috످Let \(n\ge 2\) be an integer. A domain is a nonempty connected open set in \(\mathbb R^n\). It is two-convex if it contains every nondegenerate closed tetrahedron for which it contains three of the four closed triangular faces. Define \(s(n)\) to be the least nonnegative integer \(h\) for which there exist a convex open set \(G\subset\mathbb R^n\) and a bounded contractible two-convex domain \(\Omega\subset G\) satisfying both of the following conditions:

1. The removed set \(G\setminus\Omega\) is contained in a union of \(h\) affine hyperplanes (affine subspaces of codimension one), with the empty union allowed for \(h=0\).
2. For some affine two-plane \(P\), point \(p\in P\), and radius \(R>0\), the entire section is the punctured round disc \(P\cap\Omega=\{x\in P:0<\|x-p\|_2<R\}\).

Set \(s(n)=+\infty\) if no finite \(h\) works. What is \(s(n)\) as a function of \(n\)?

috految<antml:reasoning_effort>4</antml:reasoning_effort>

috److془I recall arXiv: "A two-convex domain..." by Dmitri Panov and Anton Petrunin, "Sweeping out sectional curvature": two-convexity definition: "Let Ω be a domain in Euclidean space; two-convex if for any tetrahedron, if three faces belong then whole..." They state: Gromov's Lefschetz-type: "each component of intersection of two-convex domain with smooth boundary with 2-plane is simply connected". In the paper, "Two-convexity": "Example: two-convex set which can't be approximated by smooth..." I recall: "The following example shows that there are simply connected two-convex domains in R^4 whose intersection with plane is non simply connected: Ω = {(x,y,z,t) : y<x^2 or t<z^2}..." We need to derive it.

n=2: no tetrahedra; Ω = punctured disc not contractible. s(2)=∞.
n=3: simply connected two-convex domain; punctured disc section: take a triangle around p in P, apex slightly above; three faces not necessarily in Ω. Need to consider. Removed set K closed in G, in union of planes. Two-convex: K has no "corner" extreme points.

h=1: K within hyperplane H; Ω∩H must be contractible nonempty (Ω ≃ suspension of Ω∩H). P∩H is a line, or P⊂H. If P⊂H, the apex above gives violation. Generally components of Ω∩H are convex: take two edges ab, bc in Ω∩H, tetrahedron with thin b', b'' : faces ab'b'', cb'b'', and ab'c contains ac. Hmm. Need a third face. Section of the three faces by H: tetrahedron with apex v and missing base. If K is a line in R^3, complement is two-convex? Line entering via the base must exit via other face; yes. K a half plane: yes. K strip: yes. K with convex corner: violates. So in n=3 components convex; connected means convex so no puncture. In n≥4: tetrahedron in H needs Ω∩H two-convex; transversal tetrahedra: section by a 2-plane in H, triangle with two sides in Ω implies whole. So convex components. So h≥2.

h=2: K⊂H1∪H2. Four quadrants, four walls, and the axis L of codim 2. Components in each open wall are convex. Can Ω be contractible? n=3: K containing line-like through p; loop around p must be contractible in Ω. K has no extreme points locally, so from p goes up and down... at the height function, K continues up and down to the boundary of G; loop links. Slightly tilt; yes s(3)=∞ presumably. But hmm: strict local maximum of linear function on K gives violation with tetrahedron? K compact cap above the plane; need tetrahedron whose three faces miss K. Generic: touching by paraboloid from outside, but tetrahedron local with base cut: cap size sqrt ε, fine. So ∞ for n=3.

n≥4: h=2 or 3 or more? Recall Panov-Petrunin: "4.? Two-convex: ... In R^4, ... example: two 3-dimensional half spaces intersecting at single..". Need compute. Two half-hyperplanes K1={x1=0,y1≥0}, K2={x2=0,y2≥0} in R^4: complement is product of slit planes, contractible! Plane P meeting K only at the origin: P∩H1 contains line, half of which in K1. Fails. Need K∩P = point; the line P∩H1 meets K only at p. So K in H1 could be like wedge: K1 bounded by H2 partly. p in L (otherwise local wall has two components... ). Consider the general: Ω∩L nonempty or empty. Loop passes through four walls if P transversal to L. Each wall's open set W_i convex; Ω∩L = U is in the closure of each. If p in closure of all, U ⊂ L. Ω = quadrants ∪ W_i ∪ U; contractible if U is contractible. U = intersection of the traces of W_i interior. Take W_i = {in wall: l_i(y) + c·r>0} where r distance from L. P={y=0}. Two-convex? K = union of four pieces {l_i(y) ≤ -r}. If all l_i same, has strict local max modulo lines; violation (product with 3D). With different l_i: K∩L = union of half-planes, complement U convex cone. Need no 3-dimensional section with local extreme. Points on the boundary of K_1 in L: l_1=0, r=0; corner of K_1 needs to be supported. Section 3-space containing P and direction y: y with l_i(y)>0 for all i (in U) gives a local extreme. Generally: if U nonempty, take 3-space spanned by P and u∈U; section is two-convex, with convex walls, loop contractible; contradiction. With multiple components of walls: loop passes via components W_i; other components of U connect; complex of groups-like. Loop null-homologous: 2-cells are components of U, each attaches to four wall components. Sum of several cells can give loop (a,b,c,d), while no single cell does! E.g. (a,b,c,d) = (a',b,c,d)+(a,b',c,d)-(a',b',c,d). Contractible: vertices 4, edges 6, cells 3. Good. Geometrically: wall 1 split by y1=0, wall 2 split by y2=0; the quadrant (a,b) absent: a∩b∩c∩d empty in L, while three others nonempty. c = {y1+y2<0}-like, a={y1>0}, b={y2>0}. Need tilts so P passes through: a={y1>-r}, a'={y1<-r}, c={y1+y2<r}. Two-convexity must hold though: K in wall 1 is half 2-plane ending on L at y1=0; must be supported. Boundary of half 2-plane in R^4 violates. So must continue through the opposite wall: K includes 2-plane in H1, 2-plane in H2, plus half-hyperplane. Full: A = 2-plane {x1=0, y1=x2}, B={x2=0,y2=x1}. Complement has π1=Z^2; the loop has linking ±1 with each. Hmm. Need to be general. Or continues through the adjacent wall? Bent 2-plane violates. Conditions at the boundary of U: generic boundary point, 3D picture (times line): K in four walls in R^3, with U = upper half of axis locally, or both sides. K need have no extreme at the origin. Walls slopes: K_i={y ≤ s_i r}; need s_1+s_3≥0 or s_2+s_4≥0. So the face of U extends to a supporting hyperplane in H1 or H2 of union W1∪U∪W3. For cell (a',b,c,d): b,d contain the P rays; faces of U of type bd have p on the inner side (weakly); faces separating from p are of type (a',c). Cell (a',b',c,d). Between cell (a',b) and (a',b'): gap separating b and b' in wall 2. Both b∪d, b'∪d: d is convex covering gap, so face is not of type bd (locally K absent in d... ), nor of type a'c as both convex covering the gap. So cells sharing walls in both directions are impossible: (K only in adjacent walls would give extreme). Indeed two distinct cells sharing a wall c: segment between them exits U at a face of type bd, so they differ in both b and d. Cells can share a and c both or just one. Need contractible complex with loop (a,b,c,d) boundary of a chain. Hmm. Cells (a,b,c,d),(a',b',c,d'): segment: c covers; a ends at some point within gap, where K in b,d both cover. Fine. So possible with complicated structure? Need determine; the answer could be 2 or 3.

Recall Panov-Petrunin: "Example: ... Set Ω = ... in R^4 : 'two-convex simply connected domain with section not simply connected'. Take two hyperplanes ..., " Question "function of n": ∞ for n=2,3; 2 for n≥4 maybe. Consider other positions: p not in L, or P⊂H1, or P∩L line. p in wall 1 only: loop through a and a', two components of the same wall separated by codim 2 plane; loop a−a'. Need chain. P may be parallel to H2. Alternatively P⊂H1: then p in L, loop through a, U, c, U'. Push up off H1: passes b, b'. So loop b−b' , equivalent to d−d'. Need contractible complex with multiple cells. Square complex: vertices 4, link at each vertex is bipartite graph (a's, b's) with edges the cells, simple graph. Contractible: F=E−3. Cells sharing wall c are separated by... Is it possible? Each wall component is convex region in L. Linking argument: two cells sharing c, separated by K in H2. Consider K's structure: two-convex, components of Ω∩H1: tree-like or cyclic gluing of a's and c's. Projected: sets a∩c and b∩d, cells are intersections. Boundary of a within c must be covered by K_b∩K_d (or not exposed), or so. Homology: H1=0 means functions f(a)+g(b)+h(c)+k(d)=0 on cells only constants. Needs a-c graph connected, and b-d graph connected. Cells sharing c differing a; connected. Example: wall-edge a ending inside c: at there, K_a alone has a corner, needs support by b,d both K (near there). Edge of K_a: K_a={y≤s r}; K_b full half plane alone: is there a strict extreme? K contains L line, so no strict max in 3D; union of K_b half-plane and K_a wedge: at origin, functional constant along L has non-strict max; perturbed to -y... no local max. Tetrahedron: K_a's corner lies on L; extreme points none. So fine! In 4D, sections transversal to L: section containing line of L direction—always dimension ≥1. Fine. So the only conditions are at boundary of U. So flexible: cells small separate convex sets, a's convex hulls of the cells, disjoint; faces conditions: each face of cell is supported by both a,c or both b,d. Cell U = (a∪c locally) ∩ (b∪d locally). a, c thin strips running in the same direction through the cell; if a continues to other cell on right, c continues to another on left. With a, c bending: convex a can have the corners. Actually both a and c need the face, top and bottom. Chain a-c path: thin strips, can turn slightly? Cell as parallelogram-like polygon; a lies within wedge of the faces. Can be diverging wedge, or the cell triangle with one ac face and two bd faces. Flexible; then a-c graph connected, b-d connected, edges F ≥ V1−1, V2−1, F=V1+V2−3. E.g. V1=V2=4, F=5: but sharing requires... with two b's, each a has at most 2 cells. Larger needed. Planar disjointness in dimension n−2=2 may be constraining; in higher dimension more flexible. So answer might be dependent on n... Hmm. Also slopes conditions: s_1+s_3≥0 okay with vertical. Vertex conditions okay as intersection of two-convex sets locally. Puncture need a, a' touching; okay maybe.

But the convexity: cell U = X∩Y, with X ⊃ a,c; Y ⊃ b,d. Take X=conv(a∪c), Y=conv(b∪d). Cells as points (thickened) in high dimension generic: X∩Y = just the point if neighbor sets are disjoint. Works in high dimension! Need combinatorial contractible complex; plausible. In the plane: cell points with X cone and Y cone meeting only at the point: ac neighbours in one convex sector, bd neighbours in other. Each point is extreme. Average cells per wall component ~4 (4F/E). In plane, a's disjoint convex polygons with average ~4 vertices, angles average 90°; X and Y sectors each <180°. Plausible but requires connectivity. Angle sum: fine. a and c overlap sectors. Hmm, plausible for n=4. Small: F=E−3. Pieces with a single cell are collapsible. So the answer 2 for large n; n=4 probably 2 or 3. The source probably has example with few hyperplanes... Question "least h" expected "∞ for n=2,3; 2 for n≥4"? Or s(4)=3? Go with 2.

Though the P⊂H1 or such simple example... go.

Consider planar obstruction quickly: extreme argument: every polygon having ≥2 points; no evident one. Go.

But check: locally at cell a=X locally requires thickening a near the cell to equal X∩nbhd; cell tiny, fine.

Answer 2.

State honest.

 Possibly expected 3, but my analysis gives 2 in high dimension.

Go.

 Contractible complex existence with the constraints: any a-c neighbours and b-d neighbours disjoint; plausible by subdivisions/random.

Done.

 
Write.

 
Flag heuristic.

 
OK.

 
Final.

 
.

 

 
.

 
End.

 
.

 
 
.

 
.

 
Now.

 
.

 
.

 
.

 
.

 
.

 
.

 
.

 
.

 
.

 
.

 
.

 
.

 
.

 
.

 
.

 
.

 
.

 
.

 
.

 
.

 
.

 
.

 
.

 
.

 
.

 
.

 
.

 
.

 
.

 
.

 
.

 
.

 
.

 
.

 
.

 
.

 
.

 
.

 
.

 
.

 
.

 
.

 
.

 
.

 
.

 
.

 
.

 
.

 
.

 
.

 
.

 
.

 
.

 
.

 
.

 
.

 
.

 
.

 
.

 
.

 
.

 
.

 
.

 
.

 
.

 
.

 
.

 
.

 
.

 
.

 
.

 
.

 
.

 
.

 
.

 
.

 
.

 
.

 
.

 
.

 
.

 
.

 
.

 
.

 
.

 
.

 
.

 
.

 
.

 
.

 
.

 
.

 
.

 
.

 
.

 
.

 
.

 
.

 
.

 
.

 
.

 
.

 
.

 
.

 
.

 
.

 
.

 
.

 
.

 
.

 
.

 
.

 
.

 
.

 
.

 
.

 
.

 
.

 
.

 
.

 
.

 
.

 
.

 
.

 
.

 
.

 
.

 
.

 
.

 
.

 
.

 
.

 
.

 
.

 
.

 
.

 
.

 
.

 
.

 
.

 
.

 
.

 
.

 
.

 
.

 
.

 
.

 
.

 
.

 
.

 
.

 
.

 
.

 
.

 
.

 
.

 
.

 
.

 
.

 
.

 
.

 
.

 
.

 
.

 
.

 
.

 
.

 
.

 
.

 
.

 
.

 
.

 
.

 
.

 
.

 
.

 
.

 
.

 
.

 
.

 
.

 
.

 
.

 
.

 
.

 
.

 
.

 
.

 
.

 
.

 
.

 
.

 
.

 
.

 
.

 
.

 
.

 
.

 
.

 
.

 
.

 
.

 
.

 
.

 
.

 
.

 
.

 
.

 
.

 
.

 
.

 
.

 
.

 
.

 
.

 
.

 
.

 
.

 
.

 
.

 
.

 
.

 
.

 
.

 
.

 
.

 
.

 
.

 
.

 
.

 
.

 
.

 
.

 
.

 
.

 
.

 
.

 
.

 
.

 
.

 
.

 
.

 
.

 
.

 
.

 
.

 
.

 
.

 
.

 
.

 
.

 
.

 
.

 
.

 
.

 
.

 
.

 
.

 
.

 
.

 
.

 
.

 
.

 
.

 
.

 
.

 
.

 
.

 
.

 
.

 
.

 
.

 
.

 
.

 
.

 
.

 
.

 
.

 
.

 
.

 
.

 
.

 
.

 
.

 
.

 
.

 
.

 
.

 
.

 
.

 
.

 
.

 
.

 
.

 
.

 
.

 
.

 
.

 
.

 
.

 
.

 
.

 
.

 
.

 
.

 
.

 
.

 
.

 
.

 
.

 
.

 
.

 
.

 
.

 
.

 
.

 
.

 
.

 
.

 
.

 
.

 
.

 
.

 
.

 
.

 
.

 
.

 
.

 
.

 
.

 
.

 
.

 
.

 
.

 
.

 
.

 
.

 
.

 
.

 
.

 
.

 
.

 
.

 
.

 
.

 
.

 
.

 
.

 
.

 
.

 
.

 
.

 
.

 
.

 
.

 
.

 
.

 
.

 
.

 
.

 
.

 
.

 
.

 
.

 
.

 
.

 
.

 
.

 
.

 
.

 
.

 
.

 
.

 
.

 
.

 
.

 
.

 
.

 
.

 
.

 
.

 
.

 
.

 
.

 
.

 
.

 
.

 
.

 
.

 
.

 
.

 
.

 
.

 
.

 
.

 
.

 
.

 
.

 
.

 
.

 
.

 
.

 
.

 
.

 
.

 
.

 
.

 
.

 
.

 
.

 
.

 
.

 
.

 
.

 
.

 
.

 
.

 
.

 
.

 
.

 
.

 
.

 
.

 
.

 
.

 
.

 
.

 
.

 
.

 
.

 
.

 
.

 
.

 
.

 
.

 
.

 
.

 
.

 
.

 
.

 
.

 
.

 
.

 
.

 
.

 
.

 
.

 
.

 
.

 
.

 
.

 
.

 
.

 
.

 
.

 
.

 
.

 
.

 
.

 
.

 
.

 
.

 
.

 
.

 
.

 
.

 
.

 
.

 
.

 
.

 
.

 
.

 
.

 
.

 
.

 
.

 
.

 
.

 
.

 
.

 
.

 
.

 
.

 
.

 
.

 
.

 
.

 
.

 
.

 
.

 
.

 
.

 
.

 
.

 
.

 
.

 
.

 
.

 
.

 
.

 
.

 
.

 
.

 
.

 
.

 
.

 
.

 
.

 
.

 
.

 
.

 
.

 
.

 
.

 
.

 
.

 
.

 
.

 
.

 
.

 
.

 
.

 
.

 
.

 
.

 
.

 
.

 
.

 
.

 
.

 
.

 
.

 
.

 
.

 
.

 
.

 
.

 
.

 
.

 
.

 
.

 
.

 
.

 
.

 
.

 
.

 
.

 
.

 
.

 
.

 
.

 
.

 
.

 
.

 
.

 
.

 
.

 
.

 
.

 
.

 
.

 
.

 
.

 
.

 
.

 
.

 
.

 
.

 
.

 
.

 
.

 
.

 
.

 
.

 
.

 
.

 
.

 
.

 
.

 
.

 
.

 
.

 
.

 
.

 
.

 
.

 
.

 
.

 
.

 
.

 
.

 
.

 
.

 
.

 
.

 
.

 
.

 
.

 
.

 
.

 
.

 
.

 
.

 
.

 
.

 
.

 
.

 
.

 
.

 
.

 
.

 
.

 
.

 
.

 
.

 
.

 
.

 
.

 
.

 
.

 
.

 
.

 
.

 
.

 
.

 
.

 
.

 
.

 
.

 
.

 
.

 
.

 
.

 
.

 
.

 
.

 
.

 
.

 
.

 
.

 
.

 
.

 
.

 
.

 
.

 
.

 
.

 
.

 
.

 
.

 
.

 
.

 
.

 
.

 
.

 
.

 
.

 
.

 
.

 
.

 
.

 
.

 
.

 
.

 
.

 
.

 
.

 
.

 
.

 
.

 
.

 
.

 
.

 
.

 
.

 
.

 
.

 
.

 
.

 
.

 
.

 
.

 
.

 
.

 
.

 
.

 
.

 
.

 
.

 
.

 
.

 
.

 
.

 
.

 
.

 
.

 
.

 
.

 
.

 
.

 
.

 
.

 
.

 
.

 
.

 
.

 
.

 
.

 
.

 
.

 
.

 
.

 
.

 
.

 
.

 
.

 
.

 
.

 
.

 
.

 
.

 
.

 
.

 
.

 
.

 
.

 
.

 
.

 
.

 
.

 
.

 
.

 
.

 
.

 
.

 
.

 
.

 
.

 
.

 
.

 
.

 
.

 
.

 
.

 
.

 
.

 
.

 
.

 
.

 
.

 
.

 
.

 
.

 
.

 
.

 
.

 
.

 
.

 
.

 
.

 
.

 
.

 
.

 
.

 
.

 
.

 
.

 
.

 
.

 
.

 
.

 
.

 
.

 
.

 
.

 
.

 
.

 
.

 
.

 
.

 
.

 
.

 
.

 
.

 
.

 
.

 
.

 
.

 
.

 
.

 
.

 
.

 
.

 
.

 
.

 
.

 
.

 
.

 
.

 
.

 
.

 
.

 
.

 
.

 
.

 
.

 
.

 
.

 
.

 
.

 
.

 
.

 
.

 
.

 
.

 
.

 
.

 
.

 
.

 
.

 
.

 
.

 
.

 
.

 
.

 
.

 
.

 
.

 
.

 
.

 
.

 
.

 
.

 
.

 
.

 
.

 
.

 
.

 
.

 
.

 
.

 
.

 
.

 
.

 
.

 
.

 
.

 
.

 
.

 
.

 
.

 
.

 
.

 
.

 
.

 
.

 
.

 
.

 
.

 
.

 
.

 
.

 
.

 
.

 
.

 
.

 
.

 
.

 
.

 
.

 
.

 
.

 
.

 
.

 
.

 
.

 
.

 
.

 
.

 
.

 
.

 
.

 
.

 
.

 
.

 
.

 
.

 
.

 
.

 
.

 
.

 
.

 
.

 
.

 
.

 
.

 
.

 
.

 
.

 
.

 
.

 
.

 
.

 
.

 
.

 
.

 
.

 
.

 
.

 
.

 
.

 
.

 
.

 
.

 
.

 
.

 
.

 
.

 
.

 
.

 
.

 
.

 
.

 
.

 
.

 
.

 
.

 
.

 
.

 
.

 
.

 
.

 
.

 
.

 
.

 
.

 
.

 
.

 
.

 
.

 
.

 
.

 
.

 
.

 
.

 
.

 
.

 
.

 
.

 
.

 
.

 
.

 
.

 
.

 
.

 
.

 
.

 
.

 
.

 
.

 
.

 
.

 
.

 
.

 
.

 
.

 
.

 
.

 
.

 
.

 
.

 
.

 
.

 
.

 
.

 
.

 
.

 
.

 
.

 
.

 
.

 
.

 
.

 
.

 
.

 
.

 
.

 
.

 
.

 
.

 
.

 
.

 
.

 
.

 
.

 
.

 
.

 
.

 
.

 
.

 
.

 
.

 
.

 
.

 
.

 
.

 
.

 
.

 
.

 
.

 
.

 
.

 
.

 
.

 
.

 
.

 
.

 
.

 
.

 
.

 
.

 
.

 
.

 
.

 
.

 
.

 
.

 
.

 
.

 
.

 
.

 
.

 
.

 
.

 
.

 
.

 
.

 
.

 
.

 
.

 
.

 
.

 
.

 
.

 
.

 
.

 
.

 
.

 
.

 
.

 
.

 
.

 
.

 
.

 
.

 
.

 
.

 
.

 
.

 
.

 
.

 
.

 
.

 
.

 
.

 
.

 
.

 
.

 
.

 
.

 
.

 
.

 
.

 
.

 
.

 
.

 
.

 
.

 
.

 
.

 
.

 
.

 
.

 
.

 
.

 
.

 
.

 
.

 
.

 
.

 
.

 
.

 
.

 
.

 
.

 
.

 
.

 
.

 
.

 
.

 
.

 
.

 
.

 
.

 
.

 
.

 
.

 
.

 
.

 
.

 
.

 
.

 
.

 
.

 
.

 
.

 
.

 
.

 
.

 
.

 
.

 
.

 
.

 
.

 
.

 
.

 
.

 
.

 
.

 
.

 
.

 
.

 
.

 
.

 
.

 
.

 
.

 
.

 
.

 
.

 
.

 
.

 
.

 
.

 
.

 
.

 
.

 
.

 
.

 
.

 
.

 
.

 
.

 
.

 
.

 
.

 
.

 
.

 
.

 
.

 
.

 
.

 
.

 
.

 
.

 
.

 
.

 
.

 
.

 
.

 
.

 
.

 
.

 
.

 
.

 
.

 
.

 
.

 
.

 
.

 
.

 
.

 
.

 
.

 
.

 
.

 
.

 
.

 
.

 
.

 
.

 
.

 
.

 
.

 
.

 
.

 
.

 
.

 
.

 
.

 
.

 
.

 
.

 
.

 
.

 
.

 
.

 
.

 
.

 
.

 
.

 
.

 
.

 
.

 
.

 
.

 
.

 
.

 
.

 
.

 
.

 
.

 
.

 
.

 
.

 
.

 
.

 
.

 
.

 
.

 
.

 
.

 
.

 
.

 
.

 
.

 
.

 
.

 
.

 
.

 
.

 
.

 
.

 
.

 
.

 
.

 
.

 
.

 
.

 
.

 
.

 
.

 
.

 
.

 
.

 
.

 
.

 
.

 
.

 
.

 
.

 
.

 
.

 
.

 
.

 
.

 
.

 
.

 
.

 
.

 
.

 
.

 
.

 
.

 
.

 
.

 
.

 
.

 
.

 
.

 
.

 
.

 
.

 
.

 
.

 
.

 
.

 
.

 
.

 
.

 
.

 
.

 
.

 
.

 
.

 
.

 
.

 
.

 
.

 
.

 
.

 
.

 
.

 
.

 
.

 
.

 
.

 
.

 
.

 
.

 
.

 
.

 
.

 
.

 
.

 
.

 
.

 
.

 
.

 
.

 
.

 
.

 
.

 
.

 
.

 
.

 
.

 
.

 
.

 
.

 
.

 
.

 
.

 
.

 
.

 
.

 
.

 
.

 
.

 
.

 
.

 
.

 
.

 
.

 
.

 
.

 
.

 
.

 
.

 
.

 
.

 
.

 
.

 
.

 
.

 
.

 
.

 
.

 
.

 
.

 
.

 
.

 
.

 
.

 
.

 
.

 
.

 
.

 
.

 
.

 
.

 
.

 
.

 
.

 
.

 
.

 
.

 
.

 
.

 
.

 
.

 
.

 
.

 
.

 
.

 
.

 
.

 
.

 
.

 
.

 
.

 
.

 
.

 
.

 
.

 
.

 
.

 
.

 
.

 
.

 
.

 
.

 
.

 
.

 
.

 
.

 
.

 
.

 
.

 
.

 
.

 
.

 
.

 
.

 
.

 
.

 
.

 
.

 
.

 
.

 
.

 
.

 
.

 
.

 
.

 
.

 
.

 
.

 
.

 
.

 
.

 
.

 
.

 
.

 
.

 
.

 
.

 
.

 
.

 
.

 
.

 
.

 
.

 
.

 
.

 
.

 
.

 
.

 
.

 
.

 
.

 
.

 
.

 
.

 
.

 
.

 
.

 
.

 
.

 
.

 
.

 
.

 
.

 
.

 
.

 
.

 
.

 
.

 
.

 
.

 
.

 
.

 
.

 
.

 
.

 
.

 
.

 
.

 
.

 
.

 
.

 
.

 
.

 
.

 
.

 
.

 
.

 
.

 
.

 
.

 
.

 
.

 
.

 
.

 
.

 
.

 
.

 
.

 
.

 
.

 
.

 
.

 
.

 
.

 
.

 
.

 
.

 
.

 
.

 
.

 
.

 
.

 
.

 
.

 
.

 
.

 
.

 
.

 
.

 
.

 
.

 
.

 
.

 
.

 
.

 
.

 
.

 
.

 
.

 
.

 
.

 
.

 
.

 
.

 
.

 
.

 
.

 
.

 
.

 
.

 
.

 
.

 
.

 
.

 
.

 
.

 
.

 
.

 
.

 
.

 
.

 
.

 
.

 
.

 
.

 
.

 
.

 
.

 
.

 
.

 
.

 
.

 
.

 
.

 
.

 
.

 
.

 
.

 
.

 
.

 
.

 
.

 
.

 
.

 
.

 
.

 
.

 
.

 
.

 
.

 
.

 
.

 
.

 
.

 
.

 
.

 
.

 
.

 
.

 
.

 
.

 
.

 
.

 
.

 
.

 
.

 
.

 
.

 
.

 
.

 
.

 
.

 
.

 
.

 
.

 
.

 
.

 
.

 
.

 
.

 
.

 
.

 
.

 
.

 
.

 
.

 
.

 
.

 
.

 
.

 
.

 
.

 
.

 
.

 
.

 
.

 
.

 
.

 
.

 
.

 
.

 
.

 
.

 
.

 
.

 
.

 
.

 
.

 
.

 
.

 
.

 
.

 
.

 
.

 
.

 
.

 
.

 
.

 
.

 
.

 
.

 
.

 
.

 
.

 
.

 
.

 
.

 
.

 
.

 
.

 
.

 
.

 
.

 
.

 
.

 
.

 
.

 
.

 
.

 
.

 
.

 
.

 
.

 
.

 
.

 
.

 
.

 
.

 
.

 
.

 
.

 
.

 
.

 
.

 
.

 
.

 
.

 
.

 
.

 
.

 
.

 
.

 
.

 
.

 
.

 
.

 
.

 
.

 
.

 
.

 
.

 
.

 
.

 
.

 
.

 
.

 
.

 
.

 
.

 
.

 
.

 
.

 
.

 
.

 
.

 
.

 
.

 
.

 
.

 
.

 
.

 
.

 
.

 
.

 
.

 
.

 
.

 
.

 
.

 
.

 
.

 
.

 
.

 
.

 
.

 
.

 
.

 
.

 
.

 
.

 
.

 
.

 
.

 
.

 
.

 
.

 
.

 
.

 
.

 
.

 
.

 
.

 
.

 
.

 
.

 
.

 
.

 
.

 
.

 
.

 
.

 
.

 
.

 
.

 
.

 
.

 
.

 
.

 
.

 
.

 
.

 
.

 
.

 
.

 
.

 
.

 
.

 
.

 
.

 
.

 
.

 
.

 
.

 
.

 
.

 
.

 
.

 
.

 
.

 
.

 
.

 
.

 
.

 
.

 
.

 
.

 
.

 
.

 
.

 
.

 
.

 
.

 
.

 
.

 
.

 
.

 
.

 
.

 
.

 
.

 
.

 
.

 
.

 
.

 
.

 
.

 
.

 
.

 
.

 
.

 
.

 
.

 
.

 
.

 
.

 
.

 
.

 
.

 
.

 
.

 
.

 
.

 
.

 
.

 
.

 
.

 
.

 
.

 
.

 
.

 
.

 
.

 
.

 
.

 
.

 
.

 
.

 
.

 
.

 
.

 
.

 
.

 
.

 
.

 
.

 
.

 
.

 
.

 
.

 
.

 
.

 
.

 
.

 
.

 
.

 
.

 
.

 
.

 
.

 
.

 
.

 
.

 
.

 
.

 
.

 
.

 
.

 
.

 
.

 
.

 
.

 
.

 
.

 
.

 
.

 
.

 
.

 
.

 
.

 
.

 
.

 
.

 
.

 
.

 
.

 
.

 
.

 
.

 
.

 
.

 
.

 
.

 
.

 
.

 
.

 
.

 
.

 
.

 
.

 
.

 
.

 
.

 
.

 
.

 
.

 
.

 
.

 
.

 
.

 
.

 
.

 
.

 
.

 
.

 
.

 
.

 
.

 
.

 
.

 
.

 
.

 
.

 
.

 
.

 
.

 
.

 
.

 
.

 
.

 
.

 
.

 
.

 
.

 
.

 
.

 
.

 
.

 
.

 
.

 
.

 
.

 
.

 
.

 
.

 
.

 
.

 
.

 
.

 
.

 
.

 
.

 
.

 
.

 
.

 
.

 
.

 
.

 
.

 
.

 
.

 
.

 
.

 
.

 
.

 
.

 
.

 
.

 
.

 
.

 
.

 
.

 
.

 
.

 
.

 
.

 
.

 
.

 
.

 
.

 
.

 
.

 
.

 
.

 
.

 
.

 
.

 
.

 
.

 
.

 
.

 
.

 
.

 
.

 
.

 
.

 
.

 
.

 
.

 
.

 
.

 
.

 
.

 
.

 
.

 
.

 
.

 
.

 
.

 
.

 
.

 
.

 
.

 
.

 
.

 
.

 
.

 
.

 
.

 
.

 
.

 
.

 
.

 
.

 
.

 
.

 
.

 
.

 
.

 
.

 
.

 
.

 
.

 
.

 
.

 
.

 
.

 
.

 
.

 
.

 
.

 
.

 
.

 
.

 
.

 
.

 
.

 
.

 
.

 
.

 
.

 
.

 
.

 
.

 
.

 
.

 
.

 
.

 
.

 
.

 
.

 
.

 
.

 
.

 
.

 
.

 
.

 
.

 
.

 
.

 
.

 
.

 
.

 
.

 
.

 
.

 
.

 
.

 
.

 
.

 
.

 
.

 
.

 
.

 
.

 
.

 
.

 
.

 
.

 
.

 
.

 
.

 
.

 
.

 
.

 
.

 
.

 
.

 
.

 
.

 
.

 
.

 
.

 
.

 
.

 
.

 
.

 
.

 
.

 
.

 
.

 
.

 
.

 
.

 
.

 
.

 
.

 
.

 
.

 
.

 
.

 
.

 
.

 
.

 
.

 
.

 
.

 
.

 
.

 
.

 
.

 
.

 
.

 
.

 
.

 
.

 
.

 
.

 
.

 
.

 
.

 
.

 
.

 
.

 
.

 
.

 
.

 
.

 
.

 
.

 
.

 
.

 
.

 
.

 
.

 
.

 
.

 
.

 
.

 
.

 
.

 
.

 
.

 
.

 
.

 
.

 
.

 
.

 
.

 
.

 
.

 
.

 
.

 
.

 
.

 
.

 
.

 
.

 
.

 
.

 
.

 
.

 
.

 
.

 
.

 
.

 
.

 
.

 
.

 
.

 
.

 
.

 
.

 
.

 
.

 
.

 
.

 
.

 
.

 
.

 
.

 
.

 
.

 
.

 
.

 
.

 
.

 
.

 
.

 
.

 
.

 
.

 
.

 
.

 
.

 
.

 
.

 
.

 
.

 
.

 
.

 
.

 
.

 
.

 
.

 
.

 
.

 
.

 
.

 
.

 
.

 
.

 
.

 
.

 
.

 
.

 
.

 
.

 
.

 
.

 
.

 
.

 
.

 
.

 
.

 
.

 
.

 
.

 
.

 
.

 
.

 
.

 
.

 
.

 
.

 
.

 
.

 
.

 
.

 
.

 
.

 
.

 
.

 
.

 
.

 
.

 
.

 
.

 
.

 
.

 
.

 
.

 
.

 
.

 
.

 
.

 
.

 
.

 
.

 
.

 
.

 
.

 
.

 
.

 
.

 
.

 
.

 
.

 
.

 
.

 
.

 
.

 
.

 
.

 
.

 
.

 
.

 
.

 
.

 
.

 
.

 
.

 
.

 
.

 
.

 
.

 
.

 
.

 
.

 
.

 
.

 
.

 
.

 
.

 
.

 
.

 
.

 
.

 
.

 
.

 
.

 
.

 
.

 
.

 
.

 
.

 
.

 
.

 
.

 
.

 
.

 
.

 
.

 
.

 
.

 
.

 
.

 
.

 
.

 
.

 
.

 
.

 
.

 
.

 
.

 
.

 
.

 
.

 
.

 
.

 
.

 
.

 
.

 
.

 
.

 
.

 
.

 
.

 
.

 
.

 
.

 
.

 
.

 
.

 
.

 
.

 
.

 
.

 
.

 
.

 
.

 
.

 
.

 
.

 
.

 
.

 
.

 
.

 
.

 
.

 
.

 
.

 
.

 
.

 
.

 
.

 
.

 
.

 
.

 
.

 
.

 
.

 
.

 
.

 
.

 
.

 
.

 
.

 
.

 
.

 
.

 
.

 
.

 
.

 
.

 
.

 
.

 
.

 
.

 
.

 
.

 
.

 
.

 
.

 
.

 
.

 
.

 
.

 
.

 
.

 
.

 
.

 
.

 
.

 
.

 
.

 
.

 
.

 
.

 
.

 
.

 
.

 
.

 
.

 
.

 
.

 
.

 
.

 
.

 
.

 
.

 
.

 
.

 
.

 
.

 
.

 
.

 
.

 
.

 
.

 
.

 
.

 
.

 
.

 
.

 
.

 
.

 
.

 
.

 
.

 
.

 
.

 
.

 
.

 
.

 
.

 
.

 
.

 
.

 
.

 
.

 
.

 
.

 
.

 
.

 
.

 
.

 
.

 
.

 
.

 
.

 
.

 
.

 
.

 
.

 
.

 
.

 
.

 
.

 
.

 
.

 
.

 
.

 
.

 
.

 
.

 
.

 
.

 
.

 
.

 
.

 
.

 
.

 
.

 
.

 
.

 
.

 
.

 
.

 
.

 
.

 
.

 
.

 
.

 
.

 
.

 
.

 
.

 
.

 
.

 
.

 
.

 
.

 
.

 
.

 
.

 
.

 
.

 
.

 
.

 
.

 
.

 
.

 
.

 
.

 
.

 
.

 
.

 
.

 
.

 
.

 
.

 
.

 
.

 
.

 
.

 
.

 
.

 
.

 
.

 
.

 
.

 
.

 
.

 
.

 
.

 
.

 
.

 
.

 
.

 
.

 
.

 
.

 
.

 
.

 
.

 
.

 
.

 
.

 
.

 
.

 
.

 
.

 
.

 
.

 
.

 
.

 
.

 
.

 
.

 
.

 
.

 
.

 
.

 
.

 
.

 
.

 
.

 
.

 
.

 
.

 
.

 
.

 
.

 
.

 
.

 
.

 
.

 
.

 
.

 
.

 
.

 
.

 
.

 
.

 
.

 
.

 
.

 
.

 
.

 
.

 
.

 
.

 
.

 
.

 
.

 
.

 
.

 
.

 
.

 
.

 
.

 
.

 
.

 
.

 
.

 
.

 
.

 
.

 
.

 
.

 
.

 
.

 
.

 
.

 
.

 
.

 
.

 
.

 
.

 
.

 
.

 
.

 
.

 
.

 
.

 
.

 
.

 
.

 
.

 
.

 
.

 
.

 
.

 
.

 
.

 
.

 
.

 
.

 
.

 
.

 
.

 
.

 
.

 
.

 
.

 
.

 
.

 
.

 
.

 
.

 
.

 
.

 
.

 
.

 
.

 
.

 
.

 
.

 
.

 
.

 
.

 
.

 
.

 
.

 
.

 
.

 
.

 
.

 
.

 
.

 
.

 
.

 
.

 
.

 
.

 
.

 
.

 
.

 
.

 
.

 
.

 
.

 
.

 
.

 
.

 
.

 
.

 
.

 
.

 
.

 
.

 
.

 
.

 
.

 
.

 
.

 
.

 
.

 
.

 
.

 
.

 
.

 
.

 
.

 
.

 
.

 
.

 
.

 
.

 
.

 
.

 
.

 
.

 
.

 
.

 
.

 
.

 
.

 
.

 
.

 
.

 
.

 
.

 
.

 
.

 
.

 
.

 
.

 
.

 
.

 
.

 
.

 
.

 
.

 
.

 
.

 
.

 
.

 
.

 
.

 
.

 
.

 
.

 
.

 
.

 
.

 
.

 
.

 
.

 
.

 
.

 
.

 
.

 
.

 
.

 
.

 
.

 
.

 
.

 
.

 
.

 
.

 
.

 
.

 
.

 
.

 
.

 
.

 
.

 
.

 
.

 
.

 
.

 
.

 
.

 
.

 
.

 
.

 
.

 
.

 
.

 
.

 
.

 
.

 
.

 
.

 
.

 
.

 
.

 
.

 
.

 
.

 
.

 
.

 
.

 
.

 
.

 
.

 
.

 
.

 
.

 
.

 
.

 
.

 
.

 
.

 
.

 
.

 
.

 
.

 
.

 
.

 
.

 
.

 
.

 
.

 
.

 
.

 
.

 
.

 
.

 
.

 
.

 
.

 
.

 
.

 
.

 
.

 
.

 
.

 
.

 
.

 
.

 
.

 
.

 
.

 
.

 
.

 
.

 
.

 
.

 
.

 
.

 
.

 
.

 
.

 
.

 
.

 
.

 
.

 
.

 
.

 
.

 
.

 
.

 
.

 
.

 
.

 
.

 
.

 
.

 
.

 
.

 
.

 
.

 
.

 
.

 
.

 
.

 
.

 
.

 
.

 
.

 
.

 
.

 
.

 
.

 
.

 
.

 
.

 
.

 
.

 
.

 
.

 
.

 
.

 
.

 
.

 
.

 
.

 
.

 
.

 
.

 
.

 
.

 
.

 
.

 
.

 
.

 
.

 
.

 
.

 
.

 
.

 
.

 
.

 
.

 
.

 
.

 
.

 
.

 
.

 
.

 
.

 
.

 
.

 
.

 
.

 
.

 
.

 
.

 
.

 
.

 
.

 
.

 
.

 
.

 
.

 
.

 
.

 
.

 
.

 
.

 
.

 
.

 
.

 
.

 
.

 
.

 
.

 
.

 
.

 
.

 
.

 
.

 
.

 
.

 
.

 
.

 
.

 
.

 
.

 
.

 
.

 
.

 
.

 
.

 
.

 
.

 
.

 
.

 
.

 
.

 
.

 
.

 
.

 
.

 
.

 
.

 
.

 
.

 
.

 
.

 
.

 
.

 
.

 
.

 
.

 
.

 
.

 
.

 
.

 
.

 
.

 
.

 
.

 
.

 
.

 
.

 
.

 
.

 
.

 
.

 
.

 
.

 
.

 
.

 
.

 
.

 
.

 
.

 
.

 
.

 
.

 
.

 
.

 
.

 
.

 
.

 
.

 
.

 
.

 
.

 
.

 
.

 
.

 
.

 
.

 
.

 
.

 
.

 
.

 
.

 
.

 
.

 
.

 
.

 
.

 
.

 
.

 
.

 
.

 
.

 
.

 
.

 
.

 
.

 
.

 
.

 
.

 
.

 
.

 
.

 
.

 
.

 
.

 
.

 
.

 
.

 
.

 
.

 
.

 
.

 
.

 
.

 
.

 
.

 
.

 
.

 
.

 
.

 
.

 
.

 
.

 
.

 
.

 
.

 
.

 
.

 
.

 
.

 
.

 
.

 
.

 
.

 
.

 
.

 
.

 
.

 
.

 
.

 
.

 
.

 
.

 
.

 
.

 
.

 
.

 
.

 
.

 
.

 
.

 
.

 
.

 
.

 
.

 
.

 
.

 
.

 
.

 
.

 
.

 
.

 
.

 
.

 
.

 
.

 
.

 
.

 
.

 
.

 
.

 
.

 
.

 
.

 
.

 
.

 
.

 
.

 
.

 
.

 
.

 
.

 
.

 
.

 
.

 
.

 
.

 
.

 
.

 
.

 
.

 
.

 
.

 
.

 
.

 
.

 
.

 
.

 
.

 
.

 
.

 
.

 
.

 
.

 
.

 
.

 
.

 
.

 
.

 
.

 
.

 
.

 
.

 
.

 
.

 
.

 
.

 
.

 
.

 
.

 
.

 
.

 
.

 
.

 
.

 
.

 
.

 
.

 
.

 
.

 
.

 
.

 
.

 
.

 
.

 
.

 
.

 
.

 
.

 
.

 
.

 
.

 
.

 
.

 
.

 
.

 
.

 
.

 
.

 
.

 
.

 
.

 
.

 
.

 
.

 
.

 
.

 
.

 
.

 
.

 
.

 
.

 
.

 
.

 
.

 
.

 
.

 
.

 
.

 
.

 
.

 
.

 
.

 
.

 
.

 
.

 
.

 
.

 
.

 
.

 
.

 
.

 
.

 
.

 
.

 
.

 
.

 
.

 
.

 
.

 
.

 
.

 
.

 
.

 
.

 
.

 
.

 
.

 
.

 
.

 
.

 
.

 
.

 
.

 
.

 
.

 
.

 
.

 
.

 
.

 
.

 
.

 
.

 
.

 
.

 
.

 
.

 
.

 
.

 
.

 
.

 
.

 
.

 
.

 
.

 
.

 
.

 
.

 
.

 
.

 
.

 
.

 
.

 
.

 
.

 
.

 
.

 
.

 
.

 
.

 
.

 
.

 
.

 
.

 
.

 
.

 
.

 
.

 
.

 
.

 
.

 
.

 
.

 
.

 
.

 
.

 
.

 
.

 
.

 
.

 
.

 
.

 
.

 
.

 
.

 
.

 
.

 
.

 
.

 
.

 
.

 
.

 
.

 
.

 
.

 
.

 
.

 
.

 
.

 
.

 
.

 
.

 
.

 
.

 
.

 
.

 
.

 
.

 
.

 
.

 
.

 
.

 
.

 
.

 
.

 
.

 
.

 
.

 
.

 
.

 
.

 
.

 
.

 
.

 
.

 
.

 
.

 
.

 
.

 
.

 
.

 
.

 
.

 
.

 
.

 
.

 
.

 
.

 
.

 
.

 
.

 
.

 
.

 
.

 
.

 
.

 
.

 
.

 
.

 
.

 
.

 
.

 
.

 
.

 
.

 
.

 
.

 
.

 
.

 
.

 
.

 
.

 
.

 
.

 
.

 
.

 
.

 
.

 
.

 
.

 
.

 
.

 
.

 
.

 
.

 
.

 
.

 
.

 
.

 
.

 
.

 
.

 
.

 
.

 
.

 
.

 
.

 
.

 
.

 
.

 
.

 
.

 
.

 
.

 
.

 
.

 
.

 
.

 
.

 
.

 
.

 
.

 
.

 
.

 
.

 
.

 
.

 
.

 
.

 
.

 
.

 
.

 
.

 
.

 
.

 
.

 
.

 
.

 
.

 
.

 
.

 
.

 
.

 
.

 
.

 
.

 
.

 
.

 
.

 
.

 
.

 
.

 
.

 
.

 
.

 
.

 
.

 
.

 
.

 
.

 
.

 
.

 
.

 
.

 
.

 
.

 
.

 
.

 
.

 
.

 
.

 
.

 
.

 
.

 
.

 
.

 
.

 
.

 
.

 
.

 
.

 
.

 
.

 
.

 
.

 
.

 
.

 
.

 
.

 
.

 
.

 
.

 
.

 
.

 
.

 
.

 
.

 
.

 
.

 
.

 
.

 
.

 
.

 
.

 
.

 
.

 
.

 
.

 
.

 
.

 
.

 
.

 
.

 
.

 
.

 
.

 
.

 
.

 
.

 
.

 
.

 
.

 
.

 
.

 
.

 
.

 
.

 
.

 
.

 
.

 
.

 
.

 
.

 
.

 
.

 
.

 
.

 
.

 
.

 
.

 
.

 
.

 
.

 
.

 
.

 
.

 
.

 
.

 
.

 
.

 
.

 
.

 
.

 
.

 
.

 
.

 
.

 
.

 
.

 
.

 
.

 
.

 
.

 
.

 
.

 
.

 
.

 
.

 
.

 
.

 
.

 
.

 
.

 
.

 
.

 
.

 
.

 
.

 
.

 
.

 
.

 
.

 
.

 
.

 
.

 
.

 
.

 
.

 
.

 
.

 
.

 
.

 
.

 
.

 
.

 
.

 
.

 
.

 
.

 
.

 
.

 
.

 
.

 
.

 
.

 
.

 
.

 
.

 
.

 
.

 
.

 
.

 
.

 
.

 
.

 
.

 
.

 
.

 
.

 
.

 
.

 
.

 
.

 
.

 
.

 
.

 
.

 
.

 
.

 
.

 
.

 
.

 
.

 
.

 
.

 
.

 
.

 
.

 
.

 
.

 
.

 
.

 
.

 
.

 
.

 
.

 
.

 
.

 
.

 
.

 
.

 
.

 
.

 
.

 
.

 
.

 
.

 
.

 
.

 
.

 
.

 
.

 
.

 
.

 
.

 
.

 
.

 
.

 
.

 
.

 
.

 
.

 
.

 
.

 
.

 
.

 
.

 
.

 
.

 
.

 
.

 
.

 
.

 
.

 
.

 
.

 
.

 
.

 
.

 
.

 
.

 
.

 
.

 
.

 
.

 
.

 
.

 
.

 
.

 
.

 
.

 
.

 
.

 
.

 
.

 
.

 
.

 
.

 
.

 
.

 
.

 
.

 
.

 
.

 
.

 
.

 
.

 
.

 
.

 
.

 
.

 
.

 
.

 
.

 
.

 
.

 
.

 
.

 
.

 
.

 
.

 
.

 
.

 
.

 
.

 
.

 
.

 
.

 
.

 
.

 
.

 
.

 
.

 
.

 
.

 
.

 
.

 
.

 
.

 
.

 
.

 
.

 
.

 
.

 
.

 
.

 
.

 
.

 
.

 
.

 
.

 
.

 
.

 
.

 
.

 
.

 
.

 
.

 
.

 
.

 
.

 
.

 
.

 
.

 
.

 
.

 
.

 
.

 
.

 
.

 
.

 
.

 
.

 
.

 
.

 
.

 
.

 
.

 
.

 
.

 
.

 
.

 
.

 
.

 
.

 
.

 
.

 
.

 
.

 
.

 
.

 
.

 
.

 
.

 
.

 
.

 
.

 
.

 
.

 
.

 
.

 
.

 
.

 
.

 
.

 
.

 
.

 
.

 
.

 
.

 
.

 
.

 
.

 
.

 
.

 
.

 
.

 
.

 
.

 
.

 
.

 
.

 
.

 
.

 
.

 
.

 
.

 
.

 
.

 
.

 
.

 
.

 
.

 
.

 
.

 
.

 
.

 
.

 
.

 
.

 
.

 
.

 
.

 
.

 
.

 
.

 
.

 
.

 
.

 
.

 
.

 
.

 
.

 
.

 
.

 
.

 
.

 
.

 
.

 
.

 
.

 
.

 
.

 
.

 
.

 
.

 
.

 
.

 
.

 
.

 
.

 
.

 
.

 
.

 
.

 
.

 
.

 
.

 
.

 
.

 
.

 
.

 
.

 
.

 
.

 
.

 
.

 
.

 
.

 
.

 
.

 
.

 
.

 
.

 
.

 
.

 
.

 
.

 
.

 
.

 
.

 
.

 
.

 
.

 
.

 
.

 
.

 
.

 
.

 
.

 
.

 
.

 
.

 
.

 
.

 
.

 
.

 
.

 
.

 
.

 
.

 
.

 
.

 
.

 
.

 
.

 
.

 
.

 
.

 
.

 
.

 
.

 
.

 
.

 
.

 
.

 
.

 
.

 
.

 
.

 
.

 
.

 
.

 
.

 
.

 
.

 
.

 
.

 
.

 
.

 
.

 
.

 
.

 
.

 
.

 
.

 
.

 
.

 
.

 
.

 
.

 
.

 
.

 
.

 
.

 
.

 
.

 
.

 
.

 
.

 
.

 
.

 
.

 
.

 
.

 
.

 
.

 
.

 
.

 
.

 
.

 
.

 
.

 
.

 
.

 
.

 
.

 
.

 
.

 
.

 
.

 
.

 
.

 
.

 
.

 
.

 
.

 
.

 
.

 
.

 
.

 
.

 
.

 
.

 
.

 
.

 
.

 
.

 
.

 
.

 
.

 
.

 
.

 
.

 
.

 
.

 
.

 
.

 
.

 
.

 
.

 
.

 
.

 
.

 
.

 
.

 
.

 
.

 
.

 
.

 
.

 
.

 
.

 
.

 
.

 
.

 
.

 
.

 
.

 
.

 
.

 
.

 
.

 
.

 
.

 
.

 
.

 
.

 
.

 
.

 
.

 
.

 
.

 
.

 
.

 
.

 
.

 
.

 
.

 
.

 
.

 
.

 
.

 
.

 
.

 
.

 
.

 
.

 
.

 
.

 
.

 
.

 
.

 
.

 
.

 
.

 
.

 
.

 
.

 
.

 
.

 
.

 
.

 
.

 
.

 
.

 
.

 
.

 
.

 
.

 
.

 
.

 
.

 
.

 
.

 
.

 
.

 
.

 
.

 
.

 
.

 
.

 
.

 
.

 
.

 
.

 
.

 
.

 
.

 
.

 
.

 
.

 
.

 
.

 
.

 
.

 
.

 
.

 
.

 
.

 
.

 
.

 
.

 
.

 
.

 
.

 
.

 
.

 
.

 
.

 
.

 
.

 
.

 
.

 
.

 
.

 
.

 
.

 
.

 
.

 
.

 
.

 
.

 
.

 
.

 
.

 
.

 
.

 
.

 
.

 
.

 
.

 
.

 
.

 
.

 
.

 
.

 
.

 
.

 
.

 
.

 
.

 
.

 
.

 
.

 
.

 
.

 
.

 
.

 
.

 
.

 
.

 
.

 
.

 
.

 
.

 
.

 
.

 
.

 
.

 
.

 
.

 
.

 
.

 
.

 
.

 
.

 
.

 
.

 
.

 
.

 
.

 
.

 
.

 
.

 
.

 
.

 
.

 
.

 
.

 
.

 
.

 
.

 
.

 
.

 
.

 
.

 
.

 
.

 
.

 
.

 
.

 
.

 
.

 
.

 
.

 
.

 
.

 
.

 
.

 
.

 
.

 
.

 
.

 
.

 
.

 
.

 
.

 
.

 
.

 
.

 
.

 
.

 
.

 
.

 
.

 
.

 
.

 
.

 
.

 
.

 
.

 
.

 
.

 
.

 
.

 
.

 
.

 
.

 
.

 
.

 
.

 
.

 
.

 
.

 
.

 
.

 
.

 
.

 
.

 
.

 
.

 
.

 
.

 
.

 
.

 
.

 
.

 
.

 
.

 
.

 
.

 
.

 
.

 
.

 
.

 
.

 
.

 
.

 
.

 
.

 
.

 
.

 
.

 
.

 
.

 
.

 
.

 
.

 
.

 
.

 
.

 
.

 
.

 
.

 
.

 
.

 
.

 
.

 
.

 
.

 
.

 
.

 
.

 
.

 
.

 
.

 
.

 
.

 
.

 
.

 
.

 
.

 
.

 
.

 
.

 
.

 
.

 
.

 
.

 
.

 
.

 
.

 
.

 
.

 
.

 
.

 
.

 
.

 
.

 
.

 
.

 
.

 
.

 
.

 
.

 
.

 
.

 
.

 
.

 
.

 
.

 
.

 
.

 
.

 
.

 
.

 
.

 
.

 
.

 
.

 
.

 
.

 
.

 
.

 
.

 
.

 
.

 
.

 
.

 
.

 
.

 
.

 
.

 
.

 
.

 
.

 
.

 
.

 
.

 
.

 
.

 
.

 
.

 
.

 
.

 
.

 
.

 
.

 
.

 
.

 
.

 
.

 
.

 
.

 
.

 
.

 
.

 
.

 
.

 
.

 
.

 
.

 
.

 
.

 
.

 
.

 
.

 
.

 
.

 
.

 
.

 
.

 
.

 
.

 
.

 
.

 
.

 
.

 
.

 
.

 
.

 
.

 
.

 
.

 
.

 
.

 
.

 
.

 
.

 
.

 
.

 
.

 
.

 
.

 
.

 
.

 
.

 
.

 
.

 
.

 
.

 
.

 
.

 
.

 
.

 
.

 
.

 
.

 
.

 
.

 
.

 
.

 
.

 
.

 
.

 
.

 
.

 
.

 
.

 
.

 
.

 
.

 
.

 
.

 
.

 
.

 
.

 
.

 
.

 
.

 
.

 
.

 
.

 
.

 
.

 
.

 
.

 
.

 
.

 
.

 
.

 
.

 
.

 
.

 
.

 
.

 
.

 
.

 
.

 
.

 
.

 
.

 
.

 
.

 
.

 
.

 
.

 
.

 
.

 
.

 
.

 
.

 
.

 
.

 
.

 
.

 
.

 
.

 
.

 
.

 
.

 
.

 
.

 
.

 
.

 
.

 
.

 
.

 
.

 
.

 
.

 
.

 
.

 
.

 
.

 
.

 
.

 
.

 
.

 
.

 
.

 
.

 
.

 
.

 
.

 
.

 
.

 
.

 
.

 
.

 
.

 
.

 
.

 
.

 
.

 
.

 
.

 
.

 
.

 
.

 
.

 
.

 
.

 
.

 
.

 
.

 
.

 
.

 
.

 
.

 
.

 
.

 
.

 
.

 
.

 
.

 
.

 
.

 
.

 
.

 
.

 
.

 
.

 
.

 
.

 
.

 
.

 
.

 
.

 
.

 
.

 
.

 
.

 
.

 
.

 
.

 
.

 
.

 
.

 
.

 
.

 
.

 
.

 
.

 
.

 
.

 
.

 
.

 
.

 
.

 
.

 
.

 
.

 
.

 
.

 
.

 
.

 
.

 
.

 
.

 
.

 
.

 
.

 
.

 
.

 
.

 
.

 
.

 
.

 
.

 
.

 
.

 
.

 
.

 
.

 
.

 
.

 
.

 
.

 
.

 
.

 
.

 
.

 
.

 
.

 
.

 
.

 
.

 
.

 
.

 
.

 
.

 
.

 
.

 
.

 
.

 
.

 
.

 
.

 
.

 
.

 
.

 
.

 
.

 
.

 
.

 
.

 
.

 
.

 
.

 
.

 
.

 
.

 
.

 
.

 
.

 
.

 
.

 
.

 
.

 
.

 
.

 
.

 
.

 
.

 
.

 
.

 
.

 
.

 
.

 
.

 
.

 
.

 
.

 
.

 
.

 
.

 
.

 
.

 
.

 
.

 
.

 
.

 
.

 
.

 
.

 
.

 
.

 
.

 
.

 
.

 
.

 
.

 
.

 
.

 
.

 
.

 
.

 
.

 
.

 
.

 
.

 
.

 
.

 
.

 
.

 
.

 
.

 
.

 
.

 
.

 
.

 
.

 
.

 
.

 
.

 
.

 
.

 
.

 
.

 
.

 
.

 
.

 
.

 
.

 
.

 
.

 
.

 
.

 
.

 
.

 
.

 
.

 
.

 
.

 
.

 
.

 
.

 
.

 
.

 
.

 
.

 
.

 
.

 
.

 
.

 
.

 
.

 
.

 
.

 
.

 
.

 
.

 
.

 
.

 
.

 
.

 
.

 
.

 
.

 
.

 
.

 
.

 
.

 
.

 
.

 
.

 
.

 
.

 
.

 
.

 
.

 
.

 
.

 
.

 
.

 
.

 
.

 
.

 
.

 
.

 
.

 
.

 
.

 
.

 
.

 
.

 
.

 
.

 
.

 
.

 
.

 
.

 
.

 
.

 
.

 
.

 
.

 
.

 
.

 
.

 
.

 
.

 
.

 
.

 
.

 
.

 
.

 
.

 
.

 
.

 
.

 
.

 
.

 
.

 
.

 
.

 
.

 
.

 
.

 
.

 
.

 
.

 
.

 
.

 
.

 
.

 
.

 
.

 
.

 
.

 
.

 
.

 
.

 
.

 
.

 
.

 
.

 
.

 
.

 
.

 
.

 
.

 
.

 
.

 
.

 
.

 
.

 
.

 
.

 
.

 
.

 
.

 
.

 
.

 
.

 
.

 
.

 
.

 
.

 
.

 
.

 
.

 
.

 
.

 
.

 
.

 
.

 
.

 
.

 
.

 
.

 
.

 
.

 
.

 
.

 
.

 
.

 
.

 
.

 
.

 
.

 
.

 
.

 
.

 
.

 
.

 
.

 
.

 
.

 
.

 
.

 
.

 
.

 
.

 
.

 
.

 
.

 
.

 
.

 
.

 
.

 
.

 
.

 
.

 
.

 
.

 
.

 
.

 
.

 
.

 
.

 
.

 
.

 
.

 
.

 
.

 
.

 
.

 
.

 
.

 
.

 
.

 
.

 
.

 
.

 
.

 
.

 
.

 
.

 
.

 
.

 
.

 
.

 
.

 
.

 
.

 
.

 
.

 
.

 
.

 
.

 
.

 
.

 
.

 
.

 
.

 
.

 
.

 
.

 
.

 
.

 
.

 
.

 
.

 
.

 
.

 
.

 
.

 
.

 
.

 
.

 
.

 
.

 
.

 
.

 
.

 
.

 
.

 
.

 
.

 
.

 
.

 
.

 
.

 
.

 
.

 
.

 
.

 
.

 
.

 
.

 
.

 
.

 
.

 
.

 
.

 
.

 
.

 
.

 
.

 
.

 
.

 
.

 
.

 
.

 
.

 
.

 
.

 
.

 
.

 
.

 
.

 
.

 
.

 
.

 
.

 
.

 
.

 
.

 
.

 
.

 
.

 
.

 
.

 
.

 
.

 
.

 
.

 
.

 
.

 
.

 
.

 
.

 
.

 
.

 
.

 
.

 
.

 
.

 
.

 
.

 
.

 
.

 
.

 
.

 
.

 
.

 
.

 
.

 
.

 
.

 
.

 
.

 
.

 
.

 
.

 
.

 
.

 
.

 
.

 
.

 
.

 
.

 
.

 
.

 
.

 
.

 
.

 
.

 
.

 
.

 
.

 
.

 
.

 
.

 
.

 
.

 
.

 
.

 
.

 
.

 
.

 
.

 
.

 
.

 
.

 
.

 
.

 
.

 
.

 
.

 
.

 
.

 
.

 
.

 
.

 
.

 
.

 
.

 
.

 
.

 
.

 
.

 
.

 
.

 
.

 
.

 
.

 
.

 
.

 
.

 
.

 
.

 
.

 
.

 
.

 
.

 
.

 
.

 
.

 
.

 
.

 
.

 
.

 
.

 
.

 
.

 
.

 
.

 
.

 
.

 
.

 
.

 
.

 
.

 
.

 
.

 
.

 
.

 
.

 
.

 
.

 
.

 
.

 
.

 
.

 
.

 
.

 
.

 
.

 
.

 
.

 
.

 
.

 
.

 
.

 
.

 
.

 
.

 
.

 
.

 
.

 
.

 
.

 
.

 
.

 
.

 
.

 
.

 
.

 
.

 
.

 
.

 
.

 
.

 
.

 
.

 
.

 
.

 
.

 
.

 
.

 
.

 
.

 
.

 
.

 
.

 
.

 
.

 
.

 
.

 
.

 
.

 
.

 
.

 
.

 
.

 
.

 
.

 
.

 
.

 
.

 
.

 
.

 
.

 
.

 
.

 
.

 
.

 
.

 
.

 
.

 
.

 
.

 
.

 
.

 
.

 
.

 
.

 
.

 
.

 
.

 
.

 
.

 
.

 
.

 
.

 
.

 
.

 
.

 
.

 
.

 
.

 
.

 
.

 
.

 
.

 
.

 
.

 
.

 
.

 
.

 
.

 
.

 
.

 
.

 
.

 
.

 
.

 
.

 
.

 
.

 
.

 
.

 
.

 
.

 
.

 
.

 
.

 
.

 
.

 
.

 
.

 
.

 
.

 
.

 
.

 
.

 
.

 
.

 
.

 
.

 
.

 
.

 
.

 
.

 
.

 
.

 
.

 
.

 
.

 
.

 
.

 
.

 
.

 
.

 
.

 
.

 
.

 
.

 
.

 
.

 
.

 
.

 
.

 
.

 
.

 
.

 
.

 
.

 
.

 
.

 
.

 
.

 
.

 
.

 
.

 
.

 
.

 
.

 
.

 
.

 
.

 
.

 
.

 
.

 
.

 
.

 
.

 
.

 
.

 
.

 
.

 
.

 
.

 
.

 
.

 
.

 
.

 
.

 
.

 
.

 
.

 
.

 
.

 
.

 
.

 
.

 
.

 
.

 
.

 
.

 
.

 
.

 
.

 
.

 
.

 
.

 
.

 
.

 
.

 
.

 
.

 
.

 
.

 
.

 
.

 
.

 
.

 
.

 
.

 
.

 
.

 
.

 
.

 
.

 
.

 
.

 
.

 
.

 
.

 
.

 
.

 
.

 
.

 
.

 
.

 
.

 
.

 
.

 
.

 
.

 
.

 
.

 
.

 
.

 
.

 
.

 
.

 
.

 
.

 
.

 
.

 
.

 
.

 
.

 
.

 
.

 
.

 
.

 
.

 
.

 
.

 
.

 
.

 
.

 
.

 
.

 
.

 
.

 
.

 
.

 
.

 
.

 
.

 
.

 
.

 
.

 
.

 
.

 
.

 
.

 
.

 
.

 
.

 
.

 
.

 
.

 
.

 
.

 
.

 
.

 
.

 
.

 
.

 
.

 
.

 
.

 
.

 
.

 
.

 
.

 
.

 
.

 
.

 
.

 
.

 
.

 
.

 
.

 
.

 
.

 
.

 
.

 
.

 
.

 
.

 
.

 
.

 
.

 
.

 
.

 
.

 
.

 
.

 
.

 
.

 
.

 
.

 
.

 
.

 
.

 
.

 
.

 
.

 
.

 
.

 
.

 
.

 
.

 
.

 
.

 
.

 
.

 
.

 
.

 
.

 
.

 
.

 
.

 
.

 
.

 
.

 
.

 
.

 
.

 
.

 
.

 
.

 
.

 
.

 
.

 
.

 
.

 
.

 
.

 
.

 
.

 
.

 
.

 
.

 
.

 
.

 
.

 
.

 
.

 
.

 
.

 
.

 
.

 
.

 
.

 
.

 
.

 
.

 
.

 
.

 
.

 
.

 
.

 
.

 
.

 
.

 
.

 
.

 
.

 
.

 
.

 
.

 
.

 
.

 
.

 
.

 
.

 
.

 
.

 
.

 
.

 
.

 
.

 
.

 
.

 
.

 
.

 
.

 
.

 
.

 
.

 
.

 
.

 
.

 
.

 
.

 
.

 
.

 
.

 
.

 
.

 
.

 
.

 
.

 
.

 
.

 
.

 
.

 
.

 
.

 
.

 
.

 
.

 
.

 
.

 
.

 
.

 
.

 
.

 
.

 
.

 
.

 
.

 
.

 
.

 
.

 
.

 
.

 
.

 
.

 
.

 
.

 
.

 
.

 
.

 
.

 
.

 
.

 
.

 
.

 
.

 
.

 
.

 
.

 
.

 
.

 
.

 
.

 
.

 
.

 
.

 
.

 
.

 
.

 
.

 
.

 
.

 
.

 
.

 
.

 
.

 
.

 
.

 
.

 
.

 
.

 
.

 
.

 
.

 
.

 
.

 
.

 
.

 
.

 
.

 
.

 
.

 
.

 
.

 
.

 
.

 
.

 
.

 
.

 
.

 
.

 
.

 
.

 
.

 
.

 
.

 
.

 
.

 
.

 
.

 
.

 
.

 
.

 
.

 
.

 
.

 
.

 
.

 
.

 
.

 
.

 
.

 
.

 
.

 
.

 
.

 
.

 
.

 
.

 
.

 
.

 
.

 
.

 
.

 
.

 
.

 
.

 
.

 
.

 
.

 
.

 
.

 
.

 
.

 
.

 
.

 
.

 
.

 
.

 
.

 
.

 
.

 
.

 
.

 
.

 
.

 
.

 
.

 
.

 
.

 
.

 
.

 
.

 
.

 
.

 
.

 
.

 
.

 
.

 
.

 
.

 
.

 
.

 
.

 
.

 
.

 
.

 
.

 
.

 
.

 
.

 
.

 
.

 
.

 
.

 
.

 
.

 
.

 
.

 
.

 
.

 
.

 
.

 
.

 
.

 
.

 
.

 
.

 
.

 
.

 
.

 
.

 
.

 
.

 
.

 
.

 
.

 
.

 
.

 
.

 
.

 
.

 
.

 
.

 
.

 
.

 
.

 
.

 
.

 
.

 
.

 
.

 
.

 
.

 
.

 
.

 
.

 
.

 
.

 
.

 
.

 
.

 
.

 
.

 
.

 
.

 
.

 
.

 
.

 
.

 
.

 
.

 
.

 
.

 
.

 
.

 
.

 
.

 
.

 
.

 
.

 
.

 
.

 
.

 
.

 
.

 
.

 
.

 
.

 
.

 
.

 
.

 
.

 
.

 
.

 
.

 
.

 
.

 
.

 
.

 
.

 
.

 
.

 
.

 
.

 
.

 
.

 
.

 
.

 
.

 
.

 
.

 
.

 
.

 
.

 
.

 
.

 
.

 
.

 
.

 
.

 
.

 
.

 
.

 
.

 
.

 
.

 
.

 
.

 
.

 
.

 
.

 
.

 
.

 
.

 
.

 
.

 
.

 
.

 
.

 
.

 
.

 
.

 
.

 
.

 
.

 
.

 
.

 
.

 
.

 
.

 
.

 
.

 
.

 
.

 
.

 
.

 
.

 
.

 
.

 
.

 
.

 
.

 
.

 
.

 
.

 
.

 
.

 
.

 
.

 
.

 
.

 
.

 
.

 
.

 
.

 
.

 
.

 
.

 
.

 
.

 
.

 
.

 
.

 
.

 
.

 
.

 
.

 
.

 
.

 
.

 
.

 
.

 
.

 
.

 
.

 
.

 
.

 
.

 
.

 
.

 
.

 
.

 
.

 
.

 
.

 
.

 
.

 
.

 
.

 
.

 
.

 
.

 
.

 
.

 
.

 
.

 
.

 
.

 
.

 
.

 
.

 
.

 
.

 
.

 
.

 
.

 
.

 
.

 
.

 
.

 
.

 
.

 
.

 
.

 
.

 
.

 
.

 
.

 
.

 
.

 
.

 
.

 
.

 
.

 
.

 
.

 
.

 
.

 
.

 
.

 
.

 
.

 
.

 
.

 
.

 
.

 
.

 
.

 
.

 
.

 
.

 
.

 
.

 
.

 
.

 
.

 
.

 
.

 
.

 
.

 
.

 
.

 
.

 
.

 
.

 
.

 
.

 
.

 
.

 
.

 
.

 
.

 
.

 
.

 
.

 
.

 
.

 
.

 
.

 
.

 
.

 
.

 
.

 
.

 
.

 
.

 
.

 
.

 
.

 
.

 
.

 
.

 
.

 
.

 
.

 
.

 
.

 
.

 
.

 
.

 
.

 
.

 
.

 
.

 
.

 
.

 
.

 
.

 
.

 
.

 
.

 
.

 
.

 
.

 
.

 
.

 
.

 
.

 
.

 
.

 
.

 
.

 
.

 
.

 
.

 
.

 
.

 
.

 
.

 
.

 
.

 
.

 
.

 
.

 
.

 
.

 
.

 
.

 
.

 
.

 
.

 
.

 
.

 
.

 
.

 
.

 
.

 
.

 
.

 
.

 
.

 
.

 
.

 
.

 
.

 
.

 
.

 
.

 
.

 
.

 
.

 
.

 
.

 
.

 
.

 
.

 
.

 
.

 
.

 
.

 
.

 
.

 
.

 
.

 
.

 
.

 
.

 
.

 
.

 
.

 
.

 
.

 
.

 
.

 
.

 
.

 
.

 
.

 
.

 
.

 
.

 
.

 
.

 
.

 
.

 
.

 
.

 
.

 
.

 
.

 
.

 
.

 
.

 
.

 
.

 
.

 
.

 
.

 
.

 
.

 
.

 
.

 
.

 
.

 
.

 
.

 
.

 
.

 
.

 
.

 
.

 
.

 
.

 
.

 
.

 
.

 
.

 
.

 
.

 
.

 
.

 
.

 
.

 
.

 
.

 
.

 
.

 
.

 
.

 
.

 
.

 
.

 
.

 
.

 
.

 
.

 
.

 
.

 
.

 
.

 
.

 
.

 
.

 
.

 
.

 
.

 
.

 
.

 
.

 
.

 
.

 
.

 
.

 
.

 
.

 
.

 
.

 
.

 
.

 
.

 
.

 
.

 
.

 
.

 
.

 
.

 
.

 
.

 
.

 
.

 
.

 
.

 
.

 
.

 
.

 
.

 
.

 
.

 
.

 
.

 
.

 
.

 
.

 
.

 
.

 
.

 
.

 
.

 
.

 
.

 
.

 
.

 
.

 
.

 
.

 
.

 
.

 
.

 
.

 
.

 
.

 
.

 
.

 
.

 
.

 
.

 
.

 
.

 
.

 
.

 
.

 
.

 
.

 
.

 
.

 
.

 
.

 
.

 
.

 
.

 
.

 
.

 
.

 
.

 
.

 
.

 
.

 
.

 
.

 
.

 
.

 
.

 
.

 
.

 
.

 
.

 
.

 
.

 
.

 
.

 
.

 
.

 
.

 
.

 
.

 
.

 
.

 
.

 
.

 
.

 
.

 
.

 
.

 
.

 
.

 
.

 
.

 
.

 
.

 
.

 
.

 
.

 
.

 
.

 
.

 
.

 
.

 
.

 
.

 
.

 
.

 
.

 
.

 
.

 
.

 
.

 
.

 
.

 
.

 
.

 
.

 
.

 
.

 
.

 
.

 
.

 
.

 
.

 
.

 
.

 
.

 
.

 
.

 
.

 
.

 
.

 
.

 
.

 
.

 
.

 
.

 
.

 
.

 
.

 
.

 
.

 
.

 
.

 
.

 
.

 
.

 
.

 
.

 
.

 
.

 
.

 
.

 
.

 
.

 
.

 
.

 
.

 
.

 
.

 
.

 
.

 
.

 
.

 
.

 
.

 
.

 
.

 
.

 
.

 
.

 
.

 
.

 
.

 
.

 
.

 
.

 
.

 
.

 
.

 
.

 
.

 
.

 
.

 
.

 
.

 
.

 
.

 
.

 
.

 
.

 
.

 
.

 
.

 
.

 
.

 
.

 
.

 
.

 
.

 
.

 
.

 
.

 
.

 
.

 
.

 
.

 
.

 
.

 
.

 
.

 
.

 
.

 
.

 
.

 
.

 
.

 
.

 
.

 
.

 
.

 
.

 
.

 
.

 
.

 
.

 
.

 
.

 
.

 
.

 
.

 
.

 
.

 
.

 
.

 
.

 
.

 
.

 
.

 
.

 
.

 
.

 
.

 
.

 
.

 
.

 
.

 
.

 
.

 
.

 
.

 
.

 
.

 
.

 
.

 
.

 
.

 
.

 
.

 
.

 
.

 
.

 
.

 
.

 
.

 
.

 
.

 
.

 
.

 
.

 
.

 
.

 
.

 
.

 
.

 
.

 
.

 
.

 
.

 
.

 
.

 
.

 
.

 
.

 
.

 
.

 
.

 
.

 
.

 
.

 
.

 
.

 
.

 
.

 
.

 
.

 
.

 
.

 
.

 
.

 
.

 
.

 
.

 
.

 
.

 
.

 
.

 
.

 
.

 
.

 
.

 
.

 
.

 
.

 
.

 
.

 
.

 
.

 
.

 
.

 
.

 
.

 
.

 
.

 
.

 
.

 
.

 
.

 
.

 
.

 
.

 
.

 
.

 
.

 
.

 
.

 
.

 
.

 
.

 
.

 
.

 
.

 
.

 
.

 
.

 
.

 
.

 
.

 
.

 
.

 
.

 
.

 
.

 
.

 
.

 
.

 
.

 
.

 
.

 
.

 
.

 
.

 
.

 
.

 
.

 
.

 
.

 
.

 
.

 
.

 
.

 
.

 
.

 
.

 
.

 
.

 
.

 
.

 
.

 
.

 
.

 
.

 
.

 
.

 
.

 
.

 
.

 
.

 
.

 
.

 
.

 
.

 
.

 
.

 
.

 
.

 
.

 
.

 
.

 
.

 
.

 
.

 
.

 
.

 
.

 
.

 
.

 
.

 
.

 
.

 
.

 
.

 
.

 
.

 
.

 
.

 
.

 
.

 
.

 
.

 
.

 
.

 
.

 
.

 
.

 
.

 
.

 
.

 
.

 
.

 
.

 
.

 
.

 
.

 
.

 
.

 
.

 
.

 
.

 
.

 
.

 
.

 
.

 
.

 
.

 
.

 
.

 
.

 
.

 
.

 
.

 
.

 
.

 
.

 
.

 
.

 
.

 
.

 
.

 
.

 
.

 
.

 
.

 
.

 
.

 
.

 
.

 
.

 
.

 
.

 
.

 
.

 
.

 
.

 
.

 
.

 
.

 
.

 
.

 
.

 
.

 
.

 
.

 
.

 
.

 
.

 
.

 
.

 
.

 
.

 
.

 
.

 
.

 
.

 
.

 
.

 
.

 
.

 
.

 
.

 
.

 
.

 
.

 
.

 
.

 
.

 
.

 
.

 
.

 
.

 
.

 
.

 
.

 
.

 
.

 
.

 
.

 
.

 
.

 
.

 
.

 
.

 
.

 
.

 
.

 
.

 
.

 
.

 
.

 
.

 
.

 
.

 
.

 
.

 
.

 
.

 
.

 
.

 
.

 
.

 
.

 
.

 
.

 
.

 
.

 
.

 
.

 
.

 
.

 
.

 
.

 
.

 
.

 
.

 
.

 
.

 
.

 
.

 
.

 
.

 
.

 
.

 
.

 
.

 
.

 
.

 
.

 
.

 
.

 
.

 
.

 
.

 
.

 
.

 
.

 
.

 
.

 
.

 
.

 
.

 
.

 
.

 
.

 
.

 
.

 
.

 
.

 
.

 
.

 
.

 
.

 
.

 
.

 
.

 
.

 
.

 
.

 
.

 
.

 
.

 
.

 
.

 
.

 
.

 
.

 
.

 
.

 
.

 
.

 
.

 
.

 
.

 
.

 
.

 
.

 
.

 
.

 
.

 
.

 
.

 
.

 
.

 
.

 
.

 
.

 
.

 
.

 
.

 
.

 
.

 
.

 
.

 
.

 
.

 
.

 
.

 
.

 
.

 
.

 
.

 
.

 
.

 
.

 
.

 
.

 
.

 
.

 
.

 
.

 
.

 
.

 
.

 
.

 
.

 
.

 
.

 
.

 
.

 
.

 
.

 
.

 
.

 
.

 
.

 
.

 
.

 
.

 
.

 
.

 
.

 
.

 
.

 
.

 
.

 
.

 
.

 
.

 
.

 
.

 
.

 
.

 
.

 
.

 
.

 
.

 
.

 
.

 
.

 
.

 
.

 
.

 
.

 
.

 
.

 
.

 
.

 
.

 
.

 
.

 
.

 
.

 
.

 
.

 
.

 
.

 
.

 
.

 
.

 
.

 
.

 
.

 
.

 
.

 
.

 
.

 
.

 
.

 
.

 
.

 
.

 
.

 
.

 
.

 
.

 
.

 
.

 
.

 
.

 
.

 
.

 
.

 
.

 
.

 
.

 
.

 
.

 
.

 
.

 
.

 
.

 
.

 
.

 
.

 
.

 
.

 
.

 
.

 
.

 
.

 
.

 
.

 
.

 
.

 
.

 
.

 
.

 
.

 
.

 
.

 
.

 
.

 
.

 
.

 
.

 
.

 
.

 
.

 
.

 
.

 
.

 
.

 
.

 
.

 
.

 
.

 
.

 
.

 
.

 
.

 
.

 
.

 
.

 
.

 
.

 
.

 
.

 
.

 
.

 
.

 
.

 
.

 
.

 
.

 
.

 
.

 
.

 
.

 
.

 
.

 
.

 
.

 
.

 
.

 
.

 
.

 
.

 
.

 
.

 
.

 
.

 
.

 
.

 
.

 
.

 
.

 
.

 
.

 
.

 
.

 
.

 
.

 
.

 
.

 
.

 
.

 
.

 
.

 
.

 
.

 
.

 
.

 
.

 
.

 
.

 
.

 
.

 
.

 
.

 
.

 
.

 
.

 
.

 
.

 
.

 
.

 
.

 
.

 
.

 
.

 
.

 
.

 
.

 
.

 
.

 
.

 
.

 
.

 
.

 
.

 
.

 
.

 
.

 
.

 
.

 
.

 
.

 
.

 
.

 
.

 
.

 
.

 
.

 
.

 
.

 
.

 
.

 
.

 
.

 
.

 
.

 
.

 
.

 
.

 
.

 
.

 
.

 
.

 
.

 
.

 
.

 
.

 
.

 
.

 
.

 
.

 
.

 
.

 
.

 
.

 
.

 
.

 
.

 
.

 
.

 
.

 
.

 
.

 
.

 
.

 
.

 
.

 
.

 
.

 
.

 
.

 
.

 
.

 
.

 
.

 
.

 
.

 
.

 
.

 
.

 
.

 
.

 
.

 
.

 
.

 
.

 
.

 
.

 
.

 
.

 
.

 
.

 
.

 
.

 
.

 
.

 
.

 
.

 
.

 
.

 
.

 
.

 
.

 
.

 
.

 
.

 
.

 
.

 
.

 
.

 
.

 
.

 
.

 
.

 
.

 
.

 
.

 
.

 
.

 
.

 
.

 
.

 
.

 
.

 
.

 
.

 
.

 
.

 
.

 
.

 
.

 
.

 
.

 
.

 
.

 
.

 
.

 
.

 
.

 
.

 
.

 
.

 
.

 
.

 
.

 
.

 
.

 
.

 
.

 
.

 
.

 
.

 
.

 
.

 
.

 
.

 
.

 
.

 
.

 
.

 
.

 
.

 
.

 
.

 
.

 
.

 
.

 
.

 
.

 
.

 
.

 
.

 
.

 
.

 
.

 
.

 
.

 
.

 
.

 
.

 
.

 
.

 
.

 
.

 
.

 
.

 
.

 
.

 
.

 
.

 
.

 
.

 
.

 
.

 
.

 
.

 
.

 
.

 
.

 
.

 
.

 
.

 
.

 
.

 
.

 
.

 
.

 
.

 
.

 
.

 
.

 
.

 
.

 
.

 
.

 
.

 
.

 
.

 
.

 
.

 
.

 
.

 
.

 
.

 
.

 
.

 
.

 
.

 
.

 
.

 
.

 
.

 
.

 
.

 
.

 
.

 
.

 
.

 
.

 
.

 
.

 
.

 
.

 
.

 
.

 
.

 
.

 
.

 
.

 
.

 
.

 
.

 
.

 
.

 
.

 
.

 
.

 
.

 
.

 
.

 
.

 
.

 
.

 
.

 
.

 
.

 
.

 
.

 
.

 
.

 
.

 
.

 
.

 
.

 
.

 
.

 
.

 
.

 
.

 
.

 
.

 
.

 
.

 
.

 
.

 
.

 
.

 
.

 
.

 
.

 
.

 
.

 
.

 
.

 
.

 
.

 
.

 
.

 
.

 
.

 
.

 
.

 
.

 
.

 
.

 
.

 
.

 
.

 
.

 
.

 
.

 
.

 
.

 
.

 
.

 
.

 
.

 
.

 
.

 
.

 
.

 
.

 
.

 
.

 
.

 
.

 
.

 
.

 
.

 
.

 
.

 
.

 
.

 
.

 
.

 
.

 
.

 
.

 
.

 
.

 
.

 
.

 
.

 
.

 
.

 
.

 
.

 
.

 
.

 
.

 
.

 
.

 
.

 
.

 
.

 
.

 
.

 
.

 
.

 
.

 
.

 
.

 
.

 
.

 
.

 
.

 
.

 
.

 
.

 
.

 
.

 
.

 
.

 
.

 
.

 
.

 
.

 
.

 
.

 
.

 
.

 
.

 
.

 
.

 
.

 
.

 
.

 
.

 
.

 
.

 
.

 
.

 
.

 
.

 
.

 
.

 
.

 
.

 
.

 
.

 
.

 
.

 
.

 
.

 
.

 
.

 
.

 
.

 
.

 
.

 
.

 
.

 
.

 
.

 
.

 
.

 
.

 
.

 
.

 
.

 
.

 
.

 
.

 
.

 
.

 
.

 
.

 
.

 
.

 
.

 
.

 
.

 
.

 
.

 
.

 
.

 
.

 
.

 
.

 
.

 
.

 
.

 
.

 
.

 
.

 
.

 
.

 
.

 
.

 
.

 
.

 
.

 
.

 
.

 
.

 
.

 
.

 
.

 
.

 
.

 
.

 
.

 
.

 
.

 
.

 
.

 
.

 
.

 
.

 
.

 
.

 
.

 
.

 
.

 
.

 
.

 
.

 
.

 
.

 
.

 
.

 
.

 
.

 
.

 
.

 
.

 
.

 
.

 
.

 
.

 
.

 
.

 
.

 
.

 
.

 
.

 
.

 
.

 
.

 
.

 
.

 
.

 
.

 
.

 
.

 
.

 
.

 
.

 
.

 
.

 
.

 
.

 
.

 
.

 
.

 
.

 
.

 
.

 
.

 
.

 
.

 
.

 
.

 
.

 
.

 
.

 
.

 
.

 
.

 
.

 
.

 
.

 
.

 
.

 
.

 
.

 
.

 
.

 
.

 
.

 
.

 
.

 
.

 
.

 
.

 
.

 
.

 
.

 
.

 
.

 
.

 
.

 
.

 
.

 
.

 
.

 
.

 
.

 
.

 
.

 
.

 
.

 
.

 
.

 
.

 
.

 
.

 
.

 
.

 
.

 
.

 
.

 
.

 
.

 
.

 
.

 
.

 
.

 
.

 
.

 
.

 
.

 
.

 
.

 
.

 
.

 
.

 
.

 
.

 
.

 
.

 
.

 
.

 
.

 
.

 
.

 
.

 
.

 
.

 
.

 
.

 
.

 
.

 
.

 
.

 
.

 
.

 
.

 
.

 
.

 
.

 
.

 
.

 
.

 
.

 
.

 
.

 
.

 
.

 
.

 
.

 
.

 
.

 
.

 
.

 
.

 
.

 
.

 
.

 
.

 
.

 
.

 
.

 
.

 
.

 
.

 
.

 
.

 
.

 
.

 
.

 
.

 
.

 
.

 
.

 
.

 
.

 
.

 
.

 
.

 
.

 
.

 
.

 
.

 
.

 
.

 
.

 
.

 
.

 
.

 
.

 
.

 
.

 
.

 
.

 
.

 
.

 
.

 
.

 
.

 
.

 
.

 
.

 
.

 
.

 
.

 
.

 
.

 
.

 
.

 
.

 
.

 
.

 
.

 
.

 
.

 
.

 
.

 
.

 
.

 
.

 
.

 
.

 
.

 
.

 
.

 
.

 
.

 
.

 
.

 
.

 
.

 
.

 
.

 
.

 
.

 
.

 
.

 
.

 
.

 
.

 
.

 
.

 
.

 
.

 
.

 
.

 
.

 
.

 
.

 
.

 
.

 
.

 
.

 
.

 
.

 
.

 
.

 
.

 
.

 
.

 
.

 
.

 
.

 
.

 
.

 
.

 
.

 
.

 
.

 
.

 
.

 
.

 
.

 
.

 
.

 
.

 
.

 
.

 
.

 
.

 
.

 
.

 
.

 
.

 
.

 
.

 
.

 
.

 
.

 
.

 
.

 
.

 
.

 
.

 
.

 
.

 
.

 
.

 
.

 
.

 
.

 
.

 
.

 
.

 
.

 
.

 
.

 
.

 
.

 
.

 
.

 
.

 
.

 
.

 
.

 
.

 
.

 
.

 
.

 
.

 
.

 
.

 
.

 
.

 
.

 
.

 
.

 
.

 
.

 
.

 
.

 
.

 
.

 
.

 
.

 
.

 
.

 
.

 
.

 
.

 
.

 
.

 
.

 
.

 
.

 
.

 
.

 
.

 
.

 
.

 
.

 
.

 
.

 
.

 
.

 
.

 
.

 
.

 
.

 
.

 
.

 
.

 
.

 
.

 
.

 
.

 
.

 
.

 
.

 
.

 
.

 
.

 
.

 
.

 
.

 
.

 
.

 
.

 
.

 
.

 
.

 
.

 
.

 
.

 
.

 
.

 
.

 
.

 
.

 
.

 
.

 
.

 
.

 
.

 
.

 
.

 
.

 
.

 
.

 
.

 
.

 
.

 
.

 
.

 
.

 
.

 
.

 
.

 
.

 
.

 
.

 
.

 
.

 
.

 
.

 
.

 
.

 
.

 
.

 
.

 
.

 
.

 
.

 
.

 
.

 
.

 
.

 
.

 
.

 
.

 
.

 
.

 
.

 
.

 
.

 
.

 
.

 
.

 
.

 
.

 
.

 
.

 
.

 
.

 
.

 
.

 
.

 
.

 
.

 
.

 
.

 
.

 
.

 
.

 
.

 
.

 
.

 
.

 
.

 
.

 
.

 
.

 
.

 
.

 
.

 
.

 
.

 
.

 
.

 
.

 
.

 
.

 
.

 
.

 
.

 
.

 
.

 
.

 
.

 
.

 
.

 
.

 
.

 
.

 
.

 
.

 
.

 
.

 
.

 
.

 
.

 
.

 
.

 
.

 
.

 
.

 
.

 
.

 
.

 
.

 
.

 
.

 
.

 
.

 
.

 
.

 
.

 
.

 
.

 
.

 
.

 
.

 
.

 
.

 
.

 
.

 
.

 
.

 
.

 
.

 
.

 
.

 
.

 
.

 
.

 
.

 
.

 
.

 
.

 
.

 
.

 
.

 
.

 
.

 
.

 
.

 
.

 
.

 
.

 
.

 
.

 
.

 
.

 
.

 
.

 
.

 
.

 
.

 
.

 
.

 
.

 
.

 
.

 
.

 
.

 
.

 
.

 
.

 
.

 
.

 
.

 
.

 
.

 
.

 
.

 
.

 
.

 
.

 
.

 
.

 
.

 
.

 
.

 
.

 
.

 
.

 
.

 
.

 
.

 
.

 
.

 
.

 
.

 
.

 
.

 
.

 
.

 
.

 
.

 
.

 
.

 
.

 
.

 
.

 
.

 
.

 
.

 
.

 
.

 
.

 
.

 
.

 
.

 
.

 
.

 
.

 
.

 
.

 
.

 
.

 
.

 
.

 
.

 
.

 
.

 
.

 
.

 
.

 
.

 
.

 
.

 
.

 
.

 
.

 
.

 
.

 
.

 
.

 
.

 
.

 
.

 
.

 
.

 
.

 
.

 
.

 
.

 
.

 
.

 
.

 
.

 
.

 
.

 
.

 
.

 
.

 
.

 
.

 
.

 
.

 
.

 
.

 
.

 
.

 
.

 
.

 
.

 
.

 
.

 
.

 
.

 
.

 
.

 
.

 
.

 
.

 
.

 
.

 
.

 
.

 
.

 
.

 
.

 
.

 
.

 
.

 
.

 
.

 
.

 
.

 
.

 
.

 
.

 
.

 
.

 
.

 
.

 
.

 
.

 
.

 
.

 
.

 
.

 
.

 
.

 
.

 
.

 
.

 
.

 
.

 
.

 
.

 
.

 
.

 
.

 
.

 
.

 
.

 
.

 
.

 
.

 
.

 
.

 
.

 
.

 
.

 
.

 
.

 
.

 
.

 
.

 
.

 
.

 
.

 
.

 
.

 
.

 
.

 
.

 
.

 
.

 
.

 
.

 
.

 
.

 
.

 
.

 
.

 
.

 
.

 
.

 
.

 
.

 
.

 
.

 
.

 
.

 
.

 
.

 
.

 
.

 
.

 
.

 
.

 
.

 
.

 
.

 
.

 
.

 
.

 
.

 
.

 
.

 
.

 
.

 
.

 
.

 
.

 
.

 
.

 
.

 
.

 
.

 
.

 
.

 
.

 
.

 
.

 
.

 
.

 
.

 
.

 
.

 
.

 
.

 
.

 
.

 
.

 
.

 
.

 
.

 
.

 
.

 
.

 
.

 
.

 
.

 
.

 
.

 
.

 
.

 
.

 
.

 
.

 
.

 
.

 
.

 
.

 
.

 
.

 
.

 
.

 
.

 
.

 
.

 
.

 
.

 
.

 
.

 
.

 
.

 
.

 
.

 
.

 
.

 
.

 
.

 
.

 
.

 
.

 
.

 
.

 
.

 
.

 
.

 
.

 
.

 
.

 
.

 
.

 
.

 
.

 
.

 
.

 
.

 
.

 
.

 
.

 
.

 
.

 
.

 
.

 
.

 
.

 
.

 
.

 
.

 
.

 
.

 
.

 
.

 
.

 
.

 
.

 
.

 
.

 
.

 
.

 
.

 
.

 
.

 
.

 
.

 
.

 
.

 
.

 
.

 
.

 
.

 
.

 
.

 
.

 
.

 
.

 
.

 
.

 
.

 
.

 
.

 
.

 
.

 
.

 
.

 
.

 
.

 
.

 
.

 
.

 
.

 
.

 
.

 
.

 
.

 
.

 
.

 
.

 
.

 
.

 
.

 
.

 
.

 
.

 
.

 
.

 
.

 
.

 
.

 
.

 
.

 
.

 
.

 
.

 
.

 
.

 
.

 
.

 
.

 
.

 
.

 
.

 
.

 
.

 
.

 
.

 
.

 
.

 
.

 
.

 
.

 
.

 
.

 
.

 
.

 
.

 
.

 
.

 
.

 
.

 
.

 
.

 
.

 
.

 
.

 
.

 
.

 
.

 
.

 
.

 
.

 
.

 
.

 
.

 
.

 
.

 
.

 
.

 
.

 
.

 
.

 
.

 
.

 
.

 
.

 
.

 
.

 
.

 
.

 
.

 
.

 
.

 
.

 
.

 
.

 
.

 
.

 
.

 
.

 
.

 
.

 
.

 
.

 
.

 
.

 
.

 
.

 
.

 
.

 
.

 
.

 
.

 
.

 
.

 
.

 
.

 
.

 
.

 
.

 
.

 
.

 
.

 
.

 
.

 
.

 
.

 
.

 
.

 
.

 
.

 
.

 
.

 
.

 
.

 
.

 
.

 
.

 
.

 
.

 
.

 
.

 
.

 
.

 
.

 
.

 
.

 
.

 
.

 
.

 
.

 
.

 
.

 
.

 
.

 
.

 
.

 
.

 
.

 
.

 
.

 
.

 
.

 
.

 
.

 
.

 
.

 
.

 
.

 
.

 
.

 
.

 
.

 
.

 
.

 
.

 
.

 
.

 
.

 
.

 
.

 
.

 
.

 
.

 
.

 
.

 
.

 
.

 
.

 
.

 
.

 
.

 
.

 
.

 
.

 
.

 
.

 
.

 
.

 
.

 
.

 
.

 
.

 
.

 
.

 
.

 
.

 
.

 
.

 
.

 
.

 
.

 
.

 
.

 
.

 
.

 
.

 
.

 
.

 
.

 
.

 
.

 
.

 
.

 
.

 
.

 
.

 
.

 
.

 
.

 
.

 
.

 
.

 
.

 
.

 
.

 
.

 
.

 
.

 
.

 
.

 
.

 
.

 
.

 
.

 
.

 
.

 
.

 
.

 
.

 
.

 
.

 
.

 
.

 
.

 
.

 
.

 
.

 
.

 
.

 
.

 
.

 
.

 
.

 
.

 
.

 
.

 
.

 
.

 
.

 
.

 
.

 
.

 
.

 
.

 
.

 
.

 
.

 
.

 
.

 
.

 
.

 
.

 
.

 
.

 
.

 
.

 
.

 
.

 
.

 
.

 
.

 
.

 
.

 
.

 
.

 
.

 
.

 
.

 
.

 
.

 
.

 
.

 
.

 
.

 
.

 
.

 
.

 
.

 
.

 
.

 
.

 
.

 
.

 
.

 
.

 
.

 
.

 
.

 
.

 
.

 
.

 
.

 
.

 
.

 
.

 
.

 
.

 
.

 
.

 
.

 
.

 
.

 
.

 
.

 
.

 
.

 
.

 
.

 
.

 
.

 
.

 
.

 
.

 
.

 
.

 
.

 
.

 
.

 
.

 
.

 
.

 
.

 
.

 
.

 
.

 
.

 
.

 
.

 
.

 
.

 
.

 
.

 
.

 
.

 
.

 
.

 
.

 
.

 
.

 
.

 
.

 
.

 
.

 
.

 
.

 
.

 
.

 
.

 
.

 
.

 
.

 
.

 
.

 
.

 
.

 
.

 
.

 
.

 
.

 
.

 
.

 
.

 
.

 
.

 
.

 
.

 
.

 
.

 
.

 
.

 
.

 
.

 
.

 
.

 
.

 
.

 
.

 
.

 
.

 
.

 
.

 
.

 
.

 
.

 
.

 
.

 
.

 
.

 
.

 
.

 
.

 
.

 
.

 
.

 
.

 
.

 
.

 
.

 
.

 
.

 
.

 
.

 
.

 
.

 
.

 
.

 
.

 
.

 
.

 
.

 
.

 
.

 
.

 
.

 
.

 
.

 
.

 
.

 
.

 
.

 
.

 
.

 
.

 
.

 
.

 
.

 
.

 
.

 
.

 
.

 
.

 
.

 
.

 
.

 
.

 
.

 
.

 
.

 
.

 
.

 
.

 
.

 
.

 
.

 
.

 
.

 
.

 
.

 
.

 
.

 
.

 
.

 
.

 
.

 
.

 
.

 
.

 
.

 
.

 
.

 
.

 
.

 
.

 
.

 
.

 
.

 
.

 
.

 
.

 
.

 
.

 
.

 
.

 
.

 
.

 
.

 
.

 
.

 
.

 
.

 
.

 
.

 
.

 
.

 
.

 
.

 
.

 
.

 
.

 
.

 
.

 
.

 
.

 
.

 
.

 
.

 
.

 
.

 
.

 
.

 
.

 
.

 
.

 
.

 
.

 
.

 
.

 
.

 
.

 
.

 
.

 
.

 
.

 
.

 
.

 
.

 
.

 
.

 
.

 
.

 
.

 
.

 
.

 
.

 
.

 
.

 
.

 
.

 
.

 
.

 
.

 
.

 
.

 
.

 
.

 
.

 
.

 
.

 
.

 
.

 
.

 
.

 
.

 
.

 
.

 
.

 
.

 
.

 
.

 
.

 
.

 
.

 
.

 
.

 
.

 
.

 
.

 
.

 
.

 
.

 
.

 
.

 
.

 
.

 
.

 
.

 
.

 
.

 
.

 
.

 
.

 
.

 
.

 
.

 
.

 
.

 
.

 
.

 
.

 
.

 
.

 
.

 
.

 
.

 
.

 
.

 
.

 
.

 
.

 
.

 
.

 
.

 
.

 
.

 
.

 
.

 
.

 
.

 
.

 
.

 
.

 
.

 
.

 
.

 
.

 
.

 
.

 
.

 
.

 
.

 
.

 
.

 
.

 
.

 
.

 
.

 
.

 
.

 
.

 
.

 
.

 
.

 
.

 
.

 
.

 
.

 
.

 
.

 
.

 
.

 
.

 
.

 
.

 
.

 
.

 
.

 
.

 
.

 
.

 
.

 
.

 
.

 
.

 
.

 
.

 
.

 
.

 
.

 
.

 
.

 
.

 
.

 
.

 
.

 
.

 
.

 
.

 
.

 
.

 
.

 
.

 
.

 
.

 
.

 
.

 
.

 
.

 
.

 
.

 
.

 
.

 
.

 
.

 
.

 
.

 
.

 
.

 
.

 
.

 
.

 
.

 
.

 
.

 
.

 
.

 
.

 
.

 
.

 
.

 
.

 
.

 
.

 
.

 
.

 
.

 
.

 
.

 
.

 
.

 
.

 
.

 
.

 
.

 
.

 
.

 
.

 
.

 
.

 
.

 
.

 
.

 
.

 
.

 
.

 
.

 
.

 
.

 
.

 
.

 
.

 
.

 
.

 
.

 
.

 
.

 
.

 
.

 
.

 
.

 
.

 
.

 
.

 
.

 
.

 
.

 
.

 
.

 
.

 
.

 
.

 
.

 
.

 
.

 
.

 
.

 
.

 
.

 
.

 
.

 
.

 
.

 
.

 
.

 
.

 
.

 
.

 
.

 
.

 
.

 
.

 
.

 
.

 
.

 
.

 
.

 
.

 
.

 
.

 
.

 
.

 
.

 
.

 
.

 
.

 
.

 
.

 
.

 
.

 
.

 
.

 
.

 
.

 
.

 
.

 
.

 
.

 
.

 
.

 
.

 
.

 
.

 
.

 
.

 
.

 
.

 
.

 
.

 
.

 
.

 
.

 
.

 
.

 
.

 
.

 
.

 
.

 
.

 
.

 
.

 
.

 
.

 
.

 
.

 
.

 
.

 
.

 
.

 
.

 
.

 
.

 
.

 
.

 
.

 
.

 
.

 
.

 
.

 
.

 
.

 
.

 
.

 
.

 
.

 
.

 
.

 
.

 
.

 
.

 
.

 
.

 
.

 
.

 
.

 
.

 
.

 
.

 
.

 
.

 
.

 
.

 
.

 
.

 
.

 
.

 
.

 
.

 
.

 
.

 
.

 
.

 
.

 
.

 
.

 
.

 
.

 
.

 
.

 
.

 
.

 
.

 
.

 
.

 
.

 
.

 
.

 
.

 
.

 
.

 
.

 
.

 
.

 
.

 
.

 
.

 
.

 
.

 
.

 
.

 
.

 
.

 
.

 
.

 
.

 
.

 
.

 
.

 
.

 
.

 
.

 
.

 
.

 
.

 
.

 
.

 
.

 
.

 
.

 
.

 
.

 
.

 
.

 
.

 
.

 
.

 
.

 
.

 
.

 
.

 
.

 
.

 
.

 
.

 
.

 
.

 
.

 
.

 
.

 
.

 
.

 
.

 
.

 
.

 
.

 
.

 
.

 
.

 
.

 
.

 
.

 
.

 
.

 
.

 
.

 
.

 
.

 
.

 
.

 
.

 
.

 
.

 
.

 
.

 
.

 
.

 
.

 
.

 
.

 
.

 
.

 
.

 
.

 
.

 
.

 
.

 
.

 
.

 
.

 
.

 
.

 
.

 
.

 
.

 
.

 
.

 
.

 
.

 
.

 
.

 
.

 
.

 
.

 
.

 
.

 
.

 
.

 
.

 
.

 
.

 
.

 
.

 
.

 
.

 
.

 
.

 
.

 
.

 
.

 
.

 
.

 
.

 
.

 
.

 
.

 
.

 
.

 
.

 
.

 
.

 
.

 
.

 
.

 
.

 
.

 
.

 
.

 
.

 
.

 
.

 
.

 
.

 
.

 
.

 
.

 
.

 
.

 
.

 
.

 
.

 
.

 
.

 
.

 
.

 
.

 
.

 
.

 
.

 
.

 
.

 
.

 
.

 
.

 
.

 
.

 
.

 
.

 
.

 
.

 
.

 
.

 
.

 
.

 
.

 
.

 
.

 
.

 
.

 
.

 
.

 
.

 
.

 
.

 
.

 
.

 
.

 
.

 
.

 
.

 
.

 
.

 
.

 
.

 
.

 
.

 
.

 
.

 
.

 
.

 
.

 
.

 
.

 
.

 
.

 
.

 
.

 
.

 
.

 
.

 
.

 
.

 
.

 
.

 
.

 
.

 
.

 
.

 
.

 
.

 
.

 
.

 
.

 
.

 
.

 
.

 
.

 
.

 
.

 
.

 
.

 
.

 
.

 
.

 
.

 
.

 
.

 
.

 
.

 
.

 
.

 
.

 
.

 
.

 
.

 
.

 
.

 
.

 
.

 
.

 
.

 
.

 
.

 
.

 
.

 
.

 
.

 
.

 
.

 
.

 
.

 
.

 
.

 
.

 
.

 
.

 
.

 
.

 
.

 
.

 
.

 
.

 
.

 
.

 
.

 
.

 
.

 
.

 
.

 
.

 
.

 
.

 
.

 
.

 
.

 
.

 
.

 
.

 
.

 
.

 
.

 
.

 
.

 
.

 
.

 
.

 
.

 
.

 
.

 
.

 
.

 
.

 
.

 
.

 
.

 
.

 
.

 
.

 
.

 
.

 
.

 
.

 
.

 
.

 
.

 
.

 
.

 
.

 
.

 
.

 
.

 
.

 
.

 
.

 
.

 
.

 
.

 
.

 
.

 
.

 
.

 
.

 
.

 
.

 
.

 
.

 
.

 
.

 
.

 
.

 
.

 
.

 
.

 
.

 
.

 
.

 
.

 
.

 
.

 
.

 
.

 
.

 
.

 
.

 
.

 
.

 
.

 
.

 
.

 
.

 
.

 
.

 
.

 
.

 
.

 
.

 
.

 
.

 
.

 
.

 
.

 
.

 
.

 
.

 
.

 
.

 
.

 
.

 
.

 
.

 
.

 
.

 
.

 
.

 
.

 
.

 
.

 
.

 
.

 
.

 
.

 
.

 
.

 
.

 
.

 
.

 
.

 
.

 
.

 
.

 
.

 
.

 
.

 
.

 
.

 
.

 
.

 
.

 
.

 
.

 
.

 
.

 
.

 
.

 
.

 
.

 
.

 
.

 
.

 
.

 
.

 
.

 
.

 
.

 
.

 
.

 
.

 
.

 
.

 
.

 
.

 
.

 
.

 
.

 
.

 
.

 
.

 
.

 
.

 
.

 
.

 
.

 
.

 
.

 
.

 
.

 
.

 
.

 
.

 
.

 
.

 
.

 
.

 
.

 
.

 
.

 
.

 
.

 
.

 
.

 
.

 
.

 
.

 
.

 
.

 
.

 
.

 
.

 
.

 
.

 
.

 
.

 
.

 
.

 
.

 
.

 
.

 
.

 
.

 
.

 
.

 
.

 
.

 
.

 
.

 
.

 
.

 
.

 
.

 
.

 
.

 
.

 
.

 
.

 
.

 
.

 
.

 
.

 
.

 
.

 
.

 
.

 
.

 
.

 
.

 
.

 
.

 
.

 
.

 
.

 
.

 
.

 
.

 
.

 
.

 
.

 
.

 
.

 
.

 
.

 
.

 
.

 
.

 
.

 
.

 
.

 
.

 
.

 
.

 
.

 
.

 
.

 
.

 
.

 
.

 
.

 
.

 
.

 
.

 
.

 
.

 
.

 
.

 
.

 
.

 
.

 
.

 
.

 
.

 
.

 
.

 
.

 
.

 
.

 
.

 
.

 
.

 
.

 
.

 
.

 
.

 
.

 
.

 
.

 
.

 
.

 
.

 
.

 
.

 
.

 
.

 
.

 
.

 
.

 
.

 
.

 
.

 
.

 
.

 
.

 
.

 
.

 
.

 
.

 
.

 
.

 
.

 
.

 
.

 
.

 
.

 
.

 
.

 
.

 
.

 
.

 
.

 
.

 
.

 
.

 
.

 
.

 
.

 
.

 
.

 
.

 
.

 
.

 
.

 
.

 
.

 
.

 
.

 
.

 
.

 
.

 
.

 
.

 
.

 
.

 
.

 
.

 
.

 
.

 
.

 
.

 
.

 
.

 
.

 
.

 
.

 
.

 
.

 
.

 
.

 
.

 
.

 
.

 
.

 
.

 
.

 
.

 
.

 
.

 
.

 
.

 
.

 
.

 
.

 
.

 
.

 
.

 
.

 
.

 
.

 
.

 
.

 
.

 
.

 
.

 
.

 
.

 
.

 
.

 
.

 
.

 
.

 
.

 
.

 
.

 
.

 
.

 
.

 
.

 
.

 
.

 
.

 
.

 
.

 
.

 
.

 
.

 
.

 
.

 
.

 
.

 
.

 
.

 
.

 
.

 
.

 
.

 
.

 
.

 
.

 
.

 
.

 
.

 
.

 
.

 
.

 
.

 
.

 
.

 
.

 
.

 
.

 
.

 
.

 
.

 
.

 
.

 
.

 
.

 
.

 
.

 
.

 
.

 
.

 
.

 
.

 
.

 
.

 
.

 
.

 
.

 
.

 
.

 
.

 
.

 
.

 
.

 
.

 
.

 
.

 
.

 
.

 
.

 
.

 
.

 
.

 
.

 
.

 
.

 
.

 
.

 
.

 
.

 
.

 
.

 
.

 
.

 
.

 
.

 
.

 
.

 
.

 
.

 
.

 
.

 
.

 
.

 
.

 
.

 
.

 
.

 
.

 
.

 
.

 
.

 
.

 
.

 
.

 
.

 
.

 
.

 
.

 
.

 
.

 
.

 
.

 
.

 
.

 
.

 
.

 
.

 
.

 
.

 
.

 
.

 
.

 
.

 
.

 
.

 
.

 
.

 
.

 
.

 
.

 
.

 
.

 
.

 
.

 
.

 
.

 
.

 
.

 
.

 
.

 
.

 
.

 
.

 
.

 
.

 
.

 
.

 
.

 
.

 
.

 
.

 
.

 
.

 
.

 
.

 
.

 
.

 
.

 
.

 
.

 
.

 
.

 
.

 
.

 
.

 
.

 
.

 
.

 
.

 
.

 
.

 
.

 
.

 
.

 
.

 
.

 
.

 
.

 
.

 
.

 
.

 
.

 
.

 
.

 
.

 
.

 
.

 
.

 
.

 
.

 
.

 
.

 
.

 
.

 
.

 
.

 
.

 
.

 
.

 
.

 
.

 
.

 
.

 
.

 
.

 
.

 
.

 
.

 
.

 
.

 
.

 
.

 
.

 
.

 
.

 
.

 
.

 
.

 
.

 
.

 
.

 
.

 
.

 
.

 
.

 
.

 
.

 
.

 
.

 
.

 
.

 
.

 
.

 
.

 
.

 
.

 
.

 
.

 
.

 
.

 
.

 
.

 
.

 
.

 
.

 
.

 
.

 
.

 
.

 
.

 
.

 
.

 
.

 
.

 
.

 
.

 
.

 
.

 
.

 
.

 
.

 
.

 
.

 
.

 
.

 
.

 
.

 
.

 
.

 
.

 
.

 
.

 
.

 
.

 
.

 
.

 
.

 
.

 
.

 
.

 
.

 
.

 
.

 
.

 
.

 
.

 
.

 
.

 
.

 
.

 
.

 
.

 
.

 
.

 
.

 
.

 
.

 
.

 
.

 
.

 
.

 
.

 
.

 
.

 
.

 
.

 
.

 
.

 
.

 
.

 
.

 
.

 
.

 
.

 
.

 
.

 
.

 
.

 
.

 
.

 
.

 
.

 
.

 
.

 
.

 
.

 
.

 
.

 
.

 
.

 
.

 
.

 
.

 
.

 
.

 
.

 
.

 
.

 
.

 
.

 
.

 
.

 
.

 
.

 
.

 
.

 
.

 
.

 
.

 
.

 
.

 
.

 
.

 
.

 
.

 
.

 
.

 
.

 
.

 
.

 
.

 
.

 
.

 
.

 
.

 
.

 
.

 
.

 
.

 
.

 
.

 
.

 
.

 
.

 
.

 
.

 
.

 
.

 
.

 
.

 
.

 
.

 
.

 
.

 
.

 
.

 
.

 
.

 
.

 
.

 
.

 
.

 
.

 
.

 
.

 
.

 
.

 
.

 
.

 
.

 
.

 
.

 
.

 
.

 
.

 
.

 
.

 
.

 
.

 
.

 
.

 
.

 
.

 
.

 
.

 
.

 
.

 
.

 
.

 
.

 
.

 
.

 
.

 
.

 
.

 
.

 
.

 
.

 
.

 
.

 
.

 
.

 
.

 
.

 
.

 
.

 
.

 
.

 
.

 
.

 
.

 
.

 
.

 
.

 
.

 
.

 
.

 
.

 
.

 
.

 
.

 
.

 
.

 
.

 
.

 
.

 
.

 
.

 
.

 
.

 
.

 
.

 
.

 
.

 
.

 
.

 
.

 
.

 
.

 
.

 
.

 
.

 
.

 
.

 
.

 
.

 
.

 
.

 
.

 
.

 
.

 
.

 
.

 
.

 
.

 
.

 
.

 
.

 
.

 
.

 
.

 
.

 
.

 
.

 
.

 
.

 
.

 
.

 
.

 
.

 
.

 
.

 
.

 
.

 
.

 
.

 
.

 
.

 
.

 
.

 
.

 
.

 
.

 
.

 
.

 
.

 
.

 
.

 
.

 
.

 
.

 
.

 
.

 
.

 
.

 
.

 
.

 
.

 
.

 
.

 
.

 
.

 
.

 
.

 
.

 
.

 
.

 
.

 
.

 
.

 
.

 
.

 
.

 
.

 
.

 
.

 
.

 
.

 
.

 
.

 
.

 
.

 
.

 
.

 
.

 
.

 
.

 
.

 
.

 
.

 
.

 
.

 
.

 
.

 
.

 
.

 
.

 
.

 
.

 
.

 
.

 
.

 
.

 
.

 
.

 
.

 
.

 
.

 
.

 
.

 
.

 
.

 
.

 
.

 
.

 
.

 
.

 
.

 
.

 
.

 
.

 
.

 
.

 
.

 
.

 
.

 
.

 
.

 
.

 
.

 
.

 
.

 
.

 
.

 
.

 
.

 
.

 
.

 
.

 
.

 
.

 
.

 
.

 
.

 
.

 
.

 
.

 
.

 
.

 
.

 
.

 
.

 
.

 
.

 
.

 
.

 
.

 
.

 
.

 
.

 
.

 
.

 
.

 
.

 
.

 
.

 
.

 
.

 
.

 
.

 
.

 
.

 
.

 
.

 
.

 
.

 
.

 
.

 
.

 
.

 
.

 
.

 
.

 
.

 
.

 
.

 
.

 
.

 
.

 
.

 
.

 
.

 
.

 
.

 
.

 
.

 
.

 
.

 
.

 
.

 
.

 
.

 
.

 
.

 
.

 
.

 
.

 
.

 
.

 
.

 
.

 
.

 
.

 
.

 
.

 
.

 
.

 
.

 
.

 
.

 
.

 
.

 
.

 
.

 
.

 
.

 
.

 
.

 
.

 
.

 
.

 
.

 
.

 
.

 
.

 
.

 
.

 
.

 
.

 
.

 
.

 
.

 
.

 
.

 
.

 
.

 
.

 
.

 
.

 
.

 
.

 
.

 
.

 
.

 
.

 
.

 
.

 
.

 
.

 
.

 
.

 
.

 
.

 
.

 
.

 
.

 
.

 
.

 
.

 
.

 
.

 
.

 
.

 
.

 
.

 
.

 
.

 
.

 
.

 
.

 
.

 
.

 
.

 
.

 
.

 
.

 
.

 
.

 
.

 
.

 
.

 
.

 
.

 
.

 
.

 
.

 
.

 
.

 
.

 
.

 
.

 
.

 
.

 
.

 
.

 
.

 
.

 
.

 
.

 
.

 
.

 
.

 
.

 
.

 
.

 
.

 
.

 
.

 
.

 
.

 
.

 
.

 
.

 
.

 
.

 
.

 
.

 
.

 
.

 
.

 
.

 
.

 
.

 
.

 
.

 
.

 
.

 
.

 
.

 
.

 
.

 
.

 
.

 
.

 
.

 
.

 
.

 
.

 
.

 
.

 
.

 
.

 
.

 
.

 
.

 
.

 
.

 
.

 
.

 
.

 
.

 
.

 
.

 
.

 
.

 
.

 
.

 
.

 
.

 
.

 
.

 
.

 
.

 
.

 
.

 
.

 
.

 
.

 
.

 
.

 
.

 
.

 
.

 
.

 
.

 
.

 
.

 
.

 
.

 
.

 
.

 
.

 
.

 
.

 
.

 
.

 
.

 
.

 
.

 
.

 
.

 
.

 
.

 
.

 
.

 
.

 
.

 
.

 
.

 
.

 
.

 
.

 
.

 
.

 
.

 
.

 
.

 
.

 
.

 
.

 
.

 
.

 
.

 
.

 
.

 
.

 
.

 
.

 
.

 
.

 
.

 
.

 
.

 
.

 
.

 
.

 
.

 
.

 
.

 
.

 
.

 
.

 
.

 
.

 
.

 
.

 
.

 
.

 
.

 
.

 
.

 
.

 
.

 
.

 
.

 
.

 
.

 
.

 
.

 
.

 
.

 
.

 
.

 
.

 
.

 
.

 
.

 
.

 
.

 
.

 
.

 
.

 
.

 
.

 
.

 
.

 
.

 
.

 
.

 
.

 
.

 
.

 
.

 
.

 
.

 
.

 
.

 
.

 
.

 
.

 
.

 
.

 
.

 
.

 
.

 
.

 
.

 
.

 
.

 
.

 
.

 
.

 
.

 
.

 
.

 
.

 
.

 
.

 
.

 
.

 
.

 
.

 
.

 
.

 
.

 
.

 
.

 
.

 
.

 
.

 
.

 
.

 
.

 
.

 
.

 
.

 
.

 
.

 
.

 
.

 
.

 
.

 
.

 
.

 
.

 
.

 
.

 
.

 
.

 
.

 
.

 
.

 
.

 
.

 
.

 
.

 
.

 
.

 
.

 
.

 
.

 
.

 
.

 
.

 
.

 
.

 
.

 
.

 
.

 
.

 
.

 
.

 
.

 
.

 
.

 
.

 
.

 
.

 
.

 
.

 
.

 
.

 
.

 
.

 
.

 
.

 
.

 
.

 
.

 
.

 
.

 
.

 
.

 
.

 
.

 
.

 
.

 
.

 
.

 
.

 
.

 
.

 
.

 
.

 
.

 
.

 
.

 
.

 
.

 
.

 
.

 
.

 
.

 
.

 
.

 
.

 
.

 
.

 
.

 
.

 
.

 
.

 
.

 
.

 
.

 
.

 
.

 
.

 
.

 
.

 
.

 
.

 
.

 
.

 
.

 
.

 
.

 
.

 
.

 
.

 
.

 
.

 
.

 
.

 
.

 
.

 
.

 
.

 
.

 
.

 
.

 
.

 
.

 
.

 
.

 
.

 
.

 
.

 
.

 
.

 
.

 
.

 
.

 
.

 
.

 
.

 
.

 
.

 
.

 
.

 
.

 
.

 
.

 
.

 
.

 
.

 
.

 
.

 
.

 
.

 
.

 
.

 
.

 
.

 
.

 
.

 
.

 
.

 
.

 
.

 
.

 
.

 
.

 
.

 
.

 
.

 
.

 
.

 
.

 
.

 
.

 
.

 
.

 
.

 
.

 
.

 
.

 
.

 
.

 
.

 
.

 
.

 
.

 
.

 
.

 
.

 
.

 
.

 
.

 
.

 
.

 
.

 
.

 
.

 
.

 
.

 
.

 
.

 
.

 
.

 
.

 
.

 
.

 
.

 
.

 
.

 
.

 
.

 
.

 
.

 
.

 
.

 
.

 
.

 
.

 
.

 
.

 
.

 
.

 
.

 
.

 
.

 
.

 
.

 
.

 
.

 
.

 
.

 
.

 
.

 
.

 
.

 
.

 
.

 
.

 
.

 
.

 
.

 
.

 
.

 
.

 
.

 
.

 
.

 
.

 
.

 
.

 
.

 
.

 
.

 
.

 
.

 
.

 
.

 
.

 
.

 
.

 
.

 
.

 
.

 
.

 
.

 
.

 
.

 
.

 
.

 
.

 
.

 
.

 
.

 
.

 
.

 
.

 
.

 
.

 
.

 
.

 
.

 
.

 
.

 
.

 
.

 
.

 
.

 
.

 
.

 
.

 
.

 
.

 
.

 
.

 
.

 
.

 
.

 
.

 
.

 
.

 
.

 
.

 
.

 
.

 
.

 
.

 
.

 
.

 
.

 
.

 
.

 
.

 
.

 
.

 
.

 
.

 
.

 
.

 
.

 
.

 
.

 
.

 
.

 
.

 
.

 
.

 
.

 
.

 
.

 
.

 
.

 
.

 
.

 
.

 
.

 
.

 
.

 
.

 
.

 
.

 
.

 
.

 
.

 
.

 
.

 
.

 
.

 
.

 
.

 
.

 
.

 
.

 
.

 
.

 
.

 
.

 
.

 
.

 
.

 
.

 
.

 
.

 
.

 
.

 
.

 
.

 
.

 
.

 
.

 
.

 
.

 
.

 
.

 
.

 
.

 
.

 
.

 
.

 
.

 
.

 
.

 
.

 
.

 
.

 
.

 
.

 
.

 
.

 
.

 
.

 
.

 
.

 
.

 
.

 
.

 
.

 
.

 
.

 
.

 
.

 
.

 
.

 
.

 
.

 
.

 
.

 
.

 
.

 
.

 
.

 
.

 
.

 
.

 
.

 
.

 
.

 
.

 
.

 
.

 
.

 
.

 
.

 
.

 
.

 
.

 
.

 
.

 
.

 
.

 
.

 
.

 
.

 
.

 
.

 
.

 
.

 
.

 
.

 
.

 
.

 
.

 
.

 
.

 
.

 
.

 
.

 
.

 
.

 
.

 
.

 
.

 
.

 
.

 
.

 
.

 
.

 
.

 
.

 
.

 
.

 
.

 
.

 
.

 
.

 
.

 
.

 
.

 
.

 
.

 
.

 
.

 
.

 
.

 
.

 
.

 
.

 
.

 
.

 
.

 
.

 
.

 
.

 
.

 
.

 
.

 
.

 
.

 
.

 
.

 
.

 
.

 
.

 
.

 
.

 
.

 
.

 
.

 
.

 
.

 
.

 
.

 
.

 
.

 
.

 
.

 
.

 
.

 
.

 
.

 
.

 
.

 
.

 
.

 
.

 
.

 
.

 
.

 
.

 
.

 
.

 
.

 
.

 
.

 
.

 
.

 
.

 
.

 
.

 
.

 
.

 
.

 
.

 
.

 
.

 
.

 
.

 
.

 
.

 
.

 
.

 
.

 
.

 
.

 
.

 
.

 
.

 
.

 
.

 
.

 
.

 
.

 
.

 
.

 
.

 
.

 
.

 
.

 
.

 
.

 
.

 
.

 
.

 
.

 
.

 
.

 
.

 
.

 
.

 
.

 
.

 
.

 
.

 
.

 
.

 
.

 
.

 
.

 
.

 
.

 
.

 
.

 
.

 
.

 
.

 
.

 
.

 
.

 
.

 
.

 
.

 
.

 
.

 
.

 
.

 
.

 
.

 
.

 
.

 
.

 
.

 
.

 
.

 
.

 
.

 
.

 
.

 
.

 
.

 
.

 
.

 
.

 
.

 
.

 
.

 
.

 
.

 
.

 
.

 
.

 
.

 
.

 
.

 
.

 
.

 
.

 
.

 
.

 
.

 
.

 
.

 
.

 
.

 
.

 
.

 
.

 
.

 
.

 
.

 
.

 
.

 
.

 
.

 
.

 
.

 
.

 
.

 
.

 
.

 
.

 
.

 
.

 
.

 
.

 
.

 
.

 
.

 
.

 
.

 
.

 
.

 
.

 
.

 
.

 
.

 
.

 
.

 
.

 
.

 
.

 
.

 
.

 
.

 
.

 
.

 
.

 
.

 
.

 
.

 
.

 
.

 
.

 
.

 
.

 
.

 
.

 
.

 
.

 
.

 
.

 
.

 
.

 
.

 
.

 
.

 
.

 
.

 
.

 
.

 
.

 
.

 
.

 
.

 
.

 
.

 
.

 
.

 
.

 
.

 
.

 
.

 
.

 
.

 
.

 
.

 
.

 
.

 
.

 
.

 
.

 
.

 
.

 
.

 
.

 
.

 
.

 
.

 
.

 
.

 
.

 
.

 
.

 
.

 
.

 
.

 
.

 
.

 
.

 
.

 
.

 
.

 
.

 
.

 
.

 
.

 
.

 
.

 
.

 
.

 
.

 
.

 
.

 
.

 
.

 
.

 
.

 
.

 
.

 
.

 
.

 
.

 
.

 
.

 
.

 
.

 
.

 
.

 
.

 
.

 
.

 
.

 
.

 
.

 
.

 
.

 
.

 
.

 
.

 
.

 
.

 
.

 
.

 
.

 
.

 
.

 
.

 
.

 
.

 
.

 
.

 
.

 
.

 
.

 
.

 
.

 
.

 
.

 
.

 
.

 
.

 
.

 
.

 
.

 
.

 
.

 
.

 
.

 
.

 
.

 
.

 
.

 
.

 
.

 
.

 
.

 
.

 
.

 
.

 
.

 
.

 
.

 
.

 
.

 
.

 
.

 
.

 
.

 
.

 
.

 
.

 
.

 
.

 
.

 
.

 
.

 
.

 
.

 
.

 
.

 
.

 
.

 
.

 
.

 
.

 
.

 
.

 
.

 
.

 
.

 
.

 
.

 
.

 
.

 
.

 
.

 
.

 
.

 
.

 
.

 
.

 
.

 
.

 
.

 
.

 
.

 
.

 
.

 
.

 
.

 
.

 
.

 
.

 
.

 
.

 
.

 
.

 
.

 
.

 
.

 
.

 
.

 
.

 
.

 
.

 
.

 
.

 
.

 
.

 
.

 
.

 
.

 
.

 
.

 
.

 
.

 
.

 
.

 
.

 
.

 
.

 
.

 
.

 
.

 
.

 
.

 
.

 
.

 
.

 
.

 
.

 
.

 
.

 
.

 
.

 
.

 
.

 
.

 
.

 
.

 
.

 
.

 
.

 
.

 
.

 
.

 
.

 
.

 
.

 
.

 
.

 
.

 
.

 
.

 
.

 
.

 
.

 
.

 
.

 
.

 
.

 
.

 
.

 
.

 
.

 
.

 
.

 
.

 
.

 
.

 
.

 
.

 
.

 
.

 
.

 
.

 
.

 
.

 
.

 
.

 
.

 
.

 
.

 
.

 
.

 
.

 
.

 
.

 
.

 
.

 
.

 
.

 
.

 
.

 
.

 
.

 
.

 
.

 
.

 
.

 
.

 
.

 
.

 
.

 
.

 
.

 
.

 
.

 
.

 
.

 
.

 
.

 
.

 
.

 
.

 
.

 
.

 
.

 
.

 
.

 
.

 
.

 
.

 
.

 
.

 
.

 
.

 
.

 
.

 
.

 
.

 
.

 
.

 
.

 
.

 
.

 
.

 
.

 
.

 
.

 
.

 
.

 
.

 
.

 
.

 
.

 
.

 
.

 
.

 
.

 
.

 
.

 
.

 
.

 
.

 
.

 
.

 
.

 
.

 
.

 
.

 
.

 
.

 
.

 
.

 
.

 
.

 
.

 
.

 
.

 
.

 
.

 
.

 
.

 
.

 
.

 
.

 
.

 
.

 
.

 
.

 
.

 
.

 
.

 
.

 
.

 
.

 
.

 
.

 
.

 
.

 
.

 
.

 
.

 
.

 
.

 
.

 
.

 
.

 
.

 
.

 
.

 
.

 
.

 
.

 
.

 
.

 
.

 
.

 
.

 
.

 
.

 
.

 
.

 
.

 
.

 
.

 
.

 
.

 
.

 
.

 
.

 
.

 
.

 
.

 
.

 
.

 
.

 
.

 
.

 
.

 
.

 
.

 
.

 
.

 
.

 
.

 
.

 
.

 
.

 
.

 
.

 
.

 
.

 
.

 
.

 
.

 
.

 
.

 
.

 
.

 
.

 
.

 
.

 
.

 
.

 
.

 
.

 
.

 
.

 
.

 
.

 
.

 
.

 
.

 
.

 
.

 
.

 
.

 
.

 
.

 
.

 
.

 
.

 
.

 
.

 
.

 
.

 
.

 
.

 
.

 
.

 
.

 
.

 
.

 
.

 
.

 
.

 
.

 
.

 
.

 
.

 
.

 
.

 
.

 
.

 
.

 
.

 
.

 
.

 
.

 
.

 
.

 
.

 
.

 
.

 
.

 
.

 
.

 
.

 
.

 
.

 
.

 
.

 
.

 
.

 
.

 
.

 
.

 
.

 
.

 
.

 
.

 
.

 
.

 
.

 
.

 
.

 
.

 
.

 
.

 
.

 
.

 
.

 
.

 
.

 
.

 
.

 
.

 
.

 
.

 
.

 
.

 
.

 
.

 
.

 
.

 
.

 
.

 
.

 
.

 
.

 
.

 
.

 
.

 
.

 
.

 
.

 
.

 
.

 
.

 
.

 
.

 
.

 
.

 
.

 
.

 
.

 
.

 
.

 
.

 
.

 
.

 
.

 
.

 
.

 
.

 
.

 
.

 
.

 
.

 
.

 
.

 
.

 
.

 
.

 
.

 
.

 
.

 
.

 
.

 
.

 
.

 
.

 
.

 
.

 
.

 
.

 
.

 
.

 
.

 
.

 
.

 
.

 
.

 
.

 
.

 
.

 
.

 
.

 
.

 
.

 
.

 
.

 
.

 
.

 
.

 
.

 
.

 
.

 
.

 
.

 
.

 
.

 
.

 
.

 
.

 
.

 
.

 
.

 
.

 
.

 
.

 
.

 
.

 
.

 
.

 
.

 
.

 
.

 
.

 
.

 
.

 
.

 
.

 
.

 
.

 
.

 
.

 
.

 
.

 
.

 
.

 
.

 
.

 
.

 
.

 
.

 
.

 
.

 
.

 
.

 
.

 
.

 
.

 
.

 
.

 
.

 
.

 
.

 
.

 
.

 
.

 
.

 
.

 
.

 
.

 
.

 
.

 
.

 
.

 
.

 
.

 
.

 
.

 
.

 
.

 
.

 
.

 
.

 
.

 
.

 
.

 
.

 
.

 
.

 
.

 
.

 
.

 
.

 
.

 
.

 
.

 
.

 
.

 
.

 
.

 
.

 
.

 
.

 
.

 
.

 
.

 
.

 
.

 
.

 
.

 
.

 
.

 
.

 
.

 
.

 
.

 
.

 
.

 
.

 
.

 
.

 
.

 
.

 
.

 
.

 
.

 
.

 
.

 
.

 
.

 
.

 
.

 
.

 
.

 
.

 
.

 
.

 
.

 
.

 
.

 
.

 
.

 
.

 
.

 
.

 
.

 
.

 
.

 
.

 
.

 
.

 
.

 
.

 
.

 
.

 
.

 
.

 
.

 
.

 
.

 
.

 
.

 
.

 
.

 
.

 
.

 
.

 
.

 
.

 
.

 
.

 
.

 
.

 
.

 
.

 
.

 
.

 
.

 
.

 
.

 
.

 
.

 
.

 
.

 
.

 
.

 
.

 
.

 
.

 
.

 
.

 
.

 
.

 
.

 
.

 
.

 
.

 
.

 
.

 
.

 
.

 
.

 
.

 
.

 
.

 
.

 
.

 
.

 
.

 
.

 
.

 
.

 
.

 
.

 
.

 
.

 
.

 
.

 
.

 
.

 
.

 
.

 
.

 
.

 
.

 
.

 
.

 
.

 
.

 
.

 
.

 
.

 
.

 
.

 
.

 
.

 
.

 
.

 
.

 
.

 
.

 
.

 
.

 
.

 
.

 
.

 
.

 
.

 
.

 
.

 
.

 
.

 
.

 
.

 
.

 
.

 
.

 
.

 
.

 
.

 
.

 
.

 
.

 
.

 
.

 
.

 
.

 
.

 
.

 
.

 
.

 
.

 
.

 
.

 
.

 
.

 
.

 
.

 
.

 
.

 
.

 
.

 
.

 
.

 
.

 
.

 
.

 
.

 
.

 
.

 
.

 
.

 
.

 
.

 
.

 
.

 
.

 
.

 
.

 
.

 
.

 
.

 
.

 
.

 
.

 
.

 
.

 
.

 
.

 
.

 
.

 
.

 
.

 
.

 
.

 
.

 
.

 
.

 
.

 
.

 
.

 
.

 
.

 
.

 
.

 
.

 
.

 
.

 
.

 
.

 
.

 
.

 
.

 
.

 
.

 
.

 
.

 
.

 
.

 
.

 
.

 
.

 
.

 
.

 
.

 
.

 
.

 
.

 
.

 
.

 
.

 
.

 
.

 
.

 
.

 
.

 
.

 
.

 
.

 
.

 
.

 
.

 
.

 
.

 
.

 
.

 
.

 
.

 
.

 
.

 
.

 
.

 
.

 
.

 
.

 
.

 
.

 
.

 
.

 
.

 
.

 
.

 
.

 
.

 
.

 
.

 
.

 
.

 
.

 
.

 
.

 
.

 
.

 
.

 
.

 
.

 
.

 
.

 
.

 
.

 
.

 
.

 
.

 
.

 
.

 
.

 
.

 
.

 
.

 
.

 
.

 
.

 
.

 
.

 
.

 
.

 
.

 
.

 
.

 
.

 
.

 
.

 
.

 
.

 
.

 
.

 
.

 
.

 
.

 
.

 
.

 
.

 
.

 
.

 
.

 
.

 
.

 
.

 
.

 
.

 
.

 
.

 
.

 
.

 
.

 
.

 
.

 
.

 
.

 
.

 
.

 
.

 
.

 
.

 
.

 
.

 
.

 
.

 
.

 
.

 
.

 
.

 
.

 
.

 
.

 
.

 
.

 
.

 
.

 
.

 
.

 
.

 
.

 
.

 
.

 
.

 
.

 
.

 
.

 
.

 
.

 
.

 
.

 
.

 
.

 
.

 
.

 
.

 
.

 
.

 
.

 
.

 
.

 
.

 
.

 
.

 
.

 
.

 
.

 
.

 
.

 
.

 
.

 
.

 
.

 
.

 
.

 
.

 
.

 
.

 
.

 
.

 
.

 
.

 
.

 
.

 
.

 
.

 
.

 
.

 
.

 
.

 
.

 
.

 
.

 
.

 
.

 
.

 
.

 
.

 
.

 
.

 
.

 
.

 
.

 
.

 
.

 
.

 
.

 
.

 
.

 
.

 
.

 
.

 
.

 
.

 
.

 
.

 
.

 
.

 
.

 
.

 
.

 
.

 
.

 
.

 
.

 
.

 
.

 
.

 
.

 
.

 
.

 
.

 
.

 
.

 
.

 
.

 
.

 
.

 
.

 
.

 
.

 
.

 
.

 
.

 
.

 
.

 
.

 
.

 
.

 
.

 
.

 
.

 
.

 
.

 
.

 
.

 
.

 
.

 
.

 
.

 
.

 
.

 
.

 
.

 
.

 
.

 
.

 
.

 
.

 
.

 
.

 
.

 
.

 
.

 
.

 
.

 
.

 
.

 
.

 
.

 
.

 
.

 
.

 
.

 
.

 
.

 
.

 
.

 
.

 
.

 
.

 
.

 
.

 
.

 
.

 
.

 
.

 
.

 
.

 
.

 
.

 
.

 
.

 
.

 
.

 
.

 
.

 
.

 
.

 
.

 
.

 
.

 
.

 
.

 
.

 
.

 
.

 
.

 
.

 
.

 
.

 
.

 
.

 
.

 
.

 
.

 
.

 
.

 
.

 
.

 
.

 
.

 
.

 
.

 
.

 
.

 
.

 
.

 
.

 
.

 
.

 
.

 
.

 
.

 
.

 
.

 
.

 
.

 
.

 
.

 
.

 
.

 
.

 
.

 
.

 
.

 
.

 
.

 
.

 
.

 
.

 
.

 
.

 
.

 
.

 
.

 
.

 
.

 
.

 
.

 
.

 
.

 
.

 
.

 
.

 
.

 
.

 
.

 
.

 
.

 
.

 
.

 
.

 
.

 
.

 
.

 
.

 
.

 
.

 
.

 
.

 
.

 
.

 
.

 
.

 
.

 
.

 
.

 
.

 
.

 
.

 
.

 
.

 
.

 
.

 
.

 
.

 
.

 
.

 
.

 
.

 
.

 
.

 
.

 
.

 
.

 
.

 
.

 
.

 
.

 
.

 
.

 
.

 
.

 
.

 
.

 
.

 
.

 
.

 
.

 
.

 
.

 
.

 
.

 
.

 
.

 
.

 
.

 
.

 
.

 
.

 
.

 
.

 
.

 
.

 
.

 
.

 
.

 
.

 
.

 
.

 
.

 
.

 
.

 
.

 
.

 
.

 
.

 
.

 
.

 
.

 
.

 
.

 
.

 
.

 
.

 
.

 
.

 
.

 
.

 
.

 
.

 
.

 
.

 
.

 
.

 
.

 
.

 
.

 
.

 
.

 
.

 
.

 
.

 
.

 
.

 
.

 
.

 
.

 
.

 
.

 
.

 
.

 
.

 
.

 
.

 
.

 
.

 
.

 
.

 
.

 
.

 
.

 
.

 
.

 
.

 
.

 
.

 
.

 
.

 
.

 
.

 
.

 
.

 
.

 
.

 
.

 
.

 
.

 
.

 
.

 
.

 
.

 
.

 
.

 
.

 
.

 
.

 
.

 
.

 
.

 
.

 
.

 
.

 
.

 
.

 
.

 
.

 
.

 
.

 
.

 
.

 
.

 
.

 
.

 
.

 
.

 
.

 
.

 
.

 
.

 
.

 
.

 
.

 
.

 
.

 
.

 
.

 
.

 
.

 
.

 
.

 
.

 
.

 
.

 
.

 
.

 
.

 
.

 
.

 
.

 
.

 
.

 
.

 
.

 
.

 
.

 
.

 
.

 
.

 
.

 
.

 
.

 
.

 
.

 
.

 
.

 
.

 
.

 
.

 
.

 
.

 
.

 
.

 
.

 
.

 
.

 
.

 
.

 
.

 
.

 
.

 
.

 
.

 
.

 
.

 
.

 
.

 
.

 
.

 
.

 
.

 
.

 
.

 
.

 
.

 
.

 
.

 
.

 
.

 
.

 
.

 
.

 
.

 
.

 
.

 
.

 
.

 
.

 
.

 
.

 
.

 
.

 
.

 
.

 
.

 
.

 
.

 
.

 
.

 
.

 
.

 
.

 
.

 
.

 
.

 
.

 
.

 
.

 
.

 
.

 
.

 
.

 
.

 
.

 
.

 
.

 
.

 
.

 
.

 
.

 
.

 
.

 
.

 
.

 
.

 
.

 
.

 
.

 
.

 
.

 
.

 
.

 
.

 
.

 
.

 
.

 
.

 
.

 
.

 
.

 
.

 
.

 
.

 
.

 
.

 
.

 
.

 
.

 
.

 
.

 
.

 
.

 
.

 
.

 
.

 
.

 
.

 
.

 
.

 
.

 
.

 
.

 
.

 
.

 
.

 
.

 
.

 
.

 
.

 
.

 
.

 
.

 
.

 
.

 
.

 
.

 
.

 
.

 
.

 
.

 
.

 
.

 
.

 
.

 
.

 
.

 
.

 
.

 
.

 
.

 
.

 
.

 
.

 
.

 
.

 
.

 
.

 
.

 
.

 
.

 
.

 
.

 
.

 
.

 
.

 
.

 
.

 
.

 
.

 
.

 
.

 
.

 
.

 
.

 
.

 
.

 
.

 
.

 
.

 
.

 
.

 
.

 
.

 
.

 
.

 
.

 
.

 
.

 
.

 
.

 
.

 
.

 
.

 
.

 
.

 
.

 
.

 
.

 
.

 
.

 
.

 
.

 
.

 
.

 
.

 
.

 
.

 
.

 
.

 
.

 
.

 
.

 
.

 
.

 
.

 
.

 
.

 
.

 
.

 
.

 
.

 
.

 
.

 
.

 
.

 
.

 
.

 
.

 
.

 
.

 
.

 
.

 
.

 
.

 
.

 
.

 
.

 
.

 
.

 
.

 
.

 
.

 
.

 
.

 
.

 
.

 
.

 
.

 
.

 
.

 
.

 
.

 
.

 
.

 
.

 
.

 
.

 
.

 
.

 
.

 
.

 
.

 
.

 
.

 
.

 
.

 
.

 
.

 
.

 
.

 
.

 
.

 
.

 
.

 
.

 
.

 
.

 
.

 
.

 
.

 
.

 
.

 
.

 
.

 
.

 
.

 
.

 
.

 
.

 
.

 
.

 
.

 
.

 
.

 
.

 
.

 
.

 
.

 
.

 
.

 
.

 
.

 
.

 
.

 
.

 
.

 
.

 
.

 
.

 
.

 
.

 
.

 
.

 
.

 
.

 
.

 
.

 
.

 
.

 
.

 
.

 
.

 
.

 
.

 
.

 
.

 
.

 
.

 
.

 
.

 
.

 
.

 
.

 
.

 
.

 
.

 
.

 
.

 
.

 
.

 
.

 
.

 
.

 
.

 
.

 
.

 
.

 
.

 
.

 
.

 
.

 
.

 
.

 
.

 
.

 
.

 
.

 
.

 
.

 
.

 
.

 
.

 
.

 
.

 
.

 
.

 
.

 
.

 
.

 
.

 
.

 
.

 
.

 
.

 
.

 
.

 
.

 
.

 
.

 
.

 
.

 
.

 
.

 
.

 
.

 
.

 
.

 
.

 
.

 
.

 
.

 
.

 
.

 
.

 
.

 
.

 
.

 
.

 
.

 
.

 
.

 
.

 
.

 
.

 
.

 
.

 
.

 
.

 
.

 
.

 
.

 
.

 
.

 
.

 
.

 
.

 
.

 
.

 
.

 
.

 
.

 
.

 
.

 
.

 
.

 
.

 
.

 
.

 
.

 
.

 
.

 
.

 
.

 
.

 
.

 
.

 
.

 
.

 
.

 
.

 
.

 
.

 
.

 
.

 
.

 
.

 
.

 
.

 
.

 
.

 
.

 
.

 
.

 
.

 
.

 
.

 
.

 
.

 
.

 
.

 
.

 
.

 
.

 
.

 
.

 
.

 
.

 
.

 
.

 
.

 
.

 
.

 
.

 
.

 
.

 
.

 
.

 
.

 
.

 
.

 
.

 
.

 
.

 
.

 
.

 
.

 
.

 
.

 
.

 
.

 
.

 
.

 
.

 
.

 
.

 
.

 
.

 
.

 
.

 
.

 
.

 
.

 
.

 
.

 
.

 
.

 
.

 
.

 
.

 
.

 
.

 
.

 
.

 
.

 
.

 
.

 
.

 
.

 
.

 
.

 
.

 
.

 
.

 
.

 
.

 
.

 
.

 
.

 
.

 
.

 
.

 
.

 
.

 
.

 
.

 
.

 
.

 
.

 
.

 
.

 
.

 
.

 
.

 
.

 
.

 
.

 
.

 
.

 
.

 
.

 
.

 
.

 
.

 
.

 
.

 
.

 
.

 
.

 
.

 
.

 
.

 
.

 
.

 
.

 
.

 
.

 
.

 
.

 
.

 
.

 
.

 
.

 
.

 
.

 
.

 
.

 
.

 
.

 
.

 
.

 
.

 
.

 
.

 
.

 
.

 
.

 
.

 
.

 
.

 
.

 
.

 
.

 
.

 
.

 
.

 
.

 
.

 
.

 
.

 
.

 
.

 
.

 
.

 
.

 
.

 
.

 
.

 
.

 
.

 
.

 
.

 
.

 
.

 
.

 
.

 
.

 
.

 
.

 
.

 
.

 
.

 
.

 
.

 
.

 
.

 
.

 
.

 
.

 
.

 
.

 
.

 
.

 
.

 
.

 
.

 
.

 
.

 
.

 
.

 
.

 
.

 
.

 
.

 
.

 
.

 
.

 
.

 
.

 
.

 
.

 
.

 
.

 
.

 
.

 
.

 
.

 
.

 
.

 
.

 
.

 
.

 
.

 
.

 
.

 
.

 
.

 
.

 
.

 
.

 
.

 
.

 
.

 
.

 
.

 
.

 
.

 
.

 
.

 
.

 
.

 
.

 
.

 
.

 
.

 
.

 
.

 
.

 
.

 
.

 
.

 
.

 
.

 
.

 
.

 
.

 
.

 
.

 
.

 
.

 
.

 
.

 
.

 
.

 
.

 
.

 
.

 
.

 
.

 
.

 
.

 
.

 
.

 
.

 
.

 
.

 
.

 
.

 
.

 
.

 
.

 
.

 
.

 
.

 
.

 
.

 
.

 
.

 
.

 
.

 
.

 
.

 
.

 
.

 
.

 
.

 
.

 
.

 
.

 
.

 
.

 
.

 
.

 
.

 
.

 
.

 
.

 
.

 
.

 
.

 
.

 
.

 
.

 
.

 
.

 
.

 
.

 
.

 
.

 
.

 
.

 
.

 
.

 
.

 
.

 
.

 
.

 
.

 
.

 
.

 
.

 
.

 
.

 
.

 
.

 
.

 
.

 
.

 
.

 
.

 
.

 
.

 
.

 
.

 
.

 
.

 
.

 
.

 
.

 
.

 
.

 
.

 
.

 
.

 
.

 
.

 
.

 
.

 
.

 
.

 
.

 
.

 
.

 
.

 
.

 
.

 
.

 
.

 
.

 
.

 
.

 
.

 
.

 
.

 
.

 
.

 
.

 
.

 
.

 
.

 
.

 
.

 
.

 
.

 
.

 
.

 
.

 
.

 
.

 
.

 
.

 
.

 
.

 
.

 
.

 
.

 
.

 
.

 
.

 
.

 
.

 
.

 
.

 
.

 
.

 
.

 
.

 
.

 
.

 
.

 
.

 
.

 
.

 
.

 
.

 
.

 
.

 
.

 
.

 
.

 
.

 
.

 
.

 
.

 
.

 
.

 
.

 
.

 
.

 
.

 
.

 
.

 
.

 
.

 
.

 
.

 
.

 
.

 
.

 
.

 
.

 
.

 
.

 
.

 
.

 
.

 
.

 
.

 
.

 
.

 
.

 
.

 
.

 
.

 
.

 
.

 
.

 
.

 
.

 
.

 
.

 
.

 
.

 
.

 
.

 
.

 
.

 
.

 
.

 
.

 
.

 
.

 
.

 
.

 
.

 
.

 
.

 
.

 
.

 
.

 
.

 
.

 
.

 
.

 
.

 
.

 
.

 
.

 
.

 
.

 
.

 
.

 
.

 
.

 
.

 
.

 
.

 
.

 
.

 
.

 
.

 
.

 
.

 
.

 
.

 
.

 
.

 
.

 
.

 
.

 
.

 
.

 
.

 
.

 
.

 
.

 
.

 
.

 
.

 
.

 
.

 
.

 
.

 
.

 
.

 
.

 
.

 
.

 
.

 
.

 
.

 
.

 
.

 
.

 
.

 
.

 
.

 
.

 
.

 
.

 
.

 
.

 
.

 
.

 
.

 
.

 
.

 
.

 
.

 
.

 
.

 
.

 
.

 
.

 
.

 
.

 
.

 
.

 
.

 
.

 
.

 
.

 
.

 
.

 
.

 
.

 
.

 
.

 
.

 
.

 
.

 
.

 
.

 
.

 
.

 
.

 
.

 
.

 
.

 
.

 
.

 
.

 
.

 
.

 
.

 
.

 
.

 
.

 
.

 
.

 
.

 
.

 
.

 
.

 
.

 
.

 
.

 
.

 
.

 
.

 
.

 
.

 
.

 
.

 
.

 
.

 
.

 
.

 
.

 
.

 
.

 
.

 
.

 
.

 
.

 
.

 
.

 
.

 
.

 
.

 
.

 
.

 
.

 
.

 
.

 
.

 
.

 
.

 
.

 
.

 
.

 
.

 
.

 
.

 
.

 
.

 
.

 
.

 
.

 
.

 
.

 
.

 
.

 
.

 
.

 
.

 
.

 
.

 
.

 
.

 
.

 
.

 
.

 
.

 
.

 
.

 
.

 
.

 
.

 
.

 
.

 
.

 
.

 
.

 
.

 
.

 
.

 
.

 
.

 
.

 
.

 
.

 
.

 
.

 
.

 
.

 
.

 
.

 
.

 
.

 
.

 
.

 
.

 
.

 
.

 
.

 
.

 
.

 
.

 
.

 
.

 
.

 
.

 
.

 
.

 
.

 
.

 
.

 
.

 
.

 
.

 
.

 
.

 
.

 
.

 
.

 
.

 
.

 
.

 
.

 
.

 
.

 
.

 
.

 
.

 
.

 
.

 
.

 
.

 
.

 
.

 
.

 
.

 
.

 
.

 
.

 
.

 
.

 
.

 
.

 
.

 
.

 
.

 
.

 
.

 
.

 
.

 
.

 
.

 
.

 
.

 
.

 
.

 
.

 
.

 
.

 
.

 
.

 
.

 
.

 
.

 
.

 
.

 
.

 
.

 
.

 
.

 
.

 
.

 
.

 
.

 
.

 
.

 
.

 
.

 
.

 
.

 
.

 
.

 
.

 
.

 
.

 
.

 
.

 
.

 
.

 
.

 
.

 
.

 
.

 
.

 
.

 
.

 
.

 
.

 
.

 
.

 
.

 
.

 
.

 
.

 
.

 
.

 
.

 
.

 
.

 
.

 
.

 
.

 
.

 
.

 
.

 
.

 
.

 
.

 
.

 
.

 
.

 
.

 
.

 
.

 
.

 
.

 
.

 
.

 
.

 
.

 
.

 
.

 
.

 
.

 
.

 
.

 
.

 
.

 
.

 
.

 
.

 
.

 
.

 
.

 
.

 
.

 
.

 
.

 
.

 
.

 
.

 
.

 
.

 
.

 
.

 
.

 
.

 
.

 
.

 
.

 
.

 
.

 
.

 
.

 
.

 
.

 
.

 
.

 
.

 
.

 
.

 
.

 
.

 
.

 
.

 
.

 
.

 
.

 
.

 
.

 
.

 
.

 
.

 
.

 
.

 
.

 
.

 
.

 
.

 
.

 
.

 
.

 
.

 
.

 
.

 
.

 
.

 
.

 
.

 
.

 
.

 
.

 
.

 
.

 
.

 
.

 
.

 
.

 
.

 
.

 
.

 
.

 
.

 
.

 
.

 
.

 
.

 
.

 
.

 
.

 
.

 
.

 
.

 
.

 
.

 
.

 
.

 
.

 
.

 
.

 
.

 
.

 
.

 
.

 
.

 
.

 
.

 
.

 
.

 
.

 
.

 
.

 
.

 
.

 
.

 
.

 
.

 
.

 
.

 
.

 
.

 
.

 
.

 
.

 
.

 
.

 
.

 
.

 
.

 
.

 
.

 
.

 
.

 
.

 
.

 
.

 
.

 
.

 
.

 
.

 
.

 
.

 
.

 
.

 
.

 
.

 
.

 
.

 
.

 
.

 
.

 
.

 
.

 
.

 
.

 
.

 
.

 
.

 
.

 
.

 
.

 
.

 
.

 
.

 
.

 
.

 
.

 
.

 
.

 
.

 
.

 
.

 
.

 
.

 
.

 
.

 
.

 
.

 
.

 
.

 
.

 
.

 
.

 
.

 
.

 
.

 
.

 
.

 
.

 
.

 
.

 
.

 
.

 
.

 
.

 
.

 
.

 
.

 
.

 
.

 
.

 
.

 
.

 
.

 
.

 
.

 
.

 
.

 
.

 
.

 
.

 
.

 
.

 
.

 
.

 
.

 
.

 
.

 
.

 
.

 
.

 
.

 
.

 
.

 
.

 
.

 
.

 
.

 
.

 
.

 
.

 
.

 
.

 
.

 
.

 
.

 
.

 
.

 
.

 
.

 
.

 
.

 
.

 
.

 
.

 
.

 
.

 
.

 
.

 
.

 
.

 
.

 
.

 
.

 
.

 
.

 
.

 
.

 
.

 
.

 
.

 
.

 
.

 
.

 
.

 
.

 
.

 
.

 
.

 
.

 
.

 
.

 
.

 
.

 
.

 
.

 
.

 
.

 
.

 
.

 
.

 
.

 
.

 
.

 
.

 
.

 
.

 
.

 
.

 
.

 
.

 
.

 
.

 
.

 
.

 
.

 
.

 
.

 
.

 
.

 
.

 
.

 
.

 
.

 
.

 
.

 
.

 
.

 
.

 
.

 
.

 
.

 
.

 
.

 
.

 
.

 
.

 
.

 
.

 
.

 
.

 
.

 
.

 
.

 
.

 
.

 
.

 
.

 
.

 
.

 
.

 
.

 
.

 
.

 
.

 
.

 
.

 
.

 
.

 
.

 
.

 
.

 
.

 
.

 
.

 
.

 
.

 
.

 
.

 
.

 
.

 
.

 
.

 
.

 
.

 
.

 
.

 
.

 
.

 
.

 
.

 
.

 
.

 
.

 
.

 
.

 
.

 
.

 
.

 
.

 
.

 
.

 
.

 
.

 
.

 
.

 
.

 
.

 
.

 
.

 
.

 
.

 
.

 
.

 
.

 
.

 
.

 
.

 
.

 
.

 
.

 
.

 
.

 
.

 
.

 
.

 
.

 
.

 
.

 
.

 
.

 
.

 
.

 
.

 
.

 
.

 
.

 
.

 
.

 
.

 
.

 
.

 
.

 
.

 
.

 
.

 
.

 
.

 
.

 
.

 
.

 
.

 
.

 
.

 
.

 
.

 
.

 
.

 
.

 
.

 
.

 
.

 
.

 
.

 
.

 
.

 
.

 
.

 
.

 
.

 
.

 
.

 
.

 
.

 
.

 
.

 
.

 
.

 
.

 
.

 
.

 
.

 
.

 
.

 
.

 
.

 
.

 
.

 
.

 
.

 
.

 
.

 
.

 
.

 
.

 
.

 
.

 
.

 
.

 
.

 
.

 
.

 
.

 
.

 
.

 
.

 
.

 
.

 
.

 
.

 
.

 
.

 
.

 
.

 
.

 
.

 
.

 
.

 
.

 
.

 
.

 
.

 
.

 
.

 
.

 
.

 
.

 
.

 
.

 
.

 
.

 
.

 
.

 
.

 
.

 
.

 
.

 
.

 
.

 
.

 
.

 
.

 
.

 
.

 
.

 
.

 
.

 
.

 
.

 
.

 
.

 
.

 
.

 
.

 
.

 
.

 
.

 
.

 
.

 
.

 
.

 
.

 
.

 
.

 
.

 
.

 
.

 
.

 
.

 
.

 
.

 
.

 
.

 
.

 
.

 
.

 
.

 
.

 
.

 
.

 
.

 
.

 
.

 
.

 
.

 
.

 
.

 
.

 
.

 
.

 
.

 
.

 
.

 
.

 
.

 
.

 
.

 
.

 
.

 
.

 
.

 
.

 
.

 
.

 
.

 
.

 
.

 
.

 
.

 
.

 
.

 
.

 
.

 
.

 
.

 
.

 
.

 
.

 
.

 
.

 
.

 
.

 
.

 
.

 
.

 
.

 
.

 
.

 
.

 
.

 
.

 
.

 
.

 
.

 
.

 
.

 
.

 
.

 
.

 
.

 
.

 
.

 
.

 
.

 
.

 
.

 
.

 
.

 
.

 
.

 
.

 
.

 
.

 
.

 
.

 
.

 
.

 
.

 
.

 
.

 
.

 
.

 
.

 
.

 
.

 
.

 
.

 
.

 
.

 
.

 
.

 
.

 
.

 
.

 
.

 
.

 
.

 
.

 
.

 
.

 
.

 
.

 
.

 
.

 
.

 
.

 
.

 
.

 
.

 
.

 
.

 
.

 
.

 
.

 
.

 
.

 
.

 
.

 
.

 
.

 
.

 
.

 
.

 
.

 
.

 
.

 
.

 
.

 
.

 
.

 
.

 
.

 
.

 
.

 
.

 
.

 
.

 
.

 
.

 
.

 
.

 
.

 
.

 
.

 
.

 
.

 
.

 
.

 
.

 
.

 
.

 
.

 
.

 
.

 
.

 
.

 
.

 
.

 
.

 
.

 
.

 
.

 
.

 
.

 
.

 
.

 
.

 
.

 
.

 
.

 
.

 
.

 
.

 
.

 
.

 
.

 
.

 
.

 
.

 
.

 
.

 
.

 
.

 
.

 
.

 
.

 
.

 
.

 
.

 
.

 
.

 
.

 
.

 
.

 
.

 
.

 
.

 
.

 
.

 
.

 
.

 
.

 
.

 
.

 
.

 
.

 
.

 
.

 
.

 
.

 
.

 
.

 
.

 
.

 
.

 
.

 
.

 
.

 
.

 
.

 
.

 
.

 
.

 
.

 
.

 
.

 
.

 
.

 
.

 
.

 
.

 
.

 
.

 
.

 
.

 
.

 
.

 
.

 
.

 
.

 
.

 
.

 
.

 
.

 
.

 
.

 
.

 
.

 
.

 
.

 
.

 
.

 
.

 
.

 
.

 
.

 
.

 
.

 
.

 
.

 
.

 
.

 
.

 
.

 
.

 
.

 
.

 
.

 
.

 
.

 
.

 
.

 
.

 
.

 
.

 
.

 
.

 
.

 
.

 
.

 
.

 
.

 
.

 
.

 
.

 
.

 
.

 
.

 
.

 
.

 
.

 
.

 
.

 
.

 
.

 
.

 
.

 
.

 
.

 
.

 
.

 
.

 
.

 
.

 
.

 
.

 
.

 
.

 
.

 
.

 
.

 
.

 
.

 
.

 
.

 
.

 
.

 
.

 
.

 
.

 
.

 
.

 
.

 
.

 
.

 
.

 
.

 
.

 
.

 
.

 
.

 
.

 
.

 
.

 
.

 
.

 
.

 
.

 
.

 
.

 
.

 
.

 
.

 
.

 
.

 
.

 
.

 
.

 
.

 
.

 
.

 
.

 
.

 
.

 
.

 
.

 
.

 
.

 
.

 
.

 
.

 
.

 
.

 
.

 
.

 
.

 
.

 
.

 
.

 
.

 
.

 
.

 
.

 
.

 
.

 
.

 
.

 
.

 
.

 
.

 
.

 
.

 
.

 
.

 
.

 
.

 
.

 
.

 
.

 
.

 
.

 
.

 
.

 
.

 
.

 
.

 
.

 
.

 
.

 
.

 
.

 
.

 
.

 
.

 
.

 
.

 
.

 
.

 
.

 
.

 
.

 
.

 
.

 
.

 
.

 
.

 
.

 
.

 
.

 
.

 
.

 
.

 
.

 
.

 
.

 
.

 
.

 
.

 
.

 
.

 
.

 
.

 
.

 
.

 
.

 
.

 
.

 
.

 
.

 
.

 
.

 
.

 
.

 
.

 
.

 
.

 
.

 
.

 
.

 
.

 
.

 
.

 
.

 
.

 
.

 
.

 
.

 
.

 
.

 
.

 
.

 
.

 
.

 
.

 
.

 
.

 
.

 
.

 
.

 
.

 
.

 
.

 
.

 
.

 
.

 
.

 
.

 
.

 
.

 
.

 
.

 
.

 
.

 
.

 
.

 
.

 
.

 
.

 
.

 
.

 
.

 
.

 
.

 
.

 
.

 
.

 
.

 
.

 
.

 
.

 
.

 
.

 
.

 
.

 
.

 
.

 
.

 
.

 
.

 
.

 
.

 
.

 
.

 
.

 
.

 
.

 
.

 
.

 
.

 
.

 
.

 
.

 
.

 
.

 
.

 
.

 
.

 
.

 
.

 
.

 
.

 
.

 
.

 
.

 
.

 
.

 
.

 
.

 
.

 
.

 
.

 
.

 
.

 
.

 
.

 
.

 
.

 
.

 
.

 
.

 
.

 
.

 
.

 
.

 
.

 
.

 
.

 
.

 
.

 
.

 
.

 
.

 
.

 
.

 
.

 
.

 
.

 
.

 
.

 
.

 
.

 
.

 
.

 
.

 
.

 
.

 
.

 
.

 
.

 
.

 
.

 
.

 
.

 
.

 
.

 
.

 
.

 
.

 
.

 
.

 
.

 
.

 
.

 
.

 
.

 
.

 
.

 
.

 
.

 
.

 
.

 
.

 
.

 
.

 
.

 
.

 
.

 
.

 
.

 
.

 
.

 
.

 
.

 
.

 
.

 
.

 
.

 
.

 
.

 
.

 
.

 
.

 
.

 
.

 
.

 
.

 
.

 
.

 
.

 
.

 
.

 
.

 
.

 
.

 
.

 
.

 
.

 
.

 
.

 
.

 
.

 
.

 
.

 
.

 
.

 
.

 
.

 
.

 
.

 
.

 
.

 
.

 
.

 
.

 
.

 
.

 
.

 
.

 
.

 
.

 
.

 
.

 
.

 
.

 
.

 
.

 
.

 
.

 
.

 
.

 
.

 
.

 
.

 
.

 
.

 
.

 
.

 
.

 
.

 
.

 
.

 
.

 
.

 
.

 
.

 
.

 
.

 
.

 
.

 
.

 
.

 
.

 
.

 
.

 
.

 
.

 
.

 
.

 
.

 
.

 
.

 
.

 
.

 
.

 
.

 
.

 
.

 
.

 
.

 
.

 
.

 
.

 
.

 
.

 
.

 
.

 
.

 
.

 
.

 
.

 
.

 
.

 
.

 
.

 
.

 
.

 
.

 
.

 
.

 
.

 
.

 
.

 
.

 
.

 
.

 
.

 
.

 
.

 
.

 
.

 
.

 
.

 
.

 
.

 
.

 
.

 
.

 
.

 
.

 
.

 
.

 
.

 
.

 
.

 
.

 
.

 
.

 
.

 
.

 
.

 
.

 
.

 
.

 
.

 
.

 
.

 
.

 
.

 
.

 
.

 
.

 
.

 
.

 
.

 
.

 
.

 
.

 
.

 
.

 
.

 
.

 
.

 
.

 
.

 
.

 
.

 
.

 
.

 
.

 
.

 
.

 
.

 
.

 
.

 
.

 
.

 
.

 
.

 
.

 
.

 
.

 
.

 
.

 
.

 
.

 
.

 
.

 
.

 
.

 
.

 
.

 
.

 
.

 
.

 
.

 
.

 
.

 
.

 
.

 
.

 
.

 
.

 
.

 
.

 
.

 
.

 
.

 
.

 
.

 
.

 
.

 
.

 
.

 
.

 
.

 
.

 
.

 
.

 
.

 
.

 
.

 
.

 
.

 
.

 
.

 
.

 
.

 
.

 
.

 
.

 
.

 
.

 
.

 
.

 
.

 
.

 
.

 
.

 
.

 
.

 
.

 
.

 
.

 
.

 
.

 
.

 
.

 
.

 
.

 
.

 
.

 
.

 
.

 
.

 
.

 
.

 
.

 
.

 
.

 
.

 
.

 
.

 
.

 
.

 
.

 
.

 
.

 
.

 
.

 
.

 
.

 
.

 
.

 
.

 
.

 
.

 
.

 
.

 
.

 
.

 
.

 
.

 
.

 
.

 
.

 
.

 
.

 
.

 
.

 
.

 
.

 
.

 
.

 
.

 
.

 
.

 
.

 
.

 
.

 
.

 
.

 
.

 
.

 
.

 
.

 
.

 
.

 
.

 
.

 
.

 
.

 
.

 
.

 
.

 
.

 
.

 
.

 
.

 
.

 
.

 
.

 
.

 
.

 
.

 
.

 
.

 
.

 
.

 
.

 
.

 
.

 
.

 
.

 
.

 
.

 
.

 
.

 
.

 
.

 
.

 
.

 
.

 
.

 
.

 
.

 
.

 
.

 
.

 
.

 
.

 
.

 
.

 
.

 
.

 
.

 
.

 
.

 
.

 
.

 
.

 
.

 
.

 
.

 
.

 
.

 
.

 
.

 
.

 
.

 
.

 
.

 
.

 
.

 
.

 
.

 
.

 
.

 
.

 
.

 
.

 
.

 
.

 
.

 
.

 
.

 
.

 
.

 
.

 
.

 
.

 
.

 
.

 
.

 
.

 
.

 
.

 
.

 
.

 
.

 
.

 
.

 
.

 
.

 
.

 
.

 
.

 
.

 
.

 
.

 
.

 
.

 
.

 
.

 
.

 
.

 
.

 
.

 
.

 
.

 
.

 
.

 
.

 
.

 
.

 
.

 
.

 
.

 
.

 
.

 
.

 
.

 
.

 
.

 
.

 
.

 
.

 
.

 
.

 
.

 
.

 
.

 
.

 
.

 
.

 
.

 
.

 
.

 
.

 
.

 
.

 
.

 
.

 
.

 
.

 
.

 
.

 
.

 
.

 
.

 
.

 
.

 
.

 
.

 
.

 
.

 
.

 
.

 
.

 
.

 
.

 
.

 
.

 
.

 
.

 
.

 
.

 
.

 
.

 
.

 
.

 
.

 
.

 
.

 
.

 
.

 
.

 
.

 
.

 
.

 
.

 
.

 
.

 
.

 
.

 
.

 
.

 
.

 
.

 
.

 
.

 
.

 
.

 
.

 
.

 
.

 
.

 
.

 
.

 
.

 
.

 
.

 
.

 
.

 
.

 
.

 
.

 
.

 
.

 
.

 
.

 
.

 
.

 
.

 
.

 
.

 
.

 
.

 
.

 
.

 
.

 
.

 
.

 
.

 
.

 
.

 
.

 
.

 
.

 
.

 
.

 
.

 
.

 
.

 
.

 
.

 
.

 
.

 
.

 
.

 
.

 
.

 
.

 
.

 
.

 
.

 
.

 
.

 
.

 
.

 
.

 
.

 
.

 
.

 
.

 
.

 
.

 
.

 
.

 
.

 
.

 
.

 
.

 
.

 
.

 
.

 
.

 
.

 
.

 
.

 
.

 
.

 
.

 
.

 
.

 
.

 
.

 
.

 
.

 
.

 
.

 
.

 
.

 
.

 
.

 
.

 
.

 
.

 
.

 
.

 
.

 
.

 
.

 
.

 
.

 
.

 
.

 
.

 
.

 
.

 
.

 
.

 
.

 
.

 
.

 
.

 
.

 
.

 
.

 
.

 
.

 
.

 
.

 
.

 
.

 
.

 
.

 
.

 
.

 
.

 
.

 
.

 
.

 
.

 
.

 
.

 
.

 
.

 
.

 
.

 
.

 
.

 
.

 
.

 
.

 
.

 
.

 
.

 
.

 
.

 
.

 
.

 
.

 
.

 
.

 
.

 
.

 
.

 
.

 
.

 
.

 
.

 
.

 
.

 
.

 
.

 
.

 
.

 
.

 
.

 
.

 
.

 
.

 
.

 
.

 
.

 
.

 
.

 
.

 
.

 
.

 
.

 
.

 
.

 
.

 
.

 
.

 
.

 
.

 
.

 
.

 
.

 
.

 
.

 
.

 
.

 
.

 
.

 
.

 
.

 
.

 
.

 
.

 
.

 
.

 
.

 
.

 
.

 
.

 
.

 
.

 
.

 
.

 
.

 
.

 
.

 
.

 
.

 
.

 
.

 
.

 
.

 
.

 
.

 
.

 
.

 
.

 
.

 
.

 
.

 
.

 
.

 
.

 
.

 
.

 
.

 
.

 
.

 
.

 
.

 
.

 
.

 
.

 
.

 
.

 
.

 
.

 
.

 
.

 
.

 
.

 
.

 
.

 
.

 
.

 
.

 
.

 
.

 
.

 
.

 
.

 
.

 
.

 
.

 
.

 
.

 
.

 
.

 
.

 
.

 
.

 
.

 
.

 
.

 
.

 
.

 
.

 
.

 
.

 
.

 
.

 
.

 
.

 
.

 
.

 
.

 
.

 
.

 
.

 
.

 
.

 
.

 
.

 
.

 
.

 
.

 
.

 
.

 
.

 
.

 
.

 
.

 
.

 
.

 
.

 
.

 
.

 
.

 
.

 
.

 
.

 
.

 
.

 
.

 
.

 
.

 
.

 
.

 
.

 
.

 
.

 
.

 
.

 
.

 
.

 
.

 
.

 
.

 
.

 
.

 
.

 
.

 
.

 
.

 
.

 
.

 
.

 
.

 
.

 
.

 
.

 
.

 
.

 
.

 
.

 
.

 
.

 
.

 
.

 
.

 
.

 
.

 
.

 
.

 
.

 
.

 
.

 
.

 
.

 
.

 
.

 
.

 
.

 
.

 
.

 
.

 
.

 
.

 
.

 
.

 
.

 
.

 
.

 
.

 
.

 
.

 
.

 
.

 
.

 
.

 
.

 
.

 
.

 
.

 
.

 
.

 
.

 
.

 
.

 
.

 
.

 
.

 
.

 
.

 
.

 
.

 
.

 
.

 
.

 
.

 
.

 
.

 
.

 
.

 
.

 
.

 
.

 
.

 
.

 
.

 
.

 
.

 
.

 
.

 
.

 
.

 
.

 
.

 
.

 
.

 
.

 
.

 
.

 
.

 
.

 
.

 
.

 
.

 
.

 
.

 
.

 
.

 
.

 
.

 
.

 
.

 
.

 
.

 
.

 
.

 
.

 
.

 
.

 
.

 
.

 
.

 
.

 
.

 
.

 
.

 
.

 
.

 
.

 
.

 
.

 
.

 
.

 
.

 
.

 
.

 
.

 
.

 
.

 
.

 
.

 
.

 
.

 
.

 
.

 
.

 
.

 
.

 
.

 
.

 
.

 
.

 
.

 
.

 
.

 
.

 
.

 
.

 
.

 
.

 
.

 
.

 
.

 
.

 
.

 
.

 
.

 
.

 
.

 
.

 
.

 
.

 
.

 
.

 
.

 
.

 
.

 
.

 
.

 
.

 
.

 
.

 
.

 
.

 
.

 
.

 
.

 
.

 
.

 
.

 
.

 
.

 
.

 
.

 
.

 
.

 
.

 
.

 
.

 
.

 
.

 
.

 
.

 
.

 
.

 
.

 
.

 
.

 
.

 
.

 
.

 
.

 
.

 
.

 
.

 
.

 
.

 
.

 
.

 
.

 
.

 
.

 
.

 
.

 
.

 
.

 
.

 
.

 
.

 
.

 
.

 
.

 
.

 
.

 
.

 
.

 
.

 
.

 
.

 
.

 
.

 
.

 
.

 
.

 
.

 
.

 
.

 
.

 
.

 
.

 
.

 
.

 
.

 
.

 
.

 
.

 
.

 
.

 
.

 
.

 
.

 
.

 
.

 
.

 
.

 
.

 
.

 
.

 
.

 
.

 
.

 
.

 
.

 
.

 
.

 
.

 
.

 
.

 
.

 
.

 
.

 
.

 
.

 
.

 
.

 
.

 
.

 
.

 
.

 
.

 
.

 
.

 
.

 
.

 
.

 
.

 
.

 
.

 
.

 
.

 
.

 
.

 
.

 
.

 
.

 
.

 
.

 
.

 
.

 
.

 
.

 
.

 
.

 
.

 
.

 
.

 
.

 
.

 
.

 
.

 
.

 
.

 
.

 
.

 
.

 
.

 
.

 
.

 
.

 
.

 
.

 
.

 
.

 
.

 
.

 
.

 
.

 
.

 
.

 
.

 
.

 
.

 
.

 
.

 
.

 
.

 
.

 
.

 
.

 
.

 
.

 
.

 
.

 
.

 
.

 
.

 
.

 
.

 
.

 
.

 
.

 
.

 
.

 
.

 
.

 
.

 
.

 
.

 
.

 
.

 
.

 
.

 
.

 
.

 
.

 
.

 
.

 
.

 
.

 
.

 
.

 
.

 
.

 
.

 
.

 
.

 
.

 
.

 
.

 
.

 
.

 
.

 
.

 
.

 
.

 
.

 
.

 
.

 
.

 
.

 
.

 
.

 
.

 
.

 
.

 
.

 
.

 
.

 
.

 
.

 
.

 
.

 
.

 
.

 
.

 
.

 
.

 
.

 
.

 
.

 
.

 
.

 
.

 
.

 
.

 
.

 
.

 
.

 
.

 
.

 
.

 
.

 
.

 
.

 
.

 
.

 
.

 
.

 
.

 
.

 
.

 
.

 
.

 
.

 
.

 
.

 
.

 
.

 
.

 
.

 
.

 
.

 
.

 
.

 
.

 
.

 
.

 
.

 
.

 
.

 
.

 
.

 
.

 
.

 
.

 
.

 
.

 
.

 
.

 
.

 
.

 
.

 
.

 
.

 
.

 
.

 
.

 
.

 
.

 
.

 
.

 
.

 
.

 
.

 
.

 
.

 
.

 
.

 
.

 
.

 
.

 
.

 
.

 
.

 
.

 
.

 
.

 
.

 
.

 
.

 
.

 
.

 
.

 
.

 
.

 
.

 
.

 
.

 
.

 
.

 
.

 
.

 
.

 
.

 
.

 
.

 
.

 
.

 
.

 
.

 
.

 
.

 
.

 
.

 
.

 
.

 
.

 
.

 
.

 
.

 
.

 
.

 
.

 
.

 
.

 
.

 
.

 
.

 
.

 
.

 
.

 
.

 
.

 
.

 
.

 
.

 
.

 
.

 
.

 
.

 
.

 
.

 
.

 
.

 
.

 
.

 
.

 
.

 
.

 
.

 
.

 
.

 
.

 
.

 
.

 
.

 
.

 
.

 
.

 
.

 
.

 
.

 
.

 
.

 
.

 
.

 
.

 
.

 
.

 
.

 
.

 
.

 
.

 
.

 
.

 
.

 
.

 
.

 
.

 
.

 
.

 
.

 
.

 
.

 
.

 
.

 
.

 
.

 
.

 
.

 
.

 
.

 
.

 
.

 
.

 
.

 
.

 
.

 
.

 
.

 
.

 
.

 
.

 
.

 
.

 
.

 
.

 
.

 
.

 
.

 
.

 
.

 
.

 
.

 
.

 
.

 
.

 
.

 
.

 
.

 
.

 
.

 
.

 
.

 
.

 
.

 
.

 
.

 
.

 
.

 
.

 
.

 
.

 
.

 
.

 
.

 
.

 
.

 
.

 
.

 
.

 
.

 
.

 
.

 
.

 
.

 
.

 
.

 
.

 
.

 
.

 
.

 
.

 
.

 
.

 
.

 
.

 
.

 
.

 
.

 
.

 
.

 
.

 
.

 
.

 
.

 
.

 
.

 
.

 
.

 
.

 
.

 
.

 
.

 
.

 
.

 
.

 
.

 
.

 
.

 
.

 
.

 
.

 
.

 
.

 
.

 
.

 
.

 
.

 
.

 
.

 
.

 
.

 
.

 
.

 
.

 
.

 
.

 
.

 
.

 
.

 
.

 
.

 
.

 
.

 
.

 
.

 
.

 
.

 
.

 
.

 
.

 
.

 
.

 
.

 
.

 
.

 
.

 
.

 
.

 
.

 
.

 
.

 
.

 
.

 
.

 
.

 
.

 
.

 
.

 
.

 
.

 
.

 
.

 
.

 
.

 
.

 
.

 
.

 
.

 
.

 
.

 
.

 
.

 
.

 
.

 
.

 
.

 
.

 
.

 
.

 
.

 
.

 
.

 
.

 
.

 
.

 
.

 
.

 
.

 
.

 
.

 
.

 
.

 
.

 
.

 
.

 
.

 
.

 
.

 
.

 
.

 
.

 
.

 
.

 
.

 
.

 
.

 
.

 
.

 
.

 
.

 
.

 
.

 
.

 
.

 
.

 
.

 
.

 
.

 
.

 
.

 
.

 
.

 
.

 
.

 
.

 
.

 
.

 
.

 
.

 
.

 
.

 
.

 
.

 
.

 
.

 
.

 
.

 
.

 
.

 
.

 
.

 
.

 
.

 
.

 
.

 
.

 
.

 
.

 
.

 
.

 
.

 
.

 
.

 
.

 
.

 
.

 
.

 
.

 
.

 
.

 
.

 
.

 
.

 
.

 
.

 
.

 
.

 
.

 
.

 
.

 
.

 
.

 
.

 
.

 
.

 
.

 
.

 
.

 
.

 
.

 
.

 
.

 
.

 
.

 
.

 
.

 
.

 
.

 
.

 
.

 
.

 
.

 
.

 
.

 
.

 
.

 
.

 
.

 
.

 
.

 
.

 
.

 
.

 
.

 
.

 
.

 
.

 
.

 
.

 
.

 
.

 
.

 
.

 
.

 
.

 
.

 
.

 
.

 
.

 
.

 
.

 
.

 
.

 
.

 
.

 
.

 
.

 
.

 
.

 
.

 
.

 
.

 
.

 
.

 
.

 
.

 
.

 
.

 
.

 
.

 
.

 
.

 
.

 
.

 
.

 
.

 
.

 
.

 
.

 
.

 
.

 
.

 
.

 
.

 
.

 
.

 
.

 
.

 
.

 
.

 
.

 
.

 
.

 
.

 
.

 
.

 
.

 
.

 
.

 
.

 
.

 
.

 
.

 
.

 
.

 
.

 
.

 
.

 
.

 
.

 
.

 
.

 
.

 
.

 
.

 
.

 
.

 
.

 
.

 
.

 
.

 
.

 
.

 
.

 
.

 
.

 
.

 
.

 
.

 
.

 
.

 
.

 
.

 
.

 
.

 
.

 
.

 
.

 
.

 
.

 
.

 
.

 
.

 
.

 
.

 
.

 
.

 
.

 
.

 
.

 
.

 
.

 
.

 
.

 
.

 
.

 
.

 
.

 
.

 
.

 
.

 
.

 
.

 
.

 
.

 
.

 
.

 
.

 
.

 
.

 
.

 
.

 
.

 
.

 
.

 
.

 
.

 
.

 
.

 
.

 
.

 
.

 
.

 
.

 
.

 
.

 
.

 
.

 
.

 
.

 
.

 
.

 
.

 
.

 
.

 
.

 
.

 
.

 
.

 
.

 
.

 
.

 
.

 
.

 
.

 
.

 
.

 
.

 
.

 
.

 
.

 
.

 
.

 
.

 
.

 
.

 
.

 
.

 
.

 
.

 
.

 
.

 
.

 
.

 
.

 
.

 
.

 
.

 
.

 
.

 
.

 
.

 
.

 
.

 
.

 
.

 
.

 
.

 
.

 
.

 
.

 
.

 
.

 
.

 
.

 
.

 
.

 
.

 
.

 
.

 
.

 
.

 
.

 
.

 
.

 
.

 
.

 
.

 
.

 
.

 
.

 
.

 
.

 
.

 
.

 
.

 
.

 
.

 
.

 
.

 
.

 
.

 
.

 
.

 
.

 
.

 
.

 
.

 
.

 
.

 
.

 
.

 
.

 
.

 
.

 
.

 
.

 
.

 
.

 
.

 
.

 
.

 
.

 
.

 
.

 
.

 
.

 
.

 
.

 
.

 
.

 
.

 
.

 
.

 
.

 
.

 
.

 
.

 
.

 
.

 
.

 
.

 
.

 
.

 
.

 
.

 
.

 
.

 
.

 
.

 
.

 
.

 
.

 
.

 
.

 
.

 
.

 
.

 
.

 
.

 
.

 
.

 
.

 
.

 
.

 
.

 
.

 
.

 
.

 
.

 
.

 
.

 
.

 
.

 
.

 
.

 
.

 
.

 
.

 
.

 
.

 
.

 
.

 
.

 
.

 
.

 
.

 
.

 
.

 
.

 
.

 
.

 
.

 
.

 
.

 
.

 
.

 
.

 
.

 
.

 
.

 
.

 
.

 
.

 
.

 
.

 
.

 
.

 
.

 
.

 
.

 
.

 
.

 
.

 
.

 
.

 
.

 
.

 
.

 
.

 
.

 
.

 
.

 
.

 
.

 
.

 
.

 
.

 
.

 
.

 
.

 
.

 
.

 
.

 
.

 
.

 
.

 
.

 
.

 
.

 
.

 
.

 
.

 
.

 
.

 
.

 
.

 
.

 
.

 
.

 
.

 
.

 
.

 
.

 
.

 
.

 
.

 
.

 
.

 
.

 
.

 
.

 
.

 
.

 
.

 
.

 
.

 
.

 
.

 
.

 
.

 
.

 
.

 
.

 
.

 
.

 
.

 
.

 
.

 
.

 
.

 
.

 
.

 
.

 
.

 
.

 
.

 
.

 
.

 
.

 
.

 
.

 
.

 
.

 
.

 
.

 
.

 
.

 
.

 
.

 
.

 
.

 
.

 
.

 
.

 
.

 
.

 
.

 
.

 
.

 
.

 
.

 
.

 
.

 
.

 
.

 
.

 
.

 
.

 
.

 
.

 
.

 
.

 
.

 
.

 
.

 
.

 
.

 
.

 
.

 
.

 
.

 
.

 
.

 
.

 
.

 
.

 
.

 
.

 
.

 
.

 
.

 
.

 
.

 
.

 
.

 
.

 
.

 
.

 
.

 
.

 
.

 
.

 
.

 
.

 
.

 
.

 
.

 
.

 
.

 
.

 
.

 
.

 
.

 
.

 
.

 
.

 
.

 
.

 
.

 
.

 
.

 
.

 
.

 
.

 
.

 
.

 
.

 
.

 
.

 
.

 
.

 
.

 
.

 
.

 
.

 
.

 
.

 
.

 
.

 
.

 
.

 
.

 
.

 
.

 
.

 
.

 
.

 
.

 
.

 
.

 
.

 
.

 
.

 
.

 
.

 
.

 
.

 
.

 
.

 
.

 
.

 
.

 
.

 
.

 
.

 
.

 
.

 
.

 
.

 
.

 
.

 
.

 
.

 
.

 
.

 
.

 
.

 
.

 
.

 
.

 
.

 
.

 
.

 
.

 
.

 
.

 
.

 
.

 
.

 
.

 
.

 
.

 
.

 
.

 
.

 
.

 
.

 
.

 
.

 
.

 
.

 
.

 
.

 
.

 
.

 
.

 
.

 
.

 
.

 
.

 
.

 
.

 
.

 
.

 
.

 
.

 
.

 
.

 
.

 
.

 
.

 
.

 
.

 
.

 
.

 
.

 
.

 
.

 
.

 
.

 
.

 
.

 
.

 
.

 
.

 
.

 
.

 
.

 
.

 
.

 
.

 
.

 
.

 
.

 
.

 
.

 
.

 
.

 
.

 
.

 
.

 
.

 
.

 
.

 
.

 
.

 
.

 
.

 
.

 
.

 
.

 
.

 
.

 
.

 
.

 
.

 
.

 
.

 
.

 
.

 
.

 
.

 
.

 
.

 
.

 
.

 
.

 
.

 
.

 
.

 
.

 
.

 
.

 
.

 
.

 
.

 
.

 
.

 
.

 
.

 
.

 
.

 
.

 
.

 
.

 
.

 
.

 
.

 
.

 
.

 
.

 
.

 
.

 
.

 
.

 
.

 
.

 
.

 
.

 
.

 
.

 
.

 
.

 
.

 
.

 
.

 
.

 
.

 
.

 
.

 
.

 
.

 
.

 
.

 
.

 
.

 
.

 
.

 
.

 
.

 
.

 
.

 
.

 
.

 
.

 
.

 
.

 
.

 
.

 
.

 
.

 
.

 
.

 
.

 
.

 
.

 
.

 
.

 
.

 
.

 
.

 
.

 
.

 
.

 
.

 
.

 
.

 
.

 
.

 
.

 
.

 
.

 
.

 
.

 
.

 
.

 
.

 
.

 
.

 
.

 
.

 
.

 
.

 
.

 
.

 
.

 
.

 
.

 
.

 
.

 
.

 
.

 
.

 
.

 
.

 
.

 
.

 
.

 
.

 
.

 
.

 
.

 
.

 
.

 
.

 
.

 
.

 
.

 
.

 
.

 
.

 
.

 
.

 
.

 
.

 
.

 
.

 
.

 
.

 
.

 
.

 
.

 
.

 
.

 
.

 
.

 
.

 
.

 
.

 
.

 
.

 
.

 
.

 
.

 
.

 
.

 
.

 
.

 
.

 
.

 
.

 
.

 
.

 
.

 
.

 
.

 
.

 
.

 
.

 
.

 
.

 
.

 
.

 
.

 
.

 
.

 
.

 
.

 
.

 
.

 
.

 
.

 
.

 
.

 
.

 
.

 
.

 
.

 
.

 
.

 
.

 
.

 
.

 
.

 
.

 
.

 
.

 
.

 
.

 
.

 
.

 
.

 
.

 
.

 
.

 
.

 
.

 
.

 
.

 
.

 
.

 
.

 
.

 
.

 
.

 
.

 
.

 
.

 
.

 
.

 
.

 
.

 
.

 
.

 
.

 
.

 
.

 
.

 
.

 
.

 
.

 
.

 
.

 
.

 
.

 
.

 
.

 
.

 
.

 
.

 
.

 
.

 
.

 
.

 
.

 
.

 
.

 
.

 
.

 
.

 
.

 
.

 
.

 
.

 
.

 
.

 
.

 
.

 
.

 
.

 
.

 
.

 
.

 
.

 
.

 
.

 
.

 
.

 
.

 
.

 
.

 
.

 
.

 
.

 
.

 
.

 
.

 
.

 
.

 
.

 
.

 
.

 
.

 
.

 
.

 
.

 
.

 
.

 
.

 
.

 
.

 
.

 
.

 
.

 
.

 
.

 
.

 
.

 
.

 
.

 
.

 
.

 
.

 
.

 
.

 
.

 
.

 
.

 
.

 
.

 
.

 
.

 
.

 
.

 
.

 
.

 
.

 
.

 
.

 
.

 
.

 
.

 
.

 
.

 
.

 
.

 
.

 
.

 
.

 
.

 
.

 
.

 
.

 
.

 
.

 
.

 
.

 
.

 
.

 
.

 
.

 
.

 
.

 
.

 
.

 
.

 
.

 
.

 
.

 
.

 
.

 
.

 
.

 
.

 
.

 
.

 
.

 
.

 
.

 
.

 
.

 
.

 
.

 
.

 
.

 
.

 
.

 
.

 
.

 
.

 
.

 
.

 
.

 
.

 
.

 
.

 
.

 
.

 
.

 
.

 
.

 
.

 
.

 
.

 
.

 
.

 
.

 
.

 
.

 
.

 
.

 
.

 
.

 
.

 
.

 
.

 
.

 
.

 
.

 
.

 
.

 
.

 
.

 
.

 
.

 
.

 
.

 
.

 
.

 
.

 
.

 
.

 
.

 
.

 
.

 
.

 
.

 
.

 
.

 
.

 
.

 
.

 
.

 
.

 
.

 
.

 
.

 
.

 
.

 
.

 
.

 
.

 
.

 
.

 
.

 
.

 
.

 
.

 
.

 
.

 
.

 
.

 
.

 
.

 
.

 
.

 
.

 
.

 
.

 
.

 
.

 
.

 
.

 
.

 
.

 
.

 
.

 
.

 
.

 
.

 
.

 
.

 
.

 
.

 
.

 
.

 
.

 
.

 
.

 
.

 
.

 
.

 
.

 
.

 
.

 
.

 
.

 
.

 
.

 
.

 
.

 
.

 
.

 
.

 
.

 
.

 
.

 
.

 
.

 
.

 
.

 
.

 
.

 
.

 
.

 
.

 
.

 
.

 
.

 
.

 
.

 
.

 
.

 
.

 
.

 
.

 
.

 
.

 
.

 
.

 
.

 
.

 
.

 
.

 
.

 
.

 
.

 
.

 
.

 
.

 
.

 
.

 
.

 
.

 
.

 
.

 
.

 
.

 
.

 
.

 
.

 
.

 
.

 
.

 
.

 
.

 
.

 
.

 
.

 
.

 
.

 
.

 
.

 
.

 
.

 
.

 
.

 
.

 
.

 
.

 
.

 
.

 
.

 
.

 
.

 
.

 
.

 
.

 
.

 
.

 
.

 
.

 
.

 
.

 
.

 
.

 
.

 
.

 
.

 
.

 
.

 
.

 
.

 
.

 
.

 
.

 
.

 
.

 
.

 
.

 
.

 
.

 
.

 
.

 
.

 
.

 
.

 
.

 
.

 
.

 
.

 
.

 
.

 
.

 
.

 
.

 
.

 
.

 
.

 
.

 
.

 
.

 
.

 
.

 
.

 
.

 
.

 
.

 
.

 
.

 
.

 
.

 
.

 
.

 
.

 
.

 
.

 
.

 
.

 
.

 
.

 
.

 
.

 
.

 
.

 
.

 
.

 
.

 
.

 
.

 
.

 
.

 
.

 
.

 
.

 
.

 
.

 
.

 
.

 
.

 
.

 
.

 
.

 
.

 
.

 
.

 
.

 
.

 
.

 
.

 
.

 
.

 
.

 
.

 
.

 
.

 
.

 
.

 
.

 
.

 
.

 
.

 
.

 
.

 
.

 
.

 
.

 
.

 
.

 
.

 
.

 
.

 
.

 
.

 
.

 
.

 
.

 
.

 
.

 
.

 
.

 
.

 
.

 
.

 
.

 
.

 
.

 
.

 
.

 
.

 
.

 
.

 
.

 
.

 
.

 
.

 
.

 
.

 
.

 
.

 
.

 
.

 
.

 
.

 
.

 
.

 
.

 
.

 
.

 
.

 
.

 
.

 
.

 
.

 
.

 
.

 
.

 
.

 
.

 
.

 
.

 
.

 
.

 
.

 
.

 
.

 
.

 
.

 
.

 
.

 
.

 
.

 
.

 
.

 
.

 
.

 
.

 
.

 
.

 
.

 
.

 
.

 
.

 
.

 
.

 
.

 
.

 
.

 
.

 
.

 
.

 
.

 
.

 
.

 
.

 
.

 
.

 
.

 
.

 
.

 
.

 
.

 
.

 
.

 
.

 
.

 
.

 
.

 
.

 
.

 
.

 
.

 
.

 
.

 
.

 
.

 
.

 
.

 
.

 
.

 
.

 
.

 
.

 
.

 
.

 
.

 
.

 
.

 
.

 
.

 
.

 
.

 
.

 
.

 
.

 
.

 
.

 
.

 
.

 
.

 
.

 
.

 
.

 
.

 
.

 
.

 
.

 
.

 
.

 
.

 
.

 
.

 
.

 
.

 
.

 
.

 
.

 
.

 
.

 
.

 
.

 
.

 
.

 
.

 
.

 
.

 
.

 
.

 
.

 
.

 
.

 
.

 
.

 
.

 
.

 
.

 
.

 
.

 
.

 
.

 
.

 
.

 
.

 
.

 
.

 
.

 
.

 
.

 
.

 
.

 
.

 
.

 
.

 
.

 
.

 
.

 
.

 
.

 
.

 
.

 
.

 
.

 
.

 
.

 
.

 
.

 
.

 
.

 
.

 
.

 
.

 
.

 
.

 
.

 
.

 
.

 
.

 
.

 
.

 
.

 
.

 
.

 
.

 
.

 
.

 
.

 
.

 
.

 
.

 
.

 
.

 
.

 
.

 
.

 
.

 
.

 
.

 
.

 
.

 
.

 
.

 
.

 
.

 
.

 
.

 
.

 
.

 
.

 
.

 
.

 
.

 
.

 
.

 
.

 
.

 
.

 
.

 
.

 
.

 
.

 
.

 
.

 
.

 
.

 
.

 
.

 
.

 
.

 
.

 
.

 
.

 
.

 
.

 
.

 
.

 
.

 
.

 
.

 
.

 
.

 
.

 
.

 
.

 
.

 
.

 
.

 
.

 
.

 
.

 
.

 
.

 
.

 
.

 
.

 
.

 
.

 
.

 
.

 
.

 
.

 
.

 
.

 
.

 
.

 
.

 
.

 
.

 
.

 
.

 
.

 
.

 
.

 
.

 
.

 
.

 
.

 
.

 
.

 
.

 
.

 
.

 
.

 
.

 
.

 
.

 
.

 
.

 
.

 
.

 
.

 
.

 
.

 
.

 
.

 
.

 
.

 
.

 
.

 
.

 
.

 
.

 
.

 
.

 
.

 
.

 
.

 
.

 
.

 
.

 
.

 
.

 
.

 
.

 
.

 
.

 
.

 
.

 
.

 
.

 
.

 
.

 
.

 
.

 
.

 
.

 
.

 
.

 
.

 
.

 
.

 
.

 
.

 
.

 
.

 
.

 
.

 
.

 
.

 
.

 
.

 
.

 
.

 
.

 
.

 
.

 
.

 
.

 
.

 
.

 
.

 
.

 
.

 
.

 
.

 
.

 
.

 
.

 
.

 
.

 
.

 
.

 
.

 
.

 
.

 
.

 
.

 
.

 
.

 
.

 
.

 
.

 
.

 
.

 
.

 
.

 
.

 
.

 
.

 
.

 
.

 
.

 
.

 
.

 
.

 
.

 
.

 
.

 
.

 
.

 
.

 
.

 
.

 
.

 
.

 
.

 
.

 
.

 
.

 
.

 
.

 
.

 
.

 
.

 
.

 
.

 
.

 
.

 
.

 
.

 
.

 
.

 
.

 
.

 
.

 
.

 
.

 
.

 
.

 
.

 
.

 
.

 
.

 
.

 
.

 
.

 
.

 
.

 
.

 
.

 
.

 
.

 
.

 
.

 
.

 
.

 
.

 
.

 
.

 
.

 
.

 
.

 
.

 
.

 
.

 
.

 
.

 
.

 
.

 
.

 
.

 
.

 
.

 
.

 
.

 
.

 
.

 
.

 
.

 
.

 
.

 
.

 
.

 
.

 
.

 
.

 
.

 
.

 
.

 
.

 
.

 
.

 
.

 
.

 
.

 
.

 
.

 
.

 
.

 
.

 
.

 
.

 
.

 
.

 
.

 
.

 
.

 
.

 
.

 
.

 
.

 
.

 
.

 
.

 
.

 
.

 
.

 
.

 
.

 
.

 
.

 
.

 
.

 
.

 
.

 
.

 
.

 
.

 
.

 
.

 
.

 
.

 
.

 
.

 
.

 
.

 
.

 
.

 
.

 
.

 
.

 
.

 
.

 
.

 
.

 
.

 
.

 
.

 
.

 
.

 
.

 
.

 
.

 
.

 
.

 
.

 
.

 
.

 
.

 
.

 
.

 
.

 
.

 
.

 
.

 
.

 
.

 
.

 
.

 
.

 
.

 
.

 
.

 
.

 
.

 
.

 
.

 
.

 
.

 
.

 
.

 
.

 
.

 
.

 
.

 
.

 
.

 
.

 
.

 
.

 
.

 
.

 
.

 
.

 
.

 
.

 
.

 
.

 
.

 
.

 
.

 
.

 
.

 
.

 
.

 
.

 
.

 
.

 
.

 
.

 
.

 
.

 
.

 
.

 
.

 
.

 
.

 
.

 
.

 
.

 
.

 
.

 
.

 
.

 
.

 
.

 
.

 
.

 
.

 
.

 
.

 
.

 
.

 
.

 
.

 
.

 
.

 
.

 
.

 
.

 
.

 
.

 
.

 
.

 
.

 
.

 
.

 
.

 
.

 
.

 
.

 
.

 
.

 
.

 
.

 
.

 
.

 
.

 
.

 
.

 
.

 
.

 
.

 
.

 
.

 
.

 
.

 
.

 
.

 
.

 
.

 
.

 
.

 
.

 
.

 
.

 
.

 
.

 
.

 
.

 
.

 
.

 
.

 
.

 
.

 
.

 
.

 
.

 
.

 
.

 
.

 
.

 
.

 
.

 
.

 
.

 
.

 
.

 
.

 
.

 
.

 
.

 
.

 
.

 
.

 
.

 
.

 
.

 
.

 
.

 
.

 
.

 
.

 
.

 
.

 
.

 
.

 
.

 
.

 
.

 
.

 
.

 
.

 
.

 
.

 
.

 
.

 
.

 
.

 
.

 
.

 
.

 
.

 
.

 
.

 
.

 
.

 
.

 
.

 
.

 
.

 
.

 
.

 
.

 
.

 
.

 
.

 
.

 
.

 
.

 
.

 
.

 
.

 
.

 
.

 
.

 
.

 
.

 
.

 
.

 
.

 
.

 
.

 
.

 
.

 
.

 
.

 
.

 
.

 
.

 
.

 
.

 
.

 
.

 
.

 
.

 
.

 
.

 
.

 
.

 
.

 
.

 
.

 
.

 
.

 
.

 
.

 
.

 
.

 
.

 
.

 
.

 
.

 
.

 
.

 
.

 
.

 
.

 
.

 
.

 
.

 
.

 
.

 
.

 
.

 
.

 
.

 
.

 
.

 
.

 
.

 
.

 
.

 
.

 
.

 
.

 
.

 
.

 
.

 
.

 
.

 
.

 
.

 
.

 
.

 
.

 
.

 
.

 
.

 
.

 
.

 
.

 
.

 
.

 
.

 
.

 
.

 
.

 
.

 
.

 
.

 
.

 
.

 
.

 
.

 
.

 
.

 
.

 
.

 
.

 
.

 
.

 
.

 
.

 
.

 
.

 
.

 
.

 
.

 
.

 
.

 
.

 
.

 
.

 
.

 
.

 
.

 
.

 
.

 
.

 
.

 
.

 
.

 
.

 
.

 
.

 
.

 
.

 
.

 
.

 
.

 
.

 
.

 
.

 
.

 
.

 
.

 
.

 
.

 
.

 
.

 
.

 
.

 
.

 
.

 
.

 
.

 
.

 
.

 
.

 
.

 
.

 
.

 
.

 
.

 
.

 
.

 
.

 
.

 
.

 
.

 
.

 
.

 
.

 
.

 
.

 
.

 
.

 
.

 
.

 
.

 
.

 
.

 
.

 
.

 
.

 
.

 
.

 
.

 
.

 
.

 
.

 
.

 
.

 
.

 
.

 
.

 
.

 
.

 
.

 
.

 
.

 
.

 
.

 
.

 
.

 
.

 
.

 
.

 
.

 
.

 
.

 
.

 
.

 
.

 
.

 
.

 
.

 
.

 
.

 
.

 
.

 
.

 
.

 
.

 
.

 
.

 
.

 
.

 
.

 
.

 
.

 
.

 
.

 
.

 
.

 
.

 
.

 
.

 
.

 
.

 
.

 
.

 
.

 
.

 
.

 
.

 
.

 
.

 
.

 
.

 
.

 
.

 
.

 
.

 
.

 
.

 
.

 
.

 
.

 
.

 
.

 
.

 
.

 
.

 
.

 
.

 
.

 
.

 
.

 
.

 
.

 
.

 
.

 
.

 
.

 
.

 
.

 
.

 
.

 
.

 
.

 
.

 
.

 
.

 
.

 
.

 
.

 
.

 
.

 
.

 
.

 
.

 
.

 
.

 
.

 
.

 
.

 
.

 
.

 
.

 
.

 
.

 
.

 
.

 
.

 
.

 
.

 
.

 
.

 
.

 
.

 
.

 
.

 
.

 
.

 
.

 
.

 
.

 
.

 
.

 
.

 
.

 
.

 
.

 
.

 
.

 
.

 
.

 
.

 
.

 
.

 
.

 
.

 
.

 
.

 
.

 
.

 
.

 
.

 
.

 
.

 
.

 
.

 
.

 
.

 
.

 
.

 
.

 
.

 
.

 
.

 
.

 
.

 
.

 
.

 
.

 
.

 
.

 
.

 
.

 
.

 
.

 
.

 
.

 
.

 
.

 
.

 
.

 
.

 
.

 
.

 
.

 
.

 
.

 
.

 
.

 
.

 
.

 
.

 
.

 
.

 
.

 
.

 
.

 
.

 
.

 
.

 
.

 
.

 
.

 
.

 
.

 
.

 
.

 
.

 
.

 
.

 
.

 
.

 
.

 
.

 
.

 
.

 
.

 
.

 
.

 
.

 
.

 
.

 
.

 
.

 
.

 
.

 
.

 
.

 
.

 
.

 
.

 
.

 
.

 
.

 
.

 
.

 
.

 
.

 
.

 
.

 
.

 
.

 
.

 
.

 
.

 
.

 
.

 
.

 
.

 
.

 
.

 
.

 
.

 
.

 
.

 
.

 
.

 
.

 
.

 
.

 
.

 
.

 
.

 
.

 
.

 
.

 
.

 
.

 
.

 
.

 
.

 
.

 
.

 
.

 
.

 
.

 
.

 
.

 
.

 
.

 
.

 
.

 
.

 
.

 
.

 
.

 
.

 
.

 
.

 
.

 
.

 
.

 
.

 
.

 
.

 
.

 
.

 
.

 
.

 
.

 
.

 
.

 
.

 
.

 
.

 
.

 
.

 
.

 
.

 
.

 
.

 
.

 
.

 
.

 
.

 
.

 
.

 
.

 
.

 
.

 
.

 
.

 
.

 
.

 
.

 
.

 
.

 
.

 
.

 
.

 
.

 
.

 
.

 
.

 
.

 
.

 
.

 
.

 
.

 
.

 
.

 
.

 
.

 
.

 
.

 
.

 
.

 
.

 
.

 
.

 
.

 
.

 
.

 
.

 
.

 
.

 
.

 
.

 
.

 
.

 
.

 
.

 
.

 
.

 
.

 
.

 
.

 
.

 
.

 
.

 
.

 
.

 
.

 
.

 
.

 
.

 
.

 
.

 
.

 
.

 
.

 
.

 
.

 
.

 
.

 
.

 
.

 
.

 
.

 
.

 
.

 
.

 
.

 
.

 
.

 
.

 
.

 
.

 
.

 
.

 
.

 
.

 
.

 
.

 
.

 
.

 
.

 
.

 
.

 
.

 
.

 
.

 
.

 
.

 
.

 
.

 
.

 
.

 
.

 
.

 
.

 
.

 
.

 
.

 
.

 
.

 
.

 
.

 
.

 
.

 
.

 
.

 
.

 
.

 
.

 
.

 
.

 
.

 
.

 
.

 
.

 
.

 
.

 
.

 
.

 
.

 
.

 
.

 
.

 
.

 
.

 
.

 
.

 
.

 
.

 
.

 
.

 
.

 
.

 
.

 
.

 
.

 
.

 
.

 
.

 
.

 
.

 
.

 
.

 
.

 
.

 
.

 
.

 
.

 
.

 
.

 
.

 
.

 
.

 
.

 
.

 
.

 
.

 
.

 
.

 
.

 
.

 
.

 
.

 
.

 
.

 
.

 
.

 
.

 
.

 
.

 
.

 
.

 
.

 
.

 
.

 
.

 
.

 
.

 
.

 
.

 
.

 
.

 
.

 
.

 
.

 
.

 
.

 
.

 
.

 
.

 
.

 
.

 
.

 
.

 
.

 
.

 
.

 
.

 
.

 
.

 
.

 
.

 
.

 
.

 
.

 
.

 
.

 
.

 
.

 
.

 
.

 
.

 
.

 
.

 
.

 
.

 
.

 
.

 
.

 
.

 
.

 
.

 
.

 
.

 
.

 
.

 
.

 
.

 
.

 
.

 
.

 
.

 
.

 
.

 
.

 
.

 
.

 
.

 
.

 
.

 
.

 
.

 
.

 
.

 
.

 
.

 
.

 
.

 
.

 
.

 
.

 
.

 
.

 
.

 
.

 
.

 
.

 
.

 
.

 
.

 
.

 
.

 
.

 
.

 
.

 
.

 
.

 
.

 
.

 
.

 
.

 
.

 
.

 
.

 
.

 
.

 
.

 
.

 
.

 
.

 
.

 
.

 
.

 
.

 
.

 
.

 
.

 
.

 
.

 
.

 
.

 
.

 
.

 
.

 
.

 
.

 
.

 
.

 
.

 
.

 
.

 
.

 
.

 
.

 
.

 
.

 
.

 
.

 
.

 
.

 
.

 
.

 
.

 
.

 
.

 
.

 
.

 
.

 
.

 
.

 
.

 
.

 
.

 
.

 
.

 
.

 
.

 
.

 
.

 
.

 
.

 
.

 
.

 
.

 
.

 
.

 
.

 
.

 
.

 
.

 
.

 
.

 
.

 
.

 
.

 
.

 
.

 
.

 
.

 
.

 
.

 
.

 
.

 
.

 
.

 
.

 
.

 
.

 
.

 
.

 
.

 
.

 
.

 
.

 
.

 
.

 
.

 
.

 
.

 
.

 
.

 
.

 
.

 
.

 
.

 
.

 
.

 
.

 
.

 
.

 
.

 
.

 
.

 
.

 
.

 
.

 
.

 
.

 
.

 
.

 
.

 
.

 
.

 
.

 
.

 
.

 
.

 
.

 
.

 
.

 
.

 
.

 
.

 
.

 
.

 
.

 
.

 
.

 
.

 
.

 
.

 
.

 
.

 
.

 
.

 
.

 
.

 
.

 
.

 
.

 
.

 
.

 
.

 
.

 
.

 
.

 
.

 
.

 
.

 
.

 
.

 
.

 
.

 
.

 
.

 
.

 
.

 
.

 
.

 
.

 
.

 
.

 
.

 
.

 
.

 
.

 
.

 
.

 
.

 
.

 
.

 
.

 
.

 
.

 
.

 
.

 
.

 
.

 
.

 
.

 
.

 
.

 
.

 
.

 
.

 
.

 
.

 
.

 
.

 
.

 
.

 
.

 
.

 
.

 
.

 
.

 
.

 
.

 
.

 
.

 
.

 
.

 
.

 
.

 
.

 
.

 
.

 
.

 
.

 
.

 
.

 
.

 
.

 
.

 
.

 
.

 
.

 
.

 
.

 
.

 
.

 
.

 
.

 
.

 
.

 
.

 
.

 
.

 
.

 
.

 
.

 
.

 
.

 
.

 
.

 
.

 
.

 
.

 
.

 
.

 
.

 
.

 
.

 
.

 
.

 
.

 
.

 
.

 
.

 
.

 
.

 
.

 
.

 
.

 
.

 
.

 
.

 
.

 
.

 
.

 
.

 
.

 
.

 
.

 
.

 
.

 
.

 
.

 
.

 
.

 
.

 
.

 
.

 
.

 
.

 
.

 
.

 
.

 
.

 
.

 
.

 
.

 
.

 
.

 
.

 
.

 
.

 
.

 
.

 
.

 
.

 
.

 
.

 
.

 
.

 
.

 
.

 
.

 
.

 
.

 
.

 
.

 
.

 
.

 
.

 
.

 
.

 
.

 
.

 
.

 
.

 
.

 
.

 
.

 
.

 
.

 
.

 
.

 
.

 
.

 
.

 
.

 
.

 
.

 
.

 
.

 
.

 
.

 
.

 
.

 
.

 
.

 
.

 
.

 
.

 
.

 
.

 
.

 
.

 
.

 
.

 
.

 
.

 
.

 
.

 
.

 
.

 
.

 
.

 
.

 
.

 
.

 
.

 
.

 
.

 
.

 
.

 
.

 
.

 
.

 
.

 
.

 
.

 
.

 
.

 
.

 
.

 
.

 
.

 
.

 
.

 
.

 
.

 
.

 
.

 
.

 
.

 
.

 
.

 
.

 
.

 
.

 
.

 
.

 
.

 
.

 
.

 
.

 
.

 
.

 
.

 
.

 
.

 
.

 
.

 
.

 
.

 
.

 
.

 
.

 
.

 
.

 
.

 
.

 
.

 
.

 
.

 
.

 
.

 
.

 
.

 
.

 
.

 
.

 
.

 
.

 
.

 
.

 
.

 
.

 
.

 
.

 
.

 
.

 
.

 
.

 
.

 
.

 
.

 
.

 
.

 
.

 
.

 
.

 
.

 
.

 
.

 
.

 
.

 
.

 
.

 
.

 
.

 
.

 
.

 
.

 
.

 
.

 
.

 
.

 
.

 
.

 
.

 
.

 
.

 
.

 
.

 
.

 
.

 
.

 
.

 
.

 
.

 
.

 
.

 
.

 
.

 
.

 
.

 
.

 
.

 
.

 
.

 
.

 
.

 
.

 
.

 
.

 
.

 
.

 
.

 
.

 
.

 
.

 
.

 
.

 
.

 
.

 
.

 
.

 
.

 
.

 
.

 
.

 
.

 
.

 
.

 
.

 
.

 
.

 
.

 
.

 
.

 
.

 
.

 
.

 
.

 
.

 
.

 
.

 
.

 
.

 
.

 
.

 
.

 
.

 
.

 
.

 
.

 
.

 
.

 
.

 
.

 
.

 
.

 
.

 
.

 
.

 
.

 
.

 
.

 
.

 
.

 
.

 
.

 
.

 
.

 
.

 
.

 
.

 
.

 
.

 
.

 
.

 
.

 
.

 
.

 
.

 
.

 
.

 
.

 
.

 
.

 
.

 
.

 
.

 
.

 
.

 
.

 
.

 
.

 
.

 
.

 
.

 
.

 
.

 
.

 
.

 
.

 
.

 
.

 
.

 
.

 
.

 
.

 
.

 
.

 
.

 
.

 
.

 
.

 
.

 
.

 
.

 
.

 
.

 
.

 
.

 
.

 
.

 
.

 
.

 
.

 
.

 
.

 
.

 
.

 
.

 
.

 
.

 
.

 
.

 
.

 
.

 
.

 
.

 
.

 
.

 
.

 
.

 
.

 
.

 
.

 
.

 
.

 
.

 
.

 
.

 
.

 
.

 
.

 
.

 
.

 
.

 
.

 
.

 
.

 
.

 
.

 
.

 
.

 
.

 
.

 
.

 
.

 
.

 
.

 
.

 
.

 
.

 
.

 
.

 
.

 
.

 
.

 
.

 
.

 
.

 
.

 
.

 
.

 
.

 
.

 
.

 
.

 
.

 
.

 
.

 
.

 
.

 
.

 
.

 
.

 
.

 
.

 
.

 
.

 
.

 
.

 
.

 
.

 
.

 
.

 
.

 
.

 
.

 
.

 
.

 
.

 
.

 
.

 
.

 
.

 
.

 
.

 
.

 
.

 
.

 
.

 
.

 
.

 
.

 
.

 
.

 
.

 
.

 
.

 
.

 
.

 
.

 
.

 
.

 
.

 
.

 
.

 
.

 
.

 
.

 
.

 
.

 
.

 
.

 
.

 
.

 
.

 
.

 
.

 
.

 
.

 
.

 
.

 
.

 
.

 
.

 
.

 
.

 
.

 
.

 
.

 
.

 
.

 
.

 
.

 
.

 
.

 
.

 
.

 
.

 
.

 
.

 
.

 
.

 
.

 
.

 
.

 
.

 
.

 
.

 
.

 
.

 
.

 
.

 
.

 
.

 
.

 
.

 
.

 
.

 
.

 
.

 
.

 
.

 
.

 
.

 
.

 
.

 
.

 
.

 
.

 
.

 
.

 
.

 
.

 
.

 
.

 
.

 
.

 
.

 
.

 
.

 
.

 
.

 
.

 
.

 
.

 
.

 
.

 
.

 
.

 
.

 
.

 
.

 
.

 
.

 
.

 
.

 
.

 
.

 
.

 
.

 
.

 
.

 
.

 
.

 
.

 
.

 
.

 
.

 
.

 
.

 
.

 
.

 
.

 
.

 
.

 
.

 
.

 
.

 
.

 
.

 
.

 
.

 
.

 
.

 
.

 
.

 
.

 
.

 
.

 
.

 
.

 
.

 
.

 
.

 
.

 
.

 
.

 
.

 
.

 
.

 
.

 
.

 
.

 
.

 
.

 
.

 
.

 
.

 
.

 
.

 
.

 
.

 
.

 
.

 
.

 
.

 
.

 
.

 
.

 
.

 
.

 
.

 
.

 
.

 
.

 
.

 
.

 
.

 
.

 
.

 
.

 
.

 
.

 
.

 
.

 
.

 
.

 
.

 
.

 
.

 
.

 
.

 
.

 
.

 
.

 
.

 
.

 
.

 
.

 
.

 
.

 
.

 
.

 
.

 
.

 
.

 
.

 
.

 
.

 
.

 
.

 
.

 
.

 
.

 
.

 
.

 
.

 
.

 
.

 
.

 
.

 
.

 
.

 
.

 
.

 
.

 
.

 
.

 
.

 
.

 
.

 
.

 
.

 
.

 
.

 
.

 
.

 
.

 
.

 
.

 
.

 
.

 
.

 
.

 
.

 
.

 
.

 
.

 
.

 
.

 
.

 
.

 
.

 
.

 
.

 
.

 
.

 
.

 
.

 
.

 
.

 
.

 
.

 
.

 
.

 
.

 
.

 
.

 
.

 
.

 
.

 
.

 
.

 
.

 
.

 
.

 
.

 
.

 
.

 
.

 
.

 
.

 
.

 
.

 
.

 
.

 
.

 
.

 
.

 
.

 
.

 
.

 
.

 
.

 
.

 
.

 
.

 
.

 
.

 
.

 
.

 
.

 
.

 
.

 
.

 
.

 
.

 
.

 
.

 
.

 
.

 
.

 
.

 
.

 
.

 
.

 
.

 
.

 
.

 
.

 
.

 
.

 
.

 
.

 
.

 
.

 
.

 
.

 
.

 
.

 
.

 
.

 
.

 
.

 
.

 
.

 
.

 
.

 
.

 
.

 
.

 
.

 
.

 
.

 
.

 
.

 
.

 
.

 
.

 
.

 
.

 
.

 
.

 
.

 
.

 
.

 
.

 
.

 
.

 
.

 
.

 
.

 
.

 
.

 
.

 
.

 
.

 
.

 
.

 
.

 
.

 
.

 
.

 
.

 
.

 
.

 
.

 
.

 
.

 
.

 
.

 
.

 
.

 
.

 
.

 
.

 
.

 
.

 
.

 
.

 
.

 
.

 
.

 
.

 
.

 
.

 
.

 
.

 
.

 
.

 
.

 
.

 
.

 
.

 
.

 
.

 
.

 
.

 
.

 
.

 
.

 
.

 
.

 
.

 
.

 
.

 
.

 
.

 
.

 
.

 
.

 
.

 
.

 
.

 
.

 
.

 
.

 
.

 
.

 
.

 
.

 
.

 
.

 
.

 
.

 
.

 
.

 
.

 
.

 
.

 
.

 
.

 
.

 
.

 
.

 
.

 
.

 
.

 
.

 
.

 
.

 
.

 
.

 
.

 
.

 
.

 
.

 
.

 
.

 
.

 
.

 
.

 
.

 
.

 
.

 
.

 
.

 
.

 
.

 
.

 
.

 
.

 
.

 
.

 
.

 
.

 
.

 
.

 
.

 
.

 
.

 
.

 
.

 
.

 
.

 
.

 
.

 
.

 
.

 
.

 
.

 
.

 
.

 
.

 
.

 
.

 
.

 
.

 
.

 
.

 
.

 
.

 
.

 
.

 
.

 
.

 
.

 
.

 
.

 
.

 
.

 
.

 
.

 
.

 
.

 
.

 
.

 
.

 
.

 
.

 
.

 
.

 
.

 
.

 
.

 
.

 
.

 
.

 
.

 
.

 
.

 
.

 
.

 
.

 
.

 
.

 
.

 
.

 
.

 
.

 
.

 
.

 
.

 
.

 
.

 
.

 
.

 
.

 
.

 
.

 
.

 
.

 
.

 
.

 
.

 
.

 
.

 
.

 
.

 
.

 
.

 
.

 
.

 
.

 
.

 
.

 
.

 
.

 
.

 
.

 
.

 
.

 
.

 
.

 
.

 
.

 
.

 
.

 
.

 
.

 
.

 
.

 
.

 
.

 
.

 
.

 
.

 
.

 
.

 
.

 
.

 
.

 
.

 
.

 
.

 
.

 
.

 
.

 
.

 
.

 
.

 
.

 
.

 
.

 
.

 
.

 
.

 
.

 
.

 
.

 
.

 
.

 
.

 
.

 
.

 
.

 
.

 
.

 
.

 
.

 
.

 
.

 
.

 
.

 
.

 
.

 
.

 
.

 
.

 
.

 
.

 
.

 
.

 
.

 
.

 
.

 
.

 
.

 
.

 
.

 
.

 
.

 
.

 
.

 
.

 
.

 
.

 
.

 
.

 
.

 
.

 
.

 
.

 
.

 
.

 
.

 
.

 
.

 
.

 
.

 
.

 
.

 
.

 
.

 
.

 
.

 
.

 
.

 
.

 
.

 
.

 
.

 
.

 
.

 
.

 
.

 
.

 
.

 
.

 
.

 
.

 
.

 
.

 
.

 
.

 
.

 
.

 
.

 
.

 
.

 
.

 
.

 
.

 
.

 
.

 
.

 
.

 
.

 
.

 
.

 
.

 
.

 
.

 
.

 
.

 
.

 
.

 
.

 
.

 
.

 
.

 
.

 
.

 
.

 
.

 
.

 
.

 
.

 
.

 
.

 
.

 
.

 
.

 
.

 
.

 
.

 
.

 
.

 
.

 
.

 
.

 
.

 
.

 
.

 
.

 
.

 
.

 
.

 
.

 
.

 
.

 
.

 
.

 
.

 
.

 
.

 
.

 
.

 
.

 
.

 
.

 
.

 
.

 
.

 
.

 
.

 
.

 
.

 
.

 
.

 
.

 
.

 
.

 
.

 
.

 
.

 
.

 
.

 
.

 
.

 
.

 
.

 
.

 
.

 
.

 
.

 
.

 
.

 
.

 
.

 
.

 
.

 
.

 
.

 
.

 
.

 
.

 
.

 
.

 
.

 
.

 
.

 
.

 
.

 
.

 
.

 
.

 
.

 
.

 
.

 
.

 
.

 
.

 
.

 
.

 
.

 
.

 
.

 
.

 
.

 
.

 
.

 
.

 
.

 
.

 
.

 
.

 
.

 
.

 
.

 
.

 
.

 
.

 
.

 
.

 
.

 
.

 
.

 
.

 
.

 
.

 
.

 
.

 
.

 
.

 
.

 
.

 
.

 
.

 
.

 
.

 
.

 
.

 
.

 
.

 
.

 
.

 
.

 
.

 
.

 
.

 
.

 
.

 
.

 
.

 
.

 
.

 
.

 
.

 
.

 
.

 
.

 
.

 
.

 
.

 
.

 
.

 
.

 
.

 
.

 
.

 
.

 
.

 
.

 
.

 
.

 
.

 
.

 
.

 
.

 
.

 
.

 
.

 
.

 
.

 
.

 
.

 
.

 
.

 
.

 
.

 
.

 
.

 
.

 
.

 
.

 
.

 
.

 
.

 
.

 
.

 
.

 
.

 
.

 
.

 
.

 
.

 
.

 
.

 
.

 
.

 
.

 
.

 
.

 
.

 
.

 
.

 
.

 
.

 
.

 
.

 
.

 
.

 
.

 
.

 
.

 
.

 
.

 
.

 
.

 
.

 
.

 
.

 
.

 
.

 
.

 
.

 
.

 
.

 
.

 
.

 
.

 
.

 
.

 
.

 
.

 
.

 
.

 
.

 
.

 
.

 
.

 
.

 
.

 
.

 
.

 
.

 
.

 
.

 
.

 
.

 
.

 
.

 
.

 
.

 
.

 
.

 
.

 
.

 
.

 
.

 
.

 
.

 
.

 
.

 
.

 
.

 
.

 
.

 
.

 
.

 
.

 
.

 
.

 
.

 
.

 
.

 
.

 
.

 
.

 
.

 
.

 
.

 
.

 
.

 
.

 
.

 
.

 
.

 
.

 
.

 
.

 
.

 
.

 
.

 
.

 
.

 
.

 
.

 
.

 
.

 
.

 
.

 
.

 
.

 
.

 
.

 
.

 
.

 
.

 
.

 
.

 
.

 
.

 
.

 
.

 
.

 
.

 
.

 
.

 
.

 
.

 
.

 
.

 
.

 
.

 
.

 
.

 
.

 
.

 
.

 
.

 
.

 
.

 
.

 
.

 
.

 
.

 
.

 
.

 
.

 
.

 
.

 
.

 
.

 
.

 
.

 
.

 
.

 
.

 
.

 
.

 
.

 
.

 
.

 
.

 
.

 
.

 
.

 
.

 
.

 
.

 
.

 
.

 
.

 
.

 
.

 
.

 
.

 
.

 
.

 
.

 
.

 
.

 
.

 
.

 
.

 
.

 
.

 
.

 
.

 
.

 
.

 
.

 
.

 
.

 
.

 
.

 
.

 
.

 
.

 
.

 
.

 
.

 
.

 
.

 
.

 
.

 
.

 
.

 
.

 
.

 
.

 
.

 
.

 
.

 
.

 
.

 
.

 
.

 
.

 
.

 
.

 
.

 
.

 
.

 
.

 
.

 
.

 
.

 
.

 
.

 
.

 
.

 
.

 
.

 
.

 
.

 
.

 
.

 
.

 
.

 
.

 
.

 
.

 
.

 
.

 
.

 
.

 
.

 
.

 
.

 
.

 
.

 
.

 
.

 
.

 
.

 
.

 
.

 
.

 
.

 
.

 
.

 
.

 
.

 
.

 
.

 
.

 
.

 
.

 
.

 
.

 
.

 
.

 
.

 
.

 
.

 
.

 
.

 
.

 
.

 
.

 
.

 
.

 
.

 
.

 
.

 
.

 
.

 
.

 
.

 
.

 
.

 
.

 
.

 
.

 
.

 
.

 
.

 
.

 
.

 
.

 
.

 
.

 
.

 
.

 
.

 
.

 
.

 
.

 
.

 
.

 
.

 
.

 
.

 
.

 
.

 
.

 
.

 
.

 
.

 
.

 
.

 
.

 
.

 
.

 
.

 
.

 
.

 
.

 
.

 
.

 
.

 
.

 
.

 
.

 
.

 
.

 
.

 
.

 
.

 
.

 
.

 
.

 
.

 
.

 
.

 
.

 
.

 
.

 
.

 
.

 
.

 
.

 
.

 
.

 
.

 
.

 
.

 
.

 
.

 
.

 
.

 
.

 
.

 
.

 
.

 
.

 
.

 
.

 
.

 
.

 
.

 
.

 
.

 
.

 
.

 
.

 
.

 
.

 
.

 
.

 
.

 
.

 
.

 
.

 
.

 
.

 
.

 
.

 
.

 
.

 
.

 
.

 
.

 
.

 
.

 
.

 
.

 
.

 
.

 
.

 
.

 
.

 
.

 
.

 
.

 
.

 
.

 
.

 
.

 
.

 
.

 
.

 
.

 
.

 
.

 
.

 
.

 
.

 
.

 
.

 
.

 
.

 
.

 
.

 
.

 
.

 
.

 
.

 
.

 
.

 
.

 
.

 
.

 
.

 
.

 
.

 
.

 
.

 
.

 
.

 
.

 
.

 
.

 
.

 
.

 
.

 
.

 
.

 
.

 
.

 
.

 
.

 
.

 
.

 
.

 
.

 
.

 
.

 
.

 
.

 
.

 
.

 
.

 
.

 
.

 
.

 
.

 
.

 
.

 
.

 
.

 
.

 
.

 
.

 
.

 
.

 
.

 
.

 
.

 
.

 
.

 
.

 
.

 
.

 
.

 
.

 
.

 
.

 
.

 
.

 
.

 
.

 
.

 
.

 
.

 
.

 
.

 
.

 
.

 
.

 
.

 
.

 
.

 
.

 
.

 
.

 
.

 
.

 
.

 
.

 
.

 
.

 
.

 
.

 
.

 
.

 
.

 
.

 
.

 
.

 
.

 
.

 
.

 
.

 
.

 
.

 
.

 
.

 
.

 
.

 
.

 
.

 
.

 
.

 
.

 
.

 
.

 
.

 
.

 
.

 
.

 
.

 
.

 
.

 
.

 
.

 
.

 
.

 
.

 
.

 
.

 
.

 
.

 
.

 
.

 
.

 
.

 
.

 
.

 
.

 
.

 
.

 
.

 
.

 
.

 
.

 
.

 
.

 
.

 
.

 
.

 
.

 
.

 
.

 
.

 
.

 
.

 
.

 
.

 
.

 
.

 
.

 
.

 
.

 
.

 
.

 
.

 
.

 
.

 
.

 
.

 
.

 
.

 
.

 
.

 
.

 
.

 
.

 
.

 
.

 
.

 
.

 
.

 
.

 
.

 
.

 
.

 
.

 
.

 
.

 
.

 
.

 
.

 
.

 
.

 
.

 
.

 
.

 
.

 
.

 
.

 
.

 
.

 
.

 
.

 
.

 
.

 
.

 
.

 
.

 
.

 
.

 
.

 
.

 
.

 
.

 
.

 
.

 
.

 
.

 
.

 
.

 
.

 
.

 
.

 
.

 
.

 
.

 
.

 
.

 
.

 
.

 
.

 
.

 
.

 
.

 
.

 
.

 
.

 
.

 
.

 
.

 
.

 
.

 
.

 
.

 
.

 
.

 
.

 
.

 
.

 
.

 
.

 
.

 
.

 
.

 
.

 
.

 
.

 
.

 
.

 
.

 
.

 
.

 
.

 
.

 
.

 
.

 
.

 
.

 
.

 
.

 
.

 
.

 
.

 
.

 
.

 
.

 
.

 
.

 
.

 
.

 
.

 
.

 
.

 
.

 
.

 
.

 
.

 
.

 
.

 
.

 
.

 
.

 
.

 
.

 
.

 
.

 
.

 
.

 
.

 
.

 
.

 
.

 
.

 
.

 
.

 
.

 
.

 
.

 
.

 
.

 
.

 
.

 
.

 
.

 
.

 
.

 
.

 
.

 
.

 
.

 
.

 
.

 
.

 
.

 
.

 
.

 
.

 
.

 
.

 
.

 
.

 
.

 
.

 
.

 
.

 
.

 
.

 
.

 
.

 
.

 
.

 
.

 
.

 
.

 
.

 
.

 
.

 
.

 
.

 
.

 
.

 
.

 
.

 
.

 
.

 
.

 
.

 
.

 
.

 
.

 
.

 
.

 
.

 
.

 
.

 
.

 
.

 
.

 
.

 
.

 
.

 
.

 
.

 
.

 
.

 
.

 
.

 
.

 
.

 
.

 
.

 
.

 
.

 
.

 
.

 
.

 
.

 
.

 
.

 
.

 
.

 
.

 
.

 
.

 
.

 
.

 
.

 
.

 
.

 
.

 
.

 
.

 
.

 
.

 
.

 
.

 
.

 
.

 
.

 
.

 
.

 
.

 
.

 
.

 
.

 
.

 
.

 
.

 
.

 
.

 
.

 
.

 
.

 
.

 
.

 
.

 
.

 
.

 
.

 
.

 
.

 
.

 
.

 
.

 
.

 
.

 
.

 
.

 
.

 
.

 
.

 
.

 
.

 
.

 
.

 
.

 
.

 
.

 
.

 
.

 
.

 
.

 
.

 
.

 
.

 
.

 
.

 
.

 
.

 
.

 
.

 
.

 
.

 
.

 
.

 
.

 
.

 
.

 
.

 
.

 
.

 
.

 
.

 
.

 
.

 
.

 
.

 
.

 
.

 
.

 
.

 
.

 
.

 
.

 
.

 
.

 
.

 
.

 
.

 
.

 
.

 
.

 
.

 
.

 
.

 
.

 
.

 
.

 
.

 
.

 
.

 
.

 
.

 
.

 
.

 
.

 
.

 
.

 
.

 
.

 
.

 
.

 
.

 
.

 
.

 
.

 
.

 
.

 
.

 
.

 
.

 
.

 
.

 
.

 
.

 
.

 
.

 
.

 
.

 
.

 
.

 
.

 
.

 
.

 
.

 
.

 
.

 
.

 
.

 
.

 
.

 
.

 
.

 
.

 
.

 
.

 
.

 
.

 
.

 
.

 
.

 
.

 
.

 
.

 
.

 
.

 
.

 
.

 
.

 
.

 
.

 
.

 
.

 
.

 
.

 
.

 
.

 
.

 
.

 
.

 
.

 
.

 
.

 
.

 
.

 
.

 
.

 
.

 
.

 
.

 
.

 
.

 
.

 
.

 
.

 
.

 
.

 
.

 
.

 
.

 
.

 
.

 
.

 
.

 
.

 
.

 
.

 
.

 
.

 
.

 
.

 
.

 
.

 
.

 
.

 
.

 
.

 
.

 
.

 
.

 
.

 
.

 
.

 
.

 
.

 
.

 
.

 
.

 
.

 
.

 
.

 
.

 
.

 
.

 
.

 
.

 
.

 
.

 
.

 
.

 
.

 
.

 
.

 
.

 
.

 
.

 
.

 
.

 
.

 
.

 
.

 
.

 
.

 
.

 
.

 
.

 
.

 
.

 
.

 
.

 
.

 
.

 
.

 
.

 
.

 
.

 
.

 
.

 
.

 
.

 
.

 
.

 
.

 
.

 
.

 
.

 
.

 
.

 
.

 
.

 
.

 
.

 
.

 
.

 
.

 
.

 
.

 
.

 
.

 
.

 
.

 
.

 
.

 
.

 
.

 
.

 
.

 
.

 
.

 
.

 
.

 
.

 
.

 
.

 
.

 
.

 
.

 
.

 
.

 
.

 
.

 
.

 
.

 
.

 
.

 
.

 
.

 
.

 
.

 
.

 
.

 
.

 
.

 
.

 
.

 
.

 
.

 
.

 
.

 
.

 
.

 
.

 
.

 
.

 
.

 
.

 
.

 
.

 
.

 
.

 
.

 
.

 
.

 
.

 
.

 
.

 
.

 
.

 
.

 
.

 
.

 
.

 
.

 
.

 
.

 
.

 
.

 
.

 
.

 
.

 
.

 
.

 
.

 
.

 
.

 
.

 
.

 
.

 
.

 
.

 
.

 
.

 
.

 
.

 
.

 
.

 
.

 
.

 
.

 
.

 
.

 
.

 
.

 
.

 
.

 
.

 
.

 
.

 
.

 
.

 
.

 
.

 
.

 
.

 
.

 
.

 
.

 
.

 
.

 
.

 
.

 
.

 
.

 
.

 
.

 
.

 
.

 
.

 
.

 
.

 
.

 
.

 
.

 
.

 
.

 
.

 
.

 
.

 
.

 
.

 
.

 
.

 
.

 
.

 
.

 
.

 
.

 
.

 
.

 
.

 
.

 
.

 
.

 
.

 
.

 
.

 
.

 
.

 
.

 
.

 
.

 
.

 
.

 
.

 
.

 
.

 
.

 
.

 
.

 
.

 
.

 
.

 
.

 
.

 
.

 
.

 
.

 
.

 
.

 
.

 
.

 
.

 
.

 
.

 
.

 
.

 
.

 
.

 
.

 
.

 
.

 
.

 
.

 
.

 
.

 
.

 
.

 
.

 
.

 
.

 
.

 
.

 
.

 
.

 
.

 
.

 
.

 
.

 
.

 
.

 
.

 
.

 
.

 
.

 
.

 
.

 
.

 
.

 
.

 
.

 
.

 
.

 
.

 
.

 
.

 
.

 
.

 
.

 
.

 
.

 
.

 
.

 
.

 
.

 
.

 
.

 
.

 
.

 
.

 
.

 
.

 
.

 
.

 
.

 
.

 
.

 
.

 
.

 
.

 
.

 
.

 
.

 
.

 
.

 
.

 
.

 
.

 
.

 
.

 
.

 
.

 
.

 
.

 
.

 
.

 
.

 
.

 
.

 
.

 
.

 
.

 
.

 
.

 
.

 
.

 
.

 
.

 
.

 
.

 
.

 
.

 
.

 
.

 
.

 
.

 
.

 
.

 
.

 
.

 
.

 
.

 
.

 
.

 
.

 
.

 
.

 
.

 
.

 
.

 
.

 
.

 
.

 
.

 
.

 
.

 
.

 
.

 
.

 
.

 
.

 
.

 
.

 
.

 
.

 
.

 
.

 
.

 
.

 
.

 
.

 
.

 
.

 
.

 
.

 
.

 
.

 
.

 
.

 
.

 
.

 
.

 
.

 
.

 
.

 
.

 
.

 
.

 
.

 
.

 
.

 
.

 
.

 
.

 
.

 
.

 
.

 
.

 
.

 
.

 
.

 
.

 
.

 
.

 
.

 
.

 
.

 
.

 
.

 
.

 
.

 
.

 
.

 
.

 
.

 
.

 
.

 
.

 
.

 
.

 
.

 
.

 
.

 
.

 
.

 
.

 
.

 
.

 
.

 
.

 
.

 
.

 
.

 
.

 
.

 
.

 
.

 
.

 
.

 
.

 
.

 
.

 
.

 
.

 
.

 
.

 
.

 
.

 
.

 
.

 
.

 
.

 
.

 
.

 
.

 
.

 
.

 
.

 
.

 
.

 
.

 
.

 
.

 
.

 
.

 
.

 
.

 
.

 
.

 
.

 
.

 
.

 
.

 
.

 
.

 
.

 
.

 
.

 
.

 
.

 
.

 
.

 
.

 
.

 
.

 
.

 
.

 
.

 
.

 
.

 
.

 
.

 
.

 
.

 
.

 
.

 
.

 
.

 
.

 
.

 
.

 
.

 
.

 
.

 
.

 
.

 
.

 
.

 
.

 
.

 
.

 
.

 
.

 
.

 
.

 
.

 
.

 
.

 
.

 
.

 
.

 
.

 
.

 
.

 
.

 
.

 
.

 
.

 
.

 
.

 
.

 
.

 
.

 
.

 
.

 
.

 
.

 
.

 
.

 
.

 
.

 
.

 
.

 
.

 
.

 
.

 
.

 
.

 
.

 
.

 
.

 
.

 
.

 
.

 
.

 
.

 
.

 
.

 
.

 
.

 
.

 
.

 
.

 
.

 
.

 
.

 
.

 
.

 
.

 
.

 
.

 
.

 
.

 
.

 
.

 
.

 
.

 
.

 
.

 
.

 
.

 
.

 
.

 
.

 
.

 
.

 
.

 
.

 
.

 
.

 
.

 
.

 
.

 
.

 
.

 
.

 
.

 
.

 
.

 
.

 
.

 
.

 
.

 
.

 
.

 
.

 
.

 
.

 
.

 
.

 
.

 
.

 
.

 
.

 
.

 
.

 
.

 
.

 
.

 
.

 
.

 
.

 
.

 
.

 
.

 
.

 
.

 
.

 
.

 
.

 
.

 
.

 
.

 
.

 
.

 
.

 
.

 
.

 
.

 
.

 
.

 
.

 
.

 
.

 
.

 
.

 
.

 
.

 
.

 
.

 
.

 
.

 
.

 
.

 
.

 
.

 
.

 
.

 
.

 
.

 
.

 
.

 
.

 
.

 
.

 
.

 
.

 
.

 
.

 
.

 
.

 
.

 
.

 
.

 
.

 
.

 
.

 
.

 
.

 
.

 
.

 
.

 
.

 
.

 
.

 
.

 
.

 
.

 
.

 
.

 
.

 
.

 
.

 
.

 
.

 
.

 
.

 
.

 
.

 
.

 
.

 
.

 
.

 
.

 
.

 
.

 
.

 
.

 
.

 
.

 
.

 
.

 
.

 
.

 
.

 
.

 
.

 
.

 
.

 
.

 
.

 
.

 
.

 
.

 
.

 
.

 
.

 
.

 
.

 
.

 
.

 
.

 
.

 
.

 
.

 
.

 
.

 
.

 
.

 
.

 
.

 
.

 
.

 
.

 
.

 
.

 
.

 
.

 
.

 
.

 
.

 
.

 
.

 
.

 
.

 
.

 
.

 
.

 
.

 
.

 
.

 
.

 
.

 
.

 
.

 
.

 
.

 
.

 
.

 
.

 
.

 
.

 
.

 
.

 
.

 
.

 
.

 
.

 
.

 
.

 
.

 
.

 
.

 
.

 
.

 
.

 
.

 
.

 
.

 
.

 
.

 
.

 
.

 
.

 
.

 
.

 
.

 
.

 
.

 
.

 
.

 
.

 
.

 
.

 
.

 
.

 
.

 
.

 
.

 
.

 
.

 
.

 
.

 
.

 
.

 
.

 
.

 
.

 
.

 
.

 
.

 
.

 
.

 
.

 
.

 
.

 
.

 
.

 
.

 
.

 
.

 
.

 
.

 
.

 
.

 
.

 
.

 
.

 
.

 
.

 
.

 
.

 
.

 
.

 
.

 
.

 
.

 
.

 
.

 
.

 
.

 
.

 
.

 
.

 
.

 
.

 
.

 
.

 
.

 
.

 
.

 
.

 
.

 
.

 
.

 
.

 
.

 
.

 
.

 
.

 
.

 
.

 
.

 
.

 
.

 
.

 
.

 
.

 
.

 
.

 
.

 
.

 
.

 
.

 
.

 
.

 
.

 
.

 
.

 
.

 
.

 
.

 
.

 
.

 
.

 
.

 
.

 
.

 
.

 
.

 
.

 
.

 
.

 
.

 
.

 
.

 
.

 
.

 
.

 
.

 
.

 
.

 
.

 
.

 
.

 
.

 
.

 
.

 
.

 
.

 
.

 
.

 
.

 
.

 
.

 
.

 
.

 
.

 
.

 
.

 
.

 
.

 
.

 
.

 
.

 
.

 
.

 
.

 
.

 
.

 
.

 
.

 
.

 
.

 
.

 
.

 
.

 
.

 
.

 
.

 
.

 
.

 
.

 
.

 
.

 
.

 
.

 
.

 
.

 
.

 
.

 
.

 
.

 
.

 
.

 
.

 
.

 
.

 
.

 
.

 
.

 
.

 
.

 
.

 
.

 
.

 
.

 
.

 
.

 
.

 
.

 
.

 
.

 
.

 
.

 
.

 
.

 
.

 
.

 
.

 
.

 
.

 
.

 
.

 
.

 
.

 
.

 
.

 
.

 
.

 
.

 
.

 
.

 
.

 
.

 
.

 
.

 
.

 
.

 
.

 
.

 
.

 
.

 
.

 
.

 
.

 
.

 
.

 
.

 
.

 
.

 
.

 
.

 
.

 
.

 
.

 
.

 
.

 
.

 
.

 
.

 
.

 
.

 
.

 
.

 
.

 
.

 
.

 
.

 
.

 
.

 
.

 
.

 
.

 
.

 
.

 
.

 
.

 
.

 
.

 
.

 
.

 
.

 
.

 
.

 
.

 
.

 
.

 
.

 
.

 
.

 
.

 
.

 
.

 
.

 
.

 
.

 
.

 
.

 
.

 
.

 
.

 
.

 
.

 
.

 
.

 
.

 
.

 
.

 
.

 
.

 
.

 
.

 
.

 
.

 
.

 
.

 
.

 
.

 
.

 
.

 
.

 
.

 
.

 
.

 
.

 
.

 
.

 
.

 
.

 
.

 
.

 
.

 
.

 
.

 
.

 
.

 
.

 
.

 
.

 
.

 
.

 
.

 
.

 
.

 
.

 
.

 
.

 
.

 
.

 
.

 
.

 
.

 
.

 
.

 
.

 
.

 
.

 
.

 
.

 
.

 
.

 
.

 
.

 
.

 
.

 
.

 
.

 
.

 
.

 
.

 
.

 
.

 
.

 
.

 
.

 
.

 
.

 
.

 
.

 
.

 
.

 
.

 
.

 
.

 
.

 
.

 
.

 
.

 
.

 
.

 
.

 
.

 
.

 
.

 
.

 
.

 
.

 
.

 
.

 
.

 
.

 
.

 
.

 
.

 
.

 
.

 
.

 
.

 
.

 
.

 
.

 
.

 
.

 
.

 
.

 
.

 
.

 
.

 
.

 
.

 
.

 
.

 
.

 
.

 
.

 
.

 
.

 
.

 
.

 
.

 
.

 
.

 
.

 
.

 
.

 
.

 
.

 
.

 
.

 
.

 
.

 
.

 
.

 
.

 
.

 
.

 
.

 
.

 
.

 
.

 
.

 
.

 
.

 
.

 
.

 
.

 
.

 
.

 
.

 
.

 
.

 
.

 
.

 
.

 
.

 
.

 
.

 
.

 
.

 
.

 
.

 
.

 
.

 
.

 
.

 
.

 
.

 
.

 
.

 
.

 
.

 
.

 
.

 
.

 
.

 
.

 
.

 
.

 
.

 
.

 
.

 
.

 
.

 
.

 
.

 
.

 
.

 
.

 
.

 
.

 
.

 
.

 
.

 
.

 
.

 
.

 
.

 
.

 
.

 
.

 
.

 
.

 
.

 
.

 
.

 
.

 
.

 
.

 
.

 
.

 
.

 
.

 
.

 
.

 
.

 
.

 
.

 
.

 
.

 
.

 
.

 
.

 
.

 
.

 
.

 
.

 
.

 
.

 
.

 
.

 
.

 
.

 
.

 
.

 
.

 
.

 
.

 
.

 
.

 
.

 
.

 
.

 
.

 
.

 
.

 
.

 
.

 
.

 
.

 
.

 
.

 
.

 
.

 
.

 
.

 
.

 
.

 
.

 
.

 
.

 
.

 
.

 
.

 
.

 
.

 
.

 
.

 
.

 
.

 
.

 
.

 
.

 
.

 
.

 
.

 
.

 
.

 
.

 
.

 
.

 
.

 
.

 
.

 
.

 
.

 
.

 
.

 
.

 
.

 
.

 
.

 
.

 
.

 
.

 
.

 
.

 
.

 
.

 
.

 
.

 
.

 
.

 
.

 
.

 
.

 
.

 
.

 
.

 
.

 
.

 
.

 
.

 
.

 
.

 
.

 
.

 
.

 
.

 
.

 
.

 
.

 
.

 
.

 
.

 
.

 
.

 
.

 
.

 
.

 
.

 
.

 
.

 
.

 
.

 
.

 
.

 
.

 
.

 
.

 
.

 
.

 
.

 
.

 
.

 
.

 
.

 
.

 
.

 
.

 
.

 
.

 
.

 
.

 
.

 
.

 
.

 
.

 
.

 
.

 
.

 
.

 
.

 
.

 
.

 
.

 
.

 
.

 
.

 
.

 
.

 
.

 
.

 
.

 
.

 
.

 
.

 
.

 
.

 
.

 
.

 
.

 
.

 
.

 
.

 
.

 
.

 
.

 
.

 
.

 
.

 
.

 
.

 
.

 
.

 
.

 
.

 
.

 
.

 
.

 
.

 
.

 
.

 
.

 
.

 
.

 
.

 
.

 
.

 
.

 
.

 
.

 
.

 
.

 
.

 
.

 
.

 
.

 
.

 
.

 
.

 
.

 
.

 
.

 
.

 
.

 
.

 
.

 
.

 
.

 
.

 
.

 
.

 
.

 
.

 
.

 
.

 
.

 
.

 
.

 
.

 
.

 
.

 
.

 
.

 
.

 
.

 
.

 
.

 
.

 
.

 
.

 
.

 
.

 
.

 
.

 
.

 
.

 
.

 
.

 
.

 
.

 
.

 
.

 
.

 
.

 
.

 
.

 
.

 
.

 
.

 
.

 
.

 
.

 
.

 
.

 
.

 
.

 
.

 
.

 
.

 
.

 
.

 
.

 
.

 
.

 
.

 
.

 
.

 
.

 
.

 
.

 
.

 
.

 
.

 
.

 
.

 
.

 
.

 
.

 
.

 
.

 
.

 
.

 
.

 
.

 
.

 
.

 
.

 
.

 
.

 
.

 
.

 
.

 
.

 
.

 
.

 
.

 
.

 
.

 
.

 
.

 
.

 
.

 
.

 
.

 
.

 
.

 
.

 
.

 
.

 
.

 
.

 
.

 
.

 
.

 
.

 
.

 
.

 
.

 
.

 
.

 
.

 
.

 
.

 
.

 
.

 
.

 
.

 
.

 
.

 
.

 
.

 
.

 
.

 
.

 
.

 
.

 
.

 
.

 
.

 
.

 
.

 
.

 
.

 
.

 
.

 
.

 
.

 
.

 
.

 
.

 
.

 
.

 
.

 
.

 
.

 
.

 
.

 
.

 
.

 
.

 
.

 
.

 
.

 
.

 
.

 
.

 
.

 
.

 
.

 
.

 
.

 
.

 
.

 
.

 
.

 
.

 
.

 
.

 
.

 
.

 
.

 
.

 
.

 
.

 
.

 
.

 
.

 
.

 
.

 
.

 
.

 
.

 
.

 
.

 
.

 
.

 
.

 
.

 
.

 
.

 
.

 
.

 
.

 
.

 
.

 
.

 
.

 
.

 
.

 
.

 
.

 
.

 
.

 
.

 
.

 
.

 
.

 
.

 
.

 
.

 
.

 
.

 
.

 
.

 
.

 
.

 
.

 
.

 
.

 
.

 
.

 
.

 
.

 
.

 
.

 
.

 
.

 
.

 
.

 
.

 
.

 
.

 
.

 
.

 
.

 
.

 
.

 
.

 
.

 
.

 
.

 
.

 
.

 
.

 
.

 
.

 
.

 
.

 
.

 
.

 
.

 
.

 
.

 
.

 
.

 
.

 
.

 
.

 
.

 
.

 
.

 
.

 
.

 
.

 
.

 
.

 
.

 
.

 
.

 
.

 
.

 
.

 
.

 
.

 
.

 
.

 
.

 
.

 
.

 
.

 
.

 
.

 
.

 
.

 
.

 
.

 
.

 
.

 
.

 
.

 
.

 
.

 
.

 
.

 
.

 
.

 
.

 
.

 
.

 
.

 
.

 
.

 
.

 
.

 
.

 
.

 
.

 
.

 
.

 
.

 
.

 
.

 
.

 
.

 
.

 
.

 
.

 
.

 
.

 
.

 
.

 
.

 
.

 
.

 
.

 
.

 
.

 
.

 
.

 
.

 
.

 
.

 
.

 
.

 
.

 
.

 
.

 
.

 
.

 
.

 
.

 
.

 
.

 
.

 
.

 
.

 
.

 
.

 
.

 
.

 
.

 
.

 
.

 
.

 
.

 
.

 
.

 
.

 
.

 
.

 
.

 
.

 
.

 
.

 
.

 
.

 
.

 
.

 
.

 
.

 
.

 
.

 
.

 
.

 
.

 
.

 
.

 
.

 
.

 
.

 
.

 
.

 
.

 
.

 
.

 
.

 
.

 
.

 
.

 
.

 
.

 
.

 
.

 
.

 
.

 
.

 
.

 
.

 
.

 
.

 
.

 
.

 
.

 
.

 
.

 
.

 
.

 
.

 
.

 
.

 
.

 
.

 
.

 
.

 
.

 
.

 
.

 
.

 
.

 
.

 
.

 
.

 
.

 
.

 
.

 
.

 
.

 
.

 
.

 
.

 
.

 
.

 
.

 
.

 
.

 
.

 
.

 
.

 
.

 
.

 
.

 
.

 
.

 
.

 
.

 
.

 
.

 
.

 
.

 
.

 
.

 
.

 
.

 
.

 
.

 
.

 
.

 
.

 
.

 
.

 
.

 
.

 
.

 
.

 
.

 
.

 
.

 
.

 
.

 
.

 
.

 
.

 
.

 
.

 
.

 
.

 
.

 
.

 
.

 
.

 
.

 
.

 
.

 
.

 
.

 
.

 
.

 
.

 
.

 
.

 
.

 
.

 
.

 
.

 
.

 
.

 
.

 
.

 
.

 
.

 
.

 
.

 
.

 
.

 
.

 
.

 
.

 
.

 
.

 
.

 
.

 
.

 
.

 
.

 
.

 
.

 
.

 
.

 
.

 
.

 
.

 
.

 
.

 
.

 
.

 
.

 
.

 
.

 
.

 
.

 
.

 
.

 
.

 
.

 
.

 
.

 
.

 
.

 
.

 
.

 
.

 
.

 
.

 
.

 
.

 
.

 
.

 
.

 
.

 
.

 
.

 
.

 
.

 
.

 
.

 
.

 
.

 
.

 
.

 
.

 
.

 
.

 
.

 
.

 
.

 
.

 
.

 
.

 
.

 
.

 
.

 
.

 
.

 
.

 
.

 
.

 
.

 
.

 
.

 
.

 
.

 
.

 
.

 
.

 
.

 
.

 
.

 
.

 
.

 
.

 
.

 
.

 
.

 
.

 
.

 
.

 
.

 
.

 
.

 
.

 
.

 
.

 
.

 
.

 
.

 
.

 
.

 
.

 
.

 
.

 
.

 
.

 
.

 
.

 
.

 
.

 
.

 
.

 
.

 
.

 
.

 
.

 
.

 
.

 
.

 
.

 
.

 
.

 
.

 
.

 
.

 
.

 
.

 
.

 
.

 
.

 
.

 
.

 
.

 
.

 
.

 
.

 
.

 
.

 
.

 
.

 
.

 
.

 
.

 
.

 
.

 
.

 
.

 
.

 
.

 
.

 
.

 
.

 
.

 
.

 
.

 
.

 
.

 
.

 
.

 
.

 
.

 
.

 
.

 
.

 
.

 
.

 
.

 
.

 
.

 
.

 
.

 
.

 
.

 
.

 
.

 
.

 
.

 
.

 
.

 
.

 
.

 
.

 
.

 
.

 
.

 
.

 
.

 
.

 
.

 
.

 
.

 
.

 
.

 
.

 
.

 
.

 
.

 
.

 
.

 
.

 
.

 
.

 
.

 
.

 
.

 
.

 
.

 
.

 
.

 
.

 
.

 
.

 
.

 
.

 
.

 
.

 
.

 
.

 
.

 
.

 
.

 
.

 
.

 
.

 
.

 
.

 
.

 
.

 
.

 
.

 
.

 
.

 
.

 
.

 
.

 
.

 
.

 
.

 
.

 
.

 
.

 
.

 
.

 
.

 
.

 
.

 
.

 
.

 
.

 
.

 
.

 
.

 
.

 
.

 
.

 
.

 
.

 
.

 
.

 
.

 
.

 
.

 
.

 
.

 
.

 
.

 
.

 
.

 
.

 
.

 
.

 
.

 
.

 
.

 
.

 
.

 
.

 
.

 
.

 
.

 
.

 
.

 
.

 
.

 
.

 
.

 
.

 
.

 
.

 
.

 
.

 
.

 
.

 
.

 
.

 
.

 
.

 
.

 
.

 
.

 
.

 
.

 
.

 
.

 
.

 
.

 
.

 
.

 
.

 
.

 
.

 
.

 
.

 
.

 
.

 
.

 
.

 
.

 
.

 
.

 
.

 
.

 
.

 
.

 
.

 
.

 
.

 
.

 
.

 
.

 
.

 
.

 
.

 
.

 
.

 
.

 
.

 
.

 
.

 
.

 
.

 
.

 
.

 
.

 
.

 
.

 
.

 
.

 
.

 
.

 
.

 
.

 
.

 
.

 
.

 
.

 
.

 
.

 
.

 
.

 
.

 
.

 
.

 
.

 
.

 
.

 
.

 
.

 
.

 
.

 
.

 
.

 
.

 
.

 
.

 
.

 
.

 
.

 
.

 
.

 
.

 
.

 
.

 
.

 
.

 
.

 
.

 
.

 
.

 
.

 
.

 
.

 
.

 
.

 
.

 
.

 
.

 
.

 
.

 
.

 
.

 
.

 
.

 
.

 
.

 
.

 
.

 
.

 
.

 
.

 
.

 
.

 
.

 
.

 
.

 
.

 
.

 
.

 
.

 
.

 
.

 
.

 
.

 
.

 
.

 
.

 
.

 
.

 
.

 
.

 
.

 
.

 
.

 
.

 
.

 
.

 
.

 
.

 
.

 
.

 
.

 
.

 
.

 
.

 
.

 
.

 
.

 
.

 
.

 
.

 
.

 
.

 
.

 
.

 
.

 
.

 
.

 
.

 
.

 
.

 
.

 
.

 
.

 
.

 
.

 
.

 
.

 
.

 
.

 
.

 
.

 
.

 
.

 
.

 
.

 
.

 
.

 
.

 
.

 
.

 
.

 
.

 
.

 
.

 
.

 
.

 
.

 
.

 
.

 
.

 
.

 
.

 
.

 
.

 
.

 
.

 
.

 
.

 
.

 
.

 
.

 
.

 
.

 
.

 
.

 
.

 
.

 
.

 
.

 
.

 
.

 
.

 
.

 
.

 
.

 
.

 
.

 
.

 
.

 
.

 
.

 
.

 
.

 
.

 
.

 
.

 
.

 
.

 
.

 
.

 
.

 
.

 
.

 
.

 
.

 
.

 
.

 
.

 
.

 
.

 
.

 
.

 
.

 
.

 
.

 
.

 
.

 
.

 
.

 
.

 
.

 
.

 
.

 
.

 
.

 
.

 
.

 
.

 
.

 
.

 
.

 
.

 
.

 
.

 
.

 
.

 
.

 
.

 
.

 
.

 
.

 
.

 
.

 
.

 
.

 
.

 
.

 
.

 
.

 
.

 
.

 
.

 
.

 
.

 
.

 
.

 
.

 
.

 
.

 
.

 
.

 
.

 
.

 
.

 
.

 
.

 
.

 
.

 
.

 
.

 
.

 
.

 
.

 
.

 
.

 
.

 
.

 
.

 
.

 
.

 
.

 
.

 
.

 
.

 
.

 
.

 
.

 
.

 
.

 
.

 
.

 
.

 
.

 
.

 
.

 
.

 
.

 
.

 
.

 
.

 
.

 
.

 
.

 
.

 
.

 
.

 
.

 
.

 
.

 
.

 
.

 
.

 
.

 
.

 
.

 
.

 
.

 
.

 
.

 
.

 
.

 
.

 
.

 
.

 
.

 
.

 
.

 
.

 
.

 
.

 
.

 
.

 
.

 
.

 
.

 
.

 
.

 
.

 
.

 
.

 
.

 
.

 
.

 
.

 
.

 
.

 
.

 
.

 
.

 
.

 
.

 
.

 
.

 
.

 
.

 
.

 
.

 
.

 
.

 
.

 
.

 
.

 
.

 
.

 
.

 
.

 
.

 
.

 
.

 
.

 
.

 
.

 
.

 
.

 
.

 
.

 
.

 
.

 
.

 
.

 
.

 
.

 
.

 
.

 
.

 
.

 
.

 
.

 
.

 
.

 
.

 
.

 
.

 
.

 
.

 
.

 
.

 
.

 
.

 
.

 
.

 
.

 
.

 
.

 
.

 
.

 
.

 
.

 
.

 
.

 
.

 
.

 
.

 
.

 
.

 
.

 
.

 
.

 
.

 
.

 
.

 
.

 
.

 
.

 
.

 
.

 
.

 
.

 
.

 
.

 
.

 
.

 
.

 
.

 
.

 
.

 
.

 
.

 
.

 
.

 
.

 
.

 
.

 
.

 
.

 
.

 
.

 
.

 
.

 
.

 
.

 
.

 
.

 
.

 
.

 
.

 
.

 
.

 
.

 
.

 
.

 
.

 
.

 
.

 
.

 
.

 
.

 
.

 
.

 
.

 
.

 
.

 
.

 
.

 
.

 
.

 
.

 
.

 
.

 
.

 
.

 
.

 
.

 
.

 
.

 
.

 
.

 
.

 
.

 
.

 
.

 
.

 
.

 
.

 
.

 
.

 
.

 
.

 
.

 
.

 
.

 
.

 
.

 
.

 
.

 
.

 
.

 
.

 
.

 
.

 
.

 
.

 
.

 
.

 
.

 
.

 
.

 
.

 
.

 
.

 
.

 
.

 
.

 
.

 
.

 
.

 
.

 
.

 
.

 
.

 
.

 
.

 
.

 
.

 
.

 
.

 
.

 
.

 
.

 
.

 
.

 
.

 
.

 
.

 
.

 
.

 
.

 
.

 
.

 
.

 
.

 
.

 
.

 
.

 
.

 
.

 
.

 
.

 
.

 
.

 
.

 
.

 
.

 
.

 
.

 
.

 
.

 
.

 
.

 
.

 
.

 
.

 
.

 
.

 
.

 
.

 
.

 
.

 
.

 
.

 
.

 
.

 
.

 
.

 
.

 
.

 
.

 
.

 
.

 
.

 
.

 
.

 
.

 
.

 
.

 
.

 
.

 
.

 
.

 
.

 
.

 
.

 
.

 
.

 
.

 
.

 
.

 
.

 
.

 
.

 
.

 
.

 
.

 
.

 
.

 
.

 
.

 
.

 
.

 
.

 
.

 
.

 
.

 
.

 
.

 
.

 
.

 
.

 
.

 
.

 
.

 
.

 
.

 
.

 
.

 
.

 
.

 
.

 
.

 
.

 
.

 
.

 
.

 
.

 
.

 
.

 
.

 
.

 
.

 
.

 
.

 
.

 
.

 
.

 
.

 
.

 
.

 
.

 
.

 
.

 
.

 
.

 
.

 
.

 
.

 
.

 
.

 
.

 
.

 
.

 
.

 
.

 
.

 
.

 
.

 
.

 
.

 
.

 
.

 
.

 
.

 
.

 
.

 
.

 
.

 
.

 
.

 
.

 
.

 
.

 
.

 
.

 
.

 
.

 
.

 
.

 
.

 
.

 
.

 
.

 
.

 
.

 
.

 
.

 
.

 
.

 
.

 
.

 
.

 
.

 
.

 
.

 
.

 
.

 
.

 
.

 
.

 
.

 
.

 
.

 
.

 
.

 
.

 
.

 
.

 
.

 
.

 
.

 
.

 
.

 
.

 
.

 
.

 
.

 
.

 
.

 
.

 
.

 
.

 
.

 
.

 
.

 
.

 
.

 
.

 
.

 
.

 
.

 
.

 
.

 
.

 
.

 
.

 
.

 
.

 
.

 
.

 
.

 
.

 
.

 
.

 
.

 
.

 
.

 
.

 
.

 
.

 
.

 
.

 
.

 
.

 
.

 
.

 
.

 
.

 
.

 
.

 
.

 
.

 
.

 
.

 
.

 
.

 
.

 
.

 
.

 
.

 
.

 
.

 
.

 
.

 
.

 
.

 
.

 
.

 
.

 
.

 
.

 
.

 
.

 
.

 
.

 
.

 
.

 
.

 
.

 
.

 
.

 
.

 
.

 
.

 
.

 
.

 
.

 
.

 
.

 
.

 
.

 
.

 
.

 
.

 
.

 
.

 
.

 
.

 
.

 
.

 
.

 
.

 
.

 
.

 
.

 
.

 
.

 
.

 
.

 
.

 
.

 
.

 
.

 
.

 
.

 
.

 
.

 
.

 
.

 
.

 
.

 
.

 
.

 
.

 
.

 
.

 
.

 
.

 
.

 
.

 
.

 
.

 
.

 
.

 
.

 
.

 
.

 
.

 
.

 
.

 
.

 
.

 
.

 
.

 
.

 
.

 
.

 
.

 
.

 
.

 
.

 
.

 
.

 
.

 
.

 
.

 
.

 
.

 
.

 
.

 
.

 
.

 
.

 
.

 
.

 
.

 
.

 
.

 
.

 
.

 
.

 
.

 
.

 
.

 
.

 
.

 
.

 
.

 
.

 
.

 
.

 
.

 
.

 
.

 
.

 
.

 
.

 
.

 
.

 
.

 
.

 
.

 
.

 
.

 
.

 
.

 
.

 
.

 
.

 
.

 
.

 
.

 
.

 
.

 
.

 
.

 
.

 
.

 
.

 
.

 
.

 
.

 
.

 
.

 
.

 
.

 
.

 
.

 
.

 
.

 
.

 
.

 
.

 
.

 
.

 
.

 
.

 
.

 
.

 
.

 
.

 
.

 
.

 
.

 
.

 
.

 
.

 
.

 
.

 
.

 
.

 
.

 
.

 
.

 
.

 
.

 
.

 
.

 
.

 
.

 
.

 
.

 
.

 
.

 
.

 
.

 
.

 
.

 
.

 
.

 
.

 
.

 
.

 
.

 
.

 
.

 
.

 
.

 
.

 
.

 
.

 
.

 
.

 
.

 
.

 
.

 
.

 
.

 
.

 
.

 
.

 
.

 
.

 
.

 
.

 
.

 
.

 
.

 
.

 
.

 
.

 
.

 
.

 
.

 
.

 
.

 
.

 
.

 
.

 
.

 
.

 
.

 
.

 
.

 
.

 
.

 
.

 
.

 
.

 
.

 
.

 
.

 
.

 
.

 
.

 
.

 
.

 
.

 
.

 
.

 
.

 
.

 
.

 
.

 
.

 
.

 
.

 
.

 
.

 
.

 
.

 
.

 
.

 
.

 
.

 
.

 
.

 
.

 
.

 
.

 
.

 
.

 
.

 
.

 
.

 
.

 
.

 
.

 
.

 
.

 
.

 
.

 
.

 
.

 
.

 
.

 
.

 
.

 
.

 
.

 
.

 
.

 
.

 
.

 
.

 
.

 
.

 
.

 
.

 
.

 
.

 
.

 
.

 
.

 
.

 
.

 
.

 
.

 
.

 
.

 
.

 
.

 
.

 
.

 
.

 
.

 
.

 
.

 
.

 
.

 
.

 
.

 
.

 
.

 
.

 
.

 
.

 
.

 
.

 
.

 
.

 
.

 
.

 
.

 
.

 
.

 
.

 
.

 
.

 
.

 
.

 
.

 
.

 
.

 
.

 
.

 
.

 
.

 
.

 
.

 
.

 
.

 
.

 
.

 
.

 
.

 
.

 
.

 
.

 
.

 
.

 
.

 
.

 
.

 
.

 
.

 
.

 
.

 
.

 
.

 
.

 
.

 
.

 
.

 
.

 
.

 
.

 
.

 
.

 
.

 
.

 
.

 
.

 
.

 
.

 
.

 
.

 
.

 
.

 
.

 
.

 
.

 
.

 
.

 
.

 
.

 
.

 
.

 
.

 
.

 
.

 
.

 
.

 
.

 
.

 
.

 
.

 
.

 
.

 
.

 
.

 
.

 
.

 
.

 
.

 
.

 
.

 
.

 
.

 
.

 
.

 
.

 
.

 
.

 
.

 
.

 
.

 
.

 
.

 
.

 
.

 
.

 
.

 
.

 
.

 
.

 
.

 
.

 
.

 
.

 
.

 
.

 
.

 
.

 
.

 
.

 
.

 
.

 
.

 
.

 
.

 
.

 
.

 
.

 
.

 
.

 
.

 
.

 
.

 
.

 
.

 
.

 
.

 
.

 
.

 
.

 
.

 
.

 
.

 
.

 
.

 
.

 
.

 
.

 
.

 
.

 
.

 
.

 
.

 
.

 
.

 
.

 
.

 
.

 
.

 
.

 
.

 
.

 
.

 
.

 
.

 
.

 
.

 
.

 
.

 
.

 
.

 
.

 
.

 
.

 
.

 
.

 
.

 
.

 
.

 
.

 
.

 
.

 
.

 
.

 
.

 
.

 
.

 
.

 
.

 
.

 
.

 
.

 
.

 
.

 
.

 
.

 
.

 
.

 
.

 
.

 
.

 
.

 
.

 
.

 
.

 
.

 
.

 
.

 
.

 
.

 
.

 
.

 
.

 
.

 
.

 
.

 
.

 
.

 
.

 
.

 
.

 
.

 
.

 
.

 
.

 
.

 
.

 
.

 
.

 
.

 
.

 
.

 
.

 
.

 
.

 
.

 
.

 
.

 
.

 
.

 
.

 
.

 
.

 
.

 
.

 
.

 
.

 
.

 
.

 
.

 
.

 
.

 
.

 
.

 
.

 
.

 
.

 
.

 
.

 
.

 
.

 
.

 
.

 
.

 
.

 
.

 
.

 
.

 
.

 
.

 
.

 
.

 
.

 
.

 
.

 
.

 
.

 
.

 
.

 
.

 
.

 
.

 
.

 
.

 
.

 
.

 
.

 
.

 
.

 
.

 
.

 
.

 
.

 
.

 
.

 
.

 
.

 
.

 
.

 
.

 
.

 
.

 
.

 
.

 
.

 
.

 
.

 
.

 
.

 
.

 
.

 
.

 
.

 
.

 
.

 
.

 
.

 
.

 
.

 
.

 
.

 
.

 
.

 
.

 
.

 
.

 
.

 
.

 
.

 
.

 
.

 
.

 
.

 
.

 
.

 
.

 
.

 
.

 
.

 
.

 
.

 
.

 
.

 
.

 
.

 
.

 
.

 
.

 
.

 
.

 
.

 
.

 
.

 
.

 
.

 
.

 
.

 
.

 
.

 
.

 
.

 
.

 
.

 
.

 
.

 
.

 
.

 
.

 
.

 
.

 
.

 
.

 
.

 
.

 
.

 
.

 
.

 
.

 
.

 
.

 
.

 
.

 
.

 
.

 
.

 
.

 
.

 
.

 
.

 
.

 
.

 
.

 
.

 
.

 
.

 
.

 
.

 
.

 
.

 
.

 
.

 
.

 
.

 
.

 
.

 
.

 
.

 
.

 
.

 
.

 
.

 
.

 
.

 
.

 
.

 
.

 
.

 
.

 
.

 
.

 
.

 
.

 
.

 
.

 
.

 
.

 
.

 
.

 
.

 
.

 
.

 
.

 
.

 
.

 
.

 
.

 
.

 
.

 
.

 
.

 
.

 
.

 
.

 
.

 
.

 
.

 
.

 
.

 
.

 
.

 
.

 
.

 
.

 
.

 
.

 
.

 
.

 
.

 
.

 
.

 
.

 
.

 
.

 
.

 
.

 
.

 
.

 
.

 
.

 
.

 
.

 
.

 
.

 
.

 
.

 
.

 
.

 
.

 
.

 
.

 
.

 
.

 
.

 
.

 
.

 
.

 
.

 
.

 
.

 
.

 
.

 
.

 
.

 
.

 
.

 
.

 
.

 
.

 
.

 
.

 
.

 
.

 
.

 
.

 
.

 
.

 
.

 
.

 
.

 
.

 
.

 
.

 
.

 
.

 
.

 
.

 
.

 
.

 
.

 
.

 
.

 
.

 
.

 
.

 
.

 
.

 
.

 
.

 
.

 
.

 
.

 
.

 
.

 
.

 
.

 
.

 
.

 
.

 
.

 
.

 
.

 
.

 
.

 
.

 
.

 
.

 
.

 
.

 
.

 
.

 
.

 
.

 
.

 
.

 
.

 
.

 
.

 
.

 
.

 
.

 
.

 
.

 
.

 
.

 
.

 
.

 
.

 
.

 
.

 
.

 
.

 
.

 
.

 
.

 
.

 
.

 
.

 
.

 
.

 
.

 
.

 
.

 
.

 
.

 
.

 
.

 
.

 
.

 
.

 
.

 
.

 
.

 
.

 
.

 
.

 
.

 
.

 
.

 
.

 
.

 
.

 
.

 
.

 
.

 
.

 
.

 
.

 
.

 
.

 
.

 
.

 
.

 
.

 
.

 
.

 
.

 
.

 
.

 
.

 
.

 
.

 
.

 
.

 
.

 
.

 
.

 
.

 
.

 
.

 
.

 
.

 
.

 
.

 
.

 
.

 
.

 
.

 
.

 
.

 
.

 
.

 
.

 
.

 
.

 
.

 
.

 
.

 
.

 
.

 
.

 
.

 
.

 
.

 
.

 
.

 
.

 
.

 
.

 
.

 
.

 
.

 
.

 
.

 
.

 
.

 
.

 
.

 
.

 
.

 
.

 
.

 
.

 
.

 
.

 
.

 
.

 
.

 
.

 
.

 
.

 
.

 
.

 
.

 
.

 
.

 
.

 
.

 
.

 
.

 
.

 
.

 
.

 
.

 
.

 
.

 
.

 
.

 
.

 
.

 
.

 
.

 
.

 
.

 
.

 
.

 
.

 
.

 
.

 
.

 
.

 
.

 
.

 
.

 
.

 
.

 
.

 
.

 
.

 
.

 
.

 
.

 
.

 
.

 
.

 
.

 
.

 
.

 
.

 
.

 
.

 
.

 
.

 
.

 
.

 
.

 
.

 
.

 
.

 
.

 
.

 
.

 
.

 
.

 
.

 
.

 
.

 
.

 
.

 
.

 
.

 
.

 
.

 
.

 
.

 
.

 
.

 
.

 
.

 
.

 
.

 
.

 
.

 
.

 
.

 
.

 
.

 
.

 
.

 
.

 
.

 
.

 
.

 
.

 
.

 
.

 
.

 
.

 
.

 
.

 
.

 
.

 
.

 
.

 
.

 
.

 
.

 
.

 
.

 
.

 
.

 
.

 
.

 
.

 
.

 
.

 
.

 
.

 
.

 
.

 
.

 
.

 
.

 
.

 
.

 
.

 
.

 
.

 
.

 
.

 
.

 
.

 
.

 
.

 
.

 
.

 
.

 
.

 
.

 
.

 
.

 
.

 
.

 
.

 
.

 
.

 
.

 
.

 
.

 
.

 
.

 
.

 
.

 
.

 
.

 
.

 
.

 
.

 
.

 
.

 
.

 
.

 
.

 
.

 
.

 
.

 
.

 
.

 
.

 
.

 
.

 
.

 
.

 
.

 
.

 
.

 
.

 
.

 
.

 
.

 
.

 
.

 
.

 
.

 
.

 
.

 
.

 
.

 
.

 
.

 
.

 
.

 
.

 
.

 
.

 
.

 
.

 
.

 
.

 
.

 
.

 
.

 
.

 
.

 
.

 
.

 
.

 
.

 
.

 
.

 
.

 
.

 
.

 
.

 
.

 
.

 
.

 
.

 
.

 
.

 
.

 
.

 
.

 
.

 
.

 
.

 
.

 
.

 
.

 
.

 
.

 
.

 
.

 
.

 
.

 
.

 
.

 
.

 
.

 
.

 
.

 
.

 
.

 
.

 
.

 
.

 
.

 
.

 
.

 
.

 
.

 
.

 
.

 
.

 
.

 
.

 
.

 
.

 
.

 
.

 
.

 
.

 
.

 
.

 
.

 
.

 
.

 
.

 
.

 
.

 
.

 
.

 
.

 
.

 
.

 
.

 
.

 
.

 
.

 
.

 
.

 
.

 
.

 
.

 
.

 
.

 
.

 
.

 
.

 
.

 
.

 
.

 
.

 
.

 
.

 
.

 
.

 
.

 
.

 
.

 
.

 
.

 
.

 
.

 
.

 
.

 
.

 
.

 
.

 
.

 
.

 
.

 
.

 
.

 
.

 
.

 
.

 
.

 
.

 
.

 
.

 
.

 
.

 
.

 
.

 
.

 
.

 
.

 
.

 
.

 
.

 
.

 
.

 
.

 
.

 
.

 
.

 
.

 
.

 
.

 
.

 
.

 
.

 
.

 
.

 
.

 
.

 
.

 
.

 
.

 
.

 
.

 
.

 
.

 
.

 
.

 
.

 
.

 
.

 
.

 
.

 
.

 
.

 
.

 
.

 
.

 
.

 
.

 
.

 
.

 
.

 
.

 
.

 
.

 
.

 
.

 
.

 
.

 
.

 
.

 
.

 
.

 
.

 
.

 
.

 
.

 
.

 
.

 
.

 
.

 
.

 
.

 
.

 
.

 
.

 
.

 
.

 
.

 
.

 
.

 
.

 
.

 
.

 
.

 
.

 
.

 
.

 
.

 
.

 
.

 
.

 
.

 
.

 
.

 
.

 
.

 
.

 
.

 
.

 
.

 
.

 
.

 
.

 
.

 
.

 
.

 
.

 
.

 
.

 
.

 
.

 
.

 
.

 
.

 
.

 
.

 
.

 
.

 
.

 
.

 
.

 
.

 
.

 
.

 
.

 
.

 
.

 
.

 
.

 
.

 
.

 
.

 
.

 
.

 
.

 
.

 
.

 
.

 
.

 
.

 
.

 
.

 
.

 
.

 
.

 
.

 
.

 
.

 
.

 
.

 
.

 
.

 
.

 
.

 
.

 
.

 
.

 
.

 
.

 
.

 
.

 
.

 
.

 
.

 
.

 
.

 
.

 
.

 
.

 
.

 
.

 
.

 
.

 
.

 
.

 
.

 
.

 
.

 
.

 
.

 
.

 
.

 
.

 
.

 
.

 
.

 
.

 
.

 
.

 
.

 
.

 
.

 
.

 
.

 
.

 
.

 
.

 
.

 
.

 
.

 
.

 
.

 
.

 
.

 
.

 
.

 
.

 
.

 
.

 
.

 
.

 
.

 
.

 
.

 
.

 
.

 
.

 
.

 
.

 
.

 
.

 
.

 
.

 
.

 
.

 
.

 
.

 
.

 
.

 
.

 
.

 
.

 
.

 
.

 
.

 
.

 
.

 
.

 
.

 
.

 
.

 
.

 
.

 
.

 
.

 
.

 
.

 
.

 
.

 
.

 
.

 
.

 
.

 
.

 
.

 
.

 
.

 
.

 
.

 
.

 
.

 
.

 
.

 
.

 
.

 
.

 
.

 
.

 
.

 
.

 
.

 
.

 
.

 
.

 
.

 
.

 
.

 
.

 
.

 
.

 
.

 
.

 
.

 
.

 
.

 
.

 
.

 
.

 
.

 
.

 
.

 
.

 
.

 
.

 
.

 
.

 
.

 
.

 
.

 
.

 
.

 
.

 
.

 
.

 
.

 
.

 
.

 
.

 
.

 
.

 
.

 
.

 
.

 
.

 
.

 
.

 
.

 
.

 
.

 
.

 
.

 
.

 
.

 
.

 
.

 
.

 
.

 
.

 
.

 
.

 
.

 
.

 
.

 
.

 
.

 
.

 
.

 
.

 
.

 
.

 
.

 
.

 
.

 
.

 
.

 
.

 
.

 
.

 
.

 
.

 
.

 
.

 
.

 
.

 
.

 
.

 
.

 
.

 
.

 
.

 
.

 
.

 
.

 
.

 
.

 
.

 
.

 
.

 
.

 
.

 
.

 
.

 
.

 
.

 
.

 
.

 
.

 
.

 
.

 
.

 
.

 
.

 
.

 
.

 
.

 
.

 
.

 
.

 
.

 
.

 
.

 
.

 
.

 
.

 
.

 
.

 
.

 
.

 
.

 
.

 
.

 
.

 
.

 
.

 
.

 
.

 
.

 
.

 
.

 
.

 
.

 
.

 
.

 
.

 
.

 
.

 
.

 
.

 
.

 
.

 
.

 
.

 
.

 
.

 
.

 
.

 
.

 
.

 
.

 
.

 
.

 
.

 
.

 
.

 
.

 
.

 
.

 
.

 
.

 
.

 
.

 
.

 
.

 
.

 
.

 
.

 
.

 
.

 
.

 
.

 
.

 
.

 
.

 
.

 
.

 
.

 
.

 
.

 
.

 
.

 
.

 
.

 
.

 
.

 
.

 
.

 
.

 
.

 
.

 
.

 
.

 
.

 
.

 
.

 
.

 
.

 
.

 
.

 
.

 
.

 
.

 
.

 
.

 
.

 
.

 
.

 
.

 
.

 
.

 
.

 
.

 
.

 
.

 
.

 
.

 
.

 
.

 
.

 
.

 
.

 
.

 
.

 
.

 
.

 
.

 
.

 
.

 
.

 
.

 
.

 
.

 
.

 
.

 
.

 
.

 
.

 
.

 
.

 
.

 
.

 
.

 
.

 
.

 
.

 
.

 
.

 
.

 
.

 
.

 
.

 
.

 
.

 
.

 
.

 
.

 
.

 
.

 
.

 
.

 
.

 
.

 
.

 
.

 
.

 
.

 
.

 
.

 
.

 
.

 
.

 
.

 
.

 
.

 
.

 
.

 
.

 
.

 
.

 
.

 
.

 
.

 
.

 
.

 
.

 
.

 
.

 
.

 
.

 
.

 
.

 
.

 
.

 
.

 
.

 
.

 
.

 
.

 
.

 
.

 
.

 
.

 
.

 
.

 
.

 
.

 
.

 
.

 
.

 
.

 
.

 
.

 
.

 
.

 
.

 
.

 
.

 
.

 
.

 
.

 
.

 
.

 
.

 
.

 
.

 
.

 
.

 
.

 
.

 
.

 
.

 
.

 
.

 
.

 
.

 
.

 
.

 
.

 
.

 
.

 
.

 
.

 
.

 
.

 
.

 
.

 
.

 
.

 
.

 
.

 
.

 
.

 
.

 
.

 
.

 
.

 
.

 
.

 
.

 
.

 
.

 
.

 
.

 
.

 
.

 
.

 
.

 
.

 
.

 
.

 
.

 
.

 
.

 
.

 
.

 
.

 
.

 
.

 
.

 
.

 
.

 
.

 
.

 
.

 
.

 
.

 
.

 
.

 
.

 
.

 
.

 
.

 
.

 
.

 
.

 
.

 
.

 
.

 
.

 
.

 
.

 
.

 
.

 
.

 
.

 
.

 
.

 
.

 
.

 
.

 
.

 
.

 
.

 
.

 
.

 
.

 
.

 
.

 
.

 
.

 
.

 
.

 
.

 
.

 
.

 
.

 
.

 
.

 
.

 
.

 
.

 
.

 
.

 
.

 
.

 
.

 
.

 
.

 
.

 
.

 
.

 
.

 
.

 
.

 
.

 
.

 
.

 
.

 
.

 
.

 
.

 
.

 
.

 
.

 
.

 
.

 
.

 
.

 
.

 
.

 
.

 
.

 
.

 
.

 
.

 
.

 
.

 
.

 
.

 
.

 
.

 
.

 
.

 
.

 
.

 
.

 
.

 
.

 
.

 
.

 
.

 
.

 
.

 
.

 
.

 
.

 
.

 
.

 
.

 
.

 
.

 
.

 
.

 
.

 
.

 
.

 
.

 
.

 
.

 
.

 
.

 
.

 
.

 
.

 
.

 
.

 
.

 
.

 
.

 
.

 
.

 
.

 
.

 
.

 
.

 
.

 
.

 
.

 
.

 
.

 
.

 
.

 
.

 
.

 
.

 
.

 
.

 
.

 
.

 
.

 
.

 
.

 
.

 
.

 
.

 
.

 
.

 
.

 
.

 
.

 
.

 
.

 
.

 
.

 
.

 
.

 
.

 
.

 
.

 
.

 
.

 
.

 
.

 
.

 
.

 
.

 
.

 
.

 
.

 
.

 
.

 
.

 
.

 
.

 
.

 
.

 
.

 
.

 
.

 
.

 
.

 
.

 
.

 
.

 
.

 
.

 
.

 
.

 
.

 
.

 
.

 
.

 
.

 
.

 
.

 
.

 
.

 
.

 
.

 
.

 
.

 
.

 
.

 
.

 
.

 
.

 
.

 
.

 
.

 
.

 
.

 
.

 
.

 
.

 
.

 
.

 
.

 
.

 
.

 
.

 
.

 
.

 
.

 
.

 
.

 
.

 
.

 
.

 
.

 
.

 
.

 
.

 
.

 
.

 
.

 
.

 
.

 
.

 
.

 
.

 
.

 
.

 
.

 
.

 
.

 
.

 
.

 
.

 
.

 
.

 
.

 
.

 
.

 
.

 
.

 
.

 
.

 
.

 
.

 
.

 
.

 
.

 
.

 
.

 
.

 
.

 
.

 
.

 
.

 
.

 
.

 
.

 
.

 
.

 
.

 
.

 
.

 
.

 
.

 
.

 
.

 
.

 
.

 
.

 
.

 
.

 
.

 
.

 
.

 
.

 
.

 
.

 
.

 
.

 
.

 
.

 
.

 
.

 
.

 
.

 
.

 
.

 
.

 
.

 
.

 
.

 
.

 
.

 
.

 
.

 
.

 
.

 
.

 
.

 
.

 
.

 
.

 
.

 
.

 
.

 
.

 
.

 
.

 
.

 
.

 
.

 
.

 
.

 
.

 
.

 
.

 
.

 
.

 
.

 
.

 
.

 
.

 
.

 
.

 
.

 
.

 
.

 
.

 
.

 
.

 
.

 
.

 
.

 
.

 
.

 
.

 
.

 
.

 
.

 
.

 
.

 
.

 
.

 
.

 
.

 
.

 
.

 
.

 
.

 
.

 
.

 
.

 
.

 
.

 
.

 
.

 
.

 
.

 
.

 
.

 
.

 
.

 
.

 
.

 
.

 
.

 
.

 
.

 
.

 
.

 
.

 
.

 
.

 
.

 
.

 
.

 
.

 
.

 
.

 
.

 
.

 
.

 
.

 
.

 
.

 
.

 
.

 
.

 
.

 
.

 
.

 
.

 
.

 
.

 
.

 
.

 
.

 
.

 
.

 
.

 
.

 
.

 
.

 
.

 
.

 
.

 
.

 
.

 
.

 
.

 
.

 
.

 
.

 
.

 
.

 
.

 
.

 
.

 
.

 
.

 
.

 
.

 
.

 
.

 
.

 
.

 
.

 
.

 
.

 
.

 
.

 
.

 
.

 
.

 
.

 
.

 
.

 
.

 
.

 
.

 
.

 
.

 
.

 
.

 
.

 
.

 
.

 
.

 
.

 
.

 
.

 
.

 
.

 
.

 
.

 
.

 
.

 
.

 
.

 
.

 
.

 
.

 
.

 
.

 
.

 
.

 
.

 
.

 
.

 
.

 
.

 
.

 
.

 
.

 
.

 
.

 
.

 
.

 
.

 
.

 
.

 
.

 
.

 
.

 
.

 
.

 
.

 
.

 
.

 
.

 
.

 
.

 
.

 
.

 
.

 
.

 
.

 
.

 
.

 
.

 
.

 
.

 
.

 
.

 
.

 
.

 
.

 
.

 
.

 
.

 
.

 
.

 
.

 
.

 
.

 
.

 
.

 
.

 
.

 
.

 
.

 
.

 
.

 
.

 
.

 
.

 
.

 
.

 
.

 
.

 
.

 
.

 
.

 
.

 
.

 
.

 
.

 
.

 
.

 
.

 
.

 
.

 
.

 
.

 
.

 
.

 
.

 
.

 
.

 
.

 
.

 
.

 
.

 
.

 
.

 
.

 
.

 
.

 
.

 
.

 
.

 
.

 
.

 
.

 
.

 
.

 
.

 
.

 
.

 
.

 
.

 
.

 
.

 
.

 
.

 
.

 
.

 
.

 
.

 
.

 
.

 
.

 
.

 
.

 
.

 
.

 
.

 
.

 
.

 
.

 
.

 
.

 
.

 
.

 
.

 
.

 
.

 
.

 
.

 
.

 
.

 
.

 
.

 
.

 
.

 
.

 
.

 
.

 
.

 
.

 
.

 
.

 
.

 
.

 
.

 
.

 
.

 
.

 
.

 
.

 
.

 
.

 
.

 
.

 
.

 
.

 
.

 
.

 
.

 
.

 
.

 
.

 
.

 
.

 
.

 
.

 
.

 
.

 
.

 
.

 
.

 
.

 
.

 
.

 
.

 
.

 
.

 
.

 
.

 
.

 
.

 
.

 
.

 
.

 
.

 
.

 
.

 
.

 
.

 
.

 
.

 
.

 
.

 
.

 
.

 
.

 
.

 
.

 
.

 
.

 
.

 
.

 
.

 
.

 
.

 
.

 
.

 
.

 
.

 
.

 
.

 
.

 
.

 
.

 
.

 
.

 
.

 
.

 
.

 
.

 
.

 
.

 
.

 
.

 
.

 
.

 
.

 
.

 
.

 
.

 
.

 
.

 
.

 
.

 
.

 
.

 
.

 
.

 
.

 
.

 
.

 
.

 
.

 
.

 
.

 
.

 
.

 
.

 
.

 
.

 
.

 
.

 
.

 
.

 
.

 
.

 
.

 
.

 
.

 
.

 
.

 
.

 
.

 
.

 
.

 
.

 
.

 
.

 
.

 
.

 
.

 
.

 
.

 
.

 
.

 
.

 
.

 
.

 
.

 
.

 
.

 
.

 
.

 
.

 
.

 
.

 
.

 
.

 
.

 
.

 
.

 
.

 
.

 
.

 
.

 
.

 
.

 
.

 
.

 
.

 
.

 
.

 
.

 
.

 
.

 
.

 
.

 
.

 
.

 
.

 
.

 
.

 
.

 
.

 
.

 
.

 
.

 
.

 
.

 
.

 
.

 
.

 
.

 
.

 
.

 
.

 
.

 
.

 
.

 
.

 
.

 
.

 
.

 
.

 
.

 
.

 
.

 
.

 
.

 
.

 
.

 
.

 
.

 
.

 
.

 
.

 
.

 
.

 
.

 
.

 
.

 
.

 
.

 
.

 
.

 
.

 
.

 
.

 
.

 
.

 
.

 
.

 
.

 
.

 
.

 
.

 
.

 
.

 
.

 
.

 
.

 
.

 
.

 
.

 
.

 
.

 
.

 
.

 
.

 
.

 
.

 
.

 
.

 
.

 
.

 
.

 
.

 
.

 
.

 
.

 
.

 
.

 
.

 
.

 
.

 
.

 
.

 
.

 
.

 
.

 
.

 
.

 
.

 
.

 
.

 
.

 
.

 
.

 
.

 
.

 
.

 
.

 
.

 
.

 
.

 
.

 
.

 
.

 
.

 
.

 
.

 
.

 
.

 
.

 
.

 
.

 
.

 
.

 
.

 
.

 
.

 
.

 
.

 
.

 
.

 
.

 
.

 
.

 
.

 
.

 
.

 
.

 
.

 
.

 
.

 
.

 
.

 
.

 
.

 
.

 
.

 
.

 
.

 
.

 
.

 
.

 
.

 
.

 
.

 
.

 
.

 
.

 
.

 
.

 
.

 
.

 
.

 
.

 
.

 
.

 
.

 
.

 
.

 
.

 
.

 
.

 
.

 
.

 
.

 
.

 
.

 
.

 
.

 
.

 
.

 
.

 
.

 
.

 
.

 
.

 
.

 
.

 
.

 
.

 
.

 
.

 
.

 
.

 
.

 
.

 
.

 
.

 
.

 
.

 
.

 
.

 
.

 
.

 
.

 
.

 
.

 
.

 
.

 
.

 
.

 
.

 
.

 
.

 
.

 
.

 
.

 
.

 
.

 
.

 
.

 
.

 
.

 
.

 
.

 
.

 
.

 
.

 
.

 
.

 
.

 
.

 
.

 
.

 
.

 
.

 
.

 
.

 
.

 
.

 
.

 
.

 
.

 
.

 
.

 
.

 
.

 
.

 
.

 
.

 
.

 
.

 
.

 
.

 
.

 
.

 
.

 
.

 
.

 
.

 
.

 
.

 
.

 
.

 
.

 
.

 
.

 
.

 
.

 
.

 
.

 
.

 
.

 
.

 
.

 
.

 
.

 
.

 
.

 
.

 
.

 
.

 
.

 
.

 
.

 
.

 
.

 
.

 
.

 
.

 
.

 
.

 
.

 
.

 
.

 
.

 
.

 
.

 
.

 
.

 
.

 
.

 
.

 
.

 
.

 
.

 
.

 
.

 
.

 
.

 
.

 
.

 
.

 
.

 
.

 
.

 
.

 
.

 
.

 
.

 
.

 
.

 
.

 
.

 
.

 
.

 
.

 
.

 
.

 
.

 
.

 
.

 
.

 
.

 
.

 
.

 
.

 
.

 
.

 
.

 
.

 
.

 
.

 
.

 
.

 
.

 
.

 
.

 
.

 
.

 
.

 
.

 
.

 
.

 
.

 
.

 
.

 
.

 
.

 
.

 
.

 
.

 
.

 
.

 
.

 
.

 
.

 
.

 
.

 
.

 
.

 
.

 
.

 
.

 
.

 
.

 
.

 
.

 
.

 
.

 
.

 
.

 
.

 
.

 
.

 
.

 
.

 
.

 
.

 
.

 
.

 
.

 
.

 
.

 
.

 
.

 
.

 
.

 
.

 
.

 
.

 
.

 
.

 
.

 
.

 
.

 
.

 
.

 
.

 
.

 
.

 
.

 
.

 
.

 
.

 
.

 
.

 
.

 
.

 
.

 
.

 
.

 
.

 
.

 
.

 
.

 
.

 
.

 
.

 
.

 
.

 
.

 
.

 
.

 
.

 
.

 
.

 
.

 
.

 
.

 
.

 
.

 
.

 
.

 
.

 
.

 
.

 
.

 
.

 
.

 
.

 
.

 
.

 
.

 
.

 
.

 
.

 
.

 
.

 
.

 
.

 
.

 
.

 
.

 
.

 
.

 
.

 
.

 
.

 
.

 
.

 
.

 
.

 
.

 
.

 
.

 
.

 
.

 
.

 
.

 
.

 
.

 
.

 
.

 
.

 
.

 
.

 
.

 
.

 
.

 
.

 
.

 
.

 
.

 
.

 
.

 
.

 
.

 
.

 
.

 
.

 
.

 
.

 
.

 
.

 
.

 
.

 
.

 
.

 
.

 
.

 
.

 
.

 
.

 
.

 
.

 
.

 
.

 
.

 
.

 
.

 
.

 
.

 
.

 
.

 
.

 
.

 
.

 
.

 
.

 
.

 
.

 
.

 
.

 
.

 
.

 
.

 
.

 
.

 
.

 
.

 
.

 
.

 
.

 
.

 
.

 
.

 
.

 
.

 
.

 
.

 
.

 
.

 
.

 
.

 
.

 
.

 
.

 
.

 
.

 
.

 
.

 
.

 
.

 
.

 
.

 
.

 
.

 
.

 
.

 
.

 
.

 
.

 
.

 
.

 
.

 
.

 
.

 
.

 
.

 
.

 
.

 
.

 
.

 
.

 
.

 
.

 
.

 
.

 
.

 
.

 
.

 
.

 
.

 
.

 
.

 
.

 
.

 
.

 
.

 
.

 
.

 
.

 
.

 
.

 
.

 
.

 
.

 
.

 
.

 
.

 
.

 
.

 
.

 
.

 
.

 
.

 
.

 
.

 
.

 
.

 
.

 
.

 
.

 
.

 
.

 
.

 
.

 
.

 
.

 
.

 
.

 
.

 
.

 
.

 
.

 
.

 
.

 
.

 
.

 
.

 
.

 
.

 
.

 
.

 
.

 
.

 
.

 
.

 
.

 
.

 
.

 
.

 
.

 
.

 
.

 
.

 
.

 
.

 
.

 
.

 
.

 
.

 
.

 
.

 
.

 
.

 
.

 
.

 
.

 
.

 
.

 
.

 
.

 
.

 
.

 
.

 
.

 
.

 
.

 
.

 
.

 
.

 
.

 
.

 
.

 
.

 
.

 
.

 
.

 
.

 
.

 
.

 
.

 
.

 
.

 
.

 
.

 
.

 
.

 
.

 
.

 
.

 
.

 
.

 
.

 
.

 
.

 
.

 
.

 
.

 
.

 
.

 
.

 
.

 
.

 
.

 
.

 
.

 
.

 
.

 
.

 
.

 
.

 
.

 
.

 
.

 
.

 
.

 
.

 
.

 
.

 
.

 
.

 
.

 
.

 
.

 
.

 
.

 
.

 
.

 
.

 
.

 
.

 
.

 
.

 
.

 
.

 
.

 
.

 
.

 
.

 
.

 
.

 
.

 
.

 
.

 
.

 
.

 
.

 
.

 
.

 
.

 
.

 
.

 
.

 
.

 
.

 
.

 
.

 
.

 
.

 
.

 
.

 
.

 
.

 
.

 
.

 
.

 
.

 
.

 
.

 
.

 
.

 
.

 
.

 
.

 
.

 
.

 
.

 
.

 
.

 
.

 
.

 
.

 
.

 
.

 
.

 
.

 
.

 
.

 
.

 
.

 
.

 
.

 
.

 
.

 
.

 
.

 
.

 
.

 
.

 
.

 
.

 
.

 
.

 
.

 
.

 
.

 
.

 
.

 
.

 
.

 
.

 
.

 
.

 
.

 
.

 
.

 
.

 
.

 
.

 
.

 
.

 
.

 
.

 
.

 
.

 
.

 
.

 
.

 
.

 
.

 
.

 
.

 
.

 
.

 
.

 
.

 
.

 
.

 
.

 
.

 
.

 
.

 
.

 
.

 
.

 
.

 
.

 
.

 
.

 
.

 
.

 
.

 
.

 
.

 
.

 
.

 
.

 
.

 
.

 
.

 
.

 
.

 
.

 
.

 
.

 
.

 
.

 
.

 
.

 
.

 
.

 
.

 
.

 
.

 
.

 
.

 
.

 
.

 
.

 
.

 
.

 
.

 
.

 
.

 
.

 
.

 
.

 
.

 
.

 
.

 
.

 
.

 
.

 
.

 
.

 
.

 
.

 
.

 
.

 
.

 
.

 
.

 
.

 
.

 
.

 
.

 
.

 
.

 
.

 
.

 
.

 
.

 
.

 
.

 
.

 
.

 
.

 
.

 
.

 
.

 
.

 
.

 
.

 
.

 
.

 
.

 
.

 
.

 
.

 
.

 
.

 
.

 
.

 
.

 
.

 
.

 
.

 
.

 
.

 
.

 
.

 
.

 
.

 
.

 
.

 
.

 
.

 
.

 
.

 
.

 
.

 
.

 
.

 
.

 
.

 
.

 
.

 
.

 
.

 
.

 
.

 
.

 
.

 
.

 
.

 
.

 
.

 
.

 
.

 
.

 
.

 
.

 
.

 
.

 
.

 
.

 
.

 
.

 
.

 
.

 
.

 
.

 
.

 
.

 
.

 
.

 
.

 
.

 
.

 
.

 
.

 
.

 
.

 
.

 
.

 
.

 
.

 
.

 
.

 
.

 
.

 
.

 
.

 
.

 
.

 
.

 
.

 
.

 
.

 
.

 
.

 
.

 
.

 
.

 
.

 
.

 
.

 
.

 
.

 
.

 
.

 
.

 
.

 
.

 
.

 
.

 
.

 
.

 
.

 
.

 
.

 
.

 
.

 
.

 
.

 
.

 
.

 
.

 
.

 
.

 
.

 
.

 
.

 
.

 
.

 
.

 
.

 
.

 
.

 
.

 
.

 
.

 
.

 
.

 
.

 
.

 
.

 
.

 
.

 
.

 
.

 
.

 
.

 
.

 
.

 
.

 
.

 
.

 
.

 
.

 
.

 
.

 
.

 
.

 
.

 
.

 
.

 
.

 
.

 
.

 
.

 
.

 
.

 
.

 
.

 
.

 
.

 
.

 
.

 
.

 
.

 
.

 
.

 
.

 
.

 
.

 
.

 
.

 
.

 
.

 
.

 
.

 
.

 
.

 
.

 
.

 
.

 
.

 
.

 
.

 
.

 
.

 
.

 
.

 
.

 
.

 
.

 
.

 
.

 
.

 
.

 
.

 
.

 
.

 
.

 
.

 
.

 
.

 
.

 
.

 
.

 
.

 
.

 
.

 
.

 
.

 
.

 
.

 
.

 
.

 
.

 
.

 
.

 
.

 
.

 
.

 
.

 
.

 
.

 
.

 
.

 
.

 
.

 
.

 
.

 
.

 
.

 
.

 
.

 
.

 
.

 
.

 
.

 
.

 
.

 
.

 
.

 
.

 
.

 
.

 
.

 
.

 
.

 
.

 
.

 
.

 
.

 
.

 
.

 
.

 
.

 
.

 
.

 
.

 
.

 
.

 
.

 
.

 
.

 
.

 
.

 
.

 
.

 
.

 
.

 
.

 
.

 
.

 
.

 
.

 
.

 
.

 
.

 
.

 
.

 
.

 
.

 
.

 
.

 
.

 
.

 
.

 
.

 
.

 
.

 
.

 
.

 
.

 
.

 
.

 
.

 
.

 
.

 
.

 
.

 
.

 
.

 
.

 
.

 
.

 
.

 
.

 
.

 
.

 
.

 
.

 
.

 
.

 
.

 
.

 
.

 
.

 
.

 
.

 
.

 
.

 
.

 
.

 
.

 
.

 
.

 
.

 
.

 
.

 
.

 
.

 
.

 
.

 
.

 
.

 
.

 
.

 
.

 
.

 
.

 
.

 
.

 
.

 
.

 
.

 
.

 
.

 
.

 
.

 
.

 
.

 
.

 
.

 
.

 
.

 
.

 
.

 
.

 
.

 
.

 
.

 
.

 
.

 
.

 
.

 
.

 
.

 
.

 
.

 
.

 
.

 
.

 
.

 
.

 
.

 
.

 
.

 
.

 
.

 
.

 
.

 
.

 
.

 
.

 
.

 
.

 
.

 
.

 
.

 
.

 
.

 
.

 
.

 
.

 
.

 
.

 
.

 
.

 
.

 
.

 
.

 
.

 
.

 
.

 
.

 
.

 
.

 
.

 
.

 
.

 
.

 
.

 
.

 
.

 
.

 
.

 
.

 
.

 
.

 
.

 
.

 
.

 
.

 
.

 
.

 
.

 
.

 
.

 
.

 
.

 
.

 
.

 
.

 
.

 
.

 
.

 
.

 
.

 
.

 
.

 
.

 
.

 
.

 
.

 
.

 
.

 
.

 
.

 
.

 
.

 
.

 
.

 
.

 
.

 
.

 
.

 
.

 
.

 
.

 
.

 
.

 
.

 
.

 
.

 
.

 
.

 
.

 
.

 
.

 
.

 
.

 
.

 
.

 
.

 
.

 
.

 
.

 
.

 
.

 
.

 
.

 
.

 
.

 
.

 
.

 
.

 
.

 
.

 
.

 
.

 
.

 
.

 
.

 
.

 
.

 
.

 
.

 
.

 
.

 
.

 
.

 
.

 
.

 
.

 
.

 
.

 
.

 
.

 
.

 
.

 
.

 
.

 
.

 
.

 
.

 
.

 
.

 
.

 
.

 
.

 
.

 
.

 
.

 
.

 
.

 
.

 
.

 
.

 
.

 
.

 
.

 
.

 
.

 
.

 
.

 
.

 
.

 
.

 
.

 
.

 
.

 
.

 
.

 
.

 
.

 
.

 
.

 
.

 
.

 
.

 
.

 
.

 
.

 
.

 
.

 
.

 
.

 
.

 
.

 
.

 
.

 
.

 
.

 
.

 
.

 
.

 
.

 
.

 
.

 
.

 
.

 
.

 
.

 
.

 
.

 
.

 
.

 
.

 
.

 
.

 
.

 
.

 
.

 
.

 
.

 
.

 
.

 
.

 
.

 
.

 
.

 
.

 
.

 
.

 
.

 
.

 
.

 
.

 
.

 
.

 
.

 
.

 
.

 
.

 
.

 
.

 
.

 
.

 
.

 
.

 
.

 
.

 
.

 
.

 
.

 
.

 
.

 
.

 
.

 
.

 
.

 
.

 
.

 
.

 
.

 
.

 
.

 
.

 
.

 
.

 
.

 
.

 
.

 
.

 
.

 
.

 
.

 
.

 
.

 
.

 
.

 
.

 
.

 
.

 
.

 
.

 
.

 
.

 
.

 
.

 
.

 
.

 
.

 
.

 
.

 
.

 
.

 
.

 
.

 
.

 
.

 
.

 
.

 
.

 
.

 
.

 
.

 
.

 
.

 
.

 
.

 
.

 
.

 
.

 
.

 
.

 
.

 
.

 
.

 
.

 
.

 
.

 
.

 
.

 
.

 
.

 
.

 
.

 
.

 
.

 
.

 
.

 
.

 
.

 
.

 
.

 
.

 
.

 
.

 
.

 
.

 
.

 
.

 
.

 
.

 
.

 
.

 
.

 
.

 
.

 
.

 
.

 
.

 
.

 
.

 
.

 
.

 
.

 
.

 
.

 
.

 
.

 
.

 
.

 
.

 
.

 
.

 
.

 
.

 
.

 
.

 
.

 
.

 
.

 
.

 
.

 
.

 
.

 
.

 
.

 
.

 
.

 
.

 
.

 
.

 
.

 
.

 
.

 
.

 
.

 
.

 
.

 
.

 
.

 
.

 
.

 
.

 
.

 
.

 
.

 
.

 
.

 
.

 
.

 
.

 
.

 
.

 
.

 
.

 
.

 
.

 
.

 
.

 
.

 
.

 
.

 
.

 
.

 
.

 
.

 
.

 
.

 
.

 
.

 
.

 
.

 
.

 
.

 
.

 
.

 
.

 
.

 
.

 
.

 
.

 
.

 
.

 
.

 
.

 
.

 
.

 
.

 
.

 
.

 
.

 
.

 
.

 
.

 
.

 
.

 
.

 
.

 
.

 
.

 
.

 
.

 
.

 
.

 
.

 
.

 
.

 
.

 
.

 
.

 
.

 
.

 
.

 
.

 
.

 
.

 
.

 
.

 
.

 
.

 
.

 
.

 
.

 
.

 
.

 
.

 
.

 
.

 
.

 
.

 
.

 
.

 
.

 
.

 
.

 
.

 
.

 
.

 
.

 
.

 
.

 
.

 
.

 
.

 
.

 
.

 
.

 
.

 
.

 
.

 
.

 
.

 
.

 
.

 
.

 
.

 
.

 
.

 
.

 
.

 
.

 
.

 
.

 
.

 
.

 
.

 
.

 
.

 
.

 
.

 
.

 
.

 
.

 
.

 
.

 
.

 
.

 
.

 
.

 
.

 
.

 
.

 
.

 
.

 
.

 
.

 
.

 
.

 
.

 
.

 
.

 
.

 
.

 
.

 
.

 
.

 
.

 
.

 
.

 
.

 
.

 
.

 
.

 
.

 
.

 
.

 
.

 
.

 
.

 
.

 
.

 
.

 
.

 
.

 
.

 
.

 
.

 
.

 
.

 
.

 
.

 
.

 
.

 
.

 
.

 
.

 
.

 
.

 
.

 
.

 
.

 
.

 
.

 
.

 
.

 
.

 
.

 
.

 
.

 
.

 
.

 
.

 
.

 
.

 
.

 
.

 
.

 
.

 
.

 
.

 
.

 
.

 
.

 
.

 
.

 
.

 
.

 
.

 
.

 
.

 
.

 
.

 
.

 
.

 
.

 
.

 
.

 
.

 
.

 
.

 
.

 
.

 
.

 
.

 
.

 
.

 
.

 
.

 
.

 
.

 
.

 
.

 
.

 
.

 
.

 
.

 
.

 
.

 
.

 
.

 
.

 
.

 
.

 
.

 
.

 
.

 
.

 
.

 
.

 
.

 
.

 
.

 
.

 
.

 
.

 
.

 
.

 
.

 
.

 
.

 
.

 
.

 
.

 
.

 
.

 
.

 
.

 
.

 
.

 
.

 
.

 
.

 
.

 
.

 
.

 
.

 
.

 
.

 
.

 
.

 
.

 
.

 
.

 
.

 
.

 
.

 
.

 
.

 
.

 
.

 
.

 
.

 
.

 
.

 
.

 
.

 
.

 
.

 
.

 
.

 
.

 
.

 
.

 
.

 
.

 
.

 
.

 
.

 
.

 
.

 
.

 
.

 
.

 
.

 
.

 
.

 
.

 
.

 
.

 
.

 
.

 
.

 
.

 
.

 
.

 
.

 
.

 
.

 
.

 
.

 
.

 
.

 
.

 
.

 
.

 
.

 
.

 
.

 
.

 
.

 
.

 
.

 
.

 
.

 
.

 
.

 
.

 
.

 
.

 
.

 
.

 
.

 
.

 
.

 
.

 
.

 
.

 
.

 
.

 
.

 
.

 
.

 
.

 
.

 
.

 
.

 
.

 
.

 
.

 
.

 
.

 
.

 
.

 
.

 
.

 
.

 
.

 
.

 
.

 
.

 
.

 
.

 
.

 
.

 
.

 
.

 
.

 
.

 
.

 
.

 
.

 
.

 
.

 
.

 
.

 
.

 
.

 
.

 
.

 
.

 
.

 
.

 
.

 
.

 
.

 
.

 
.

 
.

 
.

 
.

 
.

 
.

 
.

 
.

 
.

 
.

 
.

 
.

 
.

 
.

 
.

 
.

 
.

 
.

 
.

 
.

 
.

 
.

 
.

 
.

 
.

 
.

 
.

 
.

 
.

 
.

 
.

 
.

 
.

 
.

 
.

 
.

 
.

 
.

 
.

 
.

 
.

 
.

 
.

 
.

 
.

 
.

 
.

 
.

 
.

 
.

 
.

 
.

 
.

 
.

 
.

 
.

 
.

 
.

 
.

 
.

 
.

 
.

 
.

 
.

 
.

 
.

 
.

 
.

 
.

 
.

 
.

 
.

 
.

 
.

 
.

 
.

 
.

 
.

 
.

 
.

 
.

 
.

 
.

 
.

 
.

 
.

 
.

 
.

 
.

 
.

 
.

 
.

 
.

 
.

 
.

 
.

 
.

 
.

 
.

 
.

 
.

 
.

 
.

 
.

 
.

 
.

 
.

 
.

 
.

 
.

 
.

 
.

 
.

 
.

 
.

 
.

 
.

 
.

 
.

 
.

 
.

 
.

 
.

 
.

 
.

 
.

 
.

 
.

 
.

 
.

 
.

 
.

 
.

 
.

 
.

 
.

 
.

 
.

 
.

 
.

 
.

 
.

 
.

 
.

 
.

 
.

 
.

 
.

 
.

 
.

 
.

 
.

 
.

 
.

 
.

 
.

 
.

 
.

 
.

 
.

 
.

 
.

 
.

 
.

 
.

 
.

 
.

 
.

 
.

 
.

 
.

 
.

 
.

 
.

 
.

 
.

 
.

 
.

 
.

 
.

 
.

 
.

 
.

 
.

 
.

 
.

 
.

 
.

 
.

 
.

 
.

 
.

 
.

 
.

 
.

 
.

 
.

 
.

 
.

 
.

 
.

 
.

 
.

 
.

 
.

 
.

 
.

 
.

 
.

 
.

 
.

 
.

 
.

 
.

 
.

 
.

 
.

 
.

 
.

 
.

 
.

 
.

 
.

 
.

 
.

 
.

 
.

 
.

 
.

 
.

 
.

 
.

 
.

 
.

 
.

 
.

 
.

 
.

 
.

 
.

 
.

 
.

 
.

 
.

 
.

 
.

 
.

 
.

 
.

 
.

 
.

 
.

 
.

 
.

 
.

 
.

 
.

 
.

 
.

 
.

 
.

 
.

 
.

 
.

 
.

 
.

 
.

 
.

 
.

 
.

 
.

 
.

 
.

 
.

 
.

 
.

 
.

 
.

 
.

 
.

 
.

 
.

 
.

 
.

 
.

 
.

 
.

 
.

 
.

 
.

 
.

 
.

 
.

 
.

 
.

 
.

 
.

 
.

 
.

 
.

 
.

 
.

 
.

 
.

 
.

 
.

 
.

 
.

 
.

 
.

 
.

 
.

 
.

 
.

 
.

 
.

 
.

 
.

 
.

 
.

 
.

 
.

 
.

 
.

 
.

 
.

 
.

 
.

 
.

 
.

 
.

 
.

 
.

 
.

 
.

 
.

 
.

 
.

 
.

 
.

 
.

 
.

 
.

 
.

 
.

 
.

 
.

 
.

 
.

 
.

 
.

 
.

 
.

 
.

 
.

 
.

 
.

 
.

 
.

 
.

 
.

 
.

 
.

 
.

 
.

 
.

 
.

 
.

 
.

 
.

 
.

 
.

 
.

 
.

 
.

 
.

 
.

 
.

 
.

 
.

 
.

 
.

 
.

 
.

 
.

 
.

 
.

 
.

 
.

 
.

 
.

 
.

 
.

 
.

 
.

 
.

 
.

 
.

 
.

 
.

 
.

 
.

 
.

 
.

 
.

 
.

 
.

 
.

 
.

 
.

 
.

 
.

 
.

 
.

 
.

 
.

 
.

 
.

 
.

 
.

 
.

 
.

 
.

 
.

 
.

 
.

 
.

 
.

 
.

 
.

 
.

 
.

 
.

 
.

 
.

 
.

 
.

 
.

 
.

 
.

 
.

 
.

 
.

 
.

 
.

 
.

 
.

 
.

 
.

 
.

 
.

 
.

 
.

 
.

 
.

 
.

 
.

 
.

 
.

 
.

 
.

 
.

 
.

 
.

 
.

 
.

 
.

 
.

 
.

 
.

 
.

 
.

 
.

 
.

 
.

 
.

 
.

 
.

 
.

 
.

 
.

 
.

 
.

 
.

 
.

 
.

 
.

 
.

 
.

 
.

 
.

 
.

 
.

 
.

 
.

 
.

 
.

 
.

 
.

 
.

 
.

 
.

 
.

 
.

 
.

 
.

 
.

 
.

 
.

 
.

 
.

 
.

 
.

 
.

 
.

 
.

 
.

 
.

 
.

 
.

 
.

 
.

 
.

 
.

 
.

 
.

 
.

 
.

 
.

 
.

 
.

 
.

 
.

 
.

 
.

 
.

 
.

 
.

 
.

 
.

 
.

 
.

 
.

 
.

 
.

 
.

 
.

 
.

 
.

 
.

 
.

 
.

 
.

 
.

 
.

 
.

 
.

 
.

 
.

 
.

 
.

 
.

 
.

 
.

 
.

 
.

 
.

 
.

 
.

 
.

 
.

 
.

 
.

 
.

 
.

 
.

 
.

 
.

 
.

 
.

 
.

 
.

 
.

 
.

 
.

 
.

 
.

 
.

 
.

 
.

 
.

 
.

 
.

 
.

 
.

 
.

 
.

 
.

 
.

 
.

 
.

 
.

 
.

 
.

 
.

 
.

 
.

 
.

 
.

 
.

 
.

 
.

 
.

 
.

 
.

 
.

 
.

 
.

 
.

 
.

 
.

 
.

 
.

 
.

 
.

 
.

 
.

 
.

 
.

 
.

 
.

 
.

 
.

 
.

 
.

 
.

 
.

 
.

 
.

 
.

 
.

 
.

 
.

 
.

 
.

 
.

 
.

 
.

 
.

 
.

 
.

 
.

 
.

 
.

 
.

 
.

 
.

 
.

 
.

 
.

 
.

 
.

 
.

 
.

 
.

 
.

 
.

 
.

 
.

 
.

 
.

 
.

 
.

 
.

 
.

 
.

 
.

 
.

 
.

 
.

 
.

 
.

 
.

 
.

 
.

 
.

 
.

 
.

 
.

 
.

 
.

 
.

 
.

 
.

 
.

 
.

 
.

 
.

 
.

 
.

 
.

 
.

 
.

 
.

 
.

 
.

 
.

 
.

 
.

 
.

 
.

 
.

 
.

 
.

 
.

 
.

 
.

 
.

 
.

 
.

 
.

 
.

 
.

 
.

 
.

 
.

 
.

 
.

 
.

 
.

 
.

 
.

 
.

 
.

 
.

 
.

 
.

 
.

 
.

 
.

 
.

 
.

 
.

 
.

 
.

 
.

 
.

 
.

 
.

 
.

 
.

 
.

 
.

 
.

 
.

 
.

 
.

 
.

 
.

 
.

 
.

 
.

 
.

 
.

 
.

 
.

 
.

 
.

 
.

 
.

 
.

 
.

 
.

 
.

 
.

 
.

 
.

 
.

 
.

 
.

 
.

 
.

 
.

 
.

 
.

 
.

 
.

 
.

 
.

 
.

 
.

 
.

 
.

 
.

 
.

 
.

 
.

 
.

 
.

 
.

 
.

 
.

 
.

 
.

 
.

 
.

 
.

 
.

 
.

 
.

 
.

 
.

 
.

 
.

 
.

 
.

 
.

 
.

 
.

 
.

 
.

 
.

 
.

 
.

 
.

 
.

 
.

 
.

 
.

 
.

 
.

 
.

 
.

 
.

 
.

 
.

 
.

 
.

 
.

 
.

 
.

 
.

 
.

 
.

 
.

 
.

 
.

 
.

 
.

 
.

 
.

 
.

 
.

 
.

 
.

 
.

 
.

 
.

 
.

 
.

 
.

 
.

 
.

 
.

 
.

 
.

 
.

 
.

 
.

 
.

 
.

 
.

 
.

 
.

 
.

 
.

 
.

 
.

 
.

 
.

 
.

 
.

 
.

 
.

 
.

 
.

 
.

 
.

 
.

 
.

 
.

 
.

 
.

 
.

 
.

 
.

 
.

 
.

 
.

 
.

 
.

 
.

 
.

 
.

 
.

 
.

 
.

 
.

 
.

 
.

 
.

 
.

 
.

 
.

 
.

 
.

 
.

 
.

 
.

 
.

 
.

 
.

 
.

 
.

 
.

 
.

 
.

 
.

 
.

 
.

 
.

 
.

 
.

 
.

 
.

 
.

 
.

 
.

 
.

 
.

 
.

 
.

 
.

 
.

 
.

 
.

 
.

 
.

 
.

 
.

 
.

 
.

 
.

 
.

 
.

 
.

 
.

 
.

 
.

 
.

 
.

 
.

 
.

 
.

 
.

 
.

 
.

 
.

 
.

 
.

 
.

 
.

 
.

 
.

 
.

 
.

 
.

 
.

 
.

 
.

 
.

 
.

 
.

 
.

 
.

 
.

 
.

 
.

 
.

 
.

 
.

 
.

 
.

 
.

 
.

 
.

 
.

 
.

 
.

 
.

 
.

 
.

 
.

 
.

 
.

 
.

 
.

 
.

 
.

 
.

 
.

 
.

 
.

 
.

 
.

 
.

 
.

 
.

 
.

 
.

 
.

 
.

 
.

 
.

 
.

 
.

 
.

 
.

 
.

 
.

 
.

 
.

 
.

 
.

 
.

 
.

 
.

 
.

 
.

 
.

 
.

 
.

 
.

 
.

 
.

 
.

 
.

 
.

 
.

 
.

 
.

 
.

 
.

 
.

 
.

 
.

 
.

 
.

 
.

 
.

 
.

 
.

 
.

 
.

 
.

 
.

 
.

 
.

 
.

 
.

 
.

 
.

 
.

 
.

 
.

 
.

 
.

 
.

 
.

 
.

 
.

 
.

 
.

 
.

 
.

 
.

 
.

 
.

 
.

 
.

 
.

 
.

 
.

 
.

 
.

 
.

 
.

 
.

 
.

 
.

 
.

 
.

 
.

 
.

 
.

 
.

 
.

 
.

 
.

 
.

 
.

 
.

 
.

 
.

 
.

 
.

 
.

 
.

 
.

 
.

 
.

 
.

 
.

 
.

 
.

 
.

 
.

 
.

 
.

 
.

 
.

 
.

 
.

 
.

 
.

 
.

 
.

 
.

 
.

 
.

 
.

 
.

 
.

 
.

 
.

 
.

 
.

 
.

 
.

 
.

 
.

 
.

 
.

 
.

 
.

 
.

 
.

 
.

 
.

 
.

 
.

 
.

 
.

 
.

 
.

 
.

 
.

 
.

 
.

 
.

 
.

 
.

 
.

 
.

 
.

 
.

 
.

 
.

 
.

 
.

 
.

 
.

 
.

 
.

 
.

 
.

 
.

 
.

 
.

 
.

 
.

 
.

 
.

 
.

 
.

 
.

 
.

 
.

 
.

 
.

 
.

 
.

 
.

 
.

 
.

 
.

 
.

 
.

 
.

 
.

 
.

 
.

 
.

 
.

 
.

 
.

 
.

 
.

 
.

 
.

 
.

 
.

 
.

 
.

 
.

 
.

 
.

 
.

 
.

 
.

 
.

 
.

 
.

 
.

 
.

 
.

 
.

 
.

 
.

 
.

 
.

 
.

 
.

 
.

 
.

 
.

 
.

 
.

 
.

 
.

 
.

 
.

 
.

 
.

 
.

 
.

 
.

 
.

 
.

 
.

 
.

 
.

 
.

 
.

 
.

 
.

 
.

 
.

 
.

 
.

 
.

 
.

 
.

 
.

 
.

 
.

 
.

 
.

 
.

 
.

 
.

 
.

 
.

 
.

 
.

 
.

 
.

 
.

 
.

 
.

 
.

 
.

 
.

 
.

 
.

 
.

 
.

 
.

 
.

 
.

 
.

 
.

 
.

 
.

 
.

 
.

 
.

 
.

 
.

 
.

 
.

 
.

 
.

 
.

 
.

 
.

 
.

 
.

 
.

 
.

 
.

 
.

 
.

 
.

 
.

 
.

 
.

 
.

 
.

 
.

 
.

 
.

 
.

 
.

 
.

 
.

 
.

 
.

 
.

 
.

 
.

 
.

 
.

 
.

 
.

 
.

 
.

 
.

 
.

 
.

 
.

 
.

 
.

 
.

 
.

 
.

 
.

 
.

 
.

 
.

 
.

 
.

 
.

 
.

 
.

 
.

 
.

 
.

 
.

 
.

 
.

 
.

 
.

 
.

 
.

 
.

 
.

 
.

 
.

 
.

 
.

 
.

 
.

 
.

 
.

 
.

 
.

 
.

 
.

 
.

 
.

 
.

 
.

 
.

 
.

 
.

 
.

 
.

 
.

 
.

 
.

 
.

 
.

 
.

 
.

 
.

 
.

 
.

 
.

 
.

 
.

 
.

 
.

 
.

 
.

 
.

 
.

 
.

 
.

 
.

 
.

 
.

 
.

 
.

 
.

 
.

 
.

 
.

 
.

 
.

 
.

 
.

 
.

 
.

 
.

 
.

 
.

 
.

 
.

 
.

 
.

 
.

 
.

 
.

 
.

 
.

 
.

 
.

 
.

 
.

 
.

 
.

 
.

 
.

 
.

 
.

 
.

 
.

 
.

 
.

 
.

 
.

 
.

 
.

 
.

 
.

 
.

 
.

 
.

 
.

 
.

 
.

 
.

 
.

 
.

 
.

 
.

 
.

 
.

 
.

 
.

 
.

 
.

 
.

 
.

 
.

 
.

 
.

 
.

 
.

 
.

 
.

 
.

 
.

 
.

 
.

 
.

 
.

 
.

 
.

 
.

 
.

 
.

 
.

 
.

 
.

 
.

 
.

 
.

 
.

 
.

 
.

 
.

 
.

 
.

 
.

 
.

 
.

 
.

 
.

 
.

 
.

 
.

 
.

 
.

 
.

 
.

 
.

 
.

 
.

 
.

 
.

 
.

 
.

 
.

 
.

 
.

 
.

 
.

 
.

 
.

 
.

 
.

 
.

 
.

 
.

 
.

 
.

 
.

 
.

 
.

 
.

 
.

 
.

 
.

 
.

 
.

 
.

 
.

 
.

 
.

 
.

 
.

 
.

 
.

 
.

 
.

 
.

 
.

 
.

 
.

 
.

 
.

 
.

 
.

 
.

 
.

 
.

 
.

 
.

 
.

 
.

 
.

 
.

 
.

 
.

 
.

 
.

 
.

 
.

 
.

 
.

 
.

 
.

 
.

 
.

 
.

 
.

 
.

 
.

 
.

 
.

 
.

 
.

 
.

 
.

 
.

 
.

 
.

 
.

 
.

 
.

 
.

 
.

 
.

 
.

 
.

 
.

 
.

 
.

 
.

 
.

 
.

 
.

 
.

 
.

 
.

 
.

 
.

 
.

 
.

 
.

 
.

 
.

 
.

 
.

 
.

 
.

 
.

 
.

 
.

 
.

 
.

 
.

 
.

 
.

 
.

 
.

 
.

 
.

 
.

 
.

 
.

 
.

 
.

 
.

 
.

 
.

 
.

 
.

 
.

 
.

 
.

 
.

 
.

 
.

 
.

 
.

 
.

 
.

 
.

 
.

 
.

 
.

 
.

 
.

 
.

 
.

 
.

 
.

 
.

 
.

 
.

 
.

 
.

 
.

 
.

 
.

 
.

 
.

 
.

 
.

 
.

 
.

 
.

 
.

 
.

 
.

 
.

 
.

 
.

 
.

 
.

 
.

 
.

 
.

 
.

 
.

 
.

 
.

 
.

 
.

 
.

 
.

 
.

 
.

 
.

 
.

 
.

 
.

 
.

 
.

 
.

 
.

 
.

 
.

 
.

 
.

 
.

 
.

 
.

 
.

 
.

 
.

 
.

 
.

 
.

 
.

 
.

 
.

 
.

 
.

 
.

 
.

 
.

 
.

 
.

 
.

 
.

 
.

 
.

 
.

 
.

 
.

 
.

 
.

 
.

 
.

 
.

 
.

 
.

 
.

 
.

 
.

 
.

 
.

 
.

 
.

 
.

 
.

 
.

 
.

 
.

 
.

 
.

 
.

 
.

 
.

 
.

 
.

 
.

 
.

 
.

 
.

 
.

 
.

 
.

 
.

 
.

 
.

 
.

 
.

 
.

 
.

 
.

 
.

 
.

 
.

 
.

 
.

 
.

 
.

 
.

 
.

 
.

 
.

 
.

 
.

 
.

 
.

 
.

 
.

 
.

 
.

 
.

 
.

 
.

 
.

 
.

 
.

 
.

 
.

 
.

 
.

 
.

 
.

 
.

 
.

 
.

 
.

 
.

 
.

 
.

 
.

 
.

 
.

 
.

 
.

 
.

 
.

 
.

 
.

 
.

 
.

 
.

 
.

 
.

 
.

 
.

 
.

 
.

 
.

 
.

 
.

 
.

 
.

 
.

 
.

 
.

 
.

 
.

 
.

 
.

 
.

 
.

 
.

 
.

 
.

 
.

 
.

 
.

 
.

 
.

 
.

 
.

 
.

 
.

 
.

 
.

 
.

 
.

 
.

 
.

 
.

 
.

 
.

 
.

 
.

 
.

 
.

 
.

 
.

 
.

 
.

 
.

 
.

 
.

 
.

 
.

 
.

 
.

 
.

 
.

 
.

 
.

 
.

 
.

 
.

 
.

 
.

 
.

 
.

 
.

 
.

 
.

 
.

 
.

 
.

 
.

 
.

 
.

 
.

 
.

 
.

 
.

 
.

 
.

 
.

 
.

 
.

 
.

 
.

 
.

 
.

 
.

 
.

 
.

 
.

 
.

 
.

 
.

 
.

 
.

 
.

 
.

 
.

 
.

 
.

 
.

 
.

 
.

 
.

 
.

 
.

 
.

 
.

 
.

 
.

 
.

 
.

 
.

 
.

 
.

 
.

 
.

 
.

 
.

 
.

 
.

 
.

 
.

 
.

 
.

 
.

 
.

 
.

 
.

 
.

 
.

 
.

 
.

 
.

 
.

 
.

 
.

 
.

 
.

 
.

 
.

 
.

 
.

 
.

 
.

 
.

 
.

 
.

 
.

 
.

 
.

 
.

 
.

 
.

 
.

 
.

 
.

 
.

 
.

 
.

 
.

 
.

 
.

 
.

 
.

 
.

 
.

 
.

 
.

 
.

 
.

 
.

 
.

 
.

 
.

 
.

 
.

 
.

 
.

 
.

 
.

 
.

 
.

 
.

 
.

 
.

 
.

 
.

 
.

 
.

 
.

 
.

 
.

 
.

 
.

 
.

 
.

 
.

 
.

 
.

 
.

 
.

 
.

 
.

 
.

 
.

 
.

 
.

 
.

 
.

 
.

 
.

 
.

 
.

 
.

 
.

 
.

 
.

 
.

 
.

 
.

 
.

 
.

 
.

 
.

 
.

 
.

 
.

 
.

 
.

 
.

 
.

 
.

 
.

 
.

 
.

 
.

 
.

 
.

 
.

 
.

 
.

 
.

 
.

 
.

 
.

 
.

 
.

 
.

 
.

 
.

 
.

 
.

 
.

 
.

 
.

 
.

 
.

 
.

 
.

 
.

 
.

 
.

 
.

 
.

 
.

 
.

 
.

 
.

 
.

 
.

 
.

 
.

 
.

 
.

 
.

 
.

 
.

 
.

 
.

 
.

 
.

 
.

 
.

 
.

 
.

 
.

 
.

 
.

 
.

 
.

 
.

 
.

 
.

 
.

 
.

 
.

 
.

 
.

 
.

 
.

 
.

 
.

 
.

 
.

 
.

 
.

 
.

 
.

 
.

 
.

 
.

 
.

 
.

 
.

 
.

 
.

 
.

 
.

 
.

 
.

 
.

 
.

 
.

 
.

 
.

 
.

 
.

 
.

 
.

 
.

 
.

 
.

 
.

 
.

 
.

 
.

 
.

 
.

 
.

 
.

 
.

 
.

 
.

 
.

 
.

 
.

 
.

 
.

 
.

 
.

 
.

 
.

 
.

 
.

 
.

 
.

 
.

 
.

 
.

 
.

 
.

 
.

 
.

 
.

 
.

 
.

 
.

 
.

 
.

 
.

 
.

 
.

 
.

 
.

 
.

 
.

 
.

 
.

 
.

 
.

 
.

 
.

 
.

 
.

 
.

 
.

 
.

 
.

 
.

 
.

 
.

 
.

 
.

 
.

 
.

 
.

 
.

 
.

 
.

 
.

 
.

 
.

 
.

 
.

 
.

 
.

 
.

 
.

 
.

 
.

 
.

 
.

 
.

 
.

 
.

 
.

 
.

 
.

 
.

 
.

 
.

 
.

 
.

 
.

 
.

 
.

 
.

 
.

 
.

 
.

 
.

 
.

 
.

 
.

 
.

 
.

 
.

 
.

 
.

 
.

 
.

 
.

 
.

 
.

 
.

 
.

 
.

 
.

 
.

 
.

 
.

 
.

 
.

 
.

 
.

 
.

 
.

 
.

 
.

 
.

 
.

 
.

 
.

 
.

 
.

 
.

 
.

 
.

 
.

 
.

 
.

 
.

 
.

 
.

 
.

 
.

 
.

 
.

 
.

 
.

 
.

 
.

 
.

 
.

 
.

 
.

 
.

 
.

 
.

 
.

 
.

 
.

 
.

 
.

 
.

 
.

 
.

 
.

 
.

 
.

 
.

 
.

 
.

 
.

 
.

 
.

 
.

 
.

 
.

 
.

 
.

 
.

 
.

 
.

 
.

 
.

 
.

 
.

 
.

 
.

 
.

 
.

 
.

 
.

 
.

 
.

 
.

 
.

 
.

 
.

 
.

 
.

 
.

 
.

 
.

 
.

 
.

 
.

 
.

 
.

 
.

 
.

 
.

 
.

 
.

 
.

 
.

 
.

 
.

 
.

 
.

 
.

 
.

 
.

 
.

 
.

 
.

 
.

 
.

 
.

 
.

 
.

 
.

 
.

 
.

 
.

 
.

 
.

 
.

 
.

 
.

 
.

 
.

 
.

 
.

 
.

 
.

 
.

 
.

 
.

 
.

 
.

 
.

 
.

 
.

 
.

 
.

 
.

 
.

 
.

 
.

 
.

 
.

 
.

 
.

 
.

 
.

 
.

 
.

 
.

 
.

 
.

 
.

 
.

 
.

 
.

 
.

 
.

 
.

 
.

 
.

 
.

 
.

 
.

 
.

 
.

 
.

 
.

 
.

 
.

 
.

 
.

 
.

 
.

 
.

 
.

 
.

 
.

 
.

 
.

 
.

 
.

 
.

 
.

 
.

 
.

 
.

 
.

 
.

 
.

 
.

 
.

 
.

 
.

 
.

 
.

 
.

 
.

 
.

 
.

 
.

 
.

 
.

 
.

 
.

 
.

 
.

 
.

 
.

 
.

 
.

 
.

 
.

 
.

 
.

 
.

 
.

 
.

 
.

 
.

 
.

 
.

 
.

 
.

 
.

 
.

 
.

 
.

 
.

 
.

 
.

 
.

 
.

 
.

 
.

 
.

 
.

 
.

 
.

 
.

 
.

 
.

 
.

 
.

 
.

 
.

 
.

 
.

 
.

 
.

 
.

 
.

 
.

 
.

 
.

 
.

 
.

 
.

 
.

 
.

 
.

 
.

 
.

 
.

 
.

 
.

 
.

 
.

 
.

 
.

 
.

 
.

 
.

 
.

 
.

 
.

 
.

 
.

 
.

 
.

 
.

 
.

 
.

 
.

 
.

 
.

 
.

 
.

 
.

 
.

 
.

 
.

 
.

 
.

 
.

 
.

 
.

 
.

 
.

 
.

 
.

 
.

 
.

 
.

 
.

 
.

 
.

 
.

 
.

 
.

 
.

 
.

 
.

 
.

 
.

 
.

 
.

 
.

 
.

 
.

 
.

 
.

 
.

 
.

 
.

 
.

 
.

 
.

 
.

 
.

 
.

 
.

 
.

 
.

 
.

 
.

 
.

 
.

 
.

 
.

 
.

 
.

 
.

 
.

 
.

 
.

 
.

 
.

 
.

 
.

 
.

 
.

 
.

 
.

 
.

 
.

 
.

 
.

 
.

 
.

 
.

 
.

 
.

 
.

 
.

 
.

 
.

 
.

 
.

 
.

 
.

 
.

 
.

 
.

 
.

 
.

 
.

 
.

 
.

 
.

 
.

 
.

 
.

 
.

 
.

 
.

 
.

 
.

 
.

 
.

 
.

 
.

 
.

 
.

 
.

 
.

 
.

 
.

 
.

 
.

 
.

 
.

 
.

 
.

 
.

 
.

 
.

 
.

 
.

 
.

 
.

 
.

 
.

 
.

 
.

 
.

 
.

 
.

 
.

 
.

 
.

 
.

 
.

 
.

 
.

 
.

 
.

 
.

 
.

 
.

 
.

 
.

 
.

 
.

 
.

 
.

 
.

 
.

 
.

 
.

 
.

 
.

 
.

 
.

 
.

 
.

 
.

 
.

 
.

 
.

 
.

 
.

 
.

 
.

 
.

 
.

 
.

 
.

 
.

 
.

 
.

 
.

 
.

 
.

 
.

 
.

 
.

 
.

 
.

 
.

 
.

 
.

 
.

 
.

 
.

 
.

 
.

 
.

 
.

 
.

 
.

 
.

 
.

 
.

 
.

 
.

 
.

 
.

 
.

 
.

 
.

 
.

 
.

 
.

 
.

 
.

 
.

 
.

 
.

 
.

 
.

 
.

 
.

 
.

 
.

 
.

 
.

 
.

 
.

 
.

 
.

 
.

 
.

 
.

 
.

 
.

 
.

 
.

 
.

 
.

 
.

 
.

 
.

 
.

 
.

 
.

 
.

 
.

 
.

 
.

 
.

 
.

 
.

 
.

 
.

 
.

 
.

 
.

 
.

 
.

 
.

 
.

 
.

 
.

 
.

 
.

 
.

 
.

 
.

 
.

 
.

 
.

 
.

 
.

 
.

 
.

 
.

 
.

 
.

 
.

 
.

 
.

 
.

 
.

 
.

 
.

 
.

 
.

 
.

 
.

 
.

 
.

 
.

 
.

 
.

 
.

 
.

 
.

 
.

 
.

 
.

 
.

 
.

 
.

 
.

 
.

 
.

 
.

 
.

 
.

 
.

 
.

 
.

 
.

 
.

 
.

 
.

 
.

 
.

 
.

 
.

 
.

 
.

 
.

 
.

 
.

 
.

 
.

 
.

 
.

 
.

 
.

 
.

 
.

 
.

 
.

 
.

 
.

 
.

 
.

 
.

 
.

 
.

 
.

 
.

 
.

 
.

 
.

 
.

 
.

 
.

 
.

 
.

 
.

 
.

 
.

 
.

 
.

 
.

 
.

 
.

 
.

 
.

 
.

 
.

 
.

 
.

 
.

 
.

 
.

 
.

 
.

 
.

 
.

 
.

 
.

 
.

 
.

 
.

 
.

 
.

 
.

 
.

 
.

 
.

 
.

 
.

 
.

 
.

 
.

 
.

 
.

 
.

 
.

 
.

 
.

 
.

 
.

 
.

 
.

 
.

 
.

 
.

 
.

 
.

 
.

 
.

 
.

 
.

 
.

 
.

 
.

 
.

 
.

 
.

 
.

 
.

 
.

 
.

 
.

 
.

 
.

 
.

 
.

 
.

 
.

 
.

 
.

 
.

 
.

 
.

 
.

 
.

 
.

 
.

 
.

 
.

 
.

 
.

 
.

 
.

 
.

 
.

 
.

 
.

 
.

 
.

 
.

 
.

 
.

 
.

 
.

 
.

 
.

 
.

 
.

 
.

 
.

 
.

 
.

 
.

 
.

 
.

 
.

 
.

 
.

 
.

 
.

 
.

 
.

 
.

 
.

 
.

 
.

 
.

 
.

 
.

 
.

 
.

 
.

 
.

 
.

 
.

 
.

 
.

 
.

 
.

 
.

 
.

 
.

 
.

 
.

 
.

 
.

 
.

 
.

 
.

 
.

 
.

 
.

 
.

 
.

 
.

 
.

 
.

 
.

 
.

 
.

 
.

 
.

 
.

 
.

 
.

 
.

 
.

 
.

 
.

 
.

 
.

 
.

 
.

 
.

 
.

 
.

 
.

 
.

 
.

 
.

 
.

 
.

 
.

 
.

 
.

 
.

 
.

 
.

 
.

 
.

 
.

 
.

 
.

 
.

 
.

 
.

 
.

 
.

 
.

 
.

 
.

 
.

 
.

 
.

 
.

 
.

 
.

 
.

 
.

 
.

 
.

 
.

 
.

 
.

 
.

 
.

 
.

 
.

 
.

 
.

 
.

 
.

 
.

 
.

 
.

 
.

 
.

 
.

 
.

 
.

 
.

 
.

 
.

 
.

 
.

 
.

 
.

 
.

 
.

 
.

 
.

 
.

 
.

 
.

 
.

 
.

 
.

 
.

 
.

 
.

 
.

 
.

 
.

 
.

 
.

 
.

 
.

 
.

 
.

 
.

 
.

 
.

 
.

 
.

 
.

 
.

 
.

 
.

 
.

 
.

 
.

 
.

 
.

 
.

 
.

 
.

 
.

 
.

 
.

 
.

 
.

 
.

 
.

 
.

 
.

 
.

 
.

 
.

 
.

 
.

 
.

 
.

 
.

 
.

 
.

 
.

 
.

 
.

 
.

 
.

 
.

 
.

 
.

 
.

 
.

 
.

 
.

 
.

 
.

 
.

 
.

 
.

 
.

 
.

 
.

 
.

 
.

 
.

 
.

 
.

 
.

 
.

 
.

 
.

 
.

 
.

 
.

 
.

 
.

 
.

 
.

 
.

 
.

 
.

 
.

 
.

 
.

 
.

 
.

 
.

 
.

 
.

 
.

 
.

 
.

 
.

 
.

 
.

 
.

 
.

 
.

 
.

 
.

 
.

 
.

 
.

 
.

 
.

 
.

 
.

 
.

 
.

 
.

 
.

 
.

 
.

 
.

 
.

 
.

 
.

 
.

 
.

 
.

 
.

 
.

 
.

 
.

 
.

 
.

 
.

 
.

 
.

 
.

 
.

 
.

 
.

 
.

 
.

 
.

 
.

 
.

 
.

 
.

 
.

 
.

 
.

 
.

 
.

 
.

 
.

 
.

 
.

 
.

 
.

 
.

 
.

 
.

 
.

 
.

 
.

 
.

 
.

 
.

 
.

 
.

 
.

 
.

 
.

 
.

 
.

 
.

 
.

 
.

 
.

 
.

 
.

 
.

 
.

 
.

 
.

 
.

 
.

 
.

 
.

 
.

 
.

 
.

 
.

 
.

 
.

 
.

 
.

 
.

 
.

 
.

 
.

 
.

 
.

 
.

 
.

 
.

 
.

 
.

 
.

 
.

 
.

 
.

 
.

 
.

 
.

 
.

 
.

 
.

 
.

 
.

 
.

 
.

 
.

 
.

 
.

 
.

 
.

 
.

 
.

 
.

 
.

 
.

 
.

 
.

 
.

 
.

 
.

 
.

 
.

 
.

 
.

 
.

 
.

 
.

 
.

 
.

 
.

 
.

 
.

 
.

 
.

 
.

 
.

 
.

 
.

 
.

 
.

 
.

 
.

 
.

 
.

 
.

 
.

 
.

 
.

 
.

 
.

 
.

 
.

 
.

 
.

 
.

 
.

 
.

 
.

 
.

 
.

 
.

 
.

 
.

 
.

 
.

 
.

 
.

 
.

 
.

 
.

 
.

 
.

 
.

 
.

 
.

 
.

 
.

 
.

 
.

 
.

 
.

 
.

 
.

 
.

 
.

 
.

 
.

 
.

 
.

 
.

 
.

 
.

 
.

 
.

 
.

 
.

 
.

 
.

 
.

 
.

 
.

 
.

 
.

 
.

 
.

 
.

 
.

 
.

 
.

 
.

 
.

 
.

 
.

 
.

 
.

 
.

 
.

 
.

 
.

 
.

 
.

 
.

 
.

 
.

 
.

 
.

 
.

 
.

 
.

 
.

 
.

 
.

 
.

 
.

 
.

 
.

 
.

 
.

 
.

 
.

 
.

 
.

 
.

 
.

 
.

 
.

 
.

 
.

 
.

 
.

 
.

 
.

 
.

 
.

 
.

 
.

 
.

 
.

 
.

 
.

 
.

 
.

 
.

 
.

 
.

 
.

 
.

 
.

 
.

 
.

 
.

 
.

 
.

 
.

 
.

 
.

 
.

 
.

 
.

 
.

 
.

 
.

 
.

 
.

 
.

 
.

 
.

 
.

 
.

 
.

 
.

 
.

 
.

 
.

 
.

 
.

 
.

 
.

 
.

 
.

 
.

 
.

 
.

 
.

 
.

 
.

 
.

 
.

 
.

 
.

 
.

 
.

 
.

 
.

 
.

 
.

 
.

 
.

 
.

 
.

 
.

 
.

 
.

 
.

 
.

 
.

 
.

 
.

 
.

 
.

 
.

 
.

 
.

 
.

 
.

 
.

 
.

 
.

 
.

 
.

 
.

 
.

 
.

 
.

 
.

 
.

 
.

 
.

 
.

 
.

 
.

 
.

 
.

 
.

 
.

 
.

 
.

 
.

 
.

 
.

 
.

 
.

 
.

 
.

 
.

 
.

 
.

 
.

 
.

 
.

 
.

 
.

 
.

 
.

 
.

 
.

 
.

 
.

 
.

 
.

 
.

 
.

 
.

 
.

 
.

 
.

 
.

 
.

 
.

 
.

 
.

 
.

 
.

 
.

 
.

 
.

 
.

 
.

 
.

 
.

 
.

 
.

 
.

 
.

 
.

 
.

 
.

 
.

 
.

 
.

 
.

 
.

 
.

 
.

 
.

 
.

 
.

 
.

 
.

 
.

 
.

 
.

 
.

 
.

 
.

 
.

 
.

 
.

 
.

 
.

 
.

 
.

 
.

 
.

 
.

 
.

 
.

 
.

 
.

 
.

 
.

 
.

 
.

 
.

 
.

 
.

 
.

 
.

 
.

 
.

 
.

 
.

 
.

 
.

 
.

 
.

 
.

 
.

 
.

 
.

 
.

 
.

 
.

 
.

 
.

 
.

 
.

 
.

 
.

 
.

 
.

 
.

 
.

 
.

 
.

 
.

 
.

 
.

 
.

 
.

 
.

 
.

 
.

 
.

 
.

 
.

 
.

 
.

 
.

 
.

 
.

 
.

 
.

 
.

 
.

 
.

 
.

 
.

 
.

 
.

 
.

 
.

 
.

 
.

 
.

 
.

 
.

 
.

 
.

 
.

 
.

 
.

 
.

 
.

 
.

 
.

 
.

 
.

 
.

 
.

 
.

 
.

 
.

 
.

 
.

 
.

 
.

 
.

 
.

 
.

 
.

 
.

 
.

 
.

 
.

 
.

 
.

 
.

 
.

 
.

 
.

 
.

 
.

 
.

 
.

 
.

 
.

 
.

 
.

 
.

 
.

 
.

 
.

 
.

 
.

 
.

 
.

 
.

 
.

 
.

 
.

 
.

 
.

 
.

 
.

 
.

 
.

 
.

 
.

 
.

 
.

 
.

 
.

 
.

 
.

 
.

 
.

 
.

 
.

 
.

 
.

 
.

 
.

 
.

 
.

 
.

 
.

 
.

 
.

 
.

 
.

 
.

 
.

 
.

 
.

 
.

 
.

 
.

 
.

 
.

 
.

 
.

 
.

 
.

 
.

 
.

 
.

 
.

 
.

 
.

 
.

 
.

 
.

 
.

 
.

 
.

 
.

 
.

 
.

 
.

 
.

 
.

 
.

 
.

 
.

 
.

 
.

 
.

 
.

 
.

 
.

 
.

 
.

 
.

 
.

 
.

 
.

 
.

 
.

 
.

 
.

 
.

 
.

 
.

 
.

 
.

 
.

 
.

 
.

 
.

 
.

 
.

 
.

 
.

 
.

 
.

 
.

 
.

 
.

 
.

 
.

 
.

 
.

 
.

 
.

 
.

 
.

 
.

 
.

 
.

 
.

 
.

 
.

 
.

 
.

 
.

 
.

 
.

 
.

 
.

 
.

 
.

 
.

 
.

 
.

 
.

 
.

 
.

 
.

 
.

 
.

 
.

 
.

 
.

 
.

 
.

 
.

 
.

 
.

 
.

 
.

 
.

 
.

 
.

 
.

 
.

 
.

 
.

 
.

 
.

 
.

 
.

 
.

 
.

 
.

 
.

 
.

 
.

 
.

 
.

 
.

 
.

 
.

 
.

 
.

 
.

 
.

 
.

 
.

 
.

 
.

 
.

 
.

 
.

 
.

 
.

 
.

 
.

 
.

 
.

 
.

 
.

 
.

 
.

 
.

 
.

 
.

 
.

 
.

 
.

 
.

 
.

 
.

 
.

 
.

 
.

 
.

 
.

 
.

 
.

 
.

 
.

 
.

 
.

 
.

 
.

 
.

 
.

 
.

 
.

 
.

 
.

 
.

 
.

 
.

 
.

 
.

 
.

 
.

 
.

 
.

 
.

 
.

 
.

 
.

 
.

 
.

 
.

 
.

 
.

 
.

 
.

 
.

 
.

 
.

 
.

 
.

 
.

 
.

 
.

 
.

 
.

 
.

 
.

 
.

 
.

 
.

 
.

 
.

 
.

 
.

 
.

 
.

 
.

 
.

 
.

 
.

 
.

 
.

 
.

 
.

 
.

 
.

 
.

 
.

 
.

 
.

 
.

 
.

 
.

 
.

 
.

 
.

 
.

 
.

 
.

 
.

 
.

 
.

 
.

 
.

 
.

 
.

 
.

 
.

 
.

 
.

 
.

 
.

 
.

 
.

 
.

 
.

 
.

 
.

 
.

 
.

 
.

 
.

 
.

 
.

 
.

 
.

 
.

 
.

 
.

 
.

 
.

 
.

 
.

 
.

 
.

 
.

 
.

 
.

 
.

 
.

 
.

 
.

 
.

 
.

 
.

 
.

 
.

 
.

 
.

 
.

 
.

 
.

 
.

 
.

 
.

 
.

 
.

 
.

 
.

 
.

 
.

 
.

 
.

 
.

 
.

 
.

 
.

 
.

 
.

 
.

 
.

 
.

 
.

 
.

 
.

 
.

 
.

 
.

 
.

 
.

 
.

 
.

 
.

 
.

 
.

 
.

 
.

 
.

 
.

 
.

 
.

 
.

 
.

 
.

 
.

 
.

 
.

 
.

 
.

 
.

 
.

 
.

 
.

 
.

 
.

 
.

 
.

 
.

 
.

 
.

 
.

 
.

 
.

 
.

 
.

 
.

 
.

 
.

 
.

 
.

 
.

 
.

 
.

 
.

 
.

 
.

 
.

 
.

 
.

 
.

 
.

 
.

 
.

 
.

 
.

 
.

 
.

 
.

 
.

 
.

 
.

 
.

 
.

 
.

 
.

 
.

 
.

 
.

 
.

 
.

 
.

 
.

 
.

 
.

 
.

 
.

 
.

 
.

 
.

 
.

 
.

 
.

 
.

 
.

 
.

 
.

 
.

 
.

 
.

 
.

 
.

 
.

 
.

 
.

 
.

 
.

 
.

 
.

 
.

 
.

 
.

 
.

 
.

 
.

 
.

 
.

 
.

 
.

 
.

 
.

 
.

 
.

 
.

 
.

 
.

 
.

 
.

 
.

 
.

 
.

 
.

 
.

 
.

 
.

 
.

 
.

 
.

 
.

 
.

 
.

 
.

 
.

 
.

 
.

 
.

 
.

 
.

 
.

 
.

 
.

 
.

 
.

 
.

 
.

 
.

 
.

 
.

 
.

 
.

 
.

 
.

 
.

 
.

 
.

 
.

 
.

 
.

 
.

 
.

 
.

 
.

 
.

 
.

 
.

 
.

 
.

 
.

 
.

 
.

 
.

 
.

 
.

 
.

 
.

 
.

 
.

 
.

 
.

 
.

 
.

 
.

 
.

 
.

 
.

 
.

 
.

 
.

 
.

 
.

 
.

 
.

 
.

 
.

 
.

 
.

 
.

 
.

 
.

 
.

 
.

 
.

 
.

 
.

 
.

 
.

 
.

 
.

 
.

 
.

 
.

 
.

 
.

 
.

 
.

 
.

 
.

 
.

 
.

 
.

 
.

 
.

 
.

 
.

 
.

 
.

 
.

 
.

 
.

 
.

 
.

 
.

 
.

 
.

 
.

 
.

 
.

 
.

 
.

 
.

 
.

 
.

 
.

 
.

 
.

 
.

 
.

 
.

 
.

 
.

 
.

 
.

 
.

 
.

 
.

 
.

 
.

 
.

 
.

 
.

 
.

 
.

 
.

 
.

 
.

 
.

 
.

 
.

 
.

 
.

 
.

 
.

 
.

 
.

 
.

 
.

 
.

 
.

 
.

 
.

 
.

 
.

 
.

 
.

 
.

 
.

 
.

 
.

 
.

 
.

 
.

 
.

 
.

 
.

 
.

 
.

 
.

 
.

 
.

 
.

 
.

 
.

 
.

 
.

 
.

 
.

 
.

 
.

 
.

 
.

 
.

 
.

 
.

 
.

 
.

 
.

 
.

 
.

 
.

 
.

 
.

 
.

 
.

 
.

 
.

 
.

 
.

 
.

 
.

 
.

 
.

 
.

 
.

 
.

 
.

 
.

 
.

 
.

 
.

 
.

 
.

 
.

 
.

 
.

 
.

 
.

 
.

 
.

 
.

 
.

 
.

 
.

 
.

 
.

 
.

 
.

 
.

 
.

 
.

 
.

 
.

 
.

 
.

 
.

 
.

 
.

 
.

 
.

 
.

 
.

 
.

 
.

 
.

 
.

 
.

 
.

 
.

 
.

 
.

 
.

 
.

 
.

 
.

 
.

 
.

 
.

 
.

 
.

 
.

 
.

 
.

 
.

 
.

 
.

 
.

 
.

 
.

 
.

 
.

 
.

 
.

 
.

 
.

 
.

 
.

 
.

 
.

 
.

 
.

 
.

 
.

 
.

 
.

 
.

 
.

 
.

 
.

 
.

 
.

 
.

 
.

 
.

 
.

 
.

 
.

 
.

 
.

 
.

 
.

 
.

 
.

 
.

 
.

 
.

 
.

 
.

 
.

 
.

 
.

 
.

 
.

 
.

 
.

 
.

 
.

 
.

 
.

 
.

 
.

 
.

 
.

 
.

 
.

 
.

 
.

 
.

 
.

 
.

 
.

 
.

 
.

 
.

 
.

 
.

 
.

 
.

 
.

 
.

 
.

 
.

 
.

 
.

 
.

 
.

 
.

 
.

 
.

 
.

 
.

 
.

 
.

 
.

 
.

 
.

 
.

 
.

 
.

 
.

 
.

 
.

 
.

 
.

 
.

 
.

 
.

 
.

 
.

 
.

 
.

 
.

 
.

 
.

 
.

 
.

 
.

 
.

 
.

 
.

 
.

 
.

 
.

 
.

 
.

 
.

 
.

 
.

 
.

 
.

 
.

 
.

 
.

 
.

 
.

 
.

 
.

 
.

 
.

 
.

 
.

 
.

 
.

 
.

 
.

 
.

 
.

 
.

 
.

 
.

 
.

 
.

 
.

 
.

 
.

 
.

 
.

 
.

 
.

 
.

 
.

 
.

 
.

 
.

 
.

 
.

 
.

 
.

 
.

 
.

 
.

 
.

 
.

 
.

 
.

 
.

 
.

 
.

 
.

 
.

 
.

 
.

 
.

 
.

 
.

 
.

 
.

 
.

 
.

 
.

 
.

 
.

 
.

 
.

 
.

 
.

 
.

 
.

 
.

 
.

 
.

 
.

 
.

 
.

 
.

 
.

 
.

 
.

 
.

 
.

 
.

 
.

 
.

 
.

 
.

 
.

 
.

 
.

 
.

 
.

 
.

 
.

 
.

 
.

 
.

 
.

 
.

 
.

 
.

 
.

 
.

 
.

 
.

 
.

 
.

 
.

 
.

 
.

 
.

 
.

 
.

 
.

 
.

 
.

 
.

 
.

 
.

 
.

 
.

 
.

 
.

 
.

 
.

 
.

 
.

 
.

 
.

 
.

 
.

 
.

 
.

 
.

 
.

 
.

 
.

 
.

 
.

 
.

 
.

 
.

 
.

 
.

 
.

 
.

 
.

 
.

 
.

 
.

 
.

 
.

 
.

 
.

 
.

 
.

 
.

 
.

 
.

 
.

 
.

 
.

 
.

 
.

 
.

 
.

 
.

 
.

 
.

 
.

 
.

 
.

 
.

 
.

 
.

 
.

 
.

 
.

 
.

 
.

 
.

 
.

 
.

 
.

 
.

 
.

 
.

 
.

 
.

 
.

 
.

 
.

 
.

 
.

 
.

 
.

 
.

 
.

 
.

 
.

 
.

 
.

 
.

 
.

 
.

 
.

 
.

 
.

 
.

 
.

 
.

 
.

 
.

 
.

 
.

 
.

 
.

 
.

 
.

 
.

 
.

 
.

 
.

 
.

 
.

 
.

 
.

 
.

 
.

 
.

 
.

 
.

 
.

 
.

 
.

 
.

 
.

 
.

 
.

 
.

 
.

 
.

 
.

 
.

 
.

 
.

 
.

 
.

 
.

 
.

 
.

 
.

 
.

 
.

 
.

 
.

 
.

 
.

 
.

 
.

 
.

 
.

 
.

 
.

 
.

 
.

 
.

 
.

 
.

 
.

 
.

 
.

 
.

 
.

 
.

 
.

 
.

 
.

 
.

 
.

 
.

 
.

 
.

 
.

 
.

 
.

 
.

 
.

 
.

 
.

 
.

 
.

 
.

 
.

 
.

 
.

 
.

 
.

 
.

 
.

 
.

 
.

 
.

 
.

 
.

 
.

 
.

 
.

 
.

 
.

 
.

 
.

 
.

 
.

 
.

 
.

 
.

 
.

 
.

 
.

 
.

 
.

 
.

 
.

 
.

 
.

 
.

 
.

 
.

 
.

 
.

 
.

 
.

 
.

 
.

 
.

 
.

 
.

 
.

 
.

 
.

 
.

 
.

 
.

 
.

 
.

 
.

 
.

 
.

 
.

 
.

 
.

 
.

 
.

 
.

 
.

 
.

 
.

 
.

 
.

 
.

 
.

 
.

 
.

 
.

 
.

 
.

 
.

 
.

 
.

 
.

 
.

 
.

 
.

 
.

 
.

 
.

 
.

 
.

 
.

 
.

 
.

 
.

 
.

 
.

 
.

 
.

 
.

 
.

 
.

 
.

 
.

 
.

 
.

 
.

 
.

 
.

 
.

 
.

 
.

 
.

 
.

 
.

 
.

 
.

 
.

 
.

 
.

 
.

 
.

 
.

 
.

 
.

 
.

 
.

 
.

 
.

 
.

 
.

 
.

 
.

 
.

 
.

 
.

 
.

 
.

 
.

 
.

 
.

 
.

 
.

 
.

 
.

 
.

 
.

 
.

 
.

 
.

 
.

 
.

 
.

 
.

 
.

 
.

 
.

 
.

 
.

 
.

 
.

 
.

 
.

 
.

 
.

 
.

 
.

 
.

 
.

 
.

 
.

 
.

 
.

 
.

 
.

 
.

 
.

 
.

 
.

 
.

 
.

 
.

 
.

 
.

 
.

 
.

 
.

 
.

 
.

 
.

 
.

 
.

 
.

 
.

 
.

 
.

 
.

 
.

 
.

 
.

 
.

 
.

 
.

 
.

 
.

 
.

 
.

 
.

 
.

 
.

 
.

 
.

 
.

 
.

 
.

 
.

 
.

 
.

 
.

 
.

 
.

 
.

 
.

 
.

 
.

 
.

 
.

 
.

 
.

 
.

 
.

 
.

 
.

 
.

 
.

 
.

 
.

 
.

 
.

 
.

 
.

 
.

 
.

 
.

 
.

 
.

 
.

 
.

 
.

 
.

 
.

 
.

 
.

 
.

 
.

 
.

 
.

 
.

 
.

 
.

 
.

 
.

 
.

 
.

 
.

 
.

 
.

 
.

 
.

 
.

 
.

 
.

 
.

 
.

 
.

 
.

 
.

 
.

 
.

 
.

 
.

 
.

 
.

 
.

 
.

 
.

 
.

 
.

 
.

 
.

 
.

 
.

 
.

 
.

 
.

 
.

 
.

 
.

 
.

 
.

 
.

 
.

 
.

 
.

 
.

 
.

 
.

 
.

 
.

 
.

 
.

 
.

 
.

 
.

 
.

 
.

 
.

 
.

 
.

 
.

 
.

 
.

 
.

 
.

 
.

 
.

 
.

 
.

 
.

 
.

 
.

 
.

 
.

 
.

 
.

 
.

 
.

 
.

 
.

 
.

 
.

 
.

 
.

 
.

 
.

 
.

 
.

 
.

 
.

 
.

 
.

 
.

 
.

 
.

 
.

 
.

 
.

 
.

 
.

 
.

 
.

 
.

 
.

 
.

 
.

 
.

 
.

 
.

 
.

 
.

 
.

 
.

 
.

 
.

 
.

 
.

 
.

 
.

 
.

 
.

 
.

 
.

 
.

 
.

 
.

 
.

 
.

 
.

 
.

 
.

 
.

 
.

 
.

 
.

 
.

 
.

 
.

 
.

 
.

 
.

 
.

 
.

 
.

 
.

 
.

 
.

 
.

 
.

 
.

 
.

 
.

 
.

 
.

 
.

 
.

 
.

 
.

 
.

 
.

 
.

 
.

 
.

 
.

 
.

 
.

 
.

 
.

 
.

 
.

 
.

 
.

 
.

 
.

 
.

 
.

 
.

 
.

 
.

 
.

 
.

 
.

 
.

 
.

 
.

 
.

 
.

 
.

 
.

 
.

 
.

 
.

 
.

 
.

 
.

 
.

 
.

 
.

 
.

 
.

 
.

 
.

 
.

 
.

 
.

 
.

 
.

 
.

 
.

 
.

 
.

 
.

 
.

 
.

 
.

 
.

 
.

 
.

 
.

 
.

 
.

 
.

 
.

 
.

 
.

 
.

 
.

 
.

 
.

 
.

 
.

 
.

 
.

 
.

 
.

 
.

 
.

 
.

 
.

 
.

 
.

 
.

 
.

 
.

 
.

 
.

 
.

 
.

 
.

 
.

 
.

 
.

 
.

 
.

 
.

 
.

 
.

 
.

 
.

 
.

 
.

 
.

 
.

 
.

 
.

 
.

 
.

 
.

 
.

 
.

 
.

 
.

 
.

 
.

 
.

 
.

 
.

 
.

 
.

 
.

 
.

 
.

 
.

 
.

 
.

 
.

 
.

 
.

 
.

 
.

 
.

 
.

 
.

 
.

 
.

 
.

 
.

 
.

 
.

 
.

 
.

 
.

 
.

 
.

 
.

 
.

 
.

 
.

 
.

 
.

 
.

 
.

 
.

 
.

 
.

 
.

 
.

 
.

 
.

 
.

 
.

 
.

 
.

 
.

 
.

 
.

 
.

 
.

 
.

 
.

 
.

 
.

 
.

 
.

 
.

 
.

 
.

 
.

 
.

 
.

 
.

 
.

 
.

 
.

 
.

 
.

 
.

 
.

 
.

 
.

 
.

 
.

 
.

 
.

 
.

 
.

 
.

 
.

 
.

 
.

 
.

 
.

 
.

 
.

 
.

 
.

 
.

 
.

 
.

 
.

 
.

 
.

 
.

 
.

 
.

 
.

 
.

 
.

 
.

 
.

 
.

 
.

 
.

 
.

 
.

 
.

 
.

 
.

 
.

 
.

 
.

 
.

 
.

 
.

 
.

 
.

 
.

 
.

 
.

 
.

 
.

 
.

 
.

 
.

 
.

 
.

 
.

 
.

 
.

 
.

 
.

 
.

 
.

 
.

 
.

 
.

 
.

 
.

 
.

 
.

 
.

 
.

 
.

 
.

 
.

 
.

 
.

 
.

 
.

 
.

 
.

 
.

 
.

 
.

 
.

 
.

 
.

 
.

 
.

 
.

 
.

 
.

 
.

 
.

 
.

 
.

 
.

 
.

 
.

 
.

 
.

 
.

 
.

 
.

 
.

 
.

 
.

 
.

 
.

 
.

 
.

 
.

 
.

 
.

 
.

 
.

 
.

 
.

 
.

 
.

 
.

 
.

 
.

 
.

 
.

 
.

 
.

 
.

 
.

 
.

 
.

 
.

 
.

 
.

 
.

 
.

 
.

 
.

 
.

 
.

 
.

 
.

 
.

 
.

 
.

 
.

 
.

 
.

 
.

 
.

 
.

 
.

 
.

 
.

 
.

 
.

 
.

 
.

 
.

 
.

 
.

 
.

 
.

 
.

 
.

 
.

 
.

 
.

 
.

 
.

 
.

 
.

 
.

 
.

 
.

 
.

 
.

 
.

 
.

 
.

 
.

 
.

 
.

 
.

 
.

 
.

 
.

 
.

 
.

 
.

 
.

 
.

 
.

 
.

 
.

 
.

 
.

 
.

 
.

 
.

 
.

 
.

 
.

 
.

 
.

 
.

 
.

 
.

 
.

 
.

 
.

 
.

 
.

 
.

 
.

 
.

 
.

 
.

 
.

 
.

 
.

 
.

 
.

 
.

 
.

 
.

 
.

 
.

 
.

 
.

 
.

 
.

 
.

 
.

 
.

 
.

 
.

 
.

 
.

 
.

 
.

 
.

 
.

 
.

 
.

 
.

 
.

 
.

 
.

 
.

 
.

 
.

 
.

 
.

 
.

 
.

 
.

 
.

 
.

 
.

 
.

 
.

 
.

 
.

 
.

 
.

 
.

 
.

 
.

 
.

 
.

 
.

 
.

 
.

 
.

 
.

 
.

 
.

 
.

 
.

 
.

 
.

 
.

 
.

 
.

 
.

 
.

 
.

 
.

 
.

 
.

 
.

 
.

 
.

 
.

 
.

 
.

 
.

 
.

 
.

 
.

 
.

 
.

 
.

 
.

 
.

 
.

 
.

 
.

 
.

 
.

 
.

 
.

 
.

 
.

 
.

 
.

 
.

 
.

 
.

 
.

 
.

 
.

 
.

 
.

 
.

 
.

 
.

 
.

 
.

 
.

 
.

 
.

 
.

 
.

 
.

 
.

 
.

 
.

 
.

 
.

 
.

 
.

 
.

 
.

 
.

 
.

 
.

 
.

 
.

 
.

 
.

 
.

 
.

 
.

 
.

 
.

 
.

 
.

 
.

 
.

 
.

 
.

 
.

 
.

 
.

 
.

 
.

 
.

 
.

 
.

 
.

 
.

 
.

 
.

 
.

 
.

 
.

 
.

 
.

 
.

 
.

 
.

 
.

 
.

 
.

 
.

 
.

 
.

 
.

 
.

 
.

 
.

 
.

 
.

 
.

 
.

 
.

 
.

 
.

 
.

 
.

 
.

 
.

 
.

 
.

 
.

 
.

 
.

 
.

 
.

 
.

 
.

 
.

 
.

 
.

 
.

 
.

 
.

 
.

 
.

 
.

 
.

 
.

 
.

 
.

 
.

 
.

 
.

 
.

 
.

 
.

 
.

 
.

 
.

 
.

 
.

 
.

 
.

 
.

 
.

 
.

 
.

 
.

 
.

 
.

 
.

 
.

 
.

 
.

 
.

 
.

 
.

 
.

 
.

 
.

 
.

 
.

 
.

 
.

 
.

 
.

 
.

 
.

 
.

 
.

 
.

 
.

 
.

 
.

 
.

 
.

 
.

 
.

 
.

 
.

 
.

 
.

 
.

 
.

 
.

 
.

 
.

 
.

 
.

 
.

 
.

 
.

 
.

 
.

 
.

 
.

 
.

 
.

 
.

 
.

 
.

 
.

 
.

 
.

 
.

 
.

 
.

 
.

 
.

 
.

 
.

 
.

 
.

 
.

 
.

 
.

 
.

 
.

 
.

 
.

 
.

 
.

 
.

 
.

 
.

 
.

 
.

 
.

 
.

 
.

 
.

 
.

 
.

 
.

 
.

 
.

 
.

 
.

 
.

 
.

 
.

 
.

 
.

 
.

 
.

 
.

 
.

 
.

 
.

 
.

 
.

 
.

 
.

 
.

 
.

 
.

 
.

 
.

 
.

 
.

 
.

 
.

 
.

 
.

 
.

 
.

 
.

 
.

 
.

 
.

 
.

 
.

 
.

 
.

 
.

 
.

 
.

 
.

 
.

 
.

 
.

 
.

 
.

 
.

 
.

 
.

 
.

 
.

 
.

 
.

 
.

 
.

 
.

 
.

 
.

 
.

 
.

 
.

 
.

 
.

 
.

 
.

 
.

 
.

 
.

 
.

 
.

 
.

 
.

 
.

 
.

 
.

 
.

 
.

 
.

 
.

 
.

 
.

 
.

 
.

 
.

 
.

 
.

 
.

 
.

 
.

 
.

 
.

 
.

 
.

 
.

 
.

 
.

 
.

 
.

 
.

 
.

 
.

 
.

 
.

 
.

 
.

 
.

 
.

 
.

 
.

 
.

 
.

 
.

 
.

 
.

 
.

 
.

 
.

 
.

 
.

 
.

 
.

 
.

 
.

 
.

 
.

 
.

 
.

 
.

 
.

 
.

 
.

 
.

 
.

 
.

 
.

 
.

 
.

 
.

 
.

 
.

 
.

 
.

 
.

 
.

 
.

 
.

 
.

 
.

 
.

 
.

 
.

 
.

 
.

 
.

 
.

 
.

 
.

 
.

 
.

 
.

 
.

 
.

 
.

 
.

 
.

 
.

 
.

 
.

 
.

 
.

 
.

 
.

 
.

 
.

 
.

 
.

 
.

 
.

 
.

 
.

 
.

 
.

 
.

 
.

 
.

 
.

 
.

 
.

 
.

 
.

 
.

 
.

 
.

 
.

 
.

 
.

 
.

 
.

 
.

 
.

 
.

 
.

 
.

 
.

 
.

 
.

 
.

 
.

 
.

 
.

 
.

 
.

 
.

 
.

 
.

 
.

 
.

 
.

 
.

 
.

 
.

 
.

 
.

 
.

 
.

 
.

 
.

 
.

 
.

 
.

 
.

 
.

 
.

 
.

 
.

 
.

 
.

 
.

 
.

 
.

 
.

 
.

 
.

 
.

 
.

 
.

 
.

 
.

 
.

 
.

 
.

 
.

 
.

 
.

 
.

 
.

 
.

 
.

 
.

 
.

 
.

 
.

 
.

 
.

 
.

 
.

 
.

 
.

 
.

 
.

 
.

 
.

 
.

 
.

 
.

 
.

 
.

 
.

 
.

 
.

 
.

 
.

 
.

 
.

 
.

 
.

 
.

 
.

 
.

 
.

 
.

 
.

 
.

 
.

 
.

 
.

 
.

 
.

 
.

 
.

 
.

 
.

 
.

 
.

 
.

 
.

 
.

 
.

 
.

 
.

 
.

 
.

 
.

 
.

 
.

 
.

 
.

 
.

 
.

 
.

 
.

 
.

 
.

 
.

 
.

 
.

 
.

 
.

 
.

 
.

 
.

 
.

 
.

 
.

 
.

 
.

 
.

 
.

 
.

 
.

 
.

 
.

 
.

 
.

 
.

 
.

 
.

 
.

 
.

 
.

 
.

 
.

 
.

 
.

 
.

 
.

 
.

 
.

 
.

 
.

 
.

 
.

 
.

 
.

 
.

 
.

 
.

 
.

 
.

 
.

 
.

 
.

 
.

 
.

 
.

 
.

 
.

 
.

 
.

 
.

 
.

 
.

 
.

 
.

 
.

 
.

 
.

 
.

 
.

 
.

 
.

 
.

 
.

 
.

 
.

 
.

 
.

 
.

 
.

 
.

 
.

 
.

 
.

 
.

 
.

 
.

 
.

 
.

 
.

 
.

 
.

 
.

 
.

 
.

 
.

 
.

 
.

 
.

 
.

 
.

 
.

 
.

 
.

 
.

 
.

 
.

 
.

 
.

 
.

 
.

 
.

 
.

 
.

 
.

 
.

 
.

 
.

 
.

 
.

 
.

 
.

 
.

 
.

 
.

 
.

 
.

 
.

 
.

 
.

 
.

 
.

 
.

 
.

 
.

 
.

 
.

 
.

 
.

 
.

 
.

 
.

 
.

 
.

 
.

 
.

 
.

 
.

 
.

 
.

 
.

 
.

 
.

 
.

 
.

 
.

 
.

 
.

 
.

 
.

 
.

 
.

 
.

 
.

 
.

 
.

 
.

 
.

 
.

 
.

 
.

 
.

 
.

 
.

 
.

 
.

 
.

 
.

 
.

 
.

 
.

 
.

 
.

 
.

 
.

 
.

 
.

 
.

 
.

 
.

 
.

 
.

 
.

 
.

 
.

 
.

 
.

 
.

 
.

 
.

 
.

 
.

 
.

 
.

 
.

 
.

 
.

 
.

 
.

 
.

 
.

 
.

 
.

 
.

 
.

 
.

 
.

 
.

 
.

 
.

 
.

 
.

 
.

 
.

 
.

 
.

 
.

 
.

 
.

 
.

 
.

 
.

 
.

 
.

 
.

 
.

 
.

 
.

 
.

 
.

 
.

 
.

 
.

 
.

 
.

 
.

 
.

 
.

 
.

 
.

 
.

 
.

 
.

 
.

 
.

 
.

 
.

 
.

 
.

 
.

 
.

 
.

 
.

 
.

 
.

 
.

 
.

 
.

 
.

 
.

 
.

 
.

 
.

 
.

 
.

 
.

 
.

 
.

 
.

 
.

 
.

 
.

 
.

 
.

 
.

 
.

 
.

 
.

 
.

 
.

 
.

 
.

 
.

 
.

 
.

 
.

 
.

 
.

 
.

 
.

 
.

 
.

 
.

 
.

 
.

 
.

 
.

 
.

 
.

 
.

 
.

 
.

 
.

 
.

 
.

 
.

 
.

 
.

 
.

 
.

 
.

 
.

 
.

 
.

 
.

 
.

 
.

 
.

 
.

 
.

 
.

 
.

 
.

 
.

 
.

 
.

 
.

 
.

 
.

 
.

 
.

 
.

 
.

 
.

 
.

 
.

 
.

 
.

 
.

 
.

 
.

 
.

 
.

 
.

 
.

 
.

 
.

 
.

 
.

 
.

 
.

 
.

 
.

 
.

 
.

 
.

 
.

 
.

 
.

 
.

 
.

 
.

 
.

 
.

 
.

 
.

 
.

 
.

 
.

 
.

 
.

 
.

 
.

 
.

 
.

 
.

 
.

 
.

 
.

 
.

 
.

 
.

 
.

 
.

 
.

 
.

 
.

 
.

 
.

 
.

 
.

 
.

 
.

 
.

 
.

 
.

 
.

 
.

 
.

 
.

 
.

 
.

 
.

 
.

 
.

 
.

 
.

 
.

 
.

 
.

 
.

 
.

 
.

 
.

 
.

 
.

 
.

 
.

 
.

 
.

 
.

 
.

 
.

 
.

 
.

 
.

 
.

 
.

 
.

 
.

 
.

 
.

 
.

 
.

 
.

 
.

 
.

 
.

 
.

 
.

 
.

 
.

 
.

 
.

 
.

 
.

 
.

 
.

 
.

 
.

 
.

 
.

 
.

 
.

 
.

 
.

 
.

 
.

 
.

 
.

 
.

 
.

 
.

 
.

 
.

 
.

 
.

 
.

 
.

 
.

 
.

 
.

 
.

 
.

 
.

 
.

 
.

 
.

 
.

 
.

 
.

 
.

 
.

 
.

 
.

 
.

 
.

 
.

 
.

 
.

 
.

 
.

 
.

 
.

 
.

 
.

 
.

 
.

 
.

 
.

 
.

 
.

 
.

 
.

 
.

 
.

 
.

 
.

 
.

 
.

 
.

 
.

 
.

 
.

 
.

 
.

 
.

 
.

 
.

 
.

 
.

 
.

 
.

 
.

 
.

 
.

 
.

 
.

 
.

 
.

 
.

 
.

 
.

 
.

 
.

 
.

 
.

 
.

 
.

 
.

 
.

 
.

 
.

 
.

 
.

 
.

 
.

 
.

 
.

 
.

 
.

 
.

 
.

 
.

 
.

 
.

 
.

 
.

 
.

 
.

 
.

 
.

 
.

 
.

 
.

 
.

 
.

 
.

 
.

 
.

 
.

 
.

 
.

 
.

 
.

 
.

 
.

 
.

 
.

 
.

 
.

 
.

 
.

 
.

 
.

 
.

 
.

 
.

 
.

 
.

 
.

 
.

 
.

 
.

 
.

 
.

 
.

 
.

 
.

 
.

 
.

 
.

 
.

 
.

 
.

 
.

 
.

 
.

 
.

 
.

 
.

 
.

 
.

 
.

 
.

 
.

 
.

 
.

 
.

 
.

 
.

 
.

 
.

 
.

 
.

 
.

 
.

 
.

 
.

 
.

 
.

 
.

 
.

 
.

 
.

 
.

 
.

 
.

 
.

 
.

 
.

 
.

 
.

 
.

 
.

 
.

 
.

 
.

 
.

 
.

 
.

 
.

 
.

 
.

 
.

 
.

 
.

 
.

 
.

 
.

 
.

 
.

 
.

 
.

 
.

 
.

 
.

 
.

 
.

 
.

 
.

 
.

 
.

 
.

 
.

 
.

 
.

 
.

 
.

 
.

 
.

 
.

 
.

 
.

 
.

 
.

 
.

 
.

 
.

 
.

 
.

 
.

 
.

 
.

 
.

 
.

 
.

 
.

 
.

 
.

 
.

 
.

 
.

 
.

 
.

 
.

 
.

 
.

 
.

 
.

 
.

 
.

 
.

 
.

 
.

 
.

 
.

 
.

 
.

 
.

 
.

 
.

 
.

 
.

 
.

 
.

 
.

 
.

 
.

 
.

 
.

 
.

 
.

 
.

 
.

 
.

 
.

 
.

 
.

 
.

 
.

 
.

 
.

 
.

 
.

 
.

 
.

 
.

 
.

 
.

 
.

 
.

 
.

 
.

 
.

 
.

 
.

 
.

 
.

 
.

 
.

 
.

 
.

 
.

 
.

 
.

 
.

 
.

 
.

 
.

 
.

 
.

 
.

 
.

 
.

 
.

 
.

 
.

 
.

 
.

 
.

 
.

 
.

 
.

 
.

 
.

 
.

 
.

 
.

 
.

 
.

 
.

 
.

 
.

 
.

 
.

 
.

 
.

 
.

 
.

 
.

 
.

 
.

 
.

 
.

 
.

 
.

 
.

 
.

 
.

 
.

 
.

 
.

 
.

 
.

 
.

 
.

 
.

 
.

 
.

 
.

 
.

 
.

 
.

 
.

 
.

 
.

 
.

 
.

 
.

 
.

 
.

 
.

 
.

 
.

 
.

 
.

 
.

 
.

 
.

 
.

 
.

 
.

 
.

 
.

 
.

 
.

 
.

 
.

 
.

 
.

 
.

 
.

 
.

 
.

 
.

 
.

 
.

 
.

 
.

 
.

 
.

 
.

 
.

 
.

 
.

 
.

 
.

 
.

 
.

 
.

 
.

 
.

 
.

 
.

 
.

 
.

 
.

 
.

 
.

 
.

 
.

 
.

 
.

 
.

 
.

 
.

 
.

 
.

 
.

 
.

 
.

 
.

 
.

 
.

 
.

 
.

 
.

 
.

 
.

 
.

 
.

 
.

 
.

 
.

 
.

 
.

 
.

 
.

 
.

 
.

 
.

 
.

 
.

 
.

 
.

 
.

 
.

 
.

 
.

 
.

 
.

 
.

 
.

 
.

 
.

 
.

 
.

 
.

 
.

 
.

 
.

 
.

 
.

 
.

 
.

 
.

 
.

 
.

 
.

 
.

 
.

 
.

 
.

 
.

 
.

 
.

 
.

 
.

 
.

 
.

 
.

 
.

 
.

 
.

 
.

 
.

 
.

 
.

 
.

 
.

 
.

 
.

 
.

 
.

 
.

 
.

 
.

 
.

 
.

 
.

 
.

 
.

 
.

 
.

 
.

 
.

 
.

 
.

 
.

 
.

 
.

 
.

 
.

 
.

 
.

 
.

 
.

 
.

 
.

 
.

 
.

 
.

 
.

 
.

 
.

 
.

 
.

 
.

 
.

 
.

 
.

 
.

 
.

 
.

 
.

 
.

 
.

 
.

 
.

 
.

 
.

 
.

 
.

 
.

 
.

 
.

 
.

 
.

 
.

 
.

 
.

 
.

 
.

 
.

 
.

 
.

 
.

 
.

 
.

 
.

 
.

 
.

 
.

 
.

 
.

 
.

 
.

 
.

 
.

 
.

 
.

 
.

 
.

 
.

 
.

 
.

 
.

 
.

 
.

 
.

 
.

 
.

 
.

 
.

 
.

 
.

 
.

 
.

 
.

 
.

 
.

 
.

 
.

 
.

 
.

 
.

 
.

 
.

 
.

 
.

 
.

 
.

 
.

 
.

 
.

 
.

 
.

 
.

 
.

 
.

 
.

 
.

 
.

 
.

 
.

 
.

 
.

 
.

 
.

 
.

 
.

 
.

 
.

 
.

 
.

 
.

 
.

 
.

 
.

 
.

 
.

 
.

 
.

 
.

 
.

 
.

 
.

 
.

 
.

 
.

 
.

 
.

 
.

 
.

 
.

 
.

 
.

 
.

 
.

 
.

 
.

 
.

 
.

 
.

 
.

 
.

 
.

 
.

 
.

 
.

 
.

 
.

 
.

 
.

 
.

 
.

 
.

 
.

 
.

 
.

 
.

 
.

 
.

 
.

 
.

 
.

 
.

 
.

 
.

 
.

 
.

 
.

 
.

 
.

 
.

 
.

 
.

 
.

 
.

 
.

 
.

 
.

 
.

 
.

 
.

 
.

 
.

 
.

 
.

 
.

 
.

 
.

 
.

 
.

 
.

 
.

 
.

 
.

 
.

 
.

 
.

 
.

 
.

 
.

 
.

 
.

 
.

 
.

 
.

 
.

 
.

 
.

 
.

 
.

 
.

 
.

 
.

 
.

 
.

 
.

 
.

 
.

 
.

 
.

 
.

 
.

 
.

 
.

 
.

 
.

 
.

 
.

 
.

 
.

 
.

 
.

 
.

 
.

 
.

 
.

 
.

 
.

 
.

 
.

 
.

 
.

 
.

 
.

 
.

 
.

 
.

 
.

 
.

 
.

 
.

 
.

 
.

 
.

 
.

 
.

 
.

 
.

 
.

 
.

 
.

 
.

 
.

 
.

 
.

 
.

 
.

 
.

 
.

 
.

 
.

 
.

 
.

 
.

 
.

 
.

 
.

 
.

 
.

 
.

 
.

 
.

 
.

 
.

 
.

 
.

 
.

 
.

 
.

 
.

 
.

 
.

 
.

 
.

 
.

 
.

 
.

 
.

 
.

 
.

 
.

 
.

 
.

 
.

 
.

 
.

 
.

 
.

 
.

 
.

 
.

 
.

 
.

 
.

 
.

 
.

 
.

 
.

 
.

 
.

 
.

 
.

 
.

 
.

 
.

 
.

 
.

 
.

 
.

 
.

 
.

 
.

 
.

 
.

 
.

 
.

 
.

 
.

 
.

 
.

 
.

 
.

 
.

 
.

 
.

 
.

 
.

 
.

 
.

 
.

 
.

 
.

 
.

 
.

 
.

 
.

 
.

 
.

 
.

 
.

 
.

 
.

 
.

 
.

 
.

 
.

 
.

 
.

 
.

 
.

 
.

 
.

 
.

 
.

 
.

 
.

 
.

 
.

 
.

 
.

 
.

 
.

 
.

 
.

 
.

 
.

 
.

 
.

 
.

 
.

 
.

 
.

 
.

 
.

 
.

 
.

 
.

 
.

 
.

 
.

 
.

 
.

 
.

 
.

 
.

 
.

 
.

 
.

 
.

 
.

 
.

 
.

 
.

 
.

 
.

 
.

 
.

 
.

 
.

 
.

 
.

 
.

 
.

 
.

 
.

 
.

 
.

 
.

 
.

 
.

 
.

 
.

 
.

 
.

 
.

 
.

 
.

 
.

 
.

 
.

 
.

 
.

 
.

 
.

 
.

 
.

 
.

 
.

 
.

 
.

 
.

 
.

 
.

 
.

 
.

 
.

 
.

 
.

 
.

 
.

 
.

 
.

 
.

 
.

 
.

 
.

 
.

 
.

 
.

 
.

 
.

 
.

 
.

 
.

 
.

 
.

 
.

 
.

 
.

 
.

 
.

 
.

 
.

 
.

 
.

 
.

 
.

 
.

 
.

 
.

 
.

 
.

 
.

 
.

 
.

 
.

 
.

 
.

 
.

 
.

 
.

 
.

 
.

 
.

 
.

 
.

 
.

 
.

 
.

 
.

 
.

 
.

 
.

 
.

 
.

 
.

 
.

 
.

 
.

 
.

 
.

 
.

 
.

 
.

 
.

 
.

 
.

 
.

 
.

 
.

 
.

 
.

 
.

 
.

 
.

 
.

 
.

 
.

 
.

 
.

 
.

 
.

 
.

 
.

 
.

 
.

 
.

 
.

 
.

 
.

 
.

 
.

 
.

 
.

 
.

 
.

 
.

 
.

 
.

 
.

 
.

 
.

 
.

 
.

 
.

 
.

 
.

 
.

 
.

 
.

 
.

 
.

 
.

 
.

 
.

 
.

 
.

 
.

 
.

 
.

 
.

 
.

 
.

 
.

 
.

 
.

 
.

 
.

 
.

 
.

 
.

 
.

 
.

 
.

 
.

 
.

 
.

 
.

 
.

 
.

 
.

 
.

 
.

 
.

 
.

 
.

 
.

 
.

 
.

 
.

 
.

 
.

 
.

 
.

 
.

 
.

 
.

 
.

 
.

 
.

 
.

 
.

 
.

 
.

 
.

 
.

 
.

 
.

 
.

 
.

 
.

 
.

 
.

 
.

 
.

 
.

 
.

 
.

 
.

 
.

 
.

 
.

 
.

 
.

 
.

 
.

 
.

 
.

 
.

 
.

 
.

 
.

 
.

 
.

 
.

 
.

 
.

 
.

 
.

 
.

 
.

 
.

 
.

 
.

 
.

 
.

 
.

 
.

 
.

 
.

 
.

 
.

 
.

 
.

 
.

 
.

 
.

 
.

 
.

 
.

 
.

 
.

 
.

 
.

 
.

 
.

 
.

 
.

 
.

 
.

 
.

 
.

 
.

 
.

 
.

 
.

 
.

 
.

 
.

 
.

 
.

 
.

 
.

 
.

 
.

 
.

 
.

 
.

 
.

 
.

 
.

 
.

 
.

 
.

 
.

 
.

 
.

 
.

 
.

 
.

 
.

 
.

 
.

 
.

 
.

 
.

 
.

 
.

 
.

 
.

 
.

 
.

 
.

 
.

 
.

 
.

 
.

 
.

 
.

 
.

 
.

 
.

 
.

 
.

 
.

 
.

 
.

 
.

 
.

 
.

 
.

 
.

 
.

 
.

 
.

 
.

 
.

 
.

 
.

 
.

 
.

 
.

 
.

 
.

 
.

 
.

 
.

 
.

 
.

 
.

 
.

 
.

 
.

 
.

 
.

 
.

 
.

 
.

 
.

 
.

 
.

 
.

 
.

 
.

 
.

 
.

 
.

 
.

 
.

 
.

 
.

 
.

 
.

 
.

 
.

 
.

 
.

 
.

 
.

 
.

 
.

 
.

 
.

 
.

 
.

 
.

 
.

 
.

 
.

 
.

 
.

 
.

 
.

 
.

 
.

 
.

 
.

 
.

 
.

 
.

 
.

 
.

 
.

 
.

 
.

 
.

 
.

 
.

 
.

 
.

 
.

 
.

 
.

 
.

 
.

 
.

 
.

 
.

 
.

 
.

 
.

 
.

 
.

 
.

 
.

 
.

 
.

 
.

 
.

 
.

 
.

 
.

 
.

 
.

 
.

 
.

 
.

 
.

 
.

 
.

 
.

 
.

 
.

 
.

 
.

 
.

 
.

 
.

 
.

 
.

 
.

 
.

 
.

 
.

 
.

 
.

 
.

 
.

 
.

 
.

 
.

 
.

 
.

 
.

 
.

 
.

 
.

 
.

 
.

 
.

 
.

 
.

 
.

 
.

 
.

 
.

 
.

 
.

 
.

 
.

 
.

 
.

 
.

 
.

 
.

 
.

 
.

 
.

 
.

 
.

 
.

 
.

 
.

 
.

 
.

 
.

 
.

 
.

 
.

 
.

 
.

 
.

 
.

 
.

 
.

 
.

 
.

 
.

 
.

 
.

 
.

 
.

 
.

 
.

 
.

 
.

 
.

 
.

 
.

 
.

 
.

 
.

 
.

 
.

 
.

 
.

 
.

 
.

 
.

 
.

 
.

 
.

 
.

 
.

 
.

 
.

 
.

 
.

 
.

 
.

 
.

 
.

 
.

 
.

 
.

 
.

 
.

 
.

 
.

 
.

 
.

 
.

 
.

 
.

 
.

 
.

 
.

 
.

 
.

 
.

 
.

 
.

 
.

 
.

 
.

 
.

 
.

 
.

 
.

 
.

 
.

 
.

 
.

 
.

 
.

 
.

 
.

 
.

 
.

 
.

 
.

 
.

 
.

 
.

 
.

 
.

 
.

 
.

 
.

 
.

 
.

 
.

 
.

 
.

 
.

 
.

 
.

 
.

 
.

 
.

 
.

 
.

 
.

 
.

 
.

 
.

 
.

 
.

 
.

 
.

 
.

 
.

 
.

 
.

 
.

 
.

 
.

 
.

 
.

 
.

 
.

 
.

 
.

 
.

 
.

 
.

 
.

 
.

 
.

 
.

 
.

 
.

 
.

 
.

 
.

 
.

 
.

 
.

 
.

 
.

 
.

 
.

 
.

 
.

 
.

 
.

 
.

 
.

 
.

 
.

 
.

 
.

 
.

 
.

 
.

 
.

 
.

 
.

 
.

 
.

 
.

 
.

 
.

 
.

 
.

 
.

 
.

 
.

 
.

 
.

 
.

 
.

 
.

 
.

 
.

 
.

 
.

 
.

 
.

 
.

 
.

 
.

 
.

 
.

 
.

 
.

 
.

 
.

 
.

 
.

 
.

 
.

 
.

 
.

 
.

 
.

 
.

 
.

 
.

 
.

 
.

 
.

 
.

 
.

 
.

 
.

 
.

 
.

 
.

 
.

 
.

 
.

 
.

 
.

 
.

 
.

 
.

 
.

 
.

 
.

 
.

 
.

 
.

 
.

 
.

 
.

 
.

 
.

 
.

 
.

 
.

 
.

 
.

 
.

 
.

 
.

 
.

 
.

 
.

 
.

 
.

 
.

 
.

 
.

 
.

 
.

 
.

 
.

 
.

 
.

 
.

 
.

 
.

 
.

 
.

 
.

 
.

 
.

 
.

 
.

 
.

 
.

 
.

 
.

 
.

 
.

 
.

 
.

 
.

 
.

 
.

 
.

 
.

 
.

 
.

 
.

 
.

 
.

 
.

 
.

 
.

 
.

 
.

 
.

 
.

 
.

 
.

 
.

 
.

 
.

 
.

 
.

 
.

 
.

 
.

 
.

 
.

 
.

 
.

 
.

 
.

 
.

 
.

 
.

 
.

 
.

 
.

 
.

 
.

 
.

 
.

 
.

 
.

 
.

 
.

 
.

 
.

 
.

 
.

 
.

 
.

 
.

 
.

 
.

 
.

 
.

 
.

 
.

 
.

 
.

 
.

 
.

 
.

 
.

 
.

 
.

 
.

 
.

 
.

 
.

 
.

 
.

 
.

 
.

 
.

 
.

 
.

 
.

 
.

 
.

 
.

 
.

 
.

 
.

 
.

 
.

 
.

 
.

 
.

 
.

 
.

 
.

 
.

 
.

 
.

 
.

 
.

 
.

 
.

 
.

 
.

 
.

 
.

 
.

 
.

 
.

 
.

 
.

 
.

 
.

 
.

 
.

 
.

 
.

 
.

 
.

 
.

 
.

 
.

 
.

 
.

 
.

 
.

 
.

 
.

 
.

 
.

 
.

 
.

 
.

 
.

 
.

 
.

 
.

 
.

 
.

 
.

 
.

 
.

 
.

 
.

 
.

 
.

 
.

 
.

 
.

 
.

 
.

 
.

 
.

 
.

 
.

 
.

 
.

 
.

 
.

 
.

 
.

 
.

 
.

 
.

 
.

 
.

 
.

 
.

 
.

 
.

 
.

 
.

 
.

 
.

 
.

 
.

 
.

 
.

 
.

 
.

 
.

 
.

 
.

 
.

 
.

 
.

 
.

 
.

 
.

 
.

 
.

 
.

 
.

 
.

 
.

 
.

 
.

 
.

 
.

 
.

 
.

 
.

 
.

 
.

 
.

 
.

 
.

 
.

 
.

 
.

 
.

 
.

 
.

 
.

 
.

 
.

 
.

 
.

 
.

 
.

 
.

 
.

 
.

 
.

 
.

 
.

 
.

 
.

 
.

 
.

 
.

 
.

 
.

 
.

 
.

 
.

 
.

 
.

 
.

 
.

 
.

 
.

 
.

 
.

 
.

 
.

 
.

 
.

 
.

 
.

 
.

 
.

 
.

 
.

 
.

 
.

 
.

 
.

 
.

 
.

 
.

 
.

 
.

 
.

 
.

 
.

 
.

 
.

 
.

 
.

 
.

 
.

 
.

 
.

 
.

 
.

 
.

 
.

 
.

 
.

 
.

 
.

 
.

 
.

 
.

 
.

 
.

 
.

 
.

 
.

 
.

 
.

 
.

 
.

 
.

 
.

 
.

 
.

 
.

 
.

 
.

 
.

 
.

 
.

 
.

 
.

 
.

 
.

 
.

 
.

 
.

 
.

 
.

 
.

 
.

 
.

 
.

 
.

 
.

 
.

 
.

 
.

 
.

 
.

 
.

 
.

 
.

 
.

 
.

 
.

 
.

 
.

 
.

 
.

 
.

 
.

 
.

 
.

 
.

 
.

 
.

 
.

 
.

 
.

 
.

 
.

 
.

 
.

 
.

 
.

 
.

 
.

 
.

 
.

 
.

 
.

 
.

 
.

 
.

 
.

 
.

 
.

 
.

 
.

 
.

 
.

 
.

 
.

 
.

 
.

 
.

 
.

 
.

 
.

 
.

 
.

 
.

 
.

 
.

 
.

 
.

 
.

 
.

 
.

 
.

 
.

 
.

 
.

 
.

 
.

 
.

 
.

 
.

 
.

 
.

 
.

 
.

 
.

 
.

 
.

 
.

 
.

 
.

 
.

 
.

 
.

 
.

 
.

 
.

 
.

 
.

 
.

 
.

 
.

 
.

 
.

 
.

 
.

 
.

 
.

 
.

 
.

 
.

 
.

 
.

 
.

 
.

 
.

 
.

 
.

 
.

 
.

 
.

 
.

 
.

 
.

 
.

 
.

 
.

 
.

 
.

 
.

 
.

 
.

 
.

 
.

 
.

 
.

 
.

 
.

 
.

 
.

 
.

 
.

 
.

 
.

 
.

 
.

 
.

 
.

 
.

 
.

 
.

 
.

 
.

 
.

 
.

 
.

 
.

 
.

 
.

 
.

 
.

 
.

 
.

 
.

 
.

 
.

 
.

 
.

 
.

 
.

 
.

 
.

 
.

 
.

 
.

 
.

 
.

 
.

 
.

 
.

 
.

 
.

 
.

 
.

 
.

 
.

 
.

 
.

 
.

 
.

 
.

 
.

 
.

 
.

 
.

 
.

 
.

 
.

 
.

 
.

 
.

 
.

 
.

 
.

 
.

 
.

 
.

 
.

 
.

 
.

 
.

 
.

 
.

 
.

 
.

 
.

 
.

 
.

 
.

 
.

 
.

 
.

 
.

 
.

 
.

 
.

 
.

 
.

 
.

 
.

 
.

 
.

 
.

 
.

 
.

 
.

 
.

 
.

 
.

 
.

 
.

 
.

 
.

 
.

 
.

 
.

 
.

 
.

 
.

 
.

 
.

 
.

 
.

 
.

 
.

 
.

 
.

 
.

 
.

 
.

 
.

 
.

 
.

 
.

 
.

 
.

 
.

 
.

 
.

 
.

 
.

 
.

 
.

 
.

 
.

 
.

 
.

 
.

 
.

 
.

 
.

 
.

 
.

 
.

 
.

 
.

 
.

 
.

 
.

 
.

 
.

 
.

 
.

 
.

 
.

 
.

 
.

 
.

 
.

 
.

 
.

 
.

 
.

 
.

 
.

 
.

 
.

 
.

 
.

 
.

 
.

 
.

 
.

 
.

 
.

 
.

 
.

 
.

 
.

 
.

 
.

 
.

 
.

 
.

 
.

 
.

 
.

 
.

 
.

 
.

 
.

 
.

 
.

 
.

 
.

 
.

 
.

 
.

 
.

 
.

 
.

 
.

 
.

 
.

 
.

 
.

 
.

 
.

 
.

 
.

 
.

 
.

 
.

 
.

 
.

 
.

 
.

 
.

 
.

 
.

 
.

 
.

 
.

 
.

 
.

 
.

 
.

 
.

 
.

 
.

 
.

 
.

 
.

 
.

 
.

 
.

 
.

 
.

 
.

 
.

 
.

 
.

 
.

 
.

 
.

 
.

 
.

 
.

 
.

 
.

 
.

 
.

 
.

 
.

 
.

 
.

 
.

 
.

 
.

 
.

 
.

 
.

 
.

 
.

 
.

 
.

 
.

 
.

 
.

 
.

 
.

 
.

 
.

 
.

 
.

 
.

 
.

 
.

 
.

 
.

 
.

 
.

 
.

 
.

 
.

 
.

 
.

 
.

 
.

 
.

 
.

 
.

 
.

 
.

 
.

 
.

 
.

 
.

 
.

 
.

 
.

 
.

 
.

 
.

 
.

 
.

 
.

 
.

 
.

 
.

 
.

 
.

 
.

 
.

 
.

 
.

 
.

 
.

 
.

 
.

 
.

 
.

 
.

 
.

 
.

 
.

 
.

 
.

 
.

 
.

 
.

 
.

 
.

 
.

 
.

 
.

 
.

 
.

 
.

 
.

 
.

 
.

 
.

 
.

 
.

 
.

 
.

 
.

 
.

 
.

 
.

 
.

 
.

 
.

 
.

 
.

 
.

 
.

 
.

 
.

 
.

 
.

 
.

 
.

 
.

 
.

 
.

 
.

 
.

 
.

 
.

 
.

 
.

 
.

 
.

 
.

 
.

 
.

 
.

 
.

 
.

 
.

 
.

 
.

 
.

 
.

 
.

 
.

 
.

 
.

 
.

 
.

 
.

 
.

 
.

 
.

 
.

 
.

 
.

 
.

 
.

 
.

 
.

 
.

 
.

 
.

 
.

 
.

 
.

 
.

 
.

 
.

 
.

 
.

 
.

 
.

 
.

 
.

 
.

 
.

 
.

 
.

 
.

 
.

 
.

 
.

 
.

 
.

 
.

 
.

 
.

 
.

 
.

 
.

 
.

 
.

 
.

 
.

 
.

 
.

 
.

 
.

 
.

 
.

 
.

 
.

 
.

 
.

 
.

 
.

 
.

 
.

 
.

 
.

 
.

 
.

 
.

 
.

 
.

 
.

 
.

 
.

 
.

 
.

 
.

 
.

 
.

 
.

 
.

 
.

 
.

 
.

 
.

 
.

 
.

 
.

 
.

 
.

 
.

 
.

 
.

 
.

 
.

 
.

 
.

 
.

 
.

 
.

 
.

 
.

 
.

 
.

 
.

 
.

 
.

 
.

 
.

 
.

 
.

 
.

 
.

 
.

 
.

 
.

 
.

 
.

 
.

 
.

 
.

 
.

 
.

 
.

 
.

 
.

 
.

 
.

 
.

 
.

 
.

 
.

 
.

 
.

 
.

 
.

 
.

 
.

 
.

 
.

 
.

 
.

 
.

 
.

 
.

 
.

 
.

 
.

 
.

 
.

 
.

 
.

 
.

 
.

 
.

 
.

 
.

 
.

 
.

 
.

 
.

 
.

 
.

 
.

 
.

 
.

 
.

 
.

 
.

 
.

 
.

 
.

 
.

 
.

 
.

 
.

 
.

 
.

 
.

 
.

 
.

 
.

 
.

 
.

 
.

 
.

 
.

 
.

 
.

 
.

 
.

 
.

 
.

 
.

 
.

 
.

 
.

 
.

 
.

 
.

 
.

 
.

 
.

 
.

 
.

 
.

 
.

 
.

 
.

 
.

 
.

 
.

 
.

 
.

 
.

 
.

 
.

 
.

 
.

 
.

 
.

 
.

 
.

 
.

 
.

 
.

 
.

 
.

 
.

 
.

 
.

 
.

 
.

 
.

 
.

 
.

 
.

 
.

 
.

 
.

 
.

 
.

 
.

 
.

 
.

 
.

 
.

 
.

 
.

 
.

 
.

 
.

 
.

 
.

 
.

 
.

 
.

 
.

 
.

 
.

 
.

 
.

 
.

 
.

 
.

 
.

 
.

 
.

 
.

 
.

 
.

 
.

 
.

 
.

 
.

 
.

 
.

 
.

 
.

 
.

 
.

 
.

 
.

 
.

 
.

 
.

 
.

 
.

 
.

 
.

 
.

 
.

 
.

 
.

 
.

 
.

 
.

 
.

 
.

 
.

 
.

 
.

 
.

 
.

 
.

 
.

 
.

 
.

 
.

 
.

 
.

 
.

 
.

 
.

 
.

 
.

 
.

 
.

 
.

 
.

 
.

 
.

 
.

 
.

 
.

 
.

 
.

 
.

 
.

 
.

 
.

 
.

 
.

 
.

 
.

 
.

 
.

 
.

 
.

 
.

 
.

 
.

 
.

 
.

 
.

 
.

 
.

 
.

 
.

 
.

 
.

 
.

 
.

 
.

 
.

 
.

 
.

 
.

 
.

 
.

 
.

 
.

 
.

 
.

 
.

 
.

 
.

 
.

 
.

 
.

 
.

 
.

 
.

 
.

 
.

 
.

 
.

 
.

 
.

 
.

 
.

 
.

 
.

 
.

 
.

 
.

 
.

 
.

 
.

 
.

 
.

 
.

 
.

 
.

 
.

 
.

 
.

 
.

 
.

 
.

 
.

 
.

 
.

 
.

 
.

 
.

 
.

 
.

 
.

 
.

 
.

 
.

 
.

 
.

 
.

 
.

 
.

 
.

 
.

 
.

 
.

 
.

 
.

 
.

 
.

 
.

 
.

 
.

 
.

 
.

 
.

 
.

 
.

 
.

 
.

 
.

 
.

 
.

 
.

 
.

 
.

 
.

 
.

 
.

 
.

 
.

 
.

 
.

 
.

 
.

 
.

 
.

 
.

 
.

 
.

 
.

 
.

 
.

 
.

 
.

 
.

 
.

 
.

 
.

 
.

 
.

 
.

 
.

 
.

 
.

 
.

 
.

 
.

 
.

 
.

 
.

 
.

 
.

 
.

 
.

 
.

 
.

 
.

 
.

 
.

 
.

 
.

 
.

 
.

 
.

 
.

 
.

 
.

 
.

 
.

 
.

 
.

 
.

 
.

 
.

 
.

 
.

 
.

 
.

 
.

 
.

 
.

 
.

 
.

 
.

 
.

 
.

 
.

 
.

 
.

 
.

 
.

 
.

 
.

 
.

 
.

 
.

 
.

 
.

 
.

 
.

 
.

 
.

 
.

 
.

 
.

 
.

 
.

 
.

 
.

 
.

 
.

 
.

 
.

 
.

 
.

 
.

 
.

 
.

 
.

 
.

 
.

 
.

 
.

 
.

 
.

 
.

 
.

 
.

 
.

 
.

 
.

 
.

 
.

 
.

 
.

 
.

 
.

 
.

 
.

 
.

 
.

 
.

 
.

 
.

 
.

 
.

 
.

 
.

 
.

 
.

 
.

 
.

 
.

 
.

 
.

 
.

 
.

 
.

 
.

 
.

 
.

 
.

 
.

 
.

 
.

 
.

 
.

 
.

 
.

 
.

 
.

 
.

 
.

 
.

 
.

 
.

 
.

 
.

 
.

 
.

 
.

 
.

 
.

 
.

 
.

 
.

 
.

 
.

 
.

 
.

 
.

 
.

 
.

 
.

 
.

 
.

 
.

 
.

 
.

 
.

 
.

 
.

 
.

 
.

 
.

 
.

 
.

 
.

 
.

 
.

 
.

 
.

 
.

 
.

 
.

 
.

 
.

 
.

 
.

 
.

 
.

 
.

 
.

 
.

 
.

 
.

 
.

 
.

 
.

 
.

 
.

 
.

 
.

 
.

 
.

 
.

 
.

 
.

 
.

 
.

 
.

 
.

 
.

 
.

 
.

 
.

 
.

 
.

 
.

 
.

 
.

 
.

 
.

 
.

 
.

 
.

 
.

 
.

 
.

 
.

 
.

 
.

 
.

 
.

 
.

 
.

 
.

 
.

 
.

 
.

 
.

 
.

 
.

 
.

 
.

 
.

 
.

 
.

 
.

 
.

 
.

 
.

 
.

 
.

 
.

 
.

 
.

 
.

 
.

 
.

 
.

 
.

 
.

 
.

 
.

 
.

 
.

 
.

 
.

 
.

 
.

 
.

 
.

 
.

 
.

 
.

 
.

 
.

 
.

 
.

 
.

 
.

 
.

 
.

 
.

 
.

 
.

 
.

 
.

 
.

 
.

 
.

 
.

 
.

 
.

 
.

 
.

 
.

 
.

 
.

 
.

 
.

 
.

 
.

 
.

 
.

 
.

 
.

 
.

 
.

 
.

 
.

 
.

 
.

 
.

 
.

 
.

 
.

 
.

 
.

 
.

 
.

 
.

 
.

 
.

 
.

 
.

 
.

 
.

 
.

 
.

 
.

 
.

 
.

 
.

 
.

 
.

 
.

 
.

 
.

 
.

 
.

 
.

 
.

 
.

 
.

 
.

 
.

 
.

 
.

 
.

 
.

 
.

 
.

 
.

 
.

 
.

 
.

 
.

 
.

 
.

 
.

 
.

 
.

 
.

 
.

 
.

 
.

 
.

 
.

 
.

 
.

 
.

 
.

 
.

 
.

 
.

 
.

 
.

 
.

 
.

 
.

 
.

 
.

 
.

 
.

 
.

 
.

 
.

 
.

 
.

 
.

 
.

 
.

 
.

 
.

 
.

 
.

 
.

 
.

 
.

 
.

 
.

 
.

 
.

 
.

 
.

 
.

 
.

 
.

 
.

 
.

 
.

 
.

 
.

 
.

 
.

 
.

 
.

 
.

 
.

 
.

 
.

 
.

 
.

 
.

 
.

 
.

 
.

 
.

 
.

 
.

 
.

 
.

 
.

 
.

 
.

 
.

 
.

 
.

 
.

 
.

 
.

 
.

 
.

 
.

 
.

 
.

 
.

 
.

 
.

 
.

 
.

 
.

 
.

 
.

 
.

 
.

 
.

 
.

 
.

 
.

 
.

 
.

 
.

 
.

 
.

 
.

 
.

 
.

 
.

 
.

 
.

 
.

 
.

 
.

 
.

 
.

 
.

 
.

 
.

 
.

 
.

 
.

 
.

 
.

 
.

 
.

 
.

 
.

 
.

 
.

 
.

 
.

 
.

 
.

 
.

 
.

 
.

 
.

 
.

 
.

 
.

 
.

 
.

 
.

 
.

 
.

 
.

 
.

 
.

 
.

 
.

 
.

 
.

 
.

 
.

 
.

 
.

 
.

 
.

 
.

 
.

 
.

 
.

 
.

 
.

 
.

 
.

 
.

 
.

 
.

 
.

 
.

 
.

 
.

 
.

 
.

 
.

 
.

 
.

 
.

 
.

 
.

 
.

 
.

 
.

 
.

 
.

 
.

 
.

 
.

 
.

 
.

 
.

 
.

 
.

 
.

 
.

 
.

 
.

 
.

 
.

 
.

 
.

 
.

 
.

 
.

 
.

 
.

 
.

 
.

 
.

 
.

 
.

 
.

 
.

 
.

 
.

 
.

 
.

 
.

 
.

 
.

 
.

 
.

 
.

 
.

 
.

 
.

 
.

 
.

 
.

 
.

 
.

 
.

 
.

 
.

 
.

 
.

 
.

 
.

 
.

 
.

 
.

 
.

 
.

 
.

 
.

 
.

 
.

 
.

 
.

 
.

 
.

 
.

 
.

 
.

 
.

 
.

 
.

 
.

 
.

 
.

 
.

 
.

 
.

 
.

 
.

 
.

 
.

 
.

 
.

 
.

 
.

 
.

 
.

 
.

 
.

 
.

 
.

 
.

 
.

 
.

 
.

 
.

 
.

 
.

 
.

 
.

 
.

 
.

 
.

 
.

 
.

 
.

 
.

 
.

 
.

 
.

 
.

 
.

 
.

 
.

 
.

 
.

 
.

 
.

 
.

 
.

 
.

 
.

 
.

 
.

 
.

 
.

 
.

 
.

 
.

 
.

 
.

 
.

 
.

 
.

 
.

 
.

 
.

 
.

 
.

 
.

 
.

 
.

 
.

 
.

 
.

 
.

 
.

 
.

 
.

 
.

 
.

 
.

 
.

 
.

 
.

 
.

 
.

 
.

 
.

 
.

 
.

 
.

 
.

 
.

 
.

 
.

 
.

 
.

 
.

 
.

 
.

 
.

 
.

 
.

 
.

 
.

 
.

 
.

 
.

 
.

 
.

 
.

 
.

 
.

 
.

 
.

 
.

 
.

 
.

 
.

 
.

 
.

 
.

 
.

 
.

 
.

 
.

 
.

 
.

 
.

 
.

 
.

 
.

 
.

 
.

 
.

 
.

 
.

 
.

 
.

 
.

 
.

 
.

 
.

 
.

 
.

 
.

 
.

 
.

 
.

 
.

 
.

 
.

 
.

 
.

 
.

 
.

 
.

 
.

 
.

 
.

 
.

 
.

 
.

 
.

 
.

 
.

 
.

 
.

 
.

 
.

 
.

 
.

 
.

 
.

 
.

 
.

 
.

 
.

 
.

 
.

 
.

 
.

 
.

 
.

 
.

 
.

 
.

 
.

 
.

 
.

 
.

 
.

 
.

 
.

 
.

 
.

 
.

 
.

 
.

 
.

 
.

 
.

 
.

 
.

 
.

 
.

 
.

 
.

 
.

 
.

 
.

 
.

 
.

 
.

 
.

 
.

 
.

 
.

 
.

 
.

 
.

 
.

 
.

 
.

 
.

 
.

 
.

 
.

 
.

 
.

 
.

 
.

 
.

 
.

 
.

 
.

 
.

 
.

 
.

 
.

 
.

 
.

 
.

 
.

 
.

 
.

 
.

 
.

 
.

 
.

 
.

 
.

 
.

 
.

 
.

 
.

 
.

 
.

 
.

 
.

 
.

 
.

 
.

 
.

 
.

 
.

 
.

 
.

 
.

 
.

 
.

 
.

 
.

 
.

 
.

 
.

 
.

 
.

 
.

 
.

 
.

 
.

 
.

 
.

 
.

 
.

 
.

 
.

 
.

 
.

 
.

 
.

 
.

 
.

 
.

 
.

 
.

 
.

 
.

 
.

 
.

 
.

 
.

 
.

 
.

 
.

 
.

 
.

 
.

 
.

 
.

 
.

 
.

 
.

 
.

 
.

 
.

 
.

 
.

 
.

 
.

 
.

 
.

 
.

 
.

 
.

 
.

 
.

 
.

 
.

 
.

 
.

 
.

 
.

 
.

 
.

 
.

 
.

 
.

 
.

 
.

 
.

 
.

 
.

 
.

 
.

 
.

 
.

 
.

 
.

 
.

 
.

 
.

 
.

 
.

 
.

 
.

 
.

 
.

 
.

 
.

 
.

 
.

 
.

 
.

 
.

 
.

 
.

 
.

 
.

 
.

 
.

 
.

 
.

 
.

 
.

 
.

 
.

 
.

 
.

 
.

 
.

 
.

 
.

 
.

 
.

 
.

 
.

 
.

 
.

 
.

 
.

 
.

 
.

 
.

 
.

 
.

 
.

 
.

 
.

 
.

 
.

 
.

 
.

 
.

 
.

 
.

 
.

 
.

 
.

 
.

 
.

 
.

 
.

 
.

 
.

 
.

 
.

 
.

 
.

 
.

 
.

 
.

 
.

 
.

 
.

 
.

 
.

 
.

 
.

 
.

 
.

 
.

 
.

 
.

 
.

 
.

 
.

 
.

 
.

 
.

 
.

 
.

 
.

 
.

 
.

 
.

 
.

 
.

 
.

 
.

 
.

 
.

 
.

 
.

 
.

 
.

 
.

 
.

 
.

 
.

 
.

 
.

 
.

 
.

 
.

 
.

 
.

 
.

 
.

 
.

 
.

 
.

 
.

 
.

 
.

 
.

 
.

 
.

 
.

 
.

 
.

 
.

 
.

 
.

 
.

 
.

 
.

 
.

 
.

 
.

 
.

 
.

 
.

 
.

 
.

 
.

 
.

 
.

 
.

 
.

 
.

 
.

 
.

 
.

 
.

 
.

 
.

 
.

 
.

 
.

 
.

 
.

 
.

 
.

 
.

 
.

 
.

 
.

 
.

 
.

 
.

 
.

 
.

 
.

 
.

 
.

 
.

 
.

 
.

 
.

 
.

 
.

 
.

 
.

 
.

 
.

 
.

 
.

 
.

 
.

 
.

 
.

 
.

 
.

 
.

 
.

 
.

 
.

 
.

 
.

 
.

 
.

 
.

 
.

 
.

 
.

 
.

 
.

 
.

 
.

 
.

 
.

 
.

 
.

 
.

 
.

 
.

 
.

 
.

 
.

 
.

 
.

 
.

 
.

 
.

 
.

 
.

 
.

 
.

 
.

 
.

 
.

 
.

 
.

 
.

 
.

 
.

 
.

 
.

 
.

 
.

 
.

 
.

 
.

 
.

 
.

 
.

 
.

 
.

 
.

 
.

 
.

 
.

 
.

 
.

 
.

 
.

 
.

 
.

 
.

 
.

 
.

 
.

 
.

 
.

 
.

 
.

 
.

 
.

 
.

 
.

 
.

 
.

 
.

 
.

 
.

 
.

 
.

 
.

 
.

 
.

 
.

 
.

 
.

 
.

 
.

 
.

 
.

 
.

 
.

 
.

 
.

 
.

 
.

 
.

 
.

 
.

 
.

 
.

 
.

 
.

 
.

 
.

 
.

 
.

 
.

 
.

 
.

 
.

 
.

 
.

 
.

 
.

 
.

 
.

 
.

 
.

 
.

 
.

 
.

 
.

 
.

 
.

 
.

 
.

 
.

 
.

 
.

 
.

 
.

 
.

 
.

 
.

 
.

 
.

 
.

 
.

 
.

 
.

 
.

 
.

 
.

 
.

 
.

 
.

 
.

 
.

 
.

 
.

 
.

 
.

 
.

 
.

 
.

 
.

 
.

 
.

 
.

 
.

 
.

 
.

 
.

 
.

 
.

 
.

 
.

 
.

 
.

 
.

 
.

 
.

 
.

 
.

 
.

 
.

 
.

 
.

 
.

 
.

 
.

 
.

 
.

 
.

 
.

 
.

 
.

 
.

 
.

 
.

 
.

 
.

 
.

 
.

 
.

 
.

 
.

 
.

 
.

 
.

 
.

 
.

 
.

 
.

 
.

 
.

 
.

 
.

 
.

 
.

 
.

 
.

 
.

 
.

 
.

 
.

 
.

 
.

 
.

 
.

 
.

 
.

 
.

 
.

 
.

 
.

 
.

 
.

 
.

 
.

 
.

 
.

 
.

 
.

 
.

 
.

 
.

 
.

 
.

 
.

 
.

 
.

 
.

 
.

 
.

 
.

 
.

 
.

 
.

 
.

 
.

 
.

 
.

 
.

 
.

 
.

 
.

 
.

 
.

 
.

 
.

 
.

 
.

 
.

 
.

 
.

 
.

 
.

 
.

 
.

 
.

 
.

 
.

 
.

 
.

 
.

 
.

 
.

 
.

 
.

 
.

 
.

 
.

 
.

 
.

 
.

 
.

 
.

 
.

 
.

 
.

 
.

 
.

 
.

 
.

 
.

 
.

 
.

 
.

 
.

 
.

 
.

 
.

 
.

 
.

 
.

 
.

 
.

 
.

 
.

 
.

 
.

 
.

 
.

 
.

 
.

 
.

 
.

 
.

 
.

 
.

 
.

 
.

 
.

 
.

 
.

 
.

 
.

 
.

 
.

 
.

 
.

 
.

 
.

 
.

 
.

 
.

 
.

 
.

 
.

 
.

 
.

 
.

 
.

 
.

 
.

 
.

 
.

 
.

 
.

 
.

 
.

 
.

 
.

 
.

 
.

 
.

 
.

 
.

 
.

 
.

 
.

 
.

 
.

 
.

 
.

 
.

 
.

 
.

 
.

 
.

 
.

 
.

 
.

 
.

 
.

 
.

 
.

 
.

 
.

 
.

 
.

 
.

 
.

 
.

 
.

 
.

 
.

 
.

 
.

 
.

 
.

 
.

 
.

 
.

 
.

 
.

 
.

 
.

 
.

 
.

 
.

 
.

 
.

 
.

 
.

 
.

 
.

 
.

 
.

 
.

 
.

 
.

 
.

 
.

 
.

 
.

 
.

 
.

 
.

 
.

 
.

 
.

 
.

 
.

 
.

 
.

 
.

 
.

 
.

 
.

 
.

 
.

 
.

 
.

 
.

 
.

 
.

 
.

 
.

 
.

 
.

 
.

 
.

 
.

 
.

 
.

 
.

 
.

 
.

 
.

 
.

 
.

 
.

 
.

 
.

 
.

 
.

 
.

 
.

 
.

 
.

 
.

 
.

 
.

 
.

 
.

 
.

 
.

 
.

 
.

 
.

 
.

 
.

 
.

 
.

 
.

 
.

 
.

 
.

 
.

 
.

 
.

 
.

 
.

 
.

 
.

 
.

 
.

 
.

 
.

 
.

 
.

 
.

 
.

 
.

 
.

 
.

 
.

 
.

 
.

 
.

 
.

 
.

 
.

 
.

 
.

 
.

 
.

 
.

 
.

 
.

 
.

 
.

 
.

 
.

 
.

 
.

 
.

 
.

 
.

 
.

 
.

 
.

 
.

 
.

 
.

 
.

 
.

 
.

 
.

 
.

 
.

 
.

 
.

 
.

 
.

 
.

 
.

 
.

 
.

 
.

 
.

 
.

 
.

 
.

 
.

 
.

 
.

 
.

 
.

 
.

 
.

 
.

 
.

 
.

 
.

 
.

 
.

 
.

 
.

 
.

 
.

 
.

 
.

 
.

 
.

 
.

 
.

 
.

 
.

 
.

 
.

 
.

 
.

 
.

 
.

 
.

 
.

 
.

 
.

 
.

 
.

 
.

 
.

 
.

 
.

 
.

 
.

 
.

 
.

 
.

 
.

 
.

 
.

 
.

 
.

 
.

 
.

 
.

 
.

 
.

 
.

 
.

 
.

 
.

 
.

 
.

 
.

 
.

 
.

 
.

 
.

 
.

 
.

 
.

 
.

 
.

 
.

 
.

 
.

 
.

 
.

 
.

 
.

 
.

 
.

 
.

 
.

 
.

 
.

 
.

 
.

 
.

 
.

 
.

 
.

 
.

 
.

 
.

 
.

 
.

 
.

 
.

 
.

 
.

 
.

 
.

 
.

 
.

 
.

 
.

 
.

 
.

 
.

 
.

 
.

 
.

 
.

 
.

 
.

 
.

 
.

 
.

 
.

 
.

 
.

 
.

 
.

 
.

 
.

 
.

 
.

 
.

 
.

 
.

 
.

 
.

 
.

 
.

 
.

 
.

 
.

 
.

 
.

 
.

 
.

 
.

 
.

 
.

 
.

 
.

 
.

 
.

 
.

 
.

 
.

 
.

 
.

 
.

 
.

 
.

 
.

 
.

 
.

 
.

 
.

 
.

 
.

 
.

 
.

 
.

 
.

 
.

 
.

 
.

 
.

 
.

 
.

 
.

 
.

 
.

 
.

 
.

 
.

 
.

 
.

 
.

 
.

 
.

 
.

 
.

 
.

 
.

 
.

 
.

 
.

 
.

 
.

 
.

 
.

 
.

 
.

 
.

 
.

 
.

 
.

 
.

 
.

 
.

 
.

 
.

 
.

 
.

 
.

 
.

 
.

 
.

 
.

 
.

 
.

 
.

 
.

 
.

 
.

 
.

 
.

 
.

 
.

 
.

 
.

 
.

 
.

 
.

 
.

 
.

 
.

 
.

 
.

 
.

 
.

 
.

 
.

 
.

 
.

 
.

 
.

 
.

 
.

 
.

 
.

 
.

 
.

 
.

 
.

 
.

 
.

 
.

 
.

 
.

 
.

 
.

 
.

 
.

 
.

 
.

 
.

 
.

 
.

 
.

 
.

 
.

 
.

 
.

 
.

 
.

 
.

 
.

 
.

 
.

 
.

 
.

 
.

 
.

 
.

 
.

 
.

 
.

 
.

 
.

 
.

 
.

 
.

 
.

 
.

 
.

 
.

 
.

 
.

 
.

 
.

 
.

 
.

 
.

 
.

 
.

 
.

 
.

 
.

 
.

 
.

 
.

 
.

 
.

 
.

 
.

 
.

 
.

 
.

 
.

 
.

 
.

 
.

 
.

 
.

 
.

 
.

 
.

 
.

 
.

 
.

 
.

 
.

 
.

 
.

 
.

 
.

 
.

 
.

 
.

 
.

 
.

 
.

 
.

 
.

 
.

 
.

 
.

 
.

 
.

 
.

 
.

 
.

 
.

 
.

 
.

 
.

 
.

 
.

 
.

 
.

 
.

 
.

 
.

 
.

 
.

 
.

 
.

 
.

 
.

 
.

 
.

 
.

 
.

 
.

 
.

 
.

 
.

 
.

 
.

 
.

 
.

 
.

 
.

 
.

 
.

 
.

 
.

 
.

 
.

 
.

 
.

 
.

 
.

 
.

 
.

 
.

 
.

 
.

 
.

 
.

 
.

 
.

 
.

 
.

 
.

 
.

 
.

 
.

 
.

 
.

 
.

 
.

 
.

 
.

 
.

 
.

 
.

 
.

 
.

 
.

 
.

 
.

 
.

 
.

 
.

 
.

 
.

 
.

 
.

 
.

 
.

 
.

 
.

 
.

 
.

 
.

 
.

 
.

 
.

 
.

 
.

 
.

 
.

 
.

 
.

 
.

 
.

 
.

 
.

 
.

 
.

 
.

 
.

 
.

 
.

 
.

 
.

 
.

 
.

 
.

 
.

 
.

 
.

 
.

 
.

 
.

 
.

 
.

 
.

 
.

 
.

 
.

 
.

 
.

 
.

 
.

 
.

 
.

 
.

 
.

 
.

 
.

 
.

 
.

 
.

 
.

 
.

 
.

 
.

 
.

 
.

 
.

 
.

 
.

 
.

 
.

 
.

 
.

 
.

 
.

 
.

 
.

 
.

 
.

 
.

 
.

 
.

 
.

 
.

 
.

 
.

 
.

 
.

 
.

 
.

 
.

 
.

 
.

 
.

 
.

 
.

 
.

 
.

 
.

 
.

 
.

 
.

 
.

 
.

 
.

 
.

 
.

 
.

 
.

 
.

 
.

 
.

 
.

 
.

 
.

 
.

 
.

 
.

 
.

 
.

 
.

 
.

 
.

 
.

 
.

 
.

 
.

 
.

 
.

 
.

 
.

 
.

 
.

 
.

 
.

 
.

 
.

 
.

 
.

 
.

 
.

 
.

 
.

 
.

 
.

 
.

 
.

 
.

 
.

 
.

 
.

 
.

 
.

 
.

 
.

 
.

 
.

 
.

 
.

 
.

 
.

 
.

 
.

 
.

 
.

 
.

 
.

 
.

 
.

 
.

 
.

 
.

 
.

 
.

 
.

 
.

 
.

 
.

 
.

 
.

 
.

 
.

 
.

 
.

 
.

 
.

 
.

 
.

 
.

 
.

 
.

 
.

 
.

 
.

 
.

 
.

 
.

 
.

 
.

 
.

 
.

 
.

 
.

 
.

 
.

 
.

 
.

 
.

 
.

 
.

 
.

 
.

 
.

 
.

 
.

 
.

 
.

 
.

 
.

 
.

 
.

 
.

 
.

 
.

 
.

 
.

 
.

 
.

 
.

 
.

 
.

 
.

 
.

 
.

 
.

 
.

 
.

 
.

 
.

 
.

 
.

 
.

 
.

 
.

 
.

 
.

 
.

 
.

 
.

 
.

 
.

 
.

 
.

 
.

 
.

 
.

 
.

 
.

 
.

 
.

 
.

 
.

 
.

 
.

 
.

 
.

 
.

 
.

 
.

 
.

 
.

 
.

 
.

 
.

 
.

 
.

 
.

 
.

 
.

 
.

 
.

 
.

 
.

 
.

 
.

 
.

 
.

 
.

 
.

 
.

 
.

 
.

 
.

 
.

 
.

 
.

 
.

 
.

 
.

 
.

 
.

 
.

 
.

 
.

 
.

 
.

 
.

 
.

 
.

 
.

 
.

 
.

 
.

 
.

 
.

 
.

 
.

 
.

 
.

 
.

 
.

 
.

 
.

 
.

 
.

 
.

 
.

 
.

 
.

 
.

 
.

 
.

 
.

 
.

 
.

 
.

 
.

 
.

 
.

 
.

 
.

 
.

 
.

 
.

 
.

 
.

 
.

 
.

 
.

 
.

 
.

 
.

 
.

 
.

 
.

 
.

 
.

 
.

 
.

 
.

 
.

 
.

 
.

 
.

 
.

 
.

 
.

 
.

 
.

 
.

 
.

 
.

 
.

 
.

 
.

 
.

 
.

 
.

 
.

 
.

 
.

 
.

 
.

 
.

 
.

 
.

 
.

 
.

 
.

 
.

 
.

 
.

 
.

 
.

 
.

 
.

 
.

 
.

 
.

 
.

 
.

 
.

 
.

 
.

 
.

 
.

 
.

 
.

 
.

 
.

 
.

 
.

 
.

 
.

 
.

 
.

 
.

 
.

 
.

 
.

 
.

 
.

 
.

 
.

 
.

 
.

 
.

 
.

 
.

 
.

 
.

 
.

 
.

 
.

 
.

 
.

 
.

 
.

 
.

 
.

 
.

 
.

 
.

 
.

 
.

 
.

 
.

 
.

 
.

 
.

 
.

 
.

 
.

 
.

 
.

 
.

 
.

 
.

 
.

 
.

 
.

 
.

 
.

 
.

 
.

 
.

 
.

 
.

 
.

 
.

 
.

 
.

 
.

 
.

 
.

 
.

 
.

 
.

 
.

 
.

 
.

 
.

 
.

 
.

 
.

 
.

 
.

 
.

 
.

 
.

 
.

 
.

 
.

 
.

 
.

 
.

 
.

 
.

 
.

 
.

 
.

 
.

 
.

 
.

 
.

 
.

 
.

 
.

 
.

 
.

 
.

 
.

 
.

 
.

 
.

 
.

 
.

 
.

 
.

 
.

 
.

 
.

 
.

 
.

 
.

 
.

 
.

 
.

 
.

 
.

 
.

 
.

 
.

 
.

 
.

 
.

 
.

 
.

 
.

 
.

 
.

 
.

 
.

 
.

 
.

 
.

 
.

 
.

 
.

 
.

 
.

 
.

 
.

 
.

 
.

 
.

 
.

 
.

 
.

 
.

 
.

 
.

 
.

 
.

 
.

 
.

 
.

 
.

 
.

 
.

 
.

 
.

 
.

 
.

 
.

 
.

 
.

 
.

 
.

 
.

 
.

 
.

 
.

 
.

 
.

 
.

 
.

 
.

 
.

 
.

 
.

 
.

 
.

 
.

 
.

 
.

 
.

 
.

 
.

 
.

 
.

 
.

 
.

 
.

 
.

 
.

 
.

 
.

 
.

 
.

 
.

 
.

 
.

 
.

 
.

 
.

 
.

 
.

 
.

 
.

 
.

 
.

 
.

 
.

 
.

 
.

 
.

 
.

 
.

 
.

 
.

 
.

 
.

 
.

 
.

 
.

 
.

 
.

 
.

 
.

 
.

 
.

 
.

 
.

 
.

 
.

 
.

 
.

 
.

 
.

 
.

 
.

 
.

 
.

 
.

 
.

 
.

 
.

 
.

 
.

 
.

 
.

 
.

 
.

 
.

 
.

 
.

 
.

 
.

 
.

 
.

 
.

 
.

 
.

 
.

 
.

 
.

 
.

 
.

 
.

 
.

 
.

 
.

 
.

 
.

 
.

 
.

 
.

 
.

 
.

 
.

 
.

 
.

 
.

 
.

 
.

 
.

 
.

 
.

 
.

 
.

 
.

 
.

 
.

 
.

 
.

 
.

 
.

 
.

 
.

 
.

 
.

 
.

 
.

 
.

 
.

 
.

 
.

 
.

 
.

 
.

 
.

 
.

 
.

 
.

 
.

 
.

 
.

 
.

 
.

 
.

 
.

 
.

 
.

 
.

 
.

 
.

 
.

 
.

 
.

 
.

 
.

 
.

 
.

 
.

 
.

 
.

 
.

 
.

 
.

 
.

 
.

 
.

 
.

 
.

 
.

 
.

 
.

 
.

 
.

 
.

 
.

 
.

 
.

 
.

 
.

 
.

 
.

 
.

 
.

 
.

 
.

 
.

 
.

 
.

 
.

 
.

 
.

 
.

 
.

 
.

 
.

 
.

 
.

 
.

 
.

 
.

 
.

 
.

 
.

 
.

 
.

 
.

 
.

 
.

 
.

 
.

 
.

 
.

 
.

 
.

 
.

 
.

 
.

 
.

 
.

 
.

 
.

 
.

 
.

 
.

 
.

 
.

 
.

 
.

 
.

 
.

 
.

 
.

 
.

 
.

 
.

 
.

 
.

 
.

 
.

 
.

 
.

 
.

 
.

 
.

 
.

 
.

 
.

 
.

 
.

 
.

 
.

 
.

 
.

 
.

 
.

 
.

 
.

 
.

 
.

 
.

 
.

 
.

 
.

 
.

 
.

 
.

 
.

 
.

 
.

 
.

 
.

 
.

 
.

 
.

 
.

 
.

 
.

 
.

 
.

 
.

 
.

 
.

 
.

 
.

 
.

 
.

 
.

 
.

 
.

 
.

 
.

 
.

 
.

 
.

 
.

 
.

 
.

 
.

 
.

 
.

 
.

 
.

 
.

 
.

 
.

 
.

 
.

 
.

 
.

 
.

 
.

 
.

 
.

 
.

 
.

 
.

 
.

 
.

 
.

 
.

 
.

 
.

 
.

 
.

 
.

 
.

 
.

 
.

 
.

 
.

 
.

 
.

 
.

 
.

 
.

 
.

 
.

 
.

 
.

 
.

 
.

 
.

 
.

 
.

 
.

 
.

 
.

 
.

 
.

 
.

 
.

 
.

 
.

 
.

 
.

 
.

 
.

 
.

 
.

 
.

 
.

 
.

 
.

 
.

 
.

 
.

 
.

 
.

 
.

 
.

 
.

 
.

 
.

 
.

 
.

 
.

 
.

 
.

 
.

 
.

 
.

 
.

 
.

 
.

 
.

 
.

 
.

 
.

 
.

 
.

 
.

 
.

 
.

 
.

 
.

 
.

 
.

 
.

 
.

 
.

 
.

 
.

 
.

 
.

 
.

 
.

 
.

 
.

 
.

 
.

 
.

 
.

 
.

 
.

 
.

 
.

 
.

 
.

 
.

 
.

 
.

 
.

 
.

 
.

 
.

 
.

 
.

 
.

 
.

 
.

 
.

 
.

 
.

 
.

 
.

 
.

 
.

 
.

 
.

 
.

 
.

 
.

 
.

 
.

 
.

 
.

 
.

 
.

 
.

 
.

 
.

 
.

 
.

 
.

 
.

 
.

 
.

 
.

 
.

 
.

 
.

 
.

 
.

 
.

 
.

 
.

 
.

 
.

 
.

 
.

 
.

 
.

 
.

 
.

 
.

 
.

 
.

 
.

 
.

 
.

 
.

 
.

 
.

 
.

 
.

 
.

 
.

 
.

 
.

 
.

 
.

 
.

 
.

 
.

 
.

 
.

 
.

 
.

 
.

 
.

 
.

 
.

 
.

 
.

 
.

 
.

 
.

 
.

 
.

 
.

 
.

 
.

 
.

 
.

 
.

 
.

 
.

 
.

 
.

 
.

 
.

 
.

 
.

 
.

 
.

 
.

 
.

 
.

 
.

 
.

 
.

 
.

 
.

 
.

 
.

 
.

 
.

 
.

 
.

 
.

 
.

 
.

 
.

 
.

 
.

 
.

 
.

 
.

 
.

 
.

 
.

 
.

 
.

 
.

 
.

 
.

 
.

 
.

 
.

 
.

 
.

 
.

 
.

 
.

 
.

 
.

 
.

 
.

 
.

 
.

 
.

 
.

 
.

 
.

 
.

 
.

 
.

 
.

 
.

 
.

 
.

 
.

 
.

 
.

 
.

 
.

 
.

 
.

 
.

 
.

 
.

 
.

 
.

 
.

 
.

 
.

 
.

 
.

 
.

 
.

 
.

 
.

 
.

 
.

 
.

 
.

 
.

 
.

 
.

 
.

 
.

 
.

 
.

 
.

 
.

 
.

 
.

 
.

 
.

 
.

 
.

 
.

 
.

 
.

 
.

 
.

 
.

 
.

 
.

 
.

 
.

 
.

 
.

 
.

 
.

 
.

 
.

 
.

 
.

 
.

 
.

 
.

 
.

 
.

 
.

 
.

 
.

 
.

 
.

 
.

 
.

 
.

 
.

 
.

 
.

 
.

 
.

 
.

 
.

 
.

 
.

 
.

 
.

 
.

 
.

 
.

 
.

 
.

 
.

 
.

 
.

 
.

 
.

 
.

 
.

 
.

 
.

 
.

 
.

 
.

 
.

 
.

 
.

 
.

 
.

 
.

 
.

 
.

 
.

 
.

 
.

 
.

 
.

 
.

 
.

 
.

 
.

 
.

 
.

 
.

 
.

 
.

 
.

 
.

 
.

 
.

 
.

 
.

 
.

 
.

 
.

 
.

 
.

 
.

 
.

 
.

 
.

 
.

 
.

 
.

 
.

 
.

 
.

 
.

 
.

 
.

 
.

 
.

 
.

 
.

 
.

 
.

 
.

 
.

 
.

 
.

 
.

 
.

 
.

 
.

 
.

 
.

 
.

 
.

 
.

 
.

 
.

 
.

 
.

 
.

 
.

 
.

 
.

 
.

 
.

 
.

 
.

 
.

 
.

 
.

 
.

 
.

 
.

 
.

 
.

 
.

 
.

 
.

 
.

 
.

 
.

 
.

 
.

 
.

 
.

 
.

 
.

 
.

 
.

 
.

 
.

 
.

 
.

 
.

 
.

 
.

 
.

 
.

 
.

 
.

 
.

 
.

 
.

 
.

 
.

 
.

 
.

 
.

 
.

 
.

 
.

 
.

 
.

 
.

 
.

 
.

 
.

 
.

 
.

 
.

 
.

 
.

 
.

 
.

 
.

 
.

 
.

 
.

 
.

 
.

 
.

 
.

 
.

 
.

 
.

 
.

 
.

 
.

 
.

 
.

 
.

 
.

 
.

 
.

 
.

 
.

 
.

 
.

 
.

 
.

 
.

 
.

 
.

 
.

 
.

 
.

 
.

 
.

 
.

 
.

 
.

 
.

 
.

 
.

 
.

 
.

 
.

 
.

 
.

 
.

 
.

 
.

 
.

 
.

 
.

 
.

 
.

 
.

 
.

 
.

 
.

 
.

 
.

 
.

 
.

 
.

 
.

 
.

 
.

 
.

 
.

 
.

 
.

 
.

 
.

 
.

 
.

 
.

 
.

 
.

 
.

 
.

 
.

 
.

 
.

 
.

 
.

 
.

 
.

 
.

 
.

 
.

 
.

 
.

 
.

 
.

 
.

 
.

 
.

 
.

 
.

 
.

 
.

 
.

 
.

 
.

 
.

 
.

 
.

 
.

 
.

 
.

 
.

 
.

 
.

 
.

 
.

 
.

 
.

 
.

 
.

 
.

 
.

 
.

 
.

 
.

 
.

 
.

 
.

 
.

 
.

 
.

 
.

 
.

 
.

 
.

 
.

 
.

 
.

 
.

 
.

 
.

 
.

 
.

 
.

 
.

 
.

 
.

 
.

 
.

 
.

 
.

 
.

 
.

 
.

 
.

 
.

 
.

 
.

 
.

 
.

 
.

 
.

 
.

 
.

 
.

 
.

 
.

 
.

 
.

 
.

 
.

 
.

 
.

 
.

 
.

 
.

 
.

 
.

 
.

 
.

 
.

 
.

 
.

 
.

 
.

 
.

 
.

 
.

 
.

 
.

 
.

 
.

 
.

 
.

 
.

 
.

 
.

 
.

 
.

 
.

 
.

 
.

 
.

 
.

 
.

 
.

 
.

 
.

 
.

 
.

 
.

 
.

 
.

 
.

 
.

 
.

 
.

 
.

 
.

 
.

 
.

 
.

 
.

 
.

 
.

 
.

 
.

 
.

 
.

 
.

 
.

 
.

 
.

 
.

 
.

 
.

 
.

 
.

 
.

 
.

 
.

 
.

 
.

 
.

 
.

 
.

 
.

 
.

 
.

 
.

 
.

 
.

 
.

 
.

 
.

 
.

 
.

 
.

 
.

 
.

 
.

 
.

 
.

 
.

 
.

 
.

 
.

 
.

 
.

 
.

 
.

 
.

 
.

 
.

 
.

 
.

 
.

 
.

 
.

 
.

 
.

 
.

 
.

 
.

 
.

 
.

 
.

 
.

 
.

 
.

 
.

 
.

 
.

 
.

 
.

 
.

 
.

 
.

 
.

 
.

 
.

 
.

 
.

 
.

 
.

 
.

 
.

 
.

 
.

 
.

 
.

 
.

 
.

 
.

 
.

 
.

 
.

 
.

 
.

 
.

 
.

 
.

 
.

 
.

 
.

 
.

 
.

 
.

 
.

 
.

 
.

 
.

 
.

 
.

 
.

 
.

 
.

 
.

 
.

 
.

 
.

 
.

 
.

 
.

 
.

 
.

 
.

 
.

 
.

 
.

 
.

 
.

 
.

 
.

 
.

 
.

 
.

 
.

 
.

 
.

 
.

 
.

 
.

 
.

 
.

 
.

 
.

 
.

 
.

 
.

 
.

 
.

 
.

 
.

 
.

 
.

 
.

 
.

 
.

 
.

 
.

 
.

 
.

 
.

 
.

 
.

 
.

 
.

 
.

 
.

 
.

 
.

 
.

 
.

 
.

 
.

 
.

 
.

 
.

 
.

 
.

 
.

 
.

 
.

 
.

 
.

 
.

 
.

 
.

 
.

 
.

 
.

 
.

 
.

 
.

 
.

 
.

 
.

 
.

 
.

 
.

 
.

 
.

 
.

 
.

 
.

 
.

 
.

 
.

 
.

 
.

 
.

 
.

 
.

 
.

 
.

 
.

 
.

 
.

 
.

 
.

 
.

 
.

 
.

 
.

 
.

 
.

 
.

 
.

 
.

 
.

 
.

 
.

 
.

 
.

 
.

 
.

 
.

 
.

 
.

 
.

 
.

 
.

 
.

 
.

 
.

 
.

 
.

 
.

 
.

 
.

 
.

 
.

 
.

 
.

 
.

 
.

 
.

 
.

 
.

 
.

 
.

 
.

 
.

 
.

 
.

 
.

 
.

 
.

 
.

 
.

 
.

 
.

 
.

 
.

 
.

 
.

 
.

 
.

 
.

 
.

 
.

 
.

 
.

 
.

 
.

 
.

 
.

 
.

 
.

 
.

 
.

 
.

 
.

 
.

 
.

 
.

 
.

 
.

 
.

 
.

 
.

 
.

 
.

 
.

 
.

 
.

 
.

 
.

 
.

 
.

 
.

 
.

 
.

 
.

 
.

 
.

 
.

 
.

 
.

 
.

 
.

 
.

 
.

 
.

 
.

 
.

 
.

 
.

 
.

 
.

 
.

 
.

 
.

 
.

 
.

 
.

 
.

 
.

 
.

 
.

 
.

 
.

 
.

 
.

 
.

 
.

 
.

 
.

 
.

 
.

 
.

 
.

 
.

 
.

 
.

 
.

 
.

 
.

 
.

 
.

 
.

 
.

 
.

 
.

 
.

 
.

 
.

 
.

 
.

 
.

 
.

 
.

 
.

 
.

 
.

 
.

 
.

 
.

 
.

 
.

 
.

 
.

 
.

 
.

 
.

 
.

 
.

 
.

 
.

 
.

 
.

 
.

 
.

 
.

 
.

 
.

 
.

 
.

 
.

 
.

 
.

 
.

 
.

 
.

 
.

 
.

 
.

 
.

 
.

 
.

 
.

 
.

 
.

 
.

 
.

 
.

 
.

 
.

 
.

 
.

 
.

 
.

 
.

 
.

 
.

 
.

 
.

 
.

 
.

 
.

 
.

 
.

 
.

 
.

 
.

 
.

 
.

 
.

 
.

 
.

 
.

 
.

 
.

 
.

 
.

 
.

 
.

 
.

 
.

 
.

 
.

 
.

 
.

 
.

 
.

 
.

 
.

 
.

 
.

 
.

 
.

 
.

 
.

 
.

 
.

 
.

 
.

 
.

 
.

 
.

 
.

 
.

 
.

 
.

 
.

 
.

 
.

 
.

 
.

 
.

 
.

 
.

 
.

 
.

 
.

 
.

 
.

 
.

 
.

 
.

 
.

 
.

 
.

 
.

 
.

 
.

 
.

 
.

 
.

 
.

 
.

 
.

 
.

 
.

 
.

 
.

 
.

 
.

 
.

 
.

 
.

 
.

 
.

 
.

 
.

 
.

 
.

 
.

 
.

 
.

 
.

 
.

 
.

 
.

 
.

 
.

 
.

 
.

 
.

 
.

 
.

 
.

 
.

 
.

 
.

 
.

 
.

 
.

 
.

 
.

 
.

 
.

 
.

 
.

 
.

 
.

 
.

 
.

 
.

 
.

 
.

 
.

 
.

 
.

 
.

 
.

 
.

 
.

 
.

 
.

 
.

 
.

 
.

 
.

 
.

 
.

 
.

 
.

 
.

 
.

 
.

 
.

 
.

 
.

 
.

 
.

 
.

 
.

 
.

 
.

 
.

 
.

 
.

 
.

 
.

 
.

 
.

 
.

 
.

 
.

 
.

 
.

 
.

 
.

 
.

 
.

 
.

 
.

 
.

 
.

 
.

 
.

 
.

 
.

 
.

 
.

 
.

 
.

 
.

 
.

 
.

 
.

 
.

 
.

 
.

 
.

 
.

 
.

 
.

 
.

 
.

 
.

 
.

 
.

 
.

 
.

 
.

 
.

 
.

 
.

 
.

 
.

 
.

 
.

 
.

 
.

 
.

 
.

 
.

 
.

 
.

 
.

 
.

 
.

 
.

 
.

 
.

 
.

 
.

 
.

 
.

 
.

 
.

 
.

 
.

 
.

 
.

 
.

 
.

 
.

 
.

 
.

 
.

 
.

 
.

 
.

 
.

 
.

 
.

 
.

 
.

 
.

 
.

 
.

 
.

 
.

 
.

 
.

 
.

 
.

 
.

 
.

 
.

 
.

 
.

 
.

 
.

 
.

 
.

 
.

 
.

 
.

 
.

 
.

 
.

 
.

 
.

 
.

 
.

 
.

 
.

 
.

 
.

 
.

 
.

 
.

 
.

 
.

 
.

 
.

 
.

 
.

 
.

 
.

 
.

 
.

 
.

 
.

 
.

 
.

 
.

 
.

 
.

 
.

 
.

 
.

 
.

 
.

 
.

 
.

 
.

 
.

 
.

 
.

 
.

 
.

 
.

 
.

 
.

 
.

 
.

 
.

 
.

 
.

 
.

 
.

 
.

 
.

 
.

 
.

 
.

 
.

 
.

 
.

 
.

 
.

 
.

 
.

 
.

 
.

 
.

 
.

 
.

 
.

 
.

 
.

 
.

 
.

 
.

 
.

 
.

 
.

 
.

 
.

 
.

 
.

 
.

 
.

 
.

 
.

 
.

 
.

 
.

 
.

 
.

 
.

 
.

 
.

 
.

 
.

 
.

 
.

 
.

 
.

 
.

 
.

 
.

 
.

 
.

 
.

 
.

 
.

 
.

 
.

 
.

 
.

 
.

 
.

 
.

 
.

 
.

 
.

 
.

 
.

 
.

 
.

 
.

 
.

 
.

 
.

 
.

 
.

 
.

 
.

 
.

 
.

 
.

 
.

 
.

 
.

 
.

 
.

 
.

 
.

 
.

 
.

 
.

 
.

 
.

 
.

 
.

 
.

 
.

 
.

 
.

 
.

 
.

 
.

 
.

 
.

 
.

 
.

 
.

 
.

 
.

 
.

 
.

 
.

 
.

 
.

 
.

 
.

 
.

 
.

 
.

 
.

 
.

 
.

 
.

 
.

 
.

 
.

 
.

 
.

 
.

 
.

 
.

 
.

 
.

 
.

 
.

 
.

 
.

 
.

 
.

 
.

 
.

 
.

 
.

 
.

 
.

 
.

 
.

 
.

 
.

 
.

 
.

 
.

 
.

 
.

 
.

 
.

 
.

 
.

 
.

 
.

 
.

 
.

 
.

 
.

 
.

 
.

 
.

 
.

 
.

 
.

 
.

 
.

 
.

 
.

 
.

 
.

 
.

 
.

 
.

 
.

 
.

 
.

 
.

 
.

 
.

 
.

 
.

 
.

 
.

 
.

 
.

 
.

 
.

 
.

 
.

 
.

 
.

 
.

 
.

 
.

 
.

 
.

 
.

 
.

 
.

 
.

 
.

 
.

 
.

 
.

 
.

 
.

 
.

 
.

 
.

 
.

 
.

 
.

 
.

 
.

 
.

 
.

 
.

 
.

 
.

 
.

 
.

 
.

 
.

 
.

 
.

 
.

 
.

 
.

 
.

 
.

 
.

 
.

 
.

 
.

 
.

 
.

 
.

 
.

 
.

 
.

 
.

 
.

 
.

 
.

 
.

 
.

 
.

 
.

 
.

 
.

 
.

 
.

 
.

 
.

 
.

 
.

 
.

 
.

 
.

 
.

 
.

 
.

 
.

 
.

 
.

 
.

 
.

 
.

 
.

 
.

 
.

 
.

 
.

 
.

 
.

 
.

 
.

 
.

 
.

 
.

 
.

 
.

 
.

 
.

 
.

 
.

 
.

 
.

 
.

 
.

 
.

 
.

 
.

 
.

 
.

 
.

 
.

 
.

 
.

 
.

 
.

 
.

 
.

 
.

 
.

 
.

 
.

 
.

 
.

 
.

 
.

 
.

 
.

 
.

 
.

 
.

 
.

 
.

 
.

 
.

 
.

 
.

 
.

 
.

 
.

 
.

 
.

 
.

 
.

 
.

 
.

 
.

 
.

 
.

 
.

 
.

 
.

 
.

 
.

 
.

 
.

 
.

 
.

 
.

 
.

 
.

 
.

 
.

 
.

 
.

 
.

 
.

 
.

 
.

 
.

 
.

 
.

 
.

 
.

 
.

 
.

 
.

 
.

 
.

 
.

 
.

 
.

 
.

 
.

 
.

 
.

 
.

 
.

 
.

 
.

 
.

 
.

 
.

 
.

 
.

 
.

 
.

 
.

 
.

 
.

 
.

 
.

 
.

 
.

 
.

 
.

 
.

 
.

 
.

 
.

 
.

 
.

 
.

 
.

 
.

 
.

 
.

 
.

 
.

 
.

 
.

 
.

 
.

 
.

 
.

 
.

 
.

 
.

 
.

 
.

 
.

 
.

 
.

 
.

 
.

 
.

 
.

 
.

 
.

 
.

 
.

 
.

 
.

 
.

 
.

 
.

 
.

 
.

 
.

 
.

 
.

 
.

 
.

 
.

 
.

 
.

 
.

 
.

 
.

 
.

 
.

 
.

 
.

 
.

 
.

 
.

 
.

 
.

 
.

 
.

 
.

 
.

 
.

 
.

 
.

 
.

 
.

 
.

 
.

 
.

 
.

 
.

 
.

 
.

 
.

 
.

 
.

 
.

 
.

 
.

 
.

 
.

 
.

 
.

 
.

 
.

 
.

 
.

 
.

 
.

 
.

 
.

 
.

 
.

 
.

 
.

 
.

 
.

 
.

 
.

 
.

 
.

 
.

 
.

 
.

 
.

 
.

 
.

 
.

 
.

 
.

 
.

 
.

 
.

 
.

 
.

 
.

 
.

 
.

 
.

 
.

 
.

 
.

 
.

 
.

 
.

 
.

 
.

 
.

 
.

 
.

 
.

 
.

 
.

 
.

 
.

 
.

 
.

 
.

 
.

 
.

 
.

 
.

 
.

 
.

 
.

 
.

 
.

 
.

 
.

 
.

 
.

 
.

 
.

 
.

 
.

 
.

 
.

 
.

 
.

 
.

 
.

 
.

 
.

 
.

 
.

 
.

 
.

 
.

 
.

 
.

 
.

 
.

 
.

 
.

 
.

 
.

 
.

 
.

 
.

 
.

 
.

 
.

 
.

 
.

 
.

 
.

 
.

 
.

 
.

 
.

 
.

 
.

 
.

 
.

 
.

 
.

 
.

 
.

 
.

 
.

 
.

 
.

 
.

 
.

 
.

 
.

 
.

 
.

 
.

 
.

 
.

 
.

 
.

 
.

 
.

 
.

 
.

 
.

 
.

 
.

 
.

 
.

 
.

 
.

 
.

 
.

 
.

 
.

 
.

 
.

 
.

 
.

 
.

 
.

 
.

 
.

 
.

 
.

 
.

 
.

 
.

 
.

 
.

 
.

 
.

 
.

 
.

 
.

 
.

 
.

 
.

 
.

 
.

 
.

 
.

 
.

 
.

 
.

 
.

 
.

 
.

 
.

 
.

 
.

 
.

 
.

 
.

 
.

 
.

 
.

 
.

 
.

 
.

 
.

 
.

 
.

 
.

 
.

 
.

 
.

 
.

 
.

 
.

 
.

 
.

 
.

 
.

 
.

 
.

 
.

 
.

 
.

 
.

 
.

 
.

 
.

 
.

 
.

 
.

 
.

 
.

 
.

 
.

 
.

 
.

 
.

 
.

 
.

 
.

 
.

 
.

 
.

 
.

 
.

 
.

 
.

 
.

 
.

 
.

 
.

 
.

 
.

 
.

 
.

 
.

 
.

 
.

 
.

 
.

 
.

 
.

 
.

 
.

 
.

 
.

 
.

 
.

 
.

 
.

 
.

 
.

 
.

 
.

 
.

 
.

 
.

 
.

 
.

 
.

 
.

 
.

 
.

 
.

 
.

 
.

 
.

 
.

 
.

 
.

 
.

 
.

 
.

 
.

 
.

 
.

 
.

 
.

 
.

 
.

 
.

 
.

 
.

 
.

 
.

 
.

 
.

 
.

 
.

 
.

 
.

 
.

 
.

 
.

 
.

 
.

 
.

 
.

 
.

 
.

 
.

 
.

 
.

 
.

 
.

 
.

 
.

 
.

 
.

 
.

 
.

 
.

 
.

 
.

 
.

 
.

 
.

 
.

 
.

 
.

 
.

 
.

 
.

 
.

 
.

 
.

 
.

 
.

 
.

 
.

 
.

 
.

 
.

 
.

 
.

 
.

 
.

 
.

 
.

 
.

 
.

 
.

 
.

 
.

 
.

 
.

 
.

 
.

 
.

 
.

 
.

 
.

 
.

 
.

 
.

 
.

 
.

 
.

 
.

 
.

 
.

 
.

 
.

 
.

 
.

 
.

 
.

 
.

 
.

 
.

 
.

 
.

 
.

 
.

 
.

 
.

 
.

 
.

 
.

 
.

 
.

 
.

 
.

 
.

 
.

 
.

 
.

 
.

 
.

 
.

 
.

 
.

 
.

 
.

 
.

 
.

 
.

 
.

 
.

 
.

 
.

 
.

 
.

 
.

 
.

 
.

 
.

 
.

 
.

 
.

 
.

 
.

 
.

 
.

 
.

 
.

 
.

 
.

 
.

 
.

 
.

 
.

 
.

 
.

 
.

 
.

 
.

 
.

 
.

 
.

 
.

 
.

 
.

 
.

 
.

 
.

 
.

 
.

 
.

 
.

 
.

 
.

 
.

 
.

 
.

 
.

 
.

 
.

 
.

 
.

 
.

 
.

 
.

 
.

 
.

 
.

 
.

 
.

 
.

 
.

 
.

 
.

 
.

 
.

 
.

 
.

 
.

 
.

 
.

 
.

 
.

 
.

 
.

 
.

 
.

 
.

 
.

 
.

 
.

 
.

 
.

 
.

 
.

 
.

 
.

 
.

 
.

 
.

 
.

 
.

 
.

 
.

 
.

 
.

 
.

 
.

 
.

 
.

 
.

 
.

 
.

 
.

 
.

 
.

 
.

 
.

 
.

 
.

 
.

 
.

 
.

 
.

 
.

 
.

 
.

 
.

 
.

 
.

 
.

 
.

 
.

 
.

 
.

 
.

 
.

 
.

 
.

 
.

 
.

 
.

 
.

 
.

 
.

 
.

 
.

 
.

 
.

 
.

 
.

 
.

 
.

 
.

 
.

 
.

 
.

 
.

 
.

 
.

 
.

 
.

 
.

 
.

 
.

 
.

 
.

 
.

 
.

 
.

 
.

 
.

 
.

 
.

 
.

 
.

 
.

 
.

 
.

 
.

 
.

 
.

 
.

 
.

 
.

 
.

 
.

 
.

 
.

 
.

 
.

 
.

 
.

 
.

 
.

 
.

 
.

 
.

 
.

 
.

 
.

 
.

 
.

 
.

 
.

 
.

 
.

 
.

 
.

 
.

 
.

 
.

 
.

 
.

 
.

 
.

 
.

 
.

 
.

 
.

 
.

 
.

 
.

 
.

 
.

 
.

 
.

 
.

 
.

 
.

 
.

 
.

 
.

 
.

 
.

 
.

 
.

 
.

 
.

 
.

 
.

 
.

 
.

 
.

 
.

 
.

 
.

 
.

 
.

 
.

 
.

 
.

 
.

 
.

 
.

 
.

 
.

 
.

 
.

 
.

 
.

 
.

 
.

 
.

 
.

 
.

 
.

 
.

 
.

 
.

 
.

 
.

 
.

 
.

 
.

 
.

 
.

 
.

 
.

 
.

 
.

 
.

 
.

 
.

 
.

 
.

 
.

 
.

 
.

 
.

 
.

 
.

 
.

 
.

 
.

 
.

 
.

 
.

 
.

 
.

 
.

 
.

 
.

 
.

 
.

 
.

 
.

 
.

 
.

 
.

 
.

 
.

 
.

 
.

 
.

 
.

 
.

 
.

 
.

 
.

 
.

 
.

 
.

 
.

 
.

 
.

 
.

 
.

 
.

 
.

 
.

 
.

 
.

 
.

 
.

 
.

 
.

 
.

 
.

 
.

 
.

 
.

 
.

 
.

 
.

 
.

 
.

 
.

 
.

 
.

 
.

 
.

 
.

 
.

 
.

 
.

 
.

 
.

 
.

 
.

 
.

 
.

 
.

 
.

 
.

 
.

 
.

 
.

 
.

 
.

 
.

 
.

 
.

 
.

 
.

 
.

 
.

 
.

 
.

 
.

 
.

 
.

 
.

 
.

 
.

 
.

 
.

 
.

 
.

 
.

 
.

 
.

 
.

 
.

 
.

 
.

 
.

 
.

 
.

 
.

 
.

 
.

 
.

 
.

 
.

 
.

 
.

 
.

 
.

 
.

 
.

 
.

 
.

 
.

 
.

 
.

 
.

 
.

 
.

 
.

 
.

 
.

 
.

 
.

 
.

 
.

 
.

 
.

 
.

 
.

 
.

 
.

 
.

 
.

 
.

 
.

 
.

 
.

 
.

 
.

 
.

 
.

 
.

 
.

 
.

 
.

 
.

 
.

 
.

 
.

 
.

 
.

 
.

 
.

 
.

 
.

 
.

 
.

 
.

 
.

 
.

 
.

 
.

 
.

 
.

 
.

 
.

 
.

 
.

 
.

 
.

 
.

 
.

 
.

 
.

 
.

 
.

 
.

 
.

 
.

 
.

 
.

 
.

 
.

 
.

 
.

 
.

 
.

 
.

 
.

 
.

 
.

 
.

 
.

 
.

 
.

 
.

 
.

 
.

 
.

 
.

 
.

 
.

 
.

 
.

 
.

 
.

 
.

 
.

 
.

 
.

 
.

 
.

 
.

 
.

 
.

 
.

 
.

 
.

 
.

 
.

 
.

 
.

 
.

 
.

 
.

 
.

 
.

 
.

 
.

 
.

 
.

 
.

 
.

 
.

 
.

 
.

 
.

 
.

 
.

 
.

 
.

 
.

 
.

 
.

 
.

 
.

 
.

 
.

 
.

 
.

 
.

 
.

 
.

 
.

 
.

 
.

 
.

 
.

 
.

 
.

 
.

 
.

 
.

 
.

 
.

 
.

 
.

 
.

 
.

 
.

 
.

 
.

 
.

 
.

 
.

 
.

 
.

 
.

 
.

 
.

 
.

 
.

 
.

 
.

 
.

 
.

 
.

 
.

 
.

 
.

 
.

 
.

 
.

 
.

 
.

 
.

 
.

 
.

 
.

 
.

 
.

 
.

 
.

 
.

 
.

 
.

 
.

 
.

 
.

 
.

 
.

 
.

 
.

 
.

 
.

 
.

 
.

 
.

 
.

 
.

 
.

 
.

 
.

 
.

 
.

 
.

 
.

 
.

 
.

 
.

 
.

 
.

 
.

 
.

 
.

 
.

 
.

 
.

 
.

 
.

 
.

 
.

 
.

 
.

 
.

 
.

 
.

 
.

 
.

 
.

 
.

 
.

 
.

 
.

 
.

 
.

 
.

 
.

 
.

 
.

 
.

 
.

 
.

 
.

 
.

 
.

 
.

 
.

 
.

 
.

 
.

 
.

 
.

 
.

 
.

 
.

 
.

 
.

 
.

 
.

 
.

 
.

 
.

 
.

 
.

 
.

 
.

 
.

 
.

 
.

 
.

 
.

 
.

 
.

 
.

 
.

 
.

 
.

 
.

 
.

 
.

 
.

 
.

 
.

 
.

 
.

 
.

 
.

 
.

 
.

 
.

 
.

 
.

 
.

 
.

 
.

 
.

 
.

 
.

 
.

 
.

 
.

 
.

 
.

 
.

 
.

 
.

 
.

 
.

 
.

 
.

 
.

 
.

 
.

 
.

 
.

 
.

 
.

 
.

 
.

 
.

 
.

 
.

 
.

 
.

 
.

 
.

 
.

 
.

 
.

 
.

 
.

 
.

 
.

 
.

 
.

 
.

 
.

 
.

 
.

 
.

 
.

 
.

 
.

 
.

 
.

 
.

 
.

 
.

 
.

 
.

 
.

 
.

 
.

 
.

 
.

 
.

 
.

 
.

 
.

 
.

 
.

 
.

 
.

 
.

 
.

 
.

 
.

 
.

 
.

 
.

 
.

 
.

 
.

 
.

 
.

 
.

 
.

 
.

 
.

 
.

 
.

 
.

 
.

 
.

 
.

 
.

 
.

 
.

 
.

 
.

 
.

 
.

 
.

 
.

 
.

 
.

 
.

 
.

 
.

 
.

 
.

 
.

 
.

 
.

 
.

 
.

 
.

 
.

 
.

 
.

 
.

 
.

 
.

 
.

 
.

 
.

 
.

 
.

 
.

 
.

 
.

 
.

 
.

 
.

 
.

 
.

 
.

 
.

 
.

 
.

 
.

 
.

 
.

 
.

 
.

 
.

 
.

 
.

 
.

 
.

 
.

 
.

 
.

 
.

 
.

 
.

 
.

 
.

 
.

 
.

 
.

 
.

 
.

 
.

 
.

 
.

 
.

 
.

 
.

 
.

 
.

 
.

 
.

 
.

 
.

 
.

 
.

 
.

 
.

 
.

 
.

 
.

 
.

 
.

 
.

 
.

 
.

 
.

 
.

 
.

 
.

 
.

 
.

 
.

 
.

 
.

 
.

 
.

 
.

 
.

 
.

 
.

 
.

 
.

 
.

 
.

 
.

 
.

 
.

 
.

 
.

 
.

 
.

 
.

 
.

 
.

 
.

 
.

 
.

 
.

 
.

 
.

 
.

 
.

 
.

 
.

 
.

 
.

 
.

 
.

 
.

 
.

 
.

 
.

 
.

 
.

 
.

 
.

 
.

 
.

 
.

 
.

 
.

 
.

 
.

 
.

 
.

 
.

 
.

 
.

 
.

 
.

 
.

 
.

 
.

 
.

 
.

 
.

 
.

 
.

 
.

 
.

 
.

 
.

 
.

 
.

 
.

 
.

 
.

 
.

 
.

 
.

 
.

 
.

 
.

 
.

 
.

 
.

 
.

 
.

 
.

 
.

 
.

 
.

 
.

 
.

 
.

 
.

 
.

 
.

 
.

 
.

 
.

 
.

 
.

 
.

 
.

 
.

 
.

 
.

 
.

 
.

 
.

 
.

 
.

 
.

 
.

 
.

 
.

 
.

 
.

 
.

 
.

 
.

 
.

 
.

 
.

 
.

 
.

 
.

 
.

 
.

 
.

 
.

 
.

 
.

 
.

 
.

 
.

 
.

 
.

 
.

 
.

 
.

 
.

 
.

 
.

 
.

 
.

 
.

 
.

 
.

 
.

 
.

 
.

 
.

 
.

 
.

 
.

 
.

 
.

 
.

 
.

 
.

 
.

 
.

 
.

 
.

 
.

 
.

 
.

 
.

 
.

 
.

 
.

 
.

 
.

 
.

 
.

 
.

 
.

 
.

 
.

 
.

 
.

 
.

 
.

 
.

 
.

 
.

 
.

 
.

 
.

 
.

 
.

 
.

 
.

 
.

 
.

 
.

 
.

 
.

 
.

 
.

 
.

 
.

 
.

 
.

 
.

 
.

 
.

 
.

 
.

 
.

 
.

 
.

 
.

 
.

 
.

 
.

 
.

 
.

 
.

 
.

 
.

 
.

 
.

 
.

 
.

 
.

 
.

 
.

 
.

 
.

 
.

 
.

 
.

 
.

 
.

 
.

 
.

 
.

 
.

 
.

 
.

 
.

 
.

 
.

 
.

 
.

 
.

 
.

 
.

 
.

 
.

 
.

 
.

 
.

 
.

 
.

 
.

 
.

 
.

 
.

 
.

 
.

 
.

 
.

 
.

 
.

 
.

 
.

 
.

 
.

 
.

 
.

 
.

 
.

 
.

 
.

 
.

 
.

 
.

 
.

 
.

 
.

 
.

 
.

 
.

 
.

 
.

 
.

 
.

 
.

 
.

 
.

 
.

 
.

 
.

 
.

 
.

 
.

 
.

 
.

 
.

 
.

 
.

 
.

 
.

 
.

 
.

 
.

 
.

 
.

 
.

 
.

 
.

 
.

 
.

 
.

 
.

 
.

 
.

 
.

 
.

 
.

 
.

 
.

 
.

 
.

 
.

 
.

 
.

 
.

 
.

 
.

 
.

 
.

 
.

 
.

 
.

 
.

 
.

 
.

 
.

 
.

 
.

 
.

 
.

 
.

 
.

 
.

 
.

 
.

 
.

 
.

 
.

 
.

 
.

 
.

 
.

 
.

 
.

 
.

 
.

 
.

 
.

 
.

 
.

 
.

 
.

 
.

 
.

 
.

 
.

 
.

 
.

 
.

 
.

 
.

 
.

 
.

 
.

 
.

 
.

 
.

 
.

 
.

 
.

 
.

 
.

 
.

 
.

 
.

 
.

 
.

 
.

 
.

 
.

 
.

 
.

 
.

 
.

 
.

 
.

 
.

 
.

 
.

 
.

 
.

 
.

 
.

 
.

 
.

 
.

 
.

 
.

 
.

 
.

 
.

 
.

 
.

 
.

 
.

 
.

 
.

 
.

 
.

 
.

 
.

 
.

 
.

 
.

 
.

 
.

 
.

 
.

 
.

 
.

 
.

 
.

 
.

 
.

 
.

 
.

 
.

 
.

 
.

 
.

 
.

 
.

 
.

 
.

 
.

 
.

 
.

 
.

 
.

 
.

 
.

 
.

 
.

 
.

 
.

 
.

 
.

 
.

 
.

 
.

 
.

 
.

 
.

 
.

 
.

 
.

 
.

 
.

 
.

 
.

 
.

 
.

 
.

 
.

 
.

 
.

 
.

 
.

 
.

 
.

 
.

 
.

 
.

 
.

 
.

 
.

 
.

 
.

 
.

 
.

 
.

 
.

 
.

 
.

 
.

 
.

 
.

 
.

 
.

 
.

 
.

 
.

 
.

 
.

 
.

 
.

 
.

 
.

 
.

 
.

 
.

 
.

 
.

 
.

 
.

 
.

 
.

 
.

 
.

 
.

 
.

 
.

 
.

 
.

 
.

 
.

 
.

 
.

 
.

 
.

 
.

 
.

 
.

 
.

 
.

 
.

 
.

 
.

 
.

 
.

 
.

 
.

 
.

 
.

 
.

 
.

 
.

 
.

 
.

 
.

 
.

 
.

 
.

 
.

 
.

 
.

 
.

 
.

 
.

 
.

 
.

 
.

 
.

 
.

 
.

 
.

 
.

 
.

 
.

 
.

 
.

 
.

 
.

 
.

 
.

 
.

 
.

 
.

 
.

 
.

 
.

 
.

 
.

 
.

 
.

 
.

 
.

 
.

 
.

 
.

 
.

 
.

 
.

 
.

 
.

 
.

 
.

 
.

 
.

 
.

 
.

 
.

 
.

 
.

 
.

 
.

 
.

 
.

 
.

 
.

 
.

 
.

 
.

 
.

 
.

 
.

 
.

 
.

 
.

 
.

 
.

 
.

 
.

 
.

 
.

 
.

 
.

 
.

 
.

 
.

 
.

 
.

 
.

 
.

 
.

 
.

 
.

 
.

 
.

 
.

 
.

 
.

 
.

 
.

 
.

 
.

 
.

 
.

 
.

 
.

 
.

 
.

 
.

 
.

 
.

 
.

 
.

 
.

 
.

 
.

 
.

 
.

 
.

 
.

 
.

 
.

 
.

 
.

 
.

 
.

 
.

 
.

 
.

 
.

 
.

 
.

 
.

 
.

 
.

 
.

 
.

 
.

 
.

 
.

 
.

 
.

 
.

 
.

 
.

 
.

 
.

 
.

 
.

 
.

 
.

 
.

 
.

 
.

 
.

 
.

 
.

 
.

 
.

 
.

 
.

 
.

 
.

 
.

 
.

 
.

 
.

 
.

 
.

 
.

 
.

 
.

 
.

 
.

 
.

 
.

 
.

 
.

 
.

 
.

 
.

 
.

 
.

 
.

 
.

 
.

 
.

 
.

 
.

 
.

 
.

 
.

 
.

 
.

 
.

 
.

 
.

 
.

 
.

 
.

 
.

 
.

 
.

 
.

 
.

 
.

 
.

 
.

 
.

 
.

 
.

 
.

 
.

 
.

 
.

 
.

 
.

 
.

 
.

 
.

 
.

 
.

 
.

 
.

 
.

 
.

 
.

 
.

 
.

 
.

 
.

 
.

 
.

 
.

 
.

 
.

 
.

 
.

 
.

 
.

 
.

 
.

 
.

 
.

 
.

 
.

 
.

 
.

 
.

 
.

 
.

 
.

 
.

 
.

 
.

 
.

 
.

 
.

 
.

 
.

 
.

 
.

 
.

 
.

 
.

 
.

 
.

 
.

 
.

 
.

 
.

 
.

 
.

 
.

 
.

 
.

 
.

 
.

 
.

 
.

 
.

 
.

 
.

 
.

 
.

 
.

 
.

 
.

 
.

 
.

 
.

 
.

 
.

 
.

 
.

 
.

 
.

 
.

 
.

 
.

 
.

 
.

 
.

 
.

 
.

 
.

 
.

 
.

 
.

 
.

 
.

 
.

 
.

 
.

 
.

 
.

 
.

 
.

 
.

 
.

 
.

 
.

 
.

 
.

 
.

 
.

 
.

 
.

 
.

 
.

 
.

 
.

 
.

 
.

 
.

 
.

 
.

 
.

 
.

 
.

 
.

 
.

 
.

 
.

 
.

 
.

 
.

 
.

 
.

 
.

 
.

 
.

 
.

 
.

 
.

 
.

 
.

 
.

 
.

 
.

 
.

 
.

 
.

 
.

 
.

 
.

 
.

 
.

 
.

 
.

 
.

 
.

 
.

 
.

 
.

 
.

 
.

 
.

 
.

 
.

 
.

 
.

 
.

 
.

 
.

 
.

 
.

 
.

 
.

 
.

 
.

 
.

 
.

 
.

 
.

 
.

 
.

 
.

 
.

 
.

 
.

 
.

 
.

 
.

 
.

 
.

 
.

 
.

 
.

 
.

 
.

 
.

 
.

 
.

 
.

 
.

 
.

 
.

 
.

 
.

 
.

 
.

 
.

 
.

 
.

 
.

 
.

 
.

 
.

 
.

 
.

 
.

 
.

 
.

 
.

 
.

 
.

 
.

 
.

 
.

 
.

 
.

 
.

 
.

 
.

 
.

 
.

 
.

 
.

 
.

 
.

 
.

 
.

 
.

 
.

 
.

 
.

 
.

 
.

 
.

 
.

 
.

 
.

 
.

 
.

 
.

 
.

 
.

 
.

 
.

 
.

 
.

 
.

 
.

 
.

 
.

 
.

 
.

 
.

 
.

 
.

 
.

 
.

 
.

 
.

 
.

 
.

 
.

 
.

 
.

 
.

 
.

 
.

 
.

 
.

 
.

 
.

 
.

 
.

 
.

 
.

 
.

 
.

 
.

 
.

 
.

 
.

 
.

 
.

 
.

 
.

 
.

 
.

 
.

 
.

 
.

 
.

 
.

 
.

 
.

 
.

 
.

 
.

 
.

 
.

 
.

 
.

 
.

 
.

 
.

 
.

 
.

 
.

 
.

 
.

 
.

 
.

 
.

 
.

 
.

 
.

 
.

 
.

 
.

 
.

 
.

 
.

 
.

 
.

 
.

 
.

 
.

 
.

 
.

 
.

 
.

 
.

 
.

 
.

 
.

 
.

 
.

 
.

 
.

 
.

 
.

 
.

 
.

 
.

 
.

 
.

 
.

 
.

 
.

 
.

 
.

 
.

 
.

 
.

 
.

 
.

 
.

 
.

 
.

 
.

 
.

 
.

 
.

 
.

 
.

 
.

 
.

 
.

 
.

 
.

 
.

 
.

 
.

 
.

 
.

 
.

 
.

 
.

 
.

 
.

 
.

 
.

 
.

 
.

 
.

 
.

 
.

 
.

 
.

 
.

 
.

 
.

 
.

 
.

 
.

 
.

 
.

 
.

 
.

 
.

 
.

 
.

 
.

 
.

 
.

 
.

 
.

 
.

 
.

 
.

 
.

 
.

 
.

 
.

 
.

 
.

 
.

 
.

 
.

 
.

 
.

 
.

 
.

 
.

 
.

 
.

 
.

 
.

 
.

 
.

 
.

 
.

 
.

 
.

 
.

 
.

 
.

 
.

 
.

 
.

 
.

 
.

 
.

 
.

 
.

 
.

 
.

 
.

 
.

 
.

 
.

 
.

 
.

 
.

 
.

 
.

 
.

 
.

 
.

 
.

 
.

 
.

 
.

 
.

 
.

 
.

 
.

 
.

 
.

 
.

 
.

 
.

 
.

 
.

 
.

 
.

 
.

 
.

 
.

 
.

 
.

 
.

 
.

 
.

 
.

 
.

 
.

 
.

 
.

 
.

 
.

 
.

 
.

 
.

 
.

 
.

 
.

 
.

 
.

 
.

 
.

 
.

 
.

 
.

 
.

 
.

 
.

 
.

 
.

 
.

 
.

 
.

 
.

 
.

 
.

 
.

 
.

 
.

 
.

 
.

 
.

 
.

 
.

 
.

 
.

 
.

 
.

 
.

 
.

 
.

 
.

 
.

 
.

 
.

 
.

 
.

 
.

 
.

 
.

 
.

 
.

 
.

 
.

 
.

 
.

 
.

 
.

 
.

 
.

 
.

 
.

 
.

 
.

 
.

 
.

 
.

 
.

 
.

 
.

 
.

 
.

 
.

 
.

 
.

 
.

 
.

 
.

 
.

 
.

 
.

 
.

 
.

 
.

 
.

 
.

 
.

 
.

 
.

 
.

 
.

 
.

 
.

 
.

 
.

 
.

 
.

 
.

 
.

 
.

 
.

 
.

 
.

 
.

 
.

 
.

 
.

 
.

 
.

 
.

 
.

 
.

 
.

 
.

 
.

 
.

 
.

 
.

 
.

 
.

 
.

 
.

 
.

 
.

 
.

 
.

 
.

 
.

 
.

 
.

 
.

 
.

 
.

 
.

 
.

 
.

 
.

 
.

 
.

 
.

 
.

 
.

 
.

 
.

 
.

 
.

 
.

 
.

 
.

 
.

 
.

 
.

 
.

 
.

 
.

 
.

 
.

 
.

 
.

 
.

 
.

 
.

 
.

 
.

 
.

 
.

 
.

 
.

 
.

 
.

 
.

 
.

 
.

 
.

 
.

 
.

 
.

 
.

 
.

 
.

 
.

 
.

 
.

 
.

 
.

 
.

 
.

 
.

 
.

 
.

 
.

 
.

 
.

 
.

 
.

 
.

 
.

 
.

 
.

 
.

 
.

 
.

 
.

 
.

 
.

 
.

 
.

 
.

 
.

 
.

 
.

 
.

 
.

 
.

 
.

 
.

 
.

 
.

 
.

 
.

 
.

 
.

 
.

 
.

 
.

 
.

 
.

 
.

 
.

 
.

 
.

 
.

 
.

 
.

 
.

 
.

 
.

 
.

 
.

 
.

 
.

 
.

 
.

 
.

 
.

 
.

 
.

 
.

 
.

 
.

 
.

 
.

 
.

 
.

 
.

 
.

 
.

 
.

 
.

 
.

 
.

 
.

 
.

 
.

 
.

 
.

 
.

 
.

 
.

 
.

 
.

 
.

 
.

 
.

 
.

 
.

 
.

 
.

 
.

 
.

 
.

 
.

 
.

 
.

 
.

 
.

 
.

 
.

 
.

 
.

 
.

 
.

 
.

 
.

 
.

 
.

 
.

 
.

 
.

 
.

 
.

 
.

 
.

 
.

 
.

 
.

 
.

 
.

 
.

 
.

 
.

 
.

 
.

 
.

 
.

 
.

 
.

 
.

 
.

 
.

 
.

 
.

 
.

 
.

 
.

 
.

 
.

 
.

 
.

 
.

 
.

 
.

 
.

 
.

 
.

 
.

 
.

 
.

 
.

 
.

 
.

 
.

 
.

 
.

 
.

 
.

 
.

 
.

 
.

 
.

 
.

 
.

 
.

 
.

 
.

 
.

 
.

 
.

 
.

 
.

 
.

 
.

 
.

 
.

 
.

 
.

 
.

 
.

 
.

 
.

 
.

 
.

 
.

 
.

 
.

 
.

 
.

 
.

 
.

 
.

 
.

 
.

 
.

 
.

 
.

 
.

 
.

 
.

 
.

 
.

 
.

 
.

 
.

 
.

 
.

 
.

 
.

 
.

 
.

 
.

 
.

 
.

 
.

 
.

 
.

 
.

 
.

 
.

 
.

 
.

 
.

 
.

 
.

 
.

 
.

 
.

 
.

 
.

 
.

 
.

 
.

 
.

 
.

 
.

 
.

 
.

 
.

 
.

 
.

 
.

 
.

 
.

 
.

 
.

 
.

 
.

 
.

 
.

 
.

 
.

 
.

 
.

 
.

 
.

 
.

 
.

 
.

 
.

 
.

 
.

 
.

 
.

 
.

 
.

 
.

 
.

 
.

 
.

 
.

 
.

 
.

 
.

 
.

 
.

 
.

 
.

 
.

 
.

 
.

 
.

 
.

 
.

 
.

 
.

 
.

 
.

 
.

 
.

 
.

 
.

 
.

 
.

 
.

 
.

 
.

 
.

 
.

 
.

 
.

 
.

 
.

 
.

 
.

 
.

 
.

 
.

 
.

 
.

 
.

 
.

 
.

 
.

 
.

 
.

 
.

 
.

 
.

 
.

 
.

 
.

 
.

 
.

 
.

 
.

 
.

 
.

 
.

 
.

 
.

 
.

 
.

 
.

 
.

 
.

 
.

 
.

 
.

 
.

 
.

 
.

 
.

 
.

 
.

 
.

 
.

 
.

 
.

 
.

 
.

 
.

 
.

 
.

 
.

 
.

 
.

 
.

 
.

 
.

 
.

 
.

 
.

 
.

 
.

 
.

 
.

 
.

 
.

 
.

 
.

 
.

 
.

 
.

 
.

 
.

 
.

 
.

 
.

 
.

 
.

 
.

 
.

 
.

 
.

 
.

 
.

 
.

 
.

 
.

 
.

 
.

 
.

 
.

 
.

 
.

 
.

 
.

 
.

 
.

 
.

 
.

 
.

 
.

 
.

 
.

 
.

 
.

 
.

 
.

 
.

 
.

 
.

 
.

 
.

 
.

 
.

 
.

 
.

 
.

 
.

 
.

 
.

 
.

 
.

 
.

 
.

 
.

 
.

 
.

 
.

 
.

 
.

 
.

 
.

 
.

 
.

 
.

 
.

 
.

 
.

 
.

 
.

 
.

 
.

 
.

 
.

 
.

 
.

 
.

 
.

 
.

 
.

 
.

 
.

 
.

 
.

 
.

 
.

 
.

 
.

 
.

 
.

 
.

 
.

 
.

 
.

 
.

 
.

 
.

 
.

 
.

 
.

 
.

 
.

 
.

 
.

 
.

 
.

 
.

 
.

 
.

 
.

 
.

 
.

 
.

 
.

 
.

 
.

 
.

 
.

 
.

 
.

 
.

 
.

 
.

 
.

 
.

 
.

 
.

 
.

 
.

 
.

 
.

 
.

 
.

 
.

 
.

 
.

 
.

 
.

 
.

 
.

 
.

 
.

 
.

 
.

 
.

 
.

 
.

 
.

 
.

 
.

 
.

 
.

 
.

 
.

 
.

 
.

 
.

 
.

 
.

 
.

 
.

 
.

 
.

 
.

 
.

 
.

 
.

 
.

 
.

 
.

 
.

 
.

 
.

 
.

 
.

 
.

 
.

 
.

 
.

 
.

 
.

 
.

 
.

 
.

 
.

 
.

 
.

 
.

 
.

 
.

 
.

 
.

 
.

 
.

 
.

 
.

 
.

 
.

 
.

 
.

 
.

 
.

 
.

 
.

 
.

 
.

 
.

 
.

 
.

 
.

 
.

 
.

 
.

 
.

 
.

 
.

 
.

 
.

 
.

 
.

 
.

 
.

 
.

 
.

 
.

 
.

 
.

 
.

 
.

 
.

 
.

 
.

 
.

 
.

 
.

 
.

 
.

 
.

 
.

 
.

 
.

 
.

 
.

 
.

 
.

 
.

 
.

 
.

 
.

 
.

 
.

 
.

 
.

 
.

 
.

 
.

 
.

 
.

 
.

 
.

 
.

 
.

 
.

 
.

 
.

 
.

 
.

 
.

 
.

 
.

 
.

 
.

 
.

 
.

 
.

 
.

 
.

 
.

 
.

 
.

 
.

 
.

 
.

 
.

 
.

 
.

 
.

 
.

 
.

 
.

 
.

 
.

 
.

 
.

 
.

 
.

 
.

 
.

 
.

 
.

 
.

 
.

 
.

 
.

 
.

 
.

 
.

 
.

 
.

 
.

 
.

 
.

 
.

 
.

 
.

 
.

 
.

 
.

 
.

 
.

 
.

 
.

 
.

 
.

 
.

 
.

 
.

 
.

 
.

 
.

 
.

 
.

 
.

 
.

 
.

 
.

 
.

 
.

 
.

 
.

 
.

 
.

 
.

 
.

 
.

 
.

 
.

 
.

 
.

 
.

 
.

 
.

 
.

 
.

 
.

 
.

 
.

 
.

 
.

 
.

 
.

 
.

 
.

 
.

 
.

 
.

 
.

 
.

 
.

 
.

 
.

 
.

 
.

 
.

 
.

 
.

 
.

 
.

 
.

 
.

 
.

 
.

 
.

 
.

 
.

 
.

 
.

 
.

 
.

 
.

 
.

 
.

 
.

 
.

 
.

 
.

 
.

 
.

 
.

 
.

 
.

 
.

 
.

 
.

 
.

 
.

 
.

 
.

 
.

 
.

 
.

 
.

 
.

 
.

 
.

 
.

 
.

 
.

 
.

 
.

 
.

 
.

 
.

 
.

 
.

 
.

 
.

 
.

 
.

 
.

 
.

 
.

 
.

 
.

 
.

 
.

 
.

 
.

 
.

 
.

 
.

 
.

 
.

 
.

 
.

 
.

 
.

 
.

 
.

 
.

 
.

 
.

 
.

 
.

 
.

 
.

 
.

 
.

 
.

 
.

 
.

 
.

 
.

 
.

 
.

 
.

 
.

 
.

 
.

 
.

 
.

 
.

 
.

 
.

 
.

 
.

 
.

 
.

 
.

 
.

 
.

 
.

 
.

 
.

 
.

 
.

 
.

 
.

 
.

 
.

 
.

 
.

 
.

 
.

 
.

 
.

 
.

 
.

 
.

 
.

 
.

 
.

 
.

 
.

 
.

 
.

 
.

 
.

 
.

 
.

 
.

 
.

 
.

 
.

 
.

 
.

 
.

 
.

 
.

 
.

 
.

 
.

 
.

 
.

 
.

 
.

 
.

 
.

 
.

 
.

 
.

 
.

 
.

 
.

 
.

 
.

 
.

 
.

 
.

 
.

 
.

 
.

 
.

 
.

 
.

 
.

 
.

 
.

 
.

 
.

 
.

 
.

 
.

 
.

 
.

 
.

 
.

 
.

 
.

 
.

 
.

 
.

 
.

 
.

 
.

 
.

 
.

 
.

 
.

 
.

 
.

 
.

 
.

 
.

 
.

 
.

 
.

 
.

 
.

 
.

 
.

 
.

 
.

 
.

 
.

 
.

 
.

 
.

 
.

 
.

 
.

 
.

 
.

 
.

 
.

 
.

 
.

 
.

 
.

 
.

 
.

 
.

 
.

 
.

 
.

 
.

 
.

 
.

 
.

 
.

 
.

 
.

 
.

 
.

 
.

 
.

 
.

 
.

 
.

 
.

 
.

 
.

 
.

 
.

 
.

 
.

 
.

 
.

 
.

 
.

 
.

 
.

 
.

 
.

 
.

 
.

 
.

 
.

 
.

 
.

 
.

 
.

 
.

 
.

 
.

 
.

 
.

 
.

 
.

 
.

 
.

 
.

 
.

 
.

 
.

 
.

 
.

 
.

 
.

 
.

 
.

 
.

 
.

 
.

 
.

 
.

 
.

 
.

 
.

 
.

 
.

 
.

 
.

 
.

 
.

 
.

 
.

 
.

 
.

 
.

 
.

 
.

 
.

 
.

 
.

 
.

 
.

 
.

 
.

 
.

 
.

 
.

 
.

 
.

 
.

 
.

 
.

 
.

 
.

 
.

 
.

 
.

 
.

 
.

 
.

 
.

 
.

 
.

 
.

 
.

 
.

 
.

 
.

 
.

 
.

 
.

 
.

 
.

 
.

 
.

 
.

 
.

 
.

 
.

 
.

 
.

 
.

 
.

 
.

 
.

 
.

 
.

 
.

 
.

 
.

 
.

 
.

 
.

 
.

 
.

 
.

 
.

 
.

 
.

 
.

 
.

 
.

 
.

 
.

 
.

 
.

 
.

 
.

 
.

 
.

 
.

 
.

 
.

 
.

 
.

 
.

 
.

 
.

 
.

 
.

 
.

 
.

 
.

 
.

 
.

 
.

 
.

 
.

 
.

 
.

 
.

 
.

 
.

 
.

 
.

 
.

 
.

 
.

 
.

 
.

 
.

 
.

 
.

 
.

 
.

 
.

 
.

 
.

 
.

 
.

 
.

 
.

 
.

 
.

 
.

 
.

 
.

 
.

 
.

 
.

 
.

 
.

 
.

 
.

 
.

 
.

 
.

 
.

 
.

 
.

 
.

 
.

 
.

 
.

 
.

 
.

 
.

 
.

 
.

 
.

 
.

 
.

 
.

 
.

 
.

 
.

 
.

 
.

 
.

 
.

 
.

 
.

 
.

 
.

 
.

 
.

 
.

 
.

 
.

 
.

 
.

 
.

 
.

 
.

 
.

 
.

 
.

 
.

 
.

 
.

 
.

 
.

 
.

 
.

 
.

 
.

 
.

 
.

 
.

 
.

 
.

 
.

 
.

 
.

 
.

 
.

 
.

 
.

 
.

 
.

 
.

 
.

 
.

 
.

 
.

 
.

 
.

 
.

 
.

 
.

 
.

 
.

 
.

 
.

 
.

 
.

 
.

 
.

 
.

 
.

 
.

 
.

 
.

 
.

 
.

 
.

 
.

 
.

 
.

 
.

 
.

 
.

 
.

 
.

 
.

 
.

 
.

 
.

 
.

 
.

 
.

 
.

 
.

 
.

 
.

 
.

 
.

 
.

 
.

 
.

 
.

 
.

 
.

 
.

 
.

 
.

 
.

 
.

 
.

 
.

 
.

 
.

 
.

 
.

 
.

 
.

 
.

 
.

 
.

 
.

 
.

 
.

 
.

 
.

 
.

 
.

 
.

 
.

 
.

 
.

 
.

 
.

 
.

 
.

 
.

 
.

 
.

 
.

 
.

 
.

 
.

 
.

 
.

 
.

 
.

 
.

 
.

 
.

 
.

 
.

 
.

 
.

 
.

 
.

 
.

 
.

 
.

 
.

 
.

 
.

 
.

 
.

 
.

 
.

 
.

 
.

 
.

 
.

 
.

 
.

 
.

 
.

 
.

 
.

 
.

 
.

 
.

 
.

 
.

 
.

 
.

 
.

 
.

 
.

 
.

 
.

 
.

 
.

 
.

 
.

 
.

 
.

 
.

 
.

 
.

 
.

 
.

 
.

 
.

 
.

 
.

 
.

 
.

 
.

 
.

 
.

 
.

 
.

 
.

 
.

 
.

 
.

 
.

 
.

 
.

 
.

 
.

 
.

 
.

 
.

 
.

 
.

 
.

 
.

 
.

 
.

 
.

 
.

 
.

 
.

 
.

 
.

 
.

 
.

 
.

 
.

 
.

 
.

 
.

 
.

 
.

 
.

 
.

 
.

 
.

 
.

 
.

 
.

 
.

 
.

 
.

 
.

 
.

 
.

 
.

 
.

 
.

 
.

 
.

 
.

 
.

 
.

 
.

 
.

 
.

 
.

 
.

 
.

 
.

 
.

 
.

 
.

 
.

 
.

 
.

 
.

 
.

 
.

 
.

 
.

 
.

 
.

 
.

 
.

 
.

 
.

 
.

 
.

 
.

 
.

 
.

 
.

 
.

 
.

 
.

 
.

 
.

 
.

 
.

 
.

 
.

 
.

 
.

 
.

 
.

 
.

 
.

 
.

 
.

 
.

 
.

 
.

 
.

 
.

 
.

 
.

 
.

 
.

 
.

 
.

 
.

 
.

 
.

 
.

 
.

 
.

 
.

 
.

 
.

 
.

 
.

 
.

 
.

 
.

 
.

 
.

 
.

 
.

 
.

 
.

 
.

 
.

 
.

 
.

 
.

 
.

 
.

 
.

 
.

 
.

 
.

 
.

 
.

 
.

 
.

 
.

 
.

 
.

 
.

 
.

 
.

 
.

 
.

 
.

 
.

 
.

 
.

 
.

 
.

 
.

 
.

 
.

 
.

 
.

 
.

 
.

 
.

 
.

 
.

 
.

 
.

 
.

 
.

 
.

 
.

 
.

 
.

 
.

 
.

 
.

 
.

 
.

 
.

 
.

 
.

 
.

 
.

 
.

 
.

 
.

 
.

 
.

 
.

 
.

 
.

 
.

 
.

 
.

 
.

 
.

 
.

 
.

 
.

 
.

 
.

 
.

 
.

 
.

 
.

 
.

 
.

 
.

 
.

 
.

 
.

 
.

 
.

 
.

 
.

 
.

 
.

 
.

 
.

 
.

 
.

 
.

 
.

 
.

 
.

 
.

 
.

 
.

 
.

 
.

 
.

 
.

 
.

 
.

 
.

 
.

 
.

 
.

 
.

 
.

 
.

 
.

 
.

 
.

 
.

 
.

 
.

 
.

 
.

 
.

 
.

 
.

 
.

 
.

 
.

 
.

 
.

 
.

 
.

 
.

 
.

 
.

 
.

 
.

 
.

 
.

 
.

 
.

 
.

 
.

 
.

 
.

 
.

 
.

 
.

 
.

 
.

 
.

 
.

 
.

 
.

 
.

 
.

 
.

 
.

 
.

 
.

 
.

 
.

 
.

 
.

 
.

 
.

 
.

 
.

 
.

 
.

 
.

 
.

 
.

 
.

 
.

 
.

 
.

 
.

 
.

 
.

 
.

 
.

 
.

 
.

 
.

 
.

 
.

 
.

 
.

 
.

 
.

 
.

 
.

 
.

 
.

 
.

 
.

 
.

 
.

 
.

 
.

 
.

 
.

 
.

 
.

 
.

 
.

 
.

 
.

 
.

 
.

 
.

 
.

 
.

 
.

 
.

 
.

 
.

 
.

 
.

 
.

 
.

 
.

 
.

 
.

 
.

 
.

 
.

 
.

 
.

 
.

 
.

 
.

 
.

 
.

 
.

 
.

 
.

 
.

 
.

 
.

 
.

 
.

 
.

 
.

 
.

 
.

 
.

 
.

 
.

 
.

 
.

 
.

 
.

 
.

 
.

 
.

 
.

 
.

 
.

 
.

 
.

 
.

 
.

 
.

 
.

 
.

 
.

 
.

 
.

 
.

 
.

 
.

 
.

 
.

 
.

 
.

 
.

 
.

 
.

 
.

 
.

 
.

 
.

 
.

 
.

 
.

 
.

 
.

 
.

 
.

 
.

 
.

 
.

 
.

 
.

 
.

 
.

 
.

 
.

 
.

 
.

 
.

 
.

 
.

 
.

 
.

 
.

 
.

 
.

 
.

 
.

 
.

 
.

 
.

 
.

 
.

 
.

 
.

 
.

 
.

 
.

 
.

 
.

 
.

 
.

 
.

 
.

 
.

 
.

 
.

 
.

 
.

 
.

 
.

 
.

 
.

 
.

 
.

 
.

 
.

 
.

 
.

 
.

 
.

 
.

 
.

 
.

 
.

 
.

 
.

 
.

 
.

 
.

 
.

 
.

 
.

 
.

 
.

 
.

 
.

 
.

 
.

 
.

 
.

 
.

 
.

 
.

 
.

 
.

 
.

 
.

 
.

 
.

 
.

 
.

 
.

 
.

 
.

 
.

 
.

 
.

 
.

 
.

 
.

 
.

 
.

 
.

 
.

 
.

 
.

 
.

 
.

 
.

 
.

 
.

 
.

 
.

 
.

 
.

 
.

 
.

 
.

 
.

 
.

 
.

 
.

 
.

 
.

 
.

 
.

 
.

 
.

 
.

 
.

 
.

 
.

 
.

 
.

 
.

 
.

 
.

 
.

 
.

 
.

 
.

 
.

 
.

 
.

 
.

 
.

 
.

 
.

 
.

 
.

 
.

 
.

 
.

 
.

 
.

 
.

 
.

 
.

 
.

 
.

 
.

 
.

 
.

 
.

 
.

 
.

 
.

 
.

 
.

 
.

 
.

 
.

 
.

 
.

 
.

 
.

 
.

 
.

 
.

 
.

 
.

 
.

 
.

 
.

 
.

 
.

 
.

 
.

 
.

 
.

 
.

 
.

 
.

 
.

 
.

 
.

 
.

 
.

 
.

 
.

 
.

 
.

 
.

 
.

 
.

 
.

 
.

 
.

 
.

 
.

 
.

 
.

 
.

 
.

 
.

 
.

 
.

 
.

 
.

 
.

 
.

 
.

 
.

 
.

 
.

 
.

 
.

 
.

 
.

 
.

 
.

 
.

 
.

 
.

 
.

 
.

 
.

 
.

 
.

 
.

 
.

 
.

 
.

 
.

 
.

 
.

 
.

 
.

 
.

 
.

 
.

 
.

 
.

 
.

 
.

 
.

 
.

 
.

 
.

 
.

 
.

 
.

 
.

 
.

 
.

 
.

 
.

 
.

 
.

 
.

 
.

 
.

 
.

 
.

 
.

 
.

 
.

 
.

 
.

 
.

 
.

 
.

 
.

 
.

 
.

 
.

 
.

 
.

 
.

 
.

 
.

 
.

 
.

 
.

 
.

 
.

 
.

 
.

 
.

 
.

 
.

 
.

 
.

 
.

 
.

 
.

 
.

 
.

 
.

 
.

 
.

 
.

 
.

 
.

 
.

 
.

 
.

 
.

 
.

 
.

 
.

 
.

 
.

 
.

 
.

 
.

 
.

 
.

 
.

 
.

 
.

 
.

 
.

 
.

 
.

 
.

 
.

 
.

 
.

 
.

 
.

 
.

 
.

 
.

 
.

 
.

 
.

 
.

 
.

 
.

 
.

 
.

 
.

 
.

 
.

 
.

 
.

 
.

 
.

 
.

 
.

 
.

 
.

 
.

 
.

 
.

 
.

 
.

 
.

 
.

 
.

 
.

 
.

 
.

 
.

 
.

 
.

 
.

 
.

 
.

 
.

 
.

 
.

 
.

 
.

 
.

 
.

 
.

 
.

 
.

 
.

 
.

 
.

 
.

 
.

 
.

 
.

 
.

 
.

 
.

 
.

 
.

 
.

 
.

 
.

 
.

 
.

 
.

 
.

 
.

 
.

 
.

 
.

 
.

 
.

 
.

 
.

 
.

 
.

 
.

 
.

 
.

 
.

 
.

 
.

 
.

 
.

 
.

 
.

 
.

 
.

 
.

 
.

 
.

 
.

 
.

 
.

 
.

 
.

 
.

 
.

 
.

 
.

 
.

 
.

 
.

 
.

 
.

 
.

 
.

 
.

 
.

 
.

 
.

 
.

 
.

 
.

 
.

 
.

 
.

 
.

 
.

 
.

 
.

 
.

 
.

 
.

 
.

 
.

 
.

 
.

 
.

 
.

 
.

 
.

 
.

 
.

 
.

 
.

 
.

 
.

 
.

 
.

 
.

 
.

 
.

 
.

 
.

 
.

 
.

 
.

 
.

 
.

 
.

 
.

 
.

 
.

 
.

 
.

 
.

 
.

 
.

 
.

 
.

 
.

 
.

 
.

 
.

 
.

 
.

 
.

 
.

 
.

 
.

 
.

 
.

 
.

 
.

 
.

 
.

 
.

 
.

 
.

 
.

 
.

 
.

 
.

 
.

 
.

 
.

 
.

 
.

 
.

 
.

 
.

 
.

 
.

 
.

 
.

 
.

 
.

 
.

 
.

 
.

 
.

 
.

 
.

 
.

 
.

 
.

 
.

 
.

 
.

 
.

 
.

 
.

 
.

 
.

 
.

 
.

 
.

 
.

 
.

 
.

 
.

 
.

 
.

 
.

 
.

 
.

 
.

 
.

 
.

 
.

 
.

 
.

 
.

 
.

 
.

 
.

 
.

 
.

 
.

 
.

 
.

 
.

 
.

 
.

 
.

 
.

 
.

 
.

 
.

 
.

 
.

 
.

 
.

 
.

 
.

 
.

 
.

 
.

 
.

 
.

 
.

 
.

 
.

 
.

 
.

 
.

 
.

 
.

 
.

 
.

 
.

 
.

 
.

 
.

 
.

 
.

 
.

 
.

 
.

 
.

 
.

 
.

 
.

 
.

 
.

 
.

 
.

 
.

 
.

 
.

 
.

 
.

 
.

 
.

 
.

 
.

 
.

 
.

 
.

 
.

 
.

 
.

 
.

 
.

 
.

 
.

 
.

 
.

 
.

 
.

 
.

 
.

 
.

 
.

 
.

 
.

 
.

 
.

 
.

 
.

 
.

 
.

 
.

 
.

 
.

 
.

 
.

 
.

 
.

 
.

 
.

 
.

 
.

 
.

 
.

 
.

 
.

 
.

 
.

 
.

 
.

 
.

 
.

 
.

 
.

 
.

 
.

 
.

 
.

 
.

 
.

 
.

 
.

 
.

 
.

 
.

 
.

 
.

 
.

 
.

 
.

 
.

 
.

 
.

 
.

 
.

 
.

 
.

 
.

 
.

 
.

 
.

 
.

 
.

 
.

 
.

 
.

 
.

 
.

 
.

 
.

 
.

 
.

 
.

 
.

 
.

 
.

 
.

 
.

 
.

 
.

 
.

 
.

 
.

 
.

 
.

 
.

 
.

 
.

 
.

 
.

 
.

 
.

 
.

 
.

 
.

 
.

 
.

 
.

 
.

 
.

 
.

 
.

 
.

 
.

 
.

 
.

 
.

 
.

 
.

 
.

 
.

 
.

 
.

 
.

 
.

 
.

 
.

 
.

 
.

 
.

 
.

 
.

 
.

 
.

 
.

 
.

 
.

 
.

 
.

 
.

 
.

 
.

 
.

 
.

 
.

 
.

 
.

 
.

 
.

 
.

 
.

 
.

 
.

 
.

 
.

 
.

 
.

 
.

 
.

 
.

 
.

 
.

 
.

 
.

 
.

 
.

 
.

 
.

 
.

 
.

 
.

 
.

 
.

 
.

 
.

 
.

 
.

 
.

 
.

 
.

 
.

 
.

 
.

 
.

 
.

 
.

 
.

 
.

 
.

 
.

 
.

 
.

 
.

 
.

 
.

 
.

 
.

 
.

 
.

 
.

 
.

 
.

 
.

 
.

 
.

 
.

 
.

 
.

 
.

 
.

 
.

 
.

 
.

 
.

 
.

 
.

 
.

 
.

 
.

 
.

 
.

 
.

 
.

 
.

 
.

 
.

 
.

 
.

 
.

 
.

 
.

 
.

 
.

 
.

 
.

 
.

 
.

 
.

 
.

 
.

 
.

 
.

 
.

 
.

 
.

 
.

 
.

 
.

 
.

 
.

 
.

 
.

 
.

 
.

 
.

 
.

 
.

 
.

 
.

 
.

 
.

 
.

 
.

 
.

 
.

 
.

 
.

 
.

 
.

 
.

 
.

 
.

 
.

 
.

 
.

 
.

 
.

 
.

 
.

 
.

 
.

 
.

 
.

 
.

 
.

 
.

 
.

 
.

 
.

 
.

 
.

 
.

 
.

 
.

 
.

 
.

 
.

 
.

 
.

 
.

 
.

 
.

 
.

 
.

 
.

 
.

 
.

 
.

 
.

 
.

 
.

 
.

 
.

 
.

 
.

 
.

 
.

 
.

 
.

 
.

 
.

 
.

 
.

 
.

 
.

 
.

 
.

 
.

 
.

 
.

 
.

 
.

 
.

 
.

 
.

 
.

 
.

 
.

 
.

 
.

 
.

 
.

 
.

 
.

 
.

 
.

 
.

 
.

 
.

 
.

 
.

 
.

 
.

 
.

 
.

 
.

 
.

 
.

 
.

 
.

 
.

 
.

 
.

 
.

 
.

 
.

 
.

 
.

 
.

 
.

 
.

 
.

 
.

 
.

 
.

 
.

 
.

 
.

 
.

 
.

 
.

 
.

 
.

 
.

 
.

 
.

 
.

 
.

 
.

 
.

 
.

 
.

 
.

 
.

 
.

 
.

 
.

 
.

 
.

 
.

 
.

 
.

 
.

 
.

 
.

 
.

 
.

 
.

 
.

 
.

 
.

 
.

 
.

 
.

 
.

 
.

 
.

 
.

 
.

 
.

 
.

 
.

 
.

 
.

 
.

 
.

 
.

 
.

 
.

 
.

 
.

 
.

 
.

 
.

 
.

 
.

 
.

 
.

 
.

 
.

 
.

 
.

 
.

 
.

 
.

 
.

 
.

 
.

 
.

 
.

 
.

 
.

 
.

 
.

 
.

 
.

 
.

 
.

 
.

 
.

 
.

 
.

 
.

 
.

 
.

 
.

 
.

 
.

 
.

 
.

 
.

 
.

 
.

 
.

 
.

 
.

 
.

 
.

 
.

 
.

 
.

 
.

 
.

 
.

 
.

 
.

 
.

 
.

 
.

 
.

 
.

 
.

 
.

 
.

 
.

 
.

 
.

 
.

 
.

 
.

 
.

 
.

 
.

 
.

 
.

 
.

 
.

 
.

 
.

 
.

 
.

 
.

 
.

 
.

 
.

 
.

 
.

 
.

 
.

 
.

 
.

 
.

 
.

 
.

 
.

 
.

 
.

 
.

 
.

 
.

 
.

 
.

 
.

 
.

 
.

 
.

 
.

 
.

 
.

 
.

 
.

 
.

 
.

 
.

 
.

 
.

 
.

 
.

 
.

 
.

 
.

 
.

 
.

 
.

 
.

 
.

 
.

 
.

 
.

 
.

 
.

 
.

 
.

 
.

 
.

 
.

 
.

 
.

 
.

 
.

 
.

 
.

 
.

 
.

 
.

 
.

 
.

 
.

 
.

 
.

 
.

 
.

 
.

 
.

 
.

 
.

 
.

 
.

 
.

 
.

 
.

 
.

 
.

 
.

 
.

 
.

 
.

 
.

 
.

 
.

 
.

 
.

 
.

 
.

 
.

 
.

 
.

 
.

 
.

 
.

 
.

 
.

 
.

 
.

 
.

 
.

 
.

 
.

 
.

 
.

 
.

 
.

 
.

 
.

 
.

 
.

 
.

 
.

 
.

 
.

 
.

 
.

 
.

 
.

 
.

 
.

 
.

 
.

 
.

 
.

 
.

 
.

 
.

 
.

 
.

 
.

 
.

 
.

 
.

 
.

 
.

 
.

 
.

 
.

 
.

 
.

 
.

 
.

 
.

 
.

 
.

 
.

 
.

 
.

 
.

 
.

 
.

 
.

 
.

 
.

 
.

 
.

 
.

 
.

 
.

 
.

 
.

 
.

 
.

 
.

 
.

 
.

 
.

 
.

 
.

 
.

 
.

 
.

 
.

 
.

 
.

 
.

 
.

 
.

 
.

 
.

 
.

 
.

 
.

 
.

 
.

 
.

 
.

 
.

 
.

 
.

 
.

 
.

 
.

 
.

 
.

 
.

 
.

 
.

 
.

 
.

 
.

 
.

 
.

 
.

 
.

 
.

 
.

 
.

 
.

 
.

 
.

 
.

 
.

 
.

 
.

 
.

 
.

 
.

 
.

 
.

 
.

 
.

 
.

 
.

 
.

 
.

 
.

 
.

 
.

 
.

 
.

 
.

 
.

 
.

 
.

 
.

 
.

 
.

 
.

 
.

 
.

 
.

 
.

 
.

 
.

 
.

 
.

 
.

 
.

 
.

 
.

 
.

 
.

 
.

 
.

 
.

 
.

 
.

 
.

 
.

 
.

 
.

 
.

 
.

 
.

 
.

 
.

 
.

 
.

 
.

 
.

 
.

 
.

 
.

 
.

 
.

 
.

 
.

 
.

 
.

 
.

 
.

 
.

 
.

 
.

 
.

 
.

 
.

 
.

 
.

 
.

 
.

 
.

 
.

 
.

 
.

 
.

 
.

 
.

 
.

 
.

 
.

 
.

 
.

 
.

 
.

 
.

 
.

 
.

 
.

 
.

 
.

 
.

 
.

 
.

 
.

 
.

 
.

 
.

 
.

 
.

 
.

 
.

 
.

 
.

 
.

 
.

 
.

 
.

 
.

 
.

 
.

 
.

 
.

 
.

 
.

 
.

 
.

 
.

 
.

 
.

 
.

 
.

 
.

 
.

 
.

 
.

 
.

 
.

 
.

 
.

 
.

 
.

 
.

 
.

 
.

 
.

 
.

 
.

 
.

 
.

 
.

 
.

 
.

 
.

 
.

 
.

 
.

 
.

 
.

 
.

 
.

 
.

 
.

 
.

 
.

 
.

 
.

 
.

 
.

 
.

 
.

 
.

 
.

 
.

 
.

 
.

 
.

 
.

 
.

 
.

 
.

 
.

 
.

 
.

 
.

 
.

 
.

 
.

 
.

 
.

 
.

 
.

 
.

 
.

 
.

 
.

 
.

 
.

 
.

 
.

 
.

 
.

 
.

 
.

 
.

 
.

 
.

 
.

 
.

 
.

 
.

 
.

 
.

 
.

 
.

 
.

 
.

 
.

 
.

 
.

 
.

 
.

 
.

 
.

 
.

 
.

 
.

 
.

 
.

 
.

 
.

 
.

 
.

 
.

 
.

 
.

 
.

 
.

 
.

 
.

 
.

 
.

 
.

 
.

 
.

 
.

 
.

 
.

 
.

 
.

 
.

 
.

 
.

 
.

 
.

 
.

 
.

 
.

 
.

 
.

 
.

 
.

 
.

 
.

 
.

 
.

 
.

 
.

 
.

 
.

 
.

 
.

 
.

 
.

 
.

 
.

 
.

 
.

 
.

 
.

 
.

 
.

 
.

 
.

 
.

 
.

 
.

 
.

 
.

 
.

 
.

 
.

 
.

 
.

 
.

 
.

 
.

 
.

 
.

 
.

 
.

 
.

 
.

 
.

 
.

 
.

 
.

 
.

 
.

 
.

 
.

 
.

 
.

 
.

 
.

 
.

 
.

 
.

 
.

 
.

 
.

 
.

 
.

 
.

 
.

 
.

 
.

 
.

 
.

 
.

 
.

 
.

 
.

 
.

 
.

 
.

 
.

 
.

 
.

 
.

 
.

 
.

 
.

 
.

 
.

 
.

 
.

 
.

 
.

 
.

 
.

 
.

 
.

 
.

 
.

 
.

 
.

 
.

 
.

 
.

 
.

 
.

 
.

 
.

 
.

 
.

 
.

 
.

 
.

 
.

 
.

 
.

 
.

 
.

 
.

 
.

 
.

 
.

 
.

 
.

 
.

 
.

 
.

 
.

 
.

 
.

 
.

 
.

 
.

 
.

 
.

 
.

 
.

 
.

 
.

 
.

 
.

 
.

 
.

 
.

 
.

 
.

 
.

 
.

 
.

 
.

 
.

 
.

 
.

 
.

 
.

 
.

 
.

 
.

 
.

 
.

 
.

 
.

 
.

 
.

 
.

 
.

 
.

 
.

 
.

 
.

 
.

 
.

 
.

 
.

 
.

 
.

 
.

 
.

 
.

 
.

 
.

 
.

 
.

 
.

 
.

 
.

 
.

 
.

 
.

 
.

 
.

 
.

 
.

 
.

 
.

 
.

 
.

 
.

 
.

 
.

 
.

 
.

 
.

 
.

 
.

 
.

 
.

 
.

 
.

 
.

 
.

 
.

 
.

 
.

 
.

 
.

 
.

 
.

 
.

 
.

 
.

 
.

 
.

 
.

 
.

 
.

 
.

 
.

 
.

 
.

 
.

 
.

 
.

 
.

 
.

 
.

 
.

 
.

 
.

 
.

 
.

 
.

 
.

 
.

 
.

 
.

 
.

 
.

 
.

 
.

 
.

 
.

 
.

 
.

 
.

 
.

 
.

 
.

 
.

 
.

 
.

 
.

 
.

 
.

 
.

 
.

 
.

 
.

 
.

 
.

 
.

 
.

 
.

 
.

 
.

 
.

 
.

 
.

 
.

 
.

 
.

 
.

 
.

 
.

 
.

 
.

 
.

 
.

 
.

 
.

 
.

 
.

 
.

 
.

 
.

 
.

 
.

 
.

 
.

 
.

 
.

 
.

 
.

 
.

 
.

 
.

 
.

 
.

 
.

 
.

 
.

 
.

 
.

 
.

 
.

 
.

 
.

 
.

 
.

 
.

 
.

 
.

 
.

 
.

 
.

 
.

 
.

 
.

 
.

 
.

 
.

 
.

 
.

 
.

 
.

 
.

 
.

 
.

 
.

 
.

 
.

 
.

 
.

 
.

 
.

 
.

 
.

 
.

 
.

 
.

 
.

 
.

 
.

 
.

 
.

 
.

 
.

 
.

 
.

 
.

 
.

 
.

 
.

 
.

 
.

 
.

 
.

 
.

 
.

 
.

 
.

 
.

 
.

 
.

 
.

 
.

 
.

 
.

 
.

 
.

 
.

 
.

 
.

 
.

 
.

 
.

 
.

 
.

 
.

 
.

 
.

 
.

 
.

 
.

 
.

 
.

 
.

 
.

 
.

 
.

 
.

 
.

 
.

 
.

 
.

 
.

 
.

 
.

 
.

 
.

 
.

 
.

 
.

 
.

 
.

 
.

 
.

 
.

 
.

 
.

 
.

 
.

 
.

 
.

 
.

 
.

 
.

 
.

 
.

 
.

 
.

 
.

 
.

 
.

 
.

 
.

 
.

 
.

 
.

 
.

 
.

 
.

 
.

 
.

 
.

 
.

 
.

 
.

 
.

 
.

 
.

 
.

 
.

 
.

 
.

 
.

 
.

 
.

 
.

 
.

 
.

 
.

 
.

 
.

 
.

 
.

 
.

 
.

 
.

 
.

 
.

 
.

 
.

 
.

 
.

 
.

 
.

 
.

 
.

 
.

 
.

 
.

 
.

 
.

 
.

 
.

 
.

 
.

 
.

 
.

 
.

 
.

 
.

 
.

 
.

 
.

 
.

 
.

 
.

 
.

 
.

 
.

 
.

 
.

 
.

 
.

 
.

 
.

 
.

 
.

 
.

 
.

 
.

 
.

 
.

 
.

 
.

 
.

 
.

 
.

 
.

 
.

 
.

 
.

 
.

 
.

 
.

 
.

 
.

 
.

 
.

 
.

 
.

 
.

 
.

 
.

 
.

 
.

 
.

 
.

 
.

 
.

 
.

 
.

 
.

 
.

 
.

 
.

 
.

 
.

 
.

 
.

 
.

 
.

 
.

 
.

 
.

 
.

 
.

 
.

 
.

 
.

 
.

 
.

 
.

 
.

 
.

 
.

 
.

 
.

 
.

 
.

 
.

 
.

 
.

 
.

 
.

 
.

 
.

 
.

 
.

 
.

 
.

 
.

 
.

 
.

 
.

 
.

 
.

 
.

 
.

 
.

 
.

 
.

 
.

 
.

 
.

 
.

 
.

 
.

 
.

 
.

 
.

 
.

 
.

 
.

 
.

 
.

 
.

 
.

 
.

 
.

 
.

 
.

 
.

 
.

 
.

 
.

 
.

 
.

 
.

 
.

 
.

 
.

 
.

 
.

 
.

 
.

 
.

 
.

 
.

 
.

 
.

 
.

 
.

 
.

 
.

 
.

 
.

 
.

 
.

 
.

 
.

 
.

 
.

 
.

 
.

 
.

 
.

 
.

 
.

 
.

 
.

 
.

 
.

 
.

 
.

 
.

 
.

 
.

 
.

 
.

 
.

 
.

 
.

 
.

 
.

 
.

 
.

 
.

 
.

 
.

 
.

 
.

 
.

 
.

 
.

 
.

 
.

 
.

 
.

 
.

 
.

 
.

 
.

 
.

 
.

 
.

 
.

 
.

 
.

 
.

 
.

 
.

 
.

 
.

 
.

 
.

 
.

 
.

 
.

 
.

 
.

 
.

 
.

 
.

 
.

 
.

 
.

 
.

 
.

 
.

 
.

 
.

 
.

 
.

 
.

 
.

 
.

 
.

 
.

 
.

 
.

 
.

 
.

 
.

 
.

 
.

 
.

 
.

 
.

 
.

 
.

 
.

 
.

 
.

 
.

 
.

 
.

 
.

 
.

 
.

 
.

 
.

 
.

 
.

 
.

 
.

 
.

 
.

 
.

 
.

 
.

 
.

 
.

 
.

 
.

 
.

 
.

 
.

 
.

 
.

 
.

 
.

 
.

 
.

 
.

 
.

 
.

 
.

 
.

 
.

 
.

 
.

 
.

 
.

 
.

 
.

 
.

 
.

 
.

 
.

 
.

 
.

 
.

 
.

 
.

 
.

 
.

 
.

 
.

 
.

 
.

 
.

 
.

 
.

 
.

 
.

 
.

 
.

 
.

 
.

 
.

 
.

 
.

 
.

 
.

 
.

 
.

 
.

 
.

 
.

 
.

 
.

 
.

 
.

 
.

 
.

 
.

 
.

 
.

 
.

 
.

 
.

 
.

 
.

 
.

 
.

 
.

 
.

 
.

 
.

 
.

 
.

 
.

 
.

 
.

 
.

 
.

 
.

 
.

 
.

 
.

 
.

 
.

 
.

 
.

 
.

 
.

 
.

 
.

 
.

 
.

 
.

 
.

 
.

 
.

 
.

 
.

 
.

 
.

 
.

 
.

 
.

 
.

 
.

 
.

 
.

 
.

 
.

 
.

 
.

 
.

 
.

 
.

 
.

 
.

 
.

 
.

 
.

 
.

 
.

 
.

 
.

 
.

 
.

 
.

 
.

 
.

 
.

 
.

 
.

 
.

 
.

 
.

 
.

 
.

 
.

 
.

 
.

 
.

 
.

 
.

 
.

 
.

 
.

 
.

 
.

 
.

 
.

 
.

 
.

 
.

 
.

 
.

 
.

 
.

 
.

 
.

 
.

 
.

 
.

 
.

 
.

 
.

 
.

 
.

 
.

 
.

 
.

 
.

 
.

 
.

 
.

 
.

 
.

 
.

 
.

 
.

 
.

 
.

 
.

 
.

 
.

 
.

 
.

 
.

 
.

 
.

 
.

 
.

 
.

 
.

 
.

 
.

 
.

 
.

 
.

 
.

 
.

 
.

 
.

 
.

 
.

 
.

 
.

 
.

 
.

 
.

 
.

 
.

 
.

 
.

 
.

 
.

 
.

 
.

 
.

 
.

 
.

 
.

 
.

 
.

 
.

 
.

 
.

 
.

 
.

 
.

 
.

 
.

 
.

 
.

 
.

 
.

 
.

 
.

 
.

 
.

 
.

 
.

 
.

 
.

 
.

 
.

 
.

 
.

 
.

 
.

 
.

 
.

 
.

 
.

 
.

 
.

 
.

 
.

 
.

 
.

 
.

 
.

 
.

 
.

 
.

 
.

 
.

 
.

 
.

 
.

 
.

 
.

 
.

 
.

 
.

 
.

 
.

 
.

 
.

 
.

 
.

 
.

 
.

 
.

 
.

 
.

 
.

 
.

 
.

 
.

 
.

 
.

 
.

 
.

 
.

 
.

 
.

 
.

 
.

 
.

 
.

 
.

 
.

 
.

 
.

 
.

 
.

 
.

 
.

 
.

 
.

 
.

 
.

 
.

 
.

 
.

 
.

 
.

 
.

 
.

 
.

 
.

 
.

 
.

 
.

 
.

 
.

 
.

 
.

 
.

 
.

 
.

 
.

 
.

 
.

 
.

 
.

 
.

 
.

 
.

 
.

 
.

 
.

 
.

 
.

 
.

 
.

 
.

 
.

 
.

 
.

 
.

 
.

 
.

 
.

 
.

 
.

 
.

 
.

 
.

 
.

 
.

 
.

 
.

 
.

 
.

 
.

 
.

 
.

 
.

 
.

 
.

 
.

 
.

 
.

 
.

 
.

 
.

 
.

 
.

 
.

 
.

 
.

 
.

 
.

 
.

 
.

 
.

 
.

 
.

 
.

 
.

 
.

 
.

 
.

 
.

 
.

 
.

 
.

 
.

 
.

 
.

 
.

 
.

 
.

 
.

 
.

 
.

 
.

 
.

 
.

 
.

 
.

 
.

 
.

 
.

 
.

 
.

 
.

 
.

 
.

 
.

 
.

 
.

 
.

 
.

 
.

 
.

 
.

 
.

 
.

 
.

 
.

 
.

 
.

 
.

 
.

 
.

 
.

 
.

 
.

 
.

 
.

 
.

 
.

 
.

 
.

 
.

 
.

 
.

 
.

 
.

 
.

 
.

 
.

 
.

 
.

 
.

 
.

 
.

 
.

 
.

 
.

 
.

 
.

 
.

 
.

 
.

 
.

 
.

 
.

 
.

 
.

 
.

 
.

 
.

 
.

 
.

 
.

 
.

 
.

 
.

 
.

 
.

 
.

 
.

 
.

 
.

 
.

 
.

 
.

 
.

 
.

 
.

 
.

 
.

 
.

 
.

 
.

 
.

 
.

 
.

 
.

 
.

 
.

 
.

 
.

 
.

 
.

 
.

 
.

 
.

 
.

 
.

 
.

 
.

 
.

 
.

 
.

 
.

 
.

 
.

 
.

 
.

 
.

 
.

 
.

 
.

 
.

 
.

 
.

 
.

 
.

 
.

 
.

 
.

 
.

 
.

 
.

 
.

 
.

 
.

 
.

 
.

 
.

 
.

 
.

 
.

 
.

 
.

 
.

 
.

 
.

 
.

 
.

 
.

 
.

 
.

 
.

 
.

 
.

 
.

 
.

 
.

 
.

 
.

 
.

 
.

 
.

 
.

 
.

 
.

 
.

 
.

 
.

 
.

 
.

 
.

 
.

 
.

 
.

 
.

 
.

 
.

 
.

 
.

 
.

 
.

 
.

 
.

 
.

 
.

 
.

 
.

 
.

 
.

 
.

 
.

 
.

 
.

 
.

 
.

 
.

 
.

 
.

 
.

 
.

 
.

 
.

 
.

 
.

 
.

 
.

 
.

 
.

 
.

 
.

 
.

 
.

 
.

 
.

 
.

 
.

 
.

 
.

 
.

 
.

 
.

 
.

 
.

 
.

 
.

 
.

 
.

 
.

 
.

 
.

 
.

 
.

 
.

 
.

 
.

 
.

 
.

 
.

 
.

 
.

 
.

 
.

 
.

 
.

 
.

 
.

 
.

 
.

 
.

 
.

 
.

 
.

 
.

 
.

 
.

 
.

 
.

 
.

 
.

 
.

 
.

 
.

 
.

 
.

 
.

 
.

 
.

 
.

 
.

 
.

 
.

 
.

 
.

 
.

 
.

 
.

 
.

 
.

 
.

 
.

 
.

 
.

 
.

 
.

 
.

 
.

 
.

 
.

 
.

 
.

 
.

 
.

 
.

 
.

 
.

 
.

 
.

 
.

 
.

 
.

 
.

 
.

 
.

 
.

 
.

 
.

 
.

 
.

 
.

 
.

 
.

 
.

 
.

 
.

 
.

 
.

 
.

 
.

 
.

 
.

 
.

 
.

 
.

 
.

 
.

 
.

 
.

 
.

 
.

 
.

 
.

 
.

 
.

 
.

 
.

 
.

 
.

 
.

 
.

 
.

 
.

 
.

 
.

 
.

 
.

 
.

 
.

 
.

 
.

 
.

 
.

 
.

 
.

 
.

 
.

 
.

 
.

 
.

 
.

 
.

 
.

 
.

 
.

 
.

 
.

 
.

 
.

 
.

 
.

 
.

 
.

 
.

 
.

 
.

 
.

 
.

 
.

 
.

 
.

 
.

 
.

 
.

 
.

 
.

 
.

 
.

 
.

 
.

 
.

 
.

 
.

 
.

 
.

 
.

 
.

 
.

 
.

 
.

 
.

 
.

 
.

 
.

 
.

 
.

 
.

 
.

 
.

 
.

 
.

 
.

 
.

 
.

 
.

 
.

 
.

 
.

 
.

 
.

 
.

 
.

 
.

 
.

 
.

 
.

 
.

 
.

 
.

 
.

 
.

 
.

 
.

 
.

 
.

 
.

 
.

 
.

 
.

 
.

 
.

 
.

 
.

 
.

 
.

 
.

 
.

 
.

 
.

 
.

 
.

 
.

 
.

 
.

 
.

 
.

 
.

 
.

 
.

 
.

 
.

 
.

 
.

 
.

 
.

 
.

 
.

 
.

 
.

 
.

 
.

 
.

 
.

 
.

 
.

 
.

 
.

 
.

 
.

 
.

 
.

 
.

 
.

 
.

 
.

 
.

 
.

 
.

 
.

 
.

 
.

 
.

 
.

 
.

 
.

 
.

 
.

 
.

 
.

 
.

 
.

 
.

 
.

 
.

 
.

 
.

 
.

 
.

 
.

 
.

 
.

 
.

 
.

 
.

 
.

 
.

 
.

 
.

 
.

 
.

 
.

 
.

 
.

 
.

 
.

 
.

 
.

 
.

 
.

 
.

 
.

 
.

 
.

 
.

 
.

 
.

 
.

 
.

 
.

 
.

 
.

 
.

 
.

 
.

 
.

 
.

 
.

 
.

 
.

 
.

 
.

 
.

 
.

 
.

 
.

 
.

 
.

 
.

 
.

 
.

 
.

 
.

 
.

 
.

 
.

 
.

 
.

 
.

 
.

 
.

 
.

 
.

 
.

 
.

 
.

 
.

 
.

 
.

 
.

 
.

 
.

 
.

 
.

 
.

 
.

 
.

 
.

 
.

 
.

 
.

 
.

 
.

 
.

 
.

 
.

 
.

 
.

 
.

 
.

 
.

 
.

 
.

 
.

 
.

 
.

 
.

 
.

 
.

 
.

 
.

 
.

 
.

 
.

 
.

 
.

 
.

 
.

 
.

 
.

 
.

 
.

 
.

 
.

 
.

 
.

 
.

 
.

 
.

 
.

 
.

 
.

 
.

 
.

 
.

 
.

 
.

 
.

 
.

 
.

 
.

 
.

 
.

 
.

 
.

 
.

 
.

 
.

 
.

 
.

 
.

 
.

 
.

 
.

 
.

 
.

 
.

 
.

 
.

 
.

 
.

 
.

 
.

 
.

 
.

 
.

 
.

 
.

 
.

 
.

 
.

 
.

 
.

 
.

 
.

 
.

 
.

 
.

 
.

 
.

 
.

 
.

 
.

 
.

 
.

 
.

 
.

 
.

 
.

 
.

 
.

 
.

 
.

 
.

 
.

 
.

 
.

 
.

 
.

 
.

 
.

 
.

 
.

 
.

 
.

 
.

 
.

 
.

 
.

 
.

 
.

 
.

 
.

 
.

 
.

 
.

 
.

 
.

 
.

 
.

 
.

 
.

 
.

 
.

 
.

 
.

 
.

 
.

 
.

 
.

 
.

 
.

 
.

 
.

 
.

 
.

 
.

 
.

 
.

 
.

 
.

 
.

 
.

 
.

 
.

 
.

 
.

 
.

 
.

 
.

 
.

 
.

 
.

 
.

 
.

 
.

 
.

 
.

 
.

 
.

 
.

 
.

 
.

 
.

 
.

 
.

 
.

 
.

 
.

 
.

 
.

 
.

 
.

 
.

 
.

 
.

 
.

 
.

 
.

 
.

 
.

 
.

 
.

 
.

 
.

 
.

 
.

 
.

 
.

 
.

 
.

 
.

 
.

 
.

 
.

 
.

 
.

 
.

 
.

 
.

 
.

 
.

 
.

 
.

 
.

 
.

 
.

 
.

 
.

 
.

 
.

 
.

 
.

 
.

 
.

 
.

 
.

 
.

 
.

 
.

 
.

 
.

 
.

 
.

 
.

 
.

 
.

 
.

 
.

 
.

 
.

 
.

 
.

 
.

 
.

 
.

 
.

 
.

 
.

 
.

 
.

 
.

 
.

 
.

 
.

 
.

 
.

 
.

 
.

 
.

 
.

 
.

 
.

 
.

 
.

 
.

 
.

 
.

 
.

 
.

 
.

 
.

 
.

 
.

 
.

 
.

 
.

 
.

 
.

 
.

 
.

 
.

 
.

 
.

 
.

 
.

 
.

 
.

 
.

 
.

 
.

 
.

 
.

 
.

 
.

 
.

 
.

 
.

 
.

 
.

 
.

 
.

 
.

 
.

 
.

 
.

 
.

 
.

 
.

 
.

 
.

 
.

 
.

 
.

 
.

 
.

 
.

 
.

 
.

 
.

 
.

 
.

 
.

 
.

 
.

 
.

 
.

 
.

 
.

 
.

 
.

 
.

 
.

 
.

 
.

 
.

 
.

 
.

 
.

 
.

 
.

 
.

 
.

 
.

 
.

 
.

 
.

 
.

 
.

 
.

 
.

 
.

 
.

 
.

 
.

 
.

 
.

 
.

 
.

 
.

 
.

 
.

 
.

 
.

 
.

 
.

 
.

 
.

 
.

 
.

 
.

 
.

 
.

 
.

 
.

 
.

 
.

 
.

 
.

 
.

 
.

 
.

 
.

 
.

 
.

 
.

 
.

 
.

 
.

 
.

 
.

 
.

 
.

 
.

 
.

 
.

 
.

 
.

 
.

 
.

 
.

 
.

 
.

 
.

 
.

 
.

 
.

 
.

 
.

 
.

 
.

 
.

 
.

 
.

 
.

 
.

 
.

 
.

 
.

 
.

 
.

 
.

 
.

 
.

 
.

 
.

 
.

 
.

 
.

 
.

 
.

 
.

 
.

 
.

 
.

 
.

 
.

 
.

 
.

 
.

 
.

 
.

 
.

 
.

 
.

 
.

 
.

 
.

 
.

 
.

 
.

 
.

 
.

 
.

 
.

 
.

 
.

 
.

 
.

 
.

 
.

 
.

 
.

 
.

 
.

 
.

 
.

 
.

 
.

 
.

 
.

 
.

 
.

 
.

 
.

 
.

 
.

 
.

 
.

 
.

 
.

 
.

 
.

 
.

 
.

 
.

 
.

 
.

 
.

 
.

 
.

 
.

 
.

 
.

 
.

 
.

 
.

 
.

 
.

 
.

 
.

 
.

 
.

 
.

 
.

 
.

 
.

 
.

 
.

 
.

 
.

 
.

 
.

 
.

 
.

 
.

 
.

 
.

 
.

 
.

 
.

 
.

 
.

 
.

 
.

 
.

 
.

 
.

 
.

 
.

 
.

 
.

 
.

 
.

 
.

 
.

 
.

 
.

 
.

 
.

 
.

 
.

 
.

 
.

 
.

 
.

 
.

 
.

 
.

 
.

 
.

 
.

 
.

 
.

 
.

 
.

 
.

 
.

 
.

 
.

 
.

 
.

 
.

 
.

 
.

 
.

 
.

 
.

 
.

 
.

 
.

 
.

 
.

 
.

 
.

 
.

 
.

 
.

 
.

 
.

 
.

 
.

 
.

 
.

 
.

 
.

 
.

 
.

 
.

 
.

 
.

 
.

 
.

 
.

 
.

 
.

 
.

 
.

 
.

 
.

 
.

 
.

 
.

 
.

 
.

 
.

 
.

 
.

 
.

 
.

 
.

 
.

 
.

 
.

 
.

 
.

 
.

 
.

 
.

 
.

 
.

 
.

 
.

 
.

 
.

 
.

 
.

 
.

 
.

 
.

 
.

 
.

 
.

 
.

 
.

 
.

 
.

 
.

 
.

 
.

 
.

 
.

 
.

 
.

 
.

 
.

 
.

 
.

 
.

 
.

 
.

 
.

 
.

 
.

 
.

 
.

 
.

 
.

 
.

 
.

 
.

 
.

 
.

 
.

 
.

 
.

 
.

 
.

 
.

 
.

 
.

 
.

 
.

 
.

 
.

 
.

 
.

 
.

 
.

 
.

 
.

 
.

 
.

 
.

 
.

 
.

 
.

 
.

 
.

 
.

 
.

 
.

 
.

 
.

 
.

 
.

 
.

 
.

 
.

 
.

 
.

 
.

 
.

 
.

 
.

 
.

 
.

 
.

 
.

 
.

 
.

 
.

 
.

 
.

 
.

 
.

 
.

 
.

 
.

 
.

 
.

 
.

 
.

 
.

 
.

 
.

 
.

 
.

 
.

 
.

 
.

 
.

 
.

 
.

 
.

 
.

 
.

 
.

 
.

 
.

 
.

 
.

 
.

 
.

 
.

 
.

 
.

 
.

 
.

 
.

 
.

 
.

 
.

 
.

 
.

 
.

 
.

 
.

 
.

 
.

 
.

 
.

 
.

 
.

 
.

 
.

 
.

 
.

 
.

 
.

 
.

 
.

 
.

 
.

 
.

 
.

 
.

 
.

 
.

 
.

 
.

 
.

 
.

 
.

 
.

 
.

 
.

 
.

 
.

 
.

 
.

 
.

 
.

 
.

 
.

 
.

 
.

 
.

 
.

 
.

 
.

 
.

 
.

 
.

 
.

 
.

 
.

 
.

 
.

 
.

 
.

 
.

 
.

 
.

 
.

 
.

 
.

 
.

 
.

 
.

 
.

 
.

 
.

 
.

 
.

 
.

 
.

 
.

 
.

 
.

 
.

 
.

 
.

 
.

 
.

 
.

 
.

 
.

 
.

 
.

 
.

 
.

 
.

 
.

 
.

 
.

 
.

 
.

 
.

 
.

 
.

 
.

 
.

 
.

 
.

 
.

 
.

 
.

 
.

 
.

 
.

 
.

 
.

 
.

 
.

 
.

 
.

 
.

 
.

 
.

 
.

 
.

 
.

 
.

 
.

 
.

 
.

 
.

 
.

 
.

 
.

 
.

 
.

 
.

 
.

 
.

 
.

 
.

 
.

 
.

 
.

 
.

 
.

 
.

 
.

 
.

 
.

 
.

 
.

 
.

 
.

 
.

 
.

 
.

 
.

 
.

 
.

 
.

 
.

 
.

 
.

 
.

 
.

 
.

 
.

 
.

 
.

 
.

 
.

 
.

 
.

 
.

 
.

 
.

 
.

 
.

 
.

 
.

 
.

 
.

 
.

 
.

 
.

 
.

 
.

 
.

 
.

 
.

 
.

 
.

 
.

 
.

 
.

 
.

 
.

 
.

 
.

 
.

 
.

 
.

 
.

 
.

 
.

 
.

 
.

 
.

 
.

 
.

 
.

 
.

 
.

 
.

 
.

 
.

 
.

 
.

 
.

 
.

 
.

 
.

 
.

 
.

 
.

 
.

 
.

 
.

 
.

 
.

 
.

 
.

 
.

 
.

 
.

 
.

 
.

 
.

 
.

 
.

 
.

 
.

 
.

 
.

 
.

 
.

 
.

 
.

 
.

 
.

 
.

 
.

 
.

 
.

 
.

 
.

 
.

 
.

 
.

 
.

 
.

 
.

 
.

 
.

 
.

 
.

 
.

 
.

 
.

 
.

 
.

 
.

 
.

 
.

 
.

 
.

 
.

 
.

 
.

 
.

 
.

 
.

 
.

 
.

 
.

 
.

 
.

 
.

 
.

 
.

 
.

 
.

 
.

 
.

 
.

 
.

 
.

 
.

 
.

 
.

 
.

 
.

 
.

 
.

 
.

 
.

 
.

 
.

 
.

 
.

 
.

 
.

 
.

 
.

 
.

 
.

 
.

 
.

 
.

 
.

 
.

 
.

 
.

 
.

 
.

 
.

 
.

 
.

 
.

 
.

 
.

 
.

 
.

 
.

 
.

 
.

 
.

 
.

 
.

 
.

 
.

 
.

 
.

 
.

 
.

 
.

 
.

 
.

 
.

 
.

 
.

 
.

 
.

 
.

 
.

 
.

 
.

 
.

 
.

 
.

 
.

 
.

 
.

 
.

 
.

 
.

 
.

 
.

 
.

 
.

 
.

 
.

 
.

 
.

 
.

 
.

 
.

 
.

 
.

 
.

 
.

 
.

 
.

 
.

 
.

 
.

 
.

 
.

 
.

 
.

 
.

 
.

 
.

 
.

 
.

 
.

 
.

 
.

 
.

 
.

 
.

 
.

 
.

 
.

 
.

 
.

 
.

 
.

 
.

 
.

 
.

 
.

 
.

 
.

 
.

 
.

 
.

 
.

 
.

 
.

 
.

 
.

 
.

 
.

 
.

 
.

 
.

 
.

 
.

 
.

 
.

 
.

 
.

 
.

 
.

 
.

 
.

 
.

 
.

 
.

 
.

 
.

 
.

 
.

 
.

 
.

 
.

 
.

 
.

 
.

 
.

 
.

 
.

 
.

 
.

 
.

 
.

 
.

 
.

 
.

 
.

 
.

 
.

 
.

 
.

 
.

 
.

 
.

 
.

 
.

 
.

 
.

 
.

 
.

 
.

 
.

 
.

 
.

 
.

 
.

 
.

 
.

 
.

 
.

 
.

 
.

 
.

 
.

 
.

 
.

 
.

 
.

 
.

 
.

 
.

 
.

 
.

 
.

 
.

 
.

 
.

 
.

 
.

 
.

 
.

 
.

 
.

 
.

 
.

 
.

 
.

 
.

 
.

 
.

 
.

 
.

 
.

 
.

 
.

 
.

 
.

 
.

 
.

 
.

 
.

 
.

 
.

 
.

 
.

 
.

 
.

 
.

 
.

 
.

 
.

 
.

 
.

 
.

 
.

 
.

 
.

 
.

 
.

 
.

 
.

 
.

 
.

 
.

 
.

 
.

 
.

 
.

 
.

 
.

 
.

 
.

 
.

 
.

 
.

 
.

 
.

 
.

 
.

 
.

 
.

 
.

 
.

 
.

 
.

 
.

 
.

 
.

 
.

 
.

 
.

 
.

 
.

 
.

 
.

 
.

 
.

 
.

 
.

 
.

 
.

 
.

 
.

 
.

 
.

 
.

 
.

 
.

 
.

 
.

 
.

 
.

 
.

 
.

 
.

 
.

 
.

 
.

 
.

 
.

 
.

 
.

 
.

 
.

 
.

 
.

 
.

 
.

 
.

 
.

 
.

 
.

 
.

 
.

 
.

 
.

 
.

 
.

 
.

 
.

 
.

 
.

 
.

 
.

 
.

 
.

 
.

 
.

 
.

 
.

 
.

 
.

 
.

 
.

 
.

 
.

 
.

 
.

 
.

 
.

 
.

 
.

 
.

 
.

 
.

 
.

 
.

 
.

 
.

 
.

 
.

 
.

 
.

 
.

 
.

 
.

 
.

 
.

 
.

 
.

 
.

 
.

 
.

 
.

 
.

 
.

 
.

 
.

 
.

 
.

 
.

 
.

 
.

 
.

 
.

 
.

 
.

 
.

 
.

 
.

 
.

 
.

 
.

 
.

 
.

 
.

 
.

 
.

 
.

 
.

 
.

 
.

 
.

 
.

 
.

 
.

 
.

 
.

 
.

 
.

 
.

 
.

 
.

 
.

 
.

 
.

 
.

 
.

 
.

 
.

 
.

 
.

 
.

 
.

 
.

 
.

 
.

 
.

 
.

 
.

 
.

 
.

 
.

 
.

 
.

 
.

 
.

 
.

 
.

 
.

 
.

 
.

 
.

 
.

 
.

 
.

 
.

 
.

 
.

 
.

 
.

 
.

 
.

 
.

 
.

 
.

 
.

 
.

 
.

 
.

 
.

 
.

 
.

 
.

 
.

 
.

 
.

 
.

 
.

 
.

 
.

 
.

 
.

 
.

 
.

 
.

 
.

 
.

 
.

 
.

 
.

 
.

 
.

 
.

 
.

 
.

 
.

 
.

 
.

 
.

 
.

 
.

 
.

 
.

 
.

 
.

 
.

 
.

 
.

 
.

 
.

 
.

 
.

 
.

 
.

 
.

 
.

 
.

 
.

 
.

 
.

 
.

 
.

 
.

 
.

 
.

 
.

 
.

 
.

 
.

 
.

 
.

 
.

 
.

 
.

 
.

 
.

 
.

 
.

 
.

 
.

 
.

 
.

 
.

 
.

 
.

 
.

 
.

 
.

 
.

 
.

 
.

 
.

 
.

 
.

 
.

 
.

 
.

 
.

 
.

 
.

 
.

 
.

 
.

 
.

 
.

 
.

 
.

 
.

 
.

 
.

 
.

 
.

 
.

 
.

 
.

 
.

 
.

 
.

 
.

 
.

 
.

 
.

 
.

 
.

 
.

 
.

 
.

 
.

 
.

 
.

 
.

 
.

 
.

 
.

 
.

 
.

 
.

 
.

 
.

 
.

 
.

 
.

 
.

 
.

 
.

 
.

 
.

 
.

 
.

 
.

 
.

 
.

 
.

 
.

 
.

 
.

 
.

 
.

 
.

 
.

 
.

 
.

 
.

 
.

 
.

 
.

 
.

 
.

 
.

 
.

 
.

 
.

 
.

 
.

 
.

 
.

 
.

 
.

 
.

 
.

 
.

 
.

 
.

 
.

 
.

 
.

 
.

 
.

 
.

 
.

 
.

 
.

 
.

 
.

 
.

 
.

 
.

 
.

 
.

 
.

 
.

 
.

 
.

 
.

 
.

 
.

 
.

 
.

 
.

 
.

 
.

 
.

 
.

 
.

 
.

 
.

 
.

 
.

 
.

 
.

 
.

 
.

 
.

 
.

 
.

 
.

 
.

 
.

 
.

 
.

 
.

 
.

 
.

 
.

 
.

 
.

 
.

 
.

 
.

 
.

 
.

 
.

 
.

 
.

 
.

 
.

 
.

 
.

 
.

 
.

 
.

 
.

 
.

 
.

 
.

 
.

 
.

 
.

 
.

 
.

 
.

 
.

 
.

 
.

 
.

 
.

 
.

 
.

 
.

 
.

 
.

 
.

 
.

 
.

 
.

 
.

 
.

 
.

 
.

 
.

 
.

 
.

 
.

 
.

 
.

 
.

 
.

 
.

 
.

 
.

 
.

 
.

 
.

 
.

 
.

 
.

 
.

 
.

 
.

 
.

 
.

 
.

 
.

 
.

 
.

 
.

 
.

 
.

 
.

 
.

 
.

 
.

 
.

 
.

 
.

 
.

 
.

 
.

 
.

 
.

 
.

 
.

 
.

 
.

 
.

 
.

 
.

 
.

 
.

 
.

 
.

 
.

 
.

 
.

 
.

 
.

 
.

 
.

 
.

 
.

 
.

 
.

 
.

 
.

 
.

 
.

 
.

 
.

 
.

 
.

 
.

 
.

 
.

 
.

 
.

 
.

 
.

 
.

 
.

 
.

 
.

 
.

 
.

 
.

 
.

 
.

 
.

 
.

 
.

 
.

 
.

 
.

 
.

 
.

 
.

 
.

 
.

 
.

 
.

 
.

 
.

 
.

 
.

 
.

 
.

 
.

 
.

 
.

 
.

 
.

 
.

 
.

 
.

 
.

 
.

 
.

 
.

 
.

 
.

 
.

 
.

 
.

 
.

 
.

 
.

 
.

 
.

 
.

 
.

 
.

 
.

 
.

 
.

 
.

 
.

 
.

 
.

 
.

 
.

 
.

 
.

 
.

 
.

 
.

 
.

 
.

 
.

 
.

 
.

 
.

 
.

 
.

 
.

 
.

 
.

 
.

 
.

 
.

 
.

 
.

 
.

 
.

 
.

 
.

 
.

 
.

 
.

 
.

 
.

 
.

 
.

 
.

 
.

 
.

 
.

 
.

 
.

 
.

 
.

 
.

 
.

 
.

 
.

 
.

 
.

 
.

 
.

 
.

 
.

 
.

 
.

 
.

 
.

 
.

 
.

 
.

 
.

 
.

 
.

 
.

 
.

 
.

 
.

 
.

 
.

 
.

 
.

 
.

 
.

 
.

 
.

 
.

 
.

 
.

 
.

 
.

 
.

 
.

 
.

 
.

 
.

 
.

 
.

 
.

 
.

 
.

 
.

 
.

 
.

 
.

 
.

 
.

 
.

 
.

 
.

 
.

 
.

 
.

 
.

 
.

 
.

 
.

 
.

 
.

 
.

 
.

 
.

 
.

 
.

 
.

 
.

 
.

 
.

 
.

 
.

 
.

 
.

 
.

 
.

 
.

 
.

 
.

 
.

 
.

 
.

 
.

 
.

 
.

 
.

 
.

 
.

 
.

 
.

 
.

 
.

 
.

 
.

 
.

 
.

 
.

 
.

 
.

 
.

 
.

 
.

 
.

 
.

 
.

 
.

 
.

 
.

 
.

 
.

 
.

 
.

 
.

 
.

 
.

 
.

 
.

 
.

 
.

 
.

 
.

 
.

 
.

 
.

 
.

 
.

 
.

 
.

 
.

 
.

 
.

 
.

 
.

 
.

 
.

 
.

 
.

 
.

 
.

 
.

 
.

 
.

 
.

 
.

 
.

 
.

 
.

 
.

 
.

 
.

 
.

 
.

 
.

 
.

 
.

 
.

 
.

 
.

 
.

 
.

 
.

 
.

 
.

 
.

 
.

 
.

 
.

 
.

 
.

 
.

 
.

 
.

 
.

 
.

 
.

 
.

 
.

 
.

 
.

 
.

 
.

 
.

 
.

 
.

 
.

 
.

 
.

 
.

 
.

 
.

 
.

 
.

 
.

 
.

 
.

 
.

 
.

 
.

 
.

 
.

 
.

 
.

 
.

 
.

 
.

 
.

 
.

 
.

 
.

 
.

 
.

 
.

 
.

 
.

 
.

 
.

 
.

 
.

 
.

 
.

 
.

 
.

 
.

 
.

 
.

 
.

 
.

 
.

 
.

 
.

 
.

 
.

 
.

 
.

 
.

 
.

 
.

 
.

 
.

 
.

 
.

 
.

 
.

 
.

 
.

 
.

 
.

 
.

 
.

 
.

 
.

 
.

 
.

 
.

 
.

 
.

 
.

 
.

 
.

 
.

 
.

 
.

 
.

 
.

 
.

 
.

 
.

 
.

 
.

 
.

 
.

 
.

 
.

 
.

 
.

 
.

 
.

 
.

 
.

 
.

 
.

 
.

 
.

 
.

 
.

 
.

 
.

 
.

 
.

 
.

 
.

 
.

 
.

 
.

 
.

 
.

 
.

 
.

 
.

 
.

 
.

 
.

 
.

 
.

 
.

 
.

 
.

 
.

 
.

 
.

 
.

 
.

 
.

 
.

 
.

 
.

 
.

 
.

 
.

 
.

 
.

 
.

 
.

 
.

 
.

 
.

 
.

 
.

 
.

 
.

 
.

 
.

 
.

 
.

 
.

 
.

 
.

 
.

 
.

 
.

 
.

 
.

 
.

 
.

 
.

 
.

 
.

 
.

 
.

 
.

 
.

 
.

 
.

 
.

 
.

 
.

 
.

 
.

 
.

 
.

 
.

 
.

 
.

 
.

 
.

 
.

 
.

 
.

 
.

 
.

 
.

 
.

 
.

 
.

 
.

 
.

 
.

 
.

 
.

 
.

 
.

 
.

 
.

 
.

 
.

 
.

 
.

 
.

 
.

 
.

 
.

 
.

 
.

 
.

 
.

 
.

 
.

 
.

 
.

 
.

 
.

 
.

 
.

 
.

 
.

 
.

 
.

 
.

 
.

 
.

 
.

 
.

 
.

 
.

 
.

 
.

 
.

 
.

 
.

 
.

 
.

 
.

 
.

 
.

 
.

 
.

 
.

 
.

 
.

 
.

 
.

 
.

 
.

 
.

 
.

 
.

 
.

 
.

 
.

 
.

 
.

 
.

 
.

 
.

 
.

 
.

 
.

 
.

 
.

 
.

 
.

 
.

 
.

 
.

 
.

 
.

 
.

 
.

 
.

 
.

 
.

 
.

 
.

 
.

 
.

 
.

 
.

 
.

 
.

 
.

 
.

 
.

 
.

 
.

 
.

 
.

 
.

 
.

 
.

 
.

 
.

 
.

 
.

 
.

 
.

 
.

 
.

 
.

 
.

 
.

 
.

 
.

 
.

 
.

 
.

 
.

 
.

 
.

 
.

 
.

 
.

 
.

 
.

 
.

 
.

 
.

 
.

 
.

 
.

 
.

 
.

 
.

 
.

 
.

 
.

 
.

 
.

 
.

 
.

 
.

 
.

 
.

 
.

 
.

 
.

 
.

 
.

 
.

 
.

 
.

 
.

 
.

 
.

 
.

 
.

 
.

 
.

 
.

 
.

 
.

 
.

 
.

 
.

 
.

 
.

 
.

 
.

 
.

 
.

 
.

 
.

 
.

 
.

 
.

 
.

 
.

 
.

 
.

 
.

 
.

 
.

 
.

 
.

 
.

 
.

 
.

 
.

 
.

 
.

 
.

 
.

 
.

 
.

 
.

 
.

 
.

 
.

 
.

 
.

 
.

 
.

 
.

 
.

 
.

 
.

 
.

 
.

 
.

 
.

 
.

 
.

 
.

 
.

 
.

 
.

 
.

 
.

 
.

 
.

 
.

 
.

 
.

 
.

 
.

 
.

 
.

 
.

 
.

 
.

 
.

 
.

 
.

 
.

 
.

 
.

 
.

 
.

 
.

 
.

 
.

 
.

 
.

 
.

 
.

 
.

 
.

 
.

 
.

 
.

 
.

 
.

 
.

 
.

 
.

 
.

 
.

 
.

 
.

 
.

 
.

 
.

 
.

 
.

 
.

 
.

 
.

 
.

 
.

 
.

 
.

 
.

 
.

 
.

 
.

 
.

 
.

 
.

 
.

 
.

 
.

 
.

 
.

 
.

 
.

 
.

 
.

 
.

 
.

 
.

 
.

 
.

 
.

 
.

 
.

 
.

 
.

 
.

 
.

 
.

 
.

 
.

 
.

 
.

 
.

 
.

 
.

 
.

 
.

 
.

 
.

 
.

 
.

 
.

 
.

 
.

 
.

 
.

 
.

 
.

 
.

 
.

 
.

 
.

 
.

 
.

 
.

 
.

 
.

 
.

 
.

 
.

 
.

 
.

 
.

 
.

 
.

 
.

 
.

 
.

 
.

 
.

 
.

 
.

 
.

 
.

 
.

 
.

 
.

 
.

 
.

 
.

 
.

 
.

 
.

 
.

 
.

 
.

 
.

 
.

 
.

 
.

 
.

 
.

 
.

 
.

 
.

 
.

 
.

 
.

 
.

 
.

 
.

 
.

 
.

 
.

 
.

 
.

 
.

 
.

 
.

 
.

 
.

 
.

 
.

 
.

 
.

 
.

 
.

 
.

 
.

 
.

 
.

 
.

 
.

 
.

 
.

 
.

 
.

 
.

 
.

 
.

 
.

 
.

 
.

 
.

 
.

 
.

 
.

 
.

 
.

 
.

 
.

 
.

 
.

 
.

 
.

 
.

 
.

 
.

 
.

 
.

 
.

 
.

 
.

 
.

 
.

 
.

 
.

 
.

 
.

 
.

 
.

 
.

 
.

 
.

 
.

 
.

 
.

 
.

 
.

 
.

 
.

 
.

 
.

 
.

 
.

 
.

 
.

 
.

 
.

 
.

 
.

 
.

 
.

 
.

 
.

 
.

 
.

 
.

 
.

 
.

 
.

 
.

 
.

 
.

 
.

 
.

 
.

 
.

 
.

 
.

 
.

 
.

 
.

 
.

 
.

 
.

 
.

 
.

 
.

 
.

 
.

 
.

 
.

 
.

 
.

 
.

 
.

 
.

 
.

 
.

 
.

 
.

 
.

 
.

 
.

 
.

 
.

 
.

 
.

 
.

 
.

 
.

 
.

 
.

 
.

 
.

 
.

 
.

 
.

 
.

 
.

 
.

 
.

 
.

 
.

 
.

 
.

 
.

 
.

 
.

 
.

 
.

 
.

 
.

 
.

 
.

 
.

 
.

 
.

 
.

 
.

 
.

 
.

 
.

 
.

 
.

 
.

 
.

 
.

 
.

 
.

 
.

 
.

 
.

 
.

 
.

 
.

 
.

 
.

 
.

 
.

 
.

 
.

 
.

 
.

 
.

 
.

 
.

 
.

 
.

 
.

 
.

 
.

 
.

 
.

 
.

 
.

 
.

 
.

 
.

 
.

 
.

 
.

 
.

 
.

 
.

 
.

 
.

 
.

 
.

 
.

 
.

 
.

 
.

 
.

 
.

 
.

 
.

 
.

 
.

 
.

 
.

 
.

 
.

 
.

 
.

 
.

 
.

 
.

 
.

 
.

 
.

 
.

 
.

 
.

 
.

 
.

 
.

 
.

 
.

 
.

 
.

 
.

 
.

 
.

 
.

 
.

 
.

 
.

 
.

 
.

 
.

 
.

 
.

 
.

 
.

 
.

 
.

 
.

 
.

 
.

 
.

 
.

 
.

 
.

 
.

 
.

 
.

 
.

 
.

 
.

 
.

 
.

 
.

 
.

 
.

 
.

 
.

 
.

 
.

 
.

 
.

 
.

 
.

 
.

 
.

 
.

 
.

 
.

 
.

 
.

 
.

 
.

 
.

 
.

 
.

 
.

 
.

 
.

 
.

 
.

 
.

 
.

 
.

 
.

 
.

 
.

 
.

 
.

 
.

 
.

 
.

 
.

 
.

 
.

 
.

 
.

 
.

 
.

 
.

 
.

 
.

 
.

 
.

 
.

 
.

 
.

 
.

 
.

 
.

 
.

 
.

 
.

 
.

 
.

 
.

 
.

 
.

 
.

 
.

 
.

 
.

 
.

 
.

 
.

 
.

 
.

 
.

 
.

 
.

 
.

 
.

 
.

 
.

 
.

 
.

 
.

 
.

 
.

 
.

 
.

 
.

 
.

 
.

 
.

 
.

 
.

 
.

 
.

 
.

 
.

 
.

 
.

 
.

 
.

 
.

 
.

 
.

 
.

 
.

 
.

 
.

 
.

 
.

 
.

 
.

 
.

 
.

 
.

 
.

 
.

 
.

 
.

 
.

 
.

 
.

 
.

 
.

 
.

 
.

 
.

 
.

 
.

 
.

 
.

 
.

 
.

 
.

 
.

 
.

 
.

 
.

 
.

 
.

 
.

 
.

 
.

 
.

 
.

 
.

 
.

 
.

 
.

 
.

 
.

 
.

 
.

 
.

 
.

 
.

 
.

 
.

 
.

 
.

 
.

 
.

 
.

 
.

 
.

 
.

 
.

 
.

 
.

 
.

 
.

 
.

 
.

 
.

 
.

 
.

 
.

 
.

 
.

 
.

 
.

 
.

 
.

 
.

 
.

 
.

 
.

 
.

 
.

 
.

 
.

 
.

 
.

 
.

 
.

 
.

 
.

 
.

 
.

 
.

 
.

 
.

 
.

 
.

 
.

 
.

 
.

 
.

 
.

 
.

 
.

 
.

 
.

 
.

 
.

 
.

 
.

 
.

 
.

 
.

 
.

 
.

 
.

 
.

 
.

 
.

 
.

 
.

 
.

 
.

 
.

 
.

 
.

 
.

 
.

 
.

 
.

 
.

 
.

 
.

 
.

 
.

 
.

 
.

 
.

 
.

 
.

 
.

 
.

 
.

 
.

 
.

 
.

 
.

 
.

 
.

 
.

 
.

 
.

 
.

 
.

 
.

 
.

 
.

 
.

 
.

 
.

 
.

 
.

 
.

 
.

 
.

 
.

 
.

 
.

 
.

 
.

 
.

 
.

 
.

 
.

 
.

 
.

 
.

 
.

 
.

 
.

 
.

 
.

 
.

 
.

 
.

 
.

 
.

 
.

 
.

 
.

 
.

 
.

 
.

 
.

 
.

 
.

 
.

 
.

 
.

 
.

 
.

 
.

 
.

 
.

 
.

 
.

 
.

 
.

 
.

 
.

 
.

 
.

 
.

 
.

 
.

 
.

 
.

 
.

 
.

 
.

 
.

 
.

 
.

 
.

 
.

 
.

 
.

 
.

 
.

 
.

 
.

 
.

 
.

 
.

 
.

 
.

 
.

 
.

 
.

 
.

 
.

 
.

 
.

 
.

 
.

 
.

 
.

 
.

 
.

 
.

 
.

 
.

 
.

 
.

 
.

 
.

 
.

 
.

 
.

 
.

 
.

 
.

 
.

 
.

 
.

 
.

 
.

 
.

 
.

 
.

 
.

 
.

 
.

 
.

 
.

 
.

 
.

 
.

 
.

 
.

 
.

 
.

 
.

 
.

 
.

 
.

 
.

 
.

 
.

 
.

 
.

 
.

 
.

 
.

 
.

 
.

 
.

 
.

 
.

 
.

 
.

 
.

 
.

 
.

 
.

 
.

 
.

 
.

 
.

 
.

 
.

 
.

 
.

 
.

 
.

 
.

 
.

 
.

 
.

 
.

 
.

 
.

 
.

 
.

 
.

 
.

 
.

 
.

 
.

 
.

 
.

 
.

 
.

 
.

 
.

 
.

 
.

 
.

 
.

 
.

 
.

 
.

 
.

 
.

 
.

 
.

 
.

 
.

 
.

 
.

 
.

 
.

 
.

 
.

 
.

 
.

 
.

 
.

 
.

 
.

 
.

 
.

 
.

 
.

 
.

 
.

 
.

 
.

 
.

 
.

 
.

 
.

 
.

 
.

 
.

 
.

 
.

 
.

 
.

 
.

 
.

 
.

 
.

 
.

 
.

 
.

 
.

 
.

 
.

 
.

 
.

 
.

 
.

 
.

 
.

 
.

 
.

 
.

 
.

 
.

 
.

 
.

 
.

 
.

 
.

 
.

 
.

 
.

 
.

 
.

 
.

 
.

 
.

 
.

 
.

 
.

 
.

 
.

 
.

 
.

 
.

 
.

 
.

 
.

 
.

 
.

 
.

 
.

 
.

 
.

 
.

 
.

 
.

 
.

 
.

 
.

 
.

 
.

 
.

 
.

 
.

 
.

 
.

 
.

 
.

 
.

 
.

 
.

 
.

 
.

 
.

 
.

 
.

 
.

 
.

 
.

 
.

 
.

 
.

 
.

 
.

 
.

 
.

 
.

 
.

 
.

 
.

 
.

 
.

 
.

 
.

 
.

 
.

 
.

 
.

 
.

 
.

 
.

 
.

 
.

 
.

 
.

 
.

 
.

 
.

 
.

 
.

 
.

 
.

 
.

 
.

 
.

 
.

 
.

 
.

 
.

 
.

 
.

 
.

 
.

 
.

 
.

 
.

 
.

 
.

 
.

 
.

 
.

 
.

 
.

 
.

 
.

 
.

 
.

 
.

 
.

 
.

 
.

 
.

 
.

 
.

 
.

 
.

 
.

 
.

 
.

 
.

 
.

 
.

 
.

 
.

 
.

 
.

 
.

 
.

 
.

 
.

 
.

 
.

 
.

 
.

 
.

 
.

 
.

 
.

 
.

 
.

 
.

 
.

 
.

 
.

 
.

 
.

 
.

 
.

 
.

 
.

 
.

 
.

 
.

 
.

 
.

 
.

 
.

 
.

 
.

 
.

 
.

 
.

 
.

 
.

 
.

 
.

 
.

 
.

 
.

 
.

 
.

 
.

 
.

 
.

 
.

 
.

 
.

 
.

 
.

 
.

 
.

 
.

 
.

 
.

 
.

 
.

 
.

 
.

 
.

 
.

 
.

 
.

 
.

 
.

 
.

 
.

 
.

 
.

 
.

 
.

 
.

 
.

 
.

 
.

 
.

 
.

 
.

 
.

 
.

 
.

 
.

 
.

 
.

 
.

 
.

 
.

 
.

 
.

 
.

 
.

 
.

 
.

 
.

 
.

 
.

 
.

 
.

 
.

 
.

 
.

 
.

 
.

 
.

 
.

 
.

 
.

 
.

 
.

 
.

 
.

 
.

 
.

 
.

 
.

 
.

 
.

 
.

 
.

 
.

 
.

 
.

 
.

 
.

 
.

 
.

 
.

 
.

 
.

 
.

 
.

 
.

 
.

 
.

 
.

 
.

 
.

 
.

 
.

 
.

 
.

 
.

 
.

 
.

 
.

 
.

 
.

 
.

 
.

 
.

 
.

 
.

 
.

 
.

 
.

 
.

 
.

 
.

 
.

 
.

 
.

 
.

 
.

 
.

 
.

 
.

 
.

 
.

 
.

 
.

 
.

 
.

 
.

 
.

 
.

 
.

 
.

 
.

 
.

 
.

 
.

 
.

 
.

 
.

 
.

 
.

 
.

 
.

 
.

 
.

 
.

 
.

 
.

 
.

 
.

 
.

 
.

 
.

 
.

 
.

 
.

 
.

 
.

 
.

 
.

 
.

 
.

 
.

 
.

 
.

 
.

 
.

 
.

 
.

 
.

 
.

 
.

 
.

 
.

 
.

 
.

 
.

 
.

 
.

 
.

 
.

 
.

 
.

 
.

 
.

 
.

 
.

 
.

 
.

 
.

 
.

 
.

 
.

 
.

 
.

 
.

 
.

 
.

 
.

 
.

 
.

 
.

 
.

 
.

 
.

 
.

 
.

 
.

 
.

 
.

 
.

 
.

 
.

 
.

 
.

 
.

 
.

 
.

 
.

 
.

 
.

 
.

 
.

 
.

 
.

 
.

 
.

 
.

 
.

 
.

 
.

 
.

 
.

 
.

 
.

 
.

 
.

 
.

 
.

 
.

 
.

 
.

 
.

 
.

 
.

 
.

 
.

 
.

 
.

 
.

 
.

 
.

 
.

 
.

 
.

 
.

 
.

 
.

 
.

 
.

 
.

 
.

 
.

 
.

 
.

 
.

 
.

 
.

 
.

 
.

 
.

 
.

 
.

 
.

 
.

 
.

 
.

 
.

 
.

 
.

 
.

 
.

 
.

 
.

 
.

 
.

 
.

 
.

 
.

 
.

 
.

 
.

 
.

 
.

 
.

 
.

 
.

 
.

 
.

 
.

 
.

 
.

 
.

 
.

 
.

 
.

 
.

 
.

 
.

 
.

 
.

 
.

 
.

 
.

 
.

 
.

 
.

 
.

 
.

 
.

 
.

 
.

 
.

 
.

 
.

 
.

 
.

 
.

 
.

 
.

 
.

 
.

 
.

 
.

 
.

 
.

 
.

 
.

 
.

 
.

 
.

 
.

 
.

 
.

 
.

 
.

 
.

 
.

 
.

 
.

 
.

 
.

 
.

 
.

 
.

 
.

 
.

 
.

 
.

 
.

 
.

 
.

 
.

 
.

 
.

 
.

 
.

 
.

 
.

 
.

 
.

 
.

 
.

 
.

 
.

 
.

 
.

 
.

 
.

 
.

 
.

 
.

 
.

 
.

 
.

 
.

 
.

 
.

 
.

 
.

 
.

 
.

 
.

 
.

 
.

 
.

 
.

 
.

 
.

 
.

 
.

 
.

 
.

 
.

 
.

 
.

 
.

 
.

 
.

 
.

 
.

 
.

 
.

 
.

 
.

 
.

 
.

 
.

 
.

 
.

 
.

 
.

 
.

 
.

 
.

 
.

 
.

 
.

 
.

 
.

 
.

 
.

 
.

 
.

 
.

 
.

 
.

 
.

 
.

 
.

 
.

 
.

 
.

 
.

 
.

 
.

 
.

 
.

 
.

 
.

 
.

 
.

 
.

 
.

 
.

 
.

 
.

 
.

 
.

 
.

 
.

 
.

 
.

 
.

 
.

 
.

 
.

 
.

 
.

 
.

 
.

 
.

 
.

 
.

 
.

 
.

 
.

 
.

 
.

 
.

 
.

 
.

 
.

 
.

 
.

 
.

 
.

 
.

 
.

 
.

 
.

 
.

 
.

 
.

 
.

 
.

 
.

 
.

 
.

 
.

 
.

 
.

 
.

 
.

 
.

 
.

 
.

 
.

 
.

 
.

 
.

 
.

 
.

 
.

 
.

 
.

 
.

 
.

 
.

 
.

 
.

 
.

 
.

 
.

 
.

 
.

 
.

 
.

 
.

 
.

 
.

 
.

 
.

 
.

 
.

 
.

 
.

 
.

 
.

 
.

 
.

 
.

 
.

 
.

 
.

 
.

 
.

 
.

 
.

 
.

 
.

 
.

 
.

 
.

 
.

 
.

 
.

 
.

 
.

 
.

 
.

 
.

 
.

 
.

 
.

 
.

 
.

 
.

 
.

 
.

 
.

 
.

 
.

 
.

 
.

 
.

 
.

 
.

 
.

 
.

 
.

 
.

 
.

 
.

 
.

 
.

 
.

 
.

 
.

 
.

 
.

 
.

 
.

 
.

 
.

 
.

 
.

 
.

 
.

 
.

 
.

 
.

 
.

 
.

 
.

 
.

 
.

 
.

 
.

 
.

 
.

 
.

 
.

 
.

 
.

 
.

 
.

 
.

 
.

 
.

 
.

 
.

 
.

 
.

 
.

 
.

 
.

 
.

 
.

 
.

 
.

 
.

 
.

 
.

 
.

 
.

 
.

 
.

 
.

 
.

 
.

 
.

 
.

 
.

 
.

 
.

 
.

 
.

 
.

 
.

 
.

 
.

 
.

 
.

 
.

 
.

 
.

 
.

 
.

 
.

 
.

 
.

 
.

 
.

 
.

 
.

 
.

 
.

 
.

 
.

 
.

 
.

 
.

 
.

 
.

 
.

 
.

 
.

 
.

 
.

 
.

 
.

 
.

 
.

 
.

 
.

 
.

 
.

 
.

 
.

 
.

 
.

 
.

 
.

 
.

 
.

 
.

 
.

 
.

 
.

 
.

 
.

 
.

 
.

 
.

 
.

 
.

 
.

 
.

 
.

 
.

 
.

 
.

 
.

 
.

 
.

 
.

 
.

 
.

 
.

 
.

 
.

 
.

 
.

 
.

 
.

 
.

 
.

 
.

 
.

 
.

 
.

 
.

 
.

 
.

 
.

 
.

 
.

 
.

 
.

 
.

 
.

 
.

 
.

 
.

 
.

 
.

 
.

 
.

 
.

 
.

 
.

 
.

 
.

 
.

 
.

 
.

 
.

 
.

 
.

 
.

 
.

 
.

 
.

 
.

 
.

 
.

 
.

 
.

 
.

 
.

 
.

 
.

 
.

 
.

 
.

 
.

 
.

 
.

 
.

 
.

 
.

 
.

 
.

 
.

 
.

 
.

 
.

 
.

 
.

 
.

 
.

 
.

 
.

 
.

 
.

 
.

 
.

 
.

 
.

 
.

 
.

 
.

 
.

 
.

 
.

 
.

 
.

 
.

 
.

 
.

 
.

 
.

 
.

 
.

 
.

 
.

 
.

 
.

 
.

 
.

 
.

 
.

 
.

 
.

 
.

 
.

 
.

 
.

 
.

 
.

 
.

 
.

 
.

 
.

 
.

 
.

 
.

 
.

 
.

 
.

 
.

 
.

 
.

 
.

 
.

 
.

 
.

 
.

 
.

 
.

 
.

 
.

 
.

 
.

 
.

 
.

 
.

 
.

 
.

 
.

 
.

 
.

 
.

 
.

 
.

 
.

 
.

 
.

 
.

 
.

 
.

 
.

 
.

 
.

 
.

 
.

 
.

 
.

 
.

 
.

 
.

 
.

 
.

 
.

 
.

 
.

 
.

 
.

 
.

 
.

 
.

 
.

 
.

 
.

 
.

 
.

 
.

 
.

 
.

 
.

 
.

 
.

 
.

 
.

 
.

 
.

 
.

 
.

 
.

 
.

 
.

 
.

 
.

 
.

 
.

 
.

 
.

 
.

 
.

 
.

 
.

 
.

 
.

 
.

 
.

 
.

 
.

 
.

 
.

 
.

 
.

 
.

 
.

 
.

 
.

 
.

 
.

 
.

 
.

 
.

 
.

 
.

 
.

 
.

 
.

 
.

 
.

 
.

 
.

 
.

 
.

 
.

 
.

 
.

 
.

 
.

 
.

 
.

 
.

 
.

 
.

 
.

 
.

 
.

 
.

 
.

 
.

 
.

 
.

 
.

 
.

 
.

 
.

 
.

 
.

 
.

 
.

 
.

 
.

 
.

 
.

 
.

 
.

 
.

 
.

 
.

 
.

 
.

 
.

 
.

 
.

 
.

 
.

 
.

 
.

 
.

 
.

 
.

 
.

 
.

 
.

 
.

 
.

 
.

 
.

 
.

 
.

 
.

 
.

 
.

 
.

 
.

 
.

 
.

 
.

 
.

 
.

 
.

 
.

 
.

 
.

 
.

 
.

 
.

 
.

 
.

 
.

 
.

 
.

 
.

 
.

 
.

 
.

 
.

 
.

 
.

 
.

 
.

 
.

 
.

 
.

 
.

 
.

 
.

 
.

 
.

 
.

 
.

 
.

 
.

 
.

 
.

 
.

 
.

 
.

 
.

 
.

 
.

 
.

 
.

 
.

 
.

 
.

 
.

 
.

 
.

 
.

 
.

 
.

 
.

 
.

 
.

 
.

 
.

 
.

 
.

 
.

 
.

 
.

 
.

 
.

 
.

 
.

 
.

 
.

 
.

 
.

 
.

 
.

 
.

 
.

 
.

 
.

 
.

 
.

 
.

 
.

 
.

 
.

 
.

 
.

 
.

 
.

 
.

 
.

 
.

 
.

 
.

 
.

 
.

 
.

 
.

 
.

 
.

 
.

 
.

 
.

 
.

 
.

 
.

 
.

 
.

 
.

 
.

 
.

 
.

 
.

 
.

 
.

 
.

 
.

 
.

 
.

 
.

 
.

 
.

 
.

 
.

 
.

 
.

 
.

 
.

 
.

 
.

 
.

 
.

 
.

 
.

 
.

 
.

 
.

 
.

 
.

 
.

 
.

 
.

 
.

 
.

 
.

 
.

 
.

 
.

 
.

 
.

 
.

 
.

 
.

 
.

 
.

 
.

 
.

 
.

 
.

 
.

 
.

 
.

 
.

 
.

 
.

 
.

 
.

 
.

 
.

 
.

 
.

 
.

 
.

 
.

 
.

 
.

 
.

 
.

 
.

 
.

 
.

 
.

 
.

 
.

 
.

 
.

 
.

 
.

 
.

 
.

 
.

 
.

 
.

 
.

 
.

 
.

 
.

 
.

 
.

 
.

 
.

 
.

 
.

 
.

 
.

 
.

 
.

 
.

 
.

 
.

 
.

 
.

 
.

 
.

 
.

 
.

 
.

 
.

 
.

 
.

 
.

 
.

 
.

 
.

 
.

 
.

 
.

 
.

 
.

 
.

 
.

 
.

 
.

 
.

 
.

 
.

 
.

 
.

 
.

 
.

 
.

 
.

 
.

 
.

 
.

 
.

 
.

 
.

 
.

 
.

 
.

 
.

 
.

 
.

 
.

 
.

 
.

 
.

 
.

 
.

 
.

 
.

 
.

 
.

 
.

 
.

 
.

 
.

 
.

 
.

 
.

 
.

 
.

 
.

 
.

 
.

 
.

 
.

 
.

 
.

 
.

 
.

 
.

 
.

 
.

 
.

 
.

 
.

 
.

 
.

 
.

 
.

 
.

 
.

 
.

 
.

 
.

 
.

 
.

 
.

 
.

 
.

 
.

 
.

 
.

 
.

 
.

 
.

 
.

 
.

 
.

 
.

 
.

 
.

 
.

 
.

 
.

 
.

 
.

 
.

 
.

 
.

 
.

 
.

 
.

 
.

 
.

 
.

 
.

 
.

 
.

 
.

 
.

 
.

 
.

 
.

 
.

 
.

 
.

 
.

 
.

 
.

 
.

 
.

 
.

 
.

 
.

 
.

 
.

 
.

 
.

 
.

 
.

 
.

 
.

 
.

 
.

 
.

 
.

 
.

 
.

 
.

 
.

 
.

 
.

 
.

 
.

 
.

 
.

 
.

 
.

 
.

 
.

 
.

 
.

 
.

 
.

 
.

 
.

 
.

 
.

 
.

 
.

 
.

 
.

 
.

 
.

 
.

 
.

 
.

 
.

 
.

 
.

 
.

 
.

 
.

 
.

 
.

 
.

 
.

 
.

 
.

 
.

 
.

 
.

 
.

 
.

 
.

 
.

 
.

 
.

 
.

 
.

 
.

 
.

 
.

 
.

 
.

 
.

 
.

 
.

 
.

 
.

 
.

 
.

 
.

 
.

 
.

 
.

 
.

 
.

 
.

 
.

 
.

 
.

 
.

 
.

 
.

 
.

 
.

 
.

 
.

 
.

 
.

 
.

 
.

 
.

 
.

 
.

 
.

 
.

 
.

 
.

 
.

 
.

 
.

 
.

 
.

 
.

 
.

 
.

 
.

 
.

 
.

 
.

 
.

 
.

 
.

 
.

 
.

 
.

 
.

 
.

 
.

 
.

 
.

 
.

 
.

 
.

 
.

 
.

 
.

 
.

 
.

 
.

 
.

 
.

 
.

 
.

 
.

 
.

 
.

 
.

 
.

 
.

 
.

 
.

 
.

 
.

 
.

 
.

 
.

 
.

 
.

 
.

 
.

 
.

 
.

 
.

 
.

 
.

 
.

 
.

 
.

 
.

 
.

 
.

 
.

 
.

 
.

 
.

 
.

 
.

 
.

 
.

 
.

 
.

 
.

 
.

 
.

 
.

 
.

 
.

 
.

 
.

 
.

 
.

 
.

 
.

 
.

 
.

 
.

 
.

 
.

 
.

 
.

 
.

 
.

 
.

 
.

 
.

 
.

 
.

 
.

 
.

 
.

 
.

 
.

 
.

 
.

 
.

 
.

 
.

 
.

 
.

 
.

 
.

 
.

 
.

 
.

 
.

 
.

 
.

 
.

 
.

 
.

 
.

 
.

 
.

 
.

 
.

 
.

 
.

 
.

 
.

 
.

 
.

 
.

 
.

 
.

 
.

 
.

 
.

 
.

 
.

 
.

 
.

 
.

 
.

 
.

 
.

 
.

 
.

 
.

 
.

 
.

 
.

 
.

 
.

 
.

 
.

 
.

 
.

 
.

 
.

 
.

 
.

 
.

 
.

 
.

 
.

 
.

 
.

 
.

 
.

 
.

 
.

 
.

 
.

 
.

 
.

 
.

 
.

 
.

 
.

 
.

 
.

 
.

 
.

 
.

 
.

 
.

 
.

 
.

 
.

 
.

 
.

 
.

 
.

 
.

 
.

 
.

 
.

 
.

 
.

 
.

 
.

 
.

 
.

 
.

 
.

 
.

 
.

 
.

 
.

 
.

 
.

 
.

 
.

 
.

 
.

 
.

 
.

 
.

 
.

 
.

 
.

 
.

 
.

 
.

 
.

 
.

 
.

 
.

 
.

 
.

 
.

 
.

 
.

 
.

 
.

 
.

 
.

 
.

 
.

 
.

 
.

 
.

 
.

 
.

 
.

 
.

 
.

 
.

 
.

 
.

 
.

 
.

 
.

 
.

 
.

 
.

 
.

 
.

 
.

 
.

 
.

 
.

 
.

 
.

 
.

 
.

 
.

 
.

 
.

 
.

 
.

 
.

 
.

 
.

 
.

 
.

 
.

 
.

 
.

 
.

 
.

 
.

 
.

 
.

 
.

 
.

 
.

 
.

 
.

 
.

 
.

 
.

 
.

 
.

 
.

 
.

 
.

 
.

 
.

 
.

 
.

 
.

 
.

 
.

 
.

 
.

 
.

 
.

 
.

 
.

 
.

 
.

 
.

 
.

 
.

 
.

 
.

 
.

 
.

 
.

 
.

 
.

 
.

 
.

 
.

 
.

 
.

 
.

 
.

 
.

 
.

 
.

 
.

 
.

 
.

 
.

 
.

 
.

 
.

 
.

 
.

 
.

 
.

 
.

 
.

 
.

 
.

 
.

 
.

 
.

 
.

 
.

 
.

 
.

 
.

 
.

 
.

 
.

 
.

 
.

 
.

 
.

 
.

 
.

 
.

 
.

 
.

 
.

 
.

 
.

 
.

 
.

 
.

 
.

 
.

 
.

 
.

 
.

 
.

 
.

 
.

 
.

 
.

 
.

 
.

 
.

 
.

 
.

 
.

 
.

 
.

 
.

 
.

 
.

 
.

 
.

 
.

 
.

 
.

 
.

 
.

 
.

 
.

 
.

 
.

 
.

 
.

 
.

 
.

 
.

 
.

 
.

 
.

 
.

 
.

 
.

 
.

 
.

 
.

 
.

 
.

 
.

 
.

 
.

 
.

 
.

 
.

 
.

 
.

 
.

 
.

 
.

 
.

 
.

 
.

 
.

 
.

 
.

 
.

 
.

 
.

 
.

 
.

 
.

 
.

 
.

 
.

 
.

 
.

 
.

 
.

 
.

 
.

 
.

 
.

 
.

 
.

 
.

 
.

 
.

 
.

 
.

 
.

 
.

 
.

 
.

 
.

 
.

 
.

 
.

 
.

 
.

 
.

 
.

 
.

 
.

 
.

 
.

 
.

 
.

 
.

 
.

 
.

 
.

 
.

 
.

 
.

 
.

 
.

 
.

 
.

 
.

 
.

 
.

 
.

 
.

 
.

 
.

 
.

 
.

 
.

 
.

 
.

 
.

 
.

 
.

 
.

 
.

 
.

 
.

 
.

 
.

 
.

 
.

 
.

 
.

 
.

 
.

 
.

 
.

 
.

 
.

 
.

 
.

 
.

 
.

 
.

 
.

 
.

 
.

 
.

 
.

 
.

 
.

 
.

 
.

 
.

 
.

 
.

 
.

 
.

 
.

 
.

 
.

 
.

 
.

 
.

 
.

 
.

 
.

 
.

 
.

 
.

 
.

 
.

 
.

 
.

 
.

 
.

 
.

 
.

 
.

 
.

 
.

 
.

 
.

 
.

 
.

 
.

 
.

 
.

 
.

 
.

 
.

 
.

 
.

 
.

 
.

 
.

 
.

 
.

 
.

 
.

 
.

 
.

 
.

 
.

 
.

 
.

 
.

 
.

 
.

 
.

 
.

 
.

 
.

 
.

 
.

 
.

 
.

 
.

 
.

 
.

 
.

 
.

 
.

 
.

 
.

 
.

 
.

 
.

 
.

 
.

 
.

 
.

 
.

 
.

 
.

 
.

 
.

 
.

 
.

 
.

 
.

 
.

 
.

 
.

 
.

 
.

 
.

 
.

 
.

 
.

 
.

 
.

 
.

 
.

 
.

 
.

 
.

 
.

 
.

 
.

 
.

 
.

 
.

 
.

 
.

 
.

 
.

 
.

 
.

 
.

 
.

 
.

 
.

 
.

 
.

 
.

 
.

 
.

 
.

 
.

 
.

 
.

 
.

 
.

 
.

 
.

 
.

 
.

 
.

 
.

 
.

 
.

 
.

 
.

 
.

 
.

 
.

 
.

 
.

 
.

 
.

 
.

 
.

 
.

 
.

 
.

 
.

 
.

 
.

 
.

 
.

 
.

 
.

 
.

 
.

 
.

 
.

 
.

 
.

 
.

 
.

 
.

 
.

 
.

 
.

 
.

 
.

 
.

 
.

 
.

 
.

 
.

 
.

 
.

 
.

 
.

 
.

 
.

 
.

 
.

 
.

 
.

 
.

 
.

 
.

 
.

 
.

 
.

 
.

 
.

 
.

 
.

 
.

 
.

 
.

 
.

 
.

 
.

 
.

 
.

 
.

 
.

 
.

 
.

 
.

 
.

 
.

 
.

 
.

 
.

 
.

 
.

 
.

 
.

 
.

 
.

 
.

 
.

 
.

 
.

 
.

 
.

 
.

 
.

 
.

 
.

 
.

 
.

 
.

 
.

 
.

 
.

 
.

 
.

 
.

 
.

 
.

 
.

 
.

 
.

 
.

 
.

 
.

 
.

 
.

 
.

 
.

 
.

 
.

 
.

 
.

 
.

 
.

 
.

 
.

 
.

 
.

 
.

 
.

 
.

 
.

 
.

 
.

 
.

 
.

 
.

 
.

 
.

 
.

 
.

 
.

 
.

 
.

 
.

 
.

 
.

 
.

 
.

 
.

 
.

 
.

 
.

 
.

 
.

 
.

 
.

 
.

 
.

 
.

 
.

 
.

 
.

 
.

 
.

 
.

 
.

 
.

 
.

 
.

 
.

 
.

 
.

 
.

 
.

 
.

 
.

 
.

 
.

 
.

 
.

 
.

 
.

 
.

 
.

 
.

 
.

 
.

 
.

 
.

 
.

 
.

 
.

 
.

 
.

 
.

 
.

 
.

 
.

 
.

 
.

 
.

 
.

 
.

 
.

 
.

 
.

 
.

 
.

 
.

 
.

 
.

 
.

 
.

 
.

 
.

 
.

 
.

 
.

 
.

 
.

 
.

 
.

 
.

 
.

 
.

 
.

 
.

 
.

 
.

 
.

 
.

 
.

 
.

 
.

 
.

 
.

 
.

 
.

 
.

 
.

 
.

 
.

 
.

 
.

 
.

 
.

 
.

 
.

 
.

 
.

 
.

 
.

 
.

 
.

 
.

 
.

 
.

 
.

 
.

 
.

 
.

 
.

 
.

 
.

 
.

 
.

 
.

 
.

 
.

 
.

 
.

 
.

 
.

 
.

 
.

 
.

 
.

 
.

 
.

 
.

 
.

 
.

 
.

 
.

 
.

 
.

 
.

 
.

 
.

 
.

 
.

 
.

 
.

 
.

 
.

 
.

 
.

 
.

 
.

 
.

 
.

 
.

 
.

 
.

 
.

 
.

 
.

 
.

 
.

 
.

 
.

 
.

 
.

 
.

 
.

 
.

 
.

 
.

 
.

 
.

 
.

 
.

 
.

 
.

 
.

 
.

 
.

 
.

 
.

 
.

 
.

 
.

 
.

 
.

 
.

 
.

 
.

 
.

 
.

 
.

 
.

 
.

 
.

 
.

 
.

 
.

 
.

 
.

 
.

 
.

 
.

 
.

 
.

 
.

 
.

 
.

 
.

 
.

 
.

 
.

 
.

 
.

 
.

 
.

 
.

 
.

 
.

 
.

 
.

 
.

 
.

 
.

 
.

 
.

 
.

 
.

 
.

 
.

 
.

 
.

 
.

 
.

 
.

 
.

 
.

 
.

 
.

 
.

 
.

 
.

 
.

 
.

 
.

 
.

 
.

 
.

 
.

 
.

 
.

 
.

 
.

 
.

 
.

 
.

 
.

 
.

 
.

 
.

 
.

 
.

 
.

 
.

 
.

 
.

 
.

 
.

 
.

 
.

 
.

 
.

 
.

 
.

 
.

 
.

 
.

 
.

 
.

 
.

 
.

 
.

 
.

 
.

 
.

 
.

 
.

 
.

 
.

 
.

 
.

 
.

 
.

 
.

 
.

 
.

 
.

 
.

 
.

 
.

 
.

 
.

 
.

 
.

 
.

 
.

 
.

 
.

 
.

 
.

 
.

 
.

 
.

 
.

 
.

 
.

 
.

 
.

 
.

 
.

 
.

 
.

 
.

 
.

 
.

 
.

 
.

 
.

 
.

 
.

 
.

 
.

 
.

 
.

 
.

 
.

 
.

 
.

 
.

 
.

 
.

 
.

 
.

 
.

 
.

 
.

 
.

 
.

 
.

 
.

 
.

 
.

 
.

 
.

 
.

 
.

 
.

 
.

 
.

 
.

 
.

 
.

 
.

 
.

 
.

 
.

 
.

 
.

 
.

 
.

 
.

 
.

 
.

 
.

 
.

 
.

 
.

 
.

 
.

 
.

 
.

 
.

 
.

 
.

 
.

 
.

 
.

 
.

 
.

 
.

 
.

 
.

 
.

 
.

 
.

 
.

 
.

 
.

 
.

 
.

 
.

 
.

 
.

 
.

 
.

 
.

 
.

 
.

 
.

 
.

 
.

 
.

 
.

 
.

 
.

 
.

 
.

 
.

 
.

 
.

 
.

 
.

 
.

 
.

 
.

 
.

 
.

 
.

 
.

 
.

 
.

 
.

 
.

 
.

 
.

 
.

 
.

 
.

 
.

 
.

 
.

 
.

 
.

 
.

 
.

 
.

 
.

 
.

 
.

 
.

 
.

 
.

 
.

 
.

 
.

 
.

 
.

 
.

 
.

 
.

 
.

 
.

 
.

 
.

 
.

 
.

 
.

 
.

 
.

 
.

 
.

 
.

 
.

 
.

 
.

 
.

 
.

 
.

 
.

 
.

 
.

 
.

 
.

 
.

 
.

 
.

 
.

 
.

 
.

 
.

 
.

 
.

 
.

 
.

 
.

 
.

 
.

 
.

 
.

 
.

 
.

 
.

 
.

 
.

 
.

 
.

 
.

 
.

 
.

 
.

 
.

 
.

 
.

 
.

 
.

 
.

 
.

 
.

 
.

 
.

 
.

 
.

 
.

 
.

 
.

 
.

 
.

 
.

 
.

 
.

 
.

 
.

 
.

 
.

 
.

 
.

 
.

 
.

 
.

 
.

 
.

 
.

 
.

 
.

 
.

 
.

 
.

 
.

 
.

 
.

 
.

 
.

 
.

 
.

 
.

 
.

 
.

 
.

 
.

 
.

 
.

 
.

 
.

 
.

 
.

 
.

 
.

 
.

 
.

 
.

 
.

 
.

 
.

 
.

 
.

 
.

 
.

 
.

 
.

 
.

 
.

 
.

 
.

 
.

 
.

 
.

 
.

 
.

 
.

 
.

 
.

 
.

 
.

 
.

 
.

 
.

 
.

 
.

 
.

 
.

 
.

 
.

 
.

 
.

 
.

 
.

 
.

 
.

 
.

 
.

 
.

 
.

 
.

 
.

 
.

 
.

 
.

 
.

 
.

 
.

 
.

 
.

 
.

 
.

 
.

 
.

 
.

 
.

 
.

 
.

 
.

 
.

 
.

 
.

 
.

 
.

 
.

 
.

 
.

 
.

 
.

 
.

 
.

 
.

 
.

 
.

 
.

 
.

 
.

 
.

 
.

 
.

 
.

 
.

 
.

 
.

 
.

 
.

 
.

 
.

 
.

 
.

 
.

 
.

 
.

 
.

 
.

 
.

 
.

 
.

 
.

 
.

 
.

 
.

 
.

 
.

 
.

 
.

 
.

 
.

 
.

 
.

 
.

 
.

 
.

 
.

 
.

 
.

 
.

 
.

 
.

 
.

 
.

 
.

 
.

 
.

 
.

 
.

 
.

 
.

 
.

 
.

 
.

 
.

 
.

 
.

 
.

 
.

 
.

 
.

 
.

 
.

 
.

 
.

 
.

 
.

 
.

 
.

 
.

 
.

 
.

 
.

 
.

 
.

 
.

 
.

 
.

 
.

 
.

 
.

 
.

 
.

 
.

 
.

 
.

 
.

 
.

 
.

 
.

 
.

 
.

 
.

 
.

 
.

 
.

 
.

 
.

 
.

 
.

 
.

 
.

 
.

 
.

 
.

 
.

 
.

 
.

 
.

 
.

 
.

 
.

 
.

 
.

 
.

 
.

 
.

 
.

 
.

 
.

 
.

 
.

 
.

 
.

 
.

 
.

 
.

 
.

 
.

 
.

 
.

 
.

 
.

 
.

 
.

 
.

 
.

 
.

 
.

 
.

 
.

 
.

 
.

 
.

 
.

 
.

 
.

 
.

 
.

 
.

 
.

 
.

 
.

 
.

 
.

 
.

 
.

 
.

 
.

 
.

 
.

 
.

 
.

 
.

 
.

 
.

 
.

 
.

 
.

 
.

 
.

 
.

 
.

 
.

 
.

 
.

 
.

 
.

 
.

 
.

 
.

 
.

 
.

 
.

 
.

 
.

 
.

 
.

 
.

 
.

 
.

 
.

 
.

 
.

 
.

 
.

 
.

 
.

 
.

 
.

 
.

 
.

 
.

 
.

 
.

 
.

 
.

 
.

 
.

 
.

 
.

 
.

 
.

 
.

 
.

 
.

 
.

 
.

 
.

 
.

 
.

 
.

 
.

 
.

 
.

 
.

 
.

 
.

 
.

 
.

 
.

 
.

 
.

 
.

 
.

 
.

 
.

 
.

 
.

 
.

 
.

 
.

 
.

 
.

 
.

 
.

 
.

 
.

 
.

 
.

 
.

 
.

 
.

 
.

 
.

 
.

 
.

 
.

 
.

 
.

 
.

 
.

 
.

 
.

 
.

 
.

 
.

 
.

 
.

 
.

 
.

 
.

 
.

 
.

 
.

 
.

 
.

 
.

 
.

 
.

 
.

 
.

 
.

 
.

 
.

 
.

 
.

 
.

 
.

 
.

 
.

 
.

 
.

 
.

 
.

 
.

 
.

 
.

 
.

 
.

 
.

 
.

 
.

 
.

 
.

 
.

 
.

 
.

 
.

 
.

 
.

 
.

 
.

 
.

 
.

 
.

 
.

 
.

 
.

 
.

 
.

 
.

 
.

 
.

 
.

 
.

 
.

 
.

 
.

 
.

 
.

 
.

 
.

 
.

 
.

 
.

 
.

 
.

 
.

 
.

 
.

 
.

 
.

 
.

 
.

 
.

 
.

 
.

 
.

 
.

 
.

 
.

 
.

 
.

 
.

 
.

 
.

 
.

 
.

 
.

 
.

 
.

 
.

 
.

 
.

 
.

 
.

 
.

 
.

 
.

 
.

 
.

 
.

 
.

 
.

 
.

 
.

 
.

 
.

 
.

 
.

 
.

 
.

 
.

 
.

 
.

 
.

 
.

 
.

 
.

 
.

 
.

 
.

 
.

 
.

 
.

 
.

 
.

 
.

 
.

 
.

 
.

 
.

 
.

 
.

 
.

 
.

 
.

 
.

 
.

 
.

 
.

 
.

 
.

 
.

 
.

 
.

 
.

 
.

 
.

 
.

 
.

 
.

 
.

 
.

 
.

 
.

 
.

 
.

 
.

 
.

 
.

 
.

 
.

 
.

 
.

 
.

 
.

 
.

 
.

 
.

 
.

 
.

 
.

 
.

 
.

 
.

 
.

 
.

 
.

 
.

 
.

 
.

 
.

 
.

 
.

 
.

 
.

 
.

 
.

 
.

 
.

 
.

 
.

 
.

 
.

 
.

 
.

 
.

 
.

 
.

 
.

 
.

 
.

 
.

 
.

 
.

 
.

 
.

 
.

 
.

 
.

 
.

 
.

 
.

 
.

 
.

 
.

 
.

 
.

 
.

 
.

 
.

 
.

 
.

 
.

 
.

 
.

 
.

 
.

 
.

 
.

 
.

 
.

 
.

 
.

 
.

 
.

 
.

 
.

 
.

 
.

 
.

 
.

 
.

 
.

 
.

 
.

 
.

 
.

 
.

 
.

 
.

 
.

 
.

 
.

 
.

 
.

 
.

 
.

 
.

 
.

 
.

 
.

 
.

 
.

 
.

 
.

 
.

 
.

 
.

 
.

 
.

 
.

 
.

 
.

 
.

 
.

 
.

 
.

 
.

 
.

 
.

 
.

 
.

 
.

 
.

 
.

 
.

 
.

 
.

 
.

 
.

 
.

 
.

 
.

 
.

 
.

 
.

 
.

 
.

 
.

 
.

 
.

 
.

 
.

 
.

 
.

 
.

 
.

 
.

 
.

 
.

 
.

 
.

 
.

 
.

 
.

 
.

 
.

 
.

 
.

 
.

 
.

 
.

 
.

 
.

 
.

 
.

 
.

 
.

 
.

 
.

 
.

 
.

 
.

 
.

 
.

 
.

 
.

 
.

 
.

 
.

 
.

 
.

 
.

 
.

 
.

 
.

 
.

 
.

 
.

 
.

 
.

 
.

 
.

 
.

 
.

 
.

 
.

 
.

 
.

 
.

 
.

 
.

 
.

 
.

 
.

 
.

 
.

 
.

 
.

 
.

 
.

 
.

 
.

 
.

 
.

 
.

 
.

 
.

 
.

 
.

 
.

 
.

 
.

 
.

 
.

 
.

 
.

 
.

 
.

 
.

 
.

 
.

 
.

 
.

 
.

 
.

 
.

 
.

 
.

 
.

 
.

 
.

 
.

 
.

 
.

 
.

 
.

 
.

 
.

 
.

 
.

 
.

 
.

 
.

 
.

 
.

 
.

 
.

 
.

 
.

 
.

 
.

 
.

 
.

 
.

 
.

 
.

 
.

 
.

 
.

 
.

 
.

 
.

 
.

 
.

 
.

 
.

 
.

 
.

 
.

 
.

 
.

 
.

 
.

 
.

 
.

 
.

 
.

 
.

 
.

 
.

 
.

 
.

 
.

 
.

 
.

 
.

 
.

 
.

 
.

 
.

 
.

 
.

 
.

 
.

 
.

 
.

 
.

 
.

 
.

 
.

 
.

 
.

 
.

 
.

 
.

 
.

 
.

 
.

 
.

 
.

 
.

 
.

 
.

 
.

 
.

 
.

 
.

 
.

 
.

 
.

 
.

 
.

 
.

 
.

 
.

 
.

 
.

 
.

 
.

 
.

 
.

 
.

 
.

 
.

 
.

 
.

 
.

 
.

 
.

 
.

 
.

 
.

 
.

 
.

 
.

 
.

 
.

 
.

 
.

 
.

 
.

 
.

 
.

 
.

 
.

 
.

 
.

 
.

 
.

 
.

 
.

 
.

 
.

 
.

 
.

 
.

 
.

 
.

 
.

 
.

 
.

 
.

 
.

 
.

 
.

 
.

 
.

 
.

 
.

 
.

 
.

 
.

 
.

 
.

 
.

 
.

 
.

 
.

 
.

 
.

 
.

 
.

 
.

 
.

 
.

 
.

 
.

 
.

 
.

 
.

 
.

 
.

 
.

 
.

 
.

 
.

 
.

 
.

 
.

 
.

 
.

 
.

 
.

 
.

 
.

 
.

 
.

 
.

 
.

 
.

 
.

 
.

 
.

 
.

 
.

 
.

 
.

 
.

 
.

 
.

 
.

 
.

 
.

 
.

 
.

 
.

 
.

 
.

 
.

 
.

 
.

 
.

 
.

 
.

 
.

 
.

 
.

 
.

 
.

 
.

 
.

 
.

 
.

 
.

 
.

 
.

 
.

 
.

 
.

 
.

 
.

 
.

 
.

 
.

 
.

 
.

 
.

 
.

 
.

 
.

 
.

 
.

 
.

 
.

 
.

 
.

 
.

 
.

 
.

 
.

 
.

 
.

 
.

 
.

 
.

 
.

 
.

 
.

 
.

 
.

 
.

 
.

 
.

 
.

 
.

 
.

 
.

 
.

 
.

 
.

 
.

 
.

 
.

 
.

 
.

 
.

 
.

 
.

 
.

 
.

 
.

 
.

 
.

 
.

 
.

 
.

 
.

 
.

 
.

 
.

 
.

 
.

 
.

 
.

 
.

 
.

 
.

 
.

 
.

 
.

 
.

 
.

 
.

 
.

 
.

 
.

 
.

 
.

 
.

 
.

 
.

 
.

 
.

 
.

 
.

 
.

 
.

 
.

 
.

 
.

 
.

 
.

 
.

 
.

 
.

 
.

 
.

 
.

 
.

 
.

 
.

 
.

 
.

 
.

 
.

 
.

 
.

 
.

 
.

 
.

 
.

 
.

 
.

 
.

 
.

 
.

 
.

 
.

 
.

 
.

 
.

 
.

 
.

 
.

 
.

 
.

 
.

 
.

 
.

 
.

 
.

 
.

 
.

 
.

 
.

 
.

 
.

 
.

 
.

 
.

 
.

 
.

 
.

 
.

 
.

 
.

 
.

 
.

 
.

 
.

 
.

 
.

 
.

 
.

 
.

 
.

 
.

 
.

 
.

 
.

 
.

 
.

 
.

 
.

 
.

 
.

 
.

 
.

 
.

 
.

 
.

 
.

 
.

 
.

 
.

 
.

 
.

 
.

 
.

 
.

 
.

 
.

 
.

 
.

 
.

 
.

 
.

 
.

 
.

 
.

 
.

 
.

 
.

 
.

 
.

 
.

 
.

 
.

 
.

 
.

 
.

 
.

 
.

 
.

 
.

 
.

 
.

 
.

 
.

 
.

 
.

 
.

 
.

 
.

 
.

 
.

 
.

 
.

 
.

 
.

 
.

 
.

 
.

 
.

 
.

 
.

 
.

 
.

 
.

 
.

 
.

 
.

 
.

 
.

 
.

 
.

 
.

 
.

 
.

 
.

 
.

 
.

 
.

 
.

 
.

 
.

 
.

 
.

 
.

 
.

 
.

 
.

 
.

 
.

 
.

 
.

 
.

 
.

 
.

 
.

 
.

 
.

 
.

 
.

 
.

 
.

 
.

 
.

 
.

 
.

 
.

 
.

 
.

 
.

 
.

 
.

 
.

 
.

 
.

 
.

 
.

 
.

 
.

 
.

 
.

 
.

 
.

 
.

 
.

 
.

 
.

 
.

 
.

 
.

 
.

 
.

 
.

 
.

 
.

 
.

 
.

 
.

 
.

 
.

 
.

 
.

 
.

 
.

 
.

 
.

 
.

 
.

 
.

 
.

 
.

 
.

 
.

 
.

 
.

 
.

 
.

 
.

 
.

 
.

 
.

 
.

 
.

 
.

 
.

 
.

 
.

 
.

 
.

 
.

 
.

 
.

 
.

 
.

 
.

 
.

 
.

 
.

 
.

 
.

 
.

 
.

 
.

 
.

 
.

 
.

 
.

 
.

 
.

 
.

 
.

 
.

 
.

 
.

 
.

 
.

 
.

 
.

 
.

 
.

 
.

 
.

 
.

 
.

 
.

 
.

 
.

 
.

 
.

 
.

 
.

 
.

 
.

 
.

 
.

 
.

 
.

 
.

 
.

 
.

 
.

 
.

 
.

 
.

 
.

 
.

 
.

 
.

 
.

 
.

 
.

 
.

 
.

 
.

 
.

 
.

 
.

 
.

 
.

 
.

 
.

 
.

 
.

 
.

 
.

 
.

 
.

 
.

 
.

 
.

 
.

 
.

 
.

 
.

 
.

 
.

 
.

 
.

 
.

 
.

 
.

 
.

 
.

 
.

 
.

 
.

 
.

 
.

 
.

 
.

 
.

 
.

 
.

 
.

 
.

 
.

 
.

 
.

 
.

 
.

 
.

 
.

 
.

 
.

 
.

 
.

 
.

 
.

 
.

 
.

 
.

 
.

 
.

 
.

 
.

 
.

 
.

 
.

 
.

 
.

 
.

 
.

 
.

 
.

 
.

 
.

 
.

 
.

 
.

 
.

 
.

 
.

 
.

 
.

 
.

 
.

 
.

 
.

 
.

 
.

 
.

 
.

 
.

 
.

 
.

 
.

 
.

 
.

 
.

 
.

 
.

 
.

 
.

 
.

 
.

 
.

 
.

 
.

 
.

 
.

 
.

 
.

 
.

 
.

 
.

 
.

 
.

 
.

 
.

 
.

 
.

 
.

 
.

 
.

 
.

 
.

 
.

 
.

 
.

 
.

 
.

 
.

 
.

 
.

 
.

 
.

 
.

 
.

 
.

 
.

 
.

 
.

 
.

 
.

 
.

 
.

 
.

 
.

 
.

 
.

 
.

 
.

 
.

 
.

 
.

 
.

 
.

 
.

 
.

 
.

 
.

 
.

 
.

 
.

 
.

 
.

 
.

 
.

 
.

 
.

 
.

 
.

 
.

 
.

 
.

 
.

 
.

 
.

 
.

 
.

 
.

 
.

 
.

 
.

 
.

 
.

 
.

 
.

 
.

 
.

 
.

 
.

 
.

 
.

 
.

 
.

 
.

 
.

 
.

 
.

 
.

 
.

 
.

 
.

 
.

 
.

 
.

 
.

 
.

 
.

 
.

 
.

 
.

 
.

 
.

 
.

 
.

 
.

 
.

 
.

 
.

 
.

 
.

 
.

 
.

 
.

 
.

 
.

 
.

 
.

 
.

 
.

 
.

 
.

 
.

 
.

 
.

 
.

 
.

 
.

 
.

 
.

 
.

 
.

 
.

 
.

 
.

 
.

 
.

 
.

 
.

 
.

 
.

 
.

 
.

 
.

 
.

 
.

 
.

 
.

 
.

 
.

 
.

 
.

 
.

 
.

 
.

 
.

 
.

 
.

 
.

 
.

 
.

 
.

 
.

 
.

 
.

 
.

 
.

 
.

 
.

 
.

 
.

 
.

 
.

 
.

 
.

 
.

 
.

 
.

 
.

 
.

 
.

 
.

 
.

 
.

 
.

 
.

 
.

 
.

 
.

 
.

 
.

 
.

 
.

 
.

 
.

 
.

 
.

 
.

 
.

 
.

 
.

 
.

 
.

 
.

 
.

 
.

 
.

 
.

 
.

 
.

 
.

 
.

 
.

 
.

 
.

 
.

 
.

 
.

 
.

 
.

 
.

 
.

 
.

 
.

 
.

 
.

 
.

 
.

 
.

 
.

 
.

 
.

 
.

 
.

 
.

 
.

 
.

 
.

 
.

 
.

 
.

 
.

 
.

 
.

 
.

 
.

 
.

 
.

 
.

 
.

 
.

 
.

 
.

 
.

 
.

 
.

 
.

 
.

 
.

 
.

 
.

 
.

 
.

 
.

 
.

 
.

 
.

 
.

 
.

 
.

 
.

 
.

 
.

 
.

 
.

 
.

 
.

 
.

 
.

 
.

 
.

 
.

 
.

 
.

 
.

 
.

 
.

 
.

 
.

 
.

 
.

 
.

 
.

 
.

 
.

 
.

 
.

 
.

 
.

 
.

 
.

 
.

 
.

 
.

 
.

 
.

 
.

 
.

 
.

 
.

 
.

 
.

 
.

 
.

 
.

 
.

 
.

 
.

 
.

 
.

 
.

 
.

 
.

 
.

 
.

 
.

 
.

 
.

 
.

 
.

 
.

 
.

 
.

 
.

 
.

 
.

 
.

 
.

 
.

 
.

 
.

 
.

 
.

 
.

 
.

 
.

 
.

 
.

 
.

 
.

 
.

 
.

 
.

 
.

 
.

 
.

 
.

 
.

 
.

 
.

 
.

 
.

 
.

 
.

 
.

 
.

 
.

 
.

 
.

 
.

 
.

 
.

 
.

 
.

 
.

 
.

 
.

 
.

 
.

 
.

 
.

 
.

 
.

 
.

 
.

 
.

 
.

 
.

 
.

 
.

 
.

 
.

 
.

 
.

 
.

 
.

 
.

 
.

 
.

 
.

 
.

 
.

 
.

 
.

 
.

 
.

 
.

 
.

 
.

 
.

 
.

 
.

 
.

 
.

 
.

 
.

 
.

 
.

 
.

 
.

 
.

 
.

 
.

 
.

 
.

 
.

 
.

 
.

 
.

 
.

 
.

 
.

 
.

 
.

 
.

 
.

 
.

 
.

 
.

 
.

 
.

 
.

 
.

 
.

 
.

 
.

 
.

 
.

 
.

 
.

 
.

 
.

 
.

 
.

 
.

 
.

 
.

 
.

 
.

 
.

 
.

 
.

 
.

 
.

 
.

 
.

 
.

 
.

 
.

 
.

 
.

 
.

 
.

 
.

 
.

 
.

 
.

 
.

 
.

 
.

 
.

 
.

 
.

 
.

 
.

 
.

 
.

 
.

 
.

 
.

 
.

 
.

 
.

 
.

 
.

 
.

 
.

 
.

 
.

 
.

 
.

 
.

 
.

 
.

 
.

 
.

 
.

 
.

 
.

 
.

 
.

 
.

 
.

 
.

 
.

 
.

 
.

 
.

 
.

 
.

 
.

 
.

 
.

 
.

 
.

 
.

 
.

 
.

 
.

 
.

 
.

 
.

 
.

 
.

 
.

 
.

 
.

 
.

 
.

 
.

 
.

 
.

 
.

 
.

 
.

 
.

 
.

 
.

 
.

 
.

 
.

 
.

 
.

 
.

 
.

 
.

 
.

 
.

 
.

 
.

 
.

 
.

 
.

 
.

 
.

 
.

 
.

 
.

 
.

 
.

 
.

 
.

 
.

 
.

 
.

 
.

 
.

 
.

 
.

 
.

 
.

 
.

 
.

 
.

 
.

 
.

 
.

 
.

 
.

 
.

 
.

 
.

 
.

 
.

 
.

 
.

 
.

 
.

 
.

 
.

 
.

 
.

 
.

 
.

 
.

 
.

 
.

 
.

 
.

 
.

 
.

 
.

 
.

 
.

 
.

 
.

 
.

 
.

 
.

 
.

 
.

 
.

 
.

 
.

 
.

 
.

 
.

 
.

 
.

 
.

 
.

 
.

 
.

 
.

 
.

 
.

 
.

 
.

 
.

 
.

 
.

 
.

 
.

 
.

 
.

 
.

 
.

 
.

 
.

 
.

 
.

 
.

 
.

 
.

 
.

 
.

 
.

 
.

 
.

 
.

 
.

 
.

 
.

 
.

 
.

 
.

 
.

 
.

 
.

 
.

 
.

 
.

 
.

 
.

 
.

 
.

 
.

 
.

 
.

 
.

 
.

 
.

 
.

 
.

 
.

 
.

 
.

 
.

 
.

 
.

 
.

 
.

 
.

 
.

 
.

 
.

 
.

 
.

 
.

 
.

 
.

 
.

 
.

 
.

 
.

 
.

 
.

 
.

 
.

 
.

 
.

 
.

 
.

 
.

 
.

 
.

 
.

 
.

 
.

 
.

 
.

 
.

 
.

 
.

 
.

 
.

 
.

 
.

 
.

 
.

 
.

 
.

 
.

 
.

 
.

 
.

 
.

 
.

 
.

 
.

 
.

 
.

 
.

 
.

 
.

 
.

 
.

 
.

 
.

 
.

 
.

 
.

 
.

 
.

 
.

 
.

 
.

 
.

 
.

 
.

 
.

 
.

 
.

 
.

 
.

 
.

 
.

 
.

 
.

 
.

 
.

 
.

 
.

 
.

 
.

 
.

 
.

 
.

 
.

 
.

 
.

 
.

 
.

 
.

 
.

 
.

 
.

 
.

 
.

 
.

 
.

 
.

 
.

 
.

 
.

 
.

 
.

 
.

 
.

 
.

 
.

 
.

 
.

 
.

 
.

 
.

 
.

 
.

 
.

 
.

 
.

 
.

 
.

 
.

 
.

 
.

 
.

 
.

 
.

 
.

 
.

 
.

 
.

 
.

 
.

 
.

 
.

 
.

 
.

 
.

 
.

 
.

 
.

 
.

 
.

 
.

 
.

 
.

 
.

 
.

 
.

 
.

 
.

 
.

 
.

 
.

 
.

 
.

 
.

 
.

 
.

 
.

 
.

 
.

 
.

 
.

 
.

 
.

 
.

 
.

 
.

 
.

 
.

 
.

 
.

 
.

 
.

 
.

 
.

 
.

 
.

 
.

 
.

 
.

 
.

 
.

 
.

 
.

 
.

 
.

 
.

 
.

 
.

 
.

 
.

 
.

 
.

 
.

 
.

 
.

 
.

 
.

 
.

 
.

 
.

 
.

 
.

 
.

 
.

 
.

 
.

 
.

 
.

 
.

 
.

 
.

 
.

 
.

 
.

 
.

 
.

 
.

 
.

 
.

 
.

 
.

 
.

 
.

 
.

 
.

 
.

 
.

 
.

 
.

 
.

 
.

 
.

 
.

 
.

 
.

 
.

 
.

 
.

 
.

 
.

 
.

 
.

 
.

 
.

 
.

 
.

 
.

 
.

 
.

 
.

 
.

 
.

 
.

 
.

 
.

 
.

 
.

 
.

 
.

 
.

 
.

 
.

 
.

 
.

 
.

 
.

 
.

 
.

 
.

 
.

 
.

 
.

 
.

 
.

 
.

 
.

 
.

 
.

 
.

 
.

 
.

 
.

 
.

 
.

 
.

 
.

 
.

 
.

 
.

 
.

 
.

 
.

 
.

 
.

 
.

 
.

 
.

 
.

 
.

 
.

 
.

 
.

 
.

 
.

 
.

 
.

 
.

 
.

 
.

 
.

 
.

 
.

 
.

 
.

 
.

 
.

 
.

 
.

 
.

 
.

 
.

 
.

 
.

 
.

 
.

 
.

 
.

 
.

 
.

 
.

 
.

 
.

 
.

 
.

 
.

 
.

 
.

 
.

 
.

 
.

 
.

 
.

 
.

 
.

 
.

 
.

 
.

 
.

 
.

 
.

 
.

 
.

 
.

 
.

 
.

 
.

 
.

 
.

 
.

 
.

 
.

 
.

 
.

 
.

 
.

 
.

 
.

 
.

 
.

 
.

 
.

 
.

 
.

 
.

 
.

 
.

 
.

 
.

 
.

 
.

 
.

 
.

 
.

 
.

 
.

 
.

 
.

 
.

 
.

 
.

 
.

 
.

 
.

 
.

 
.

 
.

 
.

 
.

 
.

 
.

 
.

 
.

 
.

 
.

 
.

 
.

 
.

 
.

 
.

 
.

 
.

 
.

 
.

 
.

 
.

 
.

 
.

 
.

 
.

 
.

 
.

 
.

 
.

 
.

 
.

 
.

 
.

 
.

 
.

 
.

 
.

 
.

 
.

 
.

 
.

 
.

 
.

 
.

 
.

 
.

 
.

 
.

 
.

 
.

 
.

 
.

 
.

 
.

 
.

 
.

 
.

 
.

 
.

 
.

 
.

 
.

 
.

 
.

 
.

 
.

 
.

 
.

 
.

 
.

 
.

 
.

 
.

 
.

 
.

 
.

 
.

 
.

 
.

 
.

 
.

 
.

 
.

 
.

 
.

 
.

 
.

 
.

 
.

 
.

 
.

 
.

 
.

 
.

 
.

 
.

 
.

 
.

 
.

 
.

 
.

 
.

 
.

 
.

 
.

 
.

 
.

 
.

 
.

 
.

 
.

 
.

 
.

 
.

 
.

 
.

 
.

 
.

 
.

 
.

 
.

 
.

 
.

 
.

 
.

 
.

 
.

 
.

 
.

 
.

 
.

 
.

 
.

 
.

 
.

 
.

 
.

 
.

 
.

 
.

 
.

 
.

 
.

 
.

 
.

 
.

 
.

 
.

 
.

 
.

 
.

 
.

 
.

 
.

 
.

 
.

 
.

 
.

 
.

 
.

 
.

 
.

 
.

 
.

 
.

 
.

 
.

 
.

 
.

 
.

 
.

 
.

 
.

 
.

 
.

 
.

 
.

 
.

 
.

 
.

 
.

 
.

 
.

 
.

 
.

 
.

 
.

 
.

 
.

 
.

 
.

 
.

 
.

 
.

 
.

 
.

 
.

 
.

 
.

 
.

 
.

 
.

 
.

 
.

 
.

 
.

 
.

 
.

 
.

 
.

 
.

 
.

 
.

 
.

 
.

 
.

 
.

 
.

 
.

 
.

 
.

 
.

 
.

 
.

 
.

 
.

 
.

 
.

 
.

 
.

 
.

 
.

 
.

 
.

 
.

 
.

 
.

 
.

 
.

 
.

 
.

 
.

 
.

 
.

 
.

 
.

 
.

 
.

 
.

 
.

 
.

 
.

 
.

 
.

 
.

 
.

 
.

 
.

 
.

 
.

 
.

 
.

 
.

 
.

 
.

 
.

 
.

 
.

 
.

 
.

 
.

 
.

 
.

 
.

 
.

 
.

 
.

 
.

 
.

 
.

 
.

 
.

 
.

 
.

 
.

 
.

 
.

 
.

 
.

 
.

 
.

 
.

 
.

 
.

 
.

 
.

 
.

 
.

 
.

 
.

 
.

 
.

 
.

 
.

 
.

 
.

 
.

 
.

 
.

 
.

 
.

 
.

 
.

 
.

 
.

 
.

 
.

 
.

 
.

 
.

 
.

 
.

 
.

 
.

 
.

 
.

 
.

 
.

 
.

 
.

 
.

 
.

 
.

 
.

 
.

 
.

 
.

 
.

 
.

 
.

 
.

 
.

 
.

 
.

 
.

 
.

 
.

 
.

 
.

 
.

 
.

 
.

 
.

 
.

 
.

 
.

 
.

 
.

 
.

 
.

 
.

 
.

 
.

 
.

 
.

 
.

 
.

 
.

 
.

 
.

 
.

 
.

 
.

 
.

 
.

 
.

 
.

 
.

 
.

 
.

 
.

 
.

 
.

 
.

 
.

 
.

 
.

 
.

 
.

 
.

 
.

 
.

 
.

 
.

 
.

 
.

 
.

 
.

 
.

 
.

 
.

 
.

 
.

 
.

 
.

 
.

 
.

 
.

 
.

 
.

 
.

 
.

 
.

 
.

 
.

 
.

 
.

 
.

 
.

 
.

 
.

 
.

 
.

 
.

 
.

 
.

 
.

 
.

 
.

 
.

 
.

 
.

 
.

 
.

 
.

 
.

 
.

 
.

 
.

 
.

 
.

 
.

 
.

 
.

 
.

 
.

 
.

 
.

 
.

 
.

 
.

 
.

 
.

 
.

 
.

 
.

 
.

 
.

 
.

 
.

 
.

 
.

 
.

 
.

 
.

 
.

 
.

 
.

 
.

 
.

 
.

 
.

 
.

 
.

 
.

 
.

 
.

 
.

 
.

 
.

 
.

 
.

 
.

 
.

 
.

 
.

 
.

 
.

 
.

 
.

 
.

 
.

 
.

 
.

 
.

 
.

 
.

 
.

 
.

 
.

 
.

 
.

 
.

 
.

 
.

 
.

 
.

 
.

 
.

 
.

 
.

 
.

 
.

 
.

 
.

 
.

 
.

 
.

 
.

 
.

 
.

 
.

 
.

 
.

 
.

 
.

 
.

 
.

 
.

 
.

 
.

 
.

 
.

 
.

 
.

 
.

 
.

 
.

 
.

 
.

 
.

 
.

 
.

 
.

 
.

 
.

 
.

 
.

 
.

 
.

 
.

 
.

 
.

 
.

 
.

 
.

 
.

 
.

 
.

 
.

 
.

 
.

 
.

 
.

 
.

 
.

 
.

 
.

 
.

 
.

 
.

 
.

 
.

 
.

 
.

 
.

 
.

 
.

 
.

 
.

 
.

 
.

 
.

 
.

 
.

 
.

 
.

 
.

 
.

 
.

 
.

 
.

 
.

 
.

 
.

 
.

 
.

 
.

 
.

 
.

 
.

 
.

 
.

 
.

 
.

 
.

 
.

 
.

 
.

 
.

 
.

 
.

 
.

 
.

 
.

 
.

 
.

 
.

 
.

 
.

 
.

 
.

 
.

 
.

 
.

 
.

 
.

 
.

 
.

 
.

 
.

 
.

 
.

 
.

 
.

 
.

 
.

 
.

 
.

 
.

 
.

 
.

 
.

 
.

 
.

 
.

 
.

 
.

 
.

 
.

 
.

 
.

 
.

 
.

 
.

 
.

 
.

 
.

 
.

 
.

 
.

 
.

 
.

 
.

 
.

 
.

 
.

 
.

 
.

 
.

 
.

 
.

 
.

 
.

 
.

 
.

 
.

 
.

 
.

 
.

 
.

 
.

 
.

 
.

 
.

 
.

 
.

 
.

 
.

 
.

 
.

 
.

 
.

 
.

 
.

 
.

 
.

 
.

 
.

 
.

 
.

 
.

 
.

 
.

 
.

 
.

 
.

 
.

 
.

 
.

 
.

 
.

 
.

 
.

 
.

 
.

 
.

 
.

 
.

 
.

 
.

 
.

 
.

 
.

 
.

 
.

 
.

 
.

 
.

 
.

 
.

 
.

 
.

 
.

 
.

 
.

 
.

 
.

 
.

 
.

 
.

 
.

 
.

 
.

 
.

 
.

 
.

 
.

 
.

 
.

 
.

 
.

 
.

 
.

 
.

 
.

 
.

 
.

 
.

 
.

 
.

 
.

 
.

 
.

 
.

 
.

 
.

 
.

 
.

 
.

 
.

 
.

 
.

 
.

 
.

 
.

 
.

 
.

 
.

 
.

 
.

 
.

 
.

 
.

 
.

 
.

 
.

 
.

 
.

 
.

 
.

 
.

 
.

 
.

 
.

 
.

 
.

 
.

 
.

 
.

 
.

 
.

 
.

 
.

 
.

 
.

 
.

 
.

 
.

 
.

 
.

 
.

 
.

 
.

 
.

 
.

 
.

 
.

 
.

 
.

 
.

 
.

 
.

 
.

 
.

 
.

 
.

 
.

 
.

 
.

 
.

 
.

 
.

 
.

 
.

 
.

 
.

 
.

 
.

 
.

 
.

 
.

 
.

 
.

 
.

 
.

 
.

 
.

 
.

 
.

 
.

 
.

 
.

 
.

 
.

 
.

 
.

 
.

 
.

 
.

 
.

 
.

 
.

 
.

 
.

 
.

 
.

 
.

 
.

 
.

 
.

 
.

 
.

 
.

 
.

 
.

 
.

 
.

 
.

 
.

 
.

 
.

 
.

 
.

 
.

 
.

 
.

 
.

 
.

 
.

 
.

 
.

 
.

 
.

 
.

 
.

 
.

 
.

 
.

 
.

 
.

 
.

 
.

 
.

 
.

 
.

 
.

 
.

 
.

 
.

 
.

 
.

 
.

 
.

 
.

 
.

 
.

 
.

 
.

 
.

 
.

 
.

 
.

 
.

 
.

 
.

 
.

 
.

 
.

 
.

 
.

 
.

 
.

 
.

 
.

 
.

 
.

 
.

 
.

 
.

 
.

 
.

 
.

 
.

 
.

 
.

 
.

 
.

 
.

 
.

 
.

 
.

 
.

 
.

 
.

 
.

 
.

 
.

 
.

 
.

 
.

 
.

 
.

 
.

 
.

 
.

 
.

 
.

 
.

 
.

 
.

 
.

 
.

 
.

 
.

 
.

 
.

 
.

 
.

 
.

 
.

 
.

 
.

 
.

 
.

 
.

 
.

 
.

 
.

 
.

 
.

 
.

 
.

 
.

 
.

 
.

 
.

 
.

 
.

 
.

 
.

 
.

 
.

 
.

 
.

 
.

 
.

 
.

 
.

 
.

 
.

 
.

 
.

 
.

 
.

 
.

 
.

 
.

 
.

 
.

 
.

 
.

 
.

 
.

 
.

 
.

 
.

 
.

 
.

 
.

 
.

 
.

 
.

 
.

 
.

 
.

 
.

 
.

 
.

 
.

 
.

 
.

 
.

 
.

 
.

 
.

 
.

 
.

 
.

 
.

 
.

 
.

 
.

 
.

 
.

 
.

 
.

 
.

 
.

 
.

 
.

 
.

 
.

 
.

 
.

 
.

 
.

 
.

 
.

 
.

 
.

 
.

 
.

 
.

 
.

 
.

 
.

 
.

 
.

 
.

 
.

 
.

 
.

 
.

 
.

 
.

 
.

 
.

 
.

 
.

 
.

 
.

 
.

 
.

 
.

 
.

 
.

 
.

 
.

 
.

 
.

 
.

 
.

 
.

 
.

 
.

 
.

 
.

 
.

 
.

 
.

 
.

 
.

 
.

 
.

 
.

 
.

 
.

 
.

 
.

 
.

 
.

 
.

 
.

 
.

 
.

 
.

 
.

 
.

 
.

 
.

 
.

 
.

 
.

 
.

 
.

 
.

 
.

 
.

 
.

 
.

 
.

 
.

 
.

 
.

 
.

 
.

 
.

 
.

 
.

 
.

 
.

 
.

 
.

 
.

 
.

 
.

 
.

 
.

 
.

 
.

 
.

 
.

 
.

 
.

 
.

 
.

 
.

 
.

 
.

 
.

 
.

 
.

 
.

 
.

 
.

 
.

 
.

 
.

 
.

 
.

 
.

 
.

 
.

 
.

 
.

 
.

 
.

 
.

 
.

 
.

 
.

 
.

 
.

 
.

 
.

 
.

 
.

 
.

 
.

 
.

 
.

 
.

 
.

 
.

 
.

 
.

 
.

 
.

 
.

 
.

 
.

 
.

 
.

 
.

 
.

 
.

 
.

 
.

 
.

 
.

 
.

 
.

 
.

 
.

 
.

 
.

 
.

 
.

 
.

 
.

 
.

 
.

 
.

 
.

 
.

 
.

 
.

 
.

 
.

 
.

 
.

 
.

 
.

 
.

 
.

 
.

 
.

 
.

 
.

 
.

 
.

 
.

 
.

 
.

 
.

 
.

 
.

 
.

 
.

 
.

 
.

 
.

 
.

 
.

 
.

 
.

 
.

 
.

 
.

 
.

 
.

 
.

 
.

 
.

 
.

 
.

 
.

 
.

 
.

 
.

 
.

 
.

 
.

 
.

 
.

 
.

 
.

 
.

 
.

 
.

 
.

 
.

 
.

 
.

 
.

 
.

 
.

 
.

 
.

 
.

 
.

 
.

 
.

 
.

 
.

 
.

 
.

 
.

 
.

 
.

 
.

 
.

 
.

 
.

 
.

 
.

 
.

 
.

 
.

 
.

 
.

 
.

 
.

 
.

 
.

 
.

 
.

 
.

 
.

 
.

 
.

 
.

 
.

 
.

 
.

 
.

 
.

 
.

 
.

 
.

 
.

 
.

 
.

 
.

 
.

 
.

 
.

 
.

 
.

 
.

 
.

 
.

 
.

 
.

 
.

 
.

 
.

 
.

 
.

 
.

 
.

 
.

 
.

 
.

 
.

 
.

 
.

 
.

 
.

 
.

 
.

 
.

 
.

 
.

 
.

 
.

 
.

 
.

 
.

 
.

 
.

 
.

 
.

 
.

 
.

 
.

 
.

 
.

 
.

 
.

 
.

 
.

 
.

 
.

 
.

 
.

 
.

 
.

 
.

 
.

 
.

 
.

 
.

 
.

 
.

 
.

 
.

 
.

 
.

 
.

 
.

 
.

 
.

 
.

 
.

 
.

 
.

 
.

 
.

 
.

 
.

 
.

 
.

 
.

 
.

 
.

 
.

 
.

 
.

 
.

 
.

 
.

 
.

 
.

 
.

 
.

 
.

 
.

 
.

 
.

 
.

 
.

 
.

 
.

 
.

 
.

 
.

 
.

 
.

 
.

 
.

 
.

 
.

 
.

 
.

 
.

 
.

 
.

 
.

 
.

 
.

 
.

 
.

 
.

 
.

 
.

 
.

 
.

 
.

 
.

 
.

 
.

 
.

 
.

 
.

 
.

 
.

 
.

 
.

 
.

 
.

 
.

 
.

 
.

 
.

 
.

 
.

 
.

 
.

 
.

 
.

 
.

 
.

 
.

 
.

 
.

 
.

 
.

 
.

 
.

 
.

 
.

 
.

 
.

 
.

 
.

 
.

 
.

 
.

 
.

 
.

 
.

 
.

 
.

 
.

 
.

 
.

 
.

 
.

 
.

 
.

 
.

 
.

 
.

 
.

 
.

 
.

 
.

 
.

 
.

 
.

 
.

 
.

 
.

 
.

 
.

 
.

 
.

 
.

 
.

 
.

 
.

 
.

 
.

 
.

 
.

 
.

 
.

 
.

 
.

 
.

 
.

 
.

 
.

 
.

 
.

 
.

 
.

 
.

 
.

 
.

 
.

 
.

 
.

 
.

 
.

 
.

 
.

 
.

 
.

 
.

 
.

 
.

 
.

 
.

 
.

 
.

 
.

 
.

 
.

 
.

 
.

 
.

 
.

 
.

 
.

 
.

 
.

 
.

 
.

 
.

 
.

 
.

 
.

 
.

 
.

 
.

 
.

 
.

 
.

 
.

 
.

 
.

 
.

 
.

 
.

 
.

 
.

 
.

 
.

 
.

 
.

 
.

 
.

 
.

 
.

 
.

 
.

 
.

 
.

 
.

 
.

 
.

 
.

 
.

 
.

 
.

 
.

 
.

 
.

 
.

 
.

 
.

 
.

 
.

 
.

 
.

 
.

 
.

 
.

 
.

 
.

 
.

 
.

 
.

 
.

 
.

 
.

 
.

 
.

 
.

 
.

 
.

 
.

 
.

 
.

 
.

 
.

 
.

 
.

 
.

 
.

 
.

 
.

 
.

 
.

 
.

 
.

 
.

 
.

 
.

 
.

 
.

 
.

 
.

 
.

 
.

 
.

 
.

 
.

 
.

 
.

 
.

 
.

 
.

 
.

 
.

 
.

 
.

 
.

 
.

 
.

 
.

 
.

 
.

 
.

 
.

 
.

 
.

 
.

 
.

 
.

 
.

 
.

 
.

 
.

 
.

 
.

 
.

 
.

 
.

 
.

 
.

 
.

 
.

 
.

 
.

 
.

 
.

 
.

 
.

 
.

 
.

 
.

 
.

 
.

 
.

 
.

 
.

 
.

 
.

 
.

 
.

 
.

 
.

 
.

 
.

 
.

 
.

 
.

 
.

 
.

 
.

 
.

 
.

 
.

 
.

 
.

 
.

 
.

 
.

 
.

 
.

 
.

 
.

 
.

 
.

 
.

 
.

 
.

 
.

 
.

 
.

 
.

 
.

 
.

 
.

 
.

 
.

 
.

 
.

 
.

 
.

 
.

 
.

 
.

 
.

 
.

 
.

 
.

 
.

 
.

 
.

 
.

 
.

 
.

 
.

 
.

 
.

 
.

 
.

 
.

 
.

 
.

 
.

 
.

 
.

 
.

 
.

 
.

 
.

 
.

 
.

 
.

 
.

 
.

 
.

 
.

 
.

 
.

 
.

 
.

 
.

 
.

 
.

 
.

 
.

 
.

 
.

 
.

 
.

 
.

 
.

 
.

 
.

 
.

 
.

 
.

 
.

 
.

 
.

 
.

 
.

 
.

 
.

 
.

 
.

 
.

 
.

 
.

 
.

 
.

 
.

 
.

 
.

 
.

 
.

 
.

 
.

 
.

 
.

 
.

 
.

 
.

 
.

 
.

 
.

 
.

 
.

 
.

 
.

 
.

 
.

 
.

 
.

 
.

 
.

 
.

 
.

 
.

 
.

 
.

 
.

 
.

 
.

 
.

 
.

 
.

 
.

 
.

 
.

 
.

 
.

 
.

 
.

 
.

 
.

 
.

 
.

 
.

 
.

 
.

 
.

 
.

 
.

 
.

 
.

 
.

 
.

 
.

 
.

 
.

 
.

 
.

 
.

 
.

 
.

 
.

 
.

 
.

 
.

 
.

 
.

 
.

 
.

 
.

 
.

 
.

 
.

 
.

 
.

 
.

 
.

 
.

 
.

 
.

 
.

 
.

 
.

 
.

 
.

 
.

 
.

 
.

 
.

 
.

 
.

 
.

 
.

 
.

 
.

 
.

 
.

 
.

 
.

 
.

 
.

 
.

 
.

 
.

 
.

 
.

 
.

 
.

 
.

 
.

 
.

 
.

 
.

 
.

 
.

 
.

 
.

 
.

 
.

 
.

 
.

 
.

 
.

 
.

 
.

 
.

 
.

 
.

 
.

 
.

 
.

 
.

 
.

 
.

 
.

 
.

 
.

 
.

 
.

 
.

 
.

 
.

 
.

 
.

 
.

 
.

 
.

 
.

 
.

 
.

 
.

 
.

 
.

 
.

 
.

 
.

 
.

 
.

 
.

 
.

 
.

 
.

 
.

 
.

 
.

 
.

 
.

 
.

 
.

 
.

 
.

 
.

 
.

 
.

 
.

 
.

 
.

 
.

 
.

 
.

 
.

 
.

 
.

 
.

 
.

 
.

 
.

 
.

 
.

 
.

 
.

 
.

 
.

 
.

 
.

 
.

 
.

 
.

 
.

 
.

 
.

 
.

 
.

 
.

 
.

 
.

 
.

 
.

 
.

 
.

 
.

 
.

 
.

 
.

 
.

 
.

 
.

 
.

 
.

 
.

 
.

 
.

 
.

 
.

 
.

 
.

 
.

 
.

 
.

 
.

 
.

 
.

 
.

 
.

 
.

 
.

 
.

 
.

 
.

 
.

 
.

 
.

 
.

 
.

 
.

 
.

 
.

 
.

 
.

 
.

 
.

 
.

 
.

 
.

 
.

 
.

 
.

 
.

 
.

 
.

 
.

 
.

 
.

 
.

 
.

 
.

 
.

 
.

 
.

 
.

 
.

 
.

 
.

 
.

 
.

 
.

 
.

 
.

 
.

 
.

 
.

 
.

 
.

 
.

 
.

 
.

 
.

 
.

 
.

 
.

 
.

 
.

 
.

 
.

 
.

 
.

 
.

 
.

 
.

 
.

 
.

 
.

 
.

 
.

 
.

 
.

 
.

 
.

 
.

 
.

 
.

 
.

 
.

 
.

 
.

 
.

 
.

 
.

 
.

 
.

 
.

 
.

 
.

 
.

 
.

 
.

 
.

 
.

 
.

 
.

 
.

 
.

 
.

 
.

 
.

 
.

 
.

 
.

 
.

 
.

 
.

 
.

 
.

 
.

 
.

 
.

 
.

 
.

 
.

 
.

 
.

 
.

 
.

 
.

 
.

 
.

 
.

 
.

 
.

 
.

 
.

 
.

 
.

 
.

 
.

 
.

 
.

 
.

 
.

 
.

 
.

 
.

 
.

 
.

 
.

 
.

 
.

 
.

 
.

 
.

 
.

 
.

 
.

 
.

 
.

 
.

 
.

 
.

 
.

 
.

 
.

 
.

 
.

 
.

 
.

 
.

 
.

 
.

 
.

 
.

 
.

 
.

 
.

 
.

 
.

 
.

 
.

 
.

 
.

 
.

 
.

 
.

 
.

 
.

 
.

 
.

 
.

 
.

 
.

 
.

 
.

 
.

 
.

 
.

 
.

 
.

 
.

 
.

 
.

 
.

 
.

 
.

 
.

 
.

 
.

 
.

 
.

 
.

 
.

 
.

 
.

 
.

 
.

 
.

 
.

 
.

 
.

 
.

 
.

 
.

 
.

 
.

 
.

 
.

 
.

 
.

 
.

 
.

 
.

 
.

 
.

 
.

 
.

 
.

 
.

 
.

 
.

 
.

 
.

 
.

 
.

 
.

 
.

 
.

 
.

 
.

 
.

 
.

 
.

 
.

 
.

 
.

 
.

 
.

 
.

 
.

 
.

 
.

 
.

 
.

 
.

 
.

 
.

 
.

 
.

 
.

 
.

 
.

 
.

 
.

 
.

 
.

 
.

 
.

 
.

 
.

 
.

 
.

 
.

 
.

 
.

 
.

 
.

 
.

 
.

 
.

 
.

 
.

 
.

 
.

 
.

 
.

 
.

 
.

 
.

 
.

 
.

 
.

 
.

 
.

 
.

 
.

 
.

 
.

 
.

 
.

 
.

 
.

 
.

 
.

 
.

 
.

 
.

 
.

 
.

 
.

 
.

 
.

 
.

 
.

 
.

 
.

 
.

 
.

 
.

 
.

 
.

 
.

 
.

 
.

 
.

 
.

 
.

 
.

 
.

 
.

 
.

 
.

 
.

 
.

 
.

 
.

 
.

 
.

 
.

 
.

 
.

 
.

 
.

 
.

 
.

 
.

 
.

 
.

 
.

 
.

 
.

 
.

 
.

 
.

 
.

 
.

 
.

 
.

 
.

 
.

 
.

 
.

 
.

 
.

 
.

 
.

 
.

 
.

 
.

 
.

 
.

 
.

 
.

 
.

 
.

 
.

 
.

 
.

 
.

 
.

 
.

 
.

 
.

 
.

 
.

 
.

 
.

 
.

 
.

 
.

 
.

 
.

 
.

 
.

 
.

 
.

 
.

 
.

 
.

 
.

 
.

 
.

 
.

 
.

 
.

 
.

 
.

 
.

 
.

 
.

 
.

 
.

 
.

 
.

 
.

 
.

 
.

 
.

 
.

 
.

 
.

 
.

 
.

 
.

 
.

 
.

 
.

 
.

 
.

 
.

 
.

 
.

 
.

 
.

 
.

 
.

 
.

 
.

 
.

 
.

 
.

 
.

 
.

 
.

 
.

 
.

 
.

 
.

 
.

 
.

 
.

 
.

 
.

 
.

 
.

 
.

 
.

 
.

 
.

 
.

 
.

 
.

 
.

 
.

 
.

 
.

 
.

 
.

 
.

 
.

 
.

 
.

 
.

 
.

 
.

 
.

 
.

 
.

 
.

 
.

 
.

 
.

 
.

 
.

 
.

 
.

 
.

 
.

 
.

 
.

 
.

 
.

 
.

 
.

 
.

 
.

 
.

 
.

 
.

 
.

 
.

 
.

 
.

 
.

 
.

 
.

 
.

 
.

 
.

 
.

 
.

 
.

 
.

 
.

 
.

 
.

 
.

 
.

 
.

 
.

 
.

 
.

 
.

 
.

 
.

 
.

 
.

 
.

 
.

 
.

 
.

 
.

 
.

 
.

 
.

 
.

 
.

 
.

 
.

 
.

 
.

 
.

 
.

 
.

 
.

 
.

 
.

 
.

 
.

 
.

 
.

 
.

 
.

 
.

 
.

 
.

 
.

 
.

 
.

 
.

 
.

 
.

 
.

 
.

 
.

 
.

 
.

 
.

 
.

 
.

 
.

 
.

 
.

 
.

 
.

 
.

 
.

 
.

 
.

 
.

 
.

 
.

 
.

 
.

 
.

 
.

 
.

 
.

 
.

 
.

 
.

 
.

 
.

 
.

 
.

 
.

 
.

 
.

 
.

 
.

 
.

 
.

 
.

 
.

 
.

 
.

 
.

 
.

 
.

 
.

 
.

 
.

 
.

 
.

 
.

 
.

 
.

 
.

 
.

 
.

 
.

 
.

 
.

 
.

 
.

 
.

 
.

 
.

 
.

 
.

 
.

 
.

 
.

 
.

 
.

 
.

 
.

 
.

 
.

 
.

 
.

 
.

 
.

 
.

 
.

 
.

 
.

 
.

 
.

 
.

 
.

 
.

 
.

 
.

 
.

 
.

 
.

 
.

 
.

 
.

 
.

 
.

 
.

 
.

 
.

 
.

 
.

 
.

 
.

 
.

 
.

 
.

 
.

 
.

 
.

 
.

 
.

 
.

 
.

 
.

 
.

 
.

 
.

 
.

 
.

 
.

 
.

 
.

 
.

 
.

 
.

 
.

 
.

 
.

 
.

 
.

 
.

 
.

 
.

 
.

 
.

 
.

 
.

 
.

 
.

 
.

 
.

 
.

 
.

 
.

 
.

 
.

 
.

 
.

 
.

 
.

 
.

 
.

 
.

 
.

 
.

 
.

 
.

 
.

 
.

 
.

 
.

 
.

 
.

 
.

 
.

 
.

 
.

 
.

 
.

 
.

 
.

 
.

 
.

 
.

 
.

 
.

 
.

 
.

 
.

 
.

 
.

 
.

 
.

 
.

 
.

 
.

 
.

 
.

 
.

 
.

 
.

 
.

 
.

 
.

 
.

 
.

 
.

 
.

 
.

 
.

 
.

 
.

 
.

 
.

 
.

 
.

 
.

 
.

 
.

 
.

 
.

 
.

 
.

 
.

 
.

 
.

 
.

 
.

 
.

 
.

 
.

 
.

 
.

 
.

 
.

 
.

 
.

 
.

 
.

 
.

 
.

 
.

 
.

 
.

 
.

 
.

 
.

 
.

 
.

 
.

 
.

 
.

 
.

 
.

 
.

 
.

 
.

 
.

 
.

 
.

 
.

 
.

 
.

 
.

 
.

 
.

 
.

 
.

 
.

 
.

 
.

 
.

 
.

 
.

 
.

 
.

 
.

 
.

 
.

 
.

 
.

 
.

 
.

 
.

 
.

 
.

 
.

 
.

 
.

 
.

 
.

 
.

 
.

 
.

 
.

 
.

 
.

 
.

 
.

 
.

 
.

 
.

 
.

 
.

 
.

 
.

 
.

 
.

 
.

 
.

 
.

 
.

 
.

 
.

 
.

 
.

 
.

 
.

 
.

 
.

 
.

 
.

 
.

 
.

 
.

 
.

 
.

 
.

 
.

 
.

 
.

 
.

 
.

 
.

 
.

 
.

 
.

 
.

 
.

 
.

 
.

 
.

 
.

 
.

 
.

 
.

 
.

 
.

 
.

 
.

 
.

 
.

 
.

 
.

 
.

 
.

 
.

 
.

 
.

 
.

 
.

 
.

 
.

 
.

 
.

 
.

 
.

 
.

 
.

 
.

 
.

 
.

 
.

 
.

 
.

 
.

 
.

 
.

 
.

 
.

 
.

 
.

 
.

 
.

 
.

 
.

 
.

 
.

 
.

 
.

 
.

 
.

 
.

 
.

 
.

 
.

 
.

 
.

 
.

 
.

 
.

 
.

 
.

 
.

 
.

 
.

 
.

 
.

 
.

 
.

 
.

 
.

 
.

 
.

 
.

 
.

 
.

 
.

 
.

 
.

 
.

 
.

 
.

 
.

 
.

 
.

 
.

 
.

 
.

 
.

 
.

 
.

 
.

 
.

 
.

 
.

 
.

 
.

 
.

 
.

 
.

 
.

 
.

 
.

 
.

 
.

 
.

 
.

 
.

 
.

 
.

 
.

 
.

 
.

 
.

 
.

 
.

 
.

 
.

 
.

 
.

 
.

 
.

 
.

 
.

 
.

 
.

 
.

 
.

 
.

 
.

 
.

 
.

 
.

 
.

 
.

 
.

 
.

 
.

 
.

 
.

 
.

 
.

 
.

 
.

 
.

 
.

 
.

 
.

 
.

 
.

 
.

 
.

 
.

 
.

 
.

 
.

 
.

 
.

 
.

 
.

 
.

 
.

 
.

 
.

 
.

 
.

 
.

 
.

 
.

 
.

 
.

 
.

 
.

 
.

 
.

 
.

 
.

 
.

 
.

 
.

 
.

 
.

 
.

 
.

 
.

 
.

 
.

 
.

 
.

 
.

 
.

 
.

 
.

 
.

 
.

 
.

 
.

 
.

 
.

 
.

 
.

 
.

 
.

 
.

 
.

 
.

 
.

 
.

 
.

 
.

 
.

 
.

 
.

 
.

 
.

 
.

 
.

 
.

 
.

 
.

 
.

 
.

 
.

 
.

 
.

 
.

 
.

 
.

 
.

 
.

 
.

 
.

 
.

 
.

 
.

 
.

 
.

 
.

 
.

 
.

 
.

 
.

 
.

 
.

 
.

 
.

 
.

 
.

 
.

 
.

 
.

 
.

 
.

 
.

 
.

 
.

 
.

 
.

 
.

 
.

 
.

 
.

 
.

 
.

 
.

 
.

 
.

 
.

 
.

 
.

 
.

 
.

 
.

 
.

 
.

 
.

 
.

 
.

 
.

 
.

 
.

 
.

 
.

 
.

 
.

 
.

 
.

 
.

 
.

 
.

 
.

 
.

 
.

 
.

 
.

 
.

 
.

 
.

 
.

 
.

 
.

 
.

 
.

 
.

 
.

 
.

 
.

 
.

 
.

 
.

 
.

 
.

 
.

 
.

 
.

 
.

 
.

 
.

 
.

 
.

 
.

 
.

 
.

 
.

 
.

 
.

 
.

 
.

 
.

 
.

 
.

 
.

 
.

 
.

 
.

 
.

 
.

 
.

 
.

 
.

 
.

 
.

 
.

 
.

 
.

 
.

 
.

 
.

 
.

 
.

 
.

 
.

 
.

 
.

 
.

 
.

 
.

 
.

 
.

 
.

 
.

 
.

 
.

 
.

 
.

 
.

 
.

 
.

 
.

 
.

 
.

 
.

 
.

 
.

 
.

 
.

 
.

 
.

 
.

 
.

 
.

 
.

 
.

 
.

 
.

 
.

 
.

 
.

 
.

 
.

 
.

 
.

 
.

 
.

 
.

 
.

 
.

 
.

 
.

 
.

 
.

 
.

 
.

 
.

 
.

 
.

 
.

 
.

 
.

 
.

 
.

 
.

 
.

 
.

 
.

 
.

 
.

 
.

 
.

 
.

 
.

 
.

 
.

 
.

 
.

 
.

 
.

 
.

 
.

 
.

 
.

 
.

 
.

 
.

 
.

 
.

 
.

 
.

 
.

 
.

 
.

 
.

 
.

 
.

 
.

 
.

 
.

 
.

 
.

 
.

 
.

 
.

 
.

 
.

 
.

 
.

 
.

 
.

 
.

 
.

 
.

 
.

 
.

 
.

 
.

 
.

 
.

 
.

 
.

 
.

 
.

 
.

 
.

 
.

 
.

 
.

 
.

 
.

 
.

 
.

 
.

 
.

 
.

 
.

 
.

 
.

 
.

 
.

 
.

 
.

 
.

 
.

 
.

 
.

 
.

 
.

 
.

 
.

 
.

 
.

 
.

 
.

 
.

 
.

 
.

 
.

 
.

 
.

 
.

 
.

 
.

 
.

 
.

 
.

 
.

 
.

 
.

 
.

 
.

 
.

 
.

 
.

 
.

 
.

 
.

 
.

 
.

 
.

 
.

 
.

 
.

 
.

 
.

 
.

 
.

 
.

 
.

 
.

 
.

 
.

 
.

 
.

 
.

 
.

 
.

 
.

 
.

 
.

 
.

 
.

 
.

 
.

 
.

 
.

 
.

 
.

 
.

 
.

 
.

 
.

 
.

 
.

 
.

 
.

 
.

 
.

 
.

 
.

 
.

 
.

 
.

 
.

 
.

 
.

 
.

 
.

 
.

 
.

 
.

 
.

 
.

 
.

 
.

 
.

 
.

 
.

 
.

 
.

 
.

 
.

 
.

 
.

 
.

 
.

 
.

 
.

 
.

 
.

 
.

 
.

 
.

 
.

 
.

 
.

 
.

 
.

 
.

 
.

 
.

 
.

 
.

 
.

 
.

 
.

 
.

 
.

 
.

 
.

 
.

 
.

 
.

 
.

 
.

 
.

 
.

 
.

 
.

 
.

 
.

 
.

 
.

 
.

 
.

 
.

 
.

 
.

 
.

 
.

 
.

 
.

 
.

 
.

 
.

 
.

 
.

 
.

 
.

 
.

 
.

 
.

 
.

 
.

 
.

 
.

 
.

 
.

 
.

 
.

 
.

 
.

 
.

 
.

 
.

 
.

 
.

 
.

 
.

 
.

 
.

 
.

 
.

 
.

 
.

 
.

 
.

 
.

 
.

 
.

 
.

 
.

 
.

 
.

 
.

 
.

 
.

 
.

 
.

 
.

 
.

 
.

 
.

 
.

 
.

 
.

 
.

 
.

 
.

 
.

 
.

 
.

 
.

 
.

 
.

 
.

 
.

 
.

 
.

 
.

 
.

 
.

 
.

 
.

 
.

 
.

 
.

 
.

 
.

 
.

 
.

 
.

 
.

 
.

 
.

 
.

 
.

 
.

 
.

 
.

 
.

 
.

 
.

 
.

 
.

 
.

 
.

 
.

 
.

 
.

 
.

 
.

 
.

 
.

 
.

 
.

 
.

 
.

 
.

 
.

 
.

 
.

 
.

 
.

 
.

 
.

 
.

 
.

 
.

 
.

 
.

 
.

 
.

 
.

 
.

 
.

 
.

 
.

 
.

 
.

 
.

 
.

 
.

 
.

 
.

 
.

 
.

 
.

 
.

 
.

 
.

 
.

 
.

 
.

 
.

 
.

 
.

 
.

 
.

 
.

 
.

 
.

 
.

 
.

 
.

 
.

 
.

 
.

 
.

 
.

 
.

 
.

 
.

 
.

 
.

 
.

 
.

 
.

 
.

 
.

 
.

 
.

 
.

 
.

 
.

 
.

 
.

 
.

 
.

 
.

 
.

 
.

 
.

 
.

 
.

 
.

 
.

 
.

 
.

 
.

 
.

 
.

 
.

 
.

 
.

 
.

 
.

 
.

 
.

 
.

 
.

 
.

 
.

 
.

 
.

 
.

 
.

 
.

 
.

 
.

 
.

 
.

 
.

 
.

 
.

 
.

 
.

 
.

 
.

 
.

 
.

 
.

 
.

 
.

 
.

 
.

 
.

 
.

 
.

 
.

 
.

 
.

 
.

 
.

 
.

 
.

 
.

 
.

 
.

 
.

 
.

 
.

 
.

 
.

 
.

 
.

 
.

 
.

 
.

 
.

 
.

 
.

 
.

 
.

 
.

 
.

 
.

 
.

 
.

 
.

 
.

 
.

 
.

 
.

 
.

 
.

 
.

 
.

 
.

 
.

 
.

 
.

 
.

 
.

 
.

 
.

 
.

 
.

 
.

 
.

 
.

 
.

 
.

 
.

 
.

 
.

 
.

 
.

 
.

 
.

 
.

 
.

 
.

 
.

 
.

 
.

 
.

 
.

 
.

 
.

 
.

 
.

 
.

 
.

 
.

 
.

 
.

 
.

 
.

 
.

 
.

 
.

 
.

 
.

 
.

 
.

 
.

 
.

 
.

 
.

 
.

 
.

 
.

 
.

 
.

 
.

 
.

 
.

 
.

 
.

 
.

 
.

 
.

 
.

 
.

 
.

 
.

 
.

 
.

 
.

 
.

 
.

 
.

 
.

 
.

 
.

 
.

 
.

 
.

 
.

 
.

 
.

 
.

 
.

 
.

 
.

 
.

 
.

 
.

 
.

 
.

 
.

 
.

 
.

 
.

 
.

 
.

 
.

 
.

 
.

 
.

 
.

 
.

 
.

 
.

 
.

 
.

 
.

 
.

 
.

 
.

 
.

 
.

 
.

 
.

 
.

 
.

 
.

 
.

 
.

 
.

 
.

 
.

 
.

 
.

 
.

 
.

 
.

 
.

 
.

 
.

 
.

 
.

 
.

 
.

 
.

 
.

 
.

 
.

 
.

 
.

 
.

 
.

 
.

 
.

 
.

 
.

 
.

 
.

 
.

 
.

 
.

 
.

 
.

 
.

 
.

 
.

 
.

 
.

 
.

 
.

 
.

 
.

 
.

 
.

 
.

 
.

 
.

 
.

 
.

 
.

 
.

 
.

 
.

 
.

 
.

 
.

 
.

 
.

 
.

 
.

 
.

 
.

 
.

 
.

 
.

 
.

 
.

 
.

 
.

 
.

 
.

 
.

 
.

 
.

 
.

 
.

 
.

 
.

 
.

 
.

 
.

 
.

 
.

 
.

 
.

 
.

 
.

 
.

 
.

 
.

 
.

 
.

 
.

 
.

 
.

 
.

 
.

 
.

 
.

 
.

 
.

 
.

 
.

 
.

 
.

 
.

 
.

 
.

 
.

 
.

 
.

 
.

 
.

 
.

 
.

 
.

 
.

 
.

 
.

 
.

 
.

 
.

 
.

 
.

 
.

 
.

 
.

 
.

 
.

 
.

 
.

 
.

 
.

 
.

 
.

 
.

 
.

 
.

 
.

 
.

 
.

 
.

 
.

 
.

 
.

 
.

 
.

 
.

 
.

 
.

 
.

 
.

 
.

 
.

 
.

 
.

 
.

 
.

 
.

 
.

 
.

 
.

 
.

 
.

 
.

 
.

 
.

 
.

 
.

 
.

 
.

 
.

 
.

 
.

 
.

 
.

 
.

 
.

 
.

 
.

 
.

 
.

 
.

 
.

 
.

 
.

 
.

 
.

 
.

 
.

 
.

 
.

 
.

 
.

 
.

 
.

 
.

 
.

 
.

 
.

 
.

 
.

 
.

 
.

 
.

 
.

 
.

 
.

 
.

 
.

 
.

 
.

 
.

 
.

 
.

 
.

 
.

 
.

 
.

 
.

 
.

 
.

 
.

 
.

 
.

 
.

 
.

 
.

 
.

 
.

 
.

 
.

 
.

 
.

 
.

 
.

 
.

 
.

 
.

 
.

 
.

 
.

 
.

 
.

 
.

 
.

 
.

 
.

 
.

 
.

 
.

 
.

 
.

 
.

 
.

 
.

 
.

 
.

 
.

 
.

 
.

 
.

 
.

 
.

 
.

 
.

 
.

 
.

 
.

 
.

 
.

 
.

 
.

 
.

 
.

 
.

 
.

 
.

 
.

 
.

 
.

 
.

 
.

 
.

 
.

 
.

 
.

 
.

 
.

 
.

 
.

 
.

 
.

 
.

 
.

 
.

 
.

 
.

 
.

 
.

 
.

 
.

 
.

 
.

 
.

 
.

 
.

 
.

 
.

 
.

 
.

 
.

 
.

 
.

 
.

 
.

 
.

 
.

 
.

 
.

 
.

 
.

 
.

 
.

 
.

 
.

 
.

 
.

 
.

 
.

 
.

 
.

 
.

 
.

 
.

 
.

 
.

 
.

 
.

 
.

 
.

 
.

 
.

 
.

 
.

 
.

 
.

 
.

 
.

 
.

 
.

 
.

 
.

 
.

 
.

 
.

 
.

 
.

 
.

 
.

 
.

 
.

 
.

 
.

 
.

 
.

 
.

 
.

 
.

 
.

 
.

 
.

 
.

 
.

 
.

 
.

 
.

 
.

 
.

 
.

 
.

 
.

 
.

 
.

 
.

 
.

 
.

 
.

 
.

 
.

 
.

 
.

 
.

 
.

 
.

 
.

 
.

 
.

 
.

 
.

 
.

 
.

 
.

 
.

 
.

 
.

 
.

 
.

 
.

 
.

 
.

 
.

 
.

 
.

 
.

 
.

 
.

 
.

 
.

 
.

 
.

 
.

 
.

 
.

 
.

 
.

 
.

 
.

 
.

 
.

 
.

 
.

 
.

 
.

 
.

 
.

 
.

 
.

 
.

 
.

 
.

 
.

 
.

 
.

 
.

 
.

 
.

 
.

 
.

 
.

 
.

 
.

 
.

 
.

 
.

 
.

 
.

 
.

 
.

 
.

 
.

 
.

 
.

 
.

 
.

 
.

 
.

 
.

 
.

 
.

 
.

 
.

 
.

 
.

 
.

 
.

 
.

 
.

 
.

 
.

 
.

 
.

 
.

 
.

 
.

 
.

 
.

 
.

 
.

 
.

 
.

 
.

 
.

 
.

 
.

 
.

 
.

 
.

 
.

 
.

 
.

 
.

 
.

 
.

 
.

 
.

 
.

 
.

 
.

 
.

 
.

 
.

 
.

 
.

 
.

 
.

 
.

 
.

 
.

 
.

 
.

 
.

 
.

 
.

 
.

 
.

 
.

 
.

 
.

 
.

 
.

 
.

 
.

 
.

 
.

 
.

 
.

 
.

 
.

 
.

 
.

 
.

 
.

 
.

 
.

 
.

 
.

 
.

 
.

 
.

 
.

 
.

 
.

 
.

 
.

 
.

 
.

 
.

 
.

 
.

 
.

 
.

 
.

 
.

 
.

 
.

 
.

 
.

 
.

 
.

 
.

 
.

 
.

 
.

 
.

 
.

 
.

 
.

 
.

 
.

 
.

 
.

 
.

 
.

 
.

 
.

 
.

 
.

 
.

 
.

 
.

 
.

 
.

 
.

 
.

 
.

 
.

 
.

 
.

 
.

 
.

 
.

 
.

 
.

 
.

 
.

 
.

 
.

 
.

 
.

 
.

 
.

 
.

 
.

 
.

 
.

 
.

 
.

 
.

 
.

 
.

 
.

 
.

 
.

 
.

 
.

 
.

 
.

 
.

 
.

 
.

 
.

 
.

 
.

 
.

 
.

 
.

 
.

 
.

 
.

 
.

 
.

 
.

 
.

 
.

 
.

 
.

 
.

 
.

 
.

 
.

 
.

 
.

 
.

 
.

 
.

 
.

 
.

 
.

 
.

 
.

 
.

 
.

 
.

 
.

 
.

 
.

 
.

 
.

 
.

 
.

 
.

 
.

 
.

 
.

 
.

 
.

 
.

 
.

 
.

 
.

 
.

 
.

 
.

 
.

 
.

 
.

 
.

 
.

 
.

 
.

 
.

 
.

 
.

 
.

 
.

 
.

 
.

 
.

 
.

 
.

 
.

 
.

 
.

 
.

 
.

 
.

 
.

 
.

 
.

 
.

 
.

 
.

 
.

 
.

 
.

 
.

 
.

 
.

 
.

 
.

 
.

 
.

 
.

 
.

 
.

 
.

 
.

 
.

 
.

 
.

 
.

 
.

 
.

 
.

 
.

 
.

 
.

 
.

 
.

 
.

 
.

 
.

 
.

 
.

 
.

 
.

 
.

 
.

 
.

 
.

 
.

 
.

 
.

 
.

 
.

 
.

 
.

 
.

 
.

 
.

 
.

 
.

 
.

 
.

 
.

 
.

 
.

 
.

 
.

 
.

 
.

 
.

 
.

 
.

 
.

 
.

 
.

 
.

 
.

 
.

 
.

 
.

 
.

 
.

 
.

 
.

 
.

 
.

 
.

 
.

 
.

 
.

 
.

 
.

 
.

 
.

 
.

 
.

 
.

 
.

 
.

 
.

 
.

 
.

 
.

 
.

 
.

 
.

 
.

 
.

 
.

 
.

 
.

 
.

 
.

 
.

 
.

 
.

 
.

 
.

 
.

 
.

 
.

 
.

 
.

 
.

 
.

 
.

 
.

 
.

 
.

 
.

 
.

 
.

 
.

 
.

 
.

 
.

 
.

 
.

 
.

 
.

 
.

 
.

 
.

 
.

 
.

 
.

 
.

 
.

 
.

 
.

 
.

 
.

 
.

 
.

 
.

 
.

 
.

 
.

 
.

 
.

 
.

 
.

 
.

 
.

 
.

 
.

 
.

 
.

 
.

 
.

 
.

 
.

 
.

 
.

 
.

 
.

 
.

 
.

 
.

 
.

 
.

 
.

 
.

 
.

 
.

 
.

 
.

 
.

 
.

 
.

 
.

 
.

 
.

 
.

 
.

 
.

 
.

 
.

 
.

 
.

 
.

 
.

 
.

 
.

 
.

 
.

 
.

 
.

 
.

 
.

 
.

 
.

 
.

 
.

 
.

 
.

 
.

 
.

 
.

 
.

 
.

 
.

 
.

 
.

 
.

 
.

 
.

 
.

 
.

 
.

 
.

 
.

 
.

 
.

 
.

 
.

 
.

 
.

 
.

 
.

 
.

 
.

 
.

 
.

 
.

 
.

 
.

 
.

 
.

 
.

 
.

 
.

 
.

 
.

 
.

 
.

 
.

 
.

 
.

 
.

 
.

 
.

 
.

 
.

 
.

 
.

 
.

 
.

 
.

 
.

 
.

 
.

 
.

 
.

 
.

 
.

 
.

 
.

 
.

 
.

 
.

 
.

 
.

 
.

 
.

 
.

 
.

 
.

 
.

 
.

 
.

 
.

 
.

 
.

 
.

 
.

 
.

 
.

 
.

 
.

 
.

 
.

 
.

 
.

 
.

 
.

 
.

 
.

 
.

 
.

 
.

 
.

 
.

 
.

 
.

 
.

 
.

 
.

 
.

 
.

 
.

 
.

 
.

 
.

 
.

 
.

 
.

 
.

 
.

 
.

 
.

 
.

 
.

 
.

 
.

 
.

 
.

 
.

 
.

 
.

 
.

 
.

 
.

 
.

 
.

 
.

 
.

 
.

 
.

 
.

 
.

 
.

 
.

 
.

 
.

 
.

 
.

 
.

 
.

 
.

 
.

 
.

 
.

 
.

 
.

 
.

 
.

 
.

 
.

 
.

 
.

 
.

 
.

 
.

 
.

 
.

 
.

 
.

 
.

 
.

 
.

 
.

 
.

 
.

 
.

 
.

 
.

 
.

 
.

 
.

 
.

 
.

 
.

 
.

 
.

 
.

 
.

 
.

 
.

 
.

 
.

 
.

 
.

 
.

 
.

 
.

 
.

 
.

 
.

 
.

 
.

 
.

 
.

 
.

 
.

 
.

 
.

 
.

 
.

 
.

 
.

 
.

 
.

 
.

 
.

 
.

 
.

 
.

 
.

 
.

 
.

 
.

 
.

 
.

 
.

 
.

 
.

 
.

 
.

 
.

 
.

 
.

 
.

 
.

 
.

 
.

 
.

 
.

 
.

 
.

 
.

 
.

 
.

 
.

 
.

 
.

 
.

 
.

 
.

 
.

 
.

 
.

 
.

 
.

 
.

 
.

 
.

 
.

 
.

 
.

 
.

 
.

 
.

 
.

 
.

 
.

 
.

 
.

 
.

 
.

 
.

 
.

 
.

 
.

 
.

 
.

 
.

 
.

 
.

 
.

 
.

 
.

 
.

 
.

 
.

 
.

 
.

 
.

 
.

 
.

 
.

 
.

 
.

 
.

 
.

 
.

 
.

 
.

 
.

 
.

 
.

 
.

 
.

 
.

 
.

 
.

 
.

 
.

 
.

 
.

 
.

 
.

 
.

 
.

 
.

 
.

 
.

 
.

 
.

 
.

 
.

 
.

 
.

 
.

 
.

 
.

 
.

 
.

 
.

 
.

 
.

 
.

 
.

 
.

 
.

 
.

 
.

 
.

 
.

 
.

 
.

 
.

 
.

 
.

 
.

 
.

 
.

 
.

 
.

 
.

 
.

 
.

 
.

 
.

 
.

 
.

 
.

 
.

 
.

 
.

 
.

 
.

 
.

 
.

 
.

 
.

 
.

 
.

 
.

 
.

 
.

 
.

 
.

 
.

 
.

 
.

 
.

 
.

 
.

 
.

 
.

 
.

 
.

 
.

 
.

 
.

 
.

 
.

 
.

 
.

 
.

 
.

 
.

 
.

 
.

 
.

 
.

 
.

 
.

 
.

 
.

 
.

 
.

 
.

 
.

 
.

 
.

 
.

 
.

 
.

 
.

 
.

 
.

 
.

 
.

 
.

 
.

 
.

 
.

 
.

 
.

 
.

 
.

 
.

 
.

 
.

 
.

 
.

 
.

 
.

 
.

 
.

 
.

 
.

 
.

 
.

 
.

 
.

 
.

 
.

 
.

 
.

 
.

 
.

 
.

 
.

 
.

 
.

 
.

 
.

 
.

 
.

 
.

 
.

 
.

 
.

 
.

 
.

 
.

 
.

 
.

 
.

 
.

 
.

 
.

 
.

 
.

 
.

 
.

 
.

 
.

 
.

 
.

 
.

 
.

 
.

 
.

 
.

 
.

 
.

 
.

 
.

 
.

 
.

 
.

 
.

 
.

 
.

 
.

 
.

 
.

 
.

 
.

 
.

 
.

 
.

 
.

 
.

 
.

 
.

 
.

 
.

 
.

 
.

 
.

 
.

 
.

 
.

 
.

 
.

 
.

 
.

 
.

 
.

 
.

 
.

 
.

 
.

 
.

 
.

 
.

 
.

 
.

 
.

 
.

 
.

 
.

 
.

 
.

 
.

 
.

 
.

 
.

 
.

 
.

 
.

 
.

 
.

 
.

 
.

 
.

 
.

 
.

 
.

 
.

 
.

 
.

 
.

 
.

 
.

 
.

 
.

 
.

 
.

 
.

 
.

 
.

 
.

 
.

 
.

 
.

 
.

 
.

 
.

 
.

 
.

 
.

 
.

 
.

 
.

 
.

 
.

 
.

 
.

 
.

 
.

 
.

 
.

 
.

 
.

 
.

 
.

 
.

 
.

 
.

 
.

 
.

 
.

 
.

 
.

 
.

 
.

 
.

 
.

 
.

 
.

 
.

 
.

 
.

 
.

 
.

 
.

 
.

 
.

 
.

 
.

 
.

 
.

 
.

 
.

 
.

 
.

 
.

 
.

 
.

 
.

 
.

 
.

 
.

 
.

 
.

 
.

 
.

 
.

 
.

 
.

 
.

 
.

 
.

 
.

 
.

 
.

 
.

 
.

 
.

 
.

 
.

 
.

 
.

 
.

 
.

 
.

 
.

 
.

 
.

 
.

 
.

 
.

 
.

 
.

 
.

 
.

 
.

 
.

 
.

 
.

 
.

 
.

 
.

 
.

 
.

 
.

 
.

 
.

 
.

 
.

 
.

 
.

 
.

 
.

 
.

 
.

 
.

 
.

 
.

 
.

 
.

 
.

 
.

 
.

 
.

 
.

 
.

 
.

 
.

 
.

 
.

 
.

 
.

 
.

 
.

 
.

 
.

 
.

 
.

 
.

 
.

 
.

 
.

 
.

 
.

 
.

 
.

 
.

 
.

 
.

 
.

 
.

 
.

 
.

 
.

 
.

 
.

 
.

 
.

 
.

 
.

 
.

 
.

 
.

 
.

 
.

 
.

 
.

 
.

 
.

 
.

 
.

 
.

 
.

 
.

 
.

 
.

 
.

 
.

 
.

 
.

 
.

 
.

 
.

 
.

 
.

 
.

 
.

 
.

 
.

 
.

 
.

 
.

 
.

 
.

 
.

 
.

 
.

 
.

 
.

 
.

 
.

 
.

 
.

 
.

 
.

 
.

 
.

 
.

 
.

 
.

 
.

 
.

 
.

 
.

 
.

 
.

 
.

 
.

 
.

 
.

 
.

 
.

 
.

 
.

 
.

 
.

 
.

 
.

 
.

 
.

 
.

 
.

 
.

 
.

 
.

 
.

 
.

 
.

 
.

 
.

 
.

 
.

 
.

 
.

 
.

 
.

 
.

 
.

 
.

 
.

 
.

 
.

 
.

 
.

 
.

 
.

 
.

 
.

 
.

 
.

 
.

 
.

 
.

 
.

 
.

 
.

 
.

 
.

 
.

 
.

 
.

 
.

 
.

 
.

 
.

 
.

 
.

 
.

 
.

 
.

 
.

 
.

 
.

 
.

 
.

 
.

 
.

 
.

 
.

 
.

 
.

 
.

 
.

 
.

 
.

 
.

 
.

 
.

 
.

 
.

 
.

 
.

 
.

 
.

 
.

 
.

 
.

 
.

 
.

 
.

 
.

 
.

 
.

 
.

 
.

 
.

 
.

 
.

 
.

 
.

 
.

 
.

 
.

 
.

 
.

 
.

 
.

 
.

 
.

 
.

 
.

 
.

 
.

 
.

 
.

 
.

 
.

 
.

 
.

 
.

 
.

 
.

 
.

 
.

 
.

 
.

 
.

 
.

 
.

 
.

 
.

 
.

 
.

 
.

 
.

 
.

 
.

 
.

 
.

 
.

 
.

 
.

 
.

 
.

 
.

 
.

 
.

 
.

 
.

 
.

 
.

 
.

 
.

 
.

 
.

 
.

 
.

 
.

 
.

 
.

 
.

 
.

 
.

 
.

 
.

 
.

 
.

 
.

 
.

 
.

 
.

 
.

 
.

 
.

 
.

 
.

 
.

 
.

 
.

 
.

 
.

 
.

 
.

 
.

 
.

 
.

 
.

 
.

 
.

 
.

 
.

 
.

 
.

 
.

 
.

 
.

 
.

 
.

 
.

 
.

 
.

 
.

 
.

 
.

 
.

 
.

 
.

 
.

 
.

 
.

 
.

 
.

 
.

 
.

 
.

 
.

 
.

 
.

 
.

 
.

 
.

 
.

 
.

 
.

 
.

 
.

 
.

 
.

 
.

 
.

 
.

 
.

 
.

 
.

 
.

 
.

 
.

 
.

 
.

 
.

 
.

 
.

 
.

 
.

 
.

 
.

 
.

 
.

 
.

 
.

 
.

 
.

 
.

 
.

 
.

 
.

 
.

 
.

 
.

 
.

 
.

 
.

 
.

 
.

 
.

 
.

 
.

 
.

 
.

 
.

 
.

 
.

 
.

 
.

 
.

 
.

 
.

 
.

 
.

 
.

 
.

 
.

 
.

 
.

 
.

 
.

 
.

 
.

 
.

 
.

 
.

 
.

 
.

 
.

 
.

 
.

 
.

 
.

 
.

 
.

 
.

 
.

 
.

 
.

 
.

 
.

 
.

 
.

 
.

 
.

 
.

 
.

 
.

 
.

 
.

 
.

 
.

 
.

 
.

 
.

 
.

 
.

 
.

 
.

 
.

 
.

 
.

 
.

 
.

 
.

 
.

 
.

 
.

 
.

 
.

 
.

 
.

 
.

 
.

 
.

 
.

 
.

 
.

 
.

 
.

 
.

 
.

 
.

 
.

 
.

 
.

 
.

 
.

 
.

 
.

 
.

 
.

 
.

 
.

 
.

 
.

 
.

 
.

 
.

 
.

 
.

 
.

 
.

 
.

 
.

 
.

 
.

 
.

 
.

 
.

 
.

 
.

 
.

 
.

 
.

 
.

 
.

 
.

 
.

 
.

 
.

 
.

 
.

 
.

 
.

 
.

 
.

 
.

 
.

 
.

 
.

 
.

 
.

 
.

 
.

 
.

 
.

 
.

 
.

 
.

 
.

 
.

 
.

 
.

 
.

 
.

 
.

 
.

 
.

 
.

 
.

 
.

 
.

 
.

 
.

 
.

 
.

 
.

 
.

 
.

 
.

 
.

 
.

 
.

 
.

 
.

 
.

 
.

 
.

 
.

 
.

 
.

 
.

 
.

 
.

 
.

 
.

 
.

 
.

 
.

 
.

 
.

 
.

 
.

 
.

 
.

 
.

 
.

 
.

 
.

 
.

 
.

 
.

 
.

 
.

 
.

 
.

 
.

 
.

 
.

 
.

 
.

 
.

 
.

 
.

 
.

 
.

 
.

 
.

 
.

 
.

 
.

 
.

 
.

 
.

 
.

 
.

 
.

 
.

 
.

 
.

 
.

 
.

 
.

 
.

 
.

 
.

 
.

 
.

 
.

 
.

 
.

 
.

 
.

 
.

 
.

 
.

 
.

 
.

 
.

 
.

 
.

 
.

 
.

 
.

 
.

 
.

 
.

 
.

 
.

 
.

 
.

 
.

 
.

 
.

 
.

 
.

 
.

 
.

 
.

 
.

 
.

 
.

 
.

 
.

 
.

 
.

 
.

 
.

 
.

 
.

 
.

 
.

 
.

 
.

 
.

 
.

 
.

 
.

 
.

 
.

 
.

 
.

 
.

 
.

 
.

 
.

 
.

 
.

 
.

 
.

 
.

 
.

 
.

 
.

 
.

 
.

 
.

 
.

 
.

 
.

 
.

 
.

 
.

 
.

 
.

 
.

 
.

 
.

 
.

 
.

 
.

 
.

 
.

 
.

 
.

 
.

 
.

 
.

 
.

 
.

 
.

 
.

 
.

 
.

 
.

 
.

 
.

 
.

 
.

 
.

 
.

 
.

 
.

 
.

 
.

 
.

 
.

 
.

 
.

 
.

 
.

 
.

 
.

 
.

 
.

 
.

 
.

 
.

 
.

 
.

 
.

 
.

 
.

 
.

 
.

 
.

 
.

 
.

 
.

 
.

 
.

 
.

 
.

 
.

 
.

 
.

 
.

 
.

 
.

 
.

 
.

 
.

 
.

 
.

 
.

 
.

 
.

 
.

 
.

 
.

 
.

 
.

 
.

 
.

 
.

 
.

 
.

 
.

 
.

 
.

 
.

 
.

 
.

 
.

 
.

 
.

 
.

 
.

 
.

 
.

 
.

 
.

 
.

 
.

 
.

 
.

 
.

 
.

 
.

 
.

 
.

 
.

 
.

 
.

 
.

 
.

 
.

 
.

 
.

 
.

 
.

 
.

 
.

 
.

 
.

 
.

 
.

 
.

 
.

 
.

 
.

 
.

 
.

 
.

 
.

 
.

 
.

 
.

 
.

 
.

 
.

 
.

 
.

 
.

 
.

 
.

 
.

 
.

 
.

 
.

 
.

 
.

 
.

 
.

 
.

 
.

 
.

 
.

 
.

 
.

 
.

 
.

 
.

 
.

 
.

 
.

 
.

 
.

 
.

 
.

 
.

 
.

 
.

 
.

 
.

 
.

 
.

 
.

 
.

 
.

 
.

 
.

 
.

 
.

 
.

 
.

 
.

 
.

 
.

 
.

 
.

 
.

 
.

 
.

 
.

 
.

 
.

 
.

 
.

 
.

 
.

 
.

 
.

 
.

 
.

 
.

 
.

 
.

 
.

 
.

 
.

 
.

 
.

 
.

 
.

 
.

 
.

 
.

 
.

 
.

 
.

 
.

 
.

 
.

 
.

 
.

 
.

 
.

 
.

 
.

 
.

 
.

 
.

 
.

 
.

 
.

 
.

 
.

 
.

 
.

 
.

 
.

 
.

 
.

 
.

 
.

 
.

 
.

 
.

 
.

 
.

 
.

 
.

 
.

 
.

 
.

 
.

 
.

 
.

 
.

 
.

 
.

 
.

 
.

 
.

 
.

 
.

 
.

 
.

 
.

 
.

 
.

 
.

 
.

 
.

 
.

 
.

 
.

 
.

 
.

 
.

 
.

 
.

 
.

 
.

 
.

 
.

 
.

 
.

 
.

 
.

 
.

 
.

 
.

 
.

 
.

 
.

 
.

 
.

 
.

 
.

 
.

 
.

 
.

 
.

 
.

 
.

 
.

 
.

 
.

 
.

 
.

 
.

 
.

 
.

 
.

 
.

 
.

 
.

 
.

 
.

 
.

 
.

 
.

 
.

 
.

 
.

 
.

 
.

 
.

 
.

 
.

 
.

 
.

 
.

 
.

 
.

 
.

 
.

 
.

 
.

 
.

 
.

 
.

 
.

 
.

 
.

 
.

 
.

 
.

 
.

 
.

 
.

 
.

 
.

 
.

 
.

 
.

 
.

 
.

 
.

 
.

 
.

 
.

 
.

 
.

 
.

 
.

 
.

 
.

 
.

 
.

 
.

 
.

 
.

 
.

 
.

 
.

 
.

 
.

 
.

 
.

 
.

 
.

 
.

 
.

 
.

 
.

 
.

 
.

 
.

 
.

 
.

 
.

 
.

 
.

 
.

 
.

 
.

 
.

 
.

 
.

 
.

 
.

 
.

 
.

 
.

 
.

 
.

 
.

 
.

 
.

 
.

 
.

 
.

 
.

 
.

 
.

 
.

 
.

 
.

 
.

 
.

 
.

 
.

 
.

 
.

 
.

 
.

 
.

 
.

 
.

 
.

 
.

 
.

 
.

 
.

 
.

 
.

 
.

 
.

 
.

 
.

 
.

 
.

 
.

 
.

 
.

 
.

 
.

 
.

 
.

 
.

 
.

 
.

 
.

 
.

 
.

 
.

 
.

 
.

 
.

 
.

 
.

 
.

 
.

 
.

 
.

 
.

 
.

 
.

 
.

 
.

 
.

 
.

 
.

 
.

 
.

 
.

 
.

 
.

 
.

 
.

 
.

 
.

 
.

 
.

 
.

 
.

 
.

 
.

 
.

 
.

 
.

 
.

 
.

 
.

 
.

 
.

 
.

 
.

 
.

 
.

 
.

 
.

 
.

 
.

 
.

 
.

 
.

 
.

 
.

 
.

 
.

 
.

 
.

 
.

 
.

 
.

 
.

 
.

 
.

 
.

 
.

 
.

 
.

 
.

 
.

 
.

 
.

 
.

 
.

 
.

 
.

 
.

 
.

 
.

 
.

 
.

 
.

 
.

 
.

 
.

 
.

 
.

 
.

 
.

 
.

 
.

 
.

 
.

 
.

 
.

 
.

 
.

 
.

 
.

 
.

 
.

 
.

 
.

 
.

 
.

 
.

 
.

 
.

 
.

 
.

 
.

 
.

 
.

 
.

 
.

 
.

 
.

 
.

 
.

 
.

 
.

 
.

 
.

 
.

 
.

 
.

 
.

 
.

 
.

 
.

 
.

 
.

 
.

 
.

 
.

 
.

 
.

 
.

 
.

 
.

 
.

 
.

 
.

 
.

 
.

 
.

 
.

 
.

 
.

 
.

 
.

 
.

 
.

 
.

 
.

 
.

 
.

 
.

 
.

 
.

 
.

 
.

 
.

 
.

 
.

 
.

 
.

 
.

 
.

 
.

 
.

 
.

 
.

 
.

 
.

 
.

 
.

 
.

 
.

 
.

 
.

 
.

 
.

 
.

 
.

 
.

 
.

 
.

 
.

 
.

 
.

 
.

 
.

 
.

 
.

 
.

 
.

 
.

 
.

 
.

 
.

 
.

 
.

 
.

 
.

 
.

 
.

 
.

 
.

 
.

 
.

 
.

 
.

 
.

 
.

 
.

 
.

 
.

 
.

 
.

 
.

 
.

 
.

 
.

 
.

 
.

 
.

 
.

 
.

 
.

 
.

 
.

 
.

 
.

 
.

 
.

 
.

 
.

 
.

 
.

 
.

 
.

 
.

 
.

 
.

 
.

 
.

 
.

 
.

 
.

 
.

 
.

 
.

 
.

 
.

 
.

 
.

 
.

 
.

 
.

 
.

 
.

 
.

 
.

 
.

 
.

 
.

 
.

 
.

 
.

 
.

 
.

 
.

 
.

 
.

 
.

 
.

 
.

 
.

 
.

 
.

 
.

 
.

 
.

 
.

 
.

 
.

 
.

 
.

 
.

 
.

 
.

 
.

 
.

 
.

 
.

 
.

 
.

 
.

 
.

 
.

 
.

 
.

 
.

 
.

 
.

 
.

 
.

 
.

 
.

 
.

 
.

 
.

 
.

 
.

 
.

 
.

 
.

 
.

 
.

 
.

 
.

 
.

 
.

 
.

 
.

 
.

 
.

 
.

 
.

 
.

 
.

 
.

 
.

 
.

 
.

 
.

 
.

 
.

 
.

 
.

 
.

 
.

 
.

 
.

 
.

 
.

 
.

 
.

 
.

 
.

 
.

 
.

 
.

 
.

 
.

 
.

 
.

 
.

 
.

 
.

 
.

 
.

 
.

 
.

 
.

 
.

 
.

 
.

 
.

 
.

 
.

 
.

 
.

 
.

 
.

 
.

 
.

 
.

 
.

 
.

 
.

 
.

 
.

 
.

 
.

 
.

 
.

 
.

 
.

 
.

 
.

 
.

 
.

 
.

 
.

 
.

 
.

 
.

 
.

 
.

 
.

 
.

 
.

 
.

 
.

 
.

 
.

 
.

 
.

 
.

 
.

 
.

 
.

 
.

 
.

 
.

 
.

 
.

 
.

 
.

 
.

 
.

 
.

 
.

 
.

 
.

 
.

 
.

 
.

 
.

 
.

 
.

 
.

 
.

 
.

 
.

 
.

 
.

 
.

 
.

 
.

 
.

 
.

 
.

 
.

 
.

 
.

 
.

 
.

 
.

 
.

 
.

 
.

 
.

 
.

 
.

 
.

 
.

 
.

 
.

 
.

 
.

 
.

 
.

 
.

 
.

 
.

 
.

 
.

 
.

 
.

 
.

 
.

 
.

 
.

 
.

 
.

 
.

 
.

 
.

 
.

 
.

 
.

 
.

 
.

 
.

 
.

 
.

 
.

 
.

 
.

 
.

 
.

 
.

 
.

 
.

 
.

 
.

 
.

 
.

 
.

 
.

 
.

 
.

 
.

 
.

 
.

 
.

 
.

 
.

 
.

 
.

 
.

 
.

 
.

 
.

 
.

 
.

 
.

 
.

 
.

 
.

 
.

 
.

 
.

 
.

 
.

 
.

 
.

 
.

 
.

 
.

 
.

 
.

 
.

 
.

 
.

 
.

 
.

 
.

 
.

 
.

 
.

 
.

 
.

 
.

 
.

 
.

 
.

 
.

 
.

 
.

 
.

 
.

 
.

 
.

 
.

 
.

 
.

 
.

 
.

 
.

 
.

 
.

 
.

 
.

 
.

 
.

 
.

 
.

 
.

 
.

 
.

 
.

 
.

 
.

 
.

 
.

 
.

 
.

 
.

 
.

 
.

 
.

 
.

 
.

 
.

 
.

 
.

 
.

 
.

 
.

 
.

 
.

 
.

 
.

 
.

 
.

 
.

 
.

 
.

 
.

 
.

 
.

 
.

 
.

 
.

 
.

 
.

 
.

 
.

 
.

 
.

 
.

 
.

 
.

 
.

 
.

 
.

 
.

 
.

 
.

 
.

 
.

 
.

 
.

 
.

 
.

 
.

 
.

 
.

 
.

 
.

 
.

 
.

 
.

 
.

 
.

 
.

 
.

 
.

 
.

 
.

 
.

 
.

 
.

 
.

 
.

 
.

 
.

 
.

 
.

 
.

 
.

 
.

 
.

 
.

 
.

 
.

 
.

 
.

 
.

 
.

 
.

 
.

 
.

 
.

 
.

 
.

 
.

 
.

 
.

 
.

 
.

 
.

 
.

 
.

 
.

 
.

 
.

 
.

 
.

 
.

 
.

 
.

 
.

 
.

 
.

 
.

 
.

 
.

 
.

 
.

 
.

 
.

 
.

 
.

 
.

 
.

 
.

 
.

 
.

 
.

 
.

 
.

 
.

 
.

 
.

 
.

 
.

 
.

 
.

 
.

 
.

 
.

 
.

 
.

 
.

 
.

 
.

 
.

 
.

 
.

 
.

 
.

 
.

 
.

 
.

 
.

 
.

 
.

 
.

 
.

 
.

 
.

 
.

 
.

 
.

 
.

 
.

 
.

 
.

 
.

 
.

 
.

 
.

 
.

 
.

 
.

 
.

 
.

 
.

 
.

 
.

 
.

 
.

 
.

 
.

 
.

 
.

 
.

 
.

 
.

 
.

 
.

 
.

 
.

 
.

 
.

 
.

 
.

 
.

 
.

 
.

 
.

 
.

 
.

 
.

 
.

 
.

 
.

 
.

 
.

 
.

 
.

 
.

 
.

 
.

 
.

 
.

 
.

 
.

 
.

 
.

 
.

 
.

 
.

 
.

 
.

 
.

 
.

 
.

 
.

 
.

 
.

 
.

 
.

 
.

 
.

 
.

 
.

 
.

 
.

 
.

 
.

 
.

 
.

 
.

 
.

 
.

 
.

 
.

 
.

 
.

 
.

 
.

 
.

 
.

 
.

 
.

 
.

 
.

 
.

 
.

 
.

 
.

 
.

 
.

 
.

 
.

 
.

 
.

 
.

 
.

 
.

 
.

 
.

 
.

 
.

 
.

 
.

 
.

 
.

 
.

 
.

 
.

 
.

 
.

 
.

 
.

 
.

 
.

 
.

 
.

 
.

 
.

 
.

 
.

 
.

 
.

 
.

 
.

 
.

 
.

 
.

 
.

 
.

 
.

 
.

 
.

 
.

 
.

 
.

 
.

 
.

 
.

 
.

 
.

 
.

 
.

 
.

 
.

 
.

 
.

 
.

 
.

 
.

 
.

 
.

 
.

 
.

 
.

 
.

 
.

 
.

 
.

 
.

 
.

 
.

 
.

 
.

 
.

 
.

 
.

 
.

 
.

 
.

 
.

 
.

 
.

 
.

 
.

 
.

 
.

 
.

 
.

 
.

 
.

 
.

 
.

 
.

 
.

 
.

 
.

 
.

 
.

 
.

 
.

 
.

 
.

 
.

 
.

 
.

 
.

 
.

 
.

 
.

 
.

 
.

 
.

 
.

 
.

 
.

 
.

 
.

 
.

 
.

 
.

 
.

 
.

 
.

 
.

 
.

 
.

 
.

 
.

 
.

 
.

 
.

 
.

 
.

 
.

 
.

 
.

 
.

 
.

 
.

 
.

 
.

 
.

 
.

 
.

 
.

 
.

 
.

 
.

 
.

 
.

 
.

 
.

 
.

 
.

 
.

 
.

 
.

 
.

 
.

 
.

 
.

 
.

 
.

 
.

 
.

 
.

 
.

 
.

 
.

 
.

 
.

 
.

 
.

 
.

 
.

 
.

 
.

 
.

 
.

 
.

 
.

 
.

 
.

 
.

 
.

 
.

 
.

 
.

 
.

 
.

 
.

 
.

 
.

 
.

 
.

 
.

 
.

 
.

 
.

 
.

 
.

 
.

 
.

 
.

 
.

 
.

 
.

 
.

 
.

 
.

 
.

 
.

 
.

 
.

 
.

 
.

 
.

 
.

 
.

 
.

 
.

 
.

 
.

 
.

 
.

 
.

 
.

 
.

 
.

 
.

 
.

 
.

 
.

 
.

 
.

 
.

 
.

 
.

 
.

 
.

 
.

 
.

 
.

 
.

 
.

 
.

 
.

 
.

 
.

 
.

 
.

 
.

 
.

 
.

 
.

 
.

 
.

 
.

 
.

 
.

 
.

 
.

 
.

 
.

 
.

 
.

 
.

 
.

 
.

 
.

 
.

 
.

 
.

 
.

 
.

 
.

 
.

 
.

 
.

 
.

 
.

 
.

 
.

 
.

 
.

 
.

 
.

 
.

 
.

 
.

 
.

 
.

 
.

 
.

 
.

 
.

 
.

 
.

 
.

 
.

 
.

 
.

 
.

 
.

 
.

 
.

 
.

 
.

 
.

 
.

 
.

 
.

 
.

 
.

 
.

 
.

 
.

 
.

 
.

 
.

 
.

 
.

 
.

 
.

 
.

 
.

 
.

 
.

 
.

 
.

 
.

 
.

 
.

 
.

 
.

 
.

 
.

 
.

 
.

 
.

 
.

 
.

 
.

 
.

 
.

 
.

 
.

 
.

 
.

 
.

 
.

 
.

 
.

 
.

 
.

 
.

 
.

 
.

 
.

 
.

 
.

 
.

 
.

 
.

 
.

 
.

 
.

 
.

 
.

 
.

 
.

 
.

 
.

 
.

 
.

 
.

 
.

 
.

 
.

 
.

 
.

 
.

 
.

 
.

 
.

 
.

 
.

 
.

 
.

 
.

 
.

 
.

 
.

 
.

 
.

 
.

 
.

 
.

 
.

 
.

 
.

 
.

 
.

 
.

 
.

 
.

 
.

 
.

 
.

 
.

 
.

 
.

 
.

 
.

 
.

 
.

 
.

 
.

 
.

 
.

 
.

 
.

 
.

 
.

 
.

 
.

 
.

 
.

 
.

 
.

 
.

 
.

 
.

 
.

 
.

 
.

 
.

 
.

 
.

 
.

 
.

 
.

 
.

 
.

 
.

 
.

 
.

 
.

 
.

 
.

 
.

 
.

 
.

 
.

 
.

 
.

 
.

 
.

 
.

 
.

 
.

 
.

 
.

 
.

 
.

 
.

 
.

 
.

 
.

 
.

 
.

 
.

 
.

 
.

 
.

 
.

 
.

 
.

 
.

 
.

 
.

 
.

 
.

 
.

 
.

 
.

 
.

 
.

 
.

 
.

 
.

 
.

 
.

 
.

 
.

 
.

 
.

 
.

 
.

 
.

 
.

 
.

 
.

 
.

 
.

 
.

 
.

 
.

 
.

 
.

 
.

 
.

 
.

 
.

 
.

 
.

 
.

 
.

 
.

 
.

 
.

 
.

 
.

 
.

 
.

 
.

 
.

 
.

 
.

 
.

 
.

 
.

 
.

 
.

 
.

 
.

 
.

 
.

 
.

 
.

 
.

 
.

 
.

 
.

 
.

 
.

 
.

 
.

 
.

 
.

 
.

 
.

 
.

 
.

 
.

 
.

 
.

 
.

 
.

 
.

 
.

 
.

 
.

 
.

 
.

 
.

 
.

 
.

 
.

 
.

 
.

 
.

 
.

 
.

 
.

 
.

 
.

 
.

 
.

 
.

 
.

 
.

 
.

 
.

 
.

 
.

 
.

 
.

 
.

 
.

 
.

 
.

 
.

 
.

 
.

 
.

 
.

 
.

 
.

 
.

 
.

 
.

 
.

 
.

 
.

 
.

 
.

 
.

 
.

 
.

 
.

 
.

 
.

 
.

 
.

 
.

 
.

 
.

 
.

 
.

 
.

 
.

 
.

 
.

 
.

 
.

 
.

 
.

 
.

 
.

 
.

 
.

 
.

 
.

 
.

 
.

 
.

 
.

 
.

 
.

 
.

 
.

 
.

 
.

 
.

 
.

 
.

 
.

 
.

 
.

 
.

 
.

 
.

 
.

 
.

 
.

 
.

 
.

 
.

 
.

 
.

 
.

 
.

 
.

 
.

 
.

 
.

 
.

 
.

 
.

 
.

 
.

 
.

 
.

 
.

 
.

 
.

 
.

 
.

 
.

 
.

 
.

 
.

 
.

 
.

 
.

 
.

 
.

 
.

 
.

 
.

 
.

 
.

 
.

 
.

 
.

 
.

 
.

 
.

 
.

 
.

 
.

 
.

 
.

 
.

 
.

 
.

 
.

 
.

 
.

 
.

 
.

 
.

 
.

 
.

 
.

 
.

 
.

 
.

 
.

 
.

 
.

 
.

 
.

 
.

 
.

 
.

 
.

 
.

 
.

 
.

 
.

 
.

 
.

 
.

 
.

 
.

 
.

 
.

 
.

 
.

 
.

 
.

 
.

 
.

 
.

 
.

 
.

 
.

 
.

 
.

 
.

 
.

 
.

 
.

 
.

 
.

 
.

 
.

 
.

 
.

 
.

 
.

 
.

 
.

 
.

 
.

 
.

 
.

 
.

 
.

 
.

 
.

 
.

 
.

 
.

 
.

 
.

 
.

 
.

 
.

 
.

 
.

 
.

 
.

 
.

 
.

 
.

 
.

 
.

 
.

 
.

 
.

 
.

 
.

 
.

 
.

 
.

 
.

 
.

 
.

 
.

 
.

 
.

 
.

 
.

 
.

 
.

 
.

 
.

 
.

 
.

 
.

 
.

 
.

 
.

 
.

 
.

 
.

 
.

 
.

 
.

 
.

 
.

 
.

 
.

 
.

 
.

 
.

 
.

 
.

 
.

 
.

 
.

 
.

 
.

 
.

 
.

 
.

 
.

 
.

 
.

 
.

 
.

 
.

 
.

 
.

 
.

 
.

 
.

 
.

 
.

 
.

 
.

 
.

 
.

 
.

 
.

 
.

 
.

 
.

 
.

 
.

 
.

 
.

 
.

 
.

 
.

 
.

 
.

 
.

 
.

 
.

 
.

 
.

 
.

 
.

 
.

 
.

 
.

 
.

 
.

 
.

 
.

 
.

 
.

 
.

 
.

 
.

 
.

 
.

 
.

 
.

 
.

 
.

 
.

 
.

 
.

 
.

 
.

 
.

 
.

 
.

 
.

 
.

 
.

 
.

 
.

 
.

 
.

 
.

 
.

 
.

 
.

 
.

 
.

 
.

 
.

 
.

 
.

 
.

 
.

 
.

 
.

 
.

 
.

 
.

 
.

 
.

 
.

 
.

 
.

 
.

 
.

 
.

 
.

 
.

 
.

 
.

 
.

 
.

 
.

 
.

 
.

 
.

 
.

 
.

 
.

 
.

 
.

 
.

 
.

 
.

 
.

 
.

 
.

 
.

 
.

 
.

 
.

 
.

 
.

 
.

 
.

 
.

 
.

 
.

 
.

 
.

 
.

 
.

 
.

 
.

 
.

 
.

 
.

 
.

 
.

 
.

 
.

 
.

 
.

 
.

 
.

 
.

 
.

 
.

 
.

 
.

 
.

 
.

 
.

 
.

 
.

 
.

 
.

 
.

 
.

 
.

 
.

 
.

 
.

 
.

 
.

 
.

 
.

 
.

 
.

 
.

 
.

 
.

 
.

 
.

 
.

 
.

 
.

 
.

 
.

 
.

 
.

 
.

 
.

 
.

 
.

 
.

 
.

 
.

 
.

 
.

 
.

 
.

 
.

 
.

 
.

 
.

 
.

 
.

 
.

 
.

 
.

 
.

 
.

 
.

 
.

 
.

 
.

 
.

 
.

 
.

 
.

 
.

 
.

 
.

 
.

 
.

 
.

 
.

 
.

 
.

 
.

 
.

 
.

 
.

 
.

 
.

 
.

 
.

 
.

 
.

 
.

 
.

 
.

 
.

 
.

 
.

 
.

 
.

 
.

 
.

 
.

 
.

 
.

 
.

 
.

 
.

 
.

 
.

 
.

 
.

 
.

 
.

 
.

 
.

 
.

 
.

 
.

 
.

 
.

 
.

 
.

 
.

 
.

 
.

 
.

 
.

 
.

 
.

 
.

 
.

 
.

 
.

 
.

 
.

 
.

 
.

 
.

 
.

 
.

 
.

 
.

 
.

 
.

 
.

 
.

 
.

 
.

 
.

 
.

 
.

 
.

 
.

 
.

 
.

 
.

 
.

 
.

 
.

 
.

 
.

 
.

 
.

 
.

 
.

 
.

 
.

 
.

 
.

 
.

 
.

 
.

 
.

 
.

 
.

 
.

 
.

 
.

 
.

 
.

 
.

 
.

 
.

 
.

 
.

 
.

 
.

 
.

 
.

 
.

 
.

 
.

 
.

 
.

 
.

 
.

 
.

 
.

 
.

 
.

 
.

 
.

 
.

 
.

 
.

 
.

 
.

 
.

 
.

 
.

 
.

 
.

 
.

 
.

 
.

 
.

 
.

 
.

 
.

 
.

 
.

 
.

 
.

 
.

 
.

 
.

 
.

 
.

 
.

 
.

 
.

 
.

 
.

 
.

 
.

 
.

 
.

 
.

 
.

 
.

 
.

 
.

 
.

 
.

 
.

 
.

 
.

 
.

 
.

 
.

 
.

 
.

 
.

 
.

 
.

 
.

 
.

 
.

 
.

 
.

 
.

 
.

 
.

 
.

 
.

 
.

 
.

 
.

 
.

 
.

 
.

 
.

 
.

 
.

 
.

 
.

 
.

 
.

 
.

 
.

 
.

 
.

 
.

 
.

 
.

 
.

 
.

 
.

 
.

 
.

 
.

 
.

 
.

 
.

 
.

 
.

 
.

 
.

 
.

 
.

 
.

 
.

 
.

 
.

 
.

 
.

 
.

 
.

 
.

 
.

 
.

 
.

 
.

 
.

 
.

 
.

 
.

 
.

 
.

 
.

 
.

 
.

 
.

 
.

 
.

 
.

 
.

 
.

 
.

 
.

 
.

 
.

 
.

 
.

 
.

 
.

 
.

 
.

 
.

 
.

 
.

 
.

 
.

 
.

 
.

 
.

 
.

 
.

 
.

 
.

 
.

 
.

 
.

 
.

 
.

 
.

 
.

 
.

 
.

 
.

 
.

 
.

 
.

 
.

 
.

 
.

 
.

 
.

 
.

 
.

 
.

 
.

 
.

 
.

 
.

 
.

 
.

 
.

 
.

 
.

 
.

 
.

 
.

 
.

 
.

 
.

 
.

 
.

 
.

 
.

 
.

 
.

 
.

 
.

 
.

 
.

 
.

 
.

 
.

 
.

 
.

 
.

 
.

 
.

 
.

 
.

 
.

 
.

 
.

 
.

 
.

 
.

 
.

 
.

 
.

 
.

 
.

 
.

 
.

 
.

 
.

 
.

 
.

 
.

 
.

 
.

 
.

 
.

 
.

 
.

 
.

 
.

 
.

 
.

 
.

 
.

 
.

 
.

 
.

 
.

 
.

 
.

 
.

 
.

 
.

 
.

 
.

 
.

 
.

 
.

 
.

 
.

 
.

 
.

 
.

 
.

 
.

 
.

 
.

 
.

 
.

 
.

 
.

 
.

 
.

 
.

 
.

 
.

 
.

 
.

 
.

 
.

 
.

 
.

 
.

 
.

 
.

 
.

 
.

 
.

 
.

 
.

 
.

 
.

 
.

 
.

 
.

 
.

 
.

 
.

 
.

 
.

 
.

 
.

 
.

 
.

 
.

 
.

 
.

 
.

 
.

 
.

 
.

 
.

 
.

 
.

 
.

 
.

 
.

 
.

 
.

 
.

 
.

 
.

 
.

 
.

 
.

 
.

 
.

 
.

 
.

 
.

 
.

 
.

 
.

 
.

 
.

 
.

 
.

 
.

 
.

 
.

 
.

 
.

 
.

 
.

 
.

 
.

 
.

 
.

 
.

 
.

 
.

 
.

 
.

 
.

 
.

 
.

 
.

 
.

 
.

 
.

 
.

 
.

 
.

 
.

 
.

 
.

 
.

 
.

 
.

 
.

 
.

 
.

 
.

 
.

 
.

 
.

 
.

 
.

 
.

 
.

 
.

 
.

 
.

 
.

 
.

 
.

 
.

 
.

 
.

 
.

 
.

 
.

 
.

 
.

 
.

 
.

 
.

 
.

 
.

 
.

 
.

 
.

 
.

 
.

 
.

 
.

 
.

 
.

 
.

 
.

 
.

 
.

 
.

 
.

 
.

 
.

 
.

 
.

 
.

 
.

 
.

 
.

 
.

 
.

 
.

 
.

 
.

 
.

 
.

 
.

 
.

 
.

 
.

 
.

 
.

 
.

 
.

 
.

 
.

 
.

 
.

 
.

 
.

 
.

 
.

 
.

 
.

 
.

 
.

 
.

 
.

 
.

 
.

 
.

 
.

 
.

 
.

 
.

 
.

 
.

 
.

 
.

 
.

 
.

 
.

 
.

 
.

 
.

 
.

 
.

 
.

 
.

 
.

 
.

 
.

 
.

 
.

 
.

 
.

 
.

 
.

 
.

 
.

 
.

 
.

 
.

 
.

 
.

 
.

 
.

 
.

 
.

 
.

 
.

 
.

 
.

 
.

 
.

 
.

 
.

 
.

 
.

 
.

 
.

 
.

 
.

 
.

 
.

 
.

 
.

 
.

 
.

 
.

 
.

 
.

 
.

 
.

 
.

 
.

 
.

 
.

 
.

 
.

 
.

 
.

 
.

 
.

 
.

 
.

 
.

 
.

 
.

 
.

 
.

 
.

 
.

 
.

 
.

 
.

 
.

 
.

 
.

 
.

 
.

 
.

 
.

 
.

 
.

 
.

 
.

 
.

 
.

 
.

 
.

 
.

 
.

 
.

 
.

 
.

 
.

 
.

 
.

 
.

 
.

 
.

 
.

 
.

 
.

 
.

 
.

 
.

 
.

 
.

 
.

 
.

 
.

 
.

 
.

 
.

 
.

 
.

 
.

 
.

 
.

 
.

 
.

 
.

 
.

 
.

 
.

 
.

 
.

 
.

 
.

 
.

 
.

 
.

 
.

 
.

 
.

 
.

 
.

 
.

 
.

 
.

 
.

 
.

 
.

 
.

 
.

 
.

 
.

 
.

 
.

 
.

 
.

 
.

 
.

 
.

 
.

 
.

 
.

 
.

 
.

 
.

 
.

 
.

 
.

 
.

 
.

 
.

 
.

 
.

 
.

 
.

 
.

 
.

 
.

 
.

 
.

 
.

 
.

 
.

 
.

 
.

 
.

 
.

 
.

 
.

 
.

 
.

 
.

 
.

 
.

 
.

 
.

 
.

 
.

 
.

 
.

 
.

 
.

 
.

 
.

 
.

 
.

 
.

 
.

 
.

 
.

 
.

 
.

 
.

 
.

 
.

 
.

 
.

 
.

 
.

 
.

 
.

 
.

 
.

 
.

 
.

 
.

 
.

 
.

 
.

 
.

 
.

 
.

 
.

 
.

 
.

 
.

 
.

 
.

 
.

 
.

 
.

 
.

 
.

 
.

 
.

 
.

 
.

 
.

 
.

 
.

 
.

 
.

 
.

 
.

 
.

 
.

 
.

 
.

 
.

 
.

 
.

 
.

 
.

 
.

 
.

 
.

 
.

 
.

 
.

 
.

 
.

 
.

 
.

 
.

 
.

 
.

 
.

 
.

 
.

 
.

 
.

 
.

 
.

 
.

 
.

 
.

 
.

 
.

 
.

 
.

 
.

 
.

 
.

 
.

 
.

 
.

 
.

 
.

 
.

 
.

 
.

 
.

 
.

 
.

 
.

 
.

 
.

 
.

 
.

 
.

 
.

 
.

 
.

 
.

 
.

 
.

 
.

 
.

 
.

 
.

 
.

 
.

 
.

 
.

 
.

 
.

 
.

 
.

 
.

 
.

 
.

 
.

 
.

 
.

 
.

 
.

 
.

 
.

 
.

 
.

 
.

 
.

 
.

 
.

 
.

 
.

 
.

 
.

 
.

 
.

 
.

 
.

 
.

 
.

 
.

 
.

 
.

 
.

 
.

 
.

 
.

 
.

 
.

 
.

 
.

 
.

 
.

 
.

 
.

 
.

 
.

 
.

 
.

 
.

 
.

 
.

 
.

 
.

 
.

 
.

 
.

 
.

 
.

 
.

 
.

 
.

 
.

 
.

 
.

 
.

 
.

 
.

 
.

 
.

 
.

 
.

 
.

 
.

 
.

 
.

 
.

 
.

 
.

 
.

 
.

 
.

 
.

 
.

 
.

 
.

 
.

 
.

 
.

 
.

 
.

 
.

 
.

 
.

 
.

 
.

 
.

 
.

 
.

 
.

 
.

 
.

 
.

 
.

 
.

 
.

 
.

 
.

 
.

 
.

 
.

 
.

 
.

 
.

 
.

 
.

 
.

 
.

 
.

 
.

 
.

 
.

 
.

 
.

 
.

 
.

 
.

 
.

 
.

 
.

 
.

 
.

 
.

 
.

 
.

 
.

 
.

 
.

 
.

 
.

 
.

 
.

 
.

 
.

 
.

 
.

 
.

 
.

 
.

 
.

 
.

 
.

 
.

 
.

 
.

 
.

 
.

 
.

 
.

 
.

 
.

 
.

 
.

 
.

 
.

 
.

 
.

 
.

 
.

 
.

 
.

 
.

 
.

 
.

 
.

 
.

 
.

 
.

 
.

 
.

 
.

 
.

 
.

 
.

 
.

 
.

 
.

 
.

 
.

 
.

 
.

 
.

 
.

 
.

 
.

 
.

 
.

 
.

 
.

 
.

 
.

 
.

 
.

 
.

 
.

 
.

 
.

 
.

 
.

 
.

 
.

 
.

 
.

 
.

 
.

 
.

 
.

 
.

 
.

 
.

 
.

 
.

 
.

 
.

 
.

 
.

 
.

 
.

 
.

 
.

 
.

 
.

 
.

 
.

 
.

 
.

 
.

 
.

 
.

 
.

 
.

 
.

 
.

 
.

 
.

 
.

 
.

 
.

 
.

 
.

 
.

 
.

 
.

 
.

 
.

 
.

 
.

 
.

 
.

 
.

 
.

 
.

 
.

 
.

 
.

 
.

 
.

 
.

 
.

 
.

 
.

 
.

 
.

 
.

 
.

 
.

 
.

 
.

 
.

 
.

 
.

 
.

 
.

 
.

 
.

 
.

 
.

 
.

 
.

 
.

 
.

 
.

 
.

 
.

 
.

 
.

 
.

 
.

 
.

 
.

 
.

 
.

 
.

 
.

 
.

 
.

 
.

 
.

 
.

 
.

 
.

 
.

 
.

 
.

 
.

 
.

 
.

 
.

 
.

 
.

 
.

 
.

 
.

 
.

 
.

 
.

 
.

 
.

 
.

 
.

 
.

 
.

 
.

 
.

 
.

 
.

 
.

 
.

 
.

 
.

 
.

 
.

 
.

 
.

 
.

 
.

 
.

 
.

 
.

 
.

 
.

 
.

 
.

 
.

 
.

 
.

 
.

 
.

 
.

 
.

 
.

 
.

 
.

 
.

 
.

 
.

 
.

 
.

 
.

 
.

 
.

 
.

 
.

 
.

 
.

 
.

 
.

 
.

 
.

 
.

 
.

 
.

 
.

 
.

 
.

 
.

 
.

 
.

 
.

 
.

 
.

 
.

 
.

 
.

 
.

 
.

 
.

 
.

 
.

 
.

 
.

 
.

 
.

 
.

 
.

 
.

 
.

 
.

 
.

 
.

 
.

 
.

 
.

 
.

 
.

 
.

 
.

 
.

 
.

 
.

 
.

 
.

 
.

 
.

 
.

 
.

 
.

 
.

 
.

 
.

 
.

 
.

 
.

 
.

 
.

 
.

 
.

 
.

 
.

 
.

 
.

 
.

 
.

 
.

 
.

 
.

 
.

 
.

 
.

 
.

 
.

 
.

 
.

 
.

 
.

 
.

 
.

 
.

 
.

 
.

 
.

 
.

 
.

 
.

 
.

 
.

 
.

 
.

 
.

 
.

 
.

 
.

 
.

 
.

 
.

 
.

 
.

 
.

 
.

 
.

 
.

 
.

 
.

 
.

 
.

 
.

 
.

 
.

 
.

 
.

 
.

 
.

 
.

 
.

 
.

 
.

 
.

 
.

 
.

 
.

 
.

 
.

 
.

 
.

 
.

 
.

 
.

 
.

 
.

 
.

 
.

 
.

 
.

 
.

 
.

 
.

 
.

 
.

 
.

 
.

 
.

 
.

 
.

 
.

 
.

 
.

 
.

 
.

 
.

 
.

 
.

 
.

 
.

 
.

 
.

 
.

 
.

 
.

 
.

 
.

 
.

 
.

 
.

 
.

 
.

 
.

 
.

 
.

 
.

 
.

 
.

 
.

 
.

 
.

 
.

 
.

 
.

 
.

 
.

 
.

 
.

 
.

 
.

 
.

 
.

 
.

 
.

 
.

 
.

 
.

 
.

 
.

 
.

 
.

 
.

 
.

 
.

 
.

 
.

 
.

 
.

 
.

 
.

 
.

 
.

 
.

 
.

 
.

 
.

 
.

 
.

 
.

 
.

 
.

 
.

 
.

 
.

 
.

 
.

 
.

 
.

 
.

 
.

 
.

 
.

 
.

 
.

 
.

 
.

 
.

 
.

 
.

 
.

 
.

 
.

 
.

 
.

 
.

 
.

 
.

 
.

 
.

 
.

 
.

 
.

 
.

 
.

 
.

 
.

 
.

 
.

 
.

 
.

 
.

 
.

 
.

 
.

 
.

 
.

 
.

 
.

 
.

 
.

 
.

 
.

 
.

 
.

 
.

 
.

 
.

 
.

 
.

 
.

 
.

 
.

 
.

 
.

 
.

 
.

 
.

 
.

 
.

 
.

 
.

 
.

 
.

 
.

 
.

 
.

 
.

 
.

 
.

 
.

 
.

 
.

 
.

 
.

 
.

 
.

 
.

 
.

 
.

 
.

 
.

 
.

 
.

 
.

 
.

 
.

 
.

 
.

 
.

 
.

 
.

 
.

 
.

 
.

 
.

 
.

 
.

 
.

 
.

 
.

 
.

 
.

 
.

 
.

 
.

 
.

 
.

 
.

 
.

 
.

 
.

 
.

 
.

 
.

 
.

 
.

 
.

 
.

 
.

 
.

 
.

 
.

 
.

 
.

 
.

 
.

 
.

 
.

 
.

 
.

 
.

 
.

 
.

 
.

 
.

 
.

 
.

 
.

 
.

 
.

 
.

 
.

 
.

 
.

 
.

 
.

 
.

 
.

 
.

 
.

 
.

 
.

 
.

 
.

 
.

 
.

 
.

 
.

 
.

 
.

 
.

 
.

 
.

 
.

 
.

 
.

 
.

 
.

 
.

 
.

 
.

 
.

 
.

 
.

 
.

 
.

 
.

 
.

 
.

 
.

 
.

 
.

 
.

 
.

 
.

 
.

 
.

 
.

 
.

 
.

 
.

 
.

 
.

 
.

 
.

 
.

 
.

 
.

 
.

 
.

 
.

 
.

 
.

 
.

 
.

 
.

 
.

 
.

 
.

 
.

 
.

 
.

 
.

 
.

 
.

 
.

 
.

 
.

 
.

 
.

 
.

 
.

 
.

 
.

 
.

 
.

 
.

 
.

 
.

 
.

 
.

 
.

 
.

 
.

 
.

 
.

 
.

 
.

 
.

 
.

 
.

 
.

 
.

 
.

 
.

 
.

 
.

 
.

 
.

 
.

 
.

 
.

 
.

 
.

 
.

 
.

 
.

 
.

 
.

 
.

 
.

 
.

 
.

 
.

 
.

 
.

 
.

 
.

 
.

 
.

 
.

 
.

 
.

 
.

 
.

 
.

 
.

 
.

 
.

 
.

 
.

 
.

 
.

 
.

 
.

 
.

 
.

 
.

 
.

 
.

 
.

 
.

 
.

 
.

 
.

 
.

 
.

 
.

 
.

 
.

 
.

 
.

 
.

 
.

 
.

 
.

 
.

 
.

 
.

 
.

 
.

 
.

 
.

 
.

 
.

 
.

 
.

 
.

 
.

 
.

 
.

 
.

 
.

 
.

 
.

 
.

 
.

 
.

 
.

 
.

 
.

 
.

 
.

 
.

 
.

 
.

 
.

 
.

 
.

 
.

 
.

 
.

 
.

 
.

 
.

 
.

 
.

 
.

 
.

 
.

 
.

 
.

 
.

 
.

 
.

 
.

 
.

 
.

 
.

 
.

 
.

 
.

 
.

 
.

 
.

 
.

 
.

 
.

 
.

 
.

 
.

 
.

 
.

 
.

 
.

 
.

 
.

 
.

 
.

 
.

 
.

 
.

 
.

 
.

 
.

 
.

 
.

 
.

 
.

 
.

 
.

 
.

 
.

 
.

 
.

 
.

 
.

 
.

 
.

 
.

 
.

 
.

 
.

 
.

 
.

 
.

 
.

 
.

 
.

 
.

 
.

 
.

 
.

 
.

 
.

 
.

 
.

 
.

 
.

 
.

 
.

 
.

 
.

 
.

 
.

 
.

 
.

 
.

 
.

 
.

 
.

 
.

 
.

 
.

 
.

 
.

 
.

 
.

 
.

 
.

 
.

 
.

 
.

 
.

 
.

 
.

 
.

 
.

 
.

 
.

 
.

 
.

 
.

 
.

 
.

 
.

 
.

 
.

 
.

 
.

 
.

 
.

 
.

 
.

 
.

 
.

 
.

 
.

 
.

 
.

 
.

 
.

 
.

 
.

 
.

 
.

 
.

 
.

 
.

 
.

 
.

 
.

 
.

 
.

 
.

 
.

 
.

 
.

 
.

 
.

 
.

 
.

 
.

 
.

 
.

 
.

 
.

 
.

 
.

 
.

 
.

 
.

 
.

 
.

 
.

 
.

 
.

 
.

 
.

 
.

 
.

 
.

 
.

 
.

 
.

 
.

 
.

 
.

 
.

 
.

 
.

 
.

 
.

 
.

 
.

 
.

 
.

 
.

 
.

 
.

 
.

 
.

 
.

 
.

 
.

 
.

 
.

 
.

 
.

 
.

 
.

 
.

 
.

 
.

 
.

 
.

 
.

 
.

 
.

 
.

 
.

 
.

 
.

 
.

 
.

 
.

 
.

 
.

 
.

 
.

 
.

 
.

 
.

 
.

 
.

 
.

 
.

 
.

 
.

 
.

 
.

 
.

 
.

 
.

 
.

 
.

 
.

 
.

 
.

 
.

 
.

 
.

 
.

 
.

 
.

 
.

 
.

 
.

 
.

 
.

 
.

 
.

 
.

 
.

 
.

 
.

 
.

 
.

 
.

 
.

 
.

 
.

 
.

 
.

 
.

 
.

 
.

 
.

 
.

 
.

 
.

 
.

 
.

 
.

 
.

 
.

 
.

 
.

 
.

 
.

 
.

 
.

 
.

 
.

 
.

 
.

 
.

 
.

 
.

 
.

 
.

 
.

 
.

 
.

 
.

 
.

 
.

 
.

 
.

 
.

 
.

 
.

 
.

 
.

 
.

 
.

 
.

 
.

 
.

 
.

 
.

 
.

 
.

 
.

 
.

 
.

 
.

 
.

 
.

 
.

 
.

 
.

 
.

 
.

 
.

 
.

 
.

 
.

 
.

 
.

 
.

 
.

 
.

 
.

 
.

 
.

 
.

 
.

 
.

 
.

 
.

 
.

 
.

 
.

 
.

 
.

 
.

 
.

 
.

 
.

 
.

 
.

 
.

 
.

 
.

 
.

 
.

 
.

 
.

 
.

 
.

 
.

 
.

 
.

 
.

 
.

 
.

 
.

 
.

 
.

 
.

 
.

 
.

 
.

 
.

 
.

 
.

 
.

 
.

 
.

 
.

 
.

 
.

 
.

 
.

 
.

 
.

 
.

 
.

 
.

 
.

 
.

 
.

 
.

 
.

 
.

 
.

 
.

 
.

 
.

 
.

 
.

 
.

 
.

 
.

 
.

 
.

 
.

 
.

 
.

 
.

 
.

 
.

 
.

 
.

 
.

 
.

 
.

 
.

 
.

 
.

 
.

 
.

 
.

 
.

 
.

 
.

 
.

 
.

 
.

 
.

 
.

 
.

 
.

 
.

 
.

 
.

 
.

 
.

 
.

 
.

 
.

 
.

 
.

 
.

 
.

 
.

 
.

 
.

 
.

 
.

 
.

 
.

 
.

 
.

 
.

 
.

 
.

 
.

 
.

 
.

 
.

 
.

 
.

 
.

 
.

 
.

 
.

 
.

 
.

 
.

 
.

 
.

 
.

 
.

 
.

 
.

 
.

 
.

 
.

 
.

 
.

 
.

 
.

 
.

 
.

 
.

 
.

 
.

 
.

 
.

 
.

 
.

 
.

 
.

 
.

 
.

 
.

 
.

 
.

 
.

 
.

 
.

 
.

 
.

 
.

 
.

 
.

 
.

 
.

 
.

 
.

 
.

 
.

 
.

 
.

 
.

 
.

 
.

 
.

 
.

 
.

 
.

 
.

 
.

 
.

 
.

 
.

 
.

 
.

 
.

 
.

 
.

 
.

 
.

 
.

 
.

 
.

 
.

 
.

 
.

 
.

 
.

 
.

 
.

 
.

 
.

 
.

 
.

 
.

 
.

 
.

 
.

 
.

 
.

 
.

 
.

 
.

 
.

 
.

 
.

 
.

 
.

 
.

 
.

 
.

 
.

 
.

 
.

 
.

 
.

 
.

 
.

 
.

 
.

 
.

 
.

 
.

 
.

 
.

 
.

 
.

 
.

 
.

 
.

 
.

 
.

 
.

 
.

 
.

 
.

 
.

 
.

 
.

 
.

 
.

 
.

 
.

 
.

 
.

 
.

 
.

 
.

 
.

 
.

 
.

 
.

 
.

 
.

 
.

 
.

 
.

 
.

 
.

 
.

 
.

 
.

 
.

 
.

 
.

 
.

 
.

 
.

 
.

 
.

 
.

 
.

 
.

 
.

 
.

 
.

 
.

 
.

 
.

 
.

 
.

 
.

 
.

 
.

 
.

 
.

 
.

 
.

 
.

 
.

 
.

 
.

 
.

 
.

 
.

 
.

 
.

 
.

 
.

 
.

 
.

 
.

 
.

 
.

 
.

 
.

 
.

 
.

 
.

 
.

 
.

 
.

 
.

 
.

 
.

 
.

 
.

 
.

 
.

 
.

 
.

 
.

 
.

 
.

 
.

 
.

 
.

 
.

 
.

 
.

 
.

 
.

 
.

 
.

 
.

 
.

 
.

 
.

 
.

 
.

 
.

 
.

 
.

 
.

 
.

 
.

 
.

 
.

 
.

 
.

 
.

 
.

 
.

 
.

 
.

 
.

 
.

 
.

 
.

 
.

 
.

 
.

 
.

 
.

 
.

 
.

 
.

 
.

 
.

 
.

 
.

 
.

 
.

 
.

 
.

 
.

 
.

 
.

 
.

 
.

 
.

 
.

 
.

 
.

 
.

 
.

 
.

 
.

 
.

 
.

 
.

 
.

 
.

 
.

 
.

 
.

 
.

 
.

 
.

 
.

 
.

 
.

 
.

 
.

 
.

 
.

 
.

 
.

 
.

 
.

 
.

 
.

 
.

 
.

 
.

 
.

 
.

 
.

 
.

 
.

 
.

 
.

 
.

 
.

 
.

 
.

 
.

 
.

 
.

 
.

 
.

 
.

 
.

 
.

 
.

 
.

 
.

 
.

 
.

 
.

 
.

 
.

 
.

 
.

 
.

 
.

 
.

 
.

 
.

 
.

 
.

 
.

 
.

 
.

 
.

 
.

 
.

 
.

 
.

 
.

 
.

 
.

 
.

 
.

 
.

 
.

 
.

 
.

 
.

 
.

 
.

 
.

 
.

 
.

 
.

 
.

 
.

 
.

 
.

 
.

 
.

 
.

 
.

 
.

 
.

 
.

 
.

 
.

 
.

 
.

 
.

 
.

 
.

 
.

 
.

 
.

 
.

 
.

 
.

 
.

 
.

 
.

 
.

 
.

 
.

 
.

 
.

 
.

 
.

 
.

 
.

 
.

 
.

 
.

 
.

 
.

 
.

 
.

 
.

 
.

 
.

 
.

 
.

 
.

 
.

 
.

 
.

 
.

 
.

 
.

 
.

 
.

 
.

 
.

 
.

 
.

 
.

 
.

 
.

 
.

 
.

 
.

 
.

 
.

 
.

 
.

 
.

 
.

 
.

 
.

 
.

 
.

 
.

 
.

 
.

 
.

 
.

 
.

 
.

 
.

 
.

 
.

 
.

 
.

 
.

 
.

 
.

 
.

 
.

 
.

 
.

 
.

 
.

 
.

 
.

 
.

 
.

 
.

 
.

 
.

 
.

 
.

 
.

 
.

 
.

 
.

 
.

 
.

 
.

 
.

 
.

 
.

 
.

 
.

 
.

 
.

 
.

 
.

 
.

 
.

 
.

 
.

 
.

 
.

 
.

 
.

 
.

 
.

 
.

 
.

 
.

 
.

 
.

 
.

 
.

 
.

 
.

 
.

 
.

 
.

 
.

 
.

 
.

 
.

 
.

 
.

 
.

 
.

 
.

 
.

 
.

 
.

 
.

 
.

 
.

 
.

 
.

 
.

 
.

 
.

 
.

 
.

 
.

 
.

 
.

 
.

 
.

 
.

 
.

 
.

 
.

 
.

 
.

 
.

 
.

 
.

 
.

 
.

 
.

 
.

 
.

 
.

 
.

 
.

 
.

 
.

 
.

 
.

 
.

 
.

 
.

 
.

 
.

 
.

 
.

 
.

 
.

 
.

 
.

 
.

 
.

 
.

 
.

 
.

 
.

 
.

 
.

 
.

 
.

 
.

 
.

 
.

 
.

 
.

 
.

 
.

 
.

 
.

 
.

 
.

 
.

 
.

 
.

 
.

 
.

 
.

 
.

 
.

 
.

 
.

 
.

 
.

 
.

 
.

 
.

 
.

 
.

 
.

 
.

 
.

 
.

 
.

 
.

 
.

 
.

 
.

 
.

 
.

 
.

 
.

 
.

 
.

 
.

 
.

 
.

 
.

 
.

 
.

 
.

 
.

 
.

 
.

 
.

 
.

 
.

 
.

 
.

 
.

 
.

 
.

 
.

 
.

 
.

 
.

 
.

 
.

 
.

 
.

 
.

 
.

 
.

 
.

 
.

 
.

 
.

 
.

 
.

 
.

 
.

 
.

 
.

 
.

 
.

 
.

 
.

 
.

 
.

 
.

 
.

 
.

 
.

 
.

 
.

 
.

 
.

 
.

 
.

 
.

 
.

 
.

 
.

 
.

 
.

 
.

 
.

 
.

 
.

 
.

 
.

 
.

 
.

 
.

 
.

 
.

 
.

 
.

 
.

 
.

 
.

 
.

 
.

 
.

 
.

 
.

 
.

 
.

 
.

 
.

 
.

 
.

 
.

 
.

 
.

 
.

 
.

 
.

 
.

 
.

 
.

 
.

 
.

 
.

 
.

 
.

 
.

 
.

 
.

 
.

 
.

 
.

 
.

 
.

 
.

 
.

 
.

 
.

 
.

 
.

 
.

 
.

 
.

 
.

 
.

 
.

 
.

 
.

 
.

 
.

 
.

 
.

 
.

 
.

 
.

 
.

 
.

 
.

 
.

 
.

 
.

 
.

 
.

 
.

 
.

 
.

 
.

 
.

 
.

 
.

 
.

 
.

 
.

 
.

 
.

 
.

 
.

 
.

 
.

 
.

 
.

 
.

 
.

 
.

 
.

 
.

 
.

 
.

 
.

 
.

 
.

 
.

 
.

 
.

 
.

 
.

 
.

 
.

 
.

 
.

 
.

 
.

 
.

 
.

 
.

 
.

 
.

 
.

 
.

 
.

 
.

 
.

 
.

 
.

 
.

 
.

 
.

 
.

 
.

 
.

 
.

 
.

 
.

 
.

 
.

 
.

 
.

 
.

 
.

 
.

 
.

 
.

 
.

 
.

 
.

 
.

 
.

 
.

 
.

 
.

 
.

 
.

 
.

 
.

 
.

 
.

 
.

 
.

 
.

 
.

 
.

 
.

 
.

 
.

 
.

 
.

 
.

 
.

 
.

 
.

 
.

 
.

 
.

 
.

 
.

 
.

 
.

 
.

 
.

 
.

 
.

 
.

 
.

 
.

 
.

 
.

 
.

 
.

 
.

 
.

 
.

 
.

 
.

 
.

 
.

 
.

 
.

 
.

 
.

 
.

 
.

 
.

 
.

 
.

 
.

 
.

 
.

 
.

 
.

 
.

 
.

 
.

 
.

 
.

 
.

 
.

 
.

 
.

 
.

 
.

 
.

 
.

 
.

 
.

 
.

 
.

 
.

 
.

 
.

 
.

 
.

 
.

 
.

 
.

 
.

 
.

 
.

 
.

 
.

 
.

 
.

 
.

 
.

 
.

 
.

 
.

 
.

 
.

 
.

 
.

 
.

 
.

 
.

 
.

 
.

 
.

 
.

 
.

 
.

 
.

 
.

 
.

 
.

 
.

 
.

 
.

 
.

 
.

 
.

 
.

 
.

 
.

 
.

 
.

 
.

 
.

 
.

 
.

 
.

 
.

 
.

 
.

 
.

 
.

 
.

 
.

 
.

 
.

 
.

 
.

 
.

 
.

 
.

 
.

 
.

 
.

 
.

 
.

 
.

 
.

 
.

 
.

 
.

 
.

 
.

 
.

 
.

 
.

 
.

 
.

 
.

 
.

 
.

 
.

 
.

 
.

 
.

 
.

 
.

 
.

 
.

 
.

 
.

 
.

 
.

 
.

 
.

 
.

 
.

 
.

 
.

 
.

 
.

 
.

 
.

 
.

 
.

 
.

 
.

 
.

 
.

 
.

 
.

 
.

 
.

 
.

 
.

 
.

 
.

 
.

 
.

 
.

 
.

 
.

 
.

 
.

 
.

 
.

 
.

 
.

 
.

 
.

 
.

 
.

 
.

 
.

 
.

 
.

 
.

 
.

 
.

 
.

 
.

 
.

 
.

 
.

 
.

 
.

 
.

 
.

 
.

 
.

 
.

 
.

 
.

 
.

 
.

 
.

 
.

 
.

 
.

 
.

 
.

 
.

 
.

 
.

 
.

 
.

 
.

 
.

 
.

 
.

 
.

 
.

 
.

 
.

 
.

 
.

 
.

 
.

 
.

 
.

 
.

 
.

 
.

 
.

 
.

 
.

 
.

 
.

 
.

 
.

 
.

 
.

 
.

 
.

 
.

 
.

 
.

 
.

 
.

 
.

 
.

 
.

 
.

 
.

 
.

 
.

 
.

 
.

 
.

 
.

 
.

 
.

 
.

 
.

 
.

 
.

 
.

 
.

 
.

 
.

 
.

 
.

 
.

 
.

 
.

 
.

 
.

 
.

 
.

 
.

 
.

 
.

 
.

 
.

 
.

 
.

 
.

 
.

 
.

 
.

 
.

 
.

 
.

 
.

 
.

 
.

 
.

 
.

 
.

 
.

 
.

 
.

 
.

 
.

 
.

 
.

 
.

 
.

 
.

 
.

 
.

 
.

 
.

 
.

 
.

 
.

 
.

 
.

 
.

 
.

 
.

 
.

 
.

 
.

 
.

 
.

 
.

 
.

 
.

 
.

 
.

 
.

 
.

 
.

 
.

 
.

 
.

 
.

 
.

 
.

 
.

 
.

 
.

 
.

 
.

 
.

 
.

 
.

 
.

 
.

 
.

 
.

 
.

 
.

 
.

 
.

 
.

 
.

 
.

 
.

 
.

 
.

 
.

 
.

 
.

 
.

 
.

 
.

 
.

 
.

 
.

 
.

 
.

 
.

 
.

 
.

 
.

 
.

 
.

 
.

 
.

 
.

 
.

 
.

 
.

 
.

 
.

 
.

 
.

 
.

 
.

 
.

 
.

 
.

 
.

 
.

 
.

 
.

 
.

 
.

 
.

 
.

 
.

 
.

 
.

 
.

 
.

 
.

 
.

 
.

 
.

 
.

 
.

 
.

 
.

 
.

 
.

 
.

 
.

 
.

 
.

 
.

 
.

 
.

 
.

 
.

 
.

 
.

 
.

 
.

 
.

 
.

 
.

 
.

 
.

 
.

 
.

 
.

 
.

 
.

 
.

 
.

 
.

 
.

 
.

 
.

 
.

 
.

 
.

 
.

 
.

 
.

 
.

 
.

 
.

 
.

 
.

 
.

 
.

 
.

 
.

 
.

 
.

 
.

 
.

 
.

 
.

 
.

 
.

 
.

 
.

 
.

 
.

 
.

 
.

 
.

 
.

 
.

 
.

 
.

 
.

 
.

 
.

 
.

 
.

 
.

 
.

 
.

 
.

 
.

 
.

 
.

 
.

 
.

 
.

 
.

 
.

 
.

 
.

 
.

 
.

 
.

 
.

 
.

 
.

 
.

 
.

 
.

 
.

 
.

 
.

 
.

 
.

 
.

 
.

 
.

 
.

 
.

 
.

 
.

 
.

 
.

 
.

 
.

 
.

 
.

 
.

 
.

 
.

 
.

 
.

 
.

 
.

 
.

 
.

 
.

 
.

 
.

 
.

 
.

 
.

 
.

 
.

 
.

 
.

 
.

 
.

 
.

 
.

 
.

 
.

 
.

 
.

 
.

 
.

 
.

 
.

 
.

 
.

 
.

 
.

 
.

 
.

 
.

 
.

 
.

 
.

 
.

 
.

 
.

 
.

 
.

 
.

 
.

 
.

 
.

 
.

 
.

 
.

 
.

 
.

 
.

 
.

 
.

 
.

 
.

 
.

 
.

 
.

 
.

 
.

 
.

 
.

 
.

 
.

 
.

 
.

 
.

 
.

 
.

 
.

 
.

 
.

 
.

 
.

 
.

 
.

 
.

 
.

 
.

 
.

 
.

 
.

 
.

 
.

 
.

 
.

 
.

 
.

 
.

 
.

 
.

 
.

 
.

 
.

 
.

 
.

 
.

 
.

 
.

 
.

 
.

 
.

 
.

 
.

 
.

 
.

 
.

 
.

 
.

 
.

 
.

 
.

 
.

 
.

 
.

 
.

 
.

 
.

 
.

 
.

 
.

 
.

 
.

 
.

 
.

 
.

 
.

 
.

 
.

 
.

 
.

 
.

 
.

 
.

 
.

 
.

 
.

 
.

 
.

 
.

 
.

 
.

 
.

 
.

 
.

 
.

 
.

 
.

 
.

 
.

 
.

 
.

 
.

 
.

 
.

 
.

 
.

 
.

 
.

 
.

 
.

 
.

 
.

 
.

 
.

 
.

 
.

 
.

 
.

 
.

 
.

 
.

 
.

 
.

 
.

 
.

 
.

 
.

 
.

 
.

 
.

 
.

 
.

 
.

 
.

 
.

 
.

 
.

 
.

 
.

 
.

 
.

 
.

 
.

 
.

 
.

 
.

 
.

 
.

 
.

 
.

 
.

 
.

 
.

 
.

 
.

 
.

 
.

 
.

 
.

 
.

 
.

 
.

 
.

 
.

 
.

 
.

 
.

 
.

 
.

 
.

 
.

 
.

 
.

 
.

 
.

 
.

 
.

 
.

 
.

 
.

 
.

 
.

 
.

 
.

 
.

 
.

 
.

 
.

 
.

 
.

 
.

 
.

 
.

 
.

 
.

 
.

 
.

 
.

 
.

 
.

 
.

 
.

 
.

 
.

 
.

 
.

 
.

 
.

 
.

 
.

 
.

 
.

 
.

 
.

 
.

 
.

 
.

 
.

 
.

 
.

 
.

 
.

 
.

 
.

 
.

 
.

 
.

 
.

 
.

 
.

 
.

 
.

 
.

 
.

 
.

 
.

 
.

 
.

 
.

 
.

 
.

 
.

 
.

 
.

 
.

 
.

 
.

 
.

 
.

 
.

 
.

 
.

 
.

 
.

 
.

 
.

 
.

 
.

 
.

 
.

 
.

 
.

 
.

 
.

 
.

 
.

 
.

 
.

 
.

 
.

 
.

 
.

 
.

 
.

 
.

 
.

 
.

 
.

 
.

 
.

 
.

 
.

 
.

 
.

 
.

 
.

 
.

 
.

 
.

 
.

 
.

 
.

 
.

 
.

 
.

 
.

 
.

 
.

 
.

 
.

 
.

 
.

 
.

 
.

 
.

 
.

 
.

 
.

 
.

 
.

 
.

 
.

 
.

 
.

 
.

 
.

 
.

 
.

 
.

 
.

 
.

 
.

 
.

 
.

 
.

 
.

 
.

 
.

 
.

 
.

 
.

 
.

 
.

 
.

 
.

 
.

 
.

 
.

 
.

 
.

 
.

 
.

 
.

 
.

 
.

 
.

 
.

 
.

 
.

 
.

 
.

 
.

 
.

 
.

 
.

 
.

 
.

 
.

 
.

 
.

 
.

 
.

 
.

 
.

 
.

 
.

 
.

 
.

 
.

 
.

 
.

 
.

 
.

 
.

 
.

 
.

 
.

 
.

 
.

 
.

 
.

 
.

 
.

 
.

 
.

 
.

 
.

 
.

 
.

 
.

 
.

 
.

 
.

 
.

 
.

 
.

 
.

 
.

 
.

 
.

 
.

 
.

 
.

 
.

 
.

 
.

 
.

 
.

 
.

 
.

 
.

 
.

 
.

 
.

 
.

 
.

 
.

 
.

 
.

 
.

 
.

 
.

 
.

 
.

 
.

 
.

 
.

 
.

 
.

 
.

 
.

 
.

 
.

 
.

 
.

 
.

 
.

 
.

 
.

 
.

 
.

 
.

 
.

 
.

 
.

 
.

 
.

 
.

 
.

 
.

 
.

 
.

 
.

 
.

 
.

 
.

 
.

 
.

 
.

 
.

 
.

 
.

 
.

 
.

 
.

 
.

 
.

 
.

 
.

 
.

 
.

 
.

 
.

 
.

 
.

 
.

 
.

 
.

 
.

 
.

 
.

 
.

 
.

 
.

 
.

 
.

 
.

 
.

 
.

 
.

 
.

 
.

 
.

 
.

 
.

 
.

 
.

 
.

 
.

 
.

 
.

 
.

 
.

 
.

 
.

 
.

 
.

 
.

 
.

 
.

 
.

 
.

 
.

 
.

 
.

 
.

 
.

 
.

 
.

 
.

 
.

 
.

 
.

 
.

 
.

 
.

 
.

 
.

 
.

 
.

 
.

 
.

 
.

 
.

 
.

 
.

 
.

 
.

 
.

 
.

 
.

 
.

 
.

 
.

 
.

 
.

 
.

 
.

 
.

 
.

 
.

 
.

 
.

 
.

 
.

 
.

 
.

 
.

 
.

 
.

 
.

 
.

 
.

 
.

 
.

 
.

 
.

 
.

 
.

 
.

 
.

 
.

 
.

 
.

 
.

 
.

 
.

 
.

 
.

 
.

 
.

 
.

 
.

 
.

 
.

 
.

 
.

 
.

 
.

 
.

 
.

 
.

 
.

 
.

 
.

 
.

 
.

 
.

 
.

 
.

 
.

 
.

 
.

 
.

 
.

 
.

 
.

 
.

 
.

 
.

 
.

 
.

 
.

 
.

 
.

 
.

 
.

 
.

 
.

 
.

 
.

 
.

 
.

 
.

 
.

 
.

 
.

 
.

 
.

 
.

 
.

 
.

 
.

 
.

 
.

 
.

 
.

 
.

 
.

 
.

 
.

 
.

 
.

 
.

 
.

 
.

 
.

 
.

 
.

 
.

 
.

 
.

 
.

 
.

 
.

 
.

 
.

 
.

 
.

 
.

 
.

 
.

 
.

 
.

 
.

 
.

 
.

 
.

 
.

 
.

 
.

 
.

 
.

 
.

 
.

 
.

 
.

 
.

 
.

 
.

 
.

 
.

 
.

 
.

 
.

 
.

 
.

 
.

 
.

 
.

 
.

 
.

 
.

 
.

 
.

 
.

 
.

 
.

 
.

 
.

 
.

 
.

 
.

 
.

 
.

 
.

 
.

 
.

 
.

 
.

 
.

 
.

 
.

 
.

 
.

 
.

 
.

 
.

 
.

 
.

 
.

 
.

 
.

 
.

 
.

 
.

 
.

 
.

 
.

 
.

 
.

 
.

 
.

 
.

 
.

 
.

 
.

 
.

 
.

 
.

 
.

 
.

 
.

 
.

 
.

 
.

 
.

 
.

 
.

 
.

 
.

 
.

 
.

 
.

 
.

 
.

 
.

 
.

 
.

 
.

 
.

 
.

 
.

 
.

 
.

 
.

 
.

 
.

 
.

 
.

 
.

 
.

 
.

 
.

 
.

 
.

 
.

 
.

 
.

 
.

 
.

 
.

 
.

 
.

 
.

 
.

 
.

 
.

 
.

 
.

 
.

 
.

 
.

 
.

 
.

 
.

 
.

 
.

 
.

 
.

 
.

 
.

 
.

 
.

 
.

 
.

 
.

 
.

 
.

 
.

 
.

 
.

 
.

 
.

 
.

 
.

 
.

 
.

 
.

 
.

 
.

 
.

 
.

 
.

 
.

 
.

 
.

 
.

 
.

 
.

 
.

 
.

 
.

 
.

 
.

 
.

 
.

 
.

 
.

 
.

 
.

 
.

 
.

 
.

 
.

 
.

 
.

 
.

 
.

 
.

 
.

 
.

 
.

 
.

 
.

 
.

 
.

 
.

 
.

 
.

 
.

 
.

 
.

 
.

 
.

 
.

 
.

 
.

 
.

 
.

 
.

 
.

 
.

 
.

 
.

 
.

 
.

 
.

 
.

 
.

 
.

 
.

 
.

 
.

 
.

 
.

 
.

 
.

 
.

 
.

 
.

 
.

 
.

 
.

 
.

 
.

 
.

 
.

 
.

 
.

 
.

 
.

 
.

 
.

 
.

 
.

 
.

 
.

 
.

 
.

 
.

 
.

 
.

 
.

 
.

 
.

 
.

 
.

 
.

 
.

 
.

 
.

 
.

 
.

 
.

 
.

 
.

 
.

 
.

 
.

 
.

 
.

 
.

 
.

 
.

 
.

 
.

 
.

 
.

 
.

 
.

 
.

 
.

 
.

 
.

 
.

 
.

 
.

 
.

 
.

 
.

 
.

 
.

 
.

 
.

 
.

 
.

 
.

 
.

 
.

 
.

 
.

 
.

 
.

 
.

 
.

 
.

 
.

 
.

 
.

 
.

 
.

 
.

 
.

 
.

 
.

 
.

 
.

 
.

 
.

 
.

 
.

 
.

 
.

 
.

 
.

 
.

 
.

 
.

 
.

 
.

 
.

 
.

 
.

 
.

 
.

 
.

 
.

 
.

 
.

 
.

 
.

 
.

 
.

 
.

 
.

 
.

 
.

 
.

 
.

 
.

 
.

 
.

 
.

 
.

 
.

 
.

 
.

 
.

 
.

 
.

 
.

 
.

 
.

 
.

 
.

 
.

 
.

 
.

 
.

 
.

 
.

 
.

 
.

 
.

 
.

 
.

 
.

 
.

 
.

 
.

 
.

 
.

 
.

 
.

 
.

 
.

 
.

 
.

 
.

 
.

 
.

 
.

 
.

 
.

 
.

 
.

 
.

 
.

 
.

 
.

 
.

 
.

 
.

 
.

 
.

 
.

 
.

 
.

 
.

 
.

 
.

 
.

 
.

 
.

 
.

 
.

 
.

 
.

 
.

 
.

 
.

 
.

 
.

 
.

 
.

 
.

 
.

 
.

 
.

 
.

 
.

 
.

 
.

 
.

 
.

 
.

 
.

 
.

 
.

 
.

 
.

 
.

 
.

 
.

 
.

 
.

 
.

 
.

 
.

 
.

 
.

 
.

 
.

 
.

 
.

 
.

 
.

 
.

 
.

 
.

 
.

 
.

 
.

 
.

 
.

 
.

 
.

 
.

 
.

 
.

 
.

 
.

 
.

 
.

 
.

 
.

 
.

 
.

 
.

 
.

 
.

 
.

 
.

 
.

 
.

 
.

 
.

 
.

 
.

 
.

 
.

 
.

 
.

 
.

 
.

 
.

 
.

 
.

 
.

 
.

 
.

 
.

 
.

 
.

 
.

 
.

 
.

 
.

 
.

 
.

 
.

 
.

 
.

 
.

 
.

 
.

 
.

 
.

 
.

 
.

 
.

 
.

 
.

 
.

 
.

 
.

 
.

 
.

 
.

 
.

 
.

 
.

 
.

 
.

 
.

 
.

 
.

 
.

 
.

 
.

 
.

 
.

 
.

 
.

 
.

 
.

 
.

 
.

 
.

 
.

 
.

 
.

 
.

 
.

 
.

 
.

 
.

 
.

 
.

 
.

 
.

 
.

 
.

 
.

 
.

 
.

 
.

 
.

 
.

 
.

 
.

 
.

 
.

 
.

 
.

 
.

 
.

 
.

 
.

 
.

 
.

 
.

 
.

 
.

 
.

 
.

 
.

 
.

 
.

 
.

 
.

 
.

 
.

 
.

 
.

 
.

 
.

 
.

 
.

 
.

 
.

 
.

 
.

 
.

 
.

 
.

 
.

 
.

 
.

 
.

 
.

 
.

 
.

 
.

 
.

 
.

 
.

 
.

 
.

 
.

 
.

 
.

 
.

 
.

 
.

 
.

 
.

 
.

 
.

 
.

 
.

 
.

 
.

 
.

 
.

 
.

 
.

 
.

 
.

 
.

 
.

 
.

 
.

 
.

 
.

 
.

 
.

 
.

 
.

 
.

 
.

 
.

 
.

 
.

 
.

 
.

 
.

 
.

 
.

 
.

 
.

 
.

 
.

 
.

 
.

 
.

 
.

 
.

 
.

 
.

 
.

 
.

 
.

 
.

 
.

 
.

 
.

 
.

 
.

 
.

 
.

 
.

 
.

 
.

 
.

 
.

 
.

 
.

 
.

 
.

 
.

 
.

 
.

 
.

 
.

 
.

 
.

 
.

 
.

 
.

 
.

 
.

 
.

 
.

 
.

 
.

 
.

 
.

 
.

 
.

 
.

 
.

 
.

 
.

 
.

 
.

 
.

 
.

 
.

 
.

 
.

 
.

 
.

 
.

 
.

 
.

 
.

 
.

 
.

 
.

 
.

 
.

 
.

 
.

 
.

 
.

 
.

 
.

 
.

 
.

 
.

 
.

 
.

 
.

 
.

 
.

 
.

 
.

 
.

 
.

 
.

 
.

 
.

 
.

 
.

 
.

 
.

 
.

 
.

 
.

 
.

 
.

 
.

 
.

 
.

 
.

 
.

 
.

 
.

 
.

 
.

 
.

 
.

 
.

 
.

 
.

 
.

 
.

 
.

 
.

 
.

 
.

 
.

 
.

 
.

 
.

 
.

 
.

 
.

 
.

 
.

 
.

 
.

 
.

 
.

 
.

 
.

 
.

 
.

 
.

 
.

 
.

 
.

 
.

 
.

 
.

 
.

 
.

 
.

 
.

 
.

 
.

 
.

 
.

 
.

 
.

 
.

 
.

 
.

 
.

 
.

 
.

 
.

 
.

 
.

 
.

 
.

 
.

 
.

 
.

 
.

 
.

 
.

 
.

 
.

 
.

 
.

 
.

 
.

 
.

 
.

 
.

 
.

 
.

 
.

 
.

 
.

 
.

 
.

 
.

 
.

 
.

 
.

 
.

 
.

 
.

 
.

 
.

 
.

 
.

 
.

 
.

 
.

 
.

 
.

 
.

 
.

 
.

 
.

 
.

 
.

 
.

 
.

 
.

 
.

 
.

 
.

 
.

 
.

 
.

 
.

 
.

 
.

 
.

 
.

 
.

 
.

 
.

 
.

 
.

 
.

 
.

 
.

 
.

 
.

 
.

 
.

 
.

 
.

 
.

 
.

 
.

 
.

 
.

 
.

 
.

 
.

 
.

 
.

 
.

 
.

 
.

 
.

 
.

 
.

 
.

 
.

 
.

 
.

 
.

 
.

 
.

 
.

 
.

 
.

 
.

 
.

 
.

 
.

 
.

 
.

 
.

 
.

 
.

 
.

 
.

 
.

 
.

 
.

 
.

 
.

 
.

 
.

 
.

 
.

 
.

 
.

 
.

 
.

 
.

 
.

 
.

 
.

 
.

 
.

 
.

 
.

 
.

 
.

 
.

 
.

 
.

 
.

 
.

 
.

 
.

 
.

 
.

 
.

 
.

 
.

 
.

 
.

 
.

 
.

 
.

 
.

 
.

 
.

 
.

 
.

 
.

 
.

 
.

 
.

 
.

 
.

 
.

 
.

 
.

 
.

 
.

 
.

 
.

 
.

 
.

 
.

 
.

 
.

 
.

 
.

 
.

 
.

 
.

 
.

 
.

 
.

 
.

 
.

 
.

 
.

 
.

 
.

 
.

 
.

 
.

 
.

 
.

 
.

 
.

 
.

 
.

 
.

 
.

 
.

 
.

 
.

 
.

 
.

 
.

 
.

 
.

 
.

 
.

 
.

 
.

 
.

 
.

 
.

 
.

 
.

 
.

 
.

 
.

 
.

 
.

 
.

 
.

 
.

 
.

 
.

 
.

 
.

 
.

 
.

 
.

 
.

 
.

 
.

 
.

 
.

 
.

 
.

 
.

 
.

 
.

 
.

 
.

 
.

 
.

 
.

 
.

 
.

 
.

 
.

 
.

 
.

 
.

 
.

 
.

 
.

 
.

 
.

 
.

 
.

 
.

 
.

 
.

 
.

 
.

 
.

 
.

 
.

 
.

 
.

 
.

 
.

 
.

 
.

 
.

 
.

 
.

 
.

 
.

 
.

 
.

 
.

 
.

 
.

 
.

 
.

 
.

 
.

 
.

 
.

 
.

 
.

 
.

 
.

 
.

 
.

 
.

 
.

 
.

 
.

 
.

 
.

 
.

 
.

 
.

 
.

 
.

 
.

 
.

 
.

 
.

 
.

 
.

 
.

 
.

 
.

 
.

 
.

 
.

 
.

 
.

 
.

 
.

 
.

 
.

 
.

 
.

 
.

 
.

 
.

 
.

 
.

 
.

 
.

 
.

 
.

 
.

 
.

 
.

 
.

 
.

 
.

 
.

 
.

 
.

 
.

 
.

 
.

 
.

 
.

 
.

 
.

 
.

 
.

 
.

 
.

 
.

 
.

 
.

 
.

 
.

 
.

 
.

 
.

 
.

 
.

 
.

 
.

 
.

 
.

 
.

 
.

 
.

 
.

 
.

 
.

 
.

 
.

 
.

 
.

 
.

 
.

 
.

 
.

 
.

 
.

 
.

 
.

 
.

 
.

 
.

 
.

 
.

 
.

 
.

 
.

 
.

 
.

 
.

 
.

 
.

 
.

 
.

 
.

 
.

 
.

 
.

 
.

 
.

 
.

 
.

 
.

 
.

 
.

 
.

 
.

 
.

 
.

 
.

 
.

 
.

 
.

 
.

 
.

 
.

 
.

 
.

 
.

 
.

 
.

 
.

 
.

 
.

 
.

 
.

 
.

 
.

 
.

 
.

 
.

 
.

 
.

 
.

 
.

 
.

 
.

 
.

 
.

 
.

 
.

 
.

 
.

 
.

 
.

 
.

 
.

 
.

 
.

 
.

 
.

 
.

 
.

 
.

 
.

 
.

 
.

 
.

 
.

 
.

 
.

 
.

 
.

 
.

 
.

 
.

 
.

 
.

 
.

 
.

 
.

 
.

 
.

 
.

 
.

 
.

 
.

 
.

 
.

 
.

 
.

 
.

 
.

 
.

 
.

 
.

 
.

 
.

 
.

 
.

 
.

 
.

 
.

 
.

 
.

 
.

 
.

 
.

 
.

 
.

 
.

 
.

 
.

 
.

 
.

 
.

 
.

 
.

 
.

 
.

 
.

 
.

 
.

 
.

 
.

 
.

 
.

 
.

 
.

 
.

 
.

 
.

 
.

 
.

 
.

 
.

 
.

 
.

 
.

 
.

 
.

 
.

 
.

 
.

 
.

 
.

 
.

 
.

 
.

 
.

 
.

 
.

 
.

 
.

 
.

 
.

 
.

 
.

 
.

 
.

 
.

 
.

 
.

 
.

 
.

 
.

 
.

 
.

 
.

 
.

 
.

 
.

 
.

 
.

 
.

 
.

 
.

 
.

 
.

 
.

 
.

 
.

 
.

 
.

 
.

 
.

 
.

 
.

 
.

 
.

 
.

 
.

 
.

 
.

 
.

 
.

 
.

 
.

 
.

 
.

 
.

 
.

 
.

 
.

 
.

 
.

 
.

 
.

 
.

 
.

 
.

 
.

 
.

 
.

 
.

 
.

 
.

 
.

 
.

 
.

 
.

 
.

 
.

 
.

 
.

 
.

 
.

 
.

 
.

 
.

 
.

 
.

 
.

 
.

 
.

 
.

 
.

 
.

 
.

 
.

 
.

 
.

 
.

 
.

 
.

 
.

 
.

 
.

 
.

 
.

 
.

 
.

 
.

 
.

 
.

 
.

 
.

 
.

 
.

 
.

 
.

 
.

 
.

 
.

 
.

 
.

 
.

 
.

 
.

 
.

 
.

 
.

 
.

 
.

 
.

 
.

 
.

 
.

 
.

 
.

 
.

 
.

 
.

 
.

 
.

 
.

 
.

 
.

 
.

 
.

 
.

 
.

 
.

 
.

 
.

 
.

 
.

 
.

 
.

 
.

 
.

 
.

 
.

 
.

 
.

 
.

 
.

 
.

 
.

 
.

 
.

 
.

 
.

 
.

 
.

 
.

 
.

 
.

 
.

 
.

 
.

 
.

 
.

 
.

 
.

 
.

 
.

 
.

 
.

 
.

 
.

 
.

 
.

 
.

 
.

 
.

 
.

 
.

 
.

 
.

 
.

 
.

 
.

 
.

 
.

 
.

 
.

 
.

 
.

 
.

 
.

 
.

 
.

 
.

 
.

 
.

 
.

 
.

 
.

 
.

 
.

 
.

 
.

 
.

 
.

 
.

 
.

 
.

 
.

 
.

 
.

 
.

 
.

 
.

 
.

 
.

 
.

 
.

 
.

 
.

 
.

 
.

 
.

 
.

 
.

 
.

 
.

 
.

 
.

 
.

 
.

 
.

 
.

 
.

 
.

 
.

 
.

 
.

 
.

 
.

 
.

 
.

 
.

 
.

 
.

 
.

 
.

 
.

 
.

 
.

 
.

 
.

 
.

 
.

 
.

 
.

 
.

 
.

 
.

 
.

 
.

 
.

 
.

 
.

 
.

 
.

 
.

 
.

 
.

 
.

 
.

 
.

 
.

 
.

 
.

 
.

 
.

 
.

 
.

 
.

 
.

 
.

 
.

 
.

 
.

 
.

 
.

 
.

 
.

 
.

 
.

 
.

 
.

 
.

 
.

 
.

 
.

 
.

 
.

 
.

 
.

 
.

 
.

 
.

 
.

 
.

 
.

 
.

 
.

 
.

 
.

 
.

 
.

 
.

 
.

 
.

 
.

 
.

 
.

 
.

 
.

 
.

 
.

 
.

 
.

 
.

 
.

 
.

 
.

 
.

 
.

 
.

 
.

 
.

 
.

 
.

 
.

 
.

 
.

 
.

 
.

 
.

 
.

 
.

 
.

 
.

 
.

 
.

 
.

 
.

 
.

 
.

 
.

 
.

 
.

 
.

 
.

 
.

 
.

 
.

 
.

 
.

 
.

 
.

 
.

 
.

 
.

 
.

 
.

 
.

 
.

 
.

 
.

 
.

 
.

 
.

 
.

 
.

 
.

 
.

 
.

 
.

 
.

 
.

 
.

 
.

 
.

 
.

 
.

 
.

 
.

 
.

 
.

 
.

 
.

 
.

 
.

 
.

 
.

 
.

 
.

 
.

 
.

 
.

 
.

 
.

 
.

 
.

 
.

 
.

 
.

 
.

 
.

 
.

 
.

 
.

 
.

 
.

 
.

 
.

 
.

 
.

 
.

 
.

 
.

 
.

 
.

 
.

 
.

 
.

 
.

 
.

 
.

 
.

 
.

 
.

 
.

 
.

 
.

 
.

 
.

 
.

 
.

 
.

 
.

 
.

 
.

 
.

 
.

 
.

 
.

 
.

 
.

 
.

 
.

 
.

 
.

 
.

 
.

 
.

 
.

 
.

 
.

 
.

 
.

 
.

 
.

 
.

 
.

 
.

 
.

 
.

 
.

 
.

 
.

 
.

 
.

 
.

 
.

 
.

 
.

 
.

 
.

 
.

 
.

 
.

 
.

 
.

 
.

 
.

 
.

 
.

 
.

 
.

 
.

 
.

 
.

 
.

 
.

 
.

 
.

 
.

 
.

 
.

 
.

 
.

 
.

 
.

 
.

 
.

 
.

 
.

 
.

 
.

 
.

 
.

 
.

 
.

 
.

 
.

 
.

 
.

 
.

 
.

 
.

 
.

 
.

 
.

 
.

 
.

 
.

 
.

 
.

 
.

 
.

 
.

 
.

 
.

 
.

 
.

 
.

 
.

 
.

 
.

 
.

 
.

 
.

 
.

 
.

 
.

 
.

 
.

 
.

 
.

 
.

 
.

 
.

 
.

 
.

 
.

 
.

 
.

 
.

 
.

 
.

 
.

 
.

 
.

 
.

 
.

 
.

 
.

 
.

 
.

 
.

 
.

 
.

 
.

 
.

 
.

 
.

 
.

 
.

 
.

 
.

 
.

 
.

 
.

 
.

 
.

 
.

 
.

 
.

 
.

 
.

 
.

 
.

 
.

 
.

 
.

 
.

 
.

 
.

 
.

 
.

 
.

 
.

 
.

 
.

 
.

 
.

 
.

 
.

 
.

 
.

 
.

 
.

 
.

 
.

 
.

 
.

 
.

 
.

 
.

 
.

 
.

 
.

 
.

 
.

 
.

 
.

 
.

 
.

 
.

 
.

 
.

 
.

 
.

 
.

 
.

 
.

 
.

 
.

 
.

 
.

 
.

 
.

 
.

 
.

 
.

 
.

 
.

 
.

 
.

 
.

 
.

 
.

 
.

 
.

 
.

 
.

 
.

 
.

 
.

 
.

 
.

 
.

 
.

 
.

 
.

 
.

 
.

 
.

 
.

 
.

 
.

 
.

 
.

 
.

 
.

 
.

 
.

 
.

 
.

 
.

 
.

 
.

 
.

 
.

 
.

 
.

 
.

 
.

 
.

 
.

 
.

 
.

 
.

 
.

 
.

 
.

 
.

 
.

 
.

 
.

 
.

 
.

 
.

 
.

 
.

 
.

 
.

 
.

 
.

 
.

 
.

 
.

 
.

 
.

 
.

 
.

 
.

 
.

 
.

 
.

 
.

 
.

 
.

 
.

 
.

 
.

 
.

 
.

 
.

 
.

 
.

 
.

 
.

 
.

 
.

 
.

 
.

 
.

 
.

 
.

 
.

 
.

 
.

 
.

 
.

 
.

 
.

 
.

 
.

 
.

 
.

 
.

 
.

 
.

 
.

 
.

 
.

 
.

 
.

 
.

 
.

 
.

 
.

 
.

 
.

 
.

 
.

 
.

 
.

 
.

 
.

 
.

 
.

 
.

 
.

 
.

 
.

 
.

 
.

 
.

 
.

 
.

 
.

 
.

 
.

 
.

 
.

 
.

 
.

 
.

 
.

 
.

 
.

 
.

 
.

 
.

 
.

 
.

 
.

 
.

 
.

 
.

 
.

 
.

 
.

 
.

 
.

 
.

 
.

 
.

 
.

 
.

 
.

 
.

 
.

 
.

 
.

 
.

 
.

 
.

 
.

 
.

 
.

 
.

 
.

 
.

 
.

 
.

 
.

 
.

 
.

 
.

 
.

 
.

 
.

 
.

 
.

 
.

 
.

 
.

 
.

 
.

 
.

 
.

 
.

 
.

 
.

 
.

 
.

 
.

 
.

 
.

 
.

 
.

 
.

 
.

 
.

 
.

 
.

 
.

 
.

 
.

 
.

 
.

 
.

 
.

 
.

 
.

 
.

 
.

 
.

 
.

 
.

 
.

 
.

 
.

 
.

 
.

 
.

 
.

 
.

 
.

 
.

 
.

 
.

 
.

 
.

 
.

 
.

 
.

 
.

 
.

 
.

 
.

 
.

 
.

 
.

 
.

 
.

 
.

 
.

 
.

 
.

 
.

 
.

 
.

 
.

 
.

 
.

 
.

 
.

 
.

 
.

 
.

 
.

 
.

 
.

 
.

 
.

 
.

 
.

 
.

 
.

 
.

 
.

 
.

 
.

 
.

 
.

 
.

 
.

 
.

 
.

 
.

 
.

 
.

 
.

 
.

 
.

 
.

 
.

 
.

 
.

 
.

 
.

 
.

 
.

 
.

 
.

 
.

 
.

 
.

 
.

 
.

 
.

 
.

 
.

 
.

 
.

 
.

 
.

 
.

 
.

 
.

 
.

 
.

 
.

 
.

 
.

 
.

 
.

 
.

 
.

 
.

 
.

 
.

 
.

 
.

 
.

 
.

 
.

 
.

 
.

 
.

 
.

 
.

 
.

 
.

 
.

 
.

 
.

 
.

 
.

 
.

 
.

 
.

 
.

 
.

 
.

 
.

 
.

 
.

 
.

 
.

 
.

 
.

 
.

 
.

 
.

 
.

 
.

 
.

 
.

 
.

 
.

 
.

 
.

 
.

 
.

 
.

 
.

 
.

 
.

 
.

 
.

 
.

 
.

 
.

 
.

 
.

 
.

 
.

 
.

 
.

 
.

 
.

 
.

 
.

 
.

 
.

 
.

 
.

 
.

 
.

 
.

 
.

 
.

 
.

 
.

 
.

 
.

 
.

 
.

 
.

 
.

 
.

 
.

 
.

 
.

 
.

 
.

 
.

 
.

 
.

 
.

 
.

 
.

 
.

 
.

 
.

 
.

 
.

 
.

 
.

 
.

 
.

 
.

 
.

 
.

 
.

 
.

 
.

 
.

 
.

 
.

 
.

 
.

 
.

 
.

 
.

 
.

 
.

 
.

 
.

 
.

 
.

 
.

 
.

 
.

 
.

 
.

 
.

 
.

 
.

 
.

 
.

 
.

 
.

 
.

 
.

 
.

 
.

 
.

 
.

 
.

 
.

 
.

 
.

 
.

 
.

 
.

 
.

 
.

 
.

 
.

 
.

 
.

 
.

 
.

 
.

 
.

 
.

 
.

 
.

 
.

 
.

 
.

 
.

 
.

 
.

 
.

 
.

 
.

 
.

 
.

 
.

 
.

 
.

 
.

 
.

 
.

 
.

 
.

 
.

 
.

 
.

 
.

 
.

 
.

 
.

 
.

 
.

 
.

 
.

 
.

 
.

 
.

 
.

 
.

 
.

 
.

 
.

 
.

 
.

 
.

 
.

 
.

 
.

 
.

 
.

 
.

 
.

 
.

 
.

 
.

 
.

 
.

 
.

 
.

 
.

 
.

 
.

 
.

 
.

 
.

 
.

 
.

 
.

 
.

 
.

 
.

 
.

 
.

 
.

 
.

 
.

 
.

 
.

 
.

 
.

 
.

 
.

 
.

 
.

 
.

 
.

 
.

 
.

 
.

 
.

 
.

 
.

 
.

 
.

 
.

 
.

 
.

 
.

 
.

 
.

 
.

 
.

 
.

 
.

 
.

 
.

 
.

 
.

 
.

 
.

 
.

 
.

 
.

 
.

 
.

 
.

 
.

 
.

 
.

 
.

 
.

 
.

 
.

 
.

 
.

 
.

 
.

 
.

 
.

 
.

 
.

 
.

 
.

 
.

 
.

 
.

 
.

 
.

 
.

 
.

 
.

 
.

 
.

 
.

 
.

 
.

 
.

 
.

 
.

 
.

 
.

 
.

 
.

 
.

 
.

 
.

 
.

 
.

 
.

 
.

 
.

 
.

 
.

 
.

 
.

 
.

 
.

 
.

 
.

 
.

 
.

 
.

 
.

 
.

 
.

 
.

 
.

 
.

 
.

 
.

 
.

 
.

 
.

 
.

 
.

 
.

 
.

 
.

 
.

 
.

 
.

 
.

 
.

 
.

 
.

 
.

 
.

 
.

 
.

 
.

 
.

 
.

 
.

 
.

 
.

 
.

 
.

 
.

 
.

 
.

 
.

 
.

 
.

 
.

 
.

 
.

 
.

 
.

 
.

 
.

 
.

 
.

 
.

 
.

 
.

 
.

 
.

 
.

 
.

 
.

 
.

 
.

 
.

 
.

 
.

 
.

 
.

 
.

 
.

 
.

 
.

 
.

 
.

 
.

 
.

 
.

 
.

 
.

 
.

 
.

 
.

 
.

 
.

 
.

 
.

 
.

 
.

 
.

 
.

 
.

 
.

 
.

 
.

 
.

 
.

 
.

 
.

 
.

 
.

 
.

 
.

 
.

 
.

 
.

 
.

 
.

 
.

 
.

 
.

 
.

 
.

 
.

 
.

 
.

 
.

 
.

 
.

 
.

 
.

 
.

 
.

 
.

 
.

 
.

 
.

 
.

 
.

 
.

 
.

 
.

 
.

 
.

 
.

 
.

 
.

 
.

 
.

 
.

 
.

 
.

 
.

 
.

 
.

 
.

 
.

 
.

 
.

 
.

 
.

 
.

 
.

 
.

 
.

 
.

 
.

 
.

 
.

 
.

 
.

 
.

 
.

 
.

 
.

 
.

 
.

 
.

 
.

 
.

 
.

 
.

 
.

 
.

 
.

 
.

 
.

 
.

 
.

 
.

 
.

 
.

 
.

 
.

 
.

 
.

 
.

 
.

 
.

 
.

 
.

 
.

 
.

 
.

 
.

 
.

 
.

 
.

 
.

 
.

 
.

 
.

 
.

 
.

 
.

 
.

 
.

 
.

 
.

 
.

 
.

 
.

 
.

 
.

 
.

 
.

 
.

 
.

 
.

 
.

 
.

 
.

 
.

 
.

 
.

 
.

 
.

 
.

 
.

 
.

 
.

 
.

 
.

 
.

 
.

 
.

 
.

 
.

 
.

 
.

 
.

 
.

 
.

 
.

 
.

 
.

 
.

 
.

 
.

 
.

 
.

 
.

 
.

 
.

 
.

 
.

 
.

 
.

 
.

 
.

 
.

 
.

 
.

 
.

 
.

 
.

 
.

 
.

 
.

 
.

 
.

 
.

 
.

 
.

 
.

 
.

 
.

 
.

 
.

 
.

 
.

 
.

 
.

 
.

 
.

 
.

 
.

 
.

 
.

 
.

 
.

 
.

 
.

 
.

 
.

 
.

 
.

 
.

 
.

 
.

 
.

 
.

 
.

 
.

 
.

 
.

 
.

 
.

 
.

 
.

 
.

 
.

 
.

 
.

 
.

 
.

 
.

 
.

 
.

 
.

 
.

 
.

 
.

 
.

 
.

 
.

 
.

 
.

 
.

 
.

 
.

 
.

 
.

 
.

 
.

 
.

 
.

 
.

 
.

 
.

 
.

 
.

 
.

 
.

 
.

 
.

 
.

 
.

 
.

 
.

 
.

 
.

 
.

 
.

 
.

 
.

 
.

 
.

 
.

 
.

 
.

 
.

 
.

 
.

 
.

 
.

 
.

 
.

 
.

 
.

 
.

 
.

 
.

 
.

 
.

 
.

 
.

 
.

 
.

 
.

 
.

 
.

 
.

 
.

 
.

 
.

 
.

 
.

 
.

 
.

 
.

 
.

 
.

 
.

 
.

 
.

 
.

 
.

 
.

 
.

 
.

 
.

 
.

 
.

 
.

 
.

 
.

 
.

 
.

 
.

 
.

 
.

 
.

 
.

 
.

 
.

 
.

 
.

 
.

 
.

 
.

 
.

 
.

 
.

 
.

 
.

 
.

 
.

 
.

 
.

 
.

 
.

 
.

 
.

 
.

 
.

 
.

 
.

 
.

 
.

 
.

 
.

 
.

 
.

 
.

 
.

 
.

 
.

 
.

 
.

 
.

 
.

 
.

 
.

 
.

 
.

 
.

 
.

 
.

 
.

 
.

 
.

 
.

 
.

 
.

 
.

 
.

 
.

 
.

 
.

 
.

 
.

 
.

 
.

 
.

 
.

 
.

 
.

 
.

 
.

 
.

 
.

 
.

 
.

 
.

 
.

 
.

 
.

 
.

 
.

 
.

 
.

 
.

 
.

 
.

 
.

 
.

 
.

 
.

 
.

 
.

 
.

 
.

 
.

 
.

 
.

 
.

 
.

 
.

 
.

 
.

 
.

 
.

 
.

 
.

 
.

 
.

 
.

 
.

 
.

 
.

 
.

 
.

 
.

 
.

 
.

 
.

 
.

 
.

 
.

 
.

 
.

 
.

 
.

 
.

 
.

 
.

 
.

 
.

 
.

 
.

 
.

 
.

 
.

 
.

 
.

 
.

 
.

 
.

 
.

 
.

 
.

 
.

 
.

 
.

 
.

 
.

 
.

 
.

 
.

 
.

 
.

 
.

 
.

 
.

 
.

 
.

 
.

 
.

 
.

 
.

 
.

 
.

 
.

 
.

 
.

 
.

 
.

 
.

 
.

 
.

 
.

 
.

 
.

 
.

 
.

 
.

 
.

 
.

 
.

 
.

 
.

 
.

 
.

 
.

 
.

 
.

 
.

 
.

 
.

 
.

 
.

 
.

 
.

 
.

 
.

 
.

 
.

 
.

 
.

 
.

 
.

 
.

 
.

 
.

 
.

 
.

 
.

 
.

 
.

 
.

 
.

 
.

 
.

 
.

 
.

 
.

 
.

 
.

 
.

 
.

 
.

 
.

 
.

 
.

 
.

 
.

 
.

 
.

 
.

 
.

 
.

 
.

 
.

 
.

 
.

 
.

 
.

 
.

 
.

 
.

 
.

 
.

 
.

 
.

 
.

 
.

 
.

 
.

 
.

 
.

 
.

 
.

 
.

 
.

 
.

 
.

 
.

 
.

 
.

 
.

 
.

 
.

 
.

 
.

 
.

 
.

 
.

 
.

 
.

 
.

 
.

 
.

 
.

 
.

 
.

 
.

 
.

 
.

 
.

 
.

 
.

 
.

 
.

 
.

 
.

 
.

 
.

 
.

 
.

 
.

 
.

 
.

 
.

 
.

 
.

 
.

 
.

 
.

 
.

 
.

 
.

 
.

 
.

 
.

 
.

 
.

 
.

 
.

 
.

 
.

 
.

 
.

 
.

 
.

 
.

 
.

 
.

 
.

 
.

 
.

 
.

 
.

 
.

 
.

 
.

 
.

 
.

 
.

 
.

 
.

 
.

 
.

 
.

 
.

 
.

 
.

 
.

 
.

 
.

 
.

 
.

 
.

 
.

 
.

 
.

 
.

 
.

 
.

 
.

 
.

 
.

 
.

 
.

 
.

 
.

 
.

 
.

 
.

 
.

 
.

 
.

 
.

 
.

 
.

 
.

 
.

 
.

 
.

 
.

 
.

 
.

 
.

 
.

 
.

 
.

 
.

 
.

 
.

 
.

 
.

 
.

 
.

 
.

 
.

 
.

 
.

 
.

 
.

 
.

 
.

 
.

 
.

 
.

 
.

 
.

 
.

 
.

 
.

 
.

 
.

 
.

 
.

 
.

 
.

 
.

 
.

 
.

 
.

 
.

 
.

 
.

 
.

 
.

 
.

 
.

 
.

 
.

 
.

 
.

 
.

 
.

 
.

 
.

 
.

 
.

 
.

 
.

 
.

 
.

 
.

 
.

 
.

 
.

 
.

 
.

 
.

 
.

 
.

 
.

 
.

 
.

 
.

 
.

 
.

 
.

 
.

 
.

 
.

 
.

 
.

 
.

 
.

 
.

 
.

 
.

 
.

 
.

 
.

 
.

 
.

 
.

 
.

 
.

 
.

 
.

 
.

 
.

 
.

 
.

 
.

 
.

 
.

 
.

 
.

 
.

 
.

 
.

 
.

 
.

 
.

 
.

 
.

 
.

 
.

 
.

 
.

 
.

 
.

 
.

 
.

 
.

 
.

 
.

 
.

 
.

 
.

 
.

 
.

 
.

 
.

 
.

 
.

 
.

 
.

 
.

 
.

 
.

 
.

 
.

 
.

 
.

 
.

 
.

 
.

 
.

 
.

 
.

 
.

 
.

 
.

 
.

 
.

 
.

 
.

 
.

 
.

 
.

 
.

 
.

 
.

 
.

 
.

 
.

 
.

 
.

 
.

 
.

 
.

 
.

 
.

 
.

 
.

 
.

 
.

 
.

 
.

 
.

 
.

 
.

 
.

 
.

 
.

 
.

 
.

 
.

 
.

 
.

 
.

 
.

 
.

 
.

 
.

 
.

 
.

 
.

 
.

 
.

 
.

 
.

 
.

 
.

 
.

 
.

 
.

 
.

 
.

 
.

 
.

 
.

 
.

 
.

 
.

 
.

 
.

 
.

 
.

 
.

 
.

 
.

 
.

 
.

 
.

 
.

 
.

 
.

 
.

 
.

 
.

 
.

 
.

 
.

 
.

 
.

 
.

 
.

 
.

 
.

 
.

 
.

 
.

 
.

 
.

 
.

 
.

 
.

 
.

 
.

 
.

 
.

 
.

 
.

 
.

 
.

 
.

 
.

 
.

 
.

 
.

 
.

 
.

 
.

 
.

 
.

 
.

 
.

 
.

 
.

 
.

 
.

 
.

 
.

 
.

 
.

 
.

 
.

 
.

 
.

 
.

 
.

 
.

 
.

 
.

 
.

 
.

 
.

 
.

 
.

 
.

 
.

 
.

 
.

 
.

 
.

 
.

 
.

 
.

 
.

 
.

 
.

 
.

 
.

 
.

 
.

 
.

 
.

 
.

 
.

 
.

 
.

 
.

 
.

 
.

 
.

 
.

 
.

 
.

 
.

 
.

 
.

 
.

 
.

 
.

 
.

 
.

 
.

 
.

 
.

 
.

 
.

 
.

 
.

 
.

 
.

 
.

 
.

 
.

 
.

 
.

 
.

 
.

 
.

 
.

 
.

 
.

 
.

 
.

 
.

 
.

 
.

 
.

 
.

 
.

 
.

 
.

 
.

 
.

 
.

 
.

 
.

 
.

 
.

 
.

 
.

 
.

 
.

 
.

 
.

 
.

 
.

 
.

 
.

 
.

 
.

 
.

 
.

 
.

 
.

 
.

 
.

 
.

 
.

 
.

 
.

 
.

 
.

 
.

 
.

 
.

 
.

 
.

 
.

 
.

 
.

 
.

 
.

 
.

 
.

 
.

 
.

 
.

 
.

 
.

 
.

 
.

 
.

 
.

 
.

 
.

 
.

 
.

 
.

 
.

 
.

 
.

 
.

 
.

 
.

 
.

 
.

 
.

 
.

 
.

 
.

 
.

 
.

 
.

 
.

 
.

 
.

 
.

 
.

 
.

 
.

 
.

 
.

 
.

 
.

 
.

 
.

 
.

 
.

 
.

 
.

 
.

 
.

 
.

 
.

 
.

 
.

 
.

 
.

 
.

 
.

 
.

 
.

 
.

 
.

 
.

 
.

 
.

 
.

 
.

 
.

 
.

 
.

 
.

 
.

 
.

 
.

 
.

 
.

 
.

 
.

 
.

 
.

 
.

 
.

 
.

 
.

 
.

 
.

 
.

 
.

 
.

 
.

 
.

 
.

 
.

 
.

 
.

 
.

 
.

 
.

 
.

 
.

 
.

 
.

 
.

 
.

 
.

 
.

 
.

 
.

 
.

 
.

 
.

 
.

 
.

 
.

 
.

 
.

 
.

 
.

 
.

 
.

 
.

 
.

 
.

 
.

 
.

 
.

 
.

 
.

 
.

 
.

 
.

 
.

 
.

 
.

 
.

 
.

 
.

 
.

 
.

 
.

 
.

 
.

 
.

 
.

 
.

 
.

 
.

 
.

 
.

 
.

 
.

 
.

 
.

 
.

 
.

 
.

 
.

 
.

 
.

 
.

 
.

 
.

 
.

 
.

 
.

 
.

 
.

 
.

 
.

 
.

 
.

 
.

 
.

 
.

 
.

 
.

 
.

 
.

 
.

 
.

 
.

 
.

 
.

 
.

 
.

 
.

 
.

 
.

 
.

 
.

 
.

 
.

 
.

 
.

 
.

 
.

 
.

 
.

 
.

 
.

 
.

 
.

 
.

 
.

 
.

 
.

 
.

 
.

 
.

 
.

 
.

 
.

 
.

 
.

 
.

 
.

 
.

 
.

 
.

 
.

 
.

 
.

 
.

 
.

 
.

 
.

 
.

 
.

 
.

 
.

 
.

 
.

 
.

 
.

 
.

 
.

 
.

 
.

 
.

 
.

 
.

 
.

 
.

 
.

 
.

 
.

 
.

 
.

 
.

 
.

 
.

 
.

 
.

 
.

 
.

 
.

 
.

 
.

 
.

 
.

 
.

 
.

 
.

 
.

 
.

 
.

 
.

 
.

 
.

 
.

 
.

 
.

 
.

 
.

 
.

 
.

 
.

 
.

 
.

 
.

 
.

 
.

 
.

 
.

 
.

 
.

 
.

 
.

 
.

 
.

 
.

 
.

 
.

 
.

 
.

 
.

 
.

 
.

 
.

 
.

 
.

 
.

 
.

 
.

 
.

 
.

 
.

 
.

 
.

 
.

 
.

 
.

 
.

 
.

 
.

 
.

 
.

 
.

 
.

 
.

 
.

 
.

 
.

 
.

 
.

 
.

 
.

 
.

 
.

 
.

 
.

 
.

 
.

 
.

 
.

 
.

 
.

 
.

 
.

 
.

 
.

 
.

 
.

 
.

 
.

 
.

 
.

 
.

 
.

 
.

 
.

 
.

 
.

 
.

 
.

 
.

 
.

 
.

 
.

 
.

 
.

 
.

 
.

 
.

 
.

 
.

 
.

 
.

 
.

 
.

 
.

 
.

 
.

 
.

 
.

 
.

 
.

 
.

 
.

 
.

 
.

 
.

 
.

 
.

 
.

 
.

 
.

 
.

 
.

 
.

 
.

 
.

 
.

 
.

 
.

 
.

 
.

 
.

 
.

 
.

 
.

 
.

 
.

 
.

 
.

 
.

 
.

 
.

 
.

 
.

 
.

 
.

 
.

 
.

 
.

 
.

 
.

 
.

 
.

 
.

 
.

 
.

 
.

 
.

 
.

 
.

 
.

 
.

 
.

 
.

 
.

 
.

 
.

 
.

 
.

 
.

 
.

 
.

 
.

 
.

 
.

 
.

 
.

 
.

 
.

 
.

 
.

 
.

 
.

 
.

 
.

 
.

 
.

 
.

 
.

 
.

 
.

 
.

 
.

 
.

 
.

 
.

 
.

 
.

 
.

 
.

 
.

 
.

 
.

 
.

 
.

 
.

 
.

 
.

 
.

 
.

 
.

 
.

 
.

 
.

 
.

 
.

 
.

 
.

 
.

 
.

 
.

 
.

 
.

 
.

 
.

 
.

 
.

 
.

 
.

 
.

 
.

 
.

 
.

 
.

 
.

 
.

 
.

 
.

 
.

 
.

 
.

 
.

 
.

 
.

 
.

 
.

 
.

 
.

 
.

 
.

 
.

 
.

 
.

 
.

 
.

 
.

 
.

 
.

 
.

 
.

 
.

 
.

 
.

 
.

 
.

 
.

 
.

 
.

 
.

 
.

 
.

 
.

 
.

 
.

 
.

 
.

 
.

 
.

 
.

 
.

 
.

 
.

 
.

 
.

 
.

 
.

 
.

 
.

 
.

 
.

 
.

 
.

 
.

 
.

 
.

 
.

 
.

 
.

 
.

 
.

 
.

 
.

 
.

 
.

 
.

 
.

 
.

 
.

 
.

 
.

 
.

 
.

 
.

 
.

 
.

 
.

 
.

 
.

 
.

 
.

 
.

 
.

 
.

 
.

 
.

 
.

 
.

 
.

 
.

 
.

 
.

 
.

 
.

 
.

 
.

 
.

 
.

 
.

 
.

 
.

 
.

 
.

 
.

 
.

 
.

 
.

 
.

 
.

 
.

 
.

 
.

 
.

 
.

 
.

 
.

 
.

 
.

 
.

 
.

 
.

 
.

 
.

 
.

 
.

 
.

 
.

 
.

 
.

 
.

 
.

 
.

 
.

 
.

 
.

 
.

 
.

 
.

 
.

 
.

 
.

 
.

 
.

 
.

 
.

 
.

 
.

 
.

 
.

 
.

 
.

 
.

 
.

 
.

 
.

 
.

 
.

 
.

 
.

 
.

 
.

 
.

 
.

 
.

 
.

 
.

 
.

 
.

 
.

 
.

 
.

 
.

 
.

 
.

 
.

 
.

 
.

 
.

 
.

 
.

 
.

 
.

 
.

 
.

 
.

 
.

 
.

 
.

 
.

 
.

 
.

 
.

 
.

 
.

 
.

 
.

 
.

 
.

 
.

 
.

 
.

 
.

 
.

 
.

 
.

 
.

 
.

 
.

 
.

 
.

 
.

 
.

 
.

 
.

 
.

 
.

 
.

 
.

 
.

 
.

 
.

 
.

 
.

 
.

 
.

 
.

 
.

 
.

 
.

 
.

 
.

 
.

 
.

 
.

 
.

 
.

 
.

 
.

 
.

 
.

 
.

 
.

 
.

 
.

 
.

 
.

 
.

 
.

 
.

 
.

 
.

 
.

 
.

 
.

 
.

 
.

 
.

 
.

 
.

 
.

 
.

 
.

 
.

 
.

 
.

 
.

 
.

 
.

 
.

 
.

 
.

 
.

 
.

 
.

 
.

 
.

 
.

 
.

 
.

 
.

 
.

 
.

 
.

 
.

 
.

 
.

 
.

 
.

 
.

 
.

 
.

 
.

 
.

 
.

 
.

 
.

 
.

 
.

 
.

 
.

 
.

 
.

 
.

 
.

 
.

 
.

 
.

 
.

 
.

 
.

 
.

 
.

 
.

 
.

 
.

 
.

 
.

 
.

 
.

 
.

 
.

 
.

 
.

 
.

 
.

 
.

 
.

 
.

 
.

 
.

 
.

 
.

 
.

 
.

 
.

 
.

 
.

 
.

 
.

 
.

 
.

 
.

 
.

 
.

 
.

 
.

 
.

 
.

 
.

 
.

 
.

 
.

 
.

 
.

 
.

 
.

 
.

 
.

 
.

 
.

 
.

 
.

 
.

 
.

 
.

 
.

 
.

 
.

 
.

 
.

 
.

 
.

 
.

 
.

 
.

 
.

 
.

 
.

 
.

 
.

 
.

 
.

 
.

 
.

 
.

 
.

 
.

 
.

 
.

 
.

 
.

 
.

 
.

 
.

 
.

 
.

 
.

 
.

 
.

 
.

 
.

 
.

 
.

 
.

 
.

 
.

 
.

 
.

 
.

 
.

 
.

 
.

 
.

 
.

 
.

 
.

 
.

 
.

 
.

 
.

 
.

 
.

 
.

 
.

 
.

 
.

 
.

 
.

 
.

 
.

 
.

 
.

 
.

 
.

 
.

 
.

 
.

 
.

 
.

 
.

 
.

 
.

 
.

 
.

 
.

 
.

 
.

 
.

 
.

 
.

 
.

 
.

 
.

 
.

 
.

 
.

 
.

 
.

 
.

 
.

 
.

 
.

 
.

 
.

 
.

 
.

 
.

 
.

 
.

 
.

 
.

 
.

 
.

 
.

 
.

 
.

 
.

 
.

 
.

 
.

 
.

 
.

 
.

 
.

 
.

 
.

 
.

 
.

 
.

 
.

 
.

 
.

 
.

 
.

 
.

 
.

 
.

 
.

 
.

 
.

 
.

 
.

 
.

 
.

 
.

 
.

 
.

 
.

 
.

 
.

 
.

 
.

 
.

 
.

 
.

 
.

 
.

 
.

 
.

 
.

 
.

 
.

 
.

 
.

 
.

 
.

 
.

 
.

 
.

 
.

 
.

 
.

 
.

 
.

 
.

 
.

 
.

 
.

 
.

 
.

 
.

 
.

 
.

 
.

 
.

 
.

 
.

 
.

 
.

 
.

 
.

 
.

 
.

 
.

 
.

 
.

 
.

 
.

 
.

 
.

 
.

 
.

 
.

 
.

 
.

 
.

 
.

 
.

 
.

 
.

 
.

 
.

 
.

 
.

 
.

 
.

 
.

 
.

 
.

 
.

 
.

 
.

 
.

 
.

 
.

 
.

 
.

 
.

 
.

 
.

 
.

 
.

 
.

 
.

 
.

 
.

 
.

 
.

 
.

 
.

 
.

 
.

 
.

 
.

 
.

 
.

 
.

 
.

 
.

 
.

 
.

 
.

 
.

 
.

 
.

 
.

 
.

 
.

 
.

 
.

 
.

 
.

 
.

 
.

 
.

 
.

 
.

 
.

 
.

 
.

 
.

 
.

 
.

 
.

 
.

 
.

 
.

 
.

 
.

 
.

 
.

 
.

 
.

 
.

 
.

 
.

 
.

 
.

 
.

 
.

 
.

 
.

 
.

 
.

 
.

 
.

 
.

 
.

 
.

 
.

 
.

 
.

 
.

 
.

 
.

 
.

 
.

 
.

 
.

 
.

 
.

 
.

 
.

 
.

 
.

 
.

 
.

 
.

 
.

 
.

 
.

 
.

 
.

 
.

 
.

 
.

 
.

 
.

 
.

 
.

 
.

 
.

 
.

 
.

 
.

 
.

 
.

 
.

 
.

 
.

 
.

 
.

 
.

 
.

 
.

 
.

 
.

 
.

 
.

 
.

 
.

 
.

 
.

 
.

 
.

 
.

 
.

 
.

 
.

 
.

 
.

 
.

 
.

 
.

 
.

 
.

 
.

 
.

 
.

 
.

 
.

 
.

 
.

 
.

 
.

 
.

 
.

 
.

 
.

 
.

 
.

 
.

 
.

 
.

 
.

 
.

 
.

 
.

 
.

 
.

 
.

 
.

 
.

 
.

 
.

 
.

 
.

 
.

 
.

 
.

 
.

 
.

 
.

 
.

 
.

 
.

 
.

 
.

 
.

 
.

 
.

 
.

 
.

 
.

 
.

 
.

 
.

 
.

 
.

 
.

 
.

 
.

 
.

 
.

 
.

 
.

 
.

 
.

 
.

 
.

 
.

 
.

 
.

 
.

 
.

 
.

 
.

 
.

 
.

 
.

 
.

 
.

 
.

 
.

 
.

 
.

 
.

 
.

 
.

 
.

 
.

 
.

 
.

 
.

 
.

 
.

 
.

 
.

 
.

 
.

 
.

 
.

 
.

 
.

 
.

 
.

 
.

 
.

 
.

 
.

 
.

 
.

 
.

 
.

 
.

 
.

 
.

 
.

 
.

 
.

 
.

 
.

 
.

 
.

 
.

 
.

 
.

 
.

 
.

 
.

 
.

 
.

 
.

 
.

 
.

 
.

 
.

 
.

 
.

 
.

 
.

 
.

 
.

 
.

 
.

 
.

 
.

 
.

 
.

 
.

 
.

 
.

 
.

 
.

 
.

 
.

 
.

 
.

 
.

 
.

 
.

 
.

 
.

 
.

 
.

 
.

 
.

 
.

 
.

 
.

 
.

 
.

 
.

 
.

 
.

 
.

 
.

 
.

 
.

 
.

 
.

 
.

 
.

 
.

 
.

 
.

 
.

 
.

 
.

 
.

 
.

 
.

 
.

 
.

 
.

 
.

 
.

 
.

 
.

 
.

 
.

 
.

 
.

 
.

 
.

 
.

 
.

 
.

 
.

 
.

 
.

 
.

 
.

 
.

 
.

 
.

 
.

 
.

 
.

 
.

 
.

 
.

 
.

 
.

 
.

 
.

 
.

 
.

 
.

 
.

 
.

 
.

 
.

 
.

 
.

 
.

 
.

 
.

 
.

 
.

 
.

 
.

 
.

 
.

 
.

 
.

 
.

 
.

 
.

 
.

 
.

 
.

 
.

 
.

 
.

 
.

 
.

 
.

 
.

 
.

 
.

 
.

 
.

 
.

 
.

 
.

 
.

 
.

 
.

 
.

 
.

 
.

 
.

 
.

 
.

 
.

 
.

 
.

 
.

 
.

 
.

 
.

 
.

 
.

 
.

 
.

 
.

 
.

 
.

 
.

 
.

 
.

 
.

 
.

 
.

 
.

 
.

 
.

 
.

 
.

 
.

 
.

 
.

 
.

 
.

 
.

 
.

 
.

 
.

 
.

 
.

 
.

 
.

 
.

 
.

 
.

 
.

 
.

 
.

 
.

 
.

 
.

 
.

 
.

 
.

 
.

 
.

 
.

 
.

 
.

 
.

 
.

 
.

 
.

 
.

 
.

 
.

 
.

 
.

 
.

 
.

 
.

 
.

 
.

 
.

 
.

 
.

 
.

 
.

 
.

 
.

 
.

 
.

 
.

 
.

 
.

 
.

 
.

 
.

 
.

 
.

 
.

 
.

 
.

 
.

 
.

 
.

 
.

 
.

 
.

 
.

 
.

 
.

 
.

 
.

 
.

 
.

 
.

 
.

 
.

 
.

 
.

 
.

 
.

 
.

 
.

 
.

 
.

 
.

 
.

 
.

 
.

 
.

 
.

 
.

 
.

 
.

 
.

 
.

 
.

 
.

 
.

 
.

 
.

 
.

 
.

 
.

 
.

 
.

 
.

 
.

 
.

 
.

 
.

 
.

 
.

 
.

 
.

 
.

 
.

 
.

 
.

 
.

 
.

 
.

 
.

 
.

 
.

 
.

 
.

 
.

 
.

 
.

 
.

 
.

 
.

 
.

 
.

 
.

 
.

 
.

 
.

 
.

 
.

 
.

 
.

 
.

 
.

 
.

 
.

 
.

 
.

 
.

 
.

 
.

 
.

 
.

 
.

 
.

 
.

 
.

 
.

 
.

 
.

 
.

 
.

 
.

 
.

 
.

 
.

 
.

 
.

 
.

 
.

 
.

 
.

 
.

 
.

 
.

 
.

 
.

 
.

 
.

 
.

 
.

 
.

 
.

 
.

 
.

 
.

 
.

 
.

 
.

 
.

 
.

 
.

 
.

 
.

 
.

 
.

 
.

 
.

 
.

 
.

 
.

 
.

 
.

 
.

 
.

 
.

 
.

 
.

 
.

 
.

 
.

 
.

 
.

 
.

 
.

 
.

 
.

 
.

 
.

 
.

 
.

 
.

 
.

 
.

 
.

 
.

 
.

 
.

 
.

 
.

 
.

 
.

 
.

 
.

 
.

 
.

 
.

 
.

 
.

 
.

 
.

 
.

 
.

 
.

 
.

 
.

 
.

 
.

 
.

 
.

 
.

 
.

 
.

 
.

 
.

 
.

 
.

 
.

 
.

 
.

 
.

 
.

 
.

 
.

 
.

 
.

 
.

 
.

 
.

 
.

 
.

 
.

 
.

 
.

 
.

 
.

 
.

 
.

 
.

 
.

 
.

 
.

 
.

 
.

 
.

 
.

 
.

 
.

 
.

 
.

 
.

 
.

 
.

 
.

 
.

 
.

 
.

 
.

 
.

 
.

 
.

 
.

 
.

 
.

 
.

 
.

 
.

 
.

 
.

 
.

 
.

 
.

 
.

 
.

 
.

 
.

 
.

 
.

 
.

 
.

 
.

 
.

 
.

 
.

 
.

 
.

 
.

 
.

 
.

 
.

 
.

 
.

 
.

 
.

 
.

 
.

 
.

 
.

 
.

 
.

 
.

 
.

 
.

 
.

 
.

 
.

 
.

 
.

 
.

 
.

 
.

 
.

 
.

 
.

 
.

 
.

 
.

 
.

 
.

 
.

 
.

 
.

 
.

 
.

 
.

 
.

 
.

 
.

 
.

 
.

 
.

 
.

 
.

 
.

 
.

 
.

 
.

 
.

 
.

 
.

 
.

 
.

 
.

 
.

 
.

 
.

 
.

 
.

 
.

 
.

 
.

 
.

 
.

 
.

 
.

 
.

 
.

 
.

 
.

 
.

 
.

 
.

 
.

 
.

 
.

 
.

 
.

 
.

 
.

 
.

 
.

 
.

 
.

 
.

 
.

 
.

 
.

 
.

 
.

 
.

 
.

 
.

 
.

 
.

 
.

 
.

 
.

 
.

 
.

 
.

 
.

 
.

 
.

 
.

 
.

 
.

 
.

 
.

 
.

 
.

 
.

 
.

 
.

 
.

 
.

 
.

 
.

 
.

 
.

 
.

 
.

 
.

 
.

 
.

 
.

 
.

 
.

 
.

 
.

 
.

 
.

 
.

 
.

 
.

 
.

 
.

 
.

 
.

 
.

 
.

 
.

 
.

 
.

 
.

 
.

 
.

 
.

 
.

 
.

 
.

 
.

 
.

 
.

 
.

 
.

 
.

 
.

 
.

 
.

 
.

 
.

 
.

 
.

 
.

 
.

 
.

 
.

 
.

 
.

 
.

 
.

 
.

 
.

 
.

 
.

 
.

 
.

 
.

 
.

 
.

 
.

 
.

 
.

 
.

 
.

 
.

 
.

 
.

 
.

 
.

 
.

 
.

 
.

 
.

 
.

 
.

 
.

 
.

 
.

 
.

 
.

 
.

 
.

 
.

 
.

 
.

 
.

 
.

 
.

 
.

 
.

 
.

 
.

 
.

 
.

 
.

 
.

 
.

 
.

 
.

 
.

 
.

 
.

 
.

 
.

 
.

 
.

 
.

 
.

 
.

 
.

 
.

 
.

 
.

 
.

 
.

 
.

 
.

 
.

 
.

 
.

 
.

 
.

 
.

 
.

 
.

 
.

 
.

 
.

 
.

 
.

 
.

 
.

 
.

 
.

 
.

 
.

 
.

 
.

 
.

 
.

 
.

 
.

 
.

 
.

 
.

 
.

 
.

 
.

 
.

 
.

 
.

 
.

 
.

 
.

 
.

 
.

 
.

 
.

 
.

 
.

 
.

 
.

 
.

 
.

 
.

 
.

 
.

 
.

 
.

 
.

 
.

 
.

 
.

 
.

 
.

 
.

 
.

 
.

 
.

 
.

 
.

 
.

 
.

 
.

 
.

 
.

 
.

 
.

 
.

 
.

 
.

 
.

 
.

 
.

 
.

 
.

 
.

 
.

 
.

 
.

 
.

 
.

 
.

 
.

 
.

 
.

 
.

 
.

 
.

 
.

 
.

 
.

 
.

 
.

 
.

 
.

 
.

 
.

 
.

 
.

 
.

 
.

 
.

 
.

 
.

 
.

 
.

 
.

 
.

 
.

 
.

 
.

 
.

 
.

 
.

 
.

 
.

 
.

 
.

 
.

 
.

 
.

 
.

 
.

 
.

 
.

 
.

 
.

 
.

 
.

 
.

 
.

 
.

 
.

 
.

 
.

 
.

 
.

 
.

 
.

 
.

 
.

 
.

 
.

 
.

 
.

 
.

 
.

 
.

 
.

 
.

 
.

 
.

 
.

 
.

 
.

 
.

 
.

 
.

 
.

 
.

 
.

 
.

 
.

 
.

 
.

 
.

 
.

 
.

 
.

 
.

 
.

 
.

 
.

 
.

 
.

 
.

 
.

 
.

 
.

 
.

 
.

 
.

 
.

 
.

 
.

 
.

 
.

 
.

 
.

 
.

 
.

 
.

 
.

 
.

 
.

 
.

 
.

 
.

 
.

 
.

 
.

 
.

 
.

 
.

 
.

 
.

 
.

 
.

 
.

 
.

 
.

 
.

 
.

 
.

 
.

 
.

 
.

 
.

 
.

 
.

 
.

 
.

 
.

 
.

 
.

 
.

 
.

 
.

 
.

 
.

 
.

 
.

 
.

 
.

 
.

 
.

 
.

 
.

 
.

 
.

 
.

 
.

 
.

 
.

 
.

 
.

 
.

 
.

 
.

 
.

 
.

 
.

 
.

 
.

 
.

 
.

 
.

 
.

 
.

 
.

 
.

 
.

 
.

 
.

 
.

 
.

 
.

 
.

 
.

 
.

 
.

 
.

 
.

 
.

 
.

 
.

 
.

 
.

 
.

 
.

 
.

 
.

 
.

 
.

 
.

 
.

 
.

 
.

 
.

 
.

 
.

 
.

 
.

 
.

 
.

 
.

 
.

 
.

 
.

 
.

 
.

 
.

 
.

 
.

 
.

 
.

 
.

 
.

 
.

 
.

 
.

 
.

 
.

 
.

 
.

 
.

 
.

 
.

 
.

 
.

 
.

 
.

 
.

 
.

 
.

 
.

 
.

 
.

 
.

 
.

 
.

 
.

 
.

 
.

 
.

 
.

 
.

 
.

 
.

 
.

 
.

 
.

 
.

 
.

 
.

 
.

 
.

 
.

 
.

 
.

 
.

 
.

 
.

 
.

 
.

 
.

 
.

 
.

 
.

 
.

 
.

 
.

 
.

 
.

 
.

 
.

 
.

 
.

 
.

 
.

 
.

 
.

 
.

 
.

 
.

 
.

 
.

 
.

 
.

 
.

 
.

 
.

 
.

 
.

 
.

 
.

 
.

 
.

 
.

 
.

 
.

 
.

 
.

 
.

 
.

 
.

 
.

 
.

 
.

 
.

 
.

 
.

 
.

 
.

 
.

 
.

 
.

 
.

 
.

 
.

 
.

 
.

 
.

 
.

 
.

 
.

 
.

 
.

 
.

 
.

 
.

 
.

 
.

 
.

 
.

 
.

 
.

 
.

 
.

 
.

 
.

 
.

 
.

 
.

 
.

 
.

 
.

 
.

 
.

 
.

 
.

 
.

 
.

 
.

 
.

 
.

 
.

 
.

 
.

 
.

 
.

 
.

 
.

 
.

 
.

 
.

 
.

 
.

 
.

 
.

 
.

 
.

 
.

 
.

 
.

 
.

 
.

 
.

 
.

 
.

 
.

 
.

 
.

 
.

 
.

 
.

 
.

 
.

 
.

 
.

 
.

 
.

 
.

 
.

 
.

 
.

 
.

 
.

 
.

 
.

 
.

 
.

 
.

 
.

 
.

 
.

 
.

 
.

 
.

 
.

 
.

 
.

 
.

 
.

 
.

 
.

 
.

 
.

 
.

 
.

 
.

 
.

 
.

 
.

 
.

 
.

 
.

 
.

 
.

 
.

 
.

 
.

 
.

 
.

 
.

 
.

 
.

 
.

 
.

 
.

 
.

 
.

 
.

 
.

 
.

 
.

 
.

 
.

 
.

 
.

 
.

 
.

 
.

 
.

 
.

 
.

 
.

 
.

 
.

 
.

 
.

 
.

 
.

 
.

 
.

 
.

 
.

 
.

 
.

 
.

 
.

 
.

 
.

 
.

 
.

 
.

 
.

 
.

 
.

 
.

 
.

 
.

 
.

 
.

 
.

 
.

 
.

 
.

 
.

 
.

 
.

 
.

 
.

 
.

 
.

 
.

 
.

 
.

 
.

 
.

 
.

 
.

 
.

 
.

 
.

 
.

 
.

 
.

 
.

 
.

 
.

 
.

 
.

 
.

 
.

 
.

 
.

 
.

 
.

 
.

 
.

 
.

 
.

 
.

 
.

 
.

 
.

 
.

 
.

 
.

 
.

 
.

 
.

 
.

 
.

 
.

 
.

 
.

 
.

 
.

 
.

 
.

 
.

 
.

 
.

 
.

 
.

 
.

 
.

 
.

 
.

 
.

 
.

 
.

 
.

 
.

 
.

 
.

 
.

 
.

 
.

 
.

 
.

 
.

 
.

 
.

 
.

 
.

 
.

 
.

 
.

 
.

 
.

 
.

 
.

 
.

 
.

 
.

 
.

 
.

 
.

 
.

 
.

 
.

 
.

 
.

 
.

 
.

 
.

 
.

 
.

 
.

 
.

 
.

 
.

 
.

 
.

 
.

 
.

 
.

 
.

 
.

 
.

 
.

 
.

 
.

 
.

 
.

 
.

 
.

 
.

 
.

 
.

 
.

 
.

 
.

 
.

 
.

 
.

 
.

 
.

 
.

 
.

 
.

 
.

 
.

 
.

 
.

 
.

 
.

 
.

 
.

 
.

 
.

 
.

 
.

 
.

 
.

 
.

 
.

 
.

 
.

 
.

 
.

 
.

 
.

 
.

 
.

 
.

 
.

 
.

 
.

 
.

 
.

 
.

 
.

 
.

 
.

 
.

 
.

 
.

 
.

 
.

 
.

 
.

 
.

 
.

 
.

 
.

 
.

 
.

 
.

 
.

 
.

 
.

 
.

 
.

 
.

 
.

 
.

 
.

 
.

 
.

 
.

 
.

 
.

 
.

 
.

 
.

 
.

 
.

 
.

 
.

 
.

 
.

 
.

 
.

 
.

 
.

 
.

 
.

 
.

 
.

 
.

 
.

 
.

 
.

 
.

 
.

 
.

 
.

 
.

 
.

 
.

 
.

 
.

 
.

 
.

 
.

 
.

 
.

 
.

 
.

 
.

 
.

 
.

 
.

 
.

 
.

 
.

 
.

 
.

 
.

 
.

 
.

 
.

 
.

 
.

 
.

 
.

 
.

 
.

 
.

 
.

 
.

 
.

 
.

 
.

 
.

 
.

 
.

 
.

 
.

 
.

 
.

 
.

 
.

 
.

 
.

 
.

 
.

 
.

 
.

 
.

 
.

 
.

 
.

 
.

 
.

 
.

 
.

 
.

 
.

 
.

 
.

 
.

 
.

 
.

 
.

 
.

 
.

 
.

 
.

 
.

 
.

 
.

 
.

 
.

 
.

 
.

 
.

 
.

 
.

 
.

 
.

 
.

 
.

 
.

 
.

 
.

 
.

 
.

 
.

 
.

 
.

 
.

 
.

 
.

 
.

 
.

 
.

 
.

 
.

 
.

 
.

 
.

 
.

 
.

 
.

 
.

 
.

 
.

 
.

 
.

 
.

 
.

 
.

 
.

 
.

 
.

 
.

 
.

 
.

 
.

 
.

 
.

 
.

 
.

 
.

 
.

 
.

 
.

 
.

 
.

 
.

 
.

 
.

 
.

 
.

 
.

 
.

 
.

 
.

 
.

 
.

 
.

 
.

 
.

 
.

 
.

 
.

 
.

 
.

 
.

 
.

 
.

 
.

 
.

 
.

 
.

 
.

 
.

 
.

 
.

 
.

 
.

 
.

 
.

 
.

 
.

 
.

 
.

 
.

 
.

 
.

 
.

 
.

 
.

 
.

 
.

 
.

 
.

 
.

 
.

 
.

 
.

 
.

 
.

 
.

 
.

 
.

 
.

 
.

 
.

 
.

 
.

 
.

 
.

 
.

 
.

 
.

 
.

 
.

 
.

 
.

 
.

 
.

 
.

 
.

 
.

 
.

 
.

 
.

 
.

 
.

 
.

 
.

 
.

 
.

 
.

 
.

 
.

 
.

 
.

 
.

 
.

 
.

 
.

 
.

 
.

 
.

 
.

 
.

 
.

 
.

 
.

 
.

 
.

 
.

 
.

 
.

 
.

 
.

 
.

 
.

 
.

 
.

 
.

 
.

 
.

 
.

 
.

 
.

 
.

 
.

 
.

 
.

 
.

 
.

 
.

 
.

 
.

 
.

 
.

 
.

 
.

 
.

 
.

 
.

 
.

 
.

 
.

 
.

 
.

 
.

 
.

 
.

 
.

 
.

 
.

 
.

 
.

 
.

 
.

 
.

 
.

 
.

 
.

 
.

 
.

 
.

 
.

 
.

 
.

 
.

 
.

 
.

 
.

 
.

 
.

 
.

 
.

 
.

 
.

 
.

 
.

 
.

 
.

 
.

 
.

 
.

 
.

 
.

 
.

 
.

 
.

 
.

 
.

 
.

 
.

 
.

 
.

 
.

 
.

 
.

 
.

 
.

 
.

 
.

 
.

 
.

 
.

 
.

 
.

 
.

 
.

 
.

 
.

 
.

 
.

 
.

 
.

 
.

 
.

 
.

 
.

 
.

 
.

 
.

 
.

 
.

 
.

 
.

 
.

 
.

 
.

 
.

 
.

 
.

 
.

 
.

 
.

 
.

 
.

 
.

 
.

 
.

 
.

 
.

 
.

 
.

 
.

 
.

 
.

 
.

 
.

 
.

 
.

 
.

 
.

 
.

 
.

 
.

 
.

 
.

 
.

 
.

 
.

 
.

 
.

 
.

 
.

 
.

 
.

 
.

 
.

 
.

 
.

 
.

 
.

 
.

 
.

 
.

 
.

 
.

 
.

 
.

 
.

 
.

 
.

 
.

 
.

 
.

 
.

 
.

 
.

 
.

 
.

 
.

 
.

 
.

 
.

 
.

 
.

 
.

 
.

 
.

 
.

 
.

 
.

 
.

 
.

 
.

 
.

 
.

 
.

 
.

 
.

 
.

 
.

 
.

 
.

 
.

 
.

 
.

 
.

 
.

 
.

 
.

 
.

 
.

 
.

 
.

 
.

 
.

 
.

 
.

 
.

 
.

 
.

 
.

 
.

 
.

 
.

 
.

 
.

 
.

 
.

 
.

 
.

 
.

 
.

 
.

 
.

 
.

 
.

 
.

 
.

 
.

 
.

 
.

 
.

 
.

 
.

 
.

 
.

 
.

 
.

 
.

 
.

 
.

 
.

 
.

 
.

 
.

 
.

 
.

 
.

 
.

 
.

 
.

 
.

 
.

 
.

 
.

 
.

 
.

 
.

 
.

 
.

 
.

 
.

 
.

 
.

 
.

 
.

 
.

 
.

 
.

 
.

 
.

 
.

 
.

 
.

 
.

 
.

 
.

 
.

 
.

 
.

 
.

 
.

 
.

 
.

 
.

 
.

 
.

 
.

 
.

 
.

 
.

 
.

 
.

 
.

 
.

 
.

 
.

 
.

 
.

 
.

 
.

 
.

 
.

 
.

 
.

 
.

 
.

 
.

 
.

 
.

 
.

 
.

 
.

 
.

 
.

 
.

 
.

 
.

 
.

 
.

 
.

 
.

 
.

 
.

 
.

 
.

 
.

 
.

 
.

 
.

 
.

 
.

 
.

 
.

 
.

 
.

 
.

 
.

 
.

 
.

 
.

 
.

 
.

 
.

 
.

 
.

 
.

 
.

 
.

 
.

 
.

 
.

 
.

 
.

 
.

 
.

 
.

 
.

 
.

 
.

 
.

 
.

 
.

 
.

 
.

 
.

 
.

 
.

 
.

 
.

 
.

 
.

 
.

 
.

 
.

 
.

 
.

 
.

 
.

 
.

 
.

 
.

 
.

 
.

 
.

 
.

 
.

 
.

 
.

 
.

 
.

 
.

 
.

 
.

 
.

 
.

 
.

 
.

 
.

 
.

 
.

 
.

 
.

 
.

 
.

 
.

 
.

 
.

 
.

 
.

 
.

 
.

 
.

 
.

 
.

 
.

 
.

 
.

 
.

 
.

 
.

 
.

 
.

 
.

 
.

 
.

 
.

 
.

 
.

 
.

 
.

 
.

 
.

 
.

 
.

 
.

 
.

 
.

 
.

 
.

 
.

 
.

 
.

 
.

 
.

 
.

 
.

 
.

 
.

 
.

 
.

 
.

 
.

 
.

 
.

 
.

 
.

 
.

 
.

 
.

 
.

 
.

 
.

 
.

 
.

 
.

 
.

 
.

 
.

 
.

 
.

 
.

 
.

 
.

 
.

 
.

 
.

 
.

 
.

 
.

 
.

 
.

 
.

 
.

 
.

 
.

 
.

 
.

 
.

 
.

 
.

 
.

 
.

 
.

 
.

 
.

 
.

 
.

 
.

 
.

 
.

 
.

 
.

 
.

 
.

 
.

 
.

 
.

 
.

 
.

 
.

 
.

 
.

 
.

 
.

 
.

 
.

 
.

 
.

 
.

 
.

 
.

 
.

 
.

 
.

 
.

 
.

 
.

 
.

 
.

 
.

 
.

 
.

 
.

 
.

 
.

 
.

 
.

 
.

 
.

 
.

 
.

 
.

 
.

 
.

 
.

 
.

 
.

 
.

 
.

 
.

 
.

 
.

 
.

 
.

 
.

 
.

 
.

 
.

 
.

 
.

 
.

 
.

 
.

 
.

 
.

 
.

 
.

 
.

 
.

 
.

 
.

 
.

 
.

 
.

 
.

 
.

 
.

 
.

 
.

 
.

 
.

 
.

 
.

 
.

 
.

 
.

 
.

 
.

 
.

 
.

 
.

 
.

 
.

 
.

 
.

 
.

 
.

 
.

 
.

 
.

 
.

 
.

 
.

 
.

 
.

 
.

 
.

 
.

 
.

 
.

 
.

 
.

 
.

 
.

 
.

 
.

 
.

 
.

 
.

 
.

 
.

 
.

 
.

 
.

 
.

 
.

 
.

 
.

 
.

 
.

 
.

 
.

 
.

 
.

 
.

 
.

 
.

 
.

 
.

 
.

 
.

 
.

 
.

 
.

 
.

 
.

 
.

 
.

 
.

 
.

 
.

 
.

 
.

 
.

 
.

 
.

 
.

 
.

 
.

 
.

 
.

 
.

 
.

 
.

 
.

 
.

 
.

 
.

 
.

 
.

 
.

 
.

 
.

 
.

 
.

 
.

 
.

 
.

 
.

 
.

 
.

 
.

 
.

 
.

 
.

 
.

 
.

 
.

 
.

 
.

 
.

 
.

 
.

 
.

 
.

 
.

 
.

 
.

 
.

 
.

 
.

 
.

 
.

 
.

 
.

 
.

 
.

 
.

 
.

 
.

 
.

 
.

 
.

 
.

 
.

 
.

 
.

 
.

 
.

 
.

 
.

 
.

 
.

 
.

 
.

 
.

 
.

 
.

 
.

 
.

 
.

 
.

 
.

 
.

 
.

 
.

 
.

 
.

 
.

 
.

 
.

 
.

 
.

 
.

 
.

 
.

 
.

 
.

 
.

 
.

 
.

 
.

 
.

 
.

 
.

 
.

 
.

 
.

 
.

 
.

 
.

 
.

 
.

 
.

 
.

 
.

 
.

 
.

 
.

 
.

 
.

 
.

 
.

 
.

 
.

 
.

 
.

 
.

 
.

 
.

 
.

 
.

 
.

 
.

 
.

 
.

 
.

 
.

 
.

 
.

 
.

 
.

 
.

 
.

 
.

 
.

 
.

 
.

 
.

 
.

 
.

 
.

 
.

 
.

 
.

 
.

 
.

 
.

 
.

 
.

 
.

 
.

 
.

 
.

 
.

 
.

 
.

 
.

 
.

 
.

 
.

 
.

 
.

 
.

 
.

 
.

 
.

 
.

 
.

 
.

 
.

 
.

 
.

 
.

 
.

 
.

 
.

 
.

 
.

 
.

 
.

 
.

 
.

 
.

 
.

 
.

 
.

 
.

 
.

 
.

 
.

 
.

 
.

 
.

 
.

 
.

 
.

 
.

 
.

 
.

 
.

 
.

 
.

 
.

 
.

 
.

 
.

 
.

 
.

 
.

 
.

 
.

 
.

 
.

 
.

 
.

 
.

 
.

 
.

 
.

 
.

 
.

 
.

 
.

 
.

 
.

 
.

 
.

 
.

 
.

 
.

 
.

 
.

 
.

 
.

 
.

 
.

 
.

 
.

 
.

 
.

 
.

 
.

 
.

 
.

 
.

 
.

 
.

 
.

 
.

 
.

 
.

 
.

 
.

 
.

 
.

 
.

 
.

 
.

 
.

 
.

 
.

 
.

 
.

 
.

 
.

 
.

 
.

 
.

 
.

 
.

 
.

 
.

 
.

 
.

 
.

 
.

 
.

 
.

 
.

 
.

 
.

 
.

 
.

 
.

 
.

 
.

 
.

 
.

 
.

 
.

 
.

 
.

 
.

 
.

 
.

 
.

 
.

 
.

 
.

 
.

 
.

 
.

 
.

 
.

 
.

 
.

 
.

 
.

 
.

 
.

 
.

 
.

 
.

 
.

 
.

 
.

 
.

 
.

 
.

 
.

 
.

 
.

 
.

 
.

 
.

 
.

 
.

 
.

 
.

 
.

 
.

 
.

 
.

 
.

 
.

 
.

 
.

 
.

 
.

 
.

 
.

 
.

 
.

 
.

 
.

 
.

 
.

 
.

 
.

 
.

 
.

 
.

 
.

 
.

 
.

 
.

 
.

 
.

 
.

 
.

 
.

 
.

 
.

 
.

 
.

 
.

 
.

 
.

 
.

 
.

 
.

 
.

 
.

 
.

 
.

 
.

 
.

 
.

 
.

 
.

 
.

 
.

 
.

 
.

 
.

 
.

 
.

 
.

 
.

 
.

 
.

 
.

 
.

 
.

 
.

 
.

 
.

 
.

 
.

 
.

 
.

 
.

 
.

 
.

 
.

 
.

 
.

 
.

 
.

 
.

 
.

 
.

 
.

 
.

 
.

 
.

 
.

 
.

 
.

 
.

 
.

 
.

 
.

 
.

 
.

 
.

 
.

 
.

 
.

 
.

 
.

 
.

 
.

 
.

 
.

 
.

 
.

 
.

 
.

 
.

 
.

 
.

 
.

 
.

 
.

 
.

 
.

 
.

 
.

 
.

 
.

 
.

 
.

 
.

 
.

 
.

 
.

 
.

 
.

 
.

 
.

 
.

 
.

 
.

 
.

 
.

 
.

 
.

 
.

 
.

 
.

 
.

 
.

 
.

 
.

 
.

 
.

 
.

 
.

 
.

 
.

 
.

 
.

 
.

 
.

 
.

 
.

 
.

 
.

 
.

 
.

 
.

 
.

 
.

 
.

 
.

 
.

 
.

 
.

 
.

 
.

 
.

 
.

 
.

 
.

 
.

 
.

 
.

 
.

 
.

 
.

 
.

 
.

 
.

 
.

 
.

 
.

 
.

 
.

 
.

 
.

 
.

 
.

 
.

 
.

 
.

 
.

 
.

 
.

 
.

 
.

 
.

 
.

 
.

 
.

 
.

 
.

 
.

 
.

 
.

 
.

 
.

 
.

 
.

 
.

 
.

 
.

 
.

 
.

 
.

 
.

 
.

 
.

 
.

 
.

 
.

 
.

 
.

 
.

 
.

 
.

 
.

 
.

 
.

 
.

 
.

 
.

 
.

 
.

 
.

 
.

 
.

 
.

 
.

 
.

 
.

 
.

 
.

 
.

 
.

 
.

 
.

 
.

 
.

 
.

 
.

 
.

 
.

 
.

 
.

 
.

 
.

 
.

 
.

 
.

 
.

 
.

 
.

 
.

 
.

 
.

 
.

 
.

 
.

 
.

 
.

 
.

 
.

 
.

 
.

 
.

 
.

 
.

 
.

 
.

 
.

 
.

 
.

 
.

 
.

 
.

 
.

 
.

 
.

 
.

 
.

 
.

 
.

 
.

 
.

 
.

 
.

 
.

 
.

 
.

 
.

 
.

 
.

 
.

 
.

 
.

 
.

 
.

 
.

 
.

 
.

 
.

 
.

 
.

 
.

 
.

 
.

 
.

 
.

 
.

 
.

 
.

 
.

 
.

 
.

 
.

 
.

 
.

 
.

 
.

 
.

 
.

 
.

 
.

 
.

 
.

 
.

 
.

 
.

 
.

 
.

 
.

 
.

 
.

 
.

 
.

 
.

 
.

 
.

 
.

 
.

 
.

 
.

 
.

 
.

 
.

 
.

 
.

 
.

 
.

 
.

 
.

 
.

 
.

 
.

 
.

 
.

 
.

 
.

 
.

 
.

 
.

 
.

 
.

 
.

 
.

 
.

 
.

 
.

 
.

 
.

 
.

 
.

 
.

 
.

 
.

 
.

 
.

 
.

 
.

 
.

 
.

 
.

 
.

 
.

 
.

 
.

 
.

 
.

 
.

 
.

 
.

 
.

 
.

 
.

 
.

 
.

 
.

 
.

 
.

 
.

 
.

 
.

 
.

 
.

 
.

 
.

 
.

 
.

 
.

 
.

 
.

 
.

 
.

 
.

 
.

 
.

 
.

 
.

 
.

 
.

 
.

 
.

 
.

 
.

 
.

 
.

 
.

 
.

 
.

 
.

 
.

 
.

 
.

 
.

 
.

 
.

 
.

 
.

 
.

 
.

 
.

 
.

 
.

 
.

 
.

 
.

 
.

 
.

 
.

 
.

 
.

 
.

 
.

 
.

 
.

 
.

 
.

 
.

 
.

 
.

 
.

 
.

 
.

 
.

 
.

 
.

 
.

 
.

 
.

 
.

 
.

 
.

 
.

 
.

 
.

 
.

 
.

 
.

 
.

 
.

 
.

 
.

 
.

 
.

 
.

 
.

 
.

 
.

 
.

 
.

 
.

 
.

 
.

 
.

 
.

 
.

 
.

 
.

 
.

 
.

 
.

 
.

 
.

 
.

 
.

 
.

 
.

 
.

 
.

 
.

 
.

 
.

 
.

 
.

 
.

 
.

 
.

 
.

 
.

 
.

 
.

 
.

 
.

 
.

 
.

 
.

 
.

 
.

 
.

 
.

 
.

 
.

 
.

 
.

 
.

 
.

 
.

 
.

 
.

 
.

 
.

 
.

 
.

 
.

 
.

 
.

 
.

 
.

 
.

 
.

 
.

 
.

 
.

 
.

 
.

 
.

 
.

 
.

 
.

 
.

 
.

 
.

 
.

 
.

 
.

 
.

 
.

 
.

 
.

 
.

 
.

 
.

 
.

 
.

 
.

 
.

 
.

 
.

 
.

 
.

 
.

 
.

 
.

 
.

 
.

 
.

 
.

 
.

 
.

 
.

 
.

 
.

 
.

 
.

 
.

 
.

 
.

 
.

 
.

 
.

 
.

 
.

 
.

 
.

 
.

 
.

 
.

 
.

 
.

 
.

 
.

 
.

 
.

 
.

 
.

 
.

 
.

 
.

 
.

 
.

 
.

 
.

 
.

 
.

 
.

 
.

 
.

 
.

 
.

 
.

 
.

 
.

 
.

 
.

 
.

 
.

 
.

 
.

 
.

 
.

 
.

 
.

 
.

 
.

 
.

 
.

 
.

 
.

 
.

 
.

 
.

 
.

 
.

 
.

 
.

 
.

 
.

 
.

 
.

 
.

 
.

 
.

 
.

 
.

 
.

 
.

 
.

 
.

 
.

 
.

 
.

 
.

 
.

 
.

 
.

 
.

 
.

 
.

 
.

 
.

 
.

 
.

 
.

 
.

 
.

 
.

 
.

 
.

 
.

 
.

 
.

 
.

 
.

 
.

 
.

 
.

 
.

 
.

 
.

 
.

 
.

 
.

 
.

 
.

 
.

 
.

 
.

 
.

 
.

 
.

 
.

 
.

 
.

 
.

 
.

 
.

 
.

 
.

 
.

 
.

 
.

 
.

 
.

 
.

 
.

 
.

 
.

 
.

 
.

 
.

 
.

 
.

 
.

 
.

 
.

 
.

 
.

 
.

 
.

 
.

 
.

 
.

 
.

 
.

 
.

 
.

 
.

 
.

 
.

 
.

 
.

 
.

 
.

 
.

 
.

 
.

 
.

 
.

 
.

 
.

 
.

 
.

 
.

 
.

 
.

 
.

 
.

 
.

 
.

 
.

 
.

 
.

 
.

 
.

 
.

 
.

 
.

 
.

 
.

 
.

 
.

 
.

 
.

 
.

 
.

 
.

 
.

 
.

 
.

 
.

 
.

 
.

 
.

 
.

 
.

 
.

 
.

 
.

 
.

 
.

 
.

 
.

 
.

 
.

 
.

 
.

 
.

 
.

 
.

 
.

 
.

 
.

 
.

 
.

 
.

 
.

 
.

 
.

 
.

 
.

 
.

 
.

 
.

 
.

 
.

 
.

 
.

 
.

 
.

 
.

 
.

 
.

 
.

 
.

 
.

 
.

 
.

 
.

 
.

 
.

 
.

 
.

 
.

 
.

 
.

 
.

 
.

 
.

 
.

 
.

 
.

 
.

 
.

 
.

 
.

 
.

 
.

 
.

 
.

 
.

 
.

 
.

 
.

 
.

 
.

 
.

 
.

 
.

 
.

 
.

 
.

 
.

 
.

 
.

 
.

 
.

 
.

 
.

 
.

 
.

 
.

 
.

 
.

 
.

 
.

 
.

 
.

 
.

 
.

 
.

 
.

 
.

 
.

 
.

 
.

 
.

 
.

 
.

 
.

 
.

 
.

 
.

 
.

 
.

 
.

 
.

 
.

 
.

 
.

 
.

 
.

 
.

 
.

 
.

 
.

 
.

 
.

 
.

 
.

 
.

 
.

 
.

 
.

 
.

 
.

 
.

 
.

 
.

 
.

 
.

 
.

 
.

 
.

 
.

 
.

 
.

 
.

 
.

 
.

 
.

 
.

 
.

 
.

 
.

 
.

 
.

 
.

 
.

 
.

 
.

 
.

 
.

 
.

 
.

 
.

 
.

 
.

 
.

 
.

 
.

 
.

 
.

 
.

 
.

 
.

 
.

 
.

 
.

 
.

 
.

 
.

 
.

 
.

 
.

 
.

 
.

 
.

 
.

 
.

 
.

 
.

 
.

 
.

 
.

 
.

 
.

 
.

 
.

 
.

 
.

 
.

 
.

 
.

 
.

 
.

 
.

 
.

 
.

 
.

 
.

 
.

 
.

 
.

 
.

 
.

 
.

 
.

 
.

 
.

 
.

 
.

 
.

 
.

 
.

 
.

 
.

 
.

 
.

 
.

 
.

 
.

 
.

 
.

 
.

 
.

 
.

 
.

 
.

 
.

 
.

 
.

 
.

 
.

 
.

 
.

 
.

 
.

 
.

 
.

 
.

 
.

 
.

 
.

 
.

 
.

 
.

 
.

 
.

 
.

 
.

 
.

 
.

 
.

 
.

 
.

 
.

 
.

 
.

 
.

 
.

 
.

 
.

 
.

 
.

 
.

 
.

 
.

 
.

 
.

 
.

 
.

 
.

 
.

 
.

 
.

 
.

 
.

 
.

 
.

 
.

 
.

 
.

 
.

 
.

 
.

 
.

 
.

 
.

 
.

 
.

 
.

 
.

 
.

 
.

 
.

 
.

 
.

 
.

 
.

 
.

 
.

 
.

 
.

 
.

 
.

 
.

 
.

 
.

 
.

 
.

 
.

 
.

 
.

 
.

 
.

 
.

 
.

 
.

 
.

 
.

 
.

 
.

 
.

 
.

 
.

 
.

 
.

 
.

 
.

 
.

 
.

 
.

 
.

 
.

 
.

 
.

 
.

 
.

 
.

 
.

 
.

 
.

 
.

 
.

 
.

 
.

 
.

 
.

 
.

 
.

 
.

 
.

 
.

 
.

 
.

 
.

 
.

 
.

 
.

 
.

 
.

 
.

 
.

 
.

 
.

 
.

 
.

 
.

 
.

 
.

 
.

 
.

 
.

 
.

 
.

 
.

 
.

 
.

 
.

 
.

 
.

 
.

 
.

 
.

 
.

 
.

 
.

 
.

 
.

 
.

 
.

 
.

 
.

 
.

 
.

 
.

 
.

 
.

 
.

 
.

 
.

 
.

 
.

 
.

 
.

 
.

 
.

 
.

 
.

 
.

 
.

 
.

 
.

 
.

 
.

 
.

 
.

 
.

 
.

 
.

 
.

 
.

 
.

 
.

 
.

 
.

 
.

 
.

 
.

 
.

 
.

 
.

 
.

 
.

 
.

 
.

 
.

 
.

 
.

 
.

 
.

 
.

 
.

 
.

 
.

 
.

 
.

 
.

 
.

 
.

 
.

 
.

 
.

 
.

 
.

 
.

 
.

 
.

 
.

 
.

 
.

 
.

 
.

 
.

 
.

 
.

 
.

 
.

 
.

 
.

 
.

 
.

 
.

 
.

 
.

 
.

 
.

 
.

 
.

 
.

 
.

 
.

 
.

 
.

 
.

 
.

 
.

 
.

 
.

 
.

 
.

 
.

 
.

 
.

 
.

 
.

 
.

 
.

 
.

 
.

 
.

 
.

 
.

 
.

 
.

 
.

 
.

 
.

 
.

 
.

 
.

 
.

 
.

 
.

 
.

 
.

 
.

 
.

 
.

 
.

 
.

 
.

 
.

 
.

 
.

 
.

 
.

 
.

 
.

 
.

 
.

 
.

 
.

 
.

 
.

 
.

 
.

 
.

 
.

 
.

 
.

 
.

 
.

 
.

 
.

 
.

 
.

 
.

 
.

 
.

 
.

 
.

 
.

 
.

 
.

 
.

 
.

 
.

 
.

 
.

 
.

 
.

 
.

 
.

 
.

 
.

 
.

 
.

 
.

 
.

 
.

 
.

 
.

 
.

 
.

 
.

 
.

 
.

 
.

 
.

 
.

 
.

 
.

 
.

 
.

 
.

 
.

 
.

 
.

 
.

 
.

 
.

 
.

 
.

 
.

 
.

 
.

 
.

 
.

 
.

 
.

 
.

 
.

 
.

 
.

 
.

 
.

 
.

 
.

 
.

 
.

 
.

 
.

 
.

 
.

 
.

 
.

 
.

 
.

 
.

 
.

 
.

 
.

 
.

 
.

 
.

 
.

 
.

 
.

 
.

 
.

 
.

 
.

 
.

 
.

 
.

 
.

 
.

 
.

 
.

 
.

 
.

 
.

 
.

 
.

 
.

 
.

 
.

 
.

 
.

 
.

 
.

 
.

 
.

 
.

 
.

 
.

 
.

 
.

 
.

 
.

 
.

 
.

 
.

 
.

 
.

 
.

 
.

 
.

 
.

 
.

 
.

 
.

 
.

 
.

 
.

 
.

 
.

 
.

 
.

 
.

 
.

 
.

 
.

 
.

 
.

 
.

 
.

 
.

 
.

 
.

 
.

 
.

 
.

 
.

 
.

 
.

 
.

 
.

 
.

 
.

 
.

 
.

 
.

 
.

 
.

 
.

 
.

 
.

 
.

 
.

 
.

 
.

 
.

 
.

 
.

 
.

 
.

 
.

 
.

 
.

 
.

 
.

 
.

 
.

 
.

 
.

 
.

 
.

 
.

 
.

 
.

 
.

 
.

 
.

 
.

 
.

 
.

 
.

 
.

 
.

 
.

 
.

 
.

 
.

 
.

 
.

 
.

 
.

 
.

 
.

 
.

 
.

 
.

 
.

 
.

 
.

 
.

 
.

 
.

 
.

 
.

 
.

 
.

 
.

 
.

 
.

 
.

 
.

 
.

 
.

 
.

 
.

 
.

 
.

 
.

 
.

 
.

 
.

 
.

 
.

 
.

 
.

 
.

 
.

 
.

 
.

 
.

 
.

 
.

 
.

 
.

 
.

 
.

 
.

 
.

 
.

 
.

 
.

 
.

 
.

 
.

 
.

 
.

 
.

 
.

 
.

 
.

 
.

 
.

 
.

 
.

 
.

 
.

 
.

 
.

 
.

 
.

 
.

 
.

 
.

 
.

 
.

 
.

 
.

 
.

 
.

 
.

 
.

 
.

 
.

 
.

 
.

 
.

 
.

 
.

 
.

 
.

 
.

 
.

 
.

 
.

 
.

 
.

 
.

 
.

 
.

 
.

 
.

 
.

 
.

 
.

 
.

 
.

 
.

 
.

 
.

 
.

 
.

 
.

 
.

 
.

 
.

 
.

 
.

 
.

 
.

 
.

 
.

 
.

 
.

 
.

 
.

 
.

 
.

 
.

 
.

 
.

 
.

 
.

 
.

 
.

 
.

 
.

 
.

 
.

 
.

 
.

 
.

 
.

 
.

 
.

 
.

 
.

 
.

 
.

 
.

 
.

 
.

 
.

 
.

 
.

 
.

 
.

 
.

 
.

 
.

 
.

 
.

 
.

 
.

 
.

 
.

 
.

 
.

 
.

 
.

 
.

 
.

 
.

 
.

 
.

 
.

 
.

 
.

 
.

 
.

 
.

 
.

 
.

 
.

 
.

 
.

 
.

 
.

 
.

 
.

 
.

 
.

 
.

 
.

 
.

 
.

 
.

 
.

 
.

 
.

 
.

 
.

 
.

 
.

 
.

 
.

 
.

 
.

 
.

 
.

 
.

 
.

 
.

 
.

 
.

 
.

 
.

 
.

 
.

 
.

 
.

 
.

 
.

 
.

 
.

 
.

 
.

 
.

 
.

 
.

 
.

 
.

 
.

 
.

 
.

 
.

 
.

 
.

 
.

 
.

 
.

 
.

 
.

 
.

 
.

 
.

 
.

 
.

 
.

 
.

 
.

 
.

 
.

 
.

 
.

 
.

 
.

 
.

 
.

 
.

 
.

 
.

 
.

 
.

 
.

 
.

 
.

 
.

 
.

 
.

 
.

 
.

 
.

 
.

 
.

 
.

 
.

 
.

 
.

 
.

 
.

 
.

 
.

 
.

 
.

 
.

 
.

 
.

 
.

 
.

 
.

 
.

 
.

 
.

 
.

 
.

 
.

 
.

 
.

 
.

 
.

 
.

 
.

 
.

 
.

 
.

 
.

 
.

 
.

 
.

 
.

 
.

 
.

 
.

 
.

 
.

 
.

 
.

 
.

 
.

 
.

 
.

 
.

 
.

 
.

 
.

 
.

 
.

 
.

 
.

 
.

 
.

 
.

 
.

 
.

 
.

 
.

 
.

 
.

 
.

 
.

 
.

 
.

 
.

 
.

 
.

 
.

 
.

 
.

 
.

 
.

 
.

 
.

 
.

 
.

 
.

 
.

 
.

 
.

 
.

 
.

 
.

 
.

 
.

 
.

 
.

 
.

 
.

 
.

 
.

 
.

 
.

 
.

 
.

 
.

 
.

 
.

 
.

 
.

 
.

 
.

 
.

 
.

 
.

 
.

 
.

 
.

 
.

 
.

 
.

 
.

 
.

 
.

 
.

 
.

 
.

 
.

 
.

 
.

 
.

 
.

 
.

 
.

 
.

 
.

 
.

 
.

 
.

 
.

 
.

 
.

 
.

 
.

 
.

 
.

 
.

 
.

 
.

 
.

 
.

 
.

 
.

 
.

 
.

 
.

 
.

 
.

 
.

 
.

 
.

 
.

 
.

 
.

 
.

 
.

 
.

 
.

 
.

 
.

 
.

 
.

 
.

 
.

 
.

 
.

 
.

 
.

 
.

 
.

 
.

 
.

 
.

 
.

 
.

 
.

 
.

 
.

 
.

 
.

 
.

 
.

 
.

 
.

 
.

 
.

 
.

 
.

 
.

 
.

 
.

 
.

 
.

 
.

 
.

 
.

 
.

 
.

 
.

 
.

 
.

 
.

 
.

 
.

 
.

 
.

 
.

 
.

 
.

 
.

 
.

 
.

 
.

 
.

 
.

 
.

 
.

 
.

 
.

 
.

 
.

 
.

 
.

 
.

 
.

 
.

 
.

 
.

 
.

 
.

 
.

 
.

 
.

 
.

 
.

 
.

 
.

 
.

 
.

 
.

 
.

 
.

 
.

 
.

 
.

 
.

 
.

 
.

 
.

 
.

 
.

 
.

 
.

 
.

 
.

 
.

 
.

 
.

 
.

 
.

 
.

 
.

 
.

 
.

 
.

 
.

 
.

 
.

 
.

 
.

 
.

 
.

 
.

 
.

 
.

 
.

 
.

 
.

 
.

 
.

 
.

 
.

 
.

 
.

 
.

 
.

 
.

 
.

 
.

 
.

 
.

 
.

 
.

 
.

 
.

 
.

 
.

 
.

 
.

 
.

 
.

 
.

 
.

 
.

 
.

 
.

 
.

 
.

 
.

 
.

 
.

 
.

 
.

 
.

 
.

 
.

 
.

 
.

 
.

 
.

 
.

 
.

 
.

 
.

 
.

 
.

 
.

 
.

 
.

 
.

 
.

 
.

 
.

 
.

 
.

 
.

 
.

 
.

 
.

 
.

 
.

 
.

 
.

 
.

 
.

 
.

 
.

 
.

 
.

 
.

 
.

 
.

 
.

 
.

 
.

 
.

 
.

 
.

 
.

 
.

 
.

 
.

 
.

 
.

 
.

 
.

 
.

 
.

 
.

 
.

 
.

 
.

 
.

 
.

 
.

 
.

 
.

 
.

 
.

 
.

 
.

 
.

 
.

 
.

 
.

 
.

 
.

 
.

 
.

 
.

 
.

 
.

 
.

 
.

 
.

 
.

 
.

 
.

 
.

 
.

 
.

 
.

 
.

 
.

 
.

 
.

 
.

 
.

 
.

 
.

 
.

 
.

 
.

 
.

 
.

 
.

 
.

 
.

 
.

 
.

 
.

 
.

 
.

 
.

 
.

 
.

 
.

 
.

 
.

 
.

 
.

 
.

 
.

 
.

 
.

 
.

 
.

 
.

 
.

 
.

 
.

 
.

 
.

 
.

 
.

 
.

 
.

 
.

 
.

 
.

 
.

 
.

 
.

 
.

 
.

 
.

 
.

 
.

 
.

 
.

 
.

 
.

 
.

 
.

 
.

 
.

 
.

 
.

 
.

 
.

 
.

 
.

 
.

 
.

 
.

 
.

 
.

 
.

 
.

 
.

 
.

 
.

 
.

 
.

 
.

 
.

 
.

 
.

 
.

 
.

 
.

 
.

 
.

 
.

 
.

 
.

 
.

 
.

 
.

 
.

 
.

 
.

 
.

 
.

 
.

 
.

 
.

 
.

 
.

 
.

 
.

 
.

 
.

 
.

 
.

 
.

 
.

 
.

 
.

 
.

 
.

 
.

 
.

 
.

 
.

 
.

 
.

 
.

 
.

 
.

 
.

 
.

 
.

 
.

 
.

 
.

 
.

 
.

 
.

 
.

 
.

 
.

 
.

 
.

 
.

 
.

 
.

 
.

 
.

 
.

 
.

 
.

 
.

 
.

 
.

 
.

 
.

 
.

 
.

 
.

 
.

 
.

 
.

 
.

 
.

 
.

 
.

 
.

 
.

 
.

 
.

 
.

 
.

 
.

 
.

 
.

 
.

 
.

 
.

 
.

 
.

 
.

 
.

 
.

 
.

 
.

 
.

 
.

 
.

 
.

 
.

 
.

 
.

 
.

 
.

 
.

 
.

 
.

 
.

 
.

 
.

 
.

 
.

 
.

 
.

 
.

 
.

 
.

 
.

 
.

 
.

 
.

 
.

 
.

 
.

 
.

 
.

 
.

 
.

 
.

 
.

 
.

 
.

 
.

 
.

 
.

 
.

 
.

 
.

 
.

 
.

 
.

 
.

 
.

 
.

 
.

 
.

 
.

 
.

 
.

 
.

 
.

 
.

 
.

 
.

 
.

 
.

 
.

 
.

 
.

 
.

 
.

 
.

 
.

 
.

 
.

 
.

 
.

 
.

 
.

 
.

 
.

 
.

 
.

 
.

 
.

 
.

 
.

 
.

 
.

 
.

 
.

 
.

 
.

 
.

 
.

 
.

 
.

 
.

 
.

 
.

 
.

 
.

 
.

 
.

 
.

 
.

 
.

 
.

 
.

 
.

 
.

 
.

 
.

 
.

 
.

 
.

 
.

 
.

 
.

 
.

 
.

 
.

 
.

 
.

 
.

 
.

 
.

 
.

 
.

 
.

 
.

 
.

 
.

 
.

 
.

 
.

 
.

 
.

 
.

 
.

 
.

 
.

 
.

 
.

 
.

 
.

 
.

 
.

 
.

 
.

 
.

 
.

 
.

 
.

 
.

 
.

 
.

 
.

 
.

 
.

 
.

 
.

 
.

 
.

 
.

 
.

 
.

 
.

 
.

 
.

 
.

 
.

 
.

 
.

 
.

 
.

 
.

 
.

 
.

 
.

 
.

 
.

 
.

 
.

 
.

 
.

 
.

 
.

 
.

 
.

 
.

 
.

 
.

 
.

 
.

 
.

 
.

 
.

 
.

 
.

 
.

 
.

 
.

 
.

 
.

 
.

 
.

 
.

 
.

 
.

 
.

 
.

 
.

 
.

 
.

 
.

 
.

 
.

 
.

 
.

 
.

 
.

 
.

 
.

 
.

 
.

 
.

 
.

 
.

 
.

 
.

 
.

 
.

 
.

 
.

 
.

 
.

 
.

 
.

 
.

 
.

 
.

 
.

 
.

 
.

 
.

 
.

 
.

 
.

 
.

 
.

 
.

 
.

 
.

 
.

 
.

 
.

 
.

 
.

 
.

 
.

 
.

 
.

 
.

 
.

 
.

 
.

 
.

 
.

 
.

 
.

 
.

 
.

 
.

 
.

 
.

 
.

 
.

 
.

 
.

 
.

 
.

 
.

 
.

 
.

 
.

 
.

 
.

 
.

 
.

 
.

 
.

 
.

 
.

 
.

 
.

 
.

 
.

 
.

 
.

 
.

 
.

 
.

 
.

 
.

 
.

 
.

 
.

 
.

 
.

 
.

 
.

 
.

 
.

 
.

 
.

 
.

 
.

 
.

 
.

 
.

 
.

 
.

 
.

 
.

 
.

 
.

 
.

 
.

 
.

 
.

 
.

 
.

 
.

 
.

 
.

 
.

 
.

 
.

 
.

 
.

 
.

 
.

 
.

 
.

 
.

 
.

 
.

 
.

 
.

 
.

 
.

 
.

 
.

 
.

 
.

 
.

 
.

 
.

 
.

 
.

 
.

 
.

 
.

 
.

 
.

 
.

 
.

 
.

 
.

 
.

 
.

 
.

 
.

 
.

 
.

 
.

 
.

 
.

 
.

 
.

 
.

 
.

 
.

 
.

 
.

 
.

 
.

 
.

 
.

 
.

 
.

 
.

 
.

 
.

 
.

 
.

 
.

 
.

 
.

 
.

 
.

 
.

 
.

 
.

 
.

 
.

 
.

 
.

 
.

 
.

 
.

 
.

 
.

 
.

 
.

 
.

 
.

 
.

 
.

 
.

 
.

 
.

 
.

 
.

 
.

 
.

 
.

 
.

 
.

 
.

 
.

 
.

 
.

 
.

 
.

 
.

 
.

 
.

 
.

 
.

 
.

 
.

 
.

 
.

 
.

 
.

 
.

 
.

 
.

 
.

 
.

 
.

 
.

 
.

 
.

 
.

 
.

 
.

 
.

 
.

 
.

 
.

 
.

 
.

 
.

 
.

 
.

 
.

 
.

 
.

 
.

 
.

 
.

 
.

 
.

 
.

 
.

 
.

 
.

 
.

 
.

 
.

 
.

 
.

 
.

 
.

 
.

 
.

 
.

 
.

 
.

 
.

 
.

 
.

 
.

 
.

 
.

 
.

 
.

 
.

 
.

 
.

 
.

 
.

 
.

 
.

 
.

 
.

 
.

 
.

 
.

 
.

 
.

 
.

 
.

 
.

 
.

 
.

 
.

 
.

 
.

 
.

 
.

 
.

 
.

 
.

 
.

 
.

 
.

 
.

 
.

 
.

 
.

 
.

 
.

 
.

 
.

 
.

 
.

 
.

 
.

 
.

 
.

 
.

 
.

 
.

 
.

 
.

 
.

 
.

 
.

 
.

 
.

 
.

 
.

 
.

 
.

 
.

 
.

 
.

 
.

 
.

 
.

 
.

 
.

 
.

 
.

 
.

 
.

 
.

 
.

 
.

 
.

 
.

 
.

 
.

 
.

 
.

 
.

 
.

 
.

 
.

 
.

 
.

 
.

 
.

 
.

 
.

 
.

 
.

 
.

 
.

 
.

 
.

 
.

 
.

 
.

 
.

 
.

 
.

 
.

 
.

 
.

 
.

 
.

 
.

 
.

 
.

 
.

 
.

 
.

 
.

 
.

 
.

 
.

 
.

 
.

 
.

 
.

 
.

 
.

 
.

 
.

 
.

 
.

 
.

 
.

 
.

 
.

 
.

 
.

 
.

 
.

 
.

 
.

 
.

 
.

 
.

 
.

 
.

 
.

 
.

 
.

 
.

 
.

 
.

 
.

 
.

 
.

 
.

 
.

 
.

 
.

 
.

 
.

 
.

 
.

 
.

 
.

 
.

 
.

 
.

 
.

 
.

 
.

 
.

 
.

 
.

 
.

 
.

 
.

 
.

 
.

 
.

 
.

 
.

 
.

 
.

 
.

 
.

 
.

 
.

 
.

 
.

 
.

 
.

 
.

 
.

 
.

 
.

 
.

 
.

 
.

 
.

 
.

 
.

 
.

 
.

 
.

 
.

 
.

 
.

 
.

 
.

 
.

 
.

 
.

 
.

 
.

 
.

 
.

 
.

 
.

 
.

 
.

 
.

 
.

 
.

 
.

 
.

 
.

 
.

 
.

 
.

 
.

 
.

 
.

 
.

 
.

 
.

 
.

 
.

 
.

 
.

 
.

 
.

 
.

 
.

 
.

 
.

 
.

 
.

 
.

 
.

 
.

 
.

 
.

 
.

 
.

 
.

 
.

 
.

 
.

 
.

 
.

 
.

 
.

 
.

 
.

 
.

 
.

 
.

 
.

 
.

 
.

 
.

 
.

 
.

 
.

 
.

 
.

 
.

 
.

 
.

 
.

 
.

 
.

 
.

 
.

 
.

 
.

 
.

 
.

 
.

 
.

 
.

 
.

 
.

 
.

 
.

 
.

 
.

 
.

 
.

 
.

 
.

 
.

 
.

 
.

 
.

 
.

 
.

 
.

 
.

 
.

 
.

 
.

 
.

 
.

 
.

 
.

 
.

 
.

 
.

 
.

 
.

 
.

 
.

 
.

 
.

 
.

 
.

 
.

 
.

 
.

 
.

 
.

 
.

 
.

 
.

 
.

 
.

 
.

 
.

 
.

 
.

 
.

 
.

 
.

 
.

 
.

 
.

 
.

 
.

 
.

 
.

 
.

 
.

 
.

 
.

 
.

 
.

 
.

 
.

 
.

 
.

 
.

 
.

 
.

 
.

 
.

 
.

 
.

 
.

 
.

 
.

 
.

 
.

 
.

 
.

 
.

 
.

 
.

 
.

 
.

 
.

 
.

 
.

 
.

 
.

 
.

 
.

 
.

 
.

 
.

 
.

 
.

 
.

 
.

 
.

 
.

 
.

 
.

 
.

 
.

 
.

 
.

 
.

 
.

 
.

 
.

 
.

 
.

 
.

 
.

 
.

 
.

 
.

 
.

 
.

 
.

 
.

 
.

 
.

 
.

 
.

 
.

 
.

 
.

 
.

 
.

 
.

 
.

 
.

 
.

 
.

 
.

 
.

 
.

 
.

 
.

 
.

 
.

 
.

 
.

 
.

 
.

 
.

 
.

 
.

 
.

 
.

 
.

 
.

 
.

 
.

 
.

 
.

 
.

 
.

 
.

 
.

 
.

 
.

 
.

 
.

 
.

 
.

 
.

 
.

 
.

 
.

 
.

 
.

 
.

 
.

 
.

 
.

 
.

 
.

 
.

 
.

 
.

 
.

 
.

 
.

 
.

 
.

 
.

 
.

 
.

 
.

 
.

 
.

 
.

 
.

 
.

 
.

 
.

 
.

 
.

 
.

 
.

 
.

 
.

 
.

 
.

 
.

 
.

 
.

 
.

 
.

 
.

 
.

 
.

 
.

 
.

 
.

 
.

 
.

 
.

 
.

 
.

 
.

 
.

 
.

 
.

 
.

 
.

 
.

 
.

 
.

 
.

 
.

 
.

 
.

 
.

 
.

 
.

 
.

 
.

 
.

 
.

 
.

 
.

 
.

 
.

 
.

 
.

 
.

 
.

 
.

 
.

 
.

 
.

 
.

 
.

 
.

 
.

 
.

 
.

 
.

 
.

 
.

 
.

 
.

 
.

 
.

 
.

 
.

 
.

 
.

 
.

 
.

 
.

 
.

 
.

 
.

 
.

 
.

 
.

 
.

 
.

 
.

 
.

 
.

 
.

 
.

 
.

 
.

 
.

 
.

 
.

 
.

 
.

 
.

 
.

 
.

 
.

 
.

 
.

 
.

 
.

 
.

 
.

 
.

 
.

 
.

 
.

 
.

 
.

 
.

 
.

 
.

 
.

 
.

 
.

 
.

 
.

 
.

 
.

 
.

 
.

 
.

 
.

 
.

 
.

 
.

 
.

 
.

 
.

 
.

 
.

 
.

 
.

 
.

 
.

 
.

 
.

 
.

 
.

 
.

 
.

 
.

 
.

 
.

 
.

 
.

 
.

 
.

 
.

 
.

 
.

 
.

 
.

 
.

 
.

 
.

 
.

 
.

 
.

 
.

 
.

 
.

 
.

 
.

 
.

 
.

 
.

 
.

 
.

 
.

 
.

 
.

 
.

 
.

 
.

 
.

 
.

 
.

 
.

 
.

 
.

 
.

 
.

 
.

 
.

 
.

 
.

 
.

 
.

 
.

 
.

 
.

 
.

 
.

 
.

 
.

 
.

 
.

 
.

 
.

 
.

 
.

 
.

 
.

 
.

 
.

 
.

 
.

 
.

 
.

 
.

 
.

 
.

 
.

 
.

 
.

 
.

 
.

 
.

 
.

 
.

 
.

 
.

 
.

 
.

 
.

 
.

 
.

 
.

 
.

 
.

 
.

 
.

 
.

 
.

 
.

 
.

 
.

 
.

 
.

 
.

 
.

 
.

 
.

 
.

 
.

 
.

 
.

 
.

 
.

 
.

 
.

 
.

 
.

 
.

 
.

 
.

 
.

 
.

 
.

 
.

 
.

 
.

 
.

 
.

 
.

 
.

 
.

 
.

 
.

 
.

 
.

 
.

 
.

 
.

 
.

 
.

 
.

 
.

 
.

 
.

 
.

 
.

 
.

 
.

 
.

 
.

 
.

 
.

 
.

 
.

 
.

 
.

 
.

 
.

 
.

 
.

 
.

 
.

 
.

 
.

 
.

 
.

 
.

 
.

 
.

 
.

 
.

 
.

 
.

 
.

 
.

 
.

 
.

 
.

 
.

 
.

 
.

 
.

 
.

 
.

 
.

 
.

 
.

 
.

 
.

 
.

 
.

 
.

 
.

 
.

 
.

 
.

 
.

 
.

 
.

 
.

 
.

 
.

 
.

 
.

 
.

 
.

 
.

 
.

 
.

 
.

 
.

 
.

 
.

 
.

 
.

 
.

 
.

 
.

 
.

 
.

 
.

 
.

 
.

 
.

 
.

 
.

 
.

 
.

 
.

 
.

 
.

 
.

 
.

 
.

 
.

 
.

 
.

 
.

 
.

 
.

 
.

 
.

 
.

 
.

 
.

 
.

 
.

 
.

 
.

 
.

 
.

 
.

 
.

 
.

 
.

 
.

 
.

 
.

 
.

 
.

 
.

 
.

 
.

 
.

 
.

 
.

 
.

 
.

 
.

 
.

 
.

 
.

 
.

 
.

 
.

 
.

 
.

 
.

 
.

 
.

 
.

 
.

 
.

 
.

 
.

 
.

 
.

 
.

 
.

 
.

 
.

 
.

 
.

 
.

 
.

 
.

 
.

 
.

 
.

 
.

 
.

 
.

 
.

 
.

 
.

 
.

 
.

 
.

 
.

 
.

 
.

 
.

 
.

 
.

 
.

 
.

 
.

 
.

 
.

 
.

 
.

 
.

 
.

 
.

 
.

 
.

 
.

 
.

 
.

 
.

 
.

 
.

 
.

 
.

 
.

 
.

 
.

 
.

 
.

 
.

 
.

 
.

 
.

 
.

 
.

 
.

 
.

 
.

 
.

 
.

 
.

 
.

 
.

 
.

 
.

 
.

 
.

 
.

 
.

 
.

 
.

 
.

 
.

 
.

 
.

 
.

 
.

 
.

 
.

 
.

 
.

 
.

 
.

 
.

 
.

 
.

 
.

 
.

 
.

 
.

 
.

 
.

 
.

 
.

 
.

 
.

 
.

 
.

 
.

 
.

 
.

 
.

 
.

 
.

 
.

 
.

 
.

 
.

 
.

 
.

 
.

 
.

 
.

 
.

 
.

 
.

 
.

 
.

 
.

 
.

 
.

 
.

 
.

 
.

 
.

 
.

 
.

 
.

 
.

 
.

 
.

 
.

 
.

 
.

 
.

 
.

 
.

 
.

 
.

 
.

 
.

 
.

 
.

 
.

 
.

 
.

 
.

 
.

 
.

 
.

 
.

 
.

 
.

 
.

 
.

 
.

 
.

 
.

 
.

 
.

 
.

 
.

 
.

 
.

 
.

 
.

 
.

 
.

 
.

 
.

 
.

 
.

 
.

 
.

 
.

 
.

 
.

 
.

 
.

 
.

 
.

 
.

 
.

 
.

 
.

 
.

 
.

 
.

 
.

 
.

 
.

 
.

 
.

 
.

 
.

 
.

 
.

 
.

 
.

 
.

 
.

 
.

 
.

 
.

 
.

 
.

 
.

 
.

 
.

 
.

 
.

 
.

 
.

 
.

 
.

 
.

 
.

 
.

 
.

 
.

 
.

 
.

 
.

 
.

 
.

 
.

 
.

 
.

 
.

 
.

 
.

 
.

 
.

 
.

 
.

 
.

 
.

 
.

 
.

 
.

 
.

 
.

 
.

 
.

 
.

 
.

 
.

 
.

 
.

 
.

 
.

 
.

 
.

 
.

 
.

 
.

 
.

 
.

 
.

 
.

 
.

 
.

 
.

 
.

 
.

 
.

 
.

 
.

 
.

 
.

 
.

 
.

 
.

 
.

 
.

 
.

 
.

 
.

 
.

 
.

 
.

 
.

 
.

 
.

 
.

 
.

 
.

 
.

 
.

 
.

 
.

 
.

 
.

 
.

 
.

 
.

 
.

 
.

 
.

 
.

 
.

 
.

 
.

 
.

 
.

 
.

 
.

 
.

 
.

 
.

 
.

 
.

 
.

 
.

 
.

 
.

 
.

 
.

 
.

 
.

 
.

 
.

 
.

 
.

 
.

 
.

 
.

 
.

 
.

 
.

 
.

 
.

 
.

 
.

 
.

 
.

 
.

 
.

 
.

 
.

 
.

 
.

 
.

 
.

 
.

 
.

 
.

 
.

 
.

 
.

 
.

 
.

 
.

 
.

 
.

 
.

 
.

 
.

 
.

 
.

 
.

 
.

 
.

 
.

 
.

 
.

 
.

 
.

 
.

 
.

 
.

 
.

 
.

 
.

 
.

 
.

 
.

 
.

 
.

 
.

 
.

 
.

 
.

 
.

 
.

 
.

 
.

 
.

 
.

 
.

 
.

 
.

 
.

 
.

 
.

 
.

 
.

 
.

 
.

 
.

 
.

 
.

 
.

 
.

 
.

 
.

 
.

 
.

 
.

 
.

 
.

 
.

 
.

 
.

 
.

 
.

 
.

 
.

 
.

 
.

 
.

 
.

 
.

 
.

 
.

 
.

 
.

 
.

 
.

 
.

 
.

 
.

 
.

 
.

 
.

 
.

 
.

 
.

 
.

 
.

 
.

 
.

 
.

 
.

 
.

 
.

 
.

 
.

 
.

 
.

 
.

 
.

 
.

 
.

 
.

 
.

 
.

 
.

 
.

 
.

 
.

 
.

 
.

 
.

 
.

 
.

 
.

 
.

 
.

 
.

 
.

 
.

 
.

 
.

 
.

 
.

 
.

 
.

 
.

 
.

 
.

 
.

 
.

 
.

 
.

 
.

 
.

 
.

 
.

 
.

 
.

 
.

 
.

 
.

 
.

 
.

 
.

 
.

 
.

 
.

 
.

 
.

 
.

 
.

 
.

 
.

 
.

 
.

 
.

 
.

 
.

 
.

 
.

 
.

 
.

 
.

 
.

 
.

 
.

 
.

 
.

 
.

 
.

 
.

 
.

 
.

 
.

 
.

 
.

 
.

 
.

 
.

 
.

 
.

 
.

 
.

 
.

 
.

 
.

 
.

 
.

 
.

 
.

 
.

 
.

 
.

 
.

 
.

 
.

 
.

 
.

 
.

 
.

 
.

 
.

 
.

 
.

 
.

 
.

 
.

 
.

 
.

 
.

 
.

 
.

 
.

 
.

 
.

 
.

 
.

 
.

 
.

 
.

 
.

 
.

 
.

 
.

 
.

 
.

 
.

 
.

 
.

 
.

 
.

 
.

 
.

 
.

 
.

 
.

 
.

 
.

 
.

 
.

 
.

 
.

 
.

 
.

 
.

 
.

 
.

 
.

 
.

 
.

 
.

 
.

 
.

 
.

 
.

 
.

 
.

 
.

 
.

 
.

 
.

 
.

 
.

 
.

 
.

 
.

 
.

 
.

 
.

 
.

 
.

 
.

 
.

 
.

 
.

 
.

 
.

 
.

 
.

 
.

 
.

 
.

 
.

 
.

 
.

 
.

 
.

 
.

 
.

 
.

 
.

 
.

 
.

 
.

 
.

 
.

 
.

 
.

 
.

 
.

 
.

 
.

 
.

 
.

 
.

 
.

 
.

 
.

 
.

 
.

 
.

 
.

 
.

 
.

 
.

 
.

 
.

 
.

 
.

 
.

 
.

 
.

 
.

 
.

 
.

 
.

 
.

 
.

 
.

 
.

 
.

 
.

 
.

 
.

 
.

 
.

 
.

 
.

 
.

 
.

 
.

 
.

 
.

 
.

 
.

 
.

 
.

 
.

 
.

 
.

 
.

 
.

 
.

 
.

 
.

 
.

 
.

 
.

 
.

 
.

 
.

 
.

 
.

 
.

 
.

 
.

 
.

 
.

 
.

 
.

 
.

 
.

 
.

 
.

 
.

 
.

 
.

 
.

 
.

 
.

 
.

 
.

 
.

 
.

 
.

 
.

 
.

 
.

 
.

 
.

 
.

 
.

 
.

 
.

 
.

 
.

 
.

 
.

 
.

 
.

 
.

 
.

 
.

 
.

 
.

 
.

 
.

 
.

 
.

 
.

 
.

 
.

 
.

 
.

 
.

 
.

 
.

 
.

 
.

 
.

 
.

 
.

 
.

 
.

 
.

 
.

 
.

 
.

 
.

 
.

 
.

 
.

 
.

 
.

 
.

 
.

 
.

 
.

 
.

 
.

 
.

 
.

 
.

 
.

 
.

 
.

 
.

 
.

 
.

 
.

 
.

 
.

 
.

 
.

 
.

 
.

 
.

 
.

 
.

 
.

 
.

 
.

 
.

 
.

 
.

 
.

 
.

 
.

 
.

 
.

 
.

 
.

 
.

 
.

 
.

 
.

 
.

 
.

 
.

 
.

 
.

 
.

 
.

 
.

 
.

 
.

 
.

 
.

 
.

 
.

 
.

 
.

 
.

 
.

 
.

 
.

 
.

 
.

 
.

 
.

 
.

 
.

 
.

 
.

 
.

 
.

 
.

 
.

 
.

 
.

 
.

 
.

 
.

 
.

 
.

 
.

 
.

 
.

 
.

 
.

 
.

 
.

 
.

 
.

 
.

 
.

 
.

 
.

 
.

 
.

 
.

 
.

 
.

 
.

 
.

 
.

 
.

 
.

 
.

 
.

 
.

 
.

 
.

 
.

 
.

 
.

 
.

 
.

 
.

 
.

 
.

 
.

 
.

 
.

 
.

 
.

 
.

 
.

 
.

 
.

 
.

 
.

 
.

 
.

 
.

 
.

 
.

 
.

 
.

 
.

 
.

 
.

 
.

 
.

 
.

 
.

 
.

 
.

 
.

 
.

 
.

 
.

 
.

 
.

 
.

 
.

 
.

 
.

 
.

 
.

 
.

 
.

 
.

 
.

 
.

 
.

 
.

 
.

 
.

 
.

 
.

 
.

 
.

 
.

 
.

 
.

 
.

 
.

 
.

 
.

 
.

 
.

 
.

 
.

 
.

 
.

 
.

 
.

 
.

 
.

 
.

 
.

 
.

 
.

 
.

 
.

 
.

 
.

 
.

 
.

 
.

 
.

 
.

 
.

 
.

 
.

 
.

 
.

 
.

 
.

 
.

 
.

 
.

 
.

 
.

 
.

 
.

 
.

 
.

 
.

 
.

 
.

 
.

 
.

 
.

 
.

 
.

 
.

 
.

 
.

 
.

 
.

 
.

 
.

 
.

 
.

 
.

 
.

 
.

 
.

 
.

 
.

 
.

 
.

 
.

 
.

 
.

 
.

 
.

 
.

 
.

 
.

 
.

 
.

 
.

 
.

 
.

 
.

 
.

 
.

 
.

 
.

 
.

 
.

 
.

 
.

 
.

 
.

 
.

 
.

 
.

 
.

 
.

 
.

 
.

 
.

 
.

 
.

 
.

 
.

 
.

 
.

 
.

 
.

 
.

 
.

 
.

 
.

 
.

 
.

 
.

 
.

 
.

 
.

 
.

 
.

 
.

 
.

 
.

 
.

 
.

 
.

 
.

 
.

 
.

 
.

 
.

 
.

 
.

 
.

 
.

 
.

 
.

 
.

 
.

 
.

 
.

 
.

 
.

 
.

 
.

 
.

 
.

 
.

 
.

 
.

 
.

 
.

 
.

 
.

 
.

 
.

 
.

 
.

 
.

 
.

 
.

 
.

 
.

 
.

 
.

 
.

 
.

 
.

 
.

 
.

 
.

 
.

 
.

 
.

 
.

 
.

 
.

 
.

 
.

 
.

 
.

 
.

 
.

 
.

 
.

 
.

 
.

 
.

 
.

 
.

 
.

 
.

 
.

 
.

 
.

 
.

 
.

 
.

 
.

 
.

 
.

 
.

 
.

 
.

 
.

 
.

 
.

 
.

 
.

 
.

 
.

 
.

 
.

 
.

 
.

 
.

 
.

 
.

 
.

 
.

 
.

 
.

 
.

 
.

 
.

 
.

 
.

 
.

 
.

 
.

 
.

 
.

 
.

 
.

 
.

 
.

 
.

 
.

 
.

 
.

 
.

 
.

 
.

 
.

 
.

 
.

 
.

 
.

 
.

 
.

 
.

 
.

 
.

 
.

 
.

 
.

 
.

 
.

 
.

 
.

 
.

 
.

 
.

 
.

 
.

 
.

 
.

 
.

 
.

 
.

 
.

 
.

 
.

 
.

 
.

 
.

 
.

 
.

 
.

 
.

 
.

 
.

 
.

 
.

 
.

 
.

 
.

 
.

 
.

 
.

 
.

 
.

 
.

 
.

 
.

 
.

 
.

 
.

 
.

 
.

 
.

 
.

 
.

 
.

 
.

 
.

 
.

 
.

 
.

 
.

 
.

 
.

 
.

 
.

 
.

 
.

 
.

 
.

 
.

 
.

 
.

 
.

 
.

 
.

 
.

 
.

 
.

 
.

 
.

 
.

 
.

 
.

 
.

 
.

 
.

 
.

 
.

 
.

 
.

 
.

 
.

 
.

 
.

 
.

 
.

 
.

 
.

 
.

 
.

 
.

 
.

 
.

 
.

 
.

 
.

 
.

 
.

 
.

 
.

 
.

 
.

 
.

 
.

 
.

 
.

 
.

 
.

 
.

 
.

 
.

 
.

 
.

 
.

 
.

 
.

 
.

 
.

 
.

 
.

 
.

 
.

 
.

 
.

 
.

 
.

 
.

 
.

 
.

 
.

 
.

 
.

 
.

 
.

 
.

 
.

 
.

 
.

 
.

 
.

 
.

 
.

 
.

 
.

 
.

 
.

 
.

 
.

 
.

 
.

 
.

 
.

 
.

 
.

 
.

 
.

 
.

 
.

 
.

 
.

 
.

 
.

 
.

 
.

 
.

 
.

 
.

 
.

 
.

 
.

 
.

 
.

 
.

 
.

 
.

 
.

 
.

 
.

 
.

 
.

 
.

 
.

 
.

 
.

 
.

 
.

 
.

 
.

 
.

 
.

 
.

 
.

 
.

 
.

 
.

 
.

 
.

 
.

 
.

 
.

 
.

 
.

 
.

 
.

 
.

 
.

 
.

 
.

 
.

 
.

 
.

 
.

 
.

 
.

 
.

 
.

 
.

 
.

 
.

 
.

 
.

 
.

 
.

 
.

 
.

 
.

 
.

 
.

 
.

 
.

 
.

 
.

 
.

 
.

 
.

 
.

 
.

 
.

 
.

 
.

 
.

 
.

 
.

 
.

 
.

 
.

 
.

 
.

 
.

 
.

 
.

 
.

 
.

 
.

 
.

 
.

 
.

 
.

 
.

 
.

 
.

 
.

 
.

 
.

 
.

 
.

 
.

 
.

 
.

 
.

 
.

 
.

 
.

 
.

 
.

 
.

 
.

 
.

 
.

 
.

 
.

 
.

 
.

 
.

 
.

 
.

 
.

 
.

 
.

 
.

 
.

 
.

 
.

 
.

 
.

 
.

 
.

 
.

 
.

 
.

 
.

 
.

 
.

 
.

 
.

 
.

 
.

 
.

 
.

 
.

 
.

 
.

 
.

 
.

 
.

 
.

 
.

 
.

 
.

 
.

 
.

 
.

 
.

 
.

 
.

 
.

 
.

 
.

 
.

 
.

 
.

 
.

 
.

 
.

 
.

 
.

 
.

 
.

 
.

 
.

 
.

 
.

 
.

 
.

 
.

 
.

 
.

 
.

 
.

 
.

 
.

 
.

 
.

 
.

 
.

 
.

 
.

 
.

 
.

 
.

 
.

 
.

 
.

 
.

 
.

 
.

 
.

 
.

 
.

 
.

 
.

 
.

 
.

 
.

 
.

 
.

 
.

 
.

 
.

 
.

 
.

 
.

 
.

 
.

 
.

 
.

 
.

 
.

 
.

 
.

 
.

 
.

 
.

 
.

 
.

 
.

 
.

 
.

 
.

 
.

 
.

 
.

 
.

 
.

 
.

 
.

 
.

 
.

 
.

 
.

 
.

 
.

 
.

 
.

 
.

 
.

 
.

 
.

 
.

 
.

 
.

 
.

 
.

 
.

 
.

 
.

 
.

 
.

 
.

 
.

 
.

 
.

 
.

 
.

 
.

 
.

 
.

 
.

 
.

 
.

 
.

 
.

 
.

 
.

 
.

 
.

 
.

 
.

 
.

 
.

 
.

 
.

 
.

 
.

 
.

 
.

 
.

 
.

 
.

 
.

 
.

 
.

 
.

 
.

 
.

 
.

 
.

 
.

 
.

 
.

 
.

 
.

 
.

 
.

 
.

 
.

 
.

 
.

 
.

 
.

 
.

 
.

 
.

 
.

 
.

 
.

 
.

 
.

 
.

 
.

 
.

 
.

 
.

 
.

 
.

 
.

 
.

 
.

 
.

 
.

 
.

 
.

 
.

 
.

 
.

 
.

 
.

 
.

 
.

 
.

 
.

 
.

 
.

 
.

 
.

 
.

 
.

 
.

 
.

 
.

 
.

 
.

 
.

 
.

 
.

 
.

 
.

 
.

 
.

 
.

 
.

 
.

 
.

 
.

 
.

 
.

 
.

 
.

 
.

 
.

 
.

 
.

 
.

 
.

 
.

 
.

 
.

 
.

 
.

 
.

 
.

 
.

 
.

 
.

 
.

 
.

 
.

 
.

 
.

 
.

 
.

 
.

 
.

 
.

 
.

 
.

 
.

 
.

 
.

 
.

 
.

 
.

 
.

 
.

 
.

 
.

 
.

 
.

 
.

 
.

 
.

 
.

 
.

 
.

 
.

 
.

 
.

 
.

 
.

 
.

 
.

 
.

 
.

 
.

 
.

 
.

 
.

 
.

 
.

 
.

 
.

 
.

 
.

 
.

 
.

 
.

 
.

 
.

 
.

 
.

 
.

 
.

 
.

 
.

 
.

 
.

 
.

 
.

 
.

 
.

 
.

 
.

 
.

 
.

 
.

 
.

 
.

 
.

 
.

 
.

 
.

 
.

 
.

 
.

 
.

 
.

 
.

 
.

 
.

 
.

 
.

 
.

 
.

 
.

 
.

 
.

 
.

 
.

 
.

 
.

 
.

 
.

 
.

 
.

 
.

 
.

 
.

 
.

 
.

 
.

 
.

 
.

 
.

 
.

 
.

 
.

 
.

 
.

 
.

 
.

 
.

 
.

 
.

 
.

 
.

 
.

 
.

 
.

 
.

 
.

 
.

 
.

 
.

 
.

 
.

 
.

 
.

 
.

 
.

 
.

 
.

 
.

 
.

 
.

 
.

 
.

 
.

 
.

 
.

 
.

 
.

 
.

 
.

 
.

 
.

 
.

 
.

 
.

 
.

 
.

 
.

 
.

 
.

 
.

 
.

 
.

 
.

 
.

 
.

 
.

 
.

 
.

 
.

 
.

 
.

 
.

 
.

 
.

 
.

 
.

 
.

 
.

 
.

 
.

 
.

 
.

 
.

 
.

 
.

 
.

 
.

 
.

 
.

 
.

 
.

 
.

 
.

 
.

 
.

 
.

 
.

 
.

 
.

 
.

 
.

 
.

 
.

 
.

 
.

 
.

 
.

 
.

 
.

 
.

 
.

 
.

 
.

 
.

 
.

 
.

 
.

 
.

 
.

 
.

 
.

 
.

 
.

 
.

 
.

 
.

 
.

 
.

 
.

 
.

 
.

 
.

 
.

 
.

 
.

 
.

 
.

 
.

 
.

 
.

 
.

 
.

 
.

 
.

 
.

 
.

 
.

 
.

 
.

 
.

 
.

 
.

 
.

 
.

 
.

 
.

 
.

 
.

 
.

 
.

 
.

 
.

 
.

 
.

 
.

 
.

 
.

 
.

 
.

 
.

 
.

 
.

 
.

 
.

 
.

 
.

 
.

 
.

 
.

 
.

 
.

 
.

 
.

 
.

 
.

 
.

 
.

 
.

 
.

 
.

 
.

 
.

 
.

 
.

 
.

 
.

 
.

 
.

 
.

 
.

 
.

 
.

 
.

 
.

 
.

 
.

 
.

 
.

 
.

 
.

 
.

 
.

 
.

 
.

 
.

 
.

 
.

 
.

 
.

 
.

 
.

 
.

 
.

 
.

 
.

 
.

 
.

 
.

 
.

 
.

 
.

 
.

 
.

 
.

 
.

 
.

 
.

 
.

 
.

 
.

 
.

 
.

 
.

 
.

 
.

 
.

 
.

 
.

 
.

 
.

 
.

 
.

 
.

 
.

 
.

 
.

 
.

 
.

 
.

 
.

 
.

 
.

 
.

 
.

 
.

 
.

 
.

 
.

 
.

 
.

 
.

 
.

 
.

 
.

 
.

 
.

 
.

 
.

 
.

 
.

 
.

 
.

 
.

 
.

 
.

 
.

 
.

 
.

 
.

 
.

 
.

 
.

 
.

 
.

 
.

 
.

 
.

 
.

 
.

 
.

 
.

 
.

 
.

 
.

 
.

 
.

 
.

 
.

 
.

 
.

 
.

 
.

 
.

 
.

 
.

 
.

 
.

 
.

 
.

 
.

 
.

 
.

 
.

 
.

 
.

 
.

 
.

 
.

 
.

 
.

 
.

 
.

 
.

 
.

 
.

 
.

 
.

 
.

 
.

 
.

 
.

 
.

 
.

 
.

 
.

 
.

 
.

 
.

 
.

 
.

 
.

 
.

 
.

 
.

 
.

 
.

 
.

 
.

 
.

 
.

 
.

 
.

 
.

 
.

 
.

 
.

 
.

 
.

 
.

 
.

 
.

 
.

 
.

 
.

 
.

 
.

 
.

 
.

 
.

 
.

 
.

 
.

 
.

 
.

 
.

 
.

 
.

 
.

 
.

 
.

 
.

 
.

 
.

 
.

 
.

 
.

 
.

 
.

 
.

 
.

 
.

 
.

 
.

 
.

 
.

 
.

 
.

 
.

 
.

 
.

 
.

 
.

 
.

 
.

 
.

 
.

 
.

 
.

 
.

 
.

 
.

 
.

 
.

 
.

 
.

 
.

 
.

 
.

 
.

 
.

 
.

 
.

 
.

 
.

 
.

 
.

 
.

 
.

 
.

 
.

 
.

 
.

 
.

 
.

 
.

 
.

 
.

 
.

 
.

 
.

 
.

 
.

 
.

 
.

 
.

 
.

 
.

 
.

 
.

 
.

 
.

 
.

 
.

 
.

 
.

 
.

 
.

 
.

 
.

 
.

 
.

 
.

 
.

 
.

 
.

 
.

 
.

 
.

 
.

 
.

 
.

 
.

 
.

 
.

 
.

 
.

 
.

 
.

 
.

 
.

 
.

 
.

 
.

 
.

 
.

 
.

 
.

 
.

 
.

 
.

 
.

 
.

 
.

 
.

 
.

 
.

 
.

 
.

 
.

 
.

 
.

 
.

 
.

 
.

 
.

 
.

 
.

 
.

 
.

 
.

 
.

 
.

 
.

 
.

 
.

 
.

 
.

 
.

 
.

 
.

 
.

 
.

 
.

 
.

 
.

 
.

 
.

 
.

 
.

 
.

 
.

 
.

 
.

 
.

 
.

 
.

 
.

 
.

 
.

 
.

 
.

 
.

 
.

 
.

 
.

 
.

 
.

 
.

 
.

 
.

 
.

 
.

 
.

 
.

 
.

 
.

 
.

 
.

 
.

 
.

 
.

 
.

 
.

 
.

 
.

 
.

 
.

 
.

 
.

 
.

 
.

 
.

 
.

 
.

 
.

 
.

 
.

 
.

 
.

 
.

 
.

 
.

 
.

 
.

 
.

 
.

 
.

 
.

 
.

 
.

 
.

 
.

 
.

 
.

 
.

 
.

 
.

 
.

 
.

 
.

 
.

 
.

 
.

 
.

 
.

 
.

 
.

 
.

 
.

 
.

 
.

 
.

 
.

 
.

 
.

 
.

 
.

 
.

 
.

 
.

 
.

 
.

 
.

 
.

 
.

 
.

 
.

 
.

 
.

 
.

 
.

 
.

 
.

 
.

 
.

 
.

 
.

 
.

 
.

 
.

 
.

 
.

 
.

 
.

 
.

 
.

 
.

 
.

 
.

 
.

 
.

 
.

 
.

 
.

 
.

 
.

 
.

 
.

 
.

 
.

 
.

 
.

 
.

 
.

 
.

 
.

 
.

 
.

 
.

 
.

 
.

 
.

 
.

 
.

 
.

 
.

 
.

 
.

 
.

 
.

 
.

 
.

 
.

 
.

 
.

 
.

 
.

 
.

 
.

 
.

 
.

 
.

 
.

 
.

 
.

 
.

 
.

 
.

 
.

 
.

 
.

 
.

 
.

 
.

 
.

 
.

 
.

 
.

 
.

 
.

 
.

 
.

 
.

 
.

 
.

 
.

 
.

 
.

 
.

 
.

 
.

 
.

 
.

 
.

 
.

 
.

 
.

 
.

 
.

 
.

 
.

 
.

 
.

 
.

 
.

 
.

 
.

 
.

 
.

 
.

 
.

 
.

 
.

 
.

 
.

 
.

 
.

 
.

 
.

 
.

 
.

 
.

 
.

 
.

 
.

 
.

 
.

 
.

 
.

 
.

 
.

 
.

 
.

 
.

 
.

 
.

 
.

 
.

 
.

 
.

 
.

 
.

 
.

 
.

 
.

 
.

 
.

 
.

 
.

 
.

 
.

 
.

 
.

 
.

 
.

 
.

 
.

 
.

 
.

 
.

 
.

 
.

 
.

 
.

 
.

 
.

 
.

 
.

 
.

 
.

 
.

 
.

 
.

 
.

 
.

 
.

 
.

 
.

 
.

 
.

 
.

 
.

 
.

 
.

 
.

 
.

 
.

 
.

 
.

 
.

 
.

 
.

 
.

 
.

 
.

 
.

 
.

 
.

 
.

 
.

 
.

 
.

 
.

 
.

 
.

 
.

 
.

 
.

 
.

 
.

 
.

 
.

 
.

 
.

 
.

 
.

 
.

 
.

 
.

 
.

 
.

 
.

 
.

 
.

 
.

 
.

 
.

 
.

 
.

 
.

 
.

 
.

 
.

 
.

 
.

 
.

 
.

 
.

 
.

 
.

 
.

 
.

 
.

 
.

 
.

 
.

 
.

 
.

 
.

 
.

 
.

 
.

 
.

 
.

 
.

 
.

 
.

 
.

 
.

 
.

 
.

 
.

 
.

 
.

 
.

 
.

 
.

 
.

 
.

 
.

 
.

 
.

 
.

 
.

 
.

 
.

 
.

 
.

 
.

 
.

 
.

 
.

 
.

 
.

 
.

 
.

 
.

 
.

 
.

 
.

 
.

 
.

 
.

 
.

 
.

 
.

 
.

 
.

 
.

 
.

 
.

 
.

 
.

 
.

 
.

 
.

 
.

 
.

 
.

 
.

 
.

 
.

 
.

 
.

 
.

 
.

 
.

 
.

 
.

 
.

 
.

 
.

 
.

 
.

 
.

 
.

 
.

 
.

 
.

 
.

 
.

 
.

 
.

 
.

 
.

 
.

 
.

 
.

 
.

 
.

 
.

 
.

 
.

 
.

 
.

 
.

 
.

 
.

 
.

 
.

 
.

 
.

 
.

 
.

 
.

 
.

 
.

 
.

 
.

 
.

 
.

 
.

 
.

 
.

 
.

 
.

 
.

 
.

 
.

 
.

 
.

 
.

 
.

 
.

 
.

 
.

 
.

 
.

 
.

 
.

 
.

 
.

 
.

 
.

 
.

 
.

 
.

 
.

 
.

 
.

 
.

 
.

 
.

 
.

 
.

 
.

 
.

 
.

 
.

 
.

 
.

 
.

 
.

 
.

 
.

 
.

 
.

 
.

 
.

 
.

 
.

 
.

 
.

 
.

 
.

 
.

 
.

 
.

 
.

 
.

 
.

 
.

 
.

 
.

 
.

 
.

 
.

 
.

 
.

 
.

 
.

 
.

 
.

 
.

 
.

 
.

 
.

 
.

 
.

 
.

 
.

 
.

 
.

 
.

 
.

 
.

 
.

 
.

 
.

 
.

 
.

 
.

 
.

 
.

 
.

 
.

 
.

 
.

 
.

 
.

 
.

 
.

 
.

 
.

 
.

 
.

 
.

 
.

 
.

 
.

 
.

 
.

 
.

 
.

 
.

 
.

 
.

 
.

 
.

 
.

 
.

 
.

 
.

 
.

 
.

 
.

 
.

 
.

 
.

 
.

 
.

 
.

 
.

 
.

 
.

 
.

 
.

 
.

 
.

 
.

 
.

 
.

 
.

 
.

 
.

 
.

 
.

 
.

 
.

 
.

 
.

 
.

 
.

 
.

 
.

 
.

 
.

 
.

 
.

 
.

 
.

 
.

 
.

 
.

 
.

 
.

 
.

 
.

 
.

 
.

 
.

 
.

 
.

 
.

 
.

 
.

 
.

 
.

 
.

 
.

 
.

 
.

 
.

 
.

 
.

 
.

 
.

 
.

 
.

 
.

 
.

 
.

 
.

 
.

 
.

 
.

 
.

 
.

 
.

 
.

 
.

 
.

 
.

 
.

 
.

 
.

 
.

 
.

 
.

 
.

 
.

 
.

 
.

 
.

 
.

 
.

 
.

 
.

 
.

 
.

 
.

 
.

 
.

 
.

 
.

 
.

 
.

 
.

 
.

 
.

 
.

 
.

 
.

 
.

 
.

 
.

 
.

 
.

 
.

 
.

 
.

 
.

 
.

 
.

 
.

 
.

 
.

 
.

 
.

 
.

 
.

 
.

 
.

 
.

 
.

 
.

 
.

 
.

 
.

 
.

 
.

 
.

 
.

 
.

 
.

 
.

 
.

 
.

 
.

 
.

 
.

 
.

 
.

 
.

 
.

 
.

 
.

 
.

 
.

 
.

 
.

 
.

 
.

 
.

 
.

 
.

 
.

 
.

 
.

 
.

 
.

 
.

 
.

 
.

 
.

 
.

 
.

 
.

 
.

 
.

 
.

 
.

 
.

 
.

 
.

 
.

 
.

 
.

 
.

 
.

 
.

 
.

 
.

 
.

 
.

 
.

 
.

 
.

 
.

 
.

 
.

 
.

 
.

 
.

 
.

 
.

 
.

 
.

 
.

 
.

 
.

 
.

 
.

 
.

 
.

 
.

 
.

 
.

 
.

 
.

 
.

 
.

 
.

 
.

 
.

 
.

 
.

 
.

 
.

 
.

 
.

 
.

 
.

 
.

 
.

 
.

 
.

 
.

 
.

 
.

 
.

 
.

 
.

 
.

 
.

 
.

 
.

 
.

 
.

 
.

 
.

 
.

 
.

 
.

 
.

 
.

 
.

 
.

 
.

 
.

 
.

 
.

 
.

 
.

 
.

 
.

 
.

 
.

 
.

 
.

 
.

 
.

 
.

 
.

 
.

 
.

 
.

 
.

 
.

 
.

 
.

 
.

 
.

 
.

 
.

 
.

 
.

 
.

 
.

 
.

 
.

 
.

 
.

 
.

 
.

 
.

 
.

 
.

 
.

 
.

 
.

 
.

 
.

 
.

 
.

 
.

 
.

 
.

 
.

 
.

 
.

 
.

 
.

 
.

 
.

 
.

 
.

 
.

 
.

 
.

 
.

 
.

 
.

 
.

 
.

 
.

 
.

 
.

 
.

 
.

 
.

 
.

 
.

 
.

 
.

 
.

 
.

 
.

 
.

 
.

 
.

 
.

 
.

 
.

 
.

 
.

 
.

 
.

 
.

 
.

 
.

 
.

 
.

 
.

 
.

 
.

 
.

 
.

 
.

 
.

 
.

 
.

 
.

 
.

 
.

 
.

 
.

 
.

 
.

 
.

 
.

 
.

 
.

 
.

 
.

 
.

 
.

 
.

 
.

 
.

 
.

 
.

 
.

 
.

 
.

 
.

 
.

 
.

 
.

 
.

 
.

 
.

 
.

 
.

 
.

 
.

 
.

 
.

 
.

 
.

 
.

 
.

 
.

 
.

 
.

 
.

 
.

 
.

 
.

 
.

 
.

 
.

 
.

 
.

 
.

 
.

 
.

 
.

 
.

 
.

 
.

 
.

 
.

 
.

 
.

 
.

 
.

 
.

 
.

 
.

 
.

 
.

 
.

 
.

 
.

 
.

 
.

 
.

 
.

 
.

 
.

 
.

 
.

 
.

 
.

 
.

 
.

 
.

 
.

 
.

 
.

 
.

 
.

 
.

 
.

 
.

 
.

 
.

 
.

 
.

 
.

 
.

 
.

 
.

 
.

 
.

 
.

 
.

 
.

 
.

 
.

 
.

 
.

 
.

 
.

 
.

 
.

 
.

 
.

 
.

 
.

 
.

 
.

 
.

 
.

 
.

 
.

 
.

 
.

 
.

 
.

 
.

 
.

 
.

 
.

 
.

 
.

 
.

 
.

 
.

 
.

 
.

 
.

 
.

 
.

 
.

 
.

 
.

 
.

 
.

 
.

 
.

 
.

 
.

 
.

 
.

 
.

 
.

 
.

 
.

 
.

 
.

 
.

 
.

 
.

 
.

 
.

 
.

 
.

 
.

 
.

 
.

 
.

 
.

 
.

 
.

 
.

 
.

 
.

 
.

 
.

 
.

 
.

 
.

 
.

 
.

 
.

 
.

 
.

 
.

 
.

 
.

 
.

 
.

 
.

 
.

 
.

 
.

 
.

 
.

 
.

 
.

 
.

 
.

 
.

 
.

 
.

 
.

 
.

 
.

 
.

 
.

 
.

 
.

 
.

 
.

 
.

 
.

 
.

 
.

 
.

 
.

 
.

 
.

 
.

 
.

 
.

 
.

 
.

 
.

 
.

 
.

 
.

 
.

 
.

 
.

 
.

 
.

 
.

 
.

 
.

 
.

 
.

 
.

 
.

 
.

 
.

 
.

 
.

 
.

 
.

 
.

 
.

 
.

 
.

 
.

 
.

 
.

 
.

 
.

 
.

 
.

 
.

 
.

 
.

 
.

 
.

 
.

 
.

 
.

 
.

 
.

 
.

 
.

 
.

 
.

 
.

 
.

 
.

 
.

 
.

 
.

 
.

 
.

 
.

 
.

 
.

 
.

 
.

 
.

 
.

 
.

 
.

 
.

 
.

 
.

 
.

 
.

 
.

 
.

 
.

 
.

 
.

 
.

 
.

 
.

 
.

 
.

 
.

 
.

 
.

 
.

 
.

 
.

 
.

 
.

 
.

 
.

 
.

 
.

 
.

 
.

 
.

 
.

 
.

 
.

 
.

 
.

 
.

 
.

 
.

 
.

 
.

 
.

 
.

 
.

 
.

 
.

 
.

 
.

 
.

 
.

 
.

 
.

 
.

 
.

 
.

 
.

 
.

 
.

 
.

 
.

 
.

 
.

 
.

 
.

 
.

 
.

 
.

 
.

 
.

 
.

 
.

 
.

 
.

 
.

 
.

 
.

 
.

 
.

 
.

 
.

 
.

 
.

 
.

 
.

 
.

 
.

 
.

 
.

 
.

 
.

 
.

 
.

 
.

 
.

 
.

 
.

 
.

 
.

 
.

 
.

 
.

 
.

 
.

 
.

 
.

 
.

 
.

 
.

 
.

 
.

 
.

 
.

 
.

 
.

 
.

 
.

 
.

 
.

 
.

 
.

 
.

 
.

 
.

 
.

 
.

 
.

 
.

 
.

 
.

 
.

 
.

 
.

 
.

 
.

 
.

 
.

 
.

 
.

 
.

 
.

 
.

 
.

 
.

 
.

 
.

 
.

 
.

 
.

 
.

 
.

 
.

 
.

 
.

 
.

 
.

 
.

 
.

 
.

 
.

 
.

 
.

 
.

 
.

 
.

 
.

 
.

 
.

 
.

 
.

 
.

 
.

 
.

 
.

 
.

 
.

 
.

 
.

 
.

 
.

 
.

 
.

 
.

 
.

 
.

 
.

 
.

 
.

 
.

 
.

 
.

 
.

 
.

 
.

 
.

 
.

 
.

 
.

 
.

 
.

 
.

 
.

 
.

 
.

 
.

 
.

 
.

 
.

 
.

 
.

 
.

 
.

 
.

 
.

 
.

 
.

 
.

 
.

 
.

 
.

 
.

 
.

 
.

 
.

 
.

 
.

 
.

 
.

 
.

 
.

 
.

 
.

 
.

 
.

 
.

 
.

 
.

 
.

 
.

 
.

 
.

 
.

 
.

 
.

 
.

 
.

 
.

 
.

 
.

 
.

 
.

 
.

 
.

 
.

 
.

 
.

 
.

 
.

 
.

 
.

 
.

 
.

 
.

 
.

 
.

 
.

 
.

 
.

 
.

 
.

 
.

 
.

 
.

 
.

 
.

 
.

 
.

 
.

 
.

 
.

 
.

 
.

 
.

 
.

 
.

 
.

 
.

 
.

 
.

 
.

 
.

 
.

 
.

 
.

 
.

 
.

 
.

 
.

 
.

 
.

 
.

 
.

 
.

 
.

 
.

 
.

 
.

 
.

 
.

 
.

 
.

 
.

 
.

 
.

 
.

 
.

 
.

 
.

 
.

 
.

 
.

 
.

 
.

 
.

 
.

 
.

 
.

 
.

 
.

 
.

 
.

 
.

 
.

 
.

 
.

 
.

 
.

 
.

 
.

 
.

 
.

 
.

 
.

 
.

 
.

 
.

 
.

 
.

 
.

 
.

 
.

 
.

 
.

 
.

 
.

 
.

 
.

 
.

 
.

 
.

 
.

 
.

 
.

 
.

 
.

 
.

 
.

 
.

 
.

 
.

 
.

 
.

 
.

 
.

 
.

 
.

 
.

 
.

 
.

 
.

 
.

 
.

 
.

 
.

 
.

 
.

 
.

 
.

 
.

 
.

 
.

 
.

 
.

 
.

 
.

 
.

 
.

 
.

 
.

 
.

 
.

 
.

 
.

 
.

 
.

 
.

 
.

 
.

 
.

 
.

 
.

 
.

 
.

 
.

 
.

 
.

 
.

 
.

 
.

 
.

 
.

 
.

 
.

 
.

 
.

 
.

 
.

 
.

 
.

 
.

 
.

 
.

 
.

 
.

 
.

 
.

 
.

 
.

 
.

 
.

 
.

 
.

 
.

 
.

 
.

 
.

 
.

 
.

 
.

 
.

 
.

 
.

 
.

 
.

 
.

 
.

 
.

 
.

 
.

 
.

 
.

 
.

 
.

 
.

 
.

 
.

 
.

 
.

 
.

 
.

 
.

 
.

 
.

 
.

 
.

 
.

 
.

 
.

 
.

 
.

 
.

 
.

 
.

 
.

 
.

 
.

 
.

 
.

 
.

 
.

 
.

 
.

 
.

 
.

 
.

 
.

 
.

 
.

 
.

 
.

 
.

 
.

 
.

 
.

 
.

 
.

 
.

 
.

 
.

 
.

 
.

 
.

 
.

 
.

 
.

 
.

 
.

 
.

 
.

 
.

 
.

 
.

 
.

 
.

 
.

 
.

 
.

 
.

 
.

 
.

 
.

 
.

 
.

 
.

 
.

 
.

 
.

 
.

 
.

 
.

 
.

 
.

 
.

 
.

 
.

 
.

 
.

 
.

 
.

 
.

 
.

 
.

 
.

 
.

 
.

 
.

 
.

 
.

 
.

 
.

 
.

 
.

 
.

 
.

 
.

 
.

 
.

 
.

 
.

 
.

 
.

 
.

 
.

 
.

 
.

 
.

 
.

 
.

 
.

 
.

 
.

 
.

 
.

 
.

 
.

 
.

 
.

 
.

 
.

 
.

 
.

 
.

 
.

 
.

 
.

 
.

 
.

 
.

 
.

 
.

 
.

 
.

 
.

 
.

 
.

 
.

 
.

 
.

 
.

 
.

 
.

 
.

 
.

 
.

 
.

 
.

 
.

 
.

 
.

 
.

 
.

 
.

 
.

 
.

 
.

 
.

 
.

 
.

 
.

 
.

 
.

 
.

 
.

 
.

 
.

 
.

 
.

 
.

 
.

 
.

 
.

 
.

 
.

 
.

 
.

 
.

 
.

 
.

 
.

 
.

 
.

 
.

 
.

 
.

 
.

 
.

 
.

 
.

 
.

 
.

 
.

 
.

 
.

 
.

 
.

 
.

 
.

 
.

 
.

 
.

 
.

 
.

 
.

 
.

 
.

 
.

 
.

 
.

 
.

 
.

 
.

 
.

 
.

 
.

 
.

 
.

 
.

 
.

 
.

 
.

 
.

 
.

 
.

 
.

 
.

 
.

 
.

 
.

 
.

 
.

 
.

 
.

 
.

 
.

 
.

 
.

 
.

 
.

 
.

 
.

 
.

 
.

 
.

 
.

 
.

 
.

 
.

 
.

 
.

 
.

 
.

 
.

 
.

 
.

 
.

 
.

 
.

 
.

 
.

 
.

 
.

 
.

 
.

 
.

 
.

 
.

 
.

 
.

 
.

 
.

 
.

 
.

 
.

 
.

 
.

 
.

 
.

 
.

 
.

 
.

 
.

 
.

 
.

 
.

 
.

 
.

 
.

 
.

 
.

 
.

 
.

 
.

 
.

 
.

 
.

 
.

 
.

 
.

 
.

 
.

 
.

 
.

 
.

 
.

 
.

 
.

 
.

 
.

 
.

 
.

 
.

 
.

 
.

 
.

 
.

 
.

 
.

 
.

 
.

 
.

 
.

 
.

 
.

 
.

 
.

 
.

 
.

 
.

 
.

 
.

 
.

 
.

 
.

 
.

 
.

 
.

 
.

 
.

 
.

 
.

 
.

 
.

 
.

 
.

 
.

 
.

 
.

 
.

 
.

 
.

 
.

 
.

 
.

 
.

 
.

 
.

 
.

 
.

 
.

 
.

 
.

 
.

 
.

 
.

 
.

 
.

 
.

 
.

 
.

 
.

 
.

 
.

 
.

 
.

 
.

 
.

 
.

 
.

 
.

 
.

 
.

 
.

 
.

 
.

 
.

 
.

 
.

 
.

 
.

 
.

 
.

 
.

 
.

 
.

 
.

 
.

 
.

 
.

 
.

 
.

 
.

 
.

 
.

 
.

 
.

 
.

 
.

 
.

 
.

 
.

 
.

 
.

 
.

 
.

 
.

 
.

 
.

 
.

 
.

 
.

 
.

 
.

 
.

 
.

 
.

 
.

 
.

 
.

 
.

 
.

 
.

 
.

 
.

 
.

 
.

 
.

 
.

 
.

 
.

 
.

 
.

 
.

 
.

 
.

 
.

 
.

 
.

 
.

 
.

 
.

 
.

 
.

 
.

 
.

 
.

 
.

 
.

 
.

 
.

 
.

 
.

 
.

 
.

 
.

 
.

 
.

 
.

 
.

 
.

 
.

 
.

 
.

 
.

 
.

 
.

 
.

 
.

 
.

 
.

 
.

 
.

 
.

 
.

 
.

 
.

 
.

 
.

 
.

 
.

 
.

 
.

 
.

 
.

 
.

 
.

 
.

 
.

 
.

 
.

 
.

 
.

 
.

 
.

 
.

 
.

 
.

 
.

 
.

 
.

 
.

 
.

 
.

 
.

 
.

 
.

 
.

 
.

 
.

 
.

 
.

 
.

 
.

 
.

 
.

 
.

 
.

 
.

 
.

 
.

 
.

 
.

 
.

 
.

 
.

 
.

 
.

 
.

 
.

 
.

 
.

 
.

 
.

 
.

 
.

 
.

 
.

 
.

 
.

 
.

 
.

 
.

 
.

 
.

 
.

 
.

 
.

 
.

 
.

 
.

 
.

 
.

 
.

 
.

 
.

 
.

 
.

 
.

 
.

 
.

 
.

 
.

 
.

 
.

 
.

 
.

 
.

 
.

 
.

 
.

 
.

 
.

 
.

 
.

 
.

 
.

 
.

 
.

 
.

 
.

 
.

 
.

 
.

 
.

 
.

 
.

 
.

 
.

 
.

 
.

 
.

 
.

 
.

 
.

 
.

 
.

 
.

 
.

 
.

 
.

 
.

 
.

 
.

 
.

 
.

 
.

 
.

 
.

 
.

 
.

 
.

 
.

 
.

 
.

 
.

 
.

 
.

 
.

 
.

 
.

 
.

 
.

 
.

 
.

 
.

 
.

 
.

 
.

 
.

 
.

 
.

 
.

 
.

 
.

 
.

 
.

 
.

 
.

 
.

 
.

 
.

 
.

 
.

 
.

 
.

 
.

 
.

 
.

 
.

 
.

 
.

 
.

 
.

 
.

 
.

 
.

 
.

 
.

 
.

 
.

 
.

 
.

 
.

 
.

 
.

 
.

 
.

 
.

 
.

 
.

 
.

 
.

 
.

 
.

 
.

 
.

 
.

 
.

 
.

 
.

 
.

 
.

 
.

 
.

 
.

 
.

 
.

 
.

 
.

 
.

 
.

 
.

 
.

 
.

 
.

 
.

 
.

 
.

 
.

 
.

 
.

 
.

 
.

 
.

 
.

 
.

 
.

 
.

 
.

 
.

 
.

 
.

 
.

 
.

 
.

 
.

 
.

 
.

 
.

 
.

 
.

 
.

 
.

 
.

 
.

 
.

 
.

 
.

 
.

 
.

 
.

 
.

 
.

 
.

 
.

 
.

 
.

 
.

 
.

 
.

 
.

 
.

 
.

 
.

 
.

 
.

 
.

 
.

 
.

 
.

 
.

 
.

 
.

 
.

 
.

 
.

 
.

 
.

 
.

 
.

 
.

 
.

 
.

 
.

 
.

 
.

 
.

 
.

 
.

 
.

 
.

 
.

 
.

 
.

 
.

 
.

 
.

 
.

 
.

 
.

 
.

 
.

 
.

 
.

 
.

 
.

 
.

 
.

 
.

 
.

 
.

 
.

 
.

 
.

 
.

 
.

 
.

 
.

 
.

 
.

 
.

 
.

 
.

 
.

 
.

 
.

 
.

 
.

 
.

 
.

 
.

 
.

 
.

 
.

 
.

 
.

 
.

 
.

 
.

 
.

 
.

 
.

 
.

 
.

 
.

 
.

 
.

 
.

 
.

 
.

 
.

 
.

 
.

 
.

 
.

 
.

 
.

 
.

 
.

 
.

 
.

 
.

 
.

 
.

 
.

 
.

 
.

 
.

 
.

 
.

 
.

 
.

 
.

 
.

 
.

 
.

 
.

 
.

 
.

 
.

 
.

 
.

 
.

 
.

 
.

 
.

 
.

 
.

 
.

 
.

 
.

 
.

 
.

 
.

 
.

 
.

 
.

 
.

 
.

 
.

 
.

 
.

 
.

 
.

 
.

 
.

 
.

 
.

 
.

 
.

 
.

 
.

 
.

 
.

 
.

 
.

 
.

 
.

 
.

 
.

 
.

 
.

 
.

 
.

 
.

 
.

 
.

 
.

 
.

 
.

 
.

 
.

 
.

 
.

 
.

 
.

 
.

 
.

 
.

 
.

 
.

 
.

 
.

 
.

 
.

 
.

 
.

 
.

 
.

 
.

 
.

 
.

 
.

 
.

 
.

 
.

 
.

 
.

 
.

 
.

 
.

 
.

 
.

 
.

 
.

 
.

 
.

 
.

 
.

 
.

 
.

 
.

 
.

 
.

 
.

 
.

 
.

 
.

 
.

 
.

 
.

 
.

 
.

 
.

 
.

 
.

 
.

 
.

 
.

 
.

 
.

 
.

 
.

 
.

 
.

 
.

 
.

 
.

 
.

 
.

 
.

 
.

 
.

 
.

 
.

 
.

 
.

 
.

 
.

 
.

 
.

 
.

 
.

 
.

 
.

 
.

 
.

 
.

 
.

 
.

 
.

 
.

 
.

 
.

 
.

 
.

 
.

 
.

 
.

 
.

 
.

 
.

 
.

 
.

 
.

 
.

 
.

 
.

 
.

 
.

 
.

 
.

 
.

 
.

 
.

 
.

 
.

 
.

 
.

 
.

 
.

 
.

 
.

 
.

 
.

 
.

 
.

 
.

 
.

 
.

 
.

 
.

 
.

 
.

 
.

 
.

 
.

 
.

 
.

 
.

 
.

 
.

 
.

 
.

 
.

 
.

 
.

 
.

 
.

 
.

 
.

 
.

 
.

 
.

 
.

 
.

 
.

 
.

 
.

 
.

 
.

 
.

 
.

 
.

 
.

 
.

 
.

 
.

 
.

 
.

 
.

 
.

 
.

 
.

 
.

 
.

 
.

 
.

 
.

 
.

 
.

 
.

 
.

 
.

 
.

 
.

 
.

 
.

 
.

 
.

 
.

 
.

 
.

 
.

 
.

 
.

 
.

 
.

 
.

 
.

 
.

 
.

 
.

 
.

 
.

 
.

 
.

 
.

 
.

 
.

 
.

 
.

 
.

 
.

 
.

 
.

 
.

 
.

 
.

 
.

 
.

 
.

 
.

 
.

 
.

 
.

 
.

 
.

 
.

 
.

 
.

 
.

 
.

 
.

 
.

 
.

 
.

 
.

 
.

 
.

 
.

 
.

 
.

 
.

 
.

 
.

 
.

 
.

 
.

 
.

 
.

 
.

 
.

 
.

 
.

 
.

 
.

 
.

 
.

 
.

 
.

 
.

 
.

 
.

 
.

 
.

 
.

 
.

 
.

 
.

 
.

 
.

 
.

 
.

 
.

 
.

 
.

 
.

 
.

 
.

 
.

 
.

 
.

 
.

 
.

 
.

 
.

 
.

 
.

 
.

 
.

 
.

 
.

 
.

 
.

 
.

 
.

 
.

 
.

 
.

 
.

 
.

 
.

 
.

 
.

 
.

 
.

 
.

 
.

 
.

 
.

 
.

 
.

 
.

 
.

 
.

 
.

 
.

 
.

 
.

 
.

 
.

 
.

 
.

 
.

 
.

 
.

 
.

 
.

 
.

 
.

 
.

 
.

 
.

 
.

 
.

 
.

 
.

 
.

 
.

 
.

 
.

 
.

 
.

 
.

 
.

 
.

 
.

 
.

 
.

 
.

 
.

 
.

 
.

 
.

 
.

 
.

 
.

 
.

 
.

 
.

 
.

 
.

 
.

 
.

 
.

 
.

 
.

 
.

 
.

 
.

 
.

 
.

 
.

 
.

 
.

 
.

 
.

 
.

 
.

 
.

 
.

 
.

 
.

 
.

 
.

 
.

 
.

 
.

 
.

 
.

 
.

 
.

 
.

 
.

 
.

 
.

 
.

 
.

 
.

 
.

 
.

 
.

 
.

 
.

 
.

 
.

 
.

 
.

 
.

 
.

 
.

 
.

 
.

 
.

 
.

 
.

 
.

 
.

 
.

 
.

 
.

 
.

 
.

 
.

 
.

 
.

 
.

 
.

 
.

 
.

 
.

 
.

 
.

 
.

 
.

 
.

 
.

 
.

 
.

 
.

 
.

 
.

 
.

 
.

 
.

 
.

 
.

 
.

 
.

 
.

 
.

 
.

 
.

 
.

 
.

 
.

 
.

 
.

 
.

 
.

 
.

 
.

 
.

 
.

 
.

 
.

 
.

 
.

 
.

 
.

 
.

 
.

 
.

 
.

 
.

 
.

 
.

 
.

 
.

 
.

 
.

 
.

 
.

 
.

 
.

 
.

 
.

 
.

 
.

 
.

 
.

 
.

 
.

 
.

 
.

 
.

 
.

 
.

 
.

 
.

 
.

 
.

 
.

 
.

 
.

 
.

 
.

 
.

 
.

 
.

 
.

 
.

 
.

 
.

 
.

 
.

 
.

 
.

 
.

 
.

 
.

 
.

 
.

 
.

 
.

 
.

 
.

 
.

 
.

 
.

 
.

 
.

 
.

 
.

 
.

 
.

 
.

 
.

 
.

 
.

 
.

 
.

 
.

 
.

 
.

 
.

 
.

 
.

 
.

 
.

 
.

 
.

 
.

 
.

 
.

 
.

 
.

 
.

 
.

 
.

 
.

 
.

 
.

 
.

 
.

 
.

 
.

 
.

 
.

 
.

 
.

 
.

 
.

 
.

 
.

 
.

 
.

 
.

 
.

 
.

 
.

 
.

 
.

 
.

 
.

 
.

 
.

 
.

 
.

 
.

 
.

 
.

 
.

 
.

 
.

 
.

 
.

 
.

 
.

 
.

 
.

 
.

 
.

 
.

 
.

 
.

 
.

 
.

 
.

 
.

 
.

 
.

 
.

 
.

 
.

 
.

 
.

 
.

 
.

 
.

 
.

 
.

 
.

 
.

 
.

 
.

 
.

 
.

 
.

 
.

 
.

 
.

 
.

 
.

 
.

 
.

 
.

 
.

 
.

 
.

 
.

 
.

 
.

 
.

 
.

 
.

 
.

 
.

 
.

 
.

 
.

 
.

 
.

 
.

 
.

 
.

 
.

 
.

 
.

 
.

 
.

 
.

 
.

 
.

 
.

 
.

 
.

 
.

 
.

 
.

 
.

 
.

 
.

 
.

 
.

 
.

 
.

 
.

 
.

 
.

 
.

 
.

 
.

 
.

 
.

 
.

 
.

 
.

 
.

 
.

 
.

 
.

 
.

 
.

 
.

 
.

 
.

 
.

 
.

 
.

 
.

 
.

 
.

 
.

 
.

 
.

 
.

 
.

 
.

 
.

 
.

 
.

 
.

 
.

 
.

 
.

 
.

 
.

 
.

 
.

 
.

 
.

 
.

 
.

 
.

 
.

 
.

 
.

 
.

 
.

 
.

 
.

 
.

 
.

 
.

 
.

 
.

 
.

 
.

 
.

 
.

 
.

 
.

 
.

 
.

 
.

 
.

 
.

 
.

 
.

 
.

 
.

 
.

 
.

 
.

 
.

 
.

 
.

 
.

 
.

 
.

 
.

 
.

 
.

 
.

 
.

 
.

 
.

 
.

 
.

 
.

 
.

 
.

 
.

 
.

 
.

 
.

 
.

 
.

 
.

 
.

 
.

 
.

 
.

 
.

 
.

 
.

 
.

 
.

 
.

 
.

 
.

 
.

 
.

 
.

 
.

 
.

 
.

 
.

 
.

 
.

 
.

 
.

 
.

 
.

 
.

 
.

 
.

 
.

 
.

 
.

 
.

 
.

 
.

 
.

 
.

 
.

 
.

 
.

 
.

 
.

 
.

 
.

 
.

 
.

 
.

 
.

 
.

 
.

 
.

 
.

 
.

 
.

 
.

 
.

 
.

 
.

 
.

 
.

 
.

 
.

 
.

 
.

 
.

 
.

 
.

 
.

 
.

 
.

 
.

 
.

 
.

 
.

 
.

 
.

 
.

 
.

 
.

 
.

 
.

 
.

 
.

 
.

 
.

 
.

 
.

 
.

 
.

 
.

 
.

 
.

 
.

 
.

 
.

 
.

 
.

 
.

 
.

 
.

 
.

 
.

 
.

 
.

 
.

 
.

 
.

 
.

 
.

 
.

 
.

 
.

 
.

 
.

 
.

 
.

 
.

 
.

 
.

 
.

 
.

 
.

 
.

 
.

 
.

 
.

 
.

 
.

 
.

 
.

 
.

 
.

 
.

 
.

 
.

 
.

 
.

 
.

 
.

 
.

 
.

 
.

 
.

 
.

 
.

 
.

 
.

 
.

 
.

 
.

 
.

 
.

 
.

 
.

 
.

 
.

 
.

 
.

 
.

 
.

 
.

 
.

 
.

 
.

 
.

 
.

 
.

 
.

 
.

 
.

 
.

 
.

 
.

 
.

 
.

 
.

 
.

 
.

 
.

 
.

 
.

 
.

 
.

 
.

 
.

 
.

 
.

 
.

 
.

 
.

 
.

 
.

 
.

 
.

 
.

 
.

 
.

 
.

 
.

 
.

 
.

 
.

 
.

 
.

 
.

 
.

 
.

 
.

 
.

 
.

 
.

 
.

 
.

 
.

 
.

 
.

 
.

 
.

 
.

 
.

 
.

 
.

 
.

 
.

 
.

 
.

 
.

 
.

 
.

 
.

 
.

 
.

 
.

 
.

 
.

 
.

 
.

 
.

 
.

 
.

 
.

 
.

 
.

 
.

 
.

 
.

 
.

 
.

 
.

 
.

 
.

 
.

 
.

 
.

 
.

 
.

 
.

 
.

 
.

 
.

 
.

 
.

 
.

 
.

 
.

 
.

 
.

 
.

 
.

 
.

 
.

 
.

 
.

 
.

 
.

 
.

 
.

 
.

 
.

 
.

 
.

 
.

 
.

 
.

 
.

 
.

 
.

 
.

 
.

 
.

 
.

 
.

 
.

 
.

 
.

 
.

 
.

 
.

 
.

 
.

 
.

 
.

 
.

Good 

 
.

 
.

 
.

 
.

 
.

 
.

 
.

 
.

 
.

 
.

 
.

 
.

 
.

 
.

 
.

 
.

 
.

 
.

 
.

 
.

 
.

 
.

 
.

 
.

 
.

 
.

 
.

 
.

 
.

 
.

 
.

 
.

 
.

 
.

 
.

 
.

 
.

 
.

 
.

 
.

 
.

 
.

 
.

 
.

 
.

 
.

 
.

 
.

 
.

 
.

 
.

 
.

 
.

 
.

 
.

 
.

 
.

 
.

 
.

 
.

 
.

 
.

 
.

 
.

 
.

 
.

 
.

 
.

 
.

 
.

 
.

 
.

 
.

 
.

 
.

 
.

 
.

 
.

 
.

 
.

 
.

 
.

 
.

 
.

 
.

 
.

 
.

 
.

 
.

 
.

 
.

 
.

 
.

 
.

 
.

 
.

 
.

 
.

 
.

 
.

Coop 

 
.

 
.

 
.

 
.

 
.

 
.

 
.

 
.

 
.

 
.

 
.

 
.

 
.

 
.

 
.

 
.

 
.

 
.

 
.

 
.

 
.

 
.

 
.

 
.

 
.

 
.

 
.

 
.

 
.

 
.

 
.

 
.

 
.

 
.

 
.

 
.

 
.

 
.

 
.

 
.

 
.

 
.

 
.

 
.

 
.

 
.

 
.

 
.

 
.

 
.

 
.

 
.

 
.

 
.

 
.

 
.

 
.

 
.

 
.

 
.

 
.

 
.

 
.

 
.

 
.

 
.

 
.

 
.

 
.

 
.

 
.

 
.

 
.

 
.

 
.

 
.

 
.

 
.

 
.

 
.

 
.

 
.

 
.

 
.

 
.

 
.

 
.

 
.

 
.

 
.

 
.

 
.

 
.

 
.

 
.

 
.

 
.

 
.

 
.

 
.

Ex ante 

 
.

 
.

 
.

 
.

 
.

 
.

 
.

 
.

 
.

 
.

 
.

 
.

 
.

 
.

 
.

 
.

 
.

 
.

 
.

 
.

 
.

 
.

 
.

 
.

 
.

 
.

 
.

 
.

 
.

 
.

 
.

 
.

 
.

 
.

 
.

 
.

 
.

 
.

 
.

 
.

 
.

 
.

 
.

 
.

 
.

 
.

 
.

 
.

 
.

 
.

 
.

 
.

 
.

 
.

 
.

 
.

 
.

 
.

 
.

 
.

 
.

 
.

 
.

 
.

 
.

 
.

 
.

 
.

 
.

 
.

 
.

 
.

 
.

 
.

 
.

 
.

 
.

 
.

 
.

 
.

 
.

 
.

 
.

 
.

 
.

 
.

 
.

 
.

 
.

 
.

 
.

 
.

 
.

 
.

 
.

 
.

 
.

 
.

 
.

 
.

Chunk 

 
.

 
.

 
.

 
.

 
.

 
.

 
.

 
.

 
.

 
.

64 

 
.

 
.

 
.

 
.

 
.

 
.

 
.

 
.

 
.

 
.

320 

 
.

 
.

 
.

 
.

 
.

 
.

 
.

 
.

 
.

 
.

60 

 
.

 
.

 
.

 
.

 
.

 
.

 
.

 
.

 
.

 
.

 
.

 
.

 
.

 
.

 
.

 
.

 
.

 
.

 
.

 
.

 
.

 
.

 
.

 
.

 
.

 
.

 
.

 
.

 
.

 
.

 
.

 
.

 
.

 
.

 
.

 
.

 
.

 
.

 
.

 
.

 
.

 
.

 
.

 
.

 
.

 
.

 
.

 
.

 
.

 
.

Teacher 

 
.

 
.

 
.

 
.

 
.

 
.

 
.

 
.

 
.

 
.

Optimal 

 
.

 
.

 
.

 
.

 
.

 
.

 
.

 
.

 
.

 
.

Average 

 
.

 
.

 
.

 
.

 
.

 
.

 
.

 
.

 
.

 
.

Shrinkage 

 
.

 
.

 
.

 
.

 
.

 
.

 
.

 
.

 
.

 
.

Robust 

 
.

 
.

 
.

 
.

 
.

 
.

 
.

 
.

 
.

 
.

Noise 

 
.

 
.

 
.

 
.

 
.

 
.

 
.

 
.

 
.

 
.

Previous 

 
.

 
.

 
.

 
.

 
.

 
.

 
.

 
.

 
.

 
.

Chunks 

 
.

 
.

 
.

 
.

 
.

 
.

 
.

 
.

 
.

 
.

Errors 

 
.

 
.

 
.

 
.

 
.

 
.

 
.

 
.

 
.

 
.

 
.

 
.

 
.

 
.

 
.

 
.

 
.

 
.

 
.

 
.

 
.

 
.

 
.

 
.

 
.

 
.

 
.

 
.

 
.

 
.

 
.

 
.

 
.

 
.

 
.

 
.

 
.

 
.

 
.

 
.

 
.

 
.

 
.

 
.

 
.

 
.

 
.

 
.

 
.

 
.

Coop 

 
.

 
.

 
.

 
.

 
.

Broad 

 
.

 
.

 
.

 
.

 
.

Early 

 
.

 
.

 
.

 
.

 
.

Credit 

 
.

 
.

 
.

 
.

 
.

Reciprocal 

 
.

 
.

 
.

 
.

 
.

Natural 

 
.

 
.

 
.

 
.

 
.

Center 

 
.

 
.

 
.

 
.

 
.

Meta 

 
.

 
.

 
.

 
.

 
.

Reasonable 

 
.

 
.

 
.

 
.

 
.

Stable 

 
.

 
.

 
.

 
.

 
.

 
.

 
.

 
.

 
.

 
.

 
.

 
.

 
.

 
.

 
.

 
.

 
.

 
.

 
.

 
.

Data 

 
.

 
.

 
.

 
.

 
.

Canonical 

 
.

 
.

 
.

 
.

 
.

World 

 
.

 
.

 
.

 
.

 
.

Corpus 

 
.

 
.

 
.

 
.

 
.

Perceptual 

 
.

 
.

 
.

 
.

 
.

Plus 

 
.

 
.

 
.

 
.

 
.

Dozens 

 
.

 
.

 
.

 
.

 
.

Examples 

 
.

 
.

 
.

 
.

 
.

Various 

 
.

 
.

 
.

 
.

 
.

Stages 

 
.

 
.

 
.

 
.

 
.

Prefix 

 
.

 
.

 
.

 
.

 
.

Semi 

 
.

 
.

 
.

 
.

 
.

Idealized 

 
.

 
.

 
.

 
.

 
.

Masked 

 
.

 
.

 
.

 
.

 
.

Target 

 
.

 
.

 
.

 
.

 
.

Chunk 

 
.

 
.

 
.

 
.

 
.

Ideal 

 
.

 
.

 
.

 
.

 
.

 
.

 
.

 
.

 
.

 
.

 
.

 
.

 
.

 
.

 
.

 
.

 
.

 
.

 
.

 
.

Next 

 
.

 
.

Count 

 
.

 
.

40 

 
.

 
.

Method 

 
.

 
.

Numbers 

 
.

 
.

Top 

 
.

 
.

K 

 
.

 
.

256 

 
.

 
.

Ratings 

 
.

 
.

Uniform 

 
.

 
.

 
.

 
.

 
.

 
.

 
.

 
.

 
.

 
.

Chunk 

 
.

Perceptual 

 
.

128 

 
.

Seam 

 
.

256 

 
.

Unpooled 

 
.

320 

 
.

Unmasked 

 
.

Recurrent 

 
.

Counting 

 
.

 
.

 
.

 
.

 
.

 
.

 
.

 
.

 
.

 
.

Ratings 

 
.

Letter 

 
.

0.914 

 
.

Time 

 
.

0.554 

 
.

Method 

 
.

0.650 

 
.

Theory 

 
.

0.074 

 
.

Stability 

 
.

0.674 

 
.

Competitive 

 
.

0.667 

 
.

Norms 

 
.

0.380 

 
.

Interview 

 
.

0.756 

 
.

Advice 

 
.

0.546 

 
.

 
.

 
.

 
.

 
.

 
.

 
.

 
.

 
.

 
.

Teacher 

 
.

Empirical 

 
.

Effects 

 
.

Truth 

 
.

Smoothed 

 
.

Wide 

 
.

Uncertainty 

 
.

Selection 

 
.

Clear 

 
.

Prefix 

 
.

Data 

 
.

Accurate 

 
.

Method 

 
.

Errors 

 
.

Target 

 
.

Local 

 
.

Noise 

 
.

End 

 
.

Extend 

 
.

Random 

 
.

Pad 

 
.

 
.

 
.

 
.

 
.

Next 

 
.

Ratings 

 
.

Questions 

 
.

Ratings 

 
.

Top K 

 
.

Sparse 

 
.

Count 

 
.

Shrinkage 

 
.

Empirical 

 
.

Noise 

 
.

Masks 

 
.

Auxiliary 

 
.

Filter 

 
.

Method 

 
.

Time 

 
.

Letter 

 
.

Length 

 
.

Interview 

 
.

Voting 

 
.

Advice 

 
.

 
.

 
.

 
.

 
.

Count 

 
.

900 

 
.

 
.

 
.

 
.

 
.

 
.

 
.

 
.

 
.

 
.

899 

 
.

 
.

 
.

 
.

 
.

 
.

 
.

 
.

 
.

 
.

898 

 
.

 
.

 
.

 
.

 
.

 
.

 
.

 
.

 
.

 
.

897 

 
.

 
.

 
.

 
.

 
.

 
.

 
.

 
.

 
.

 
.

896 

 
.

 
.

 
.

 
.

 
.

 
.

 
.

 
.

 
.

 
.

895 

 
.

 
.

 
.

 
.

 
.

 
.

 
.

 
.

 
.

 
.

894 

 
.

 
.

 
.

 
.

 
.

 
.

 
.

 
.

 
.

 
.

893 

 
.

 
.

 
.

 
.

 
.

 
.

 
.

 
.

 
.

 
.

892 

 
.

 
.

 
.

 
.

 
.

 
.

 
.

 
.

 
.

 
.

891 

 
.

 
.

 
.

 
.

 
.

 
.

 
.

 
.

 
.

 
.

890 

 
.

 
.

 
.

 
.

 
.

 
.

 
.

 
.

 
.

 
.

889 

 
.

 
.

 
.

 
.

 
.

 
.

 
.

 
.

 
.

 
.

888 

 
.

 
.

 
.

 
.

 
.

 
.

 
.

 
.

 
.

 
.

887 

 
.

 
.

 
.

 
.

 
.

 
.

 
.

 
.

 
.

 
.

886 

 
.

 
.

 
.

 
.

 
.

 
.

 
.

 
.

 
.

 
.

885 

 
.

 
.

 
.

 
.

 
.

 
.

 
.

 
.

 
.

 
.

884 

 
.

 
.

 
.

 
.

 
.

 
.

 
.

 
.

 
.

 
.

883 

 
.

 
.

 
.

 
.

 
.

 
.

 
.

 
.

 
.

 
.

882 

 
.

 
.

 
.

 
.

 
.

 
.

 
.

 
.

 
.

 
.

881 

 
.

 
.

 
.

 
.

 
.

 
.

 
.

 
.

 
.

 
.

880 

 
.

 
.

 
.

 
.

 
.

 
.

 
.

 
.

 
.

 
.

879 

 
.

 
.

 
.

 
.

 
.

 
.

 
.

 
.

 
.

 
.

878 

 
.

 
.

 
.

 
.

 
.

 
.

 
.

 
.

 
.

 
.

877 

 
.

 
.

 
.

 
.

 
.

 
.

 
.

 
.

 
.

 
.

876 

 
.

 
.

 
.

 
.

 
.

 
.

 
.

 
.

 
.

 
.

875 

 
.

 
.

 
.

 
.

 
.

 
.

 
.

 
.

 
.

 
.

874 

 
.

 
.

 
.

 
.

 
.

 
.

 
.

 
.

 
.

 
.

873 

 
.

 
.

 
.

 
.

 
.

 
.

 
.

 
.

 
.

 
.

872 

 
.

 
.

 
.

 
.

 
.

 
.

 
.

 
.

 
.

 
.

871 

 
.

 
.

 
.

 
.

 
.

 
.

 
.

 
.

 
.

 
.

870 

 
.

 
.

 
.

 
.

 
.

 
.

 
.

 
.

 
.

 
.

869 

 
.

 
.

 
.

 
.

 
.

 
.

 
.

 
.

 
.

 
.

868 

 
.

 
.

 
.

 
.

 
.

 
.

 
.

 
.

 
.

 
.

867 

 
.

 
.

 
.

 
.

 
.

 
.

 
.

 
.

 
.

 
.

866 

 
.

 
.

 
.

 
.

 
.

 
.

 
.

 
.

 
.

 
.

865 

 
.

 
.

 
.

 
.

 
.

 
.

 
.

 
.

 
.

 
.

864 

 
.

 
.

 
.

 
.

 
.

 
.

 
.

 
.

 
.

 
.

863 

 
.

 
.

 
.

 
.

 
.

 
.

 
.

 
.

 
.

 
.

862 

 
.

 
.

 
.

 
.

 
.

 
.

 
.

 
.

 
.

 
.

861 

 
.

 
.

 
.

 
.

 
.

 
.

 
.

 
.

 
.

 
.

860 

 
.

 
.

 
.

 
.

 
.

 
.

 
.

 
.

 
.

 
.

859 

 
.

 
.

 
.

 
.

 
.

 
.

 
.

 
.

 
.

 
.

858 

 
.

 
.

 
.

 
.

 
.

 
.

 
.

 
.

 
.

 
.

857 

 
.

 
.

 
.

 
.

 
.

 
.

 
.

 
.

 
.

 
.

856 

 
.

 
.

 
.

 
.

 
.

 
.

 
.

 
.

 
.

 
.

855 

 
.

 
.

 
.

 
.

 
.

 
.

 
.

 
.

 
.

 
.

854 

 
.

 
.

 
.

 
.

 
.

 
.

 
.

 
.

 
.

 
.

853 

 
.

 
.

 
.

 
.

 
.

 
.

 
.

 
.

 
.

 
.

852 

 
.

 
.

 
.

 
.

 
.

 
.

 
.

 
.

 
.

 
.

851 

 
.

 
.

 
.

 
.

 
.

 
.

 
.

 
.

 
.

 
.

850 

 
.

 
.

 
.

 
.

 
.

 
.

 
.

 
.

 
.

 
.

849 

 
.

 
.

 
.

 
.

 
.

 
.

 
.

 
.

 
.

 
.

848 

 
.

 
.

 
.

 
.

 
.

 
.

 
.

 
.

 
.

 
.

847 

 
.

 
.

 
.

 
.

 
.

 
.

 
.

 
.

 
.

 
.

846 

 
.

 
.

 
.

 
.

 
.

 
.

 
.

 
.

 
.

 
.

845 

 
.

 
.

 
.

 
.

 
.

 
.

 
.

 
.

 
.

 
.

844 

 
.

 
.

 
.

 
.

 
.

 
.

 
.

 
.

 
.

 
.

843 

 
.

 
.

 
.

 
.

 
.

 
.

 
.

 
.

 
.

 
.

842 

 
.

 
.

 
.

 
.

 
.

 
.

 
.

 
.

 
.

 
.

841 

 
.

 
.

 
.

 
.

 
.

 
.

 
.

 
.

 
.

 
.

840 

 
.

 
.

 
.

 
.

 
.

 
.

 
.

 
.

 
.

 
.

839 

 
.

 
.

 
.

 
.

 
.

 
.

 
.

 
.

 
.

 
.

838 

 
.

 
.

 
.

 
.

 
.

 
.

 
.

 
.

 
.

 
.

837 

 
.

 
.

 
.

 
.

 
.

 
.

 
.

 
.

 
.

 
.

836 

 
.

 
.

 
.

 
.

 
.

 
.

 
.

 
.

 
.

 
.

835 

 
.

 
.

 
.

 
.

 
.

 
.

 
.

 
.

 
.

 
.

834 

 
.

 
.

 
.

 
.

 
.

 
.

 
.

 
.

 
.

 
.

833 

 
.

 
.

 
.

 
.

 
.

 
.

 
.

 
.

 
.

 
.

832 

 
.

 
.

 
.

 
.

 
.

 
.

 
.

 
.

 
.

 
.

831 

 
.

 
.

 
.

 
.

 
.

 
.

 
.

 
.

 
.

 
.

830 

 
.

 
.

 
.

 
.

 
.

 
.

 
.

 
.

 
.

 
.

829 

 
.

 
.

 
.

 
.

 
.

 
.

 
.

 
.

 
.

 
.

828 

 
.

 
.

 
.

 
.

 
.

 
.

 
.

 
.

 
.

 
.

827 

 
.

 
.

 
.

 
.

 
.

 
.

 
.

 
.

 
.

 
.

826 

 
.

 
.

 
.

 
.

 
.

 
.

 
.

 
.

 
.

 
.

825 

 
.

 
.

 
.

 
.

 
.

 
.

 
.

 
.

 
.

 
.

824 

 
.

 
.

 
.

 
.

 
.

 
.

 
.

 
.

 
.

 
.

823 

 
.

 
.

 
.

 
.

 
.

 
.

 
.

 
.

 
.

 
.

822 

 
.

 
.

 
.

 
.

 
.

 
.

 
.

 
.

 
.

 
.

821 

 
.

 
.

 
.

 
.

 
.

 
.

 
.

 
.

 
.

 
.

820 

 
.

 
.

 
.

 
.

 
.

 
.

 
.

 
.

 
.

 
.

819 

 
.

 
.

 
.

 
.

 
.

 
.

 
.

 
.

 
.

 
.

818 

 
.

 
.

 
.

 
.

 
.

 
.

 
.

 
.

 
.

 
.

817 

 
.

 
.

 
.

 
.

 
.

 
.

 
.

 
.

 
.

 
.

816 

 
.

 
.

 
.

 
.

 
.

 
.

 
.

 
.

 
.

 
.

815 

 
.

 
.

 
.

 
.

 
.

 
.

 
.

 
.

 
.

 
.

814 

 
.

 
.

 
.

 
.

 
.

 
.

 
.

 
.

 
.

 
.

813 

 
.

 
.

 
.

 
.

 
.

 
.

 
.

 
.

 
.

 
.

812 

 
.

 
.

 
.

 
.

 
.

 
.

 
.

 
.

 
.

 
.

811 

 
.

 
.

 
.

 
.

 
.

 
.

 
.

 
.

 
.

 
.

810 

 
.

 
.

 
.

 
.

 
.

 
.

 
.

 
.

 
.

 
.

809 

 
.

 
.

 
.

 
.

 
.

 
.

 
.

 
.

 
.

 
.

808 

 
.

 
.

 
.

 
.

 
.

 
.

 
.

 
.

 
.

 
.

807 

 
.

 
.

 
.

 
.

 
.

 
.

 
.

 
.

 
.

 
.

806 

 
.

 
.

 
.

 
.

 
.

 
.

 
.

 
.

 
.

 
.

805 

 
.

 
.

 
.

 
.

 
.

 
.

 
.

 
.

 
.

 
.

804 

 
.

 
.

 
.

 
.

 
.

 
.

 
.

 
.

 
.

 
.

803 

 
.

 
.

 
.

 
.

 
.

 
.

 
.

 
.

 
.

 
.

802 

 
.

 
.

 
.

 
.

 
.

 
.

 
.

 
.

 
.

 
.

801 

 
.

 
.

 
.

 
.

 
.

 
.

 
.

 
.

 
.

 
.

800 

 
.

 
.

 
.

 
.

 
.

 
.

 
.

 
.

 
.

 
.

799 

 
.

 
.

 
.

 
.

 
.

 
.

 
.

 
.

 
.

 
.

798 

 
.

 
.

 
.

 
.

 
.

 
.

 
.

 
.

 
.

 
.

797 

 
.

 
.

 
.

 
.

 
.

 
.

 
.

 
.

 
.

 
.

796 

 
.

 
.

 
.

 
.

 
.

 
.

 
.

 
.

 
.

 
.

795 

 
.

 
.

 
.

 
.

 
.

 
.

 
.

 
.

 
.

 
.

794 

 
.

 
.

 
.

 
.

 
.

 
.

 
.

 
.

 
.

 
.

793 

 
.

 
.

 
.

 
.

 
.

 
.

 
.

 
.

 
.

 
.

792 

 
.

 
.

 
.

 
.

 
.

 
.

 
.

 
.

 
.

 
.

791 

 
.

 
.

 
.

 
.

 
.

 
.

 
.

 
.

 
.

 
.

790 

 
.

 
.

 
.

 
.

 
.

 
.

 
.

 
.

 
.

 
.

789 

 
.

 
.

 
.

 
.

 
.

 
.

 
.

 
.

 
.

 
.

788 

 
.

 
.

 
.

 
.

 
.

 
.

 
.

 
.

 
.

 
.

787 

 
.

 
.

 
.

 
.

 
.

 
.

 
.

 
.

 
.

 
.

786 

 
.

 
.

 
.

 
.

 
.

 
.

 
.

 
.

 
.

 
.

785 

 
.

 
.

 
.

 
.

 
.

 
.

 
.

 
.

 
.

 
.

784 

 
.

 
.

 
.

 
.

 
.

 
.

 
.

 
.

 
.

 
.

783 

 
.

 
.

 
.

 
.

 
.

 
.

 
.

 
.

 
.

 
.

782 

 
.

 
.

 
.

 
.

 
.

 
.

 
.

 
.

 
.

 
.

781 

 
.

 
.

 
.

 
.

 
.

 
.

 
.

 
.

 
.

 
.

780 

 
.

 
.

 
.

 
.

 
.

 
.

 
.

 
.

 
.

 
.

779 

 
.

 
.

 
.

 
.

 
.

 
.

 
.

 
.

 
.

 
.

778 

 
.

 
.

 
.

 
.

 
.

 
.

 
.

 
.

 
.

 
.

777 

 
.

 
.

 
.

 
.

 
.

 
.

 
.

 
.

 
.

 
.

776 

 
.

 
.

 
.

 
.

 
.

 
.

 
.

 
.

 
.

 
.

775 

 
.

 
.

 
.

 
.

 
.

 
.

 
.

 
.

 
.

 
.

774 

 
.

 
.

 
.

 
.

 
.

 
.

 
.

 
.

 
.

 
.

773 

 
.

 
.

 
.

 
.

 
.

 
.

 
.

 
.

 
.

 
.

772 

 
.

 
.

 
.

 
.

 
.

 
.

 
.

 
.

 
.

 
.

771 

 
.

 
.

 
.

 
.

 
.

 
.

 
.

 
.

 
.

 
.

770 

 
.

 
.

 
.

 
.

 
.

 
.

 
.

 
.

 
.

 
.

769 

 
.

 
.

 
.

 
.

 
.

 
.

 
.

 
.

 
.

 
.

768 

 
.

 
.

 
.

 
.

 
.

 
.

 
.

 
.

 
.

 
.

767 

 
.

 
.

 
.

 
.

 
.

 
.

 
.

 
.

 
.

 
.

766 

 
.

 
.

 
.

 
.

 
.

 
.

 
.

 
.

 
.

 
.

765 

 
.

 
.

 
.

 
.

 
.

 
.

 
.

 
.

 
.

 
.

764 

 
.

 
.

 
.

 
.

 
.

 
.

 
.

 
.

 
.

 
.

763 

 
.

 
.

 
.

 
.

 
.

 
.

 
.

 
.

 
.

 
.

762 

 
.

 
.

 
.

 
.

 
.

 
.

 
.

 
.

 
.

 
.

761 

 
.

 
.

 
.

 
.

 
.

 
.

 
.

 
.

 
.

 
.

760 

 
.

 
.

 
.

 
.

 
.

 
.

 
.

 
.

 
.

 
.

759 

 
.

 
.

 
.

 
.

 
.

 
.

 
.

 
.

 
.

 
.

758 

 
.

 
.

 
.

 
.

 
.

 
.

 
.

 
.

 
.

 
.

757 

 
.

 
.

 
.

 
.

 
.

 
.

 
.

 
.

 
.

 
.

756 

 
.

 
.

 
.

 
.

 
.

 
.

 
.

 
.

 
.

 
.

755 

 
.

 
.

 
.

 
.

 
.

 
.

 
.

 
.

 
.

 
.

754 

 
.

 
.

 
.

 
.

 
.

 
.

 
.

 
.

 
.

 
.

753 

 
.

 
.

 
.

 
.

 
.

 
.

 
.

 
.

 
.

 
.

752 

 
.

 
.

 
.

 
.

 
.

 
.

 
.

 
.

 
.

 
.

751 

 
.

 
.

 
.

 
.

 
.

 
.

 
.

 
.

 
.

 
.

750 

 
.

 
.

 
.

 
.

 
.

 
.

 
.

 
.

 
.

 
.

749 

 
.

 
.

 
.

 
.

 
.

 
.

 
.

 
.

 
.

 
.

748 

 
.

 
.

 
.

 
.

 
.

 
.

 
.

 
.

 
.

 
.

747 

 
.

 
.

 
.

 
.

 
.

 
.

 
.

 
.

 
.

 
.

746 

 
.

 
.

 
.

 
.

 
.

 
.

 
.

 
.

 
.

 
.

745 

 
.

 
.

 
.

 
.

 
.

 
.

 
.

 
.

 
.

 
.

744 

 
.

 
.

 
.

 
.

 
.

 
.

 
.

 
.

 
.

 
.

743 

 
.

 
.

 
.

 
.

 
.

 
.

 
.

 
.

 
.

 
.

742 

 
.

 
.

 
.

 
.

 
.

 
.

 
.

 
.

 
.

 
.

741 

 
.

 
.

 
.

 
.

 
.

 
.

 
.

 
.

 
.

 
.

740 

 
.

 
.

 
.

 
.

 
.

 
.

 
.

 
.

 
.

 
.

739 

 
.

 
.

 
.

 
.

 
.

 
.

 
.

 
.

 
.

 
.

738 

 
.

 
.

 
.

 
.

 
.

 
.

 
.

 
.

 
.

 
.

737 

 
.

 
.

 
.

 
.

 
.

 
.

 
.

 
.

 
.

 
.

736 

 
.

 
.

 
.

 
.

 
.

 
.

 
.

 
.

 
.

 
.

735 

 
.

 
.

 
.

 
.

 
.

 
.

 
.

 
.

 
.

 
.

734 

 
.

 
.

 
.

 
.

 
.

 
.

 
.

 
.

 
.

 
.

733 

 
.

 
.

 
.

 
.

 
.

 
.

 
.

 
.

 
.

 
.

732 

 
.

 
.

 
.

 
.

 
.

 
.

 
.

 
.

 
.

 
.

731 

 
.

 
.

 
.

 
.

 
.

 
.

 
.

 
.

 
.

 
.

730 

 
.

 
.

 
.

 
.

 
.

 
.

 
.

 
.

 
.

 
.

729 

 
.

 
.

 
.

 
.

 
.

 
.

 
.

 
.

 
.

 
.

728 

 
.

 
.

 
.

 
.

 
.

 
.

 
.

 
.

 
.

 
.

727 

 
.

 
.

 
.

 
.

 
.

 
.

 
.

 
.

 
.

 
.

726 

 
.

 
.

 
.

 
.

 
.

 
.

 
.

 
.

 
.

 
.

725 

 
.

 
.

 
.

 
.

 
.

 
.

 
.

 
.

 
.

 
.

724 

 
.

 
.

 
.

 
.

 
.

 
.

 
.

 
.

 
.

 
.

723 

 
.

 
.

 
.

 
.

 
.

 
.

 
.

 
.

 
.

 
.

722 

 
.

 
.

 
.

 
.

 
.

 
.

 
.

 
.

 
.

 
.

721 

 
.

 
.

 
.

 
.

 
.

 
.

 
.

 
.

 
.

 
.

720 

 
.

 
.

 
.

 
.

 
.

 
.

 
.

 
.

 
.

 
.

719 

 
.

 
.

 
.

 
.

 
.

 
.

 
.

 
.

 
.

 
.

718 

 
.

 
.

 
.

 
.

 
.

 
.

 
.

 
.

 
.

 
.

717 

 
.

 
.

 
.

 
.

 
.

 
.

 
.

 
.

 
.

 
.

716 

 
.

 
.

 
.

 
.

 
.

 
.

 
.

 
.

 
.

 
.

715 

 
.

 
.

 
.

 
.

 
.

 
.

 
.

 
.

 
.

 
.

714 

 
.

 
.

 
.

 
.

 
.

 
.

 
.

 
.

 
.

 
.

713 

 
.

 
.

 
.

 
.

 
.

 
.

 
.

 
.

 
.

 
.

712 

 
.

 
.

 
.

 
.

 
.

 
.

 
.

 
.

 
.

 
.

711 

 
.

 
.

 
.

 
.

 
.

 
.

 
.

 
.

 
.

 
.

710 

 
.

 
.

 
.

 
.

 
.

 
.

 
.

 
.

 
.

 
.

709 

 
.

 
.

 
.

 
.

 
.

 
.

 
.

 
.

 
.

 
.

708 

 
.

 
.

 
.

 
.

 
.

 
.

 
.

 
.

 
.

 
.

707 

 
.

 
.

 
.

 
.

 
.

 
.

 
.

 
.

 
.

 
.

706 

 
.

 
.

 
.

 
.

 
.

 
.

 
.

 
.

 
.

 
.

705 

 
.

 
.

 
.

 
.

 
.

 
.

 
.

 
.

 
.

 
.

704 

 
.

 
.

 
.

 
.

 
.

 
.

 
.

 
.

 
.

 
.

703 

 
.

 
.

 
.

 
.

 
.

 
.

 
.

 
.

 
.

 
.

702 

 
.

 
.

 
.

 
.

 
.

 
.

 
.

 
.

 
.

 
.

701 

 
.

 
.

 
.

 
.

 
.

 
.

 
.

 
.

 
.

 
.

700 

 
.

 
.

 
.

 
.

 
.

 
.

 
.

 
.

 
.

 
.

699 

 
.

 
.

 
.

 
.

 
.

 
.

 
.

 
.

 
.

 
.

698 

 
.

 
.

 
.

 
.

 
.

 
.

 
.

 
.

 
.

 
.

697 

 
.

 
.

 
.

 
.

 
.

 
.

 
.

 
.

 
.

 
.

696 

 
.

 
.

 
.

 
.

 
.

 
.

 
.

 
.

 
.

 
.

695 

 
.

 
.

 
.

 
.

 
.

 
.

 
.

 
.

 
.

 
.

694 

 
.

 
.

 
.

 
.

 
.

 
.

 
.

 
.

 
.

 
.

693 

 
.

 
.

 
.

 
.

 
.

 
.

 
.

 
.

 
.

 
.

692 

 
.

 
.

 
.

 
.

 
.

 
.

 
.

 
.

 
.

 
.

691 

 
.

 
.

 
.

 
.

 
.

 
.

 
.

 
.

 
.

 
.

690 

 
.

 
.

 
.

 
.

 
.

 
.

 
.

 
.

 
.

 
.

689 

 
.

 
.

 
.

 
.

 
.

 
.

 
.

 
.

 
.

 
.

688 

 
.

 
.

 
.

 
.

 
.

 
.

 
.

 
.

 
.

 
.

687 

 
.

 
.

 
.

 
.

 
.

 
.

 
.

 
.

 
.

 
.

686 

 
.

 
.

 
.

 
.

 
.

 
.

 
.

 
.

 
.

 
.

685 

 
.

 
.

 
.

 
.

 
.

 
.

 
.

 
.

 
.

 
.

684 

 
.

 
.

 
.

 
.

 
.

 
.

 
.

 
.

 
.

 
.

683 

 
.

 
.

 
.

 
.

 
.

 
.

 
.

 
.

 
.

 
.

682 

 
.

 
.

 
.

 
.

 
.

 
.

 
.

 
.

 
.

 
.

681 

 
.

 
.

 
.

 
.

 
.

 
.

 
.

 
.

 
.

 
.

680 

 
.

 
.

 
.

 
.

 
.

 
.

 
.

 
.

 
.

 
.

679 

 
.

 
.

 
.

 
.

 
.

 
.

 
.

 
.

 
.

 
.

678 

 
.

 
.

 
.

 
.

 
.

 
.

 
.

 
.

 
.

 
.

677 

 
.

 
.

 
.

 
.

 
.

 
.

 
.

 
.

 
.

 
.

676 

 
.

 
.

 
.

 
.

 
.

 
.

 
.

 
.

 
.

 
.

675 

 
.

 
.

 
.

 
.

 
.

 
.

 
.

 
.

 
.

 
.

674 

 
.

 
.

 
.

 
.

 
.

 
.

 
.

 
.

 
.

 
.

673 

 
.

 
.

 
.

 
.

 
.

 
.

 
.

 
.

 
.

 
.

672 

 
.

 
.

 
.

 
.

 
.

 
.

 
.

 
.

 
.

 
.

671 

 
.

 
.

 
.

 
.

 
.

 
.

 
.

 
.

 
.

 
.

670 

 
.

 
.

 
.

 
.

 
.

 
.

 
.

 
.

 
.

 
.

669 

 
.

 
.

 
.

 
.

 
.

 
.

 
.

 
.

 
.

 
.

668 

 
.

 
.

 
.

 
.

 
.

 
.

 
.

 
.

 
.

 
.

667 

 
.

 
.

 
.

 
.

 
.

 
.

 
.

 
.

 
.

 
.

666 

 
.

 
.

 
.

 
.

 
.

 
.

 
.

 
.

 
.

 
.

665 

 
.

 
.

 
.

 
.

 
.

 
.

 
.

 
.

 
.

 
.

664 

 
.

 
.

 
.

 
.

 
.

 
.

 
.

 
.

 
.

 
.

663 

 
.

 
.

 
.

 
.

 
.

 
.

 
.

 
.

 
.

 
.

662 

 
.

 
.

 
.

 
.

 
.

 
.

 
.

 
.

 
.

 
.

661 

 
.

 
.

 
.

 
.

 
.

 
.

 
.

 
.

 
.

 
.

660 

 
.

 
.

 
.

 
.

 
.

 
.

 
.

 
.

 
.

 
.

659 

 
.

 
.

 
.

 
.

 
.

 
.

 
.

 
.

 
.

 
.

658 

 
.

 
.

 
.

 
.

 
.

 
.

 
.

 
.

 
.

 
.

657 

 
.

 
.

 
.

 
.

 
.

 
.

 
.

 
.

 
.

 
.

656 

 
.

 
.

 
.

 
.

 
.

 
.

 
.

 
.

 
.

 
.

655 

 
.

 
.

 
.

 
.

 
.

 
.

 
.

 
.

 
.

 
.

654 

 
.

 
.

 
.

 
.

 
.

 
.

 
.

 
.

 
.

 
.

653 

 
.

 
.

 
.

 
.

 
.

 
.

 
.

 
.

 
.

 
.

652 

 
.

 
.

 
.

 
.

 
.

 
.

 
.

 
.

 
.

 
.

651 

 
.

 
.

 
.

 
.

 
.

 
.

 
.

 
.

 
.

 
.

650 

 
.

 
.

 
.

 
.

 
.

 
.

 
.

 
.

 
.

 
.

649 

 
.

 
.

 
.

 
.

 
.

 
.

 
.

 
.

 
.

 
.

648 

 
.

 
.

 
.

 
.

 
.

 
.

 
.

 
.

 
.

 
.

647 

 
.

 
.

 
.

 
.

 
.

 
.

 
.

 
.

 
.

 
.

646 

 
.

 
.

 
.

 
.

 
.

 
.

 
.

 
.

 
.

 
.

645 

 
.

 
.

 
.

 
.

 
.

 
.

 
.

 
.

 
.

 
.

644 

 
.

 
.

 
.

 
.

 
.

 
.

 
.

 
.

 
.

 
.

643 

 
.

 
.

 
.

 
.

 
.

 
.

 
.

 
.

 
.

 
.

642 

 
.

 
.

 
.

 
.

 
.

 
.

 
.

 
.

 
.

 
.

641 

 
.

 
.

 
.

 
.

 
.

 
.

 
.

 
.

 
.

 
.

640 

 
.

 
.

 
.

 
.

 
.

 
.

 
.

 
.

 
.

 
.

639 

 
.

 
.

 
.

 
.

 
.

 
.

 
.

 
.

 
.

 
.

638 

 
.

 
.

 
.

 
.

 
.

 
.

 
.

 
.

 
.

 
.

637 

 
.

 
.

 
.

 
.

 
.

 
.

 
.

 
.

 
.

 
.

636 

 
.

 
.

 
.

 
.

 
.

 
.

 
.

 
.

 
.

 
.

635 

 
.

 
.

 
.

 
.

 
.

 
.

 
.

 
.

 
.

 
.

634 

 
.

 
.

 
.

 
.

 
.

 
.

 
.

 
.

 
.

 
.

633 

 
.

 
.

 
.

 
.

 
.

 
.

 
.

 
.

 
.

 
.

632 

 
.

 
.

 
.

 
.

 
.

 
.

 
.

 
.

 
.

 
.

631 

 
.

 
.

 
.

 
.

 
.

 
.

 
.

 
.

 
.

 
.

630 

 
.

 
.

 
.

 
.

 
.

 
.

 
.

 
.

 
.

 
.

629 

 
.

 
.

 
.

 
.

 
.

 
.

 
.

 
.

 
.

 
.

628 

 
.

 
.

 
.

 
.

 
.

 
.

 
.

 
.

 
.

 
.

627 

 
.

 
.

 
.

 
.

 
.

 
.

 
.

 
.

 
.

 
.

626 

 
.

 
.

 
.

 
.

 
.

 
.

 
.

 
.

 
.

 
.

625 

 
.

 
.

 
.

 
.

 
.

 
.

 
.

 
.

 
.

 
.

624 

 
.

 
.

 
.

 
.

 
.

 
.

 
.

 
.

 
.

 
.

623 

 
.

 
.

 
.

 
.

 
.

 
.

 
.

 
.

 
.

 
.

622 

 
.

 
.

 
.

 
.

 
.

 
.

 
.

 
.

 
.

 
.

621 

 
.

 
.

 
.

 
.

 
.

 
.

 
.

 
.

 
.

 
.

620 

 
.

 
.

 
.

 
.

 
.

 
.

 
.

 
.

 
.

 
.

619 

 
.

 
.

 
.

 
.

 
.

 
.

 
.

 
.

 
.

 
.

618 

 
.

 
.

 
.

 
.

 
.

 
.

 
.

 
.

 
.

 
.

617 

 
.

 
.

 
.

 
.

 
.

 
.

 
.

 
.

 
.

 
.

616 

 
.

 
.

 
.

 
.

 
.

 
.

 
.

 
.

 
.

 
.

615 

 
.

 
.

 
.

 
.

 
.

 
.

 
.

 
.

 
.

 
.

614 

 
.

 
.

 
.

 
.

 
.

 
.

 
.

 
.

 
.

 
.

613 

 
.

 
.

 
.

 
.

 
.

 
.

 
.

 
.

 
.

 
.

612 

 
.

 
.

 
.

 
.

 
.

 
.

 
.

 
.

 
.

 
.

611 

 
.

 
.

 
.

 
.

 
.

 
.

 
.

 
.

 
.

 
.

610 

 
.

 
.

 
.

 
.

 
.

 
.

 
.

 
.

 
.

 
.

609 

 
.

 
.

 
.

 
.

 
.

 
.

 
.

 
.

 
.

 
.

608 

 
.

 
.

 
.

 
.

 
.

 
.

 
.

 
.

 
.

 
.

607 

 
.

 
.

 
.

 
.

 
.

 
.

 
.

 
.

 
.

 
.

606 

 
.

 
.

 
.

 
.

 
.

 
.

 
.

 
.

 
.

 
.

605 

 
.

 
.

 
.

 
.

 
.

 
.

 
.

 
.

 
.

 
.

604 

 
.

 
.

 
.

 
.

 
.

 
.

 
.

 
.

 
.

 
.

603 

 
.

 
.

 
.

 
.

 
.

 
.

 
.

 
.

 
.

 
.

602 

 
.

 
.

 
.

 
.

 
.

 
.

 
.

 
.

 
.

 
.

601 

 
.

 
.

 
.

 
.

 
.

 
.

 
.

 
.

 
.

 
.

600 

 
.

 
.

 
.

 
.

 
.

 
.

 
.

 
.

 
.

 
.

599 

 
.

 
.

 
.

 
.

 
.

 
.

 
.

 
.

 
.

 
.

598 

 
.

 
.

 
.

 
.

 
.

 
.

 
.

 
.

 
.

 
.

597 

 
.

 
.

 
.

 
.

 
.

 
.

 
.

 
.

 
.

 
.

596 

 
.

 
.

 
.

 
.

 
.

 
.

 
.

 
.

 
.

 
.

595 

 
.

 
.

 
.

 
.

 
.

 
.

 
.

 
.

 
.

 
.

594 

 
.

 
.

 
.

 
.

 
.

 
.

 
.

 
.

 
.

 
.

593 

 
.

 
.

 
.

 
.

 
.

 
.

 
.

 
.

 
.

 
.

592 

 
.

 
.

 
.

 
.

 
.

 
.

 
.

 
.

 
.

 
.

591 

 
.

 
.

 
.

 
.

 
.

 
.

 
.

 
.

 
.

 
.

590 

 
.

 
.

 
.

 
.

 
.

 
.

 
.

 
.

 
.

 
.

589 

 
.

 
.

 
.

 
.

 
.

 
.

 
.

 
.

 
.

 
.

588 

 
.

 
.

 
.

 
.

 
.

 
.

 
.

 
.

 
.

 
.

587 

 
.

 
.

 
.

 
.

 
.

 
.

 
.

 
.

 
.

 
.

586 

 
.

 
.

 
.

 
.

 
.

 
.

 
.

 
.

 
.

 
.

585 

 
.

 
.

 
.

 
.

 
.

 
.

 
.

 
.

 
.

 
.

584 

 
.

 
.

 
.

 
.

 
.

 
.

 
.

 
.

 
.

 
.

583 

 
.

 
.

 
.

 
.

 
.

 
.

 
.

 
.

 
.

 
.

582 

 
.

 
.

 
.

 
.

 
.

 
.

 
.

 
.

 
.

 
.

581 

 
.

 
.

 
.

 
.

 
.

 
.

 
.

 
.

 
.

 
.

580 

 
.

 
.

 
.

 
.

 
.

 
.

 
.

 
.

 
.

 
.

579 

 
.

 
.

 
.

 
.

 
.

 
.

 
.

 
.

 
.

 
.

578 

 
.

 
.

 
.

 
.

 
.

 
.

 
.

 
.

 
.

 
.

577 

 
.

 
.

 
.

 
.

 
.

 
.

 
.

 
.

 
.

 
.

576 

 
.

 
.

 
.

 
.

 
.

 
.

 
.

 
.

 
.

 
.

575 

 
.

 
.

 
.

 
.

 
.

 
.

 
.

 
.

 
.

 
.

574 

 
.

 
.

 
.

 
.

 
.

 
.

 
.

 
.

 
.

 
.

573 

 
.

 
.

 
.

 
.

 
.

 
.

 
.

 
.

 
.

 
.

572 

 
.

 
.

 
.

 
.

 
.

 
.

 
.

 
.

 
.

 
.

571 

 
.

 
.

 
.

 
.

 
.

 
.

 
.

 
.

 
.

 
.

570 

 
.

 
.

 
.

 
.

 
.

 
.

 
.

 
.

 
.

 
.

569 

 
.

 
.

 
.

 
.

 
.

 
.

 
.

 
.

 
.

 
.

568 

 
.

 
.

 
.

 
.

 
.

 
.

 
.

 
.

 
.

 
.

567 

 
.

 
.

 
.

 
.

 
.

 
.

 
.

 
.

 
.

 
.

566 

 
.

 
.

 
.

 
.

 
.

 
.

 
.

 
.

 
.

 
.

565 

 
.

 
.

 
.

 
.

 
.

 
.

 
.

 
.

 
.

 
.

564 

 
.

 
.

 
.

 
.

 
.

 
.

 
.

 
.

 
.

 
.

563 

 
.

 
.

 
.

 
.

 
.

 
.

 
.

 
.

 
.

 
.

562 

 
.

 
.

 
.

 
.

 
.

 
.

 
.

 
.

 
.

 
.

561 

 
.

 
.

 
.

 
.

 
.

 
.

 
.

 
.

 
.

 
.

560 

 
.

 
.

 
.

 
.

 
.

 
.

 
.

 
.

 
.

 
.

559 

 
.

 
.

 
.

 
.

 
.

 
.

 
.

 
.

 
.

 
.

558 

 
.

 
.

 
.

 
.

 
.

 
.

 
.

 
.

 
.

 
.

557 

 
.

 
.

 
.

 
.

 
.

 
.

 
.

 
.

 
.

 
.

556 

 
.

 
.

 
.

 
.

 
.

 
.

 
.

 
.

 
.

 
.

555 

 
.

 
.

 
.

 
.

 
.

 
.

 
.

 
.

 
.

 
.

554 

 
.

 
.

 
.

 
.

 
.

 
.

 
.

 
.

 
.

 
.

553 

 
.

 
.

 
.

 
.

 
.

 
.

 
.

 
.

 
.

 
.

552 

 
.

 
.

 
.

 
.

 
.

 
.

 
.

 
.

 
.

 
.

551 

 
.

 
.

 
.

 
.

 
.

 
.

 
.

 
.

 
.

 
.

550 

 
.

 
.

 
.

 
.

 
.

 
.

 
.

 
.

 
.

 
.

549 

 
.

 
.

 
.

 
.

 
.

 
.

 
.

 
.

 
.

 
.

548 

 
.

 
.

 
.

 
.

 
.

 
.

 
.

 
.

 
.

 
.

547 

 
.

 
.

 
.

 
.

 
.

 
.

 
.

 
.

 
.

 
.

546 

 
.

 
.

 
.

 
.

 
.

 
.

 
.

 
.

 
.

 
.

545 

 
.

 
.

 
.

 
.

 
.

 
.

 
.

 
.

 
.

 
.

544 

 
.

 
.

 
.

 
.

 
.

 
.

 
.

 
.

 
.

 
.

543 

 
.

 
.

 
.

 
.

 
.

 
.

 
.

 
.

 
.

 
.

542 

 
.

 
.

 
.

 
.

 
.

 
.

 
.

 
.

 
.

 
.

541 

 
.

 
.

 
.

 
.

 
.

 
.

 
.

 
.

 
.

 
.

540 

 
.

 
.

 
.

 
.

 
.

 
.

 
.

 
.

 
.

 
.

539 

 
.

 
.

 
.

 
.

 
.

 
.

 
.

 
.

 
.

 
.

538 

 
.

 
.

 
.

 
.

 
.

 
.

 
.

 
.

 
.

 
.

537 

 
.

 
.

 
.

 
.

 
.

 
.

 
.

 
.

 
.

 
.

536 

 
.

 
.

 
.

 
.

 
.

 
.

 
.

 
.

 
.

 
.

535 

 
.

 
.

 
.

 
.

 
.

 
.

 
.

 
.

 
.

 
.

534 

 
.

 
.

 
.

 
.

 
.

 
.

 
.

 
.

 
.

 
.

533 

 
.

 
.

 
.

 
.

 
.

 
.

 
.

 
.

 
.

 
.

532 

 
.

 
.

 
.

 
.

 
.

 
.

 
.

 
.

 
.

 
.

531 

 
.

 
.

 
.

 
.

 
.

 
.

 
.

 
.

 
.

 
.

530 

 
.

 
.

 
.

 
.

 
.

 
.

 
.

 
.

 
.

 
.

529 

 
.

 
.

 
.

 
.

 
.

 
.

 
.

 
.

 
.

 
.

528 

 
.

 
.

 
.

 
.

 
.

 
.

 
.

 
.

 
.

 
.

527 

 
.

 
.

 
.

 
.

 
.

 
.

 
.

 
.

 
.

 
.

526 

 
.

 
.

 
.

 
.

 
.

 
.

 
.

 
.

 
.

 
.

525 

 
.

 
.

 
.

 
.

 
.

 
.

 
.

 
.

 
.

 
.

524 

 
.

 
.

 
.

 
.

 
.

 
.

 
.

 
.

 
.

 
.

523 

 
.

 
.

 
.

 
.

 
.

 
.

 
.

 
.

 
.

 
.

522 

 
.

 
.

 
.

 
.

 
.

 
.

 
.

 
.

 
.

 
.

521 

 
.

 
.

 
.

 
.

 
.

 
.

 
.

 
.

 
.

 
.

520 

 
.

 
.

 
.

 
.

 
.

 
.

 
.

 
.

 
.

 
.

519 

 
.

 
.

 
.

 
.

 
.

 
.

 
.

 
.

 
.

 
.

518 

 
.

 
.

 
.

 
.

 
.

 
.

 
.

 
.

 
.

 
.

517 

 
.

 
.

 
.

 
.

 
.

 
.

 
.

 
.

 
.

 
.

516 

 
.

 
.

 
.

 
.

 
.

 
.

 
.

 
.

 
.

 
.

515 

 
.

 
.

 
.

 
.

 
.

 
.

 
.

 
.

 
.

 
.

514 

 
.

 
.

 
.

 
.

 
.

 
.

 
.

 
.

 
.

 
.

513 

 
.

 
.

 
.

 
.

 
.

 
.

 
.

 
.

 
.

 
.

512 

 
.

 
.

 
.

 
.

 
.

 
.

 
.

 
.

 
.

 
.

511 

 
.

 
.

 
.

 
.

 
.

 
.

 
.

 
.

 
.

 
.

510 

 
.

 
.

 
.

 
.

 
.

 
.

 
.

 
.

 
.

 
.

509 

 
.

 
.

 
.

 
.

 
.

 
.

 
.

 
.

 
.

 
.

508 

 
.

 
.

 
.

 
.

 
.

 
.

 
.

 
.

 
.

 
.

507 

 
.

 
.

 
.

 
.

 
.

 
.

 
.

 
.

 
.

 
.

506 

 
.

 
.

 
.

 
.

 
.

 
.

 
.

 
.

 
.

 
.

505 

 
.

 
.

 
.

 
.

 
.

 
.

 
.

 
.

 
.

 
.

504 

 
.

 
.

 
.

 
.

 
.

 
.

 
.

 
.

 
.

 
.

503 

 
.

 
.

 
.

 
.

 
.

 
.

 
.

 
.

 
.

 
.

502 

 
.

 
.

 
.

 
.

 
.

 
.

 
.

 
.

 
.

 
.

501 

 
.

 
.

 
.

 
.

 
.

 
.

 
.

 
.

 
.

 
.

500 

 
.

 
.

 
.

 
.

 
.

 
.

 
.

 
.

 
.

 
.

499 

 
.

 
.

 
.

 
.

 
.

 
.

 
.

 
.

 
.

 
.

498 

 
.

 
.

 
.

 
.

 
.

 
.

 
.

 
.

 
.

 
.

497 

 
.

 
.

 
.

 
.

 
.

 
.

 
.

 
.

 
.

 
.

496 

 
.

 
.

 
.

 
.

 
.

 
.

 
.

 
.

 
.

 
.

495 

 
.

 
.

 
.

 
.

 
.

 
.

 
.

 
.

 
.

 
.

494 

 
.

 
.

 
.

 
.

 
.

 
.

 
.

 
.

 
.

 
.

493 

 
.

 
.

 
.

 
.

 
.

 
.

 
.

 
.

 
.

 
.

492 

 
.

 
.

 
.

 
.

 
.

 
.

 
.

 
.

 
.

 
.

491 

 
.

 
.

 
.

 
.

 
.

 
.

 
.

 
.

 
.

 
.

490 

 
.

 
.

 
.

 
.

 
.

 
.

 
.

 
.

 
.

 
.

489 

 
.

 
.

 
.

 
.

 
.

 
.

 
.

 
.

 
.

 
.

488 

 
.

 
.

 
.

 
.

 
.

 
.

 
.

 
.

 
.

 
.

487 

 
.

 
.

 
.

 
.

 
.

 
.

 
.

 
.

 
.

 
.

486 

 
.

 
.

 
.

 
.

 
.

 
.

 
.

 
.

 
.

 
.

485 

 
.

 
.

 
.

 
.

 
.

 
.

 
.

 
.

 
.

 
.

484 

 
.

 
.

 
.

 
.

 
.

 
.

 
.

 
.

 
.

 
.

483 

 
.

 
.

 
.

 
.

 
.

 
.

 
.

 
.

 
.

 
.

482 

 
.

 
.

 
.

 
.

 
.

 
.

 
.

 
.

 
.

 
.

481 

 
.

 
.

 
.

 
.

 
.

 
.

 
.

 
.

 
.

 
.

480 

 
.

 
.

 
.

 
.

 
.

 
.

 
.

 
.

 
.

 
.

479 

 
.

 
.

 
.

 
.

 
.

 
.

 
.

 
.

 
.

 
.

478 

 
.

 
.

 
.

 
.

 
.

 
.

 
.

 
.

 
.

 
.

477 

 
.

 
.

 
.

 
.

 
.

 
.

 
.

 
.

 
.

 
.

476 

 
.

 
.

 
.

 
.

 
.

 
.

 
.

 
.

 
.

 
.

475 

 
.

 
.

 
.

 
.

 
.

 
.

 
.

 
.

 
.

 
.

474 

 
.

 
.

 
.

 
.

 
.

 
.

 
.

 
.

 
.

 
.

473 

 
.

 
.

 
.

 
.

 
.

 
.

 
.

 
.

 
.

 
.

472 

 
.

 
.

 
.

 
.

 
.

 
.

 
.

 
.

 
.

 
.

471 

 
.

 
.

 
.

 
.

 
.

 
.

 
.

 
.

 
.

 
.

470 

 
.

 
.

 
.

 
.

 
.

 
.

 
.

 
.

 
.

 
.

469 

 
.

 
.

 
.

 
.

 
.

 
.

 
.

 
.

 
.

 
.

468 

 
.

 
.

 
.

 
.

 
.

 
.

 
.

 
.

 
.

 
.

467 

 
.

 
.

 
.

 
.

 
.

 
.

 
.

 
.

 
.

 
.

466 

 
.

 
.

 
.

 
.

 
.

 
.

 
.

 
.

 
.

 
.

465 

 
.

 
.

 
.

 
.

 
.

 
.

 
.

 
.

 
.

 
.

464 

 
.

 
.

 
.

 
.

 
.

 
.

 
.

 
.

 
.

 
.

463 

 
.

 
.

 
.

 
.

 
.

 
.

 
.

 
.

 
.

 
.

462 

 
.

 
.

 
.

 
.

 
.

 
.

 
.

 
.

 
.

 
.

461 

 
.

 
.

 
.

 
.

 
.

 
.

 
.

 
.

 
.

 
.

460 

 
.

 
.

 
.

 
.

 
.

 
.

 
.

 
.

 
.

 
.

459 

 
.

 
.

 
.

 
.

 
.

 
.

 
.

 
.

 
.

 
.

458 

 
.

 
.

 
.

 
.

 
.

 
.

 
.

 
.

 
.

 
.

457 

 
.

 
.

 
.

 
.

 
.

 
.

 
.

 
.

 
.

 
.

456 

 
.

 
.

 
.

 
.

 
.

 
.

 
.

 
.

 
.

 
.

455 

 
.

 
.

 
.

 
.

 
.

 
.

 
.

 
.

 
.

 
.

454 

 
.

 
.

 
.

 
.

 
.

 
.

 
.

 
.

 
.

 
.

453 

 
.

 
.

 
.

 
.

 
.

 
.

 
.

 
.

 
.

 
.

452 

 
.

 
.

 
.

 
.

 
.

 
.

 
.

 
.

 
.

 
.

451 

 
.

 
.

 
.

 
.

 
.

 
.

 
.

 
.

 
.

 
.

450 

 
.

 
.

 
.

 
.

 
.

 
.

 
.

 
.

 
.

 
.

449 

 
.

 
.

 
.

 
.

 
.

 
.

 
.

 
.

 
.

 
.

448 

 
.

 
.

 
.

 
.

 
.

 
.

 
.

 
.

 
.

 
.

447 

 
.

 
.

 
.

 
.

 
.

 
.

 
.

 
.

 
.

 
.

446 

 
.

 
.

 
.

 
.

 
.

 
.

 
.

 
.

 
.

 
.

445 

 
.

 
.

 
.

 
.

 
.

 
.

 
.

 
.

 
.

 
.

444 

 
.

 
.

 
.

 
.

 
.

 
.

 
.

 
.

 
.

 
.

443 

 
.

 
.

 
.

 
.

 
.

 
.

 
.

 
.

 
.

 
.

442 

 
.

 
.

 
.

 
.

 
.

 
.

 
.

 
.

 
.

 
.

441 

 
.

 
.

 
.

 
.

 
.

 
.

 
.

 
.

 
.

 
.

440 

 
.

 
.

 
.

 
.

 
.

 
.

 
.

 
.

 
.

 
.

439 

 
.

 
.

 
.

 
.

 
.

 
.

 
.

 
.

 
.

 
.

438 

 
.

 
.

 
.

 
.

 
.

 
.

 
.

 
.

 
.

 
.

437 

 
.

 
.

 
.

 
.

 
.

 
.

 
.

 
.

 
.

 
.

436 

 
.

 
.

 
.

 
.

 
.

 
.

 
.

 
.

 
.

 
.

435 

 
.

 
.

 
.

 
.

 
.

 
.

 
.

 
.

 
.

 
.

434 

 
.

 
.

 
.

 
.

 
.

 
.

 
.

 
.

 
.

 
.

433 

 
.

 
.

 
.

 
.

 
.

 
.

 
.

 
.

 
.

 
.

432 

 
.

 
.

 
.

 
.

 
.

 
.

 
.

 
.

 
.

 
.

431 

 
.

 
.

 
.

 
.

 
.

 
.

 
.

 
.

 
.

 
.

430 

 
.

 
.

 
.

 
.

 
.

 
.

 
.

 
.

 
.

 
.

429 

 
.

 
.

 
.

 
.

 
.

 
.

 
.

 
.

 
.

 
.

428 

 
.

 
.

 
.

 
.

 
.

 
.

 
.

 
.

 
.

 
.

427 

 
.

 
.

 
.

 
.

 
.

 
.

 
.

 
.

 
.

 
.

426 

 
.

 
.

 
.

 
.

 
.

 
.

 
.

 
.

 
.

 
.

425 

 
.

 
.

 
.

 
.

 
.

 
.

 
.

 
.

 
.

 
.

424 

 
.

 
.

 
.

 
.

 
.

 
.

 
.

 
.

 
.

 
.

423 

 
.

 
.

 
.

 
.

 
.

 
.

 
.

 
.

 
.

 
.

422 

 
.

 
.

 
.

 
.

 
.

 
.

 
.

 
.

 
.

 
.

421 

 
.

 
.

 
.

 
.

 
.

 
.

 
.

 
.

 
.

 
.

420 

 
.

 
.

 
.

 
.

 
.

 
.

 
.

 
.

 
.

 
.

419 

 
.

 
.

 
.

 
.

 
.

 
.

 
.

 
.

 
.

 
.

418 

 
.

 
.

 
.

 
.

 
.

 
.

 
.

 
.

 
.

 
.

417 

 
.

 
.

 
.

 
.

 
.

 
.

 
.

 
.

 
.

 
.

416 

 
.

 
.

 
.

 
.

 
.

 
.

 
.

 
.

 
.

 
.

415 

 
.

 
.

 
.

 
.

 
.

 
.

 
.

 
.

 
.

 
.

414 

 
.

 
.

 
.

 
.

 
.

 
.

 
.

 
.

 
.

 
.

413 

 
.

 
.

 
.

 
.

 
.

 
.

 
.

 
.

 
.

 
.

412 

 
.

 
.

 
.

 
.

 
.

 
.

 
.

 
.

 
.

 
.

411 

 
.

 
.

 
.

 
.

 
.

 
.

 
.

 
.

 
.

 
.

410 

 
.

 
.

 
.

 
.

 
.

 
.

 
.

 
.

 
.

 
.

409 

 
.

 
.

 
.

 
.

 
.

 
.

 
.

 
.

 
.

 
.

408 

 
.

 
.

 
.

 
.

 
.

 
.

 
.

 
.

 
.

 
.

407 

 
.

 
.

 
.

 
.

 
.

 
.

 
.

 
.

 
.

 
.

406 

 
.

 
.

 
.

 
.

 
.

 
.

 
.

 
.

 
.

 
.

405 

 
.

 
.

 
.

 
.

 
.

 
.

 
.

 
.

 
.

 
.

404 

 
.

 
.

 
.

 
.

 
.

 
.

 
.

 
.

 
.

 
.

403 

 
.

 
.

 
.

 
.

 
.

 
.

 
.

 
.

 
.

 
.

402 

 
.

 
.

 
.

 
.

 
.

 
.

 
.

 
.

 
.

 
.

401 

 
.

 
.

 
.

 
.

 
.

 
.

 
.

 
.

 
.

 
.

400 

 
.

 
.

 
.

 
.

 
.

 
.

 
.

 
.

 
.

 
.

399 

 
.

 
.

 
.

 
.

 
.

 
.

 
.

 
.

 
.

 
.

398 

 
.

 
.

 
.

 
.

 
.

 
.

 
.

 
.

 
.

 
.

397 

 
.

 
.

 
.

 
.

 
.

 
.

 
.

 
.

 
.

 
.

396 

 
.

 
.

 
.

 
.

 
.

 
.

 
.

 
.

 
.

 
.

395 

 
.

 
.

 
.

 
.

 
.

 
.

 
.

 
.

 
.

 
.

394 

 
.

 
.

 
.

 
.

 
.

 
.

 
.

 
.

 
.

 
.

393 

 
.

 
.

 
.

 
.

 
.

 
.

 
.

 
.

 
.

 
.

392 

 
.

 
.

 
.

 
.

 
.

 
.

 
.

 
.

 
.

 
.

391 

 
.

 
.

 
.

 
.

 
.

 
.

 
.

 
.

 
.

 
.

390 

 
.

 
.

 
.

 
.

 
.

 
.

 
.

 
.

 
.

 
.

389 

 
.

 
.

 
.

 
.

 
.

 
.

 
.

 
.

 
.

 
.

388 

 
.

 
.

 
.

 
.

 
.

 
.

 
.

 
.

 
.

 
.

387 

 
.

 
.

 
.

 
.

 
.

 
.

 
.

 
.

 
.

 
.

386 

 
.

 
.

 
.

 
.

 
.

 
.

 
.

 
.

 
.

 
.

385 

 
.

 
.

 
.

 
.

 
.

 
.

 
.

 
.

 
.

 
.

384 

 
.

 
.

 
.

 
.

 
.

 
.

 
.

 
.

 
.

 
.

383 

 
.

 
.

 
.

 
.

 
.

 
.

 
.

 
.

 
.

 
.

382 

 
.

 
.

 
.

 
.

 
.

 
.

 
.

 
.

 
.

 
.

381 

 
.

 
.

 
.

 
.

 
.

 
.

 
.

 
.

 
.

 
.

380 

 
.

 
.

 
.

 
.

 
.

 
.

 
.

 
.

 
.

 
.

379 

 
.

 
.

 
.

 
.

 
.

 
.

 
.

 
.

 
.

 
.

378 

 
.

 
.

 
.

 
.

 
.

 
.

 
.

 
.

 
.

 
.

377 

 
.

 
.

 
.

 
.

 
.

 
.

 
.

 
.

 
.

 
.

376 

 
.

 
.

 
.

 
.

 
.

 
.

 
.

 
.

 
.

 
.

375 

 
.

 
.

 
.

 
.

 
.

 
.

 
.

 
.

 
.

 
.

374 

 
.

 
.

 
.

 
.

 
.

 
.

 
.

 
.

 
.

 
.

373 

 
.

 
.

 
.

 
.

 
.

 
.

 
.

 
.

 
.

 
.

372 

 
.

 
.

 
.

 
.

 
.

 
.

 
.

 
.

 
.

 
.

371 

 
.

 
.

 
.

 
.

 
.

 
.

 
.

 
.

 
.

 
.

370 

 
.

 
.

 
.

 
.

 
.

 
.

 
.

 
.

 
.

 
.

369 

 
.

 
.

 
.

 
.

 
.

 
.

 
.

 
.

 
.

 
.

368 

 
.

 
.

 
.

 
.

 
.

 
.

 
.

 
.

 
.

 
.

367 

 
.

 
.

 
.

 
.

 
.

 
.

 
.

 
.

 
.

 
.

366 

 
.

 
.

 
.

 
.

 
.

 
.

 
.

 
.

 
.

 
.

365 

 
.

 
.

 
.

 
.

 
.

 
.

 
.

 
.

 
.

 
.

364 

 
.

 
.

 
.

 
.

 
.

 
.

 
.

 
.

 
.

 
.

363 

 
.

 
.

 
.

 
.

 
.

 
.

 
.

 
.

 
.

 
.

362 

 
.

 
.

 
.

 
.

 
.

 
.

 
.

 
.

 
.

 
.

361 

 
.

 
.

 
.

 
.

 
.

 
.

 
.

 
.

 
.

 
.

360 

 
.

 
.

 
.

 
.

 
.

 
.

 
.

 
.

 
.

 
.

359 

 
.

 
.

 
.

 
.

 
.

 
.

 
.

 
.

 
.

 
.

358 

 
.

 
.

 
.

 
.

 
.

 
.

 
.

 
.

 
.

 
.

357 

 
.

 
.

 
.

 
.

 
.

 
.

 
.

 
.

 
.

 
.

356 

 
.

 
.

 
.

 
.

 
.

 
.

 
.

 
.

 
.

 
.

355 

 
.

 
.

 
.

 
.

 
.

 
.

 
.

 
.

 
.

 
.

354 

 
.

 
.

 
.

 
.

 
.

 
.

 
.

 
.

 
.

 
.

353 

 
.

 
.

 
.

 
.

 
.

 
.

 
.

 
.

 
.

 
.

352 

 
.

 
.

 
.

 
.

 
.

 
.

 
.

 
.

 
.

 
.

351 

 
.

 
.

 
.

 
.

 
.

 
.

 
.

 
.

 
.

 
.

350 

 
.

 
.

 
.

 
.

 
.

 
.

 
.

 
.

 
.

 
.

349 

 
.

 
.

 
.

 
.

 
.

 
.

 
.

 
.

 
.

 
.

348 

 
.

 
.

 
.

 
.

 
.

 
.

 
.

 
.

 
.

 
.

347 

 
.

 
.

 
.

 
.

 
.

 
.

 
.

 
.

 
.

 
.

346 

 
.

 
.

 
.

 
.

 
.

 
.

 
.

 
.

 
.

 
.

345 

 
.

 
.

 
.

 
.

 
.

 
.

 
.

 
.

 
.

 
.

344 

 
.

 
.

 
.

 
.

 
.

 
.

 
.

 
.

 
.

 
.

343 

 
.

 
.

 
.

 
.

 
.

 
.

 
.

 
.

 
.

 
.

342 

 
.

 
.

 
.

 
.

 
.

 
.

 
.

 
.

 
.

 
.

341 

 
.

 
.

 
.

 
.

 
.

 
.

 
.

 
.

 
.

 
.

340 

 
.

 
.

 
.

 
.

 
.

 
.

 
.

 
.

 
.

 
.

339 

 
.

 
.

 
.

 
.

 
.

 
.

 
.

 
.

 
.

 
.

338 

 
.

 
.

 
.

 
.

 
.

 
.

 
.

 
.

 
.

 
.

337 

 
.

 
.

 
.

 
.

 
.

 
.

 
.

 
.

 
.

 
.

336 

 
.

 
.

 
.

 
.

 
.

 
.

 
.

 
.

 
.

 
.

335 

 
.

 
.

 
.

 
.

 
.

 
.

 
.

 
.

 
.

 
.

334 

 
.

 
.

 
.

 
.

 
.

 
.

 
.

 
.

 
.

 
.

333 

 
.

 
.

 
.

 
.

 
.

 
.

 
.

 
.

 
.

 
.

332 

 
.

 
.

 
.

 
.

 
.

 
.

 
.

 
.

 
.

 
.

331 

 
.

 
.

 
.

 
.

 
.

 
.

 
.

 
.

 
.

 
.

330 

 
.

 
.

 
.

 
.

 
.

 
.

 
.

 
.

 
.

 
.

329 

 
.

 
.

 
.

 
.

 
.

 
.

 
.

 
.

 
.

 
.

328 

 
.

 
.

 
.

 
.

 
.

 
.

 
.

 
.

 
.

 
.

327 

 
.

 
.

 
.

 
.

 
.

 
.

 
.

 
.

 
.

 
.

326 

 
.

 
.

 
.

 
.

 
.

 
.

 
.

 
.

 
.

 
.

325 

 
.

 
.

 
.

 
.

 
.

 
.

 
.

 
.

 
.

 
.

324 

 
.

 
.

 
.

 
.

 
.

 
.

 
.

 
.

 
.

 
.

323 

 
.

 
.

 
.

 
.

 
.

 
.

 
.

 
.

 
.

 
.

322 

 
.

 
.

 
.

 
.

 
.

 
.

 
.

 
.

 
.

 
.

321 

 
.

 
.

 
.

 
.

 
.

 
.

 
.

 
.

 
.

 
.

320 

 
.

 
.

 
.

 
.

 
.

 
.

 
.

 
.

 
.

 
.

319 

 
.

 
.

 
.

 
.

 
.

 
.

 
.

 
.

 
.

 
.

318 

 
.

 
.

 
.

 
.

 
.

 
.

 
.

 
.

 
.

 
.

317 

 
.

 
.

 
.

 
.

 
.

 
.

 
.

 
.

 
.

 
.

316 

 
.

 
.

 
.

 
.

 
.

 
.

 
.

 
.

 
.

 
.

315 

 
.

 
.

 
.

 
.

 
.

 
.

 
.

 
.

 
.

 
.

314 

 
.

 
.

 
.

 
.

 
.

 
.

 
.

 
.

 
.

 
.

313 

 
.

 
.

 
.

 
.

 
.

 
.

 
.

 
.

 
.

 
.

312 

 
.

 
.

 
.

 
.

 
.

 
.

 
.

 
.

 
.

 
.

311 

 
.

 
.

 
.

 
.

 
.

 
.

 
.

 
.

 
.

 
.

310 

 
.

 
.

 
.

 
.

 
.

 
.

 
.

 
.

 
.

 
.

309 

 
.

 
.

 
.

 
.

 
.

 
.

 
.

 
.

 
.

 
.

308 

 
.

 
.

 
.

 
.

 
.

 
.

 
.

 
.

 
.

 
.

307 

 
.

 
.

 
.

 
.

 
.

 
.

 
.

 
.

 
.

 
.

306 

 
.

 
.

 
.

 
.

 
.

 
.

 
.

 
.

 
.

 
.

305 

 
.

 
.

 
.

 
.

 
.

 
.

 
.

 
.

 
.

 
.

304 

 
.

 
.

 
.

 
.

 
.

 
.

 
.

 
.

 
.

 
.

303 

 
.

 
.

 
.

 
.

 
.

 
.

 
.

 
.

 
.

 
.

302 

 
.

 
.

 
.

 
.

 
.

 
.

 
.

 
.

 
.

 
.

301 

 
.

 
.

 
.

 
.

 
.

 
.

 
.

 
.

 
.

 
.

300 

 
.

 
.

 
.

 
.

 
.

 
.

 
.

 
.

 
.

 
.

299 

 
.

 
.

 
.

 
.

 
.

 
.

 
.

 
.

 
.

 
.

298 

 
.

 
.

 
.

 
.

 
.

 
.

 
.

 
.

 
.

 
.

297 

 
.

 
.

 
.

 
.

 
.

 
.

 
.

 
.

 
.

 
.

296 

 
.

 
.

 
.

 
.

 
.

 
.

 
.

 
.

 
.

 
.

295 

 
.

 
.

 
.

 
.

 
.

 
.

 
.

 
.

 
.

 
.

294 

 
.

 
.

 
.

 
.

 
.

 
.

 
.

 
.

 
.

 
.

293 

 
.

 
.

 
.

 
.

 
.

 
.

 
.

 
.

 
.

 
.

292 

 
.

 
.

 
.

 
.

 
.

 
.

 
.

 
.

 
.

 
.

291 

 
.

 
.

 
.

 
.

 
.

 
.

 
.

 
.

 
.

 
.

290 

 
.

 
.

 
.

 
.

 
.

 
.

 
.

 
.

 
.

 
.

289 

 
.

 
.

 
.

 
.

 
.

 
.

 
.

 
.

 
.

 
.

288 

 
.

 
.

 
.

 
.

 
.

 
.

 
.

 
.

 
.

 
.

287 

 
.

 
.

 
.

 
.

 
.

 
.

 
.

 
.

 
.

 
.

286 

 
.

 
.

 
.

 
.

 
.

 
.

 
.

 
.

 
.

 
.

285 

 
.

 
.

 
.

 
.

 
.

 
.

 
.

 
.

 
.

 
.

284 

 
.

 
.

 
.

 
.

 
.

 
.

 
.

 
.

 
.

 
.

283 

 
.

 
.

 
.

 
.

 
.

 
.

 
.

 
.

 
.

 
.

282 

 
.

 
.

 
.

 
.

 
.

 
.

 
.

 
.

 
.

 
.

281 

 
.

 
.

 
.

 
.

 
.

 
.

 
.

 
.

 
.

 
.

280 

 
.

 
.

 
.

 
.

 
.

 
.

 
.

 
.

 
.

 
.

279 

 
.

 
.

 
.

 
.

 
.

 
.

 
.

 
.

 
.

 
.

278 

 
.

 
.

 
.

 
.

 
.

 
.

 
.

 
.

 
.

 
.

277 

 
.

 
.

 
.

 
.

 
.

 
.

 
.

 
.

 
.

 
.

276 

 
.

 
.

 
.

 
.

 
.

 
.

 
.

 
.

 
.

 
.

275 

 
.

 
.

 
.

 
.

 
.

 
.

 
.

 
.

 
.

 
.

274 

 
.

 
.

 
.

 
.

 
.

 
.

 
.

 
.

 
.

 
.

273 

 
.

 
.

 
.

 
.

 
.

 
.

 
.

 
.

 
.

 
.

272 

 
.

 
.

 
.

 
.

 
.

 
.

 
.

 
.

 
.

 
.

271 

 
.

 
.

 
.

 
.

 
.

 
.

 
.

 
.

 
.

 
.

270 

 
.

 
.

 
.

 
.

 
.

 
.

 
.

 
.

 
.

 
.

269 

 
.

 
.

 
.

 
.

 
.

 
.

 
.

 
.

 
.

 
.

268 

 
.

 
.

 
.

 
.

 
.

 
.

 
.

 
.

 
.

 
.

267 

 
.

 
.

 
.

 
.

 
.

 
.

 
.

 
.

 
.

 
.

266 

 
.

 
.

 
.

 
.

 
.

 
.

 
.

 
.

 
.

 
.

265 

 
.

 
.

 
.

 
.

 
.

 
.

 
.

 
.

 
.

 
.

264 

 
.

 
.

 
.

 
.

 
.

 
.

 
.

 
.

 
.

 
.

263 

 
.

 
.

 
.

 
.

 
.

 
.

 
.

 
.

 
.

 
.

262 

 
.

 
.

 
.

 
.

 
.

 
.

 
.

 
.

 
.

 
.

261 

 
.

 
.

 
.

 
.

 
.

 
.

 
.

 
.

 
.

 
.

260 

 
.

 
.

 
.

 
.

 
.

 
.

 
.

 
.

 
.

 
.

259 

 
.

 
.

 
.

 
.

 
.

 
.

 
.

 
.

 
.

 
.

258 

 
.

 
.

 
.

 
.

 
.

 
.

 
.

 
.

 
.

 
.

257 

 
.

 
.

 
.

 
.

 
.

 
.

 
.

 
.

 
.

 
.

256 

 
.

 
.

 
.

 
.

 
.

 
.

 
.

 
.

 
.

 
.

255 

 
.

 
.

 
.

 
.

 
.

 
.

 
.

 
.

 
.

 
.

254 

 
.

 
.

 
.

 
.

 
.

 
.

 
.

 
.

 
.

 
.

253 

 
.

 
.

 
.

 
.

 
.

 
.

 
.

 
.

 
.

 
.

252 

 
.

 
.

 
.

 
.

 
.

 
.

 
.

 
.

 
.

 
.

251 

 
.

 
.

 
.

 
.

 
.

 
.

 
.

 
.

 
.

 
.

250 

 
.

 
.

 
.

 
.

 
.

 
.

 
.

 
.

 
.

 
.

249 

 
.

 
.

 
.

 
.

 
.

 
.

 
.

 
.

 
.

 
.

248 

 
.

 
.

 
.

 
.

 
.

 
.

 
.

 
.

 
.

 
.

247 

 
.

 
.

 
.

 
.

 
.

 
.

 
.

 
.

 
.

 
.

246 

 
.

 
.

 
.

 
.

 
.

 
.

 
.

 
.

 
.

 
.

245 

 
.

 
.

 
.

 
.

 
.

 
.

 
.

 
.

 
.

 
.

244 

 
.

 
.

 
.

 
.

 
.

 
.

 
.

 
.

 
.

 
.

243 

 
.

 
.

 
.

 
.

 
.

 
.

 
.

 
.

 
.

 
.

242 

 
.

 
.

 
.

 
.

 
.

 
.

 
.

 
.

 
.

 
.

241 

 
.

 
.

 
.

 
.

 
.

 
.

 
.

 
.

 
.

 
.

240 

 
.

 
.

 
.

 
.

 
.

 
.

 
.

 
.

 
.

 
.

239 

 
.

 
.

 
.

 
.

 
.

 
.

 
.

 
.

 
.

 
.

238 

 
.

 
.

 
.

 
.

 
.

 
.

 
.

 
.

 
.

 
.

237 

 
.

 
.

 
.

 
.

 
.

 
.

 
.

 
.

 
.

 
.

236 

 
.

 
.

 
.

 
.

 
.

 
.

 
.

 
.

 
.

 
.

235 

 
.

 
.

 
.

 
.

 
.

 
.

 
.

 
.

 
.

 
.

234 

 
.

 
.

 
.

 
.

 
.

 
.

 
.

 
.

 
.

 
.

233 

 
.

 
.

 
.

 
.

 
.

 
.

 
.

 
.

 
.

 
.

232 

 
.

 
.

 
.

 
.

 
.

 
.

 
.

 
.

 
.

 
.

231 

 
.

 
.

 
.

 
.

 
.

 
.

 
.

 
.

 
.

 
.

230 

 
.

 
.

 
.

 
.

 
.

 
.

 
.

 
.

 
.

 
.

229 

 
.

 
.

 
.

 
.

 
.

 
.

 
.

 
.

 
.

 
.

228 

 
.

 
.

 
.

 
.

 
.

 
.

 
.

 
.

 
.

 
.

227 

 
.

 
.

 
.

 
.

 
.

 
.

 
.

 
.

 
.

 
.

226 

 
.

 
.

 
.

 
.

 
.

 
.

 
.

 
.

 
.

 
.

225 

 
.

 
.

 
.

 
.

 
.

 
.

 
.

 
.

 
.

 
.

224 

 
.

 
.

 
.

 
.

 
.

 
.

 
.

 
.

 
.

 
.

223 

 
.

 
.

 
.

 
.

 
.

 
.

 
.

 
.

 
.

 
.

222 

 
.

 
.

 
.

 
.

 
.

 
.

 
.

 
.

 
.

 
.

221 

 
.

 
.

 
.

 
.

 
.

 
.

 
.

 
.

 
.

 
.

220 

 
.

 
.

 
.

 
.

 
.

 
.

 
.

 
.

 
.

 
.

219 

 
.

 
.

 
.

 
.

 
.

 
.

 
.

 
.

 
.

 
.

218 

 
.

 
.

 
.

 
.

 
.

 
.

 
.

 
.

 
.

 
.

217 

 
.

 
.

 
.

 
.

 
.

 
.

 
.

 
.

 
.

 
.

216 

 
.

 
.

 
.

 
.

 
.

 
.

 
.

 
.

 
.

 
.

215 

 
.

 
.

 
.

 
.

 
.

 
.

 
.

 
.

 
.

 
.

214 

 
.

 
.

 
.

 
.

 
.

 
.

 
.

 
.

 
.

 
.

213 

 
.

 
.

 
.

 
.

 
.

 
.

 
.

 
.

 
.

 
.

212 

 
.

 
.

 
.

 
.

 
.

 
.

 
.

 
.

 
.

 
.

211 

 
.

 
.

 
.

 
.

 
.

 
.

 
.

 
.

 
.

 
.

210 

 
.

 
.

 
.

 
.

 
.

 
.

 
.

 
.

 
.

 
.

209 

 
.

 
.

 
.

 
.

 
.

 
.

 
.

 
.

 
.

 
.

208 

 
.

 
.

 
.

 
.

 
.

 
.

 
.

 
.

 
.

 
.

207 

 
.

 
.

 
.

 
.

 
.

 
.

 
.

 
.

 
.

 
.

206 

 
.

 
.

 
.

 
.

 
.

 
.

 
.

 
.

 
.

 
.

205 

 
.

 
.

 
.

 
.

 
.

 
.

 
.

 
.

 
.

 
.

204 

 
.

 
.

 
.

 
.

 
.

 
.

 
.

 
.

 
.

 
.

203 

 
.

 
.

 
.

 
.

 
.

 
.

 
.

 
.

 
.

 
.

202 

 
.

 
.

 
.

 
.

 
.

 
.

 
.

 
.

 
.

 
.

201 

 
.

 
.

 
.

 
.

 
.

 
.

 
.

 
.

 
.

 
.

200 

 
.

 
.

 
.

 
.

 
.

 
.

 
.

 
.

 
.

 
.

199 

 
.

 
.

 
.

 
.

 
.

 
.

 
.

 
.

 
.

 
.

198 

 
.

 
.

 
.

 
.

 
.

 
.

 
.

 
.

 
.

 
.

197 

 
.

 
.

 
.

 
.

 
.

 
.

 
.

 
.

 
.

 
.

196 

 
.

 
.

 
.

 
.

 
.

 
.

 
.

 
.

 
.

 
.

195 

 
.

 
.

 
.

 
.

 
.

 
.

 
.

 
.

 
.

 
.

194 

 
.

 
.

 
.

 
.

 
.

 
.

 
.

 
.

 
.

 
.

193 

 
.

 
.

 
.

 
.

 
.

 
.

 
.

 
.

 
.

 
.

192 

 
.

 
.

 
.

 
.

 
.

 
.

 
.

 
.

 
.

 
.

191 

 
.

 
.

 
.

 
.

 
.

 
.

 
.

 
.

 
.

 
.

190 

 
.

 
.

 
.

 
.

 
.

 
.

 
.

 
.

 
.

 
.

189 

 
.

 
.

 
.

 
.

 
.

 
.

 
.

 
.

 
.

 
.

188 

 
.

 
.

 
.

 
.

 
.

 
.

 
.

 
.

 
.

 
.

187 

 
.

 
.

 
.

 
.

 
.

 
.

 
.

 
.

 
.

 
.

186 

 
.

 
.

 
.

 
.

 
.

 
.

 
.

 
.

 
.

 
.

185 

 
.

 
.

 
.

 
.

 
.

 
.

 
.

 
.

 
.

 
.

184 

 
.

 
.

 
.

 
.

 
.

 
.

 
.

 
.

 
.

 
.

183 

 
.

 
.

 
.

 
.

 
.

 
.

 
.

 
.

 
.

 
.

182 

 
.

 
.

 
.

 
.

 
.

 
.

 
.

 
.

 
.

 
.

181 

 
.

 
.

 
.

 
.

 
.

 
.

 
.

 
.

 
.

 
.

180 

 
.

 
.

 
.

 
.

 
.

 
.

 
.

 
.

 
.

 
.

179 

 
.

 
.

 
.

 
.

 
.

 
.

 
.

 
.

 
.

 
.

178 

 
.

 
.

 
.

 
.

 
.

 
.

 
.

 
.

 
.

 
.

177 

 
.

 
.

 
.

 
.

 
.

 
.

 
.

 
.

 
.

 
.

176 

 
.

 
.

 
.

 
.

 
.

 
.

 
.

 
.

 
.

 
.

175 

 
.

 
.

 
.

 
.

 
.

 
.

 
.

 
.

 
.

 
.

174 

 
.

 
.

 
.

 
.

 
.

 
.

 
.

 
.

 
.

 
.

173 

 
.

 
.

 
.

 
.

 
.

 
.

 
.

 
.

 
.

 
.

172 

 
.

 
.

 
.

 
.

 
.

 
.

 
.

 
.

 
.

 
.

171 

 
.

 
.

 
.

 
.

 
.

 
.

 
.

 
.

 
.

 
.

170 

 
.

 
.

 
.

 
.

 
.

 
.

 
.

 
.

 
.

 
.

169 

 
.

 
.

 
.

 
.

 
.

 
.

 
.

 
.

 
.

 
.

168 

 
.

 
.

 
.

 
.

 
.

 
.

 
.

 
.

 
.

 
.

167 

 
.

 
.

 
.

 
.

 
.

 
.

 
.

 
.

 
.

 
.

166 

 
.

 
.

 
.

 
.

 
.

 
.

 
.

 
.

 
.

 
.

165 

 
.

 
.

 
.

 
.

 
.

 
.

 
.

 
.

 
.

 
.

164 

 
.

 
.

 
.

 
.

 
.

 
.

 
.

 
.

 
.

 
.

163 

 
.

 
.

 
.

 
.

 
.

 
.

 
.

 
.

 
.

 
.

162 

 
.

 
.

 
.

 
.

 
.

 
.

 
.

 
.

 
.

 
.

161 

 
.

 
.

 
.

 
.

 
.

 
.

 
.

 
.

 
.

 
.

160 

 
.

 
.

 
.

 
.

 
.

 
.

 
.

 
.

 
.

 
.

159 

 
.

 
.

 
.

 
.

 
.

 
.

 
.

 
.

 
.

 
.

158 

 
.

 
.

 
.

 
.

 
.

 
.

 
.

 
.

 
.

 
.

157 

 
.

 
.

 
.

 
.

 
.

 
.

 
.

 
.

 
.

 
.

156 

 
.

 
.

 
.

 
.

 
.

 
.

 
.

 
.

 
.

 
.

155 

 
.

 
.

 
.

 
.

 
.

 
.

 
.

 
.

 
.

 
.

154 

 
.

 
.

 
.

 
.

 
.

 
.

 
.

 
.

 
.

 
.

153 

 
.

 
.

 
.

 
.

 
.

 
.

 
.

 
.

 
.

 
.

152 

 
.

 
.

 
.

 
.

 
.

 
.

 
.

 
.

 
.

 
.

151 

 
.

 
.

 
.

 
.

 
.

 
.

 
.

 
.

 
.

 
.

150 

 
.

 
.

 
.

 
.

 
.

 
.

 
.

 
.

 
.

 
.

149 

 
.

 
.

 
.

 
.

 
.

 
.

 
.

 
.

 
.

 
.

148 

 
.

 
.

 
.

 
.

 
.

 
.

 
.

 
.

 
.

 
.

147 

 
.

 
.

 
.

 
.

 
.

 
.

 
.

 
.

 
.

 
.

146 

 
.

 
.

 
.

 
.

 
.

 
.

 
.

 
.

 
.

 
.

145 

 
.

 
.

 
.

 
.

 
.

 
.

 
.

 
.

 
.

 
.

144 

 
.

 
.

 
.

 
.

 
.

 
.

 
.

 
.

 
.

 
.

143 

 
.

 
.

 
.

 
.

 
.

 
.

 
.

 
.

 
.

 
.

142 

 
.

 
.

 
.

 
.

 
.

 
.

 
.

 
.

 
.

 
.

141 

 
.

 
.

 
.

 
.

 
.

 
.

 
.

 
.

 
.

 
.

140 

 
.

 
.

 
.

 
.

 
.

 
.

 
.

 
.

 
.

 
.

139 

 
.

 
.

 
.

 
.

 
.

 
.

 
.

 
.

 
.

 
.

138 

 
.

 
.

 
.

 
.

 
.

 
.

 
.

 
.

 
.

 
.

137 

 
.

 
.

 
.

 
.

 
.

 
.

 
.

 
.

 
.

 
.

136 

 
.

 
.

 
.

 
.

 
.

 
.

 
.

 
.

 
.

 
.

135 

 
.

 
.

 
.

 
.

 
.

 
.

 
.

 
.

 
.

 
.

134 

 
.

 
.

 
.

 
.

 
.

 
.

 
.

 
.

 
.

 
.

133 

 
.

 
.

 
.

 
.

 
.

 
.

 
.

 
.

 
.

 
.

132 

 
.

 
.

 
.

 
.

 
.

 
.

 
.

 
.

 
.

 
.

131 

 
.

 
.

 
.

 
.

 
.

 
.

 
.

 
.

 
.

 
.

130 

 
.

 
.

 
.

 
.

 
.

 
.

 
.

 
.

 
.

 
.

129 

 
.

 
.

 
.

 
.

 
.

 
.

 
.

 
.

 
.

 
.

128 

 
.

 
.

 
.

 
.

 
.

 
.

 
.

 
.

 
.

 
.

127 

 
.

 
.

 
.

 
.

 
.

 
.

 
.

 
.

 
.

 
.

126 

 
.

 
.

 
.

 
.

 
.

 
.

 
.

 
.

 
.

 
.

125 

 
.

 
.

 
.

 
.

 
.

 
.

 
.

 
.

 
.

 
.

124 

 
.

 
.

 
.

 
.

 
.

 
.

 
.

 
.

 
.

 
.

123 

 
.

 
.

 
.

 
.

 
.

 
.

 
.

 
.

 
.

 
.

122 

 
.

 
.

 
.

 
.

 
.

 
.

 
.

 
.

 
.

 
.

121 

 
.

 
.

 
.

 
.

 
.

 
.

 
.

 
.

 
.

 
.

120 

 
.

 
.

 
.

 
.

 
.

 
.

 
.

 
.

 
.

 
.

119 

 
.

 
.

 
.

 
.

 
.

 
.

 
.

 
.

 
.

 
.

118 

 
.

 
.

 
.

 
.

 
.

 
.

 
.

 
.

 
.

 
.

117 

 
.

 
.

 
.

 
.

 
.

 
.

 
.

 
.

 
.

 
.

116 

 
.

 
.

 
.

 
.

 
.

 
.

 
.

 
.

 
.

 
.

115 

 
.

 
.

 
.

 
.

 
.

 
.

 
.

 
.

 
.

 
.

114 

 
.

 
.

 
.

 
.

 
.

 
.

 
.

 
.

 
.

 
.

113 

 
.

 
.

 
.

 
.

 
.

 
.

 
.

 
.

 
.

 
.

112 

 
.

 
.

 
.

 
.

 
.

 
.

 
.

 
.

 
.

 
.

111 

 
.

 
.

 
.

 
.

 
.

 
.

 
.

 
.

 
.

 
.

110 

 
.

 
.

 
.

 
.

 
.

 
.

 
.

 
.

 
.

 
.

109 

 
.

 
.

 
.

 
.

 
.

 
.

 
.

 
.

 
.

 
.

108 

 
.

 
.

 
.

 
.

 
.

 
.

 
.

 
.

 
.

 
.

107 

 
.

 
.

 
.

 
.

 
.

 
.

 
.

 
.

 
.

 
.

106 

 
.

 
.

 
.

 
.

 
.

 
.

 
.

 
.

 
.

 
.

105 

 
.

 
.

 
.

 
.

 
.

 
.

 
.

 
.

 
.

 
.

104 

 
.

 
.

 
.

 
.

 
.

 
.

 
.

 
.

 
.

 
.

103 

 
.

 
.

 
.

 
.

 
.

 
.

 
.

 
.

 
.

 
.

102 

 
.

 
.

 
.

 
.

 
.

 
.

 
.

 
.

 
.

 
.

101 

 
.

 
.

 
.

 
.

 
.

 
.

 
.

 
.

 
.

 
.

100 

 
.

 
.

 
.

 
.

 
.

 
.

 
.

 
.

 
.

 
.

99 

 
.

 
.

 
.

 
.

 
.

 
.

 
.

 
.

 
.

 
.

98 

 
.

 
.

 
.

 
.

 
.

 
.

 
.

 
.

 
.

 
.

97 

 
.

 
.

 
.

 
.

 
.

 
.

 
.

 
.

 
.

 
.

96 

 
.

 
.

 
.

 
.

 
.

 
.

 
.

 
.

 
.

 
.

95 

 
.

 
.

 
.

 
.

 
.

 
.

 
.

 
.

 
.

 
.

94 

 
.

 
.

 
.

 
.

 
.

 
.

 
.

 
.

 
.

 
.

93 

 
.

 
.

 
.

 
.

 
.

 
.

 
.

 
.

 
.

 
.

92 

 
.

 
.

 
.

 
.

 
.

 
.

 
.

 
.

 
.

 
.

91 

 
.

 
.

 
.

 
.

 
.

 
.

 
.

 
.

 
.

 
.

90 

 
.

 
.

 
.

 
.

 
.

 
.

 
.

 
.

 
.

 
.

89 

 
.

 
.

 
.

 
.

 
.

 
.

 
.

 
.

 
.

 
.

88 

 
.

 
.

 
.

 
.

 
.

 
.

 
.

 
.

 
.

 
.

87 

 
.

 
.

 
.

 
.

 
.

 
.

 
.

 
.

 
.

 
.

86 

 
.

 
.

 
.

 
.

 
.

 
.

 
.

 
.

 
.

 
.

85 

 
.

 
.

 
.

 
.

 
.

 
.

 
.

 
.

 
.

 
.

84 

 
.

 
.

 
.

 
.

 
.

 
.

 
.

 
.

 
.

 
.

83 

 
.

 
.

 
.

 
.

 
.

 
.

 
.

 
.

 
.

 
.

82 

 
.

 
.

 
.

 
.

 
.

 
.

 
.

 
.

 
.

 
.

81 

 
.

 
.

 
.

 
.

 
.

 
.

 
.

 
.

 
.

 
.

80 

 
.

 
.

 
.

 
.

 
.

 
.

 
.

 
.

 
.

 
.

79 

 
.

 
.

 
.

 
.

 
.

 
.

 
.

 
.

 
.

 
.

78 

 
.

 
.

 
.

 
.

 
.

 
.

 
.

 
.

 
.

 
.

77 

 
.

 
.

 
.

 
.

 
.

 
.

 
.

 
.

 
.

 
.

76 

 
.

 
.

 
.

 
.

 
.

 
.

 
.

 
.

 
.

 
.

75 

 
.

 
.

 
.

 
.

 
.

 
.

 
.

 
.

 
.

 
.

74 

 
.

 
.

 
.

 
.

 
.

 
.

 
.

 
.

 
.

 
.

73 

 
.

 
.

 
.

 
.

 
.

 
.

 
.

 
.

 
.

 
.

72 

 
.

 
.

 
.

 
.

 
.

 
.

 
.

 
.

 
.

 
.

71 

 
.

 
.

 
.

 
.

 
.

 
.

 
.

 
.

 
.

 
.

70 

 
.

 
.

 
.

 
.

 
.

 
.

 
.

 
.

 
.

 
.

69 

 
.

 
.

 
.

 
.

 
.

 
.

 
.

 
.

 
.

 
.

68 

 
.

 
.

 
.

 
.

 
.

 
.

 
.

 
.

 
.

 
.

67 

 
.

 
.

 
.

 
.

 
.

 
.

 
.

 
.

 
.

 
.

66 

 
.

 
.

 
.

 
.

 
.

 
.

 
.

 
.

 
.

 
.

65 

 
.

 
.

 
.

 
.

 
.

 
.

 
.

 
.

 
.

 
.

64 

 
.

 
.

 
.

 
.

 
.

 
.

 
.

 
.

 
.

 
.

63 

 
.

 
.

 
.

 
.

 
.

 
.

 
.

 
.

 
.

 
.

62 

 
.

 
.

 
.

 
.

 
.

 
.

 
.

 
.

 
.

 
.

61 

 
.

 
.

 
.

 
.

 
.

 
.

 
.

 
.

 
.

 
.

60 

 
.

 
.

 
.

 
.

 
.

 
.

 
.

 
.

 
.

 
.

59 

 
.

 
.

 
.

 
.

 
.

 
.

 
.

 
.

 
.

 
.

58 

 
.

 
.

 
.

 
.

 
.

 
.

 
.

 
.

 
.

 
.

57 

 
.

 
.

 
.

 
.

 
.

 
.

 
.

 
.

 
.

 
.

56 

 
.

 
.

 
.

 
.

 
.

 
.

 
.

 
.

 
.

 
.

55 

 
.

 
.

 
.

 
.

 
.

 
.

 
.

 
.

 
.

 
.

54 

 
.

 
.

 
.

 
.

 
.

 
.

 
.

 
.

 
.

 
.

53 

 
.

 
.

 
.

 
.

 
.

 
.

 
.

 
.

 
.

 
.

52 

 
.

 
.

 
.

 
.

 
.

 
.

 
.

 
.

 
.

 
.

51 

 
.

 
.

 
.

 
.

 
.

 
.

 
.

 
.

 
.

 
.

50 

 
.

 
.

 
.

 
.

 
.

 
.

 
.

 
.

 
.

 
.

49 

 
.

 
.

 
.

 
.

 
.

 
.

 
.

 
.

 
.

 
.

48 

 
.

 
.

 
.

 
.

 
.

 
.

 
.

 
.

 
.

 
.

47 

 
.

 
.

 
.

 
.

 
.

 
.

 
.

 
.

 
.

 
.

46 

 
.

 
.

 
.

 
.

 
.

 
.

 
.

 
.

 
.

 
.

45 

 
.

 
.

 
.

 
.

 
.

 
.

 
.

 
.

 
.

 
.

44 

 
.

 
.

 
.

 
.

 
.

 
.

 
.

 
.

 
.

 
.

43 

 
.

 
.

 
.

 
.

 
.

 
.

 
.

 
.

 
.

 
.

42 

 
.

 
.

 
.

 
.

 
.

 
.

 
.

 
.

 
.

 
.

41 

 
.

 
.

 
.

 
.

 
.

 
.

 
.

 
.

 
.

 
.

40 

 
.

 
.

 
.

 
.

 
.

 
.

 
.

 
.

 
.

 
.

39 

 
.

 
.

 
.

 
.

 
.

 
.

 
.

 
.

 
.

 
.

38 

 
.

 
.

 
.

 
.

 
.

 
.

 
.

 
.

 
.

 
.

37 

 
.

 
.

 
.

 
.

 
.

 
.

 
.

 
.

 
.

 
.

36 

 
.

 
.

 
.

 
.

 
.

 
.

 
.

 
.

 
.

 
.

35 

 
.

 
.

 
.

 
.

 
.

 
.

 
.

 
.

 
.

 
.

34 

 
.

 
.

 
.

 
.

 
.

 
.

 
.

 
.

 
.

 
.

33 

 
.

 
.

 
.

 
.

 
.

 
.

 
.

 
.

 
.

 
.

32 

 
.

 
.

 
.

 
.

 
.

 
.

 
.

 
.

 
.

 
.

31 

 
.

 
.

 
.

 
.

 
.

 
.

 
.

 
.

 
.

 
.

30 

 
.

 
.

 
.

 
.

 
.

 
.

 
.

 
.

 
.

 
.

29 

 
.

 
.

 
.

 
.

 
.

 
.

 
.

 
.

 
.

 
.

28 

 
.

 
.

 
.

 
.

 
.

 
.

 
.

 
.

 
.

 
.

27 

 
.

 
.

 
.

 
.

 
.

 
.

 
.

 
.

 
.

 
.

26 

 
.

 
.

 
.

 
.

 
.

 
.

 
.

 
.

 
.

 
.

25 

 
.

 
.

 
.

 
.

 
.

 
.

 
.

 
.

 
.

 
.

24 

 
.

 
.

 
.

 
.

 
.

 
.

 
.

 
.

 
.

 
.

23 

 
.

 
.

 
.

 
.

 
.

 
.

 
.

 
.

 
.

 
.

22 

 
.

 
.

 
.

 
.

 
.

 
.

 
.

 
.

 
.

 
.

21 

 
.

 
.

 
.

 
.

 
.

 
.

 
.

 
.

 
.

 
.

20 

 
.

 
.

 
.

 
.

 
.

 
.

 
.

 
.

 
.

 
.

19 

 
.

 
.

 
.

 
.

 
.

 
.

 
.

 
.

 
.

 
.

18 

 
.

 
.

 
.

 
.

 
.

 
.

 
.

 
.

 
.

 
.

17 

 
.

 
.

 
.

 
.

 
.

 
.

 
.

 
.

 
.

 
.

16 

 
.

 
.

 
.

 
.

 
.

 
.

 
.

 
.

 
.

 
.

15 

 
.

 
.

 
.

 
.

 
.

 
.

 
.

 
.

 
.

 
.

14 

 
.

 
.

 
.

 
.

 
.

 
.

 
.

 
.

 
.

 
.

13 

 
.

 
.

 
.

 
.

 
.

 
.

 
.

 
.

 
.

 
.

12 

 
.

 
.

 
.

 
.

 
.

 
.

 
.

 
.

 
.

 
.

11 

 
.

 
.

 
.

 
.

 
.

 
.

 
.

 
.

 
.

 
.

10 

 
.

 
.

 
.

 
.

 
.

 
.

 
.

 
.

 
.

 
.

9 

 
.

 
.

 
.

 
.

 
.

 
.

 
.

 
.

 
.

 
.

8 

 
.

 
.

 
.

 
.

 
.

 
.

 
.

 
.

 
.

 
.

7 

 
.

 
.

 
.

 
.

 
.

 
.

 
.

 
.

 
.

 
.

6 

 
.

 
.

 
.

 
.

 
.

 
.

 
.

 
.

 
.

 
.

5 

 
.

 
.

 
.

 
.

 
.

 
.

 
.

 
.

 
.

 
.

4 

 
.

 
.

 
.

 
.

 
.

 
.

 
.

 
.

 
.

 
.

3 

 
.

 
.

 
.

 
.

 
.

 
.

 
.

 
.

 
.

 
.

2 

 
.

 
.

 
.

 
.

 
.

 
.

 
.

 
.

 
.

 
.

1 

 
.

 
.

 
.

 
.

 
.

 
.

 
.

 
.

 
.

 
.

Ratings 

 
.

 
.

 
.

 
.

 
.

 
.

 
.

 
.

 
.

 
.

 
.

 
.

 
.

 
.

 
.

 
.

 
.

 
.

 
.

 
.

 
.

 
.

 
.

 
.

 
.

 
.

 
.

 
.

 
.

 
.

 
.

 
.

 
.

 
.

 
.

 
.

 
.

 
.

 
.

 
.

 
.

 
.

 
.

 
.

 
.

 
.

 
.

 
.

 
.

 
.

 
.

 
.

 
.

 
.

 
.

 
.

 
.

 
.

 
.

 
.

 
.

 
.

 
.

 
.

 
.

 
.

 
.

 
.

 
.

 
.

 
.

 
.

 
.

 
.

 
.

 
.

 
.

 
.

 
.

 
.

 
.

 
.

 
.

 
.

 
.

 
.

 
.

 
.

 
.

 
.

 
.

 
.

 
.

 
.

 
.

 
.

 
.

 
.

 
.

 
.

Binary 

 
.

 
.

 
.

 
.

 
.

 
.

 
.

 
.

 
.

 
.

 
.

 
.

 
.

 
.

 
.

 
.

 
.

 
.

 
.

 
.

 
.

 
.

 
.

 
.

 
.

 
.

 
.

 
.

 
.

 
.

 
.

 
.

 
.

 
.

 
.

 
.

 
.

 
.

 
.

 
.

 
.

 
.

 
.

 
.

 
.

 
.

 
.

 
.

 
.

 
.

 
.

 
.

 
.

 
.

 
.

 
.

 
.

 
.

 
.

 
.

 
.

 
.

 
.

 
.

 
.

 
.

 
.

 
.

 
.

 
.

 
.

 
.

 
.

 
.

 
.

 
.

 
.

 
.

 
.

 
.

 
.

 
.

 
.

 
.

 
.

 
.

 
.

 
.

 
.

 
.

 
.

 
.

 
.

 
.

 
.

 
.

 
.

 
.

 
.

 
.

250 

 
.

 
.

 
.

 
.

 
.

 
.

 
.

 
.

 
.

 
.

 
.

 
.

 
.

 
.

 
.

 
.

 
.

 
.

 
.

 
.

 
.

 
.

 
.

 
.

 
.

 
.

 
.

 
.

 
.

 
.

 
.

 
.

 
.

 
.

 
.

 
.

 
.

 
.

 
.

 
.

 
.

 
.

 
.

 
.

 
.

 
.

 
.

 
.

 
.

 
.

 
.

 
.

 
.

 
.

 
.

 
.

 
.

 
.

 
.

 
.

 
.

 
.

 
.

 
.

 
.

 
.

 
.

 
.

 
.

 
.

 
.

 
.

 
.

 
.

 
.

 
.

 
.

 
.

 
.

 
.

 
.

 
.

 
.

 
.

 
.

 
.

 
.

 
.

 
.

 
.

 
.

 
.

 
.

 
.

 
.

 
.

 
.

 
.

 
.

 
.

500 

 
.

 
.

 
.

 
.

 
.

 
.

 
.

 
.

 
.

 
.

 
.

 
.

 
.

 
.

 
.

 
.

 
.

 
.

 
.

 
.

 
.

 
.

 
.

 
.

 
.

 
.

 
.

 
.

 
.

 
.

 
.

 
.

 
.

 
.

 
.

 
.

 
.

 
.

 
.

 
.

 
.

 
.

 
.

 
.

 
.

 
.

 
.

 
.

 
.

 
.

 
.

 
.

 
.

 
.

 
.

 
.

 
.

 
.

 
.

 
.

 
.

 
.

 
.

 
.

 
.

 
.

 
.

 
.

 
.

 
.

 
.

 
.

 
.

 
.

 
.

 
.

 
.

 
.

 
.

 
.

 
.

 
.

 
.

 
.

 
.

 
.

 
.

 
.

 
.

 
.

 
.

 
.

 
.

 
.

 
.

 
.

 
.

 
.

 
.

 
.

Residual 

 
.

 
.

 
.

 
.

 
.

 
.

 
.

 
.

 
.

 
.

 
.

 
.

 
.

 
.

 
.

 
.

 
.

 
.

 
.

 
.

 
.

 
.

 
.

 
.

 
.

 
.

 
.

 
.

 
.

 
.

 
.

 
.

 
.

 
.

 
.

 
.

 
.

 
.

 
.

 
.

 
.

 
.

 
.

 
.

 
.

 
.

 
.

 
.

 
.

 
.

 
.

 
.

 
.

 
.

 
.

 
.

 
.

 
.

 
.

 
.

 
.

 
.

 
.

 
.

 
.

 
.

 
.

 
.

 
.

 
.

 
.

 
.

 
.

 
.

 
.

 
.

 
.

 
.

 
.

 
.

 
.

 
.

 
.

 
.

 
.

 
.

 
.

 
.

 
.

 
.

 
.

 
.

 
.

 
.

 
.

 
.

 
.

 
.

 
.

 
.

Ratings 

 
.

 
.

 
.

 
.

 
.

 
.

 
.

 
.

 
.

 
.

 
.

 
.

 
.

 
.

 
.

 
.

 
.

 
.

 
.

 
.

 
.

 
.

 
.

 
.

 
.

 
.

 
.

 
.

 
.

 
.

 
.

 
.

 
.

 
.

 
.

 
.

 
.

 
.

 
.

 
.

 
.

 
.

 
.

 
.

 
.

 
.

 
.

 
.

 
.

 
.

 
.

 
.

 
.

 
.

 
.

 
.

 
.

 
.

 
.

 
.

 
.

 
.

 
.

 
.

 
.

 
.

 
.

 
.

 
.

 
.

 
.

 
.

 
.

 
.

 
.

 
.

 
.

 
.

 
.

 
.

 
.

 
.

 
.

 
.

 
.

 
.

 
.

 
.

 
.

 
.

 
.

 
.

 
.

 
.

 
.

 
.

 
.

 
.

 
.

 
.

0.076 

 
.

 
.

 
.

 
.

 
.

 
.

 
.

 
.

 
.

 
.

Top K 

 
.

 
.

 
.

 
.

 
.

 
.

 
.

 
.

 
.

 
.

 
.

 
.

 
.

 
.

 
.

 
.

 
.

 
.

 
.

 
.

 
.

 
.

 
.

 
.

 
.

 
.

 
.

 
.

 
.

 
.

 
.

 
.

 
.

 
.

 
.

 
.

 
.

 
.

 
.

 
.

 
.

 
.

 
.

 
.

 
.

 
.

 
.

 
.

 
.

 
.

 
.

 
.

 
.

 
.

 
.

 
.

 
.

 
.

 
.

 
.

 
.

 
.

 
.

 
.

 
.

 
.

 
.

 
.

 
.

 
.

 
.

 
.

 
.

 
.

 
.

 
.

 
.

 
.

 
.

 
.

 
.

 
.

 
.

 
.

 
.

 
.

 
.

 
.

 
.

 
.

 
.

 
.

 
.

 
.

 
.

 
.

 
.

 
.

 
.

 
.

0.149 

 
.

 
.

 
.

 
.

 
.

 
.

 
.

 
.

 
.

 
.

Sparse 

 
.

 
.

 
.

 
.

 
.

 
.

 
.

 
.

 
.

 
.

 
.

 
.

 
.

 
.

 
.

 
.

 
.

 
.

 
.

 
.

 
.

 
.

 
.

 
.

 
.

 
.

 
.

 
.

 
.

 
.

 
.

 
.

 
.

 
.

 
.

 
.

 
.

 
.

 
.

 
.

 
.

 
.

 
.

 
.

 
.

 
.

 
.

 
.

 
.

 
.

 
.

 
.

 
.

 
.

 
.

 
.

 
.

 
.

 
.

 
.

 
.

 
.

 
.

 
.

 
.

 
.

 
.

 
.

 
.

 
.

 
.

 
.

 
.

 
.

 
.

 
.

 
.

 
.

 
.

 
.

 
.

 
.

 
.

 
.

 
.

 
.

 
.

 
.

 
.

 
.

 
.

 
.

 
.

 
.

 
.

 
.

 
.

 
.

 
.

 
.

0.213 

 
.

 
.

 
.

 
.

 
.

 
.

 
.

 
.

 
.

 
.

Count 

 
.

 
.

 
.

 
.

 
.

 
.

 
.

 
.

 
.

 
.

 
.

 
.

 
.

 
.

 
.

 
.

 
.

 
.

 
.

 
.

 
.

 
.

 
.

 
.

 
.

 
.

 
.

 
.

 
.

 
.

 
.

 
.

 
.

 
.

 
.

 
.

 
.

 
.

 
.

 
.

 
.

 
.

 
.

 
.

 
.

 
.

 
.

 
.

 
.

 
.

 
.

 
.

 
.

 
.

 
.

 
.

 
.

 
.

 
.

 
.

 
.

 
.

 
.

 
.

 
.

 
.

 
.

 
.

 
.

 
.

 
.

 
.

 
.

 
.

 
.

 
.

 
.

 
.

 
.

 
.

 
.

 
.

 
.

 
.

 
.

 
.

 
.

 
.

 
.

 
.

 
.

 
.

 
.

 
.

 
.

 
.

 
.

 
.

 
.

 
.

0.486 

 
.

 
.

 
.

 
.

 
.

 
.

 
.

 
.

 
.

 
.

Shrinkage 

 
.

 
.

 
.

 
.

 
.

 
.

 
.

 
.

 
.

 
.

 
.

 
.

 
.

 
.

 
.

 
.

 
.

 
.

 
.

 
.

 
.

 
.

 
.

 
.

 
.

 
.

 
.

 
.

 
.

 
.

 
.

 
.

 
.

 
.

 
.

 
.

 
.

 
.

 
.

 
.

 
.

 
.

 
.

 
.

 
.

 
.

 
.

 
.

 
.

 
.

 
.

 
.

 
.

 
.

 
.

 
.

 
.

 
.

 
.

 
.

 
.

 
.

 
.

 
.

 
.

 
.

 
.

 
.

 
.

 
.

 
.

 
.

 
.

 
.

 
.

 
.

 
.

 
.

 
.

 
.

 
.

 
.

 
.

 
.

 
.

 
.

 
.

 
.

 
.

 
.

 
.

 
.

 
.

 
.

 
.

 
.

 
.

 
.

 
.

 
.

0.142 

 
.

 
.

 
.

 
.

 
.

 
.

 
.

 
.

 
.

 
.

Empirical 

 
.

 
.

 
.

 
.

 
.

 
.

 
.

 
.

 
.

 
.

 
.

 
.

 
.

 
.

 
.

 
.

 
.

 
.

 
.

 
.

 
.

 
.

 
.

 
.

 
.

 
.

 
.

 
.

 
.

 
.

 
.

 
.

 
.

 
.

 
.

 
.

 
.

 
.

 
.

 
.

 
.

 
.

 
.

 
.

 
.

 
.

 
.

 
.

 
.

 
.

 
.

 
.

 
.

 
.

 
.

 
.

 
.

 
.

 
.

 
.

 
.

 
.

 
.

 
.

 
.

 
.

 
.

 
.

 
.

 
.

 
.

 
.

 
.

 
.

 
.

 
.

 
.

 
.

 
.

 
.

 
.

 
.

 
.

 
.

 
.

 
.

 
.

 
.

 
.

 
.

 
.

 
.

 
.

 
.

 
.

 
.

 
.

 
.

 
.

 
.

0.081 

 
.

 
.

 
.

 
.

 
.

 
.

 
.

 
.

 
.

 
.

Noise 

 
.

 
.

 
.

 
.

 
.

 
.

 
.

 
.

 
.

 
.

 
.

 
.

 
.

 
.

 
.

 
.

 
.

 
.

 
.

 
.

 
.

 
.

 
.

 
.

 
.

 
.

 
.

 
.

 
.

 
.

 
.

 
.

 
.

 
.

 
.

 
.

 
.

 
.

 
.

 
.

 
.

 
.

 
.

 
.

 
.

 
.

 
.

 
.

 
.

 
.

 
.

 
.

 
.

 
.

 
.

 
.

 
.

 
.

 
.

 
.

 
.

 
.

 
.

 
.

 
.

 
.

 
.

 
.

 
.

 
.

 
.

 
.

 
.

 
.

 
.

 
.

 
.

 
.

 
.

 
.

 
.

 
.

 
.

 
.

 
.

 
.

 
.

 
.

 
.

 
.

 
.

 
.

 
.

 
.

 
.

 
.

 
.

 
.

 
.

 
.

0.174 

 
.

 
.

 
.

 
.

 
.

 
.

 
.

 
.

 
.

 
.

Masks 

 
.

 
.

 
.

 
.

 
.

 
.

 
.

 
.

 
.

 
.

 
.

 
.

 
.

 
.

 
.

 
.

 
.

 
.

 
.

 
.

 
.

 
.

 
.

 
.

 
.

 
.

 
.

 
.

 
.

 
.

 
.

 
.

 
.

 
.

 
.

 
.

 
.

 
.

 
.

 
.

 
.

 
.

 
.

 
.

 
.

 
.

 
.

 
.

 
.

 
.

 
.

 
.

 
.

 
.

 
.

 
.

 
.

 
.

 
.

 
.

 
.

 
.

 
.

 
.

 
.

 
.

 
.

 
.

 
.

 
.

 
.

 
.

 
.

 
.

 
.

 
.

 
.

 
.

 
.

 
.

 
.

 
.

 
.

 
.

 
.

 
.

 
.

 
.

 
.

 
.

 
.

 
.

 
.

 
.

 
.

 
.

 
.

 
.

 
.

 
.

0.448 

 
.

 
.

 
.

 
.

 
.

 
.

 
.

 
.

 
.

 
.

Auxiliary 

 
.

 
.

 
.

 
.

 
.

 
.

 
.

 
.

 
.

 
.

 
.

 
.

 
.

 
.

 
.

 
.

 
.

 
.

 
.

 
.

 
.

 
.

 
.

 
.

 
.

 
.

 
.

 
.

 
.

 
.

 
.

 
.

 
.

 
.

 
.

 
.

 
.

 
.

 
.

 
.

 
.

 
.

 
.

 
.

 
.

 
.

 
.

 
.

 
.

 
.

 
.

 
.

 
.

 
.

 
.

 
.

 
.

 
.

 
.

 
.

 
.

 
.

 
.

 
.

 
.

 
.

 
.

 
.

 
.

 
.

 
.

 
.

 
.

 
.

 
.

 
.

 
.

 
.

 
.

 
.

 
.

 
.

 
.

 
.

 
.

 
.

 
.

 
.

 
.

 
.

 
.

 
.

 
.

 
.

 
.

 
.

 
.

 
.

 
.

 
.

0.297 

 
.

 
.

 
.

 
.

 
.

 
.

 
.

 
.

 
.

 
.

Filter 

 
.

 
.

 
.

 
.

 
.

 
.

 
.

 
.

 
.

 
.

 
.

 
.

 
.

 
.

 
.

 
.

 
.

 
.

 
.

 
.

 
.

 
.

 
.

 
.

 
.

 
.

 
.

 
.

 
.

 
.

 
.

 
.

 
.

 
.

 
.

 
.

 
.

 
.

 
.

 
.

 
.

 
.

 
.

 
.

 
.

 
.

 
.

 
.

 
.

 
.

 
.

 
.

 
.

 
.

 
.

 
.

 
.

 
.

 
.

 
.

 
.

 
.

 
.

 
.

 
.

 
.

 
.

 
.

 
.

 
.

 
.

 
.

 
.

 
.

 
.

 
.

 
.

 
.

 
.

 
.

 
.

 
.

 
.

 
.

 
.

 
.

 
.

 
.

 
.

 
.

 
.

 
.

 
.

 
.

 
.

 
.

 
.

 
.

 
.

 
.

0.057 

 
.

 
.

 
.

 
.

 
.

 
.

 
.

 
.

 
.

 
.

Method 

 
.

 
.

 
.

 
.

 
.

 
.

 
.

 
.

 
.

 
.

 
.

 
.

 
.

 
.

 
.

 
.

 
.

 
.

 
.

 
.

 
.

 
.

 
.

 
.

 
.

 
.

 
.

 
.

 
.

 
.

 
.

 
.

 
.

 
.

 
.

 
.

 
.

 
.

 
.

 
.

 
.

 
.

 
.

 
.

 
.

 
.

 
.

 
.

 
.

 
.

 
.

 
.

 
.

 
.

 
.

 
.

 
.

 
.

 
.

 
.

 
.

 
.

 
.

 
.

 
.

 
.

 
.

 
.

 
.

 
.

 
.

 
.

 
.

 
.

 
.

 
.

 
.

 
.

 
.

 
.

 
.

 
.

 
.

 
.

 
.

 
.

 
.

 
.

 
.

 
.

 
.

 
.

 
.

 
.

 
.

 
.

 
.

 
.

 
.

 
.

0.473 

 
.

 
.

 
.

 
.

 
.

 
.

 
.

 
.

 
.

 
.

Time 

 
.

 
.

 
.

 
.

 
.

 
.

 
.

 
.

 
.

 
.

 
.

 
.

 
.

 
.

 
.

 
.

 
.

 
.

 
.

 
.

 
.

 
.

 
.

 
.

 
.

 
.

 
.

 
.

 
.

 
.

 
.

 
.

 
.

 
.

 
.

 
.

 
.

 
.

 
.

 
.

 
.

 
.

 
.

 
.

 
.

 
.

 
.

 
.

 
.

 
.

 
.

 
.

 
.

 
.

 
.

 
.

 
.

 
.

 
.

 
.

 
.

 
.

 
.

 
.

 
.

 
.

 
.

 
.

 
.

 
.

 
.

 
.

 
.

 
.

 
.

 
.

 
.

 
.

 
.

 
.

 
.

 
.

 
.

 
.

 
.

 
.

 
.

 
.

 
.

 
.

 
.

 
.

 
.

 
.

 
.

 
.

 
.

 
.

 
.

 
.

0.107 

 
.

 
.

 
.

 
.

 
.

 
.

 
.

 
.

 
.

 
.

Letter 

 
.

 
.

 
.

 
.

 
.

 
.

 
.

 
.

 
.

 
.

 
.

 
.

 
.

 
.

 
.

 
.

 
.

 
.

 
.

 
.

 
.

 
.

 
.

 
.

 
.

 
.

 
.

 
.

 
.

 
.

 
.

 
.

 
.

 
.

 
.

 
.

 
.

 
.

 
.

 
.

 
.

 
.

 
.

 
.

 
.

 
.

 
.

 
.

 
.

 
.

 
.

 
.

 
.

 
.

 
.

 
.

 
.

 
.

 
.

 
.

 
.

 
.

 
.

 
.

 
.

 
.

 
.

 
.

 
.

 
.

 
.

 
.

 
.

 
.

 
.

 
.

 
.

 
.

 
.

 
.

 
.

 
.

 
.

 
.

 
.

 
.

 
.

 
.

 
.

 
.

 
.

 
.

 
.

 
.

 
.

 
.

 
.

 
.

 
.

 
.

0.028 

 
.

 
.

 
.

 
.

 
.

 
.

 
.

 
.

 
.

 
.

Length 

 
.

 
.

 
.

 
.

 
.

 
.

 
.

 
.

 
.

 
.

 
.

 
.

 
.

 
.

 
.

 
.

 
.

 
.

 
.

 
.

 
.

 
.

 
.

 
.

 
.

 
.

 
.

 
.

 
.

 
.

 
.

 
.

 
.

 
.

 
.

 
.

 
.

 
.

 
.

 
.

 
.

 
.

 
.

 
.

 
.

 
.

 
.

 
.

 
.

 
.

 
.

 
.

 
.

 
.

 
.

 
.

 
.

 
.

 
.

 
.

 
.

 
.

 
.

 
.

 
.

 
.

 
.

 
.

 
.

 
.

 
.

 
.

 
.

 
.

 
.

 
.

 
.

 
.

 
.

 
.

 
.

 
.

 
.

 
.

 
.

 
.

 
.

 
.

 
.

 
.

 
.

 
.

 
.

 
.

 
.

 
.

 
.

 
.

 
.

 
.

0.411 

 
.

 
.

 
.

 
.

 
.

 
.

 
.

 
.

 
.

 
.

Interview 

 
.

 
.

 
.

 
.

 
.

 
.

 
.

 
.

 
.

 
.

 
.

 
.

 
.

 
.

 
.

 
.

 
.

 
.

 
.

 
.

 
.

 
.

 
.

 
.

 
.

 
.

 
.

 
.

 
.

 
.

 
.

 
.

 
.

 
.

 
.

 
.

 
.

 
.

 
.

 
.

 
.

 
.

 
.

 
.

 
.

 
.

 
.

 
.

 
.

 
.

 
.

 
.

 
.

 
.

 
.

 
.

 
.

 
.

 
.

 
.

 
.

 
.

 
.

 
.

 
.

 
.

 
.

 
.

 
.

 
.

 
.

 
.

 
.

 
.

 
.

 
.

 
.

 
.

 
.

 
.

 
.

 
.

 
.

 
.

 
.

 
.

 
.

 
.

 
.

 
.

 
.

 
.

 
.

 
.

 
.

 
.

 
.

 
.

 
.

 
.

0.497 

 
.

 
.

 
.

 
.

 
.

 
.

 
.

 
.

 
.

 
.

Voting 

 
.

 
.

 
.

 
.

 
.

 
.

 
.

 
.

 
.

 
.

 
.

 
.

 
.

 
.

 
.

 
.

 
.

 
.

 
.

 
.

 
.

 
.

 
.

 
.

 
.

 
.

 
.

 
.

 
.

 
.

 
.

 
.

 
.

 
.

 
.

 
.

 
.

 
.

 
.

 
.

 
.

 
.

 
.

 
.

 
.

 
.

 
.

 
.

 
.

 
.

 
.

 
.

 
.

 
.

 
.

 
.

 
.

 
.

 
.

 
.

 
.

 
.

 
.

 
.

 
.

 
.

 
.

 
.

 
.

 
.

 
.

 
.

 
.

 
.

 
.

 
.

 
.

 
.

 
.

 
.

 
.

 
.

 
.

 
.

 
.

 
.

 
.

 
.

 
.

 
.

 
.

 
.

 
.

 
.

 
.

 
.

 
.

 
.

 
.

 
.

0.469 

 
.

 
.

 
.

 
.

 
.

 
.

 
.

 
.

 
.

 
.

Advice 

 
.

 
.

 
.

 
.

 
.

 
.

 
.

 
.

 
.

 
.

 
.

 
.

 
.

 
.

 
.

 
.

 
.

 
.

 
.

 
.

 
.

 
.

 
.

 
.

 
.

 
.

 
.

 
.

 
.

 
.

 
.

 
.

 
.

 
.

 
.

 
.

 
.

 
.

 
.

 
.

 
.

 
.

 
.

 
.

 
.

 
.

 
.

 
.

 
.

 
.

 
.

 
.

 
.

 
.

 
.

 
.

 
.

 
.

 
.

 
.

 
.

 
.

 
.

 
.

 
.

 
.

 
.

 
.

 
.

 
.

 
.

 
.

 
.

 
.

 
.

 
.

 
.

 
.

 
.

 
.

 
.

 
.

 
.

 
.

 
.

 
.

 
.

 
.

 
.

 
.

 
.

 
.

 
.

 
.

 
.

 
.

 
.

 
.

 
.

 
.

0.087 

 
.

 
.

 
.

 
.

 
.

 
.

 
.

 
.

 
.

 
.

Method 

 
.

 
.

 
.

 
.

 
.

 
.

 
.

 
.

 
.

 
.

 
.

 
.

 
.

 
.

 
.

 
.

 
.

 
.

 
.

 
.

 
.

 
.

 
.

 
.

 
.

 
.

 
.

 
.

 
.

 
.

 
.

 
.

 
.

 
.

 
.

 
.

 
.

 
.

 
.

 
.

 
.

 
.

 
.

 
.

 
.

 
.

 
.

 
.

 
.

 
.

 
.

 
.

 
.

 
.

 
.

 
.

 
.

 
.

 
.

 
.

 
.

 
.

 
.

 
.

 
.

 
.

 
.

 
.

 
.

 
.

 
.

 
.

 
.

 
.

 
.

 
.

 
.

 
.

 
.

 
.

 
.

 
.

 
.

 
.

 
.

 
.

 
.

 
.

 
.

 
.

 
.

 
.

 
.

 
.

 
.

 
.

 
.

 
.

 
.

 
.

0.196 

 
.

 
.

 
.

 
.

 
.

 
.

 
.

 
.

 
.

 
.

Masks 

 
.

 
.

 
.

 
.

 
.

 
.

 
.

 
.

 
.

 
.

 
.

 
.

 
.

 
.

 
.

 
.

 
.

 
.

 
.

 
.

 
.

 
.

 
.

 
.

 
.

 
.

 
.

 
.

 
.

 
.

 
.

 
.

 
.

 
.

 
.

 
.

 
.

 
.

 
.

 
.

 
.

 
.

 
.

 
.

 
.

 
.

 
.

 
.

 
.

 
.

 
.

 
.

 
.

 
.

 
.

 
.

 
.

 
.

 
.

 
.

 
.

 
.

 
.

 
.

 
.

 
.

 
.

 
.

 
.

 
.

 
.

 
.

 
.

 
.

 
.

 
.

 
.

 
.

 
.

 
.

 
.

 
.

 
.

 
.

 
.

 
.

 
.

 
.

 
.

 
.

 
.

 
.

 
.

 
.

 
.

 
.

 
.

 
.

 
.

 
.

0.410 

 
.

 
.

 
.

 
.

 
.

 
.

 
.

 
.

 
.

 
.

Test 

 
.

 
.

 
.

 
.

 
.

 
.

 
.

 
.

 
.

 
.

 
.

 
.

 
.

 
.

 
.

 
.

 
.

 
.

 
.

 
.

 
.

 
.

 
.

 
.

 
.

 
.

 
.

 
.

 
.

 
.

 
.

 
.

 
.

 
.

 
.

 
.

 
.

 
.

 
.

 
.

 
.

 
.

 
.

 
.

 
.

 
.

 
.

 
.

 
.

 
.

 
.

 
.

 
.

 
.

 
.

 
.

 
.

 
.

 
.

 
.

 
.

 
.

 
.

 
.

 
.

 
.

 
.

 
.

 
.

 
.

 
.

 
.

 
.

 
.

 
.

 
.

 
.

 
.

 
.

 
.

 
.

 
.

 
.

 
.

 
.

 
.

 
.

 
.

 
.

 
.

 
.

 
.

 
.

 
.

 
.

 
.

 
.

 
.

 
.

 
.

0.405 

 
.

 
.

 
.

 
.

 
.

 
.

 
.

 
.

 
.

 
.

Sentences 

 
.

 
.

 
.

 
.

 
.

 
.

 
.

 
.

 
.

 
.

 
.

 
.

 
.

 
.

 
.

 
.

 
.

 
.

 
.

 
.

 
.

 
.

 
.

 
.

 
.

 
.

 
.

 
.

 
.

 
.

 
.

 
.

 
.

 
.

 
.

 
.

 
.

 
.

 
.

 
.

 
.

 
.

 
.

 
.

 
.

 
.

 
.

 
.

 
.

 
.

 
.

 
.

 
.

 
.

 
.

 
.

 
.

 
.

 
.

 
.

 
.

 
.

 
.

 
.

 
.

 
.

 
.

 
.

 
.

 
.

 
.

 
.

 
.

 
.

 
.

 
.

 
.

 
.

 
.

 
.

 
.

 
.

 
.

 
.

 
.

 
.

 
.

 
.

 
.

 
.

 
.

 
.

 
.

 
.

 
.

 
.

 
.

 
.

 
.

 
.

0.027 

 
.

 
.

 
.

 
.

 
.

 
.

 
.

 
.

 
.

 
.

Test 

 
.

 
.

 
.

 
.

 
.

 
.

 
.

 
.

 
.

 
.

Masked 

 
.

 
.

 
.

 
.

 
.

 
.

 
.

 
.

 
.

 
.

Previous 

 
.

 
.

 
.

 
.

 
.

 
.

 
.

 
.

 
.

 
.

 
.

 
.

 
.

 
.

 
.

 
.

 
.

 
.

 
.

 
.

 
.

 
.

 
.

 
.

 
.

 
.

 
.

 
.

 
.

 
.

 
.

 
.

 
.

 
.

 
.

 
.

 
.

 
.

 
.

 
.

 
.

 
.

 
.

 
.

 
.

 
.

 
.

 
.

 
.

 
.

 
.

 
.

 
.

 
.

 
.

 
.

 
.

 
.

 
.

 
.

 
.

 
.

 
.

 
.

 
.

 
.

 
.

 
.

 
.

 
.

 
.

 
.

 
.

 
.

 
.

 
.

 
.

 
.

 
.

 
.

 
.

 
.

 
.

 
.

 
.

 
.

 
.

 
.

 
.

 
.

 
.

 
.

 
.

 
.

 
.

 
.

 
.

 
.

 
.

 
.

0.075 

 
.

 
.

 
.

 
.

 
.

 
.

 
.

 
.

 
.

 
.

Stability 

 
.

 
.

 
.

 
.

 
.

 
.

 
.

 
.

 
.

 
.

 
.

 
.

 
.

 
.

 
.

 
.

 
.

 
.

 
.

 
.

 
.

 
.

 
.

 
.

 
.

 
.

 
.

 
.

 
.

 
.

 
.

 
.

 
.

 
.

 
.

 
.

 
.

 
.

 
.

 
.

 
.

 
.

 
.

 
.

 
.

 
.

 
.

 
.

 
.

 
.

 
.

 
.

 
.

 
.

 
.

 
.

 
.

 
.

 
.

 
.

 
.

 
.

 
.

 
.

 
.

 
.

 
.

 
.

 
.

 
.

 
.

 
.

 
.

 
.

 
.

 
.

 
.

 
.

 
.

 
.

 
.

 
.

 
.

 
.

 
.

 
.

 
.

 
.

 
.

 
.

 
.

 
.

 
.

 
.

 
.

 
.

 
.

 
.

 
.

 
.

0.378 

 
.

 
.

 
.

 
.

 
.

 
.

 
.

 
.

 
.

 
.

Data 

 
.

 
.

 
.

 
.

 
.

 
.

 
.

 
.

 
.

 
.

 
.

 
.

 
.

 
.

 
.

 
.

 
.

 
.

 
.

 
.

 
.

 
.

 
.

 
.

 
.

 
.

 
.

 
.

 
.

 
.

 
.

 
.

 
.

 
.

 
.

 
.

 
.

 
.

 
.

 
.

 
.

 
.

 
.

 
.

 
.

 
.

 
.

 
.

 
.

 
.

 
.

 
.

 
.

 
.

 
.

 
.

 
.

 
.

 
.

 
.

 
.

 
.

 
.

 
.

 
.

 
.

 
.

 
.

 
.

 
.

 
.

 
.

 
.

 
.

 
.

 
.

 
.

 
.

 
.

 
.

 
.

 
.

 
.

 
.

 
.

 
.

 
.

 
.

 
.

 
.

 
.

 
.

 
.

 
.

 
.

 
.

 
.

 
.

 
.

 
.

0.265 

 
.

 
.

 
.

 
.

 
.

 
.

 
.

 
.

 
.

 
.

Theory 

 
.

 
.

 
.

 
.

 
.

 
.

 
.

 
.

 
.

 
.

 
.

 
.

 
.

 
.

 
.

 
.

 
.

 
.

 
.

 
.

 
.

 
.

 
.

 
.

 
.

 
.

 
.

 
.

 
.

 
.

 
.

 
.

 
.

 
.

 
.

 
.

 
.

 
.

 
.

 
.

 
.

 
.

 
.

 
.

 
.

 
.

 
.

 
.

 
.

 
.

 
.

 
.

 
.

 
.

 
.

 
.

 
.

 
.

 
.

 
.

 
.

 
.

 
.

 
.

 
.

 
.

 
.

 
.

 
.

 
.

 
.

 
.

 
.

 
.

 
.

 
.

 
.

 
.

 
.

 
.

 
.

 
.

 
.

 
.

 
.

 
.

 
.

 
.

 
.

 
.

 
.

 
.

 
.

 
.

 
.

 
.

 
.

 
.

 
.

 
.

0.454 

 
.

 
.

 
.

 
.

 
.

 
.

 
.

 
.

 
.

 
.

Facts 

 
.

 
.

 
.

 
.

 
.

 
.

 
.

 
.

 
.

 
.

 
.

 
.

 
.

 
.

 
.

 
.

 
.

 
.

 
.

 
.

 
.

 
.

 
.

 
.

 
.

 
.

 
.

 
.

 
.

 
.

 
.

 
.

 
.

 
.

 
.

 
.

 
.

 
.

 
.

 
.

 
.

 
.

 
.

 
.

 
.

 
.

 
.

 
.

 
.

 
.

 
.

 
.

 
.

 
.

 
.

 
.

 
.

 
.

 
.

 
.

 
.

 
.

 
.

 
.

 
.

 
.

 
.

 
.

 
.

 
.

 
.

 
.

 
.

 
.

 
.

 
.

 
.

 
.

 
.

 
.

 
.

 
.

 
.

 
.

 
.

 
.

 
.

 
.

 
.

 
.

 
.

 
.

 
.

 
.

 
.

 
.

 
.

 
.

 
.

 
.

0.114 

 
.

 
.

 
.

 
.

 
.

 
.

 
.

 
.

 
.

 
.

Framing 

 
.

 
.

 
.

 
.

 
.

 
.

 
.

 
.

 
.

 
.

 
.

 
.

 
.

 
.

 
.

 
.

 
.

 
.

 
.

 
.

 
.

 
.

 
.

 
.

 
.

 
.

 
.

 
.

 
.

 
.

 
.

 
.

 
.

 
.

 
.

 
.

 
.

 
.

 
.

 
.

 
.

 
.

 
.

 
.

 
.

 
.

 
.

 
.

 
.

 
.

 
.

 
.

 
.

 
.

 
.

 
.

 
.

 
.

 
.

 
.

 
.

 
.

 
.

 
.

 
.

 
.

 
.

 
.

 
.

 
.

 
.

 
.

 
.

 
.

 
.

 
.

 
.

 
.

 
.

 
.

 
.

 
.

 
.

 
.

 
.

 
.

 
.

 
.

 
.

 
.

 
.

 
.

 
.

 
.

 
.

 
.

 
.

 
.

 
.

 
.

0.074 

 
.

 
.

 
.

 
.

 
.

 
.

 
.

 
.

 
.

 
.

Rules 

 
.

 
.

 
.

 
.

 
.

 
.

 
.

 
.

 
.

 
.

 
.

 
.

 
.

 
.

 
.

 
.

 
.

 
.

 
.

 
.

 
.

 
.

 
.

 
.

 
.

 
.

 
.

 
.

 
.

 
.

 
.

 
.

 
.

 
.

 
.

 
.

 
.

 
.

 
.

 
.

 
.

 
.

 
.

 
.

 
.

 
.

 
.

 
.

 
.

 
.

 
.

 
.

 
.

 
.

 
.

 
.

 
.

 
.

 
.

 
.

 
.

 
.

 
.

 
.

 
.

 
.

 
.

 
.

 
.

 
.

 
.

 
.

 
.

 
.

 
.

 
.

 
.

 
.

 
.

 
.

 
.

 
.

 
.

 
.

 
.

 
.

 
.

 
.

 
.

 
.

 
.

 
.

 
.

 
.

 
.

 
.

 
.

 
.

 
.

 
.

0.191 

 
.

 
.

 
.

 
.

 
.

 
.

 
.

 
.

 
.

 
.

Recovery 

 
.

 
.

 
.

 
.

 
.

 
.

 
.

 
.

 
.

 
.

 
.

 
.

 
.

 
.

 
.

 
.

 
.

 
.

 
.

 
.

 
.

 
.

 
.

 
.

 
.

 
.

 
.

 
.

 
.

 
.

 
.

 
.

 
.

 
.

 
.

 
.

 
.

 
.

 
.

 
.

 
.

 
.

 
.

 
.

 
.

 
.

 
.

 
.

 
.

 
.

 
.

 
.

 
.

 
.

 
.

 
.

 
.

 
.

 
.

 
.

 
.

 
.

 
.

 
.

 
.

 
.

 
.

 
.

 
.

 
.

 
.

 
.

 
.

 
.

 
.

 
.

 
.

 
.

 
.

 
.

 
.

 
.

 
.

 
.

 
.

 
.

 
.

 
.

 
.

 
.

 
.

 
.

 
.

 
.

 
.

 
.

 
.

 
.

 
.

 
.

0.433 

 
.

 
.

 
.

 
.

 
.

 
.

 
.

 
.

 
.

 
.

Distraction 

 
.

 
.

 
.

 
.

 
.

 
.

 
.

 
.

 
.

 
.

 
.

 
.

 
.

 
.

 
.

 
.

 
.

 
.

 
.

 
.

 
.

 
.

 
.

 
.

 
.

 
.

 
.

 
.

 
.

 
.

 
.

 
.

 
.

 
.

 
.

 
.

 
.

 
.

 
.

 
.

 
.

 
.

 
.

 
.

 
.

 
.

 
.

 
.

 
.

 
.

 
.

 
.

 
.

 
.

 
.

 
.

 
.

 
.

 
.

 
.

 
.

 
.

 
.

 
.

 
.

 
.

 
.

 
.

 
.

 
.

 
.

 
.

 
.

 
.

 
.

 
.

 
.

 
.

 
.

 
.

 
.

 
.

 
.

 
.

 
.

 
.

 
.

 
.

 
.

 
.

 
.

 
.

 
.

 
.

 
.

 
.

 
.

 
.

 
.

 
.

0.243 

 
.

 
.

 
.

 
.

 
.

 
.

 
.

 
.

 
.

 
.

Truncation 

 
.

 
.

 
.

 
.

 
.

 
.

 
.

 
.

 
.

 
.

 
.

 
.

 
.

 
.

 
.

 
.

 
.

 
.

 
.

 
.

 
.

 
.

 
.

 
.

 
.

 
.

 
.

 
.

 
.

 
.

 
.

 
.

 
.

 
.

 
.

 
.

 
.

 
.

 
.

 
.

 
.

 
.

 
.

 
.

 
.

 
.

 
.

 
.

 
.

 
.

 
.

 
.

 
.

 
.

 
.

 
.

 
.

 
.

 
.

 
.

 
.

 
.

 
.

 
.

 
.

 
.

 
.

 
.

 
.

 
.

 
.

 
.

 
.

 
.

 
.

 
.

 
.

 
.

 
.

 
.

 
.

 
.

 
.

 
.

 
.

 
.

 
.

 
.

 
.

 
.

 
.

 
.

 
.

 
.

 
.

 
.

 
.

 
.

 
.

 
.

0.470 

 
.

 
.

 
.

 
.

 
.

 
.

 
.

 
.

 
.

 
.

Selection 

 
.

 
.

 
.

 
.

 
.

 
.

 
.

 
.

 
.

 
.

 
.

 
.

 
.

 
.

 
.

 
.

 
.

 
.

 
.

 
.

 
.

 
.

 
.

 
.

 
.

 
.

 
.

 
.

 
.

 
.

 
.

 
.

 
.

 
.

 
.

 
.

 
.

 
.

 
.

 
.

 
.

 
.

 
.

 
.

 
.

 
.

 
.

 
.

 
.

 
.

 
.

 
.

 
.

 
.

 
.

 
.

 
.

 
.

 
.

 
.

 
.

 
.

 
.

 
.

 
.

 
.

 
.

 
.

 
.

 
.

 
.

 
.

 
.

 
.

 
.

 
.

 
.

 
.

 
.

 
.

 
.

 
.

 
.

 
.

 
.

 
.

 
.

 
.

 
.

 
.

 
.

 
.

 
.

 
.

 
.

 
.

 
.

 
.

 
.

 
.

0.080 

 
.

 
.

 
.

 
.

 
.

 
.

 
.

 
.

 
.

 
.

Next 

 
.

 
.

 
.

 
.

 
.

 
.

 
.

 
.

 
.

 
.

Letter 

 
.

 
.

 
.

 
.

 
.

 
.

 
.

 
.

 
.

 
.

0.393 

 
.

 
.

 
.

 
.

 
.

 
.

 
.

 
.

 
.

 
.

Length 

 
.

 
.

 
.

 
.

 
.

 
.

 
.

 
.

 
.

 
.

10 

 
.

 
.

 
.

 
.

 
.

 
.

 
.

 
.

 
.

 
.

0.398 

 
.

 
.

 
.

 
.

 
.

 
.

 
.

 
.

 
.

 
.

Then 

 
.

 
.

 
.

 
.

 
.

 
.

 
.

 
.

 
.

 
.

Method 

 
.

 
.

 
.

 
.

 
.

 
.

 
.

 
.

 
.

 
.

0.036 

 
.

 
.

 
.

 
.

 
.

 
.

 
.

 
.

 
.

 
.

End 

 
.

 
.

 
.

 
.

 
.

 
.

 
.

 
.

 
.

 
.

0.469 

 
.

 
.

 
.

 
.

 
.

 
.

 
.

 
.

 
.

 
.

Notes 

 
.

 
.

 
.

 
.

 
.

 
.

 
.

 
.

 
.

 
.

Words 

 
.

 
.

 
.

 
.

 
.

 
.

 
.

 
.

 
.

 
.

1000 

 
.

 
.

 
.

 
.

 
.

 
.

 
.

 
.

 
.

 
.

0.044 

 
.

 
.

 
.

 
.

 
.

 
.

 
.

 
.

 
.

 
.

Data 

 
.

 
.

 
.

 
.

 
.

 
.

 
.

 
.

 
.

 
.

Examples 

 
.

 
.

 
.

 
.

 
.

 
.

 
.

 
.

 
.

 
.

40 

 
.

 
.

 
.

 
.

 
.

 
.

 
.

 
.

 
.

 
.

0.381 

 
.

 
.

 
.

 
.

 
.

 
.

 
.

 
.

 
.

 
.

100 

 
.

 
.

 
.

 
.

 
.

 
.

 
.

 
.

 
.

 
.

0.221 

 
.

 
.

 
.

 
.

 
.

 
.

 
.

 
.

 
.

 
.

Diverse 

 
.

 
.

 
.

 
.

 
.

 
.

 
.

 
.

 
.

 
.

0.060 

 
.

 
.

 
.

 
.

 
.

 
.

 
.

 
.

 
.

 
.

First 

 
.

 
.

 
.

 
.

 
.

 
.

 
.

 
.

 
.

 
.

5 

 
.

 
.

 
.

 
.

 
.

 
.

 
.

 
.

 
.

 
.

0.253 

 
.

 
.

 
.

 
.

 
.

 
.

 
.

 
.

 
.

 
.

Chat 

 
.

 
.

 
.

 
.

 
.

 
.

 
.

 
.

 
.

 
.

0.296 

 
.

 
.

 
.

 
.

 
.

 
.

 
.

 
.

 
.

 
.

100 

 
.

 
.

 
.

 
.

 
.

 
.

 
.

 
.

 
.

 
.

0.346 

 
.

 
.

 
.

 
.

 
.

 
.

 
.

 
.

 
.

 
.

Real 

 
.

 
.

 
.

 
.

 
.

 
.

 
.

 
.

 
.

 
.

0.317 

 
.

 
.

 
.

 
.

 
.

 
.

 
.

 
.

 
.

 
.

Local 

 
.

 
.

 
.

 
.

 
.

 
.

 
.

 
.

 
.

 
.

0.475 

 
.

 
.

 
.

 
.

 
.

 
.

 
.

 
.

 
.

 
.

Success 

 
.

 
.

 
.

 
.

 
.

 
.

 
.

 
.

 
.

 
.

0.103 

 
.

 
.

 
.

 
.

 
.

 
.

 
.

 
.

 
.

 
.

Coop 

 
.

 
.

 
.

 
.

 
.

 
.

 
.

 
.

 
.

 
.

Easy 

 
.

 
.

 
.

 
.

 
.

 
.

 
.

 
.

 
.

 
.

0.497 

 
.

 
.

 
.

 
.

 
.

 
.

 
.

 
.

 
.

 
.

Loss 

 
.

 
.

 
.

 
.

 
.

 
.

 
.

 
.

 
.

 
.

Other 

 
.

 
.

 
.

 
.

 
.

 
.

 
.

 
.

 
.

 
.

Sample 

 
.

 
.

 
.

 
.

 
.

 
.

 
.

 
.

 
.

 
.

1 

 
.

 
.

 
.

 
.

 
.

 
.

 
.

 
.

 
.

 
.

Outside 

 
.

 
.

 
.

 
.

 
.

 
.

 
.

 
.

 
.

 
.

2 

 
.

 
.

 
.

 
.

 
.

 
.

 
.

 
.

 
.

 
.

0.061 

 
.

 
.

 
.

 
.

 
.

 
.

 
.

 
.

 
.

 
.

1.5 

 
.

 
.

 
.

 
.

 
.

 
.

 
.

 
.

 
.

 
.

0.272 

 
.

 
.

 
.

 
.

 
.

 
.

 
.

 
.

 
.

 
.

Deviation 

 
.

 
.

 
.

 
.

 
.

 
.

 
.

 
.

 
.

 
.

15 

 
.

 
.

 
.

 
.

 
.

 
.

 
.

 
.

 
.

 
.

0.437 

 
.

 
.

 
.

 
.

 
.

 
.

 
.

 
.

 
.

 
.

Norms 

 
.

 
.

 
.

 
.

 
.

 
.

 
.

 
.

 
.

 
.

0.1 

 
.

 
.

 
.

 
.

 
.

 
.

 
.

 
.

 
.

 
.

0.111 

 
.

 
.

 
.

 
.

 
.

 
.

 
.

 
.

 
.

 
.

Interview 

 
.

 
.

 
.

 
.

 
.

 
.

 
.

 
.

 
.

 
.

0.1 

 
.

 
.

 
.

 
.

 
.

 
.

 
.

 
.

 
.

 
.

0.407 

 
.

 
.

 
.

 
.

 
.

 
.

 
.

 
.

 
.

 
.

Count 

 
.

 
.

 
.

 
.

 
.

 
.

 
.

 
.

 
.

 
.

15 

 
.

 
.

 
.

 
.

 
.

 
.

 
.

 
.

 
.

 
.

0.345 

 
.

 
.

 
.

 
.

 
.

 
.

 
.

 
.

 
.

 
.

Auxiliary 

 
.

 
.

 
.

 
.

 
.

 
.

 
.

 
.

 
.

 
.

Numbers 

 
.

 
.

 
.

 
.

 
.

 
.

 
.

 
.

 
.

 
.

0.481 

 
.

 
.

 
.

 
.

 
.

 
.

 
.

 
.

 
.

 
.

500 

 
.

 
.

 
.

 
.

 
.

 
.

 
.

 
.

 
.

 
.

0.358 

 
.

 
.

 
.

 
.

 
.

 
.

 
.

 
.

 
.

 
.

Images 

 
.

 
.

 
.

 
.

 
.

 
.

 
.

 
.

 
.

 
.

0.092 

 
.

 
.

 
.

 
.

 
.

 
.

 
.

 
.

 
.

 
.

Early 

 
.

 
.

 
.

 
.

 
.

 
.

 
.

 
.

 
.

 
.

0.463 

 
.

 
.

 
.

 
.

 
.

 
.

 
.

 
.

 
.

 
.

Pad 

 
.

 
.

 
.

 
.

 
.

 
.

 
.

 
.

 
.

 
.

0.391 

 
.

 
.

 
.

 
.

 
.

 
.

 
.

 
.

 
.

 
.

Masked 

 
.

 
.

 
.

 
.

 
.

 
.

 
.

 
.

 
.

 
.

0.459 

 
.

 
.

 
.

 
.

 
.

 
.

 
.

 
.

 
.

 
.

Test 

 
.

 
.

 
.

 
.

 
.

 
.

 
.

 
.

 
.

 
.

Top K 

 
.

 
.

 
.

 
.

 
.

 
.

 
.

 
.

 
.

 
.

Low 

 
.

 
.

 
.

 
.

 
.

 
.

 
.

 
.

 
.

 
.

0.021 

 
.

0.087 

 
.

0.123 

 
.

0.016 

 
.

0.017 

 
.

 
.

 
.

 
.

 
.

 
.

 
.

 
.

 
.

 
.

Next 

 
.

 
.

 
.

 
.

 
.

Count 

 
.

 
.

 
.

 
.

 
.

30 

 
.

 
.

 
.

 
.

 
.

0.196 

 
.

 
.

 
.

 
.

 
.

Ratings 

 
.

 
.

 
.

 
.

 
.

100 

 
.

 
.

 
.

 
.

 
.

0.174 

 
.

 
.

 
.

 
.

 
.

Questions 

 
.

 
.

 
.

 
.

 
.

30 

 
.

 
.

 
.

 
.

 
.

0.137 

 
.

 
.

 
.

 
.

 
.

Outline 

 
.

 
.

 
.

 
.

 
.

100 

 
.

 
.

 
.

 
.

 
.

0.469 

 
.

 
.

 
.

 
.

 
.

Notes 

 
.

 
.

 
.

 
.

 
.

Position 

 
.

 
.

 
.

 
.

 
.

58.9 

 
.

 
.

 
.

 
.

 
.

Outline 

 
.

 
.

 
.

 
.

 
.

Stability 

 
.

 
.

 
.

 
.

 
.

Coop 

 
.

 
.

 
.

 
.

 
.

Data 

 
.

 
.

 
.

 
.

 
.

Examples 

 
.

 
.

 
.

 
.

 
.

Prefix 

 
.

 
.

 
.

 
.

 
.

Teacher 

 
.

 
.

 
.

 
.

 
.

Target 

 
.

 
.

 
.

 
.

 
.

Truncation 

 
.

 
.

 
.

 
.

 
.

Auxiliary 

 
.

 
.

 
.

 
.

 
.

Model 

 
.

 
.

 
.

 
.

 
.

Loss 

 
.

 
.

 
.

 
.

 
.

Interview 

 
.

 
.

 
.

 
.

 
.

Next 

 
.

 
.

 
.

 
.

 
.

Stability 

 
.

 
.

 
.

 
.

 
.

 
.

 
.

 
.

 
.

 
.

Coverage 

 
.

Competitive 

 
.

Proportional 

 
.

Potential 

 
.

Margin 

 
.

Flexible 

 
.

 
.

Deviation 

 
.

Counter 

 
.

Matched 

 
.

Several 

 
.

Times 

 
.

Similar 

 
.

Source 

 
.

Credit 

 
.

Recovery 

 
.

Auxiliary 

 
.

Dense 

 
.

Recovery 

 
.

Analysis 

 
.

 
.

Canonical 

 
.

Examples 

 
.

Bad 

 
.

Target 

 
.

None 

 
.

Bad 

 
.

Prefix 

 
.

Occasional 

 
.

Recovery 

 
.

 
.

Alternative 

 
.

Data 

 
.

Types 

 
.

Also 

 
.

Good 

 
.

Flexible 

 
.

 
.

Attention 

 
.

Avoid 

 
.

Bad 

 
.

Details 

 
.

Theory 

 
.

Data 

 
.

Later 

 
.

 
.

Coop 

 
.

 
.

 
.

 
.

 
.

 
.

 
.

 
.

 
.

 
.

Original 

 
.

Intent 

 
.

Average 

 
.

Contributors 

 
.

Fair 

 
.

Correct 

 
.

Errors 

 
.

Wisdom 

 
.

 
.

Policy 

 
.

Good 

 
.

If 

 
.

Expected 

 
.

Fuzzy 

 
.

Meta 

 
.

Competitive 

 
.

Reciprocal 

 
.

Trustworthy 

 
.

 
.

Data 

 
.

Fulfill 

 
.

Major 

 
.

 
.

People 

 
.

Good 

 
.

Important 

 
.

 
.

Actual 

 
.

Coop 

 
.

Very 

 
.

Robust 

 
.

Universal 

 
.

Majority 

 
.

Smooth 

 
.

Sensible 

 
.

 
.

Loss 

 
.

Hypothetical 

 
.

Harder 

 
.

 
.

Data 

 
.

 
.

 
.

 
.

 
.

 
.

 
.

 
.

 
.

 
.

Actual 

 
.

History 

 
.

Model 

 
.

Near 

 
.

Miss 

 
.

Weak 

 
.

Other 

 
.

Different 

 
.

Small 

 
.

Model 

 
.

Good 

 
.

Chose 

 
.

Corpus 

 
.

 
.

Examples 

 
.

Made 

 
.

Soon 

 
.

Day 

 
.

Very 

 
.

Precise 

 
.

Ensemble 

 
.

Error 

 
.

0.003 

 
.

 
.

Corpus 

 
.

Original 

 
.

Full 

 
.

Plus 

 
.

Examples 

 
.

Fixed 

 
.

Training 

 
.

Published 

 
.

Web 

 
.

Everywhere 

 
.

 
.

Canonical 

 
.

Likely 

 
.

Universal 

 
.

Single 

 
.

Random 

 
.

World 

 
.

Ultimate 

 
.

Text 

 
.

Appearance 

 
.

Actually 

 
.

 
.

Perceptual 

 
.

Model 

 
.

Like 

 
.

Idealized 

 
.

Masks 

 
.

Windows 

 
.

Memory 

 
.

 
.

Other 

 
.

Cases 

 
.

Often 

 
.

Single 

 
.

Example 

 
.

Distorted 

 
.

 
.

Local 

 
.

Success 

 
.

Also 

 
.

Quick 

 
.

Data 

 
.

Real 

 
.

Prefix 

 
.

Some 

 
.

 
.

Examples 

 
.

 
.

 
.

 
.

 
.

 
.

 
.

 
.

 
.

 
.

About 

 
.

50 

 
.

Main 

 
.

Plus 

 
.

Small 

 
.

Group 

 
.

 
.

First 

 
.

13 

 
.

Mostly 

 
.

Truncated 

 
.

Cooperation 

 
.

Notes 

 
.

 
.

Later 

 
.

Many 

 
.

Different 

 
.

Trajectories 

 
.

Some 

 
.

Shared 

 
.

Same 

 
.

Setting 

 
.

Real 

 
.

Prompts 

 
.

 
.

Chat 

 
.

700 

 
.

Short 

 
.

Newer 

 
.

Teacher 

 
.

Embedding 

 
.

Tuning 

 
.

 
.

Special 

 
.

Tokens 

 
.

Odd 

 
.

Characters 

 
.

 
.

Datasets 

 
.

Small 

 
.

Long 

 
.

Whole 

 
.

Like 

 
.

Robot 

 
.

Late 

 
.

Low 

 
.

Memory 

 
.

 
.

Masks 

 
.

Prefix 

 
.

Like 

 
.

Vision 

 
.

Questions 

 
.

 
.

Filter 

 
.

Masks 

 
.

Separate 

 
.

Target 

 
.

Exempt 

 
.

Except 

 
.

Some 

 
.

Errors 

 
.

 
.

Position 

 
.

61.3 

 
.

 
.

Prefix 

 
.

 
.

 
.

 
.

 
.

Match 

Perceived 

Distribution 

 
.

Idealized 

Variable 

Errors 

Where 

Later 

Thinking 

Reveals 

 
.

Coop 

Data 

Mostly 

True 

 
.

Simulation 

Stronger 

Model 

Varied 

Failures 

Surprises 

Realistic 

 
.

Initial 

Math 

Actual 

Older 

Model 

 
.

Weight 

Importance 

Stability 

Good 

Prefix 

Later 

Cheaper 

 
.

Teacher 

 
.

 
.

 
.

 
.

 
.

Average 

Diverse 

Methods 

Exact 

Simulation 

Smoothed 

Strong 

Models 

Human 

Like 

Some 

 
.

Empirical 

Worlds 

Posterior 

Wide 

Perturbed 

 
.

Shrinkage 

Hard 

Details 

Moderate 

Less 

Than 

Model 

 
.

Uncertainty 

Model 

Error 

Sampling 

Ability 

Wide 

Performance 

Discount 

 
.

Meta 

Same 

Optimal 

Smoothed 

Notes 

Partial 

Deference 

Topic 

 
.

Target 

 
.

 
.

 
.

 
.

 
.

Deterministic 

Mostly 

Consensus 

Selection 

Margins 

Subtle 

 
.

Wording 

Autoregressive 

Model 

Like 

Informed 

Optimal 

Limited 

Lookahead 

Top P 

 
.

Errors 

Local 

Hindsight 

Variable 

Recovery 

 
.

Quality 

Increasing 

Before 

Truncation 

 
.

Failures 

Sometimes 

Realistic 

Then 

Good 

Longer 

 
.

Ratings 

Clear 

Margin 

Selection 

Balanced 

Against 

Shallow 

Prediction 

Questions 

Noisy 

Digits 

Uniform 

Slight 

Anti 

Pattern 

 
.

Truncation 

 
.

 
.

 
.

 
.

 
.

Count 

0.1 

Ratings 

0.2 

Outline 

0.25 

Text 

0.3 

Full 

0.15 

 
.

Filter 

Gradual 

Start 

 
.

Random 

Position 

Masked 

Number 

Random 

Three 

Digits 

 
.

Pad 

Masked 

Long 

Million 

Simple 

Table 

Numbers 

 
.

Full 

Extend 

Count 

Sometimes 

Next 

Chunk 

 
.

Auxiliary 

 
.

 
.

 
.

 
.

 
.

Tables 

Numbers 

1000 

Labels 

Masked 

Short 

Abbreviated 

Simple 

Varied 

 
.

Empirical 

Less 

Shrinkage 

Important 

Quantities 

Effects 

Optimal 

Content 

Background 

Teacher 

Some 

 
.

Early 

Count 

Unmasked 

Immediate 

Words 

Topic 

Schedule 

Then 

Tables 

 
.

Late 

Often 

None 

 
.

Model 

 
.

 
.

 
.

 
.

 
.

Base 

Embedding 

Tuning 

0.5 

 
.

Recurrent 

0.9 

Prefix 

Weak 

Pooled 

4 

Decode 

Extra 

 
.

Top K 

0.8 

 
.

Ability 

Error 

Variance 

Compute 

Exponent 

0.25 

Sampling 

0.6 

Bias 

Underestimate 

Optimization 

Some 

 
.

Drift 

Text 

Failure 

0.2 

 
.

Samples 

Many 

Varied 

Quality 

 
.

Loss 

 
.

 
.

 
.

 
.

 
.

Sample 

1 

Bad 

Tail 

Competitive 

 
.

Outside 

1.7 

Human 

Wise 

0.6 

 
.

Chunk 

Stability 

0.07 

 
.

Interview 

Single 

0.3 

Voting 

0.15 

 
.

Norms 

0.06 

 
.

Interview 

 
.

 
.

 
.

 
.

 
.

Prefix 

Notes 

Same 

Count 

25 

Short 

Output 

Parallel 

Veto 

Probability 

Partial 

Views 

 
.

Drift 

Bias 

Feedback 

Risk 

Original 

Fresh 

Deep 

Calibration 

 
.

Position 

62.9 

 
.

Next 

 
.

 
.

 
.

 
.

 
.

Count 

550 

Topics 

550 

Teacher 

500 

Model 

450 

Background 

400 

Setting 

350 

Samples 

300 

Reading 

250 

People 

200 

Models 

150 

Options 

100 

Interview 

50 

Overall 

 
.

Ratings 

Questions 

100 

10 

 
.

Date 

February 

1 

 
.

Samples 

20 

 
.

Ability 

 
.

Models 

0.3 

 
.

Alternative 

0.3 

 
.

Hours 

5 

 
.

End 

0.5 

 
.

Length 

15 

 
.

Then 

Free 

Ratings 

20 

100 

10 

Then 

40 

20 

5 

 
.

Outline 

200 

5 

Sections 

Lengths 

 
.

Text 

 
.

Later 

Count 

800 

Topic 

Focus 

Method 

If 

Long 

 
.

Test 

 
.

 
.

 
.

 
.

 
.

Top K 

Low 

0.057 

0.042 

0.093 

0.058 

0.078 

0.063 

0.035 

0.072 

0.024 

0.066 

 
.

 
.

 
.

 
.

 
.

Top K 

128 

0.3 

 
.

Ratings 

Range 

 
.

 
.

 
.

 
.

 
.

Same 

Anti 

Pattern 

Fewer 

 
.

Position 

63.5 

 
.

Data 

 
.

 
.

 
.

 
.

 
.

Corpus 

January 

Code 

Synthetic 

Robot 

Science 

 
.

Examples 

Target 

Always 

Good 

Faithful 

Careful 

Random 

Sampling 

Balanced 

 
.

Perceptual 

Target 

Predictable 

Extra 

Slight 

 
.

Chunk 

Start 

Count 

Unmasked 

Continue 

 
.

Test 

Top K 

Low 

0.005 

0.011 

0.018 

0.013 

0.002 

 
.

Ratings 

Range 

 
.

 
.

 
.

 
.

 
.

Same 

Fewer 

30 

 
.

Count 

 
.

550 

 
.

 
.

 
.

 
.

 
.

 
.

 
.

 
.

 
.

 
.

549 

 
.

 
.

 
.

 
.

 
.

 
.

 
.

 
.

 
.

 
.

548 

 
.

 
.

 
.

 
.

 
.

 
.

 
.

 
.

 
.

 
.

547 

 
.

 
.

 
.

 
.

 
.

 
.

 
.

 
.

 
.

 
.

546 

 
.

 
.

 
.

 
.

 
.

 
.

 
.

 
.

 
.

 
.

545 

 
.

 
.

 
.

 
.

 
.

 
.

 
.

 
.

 
.

 
.

544 

 
.

 
.

 
.

 
.

 
.

 
.

 
.

 
.

 
.

 
.

543 

 
.

 
.

 
.

 
.

 
.

 
.

 
.

 
.

 
.

 
.

542 

 
.

 
.

 
.

 
.

 
.

 
.

 
.

 
.

 
.

 
.

541 

 
.

 
.

 
.

 
.

 
.

 
.

 
.

 
.

 
.

 
.

540 

 
.

 
.

 
.

 
.

 
.

 
.

 
.

 
.

 
.

 
.

539 

 
.

 
.

 
.

 
.

 
.

 
.

 
.

 
.

 
.

 
.

538 

 
.

 
.

 
.

 
.

 
.

 
.

 
.

 
.

 
.

 
.

537 

 
.

 
.

 
.

 
.

 
.

 
.

 
.

 
.

 
.

 
.

536 

 
.

 
.

 
.

 
.

 
.

 
.

 
.

 
.

 
.

 
.

535 

 
.

 
.

 
.

 
.

 
.

 
.

 
.

 
.

 
.

 
.

534 

 
.

 
.

 
.

 
.

 
.

 
.

 
.

 
.

 
.

 
.

533 

 
.

 
.

 
.

 
.

 
.

 
.

 
.

 
.

 
.

 
.

532 

 
.

 
.

 
.

 
.

 
.

 
.

 
.

 
.

 
.

 
.

531 

 
.

 
.

 
.

 
.

 
.

 
.

 
.

 
.

 
.

 
.

530 

 
.

 
.

 
.

 
.

 
.

 
.

 
.

 
.

 
.

 
.

529 

 
.

 
.

 
.

 
.

 
.

 
.

 
.

 
.

 
.

 
.

528 

 
.

 
.

 
.

 
.

 
.

 
.

 
.

 
.

 
.

 
.

527 

 
.

 
.

 
.

 
.

 
.

 
.

 
.

 
.

 
.

 
.

526 

 
.

 
.

 
.

 
.

 
.

 
.

 
.

 
.

 
.

 
.

525 

 
.

 
.

 
.

 
.

 
.

 
.

 
.

 
.

 
.

 
.

524 

 
.

 
.

 
.

 
.

 
.

 
.

 
.

 
.

 
.

 
.

523 

 
.

 
.

 
.

 
.

 
.

 
.

 
.

 
.

 
.

 
.

522 

 
.

 
.

 
.

 
.

 
.

 
.

 
.

 
.

 
.

 
.

521 

 
.

 
.

 
.

 
.

 
.

 
.

 
.

 
.

 
.

 
.

520 

 
.

 
.

 
.

 
.

 
.

 
.

 
.

 
.

 
.

 
.

519 

 
.

 
.

 
.

 
.

 
.

 
.

 
.

 
.

 
.

 
.

518 

 
.

 
.

 
.

 
.

 
.

 
.

 
.

 
.

 
.

 
.

517 

 
.

 
.

 
.

 
.

 
.

 
.

 
.

 
.

 
.

 
.

516 

 
.

 
.

 
.

 
.

 
.

 
.

 
.

 
.

 
.

 
.

515 

 
.

 
.

 
.

 
.

 
.

 
.

 
.

 
.

 
.

 
.

514 

 
.

 
.

 
.

 
.

 
.

 
.

 
.

 
.

 
.

 
.

513 

 
.

 
.

 
.

 
.

 
.

 
.

 
.

 
.

 
.

 
.

512 

 
.

 
.

 
.

 
.

 
.

 
.

 
.

 
.

 
.

 
.

511 

 
.

 
.

 
.

 
.

 
.

 
.

 
.

 
.

 
.

 
.

510 

 
.

 
.

 
.

 
.

 
.

 
.

 
.

 
.

 
.

 
.

509 

 
.

 
.

 
.

 
.

 
.

 
.

 
.

 
.

 
.

 
.

508 

 
.

 
.

 
.

 
.

 
.

 
.

 
.

 
.

 
.

 
.

507 

 
.

 
.

 
.

 
.

 
.

 
.

 
.

 
.

 
.

 
.

506 

 
.

 
.

 
.

 
.

 
.

 
.

 
.

 
.

 
.

 
.

505 

 
.

 
.

 
.

 
.

 
.

 
.

 
.

 
.

 
.

 
.

504 

 
.

 
.

 
.

 
.

 
.

 
.

 
.

 
.

 
.

 
.

503 

 
.

 
.

 
.

 
.

 
.

 
.

 
.

 
.

 
.

 
.

502 

 
.

 
.

 
.

 
.

 
.

 
.

 
.

 
.

 
.

 
.

501 

 
.

 
.

 
.

 
.

 
.

 
.

 
.

 
.

 
.

 
.

500 

 
.

 
.

 
.

 
.

 
.

 
.

 
.

 
.

 
.

 
.

499 

 
.

 
.

 
.

 
.

 
.

 
.

 
.

 
.

 
.

 
.

498 

 
.

 
.

 
.

 
.

 
.

 
.

 
.

 
.

 
.

 
.

497 

 
.

 
.

 
.

 
.

 
.

 
.

 
.

 
.

 
.

 
.

496 

 
.

 
.

 
.

 
.

 
.

 
.

 
.

 
.

 
.

 
.

495 

 
.

 
.

 
.

 
.

 
.

 
.

 
.

 
.

 
.

 
.

494 

 
.

 
.

 
.

 
.

 
.

 
.

 
.

 
.

 
.

 
.

493 

 
.

 
.

 
.

 
.

 
.

 
.

 
.

 
.

 
.

 
.

492 

 
.

 
.

 
.

 
.

 
.

 
.

 
.

 
.

 
.

 
.

491 

 
.

 
.

 
.

 
.

 
.

 
.

 
.

 
.

 
.

 
.

490 

 
.

 
.

 
.

 
.

 
.

 
.

 
.

 
.

 
.

 
.

489 

 
.

 
.

 
.

 
.

 
.

 
.

 
.

 
.

 
.

 
.

488 

 
.

 
.

 
.

 
.

 
.

 
.

 
.

 
.

 
.

 
.

487 

 
.

 
.

 
.

 
.

 
.

 
.

 
.

 
.

 
.

 
.

486 

 
.

 
.

 
.

 
.

 
.

 
.

 
.

 
.

 
.

 
.

485 

 
.

 
.

 
.

 
.

 
.

 
.

 
.

 
.

 
.

 
.

484 

 
.

 
.

 
.

 
.

 
.

 
.

 
.

 
.

 
.

 
.

483 

 
.

 
.

 
.

 
.

 
.

 
.

 
.

 
.

 
.

 
.

482 

 
.

 
.

 
.

 
.

 
.

 
.

 
.

 
.

 
.

 
.

481 

 
.

 
.

 
.

 
.

 
.

 
.

 
.

 
.

 
.

 
.

480 

 
.

 
.

 
.

 
.

 
.

 
.

 
.

 
.

 
.

 
.

479 

 
.

 
.

 
.

 
.

 
.

 
.

 
.

 
.

 
.

 
.

478 

 
.

 
.

 
.

 
.

 
.

 
.

 
.

 
.

 
.

 
.

477 

 
.

 
.

 
.

 
.

 
.

 
.

 
.

 
.

 
.

 
.

476 

 
.

 
.

 
.

 
.

 
.

 
.

 
.

 
.

 
.

 
.

475 

 
.

 
.

 
.

 
.

 
.

 
.

 
.

 
.

 
.

 
.

474 

 
.

 
.

 
.

 
.

 
.

 
.

 
.

 
.

 
.

 
.

473 

 
.

 
.

 
.

 
.

 
.

 
.

 
.

 
.

 
.

 
.

472 

 
.

 
.

 
.

 
.

 
.

 
.

 
.

 
.

 
.

 
.

471 

 
.

 
.

 
.

 
.

 
.

 
.

 
.

 
.

 
.

 
.

470 

 
.

 
.

 
.

 
.

 
.

 
.

 
.

 
.

 
.

 
.

469 

 
.

 
.

 
.

 
.

 
.

 
.

 
.

 
.

 
.

 
.

468 

 
.

 
.

 
.

 
.

 
.

 
.

 
.

 
.

 
.

 
.

467 

 
.

 
.

 
.

 
.

 
.

 
.

 
.

 
.

 
.

 
.

466 

 
.

 
.

 
.

 
.

 
.

 
.

 
.

 
.

 
.

 
.

465 

 
.

 
.

 
.

 
.

 
.

 
.

 
.

 
.

 
.

 
.

464 

 
.

 
.

 
.

 
.

 
.

 
.

 
.

 
.

 
.

 
.

463 

 
.

 
.

 
.

 
.

 
.

 
.

 
.

 
.

 
.

 
.

462 

 
.

 
.

 
.

 
.

 
.

 
.

 
.

 
.

 
.

 
.

461 

 
.

 
.

 
.

 
.

 
.

 
.

 
.

 
.

 
.

 
.

460 

 
.

 
.

 
.

 
.

 
.

 
.

 
.

 
.

 
.

 
.

459 

 
.

 
.

 
.

 
.

 
.

 
.

 
.

 
.

 
.

 
.

458 

 
.

 
.

 
.

 
.

 
.

 
.

 
.

 
.

 
.

 
.

457 

 
.

 
.

 
.

 
.

 
.

 
.

 
.

 
.

 
.

 
.

456 

 
.

 
.

 
.

 
.

 
.

 
.

 
.

 
.

 
.

 
.

455 

 
.

 
.

 
.

 
.

 
.

 
.

 
.

 
.

 
.

 
.

454 

 
.

 
.

 
.

 
.

 
.

 
.

 
.

 
.

 
.

 
.

453 

 
.

 
.

 
.

 
.

 
.

 
.

 
.

 
.

 
.

 
.

452 

 
.

 
.

 
.

 
.

 
.

 
.

 
.

 
.

 
.

 
.

451 

 
.

 
.

 
.

 
.

 
.

 
.

 
.

 
.

 
.

 
.

450 

 
.

 
.

 
.

 
.

 
.

 
.

 
.

 
.

 
.

 
.

449 

 
.

 
.

 
.

 
.

 
.

 
.

 
.

 
.

 
.

 
.

448 

 
.

 
.

 
.

 
.

 
.

 
.

 
.

 
.

 
.

 
.

447 

 
.

 
.

 
.

 
.

 
.

 
.

 
.

 
.

 
.

 
.

446 

 
.

 
.

 
.

 
.

 
.

 
.

 
.

 
.

 
.

 
.

445 

 
.

 
.

 
.

 
.

 
.

 
.

 
.

 
.

 
.

 
.

444 

 
.

 
.

 
.

 
.

 
.

 
.

 
.

 
.

 
.

 
.

443 

 
.

 
.

 
.

 
.

 
.

 
.

 
.

 
.

 
.

 
.

442 

 
.

 
.

 
.

 
.

 
.

 
.

 
.

 
.

 
.

 
.

441 

 
.

 
.

 
.

 
.

 
.

 
.

 
.

 
.

 
.

 
.

440 

 
.

 
.

 
.

 
.

 
.

 
.

 
.

 
.

 
.

 
.

439 

 
.

 
.

 
.

 
.

 
.

 
.

 
.

 
.

 
.

 
.

438 

 
.

 
.

 
.

 
.

 
.

 
.

 
.

 
.

 
.

 
.

437 

 
.

 
.

 
.

 
.

 
.

 
.

 
.

 
.

 
.

 
.

436 

 
.

 
.

 
.

 
.

 
.

 
.

 
.

 
.

 
.

 
.

435 

 
.

 
.

 
.

 
.

 
.

 
.

 
.

 
.

 
.

 
.

434 

 
.

 
.

 
.

 
.

 
.

 
.

 
.

 
.

 
.

 
.

433 

 
.

 
.

 
.

 
.

 
.

 
.

 
.

 
.

 
.

 
.

432 

 
.

 
.

 
.

 
.

 
.

 
.

 
.

 
.

 
.

 
.

431 

 
.

 
.

 
.

 
.

 
.

 
.

 
.

 
.

 
.

 
.

430 

 
.

 
.

 
.

 
.

 
.

 
.

 
.

 
.

 
.

 
.

429 

 
.

 
.

 
.

 
.

 
.

 
.

 
.

 
.

 
.

 
.

428 

 
.

 
.

 
.

 
.

 
.

 
.

 
.

 
.

 
.

 
.

427 

 
.

 
.

 
.

 
.

 
.

 
.

 
.

 
.

 
.

 
.

426 

 
.

 
.

 
.

 
.

 
.

 
.

 
.

 
.

 
.

 
.

425 

 
.

 
.

 
.

 
.

 
.

 
.

 
.

 
.

 
.

 
.

424 

 
.

 
.

 
.

 
.

 
.

 
.

 
.

 
.

 
.

 
.

423 

 
.

 
.

 
.

 
.

 
.

 
.

 
.

 
.

 
.

 
.

422 

 
.

 
.

 
.

 
.

 
.

 
.

 
.

 
.

 
.

 
.

421 

 
.

 
.

 
.

 
.

 
.

 
.

 
.

 
.

 
.

 
.

420 

 
.

 
.

 
.

 
.

 
.

 
.

 
.

 
.

 
.

 
.

419 

 
.

 
.

 
.

 
.

 
.

 
.

 
.

 
.

 
.

 
.

418 

 
.

 
.

 
.

 
.

 
.

 
.

 
.

 
.

 
.

 
.

417 

 
.

 
.

 
.

 
.

 
.

 
.

 
.

 
.

 
.

 
.

416 

 
.

 
.

 
.

 
.

 
.

 
.

 
.

 
.

 
.

 
.

415 

 
.

 
.

 
.

 
.

 
.

 
.

 
.

 
.

 
.

 
.

414 

 
.

 
.

 
.

 
.

 
.

 
.

 
.

 
.

 
.

 
.

413 

 
.

 
.

 
.

 
.

 
.

 
.

 
.

 
.

 
.

 
.

412 

 
.

 
.

 
.

 
.

 
.

 
.

 
.

 
.

 
.

 
.

411 

 
.

 
.

 
.

 
.

 
.

 
.

 
.

 
.

 
.

 
.

410 

 
.

 
.

 
.

 
.

 
.

 
.

 
.

 
.

 
.

 
.

409 

 
.

 
.

 
.

 
.

 
.

 
.

 
.

 
.

 
.

 
.

408 

 
.

 
.

 
.

 
.

 
.

 
.

 
.

 
.

 
.

 
.

407 

 
.

 
.

 
.

 
.

 
.

 
.

 
.

 
.

 
.

 
.

406 

 
.

 
.

 
.

 
.

 
.

 
.

 
.

 
.

 
.

 
.

405 

 
.

 
.

 
.

 
.

 
.

 
.

 
.

 
.

 
.

 
.

404 

 
.

 
.

 
.

 
.

 
.

 
.

 
.

 
.

 
.

 
.

403 

 
.

 
.

 
.

 
.

 
.

 
.

 
.

 
.

 
.

 
.

402 

 
.

 
.

 
.

 
.

 
.

 
.

 
.

 
.

 
.

 
.

401 

 
.

 
.

 
.

 
.

 
.

 
.

 
.

 
.

 
.

 
.

400 

 
.

 
.

 
.

 
.

 
.

 
.

 
.

 
.

 
.

 
.

399 

 
.

 
.

 
.

 
.

 
.

 
.

 
.

 
.

 
.

 
.

398 

 
.

 
.

 
.

 
.

 
.

 
.

 
.

 
.

 
.

 
.

397 

 
.

 
.

 
.

 
.

 
.

 
.

 
.

 
.

 
.

 
.

396 

 
.

 
.

 
.

 
.

 
.

 
.

 
.

 
.

 
.

 
.

395 

 
.

 
.

 
.

 
.

 
.

 
.

 
.

 
.

 
.

 
.

394 

 
.

 
.

 
.

 
.

 
.

 
.

 
.

 
.

 
.

 
.

393 

 
.

 
.

 
.

 
.

 
.

 
.

 
.

 
.

 
.

 
.

392 

 
.

 
.

 
.

 
.

 
.

 
.

 
.

 
.

 
.

 
.

391 

 
.

 
.

 
.

 
.

 
.

 
.

 
.

 
.

 
.

 
.

390 

 
.

 
.

 
.

 
.

 
.

 
.

 
.

 
.

 
.

 
.

389 

 
.

 
.

 
.

 
.

 
.

 
.

 
.

 
.

 
.

 
.

388 

 
.

 
.

 
.

 
.

 
.

 
.

 
.

 
.

 
.

 
.

387 

 
.

 
.

 
.

 
.

 
.

 
.

 
.

 
.

 
.

 
.

386 

 
.

 
.

 
.

 
.

 
.

 
.

 
.

 
.

 
.

 
.

385 

 
.

 
.

 
.

 
.

 
.

 
.

 
.

 
.

 
.

 
.

384 

 
.

 
.

 
.

 
.

 
.

 
.

 
.

 
.

 
.

 
.

383 

 
.

 
.

 
.

 
.

 
.

 
.

 
.

 
.

 
.

 
.

382 

 
.

 
.

 
.

 
.

 
.

 
.

 
.

 
.

 
.

 
.

381 

 
.

 
.

 
.

 
.

 
.

 
.

 
.

 
.

 
.

 
.

380 

 
.

 
.

 
.

 
.

 
.

 
.

 
.

 
.

 
.

 
.

379 

 
.

 
.

 
.

 
.

 
.

 
.

 
.

 
.

 
.

 
.

378 

 
.

 
.

 
.

 
.

 
.

 
.

 
.

 
.

 
.

 
.

377 

 
.

 
.

 
.

 
.

 
.

 
.

 
.

 
.

 
.

 
.

376 

 
.

 
.

 
.

 
.

 
.

 
.

 
.

 
.

 
.

 
.

375 

 
.

 
.

 
.

 
.

 
.

 
.

 
.

 
.

 
.

 
.

374 

 
.

 
.

 
.

 
.

 
.

 
.

 
.

 
.

 
.

 
.

373 

 
.

 
.

 
.

 
.

 
.

 
.

 
.

 
.

 
.

 
.

372 

 
.

 
.

 
.

 
.

 
.

 
.

 
.

 
.

 
.

 
.

371 

 
.

 
.

 
.

 
.

 
.

 
.

 
.

 
.

 
.

 
.

370 

 
.

 
.

 
.

 
.

 
.

 
.

 
.

 
.

 
.

 
.

369 

 
.

 
.

 
.

 
.

 
.

 
.

 
.

 
.

 
.

 
.

368 

 
.

 
.

 
.

 
.

 
.

 
.

 
.

 
.

 
.

 
.

367 

 
.

 
.

 
.

 
.

 
.

 
.

 
.

 
.

 
.

 
.

366 

 
.

 
.

 
.

 
.

 
.

 
.

 
.

 
.

 
.

 
.

365 

 
.

 
.

 
.

 
.

 
.

 
.

 
.

 
.

 
.

 
.

364 

 
.

 
.

 
.

 
.

 
.

 
.

 
.

 
.

 
.

 
.

363 

 
.

 
.

 
.

 
.

 
.

 
.

 
.

 
.

 
.

 
.

362 

 
.

 
.

 
.

 
.

 
.

 
.

 
.

 
.

 
.

 
.

361 

 
.

 
.

 
.

 
.

 
.

 
.

 
.

 
.

 
.

 
.

360 

 
.

 
.

 
.

 
.

 
.

 
.

 
.

 
.

 
.

 
.

359 

 
.

 
.

 
.

 
.

 
.

 
.

 
.

 
.

 
.

 
.

358 

 
.

 
.

 
.

 
.

 
.

 
.

 
.

 
.

 
.

 
.

357 

 
.

 
.

 
.

 
.

 
.

 
.

 
.

 
.

 
.

 
.

356 

 
.

 
.

 
.

 
.

 
.

 
.

 
.

 
.

 
.

 
.

355 

 
.

 
.

 
.

 
.

 
.

 
.

 
.

 
.

 
.

 
.

354 

 
.

 
.

 
.

 
.

 
.

 
.

 
.

 
.

 
.

 
.

353 

 
.

 
.

 
.

 
.

 
.

 
.

 
.

 
.

 
.

 
.

352 

 
.

 
.

 
.

 
.

 
.

 
.

 
.

 
.

 
.

 
.

351 

 
.

 
.

 
.

 
.

 
.

 
.

 
.

 
.

 
.

 
.

350 

 
.

 
.

 
.

 
.

 
.

 
.

 
.

 
.

 
.

 
.

349 

 
.

 
.

 
.

 
.

 
.

 
.

 
.

 
.

 
.

 
.

348 

 
.

 
.

 
.

 
.

 
.

 
.

 
.

 
.

 
.

 
.

347 

 
.

 
.

 
.

 
.

 
.

 
.

 
.

 
.

 
.

 
.

346 

 
.

 
.

 
.

 
.

 
.

 
.

 
.

 
.

 
.

 
.

345 

 
.

 
.

 
.

 
.

 
.

 
.

 
.

 
.

 
.

 
.

344 

 
.

 
.

 
.

 
.

 
.

 
.

 
.

 
.

 
.

 
.

343 

 
.

 
.

 
.

 
.

 
.

 
.

 
.

 
.

 
.

 
.

342 

 
.

 
.

 
.

 
.

 
.

 
.

 
.

 
.

 
.

 
.

341 

 
.

 
.

 
.

 
.

 
.

 
.

 
.

 
.

 
.

 
.

340 

 
.

 
.

 
.

 
.

 
.

 
.

 
.

 
.

 
.

 
.

339 

 
.

 
.

 
.

 
.

 
.

 
.

 
.

 
.

 
.

 
.

338 

 
.

 
.

 
.

 
.

 
.

 
.

 
.

 
.

 
.

 
.

337 

 
.

 
.

 
.

 
.

 
.

 
.

 
.

 
.

 
.

 
.

336 

 
.

 
.

 
.

 
.

 
.

 
.

 
.

 
.

 
.

 
.

335 

 
.

 
.

 
.

 
.

 
.

 
.

 
.

 
.

 
.

 
.

334 

 
.

 
.

 
.

 
.

 
.

 
.

 
.

 
.

 
.

 
.

333 

 
.

 
.

 
.

 
.

 
.

 
.

 
.

 
.

 
.

 
.

332 

 
.

 
.

 
.

 
.

 
.

 
.

 
.

 
.

 
.

 
.

331 

 
.

 
.

 
.

 
.

 
.

 
.

 
.

 
.

 
.

 
.

330 

 
.

 
.

 
.

 
.

 
.

 
.

 
.

 
.

 
.

 
.

329 

 
.

 
.

 
.

 
.

 
.

 
.

 
.

 
.

 
.

 
.

328 

 
.

 
.

 
.

 
.

 
.

 
.

 
.

 
.

 
.

 
.

327 

 
.

 
.

 
.

 
.

 
.

 
.

 
.

 
.

 
.

 
.

326 

 
.

 
.

 
.

 
.

 
.

 
.

 
.

 
.

 
.

 
.

325 

 
.

 
.

 
.

 
.

 
.

 
.

 
.

 
.

 
.

 
.

324 

 
.

 
.

 
.

 
.

 
.

 
.

 
.

 
.

 
.

 
.

323 

 
.

 
.

 
.

 
.

 
.

 
.

 
.

 
.

 
.

 
.

322 

 
.

 
.

 
.

 
.

 
.

 
.

 
.

 
.

 
.

 
.

321 

 
.

 
.

 
.

 
.

 
.

 
.

 
.

 
.

 
.

 
.

320 

 
.

 
.

 
.

 
.

 
.

 
.

 
.

 
.

 
.

 
.

319 

 
.

 
.

 
.

 
.

 
.

 
.

 
.

 
.

 
.

 
.

318 

 
.

 
.

 
.

 
.

 
.

 
.

 
.

 
.

 
.

 
.

317 

 
.

 
.

 
.

 
.

 
.

 
.

 
.

 
.

 
.

 
.

316 

 
.

 
.

 
.

 
.

 
.

 
.

 
.

 
.

 
.

 
.

315 

 
.

 
.

 
.

 
.

 
.

 
.

 
.

 
.

 
.

 
.

314 

 
.

 
.

 
.

 
.

 
.

 
.

 
.

 
.

 
.

 
.

313 

 
.

 
.

 
.

 
.

 
.

 
.

 
.

 
.

 
.

 
.

312 

 
.

 
.

 
.

 
.

 
.

 
.

 
.

 
.

 
.

 
.

311 

 
.

 
.

 
.

 
.

 
.

 
.

 
.

 
.

 
.

 
.

310 

 
.

 
.

 
.

 
.

 
.

 
.

 
.

 
.

 
.

 
.

309 

 
.

 
.

 
.

 
.

 
.

 
.

 
.

 
.

 
.

 
.

308 

 
.

 
.

 
.

 
.

 
.

 
.

 
.

 
.

 
.

 
.

307 

 
.

 
.

 
.

 
.

 
.

 
.

 
.

 
.

 
.

 
.

306 

 
.

 
.

 
.

 
.

 
.

 
.

 
.

 
.

 
.

 
.

305 

 
.

 
.

 
.

 
.

 
.

 
.

 
.

 
.

 
.

 
.

304 

 
.

 
.

 
.

 
.

 
.

 
.

 
.

 
.

 
.

 
.

303 

 
.

 
.

 
.

 
.

 
.

 
.

 
.

 
.

 
.

 
.

302 

 
.

 
.

 
.

 
.

 
.

 
.

 
.

 
.

 
.

 
.

301 

 
.

 
.

 
.

 
.

 
.

 
.

 
.

 
.

 
.

 
.

300 

 
.

 
.

 
.

 
.

 
.

 
.

 
.

 
.

 
.

 
.

299 

 
.

 
.

 
.

 
.

 
.

 
.

 
.

 
.

 
.

 
.

298 

 
.

 
.

 
.

 
.

 
.

 
.

 
.

 
.

 
.

 
.

297 

 
.

 
.

 
.

 
.

 
.

 
.

 
.

 
.

 
.

 
.

296 

 
.

 
.

 
.

 
.

 
.

 
.

 
.

 
.

 
.

 
.

295 

 
.

 
.

 
.

 
.

 
.

 
.

 
.

 
.

 
.

 
.

294 

 
.

 
.

 
.

 
.

 
.

 
.

 
.

 
.

 
.

 
.

293 

 
.

 
.

 
.

 
.

 
.

 
.

 
.

 
.

 
.

 
.

292 

 
.

 
.

 
.

 
.

 
.

 
.

 
.

 
.

 
.

 
.

291 

 
.

 
.

 
.

 
.

 
.

 
.

 
.

 
.

 
.

 
.

290 

 
.

 
.

 
.

 
.

 
.

 
.

 
.

 
.

 
.

 
.

289 

 
.

 
.

 
.

 
.

 
.

 
.

 
.

 
.

 
.

 
.

288 

 
.

 
.

 
.

 
.

 
.

 
.

 
.

 
.

 
.

 
.

287 

 
.

 
.

 
.

 
.

 
.

 
.

 
.

 
.

 
.

 
.

286 

 
.

 
.

 
.

 
.

 
.

 
.

 
.

 
.

 
.

 
.

285 

 
.

 
.

 
.

 
.

 
.

 
.

 
.

 
.

 
.

 
.

284 

 
.

 
.

 
.

 
.

 
.

 
.

 
.

 
.

 
.

 
.

283 

 
.

 
.

 
.

 
.

 
.

 
.

 
.

 
.

 
.

 
.

282 

 
.

 
.

 
.

 
.

 
.

 
.

 
.

 
.

 
.

 
.

281 

 
.

 
.

 
.

 
.

 
.

 
.

 
.

 
.

 
.

 
.

280 

 
.

 
.

 
.

 
.

 
.

 
.

 
.

 
.

 
.

 
.

279 

 
.

 
.

 
.

 
.

 
.

 
.

 
.

 
.

 
.

 
.

278 

 
.

 
.

 
.

 
.

 
.

 
.

 
.

 
.

 
.

 
.

277 

 
.

 
.

 
.

 
.

 
.

 
.

 
.

 
.

 
.

 
.

276 

 
.

 
.

 
.

 
.

 
.

 
.

 
.

 
.

 
.

 
.

275 

 
.

 
.

 
.

 
.

 
.

 
.

 
.

 
.

 
.

 
.

274 

 
.

 
.

 
.

 
.

 
.

 
.

 
.

 
.

 
.

 
.

273 

 
.

 
.

 
.

 
.

 
.

 
.

 
.

 
.

 
.

 
.

272 

 
.

 
.

 
.

 
.

 
.

 
.

 
.

 
.

 
.

 
.

271 

 
.

 
.

 
.

 
.

 
.

 
.

 
.

 
.

 
.

 
.

270 

 
.

 
.

 
.

 
.

 
.

 
.

 
.

 
.

 
.

 
.

269 

 
.

 
.

 
.

 
.

 
.

 
.

 
.

 
.

 
.

 
.

268 

 
.

 
.

 
.

 
.

 
.

 
.

 
.

 
.

 
.

 
.

267 

 
.

 
.

 
.

 
.

 
.

 
.

 
.

 
.

 
.

 
.

266 

 
.

 
.

 
.

 
.

 
.

 
.

 
.

 
.

 
.

 
.

265 

 
.

 
.

 
.

 
.

 
.

 
.

 
.

 
.

 
.

 
.

264 

 
.

 
.

 
.

 
.

 
.

 
.

 
.

 
.

 
.

 
.

263 

 
.

 
.

 
.

 
.

 
.

 
.

 
.

 
.

 
.

 
.

262 

 
.

 
.

 
.

 
.

 
.

 
.

 
.

 
.

 
.

 
.

261 

 
.

 
.

 
.

 
.

 
.

 
.

 
.

 
.

 
.

 
.

260 

 
.

 
.

 
.

 
.

 
.

 
.

 
.

 
.

 
.

 
.

259 

 
.

 
.

 
.

 
.

 
.

 
.

 
.

 
.

 
.

 
.

258 

 
.

 
.

 
.

 
.

 
.

 
.

 
.

 
.

 
.

 
.

257 

 
.

 
.

 
.

 
.

 
.

 
.

 
.

 
.

 
.

 
.

256 

 
.

 
.

 
.

 
.

 
.

 
.

 
.

 
.

 
.

 
.

255 

 
.

 
.

 
.

 
.

 
.

 
.

 
.

 
.

 
.

 
.

254 

 
.

 
.

 
.

 
.

 
.

 
.

 
.

 
.

 
.

 
.

253 

 
.

 
.

 
.

 
.

 
.

 
.

 
.

 
.

 
.

 
.

252 

 
.

 
.

 
.

 
.

 
.

 
.

 
.

 
.

 
.

 
.

251 

 
.

 
.

 
.

 
.

 
.

 
.

 
.

 
.

 
.

 
.

250 

 
.

 
.

 
.

 
.

 
.

 
.

 
.

 
.

 
.

 
.

249 

 
.

 
.

 
.

 
.

 
.

 
.

 
.

 
.

 
.

 
.

248 

 
.

 
.

 
.

 
.

 
.

 
.

 
.

 
.

 
.

 
.

247 

 
.

 
.

 
.

 
.

 
.

 
.

 
.

 
.

 
.

 
.

246 

 
.

 
.

 
.

 
.

 
.

 
.

 
.

 
.

 
.

 
.

245 

 
.

 
.

 
.

 
.

 
.

 
.

 
.

 
.

 
.

 
.

244 

 
.

 
.

 
.

 
.

 
.

 
.

 
.

 
.

 
.

 
.

243 

 
.

 
.

 
.

 
.

 
.

 
.

 
.

 
.

 
.

 
.

242 

 
.

 
.

 
.

 
.

 
.

 
.

 
.

 
.

 
.

 
.

241 

 
.

 
.

 
.

 
.

 
.

 
.

 
.

 
.

 
.

 
.

240 

 
.

 
.

 
.

 
.

 
.

 
.

 
.

 
.

 
.

 
.

239 

 
.

 
.

 
.

 
.

 
.

 
.

 
.

 
.

 
.

 
.

238 

 
.

 
.

 
.

 
.

 
.

 
.

 
.

 
.

 
.

 
.

237 

 
.

 
.

 
.

 
.

 
.

 
.

 
.

 
.

 
.

 
.

236 

 
.

 
.

 
.

 
.

 
.

 
.

 
.

 
.

 
.

 
.

235 

 
.

 
.

 
.

 
.

 
.

 
.

 
.

 
.

 
.

 
.

234 

 
.

 
.

 
.

 
.

 
.

 
.

 
.

 
.

 
.

 
.

233 

 
.

 
.

 
.

 
.

 
.

 
.

 
.

 
.

 
.

 
.

232 

 
.

 
.

 
.

 
.

 
.

 
.

 
.

 
.

 
.

 
.

231 

 
.

 
.

 
.

 
.

 
.

 
.

 
.

 
.

 
.

 
.

230 

 
.

 
.

 
.

 
.

 
.

 
.

 
.

 
.

 
.

 
.

229 

 
.

 
.

 
.

 
.

 
.

 
.

 
.

 
.

 
.

 
.

228 

 
.

 
.

 
.

 
.

 
.

 
.

 
.

 
.

 
.

 
.

227 

 
.

 
.

 
.

 
.

 
.

 
.

 
.

 
.

 
.

 
.

226 

 
.

 
.

 
.

 
.

 
.

 
.

 
.

 
.

 
.

 
.

225 

 
.

 
.

 
.

 
.

 
.

 
.

 
.

 
.

 
.

 
.

224 

 
.

 
.

 
.

 
.

 
.

 
.

 
.

 
.

 
.

 
.

223 

 
.

 
.

 
.

 
.

 
.

 
.

 
.

 
.

 
.

 
.

222 

 
.

 
.

 
.

 
.

 
.

 
.

 
.

 
.

 
.

 
.

221 

 
.

 
.

 
.

 
.

 
.

 
.

 
.

 
.

 
.

 
.

220 

 
.

 
.

 
.

 
.

 
.

 
.

 
.

 
.

 
.

 
.

219 

 
.

 
.

 
.

 
.

 
.

 
.

 
.

 
.

 
.

 
.

218 

 
.

 
.

 
.

 
.

 
.

 
.

 
.

 
.

 
.

 
.

217 

 
.

 
.

 
.

 
.

 
.

 
.

 
.

 
.

 
.

 
.

216 

 
.

 
.

 
.

 
.

 
.

 
.

 
.

 
.

 
.

 
.

215 

 
.

 
.

 
.

 
.

 
.

 
.

 
.

 
.

 
.

 
.

214 

 
.

 
.

 
.

 
.

 
.

 
.

 
.

 
.

 
.

 
.

213 

 
.

 
.

 
.

 
.

 
.

 
.

 
.

 
.

 
.

 
.

212 

 
.

 
.

 
.

 
.

 
.

 
.

 
.

 
.

 
.

 
.

211 

 
.

 
.

 
.

 
.

 
.

 
.

 
.

 
.

 
.

 
.

210 

 
.

 
.

 
.

 
.

 
.

 
.

 
.

 
.

 
.

 
.

209 

 
.

 
.

 
.

 
.

 
.

 
.

 
.

 
.

 
.

 
.

208 

 
.

 
.

 
.

 
.

 
.

 
.

 
.

 
.

 
.

 
.

207 

 
.

 
.

 
.

 
.

 
.

 
.

 
.

 
.

 
.

 
.

206 

 
.

 
.

 
.

 
.

 
.

 
.

 
.

 
.

 
.

 
.

205 

 
.

 
.

 
.

 
.

 
.

 
.

 
.

 
.

 
.

 
.

204 

 
.

 
.

 
.

 
.

 
.

 
.

 
.

 
.

 
.

 
.

203 

 
.

 
.

 
.

 
.

 
.

 
.

 
.

 
.

 
.

 
.

202 

 
.

 
.

 
.

 
.

 
.

 
.

 
.

 
.

 
.

 
.

201 

 
.

 
.

 
.

 
.

 
.

 
.

 
.

 
.

 
.

 
.

200 

 
.

 
.

 
.

 
.

 
.

 
.

 
.

 
.

 
.

 
.

199 

 
.

 
.

 
.

 
.

 
.

 
.

 
.

 
.

 
.

 
.

198 

 
.

 
.

 
.

 
.

 
.

 
.

 
.

 
.

 
.

 
.

197 

 
.

 
.

 
.

 
.

 
.

 
.

 
.

 
.

 
.

 
.

196 

 
.

 
.

 
.

 
.

 
.

 
.

 
.

 
.

 
.

 
.

195 

 
.

 
.

 
.

 
.

 
.

 
.

 
.

 
.

 
.

 
.

194 

 
.

 
.

 
.

 
.

 
.

 
.

 
.

 
.

 
.

 
.

193 

 
.

 
.

 
.

 
.

 
.

 
.

 
.

 
.

 
.

 
.

192 

 
.

 
.

 
.

 
.

 
.

 
.

 
.

 
.

 
.

 
.

191 

 
.

 
.

 
.

 
.

 
.

 
.

 
.

 
.

 
.

 
.

190 

 
.

 
.

 
.

 
.

 
.

 
.

 
.

 
.

 
.

 
.

189 

 
.

 
.

 
.

 
.

 
.

 
.

 
.

 
.

 
.

 
.

188 

 
.

 
.

 
.

 
.

 
.

 
.

 
.

 
.

 
.

 
.

187 

 
.

 
.

 
.

 
.

 
.

 
.

 
.

 
.

 
.

 
.

186 

 
.

 
.

 
.

 
.

 
.

 
.

 
.

 
.

 
.

 
.

185 

 
.

 
.

 
.

 
.

 
.

 
.

 
.

 
.

 
.

 
.

184 

 
.

 
.

 
.

 
.

 
.

 
.

 
.

 
.

 
.

 
.

183 

 
.

 
.

 
.

 
.

 
.

 
.

 
.

 
.

 
.

 
.

182 

 
.

 
.

 
.

 
.

 
.

 
.

 
.

 
.

 
.

 
.

181 

 
.

 
.

 
.

 
.

 
.

 
.

 
.

 
.

 
.

 
.

180 

 
.

 
.

 
.

 
.

 
.

 
.

 
.

 
.

 
.

 
.

179 

 
.

 
.

 
.

 
.

 
.

 
.

 
.

 
.

 
.

 
.

178 

 
.

 
.

 
.

 
.

 
.

 
.

 
.

 
.

 
.

 
.

177 

 
.

 
.

 
.

 
.

 
.

 
.

 
.

 
.

 
.

 
.

176 

 
.

 
.

 
.

 
.

 
.

 
.

 
.

 
.

 
.

 
.

175 

 
.

 
.

 
.

 
.

 
.

 
.

 
.

 
.

 
.

 
.

174 

 
.

 
.

 
.

 
.

 
.

 
.

 
.

 
.

 
.

 
.

173 

 
.

 
.

 
.

 
.

 
.

 
.

 
.

 
.

 
.

 
.

172 

 
.

 
.

 
.

 
.

 
.

 
.

 
.

 
.

 
.

 
.

171 

 
.

 
.

 
.

 
.

 
.

 
.

 
.

 
.

 
.

 
.

170 

 
.

 
.

 
.

 
.

 
.

 
.

 
.

 
.

 
.

 
.

169 

 
.

 
.

 
.

 
.

 
.

 
.

 
.

 
.

 
.

 
.

168 

 
.

 
.

 
.

 
.

 
.

 
.

 
.

 
.

 
.

 
.

167 

 
.

 
.

 
.

 
.

 
.

 
.

 
.

 
.

 
.

 
.

166 

 
.

 
.

 
.

 
.

 
.

 
.

 
.

 
.

 
.

 
.

165 

 
.

 
.

 
.

 
.

 
.

 
.

 
.

 
.

 
.

 
.

164 

 
.

 
.

 
.

 
.

 
.

 
.

 
.

 
.

 
.

 
.

163 

 
.

 
.

 
.

 
.

 
.

 
.

 
.

 
.

 
.

 
.

162 

 
.

 
.

 
.

 
.

 
.

 
.

 
.

 
.

 
.

 
.

161 

 
.

 
.

 
.

 
.

 
.

 
.

 
.

 
.

 
.

 
.

160 

 
.

 
.

 
.

 
.

 
.

 
.

 
.

 
.

 
.

 
.

159 

 
.

 
.

 
.

 
.

 
.

 
.

 
.

 
.

 
.

 
.

158 

 
.

 
.

 
.

 
.

 
.

 
.

 
.

 
.

 
.

 
.

157 

 
.

 
.

 
.

 
.

 
.

 
.

 
.

 
.

 
.

 
.

156 

 
.

 
.

 
.

 
.

 
.

 
.

 
.

 
.

 
.

 
.

155 

 
.

 
.

 
.

 
.

 
.

 
.

 
.

 
.

 
.

 
.

154 

 
.

 
.

 
.

 
.

 
.

 
.

 
.

 
.

 
.

 
.

153 

 
.

 
.

 
.

 
.

 
.

 
.

 
.

 
.

 
.

 
.

152 

 
.

 
.

 
.

 
.

 
.

 
.

 
.

 
.

 
.

 
.

151 

 
.

 
.

 
.

 
.

 
.

 
.

 
.

 
.

 
.

 
.

150 

 
.

 
.

 
.

 
.

 
.

 
.

 
.

 
.

 
.

 
.

149 

 
.

 
.

 
.

 
.

 
.

 
.

 
.

 
.

 
.

 
.

148 

 
.

 
.

 
.

 
.

 
.

 
.

 
.

 
.

 
.

 
.

147 

 
.

 
.

 
.

 
.

 
.

 
.

 
.

 
.

 
.

 
.

146 

 
.

 
.

 
.

 
.

 
.

 
.

 
.

 
.

 
.

 
.

145 

 
.

 
.

 
.

 
.

 
.

 
.

 
.

 
.

 
.

 
.

144 

 
.

 
.

 
.

 
.

 
.

 
.

 
.

 
.

 
.

 
.

143 

 
.

 
.

 
.

 
.

 
.

 
.

 
.

 
.

 
.

 
.

142 

 
.

 
.

 
.

 
.

 
.

 
.

 
.

 
.

 
.

 
.

141 

 
.

 
.

 
.

 
.

 
.

 
.

 
.

 
.

 
.

 
.

140 

 
.

 
.

 
.

 
.

 
.

 
.

 
.

 
.

 
.

 
.

139 

 
.

 
.

 
.

 
.

 
.

 
.

 
.

 
.

 
.

 
.

138 

 
.

 
.

 
.

 
.

 
.

 
.

 
.

 
.

 
.

 
.

137 

 
.

 
.

 
.

 
.

 
.

 
.

 
.

 
.

 
.

 
.

136 

 
.

 
.

 
.

 
.

 
.

 
.

 
.

 
.

 
.

 
.

135 

 
.

 
.

 
.

 
.

 
.

 
.

 
.

 
.

 
.

 
.

134 

 
.

 
.

 
.

 
.

 
.

 
.

 
.

 
.

 
.

 
.

133 

 
.

 
.

 
.

 
.

 
.

 
.

 
.

 
.

 
.

 
.

132 

 
.

 
.

 
.

 
.

 
.

 
.

 
.

 
.

 
.

 
.

131 

 
.

 
.

 
.

 
.

 
.

 
.

 
.

 
.

 
.

 
.

130 

 
.

 
.

 
.

 
.

 
.

 
.

 
.

 
.

 
.

 
.

129 

 
.

 
.

 
.

 
.

 
.

 
.

 
.

 
.

 
.

 
.

128 

 
.

 
.

 
.

 
.

 
.

 
.

 
.

 
.

 
.

 
.

127 

 
.

 
.

 
.

 
.

 
.

 
.

 
.

 
.

 
.

 
.

126 

 
.

 
.

 
.

 
.

 
.

 
.

 
.

 
.

 
.

 
.

125 

 
.

 
.

 
.

 
.

 
.

 
.

 
.

 
.

 
.

 
.

124 

 
.

 
.

 
.

 
.

 
.

 
.

 
.

 
.

 
.

 
.

123 

 
.

 
.

 
.

 
.

 
.

 
.

 
.

 
.

 
.

 
.

122 

 
.

 
.

 
.

 
.

 
.

 
.

 
.

 
.

 
.

 
.

121 

 
.

 
.

 
.

 
.

 
.

 
.

 
.

 
.

 
.

 
.

120 

 
.

 
.

 
.

 
.

 
.

 
.

 
.

 
.

 
.

 
.

119 

 
.

 
.

 
.

 
.

 
.

 
.

 
.

 
.

 
.

 
.

118 

 
.

 
.

 
.

 
.

 
.

 
.

 
.

 
.

 
.

 
.

117 

 
.

 
.

 
.

 
.

 
.

 
.

 
.

 
.

 
.

 
.

116 

 
.

 
.

 
.

 
.

 
.

 
.

 
.

 
.

 
.

 
.

115 

 
.

 
.

 
.

 
.

 
.

 
.

 
.

 
.

 
.

 
.

114 

 
.

 
.

 
.

 
.

 
.

 
.

 
.

 
.

 
.

 
.

113 

 
.

 
.

 
.

 
.

 
.

 
.

 
.

 
.

 
.

 
.

112 

 
.

 
.

 
.

 
.

 
.

 
.

 
.

 
.

 
.

 
.

111 

 
.

 
.

 
.

 
.

 
.

 
.

 
.

 
.

 
.

 
.

110 

 
.

 
.

 
.

 
.

 
.

 
.

 
.

 
.

 
.

 
.

109 

 
.

 
.

 
.

 
.

 
.

 
.

 
.

 
.

 
.

 
.

108 

 
.

 
.

 
.

 
.

 
.

 
.

 
.

 
.

 
.

 
.

107 

 
.

 
.

 
.

 
.

 
.

 
.

 
.

 
.

 
.

 
.

106 

 
.

 
.

 
.

 
.

 
.

 
.

 
.

 
.

 
.

 
.

105 

 
.

 
.

 
.

 
.

 
.

 
.

 
.

 
.

 
.

 
.

104 

 
.

 
.

 
.

 
.

 
.

 
.

 
.

 
.

 
.

 
.

103 

 
.

 
.

 
.

 
.

 
.

 
.

 
.

 
.

 
.

 
.

102 

 
.

 
.

 
.

 
.

 
.

 
.

 
.

 
.

 
.

 
.

101 

 
.

 
.

 
.

 
.

 
.

 
.

 
.

 
.

 
.

 
.

100 

 
.

 
.

 
.

 
.

 
.

 
.

 
.

 
.

 
.

 
.

99 

 
.

 
.

 
.

 
.

 
.

 
.

 
.

 
.

 
.

 
.

98 

 
.

 
.

 
.

 
.

 
.

 
.

 
.

 
.

 
.

 
.

97 

 
.

 
.

 
.

 
.

 
.

 
.

 
.

 
.

 
.

 
.

96 

 
.

 
.

 
.

 
.

 
.

 
.

 
.

 
.

 
.

 
.

95 

 
.

 
.

 
.

 
.

 
.

 
.

 
.

 
.

 
.

 
.

94 

 
.

 
.

 
.

 
.

 
.

 
.

 
.

 
.

 
.

 
.

93 

 
.

 
.

 
.

 
.

 
.

 
.

 
.

 
.

 
.

 
.

92 

 
.

 
.

 
.

 
.

 
.

 
.

 
.

 
.

 
.

 
.

91 

 
.

 
.

 
.

 
.

 
.

 
.

 
.

 
.

 
.

 
.

90 

 
.

 
.

 
.

 
.

 
.

 
.

 
.

 
.

 
.

 
.

89 

 
.

 
.

 
.

 
.

 
.

 
.

 
.

 
.

 
.

 
.

88 

 
.

 
.

 
.

 
.

 
.

 
.

 
.

 
.

 
.

 
.

87 

 
.

 
.

 
.

 
.

 
.

 
.

 
.

 
.

 
.

 
.

86 

 
.

 
.

 
.

 
.

 
.

 
.

 
.

 
.

 
.

 
.

85 

 
.

 
.

 
.

 
.

 
.

 
.

 
.

 
.

 
.

 
.

84 

 
.

 
.

 
.

 
.

 
.

 
.

 
.

 
.

 
.

 
.

83 

 
.

 
.

 
.

 
.

 
.

 
.

 
.

 
.

 
.

 
.

82 

 
.

 
.

 
.

 
.

 
.

 
.

 
.

 
.

 
.

 
.

81 

 
.

 
.

 
.

 
.

 
.

 
.

 
.

 
.

 
.

 
.

80 

 
.

 
.

 
.

 
.

 
.

 
.

 
.

 
.

 
.

 
.

79 

 
.

 
.

 
.

 
.

 
.

 
.

 
.

 
.

 
.

 
.

78 

 
.

 
.

 
.

 
.

 
.

 
.

 
.

 
.

 
.

 
.

77 

 
.

 
.

 
.

 
.

 
.

 
.

 
.

 
.

 
.

 
.

76 

 
.

 
.

 
.

 
.

 
.

 
.

 
.

 
.

 
.

 
.

75 

 
.

 
.

 
.

 
.

 
.

 
.

 
.

 
.

 
.

 
.

74 

 
.

 
.

 
.

 
.

 
.

 
.

 
.

 
.

 
.

 
.

73 

 
.

 
.

 
.

 
.

 
.

 
.

 
.

 
.

 
.

 
.

72 

 
.

 
.

 
.

 
.

 
.

 
.

 
.

 
.

 
.

 
.

71 

 
.

 
.

 
.

 
.

 
.

 
.

 
.

 
.

 
.

 
.

70 

 
.

 
.

 
.

 
.

 
.

 
.

 
.

 
.

 
.

 
.

69 

 
.

 
.

 
.

 
.

 
.

 
.

 
.

 
.

 
.

 
.

68 

 
.

 
.

 
.

 
.

 
.

 
.

 
.

 
.

 
.

 
.

67 

 
.

 
.

 
.

 
.

 
.

 
.

 
.

 
.

 
.

 
.

66 

 
.

 
.

 
.

 
.

 
.

 
.

 
.

 
.

 
.

 
.

65 

 
.

 
.

 
.

 
.

 
.

 
.

 
.

 
.

 
.

 
.

64 

 
.

 
.

 
.

 
.

 
.

 
.

 
.

 
.

 
.

 
.

63 

 
.

 
.

 
.

 
.

 
.

 
.

 
.

 
.

 
.

 
.

62 

 
.

 
.

 
.

 
.

 
.

 
.

 
.

 
.

 
.

 
.

61 

 
.

 
.

 
.

 
.

 
.

 
.

 
.

 
.

 
.

 
.

60 

 
.

 
.

 
.

 
.

 
.

 
.

 
.

 
.

 
.

 
.

59 

 
.

 
.

 
.

 
.

 
.

 
.

 
.

 
.

 
.

 
.

58 

 
.

 
.

 
.

 
.

 
.

 
.

 
.

 
.

 
.

 
.

57 

 
.

 
.

 
.

 
.

 
.

 
.

 
.

 
.

 
.

 
.

56 

 
.

 
.

 
.

 
.

 
.

 
.

 
.

 
.

 
.

 
.

55 

 
.

 
.

 
.

 
.

 
.

 
.

 
.

 
.

 
.

 
.

54 

 
.

 
.

 
.

 
.

 
.

 
.

 
.

 
.

 
.

 
.

53 

 
.

 
.

 
.

 
.

 
.

 
.

 
.

 
.

 
.

 
.

52 

 
.

 
.

 
.

 
.

 
.

 
.

 
.

 
.

 
.

 
.

51 

 
.

 
.

 
.

 
.

 
.

 
.

 
.

 
.

 
.

 
.

50 

 
.

 
.

 
.

 
.

 
.

 
.

 
.

 
.

 
.

 
.

49 

 
.

 
.

 
.

 
.

 
.

 
.

 
.

 
.

 
.

 
.

48 

 
.

 
.

 
.

 
.

 
.

 
.

 
.

 
.

 
.

 
.

47 

 
.

 
.

 
.

 
.

 
.

 
.

 
.

 
.

 
.

 
.

46 

 
.

 
.

 
.

 
.

 
.

 
.

 
.

 
.

 
.

 
.

45 

 
.

 
.

 
.

 
.

 
.

 
.

 
.

 
.

 
.

 
.

44 

 
.

 
.

 
.

 
.

 
.

 
.

 
.

 
.

 
.

 
.

43 

 
.

 
.

 
.

 
.

 
.

 
.

 
.

 
.

 
.

 
.

42 

 
.

 
.

 
.

 
.

 
.

 
.

 
.

 
.

 
.

 
.

41 

 
.

 
.

 
.

 
.

 
.

 
.

 
.

 
.

 
.

 
.

40 

 
.

 
.

 
.

 
.

 
.

 
.

 
.

 
.

 
.

 
.

39 

 
.

 
.

 
.

 
.

 
.

 
.

 
.

 
.

 
.

 
.

38 

 
.

 
.

 
.

 
.

 
.

 
.

 
.

 
.

 
.

 
.

37 

 
.

 
.

 
.

 
.

 
.

 
.

 
.

 
.

 
.

 
.

36 

 
.

 
.

 
.

 
.

 
.

 
.

 
.

 
.

 
.

 
.

35 

 
.

 
.

 
.

 
.

 
.

 
.

 
.

 
.

 
.

 
.

34 

 
.

 
.

 
.

 
.

 
.

 
.

 
.

 
.

 
.

 
.

33 

 
.

 
.

 
.

 
.

 
.

 
.

 
.

 
.

 
.

 
.

32 

 
.

 
.

 
.

 
.

 
.

 
.

 
.

 
.

 
.

 
.

31 

 
.

 
.

 
.

 
.

 
.

 
.

 
.

 
.

 
.

 
.

30 

 
.

 
.

 
.

 
.

 
.

 
.

 
.

 
.

 
.

 
.

29 

 
.

 
.

 
.

 
.

 
.

 
.

 
.

 
.

 
.

 
.

28 

 
.

 
.

 
.

 
.

 
.

 
.

 
.

 
.

 
.

 
.

27 

 
.

 
.

 
.

 
.

 
.

 
.

 
.

 
.

 
.

 
.

26 

 
.

 
.

 
.

 
.

 
.

 
.

 
.

 
.

 
.

 
.

25 

 
.

 
.

 
.

 
.

 
.

 
.

 
.

 
.

 
.

 
.

24 

 
.

 
.

 
.

 
.

 
.

 
.

 
.

 
.

 
.

 
.

23 

 
.

 
.

 
.

 
.

 
.

 
.

 
.

 
.

 
.

 
.

22 

 
.

 
.

 
.

 
.

 
.

 
.

 
.

 
.

 
.

 
.

21 

 
.

 
.

 
.

 
.

 
.

 
.

 
.

 
.

 
.

 
.

20 

 
.

 
.

 
.

 
.

 
.

 
.

 
.

 
.

 
.

 
.

19 

 
.

 
.

 
.

 
.

 
.

 
.

 
.

 
.

 
.

 
.

18 

 
.

 
.

 
.

 
.

 
.

 
.

 
.

 
.

 
.

 
.

17 

 
.

 
.

 
.

 
.

 
.

 
.

 
.

 
.

 
.

 
.

16 

 
.

 
.

 
.

 
.

 
.

 
.

 
.

 
.

 
.

 
.

15 

 
.

 
.

 
.

 
.

 
.

 
.

 
.

 
.

 
.

 
.

14 

 
.

 
.

 
.

 
.

 
.

 
.

 
.

 
.

 
.

 
.

13 

 
.

 
.

 
.

 
.

 
.

 
.

 
.

 
.

 
.

 
.

12 

 
.

 
.

 
.

 
.

 
.

 
.

 
.

 
.

 
.

 
.

11 

 
.

 
.

 
.

 
.

 
.

 
.

 
.

 
.

 
.

 
.

10 

 
.

 
.

 
.

 
.

 
.

 
.

 
.

 
.

 
.

 
.

9 

 
.

 
.

 
.

 
.

 
.

 
.

 
.

 
.

 
.

 
.

8 

 
.

 
.

 
.

 
.

 
.

 
.

 
.

 
.

 
.

 
.

7 

 
.

 
.

 
.

 
.

 
.

 
.

 
.

 
.

 
.

 
.

6 

 
.

 
.

 
.

 
.

 
.

 
.

 
.

 
.

 
.

 
.

5 

 
.

 
.

 
.

 
.

 
.

 
.

 
.

 
.

 
.

 
.

4 

 
.

 
.

 
.

 
.

 
.

 
.

 
.

 
.

 
.

 
.

3 

 
.

 
.

 
.

 
.

 
.

 
.

 
.

 
.

 
.

 
.

2 

 
.

 
.

 
.

 
.

 
.

 
.

 
.

 
.

 
.

 
.

1 

 
.

 
.

 
.

 
.

 
.

 
.

 
.

 
.

 
.

 
.

Date 

 
.

 
.

 
.

 
.

 
.

 
.

 
.

 
.

 
.

 
.

 
.

 
.

 
.

 
.

 
.

 
.

 
.

 
.

 
.

 
.

 
.

 
.

 
.

 
.

 
.

 
.

 
.

 
.

 
.

 
.

 
.

 
.

 
.

 
.

 
.

 
.

 
.

 
.

 
.

 
.

 
.

 
.

 
.

 
.

 
.

 
.

 
.

 
.

 
.

 
.

 
.

 
.

 
.

 
.

 
.

 
.

 
.

 
.

 
.

 
.

 
.

 
.

 
.

 
.

 
.

 
.

 
.

 
.

 
.

 
.

 
.

 
.

 
.

 
.

 
.

 
.

 
.

 
.

 
.

 
.

 
.

 
.

 
.

 
.

 
.

 
.

 
.

 
.

 
.

 
.

 
.

 
.

 
.

 
.

 
.

 
.

 
.

 
.

 
.

 
.

0.049 

 
.

 
.

 
.

 
.

 
.

 
.

 
.

 
.

 
.

 
.

Samples 

 
.

 
.

 
.

 
.

 
.

 
.

 
.

 
.

 
.

 
.

 
.

 
.

 
.

 
.

 
.

 
.

 
.

 
.

 
.

 
.

 
.

 
.

 
.

 
.

 
.

 
.

 
.

 
.

 
.

 
.

 
.

 
.

 
.

 
.

 
.

 
.

 
.

 
.

 
.

 
.

 
.

 
.

 
.

 
.

 
.

 
.

 
.

 
.

 
.

 
.

 
.

 
.

 
.

 
.

 
.

 
.

 
.

 
.

 
.

 
.

 
.

 
.

 
.

 
.

 
.

 
.

 
.

 
.

 
.

 
.

 
.

 
.

 
.

 
.

 
.

 
.

 
.

 
.

 
.

 
.

 
.

 
.

 
.

 
.

 
.

 
.

 
.

 
.

 
.

 
.

 
.

 
.

 
.

 
.

 
.

 
.

 
.

 
.

 
.

 
.

0.044 

 
.

 
.

 
.

 
.

 
.

 
.

 
.

 
.

 
.

 
.

Ability 

 
.

 
.

 
.

 
.

 
.

 
.

 
.

 
.

 
.

 
.

 
.

 
.

 
.

 
.

 
.

 
.

 
.

 
.

 
.

 
.

 
.

 
.

 
.

 
.

 
.

 
.

 
.

 
.

 
.

 
.

 
.

 
.

 
.

 
.

 
.

 
.

 
.

 
.

 
.

 
.

 
.

 
.

 
.

 
.

 
.

 
.

 
.

 
.

 
.

 
.

 
.

 
.

 
.

 
.

 
.

 
.

 
.

 
.

 
.

 
.

 
.

 
.

 
.

 
.

 
.

 
.

 
.

 
.

 
.

 
.

 
.

 
.

 
.

 
.

 
.

 
.

 
.

 
.

 
.

 
.

 
.

 
.

 
.

 
.

 
.

 
.

 
.

 
.

 
.

 
.

 
.

 
.

 
.

 
.

 
.

 
.

 
.

 
.

 
.

 
.

0.175 

 
.

 
.

 
.

 
.

 
.

 
.

 
.

 
.

 
.

 
.

Models 

 
.

 
.

 
.

 
.

 
.

 
.

 
.

 
.

 
.

 
.

 
.

 
.

 
.

 
.

 
.

 
.

 
.

 
.

 
.

 
.

 
.

 
.

 
.

 
.

 
.

 
.

 
.

 
.

 
.

 
.

 
.

 
.

 
.

 
.

 
.

 
.

 
.

 
.

 
.

 
.

 
.

 
.

 
.

 
.

 
.

 
.

 
.

 
.

 
.

 
.

 
.

 
.

 
.

 
.

 
.

 
.

 
.

 
.

 
.

 
.

 
.

 
.

 
.

 
.

 
.

 
.

 
.

 
.

 
.

 
.

 
.

 
.

 
.

 
.

 
.

 
.

 
.

 
.

 
.

 
.

 
.

 
.

 
.

 
.

 
.

 
.

 
.

 
.

 
.

 
.

 
.

 
.

 
.

 
.

 
.

 
.

 
.

 
.

 
.

 
.

0.374 

 
.

 
.

 
.

 
.

 
.

 
.

 
.

 
.

 
.

 
.

Alternative 

 
.

 
.

 
.

 
.

 
.

 
.

 
.

 
.

 
.

 
.

 
.

 
.

 
.

 
.

 
.

 
.

 
.

 
.

 
.

 
.

 
.

 
.

 
.

 
.

 
.

 
.

 
.

 
.

 
.

 
.

 
.

 
.

 
.

 
.

 
.

 
.

 
.

 
.

 
.

 
.

 
.

 
.

 
.

 
.

 
.

 
.

 
.

 
.

 
.

 
.

 
.

 
.

 
.

 
.

 
.

 
.

 
.

 
.

 
.

 
.

 
.

 
.

 
.

 
.

 
.

 
.

 
.

 
.

 
.

 
.

 
.

 
.

 
.

 
.

 
.

 
.

 
.

 
.

 
.

 
.

 
.

 
.

 
.

 
.

 
.

 
.

 
.

 
.

 
.

 
.

 
.

 
.

 
.

 
.

 
.

 
.

 
.

 
.

 
.

 
.

0.272 

 
.

 
.

 
.

 
.

 
.

 
.

 
.

 
.

 
.

 
.

Hours 

 
.

 
.

 
.

 
.

 
.

 
.

 
.

 
.

 
.

 
.

 
.

 
.

 
.

 
.

 
.

 
.

 
.

 
.

 
.

 
.

 
.

 
.

 
.

 
.

 
.

 
.

 
.

 
.

 
.

 
.

 
.

 
.

 
.

 
.

 
.

 
.

 
.

 
.

 
.

 
.

 
.

 
.

 
.

 
.

 
.

 
.

 
.

 
.

 
.

 
.

 
.

 
.

 
.

 
.

 
.

 
.

 
.

 
.

 
.

 
.

 
.

 
.

 
.

 
.

 
.

 
.

 
.

 
.

 
.

 
.

 
.

 
.

 
.

 
.

 
.

 
.

 
.

 
.

 
.

 
.

 
.

 
.

 
.

 
.

 
.

 
.

 
.

 
.

 
.

 
.

 
.

 
.

 
.

 
.

 
.

 
.

 
.

 
.

 
.

 
.

0.321 

 
.

 
.

 
.

 
.

 
.

 
.

 
.

 
.

 
.

 
.

End 

 
.

 
.

 
.

 
.

 
.

 
.

 
.

 
.

 
.

 
.

 
.

 
.

 
.

 
.

 
.

 
.

 
.

 
.

 
.

 
.

 
.

 
.

 
.

 
.

 
.

 
.

 
.

 
.

 
.

 
.

 
.

 
.

 
.

 
.

 
.

 
.

 
.

 
.

 
.

 
.

 
.

 
.

 
.

 
.

 
.

 
.

 
.

 
.

 
.

 
.

 
.

 
.

 
.

 
.

 
.

 
.

 
.

 
.

 
.

 
.

 
.

 
.

 
.

 
.

 
.

 
.

 
.

 
.

 
.

 
.

 
.

 
.

 
.

 
.

 
.

 
.

 
.

 
.

 
.

 
.

 
.

 
.

 
.

 
.

 
.

 
.

 
.

 
.

 
.

 
.

 
.

 
.

 
.

 
.

 
.

 
.

 
.

 
.

 
.

 
.

0.156 

 
.

 
.

 
.

 
.

 
.

 
.

 
.

 
.

 
.

 
.

Length 

 
.

 
.

 
.

 
.

 
.

 
.

 
.

 
.

 
.

 
.

 
.

 
.

 
.

 
.

 
.

 
.

 
.

 
.

 
.

 
.

 
.

 
.

 
.

 
.

 
.

 
.

 
.

 
.

 
.

 
.

 
.

 
.

 
.

 
.

 
.

 
.

 
.

 
.

 
.

 
.

 
.

 
.

 
.

 
.

 
.

 
.

 
.

 
.

 
.

 
.

 
.

 
.

 
.

 
.

 
.

 
.

 
.

 
.

 
.

 
.

 
.

 
.

 
.

 
.

 
.

 
.

 
.

 
.

 
.

 
.

 
.

 
.

 
.

 
.

 
.

 
.

 
.

 
.

 
.

 
.

 
.

 
.

 
.

 
.

 
.

 
.

 
.

 
.

 
.

 
.

 
.

 
.

 
.

 
.

 
.

 
.

 
.

 
.

 
.

 
.

0.180 

 
.

 
.

 
.

 
.

 
.

 
.

 
.

 
.

 
.

 
.

Letter 

 
.

 
.

 
.

 
.

 
.

 
.

 
.

 
.

 
.

 
.

 
.

 
.

 
.

 
.

 
.

 
.

 
.

 
.

 
.

 
.

 
.

 
.

 
.

 
.

 
.

 
.

 
.

 
.

 
.

 
.

 
.

 
.

 
.

 
.

 
.

 
.

 
.

 
.

 
.

 
.

 
.

 
.

 
.

 
.

 
.

 
.

 
.

 
.

 
.

 
.

 
.

 
.

 
.

 
.

 
.

 
.

 
.

 
.

 
.

 
.

 
.

 
.

 
.

 
.

 
.

 
.

 
.

 
.

 
.

 
.

 
.

 
.

 
.

 
.

 
.

 
.

 
.

 
.

 
.

 
.

 
.

 
.

 
.

 
.

 
.

 
.

 
.

 
.

 
.

 
.

 
.

 
.

 
.

 
.

 
.

 
.

 
.

 
.

 
.

 
.

0.473 

 
.

 
.

 
.

 
.

 
.

 
.

 
.

 
.

 
.

 
.

Human 

 
.

 
.

 
.

 
.

 
.

 
.

 
.

 
.

 
.

 
.

 
.

 
.

 
.

 
.

 
.

 
.

 
.

 
.

 
.

 
.

 
.

 
.

 
.

 
.

 
.

 
.

 
.

 
.

 
.

 
.

 
.

 
.

 
.

 
.

 
.

 
.

 
.

 
.

 
.

 
.

 
.

 
.

 
.

 
.

 
.

 
.

 
.

 
.

 
.

 
.

 
.

 
.

 
.

 
.

 
.

 
.

 
.

 
.

 
.

 
.

 
.

 
.

 
.

 
.

 
.

 
.

 
.

 
.

 
.

 
.

 
.

 
.

 
.

 
.

 
.

 
.

 
.

 
.

 
.

 
.

 
.

 
.

 
.

 
.

 
.

 
.

 
.

 
.

 
.

 
.

 
.

 
.

 
.

 
.

 
.

 
.

 
.

 
.

 
.

 
.

0.481 

 
.

 
.

 
.

 
.

 
.

 
.

 
.

 
.

 
.

 
.

Count 

 
.

 
.

 
.

 
.

 
.

 
.

 
.

 
.

 
.

 
.

100 

 
.

 
.

 
.

 
.

 
.

 
.

 
.

 
.

 
.

 
.

99 

 
.

 
.

 
.

 
.

 
.

 
.

 
.

 
.

 
.

 
.

98 

 
.

 
.

 
.

 
.

 
.

 
.

 
.

 
.

 
.

 
.

97 

 
.

 
.

 
.

 
.

 
.

 
.

 
.

 
.

 
.

 
.

96 

 
.

 
.

 
.

 
.

 
.

 
.

 
.

 
.

 
.

 
.

95 

 
.

 
.

 
.

 
.

 
.

 
.

 
.

 
.

 
.

 
.

94 

 
.

 
.

 
.

 
.

 
.

 
.

 
.

 
.

 
.

 
.

93 

 
.

 
.

 
.

 
.

 
.

 
.

 
.

 
.

 
.

 
.

92 

 
.

 
.

 
.

 
.

 
.

 
.

 
.

 
.

 
.

 
.

91 

 
.

 
.

 
.

 
.

 
.

 
.

 
.

 
.

 
.

 
.

90 

 
.

 
.

 
.

 
.

 
.

 
.

 
.

 
.

 
.

 
.

89 

 
.

 
.

 
.

 
.

 
.

 
.

 
.

 
.

 
.

 
.

88 

 
.

 
.

 
.

 
.

 
.

 
.

 
.

 
.

 
.

 
.

87 

 
.

 
.

 
.

 
.

 
.

 
.

 
.

 
.

 
.

 
.

86 

 
.

 
.

 
.

 
.

 
.

 
.

 
.

 
.

 
.

 
.

85 

 
.

 
.

 
.

 
.

 
.

 
.

 
.

 
.

 
.

 
.

84 

 
.

 
.

 
.

 
.

 
.

 
.

 
.

 
.

 
.

 
.

83 

 
.

 
.

 
.

 
.

 
.

 
.

 
.

 
.

 
.

 
.

82 

 
.

 
.

 
.

 
.

 
.

 
.

 
.

 
.

 
.

 
.

81 

 
.

 
.

 
.

 
.

 
.

 
.

 
.

 
.

 
.

 
.

80 

 
.

 
.

 
.

 
.

 
.

 
.

 
.

 
.

 
.

 
.

79 

 
.

 
.

 
.

 
.

 
.

 
.

 
.

 
.

 
.

 
.

78 

 
.

 
.

 
.

 
.

 
.

 
.

 
.

 
.

 
.

 
.

77 

 
.

 
.

 
.

 
.

 
.

 
.

 
.

 
.

 
.

 
.

76 

 
.

 
.

 
.

 
.

 
.

 
.

 
.

 
.

 
.

 
.

75 

 
.

 
.

 
.

 
.

 
.

 
.

 
.

 
.

 
.

 
.

74 

 
.

 
.

 
.

 
.

 
.

 
.

 
.

 
.

 
.

 
.

73 

 
.

 
.

 
.

 
.

 
.

 
.

 
.

 
.

 
.

 
.

72 

 
.

 
.

 
.

 
.

 
.

 
.

 
.

 
.

 
.

 
.

71 

 
.

 
.

 
.

 
.

 
.

 
.

 
.

 
.

 
.

 
.

70 

 
.

 
.

 
.

 
.

 
.

 
.

 
.

 
.

 
.

 
.

69 

 
.

 
.

 
.

 
.

 
.

 
.

 
.

 
.

 
.

 
.

68 

 
.

 
.

 
.

 
.

 
.

 
.

 
.

 
.

 
.

 
.

67 

 
.

 
.

 
.

 
.

 
.

 
.

 
.

 
.

 
.

 
.

66 

 
.

 
.

 
.

 
.

 
.

 
.

 
.

 
.

 
.

 
.

65 

 
.

 
.

 
.

 
.

 
.

 
.

 
.

 
.

 
.

 
.

64 

 
.

 
.

 
.

 
.

 
.

 
.

 
.

 
.

 
.

 
.

63 

 
.

 
.

 
.

 
.

 
.

 
.

 
.

 
.

 
.

 
.

62 

 
.

 
.

 
.

 
.

 
.

 
.

 
.

 
.

 
.

 
.

61 

 
.

 
.

 
.

 
.

 
.

 
.

 
.

 
.

 
.

 
.

60 

 
.

 
.

 
.

 
.

 
.

 
.

 
.

 
.

 
.

 
.

59 

 
.

 
.

 
.

 
.

 
.

 
.

 
.

 
.

 
.

 
.

58 

 
.

 
.

 
.

 
.

 
.

 
.

 
.

 
.

 
.

 
.

57 

 
.

 
.

 
.

 
.

 
.

 
.

 
.

 
.

 
.

 
.

56 

 
.

 
.

 
.

 
.

 
.

 
.

 
.

 
.

 
.

 
.

55 

 
.

 
.

 
.

 
.

 
.

 
.

 
.

 
.

 
.

 
.

54 

 
.

 
.

 
.

 
.

 
.

 
.

 
.

 
.

 
.

 
.

53 

 
.

 
.

 
.

 
.

 
.

 
.

 
.

 
.

 
.

 
.

52 

 
.

 
.

 
.

 
.

 
.

 
.

 
.

 
.

 
.

 
.

51 

 
.

 
.

 
.

 
.

 
.

 
.

 
.

 
.

 
.

 
.

50 

 
.

 
.

 
.

 
.

 
.

 
.

 
.

 
.

 
.

 
.

49 

 
.

 
.

 
.

 
.

 
.

 
.

 
.

 
.

 
.

 
.

48 

 
.

 
.

 
.

 
.

 
.

 
.

 
.

 
.

 
.

 
.

47 

 
.

 
.

 
.

 
.

 
.

 
.

 
.

 
.

 
.

 
.

46 

 
.

 
.

 
.

 
.

 
.

 
.

 
.

 
.

 
.

 
.

45 

 
.

 
.

 
.

 
.

 
.

 
.

 
.

 
.

 
.

 
.

44 

 
.

 
.

 
.

 
.

 
.

 
.

 
.

 
.

 
.

 
.

43 

 
.

 
.

 
.

 
.

 
.

 
.

 
.

 
.

 
.

 
.

42 

 
.

 
.

 
.

 
.

 
.

 
.

 
.

 
.

 
.

 
.

41 

 
.

 
.

 
.

 
.

 
.

 
.

 
.

 
.

 
.

 
.

40 

 
.

 
.

 
.

 
.

 
.

 
.

 
.

 
.

 
.

 
.

39 

 
.

 
.

 
.

 
.

 
.

 
.

 
.

 
.

 
.

 
.

38 

 
.

 
.

 
.

 
.

 
.

 
.

 
.

 
.

 
.

 
.

37 

 
.

 
.

 
.

 
.

 
.

 
.

 
.

 
.

 
.

 
.

36 

 
.

 
.

 
.

 
.

 
.

 
.

 
.

 
.

 
.

 
.

35 

 
.

 
.

 
.

 
.

 
.

 
.

 
.

 
.

 
.

 
.

34 

 
.

 
.

 
.

 
.

 
.

 
.

 
.

 
.

 
.

 
.

33 

 
.

 
.

 
.

 
.

 
.

 
.

 
.

 
.

 
.

 
.

32 

 
.

 
.

 
.

 
.

 
.

 
.

 
.

 
.

 
.

 
.

31 

 
.

 
.

 
.

 
.

 
.

 
.

 
.

 
.

 
.

 
.

30 

 
.

 
.

 
.

 
.

 
.

 
.

 
.

 
.

 
.

 
.

29 

 
.

 
.

 
.

 
.

 
.

 
.

 
.

 
.

 
.

 
.

28 

 
.

 
.

 
.

 
.

 
.

 
.

 
.

 
.

 
.

 
.

27 

 
.

 
.

 
.

 
.

 
.

 
.

 
.

 
.

 
.

 
.

26 

 
.

 
.

 
.

 
.

 
.

 
.

 
.

 
.

 
.

 
.

25 

 
.

 
.

 
.

 
.

 
.

 
.

 
.

 
.

 
.

 
.

24 

 
.

 
.

 
.

 
.

 
.

 
.

 
.

 
.

 
.

 
.

23 

 
.

 
.

 
.

 
.

 
.

 
.

 
.

 
.

 
.

 
.

22 

 
.

 
.

 
.

 
.

 
.

 
.

 
.

 
.

 
.

 
.

21 

 
.

 
.

 
.

 
.

 
.

 
.

 
.

 
.

 
.

 
.

20 

 
.

 
.

 
.

 
.

 
.

 
.

 
.

 
.

 
.

 
.

19 

 
.

 
.

 
.

 
.

 
.

 
.

 
.

 
.

 
.

 
.

18 

 
.

 
.

 
.

 
.

 
.

 
.

 
.

 
.

 
.

 
.

17 

 
.

 
.

 
.

 
.

 
.

 
.

 
.

 
.

 
.

 
.

16 

 
.

 
.

 
.

 
.

 
.

 
.

 
.

 
.

 
.

 
.

15 

 
.

 
.

 
.

 
.

 
.

 
.

 
.

 
.

 
.

 
.

14 

 
.

 
.

 
.

 
.

 
.

 
.

 
.

 
.

 
.

 
.

13 

 
.

 
.

 
.

 
.

 
.

 
.

 
.

 
.

 
.

 
.

12 

 
.

 
.

 
.

 
.

 
.

 
.

 
.

 
.

 
.

 
.

11 

 
.

 
.

 
.

 
.

 
.

 
.

 
.

 
.

 
.

 
.

10 

 
.

 
.

 
.

 
.

 
.

 
.

 
.

 
.

 
.

 
.

9 

 
.

 
.

 
.

 
.

 
.

 
.

 
.

 
.

 
.

 
.

8 

 
.

 
.

 
.

 
.

 
.

 
.

 
.

 
.

 
.

 
.

7 

 
.

 
.

 
.

 
.

 
.

 
.

 
.

 
.

 
.

 
.

6 

 
.

 
.

 
.

 
.

 
.

 
.

 
.

 
.

 
.

 
.

5 

 
.

 
.

 
.

 
.

 
.

 
.

 
.

 
.

 
.

 
.

4 

 
.

 
.

 
.

 
.

 
.

 
.

 
.

 
.

 
.

 
.

3 

 
.

 
.

 
.

 
.

 
.

 
.

 
.

 
.

 
.

 
.

2 

 
.

 
.

 
.

 
.

 
.

 
.

 
.

 
.

 
.

 
.

1 

 
.

 
.

 
.

 
.

 
.

 
.

 
.

 
.

 
.

 
.

Internal 

 
.

 
.

 
.

 
.

 
.

 
.

 
.

 
.

 
.

 
.

 
.

 
.

 
.

 
.

 
.

 
.

 
.

 
.

 
.

 
.

 
.

 
.

 
.

 
.

 
.

 
.

 
.

 
.

 
.

 
.

 
.

 
.

 
.

 
.

 
.

 
.

 
.

 
.

 
.

 
.

 
.

 
.

 
.

 
.

 
.

 
.

 
.

 
.

 
.

 
.

 
.

 
.

 
.

 
.

 
.

 
.

 
.

 
.

 
.

 
.

 
.

 
.

 
.

 
.

 
.

 
.

 
.

 
.

 
.

 
.

 
.

 
.

 
.

 
.

 
.

 
.

 
.

 
.

 
.

 
.

 
.

 
.

 
.

 
.

 
.

 
.

 
.

 
.

 
.

 
.

 
.

 
.

 
.

 
.

 
.

 
.

 
.

 
.

 
.

 
.

0.347 

 
.

 
.

 
.

 
.

 
.

 
.

 
.

 
.

 
.

 
.

Life 

 
.

 
.

 
.

 
.

 
.

 
.

 
.

 
.

 
.

 
.

 
.

 
.

 
.

 
.

 
.

 
.

 
.

 
.

 
.

 
.

 
.

 
.

 
.

 
.

 
.

 
.

 
.

 
.

 
.

 
.

 
.

 
.

 
.

 
.

 
.

 
.

 
.

 
.

 
.

 
.

 
.

 
.

 
.

 
.

 
.

 
.

 
.

 
.

 
.

 
.

 
.

 
.

 
.

 
.

 
.

 
.

 
.

 
.

 
.

 
.

 
.

 
.

 
.

 
.

 
.

 
.

 
.

 
.

 
.

 
.

 
.

 
.

 
.

 
.

 
.

 
.

 
.

 
.

 
.

 
.

 
.

 
.

 
.

 
.

 
.

 
.

 
.

 
.

 
.

 
.

 
.

 
.

 
.

 
.

 
.

 
.

 
.

 
.

 
.

 
.

0.055 

 
.

 
.

 
.

 
.

 
.

 
.

 
.

 
.

 
.

 
.

Deadline 

 
.

 
.

 
.

 
.

 
.

 
.

 
.

 
.

 
.

 
.

 
.

 
.

 
.

 
.

 
.

 
.

 
.

 
.

 
.

 
.

 
.

 
.

 
.

 
.

 
.

 
.

 
.

 
.

 
.

 
.

 
.

 
.

 
.

 
.

 
.

 
.

 
.

 
.

 
.

 
.

 
.

 
.

 
.

 
.

 
.

 
.

 
.

 
.

 
.

 
.

 
.

 
.

 
.

 
.

 
.

 
.

 
.

 
.

 
.

 
.

 
.

 
.

 
.

 
.

 
.

 
.

 
.

 
.

 
.

 
.

 
.

 
.

 
.

 
.

 
.

 
.

 
.

 
.

 
.

 
.

 
.

 
.

 
.

 
.

 
.

 
.

 
.

 
.

 
.

 
.

 
.

 
.

 
.

 
.

 
.

 
.

 
.

 
.

 
.

 
.

0.433 

 
.

 
.

 
.

 
.

 
.

 
.

 
.

 
.

 
.

 
.

Rules 

 
.

 
.

 
.

 
.

 
.

 
.

 
.

 
.

 
.

 
.

 
.

 
.

 
.

 
.

 
.

 
.

 
.

 
.

 
.

 
.

 
.

 
.

 
.

 
.

 
.

 
.

 
.

 
.

 
.

 
.

 
.

 
.

 
.

 
.

 
.

 
.

 
.

 
.

 
.

 
.

 
.

 
.

 
.

 
.

 
.

 
.

 
.

 
.

 
.

 
.

 
.

 
.

 
.

 
.

 
.

 
.

 
.

 
.

 
.

 
.

 
.

 
.

 
.

 
.

 
.

 
.

 
.

 
.

 
.

 
.

 
.

 
.

 
.

 
.

 
.

 
.

 
.

 
.

 
.

 
.

 
.

 
.

 
.

 
.

 
.

 
.

 
.

 
.

 
.

 
.

 
.

 
.

 
.

 
.

 
.

 
.

 
.

 
.

 
.

 
.

0.300 

 
.

 
.

 
.

 
.

 
.

 
.

 
.

 
.

 
.

 
.

Group 

 
.

 
.

 
.

 
.

 
.

 
.

 
.

 
.

 
.

 
.

 
.

 
.

 
.

 
.

 
.

 
.

 
.

 
.

 
.

 
.

 
.

 
.

 
.

 
.

 
.

 
.

 
.

 
.

 
.

 
.

 
.

 
.

 
.

 
.

 
.

 
.

 
.

 
.

 
.

 
.

 
.

 
.

 
.

 
.

 
.

 
.

 
.

 
.

 
.

 
.

 
.

 
.

 
.

 
.

 
.

 
.

 
.

 
.

 
.

 
.

 
.

 
.

 
.

 
.

 
.

 
.

 
.

 
.

 
.

 
.

 
.

 
.

 
.

 
.

 
.

 
.

 
.

 
.

 
.

 
.

 
.

 
.

 
.

 
.

 
.

 
.

 
.

 
.

 
.

 
.

 
.

 
.

 
.

 
.

 
.

 
.

 
.

 
.

 
.

 
.

0.055 

 
.

 
.

 
.

 
.

 
.

 
.

 
.

 
.

 
.

 
.

Proof 

 
.

 
.

 
.

 
.

 
.

 
.

 
.

 
.

 
.

 
.

 
.

 
.

 
.

 
.

 
.

 
.

 
.

 
.

 
.

 
.

 
.

 
.

 
.

 
.

 
.

 
.

 
.

 
.

 
.

 
.

 
.

 
.

 
.

 
.

 
.

 
.

 
.

 
.

 
.

 
.

 
.

 
.

 
.

 
.

 
.

 
.

 
.

 
.

 
.

 
.

 
.

 
.

 
.

 
.

 
.

 
.

 
.

 
.

 
.

 
.

 
.

 
.

 
.

 
.

 
.

 
.

 
.

 
.

 
.

 
.

 
.

 
.

 
.

 
.

 
.

 
.

 
.

 
.

 
.

 
.

 
.

 
.

 
.

 
.

 
.

 
.

 
.

 
.

 
.

 
.

 
.

 
.

 
.

 
.

 
.

 
.

 
.

 
.

 
.

 
.

0.230 

 
.

 
.

 
.

 
.

 
.

 
.

 
.

 
.

 
.

 
.

Facts 

 
.

 
.

 
.

 
.

 
.

 
.

 
.

 
.

 
.

 
.

 
.

 
.

 
.

 
.

 
.

 
.

 
.

 
.

 
.

 
.

 
.

 
.

 
.

 
.

 
.

 
.

 
.

 
.

 
.

 
.

 
.

 
.

 
.

 
.

 
.

 
.

 
.

 
.

 
.

 
.

 
.

 
.

 
.

 
.

 
.

 
.

 
.

 
.

 
.

 
.

 
.

 
.

 
.

 
.

 
.

 
.

 
.

 
.

 
.

 
.

 
.

 
.

 
.

 
.

 
.

 
.

 
.

 
.

 
.

 
.

 
.

 
.

 
.

 
.

 
.

 
.

 
.

 
.

 
.

 
.

 
.

 
.

 
.

 
.

 
.

 
.

 
.

 
.

 
.

 
.

 
.

 
.

 
.

 
.

 
.

 
.

 
.

 
.

 
.

 
.

0.382 

 
.

 
.

 
.

 
.

 
.

 
.

 
.

 
.

 
.

 
.

Recent 

 
.

 
.

 
.

 
.

 
.

 
.

 
.

 
.

 
.

 
.

 
.

 
.

 
.

 
.

 
.

 
.

 
.

 
.

 
.

 
.

 
.

 
.

 
.

 
.

 
.

 
.

 
.

 
.

 
.

 
.

 
.

 
.

 
.

 
.

 
.

 
.

 
.

 
.

 
.

 
.

 
.

 
.

 
.

 
.

 
.

 
.

 
.

 
.

 
.

 
.

 
.

 
.

 
.

 
.

 
.

 
.

 
.

 
.

 
.

 
.

 
.

 
.

 
.

 
.

 
.

 
.

 
.

 
.

 
.

 
.

 
.

 
.

 
.

 
.

 
.

 
.

 
.

 
.

 
.

 
.

 
.

 
.

 
.

 
.

 
.

 
.

 
.

 
.

 
.

 
.

 
.

 
.

 
.

 
.

 
.

 
.

 
.

 
.

 
.

 
.

0.220 

 
.

 
.

 
.

 
.

 
.

 
.

 
.

 
.

 
.

 
.

People 

 
.

 
.

 
.

 
.

 
.

 
.

 
.

 
.

 
.

 
.

 
.

 
.

 
.

 
.

 
.

 
.

 
.

 
.

 
.

 
.

 
.

 
.

 
.

 
.

 
.

 
.

 
.

 
.

 
.

 
.

 
.

 
.

 
.

 
.

 
.

 
.

 
.

 
.

 
.

 
.

 
.

 
.

 
.

 
.

 
.

 
.

 
.

 
.

 
.

 
.

 
.

 
.

 
.

 
.

 
.

 
.

 
.

 
.

 
.

 
.

 
.

 
.

 
.

 
.

 
.

 
.

 
.

 
.

 
.

 
.

 
.

 
.

 
.

 
.

 
.

 
.

 
.

 
.

 
.

 
.

 
.

 
.

 
.

 
.

 
.

 
.

 
.

 
.

 
.

 
.

 
.

 
.

 
.

 
.

 
.

 
.

 
.

 
.

 
.

 
.

0.414 

 
.

 
.

 
.

 
.

 
.

 
.

 
.

 
.

 
.

 
.

Private 

 
.

 
.

 
.

 
.

 
.

 
.

 
.

 
.

 
.

 
.

 
.

 
.

 
.

 
.

 
.

 
.

 
.

 
.

 
.

 
.

 
.

 
.

 
.

 
.

 
.

 
.

 
.

 
.

 
.

 
.

 
.

 
.

 
.

 
.

 
.

 
.

 
.

 
.

 
.

 
.

 
.

 
.

 
.

 
.

 
.

 
.

 
.

 
.

 
.

 
.

 
.

 
.

 
.

 
.

 
.

 
.

 
.

 
.

 
.

 
.

 
.

 
.

 
.

 
.

 
.

 
.

 
.

 
.

 
.

 
.

 
.

 
.

 
.

 
.

 
.

 
.

 
.

 
.

 
.

 
.

 
.

 
.

 
.

 
.

 
.

 
.

 
.

 
.

 
.

 
.

 
.

 
.

 
.

 
.

 
.

 
.

 
.

 
.

 
.

 
.

0.026 

 
.

 
.

 
.

 
.

 
.

 
.

 
.

 
.

 
.

 
.

Interview 

 
.

 
.

 
.

 
.

 
.

 
.

 
.

 
.

 
.

 
.

Rounds 

 
.

 
.

 
.

 
.

 
.

 
.

 
.

 
.

 
.

 
.

 
.

 
.

 
.

 
.

 
.

 
.

 
.

 
.

 
.

 
.

 
.

 
.

 
.

 
.

 
.

 
.

 
.

 
.

 
.

 
.

 
.

 
.

 
.

 
.

 
.

 
.

 
.

 
.

 
.

 
.

 
.

 
.

 
.

 
.

 
.

 
.

 
.

 
.

 
.

 
.

 
.

 
.

 
.

 
.

 
.

 
.

 
.

 
.

 
.

 
.

 
.

 
.

 
.

 
.

 
.

 
.

 
.

 
.

 
.

 
.

 
.

 
.

 
.

 
.

 
.

 
.

 
.

 
.

 
.

 
.

 
.

 
.

 
.

 
.

 
.

 
.

 
.

 
.

 
.

 
.

 
.

 
.

 
.

 
.

 
.

 
.

 
.

 
.

 
.

 
.

0.063 

 
.

 
.

 
.

 
.

 
.

 
.

 
.

 
.

 
.

 
.

Parallel 

 
.

 
.

 
.

 
.

 
.

 
.

 
.

 
.

 
.

 
.

 
.

 
.

 
.

 
.

 
.

 
.

 
.

 
.

 
.

 
.

 
.

 
.

 
.

 
.

 
.

 
.

 
.

 
.

 
.

 
.

 
.

 
.

 
.

 
.

 
.

 
.

 
.

 
.

 
.

 
.

 
.

 
.

 
.

 
.

 
.

 
.

 
.

 
.

 
.

 
.

 
.

 
.

 
.

 
.

 
.

 
.

 
.

 
.

 
.

 
.

 
.

 
.

 
.

 
.

 
.

 
.

 
.

 
.

 
.

 
.

 
.

 
.

 
.

 
.

 
.

 
.

 
.

 
.

 
.

 
.

 
.

 
.

 
.

 
.

 
.

 
.

 
.

 
.

 
.

 
.

 
.

 
.

 
.

 
.

 
.

 
.

 
.

 
.

 
.

 
.

0.412 

 
.

 
.

 
.

 
.

 
.

 
.

 
.

 
.

 
.

 
.

Greedy 

 
.

 
.

 
.

 
.

 
.

 
.

 
.

 
.

 
.

 
.

 
.

 
.

 
.

 
.

 
.

 
.

 
.

 
.

 
.

 
.

 
.

 
.

 
.

 
.

 
.

 
.

 
.

 
.

 
.

 
.

 
.

 
.

 
.

 
.

 
.

 
.

 
.

 
.

 
.

 
.

 
.

 
.

 
.

 
.

 
.

 
.

 
.

 
.

 
.

 
.

 
.

 
.

 
.

 
.

 
.

 
.

 
.

 
.

 
.

 
.

 
.

 
.

 
.

 
.

 
.

 
.

 
.

 
.

 
.

 
.

 
.

 
.

 
.

 
.

 
.

 
.

 
.

 
.

 
.

 
.

 
.

 
.

 
.

 
.

 
.

 
.

 
.

 
.

 
.

 
.

 
.

 
.

 
.

 
.

 
.

 
.

 
.

 
.

 
.

 
.

0.411 

 
.

 
.

 
.

 
.

 
.

 
.

 
.

 
.

 
.

 
.

Veto 

 
.

 
.

 
.

 
.

 
.

 
.

 
.

 
.

 
.

 
.

 
.

 
.

 
.

 
.

 
.

 
.

 
.

 
.

 
.

 
.

 
.

 
.

 
.

 
.

 
.

 
.

 
.

 
.

 
.

 
.

 
.

 
.

 
.

 
.

 
.

 
.

 
.

 
.

 
.

 
.

 
.

 
.

 
.

 
.

 
.

 
.

 
.

 
.

 
.

 
.

 
.

 
.

 
.

 
.

 
.

 
.

 
.

 
.

 
.

 
.

 
.

 
.

 
.

 
.

 
.

 
.

 
.

 
.

 
.

 
.

 
.

 
.

 
.

 
.

 
.

 
.

 
.

 
.

 
.

 
.

 
.

 
.

 
.

 
.

 
.

 
.

 
.

 
.

 
.

 
.

 
.

 
.

 
.

 
.

 
.

 
.

 
.

 
.

 
.

 
.

0.479 

 
.

 
.

 
.

 
.

 
.

 
.

 
.

 
.

 
.

 
.

Context 

 
.

 
.

 
.

 
.

 
.

 
.

 
.

 
.

 
.

 
.

 
.

 
.

 
.

 
.

 
.

 
.

 
.

 
.

 
.

 
.

 
.

 
.

 
.

 
.

 
.

 
.

 
.

 
.

 
.

 
.

 
.

 
.

 
.

 
.

 
.

 
.

 
.

 
.

 
.

 
.

 
.

 
.

 
.

 
.

 
.

 
.

 
.

 
.

 
.

 
.

 
.

 
.

 
.

 
.

 
.

 
.

 
.

 
.

 
.

 
.

 
.

 
.

 
.

 
.

 
.

 
.

 
.

 
.

 
.

 
.

 
.

 
.

 
.

 
.

 
.

 
.

 
.

 
.

 
.

 
.

 
.

 
.

 
.

 
.

 
.

 
.

 
.

 
.

 
.

 
.

 
.

 
.

 
.

 
.

 
.

 
.

 
.

 
.

 
.

 
.

0.202 

 
.

 
.

 
.

 
.

 
.

 
.

 
.

 
.

 
.

 
.

Models 

 
.

 
.

 
.

 
.

 
.

 
.

 
.

 
.

 
.

 
.

 
.

 
.

 
.

 
.

 
.

 
.

 
.

 
.

 
.

 
.

 
.

 
.

 
.

 
.

 
.

 
.

 
.

 
.

 
.

 
.

 
.

 
.

 
.

 
.

 
.

 
.

 
.

 
.

 
.

 
.

 
.

 
.

 
.

 
.

 
.

 
.

 
.

 
.

 
.

 
.

 
.

 
.

 
.

 
.

 
.

 
.

 
.

 
.

 
.

 
.

 
.

 
.

 
.

 
.

 
.

 
.

 
.

 
.

 
.

 
.

 
.

 
.

 
.

 
.

 
.

 
.

 
.

 
.

 
.

 
.

 
.

 
.

 
.

 
.

 
.

 
.

 
.

 
.

 
.

 
.

 
.

 
.

 
.

 
.

 
.

 
.

 
.

 
.

 
.

 
.

0.353 

 
.

 
.

 
.

 
.

 
.

 
.

 
.

 
.

 
.

 
.

Block 

 
.

 
.

 
.

 
.

 
.

 
.

 
.

 
.

 
.

 
.

 
.

 
.

 
.

 
.

 
.

 
.

 
.

 
.

 
.

 
.

 
.

 
.

 
.

 
.

 
.

 
.

 
.

 
.

 
.

 
.

 
.

 
.

 
.

 
.

 
.

 
.

 
.

 
.

 
.

 
.

 
.

 
.

 
.

 
.

 
.

 
.

 
.

 
.

 
.

 
.

 
.

 
.

 
.

 
.

 
.

 
.

 
.

 
.

 
.

 
.

 
.

 
.

 
.

 
.

 
.

 
.

 
.

 
.

 
.

 
.

 
.

 
.

 
.

 
.

 
.

 
.

 
.

 
.

 
.

 
.

 
.

 
.

 
.

 
.

 
.

 
.

 
.

 
.

 
.

 
.

 
.

 
.

 
.

 
.

 
.

 
.

 
.

 
.

 
.

 
.

0.091 

 
.

 
.

 
.

 
.

 
.

 
.

 
.

 
.

 
.

 
.

Meta 

 
.

 
.

 
.

 
.

 
.

 
.

 
.

 
.

 
.

 
.

 
.

 
.

 
.

 
.

 
.

 
.

 
.

 
.

 
.

 
.

 
.

 
.

 
.

 
.

 
.

 
.

 
.

 
.

 
.

 
.

 
.

 
.

 
.

 
.

 
.

 
.

 
.

 
.

 
.

 
.

 
.

 
.

 
.

 
.

 
.

 
.

 
.

 
.

 
.

 
.

 
.

 
.

 
.

 
.

 
.

 
.

 
.

 
.

 
.

 
.

 
.

 
.

 
.

 
.

 
.

 
.

 
.

 
.

 
.

 
.

 
.

 
.

 
.

 
.

 
.

 
.

 
.

 
.

 
.

 
.

 
.

 
.

 
.

 
.

 
.

 
.

 
.

 
.

 
.

 
.

 
.

 
.

 
.

 
.

 
.

 
.

 
.

 
.

 
.

 
.

0.440 

 
.

 
.

 
.

 
.

 
.

 
.

 
.

 
.

 
.

 
.

Note 

 
.

 
.

 
.

 
.

 
.

 
.

 
.

 
.

 
.

 
.

 
.

 
.

 
.

 
.

 
.

 
.

 
.

 
.

 
.

 
.

 
.

 
.

 
.

 
.

 
.

 
.

 
.

 
.

 
.

 
.

 
.

 
.

 
.

 
.

 
.

 
.

 
.

 
.

 
.

 
.

 
.

 
.

 
.

 
.

 
.

 
.

 
.

 
.

 
.

 
.

 
.

 
.

 
.

 
.

 
.

 
.

 
.

 
.

 
.

 
.

 
.

 
.

 
.

 
.

 
.

 
.

 
.

 
.

 
.

 
.

 
.

 
.

 
.

 
.

 
.

 
.

 
.

 
.

 
.

 
.

 
.

 
.

 
.

 
.

 
.

 
.

 
.

 
.

 
.

 
.

 
.

 
.

 
.

 
.

 
.

 
.

 
.

 
.

 
.

 
.

0.327 

 
.

 
.

 
.

 
.

 
.

 
.

 
.

 
.

 
.

 
.

Copy 

 
.

 
.

 
.

 
.

 
.

 
.

 
.

 
.

 
.

 
.

 
.

 
.

 
.

 
.

 
.

 
.

 
.

 
.

 
.

 
.

 
.

 
.

 
.

 
.

 
.

 
.

 
.

 
.

 
.

 
.

 
.

 
.

 
.

 
.

 
.

 
.

 
.

 
.

 
.

 
.

 
.

 
.

 
.

 
.

 
.

 
.

 
.

 
.

 
.

 
.

 
.

 
.

 
.

 
.

 
.

 
.

 
.

 
.

 
.

 
.

 
.

 
.

 
.

 
.

 
.

 
.

 
.

 
.

 
.

 
.

 
.

 
.

 
.

 
.

 
.

 
.

 
.

 
.

 
.

 
.

 
.

 
.

 
.

 
.

 
.

 
.

 
.

 
.

 
.

 
.

 
.

 
.

 
.

 
.

 
.

 
.

 
.

 
.

 
.

 
.

0.334 

 
.

 
.

 
.

 
.

 
.

 
.

 
.

 
.

 
.

 
.

Life 

 
.

 
.

 
.

 
.

 
.

 
.

 
.

 
.

 
.

 
.

 
.

 
.

 
.

 
.

 
.

 
.

 
.

 
.

 
.

 
.

 
.

 
.

 
.

 
.

 
.

 
.

 
.

 
.

 
.

 
.

 
.

 
.

 
.

 
.

 
.

 
.

 
.

 
.

 
.

 
.

 
.

 
.

 
.

 
.

 
.

 
.

 
.

 
.

 
.

 
.

 
.

 
.

 
.

 
.

 
.

 
.

 
.

 
.

 
.

 
.

 
.

 
.

 
.

 
.

 
.

 
.

 
.

 
.

 
.

 
.

 
.

 
.

 
.

 
.

 
.

 
.

 
.

 
.

 
.

 
.

 
.

 
.

 
.

 
.

 
.

 
.

 
.

 
.

 
.

 
.

 
.

 
.

 
.

 
.

 
.

 
.

 
.

 
.

 
.

 
.

0.264 

 
.

 
.

 
.

 
.

 
.

 
.

 
.

 
.

 
.

 
.

Self 

 
.

 
.

 
.

 
.

 
.

 
.

 
.

 
.

 
.

 
.

 
.

 
.

 
.

 
.

 
.

 
.

 
.

 
.

 
.

 
.

 
.

 
.

 
.

 
.

 
.

 
.

 
.

 
.

 
.

 
.

 
.

 
.

 
.

 
.

 
.

 
.

 
.

 
.

 
.

 
.

 
.

 
.

 
.

 
.

 
.

 
.

 
.

 
.

 
.

 
.

 
.

 
.

 
.

 
.

 
.

 
.

 
.

 
.

 
.

 
.

 
.

 
.

 
.

 
.

 
.

 
.

 
.

 
.

 
.

 
.

 
.

 
.

 
.

 
.

 
.

 
.

 
.

 
.

 
.

 
.

 
.

 
.

 
.

 
.

 
.

 
.

 
.

 
.

 
.

 
.

 
.

 
.

 
.

 
.

 
.

 
.

 
.

 
.

 
.

 
.

0.098 

 
.

 
.

 
.

 
.

 
.

 
.

 
.

 
.

 
.

 
.

Length 

 
.

 
.

 
.

 
.

 
.

 
.

 
.

 
.

 
.

 
.

10 

 
.

 
.

 
.

 
.

 
.

 
.

 
.

 
.

 
.

 
.

 
.

 
.

 
.

 
.

 
.

 
.

 
.

 
.

 
.

 
.

 
.

 
.

 
.

 
.

 
.

 
.

 
.

 
.

 
.

 
.

 
.

 
.

 
.

 
.

 
.

 
.

 
.

 
.

 
.

 
.

 
.

 
.

 
.

 
.

 
.

 
.

 
.

 
.

 
.

 
.

 
.

 
.

 
.

 
.

 
.

 
.

 
.

 
.

 
.

 
.

 
.

 
.

 
.

 
.

 
.

 
.

 
.

 
.

 
.

 
.

 
.

 
.

 
.

 
.

 
.

 
.

 
.

 
.

 
.

 
.

 
.

 
.

 
.

 
.

 
.

 
.

 
.

 
.

 
.

 
.

 
.

 
.

 
.

 
.

 
.

 
.

 
.

 
.

 
.

 
.

0.058 

 
.

 
.

 
.

 
.

 
.

 
.

 
.

 
.

 
.

 
.

Outline 

 
.

 
.

 
.

 
.

 
.

 
.

 
.

 
.

 
.

 
.

 
.

 
.

 
.

 
.

 
.

 
.

 
.

 
.

 
.

 
.

 
.

 
.

 
.

 
.

 
.

 
.

 
.

 
.

 
.

 
.

 
.

 
.

 
.

 
.

 
.

 
.

 
.

 
.

 
.

 
.

 
.

 
.

 
.

 
.

 
.

 
.

 
.

 
.

 
.

 
.

 
.

 
.

 
.

 
.

 
.

 
.

 
.

 
.

 
.

 
.

 
.

 
.

 
.

 
.

 
.

 
.

 
.

 
.

 
.

 
.

 
.

 
.

 
.

 
.

 
.

 
.

 
.

 
.

 
.

 
.

 
.

 
.

 
.

 
.

 
.

 
.

 
.

 
.

 
.

 
.

 
.

 
.

 
.

 
.

 
.

 
.

 
.

 
.

 
.

 
.

Intro 

 
.

 
.

 
.

 
.

 
.

 
.

 
.

 
.

 
.

 
.

0.6 

 
.

 
.

 
.

 
.

 
.

 
.

 
.

 
.

 
.

 
.

Complaints 

 
.

 
.

 
.

 
.

 
.

 
.

 
.

 
.

 
.

 
.

0.8 

 
.

 
.

 
.

 
.

 
.

 
.

 
.

 
.

 
.

 
.

Method 

 
.

 
.

 
.

 
.

 
.

 
.

 
.

 
.

 
.

 
.

0.5 

 
.

 
.

 
.

 
.

 
.

 
.

 
.

 
.

 
.

 
.

Letters 

 
.

 
.

 
.

 
.

 
.

 
.

 
.

 
.

 
.

 
.

0.6 

 
.

 
.

 
.

 
.

 
.

 
.

 
.

 
.

 
.

 
.

Interview 

 
.

 
.

 
.

 
.

 
.

 
.

 
.

 
.

 
.

 
.

0.8 

 
.

 
.

 
.

 
.

 
.

 
.

 
.

 
.

 
.

 
.

Test 

 
.

 
.

 
.

 
.

 
.

 
.

 
.

 
.

 
.

 
.

0.8 

 
.

 
.

 
.

 
.

 
.

 
.

 
.

 
.

 
.

 
.

Rules 

 
.

 
.

 
.

 
.

 
.

 
.

 
.

 
.

 
.

 
.

0.8 

 
.

 
.

 
.

 
.

 
.

 
.

 
.

 
.

 
.

 
.

Predictions 

 
.

 
.

 
.

 
.

 
.

 
.

 
.

 
.

 
.

 
.

0.9 

 
.

 
.

 
.

 
.

 
.

 
.

 
.

 
.

 
.

 
.

Misc 

 
.

 
.

 
.

 
.

 
.

 
.

 
.

 
.

 
.

 
.

0.6 

 
.

 
.

 
.

 
.

 
.

 
.

 
.

 
.

 
.

 
.

Life 

 
.

 
.

 
.

 
.

 
.

 
.

 
.

 
.

 
.

 
.

1.6 

 
.

 
.

 
.

 
.

 
.

 
.

 
.

 
.

 
.

 
.

Intro 

 
.

 
.

 
.

 
.

 
.

 
.

 
.

 
.

 
.

 
.

 
.

 
.

 
.

 
.

 
.

 
.

 
.

 
.

 
.

 
.

 
.

 
.

 
.

 
.

 
.

 
.

 
.

 
.

 
.

 
.

 
.

 
.

 
.

 
.

 
.

 
.

 
.

 
.

 
.

 
.

 
.

 
.

 
.

 
.

 
.

 
.

 
.

 
.

 
.

 
.

 
.

 
.

 
.

 
.

 
.

 
.

 
.

 
.

 
.

 
.

 
.

 
.

 
.

 
.

 
.

 
.

 
.

 
.

 
.

 
.

 
.

 
.

 
.

 
.

 
.

 
.

 
.

 
.

 
.

 
.

 
.

 
.

 
.

 
.

 
.

 
.

 
.

 
.

 
.

 
.

 
.

 
.

 
.

 
.

 
.

 
.

 
.

 
.

 
.

 
.

Art 

 
.

 
.

 
.

 
.

 
.

 
.

 
.

 
.

 
.

 
.

Cat 

 
.

 
.

 
.

 
.

 
.

 
.

 
.

 
.

 
.

 
.

Congrats 

 
.

 
.

 
.

 
.

 
.

 
.

 
.

 
.

 
.

 
.

Root 

 
.

 
.

 
.

 
.

 
.

 
.

 
.

 
.

 
.

 
.

Hi 

 
.

 
.

 
.

 
.

 
.

 
.

 
.

 
.

 
.

 
.

Incident 

 
.

 
.

 
.

 
.

 
.

 
.

 
.

 
.

 
.

 
.

Date 

 
.

 
.

 
.

 
.

 
.

 
.

 
.

 
.

 
.

 
.

Data 

 
.

 
.

 
.

 
.

 
.

 
.

 
.

 
.

 
.

 
.

Demonstrate 

 
.

 
.

 
.

 
.

 
.

 
.

 
.

 
.

 
.

 
.

Ready 

 
.

 
.

 
.

 
.

 
.

 
.

 
.

 
.

 
.

 
.

Single 

 
.

 
.

 
.

 
.

 
.

 
.

 
.

 
.

 
.

 
.

Break 

 
.

 
.

 
.

 
.

 
.

 
.

 
.

 
.

 
.

 
.

Fired 

 
.

 
.

 
.

 
.

 
.

 
.

 
.

 
.

 
.

 
.

Letters 

 
.

 
.

 
.

 
.

 
.

 
.

 
.

 
.

 
.

 
.

Read 

 
.

 
.

 
.

 
.

 
.

 
.

 
.

 
.

 
.

 
.

Easy 

 
.

 
.

 
.

 
.

 
.

 
.

 
.

 
.

 
.

 
.

Complaints 

 
.

 
.

 
.

 
.

 
.

 
.

 
.

 
.

 
.

 
.

 
.

 
.

 
.

 
.

 
.

 
.

 
.

 
.

 
.

 
.

 
.

 
.

 
.

 
.

 
.

 
.

 
.

 
.

 
.

 
.

 
.

 
.

 
.

 
.

 
.

 
.

 
.

 
.

 
.

 
.

 
.

 
.

 
.

 
.

 
.

 
.

 
.

 
.

 
.

 
.

 
.

 
.

 
.

 
.

 
.

 
.

 
.

 
.

 
.

 
.

 
.

 
.

 
.

 
.

 
.

 
.

 
.

 
.

 
.

 
.

 
.

 
.

 
.

 
.

 
.

 
.

 
.

 
.

 
.

 
.

 
.

 
.

 
.

 
.

 
.

 
.

 
.

 
.

 
.

 
.

 
.

 
.

 
.

 
.

 
.

 
.

 
.

 
.

 
.

 
.

Security 

 
.

 
.

 
.

 
.

 
.

 
.

 
.

 
.

 
.

 
.

Vitaly 

 
.

 
.

 
.

 
.

 
.

 
.

 
.

 
.

 
.

 
.

Shadow 

 
.

 
.

 
.

 
.

 
.

 
.

 
.

 
.

 
.

 
.

Jason 

 
.

 
.

 
.

 
.

 
.

 
.

 
.

 
.

 
.

 
.

Nova 

 
.

 
.

 
.

 
.

 
.

 
.

 
.

 
.

 
.

 
.

Safeguards 

 
.

 
.

 
.

 
.

 
.

 
.

 
.

 
.

 
.

 
.

Dave 

 
.

 
.

 
.

 
.

 
.

 
.

 
.

 
.

 
.

 
.

Sara 

 
.

 
.

 
.

 
.

 
.

 
.

 
.

 
.

 
.

 
.

Ethan 

 
.

 
.

 
.

 
.

 
.

 
.

 
.

 
.

 
.

 
.

Fabien 

 
.

 
.

 
.

 
.

 
.

 
.

 
.

 
.

 
.

 
.

Nick 

 
.

 
.

 
.

 
.

 
.

 
.

 
.

 
.

 
.

 
.

Recurrence 

 
.

 
.

 
.

 
.

 
.

 
.

 
.

 
.

 
.

 
.

Compartment 

 
.

 
.

 
.

 
.

 
.

 
.

 
.

 
.

 
.

 
.

Slack 

 
.

 
.

 
.

 
.

 
.

 
.

 
.

 
.

 
.

 
.

Laptop 

 
.

 
.

 
.

 
.

 
.

 
.

 
.

 
.

 
.

 
.

Homespace 

 
.

 
.

 
.

 
.

 
.

 
.

 
.

 
.

 
.

 
.

Coworker 

 
.

 
.

 
.

 
.

 
.

 
.

 
.

 
.

 
.

 
.

Overcaution 

 
.

 
.

 
.

 
.

 
.

 
.

 
.

 
.

 
.

 
.

Data 

 
.

 
.

 
.

 
.

 
.

 
.

 
.

 
.

 
.

 
.

Deadline 

 
.

 
.

 
.

 
.

 
.

 
.

 
.

 
.

 
.

 
.

Obvious 

 
.

 
.

 
.

 
.

 
.

 
.

 
.

 
.

 
.

 
.

Method 

 
.

 
.

 
.

 
.

 
.

 
.

 
.

 
.

 
.

 
.

 
.

 
.

 
.

 
.

 
.

 
.

 
.

 
.

 
.

 
.

 
.

 
.

 
.

 
.

 
.

 
.

 
.

 
.

 
.

 
.

 
.

 
.

 
.

 
.

 
.

 
.

 
.

 
.

 
.

 
.

 
.

 
.

 
.

 
.

 
.

 
.

 
.

 
.

 
.

 
.

 
.

 
.

 
.

 
.

 
.

 
.

 
.

 
.

 
.

 
.

 
.

 
.

 
.

 
.

 
.

 
.

 
.

 
.

 
.

 
.

 
.

 
.

 
.

 
.

 
.

 
.

 
.

 
.

 
.

 
.

 
.

 
.

 
.

 
.

 
.

 
.

 
.

 
.

 
.

 
.

 
.

 
.

 
.

 
.

 
.

 
.

 
.

 
.

 
.

 
.

Effort 

 
.

 
.

 
.

 
.

 
.

 
.

 
.

 
.

 
.

 
.

Inference 

 
.

 
.

 
.

 
.

 
.

 
.

 
.

 
.

 
.

 
.

Search 

 
.

 
.

 
.

 
.

 
.

 
.

 
.

 
.

 
.

 
.

Cool 

 
.

 
.

 
.

 
.

 
.

 
.

 
.

 
.

 
.

 
.

Filler 

 
.

 
.

 
.

 
.

 
.

 
.

 
.

 
.

 
.

 
.

Outline 

 
.

 
.

 
.

 
.

 
.

 
.

 
.

 
.

 
.

 
.

Paraphrase 

 
.

 
.

 
.

 
.

 
.

 
.

 
.

 
.

 
.

 
.

Math 

 
.

 
.

 
.

 
.

 
.

 
.

 
.

 
.

 
.

 
.

Letters 

 
.

 
.

 
.

 
.

 
.

 
.

 
.

 
.

 
.

 
.

 
.

 
.

 
.

 
.

 
.

 
.

 
.

 
.

 
.

 
.

 
.

 
.

 
.

 
.

 
.

 
.

 
.

 
.

 
.

 
.

 
.

 
.

 
.

 
.

 
.

 
.

 
.

 
.

 
.

 
.

 
.

 
.

 
.

 
.

 
.

 
.

 
.

 
.

 
.

 
.

 
.

 
.

 
.

 
.

 
.

 
.

 
.

 
.

 
.

 
.

 
.

 
.

 
.

 
.

 
.

 
.

 
.

 
.

 
.

 
.

 
.

 
.

 
.

 
.

 
.

 
.

 
.

 
.

 
.

 
.

 
.

 
.

 
.

 
.

 
.

 
.

 
.

 
.

 
.

 
.

 
.

 
.

 
.

 
.

 
.

 
.

 
.

 
.

 
.

 
.

Types 

 
.

 
.

 
.

 
.

 
.

 
.

 
.

 
.

 
.

 
.

Root 

 
.

 
.

 
.

 
.

 
.

 
.

 
.

 
.

 
.

 
.

Spooky 

 
.

 
.

 
.

 
.

 
.

 
.

 
.

 
.

 
.

 
.

Architecture 

 
.

 
.

 
.

 
.

 
.

 
.

 
.

 
.

 
.

 
.

Life 

 
.

 
.

 
.

 
.

 
.

 
.

 
.

 
.

 
.

 
.

Models 

 
.

 
.

 
.

 
.

 
.

 
.

 
.

 
.

 
.

 
.

Distractor 

 
.

 
.

 
.

 
.

 
.

 
.

 
.

 
.

 
.

 
.

Honest 

 
.

 
.

 
.

 
.

 
.

 
.

 
.

 
.

 
.

 
.

Interview 

 
.

 
.

 
.

 
.

 
.

 
.

 
.

 
.

 
.

 
.

 
.

 
.

 
.

 
.

 
.

 
.

 
.

 
.

 
.

 
.

 
.

 
.

 
.

 
.

 
.

 
.

 
.

 
.

 
.

 
.

 
.

 
.

 
.

 
.

 
.

 
.

 
.

 
.

 
.

 
.

 
.

 
.

 
.

 
.

 
.

 
.

 
.

 
.

 
.

 
.

 
.

 
.

 
.

 
.

 
.

 
.

 
.

 
.

 
.

 
.

 
.

 
.

 
.

 
.

 
.

 
.

 
.

 
.

 
.

 
.

 
.

 
.

 
.

 
.

 
.

 
.

 
.

 
.

 
.

 
.

 
.

 
.

 
.

 
.

 
.

 
.

 
.

 
.

 
.

 
.

 
.

 
.

 
.

 
.

 
.

 
.

 
.

 
.

 
.

 
.

Verify 

 
.

 
.

 
.

 
.

 
.

 
.

 
.

 
.

 
.

 
.

Temperature 

 
.

 
.

 
.

 
.

 
.

 
.

 
.

 
.

 
.

 
.

Docs 

 
.

 
.

 
.

 
.

 
.

 
.

 
.

 
.

 
.

 
.

3 

 
.

 
.

 
.

 
.

 
.

 
.

 
.

 
.

 
.

 
.

Faq 

 
.

 
.

 
.

 
.

 
.

 
.

 
.

 
.

 
.

 
.

Method 

 
.

 
.

 
.

 
.

 
.

 
.

 
.

 
.

 
.

 
.

Resignation 

 
.

 
.

 
.

 
.

 
.

 
.

 
.

 
.

 
.

 
.

Physical 

 
.

 
.

 
.

 
.

 
.

 
.

 
.

 
.

 
.

 
.

Same 

 
.

 
.

 
.

 
.

 
.

 
.

 
.

 
.

 
.

 
.

Prefix 

 
.

 
.

 
.

 
.

 
.

 
.

 
.

 
.

 
.

 
.

Before 

 
.

 
.

 
.

 
.

 
.

 
.

 
.

 
.

 
.

 
.

Remove 

 
.

 
.

 
.

 
.

 
.

 
.

 
.

 
.

 
.

 
.

Dots 

 
.

 
.

 
.

 
.

 
.

 
.

 
.

 
.

 
.

 
.

Initial 

 
.

 
.

 
.

 
.

 
.

 
.

 
.

 
.

 
.

 
.

Line 

 
.

 
.

 
.

 
.

 
.

 
.

 
.

 
.

 
.

 
.

150 

 
.

 
.

 
.

 
.

 
.

 
.

 
.

 
.

 
.

 
.

Count 

 
.

 
.

 
.

 
.

 
.

 
.

 
.

 
.

 
.

 
.

600 

 
.

 
.

 
.

 
.

 
.

 
.

 
.

 
.

 
.

 
.

Tokens 

 
.

 
.

 
.

 
.

 
.

 
.

 
.

 
.

 
.

 
.

80 

 
.

 
.

 
.

 
.

 
.

 
.

 
.

 
.

 
.

 
.

Newline 

 
.

 
.

 
.

 
.

 
.

 
.

 
.

 
.

 
.

 
.

Check 

 
.

 
.

 
.

 
.

 
.

 
.

 
.

 
.

 
.

 
.

Count 

 
.

 
.

 
.

 
.

 
.

 
.

 
.

 
.

 
.

 
.

50 

 
.

 
.

 
.

 
.

 
.

 
.

 
.

 
.

 
.

 
.

True 

 
.

 
.

 
.

 
.

 
.

 
.

 
.

 
.

 
.

 
.

False 

 
.

 
.

 
.

 
.

 
.

 
.

 
.

 
.

 
.

 
.

Partial 

 
.

 
.

 
.

 
.

 
.

 
.

 
.

 
.

 
.

 
.

Test 

 
.

 
.

 
.

 
.

 
.

 
.

 
.

 
.

 
.

 
.

 
.

 
.

 
.

 
.

 
.

 
.

 
.

 
.

 
.

 
.

 
.

 
.

 
.

 
.

 
.

 
.

 
.

 
.

 
.

 
.

 
.

 
.

 
.

 
.

 
.

 
.

 
.

 
.

 
.

 
.

 
.

 
.

 
.

 
.

 
.

 
.

 
.

 
.

 
.

 
.

 
.

 
.

 
.

 
.

 
.

 
.

 
.

 
.

 
.

 
.

 
.

 
.

 
.

 
.

 
.

 
.

 
.

 
.

 
.

 
.

 
.

 
.

 
.

 
.

 
.

 
.

 
.

 
.

 
.

 
.

 
.

 
.

 
.

 
.

 
.

 
.

 
.

 
.

 
.

 
.

 
.

 
.

 
.

 
.

 
.

 
.

 
.

 
.

 
.

 
.

Competence 

 
.

 
.

 
.

 
.

 
.

 
.

 
.

 
.

 
.

 
.

Reading 

 
.

 
.

 
.

 
.

 
.

 
.

 
.

 
.

 
.

 
.

Win 

 
.

 
.

 
.

 
.

 
.

 
.

 
.

 
.

 
.

 
.

Call 

 
.

 
.

 
.

 
.

 
.

 
.

 
.

 
.

 
.

 
.

Lose 

 
.

 
.

 
.

 
.

 
.

 
.

 
.

 
.

 
.

 
.

Repo 

 
.

 
.

 
.

 
.

 
.

 
.

 
.

 
.

 
.

 
.

Company 

 
.

 
.

 
.

 
.

 
.

 
.

 
.

 
.

 
.

 
.

Commitment 

 
.

 
.

 
.

 
.

 
.

 
.

 
.

 
.

 
.

 
.

Autistic 

 
.

 
.

 
.

 
.

 
.

 
.

 
.

 
.

 
.

 
.

Rules 

 
.

 
.

 
.

 
.

 
.

 
.

 
.

 
.

 
.

 
.

 
.

 
.

 
.

 
.

 
.

 
.

 
.

 
.

 
.

 
.

 
.

 
.

 
.

 
.

 
.

 
.

 
.

 
.

 
.

 
.

 
.

 
.

 
.

 
.

 
.

 
.

 
.

 
.

 
.

 
.

 
.

 
.

 
.

 
.

 
.

 
.

 
.

 
.

 
.

 
.

 
.

 
.

 
.

 
.

 
.

 
.

 
.

 
.

 
.

 
.

 
.

 
.

 
.

 
.

 
.

 
.

 
.

 
.

 
.

 
.

 
.

 
.

 
.

 
.

 
.

 
.

 
.

 
.

 
.

 
.

 
.

 
.

 
.

 
.

 
.

 
.

 
.

 
.

 
.

 
.

 
.

 
.

 
.

 
.

 
.

 
.

 
.

 
.

 
.

 
.

Tripwires 

 
.

 
.

 
.

 
.

 
.

 
.

 
.

 
.

 
.

 
.

Identify 

 
.

 
.

 
.

 
.

 
.

 
.

 
.

 
.

 
.

 
.

Sampling 

 
.

 
.

 
.

 
.

 
.

 
.

 
.

 
.

 
.

 
.

Letters 

 
.

 
.

 
.

 
.

 
.

 
.

 
.

 
.

 
.

 
.

Coordination 

 
.

 
.

 
.

 
.

 
.

 
.

 
.

 
.

 
.

 
.

Later 

 
.

 
.

 
.

 
.

 
.

 
.

 
.

 
.

 
.

 
.

Time 

 
.

 
.

 
.

 
.

 
.

 
.

 
.

 
.

 
.

 
.

6 

 
.

 
.

 
.

 
.

 
.

 
.

 
.

 
.

 
.

 
.

48 

 
.

 
.

 
.

 
.

 
.

 
.

 
.

 
.

 
.

 
.

Allowed 

 
.

 
.

 
.

 
.

 
.

 
.

 
.

 
.

 
.

 
.

Predictions 

 
.

 
.

 
.

 
.

 
.

 
.

 
.

 
.

 
.

 
.

 
.

 
.

 
.

 
.

 
.

 
.

 
.

 
.

 
.

 
.

 
.

 
.

 
.

 
.

 
.

 
.

 
.

 
.

 
.

 
.

 
.

 
.

 
.

 
.

 
.

 
.

 
.

 
.

 
.

 
.

 
.

 
.

 
.

 
.

 
.

 
.

 
.

 
.

 
.

 
.

 
.

 
.

 
.

 
.

 
.

 
.

 
.

 
.

 
.

 
.

 
.

 
.

 
.

 
.

 
.

 
.

 
.

 
.

 
.

 
.

 
.

 
.

 
.

 
.

 
.

 
.

 
.

 
.

 
.

 
.

 
.

 
.

 
.

 
.

 
.

 
.

 
.

 
.

 
.

 
.

 
.

 
.

 
.

 
.

 
.

 
.

 
.

 
.

 
.

 
.

Reading 

 
.

 
.

 
.

 
.

 
.

 
.

 
.

 
.

 
.

 
.

Galaxy 

 
.

 
.

 
.

 
.

 
.

 
.

 
.

 
.

 
.

 
.

Models 

 
.

 
.

 
.

 
.

 
.

 
.

 
.

 
.

 
.

 
.

Slow 

 
.

 
.

 
.

 
.

 
.

 
.

 
.

 
.

 
.

 
.

Risk 

 
.

 
.

 
.

 
.

 
.

 
.

 
.

 
.

 
.

 
.

Tripwire 

 
.

 
.

 
.

 
.

 
.

 
.

 
.

 
.

 
.

 
.

Competent 

 
.

 
.

 
.

 
.

 
.

 
.

 
.

 
.

 
.

 
.

Misc 

 
.

 
.

 
.

 
.

 
.

 
.

 
.

 
.

 
.

 
.

 
.

 
.

 
.

 
.

 
.

 
.

 
.

 
.

 
.

 
.

 
.

 
.

 
.

 
.

 
.

 
.

 
.

 
.

 
.

 
.

 
.

 
.

 
.

 
.

 
.

 
.

 
.

 
.

 
.

 
.

 
.

 
.

 
.

 
.

 
.

 
.

 
.

 
.

 
.

 
.

 
.

 
.

 
.

 
.

 
.

 
.

 
.

 
.

 
.

 
.

 
.

 
.

 
.

 
.

 
.

 
.

 
.

 
.

 
.

 
.

 
.

 
.

 
.

 
.

 
.

 
.

 
.

 
.

 
.

 
.

 
.

 
.

 
.

 
.

 
.

 
.

 
.

 
.

 
.

 
.

 
.

 
.

 
.

 
.

 
.

 
.

 
.

 
.

 
.

 
.

Nova 

 
.

 
.

 
.

 
.

 
.

 
.

 
.

 
.

 
.

 
.

Shauna 

 
.

 
.

 
.

 
.

 
.

 
.

 
.

 
.

 
.

 
.

Trans 

 
.

 
.

 
.

 
.

 
.

 
.

 
.

 
.

 
.

 
.

Mental 

 
.

 
.

 
.

 
.

 
.

 
.

 
.

 
.

 
.

 
.

Puzzle 

 
.

 
.

 
.

 
.

 
.

 
.

 
.

 
.

 
.

 
.

Reread 

 
.

 
.

 
.

 
.

 
.

 
.

 
.

 
.

 
.

 
.

End 

 
.

 
.

 
.

 
.

 
.

 
.

 
.

 
.

 
.

 
.

Life 

 
.

 
.

 
.

 
.

 
.

 
.

 
.

 
.

 
.

 
.

 
.

 
.

 
.

 
.

 
.

 
.

 
.

 
.

 
.

 
.

 
.

 
.

 
.

 
.

 
.

 
.

 
.

 
.

 
.

 
.

 
.

 
.

 
.

 
.

 
.

 
.

 
.

 
.

 
.

 
.

 
.

 
.

 
.

 
.

 
.

 
.

 
.

 
.

 
.

 
.

 
.

 
.

 
.

 
.

 
.

 
.

 
.

 
.

 
.

 
.

 
.

 
.

 
.

 
.

 
.

 
.

 
.

 
.

 
.

 
.

 
.

 
.

 
.

 
.

 
.

 
.

 
.

 
.

 
.

 
.

 
.

 
.

 
.

 
.

 
.

 
.

 
.

 
.

 
.

 
.

 
.

 
.

 
.

 
.

 
.

 
.

 
.

 
.

 
.

 
.

Scroll 

 
.

 
.

 
.

 
.

 
.

 
.

 
.

 
.

 
.

 
.

Names 

 
.

 
.

 
.

 
.

 
.

 
.

 
.

 
.

 
.

 
.

Office 

 
.

 
.

 
.

 
.

 
.

 
.

 
.

 
.

 
.

 
.

Time 

 
.

 
.

 
.

 
.

 
.

 
.

 
.

 
.

 
.

 
.

Detail 

 
.

 
.

 
.

 
.

 
.

 
.

 
.

 
.

 
.

 
.

 
.

 
.

 
.

 
.

 
.

 
.

 
.

 
.

 
.

 
.

 
.

 
.

 
.

 
.

 
.

 
.

 
.

 
.

 
.

 
.

 
.

 
.

 
.

 
.

 
.

 
.

 
.

 
.

 
.

 
.

 
.

 
.

 
.

 
.

 
.

 
.

 
.

 
.

 
.

 
.

 
.

 
.

 
.

 
.

 
.

 
.

 
.

 
.

 
.

 
.

 
.

 
.

 
.

 
.

 
.

 
.

 
.

 
.

 
.

 
.

 
.

 
.

 
.

 
.

 
.

 
.

 
.

 
.

 
.

 
.

 
.

 
.

 
.

 
.

 
.

 
.

 
.

 
.

 
.

 
.

 
.

 
.

 
.

 
.

 
.

 
.

 
.

 
.

 
.

 
.

Place 

 
.

 
.

 
.

 
.

 
.

 
.

 
.

 
.

 
.

 
.

Same 

 
.

 
.

 
.

 
.

 
.

 
.

 
.

 
.

 
.

 
.

Event 

 
.

 
.

 
.

 
.

 
.

 
.

 
.

 
.

 
.

 
.

Human 

 
.

 
.

 
.

 
.

 
.

 
.

 
.

 
.

 
.

 
.

Errors 

 
.

 
.

 
.

 
.

 
.

 
.

 
.

 
.

 
.

 
.

Changes 

 
.

 
.

 
.

 
.

 
.

 
.

 
.

 
.

 
.

 
.

Goal 

 
.

 
.

 
.

 
.

 
.

 
.

 
.

 
.

 
.

 
.

Errors 

 
.

 
.

 
.

 
.

 
.

 
.

 
.

 
.

 
.

 
.

Types 

 
.

 
.

 
.

 
.

 
.

 
.

 
.

 
.

 
.

 
.

Meta 

 
.

 
.

 
.

 
.

 
.

 
.

 
.

 
.

 
.

 
.

Conditions 

 
.

 
.

 
.

 
.

 
.

 
.

 
.

 
.

 
.

 
.

Request 

 
.

 
.

 
.

 
.

 
.

 
.

 
.

 
.

 
.

 
.

Scroll 

 
.

 
.

 
.

 
.

 
.

 
.

 
.

 
.

 
.

 
.

Next 

 
.

 
.

 
.

 
.

 
.

 
.

 
.

 
.

 
.

 
.

Models 

 
.

 
.

 
.

 
.

 
.

 
.

 
.

 
.

 
.

 
.

End 

 
.

 
.

 
.

 
.

 
.

 
.

 
.

 
.

 
.

 
.

Count 

 
.

 
.

 
.

 
.

 
.

 
.

 
.

 
.

 
.

 
.

700 

 
.

 
.

 
.

 
.

 
.

 
.

 
.

 
.

 
.

 
.

Inline 

 
.

 
.

 
.

 
.

 
.

 
.

 
.

 
.

 
.

 
.

Faq 

 
.

 
.

 
.

 
.

 
.

 
.

 
.

 
.

 
.

 
.

Outline 

 
.

 
.

 
.

 
.

 
.

 
.

 
.

 
.

 
.

 
.

Words 

 
.

 
.

 
.

 
.

 
.

 
.

 
.

 
.

 
.

 
.

1 

 
.

Intro 

 
.

18 

 
.

Complaints 

 
.

40 

 
.

Method 

 
.

49 

 
.

Letters 

 
.

58 

 
.

Test 

 
.

68 

 
.

Rules 

 
.

79 

 
.

Predictions 

 
.

87 

 
.

Misc 

 
.

95 

 
.

Interview 

 
.

123 

 
.

Context 

 
.

127 

 
.

Outline 

 
.

131 

 
.

Errors 

 
.

136 

 
.

Models 

 
.

146 

 
.

End 

 
.

 
.

 
.

 
.

 
.

 
.

 
.

 
.

 
.

 
.

Position 

 
.

 
.

 
.

 
.

 
.

 
.

 
.

 
.

 
.

 
.

55.0 

 
.

 
.

 
.

 
.

 
.

 
.

 
.

 
.

 
.

 
.

Count 

 
.

 
.

 
.

 
.

 
.

 
.

 
.

 
.

 
.

 
.

15 

 
.

 
.

 
.

 
.

 
.

 
.

 
.

 
.

 
.

 
.

14 

 
.

 
.

 
.

 
.

 
.

 
.

 
.

 
.

 
.

 
.

13 

 
.

 
.

 
.

 
.

 
.

 
.

 
.

 
.

 
.

 
.

12 

 
.

 
.

 
.

 
.

 
.

 
.

 
.

 
.

 
.

 
.

11 

 
.

 
.

 
.

 
.

 
.

 
.

 
.

 
.

 
.

 
.

10 

 
.

 
.

 
.

 
.

 
.

 
.

 
.

 
.

 
.

 
.

9 

 
.

 
.

 
.

 
.

 
.

 
.

 
.

 
.

 
.

 
.

8 

 
.

 
.

 
.

 
.

 
.

 
.

 
.

 
.

 
.

 
.

7 

 
.

 
.

 
.

 
.

 
.

 
.

 
.

 
.

 
.

 
.

6 

 
.

 
.

 
.

 
.

 
.

 
.

 
.

 
.

 
.

 
.

5 

 
.

 
.

 
.

 
.

 
.

 
.

 
.

 
.

 
.

 
.

4 

 
.

 
.

 
.

 
.

 
.

 
.

 
.

 
.

 
.

 
.

3 

 
.

 
.

 
.

 
.

 
.

 
.

 
.

 
.

 
.

 
.

2 

 
.

 
.

 
.

 
.

 
.

 
.

 
.

 
.

 
.

 
.

1 

 
.

 
.

 
.

 
.

 
.

 
.

 
.

 
.

 
.

 
.

==================== ROOT LETTER ====================

                    /\_____/\
                   /  o   o  \
                  ( ==  ^  == )
                   )         (
                  (           )
                 ( (  )   (  ) )
                (__(__)___(__)__)

        Congrats, you found the root letter!

Hi ants :)

If this worked correctly, you should be having a very confusing incident sometime between ~Jan 20 and ~Feb 15, where a bunch of extremely spooky transcripts show up during early SL evals.

This is a (fairly high effort) PT data poisoning stunt intended to demonstrate that we are not fucking ready to do RSI.

Some notes:
- This was done by 1 person, mostly over winter break
- I am a current ant (and expect to be fired for this)
- I think this is a substantially higher impact way to quit than doing a coxon
- The model has been trained to emit ~30 different spooky letters, and 1 root letter (this one). The root letter is the only one that is ~entirely human written, and explains what is going on.
- I am not actually going to kill anyone (sorry about the death threats, they are to ensure this gets flagged)

This incident is designed to be extremely easy to resolve if a human actually reads this entire letter (~8 minutes), and extremely hard to resolve if people skim it and ask claude to investigate. One of my core claims is that Anthropic has lost the ability to read things. I predict that multiple hours into this incident, most people in the incident will not have read this letter top to bottom.

1. Why I did this

I think we are not operationally competent enough to do RSI. Some things that radicalized me:
- Vitaly being obviously not good for ~a year, and our solution being to create a shadow security org out of PT/inference people instead of fixing the security org
- Taking ~2 years to soft-fire jason clinton despite ~everyone competent (e.g. nova) knowing he was bad
- Safeguards being a dumpster fire under dave orr and needing to be repeatedly bailed out by research people
- Sara being given an insane amount of scope because she is ~the only person in alignment who can execute, while ethan was basically not managing his org
- Offline monitoring being ~just fabien for an absurdly long time
- Nick being ~the only competent org leader, and our solution to every problem being "move PT people to it"
- The way we decided to ship a certain recurrence CM (and the extremely motivated reasoning about monitorability)
- Doing a giant CM compartmentalization push while ~all CMs were trivially readable from the monorepo
- Vibecoding a slack replacement and a laptop OS while not fixing extremely basic insider risk stuff
- Taking forever to kill homespaces
- Coworker overcaution making the company ~unusable for 2 months and nobody being able to fix it
- The fact that I could add data to the PT mix after the Jan 11 data deadline with ~no human review

(Hopefully it is obvious at this point that this is not a base model hallucination. If you think a base model can infer the above from public data, you have AI psychosis.)

2. How I did this

- This took ~200 hours of my time and a lot of claude
- It is extremely easy to get unmonitored inference at Anthropic
- You will not find this letter by grepping the PT data. The poisoning method is pretty cool and I am proud of it (it is explained in doc 2, see below)
- The model is trained to emit a long sequence of filler tokens, then a keyword outline, then the letter. This makes it much easier to get the model to memorize long documents without them appearing in plaintext.
- The letter is trained on many paraphrases, so the exact wording will vary and some details may be slightly wrong
- The root letter should trigger on arxivmath, which I picked because we run it on ~every early SL snapshot

3. The letters

There are 5 types of letters:
- The root letter (this one). It has a cat at the top.
- Spooky letters, where the model claims to be a superintelligent base model that has woken up, knows its own architecture, wants to talk to Anthropic, etc. These are designed to nerdsnipe alignment people. (The model knows its architecture because I told it.)
- Death threats / suicide notes, to make sure this gets escalated
- Prompt injections, to make claude freak out
- Distractor letters, which claim to be from a human and give different instructions. These are designed to waste your time if you don't read the root letter.

Everything in the root letter is true. Everything in the other letters is bullshit.

4. How to verify this

The model has memorized 3 docs, which you can extract at temperature 0:
- Doc 1: FAQ
- Doc 2: How I did the poisoning
- Doc 3: My resignation letter, including my name and the location of a physical note in the office

To extract doc 1:
- Use the same snapshot and inference settings that produced this letter
- Take this transcript up to (not including) the "ROOT LETTER" line, and remove the initial long run of dots (before "Good")
- For each i in 1..150, append "Doc 1 line {i}\n\n600 \n\n" and sample at temperature 0. The model will count down from 600 (with dots), then output one line. Take at most 80 tokens after the countdown, up to the first newline.
- To check a line, append "Check doc 1 line {i}: {line}\n\n50 \n\n" to the same prefix. The model will count down from 50 and output True or False. Also check the first half and second half of the line separately. Discard lines that fail any check.

Doc 1 explains how to extract docs 2 and 3.

5. The test

This is a test of whether Anthropic can competently handle an incident. It is mostly a reading comprehension test.

You win if you extract doc 3 and call me. I will then cooperate fully, explain everything, and resign.

You lose if you hit a tripwire (see below). If you lose, I will publish the monorepo and all of our CMs. I think this would probably end the company. I think that if we can't pass this test, we should not be doing RSI.

I have precommitted to this. I am very autistic about commitments.

6. Tripwires

- Trying to identify me by any means other than extracting doc 3
- Sampling from the model for any purpose other than extracting the docs
- Reading the other letters after you have found the root letter. This is a test of whether you can coordinate.
- Following instructions that appear later in this transcript
- Taking too long. The deadline is somewhere between 6 and 48 hours after the root letter is found.

You are allowed to use claude to extract the docs.

7. Predictions

- Most people will not read this letter
- People will come up with galaxy brained theories about how the model wrote this
- Claude will tell you this is a hallucination
- It will take you hours to sample from the model
- People will argue that sampling from the model is too risky
- Someone will hit a tripwire
- A competent org would resolve this in 1 hour

8. Misc

- Sorry nova and shauna
- Please don't blame trans people for this
- I am not having a mental health crisis
- I like puzzles
- Please reread this letter

==================== END ROOT LETTER ====================

 
.

 
.

 
.

 
.

 
.

 
.

 
.

 
.

 
.

 
.

Position 

 
.

 
.

 
.

 
.

 
.

 
.

 
.

 
.

 
.

 
.

58.1 

 
.

 
.

 
.

 
.

 
.

 
.

 
.

 
.

 
.

 
.

Count 

 
.

 
.

 
.

 
.

 
.

 
.

 
.

 
.

 
.

 
.

50 

 
.

 
.

 
.

 
.

 
.

 
.

 
.

 
.

 
.

 
.

49 

 
.

 
.

 
.

 
.

 
.

 
.

 
.

 
.

 
.

 
.

48 

 
.

 
.

 
.

 
.

 
.

 
.

 
.

 
.

 
.

 
.

47 

 
.

 
.

 
.

 
.

 
.

 
.

 
.

 
.

 
.

 
.

46 

 
.

 
.

 
.

 
.

 
.

 
.

 
.

 
.

 
.

 
.

45 

 
.

 
.

 
.

 
.

 
.

 
.

 
.

 
.

 
.

 
.

44 

 
.

 
.

 
.

 
.

 
.

 
.

 
.

 
.

 
.

 
.

43 

 
.

 
.

 
.

 
.

 
.

 
.

 
.

 
.

 
.

 
.

42 

 
.

 
.

 
.

 
.

 
.

 
.

 
.

 
.

 
.

 
.

41 

 
.

 
.

 
.

 
.

 
.

 
.

 
.

 
.

 
.

 
.

40 

 
.

 
.

 
.

 
.

 
.

 
.

 
.

 
.

 
.

 
.

39 

 
.

 
.

 
.

 
.

 
.

 
.

 
.

 
.

 
.

 
.

38 

 
.

 
.

 
.

 
.

 
.

 
.

 
.

 
.

 
.

 
.

37 

 
.

 
.

 
.

 
.

 
.

 
.

 
.

 
.

 
.

 
.

36 

 
.

 
.

 
.

 
.

 
.

 
.

 
.

 
.

 
.

 
.

35 

 
.

 
.

 
.

 
.

 
.

 
.

 
.

 
.

 
.

 
.

34 

 
.

 
.

 
.

 
.

 
.

 
.

 
.

 
.

 
.

 
.

33 

 
.

 
.

 
.

 
.

 
.

 
.

 
.

 
.

 
.

 
.

32 

 
.

 
.

 
.

 
.

 
.

 
.

 
.

 
.

 
.

 
.

31 

 
.

 
.

 
.

 
.

 
.

 
.

 
.

 
.

 
.

 
.

30 

 
.

 
.

 
.

 
.

 
.

 
.

 
.

 
.

 
.

 
.

29 

 
.

 
.

 
.

 
.

 
.

 
.

 
.

 
.

 
.

 
.

28 

 
.

 
.

 
.

 
.

 
.

 
.

 
.

 
.

 
.

 
.

27 

 
.

 
.

 
.

 
.

 
.

 
.

 
.

 
.

 
.

 
.

26 

 
.

 
.

 
.

 
.

 
.

 
.

 
.

 
.

 
.

 
.

25 

 
.

 
.

 
.

 
.

 
.

 
.

 
.

 
.

 
.

 
.

24 

 
.

 
.

 
.

 
.

 
.

 
.

 
.

 
.

 
.

 
.

23 

 
.

 
.

 
.

 
.

 
.

 
.

 
.

 
.

 
.

 
.

22 

 
.

 
.

 
.

 
.

 
.

 
.

 
.

 
.

 
.

 
.

21 

 
.

 
.

 
.

 
.

 
.

 
.

 
.

 
.

 
.

 
.

20 

 
.

 
.

 
.

 
.

 
.

 
.

 
.

 
.

 
.

 
.

19 

 
.

 
.

 
.

 
.

 
.

 
.

 
.

 
.

 
.

 
.

18 

 
.

 
.

 
.

 
.

 
.

 
.

 
.

 
.

 
.

 
.

17 

 
.

 
.

 
.

 
.

 
.

 
.

 
.

 
.

 
.

 
.

16 

 
.

 
.

 
.

 
.

 
.

 
.

 
.

 
.

 
.

 
.

15 

 
.

 
.

 
.

 
.

 
.

 
.

 
.

 
.

 
.

 
.

14 

 
.

 
.

 
.

 
.

 
.

 
.

 
.

 
.

 
.

 
.

13 

 
.

 
.

 
.

 
.

 
.

 
.

 
.

 
.

 
.

 
.

12 

 
.

 
.

 
.

 
.

 
.

 
.

 
.

 
.

 
.

 
.

11 

 
.

 
.

 
.

 
.

 
.

 
.

 
.

 
.

 
.

 
.

10 

 
.

 
.

 
.

 
.

 
.

 
.

 
.

 
.

 
.

 
.

9 

 
.

 
.

 
.

 
.

 
.

 
.

 
.

 
.

 
.

 
.

8 

 
.

 
.

 
.

 
.

 
.

 
.

 
.

 
.

 
.

 
.

7 

 
.

 
.

 
.

 
.

 
.

 
.

 
.

 
.

 
.

 
.

6 

 
.

 
.

 
.

 
.

 
.

 
.

 
.

 
.

 
.

 
.

5 

 
.

 
.

 
.

 
.

 
.

 
.

 
.

 
.

 
.

 
.

4 

 
.

 
.

 
.

 
.

 
.

 
.

 
.

 
.

 
.

 
.

3 

 
.

 
.

 
.

 
.

 
.

 
.

 
.

 
.

 
.

 
.

2 

 
.

 
.

 
.

 
.

 
.

 
.

 
.

 
.

 
.

 
.

1 

 
.

 
.

 
.

 
.

 
.

 
.

 
.

 
.

 
.

 
.

Outline 

 
.

 
.

 
.

 
.

 
.

 
.

 
.

 
.

 
.

 
.

Appendix 

 
.

 
.

 
.

 
.

 
.

 
.

 
.

 
.

 
.

 
.

1.5 

 
.

 
.

 
.

 
.

 
.

 
.

 
.

 
.

 
.

 
.

Life 

 
.

 
.

 
.

 
.

 
.

 
.

 
.

 
.

 
.

 
.

0.9 

 
.

 
.

 
.

 
.

 
.

 
.

 
.

 
.

 
.

 
.

Appendix 

 
.

 
.

 
.

 
.

 
.

 
.

 
.

 
.

 
.

 
.

Later 

 
.

 
.

 
.

 
.

 
.

 
.

 
.

 
.

 
.

 
.

Easy 

 
.

 
.

 
.

 
.

 
.

 
.

 
.

 
.

 
.

 
.

Competent 

 
.

 
.

 
.

 
.

 
.

 
.

 
.

 
.

 
.

 
.

Predictions 

 
.

 
.

 
.

 
.

 
.

 
.

 
.

 
.

 
.

 
.

Repo 

 
.

 
.

 
.

 
.

 
.

 
.

 
.

 
.

 
.

 
.

Tripwires 

 
.

 
.

 
.

 
.

 
.

 
.

 
.

 
.

 
.

 
.

Tokens 

 
.

 
.

 
.

 
.

 
.

 
.

 
.

 
.

 
.

 
.

Nova 

 
.

 
.

 
.

 
.

 
.

 
.

 
.

 
.

 
.

 
.

Count 

 
.

 
.

 
.

 
.

 
.

 
.

 
.

 
.

 
.

 
.

5 

 
.

 
.

 
.

 
.

 
.

 
.

 
.

 
.

 
.

 
.

4 

 
.

 
.

 
.

 
.

 
.

 
.

 
.

 
.

 
.

 
.

3 

 
.

 
.

 
.

 
.

 
.

 
.

 
.

 
.

 
.

 
.

2 

 
.

 
.

 
.

 
.

 
.

 
.

 
.

 
.

 
.

 
.

1 

 
.

 
.

 
.

 
.

 
.

 
.

 
.

 
.

 
.

 
.

==================== ROOT LETTER APPENDIX ====================

(If you haven't read the root letter, scroll up / ctrl-f "Hi ants")

Some clarifications, because I want this to be extremely fair:

1. I commit to not lying in the root letter or this appendix. After the end of this appendix, I am allowed to lie arbitrarily. In particular, there is a very high effort distractor that will try to convince you that it supersedes the root letter and that you should use a different extraction procedure. I am literally telling you this in advance and I still think there is a ~30% chance you fall for it. Nothing ever supersedes the first root letter.

2. There is no galaxy brained twist. This incident is intentionally designed to be comically easy if you take the root letter literally, and to maximally punish Anthropic's specific organizational pathologies (not reading things, galaxy braining, having 50 people in an incident with no DRI, being unable to do simple things quickly).

3. I think 2024 Anthropic would have resolved this incident in ~45 minutes, as follows:
- Someone competent (e.g. nick/sam/jared/tristan) reads the entire root letter + appendix
- They go "oh this is obviously an insider"
- They pause evals and tell everyone to stop opening transcripts
- Someone samples the 3 docs at temp 0 (this takes ~10 minutes)
- Someone walks to the location in 500H and confirms the physical note exists
- Sam or jared calls me on signal
- I disable the deadman switch, get fired, and we have a very useful warning shot about insider risk

4. I think 2027 Anthropic will instead do the following:
- There will be a giant incident call where ~nobody has carefully read the root letter + appendix, and nobody will say "everyone shut the fuck up for 10 minutes and read the letter"
- Alignment people will seriously entertain the hypothesis that a base model spontaneously became god and inferred our internal org politics, because we have insanely bad priors on scifi risks vs insider risk (I put a lot of effort into baiting this, including hillclimbing on claude concluding that this is emergent)
- It will somehow take >6 hours to do the temp 0 check, despite it being a trivially falsifiable claim
- People will have an insane debate about whether it is safe to sample 80 tokens with no tools from a model we just sampled billions of tokens from, because we are incapable of threat modeling
- D&R will not understand that I am being extremely literal about the tripwires
- People will be genuinely shocked when the monorepo is actually published

5. The deadman switch is a torrent containing a ~Jan 8 monorepo, a writeup of ~all PT CMs, and a large amount of slack. I am aware this is extremely accelerationist. My view is that conditional on Anthropic failing this incident, I prefer a multipolar world + massive USG freakout. I have thought about this for ~3 months and am ok with going to prison. I would strongly prefer that Anthropic wins this incident.

6. Tripwire clarifications:
- I expect to have pretty good visibility into the incident (for reasons that will be funny in retrospect)
- I will be very lenient about accidental tripwire violations during the initial chaos, and extremely not lenient about intentional violations
- The tripwire I most expect you to lose on is "people continue opening non-root letter transcripts after the root letter is found". This is intended to test whether an incident commander can successfully tell people to stop doing a thing. I am extremely serious about this tripwire.
- Sharing the root letter + appendix is not a tripwire
- Involving GSOC/law enforcement is not a tripwire
- The deadline is literally uniform(6h, 48h) from when I believe the root letter was found

7. The temp 0 extraction is not intended to be a puzzle (claude oneshots it in my testing). Sanity checks: the prefix should be ~129k tokens, max_tokens should be 25797+80 (2147+1 for checks), all 150 lines can be sampled in parallel. The prefix should be prefill and the countdown should be decode (this matters due to a certain CM :)). If you sample past 80 tokens or read lines that fail the check, you will get distractor letters (intentionally reading these counts as reading other letters).

8. Personal stuff:
- I think nova/shauna can plausibly guess who I am from the root letter, and will be very sad. If you contact me without having read my resignation letter I will honor the tripwire, sorry :(
- I was fairly suicidal in oct/nov and decided to do this project instead
- This was the most fun technical project of my life
- Claude is fucking insane at hillclimbing data poisoning
- You will only need to redo the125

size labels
129 ro ac wi af
39 if up hi fr
65 at sa jo in fi 30 pt sh ev co
57 st te ta pa li mo or re ma
68 re qu wh ma st cu si
19 dr an wo
50 th in tr me de in po sh cu
66 ag co se fu li ab ha ph
57 mu di mo 27 id wo pr
62 wi ai on ve ce eg co ar no ev ab
21 ap ru
24 te ag wh po
29 ge wh ea bu
16 ex st pe
25 kn do or
31 on si cr de
53 in of mi em al fi co
70 bl cl ot ri mo ac ex
89 he de in ev si fi ri re
110 in ac no af fi ca on
48 de po pa
50 00 ne

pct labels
77 ap me mo in fi lo co pu in
50 tr la hi au
15 hi co
12 fl ju
23 na po co 07
99 li hi fi pr fe sy co an in op
65 tr mi hi
1 po sc re de al
1 ea de
85 un th af mo na co sw se sm aw
15 fi in ou en sa ma ap sh ag
63 ap fo wo mi
19 li 08 ne le me co
13 re fu fi ma en ru ne 06 in
5 li ps
59 mo ev op me
23 le dr ke ed th
18 me ev lo
62 le go pu tr la cl ma

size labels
49 ca re pl an ct wt
58 in sh lo ti mo pa ha
47 un ca wo th pe st fo ca wh ag
38 pa st pa do
10 in li
40 un he le sh an be pe ve
45 ro si im un th am sy
38 si mo or ar ot ed ma ac
37 th ad fe ex am on
14 co
20 cu re cr
17 pe it ca
17 mi st ba
21 ri th sa
11 hi re
32 af al ur
52 as st wr he co tr br
55 di sa cl wh
62 my hu 23
29 fu
24 sa

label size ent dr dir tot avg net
li 88 60 162 634 206 149 127
sh 44 31 83 509 155 129 115
lo 88 38 70 533 154 123 106
le 88 61 154 628 203 149 127
in 90 68 164 627 201 144 122
ap 173 65 135 201 108 48 12
lo 164 44 49 136 64 38 8
hi 164 91 256 241 136 46 7
wo 164 62 120 190 101 53 13
ke 139 59 121 180 94 44 7
sy 169 70 128 199 107 50 12
co 169 82 160 211 115 49 11
ps 60 42 126 126 60 26 2
re 235 0 0 11 1 2 -2
ne 286 39 93 187 92 52 3
en 283 21 45 130 57 40 2
ap 281 20 39 113 48 37 2
le 623 220 291 490 211 148 0
mo 252 182 288 570 229 147 -6

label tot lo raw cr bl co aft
sc 136 136 80 2 1 -3 19
hi 5 8 -2 1 0 0 -11
fr 25 31 7 1 1 -2 13
fl 7 8 -7 3 -4 -3 16
at 15 20 7 8 0 2 3
sh 9 9 12 2 0 2 -11
na 39 65 -2 -8 -8 -12 -19
mo 29 34 -12 1 0 -2 13
ev 20 25 6 2 2 0 5
co 36 37 23 19 3 12 5
un 9 15 1 7 -1 4 1
st 26 38 11 19 3 9 7
ta 26 27 18 2 5 8 4
ca 25 33 12 5 2 5 -1
co 15 15 17 1 0 5 4
pu 16 19 14 -2 1 4 2
th 33 42 15 23 5 8 6
mo 23 28 6 14 2 4 2
or 21 37 3 23 5 0 4
ma 26 28 31 -6 -1 24 0
gu 10 4 27 8 1 23 -20
wh 182 101 265 0 -2 182 37
st 18 23 13 6 1 10 2
do 25 22 29 -4 0 28 3
si 25 32 3 23 3 -1 5
dr 16 25 5 15 2 3 2
an 50 47 24 32 5 9 9
pe 51 44 34 -28 5 -2 29
th 15 18 14 4 1 3 4
ve 23 54 5 25 3 2 1
hu 27 -6 14 16 2 6 4
cu 19 26 7 15 3 4 3
co 45 60 29 13 3 6 7
ha 32 53 9 29 2 4 3
ph 21 28 8 19 3 4 6
27 25 23 9 14 2 4 7
th 11 21 -1 12 8 1 1
tr -4 -10 8 -8 4 1 -1
on 35 38 38 9 7 9 8
eg 32 45 32 8 2 6 6
co 32 45 26 12 1 3 5
li 11 13 12 0 -3 7 -6
ab 33 56 10 23 11 7 5
pa 7 51 -41 30 -2 3 -2
ru 30 20 58 -4 -11 9 0
ag 15 12 34 -4 0 21 6
po 17 21 31 -7 -3 20 0
le 96 63 109 -15 1 -16 40
ro -6 -21 16 -23 -2 -9 12
pe 41 45 15 -5 4 -8 14
do 121 77 212 -6 -1 -1 105
le 8 13 37 -3 -3 -2 9
in -1 23 -30 17 2 1 -7
hi 23 29 9 7 2 0 15
do 9 -37 22 -37 -1 -14 48
de 16 0 30 -15 0 -5 24
of 65 4 122 -11 -54 -7 -7
fi 19 -2 48 -11 -15 -1 -3
bl 301 169 420 -6 355 -11 -6
cl 9 0 30 -1 5 0 0
st 20 59 -1 13 33 -1 1
ri 24 31 33 -6 27 0 -1
ac 21 44 1 8 38 -2 0
ex 43 60 40 12 41 0 1
de 37 37 19 24 7 9 7
in 31 32 10 18 6 8 5
ri 33 37 21 11 2 9 3
fi 28 24 28 -1 0 1 17
ex 17 12 9 3 -1 3 -7
re 40 38 -6 15 -49 12 10
bl 23 15 29 -7 36 -2 -3
00 29 26 47 0 10 0 -2
ap 634 264 447 -16 -17 -3 685
ma 27 18 16 -3 -3 0 31

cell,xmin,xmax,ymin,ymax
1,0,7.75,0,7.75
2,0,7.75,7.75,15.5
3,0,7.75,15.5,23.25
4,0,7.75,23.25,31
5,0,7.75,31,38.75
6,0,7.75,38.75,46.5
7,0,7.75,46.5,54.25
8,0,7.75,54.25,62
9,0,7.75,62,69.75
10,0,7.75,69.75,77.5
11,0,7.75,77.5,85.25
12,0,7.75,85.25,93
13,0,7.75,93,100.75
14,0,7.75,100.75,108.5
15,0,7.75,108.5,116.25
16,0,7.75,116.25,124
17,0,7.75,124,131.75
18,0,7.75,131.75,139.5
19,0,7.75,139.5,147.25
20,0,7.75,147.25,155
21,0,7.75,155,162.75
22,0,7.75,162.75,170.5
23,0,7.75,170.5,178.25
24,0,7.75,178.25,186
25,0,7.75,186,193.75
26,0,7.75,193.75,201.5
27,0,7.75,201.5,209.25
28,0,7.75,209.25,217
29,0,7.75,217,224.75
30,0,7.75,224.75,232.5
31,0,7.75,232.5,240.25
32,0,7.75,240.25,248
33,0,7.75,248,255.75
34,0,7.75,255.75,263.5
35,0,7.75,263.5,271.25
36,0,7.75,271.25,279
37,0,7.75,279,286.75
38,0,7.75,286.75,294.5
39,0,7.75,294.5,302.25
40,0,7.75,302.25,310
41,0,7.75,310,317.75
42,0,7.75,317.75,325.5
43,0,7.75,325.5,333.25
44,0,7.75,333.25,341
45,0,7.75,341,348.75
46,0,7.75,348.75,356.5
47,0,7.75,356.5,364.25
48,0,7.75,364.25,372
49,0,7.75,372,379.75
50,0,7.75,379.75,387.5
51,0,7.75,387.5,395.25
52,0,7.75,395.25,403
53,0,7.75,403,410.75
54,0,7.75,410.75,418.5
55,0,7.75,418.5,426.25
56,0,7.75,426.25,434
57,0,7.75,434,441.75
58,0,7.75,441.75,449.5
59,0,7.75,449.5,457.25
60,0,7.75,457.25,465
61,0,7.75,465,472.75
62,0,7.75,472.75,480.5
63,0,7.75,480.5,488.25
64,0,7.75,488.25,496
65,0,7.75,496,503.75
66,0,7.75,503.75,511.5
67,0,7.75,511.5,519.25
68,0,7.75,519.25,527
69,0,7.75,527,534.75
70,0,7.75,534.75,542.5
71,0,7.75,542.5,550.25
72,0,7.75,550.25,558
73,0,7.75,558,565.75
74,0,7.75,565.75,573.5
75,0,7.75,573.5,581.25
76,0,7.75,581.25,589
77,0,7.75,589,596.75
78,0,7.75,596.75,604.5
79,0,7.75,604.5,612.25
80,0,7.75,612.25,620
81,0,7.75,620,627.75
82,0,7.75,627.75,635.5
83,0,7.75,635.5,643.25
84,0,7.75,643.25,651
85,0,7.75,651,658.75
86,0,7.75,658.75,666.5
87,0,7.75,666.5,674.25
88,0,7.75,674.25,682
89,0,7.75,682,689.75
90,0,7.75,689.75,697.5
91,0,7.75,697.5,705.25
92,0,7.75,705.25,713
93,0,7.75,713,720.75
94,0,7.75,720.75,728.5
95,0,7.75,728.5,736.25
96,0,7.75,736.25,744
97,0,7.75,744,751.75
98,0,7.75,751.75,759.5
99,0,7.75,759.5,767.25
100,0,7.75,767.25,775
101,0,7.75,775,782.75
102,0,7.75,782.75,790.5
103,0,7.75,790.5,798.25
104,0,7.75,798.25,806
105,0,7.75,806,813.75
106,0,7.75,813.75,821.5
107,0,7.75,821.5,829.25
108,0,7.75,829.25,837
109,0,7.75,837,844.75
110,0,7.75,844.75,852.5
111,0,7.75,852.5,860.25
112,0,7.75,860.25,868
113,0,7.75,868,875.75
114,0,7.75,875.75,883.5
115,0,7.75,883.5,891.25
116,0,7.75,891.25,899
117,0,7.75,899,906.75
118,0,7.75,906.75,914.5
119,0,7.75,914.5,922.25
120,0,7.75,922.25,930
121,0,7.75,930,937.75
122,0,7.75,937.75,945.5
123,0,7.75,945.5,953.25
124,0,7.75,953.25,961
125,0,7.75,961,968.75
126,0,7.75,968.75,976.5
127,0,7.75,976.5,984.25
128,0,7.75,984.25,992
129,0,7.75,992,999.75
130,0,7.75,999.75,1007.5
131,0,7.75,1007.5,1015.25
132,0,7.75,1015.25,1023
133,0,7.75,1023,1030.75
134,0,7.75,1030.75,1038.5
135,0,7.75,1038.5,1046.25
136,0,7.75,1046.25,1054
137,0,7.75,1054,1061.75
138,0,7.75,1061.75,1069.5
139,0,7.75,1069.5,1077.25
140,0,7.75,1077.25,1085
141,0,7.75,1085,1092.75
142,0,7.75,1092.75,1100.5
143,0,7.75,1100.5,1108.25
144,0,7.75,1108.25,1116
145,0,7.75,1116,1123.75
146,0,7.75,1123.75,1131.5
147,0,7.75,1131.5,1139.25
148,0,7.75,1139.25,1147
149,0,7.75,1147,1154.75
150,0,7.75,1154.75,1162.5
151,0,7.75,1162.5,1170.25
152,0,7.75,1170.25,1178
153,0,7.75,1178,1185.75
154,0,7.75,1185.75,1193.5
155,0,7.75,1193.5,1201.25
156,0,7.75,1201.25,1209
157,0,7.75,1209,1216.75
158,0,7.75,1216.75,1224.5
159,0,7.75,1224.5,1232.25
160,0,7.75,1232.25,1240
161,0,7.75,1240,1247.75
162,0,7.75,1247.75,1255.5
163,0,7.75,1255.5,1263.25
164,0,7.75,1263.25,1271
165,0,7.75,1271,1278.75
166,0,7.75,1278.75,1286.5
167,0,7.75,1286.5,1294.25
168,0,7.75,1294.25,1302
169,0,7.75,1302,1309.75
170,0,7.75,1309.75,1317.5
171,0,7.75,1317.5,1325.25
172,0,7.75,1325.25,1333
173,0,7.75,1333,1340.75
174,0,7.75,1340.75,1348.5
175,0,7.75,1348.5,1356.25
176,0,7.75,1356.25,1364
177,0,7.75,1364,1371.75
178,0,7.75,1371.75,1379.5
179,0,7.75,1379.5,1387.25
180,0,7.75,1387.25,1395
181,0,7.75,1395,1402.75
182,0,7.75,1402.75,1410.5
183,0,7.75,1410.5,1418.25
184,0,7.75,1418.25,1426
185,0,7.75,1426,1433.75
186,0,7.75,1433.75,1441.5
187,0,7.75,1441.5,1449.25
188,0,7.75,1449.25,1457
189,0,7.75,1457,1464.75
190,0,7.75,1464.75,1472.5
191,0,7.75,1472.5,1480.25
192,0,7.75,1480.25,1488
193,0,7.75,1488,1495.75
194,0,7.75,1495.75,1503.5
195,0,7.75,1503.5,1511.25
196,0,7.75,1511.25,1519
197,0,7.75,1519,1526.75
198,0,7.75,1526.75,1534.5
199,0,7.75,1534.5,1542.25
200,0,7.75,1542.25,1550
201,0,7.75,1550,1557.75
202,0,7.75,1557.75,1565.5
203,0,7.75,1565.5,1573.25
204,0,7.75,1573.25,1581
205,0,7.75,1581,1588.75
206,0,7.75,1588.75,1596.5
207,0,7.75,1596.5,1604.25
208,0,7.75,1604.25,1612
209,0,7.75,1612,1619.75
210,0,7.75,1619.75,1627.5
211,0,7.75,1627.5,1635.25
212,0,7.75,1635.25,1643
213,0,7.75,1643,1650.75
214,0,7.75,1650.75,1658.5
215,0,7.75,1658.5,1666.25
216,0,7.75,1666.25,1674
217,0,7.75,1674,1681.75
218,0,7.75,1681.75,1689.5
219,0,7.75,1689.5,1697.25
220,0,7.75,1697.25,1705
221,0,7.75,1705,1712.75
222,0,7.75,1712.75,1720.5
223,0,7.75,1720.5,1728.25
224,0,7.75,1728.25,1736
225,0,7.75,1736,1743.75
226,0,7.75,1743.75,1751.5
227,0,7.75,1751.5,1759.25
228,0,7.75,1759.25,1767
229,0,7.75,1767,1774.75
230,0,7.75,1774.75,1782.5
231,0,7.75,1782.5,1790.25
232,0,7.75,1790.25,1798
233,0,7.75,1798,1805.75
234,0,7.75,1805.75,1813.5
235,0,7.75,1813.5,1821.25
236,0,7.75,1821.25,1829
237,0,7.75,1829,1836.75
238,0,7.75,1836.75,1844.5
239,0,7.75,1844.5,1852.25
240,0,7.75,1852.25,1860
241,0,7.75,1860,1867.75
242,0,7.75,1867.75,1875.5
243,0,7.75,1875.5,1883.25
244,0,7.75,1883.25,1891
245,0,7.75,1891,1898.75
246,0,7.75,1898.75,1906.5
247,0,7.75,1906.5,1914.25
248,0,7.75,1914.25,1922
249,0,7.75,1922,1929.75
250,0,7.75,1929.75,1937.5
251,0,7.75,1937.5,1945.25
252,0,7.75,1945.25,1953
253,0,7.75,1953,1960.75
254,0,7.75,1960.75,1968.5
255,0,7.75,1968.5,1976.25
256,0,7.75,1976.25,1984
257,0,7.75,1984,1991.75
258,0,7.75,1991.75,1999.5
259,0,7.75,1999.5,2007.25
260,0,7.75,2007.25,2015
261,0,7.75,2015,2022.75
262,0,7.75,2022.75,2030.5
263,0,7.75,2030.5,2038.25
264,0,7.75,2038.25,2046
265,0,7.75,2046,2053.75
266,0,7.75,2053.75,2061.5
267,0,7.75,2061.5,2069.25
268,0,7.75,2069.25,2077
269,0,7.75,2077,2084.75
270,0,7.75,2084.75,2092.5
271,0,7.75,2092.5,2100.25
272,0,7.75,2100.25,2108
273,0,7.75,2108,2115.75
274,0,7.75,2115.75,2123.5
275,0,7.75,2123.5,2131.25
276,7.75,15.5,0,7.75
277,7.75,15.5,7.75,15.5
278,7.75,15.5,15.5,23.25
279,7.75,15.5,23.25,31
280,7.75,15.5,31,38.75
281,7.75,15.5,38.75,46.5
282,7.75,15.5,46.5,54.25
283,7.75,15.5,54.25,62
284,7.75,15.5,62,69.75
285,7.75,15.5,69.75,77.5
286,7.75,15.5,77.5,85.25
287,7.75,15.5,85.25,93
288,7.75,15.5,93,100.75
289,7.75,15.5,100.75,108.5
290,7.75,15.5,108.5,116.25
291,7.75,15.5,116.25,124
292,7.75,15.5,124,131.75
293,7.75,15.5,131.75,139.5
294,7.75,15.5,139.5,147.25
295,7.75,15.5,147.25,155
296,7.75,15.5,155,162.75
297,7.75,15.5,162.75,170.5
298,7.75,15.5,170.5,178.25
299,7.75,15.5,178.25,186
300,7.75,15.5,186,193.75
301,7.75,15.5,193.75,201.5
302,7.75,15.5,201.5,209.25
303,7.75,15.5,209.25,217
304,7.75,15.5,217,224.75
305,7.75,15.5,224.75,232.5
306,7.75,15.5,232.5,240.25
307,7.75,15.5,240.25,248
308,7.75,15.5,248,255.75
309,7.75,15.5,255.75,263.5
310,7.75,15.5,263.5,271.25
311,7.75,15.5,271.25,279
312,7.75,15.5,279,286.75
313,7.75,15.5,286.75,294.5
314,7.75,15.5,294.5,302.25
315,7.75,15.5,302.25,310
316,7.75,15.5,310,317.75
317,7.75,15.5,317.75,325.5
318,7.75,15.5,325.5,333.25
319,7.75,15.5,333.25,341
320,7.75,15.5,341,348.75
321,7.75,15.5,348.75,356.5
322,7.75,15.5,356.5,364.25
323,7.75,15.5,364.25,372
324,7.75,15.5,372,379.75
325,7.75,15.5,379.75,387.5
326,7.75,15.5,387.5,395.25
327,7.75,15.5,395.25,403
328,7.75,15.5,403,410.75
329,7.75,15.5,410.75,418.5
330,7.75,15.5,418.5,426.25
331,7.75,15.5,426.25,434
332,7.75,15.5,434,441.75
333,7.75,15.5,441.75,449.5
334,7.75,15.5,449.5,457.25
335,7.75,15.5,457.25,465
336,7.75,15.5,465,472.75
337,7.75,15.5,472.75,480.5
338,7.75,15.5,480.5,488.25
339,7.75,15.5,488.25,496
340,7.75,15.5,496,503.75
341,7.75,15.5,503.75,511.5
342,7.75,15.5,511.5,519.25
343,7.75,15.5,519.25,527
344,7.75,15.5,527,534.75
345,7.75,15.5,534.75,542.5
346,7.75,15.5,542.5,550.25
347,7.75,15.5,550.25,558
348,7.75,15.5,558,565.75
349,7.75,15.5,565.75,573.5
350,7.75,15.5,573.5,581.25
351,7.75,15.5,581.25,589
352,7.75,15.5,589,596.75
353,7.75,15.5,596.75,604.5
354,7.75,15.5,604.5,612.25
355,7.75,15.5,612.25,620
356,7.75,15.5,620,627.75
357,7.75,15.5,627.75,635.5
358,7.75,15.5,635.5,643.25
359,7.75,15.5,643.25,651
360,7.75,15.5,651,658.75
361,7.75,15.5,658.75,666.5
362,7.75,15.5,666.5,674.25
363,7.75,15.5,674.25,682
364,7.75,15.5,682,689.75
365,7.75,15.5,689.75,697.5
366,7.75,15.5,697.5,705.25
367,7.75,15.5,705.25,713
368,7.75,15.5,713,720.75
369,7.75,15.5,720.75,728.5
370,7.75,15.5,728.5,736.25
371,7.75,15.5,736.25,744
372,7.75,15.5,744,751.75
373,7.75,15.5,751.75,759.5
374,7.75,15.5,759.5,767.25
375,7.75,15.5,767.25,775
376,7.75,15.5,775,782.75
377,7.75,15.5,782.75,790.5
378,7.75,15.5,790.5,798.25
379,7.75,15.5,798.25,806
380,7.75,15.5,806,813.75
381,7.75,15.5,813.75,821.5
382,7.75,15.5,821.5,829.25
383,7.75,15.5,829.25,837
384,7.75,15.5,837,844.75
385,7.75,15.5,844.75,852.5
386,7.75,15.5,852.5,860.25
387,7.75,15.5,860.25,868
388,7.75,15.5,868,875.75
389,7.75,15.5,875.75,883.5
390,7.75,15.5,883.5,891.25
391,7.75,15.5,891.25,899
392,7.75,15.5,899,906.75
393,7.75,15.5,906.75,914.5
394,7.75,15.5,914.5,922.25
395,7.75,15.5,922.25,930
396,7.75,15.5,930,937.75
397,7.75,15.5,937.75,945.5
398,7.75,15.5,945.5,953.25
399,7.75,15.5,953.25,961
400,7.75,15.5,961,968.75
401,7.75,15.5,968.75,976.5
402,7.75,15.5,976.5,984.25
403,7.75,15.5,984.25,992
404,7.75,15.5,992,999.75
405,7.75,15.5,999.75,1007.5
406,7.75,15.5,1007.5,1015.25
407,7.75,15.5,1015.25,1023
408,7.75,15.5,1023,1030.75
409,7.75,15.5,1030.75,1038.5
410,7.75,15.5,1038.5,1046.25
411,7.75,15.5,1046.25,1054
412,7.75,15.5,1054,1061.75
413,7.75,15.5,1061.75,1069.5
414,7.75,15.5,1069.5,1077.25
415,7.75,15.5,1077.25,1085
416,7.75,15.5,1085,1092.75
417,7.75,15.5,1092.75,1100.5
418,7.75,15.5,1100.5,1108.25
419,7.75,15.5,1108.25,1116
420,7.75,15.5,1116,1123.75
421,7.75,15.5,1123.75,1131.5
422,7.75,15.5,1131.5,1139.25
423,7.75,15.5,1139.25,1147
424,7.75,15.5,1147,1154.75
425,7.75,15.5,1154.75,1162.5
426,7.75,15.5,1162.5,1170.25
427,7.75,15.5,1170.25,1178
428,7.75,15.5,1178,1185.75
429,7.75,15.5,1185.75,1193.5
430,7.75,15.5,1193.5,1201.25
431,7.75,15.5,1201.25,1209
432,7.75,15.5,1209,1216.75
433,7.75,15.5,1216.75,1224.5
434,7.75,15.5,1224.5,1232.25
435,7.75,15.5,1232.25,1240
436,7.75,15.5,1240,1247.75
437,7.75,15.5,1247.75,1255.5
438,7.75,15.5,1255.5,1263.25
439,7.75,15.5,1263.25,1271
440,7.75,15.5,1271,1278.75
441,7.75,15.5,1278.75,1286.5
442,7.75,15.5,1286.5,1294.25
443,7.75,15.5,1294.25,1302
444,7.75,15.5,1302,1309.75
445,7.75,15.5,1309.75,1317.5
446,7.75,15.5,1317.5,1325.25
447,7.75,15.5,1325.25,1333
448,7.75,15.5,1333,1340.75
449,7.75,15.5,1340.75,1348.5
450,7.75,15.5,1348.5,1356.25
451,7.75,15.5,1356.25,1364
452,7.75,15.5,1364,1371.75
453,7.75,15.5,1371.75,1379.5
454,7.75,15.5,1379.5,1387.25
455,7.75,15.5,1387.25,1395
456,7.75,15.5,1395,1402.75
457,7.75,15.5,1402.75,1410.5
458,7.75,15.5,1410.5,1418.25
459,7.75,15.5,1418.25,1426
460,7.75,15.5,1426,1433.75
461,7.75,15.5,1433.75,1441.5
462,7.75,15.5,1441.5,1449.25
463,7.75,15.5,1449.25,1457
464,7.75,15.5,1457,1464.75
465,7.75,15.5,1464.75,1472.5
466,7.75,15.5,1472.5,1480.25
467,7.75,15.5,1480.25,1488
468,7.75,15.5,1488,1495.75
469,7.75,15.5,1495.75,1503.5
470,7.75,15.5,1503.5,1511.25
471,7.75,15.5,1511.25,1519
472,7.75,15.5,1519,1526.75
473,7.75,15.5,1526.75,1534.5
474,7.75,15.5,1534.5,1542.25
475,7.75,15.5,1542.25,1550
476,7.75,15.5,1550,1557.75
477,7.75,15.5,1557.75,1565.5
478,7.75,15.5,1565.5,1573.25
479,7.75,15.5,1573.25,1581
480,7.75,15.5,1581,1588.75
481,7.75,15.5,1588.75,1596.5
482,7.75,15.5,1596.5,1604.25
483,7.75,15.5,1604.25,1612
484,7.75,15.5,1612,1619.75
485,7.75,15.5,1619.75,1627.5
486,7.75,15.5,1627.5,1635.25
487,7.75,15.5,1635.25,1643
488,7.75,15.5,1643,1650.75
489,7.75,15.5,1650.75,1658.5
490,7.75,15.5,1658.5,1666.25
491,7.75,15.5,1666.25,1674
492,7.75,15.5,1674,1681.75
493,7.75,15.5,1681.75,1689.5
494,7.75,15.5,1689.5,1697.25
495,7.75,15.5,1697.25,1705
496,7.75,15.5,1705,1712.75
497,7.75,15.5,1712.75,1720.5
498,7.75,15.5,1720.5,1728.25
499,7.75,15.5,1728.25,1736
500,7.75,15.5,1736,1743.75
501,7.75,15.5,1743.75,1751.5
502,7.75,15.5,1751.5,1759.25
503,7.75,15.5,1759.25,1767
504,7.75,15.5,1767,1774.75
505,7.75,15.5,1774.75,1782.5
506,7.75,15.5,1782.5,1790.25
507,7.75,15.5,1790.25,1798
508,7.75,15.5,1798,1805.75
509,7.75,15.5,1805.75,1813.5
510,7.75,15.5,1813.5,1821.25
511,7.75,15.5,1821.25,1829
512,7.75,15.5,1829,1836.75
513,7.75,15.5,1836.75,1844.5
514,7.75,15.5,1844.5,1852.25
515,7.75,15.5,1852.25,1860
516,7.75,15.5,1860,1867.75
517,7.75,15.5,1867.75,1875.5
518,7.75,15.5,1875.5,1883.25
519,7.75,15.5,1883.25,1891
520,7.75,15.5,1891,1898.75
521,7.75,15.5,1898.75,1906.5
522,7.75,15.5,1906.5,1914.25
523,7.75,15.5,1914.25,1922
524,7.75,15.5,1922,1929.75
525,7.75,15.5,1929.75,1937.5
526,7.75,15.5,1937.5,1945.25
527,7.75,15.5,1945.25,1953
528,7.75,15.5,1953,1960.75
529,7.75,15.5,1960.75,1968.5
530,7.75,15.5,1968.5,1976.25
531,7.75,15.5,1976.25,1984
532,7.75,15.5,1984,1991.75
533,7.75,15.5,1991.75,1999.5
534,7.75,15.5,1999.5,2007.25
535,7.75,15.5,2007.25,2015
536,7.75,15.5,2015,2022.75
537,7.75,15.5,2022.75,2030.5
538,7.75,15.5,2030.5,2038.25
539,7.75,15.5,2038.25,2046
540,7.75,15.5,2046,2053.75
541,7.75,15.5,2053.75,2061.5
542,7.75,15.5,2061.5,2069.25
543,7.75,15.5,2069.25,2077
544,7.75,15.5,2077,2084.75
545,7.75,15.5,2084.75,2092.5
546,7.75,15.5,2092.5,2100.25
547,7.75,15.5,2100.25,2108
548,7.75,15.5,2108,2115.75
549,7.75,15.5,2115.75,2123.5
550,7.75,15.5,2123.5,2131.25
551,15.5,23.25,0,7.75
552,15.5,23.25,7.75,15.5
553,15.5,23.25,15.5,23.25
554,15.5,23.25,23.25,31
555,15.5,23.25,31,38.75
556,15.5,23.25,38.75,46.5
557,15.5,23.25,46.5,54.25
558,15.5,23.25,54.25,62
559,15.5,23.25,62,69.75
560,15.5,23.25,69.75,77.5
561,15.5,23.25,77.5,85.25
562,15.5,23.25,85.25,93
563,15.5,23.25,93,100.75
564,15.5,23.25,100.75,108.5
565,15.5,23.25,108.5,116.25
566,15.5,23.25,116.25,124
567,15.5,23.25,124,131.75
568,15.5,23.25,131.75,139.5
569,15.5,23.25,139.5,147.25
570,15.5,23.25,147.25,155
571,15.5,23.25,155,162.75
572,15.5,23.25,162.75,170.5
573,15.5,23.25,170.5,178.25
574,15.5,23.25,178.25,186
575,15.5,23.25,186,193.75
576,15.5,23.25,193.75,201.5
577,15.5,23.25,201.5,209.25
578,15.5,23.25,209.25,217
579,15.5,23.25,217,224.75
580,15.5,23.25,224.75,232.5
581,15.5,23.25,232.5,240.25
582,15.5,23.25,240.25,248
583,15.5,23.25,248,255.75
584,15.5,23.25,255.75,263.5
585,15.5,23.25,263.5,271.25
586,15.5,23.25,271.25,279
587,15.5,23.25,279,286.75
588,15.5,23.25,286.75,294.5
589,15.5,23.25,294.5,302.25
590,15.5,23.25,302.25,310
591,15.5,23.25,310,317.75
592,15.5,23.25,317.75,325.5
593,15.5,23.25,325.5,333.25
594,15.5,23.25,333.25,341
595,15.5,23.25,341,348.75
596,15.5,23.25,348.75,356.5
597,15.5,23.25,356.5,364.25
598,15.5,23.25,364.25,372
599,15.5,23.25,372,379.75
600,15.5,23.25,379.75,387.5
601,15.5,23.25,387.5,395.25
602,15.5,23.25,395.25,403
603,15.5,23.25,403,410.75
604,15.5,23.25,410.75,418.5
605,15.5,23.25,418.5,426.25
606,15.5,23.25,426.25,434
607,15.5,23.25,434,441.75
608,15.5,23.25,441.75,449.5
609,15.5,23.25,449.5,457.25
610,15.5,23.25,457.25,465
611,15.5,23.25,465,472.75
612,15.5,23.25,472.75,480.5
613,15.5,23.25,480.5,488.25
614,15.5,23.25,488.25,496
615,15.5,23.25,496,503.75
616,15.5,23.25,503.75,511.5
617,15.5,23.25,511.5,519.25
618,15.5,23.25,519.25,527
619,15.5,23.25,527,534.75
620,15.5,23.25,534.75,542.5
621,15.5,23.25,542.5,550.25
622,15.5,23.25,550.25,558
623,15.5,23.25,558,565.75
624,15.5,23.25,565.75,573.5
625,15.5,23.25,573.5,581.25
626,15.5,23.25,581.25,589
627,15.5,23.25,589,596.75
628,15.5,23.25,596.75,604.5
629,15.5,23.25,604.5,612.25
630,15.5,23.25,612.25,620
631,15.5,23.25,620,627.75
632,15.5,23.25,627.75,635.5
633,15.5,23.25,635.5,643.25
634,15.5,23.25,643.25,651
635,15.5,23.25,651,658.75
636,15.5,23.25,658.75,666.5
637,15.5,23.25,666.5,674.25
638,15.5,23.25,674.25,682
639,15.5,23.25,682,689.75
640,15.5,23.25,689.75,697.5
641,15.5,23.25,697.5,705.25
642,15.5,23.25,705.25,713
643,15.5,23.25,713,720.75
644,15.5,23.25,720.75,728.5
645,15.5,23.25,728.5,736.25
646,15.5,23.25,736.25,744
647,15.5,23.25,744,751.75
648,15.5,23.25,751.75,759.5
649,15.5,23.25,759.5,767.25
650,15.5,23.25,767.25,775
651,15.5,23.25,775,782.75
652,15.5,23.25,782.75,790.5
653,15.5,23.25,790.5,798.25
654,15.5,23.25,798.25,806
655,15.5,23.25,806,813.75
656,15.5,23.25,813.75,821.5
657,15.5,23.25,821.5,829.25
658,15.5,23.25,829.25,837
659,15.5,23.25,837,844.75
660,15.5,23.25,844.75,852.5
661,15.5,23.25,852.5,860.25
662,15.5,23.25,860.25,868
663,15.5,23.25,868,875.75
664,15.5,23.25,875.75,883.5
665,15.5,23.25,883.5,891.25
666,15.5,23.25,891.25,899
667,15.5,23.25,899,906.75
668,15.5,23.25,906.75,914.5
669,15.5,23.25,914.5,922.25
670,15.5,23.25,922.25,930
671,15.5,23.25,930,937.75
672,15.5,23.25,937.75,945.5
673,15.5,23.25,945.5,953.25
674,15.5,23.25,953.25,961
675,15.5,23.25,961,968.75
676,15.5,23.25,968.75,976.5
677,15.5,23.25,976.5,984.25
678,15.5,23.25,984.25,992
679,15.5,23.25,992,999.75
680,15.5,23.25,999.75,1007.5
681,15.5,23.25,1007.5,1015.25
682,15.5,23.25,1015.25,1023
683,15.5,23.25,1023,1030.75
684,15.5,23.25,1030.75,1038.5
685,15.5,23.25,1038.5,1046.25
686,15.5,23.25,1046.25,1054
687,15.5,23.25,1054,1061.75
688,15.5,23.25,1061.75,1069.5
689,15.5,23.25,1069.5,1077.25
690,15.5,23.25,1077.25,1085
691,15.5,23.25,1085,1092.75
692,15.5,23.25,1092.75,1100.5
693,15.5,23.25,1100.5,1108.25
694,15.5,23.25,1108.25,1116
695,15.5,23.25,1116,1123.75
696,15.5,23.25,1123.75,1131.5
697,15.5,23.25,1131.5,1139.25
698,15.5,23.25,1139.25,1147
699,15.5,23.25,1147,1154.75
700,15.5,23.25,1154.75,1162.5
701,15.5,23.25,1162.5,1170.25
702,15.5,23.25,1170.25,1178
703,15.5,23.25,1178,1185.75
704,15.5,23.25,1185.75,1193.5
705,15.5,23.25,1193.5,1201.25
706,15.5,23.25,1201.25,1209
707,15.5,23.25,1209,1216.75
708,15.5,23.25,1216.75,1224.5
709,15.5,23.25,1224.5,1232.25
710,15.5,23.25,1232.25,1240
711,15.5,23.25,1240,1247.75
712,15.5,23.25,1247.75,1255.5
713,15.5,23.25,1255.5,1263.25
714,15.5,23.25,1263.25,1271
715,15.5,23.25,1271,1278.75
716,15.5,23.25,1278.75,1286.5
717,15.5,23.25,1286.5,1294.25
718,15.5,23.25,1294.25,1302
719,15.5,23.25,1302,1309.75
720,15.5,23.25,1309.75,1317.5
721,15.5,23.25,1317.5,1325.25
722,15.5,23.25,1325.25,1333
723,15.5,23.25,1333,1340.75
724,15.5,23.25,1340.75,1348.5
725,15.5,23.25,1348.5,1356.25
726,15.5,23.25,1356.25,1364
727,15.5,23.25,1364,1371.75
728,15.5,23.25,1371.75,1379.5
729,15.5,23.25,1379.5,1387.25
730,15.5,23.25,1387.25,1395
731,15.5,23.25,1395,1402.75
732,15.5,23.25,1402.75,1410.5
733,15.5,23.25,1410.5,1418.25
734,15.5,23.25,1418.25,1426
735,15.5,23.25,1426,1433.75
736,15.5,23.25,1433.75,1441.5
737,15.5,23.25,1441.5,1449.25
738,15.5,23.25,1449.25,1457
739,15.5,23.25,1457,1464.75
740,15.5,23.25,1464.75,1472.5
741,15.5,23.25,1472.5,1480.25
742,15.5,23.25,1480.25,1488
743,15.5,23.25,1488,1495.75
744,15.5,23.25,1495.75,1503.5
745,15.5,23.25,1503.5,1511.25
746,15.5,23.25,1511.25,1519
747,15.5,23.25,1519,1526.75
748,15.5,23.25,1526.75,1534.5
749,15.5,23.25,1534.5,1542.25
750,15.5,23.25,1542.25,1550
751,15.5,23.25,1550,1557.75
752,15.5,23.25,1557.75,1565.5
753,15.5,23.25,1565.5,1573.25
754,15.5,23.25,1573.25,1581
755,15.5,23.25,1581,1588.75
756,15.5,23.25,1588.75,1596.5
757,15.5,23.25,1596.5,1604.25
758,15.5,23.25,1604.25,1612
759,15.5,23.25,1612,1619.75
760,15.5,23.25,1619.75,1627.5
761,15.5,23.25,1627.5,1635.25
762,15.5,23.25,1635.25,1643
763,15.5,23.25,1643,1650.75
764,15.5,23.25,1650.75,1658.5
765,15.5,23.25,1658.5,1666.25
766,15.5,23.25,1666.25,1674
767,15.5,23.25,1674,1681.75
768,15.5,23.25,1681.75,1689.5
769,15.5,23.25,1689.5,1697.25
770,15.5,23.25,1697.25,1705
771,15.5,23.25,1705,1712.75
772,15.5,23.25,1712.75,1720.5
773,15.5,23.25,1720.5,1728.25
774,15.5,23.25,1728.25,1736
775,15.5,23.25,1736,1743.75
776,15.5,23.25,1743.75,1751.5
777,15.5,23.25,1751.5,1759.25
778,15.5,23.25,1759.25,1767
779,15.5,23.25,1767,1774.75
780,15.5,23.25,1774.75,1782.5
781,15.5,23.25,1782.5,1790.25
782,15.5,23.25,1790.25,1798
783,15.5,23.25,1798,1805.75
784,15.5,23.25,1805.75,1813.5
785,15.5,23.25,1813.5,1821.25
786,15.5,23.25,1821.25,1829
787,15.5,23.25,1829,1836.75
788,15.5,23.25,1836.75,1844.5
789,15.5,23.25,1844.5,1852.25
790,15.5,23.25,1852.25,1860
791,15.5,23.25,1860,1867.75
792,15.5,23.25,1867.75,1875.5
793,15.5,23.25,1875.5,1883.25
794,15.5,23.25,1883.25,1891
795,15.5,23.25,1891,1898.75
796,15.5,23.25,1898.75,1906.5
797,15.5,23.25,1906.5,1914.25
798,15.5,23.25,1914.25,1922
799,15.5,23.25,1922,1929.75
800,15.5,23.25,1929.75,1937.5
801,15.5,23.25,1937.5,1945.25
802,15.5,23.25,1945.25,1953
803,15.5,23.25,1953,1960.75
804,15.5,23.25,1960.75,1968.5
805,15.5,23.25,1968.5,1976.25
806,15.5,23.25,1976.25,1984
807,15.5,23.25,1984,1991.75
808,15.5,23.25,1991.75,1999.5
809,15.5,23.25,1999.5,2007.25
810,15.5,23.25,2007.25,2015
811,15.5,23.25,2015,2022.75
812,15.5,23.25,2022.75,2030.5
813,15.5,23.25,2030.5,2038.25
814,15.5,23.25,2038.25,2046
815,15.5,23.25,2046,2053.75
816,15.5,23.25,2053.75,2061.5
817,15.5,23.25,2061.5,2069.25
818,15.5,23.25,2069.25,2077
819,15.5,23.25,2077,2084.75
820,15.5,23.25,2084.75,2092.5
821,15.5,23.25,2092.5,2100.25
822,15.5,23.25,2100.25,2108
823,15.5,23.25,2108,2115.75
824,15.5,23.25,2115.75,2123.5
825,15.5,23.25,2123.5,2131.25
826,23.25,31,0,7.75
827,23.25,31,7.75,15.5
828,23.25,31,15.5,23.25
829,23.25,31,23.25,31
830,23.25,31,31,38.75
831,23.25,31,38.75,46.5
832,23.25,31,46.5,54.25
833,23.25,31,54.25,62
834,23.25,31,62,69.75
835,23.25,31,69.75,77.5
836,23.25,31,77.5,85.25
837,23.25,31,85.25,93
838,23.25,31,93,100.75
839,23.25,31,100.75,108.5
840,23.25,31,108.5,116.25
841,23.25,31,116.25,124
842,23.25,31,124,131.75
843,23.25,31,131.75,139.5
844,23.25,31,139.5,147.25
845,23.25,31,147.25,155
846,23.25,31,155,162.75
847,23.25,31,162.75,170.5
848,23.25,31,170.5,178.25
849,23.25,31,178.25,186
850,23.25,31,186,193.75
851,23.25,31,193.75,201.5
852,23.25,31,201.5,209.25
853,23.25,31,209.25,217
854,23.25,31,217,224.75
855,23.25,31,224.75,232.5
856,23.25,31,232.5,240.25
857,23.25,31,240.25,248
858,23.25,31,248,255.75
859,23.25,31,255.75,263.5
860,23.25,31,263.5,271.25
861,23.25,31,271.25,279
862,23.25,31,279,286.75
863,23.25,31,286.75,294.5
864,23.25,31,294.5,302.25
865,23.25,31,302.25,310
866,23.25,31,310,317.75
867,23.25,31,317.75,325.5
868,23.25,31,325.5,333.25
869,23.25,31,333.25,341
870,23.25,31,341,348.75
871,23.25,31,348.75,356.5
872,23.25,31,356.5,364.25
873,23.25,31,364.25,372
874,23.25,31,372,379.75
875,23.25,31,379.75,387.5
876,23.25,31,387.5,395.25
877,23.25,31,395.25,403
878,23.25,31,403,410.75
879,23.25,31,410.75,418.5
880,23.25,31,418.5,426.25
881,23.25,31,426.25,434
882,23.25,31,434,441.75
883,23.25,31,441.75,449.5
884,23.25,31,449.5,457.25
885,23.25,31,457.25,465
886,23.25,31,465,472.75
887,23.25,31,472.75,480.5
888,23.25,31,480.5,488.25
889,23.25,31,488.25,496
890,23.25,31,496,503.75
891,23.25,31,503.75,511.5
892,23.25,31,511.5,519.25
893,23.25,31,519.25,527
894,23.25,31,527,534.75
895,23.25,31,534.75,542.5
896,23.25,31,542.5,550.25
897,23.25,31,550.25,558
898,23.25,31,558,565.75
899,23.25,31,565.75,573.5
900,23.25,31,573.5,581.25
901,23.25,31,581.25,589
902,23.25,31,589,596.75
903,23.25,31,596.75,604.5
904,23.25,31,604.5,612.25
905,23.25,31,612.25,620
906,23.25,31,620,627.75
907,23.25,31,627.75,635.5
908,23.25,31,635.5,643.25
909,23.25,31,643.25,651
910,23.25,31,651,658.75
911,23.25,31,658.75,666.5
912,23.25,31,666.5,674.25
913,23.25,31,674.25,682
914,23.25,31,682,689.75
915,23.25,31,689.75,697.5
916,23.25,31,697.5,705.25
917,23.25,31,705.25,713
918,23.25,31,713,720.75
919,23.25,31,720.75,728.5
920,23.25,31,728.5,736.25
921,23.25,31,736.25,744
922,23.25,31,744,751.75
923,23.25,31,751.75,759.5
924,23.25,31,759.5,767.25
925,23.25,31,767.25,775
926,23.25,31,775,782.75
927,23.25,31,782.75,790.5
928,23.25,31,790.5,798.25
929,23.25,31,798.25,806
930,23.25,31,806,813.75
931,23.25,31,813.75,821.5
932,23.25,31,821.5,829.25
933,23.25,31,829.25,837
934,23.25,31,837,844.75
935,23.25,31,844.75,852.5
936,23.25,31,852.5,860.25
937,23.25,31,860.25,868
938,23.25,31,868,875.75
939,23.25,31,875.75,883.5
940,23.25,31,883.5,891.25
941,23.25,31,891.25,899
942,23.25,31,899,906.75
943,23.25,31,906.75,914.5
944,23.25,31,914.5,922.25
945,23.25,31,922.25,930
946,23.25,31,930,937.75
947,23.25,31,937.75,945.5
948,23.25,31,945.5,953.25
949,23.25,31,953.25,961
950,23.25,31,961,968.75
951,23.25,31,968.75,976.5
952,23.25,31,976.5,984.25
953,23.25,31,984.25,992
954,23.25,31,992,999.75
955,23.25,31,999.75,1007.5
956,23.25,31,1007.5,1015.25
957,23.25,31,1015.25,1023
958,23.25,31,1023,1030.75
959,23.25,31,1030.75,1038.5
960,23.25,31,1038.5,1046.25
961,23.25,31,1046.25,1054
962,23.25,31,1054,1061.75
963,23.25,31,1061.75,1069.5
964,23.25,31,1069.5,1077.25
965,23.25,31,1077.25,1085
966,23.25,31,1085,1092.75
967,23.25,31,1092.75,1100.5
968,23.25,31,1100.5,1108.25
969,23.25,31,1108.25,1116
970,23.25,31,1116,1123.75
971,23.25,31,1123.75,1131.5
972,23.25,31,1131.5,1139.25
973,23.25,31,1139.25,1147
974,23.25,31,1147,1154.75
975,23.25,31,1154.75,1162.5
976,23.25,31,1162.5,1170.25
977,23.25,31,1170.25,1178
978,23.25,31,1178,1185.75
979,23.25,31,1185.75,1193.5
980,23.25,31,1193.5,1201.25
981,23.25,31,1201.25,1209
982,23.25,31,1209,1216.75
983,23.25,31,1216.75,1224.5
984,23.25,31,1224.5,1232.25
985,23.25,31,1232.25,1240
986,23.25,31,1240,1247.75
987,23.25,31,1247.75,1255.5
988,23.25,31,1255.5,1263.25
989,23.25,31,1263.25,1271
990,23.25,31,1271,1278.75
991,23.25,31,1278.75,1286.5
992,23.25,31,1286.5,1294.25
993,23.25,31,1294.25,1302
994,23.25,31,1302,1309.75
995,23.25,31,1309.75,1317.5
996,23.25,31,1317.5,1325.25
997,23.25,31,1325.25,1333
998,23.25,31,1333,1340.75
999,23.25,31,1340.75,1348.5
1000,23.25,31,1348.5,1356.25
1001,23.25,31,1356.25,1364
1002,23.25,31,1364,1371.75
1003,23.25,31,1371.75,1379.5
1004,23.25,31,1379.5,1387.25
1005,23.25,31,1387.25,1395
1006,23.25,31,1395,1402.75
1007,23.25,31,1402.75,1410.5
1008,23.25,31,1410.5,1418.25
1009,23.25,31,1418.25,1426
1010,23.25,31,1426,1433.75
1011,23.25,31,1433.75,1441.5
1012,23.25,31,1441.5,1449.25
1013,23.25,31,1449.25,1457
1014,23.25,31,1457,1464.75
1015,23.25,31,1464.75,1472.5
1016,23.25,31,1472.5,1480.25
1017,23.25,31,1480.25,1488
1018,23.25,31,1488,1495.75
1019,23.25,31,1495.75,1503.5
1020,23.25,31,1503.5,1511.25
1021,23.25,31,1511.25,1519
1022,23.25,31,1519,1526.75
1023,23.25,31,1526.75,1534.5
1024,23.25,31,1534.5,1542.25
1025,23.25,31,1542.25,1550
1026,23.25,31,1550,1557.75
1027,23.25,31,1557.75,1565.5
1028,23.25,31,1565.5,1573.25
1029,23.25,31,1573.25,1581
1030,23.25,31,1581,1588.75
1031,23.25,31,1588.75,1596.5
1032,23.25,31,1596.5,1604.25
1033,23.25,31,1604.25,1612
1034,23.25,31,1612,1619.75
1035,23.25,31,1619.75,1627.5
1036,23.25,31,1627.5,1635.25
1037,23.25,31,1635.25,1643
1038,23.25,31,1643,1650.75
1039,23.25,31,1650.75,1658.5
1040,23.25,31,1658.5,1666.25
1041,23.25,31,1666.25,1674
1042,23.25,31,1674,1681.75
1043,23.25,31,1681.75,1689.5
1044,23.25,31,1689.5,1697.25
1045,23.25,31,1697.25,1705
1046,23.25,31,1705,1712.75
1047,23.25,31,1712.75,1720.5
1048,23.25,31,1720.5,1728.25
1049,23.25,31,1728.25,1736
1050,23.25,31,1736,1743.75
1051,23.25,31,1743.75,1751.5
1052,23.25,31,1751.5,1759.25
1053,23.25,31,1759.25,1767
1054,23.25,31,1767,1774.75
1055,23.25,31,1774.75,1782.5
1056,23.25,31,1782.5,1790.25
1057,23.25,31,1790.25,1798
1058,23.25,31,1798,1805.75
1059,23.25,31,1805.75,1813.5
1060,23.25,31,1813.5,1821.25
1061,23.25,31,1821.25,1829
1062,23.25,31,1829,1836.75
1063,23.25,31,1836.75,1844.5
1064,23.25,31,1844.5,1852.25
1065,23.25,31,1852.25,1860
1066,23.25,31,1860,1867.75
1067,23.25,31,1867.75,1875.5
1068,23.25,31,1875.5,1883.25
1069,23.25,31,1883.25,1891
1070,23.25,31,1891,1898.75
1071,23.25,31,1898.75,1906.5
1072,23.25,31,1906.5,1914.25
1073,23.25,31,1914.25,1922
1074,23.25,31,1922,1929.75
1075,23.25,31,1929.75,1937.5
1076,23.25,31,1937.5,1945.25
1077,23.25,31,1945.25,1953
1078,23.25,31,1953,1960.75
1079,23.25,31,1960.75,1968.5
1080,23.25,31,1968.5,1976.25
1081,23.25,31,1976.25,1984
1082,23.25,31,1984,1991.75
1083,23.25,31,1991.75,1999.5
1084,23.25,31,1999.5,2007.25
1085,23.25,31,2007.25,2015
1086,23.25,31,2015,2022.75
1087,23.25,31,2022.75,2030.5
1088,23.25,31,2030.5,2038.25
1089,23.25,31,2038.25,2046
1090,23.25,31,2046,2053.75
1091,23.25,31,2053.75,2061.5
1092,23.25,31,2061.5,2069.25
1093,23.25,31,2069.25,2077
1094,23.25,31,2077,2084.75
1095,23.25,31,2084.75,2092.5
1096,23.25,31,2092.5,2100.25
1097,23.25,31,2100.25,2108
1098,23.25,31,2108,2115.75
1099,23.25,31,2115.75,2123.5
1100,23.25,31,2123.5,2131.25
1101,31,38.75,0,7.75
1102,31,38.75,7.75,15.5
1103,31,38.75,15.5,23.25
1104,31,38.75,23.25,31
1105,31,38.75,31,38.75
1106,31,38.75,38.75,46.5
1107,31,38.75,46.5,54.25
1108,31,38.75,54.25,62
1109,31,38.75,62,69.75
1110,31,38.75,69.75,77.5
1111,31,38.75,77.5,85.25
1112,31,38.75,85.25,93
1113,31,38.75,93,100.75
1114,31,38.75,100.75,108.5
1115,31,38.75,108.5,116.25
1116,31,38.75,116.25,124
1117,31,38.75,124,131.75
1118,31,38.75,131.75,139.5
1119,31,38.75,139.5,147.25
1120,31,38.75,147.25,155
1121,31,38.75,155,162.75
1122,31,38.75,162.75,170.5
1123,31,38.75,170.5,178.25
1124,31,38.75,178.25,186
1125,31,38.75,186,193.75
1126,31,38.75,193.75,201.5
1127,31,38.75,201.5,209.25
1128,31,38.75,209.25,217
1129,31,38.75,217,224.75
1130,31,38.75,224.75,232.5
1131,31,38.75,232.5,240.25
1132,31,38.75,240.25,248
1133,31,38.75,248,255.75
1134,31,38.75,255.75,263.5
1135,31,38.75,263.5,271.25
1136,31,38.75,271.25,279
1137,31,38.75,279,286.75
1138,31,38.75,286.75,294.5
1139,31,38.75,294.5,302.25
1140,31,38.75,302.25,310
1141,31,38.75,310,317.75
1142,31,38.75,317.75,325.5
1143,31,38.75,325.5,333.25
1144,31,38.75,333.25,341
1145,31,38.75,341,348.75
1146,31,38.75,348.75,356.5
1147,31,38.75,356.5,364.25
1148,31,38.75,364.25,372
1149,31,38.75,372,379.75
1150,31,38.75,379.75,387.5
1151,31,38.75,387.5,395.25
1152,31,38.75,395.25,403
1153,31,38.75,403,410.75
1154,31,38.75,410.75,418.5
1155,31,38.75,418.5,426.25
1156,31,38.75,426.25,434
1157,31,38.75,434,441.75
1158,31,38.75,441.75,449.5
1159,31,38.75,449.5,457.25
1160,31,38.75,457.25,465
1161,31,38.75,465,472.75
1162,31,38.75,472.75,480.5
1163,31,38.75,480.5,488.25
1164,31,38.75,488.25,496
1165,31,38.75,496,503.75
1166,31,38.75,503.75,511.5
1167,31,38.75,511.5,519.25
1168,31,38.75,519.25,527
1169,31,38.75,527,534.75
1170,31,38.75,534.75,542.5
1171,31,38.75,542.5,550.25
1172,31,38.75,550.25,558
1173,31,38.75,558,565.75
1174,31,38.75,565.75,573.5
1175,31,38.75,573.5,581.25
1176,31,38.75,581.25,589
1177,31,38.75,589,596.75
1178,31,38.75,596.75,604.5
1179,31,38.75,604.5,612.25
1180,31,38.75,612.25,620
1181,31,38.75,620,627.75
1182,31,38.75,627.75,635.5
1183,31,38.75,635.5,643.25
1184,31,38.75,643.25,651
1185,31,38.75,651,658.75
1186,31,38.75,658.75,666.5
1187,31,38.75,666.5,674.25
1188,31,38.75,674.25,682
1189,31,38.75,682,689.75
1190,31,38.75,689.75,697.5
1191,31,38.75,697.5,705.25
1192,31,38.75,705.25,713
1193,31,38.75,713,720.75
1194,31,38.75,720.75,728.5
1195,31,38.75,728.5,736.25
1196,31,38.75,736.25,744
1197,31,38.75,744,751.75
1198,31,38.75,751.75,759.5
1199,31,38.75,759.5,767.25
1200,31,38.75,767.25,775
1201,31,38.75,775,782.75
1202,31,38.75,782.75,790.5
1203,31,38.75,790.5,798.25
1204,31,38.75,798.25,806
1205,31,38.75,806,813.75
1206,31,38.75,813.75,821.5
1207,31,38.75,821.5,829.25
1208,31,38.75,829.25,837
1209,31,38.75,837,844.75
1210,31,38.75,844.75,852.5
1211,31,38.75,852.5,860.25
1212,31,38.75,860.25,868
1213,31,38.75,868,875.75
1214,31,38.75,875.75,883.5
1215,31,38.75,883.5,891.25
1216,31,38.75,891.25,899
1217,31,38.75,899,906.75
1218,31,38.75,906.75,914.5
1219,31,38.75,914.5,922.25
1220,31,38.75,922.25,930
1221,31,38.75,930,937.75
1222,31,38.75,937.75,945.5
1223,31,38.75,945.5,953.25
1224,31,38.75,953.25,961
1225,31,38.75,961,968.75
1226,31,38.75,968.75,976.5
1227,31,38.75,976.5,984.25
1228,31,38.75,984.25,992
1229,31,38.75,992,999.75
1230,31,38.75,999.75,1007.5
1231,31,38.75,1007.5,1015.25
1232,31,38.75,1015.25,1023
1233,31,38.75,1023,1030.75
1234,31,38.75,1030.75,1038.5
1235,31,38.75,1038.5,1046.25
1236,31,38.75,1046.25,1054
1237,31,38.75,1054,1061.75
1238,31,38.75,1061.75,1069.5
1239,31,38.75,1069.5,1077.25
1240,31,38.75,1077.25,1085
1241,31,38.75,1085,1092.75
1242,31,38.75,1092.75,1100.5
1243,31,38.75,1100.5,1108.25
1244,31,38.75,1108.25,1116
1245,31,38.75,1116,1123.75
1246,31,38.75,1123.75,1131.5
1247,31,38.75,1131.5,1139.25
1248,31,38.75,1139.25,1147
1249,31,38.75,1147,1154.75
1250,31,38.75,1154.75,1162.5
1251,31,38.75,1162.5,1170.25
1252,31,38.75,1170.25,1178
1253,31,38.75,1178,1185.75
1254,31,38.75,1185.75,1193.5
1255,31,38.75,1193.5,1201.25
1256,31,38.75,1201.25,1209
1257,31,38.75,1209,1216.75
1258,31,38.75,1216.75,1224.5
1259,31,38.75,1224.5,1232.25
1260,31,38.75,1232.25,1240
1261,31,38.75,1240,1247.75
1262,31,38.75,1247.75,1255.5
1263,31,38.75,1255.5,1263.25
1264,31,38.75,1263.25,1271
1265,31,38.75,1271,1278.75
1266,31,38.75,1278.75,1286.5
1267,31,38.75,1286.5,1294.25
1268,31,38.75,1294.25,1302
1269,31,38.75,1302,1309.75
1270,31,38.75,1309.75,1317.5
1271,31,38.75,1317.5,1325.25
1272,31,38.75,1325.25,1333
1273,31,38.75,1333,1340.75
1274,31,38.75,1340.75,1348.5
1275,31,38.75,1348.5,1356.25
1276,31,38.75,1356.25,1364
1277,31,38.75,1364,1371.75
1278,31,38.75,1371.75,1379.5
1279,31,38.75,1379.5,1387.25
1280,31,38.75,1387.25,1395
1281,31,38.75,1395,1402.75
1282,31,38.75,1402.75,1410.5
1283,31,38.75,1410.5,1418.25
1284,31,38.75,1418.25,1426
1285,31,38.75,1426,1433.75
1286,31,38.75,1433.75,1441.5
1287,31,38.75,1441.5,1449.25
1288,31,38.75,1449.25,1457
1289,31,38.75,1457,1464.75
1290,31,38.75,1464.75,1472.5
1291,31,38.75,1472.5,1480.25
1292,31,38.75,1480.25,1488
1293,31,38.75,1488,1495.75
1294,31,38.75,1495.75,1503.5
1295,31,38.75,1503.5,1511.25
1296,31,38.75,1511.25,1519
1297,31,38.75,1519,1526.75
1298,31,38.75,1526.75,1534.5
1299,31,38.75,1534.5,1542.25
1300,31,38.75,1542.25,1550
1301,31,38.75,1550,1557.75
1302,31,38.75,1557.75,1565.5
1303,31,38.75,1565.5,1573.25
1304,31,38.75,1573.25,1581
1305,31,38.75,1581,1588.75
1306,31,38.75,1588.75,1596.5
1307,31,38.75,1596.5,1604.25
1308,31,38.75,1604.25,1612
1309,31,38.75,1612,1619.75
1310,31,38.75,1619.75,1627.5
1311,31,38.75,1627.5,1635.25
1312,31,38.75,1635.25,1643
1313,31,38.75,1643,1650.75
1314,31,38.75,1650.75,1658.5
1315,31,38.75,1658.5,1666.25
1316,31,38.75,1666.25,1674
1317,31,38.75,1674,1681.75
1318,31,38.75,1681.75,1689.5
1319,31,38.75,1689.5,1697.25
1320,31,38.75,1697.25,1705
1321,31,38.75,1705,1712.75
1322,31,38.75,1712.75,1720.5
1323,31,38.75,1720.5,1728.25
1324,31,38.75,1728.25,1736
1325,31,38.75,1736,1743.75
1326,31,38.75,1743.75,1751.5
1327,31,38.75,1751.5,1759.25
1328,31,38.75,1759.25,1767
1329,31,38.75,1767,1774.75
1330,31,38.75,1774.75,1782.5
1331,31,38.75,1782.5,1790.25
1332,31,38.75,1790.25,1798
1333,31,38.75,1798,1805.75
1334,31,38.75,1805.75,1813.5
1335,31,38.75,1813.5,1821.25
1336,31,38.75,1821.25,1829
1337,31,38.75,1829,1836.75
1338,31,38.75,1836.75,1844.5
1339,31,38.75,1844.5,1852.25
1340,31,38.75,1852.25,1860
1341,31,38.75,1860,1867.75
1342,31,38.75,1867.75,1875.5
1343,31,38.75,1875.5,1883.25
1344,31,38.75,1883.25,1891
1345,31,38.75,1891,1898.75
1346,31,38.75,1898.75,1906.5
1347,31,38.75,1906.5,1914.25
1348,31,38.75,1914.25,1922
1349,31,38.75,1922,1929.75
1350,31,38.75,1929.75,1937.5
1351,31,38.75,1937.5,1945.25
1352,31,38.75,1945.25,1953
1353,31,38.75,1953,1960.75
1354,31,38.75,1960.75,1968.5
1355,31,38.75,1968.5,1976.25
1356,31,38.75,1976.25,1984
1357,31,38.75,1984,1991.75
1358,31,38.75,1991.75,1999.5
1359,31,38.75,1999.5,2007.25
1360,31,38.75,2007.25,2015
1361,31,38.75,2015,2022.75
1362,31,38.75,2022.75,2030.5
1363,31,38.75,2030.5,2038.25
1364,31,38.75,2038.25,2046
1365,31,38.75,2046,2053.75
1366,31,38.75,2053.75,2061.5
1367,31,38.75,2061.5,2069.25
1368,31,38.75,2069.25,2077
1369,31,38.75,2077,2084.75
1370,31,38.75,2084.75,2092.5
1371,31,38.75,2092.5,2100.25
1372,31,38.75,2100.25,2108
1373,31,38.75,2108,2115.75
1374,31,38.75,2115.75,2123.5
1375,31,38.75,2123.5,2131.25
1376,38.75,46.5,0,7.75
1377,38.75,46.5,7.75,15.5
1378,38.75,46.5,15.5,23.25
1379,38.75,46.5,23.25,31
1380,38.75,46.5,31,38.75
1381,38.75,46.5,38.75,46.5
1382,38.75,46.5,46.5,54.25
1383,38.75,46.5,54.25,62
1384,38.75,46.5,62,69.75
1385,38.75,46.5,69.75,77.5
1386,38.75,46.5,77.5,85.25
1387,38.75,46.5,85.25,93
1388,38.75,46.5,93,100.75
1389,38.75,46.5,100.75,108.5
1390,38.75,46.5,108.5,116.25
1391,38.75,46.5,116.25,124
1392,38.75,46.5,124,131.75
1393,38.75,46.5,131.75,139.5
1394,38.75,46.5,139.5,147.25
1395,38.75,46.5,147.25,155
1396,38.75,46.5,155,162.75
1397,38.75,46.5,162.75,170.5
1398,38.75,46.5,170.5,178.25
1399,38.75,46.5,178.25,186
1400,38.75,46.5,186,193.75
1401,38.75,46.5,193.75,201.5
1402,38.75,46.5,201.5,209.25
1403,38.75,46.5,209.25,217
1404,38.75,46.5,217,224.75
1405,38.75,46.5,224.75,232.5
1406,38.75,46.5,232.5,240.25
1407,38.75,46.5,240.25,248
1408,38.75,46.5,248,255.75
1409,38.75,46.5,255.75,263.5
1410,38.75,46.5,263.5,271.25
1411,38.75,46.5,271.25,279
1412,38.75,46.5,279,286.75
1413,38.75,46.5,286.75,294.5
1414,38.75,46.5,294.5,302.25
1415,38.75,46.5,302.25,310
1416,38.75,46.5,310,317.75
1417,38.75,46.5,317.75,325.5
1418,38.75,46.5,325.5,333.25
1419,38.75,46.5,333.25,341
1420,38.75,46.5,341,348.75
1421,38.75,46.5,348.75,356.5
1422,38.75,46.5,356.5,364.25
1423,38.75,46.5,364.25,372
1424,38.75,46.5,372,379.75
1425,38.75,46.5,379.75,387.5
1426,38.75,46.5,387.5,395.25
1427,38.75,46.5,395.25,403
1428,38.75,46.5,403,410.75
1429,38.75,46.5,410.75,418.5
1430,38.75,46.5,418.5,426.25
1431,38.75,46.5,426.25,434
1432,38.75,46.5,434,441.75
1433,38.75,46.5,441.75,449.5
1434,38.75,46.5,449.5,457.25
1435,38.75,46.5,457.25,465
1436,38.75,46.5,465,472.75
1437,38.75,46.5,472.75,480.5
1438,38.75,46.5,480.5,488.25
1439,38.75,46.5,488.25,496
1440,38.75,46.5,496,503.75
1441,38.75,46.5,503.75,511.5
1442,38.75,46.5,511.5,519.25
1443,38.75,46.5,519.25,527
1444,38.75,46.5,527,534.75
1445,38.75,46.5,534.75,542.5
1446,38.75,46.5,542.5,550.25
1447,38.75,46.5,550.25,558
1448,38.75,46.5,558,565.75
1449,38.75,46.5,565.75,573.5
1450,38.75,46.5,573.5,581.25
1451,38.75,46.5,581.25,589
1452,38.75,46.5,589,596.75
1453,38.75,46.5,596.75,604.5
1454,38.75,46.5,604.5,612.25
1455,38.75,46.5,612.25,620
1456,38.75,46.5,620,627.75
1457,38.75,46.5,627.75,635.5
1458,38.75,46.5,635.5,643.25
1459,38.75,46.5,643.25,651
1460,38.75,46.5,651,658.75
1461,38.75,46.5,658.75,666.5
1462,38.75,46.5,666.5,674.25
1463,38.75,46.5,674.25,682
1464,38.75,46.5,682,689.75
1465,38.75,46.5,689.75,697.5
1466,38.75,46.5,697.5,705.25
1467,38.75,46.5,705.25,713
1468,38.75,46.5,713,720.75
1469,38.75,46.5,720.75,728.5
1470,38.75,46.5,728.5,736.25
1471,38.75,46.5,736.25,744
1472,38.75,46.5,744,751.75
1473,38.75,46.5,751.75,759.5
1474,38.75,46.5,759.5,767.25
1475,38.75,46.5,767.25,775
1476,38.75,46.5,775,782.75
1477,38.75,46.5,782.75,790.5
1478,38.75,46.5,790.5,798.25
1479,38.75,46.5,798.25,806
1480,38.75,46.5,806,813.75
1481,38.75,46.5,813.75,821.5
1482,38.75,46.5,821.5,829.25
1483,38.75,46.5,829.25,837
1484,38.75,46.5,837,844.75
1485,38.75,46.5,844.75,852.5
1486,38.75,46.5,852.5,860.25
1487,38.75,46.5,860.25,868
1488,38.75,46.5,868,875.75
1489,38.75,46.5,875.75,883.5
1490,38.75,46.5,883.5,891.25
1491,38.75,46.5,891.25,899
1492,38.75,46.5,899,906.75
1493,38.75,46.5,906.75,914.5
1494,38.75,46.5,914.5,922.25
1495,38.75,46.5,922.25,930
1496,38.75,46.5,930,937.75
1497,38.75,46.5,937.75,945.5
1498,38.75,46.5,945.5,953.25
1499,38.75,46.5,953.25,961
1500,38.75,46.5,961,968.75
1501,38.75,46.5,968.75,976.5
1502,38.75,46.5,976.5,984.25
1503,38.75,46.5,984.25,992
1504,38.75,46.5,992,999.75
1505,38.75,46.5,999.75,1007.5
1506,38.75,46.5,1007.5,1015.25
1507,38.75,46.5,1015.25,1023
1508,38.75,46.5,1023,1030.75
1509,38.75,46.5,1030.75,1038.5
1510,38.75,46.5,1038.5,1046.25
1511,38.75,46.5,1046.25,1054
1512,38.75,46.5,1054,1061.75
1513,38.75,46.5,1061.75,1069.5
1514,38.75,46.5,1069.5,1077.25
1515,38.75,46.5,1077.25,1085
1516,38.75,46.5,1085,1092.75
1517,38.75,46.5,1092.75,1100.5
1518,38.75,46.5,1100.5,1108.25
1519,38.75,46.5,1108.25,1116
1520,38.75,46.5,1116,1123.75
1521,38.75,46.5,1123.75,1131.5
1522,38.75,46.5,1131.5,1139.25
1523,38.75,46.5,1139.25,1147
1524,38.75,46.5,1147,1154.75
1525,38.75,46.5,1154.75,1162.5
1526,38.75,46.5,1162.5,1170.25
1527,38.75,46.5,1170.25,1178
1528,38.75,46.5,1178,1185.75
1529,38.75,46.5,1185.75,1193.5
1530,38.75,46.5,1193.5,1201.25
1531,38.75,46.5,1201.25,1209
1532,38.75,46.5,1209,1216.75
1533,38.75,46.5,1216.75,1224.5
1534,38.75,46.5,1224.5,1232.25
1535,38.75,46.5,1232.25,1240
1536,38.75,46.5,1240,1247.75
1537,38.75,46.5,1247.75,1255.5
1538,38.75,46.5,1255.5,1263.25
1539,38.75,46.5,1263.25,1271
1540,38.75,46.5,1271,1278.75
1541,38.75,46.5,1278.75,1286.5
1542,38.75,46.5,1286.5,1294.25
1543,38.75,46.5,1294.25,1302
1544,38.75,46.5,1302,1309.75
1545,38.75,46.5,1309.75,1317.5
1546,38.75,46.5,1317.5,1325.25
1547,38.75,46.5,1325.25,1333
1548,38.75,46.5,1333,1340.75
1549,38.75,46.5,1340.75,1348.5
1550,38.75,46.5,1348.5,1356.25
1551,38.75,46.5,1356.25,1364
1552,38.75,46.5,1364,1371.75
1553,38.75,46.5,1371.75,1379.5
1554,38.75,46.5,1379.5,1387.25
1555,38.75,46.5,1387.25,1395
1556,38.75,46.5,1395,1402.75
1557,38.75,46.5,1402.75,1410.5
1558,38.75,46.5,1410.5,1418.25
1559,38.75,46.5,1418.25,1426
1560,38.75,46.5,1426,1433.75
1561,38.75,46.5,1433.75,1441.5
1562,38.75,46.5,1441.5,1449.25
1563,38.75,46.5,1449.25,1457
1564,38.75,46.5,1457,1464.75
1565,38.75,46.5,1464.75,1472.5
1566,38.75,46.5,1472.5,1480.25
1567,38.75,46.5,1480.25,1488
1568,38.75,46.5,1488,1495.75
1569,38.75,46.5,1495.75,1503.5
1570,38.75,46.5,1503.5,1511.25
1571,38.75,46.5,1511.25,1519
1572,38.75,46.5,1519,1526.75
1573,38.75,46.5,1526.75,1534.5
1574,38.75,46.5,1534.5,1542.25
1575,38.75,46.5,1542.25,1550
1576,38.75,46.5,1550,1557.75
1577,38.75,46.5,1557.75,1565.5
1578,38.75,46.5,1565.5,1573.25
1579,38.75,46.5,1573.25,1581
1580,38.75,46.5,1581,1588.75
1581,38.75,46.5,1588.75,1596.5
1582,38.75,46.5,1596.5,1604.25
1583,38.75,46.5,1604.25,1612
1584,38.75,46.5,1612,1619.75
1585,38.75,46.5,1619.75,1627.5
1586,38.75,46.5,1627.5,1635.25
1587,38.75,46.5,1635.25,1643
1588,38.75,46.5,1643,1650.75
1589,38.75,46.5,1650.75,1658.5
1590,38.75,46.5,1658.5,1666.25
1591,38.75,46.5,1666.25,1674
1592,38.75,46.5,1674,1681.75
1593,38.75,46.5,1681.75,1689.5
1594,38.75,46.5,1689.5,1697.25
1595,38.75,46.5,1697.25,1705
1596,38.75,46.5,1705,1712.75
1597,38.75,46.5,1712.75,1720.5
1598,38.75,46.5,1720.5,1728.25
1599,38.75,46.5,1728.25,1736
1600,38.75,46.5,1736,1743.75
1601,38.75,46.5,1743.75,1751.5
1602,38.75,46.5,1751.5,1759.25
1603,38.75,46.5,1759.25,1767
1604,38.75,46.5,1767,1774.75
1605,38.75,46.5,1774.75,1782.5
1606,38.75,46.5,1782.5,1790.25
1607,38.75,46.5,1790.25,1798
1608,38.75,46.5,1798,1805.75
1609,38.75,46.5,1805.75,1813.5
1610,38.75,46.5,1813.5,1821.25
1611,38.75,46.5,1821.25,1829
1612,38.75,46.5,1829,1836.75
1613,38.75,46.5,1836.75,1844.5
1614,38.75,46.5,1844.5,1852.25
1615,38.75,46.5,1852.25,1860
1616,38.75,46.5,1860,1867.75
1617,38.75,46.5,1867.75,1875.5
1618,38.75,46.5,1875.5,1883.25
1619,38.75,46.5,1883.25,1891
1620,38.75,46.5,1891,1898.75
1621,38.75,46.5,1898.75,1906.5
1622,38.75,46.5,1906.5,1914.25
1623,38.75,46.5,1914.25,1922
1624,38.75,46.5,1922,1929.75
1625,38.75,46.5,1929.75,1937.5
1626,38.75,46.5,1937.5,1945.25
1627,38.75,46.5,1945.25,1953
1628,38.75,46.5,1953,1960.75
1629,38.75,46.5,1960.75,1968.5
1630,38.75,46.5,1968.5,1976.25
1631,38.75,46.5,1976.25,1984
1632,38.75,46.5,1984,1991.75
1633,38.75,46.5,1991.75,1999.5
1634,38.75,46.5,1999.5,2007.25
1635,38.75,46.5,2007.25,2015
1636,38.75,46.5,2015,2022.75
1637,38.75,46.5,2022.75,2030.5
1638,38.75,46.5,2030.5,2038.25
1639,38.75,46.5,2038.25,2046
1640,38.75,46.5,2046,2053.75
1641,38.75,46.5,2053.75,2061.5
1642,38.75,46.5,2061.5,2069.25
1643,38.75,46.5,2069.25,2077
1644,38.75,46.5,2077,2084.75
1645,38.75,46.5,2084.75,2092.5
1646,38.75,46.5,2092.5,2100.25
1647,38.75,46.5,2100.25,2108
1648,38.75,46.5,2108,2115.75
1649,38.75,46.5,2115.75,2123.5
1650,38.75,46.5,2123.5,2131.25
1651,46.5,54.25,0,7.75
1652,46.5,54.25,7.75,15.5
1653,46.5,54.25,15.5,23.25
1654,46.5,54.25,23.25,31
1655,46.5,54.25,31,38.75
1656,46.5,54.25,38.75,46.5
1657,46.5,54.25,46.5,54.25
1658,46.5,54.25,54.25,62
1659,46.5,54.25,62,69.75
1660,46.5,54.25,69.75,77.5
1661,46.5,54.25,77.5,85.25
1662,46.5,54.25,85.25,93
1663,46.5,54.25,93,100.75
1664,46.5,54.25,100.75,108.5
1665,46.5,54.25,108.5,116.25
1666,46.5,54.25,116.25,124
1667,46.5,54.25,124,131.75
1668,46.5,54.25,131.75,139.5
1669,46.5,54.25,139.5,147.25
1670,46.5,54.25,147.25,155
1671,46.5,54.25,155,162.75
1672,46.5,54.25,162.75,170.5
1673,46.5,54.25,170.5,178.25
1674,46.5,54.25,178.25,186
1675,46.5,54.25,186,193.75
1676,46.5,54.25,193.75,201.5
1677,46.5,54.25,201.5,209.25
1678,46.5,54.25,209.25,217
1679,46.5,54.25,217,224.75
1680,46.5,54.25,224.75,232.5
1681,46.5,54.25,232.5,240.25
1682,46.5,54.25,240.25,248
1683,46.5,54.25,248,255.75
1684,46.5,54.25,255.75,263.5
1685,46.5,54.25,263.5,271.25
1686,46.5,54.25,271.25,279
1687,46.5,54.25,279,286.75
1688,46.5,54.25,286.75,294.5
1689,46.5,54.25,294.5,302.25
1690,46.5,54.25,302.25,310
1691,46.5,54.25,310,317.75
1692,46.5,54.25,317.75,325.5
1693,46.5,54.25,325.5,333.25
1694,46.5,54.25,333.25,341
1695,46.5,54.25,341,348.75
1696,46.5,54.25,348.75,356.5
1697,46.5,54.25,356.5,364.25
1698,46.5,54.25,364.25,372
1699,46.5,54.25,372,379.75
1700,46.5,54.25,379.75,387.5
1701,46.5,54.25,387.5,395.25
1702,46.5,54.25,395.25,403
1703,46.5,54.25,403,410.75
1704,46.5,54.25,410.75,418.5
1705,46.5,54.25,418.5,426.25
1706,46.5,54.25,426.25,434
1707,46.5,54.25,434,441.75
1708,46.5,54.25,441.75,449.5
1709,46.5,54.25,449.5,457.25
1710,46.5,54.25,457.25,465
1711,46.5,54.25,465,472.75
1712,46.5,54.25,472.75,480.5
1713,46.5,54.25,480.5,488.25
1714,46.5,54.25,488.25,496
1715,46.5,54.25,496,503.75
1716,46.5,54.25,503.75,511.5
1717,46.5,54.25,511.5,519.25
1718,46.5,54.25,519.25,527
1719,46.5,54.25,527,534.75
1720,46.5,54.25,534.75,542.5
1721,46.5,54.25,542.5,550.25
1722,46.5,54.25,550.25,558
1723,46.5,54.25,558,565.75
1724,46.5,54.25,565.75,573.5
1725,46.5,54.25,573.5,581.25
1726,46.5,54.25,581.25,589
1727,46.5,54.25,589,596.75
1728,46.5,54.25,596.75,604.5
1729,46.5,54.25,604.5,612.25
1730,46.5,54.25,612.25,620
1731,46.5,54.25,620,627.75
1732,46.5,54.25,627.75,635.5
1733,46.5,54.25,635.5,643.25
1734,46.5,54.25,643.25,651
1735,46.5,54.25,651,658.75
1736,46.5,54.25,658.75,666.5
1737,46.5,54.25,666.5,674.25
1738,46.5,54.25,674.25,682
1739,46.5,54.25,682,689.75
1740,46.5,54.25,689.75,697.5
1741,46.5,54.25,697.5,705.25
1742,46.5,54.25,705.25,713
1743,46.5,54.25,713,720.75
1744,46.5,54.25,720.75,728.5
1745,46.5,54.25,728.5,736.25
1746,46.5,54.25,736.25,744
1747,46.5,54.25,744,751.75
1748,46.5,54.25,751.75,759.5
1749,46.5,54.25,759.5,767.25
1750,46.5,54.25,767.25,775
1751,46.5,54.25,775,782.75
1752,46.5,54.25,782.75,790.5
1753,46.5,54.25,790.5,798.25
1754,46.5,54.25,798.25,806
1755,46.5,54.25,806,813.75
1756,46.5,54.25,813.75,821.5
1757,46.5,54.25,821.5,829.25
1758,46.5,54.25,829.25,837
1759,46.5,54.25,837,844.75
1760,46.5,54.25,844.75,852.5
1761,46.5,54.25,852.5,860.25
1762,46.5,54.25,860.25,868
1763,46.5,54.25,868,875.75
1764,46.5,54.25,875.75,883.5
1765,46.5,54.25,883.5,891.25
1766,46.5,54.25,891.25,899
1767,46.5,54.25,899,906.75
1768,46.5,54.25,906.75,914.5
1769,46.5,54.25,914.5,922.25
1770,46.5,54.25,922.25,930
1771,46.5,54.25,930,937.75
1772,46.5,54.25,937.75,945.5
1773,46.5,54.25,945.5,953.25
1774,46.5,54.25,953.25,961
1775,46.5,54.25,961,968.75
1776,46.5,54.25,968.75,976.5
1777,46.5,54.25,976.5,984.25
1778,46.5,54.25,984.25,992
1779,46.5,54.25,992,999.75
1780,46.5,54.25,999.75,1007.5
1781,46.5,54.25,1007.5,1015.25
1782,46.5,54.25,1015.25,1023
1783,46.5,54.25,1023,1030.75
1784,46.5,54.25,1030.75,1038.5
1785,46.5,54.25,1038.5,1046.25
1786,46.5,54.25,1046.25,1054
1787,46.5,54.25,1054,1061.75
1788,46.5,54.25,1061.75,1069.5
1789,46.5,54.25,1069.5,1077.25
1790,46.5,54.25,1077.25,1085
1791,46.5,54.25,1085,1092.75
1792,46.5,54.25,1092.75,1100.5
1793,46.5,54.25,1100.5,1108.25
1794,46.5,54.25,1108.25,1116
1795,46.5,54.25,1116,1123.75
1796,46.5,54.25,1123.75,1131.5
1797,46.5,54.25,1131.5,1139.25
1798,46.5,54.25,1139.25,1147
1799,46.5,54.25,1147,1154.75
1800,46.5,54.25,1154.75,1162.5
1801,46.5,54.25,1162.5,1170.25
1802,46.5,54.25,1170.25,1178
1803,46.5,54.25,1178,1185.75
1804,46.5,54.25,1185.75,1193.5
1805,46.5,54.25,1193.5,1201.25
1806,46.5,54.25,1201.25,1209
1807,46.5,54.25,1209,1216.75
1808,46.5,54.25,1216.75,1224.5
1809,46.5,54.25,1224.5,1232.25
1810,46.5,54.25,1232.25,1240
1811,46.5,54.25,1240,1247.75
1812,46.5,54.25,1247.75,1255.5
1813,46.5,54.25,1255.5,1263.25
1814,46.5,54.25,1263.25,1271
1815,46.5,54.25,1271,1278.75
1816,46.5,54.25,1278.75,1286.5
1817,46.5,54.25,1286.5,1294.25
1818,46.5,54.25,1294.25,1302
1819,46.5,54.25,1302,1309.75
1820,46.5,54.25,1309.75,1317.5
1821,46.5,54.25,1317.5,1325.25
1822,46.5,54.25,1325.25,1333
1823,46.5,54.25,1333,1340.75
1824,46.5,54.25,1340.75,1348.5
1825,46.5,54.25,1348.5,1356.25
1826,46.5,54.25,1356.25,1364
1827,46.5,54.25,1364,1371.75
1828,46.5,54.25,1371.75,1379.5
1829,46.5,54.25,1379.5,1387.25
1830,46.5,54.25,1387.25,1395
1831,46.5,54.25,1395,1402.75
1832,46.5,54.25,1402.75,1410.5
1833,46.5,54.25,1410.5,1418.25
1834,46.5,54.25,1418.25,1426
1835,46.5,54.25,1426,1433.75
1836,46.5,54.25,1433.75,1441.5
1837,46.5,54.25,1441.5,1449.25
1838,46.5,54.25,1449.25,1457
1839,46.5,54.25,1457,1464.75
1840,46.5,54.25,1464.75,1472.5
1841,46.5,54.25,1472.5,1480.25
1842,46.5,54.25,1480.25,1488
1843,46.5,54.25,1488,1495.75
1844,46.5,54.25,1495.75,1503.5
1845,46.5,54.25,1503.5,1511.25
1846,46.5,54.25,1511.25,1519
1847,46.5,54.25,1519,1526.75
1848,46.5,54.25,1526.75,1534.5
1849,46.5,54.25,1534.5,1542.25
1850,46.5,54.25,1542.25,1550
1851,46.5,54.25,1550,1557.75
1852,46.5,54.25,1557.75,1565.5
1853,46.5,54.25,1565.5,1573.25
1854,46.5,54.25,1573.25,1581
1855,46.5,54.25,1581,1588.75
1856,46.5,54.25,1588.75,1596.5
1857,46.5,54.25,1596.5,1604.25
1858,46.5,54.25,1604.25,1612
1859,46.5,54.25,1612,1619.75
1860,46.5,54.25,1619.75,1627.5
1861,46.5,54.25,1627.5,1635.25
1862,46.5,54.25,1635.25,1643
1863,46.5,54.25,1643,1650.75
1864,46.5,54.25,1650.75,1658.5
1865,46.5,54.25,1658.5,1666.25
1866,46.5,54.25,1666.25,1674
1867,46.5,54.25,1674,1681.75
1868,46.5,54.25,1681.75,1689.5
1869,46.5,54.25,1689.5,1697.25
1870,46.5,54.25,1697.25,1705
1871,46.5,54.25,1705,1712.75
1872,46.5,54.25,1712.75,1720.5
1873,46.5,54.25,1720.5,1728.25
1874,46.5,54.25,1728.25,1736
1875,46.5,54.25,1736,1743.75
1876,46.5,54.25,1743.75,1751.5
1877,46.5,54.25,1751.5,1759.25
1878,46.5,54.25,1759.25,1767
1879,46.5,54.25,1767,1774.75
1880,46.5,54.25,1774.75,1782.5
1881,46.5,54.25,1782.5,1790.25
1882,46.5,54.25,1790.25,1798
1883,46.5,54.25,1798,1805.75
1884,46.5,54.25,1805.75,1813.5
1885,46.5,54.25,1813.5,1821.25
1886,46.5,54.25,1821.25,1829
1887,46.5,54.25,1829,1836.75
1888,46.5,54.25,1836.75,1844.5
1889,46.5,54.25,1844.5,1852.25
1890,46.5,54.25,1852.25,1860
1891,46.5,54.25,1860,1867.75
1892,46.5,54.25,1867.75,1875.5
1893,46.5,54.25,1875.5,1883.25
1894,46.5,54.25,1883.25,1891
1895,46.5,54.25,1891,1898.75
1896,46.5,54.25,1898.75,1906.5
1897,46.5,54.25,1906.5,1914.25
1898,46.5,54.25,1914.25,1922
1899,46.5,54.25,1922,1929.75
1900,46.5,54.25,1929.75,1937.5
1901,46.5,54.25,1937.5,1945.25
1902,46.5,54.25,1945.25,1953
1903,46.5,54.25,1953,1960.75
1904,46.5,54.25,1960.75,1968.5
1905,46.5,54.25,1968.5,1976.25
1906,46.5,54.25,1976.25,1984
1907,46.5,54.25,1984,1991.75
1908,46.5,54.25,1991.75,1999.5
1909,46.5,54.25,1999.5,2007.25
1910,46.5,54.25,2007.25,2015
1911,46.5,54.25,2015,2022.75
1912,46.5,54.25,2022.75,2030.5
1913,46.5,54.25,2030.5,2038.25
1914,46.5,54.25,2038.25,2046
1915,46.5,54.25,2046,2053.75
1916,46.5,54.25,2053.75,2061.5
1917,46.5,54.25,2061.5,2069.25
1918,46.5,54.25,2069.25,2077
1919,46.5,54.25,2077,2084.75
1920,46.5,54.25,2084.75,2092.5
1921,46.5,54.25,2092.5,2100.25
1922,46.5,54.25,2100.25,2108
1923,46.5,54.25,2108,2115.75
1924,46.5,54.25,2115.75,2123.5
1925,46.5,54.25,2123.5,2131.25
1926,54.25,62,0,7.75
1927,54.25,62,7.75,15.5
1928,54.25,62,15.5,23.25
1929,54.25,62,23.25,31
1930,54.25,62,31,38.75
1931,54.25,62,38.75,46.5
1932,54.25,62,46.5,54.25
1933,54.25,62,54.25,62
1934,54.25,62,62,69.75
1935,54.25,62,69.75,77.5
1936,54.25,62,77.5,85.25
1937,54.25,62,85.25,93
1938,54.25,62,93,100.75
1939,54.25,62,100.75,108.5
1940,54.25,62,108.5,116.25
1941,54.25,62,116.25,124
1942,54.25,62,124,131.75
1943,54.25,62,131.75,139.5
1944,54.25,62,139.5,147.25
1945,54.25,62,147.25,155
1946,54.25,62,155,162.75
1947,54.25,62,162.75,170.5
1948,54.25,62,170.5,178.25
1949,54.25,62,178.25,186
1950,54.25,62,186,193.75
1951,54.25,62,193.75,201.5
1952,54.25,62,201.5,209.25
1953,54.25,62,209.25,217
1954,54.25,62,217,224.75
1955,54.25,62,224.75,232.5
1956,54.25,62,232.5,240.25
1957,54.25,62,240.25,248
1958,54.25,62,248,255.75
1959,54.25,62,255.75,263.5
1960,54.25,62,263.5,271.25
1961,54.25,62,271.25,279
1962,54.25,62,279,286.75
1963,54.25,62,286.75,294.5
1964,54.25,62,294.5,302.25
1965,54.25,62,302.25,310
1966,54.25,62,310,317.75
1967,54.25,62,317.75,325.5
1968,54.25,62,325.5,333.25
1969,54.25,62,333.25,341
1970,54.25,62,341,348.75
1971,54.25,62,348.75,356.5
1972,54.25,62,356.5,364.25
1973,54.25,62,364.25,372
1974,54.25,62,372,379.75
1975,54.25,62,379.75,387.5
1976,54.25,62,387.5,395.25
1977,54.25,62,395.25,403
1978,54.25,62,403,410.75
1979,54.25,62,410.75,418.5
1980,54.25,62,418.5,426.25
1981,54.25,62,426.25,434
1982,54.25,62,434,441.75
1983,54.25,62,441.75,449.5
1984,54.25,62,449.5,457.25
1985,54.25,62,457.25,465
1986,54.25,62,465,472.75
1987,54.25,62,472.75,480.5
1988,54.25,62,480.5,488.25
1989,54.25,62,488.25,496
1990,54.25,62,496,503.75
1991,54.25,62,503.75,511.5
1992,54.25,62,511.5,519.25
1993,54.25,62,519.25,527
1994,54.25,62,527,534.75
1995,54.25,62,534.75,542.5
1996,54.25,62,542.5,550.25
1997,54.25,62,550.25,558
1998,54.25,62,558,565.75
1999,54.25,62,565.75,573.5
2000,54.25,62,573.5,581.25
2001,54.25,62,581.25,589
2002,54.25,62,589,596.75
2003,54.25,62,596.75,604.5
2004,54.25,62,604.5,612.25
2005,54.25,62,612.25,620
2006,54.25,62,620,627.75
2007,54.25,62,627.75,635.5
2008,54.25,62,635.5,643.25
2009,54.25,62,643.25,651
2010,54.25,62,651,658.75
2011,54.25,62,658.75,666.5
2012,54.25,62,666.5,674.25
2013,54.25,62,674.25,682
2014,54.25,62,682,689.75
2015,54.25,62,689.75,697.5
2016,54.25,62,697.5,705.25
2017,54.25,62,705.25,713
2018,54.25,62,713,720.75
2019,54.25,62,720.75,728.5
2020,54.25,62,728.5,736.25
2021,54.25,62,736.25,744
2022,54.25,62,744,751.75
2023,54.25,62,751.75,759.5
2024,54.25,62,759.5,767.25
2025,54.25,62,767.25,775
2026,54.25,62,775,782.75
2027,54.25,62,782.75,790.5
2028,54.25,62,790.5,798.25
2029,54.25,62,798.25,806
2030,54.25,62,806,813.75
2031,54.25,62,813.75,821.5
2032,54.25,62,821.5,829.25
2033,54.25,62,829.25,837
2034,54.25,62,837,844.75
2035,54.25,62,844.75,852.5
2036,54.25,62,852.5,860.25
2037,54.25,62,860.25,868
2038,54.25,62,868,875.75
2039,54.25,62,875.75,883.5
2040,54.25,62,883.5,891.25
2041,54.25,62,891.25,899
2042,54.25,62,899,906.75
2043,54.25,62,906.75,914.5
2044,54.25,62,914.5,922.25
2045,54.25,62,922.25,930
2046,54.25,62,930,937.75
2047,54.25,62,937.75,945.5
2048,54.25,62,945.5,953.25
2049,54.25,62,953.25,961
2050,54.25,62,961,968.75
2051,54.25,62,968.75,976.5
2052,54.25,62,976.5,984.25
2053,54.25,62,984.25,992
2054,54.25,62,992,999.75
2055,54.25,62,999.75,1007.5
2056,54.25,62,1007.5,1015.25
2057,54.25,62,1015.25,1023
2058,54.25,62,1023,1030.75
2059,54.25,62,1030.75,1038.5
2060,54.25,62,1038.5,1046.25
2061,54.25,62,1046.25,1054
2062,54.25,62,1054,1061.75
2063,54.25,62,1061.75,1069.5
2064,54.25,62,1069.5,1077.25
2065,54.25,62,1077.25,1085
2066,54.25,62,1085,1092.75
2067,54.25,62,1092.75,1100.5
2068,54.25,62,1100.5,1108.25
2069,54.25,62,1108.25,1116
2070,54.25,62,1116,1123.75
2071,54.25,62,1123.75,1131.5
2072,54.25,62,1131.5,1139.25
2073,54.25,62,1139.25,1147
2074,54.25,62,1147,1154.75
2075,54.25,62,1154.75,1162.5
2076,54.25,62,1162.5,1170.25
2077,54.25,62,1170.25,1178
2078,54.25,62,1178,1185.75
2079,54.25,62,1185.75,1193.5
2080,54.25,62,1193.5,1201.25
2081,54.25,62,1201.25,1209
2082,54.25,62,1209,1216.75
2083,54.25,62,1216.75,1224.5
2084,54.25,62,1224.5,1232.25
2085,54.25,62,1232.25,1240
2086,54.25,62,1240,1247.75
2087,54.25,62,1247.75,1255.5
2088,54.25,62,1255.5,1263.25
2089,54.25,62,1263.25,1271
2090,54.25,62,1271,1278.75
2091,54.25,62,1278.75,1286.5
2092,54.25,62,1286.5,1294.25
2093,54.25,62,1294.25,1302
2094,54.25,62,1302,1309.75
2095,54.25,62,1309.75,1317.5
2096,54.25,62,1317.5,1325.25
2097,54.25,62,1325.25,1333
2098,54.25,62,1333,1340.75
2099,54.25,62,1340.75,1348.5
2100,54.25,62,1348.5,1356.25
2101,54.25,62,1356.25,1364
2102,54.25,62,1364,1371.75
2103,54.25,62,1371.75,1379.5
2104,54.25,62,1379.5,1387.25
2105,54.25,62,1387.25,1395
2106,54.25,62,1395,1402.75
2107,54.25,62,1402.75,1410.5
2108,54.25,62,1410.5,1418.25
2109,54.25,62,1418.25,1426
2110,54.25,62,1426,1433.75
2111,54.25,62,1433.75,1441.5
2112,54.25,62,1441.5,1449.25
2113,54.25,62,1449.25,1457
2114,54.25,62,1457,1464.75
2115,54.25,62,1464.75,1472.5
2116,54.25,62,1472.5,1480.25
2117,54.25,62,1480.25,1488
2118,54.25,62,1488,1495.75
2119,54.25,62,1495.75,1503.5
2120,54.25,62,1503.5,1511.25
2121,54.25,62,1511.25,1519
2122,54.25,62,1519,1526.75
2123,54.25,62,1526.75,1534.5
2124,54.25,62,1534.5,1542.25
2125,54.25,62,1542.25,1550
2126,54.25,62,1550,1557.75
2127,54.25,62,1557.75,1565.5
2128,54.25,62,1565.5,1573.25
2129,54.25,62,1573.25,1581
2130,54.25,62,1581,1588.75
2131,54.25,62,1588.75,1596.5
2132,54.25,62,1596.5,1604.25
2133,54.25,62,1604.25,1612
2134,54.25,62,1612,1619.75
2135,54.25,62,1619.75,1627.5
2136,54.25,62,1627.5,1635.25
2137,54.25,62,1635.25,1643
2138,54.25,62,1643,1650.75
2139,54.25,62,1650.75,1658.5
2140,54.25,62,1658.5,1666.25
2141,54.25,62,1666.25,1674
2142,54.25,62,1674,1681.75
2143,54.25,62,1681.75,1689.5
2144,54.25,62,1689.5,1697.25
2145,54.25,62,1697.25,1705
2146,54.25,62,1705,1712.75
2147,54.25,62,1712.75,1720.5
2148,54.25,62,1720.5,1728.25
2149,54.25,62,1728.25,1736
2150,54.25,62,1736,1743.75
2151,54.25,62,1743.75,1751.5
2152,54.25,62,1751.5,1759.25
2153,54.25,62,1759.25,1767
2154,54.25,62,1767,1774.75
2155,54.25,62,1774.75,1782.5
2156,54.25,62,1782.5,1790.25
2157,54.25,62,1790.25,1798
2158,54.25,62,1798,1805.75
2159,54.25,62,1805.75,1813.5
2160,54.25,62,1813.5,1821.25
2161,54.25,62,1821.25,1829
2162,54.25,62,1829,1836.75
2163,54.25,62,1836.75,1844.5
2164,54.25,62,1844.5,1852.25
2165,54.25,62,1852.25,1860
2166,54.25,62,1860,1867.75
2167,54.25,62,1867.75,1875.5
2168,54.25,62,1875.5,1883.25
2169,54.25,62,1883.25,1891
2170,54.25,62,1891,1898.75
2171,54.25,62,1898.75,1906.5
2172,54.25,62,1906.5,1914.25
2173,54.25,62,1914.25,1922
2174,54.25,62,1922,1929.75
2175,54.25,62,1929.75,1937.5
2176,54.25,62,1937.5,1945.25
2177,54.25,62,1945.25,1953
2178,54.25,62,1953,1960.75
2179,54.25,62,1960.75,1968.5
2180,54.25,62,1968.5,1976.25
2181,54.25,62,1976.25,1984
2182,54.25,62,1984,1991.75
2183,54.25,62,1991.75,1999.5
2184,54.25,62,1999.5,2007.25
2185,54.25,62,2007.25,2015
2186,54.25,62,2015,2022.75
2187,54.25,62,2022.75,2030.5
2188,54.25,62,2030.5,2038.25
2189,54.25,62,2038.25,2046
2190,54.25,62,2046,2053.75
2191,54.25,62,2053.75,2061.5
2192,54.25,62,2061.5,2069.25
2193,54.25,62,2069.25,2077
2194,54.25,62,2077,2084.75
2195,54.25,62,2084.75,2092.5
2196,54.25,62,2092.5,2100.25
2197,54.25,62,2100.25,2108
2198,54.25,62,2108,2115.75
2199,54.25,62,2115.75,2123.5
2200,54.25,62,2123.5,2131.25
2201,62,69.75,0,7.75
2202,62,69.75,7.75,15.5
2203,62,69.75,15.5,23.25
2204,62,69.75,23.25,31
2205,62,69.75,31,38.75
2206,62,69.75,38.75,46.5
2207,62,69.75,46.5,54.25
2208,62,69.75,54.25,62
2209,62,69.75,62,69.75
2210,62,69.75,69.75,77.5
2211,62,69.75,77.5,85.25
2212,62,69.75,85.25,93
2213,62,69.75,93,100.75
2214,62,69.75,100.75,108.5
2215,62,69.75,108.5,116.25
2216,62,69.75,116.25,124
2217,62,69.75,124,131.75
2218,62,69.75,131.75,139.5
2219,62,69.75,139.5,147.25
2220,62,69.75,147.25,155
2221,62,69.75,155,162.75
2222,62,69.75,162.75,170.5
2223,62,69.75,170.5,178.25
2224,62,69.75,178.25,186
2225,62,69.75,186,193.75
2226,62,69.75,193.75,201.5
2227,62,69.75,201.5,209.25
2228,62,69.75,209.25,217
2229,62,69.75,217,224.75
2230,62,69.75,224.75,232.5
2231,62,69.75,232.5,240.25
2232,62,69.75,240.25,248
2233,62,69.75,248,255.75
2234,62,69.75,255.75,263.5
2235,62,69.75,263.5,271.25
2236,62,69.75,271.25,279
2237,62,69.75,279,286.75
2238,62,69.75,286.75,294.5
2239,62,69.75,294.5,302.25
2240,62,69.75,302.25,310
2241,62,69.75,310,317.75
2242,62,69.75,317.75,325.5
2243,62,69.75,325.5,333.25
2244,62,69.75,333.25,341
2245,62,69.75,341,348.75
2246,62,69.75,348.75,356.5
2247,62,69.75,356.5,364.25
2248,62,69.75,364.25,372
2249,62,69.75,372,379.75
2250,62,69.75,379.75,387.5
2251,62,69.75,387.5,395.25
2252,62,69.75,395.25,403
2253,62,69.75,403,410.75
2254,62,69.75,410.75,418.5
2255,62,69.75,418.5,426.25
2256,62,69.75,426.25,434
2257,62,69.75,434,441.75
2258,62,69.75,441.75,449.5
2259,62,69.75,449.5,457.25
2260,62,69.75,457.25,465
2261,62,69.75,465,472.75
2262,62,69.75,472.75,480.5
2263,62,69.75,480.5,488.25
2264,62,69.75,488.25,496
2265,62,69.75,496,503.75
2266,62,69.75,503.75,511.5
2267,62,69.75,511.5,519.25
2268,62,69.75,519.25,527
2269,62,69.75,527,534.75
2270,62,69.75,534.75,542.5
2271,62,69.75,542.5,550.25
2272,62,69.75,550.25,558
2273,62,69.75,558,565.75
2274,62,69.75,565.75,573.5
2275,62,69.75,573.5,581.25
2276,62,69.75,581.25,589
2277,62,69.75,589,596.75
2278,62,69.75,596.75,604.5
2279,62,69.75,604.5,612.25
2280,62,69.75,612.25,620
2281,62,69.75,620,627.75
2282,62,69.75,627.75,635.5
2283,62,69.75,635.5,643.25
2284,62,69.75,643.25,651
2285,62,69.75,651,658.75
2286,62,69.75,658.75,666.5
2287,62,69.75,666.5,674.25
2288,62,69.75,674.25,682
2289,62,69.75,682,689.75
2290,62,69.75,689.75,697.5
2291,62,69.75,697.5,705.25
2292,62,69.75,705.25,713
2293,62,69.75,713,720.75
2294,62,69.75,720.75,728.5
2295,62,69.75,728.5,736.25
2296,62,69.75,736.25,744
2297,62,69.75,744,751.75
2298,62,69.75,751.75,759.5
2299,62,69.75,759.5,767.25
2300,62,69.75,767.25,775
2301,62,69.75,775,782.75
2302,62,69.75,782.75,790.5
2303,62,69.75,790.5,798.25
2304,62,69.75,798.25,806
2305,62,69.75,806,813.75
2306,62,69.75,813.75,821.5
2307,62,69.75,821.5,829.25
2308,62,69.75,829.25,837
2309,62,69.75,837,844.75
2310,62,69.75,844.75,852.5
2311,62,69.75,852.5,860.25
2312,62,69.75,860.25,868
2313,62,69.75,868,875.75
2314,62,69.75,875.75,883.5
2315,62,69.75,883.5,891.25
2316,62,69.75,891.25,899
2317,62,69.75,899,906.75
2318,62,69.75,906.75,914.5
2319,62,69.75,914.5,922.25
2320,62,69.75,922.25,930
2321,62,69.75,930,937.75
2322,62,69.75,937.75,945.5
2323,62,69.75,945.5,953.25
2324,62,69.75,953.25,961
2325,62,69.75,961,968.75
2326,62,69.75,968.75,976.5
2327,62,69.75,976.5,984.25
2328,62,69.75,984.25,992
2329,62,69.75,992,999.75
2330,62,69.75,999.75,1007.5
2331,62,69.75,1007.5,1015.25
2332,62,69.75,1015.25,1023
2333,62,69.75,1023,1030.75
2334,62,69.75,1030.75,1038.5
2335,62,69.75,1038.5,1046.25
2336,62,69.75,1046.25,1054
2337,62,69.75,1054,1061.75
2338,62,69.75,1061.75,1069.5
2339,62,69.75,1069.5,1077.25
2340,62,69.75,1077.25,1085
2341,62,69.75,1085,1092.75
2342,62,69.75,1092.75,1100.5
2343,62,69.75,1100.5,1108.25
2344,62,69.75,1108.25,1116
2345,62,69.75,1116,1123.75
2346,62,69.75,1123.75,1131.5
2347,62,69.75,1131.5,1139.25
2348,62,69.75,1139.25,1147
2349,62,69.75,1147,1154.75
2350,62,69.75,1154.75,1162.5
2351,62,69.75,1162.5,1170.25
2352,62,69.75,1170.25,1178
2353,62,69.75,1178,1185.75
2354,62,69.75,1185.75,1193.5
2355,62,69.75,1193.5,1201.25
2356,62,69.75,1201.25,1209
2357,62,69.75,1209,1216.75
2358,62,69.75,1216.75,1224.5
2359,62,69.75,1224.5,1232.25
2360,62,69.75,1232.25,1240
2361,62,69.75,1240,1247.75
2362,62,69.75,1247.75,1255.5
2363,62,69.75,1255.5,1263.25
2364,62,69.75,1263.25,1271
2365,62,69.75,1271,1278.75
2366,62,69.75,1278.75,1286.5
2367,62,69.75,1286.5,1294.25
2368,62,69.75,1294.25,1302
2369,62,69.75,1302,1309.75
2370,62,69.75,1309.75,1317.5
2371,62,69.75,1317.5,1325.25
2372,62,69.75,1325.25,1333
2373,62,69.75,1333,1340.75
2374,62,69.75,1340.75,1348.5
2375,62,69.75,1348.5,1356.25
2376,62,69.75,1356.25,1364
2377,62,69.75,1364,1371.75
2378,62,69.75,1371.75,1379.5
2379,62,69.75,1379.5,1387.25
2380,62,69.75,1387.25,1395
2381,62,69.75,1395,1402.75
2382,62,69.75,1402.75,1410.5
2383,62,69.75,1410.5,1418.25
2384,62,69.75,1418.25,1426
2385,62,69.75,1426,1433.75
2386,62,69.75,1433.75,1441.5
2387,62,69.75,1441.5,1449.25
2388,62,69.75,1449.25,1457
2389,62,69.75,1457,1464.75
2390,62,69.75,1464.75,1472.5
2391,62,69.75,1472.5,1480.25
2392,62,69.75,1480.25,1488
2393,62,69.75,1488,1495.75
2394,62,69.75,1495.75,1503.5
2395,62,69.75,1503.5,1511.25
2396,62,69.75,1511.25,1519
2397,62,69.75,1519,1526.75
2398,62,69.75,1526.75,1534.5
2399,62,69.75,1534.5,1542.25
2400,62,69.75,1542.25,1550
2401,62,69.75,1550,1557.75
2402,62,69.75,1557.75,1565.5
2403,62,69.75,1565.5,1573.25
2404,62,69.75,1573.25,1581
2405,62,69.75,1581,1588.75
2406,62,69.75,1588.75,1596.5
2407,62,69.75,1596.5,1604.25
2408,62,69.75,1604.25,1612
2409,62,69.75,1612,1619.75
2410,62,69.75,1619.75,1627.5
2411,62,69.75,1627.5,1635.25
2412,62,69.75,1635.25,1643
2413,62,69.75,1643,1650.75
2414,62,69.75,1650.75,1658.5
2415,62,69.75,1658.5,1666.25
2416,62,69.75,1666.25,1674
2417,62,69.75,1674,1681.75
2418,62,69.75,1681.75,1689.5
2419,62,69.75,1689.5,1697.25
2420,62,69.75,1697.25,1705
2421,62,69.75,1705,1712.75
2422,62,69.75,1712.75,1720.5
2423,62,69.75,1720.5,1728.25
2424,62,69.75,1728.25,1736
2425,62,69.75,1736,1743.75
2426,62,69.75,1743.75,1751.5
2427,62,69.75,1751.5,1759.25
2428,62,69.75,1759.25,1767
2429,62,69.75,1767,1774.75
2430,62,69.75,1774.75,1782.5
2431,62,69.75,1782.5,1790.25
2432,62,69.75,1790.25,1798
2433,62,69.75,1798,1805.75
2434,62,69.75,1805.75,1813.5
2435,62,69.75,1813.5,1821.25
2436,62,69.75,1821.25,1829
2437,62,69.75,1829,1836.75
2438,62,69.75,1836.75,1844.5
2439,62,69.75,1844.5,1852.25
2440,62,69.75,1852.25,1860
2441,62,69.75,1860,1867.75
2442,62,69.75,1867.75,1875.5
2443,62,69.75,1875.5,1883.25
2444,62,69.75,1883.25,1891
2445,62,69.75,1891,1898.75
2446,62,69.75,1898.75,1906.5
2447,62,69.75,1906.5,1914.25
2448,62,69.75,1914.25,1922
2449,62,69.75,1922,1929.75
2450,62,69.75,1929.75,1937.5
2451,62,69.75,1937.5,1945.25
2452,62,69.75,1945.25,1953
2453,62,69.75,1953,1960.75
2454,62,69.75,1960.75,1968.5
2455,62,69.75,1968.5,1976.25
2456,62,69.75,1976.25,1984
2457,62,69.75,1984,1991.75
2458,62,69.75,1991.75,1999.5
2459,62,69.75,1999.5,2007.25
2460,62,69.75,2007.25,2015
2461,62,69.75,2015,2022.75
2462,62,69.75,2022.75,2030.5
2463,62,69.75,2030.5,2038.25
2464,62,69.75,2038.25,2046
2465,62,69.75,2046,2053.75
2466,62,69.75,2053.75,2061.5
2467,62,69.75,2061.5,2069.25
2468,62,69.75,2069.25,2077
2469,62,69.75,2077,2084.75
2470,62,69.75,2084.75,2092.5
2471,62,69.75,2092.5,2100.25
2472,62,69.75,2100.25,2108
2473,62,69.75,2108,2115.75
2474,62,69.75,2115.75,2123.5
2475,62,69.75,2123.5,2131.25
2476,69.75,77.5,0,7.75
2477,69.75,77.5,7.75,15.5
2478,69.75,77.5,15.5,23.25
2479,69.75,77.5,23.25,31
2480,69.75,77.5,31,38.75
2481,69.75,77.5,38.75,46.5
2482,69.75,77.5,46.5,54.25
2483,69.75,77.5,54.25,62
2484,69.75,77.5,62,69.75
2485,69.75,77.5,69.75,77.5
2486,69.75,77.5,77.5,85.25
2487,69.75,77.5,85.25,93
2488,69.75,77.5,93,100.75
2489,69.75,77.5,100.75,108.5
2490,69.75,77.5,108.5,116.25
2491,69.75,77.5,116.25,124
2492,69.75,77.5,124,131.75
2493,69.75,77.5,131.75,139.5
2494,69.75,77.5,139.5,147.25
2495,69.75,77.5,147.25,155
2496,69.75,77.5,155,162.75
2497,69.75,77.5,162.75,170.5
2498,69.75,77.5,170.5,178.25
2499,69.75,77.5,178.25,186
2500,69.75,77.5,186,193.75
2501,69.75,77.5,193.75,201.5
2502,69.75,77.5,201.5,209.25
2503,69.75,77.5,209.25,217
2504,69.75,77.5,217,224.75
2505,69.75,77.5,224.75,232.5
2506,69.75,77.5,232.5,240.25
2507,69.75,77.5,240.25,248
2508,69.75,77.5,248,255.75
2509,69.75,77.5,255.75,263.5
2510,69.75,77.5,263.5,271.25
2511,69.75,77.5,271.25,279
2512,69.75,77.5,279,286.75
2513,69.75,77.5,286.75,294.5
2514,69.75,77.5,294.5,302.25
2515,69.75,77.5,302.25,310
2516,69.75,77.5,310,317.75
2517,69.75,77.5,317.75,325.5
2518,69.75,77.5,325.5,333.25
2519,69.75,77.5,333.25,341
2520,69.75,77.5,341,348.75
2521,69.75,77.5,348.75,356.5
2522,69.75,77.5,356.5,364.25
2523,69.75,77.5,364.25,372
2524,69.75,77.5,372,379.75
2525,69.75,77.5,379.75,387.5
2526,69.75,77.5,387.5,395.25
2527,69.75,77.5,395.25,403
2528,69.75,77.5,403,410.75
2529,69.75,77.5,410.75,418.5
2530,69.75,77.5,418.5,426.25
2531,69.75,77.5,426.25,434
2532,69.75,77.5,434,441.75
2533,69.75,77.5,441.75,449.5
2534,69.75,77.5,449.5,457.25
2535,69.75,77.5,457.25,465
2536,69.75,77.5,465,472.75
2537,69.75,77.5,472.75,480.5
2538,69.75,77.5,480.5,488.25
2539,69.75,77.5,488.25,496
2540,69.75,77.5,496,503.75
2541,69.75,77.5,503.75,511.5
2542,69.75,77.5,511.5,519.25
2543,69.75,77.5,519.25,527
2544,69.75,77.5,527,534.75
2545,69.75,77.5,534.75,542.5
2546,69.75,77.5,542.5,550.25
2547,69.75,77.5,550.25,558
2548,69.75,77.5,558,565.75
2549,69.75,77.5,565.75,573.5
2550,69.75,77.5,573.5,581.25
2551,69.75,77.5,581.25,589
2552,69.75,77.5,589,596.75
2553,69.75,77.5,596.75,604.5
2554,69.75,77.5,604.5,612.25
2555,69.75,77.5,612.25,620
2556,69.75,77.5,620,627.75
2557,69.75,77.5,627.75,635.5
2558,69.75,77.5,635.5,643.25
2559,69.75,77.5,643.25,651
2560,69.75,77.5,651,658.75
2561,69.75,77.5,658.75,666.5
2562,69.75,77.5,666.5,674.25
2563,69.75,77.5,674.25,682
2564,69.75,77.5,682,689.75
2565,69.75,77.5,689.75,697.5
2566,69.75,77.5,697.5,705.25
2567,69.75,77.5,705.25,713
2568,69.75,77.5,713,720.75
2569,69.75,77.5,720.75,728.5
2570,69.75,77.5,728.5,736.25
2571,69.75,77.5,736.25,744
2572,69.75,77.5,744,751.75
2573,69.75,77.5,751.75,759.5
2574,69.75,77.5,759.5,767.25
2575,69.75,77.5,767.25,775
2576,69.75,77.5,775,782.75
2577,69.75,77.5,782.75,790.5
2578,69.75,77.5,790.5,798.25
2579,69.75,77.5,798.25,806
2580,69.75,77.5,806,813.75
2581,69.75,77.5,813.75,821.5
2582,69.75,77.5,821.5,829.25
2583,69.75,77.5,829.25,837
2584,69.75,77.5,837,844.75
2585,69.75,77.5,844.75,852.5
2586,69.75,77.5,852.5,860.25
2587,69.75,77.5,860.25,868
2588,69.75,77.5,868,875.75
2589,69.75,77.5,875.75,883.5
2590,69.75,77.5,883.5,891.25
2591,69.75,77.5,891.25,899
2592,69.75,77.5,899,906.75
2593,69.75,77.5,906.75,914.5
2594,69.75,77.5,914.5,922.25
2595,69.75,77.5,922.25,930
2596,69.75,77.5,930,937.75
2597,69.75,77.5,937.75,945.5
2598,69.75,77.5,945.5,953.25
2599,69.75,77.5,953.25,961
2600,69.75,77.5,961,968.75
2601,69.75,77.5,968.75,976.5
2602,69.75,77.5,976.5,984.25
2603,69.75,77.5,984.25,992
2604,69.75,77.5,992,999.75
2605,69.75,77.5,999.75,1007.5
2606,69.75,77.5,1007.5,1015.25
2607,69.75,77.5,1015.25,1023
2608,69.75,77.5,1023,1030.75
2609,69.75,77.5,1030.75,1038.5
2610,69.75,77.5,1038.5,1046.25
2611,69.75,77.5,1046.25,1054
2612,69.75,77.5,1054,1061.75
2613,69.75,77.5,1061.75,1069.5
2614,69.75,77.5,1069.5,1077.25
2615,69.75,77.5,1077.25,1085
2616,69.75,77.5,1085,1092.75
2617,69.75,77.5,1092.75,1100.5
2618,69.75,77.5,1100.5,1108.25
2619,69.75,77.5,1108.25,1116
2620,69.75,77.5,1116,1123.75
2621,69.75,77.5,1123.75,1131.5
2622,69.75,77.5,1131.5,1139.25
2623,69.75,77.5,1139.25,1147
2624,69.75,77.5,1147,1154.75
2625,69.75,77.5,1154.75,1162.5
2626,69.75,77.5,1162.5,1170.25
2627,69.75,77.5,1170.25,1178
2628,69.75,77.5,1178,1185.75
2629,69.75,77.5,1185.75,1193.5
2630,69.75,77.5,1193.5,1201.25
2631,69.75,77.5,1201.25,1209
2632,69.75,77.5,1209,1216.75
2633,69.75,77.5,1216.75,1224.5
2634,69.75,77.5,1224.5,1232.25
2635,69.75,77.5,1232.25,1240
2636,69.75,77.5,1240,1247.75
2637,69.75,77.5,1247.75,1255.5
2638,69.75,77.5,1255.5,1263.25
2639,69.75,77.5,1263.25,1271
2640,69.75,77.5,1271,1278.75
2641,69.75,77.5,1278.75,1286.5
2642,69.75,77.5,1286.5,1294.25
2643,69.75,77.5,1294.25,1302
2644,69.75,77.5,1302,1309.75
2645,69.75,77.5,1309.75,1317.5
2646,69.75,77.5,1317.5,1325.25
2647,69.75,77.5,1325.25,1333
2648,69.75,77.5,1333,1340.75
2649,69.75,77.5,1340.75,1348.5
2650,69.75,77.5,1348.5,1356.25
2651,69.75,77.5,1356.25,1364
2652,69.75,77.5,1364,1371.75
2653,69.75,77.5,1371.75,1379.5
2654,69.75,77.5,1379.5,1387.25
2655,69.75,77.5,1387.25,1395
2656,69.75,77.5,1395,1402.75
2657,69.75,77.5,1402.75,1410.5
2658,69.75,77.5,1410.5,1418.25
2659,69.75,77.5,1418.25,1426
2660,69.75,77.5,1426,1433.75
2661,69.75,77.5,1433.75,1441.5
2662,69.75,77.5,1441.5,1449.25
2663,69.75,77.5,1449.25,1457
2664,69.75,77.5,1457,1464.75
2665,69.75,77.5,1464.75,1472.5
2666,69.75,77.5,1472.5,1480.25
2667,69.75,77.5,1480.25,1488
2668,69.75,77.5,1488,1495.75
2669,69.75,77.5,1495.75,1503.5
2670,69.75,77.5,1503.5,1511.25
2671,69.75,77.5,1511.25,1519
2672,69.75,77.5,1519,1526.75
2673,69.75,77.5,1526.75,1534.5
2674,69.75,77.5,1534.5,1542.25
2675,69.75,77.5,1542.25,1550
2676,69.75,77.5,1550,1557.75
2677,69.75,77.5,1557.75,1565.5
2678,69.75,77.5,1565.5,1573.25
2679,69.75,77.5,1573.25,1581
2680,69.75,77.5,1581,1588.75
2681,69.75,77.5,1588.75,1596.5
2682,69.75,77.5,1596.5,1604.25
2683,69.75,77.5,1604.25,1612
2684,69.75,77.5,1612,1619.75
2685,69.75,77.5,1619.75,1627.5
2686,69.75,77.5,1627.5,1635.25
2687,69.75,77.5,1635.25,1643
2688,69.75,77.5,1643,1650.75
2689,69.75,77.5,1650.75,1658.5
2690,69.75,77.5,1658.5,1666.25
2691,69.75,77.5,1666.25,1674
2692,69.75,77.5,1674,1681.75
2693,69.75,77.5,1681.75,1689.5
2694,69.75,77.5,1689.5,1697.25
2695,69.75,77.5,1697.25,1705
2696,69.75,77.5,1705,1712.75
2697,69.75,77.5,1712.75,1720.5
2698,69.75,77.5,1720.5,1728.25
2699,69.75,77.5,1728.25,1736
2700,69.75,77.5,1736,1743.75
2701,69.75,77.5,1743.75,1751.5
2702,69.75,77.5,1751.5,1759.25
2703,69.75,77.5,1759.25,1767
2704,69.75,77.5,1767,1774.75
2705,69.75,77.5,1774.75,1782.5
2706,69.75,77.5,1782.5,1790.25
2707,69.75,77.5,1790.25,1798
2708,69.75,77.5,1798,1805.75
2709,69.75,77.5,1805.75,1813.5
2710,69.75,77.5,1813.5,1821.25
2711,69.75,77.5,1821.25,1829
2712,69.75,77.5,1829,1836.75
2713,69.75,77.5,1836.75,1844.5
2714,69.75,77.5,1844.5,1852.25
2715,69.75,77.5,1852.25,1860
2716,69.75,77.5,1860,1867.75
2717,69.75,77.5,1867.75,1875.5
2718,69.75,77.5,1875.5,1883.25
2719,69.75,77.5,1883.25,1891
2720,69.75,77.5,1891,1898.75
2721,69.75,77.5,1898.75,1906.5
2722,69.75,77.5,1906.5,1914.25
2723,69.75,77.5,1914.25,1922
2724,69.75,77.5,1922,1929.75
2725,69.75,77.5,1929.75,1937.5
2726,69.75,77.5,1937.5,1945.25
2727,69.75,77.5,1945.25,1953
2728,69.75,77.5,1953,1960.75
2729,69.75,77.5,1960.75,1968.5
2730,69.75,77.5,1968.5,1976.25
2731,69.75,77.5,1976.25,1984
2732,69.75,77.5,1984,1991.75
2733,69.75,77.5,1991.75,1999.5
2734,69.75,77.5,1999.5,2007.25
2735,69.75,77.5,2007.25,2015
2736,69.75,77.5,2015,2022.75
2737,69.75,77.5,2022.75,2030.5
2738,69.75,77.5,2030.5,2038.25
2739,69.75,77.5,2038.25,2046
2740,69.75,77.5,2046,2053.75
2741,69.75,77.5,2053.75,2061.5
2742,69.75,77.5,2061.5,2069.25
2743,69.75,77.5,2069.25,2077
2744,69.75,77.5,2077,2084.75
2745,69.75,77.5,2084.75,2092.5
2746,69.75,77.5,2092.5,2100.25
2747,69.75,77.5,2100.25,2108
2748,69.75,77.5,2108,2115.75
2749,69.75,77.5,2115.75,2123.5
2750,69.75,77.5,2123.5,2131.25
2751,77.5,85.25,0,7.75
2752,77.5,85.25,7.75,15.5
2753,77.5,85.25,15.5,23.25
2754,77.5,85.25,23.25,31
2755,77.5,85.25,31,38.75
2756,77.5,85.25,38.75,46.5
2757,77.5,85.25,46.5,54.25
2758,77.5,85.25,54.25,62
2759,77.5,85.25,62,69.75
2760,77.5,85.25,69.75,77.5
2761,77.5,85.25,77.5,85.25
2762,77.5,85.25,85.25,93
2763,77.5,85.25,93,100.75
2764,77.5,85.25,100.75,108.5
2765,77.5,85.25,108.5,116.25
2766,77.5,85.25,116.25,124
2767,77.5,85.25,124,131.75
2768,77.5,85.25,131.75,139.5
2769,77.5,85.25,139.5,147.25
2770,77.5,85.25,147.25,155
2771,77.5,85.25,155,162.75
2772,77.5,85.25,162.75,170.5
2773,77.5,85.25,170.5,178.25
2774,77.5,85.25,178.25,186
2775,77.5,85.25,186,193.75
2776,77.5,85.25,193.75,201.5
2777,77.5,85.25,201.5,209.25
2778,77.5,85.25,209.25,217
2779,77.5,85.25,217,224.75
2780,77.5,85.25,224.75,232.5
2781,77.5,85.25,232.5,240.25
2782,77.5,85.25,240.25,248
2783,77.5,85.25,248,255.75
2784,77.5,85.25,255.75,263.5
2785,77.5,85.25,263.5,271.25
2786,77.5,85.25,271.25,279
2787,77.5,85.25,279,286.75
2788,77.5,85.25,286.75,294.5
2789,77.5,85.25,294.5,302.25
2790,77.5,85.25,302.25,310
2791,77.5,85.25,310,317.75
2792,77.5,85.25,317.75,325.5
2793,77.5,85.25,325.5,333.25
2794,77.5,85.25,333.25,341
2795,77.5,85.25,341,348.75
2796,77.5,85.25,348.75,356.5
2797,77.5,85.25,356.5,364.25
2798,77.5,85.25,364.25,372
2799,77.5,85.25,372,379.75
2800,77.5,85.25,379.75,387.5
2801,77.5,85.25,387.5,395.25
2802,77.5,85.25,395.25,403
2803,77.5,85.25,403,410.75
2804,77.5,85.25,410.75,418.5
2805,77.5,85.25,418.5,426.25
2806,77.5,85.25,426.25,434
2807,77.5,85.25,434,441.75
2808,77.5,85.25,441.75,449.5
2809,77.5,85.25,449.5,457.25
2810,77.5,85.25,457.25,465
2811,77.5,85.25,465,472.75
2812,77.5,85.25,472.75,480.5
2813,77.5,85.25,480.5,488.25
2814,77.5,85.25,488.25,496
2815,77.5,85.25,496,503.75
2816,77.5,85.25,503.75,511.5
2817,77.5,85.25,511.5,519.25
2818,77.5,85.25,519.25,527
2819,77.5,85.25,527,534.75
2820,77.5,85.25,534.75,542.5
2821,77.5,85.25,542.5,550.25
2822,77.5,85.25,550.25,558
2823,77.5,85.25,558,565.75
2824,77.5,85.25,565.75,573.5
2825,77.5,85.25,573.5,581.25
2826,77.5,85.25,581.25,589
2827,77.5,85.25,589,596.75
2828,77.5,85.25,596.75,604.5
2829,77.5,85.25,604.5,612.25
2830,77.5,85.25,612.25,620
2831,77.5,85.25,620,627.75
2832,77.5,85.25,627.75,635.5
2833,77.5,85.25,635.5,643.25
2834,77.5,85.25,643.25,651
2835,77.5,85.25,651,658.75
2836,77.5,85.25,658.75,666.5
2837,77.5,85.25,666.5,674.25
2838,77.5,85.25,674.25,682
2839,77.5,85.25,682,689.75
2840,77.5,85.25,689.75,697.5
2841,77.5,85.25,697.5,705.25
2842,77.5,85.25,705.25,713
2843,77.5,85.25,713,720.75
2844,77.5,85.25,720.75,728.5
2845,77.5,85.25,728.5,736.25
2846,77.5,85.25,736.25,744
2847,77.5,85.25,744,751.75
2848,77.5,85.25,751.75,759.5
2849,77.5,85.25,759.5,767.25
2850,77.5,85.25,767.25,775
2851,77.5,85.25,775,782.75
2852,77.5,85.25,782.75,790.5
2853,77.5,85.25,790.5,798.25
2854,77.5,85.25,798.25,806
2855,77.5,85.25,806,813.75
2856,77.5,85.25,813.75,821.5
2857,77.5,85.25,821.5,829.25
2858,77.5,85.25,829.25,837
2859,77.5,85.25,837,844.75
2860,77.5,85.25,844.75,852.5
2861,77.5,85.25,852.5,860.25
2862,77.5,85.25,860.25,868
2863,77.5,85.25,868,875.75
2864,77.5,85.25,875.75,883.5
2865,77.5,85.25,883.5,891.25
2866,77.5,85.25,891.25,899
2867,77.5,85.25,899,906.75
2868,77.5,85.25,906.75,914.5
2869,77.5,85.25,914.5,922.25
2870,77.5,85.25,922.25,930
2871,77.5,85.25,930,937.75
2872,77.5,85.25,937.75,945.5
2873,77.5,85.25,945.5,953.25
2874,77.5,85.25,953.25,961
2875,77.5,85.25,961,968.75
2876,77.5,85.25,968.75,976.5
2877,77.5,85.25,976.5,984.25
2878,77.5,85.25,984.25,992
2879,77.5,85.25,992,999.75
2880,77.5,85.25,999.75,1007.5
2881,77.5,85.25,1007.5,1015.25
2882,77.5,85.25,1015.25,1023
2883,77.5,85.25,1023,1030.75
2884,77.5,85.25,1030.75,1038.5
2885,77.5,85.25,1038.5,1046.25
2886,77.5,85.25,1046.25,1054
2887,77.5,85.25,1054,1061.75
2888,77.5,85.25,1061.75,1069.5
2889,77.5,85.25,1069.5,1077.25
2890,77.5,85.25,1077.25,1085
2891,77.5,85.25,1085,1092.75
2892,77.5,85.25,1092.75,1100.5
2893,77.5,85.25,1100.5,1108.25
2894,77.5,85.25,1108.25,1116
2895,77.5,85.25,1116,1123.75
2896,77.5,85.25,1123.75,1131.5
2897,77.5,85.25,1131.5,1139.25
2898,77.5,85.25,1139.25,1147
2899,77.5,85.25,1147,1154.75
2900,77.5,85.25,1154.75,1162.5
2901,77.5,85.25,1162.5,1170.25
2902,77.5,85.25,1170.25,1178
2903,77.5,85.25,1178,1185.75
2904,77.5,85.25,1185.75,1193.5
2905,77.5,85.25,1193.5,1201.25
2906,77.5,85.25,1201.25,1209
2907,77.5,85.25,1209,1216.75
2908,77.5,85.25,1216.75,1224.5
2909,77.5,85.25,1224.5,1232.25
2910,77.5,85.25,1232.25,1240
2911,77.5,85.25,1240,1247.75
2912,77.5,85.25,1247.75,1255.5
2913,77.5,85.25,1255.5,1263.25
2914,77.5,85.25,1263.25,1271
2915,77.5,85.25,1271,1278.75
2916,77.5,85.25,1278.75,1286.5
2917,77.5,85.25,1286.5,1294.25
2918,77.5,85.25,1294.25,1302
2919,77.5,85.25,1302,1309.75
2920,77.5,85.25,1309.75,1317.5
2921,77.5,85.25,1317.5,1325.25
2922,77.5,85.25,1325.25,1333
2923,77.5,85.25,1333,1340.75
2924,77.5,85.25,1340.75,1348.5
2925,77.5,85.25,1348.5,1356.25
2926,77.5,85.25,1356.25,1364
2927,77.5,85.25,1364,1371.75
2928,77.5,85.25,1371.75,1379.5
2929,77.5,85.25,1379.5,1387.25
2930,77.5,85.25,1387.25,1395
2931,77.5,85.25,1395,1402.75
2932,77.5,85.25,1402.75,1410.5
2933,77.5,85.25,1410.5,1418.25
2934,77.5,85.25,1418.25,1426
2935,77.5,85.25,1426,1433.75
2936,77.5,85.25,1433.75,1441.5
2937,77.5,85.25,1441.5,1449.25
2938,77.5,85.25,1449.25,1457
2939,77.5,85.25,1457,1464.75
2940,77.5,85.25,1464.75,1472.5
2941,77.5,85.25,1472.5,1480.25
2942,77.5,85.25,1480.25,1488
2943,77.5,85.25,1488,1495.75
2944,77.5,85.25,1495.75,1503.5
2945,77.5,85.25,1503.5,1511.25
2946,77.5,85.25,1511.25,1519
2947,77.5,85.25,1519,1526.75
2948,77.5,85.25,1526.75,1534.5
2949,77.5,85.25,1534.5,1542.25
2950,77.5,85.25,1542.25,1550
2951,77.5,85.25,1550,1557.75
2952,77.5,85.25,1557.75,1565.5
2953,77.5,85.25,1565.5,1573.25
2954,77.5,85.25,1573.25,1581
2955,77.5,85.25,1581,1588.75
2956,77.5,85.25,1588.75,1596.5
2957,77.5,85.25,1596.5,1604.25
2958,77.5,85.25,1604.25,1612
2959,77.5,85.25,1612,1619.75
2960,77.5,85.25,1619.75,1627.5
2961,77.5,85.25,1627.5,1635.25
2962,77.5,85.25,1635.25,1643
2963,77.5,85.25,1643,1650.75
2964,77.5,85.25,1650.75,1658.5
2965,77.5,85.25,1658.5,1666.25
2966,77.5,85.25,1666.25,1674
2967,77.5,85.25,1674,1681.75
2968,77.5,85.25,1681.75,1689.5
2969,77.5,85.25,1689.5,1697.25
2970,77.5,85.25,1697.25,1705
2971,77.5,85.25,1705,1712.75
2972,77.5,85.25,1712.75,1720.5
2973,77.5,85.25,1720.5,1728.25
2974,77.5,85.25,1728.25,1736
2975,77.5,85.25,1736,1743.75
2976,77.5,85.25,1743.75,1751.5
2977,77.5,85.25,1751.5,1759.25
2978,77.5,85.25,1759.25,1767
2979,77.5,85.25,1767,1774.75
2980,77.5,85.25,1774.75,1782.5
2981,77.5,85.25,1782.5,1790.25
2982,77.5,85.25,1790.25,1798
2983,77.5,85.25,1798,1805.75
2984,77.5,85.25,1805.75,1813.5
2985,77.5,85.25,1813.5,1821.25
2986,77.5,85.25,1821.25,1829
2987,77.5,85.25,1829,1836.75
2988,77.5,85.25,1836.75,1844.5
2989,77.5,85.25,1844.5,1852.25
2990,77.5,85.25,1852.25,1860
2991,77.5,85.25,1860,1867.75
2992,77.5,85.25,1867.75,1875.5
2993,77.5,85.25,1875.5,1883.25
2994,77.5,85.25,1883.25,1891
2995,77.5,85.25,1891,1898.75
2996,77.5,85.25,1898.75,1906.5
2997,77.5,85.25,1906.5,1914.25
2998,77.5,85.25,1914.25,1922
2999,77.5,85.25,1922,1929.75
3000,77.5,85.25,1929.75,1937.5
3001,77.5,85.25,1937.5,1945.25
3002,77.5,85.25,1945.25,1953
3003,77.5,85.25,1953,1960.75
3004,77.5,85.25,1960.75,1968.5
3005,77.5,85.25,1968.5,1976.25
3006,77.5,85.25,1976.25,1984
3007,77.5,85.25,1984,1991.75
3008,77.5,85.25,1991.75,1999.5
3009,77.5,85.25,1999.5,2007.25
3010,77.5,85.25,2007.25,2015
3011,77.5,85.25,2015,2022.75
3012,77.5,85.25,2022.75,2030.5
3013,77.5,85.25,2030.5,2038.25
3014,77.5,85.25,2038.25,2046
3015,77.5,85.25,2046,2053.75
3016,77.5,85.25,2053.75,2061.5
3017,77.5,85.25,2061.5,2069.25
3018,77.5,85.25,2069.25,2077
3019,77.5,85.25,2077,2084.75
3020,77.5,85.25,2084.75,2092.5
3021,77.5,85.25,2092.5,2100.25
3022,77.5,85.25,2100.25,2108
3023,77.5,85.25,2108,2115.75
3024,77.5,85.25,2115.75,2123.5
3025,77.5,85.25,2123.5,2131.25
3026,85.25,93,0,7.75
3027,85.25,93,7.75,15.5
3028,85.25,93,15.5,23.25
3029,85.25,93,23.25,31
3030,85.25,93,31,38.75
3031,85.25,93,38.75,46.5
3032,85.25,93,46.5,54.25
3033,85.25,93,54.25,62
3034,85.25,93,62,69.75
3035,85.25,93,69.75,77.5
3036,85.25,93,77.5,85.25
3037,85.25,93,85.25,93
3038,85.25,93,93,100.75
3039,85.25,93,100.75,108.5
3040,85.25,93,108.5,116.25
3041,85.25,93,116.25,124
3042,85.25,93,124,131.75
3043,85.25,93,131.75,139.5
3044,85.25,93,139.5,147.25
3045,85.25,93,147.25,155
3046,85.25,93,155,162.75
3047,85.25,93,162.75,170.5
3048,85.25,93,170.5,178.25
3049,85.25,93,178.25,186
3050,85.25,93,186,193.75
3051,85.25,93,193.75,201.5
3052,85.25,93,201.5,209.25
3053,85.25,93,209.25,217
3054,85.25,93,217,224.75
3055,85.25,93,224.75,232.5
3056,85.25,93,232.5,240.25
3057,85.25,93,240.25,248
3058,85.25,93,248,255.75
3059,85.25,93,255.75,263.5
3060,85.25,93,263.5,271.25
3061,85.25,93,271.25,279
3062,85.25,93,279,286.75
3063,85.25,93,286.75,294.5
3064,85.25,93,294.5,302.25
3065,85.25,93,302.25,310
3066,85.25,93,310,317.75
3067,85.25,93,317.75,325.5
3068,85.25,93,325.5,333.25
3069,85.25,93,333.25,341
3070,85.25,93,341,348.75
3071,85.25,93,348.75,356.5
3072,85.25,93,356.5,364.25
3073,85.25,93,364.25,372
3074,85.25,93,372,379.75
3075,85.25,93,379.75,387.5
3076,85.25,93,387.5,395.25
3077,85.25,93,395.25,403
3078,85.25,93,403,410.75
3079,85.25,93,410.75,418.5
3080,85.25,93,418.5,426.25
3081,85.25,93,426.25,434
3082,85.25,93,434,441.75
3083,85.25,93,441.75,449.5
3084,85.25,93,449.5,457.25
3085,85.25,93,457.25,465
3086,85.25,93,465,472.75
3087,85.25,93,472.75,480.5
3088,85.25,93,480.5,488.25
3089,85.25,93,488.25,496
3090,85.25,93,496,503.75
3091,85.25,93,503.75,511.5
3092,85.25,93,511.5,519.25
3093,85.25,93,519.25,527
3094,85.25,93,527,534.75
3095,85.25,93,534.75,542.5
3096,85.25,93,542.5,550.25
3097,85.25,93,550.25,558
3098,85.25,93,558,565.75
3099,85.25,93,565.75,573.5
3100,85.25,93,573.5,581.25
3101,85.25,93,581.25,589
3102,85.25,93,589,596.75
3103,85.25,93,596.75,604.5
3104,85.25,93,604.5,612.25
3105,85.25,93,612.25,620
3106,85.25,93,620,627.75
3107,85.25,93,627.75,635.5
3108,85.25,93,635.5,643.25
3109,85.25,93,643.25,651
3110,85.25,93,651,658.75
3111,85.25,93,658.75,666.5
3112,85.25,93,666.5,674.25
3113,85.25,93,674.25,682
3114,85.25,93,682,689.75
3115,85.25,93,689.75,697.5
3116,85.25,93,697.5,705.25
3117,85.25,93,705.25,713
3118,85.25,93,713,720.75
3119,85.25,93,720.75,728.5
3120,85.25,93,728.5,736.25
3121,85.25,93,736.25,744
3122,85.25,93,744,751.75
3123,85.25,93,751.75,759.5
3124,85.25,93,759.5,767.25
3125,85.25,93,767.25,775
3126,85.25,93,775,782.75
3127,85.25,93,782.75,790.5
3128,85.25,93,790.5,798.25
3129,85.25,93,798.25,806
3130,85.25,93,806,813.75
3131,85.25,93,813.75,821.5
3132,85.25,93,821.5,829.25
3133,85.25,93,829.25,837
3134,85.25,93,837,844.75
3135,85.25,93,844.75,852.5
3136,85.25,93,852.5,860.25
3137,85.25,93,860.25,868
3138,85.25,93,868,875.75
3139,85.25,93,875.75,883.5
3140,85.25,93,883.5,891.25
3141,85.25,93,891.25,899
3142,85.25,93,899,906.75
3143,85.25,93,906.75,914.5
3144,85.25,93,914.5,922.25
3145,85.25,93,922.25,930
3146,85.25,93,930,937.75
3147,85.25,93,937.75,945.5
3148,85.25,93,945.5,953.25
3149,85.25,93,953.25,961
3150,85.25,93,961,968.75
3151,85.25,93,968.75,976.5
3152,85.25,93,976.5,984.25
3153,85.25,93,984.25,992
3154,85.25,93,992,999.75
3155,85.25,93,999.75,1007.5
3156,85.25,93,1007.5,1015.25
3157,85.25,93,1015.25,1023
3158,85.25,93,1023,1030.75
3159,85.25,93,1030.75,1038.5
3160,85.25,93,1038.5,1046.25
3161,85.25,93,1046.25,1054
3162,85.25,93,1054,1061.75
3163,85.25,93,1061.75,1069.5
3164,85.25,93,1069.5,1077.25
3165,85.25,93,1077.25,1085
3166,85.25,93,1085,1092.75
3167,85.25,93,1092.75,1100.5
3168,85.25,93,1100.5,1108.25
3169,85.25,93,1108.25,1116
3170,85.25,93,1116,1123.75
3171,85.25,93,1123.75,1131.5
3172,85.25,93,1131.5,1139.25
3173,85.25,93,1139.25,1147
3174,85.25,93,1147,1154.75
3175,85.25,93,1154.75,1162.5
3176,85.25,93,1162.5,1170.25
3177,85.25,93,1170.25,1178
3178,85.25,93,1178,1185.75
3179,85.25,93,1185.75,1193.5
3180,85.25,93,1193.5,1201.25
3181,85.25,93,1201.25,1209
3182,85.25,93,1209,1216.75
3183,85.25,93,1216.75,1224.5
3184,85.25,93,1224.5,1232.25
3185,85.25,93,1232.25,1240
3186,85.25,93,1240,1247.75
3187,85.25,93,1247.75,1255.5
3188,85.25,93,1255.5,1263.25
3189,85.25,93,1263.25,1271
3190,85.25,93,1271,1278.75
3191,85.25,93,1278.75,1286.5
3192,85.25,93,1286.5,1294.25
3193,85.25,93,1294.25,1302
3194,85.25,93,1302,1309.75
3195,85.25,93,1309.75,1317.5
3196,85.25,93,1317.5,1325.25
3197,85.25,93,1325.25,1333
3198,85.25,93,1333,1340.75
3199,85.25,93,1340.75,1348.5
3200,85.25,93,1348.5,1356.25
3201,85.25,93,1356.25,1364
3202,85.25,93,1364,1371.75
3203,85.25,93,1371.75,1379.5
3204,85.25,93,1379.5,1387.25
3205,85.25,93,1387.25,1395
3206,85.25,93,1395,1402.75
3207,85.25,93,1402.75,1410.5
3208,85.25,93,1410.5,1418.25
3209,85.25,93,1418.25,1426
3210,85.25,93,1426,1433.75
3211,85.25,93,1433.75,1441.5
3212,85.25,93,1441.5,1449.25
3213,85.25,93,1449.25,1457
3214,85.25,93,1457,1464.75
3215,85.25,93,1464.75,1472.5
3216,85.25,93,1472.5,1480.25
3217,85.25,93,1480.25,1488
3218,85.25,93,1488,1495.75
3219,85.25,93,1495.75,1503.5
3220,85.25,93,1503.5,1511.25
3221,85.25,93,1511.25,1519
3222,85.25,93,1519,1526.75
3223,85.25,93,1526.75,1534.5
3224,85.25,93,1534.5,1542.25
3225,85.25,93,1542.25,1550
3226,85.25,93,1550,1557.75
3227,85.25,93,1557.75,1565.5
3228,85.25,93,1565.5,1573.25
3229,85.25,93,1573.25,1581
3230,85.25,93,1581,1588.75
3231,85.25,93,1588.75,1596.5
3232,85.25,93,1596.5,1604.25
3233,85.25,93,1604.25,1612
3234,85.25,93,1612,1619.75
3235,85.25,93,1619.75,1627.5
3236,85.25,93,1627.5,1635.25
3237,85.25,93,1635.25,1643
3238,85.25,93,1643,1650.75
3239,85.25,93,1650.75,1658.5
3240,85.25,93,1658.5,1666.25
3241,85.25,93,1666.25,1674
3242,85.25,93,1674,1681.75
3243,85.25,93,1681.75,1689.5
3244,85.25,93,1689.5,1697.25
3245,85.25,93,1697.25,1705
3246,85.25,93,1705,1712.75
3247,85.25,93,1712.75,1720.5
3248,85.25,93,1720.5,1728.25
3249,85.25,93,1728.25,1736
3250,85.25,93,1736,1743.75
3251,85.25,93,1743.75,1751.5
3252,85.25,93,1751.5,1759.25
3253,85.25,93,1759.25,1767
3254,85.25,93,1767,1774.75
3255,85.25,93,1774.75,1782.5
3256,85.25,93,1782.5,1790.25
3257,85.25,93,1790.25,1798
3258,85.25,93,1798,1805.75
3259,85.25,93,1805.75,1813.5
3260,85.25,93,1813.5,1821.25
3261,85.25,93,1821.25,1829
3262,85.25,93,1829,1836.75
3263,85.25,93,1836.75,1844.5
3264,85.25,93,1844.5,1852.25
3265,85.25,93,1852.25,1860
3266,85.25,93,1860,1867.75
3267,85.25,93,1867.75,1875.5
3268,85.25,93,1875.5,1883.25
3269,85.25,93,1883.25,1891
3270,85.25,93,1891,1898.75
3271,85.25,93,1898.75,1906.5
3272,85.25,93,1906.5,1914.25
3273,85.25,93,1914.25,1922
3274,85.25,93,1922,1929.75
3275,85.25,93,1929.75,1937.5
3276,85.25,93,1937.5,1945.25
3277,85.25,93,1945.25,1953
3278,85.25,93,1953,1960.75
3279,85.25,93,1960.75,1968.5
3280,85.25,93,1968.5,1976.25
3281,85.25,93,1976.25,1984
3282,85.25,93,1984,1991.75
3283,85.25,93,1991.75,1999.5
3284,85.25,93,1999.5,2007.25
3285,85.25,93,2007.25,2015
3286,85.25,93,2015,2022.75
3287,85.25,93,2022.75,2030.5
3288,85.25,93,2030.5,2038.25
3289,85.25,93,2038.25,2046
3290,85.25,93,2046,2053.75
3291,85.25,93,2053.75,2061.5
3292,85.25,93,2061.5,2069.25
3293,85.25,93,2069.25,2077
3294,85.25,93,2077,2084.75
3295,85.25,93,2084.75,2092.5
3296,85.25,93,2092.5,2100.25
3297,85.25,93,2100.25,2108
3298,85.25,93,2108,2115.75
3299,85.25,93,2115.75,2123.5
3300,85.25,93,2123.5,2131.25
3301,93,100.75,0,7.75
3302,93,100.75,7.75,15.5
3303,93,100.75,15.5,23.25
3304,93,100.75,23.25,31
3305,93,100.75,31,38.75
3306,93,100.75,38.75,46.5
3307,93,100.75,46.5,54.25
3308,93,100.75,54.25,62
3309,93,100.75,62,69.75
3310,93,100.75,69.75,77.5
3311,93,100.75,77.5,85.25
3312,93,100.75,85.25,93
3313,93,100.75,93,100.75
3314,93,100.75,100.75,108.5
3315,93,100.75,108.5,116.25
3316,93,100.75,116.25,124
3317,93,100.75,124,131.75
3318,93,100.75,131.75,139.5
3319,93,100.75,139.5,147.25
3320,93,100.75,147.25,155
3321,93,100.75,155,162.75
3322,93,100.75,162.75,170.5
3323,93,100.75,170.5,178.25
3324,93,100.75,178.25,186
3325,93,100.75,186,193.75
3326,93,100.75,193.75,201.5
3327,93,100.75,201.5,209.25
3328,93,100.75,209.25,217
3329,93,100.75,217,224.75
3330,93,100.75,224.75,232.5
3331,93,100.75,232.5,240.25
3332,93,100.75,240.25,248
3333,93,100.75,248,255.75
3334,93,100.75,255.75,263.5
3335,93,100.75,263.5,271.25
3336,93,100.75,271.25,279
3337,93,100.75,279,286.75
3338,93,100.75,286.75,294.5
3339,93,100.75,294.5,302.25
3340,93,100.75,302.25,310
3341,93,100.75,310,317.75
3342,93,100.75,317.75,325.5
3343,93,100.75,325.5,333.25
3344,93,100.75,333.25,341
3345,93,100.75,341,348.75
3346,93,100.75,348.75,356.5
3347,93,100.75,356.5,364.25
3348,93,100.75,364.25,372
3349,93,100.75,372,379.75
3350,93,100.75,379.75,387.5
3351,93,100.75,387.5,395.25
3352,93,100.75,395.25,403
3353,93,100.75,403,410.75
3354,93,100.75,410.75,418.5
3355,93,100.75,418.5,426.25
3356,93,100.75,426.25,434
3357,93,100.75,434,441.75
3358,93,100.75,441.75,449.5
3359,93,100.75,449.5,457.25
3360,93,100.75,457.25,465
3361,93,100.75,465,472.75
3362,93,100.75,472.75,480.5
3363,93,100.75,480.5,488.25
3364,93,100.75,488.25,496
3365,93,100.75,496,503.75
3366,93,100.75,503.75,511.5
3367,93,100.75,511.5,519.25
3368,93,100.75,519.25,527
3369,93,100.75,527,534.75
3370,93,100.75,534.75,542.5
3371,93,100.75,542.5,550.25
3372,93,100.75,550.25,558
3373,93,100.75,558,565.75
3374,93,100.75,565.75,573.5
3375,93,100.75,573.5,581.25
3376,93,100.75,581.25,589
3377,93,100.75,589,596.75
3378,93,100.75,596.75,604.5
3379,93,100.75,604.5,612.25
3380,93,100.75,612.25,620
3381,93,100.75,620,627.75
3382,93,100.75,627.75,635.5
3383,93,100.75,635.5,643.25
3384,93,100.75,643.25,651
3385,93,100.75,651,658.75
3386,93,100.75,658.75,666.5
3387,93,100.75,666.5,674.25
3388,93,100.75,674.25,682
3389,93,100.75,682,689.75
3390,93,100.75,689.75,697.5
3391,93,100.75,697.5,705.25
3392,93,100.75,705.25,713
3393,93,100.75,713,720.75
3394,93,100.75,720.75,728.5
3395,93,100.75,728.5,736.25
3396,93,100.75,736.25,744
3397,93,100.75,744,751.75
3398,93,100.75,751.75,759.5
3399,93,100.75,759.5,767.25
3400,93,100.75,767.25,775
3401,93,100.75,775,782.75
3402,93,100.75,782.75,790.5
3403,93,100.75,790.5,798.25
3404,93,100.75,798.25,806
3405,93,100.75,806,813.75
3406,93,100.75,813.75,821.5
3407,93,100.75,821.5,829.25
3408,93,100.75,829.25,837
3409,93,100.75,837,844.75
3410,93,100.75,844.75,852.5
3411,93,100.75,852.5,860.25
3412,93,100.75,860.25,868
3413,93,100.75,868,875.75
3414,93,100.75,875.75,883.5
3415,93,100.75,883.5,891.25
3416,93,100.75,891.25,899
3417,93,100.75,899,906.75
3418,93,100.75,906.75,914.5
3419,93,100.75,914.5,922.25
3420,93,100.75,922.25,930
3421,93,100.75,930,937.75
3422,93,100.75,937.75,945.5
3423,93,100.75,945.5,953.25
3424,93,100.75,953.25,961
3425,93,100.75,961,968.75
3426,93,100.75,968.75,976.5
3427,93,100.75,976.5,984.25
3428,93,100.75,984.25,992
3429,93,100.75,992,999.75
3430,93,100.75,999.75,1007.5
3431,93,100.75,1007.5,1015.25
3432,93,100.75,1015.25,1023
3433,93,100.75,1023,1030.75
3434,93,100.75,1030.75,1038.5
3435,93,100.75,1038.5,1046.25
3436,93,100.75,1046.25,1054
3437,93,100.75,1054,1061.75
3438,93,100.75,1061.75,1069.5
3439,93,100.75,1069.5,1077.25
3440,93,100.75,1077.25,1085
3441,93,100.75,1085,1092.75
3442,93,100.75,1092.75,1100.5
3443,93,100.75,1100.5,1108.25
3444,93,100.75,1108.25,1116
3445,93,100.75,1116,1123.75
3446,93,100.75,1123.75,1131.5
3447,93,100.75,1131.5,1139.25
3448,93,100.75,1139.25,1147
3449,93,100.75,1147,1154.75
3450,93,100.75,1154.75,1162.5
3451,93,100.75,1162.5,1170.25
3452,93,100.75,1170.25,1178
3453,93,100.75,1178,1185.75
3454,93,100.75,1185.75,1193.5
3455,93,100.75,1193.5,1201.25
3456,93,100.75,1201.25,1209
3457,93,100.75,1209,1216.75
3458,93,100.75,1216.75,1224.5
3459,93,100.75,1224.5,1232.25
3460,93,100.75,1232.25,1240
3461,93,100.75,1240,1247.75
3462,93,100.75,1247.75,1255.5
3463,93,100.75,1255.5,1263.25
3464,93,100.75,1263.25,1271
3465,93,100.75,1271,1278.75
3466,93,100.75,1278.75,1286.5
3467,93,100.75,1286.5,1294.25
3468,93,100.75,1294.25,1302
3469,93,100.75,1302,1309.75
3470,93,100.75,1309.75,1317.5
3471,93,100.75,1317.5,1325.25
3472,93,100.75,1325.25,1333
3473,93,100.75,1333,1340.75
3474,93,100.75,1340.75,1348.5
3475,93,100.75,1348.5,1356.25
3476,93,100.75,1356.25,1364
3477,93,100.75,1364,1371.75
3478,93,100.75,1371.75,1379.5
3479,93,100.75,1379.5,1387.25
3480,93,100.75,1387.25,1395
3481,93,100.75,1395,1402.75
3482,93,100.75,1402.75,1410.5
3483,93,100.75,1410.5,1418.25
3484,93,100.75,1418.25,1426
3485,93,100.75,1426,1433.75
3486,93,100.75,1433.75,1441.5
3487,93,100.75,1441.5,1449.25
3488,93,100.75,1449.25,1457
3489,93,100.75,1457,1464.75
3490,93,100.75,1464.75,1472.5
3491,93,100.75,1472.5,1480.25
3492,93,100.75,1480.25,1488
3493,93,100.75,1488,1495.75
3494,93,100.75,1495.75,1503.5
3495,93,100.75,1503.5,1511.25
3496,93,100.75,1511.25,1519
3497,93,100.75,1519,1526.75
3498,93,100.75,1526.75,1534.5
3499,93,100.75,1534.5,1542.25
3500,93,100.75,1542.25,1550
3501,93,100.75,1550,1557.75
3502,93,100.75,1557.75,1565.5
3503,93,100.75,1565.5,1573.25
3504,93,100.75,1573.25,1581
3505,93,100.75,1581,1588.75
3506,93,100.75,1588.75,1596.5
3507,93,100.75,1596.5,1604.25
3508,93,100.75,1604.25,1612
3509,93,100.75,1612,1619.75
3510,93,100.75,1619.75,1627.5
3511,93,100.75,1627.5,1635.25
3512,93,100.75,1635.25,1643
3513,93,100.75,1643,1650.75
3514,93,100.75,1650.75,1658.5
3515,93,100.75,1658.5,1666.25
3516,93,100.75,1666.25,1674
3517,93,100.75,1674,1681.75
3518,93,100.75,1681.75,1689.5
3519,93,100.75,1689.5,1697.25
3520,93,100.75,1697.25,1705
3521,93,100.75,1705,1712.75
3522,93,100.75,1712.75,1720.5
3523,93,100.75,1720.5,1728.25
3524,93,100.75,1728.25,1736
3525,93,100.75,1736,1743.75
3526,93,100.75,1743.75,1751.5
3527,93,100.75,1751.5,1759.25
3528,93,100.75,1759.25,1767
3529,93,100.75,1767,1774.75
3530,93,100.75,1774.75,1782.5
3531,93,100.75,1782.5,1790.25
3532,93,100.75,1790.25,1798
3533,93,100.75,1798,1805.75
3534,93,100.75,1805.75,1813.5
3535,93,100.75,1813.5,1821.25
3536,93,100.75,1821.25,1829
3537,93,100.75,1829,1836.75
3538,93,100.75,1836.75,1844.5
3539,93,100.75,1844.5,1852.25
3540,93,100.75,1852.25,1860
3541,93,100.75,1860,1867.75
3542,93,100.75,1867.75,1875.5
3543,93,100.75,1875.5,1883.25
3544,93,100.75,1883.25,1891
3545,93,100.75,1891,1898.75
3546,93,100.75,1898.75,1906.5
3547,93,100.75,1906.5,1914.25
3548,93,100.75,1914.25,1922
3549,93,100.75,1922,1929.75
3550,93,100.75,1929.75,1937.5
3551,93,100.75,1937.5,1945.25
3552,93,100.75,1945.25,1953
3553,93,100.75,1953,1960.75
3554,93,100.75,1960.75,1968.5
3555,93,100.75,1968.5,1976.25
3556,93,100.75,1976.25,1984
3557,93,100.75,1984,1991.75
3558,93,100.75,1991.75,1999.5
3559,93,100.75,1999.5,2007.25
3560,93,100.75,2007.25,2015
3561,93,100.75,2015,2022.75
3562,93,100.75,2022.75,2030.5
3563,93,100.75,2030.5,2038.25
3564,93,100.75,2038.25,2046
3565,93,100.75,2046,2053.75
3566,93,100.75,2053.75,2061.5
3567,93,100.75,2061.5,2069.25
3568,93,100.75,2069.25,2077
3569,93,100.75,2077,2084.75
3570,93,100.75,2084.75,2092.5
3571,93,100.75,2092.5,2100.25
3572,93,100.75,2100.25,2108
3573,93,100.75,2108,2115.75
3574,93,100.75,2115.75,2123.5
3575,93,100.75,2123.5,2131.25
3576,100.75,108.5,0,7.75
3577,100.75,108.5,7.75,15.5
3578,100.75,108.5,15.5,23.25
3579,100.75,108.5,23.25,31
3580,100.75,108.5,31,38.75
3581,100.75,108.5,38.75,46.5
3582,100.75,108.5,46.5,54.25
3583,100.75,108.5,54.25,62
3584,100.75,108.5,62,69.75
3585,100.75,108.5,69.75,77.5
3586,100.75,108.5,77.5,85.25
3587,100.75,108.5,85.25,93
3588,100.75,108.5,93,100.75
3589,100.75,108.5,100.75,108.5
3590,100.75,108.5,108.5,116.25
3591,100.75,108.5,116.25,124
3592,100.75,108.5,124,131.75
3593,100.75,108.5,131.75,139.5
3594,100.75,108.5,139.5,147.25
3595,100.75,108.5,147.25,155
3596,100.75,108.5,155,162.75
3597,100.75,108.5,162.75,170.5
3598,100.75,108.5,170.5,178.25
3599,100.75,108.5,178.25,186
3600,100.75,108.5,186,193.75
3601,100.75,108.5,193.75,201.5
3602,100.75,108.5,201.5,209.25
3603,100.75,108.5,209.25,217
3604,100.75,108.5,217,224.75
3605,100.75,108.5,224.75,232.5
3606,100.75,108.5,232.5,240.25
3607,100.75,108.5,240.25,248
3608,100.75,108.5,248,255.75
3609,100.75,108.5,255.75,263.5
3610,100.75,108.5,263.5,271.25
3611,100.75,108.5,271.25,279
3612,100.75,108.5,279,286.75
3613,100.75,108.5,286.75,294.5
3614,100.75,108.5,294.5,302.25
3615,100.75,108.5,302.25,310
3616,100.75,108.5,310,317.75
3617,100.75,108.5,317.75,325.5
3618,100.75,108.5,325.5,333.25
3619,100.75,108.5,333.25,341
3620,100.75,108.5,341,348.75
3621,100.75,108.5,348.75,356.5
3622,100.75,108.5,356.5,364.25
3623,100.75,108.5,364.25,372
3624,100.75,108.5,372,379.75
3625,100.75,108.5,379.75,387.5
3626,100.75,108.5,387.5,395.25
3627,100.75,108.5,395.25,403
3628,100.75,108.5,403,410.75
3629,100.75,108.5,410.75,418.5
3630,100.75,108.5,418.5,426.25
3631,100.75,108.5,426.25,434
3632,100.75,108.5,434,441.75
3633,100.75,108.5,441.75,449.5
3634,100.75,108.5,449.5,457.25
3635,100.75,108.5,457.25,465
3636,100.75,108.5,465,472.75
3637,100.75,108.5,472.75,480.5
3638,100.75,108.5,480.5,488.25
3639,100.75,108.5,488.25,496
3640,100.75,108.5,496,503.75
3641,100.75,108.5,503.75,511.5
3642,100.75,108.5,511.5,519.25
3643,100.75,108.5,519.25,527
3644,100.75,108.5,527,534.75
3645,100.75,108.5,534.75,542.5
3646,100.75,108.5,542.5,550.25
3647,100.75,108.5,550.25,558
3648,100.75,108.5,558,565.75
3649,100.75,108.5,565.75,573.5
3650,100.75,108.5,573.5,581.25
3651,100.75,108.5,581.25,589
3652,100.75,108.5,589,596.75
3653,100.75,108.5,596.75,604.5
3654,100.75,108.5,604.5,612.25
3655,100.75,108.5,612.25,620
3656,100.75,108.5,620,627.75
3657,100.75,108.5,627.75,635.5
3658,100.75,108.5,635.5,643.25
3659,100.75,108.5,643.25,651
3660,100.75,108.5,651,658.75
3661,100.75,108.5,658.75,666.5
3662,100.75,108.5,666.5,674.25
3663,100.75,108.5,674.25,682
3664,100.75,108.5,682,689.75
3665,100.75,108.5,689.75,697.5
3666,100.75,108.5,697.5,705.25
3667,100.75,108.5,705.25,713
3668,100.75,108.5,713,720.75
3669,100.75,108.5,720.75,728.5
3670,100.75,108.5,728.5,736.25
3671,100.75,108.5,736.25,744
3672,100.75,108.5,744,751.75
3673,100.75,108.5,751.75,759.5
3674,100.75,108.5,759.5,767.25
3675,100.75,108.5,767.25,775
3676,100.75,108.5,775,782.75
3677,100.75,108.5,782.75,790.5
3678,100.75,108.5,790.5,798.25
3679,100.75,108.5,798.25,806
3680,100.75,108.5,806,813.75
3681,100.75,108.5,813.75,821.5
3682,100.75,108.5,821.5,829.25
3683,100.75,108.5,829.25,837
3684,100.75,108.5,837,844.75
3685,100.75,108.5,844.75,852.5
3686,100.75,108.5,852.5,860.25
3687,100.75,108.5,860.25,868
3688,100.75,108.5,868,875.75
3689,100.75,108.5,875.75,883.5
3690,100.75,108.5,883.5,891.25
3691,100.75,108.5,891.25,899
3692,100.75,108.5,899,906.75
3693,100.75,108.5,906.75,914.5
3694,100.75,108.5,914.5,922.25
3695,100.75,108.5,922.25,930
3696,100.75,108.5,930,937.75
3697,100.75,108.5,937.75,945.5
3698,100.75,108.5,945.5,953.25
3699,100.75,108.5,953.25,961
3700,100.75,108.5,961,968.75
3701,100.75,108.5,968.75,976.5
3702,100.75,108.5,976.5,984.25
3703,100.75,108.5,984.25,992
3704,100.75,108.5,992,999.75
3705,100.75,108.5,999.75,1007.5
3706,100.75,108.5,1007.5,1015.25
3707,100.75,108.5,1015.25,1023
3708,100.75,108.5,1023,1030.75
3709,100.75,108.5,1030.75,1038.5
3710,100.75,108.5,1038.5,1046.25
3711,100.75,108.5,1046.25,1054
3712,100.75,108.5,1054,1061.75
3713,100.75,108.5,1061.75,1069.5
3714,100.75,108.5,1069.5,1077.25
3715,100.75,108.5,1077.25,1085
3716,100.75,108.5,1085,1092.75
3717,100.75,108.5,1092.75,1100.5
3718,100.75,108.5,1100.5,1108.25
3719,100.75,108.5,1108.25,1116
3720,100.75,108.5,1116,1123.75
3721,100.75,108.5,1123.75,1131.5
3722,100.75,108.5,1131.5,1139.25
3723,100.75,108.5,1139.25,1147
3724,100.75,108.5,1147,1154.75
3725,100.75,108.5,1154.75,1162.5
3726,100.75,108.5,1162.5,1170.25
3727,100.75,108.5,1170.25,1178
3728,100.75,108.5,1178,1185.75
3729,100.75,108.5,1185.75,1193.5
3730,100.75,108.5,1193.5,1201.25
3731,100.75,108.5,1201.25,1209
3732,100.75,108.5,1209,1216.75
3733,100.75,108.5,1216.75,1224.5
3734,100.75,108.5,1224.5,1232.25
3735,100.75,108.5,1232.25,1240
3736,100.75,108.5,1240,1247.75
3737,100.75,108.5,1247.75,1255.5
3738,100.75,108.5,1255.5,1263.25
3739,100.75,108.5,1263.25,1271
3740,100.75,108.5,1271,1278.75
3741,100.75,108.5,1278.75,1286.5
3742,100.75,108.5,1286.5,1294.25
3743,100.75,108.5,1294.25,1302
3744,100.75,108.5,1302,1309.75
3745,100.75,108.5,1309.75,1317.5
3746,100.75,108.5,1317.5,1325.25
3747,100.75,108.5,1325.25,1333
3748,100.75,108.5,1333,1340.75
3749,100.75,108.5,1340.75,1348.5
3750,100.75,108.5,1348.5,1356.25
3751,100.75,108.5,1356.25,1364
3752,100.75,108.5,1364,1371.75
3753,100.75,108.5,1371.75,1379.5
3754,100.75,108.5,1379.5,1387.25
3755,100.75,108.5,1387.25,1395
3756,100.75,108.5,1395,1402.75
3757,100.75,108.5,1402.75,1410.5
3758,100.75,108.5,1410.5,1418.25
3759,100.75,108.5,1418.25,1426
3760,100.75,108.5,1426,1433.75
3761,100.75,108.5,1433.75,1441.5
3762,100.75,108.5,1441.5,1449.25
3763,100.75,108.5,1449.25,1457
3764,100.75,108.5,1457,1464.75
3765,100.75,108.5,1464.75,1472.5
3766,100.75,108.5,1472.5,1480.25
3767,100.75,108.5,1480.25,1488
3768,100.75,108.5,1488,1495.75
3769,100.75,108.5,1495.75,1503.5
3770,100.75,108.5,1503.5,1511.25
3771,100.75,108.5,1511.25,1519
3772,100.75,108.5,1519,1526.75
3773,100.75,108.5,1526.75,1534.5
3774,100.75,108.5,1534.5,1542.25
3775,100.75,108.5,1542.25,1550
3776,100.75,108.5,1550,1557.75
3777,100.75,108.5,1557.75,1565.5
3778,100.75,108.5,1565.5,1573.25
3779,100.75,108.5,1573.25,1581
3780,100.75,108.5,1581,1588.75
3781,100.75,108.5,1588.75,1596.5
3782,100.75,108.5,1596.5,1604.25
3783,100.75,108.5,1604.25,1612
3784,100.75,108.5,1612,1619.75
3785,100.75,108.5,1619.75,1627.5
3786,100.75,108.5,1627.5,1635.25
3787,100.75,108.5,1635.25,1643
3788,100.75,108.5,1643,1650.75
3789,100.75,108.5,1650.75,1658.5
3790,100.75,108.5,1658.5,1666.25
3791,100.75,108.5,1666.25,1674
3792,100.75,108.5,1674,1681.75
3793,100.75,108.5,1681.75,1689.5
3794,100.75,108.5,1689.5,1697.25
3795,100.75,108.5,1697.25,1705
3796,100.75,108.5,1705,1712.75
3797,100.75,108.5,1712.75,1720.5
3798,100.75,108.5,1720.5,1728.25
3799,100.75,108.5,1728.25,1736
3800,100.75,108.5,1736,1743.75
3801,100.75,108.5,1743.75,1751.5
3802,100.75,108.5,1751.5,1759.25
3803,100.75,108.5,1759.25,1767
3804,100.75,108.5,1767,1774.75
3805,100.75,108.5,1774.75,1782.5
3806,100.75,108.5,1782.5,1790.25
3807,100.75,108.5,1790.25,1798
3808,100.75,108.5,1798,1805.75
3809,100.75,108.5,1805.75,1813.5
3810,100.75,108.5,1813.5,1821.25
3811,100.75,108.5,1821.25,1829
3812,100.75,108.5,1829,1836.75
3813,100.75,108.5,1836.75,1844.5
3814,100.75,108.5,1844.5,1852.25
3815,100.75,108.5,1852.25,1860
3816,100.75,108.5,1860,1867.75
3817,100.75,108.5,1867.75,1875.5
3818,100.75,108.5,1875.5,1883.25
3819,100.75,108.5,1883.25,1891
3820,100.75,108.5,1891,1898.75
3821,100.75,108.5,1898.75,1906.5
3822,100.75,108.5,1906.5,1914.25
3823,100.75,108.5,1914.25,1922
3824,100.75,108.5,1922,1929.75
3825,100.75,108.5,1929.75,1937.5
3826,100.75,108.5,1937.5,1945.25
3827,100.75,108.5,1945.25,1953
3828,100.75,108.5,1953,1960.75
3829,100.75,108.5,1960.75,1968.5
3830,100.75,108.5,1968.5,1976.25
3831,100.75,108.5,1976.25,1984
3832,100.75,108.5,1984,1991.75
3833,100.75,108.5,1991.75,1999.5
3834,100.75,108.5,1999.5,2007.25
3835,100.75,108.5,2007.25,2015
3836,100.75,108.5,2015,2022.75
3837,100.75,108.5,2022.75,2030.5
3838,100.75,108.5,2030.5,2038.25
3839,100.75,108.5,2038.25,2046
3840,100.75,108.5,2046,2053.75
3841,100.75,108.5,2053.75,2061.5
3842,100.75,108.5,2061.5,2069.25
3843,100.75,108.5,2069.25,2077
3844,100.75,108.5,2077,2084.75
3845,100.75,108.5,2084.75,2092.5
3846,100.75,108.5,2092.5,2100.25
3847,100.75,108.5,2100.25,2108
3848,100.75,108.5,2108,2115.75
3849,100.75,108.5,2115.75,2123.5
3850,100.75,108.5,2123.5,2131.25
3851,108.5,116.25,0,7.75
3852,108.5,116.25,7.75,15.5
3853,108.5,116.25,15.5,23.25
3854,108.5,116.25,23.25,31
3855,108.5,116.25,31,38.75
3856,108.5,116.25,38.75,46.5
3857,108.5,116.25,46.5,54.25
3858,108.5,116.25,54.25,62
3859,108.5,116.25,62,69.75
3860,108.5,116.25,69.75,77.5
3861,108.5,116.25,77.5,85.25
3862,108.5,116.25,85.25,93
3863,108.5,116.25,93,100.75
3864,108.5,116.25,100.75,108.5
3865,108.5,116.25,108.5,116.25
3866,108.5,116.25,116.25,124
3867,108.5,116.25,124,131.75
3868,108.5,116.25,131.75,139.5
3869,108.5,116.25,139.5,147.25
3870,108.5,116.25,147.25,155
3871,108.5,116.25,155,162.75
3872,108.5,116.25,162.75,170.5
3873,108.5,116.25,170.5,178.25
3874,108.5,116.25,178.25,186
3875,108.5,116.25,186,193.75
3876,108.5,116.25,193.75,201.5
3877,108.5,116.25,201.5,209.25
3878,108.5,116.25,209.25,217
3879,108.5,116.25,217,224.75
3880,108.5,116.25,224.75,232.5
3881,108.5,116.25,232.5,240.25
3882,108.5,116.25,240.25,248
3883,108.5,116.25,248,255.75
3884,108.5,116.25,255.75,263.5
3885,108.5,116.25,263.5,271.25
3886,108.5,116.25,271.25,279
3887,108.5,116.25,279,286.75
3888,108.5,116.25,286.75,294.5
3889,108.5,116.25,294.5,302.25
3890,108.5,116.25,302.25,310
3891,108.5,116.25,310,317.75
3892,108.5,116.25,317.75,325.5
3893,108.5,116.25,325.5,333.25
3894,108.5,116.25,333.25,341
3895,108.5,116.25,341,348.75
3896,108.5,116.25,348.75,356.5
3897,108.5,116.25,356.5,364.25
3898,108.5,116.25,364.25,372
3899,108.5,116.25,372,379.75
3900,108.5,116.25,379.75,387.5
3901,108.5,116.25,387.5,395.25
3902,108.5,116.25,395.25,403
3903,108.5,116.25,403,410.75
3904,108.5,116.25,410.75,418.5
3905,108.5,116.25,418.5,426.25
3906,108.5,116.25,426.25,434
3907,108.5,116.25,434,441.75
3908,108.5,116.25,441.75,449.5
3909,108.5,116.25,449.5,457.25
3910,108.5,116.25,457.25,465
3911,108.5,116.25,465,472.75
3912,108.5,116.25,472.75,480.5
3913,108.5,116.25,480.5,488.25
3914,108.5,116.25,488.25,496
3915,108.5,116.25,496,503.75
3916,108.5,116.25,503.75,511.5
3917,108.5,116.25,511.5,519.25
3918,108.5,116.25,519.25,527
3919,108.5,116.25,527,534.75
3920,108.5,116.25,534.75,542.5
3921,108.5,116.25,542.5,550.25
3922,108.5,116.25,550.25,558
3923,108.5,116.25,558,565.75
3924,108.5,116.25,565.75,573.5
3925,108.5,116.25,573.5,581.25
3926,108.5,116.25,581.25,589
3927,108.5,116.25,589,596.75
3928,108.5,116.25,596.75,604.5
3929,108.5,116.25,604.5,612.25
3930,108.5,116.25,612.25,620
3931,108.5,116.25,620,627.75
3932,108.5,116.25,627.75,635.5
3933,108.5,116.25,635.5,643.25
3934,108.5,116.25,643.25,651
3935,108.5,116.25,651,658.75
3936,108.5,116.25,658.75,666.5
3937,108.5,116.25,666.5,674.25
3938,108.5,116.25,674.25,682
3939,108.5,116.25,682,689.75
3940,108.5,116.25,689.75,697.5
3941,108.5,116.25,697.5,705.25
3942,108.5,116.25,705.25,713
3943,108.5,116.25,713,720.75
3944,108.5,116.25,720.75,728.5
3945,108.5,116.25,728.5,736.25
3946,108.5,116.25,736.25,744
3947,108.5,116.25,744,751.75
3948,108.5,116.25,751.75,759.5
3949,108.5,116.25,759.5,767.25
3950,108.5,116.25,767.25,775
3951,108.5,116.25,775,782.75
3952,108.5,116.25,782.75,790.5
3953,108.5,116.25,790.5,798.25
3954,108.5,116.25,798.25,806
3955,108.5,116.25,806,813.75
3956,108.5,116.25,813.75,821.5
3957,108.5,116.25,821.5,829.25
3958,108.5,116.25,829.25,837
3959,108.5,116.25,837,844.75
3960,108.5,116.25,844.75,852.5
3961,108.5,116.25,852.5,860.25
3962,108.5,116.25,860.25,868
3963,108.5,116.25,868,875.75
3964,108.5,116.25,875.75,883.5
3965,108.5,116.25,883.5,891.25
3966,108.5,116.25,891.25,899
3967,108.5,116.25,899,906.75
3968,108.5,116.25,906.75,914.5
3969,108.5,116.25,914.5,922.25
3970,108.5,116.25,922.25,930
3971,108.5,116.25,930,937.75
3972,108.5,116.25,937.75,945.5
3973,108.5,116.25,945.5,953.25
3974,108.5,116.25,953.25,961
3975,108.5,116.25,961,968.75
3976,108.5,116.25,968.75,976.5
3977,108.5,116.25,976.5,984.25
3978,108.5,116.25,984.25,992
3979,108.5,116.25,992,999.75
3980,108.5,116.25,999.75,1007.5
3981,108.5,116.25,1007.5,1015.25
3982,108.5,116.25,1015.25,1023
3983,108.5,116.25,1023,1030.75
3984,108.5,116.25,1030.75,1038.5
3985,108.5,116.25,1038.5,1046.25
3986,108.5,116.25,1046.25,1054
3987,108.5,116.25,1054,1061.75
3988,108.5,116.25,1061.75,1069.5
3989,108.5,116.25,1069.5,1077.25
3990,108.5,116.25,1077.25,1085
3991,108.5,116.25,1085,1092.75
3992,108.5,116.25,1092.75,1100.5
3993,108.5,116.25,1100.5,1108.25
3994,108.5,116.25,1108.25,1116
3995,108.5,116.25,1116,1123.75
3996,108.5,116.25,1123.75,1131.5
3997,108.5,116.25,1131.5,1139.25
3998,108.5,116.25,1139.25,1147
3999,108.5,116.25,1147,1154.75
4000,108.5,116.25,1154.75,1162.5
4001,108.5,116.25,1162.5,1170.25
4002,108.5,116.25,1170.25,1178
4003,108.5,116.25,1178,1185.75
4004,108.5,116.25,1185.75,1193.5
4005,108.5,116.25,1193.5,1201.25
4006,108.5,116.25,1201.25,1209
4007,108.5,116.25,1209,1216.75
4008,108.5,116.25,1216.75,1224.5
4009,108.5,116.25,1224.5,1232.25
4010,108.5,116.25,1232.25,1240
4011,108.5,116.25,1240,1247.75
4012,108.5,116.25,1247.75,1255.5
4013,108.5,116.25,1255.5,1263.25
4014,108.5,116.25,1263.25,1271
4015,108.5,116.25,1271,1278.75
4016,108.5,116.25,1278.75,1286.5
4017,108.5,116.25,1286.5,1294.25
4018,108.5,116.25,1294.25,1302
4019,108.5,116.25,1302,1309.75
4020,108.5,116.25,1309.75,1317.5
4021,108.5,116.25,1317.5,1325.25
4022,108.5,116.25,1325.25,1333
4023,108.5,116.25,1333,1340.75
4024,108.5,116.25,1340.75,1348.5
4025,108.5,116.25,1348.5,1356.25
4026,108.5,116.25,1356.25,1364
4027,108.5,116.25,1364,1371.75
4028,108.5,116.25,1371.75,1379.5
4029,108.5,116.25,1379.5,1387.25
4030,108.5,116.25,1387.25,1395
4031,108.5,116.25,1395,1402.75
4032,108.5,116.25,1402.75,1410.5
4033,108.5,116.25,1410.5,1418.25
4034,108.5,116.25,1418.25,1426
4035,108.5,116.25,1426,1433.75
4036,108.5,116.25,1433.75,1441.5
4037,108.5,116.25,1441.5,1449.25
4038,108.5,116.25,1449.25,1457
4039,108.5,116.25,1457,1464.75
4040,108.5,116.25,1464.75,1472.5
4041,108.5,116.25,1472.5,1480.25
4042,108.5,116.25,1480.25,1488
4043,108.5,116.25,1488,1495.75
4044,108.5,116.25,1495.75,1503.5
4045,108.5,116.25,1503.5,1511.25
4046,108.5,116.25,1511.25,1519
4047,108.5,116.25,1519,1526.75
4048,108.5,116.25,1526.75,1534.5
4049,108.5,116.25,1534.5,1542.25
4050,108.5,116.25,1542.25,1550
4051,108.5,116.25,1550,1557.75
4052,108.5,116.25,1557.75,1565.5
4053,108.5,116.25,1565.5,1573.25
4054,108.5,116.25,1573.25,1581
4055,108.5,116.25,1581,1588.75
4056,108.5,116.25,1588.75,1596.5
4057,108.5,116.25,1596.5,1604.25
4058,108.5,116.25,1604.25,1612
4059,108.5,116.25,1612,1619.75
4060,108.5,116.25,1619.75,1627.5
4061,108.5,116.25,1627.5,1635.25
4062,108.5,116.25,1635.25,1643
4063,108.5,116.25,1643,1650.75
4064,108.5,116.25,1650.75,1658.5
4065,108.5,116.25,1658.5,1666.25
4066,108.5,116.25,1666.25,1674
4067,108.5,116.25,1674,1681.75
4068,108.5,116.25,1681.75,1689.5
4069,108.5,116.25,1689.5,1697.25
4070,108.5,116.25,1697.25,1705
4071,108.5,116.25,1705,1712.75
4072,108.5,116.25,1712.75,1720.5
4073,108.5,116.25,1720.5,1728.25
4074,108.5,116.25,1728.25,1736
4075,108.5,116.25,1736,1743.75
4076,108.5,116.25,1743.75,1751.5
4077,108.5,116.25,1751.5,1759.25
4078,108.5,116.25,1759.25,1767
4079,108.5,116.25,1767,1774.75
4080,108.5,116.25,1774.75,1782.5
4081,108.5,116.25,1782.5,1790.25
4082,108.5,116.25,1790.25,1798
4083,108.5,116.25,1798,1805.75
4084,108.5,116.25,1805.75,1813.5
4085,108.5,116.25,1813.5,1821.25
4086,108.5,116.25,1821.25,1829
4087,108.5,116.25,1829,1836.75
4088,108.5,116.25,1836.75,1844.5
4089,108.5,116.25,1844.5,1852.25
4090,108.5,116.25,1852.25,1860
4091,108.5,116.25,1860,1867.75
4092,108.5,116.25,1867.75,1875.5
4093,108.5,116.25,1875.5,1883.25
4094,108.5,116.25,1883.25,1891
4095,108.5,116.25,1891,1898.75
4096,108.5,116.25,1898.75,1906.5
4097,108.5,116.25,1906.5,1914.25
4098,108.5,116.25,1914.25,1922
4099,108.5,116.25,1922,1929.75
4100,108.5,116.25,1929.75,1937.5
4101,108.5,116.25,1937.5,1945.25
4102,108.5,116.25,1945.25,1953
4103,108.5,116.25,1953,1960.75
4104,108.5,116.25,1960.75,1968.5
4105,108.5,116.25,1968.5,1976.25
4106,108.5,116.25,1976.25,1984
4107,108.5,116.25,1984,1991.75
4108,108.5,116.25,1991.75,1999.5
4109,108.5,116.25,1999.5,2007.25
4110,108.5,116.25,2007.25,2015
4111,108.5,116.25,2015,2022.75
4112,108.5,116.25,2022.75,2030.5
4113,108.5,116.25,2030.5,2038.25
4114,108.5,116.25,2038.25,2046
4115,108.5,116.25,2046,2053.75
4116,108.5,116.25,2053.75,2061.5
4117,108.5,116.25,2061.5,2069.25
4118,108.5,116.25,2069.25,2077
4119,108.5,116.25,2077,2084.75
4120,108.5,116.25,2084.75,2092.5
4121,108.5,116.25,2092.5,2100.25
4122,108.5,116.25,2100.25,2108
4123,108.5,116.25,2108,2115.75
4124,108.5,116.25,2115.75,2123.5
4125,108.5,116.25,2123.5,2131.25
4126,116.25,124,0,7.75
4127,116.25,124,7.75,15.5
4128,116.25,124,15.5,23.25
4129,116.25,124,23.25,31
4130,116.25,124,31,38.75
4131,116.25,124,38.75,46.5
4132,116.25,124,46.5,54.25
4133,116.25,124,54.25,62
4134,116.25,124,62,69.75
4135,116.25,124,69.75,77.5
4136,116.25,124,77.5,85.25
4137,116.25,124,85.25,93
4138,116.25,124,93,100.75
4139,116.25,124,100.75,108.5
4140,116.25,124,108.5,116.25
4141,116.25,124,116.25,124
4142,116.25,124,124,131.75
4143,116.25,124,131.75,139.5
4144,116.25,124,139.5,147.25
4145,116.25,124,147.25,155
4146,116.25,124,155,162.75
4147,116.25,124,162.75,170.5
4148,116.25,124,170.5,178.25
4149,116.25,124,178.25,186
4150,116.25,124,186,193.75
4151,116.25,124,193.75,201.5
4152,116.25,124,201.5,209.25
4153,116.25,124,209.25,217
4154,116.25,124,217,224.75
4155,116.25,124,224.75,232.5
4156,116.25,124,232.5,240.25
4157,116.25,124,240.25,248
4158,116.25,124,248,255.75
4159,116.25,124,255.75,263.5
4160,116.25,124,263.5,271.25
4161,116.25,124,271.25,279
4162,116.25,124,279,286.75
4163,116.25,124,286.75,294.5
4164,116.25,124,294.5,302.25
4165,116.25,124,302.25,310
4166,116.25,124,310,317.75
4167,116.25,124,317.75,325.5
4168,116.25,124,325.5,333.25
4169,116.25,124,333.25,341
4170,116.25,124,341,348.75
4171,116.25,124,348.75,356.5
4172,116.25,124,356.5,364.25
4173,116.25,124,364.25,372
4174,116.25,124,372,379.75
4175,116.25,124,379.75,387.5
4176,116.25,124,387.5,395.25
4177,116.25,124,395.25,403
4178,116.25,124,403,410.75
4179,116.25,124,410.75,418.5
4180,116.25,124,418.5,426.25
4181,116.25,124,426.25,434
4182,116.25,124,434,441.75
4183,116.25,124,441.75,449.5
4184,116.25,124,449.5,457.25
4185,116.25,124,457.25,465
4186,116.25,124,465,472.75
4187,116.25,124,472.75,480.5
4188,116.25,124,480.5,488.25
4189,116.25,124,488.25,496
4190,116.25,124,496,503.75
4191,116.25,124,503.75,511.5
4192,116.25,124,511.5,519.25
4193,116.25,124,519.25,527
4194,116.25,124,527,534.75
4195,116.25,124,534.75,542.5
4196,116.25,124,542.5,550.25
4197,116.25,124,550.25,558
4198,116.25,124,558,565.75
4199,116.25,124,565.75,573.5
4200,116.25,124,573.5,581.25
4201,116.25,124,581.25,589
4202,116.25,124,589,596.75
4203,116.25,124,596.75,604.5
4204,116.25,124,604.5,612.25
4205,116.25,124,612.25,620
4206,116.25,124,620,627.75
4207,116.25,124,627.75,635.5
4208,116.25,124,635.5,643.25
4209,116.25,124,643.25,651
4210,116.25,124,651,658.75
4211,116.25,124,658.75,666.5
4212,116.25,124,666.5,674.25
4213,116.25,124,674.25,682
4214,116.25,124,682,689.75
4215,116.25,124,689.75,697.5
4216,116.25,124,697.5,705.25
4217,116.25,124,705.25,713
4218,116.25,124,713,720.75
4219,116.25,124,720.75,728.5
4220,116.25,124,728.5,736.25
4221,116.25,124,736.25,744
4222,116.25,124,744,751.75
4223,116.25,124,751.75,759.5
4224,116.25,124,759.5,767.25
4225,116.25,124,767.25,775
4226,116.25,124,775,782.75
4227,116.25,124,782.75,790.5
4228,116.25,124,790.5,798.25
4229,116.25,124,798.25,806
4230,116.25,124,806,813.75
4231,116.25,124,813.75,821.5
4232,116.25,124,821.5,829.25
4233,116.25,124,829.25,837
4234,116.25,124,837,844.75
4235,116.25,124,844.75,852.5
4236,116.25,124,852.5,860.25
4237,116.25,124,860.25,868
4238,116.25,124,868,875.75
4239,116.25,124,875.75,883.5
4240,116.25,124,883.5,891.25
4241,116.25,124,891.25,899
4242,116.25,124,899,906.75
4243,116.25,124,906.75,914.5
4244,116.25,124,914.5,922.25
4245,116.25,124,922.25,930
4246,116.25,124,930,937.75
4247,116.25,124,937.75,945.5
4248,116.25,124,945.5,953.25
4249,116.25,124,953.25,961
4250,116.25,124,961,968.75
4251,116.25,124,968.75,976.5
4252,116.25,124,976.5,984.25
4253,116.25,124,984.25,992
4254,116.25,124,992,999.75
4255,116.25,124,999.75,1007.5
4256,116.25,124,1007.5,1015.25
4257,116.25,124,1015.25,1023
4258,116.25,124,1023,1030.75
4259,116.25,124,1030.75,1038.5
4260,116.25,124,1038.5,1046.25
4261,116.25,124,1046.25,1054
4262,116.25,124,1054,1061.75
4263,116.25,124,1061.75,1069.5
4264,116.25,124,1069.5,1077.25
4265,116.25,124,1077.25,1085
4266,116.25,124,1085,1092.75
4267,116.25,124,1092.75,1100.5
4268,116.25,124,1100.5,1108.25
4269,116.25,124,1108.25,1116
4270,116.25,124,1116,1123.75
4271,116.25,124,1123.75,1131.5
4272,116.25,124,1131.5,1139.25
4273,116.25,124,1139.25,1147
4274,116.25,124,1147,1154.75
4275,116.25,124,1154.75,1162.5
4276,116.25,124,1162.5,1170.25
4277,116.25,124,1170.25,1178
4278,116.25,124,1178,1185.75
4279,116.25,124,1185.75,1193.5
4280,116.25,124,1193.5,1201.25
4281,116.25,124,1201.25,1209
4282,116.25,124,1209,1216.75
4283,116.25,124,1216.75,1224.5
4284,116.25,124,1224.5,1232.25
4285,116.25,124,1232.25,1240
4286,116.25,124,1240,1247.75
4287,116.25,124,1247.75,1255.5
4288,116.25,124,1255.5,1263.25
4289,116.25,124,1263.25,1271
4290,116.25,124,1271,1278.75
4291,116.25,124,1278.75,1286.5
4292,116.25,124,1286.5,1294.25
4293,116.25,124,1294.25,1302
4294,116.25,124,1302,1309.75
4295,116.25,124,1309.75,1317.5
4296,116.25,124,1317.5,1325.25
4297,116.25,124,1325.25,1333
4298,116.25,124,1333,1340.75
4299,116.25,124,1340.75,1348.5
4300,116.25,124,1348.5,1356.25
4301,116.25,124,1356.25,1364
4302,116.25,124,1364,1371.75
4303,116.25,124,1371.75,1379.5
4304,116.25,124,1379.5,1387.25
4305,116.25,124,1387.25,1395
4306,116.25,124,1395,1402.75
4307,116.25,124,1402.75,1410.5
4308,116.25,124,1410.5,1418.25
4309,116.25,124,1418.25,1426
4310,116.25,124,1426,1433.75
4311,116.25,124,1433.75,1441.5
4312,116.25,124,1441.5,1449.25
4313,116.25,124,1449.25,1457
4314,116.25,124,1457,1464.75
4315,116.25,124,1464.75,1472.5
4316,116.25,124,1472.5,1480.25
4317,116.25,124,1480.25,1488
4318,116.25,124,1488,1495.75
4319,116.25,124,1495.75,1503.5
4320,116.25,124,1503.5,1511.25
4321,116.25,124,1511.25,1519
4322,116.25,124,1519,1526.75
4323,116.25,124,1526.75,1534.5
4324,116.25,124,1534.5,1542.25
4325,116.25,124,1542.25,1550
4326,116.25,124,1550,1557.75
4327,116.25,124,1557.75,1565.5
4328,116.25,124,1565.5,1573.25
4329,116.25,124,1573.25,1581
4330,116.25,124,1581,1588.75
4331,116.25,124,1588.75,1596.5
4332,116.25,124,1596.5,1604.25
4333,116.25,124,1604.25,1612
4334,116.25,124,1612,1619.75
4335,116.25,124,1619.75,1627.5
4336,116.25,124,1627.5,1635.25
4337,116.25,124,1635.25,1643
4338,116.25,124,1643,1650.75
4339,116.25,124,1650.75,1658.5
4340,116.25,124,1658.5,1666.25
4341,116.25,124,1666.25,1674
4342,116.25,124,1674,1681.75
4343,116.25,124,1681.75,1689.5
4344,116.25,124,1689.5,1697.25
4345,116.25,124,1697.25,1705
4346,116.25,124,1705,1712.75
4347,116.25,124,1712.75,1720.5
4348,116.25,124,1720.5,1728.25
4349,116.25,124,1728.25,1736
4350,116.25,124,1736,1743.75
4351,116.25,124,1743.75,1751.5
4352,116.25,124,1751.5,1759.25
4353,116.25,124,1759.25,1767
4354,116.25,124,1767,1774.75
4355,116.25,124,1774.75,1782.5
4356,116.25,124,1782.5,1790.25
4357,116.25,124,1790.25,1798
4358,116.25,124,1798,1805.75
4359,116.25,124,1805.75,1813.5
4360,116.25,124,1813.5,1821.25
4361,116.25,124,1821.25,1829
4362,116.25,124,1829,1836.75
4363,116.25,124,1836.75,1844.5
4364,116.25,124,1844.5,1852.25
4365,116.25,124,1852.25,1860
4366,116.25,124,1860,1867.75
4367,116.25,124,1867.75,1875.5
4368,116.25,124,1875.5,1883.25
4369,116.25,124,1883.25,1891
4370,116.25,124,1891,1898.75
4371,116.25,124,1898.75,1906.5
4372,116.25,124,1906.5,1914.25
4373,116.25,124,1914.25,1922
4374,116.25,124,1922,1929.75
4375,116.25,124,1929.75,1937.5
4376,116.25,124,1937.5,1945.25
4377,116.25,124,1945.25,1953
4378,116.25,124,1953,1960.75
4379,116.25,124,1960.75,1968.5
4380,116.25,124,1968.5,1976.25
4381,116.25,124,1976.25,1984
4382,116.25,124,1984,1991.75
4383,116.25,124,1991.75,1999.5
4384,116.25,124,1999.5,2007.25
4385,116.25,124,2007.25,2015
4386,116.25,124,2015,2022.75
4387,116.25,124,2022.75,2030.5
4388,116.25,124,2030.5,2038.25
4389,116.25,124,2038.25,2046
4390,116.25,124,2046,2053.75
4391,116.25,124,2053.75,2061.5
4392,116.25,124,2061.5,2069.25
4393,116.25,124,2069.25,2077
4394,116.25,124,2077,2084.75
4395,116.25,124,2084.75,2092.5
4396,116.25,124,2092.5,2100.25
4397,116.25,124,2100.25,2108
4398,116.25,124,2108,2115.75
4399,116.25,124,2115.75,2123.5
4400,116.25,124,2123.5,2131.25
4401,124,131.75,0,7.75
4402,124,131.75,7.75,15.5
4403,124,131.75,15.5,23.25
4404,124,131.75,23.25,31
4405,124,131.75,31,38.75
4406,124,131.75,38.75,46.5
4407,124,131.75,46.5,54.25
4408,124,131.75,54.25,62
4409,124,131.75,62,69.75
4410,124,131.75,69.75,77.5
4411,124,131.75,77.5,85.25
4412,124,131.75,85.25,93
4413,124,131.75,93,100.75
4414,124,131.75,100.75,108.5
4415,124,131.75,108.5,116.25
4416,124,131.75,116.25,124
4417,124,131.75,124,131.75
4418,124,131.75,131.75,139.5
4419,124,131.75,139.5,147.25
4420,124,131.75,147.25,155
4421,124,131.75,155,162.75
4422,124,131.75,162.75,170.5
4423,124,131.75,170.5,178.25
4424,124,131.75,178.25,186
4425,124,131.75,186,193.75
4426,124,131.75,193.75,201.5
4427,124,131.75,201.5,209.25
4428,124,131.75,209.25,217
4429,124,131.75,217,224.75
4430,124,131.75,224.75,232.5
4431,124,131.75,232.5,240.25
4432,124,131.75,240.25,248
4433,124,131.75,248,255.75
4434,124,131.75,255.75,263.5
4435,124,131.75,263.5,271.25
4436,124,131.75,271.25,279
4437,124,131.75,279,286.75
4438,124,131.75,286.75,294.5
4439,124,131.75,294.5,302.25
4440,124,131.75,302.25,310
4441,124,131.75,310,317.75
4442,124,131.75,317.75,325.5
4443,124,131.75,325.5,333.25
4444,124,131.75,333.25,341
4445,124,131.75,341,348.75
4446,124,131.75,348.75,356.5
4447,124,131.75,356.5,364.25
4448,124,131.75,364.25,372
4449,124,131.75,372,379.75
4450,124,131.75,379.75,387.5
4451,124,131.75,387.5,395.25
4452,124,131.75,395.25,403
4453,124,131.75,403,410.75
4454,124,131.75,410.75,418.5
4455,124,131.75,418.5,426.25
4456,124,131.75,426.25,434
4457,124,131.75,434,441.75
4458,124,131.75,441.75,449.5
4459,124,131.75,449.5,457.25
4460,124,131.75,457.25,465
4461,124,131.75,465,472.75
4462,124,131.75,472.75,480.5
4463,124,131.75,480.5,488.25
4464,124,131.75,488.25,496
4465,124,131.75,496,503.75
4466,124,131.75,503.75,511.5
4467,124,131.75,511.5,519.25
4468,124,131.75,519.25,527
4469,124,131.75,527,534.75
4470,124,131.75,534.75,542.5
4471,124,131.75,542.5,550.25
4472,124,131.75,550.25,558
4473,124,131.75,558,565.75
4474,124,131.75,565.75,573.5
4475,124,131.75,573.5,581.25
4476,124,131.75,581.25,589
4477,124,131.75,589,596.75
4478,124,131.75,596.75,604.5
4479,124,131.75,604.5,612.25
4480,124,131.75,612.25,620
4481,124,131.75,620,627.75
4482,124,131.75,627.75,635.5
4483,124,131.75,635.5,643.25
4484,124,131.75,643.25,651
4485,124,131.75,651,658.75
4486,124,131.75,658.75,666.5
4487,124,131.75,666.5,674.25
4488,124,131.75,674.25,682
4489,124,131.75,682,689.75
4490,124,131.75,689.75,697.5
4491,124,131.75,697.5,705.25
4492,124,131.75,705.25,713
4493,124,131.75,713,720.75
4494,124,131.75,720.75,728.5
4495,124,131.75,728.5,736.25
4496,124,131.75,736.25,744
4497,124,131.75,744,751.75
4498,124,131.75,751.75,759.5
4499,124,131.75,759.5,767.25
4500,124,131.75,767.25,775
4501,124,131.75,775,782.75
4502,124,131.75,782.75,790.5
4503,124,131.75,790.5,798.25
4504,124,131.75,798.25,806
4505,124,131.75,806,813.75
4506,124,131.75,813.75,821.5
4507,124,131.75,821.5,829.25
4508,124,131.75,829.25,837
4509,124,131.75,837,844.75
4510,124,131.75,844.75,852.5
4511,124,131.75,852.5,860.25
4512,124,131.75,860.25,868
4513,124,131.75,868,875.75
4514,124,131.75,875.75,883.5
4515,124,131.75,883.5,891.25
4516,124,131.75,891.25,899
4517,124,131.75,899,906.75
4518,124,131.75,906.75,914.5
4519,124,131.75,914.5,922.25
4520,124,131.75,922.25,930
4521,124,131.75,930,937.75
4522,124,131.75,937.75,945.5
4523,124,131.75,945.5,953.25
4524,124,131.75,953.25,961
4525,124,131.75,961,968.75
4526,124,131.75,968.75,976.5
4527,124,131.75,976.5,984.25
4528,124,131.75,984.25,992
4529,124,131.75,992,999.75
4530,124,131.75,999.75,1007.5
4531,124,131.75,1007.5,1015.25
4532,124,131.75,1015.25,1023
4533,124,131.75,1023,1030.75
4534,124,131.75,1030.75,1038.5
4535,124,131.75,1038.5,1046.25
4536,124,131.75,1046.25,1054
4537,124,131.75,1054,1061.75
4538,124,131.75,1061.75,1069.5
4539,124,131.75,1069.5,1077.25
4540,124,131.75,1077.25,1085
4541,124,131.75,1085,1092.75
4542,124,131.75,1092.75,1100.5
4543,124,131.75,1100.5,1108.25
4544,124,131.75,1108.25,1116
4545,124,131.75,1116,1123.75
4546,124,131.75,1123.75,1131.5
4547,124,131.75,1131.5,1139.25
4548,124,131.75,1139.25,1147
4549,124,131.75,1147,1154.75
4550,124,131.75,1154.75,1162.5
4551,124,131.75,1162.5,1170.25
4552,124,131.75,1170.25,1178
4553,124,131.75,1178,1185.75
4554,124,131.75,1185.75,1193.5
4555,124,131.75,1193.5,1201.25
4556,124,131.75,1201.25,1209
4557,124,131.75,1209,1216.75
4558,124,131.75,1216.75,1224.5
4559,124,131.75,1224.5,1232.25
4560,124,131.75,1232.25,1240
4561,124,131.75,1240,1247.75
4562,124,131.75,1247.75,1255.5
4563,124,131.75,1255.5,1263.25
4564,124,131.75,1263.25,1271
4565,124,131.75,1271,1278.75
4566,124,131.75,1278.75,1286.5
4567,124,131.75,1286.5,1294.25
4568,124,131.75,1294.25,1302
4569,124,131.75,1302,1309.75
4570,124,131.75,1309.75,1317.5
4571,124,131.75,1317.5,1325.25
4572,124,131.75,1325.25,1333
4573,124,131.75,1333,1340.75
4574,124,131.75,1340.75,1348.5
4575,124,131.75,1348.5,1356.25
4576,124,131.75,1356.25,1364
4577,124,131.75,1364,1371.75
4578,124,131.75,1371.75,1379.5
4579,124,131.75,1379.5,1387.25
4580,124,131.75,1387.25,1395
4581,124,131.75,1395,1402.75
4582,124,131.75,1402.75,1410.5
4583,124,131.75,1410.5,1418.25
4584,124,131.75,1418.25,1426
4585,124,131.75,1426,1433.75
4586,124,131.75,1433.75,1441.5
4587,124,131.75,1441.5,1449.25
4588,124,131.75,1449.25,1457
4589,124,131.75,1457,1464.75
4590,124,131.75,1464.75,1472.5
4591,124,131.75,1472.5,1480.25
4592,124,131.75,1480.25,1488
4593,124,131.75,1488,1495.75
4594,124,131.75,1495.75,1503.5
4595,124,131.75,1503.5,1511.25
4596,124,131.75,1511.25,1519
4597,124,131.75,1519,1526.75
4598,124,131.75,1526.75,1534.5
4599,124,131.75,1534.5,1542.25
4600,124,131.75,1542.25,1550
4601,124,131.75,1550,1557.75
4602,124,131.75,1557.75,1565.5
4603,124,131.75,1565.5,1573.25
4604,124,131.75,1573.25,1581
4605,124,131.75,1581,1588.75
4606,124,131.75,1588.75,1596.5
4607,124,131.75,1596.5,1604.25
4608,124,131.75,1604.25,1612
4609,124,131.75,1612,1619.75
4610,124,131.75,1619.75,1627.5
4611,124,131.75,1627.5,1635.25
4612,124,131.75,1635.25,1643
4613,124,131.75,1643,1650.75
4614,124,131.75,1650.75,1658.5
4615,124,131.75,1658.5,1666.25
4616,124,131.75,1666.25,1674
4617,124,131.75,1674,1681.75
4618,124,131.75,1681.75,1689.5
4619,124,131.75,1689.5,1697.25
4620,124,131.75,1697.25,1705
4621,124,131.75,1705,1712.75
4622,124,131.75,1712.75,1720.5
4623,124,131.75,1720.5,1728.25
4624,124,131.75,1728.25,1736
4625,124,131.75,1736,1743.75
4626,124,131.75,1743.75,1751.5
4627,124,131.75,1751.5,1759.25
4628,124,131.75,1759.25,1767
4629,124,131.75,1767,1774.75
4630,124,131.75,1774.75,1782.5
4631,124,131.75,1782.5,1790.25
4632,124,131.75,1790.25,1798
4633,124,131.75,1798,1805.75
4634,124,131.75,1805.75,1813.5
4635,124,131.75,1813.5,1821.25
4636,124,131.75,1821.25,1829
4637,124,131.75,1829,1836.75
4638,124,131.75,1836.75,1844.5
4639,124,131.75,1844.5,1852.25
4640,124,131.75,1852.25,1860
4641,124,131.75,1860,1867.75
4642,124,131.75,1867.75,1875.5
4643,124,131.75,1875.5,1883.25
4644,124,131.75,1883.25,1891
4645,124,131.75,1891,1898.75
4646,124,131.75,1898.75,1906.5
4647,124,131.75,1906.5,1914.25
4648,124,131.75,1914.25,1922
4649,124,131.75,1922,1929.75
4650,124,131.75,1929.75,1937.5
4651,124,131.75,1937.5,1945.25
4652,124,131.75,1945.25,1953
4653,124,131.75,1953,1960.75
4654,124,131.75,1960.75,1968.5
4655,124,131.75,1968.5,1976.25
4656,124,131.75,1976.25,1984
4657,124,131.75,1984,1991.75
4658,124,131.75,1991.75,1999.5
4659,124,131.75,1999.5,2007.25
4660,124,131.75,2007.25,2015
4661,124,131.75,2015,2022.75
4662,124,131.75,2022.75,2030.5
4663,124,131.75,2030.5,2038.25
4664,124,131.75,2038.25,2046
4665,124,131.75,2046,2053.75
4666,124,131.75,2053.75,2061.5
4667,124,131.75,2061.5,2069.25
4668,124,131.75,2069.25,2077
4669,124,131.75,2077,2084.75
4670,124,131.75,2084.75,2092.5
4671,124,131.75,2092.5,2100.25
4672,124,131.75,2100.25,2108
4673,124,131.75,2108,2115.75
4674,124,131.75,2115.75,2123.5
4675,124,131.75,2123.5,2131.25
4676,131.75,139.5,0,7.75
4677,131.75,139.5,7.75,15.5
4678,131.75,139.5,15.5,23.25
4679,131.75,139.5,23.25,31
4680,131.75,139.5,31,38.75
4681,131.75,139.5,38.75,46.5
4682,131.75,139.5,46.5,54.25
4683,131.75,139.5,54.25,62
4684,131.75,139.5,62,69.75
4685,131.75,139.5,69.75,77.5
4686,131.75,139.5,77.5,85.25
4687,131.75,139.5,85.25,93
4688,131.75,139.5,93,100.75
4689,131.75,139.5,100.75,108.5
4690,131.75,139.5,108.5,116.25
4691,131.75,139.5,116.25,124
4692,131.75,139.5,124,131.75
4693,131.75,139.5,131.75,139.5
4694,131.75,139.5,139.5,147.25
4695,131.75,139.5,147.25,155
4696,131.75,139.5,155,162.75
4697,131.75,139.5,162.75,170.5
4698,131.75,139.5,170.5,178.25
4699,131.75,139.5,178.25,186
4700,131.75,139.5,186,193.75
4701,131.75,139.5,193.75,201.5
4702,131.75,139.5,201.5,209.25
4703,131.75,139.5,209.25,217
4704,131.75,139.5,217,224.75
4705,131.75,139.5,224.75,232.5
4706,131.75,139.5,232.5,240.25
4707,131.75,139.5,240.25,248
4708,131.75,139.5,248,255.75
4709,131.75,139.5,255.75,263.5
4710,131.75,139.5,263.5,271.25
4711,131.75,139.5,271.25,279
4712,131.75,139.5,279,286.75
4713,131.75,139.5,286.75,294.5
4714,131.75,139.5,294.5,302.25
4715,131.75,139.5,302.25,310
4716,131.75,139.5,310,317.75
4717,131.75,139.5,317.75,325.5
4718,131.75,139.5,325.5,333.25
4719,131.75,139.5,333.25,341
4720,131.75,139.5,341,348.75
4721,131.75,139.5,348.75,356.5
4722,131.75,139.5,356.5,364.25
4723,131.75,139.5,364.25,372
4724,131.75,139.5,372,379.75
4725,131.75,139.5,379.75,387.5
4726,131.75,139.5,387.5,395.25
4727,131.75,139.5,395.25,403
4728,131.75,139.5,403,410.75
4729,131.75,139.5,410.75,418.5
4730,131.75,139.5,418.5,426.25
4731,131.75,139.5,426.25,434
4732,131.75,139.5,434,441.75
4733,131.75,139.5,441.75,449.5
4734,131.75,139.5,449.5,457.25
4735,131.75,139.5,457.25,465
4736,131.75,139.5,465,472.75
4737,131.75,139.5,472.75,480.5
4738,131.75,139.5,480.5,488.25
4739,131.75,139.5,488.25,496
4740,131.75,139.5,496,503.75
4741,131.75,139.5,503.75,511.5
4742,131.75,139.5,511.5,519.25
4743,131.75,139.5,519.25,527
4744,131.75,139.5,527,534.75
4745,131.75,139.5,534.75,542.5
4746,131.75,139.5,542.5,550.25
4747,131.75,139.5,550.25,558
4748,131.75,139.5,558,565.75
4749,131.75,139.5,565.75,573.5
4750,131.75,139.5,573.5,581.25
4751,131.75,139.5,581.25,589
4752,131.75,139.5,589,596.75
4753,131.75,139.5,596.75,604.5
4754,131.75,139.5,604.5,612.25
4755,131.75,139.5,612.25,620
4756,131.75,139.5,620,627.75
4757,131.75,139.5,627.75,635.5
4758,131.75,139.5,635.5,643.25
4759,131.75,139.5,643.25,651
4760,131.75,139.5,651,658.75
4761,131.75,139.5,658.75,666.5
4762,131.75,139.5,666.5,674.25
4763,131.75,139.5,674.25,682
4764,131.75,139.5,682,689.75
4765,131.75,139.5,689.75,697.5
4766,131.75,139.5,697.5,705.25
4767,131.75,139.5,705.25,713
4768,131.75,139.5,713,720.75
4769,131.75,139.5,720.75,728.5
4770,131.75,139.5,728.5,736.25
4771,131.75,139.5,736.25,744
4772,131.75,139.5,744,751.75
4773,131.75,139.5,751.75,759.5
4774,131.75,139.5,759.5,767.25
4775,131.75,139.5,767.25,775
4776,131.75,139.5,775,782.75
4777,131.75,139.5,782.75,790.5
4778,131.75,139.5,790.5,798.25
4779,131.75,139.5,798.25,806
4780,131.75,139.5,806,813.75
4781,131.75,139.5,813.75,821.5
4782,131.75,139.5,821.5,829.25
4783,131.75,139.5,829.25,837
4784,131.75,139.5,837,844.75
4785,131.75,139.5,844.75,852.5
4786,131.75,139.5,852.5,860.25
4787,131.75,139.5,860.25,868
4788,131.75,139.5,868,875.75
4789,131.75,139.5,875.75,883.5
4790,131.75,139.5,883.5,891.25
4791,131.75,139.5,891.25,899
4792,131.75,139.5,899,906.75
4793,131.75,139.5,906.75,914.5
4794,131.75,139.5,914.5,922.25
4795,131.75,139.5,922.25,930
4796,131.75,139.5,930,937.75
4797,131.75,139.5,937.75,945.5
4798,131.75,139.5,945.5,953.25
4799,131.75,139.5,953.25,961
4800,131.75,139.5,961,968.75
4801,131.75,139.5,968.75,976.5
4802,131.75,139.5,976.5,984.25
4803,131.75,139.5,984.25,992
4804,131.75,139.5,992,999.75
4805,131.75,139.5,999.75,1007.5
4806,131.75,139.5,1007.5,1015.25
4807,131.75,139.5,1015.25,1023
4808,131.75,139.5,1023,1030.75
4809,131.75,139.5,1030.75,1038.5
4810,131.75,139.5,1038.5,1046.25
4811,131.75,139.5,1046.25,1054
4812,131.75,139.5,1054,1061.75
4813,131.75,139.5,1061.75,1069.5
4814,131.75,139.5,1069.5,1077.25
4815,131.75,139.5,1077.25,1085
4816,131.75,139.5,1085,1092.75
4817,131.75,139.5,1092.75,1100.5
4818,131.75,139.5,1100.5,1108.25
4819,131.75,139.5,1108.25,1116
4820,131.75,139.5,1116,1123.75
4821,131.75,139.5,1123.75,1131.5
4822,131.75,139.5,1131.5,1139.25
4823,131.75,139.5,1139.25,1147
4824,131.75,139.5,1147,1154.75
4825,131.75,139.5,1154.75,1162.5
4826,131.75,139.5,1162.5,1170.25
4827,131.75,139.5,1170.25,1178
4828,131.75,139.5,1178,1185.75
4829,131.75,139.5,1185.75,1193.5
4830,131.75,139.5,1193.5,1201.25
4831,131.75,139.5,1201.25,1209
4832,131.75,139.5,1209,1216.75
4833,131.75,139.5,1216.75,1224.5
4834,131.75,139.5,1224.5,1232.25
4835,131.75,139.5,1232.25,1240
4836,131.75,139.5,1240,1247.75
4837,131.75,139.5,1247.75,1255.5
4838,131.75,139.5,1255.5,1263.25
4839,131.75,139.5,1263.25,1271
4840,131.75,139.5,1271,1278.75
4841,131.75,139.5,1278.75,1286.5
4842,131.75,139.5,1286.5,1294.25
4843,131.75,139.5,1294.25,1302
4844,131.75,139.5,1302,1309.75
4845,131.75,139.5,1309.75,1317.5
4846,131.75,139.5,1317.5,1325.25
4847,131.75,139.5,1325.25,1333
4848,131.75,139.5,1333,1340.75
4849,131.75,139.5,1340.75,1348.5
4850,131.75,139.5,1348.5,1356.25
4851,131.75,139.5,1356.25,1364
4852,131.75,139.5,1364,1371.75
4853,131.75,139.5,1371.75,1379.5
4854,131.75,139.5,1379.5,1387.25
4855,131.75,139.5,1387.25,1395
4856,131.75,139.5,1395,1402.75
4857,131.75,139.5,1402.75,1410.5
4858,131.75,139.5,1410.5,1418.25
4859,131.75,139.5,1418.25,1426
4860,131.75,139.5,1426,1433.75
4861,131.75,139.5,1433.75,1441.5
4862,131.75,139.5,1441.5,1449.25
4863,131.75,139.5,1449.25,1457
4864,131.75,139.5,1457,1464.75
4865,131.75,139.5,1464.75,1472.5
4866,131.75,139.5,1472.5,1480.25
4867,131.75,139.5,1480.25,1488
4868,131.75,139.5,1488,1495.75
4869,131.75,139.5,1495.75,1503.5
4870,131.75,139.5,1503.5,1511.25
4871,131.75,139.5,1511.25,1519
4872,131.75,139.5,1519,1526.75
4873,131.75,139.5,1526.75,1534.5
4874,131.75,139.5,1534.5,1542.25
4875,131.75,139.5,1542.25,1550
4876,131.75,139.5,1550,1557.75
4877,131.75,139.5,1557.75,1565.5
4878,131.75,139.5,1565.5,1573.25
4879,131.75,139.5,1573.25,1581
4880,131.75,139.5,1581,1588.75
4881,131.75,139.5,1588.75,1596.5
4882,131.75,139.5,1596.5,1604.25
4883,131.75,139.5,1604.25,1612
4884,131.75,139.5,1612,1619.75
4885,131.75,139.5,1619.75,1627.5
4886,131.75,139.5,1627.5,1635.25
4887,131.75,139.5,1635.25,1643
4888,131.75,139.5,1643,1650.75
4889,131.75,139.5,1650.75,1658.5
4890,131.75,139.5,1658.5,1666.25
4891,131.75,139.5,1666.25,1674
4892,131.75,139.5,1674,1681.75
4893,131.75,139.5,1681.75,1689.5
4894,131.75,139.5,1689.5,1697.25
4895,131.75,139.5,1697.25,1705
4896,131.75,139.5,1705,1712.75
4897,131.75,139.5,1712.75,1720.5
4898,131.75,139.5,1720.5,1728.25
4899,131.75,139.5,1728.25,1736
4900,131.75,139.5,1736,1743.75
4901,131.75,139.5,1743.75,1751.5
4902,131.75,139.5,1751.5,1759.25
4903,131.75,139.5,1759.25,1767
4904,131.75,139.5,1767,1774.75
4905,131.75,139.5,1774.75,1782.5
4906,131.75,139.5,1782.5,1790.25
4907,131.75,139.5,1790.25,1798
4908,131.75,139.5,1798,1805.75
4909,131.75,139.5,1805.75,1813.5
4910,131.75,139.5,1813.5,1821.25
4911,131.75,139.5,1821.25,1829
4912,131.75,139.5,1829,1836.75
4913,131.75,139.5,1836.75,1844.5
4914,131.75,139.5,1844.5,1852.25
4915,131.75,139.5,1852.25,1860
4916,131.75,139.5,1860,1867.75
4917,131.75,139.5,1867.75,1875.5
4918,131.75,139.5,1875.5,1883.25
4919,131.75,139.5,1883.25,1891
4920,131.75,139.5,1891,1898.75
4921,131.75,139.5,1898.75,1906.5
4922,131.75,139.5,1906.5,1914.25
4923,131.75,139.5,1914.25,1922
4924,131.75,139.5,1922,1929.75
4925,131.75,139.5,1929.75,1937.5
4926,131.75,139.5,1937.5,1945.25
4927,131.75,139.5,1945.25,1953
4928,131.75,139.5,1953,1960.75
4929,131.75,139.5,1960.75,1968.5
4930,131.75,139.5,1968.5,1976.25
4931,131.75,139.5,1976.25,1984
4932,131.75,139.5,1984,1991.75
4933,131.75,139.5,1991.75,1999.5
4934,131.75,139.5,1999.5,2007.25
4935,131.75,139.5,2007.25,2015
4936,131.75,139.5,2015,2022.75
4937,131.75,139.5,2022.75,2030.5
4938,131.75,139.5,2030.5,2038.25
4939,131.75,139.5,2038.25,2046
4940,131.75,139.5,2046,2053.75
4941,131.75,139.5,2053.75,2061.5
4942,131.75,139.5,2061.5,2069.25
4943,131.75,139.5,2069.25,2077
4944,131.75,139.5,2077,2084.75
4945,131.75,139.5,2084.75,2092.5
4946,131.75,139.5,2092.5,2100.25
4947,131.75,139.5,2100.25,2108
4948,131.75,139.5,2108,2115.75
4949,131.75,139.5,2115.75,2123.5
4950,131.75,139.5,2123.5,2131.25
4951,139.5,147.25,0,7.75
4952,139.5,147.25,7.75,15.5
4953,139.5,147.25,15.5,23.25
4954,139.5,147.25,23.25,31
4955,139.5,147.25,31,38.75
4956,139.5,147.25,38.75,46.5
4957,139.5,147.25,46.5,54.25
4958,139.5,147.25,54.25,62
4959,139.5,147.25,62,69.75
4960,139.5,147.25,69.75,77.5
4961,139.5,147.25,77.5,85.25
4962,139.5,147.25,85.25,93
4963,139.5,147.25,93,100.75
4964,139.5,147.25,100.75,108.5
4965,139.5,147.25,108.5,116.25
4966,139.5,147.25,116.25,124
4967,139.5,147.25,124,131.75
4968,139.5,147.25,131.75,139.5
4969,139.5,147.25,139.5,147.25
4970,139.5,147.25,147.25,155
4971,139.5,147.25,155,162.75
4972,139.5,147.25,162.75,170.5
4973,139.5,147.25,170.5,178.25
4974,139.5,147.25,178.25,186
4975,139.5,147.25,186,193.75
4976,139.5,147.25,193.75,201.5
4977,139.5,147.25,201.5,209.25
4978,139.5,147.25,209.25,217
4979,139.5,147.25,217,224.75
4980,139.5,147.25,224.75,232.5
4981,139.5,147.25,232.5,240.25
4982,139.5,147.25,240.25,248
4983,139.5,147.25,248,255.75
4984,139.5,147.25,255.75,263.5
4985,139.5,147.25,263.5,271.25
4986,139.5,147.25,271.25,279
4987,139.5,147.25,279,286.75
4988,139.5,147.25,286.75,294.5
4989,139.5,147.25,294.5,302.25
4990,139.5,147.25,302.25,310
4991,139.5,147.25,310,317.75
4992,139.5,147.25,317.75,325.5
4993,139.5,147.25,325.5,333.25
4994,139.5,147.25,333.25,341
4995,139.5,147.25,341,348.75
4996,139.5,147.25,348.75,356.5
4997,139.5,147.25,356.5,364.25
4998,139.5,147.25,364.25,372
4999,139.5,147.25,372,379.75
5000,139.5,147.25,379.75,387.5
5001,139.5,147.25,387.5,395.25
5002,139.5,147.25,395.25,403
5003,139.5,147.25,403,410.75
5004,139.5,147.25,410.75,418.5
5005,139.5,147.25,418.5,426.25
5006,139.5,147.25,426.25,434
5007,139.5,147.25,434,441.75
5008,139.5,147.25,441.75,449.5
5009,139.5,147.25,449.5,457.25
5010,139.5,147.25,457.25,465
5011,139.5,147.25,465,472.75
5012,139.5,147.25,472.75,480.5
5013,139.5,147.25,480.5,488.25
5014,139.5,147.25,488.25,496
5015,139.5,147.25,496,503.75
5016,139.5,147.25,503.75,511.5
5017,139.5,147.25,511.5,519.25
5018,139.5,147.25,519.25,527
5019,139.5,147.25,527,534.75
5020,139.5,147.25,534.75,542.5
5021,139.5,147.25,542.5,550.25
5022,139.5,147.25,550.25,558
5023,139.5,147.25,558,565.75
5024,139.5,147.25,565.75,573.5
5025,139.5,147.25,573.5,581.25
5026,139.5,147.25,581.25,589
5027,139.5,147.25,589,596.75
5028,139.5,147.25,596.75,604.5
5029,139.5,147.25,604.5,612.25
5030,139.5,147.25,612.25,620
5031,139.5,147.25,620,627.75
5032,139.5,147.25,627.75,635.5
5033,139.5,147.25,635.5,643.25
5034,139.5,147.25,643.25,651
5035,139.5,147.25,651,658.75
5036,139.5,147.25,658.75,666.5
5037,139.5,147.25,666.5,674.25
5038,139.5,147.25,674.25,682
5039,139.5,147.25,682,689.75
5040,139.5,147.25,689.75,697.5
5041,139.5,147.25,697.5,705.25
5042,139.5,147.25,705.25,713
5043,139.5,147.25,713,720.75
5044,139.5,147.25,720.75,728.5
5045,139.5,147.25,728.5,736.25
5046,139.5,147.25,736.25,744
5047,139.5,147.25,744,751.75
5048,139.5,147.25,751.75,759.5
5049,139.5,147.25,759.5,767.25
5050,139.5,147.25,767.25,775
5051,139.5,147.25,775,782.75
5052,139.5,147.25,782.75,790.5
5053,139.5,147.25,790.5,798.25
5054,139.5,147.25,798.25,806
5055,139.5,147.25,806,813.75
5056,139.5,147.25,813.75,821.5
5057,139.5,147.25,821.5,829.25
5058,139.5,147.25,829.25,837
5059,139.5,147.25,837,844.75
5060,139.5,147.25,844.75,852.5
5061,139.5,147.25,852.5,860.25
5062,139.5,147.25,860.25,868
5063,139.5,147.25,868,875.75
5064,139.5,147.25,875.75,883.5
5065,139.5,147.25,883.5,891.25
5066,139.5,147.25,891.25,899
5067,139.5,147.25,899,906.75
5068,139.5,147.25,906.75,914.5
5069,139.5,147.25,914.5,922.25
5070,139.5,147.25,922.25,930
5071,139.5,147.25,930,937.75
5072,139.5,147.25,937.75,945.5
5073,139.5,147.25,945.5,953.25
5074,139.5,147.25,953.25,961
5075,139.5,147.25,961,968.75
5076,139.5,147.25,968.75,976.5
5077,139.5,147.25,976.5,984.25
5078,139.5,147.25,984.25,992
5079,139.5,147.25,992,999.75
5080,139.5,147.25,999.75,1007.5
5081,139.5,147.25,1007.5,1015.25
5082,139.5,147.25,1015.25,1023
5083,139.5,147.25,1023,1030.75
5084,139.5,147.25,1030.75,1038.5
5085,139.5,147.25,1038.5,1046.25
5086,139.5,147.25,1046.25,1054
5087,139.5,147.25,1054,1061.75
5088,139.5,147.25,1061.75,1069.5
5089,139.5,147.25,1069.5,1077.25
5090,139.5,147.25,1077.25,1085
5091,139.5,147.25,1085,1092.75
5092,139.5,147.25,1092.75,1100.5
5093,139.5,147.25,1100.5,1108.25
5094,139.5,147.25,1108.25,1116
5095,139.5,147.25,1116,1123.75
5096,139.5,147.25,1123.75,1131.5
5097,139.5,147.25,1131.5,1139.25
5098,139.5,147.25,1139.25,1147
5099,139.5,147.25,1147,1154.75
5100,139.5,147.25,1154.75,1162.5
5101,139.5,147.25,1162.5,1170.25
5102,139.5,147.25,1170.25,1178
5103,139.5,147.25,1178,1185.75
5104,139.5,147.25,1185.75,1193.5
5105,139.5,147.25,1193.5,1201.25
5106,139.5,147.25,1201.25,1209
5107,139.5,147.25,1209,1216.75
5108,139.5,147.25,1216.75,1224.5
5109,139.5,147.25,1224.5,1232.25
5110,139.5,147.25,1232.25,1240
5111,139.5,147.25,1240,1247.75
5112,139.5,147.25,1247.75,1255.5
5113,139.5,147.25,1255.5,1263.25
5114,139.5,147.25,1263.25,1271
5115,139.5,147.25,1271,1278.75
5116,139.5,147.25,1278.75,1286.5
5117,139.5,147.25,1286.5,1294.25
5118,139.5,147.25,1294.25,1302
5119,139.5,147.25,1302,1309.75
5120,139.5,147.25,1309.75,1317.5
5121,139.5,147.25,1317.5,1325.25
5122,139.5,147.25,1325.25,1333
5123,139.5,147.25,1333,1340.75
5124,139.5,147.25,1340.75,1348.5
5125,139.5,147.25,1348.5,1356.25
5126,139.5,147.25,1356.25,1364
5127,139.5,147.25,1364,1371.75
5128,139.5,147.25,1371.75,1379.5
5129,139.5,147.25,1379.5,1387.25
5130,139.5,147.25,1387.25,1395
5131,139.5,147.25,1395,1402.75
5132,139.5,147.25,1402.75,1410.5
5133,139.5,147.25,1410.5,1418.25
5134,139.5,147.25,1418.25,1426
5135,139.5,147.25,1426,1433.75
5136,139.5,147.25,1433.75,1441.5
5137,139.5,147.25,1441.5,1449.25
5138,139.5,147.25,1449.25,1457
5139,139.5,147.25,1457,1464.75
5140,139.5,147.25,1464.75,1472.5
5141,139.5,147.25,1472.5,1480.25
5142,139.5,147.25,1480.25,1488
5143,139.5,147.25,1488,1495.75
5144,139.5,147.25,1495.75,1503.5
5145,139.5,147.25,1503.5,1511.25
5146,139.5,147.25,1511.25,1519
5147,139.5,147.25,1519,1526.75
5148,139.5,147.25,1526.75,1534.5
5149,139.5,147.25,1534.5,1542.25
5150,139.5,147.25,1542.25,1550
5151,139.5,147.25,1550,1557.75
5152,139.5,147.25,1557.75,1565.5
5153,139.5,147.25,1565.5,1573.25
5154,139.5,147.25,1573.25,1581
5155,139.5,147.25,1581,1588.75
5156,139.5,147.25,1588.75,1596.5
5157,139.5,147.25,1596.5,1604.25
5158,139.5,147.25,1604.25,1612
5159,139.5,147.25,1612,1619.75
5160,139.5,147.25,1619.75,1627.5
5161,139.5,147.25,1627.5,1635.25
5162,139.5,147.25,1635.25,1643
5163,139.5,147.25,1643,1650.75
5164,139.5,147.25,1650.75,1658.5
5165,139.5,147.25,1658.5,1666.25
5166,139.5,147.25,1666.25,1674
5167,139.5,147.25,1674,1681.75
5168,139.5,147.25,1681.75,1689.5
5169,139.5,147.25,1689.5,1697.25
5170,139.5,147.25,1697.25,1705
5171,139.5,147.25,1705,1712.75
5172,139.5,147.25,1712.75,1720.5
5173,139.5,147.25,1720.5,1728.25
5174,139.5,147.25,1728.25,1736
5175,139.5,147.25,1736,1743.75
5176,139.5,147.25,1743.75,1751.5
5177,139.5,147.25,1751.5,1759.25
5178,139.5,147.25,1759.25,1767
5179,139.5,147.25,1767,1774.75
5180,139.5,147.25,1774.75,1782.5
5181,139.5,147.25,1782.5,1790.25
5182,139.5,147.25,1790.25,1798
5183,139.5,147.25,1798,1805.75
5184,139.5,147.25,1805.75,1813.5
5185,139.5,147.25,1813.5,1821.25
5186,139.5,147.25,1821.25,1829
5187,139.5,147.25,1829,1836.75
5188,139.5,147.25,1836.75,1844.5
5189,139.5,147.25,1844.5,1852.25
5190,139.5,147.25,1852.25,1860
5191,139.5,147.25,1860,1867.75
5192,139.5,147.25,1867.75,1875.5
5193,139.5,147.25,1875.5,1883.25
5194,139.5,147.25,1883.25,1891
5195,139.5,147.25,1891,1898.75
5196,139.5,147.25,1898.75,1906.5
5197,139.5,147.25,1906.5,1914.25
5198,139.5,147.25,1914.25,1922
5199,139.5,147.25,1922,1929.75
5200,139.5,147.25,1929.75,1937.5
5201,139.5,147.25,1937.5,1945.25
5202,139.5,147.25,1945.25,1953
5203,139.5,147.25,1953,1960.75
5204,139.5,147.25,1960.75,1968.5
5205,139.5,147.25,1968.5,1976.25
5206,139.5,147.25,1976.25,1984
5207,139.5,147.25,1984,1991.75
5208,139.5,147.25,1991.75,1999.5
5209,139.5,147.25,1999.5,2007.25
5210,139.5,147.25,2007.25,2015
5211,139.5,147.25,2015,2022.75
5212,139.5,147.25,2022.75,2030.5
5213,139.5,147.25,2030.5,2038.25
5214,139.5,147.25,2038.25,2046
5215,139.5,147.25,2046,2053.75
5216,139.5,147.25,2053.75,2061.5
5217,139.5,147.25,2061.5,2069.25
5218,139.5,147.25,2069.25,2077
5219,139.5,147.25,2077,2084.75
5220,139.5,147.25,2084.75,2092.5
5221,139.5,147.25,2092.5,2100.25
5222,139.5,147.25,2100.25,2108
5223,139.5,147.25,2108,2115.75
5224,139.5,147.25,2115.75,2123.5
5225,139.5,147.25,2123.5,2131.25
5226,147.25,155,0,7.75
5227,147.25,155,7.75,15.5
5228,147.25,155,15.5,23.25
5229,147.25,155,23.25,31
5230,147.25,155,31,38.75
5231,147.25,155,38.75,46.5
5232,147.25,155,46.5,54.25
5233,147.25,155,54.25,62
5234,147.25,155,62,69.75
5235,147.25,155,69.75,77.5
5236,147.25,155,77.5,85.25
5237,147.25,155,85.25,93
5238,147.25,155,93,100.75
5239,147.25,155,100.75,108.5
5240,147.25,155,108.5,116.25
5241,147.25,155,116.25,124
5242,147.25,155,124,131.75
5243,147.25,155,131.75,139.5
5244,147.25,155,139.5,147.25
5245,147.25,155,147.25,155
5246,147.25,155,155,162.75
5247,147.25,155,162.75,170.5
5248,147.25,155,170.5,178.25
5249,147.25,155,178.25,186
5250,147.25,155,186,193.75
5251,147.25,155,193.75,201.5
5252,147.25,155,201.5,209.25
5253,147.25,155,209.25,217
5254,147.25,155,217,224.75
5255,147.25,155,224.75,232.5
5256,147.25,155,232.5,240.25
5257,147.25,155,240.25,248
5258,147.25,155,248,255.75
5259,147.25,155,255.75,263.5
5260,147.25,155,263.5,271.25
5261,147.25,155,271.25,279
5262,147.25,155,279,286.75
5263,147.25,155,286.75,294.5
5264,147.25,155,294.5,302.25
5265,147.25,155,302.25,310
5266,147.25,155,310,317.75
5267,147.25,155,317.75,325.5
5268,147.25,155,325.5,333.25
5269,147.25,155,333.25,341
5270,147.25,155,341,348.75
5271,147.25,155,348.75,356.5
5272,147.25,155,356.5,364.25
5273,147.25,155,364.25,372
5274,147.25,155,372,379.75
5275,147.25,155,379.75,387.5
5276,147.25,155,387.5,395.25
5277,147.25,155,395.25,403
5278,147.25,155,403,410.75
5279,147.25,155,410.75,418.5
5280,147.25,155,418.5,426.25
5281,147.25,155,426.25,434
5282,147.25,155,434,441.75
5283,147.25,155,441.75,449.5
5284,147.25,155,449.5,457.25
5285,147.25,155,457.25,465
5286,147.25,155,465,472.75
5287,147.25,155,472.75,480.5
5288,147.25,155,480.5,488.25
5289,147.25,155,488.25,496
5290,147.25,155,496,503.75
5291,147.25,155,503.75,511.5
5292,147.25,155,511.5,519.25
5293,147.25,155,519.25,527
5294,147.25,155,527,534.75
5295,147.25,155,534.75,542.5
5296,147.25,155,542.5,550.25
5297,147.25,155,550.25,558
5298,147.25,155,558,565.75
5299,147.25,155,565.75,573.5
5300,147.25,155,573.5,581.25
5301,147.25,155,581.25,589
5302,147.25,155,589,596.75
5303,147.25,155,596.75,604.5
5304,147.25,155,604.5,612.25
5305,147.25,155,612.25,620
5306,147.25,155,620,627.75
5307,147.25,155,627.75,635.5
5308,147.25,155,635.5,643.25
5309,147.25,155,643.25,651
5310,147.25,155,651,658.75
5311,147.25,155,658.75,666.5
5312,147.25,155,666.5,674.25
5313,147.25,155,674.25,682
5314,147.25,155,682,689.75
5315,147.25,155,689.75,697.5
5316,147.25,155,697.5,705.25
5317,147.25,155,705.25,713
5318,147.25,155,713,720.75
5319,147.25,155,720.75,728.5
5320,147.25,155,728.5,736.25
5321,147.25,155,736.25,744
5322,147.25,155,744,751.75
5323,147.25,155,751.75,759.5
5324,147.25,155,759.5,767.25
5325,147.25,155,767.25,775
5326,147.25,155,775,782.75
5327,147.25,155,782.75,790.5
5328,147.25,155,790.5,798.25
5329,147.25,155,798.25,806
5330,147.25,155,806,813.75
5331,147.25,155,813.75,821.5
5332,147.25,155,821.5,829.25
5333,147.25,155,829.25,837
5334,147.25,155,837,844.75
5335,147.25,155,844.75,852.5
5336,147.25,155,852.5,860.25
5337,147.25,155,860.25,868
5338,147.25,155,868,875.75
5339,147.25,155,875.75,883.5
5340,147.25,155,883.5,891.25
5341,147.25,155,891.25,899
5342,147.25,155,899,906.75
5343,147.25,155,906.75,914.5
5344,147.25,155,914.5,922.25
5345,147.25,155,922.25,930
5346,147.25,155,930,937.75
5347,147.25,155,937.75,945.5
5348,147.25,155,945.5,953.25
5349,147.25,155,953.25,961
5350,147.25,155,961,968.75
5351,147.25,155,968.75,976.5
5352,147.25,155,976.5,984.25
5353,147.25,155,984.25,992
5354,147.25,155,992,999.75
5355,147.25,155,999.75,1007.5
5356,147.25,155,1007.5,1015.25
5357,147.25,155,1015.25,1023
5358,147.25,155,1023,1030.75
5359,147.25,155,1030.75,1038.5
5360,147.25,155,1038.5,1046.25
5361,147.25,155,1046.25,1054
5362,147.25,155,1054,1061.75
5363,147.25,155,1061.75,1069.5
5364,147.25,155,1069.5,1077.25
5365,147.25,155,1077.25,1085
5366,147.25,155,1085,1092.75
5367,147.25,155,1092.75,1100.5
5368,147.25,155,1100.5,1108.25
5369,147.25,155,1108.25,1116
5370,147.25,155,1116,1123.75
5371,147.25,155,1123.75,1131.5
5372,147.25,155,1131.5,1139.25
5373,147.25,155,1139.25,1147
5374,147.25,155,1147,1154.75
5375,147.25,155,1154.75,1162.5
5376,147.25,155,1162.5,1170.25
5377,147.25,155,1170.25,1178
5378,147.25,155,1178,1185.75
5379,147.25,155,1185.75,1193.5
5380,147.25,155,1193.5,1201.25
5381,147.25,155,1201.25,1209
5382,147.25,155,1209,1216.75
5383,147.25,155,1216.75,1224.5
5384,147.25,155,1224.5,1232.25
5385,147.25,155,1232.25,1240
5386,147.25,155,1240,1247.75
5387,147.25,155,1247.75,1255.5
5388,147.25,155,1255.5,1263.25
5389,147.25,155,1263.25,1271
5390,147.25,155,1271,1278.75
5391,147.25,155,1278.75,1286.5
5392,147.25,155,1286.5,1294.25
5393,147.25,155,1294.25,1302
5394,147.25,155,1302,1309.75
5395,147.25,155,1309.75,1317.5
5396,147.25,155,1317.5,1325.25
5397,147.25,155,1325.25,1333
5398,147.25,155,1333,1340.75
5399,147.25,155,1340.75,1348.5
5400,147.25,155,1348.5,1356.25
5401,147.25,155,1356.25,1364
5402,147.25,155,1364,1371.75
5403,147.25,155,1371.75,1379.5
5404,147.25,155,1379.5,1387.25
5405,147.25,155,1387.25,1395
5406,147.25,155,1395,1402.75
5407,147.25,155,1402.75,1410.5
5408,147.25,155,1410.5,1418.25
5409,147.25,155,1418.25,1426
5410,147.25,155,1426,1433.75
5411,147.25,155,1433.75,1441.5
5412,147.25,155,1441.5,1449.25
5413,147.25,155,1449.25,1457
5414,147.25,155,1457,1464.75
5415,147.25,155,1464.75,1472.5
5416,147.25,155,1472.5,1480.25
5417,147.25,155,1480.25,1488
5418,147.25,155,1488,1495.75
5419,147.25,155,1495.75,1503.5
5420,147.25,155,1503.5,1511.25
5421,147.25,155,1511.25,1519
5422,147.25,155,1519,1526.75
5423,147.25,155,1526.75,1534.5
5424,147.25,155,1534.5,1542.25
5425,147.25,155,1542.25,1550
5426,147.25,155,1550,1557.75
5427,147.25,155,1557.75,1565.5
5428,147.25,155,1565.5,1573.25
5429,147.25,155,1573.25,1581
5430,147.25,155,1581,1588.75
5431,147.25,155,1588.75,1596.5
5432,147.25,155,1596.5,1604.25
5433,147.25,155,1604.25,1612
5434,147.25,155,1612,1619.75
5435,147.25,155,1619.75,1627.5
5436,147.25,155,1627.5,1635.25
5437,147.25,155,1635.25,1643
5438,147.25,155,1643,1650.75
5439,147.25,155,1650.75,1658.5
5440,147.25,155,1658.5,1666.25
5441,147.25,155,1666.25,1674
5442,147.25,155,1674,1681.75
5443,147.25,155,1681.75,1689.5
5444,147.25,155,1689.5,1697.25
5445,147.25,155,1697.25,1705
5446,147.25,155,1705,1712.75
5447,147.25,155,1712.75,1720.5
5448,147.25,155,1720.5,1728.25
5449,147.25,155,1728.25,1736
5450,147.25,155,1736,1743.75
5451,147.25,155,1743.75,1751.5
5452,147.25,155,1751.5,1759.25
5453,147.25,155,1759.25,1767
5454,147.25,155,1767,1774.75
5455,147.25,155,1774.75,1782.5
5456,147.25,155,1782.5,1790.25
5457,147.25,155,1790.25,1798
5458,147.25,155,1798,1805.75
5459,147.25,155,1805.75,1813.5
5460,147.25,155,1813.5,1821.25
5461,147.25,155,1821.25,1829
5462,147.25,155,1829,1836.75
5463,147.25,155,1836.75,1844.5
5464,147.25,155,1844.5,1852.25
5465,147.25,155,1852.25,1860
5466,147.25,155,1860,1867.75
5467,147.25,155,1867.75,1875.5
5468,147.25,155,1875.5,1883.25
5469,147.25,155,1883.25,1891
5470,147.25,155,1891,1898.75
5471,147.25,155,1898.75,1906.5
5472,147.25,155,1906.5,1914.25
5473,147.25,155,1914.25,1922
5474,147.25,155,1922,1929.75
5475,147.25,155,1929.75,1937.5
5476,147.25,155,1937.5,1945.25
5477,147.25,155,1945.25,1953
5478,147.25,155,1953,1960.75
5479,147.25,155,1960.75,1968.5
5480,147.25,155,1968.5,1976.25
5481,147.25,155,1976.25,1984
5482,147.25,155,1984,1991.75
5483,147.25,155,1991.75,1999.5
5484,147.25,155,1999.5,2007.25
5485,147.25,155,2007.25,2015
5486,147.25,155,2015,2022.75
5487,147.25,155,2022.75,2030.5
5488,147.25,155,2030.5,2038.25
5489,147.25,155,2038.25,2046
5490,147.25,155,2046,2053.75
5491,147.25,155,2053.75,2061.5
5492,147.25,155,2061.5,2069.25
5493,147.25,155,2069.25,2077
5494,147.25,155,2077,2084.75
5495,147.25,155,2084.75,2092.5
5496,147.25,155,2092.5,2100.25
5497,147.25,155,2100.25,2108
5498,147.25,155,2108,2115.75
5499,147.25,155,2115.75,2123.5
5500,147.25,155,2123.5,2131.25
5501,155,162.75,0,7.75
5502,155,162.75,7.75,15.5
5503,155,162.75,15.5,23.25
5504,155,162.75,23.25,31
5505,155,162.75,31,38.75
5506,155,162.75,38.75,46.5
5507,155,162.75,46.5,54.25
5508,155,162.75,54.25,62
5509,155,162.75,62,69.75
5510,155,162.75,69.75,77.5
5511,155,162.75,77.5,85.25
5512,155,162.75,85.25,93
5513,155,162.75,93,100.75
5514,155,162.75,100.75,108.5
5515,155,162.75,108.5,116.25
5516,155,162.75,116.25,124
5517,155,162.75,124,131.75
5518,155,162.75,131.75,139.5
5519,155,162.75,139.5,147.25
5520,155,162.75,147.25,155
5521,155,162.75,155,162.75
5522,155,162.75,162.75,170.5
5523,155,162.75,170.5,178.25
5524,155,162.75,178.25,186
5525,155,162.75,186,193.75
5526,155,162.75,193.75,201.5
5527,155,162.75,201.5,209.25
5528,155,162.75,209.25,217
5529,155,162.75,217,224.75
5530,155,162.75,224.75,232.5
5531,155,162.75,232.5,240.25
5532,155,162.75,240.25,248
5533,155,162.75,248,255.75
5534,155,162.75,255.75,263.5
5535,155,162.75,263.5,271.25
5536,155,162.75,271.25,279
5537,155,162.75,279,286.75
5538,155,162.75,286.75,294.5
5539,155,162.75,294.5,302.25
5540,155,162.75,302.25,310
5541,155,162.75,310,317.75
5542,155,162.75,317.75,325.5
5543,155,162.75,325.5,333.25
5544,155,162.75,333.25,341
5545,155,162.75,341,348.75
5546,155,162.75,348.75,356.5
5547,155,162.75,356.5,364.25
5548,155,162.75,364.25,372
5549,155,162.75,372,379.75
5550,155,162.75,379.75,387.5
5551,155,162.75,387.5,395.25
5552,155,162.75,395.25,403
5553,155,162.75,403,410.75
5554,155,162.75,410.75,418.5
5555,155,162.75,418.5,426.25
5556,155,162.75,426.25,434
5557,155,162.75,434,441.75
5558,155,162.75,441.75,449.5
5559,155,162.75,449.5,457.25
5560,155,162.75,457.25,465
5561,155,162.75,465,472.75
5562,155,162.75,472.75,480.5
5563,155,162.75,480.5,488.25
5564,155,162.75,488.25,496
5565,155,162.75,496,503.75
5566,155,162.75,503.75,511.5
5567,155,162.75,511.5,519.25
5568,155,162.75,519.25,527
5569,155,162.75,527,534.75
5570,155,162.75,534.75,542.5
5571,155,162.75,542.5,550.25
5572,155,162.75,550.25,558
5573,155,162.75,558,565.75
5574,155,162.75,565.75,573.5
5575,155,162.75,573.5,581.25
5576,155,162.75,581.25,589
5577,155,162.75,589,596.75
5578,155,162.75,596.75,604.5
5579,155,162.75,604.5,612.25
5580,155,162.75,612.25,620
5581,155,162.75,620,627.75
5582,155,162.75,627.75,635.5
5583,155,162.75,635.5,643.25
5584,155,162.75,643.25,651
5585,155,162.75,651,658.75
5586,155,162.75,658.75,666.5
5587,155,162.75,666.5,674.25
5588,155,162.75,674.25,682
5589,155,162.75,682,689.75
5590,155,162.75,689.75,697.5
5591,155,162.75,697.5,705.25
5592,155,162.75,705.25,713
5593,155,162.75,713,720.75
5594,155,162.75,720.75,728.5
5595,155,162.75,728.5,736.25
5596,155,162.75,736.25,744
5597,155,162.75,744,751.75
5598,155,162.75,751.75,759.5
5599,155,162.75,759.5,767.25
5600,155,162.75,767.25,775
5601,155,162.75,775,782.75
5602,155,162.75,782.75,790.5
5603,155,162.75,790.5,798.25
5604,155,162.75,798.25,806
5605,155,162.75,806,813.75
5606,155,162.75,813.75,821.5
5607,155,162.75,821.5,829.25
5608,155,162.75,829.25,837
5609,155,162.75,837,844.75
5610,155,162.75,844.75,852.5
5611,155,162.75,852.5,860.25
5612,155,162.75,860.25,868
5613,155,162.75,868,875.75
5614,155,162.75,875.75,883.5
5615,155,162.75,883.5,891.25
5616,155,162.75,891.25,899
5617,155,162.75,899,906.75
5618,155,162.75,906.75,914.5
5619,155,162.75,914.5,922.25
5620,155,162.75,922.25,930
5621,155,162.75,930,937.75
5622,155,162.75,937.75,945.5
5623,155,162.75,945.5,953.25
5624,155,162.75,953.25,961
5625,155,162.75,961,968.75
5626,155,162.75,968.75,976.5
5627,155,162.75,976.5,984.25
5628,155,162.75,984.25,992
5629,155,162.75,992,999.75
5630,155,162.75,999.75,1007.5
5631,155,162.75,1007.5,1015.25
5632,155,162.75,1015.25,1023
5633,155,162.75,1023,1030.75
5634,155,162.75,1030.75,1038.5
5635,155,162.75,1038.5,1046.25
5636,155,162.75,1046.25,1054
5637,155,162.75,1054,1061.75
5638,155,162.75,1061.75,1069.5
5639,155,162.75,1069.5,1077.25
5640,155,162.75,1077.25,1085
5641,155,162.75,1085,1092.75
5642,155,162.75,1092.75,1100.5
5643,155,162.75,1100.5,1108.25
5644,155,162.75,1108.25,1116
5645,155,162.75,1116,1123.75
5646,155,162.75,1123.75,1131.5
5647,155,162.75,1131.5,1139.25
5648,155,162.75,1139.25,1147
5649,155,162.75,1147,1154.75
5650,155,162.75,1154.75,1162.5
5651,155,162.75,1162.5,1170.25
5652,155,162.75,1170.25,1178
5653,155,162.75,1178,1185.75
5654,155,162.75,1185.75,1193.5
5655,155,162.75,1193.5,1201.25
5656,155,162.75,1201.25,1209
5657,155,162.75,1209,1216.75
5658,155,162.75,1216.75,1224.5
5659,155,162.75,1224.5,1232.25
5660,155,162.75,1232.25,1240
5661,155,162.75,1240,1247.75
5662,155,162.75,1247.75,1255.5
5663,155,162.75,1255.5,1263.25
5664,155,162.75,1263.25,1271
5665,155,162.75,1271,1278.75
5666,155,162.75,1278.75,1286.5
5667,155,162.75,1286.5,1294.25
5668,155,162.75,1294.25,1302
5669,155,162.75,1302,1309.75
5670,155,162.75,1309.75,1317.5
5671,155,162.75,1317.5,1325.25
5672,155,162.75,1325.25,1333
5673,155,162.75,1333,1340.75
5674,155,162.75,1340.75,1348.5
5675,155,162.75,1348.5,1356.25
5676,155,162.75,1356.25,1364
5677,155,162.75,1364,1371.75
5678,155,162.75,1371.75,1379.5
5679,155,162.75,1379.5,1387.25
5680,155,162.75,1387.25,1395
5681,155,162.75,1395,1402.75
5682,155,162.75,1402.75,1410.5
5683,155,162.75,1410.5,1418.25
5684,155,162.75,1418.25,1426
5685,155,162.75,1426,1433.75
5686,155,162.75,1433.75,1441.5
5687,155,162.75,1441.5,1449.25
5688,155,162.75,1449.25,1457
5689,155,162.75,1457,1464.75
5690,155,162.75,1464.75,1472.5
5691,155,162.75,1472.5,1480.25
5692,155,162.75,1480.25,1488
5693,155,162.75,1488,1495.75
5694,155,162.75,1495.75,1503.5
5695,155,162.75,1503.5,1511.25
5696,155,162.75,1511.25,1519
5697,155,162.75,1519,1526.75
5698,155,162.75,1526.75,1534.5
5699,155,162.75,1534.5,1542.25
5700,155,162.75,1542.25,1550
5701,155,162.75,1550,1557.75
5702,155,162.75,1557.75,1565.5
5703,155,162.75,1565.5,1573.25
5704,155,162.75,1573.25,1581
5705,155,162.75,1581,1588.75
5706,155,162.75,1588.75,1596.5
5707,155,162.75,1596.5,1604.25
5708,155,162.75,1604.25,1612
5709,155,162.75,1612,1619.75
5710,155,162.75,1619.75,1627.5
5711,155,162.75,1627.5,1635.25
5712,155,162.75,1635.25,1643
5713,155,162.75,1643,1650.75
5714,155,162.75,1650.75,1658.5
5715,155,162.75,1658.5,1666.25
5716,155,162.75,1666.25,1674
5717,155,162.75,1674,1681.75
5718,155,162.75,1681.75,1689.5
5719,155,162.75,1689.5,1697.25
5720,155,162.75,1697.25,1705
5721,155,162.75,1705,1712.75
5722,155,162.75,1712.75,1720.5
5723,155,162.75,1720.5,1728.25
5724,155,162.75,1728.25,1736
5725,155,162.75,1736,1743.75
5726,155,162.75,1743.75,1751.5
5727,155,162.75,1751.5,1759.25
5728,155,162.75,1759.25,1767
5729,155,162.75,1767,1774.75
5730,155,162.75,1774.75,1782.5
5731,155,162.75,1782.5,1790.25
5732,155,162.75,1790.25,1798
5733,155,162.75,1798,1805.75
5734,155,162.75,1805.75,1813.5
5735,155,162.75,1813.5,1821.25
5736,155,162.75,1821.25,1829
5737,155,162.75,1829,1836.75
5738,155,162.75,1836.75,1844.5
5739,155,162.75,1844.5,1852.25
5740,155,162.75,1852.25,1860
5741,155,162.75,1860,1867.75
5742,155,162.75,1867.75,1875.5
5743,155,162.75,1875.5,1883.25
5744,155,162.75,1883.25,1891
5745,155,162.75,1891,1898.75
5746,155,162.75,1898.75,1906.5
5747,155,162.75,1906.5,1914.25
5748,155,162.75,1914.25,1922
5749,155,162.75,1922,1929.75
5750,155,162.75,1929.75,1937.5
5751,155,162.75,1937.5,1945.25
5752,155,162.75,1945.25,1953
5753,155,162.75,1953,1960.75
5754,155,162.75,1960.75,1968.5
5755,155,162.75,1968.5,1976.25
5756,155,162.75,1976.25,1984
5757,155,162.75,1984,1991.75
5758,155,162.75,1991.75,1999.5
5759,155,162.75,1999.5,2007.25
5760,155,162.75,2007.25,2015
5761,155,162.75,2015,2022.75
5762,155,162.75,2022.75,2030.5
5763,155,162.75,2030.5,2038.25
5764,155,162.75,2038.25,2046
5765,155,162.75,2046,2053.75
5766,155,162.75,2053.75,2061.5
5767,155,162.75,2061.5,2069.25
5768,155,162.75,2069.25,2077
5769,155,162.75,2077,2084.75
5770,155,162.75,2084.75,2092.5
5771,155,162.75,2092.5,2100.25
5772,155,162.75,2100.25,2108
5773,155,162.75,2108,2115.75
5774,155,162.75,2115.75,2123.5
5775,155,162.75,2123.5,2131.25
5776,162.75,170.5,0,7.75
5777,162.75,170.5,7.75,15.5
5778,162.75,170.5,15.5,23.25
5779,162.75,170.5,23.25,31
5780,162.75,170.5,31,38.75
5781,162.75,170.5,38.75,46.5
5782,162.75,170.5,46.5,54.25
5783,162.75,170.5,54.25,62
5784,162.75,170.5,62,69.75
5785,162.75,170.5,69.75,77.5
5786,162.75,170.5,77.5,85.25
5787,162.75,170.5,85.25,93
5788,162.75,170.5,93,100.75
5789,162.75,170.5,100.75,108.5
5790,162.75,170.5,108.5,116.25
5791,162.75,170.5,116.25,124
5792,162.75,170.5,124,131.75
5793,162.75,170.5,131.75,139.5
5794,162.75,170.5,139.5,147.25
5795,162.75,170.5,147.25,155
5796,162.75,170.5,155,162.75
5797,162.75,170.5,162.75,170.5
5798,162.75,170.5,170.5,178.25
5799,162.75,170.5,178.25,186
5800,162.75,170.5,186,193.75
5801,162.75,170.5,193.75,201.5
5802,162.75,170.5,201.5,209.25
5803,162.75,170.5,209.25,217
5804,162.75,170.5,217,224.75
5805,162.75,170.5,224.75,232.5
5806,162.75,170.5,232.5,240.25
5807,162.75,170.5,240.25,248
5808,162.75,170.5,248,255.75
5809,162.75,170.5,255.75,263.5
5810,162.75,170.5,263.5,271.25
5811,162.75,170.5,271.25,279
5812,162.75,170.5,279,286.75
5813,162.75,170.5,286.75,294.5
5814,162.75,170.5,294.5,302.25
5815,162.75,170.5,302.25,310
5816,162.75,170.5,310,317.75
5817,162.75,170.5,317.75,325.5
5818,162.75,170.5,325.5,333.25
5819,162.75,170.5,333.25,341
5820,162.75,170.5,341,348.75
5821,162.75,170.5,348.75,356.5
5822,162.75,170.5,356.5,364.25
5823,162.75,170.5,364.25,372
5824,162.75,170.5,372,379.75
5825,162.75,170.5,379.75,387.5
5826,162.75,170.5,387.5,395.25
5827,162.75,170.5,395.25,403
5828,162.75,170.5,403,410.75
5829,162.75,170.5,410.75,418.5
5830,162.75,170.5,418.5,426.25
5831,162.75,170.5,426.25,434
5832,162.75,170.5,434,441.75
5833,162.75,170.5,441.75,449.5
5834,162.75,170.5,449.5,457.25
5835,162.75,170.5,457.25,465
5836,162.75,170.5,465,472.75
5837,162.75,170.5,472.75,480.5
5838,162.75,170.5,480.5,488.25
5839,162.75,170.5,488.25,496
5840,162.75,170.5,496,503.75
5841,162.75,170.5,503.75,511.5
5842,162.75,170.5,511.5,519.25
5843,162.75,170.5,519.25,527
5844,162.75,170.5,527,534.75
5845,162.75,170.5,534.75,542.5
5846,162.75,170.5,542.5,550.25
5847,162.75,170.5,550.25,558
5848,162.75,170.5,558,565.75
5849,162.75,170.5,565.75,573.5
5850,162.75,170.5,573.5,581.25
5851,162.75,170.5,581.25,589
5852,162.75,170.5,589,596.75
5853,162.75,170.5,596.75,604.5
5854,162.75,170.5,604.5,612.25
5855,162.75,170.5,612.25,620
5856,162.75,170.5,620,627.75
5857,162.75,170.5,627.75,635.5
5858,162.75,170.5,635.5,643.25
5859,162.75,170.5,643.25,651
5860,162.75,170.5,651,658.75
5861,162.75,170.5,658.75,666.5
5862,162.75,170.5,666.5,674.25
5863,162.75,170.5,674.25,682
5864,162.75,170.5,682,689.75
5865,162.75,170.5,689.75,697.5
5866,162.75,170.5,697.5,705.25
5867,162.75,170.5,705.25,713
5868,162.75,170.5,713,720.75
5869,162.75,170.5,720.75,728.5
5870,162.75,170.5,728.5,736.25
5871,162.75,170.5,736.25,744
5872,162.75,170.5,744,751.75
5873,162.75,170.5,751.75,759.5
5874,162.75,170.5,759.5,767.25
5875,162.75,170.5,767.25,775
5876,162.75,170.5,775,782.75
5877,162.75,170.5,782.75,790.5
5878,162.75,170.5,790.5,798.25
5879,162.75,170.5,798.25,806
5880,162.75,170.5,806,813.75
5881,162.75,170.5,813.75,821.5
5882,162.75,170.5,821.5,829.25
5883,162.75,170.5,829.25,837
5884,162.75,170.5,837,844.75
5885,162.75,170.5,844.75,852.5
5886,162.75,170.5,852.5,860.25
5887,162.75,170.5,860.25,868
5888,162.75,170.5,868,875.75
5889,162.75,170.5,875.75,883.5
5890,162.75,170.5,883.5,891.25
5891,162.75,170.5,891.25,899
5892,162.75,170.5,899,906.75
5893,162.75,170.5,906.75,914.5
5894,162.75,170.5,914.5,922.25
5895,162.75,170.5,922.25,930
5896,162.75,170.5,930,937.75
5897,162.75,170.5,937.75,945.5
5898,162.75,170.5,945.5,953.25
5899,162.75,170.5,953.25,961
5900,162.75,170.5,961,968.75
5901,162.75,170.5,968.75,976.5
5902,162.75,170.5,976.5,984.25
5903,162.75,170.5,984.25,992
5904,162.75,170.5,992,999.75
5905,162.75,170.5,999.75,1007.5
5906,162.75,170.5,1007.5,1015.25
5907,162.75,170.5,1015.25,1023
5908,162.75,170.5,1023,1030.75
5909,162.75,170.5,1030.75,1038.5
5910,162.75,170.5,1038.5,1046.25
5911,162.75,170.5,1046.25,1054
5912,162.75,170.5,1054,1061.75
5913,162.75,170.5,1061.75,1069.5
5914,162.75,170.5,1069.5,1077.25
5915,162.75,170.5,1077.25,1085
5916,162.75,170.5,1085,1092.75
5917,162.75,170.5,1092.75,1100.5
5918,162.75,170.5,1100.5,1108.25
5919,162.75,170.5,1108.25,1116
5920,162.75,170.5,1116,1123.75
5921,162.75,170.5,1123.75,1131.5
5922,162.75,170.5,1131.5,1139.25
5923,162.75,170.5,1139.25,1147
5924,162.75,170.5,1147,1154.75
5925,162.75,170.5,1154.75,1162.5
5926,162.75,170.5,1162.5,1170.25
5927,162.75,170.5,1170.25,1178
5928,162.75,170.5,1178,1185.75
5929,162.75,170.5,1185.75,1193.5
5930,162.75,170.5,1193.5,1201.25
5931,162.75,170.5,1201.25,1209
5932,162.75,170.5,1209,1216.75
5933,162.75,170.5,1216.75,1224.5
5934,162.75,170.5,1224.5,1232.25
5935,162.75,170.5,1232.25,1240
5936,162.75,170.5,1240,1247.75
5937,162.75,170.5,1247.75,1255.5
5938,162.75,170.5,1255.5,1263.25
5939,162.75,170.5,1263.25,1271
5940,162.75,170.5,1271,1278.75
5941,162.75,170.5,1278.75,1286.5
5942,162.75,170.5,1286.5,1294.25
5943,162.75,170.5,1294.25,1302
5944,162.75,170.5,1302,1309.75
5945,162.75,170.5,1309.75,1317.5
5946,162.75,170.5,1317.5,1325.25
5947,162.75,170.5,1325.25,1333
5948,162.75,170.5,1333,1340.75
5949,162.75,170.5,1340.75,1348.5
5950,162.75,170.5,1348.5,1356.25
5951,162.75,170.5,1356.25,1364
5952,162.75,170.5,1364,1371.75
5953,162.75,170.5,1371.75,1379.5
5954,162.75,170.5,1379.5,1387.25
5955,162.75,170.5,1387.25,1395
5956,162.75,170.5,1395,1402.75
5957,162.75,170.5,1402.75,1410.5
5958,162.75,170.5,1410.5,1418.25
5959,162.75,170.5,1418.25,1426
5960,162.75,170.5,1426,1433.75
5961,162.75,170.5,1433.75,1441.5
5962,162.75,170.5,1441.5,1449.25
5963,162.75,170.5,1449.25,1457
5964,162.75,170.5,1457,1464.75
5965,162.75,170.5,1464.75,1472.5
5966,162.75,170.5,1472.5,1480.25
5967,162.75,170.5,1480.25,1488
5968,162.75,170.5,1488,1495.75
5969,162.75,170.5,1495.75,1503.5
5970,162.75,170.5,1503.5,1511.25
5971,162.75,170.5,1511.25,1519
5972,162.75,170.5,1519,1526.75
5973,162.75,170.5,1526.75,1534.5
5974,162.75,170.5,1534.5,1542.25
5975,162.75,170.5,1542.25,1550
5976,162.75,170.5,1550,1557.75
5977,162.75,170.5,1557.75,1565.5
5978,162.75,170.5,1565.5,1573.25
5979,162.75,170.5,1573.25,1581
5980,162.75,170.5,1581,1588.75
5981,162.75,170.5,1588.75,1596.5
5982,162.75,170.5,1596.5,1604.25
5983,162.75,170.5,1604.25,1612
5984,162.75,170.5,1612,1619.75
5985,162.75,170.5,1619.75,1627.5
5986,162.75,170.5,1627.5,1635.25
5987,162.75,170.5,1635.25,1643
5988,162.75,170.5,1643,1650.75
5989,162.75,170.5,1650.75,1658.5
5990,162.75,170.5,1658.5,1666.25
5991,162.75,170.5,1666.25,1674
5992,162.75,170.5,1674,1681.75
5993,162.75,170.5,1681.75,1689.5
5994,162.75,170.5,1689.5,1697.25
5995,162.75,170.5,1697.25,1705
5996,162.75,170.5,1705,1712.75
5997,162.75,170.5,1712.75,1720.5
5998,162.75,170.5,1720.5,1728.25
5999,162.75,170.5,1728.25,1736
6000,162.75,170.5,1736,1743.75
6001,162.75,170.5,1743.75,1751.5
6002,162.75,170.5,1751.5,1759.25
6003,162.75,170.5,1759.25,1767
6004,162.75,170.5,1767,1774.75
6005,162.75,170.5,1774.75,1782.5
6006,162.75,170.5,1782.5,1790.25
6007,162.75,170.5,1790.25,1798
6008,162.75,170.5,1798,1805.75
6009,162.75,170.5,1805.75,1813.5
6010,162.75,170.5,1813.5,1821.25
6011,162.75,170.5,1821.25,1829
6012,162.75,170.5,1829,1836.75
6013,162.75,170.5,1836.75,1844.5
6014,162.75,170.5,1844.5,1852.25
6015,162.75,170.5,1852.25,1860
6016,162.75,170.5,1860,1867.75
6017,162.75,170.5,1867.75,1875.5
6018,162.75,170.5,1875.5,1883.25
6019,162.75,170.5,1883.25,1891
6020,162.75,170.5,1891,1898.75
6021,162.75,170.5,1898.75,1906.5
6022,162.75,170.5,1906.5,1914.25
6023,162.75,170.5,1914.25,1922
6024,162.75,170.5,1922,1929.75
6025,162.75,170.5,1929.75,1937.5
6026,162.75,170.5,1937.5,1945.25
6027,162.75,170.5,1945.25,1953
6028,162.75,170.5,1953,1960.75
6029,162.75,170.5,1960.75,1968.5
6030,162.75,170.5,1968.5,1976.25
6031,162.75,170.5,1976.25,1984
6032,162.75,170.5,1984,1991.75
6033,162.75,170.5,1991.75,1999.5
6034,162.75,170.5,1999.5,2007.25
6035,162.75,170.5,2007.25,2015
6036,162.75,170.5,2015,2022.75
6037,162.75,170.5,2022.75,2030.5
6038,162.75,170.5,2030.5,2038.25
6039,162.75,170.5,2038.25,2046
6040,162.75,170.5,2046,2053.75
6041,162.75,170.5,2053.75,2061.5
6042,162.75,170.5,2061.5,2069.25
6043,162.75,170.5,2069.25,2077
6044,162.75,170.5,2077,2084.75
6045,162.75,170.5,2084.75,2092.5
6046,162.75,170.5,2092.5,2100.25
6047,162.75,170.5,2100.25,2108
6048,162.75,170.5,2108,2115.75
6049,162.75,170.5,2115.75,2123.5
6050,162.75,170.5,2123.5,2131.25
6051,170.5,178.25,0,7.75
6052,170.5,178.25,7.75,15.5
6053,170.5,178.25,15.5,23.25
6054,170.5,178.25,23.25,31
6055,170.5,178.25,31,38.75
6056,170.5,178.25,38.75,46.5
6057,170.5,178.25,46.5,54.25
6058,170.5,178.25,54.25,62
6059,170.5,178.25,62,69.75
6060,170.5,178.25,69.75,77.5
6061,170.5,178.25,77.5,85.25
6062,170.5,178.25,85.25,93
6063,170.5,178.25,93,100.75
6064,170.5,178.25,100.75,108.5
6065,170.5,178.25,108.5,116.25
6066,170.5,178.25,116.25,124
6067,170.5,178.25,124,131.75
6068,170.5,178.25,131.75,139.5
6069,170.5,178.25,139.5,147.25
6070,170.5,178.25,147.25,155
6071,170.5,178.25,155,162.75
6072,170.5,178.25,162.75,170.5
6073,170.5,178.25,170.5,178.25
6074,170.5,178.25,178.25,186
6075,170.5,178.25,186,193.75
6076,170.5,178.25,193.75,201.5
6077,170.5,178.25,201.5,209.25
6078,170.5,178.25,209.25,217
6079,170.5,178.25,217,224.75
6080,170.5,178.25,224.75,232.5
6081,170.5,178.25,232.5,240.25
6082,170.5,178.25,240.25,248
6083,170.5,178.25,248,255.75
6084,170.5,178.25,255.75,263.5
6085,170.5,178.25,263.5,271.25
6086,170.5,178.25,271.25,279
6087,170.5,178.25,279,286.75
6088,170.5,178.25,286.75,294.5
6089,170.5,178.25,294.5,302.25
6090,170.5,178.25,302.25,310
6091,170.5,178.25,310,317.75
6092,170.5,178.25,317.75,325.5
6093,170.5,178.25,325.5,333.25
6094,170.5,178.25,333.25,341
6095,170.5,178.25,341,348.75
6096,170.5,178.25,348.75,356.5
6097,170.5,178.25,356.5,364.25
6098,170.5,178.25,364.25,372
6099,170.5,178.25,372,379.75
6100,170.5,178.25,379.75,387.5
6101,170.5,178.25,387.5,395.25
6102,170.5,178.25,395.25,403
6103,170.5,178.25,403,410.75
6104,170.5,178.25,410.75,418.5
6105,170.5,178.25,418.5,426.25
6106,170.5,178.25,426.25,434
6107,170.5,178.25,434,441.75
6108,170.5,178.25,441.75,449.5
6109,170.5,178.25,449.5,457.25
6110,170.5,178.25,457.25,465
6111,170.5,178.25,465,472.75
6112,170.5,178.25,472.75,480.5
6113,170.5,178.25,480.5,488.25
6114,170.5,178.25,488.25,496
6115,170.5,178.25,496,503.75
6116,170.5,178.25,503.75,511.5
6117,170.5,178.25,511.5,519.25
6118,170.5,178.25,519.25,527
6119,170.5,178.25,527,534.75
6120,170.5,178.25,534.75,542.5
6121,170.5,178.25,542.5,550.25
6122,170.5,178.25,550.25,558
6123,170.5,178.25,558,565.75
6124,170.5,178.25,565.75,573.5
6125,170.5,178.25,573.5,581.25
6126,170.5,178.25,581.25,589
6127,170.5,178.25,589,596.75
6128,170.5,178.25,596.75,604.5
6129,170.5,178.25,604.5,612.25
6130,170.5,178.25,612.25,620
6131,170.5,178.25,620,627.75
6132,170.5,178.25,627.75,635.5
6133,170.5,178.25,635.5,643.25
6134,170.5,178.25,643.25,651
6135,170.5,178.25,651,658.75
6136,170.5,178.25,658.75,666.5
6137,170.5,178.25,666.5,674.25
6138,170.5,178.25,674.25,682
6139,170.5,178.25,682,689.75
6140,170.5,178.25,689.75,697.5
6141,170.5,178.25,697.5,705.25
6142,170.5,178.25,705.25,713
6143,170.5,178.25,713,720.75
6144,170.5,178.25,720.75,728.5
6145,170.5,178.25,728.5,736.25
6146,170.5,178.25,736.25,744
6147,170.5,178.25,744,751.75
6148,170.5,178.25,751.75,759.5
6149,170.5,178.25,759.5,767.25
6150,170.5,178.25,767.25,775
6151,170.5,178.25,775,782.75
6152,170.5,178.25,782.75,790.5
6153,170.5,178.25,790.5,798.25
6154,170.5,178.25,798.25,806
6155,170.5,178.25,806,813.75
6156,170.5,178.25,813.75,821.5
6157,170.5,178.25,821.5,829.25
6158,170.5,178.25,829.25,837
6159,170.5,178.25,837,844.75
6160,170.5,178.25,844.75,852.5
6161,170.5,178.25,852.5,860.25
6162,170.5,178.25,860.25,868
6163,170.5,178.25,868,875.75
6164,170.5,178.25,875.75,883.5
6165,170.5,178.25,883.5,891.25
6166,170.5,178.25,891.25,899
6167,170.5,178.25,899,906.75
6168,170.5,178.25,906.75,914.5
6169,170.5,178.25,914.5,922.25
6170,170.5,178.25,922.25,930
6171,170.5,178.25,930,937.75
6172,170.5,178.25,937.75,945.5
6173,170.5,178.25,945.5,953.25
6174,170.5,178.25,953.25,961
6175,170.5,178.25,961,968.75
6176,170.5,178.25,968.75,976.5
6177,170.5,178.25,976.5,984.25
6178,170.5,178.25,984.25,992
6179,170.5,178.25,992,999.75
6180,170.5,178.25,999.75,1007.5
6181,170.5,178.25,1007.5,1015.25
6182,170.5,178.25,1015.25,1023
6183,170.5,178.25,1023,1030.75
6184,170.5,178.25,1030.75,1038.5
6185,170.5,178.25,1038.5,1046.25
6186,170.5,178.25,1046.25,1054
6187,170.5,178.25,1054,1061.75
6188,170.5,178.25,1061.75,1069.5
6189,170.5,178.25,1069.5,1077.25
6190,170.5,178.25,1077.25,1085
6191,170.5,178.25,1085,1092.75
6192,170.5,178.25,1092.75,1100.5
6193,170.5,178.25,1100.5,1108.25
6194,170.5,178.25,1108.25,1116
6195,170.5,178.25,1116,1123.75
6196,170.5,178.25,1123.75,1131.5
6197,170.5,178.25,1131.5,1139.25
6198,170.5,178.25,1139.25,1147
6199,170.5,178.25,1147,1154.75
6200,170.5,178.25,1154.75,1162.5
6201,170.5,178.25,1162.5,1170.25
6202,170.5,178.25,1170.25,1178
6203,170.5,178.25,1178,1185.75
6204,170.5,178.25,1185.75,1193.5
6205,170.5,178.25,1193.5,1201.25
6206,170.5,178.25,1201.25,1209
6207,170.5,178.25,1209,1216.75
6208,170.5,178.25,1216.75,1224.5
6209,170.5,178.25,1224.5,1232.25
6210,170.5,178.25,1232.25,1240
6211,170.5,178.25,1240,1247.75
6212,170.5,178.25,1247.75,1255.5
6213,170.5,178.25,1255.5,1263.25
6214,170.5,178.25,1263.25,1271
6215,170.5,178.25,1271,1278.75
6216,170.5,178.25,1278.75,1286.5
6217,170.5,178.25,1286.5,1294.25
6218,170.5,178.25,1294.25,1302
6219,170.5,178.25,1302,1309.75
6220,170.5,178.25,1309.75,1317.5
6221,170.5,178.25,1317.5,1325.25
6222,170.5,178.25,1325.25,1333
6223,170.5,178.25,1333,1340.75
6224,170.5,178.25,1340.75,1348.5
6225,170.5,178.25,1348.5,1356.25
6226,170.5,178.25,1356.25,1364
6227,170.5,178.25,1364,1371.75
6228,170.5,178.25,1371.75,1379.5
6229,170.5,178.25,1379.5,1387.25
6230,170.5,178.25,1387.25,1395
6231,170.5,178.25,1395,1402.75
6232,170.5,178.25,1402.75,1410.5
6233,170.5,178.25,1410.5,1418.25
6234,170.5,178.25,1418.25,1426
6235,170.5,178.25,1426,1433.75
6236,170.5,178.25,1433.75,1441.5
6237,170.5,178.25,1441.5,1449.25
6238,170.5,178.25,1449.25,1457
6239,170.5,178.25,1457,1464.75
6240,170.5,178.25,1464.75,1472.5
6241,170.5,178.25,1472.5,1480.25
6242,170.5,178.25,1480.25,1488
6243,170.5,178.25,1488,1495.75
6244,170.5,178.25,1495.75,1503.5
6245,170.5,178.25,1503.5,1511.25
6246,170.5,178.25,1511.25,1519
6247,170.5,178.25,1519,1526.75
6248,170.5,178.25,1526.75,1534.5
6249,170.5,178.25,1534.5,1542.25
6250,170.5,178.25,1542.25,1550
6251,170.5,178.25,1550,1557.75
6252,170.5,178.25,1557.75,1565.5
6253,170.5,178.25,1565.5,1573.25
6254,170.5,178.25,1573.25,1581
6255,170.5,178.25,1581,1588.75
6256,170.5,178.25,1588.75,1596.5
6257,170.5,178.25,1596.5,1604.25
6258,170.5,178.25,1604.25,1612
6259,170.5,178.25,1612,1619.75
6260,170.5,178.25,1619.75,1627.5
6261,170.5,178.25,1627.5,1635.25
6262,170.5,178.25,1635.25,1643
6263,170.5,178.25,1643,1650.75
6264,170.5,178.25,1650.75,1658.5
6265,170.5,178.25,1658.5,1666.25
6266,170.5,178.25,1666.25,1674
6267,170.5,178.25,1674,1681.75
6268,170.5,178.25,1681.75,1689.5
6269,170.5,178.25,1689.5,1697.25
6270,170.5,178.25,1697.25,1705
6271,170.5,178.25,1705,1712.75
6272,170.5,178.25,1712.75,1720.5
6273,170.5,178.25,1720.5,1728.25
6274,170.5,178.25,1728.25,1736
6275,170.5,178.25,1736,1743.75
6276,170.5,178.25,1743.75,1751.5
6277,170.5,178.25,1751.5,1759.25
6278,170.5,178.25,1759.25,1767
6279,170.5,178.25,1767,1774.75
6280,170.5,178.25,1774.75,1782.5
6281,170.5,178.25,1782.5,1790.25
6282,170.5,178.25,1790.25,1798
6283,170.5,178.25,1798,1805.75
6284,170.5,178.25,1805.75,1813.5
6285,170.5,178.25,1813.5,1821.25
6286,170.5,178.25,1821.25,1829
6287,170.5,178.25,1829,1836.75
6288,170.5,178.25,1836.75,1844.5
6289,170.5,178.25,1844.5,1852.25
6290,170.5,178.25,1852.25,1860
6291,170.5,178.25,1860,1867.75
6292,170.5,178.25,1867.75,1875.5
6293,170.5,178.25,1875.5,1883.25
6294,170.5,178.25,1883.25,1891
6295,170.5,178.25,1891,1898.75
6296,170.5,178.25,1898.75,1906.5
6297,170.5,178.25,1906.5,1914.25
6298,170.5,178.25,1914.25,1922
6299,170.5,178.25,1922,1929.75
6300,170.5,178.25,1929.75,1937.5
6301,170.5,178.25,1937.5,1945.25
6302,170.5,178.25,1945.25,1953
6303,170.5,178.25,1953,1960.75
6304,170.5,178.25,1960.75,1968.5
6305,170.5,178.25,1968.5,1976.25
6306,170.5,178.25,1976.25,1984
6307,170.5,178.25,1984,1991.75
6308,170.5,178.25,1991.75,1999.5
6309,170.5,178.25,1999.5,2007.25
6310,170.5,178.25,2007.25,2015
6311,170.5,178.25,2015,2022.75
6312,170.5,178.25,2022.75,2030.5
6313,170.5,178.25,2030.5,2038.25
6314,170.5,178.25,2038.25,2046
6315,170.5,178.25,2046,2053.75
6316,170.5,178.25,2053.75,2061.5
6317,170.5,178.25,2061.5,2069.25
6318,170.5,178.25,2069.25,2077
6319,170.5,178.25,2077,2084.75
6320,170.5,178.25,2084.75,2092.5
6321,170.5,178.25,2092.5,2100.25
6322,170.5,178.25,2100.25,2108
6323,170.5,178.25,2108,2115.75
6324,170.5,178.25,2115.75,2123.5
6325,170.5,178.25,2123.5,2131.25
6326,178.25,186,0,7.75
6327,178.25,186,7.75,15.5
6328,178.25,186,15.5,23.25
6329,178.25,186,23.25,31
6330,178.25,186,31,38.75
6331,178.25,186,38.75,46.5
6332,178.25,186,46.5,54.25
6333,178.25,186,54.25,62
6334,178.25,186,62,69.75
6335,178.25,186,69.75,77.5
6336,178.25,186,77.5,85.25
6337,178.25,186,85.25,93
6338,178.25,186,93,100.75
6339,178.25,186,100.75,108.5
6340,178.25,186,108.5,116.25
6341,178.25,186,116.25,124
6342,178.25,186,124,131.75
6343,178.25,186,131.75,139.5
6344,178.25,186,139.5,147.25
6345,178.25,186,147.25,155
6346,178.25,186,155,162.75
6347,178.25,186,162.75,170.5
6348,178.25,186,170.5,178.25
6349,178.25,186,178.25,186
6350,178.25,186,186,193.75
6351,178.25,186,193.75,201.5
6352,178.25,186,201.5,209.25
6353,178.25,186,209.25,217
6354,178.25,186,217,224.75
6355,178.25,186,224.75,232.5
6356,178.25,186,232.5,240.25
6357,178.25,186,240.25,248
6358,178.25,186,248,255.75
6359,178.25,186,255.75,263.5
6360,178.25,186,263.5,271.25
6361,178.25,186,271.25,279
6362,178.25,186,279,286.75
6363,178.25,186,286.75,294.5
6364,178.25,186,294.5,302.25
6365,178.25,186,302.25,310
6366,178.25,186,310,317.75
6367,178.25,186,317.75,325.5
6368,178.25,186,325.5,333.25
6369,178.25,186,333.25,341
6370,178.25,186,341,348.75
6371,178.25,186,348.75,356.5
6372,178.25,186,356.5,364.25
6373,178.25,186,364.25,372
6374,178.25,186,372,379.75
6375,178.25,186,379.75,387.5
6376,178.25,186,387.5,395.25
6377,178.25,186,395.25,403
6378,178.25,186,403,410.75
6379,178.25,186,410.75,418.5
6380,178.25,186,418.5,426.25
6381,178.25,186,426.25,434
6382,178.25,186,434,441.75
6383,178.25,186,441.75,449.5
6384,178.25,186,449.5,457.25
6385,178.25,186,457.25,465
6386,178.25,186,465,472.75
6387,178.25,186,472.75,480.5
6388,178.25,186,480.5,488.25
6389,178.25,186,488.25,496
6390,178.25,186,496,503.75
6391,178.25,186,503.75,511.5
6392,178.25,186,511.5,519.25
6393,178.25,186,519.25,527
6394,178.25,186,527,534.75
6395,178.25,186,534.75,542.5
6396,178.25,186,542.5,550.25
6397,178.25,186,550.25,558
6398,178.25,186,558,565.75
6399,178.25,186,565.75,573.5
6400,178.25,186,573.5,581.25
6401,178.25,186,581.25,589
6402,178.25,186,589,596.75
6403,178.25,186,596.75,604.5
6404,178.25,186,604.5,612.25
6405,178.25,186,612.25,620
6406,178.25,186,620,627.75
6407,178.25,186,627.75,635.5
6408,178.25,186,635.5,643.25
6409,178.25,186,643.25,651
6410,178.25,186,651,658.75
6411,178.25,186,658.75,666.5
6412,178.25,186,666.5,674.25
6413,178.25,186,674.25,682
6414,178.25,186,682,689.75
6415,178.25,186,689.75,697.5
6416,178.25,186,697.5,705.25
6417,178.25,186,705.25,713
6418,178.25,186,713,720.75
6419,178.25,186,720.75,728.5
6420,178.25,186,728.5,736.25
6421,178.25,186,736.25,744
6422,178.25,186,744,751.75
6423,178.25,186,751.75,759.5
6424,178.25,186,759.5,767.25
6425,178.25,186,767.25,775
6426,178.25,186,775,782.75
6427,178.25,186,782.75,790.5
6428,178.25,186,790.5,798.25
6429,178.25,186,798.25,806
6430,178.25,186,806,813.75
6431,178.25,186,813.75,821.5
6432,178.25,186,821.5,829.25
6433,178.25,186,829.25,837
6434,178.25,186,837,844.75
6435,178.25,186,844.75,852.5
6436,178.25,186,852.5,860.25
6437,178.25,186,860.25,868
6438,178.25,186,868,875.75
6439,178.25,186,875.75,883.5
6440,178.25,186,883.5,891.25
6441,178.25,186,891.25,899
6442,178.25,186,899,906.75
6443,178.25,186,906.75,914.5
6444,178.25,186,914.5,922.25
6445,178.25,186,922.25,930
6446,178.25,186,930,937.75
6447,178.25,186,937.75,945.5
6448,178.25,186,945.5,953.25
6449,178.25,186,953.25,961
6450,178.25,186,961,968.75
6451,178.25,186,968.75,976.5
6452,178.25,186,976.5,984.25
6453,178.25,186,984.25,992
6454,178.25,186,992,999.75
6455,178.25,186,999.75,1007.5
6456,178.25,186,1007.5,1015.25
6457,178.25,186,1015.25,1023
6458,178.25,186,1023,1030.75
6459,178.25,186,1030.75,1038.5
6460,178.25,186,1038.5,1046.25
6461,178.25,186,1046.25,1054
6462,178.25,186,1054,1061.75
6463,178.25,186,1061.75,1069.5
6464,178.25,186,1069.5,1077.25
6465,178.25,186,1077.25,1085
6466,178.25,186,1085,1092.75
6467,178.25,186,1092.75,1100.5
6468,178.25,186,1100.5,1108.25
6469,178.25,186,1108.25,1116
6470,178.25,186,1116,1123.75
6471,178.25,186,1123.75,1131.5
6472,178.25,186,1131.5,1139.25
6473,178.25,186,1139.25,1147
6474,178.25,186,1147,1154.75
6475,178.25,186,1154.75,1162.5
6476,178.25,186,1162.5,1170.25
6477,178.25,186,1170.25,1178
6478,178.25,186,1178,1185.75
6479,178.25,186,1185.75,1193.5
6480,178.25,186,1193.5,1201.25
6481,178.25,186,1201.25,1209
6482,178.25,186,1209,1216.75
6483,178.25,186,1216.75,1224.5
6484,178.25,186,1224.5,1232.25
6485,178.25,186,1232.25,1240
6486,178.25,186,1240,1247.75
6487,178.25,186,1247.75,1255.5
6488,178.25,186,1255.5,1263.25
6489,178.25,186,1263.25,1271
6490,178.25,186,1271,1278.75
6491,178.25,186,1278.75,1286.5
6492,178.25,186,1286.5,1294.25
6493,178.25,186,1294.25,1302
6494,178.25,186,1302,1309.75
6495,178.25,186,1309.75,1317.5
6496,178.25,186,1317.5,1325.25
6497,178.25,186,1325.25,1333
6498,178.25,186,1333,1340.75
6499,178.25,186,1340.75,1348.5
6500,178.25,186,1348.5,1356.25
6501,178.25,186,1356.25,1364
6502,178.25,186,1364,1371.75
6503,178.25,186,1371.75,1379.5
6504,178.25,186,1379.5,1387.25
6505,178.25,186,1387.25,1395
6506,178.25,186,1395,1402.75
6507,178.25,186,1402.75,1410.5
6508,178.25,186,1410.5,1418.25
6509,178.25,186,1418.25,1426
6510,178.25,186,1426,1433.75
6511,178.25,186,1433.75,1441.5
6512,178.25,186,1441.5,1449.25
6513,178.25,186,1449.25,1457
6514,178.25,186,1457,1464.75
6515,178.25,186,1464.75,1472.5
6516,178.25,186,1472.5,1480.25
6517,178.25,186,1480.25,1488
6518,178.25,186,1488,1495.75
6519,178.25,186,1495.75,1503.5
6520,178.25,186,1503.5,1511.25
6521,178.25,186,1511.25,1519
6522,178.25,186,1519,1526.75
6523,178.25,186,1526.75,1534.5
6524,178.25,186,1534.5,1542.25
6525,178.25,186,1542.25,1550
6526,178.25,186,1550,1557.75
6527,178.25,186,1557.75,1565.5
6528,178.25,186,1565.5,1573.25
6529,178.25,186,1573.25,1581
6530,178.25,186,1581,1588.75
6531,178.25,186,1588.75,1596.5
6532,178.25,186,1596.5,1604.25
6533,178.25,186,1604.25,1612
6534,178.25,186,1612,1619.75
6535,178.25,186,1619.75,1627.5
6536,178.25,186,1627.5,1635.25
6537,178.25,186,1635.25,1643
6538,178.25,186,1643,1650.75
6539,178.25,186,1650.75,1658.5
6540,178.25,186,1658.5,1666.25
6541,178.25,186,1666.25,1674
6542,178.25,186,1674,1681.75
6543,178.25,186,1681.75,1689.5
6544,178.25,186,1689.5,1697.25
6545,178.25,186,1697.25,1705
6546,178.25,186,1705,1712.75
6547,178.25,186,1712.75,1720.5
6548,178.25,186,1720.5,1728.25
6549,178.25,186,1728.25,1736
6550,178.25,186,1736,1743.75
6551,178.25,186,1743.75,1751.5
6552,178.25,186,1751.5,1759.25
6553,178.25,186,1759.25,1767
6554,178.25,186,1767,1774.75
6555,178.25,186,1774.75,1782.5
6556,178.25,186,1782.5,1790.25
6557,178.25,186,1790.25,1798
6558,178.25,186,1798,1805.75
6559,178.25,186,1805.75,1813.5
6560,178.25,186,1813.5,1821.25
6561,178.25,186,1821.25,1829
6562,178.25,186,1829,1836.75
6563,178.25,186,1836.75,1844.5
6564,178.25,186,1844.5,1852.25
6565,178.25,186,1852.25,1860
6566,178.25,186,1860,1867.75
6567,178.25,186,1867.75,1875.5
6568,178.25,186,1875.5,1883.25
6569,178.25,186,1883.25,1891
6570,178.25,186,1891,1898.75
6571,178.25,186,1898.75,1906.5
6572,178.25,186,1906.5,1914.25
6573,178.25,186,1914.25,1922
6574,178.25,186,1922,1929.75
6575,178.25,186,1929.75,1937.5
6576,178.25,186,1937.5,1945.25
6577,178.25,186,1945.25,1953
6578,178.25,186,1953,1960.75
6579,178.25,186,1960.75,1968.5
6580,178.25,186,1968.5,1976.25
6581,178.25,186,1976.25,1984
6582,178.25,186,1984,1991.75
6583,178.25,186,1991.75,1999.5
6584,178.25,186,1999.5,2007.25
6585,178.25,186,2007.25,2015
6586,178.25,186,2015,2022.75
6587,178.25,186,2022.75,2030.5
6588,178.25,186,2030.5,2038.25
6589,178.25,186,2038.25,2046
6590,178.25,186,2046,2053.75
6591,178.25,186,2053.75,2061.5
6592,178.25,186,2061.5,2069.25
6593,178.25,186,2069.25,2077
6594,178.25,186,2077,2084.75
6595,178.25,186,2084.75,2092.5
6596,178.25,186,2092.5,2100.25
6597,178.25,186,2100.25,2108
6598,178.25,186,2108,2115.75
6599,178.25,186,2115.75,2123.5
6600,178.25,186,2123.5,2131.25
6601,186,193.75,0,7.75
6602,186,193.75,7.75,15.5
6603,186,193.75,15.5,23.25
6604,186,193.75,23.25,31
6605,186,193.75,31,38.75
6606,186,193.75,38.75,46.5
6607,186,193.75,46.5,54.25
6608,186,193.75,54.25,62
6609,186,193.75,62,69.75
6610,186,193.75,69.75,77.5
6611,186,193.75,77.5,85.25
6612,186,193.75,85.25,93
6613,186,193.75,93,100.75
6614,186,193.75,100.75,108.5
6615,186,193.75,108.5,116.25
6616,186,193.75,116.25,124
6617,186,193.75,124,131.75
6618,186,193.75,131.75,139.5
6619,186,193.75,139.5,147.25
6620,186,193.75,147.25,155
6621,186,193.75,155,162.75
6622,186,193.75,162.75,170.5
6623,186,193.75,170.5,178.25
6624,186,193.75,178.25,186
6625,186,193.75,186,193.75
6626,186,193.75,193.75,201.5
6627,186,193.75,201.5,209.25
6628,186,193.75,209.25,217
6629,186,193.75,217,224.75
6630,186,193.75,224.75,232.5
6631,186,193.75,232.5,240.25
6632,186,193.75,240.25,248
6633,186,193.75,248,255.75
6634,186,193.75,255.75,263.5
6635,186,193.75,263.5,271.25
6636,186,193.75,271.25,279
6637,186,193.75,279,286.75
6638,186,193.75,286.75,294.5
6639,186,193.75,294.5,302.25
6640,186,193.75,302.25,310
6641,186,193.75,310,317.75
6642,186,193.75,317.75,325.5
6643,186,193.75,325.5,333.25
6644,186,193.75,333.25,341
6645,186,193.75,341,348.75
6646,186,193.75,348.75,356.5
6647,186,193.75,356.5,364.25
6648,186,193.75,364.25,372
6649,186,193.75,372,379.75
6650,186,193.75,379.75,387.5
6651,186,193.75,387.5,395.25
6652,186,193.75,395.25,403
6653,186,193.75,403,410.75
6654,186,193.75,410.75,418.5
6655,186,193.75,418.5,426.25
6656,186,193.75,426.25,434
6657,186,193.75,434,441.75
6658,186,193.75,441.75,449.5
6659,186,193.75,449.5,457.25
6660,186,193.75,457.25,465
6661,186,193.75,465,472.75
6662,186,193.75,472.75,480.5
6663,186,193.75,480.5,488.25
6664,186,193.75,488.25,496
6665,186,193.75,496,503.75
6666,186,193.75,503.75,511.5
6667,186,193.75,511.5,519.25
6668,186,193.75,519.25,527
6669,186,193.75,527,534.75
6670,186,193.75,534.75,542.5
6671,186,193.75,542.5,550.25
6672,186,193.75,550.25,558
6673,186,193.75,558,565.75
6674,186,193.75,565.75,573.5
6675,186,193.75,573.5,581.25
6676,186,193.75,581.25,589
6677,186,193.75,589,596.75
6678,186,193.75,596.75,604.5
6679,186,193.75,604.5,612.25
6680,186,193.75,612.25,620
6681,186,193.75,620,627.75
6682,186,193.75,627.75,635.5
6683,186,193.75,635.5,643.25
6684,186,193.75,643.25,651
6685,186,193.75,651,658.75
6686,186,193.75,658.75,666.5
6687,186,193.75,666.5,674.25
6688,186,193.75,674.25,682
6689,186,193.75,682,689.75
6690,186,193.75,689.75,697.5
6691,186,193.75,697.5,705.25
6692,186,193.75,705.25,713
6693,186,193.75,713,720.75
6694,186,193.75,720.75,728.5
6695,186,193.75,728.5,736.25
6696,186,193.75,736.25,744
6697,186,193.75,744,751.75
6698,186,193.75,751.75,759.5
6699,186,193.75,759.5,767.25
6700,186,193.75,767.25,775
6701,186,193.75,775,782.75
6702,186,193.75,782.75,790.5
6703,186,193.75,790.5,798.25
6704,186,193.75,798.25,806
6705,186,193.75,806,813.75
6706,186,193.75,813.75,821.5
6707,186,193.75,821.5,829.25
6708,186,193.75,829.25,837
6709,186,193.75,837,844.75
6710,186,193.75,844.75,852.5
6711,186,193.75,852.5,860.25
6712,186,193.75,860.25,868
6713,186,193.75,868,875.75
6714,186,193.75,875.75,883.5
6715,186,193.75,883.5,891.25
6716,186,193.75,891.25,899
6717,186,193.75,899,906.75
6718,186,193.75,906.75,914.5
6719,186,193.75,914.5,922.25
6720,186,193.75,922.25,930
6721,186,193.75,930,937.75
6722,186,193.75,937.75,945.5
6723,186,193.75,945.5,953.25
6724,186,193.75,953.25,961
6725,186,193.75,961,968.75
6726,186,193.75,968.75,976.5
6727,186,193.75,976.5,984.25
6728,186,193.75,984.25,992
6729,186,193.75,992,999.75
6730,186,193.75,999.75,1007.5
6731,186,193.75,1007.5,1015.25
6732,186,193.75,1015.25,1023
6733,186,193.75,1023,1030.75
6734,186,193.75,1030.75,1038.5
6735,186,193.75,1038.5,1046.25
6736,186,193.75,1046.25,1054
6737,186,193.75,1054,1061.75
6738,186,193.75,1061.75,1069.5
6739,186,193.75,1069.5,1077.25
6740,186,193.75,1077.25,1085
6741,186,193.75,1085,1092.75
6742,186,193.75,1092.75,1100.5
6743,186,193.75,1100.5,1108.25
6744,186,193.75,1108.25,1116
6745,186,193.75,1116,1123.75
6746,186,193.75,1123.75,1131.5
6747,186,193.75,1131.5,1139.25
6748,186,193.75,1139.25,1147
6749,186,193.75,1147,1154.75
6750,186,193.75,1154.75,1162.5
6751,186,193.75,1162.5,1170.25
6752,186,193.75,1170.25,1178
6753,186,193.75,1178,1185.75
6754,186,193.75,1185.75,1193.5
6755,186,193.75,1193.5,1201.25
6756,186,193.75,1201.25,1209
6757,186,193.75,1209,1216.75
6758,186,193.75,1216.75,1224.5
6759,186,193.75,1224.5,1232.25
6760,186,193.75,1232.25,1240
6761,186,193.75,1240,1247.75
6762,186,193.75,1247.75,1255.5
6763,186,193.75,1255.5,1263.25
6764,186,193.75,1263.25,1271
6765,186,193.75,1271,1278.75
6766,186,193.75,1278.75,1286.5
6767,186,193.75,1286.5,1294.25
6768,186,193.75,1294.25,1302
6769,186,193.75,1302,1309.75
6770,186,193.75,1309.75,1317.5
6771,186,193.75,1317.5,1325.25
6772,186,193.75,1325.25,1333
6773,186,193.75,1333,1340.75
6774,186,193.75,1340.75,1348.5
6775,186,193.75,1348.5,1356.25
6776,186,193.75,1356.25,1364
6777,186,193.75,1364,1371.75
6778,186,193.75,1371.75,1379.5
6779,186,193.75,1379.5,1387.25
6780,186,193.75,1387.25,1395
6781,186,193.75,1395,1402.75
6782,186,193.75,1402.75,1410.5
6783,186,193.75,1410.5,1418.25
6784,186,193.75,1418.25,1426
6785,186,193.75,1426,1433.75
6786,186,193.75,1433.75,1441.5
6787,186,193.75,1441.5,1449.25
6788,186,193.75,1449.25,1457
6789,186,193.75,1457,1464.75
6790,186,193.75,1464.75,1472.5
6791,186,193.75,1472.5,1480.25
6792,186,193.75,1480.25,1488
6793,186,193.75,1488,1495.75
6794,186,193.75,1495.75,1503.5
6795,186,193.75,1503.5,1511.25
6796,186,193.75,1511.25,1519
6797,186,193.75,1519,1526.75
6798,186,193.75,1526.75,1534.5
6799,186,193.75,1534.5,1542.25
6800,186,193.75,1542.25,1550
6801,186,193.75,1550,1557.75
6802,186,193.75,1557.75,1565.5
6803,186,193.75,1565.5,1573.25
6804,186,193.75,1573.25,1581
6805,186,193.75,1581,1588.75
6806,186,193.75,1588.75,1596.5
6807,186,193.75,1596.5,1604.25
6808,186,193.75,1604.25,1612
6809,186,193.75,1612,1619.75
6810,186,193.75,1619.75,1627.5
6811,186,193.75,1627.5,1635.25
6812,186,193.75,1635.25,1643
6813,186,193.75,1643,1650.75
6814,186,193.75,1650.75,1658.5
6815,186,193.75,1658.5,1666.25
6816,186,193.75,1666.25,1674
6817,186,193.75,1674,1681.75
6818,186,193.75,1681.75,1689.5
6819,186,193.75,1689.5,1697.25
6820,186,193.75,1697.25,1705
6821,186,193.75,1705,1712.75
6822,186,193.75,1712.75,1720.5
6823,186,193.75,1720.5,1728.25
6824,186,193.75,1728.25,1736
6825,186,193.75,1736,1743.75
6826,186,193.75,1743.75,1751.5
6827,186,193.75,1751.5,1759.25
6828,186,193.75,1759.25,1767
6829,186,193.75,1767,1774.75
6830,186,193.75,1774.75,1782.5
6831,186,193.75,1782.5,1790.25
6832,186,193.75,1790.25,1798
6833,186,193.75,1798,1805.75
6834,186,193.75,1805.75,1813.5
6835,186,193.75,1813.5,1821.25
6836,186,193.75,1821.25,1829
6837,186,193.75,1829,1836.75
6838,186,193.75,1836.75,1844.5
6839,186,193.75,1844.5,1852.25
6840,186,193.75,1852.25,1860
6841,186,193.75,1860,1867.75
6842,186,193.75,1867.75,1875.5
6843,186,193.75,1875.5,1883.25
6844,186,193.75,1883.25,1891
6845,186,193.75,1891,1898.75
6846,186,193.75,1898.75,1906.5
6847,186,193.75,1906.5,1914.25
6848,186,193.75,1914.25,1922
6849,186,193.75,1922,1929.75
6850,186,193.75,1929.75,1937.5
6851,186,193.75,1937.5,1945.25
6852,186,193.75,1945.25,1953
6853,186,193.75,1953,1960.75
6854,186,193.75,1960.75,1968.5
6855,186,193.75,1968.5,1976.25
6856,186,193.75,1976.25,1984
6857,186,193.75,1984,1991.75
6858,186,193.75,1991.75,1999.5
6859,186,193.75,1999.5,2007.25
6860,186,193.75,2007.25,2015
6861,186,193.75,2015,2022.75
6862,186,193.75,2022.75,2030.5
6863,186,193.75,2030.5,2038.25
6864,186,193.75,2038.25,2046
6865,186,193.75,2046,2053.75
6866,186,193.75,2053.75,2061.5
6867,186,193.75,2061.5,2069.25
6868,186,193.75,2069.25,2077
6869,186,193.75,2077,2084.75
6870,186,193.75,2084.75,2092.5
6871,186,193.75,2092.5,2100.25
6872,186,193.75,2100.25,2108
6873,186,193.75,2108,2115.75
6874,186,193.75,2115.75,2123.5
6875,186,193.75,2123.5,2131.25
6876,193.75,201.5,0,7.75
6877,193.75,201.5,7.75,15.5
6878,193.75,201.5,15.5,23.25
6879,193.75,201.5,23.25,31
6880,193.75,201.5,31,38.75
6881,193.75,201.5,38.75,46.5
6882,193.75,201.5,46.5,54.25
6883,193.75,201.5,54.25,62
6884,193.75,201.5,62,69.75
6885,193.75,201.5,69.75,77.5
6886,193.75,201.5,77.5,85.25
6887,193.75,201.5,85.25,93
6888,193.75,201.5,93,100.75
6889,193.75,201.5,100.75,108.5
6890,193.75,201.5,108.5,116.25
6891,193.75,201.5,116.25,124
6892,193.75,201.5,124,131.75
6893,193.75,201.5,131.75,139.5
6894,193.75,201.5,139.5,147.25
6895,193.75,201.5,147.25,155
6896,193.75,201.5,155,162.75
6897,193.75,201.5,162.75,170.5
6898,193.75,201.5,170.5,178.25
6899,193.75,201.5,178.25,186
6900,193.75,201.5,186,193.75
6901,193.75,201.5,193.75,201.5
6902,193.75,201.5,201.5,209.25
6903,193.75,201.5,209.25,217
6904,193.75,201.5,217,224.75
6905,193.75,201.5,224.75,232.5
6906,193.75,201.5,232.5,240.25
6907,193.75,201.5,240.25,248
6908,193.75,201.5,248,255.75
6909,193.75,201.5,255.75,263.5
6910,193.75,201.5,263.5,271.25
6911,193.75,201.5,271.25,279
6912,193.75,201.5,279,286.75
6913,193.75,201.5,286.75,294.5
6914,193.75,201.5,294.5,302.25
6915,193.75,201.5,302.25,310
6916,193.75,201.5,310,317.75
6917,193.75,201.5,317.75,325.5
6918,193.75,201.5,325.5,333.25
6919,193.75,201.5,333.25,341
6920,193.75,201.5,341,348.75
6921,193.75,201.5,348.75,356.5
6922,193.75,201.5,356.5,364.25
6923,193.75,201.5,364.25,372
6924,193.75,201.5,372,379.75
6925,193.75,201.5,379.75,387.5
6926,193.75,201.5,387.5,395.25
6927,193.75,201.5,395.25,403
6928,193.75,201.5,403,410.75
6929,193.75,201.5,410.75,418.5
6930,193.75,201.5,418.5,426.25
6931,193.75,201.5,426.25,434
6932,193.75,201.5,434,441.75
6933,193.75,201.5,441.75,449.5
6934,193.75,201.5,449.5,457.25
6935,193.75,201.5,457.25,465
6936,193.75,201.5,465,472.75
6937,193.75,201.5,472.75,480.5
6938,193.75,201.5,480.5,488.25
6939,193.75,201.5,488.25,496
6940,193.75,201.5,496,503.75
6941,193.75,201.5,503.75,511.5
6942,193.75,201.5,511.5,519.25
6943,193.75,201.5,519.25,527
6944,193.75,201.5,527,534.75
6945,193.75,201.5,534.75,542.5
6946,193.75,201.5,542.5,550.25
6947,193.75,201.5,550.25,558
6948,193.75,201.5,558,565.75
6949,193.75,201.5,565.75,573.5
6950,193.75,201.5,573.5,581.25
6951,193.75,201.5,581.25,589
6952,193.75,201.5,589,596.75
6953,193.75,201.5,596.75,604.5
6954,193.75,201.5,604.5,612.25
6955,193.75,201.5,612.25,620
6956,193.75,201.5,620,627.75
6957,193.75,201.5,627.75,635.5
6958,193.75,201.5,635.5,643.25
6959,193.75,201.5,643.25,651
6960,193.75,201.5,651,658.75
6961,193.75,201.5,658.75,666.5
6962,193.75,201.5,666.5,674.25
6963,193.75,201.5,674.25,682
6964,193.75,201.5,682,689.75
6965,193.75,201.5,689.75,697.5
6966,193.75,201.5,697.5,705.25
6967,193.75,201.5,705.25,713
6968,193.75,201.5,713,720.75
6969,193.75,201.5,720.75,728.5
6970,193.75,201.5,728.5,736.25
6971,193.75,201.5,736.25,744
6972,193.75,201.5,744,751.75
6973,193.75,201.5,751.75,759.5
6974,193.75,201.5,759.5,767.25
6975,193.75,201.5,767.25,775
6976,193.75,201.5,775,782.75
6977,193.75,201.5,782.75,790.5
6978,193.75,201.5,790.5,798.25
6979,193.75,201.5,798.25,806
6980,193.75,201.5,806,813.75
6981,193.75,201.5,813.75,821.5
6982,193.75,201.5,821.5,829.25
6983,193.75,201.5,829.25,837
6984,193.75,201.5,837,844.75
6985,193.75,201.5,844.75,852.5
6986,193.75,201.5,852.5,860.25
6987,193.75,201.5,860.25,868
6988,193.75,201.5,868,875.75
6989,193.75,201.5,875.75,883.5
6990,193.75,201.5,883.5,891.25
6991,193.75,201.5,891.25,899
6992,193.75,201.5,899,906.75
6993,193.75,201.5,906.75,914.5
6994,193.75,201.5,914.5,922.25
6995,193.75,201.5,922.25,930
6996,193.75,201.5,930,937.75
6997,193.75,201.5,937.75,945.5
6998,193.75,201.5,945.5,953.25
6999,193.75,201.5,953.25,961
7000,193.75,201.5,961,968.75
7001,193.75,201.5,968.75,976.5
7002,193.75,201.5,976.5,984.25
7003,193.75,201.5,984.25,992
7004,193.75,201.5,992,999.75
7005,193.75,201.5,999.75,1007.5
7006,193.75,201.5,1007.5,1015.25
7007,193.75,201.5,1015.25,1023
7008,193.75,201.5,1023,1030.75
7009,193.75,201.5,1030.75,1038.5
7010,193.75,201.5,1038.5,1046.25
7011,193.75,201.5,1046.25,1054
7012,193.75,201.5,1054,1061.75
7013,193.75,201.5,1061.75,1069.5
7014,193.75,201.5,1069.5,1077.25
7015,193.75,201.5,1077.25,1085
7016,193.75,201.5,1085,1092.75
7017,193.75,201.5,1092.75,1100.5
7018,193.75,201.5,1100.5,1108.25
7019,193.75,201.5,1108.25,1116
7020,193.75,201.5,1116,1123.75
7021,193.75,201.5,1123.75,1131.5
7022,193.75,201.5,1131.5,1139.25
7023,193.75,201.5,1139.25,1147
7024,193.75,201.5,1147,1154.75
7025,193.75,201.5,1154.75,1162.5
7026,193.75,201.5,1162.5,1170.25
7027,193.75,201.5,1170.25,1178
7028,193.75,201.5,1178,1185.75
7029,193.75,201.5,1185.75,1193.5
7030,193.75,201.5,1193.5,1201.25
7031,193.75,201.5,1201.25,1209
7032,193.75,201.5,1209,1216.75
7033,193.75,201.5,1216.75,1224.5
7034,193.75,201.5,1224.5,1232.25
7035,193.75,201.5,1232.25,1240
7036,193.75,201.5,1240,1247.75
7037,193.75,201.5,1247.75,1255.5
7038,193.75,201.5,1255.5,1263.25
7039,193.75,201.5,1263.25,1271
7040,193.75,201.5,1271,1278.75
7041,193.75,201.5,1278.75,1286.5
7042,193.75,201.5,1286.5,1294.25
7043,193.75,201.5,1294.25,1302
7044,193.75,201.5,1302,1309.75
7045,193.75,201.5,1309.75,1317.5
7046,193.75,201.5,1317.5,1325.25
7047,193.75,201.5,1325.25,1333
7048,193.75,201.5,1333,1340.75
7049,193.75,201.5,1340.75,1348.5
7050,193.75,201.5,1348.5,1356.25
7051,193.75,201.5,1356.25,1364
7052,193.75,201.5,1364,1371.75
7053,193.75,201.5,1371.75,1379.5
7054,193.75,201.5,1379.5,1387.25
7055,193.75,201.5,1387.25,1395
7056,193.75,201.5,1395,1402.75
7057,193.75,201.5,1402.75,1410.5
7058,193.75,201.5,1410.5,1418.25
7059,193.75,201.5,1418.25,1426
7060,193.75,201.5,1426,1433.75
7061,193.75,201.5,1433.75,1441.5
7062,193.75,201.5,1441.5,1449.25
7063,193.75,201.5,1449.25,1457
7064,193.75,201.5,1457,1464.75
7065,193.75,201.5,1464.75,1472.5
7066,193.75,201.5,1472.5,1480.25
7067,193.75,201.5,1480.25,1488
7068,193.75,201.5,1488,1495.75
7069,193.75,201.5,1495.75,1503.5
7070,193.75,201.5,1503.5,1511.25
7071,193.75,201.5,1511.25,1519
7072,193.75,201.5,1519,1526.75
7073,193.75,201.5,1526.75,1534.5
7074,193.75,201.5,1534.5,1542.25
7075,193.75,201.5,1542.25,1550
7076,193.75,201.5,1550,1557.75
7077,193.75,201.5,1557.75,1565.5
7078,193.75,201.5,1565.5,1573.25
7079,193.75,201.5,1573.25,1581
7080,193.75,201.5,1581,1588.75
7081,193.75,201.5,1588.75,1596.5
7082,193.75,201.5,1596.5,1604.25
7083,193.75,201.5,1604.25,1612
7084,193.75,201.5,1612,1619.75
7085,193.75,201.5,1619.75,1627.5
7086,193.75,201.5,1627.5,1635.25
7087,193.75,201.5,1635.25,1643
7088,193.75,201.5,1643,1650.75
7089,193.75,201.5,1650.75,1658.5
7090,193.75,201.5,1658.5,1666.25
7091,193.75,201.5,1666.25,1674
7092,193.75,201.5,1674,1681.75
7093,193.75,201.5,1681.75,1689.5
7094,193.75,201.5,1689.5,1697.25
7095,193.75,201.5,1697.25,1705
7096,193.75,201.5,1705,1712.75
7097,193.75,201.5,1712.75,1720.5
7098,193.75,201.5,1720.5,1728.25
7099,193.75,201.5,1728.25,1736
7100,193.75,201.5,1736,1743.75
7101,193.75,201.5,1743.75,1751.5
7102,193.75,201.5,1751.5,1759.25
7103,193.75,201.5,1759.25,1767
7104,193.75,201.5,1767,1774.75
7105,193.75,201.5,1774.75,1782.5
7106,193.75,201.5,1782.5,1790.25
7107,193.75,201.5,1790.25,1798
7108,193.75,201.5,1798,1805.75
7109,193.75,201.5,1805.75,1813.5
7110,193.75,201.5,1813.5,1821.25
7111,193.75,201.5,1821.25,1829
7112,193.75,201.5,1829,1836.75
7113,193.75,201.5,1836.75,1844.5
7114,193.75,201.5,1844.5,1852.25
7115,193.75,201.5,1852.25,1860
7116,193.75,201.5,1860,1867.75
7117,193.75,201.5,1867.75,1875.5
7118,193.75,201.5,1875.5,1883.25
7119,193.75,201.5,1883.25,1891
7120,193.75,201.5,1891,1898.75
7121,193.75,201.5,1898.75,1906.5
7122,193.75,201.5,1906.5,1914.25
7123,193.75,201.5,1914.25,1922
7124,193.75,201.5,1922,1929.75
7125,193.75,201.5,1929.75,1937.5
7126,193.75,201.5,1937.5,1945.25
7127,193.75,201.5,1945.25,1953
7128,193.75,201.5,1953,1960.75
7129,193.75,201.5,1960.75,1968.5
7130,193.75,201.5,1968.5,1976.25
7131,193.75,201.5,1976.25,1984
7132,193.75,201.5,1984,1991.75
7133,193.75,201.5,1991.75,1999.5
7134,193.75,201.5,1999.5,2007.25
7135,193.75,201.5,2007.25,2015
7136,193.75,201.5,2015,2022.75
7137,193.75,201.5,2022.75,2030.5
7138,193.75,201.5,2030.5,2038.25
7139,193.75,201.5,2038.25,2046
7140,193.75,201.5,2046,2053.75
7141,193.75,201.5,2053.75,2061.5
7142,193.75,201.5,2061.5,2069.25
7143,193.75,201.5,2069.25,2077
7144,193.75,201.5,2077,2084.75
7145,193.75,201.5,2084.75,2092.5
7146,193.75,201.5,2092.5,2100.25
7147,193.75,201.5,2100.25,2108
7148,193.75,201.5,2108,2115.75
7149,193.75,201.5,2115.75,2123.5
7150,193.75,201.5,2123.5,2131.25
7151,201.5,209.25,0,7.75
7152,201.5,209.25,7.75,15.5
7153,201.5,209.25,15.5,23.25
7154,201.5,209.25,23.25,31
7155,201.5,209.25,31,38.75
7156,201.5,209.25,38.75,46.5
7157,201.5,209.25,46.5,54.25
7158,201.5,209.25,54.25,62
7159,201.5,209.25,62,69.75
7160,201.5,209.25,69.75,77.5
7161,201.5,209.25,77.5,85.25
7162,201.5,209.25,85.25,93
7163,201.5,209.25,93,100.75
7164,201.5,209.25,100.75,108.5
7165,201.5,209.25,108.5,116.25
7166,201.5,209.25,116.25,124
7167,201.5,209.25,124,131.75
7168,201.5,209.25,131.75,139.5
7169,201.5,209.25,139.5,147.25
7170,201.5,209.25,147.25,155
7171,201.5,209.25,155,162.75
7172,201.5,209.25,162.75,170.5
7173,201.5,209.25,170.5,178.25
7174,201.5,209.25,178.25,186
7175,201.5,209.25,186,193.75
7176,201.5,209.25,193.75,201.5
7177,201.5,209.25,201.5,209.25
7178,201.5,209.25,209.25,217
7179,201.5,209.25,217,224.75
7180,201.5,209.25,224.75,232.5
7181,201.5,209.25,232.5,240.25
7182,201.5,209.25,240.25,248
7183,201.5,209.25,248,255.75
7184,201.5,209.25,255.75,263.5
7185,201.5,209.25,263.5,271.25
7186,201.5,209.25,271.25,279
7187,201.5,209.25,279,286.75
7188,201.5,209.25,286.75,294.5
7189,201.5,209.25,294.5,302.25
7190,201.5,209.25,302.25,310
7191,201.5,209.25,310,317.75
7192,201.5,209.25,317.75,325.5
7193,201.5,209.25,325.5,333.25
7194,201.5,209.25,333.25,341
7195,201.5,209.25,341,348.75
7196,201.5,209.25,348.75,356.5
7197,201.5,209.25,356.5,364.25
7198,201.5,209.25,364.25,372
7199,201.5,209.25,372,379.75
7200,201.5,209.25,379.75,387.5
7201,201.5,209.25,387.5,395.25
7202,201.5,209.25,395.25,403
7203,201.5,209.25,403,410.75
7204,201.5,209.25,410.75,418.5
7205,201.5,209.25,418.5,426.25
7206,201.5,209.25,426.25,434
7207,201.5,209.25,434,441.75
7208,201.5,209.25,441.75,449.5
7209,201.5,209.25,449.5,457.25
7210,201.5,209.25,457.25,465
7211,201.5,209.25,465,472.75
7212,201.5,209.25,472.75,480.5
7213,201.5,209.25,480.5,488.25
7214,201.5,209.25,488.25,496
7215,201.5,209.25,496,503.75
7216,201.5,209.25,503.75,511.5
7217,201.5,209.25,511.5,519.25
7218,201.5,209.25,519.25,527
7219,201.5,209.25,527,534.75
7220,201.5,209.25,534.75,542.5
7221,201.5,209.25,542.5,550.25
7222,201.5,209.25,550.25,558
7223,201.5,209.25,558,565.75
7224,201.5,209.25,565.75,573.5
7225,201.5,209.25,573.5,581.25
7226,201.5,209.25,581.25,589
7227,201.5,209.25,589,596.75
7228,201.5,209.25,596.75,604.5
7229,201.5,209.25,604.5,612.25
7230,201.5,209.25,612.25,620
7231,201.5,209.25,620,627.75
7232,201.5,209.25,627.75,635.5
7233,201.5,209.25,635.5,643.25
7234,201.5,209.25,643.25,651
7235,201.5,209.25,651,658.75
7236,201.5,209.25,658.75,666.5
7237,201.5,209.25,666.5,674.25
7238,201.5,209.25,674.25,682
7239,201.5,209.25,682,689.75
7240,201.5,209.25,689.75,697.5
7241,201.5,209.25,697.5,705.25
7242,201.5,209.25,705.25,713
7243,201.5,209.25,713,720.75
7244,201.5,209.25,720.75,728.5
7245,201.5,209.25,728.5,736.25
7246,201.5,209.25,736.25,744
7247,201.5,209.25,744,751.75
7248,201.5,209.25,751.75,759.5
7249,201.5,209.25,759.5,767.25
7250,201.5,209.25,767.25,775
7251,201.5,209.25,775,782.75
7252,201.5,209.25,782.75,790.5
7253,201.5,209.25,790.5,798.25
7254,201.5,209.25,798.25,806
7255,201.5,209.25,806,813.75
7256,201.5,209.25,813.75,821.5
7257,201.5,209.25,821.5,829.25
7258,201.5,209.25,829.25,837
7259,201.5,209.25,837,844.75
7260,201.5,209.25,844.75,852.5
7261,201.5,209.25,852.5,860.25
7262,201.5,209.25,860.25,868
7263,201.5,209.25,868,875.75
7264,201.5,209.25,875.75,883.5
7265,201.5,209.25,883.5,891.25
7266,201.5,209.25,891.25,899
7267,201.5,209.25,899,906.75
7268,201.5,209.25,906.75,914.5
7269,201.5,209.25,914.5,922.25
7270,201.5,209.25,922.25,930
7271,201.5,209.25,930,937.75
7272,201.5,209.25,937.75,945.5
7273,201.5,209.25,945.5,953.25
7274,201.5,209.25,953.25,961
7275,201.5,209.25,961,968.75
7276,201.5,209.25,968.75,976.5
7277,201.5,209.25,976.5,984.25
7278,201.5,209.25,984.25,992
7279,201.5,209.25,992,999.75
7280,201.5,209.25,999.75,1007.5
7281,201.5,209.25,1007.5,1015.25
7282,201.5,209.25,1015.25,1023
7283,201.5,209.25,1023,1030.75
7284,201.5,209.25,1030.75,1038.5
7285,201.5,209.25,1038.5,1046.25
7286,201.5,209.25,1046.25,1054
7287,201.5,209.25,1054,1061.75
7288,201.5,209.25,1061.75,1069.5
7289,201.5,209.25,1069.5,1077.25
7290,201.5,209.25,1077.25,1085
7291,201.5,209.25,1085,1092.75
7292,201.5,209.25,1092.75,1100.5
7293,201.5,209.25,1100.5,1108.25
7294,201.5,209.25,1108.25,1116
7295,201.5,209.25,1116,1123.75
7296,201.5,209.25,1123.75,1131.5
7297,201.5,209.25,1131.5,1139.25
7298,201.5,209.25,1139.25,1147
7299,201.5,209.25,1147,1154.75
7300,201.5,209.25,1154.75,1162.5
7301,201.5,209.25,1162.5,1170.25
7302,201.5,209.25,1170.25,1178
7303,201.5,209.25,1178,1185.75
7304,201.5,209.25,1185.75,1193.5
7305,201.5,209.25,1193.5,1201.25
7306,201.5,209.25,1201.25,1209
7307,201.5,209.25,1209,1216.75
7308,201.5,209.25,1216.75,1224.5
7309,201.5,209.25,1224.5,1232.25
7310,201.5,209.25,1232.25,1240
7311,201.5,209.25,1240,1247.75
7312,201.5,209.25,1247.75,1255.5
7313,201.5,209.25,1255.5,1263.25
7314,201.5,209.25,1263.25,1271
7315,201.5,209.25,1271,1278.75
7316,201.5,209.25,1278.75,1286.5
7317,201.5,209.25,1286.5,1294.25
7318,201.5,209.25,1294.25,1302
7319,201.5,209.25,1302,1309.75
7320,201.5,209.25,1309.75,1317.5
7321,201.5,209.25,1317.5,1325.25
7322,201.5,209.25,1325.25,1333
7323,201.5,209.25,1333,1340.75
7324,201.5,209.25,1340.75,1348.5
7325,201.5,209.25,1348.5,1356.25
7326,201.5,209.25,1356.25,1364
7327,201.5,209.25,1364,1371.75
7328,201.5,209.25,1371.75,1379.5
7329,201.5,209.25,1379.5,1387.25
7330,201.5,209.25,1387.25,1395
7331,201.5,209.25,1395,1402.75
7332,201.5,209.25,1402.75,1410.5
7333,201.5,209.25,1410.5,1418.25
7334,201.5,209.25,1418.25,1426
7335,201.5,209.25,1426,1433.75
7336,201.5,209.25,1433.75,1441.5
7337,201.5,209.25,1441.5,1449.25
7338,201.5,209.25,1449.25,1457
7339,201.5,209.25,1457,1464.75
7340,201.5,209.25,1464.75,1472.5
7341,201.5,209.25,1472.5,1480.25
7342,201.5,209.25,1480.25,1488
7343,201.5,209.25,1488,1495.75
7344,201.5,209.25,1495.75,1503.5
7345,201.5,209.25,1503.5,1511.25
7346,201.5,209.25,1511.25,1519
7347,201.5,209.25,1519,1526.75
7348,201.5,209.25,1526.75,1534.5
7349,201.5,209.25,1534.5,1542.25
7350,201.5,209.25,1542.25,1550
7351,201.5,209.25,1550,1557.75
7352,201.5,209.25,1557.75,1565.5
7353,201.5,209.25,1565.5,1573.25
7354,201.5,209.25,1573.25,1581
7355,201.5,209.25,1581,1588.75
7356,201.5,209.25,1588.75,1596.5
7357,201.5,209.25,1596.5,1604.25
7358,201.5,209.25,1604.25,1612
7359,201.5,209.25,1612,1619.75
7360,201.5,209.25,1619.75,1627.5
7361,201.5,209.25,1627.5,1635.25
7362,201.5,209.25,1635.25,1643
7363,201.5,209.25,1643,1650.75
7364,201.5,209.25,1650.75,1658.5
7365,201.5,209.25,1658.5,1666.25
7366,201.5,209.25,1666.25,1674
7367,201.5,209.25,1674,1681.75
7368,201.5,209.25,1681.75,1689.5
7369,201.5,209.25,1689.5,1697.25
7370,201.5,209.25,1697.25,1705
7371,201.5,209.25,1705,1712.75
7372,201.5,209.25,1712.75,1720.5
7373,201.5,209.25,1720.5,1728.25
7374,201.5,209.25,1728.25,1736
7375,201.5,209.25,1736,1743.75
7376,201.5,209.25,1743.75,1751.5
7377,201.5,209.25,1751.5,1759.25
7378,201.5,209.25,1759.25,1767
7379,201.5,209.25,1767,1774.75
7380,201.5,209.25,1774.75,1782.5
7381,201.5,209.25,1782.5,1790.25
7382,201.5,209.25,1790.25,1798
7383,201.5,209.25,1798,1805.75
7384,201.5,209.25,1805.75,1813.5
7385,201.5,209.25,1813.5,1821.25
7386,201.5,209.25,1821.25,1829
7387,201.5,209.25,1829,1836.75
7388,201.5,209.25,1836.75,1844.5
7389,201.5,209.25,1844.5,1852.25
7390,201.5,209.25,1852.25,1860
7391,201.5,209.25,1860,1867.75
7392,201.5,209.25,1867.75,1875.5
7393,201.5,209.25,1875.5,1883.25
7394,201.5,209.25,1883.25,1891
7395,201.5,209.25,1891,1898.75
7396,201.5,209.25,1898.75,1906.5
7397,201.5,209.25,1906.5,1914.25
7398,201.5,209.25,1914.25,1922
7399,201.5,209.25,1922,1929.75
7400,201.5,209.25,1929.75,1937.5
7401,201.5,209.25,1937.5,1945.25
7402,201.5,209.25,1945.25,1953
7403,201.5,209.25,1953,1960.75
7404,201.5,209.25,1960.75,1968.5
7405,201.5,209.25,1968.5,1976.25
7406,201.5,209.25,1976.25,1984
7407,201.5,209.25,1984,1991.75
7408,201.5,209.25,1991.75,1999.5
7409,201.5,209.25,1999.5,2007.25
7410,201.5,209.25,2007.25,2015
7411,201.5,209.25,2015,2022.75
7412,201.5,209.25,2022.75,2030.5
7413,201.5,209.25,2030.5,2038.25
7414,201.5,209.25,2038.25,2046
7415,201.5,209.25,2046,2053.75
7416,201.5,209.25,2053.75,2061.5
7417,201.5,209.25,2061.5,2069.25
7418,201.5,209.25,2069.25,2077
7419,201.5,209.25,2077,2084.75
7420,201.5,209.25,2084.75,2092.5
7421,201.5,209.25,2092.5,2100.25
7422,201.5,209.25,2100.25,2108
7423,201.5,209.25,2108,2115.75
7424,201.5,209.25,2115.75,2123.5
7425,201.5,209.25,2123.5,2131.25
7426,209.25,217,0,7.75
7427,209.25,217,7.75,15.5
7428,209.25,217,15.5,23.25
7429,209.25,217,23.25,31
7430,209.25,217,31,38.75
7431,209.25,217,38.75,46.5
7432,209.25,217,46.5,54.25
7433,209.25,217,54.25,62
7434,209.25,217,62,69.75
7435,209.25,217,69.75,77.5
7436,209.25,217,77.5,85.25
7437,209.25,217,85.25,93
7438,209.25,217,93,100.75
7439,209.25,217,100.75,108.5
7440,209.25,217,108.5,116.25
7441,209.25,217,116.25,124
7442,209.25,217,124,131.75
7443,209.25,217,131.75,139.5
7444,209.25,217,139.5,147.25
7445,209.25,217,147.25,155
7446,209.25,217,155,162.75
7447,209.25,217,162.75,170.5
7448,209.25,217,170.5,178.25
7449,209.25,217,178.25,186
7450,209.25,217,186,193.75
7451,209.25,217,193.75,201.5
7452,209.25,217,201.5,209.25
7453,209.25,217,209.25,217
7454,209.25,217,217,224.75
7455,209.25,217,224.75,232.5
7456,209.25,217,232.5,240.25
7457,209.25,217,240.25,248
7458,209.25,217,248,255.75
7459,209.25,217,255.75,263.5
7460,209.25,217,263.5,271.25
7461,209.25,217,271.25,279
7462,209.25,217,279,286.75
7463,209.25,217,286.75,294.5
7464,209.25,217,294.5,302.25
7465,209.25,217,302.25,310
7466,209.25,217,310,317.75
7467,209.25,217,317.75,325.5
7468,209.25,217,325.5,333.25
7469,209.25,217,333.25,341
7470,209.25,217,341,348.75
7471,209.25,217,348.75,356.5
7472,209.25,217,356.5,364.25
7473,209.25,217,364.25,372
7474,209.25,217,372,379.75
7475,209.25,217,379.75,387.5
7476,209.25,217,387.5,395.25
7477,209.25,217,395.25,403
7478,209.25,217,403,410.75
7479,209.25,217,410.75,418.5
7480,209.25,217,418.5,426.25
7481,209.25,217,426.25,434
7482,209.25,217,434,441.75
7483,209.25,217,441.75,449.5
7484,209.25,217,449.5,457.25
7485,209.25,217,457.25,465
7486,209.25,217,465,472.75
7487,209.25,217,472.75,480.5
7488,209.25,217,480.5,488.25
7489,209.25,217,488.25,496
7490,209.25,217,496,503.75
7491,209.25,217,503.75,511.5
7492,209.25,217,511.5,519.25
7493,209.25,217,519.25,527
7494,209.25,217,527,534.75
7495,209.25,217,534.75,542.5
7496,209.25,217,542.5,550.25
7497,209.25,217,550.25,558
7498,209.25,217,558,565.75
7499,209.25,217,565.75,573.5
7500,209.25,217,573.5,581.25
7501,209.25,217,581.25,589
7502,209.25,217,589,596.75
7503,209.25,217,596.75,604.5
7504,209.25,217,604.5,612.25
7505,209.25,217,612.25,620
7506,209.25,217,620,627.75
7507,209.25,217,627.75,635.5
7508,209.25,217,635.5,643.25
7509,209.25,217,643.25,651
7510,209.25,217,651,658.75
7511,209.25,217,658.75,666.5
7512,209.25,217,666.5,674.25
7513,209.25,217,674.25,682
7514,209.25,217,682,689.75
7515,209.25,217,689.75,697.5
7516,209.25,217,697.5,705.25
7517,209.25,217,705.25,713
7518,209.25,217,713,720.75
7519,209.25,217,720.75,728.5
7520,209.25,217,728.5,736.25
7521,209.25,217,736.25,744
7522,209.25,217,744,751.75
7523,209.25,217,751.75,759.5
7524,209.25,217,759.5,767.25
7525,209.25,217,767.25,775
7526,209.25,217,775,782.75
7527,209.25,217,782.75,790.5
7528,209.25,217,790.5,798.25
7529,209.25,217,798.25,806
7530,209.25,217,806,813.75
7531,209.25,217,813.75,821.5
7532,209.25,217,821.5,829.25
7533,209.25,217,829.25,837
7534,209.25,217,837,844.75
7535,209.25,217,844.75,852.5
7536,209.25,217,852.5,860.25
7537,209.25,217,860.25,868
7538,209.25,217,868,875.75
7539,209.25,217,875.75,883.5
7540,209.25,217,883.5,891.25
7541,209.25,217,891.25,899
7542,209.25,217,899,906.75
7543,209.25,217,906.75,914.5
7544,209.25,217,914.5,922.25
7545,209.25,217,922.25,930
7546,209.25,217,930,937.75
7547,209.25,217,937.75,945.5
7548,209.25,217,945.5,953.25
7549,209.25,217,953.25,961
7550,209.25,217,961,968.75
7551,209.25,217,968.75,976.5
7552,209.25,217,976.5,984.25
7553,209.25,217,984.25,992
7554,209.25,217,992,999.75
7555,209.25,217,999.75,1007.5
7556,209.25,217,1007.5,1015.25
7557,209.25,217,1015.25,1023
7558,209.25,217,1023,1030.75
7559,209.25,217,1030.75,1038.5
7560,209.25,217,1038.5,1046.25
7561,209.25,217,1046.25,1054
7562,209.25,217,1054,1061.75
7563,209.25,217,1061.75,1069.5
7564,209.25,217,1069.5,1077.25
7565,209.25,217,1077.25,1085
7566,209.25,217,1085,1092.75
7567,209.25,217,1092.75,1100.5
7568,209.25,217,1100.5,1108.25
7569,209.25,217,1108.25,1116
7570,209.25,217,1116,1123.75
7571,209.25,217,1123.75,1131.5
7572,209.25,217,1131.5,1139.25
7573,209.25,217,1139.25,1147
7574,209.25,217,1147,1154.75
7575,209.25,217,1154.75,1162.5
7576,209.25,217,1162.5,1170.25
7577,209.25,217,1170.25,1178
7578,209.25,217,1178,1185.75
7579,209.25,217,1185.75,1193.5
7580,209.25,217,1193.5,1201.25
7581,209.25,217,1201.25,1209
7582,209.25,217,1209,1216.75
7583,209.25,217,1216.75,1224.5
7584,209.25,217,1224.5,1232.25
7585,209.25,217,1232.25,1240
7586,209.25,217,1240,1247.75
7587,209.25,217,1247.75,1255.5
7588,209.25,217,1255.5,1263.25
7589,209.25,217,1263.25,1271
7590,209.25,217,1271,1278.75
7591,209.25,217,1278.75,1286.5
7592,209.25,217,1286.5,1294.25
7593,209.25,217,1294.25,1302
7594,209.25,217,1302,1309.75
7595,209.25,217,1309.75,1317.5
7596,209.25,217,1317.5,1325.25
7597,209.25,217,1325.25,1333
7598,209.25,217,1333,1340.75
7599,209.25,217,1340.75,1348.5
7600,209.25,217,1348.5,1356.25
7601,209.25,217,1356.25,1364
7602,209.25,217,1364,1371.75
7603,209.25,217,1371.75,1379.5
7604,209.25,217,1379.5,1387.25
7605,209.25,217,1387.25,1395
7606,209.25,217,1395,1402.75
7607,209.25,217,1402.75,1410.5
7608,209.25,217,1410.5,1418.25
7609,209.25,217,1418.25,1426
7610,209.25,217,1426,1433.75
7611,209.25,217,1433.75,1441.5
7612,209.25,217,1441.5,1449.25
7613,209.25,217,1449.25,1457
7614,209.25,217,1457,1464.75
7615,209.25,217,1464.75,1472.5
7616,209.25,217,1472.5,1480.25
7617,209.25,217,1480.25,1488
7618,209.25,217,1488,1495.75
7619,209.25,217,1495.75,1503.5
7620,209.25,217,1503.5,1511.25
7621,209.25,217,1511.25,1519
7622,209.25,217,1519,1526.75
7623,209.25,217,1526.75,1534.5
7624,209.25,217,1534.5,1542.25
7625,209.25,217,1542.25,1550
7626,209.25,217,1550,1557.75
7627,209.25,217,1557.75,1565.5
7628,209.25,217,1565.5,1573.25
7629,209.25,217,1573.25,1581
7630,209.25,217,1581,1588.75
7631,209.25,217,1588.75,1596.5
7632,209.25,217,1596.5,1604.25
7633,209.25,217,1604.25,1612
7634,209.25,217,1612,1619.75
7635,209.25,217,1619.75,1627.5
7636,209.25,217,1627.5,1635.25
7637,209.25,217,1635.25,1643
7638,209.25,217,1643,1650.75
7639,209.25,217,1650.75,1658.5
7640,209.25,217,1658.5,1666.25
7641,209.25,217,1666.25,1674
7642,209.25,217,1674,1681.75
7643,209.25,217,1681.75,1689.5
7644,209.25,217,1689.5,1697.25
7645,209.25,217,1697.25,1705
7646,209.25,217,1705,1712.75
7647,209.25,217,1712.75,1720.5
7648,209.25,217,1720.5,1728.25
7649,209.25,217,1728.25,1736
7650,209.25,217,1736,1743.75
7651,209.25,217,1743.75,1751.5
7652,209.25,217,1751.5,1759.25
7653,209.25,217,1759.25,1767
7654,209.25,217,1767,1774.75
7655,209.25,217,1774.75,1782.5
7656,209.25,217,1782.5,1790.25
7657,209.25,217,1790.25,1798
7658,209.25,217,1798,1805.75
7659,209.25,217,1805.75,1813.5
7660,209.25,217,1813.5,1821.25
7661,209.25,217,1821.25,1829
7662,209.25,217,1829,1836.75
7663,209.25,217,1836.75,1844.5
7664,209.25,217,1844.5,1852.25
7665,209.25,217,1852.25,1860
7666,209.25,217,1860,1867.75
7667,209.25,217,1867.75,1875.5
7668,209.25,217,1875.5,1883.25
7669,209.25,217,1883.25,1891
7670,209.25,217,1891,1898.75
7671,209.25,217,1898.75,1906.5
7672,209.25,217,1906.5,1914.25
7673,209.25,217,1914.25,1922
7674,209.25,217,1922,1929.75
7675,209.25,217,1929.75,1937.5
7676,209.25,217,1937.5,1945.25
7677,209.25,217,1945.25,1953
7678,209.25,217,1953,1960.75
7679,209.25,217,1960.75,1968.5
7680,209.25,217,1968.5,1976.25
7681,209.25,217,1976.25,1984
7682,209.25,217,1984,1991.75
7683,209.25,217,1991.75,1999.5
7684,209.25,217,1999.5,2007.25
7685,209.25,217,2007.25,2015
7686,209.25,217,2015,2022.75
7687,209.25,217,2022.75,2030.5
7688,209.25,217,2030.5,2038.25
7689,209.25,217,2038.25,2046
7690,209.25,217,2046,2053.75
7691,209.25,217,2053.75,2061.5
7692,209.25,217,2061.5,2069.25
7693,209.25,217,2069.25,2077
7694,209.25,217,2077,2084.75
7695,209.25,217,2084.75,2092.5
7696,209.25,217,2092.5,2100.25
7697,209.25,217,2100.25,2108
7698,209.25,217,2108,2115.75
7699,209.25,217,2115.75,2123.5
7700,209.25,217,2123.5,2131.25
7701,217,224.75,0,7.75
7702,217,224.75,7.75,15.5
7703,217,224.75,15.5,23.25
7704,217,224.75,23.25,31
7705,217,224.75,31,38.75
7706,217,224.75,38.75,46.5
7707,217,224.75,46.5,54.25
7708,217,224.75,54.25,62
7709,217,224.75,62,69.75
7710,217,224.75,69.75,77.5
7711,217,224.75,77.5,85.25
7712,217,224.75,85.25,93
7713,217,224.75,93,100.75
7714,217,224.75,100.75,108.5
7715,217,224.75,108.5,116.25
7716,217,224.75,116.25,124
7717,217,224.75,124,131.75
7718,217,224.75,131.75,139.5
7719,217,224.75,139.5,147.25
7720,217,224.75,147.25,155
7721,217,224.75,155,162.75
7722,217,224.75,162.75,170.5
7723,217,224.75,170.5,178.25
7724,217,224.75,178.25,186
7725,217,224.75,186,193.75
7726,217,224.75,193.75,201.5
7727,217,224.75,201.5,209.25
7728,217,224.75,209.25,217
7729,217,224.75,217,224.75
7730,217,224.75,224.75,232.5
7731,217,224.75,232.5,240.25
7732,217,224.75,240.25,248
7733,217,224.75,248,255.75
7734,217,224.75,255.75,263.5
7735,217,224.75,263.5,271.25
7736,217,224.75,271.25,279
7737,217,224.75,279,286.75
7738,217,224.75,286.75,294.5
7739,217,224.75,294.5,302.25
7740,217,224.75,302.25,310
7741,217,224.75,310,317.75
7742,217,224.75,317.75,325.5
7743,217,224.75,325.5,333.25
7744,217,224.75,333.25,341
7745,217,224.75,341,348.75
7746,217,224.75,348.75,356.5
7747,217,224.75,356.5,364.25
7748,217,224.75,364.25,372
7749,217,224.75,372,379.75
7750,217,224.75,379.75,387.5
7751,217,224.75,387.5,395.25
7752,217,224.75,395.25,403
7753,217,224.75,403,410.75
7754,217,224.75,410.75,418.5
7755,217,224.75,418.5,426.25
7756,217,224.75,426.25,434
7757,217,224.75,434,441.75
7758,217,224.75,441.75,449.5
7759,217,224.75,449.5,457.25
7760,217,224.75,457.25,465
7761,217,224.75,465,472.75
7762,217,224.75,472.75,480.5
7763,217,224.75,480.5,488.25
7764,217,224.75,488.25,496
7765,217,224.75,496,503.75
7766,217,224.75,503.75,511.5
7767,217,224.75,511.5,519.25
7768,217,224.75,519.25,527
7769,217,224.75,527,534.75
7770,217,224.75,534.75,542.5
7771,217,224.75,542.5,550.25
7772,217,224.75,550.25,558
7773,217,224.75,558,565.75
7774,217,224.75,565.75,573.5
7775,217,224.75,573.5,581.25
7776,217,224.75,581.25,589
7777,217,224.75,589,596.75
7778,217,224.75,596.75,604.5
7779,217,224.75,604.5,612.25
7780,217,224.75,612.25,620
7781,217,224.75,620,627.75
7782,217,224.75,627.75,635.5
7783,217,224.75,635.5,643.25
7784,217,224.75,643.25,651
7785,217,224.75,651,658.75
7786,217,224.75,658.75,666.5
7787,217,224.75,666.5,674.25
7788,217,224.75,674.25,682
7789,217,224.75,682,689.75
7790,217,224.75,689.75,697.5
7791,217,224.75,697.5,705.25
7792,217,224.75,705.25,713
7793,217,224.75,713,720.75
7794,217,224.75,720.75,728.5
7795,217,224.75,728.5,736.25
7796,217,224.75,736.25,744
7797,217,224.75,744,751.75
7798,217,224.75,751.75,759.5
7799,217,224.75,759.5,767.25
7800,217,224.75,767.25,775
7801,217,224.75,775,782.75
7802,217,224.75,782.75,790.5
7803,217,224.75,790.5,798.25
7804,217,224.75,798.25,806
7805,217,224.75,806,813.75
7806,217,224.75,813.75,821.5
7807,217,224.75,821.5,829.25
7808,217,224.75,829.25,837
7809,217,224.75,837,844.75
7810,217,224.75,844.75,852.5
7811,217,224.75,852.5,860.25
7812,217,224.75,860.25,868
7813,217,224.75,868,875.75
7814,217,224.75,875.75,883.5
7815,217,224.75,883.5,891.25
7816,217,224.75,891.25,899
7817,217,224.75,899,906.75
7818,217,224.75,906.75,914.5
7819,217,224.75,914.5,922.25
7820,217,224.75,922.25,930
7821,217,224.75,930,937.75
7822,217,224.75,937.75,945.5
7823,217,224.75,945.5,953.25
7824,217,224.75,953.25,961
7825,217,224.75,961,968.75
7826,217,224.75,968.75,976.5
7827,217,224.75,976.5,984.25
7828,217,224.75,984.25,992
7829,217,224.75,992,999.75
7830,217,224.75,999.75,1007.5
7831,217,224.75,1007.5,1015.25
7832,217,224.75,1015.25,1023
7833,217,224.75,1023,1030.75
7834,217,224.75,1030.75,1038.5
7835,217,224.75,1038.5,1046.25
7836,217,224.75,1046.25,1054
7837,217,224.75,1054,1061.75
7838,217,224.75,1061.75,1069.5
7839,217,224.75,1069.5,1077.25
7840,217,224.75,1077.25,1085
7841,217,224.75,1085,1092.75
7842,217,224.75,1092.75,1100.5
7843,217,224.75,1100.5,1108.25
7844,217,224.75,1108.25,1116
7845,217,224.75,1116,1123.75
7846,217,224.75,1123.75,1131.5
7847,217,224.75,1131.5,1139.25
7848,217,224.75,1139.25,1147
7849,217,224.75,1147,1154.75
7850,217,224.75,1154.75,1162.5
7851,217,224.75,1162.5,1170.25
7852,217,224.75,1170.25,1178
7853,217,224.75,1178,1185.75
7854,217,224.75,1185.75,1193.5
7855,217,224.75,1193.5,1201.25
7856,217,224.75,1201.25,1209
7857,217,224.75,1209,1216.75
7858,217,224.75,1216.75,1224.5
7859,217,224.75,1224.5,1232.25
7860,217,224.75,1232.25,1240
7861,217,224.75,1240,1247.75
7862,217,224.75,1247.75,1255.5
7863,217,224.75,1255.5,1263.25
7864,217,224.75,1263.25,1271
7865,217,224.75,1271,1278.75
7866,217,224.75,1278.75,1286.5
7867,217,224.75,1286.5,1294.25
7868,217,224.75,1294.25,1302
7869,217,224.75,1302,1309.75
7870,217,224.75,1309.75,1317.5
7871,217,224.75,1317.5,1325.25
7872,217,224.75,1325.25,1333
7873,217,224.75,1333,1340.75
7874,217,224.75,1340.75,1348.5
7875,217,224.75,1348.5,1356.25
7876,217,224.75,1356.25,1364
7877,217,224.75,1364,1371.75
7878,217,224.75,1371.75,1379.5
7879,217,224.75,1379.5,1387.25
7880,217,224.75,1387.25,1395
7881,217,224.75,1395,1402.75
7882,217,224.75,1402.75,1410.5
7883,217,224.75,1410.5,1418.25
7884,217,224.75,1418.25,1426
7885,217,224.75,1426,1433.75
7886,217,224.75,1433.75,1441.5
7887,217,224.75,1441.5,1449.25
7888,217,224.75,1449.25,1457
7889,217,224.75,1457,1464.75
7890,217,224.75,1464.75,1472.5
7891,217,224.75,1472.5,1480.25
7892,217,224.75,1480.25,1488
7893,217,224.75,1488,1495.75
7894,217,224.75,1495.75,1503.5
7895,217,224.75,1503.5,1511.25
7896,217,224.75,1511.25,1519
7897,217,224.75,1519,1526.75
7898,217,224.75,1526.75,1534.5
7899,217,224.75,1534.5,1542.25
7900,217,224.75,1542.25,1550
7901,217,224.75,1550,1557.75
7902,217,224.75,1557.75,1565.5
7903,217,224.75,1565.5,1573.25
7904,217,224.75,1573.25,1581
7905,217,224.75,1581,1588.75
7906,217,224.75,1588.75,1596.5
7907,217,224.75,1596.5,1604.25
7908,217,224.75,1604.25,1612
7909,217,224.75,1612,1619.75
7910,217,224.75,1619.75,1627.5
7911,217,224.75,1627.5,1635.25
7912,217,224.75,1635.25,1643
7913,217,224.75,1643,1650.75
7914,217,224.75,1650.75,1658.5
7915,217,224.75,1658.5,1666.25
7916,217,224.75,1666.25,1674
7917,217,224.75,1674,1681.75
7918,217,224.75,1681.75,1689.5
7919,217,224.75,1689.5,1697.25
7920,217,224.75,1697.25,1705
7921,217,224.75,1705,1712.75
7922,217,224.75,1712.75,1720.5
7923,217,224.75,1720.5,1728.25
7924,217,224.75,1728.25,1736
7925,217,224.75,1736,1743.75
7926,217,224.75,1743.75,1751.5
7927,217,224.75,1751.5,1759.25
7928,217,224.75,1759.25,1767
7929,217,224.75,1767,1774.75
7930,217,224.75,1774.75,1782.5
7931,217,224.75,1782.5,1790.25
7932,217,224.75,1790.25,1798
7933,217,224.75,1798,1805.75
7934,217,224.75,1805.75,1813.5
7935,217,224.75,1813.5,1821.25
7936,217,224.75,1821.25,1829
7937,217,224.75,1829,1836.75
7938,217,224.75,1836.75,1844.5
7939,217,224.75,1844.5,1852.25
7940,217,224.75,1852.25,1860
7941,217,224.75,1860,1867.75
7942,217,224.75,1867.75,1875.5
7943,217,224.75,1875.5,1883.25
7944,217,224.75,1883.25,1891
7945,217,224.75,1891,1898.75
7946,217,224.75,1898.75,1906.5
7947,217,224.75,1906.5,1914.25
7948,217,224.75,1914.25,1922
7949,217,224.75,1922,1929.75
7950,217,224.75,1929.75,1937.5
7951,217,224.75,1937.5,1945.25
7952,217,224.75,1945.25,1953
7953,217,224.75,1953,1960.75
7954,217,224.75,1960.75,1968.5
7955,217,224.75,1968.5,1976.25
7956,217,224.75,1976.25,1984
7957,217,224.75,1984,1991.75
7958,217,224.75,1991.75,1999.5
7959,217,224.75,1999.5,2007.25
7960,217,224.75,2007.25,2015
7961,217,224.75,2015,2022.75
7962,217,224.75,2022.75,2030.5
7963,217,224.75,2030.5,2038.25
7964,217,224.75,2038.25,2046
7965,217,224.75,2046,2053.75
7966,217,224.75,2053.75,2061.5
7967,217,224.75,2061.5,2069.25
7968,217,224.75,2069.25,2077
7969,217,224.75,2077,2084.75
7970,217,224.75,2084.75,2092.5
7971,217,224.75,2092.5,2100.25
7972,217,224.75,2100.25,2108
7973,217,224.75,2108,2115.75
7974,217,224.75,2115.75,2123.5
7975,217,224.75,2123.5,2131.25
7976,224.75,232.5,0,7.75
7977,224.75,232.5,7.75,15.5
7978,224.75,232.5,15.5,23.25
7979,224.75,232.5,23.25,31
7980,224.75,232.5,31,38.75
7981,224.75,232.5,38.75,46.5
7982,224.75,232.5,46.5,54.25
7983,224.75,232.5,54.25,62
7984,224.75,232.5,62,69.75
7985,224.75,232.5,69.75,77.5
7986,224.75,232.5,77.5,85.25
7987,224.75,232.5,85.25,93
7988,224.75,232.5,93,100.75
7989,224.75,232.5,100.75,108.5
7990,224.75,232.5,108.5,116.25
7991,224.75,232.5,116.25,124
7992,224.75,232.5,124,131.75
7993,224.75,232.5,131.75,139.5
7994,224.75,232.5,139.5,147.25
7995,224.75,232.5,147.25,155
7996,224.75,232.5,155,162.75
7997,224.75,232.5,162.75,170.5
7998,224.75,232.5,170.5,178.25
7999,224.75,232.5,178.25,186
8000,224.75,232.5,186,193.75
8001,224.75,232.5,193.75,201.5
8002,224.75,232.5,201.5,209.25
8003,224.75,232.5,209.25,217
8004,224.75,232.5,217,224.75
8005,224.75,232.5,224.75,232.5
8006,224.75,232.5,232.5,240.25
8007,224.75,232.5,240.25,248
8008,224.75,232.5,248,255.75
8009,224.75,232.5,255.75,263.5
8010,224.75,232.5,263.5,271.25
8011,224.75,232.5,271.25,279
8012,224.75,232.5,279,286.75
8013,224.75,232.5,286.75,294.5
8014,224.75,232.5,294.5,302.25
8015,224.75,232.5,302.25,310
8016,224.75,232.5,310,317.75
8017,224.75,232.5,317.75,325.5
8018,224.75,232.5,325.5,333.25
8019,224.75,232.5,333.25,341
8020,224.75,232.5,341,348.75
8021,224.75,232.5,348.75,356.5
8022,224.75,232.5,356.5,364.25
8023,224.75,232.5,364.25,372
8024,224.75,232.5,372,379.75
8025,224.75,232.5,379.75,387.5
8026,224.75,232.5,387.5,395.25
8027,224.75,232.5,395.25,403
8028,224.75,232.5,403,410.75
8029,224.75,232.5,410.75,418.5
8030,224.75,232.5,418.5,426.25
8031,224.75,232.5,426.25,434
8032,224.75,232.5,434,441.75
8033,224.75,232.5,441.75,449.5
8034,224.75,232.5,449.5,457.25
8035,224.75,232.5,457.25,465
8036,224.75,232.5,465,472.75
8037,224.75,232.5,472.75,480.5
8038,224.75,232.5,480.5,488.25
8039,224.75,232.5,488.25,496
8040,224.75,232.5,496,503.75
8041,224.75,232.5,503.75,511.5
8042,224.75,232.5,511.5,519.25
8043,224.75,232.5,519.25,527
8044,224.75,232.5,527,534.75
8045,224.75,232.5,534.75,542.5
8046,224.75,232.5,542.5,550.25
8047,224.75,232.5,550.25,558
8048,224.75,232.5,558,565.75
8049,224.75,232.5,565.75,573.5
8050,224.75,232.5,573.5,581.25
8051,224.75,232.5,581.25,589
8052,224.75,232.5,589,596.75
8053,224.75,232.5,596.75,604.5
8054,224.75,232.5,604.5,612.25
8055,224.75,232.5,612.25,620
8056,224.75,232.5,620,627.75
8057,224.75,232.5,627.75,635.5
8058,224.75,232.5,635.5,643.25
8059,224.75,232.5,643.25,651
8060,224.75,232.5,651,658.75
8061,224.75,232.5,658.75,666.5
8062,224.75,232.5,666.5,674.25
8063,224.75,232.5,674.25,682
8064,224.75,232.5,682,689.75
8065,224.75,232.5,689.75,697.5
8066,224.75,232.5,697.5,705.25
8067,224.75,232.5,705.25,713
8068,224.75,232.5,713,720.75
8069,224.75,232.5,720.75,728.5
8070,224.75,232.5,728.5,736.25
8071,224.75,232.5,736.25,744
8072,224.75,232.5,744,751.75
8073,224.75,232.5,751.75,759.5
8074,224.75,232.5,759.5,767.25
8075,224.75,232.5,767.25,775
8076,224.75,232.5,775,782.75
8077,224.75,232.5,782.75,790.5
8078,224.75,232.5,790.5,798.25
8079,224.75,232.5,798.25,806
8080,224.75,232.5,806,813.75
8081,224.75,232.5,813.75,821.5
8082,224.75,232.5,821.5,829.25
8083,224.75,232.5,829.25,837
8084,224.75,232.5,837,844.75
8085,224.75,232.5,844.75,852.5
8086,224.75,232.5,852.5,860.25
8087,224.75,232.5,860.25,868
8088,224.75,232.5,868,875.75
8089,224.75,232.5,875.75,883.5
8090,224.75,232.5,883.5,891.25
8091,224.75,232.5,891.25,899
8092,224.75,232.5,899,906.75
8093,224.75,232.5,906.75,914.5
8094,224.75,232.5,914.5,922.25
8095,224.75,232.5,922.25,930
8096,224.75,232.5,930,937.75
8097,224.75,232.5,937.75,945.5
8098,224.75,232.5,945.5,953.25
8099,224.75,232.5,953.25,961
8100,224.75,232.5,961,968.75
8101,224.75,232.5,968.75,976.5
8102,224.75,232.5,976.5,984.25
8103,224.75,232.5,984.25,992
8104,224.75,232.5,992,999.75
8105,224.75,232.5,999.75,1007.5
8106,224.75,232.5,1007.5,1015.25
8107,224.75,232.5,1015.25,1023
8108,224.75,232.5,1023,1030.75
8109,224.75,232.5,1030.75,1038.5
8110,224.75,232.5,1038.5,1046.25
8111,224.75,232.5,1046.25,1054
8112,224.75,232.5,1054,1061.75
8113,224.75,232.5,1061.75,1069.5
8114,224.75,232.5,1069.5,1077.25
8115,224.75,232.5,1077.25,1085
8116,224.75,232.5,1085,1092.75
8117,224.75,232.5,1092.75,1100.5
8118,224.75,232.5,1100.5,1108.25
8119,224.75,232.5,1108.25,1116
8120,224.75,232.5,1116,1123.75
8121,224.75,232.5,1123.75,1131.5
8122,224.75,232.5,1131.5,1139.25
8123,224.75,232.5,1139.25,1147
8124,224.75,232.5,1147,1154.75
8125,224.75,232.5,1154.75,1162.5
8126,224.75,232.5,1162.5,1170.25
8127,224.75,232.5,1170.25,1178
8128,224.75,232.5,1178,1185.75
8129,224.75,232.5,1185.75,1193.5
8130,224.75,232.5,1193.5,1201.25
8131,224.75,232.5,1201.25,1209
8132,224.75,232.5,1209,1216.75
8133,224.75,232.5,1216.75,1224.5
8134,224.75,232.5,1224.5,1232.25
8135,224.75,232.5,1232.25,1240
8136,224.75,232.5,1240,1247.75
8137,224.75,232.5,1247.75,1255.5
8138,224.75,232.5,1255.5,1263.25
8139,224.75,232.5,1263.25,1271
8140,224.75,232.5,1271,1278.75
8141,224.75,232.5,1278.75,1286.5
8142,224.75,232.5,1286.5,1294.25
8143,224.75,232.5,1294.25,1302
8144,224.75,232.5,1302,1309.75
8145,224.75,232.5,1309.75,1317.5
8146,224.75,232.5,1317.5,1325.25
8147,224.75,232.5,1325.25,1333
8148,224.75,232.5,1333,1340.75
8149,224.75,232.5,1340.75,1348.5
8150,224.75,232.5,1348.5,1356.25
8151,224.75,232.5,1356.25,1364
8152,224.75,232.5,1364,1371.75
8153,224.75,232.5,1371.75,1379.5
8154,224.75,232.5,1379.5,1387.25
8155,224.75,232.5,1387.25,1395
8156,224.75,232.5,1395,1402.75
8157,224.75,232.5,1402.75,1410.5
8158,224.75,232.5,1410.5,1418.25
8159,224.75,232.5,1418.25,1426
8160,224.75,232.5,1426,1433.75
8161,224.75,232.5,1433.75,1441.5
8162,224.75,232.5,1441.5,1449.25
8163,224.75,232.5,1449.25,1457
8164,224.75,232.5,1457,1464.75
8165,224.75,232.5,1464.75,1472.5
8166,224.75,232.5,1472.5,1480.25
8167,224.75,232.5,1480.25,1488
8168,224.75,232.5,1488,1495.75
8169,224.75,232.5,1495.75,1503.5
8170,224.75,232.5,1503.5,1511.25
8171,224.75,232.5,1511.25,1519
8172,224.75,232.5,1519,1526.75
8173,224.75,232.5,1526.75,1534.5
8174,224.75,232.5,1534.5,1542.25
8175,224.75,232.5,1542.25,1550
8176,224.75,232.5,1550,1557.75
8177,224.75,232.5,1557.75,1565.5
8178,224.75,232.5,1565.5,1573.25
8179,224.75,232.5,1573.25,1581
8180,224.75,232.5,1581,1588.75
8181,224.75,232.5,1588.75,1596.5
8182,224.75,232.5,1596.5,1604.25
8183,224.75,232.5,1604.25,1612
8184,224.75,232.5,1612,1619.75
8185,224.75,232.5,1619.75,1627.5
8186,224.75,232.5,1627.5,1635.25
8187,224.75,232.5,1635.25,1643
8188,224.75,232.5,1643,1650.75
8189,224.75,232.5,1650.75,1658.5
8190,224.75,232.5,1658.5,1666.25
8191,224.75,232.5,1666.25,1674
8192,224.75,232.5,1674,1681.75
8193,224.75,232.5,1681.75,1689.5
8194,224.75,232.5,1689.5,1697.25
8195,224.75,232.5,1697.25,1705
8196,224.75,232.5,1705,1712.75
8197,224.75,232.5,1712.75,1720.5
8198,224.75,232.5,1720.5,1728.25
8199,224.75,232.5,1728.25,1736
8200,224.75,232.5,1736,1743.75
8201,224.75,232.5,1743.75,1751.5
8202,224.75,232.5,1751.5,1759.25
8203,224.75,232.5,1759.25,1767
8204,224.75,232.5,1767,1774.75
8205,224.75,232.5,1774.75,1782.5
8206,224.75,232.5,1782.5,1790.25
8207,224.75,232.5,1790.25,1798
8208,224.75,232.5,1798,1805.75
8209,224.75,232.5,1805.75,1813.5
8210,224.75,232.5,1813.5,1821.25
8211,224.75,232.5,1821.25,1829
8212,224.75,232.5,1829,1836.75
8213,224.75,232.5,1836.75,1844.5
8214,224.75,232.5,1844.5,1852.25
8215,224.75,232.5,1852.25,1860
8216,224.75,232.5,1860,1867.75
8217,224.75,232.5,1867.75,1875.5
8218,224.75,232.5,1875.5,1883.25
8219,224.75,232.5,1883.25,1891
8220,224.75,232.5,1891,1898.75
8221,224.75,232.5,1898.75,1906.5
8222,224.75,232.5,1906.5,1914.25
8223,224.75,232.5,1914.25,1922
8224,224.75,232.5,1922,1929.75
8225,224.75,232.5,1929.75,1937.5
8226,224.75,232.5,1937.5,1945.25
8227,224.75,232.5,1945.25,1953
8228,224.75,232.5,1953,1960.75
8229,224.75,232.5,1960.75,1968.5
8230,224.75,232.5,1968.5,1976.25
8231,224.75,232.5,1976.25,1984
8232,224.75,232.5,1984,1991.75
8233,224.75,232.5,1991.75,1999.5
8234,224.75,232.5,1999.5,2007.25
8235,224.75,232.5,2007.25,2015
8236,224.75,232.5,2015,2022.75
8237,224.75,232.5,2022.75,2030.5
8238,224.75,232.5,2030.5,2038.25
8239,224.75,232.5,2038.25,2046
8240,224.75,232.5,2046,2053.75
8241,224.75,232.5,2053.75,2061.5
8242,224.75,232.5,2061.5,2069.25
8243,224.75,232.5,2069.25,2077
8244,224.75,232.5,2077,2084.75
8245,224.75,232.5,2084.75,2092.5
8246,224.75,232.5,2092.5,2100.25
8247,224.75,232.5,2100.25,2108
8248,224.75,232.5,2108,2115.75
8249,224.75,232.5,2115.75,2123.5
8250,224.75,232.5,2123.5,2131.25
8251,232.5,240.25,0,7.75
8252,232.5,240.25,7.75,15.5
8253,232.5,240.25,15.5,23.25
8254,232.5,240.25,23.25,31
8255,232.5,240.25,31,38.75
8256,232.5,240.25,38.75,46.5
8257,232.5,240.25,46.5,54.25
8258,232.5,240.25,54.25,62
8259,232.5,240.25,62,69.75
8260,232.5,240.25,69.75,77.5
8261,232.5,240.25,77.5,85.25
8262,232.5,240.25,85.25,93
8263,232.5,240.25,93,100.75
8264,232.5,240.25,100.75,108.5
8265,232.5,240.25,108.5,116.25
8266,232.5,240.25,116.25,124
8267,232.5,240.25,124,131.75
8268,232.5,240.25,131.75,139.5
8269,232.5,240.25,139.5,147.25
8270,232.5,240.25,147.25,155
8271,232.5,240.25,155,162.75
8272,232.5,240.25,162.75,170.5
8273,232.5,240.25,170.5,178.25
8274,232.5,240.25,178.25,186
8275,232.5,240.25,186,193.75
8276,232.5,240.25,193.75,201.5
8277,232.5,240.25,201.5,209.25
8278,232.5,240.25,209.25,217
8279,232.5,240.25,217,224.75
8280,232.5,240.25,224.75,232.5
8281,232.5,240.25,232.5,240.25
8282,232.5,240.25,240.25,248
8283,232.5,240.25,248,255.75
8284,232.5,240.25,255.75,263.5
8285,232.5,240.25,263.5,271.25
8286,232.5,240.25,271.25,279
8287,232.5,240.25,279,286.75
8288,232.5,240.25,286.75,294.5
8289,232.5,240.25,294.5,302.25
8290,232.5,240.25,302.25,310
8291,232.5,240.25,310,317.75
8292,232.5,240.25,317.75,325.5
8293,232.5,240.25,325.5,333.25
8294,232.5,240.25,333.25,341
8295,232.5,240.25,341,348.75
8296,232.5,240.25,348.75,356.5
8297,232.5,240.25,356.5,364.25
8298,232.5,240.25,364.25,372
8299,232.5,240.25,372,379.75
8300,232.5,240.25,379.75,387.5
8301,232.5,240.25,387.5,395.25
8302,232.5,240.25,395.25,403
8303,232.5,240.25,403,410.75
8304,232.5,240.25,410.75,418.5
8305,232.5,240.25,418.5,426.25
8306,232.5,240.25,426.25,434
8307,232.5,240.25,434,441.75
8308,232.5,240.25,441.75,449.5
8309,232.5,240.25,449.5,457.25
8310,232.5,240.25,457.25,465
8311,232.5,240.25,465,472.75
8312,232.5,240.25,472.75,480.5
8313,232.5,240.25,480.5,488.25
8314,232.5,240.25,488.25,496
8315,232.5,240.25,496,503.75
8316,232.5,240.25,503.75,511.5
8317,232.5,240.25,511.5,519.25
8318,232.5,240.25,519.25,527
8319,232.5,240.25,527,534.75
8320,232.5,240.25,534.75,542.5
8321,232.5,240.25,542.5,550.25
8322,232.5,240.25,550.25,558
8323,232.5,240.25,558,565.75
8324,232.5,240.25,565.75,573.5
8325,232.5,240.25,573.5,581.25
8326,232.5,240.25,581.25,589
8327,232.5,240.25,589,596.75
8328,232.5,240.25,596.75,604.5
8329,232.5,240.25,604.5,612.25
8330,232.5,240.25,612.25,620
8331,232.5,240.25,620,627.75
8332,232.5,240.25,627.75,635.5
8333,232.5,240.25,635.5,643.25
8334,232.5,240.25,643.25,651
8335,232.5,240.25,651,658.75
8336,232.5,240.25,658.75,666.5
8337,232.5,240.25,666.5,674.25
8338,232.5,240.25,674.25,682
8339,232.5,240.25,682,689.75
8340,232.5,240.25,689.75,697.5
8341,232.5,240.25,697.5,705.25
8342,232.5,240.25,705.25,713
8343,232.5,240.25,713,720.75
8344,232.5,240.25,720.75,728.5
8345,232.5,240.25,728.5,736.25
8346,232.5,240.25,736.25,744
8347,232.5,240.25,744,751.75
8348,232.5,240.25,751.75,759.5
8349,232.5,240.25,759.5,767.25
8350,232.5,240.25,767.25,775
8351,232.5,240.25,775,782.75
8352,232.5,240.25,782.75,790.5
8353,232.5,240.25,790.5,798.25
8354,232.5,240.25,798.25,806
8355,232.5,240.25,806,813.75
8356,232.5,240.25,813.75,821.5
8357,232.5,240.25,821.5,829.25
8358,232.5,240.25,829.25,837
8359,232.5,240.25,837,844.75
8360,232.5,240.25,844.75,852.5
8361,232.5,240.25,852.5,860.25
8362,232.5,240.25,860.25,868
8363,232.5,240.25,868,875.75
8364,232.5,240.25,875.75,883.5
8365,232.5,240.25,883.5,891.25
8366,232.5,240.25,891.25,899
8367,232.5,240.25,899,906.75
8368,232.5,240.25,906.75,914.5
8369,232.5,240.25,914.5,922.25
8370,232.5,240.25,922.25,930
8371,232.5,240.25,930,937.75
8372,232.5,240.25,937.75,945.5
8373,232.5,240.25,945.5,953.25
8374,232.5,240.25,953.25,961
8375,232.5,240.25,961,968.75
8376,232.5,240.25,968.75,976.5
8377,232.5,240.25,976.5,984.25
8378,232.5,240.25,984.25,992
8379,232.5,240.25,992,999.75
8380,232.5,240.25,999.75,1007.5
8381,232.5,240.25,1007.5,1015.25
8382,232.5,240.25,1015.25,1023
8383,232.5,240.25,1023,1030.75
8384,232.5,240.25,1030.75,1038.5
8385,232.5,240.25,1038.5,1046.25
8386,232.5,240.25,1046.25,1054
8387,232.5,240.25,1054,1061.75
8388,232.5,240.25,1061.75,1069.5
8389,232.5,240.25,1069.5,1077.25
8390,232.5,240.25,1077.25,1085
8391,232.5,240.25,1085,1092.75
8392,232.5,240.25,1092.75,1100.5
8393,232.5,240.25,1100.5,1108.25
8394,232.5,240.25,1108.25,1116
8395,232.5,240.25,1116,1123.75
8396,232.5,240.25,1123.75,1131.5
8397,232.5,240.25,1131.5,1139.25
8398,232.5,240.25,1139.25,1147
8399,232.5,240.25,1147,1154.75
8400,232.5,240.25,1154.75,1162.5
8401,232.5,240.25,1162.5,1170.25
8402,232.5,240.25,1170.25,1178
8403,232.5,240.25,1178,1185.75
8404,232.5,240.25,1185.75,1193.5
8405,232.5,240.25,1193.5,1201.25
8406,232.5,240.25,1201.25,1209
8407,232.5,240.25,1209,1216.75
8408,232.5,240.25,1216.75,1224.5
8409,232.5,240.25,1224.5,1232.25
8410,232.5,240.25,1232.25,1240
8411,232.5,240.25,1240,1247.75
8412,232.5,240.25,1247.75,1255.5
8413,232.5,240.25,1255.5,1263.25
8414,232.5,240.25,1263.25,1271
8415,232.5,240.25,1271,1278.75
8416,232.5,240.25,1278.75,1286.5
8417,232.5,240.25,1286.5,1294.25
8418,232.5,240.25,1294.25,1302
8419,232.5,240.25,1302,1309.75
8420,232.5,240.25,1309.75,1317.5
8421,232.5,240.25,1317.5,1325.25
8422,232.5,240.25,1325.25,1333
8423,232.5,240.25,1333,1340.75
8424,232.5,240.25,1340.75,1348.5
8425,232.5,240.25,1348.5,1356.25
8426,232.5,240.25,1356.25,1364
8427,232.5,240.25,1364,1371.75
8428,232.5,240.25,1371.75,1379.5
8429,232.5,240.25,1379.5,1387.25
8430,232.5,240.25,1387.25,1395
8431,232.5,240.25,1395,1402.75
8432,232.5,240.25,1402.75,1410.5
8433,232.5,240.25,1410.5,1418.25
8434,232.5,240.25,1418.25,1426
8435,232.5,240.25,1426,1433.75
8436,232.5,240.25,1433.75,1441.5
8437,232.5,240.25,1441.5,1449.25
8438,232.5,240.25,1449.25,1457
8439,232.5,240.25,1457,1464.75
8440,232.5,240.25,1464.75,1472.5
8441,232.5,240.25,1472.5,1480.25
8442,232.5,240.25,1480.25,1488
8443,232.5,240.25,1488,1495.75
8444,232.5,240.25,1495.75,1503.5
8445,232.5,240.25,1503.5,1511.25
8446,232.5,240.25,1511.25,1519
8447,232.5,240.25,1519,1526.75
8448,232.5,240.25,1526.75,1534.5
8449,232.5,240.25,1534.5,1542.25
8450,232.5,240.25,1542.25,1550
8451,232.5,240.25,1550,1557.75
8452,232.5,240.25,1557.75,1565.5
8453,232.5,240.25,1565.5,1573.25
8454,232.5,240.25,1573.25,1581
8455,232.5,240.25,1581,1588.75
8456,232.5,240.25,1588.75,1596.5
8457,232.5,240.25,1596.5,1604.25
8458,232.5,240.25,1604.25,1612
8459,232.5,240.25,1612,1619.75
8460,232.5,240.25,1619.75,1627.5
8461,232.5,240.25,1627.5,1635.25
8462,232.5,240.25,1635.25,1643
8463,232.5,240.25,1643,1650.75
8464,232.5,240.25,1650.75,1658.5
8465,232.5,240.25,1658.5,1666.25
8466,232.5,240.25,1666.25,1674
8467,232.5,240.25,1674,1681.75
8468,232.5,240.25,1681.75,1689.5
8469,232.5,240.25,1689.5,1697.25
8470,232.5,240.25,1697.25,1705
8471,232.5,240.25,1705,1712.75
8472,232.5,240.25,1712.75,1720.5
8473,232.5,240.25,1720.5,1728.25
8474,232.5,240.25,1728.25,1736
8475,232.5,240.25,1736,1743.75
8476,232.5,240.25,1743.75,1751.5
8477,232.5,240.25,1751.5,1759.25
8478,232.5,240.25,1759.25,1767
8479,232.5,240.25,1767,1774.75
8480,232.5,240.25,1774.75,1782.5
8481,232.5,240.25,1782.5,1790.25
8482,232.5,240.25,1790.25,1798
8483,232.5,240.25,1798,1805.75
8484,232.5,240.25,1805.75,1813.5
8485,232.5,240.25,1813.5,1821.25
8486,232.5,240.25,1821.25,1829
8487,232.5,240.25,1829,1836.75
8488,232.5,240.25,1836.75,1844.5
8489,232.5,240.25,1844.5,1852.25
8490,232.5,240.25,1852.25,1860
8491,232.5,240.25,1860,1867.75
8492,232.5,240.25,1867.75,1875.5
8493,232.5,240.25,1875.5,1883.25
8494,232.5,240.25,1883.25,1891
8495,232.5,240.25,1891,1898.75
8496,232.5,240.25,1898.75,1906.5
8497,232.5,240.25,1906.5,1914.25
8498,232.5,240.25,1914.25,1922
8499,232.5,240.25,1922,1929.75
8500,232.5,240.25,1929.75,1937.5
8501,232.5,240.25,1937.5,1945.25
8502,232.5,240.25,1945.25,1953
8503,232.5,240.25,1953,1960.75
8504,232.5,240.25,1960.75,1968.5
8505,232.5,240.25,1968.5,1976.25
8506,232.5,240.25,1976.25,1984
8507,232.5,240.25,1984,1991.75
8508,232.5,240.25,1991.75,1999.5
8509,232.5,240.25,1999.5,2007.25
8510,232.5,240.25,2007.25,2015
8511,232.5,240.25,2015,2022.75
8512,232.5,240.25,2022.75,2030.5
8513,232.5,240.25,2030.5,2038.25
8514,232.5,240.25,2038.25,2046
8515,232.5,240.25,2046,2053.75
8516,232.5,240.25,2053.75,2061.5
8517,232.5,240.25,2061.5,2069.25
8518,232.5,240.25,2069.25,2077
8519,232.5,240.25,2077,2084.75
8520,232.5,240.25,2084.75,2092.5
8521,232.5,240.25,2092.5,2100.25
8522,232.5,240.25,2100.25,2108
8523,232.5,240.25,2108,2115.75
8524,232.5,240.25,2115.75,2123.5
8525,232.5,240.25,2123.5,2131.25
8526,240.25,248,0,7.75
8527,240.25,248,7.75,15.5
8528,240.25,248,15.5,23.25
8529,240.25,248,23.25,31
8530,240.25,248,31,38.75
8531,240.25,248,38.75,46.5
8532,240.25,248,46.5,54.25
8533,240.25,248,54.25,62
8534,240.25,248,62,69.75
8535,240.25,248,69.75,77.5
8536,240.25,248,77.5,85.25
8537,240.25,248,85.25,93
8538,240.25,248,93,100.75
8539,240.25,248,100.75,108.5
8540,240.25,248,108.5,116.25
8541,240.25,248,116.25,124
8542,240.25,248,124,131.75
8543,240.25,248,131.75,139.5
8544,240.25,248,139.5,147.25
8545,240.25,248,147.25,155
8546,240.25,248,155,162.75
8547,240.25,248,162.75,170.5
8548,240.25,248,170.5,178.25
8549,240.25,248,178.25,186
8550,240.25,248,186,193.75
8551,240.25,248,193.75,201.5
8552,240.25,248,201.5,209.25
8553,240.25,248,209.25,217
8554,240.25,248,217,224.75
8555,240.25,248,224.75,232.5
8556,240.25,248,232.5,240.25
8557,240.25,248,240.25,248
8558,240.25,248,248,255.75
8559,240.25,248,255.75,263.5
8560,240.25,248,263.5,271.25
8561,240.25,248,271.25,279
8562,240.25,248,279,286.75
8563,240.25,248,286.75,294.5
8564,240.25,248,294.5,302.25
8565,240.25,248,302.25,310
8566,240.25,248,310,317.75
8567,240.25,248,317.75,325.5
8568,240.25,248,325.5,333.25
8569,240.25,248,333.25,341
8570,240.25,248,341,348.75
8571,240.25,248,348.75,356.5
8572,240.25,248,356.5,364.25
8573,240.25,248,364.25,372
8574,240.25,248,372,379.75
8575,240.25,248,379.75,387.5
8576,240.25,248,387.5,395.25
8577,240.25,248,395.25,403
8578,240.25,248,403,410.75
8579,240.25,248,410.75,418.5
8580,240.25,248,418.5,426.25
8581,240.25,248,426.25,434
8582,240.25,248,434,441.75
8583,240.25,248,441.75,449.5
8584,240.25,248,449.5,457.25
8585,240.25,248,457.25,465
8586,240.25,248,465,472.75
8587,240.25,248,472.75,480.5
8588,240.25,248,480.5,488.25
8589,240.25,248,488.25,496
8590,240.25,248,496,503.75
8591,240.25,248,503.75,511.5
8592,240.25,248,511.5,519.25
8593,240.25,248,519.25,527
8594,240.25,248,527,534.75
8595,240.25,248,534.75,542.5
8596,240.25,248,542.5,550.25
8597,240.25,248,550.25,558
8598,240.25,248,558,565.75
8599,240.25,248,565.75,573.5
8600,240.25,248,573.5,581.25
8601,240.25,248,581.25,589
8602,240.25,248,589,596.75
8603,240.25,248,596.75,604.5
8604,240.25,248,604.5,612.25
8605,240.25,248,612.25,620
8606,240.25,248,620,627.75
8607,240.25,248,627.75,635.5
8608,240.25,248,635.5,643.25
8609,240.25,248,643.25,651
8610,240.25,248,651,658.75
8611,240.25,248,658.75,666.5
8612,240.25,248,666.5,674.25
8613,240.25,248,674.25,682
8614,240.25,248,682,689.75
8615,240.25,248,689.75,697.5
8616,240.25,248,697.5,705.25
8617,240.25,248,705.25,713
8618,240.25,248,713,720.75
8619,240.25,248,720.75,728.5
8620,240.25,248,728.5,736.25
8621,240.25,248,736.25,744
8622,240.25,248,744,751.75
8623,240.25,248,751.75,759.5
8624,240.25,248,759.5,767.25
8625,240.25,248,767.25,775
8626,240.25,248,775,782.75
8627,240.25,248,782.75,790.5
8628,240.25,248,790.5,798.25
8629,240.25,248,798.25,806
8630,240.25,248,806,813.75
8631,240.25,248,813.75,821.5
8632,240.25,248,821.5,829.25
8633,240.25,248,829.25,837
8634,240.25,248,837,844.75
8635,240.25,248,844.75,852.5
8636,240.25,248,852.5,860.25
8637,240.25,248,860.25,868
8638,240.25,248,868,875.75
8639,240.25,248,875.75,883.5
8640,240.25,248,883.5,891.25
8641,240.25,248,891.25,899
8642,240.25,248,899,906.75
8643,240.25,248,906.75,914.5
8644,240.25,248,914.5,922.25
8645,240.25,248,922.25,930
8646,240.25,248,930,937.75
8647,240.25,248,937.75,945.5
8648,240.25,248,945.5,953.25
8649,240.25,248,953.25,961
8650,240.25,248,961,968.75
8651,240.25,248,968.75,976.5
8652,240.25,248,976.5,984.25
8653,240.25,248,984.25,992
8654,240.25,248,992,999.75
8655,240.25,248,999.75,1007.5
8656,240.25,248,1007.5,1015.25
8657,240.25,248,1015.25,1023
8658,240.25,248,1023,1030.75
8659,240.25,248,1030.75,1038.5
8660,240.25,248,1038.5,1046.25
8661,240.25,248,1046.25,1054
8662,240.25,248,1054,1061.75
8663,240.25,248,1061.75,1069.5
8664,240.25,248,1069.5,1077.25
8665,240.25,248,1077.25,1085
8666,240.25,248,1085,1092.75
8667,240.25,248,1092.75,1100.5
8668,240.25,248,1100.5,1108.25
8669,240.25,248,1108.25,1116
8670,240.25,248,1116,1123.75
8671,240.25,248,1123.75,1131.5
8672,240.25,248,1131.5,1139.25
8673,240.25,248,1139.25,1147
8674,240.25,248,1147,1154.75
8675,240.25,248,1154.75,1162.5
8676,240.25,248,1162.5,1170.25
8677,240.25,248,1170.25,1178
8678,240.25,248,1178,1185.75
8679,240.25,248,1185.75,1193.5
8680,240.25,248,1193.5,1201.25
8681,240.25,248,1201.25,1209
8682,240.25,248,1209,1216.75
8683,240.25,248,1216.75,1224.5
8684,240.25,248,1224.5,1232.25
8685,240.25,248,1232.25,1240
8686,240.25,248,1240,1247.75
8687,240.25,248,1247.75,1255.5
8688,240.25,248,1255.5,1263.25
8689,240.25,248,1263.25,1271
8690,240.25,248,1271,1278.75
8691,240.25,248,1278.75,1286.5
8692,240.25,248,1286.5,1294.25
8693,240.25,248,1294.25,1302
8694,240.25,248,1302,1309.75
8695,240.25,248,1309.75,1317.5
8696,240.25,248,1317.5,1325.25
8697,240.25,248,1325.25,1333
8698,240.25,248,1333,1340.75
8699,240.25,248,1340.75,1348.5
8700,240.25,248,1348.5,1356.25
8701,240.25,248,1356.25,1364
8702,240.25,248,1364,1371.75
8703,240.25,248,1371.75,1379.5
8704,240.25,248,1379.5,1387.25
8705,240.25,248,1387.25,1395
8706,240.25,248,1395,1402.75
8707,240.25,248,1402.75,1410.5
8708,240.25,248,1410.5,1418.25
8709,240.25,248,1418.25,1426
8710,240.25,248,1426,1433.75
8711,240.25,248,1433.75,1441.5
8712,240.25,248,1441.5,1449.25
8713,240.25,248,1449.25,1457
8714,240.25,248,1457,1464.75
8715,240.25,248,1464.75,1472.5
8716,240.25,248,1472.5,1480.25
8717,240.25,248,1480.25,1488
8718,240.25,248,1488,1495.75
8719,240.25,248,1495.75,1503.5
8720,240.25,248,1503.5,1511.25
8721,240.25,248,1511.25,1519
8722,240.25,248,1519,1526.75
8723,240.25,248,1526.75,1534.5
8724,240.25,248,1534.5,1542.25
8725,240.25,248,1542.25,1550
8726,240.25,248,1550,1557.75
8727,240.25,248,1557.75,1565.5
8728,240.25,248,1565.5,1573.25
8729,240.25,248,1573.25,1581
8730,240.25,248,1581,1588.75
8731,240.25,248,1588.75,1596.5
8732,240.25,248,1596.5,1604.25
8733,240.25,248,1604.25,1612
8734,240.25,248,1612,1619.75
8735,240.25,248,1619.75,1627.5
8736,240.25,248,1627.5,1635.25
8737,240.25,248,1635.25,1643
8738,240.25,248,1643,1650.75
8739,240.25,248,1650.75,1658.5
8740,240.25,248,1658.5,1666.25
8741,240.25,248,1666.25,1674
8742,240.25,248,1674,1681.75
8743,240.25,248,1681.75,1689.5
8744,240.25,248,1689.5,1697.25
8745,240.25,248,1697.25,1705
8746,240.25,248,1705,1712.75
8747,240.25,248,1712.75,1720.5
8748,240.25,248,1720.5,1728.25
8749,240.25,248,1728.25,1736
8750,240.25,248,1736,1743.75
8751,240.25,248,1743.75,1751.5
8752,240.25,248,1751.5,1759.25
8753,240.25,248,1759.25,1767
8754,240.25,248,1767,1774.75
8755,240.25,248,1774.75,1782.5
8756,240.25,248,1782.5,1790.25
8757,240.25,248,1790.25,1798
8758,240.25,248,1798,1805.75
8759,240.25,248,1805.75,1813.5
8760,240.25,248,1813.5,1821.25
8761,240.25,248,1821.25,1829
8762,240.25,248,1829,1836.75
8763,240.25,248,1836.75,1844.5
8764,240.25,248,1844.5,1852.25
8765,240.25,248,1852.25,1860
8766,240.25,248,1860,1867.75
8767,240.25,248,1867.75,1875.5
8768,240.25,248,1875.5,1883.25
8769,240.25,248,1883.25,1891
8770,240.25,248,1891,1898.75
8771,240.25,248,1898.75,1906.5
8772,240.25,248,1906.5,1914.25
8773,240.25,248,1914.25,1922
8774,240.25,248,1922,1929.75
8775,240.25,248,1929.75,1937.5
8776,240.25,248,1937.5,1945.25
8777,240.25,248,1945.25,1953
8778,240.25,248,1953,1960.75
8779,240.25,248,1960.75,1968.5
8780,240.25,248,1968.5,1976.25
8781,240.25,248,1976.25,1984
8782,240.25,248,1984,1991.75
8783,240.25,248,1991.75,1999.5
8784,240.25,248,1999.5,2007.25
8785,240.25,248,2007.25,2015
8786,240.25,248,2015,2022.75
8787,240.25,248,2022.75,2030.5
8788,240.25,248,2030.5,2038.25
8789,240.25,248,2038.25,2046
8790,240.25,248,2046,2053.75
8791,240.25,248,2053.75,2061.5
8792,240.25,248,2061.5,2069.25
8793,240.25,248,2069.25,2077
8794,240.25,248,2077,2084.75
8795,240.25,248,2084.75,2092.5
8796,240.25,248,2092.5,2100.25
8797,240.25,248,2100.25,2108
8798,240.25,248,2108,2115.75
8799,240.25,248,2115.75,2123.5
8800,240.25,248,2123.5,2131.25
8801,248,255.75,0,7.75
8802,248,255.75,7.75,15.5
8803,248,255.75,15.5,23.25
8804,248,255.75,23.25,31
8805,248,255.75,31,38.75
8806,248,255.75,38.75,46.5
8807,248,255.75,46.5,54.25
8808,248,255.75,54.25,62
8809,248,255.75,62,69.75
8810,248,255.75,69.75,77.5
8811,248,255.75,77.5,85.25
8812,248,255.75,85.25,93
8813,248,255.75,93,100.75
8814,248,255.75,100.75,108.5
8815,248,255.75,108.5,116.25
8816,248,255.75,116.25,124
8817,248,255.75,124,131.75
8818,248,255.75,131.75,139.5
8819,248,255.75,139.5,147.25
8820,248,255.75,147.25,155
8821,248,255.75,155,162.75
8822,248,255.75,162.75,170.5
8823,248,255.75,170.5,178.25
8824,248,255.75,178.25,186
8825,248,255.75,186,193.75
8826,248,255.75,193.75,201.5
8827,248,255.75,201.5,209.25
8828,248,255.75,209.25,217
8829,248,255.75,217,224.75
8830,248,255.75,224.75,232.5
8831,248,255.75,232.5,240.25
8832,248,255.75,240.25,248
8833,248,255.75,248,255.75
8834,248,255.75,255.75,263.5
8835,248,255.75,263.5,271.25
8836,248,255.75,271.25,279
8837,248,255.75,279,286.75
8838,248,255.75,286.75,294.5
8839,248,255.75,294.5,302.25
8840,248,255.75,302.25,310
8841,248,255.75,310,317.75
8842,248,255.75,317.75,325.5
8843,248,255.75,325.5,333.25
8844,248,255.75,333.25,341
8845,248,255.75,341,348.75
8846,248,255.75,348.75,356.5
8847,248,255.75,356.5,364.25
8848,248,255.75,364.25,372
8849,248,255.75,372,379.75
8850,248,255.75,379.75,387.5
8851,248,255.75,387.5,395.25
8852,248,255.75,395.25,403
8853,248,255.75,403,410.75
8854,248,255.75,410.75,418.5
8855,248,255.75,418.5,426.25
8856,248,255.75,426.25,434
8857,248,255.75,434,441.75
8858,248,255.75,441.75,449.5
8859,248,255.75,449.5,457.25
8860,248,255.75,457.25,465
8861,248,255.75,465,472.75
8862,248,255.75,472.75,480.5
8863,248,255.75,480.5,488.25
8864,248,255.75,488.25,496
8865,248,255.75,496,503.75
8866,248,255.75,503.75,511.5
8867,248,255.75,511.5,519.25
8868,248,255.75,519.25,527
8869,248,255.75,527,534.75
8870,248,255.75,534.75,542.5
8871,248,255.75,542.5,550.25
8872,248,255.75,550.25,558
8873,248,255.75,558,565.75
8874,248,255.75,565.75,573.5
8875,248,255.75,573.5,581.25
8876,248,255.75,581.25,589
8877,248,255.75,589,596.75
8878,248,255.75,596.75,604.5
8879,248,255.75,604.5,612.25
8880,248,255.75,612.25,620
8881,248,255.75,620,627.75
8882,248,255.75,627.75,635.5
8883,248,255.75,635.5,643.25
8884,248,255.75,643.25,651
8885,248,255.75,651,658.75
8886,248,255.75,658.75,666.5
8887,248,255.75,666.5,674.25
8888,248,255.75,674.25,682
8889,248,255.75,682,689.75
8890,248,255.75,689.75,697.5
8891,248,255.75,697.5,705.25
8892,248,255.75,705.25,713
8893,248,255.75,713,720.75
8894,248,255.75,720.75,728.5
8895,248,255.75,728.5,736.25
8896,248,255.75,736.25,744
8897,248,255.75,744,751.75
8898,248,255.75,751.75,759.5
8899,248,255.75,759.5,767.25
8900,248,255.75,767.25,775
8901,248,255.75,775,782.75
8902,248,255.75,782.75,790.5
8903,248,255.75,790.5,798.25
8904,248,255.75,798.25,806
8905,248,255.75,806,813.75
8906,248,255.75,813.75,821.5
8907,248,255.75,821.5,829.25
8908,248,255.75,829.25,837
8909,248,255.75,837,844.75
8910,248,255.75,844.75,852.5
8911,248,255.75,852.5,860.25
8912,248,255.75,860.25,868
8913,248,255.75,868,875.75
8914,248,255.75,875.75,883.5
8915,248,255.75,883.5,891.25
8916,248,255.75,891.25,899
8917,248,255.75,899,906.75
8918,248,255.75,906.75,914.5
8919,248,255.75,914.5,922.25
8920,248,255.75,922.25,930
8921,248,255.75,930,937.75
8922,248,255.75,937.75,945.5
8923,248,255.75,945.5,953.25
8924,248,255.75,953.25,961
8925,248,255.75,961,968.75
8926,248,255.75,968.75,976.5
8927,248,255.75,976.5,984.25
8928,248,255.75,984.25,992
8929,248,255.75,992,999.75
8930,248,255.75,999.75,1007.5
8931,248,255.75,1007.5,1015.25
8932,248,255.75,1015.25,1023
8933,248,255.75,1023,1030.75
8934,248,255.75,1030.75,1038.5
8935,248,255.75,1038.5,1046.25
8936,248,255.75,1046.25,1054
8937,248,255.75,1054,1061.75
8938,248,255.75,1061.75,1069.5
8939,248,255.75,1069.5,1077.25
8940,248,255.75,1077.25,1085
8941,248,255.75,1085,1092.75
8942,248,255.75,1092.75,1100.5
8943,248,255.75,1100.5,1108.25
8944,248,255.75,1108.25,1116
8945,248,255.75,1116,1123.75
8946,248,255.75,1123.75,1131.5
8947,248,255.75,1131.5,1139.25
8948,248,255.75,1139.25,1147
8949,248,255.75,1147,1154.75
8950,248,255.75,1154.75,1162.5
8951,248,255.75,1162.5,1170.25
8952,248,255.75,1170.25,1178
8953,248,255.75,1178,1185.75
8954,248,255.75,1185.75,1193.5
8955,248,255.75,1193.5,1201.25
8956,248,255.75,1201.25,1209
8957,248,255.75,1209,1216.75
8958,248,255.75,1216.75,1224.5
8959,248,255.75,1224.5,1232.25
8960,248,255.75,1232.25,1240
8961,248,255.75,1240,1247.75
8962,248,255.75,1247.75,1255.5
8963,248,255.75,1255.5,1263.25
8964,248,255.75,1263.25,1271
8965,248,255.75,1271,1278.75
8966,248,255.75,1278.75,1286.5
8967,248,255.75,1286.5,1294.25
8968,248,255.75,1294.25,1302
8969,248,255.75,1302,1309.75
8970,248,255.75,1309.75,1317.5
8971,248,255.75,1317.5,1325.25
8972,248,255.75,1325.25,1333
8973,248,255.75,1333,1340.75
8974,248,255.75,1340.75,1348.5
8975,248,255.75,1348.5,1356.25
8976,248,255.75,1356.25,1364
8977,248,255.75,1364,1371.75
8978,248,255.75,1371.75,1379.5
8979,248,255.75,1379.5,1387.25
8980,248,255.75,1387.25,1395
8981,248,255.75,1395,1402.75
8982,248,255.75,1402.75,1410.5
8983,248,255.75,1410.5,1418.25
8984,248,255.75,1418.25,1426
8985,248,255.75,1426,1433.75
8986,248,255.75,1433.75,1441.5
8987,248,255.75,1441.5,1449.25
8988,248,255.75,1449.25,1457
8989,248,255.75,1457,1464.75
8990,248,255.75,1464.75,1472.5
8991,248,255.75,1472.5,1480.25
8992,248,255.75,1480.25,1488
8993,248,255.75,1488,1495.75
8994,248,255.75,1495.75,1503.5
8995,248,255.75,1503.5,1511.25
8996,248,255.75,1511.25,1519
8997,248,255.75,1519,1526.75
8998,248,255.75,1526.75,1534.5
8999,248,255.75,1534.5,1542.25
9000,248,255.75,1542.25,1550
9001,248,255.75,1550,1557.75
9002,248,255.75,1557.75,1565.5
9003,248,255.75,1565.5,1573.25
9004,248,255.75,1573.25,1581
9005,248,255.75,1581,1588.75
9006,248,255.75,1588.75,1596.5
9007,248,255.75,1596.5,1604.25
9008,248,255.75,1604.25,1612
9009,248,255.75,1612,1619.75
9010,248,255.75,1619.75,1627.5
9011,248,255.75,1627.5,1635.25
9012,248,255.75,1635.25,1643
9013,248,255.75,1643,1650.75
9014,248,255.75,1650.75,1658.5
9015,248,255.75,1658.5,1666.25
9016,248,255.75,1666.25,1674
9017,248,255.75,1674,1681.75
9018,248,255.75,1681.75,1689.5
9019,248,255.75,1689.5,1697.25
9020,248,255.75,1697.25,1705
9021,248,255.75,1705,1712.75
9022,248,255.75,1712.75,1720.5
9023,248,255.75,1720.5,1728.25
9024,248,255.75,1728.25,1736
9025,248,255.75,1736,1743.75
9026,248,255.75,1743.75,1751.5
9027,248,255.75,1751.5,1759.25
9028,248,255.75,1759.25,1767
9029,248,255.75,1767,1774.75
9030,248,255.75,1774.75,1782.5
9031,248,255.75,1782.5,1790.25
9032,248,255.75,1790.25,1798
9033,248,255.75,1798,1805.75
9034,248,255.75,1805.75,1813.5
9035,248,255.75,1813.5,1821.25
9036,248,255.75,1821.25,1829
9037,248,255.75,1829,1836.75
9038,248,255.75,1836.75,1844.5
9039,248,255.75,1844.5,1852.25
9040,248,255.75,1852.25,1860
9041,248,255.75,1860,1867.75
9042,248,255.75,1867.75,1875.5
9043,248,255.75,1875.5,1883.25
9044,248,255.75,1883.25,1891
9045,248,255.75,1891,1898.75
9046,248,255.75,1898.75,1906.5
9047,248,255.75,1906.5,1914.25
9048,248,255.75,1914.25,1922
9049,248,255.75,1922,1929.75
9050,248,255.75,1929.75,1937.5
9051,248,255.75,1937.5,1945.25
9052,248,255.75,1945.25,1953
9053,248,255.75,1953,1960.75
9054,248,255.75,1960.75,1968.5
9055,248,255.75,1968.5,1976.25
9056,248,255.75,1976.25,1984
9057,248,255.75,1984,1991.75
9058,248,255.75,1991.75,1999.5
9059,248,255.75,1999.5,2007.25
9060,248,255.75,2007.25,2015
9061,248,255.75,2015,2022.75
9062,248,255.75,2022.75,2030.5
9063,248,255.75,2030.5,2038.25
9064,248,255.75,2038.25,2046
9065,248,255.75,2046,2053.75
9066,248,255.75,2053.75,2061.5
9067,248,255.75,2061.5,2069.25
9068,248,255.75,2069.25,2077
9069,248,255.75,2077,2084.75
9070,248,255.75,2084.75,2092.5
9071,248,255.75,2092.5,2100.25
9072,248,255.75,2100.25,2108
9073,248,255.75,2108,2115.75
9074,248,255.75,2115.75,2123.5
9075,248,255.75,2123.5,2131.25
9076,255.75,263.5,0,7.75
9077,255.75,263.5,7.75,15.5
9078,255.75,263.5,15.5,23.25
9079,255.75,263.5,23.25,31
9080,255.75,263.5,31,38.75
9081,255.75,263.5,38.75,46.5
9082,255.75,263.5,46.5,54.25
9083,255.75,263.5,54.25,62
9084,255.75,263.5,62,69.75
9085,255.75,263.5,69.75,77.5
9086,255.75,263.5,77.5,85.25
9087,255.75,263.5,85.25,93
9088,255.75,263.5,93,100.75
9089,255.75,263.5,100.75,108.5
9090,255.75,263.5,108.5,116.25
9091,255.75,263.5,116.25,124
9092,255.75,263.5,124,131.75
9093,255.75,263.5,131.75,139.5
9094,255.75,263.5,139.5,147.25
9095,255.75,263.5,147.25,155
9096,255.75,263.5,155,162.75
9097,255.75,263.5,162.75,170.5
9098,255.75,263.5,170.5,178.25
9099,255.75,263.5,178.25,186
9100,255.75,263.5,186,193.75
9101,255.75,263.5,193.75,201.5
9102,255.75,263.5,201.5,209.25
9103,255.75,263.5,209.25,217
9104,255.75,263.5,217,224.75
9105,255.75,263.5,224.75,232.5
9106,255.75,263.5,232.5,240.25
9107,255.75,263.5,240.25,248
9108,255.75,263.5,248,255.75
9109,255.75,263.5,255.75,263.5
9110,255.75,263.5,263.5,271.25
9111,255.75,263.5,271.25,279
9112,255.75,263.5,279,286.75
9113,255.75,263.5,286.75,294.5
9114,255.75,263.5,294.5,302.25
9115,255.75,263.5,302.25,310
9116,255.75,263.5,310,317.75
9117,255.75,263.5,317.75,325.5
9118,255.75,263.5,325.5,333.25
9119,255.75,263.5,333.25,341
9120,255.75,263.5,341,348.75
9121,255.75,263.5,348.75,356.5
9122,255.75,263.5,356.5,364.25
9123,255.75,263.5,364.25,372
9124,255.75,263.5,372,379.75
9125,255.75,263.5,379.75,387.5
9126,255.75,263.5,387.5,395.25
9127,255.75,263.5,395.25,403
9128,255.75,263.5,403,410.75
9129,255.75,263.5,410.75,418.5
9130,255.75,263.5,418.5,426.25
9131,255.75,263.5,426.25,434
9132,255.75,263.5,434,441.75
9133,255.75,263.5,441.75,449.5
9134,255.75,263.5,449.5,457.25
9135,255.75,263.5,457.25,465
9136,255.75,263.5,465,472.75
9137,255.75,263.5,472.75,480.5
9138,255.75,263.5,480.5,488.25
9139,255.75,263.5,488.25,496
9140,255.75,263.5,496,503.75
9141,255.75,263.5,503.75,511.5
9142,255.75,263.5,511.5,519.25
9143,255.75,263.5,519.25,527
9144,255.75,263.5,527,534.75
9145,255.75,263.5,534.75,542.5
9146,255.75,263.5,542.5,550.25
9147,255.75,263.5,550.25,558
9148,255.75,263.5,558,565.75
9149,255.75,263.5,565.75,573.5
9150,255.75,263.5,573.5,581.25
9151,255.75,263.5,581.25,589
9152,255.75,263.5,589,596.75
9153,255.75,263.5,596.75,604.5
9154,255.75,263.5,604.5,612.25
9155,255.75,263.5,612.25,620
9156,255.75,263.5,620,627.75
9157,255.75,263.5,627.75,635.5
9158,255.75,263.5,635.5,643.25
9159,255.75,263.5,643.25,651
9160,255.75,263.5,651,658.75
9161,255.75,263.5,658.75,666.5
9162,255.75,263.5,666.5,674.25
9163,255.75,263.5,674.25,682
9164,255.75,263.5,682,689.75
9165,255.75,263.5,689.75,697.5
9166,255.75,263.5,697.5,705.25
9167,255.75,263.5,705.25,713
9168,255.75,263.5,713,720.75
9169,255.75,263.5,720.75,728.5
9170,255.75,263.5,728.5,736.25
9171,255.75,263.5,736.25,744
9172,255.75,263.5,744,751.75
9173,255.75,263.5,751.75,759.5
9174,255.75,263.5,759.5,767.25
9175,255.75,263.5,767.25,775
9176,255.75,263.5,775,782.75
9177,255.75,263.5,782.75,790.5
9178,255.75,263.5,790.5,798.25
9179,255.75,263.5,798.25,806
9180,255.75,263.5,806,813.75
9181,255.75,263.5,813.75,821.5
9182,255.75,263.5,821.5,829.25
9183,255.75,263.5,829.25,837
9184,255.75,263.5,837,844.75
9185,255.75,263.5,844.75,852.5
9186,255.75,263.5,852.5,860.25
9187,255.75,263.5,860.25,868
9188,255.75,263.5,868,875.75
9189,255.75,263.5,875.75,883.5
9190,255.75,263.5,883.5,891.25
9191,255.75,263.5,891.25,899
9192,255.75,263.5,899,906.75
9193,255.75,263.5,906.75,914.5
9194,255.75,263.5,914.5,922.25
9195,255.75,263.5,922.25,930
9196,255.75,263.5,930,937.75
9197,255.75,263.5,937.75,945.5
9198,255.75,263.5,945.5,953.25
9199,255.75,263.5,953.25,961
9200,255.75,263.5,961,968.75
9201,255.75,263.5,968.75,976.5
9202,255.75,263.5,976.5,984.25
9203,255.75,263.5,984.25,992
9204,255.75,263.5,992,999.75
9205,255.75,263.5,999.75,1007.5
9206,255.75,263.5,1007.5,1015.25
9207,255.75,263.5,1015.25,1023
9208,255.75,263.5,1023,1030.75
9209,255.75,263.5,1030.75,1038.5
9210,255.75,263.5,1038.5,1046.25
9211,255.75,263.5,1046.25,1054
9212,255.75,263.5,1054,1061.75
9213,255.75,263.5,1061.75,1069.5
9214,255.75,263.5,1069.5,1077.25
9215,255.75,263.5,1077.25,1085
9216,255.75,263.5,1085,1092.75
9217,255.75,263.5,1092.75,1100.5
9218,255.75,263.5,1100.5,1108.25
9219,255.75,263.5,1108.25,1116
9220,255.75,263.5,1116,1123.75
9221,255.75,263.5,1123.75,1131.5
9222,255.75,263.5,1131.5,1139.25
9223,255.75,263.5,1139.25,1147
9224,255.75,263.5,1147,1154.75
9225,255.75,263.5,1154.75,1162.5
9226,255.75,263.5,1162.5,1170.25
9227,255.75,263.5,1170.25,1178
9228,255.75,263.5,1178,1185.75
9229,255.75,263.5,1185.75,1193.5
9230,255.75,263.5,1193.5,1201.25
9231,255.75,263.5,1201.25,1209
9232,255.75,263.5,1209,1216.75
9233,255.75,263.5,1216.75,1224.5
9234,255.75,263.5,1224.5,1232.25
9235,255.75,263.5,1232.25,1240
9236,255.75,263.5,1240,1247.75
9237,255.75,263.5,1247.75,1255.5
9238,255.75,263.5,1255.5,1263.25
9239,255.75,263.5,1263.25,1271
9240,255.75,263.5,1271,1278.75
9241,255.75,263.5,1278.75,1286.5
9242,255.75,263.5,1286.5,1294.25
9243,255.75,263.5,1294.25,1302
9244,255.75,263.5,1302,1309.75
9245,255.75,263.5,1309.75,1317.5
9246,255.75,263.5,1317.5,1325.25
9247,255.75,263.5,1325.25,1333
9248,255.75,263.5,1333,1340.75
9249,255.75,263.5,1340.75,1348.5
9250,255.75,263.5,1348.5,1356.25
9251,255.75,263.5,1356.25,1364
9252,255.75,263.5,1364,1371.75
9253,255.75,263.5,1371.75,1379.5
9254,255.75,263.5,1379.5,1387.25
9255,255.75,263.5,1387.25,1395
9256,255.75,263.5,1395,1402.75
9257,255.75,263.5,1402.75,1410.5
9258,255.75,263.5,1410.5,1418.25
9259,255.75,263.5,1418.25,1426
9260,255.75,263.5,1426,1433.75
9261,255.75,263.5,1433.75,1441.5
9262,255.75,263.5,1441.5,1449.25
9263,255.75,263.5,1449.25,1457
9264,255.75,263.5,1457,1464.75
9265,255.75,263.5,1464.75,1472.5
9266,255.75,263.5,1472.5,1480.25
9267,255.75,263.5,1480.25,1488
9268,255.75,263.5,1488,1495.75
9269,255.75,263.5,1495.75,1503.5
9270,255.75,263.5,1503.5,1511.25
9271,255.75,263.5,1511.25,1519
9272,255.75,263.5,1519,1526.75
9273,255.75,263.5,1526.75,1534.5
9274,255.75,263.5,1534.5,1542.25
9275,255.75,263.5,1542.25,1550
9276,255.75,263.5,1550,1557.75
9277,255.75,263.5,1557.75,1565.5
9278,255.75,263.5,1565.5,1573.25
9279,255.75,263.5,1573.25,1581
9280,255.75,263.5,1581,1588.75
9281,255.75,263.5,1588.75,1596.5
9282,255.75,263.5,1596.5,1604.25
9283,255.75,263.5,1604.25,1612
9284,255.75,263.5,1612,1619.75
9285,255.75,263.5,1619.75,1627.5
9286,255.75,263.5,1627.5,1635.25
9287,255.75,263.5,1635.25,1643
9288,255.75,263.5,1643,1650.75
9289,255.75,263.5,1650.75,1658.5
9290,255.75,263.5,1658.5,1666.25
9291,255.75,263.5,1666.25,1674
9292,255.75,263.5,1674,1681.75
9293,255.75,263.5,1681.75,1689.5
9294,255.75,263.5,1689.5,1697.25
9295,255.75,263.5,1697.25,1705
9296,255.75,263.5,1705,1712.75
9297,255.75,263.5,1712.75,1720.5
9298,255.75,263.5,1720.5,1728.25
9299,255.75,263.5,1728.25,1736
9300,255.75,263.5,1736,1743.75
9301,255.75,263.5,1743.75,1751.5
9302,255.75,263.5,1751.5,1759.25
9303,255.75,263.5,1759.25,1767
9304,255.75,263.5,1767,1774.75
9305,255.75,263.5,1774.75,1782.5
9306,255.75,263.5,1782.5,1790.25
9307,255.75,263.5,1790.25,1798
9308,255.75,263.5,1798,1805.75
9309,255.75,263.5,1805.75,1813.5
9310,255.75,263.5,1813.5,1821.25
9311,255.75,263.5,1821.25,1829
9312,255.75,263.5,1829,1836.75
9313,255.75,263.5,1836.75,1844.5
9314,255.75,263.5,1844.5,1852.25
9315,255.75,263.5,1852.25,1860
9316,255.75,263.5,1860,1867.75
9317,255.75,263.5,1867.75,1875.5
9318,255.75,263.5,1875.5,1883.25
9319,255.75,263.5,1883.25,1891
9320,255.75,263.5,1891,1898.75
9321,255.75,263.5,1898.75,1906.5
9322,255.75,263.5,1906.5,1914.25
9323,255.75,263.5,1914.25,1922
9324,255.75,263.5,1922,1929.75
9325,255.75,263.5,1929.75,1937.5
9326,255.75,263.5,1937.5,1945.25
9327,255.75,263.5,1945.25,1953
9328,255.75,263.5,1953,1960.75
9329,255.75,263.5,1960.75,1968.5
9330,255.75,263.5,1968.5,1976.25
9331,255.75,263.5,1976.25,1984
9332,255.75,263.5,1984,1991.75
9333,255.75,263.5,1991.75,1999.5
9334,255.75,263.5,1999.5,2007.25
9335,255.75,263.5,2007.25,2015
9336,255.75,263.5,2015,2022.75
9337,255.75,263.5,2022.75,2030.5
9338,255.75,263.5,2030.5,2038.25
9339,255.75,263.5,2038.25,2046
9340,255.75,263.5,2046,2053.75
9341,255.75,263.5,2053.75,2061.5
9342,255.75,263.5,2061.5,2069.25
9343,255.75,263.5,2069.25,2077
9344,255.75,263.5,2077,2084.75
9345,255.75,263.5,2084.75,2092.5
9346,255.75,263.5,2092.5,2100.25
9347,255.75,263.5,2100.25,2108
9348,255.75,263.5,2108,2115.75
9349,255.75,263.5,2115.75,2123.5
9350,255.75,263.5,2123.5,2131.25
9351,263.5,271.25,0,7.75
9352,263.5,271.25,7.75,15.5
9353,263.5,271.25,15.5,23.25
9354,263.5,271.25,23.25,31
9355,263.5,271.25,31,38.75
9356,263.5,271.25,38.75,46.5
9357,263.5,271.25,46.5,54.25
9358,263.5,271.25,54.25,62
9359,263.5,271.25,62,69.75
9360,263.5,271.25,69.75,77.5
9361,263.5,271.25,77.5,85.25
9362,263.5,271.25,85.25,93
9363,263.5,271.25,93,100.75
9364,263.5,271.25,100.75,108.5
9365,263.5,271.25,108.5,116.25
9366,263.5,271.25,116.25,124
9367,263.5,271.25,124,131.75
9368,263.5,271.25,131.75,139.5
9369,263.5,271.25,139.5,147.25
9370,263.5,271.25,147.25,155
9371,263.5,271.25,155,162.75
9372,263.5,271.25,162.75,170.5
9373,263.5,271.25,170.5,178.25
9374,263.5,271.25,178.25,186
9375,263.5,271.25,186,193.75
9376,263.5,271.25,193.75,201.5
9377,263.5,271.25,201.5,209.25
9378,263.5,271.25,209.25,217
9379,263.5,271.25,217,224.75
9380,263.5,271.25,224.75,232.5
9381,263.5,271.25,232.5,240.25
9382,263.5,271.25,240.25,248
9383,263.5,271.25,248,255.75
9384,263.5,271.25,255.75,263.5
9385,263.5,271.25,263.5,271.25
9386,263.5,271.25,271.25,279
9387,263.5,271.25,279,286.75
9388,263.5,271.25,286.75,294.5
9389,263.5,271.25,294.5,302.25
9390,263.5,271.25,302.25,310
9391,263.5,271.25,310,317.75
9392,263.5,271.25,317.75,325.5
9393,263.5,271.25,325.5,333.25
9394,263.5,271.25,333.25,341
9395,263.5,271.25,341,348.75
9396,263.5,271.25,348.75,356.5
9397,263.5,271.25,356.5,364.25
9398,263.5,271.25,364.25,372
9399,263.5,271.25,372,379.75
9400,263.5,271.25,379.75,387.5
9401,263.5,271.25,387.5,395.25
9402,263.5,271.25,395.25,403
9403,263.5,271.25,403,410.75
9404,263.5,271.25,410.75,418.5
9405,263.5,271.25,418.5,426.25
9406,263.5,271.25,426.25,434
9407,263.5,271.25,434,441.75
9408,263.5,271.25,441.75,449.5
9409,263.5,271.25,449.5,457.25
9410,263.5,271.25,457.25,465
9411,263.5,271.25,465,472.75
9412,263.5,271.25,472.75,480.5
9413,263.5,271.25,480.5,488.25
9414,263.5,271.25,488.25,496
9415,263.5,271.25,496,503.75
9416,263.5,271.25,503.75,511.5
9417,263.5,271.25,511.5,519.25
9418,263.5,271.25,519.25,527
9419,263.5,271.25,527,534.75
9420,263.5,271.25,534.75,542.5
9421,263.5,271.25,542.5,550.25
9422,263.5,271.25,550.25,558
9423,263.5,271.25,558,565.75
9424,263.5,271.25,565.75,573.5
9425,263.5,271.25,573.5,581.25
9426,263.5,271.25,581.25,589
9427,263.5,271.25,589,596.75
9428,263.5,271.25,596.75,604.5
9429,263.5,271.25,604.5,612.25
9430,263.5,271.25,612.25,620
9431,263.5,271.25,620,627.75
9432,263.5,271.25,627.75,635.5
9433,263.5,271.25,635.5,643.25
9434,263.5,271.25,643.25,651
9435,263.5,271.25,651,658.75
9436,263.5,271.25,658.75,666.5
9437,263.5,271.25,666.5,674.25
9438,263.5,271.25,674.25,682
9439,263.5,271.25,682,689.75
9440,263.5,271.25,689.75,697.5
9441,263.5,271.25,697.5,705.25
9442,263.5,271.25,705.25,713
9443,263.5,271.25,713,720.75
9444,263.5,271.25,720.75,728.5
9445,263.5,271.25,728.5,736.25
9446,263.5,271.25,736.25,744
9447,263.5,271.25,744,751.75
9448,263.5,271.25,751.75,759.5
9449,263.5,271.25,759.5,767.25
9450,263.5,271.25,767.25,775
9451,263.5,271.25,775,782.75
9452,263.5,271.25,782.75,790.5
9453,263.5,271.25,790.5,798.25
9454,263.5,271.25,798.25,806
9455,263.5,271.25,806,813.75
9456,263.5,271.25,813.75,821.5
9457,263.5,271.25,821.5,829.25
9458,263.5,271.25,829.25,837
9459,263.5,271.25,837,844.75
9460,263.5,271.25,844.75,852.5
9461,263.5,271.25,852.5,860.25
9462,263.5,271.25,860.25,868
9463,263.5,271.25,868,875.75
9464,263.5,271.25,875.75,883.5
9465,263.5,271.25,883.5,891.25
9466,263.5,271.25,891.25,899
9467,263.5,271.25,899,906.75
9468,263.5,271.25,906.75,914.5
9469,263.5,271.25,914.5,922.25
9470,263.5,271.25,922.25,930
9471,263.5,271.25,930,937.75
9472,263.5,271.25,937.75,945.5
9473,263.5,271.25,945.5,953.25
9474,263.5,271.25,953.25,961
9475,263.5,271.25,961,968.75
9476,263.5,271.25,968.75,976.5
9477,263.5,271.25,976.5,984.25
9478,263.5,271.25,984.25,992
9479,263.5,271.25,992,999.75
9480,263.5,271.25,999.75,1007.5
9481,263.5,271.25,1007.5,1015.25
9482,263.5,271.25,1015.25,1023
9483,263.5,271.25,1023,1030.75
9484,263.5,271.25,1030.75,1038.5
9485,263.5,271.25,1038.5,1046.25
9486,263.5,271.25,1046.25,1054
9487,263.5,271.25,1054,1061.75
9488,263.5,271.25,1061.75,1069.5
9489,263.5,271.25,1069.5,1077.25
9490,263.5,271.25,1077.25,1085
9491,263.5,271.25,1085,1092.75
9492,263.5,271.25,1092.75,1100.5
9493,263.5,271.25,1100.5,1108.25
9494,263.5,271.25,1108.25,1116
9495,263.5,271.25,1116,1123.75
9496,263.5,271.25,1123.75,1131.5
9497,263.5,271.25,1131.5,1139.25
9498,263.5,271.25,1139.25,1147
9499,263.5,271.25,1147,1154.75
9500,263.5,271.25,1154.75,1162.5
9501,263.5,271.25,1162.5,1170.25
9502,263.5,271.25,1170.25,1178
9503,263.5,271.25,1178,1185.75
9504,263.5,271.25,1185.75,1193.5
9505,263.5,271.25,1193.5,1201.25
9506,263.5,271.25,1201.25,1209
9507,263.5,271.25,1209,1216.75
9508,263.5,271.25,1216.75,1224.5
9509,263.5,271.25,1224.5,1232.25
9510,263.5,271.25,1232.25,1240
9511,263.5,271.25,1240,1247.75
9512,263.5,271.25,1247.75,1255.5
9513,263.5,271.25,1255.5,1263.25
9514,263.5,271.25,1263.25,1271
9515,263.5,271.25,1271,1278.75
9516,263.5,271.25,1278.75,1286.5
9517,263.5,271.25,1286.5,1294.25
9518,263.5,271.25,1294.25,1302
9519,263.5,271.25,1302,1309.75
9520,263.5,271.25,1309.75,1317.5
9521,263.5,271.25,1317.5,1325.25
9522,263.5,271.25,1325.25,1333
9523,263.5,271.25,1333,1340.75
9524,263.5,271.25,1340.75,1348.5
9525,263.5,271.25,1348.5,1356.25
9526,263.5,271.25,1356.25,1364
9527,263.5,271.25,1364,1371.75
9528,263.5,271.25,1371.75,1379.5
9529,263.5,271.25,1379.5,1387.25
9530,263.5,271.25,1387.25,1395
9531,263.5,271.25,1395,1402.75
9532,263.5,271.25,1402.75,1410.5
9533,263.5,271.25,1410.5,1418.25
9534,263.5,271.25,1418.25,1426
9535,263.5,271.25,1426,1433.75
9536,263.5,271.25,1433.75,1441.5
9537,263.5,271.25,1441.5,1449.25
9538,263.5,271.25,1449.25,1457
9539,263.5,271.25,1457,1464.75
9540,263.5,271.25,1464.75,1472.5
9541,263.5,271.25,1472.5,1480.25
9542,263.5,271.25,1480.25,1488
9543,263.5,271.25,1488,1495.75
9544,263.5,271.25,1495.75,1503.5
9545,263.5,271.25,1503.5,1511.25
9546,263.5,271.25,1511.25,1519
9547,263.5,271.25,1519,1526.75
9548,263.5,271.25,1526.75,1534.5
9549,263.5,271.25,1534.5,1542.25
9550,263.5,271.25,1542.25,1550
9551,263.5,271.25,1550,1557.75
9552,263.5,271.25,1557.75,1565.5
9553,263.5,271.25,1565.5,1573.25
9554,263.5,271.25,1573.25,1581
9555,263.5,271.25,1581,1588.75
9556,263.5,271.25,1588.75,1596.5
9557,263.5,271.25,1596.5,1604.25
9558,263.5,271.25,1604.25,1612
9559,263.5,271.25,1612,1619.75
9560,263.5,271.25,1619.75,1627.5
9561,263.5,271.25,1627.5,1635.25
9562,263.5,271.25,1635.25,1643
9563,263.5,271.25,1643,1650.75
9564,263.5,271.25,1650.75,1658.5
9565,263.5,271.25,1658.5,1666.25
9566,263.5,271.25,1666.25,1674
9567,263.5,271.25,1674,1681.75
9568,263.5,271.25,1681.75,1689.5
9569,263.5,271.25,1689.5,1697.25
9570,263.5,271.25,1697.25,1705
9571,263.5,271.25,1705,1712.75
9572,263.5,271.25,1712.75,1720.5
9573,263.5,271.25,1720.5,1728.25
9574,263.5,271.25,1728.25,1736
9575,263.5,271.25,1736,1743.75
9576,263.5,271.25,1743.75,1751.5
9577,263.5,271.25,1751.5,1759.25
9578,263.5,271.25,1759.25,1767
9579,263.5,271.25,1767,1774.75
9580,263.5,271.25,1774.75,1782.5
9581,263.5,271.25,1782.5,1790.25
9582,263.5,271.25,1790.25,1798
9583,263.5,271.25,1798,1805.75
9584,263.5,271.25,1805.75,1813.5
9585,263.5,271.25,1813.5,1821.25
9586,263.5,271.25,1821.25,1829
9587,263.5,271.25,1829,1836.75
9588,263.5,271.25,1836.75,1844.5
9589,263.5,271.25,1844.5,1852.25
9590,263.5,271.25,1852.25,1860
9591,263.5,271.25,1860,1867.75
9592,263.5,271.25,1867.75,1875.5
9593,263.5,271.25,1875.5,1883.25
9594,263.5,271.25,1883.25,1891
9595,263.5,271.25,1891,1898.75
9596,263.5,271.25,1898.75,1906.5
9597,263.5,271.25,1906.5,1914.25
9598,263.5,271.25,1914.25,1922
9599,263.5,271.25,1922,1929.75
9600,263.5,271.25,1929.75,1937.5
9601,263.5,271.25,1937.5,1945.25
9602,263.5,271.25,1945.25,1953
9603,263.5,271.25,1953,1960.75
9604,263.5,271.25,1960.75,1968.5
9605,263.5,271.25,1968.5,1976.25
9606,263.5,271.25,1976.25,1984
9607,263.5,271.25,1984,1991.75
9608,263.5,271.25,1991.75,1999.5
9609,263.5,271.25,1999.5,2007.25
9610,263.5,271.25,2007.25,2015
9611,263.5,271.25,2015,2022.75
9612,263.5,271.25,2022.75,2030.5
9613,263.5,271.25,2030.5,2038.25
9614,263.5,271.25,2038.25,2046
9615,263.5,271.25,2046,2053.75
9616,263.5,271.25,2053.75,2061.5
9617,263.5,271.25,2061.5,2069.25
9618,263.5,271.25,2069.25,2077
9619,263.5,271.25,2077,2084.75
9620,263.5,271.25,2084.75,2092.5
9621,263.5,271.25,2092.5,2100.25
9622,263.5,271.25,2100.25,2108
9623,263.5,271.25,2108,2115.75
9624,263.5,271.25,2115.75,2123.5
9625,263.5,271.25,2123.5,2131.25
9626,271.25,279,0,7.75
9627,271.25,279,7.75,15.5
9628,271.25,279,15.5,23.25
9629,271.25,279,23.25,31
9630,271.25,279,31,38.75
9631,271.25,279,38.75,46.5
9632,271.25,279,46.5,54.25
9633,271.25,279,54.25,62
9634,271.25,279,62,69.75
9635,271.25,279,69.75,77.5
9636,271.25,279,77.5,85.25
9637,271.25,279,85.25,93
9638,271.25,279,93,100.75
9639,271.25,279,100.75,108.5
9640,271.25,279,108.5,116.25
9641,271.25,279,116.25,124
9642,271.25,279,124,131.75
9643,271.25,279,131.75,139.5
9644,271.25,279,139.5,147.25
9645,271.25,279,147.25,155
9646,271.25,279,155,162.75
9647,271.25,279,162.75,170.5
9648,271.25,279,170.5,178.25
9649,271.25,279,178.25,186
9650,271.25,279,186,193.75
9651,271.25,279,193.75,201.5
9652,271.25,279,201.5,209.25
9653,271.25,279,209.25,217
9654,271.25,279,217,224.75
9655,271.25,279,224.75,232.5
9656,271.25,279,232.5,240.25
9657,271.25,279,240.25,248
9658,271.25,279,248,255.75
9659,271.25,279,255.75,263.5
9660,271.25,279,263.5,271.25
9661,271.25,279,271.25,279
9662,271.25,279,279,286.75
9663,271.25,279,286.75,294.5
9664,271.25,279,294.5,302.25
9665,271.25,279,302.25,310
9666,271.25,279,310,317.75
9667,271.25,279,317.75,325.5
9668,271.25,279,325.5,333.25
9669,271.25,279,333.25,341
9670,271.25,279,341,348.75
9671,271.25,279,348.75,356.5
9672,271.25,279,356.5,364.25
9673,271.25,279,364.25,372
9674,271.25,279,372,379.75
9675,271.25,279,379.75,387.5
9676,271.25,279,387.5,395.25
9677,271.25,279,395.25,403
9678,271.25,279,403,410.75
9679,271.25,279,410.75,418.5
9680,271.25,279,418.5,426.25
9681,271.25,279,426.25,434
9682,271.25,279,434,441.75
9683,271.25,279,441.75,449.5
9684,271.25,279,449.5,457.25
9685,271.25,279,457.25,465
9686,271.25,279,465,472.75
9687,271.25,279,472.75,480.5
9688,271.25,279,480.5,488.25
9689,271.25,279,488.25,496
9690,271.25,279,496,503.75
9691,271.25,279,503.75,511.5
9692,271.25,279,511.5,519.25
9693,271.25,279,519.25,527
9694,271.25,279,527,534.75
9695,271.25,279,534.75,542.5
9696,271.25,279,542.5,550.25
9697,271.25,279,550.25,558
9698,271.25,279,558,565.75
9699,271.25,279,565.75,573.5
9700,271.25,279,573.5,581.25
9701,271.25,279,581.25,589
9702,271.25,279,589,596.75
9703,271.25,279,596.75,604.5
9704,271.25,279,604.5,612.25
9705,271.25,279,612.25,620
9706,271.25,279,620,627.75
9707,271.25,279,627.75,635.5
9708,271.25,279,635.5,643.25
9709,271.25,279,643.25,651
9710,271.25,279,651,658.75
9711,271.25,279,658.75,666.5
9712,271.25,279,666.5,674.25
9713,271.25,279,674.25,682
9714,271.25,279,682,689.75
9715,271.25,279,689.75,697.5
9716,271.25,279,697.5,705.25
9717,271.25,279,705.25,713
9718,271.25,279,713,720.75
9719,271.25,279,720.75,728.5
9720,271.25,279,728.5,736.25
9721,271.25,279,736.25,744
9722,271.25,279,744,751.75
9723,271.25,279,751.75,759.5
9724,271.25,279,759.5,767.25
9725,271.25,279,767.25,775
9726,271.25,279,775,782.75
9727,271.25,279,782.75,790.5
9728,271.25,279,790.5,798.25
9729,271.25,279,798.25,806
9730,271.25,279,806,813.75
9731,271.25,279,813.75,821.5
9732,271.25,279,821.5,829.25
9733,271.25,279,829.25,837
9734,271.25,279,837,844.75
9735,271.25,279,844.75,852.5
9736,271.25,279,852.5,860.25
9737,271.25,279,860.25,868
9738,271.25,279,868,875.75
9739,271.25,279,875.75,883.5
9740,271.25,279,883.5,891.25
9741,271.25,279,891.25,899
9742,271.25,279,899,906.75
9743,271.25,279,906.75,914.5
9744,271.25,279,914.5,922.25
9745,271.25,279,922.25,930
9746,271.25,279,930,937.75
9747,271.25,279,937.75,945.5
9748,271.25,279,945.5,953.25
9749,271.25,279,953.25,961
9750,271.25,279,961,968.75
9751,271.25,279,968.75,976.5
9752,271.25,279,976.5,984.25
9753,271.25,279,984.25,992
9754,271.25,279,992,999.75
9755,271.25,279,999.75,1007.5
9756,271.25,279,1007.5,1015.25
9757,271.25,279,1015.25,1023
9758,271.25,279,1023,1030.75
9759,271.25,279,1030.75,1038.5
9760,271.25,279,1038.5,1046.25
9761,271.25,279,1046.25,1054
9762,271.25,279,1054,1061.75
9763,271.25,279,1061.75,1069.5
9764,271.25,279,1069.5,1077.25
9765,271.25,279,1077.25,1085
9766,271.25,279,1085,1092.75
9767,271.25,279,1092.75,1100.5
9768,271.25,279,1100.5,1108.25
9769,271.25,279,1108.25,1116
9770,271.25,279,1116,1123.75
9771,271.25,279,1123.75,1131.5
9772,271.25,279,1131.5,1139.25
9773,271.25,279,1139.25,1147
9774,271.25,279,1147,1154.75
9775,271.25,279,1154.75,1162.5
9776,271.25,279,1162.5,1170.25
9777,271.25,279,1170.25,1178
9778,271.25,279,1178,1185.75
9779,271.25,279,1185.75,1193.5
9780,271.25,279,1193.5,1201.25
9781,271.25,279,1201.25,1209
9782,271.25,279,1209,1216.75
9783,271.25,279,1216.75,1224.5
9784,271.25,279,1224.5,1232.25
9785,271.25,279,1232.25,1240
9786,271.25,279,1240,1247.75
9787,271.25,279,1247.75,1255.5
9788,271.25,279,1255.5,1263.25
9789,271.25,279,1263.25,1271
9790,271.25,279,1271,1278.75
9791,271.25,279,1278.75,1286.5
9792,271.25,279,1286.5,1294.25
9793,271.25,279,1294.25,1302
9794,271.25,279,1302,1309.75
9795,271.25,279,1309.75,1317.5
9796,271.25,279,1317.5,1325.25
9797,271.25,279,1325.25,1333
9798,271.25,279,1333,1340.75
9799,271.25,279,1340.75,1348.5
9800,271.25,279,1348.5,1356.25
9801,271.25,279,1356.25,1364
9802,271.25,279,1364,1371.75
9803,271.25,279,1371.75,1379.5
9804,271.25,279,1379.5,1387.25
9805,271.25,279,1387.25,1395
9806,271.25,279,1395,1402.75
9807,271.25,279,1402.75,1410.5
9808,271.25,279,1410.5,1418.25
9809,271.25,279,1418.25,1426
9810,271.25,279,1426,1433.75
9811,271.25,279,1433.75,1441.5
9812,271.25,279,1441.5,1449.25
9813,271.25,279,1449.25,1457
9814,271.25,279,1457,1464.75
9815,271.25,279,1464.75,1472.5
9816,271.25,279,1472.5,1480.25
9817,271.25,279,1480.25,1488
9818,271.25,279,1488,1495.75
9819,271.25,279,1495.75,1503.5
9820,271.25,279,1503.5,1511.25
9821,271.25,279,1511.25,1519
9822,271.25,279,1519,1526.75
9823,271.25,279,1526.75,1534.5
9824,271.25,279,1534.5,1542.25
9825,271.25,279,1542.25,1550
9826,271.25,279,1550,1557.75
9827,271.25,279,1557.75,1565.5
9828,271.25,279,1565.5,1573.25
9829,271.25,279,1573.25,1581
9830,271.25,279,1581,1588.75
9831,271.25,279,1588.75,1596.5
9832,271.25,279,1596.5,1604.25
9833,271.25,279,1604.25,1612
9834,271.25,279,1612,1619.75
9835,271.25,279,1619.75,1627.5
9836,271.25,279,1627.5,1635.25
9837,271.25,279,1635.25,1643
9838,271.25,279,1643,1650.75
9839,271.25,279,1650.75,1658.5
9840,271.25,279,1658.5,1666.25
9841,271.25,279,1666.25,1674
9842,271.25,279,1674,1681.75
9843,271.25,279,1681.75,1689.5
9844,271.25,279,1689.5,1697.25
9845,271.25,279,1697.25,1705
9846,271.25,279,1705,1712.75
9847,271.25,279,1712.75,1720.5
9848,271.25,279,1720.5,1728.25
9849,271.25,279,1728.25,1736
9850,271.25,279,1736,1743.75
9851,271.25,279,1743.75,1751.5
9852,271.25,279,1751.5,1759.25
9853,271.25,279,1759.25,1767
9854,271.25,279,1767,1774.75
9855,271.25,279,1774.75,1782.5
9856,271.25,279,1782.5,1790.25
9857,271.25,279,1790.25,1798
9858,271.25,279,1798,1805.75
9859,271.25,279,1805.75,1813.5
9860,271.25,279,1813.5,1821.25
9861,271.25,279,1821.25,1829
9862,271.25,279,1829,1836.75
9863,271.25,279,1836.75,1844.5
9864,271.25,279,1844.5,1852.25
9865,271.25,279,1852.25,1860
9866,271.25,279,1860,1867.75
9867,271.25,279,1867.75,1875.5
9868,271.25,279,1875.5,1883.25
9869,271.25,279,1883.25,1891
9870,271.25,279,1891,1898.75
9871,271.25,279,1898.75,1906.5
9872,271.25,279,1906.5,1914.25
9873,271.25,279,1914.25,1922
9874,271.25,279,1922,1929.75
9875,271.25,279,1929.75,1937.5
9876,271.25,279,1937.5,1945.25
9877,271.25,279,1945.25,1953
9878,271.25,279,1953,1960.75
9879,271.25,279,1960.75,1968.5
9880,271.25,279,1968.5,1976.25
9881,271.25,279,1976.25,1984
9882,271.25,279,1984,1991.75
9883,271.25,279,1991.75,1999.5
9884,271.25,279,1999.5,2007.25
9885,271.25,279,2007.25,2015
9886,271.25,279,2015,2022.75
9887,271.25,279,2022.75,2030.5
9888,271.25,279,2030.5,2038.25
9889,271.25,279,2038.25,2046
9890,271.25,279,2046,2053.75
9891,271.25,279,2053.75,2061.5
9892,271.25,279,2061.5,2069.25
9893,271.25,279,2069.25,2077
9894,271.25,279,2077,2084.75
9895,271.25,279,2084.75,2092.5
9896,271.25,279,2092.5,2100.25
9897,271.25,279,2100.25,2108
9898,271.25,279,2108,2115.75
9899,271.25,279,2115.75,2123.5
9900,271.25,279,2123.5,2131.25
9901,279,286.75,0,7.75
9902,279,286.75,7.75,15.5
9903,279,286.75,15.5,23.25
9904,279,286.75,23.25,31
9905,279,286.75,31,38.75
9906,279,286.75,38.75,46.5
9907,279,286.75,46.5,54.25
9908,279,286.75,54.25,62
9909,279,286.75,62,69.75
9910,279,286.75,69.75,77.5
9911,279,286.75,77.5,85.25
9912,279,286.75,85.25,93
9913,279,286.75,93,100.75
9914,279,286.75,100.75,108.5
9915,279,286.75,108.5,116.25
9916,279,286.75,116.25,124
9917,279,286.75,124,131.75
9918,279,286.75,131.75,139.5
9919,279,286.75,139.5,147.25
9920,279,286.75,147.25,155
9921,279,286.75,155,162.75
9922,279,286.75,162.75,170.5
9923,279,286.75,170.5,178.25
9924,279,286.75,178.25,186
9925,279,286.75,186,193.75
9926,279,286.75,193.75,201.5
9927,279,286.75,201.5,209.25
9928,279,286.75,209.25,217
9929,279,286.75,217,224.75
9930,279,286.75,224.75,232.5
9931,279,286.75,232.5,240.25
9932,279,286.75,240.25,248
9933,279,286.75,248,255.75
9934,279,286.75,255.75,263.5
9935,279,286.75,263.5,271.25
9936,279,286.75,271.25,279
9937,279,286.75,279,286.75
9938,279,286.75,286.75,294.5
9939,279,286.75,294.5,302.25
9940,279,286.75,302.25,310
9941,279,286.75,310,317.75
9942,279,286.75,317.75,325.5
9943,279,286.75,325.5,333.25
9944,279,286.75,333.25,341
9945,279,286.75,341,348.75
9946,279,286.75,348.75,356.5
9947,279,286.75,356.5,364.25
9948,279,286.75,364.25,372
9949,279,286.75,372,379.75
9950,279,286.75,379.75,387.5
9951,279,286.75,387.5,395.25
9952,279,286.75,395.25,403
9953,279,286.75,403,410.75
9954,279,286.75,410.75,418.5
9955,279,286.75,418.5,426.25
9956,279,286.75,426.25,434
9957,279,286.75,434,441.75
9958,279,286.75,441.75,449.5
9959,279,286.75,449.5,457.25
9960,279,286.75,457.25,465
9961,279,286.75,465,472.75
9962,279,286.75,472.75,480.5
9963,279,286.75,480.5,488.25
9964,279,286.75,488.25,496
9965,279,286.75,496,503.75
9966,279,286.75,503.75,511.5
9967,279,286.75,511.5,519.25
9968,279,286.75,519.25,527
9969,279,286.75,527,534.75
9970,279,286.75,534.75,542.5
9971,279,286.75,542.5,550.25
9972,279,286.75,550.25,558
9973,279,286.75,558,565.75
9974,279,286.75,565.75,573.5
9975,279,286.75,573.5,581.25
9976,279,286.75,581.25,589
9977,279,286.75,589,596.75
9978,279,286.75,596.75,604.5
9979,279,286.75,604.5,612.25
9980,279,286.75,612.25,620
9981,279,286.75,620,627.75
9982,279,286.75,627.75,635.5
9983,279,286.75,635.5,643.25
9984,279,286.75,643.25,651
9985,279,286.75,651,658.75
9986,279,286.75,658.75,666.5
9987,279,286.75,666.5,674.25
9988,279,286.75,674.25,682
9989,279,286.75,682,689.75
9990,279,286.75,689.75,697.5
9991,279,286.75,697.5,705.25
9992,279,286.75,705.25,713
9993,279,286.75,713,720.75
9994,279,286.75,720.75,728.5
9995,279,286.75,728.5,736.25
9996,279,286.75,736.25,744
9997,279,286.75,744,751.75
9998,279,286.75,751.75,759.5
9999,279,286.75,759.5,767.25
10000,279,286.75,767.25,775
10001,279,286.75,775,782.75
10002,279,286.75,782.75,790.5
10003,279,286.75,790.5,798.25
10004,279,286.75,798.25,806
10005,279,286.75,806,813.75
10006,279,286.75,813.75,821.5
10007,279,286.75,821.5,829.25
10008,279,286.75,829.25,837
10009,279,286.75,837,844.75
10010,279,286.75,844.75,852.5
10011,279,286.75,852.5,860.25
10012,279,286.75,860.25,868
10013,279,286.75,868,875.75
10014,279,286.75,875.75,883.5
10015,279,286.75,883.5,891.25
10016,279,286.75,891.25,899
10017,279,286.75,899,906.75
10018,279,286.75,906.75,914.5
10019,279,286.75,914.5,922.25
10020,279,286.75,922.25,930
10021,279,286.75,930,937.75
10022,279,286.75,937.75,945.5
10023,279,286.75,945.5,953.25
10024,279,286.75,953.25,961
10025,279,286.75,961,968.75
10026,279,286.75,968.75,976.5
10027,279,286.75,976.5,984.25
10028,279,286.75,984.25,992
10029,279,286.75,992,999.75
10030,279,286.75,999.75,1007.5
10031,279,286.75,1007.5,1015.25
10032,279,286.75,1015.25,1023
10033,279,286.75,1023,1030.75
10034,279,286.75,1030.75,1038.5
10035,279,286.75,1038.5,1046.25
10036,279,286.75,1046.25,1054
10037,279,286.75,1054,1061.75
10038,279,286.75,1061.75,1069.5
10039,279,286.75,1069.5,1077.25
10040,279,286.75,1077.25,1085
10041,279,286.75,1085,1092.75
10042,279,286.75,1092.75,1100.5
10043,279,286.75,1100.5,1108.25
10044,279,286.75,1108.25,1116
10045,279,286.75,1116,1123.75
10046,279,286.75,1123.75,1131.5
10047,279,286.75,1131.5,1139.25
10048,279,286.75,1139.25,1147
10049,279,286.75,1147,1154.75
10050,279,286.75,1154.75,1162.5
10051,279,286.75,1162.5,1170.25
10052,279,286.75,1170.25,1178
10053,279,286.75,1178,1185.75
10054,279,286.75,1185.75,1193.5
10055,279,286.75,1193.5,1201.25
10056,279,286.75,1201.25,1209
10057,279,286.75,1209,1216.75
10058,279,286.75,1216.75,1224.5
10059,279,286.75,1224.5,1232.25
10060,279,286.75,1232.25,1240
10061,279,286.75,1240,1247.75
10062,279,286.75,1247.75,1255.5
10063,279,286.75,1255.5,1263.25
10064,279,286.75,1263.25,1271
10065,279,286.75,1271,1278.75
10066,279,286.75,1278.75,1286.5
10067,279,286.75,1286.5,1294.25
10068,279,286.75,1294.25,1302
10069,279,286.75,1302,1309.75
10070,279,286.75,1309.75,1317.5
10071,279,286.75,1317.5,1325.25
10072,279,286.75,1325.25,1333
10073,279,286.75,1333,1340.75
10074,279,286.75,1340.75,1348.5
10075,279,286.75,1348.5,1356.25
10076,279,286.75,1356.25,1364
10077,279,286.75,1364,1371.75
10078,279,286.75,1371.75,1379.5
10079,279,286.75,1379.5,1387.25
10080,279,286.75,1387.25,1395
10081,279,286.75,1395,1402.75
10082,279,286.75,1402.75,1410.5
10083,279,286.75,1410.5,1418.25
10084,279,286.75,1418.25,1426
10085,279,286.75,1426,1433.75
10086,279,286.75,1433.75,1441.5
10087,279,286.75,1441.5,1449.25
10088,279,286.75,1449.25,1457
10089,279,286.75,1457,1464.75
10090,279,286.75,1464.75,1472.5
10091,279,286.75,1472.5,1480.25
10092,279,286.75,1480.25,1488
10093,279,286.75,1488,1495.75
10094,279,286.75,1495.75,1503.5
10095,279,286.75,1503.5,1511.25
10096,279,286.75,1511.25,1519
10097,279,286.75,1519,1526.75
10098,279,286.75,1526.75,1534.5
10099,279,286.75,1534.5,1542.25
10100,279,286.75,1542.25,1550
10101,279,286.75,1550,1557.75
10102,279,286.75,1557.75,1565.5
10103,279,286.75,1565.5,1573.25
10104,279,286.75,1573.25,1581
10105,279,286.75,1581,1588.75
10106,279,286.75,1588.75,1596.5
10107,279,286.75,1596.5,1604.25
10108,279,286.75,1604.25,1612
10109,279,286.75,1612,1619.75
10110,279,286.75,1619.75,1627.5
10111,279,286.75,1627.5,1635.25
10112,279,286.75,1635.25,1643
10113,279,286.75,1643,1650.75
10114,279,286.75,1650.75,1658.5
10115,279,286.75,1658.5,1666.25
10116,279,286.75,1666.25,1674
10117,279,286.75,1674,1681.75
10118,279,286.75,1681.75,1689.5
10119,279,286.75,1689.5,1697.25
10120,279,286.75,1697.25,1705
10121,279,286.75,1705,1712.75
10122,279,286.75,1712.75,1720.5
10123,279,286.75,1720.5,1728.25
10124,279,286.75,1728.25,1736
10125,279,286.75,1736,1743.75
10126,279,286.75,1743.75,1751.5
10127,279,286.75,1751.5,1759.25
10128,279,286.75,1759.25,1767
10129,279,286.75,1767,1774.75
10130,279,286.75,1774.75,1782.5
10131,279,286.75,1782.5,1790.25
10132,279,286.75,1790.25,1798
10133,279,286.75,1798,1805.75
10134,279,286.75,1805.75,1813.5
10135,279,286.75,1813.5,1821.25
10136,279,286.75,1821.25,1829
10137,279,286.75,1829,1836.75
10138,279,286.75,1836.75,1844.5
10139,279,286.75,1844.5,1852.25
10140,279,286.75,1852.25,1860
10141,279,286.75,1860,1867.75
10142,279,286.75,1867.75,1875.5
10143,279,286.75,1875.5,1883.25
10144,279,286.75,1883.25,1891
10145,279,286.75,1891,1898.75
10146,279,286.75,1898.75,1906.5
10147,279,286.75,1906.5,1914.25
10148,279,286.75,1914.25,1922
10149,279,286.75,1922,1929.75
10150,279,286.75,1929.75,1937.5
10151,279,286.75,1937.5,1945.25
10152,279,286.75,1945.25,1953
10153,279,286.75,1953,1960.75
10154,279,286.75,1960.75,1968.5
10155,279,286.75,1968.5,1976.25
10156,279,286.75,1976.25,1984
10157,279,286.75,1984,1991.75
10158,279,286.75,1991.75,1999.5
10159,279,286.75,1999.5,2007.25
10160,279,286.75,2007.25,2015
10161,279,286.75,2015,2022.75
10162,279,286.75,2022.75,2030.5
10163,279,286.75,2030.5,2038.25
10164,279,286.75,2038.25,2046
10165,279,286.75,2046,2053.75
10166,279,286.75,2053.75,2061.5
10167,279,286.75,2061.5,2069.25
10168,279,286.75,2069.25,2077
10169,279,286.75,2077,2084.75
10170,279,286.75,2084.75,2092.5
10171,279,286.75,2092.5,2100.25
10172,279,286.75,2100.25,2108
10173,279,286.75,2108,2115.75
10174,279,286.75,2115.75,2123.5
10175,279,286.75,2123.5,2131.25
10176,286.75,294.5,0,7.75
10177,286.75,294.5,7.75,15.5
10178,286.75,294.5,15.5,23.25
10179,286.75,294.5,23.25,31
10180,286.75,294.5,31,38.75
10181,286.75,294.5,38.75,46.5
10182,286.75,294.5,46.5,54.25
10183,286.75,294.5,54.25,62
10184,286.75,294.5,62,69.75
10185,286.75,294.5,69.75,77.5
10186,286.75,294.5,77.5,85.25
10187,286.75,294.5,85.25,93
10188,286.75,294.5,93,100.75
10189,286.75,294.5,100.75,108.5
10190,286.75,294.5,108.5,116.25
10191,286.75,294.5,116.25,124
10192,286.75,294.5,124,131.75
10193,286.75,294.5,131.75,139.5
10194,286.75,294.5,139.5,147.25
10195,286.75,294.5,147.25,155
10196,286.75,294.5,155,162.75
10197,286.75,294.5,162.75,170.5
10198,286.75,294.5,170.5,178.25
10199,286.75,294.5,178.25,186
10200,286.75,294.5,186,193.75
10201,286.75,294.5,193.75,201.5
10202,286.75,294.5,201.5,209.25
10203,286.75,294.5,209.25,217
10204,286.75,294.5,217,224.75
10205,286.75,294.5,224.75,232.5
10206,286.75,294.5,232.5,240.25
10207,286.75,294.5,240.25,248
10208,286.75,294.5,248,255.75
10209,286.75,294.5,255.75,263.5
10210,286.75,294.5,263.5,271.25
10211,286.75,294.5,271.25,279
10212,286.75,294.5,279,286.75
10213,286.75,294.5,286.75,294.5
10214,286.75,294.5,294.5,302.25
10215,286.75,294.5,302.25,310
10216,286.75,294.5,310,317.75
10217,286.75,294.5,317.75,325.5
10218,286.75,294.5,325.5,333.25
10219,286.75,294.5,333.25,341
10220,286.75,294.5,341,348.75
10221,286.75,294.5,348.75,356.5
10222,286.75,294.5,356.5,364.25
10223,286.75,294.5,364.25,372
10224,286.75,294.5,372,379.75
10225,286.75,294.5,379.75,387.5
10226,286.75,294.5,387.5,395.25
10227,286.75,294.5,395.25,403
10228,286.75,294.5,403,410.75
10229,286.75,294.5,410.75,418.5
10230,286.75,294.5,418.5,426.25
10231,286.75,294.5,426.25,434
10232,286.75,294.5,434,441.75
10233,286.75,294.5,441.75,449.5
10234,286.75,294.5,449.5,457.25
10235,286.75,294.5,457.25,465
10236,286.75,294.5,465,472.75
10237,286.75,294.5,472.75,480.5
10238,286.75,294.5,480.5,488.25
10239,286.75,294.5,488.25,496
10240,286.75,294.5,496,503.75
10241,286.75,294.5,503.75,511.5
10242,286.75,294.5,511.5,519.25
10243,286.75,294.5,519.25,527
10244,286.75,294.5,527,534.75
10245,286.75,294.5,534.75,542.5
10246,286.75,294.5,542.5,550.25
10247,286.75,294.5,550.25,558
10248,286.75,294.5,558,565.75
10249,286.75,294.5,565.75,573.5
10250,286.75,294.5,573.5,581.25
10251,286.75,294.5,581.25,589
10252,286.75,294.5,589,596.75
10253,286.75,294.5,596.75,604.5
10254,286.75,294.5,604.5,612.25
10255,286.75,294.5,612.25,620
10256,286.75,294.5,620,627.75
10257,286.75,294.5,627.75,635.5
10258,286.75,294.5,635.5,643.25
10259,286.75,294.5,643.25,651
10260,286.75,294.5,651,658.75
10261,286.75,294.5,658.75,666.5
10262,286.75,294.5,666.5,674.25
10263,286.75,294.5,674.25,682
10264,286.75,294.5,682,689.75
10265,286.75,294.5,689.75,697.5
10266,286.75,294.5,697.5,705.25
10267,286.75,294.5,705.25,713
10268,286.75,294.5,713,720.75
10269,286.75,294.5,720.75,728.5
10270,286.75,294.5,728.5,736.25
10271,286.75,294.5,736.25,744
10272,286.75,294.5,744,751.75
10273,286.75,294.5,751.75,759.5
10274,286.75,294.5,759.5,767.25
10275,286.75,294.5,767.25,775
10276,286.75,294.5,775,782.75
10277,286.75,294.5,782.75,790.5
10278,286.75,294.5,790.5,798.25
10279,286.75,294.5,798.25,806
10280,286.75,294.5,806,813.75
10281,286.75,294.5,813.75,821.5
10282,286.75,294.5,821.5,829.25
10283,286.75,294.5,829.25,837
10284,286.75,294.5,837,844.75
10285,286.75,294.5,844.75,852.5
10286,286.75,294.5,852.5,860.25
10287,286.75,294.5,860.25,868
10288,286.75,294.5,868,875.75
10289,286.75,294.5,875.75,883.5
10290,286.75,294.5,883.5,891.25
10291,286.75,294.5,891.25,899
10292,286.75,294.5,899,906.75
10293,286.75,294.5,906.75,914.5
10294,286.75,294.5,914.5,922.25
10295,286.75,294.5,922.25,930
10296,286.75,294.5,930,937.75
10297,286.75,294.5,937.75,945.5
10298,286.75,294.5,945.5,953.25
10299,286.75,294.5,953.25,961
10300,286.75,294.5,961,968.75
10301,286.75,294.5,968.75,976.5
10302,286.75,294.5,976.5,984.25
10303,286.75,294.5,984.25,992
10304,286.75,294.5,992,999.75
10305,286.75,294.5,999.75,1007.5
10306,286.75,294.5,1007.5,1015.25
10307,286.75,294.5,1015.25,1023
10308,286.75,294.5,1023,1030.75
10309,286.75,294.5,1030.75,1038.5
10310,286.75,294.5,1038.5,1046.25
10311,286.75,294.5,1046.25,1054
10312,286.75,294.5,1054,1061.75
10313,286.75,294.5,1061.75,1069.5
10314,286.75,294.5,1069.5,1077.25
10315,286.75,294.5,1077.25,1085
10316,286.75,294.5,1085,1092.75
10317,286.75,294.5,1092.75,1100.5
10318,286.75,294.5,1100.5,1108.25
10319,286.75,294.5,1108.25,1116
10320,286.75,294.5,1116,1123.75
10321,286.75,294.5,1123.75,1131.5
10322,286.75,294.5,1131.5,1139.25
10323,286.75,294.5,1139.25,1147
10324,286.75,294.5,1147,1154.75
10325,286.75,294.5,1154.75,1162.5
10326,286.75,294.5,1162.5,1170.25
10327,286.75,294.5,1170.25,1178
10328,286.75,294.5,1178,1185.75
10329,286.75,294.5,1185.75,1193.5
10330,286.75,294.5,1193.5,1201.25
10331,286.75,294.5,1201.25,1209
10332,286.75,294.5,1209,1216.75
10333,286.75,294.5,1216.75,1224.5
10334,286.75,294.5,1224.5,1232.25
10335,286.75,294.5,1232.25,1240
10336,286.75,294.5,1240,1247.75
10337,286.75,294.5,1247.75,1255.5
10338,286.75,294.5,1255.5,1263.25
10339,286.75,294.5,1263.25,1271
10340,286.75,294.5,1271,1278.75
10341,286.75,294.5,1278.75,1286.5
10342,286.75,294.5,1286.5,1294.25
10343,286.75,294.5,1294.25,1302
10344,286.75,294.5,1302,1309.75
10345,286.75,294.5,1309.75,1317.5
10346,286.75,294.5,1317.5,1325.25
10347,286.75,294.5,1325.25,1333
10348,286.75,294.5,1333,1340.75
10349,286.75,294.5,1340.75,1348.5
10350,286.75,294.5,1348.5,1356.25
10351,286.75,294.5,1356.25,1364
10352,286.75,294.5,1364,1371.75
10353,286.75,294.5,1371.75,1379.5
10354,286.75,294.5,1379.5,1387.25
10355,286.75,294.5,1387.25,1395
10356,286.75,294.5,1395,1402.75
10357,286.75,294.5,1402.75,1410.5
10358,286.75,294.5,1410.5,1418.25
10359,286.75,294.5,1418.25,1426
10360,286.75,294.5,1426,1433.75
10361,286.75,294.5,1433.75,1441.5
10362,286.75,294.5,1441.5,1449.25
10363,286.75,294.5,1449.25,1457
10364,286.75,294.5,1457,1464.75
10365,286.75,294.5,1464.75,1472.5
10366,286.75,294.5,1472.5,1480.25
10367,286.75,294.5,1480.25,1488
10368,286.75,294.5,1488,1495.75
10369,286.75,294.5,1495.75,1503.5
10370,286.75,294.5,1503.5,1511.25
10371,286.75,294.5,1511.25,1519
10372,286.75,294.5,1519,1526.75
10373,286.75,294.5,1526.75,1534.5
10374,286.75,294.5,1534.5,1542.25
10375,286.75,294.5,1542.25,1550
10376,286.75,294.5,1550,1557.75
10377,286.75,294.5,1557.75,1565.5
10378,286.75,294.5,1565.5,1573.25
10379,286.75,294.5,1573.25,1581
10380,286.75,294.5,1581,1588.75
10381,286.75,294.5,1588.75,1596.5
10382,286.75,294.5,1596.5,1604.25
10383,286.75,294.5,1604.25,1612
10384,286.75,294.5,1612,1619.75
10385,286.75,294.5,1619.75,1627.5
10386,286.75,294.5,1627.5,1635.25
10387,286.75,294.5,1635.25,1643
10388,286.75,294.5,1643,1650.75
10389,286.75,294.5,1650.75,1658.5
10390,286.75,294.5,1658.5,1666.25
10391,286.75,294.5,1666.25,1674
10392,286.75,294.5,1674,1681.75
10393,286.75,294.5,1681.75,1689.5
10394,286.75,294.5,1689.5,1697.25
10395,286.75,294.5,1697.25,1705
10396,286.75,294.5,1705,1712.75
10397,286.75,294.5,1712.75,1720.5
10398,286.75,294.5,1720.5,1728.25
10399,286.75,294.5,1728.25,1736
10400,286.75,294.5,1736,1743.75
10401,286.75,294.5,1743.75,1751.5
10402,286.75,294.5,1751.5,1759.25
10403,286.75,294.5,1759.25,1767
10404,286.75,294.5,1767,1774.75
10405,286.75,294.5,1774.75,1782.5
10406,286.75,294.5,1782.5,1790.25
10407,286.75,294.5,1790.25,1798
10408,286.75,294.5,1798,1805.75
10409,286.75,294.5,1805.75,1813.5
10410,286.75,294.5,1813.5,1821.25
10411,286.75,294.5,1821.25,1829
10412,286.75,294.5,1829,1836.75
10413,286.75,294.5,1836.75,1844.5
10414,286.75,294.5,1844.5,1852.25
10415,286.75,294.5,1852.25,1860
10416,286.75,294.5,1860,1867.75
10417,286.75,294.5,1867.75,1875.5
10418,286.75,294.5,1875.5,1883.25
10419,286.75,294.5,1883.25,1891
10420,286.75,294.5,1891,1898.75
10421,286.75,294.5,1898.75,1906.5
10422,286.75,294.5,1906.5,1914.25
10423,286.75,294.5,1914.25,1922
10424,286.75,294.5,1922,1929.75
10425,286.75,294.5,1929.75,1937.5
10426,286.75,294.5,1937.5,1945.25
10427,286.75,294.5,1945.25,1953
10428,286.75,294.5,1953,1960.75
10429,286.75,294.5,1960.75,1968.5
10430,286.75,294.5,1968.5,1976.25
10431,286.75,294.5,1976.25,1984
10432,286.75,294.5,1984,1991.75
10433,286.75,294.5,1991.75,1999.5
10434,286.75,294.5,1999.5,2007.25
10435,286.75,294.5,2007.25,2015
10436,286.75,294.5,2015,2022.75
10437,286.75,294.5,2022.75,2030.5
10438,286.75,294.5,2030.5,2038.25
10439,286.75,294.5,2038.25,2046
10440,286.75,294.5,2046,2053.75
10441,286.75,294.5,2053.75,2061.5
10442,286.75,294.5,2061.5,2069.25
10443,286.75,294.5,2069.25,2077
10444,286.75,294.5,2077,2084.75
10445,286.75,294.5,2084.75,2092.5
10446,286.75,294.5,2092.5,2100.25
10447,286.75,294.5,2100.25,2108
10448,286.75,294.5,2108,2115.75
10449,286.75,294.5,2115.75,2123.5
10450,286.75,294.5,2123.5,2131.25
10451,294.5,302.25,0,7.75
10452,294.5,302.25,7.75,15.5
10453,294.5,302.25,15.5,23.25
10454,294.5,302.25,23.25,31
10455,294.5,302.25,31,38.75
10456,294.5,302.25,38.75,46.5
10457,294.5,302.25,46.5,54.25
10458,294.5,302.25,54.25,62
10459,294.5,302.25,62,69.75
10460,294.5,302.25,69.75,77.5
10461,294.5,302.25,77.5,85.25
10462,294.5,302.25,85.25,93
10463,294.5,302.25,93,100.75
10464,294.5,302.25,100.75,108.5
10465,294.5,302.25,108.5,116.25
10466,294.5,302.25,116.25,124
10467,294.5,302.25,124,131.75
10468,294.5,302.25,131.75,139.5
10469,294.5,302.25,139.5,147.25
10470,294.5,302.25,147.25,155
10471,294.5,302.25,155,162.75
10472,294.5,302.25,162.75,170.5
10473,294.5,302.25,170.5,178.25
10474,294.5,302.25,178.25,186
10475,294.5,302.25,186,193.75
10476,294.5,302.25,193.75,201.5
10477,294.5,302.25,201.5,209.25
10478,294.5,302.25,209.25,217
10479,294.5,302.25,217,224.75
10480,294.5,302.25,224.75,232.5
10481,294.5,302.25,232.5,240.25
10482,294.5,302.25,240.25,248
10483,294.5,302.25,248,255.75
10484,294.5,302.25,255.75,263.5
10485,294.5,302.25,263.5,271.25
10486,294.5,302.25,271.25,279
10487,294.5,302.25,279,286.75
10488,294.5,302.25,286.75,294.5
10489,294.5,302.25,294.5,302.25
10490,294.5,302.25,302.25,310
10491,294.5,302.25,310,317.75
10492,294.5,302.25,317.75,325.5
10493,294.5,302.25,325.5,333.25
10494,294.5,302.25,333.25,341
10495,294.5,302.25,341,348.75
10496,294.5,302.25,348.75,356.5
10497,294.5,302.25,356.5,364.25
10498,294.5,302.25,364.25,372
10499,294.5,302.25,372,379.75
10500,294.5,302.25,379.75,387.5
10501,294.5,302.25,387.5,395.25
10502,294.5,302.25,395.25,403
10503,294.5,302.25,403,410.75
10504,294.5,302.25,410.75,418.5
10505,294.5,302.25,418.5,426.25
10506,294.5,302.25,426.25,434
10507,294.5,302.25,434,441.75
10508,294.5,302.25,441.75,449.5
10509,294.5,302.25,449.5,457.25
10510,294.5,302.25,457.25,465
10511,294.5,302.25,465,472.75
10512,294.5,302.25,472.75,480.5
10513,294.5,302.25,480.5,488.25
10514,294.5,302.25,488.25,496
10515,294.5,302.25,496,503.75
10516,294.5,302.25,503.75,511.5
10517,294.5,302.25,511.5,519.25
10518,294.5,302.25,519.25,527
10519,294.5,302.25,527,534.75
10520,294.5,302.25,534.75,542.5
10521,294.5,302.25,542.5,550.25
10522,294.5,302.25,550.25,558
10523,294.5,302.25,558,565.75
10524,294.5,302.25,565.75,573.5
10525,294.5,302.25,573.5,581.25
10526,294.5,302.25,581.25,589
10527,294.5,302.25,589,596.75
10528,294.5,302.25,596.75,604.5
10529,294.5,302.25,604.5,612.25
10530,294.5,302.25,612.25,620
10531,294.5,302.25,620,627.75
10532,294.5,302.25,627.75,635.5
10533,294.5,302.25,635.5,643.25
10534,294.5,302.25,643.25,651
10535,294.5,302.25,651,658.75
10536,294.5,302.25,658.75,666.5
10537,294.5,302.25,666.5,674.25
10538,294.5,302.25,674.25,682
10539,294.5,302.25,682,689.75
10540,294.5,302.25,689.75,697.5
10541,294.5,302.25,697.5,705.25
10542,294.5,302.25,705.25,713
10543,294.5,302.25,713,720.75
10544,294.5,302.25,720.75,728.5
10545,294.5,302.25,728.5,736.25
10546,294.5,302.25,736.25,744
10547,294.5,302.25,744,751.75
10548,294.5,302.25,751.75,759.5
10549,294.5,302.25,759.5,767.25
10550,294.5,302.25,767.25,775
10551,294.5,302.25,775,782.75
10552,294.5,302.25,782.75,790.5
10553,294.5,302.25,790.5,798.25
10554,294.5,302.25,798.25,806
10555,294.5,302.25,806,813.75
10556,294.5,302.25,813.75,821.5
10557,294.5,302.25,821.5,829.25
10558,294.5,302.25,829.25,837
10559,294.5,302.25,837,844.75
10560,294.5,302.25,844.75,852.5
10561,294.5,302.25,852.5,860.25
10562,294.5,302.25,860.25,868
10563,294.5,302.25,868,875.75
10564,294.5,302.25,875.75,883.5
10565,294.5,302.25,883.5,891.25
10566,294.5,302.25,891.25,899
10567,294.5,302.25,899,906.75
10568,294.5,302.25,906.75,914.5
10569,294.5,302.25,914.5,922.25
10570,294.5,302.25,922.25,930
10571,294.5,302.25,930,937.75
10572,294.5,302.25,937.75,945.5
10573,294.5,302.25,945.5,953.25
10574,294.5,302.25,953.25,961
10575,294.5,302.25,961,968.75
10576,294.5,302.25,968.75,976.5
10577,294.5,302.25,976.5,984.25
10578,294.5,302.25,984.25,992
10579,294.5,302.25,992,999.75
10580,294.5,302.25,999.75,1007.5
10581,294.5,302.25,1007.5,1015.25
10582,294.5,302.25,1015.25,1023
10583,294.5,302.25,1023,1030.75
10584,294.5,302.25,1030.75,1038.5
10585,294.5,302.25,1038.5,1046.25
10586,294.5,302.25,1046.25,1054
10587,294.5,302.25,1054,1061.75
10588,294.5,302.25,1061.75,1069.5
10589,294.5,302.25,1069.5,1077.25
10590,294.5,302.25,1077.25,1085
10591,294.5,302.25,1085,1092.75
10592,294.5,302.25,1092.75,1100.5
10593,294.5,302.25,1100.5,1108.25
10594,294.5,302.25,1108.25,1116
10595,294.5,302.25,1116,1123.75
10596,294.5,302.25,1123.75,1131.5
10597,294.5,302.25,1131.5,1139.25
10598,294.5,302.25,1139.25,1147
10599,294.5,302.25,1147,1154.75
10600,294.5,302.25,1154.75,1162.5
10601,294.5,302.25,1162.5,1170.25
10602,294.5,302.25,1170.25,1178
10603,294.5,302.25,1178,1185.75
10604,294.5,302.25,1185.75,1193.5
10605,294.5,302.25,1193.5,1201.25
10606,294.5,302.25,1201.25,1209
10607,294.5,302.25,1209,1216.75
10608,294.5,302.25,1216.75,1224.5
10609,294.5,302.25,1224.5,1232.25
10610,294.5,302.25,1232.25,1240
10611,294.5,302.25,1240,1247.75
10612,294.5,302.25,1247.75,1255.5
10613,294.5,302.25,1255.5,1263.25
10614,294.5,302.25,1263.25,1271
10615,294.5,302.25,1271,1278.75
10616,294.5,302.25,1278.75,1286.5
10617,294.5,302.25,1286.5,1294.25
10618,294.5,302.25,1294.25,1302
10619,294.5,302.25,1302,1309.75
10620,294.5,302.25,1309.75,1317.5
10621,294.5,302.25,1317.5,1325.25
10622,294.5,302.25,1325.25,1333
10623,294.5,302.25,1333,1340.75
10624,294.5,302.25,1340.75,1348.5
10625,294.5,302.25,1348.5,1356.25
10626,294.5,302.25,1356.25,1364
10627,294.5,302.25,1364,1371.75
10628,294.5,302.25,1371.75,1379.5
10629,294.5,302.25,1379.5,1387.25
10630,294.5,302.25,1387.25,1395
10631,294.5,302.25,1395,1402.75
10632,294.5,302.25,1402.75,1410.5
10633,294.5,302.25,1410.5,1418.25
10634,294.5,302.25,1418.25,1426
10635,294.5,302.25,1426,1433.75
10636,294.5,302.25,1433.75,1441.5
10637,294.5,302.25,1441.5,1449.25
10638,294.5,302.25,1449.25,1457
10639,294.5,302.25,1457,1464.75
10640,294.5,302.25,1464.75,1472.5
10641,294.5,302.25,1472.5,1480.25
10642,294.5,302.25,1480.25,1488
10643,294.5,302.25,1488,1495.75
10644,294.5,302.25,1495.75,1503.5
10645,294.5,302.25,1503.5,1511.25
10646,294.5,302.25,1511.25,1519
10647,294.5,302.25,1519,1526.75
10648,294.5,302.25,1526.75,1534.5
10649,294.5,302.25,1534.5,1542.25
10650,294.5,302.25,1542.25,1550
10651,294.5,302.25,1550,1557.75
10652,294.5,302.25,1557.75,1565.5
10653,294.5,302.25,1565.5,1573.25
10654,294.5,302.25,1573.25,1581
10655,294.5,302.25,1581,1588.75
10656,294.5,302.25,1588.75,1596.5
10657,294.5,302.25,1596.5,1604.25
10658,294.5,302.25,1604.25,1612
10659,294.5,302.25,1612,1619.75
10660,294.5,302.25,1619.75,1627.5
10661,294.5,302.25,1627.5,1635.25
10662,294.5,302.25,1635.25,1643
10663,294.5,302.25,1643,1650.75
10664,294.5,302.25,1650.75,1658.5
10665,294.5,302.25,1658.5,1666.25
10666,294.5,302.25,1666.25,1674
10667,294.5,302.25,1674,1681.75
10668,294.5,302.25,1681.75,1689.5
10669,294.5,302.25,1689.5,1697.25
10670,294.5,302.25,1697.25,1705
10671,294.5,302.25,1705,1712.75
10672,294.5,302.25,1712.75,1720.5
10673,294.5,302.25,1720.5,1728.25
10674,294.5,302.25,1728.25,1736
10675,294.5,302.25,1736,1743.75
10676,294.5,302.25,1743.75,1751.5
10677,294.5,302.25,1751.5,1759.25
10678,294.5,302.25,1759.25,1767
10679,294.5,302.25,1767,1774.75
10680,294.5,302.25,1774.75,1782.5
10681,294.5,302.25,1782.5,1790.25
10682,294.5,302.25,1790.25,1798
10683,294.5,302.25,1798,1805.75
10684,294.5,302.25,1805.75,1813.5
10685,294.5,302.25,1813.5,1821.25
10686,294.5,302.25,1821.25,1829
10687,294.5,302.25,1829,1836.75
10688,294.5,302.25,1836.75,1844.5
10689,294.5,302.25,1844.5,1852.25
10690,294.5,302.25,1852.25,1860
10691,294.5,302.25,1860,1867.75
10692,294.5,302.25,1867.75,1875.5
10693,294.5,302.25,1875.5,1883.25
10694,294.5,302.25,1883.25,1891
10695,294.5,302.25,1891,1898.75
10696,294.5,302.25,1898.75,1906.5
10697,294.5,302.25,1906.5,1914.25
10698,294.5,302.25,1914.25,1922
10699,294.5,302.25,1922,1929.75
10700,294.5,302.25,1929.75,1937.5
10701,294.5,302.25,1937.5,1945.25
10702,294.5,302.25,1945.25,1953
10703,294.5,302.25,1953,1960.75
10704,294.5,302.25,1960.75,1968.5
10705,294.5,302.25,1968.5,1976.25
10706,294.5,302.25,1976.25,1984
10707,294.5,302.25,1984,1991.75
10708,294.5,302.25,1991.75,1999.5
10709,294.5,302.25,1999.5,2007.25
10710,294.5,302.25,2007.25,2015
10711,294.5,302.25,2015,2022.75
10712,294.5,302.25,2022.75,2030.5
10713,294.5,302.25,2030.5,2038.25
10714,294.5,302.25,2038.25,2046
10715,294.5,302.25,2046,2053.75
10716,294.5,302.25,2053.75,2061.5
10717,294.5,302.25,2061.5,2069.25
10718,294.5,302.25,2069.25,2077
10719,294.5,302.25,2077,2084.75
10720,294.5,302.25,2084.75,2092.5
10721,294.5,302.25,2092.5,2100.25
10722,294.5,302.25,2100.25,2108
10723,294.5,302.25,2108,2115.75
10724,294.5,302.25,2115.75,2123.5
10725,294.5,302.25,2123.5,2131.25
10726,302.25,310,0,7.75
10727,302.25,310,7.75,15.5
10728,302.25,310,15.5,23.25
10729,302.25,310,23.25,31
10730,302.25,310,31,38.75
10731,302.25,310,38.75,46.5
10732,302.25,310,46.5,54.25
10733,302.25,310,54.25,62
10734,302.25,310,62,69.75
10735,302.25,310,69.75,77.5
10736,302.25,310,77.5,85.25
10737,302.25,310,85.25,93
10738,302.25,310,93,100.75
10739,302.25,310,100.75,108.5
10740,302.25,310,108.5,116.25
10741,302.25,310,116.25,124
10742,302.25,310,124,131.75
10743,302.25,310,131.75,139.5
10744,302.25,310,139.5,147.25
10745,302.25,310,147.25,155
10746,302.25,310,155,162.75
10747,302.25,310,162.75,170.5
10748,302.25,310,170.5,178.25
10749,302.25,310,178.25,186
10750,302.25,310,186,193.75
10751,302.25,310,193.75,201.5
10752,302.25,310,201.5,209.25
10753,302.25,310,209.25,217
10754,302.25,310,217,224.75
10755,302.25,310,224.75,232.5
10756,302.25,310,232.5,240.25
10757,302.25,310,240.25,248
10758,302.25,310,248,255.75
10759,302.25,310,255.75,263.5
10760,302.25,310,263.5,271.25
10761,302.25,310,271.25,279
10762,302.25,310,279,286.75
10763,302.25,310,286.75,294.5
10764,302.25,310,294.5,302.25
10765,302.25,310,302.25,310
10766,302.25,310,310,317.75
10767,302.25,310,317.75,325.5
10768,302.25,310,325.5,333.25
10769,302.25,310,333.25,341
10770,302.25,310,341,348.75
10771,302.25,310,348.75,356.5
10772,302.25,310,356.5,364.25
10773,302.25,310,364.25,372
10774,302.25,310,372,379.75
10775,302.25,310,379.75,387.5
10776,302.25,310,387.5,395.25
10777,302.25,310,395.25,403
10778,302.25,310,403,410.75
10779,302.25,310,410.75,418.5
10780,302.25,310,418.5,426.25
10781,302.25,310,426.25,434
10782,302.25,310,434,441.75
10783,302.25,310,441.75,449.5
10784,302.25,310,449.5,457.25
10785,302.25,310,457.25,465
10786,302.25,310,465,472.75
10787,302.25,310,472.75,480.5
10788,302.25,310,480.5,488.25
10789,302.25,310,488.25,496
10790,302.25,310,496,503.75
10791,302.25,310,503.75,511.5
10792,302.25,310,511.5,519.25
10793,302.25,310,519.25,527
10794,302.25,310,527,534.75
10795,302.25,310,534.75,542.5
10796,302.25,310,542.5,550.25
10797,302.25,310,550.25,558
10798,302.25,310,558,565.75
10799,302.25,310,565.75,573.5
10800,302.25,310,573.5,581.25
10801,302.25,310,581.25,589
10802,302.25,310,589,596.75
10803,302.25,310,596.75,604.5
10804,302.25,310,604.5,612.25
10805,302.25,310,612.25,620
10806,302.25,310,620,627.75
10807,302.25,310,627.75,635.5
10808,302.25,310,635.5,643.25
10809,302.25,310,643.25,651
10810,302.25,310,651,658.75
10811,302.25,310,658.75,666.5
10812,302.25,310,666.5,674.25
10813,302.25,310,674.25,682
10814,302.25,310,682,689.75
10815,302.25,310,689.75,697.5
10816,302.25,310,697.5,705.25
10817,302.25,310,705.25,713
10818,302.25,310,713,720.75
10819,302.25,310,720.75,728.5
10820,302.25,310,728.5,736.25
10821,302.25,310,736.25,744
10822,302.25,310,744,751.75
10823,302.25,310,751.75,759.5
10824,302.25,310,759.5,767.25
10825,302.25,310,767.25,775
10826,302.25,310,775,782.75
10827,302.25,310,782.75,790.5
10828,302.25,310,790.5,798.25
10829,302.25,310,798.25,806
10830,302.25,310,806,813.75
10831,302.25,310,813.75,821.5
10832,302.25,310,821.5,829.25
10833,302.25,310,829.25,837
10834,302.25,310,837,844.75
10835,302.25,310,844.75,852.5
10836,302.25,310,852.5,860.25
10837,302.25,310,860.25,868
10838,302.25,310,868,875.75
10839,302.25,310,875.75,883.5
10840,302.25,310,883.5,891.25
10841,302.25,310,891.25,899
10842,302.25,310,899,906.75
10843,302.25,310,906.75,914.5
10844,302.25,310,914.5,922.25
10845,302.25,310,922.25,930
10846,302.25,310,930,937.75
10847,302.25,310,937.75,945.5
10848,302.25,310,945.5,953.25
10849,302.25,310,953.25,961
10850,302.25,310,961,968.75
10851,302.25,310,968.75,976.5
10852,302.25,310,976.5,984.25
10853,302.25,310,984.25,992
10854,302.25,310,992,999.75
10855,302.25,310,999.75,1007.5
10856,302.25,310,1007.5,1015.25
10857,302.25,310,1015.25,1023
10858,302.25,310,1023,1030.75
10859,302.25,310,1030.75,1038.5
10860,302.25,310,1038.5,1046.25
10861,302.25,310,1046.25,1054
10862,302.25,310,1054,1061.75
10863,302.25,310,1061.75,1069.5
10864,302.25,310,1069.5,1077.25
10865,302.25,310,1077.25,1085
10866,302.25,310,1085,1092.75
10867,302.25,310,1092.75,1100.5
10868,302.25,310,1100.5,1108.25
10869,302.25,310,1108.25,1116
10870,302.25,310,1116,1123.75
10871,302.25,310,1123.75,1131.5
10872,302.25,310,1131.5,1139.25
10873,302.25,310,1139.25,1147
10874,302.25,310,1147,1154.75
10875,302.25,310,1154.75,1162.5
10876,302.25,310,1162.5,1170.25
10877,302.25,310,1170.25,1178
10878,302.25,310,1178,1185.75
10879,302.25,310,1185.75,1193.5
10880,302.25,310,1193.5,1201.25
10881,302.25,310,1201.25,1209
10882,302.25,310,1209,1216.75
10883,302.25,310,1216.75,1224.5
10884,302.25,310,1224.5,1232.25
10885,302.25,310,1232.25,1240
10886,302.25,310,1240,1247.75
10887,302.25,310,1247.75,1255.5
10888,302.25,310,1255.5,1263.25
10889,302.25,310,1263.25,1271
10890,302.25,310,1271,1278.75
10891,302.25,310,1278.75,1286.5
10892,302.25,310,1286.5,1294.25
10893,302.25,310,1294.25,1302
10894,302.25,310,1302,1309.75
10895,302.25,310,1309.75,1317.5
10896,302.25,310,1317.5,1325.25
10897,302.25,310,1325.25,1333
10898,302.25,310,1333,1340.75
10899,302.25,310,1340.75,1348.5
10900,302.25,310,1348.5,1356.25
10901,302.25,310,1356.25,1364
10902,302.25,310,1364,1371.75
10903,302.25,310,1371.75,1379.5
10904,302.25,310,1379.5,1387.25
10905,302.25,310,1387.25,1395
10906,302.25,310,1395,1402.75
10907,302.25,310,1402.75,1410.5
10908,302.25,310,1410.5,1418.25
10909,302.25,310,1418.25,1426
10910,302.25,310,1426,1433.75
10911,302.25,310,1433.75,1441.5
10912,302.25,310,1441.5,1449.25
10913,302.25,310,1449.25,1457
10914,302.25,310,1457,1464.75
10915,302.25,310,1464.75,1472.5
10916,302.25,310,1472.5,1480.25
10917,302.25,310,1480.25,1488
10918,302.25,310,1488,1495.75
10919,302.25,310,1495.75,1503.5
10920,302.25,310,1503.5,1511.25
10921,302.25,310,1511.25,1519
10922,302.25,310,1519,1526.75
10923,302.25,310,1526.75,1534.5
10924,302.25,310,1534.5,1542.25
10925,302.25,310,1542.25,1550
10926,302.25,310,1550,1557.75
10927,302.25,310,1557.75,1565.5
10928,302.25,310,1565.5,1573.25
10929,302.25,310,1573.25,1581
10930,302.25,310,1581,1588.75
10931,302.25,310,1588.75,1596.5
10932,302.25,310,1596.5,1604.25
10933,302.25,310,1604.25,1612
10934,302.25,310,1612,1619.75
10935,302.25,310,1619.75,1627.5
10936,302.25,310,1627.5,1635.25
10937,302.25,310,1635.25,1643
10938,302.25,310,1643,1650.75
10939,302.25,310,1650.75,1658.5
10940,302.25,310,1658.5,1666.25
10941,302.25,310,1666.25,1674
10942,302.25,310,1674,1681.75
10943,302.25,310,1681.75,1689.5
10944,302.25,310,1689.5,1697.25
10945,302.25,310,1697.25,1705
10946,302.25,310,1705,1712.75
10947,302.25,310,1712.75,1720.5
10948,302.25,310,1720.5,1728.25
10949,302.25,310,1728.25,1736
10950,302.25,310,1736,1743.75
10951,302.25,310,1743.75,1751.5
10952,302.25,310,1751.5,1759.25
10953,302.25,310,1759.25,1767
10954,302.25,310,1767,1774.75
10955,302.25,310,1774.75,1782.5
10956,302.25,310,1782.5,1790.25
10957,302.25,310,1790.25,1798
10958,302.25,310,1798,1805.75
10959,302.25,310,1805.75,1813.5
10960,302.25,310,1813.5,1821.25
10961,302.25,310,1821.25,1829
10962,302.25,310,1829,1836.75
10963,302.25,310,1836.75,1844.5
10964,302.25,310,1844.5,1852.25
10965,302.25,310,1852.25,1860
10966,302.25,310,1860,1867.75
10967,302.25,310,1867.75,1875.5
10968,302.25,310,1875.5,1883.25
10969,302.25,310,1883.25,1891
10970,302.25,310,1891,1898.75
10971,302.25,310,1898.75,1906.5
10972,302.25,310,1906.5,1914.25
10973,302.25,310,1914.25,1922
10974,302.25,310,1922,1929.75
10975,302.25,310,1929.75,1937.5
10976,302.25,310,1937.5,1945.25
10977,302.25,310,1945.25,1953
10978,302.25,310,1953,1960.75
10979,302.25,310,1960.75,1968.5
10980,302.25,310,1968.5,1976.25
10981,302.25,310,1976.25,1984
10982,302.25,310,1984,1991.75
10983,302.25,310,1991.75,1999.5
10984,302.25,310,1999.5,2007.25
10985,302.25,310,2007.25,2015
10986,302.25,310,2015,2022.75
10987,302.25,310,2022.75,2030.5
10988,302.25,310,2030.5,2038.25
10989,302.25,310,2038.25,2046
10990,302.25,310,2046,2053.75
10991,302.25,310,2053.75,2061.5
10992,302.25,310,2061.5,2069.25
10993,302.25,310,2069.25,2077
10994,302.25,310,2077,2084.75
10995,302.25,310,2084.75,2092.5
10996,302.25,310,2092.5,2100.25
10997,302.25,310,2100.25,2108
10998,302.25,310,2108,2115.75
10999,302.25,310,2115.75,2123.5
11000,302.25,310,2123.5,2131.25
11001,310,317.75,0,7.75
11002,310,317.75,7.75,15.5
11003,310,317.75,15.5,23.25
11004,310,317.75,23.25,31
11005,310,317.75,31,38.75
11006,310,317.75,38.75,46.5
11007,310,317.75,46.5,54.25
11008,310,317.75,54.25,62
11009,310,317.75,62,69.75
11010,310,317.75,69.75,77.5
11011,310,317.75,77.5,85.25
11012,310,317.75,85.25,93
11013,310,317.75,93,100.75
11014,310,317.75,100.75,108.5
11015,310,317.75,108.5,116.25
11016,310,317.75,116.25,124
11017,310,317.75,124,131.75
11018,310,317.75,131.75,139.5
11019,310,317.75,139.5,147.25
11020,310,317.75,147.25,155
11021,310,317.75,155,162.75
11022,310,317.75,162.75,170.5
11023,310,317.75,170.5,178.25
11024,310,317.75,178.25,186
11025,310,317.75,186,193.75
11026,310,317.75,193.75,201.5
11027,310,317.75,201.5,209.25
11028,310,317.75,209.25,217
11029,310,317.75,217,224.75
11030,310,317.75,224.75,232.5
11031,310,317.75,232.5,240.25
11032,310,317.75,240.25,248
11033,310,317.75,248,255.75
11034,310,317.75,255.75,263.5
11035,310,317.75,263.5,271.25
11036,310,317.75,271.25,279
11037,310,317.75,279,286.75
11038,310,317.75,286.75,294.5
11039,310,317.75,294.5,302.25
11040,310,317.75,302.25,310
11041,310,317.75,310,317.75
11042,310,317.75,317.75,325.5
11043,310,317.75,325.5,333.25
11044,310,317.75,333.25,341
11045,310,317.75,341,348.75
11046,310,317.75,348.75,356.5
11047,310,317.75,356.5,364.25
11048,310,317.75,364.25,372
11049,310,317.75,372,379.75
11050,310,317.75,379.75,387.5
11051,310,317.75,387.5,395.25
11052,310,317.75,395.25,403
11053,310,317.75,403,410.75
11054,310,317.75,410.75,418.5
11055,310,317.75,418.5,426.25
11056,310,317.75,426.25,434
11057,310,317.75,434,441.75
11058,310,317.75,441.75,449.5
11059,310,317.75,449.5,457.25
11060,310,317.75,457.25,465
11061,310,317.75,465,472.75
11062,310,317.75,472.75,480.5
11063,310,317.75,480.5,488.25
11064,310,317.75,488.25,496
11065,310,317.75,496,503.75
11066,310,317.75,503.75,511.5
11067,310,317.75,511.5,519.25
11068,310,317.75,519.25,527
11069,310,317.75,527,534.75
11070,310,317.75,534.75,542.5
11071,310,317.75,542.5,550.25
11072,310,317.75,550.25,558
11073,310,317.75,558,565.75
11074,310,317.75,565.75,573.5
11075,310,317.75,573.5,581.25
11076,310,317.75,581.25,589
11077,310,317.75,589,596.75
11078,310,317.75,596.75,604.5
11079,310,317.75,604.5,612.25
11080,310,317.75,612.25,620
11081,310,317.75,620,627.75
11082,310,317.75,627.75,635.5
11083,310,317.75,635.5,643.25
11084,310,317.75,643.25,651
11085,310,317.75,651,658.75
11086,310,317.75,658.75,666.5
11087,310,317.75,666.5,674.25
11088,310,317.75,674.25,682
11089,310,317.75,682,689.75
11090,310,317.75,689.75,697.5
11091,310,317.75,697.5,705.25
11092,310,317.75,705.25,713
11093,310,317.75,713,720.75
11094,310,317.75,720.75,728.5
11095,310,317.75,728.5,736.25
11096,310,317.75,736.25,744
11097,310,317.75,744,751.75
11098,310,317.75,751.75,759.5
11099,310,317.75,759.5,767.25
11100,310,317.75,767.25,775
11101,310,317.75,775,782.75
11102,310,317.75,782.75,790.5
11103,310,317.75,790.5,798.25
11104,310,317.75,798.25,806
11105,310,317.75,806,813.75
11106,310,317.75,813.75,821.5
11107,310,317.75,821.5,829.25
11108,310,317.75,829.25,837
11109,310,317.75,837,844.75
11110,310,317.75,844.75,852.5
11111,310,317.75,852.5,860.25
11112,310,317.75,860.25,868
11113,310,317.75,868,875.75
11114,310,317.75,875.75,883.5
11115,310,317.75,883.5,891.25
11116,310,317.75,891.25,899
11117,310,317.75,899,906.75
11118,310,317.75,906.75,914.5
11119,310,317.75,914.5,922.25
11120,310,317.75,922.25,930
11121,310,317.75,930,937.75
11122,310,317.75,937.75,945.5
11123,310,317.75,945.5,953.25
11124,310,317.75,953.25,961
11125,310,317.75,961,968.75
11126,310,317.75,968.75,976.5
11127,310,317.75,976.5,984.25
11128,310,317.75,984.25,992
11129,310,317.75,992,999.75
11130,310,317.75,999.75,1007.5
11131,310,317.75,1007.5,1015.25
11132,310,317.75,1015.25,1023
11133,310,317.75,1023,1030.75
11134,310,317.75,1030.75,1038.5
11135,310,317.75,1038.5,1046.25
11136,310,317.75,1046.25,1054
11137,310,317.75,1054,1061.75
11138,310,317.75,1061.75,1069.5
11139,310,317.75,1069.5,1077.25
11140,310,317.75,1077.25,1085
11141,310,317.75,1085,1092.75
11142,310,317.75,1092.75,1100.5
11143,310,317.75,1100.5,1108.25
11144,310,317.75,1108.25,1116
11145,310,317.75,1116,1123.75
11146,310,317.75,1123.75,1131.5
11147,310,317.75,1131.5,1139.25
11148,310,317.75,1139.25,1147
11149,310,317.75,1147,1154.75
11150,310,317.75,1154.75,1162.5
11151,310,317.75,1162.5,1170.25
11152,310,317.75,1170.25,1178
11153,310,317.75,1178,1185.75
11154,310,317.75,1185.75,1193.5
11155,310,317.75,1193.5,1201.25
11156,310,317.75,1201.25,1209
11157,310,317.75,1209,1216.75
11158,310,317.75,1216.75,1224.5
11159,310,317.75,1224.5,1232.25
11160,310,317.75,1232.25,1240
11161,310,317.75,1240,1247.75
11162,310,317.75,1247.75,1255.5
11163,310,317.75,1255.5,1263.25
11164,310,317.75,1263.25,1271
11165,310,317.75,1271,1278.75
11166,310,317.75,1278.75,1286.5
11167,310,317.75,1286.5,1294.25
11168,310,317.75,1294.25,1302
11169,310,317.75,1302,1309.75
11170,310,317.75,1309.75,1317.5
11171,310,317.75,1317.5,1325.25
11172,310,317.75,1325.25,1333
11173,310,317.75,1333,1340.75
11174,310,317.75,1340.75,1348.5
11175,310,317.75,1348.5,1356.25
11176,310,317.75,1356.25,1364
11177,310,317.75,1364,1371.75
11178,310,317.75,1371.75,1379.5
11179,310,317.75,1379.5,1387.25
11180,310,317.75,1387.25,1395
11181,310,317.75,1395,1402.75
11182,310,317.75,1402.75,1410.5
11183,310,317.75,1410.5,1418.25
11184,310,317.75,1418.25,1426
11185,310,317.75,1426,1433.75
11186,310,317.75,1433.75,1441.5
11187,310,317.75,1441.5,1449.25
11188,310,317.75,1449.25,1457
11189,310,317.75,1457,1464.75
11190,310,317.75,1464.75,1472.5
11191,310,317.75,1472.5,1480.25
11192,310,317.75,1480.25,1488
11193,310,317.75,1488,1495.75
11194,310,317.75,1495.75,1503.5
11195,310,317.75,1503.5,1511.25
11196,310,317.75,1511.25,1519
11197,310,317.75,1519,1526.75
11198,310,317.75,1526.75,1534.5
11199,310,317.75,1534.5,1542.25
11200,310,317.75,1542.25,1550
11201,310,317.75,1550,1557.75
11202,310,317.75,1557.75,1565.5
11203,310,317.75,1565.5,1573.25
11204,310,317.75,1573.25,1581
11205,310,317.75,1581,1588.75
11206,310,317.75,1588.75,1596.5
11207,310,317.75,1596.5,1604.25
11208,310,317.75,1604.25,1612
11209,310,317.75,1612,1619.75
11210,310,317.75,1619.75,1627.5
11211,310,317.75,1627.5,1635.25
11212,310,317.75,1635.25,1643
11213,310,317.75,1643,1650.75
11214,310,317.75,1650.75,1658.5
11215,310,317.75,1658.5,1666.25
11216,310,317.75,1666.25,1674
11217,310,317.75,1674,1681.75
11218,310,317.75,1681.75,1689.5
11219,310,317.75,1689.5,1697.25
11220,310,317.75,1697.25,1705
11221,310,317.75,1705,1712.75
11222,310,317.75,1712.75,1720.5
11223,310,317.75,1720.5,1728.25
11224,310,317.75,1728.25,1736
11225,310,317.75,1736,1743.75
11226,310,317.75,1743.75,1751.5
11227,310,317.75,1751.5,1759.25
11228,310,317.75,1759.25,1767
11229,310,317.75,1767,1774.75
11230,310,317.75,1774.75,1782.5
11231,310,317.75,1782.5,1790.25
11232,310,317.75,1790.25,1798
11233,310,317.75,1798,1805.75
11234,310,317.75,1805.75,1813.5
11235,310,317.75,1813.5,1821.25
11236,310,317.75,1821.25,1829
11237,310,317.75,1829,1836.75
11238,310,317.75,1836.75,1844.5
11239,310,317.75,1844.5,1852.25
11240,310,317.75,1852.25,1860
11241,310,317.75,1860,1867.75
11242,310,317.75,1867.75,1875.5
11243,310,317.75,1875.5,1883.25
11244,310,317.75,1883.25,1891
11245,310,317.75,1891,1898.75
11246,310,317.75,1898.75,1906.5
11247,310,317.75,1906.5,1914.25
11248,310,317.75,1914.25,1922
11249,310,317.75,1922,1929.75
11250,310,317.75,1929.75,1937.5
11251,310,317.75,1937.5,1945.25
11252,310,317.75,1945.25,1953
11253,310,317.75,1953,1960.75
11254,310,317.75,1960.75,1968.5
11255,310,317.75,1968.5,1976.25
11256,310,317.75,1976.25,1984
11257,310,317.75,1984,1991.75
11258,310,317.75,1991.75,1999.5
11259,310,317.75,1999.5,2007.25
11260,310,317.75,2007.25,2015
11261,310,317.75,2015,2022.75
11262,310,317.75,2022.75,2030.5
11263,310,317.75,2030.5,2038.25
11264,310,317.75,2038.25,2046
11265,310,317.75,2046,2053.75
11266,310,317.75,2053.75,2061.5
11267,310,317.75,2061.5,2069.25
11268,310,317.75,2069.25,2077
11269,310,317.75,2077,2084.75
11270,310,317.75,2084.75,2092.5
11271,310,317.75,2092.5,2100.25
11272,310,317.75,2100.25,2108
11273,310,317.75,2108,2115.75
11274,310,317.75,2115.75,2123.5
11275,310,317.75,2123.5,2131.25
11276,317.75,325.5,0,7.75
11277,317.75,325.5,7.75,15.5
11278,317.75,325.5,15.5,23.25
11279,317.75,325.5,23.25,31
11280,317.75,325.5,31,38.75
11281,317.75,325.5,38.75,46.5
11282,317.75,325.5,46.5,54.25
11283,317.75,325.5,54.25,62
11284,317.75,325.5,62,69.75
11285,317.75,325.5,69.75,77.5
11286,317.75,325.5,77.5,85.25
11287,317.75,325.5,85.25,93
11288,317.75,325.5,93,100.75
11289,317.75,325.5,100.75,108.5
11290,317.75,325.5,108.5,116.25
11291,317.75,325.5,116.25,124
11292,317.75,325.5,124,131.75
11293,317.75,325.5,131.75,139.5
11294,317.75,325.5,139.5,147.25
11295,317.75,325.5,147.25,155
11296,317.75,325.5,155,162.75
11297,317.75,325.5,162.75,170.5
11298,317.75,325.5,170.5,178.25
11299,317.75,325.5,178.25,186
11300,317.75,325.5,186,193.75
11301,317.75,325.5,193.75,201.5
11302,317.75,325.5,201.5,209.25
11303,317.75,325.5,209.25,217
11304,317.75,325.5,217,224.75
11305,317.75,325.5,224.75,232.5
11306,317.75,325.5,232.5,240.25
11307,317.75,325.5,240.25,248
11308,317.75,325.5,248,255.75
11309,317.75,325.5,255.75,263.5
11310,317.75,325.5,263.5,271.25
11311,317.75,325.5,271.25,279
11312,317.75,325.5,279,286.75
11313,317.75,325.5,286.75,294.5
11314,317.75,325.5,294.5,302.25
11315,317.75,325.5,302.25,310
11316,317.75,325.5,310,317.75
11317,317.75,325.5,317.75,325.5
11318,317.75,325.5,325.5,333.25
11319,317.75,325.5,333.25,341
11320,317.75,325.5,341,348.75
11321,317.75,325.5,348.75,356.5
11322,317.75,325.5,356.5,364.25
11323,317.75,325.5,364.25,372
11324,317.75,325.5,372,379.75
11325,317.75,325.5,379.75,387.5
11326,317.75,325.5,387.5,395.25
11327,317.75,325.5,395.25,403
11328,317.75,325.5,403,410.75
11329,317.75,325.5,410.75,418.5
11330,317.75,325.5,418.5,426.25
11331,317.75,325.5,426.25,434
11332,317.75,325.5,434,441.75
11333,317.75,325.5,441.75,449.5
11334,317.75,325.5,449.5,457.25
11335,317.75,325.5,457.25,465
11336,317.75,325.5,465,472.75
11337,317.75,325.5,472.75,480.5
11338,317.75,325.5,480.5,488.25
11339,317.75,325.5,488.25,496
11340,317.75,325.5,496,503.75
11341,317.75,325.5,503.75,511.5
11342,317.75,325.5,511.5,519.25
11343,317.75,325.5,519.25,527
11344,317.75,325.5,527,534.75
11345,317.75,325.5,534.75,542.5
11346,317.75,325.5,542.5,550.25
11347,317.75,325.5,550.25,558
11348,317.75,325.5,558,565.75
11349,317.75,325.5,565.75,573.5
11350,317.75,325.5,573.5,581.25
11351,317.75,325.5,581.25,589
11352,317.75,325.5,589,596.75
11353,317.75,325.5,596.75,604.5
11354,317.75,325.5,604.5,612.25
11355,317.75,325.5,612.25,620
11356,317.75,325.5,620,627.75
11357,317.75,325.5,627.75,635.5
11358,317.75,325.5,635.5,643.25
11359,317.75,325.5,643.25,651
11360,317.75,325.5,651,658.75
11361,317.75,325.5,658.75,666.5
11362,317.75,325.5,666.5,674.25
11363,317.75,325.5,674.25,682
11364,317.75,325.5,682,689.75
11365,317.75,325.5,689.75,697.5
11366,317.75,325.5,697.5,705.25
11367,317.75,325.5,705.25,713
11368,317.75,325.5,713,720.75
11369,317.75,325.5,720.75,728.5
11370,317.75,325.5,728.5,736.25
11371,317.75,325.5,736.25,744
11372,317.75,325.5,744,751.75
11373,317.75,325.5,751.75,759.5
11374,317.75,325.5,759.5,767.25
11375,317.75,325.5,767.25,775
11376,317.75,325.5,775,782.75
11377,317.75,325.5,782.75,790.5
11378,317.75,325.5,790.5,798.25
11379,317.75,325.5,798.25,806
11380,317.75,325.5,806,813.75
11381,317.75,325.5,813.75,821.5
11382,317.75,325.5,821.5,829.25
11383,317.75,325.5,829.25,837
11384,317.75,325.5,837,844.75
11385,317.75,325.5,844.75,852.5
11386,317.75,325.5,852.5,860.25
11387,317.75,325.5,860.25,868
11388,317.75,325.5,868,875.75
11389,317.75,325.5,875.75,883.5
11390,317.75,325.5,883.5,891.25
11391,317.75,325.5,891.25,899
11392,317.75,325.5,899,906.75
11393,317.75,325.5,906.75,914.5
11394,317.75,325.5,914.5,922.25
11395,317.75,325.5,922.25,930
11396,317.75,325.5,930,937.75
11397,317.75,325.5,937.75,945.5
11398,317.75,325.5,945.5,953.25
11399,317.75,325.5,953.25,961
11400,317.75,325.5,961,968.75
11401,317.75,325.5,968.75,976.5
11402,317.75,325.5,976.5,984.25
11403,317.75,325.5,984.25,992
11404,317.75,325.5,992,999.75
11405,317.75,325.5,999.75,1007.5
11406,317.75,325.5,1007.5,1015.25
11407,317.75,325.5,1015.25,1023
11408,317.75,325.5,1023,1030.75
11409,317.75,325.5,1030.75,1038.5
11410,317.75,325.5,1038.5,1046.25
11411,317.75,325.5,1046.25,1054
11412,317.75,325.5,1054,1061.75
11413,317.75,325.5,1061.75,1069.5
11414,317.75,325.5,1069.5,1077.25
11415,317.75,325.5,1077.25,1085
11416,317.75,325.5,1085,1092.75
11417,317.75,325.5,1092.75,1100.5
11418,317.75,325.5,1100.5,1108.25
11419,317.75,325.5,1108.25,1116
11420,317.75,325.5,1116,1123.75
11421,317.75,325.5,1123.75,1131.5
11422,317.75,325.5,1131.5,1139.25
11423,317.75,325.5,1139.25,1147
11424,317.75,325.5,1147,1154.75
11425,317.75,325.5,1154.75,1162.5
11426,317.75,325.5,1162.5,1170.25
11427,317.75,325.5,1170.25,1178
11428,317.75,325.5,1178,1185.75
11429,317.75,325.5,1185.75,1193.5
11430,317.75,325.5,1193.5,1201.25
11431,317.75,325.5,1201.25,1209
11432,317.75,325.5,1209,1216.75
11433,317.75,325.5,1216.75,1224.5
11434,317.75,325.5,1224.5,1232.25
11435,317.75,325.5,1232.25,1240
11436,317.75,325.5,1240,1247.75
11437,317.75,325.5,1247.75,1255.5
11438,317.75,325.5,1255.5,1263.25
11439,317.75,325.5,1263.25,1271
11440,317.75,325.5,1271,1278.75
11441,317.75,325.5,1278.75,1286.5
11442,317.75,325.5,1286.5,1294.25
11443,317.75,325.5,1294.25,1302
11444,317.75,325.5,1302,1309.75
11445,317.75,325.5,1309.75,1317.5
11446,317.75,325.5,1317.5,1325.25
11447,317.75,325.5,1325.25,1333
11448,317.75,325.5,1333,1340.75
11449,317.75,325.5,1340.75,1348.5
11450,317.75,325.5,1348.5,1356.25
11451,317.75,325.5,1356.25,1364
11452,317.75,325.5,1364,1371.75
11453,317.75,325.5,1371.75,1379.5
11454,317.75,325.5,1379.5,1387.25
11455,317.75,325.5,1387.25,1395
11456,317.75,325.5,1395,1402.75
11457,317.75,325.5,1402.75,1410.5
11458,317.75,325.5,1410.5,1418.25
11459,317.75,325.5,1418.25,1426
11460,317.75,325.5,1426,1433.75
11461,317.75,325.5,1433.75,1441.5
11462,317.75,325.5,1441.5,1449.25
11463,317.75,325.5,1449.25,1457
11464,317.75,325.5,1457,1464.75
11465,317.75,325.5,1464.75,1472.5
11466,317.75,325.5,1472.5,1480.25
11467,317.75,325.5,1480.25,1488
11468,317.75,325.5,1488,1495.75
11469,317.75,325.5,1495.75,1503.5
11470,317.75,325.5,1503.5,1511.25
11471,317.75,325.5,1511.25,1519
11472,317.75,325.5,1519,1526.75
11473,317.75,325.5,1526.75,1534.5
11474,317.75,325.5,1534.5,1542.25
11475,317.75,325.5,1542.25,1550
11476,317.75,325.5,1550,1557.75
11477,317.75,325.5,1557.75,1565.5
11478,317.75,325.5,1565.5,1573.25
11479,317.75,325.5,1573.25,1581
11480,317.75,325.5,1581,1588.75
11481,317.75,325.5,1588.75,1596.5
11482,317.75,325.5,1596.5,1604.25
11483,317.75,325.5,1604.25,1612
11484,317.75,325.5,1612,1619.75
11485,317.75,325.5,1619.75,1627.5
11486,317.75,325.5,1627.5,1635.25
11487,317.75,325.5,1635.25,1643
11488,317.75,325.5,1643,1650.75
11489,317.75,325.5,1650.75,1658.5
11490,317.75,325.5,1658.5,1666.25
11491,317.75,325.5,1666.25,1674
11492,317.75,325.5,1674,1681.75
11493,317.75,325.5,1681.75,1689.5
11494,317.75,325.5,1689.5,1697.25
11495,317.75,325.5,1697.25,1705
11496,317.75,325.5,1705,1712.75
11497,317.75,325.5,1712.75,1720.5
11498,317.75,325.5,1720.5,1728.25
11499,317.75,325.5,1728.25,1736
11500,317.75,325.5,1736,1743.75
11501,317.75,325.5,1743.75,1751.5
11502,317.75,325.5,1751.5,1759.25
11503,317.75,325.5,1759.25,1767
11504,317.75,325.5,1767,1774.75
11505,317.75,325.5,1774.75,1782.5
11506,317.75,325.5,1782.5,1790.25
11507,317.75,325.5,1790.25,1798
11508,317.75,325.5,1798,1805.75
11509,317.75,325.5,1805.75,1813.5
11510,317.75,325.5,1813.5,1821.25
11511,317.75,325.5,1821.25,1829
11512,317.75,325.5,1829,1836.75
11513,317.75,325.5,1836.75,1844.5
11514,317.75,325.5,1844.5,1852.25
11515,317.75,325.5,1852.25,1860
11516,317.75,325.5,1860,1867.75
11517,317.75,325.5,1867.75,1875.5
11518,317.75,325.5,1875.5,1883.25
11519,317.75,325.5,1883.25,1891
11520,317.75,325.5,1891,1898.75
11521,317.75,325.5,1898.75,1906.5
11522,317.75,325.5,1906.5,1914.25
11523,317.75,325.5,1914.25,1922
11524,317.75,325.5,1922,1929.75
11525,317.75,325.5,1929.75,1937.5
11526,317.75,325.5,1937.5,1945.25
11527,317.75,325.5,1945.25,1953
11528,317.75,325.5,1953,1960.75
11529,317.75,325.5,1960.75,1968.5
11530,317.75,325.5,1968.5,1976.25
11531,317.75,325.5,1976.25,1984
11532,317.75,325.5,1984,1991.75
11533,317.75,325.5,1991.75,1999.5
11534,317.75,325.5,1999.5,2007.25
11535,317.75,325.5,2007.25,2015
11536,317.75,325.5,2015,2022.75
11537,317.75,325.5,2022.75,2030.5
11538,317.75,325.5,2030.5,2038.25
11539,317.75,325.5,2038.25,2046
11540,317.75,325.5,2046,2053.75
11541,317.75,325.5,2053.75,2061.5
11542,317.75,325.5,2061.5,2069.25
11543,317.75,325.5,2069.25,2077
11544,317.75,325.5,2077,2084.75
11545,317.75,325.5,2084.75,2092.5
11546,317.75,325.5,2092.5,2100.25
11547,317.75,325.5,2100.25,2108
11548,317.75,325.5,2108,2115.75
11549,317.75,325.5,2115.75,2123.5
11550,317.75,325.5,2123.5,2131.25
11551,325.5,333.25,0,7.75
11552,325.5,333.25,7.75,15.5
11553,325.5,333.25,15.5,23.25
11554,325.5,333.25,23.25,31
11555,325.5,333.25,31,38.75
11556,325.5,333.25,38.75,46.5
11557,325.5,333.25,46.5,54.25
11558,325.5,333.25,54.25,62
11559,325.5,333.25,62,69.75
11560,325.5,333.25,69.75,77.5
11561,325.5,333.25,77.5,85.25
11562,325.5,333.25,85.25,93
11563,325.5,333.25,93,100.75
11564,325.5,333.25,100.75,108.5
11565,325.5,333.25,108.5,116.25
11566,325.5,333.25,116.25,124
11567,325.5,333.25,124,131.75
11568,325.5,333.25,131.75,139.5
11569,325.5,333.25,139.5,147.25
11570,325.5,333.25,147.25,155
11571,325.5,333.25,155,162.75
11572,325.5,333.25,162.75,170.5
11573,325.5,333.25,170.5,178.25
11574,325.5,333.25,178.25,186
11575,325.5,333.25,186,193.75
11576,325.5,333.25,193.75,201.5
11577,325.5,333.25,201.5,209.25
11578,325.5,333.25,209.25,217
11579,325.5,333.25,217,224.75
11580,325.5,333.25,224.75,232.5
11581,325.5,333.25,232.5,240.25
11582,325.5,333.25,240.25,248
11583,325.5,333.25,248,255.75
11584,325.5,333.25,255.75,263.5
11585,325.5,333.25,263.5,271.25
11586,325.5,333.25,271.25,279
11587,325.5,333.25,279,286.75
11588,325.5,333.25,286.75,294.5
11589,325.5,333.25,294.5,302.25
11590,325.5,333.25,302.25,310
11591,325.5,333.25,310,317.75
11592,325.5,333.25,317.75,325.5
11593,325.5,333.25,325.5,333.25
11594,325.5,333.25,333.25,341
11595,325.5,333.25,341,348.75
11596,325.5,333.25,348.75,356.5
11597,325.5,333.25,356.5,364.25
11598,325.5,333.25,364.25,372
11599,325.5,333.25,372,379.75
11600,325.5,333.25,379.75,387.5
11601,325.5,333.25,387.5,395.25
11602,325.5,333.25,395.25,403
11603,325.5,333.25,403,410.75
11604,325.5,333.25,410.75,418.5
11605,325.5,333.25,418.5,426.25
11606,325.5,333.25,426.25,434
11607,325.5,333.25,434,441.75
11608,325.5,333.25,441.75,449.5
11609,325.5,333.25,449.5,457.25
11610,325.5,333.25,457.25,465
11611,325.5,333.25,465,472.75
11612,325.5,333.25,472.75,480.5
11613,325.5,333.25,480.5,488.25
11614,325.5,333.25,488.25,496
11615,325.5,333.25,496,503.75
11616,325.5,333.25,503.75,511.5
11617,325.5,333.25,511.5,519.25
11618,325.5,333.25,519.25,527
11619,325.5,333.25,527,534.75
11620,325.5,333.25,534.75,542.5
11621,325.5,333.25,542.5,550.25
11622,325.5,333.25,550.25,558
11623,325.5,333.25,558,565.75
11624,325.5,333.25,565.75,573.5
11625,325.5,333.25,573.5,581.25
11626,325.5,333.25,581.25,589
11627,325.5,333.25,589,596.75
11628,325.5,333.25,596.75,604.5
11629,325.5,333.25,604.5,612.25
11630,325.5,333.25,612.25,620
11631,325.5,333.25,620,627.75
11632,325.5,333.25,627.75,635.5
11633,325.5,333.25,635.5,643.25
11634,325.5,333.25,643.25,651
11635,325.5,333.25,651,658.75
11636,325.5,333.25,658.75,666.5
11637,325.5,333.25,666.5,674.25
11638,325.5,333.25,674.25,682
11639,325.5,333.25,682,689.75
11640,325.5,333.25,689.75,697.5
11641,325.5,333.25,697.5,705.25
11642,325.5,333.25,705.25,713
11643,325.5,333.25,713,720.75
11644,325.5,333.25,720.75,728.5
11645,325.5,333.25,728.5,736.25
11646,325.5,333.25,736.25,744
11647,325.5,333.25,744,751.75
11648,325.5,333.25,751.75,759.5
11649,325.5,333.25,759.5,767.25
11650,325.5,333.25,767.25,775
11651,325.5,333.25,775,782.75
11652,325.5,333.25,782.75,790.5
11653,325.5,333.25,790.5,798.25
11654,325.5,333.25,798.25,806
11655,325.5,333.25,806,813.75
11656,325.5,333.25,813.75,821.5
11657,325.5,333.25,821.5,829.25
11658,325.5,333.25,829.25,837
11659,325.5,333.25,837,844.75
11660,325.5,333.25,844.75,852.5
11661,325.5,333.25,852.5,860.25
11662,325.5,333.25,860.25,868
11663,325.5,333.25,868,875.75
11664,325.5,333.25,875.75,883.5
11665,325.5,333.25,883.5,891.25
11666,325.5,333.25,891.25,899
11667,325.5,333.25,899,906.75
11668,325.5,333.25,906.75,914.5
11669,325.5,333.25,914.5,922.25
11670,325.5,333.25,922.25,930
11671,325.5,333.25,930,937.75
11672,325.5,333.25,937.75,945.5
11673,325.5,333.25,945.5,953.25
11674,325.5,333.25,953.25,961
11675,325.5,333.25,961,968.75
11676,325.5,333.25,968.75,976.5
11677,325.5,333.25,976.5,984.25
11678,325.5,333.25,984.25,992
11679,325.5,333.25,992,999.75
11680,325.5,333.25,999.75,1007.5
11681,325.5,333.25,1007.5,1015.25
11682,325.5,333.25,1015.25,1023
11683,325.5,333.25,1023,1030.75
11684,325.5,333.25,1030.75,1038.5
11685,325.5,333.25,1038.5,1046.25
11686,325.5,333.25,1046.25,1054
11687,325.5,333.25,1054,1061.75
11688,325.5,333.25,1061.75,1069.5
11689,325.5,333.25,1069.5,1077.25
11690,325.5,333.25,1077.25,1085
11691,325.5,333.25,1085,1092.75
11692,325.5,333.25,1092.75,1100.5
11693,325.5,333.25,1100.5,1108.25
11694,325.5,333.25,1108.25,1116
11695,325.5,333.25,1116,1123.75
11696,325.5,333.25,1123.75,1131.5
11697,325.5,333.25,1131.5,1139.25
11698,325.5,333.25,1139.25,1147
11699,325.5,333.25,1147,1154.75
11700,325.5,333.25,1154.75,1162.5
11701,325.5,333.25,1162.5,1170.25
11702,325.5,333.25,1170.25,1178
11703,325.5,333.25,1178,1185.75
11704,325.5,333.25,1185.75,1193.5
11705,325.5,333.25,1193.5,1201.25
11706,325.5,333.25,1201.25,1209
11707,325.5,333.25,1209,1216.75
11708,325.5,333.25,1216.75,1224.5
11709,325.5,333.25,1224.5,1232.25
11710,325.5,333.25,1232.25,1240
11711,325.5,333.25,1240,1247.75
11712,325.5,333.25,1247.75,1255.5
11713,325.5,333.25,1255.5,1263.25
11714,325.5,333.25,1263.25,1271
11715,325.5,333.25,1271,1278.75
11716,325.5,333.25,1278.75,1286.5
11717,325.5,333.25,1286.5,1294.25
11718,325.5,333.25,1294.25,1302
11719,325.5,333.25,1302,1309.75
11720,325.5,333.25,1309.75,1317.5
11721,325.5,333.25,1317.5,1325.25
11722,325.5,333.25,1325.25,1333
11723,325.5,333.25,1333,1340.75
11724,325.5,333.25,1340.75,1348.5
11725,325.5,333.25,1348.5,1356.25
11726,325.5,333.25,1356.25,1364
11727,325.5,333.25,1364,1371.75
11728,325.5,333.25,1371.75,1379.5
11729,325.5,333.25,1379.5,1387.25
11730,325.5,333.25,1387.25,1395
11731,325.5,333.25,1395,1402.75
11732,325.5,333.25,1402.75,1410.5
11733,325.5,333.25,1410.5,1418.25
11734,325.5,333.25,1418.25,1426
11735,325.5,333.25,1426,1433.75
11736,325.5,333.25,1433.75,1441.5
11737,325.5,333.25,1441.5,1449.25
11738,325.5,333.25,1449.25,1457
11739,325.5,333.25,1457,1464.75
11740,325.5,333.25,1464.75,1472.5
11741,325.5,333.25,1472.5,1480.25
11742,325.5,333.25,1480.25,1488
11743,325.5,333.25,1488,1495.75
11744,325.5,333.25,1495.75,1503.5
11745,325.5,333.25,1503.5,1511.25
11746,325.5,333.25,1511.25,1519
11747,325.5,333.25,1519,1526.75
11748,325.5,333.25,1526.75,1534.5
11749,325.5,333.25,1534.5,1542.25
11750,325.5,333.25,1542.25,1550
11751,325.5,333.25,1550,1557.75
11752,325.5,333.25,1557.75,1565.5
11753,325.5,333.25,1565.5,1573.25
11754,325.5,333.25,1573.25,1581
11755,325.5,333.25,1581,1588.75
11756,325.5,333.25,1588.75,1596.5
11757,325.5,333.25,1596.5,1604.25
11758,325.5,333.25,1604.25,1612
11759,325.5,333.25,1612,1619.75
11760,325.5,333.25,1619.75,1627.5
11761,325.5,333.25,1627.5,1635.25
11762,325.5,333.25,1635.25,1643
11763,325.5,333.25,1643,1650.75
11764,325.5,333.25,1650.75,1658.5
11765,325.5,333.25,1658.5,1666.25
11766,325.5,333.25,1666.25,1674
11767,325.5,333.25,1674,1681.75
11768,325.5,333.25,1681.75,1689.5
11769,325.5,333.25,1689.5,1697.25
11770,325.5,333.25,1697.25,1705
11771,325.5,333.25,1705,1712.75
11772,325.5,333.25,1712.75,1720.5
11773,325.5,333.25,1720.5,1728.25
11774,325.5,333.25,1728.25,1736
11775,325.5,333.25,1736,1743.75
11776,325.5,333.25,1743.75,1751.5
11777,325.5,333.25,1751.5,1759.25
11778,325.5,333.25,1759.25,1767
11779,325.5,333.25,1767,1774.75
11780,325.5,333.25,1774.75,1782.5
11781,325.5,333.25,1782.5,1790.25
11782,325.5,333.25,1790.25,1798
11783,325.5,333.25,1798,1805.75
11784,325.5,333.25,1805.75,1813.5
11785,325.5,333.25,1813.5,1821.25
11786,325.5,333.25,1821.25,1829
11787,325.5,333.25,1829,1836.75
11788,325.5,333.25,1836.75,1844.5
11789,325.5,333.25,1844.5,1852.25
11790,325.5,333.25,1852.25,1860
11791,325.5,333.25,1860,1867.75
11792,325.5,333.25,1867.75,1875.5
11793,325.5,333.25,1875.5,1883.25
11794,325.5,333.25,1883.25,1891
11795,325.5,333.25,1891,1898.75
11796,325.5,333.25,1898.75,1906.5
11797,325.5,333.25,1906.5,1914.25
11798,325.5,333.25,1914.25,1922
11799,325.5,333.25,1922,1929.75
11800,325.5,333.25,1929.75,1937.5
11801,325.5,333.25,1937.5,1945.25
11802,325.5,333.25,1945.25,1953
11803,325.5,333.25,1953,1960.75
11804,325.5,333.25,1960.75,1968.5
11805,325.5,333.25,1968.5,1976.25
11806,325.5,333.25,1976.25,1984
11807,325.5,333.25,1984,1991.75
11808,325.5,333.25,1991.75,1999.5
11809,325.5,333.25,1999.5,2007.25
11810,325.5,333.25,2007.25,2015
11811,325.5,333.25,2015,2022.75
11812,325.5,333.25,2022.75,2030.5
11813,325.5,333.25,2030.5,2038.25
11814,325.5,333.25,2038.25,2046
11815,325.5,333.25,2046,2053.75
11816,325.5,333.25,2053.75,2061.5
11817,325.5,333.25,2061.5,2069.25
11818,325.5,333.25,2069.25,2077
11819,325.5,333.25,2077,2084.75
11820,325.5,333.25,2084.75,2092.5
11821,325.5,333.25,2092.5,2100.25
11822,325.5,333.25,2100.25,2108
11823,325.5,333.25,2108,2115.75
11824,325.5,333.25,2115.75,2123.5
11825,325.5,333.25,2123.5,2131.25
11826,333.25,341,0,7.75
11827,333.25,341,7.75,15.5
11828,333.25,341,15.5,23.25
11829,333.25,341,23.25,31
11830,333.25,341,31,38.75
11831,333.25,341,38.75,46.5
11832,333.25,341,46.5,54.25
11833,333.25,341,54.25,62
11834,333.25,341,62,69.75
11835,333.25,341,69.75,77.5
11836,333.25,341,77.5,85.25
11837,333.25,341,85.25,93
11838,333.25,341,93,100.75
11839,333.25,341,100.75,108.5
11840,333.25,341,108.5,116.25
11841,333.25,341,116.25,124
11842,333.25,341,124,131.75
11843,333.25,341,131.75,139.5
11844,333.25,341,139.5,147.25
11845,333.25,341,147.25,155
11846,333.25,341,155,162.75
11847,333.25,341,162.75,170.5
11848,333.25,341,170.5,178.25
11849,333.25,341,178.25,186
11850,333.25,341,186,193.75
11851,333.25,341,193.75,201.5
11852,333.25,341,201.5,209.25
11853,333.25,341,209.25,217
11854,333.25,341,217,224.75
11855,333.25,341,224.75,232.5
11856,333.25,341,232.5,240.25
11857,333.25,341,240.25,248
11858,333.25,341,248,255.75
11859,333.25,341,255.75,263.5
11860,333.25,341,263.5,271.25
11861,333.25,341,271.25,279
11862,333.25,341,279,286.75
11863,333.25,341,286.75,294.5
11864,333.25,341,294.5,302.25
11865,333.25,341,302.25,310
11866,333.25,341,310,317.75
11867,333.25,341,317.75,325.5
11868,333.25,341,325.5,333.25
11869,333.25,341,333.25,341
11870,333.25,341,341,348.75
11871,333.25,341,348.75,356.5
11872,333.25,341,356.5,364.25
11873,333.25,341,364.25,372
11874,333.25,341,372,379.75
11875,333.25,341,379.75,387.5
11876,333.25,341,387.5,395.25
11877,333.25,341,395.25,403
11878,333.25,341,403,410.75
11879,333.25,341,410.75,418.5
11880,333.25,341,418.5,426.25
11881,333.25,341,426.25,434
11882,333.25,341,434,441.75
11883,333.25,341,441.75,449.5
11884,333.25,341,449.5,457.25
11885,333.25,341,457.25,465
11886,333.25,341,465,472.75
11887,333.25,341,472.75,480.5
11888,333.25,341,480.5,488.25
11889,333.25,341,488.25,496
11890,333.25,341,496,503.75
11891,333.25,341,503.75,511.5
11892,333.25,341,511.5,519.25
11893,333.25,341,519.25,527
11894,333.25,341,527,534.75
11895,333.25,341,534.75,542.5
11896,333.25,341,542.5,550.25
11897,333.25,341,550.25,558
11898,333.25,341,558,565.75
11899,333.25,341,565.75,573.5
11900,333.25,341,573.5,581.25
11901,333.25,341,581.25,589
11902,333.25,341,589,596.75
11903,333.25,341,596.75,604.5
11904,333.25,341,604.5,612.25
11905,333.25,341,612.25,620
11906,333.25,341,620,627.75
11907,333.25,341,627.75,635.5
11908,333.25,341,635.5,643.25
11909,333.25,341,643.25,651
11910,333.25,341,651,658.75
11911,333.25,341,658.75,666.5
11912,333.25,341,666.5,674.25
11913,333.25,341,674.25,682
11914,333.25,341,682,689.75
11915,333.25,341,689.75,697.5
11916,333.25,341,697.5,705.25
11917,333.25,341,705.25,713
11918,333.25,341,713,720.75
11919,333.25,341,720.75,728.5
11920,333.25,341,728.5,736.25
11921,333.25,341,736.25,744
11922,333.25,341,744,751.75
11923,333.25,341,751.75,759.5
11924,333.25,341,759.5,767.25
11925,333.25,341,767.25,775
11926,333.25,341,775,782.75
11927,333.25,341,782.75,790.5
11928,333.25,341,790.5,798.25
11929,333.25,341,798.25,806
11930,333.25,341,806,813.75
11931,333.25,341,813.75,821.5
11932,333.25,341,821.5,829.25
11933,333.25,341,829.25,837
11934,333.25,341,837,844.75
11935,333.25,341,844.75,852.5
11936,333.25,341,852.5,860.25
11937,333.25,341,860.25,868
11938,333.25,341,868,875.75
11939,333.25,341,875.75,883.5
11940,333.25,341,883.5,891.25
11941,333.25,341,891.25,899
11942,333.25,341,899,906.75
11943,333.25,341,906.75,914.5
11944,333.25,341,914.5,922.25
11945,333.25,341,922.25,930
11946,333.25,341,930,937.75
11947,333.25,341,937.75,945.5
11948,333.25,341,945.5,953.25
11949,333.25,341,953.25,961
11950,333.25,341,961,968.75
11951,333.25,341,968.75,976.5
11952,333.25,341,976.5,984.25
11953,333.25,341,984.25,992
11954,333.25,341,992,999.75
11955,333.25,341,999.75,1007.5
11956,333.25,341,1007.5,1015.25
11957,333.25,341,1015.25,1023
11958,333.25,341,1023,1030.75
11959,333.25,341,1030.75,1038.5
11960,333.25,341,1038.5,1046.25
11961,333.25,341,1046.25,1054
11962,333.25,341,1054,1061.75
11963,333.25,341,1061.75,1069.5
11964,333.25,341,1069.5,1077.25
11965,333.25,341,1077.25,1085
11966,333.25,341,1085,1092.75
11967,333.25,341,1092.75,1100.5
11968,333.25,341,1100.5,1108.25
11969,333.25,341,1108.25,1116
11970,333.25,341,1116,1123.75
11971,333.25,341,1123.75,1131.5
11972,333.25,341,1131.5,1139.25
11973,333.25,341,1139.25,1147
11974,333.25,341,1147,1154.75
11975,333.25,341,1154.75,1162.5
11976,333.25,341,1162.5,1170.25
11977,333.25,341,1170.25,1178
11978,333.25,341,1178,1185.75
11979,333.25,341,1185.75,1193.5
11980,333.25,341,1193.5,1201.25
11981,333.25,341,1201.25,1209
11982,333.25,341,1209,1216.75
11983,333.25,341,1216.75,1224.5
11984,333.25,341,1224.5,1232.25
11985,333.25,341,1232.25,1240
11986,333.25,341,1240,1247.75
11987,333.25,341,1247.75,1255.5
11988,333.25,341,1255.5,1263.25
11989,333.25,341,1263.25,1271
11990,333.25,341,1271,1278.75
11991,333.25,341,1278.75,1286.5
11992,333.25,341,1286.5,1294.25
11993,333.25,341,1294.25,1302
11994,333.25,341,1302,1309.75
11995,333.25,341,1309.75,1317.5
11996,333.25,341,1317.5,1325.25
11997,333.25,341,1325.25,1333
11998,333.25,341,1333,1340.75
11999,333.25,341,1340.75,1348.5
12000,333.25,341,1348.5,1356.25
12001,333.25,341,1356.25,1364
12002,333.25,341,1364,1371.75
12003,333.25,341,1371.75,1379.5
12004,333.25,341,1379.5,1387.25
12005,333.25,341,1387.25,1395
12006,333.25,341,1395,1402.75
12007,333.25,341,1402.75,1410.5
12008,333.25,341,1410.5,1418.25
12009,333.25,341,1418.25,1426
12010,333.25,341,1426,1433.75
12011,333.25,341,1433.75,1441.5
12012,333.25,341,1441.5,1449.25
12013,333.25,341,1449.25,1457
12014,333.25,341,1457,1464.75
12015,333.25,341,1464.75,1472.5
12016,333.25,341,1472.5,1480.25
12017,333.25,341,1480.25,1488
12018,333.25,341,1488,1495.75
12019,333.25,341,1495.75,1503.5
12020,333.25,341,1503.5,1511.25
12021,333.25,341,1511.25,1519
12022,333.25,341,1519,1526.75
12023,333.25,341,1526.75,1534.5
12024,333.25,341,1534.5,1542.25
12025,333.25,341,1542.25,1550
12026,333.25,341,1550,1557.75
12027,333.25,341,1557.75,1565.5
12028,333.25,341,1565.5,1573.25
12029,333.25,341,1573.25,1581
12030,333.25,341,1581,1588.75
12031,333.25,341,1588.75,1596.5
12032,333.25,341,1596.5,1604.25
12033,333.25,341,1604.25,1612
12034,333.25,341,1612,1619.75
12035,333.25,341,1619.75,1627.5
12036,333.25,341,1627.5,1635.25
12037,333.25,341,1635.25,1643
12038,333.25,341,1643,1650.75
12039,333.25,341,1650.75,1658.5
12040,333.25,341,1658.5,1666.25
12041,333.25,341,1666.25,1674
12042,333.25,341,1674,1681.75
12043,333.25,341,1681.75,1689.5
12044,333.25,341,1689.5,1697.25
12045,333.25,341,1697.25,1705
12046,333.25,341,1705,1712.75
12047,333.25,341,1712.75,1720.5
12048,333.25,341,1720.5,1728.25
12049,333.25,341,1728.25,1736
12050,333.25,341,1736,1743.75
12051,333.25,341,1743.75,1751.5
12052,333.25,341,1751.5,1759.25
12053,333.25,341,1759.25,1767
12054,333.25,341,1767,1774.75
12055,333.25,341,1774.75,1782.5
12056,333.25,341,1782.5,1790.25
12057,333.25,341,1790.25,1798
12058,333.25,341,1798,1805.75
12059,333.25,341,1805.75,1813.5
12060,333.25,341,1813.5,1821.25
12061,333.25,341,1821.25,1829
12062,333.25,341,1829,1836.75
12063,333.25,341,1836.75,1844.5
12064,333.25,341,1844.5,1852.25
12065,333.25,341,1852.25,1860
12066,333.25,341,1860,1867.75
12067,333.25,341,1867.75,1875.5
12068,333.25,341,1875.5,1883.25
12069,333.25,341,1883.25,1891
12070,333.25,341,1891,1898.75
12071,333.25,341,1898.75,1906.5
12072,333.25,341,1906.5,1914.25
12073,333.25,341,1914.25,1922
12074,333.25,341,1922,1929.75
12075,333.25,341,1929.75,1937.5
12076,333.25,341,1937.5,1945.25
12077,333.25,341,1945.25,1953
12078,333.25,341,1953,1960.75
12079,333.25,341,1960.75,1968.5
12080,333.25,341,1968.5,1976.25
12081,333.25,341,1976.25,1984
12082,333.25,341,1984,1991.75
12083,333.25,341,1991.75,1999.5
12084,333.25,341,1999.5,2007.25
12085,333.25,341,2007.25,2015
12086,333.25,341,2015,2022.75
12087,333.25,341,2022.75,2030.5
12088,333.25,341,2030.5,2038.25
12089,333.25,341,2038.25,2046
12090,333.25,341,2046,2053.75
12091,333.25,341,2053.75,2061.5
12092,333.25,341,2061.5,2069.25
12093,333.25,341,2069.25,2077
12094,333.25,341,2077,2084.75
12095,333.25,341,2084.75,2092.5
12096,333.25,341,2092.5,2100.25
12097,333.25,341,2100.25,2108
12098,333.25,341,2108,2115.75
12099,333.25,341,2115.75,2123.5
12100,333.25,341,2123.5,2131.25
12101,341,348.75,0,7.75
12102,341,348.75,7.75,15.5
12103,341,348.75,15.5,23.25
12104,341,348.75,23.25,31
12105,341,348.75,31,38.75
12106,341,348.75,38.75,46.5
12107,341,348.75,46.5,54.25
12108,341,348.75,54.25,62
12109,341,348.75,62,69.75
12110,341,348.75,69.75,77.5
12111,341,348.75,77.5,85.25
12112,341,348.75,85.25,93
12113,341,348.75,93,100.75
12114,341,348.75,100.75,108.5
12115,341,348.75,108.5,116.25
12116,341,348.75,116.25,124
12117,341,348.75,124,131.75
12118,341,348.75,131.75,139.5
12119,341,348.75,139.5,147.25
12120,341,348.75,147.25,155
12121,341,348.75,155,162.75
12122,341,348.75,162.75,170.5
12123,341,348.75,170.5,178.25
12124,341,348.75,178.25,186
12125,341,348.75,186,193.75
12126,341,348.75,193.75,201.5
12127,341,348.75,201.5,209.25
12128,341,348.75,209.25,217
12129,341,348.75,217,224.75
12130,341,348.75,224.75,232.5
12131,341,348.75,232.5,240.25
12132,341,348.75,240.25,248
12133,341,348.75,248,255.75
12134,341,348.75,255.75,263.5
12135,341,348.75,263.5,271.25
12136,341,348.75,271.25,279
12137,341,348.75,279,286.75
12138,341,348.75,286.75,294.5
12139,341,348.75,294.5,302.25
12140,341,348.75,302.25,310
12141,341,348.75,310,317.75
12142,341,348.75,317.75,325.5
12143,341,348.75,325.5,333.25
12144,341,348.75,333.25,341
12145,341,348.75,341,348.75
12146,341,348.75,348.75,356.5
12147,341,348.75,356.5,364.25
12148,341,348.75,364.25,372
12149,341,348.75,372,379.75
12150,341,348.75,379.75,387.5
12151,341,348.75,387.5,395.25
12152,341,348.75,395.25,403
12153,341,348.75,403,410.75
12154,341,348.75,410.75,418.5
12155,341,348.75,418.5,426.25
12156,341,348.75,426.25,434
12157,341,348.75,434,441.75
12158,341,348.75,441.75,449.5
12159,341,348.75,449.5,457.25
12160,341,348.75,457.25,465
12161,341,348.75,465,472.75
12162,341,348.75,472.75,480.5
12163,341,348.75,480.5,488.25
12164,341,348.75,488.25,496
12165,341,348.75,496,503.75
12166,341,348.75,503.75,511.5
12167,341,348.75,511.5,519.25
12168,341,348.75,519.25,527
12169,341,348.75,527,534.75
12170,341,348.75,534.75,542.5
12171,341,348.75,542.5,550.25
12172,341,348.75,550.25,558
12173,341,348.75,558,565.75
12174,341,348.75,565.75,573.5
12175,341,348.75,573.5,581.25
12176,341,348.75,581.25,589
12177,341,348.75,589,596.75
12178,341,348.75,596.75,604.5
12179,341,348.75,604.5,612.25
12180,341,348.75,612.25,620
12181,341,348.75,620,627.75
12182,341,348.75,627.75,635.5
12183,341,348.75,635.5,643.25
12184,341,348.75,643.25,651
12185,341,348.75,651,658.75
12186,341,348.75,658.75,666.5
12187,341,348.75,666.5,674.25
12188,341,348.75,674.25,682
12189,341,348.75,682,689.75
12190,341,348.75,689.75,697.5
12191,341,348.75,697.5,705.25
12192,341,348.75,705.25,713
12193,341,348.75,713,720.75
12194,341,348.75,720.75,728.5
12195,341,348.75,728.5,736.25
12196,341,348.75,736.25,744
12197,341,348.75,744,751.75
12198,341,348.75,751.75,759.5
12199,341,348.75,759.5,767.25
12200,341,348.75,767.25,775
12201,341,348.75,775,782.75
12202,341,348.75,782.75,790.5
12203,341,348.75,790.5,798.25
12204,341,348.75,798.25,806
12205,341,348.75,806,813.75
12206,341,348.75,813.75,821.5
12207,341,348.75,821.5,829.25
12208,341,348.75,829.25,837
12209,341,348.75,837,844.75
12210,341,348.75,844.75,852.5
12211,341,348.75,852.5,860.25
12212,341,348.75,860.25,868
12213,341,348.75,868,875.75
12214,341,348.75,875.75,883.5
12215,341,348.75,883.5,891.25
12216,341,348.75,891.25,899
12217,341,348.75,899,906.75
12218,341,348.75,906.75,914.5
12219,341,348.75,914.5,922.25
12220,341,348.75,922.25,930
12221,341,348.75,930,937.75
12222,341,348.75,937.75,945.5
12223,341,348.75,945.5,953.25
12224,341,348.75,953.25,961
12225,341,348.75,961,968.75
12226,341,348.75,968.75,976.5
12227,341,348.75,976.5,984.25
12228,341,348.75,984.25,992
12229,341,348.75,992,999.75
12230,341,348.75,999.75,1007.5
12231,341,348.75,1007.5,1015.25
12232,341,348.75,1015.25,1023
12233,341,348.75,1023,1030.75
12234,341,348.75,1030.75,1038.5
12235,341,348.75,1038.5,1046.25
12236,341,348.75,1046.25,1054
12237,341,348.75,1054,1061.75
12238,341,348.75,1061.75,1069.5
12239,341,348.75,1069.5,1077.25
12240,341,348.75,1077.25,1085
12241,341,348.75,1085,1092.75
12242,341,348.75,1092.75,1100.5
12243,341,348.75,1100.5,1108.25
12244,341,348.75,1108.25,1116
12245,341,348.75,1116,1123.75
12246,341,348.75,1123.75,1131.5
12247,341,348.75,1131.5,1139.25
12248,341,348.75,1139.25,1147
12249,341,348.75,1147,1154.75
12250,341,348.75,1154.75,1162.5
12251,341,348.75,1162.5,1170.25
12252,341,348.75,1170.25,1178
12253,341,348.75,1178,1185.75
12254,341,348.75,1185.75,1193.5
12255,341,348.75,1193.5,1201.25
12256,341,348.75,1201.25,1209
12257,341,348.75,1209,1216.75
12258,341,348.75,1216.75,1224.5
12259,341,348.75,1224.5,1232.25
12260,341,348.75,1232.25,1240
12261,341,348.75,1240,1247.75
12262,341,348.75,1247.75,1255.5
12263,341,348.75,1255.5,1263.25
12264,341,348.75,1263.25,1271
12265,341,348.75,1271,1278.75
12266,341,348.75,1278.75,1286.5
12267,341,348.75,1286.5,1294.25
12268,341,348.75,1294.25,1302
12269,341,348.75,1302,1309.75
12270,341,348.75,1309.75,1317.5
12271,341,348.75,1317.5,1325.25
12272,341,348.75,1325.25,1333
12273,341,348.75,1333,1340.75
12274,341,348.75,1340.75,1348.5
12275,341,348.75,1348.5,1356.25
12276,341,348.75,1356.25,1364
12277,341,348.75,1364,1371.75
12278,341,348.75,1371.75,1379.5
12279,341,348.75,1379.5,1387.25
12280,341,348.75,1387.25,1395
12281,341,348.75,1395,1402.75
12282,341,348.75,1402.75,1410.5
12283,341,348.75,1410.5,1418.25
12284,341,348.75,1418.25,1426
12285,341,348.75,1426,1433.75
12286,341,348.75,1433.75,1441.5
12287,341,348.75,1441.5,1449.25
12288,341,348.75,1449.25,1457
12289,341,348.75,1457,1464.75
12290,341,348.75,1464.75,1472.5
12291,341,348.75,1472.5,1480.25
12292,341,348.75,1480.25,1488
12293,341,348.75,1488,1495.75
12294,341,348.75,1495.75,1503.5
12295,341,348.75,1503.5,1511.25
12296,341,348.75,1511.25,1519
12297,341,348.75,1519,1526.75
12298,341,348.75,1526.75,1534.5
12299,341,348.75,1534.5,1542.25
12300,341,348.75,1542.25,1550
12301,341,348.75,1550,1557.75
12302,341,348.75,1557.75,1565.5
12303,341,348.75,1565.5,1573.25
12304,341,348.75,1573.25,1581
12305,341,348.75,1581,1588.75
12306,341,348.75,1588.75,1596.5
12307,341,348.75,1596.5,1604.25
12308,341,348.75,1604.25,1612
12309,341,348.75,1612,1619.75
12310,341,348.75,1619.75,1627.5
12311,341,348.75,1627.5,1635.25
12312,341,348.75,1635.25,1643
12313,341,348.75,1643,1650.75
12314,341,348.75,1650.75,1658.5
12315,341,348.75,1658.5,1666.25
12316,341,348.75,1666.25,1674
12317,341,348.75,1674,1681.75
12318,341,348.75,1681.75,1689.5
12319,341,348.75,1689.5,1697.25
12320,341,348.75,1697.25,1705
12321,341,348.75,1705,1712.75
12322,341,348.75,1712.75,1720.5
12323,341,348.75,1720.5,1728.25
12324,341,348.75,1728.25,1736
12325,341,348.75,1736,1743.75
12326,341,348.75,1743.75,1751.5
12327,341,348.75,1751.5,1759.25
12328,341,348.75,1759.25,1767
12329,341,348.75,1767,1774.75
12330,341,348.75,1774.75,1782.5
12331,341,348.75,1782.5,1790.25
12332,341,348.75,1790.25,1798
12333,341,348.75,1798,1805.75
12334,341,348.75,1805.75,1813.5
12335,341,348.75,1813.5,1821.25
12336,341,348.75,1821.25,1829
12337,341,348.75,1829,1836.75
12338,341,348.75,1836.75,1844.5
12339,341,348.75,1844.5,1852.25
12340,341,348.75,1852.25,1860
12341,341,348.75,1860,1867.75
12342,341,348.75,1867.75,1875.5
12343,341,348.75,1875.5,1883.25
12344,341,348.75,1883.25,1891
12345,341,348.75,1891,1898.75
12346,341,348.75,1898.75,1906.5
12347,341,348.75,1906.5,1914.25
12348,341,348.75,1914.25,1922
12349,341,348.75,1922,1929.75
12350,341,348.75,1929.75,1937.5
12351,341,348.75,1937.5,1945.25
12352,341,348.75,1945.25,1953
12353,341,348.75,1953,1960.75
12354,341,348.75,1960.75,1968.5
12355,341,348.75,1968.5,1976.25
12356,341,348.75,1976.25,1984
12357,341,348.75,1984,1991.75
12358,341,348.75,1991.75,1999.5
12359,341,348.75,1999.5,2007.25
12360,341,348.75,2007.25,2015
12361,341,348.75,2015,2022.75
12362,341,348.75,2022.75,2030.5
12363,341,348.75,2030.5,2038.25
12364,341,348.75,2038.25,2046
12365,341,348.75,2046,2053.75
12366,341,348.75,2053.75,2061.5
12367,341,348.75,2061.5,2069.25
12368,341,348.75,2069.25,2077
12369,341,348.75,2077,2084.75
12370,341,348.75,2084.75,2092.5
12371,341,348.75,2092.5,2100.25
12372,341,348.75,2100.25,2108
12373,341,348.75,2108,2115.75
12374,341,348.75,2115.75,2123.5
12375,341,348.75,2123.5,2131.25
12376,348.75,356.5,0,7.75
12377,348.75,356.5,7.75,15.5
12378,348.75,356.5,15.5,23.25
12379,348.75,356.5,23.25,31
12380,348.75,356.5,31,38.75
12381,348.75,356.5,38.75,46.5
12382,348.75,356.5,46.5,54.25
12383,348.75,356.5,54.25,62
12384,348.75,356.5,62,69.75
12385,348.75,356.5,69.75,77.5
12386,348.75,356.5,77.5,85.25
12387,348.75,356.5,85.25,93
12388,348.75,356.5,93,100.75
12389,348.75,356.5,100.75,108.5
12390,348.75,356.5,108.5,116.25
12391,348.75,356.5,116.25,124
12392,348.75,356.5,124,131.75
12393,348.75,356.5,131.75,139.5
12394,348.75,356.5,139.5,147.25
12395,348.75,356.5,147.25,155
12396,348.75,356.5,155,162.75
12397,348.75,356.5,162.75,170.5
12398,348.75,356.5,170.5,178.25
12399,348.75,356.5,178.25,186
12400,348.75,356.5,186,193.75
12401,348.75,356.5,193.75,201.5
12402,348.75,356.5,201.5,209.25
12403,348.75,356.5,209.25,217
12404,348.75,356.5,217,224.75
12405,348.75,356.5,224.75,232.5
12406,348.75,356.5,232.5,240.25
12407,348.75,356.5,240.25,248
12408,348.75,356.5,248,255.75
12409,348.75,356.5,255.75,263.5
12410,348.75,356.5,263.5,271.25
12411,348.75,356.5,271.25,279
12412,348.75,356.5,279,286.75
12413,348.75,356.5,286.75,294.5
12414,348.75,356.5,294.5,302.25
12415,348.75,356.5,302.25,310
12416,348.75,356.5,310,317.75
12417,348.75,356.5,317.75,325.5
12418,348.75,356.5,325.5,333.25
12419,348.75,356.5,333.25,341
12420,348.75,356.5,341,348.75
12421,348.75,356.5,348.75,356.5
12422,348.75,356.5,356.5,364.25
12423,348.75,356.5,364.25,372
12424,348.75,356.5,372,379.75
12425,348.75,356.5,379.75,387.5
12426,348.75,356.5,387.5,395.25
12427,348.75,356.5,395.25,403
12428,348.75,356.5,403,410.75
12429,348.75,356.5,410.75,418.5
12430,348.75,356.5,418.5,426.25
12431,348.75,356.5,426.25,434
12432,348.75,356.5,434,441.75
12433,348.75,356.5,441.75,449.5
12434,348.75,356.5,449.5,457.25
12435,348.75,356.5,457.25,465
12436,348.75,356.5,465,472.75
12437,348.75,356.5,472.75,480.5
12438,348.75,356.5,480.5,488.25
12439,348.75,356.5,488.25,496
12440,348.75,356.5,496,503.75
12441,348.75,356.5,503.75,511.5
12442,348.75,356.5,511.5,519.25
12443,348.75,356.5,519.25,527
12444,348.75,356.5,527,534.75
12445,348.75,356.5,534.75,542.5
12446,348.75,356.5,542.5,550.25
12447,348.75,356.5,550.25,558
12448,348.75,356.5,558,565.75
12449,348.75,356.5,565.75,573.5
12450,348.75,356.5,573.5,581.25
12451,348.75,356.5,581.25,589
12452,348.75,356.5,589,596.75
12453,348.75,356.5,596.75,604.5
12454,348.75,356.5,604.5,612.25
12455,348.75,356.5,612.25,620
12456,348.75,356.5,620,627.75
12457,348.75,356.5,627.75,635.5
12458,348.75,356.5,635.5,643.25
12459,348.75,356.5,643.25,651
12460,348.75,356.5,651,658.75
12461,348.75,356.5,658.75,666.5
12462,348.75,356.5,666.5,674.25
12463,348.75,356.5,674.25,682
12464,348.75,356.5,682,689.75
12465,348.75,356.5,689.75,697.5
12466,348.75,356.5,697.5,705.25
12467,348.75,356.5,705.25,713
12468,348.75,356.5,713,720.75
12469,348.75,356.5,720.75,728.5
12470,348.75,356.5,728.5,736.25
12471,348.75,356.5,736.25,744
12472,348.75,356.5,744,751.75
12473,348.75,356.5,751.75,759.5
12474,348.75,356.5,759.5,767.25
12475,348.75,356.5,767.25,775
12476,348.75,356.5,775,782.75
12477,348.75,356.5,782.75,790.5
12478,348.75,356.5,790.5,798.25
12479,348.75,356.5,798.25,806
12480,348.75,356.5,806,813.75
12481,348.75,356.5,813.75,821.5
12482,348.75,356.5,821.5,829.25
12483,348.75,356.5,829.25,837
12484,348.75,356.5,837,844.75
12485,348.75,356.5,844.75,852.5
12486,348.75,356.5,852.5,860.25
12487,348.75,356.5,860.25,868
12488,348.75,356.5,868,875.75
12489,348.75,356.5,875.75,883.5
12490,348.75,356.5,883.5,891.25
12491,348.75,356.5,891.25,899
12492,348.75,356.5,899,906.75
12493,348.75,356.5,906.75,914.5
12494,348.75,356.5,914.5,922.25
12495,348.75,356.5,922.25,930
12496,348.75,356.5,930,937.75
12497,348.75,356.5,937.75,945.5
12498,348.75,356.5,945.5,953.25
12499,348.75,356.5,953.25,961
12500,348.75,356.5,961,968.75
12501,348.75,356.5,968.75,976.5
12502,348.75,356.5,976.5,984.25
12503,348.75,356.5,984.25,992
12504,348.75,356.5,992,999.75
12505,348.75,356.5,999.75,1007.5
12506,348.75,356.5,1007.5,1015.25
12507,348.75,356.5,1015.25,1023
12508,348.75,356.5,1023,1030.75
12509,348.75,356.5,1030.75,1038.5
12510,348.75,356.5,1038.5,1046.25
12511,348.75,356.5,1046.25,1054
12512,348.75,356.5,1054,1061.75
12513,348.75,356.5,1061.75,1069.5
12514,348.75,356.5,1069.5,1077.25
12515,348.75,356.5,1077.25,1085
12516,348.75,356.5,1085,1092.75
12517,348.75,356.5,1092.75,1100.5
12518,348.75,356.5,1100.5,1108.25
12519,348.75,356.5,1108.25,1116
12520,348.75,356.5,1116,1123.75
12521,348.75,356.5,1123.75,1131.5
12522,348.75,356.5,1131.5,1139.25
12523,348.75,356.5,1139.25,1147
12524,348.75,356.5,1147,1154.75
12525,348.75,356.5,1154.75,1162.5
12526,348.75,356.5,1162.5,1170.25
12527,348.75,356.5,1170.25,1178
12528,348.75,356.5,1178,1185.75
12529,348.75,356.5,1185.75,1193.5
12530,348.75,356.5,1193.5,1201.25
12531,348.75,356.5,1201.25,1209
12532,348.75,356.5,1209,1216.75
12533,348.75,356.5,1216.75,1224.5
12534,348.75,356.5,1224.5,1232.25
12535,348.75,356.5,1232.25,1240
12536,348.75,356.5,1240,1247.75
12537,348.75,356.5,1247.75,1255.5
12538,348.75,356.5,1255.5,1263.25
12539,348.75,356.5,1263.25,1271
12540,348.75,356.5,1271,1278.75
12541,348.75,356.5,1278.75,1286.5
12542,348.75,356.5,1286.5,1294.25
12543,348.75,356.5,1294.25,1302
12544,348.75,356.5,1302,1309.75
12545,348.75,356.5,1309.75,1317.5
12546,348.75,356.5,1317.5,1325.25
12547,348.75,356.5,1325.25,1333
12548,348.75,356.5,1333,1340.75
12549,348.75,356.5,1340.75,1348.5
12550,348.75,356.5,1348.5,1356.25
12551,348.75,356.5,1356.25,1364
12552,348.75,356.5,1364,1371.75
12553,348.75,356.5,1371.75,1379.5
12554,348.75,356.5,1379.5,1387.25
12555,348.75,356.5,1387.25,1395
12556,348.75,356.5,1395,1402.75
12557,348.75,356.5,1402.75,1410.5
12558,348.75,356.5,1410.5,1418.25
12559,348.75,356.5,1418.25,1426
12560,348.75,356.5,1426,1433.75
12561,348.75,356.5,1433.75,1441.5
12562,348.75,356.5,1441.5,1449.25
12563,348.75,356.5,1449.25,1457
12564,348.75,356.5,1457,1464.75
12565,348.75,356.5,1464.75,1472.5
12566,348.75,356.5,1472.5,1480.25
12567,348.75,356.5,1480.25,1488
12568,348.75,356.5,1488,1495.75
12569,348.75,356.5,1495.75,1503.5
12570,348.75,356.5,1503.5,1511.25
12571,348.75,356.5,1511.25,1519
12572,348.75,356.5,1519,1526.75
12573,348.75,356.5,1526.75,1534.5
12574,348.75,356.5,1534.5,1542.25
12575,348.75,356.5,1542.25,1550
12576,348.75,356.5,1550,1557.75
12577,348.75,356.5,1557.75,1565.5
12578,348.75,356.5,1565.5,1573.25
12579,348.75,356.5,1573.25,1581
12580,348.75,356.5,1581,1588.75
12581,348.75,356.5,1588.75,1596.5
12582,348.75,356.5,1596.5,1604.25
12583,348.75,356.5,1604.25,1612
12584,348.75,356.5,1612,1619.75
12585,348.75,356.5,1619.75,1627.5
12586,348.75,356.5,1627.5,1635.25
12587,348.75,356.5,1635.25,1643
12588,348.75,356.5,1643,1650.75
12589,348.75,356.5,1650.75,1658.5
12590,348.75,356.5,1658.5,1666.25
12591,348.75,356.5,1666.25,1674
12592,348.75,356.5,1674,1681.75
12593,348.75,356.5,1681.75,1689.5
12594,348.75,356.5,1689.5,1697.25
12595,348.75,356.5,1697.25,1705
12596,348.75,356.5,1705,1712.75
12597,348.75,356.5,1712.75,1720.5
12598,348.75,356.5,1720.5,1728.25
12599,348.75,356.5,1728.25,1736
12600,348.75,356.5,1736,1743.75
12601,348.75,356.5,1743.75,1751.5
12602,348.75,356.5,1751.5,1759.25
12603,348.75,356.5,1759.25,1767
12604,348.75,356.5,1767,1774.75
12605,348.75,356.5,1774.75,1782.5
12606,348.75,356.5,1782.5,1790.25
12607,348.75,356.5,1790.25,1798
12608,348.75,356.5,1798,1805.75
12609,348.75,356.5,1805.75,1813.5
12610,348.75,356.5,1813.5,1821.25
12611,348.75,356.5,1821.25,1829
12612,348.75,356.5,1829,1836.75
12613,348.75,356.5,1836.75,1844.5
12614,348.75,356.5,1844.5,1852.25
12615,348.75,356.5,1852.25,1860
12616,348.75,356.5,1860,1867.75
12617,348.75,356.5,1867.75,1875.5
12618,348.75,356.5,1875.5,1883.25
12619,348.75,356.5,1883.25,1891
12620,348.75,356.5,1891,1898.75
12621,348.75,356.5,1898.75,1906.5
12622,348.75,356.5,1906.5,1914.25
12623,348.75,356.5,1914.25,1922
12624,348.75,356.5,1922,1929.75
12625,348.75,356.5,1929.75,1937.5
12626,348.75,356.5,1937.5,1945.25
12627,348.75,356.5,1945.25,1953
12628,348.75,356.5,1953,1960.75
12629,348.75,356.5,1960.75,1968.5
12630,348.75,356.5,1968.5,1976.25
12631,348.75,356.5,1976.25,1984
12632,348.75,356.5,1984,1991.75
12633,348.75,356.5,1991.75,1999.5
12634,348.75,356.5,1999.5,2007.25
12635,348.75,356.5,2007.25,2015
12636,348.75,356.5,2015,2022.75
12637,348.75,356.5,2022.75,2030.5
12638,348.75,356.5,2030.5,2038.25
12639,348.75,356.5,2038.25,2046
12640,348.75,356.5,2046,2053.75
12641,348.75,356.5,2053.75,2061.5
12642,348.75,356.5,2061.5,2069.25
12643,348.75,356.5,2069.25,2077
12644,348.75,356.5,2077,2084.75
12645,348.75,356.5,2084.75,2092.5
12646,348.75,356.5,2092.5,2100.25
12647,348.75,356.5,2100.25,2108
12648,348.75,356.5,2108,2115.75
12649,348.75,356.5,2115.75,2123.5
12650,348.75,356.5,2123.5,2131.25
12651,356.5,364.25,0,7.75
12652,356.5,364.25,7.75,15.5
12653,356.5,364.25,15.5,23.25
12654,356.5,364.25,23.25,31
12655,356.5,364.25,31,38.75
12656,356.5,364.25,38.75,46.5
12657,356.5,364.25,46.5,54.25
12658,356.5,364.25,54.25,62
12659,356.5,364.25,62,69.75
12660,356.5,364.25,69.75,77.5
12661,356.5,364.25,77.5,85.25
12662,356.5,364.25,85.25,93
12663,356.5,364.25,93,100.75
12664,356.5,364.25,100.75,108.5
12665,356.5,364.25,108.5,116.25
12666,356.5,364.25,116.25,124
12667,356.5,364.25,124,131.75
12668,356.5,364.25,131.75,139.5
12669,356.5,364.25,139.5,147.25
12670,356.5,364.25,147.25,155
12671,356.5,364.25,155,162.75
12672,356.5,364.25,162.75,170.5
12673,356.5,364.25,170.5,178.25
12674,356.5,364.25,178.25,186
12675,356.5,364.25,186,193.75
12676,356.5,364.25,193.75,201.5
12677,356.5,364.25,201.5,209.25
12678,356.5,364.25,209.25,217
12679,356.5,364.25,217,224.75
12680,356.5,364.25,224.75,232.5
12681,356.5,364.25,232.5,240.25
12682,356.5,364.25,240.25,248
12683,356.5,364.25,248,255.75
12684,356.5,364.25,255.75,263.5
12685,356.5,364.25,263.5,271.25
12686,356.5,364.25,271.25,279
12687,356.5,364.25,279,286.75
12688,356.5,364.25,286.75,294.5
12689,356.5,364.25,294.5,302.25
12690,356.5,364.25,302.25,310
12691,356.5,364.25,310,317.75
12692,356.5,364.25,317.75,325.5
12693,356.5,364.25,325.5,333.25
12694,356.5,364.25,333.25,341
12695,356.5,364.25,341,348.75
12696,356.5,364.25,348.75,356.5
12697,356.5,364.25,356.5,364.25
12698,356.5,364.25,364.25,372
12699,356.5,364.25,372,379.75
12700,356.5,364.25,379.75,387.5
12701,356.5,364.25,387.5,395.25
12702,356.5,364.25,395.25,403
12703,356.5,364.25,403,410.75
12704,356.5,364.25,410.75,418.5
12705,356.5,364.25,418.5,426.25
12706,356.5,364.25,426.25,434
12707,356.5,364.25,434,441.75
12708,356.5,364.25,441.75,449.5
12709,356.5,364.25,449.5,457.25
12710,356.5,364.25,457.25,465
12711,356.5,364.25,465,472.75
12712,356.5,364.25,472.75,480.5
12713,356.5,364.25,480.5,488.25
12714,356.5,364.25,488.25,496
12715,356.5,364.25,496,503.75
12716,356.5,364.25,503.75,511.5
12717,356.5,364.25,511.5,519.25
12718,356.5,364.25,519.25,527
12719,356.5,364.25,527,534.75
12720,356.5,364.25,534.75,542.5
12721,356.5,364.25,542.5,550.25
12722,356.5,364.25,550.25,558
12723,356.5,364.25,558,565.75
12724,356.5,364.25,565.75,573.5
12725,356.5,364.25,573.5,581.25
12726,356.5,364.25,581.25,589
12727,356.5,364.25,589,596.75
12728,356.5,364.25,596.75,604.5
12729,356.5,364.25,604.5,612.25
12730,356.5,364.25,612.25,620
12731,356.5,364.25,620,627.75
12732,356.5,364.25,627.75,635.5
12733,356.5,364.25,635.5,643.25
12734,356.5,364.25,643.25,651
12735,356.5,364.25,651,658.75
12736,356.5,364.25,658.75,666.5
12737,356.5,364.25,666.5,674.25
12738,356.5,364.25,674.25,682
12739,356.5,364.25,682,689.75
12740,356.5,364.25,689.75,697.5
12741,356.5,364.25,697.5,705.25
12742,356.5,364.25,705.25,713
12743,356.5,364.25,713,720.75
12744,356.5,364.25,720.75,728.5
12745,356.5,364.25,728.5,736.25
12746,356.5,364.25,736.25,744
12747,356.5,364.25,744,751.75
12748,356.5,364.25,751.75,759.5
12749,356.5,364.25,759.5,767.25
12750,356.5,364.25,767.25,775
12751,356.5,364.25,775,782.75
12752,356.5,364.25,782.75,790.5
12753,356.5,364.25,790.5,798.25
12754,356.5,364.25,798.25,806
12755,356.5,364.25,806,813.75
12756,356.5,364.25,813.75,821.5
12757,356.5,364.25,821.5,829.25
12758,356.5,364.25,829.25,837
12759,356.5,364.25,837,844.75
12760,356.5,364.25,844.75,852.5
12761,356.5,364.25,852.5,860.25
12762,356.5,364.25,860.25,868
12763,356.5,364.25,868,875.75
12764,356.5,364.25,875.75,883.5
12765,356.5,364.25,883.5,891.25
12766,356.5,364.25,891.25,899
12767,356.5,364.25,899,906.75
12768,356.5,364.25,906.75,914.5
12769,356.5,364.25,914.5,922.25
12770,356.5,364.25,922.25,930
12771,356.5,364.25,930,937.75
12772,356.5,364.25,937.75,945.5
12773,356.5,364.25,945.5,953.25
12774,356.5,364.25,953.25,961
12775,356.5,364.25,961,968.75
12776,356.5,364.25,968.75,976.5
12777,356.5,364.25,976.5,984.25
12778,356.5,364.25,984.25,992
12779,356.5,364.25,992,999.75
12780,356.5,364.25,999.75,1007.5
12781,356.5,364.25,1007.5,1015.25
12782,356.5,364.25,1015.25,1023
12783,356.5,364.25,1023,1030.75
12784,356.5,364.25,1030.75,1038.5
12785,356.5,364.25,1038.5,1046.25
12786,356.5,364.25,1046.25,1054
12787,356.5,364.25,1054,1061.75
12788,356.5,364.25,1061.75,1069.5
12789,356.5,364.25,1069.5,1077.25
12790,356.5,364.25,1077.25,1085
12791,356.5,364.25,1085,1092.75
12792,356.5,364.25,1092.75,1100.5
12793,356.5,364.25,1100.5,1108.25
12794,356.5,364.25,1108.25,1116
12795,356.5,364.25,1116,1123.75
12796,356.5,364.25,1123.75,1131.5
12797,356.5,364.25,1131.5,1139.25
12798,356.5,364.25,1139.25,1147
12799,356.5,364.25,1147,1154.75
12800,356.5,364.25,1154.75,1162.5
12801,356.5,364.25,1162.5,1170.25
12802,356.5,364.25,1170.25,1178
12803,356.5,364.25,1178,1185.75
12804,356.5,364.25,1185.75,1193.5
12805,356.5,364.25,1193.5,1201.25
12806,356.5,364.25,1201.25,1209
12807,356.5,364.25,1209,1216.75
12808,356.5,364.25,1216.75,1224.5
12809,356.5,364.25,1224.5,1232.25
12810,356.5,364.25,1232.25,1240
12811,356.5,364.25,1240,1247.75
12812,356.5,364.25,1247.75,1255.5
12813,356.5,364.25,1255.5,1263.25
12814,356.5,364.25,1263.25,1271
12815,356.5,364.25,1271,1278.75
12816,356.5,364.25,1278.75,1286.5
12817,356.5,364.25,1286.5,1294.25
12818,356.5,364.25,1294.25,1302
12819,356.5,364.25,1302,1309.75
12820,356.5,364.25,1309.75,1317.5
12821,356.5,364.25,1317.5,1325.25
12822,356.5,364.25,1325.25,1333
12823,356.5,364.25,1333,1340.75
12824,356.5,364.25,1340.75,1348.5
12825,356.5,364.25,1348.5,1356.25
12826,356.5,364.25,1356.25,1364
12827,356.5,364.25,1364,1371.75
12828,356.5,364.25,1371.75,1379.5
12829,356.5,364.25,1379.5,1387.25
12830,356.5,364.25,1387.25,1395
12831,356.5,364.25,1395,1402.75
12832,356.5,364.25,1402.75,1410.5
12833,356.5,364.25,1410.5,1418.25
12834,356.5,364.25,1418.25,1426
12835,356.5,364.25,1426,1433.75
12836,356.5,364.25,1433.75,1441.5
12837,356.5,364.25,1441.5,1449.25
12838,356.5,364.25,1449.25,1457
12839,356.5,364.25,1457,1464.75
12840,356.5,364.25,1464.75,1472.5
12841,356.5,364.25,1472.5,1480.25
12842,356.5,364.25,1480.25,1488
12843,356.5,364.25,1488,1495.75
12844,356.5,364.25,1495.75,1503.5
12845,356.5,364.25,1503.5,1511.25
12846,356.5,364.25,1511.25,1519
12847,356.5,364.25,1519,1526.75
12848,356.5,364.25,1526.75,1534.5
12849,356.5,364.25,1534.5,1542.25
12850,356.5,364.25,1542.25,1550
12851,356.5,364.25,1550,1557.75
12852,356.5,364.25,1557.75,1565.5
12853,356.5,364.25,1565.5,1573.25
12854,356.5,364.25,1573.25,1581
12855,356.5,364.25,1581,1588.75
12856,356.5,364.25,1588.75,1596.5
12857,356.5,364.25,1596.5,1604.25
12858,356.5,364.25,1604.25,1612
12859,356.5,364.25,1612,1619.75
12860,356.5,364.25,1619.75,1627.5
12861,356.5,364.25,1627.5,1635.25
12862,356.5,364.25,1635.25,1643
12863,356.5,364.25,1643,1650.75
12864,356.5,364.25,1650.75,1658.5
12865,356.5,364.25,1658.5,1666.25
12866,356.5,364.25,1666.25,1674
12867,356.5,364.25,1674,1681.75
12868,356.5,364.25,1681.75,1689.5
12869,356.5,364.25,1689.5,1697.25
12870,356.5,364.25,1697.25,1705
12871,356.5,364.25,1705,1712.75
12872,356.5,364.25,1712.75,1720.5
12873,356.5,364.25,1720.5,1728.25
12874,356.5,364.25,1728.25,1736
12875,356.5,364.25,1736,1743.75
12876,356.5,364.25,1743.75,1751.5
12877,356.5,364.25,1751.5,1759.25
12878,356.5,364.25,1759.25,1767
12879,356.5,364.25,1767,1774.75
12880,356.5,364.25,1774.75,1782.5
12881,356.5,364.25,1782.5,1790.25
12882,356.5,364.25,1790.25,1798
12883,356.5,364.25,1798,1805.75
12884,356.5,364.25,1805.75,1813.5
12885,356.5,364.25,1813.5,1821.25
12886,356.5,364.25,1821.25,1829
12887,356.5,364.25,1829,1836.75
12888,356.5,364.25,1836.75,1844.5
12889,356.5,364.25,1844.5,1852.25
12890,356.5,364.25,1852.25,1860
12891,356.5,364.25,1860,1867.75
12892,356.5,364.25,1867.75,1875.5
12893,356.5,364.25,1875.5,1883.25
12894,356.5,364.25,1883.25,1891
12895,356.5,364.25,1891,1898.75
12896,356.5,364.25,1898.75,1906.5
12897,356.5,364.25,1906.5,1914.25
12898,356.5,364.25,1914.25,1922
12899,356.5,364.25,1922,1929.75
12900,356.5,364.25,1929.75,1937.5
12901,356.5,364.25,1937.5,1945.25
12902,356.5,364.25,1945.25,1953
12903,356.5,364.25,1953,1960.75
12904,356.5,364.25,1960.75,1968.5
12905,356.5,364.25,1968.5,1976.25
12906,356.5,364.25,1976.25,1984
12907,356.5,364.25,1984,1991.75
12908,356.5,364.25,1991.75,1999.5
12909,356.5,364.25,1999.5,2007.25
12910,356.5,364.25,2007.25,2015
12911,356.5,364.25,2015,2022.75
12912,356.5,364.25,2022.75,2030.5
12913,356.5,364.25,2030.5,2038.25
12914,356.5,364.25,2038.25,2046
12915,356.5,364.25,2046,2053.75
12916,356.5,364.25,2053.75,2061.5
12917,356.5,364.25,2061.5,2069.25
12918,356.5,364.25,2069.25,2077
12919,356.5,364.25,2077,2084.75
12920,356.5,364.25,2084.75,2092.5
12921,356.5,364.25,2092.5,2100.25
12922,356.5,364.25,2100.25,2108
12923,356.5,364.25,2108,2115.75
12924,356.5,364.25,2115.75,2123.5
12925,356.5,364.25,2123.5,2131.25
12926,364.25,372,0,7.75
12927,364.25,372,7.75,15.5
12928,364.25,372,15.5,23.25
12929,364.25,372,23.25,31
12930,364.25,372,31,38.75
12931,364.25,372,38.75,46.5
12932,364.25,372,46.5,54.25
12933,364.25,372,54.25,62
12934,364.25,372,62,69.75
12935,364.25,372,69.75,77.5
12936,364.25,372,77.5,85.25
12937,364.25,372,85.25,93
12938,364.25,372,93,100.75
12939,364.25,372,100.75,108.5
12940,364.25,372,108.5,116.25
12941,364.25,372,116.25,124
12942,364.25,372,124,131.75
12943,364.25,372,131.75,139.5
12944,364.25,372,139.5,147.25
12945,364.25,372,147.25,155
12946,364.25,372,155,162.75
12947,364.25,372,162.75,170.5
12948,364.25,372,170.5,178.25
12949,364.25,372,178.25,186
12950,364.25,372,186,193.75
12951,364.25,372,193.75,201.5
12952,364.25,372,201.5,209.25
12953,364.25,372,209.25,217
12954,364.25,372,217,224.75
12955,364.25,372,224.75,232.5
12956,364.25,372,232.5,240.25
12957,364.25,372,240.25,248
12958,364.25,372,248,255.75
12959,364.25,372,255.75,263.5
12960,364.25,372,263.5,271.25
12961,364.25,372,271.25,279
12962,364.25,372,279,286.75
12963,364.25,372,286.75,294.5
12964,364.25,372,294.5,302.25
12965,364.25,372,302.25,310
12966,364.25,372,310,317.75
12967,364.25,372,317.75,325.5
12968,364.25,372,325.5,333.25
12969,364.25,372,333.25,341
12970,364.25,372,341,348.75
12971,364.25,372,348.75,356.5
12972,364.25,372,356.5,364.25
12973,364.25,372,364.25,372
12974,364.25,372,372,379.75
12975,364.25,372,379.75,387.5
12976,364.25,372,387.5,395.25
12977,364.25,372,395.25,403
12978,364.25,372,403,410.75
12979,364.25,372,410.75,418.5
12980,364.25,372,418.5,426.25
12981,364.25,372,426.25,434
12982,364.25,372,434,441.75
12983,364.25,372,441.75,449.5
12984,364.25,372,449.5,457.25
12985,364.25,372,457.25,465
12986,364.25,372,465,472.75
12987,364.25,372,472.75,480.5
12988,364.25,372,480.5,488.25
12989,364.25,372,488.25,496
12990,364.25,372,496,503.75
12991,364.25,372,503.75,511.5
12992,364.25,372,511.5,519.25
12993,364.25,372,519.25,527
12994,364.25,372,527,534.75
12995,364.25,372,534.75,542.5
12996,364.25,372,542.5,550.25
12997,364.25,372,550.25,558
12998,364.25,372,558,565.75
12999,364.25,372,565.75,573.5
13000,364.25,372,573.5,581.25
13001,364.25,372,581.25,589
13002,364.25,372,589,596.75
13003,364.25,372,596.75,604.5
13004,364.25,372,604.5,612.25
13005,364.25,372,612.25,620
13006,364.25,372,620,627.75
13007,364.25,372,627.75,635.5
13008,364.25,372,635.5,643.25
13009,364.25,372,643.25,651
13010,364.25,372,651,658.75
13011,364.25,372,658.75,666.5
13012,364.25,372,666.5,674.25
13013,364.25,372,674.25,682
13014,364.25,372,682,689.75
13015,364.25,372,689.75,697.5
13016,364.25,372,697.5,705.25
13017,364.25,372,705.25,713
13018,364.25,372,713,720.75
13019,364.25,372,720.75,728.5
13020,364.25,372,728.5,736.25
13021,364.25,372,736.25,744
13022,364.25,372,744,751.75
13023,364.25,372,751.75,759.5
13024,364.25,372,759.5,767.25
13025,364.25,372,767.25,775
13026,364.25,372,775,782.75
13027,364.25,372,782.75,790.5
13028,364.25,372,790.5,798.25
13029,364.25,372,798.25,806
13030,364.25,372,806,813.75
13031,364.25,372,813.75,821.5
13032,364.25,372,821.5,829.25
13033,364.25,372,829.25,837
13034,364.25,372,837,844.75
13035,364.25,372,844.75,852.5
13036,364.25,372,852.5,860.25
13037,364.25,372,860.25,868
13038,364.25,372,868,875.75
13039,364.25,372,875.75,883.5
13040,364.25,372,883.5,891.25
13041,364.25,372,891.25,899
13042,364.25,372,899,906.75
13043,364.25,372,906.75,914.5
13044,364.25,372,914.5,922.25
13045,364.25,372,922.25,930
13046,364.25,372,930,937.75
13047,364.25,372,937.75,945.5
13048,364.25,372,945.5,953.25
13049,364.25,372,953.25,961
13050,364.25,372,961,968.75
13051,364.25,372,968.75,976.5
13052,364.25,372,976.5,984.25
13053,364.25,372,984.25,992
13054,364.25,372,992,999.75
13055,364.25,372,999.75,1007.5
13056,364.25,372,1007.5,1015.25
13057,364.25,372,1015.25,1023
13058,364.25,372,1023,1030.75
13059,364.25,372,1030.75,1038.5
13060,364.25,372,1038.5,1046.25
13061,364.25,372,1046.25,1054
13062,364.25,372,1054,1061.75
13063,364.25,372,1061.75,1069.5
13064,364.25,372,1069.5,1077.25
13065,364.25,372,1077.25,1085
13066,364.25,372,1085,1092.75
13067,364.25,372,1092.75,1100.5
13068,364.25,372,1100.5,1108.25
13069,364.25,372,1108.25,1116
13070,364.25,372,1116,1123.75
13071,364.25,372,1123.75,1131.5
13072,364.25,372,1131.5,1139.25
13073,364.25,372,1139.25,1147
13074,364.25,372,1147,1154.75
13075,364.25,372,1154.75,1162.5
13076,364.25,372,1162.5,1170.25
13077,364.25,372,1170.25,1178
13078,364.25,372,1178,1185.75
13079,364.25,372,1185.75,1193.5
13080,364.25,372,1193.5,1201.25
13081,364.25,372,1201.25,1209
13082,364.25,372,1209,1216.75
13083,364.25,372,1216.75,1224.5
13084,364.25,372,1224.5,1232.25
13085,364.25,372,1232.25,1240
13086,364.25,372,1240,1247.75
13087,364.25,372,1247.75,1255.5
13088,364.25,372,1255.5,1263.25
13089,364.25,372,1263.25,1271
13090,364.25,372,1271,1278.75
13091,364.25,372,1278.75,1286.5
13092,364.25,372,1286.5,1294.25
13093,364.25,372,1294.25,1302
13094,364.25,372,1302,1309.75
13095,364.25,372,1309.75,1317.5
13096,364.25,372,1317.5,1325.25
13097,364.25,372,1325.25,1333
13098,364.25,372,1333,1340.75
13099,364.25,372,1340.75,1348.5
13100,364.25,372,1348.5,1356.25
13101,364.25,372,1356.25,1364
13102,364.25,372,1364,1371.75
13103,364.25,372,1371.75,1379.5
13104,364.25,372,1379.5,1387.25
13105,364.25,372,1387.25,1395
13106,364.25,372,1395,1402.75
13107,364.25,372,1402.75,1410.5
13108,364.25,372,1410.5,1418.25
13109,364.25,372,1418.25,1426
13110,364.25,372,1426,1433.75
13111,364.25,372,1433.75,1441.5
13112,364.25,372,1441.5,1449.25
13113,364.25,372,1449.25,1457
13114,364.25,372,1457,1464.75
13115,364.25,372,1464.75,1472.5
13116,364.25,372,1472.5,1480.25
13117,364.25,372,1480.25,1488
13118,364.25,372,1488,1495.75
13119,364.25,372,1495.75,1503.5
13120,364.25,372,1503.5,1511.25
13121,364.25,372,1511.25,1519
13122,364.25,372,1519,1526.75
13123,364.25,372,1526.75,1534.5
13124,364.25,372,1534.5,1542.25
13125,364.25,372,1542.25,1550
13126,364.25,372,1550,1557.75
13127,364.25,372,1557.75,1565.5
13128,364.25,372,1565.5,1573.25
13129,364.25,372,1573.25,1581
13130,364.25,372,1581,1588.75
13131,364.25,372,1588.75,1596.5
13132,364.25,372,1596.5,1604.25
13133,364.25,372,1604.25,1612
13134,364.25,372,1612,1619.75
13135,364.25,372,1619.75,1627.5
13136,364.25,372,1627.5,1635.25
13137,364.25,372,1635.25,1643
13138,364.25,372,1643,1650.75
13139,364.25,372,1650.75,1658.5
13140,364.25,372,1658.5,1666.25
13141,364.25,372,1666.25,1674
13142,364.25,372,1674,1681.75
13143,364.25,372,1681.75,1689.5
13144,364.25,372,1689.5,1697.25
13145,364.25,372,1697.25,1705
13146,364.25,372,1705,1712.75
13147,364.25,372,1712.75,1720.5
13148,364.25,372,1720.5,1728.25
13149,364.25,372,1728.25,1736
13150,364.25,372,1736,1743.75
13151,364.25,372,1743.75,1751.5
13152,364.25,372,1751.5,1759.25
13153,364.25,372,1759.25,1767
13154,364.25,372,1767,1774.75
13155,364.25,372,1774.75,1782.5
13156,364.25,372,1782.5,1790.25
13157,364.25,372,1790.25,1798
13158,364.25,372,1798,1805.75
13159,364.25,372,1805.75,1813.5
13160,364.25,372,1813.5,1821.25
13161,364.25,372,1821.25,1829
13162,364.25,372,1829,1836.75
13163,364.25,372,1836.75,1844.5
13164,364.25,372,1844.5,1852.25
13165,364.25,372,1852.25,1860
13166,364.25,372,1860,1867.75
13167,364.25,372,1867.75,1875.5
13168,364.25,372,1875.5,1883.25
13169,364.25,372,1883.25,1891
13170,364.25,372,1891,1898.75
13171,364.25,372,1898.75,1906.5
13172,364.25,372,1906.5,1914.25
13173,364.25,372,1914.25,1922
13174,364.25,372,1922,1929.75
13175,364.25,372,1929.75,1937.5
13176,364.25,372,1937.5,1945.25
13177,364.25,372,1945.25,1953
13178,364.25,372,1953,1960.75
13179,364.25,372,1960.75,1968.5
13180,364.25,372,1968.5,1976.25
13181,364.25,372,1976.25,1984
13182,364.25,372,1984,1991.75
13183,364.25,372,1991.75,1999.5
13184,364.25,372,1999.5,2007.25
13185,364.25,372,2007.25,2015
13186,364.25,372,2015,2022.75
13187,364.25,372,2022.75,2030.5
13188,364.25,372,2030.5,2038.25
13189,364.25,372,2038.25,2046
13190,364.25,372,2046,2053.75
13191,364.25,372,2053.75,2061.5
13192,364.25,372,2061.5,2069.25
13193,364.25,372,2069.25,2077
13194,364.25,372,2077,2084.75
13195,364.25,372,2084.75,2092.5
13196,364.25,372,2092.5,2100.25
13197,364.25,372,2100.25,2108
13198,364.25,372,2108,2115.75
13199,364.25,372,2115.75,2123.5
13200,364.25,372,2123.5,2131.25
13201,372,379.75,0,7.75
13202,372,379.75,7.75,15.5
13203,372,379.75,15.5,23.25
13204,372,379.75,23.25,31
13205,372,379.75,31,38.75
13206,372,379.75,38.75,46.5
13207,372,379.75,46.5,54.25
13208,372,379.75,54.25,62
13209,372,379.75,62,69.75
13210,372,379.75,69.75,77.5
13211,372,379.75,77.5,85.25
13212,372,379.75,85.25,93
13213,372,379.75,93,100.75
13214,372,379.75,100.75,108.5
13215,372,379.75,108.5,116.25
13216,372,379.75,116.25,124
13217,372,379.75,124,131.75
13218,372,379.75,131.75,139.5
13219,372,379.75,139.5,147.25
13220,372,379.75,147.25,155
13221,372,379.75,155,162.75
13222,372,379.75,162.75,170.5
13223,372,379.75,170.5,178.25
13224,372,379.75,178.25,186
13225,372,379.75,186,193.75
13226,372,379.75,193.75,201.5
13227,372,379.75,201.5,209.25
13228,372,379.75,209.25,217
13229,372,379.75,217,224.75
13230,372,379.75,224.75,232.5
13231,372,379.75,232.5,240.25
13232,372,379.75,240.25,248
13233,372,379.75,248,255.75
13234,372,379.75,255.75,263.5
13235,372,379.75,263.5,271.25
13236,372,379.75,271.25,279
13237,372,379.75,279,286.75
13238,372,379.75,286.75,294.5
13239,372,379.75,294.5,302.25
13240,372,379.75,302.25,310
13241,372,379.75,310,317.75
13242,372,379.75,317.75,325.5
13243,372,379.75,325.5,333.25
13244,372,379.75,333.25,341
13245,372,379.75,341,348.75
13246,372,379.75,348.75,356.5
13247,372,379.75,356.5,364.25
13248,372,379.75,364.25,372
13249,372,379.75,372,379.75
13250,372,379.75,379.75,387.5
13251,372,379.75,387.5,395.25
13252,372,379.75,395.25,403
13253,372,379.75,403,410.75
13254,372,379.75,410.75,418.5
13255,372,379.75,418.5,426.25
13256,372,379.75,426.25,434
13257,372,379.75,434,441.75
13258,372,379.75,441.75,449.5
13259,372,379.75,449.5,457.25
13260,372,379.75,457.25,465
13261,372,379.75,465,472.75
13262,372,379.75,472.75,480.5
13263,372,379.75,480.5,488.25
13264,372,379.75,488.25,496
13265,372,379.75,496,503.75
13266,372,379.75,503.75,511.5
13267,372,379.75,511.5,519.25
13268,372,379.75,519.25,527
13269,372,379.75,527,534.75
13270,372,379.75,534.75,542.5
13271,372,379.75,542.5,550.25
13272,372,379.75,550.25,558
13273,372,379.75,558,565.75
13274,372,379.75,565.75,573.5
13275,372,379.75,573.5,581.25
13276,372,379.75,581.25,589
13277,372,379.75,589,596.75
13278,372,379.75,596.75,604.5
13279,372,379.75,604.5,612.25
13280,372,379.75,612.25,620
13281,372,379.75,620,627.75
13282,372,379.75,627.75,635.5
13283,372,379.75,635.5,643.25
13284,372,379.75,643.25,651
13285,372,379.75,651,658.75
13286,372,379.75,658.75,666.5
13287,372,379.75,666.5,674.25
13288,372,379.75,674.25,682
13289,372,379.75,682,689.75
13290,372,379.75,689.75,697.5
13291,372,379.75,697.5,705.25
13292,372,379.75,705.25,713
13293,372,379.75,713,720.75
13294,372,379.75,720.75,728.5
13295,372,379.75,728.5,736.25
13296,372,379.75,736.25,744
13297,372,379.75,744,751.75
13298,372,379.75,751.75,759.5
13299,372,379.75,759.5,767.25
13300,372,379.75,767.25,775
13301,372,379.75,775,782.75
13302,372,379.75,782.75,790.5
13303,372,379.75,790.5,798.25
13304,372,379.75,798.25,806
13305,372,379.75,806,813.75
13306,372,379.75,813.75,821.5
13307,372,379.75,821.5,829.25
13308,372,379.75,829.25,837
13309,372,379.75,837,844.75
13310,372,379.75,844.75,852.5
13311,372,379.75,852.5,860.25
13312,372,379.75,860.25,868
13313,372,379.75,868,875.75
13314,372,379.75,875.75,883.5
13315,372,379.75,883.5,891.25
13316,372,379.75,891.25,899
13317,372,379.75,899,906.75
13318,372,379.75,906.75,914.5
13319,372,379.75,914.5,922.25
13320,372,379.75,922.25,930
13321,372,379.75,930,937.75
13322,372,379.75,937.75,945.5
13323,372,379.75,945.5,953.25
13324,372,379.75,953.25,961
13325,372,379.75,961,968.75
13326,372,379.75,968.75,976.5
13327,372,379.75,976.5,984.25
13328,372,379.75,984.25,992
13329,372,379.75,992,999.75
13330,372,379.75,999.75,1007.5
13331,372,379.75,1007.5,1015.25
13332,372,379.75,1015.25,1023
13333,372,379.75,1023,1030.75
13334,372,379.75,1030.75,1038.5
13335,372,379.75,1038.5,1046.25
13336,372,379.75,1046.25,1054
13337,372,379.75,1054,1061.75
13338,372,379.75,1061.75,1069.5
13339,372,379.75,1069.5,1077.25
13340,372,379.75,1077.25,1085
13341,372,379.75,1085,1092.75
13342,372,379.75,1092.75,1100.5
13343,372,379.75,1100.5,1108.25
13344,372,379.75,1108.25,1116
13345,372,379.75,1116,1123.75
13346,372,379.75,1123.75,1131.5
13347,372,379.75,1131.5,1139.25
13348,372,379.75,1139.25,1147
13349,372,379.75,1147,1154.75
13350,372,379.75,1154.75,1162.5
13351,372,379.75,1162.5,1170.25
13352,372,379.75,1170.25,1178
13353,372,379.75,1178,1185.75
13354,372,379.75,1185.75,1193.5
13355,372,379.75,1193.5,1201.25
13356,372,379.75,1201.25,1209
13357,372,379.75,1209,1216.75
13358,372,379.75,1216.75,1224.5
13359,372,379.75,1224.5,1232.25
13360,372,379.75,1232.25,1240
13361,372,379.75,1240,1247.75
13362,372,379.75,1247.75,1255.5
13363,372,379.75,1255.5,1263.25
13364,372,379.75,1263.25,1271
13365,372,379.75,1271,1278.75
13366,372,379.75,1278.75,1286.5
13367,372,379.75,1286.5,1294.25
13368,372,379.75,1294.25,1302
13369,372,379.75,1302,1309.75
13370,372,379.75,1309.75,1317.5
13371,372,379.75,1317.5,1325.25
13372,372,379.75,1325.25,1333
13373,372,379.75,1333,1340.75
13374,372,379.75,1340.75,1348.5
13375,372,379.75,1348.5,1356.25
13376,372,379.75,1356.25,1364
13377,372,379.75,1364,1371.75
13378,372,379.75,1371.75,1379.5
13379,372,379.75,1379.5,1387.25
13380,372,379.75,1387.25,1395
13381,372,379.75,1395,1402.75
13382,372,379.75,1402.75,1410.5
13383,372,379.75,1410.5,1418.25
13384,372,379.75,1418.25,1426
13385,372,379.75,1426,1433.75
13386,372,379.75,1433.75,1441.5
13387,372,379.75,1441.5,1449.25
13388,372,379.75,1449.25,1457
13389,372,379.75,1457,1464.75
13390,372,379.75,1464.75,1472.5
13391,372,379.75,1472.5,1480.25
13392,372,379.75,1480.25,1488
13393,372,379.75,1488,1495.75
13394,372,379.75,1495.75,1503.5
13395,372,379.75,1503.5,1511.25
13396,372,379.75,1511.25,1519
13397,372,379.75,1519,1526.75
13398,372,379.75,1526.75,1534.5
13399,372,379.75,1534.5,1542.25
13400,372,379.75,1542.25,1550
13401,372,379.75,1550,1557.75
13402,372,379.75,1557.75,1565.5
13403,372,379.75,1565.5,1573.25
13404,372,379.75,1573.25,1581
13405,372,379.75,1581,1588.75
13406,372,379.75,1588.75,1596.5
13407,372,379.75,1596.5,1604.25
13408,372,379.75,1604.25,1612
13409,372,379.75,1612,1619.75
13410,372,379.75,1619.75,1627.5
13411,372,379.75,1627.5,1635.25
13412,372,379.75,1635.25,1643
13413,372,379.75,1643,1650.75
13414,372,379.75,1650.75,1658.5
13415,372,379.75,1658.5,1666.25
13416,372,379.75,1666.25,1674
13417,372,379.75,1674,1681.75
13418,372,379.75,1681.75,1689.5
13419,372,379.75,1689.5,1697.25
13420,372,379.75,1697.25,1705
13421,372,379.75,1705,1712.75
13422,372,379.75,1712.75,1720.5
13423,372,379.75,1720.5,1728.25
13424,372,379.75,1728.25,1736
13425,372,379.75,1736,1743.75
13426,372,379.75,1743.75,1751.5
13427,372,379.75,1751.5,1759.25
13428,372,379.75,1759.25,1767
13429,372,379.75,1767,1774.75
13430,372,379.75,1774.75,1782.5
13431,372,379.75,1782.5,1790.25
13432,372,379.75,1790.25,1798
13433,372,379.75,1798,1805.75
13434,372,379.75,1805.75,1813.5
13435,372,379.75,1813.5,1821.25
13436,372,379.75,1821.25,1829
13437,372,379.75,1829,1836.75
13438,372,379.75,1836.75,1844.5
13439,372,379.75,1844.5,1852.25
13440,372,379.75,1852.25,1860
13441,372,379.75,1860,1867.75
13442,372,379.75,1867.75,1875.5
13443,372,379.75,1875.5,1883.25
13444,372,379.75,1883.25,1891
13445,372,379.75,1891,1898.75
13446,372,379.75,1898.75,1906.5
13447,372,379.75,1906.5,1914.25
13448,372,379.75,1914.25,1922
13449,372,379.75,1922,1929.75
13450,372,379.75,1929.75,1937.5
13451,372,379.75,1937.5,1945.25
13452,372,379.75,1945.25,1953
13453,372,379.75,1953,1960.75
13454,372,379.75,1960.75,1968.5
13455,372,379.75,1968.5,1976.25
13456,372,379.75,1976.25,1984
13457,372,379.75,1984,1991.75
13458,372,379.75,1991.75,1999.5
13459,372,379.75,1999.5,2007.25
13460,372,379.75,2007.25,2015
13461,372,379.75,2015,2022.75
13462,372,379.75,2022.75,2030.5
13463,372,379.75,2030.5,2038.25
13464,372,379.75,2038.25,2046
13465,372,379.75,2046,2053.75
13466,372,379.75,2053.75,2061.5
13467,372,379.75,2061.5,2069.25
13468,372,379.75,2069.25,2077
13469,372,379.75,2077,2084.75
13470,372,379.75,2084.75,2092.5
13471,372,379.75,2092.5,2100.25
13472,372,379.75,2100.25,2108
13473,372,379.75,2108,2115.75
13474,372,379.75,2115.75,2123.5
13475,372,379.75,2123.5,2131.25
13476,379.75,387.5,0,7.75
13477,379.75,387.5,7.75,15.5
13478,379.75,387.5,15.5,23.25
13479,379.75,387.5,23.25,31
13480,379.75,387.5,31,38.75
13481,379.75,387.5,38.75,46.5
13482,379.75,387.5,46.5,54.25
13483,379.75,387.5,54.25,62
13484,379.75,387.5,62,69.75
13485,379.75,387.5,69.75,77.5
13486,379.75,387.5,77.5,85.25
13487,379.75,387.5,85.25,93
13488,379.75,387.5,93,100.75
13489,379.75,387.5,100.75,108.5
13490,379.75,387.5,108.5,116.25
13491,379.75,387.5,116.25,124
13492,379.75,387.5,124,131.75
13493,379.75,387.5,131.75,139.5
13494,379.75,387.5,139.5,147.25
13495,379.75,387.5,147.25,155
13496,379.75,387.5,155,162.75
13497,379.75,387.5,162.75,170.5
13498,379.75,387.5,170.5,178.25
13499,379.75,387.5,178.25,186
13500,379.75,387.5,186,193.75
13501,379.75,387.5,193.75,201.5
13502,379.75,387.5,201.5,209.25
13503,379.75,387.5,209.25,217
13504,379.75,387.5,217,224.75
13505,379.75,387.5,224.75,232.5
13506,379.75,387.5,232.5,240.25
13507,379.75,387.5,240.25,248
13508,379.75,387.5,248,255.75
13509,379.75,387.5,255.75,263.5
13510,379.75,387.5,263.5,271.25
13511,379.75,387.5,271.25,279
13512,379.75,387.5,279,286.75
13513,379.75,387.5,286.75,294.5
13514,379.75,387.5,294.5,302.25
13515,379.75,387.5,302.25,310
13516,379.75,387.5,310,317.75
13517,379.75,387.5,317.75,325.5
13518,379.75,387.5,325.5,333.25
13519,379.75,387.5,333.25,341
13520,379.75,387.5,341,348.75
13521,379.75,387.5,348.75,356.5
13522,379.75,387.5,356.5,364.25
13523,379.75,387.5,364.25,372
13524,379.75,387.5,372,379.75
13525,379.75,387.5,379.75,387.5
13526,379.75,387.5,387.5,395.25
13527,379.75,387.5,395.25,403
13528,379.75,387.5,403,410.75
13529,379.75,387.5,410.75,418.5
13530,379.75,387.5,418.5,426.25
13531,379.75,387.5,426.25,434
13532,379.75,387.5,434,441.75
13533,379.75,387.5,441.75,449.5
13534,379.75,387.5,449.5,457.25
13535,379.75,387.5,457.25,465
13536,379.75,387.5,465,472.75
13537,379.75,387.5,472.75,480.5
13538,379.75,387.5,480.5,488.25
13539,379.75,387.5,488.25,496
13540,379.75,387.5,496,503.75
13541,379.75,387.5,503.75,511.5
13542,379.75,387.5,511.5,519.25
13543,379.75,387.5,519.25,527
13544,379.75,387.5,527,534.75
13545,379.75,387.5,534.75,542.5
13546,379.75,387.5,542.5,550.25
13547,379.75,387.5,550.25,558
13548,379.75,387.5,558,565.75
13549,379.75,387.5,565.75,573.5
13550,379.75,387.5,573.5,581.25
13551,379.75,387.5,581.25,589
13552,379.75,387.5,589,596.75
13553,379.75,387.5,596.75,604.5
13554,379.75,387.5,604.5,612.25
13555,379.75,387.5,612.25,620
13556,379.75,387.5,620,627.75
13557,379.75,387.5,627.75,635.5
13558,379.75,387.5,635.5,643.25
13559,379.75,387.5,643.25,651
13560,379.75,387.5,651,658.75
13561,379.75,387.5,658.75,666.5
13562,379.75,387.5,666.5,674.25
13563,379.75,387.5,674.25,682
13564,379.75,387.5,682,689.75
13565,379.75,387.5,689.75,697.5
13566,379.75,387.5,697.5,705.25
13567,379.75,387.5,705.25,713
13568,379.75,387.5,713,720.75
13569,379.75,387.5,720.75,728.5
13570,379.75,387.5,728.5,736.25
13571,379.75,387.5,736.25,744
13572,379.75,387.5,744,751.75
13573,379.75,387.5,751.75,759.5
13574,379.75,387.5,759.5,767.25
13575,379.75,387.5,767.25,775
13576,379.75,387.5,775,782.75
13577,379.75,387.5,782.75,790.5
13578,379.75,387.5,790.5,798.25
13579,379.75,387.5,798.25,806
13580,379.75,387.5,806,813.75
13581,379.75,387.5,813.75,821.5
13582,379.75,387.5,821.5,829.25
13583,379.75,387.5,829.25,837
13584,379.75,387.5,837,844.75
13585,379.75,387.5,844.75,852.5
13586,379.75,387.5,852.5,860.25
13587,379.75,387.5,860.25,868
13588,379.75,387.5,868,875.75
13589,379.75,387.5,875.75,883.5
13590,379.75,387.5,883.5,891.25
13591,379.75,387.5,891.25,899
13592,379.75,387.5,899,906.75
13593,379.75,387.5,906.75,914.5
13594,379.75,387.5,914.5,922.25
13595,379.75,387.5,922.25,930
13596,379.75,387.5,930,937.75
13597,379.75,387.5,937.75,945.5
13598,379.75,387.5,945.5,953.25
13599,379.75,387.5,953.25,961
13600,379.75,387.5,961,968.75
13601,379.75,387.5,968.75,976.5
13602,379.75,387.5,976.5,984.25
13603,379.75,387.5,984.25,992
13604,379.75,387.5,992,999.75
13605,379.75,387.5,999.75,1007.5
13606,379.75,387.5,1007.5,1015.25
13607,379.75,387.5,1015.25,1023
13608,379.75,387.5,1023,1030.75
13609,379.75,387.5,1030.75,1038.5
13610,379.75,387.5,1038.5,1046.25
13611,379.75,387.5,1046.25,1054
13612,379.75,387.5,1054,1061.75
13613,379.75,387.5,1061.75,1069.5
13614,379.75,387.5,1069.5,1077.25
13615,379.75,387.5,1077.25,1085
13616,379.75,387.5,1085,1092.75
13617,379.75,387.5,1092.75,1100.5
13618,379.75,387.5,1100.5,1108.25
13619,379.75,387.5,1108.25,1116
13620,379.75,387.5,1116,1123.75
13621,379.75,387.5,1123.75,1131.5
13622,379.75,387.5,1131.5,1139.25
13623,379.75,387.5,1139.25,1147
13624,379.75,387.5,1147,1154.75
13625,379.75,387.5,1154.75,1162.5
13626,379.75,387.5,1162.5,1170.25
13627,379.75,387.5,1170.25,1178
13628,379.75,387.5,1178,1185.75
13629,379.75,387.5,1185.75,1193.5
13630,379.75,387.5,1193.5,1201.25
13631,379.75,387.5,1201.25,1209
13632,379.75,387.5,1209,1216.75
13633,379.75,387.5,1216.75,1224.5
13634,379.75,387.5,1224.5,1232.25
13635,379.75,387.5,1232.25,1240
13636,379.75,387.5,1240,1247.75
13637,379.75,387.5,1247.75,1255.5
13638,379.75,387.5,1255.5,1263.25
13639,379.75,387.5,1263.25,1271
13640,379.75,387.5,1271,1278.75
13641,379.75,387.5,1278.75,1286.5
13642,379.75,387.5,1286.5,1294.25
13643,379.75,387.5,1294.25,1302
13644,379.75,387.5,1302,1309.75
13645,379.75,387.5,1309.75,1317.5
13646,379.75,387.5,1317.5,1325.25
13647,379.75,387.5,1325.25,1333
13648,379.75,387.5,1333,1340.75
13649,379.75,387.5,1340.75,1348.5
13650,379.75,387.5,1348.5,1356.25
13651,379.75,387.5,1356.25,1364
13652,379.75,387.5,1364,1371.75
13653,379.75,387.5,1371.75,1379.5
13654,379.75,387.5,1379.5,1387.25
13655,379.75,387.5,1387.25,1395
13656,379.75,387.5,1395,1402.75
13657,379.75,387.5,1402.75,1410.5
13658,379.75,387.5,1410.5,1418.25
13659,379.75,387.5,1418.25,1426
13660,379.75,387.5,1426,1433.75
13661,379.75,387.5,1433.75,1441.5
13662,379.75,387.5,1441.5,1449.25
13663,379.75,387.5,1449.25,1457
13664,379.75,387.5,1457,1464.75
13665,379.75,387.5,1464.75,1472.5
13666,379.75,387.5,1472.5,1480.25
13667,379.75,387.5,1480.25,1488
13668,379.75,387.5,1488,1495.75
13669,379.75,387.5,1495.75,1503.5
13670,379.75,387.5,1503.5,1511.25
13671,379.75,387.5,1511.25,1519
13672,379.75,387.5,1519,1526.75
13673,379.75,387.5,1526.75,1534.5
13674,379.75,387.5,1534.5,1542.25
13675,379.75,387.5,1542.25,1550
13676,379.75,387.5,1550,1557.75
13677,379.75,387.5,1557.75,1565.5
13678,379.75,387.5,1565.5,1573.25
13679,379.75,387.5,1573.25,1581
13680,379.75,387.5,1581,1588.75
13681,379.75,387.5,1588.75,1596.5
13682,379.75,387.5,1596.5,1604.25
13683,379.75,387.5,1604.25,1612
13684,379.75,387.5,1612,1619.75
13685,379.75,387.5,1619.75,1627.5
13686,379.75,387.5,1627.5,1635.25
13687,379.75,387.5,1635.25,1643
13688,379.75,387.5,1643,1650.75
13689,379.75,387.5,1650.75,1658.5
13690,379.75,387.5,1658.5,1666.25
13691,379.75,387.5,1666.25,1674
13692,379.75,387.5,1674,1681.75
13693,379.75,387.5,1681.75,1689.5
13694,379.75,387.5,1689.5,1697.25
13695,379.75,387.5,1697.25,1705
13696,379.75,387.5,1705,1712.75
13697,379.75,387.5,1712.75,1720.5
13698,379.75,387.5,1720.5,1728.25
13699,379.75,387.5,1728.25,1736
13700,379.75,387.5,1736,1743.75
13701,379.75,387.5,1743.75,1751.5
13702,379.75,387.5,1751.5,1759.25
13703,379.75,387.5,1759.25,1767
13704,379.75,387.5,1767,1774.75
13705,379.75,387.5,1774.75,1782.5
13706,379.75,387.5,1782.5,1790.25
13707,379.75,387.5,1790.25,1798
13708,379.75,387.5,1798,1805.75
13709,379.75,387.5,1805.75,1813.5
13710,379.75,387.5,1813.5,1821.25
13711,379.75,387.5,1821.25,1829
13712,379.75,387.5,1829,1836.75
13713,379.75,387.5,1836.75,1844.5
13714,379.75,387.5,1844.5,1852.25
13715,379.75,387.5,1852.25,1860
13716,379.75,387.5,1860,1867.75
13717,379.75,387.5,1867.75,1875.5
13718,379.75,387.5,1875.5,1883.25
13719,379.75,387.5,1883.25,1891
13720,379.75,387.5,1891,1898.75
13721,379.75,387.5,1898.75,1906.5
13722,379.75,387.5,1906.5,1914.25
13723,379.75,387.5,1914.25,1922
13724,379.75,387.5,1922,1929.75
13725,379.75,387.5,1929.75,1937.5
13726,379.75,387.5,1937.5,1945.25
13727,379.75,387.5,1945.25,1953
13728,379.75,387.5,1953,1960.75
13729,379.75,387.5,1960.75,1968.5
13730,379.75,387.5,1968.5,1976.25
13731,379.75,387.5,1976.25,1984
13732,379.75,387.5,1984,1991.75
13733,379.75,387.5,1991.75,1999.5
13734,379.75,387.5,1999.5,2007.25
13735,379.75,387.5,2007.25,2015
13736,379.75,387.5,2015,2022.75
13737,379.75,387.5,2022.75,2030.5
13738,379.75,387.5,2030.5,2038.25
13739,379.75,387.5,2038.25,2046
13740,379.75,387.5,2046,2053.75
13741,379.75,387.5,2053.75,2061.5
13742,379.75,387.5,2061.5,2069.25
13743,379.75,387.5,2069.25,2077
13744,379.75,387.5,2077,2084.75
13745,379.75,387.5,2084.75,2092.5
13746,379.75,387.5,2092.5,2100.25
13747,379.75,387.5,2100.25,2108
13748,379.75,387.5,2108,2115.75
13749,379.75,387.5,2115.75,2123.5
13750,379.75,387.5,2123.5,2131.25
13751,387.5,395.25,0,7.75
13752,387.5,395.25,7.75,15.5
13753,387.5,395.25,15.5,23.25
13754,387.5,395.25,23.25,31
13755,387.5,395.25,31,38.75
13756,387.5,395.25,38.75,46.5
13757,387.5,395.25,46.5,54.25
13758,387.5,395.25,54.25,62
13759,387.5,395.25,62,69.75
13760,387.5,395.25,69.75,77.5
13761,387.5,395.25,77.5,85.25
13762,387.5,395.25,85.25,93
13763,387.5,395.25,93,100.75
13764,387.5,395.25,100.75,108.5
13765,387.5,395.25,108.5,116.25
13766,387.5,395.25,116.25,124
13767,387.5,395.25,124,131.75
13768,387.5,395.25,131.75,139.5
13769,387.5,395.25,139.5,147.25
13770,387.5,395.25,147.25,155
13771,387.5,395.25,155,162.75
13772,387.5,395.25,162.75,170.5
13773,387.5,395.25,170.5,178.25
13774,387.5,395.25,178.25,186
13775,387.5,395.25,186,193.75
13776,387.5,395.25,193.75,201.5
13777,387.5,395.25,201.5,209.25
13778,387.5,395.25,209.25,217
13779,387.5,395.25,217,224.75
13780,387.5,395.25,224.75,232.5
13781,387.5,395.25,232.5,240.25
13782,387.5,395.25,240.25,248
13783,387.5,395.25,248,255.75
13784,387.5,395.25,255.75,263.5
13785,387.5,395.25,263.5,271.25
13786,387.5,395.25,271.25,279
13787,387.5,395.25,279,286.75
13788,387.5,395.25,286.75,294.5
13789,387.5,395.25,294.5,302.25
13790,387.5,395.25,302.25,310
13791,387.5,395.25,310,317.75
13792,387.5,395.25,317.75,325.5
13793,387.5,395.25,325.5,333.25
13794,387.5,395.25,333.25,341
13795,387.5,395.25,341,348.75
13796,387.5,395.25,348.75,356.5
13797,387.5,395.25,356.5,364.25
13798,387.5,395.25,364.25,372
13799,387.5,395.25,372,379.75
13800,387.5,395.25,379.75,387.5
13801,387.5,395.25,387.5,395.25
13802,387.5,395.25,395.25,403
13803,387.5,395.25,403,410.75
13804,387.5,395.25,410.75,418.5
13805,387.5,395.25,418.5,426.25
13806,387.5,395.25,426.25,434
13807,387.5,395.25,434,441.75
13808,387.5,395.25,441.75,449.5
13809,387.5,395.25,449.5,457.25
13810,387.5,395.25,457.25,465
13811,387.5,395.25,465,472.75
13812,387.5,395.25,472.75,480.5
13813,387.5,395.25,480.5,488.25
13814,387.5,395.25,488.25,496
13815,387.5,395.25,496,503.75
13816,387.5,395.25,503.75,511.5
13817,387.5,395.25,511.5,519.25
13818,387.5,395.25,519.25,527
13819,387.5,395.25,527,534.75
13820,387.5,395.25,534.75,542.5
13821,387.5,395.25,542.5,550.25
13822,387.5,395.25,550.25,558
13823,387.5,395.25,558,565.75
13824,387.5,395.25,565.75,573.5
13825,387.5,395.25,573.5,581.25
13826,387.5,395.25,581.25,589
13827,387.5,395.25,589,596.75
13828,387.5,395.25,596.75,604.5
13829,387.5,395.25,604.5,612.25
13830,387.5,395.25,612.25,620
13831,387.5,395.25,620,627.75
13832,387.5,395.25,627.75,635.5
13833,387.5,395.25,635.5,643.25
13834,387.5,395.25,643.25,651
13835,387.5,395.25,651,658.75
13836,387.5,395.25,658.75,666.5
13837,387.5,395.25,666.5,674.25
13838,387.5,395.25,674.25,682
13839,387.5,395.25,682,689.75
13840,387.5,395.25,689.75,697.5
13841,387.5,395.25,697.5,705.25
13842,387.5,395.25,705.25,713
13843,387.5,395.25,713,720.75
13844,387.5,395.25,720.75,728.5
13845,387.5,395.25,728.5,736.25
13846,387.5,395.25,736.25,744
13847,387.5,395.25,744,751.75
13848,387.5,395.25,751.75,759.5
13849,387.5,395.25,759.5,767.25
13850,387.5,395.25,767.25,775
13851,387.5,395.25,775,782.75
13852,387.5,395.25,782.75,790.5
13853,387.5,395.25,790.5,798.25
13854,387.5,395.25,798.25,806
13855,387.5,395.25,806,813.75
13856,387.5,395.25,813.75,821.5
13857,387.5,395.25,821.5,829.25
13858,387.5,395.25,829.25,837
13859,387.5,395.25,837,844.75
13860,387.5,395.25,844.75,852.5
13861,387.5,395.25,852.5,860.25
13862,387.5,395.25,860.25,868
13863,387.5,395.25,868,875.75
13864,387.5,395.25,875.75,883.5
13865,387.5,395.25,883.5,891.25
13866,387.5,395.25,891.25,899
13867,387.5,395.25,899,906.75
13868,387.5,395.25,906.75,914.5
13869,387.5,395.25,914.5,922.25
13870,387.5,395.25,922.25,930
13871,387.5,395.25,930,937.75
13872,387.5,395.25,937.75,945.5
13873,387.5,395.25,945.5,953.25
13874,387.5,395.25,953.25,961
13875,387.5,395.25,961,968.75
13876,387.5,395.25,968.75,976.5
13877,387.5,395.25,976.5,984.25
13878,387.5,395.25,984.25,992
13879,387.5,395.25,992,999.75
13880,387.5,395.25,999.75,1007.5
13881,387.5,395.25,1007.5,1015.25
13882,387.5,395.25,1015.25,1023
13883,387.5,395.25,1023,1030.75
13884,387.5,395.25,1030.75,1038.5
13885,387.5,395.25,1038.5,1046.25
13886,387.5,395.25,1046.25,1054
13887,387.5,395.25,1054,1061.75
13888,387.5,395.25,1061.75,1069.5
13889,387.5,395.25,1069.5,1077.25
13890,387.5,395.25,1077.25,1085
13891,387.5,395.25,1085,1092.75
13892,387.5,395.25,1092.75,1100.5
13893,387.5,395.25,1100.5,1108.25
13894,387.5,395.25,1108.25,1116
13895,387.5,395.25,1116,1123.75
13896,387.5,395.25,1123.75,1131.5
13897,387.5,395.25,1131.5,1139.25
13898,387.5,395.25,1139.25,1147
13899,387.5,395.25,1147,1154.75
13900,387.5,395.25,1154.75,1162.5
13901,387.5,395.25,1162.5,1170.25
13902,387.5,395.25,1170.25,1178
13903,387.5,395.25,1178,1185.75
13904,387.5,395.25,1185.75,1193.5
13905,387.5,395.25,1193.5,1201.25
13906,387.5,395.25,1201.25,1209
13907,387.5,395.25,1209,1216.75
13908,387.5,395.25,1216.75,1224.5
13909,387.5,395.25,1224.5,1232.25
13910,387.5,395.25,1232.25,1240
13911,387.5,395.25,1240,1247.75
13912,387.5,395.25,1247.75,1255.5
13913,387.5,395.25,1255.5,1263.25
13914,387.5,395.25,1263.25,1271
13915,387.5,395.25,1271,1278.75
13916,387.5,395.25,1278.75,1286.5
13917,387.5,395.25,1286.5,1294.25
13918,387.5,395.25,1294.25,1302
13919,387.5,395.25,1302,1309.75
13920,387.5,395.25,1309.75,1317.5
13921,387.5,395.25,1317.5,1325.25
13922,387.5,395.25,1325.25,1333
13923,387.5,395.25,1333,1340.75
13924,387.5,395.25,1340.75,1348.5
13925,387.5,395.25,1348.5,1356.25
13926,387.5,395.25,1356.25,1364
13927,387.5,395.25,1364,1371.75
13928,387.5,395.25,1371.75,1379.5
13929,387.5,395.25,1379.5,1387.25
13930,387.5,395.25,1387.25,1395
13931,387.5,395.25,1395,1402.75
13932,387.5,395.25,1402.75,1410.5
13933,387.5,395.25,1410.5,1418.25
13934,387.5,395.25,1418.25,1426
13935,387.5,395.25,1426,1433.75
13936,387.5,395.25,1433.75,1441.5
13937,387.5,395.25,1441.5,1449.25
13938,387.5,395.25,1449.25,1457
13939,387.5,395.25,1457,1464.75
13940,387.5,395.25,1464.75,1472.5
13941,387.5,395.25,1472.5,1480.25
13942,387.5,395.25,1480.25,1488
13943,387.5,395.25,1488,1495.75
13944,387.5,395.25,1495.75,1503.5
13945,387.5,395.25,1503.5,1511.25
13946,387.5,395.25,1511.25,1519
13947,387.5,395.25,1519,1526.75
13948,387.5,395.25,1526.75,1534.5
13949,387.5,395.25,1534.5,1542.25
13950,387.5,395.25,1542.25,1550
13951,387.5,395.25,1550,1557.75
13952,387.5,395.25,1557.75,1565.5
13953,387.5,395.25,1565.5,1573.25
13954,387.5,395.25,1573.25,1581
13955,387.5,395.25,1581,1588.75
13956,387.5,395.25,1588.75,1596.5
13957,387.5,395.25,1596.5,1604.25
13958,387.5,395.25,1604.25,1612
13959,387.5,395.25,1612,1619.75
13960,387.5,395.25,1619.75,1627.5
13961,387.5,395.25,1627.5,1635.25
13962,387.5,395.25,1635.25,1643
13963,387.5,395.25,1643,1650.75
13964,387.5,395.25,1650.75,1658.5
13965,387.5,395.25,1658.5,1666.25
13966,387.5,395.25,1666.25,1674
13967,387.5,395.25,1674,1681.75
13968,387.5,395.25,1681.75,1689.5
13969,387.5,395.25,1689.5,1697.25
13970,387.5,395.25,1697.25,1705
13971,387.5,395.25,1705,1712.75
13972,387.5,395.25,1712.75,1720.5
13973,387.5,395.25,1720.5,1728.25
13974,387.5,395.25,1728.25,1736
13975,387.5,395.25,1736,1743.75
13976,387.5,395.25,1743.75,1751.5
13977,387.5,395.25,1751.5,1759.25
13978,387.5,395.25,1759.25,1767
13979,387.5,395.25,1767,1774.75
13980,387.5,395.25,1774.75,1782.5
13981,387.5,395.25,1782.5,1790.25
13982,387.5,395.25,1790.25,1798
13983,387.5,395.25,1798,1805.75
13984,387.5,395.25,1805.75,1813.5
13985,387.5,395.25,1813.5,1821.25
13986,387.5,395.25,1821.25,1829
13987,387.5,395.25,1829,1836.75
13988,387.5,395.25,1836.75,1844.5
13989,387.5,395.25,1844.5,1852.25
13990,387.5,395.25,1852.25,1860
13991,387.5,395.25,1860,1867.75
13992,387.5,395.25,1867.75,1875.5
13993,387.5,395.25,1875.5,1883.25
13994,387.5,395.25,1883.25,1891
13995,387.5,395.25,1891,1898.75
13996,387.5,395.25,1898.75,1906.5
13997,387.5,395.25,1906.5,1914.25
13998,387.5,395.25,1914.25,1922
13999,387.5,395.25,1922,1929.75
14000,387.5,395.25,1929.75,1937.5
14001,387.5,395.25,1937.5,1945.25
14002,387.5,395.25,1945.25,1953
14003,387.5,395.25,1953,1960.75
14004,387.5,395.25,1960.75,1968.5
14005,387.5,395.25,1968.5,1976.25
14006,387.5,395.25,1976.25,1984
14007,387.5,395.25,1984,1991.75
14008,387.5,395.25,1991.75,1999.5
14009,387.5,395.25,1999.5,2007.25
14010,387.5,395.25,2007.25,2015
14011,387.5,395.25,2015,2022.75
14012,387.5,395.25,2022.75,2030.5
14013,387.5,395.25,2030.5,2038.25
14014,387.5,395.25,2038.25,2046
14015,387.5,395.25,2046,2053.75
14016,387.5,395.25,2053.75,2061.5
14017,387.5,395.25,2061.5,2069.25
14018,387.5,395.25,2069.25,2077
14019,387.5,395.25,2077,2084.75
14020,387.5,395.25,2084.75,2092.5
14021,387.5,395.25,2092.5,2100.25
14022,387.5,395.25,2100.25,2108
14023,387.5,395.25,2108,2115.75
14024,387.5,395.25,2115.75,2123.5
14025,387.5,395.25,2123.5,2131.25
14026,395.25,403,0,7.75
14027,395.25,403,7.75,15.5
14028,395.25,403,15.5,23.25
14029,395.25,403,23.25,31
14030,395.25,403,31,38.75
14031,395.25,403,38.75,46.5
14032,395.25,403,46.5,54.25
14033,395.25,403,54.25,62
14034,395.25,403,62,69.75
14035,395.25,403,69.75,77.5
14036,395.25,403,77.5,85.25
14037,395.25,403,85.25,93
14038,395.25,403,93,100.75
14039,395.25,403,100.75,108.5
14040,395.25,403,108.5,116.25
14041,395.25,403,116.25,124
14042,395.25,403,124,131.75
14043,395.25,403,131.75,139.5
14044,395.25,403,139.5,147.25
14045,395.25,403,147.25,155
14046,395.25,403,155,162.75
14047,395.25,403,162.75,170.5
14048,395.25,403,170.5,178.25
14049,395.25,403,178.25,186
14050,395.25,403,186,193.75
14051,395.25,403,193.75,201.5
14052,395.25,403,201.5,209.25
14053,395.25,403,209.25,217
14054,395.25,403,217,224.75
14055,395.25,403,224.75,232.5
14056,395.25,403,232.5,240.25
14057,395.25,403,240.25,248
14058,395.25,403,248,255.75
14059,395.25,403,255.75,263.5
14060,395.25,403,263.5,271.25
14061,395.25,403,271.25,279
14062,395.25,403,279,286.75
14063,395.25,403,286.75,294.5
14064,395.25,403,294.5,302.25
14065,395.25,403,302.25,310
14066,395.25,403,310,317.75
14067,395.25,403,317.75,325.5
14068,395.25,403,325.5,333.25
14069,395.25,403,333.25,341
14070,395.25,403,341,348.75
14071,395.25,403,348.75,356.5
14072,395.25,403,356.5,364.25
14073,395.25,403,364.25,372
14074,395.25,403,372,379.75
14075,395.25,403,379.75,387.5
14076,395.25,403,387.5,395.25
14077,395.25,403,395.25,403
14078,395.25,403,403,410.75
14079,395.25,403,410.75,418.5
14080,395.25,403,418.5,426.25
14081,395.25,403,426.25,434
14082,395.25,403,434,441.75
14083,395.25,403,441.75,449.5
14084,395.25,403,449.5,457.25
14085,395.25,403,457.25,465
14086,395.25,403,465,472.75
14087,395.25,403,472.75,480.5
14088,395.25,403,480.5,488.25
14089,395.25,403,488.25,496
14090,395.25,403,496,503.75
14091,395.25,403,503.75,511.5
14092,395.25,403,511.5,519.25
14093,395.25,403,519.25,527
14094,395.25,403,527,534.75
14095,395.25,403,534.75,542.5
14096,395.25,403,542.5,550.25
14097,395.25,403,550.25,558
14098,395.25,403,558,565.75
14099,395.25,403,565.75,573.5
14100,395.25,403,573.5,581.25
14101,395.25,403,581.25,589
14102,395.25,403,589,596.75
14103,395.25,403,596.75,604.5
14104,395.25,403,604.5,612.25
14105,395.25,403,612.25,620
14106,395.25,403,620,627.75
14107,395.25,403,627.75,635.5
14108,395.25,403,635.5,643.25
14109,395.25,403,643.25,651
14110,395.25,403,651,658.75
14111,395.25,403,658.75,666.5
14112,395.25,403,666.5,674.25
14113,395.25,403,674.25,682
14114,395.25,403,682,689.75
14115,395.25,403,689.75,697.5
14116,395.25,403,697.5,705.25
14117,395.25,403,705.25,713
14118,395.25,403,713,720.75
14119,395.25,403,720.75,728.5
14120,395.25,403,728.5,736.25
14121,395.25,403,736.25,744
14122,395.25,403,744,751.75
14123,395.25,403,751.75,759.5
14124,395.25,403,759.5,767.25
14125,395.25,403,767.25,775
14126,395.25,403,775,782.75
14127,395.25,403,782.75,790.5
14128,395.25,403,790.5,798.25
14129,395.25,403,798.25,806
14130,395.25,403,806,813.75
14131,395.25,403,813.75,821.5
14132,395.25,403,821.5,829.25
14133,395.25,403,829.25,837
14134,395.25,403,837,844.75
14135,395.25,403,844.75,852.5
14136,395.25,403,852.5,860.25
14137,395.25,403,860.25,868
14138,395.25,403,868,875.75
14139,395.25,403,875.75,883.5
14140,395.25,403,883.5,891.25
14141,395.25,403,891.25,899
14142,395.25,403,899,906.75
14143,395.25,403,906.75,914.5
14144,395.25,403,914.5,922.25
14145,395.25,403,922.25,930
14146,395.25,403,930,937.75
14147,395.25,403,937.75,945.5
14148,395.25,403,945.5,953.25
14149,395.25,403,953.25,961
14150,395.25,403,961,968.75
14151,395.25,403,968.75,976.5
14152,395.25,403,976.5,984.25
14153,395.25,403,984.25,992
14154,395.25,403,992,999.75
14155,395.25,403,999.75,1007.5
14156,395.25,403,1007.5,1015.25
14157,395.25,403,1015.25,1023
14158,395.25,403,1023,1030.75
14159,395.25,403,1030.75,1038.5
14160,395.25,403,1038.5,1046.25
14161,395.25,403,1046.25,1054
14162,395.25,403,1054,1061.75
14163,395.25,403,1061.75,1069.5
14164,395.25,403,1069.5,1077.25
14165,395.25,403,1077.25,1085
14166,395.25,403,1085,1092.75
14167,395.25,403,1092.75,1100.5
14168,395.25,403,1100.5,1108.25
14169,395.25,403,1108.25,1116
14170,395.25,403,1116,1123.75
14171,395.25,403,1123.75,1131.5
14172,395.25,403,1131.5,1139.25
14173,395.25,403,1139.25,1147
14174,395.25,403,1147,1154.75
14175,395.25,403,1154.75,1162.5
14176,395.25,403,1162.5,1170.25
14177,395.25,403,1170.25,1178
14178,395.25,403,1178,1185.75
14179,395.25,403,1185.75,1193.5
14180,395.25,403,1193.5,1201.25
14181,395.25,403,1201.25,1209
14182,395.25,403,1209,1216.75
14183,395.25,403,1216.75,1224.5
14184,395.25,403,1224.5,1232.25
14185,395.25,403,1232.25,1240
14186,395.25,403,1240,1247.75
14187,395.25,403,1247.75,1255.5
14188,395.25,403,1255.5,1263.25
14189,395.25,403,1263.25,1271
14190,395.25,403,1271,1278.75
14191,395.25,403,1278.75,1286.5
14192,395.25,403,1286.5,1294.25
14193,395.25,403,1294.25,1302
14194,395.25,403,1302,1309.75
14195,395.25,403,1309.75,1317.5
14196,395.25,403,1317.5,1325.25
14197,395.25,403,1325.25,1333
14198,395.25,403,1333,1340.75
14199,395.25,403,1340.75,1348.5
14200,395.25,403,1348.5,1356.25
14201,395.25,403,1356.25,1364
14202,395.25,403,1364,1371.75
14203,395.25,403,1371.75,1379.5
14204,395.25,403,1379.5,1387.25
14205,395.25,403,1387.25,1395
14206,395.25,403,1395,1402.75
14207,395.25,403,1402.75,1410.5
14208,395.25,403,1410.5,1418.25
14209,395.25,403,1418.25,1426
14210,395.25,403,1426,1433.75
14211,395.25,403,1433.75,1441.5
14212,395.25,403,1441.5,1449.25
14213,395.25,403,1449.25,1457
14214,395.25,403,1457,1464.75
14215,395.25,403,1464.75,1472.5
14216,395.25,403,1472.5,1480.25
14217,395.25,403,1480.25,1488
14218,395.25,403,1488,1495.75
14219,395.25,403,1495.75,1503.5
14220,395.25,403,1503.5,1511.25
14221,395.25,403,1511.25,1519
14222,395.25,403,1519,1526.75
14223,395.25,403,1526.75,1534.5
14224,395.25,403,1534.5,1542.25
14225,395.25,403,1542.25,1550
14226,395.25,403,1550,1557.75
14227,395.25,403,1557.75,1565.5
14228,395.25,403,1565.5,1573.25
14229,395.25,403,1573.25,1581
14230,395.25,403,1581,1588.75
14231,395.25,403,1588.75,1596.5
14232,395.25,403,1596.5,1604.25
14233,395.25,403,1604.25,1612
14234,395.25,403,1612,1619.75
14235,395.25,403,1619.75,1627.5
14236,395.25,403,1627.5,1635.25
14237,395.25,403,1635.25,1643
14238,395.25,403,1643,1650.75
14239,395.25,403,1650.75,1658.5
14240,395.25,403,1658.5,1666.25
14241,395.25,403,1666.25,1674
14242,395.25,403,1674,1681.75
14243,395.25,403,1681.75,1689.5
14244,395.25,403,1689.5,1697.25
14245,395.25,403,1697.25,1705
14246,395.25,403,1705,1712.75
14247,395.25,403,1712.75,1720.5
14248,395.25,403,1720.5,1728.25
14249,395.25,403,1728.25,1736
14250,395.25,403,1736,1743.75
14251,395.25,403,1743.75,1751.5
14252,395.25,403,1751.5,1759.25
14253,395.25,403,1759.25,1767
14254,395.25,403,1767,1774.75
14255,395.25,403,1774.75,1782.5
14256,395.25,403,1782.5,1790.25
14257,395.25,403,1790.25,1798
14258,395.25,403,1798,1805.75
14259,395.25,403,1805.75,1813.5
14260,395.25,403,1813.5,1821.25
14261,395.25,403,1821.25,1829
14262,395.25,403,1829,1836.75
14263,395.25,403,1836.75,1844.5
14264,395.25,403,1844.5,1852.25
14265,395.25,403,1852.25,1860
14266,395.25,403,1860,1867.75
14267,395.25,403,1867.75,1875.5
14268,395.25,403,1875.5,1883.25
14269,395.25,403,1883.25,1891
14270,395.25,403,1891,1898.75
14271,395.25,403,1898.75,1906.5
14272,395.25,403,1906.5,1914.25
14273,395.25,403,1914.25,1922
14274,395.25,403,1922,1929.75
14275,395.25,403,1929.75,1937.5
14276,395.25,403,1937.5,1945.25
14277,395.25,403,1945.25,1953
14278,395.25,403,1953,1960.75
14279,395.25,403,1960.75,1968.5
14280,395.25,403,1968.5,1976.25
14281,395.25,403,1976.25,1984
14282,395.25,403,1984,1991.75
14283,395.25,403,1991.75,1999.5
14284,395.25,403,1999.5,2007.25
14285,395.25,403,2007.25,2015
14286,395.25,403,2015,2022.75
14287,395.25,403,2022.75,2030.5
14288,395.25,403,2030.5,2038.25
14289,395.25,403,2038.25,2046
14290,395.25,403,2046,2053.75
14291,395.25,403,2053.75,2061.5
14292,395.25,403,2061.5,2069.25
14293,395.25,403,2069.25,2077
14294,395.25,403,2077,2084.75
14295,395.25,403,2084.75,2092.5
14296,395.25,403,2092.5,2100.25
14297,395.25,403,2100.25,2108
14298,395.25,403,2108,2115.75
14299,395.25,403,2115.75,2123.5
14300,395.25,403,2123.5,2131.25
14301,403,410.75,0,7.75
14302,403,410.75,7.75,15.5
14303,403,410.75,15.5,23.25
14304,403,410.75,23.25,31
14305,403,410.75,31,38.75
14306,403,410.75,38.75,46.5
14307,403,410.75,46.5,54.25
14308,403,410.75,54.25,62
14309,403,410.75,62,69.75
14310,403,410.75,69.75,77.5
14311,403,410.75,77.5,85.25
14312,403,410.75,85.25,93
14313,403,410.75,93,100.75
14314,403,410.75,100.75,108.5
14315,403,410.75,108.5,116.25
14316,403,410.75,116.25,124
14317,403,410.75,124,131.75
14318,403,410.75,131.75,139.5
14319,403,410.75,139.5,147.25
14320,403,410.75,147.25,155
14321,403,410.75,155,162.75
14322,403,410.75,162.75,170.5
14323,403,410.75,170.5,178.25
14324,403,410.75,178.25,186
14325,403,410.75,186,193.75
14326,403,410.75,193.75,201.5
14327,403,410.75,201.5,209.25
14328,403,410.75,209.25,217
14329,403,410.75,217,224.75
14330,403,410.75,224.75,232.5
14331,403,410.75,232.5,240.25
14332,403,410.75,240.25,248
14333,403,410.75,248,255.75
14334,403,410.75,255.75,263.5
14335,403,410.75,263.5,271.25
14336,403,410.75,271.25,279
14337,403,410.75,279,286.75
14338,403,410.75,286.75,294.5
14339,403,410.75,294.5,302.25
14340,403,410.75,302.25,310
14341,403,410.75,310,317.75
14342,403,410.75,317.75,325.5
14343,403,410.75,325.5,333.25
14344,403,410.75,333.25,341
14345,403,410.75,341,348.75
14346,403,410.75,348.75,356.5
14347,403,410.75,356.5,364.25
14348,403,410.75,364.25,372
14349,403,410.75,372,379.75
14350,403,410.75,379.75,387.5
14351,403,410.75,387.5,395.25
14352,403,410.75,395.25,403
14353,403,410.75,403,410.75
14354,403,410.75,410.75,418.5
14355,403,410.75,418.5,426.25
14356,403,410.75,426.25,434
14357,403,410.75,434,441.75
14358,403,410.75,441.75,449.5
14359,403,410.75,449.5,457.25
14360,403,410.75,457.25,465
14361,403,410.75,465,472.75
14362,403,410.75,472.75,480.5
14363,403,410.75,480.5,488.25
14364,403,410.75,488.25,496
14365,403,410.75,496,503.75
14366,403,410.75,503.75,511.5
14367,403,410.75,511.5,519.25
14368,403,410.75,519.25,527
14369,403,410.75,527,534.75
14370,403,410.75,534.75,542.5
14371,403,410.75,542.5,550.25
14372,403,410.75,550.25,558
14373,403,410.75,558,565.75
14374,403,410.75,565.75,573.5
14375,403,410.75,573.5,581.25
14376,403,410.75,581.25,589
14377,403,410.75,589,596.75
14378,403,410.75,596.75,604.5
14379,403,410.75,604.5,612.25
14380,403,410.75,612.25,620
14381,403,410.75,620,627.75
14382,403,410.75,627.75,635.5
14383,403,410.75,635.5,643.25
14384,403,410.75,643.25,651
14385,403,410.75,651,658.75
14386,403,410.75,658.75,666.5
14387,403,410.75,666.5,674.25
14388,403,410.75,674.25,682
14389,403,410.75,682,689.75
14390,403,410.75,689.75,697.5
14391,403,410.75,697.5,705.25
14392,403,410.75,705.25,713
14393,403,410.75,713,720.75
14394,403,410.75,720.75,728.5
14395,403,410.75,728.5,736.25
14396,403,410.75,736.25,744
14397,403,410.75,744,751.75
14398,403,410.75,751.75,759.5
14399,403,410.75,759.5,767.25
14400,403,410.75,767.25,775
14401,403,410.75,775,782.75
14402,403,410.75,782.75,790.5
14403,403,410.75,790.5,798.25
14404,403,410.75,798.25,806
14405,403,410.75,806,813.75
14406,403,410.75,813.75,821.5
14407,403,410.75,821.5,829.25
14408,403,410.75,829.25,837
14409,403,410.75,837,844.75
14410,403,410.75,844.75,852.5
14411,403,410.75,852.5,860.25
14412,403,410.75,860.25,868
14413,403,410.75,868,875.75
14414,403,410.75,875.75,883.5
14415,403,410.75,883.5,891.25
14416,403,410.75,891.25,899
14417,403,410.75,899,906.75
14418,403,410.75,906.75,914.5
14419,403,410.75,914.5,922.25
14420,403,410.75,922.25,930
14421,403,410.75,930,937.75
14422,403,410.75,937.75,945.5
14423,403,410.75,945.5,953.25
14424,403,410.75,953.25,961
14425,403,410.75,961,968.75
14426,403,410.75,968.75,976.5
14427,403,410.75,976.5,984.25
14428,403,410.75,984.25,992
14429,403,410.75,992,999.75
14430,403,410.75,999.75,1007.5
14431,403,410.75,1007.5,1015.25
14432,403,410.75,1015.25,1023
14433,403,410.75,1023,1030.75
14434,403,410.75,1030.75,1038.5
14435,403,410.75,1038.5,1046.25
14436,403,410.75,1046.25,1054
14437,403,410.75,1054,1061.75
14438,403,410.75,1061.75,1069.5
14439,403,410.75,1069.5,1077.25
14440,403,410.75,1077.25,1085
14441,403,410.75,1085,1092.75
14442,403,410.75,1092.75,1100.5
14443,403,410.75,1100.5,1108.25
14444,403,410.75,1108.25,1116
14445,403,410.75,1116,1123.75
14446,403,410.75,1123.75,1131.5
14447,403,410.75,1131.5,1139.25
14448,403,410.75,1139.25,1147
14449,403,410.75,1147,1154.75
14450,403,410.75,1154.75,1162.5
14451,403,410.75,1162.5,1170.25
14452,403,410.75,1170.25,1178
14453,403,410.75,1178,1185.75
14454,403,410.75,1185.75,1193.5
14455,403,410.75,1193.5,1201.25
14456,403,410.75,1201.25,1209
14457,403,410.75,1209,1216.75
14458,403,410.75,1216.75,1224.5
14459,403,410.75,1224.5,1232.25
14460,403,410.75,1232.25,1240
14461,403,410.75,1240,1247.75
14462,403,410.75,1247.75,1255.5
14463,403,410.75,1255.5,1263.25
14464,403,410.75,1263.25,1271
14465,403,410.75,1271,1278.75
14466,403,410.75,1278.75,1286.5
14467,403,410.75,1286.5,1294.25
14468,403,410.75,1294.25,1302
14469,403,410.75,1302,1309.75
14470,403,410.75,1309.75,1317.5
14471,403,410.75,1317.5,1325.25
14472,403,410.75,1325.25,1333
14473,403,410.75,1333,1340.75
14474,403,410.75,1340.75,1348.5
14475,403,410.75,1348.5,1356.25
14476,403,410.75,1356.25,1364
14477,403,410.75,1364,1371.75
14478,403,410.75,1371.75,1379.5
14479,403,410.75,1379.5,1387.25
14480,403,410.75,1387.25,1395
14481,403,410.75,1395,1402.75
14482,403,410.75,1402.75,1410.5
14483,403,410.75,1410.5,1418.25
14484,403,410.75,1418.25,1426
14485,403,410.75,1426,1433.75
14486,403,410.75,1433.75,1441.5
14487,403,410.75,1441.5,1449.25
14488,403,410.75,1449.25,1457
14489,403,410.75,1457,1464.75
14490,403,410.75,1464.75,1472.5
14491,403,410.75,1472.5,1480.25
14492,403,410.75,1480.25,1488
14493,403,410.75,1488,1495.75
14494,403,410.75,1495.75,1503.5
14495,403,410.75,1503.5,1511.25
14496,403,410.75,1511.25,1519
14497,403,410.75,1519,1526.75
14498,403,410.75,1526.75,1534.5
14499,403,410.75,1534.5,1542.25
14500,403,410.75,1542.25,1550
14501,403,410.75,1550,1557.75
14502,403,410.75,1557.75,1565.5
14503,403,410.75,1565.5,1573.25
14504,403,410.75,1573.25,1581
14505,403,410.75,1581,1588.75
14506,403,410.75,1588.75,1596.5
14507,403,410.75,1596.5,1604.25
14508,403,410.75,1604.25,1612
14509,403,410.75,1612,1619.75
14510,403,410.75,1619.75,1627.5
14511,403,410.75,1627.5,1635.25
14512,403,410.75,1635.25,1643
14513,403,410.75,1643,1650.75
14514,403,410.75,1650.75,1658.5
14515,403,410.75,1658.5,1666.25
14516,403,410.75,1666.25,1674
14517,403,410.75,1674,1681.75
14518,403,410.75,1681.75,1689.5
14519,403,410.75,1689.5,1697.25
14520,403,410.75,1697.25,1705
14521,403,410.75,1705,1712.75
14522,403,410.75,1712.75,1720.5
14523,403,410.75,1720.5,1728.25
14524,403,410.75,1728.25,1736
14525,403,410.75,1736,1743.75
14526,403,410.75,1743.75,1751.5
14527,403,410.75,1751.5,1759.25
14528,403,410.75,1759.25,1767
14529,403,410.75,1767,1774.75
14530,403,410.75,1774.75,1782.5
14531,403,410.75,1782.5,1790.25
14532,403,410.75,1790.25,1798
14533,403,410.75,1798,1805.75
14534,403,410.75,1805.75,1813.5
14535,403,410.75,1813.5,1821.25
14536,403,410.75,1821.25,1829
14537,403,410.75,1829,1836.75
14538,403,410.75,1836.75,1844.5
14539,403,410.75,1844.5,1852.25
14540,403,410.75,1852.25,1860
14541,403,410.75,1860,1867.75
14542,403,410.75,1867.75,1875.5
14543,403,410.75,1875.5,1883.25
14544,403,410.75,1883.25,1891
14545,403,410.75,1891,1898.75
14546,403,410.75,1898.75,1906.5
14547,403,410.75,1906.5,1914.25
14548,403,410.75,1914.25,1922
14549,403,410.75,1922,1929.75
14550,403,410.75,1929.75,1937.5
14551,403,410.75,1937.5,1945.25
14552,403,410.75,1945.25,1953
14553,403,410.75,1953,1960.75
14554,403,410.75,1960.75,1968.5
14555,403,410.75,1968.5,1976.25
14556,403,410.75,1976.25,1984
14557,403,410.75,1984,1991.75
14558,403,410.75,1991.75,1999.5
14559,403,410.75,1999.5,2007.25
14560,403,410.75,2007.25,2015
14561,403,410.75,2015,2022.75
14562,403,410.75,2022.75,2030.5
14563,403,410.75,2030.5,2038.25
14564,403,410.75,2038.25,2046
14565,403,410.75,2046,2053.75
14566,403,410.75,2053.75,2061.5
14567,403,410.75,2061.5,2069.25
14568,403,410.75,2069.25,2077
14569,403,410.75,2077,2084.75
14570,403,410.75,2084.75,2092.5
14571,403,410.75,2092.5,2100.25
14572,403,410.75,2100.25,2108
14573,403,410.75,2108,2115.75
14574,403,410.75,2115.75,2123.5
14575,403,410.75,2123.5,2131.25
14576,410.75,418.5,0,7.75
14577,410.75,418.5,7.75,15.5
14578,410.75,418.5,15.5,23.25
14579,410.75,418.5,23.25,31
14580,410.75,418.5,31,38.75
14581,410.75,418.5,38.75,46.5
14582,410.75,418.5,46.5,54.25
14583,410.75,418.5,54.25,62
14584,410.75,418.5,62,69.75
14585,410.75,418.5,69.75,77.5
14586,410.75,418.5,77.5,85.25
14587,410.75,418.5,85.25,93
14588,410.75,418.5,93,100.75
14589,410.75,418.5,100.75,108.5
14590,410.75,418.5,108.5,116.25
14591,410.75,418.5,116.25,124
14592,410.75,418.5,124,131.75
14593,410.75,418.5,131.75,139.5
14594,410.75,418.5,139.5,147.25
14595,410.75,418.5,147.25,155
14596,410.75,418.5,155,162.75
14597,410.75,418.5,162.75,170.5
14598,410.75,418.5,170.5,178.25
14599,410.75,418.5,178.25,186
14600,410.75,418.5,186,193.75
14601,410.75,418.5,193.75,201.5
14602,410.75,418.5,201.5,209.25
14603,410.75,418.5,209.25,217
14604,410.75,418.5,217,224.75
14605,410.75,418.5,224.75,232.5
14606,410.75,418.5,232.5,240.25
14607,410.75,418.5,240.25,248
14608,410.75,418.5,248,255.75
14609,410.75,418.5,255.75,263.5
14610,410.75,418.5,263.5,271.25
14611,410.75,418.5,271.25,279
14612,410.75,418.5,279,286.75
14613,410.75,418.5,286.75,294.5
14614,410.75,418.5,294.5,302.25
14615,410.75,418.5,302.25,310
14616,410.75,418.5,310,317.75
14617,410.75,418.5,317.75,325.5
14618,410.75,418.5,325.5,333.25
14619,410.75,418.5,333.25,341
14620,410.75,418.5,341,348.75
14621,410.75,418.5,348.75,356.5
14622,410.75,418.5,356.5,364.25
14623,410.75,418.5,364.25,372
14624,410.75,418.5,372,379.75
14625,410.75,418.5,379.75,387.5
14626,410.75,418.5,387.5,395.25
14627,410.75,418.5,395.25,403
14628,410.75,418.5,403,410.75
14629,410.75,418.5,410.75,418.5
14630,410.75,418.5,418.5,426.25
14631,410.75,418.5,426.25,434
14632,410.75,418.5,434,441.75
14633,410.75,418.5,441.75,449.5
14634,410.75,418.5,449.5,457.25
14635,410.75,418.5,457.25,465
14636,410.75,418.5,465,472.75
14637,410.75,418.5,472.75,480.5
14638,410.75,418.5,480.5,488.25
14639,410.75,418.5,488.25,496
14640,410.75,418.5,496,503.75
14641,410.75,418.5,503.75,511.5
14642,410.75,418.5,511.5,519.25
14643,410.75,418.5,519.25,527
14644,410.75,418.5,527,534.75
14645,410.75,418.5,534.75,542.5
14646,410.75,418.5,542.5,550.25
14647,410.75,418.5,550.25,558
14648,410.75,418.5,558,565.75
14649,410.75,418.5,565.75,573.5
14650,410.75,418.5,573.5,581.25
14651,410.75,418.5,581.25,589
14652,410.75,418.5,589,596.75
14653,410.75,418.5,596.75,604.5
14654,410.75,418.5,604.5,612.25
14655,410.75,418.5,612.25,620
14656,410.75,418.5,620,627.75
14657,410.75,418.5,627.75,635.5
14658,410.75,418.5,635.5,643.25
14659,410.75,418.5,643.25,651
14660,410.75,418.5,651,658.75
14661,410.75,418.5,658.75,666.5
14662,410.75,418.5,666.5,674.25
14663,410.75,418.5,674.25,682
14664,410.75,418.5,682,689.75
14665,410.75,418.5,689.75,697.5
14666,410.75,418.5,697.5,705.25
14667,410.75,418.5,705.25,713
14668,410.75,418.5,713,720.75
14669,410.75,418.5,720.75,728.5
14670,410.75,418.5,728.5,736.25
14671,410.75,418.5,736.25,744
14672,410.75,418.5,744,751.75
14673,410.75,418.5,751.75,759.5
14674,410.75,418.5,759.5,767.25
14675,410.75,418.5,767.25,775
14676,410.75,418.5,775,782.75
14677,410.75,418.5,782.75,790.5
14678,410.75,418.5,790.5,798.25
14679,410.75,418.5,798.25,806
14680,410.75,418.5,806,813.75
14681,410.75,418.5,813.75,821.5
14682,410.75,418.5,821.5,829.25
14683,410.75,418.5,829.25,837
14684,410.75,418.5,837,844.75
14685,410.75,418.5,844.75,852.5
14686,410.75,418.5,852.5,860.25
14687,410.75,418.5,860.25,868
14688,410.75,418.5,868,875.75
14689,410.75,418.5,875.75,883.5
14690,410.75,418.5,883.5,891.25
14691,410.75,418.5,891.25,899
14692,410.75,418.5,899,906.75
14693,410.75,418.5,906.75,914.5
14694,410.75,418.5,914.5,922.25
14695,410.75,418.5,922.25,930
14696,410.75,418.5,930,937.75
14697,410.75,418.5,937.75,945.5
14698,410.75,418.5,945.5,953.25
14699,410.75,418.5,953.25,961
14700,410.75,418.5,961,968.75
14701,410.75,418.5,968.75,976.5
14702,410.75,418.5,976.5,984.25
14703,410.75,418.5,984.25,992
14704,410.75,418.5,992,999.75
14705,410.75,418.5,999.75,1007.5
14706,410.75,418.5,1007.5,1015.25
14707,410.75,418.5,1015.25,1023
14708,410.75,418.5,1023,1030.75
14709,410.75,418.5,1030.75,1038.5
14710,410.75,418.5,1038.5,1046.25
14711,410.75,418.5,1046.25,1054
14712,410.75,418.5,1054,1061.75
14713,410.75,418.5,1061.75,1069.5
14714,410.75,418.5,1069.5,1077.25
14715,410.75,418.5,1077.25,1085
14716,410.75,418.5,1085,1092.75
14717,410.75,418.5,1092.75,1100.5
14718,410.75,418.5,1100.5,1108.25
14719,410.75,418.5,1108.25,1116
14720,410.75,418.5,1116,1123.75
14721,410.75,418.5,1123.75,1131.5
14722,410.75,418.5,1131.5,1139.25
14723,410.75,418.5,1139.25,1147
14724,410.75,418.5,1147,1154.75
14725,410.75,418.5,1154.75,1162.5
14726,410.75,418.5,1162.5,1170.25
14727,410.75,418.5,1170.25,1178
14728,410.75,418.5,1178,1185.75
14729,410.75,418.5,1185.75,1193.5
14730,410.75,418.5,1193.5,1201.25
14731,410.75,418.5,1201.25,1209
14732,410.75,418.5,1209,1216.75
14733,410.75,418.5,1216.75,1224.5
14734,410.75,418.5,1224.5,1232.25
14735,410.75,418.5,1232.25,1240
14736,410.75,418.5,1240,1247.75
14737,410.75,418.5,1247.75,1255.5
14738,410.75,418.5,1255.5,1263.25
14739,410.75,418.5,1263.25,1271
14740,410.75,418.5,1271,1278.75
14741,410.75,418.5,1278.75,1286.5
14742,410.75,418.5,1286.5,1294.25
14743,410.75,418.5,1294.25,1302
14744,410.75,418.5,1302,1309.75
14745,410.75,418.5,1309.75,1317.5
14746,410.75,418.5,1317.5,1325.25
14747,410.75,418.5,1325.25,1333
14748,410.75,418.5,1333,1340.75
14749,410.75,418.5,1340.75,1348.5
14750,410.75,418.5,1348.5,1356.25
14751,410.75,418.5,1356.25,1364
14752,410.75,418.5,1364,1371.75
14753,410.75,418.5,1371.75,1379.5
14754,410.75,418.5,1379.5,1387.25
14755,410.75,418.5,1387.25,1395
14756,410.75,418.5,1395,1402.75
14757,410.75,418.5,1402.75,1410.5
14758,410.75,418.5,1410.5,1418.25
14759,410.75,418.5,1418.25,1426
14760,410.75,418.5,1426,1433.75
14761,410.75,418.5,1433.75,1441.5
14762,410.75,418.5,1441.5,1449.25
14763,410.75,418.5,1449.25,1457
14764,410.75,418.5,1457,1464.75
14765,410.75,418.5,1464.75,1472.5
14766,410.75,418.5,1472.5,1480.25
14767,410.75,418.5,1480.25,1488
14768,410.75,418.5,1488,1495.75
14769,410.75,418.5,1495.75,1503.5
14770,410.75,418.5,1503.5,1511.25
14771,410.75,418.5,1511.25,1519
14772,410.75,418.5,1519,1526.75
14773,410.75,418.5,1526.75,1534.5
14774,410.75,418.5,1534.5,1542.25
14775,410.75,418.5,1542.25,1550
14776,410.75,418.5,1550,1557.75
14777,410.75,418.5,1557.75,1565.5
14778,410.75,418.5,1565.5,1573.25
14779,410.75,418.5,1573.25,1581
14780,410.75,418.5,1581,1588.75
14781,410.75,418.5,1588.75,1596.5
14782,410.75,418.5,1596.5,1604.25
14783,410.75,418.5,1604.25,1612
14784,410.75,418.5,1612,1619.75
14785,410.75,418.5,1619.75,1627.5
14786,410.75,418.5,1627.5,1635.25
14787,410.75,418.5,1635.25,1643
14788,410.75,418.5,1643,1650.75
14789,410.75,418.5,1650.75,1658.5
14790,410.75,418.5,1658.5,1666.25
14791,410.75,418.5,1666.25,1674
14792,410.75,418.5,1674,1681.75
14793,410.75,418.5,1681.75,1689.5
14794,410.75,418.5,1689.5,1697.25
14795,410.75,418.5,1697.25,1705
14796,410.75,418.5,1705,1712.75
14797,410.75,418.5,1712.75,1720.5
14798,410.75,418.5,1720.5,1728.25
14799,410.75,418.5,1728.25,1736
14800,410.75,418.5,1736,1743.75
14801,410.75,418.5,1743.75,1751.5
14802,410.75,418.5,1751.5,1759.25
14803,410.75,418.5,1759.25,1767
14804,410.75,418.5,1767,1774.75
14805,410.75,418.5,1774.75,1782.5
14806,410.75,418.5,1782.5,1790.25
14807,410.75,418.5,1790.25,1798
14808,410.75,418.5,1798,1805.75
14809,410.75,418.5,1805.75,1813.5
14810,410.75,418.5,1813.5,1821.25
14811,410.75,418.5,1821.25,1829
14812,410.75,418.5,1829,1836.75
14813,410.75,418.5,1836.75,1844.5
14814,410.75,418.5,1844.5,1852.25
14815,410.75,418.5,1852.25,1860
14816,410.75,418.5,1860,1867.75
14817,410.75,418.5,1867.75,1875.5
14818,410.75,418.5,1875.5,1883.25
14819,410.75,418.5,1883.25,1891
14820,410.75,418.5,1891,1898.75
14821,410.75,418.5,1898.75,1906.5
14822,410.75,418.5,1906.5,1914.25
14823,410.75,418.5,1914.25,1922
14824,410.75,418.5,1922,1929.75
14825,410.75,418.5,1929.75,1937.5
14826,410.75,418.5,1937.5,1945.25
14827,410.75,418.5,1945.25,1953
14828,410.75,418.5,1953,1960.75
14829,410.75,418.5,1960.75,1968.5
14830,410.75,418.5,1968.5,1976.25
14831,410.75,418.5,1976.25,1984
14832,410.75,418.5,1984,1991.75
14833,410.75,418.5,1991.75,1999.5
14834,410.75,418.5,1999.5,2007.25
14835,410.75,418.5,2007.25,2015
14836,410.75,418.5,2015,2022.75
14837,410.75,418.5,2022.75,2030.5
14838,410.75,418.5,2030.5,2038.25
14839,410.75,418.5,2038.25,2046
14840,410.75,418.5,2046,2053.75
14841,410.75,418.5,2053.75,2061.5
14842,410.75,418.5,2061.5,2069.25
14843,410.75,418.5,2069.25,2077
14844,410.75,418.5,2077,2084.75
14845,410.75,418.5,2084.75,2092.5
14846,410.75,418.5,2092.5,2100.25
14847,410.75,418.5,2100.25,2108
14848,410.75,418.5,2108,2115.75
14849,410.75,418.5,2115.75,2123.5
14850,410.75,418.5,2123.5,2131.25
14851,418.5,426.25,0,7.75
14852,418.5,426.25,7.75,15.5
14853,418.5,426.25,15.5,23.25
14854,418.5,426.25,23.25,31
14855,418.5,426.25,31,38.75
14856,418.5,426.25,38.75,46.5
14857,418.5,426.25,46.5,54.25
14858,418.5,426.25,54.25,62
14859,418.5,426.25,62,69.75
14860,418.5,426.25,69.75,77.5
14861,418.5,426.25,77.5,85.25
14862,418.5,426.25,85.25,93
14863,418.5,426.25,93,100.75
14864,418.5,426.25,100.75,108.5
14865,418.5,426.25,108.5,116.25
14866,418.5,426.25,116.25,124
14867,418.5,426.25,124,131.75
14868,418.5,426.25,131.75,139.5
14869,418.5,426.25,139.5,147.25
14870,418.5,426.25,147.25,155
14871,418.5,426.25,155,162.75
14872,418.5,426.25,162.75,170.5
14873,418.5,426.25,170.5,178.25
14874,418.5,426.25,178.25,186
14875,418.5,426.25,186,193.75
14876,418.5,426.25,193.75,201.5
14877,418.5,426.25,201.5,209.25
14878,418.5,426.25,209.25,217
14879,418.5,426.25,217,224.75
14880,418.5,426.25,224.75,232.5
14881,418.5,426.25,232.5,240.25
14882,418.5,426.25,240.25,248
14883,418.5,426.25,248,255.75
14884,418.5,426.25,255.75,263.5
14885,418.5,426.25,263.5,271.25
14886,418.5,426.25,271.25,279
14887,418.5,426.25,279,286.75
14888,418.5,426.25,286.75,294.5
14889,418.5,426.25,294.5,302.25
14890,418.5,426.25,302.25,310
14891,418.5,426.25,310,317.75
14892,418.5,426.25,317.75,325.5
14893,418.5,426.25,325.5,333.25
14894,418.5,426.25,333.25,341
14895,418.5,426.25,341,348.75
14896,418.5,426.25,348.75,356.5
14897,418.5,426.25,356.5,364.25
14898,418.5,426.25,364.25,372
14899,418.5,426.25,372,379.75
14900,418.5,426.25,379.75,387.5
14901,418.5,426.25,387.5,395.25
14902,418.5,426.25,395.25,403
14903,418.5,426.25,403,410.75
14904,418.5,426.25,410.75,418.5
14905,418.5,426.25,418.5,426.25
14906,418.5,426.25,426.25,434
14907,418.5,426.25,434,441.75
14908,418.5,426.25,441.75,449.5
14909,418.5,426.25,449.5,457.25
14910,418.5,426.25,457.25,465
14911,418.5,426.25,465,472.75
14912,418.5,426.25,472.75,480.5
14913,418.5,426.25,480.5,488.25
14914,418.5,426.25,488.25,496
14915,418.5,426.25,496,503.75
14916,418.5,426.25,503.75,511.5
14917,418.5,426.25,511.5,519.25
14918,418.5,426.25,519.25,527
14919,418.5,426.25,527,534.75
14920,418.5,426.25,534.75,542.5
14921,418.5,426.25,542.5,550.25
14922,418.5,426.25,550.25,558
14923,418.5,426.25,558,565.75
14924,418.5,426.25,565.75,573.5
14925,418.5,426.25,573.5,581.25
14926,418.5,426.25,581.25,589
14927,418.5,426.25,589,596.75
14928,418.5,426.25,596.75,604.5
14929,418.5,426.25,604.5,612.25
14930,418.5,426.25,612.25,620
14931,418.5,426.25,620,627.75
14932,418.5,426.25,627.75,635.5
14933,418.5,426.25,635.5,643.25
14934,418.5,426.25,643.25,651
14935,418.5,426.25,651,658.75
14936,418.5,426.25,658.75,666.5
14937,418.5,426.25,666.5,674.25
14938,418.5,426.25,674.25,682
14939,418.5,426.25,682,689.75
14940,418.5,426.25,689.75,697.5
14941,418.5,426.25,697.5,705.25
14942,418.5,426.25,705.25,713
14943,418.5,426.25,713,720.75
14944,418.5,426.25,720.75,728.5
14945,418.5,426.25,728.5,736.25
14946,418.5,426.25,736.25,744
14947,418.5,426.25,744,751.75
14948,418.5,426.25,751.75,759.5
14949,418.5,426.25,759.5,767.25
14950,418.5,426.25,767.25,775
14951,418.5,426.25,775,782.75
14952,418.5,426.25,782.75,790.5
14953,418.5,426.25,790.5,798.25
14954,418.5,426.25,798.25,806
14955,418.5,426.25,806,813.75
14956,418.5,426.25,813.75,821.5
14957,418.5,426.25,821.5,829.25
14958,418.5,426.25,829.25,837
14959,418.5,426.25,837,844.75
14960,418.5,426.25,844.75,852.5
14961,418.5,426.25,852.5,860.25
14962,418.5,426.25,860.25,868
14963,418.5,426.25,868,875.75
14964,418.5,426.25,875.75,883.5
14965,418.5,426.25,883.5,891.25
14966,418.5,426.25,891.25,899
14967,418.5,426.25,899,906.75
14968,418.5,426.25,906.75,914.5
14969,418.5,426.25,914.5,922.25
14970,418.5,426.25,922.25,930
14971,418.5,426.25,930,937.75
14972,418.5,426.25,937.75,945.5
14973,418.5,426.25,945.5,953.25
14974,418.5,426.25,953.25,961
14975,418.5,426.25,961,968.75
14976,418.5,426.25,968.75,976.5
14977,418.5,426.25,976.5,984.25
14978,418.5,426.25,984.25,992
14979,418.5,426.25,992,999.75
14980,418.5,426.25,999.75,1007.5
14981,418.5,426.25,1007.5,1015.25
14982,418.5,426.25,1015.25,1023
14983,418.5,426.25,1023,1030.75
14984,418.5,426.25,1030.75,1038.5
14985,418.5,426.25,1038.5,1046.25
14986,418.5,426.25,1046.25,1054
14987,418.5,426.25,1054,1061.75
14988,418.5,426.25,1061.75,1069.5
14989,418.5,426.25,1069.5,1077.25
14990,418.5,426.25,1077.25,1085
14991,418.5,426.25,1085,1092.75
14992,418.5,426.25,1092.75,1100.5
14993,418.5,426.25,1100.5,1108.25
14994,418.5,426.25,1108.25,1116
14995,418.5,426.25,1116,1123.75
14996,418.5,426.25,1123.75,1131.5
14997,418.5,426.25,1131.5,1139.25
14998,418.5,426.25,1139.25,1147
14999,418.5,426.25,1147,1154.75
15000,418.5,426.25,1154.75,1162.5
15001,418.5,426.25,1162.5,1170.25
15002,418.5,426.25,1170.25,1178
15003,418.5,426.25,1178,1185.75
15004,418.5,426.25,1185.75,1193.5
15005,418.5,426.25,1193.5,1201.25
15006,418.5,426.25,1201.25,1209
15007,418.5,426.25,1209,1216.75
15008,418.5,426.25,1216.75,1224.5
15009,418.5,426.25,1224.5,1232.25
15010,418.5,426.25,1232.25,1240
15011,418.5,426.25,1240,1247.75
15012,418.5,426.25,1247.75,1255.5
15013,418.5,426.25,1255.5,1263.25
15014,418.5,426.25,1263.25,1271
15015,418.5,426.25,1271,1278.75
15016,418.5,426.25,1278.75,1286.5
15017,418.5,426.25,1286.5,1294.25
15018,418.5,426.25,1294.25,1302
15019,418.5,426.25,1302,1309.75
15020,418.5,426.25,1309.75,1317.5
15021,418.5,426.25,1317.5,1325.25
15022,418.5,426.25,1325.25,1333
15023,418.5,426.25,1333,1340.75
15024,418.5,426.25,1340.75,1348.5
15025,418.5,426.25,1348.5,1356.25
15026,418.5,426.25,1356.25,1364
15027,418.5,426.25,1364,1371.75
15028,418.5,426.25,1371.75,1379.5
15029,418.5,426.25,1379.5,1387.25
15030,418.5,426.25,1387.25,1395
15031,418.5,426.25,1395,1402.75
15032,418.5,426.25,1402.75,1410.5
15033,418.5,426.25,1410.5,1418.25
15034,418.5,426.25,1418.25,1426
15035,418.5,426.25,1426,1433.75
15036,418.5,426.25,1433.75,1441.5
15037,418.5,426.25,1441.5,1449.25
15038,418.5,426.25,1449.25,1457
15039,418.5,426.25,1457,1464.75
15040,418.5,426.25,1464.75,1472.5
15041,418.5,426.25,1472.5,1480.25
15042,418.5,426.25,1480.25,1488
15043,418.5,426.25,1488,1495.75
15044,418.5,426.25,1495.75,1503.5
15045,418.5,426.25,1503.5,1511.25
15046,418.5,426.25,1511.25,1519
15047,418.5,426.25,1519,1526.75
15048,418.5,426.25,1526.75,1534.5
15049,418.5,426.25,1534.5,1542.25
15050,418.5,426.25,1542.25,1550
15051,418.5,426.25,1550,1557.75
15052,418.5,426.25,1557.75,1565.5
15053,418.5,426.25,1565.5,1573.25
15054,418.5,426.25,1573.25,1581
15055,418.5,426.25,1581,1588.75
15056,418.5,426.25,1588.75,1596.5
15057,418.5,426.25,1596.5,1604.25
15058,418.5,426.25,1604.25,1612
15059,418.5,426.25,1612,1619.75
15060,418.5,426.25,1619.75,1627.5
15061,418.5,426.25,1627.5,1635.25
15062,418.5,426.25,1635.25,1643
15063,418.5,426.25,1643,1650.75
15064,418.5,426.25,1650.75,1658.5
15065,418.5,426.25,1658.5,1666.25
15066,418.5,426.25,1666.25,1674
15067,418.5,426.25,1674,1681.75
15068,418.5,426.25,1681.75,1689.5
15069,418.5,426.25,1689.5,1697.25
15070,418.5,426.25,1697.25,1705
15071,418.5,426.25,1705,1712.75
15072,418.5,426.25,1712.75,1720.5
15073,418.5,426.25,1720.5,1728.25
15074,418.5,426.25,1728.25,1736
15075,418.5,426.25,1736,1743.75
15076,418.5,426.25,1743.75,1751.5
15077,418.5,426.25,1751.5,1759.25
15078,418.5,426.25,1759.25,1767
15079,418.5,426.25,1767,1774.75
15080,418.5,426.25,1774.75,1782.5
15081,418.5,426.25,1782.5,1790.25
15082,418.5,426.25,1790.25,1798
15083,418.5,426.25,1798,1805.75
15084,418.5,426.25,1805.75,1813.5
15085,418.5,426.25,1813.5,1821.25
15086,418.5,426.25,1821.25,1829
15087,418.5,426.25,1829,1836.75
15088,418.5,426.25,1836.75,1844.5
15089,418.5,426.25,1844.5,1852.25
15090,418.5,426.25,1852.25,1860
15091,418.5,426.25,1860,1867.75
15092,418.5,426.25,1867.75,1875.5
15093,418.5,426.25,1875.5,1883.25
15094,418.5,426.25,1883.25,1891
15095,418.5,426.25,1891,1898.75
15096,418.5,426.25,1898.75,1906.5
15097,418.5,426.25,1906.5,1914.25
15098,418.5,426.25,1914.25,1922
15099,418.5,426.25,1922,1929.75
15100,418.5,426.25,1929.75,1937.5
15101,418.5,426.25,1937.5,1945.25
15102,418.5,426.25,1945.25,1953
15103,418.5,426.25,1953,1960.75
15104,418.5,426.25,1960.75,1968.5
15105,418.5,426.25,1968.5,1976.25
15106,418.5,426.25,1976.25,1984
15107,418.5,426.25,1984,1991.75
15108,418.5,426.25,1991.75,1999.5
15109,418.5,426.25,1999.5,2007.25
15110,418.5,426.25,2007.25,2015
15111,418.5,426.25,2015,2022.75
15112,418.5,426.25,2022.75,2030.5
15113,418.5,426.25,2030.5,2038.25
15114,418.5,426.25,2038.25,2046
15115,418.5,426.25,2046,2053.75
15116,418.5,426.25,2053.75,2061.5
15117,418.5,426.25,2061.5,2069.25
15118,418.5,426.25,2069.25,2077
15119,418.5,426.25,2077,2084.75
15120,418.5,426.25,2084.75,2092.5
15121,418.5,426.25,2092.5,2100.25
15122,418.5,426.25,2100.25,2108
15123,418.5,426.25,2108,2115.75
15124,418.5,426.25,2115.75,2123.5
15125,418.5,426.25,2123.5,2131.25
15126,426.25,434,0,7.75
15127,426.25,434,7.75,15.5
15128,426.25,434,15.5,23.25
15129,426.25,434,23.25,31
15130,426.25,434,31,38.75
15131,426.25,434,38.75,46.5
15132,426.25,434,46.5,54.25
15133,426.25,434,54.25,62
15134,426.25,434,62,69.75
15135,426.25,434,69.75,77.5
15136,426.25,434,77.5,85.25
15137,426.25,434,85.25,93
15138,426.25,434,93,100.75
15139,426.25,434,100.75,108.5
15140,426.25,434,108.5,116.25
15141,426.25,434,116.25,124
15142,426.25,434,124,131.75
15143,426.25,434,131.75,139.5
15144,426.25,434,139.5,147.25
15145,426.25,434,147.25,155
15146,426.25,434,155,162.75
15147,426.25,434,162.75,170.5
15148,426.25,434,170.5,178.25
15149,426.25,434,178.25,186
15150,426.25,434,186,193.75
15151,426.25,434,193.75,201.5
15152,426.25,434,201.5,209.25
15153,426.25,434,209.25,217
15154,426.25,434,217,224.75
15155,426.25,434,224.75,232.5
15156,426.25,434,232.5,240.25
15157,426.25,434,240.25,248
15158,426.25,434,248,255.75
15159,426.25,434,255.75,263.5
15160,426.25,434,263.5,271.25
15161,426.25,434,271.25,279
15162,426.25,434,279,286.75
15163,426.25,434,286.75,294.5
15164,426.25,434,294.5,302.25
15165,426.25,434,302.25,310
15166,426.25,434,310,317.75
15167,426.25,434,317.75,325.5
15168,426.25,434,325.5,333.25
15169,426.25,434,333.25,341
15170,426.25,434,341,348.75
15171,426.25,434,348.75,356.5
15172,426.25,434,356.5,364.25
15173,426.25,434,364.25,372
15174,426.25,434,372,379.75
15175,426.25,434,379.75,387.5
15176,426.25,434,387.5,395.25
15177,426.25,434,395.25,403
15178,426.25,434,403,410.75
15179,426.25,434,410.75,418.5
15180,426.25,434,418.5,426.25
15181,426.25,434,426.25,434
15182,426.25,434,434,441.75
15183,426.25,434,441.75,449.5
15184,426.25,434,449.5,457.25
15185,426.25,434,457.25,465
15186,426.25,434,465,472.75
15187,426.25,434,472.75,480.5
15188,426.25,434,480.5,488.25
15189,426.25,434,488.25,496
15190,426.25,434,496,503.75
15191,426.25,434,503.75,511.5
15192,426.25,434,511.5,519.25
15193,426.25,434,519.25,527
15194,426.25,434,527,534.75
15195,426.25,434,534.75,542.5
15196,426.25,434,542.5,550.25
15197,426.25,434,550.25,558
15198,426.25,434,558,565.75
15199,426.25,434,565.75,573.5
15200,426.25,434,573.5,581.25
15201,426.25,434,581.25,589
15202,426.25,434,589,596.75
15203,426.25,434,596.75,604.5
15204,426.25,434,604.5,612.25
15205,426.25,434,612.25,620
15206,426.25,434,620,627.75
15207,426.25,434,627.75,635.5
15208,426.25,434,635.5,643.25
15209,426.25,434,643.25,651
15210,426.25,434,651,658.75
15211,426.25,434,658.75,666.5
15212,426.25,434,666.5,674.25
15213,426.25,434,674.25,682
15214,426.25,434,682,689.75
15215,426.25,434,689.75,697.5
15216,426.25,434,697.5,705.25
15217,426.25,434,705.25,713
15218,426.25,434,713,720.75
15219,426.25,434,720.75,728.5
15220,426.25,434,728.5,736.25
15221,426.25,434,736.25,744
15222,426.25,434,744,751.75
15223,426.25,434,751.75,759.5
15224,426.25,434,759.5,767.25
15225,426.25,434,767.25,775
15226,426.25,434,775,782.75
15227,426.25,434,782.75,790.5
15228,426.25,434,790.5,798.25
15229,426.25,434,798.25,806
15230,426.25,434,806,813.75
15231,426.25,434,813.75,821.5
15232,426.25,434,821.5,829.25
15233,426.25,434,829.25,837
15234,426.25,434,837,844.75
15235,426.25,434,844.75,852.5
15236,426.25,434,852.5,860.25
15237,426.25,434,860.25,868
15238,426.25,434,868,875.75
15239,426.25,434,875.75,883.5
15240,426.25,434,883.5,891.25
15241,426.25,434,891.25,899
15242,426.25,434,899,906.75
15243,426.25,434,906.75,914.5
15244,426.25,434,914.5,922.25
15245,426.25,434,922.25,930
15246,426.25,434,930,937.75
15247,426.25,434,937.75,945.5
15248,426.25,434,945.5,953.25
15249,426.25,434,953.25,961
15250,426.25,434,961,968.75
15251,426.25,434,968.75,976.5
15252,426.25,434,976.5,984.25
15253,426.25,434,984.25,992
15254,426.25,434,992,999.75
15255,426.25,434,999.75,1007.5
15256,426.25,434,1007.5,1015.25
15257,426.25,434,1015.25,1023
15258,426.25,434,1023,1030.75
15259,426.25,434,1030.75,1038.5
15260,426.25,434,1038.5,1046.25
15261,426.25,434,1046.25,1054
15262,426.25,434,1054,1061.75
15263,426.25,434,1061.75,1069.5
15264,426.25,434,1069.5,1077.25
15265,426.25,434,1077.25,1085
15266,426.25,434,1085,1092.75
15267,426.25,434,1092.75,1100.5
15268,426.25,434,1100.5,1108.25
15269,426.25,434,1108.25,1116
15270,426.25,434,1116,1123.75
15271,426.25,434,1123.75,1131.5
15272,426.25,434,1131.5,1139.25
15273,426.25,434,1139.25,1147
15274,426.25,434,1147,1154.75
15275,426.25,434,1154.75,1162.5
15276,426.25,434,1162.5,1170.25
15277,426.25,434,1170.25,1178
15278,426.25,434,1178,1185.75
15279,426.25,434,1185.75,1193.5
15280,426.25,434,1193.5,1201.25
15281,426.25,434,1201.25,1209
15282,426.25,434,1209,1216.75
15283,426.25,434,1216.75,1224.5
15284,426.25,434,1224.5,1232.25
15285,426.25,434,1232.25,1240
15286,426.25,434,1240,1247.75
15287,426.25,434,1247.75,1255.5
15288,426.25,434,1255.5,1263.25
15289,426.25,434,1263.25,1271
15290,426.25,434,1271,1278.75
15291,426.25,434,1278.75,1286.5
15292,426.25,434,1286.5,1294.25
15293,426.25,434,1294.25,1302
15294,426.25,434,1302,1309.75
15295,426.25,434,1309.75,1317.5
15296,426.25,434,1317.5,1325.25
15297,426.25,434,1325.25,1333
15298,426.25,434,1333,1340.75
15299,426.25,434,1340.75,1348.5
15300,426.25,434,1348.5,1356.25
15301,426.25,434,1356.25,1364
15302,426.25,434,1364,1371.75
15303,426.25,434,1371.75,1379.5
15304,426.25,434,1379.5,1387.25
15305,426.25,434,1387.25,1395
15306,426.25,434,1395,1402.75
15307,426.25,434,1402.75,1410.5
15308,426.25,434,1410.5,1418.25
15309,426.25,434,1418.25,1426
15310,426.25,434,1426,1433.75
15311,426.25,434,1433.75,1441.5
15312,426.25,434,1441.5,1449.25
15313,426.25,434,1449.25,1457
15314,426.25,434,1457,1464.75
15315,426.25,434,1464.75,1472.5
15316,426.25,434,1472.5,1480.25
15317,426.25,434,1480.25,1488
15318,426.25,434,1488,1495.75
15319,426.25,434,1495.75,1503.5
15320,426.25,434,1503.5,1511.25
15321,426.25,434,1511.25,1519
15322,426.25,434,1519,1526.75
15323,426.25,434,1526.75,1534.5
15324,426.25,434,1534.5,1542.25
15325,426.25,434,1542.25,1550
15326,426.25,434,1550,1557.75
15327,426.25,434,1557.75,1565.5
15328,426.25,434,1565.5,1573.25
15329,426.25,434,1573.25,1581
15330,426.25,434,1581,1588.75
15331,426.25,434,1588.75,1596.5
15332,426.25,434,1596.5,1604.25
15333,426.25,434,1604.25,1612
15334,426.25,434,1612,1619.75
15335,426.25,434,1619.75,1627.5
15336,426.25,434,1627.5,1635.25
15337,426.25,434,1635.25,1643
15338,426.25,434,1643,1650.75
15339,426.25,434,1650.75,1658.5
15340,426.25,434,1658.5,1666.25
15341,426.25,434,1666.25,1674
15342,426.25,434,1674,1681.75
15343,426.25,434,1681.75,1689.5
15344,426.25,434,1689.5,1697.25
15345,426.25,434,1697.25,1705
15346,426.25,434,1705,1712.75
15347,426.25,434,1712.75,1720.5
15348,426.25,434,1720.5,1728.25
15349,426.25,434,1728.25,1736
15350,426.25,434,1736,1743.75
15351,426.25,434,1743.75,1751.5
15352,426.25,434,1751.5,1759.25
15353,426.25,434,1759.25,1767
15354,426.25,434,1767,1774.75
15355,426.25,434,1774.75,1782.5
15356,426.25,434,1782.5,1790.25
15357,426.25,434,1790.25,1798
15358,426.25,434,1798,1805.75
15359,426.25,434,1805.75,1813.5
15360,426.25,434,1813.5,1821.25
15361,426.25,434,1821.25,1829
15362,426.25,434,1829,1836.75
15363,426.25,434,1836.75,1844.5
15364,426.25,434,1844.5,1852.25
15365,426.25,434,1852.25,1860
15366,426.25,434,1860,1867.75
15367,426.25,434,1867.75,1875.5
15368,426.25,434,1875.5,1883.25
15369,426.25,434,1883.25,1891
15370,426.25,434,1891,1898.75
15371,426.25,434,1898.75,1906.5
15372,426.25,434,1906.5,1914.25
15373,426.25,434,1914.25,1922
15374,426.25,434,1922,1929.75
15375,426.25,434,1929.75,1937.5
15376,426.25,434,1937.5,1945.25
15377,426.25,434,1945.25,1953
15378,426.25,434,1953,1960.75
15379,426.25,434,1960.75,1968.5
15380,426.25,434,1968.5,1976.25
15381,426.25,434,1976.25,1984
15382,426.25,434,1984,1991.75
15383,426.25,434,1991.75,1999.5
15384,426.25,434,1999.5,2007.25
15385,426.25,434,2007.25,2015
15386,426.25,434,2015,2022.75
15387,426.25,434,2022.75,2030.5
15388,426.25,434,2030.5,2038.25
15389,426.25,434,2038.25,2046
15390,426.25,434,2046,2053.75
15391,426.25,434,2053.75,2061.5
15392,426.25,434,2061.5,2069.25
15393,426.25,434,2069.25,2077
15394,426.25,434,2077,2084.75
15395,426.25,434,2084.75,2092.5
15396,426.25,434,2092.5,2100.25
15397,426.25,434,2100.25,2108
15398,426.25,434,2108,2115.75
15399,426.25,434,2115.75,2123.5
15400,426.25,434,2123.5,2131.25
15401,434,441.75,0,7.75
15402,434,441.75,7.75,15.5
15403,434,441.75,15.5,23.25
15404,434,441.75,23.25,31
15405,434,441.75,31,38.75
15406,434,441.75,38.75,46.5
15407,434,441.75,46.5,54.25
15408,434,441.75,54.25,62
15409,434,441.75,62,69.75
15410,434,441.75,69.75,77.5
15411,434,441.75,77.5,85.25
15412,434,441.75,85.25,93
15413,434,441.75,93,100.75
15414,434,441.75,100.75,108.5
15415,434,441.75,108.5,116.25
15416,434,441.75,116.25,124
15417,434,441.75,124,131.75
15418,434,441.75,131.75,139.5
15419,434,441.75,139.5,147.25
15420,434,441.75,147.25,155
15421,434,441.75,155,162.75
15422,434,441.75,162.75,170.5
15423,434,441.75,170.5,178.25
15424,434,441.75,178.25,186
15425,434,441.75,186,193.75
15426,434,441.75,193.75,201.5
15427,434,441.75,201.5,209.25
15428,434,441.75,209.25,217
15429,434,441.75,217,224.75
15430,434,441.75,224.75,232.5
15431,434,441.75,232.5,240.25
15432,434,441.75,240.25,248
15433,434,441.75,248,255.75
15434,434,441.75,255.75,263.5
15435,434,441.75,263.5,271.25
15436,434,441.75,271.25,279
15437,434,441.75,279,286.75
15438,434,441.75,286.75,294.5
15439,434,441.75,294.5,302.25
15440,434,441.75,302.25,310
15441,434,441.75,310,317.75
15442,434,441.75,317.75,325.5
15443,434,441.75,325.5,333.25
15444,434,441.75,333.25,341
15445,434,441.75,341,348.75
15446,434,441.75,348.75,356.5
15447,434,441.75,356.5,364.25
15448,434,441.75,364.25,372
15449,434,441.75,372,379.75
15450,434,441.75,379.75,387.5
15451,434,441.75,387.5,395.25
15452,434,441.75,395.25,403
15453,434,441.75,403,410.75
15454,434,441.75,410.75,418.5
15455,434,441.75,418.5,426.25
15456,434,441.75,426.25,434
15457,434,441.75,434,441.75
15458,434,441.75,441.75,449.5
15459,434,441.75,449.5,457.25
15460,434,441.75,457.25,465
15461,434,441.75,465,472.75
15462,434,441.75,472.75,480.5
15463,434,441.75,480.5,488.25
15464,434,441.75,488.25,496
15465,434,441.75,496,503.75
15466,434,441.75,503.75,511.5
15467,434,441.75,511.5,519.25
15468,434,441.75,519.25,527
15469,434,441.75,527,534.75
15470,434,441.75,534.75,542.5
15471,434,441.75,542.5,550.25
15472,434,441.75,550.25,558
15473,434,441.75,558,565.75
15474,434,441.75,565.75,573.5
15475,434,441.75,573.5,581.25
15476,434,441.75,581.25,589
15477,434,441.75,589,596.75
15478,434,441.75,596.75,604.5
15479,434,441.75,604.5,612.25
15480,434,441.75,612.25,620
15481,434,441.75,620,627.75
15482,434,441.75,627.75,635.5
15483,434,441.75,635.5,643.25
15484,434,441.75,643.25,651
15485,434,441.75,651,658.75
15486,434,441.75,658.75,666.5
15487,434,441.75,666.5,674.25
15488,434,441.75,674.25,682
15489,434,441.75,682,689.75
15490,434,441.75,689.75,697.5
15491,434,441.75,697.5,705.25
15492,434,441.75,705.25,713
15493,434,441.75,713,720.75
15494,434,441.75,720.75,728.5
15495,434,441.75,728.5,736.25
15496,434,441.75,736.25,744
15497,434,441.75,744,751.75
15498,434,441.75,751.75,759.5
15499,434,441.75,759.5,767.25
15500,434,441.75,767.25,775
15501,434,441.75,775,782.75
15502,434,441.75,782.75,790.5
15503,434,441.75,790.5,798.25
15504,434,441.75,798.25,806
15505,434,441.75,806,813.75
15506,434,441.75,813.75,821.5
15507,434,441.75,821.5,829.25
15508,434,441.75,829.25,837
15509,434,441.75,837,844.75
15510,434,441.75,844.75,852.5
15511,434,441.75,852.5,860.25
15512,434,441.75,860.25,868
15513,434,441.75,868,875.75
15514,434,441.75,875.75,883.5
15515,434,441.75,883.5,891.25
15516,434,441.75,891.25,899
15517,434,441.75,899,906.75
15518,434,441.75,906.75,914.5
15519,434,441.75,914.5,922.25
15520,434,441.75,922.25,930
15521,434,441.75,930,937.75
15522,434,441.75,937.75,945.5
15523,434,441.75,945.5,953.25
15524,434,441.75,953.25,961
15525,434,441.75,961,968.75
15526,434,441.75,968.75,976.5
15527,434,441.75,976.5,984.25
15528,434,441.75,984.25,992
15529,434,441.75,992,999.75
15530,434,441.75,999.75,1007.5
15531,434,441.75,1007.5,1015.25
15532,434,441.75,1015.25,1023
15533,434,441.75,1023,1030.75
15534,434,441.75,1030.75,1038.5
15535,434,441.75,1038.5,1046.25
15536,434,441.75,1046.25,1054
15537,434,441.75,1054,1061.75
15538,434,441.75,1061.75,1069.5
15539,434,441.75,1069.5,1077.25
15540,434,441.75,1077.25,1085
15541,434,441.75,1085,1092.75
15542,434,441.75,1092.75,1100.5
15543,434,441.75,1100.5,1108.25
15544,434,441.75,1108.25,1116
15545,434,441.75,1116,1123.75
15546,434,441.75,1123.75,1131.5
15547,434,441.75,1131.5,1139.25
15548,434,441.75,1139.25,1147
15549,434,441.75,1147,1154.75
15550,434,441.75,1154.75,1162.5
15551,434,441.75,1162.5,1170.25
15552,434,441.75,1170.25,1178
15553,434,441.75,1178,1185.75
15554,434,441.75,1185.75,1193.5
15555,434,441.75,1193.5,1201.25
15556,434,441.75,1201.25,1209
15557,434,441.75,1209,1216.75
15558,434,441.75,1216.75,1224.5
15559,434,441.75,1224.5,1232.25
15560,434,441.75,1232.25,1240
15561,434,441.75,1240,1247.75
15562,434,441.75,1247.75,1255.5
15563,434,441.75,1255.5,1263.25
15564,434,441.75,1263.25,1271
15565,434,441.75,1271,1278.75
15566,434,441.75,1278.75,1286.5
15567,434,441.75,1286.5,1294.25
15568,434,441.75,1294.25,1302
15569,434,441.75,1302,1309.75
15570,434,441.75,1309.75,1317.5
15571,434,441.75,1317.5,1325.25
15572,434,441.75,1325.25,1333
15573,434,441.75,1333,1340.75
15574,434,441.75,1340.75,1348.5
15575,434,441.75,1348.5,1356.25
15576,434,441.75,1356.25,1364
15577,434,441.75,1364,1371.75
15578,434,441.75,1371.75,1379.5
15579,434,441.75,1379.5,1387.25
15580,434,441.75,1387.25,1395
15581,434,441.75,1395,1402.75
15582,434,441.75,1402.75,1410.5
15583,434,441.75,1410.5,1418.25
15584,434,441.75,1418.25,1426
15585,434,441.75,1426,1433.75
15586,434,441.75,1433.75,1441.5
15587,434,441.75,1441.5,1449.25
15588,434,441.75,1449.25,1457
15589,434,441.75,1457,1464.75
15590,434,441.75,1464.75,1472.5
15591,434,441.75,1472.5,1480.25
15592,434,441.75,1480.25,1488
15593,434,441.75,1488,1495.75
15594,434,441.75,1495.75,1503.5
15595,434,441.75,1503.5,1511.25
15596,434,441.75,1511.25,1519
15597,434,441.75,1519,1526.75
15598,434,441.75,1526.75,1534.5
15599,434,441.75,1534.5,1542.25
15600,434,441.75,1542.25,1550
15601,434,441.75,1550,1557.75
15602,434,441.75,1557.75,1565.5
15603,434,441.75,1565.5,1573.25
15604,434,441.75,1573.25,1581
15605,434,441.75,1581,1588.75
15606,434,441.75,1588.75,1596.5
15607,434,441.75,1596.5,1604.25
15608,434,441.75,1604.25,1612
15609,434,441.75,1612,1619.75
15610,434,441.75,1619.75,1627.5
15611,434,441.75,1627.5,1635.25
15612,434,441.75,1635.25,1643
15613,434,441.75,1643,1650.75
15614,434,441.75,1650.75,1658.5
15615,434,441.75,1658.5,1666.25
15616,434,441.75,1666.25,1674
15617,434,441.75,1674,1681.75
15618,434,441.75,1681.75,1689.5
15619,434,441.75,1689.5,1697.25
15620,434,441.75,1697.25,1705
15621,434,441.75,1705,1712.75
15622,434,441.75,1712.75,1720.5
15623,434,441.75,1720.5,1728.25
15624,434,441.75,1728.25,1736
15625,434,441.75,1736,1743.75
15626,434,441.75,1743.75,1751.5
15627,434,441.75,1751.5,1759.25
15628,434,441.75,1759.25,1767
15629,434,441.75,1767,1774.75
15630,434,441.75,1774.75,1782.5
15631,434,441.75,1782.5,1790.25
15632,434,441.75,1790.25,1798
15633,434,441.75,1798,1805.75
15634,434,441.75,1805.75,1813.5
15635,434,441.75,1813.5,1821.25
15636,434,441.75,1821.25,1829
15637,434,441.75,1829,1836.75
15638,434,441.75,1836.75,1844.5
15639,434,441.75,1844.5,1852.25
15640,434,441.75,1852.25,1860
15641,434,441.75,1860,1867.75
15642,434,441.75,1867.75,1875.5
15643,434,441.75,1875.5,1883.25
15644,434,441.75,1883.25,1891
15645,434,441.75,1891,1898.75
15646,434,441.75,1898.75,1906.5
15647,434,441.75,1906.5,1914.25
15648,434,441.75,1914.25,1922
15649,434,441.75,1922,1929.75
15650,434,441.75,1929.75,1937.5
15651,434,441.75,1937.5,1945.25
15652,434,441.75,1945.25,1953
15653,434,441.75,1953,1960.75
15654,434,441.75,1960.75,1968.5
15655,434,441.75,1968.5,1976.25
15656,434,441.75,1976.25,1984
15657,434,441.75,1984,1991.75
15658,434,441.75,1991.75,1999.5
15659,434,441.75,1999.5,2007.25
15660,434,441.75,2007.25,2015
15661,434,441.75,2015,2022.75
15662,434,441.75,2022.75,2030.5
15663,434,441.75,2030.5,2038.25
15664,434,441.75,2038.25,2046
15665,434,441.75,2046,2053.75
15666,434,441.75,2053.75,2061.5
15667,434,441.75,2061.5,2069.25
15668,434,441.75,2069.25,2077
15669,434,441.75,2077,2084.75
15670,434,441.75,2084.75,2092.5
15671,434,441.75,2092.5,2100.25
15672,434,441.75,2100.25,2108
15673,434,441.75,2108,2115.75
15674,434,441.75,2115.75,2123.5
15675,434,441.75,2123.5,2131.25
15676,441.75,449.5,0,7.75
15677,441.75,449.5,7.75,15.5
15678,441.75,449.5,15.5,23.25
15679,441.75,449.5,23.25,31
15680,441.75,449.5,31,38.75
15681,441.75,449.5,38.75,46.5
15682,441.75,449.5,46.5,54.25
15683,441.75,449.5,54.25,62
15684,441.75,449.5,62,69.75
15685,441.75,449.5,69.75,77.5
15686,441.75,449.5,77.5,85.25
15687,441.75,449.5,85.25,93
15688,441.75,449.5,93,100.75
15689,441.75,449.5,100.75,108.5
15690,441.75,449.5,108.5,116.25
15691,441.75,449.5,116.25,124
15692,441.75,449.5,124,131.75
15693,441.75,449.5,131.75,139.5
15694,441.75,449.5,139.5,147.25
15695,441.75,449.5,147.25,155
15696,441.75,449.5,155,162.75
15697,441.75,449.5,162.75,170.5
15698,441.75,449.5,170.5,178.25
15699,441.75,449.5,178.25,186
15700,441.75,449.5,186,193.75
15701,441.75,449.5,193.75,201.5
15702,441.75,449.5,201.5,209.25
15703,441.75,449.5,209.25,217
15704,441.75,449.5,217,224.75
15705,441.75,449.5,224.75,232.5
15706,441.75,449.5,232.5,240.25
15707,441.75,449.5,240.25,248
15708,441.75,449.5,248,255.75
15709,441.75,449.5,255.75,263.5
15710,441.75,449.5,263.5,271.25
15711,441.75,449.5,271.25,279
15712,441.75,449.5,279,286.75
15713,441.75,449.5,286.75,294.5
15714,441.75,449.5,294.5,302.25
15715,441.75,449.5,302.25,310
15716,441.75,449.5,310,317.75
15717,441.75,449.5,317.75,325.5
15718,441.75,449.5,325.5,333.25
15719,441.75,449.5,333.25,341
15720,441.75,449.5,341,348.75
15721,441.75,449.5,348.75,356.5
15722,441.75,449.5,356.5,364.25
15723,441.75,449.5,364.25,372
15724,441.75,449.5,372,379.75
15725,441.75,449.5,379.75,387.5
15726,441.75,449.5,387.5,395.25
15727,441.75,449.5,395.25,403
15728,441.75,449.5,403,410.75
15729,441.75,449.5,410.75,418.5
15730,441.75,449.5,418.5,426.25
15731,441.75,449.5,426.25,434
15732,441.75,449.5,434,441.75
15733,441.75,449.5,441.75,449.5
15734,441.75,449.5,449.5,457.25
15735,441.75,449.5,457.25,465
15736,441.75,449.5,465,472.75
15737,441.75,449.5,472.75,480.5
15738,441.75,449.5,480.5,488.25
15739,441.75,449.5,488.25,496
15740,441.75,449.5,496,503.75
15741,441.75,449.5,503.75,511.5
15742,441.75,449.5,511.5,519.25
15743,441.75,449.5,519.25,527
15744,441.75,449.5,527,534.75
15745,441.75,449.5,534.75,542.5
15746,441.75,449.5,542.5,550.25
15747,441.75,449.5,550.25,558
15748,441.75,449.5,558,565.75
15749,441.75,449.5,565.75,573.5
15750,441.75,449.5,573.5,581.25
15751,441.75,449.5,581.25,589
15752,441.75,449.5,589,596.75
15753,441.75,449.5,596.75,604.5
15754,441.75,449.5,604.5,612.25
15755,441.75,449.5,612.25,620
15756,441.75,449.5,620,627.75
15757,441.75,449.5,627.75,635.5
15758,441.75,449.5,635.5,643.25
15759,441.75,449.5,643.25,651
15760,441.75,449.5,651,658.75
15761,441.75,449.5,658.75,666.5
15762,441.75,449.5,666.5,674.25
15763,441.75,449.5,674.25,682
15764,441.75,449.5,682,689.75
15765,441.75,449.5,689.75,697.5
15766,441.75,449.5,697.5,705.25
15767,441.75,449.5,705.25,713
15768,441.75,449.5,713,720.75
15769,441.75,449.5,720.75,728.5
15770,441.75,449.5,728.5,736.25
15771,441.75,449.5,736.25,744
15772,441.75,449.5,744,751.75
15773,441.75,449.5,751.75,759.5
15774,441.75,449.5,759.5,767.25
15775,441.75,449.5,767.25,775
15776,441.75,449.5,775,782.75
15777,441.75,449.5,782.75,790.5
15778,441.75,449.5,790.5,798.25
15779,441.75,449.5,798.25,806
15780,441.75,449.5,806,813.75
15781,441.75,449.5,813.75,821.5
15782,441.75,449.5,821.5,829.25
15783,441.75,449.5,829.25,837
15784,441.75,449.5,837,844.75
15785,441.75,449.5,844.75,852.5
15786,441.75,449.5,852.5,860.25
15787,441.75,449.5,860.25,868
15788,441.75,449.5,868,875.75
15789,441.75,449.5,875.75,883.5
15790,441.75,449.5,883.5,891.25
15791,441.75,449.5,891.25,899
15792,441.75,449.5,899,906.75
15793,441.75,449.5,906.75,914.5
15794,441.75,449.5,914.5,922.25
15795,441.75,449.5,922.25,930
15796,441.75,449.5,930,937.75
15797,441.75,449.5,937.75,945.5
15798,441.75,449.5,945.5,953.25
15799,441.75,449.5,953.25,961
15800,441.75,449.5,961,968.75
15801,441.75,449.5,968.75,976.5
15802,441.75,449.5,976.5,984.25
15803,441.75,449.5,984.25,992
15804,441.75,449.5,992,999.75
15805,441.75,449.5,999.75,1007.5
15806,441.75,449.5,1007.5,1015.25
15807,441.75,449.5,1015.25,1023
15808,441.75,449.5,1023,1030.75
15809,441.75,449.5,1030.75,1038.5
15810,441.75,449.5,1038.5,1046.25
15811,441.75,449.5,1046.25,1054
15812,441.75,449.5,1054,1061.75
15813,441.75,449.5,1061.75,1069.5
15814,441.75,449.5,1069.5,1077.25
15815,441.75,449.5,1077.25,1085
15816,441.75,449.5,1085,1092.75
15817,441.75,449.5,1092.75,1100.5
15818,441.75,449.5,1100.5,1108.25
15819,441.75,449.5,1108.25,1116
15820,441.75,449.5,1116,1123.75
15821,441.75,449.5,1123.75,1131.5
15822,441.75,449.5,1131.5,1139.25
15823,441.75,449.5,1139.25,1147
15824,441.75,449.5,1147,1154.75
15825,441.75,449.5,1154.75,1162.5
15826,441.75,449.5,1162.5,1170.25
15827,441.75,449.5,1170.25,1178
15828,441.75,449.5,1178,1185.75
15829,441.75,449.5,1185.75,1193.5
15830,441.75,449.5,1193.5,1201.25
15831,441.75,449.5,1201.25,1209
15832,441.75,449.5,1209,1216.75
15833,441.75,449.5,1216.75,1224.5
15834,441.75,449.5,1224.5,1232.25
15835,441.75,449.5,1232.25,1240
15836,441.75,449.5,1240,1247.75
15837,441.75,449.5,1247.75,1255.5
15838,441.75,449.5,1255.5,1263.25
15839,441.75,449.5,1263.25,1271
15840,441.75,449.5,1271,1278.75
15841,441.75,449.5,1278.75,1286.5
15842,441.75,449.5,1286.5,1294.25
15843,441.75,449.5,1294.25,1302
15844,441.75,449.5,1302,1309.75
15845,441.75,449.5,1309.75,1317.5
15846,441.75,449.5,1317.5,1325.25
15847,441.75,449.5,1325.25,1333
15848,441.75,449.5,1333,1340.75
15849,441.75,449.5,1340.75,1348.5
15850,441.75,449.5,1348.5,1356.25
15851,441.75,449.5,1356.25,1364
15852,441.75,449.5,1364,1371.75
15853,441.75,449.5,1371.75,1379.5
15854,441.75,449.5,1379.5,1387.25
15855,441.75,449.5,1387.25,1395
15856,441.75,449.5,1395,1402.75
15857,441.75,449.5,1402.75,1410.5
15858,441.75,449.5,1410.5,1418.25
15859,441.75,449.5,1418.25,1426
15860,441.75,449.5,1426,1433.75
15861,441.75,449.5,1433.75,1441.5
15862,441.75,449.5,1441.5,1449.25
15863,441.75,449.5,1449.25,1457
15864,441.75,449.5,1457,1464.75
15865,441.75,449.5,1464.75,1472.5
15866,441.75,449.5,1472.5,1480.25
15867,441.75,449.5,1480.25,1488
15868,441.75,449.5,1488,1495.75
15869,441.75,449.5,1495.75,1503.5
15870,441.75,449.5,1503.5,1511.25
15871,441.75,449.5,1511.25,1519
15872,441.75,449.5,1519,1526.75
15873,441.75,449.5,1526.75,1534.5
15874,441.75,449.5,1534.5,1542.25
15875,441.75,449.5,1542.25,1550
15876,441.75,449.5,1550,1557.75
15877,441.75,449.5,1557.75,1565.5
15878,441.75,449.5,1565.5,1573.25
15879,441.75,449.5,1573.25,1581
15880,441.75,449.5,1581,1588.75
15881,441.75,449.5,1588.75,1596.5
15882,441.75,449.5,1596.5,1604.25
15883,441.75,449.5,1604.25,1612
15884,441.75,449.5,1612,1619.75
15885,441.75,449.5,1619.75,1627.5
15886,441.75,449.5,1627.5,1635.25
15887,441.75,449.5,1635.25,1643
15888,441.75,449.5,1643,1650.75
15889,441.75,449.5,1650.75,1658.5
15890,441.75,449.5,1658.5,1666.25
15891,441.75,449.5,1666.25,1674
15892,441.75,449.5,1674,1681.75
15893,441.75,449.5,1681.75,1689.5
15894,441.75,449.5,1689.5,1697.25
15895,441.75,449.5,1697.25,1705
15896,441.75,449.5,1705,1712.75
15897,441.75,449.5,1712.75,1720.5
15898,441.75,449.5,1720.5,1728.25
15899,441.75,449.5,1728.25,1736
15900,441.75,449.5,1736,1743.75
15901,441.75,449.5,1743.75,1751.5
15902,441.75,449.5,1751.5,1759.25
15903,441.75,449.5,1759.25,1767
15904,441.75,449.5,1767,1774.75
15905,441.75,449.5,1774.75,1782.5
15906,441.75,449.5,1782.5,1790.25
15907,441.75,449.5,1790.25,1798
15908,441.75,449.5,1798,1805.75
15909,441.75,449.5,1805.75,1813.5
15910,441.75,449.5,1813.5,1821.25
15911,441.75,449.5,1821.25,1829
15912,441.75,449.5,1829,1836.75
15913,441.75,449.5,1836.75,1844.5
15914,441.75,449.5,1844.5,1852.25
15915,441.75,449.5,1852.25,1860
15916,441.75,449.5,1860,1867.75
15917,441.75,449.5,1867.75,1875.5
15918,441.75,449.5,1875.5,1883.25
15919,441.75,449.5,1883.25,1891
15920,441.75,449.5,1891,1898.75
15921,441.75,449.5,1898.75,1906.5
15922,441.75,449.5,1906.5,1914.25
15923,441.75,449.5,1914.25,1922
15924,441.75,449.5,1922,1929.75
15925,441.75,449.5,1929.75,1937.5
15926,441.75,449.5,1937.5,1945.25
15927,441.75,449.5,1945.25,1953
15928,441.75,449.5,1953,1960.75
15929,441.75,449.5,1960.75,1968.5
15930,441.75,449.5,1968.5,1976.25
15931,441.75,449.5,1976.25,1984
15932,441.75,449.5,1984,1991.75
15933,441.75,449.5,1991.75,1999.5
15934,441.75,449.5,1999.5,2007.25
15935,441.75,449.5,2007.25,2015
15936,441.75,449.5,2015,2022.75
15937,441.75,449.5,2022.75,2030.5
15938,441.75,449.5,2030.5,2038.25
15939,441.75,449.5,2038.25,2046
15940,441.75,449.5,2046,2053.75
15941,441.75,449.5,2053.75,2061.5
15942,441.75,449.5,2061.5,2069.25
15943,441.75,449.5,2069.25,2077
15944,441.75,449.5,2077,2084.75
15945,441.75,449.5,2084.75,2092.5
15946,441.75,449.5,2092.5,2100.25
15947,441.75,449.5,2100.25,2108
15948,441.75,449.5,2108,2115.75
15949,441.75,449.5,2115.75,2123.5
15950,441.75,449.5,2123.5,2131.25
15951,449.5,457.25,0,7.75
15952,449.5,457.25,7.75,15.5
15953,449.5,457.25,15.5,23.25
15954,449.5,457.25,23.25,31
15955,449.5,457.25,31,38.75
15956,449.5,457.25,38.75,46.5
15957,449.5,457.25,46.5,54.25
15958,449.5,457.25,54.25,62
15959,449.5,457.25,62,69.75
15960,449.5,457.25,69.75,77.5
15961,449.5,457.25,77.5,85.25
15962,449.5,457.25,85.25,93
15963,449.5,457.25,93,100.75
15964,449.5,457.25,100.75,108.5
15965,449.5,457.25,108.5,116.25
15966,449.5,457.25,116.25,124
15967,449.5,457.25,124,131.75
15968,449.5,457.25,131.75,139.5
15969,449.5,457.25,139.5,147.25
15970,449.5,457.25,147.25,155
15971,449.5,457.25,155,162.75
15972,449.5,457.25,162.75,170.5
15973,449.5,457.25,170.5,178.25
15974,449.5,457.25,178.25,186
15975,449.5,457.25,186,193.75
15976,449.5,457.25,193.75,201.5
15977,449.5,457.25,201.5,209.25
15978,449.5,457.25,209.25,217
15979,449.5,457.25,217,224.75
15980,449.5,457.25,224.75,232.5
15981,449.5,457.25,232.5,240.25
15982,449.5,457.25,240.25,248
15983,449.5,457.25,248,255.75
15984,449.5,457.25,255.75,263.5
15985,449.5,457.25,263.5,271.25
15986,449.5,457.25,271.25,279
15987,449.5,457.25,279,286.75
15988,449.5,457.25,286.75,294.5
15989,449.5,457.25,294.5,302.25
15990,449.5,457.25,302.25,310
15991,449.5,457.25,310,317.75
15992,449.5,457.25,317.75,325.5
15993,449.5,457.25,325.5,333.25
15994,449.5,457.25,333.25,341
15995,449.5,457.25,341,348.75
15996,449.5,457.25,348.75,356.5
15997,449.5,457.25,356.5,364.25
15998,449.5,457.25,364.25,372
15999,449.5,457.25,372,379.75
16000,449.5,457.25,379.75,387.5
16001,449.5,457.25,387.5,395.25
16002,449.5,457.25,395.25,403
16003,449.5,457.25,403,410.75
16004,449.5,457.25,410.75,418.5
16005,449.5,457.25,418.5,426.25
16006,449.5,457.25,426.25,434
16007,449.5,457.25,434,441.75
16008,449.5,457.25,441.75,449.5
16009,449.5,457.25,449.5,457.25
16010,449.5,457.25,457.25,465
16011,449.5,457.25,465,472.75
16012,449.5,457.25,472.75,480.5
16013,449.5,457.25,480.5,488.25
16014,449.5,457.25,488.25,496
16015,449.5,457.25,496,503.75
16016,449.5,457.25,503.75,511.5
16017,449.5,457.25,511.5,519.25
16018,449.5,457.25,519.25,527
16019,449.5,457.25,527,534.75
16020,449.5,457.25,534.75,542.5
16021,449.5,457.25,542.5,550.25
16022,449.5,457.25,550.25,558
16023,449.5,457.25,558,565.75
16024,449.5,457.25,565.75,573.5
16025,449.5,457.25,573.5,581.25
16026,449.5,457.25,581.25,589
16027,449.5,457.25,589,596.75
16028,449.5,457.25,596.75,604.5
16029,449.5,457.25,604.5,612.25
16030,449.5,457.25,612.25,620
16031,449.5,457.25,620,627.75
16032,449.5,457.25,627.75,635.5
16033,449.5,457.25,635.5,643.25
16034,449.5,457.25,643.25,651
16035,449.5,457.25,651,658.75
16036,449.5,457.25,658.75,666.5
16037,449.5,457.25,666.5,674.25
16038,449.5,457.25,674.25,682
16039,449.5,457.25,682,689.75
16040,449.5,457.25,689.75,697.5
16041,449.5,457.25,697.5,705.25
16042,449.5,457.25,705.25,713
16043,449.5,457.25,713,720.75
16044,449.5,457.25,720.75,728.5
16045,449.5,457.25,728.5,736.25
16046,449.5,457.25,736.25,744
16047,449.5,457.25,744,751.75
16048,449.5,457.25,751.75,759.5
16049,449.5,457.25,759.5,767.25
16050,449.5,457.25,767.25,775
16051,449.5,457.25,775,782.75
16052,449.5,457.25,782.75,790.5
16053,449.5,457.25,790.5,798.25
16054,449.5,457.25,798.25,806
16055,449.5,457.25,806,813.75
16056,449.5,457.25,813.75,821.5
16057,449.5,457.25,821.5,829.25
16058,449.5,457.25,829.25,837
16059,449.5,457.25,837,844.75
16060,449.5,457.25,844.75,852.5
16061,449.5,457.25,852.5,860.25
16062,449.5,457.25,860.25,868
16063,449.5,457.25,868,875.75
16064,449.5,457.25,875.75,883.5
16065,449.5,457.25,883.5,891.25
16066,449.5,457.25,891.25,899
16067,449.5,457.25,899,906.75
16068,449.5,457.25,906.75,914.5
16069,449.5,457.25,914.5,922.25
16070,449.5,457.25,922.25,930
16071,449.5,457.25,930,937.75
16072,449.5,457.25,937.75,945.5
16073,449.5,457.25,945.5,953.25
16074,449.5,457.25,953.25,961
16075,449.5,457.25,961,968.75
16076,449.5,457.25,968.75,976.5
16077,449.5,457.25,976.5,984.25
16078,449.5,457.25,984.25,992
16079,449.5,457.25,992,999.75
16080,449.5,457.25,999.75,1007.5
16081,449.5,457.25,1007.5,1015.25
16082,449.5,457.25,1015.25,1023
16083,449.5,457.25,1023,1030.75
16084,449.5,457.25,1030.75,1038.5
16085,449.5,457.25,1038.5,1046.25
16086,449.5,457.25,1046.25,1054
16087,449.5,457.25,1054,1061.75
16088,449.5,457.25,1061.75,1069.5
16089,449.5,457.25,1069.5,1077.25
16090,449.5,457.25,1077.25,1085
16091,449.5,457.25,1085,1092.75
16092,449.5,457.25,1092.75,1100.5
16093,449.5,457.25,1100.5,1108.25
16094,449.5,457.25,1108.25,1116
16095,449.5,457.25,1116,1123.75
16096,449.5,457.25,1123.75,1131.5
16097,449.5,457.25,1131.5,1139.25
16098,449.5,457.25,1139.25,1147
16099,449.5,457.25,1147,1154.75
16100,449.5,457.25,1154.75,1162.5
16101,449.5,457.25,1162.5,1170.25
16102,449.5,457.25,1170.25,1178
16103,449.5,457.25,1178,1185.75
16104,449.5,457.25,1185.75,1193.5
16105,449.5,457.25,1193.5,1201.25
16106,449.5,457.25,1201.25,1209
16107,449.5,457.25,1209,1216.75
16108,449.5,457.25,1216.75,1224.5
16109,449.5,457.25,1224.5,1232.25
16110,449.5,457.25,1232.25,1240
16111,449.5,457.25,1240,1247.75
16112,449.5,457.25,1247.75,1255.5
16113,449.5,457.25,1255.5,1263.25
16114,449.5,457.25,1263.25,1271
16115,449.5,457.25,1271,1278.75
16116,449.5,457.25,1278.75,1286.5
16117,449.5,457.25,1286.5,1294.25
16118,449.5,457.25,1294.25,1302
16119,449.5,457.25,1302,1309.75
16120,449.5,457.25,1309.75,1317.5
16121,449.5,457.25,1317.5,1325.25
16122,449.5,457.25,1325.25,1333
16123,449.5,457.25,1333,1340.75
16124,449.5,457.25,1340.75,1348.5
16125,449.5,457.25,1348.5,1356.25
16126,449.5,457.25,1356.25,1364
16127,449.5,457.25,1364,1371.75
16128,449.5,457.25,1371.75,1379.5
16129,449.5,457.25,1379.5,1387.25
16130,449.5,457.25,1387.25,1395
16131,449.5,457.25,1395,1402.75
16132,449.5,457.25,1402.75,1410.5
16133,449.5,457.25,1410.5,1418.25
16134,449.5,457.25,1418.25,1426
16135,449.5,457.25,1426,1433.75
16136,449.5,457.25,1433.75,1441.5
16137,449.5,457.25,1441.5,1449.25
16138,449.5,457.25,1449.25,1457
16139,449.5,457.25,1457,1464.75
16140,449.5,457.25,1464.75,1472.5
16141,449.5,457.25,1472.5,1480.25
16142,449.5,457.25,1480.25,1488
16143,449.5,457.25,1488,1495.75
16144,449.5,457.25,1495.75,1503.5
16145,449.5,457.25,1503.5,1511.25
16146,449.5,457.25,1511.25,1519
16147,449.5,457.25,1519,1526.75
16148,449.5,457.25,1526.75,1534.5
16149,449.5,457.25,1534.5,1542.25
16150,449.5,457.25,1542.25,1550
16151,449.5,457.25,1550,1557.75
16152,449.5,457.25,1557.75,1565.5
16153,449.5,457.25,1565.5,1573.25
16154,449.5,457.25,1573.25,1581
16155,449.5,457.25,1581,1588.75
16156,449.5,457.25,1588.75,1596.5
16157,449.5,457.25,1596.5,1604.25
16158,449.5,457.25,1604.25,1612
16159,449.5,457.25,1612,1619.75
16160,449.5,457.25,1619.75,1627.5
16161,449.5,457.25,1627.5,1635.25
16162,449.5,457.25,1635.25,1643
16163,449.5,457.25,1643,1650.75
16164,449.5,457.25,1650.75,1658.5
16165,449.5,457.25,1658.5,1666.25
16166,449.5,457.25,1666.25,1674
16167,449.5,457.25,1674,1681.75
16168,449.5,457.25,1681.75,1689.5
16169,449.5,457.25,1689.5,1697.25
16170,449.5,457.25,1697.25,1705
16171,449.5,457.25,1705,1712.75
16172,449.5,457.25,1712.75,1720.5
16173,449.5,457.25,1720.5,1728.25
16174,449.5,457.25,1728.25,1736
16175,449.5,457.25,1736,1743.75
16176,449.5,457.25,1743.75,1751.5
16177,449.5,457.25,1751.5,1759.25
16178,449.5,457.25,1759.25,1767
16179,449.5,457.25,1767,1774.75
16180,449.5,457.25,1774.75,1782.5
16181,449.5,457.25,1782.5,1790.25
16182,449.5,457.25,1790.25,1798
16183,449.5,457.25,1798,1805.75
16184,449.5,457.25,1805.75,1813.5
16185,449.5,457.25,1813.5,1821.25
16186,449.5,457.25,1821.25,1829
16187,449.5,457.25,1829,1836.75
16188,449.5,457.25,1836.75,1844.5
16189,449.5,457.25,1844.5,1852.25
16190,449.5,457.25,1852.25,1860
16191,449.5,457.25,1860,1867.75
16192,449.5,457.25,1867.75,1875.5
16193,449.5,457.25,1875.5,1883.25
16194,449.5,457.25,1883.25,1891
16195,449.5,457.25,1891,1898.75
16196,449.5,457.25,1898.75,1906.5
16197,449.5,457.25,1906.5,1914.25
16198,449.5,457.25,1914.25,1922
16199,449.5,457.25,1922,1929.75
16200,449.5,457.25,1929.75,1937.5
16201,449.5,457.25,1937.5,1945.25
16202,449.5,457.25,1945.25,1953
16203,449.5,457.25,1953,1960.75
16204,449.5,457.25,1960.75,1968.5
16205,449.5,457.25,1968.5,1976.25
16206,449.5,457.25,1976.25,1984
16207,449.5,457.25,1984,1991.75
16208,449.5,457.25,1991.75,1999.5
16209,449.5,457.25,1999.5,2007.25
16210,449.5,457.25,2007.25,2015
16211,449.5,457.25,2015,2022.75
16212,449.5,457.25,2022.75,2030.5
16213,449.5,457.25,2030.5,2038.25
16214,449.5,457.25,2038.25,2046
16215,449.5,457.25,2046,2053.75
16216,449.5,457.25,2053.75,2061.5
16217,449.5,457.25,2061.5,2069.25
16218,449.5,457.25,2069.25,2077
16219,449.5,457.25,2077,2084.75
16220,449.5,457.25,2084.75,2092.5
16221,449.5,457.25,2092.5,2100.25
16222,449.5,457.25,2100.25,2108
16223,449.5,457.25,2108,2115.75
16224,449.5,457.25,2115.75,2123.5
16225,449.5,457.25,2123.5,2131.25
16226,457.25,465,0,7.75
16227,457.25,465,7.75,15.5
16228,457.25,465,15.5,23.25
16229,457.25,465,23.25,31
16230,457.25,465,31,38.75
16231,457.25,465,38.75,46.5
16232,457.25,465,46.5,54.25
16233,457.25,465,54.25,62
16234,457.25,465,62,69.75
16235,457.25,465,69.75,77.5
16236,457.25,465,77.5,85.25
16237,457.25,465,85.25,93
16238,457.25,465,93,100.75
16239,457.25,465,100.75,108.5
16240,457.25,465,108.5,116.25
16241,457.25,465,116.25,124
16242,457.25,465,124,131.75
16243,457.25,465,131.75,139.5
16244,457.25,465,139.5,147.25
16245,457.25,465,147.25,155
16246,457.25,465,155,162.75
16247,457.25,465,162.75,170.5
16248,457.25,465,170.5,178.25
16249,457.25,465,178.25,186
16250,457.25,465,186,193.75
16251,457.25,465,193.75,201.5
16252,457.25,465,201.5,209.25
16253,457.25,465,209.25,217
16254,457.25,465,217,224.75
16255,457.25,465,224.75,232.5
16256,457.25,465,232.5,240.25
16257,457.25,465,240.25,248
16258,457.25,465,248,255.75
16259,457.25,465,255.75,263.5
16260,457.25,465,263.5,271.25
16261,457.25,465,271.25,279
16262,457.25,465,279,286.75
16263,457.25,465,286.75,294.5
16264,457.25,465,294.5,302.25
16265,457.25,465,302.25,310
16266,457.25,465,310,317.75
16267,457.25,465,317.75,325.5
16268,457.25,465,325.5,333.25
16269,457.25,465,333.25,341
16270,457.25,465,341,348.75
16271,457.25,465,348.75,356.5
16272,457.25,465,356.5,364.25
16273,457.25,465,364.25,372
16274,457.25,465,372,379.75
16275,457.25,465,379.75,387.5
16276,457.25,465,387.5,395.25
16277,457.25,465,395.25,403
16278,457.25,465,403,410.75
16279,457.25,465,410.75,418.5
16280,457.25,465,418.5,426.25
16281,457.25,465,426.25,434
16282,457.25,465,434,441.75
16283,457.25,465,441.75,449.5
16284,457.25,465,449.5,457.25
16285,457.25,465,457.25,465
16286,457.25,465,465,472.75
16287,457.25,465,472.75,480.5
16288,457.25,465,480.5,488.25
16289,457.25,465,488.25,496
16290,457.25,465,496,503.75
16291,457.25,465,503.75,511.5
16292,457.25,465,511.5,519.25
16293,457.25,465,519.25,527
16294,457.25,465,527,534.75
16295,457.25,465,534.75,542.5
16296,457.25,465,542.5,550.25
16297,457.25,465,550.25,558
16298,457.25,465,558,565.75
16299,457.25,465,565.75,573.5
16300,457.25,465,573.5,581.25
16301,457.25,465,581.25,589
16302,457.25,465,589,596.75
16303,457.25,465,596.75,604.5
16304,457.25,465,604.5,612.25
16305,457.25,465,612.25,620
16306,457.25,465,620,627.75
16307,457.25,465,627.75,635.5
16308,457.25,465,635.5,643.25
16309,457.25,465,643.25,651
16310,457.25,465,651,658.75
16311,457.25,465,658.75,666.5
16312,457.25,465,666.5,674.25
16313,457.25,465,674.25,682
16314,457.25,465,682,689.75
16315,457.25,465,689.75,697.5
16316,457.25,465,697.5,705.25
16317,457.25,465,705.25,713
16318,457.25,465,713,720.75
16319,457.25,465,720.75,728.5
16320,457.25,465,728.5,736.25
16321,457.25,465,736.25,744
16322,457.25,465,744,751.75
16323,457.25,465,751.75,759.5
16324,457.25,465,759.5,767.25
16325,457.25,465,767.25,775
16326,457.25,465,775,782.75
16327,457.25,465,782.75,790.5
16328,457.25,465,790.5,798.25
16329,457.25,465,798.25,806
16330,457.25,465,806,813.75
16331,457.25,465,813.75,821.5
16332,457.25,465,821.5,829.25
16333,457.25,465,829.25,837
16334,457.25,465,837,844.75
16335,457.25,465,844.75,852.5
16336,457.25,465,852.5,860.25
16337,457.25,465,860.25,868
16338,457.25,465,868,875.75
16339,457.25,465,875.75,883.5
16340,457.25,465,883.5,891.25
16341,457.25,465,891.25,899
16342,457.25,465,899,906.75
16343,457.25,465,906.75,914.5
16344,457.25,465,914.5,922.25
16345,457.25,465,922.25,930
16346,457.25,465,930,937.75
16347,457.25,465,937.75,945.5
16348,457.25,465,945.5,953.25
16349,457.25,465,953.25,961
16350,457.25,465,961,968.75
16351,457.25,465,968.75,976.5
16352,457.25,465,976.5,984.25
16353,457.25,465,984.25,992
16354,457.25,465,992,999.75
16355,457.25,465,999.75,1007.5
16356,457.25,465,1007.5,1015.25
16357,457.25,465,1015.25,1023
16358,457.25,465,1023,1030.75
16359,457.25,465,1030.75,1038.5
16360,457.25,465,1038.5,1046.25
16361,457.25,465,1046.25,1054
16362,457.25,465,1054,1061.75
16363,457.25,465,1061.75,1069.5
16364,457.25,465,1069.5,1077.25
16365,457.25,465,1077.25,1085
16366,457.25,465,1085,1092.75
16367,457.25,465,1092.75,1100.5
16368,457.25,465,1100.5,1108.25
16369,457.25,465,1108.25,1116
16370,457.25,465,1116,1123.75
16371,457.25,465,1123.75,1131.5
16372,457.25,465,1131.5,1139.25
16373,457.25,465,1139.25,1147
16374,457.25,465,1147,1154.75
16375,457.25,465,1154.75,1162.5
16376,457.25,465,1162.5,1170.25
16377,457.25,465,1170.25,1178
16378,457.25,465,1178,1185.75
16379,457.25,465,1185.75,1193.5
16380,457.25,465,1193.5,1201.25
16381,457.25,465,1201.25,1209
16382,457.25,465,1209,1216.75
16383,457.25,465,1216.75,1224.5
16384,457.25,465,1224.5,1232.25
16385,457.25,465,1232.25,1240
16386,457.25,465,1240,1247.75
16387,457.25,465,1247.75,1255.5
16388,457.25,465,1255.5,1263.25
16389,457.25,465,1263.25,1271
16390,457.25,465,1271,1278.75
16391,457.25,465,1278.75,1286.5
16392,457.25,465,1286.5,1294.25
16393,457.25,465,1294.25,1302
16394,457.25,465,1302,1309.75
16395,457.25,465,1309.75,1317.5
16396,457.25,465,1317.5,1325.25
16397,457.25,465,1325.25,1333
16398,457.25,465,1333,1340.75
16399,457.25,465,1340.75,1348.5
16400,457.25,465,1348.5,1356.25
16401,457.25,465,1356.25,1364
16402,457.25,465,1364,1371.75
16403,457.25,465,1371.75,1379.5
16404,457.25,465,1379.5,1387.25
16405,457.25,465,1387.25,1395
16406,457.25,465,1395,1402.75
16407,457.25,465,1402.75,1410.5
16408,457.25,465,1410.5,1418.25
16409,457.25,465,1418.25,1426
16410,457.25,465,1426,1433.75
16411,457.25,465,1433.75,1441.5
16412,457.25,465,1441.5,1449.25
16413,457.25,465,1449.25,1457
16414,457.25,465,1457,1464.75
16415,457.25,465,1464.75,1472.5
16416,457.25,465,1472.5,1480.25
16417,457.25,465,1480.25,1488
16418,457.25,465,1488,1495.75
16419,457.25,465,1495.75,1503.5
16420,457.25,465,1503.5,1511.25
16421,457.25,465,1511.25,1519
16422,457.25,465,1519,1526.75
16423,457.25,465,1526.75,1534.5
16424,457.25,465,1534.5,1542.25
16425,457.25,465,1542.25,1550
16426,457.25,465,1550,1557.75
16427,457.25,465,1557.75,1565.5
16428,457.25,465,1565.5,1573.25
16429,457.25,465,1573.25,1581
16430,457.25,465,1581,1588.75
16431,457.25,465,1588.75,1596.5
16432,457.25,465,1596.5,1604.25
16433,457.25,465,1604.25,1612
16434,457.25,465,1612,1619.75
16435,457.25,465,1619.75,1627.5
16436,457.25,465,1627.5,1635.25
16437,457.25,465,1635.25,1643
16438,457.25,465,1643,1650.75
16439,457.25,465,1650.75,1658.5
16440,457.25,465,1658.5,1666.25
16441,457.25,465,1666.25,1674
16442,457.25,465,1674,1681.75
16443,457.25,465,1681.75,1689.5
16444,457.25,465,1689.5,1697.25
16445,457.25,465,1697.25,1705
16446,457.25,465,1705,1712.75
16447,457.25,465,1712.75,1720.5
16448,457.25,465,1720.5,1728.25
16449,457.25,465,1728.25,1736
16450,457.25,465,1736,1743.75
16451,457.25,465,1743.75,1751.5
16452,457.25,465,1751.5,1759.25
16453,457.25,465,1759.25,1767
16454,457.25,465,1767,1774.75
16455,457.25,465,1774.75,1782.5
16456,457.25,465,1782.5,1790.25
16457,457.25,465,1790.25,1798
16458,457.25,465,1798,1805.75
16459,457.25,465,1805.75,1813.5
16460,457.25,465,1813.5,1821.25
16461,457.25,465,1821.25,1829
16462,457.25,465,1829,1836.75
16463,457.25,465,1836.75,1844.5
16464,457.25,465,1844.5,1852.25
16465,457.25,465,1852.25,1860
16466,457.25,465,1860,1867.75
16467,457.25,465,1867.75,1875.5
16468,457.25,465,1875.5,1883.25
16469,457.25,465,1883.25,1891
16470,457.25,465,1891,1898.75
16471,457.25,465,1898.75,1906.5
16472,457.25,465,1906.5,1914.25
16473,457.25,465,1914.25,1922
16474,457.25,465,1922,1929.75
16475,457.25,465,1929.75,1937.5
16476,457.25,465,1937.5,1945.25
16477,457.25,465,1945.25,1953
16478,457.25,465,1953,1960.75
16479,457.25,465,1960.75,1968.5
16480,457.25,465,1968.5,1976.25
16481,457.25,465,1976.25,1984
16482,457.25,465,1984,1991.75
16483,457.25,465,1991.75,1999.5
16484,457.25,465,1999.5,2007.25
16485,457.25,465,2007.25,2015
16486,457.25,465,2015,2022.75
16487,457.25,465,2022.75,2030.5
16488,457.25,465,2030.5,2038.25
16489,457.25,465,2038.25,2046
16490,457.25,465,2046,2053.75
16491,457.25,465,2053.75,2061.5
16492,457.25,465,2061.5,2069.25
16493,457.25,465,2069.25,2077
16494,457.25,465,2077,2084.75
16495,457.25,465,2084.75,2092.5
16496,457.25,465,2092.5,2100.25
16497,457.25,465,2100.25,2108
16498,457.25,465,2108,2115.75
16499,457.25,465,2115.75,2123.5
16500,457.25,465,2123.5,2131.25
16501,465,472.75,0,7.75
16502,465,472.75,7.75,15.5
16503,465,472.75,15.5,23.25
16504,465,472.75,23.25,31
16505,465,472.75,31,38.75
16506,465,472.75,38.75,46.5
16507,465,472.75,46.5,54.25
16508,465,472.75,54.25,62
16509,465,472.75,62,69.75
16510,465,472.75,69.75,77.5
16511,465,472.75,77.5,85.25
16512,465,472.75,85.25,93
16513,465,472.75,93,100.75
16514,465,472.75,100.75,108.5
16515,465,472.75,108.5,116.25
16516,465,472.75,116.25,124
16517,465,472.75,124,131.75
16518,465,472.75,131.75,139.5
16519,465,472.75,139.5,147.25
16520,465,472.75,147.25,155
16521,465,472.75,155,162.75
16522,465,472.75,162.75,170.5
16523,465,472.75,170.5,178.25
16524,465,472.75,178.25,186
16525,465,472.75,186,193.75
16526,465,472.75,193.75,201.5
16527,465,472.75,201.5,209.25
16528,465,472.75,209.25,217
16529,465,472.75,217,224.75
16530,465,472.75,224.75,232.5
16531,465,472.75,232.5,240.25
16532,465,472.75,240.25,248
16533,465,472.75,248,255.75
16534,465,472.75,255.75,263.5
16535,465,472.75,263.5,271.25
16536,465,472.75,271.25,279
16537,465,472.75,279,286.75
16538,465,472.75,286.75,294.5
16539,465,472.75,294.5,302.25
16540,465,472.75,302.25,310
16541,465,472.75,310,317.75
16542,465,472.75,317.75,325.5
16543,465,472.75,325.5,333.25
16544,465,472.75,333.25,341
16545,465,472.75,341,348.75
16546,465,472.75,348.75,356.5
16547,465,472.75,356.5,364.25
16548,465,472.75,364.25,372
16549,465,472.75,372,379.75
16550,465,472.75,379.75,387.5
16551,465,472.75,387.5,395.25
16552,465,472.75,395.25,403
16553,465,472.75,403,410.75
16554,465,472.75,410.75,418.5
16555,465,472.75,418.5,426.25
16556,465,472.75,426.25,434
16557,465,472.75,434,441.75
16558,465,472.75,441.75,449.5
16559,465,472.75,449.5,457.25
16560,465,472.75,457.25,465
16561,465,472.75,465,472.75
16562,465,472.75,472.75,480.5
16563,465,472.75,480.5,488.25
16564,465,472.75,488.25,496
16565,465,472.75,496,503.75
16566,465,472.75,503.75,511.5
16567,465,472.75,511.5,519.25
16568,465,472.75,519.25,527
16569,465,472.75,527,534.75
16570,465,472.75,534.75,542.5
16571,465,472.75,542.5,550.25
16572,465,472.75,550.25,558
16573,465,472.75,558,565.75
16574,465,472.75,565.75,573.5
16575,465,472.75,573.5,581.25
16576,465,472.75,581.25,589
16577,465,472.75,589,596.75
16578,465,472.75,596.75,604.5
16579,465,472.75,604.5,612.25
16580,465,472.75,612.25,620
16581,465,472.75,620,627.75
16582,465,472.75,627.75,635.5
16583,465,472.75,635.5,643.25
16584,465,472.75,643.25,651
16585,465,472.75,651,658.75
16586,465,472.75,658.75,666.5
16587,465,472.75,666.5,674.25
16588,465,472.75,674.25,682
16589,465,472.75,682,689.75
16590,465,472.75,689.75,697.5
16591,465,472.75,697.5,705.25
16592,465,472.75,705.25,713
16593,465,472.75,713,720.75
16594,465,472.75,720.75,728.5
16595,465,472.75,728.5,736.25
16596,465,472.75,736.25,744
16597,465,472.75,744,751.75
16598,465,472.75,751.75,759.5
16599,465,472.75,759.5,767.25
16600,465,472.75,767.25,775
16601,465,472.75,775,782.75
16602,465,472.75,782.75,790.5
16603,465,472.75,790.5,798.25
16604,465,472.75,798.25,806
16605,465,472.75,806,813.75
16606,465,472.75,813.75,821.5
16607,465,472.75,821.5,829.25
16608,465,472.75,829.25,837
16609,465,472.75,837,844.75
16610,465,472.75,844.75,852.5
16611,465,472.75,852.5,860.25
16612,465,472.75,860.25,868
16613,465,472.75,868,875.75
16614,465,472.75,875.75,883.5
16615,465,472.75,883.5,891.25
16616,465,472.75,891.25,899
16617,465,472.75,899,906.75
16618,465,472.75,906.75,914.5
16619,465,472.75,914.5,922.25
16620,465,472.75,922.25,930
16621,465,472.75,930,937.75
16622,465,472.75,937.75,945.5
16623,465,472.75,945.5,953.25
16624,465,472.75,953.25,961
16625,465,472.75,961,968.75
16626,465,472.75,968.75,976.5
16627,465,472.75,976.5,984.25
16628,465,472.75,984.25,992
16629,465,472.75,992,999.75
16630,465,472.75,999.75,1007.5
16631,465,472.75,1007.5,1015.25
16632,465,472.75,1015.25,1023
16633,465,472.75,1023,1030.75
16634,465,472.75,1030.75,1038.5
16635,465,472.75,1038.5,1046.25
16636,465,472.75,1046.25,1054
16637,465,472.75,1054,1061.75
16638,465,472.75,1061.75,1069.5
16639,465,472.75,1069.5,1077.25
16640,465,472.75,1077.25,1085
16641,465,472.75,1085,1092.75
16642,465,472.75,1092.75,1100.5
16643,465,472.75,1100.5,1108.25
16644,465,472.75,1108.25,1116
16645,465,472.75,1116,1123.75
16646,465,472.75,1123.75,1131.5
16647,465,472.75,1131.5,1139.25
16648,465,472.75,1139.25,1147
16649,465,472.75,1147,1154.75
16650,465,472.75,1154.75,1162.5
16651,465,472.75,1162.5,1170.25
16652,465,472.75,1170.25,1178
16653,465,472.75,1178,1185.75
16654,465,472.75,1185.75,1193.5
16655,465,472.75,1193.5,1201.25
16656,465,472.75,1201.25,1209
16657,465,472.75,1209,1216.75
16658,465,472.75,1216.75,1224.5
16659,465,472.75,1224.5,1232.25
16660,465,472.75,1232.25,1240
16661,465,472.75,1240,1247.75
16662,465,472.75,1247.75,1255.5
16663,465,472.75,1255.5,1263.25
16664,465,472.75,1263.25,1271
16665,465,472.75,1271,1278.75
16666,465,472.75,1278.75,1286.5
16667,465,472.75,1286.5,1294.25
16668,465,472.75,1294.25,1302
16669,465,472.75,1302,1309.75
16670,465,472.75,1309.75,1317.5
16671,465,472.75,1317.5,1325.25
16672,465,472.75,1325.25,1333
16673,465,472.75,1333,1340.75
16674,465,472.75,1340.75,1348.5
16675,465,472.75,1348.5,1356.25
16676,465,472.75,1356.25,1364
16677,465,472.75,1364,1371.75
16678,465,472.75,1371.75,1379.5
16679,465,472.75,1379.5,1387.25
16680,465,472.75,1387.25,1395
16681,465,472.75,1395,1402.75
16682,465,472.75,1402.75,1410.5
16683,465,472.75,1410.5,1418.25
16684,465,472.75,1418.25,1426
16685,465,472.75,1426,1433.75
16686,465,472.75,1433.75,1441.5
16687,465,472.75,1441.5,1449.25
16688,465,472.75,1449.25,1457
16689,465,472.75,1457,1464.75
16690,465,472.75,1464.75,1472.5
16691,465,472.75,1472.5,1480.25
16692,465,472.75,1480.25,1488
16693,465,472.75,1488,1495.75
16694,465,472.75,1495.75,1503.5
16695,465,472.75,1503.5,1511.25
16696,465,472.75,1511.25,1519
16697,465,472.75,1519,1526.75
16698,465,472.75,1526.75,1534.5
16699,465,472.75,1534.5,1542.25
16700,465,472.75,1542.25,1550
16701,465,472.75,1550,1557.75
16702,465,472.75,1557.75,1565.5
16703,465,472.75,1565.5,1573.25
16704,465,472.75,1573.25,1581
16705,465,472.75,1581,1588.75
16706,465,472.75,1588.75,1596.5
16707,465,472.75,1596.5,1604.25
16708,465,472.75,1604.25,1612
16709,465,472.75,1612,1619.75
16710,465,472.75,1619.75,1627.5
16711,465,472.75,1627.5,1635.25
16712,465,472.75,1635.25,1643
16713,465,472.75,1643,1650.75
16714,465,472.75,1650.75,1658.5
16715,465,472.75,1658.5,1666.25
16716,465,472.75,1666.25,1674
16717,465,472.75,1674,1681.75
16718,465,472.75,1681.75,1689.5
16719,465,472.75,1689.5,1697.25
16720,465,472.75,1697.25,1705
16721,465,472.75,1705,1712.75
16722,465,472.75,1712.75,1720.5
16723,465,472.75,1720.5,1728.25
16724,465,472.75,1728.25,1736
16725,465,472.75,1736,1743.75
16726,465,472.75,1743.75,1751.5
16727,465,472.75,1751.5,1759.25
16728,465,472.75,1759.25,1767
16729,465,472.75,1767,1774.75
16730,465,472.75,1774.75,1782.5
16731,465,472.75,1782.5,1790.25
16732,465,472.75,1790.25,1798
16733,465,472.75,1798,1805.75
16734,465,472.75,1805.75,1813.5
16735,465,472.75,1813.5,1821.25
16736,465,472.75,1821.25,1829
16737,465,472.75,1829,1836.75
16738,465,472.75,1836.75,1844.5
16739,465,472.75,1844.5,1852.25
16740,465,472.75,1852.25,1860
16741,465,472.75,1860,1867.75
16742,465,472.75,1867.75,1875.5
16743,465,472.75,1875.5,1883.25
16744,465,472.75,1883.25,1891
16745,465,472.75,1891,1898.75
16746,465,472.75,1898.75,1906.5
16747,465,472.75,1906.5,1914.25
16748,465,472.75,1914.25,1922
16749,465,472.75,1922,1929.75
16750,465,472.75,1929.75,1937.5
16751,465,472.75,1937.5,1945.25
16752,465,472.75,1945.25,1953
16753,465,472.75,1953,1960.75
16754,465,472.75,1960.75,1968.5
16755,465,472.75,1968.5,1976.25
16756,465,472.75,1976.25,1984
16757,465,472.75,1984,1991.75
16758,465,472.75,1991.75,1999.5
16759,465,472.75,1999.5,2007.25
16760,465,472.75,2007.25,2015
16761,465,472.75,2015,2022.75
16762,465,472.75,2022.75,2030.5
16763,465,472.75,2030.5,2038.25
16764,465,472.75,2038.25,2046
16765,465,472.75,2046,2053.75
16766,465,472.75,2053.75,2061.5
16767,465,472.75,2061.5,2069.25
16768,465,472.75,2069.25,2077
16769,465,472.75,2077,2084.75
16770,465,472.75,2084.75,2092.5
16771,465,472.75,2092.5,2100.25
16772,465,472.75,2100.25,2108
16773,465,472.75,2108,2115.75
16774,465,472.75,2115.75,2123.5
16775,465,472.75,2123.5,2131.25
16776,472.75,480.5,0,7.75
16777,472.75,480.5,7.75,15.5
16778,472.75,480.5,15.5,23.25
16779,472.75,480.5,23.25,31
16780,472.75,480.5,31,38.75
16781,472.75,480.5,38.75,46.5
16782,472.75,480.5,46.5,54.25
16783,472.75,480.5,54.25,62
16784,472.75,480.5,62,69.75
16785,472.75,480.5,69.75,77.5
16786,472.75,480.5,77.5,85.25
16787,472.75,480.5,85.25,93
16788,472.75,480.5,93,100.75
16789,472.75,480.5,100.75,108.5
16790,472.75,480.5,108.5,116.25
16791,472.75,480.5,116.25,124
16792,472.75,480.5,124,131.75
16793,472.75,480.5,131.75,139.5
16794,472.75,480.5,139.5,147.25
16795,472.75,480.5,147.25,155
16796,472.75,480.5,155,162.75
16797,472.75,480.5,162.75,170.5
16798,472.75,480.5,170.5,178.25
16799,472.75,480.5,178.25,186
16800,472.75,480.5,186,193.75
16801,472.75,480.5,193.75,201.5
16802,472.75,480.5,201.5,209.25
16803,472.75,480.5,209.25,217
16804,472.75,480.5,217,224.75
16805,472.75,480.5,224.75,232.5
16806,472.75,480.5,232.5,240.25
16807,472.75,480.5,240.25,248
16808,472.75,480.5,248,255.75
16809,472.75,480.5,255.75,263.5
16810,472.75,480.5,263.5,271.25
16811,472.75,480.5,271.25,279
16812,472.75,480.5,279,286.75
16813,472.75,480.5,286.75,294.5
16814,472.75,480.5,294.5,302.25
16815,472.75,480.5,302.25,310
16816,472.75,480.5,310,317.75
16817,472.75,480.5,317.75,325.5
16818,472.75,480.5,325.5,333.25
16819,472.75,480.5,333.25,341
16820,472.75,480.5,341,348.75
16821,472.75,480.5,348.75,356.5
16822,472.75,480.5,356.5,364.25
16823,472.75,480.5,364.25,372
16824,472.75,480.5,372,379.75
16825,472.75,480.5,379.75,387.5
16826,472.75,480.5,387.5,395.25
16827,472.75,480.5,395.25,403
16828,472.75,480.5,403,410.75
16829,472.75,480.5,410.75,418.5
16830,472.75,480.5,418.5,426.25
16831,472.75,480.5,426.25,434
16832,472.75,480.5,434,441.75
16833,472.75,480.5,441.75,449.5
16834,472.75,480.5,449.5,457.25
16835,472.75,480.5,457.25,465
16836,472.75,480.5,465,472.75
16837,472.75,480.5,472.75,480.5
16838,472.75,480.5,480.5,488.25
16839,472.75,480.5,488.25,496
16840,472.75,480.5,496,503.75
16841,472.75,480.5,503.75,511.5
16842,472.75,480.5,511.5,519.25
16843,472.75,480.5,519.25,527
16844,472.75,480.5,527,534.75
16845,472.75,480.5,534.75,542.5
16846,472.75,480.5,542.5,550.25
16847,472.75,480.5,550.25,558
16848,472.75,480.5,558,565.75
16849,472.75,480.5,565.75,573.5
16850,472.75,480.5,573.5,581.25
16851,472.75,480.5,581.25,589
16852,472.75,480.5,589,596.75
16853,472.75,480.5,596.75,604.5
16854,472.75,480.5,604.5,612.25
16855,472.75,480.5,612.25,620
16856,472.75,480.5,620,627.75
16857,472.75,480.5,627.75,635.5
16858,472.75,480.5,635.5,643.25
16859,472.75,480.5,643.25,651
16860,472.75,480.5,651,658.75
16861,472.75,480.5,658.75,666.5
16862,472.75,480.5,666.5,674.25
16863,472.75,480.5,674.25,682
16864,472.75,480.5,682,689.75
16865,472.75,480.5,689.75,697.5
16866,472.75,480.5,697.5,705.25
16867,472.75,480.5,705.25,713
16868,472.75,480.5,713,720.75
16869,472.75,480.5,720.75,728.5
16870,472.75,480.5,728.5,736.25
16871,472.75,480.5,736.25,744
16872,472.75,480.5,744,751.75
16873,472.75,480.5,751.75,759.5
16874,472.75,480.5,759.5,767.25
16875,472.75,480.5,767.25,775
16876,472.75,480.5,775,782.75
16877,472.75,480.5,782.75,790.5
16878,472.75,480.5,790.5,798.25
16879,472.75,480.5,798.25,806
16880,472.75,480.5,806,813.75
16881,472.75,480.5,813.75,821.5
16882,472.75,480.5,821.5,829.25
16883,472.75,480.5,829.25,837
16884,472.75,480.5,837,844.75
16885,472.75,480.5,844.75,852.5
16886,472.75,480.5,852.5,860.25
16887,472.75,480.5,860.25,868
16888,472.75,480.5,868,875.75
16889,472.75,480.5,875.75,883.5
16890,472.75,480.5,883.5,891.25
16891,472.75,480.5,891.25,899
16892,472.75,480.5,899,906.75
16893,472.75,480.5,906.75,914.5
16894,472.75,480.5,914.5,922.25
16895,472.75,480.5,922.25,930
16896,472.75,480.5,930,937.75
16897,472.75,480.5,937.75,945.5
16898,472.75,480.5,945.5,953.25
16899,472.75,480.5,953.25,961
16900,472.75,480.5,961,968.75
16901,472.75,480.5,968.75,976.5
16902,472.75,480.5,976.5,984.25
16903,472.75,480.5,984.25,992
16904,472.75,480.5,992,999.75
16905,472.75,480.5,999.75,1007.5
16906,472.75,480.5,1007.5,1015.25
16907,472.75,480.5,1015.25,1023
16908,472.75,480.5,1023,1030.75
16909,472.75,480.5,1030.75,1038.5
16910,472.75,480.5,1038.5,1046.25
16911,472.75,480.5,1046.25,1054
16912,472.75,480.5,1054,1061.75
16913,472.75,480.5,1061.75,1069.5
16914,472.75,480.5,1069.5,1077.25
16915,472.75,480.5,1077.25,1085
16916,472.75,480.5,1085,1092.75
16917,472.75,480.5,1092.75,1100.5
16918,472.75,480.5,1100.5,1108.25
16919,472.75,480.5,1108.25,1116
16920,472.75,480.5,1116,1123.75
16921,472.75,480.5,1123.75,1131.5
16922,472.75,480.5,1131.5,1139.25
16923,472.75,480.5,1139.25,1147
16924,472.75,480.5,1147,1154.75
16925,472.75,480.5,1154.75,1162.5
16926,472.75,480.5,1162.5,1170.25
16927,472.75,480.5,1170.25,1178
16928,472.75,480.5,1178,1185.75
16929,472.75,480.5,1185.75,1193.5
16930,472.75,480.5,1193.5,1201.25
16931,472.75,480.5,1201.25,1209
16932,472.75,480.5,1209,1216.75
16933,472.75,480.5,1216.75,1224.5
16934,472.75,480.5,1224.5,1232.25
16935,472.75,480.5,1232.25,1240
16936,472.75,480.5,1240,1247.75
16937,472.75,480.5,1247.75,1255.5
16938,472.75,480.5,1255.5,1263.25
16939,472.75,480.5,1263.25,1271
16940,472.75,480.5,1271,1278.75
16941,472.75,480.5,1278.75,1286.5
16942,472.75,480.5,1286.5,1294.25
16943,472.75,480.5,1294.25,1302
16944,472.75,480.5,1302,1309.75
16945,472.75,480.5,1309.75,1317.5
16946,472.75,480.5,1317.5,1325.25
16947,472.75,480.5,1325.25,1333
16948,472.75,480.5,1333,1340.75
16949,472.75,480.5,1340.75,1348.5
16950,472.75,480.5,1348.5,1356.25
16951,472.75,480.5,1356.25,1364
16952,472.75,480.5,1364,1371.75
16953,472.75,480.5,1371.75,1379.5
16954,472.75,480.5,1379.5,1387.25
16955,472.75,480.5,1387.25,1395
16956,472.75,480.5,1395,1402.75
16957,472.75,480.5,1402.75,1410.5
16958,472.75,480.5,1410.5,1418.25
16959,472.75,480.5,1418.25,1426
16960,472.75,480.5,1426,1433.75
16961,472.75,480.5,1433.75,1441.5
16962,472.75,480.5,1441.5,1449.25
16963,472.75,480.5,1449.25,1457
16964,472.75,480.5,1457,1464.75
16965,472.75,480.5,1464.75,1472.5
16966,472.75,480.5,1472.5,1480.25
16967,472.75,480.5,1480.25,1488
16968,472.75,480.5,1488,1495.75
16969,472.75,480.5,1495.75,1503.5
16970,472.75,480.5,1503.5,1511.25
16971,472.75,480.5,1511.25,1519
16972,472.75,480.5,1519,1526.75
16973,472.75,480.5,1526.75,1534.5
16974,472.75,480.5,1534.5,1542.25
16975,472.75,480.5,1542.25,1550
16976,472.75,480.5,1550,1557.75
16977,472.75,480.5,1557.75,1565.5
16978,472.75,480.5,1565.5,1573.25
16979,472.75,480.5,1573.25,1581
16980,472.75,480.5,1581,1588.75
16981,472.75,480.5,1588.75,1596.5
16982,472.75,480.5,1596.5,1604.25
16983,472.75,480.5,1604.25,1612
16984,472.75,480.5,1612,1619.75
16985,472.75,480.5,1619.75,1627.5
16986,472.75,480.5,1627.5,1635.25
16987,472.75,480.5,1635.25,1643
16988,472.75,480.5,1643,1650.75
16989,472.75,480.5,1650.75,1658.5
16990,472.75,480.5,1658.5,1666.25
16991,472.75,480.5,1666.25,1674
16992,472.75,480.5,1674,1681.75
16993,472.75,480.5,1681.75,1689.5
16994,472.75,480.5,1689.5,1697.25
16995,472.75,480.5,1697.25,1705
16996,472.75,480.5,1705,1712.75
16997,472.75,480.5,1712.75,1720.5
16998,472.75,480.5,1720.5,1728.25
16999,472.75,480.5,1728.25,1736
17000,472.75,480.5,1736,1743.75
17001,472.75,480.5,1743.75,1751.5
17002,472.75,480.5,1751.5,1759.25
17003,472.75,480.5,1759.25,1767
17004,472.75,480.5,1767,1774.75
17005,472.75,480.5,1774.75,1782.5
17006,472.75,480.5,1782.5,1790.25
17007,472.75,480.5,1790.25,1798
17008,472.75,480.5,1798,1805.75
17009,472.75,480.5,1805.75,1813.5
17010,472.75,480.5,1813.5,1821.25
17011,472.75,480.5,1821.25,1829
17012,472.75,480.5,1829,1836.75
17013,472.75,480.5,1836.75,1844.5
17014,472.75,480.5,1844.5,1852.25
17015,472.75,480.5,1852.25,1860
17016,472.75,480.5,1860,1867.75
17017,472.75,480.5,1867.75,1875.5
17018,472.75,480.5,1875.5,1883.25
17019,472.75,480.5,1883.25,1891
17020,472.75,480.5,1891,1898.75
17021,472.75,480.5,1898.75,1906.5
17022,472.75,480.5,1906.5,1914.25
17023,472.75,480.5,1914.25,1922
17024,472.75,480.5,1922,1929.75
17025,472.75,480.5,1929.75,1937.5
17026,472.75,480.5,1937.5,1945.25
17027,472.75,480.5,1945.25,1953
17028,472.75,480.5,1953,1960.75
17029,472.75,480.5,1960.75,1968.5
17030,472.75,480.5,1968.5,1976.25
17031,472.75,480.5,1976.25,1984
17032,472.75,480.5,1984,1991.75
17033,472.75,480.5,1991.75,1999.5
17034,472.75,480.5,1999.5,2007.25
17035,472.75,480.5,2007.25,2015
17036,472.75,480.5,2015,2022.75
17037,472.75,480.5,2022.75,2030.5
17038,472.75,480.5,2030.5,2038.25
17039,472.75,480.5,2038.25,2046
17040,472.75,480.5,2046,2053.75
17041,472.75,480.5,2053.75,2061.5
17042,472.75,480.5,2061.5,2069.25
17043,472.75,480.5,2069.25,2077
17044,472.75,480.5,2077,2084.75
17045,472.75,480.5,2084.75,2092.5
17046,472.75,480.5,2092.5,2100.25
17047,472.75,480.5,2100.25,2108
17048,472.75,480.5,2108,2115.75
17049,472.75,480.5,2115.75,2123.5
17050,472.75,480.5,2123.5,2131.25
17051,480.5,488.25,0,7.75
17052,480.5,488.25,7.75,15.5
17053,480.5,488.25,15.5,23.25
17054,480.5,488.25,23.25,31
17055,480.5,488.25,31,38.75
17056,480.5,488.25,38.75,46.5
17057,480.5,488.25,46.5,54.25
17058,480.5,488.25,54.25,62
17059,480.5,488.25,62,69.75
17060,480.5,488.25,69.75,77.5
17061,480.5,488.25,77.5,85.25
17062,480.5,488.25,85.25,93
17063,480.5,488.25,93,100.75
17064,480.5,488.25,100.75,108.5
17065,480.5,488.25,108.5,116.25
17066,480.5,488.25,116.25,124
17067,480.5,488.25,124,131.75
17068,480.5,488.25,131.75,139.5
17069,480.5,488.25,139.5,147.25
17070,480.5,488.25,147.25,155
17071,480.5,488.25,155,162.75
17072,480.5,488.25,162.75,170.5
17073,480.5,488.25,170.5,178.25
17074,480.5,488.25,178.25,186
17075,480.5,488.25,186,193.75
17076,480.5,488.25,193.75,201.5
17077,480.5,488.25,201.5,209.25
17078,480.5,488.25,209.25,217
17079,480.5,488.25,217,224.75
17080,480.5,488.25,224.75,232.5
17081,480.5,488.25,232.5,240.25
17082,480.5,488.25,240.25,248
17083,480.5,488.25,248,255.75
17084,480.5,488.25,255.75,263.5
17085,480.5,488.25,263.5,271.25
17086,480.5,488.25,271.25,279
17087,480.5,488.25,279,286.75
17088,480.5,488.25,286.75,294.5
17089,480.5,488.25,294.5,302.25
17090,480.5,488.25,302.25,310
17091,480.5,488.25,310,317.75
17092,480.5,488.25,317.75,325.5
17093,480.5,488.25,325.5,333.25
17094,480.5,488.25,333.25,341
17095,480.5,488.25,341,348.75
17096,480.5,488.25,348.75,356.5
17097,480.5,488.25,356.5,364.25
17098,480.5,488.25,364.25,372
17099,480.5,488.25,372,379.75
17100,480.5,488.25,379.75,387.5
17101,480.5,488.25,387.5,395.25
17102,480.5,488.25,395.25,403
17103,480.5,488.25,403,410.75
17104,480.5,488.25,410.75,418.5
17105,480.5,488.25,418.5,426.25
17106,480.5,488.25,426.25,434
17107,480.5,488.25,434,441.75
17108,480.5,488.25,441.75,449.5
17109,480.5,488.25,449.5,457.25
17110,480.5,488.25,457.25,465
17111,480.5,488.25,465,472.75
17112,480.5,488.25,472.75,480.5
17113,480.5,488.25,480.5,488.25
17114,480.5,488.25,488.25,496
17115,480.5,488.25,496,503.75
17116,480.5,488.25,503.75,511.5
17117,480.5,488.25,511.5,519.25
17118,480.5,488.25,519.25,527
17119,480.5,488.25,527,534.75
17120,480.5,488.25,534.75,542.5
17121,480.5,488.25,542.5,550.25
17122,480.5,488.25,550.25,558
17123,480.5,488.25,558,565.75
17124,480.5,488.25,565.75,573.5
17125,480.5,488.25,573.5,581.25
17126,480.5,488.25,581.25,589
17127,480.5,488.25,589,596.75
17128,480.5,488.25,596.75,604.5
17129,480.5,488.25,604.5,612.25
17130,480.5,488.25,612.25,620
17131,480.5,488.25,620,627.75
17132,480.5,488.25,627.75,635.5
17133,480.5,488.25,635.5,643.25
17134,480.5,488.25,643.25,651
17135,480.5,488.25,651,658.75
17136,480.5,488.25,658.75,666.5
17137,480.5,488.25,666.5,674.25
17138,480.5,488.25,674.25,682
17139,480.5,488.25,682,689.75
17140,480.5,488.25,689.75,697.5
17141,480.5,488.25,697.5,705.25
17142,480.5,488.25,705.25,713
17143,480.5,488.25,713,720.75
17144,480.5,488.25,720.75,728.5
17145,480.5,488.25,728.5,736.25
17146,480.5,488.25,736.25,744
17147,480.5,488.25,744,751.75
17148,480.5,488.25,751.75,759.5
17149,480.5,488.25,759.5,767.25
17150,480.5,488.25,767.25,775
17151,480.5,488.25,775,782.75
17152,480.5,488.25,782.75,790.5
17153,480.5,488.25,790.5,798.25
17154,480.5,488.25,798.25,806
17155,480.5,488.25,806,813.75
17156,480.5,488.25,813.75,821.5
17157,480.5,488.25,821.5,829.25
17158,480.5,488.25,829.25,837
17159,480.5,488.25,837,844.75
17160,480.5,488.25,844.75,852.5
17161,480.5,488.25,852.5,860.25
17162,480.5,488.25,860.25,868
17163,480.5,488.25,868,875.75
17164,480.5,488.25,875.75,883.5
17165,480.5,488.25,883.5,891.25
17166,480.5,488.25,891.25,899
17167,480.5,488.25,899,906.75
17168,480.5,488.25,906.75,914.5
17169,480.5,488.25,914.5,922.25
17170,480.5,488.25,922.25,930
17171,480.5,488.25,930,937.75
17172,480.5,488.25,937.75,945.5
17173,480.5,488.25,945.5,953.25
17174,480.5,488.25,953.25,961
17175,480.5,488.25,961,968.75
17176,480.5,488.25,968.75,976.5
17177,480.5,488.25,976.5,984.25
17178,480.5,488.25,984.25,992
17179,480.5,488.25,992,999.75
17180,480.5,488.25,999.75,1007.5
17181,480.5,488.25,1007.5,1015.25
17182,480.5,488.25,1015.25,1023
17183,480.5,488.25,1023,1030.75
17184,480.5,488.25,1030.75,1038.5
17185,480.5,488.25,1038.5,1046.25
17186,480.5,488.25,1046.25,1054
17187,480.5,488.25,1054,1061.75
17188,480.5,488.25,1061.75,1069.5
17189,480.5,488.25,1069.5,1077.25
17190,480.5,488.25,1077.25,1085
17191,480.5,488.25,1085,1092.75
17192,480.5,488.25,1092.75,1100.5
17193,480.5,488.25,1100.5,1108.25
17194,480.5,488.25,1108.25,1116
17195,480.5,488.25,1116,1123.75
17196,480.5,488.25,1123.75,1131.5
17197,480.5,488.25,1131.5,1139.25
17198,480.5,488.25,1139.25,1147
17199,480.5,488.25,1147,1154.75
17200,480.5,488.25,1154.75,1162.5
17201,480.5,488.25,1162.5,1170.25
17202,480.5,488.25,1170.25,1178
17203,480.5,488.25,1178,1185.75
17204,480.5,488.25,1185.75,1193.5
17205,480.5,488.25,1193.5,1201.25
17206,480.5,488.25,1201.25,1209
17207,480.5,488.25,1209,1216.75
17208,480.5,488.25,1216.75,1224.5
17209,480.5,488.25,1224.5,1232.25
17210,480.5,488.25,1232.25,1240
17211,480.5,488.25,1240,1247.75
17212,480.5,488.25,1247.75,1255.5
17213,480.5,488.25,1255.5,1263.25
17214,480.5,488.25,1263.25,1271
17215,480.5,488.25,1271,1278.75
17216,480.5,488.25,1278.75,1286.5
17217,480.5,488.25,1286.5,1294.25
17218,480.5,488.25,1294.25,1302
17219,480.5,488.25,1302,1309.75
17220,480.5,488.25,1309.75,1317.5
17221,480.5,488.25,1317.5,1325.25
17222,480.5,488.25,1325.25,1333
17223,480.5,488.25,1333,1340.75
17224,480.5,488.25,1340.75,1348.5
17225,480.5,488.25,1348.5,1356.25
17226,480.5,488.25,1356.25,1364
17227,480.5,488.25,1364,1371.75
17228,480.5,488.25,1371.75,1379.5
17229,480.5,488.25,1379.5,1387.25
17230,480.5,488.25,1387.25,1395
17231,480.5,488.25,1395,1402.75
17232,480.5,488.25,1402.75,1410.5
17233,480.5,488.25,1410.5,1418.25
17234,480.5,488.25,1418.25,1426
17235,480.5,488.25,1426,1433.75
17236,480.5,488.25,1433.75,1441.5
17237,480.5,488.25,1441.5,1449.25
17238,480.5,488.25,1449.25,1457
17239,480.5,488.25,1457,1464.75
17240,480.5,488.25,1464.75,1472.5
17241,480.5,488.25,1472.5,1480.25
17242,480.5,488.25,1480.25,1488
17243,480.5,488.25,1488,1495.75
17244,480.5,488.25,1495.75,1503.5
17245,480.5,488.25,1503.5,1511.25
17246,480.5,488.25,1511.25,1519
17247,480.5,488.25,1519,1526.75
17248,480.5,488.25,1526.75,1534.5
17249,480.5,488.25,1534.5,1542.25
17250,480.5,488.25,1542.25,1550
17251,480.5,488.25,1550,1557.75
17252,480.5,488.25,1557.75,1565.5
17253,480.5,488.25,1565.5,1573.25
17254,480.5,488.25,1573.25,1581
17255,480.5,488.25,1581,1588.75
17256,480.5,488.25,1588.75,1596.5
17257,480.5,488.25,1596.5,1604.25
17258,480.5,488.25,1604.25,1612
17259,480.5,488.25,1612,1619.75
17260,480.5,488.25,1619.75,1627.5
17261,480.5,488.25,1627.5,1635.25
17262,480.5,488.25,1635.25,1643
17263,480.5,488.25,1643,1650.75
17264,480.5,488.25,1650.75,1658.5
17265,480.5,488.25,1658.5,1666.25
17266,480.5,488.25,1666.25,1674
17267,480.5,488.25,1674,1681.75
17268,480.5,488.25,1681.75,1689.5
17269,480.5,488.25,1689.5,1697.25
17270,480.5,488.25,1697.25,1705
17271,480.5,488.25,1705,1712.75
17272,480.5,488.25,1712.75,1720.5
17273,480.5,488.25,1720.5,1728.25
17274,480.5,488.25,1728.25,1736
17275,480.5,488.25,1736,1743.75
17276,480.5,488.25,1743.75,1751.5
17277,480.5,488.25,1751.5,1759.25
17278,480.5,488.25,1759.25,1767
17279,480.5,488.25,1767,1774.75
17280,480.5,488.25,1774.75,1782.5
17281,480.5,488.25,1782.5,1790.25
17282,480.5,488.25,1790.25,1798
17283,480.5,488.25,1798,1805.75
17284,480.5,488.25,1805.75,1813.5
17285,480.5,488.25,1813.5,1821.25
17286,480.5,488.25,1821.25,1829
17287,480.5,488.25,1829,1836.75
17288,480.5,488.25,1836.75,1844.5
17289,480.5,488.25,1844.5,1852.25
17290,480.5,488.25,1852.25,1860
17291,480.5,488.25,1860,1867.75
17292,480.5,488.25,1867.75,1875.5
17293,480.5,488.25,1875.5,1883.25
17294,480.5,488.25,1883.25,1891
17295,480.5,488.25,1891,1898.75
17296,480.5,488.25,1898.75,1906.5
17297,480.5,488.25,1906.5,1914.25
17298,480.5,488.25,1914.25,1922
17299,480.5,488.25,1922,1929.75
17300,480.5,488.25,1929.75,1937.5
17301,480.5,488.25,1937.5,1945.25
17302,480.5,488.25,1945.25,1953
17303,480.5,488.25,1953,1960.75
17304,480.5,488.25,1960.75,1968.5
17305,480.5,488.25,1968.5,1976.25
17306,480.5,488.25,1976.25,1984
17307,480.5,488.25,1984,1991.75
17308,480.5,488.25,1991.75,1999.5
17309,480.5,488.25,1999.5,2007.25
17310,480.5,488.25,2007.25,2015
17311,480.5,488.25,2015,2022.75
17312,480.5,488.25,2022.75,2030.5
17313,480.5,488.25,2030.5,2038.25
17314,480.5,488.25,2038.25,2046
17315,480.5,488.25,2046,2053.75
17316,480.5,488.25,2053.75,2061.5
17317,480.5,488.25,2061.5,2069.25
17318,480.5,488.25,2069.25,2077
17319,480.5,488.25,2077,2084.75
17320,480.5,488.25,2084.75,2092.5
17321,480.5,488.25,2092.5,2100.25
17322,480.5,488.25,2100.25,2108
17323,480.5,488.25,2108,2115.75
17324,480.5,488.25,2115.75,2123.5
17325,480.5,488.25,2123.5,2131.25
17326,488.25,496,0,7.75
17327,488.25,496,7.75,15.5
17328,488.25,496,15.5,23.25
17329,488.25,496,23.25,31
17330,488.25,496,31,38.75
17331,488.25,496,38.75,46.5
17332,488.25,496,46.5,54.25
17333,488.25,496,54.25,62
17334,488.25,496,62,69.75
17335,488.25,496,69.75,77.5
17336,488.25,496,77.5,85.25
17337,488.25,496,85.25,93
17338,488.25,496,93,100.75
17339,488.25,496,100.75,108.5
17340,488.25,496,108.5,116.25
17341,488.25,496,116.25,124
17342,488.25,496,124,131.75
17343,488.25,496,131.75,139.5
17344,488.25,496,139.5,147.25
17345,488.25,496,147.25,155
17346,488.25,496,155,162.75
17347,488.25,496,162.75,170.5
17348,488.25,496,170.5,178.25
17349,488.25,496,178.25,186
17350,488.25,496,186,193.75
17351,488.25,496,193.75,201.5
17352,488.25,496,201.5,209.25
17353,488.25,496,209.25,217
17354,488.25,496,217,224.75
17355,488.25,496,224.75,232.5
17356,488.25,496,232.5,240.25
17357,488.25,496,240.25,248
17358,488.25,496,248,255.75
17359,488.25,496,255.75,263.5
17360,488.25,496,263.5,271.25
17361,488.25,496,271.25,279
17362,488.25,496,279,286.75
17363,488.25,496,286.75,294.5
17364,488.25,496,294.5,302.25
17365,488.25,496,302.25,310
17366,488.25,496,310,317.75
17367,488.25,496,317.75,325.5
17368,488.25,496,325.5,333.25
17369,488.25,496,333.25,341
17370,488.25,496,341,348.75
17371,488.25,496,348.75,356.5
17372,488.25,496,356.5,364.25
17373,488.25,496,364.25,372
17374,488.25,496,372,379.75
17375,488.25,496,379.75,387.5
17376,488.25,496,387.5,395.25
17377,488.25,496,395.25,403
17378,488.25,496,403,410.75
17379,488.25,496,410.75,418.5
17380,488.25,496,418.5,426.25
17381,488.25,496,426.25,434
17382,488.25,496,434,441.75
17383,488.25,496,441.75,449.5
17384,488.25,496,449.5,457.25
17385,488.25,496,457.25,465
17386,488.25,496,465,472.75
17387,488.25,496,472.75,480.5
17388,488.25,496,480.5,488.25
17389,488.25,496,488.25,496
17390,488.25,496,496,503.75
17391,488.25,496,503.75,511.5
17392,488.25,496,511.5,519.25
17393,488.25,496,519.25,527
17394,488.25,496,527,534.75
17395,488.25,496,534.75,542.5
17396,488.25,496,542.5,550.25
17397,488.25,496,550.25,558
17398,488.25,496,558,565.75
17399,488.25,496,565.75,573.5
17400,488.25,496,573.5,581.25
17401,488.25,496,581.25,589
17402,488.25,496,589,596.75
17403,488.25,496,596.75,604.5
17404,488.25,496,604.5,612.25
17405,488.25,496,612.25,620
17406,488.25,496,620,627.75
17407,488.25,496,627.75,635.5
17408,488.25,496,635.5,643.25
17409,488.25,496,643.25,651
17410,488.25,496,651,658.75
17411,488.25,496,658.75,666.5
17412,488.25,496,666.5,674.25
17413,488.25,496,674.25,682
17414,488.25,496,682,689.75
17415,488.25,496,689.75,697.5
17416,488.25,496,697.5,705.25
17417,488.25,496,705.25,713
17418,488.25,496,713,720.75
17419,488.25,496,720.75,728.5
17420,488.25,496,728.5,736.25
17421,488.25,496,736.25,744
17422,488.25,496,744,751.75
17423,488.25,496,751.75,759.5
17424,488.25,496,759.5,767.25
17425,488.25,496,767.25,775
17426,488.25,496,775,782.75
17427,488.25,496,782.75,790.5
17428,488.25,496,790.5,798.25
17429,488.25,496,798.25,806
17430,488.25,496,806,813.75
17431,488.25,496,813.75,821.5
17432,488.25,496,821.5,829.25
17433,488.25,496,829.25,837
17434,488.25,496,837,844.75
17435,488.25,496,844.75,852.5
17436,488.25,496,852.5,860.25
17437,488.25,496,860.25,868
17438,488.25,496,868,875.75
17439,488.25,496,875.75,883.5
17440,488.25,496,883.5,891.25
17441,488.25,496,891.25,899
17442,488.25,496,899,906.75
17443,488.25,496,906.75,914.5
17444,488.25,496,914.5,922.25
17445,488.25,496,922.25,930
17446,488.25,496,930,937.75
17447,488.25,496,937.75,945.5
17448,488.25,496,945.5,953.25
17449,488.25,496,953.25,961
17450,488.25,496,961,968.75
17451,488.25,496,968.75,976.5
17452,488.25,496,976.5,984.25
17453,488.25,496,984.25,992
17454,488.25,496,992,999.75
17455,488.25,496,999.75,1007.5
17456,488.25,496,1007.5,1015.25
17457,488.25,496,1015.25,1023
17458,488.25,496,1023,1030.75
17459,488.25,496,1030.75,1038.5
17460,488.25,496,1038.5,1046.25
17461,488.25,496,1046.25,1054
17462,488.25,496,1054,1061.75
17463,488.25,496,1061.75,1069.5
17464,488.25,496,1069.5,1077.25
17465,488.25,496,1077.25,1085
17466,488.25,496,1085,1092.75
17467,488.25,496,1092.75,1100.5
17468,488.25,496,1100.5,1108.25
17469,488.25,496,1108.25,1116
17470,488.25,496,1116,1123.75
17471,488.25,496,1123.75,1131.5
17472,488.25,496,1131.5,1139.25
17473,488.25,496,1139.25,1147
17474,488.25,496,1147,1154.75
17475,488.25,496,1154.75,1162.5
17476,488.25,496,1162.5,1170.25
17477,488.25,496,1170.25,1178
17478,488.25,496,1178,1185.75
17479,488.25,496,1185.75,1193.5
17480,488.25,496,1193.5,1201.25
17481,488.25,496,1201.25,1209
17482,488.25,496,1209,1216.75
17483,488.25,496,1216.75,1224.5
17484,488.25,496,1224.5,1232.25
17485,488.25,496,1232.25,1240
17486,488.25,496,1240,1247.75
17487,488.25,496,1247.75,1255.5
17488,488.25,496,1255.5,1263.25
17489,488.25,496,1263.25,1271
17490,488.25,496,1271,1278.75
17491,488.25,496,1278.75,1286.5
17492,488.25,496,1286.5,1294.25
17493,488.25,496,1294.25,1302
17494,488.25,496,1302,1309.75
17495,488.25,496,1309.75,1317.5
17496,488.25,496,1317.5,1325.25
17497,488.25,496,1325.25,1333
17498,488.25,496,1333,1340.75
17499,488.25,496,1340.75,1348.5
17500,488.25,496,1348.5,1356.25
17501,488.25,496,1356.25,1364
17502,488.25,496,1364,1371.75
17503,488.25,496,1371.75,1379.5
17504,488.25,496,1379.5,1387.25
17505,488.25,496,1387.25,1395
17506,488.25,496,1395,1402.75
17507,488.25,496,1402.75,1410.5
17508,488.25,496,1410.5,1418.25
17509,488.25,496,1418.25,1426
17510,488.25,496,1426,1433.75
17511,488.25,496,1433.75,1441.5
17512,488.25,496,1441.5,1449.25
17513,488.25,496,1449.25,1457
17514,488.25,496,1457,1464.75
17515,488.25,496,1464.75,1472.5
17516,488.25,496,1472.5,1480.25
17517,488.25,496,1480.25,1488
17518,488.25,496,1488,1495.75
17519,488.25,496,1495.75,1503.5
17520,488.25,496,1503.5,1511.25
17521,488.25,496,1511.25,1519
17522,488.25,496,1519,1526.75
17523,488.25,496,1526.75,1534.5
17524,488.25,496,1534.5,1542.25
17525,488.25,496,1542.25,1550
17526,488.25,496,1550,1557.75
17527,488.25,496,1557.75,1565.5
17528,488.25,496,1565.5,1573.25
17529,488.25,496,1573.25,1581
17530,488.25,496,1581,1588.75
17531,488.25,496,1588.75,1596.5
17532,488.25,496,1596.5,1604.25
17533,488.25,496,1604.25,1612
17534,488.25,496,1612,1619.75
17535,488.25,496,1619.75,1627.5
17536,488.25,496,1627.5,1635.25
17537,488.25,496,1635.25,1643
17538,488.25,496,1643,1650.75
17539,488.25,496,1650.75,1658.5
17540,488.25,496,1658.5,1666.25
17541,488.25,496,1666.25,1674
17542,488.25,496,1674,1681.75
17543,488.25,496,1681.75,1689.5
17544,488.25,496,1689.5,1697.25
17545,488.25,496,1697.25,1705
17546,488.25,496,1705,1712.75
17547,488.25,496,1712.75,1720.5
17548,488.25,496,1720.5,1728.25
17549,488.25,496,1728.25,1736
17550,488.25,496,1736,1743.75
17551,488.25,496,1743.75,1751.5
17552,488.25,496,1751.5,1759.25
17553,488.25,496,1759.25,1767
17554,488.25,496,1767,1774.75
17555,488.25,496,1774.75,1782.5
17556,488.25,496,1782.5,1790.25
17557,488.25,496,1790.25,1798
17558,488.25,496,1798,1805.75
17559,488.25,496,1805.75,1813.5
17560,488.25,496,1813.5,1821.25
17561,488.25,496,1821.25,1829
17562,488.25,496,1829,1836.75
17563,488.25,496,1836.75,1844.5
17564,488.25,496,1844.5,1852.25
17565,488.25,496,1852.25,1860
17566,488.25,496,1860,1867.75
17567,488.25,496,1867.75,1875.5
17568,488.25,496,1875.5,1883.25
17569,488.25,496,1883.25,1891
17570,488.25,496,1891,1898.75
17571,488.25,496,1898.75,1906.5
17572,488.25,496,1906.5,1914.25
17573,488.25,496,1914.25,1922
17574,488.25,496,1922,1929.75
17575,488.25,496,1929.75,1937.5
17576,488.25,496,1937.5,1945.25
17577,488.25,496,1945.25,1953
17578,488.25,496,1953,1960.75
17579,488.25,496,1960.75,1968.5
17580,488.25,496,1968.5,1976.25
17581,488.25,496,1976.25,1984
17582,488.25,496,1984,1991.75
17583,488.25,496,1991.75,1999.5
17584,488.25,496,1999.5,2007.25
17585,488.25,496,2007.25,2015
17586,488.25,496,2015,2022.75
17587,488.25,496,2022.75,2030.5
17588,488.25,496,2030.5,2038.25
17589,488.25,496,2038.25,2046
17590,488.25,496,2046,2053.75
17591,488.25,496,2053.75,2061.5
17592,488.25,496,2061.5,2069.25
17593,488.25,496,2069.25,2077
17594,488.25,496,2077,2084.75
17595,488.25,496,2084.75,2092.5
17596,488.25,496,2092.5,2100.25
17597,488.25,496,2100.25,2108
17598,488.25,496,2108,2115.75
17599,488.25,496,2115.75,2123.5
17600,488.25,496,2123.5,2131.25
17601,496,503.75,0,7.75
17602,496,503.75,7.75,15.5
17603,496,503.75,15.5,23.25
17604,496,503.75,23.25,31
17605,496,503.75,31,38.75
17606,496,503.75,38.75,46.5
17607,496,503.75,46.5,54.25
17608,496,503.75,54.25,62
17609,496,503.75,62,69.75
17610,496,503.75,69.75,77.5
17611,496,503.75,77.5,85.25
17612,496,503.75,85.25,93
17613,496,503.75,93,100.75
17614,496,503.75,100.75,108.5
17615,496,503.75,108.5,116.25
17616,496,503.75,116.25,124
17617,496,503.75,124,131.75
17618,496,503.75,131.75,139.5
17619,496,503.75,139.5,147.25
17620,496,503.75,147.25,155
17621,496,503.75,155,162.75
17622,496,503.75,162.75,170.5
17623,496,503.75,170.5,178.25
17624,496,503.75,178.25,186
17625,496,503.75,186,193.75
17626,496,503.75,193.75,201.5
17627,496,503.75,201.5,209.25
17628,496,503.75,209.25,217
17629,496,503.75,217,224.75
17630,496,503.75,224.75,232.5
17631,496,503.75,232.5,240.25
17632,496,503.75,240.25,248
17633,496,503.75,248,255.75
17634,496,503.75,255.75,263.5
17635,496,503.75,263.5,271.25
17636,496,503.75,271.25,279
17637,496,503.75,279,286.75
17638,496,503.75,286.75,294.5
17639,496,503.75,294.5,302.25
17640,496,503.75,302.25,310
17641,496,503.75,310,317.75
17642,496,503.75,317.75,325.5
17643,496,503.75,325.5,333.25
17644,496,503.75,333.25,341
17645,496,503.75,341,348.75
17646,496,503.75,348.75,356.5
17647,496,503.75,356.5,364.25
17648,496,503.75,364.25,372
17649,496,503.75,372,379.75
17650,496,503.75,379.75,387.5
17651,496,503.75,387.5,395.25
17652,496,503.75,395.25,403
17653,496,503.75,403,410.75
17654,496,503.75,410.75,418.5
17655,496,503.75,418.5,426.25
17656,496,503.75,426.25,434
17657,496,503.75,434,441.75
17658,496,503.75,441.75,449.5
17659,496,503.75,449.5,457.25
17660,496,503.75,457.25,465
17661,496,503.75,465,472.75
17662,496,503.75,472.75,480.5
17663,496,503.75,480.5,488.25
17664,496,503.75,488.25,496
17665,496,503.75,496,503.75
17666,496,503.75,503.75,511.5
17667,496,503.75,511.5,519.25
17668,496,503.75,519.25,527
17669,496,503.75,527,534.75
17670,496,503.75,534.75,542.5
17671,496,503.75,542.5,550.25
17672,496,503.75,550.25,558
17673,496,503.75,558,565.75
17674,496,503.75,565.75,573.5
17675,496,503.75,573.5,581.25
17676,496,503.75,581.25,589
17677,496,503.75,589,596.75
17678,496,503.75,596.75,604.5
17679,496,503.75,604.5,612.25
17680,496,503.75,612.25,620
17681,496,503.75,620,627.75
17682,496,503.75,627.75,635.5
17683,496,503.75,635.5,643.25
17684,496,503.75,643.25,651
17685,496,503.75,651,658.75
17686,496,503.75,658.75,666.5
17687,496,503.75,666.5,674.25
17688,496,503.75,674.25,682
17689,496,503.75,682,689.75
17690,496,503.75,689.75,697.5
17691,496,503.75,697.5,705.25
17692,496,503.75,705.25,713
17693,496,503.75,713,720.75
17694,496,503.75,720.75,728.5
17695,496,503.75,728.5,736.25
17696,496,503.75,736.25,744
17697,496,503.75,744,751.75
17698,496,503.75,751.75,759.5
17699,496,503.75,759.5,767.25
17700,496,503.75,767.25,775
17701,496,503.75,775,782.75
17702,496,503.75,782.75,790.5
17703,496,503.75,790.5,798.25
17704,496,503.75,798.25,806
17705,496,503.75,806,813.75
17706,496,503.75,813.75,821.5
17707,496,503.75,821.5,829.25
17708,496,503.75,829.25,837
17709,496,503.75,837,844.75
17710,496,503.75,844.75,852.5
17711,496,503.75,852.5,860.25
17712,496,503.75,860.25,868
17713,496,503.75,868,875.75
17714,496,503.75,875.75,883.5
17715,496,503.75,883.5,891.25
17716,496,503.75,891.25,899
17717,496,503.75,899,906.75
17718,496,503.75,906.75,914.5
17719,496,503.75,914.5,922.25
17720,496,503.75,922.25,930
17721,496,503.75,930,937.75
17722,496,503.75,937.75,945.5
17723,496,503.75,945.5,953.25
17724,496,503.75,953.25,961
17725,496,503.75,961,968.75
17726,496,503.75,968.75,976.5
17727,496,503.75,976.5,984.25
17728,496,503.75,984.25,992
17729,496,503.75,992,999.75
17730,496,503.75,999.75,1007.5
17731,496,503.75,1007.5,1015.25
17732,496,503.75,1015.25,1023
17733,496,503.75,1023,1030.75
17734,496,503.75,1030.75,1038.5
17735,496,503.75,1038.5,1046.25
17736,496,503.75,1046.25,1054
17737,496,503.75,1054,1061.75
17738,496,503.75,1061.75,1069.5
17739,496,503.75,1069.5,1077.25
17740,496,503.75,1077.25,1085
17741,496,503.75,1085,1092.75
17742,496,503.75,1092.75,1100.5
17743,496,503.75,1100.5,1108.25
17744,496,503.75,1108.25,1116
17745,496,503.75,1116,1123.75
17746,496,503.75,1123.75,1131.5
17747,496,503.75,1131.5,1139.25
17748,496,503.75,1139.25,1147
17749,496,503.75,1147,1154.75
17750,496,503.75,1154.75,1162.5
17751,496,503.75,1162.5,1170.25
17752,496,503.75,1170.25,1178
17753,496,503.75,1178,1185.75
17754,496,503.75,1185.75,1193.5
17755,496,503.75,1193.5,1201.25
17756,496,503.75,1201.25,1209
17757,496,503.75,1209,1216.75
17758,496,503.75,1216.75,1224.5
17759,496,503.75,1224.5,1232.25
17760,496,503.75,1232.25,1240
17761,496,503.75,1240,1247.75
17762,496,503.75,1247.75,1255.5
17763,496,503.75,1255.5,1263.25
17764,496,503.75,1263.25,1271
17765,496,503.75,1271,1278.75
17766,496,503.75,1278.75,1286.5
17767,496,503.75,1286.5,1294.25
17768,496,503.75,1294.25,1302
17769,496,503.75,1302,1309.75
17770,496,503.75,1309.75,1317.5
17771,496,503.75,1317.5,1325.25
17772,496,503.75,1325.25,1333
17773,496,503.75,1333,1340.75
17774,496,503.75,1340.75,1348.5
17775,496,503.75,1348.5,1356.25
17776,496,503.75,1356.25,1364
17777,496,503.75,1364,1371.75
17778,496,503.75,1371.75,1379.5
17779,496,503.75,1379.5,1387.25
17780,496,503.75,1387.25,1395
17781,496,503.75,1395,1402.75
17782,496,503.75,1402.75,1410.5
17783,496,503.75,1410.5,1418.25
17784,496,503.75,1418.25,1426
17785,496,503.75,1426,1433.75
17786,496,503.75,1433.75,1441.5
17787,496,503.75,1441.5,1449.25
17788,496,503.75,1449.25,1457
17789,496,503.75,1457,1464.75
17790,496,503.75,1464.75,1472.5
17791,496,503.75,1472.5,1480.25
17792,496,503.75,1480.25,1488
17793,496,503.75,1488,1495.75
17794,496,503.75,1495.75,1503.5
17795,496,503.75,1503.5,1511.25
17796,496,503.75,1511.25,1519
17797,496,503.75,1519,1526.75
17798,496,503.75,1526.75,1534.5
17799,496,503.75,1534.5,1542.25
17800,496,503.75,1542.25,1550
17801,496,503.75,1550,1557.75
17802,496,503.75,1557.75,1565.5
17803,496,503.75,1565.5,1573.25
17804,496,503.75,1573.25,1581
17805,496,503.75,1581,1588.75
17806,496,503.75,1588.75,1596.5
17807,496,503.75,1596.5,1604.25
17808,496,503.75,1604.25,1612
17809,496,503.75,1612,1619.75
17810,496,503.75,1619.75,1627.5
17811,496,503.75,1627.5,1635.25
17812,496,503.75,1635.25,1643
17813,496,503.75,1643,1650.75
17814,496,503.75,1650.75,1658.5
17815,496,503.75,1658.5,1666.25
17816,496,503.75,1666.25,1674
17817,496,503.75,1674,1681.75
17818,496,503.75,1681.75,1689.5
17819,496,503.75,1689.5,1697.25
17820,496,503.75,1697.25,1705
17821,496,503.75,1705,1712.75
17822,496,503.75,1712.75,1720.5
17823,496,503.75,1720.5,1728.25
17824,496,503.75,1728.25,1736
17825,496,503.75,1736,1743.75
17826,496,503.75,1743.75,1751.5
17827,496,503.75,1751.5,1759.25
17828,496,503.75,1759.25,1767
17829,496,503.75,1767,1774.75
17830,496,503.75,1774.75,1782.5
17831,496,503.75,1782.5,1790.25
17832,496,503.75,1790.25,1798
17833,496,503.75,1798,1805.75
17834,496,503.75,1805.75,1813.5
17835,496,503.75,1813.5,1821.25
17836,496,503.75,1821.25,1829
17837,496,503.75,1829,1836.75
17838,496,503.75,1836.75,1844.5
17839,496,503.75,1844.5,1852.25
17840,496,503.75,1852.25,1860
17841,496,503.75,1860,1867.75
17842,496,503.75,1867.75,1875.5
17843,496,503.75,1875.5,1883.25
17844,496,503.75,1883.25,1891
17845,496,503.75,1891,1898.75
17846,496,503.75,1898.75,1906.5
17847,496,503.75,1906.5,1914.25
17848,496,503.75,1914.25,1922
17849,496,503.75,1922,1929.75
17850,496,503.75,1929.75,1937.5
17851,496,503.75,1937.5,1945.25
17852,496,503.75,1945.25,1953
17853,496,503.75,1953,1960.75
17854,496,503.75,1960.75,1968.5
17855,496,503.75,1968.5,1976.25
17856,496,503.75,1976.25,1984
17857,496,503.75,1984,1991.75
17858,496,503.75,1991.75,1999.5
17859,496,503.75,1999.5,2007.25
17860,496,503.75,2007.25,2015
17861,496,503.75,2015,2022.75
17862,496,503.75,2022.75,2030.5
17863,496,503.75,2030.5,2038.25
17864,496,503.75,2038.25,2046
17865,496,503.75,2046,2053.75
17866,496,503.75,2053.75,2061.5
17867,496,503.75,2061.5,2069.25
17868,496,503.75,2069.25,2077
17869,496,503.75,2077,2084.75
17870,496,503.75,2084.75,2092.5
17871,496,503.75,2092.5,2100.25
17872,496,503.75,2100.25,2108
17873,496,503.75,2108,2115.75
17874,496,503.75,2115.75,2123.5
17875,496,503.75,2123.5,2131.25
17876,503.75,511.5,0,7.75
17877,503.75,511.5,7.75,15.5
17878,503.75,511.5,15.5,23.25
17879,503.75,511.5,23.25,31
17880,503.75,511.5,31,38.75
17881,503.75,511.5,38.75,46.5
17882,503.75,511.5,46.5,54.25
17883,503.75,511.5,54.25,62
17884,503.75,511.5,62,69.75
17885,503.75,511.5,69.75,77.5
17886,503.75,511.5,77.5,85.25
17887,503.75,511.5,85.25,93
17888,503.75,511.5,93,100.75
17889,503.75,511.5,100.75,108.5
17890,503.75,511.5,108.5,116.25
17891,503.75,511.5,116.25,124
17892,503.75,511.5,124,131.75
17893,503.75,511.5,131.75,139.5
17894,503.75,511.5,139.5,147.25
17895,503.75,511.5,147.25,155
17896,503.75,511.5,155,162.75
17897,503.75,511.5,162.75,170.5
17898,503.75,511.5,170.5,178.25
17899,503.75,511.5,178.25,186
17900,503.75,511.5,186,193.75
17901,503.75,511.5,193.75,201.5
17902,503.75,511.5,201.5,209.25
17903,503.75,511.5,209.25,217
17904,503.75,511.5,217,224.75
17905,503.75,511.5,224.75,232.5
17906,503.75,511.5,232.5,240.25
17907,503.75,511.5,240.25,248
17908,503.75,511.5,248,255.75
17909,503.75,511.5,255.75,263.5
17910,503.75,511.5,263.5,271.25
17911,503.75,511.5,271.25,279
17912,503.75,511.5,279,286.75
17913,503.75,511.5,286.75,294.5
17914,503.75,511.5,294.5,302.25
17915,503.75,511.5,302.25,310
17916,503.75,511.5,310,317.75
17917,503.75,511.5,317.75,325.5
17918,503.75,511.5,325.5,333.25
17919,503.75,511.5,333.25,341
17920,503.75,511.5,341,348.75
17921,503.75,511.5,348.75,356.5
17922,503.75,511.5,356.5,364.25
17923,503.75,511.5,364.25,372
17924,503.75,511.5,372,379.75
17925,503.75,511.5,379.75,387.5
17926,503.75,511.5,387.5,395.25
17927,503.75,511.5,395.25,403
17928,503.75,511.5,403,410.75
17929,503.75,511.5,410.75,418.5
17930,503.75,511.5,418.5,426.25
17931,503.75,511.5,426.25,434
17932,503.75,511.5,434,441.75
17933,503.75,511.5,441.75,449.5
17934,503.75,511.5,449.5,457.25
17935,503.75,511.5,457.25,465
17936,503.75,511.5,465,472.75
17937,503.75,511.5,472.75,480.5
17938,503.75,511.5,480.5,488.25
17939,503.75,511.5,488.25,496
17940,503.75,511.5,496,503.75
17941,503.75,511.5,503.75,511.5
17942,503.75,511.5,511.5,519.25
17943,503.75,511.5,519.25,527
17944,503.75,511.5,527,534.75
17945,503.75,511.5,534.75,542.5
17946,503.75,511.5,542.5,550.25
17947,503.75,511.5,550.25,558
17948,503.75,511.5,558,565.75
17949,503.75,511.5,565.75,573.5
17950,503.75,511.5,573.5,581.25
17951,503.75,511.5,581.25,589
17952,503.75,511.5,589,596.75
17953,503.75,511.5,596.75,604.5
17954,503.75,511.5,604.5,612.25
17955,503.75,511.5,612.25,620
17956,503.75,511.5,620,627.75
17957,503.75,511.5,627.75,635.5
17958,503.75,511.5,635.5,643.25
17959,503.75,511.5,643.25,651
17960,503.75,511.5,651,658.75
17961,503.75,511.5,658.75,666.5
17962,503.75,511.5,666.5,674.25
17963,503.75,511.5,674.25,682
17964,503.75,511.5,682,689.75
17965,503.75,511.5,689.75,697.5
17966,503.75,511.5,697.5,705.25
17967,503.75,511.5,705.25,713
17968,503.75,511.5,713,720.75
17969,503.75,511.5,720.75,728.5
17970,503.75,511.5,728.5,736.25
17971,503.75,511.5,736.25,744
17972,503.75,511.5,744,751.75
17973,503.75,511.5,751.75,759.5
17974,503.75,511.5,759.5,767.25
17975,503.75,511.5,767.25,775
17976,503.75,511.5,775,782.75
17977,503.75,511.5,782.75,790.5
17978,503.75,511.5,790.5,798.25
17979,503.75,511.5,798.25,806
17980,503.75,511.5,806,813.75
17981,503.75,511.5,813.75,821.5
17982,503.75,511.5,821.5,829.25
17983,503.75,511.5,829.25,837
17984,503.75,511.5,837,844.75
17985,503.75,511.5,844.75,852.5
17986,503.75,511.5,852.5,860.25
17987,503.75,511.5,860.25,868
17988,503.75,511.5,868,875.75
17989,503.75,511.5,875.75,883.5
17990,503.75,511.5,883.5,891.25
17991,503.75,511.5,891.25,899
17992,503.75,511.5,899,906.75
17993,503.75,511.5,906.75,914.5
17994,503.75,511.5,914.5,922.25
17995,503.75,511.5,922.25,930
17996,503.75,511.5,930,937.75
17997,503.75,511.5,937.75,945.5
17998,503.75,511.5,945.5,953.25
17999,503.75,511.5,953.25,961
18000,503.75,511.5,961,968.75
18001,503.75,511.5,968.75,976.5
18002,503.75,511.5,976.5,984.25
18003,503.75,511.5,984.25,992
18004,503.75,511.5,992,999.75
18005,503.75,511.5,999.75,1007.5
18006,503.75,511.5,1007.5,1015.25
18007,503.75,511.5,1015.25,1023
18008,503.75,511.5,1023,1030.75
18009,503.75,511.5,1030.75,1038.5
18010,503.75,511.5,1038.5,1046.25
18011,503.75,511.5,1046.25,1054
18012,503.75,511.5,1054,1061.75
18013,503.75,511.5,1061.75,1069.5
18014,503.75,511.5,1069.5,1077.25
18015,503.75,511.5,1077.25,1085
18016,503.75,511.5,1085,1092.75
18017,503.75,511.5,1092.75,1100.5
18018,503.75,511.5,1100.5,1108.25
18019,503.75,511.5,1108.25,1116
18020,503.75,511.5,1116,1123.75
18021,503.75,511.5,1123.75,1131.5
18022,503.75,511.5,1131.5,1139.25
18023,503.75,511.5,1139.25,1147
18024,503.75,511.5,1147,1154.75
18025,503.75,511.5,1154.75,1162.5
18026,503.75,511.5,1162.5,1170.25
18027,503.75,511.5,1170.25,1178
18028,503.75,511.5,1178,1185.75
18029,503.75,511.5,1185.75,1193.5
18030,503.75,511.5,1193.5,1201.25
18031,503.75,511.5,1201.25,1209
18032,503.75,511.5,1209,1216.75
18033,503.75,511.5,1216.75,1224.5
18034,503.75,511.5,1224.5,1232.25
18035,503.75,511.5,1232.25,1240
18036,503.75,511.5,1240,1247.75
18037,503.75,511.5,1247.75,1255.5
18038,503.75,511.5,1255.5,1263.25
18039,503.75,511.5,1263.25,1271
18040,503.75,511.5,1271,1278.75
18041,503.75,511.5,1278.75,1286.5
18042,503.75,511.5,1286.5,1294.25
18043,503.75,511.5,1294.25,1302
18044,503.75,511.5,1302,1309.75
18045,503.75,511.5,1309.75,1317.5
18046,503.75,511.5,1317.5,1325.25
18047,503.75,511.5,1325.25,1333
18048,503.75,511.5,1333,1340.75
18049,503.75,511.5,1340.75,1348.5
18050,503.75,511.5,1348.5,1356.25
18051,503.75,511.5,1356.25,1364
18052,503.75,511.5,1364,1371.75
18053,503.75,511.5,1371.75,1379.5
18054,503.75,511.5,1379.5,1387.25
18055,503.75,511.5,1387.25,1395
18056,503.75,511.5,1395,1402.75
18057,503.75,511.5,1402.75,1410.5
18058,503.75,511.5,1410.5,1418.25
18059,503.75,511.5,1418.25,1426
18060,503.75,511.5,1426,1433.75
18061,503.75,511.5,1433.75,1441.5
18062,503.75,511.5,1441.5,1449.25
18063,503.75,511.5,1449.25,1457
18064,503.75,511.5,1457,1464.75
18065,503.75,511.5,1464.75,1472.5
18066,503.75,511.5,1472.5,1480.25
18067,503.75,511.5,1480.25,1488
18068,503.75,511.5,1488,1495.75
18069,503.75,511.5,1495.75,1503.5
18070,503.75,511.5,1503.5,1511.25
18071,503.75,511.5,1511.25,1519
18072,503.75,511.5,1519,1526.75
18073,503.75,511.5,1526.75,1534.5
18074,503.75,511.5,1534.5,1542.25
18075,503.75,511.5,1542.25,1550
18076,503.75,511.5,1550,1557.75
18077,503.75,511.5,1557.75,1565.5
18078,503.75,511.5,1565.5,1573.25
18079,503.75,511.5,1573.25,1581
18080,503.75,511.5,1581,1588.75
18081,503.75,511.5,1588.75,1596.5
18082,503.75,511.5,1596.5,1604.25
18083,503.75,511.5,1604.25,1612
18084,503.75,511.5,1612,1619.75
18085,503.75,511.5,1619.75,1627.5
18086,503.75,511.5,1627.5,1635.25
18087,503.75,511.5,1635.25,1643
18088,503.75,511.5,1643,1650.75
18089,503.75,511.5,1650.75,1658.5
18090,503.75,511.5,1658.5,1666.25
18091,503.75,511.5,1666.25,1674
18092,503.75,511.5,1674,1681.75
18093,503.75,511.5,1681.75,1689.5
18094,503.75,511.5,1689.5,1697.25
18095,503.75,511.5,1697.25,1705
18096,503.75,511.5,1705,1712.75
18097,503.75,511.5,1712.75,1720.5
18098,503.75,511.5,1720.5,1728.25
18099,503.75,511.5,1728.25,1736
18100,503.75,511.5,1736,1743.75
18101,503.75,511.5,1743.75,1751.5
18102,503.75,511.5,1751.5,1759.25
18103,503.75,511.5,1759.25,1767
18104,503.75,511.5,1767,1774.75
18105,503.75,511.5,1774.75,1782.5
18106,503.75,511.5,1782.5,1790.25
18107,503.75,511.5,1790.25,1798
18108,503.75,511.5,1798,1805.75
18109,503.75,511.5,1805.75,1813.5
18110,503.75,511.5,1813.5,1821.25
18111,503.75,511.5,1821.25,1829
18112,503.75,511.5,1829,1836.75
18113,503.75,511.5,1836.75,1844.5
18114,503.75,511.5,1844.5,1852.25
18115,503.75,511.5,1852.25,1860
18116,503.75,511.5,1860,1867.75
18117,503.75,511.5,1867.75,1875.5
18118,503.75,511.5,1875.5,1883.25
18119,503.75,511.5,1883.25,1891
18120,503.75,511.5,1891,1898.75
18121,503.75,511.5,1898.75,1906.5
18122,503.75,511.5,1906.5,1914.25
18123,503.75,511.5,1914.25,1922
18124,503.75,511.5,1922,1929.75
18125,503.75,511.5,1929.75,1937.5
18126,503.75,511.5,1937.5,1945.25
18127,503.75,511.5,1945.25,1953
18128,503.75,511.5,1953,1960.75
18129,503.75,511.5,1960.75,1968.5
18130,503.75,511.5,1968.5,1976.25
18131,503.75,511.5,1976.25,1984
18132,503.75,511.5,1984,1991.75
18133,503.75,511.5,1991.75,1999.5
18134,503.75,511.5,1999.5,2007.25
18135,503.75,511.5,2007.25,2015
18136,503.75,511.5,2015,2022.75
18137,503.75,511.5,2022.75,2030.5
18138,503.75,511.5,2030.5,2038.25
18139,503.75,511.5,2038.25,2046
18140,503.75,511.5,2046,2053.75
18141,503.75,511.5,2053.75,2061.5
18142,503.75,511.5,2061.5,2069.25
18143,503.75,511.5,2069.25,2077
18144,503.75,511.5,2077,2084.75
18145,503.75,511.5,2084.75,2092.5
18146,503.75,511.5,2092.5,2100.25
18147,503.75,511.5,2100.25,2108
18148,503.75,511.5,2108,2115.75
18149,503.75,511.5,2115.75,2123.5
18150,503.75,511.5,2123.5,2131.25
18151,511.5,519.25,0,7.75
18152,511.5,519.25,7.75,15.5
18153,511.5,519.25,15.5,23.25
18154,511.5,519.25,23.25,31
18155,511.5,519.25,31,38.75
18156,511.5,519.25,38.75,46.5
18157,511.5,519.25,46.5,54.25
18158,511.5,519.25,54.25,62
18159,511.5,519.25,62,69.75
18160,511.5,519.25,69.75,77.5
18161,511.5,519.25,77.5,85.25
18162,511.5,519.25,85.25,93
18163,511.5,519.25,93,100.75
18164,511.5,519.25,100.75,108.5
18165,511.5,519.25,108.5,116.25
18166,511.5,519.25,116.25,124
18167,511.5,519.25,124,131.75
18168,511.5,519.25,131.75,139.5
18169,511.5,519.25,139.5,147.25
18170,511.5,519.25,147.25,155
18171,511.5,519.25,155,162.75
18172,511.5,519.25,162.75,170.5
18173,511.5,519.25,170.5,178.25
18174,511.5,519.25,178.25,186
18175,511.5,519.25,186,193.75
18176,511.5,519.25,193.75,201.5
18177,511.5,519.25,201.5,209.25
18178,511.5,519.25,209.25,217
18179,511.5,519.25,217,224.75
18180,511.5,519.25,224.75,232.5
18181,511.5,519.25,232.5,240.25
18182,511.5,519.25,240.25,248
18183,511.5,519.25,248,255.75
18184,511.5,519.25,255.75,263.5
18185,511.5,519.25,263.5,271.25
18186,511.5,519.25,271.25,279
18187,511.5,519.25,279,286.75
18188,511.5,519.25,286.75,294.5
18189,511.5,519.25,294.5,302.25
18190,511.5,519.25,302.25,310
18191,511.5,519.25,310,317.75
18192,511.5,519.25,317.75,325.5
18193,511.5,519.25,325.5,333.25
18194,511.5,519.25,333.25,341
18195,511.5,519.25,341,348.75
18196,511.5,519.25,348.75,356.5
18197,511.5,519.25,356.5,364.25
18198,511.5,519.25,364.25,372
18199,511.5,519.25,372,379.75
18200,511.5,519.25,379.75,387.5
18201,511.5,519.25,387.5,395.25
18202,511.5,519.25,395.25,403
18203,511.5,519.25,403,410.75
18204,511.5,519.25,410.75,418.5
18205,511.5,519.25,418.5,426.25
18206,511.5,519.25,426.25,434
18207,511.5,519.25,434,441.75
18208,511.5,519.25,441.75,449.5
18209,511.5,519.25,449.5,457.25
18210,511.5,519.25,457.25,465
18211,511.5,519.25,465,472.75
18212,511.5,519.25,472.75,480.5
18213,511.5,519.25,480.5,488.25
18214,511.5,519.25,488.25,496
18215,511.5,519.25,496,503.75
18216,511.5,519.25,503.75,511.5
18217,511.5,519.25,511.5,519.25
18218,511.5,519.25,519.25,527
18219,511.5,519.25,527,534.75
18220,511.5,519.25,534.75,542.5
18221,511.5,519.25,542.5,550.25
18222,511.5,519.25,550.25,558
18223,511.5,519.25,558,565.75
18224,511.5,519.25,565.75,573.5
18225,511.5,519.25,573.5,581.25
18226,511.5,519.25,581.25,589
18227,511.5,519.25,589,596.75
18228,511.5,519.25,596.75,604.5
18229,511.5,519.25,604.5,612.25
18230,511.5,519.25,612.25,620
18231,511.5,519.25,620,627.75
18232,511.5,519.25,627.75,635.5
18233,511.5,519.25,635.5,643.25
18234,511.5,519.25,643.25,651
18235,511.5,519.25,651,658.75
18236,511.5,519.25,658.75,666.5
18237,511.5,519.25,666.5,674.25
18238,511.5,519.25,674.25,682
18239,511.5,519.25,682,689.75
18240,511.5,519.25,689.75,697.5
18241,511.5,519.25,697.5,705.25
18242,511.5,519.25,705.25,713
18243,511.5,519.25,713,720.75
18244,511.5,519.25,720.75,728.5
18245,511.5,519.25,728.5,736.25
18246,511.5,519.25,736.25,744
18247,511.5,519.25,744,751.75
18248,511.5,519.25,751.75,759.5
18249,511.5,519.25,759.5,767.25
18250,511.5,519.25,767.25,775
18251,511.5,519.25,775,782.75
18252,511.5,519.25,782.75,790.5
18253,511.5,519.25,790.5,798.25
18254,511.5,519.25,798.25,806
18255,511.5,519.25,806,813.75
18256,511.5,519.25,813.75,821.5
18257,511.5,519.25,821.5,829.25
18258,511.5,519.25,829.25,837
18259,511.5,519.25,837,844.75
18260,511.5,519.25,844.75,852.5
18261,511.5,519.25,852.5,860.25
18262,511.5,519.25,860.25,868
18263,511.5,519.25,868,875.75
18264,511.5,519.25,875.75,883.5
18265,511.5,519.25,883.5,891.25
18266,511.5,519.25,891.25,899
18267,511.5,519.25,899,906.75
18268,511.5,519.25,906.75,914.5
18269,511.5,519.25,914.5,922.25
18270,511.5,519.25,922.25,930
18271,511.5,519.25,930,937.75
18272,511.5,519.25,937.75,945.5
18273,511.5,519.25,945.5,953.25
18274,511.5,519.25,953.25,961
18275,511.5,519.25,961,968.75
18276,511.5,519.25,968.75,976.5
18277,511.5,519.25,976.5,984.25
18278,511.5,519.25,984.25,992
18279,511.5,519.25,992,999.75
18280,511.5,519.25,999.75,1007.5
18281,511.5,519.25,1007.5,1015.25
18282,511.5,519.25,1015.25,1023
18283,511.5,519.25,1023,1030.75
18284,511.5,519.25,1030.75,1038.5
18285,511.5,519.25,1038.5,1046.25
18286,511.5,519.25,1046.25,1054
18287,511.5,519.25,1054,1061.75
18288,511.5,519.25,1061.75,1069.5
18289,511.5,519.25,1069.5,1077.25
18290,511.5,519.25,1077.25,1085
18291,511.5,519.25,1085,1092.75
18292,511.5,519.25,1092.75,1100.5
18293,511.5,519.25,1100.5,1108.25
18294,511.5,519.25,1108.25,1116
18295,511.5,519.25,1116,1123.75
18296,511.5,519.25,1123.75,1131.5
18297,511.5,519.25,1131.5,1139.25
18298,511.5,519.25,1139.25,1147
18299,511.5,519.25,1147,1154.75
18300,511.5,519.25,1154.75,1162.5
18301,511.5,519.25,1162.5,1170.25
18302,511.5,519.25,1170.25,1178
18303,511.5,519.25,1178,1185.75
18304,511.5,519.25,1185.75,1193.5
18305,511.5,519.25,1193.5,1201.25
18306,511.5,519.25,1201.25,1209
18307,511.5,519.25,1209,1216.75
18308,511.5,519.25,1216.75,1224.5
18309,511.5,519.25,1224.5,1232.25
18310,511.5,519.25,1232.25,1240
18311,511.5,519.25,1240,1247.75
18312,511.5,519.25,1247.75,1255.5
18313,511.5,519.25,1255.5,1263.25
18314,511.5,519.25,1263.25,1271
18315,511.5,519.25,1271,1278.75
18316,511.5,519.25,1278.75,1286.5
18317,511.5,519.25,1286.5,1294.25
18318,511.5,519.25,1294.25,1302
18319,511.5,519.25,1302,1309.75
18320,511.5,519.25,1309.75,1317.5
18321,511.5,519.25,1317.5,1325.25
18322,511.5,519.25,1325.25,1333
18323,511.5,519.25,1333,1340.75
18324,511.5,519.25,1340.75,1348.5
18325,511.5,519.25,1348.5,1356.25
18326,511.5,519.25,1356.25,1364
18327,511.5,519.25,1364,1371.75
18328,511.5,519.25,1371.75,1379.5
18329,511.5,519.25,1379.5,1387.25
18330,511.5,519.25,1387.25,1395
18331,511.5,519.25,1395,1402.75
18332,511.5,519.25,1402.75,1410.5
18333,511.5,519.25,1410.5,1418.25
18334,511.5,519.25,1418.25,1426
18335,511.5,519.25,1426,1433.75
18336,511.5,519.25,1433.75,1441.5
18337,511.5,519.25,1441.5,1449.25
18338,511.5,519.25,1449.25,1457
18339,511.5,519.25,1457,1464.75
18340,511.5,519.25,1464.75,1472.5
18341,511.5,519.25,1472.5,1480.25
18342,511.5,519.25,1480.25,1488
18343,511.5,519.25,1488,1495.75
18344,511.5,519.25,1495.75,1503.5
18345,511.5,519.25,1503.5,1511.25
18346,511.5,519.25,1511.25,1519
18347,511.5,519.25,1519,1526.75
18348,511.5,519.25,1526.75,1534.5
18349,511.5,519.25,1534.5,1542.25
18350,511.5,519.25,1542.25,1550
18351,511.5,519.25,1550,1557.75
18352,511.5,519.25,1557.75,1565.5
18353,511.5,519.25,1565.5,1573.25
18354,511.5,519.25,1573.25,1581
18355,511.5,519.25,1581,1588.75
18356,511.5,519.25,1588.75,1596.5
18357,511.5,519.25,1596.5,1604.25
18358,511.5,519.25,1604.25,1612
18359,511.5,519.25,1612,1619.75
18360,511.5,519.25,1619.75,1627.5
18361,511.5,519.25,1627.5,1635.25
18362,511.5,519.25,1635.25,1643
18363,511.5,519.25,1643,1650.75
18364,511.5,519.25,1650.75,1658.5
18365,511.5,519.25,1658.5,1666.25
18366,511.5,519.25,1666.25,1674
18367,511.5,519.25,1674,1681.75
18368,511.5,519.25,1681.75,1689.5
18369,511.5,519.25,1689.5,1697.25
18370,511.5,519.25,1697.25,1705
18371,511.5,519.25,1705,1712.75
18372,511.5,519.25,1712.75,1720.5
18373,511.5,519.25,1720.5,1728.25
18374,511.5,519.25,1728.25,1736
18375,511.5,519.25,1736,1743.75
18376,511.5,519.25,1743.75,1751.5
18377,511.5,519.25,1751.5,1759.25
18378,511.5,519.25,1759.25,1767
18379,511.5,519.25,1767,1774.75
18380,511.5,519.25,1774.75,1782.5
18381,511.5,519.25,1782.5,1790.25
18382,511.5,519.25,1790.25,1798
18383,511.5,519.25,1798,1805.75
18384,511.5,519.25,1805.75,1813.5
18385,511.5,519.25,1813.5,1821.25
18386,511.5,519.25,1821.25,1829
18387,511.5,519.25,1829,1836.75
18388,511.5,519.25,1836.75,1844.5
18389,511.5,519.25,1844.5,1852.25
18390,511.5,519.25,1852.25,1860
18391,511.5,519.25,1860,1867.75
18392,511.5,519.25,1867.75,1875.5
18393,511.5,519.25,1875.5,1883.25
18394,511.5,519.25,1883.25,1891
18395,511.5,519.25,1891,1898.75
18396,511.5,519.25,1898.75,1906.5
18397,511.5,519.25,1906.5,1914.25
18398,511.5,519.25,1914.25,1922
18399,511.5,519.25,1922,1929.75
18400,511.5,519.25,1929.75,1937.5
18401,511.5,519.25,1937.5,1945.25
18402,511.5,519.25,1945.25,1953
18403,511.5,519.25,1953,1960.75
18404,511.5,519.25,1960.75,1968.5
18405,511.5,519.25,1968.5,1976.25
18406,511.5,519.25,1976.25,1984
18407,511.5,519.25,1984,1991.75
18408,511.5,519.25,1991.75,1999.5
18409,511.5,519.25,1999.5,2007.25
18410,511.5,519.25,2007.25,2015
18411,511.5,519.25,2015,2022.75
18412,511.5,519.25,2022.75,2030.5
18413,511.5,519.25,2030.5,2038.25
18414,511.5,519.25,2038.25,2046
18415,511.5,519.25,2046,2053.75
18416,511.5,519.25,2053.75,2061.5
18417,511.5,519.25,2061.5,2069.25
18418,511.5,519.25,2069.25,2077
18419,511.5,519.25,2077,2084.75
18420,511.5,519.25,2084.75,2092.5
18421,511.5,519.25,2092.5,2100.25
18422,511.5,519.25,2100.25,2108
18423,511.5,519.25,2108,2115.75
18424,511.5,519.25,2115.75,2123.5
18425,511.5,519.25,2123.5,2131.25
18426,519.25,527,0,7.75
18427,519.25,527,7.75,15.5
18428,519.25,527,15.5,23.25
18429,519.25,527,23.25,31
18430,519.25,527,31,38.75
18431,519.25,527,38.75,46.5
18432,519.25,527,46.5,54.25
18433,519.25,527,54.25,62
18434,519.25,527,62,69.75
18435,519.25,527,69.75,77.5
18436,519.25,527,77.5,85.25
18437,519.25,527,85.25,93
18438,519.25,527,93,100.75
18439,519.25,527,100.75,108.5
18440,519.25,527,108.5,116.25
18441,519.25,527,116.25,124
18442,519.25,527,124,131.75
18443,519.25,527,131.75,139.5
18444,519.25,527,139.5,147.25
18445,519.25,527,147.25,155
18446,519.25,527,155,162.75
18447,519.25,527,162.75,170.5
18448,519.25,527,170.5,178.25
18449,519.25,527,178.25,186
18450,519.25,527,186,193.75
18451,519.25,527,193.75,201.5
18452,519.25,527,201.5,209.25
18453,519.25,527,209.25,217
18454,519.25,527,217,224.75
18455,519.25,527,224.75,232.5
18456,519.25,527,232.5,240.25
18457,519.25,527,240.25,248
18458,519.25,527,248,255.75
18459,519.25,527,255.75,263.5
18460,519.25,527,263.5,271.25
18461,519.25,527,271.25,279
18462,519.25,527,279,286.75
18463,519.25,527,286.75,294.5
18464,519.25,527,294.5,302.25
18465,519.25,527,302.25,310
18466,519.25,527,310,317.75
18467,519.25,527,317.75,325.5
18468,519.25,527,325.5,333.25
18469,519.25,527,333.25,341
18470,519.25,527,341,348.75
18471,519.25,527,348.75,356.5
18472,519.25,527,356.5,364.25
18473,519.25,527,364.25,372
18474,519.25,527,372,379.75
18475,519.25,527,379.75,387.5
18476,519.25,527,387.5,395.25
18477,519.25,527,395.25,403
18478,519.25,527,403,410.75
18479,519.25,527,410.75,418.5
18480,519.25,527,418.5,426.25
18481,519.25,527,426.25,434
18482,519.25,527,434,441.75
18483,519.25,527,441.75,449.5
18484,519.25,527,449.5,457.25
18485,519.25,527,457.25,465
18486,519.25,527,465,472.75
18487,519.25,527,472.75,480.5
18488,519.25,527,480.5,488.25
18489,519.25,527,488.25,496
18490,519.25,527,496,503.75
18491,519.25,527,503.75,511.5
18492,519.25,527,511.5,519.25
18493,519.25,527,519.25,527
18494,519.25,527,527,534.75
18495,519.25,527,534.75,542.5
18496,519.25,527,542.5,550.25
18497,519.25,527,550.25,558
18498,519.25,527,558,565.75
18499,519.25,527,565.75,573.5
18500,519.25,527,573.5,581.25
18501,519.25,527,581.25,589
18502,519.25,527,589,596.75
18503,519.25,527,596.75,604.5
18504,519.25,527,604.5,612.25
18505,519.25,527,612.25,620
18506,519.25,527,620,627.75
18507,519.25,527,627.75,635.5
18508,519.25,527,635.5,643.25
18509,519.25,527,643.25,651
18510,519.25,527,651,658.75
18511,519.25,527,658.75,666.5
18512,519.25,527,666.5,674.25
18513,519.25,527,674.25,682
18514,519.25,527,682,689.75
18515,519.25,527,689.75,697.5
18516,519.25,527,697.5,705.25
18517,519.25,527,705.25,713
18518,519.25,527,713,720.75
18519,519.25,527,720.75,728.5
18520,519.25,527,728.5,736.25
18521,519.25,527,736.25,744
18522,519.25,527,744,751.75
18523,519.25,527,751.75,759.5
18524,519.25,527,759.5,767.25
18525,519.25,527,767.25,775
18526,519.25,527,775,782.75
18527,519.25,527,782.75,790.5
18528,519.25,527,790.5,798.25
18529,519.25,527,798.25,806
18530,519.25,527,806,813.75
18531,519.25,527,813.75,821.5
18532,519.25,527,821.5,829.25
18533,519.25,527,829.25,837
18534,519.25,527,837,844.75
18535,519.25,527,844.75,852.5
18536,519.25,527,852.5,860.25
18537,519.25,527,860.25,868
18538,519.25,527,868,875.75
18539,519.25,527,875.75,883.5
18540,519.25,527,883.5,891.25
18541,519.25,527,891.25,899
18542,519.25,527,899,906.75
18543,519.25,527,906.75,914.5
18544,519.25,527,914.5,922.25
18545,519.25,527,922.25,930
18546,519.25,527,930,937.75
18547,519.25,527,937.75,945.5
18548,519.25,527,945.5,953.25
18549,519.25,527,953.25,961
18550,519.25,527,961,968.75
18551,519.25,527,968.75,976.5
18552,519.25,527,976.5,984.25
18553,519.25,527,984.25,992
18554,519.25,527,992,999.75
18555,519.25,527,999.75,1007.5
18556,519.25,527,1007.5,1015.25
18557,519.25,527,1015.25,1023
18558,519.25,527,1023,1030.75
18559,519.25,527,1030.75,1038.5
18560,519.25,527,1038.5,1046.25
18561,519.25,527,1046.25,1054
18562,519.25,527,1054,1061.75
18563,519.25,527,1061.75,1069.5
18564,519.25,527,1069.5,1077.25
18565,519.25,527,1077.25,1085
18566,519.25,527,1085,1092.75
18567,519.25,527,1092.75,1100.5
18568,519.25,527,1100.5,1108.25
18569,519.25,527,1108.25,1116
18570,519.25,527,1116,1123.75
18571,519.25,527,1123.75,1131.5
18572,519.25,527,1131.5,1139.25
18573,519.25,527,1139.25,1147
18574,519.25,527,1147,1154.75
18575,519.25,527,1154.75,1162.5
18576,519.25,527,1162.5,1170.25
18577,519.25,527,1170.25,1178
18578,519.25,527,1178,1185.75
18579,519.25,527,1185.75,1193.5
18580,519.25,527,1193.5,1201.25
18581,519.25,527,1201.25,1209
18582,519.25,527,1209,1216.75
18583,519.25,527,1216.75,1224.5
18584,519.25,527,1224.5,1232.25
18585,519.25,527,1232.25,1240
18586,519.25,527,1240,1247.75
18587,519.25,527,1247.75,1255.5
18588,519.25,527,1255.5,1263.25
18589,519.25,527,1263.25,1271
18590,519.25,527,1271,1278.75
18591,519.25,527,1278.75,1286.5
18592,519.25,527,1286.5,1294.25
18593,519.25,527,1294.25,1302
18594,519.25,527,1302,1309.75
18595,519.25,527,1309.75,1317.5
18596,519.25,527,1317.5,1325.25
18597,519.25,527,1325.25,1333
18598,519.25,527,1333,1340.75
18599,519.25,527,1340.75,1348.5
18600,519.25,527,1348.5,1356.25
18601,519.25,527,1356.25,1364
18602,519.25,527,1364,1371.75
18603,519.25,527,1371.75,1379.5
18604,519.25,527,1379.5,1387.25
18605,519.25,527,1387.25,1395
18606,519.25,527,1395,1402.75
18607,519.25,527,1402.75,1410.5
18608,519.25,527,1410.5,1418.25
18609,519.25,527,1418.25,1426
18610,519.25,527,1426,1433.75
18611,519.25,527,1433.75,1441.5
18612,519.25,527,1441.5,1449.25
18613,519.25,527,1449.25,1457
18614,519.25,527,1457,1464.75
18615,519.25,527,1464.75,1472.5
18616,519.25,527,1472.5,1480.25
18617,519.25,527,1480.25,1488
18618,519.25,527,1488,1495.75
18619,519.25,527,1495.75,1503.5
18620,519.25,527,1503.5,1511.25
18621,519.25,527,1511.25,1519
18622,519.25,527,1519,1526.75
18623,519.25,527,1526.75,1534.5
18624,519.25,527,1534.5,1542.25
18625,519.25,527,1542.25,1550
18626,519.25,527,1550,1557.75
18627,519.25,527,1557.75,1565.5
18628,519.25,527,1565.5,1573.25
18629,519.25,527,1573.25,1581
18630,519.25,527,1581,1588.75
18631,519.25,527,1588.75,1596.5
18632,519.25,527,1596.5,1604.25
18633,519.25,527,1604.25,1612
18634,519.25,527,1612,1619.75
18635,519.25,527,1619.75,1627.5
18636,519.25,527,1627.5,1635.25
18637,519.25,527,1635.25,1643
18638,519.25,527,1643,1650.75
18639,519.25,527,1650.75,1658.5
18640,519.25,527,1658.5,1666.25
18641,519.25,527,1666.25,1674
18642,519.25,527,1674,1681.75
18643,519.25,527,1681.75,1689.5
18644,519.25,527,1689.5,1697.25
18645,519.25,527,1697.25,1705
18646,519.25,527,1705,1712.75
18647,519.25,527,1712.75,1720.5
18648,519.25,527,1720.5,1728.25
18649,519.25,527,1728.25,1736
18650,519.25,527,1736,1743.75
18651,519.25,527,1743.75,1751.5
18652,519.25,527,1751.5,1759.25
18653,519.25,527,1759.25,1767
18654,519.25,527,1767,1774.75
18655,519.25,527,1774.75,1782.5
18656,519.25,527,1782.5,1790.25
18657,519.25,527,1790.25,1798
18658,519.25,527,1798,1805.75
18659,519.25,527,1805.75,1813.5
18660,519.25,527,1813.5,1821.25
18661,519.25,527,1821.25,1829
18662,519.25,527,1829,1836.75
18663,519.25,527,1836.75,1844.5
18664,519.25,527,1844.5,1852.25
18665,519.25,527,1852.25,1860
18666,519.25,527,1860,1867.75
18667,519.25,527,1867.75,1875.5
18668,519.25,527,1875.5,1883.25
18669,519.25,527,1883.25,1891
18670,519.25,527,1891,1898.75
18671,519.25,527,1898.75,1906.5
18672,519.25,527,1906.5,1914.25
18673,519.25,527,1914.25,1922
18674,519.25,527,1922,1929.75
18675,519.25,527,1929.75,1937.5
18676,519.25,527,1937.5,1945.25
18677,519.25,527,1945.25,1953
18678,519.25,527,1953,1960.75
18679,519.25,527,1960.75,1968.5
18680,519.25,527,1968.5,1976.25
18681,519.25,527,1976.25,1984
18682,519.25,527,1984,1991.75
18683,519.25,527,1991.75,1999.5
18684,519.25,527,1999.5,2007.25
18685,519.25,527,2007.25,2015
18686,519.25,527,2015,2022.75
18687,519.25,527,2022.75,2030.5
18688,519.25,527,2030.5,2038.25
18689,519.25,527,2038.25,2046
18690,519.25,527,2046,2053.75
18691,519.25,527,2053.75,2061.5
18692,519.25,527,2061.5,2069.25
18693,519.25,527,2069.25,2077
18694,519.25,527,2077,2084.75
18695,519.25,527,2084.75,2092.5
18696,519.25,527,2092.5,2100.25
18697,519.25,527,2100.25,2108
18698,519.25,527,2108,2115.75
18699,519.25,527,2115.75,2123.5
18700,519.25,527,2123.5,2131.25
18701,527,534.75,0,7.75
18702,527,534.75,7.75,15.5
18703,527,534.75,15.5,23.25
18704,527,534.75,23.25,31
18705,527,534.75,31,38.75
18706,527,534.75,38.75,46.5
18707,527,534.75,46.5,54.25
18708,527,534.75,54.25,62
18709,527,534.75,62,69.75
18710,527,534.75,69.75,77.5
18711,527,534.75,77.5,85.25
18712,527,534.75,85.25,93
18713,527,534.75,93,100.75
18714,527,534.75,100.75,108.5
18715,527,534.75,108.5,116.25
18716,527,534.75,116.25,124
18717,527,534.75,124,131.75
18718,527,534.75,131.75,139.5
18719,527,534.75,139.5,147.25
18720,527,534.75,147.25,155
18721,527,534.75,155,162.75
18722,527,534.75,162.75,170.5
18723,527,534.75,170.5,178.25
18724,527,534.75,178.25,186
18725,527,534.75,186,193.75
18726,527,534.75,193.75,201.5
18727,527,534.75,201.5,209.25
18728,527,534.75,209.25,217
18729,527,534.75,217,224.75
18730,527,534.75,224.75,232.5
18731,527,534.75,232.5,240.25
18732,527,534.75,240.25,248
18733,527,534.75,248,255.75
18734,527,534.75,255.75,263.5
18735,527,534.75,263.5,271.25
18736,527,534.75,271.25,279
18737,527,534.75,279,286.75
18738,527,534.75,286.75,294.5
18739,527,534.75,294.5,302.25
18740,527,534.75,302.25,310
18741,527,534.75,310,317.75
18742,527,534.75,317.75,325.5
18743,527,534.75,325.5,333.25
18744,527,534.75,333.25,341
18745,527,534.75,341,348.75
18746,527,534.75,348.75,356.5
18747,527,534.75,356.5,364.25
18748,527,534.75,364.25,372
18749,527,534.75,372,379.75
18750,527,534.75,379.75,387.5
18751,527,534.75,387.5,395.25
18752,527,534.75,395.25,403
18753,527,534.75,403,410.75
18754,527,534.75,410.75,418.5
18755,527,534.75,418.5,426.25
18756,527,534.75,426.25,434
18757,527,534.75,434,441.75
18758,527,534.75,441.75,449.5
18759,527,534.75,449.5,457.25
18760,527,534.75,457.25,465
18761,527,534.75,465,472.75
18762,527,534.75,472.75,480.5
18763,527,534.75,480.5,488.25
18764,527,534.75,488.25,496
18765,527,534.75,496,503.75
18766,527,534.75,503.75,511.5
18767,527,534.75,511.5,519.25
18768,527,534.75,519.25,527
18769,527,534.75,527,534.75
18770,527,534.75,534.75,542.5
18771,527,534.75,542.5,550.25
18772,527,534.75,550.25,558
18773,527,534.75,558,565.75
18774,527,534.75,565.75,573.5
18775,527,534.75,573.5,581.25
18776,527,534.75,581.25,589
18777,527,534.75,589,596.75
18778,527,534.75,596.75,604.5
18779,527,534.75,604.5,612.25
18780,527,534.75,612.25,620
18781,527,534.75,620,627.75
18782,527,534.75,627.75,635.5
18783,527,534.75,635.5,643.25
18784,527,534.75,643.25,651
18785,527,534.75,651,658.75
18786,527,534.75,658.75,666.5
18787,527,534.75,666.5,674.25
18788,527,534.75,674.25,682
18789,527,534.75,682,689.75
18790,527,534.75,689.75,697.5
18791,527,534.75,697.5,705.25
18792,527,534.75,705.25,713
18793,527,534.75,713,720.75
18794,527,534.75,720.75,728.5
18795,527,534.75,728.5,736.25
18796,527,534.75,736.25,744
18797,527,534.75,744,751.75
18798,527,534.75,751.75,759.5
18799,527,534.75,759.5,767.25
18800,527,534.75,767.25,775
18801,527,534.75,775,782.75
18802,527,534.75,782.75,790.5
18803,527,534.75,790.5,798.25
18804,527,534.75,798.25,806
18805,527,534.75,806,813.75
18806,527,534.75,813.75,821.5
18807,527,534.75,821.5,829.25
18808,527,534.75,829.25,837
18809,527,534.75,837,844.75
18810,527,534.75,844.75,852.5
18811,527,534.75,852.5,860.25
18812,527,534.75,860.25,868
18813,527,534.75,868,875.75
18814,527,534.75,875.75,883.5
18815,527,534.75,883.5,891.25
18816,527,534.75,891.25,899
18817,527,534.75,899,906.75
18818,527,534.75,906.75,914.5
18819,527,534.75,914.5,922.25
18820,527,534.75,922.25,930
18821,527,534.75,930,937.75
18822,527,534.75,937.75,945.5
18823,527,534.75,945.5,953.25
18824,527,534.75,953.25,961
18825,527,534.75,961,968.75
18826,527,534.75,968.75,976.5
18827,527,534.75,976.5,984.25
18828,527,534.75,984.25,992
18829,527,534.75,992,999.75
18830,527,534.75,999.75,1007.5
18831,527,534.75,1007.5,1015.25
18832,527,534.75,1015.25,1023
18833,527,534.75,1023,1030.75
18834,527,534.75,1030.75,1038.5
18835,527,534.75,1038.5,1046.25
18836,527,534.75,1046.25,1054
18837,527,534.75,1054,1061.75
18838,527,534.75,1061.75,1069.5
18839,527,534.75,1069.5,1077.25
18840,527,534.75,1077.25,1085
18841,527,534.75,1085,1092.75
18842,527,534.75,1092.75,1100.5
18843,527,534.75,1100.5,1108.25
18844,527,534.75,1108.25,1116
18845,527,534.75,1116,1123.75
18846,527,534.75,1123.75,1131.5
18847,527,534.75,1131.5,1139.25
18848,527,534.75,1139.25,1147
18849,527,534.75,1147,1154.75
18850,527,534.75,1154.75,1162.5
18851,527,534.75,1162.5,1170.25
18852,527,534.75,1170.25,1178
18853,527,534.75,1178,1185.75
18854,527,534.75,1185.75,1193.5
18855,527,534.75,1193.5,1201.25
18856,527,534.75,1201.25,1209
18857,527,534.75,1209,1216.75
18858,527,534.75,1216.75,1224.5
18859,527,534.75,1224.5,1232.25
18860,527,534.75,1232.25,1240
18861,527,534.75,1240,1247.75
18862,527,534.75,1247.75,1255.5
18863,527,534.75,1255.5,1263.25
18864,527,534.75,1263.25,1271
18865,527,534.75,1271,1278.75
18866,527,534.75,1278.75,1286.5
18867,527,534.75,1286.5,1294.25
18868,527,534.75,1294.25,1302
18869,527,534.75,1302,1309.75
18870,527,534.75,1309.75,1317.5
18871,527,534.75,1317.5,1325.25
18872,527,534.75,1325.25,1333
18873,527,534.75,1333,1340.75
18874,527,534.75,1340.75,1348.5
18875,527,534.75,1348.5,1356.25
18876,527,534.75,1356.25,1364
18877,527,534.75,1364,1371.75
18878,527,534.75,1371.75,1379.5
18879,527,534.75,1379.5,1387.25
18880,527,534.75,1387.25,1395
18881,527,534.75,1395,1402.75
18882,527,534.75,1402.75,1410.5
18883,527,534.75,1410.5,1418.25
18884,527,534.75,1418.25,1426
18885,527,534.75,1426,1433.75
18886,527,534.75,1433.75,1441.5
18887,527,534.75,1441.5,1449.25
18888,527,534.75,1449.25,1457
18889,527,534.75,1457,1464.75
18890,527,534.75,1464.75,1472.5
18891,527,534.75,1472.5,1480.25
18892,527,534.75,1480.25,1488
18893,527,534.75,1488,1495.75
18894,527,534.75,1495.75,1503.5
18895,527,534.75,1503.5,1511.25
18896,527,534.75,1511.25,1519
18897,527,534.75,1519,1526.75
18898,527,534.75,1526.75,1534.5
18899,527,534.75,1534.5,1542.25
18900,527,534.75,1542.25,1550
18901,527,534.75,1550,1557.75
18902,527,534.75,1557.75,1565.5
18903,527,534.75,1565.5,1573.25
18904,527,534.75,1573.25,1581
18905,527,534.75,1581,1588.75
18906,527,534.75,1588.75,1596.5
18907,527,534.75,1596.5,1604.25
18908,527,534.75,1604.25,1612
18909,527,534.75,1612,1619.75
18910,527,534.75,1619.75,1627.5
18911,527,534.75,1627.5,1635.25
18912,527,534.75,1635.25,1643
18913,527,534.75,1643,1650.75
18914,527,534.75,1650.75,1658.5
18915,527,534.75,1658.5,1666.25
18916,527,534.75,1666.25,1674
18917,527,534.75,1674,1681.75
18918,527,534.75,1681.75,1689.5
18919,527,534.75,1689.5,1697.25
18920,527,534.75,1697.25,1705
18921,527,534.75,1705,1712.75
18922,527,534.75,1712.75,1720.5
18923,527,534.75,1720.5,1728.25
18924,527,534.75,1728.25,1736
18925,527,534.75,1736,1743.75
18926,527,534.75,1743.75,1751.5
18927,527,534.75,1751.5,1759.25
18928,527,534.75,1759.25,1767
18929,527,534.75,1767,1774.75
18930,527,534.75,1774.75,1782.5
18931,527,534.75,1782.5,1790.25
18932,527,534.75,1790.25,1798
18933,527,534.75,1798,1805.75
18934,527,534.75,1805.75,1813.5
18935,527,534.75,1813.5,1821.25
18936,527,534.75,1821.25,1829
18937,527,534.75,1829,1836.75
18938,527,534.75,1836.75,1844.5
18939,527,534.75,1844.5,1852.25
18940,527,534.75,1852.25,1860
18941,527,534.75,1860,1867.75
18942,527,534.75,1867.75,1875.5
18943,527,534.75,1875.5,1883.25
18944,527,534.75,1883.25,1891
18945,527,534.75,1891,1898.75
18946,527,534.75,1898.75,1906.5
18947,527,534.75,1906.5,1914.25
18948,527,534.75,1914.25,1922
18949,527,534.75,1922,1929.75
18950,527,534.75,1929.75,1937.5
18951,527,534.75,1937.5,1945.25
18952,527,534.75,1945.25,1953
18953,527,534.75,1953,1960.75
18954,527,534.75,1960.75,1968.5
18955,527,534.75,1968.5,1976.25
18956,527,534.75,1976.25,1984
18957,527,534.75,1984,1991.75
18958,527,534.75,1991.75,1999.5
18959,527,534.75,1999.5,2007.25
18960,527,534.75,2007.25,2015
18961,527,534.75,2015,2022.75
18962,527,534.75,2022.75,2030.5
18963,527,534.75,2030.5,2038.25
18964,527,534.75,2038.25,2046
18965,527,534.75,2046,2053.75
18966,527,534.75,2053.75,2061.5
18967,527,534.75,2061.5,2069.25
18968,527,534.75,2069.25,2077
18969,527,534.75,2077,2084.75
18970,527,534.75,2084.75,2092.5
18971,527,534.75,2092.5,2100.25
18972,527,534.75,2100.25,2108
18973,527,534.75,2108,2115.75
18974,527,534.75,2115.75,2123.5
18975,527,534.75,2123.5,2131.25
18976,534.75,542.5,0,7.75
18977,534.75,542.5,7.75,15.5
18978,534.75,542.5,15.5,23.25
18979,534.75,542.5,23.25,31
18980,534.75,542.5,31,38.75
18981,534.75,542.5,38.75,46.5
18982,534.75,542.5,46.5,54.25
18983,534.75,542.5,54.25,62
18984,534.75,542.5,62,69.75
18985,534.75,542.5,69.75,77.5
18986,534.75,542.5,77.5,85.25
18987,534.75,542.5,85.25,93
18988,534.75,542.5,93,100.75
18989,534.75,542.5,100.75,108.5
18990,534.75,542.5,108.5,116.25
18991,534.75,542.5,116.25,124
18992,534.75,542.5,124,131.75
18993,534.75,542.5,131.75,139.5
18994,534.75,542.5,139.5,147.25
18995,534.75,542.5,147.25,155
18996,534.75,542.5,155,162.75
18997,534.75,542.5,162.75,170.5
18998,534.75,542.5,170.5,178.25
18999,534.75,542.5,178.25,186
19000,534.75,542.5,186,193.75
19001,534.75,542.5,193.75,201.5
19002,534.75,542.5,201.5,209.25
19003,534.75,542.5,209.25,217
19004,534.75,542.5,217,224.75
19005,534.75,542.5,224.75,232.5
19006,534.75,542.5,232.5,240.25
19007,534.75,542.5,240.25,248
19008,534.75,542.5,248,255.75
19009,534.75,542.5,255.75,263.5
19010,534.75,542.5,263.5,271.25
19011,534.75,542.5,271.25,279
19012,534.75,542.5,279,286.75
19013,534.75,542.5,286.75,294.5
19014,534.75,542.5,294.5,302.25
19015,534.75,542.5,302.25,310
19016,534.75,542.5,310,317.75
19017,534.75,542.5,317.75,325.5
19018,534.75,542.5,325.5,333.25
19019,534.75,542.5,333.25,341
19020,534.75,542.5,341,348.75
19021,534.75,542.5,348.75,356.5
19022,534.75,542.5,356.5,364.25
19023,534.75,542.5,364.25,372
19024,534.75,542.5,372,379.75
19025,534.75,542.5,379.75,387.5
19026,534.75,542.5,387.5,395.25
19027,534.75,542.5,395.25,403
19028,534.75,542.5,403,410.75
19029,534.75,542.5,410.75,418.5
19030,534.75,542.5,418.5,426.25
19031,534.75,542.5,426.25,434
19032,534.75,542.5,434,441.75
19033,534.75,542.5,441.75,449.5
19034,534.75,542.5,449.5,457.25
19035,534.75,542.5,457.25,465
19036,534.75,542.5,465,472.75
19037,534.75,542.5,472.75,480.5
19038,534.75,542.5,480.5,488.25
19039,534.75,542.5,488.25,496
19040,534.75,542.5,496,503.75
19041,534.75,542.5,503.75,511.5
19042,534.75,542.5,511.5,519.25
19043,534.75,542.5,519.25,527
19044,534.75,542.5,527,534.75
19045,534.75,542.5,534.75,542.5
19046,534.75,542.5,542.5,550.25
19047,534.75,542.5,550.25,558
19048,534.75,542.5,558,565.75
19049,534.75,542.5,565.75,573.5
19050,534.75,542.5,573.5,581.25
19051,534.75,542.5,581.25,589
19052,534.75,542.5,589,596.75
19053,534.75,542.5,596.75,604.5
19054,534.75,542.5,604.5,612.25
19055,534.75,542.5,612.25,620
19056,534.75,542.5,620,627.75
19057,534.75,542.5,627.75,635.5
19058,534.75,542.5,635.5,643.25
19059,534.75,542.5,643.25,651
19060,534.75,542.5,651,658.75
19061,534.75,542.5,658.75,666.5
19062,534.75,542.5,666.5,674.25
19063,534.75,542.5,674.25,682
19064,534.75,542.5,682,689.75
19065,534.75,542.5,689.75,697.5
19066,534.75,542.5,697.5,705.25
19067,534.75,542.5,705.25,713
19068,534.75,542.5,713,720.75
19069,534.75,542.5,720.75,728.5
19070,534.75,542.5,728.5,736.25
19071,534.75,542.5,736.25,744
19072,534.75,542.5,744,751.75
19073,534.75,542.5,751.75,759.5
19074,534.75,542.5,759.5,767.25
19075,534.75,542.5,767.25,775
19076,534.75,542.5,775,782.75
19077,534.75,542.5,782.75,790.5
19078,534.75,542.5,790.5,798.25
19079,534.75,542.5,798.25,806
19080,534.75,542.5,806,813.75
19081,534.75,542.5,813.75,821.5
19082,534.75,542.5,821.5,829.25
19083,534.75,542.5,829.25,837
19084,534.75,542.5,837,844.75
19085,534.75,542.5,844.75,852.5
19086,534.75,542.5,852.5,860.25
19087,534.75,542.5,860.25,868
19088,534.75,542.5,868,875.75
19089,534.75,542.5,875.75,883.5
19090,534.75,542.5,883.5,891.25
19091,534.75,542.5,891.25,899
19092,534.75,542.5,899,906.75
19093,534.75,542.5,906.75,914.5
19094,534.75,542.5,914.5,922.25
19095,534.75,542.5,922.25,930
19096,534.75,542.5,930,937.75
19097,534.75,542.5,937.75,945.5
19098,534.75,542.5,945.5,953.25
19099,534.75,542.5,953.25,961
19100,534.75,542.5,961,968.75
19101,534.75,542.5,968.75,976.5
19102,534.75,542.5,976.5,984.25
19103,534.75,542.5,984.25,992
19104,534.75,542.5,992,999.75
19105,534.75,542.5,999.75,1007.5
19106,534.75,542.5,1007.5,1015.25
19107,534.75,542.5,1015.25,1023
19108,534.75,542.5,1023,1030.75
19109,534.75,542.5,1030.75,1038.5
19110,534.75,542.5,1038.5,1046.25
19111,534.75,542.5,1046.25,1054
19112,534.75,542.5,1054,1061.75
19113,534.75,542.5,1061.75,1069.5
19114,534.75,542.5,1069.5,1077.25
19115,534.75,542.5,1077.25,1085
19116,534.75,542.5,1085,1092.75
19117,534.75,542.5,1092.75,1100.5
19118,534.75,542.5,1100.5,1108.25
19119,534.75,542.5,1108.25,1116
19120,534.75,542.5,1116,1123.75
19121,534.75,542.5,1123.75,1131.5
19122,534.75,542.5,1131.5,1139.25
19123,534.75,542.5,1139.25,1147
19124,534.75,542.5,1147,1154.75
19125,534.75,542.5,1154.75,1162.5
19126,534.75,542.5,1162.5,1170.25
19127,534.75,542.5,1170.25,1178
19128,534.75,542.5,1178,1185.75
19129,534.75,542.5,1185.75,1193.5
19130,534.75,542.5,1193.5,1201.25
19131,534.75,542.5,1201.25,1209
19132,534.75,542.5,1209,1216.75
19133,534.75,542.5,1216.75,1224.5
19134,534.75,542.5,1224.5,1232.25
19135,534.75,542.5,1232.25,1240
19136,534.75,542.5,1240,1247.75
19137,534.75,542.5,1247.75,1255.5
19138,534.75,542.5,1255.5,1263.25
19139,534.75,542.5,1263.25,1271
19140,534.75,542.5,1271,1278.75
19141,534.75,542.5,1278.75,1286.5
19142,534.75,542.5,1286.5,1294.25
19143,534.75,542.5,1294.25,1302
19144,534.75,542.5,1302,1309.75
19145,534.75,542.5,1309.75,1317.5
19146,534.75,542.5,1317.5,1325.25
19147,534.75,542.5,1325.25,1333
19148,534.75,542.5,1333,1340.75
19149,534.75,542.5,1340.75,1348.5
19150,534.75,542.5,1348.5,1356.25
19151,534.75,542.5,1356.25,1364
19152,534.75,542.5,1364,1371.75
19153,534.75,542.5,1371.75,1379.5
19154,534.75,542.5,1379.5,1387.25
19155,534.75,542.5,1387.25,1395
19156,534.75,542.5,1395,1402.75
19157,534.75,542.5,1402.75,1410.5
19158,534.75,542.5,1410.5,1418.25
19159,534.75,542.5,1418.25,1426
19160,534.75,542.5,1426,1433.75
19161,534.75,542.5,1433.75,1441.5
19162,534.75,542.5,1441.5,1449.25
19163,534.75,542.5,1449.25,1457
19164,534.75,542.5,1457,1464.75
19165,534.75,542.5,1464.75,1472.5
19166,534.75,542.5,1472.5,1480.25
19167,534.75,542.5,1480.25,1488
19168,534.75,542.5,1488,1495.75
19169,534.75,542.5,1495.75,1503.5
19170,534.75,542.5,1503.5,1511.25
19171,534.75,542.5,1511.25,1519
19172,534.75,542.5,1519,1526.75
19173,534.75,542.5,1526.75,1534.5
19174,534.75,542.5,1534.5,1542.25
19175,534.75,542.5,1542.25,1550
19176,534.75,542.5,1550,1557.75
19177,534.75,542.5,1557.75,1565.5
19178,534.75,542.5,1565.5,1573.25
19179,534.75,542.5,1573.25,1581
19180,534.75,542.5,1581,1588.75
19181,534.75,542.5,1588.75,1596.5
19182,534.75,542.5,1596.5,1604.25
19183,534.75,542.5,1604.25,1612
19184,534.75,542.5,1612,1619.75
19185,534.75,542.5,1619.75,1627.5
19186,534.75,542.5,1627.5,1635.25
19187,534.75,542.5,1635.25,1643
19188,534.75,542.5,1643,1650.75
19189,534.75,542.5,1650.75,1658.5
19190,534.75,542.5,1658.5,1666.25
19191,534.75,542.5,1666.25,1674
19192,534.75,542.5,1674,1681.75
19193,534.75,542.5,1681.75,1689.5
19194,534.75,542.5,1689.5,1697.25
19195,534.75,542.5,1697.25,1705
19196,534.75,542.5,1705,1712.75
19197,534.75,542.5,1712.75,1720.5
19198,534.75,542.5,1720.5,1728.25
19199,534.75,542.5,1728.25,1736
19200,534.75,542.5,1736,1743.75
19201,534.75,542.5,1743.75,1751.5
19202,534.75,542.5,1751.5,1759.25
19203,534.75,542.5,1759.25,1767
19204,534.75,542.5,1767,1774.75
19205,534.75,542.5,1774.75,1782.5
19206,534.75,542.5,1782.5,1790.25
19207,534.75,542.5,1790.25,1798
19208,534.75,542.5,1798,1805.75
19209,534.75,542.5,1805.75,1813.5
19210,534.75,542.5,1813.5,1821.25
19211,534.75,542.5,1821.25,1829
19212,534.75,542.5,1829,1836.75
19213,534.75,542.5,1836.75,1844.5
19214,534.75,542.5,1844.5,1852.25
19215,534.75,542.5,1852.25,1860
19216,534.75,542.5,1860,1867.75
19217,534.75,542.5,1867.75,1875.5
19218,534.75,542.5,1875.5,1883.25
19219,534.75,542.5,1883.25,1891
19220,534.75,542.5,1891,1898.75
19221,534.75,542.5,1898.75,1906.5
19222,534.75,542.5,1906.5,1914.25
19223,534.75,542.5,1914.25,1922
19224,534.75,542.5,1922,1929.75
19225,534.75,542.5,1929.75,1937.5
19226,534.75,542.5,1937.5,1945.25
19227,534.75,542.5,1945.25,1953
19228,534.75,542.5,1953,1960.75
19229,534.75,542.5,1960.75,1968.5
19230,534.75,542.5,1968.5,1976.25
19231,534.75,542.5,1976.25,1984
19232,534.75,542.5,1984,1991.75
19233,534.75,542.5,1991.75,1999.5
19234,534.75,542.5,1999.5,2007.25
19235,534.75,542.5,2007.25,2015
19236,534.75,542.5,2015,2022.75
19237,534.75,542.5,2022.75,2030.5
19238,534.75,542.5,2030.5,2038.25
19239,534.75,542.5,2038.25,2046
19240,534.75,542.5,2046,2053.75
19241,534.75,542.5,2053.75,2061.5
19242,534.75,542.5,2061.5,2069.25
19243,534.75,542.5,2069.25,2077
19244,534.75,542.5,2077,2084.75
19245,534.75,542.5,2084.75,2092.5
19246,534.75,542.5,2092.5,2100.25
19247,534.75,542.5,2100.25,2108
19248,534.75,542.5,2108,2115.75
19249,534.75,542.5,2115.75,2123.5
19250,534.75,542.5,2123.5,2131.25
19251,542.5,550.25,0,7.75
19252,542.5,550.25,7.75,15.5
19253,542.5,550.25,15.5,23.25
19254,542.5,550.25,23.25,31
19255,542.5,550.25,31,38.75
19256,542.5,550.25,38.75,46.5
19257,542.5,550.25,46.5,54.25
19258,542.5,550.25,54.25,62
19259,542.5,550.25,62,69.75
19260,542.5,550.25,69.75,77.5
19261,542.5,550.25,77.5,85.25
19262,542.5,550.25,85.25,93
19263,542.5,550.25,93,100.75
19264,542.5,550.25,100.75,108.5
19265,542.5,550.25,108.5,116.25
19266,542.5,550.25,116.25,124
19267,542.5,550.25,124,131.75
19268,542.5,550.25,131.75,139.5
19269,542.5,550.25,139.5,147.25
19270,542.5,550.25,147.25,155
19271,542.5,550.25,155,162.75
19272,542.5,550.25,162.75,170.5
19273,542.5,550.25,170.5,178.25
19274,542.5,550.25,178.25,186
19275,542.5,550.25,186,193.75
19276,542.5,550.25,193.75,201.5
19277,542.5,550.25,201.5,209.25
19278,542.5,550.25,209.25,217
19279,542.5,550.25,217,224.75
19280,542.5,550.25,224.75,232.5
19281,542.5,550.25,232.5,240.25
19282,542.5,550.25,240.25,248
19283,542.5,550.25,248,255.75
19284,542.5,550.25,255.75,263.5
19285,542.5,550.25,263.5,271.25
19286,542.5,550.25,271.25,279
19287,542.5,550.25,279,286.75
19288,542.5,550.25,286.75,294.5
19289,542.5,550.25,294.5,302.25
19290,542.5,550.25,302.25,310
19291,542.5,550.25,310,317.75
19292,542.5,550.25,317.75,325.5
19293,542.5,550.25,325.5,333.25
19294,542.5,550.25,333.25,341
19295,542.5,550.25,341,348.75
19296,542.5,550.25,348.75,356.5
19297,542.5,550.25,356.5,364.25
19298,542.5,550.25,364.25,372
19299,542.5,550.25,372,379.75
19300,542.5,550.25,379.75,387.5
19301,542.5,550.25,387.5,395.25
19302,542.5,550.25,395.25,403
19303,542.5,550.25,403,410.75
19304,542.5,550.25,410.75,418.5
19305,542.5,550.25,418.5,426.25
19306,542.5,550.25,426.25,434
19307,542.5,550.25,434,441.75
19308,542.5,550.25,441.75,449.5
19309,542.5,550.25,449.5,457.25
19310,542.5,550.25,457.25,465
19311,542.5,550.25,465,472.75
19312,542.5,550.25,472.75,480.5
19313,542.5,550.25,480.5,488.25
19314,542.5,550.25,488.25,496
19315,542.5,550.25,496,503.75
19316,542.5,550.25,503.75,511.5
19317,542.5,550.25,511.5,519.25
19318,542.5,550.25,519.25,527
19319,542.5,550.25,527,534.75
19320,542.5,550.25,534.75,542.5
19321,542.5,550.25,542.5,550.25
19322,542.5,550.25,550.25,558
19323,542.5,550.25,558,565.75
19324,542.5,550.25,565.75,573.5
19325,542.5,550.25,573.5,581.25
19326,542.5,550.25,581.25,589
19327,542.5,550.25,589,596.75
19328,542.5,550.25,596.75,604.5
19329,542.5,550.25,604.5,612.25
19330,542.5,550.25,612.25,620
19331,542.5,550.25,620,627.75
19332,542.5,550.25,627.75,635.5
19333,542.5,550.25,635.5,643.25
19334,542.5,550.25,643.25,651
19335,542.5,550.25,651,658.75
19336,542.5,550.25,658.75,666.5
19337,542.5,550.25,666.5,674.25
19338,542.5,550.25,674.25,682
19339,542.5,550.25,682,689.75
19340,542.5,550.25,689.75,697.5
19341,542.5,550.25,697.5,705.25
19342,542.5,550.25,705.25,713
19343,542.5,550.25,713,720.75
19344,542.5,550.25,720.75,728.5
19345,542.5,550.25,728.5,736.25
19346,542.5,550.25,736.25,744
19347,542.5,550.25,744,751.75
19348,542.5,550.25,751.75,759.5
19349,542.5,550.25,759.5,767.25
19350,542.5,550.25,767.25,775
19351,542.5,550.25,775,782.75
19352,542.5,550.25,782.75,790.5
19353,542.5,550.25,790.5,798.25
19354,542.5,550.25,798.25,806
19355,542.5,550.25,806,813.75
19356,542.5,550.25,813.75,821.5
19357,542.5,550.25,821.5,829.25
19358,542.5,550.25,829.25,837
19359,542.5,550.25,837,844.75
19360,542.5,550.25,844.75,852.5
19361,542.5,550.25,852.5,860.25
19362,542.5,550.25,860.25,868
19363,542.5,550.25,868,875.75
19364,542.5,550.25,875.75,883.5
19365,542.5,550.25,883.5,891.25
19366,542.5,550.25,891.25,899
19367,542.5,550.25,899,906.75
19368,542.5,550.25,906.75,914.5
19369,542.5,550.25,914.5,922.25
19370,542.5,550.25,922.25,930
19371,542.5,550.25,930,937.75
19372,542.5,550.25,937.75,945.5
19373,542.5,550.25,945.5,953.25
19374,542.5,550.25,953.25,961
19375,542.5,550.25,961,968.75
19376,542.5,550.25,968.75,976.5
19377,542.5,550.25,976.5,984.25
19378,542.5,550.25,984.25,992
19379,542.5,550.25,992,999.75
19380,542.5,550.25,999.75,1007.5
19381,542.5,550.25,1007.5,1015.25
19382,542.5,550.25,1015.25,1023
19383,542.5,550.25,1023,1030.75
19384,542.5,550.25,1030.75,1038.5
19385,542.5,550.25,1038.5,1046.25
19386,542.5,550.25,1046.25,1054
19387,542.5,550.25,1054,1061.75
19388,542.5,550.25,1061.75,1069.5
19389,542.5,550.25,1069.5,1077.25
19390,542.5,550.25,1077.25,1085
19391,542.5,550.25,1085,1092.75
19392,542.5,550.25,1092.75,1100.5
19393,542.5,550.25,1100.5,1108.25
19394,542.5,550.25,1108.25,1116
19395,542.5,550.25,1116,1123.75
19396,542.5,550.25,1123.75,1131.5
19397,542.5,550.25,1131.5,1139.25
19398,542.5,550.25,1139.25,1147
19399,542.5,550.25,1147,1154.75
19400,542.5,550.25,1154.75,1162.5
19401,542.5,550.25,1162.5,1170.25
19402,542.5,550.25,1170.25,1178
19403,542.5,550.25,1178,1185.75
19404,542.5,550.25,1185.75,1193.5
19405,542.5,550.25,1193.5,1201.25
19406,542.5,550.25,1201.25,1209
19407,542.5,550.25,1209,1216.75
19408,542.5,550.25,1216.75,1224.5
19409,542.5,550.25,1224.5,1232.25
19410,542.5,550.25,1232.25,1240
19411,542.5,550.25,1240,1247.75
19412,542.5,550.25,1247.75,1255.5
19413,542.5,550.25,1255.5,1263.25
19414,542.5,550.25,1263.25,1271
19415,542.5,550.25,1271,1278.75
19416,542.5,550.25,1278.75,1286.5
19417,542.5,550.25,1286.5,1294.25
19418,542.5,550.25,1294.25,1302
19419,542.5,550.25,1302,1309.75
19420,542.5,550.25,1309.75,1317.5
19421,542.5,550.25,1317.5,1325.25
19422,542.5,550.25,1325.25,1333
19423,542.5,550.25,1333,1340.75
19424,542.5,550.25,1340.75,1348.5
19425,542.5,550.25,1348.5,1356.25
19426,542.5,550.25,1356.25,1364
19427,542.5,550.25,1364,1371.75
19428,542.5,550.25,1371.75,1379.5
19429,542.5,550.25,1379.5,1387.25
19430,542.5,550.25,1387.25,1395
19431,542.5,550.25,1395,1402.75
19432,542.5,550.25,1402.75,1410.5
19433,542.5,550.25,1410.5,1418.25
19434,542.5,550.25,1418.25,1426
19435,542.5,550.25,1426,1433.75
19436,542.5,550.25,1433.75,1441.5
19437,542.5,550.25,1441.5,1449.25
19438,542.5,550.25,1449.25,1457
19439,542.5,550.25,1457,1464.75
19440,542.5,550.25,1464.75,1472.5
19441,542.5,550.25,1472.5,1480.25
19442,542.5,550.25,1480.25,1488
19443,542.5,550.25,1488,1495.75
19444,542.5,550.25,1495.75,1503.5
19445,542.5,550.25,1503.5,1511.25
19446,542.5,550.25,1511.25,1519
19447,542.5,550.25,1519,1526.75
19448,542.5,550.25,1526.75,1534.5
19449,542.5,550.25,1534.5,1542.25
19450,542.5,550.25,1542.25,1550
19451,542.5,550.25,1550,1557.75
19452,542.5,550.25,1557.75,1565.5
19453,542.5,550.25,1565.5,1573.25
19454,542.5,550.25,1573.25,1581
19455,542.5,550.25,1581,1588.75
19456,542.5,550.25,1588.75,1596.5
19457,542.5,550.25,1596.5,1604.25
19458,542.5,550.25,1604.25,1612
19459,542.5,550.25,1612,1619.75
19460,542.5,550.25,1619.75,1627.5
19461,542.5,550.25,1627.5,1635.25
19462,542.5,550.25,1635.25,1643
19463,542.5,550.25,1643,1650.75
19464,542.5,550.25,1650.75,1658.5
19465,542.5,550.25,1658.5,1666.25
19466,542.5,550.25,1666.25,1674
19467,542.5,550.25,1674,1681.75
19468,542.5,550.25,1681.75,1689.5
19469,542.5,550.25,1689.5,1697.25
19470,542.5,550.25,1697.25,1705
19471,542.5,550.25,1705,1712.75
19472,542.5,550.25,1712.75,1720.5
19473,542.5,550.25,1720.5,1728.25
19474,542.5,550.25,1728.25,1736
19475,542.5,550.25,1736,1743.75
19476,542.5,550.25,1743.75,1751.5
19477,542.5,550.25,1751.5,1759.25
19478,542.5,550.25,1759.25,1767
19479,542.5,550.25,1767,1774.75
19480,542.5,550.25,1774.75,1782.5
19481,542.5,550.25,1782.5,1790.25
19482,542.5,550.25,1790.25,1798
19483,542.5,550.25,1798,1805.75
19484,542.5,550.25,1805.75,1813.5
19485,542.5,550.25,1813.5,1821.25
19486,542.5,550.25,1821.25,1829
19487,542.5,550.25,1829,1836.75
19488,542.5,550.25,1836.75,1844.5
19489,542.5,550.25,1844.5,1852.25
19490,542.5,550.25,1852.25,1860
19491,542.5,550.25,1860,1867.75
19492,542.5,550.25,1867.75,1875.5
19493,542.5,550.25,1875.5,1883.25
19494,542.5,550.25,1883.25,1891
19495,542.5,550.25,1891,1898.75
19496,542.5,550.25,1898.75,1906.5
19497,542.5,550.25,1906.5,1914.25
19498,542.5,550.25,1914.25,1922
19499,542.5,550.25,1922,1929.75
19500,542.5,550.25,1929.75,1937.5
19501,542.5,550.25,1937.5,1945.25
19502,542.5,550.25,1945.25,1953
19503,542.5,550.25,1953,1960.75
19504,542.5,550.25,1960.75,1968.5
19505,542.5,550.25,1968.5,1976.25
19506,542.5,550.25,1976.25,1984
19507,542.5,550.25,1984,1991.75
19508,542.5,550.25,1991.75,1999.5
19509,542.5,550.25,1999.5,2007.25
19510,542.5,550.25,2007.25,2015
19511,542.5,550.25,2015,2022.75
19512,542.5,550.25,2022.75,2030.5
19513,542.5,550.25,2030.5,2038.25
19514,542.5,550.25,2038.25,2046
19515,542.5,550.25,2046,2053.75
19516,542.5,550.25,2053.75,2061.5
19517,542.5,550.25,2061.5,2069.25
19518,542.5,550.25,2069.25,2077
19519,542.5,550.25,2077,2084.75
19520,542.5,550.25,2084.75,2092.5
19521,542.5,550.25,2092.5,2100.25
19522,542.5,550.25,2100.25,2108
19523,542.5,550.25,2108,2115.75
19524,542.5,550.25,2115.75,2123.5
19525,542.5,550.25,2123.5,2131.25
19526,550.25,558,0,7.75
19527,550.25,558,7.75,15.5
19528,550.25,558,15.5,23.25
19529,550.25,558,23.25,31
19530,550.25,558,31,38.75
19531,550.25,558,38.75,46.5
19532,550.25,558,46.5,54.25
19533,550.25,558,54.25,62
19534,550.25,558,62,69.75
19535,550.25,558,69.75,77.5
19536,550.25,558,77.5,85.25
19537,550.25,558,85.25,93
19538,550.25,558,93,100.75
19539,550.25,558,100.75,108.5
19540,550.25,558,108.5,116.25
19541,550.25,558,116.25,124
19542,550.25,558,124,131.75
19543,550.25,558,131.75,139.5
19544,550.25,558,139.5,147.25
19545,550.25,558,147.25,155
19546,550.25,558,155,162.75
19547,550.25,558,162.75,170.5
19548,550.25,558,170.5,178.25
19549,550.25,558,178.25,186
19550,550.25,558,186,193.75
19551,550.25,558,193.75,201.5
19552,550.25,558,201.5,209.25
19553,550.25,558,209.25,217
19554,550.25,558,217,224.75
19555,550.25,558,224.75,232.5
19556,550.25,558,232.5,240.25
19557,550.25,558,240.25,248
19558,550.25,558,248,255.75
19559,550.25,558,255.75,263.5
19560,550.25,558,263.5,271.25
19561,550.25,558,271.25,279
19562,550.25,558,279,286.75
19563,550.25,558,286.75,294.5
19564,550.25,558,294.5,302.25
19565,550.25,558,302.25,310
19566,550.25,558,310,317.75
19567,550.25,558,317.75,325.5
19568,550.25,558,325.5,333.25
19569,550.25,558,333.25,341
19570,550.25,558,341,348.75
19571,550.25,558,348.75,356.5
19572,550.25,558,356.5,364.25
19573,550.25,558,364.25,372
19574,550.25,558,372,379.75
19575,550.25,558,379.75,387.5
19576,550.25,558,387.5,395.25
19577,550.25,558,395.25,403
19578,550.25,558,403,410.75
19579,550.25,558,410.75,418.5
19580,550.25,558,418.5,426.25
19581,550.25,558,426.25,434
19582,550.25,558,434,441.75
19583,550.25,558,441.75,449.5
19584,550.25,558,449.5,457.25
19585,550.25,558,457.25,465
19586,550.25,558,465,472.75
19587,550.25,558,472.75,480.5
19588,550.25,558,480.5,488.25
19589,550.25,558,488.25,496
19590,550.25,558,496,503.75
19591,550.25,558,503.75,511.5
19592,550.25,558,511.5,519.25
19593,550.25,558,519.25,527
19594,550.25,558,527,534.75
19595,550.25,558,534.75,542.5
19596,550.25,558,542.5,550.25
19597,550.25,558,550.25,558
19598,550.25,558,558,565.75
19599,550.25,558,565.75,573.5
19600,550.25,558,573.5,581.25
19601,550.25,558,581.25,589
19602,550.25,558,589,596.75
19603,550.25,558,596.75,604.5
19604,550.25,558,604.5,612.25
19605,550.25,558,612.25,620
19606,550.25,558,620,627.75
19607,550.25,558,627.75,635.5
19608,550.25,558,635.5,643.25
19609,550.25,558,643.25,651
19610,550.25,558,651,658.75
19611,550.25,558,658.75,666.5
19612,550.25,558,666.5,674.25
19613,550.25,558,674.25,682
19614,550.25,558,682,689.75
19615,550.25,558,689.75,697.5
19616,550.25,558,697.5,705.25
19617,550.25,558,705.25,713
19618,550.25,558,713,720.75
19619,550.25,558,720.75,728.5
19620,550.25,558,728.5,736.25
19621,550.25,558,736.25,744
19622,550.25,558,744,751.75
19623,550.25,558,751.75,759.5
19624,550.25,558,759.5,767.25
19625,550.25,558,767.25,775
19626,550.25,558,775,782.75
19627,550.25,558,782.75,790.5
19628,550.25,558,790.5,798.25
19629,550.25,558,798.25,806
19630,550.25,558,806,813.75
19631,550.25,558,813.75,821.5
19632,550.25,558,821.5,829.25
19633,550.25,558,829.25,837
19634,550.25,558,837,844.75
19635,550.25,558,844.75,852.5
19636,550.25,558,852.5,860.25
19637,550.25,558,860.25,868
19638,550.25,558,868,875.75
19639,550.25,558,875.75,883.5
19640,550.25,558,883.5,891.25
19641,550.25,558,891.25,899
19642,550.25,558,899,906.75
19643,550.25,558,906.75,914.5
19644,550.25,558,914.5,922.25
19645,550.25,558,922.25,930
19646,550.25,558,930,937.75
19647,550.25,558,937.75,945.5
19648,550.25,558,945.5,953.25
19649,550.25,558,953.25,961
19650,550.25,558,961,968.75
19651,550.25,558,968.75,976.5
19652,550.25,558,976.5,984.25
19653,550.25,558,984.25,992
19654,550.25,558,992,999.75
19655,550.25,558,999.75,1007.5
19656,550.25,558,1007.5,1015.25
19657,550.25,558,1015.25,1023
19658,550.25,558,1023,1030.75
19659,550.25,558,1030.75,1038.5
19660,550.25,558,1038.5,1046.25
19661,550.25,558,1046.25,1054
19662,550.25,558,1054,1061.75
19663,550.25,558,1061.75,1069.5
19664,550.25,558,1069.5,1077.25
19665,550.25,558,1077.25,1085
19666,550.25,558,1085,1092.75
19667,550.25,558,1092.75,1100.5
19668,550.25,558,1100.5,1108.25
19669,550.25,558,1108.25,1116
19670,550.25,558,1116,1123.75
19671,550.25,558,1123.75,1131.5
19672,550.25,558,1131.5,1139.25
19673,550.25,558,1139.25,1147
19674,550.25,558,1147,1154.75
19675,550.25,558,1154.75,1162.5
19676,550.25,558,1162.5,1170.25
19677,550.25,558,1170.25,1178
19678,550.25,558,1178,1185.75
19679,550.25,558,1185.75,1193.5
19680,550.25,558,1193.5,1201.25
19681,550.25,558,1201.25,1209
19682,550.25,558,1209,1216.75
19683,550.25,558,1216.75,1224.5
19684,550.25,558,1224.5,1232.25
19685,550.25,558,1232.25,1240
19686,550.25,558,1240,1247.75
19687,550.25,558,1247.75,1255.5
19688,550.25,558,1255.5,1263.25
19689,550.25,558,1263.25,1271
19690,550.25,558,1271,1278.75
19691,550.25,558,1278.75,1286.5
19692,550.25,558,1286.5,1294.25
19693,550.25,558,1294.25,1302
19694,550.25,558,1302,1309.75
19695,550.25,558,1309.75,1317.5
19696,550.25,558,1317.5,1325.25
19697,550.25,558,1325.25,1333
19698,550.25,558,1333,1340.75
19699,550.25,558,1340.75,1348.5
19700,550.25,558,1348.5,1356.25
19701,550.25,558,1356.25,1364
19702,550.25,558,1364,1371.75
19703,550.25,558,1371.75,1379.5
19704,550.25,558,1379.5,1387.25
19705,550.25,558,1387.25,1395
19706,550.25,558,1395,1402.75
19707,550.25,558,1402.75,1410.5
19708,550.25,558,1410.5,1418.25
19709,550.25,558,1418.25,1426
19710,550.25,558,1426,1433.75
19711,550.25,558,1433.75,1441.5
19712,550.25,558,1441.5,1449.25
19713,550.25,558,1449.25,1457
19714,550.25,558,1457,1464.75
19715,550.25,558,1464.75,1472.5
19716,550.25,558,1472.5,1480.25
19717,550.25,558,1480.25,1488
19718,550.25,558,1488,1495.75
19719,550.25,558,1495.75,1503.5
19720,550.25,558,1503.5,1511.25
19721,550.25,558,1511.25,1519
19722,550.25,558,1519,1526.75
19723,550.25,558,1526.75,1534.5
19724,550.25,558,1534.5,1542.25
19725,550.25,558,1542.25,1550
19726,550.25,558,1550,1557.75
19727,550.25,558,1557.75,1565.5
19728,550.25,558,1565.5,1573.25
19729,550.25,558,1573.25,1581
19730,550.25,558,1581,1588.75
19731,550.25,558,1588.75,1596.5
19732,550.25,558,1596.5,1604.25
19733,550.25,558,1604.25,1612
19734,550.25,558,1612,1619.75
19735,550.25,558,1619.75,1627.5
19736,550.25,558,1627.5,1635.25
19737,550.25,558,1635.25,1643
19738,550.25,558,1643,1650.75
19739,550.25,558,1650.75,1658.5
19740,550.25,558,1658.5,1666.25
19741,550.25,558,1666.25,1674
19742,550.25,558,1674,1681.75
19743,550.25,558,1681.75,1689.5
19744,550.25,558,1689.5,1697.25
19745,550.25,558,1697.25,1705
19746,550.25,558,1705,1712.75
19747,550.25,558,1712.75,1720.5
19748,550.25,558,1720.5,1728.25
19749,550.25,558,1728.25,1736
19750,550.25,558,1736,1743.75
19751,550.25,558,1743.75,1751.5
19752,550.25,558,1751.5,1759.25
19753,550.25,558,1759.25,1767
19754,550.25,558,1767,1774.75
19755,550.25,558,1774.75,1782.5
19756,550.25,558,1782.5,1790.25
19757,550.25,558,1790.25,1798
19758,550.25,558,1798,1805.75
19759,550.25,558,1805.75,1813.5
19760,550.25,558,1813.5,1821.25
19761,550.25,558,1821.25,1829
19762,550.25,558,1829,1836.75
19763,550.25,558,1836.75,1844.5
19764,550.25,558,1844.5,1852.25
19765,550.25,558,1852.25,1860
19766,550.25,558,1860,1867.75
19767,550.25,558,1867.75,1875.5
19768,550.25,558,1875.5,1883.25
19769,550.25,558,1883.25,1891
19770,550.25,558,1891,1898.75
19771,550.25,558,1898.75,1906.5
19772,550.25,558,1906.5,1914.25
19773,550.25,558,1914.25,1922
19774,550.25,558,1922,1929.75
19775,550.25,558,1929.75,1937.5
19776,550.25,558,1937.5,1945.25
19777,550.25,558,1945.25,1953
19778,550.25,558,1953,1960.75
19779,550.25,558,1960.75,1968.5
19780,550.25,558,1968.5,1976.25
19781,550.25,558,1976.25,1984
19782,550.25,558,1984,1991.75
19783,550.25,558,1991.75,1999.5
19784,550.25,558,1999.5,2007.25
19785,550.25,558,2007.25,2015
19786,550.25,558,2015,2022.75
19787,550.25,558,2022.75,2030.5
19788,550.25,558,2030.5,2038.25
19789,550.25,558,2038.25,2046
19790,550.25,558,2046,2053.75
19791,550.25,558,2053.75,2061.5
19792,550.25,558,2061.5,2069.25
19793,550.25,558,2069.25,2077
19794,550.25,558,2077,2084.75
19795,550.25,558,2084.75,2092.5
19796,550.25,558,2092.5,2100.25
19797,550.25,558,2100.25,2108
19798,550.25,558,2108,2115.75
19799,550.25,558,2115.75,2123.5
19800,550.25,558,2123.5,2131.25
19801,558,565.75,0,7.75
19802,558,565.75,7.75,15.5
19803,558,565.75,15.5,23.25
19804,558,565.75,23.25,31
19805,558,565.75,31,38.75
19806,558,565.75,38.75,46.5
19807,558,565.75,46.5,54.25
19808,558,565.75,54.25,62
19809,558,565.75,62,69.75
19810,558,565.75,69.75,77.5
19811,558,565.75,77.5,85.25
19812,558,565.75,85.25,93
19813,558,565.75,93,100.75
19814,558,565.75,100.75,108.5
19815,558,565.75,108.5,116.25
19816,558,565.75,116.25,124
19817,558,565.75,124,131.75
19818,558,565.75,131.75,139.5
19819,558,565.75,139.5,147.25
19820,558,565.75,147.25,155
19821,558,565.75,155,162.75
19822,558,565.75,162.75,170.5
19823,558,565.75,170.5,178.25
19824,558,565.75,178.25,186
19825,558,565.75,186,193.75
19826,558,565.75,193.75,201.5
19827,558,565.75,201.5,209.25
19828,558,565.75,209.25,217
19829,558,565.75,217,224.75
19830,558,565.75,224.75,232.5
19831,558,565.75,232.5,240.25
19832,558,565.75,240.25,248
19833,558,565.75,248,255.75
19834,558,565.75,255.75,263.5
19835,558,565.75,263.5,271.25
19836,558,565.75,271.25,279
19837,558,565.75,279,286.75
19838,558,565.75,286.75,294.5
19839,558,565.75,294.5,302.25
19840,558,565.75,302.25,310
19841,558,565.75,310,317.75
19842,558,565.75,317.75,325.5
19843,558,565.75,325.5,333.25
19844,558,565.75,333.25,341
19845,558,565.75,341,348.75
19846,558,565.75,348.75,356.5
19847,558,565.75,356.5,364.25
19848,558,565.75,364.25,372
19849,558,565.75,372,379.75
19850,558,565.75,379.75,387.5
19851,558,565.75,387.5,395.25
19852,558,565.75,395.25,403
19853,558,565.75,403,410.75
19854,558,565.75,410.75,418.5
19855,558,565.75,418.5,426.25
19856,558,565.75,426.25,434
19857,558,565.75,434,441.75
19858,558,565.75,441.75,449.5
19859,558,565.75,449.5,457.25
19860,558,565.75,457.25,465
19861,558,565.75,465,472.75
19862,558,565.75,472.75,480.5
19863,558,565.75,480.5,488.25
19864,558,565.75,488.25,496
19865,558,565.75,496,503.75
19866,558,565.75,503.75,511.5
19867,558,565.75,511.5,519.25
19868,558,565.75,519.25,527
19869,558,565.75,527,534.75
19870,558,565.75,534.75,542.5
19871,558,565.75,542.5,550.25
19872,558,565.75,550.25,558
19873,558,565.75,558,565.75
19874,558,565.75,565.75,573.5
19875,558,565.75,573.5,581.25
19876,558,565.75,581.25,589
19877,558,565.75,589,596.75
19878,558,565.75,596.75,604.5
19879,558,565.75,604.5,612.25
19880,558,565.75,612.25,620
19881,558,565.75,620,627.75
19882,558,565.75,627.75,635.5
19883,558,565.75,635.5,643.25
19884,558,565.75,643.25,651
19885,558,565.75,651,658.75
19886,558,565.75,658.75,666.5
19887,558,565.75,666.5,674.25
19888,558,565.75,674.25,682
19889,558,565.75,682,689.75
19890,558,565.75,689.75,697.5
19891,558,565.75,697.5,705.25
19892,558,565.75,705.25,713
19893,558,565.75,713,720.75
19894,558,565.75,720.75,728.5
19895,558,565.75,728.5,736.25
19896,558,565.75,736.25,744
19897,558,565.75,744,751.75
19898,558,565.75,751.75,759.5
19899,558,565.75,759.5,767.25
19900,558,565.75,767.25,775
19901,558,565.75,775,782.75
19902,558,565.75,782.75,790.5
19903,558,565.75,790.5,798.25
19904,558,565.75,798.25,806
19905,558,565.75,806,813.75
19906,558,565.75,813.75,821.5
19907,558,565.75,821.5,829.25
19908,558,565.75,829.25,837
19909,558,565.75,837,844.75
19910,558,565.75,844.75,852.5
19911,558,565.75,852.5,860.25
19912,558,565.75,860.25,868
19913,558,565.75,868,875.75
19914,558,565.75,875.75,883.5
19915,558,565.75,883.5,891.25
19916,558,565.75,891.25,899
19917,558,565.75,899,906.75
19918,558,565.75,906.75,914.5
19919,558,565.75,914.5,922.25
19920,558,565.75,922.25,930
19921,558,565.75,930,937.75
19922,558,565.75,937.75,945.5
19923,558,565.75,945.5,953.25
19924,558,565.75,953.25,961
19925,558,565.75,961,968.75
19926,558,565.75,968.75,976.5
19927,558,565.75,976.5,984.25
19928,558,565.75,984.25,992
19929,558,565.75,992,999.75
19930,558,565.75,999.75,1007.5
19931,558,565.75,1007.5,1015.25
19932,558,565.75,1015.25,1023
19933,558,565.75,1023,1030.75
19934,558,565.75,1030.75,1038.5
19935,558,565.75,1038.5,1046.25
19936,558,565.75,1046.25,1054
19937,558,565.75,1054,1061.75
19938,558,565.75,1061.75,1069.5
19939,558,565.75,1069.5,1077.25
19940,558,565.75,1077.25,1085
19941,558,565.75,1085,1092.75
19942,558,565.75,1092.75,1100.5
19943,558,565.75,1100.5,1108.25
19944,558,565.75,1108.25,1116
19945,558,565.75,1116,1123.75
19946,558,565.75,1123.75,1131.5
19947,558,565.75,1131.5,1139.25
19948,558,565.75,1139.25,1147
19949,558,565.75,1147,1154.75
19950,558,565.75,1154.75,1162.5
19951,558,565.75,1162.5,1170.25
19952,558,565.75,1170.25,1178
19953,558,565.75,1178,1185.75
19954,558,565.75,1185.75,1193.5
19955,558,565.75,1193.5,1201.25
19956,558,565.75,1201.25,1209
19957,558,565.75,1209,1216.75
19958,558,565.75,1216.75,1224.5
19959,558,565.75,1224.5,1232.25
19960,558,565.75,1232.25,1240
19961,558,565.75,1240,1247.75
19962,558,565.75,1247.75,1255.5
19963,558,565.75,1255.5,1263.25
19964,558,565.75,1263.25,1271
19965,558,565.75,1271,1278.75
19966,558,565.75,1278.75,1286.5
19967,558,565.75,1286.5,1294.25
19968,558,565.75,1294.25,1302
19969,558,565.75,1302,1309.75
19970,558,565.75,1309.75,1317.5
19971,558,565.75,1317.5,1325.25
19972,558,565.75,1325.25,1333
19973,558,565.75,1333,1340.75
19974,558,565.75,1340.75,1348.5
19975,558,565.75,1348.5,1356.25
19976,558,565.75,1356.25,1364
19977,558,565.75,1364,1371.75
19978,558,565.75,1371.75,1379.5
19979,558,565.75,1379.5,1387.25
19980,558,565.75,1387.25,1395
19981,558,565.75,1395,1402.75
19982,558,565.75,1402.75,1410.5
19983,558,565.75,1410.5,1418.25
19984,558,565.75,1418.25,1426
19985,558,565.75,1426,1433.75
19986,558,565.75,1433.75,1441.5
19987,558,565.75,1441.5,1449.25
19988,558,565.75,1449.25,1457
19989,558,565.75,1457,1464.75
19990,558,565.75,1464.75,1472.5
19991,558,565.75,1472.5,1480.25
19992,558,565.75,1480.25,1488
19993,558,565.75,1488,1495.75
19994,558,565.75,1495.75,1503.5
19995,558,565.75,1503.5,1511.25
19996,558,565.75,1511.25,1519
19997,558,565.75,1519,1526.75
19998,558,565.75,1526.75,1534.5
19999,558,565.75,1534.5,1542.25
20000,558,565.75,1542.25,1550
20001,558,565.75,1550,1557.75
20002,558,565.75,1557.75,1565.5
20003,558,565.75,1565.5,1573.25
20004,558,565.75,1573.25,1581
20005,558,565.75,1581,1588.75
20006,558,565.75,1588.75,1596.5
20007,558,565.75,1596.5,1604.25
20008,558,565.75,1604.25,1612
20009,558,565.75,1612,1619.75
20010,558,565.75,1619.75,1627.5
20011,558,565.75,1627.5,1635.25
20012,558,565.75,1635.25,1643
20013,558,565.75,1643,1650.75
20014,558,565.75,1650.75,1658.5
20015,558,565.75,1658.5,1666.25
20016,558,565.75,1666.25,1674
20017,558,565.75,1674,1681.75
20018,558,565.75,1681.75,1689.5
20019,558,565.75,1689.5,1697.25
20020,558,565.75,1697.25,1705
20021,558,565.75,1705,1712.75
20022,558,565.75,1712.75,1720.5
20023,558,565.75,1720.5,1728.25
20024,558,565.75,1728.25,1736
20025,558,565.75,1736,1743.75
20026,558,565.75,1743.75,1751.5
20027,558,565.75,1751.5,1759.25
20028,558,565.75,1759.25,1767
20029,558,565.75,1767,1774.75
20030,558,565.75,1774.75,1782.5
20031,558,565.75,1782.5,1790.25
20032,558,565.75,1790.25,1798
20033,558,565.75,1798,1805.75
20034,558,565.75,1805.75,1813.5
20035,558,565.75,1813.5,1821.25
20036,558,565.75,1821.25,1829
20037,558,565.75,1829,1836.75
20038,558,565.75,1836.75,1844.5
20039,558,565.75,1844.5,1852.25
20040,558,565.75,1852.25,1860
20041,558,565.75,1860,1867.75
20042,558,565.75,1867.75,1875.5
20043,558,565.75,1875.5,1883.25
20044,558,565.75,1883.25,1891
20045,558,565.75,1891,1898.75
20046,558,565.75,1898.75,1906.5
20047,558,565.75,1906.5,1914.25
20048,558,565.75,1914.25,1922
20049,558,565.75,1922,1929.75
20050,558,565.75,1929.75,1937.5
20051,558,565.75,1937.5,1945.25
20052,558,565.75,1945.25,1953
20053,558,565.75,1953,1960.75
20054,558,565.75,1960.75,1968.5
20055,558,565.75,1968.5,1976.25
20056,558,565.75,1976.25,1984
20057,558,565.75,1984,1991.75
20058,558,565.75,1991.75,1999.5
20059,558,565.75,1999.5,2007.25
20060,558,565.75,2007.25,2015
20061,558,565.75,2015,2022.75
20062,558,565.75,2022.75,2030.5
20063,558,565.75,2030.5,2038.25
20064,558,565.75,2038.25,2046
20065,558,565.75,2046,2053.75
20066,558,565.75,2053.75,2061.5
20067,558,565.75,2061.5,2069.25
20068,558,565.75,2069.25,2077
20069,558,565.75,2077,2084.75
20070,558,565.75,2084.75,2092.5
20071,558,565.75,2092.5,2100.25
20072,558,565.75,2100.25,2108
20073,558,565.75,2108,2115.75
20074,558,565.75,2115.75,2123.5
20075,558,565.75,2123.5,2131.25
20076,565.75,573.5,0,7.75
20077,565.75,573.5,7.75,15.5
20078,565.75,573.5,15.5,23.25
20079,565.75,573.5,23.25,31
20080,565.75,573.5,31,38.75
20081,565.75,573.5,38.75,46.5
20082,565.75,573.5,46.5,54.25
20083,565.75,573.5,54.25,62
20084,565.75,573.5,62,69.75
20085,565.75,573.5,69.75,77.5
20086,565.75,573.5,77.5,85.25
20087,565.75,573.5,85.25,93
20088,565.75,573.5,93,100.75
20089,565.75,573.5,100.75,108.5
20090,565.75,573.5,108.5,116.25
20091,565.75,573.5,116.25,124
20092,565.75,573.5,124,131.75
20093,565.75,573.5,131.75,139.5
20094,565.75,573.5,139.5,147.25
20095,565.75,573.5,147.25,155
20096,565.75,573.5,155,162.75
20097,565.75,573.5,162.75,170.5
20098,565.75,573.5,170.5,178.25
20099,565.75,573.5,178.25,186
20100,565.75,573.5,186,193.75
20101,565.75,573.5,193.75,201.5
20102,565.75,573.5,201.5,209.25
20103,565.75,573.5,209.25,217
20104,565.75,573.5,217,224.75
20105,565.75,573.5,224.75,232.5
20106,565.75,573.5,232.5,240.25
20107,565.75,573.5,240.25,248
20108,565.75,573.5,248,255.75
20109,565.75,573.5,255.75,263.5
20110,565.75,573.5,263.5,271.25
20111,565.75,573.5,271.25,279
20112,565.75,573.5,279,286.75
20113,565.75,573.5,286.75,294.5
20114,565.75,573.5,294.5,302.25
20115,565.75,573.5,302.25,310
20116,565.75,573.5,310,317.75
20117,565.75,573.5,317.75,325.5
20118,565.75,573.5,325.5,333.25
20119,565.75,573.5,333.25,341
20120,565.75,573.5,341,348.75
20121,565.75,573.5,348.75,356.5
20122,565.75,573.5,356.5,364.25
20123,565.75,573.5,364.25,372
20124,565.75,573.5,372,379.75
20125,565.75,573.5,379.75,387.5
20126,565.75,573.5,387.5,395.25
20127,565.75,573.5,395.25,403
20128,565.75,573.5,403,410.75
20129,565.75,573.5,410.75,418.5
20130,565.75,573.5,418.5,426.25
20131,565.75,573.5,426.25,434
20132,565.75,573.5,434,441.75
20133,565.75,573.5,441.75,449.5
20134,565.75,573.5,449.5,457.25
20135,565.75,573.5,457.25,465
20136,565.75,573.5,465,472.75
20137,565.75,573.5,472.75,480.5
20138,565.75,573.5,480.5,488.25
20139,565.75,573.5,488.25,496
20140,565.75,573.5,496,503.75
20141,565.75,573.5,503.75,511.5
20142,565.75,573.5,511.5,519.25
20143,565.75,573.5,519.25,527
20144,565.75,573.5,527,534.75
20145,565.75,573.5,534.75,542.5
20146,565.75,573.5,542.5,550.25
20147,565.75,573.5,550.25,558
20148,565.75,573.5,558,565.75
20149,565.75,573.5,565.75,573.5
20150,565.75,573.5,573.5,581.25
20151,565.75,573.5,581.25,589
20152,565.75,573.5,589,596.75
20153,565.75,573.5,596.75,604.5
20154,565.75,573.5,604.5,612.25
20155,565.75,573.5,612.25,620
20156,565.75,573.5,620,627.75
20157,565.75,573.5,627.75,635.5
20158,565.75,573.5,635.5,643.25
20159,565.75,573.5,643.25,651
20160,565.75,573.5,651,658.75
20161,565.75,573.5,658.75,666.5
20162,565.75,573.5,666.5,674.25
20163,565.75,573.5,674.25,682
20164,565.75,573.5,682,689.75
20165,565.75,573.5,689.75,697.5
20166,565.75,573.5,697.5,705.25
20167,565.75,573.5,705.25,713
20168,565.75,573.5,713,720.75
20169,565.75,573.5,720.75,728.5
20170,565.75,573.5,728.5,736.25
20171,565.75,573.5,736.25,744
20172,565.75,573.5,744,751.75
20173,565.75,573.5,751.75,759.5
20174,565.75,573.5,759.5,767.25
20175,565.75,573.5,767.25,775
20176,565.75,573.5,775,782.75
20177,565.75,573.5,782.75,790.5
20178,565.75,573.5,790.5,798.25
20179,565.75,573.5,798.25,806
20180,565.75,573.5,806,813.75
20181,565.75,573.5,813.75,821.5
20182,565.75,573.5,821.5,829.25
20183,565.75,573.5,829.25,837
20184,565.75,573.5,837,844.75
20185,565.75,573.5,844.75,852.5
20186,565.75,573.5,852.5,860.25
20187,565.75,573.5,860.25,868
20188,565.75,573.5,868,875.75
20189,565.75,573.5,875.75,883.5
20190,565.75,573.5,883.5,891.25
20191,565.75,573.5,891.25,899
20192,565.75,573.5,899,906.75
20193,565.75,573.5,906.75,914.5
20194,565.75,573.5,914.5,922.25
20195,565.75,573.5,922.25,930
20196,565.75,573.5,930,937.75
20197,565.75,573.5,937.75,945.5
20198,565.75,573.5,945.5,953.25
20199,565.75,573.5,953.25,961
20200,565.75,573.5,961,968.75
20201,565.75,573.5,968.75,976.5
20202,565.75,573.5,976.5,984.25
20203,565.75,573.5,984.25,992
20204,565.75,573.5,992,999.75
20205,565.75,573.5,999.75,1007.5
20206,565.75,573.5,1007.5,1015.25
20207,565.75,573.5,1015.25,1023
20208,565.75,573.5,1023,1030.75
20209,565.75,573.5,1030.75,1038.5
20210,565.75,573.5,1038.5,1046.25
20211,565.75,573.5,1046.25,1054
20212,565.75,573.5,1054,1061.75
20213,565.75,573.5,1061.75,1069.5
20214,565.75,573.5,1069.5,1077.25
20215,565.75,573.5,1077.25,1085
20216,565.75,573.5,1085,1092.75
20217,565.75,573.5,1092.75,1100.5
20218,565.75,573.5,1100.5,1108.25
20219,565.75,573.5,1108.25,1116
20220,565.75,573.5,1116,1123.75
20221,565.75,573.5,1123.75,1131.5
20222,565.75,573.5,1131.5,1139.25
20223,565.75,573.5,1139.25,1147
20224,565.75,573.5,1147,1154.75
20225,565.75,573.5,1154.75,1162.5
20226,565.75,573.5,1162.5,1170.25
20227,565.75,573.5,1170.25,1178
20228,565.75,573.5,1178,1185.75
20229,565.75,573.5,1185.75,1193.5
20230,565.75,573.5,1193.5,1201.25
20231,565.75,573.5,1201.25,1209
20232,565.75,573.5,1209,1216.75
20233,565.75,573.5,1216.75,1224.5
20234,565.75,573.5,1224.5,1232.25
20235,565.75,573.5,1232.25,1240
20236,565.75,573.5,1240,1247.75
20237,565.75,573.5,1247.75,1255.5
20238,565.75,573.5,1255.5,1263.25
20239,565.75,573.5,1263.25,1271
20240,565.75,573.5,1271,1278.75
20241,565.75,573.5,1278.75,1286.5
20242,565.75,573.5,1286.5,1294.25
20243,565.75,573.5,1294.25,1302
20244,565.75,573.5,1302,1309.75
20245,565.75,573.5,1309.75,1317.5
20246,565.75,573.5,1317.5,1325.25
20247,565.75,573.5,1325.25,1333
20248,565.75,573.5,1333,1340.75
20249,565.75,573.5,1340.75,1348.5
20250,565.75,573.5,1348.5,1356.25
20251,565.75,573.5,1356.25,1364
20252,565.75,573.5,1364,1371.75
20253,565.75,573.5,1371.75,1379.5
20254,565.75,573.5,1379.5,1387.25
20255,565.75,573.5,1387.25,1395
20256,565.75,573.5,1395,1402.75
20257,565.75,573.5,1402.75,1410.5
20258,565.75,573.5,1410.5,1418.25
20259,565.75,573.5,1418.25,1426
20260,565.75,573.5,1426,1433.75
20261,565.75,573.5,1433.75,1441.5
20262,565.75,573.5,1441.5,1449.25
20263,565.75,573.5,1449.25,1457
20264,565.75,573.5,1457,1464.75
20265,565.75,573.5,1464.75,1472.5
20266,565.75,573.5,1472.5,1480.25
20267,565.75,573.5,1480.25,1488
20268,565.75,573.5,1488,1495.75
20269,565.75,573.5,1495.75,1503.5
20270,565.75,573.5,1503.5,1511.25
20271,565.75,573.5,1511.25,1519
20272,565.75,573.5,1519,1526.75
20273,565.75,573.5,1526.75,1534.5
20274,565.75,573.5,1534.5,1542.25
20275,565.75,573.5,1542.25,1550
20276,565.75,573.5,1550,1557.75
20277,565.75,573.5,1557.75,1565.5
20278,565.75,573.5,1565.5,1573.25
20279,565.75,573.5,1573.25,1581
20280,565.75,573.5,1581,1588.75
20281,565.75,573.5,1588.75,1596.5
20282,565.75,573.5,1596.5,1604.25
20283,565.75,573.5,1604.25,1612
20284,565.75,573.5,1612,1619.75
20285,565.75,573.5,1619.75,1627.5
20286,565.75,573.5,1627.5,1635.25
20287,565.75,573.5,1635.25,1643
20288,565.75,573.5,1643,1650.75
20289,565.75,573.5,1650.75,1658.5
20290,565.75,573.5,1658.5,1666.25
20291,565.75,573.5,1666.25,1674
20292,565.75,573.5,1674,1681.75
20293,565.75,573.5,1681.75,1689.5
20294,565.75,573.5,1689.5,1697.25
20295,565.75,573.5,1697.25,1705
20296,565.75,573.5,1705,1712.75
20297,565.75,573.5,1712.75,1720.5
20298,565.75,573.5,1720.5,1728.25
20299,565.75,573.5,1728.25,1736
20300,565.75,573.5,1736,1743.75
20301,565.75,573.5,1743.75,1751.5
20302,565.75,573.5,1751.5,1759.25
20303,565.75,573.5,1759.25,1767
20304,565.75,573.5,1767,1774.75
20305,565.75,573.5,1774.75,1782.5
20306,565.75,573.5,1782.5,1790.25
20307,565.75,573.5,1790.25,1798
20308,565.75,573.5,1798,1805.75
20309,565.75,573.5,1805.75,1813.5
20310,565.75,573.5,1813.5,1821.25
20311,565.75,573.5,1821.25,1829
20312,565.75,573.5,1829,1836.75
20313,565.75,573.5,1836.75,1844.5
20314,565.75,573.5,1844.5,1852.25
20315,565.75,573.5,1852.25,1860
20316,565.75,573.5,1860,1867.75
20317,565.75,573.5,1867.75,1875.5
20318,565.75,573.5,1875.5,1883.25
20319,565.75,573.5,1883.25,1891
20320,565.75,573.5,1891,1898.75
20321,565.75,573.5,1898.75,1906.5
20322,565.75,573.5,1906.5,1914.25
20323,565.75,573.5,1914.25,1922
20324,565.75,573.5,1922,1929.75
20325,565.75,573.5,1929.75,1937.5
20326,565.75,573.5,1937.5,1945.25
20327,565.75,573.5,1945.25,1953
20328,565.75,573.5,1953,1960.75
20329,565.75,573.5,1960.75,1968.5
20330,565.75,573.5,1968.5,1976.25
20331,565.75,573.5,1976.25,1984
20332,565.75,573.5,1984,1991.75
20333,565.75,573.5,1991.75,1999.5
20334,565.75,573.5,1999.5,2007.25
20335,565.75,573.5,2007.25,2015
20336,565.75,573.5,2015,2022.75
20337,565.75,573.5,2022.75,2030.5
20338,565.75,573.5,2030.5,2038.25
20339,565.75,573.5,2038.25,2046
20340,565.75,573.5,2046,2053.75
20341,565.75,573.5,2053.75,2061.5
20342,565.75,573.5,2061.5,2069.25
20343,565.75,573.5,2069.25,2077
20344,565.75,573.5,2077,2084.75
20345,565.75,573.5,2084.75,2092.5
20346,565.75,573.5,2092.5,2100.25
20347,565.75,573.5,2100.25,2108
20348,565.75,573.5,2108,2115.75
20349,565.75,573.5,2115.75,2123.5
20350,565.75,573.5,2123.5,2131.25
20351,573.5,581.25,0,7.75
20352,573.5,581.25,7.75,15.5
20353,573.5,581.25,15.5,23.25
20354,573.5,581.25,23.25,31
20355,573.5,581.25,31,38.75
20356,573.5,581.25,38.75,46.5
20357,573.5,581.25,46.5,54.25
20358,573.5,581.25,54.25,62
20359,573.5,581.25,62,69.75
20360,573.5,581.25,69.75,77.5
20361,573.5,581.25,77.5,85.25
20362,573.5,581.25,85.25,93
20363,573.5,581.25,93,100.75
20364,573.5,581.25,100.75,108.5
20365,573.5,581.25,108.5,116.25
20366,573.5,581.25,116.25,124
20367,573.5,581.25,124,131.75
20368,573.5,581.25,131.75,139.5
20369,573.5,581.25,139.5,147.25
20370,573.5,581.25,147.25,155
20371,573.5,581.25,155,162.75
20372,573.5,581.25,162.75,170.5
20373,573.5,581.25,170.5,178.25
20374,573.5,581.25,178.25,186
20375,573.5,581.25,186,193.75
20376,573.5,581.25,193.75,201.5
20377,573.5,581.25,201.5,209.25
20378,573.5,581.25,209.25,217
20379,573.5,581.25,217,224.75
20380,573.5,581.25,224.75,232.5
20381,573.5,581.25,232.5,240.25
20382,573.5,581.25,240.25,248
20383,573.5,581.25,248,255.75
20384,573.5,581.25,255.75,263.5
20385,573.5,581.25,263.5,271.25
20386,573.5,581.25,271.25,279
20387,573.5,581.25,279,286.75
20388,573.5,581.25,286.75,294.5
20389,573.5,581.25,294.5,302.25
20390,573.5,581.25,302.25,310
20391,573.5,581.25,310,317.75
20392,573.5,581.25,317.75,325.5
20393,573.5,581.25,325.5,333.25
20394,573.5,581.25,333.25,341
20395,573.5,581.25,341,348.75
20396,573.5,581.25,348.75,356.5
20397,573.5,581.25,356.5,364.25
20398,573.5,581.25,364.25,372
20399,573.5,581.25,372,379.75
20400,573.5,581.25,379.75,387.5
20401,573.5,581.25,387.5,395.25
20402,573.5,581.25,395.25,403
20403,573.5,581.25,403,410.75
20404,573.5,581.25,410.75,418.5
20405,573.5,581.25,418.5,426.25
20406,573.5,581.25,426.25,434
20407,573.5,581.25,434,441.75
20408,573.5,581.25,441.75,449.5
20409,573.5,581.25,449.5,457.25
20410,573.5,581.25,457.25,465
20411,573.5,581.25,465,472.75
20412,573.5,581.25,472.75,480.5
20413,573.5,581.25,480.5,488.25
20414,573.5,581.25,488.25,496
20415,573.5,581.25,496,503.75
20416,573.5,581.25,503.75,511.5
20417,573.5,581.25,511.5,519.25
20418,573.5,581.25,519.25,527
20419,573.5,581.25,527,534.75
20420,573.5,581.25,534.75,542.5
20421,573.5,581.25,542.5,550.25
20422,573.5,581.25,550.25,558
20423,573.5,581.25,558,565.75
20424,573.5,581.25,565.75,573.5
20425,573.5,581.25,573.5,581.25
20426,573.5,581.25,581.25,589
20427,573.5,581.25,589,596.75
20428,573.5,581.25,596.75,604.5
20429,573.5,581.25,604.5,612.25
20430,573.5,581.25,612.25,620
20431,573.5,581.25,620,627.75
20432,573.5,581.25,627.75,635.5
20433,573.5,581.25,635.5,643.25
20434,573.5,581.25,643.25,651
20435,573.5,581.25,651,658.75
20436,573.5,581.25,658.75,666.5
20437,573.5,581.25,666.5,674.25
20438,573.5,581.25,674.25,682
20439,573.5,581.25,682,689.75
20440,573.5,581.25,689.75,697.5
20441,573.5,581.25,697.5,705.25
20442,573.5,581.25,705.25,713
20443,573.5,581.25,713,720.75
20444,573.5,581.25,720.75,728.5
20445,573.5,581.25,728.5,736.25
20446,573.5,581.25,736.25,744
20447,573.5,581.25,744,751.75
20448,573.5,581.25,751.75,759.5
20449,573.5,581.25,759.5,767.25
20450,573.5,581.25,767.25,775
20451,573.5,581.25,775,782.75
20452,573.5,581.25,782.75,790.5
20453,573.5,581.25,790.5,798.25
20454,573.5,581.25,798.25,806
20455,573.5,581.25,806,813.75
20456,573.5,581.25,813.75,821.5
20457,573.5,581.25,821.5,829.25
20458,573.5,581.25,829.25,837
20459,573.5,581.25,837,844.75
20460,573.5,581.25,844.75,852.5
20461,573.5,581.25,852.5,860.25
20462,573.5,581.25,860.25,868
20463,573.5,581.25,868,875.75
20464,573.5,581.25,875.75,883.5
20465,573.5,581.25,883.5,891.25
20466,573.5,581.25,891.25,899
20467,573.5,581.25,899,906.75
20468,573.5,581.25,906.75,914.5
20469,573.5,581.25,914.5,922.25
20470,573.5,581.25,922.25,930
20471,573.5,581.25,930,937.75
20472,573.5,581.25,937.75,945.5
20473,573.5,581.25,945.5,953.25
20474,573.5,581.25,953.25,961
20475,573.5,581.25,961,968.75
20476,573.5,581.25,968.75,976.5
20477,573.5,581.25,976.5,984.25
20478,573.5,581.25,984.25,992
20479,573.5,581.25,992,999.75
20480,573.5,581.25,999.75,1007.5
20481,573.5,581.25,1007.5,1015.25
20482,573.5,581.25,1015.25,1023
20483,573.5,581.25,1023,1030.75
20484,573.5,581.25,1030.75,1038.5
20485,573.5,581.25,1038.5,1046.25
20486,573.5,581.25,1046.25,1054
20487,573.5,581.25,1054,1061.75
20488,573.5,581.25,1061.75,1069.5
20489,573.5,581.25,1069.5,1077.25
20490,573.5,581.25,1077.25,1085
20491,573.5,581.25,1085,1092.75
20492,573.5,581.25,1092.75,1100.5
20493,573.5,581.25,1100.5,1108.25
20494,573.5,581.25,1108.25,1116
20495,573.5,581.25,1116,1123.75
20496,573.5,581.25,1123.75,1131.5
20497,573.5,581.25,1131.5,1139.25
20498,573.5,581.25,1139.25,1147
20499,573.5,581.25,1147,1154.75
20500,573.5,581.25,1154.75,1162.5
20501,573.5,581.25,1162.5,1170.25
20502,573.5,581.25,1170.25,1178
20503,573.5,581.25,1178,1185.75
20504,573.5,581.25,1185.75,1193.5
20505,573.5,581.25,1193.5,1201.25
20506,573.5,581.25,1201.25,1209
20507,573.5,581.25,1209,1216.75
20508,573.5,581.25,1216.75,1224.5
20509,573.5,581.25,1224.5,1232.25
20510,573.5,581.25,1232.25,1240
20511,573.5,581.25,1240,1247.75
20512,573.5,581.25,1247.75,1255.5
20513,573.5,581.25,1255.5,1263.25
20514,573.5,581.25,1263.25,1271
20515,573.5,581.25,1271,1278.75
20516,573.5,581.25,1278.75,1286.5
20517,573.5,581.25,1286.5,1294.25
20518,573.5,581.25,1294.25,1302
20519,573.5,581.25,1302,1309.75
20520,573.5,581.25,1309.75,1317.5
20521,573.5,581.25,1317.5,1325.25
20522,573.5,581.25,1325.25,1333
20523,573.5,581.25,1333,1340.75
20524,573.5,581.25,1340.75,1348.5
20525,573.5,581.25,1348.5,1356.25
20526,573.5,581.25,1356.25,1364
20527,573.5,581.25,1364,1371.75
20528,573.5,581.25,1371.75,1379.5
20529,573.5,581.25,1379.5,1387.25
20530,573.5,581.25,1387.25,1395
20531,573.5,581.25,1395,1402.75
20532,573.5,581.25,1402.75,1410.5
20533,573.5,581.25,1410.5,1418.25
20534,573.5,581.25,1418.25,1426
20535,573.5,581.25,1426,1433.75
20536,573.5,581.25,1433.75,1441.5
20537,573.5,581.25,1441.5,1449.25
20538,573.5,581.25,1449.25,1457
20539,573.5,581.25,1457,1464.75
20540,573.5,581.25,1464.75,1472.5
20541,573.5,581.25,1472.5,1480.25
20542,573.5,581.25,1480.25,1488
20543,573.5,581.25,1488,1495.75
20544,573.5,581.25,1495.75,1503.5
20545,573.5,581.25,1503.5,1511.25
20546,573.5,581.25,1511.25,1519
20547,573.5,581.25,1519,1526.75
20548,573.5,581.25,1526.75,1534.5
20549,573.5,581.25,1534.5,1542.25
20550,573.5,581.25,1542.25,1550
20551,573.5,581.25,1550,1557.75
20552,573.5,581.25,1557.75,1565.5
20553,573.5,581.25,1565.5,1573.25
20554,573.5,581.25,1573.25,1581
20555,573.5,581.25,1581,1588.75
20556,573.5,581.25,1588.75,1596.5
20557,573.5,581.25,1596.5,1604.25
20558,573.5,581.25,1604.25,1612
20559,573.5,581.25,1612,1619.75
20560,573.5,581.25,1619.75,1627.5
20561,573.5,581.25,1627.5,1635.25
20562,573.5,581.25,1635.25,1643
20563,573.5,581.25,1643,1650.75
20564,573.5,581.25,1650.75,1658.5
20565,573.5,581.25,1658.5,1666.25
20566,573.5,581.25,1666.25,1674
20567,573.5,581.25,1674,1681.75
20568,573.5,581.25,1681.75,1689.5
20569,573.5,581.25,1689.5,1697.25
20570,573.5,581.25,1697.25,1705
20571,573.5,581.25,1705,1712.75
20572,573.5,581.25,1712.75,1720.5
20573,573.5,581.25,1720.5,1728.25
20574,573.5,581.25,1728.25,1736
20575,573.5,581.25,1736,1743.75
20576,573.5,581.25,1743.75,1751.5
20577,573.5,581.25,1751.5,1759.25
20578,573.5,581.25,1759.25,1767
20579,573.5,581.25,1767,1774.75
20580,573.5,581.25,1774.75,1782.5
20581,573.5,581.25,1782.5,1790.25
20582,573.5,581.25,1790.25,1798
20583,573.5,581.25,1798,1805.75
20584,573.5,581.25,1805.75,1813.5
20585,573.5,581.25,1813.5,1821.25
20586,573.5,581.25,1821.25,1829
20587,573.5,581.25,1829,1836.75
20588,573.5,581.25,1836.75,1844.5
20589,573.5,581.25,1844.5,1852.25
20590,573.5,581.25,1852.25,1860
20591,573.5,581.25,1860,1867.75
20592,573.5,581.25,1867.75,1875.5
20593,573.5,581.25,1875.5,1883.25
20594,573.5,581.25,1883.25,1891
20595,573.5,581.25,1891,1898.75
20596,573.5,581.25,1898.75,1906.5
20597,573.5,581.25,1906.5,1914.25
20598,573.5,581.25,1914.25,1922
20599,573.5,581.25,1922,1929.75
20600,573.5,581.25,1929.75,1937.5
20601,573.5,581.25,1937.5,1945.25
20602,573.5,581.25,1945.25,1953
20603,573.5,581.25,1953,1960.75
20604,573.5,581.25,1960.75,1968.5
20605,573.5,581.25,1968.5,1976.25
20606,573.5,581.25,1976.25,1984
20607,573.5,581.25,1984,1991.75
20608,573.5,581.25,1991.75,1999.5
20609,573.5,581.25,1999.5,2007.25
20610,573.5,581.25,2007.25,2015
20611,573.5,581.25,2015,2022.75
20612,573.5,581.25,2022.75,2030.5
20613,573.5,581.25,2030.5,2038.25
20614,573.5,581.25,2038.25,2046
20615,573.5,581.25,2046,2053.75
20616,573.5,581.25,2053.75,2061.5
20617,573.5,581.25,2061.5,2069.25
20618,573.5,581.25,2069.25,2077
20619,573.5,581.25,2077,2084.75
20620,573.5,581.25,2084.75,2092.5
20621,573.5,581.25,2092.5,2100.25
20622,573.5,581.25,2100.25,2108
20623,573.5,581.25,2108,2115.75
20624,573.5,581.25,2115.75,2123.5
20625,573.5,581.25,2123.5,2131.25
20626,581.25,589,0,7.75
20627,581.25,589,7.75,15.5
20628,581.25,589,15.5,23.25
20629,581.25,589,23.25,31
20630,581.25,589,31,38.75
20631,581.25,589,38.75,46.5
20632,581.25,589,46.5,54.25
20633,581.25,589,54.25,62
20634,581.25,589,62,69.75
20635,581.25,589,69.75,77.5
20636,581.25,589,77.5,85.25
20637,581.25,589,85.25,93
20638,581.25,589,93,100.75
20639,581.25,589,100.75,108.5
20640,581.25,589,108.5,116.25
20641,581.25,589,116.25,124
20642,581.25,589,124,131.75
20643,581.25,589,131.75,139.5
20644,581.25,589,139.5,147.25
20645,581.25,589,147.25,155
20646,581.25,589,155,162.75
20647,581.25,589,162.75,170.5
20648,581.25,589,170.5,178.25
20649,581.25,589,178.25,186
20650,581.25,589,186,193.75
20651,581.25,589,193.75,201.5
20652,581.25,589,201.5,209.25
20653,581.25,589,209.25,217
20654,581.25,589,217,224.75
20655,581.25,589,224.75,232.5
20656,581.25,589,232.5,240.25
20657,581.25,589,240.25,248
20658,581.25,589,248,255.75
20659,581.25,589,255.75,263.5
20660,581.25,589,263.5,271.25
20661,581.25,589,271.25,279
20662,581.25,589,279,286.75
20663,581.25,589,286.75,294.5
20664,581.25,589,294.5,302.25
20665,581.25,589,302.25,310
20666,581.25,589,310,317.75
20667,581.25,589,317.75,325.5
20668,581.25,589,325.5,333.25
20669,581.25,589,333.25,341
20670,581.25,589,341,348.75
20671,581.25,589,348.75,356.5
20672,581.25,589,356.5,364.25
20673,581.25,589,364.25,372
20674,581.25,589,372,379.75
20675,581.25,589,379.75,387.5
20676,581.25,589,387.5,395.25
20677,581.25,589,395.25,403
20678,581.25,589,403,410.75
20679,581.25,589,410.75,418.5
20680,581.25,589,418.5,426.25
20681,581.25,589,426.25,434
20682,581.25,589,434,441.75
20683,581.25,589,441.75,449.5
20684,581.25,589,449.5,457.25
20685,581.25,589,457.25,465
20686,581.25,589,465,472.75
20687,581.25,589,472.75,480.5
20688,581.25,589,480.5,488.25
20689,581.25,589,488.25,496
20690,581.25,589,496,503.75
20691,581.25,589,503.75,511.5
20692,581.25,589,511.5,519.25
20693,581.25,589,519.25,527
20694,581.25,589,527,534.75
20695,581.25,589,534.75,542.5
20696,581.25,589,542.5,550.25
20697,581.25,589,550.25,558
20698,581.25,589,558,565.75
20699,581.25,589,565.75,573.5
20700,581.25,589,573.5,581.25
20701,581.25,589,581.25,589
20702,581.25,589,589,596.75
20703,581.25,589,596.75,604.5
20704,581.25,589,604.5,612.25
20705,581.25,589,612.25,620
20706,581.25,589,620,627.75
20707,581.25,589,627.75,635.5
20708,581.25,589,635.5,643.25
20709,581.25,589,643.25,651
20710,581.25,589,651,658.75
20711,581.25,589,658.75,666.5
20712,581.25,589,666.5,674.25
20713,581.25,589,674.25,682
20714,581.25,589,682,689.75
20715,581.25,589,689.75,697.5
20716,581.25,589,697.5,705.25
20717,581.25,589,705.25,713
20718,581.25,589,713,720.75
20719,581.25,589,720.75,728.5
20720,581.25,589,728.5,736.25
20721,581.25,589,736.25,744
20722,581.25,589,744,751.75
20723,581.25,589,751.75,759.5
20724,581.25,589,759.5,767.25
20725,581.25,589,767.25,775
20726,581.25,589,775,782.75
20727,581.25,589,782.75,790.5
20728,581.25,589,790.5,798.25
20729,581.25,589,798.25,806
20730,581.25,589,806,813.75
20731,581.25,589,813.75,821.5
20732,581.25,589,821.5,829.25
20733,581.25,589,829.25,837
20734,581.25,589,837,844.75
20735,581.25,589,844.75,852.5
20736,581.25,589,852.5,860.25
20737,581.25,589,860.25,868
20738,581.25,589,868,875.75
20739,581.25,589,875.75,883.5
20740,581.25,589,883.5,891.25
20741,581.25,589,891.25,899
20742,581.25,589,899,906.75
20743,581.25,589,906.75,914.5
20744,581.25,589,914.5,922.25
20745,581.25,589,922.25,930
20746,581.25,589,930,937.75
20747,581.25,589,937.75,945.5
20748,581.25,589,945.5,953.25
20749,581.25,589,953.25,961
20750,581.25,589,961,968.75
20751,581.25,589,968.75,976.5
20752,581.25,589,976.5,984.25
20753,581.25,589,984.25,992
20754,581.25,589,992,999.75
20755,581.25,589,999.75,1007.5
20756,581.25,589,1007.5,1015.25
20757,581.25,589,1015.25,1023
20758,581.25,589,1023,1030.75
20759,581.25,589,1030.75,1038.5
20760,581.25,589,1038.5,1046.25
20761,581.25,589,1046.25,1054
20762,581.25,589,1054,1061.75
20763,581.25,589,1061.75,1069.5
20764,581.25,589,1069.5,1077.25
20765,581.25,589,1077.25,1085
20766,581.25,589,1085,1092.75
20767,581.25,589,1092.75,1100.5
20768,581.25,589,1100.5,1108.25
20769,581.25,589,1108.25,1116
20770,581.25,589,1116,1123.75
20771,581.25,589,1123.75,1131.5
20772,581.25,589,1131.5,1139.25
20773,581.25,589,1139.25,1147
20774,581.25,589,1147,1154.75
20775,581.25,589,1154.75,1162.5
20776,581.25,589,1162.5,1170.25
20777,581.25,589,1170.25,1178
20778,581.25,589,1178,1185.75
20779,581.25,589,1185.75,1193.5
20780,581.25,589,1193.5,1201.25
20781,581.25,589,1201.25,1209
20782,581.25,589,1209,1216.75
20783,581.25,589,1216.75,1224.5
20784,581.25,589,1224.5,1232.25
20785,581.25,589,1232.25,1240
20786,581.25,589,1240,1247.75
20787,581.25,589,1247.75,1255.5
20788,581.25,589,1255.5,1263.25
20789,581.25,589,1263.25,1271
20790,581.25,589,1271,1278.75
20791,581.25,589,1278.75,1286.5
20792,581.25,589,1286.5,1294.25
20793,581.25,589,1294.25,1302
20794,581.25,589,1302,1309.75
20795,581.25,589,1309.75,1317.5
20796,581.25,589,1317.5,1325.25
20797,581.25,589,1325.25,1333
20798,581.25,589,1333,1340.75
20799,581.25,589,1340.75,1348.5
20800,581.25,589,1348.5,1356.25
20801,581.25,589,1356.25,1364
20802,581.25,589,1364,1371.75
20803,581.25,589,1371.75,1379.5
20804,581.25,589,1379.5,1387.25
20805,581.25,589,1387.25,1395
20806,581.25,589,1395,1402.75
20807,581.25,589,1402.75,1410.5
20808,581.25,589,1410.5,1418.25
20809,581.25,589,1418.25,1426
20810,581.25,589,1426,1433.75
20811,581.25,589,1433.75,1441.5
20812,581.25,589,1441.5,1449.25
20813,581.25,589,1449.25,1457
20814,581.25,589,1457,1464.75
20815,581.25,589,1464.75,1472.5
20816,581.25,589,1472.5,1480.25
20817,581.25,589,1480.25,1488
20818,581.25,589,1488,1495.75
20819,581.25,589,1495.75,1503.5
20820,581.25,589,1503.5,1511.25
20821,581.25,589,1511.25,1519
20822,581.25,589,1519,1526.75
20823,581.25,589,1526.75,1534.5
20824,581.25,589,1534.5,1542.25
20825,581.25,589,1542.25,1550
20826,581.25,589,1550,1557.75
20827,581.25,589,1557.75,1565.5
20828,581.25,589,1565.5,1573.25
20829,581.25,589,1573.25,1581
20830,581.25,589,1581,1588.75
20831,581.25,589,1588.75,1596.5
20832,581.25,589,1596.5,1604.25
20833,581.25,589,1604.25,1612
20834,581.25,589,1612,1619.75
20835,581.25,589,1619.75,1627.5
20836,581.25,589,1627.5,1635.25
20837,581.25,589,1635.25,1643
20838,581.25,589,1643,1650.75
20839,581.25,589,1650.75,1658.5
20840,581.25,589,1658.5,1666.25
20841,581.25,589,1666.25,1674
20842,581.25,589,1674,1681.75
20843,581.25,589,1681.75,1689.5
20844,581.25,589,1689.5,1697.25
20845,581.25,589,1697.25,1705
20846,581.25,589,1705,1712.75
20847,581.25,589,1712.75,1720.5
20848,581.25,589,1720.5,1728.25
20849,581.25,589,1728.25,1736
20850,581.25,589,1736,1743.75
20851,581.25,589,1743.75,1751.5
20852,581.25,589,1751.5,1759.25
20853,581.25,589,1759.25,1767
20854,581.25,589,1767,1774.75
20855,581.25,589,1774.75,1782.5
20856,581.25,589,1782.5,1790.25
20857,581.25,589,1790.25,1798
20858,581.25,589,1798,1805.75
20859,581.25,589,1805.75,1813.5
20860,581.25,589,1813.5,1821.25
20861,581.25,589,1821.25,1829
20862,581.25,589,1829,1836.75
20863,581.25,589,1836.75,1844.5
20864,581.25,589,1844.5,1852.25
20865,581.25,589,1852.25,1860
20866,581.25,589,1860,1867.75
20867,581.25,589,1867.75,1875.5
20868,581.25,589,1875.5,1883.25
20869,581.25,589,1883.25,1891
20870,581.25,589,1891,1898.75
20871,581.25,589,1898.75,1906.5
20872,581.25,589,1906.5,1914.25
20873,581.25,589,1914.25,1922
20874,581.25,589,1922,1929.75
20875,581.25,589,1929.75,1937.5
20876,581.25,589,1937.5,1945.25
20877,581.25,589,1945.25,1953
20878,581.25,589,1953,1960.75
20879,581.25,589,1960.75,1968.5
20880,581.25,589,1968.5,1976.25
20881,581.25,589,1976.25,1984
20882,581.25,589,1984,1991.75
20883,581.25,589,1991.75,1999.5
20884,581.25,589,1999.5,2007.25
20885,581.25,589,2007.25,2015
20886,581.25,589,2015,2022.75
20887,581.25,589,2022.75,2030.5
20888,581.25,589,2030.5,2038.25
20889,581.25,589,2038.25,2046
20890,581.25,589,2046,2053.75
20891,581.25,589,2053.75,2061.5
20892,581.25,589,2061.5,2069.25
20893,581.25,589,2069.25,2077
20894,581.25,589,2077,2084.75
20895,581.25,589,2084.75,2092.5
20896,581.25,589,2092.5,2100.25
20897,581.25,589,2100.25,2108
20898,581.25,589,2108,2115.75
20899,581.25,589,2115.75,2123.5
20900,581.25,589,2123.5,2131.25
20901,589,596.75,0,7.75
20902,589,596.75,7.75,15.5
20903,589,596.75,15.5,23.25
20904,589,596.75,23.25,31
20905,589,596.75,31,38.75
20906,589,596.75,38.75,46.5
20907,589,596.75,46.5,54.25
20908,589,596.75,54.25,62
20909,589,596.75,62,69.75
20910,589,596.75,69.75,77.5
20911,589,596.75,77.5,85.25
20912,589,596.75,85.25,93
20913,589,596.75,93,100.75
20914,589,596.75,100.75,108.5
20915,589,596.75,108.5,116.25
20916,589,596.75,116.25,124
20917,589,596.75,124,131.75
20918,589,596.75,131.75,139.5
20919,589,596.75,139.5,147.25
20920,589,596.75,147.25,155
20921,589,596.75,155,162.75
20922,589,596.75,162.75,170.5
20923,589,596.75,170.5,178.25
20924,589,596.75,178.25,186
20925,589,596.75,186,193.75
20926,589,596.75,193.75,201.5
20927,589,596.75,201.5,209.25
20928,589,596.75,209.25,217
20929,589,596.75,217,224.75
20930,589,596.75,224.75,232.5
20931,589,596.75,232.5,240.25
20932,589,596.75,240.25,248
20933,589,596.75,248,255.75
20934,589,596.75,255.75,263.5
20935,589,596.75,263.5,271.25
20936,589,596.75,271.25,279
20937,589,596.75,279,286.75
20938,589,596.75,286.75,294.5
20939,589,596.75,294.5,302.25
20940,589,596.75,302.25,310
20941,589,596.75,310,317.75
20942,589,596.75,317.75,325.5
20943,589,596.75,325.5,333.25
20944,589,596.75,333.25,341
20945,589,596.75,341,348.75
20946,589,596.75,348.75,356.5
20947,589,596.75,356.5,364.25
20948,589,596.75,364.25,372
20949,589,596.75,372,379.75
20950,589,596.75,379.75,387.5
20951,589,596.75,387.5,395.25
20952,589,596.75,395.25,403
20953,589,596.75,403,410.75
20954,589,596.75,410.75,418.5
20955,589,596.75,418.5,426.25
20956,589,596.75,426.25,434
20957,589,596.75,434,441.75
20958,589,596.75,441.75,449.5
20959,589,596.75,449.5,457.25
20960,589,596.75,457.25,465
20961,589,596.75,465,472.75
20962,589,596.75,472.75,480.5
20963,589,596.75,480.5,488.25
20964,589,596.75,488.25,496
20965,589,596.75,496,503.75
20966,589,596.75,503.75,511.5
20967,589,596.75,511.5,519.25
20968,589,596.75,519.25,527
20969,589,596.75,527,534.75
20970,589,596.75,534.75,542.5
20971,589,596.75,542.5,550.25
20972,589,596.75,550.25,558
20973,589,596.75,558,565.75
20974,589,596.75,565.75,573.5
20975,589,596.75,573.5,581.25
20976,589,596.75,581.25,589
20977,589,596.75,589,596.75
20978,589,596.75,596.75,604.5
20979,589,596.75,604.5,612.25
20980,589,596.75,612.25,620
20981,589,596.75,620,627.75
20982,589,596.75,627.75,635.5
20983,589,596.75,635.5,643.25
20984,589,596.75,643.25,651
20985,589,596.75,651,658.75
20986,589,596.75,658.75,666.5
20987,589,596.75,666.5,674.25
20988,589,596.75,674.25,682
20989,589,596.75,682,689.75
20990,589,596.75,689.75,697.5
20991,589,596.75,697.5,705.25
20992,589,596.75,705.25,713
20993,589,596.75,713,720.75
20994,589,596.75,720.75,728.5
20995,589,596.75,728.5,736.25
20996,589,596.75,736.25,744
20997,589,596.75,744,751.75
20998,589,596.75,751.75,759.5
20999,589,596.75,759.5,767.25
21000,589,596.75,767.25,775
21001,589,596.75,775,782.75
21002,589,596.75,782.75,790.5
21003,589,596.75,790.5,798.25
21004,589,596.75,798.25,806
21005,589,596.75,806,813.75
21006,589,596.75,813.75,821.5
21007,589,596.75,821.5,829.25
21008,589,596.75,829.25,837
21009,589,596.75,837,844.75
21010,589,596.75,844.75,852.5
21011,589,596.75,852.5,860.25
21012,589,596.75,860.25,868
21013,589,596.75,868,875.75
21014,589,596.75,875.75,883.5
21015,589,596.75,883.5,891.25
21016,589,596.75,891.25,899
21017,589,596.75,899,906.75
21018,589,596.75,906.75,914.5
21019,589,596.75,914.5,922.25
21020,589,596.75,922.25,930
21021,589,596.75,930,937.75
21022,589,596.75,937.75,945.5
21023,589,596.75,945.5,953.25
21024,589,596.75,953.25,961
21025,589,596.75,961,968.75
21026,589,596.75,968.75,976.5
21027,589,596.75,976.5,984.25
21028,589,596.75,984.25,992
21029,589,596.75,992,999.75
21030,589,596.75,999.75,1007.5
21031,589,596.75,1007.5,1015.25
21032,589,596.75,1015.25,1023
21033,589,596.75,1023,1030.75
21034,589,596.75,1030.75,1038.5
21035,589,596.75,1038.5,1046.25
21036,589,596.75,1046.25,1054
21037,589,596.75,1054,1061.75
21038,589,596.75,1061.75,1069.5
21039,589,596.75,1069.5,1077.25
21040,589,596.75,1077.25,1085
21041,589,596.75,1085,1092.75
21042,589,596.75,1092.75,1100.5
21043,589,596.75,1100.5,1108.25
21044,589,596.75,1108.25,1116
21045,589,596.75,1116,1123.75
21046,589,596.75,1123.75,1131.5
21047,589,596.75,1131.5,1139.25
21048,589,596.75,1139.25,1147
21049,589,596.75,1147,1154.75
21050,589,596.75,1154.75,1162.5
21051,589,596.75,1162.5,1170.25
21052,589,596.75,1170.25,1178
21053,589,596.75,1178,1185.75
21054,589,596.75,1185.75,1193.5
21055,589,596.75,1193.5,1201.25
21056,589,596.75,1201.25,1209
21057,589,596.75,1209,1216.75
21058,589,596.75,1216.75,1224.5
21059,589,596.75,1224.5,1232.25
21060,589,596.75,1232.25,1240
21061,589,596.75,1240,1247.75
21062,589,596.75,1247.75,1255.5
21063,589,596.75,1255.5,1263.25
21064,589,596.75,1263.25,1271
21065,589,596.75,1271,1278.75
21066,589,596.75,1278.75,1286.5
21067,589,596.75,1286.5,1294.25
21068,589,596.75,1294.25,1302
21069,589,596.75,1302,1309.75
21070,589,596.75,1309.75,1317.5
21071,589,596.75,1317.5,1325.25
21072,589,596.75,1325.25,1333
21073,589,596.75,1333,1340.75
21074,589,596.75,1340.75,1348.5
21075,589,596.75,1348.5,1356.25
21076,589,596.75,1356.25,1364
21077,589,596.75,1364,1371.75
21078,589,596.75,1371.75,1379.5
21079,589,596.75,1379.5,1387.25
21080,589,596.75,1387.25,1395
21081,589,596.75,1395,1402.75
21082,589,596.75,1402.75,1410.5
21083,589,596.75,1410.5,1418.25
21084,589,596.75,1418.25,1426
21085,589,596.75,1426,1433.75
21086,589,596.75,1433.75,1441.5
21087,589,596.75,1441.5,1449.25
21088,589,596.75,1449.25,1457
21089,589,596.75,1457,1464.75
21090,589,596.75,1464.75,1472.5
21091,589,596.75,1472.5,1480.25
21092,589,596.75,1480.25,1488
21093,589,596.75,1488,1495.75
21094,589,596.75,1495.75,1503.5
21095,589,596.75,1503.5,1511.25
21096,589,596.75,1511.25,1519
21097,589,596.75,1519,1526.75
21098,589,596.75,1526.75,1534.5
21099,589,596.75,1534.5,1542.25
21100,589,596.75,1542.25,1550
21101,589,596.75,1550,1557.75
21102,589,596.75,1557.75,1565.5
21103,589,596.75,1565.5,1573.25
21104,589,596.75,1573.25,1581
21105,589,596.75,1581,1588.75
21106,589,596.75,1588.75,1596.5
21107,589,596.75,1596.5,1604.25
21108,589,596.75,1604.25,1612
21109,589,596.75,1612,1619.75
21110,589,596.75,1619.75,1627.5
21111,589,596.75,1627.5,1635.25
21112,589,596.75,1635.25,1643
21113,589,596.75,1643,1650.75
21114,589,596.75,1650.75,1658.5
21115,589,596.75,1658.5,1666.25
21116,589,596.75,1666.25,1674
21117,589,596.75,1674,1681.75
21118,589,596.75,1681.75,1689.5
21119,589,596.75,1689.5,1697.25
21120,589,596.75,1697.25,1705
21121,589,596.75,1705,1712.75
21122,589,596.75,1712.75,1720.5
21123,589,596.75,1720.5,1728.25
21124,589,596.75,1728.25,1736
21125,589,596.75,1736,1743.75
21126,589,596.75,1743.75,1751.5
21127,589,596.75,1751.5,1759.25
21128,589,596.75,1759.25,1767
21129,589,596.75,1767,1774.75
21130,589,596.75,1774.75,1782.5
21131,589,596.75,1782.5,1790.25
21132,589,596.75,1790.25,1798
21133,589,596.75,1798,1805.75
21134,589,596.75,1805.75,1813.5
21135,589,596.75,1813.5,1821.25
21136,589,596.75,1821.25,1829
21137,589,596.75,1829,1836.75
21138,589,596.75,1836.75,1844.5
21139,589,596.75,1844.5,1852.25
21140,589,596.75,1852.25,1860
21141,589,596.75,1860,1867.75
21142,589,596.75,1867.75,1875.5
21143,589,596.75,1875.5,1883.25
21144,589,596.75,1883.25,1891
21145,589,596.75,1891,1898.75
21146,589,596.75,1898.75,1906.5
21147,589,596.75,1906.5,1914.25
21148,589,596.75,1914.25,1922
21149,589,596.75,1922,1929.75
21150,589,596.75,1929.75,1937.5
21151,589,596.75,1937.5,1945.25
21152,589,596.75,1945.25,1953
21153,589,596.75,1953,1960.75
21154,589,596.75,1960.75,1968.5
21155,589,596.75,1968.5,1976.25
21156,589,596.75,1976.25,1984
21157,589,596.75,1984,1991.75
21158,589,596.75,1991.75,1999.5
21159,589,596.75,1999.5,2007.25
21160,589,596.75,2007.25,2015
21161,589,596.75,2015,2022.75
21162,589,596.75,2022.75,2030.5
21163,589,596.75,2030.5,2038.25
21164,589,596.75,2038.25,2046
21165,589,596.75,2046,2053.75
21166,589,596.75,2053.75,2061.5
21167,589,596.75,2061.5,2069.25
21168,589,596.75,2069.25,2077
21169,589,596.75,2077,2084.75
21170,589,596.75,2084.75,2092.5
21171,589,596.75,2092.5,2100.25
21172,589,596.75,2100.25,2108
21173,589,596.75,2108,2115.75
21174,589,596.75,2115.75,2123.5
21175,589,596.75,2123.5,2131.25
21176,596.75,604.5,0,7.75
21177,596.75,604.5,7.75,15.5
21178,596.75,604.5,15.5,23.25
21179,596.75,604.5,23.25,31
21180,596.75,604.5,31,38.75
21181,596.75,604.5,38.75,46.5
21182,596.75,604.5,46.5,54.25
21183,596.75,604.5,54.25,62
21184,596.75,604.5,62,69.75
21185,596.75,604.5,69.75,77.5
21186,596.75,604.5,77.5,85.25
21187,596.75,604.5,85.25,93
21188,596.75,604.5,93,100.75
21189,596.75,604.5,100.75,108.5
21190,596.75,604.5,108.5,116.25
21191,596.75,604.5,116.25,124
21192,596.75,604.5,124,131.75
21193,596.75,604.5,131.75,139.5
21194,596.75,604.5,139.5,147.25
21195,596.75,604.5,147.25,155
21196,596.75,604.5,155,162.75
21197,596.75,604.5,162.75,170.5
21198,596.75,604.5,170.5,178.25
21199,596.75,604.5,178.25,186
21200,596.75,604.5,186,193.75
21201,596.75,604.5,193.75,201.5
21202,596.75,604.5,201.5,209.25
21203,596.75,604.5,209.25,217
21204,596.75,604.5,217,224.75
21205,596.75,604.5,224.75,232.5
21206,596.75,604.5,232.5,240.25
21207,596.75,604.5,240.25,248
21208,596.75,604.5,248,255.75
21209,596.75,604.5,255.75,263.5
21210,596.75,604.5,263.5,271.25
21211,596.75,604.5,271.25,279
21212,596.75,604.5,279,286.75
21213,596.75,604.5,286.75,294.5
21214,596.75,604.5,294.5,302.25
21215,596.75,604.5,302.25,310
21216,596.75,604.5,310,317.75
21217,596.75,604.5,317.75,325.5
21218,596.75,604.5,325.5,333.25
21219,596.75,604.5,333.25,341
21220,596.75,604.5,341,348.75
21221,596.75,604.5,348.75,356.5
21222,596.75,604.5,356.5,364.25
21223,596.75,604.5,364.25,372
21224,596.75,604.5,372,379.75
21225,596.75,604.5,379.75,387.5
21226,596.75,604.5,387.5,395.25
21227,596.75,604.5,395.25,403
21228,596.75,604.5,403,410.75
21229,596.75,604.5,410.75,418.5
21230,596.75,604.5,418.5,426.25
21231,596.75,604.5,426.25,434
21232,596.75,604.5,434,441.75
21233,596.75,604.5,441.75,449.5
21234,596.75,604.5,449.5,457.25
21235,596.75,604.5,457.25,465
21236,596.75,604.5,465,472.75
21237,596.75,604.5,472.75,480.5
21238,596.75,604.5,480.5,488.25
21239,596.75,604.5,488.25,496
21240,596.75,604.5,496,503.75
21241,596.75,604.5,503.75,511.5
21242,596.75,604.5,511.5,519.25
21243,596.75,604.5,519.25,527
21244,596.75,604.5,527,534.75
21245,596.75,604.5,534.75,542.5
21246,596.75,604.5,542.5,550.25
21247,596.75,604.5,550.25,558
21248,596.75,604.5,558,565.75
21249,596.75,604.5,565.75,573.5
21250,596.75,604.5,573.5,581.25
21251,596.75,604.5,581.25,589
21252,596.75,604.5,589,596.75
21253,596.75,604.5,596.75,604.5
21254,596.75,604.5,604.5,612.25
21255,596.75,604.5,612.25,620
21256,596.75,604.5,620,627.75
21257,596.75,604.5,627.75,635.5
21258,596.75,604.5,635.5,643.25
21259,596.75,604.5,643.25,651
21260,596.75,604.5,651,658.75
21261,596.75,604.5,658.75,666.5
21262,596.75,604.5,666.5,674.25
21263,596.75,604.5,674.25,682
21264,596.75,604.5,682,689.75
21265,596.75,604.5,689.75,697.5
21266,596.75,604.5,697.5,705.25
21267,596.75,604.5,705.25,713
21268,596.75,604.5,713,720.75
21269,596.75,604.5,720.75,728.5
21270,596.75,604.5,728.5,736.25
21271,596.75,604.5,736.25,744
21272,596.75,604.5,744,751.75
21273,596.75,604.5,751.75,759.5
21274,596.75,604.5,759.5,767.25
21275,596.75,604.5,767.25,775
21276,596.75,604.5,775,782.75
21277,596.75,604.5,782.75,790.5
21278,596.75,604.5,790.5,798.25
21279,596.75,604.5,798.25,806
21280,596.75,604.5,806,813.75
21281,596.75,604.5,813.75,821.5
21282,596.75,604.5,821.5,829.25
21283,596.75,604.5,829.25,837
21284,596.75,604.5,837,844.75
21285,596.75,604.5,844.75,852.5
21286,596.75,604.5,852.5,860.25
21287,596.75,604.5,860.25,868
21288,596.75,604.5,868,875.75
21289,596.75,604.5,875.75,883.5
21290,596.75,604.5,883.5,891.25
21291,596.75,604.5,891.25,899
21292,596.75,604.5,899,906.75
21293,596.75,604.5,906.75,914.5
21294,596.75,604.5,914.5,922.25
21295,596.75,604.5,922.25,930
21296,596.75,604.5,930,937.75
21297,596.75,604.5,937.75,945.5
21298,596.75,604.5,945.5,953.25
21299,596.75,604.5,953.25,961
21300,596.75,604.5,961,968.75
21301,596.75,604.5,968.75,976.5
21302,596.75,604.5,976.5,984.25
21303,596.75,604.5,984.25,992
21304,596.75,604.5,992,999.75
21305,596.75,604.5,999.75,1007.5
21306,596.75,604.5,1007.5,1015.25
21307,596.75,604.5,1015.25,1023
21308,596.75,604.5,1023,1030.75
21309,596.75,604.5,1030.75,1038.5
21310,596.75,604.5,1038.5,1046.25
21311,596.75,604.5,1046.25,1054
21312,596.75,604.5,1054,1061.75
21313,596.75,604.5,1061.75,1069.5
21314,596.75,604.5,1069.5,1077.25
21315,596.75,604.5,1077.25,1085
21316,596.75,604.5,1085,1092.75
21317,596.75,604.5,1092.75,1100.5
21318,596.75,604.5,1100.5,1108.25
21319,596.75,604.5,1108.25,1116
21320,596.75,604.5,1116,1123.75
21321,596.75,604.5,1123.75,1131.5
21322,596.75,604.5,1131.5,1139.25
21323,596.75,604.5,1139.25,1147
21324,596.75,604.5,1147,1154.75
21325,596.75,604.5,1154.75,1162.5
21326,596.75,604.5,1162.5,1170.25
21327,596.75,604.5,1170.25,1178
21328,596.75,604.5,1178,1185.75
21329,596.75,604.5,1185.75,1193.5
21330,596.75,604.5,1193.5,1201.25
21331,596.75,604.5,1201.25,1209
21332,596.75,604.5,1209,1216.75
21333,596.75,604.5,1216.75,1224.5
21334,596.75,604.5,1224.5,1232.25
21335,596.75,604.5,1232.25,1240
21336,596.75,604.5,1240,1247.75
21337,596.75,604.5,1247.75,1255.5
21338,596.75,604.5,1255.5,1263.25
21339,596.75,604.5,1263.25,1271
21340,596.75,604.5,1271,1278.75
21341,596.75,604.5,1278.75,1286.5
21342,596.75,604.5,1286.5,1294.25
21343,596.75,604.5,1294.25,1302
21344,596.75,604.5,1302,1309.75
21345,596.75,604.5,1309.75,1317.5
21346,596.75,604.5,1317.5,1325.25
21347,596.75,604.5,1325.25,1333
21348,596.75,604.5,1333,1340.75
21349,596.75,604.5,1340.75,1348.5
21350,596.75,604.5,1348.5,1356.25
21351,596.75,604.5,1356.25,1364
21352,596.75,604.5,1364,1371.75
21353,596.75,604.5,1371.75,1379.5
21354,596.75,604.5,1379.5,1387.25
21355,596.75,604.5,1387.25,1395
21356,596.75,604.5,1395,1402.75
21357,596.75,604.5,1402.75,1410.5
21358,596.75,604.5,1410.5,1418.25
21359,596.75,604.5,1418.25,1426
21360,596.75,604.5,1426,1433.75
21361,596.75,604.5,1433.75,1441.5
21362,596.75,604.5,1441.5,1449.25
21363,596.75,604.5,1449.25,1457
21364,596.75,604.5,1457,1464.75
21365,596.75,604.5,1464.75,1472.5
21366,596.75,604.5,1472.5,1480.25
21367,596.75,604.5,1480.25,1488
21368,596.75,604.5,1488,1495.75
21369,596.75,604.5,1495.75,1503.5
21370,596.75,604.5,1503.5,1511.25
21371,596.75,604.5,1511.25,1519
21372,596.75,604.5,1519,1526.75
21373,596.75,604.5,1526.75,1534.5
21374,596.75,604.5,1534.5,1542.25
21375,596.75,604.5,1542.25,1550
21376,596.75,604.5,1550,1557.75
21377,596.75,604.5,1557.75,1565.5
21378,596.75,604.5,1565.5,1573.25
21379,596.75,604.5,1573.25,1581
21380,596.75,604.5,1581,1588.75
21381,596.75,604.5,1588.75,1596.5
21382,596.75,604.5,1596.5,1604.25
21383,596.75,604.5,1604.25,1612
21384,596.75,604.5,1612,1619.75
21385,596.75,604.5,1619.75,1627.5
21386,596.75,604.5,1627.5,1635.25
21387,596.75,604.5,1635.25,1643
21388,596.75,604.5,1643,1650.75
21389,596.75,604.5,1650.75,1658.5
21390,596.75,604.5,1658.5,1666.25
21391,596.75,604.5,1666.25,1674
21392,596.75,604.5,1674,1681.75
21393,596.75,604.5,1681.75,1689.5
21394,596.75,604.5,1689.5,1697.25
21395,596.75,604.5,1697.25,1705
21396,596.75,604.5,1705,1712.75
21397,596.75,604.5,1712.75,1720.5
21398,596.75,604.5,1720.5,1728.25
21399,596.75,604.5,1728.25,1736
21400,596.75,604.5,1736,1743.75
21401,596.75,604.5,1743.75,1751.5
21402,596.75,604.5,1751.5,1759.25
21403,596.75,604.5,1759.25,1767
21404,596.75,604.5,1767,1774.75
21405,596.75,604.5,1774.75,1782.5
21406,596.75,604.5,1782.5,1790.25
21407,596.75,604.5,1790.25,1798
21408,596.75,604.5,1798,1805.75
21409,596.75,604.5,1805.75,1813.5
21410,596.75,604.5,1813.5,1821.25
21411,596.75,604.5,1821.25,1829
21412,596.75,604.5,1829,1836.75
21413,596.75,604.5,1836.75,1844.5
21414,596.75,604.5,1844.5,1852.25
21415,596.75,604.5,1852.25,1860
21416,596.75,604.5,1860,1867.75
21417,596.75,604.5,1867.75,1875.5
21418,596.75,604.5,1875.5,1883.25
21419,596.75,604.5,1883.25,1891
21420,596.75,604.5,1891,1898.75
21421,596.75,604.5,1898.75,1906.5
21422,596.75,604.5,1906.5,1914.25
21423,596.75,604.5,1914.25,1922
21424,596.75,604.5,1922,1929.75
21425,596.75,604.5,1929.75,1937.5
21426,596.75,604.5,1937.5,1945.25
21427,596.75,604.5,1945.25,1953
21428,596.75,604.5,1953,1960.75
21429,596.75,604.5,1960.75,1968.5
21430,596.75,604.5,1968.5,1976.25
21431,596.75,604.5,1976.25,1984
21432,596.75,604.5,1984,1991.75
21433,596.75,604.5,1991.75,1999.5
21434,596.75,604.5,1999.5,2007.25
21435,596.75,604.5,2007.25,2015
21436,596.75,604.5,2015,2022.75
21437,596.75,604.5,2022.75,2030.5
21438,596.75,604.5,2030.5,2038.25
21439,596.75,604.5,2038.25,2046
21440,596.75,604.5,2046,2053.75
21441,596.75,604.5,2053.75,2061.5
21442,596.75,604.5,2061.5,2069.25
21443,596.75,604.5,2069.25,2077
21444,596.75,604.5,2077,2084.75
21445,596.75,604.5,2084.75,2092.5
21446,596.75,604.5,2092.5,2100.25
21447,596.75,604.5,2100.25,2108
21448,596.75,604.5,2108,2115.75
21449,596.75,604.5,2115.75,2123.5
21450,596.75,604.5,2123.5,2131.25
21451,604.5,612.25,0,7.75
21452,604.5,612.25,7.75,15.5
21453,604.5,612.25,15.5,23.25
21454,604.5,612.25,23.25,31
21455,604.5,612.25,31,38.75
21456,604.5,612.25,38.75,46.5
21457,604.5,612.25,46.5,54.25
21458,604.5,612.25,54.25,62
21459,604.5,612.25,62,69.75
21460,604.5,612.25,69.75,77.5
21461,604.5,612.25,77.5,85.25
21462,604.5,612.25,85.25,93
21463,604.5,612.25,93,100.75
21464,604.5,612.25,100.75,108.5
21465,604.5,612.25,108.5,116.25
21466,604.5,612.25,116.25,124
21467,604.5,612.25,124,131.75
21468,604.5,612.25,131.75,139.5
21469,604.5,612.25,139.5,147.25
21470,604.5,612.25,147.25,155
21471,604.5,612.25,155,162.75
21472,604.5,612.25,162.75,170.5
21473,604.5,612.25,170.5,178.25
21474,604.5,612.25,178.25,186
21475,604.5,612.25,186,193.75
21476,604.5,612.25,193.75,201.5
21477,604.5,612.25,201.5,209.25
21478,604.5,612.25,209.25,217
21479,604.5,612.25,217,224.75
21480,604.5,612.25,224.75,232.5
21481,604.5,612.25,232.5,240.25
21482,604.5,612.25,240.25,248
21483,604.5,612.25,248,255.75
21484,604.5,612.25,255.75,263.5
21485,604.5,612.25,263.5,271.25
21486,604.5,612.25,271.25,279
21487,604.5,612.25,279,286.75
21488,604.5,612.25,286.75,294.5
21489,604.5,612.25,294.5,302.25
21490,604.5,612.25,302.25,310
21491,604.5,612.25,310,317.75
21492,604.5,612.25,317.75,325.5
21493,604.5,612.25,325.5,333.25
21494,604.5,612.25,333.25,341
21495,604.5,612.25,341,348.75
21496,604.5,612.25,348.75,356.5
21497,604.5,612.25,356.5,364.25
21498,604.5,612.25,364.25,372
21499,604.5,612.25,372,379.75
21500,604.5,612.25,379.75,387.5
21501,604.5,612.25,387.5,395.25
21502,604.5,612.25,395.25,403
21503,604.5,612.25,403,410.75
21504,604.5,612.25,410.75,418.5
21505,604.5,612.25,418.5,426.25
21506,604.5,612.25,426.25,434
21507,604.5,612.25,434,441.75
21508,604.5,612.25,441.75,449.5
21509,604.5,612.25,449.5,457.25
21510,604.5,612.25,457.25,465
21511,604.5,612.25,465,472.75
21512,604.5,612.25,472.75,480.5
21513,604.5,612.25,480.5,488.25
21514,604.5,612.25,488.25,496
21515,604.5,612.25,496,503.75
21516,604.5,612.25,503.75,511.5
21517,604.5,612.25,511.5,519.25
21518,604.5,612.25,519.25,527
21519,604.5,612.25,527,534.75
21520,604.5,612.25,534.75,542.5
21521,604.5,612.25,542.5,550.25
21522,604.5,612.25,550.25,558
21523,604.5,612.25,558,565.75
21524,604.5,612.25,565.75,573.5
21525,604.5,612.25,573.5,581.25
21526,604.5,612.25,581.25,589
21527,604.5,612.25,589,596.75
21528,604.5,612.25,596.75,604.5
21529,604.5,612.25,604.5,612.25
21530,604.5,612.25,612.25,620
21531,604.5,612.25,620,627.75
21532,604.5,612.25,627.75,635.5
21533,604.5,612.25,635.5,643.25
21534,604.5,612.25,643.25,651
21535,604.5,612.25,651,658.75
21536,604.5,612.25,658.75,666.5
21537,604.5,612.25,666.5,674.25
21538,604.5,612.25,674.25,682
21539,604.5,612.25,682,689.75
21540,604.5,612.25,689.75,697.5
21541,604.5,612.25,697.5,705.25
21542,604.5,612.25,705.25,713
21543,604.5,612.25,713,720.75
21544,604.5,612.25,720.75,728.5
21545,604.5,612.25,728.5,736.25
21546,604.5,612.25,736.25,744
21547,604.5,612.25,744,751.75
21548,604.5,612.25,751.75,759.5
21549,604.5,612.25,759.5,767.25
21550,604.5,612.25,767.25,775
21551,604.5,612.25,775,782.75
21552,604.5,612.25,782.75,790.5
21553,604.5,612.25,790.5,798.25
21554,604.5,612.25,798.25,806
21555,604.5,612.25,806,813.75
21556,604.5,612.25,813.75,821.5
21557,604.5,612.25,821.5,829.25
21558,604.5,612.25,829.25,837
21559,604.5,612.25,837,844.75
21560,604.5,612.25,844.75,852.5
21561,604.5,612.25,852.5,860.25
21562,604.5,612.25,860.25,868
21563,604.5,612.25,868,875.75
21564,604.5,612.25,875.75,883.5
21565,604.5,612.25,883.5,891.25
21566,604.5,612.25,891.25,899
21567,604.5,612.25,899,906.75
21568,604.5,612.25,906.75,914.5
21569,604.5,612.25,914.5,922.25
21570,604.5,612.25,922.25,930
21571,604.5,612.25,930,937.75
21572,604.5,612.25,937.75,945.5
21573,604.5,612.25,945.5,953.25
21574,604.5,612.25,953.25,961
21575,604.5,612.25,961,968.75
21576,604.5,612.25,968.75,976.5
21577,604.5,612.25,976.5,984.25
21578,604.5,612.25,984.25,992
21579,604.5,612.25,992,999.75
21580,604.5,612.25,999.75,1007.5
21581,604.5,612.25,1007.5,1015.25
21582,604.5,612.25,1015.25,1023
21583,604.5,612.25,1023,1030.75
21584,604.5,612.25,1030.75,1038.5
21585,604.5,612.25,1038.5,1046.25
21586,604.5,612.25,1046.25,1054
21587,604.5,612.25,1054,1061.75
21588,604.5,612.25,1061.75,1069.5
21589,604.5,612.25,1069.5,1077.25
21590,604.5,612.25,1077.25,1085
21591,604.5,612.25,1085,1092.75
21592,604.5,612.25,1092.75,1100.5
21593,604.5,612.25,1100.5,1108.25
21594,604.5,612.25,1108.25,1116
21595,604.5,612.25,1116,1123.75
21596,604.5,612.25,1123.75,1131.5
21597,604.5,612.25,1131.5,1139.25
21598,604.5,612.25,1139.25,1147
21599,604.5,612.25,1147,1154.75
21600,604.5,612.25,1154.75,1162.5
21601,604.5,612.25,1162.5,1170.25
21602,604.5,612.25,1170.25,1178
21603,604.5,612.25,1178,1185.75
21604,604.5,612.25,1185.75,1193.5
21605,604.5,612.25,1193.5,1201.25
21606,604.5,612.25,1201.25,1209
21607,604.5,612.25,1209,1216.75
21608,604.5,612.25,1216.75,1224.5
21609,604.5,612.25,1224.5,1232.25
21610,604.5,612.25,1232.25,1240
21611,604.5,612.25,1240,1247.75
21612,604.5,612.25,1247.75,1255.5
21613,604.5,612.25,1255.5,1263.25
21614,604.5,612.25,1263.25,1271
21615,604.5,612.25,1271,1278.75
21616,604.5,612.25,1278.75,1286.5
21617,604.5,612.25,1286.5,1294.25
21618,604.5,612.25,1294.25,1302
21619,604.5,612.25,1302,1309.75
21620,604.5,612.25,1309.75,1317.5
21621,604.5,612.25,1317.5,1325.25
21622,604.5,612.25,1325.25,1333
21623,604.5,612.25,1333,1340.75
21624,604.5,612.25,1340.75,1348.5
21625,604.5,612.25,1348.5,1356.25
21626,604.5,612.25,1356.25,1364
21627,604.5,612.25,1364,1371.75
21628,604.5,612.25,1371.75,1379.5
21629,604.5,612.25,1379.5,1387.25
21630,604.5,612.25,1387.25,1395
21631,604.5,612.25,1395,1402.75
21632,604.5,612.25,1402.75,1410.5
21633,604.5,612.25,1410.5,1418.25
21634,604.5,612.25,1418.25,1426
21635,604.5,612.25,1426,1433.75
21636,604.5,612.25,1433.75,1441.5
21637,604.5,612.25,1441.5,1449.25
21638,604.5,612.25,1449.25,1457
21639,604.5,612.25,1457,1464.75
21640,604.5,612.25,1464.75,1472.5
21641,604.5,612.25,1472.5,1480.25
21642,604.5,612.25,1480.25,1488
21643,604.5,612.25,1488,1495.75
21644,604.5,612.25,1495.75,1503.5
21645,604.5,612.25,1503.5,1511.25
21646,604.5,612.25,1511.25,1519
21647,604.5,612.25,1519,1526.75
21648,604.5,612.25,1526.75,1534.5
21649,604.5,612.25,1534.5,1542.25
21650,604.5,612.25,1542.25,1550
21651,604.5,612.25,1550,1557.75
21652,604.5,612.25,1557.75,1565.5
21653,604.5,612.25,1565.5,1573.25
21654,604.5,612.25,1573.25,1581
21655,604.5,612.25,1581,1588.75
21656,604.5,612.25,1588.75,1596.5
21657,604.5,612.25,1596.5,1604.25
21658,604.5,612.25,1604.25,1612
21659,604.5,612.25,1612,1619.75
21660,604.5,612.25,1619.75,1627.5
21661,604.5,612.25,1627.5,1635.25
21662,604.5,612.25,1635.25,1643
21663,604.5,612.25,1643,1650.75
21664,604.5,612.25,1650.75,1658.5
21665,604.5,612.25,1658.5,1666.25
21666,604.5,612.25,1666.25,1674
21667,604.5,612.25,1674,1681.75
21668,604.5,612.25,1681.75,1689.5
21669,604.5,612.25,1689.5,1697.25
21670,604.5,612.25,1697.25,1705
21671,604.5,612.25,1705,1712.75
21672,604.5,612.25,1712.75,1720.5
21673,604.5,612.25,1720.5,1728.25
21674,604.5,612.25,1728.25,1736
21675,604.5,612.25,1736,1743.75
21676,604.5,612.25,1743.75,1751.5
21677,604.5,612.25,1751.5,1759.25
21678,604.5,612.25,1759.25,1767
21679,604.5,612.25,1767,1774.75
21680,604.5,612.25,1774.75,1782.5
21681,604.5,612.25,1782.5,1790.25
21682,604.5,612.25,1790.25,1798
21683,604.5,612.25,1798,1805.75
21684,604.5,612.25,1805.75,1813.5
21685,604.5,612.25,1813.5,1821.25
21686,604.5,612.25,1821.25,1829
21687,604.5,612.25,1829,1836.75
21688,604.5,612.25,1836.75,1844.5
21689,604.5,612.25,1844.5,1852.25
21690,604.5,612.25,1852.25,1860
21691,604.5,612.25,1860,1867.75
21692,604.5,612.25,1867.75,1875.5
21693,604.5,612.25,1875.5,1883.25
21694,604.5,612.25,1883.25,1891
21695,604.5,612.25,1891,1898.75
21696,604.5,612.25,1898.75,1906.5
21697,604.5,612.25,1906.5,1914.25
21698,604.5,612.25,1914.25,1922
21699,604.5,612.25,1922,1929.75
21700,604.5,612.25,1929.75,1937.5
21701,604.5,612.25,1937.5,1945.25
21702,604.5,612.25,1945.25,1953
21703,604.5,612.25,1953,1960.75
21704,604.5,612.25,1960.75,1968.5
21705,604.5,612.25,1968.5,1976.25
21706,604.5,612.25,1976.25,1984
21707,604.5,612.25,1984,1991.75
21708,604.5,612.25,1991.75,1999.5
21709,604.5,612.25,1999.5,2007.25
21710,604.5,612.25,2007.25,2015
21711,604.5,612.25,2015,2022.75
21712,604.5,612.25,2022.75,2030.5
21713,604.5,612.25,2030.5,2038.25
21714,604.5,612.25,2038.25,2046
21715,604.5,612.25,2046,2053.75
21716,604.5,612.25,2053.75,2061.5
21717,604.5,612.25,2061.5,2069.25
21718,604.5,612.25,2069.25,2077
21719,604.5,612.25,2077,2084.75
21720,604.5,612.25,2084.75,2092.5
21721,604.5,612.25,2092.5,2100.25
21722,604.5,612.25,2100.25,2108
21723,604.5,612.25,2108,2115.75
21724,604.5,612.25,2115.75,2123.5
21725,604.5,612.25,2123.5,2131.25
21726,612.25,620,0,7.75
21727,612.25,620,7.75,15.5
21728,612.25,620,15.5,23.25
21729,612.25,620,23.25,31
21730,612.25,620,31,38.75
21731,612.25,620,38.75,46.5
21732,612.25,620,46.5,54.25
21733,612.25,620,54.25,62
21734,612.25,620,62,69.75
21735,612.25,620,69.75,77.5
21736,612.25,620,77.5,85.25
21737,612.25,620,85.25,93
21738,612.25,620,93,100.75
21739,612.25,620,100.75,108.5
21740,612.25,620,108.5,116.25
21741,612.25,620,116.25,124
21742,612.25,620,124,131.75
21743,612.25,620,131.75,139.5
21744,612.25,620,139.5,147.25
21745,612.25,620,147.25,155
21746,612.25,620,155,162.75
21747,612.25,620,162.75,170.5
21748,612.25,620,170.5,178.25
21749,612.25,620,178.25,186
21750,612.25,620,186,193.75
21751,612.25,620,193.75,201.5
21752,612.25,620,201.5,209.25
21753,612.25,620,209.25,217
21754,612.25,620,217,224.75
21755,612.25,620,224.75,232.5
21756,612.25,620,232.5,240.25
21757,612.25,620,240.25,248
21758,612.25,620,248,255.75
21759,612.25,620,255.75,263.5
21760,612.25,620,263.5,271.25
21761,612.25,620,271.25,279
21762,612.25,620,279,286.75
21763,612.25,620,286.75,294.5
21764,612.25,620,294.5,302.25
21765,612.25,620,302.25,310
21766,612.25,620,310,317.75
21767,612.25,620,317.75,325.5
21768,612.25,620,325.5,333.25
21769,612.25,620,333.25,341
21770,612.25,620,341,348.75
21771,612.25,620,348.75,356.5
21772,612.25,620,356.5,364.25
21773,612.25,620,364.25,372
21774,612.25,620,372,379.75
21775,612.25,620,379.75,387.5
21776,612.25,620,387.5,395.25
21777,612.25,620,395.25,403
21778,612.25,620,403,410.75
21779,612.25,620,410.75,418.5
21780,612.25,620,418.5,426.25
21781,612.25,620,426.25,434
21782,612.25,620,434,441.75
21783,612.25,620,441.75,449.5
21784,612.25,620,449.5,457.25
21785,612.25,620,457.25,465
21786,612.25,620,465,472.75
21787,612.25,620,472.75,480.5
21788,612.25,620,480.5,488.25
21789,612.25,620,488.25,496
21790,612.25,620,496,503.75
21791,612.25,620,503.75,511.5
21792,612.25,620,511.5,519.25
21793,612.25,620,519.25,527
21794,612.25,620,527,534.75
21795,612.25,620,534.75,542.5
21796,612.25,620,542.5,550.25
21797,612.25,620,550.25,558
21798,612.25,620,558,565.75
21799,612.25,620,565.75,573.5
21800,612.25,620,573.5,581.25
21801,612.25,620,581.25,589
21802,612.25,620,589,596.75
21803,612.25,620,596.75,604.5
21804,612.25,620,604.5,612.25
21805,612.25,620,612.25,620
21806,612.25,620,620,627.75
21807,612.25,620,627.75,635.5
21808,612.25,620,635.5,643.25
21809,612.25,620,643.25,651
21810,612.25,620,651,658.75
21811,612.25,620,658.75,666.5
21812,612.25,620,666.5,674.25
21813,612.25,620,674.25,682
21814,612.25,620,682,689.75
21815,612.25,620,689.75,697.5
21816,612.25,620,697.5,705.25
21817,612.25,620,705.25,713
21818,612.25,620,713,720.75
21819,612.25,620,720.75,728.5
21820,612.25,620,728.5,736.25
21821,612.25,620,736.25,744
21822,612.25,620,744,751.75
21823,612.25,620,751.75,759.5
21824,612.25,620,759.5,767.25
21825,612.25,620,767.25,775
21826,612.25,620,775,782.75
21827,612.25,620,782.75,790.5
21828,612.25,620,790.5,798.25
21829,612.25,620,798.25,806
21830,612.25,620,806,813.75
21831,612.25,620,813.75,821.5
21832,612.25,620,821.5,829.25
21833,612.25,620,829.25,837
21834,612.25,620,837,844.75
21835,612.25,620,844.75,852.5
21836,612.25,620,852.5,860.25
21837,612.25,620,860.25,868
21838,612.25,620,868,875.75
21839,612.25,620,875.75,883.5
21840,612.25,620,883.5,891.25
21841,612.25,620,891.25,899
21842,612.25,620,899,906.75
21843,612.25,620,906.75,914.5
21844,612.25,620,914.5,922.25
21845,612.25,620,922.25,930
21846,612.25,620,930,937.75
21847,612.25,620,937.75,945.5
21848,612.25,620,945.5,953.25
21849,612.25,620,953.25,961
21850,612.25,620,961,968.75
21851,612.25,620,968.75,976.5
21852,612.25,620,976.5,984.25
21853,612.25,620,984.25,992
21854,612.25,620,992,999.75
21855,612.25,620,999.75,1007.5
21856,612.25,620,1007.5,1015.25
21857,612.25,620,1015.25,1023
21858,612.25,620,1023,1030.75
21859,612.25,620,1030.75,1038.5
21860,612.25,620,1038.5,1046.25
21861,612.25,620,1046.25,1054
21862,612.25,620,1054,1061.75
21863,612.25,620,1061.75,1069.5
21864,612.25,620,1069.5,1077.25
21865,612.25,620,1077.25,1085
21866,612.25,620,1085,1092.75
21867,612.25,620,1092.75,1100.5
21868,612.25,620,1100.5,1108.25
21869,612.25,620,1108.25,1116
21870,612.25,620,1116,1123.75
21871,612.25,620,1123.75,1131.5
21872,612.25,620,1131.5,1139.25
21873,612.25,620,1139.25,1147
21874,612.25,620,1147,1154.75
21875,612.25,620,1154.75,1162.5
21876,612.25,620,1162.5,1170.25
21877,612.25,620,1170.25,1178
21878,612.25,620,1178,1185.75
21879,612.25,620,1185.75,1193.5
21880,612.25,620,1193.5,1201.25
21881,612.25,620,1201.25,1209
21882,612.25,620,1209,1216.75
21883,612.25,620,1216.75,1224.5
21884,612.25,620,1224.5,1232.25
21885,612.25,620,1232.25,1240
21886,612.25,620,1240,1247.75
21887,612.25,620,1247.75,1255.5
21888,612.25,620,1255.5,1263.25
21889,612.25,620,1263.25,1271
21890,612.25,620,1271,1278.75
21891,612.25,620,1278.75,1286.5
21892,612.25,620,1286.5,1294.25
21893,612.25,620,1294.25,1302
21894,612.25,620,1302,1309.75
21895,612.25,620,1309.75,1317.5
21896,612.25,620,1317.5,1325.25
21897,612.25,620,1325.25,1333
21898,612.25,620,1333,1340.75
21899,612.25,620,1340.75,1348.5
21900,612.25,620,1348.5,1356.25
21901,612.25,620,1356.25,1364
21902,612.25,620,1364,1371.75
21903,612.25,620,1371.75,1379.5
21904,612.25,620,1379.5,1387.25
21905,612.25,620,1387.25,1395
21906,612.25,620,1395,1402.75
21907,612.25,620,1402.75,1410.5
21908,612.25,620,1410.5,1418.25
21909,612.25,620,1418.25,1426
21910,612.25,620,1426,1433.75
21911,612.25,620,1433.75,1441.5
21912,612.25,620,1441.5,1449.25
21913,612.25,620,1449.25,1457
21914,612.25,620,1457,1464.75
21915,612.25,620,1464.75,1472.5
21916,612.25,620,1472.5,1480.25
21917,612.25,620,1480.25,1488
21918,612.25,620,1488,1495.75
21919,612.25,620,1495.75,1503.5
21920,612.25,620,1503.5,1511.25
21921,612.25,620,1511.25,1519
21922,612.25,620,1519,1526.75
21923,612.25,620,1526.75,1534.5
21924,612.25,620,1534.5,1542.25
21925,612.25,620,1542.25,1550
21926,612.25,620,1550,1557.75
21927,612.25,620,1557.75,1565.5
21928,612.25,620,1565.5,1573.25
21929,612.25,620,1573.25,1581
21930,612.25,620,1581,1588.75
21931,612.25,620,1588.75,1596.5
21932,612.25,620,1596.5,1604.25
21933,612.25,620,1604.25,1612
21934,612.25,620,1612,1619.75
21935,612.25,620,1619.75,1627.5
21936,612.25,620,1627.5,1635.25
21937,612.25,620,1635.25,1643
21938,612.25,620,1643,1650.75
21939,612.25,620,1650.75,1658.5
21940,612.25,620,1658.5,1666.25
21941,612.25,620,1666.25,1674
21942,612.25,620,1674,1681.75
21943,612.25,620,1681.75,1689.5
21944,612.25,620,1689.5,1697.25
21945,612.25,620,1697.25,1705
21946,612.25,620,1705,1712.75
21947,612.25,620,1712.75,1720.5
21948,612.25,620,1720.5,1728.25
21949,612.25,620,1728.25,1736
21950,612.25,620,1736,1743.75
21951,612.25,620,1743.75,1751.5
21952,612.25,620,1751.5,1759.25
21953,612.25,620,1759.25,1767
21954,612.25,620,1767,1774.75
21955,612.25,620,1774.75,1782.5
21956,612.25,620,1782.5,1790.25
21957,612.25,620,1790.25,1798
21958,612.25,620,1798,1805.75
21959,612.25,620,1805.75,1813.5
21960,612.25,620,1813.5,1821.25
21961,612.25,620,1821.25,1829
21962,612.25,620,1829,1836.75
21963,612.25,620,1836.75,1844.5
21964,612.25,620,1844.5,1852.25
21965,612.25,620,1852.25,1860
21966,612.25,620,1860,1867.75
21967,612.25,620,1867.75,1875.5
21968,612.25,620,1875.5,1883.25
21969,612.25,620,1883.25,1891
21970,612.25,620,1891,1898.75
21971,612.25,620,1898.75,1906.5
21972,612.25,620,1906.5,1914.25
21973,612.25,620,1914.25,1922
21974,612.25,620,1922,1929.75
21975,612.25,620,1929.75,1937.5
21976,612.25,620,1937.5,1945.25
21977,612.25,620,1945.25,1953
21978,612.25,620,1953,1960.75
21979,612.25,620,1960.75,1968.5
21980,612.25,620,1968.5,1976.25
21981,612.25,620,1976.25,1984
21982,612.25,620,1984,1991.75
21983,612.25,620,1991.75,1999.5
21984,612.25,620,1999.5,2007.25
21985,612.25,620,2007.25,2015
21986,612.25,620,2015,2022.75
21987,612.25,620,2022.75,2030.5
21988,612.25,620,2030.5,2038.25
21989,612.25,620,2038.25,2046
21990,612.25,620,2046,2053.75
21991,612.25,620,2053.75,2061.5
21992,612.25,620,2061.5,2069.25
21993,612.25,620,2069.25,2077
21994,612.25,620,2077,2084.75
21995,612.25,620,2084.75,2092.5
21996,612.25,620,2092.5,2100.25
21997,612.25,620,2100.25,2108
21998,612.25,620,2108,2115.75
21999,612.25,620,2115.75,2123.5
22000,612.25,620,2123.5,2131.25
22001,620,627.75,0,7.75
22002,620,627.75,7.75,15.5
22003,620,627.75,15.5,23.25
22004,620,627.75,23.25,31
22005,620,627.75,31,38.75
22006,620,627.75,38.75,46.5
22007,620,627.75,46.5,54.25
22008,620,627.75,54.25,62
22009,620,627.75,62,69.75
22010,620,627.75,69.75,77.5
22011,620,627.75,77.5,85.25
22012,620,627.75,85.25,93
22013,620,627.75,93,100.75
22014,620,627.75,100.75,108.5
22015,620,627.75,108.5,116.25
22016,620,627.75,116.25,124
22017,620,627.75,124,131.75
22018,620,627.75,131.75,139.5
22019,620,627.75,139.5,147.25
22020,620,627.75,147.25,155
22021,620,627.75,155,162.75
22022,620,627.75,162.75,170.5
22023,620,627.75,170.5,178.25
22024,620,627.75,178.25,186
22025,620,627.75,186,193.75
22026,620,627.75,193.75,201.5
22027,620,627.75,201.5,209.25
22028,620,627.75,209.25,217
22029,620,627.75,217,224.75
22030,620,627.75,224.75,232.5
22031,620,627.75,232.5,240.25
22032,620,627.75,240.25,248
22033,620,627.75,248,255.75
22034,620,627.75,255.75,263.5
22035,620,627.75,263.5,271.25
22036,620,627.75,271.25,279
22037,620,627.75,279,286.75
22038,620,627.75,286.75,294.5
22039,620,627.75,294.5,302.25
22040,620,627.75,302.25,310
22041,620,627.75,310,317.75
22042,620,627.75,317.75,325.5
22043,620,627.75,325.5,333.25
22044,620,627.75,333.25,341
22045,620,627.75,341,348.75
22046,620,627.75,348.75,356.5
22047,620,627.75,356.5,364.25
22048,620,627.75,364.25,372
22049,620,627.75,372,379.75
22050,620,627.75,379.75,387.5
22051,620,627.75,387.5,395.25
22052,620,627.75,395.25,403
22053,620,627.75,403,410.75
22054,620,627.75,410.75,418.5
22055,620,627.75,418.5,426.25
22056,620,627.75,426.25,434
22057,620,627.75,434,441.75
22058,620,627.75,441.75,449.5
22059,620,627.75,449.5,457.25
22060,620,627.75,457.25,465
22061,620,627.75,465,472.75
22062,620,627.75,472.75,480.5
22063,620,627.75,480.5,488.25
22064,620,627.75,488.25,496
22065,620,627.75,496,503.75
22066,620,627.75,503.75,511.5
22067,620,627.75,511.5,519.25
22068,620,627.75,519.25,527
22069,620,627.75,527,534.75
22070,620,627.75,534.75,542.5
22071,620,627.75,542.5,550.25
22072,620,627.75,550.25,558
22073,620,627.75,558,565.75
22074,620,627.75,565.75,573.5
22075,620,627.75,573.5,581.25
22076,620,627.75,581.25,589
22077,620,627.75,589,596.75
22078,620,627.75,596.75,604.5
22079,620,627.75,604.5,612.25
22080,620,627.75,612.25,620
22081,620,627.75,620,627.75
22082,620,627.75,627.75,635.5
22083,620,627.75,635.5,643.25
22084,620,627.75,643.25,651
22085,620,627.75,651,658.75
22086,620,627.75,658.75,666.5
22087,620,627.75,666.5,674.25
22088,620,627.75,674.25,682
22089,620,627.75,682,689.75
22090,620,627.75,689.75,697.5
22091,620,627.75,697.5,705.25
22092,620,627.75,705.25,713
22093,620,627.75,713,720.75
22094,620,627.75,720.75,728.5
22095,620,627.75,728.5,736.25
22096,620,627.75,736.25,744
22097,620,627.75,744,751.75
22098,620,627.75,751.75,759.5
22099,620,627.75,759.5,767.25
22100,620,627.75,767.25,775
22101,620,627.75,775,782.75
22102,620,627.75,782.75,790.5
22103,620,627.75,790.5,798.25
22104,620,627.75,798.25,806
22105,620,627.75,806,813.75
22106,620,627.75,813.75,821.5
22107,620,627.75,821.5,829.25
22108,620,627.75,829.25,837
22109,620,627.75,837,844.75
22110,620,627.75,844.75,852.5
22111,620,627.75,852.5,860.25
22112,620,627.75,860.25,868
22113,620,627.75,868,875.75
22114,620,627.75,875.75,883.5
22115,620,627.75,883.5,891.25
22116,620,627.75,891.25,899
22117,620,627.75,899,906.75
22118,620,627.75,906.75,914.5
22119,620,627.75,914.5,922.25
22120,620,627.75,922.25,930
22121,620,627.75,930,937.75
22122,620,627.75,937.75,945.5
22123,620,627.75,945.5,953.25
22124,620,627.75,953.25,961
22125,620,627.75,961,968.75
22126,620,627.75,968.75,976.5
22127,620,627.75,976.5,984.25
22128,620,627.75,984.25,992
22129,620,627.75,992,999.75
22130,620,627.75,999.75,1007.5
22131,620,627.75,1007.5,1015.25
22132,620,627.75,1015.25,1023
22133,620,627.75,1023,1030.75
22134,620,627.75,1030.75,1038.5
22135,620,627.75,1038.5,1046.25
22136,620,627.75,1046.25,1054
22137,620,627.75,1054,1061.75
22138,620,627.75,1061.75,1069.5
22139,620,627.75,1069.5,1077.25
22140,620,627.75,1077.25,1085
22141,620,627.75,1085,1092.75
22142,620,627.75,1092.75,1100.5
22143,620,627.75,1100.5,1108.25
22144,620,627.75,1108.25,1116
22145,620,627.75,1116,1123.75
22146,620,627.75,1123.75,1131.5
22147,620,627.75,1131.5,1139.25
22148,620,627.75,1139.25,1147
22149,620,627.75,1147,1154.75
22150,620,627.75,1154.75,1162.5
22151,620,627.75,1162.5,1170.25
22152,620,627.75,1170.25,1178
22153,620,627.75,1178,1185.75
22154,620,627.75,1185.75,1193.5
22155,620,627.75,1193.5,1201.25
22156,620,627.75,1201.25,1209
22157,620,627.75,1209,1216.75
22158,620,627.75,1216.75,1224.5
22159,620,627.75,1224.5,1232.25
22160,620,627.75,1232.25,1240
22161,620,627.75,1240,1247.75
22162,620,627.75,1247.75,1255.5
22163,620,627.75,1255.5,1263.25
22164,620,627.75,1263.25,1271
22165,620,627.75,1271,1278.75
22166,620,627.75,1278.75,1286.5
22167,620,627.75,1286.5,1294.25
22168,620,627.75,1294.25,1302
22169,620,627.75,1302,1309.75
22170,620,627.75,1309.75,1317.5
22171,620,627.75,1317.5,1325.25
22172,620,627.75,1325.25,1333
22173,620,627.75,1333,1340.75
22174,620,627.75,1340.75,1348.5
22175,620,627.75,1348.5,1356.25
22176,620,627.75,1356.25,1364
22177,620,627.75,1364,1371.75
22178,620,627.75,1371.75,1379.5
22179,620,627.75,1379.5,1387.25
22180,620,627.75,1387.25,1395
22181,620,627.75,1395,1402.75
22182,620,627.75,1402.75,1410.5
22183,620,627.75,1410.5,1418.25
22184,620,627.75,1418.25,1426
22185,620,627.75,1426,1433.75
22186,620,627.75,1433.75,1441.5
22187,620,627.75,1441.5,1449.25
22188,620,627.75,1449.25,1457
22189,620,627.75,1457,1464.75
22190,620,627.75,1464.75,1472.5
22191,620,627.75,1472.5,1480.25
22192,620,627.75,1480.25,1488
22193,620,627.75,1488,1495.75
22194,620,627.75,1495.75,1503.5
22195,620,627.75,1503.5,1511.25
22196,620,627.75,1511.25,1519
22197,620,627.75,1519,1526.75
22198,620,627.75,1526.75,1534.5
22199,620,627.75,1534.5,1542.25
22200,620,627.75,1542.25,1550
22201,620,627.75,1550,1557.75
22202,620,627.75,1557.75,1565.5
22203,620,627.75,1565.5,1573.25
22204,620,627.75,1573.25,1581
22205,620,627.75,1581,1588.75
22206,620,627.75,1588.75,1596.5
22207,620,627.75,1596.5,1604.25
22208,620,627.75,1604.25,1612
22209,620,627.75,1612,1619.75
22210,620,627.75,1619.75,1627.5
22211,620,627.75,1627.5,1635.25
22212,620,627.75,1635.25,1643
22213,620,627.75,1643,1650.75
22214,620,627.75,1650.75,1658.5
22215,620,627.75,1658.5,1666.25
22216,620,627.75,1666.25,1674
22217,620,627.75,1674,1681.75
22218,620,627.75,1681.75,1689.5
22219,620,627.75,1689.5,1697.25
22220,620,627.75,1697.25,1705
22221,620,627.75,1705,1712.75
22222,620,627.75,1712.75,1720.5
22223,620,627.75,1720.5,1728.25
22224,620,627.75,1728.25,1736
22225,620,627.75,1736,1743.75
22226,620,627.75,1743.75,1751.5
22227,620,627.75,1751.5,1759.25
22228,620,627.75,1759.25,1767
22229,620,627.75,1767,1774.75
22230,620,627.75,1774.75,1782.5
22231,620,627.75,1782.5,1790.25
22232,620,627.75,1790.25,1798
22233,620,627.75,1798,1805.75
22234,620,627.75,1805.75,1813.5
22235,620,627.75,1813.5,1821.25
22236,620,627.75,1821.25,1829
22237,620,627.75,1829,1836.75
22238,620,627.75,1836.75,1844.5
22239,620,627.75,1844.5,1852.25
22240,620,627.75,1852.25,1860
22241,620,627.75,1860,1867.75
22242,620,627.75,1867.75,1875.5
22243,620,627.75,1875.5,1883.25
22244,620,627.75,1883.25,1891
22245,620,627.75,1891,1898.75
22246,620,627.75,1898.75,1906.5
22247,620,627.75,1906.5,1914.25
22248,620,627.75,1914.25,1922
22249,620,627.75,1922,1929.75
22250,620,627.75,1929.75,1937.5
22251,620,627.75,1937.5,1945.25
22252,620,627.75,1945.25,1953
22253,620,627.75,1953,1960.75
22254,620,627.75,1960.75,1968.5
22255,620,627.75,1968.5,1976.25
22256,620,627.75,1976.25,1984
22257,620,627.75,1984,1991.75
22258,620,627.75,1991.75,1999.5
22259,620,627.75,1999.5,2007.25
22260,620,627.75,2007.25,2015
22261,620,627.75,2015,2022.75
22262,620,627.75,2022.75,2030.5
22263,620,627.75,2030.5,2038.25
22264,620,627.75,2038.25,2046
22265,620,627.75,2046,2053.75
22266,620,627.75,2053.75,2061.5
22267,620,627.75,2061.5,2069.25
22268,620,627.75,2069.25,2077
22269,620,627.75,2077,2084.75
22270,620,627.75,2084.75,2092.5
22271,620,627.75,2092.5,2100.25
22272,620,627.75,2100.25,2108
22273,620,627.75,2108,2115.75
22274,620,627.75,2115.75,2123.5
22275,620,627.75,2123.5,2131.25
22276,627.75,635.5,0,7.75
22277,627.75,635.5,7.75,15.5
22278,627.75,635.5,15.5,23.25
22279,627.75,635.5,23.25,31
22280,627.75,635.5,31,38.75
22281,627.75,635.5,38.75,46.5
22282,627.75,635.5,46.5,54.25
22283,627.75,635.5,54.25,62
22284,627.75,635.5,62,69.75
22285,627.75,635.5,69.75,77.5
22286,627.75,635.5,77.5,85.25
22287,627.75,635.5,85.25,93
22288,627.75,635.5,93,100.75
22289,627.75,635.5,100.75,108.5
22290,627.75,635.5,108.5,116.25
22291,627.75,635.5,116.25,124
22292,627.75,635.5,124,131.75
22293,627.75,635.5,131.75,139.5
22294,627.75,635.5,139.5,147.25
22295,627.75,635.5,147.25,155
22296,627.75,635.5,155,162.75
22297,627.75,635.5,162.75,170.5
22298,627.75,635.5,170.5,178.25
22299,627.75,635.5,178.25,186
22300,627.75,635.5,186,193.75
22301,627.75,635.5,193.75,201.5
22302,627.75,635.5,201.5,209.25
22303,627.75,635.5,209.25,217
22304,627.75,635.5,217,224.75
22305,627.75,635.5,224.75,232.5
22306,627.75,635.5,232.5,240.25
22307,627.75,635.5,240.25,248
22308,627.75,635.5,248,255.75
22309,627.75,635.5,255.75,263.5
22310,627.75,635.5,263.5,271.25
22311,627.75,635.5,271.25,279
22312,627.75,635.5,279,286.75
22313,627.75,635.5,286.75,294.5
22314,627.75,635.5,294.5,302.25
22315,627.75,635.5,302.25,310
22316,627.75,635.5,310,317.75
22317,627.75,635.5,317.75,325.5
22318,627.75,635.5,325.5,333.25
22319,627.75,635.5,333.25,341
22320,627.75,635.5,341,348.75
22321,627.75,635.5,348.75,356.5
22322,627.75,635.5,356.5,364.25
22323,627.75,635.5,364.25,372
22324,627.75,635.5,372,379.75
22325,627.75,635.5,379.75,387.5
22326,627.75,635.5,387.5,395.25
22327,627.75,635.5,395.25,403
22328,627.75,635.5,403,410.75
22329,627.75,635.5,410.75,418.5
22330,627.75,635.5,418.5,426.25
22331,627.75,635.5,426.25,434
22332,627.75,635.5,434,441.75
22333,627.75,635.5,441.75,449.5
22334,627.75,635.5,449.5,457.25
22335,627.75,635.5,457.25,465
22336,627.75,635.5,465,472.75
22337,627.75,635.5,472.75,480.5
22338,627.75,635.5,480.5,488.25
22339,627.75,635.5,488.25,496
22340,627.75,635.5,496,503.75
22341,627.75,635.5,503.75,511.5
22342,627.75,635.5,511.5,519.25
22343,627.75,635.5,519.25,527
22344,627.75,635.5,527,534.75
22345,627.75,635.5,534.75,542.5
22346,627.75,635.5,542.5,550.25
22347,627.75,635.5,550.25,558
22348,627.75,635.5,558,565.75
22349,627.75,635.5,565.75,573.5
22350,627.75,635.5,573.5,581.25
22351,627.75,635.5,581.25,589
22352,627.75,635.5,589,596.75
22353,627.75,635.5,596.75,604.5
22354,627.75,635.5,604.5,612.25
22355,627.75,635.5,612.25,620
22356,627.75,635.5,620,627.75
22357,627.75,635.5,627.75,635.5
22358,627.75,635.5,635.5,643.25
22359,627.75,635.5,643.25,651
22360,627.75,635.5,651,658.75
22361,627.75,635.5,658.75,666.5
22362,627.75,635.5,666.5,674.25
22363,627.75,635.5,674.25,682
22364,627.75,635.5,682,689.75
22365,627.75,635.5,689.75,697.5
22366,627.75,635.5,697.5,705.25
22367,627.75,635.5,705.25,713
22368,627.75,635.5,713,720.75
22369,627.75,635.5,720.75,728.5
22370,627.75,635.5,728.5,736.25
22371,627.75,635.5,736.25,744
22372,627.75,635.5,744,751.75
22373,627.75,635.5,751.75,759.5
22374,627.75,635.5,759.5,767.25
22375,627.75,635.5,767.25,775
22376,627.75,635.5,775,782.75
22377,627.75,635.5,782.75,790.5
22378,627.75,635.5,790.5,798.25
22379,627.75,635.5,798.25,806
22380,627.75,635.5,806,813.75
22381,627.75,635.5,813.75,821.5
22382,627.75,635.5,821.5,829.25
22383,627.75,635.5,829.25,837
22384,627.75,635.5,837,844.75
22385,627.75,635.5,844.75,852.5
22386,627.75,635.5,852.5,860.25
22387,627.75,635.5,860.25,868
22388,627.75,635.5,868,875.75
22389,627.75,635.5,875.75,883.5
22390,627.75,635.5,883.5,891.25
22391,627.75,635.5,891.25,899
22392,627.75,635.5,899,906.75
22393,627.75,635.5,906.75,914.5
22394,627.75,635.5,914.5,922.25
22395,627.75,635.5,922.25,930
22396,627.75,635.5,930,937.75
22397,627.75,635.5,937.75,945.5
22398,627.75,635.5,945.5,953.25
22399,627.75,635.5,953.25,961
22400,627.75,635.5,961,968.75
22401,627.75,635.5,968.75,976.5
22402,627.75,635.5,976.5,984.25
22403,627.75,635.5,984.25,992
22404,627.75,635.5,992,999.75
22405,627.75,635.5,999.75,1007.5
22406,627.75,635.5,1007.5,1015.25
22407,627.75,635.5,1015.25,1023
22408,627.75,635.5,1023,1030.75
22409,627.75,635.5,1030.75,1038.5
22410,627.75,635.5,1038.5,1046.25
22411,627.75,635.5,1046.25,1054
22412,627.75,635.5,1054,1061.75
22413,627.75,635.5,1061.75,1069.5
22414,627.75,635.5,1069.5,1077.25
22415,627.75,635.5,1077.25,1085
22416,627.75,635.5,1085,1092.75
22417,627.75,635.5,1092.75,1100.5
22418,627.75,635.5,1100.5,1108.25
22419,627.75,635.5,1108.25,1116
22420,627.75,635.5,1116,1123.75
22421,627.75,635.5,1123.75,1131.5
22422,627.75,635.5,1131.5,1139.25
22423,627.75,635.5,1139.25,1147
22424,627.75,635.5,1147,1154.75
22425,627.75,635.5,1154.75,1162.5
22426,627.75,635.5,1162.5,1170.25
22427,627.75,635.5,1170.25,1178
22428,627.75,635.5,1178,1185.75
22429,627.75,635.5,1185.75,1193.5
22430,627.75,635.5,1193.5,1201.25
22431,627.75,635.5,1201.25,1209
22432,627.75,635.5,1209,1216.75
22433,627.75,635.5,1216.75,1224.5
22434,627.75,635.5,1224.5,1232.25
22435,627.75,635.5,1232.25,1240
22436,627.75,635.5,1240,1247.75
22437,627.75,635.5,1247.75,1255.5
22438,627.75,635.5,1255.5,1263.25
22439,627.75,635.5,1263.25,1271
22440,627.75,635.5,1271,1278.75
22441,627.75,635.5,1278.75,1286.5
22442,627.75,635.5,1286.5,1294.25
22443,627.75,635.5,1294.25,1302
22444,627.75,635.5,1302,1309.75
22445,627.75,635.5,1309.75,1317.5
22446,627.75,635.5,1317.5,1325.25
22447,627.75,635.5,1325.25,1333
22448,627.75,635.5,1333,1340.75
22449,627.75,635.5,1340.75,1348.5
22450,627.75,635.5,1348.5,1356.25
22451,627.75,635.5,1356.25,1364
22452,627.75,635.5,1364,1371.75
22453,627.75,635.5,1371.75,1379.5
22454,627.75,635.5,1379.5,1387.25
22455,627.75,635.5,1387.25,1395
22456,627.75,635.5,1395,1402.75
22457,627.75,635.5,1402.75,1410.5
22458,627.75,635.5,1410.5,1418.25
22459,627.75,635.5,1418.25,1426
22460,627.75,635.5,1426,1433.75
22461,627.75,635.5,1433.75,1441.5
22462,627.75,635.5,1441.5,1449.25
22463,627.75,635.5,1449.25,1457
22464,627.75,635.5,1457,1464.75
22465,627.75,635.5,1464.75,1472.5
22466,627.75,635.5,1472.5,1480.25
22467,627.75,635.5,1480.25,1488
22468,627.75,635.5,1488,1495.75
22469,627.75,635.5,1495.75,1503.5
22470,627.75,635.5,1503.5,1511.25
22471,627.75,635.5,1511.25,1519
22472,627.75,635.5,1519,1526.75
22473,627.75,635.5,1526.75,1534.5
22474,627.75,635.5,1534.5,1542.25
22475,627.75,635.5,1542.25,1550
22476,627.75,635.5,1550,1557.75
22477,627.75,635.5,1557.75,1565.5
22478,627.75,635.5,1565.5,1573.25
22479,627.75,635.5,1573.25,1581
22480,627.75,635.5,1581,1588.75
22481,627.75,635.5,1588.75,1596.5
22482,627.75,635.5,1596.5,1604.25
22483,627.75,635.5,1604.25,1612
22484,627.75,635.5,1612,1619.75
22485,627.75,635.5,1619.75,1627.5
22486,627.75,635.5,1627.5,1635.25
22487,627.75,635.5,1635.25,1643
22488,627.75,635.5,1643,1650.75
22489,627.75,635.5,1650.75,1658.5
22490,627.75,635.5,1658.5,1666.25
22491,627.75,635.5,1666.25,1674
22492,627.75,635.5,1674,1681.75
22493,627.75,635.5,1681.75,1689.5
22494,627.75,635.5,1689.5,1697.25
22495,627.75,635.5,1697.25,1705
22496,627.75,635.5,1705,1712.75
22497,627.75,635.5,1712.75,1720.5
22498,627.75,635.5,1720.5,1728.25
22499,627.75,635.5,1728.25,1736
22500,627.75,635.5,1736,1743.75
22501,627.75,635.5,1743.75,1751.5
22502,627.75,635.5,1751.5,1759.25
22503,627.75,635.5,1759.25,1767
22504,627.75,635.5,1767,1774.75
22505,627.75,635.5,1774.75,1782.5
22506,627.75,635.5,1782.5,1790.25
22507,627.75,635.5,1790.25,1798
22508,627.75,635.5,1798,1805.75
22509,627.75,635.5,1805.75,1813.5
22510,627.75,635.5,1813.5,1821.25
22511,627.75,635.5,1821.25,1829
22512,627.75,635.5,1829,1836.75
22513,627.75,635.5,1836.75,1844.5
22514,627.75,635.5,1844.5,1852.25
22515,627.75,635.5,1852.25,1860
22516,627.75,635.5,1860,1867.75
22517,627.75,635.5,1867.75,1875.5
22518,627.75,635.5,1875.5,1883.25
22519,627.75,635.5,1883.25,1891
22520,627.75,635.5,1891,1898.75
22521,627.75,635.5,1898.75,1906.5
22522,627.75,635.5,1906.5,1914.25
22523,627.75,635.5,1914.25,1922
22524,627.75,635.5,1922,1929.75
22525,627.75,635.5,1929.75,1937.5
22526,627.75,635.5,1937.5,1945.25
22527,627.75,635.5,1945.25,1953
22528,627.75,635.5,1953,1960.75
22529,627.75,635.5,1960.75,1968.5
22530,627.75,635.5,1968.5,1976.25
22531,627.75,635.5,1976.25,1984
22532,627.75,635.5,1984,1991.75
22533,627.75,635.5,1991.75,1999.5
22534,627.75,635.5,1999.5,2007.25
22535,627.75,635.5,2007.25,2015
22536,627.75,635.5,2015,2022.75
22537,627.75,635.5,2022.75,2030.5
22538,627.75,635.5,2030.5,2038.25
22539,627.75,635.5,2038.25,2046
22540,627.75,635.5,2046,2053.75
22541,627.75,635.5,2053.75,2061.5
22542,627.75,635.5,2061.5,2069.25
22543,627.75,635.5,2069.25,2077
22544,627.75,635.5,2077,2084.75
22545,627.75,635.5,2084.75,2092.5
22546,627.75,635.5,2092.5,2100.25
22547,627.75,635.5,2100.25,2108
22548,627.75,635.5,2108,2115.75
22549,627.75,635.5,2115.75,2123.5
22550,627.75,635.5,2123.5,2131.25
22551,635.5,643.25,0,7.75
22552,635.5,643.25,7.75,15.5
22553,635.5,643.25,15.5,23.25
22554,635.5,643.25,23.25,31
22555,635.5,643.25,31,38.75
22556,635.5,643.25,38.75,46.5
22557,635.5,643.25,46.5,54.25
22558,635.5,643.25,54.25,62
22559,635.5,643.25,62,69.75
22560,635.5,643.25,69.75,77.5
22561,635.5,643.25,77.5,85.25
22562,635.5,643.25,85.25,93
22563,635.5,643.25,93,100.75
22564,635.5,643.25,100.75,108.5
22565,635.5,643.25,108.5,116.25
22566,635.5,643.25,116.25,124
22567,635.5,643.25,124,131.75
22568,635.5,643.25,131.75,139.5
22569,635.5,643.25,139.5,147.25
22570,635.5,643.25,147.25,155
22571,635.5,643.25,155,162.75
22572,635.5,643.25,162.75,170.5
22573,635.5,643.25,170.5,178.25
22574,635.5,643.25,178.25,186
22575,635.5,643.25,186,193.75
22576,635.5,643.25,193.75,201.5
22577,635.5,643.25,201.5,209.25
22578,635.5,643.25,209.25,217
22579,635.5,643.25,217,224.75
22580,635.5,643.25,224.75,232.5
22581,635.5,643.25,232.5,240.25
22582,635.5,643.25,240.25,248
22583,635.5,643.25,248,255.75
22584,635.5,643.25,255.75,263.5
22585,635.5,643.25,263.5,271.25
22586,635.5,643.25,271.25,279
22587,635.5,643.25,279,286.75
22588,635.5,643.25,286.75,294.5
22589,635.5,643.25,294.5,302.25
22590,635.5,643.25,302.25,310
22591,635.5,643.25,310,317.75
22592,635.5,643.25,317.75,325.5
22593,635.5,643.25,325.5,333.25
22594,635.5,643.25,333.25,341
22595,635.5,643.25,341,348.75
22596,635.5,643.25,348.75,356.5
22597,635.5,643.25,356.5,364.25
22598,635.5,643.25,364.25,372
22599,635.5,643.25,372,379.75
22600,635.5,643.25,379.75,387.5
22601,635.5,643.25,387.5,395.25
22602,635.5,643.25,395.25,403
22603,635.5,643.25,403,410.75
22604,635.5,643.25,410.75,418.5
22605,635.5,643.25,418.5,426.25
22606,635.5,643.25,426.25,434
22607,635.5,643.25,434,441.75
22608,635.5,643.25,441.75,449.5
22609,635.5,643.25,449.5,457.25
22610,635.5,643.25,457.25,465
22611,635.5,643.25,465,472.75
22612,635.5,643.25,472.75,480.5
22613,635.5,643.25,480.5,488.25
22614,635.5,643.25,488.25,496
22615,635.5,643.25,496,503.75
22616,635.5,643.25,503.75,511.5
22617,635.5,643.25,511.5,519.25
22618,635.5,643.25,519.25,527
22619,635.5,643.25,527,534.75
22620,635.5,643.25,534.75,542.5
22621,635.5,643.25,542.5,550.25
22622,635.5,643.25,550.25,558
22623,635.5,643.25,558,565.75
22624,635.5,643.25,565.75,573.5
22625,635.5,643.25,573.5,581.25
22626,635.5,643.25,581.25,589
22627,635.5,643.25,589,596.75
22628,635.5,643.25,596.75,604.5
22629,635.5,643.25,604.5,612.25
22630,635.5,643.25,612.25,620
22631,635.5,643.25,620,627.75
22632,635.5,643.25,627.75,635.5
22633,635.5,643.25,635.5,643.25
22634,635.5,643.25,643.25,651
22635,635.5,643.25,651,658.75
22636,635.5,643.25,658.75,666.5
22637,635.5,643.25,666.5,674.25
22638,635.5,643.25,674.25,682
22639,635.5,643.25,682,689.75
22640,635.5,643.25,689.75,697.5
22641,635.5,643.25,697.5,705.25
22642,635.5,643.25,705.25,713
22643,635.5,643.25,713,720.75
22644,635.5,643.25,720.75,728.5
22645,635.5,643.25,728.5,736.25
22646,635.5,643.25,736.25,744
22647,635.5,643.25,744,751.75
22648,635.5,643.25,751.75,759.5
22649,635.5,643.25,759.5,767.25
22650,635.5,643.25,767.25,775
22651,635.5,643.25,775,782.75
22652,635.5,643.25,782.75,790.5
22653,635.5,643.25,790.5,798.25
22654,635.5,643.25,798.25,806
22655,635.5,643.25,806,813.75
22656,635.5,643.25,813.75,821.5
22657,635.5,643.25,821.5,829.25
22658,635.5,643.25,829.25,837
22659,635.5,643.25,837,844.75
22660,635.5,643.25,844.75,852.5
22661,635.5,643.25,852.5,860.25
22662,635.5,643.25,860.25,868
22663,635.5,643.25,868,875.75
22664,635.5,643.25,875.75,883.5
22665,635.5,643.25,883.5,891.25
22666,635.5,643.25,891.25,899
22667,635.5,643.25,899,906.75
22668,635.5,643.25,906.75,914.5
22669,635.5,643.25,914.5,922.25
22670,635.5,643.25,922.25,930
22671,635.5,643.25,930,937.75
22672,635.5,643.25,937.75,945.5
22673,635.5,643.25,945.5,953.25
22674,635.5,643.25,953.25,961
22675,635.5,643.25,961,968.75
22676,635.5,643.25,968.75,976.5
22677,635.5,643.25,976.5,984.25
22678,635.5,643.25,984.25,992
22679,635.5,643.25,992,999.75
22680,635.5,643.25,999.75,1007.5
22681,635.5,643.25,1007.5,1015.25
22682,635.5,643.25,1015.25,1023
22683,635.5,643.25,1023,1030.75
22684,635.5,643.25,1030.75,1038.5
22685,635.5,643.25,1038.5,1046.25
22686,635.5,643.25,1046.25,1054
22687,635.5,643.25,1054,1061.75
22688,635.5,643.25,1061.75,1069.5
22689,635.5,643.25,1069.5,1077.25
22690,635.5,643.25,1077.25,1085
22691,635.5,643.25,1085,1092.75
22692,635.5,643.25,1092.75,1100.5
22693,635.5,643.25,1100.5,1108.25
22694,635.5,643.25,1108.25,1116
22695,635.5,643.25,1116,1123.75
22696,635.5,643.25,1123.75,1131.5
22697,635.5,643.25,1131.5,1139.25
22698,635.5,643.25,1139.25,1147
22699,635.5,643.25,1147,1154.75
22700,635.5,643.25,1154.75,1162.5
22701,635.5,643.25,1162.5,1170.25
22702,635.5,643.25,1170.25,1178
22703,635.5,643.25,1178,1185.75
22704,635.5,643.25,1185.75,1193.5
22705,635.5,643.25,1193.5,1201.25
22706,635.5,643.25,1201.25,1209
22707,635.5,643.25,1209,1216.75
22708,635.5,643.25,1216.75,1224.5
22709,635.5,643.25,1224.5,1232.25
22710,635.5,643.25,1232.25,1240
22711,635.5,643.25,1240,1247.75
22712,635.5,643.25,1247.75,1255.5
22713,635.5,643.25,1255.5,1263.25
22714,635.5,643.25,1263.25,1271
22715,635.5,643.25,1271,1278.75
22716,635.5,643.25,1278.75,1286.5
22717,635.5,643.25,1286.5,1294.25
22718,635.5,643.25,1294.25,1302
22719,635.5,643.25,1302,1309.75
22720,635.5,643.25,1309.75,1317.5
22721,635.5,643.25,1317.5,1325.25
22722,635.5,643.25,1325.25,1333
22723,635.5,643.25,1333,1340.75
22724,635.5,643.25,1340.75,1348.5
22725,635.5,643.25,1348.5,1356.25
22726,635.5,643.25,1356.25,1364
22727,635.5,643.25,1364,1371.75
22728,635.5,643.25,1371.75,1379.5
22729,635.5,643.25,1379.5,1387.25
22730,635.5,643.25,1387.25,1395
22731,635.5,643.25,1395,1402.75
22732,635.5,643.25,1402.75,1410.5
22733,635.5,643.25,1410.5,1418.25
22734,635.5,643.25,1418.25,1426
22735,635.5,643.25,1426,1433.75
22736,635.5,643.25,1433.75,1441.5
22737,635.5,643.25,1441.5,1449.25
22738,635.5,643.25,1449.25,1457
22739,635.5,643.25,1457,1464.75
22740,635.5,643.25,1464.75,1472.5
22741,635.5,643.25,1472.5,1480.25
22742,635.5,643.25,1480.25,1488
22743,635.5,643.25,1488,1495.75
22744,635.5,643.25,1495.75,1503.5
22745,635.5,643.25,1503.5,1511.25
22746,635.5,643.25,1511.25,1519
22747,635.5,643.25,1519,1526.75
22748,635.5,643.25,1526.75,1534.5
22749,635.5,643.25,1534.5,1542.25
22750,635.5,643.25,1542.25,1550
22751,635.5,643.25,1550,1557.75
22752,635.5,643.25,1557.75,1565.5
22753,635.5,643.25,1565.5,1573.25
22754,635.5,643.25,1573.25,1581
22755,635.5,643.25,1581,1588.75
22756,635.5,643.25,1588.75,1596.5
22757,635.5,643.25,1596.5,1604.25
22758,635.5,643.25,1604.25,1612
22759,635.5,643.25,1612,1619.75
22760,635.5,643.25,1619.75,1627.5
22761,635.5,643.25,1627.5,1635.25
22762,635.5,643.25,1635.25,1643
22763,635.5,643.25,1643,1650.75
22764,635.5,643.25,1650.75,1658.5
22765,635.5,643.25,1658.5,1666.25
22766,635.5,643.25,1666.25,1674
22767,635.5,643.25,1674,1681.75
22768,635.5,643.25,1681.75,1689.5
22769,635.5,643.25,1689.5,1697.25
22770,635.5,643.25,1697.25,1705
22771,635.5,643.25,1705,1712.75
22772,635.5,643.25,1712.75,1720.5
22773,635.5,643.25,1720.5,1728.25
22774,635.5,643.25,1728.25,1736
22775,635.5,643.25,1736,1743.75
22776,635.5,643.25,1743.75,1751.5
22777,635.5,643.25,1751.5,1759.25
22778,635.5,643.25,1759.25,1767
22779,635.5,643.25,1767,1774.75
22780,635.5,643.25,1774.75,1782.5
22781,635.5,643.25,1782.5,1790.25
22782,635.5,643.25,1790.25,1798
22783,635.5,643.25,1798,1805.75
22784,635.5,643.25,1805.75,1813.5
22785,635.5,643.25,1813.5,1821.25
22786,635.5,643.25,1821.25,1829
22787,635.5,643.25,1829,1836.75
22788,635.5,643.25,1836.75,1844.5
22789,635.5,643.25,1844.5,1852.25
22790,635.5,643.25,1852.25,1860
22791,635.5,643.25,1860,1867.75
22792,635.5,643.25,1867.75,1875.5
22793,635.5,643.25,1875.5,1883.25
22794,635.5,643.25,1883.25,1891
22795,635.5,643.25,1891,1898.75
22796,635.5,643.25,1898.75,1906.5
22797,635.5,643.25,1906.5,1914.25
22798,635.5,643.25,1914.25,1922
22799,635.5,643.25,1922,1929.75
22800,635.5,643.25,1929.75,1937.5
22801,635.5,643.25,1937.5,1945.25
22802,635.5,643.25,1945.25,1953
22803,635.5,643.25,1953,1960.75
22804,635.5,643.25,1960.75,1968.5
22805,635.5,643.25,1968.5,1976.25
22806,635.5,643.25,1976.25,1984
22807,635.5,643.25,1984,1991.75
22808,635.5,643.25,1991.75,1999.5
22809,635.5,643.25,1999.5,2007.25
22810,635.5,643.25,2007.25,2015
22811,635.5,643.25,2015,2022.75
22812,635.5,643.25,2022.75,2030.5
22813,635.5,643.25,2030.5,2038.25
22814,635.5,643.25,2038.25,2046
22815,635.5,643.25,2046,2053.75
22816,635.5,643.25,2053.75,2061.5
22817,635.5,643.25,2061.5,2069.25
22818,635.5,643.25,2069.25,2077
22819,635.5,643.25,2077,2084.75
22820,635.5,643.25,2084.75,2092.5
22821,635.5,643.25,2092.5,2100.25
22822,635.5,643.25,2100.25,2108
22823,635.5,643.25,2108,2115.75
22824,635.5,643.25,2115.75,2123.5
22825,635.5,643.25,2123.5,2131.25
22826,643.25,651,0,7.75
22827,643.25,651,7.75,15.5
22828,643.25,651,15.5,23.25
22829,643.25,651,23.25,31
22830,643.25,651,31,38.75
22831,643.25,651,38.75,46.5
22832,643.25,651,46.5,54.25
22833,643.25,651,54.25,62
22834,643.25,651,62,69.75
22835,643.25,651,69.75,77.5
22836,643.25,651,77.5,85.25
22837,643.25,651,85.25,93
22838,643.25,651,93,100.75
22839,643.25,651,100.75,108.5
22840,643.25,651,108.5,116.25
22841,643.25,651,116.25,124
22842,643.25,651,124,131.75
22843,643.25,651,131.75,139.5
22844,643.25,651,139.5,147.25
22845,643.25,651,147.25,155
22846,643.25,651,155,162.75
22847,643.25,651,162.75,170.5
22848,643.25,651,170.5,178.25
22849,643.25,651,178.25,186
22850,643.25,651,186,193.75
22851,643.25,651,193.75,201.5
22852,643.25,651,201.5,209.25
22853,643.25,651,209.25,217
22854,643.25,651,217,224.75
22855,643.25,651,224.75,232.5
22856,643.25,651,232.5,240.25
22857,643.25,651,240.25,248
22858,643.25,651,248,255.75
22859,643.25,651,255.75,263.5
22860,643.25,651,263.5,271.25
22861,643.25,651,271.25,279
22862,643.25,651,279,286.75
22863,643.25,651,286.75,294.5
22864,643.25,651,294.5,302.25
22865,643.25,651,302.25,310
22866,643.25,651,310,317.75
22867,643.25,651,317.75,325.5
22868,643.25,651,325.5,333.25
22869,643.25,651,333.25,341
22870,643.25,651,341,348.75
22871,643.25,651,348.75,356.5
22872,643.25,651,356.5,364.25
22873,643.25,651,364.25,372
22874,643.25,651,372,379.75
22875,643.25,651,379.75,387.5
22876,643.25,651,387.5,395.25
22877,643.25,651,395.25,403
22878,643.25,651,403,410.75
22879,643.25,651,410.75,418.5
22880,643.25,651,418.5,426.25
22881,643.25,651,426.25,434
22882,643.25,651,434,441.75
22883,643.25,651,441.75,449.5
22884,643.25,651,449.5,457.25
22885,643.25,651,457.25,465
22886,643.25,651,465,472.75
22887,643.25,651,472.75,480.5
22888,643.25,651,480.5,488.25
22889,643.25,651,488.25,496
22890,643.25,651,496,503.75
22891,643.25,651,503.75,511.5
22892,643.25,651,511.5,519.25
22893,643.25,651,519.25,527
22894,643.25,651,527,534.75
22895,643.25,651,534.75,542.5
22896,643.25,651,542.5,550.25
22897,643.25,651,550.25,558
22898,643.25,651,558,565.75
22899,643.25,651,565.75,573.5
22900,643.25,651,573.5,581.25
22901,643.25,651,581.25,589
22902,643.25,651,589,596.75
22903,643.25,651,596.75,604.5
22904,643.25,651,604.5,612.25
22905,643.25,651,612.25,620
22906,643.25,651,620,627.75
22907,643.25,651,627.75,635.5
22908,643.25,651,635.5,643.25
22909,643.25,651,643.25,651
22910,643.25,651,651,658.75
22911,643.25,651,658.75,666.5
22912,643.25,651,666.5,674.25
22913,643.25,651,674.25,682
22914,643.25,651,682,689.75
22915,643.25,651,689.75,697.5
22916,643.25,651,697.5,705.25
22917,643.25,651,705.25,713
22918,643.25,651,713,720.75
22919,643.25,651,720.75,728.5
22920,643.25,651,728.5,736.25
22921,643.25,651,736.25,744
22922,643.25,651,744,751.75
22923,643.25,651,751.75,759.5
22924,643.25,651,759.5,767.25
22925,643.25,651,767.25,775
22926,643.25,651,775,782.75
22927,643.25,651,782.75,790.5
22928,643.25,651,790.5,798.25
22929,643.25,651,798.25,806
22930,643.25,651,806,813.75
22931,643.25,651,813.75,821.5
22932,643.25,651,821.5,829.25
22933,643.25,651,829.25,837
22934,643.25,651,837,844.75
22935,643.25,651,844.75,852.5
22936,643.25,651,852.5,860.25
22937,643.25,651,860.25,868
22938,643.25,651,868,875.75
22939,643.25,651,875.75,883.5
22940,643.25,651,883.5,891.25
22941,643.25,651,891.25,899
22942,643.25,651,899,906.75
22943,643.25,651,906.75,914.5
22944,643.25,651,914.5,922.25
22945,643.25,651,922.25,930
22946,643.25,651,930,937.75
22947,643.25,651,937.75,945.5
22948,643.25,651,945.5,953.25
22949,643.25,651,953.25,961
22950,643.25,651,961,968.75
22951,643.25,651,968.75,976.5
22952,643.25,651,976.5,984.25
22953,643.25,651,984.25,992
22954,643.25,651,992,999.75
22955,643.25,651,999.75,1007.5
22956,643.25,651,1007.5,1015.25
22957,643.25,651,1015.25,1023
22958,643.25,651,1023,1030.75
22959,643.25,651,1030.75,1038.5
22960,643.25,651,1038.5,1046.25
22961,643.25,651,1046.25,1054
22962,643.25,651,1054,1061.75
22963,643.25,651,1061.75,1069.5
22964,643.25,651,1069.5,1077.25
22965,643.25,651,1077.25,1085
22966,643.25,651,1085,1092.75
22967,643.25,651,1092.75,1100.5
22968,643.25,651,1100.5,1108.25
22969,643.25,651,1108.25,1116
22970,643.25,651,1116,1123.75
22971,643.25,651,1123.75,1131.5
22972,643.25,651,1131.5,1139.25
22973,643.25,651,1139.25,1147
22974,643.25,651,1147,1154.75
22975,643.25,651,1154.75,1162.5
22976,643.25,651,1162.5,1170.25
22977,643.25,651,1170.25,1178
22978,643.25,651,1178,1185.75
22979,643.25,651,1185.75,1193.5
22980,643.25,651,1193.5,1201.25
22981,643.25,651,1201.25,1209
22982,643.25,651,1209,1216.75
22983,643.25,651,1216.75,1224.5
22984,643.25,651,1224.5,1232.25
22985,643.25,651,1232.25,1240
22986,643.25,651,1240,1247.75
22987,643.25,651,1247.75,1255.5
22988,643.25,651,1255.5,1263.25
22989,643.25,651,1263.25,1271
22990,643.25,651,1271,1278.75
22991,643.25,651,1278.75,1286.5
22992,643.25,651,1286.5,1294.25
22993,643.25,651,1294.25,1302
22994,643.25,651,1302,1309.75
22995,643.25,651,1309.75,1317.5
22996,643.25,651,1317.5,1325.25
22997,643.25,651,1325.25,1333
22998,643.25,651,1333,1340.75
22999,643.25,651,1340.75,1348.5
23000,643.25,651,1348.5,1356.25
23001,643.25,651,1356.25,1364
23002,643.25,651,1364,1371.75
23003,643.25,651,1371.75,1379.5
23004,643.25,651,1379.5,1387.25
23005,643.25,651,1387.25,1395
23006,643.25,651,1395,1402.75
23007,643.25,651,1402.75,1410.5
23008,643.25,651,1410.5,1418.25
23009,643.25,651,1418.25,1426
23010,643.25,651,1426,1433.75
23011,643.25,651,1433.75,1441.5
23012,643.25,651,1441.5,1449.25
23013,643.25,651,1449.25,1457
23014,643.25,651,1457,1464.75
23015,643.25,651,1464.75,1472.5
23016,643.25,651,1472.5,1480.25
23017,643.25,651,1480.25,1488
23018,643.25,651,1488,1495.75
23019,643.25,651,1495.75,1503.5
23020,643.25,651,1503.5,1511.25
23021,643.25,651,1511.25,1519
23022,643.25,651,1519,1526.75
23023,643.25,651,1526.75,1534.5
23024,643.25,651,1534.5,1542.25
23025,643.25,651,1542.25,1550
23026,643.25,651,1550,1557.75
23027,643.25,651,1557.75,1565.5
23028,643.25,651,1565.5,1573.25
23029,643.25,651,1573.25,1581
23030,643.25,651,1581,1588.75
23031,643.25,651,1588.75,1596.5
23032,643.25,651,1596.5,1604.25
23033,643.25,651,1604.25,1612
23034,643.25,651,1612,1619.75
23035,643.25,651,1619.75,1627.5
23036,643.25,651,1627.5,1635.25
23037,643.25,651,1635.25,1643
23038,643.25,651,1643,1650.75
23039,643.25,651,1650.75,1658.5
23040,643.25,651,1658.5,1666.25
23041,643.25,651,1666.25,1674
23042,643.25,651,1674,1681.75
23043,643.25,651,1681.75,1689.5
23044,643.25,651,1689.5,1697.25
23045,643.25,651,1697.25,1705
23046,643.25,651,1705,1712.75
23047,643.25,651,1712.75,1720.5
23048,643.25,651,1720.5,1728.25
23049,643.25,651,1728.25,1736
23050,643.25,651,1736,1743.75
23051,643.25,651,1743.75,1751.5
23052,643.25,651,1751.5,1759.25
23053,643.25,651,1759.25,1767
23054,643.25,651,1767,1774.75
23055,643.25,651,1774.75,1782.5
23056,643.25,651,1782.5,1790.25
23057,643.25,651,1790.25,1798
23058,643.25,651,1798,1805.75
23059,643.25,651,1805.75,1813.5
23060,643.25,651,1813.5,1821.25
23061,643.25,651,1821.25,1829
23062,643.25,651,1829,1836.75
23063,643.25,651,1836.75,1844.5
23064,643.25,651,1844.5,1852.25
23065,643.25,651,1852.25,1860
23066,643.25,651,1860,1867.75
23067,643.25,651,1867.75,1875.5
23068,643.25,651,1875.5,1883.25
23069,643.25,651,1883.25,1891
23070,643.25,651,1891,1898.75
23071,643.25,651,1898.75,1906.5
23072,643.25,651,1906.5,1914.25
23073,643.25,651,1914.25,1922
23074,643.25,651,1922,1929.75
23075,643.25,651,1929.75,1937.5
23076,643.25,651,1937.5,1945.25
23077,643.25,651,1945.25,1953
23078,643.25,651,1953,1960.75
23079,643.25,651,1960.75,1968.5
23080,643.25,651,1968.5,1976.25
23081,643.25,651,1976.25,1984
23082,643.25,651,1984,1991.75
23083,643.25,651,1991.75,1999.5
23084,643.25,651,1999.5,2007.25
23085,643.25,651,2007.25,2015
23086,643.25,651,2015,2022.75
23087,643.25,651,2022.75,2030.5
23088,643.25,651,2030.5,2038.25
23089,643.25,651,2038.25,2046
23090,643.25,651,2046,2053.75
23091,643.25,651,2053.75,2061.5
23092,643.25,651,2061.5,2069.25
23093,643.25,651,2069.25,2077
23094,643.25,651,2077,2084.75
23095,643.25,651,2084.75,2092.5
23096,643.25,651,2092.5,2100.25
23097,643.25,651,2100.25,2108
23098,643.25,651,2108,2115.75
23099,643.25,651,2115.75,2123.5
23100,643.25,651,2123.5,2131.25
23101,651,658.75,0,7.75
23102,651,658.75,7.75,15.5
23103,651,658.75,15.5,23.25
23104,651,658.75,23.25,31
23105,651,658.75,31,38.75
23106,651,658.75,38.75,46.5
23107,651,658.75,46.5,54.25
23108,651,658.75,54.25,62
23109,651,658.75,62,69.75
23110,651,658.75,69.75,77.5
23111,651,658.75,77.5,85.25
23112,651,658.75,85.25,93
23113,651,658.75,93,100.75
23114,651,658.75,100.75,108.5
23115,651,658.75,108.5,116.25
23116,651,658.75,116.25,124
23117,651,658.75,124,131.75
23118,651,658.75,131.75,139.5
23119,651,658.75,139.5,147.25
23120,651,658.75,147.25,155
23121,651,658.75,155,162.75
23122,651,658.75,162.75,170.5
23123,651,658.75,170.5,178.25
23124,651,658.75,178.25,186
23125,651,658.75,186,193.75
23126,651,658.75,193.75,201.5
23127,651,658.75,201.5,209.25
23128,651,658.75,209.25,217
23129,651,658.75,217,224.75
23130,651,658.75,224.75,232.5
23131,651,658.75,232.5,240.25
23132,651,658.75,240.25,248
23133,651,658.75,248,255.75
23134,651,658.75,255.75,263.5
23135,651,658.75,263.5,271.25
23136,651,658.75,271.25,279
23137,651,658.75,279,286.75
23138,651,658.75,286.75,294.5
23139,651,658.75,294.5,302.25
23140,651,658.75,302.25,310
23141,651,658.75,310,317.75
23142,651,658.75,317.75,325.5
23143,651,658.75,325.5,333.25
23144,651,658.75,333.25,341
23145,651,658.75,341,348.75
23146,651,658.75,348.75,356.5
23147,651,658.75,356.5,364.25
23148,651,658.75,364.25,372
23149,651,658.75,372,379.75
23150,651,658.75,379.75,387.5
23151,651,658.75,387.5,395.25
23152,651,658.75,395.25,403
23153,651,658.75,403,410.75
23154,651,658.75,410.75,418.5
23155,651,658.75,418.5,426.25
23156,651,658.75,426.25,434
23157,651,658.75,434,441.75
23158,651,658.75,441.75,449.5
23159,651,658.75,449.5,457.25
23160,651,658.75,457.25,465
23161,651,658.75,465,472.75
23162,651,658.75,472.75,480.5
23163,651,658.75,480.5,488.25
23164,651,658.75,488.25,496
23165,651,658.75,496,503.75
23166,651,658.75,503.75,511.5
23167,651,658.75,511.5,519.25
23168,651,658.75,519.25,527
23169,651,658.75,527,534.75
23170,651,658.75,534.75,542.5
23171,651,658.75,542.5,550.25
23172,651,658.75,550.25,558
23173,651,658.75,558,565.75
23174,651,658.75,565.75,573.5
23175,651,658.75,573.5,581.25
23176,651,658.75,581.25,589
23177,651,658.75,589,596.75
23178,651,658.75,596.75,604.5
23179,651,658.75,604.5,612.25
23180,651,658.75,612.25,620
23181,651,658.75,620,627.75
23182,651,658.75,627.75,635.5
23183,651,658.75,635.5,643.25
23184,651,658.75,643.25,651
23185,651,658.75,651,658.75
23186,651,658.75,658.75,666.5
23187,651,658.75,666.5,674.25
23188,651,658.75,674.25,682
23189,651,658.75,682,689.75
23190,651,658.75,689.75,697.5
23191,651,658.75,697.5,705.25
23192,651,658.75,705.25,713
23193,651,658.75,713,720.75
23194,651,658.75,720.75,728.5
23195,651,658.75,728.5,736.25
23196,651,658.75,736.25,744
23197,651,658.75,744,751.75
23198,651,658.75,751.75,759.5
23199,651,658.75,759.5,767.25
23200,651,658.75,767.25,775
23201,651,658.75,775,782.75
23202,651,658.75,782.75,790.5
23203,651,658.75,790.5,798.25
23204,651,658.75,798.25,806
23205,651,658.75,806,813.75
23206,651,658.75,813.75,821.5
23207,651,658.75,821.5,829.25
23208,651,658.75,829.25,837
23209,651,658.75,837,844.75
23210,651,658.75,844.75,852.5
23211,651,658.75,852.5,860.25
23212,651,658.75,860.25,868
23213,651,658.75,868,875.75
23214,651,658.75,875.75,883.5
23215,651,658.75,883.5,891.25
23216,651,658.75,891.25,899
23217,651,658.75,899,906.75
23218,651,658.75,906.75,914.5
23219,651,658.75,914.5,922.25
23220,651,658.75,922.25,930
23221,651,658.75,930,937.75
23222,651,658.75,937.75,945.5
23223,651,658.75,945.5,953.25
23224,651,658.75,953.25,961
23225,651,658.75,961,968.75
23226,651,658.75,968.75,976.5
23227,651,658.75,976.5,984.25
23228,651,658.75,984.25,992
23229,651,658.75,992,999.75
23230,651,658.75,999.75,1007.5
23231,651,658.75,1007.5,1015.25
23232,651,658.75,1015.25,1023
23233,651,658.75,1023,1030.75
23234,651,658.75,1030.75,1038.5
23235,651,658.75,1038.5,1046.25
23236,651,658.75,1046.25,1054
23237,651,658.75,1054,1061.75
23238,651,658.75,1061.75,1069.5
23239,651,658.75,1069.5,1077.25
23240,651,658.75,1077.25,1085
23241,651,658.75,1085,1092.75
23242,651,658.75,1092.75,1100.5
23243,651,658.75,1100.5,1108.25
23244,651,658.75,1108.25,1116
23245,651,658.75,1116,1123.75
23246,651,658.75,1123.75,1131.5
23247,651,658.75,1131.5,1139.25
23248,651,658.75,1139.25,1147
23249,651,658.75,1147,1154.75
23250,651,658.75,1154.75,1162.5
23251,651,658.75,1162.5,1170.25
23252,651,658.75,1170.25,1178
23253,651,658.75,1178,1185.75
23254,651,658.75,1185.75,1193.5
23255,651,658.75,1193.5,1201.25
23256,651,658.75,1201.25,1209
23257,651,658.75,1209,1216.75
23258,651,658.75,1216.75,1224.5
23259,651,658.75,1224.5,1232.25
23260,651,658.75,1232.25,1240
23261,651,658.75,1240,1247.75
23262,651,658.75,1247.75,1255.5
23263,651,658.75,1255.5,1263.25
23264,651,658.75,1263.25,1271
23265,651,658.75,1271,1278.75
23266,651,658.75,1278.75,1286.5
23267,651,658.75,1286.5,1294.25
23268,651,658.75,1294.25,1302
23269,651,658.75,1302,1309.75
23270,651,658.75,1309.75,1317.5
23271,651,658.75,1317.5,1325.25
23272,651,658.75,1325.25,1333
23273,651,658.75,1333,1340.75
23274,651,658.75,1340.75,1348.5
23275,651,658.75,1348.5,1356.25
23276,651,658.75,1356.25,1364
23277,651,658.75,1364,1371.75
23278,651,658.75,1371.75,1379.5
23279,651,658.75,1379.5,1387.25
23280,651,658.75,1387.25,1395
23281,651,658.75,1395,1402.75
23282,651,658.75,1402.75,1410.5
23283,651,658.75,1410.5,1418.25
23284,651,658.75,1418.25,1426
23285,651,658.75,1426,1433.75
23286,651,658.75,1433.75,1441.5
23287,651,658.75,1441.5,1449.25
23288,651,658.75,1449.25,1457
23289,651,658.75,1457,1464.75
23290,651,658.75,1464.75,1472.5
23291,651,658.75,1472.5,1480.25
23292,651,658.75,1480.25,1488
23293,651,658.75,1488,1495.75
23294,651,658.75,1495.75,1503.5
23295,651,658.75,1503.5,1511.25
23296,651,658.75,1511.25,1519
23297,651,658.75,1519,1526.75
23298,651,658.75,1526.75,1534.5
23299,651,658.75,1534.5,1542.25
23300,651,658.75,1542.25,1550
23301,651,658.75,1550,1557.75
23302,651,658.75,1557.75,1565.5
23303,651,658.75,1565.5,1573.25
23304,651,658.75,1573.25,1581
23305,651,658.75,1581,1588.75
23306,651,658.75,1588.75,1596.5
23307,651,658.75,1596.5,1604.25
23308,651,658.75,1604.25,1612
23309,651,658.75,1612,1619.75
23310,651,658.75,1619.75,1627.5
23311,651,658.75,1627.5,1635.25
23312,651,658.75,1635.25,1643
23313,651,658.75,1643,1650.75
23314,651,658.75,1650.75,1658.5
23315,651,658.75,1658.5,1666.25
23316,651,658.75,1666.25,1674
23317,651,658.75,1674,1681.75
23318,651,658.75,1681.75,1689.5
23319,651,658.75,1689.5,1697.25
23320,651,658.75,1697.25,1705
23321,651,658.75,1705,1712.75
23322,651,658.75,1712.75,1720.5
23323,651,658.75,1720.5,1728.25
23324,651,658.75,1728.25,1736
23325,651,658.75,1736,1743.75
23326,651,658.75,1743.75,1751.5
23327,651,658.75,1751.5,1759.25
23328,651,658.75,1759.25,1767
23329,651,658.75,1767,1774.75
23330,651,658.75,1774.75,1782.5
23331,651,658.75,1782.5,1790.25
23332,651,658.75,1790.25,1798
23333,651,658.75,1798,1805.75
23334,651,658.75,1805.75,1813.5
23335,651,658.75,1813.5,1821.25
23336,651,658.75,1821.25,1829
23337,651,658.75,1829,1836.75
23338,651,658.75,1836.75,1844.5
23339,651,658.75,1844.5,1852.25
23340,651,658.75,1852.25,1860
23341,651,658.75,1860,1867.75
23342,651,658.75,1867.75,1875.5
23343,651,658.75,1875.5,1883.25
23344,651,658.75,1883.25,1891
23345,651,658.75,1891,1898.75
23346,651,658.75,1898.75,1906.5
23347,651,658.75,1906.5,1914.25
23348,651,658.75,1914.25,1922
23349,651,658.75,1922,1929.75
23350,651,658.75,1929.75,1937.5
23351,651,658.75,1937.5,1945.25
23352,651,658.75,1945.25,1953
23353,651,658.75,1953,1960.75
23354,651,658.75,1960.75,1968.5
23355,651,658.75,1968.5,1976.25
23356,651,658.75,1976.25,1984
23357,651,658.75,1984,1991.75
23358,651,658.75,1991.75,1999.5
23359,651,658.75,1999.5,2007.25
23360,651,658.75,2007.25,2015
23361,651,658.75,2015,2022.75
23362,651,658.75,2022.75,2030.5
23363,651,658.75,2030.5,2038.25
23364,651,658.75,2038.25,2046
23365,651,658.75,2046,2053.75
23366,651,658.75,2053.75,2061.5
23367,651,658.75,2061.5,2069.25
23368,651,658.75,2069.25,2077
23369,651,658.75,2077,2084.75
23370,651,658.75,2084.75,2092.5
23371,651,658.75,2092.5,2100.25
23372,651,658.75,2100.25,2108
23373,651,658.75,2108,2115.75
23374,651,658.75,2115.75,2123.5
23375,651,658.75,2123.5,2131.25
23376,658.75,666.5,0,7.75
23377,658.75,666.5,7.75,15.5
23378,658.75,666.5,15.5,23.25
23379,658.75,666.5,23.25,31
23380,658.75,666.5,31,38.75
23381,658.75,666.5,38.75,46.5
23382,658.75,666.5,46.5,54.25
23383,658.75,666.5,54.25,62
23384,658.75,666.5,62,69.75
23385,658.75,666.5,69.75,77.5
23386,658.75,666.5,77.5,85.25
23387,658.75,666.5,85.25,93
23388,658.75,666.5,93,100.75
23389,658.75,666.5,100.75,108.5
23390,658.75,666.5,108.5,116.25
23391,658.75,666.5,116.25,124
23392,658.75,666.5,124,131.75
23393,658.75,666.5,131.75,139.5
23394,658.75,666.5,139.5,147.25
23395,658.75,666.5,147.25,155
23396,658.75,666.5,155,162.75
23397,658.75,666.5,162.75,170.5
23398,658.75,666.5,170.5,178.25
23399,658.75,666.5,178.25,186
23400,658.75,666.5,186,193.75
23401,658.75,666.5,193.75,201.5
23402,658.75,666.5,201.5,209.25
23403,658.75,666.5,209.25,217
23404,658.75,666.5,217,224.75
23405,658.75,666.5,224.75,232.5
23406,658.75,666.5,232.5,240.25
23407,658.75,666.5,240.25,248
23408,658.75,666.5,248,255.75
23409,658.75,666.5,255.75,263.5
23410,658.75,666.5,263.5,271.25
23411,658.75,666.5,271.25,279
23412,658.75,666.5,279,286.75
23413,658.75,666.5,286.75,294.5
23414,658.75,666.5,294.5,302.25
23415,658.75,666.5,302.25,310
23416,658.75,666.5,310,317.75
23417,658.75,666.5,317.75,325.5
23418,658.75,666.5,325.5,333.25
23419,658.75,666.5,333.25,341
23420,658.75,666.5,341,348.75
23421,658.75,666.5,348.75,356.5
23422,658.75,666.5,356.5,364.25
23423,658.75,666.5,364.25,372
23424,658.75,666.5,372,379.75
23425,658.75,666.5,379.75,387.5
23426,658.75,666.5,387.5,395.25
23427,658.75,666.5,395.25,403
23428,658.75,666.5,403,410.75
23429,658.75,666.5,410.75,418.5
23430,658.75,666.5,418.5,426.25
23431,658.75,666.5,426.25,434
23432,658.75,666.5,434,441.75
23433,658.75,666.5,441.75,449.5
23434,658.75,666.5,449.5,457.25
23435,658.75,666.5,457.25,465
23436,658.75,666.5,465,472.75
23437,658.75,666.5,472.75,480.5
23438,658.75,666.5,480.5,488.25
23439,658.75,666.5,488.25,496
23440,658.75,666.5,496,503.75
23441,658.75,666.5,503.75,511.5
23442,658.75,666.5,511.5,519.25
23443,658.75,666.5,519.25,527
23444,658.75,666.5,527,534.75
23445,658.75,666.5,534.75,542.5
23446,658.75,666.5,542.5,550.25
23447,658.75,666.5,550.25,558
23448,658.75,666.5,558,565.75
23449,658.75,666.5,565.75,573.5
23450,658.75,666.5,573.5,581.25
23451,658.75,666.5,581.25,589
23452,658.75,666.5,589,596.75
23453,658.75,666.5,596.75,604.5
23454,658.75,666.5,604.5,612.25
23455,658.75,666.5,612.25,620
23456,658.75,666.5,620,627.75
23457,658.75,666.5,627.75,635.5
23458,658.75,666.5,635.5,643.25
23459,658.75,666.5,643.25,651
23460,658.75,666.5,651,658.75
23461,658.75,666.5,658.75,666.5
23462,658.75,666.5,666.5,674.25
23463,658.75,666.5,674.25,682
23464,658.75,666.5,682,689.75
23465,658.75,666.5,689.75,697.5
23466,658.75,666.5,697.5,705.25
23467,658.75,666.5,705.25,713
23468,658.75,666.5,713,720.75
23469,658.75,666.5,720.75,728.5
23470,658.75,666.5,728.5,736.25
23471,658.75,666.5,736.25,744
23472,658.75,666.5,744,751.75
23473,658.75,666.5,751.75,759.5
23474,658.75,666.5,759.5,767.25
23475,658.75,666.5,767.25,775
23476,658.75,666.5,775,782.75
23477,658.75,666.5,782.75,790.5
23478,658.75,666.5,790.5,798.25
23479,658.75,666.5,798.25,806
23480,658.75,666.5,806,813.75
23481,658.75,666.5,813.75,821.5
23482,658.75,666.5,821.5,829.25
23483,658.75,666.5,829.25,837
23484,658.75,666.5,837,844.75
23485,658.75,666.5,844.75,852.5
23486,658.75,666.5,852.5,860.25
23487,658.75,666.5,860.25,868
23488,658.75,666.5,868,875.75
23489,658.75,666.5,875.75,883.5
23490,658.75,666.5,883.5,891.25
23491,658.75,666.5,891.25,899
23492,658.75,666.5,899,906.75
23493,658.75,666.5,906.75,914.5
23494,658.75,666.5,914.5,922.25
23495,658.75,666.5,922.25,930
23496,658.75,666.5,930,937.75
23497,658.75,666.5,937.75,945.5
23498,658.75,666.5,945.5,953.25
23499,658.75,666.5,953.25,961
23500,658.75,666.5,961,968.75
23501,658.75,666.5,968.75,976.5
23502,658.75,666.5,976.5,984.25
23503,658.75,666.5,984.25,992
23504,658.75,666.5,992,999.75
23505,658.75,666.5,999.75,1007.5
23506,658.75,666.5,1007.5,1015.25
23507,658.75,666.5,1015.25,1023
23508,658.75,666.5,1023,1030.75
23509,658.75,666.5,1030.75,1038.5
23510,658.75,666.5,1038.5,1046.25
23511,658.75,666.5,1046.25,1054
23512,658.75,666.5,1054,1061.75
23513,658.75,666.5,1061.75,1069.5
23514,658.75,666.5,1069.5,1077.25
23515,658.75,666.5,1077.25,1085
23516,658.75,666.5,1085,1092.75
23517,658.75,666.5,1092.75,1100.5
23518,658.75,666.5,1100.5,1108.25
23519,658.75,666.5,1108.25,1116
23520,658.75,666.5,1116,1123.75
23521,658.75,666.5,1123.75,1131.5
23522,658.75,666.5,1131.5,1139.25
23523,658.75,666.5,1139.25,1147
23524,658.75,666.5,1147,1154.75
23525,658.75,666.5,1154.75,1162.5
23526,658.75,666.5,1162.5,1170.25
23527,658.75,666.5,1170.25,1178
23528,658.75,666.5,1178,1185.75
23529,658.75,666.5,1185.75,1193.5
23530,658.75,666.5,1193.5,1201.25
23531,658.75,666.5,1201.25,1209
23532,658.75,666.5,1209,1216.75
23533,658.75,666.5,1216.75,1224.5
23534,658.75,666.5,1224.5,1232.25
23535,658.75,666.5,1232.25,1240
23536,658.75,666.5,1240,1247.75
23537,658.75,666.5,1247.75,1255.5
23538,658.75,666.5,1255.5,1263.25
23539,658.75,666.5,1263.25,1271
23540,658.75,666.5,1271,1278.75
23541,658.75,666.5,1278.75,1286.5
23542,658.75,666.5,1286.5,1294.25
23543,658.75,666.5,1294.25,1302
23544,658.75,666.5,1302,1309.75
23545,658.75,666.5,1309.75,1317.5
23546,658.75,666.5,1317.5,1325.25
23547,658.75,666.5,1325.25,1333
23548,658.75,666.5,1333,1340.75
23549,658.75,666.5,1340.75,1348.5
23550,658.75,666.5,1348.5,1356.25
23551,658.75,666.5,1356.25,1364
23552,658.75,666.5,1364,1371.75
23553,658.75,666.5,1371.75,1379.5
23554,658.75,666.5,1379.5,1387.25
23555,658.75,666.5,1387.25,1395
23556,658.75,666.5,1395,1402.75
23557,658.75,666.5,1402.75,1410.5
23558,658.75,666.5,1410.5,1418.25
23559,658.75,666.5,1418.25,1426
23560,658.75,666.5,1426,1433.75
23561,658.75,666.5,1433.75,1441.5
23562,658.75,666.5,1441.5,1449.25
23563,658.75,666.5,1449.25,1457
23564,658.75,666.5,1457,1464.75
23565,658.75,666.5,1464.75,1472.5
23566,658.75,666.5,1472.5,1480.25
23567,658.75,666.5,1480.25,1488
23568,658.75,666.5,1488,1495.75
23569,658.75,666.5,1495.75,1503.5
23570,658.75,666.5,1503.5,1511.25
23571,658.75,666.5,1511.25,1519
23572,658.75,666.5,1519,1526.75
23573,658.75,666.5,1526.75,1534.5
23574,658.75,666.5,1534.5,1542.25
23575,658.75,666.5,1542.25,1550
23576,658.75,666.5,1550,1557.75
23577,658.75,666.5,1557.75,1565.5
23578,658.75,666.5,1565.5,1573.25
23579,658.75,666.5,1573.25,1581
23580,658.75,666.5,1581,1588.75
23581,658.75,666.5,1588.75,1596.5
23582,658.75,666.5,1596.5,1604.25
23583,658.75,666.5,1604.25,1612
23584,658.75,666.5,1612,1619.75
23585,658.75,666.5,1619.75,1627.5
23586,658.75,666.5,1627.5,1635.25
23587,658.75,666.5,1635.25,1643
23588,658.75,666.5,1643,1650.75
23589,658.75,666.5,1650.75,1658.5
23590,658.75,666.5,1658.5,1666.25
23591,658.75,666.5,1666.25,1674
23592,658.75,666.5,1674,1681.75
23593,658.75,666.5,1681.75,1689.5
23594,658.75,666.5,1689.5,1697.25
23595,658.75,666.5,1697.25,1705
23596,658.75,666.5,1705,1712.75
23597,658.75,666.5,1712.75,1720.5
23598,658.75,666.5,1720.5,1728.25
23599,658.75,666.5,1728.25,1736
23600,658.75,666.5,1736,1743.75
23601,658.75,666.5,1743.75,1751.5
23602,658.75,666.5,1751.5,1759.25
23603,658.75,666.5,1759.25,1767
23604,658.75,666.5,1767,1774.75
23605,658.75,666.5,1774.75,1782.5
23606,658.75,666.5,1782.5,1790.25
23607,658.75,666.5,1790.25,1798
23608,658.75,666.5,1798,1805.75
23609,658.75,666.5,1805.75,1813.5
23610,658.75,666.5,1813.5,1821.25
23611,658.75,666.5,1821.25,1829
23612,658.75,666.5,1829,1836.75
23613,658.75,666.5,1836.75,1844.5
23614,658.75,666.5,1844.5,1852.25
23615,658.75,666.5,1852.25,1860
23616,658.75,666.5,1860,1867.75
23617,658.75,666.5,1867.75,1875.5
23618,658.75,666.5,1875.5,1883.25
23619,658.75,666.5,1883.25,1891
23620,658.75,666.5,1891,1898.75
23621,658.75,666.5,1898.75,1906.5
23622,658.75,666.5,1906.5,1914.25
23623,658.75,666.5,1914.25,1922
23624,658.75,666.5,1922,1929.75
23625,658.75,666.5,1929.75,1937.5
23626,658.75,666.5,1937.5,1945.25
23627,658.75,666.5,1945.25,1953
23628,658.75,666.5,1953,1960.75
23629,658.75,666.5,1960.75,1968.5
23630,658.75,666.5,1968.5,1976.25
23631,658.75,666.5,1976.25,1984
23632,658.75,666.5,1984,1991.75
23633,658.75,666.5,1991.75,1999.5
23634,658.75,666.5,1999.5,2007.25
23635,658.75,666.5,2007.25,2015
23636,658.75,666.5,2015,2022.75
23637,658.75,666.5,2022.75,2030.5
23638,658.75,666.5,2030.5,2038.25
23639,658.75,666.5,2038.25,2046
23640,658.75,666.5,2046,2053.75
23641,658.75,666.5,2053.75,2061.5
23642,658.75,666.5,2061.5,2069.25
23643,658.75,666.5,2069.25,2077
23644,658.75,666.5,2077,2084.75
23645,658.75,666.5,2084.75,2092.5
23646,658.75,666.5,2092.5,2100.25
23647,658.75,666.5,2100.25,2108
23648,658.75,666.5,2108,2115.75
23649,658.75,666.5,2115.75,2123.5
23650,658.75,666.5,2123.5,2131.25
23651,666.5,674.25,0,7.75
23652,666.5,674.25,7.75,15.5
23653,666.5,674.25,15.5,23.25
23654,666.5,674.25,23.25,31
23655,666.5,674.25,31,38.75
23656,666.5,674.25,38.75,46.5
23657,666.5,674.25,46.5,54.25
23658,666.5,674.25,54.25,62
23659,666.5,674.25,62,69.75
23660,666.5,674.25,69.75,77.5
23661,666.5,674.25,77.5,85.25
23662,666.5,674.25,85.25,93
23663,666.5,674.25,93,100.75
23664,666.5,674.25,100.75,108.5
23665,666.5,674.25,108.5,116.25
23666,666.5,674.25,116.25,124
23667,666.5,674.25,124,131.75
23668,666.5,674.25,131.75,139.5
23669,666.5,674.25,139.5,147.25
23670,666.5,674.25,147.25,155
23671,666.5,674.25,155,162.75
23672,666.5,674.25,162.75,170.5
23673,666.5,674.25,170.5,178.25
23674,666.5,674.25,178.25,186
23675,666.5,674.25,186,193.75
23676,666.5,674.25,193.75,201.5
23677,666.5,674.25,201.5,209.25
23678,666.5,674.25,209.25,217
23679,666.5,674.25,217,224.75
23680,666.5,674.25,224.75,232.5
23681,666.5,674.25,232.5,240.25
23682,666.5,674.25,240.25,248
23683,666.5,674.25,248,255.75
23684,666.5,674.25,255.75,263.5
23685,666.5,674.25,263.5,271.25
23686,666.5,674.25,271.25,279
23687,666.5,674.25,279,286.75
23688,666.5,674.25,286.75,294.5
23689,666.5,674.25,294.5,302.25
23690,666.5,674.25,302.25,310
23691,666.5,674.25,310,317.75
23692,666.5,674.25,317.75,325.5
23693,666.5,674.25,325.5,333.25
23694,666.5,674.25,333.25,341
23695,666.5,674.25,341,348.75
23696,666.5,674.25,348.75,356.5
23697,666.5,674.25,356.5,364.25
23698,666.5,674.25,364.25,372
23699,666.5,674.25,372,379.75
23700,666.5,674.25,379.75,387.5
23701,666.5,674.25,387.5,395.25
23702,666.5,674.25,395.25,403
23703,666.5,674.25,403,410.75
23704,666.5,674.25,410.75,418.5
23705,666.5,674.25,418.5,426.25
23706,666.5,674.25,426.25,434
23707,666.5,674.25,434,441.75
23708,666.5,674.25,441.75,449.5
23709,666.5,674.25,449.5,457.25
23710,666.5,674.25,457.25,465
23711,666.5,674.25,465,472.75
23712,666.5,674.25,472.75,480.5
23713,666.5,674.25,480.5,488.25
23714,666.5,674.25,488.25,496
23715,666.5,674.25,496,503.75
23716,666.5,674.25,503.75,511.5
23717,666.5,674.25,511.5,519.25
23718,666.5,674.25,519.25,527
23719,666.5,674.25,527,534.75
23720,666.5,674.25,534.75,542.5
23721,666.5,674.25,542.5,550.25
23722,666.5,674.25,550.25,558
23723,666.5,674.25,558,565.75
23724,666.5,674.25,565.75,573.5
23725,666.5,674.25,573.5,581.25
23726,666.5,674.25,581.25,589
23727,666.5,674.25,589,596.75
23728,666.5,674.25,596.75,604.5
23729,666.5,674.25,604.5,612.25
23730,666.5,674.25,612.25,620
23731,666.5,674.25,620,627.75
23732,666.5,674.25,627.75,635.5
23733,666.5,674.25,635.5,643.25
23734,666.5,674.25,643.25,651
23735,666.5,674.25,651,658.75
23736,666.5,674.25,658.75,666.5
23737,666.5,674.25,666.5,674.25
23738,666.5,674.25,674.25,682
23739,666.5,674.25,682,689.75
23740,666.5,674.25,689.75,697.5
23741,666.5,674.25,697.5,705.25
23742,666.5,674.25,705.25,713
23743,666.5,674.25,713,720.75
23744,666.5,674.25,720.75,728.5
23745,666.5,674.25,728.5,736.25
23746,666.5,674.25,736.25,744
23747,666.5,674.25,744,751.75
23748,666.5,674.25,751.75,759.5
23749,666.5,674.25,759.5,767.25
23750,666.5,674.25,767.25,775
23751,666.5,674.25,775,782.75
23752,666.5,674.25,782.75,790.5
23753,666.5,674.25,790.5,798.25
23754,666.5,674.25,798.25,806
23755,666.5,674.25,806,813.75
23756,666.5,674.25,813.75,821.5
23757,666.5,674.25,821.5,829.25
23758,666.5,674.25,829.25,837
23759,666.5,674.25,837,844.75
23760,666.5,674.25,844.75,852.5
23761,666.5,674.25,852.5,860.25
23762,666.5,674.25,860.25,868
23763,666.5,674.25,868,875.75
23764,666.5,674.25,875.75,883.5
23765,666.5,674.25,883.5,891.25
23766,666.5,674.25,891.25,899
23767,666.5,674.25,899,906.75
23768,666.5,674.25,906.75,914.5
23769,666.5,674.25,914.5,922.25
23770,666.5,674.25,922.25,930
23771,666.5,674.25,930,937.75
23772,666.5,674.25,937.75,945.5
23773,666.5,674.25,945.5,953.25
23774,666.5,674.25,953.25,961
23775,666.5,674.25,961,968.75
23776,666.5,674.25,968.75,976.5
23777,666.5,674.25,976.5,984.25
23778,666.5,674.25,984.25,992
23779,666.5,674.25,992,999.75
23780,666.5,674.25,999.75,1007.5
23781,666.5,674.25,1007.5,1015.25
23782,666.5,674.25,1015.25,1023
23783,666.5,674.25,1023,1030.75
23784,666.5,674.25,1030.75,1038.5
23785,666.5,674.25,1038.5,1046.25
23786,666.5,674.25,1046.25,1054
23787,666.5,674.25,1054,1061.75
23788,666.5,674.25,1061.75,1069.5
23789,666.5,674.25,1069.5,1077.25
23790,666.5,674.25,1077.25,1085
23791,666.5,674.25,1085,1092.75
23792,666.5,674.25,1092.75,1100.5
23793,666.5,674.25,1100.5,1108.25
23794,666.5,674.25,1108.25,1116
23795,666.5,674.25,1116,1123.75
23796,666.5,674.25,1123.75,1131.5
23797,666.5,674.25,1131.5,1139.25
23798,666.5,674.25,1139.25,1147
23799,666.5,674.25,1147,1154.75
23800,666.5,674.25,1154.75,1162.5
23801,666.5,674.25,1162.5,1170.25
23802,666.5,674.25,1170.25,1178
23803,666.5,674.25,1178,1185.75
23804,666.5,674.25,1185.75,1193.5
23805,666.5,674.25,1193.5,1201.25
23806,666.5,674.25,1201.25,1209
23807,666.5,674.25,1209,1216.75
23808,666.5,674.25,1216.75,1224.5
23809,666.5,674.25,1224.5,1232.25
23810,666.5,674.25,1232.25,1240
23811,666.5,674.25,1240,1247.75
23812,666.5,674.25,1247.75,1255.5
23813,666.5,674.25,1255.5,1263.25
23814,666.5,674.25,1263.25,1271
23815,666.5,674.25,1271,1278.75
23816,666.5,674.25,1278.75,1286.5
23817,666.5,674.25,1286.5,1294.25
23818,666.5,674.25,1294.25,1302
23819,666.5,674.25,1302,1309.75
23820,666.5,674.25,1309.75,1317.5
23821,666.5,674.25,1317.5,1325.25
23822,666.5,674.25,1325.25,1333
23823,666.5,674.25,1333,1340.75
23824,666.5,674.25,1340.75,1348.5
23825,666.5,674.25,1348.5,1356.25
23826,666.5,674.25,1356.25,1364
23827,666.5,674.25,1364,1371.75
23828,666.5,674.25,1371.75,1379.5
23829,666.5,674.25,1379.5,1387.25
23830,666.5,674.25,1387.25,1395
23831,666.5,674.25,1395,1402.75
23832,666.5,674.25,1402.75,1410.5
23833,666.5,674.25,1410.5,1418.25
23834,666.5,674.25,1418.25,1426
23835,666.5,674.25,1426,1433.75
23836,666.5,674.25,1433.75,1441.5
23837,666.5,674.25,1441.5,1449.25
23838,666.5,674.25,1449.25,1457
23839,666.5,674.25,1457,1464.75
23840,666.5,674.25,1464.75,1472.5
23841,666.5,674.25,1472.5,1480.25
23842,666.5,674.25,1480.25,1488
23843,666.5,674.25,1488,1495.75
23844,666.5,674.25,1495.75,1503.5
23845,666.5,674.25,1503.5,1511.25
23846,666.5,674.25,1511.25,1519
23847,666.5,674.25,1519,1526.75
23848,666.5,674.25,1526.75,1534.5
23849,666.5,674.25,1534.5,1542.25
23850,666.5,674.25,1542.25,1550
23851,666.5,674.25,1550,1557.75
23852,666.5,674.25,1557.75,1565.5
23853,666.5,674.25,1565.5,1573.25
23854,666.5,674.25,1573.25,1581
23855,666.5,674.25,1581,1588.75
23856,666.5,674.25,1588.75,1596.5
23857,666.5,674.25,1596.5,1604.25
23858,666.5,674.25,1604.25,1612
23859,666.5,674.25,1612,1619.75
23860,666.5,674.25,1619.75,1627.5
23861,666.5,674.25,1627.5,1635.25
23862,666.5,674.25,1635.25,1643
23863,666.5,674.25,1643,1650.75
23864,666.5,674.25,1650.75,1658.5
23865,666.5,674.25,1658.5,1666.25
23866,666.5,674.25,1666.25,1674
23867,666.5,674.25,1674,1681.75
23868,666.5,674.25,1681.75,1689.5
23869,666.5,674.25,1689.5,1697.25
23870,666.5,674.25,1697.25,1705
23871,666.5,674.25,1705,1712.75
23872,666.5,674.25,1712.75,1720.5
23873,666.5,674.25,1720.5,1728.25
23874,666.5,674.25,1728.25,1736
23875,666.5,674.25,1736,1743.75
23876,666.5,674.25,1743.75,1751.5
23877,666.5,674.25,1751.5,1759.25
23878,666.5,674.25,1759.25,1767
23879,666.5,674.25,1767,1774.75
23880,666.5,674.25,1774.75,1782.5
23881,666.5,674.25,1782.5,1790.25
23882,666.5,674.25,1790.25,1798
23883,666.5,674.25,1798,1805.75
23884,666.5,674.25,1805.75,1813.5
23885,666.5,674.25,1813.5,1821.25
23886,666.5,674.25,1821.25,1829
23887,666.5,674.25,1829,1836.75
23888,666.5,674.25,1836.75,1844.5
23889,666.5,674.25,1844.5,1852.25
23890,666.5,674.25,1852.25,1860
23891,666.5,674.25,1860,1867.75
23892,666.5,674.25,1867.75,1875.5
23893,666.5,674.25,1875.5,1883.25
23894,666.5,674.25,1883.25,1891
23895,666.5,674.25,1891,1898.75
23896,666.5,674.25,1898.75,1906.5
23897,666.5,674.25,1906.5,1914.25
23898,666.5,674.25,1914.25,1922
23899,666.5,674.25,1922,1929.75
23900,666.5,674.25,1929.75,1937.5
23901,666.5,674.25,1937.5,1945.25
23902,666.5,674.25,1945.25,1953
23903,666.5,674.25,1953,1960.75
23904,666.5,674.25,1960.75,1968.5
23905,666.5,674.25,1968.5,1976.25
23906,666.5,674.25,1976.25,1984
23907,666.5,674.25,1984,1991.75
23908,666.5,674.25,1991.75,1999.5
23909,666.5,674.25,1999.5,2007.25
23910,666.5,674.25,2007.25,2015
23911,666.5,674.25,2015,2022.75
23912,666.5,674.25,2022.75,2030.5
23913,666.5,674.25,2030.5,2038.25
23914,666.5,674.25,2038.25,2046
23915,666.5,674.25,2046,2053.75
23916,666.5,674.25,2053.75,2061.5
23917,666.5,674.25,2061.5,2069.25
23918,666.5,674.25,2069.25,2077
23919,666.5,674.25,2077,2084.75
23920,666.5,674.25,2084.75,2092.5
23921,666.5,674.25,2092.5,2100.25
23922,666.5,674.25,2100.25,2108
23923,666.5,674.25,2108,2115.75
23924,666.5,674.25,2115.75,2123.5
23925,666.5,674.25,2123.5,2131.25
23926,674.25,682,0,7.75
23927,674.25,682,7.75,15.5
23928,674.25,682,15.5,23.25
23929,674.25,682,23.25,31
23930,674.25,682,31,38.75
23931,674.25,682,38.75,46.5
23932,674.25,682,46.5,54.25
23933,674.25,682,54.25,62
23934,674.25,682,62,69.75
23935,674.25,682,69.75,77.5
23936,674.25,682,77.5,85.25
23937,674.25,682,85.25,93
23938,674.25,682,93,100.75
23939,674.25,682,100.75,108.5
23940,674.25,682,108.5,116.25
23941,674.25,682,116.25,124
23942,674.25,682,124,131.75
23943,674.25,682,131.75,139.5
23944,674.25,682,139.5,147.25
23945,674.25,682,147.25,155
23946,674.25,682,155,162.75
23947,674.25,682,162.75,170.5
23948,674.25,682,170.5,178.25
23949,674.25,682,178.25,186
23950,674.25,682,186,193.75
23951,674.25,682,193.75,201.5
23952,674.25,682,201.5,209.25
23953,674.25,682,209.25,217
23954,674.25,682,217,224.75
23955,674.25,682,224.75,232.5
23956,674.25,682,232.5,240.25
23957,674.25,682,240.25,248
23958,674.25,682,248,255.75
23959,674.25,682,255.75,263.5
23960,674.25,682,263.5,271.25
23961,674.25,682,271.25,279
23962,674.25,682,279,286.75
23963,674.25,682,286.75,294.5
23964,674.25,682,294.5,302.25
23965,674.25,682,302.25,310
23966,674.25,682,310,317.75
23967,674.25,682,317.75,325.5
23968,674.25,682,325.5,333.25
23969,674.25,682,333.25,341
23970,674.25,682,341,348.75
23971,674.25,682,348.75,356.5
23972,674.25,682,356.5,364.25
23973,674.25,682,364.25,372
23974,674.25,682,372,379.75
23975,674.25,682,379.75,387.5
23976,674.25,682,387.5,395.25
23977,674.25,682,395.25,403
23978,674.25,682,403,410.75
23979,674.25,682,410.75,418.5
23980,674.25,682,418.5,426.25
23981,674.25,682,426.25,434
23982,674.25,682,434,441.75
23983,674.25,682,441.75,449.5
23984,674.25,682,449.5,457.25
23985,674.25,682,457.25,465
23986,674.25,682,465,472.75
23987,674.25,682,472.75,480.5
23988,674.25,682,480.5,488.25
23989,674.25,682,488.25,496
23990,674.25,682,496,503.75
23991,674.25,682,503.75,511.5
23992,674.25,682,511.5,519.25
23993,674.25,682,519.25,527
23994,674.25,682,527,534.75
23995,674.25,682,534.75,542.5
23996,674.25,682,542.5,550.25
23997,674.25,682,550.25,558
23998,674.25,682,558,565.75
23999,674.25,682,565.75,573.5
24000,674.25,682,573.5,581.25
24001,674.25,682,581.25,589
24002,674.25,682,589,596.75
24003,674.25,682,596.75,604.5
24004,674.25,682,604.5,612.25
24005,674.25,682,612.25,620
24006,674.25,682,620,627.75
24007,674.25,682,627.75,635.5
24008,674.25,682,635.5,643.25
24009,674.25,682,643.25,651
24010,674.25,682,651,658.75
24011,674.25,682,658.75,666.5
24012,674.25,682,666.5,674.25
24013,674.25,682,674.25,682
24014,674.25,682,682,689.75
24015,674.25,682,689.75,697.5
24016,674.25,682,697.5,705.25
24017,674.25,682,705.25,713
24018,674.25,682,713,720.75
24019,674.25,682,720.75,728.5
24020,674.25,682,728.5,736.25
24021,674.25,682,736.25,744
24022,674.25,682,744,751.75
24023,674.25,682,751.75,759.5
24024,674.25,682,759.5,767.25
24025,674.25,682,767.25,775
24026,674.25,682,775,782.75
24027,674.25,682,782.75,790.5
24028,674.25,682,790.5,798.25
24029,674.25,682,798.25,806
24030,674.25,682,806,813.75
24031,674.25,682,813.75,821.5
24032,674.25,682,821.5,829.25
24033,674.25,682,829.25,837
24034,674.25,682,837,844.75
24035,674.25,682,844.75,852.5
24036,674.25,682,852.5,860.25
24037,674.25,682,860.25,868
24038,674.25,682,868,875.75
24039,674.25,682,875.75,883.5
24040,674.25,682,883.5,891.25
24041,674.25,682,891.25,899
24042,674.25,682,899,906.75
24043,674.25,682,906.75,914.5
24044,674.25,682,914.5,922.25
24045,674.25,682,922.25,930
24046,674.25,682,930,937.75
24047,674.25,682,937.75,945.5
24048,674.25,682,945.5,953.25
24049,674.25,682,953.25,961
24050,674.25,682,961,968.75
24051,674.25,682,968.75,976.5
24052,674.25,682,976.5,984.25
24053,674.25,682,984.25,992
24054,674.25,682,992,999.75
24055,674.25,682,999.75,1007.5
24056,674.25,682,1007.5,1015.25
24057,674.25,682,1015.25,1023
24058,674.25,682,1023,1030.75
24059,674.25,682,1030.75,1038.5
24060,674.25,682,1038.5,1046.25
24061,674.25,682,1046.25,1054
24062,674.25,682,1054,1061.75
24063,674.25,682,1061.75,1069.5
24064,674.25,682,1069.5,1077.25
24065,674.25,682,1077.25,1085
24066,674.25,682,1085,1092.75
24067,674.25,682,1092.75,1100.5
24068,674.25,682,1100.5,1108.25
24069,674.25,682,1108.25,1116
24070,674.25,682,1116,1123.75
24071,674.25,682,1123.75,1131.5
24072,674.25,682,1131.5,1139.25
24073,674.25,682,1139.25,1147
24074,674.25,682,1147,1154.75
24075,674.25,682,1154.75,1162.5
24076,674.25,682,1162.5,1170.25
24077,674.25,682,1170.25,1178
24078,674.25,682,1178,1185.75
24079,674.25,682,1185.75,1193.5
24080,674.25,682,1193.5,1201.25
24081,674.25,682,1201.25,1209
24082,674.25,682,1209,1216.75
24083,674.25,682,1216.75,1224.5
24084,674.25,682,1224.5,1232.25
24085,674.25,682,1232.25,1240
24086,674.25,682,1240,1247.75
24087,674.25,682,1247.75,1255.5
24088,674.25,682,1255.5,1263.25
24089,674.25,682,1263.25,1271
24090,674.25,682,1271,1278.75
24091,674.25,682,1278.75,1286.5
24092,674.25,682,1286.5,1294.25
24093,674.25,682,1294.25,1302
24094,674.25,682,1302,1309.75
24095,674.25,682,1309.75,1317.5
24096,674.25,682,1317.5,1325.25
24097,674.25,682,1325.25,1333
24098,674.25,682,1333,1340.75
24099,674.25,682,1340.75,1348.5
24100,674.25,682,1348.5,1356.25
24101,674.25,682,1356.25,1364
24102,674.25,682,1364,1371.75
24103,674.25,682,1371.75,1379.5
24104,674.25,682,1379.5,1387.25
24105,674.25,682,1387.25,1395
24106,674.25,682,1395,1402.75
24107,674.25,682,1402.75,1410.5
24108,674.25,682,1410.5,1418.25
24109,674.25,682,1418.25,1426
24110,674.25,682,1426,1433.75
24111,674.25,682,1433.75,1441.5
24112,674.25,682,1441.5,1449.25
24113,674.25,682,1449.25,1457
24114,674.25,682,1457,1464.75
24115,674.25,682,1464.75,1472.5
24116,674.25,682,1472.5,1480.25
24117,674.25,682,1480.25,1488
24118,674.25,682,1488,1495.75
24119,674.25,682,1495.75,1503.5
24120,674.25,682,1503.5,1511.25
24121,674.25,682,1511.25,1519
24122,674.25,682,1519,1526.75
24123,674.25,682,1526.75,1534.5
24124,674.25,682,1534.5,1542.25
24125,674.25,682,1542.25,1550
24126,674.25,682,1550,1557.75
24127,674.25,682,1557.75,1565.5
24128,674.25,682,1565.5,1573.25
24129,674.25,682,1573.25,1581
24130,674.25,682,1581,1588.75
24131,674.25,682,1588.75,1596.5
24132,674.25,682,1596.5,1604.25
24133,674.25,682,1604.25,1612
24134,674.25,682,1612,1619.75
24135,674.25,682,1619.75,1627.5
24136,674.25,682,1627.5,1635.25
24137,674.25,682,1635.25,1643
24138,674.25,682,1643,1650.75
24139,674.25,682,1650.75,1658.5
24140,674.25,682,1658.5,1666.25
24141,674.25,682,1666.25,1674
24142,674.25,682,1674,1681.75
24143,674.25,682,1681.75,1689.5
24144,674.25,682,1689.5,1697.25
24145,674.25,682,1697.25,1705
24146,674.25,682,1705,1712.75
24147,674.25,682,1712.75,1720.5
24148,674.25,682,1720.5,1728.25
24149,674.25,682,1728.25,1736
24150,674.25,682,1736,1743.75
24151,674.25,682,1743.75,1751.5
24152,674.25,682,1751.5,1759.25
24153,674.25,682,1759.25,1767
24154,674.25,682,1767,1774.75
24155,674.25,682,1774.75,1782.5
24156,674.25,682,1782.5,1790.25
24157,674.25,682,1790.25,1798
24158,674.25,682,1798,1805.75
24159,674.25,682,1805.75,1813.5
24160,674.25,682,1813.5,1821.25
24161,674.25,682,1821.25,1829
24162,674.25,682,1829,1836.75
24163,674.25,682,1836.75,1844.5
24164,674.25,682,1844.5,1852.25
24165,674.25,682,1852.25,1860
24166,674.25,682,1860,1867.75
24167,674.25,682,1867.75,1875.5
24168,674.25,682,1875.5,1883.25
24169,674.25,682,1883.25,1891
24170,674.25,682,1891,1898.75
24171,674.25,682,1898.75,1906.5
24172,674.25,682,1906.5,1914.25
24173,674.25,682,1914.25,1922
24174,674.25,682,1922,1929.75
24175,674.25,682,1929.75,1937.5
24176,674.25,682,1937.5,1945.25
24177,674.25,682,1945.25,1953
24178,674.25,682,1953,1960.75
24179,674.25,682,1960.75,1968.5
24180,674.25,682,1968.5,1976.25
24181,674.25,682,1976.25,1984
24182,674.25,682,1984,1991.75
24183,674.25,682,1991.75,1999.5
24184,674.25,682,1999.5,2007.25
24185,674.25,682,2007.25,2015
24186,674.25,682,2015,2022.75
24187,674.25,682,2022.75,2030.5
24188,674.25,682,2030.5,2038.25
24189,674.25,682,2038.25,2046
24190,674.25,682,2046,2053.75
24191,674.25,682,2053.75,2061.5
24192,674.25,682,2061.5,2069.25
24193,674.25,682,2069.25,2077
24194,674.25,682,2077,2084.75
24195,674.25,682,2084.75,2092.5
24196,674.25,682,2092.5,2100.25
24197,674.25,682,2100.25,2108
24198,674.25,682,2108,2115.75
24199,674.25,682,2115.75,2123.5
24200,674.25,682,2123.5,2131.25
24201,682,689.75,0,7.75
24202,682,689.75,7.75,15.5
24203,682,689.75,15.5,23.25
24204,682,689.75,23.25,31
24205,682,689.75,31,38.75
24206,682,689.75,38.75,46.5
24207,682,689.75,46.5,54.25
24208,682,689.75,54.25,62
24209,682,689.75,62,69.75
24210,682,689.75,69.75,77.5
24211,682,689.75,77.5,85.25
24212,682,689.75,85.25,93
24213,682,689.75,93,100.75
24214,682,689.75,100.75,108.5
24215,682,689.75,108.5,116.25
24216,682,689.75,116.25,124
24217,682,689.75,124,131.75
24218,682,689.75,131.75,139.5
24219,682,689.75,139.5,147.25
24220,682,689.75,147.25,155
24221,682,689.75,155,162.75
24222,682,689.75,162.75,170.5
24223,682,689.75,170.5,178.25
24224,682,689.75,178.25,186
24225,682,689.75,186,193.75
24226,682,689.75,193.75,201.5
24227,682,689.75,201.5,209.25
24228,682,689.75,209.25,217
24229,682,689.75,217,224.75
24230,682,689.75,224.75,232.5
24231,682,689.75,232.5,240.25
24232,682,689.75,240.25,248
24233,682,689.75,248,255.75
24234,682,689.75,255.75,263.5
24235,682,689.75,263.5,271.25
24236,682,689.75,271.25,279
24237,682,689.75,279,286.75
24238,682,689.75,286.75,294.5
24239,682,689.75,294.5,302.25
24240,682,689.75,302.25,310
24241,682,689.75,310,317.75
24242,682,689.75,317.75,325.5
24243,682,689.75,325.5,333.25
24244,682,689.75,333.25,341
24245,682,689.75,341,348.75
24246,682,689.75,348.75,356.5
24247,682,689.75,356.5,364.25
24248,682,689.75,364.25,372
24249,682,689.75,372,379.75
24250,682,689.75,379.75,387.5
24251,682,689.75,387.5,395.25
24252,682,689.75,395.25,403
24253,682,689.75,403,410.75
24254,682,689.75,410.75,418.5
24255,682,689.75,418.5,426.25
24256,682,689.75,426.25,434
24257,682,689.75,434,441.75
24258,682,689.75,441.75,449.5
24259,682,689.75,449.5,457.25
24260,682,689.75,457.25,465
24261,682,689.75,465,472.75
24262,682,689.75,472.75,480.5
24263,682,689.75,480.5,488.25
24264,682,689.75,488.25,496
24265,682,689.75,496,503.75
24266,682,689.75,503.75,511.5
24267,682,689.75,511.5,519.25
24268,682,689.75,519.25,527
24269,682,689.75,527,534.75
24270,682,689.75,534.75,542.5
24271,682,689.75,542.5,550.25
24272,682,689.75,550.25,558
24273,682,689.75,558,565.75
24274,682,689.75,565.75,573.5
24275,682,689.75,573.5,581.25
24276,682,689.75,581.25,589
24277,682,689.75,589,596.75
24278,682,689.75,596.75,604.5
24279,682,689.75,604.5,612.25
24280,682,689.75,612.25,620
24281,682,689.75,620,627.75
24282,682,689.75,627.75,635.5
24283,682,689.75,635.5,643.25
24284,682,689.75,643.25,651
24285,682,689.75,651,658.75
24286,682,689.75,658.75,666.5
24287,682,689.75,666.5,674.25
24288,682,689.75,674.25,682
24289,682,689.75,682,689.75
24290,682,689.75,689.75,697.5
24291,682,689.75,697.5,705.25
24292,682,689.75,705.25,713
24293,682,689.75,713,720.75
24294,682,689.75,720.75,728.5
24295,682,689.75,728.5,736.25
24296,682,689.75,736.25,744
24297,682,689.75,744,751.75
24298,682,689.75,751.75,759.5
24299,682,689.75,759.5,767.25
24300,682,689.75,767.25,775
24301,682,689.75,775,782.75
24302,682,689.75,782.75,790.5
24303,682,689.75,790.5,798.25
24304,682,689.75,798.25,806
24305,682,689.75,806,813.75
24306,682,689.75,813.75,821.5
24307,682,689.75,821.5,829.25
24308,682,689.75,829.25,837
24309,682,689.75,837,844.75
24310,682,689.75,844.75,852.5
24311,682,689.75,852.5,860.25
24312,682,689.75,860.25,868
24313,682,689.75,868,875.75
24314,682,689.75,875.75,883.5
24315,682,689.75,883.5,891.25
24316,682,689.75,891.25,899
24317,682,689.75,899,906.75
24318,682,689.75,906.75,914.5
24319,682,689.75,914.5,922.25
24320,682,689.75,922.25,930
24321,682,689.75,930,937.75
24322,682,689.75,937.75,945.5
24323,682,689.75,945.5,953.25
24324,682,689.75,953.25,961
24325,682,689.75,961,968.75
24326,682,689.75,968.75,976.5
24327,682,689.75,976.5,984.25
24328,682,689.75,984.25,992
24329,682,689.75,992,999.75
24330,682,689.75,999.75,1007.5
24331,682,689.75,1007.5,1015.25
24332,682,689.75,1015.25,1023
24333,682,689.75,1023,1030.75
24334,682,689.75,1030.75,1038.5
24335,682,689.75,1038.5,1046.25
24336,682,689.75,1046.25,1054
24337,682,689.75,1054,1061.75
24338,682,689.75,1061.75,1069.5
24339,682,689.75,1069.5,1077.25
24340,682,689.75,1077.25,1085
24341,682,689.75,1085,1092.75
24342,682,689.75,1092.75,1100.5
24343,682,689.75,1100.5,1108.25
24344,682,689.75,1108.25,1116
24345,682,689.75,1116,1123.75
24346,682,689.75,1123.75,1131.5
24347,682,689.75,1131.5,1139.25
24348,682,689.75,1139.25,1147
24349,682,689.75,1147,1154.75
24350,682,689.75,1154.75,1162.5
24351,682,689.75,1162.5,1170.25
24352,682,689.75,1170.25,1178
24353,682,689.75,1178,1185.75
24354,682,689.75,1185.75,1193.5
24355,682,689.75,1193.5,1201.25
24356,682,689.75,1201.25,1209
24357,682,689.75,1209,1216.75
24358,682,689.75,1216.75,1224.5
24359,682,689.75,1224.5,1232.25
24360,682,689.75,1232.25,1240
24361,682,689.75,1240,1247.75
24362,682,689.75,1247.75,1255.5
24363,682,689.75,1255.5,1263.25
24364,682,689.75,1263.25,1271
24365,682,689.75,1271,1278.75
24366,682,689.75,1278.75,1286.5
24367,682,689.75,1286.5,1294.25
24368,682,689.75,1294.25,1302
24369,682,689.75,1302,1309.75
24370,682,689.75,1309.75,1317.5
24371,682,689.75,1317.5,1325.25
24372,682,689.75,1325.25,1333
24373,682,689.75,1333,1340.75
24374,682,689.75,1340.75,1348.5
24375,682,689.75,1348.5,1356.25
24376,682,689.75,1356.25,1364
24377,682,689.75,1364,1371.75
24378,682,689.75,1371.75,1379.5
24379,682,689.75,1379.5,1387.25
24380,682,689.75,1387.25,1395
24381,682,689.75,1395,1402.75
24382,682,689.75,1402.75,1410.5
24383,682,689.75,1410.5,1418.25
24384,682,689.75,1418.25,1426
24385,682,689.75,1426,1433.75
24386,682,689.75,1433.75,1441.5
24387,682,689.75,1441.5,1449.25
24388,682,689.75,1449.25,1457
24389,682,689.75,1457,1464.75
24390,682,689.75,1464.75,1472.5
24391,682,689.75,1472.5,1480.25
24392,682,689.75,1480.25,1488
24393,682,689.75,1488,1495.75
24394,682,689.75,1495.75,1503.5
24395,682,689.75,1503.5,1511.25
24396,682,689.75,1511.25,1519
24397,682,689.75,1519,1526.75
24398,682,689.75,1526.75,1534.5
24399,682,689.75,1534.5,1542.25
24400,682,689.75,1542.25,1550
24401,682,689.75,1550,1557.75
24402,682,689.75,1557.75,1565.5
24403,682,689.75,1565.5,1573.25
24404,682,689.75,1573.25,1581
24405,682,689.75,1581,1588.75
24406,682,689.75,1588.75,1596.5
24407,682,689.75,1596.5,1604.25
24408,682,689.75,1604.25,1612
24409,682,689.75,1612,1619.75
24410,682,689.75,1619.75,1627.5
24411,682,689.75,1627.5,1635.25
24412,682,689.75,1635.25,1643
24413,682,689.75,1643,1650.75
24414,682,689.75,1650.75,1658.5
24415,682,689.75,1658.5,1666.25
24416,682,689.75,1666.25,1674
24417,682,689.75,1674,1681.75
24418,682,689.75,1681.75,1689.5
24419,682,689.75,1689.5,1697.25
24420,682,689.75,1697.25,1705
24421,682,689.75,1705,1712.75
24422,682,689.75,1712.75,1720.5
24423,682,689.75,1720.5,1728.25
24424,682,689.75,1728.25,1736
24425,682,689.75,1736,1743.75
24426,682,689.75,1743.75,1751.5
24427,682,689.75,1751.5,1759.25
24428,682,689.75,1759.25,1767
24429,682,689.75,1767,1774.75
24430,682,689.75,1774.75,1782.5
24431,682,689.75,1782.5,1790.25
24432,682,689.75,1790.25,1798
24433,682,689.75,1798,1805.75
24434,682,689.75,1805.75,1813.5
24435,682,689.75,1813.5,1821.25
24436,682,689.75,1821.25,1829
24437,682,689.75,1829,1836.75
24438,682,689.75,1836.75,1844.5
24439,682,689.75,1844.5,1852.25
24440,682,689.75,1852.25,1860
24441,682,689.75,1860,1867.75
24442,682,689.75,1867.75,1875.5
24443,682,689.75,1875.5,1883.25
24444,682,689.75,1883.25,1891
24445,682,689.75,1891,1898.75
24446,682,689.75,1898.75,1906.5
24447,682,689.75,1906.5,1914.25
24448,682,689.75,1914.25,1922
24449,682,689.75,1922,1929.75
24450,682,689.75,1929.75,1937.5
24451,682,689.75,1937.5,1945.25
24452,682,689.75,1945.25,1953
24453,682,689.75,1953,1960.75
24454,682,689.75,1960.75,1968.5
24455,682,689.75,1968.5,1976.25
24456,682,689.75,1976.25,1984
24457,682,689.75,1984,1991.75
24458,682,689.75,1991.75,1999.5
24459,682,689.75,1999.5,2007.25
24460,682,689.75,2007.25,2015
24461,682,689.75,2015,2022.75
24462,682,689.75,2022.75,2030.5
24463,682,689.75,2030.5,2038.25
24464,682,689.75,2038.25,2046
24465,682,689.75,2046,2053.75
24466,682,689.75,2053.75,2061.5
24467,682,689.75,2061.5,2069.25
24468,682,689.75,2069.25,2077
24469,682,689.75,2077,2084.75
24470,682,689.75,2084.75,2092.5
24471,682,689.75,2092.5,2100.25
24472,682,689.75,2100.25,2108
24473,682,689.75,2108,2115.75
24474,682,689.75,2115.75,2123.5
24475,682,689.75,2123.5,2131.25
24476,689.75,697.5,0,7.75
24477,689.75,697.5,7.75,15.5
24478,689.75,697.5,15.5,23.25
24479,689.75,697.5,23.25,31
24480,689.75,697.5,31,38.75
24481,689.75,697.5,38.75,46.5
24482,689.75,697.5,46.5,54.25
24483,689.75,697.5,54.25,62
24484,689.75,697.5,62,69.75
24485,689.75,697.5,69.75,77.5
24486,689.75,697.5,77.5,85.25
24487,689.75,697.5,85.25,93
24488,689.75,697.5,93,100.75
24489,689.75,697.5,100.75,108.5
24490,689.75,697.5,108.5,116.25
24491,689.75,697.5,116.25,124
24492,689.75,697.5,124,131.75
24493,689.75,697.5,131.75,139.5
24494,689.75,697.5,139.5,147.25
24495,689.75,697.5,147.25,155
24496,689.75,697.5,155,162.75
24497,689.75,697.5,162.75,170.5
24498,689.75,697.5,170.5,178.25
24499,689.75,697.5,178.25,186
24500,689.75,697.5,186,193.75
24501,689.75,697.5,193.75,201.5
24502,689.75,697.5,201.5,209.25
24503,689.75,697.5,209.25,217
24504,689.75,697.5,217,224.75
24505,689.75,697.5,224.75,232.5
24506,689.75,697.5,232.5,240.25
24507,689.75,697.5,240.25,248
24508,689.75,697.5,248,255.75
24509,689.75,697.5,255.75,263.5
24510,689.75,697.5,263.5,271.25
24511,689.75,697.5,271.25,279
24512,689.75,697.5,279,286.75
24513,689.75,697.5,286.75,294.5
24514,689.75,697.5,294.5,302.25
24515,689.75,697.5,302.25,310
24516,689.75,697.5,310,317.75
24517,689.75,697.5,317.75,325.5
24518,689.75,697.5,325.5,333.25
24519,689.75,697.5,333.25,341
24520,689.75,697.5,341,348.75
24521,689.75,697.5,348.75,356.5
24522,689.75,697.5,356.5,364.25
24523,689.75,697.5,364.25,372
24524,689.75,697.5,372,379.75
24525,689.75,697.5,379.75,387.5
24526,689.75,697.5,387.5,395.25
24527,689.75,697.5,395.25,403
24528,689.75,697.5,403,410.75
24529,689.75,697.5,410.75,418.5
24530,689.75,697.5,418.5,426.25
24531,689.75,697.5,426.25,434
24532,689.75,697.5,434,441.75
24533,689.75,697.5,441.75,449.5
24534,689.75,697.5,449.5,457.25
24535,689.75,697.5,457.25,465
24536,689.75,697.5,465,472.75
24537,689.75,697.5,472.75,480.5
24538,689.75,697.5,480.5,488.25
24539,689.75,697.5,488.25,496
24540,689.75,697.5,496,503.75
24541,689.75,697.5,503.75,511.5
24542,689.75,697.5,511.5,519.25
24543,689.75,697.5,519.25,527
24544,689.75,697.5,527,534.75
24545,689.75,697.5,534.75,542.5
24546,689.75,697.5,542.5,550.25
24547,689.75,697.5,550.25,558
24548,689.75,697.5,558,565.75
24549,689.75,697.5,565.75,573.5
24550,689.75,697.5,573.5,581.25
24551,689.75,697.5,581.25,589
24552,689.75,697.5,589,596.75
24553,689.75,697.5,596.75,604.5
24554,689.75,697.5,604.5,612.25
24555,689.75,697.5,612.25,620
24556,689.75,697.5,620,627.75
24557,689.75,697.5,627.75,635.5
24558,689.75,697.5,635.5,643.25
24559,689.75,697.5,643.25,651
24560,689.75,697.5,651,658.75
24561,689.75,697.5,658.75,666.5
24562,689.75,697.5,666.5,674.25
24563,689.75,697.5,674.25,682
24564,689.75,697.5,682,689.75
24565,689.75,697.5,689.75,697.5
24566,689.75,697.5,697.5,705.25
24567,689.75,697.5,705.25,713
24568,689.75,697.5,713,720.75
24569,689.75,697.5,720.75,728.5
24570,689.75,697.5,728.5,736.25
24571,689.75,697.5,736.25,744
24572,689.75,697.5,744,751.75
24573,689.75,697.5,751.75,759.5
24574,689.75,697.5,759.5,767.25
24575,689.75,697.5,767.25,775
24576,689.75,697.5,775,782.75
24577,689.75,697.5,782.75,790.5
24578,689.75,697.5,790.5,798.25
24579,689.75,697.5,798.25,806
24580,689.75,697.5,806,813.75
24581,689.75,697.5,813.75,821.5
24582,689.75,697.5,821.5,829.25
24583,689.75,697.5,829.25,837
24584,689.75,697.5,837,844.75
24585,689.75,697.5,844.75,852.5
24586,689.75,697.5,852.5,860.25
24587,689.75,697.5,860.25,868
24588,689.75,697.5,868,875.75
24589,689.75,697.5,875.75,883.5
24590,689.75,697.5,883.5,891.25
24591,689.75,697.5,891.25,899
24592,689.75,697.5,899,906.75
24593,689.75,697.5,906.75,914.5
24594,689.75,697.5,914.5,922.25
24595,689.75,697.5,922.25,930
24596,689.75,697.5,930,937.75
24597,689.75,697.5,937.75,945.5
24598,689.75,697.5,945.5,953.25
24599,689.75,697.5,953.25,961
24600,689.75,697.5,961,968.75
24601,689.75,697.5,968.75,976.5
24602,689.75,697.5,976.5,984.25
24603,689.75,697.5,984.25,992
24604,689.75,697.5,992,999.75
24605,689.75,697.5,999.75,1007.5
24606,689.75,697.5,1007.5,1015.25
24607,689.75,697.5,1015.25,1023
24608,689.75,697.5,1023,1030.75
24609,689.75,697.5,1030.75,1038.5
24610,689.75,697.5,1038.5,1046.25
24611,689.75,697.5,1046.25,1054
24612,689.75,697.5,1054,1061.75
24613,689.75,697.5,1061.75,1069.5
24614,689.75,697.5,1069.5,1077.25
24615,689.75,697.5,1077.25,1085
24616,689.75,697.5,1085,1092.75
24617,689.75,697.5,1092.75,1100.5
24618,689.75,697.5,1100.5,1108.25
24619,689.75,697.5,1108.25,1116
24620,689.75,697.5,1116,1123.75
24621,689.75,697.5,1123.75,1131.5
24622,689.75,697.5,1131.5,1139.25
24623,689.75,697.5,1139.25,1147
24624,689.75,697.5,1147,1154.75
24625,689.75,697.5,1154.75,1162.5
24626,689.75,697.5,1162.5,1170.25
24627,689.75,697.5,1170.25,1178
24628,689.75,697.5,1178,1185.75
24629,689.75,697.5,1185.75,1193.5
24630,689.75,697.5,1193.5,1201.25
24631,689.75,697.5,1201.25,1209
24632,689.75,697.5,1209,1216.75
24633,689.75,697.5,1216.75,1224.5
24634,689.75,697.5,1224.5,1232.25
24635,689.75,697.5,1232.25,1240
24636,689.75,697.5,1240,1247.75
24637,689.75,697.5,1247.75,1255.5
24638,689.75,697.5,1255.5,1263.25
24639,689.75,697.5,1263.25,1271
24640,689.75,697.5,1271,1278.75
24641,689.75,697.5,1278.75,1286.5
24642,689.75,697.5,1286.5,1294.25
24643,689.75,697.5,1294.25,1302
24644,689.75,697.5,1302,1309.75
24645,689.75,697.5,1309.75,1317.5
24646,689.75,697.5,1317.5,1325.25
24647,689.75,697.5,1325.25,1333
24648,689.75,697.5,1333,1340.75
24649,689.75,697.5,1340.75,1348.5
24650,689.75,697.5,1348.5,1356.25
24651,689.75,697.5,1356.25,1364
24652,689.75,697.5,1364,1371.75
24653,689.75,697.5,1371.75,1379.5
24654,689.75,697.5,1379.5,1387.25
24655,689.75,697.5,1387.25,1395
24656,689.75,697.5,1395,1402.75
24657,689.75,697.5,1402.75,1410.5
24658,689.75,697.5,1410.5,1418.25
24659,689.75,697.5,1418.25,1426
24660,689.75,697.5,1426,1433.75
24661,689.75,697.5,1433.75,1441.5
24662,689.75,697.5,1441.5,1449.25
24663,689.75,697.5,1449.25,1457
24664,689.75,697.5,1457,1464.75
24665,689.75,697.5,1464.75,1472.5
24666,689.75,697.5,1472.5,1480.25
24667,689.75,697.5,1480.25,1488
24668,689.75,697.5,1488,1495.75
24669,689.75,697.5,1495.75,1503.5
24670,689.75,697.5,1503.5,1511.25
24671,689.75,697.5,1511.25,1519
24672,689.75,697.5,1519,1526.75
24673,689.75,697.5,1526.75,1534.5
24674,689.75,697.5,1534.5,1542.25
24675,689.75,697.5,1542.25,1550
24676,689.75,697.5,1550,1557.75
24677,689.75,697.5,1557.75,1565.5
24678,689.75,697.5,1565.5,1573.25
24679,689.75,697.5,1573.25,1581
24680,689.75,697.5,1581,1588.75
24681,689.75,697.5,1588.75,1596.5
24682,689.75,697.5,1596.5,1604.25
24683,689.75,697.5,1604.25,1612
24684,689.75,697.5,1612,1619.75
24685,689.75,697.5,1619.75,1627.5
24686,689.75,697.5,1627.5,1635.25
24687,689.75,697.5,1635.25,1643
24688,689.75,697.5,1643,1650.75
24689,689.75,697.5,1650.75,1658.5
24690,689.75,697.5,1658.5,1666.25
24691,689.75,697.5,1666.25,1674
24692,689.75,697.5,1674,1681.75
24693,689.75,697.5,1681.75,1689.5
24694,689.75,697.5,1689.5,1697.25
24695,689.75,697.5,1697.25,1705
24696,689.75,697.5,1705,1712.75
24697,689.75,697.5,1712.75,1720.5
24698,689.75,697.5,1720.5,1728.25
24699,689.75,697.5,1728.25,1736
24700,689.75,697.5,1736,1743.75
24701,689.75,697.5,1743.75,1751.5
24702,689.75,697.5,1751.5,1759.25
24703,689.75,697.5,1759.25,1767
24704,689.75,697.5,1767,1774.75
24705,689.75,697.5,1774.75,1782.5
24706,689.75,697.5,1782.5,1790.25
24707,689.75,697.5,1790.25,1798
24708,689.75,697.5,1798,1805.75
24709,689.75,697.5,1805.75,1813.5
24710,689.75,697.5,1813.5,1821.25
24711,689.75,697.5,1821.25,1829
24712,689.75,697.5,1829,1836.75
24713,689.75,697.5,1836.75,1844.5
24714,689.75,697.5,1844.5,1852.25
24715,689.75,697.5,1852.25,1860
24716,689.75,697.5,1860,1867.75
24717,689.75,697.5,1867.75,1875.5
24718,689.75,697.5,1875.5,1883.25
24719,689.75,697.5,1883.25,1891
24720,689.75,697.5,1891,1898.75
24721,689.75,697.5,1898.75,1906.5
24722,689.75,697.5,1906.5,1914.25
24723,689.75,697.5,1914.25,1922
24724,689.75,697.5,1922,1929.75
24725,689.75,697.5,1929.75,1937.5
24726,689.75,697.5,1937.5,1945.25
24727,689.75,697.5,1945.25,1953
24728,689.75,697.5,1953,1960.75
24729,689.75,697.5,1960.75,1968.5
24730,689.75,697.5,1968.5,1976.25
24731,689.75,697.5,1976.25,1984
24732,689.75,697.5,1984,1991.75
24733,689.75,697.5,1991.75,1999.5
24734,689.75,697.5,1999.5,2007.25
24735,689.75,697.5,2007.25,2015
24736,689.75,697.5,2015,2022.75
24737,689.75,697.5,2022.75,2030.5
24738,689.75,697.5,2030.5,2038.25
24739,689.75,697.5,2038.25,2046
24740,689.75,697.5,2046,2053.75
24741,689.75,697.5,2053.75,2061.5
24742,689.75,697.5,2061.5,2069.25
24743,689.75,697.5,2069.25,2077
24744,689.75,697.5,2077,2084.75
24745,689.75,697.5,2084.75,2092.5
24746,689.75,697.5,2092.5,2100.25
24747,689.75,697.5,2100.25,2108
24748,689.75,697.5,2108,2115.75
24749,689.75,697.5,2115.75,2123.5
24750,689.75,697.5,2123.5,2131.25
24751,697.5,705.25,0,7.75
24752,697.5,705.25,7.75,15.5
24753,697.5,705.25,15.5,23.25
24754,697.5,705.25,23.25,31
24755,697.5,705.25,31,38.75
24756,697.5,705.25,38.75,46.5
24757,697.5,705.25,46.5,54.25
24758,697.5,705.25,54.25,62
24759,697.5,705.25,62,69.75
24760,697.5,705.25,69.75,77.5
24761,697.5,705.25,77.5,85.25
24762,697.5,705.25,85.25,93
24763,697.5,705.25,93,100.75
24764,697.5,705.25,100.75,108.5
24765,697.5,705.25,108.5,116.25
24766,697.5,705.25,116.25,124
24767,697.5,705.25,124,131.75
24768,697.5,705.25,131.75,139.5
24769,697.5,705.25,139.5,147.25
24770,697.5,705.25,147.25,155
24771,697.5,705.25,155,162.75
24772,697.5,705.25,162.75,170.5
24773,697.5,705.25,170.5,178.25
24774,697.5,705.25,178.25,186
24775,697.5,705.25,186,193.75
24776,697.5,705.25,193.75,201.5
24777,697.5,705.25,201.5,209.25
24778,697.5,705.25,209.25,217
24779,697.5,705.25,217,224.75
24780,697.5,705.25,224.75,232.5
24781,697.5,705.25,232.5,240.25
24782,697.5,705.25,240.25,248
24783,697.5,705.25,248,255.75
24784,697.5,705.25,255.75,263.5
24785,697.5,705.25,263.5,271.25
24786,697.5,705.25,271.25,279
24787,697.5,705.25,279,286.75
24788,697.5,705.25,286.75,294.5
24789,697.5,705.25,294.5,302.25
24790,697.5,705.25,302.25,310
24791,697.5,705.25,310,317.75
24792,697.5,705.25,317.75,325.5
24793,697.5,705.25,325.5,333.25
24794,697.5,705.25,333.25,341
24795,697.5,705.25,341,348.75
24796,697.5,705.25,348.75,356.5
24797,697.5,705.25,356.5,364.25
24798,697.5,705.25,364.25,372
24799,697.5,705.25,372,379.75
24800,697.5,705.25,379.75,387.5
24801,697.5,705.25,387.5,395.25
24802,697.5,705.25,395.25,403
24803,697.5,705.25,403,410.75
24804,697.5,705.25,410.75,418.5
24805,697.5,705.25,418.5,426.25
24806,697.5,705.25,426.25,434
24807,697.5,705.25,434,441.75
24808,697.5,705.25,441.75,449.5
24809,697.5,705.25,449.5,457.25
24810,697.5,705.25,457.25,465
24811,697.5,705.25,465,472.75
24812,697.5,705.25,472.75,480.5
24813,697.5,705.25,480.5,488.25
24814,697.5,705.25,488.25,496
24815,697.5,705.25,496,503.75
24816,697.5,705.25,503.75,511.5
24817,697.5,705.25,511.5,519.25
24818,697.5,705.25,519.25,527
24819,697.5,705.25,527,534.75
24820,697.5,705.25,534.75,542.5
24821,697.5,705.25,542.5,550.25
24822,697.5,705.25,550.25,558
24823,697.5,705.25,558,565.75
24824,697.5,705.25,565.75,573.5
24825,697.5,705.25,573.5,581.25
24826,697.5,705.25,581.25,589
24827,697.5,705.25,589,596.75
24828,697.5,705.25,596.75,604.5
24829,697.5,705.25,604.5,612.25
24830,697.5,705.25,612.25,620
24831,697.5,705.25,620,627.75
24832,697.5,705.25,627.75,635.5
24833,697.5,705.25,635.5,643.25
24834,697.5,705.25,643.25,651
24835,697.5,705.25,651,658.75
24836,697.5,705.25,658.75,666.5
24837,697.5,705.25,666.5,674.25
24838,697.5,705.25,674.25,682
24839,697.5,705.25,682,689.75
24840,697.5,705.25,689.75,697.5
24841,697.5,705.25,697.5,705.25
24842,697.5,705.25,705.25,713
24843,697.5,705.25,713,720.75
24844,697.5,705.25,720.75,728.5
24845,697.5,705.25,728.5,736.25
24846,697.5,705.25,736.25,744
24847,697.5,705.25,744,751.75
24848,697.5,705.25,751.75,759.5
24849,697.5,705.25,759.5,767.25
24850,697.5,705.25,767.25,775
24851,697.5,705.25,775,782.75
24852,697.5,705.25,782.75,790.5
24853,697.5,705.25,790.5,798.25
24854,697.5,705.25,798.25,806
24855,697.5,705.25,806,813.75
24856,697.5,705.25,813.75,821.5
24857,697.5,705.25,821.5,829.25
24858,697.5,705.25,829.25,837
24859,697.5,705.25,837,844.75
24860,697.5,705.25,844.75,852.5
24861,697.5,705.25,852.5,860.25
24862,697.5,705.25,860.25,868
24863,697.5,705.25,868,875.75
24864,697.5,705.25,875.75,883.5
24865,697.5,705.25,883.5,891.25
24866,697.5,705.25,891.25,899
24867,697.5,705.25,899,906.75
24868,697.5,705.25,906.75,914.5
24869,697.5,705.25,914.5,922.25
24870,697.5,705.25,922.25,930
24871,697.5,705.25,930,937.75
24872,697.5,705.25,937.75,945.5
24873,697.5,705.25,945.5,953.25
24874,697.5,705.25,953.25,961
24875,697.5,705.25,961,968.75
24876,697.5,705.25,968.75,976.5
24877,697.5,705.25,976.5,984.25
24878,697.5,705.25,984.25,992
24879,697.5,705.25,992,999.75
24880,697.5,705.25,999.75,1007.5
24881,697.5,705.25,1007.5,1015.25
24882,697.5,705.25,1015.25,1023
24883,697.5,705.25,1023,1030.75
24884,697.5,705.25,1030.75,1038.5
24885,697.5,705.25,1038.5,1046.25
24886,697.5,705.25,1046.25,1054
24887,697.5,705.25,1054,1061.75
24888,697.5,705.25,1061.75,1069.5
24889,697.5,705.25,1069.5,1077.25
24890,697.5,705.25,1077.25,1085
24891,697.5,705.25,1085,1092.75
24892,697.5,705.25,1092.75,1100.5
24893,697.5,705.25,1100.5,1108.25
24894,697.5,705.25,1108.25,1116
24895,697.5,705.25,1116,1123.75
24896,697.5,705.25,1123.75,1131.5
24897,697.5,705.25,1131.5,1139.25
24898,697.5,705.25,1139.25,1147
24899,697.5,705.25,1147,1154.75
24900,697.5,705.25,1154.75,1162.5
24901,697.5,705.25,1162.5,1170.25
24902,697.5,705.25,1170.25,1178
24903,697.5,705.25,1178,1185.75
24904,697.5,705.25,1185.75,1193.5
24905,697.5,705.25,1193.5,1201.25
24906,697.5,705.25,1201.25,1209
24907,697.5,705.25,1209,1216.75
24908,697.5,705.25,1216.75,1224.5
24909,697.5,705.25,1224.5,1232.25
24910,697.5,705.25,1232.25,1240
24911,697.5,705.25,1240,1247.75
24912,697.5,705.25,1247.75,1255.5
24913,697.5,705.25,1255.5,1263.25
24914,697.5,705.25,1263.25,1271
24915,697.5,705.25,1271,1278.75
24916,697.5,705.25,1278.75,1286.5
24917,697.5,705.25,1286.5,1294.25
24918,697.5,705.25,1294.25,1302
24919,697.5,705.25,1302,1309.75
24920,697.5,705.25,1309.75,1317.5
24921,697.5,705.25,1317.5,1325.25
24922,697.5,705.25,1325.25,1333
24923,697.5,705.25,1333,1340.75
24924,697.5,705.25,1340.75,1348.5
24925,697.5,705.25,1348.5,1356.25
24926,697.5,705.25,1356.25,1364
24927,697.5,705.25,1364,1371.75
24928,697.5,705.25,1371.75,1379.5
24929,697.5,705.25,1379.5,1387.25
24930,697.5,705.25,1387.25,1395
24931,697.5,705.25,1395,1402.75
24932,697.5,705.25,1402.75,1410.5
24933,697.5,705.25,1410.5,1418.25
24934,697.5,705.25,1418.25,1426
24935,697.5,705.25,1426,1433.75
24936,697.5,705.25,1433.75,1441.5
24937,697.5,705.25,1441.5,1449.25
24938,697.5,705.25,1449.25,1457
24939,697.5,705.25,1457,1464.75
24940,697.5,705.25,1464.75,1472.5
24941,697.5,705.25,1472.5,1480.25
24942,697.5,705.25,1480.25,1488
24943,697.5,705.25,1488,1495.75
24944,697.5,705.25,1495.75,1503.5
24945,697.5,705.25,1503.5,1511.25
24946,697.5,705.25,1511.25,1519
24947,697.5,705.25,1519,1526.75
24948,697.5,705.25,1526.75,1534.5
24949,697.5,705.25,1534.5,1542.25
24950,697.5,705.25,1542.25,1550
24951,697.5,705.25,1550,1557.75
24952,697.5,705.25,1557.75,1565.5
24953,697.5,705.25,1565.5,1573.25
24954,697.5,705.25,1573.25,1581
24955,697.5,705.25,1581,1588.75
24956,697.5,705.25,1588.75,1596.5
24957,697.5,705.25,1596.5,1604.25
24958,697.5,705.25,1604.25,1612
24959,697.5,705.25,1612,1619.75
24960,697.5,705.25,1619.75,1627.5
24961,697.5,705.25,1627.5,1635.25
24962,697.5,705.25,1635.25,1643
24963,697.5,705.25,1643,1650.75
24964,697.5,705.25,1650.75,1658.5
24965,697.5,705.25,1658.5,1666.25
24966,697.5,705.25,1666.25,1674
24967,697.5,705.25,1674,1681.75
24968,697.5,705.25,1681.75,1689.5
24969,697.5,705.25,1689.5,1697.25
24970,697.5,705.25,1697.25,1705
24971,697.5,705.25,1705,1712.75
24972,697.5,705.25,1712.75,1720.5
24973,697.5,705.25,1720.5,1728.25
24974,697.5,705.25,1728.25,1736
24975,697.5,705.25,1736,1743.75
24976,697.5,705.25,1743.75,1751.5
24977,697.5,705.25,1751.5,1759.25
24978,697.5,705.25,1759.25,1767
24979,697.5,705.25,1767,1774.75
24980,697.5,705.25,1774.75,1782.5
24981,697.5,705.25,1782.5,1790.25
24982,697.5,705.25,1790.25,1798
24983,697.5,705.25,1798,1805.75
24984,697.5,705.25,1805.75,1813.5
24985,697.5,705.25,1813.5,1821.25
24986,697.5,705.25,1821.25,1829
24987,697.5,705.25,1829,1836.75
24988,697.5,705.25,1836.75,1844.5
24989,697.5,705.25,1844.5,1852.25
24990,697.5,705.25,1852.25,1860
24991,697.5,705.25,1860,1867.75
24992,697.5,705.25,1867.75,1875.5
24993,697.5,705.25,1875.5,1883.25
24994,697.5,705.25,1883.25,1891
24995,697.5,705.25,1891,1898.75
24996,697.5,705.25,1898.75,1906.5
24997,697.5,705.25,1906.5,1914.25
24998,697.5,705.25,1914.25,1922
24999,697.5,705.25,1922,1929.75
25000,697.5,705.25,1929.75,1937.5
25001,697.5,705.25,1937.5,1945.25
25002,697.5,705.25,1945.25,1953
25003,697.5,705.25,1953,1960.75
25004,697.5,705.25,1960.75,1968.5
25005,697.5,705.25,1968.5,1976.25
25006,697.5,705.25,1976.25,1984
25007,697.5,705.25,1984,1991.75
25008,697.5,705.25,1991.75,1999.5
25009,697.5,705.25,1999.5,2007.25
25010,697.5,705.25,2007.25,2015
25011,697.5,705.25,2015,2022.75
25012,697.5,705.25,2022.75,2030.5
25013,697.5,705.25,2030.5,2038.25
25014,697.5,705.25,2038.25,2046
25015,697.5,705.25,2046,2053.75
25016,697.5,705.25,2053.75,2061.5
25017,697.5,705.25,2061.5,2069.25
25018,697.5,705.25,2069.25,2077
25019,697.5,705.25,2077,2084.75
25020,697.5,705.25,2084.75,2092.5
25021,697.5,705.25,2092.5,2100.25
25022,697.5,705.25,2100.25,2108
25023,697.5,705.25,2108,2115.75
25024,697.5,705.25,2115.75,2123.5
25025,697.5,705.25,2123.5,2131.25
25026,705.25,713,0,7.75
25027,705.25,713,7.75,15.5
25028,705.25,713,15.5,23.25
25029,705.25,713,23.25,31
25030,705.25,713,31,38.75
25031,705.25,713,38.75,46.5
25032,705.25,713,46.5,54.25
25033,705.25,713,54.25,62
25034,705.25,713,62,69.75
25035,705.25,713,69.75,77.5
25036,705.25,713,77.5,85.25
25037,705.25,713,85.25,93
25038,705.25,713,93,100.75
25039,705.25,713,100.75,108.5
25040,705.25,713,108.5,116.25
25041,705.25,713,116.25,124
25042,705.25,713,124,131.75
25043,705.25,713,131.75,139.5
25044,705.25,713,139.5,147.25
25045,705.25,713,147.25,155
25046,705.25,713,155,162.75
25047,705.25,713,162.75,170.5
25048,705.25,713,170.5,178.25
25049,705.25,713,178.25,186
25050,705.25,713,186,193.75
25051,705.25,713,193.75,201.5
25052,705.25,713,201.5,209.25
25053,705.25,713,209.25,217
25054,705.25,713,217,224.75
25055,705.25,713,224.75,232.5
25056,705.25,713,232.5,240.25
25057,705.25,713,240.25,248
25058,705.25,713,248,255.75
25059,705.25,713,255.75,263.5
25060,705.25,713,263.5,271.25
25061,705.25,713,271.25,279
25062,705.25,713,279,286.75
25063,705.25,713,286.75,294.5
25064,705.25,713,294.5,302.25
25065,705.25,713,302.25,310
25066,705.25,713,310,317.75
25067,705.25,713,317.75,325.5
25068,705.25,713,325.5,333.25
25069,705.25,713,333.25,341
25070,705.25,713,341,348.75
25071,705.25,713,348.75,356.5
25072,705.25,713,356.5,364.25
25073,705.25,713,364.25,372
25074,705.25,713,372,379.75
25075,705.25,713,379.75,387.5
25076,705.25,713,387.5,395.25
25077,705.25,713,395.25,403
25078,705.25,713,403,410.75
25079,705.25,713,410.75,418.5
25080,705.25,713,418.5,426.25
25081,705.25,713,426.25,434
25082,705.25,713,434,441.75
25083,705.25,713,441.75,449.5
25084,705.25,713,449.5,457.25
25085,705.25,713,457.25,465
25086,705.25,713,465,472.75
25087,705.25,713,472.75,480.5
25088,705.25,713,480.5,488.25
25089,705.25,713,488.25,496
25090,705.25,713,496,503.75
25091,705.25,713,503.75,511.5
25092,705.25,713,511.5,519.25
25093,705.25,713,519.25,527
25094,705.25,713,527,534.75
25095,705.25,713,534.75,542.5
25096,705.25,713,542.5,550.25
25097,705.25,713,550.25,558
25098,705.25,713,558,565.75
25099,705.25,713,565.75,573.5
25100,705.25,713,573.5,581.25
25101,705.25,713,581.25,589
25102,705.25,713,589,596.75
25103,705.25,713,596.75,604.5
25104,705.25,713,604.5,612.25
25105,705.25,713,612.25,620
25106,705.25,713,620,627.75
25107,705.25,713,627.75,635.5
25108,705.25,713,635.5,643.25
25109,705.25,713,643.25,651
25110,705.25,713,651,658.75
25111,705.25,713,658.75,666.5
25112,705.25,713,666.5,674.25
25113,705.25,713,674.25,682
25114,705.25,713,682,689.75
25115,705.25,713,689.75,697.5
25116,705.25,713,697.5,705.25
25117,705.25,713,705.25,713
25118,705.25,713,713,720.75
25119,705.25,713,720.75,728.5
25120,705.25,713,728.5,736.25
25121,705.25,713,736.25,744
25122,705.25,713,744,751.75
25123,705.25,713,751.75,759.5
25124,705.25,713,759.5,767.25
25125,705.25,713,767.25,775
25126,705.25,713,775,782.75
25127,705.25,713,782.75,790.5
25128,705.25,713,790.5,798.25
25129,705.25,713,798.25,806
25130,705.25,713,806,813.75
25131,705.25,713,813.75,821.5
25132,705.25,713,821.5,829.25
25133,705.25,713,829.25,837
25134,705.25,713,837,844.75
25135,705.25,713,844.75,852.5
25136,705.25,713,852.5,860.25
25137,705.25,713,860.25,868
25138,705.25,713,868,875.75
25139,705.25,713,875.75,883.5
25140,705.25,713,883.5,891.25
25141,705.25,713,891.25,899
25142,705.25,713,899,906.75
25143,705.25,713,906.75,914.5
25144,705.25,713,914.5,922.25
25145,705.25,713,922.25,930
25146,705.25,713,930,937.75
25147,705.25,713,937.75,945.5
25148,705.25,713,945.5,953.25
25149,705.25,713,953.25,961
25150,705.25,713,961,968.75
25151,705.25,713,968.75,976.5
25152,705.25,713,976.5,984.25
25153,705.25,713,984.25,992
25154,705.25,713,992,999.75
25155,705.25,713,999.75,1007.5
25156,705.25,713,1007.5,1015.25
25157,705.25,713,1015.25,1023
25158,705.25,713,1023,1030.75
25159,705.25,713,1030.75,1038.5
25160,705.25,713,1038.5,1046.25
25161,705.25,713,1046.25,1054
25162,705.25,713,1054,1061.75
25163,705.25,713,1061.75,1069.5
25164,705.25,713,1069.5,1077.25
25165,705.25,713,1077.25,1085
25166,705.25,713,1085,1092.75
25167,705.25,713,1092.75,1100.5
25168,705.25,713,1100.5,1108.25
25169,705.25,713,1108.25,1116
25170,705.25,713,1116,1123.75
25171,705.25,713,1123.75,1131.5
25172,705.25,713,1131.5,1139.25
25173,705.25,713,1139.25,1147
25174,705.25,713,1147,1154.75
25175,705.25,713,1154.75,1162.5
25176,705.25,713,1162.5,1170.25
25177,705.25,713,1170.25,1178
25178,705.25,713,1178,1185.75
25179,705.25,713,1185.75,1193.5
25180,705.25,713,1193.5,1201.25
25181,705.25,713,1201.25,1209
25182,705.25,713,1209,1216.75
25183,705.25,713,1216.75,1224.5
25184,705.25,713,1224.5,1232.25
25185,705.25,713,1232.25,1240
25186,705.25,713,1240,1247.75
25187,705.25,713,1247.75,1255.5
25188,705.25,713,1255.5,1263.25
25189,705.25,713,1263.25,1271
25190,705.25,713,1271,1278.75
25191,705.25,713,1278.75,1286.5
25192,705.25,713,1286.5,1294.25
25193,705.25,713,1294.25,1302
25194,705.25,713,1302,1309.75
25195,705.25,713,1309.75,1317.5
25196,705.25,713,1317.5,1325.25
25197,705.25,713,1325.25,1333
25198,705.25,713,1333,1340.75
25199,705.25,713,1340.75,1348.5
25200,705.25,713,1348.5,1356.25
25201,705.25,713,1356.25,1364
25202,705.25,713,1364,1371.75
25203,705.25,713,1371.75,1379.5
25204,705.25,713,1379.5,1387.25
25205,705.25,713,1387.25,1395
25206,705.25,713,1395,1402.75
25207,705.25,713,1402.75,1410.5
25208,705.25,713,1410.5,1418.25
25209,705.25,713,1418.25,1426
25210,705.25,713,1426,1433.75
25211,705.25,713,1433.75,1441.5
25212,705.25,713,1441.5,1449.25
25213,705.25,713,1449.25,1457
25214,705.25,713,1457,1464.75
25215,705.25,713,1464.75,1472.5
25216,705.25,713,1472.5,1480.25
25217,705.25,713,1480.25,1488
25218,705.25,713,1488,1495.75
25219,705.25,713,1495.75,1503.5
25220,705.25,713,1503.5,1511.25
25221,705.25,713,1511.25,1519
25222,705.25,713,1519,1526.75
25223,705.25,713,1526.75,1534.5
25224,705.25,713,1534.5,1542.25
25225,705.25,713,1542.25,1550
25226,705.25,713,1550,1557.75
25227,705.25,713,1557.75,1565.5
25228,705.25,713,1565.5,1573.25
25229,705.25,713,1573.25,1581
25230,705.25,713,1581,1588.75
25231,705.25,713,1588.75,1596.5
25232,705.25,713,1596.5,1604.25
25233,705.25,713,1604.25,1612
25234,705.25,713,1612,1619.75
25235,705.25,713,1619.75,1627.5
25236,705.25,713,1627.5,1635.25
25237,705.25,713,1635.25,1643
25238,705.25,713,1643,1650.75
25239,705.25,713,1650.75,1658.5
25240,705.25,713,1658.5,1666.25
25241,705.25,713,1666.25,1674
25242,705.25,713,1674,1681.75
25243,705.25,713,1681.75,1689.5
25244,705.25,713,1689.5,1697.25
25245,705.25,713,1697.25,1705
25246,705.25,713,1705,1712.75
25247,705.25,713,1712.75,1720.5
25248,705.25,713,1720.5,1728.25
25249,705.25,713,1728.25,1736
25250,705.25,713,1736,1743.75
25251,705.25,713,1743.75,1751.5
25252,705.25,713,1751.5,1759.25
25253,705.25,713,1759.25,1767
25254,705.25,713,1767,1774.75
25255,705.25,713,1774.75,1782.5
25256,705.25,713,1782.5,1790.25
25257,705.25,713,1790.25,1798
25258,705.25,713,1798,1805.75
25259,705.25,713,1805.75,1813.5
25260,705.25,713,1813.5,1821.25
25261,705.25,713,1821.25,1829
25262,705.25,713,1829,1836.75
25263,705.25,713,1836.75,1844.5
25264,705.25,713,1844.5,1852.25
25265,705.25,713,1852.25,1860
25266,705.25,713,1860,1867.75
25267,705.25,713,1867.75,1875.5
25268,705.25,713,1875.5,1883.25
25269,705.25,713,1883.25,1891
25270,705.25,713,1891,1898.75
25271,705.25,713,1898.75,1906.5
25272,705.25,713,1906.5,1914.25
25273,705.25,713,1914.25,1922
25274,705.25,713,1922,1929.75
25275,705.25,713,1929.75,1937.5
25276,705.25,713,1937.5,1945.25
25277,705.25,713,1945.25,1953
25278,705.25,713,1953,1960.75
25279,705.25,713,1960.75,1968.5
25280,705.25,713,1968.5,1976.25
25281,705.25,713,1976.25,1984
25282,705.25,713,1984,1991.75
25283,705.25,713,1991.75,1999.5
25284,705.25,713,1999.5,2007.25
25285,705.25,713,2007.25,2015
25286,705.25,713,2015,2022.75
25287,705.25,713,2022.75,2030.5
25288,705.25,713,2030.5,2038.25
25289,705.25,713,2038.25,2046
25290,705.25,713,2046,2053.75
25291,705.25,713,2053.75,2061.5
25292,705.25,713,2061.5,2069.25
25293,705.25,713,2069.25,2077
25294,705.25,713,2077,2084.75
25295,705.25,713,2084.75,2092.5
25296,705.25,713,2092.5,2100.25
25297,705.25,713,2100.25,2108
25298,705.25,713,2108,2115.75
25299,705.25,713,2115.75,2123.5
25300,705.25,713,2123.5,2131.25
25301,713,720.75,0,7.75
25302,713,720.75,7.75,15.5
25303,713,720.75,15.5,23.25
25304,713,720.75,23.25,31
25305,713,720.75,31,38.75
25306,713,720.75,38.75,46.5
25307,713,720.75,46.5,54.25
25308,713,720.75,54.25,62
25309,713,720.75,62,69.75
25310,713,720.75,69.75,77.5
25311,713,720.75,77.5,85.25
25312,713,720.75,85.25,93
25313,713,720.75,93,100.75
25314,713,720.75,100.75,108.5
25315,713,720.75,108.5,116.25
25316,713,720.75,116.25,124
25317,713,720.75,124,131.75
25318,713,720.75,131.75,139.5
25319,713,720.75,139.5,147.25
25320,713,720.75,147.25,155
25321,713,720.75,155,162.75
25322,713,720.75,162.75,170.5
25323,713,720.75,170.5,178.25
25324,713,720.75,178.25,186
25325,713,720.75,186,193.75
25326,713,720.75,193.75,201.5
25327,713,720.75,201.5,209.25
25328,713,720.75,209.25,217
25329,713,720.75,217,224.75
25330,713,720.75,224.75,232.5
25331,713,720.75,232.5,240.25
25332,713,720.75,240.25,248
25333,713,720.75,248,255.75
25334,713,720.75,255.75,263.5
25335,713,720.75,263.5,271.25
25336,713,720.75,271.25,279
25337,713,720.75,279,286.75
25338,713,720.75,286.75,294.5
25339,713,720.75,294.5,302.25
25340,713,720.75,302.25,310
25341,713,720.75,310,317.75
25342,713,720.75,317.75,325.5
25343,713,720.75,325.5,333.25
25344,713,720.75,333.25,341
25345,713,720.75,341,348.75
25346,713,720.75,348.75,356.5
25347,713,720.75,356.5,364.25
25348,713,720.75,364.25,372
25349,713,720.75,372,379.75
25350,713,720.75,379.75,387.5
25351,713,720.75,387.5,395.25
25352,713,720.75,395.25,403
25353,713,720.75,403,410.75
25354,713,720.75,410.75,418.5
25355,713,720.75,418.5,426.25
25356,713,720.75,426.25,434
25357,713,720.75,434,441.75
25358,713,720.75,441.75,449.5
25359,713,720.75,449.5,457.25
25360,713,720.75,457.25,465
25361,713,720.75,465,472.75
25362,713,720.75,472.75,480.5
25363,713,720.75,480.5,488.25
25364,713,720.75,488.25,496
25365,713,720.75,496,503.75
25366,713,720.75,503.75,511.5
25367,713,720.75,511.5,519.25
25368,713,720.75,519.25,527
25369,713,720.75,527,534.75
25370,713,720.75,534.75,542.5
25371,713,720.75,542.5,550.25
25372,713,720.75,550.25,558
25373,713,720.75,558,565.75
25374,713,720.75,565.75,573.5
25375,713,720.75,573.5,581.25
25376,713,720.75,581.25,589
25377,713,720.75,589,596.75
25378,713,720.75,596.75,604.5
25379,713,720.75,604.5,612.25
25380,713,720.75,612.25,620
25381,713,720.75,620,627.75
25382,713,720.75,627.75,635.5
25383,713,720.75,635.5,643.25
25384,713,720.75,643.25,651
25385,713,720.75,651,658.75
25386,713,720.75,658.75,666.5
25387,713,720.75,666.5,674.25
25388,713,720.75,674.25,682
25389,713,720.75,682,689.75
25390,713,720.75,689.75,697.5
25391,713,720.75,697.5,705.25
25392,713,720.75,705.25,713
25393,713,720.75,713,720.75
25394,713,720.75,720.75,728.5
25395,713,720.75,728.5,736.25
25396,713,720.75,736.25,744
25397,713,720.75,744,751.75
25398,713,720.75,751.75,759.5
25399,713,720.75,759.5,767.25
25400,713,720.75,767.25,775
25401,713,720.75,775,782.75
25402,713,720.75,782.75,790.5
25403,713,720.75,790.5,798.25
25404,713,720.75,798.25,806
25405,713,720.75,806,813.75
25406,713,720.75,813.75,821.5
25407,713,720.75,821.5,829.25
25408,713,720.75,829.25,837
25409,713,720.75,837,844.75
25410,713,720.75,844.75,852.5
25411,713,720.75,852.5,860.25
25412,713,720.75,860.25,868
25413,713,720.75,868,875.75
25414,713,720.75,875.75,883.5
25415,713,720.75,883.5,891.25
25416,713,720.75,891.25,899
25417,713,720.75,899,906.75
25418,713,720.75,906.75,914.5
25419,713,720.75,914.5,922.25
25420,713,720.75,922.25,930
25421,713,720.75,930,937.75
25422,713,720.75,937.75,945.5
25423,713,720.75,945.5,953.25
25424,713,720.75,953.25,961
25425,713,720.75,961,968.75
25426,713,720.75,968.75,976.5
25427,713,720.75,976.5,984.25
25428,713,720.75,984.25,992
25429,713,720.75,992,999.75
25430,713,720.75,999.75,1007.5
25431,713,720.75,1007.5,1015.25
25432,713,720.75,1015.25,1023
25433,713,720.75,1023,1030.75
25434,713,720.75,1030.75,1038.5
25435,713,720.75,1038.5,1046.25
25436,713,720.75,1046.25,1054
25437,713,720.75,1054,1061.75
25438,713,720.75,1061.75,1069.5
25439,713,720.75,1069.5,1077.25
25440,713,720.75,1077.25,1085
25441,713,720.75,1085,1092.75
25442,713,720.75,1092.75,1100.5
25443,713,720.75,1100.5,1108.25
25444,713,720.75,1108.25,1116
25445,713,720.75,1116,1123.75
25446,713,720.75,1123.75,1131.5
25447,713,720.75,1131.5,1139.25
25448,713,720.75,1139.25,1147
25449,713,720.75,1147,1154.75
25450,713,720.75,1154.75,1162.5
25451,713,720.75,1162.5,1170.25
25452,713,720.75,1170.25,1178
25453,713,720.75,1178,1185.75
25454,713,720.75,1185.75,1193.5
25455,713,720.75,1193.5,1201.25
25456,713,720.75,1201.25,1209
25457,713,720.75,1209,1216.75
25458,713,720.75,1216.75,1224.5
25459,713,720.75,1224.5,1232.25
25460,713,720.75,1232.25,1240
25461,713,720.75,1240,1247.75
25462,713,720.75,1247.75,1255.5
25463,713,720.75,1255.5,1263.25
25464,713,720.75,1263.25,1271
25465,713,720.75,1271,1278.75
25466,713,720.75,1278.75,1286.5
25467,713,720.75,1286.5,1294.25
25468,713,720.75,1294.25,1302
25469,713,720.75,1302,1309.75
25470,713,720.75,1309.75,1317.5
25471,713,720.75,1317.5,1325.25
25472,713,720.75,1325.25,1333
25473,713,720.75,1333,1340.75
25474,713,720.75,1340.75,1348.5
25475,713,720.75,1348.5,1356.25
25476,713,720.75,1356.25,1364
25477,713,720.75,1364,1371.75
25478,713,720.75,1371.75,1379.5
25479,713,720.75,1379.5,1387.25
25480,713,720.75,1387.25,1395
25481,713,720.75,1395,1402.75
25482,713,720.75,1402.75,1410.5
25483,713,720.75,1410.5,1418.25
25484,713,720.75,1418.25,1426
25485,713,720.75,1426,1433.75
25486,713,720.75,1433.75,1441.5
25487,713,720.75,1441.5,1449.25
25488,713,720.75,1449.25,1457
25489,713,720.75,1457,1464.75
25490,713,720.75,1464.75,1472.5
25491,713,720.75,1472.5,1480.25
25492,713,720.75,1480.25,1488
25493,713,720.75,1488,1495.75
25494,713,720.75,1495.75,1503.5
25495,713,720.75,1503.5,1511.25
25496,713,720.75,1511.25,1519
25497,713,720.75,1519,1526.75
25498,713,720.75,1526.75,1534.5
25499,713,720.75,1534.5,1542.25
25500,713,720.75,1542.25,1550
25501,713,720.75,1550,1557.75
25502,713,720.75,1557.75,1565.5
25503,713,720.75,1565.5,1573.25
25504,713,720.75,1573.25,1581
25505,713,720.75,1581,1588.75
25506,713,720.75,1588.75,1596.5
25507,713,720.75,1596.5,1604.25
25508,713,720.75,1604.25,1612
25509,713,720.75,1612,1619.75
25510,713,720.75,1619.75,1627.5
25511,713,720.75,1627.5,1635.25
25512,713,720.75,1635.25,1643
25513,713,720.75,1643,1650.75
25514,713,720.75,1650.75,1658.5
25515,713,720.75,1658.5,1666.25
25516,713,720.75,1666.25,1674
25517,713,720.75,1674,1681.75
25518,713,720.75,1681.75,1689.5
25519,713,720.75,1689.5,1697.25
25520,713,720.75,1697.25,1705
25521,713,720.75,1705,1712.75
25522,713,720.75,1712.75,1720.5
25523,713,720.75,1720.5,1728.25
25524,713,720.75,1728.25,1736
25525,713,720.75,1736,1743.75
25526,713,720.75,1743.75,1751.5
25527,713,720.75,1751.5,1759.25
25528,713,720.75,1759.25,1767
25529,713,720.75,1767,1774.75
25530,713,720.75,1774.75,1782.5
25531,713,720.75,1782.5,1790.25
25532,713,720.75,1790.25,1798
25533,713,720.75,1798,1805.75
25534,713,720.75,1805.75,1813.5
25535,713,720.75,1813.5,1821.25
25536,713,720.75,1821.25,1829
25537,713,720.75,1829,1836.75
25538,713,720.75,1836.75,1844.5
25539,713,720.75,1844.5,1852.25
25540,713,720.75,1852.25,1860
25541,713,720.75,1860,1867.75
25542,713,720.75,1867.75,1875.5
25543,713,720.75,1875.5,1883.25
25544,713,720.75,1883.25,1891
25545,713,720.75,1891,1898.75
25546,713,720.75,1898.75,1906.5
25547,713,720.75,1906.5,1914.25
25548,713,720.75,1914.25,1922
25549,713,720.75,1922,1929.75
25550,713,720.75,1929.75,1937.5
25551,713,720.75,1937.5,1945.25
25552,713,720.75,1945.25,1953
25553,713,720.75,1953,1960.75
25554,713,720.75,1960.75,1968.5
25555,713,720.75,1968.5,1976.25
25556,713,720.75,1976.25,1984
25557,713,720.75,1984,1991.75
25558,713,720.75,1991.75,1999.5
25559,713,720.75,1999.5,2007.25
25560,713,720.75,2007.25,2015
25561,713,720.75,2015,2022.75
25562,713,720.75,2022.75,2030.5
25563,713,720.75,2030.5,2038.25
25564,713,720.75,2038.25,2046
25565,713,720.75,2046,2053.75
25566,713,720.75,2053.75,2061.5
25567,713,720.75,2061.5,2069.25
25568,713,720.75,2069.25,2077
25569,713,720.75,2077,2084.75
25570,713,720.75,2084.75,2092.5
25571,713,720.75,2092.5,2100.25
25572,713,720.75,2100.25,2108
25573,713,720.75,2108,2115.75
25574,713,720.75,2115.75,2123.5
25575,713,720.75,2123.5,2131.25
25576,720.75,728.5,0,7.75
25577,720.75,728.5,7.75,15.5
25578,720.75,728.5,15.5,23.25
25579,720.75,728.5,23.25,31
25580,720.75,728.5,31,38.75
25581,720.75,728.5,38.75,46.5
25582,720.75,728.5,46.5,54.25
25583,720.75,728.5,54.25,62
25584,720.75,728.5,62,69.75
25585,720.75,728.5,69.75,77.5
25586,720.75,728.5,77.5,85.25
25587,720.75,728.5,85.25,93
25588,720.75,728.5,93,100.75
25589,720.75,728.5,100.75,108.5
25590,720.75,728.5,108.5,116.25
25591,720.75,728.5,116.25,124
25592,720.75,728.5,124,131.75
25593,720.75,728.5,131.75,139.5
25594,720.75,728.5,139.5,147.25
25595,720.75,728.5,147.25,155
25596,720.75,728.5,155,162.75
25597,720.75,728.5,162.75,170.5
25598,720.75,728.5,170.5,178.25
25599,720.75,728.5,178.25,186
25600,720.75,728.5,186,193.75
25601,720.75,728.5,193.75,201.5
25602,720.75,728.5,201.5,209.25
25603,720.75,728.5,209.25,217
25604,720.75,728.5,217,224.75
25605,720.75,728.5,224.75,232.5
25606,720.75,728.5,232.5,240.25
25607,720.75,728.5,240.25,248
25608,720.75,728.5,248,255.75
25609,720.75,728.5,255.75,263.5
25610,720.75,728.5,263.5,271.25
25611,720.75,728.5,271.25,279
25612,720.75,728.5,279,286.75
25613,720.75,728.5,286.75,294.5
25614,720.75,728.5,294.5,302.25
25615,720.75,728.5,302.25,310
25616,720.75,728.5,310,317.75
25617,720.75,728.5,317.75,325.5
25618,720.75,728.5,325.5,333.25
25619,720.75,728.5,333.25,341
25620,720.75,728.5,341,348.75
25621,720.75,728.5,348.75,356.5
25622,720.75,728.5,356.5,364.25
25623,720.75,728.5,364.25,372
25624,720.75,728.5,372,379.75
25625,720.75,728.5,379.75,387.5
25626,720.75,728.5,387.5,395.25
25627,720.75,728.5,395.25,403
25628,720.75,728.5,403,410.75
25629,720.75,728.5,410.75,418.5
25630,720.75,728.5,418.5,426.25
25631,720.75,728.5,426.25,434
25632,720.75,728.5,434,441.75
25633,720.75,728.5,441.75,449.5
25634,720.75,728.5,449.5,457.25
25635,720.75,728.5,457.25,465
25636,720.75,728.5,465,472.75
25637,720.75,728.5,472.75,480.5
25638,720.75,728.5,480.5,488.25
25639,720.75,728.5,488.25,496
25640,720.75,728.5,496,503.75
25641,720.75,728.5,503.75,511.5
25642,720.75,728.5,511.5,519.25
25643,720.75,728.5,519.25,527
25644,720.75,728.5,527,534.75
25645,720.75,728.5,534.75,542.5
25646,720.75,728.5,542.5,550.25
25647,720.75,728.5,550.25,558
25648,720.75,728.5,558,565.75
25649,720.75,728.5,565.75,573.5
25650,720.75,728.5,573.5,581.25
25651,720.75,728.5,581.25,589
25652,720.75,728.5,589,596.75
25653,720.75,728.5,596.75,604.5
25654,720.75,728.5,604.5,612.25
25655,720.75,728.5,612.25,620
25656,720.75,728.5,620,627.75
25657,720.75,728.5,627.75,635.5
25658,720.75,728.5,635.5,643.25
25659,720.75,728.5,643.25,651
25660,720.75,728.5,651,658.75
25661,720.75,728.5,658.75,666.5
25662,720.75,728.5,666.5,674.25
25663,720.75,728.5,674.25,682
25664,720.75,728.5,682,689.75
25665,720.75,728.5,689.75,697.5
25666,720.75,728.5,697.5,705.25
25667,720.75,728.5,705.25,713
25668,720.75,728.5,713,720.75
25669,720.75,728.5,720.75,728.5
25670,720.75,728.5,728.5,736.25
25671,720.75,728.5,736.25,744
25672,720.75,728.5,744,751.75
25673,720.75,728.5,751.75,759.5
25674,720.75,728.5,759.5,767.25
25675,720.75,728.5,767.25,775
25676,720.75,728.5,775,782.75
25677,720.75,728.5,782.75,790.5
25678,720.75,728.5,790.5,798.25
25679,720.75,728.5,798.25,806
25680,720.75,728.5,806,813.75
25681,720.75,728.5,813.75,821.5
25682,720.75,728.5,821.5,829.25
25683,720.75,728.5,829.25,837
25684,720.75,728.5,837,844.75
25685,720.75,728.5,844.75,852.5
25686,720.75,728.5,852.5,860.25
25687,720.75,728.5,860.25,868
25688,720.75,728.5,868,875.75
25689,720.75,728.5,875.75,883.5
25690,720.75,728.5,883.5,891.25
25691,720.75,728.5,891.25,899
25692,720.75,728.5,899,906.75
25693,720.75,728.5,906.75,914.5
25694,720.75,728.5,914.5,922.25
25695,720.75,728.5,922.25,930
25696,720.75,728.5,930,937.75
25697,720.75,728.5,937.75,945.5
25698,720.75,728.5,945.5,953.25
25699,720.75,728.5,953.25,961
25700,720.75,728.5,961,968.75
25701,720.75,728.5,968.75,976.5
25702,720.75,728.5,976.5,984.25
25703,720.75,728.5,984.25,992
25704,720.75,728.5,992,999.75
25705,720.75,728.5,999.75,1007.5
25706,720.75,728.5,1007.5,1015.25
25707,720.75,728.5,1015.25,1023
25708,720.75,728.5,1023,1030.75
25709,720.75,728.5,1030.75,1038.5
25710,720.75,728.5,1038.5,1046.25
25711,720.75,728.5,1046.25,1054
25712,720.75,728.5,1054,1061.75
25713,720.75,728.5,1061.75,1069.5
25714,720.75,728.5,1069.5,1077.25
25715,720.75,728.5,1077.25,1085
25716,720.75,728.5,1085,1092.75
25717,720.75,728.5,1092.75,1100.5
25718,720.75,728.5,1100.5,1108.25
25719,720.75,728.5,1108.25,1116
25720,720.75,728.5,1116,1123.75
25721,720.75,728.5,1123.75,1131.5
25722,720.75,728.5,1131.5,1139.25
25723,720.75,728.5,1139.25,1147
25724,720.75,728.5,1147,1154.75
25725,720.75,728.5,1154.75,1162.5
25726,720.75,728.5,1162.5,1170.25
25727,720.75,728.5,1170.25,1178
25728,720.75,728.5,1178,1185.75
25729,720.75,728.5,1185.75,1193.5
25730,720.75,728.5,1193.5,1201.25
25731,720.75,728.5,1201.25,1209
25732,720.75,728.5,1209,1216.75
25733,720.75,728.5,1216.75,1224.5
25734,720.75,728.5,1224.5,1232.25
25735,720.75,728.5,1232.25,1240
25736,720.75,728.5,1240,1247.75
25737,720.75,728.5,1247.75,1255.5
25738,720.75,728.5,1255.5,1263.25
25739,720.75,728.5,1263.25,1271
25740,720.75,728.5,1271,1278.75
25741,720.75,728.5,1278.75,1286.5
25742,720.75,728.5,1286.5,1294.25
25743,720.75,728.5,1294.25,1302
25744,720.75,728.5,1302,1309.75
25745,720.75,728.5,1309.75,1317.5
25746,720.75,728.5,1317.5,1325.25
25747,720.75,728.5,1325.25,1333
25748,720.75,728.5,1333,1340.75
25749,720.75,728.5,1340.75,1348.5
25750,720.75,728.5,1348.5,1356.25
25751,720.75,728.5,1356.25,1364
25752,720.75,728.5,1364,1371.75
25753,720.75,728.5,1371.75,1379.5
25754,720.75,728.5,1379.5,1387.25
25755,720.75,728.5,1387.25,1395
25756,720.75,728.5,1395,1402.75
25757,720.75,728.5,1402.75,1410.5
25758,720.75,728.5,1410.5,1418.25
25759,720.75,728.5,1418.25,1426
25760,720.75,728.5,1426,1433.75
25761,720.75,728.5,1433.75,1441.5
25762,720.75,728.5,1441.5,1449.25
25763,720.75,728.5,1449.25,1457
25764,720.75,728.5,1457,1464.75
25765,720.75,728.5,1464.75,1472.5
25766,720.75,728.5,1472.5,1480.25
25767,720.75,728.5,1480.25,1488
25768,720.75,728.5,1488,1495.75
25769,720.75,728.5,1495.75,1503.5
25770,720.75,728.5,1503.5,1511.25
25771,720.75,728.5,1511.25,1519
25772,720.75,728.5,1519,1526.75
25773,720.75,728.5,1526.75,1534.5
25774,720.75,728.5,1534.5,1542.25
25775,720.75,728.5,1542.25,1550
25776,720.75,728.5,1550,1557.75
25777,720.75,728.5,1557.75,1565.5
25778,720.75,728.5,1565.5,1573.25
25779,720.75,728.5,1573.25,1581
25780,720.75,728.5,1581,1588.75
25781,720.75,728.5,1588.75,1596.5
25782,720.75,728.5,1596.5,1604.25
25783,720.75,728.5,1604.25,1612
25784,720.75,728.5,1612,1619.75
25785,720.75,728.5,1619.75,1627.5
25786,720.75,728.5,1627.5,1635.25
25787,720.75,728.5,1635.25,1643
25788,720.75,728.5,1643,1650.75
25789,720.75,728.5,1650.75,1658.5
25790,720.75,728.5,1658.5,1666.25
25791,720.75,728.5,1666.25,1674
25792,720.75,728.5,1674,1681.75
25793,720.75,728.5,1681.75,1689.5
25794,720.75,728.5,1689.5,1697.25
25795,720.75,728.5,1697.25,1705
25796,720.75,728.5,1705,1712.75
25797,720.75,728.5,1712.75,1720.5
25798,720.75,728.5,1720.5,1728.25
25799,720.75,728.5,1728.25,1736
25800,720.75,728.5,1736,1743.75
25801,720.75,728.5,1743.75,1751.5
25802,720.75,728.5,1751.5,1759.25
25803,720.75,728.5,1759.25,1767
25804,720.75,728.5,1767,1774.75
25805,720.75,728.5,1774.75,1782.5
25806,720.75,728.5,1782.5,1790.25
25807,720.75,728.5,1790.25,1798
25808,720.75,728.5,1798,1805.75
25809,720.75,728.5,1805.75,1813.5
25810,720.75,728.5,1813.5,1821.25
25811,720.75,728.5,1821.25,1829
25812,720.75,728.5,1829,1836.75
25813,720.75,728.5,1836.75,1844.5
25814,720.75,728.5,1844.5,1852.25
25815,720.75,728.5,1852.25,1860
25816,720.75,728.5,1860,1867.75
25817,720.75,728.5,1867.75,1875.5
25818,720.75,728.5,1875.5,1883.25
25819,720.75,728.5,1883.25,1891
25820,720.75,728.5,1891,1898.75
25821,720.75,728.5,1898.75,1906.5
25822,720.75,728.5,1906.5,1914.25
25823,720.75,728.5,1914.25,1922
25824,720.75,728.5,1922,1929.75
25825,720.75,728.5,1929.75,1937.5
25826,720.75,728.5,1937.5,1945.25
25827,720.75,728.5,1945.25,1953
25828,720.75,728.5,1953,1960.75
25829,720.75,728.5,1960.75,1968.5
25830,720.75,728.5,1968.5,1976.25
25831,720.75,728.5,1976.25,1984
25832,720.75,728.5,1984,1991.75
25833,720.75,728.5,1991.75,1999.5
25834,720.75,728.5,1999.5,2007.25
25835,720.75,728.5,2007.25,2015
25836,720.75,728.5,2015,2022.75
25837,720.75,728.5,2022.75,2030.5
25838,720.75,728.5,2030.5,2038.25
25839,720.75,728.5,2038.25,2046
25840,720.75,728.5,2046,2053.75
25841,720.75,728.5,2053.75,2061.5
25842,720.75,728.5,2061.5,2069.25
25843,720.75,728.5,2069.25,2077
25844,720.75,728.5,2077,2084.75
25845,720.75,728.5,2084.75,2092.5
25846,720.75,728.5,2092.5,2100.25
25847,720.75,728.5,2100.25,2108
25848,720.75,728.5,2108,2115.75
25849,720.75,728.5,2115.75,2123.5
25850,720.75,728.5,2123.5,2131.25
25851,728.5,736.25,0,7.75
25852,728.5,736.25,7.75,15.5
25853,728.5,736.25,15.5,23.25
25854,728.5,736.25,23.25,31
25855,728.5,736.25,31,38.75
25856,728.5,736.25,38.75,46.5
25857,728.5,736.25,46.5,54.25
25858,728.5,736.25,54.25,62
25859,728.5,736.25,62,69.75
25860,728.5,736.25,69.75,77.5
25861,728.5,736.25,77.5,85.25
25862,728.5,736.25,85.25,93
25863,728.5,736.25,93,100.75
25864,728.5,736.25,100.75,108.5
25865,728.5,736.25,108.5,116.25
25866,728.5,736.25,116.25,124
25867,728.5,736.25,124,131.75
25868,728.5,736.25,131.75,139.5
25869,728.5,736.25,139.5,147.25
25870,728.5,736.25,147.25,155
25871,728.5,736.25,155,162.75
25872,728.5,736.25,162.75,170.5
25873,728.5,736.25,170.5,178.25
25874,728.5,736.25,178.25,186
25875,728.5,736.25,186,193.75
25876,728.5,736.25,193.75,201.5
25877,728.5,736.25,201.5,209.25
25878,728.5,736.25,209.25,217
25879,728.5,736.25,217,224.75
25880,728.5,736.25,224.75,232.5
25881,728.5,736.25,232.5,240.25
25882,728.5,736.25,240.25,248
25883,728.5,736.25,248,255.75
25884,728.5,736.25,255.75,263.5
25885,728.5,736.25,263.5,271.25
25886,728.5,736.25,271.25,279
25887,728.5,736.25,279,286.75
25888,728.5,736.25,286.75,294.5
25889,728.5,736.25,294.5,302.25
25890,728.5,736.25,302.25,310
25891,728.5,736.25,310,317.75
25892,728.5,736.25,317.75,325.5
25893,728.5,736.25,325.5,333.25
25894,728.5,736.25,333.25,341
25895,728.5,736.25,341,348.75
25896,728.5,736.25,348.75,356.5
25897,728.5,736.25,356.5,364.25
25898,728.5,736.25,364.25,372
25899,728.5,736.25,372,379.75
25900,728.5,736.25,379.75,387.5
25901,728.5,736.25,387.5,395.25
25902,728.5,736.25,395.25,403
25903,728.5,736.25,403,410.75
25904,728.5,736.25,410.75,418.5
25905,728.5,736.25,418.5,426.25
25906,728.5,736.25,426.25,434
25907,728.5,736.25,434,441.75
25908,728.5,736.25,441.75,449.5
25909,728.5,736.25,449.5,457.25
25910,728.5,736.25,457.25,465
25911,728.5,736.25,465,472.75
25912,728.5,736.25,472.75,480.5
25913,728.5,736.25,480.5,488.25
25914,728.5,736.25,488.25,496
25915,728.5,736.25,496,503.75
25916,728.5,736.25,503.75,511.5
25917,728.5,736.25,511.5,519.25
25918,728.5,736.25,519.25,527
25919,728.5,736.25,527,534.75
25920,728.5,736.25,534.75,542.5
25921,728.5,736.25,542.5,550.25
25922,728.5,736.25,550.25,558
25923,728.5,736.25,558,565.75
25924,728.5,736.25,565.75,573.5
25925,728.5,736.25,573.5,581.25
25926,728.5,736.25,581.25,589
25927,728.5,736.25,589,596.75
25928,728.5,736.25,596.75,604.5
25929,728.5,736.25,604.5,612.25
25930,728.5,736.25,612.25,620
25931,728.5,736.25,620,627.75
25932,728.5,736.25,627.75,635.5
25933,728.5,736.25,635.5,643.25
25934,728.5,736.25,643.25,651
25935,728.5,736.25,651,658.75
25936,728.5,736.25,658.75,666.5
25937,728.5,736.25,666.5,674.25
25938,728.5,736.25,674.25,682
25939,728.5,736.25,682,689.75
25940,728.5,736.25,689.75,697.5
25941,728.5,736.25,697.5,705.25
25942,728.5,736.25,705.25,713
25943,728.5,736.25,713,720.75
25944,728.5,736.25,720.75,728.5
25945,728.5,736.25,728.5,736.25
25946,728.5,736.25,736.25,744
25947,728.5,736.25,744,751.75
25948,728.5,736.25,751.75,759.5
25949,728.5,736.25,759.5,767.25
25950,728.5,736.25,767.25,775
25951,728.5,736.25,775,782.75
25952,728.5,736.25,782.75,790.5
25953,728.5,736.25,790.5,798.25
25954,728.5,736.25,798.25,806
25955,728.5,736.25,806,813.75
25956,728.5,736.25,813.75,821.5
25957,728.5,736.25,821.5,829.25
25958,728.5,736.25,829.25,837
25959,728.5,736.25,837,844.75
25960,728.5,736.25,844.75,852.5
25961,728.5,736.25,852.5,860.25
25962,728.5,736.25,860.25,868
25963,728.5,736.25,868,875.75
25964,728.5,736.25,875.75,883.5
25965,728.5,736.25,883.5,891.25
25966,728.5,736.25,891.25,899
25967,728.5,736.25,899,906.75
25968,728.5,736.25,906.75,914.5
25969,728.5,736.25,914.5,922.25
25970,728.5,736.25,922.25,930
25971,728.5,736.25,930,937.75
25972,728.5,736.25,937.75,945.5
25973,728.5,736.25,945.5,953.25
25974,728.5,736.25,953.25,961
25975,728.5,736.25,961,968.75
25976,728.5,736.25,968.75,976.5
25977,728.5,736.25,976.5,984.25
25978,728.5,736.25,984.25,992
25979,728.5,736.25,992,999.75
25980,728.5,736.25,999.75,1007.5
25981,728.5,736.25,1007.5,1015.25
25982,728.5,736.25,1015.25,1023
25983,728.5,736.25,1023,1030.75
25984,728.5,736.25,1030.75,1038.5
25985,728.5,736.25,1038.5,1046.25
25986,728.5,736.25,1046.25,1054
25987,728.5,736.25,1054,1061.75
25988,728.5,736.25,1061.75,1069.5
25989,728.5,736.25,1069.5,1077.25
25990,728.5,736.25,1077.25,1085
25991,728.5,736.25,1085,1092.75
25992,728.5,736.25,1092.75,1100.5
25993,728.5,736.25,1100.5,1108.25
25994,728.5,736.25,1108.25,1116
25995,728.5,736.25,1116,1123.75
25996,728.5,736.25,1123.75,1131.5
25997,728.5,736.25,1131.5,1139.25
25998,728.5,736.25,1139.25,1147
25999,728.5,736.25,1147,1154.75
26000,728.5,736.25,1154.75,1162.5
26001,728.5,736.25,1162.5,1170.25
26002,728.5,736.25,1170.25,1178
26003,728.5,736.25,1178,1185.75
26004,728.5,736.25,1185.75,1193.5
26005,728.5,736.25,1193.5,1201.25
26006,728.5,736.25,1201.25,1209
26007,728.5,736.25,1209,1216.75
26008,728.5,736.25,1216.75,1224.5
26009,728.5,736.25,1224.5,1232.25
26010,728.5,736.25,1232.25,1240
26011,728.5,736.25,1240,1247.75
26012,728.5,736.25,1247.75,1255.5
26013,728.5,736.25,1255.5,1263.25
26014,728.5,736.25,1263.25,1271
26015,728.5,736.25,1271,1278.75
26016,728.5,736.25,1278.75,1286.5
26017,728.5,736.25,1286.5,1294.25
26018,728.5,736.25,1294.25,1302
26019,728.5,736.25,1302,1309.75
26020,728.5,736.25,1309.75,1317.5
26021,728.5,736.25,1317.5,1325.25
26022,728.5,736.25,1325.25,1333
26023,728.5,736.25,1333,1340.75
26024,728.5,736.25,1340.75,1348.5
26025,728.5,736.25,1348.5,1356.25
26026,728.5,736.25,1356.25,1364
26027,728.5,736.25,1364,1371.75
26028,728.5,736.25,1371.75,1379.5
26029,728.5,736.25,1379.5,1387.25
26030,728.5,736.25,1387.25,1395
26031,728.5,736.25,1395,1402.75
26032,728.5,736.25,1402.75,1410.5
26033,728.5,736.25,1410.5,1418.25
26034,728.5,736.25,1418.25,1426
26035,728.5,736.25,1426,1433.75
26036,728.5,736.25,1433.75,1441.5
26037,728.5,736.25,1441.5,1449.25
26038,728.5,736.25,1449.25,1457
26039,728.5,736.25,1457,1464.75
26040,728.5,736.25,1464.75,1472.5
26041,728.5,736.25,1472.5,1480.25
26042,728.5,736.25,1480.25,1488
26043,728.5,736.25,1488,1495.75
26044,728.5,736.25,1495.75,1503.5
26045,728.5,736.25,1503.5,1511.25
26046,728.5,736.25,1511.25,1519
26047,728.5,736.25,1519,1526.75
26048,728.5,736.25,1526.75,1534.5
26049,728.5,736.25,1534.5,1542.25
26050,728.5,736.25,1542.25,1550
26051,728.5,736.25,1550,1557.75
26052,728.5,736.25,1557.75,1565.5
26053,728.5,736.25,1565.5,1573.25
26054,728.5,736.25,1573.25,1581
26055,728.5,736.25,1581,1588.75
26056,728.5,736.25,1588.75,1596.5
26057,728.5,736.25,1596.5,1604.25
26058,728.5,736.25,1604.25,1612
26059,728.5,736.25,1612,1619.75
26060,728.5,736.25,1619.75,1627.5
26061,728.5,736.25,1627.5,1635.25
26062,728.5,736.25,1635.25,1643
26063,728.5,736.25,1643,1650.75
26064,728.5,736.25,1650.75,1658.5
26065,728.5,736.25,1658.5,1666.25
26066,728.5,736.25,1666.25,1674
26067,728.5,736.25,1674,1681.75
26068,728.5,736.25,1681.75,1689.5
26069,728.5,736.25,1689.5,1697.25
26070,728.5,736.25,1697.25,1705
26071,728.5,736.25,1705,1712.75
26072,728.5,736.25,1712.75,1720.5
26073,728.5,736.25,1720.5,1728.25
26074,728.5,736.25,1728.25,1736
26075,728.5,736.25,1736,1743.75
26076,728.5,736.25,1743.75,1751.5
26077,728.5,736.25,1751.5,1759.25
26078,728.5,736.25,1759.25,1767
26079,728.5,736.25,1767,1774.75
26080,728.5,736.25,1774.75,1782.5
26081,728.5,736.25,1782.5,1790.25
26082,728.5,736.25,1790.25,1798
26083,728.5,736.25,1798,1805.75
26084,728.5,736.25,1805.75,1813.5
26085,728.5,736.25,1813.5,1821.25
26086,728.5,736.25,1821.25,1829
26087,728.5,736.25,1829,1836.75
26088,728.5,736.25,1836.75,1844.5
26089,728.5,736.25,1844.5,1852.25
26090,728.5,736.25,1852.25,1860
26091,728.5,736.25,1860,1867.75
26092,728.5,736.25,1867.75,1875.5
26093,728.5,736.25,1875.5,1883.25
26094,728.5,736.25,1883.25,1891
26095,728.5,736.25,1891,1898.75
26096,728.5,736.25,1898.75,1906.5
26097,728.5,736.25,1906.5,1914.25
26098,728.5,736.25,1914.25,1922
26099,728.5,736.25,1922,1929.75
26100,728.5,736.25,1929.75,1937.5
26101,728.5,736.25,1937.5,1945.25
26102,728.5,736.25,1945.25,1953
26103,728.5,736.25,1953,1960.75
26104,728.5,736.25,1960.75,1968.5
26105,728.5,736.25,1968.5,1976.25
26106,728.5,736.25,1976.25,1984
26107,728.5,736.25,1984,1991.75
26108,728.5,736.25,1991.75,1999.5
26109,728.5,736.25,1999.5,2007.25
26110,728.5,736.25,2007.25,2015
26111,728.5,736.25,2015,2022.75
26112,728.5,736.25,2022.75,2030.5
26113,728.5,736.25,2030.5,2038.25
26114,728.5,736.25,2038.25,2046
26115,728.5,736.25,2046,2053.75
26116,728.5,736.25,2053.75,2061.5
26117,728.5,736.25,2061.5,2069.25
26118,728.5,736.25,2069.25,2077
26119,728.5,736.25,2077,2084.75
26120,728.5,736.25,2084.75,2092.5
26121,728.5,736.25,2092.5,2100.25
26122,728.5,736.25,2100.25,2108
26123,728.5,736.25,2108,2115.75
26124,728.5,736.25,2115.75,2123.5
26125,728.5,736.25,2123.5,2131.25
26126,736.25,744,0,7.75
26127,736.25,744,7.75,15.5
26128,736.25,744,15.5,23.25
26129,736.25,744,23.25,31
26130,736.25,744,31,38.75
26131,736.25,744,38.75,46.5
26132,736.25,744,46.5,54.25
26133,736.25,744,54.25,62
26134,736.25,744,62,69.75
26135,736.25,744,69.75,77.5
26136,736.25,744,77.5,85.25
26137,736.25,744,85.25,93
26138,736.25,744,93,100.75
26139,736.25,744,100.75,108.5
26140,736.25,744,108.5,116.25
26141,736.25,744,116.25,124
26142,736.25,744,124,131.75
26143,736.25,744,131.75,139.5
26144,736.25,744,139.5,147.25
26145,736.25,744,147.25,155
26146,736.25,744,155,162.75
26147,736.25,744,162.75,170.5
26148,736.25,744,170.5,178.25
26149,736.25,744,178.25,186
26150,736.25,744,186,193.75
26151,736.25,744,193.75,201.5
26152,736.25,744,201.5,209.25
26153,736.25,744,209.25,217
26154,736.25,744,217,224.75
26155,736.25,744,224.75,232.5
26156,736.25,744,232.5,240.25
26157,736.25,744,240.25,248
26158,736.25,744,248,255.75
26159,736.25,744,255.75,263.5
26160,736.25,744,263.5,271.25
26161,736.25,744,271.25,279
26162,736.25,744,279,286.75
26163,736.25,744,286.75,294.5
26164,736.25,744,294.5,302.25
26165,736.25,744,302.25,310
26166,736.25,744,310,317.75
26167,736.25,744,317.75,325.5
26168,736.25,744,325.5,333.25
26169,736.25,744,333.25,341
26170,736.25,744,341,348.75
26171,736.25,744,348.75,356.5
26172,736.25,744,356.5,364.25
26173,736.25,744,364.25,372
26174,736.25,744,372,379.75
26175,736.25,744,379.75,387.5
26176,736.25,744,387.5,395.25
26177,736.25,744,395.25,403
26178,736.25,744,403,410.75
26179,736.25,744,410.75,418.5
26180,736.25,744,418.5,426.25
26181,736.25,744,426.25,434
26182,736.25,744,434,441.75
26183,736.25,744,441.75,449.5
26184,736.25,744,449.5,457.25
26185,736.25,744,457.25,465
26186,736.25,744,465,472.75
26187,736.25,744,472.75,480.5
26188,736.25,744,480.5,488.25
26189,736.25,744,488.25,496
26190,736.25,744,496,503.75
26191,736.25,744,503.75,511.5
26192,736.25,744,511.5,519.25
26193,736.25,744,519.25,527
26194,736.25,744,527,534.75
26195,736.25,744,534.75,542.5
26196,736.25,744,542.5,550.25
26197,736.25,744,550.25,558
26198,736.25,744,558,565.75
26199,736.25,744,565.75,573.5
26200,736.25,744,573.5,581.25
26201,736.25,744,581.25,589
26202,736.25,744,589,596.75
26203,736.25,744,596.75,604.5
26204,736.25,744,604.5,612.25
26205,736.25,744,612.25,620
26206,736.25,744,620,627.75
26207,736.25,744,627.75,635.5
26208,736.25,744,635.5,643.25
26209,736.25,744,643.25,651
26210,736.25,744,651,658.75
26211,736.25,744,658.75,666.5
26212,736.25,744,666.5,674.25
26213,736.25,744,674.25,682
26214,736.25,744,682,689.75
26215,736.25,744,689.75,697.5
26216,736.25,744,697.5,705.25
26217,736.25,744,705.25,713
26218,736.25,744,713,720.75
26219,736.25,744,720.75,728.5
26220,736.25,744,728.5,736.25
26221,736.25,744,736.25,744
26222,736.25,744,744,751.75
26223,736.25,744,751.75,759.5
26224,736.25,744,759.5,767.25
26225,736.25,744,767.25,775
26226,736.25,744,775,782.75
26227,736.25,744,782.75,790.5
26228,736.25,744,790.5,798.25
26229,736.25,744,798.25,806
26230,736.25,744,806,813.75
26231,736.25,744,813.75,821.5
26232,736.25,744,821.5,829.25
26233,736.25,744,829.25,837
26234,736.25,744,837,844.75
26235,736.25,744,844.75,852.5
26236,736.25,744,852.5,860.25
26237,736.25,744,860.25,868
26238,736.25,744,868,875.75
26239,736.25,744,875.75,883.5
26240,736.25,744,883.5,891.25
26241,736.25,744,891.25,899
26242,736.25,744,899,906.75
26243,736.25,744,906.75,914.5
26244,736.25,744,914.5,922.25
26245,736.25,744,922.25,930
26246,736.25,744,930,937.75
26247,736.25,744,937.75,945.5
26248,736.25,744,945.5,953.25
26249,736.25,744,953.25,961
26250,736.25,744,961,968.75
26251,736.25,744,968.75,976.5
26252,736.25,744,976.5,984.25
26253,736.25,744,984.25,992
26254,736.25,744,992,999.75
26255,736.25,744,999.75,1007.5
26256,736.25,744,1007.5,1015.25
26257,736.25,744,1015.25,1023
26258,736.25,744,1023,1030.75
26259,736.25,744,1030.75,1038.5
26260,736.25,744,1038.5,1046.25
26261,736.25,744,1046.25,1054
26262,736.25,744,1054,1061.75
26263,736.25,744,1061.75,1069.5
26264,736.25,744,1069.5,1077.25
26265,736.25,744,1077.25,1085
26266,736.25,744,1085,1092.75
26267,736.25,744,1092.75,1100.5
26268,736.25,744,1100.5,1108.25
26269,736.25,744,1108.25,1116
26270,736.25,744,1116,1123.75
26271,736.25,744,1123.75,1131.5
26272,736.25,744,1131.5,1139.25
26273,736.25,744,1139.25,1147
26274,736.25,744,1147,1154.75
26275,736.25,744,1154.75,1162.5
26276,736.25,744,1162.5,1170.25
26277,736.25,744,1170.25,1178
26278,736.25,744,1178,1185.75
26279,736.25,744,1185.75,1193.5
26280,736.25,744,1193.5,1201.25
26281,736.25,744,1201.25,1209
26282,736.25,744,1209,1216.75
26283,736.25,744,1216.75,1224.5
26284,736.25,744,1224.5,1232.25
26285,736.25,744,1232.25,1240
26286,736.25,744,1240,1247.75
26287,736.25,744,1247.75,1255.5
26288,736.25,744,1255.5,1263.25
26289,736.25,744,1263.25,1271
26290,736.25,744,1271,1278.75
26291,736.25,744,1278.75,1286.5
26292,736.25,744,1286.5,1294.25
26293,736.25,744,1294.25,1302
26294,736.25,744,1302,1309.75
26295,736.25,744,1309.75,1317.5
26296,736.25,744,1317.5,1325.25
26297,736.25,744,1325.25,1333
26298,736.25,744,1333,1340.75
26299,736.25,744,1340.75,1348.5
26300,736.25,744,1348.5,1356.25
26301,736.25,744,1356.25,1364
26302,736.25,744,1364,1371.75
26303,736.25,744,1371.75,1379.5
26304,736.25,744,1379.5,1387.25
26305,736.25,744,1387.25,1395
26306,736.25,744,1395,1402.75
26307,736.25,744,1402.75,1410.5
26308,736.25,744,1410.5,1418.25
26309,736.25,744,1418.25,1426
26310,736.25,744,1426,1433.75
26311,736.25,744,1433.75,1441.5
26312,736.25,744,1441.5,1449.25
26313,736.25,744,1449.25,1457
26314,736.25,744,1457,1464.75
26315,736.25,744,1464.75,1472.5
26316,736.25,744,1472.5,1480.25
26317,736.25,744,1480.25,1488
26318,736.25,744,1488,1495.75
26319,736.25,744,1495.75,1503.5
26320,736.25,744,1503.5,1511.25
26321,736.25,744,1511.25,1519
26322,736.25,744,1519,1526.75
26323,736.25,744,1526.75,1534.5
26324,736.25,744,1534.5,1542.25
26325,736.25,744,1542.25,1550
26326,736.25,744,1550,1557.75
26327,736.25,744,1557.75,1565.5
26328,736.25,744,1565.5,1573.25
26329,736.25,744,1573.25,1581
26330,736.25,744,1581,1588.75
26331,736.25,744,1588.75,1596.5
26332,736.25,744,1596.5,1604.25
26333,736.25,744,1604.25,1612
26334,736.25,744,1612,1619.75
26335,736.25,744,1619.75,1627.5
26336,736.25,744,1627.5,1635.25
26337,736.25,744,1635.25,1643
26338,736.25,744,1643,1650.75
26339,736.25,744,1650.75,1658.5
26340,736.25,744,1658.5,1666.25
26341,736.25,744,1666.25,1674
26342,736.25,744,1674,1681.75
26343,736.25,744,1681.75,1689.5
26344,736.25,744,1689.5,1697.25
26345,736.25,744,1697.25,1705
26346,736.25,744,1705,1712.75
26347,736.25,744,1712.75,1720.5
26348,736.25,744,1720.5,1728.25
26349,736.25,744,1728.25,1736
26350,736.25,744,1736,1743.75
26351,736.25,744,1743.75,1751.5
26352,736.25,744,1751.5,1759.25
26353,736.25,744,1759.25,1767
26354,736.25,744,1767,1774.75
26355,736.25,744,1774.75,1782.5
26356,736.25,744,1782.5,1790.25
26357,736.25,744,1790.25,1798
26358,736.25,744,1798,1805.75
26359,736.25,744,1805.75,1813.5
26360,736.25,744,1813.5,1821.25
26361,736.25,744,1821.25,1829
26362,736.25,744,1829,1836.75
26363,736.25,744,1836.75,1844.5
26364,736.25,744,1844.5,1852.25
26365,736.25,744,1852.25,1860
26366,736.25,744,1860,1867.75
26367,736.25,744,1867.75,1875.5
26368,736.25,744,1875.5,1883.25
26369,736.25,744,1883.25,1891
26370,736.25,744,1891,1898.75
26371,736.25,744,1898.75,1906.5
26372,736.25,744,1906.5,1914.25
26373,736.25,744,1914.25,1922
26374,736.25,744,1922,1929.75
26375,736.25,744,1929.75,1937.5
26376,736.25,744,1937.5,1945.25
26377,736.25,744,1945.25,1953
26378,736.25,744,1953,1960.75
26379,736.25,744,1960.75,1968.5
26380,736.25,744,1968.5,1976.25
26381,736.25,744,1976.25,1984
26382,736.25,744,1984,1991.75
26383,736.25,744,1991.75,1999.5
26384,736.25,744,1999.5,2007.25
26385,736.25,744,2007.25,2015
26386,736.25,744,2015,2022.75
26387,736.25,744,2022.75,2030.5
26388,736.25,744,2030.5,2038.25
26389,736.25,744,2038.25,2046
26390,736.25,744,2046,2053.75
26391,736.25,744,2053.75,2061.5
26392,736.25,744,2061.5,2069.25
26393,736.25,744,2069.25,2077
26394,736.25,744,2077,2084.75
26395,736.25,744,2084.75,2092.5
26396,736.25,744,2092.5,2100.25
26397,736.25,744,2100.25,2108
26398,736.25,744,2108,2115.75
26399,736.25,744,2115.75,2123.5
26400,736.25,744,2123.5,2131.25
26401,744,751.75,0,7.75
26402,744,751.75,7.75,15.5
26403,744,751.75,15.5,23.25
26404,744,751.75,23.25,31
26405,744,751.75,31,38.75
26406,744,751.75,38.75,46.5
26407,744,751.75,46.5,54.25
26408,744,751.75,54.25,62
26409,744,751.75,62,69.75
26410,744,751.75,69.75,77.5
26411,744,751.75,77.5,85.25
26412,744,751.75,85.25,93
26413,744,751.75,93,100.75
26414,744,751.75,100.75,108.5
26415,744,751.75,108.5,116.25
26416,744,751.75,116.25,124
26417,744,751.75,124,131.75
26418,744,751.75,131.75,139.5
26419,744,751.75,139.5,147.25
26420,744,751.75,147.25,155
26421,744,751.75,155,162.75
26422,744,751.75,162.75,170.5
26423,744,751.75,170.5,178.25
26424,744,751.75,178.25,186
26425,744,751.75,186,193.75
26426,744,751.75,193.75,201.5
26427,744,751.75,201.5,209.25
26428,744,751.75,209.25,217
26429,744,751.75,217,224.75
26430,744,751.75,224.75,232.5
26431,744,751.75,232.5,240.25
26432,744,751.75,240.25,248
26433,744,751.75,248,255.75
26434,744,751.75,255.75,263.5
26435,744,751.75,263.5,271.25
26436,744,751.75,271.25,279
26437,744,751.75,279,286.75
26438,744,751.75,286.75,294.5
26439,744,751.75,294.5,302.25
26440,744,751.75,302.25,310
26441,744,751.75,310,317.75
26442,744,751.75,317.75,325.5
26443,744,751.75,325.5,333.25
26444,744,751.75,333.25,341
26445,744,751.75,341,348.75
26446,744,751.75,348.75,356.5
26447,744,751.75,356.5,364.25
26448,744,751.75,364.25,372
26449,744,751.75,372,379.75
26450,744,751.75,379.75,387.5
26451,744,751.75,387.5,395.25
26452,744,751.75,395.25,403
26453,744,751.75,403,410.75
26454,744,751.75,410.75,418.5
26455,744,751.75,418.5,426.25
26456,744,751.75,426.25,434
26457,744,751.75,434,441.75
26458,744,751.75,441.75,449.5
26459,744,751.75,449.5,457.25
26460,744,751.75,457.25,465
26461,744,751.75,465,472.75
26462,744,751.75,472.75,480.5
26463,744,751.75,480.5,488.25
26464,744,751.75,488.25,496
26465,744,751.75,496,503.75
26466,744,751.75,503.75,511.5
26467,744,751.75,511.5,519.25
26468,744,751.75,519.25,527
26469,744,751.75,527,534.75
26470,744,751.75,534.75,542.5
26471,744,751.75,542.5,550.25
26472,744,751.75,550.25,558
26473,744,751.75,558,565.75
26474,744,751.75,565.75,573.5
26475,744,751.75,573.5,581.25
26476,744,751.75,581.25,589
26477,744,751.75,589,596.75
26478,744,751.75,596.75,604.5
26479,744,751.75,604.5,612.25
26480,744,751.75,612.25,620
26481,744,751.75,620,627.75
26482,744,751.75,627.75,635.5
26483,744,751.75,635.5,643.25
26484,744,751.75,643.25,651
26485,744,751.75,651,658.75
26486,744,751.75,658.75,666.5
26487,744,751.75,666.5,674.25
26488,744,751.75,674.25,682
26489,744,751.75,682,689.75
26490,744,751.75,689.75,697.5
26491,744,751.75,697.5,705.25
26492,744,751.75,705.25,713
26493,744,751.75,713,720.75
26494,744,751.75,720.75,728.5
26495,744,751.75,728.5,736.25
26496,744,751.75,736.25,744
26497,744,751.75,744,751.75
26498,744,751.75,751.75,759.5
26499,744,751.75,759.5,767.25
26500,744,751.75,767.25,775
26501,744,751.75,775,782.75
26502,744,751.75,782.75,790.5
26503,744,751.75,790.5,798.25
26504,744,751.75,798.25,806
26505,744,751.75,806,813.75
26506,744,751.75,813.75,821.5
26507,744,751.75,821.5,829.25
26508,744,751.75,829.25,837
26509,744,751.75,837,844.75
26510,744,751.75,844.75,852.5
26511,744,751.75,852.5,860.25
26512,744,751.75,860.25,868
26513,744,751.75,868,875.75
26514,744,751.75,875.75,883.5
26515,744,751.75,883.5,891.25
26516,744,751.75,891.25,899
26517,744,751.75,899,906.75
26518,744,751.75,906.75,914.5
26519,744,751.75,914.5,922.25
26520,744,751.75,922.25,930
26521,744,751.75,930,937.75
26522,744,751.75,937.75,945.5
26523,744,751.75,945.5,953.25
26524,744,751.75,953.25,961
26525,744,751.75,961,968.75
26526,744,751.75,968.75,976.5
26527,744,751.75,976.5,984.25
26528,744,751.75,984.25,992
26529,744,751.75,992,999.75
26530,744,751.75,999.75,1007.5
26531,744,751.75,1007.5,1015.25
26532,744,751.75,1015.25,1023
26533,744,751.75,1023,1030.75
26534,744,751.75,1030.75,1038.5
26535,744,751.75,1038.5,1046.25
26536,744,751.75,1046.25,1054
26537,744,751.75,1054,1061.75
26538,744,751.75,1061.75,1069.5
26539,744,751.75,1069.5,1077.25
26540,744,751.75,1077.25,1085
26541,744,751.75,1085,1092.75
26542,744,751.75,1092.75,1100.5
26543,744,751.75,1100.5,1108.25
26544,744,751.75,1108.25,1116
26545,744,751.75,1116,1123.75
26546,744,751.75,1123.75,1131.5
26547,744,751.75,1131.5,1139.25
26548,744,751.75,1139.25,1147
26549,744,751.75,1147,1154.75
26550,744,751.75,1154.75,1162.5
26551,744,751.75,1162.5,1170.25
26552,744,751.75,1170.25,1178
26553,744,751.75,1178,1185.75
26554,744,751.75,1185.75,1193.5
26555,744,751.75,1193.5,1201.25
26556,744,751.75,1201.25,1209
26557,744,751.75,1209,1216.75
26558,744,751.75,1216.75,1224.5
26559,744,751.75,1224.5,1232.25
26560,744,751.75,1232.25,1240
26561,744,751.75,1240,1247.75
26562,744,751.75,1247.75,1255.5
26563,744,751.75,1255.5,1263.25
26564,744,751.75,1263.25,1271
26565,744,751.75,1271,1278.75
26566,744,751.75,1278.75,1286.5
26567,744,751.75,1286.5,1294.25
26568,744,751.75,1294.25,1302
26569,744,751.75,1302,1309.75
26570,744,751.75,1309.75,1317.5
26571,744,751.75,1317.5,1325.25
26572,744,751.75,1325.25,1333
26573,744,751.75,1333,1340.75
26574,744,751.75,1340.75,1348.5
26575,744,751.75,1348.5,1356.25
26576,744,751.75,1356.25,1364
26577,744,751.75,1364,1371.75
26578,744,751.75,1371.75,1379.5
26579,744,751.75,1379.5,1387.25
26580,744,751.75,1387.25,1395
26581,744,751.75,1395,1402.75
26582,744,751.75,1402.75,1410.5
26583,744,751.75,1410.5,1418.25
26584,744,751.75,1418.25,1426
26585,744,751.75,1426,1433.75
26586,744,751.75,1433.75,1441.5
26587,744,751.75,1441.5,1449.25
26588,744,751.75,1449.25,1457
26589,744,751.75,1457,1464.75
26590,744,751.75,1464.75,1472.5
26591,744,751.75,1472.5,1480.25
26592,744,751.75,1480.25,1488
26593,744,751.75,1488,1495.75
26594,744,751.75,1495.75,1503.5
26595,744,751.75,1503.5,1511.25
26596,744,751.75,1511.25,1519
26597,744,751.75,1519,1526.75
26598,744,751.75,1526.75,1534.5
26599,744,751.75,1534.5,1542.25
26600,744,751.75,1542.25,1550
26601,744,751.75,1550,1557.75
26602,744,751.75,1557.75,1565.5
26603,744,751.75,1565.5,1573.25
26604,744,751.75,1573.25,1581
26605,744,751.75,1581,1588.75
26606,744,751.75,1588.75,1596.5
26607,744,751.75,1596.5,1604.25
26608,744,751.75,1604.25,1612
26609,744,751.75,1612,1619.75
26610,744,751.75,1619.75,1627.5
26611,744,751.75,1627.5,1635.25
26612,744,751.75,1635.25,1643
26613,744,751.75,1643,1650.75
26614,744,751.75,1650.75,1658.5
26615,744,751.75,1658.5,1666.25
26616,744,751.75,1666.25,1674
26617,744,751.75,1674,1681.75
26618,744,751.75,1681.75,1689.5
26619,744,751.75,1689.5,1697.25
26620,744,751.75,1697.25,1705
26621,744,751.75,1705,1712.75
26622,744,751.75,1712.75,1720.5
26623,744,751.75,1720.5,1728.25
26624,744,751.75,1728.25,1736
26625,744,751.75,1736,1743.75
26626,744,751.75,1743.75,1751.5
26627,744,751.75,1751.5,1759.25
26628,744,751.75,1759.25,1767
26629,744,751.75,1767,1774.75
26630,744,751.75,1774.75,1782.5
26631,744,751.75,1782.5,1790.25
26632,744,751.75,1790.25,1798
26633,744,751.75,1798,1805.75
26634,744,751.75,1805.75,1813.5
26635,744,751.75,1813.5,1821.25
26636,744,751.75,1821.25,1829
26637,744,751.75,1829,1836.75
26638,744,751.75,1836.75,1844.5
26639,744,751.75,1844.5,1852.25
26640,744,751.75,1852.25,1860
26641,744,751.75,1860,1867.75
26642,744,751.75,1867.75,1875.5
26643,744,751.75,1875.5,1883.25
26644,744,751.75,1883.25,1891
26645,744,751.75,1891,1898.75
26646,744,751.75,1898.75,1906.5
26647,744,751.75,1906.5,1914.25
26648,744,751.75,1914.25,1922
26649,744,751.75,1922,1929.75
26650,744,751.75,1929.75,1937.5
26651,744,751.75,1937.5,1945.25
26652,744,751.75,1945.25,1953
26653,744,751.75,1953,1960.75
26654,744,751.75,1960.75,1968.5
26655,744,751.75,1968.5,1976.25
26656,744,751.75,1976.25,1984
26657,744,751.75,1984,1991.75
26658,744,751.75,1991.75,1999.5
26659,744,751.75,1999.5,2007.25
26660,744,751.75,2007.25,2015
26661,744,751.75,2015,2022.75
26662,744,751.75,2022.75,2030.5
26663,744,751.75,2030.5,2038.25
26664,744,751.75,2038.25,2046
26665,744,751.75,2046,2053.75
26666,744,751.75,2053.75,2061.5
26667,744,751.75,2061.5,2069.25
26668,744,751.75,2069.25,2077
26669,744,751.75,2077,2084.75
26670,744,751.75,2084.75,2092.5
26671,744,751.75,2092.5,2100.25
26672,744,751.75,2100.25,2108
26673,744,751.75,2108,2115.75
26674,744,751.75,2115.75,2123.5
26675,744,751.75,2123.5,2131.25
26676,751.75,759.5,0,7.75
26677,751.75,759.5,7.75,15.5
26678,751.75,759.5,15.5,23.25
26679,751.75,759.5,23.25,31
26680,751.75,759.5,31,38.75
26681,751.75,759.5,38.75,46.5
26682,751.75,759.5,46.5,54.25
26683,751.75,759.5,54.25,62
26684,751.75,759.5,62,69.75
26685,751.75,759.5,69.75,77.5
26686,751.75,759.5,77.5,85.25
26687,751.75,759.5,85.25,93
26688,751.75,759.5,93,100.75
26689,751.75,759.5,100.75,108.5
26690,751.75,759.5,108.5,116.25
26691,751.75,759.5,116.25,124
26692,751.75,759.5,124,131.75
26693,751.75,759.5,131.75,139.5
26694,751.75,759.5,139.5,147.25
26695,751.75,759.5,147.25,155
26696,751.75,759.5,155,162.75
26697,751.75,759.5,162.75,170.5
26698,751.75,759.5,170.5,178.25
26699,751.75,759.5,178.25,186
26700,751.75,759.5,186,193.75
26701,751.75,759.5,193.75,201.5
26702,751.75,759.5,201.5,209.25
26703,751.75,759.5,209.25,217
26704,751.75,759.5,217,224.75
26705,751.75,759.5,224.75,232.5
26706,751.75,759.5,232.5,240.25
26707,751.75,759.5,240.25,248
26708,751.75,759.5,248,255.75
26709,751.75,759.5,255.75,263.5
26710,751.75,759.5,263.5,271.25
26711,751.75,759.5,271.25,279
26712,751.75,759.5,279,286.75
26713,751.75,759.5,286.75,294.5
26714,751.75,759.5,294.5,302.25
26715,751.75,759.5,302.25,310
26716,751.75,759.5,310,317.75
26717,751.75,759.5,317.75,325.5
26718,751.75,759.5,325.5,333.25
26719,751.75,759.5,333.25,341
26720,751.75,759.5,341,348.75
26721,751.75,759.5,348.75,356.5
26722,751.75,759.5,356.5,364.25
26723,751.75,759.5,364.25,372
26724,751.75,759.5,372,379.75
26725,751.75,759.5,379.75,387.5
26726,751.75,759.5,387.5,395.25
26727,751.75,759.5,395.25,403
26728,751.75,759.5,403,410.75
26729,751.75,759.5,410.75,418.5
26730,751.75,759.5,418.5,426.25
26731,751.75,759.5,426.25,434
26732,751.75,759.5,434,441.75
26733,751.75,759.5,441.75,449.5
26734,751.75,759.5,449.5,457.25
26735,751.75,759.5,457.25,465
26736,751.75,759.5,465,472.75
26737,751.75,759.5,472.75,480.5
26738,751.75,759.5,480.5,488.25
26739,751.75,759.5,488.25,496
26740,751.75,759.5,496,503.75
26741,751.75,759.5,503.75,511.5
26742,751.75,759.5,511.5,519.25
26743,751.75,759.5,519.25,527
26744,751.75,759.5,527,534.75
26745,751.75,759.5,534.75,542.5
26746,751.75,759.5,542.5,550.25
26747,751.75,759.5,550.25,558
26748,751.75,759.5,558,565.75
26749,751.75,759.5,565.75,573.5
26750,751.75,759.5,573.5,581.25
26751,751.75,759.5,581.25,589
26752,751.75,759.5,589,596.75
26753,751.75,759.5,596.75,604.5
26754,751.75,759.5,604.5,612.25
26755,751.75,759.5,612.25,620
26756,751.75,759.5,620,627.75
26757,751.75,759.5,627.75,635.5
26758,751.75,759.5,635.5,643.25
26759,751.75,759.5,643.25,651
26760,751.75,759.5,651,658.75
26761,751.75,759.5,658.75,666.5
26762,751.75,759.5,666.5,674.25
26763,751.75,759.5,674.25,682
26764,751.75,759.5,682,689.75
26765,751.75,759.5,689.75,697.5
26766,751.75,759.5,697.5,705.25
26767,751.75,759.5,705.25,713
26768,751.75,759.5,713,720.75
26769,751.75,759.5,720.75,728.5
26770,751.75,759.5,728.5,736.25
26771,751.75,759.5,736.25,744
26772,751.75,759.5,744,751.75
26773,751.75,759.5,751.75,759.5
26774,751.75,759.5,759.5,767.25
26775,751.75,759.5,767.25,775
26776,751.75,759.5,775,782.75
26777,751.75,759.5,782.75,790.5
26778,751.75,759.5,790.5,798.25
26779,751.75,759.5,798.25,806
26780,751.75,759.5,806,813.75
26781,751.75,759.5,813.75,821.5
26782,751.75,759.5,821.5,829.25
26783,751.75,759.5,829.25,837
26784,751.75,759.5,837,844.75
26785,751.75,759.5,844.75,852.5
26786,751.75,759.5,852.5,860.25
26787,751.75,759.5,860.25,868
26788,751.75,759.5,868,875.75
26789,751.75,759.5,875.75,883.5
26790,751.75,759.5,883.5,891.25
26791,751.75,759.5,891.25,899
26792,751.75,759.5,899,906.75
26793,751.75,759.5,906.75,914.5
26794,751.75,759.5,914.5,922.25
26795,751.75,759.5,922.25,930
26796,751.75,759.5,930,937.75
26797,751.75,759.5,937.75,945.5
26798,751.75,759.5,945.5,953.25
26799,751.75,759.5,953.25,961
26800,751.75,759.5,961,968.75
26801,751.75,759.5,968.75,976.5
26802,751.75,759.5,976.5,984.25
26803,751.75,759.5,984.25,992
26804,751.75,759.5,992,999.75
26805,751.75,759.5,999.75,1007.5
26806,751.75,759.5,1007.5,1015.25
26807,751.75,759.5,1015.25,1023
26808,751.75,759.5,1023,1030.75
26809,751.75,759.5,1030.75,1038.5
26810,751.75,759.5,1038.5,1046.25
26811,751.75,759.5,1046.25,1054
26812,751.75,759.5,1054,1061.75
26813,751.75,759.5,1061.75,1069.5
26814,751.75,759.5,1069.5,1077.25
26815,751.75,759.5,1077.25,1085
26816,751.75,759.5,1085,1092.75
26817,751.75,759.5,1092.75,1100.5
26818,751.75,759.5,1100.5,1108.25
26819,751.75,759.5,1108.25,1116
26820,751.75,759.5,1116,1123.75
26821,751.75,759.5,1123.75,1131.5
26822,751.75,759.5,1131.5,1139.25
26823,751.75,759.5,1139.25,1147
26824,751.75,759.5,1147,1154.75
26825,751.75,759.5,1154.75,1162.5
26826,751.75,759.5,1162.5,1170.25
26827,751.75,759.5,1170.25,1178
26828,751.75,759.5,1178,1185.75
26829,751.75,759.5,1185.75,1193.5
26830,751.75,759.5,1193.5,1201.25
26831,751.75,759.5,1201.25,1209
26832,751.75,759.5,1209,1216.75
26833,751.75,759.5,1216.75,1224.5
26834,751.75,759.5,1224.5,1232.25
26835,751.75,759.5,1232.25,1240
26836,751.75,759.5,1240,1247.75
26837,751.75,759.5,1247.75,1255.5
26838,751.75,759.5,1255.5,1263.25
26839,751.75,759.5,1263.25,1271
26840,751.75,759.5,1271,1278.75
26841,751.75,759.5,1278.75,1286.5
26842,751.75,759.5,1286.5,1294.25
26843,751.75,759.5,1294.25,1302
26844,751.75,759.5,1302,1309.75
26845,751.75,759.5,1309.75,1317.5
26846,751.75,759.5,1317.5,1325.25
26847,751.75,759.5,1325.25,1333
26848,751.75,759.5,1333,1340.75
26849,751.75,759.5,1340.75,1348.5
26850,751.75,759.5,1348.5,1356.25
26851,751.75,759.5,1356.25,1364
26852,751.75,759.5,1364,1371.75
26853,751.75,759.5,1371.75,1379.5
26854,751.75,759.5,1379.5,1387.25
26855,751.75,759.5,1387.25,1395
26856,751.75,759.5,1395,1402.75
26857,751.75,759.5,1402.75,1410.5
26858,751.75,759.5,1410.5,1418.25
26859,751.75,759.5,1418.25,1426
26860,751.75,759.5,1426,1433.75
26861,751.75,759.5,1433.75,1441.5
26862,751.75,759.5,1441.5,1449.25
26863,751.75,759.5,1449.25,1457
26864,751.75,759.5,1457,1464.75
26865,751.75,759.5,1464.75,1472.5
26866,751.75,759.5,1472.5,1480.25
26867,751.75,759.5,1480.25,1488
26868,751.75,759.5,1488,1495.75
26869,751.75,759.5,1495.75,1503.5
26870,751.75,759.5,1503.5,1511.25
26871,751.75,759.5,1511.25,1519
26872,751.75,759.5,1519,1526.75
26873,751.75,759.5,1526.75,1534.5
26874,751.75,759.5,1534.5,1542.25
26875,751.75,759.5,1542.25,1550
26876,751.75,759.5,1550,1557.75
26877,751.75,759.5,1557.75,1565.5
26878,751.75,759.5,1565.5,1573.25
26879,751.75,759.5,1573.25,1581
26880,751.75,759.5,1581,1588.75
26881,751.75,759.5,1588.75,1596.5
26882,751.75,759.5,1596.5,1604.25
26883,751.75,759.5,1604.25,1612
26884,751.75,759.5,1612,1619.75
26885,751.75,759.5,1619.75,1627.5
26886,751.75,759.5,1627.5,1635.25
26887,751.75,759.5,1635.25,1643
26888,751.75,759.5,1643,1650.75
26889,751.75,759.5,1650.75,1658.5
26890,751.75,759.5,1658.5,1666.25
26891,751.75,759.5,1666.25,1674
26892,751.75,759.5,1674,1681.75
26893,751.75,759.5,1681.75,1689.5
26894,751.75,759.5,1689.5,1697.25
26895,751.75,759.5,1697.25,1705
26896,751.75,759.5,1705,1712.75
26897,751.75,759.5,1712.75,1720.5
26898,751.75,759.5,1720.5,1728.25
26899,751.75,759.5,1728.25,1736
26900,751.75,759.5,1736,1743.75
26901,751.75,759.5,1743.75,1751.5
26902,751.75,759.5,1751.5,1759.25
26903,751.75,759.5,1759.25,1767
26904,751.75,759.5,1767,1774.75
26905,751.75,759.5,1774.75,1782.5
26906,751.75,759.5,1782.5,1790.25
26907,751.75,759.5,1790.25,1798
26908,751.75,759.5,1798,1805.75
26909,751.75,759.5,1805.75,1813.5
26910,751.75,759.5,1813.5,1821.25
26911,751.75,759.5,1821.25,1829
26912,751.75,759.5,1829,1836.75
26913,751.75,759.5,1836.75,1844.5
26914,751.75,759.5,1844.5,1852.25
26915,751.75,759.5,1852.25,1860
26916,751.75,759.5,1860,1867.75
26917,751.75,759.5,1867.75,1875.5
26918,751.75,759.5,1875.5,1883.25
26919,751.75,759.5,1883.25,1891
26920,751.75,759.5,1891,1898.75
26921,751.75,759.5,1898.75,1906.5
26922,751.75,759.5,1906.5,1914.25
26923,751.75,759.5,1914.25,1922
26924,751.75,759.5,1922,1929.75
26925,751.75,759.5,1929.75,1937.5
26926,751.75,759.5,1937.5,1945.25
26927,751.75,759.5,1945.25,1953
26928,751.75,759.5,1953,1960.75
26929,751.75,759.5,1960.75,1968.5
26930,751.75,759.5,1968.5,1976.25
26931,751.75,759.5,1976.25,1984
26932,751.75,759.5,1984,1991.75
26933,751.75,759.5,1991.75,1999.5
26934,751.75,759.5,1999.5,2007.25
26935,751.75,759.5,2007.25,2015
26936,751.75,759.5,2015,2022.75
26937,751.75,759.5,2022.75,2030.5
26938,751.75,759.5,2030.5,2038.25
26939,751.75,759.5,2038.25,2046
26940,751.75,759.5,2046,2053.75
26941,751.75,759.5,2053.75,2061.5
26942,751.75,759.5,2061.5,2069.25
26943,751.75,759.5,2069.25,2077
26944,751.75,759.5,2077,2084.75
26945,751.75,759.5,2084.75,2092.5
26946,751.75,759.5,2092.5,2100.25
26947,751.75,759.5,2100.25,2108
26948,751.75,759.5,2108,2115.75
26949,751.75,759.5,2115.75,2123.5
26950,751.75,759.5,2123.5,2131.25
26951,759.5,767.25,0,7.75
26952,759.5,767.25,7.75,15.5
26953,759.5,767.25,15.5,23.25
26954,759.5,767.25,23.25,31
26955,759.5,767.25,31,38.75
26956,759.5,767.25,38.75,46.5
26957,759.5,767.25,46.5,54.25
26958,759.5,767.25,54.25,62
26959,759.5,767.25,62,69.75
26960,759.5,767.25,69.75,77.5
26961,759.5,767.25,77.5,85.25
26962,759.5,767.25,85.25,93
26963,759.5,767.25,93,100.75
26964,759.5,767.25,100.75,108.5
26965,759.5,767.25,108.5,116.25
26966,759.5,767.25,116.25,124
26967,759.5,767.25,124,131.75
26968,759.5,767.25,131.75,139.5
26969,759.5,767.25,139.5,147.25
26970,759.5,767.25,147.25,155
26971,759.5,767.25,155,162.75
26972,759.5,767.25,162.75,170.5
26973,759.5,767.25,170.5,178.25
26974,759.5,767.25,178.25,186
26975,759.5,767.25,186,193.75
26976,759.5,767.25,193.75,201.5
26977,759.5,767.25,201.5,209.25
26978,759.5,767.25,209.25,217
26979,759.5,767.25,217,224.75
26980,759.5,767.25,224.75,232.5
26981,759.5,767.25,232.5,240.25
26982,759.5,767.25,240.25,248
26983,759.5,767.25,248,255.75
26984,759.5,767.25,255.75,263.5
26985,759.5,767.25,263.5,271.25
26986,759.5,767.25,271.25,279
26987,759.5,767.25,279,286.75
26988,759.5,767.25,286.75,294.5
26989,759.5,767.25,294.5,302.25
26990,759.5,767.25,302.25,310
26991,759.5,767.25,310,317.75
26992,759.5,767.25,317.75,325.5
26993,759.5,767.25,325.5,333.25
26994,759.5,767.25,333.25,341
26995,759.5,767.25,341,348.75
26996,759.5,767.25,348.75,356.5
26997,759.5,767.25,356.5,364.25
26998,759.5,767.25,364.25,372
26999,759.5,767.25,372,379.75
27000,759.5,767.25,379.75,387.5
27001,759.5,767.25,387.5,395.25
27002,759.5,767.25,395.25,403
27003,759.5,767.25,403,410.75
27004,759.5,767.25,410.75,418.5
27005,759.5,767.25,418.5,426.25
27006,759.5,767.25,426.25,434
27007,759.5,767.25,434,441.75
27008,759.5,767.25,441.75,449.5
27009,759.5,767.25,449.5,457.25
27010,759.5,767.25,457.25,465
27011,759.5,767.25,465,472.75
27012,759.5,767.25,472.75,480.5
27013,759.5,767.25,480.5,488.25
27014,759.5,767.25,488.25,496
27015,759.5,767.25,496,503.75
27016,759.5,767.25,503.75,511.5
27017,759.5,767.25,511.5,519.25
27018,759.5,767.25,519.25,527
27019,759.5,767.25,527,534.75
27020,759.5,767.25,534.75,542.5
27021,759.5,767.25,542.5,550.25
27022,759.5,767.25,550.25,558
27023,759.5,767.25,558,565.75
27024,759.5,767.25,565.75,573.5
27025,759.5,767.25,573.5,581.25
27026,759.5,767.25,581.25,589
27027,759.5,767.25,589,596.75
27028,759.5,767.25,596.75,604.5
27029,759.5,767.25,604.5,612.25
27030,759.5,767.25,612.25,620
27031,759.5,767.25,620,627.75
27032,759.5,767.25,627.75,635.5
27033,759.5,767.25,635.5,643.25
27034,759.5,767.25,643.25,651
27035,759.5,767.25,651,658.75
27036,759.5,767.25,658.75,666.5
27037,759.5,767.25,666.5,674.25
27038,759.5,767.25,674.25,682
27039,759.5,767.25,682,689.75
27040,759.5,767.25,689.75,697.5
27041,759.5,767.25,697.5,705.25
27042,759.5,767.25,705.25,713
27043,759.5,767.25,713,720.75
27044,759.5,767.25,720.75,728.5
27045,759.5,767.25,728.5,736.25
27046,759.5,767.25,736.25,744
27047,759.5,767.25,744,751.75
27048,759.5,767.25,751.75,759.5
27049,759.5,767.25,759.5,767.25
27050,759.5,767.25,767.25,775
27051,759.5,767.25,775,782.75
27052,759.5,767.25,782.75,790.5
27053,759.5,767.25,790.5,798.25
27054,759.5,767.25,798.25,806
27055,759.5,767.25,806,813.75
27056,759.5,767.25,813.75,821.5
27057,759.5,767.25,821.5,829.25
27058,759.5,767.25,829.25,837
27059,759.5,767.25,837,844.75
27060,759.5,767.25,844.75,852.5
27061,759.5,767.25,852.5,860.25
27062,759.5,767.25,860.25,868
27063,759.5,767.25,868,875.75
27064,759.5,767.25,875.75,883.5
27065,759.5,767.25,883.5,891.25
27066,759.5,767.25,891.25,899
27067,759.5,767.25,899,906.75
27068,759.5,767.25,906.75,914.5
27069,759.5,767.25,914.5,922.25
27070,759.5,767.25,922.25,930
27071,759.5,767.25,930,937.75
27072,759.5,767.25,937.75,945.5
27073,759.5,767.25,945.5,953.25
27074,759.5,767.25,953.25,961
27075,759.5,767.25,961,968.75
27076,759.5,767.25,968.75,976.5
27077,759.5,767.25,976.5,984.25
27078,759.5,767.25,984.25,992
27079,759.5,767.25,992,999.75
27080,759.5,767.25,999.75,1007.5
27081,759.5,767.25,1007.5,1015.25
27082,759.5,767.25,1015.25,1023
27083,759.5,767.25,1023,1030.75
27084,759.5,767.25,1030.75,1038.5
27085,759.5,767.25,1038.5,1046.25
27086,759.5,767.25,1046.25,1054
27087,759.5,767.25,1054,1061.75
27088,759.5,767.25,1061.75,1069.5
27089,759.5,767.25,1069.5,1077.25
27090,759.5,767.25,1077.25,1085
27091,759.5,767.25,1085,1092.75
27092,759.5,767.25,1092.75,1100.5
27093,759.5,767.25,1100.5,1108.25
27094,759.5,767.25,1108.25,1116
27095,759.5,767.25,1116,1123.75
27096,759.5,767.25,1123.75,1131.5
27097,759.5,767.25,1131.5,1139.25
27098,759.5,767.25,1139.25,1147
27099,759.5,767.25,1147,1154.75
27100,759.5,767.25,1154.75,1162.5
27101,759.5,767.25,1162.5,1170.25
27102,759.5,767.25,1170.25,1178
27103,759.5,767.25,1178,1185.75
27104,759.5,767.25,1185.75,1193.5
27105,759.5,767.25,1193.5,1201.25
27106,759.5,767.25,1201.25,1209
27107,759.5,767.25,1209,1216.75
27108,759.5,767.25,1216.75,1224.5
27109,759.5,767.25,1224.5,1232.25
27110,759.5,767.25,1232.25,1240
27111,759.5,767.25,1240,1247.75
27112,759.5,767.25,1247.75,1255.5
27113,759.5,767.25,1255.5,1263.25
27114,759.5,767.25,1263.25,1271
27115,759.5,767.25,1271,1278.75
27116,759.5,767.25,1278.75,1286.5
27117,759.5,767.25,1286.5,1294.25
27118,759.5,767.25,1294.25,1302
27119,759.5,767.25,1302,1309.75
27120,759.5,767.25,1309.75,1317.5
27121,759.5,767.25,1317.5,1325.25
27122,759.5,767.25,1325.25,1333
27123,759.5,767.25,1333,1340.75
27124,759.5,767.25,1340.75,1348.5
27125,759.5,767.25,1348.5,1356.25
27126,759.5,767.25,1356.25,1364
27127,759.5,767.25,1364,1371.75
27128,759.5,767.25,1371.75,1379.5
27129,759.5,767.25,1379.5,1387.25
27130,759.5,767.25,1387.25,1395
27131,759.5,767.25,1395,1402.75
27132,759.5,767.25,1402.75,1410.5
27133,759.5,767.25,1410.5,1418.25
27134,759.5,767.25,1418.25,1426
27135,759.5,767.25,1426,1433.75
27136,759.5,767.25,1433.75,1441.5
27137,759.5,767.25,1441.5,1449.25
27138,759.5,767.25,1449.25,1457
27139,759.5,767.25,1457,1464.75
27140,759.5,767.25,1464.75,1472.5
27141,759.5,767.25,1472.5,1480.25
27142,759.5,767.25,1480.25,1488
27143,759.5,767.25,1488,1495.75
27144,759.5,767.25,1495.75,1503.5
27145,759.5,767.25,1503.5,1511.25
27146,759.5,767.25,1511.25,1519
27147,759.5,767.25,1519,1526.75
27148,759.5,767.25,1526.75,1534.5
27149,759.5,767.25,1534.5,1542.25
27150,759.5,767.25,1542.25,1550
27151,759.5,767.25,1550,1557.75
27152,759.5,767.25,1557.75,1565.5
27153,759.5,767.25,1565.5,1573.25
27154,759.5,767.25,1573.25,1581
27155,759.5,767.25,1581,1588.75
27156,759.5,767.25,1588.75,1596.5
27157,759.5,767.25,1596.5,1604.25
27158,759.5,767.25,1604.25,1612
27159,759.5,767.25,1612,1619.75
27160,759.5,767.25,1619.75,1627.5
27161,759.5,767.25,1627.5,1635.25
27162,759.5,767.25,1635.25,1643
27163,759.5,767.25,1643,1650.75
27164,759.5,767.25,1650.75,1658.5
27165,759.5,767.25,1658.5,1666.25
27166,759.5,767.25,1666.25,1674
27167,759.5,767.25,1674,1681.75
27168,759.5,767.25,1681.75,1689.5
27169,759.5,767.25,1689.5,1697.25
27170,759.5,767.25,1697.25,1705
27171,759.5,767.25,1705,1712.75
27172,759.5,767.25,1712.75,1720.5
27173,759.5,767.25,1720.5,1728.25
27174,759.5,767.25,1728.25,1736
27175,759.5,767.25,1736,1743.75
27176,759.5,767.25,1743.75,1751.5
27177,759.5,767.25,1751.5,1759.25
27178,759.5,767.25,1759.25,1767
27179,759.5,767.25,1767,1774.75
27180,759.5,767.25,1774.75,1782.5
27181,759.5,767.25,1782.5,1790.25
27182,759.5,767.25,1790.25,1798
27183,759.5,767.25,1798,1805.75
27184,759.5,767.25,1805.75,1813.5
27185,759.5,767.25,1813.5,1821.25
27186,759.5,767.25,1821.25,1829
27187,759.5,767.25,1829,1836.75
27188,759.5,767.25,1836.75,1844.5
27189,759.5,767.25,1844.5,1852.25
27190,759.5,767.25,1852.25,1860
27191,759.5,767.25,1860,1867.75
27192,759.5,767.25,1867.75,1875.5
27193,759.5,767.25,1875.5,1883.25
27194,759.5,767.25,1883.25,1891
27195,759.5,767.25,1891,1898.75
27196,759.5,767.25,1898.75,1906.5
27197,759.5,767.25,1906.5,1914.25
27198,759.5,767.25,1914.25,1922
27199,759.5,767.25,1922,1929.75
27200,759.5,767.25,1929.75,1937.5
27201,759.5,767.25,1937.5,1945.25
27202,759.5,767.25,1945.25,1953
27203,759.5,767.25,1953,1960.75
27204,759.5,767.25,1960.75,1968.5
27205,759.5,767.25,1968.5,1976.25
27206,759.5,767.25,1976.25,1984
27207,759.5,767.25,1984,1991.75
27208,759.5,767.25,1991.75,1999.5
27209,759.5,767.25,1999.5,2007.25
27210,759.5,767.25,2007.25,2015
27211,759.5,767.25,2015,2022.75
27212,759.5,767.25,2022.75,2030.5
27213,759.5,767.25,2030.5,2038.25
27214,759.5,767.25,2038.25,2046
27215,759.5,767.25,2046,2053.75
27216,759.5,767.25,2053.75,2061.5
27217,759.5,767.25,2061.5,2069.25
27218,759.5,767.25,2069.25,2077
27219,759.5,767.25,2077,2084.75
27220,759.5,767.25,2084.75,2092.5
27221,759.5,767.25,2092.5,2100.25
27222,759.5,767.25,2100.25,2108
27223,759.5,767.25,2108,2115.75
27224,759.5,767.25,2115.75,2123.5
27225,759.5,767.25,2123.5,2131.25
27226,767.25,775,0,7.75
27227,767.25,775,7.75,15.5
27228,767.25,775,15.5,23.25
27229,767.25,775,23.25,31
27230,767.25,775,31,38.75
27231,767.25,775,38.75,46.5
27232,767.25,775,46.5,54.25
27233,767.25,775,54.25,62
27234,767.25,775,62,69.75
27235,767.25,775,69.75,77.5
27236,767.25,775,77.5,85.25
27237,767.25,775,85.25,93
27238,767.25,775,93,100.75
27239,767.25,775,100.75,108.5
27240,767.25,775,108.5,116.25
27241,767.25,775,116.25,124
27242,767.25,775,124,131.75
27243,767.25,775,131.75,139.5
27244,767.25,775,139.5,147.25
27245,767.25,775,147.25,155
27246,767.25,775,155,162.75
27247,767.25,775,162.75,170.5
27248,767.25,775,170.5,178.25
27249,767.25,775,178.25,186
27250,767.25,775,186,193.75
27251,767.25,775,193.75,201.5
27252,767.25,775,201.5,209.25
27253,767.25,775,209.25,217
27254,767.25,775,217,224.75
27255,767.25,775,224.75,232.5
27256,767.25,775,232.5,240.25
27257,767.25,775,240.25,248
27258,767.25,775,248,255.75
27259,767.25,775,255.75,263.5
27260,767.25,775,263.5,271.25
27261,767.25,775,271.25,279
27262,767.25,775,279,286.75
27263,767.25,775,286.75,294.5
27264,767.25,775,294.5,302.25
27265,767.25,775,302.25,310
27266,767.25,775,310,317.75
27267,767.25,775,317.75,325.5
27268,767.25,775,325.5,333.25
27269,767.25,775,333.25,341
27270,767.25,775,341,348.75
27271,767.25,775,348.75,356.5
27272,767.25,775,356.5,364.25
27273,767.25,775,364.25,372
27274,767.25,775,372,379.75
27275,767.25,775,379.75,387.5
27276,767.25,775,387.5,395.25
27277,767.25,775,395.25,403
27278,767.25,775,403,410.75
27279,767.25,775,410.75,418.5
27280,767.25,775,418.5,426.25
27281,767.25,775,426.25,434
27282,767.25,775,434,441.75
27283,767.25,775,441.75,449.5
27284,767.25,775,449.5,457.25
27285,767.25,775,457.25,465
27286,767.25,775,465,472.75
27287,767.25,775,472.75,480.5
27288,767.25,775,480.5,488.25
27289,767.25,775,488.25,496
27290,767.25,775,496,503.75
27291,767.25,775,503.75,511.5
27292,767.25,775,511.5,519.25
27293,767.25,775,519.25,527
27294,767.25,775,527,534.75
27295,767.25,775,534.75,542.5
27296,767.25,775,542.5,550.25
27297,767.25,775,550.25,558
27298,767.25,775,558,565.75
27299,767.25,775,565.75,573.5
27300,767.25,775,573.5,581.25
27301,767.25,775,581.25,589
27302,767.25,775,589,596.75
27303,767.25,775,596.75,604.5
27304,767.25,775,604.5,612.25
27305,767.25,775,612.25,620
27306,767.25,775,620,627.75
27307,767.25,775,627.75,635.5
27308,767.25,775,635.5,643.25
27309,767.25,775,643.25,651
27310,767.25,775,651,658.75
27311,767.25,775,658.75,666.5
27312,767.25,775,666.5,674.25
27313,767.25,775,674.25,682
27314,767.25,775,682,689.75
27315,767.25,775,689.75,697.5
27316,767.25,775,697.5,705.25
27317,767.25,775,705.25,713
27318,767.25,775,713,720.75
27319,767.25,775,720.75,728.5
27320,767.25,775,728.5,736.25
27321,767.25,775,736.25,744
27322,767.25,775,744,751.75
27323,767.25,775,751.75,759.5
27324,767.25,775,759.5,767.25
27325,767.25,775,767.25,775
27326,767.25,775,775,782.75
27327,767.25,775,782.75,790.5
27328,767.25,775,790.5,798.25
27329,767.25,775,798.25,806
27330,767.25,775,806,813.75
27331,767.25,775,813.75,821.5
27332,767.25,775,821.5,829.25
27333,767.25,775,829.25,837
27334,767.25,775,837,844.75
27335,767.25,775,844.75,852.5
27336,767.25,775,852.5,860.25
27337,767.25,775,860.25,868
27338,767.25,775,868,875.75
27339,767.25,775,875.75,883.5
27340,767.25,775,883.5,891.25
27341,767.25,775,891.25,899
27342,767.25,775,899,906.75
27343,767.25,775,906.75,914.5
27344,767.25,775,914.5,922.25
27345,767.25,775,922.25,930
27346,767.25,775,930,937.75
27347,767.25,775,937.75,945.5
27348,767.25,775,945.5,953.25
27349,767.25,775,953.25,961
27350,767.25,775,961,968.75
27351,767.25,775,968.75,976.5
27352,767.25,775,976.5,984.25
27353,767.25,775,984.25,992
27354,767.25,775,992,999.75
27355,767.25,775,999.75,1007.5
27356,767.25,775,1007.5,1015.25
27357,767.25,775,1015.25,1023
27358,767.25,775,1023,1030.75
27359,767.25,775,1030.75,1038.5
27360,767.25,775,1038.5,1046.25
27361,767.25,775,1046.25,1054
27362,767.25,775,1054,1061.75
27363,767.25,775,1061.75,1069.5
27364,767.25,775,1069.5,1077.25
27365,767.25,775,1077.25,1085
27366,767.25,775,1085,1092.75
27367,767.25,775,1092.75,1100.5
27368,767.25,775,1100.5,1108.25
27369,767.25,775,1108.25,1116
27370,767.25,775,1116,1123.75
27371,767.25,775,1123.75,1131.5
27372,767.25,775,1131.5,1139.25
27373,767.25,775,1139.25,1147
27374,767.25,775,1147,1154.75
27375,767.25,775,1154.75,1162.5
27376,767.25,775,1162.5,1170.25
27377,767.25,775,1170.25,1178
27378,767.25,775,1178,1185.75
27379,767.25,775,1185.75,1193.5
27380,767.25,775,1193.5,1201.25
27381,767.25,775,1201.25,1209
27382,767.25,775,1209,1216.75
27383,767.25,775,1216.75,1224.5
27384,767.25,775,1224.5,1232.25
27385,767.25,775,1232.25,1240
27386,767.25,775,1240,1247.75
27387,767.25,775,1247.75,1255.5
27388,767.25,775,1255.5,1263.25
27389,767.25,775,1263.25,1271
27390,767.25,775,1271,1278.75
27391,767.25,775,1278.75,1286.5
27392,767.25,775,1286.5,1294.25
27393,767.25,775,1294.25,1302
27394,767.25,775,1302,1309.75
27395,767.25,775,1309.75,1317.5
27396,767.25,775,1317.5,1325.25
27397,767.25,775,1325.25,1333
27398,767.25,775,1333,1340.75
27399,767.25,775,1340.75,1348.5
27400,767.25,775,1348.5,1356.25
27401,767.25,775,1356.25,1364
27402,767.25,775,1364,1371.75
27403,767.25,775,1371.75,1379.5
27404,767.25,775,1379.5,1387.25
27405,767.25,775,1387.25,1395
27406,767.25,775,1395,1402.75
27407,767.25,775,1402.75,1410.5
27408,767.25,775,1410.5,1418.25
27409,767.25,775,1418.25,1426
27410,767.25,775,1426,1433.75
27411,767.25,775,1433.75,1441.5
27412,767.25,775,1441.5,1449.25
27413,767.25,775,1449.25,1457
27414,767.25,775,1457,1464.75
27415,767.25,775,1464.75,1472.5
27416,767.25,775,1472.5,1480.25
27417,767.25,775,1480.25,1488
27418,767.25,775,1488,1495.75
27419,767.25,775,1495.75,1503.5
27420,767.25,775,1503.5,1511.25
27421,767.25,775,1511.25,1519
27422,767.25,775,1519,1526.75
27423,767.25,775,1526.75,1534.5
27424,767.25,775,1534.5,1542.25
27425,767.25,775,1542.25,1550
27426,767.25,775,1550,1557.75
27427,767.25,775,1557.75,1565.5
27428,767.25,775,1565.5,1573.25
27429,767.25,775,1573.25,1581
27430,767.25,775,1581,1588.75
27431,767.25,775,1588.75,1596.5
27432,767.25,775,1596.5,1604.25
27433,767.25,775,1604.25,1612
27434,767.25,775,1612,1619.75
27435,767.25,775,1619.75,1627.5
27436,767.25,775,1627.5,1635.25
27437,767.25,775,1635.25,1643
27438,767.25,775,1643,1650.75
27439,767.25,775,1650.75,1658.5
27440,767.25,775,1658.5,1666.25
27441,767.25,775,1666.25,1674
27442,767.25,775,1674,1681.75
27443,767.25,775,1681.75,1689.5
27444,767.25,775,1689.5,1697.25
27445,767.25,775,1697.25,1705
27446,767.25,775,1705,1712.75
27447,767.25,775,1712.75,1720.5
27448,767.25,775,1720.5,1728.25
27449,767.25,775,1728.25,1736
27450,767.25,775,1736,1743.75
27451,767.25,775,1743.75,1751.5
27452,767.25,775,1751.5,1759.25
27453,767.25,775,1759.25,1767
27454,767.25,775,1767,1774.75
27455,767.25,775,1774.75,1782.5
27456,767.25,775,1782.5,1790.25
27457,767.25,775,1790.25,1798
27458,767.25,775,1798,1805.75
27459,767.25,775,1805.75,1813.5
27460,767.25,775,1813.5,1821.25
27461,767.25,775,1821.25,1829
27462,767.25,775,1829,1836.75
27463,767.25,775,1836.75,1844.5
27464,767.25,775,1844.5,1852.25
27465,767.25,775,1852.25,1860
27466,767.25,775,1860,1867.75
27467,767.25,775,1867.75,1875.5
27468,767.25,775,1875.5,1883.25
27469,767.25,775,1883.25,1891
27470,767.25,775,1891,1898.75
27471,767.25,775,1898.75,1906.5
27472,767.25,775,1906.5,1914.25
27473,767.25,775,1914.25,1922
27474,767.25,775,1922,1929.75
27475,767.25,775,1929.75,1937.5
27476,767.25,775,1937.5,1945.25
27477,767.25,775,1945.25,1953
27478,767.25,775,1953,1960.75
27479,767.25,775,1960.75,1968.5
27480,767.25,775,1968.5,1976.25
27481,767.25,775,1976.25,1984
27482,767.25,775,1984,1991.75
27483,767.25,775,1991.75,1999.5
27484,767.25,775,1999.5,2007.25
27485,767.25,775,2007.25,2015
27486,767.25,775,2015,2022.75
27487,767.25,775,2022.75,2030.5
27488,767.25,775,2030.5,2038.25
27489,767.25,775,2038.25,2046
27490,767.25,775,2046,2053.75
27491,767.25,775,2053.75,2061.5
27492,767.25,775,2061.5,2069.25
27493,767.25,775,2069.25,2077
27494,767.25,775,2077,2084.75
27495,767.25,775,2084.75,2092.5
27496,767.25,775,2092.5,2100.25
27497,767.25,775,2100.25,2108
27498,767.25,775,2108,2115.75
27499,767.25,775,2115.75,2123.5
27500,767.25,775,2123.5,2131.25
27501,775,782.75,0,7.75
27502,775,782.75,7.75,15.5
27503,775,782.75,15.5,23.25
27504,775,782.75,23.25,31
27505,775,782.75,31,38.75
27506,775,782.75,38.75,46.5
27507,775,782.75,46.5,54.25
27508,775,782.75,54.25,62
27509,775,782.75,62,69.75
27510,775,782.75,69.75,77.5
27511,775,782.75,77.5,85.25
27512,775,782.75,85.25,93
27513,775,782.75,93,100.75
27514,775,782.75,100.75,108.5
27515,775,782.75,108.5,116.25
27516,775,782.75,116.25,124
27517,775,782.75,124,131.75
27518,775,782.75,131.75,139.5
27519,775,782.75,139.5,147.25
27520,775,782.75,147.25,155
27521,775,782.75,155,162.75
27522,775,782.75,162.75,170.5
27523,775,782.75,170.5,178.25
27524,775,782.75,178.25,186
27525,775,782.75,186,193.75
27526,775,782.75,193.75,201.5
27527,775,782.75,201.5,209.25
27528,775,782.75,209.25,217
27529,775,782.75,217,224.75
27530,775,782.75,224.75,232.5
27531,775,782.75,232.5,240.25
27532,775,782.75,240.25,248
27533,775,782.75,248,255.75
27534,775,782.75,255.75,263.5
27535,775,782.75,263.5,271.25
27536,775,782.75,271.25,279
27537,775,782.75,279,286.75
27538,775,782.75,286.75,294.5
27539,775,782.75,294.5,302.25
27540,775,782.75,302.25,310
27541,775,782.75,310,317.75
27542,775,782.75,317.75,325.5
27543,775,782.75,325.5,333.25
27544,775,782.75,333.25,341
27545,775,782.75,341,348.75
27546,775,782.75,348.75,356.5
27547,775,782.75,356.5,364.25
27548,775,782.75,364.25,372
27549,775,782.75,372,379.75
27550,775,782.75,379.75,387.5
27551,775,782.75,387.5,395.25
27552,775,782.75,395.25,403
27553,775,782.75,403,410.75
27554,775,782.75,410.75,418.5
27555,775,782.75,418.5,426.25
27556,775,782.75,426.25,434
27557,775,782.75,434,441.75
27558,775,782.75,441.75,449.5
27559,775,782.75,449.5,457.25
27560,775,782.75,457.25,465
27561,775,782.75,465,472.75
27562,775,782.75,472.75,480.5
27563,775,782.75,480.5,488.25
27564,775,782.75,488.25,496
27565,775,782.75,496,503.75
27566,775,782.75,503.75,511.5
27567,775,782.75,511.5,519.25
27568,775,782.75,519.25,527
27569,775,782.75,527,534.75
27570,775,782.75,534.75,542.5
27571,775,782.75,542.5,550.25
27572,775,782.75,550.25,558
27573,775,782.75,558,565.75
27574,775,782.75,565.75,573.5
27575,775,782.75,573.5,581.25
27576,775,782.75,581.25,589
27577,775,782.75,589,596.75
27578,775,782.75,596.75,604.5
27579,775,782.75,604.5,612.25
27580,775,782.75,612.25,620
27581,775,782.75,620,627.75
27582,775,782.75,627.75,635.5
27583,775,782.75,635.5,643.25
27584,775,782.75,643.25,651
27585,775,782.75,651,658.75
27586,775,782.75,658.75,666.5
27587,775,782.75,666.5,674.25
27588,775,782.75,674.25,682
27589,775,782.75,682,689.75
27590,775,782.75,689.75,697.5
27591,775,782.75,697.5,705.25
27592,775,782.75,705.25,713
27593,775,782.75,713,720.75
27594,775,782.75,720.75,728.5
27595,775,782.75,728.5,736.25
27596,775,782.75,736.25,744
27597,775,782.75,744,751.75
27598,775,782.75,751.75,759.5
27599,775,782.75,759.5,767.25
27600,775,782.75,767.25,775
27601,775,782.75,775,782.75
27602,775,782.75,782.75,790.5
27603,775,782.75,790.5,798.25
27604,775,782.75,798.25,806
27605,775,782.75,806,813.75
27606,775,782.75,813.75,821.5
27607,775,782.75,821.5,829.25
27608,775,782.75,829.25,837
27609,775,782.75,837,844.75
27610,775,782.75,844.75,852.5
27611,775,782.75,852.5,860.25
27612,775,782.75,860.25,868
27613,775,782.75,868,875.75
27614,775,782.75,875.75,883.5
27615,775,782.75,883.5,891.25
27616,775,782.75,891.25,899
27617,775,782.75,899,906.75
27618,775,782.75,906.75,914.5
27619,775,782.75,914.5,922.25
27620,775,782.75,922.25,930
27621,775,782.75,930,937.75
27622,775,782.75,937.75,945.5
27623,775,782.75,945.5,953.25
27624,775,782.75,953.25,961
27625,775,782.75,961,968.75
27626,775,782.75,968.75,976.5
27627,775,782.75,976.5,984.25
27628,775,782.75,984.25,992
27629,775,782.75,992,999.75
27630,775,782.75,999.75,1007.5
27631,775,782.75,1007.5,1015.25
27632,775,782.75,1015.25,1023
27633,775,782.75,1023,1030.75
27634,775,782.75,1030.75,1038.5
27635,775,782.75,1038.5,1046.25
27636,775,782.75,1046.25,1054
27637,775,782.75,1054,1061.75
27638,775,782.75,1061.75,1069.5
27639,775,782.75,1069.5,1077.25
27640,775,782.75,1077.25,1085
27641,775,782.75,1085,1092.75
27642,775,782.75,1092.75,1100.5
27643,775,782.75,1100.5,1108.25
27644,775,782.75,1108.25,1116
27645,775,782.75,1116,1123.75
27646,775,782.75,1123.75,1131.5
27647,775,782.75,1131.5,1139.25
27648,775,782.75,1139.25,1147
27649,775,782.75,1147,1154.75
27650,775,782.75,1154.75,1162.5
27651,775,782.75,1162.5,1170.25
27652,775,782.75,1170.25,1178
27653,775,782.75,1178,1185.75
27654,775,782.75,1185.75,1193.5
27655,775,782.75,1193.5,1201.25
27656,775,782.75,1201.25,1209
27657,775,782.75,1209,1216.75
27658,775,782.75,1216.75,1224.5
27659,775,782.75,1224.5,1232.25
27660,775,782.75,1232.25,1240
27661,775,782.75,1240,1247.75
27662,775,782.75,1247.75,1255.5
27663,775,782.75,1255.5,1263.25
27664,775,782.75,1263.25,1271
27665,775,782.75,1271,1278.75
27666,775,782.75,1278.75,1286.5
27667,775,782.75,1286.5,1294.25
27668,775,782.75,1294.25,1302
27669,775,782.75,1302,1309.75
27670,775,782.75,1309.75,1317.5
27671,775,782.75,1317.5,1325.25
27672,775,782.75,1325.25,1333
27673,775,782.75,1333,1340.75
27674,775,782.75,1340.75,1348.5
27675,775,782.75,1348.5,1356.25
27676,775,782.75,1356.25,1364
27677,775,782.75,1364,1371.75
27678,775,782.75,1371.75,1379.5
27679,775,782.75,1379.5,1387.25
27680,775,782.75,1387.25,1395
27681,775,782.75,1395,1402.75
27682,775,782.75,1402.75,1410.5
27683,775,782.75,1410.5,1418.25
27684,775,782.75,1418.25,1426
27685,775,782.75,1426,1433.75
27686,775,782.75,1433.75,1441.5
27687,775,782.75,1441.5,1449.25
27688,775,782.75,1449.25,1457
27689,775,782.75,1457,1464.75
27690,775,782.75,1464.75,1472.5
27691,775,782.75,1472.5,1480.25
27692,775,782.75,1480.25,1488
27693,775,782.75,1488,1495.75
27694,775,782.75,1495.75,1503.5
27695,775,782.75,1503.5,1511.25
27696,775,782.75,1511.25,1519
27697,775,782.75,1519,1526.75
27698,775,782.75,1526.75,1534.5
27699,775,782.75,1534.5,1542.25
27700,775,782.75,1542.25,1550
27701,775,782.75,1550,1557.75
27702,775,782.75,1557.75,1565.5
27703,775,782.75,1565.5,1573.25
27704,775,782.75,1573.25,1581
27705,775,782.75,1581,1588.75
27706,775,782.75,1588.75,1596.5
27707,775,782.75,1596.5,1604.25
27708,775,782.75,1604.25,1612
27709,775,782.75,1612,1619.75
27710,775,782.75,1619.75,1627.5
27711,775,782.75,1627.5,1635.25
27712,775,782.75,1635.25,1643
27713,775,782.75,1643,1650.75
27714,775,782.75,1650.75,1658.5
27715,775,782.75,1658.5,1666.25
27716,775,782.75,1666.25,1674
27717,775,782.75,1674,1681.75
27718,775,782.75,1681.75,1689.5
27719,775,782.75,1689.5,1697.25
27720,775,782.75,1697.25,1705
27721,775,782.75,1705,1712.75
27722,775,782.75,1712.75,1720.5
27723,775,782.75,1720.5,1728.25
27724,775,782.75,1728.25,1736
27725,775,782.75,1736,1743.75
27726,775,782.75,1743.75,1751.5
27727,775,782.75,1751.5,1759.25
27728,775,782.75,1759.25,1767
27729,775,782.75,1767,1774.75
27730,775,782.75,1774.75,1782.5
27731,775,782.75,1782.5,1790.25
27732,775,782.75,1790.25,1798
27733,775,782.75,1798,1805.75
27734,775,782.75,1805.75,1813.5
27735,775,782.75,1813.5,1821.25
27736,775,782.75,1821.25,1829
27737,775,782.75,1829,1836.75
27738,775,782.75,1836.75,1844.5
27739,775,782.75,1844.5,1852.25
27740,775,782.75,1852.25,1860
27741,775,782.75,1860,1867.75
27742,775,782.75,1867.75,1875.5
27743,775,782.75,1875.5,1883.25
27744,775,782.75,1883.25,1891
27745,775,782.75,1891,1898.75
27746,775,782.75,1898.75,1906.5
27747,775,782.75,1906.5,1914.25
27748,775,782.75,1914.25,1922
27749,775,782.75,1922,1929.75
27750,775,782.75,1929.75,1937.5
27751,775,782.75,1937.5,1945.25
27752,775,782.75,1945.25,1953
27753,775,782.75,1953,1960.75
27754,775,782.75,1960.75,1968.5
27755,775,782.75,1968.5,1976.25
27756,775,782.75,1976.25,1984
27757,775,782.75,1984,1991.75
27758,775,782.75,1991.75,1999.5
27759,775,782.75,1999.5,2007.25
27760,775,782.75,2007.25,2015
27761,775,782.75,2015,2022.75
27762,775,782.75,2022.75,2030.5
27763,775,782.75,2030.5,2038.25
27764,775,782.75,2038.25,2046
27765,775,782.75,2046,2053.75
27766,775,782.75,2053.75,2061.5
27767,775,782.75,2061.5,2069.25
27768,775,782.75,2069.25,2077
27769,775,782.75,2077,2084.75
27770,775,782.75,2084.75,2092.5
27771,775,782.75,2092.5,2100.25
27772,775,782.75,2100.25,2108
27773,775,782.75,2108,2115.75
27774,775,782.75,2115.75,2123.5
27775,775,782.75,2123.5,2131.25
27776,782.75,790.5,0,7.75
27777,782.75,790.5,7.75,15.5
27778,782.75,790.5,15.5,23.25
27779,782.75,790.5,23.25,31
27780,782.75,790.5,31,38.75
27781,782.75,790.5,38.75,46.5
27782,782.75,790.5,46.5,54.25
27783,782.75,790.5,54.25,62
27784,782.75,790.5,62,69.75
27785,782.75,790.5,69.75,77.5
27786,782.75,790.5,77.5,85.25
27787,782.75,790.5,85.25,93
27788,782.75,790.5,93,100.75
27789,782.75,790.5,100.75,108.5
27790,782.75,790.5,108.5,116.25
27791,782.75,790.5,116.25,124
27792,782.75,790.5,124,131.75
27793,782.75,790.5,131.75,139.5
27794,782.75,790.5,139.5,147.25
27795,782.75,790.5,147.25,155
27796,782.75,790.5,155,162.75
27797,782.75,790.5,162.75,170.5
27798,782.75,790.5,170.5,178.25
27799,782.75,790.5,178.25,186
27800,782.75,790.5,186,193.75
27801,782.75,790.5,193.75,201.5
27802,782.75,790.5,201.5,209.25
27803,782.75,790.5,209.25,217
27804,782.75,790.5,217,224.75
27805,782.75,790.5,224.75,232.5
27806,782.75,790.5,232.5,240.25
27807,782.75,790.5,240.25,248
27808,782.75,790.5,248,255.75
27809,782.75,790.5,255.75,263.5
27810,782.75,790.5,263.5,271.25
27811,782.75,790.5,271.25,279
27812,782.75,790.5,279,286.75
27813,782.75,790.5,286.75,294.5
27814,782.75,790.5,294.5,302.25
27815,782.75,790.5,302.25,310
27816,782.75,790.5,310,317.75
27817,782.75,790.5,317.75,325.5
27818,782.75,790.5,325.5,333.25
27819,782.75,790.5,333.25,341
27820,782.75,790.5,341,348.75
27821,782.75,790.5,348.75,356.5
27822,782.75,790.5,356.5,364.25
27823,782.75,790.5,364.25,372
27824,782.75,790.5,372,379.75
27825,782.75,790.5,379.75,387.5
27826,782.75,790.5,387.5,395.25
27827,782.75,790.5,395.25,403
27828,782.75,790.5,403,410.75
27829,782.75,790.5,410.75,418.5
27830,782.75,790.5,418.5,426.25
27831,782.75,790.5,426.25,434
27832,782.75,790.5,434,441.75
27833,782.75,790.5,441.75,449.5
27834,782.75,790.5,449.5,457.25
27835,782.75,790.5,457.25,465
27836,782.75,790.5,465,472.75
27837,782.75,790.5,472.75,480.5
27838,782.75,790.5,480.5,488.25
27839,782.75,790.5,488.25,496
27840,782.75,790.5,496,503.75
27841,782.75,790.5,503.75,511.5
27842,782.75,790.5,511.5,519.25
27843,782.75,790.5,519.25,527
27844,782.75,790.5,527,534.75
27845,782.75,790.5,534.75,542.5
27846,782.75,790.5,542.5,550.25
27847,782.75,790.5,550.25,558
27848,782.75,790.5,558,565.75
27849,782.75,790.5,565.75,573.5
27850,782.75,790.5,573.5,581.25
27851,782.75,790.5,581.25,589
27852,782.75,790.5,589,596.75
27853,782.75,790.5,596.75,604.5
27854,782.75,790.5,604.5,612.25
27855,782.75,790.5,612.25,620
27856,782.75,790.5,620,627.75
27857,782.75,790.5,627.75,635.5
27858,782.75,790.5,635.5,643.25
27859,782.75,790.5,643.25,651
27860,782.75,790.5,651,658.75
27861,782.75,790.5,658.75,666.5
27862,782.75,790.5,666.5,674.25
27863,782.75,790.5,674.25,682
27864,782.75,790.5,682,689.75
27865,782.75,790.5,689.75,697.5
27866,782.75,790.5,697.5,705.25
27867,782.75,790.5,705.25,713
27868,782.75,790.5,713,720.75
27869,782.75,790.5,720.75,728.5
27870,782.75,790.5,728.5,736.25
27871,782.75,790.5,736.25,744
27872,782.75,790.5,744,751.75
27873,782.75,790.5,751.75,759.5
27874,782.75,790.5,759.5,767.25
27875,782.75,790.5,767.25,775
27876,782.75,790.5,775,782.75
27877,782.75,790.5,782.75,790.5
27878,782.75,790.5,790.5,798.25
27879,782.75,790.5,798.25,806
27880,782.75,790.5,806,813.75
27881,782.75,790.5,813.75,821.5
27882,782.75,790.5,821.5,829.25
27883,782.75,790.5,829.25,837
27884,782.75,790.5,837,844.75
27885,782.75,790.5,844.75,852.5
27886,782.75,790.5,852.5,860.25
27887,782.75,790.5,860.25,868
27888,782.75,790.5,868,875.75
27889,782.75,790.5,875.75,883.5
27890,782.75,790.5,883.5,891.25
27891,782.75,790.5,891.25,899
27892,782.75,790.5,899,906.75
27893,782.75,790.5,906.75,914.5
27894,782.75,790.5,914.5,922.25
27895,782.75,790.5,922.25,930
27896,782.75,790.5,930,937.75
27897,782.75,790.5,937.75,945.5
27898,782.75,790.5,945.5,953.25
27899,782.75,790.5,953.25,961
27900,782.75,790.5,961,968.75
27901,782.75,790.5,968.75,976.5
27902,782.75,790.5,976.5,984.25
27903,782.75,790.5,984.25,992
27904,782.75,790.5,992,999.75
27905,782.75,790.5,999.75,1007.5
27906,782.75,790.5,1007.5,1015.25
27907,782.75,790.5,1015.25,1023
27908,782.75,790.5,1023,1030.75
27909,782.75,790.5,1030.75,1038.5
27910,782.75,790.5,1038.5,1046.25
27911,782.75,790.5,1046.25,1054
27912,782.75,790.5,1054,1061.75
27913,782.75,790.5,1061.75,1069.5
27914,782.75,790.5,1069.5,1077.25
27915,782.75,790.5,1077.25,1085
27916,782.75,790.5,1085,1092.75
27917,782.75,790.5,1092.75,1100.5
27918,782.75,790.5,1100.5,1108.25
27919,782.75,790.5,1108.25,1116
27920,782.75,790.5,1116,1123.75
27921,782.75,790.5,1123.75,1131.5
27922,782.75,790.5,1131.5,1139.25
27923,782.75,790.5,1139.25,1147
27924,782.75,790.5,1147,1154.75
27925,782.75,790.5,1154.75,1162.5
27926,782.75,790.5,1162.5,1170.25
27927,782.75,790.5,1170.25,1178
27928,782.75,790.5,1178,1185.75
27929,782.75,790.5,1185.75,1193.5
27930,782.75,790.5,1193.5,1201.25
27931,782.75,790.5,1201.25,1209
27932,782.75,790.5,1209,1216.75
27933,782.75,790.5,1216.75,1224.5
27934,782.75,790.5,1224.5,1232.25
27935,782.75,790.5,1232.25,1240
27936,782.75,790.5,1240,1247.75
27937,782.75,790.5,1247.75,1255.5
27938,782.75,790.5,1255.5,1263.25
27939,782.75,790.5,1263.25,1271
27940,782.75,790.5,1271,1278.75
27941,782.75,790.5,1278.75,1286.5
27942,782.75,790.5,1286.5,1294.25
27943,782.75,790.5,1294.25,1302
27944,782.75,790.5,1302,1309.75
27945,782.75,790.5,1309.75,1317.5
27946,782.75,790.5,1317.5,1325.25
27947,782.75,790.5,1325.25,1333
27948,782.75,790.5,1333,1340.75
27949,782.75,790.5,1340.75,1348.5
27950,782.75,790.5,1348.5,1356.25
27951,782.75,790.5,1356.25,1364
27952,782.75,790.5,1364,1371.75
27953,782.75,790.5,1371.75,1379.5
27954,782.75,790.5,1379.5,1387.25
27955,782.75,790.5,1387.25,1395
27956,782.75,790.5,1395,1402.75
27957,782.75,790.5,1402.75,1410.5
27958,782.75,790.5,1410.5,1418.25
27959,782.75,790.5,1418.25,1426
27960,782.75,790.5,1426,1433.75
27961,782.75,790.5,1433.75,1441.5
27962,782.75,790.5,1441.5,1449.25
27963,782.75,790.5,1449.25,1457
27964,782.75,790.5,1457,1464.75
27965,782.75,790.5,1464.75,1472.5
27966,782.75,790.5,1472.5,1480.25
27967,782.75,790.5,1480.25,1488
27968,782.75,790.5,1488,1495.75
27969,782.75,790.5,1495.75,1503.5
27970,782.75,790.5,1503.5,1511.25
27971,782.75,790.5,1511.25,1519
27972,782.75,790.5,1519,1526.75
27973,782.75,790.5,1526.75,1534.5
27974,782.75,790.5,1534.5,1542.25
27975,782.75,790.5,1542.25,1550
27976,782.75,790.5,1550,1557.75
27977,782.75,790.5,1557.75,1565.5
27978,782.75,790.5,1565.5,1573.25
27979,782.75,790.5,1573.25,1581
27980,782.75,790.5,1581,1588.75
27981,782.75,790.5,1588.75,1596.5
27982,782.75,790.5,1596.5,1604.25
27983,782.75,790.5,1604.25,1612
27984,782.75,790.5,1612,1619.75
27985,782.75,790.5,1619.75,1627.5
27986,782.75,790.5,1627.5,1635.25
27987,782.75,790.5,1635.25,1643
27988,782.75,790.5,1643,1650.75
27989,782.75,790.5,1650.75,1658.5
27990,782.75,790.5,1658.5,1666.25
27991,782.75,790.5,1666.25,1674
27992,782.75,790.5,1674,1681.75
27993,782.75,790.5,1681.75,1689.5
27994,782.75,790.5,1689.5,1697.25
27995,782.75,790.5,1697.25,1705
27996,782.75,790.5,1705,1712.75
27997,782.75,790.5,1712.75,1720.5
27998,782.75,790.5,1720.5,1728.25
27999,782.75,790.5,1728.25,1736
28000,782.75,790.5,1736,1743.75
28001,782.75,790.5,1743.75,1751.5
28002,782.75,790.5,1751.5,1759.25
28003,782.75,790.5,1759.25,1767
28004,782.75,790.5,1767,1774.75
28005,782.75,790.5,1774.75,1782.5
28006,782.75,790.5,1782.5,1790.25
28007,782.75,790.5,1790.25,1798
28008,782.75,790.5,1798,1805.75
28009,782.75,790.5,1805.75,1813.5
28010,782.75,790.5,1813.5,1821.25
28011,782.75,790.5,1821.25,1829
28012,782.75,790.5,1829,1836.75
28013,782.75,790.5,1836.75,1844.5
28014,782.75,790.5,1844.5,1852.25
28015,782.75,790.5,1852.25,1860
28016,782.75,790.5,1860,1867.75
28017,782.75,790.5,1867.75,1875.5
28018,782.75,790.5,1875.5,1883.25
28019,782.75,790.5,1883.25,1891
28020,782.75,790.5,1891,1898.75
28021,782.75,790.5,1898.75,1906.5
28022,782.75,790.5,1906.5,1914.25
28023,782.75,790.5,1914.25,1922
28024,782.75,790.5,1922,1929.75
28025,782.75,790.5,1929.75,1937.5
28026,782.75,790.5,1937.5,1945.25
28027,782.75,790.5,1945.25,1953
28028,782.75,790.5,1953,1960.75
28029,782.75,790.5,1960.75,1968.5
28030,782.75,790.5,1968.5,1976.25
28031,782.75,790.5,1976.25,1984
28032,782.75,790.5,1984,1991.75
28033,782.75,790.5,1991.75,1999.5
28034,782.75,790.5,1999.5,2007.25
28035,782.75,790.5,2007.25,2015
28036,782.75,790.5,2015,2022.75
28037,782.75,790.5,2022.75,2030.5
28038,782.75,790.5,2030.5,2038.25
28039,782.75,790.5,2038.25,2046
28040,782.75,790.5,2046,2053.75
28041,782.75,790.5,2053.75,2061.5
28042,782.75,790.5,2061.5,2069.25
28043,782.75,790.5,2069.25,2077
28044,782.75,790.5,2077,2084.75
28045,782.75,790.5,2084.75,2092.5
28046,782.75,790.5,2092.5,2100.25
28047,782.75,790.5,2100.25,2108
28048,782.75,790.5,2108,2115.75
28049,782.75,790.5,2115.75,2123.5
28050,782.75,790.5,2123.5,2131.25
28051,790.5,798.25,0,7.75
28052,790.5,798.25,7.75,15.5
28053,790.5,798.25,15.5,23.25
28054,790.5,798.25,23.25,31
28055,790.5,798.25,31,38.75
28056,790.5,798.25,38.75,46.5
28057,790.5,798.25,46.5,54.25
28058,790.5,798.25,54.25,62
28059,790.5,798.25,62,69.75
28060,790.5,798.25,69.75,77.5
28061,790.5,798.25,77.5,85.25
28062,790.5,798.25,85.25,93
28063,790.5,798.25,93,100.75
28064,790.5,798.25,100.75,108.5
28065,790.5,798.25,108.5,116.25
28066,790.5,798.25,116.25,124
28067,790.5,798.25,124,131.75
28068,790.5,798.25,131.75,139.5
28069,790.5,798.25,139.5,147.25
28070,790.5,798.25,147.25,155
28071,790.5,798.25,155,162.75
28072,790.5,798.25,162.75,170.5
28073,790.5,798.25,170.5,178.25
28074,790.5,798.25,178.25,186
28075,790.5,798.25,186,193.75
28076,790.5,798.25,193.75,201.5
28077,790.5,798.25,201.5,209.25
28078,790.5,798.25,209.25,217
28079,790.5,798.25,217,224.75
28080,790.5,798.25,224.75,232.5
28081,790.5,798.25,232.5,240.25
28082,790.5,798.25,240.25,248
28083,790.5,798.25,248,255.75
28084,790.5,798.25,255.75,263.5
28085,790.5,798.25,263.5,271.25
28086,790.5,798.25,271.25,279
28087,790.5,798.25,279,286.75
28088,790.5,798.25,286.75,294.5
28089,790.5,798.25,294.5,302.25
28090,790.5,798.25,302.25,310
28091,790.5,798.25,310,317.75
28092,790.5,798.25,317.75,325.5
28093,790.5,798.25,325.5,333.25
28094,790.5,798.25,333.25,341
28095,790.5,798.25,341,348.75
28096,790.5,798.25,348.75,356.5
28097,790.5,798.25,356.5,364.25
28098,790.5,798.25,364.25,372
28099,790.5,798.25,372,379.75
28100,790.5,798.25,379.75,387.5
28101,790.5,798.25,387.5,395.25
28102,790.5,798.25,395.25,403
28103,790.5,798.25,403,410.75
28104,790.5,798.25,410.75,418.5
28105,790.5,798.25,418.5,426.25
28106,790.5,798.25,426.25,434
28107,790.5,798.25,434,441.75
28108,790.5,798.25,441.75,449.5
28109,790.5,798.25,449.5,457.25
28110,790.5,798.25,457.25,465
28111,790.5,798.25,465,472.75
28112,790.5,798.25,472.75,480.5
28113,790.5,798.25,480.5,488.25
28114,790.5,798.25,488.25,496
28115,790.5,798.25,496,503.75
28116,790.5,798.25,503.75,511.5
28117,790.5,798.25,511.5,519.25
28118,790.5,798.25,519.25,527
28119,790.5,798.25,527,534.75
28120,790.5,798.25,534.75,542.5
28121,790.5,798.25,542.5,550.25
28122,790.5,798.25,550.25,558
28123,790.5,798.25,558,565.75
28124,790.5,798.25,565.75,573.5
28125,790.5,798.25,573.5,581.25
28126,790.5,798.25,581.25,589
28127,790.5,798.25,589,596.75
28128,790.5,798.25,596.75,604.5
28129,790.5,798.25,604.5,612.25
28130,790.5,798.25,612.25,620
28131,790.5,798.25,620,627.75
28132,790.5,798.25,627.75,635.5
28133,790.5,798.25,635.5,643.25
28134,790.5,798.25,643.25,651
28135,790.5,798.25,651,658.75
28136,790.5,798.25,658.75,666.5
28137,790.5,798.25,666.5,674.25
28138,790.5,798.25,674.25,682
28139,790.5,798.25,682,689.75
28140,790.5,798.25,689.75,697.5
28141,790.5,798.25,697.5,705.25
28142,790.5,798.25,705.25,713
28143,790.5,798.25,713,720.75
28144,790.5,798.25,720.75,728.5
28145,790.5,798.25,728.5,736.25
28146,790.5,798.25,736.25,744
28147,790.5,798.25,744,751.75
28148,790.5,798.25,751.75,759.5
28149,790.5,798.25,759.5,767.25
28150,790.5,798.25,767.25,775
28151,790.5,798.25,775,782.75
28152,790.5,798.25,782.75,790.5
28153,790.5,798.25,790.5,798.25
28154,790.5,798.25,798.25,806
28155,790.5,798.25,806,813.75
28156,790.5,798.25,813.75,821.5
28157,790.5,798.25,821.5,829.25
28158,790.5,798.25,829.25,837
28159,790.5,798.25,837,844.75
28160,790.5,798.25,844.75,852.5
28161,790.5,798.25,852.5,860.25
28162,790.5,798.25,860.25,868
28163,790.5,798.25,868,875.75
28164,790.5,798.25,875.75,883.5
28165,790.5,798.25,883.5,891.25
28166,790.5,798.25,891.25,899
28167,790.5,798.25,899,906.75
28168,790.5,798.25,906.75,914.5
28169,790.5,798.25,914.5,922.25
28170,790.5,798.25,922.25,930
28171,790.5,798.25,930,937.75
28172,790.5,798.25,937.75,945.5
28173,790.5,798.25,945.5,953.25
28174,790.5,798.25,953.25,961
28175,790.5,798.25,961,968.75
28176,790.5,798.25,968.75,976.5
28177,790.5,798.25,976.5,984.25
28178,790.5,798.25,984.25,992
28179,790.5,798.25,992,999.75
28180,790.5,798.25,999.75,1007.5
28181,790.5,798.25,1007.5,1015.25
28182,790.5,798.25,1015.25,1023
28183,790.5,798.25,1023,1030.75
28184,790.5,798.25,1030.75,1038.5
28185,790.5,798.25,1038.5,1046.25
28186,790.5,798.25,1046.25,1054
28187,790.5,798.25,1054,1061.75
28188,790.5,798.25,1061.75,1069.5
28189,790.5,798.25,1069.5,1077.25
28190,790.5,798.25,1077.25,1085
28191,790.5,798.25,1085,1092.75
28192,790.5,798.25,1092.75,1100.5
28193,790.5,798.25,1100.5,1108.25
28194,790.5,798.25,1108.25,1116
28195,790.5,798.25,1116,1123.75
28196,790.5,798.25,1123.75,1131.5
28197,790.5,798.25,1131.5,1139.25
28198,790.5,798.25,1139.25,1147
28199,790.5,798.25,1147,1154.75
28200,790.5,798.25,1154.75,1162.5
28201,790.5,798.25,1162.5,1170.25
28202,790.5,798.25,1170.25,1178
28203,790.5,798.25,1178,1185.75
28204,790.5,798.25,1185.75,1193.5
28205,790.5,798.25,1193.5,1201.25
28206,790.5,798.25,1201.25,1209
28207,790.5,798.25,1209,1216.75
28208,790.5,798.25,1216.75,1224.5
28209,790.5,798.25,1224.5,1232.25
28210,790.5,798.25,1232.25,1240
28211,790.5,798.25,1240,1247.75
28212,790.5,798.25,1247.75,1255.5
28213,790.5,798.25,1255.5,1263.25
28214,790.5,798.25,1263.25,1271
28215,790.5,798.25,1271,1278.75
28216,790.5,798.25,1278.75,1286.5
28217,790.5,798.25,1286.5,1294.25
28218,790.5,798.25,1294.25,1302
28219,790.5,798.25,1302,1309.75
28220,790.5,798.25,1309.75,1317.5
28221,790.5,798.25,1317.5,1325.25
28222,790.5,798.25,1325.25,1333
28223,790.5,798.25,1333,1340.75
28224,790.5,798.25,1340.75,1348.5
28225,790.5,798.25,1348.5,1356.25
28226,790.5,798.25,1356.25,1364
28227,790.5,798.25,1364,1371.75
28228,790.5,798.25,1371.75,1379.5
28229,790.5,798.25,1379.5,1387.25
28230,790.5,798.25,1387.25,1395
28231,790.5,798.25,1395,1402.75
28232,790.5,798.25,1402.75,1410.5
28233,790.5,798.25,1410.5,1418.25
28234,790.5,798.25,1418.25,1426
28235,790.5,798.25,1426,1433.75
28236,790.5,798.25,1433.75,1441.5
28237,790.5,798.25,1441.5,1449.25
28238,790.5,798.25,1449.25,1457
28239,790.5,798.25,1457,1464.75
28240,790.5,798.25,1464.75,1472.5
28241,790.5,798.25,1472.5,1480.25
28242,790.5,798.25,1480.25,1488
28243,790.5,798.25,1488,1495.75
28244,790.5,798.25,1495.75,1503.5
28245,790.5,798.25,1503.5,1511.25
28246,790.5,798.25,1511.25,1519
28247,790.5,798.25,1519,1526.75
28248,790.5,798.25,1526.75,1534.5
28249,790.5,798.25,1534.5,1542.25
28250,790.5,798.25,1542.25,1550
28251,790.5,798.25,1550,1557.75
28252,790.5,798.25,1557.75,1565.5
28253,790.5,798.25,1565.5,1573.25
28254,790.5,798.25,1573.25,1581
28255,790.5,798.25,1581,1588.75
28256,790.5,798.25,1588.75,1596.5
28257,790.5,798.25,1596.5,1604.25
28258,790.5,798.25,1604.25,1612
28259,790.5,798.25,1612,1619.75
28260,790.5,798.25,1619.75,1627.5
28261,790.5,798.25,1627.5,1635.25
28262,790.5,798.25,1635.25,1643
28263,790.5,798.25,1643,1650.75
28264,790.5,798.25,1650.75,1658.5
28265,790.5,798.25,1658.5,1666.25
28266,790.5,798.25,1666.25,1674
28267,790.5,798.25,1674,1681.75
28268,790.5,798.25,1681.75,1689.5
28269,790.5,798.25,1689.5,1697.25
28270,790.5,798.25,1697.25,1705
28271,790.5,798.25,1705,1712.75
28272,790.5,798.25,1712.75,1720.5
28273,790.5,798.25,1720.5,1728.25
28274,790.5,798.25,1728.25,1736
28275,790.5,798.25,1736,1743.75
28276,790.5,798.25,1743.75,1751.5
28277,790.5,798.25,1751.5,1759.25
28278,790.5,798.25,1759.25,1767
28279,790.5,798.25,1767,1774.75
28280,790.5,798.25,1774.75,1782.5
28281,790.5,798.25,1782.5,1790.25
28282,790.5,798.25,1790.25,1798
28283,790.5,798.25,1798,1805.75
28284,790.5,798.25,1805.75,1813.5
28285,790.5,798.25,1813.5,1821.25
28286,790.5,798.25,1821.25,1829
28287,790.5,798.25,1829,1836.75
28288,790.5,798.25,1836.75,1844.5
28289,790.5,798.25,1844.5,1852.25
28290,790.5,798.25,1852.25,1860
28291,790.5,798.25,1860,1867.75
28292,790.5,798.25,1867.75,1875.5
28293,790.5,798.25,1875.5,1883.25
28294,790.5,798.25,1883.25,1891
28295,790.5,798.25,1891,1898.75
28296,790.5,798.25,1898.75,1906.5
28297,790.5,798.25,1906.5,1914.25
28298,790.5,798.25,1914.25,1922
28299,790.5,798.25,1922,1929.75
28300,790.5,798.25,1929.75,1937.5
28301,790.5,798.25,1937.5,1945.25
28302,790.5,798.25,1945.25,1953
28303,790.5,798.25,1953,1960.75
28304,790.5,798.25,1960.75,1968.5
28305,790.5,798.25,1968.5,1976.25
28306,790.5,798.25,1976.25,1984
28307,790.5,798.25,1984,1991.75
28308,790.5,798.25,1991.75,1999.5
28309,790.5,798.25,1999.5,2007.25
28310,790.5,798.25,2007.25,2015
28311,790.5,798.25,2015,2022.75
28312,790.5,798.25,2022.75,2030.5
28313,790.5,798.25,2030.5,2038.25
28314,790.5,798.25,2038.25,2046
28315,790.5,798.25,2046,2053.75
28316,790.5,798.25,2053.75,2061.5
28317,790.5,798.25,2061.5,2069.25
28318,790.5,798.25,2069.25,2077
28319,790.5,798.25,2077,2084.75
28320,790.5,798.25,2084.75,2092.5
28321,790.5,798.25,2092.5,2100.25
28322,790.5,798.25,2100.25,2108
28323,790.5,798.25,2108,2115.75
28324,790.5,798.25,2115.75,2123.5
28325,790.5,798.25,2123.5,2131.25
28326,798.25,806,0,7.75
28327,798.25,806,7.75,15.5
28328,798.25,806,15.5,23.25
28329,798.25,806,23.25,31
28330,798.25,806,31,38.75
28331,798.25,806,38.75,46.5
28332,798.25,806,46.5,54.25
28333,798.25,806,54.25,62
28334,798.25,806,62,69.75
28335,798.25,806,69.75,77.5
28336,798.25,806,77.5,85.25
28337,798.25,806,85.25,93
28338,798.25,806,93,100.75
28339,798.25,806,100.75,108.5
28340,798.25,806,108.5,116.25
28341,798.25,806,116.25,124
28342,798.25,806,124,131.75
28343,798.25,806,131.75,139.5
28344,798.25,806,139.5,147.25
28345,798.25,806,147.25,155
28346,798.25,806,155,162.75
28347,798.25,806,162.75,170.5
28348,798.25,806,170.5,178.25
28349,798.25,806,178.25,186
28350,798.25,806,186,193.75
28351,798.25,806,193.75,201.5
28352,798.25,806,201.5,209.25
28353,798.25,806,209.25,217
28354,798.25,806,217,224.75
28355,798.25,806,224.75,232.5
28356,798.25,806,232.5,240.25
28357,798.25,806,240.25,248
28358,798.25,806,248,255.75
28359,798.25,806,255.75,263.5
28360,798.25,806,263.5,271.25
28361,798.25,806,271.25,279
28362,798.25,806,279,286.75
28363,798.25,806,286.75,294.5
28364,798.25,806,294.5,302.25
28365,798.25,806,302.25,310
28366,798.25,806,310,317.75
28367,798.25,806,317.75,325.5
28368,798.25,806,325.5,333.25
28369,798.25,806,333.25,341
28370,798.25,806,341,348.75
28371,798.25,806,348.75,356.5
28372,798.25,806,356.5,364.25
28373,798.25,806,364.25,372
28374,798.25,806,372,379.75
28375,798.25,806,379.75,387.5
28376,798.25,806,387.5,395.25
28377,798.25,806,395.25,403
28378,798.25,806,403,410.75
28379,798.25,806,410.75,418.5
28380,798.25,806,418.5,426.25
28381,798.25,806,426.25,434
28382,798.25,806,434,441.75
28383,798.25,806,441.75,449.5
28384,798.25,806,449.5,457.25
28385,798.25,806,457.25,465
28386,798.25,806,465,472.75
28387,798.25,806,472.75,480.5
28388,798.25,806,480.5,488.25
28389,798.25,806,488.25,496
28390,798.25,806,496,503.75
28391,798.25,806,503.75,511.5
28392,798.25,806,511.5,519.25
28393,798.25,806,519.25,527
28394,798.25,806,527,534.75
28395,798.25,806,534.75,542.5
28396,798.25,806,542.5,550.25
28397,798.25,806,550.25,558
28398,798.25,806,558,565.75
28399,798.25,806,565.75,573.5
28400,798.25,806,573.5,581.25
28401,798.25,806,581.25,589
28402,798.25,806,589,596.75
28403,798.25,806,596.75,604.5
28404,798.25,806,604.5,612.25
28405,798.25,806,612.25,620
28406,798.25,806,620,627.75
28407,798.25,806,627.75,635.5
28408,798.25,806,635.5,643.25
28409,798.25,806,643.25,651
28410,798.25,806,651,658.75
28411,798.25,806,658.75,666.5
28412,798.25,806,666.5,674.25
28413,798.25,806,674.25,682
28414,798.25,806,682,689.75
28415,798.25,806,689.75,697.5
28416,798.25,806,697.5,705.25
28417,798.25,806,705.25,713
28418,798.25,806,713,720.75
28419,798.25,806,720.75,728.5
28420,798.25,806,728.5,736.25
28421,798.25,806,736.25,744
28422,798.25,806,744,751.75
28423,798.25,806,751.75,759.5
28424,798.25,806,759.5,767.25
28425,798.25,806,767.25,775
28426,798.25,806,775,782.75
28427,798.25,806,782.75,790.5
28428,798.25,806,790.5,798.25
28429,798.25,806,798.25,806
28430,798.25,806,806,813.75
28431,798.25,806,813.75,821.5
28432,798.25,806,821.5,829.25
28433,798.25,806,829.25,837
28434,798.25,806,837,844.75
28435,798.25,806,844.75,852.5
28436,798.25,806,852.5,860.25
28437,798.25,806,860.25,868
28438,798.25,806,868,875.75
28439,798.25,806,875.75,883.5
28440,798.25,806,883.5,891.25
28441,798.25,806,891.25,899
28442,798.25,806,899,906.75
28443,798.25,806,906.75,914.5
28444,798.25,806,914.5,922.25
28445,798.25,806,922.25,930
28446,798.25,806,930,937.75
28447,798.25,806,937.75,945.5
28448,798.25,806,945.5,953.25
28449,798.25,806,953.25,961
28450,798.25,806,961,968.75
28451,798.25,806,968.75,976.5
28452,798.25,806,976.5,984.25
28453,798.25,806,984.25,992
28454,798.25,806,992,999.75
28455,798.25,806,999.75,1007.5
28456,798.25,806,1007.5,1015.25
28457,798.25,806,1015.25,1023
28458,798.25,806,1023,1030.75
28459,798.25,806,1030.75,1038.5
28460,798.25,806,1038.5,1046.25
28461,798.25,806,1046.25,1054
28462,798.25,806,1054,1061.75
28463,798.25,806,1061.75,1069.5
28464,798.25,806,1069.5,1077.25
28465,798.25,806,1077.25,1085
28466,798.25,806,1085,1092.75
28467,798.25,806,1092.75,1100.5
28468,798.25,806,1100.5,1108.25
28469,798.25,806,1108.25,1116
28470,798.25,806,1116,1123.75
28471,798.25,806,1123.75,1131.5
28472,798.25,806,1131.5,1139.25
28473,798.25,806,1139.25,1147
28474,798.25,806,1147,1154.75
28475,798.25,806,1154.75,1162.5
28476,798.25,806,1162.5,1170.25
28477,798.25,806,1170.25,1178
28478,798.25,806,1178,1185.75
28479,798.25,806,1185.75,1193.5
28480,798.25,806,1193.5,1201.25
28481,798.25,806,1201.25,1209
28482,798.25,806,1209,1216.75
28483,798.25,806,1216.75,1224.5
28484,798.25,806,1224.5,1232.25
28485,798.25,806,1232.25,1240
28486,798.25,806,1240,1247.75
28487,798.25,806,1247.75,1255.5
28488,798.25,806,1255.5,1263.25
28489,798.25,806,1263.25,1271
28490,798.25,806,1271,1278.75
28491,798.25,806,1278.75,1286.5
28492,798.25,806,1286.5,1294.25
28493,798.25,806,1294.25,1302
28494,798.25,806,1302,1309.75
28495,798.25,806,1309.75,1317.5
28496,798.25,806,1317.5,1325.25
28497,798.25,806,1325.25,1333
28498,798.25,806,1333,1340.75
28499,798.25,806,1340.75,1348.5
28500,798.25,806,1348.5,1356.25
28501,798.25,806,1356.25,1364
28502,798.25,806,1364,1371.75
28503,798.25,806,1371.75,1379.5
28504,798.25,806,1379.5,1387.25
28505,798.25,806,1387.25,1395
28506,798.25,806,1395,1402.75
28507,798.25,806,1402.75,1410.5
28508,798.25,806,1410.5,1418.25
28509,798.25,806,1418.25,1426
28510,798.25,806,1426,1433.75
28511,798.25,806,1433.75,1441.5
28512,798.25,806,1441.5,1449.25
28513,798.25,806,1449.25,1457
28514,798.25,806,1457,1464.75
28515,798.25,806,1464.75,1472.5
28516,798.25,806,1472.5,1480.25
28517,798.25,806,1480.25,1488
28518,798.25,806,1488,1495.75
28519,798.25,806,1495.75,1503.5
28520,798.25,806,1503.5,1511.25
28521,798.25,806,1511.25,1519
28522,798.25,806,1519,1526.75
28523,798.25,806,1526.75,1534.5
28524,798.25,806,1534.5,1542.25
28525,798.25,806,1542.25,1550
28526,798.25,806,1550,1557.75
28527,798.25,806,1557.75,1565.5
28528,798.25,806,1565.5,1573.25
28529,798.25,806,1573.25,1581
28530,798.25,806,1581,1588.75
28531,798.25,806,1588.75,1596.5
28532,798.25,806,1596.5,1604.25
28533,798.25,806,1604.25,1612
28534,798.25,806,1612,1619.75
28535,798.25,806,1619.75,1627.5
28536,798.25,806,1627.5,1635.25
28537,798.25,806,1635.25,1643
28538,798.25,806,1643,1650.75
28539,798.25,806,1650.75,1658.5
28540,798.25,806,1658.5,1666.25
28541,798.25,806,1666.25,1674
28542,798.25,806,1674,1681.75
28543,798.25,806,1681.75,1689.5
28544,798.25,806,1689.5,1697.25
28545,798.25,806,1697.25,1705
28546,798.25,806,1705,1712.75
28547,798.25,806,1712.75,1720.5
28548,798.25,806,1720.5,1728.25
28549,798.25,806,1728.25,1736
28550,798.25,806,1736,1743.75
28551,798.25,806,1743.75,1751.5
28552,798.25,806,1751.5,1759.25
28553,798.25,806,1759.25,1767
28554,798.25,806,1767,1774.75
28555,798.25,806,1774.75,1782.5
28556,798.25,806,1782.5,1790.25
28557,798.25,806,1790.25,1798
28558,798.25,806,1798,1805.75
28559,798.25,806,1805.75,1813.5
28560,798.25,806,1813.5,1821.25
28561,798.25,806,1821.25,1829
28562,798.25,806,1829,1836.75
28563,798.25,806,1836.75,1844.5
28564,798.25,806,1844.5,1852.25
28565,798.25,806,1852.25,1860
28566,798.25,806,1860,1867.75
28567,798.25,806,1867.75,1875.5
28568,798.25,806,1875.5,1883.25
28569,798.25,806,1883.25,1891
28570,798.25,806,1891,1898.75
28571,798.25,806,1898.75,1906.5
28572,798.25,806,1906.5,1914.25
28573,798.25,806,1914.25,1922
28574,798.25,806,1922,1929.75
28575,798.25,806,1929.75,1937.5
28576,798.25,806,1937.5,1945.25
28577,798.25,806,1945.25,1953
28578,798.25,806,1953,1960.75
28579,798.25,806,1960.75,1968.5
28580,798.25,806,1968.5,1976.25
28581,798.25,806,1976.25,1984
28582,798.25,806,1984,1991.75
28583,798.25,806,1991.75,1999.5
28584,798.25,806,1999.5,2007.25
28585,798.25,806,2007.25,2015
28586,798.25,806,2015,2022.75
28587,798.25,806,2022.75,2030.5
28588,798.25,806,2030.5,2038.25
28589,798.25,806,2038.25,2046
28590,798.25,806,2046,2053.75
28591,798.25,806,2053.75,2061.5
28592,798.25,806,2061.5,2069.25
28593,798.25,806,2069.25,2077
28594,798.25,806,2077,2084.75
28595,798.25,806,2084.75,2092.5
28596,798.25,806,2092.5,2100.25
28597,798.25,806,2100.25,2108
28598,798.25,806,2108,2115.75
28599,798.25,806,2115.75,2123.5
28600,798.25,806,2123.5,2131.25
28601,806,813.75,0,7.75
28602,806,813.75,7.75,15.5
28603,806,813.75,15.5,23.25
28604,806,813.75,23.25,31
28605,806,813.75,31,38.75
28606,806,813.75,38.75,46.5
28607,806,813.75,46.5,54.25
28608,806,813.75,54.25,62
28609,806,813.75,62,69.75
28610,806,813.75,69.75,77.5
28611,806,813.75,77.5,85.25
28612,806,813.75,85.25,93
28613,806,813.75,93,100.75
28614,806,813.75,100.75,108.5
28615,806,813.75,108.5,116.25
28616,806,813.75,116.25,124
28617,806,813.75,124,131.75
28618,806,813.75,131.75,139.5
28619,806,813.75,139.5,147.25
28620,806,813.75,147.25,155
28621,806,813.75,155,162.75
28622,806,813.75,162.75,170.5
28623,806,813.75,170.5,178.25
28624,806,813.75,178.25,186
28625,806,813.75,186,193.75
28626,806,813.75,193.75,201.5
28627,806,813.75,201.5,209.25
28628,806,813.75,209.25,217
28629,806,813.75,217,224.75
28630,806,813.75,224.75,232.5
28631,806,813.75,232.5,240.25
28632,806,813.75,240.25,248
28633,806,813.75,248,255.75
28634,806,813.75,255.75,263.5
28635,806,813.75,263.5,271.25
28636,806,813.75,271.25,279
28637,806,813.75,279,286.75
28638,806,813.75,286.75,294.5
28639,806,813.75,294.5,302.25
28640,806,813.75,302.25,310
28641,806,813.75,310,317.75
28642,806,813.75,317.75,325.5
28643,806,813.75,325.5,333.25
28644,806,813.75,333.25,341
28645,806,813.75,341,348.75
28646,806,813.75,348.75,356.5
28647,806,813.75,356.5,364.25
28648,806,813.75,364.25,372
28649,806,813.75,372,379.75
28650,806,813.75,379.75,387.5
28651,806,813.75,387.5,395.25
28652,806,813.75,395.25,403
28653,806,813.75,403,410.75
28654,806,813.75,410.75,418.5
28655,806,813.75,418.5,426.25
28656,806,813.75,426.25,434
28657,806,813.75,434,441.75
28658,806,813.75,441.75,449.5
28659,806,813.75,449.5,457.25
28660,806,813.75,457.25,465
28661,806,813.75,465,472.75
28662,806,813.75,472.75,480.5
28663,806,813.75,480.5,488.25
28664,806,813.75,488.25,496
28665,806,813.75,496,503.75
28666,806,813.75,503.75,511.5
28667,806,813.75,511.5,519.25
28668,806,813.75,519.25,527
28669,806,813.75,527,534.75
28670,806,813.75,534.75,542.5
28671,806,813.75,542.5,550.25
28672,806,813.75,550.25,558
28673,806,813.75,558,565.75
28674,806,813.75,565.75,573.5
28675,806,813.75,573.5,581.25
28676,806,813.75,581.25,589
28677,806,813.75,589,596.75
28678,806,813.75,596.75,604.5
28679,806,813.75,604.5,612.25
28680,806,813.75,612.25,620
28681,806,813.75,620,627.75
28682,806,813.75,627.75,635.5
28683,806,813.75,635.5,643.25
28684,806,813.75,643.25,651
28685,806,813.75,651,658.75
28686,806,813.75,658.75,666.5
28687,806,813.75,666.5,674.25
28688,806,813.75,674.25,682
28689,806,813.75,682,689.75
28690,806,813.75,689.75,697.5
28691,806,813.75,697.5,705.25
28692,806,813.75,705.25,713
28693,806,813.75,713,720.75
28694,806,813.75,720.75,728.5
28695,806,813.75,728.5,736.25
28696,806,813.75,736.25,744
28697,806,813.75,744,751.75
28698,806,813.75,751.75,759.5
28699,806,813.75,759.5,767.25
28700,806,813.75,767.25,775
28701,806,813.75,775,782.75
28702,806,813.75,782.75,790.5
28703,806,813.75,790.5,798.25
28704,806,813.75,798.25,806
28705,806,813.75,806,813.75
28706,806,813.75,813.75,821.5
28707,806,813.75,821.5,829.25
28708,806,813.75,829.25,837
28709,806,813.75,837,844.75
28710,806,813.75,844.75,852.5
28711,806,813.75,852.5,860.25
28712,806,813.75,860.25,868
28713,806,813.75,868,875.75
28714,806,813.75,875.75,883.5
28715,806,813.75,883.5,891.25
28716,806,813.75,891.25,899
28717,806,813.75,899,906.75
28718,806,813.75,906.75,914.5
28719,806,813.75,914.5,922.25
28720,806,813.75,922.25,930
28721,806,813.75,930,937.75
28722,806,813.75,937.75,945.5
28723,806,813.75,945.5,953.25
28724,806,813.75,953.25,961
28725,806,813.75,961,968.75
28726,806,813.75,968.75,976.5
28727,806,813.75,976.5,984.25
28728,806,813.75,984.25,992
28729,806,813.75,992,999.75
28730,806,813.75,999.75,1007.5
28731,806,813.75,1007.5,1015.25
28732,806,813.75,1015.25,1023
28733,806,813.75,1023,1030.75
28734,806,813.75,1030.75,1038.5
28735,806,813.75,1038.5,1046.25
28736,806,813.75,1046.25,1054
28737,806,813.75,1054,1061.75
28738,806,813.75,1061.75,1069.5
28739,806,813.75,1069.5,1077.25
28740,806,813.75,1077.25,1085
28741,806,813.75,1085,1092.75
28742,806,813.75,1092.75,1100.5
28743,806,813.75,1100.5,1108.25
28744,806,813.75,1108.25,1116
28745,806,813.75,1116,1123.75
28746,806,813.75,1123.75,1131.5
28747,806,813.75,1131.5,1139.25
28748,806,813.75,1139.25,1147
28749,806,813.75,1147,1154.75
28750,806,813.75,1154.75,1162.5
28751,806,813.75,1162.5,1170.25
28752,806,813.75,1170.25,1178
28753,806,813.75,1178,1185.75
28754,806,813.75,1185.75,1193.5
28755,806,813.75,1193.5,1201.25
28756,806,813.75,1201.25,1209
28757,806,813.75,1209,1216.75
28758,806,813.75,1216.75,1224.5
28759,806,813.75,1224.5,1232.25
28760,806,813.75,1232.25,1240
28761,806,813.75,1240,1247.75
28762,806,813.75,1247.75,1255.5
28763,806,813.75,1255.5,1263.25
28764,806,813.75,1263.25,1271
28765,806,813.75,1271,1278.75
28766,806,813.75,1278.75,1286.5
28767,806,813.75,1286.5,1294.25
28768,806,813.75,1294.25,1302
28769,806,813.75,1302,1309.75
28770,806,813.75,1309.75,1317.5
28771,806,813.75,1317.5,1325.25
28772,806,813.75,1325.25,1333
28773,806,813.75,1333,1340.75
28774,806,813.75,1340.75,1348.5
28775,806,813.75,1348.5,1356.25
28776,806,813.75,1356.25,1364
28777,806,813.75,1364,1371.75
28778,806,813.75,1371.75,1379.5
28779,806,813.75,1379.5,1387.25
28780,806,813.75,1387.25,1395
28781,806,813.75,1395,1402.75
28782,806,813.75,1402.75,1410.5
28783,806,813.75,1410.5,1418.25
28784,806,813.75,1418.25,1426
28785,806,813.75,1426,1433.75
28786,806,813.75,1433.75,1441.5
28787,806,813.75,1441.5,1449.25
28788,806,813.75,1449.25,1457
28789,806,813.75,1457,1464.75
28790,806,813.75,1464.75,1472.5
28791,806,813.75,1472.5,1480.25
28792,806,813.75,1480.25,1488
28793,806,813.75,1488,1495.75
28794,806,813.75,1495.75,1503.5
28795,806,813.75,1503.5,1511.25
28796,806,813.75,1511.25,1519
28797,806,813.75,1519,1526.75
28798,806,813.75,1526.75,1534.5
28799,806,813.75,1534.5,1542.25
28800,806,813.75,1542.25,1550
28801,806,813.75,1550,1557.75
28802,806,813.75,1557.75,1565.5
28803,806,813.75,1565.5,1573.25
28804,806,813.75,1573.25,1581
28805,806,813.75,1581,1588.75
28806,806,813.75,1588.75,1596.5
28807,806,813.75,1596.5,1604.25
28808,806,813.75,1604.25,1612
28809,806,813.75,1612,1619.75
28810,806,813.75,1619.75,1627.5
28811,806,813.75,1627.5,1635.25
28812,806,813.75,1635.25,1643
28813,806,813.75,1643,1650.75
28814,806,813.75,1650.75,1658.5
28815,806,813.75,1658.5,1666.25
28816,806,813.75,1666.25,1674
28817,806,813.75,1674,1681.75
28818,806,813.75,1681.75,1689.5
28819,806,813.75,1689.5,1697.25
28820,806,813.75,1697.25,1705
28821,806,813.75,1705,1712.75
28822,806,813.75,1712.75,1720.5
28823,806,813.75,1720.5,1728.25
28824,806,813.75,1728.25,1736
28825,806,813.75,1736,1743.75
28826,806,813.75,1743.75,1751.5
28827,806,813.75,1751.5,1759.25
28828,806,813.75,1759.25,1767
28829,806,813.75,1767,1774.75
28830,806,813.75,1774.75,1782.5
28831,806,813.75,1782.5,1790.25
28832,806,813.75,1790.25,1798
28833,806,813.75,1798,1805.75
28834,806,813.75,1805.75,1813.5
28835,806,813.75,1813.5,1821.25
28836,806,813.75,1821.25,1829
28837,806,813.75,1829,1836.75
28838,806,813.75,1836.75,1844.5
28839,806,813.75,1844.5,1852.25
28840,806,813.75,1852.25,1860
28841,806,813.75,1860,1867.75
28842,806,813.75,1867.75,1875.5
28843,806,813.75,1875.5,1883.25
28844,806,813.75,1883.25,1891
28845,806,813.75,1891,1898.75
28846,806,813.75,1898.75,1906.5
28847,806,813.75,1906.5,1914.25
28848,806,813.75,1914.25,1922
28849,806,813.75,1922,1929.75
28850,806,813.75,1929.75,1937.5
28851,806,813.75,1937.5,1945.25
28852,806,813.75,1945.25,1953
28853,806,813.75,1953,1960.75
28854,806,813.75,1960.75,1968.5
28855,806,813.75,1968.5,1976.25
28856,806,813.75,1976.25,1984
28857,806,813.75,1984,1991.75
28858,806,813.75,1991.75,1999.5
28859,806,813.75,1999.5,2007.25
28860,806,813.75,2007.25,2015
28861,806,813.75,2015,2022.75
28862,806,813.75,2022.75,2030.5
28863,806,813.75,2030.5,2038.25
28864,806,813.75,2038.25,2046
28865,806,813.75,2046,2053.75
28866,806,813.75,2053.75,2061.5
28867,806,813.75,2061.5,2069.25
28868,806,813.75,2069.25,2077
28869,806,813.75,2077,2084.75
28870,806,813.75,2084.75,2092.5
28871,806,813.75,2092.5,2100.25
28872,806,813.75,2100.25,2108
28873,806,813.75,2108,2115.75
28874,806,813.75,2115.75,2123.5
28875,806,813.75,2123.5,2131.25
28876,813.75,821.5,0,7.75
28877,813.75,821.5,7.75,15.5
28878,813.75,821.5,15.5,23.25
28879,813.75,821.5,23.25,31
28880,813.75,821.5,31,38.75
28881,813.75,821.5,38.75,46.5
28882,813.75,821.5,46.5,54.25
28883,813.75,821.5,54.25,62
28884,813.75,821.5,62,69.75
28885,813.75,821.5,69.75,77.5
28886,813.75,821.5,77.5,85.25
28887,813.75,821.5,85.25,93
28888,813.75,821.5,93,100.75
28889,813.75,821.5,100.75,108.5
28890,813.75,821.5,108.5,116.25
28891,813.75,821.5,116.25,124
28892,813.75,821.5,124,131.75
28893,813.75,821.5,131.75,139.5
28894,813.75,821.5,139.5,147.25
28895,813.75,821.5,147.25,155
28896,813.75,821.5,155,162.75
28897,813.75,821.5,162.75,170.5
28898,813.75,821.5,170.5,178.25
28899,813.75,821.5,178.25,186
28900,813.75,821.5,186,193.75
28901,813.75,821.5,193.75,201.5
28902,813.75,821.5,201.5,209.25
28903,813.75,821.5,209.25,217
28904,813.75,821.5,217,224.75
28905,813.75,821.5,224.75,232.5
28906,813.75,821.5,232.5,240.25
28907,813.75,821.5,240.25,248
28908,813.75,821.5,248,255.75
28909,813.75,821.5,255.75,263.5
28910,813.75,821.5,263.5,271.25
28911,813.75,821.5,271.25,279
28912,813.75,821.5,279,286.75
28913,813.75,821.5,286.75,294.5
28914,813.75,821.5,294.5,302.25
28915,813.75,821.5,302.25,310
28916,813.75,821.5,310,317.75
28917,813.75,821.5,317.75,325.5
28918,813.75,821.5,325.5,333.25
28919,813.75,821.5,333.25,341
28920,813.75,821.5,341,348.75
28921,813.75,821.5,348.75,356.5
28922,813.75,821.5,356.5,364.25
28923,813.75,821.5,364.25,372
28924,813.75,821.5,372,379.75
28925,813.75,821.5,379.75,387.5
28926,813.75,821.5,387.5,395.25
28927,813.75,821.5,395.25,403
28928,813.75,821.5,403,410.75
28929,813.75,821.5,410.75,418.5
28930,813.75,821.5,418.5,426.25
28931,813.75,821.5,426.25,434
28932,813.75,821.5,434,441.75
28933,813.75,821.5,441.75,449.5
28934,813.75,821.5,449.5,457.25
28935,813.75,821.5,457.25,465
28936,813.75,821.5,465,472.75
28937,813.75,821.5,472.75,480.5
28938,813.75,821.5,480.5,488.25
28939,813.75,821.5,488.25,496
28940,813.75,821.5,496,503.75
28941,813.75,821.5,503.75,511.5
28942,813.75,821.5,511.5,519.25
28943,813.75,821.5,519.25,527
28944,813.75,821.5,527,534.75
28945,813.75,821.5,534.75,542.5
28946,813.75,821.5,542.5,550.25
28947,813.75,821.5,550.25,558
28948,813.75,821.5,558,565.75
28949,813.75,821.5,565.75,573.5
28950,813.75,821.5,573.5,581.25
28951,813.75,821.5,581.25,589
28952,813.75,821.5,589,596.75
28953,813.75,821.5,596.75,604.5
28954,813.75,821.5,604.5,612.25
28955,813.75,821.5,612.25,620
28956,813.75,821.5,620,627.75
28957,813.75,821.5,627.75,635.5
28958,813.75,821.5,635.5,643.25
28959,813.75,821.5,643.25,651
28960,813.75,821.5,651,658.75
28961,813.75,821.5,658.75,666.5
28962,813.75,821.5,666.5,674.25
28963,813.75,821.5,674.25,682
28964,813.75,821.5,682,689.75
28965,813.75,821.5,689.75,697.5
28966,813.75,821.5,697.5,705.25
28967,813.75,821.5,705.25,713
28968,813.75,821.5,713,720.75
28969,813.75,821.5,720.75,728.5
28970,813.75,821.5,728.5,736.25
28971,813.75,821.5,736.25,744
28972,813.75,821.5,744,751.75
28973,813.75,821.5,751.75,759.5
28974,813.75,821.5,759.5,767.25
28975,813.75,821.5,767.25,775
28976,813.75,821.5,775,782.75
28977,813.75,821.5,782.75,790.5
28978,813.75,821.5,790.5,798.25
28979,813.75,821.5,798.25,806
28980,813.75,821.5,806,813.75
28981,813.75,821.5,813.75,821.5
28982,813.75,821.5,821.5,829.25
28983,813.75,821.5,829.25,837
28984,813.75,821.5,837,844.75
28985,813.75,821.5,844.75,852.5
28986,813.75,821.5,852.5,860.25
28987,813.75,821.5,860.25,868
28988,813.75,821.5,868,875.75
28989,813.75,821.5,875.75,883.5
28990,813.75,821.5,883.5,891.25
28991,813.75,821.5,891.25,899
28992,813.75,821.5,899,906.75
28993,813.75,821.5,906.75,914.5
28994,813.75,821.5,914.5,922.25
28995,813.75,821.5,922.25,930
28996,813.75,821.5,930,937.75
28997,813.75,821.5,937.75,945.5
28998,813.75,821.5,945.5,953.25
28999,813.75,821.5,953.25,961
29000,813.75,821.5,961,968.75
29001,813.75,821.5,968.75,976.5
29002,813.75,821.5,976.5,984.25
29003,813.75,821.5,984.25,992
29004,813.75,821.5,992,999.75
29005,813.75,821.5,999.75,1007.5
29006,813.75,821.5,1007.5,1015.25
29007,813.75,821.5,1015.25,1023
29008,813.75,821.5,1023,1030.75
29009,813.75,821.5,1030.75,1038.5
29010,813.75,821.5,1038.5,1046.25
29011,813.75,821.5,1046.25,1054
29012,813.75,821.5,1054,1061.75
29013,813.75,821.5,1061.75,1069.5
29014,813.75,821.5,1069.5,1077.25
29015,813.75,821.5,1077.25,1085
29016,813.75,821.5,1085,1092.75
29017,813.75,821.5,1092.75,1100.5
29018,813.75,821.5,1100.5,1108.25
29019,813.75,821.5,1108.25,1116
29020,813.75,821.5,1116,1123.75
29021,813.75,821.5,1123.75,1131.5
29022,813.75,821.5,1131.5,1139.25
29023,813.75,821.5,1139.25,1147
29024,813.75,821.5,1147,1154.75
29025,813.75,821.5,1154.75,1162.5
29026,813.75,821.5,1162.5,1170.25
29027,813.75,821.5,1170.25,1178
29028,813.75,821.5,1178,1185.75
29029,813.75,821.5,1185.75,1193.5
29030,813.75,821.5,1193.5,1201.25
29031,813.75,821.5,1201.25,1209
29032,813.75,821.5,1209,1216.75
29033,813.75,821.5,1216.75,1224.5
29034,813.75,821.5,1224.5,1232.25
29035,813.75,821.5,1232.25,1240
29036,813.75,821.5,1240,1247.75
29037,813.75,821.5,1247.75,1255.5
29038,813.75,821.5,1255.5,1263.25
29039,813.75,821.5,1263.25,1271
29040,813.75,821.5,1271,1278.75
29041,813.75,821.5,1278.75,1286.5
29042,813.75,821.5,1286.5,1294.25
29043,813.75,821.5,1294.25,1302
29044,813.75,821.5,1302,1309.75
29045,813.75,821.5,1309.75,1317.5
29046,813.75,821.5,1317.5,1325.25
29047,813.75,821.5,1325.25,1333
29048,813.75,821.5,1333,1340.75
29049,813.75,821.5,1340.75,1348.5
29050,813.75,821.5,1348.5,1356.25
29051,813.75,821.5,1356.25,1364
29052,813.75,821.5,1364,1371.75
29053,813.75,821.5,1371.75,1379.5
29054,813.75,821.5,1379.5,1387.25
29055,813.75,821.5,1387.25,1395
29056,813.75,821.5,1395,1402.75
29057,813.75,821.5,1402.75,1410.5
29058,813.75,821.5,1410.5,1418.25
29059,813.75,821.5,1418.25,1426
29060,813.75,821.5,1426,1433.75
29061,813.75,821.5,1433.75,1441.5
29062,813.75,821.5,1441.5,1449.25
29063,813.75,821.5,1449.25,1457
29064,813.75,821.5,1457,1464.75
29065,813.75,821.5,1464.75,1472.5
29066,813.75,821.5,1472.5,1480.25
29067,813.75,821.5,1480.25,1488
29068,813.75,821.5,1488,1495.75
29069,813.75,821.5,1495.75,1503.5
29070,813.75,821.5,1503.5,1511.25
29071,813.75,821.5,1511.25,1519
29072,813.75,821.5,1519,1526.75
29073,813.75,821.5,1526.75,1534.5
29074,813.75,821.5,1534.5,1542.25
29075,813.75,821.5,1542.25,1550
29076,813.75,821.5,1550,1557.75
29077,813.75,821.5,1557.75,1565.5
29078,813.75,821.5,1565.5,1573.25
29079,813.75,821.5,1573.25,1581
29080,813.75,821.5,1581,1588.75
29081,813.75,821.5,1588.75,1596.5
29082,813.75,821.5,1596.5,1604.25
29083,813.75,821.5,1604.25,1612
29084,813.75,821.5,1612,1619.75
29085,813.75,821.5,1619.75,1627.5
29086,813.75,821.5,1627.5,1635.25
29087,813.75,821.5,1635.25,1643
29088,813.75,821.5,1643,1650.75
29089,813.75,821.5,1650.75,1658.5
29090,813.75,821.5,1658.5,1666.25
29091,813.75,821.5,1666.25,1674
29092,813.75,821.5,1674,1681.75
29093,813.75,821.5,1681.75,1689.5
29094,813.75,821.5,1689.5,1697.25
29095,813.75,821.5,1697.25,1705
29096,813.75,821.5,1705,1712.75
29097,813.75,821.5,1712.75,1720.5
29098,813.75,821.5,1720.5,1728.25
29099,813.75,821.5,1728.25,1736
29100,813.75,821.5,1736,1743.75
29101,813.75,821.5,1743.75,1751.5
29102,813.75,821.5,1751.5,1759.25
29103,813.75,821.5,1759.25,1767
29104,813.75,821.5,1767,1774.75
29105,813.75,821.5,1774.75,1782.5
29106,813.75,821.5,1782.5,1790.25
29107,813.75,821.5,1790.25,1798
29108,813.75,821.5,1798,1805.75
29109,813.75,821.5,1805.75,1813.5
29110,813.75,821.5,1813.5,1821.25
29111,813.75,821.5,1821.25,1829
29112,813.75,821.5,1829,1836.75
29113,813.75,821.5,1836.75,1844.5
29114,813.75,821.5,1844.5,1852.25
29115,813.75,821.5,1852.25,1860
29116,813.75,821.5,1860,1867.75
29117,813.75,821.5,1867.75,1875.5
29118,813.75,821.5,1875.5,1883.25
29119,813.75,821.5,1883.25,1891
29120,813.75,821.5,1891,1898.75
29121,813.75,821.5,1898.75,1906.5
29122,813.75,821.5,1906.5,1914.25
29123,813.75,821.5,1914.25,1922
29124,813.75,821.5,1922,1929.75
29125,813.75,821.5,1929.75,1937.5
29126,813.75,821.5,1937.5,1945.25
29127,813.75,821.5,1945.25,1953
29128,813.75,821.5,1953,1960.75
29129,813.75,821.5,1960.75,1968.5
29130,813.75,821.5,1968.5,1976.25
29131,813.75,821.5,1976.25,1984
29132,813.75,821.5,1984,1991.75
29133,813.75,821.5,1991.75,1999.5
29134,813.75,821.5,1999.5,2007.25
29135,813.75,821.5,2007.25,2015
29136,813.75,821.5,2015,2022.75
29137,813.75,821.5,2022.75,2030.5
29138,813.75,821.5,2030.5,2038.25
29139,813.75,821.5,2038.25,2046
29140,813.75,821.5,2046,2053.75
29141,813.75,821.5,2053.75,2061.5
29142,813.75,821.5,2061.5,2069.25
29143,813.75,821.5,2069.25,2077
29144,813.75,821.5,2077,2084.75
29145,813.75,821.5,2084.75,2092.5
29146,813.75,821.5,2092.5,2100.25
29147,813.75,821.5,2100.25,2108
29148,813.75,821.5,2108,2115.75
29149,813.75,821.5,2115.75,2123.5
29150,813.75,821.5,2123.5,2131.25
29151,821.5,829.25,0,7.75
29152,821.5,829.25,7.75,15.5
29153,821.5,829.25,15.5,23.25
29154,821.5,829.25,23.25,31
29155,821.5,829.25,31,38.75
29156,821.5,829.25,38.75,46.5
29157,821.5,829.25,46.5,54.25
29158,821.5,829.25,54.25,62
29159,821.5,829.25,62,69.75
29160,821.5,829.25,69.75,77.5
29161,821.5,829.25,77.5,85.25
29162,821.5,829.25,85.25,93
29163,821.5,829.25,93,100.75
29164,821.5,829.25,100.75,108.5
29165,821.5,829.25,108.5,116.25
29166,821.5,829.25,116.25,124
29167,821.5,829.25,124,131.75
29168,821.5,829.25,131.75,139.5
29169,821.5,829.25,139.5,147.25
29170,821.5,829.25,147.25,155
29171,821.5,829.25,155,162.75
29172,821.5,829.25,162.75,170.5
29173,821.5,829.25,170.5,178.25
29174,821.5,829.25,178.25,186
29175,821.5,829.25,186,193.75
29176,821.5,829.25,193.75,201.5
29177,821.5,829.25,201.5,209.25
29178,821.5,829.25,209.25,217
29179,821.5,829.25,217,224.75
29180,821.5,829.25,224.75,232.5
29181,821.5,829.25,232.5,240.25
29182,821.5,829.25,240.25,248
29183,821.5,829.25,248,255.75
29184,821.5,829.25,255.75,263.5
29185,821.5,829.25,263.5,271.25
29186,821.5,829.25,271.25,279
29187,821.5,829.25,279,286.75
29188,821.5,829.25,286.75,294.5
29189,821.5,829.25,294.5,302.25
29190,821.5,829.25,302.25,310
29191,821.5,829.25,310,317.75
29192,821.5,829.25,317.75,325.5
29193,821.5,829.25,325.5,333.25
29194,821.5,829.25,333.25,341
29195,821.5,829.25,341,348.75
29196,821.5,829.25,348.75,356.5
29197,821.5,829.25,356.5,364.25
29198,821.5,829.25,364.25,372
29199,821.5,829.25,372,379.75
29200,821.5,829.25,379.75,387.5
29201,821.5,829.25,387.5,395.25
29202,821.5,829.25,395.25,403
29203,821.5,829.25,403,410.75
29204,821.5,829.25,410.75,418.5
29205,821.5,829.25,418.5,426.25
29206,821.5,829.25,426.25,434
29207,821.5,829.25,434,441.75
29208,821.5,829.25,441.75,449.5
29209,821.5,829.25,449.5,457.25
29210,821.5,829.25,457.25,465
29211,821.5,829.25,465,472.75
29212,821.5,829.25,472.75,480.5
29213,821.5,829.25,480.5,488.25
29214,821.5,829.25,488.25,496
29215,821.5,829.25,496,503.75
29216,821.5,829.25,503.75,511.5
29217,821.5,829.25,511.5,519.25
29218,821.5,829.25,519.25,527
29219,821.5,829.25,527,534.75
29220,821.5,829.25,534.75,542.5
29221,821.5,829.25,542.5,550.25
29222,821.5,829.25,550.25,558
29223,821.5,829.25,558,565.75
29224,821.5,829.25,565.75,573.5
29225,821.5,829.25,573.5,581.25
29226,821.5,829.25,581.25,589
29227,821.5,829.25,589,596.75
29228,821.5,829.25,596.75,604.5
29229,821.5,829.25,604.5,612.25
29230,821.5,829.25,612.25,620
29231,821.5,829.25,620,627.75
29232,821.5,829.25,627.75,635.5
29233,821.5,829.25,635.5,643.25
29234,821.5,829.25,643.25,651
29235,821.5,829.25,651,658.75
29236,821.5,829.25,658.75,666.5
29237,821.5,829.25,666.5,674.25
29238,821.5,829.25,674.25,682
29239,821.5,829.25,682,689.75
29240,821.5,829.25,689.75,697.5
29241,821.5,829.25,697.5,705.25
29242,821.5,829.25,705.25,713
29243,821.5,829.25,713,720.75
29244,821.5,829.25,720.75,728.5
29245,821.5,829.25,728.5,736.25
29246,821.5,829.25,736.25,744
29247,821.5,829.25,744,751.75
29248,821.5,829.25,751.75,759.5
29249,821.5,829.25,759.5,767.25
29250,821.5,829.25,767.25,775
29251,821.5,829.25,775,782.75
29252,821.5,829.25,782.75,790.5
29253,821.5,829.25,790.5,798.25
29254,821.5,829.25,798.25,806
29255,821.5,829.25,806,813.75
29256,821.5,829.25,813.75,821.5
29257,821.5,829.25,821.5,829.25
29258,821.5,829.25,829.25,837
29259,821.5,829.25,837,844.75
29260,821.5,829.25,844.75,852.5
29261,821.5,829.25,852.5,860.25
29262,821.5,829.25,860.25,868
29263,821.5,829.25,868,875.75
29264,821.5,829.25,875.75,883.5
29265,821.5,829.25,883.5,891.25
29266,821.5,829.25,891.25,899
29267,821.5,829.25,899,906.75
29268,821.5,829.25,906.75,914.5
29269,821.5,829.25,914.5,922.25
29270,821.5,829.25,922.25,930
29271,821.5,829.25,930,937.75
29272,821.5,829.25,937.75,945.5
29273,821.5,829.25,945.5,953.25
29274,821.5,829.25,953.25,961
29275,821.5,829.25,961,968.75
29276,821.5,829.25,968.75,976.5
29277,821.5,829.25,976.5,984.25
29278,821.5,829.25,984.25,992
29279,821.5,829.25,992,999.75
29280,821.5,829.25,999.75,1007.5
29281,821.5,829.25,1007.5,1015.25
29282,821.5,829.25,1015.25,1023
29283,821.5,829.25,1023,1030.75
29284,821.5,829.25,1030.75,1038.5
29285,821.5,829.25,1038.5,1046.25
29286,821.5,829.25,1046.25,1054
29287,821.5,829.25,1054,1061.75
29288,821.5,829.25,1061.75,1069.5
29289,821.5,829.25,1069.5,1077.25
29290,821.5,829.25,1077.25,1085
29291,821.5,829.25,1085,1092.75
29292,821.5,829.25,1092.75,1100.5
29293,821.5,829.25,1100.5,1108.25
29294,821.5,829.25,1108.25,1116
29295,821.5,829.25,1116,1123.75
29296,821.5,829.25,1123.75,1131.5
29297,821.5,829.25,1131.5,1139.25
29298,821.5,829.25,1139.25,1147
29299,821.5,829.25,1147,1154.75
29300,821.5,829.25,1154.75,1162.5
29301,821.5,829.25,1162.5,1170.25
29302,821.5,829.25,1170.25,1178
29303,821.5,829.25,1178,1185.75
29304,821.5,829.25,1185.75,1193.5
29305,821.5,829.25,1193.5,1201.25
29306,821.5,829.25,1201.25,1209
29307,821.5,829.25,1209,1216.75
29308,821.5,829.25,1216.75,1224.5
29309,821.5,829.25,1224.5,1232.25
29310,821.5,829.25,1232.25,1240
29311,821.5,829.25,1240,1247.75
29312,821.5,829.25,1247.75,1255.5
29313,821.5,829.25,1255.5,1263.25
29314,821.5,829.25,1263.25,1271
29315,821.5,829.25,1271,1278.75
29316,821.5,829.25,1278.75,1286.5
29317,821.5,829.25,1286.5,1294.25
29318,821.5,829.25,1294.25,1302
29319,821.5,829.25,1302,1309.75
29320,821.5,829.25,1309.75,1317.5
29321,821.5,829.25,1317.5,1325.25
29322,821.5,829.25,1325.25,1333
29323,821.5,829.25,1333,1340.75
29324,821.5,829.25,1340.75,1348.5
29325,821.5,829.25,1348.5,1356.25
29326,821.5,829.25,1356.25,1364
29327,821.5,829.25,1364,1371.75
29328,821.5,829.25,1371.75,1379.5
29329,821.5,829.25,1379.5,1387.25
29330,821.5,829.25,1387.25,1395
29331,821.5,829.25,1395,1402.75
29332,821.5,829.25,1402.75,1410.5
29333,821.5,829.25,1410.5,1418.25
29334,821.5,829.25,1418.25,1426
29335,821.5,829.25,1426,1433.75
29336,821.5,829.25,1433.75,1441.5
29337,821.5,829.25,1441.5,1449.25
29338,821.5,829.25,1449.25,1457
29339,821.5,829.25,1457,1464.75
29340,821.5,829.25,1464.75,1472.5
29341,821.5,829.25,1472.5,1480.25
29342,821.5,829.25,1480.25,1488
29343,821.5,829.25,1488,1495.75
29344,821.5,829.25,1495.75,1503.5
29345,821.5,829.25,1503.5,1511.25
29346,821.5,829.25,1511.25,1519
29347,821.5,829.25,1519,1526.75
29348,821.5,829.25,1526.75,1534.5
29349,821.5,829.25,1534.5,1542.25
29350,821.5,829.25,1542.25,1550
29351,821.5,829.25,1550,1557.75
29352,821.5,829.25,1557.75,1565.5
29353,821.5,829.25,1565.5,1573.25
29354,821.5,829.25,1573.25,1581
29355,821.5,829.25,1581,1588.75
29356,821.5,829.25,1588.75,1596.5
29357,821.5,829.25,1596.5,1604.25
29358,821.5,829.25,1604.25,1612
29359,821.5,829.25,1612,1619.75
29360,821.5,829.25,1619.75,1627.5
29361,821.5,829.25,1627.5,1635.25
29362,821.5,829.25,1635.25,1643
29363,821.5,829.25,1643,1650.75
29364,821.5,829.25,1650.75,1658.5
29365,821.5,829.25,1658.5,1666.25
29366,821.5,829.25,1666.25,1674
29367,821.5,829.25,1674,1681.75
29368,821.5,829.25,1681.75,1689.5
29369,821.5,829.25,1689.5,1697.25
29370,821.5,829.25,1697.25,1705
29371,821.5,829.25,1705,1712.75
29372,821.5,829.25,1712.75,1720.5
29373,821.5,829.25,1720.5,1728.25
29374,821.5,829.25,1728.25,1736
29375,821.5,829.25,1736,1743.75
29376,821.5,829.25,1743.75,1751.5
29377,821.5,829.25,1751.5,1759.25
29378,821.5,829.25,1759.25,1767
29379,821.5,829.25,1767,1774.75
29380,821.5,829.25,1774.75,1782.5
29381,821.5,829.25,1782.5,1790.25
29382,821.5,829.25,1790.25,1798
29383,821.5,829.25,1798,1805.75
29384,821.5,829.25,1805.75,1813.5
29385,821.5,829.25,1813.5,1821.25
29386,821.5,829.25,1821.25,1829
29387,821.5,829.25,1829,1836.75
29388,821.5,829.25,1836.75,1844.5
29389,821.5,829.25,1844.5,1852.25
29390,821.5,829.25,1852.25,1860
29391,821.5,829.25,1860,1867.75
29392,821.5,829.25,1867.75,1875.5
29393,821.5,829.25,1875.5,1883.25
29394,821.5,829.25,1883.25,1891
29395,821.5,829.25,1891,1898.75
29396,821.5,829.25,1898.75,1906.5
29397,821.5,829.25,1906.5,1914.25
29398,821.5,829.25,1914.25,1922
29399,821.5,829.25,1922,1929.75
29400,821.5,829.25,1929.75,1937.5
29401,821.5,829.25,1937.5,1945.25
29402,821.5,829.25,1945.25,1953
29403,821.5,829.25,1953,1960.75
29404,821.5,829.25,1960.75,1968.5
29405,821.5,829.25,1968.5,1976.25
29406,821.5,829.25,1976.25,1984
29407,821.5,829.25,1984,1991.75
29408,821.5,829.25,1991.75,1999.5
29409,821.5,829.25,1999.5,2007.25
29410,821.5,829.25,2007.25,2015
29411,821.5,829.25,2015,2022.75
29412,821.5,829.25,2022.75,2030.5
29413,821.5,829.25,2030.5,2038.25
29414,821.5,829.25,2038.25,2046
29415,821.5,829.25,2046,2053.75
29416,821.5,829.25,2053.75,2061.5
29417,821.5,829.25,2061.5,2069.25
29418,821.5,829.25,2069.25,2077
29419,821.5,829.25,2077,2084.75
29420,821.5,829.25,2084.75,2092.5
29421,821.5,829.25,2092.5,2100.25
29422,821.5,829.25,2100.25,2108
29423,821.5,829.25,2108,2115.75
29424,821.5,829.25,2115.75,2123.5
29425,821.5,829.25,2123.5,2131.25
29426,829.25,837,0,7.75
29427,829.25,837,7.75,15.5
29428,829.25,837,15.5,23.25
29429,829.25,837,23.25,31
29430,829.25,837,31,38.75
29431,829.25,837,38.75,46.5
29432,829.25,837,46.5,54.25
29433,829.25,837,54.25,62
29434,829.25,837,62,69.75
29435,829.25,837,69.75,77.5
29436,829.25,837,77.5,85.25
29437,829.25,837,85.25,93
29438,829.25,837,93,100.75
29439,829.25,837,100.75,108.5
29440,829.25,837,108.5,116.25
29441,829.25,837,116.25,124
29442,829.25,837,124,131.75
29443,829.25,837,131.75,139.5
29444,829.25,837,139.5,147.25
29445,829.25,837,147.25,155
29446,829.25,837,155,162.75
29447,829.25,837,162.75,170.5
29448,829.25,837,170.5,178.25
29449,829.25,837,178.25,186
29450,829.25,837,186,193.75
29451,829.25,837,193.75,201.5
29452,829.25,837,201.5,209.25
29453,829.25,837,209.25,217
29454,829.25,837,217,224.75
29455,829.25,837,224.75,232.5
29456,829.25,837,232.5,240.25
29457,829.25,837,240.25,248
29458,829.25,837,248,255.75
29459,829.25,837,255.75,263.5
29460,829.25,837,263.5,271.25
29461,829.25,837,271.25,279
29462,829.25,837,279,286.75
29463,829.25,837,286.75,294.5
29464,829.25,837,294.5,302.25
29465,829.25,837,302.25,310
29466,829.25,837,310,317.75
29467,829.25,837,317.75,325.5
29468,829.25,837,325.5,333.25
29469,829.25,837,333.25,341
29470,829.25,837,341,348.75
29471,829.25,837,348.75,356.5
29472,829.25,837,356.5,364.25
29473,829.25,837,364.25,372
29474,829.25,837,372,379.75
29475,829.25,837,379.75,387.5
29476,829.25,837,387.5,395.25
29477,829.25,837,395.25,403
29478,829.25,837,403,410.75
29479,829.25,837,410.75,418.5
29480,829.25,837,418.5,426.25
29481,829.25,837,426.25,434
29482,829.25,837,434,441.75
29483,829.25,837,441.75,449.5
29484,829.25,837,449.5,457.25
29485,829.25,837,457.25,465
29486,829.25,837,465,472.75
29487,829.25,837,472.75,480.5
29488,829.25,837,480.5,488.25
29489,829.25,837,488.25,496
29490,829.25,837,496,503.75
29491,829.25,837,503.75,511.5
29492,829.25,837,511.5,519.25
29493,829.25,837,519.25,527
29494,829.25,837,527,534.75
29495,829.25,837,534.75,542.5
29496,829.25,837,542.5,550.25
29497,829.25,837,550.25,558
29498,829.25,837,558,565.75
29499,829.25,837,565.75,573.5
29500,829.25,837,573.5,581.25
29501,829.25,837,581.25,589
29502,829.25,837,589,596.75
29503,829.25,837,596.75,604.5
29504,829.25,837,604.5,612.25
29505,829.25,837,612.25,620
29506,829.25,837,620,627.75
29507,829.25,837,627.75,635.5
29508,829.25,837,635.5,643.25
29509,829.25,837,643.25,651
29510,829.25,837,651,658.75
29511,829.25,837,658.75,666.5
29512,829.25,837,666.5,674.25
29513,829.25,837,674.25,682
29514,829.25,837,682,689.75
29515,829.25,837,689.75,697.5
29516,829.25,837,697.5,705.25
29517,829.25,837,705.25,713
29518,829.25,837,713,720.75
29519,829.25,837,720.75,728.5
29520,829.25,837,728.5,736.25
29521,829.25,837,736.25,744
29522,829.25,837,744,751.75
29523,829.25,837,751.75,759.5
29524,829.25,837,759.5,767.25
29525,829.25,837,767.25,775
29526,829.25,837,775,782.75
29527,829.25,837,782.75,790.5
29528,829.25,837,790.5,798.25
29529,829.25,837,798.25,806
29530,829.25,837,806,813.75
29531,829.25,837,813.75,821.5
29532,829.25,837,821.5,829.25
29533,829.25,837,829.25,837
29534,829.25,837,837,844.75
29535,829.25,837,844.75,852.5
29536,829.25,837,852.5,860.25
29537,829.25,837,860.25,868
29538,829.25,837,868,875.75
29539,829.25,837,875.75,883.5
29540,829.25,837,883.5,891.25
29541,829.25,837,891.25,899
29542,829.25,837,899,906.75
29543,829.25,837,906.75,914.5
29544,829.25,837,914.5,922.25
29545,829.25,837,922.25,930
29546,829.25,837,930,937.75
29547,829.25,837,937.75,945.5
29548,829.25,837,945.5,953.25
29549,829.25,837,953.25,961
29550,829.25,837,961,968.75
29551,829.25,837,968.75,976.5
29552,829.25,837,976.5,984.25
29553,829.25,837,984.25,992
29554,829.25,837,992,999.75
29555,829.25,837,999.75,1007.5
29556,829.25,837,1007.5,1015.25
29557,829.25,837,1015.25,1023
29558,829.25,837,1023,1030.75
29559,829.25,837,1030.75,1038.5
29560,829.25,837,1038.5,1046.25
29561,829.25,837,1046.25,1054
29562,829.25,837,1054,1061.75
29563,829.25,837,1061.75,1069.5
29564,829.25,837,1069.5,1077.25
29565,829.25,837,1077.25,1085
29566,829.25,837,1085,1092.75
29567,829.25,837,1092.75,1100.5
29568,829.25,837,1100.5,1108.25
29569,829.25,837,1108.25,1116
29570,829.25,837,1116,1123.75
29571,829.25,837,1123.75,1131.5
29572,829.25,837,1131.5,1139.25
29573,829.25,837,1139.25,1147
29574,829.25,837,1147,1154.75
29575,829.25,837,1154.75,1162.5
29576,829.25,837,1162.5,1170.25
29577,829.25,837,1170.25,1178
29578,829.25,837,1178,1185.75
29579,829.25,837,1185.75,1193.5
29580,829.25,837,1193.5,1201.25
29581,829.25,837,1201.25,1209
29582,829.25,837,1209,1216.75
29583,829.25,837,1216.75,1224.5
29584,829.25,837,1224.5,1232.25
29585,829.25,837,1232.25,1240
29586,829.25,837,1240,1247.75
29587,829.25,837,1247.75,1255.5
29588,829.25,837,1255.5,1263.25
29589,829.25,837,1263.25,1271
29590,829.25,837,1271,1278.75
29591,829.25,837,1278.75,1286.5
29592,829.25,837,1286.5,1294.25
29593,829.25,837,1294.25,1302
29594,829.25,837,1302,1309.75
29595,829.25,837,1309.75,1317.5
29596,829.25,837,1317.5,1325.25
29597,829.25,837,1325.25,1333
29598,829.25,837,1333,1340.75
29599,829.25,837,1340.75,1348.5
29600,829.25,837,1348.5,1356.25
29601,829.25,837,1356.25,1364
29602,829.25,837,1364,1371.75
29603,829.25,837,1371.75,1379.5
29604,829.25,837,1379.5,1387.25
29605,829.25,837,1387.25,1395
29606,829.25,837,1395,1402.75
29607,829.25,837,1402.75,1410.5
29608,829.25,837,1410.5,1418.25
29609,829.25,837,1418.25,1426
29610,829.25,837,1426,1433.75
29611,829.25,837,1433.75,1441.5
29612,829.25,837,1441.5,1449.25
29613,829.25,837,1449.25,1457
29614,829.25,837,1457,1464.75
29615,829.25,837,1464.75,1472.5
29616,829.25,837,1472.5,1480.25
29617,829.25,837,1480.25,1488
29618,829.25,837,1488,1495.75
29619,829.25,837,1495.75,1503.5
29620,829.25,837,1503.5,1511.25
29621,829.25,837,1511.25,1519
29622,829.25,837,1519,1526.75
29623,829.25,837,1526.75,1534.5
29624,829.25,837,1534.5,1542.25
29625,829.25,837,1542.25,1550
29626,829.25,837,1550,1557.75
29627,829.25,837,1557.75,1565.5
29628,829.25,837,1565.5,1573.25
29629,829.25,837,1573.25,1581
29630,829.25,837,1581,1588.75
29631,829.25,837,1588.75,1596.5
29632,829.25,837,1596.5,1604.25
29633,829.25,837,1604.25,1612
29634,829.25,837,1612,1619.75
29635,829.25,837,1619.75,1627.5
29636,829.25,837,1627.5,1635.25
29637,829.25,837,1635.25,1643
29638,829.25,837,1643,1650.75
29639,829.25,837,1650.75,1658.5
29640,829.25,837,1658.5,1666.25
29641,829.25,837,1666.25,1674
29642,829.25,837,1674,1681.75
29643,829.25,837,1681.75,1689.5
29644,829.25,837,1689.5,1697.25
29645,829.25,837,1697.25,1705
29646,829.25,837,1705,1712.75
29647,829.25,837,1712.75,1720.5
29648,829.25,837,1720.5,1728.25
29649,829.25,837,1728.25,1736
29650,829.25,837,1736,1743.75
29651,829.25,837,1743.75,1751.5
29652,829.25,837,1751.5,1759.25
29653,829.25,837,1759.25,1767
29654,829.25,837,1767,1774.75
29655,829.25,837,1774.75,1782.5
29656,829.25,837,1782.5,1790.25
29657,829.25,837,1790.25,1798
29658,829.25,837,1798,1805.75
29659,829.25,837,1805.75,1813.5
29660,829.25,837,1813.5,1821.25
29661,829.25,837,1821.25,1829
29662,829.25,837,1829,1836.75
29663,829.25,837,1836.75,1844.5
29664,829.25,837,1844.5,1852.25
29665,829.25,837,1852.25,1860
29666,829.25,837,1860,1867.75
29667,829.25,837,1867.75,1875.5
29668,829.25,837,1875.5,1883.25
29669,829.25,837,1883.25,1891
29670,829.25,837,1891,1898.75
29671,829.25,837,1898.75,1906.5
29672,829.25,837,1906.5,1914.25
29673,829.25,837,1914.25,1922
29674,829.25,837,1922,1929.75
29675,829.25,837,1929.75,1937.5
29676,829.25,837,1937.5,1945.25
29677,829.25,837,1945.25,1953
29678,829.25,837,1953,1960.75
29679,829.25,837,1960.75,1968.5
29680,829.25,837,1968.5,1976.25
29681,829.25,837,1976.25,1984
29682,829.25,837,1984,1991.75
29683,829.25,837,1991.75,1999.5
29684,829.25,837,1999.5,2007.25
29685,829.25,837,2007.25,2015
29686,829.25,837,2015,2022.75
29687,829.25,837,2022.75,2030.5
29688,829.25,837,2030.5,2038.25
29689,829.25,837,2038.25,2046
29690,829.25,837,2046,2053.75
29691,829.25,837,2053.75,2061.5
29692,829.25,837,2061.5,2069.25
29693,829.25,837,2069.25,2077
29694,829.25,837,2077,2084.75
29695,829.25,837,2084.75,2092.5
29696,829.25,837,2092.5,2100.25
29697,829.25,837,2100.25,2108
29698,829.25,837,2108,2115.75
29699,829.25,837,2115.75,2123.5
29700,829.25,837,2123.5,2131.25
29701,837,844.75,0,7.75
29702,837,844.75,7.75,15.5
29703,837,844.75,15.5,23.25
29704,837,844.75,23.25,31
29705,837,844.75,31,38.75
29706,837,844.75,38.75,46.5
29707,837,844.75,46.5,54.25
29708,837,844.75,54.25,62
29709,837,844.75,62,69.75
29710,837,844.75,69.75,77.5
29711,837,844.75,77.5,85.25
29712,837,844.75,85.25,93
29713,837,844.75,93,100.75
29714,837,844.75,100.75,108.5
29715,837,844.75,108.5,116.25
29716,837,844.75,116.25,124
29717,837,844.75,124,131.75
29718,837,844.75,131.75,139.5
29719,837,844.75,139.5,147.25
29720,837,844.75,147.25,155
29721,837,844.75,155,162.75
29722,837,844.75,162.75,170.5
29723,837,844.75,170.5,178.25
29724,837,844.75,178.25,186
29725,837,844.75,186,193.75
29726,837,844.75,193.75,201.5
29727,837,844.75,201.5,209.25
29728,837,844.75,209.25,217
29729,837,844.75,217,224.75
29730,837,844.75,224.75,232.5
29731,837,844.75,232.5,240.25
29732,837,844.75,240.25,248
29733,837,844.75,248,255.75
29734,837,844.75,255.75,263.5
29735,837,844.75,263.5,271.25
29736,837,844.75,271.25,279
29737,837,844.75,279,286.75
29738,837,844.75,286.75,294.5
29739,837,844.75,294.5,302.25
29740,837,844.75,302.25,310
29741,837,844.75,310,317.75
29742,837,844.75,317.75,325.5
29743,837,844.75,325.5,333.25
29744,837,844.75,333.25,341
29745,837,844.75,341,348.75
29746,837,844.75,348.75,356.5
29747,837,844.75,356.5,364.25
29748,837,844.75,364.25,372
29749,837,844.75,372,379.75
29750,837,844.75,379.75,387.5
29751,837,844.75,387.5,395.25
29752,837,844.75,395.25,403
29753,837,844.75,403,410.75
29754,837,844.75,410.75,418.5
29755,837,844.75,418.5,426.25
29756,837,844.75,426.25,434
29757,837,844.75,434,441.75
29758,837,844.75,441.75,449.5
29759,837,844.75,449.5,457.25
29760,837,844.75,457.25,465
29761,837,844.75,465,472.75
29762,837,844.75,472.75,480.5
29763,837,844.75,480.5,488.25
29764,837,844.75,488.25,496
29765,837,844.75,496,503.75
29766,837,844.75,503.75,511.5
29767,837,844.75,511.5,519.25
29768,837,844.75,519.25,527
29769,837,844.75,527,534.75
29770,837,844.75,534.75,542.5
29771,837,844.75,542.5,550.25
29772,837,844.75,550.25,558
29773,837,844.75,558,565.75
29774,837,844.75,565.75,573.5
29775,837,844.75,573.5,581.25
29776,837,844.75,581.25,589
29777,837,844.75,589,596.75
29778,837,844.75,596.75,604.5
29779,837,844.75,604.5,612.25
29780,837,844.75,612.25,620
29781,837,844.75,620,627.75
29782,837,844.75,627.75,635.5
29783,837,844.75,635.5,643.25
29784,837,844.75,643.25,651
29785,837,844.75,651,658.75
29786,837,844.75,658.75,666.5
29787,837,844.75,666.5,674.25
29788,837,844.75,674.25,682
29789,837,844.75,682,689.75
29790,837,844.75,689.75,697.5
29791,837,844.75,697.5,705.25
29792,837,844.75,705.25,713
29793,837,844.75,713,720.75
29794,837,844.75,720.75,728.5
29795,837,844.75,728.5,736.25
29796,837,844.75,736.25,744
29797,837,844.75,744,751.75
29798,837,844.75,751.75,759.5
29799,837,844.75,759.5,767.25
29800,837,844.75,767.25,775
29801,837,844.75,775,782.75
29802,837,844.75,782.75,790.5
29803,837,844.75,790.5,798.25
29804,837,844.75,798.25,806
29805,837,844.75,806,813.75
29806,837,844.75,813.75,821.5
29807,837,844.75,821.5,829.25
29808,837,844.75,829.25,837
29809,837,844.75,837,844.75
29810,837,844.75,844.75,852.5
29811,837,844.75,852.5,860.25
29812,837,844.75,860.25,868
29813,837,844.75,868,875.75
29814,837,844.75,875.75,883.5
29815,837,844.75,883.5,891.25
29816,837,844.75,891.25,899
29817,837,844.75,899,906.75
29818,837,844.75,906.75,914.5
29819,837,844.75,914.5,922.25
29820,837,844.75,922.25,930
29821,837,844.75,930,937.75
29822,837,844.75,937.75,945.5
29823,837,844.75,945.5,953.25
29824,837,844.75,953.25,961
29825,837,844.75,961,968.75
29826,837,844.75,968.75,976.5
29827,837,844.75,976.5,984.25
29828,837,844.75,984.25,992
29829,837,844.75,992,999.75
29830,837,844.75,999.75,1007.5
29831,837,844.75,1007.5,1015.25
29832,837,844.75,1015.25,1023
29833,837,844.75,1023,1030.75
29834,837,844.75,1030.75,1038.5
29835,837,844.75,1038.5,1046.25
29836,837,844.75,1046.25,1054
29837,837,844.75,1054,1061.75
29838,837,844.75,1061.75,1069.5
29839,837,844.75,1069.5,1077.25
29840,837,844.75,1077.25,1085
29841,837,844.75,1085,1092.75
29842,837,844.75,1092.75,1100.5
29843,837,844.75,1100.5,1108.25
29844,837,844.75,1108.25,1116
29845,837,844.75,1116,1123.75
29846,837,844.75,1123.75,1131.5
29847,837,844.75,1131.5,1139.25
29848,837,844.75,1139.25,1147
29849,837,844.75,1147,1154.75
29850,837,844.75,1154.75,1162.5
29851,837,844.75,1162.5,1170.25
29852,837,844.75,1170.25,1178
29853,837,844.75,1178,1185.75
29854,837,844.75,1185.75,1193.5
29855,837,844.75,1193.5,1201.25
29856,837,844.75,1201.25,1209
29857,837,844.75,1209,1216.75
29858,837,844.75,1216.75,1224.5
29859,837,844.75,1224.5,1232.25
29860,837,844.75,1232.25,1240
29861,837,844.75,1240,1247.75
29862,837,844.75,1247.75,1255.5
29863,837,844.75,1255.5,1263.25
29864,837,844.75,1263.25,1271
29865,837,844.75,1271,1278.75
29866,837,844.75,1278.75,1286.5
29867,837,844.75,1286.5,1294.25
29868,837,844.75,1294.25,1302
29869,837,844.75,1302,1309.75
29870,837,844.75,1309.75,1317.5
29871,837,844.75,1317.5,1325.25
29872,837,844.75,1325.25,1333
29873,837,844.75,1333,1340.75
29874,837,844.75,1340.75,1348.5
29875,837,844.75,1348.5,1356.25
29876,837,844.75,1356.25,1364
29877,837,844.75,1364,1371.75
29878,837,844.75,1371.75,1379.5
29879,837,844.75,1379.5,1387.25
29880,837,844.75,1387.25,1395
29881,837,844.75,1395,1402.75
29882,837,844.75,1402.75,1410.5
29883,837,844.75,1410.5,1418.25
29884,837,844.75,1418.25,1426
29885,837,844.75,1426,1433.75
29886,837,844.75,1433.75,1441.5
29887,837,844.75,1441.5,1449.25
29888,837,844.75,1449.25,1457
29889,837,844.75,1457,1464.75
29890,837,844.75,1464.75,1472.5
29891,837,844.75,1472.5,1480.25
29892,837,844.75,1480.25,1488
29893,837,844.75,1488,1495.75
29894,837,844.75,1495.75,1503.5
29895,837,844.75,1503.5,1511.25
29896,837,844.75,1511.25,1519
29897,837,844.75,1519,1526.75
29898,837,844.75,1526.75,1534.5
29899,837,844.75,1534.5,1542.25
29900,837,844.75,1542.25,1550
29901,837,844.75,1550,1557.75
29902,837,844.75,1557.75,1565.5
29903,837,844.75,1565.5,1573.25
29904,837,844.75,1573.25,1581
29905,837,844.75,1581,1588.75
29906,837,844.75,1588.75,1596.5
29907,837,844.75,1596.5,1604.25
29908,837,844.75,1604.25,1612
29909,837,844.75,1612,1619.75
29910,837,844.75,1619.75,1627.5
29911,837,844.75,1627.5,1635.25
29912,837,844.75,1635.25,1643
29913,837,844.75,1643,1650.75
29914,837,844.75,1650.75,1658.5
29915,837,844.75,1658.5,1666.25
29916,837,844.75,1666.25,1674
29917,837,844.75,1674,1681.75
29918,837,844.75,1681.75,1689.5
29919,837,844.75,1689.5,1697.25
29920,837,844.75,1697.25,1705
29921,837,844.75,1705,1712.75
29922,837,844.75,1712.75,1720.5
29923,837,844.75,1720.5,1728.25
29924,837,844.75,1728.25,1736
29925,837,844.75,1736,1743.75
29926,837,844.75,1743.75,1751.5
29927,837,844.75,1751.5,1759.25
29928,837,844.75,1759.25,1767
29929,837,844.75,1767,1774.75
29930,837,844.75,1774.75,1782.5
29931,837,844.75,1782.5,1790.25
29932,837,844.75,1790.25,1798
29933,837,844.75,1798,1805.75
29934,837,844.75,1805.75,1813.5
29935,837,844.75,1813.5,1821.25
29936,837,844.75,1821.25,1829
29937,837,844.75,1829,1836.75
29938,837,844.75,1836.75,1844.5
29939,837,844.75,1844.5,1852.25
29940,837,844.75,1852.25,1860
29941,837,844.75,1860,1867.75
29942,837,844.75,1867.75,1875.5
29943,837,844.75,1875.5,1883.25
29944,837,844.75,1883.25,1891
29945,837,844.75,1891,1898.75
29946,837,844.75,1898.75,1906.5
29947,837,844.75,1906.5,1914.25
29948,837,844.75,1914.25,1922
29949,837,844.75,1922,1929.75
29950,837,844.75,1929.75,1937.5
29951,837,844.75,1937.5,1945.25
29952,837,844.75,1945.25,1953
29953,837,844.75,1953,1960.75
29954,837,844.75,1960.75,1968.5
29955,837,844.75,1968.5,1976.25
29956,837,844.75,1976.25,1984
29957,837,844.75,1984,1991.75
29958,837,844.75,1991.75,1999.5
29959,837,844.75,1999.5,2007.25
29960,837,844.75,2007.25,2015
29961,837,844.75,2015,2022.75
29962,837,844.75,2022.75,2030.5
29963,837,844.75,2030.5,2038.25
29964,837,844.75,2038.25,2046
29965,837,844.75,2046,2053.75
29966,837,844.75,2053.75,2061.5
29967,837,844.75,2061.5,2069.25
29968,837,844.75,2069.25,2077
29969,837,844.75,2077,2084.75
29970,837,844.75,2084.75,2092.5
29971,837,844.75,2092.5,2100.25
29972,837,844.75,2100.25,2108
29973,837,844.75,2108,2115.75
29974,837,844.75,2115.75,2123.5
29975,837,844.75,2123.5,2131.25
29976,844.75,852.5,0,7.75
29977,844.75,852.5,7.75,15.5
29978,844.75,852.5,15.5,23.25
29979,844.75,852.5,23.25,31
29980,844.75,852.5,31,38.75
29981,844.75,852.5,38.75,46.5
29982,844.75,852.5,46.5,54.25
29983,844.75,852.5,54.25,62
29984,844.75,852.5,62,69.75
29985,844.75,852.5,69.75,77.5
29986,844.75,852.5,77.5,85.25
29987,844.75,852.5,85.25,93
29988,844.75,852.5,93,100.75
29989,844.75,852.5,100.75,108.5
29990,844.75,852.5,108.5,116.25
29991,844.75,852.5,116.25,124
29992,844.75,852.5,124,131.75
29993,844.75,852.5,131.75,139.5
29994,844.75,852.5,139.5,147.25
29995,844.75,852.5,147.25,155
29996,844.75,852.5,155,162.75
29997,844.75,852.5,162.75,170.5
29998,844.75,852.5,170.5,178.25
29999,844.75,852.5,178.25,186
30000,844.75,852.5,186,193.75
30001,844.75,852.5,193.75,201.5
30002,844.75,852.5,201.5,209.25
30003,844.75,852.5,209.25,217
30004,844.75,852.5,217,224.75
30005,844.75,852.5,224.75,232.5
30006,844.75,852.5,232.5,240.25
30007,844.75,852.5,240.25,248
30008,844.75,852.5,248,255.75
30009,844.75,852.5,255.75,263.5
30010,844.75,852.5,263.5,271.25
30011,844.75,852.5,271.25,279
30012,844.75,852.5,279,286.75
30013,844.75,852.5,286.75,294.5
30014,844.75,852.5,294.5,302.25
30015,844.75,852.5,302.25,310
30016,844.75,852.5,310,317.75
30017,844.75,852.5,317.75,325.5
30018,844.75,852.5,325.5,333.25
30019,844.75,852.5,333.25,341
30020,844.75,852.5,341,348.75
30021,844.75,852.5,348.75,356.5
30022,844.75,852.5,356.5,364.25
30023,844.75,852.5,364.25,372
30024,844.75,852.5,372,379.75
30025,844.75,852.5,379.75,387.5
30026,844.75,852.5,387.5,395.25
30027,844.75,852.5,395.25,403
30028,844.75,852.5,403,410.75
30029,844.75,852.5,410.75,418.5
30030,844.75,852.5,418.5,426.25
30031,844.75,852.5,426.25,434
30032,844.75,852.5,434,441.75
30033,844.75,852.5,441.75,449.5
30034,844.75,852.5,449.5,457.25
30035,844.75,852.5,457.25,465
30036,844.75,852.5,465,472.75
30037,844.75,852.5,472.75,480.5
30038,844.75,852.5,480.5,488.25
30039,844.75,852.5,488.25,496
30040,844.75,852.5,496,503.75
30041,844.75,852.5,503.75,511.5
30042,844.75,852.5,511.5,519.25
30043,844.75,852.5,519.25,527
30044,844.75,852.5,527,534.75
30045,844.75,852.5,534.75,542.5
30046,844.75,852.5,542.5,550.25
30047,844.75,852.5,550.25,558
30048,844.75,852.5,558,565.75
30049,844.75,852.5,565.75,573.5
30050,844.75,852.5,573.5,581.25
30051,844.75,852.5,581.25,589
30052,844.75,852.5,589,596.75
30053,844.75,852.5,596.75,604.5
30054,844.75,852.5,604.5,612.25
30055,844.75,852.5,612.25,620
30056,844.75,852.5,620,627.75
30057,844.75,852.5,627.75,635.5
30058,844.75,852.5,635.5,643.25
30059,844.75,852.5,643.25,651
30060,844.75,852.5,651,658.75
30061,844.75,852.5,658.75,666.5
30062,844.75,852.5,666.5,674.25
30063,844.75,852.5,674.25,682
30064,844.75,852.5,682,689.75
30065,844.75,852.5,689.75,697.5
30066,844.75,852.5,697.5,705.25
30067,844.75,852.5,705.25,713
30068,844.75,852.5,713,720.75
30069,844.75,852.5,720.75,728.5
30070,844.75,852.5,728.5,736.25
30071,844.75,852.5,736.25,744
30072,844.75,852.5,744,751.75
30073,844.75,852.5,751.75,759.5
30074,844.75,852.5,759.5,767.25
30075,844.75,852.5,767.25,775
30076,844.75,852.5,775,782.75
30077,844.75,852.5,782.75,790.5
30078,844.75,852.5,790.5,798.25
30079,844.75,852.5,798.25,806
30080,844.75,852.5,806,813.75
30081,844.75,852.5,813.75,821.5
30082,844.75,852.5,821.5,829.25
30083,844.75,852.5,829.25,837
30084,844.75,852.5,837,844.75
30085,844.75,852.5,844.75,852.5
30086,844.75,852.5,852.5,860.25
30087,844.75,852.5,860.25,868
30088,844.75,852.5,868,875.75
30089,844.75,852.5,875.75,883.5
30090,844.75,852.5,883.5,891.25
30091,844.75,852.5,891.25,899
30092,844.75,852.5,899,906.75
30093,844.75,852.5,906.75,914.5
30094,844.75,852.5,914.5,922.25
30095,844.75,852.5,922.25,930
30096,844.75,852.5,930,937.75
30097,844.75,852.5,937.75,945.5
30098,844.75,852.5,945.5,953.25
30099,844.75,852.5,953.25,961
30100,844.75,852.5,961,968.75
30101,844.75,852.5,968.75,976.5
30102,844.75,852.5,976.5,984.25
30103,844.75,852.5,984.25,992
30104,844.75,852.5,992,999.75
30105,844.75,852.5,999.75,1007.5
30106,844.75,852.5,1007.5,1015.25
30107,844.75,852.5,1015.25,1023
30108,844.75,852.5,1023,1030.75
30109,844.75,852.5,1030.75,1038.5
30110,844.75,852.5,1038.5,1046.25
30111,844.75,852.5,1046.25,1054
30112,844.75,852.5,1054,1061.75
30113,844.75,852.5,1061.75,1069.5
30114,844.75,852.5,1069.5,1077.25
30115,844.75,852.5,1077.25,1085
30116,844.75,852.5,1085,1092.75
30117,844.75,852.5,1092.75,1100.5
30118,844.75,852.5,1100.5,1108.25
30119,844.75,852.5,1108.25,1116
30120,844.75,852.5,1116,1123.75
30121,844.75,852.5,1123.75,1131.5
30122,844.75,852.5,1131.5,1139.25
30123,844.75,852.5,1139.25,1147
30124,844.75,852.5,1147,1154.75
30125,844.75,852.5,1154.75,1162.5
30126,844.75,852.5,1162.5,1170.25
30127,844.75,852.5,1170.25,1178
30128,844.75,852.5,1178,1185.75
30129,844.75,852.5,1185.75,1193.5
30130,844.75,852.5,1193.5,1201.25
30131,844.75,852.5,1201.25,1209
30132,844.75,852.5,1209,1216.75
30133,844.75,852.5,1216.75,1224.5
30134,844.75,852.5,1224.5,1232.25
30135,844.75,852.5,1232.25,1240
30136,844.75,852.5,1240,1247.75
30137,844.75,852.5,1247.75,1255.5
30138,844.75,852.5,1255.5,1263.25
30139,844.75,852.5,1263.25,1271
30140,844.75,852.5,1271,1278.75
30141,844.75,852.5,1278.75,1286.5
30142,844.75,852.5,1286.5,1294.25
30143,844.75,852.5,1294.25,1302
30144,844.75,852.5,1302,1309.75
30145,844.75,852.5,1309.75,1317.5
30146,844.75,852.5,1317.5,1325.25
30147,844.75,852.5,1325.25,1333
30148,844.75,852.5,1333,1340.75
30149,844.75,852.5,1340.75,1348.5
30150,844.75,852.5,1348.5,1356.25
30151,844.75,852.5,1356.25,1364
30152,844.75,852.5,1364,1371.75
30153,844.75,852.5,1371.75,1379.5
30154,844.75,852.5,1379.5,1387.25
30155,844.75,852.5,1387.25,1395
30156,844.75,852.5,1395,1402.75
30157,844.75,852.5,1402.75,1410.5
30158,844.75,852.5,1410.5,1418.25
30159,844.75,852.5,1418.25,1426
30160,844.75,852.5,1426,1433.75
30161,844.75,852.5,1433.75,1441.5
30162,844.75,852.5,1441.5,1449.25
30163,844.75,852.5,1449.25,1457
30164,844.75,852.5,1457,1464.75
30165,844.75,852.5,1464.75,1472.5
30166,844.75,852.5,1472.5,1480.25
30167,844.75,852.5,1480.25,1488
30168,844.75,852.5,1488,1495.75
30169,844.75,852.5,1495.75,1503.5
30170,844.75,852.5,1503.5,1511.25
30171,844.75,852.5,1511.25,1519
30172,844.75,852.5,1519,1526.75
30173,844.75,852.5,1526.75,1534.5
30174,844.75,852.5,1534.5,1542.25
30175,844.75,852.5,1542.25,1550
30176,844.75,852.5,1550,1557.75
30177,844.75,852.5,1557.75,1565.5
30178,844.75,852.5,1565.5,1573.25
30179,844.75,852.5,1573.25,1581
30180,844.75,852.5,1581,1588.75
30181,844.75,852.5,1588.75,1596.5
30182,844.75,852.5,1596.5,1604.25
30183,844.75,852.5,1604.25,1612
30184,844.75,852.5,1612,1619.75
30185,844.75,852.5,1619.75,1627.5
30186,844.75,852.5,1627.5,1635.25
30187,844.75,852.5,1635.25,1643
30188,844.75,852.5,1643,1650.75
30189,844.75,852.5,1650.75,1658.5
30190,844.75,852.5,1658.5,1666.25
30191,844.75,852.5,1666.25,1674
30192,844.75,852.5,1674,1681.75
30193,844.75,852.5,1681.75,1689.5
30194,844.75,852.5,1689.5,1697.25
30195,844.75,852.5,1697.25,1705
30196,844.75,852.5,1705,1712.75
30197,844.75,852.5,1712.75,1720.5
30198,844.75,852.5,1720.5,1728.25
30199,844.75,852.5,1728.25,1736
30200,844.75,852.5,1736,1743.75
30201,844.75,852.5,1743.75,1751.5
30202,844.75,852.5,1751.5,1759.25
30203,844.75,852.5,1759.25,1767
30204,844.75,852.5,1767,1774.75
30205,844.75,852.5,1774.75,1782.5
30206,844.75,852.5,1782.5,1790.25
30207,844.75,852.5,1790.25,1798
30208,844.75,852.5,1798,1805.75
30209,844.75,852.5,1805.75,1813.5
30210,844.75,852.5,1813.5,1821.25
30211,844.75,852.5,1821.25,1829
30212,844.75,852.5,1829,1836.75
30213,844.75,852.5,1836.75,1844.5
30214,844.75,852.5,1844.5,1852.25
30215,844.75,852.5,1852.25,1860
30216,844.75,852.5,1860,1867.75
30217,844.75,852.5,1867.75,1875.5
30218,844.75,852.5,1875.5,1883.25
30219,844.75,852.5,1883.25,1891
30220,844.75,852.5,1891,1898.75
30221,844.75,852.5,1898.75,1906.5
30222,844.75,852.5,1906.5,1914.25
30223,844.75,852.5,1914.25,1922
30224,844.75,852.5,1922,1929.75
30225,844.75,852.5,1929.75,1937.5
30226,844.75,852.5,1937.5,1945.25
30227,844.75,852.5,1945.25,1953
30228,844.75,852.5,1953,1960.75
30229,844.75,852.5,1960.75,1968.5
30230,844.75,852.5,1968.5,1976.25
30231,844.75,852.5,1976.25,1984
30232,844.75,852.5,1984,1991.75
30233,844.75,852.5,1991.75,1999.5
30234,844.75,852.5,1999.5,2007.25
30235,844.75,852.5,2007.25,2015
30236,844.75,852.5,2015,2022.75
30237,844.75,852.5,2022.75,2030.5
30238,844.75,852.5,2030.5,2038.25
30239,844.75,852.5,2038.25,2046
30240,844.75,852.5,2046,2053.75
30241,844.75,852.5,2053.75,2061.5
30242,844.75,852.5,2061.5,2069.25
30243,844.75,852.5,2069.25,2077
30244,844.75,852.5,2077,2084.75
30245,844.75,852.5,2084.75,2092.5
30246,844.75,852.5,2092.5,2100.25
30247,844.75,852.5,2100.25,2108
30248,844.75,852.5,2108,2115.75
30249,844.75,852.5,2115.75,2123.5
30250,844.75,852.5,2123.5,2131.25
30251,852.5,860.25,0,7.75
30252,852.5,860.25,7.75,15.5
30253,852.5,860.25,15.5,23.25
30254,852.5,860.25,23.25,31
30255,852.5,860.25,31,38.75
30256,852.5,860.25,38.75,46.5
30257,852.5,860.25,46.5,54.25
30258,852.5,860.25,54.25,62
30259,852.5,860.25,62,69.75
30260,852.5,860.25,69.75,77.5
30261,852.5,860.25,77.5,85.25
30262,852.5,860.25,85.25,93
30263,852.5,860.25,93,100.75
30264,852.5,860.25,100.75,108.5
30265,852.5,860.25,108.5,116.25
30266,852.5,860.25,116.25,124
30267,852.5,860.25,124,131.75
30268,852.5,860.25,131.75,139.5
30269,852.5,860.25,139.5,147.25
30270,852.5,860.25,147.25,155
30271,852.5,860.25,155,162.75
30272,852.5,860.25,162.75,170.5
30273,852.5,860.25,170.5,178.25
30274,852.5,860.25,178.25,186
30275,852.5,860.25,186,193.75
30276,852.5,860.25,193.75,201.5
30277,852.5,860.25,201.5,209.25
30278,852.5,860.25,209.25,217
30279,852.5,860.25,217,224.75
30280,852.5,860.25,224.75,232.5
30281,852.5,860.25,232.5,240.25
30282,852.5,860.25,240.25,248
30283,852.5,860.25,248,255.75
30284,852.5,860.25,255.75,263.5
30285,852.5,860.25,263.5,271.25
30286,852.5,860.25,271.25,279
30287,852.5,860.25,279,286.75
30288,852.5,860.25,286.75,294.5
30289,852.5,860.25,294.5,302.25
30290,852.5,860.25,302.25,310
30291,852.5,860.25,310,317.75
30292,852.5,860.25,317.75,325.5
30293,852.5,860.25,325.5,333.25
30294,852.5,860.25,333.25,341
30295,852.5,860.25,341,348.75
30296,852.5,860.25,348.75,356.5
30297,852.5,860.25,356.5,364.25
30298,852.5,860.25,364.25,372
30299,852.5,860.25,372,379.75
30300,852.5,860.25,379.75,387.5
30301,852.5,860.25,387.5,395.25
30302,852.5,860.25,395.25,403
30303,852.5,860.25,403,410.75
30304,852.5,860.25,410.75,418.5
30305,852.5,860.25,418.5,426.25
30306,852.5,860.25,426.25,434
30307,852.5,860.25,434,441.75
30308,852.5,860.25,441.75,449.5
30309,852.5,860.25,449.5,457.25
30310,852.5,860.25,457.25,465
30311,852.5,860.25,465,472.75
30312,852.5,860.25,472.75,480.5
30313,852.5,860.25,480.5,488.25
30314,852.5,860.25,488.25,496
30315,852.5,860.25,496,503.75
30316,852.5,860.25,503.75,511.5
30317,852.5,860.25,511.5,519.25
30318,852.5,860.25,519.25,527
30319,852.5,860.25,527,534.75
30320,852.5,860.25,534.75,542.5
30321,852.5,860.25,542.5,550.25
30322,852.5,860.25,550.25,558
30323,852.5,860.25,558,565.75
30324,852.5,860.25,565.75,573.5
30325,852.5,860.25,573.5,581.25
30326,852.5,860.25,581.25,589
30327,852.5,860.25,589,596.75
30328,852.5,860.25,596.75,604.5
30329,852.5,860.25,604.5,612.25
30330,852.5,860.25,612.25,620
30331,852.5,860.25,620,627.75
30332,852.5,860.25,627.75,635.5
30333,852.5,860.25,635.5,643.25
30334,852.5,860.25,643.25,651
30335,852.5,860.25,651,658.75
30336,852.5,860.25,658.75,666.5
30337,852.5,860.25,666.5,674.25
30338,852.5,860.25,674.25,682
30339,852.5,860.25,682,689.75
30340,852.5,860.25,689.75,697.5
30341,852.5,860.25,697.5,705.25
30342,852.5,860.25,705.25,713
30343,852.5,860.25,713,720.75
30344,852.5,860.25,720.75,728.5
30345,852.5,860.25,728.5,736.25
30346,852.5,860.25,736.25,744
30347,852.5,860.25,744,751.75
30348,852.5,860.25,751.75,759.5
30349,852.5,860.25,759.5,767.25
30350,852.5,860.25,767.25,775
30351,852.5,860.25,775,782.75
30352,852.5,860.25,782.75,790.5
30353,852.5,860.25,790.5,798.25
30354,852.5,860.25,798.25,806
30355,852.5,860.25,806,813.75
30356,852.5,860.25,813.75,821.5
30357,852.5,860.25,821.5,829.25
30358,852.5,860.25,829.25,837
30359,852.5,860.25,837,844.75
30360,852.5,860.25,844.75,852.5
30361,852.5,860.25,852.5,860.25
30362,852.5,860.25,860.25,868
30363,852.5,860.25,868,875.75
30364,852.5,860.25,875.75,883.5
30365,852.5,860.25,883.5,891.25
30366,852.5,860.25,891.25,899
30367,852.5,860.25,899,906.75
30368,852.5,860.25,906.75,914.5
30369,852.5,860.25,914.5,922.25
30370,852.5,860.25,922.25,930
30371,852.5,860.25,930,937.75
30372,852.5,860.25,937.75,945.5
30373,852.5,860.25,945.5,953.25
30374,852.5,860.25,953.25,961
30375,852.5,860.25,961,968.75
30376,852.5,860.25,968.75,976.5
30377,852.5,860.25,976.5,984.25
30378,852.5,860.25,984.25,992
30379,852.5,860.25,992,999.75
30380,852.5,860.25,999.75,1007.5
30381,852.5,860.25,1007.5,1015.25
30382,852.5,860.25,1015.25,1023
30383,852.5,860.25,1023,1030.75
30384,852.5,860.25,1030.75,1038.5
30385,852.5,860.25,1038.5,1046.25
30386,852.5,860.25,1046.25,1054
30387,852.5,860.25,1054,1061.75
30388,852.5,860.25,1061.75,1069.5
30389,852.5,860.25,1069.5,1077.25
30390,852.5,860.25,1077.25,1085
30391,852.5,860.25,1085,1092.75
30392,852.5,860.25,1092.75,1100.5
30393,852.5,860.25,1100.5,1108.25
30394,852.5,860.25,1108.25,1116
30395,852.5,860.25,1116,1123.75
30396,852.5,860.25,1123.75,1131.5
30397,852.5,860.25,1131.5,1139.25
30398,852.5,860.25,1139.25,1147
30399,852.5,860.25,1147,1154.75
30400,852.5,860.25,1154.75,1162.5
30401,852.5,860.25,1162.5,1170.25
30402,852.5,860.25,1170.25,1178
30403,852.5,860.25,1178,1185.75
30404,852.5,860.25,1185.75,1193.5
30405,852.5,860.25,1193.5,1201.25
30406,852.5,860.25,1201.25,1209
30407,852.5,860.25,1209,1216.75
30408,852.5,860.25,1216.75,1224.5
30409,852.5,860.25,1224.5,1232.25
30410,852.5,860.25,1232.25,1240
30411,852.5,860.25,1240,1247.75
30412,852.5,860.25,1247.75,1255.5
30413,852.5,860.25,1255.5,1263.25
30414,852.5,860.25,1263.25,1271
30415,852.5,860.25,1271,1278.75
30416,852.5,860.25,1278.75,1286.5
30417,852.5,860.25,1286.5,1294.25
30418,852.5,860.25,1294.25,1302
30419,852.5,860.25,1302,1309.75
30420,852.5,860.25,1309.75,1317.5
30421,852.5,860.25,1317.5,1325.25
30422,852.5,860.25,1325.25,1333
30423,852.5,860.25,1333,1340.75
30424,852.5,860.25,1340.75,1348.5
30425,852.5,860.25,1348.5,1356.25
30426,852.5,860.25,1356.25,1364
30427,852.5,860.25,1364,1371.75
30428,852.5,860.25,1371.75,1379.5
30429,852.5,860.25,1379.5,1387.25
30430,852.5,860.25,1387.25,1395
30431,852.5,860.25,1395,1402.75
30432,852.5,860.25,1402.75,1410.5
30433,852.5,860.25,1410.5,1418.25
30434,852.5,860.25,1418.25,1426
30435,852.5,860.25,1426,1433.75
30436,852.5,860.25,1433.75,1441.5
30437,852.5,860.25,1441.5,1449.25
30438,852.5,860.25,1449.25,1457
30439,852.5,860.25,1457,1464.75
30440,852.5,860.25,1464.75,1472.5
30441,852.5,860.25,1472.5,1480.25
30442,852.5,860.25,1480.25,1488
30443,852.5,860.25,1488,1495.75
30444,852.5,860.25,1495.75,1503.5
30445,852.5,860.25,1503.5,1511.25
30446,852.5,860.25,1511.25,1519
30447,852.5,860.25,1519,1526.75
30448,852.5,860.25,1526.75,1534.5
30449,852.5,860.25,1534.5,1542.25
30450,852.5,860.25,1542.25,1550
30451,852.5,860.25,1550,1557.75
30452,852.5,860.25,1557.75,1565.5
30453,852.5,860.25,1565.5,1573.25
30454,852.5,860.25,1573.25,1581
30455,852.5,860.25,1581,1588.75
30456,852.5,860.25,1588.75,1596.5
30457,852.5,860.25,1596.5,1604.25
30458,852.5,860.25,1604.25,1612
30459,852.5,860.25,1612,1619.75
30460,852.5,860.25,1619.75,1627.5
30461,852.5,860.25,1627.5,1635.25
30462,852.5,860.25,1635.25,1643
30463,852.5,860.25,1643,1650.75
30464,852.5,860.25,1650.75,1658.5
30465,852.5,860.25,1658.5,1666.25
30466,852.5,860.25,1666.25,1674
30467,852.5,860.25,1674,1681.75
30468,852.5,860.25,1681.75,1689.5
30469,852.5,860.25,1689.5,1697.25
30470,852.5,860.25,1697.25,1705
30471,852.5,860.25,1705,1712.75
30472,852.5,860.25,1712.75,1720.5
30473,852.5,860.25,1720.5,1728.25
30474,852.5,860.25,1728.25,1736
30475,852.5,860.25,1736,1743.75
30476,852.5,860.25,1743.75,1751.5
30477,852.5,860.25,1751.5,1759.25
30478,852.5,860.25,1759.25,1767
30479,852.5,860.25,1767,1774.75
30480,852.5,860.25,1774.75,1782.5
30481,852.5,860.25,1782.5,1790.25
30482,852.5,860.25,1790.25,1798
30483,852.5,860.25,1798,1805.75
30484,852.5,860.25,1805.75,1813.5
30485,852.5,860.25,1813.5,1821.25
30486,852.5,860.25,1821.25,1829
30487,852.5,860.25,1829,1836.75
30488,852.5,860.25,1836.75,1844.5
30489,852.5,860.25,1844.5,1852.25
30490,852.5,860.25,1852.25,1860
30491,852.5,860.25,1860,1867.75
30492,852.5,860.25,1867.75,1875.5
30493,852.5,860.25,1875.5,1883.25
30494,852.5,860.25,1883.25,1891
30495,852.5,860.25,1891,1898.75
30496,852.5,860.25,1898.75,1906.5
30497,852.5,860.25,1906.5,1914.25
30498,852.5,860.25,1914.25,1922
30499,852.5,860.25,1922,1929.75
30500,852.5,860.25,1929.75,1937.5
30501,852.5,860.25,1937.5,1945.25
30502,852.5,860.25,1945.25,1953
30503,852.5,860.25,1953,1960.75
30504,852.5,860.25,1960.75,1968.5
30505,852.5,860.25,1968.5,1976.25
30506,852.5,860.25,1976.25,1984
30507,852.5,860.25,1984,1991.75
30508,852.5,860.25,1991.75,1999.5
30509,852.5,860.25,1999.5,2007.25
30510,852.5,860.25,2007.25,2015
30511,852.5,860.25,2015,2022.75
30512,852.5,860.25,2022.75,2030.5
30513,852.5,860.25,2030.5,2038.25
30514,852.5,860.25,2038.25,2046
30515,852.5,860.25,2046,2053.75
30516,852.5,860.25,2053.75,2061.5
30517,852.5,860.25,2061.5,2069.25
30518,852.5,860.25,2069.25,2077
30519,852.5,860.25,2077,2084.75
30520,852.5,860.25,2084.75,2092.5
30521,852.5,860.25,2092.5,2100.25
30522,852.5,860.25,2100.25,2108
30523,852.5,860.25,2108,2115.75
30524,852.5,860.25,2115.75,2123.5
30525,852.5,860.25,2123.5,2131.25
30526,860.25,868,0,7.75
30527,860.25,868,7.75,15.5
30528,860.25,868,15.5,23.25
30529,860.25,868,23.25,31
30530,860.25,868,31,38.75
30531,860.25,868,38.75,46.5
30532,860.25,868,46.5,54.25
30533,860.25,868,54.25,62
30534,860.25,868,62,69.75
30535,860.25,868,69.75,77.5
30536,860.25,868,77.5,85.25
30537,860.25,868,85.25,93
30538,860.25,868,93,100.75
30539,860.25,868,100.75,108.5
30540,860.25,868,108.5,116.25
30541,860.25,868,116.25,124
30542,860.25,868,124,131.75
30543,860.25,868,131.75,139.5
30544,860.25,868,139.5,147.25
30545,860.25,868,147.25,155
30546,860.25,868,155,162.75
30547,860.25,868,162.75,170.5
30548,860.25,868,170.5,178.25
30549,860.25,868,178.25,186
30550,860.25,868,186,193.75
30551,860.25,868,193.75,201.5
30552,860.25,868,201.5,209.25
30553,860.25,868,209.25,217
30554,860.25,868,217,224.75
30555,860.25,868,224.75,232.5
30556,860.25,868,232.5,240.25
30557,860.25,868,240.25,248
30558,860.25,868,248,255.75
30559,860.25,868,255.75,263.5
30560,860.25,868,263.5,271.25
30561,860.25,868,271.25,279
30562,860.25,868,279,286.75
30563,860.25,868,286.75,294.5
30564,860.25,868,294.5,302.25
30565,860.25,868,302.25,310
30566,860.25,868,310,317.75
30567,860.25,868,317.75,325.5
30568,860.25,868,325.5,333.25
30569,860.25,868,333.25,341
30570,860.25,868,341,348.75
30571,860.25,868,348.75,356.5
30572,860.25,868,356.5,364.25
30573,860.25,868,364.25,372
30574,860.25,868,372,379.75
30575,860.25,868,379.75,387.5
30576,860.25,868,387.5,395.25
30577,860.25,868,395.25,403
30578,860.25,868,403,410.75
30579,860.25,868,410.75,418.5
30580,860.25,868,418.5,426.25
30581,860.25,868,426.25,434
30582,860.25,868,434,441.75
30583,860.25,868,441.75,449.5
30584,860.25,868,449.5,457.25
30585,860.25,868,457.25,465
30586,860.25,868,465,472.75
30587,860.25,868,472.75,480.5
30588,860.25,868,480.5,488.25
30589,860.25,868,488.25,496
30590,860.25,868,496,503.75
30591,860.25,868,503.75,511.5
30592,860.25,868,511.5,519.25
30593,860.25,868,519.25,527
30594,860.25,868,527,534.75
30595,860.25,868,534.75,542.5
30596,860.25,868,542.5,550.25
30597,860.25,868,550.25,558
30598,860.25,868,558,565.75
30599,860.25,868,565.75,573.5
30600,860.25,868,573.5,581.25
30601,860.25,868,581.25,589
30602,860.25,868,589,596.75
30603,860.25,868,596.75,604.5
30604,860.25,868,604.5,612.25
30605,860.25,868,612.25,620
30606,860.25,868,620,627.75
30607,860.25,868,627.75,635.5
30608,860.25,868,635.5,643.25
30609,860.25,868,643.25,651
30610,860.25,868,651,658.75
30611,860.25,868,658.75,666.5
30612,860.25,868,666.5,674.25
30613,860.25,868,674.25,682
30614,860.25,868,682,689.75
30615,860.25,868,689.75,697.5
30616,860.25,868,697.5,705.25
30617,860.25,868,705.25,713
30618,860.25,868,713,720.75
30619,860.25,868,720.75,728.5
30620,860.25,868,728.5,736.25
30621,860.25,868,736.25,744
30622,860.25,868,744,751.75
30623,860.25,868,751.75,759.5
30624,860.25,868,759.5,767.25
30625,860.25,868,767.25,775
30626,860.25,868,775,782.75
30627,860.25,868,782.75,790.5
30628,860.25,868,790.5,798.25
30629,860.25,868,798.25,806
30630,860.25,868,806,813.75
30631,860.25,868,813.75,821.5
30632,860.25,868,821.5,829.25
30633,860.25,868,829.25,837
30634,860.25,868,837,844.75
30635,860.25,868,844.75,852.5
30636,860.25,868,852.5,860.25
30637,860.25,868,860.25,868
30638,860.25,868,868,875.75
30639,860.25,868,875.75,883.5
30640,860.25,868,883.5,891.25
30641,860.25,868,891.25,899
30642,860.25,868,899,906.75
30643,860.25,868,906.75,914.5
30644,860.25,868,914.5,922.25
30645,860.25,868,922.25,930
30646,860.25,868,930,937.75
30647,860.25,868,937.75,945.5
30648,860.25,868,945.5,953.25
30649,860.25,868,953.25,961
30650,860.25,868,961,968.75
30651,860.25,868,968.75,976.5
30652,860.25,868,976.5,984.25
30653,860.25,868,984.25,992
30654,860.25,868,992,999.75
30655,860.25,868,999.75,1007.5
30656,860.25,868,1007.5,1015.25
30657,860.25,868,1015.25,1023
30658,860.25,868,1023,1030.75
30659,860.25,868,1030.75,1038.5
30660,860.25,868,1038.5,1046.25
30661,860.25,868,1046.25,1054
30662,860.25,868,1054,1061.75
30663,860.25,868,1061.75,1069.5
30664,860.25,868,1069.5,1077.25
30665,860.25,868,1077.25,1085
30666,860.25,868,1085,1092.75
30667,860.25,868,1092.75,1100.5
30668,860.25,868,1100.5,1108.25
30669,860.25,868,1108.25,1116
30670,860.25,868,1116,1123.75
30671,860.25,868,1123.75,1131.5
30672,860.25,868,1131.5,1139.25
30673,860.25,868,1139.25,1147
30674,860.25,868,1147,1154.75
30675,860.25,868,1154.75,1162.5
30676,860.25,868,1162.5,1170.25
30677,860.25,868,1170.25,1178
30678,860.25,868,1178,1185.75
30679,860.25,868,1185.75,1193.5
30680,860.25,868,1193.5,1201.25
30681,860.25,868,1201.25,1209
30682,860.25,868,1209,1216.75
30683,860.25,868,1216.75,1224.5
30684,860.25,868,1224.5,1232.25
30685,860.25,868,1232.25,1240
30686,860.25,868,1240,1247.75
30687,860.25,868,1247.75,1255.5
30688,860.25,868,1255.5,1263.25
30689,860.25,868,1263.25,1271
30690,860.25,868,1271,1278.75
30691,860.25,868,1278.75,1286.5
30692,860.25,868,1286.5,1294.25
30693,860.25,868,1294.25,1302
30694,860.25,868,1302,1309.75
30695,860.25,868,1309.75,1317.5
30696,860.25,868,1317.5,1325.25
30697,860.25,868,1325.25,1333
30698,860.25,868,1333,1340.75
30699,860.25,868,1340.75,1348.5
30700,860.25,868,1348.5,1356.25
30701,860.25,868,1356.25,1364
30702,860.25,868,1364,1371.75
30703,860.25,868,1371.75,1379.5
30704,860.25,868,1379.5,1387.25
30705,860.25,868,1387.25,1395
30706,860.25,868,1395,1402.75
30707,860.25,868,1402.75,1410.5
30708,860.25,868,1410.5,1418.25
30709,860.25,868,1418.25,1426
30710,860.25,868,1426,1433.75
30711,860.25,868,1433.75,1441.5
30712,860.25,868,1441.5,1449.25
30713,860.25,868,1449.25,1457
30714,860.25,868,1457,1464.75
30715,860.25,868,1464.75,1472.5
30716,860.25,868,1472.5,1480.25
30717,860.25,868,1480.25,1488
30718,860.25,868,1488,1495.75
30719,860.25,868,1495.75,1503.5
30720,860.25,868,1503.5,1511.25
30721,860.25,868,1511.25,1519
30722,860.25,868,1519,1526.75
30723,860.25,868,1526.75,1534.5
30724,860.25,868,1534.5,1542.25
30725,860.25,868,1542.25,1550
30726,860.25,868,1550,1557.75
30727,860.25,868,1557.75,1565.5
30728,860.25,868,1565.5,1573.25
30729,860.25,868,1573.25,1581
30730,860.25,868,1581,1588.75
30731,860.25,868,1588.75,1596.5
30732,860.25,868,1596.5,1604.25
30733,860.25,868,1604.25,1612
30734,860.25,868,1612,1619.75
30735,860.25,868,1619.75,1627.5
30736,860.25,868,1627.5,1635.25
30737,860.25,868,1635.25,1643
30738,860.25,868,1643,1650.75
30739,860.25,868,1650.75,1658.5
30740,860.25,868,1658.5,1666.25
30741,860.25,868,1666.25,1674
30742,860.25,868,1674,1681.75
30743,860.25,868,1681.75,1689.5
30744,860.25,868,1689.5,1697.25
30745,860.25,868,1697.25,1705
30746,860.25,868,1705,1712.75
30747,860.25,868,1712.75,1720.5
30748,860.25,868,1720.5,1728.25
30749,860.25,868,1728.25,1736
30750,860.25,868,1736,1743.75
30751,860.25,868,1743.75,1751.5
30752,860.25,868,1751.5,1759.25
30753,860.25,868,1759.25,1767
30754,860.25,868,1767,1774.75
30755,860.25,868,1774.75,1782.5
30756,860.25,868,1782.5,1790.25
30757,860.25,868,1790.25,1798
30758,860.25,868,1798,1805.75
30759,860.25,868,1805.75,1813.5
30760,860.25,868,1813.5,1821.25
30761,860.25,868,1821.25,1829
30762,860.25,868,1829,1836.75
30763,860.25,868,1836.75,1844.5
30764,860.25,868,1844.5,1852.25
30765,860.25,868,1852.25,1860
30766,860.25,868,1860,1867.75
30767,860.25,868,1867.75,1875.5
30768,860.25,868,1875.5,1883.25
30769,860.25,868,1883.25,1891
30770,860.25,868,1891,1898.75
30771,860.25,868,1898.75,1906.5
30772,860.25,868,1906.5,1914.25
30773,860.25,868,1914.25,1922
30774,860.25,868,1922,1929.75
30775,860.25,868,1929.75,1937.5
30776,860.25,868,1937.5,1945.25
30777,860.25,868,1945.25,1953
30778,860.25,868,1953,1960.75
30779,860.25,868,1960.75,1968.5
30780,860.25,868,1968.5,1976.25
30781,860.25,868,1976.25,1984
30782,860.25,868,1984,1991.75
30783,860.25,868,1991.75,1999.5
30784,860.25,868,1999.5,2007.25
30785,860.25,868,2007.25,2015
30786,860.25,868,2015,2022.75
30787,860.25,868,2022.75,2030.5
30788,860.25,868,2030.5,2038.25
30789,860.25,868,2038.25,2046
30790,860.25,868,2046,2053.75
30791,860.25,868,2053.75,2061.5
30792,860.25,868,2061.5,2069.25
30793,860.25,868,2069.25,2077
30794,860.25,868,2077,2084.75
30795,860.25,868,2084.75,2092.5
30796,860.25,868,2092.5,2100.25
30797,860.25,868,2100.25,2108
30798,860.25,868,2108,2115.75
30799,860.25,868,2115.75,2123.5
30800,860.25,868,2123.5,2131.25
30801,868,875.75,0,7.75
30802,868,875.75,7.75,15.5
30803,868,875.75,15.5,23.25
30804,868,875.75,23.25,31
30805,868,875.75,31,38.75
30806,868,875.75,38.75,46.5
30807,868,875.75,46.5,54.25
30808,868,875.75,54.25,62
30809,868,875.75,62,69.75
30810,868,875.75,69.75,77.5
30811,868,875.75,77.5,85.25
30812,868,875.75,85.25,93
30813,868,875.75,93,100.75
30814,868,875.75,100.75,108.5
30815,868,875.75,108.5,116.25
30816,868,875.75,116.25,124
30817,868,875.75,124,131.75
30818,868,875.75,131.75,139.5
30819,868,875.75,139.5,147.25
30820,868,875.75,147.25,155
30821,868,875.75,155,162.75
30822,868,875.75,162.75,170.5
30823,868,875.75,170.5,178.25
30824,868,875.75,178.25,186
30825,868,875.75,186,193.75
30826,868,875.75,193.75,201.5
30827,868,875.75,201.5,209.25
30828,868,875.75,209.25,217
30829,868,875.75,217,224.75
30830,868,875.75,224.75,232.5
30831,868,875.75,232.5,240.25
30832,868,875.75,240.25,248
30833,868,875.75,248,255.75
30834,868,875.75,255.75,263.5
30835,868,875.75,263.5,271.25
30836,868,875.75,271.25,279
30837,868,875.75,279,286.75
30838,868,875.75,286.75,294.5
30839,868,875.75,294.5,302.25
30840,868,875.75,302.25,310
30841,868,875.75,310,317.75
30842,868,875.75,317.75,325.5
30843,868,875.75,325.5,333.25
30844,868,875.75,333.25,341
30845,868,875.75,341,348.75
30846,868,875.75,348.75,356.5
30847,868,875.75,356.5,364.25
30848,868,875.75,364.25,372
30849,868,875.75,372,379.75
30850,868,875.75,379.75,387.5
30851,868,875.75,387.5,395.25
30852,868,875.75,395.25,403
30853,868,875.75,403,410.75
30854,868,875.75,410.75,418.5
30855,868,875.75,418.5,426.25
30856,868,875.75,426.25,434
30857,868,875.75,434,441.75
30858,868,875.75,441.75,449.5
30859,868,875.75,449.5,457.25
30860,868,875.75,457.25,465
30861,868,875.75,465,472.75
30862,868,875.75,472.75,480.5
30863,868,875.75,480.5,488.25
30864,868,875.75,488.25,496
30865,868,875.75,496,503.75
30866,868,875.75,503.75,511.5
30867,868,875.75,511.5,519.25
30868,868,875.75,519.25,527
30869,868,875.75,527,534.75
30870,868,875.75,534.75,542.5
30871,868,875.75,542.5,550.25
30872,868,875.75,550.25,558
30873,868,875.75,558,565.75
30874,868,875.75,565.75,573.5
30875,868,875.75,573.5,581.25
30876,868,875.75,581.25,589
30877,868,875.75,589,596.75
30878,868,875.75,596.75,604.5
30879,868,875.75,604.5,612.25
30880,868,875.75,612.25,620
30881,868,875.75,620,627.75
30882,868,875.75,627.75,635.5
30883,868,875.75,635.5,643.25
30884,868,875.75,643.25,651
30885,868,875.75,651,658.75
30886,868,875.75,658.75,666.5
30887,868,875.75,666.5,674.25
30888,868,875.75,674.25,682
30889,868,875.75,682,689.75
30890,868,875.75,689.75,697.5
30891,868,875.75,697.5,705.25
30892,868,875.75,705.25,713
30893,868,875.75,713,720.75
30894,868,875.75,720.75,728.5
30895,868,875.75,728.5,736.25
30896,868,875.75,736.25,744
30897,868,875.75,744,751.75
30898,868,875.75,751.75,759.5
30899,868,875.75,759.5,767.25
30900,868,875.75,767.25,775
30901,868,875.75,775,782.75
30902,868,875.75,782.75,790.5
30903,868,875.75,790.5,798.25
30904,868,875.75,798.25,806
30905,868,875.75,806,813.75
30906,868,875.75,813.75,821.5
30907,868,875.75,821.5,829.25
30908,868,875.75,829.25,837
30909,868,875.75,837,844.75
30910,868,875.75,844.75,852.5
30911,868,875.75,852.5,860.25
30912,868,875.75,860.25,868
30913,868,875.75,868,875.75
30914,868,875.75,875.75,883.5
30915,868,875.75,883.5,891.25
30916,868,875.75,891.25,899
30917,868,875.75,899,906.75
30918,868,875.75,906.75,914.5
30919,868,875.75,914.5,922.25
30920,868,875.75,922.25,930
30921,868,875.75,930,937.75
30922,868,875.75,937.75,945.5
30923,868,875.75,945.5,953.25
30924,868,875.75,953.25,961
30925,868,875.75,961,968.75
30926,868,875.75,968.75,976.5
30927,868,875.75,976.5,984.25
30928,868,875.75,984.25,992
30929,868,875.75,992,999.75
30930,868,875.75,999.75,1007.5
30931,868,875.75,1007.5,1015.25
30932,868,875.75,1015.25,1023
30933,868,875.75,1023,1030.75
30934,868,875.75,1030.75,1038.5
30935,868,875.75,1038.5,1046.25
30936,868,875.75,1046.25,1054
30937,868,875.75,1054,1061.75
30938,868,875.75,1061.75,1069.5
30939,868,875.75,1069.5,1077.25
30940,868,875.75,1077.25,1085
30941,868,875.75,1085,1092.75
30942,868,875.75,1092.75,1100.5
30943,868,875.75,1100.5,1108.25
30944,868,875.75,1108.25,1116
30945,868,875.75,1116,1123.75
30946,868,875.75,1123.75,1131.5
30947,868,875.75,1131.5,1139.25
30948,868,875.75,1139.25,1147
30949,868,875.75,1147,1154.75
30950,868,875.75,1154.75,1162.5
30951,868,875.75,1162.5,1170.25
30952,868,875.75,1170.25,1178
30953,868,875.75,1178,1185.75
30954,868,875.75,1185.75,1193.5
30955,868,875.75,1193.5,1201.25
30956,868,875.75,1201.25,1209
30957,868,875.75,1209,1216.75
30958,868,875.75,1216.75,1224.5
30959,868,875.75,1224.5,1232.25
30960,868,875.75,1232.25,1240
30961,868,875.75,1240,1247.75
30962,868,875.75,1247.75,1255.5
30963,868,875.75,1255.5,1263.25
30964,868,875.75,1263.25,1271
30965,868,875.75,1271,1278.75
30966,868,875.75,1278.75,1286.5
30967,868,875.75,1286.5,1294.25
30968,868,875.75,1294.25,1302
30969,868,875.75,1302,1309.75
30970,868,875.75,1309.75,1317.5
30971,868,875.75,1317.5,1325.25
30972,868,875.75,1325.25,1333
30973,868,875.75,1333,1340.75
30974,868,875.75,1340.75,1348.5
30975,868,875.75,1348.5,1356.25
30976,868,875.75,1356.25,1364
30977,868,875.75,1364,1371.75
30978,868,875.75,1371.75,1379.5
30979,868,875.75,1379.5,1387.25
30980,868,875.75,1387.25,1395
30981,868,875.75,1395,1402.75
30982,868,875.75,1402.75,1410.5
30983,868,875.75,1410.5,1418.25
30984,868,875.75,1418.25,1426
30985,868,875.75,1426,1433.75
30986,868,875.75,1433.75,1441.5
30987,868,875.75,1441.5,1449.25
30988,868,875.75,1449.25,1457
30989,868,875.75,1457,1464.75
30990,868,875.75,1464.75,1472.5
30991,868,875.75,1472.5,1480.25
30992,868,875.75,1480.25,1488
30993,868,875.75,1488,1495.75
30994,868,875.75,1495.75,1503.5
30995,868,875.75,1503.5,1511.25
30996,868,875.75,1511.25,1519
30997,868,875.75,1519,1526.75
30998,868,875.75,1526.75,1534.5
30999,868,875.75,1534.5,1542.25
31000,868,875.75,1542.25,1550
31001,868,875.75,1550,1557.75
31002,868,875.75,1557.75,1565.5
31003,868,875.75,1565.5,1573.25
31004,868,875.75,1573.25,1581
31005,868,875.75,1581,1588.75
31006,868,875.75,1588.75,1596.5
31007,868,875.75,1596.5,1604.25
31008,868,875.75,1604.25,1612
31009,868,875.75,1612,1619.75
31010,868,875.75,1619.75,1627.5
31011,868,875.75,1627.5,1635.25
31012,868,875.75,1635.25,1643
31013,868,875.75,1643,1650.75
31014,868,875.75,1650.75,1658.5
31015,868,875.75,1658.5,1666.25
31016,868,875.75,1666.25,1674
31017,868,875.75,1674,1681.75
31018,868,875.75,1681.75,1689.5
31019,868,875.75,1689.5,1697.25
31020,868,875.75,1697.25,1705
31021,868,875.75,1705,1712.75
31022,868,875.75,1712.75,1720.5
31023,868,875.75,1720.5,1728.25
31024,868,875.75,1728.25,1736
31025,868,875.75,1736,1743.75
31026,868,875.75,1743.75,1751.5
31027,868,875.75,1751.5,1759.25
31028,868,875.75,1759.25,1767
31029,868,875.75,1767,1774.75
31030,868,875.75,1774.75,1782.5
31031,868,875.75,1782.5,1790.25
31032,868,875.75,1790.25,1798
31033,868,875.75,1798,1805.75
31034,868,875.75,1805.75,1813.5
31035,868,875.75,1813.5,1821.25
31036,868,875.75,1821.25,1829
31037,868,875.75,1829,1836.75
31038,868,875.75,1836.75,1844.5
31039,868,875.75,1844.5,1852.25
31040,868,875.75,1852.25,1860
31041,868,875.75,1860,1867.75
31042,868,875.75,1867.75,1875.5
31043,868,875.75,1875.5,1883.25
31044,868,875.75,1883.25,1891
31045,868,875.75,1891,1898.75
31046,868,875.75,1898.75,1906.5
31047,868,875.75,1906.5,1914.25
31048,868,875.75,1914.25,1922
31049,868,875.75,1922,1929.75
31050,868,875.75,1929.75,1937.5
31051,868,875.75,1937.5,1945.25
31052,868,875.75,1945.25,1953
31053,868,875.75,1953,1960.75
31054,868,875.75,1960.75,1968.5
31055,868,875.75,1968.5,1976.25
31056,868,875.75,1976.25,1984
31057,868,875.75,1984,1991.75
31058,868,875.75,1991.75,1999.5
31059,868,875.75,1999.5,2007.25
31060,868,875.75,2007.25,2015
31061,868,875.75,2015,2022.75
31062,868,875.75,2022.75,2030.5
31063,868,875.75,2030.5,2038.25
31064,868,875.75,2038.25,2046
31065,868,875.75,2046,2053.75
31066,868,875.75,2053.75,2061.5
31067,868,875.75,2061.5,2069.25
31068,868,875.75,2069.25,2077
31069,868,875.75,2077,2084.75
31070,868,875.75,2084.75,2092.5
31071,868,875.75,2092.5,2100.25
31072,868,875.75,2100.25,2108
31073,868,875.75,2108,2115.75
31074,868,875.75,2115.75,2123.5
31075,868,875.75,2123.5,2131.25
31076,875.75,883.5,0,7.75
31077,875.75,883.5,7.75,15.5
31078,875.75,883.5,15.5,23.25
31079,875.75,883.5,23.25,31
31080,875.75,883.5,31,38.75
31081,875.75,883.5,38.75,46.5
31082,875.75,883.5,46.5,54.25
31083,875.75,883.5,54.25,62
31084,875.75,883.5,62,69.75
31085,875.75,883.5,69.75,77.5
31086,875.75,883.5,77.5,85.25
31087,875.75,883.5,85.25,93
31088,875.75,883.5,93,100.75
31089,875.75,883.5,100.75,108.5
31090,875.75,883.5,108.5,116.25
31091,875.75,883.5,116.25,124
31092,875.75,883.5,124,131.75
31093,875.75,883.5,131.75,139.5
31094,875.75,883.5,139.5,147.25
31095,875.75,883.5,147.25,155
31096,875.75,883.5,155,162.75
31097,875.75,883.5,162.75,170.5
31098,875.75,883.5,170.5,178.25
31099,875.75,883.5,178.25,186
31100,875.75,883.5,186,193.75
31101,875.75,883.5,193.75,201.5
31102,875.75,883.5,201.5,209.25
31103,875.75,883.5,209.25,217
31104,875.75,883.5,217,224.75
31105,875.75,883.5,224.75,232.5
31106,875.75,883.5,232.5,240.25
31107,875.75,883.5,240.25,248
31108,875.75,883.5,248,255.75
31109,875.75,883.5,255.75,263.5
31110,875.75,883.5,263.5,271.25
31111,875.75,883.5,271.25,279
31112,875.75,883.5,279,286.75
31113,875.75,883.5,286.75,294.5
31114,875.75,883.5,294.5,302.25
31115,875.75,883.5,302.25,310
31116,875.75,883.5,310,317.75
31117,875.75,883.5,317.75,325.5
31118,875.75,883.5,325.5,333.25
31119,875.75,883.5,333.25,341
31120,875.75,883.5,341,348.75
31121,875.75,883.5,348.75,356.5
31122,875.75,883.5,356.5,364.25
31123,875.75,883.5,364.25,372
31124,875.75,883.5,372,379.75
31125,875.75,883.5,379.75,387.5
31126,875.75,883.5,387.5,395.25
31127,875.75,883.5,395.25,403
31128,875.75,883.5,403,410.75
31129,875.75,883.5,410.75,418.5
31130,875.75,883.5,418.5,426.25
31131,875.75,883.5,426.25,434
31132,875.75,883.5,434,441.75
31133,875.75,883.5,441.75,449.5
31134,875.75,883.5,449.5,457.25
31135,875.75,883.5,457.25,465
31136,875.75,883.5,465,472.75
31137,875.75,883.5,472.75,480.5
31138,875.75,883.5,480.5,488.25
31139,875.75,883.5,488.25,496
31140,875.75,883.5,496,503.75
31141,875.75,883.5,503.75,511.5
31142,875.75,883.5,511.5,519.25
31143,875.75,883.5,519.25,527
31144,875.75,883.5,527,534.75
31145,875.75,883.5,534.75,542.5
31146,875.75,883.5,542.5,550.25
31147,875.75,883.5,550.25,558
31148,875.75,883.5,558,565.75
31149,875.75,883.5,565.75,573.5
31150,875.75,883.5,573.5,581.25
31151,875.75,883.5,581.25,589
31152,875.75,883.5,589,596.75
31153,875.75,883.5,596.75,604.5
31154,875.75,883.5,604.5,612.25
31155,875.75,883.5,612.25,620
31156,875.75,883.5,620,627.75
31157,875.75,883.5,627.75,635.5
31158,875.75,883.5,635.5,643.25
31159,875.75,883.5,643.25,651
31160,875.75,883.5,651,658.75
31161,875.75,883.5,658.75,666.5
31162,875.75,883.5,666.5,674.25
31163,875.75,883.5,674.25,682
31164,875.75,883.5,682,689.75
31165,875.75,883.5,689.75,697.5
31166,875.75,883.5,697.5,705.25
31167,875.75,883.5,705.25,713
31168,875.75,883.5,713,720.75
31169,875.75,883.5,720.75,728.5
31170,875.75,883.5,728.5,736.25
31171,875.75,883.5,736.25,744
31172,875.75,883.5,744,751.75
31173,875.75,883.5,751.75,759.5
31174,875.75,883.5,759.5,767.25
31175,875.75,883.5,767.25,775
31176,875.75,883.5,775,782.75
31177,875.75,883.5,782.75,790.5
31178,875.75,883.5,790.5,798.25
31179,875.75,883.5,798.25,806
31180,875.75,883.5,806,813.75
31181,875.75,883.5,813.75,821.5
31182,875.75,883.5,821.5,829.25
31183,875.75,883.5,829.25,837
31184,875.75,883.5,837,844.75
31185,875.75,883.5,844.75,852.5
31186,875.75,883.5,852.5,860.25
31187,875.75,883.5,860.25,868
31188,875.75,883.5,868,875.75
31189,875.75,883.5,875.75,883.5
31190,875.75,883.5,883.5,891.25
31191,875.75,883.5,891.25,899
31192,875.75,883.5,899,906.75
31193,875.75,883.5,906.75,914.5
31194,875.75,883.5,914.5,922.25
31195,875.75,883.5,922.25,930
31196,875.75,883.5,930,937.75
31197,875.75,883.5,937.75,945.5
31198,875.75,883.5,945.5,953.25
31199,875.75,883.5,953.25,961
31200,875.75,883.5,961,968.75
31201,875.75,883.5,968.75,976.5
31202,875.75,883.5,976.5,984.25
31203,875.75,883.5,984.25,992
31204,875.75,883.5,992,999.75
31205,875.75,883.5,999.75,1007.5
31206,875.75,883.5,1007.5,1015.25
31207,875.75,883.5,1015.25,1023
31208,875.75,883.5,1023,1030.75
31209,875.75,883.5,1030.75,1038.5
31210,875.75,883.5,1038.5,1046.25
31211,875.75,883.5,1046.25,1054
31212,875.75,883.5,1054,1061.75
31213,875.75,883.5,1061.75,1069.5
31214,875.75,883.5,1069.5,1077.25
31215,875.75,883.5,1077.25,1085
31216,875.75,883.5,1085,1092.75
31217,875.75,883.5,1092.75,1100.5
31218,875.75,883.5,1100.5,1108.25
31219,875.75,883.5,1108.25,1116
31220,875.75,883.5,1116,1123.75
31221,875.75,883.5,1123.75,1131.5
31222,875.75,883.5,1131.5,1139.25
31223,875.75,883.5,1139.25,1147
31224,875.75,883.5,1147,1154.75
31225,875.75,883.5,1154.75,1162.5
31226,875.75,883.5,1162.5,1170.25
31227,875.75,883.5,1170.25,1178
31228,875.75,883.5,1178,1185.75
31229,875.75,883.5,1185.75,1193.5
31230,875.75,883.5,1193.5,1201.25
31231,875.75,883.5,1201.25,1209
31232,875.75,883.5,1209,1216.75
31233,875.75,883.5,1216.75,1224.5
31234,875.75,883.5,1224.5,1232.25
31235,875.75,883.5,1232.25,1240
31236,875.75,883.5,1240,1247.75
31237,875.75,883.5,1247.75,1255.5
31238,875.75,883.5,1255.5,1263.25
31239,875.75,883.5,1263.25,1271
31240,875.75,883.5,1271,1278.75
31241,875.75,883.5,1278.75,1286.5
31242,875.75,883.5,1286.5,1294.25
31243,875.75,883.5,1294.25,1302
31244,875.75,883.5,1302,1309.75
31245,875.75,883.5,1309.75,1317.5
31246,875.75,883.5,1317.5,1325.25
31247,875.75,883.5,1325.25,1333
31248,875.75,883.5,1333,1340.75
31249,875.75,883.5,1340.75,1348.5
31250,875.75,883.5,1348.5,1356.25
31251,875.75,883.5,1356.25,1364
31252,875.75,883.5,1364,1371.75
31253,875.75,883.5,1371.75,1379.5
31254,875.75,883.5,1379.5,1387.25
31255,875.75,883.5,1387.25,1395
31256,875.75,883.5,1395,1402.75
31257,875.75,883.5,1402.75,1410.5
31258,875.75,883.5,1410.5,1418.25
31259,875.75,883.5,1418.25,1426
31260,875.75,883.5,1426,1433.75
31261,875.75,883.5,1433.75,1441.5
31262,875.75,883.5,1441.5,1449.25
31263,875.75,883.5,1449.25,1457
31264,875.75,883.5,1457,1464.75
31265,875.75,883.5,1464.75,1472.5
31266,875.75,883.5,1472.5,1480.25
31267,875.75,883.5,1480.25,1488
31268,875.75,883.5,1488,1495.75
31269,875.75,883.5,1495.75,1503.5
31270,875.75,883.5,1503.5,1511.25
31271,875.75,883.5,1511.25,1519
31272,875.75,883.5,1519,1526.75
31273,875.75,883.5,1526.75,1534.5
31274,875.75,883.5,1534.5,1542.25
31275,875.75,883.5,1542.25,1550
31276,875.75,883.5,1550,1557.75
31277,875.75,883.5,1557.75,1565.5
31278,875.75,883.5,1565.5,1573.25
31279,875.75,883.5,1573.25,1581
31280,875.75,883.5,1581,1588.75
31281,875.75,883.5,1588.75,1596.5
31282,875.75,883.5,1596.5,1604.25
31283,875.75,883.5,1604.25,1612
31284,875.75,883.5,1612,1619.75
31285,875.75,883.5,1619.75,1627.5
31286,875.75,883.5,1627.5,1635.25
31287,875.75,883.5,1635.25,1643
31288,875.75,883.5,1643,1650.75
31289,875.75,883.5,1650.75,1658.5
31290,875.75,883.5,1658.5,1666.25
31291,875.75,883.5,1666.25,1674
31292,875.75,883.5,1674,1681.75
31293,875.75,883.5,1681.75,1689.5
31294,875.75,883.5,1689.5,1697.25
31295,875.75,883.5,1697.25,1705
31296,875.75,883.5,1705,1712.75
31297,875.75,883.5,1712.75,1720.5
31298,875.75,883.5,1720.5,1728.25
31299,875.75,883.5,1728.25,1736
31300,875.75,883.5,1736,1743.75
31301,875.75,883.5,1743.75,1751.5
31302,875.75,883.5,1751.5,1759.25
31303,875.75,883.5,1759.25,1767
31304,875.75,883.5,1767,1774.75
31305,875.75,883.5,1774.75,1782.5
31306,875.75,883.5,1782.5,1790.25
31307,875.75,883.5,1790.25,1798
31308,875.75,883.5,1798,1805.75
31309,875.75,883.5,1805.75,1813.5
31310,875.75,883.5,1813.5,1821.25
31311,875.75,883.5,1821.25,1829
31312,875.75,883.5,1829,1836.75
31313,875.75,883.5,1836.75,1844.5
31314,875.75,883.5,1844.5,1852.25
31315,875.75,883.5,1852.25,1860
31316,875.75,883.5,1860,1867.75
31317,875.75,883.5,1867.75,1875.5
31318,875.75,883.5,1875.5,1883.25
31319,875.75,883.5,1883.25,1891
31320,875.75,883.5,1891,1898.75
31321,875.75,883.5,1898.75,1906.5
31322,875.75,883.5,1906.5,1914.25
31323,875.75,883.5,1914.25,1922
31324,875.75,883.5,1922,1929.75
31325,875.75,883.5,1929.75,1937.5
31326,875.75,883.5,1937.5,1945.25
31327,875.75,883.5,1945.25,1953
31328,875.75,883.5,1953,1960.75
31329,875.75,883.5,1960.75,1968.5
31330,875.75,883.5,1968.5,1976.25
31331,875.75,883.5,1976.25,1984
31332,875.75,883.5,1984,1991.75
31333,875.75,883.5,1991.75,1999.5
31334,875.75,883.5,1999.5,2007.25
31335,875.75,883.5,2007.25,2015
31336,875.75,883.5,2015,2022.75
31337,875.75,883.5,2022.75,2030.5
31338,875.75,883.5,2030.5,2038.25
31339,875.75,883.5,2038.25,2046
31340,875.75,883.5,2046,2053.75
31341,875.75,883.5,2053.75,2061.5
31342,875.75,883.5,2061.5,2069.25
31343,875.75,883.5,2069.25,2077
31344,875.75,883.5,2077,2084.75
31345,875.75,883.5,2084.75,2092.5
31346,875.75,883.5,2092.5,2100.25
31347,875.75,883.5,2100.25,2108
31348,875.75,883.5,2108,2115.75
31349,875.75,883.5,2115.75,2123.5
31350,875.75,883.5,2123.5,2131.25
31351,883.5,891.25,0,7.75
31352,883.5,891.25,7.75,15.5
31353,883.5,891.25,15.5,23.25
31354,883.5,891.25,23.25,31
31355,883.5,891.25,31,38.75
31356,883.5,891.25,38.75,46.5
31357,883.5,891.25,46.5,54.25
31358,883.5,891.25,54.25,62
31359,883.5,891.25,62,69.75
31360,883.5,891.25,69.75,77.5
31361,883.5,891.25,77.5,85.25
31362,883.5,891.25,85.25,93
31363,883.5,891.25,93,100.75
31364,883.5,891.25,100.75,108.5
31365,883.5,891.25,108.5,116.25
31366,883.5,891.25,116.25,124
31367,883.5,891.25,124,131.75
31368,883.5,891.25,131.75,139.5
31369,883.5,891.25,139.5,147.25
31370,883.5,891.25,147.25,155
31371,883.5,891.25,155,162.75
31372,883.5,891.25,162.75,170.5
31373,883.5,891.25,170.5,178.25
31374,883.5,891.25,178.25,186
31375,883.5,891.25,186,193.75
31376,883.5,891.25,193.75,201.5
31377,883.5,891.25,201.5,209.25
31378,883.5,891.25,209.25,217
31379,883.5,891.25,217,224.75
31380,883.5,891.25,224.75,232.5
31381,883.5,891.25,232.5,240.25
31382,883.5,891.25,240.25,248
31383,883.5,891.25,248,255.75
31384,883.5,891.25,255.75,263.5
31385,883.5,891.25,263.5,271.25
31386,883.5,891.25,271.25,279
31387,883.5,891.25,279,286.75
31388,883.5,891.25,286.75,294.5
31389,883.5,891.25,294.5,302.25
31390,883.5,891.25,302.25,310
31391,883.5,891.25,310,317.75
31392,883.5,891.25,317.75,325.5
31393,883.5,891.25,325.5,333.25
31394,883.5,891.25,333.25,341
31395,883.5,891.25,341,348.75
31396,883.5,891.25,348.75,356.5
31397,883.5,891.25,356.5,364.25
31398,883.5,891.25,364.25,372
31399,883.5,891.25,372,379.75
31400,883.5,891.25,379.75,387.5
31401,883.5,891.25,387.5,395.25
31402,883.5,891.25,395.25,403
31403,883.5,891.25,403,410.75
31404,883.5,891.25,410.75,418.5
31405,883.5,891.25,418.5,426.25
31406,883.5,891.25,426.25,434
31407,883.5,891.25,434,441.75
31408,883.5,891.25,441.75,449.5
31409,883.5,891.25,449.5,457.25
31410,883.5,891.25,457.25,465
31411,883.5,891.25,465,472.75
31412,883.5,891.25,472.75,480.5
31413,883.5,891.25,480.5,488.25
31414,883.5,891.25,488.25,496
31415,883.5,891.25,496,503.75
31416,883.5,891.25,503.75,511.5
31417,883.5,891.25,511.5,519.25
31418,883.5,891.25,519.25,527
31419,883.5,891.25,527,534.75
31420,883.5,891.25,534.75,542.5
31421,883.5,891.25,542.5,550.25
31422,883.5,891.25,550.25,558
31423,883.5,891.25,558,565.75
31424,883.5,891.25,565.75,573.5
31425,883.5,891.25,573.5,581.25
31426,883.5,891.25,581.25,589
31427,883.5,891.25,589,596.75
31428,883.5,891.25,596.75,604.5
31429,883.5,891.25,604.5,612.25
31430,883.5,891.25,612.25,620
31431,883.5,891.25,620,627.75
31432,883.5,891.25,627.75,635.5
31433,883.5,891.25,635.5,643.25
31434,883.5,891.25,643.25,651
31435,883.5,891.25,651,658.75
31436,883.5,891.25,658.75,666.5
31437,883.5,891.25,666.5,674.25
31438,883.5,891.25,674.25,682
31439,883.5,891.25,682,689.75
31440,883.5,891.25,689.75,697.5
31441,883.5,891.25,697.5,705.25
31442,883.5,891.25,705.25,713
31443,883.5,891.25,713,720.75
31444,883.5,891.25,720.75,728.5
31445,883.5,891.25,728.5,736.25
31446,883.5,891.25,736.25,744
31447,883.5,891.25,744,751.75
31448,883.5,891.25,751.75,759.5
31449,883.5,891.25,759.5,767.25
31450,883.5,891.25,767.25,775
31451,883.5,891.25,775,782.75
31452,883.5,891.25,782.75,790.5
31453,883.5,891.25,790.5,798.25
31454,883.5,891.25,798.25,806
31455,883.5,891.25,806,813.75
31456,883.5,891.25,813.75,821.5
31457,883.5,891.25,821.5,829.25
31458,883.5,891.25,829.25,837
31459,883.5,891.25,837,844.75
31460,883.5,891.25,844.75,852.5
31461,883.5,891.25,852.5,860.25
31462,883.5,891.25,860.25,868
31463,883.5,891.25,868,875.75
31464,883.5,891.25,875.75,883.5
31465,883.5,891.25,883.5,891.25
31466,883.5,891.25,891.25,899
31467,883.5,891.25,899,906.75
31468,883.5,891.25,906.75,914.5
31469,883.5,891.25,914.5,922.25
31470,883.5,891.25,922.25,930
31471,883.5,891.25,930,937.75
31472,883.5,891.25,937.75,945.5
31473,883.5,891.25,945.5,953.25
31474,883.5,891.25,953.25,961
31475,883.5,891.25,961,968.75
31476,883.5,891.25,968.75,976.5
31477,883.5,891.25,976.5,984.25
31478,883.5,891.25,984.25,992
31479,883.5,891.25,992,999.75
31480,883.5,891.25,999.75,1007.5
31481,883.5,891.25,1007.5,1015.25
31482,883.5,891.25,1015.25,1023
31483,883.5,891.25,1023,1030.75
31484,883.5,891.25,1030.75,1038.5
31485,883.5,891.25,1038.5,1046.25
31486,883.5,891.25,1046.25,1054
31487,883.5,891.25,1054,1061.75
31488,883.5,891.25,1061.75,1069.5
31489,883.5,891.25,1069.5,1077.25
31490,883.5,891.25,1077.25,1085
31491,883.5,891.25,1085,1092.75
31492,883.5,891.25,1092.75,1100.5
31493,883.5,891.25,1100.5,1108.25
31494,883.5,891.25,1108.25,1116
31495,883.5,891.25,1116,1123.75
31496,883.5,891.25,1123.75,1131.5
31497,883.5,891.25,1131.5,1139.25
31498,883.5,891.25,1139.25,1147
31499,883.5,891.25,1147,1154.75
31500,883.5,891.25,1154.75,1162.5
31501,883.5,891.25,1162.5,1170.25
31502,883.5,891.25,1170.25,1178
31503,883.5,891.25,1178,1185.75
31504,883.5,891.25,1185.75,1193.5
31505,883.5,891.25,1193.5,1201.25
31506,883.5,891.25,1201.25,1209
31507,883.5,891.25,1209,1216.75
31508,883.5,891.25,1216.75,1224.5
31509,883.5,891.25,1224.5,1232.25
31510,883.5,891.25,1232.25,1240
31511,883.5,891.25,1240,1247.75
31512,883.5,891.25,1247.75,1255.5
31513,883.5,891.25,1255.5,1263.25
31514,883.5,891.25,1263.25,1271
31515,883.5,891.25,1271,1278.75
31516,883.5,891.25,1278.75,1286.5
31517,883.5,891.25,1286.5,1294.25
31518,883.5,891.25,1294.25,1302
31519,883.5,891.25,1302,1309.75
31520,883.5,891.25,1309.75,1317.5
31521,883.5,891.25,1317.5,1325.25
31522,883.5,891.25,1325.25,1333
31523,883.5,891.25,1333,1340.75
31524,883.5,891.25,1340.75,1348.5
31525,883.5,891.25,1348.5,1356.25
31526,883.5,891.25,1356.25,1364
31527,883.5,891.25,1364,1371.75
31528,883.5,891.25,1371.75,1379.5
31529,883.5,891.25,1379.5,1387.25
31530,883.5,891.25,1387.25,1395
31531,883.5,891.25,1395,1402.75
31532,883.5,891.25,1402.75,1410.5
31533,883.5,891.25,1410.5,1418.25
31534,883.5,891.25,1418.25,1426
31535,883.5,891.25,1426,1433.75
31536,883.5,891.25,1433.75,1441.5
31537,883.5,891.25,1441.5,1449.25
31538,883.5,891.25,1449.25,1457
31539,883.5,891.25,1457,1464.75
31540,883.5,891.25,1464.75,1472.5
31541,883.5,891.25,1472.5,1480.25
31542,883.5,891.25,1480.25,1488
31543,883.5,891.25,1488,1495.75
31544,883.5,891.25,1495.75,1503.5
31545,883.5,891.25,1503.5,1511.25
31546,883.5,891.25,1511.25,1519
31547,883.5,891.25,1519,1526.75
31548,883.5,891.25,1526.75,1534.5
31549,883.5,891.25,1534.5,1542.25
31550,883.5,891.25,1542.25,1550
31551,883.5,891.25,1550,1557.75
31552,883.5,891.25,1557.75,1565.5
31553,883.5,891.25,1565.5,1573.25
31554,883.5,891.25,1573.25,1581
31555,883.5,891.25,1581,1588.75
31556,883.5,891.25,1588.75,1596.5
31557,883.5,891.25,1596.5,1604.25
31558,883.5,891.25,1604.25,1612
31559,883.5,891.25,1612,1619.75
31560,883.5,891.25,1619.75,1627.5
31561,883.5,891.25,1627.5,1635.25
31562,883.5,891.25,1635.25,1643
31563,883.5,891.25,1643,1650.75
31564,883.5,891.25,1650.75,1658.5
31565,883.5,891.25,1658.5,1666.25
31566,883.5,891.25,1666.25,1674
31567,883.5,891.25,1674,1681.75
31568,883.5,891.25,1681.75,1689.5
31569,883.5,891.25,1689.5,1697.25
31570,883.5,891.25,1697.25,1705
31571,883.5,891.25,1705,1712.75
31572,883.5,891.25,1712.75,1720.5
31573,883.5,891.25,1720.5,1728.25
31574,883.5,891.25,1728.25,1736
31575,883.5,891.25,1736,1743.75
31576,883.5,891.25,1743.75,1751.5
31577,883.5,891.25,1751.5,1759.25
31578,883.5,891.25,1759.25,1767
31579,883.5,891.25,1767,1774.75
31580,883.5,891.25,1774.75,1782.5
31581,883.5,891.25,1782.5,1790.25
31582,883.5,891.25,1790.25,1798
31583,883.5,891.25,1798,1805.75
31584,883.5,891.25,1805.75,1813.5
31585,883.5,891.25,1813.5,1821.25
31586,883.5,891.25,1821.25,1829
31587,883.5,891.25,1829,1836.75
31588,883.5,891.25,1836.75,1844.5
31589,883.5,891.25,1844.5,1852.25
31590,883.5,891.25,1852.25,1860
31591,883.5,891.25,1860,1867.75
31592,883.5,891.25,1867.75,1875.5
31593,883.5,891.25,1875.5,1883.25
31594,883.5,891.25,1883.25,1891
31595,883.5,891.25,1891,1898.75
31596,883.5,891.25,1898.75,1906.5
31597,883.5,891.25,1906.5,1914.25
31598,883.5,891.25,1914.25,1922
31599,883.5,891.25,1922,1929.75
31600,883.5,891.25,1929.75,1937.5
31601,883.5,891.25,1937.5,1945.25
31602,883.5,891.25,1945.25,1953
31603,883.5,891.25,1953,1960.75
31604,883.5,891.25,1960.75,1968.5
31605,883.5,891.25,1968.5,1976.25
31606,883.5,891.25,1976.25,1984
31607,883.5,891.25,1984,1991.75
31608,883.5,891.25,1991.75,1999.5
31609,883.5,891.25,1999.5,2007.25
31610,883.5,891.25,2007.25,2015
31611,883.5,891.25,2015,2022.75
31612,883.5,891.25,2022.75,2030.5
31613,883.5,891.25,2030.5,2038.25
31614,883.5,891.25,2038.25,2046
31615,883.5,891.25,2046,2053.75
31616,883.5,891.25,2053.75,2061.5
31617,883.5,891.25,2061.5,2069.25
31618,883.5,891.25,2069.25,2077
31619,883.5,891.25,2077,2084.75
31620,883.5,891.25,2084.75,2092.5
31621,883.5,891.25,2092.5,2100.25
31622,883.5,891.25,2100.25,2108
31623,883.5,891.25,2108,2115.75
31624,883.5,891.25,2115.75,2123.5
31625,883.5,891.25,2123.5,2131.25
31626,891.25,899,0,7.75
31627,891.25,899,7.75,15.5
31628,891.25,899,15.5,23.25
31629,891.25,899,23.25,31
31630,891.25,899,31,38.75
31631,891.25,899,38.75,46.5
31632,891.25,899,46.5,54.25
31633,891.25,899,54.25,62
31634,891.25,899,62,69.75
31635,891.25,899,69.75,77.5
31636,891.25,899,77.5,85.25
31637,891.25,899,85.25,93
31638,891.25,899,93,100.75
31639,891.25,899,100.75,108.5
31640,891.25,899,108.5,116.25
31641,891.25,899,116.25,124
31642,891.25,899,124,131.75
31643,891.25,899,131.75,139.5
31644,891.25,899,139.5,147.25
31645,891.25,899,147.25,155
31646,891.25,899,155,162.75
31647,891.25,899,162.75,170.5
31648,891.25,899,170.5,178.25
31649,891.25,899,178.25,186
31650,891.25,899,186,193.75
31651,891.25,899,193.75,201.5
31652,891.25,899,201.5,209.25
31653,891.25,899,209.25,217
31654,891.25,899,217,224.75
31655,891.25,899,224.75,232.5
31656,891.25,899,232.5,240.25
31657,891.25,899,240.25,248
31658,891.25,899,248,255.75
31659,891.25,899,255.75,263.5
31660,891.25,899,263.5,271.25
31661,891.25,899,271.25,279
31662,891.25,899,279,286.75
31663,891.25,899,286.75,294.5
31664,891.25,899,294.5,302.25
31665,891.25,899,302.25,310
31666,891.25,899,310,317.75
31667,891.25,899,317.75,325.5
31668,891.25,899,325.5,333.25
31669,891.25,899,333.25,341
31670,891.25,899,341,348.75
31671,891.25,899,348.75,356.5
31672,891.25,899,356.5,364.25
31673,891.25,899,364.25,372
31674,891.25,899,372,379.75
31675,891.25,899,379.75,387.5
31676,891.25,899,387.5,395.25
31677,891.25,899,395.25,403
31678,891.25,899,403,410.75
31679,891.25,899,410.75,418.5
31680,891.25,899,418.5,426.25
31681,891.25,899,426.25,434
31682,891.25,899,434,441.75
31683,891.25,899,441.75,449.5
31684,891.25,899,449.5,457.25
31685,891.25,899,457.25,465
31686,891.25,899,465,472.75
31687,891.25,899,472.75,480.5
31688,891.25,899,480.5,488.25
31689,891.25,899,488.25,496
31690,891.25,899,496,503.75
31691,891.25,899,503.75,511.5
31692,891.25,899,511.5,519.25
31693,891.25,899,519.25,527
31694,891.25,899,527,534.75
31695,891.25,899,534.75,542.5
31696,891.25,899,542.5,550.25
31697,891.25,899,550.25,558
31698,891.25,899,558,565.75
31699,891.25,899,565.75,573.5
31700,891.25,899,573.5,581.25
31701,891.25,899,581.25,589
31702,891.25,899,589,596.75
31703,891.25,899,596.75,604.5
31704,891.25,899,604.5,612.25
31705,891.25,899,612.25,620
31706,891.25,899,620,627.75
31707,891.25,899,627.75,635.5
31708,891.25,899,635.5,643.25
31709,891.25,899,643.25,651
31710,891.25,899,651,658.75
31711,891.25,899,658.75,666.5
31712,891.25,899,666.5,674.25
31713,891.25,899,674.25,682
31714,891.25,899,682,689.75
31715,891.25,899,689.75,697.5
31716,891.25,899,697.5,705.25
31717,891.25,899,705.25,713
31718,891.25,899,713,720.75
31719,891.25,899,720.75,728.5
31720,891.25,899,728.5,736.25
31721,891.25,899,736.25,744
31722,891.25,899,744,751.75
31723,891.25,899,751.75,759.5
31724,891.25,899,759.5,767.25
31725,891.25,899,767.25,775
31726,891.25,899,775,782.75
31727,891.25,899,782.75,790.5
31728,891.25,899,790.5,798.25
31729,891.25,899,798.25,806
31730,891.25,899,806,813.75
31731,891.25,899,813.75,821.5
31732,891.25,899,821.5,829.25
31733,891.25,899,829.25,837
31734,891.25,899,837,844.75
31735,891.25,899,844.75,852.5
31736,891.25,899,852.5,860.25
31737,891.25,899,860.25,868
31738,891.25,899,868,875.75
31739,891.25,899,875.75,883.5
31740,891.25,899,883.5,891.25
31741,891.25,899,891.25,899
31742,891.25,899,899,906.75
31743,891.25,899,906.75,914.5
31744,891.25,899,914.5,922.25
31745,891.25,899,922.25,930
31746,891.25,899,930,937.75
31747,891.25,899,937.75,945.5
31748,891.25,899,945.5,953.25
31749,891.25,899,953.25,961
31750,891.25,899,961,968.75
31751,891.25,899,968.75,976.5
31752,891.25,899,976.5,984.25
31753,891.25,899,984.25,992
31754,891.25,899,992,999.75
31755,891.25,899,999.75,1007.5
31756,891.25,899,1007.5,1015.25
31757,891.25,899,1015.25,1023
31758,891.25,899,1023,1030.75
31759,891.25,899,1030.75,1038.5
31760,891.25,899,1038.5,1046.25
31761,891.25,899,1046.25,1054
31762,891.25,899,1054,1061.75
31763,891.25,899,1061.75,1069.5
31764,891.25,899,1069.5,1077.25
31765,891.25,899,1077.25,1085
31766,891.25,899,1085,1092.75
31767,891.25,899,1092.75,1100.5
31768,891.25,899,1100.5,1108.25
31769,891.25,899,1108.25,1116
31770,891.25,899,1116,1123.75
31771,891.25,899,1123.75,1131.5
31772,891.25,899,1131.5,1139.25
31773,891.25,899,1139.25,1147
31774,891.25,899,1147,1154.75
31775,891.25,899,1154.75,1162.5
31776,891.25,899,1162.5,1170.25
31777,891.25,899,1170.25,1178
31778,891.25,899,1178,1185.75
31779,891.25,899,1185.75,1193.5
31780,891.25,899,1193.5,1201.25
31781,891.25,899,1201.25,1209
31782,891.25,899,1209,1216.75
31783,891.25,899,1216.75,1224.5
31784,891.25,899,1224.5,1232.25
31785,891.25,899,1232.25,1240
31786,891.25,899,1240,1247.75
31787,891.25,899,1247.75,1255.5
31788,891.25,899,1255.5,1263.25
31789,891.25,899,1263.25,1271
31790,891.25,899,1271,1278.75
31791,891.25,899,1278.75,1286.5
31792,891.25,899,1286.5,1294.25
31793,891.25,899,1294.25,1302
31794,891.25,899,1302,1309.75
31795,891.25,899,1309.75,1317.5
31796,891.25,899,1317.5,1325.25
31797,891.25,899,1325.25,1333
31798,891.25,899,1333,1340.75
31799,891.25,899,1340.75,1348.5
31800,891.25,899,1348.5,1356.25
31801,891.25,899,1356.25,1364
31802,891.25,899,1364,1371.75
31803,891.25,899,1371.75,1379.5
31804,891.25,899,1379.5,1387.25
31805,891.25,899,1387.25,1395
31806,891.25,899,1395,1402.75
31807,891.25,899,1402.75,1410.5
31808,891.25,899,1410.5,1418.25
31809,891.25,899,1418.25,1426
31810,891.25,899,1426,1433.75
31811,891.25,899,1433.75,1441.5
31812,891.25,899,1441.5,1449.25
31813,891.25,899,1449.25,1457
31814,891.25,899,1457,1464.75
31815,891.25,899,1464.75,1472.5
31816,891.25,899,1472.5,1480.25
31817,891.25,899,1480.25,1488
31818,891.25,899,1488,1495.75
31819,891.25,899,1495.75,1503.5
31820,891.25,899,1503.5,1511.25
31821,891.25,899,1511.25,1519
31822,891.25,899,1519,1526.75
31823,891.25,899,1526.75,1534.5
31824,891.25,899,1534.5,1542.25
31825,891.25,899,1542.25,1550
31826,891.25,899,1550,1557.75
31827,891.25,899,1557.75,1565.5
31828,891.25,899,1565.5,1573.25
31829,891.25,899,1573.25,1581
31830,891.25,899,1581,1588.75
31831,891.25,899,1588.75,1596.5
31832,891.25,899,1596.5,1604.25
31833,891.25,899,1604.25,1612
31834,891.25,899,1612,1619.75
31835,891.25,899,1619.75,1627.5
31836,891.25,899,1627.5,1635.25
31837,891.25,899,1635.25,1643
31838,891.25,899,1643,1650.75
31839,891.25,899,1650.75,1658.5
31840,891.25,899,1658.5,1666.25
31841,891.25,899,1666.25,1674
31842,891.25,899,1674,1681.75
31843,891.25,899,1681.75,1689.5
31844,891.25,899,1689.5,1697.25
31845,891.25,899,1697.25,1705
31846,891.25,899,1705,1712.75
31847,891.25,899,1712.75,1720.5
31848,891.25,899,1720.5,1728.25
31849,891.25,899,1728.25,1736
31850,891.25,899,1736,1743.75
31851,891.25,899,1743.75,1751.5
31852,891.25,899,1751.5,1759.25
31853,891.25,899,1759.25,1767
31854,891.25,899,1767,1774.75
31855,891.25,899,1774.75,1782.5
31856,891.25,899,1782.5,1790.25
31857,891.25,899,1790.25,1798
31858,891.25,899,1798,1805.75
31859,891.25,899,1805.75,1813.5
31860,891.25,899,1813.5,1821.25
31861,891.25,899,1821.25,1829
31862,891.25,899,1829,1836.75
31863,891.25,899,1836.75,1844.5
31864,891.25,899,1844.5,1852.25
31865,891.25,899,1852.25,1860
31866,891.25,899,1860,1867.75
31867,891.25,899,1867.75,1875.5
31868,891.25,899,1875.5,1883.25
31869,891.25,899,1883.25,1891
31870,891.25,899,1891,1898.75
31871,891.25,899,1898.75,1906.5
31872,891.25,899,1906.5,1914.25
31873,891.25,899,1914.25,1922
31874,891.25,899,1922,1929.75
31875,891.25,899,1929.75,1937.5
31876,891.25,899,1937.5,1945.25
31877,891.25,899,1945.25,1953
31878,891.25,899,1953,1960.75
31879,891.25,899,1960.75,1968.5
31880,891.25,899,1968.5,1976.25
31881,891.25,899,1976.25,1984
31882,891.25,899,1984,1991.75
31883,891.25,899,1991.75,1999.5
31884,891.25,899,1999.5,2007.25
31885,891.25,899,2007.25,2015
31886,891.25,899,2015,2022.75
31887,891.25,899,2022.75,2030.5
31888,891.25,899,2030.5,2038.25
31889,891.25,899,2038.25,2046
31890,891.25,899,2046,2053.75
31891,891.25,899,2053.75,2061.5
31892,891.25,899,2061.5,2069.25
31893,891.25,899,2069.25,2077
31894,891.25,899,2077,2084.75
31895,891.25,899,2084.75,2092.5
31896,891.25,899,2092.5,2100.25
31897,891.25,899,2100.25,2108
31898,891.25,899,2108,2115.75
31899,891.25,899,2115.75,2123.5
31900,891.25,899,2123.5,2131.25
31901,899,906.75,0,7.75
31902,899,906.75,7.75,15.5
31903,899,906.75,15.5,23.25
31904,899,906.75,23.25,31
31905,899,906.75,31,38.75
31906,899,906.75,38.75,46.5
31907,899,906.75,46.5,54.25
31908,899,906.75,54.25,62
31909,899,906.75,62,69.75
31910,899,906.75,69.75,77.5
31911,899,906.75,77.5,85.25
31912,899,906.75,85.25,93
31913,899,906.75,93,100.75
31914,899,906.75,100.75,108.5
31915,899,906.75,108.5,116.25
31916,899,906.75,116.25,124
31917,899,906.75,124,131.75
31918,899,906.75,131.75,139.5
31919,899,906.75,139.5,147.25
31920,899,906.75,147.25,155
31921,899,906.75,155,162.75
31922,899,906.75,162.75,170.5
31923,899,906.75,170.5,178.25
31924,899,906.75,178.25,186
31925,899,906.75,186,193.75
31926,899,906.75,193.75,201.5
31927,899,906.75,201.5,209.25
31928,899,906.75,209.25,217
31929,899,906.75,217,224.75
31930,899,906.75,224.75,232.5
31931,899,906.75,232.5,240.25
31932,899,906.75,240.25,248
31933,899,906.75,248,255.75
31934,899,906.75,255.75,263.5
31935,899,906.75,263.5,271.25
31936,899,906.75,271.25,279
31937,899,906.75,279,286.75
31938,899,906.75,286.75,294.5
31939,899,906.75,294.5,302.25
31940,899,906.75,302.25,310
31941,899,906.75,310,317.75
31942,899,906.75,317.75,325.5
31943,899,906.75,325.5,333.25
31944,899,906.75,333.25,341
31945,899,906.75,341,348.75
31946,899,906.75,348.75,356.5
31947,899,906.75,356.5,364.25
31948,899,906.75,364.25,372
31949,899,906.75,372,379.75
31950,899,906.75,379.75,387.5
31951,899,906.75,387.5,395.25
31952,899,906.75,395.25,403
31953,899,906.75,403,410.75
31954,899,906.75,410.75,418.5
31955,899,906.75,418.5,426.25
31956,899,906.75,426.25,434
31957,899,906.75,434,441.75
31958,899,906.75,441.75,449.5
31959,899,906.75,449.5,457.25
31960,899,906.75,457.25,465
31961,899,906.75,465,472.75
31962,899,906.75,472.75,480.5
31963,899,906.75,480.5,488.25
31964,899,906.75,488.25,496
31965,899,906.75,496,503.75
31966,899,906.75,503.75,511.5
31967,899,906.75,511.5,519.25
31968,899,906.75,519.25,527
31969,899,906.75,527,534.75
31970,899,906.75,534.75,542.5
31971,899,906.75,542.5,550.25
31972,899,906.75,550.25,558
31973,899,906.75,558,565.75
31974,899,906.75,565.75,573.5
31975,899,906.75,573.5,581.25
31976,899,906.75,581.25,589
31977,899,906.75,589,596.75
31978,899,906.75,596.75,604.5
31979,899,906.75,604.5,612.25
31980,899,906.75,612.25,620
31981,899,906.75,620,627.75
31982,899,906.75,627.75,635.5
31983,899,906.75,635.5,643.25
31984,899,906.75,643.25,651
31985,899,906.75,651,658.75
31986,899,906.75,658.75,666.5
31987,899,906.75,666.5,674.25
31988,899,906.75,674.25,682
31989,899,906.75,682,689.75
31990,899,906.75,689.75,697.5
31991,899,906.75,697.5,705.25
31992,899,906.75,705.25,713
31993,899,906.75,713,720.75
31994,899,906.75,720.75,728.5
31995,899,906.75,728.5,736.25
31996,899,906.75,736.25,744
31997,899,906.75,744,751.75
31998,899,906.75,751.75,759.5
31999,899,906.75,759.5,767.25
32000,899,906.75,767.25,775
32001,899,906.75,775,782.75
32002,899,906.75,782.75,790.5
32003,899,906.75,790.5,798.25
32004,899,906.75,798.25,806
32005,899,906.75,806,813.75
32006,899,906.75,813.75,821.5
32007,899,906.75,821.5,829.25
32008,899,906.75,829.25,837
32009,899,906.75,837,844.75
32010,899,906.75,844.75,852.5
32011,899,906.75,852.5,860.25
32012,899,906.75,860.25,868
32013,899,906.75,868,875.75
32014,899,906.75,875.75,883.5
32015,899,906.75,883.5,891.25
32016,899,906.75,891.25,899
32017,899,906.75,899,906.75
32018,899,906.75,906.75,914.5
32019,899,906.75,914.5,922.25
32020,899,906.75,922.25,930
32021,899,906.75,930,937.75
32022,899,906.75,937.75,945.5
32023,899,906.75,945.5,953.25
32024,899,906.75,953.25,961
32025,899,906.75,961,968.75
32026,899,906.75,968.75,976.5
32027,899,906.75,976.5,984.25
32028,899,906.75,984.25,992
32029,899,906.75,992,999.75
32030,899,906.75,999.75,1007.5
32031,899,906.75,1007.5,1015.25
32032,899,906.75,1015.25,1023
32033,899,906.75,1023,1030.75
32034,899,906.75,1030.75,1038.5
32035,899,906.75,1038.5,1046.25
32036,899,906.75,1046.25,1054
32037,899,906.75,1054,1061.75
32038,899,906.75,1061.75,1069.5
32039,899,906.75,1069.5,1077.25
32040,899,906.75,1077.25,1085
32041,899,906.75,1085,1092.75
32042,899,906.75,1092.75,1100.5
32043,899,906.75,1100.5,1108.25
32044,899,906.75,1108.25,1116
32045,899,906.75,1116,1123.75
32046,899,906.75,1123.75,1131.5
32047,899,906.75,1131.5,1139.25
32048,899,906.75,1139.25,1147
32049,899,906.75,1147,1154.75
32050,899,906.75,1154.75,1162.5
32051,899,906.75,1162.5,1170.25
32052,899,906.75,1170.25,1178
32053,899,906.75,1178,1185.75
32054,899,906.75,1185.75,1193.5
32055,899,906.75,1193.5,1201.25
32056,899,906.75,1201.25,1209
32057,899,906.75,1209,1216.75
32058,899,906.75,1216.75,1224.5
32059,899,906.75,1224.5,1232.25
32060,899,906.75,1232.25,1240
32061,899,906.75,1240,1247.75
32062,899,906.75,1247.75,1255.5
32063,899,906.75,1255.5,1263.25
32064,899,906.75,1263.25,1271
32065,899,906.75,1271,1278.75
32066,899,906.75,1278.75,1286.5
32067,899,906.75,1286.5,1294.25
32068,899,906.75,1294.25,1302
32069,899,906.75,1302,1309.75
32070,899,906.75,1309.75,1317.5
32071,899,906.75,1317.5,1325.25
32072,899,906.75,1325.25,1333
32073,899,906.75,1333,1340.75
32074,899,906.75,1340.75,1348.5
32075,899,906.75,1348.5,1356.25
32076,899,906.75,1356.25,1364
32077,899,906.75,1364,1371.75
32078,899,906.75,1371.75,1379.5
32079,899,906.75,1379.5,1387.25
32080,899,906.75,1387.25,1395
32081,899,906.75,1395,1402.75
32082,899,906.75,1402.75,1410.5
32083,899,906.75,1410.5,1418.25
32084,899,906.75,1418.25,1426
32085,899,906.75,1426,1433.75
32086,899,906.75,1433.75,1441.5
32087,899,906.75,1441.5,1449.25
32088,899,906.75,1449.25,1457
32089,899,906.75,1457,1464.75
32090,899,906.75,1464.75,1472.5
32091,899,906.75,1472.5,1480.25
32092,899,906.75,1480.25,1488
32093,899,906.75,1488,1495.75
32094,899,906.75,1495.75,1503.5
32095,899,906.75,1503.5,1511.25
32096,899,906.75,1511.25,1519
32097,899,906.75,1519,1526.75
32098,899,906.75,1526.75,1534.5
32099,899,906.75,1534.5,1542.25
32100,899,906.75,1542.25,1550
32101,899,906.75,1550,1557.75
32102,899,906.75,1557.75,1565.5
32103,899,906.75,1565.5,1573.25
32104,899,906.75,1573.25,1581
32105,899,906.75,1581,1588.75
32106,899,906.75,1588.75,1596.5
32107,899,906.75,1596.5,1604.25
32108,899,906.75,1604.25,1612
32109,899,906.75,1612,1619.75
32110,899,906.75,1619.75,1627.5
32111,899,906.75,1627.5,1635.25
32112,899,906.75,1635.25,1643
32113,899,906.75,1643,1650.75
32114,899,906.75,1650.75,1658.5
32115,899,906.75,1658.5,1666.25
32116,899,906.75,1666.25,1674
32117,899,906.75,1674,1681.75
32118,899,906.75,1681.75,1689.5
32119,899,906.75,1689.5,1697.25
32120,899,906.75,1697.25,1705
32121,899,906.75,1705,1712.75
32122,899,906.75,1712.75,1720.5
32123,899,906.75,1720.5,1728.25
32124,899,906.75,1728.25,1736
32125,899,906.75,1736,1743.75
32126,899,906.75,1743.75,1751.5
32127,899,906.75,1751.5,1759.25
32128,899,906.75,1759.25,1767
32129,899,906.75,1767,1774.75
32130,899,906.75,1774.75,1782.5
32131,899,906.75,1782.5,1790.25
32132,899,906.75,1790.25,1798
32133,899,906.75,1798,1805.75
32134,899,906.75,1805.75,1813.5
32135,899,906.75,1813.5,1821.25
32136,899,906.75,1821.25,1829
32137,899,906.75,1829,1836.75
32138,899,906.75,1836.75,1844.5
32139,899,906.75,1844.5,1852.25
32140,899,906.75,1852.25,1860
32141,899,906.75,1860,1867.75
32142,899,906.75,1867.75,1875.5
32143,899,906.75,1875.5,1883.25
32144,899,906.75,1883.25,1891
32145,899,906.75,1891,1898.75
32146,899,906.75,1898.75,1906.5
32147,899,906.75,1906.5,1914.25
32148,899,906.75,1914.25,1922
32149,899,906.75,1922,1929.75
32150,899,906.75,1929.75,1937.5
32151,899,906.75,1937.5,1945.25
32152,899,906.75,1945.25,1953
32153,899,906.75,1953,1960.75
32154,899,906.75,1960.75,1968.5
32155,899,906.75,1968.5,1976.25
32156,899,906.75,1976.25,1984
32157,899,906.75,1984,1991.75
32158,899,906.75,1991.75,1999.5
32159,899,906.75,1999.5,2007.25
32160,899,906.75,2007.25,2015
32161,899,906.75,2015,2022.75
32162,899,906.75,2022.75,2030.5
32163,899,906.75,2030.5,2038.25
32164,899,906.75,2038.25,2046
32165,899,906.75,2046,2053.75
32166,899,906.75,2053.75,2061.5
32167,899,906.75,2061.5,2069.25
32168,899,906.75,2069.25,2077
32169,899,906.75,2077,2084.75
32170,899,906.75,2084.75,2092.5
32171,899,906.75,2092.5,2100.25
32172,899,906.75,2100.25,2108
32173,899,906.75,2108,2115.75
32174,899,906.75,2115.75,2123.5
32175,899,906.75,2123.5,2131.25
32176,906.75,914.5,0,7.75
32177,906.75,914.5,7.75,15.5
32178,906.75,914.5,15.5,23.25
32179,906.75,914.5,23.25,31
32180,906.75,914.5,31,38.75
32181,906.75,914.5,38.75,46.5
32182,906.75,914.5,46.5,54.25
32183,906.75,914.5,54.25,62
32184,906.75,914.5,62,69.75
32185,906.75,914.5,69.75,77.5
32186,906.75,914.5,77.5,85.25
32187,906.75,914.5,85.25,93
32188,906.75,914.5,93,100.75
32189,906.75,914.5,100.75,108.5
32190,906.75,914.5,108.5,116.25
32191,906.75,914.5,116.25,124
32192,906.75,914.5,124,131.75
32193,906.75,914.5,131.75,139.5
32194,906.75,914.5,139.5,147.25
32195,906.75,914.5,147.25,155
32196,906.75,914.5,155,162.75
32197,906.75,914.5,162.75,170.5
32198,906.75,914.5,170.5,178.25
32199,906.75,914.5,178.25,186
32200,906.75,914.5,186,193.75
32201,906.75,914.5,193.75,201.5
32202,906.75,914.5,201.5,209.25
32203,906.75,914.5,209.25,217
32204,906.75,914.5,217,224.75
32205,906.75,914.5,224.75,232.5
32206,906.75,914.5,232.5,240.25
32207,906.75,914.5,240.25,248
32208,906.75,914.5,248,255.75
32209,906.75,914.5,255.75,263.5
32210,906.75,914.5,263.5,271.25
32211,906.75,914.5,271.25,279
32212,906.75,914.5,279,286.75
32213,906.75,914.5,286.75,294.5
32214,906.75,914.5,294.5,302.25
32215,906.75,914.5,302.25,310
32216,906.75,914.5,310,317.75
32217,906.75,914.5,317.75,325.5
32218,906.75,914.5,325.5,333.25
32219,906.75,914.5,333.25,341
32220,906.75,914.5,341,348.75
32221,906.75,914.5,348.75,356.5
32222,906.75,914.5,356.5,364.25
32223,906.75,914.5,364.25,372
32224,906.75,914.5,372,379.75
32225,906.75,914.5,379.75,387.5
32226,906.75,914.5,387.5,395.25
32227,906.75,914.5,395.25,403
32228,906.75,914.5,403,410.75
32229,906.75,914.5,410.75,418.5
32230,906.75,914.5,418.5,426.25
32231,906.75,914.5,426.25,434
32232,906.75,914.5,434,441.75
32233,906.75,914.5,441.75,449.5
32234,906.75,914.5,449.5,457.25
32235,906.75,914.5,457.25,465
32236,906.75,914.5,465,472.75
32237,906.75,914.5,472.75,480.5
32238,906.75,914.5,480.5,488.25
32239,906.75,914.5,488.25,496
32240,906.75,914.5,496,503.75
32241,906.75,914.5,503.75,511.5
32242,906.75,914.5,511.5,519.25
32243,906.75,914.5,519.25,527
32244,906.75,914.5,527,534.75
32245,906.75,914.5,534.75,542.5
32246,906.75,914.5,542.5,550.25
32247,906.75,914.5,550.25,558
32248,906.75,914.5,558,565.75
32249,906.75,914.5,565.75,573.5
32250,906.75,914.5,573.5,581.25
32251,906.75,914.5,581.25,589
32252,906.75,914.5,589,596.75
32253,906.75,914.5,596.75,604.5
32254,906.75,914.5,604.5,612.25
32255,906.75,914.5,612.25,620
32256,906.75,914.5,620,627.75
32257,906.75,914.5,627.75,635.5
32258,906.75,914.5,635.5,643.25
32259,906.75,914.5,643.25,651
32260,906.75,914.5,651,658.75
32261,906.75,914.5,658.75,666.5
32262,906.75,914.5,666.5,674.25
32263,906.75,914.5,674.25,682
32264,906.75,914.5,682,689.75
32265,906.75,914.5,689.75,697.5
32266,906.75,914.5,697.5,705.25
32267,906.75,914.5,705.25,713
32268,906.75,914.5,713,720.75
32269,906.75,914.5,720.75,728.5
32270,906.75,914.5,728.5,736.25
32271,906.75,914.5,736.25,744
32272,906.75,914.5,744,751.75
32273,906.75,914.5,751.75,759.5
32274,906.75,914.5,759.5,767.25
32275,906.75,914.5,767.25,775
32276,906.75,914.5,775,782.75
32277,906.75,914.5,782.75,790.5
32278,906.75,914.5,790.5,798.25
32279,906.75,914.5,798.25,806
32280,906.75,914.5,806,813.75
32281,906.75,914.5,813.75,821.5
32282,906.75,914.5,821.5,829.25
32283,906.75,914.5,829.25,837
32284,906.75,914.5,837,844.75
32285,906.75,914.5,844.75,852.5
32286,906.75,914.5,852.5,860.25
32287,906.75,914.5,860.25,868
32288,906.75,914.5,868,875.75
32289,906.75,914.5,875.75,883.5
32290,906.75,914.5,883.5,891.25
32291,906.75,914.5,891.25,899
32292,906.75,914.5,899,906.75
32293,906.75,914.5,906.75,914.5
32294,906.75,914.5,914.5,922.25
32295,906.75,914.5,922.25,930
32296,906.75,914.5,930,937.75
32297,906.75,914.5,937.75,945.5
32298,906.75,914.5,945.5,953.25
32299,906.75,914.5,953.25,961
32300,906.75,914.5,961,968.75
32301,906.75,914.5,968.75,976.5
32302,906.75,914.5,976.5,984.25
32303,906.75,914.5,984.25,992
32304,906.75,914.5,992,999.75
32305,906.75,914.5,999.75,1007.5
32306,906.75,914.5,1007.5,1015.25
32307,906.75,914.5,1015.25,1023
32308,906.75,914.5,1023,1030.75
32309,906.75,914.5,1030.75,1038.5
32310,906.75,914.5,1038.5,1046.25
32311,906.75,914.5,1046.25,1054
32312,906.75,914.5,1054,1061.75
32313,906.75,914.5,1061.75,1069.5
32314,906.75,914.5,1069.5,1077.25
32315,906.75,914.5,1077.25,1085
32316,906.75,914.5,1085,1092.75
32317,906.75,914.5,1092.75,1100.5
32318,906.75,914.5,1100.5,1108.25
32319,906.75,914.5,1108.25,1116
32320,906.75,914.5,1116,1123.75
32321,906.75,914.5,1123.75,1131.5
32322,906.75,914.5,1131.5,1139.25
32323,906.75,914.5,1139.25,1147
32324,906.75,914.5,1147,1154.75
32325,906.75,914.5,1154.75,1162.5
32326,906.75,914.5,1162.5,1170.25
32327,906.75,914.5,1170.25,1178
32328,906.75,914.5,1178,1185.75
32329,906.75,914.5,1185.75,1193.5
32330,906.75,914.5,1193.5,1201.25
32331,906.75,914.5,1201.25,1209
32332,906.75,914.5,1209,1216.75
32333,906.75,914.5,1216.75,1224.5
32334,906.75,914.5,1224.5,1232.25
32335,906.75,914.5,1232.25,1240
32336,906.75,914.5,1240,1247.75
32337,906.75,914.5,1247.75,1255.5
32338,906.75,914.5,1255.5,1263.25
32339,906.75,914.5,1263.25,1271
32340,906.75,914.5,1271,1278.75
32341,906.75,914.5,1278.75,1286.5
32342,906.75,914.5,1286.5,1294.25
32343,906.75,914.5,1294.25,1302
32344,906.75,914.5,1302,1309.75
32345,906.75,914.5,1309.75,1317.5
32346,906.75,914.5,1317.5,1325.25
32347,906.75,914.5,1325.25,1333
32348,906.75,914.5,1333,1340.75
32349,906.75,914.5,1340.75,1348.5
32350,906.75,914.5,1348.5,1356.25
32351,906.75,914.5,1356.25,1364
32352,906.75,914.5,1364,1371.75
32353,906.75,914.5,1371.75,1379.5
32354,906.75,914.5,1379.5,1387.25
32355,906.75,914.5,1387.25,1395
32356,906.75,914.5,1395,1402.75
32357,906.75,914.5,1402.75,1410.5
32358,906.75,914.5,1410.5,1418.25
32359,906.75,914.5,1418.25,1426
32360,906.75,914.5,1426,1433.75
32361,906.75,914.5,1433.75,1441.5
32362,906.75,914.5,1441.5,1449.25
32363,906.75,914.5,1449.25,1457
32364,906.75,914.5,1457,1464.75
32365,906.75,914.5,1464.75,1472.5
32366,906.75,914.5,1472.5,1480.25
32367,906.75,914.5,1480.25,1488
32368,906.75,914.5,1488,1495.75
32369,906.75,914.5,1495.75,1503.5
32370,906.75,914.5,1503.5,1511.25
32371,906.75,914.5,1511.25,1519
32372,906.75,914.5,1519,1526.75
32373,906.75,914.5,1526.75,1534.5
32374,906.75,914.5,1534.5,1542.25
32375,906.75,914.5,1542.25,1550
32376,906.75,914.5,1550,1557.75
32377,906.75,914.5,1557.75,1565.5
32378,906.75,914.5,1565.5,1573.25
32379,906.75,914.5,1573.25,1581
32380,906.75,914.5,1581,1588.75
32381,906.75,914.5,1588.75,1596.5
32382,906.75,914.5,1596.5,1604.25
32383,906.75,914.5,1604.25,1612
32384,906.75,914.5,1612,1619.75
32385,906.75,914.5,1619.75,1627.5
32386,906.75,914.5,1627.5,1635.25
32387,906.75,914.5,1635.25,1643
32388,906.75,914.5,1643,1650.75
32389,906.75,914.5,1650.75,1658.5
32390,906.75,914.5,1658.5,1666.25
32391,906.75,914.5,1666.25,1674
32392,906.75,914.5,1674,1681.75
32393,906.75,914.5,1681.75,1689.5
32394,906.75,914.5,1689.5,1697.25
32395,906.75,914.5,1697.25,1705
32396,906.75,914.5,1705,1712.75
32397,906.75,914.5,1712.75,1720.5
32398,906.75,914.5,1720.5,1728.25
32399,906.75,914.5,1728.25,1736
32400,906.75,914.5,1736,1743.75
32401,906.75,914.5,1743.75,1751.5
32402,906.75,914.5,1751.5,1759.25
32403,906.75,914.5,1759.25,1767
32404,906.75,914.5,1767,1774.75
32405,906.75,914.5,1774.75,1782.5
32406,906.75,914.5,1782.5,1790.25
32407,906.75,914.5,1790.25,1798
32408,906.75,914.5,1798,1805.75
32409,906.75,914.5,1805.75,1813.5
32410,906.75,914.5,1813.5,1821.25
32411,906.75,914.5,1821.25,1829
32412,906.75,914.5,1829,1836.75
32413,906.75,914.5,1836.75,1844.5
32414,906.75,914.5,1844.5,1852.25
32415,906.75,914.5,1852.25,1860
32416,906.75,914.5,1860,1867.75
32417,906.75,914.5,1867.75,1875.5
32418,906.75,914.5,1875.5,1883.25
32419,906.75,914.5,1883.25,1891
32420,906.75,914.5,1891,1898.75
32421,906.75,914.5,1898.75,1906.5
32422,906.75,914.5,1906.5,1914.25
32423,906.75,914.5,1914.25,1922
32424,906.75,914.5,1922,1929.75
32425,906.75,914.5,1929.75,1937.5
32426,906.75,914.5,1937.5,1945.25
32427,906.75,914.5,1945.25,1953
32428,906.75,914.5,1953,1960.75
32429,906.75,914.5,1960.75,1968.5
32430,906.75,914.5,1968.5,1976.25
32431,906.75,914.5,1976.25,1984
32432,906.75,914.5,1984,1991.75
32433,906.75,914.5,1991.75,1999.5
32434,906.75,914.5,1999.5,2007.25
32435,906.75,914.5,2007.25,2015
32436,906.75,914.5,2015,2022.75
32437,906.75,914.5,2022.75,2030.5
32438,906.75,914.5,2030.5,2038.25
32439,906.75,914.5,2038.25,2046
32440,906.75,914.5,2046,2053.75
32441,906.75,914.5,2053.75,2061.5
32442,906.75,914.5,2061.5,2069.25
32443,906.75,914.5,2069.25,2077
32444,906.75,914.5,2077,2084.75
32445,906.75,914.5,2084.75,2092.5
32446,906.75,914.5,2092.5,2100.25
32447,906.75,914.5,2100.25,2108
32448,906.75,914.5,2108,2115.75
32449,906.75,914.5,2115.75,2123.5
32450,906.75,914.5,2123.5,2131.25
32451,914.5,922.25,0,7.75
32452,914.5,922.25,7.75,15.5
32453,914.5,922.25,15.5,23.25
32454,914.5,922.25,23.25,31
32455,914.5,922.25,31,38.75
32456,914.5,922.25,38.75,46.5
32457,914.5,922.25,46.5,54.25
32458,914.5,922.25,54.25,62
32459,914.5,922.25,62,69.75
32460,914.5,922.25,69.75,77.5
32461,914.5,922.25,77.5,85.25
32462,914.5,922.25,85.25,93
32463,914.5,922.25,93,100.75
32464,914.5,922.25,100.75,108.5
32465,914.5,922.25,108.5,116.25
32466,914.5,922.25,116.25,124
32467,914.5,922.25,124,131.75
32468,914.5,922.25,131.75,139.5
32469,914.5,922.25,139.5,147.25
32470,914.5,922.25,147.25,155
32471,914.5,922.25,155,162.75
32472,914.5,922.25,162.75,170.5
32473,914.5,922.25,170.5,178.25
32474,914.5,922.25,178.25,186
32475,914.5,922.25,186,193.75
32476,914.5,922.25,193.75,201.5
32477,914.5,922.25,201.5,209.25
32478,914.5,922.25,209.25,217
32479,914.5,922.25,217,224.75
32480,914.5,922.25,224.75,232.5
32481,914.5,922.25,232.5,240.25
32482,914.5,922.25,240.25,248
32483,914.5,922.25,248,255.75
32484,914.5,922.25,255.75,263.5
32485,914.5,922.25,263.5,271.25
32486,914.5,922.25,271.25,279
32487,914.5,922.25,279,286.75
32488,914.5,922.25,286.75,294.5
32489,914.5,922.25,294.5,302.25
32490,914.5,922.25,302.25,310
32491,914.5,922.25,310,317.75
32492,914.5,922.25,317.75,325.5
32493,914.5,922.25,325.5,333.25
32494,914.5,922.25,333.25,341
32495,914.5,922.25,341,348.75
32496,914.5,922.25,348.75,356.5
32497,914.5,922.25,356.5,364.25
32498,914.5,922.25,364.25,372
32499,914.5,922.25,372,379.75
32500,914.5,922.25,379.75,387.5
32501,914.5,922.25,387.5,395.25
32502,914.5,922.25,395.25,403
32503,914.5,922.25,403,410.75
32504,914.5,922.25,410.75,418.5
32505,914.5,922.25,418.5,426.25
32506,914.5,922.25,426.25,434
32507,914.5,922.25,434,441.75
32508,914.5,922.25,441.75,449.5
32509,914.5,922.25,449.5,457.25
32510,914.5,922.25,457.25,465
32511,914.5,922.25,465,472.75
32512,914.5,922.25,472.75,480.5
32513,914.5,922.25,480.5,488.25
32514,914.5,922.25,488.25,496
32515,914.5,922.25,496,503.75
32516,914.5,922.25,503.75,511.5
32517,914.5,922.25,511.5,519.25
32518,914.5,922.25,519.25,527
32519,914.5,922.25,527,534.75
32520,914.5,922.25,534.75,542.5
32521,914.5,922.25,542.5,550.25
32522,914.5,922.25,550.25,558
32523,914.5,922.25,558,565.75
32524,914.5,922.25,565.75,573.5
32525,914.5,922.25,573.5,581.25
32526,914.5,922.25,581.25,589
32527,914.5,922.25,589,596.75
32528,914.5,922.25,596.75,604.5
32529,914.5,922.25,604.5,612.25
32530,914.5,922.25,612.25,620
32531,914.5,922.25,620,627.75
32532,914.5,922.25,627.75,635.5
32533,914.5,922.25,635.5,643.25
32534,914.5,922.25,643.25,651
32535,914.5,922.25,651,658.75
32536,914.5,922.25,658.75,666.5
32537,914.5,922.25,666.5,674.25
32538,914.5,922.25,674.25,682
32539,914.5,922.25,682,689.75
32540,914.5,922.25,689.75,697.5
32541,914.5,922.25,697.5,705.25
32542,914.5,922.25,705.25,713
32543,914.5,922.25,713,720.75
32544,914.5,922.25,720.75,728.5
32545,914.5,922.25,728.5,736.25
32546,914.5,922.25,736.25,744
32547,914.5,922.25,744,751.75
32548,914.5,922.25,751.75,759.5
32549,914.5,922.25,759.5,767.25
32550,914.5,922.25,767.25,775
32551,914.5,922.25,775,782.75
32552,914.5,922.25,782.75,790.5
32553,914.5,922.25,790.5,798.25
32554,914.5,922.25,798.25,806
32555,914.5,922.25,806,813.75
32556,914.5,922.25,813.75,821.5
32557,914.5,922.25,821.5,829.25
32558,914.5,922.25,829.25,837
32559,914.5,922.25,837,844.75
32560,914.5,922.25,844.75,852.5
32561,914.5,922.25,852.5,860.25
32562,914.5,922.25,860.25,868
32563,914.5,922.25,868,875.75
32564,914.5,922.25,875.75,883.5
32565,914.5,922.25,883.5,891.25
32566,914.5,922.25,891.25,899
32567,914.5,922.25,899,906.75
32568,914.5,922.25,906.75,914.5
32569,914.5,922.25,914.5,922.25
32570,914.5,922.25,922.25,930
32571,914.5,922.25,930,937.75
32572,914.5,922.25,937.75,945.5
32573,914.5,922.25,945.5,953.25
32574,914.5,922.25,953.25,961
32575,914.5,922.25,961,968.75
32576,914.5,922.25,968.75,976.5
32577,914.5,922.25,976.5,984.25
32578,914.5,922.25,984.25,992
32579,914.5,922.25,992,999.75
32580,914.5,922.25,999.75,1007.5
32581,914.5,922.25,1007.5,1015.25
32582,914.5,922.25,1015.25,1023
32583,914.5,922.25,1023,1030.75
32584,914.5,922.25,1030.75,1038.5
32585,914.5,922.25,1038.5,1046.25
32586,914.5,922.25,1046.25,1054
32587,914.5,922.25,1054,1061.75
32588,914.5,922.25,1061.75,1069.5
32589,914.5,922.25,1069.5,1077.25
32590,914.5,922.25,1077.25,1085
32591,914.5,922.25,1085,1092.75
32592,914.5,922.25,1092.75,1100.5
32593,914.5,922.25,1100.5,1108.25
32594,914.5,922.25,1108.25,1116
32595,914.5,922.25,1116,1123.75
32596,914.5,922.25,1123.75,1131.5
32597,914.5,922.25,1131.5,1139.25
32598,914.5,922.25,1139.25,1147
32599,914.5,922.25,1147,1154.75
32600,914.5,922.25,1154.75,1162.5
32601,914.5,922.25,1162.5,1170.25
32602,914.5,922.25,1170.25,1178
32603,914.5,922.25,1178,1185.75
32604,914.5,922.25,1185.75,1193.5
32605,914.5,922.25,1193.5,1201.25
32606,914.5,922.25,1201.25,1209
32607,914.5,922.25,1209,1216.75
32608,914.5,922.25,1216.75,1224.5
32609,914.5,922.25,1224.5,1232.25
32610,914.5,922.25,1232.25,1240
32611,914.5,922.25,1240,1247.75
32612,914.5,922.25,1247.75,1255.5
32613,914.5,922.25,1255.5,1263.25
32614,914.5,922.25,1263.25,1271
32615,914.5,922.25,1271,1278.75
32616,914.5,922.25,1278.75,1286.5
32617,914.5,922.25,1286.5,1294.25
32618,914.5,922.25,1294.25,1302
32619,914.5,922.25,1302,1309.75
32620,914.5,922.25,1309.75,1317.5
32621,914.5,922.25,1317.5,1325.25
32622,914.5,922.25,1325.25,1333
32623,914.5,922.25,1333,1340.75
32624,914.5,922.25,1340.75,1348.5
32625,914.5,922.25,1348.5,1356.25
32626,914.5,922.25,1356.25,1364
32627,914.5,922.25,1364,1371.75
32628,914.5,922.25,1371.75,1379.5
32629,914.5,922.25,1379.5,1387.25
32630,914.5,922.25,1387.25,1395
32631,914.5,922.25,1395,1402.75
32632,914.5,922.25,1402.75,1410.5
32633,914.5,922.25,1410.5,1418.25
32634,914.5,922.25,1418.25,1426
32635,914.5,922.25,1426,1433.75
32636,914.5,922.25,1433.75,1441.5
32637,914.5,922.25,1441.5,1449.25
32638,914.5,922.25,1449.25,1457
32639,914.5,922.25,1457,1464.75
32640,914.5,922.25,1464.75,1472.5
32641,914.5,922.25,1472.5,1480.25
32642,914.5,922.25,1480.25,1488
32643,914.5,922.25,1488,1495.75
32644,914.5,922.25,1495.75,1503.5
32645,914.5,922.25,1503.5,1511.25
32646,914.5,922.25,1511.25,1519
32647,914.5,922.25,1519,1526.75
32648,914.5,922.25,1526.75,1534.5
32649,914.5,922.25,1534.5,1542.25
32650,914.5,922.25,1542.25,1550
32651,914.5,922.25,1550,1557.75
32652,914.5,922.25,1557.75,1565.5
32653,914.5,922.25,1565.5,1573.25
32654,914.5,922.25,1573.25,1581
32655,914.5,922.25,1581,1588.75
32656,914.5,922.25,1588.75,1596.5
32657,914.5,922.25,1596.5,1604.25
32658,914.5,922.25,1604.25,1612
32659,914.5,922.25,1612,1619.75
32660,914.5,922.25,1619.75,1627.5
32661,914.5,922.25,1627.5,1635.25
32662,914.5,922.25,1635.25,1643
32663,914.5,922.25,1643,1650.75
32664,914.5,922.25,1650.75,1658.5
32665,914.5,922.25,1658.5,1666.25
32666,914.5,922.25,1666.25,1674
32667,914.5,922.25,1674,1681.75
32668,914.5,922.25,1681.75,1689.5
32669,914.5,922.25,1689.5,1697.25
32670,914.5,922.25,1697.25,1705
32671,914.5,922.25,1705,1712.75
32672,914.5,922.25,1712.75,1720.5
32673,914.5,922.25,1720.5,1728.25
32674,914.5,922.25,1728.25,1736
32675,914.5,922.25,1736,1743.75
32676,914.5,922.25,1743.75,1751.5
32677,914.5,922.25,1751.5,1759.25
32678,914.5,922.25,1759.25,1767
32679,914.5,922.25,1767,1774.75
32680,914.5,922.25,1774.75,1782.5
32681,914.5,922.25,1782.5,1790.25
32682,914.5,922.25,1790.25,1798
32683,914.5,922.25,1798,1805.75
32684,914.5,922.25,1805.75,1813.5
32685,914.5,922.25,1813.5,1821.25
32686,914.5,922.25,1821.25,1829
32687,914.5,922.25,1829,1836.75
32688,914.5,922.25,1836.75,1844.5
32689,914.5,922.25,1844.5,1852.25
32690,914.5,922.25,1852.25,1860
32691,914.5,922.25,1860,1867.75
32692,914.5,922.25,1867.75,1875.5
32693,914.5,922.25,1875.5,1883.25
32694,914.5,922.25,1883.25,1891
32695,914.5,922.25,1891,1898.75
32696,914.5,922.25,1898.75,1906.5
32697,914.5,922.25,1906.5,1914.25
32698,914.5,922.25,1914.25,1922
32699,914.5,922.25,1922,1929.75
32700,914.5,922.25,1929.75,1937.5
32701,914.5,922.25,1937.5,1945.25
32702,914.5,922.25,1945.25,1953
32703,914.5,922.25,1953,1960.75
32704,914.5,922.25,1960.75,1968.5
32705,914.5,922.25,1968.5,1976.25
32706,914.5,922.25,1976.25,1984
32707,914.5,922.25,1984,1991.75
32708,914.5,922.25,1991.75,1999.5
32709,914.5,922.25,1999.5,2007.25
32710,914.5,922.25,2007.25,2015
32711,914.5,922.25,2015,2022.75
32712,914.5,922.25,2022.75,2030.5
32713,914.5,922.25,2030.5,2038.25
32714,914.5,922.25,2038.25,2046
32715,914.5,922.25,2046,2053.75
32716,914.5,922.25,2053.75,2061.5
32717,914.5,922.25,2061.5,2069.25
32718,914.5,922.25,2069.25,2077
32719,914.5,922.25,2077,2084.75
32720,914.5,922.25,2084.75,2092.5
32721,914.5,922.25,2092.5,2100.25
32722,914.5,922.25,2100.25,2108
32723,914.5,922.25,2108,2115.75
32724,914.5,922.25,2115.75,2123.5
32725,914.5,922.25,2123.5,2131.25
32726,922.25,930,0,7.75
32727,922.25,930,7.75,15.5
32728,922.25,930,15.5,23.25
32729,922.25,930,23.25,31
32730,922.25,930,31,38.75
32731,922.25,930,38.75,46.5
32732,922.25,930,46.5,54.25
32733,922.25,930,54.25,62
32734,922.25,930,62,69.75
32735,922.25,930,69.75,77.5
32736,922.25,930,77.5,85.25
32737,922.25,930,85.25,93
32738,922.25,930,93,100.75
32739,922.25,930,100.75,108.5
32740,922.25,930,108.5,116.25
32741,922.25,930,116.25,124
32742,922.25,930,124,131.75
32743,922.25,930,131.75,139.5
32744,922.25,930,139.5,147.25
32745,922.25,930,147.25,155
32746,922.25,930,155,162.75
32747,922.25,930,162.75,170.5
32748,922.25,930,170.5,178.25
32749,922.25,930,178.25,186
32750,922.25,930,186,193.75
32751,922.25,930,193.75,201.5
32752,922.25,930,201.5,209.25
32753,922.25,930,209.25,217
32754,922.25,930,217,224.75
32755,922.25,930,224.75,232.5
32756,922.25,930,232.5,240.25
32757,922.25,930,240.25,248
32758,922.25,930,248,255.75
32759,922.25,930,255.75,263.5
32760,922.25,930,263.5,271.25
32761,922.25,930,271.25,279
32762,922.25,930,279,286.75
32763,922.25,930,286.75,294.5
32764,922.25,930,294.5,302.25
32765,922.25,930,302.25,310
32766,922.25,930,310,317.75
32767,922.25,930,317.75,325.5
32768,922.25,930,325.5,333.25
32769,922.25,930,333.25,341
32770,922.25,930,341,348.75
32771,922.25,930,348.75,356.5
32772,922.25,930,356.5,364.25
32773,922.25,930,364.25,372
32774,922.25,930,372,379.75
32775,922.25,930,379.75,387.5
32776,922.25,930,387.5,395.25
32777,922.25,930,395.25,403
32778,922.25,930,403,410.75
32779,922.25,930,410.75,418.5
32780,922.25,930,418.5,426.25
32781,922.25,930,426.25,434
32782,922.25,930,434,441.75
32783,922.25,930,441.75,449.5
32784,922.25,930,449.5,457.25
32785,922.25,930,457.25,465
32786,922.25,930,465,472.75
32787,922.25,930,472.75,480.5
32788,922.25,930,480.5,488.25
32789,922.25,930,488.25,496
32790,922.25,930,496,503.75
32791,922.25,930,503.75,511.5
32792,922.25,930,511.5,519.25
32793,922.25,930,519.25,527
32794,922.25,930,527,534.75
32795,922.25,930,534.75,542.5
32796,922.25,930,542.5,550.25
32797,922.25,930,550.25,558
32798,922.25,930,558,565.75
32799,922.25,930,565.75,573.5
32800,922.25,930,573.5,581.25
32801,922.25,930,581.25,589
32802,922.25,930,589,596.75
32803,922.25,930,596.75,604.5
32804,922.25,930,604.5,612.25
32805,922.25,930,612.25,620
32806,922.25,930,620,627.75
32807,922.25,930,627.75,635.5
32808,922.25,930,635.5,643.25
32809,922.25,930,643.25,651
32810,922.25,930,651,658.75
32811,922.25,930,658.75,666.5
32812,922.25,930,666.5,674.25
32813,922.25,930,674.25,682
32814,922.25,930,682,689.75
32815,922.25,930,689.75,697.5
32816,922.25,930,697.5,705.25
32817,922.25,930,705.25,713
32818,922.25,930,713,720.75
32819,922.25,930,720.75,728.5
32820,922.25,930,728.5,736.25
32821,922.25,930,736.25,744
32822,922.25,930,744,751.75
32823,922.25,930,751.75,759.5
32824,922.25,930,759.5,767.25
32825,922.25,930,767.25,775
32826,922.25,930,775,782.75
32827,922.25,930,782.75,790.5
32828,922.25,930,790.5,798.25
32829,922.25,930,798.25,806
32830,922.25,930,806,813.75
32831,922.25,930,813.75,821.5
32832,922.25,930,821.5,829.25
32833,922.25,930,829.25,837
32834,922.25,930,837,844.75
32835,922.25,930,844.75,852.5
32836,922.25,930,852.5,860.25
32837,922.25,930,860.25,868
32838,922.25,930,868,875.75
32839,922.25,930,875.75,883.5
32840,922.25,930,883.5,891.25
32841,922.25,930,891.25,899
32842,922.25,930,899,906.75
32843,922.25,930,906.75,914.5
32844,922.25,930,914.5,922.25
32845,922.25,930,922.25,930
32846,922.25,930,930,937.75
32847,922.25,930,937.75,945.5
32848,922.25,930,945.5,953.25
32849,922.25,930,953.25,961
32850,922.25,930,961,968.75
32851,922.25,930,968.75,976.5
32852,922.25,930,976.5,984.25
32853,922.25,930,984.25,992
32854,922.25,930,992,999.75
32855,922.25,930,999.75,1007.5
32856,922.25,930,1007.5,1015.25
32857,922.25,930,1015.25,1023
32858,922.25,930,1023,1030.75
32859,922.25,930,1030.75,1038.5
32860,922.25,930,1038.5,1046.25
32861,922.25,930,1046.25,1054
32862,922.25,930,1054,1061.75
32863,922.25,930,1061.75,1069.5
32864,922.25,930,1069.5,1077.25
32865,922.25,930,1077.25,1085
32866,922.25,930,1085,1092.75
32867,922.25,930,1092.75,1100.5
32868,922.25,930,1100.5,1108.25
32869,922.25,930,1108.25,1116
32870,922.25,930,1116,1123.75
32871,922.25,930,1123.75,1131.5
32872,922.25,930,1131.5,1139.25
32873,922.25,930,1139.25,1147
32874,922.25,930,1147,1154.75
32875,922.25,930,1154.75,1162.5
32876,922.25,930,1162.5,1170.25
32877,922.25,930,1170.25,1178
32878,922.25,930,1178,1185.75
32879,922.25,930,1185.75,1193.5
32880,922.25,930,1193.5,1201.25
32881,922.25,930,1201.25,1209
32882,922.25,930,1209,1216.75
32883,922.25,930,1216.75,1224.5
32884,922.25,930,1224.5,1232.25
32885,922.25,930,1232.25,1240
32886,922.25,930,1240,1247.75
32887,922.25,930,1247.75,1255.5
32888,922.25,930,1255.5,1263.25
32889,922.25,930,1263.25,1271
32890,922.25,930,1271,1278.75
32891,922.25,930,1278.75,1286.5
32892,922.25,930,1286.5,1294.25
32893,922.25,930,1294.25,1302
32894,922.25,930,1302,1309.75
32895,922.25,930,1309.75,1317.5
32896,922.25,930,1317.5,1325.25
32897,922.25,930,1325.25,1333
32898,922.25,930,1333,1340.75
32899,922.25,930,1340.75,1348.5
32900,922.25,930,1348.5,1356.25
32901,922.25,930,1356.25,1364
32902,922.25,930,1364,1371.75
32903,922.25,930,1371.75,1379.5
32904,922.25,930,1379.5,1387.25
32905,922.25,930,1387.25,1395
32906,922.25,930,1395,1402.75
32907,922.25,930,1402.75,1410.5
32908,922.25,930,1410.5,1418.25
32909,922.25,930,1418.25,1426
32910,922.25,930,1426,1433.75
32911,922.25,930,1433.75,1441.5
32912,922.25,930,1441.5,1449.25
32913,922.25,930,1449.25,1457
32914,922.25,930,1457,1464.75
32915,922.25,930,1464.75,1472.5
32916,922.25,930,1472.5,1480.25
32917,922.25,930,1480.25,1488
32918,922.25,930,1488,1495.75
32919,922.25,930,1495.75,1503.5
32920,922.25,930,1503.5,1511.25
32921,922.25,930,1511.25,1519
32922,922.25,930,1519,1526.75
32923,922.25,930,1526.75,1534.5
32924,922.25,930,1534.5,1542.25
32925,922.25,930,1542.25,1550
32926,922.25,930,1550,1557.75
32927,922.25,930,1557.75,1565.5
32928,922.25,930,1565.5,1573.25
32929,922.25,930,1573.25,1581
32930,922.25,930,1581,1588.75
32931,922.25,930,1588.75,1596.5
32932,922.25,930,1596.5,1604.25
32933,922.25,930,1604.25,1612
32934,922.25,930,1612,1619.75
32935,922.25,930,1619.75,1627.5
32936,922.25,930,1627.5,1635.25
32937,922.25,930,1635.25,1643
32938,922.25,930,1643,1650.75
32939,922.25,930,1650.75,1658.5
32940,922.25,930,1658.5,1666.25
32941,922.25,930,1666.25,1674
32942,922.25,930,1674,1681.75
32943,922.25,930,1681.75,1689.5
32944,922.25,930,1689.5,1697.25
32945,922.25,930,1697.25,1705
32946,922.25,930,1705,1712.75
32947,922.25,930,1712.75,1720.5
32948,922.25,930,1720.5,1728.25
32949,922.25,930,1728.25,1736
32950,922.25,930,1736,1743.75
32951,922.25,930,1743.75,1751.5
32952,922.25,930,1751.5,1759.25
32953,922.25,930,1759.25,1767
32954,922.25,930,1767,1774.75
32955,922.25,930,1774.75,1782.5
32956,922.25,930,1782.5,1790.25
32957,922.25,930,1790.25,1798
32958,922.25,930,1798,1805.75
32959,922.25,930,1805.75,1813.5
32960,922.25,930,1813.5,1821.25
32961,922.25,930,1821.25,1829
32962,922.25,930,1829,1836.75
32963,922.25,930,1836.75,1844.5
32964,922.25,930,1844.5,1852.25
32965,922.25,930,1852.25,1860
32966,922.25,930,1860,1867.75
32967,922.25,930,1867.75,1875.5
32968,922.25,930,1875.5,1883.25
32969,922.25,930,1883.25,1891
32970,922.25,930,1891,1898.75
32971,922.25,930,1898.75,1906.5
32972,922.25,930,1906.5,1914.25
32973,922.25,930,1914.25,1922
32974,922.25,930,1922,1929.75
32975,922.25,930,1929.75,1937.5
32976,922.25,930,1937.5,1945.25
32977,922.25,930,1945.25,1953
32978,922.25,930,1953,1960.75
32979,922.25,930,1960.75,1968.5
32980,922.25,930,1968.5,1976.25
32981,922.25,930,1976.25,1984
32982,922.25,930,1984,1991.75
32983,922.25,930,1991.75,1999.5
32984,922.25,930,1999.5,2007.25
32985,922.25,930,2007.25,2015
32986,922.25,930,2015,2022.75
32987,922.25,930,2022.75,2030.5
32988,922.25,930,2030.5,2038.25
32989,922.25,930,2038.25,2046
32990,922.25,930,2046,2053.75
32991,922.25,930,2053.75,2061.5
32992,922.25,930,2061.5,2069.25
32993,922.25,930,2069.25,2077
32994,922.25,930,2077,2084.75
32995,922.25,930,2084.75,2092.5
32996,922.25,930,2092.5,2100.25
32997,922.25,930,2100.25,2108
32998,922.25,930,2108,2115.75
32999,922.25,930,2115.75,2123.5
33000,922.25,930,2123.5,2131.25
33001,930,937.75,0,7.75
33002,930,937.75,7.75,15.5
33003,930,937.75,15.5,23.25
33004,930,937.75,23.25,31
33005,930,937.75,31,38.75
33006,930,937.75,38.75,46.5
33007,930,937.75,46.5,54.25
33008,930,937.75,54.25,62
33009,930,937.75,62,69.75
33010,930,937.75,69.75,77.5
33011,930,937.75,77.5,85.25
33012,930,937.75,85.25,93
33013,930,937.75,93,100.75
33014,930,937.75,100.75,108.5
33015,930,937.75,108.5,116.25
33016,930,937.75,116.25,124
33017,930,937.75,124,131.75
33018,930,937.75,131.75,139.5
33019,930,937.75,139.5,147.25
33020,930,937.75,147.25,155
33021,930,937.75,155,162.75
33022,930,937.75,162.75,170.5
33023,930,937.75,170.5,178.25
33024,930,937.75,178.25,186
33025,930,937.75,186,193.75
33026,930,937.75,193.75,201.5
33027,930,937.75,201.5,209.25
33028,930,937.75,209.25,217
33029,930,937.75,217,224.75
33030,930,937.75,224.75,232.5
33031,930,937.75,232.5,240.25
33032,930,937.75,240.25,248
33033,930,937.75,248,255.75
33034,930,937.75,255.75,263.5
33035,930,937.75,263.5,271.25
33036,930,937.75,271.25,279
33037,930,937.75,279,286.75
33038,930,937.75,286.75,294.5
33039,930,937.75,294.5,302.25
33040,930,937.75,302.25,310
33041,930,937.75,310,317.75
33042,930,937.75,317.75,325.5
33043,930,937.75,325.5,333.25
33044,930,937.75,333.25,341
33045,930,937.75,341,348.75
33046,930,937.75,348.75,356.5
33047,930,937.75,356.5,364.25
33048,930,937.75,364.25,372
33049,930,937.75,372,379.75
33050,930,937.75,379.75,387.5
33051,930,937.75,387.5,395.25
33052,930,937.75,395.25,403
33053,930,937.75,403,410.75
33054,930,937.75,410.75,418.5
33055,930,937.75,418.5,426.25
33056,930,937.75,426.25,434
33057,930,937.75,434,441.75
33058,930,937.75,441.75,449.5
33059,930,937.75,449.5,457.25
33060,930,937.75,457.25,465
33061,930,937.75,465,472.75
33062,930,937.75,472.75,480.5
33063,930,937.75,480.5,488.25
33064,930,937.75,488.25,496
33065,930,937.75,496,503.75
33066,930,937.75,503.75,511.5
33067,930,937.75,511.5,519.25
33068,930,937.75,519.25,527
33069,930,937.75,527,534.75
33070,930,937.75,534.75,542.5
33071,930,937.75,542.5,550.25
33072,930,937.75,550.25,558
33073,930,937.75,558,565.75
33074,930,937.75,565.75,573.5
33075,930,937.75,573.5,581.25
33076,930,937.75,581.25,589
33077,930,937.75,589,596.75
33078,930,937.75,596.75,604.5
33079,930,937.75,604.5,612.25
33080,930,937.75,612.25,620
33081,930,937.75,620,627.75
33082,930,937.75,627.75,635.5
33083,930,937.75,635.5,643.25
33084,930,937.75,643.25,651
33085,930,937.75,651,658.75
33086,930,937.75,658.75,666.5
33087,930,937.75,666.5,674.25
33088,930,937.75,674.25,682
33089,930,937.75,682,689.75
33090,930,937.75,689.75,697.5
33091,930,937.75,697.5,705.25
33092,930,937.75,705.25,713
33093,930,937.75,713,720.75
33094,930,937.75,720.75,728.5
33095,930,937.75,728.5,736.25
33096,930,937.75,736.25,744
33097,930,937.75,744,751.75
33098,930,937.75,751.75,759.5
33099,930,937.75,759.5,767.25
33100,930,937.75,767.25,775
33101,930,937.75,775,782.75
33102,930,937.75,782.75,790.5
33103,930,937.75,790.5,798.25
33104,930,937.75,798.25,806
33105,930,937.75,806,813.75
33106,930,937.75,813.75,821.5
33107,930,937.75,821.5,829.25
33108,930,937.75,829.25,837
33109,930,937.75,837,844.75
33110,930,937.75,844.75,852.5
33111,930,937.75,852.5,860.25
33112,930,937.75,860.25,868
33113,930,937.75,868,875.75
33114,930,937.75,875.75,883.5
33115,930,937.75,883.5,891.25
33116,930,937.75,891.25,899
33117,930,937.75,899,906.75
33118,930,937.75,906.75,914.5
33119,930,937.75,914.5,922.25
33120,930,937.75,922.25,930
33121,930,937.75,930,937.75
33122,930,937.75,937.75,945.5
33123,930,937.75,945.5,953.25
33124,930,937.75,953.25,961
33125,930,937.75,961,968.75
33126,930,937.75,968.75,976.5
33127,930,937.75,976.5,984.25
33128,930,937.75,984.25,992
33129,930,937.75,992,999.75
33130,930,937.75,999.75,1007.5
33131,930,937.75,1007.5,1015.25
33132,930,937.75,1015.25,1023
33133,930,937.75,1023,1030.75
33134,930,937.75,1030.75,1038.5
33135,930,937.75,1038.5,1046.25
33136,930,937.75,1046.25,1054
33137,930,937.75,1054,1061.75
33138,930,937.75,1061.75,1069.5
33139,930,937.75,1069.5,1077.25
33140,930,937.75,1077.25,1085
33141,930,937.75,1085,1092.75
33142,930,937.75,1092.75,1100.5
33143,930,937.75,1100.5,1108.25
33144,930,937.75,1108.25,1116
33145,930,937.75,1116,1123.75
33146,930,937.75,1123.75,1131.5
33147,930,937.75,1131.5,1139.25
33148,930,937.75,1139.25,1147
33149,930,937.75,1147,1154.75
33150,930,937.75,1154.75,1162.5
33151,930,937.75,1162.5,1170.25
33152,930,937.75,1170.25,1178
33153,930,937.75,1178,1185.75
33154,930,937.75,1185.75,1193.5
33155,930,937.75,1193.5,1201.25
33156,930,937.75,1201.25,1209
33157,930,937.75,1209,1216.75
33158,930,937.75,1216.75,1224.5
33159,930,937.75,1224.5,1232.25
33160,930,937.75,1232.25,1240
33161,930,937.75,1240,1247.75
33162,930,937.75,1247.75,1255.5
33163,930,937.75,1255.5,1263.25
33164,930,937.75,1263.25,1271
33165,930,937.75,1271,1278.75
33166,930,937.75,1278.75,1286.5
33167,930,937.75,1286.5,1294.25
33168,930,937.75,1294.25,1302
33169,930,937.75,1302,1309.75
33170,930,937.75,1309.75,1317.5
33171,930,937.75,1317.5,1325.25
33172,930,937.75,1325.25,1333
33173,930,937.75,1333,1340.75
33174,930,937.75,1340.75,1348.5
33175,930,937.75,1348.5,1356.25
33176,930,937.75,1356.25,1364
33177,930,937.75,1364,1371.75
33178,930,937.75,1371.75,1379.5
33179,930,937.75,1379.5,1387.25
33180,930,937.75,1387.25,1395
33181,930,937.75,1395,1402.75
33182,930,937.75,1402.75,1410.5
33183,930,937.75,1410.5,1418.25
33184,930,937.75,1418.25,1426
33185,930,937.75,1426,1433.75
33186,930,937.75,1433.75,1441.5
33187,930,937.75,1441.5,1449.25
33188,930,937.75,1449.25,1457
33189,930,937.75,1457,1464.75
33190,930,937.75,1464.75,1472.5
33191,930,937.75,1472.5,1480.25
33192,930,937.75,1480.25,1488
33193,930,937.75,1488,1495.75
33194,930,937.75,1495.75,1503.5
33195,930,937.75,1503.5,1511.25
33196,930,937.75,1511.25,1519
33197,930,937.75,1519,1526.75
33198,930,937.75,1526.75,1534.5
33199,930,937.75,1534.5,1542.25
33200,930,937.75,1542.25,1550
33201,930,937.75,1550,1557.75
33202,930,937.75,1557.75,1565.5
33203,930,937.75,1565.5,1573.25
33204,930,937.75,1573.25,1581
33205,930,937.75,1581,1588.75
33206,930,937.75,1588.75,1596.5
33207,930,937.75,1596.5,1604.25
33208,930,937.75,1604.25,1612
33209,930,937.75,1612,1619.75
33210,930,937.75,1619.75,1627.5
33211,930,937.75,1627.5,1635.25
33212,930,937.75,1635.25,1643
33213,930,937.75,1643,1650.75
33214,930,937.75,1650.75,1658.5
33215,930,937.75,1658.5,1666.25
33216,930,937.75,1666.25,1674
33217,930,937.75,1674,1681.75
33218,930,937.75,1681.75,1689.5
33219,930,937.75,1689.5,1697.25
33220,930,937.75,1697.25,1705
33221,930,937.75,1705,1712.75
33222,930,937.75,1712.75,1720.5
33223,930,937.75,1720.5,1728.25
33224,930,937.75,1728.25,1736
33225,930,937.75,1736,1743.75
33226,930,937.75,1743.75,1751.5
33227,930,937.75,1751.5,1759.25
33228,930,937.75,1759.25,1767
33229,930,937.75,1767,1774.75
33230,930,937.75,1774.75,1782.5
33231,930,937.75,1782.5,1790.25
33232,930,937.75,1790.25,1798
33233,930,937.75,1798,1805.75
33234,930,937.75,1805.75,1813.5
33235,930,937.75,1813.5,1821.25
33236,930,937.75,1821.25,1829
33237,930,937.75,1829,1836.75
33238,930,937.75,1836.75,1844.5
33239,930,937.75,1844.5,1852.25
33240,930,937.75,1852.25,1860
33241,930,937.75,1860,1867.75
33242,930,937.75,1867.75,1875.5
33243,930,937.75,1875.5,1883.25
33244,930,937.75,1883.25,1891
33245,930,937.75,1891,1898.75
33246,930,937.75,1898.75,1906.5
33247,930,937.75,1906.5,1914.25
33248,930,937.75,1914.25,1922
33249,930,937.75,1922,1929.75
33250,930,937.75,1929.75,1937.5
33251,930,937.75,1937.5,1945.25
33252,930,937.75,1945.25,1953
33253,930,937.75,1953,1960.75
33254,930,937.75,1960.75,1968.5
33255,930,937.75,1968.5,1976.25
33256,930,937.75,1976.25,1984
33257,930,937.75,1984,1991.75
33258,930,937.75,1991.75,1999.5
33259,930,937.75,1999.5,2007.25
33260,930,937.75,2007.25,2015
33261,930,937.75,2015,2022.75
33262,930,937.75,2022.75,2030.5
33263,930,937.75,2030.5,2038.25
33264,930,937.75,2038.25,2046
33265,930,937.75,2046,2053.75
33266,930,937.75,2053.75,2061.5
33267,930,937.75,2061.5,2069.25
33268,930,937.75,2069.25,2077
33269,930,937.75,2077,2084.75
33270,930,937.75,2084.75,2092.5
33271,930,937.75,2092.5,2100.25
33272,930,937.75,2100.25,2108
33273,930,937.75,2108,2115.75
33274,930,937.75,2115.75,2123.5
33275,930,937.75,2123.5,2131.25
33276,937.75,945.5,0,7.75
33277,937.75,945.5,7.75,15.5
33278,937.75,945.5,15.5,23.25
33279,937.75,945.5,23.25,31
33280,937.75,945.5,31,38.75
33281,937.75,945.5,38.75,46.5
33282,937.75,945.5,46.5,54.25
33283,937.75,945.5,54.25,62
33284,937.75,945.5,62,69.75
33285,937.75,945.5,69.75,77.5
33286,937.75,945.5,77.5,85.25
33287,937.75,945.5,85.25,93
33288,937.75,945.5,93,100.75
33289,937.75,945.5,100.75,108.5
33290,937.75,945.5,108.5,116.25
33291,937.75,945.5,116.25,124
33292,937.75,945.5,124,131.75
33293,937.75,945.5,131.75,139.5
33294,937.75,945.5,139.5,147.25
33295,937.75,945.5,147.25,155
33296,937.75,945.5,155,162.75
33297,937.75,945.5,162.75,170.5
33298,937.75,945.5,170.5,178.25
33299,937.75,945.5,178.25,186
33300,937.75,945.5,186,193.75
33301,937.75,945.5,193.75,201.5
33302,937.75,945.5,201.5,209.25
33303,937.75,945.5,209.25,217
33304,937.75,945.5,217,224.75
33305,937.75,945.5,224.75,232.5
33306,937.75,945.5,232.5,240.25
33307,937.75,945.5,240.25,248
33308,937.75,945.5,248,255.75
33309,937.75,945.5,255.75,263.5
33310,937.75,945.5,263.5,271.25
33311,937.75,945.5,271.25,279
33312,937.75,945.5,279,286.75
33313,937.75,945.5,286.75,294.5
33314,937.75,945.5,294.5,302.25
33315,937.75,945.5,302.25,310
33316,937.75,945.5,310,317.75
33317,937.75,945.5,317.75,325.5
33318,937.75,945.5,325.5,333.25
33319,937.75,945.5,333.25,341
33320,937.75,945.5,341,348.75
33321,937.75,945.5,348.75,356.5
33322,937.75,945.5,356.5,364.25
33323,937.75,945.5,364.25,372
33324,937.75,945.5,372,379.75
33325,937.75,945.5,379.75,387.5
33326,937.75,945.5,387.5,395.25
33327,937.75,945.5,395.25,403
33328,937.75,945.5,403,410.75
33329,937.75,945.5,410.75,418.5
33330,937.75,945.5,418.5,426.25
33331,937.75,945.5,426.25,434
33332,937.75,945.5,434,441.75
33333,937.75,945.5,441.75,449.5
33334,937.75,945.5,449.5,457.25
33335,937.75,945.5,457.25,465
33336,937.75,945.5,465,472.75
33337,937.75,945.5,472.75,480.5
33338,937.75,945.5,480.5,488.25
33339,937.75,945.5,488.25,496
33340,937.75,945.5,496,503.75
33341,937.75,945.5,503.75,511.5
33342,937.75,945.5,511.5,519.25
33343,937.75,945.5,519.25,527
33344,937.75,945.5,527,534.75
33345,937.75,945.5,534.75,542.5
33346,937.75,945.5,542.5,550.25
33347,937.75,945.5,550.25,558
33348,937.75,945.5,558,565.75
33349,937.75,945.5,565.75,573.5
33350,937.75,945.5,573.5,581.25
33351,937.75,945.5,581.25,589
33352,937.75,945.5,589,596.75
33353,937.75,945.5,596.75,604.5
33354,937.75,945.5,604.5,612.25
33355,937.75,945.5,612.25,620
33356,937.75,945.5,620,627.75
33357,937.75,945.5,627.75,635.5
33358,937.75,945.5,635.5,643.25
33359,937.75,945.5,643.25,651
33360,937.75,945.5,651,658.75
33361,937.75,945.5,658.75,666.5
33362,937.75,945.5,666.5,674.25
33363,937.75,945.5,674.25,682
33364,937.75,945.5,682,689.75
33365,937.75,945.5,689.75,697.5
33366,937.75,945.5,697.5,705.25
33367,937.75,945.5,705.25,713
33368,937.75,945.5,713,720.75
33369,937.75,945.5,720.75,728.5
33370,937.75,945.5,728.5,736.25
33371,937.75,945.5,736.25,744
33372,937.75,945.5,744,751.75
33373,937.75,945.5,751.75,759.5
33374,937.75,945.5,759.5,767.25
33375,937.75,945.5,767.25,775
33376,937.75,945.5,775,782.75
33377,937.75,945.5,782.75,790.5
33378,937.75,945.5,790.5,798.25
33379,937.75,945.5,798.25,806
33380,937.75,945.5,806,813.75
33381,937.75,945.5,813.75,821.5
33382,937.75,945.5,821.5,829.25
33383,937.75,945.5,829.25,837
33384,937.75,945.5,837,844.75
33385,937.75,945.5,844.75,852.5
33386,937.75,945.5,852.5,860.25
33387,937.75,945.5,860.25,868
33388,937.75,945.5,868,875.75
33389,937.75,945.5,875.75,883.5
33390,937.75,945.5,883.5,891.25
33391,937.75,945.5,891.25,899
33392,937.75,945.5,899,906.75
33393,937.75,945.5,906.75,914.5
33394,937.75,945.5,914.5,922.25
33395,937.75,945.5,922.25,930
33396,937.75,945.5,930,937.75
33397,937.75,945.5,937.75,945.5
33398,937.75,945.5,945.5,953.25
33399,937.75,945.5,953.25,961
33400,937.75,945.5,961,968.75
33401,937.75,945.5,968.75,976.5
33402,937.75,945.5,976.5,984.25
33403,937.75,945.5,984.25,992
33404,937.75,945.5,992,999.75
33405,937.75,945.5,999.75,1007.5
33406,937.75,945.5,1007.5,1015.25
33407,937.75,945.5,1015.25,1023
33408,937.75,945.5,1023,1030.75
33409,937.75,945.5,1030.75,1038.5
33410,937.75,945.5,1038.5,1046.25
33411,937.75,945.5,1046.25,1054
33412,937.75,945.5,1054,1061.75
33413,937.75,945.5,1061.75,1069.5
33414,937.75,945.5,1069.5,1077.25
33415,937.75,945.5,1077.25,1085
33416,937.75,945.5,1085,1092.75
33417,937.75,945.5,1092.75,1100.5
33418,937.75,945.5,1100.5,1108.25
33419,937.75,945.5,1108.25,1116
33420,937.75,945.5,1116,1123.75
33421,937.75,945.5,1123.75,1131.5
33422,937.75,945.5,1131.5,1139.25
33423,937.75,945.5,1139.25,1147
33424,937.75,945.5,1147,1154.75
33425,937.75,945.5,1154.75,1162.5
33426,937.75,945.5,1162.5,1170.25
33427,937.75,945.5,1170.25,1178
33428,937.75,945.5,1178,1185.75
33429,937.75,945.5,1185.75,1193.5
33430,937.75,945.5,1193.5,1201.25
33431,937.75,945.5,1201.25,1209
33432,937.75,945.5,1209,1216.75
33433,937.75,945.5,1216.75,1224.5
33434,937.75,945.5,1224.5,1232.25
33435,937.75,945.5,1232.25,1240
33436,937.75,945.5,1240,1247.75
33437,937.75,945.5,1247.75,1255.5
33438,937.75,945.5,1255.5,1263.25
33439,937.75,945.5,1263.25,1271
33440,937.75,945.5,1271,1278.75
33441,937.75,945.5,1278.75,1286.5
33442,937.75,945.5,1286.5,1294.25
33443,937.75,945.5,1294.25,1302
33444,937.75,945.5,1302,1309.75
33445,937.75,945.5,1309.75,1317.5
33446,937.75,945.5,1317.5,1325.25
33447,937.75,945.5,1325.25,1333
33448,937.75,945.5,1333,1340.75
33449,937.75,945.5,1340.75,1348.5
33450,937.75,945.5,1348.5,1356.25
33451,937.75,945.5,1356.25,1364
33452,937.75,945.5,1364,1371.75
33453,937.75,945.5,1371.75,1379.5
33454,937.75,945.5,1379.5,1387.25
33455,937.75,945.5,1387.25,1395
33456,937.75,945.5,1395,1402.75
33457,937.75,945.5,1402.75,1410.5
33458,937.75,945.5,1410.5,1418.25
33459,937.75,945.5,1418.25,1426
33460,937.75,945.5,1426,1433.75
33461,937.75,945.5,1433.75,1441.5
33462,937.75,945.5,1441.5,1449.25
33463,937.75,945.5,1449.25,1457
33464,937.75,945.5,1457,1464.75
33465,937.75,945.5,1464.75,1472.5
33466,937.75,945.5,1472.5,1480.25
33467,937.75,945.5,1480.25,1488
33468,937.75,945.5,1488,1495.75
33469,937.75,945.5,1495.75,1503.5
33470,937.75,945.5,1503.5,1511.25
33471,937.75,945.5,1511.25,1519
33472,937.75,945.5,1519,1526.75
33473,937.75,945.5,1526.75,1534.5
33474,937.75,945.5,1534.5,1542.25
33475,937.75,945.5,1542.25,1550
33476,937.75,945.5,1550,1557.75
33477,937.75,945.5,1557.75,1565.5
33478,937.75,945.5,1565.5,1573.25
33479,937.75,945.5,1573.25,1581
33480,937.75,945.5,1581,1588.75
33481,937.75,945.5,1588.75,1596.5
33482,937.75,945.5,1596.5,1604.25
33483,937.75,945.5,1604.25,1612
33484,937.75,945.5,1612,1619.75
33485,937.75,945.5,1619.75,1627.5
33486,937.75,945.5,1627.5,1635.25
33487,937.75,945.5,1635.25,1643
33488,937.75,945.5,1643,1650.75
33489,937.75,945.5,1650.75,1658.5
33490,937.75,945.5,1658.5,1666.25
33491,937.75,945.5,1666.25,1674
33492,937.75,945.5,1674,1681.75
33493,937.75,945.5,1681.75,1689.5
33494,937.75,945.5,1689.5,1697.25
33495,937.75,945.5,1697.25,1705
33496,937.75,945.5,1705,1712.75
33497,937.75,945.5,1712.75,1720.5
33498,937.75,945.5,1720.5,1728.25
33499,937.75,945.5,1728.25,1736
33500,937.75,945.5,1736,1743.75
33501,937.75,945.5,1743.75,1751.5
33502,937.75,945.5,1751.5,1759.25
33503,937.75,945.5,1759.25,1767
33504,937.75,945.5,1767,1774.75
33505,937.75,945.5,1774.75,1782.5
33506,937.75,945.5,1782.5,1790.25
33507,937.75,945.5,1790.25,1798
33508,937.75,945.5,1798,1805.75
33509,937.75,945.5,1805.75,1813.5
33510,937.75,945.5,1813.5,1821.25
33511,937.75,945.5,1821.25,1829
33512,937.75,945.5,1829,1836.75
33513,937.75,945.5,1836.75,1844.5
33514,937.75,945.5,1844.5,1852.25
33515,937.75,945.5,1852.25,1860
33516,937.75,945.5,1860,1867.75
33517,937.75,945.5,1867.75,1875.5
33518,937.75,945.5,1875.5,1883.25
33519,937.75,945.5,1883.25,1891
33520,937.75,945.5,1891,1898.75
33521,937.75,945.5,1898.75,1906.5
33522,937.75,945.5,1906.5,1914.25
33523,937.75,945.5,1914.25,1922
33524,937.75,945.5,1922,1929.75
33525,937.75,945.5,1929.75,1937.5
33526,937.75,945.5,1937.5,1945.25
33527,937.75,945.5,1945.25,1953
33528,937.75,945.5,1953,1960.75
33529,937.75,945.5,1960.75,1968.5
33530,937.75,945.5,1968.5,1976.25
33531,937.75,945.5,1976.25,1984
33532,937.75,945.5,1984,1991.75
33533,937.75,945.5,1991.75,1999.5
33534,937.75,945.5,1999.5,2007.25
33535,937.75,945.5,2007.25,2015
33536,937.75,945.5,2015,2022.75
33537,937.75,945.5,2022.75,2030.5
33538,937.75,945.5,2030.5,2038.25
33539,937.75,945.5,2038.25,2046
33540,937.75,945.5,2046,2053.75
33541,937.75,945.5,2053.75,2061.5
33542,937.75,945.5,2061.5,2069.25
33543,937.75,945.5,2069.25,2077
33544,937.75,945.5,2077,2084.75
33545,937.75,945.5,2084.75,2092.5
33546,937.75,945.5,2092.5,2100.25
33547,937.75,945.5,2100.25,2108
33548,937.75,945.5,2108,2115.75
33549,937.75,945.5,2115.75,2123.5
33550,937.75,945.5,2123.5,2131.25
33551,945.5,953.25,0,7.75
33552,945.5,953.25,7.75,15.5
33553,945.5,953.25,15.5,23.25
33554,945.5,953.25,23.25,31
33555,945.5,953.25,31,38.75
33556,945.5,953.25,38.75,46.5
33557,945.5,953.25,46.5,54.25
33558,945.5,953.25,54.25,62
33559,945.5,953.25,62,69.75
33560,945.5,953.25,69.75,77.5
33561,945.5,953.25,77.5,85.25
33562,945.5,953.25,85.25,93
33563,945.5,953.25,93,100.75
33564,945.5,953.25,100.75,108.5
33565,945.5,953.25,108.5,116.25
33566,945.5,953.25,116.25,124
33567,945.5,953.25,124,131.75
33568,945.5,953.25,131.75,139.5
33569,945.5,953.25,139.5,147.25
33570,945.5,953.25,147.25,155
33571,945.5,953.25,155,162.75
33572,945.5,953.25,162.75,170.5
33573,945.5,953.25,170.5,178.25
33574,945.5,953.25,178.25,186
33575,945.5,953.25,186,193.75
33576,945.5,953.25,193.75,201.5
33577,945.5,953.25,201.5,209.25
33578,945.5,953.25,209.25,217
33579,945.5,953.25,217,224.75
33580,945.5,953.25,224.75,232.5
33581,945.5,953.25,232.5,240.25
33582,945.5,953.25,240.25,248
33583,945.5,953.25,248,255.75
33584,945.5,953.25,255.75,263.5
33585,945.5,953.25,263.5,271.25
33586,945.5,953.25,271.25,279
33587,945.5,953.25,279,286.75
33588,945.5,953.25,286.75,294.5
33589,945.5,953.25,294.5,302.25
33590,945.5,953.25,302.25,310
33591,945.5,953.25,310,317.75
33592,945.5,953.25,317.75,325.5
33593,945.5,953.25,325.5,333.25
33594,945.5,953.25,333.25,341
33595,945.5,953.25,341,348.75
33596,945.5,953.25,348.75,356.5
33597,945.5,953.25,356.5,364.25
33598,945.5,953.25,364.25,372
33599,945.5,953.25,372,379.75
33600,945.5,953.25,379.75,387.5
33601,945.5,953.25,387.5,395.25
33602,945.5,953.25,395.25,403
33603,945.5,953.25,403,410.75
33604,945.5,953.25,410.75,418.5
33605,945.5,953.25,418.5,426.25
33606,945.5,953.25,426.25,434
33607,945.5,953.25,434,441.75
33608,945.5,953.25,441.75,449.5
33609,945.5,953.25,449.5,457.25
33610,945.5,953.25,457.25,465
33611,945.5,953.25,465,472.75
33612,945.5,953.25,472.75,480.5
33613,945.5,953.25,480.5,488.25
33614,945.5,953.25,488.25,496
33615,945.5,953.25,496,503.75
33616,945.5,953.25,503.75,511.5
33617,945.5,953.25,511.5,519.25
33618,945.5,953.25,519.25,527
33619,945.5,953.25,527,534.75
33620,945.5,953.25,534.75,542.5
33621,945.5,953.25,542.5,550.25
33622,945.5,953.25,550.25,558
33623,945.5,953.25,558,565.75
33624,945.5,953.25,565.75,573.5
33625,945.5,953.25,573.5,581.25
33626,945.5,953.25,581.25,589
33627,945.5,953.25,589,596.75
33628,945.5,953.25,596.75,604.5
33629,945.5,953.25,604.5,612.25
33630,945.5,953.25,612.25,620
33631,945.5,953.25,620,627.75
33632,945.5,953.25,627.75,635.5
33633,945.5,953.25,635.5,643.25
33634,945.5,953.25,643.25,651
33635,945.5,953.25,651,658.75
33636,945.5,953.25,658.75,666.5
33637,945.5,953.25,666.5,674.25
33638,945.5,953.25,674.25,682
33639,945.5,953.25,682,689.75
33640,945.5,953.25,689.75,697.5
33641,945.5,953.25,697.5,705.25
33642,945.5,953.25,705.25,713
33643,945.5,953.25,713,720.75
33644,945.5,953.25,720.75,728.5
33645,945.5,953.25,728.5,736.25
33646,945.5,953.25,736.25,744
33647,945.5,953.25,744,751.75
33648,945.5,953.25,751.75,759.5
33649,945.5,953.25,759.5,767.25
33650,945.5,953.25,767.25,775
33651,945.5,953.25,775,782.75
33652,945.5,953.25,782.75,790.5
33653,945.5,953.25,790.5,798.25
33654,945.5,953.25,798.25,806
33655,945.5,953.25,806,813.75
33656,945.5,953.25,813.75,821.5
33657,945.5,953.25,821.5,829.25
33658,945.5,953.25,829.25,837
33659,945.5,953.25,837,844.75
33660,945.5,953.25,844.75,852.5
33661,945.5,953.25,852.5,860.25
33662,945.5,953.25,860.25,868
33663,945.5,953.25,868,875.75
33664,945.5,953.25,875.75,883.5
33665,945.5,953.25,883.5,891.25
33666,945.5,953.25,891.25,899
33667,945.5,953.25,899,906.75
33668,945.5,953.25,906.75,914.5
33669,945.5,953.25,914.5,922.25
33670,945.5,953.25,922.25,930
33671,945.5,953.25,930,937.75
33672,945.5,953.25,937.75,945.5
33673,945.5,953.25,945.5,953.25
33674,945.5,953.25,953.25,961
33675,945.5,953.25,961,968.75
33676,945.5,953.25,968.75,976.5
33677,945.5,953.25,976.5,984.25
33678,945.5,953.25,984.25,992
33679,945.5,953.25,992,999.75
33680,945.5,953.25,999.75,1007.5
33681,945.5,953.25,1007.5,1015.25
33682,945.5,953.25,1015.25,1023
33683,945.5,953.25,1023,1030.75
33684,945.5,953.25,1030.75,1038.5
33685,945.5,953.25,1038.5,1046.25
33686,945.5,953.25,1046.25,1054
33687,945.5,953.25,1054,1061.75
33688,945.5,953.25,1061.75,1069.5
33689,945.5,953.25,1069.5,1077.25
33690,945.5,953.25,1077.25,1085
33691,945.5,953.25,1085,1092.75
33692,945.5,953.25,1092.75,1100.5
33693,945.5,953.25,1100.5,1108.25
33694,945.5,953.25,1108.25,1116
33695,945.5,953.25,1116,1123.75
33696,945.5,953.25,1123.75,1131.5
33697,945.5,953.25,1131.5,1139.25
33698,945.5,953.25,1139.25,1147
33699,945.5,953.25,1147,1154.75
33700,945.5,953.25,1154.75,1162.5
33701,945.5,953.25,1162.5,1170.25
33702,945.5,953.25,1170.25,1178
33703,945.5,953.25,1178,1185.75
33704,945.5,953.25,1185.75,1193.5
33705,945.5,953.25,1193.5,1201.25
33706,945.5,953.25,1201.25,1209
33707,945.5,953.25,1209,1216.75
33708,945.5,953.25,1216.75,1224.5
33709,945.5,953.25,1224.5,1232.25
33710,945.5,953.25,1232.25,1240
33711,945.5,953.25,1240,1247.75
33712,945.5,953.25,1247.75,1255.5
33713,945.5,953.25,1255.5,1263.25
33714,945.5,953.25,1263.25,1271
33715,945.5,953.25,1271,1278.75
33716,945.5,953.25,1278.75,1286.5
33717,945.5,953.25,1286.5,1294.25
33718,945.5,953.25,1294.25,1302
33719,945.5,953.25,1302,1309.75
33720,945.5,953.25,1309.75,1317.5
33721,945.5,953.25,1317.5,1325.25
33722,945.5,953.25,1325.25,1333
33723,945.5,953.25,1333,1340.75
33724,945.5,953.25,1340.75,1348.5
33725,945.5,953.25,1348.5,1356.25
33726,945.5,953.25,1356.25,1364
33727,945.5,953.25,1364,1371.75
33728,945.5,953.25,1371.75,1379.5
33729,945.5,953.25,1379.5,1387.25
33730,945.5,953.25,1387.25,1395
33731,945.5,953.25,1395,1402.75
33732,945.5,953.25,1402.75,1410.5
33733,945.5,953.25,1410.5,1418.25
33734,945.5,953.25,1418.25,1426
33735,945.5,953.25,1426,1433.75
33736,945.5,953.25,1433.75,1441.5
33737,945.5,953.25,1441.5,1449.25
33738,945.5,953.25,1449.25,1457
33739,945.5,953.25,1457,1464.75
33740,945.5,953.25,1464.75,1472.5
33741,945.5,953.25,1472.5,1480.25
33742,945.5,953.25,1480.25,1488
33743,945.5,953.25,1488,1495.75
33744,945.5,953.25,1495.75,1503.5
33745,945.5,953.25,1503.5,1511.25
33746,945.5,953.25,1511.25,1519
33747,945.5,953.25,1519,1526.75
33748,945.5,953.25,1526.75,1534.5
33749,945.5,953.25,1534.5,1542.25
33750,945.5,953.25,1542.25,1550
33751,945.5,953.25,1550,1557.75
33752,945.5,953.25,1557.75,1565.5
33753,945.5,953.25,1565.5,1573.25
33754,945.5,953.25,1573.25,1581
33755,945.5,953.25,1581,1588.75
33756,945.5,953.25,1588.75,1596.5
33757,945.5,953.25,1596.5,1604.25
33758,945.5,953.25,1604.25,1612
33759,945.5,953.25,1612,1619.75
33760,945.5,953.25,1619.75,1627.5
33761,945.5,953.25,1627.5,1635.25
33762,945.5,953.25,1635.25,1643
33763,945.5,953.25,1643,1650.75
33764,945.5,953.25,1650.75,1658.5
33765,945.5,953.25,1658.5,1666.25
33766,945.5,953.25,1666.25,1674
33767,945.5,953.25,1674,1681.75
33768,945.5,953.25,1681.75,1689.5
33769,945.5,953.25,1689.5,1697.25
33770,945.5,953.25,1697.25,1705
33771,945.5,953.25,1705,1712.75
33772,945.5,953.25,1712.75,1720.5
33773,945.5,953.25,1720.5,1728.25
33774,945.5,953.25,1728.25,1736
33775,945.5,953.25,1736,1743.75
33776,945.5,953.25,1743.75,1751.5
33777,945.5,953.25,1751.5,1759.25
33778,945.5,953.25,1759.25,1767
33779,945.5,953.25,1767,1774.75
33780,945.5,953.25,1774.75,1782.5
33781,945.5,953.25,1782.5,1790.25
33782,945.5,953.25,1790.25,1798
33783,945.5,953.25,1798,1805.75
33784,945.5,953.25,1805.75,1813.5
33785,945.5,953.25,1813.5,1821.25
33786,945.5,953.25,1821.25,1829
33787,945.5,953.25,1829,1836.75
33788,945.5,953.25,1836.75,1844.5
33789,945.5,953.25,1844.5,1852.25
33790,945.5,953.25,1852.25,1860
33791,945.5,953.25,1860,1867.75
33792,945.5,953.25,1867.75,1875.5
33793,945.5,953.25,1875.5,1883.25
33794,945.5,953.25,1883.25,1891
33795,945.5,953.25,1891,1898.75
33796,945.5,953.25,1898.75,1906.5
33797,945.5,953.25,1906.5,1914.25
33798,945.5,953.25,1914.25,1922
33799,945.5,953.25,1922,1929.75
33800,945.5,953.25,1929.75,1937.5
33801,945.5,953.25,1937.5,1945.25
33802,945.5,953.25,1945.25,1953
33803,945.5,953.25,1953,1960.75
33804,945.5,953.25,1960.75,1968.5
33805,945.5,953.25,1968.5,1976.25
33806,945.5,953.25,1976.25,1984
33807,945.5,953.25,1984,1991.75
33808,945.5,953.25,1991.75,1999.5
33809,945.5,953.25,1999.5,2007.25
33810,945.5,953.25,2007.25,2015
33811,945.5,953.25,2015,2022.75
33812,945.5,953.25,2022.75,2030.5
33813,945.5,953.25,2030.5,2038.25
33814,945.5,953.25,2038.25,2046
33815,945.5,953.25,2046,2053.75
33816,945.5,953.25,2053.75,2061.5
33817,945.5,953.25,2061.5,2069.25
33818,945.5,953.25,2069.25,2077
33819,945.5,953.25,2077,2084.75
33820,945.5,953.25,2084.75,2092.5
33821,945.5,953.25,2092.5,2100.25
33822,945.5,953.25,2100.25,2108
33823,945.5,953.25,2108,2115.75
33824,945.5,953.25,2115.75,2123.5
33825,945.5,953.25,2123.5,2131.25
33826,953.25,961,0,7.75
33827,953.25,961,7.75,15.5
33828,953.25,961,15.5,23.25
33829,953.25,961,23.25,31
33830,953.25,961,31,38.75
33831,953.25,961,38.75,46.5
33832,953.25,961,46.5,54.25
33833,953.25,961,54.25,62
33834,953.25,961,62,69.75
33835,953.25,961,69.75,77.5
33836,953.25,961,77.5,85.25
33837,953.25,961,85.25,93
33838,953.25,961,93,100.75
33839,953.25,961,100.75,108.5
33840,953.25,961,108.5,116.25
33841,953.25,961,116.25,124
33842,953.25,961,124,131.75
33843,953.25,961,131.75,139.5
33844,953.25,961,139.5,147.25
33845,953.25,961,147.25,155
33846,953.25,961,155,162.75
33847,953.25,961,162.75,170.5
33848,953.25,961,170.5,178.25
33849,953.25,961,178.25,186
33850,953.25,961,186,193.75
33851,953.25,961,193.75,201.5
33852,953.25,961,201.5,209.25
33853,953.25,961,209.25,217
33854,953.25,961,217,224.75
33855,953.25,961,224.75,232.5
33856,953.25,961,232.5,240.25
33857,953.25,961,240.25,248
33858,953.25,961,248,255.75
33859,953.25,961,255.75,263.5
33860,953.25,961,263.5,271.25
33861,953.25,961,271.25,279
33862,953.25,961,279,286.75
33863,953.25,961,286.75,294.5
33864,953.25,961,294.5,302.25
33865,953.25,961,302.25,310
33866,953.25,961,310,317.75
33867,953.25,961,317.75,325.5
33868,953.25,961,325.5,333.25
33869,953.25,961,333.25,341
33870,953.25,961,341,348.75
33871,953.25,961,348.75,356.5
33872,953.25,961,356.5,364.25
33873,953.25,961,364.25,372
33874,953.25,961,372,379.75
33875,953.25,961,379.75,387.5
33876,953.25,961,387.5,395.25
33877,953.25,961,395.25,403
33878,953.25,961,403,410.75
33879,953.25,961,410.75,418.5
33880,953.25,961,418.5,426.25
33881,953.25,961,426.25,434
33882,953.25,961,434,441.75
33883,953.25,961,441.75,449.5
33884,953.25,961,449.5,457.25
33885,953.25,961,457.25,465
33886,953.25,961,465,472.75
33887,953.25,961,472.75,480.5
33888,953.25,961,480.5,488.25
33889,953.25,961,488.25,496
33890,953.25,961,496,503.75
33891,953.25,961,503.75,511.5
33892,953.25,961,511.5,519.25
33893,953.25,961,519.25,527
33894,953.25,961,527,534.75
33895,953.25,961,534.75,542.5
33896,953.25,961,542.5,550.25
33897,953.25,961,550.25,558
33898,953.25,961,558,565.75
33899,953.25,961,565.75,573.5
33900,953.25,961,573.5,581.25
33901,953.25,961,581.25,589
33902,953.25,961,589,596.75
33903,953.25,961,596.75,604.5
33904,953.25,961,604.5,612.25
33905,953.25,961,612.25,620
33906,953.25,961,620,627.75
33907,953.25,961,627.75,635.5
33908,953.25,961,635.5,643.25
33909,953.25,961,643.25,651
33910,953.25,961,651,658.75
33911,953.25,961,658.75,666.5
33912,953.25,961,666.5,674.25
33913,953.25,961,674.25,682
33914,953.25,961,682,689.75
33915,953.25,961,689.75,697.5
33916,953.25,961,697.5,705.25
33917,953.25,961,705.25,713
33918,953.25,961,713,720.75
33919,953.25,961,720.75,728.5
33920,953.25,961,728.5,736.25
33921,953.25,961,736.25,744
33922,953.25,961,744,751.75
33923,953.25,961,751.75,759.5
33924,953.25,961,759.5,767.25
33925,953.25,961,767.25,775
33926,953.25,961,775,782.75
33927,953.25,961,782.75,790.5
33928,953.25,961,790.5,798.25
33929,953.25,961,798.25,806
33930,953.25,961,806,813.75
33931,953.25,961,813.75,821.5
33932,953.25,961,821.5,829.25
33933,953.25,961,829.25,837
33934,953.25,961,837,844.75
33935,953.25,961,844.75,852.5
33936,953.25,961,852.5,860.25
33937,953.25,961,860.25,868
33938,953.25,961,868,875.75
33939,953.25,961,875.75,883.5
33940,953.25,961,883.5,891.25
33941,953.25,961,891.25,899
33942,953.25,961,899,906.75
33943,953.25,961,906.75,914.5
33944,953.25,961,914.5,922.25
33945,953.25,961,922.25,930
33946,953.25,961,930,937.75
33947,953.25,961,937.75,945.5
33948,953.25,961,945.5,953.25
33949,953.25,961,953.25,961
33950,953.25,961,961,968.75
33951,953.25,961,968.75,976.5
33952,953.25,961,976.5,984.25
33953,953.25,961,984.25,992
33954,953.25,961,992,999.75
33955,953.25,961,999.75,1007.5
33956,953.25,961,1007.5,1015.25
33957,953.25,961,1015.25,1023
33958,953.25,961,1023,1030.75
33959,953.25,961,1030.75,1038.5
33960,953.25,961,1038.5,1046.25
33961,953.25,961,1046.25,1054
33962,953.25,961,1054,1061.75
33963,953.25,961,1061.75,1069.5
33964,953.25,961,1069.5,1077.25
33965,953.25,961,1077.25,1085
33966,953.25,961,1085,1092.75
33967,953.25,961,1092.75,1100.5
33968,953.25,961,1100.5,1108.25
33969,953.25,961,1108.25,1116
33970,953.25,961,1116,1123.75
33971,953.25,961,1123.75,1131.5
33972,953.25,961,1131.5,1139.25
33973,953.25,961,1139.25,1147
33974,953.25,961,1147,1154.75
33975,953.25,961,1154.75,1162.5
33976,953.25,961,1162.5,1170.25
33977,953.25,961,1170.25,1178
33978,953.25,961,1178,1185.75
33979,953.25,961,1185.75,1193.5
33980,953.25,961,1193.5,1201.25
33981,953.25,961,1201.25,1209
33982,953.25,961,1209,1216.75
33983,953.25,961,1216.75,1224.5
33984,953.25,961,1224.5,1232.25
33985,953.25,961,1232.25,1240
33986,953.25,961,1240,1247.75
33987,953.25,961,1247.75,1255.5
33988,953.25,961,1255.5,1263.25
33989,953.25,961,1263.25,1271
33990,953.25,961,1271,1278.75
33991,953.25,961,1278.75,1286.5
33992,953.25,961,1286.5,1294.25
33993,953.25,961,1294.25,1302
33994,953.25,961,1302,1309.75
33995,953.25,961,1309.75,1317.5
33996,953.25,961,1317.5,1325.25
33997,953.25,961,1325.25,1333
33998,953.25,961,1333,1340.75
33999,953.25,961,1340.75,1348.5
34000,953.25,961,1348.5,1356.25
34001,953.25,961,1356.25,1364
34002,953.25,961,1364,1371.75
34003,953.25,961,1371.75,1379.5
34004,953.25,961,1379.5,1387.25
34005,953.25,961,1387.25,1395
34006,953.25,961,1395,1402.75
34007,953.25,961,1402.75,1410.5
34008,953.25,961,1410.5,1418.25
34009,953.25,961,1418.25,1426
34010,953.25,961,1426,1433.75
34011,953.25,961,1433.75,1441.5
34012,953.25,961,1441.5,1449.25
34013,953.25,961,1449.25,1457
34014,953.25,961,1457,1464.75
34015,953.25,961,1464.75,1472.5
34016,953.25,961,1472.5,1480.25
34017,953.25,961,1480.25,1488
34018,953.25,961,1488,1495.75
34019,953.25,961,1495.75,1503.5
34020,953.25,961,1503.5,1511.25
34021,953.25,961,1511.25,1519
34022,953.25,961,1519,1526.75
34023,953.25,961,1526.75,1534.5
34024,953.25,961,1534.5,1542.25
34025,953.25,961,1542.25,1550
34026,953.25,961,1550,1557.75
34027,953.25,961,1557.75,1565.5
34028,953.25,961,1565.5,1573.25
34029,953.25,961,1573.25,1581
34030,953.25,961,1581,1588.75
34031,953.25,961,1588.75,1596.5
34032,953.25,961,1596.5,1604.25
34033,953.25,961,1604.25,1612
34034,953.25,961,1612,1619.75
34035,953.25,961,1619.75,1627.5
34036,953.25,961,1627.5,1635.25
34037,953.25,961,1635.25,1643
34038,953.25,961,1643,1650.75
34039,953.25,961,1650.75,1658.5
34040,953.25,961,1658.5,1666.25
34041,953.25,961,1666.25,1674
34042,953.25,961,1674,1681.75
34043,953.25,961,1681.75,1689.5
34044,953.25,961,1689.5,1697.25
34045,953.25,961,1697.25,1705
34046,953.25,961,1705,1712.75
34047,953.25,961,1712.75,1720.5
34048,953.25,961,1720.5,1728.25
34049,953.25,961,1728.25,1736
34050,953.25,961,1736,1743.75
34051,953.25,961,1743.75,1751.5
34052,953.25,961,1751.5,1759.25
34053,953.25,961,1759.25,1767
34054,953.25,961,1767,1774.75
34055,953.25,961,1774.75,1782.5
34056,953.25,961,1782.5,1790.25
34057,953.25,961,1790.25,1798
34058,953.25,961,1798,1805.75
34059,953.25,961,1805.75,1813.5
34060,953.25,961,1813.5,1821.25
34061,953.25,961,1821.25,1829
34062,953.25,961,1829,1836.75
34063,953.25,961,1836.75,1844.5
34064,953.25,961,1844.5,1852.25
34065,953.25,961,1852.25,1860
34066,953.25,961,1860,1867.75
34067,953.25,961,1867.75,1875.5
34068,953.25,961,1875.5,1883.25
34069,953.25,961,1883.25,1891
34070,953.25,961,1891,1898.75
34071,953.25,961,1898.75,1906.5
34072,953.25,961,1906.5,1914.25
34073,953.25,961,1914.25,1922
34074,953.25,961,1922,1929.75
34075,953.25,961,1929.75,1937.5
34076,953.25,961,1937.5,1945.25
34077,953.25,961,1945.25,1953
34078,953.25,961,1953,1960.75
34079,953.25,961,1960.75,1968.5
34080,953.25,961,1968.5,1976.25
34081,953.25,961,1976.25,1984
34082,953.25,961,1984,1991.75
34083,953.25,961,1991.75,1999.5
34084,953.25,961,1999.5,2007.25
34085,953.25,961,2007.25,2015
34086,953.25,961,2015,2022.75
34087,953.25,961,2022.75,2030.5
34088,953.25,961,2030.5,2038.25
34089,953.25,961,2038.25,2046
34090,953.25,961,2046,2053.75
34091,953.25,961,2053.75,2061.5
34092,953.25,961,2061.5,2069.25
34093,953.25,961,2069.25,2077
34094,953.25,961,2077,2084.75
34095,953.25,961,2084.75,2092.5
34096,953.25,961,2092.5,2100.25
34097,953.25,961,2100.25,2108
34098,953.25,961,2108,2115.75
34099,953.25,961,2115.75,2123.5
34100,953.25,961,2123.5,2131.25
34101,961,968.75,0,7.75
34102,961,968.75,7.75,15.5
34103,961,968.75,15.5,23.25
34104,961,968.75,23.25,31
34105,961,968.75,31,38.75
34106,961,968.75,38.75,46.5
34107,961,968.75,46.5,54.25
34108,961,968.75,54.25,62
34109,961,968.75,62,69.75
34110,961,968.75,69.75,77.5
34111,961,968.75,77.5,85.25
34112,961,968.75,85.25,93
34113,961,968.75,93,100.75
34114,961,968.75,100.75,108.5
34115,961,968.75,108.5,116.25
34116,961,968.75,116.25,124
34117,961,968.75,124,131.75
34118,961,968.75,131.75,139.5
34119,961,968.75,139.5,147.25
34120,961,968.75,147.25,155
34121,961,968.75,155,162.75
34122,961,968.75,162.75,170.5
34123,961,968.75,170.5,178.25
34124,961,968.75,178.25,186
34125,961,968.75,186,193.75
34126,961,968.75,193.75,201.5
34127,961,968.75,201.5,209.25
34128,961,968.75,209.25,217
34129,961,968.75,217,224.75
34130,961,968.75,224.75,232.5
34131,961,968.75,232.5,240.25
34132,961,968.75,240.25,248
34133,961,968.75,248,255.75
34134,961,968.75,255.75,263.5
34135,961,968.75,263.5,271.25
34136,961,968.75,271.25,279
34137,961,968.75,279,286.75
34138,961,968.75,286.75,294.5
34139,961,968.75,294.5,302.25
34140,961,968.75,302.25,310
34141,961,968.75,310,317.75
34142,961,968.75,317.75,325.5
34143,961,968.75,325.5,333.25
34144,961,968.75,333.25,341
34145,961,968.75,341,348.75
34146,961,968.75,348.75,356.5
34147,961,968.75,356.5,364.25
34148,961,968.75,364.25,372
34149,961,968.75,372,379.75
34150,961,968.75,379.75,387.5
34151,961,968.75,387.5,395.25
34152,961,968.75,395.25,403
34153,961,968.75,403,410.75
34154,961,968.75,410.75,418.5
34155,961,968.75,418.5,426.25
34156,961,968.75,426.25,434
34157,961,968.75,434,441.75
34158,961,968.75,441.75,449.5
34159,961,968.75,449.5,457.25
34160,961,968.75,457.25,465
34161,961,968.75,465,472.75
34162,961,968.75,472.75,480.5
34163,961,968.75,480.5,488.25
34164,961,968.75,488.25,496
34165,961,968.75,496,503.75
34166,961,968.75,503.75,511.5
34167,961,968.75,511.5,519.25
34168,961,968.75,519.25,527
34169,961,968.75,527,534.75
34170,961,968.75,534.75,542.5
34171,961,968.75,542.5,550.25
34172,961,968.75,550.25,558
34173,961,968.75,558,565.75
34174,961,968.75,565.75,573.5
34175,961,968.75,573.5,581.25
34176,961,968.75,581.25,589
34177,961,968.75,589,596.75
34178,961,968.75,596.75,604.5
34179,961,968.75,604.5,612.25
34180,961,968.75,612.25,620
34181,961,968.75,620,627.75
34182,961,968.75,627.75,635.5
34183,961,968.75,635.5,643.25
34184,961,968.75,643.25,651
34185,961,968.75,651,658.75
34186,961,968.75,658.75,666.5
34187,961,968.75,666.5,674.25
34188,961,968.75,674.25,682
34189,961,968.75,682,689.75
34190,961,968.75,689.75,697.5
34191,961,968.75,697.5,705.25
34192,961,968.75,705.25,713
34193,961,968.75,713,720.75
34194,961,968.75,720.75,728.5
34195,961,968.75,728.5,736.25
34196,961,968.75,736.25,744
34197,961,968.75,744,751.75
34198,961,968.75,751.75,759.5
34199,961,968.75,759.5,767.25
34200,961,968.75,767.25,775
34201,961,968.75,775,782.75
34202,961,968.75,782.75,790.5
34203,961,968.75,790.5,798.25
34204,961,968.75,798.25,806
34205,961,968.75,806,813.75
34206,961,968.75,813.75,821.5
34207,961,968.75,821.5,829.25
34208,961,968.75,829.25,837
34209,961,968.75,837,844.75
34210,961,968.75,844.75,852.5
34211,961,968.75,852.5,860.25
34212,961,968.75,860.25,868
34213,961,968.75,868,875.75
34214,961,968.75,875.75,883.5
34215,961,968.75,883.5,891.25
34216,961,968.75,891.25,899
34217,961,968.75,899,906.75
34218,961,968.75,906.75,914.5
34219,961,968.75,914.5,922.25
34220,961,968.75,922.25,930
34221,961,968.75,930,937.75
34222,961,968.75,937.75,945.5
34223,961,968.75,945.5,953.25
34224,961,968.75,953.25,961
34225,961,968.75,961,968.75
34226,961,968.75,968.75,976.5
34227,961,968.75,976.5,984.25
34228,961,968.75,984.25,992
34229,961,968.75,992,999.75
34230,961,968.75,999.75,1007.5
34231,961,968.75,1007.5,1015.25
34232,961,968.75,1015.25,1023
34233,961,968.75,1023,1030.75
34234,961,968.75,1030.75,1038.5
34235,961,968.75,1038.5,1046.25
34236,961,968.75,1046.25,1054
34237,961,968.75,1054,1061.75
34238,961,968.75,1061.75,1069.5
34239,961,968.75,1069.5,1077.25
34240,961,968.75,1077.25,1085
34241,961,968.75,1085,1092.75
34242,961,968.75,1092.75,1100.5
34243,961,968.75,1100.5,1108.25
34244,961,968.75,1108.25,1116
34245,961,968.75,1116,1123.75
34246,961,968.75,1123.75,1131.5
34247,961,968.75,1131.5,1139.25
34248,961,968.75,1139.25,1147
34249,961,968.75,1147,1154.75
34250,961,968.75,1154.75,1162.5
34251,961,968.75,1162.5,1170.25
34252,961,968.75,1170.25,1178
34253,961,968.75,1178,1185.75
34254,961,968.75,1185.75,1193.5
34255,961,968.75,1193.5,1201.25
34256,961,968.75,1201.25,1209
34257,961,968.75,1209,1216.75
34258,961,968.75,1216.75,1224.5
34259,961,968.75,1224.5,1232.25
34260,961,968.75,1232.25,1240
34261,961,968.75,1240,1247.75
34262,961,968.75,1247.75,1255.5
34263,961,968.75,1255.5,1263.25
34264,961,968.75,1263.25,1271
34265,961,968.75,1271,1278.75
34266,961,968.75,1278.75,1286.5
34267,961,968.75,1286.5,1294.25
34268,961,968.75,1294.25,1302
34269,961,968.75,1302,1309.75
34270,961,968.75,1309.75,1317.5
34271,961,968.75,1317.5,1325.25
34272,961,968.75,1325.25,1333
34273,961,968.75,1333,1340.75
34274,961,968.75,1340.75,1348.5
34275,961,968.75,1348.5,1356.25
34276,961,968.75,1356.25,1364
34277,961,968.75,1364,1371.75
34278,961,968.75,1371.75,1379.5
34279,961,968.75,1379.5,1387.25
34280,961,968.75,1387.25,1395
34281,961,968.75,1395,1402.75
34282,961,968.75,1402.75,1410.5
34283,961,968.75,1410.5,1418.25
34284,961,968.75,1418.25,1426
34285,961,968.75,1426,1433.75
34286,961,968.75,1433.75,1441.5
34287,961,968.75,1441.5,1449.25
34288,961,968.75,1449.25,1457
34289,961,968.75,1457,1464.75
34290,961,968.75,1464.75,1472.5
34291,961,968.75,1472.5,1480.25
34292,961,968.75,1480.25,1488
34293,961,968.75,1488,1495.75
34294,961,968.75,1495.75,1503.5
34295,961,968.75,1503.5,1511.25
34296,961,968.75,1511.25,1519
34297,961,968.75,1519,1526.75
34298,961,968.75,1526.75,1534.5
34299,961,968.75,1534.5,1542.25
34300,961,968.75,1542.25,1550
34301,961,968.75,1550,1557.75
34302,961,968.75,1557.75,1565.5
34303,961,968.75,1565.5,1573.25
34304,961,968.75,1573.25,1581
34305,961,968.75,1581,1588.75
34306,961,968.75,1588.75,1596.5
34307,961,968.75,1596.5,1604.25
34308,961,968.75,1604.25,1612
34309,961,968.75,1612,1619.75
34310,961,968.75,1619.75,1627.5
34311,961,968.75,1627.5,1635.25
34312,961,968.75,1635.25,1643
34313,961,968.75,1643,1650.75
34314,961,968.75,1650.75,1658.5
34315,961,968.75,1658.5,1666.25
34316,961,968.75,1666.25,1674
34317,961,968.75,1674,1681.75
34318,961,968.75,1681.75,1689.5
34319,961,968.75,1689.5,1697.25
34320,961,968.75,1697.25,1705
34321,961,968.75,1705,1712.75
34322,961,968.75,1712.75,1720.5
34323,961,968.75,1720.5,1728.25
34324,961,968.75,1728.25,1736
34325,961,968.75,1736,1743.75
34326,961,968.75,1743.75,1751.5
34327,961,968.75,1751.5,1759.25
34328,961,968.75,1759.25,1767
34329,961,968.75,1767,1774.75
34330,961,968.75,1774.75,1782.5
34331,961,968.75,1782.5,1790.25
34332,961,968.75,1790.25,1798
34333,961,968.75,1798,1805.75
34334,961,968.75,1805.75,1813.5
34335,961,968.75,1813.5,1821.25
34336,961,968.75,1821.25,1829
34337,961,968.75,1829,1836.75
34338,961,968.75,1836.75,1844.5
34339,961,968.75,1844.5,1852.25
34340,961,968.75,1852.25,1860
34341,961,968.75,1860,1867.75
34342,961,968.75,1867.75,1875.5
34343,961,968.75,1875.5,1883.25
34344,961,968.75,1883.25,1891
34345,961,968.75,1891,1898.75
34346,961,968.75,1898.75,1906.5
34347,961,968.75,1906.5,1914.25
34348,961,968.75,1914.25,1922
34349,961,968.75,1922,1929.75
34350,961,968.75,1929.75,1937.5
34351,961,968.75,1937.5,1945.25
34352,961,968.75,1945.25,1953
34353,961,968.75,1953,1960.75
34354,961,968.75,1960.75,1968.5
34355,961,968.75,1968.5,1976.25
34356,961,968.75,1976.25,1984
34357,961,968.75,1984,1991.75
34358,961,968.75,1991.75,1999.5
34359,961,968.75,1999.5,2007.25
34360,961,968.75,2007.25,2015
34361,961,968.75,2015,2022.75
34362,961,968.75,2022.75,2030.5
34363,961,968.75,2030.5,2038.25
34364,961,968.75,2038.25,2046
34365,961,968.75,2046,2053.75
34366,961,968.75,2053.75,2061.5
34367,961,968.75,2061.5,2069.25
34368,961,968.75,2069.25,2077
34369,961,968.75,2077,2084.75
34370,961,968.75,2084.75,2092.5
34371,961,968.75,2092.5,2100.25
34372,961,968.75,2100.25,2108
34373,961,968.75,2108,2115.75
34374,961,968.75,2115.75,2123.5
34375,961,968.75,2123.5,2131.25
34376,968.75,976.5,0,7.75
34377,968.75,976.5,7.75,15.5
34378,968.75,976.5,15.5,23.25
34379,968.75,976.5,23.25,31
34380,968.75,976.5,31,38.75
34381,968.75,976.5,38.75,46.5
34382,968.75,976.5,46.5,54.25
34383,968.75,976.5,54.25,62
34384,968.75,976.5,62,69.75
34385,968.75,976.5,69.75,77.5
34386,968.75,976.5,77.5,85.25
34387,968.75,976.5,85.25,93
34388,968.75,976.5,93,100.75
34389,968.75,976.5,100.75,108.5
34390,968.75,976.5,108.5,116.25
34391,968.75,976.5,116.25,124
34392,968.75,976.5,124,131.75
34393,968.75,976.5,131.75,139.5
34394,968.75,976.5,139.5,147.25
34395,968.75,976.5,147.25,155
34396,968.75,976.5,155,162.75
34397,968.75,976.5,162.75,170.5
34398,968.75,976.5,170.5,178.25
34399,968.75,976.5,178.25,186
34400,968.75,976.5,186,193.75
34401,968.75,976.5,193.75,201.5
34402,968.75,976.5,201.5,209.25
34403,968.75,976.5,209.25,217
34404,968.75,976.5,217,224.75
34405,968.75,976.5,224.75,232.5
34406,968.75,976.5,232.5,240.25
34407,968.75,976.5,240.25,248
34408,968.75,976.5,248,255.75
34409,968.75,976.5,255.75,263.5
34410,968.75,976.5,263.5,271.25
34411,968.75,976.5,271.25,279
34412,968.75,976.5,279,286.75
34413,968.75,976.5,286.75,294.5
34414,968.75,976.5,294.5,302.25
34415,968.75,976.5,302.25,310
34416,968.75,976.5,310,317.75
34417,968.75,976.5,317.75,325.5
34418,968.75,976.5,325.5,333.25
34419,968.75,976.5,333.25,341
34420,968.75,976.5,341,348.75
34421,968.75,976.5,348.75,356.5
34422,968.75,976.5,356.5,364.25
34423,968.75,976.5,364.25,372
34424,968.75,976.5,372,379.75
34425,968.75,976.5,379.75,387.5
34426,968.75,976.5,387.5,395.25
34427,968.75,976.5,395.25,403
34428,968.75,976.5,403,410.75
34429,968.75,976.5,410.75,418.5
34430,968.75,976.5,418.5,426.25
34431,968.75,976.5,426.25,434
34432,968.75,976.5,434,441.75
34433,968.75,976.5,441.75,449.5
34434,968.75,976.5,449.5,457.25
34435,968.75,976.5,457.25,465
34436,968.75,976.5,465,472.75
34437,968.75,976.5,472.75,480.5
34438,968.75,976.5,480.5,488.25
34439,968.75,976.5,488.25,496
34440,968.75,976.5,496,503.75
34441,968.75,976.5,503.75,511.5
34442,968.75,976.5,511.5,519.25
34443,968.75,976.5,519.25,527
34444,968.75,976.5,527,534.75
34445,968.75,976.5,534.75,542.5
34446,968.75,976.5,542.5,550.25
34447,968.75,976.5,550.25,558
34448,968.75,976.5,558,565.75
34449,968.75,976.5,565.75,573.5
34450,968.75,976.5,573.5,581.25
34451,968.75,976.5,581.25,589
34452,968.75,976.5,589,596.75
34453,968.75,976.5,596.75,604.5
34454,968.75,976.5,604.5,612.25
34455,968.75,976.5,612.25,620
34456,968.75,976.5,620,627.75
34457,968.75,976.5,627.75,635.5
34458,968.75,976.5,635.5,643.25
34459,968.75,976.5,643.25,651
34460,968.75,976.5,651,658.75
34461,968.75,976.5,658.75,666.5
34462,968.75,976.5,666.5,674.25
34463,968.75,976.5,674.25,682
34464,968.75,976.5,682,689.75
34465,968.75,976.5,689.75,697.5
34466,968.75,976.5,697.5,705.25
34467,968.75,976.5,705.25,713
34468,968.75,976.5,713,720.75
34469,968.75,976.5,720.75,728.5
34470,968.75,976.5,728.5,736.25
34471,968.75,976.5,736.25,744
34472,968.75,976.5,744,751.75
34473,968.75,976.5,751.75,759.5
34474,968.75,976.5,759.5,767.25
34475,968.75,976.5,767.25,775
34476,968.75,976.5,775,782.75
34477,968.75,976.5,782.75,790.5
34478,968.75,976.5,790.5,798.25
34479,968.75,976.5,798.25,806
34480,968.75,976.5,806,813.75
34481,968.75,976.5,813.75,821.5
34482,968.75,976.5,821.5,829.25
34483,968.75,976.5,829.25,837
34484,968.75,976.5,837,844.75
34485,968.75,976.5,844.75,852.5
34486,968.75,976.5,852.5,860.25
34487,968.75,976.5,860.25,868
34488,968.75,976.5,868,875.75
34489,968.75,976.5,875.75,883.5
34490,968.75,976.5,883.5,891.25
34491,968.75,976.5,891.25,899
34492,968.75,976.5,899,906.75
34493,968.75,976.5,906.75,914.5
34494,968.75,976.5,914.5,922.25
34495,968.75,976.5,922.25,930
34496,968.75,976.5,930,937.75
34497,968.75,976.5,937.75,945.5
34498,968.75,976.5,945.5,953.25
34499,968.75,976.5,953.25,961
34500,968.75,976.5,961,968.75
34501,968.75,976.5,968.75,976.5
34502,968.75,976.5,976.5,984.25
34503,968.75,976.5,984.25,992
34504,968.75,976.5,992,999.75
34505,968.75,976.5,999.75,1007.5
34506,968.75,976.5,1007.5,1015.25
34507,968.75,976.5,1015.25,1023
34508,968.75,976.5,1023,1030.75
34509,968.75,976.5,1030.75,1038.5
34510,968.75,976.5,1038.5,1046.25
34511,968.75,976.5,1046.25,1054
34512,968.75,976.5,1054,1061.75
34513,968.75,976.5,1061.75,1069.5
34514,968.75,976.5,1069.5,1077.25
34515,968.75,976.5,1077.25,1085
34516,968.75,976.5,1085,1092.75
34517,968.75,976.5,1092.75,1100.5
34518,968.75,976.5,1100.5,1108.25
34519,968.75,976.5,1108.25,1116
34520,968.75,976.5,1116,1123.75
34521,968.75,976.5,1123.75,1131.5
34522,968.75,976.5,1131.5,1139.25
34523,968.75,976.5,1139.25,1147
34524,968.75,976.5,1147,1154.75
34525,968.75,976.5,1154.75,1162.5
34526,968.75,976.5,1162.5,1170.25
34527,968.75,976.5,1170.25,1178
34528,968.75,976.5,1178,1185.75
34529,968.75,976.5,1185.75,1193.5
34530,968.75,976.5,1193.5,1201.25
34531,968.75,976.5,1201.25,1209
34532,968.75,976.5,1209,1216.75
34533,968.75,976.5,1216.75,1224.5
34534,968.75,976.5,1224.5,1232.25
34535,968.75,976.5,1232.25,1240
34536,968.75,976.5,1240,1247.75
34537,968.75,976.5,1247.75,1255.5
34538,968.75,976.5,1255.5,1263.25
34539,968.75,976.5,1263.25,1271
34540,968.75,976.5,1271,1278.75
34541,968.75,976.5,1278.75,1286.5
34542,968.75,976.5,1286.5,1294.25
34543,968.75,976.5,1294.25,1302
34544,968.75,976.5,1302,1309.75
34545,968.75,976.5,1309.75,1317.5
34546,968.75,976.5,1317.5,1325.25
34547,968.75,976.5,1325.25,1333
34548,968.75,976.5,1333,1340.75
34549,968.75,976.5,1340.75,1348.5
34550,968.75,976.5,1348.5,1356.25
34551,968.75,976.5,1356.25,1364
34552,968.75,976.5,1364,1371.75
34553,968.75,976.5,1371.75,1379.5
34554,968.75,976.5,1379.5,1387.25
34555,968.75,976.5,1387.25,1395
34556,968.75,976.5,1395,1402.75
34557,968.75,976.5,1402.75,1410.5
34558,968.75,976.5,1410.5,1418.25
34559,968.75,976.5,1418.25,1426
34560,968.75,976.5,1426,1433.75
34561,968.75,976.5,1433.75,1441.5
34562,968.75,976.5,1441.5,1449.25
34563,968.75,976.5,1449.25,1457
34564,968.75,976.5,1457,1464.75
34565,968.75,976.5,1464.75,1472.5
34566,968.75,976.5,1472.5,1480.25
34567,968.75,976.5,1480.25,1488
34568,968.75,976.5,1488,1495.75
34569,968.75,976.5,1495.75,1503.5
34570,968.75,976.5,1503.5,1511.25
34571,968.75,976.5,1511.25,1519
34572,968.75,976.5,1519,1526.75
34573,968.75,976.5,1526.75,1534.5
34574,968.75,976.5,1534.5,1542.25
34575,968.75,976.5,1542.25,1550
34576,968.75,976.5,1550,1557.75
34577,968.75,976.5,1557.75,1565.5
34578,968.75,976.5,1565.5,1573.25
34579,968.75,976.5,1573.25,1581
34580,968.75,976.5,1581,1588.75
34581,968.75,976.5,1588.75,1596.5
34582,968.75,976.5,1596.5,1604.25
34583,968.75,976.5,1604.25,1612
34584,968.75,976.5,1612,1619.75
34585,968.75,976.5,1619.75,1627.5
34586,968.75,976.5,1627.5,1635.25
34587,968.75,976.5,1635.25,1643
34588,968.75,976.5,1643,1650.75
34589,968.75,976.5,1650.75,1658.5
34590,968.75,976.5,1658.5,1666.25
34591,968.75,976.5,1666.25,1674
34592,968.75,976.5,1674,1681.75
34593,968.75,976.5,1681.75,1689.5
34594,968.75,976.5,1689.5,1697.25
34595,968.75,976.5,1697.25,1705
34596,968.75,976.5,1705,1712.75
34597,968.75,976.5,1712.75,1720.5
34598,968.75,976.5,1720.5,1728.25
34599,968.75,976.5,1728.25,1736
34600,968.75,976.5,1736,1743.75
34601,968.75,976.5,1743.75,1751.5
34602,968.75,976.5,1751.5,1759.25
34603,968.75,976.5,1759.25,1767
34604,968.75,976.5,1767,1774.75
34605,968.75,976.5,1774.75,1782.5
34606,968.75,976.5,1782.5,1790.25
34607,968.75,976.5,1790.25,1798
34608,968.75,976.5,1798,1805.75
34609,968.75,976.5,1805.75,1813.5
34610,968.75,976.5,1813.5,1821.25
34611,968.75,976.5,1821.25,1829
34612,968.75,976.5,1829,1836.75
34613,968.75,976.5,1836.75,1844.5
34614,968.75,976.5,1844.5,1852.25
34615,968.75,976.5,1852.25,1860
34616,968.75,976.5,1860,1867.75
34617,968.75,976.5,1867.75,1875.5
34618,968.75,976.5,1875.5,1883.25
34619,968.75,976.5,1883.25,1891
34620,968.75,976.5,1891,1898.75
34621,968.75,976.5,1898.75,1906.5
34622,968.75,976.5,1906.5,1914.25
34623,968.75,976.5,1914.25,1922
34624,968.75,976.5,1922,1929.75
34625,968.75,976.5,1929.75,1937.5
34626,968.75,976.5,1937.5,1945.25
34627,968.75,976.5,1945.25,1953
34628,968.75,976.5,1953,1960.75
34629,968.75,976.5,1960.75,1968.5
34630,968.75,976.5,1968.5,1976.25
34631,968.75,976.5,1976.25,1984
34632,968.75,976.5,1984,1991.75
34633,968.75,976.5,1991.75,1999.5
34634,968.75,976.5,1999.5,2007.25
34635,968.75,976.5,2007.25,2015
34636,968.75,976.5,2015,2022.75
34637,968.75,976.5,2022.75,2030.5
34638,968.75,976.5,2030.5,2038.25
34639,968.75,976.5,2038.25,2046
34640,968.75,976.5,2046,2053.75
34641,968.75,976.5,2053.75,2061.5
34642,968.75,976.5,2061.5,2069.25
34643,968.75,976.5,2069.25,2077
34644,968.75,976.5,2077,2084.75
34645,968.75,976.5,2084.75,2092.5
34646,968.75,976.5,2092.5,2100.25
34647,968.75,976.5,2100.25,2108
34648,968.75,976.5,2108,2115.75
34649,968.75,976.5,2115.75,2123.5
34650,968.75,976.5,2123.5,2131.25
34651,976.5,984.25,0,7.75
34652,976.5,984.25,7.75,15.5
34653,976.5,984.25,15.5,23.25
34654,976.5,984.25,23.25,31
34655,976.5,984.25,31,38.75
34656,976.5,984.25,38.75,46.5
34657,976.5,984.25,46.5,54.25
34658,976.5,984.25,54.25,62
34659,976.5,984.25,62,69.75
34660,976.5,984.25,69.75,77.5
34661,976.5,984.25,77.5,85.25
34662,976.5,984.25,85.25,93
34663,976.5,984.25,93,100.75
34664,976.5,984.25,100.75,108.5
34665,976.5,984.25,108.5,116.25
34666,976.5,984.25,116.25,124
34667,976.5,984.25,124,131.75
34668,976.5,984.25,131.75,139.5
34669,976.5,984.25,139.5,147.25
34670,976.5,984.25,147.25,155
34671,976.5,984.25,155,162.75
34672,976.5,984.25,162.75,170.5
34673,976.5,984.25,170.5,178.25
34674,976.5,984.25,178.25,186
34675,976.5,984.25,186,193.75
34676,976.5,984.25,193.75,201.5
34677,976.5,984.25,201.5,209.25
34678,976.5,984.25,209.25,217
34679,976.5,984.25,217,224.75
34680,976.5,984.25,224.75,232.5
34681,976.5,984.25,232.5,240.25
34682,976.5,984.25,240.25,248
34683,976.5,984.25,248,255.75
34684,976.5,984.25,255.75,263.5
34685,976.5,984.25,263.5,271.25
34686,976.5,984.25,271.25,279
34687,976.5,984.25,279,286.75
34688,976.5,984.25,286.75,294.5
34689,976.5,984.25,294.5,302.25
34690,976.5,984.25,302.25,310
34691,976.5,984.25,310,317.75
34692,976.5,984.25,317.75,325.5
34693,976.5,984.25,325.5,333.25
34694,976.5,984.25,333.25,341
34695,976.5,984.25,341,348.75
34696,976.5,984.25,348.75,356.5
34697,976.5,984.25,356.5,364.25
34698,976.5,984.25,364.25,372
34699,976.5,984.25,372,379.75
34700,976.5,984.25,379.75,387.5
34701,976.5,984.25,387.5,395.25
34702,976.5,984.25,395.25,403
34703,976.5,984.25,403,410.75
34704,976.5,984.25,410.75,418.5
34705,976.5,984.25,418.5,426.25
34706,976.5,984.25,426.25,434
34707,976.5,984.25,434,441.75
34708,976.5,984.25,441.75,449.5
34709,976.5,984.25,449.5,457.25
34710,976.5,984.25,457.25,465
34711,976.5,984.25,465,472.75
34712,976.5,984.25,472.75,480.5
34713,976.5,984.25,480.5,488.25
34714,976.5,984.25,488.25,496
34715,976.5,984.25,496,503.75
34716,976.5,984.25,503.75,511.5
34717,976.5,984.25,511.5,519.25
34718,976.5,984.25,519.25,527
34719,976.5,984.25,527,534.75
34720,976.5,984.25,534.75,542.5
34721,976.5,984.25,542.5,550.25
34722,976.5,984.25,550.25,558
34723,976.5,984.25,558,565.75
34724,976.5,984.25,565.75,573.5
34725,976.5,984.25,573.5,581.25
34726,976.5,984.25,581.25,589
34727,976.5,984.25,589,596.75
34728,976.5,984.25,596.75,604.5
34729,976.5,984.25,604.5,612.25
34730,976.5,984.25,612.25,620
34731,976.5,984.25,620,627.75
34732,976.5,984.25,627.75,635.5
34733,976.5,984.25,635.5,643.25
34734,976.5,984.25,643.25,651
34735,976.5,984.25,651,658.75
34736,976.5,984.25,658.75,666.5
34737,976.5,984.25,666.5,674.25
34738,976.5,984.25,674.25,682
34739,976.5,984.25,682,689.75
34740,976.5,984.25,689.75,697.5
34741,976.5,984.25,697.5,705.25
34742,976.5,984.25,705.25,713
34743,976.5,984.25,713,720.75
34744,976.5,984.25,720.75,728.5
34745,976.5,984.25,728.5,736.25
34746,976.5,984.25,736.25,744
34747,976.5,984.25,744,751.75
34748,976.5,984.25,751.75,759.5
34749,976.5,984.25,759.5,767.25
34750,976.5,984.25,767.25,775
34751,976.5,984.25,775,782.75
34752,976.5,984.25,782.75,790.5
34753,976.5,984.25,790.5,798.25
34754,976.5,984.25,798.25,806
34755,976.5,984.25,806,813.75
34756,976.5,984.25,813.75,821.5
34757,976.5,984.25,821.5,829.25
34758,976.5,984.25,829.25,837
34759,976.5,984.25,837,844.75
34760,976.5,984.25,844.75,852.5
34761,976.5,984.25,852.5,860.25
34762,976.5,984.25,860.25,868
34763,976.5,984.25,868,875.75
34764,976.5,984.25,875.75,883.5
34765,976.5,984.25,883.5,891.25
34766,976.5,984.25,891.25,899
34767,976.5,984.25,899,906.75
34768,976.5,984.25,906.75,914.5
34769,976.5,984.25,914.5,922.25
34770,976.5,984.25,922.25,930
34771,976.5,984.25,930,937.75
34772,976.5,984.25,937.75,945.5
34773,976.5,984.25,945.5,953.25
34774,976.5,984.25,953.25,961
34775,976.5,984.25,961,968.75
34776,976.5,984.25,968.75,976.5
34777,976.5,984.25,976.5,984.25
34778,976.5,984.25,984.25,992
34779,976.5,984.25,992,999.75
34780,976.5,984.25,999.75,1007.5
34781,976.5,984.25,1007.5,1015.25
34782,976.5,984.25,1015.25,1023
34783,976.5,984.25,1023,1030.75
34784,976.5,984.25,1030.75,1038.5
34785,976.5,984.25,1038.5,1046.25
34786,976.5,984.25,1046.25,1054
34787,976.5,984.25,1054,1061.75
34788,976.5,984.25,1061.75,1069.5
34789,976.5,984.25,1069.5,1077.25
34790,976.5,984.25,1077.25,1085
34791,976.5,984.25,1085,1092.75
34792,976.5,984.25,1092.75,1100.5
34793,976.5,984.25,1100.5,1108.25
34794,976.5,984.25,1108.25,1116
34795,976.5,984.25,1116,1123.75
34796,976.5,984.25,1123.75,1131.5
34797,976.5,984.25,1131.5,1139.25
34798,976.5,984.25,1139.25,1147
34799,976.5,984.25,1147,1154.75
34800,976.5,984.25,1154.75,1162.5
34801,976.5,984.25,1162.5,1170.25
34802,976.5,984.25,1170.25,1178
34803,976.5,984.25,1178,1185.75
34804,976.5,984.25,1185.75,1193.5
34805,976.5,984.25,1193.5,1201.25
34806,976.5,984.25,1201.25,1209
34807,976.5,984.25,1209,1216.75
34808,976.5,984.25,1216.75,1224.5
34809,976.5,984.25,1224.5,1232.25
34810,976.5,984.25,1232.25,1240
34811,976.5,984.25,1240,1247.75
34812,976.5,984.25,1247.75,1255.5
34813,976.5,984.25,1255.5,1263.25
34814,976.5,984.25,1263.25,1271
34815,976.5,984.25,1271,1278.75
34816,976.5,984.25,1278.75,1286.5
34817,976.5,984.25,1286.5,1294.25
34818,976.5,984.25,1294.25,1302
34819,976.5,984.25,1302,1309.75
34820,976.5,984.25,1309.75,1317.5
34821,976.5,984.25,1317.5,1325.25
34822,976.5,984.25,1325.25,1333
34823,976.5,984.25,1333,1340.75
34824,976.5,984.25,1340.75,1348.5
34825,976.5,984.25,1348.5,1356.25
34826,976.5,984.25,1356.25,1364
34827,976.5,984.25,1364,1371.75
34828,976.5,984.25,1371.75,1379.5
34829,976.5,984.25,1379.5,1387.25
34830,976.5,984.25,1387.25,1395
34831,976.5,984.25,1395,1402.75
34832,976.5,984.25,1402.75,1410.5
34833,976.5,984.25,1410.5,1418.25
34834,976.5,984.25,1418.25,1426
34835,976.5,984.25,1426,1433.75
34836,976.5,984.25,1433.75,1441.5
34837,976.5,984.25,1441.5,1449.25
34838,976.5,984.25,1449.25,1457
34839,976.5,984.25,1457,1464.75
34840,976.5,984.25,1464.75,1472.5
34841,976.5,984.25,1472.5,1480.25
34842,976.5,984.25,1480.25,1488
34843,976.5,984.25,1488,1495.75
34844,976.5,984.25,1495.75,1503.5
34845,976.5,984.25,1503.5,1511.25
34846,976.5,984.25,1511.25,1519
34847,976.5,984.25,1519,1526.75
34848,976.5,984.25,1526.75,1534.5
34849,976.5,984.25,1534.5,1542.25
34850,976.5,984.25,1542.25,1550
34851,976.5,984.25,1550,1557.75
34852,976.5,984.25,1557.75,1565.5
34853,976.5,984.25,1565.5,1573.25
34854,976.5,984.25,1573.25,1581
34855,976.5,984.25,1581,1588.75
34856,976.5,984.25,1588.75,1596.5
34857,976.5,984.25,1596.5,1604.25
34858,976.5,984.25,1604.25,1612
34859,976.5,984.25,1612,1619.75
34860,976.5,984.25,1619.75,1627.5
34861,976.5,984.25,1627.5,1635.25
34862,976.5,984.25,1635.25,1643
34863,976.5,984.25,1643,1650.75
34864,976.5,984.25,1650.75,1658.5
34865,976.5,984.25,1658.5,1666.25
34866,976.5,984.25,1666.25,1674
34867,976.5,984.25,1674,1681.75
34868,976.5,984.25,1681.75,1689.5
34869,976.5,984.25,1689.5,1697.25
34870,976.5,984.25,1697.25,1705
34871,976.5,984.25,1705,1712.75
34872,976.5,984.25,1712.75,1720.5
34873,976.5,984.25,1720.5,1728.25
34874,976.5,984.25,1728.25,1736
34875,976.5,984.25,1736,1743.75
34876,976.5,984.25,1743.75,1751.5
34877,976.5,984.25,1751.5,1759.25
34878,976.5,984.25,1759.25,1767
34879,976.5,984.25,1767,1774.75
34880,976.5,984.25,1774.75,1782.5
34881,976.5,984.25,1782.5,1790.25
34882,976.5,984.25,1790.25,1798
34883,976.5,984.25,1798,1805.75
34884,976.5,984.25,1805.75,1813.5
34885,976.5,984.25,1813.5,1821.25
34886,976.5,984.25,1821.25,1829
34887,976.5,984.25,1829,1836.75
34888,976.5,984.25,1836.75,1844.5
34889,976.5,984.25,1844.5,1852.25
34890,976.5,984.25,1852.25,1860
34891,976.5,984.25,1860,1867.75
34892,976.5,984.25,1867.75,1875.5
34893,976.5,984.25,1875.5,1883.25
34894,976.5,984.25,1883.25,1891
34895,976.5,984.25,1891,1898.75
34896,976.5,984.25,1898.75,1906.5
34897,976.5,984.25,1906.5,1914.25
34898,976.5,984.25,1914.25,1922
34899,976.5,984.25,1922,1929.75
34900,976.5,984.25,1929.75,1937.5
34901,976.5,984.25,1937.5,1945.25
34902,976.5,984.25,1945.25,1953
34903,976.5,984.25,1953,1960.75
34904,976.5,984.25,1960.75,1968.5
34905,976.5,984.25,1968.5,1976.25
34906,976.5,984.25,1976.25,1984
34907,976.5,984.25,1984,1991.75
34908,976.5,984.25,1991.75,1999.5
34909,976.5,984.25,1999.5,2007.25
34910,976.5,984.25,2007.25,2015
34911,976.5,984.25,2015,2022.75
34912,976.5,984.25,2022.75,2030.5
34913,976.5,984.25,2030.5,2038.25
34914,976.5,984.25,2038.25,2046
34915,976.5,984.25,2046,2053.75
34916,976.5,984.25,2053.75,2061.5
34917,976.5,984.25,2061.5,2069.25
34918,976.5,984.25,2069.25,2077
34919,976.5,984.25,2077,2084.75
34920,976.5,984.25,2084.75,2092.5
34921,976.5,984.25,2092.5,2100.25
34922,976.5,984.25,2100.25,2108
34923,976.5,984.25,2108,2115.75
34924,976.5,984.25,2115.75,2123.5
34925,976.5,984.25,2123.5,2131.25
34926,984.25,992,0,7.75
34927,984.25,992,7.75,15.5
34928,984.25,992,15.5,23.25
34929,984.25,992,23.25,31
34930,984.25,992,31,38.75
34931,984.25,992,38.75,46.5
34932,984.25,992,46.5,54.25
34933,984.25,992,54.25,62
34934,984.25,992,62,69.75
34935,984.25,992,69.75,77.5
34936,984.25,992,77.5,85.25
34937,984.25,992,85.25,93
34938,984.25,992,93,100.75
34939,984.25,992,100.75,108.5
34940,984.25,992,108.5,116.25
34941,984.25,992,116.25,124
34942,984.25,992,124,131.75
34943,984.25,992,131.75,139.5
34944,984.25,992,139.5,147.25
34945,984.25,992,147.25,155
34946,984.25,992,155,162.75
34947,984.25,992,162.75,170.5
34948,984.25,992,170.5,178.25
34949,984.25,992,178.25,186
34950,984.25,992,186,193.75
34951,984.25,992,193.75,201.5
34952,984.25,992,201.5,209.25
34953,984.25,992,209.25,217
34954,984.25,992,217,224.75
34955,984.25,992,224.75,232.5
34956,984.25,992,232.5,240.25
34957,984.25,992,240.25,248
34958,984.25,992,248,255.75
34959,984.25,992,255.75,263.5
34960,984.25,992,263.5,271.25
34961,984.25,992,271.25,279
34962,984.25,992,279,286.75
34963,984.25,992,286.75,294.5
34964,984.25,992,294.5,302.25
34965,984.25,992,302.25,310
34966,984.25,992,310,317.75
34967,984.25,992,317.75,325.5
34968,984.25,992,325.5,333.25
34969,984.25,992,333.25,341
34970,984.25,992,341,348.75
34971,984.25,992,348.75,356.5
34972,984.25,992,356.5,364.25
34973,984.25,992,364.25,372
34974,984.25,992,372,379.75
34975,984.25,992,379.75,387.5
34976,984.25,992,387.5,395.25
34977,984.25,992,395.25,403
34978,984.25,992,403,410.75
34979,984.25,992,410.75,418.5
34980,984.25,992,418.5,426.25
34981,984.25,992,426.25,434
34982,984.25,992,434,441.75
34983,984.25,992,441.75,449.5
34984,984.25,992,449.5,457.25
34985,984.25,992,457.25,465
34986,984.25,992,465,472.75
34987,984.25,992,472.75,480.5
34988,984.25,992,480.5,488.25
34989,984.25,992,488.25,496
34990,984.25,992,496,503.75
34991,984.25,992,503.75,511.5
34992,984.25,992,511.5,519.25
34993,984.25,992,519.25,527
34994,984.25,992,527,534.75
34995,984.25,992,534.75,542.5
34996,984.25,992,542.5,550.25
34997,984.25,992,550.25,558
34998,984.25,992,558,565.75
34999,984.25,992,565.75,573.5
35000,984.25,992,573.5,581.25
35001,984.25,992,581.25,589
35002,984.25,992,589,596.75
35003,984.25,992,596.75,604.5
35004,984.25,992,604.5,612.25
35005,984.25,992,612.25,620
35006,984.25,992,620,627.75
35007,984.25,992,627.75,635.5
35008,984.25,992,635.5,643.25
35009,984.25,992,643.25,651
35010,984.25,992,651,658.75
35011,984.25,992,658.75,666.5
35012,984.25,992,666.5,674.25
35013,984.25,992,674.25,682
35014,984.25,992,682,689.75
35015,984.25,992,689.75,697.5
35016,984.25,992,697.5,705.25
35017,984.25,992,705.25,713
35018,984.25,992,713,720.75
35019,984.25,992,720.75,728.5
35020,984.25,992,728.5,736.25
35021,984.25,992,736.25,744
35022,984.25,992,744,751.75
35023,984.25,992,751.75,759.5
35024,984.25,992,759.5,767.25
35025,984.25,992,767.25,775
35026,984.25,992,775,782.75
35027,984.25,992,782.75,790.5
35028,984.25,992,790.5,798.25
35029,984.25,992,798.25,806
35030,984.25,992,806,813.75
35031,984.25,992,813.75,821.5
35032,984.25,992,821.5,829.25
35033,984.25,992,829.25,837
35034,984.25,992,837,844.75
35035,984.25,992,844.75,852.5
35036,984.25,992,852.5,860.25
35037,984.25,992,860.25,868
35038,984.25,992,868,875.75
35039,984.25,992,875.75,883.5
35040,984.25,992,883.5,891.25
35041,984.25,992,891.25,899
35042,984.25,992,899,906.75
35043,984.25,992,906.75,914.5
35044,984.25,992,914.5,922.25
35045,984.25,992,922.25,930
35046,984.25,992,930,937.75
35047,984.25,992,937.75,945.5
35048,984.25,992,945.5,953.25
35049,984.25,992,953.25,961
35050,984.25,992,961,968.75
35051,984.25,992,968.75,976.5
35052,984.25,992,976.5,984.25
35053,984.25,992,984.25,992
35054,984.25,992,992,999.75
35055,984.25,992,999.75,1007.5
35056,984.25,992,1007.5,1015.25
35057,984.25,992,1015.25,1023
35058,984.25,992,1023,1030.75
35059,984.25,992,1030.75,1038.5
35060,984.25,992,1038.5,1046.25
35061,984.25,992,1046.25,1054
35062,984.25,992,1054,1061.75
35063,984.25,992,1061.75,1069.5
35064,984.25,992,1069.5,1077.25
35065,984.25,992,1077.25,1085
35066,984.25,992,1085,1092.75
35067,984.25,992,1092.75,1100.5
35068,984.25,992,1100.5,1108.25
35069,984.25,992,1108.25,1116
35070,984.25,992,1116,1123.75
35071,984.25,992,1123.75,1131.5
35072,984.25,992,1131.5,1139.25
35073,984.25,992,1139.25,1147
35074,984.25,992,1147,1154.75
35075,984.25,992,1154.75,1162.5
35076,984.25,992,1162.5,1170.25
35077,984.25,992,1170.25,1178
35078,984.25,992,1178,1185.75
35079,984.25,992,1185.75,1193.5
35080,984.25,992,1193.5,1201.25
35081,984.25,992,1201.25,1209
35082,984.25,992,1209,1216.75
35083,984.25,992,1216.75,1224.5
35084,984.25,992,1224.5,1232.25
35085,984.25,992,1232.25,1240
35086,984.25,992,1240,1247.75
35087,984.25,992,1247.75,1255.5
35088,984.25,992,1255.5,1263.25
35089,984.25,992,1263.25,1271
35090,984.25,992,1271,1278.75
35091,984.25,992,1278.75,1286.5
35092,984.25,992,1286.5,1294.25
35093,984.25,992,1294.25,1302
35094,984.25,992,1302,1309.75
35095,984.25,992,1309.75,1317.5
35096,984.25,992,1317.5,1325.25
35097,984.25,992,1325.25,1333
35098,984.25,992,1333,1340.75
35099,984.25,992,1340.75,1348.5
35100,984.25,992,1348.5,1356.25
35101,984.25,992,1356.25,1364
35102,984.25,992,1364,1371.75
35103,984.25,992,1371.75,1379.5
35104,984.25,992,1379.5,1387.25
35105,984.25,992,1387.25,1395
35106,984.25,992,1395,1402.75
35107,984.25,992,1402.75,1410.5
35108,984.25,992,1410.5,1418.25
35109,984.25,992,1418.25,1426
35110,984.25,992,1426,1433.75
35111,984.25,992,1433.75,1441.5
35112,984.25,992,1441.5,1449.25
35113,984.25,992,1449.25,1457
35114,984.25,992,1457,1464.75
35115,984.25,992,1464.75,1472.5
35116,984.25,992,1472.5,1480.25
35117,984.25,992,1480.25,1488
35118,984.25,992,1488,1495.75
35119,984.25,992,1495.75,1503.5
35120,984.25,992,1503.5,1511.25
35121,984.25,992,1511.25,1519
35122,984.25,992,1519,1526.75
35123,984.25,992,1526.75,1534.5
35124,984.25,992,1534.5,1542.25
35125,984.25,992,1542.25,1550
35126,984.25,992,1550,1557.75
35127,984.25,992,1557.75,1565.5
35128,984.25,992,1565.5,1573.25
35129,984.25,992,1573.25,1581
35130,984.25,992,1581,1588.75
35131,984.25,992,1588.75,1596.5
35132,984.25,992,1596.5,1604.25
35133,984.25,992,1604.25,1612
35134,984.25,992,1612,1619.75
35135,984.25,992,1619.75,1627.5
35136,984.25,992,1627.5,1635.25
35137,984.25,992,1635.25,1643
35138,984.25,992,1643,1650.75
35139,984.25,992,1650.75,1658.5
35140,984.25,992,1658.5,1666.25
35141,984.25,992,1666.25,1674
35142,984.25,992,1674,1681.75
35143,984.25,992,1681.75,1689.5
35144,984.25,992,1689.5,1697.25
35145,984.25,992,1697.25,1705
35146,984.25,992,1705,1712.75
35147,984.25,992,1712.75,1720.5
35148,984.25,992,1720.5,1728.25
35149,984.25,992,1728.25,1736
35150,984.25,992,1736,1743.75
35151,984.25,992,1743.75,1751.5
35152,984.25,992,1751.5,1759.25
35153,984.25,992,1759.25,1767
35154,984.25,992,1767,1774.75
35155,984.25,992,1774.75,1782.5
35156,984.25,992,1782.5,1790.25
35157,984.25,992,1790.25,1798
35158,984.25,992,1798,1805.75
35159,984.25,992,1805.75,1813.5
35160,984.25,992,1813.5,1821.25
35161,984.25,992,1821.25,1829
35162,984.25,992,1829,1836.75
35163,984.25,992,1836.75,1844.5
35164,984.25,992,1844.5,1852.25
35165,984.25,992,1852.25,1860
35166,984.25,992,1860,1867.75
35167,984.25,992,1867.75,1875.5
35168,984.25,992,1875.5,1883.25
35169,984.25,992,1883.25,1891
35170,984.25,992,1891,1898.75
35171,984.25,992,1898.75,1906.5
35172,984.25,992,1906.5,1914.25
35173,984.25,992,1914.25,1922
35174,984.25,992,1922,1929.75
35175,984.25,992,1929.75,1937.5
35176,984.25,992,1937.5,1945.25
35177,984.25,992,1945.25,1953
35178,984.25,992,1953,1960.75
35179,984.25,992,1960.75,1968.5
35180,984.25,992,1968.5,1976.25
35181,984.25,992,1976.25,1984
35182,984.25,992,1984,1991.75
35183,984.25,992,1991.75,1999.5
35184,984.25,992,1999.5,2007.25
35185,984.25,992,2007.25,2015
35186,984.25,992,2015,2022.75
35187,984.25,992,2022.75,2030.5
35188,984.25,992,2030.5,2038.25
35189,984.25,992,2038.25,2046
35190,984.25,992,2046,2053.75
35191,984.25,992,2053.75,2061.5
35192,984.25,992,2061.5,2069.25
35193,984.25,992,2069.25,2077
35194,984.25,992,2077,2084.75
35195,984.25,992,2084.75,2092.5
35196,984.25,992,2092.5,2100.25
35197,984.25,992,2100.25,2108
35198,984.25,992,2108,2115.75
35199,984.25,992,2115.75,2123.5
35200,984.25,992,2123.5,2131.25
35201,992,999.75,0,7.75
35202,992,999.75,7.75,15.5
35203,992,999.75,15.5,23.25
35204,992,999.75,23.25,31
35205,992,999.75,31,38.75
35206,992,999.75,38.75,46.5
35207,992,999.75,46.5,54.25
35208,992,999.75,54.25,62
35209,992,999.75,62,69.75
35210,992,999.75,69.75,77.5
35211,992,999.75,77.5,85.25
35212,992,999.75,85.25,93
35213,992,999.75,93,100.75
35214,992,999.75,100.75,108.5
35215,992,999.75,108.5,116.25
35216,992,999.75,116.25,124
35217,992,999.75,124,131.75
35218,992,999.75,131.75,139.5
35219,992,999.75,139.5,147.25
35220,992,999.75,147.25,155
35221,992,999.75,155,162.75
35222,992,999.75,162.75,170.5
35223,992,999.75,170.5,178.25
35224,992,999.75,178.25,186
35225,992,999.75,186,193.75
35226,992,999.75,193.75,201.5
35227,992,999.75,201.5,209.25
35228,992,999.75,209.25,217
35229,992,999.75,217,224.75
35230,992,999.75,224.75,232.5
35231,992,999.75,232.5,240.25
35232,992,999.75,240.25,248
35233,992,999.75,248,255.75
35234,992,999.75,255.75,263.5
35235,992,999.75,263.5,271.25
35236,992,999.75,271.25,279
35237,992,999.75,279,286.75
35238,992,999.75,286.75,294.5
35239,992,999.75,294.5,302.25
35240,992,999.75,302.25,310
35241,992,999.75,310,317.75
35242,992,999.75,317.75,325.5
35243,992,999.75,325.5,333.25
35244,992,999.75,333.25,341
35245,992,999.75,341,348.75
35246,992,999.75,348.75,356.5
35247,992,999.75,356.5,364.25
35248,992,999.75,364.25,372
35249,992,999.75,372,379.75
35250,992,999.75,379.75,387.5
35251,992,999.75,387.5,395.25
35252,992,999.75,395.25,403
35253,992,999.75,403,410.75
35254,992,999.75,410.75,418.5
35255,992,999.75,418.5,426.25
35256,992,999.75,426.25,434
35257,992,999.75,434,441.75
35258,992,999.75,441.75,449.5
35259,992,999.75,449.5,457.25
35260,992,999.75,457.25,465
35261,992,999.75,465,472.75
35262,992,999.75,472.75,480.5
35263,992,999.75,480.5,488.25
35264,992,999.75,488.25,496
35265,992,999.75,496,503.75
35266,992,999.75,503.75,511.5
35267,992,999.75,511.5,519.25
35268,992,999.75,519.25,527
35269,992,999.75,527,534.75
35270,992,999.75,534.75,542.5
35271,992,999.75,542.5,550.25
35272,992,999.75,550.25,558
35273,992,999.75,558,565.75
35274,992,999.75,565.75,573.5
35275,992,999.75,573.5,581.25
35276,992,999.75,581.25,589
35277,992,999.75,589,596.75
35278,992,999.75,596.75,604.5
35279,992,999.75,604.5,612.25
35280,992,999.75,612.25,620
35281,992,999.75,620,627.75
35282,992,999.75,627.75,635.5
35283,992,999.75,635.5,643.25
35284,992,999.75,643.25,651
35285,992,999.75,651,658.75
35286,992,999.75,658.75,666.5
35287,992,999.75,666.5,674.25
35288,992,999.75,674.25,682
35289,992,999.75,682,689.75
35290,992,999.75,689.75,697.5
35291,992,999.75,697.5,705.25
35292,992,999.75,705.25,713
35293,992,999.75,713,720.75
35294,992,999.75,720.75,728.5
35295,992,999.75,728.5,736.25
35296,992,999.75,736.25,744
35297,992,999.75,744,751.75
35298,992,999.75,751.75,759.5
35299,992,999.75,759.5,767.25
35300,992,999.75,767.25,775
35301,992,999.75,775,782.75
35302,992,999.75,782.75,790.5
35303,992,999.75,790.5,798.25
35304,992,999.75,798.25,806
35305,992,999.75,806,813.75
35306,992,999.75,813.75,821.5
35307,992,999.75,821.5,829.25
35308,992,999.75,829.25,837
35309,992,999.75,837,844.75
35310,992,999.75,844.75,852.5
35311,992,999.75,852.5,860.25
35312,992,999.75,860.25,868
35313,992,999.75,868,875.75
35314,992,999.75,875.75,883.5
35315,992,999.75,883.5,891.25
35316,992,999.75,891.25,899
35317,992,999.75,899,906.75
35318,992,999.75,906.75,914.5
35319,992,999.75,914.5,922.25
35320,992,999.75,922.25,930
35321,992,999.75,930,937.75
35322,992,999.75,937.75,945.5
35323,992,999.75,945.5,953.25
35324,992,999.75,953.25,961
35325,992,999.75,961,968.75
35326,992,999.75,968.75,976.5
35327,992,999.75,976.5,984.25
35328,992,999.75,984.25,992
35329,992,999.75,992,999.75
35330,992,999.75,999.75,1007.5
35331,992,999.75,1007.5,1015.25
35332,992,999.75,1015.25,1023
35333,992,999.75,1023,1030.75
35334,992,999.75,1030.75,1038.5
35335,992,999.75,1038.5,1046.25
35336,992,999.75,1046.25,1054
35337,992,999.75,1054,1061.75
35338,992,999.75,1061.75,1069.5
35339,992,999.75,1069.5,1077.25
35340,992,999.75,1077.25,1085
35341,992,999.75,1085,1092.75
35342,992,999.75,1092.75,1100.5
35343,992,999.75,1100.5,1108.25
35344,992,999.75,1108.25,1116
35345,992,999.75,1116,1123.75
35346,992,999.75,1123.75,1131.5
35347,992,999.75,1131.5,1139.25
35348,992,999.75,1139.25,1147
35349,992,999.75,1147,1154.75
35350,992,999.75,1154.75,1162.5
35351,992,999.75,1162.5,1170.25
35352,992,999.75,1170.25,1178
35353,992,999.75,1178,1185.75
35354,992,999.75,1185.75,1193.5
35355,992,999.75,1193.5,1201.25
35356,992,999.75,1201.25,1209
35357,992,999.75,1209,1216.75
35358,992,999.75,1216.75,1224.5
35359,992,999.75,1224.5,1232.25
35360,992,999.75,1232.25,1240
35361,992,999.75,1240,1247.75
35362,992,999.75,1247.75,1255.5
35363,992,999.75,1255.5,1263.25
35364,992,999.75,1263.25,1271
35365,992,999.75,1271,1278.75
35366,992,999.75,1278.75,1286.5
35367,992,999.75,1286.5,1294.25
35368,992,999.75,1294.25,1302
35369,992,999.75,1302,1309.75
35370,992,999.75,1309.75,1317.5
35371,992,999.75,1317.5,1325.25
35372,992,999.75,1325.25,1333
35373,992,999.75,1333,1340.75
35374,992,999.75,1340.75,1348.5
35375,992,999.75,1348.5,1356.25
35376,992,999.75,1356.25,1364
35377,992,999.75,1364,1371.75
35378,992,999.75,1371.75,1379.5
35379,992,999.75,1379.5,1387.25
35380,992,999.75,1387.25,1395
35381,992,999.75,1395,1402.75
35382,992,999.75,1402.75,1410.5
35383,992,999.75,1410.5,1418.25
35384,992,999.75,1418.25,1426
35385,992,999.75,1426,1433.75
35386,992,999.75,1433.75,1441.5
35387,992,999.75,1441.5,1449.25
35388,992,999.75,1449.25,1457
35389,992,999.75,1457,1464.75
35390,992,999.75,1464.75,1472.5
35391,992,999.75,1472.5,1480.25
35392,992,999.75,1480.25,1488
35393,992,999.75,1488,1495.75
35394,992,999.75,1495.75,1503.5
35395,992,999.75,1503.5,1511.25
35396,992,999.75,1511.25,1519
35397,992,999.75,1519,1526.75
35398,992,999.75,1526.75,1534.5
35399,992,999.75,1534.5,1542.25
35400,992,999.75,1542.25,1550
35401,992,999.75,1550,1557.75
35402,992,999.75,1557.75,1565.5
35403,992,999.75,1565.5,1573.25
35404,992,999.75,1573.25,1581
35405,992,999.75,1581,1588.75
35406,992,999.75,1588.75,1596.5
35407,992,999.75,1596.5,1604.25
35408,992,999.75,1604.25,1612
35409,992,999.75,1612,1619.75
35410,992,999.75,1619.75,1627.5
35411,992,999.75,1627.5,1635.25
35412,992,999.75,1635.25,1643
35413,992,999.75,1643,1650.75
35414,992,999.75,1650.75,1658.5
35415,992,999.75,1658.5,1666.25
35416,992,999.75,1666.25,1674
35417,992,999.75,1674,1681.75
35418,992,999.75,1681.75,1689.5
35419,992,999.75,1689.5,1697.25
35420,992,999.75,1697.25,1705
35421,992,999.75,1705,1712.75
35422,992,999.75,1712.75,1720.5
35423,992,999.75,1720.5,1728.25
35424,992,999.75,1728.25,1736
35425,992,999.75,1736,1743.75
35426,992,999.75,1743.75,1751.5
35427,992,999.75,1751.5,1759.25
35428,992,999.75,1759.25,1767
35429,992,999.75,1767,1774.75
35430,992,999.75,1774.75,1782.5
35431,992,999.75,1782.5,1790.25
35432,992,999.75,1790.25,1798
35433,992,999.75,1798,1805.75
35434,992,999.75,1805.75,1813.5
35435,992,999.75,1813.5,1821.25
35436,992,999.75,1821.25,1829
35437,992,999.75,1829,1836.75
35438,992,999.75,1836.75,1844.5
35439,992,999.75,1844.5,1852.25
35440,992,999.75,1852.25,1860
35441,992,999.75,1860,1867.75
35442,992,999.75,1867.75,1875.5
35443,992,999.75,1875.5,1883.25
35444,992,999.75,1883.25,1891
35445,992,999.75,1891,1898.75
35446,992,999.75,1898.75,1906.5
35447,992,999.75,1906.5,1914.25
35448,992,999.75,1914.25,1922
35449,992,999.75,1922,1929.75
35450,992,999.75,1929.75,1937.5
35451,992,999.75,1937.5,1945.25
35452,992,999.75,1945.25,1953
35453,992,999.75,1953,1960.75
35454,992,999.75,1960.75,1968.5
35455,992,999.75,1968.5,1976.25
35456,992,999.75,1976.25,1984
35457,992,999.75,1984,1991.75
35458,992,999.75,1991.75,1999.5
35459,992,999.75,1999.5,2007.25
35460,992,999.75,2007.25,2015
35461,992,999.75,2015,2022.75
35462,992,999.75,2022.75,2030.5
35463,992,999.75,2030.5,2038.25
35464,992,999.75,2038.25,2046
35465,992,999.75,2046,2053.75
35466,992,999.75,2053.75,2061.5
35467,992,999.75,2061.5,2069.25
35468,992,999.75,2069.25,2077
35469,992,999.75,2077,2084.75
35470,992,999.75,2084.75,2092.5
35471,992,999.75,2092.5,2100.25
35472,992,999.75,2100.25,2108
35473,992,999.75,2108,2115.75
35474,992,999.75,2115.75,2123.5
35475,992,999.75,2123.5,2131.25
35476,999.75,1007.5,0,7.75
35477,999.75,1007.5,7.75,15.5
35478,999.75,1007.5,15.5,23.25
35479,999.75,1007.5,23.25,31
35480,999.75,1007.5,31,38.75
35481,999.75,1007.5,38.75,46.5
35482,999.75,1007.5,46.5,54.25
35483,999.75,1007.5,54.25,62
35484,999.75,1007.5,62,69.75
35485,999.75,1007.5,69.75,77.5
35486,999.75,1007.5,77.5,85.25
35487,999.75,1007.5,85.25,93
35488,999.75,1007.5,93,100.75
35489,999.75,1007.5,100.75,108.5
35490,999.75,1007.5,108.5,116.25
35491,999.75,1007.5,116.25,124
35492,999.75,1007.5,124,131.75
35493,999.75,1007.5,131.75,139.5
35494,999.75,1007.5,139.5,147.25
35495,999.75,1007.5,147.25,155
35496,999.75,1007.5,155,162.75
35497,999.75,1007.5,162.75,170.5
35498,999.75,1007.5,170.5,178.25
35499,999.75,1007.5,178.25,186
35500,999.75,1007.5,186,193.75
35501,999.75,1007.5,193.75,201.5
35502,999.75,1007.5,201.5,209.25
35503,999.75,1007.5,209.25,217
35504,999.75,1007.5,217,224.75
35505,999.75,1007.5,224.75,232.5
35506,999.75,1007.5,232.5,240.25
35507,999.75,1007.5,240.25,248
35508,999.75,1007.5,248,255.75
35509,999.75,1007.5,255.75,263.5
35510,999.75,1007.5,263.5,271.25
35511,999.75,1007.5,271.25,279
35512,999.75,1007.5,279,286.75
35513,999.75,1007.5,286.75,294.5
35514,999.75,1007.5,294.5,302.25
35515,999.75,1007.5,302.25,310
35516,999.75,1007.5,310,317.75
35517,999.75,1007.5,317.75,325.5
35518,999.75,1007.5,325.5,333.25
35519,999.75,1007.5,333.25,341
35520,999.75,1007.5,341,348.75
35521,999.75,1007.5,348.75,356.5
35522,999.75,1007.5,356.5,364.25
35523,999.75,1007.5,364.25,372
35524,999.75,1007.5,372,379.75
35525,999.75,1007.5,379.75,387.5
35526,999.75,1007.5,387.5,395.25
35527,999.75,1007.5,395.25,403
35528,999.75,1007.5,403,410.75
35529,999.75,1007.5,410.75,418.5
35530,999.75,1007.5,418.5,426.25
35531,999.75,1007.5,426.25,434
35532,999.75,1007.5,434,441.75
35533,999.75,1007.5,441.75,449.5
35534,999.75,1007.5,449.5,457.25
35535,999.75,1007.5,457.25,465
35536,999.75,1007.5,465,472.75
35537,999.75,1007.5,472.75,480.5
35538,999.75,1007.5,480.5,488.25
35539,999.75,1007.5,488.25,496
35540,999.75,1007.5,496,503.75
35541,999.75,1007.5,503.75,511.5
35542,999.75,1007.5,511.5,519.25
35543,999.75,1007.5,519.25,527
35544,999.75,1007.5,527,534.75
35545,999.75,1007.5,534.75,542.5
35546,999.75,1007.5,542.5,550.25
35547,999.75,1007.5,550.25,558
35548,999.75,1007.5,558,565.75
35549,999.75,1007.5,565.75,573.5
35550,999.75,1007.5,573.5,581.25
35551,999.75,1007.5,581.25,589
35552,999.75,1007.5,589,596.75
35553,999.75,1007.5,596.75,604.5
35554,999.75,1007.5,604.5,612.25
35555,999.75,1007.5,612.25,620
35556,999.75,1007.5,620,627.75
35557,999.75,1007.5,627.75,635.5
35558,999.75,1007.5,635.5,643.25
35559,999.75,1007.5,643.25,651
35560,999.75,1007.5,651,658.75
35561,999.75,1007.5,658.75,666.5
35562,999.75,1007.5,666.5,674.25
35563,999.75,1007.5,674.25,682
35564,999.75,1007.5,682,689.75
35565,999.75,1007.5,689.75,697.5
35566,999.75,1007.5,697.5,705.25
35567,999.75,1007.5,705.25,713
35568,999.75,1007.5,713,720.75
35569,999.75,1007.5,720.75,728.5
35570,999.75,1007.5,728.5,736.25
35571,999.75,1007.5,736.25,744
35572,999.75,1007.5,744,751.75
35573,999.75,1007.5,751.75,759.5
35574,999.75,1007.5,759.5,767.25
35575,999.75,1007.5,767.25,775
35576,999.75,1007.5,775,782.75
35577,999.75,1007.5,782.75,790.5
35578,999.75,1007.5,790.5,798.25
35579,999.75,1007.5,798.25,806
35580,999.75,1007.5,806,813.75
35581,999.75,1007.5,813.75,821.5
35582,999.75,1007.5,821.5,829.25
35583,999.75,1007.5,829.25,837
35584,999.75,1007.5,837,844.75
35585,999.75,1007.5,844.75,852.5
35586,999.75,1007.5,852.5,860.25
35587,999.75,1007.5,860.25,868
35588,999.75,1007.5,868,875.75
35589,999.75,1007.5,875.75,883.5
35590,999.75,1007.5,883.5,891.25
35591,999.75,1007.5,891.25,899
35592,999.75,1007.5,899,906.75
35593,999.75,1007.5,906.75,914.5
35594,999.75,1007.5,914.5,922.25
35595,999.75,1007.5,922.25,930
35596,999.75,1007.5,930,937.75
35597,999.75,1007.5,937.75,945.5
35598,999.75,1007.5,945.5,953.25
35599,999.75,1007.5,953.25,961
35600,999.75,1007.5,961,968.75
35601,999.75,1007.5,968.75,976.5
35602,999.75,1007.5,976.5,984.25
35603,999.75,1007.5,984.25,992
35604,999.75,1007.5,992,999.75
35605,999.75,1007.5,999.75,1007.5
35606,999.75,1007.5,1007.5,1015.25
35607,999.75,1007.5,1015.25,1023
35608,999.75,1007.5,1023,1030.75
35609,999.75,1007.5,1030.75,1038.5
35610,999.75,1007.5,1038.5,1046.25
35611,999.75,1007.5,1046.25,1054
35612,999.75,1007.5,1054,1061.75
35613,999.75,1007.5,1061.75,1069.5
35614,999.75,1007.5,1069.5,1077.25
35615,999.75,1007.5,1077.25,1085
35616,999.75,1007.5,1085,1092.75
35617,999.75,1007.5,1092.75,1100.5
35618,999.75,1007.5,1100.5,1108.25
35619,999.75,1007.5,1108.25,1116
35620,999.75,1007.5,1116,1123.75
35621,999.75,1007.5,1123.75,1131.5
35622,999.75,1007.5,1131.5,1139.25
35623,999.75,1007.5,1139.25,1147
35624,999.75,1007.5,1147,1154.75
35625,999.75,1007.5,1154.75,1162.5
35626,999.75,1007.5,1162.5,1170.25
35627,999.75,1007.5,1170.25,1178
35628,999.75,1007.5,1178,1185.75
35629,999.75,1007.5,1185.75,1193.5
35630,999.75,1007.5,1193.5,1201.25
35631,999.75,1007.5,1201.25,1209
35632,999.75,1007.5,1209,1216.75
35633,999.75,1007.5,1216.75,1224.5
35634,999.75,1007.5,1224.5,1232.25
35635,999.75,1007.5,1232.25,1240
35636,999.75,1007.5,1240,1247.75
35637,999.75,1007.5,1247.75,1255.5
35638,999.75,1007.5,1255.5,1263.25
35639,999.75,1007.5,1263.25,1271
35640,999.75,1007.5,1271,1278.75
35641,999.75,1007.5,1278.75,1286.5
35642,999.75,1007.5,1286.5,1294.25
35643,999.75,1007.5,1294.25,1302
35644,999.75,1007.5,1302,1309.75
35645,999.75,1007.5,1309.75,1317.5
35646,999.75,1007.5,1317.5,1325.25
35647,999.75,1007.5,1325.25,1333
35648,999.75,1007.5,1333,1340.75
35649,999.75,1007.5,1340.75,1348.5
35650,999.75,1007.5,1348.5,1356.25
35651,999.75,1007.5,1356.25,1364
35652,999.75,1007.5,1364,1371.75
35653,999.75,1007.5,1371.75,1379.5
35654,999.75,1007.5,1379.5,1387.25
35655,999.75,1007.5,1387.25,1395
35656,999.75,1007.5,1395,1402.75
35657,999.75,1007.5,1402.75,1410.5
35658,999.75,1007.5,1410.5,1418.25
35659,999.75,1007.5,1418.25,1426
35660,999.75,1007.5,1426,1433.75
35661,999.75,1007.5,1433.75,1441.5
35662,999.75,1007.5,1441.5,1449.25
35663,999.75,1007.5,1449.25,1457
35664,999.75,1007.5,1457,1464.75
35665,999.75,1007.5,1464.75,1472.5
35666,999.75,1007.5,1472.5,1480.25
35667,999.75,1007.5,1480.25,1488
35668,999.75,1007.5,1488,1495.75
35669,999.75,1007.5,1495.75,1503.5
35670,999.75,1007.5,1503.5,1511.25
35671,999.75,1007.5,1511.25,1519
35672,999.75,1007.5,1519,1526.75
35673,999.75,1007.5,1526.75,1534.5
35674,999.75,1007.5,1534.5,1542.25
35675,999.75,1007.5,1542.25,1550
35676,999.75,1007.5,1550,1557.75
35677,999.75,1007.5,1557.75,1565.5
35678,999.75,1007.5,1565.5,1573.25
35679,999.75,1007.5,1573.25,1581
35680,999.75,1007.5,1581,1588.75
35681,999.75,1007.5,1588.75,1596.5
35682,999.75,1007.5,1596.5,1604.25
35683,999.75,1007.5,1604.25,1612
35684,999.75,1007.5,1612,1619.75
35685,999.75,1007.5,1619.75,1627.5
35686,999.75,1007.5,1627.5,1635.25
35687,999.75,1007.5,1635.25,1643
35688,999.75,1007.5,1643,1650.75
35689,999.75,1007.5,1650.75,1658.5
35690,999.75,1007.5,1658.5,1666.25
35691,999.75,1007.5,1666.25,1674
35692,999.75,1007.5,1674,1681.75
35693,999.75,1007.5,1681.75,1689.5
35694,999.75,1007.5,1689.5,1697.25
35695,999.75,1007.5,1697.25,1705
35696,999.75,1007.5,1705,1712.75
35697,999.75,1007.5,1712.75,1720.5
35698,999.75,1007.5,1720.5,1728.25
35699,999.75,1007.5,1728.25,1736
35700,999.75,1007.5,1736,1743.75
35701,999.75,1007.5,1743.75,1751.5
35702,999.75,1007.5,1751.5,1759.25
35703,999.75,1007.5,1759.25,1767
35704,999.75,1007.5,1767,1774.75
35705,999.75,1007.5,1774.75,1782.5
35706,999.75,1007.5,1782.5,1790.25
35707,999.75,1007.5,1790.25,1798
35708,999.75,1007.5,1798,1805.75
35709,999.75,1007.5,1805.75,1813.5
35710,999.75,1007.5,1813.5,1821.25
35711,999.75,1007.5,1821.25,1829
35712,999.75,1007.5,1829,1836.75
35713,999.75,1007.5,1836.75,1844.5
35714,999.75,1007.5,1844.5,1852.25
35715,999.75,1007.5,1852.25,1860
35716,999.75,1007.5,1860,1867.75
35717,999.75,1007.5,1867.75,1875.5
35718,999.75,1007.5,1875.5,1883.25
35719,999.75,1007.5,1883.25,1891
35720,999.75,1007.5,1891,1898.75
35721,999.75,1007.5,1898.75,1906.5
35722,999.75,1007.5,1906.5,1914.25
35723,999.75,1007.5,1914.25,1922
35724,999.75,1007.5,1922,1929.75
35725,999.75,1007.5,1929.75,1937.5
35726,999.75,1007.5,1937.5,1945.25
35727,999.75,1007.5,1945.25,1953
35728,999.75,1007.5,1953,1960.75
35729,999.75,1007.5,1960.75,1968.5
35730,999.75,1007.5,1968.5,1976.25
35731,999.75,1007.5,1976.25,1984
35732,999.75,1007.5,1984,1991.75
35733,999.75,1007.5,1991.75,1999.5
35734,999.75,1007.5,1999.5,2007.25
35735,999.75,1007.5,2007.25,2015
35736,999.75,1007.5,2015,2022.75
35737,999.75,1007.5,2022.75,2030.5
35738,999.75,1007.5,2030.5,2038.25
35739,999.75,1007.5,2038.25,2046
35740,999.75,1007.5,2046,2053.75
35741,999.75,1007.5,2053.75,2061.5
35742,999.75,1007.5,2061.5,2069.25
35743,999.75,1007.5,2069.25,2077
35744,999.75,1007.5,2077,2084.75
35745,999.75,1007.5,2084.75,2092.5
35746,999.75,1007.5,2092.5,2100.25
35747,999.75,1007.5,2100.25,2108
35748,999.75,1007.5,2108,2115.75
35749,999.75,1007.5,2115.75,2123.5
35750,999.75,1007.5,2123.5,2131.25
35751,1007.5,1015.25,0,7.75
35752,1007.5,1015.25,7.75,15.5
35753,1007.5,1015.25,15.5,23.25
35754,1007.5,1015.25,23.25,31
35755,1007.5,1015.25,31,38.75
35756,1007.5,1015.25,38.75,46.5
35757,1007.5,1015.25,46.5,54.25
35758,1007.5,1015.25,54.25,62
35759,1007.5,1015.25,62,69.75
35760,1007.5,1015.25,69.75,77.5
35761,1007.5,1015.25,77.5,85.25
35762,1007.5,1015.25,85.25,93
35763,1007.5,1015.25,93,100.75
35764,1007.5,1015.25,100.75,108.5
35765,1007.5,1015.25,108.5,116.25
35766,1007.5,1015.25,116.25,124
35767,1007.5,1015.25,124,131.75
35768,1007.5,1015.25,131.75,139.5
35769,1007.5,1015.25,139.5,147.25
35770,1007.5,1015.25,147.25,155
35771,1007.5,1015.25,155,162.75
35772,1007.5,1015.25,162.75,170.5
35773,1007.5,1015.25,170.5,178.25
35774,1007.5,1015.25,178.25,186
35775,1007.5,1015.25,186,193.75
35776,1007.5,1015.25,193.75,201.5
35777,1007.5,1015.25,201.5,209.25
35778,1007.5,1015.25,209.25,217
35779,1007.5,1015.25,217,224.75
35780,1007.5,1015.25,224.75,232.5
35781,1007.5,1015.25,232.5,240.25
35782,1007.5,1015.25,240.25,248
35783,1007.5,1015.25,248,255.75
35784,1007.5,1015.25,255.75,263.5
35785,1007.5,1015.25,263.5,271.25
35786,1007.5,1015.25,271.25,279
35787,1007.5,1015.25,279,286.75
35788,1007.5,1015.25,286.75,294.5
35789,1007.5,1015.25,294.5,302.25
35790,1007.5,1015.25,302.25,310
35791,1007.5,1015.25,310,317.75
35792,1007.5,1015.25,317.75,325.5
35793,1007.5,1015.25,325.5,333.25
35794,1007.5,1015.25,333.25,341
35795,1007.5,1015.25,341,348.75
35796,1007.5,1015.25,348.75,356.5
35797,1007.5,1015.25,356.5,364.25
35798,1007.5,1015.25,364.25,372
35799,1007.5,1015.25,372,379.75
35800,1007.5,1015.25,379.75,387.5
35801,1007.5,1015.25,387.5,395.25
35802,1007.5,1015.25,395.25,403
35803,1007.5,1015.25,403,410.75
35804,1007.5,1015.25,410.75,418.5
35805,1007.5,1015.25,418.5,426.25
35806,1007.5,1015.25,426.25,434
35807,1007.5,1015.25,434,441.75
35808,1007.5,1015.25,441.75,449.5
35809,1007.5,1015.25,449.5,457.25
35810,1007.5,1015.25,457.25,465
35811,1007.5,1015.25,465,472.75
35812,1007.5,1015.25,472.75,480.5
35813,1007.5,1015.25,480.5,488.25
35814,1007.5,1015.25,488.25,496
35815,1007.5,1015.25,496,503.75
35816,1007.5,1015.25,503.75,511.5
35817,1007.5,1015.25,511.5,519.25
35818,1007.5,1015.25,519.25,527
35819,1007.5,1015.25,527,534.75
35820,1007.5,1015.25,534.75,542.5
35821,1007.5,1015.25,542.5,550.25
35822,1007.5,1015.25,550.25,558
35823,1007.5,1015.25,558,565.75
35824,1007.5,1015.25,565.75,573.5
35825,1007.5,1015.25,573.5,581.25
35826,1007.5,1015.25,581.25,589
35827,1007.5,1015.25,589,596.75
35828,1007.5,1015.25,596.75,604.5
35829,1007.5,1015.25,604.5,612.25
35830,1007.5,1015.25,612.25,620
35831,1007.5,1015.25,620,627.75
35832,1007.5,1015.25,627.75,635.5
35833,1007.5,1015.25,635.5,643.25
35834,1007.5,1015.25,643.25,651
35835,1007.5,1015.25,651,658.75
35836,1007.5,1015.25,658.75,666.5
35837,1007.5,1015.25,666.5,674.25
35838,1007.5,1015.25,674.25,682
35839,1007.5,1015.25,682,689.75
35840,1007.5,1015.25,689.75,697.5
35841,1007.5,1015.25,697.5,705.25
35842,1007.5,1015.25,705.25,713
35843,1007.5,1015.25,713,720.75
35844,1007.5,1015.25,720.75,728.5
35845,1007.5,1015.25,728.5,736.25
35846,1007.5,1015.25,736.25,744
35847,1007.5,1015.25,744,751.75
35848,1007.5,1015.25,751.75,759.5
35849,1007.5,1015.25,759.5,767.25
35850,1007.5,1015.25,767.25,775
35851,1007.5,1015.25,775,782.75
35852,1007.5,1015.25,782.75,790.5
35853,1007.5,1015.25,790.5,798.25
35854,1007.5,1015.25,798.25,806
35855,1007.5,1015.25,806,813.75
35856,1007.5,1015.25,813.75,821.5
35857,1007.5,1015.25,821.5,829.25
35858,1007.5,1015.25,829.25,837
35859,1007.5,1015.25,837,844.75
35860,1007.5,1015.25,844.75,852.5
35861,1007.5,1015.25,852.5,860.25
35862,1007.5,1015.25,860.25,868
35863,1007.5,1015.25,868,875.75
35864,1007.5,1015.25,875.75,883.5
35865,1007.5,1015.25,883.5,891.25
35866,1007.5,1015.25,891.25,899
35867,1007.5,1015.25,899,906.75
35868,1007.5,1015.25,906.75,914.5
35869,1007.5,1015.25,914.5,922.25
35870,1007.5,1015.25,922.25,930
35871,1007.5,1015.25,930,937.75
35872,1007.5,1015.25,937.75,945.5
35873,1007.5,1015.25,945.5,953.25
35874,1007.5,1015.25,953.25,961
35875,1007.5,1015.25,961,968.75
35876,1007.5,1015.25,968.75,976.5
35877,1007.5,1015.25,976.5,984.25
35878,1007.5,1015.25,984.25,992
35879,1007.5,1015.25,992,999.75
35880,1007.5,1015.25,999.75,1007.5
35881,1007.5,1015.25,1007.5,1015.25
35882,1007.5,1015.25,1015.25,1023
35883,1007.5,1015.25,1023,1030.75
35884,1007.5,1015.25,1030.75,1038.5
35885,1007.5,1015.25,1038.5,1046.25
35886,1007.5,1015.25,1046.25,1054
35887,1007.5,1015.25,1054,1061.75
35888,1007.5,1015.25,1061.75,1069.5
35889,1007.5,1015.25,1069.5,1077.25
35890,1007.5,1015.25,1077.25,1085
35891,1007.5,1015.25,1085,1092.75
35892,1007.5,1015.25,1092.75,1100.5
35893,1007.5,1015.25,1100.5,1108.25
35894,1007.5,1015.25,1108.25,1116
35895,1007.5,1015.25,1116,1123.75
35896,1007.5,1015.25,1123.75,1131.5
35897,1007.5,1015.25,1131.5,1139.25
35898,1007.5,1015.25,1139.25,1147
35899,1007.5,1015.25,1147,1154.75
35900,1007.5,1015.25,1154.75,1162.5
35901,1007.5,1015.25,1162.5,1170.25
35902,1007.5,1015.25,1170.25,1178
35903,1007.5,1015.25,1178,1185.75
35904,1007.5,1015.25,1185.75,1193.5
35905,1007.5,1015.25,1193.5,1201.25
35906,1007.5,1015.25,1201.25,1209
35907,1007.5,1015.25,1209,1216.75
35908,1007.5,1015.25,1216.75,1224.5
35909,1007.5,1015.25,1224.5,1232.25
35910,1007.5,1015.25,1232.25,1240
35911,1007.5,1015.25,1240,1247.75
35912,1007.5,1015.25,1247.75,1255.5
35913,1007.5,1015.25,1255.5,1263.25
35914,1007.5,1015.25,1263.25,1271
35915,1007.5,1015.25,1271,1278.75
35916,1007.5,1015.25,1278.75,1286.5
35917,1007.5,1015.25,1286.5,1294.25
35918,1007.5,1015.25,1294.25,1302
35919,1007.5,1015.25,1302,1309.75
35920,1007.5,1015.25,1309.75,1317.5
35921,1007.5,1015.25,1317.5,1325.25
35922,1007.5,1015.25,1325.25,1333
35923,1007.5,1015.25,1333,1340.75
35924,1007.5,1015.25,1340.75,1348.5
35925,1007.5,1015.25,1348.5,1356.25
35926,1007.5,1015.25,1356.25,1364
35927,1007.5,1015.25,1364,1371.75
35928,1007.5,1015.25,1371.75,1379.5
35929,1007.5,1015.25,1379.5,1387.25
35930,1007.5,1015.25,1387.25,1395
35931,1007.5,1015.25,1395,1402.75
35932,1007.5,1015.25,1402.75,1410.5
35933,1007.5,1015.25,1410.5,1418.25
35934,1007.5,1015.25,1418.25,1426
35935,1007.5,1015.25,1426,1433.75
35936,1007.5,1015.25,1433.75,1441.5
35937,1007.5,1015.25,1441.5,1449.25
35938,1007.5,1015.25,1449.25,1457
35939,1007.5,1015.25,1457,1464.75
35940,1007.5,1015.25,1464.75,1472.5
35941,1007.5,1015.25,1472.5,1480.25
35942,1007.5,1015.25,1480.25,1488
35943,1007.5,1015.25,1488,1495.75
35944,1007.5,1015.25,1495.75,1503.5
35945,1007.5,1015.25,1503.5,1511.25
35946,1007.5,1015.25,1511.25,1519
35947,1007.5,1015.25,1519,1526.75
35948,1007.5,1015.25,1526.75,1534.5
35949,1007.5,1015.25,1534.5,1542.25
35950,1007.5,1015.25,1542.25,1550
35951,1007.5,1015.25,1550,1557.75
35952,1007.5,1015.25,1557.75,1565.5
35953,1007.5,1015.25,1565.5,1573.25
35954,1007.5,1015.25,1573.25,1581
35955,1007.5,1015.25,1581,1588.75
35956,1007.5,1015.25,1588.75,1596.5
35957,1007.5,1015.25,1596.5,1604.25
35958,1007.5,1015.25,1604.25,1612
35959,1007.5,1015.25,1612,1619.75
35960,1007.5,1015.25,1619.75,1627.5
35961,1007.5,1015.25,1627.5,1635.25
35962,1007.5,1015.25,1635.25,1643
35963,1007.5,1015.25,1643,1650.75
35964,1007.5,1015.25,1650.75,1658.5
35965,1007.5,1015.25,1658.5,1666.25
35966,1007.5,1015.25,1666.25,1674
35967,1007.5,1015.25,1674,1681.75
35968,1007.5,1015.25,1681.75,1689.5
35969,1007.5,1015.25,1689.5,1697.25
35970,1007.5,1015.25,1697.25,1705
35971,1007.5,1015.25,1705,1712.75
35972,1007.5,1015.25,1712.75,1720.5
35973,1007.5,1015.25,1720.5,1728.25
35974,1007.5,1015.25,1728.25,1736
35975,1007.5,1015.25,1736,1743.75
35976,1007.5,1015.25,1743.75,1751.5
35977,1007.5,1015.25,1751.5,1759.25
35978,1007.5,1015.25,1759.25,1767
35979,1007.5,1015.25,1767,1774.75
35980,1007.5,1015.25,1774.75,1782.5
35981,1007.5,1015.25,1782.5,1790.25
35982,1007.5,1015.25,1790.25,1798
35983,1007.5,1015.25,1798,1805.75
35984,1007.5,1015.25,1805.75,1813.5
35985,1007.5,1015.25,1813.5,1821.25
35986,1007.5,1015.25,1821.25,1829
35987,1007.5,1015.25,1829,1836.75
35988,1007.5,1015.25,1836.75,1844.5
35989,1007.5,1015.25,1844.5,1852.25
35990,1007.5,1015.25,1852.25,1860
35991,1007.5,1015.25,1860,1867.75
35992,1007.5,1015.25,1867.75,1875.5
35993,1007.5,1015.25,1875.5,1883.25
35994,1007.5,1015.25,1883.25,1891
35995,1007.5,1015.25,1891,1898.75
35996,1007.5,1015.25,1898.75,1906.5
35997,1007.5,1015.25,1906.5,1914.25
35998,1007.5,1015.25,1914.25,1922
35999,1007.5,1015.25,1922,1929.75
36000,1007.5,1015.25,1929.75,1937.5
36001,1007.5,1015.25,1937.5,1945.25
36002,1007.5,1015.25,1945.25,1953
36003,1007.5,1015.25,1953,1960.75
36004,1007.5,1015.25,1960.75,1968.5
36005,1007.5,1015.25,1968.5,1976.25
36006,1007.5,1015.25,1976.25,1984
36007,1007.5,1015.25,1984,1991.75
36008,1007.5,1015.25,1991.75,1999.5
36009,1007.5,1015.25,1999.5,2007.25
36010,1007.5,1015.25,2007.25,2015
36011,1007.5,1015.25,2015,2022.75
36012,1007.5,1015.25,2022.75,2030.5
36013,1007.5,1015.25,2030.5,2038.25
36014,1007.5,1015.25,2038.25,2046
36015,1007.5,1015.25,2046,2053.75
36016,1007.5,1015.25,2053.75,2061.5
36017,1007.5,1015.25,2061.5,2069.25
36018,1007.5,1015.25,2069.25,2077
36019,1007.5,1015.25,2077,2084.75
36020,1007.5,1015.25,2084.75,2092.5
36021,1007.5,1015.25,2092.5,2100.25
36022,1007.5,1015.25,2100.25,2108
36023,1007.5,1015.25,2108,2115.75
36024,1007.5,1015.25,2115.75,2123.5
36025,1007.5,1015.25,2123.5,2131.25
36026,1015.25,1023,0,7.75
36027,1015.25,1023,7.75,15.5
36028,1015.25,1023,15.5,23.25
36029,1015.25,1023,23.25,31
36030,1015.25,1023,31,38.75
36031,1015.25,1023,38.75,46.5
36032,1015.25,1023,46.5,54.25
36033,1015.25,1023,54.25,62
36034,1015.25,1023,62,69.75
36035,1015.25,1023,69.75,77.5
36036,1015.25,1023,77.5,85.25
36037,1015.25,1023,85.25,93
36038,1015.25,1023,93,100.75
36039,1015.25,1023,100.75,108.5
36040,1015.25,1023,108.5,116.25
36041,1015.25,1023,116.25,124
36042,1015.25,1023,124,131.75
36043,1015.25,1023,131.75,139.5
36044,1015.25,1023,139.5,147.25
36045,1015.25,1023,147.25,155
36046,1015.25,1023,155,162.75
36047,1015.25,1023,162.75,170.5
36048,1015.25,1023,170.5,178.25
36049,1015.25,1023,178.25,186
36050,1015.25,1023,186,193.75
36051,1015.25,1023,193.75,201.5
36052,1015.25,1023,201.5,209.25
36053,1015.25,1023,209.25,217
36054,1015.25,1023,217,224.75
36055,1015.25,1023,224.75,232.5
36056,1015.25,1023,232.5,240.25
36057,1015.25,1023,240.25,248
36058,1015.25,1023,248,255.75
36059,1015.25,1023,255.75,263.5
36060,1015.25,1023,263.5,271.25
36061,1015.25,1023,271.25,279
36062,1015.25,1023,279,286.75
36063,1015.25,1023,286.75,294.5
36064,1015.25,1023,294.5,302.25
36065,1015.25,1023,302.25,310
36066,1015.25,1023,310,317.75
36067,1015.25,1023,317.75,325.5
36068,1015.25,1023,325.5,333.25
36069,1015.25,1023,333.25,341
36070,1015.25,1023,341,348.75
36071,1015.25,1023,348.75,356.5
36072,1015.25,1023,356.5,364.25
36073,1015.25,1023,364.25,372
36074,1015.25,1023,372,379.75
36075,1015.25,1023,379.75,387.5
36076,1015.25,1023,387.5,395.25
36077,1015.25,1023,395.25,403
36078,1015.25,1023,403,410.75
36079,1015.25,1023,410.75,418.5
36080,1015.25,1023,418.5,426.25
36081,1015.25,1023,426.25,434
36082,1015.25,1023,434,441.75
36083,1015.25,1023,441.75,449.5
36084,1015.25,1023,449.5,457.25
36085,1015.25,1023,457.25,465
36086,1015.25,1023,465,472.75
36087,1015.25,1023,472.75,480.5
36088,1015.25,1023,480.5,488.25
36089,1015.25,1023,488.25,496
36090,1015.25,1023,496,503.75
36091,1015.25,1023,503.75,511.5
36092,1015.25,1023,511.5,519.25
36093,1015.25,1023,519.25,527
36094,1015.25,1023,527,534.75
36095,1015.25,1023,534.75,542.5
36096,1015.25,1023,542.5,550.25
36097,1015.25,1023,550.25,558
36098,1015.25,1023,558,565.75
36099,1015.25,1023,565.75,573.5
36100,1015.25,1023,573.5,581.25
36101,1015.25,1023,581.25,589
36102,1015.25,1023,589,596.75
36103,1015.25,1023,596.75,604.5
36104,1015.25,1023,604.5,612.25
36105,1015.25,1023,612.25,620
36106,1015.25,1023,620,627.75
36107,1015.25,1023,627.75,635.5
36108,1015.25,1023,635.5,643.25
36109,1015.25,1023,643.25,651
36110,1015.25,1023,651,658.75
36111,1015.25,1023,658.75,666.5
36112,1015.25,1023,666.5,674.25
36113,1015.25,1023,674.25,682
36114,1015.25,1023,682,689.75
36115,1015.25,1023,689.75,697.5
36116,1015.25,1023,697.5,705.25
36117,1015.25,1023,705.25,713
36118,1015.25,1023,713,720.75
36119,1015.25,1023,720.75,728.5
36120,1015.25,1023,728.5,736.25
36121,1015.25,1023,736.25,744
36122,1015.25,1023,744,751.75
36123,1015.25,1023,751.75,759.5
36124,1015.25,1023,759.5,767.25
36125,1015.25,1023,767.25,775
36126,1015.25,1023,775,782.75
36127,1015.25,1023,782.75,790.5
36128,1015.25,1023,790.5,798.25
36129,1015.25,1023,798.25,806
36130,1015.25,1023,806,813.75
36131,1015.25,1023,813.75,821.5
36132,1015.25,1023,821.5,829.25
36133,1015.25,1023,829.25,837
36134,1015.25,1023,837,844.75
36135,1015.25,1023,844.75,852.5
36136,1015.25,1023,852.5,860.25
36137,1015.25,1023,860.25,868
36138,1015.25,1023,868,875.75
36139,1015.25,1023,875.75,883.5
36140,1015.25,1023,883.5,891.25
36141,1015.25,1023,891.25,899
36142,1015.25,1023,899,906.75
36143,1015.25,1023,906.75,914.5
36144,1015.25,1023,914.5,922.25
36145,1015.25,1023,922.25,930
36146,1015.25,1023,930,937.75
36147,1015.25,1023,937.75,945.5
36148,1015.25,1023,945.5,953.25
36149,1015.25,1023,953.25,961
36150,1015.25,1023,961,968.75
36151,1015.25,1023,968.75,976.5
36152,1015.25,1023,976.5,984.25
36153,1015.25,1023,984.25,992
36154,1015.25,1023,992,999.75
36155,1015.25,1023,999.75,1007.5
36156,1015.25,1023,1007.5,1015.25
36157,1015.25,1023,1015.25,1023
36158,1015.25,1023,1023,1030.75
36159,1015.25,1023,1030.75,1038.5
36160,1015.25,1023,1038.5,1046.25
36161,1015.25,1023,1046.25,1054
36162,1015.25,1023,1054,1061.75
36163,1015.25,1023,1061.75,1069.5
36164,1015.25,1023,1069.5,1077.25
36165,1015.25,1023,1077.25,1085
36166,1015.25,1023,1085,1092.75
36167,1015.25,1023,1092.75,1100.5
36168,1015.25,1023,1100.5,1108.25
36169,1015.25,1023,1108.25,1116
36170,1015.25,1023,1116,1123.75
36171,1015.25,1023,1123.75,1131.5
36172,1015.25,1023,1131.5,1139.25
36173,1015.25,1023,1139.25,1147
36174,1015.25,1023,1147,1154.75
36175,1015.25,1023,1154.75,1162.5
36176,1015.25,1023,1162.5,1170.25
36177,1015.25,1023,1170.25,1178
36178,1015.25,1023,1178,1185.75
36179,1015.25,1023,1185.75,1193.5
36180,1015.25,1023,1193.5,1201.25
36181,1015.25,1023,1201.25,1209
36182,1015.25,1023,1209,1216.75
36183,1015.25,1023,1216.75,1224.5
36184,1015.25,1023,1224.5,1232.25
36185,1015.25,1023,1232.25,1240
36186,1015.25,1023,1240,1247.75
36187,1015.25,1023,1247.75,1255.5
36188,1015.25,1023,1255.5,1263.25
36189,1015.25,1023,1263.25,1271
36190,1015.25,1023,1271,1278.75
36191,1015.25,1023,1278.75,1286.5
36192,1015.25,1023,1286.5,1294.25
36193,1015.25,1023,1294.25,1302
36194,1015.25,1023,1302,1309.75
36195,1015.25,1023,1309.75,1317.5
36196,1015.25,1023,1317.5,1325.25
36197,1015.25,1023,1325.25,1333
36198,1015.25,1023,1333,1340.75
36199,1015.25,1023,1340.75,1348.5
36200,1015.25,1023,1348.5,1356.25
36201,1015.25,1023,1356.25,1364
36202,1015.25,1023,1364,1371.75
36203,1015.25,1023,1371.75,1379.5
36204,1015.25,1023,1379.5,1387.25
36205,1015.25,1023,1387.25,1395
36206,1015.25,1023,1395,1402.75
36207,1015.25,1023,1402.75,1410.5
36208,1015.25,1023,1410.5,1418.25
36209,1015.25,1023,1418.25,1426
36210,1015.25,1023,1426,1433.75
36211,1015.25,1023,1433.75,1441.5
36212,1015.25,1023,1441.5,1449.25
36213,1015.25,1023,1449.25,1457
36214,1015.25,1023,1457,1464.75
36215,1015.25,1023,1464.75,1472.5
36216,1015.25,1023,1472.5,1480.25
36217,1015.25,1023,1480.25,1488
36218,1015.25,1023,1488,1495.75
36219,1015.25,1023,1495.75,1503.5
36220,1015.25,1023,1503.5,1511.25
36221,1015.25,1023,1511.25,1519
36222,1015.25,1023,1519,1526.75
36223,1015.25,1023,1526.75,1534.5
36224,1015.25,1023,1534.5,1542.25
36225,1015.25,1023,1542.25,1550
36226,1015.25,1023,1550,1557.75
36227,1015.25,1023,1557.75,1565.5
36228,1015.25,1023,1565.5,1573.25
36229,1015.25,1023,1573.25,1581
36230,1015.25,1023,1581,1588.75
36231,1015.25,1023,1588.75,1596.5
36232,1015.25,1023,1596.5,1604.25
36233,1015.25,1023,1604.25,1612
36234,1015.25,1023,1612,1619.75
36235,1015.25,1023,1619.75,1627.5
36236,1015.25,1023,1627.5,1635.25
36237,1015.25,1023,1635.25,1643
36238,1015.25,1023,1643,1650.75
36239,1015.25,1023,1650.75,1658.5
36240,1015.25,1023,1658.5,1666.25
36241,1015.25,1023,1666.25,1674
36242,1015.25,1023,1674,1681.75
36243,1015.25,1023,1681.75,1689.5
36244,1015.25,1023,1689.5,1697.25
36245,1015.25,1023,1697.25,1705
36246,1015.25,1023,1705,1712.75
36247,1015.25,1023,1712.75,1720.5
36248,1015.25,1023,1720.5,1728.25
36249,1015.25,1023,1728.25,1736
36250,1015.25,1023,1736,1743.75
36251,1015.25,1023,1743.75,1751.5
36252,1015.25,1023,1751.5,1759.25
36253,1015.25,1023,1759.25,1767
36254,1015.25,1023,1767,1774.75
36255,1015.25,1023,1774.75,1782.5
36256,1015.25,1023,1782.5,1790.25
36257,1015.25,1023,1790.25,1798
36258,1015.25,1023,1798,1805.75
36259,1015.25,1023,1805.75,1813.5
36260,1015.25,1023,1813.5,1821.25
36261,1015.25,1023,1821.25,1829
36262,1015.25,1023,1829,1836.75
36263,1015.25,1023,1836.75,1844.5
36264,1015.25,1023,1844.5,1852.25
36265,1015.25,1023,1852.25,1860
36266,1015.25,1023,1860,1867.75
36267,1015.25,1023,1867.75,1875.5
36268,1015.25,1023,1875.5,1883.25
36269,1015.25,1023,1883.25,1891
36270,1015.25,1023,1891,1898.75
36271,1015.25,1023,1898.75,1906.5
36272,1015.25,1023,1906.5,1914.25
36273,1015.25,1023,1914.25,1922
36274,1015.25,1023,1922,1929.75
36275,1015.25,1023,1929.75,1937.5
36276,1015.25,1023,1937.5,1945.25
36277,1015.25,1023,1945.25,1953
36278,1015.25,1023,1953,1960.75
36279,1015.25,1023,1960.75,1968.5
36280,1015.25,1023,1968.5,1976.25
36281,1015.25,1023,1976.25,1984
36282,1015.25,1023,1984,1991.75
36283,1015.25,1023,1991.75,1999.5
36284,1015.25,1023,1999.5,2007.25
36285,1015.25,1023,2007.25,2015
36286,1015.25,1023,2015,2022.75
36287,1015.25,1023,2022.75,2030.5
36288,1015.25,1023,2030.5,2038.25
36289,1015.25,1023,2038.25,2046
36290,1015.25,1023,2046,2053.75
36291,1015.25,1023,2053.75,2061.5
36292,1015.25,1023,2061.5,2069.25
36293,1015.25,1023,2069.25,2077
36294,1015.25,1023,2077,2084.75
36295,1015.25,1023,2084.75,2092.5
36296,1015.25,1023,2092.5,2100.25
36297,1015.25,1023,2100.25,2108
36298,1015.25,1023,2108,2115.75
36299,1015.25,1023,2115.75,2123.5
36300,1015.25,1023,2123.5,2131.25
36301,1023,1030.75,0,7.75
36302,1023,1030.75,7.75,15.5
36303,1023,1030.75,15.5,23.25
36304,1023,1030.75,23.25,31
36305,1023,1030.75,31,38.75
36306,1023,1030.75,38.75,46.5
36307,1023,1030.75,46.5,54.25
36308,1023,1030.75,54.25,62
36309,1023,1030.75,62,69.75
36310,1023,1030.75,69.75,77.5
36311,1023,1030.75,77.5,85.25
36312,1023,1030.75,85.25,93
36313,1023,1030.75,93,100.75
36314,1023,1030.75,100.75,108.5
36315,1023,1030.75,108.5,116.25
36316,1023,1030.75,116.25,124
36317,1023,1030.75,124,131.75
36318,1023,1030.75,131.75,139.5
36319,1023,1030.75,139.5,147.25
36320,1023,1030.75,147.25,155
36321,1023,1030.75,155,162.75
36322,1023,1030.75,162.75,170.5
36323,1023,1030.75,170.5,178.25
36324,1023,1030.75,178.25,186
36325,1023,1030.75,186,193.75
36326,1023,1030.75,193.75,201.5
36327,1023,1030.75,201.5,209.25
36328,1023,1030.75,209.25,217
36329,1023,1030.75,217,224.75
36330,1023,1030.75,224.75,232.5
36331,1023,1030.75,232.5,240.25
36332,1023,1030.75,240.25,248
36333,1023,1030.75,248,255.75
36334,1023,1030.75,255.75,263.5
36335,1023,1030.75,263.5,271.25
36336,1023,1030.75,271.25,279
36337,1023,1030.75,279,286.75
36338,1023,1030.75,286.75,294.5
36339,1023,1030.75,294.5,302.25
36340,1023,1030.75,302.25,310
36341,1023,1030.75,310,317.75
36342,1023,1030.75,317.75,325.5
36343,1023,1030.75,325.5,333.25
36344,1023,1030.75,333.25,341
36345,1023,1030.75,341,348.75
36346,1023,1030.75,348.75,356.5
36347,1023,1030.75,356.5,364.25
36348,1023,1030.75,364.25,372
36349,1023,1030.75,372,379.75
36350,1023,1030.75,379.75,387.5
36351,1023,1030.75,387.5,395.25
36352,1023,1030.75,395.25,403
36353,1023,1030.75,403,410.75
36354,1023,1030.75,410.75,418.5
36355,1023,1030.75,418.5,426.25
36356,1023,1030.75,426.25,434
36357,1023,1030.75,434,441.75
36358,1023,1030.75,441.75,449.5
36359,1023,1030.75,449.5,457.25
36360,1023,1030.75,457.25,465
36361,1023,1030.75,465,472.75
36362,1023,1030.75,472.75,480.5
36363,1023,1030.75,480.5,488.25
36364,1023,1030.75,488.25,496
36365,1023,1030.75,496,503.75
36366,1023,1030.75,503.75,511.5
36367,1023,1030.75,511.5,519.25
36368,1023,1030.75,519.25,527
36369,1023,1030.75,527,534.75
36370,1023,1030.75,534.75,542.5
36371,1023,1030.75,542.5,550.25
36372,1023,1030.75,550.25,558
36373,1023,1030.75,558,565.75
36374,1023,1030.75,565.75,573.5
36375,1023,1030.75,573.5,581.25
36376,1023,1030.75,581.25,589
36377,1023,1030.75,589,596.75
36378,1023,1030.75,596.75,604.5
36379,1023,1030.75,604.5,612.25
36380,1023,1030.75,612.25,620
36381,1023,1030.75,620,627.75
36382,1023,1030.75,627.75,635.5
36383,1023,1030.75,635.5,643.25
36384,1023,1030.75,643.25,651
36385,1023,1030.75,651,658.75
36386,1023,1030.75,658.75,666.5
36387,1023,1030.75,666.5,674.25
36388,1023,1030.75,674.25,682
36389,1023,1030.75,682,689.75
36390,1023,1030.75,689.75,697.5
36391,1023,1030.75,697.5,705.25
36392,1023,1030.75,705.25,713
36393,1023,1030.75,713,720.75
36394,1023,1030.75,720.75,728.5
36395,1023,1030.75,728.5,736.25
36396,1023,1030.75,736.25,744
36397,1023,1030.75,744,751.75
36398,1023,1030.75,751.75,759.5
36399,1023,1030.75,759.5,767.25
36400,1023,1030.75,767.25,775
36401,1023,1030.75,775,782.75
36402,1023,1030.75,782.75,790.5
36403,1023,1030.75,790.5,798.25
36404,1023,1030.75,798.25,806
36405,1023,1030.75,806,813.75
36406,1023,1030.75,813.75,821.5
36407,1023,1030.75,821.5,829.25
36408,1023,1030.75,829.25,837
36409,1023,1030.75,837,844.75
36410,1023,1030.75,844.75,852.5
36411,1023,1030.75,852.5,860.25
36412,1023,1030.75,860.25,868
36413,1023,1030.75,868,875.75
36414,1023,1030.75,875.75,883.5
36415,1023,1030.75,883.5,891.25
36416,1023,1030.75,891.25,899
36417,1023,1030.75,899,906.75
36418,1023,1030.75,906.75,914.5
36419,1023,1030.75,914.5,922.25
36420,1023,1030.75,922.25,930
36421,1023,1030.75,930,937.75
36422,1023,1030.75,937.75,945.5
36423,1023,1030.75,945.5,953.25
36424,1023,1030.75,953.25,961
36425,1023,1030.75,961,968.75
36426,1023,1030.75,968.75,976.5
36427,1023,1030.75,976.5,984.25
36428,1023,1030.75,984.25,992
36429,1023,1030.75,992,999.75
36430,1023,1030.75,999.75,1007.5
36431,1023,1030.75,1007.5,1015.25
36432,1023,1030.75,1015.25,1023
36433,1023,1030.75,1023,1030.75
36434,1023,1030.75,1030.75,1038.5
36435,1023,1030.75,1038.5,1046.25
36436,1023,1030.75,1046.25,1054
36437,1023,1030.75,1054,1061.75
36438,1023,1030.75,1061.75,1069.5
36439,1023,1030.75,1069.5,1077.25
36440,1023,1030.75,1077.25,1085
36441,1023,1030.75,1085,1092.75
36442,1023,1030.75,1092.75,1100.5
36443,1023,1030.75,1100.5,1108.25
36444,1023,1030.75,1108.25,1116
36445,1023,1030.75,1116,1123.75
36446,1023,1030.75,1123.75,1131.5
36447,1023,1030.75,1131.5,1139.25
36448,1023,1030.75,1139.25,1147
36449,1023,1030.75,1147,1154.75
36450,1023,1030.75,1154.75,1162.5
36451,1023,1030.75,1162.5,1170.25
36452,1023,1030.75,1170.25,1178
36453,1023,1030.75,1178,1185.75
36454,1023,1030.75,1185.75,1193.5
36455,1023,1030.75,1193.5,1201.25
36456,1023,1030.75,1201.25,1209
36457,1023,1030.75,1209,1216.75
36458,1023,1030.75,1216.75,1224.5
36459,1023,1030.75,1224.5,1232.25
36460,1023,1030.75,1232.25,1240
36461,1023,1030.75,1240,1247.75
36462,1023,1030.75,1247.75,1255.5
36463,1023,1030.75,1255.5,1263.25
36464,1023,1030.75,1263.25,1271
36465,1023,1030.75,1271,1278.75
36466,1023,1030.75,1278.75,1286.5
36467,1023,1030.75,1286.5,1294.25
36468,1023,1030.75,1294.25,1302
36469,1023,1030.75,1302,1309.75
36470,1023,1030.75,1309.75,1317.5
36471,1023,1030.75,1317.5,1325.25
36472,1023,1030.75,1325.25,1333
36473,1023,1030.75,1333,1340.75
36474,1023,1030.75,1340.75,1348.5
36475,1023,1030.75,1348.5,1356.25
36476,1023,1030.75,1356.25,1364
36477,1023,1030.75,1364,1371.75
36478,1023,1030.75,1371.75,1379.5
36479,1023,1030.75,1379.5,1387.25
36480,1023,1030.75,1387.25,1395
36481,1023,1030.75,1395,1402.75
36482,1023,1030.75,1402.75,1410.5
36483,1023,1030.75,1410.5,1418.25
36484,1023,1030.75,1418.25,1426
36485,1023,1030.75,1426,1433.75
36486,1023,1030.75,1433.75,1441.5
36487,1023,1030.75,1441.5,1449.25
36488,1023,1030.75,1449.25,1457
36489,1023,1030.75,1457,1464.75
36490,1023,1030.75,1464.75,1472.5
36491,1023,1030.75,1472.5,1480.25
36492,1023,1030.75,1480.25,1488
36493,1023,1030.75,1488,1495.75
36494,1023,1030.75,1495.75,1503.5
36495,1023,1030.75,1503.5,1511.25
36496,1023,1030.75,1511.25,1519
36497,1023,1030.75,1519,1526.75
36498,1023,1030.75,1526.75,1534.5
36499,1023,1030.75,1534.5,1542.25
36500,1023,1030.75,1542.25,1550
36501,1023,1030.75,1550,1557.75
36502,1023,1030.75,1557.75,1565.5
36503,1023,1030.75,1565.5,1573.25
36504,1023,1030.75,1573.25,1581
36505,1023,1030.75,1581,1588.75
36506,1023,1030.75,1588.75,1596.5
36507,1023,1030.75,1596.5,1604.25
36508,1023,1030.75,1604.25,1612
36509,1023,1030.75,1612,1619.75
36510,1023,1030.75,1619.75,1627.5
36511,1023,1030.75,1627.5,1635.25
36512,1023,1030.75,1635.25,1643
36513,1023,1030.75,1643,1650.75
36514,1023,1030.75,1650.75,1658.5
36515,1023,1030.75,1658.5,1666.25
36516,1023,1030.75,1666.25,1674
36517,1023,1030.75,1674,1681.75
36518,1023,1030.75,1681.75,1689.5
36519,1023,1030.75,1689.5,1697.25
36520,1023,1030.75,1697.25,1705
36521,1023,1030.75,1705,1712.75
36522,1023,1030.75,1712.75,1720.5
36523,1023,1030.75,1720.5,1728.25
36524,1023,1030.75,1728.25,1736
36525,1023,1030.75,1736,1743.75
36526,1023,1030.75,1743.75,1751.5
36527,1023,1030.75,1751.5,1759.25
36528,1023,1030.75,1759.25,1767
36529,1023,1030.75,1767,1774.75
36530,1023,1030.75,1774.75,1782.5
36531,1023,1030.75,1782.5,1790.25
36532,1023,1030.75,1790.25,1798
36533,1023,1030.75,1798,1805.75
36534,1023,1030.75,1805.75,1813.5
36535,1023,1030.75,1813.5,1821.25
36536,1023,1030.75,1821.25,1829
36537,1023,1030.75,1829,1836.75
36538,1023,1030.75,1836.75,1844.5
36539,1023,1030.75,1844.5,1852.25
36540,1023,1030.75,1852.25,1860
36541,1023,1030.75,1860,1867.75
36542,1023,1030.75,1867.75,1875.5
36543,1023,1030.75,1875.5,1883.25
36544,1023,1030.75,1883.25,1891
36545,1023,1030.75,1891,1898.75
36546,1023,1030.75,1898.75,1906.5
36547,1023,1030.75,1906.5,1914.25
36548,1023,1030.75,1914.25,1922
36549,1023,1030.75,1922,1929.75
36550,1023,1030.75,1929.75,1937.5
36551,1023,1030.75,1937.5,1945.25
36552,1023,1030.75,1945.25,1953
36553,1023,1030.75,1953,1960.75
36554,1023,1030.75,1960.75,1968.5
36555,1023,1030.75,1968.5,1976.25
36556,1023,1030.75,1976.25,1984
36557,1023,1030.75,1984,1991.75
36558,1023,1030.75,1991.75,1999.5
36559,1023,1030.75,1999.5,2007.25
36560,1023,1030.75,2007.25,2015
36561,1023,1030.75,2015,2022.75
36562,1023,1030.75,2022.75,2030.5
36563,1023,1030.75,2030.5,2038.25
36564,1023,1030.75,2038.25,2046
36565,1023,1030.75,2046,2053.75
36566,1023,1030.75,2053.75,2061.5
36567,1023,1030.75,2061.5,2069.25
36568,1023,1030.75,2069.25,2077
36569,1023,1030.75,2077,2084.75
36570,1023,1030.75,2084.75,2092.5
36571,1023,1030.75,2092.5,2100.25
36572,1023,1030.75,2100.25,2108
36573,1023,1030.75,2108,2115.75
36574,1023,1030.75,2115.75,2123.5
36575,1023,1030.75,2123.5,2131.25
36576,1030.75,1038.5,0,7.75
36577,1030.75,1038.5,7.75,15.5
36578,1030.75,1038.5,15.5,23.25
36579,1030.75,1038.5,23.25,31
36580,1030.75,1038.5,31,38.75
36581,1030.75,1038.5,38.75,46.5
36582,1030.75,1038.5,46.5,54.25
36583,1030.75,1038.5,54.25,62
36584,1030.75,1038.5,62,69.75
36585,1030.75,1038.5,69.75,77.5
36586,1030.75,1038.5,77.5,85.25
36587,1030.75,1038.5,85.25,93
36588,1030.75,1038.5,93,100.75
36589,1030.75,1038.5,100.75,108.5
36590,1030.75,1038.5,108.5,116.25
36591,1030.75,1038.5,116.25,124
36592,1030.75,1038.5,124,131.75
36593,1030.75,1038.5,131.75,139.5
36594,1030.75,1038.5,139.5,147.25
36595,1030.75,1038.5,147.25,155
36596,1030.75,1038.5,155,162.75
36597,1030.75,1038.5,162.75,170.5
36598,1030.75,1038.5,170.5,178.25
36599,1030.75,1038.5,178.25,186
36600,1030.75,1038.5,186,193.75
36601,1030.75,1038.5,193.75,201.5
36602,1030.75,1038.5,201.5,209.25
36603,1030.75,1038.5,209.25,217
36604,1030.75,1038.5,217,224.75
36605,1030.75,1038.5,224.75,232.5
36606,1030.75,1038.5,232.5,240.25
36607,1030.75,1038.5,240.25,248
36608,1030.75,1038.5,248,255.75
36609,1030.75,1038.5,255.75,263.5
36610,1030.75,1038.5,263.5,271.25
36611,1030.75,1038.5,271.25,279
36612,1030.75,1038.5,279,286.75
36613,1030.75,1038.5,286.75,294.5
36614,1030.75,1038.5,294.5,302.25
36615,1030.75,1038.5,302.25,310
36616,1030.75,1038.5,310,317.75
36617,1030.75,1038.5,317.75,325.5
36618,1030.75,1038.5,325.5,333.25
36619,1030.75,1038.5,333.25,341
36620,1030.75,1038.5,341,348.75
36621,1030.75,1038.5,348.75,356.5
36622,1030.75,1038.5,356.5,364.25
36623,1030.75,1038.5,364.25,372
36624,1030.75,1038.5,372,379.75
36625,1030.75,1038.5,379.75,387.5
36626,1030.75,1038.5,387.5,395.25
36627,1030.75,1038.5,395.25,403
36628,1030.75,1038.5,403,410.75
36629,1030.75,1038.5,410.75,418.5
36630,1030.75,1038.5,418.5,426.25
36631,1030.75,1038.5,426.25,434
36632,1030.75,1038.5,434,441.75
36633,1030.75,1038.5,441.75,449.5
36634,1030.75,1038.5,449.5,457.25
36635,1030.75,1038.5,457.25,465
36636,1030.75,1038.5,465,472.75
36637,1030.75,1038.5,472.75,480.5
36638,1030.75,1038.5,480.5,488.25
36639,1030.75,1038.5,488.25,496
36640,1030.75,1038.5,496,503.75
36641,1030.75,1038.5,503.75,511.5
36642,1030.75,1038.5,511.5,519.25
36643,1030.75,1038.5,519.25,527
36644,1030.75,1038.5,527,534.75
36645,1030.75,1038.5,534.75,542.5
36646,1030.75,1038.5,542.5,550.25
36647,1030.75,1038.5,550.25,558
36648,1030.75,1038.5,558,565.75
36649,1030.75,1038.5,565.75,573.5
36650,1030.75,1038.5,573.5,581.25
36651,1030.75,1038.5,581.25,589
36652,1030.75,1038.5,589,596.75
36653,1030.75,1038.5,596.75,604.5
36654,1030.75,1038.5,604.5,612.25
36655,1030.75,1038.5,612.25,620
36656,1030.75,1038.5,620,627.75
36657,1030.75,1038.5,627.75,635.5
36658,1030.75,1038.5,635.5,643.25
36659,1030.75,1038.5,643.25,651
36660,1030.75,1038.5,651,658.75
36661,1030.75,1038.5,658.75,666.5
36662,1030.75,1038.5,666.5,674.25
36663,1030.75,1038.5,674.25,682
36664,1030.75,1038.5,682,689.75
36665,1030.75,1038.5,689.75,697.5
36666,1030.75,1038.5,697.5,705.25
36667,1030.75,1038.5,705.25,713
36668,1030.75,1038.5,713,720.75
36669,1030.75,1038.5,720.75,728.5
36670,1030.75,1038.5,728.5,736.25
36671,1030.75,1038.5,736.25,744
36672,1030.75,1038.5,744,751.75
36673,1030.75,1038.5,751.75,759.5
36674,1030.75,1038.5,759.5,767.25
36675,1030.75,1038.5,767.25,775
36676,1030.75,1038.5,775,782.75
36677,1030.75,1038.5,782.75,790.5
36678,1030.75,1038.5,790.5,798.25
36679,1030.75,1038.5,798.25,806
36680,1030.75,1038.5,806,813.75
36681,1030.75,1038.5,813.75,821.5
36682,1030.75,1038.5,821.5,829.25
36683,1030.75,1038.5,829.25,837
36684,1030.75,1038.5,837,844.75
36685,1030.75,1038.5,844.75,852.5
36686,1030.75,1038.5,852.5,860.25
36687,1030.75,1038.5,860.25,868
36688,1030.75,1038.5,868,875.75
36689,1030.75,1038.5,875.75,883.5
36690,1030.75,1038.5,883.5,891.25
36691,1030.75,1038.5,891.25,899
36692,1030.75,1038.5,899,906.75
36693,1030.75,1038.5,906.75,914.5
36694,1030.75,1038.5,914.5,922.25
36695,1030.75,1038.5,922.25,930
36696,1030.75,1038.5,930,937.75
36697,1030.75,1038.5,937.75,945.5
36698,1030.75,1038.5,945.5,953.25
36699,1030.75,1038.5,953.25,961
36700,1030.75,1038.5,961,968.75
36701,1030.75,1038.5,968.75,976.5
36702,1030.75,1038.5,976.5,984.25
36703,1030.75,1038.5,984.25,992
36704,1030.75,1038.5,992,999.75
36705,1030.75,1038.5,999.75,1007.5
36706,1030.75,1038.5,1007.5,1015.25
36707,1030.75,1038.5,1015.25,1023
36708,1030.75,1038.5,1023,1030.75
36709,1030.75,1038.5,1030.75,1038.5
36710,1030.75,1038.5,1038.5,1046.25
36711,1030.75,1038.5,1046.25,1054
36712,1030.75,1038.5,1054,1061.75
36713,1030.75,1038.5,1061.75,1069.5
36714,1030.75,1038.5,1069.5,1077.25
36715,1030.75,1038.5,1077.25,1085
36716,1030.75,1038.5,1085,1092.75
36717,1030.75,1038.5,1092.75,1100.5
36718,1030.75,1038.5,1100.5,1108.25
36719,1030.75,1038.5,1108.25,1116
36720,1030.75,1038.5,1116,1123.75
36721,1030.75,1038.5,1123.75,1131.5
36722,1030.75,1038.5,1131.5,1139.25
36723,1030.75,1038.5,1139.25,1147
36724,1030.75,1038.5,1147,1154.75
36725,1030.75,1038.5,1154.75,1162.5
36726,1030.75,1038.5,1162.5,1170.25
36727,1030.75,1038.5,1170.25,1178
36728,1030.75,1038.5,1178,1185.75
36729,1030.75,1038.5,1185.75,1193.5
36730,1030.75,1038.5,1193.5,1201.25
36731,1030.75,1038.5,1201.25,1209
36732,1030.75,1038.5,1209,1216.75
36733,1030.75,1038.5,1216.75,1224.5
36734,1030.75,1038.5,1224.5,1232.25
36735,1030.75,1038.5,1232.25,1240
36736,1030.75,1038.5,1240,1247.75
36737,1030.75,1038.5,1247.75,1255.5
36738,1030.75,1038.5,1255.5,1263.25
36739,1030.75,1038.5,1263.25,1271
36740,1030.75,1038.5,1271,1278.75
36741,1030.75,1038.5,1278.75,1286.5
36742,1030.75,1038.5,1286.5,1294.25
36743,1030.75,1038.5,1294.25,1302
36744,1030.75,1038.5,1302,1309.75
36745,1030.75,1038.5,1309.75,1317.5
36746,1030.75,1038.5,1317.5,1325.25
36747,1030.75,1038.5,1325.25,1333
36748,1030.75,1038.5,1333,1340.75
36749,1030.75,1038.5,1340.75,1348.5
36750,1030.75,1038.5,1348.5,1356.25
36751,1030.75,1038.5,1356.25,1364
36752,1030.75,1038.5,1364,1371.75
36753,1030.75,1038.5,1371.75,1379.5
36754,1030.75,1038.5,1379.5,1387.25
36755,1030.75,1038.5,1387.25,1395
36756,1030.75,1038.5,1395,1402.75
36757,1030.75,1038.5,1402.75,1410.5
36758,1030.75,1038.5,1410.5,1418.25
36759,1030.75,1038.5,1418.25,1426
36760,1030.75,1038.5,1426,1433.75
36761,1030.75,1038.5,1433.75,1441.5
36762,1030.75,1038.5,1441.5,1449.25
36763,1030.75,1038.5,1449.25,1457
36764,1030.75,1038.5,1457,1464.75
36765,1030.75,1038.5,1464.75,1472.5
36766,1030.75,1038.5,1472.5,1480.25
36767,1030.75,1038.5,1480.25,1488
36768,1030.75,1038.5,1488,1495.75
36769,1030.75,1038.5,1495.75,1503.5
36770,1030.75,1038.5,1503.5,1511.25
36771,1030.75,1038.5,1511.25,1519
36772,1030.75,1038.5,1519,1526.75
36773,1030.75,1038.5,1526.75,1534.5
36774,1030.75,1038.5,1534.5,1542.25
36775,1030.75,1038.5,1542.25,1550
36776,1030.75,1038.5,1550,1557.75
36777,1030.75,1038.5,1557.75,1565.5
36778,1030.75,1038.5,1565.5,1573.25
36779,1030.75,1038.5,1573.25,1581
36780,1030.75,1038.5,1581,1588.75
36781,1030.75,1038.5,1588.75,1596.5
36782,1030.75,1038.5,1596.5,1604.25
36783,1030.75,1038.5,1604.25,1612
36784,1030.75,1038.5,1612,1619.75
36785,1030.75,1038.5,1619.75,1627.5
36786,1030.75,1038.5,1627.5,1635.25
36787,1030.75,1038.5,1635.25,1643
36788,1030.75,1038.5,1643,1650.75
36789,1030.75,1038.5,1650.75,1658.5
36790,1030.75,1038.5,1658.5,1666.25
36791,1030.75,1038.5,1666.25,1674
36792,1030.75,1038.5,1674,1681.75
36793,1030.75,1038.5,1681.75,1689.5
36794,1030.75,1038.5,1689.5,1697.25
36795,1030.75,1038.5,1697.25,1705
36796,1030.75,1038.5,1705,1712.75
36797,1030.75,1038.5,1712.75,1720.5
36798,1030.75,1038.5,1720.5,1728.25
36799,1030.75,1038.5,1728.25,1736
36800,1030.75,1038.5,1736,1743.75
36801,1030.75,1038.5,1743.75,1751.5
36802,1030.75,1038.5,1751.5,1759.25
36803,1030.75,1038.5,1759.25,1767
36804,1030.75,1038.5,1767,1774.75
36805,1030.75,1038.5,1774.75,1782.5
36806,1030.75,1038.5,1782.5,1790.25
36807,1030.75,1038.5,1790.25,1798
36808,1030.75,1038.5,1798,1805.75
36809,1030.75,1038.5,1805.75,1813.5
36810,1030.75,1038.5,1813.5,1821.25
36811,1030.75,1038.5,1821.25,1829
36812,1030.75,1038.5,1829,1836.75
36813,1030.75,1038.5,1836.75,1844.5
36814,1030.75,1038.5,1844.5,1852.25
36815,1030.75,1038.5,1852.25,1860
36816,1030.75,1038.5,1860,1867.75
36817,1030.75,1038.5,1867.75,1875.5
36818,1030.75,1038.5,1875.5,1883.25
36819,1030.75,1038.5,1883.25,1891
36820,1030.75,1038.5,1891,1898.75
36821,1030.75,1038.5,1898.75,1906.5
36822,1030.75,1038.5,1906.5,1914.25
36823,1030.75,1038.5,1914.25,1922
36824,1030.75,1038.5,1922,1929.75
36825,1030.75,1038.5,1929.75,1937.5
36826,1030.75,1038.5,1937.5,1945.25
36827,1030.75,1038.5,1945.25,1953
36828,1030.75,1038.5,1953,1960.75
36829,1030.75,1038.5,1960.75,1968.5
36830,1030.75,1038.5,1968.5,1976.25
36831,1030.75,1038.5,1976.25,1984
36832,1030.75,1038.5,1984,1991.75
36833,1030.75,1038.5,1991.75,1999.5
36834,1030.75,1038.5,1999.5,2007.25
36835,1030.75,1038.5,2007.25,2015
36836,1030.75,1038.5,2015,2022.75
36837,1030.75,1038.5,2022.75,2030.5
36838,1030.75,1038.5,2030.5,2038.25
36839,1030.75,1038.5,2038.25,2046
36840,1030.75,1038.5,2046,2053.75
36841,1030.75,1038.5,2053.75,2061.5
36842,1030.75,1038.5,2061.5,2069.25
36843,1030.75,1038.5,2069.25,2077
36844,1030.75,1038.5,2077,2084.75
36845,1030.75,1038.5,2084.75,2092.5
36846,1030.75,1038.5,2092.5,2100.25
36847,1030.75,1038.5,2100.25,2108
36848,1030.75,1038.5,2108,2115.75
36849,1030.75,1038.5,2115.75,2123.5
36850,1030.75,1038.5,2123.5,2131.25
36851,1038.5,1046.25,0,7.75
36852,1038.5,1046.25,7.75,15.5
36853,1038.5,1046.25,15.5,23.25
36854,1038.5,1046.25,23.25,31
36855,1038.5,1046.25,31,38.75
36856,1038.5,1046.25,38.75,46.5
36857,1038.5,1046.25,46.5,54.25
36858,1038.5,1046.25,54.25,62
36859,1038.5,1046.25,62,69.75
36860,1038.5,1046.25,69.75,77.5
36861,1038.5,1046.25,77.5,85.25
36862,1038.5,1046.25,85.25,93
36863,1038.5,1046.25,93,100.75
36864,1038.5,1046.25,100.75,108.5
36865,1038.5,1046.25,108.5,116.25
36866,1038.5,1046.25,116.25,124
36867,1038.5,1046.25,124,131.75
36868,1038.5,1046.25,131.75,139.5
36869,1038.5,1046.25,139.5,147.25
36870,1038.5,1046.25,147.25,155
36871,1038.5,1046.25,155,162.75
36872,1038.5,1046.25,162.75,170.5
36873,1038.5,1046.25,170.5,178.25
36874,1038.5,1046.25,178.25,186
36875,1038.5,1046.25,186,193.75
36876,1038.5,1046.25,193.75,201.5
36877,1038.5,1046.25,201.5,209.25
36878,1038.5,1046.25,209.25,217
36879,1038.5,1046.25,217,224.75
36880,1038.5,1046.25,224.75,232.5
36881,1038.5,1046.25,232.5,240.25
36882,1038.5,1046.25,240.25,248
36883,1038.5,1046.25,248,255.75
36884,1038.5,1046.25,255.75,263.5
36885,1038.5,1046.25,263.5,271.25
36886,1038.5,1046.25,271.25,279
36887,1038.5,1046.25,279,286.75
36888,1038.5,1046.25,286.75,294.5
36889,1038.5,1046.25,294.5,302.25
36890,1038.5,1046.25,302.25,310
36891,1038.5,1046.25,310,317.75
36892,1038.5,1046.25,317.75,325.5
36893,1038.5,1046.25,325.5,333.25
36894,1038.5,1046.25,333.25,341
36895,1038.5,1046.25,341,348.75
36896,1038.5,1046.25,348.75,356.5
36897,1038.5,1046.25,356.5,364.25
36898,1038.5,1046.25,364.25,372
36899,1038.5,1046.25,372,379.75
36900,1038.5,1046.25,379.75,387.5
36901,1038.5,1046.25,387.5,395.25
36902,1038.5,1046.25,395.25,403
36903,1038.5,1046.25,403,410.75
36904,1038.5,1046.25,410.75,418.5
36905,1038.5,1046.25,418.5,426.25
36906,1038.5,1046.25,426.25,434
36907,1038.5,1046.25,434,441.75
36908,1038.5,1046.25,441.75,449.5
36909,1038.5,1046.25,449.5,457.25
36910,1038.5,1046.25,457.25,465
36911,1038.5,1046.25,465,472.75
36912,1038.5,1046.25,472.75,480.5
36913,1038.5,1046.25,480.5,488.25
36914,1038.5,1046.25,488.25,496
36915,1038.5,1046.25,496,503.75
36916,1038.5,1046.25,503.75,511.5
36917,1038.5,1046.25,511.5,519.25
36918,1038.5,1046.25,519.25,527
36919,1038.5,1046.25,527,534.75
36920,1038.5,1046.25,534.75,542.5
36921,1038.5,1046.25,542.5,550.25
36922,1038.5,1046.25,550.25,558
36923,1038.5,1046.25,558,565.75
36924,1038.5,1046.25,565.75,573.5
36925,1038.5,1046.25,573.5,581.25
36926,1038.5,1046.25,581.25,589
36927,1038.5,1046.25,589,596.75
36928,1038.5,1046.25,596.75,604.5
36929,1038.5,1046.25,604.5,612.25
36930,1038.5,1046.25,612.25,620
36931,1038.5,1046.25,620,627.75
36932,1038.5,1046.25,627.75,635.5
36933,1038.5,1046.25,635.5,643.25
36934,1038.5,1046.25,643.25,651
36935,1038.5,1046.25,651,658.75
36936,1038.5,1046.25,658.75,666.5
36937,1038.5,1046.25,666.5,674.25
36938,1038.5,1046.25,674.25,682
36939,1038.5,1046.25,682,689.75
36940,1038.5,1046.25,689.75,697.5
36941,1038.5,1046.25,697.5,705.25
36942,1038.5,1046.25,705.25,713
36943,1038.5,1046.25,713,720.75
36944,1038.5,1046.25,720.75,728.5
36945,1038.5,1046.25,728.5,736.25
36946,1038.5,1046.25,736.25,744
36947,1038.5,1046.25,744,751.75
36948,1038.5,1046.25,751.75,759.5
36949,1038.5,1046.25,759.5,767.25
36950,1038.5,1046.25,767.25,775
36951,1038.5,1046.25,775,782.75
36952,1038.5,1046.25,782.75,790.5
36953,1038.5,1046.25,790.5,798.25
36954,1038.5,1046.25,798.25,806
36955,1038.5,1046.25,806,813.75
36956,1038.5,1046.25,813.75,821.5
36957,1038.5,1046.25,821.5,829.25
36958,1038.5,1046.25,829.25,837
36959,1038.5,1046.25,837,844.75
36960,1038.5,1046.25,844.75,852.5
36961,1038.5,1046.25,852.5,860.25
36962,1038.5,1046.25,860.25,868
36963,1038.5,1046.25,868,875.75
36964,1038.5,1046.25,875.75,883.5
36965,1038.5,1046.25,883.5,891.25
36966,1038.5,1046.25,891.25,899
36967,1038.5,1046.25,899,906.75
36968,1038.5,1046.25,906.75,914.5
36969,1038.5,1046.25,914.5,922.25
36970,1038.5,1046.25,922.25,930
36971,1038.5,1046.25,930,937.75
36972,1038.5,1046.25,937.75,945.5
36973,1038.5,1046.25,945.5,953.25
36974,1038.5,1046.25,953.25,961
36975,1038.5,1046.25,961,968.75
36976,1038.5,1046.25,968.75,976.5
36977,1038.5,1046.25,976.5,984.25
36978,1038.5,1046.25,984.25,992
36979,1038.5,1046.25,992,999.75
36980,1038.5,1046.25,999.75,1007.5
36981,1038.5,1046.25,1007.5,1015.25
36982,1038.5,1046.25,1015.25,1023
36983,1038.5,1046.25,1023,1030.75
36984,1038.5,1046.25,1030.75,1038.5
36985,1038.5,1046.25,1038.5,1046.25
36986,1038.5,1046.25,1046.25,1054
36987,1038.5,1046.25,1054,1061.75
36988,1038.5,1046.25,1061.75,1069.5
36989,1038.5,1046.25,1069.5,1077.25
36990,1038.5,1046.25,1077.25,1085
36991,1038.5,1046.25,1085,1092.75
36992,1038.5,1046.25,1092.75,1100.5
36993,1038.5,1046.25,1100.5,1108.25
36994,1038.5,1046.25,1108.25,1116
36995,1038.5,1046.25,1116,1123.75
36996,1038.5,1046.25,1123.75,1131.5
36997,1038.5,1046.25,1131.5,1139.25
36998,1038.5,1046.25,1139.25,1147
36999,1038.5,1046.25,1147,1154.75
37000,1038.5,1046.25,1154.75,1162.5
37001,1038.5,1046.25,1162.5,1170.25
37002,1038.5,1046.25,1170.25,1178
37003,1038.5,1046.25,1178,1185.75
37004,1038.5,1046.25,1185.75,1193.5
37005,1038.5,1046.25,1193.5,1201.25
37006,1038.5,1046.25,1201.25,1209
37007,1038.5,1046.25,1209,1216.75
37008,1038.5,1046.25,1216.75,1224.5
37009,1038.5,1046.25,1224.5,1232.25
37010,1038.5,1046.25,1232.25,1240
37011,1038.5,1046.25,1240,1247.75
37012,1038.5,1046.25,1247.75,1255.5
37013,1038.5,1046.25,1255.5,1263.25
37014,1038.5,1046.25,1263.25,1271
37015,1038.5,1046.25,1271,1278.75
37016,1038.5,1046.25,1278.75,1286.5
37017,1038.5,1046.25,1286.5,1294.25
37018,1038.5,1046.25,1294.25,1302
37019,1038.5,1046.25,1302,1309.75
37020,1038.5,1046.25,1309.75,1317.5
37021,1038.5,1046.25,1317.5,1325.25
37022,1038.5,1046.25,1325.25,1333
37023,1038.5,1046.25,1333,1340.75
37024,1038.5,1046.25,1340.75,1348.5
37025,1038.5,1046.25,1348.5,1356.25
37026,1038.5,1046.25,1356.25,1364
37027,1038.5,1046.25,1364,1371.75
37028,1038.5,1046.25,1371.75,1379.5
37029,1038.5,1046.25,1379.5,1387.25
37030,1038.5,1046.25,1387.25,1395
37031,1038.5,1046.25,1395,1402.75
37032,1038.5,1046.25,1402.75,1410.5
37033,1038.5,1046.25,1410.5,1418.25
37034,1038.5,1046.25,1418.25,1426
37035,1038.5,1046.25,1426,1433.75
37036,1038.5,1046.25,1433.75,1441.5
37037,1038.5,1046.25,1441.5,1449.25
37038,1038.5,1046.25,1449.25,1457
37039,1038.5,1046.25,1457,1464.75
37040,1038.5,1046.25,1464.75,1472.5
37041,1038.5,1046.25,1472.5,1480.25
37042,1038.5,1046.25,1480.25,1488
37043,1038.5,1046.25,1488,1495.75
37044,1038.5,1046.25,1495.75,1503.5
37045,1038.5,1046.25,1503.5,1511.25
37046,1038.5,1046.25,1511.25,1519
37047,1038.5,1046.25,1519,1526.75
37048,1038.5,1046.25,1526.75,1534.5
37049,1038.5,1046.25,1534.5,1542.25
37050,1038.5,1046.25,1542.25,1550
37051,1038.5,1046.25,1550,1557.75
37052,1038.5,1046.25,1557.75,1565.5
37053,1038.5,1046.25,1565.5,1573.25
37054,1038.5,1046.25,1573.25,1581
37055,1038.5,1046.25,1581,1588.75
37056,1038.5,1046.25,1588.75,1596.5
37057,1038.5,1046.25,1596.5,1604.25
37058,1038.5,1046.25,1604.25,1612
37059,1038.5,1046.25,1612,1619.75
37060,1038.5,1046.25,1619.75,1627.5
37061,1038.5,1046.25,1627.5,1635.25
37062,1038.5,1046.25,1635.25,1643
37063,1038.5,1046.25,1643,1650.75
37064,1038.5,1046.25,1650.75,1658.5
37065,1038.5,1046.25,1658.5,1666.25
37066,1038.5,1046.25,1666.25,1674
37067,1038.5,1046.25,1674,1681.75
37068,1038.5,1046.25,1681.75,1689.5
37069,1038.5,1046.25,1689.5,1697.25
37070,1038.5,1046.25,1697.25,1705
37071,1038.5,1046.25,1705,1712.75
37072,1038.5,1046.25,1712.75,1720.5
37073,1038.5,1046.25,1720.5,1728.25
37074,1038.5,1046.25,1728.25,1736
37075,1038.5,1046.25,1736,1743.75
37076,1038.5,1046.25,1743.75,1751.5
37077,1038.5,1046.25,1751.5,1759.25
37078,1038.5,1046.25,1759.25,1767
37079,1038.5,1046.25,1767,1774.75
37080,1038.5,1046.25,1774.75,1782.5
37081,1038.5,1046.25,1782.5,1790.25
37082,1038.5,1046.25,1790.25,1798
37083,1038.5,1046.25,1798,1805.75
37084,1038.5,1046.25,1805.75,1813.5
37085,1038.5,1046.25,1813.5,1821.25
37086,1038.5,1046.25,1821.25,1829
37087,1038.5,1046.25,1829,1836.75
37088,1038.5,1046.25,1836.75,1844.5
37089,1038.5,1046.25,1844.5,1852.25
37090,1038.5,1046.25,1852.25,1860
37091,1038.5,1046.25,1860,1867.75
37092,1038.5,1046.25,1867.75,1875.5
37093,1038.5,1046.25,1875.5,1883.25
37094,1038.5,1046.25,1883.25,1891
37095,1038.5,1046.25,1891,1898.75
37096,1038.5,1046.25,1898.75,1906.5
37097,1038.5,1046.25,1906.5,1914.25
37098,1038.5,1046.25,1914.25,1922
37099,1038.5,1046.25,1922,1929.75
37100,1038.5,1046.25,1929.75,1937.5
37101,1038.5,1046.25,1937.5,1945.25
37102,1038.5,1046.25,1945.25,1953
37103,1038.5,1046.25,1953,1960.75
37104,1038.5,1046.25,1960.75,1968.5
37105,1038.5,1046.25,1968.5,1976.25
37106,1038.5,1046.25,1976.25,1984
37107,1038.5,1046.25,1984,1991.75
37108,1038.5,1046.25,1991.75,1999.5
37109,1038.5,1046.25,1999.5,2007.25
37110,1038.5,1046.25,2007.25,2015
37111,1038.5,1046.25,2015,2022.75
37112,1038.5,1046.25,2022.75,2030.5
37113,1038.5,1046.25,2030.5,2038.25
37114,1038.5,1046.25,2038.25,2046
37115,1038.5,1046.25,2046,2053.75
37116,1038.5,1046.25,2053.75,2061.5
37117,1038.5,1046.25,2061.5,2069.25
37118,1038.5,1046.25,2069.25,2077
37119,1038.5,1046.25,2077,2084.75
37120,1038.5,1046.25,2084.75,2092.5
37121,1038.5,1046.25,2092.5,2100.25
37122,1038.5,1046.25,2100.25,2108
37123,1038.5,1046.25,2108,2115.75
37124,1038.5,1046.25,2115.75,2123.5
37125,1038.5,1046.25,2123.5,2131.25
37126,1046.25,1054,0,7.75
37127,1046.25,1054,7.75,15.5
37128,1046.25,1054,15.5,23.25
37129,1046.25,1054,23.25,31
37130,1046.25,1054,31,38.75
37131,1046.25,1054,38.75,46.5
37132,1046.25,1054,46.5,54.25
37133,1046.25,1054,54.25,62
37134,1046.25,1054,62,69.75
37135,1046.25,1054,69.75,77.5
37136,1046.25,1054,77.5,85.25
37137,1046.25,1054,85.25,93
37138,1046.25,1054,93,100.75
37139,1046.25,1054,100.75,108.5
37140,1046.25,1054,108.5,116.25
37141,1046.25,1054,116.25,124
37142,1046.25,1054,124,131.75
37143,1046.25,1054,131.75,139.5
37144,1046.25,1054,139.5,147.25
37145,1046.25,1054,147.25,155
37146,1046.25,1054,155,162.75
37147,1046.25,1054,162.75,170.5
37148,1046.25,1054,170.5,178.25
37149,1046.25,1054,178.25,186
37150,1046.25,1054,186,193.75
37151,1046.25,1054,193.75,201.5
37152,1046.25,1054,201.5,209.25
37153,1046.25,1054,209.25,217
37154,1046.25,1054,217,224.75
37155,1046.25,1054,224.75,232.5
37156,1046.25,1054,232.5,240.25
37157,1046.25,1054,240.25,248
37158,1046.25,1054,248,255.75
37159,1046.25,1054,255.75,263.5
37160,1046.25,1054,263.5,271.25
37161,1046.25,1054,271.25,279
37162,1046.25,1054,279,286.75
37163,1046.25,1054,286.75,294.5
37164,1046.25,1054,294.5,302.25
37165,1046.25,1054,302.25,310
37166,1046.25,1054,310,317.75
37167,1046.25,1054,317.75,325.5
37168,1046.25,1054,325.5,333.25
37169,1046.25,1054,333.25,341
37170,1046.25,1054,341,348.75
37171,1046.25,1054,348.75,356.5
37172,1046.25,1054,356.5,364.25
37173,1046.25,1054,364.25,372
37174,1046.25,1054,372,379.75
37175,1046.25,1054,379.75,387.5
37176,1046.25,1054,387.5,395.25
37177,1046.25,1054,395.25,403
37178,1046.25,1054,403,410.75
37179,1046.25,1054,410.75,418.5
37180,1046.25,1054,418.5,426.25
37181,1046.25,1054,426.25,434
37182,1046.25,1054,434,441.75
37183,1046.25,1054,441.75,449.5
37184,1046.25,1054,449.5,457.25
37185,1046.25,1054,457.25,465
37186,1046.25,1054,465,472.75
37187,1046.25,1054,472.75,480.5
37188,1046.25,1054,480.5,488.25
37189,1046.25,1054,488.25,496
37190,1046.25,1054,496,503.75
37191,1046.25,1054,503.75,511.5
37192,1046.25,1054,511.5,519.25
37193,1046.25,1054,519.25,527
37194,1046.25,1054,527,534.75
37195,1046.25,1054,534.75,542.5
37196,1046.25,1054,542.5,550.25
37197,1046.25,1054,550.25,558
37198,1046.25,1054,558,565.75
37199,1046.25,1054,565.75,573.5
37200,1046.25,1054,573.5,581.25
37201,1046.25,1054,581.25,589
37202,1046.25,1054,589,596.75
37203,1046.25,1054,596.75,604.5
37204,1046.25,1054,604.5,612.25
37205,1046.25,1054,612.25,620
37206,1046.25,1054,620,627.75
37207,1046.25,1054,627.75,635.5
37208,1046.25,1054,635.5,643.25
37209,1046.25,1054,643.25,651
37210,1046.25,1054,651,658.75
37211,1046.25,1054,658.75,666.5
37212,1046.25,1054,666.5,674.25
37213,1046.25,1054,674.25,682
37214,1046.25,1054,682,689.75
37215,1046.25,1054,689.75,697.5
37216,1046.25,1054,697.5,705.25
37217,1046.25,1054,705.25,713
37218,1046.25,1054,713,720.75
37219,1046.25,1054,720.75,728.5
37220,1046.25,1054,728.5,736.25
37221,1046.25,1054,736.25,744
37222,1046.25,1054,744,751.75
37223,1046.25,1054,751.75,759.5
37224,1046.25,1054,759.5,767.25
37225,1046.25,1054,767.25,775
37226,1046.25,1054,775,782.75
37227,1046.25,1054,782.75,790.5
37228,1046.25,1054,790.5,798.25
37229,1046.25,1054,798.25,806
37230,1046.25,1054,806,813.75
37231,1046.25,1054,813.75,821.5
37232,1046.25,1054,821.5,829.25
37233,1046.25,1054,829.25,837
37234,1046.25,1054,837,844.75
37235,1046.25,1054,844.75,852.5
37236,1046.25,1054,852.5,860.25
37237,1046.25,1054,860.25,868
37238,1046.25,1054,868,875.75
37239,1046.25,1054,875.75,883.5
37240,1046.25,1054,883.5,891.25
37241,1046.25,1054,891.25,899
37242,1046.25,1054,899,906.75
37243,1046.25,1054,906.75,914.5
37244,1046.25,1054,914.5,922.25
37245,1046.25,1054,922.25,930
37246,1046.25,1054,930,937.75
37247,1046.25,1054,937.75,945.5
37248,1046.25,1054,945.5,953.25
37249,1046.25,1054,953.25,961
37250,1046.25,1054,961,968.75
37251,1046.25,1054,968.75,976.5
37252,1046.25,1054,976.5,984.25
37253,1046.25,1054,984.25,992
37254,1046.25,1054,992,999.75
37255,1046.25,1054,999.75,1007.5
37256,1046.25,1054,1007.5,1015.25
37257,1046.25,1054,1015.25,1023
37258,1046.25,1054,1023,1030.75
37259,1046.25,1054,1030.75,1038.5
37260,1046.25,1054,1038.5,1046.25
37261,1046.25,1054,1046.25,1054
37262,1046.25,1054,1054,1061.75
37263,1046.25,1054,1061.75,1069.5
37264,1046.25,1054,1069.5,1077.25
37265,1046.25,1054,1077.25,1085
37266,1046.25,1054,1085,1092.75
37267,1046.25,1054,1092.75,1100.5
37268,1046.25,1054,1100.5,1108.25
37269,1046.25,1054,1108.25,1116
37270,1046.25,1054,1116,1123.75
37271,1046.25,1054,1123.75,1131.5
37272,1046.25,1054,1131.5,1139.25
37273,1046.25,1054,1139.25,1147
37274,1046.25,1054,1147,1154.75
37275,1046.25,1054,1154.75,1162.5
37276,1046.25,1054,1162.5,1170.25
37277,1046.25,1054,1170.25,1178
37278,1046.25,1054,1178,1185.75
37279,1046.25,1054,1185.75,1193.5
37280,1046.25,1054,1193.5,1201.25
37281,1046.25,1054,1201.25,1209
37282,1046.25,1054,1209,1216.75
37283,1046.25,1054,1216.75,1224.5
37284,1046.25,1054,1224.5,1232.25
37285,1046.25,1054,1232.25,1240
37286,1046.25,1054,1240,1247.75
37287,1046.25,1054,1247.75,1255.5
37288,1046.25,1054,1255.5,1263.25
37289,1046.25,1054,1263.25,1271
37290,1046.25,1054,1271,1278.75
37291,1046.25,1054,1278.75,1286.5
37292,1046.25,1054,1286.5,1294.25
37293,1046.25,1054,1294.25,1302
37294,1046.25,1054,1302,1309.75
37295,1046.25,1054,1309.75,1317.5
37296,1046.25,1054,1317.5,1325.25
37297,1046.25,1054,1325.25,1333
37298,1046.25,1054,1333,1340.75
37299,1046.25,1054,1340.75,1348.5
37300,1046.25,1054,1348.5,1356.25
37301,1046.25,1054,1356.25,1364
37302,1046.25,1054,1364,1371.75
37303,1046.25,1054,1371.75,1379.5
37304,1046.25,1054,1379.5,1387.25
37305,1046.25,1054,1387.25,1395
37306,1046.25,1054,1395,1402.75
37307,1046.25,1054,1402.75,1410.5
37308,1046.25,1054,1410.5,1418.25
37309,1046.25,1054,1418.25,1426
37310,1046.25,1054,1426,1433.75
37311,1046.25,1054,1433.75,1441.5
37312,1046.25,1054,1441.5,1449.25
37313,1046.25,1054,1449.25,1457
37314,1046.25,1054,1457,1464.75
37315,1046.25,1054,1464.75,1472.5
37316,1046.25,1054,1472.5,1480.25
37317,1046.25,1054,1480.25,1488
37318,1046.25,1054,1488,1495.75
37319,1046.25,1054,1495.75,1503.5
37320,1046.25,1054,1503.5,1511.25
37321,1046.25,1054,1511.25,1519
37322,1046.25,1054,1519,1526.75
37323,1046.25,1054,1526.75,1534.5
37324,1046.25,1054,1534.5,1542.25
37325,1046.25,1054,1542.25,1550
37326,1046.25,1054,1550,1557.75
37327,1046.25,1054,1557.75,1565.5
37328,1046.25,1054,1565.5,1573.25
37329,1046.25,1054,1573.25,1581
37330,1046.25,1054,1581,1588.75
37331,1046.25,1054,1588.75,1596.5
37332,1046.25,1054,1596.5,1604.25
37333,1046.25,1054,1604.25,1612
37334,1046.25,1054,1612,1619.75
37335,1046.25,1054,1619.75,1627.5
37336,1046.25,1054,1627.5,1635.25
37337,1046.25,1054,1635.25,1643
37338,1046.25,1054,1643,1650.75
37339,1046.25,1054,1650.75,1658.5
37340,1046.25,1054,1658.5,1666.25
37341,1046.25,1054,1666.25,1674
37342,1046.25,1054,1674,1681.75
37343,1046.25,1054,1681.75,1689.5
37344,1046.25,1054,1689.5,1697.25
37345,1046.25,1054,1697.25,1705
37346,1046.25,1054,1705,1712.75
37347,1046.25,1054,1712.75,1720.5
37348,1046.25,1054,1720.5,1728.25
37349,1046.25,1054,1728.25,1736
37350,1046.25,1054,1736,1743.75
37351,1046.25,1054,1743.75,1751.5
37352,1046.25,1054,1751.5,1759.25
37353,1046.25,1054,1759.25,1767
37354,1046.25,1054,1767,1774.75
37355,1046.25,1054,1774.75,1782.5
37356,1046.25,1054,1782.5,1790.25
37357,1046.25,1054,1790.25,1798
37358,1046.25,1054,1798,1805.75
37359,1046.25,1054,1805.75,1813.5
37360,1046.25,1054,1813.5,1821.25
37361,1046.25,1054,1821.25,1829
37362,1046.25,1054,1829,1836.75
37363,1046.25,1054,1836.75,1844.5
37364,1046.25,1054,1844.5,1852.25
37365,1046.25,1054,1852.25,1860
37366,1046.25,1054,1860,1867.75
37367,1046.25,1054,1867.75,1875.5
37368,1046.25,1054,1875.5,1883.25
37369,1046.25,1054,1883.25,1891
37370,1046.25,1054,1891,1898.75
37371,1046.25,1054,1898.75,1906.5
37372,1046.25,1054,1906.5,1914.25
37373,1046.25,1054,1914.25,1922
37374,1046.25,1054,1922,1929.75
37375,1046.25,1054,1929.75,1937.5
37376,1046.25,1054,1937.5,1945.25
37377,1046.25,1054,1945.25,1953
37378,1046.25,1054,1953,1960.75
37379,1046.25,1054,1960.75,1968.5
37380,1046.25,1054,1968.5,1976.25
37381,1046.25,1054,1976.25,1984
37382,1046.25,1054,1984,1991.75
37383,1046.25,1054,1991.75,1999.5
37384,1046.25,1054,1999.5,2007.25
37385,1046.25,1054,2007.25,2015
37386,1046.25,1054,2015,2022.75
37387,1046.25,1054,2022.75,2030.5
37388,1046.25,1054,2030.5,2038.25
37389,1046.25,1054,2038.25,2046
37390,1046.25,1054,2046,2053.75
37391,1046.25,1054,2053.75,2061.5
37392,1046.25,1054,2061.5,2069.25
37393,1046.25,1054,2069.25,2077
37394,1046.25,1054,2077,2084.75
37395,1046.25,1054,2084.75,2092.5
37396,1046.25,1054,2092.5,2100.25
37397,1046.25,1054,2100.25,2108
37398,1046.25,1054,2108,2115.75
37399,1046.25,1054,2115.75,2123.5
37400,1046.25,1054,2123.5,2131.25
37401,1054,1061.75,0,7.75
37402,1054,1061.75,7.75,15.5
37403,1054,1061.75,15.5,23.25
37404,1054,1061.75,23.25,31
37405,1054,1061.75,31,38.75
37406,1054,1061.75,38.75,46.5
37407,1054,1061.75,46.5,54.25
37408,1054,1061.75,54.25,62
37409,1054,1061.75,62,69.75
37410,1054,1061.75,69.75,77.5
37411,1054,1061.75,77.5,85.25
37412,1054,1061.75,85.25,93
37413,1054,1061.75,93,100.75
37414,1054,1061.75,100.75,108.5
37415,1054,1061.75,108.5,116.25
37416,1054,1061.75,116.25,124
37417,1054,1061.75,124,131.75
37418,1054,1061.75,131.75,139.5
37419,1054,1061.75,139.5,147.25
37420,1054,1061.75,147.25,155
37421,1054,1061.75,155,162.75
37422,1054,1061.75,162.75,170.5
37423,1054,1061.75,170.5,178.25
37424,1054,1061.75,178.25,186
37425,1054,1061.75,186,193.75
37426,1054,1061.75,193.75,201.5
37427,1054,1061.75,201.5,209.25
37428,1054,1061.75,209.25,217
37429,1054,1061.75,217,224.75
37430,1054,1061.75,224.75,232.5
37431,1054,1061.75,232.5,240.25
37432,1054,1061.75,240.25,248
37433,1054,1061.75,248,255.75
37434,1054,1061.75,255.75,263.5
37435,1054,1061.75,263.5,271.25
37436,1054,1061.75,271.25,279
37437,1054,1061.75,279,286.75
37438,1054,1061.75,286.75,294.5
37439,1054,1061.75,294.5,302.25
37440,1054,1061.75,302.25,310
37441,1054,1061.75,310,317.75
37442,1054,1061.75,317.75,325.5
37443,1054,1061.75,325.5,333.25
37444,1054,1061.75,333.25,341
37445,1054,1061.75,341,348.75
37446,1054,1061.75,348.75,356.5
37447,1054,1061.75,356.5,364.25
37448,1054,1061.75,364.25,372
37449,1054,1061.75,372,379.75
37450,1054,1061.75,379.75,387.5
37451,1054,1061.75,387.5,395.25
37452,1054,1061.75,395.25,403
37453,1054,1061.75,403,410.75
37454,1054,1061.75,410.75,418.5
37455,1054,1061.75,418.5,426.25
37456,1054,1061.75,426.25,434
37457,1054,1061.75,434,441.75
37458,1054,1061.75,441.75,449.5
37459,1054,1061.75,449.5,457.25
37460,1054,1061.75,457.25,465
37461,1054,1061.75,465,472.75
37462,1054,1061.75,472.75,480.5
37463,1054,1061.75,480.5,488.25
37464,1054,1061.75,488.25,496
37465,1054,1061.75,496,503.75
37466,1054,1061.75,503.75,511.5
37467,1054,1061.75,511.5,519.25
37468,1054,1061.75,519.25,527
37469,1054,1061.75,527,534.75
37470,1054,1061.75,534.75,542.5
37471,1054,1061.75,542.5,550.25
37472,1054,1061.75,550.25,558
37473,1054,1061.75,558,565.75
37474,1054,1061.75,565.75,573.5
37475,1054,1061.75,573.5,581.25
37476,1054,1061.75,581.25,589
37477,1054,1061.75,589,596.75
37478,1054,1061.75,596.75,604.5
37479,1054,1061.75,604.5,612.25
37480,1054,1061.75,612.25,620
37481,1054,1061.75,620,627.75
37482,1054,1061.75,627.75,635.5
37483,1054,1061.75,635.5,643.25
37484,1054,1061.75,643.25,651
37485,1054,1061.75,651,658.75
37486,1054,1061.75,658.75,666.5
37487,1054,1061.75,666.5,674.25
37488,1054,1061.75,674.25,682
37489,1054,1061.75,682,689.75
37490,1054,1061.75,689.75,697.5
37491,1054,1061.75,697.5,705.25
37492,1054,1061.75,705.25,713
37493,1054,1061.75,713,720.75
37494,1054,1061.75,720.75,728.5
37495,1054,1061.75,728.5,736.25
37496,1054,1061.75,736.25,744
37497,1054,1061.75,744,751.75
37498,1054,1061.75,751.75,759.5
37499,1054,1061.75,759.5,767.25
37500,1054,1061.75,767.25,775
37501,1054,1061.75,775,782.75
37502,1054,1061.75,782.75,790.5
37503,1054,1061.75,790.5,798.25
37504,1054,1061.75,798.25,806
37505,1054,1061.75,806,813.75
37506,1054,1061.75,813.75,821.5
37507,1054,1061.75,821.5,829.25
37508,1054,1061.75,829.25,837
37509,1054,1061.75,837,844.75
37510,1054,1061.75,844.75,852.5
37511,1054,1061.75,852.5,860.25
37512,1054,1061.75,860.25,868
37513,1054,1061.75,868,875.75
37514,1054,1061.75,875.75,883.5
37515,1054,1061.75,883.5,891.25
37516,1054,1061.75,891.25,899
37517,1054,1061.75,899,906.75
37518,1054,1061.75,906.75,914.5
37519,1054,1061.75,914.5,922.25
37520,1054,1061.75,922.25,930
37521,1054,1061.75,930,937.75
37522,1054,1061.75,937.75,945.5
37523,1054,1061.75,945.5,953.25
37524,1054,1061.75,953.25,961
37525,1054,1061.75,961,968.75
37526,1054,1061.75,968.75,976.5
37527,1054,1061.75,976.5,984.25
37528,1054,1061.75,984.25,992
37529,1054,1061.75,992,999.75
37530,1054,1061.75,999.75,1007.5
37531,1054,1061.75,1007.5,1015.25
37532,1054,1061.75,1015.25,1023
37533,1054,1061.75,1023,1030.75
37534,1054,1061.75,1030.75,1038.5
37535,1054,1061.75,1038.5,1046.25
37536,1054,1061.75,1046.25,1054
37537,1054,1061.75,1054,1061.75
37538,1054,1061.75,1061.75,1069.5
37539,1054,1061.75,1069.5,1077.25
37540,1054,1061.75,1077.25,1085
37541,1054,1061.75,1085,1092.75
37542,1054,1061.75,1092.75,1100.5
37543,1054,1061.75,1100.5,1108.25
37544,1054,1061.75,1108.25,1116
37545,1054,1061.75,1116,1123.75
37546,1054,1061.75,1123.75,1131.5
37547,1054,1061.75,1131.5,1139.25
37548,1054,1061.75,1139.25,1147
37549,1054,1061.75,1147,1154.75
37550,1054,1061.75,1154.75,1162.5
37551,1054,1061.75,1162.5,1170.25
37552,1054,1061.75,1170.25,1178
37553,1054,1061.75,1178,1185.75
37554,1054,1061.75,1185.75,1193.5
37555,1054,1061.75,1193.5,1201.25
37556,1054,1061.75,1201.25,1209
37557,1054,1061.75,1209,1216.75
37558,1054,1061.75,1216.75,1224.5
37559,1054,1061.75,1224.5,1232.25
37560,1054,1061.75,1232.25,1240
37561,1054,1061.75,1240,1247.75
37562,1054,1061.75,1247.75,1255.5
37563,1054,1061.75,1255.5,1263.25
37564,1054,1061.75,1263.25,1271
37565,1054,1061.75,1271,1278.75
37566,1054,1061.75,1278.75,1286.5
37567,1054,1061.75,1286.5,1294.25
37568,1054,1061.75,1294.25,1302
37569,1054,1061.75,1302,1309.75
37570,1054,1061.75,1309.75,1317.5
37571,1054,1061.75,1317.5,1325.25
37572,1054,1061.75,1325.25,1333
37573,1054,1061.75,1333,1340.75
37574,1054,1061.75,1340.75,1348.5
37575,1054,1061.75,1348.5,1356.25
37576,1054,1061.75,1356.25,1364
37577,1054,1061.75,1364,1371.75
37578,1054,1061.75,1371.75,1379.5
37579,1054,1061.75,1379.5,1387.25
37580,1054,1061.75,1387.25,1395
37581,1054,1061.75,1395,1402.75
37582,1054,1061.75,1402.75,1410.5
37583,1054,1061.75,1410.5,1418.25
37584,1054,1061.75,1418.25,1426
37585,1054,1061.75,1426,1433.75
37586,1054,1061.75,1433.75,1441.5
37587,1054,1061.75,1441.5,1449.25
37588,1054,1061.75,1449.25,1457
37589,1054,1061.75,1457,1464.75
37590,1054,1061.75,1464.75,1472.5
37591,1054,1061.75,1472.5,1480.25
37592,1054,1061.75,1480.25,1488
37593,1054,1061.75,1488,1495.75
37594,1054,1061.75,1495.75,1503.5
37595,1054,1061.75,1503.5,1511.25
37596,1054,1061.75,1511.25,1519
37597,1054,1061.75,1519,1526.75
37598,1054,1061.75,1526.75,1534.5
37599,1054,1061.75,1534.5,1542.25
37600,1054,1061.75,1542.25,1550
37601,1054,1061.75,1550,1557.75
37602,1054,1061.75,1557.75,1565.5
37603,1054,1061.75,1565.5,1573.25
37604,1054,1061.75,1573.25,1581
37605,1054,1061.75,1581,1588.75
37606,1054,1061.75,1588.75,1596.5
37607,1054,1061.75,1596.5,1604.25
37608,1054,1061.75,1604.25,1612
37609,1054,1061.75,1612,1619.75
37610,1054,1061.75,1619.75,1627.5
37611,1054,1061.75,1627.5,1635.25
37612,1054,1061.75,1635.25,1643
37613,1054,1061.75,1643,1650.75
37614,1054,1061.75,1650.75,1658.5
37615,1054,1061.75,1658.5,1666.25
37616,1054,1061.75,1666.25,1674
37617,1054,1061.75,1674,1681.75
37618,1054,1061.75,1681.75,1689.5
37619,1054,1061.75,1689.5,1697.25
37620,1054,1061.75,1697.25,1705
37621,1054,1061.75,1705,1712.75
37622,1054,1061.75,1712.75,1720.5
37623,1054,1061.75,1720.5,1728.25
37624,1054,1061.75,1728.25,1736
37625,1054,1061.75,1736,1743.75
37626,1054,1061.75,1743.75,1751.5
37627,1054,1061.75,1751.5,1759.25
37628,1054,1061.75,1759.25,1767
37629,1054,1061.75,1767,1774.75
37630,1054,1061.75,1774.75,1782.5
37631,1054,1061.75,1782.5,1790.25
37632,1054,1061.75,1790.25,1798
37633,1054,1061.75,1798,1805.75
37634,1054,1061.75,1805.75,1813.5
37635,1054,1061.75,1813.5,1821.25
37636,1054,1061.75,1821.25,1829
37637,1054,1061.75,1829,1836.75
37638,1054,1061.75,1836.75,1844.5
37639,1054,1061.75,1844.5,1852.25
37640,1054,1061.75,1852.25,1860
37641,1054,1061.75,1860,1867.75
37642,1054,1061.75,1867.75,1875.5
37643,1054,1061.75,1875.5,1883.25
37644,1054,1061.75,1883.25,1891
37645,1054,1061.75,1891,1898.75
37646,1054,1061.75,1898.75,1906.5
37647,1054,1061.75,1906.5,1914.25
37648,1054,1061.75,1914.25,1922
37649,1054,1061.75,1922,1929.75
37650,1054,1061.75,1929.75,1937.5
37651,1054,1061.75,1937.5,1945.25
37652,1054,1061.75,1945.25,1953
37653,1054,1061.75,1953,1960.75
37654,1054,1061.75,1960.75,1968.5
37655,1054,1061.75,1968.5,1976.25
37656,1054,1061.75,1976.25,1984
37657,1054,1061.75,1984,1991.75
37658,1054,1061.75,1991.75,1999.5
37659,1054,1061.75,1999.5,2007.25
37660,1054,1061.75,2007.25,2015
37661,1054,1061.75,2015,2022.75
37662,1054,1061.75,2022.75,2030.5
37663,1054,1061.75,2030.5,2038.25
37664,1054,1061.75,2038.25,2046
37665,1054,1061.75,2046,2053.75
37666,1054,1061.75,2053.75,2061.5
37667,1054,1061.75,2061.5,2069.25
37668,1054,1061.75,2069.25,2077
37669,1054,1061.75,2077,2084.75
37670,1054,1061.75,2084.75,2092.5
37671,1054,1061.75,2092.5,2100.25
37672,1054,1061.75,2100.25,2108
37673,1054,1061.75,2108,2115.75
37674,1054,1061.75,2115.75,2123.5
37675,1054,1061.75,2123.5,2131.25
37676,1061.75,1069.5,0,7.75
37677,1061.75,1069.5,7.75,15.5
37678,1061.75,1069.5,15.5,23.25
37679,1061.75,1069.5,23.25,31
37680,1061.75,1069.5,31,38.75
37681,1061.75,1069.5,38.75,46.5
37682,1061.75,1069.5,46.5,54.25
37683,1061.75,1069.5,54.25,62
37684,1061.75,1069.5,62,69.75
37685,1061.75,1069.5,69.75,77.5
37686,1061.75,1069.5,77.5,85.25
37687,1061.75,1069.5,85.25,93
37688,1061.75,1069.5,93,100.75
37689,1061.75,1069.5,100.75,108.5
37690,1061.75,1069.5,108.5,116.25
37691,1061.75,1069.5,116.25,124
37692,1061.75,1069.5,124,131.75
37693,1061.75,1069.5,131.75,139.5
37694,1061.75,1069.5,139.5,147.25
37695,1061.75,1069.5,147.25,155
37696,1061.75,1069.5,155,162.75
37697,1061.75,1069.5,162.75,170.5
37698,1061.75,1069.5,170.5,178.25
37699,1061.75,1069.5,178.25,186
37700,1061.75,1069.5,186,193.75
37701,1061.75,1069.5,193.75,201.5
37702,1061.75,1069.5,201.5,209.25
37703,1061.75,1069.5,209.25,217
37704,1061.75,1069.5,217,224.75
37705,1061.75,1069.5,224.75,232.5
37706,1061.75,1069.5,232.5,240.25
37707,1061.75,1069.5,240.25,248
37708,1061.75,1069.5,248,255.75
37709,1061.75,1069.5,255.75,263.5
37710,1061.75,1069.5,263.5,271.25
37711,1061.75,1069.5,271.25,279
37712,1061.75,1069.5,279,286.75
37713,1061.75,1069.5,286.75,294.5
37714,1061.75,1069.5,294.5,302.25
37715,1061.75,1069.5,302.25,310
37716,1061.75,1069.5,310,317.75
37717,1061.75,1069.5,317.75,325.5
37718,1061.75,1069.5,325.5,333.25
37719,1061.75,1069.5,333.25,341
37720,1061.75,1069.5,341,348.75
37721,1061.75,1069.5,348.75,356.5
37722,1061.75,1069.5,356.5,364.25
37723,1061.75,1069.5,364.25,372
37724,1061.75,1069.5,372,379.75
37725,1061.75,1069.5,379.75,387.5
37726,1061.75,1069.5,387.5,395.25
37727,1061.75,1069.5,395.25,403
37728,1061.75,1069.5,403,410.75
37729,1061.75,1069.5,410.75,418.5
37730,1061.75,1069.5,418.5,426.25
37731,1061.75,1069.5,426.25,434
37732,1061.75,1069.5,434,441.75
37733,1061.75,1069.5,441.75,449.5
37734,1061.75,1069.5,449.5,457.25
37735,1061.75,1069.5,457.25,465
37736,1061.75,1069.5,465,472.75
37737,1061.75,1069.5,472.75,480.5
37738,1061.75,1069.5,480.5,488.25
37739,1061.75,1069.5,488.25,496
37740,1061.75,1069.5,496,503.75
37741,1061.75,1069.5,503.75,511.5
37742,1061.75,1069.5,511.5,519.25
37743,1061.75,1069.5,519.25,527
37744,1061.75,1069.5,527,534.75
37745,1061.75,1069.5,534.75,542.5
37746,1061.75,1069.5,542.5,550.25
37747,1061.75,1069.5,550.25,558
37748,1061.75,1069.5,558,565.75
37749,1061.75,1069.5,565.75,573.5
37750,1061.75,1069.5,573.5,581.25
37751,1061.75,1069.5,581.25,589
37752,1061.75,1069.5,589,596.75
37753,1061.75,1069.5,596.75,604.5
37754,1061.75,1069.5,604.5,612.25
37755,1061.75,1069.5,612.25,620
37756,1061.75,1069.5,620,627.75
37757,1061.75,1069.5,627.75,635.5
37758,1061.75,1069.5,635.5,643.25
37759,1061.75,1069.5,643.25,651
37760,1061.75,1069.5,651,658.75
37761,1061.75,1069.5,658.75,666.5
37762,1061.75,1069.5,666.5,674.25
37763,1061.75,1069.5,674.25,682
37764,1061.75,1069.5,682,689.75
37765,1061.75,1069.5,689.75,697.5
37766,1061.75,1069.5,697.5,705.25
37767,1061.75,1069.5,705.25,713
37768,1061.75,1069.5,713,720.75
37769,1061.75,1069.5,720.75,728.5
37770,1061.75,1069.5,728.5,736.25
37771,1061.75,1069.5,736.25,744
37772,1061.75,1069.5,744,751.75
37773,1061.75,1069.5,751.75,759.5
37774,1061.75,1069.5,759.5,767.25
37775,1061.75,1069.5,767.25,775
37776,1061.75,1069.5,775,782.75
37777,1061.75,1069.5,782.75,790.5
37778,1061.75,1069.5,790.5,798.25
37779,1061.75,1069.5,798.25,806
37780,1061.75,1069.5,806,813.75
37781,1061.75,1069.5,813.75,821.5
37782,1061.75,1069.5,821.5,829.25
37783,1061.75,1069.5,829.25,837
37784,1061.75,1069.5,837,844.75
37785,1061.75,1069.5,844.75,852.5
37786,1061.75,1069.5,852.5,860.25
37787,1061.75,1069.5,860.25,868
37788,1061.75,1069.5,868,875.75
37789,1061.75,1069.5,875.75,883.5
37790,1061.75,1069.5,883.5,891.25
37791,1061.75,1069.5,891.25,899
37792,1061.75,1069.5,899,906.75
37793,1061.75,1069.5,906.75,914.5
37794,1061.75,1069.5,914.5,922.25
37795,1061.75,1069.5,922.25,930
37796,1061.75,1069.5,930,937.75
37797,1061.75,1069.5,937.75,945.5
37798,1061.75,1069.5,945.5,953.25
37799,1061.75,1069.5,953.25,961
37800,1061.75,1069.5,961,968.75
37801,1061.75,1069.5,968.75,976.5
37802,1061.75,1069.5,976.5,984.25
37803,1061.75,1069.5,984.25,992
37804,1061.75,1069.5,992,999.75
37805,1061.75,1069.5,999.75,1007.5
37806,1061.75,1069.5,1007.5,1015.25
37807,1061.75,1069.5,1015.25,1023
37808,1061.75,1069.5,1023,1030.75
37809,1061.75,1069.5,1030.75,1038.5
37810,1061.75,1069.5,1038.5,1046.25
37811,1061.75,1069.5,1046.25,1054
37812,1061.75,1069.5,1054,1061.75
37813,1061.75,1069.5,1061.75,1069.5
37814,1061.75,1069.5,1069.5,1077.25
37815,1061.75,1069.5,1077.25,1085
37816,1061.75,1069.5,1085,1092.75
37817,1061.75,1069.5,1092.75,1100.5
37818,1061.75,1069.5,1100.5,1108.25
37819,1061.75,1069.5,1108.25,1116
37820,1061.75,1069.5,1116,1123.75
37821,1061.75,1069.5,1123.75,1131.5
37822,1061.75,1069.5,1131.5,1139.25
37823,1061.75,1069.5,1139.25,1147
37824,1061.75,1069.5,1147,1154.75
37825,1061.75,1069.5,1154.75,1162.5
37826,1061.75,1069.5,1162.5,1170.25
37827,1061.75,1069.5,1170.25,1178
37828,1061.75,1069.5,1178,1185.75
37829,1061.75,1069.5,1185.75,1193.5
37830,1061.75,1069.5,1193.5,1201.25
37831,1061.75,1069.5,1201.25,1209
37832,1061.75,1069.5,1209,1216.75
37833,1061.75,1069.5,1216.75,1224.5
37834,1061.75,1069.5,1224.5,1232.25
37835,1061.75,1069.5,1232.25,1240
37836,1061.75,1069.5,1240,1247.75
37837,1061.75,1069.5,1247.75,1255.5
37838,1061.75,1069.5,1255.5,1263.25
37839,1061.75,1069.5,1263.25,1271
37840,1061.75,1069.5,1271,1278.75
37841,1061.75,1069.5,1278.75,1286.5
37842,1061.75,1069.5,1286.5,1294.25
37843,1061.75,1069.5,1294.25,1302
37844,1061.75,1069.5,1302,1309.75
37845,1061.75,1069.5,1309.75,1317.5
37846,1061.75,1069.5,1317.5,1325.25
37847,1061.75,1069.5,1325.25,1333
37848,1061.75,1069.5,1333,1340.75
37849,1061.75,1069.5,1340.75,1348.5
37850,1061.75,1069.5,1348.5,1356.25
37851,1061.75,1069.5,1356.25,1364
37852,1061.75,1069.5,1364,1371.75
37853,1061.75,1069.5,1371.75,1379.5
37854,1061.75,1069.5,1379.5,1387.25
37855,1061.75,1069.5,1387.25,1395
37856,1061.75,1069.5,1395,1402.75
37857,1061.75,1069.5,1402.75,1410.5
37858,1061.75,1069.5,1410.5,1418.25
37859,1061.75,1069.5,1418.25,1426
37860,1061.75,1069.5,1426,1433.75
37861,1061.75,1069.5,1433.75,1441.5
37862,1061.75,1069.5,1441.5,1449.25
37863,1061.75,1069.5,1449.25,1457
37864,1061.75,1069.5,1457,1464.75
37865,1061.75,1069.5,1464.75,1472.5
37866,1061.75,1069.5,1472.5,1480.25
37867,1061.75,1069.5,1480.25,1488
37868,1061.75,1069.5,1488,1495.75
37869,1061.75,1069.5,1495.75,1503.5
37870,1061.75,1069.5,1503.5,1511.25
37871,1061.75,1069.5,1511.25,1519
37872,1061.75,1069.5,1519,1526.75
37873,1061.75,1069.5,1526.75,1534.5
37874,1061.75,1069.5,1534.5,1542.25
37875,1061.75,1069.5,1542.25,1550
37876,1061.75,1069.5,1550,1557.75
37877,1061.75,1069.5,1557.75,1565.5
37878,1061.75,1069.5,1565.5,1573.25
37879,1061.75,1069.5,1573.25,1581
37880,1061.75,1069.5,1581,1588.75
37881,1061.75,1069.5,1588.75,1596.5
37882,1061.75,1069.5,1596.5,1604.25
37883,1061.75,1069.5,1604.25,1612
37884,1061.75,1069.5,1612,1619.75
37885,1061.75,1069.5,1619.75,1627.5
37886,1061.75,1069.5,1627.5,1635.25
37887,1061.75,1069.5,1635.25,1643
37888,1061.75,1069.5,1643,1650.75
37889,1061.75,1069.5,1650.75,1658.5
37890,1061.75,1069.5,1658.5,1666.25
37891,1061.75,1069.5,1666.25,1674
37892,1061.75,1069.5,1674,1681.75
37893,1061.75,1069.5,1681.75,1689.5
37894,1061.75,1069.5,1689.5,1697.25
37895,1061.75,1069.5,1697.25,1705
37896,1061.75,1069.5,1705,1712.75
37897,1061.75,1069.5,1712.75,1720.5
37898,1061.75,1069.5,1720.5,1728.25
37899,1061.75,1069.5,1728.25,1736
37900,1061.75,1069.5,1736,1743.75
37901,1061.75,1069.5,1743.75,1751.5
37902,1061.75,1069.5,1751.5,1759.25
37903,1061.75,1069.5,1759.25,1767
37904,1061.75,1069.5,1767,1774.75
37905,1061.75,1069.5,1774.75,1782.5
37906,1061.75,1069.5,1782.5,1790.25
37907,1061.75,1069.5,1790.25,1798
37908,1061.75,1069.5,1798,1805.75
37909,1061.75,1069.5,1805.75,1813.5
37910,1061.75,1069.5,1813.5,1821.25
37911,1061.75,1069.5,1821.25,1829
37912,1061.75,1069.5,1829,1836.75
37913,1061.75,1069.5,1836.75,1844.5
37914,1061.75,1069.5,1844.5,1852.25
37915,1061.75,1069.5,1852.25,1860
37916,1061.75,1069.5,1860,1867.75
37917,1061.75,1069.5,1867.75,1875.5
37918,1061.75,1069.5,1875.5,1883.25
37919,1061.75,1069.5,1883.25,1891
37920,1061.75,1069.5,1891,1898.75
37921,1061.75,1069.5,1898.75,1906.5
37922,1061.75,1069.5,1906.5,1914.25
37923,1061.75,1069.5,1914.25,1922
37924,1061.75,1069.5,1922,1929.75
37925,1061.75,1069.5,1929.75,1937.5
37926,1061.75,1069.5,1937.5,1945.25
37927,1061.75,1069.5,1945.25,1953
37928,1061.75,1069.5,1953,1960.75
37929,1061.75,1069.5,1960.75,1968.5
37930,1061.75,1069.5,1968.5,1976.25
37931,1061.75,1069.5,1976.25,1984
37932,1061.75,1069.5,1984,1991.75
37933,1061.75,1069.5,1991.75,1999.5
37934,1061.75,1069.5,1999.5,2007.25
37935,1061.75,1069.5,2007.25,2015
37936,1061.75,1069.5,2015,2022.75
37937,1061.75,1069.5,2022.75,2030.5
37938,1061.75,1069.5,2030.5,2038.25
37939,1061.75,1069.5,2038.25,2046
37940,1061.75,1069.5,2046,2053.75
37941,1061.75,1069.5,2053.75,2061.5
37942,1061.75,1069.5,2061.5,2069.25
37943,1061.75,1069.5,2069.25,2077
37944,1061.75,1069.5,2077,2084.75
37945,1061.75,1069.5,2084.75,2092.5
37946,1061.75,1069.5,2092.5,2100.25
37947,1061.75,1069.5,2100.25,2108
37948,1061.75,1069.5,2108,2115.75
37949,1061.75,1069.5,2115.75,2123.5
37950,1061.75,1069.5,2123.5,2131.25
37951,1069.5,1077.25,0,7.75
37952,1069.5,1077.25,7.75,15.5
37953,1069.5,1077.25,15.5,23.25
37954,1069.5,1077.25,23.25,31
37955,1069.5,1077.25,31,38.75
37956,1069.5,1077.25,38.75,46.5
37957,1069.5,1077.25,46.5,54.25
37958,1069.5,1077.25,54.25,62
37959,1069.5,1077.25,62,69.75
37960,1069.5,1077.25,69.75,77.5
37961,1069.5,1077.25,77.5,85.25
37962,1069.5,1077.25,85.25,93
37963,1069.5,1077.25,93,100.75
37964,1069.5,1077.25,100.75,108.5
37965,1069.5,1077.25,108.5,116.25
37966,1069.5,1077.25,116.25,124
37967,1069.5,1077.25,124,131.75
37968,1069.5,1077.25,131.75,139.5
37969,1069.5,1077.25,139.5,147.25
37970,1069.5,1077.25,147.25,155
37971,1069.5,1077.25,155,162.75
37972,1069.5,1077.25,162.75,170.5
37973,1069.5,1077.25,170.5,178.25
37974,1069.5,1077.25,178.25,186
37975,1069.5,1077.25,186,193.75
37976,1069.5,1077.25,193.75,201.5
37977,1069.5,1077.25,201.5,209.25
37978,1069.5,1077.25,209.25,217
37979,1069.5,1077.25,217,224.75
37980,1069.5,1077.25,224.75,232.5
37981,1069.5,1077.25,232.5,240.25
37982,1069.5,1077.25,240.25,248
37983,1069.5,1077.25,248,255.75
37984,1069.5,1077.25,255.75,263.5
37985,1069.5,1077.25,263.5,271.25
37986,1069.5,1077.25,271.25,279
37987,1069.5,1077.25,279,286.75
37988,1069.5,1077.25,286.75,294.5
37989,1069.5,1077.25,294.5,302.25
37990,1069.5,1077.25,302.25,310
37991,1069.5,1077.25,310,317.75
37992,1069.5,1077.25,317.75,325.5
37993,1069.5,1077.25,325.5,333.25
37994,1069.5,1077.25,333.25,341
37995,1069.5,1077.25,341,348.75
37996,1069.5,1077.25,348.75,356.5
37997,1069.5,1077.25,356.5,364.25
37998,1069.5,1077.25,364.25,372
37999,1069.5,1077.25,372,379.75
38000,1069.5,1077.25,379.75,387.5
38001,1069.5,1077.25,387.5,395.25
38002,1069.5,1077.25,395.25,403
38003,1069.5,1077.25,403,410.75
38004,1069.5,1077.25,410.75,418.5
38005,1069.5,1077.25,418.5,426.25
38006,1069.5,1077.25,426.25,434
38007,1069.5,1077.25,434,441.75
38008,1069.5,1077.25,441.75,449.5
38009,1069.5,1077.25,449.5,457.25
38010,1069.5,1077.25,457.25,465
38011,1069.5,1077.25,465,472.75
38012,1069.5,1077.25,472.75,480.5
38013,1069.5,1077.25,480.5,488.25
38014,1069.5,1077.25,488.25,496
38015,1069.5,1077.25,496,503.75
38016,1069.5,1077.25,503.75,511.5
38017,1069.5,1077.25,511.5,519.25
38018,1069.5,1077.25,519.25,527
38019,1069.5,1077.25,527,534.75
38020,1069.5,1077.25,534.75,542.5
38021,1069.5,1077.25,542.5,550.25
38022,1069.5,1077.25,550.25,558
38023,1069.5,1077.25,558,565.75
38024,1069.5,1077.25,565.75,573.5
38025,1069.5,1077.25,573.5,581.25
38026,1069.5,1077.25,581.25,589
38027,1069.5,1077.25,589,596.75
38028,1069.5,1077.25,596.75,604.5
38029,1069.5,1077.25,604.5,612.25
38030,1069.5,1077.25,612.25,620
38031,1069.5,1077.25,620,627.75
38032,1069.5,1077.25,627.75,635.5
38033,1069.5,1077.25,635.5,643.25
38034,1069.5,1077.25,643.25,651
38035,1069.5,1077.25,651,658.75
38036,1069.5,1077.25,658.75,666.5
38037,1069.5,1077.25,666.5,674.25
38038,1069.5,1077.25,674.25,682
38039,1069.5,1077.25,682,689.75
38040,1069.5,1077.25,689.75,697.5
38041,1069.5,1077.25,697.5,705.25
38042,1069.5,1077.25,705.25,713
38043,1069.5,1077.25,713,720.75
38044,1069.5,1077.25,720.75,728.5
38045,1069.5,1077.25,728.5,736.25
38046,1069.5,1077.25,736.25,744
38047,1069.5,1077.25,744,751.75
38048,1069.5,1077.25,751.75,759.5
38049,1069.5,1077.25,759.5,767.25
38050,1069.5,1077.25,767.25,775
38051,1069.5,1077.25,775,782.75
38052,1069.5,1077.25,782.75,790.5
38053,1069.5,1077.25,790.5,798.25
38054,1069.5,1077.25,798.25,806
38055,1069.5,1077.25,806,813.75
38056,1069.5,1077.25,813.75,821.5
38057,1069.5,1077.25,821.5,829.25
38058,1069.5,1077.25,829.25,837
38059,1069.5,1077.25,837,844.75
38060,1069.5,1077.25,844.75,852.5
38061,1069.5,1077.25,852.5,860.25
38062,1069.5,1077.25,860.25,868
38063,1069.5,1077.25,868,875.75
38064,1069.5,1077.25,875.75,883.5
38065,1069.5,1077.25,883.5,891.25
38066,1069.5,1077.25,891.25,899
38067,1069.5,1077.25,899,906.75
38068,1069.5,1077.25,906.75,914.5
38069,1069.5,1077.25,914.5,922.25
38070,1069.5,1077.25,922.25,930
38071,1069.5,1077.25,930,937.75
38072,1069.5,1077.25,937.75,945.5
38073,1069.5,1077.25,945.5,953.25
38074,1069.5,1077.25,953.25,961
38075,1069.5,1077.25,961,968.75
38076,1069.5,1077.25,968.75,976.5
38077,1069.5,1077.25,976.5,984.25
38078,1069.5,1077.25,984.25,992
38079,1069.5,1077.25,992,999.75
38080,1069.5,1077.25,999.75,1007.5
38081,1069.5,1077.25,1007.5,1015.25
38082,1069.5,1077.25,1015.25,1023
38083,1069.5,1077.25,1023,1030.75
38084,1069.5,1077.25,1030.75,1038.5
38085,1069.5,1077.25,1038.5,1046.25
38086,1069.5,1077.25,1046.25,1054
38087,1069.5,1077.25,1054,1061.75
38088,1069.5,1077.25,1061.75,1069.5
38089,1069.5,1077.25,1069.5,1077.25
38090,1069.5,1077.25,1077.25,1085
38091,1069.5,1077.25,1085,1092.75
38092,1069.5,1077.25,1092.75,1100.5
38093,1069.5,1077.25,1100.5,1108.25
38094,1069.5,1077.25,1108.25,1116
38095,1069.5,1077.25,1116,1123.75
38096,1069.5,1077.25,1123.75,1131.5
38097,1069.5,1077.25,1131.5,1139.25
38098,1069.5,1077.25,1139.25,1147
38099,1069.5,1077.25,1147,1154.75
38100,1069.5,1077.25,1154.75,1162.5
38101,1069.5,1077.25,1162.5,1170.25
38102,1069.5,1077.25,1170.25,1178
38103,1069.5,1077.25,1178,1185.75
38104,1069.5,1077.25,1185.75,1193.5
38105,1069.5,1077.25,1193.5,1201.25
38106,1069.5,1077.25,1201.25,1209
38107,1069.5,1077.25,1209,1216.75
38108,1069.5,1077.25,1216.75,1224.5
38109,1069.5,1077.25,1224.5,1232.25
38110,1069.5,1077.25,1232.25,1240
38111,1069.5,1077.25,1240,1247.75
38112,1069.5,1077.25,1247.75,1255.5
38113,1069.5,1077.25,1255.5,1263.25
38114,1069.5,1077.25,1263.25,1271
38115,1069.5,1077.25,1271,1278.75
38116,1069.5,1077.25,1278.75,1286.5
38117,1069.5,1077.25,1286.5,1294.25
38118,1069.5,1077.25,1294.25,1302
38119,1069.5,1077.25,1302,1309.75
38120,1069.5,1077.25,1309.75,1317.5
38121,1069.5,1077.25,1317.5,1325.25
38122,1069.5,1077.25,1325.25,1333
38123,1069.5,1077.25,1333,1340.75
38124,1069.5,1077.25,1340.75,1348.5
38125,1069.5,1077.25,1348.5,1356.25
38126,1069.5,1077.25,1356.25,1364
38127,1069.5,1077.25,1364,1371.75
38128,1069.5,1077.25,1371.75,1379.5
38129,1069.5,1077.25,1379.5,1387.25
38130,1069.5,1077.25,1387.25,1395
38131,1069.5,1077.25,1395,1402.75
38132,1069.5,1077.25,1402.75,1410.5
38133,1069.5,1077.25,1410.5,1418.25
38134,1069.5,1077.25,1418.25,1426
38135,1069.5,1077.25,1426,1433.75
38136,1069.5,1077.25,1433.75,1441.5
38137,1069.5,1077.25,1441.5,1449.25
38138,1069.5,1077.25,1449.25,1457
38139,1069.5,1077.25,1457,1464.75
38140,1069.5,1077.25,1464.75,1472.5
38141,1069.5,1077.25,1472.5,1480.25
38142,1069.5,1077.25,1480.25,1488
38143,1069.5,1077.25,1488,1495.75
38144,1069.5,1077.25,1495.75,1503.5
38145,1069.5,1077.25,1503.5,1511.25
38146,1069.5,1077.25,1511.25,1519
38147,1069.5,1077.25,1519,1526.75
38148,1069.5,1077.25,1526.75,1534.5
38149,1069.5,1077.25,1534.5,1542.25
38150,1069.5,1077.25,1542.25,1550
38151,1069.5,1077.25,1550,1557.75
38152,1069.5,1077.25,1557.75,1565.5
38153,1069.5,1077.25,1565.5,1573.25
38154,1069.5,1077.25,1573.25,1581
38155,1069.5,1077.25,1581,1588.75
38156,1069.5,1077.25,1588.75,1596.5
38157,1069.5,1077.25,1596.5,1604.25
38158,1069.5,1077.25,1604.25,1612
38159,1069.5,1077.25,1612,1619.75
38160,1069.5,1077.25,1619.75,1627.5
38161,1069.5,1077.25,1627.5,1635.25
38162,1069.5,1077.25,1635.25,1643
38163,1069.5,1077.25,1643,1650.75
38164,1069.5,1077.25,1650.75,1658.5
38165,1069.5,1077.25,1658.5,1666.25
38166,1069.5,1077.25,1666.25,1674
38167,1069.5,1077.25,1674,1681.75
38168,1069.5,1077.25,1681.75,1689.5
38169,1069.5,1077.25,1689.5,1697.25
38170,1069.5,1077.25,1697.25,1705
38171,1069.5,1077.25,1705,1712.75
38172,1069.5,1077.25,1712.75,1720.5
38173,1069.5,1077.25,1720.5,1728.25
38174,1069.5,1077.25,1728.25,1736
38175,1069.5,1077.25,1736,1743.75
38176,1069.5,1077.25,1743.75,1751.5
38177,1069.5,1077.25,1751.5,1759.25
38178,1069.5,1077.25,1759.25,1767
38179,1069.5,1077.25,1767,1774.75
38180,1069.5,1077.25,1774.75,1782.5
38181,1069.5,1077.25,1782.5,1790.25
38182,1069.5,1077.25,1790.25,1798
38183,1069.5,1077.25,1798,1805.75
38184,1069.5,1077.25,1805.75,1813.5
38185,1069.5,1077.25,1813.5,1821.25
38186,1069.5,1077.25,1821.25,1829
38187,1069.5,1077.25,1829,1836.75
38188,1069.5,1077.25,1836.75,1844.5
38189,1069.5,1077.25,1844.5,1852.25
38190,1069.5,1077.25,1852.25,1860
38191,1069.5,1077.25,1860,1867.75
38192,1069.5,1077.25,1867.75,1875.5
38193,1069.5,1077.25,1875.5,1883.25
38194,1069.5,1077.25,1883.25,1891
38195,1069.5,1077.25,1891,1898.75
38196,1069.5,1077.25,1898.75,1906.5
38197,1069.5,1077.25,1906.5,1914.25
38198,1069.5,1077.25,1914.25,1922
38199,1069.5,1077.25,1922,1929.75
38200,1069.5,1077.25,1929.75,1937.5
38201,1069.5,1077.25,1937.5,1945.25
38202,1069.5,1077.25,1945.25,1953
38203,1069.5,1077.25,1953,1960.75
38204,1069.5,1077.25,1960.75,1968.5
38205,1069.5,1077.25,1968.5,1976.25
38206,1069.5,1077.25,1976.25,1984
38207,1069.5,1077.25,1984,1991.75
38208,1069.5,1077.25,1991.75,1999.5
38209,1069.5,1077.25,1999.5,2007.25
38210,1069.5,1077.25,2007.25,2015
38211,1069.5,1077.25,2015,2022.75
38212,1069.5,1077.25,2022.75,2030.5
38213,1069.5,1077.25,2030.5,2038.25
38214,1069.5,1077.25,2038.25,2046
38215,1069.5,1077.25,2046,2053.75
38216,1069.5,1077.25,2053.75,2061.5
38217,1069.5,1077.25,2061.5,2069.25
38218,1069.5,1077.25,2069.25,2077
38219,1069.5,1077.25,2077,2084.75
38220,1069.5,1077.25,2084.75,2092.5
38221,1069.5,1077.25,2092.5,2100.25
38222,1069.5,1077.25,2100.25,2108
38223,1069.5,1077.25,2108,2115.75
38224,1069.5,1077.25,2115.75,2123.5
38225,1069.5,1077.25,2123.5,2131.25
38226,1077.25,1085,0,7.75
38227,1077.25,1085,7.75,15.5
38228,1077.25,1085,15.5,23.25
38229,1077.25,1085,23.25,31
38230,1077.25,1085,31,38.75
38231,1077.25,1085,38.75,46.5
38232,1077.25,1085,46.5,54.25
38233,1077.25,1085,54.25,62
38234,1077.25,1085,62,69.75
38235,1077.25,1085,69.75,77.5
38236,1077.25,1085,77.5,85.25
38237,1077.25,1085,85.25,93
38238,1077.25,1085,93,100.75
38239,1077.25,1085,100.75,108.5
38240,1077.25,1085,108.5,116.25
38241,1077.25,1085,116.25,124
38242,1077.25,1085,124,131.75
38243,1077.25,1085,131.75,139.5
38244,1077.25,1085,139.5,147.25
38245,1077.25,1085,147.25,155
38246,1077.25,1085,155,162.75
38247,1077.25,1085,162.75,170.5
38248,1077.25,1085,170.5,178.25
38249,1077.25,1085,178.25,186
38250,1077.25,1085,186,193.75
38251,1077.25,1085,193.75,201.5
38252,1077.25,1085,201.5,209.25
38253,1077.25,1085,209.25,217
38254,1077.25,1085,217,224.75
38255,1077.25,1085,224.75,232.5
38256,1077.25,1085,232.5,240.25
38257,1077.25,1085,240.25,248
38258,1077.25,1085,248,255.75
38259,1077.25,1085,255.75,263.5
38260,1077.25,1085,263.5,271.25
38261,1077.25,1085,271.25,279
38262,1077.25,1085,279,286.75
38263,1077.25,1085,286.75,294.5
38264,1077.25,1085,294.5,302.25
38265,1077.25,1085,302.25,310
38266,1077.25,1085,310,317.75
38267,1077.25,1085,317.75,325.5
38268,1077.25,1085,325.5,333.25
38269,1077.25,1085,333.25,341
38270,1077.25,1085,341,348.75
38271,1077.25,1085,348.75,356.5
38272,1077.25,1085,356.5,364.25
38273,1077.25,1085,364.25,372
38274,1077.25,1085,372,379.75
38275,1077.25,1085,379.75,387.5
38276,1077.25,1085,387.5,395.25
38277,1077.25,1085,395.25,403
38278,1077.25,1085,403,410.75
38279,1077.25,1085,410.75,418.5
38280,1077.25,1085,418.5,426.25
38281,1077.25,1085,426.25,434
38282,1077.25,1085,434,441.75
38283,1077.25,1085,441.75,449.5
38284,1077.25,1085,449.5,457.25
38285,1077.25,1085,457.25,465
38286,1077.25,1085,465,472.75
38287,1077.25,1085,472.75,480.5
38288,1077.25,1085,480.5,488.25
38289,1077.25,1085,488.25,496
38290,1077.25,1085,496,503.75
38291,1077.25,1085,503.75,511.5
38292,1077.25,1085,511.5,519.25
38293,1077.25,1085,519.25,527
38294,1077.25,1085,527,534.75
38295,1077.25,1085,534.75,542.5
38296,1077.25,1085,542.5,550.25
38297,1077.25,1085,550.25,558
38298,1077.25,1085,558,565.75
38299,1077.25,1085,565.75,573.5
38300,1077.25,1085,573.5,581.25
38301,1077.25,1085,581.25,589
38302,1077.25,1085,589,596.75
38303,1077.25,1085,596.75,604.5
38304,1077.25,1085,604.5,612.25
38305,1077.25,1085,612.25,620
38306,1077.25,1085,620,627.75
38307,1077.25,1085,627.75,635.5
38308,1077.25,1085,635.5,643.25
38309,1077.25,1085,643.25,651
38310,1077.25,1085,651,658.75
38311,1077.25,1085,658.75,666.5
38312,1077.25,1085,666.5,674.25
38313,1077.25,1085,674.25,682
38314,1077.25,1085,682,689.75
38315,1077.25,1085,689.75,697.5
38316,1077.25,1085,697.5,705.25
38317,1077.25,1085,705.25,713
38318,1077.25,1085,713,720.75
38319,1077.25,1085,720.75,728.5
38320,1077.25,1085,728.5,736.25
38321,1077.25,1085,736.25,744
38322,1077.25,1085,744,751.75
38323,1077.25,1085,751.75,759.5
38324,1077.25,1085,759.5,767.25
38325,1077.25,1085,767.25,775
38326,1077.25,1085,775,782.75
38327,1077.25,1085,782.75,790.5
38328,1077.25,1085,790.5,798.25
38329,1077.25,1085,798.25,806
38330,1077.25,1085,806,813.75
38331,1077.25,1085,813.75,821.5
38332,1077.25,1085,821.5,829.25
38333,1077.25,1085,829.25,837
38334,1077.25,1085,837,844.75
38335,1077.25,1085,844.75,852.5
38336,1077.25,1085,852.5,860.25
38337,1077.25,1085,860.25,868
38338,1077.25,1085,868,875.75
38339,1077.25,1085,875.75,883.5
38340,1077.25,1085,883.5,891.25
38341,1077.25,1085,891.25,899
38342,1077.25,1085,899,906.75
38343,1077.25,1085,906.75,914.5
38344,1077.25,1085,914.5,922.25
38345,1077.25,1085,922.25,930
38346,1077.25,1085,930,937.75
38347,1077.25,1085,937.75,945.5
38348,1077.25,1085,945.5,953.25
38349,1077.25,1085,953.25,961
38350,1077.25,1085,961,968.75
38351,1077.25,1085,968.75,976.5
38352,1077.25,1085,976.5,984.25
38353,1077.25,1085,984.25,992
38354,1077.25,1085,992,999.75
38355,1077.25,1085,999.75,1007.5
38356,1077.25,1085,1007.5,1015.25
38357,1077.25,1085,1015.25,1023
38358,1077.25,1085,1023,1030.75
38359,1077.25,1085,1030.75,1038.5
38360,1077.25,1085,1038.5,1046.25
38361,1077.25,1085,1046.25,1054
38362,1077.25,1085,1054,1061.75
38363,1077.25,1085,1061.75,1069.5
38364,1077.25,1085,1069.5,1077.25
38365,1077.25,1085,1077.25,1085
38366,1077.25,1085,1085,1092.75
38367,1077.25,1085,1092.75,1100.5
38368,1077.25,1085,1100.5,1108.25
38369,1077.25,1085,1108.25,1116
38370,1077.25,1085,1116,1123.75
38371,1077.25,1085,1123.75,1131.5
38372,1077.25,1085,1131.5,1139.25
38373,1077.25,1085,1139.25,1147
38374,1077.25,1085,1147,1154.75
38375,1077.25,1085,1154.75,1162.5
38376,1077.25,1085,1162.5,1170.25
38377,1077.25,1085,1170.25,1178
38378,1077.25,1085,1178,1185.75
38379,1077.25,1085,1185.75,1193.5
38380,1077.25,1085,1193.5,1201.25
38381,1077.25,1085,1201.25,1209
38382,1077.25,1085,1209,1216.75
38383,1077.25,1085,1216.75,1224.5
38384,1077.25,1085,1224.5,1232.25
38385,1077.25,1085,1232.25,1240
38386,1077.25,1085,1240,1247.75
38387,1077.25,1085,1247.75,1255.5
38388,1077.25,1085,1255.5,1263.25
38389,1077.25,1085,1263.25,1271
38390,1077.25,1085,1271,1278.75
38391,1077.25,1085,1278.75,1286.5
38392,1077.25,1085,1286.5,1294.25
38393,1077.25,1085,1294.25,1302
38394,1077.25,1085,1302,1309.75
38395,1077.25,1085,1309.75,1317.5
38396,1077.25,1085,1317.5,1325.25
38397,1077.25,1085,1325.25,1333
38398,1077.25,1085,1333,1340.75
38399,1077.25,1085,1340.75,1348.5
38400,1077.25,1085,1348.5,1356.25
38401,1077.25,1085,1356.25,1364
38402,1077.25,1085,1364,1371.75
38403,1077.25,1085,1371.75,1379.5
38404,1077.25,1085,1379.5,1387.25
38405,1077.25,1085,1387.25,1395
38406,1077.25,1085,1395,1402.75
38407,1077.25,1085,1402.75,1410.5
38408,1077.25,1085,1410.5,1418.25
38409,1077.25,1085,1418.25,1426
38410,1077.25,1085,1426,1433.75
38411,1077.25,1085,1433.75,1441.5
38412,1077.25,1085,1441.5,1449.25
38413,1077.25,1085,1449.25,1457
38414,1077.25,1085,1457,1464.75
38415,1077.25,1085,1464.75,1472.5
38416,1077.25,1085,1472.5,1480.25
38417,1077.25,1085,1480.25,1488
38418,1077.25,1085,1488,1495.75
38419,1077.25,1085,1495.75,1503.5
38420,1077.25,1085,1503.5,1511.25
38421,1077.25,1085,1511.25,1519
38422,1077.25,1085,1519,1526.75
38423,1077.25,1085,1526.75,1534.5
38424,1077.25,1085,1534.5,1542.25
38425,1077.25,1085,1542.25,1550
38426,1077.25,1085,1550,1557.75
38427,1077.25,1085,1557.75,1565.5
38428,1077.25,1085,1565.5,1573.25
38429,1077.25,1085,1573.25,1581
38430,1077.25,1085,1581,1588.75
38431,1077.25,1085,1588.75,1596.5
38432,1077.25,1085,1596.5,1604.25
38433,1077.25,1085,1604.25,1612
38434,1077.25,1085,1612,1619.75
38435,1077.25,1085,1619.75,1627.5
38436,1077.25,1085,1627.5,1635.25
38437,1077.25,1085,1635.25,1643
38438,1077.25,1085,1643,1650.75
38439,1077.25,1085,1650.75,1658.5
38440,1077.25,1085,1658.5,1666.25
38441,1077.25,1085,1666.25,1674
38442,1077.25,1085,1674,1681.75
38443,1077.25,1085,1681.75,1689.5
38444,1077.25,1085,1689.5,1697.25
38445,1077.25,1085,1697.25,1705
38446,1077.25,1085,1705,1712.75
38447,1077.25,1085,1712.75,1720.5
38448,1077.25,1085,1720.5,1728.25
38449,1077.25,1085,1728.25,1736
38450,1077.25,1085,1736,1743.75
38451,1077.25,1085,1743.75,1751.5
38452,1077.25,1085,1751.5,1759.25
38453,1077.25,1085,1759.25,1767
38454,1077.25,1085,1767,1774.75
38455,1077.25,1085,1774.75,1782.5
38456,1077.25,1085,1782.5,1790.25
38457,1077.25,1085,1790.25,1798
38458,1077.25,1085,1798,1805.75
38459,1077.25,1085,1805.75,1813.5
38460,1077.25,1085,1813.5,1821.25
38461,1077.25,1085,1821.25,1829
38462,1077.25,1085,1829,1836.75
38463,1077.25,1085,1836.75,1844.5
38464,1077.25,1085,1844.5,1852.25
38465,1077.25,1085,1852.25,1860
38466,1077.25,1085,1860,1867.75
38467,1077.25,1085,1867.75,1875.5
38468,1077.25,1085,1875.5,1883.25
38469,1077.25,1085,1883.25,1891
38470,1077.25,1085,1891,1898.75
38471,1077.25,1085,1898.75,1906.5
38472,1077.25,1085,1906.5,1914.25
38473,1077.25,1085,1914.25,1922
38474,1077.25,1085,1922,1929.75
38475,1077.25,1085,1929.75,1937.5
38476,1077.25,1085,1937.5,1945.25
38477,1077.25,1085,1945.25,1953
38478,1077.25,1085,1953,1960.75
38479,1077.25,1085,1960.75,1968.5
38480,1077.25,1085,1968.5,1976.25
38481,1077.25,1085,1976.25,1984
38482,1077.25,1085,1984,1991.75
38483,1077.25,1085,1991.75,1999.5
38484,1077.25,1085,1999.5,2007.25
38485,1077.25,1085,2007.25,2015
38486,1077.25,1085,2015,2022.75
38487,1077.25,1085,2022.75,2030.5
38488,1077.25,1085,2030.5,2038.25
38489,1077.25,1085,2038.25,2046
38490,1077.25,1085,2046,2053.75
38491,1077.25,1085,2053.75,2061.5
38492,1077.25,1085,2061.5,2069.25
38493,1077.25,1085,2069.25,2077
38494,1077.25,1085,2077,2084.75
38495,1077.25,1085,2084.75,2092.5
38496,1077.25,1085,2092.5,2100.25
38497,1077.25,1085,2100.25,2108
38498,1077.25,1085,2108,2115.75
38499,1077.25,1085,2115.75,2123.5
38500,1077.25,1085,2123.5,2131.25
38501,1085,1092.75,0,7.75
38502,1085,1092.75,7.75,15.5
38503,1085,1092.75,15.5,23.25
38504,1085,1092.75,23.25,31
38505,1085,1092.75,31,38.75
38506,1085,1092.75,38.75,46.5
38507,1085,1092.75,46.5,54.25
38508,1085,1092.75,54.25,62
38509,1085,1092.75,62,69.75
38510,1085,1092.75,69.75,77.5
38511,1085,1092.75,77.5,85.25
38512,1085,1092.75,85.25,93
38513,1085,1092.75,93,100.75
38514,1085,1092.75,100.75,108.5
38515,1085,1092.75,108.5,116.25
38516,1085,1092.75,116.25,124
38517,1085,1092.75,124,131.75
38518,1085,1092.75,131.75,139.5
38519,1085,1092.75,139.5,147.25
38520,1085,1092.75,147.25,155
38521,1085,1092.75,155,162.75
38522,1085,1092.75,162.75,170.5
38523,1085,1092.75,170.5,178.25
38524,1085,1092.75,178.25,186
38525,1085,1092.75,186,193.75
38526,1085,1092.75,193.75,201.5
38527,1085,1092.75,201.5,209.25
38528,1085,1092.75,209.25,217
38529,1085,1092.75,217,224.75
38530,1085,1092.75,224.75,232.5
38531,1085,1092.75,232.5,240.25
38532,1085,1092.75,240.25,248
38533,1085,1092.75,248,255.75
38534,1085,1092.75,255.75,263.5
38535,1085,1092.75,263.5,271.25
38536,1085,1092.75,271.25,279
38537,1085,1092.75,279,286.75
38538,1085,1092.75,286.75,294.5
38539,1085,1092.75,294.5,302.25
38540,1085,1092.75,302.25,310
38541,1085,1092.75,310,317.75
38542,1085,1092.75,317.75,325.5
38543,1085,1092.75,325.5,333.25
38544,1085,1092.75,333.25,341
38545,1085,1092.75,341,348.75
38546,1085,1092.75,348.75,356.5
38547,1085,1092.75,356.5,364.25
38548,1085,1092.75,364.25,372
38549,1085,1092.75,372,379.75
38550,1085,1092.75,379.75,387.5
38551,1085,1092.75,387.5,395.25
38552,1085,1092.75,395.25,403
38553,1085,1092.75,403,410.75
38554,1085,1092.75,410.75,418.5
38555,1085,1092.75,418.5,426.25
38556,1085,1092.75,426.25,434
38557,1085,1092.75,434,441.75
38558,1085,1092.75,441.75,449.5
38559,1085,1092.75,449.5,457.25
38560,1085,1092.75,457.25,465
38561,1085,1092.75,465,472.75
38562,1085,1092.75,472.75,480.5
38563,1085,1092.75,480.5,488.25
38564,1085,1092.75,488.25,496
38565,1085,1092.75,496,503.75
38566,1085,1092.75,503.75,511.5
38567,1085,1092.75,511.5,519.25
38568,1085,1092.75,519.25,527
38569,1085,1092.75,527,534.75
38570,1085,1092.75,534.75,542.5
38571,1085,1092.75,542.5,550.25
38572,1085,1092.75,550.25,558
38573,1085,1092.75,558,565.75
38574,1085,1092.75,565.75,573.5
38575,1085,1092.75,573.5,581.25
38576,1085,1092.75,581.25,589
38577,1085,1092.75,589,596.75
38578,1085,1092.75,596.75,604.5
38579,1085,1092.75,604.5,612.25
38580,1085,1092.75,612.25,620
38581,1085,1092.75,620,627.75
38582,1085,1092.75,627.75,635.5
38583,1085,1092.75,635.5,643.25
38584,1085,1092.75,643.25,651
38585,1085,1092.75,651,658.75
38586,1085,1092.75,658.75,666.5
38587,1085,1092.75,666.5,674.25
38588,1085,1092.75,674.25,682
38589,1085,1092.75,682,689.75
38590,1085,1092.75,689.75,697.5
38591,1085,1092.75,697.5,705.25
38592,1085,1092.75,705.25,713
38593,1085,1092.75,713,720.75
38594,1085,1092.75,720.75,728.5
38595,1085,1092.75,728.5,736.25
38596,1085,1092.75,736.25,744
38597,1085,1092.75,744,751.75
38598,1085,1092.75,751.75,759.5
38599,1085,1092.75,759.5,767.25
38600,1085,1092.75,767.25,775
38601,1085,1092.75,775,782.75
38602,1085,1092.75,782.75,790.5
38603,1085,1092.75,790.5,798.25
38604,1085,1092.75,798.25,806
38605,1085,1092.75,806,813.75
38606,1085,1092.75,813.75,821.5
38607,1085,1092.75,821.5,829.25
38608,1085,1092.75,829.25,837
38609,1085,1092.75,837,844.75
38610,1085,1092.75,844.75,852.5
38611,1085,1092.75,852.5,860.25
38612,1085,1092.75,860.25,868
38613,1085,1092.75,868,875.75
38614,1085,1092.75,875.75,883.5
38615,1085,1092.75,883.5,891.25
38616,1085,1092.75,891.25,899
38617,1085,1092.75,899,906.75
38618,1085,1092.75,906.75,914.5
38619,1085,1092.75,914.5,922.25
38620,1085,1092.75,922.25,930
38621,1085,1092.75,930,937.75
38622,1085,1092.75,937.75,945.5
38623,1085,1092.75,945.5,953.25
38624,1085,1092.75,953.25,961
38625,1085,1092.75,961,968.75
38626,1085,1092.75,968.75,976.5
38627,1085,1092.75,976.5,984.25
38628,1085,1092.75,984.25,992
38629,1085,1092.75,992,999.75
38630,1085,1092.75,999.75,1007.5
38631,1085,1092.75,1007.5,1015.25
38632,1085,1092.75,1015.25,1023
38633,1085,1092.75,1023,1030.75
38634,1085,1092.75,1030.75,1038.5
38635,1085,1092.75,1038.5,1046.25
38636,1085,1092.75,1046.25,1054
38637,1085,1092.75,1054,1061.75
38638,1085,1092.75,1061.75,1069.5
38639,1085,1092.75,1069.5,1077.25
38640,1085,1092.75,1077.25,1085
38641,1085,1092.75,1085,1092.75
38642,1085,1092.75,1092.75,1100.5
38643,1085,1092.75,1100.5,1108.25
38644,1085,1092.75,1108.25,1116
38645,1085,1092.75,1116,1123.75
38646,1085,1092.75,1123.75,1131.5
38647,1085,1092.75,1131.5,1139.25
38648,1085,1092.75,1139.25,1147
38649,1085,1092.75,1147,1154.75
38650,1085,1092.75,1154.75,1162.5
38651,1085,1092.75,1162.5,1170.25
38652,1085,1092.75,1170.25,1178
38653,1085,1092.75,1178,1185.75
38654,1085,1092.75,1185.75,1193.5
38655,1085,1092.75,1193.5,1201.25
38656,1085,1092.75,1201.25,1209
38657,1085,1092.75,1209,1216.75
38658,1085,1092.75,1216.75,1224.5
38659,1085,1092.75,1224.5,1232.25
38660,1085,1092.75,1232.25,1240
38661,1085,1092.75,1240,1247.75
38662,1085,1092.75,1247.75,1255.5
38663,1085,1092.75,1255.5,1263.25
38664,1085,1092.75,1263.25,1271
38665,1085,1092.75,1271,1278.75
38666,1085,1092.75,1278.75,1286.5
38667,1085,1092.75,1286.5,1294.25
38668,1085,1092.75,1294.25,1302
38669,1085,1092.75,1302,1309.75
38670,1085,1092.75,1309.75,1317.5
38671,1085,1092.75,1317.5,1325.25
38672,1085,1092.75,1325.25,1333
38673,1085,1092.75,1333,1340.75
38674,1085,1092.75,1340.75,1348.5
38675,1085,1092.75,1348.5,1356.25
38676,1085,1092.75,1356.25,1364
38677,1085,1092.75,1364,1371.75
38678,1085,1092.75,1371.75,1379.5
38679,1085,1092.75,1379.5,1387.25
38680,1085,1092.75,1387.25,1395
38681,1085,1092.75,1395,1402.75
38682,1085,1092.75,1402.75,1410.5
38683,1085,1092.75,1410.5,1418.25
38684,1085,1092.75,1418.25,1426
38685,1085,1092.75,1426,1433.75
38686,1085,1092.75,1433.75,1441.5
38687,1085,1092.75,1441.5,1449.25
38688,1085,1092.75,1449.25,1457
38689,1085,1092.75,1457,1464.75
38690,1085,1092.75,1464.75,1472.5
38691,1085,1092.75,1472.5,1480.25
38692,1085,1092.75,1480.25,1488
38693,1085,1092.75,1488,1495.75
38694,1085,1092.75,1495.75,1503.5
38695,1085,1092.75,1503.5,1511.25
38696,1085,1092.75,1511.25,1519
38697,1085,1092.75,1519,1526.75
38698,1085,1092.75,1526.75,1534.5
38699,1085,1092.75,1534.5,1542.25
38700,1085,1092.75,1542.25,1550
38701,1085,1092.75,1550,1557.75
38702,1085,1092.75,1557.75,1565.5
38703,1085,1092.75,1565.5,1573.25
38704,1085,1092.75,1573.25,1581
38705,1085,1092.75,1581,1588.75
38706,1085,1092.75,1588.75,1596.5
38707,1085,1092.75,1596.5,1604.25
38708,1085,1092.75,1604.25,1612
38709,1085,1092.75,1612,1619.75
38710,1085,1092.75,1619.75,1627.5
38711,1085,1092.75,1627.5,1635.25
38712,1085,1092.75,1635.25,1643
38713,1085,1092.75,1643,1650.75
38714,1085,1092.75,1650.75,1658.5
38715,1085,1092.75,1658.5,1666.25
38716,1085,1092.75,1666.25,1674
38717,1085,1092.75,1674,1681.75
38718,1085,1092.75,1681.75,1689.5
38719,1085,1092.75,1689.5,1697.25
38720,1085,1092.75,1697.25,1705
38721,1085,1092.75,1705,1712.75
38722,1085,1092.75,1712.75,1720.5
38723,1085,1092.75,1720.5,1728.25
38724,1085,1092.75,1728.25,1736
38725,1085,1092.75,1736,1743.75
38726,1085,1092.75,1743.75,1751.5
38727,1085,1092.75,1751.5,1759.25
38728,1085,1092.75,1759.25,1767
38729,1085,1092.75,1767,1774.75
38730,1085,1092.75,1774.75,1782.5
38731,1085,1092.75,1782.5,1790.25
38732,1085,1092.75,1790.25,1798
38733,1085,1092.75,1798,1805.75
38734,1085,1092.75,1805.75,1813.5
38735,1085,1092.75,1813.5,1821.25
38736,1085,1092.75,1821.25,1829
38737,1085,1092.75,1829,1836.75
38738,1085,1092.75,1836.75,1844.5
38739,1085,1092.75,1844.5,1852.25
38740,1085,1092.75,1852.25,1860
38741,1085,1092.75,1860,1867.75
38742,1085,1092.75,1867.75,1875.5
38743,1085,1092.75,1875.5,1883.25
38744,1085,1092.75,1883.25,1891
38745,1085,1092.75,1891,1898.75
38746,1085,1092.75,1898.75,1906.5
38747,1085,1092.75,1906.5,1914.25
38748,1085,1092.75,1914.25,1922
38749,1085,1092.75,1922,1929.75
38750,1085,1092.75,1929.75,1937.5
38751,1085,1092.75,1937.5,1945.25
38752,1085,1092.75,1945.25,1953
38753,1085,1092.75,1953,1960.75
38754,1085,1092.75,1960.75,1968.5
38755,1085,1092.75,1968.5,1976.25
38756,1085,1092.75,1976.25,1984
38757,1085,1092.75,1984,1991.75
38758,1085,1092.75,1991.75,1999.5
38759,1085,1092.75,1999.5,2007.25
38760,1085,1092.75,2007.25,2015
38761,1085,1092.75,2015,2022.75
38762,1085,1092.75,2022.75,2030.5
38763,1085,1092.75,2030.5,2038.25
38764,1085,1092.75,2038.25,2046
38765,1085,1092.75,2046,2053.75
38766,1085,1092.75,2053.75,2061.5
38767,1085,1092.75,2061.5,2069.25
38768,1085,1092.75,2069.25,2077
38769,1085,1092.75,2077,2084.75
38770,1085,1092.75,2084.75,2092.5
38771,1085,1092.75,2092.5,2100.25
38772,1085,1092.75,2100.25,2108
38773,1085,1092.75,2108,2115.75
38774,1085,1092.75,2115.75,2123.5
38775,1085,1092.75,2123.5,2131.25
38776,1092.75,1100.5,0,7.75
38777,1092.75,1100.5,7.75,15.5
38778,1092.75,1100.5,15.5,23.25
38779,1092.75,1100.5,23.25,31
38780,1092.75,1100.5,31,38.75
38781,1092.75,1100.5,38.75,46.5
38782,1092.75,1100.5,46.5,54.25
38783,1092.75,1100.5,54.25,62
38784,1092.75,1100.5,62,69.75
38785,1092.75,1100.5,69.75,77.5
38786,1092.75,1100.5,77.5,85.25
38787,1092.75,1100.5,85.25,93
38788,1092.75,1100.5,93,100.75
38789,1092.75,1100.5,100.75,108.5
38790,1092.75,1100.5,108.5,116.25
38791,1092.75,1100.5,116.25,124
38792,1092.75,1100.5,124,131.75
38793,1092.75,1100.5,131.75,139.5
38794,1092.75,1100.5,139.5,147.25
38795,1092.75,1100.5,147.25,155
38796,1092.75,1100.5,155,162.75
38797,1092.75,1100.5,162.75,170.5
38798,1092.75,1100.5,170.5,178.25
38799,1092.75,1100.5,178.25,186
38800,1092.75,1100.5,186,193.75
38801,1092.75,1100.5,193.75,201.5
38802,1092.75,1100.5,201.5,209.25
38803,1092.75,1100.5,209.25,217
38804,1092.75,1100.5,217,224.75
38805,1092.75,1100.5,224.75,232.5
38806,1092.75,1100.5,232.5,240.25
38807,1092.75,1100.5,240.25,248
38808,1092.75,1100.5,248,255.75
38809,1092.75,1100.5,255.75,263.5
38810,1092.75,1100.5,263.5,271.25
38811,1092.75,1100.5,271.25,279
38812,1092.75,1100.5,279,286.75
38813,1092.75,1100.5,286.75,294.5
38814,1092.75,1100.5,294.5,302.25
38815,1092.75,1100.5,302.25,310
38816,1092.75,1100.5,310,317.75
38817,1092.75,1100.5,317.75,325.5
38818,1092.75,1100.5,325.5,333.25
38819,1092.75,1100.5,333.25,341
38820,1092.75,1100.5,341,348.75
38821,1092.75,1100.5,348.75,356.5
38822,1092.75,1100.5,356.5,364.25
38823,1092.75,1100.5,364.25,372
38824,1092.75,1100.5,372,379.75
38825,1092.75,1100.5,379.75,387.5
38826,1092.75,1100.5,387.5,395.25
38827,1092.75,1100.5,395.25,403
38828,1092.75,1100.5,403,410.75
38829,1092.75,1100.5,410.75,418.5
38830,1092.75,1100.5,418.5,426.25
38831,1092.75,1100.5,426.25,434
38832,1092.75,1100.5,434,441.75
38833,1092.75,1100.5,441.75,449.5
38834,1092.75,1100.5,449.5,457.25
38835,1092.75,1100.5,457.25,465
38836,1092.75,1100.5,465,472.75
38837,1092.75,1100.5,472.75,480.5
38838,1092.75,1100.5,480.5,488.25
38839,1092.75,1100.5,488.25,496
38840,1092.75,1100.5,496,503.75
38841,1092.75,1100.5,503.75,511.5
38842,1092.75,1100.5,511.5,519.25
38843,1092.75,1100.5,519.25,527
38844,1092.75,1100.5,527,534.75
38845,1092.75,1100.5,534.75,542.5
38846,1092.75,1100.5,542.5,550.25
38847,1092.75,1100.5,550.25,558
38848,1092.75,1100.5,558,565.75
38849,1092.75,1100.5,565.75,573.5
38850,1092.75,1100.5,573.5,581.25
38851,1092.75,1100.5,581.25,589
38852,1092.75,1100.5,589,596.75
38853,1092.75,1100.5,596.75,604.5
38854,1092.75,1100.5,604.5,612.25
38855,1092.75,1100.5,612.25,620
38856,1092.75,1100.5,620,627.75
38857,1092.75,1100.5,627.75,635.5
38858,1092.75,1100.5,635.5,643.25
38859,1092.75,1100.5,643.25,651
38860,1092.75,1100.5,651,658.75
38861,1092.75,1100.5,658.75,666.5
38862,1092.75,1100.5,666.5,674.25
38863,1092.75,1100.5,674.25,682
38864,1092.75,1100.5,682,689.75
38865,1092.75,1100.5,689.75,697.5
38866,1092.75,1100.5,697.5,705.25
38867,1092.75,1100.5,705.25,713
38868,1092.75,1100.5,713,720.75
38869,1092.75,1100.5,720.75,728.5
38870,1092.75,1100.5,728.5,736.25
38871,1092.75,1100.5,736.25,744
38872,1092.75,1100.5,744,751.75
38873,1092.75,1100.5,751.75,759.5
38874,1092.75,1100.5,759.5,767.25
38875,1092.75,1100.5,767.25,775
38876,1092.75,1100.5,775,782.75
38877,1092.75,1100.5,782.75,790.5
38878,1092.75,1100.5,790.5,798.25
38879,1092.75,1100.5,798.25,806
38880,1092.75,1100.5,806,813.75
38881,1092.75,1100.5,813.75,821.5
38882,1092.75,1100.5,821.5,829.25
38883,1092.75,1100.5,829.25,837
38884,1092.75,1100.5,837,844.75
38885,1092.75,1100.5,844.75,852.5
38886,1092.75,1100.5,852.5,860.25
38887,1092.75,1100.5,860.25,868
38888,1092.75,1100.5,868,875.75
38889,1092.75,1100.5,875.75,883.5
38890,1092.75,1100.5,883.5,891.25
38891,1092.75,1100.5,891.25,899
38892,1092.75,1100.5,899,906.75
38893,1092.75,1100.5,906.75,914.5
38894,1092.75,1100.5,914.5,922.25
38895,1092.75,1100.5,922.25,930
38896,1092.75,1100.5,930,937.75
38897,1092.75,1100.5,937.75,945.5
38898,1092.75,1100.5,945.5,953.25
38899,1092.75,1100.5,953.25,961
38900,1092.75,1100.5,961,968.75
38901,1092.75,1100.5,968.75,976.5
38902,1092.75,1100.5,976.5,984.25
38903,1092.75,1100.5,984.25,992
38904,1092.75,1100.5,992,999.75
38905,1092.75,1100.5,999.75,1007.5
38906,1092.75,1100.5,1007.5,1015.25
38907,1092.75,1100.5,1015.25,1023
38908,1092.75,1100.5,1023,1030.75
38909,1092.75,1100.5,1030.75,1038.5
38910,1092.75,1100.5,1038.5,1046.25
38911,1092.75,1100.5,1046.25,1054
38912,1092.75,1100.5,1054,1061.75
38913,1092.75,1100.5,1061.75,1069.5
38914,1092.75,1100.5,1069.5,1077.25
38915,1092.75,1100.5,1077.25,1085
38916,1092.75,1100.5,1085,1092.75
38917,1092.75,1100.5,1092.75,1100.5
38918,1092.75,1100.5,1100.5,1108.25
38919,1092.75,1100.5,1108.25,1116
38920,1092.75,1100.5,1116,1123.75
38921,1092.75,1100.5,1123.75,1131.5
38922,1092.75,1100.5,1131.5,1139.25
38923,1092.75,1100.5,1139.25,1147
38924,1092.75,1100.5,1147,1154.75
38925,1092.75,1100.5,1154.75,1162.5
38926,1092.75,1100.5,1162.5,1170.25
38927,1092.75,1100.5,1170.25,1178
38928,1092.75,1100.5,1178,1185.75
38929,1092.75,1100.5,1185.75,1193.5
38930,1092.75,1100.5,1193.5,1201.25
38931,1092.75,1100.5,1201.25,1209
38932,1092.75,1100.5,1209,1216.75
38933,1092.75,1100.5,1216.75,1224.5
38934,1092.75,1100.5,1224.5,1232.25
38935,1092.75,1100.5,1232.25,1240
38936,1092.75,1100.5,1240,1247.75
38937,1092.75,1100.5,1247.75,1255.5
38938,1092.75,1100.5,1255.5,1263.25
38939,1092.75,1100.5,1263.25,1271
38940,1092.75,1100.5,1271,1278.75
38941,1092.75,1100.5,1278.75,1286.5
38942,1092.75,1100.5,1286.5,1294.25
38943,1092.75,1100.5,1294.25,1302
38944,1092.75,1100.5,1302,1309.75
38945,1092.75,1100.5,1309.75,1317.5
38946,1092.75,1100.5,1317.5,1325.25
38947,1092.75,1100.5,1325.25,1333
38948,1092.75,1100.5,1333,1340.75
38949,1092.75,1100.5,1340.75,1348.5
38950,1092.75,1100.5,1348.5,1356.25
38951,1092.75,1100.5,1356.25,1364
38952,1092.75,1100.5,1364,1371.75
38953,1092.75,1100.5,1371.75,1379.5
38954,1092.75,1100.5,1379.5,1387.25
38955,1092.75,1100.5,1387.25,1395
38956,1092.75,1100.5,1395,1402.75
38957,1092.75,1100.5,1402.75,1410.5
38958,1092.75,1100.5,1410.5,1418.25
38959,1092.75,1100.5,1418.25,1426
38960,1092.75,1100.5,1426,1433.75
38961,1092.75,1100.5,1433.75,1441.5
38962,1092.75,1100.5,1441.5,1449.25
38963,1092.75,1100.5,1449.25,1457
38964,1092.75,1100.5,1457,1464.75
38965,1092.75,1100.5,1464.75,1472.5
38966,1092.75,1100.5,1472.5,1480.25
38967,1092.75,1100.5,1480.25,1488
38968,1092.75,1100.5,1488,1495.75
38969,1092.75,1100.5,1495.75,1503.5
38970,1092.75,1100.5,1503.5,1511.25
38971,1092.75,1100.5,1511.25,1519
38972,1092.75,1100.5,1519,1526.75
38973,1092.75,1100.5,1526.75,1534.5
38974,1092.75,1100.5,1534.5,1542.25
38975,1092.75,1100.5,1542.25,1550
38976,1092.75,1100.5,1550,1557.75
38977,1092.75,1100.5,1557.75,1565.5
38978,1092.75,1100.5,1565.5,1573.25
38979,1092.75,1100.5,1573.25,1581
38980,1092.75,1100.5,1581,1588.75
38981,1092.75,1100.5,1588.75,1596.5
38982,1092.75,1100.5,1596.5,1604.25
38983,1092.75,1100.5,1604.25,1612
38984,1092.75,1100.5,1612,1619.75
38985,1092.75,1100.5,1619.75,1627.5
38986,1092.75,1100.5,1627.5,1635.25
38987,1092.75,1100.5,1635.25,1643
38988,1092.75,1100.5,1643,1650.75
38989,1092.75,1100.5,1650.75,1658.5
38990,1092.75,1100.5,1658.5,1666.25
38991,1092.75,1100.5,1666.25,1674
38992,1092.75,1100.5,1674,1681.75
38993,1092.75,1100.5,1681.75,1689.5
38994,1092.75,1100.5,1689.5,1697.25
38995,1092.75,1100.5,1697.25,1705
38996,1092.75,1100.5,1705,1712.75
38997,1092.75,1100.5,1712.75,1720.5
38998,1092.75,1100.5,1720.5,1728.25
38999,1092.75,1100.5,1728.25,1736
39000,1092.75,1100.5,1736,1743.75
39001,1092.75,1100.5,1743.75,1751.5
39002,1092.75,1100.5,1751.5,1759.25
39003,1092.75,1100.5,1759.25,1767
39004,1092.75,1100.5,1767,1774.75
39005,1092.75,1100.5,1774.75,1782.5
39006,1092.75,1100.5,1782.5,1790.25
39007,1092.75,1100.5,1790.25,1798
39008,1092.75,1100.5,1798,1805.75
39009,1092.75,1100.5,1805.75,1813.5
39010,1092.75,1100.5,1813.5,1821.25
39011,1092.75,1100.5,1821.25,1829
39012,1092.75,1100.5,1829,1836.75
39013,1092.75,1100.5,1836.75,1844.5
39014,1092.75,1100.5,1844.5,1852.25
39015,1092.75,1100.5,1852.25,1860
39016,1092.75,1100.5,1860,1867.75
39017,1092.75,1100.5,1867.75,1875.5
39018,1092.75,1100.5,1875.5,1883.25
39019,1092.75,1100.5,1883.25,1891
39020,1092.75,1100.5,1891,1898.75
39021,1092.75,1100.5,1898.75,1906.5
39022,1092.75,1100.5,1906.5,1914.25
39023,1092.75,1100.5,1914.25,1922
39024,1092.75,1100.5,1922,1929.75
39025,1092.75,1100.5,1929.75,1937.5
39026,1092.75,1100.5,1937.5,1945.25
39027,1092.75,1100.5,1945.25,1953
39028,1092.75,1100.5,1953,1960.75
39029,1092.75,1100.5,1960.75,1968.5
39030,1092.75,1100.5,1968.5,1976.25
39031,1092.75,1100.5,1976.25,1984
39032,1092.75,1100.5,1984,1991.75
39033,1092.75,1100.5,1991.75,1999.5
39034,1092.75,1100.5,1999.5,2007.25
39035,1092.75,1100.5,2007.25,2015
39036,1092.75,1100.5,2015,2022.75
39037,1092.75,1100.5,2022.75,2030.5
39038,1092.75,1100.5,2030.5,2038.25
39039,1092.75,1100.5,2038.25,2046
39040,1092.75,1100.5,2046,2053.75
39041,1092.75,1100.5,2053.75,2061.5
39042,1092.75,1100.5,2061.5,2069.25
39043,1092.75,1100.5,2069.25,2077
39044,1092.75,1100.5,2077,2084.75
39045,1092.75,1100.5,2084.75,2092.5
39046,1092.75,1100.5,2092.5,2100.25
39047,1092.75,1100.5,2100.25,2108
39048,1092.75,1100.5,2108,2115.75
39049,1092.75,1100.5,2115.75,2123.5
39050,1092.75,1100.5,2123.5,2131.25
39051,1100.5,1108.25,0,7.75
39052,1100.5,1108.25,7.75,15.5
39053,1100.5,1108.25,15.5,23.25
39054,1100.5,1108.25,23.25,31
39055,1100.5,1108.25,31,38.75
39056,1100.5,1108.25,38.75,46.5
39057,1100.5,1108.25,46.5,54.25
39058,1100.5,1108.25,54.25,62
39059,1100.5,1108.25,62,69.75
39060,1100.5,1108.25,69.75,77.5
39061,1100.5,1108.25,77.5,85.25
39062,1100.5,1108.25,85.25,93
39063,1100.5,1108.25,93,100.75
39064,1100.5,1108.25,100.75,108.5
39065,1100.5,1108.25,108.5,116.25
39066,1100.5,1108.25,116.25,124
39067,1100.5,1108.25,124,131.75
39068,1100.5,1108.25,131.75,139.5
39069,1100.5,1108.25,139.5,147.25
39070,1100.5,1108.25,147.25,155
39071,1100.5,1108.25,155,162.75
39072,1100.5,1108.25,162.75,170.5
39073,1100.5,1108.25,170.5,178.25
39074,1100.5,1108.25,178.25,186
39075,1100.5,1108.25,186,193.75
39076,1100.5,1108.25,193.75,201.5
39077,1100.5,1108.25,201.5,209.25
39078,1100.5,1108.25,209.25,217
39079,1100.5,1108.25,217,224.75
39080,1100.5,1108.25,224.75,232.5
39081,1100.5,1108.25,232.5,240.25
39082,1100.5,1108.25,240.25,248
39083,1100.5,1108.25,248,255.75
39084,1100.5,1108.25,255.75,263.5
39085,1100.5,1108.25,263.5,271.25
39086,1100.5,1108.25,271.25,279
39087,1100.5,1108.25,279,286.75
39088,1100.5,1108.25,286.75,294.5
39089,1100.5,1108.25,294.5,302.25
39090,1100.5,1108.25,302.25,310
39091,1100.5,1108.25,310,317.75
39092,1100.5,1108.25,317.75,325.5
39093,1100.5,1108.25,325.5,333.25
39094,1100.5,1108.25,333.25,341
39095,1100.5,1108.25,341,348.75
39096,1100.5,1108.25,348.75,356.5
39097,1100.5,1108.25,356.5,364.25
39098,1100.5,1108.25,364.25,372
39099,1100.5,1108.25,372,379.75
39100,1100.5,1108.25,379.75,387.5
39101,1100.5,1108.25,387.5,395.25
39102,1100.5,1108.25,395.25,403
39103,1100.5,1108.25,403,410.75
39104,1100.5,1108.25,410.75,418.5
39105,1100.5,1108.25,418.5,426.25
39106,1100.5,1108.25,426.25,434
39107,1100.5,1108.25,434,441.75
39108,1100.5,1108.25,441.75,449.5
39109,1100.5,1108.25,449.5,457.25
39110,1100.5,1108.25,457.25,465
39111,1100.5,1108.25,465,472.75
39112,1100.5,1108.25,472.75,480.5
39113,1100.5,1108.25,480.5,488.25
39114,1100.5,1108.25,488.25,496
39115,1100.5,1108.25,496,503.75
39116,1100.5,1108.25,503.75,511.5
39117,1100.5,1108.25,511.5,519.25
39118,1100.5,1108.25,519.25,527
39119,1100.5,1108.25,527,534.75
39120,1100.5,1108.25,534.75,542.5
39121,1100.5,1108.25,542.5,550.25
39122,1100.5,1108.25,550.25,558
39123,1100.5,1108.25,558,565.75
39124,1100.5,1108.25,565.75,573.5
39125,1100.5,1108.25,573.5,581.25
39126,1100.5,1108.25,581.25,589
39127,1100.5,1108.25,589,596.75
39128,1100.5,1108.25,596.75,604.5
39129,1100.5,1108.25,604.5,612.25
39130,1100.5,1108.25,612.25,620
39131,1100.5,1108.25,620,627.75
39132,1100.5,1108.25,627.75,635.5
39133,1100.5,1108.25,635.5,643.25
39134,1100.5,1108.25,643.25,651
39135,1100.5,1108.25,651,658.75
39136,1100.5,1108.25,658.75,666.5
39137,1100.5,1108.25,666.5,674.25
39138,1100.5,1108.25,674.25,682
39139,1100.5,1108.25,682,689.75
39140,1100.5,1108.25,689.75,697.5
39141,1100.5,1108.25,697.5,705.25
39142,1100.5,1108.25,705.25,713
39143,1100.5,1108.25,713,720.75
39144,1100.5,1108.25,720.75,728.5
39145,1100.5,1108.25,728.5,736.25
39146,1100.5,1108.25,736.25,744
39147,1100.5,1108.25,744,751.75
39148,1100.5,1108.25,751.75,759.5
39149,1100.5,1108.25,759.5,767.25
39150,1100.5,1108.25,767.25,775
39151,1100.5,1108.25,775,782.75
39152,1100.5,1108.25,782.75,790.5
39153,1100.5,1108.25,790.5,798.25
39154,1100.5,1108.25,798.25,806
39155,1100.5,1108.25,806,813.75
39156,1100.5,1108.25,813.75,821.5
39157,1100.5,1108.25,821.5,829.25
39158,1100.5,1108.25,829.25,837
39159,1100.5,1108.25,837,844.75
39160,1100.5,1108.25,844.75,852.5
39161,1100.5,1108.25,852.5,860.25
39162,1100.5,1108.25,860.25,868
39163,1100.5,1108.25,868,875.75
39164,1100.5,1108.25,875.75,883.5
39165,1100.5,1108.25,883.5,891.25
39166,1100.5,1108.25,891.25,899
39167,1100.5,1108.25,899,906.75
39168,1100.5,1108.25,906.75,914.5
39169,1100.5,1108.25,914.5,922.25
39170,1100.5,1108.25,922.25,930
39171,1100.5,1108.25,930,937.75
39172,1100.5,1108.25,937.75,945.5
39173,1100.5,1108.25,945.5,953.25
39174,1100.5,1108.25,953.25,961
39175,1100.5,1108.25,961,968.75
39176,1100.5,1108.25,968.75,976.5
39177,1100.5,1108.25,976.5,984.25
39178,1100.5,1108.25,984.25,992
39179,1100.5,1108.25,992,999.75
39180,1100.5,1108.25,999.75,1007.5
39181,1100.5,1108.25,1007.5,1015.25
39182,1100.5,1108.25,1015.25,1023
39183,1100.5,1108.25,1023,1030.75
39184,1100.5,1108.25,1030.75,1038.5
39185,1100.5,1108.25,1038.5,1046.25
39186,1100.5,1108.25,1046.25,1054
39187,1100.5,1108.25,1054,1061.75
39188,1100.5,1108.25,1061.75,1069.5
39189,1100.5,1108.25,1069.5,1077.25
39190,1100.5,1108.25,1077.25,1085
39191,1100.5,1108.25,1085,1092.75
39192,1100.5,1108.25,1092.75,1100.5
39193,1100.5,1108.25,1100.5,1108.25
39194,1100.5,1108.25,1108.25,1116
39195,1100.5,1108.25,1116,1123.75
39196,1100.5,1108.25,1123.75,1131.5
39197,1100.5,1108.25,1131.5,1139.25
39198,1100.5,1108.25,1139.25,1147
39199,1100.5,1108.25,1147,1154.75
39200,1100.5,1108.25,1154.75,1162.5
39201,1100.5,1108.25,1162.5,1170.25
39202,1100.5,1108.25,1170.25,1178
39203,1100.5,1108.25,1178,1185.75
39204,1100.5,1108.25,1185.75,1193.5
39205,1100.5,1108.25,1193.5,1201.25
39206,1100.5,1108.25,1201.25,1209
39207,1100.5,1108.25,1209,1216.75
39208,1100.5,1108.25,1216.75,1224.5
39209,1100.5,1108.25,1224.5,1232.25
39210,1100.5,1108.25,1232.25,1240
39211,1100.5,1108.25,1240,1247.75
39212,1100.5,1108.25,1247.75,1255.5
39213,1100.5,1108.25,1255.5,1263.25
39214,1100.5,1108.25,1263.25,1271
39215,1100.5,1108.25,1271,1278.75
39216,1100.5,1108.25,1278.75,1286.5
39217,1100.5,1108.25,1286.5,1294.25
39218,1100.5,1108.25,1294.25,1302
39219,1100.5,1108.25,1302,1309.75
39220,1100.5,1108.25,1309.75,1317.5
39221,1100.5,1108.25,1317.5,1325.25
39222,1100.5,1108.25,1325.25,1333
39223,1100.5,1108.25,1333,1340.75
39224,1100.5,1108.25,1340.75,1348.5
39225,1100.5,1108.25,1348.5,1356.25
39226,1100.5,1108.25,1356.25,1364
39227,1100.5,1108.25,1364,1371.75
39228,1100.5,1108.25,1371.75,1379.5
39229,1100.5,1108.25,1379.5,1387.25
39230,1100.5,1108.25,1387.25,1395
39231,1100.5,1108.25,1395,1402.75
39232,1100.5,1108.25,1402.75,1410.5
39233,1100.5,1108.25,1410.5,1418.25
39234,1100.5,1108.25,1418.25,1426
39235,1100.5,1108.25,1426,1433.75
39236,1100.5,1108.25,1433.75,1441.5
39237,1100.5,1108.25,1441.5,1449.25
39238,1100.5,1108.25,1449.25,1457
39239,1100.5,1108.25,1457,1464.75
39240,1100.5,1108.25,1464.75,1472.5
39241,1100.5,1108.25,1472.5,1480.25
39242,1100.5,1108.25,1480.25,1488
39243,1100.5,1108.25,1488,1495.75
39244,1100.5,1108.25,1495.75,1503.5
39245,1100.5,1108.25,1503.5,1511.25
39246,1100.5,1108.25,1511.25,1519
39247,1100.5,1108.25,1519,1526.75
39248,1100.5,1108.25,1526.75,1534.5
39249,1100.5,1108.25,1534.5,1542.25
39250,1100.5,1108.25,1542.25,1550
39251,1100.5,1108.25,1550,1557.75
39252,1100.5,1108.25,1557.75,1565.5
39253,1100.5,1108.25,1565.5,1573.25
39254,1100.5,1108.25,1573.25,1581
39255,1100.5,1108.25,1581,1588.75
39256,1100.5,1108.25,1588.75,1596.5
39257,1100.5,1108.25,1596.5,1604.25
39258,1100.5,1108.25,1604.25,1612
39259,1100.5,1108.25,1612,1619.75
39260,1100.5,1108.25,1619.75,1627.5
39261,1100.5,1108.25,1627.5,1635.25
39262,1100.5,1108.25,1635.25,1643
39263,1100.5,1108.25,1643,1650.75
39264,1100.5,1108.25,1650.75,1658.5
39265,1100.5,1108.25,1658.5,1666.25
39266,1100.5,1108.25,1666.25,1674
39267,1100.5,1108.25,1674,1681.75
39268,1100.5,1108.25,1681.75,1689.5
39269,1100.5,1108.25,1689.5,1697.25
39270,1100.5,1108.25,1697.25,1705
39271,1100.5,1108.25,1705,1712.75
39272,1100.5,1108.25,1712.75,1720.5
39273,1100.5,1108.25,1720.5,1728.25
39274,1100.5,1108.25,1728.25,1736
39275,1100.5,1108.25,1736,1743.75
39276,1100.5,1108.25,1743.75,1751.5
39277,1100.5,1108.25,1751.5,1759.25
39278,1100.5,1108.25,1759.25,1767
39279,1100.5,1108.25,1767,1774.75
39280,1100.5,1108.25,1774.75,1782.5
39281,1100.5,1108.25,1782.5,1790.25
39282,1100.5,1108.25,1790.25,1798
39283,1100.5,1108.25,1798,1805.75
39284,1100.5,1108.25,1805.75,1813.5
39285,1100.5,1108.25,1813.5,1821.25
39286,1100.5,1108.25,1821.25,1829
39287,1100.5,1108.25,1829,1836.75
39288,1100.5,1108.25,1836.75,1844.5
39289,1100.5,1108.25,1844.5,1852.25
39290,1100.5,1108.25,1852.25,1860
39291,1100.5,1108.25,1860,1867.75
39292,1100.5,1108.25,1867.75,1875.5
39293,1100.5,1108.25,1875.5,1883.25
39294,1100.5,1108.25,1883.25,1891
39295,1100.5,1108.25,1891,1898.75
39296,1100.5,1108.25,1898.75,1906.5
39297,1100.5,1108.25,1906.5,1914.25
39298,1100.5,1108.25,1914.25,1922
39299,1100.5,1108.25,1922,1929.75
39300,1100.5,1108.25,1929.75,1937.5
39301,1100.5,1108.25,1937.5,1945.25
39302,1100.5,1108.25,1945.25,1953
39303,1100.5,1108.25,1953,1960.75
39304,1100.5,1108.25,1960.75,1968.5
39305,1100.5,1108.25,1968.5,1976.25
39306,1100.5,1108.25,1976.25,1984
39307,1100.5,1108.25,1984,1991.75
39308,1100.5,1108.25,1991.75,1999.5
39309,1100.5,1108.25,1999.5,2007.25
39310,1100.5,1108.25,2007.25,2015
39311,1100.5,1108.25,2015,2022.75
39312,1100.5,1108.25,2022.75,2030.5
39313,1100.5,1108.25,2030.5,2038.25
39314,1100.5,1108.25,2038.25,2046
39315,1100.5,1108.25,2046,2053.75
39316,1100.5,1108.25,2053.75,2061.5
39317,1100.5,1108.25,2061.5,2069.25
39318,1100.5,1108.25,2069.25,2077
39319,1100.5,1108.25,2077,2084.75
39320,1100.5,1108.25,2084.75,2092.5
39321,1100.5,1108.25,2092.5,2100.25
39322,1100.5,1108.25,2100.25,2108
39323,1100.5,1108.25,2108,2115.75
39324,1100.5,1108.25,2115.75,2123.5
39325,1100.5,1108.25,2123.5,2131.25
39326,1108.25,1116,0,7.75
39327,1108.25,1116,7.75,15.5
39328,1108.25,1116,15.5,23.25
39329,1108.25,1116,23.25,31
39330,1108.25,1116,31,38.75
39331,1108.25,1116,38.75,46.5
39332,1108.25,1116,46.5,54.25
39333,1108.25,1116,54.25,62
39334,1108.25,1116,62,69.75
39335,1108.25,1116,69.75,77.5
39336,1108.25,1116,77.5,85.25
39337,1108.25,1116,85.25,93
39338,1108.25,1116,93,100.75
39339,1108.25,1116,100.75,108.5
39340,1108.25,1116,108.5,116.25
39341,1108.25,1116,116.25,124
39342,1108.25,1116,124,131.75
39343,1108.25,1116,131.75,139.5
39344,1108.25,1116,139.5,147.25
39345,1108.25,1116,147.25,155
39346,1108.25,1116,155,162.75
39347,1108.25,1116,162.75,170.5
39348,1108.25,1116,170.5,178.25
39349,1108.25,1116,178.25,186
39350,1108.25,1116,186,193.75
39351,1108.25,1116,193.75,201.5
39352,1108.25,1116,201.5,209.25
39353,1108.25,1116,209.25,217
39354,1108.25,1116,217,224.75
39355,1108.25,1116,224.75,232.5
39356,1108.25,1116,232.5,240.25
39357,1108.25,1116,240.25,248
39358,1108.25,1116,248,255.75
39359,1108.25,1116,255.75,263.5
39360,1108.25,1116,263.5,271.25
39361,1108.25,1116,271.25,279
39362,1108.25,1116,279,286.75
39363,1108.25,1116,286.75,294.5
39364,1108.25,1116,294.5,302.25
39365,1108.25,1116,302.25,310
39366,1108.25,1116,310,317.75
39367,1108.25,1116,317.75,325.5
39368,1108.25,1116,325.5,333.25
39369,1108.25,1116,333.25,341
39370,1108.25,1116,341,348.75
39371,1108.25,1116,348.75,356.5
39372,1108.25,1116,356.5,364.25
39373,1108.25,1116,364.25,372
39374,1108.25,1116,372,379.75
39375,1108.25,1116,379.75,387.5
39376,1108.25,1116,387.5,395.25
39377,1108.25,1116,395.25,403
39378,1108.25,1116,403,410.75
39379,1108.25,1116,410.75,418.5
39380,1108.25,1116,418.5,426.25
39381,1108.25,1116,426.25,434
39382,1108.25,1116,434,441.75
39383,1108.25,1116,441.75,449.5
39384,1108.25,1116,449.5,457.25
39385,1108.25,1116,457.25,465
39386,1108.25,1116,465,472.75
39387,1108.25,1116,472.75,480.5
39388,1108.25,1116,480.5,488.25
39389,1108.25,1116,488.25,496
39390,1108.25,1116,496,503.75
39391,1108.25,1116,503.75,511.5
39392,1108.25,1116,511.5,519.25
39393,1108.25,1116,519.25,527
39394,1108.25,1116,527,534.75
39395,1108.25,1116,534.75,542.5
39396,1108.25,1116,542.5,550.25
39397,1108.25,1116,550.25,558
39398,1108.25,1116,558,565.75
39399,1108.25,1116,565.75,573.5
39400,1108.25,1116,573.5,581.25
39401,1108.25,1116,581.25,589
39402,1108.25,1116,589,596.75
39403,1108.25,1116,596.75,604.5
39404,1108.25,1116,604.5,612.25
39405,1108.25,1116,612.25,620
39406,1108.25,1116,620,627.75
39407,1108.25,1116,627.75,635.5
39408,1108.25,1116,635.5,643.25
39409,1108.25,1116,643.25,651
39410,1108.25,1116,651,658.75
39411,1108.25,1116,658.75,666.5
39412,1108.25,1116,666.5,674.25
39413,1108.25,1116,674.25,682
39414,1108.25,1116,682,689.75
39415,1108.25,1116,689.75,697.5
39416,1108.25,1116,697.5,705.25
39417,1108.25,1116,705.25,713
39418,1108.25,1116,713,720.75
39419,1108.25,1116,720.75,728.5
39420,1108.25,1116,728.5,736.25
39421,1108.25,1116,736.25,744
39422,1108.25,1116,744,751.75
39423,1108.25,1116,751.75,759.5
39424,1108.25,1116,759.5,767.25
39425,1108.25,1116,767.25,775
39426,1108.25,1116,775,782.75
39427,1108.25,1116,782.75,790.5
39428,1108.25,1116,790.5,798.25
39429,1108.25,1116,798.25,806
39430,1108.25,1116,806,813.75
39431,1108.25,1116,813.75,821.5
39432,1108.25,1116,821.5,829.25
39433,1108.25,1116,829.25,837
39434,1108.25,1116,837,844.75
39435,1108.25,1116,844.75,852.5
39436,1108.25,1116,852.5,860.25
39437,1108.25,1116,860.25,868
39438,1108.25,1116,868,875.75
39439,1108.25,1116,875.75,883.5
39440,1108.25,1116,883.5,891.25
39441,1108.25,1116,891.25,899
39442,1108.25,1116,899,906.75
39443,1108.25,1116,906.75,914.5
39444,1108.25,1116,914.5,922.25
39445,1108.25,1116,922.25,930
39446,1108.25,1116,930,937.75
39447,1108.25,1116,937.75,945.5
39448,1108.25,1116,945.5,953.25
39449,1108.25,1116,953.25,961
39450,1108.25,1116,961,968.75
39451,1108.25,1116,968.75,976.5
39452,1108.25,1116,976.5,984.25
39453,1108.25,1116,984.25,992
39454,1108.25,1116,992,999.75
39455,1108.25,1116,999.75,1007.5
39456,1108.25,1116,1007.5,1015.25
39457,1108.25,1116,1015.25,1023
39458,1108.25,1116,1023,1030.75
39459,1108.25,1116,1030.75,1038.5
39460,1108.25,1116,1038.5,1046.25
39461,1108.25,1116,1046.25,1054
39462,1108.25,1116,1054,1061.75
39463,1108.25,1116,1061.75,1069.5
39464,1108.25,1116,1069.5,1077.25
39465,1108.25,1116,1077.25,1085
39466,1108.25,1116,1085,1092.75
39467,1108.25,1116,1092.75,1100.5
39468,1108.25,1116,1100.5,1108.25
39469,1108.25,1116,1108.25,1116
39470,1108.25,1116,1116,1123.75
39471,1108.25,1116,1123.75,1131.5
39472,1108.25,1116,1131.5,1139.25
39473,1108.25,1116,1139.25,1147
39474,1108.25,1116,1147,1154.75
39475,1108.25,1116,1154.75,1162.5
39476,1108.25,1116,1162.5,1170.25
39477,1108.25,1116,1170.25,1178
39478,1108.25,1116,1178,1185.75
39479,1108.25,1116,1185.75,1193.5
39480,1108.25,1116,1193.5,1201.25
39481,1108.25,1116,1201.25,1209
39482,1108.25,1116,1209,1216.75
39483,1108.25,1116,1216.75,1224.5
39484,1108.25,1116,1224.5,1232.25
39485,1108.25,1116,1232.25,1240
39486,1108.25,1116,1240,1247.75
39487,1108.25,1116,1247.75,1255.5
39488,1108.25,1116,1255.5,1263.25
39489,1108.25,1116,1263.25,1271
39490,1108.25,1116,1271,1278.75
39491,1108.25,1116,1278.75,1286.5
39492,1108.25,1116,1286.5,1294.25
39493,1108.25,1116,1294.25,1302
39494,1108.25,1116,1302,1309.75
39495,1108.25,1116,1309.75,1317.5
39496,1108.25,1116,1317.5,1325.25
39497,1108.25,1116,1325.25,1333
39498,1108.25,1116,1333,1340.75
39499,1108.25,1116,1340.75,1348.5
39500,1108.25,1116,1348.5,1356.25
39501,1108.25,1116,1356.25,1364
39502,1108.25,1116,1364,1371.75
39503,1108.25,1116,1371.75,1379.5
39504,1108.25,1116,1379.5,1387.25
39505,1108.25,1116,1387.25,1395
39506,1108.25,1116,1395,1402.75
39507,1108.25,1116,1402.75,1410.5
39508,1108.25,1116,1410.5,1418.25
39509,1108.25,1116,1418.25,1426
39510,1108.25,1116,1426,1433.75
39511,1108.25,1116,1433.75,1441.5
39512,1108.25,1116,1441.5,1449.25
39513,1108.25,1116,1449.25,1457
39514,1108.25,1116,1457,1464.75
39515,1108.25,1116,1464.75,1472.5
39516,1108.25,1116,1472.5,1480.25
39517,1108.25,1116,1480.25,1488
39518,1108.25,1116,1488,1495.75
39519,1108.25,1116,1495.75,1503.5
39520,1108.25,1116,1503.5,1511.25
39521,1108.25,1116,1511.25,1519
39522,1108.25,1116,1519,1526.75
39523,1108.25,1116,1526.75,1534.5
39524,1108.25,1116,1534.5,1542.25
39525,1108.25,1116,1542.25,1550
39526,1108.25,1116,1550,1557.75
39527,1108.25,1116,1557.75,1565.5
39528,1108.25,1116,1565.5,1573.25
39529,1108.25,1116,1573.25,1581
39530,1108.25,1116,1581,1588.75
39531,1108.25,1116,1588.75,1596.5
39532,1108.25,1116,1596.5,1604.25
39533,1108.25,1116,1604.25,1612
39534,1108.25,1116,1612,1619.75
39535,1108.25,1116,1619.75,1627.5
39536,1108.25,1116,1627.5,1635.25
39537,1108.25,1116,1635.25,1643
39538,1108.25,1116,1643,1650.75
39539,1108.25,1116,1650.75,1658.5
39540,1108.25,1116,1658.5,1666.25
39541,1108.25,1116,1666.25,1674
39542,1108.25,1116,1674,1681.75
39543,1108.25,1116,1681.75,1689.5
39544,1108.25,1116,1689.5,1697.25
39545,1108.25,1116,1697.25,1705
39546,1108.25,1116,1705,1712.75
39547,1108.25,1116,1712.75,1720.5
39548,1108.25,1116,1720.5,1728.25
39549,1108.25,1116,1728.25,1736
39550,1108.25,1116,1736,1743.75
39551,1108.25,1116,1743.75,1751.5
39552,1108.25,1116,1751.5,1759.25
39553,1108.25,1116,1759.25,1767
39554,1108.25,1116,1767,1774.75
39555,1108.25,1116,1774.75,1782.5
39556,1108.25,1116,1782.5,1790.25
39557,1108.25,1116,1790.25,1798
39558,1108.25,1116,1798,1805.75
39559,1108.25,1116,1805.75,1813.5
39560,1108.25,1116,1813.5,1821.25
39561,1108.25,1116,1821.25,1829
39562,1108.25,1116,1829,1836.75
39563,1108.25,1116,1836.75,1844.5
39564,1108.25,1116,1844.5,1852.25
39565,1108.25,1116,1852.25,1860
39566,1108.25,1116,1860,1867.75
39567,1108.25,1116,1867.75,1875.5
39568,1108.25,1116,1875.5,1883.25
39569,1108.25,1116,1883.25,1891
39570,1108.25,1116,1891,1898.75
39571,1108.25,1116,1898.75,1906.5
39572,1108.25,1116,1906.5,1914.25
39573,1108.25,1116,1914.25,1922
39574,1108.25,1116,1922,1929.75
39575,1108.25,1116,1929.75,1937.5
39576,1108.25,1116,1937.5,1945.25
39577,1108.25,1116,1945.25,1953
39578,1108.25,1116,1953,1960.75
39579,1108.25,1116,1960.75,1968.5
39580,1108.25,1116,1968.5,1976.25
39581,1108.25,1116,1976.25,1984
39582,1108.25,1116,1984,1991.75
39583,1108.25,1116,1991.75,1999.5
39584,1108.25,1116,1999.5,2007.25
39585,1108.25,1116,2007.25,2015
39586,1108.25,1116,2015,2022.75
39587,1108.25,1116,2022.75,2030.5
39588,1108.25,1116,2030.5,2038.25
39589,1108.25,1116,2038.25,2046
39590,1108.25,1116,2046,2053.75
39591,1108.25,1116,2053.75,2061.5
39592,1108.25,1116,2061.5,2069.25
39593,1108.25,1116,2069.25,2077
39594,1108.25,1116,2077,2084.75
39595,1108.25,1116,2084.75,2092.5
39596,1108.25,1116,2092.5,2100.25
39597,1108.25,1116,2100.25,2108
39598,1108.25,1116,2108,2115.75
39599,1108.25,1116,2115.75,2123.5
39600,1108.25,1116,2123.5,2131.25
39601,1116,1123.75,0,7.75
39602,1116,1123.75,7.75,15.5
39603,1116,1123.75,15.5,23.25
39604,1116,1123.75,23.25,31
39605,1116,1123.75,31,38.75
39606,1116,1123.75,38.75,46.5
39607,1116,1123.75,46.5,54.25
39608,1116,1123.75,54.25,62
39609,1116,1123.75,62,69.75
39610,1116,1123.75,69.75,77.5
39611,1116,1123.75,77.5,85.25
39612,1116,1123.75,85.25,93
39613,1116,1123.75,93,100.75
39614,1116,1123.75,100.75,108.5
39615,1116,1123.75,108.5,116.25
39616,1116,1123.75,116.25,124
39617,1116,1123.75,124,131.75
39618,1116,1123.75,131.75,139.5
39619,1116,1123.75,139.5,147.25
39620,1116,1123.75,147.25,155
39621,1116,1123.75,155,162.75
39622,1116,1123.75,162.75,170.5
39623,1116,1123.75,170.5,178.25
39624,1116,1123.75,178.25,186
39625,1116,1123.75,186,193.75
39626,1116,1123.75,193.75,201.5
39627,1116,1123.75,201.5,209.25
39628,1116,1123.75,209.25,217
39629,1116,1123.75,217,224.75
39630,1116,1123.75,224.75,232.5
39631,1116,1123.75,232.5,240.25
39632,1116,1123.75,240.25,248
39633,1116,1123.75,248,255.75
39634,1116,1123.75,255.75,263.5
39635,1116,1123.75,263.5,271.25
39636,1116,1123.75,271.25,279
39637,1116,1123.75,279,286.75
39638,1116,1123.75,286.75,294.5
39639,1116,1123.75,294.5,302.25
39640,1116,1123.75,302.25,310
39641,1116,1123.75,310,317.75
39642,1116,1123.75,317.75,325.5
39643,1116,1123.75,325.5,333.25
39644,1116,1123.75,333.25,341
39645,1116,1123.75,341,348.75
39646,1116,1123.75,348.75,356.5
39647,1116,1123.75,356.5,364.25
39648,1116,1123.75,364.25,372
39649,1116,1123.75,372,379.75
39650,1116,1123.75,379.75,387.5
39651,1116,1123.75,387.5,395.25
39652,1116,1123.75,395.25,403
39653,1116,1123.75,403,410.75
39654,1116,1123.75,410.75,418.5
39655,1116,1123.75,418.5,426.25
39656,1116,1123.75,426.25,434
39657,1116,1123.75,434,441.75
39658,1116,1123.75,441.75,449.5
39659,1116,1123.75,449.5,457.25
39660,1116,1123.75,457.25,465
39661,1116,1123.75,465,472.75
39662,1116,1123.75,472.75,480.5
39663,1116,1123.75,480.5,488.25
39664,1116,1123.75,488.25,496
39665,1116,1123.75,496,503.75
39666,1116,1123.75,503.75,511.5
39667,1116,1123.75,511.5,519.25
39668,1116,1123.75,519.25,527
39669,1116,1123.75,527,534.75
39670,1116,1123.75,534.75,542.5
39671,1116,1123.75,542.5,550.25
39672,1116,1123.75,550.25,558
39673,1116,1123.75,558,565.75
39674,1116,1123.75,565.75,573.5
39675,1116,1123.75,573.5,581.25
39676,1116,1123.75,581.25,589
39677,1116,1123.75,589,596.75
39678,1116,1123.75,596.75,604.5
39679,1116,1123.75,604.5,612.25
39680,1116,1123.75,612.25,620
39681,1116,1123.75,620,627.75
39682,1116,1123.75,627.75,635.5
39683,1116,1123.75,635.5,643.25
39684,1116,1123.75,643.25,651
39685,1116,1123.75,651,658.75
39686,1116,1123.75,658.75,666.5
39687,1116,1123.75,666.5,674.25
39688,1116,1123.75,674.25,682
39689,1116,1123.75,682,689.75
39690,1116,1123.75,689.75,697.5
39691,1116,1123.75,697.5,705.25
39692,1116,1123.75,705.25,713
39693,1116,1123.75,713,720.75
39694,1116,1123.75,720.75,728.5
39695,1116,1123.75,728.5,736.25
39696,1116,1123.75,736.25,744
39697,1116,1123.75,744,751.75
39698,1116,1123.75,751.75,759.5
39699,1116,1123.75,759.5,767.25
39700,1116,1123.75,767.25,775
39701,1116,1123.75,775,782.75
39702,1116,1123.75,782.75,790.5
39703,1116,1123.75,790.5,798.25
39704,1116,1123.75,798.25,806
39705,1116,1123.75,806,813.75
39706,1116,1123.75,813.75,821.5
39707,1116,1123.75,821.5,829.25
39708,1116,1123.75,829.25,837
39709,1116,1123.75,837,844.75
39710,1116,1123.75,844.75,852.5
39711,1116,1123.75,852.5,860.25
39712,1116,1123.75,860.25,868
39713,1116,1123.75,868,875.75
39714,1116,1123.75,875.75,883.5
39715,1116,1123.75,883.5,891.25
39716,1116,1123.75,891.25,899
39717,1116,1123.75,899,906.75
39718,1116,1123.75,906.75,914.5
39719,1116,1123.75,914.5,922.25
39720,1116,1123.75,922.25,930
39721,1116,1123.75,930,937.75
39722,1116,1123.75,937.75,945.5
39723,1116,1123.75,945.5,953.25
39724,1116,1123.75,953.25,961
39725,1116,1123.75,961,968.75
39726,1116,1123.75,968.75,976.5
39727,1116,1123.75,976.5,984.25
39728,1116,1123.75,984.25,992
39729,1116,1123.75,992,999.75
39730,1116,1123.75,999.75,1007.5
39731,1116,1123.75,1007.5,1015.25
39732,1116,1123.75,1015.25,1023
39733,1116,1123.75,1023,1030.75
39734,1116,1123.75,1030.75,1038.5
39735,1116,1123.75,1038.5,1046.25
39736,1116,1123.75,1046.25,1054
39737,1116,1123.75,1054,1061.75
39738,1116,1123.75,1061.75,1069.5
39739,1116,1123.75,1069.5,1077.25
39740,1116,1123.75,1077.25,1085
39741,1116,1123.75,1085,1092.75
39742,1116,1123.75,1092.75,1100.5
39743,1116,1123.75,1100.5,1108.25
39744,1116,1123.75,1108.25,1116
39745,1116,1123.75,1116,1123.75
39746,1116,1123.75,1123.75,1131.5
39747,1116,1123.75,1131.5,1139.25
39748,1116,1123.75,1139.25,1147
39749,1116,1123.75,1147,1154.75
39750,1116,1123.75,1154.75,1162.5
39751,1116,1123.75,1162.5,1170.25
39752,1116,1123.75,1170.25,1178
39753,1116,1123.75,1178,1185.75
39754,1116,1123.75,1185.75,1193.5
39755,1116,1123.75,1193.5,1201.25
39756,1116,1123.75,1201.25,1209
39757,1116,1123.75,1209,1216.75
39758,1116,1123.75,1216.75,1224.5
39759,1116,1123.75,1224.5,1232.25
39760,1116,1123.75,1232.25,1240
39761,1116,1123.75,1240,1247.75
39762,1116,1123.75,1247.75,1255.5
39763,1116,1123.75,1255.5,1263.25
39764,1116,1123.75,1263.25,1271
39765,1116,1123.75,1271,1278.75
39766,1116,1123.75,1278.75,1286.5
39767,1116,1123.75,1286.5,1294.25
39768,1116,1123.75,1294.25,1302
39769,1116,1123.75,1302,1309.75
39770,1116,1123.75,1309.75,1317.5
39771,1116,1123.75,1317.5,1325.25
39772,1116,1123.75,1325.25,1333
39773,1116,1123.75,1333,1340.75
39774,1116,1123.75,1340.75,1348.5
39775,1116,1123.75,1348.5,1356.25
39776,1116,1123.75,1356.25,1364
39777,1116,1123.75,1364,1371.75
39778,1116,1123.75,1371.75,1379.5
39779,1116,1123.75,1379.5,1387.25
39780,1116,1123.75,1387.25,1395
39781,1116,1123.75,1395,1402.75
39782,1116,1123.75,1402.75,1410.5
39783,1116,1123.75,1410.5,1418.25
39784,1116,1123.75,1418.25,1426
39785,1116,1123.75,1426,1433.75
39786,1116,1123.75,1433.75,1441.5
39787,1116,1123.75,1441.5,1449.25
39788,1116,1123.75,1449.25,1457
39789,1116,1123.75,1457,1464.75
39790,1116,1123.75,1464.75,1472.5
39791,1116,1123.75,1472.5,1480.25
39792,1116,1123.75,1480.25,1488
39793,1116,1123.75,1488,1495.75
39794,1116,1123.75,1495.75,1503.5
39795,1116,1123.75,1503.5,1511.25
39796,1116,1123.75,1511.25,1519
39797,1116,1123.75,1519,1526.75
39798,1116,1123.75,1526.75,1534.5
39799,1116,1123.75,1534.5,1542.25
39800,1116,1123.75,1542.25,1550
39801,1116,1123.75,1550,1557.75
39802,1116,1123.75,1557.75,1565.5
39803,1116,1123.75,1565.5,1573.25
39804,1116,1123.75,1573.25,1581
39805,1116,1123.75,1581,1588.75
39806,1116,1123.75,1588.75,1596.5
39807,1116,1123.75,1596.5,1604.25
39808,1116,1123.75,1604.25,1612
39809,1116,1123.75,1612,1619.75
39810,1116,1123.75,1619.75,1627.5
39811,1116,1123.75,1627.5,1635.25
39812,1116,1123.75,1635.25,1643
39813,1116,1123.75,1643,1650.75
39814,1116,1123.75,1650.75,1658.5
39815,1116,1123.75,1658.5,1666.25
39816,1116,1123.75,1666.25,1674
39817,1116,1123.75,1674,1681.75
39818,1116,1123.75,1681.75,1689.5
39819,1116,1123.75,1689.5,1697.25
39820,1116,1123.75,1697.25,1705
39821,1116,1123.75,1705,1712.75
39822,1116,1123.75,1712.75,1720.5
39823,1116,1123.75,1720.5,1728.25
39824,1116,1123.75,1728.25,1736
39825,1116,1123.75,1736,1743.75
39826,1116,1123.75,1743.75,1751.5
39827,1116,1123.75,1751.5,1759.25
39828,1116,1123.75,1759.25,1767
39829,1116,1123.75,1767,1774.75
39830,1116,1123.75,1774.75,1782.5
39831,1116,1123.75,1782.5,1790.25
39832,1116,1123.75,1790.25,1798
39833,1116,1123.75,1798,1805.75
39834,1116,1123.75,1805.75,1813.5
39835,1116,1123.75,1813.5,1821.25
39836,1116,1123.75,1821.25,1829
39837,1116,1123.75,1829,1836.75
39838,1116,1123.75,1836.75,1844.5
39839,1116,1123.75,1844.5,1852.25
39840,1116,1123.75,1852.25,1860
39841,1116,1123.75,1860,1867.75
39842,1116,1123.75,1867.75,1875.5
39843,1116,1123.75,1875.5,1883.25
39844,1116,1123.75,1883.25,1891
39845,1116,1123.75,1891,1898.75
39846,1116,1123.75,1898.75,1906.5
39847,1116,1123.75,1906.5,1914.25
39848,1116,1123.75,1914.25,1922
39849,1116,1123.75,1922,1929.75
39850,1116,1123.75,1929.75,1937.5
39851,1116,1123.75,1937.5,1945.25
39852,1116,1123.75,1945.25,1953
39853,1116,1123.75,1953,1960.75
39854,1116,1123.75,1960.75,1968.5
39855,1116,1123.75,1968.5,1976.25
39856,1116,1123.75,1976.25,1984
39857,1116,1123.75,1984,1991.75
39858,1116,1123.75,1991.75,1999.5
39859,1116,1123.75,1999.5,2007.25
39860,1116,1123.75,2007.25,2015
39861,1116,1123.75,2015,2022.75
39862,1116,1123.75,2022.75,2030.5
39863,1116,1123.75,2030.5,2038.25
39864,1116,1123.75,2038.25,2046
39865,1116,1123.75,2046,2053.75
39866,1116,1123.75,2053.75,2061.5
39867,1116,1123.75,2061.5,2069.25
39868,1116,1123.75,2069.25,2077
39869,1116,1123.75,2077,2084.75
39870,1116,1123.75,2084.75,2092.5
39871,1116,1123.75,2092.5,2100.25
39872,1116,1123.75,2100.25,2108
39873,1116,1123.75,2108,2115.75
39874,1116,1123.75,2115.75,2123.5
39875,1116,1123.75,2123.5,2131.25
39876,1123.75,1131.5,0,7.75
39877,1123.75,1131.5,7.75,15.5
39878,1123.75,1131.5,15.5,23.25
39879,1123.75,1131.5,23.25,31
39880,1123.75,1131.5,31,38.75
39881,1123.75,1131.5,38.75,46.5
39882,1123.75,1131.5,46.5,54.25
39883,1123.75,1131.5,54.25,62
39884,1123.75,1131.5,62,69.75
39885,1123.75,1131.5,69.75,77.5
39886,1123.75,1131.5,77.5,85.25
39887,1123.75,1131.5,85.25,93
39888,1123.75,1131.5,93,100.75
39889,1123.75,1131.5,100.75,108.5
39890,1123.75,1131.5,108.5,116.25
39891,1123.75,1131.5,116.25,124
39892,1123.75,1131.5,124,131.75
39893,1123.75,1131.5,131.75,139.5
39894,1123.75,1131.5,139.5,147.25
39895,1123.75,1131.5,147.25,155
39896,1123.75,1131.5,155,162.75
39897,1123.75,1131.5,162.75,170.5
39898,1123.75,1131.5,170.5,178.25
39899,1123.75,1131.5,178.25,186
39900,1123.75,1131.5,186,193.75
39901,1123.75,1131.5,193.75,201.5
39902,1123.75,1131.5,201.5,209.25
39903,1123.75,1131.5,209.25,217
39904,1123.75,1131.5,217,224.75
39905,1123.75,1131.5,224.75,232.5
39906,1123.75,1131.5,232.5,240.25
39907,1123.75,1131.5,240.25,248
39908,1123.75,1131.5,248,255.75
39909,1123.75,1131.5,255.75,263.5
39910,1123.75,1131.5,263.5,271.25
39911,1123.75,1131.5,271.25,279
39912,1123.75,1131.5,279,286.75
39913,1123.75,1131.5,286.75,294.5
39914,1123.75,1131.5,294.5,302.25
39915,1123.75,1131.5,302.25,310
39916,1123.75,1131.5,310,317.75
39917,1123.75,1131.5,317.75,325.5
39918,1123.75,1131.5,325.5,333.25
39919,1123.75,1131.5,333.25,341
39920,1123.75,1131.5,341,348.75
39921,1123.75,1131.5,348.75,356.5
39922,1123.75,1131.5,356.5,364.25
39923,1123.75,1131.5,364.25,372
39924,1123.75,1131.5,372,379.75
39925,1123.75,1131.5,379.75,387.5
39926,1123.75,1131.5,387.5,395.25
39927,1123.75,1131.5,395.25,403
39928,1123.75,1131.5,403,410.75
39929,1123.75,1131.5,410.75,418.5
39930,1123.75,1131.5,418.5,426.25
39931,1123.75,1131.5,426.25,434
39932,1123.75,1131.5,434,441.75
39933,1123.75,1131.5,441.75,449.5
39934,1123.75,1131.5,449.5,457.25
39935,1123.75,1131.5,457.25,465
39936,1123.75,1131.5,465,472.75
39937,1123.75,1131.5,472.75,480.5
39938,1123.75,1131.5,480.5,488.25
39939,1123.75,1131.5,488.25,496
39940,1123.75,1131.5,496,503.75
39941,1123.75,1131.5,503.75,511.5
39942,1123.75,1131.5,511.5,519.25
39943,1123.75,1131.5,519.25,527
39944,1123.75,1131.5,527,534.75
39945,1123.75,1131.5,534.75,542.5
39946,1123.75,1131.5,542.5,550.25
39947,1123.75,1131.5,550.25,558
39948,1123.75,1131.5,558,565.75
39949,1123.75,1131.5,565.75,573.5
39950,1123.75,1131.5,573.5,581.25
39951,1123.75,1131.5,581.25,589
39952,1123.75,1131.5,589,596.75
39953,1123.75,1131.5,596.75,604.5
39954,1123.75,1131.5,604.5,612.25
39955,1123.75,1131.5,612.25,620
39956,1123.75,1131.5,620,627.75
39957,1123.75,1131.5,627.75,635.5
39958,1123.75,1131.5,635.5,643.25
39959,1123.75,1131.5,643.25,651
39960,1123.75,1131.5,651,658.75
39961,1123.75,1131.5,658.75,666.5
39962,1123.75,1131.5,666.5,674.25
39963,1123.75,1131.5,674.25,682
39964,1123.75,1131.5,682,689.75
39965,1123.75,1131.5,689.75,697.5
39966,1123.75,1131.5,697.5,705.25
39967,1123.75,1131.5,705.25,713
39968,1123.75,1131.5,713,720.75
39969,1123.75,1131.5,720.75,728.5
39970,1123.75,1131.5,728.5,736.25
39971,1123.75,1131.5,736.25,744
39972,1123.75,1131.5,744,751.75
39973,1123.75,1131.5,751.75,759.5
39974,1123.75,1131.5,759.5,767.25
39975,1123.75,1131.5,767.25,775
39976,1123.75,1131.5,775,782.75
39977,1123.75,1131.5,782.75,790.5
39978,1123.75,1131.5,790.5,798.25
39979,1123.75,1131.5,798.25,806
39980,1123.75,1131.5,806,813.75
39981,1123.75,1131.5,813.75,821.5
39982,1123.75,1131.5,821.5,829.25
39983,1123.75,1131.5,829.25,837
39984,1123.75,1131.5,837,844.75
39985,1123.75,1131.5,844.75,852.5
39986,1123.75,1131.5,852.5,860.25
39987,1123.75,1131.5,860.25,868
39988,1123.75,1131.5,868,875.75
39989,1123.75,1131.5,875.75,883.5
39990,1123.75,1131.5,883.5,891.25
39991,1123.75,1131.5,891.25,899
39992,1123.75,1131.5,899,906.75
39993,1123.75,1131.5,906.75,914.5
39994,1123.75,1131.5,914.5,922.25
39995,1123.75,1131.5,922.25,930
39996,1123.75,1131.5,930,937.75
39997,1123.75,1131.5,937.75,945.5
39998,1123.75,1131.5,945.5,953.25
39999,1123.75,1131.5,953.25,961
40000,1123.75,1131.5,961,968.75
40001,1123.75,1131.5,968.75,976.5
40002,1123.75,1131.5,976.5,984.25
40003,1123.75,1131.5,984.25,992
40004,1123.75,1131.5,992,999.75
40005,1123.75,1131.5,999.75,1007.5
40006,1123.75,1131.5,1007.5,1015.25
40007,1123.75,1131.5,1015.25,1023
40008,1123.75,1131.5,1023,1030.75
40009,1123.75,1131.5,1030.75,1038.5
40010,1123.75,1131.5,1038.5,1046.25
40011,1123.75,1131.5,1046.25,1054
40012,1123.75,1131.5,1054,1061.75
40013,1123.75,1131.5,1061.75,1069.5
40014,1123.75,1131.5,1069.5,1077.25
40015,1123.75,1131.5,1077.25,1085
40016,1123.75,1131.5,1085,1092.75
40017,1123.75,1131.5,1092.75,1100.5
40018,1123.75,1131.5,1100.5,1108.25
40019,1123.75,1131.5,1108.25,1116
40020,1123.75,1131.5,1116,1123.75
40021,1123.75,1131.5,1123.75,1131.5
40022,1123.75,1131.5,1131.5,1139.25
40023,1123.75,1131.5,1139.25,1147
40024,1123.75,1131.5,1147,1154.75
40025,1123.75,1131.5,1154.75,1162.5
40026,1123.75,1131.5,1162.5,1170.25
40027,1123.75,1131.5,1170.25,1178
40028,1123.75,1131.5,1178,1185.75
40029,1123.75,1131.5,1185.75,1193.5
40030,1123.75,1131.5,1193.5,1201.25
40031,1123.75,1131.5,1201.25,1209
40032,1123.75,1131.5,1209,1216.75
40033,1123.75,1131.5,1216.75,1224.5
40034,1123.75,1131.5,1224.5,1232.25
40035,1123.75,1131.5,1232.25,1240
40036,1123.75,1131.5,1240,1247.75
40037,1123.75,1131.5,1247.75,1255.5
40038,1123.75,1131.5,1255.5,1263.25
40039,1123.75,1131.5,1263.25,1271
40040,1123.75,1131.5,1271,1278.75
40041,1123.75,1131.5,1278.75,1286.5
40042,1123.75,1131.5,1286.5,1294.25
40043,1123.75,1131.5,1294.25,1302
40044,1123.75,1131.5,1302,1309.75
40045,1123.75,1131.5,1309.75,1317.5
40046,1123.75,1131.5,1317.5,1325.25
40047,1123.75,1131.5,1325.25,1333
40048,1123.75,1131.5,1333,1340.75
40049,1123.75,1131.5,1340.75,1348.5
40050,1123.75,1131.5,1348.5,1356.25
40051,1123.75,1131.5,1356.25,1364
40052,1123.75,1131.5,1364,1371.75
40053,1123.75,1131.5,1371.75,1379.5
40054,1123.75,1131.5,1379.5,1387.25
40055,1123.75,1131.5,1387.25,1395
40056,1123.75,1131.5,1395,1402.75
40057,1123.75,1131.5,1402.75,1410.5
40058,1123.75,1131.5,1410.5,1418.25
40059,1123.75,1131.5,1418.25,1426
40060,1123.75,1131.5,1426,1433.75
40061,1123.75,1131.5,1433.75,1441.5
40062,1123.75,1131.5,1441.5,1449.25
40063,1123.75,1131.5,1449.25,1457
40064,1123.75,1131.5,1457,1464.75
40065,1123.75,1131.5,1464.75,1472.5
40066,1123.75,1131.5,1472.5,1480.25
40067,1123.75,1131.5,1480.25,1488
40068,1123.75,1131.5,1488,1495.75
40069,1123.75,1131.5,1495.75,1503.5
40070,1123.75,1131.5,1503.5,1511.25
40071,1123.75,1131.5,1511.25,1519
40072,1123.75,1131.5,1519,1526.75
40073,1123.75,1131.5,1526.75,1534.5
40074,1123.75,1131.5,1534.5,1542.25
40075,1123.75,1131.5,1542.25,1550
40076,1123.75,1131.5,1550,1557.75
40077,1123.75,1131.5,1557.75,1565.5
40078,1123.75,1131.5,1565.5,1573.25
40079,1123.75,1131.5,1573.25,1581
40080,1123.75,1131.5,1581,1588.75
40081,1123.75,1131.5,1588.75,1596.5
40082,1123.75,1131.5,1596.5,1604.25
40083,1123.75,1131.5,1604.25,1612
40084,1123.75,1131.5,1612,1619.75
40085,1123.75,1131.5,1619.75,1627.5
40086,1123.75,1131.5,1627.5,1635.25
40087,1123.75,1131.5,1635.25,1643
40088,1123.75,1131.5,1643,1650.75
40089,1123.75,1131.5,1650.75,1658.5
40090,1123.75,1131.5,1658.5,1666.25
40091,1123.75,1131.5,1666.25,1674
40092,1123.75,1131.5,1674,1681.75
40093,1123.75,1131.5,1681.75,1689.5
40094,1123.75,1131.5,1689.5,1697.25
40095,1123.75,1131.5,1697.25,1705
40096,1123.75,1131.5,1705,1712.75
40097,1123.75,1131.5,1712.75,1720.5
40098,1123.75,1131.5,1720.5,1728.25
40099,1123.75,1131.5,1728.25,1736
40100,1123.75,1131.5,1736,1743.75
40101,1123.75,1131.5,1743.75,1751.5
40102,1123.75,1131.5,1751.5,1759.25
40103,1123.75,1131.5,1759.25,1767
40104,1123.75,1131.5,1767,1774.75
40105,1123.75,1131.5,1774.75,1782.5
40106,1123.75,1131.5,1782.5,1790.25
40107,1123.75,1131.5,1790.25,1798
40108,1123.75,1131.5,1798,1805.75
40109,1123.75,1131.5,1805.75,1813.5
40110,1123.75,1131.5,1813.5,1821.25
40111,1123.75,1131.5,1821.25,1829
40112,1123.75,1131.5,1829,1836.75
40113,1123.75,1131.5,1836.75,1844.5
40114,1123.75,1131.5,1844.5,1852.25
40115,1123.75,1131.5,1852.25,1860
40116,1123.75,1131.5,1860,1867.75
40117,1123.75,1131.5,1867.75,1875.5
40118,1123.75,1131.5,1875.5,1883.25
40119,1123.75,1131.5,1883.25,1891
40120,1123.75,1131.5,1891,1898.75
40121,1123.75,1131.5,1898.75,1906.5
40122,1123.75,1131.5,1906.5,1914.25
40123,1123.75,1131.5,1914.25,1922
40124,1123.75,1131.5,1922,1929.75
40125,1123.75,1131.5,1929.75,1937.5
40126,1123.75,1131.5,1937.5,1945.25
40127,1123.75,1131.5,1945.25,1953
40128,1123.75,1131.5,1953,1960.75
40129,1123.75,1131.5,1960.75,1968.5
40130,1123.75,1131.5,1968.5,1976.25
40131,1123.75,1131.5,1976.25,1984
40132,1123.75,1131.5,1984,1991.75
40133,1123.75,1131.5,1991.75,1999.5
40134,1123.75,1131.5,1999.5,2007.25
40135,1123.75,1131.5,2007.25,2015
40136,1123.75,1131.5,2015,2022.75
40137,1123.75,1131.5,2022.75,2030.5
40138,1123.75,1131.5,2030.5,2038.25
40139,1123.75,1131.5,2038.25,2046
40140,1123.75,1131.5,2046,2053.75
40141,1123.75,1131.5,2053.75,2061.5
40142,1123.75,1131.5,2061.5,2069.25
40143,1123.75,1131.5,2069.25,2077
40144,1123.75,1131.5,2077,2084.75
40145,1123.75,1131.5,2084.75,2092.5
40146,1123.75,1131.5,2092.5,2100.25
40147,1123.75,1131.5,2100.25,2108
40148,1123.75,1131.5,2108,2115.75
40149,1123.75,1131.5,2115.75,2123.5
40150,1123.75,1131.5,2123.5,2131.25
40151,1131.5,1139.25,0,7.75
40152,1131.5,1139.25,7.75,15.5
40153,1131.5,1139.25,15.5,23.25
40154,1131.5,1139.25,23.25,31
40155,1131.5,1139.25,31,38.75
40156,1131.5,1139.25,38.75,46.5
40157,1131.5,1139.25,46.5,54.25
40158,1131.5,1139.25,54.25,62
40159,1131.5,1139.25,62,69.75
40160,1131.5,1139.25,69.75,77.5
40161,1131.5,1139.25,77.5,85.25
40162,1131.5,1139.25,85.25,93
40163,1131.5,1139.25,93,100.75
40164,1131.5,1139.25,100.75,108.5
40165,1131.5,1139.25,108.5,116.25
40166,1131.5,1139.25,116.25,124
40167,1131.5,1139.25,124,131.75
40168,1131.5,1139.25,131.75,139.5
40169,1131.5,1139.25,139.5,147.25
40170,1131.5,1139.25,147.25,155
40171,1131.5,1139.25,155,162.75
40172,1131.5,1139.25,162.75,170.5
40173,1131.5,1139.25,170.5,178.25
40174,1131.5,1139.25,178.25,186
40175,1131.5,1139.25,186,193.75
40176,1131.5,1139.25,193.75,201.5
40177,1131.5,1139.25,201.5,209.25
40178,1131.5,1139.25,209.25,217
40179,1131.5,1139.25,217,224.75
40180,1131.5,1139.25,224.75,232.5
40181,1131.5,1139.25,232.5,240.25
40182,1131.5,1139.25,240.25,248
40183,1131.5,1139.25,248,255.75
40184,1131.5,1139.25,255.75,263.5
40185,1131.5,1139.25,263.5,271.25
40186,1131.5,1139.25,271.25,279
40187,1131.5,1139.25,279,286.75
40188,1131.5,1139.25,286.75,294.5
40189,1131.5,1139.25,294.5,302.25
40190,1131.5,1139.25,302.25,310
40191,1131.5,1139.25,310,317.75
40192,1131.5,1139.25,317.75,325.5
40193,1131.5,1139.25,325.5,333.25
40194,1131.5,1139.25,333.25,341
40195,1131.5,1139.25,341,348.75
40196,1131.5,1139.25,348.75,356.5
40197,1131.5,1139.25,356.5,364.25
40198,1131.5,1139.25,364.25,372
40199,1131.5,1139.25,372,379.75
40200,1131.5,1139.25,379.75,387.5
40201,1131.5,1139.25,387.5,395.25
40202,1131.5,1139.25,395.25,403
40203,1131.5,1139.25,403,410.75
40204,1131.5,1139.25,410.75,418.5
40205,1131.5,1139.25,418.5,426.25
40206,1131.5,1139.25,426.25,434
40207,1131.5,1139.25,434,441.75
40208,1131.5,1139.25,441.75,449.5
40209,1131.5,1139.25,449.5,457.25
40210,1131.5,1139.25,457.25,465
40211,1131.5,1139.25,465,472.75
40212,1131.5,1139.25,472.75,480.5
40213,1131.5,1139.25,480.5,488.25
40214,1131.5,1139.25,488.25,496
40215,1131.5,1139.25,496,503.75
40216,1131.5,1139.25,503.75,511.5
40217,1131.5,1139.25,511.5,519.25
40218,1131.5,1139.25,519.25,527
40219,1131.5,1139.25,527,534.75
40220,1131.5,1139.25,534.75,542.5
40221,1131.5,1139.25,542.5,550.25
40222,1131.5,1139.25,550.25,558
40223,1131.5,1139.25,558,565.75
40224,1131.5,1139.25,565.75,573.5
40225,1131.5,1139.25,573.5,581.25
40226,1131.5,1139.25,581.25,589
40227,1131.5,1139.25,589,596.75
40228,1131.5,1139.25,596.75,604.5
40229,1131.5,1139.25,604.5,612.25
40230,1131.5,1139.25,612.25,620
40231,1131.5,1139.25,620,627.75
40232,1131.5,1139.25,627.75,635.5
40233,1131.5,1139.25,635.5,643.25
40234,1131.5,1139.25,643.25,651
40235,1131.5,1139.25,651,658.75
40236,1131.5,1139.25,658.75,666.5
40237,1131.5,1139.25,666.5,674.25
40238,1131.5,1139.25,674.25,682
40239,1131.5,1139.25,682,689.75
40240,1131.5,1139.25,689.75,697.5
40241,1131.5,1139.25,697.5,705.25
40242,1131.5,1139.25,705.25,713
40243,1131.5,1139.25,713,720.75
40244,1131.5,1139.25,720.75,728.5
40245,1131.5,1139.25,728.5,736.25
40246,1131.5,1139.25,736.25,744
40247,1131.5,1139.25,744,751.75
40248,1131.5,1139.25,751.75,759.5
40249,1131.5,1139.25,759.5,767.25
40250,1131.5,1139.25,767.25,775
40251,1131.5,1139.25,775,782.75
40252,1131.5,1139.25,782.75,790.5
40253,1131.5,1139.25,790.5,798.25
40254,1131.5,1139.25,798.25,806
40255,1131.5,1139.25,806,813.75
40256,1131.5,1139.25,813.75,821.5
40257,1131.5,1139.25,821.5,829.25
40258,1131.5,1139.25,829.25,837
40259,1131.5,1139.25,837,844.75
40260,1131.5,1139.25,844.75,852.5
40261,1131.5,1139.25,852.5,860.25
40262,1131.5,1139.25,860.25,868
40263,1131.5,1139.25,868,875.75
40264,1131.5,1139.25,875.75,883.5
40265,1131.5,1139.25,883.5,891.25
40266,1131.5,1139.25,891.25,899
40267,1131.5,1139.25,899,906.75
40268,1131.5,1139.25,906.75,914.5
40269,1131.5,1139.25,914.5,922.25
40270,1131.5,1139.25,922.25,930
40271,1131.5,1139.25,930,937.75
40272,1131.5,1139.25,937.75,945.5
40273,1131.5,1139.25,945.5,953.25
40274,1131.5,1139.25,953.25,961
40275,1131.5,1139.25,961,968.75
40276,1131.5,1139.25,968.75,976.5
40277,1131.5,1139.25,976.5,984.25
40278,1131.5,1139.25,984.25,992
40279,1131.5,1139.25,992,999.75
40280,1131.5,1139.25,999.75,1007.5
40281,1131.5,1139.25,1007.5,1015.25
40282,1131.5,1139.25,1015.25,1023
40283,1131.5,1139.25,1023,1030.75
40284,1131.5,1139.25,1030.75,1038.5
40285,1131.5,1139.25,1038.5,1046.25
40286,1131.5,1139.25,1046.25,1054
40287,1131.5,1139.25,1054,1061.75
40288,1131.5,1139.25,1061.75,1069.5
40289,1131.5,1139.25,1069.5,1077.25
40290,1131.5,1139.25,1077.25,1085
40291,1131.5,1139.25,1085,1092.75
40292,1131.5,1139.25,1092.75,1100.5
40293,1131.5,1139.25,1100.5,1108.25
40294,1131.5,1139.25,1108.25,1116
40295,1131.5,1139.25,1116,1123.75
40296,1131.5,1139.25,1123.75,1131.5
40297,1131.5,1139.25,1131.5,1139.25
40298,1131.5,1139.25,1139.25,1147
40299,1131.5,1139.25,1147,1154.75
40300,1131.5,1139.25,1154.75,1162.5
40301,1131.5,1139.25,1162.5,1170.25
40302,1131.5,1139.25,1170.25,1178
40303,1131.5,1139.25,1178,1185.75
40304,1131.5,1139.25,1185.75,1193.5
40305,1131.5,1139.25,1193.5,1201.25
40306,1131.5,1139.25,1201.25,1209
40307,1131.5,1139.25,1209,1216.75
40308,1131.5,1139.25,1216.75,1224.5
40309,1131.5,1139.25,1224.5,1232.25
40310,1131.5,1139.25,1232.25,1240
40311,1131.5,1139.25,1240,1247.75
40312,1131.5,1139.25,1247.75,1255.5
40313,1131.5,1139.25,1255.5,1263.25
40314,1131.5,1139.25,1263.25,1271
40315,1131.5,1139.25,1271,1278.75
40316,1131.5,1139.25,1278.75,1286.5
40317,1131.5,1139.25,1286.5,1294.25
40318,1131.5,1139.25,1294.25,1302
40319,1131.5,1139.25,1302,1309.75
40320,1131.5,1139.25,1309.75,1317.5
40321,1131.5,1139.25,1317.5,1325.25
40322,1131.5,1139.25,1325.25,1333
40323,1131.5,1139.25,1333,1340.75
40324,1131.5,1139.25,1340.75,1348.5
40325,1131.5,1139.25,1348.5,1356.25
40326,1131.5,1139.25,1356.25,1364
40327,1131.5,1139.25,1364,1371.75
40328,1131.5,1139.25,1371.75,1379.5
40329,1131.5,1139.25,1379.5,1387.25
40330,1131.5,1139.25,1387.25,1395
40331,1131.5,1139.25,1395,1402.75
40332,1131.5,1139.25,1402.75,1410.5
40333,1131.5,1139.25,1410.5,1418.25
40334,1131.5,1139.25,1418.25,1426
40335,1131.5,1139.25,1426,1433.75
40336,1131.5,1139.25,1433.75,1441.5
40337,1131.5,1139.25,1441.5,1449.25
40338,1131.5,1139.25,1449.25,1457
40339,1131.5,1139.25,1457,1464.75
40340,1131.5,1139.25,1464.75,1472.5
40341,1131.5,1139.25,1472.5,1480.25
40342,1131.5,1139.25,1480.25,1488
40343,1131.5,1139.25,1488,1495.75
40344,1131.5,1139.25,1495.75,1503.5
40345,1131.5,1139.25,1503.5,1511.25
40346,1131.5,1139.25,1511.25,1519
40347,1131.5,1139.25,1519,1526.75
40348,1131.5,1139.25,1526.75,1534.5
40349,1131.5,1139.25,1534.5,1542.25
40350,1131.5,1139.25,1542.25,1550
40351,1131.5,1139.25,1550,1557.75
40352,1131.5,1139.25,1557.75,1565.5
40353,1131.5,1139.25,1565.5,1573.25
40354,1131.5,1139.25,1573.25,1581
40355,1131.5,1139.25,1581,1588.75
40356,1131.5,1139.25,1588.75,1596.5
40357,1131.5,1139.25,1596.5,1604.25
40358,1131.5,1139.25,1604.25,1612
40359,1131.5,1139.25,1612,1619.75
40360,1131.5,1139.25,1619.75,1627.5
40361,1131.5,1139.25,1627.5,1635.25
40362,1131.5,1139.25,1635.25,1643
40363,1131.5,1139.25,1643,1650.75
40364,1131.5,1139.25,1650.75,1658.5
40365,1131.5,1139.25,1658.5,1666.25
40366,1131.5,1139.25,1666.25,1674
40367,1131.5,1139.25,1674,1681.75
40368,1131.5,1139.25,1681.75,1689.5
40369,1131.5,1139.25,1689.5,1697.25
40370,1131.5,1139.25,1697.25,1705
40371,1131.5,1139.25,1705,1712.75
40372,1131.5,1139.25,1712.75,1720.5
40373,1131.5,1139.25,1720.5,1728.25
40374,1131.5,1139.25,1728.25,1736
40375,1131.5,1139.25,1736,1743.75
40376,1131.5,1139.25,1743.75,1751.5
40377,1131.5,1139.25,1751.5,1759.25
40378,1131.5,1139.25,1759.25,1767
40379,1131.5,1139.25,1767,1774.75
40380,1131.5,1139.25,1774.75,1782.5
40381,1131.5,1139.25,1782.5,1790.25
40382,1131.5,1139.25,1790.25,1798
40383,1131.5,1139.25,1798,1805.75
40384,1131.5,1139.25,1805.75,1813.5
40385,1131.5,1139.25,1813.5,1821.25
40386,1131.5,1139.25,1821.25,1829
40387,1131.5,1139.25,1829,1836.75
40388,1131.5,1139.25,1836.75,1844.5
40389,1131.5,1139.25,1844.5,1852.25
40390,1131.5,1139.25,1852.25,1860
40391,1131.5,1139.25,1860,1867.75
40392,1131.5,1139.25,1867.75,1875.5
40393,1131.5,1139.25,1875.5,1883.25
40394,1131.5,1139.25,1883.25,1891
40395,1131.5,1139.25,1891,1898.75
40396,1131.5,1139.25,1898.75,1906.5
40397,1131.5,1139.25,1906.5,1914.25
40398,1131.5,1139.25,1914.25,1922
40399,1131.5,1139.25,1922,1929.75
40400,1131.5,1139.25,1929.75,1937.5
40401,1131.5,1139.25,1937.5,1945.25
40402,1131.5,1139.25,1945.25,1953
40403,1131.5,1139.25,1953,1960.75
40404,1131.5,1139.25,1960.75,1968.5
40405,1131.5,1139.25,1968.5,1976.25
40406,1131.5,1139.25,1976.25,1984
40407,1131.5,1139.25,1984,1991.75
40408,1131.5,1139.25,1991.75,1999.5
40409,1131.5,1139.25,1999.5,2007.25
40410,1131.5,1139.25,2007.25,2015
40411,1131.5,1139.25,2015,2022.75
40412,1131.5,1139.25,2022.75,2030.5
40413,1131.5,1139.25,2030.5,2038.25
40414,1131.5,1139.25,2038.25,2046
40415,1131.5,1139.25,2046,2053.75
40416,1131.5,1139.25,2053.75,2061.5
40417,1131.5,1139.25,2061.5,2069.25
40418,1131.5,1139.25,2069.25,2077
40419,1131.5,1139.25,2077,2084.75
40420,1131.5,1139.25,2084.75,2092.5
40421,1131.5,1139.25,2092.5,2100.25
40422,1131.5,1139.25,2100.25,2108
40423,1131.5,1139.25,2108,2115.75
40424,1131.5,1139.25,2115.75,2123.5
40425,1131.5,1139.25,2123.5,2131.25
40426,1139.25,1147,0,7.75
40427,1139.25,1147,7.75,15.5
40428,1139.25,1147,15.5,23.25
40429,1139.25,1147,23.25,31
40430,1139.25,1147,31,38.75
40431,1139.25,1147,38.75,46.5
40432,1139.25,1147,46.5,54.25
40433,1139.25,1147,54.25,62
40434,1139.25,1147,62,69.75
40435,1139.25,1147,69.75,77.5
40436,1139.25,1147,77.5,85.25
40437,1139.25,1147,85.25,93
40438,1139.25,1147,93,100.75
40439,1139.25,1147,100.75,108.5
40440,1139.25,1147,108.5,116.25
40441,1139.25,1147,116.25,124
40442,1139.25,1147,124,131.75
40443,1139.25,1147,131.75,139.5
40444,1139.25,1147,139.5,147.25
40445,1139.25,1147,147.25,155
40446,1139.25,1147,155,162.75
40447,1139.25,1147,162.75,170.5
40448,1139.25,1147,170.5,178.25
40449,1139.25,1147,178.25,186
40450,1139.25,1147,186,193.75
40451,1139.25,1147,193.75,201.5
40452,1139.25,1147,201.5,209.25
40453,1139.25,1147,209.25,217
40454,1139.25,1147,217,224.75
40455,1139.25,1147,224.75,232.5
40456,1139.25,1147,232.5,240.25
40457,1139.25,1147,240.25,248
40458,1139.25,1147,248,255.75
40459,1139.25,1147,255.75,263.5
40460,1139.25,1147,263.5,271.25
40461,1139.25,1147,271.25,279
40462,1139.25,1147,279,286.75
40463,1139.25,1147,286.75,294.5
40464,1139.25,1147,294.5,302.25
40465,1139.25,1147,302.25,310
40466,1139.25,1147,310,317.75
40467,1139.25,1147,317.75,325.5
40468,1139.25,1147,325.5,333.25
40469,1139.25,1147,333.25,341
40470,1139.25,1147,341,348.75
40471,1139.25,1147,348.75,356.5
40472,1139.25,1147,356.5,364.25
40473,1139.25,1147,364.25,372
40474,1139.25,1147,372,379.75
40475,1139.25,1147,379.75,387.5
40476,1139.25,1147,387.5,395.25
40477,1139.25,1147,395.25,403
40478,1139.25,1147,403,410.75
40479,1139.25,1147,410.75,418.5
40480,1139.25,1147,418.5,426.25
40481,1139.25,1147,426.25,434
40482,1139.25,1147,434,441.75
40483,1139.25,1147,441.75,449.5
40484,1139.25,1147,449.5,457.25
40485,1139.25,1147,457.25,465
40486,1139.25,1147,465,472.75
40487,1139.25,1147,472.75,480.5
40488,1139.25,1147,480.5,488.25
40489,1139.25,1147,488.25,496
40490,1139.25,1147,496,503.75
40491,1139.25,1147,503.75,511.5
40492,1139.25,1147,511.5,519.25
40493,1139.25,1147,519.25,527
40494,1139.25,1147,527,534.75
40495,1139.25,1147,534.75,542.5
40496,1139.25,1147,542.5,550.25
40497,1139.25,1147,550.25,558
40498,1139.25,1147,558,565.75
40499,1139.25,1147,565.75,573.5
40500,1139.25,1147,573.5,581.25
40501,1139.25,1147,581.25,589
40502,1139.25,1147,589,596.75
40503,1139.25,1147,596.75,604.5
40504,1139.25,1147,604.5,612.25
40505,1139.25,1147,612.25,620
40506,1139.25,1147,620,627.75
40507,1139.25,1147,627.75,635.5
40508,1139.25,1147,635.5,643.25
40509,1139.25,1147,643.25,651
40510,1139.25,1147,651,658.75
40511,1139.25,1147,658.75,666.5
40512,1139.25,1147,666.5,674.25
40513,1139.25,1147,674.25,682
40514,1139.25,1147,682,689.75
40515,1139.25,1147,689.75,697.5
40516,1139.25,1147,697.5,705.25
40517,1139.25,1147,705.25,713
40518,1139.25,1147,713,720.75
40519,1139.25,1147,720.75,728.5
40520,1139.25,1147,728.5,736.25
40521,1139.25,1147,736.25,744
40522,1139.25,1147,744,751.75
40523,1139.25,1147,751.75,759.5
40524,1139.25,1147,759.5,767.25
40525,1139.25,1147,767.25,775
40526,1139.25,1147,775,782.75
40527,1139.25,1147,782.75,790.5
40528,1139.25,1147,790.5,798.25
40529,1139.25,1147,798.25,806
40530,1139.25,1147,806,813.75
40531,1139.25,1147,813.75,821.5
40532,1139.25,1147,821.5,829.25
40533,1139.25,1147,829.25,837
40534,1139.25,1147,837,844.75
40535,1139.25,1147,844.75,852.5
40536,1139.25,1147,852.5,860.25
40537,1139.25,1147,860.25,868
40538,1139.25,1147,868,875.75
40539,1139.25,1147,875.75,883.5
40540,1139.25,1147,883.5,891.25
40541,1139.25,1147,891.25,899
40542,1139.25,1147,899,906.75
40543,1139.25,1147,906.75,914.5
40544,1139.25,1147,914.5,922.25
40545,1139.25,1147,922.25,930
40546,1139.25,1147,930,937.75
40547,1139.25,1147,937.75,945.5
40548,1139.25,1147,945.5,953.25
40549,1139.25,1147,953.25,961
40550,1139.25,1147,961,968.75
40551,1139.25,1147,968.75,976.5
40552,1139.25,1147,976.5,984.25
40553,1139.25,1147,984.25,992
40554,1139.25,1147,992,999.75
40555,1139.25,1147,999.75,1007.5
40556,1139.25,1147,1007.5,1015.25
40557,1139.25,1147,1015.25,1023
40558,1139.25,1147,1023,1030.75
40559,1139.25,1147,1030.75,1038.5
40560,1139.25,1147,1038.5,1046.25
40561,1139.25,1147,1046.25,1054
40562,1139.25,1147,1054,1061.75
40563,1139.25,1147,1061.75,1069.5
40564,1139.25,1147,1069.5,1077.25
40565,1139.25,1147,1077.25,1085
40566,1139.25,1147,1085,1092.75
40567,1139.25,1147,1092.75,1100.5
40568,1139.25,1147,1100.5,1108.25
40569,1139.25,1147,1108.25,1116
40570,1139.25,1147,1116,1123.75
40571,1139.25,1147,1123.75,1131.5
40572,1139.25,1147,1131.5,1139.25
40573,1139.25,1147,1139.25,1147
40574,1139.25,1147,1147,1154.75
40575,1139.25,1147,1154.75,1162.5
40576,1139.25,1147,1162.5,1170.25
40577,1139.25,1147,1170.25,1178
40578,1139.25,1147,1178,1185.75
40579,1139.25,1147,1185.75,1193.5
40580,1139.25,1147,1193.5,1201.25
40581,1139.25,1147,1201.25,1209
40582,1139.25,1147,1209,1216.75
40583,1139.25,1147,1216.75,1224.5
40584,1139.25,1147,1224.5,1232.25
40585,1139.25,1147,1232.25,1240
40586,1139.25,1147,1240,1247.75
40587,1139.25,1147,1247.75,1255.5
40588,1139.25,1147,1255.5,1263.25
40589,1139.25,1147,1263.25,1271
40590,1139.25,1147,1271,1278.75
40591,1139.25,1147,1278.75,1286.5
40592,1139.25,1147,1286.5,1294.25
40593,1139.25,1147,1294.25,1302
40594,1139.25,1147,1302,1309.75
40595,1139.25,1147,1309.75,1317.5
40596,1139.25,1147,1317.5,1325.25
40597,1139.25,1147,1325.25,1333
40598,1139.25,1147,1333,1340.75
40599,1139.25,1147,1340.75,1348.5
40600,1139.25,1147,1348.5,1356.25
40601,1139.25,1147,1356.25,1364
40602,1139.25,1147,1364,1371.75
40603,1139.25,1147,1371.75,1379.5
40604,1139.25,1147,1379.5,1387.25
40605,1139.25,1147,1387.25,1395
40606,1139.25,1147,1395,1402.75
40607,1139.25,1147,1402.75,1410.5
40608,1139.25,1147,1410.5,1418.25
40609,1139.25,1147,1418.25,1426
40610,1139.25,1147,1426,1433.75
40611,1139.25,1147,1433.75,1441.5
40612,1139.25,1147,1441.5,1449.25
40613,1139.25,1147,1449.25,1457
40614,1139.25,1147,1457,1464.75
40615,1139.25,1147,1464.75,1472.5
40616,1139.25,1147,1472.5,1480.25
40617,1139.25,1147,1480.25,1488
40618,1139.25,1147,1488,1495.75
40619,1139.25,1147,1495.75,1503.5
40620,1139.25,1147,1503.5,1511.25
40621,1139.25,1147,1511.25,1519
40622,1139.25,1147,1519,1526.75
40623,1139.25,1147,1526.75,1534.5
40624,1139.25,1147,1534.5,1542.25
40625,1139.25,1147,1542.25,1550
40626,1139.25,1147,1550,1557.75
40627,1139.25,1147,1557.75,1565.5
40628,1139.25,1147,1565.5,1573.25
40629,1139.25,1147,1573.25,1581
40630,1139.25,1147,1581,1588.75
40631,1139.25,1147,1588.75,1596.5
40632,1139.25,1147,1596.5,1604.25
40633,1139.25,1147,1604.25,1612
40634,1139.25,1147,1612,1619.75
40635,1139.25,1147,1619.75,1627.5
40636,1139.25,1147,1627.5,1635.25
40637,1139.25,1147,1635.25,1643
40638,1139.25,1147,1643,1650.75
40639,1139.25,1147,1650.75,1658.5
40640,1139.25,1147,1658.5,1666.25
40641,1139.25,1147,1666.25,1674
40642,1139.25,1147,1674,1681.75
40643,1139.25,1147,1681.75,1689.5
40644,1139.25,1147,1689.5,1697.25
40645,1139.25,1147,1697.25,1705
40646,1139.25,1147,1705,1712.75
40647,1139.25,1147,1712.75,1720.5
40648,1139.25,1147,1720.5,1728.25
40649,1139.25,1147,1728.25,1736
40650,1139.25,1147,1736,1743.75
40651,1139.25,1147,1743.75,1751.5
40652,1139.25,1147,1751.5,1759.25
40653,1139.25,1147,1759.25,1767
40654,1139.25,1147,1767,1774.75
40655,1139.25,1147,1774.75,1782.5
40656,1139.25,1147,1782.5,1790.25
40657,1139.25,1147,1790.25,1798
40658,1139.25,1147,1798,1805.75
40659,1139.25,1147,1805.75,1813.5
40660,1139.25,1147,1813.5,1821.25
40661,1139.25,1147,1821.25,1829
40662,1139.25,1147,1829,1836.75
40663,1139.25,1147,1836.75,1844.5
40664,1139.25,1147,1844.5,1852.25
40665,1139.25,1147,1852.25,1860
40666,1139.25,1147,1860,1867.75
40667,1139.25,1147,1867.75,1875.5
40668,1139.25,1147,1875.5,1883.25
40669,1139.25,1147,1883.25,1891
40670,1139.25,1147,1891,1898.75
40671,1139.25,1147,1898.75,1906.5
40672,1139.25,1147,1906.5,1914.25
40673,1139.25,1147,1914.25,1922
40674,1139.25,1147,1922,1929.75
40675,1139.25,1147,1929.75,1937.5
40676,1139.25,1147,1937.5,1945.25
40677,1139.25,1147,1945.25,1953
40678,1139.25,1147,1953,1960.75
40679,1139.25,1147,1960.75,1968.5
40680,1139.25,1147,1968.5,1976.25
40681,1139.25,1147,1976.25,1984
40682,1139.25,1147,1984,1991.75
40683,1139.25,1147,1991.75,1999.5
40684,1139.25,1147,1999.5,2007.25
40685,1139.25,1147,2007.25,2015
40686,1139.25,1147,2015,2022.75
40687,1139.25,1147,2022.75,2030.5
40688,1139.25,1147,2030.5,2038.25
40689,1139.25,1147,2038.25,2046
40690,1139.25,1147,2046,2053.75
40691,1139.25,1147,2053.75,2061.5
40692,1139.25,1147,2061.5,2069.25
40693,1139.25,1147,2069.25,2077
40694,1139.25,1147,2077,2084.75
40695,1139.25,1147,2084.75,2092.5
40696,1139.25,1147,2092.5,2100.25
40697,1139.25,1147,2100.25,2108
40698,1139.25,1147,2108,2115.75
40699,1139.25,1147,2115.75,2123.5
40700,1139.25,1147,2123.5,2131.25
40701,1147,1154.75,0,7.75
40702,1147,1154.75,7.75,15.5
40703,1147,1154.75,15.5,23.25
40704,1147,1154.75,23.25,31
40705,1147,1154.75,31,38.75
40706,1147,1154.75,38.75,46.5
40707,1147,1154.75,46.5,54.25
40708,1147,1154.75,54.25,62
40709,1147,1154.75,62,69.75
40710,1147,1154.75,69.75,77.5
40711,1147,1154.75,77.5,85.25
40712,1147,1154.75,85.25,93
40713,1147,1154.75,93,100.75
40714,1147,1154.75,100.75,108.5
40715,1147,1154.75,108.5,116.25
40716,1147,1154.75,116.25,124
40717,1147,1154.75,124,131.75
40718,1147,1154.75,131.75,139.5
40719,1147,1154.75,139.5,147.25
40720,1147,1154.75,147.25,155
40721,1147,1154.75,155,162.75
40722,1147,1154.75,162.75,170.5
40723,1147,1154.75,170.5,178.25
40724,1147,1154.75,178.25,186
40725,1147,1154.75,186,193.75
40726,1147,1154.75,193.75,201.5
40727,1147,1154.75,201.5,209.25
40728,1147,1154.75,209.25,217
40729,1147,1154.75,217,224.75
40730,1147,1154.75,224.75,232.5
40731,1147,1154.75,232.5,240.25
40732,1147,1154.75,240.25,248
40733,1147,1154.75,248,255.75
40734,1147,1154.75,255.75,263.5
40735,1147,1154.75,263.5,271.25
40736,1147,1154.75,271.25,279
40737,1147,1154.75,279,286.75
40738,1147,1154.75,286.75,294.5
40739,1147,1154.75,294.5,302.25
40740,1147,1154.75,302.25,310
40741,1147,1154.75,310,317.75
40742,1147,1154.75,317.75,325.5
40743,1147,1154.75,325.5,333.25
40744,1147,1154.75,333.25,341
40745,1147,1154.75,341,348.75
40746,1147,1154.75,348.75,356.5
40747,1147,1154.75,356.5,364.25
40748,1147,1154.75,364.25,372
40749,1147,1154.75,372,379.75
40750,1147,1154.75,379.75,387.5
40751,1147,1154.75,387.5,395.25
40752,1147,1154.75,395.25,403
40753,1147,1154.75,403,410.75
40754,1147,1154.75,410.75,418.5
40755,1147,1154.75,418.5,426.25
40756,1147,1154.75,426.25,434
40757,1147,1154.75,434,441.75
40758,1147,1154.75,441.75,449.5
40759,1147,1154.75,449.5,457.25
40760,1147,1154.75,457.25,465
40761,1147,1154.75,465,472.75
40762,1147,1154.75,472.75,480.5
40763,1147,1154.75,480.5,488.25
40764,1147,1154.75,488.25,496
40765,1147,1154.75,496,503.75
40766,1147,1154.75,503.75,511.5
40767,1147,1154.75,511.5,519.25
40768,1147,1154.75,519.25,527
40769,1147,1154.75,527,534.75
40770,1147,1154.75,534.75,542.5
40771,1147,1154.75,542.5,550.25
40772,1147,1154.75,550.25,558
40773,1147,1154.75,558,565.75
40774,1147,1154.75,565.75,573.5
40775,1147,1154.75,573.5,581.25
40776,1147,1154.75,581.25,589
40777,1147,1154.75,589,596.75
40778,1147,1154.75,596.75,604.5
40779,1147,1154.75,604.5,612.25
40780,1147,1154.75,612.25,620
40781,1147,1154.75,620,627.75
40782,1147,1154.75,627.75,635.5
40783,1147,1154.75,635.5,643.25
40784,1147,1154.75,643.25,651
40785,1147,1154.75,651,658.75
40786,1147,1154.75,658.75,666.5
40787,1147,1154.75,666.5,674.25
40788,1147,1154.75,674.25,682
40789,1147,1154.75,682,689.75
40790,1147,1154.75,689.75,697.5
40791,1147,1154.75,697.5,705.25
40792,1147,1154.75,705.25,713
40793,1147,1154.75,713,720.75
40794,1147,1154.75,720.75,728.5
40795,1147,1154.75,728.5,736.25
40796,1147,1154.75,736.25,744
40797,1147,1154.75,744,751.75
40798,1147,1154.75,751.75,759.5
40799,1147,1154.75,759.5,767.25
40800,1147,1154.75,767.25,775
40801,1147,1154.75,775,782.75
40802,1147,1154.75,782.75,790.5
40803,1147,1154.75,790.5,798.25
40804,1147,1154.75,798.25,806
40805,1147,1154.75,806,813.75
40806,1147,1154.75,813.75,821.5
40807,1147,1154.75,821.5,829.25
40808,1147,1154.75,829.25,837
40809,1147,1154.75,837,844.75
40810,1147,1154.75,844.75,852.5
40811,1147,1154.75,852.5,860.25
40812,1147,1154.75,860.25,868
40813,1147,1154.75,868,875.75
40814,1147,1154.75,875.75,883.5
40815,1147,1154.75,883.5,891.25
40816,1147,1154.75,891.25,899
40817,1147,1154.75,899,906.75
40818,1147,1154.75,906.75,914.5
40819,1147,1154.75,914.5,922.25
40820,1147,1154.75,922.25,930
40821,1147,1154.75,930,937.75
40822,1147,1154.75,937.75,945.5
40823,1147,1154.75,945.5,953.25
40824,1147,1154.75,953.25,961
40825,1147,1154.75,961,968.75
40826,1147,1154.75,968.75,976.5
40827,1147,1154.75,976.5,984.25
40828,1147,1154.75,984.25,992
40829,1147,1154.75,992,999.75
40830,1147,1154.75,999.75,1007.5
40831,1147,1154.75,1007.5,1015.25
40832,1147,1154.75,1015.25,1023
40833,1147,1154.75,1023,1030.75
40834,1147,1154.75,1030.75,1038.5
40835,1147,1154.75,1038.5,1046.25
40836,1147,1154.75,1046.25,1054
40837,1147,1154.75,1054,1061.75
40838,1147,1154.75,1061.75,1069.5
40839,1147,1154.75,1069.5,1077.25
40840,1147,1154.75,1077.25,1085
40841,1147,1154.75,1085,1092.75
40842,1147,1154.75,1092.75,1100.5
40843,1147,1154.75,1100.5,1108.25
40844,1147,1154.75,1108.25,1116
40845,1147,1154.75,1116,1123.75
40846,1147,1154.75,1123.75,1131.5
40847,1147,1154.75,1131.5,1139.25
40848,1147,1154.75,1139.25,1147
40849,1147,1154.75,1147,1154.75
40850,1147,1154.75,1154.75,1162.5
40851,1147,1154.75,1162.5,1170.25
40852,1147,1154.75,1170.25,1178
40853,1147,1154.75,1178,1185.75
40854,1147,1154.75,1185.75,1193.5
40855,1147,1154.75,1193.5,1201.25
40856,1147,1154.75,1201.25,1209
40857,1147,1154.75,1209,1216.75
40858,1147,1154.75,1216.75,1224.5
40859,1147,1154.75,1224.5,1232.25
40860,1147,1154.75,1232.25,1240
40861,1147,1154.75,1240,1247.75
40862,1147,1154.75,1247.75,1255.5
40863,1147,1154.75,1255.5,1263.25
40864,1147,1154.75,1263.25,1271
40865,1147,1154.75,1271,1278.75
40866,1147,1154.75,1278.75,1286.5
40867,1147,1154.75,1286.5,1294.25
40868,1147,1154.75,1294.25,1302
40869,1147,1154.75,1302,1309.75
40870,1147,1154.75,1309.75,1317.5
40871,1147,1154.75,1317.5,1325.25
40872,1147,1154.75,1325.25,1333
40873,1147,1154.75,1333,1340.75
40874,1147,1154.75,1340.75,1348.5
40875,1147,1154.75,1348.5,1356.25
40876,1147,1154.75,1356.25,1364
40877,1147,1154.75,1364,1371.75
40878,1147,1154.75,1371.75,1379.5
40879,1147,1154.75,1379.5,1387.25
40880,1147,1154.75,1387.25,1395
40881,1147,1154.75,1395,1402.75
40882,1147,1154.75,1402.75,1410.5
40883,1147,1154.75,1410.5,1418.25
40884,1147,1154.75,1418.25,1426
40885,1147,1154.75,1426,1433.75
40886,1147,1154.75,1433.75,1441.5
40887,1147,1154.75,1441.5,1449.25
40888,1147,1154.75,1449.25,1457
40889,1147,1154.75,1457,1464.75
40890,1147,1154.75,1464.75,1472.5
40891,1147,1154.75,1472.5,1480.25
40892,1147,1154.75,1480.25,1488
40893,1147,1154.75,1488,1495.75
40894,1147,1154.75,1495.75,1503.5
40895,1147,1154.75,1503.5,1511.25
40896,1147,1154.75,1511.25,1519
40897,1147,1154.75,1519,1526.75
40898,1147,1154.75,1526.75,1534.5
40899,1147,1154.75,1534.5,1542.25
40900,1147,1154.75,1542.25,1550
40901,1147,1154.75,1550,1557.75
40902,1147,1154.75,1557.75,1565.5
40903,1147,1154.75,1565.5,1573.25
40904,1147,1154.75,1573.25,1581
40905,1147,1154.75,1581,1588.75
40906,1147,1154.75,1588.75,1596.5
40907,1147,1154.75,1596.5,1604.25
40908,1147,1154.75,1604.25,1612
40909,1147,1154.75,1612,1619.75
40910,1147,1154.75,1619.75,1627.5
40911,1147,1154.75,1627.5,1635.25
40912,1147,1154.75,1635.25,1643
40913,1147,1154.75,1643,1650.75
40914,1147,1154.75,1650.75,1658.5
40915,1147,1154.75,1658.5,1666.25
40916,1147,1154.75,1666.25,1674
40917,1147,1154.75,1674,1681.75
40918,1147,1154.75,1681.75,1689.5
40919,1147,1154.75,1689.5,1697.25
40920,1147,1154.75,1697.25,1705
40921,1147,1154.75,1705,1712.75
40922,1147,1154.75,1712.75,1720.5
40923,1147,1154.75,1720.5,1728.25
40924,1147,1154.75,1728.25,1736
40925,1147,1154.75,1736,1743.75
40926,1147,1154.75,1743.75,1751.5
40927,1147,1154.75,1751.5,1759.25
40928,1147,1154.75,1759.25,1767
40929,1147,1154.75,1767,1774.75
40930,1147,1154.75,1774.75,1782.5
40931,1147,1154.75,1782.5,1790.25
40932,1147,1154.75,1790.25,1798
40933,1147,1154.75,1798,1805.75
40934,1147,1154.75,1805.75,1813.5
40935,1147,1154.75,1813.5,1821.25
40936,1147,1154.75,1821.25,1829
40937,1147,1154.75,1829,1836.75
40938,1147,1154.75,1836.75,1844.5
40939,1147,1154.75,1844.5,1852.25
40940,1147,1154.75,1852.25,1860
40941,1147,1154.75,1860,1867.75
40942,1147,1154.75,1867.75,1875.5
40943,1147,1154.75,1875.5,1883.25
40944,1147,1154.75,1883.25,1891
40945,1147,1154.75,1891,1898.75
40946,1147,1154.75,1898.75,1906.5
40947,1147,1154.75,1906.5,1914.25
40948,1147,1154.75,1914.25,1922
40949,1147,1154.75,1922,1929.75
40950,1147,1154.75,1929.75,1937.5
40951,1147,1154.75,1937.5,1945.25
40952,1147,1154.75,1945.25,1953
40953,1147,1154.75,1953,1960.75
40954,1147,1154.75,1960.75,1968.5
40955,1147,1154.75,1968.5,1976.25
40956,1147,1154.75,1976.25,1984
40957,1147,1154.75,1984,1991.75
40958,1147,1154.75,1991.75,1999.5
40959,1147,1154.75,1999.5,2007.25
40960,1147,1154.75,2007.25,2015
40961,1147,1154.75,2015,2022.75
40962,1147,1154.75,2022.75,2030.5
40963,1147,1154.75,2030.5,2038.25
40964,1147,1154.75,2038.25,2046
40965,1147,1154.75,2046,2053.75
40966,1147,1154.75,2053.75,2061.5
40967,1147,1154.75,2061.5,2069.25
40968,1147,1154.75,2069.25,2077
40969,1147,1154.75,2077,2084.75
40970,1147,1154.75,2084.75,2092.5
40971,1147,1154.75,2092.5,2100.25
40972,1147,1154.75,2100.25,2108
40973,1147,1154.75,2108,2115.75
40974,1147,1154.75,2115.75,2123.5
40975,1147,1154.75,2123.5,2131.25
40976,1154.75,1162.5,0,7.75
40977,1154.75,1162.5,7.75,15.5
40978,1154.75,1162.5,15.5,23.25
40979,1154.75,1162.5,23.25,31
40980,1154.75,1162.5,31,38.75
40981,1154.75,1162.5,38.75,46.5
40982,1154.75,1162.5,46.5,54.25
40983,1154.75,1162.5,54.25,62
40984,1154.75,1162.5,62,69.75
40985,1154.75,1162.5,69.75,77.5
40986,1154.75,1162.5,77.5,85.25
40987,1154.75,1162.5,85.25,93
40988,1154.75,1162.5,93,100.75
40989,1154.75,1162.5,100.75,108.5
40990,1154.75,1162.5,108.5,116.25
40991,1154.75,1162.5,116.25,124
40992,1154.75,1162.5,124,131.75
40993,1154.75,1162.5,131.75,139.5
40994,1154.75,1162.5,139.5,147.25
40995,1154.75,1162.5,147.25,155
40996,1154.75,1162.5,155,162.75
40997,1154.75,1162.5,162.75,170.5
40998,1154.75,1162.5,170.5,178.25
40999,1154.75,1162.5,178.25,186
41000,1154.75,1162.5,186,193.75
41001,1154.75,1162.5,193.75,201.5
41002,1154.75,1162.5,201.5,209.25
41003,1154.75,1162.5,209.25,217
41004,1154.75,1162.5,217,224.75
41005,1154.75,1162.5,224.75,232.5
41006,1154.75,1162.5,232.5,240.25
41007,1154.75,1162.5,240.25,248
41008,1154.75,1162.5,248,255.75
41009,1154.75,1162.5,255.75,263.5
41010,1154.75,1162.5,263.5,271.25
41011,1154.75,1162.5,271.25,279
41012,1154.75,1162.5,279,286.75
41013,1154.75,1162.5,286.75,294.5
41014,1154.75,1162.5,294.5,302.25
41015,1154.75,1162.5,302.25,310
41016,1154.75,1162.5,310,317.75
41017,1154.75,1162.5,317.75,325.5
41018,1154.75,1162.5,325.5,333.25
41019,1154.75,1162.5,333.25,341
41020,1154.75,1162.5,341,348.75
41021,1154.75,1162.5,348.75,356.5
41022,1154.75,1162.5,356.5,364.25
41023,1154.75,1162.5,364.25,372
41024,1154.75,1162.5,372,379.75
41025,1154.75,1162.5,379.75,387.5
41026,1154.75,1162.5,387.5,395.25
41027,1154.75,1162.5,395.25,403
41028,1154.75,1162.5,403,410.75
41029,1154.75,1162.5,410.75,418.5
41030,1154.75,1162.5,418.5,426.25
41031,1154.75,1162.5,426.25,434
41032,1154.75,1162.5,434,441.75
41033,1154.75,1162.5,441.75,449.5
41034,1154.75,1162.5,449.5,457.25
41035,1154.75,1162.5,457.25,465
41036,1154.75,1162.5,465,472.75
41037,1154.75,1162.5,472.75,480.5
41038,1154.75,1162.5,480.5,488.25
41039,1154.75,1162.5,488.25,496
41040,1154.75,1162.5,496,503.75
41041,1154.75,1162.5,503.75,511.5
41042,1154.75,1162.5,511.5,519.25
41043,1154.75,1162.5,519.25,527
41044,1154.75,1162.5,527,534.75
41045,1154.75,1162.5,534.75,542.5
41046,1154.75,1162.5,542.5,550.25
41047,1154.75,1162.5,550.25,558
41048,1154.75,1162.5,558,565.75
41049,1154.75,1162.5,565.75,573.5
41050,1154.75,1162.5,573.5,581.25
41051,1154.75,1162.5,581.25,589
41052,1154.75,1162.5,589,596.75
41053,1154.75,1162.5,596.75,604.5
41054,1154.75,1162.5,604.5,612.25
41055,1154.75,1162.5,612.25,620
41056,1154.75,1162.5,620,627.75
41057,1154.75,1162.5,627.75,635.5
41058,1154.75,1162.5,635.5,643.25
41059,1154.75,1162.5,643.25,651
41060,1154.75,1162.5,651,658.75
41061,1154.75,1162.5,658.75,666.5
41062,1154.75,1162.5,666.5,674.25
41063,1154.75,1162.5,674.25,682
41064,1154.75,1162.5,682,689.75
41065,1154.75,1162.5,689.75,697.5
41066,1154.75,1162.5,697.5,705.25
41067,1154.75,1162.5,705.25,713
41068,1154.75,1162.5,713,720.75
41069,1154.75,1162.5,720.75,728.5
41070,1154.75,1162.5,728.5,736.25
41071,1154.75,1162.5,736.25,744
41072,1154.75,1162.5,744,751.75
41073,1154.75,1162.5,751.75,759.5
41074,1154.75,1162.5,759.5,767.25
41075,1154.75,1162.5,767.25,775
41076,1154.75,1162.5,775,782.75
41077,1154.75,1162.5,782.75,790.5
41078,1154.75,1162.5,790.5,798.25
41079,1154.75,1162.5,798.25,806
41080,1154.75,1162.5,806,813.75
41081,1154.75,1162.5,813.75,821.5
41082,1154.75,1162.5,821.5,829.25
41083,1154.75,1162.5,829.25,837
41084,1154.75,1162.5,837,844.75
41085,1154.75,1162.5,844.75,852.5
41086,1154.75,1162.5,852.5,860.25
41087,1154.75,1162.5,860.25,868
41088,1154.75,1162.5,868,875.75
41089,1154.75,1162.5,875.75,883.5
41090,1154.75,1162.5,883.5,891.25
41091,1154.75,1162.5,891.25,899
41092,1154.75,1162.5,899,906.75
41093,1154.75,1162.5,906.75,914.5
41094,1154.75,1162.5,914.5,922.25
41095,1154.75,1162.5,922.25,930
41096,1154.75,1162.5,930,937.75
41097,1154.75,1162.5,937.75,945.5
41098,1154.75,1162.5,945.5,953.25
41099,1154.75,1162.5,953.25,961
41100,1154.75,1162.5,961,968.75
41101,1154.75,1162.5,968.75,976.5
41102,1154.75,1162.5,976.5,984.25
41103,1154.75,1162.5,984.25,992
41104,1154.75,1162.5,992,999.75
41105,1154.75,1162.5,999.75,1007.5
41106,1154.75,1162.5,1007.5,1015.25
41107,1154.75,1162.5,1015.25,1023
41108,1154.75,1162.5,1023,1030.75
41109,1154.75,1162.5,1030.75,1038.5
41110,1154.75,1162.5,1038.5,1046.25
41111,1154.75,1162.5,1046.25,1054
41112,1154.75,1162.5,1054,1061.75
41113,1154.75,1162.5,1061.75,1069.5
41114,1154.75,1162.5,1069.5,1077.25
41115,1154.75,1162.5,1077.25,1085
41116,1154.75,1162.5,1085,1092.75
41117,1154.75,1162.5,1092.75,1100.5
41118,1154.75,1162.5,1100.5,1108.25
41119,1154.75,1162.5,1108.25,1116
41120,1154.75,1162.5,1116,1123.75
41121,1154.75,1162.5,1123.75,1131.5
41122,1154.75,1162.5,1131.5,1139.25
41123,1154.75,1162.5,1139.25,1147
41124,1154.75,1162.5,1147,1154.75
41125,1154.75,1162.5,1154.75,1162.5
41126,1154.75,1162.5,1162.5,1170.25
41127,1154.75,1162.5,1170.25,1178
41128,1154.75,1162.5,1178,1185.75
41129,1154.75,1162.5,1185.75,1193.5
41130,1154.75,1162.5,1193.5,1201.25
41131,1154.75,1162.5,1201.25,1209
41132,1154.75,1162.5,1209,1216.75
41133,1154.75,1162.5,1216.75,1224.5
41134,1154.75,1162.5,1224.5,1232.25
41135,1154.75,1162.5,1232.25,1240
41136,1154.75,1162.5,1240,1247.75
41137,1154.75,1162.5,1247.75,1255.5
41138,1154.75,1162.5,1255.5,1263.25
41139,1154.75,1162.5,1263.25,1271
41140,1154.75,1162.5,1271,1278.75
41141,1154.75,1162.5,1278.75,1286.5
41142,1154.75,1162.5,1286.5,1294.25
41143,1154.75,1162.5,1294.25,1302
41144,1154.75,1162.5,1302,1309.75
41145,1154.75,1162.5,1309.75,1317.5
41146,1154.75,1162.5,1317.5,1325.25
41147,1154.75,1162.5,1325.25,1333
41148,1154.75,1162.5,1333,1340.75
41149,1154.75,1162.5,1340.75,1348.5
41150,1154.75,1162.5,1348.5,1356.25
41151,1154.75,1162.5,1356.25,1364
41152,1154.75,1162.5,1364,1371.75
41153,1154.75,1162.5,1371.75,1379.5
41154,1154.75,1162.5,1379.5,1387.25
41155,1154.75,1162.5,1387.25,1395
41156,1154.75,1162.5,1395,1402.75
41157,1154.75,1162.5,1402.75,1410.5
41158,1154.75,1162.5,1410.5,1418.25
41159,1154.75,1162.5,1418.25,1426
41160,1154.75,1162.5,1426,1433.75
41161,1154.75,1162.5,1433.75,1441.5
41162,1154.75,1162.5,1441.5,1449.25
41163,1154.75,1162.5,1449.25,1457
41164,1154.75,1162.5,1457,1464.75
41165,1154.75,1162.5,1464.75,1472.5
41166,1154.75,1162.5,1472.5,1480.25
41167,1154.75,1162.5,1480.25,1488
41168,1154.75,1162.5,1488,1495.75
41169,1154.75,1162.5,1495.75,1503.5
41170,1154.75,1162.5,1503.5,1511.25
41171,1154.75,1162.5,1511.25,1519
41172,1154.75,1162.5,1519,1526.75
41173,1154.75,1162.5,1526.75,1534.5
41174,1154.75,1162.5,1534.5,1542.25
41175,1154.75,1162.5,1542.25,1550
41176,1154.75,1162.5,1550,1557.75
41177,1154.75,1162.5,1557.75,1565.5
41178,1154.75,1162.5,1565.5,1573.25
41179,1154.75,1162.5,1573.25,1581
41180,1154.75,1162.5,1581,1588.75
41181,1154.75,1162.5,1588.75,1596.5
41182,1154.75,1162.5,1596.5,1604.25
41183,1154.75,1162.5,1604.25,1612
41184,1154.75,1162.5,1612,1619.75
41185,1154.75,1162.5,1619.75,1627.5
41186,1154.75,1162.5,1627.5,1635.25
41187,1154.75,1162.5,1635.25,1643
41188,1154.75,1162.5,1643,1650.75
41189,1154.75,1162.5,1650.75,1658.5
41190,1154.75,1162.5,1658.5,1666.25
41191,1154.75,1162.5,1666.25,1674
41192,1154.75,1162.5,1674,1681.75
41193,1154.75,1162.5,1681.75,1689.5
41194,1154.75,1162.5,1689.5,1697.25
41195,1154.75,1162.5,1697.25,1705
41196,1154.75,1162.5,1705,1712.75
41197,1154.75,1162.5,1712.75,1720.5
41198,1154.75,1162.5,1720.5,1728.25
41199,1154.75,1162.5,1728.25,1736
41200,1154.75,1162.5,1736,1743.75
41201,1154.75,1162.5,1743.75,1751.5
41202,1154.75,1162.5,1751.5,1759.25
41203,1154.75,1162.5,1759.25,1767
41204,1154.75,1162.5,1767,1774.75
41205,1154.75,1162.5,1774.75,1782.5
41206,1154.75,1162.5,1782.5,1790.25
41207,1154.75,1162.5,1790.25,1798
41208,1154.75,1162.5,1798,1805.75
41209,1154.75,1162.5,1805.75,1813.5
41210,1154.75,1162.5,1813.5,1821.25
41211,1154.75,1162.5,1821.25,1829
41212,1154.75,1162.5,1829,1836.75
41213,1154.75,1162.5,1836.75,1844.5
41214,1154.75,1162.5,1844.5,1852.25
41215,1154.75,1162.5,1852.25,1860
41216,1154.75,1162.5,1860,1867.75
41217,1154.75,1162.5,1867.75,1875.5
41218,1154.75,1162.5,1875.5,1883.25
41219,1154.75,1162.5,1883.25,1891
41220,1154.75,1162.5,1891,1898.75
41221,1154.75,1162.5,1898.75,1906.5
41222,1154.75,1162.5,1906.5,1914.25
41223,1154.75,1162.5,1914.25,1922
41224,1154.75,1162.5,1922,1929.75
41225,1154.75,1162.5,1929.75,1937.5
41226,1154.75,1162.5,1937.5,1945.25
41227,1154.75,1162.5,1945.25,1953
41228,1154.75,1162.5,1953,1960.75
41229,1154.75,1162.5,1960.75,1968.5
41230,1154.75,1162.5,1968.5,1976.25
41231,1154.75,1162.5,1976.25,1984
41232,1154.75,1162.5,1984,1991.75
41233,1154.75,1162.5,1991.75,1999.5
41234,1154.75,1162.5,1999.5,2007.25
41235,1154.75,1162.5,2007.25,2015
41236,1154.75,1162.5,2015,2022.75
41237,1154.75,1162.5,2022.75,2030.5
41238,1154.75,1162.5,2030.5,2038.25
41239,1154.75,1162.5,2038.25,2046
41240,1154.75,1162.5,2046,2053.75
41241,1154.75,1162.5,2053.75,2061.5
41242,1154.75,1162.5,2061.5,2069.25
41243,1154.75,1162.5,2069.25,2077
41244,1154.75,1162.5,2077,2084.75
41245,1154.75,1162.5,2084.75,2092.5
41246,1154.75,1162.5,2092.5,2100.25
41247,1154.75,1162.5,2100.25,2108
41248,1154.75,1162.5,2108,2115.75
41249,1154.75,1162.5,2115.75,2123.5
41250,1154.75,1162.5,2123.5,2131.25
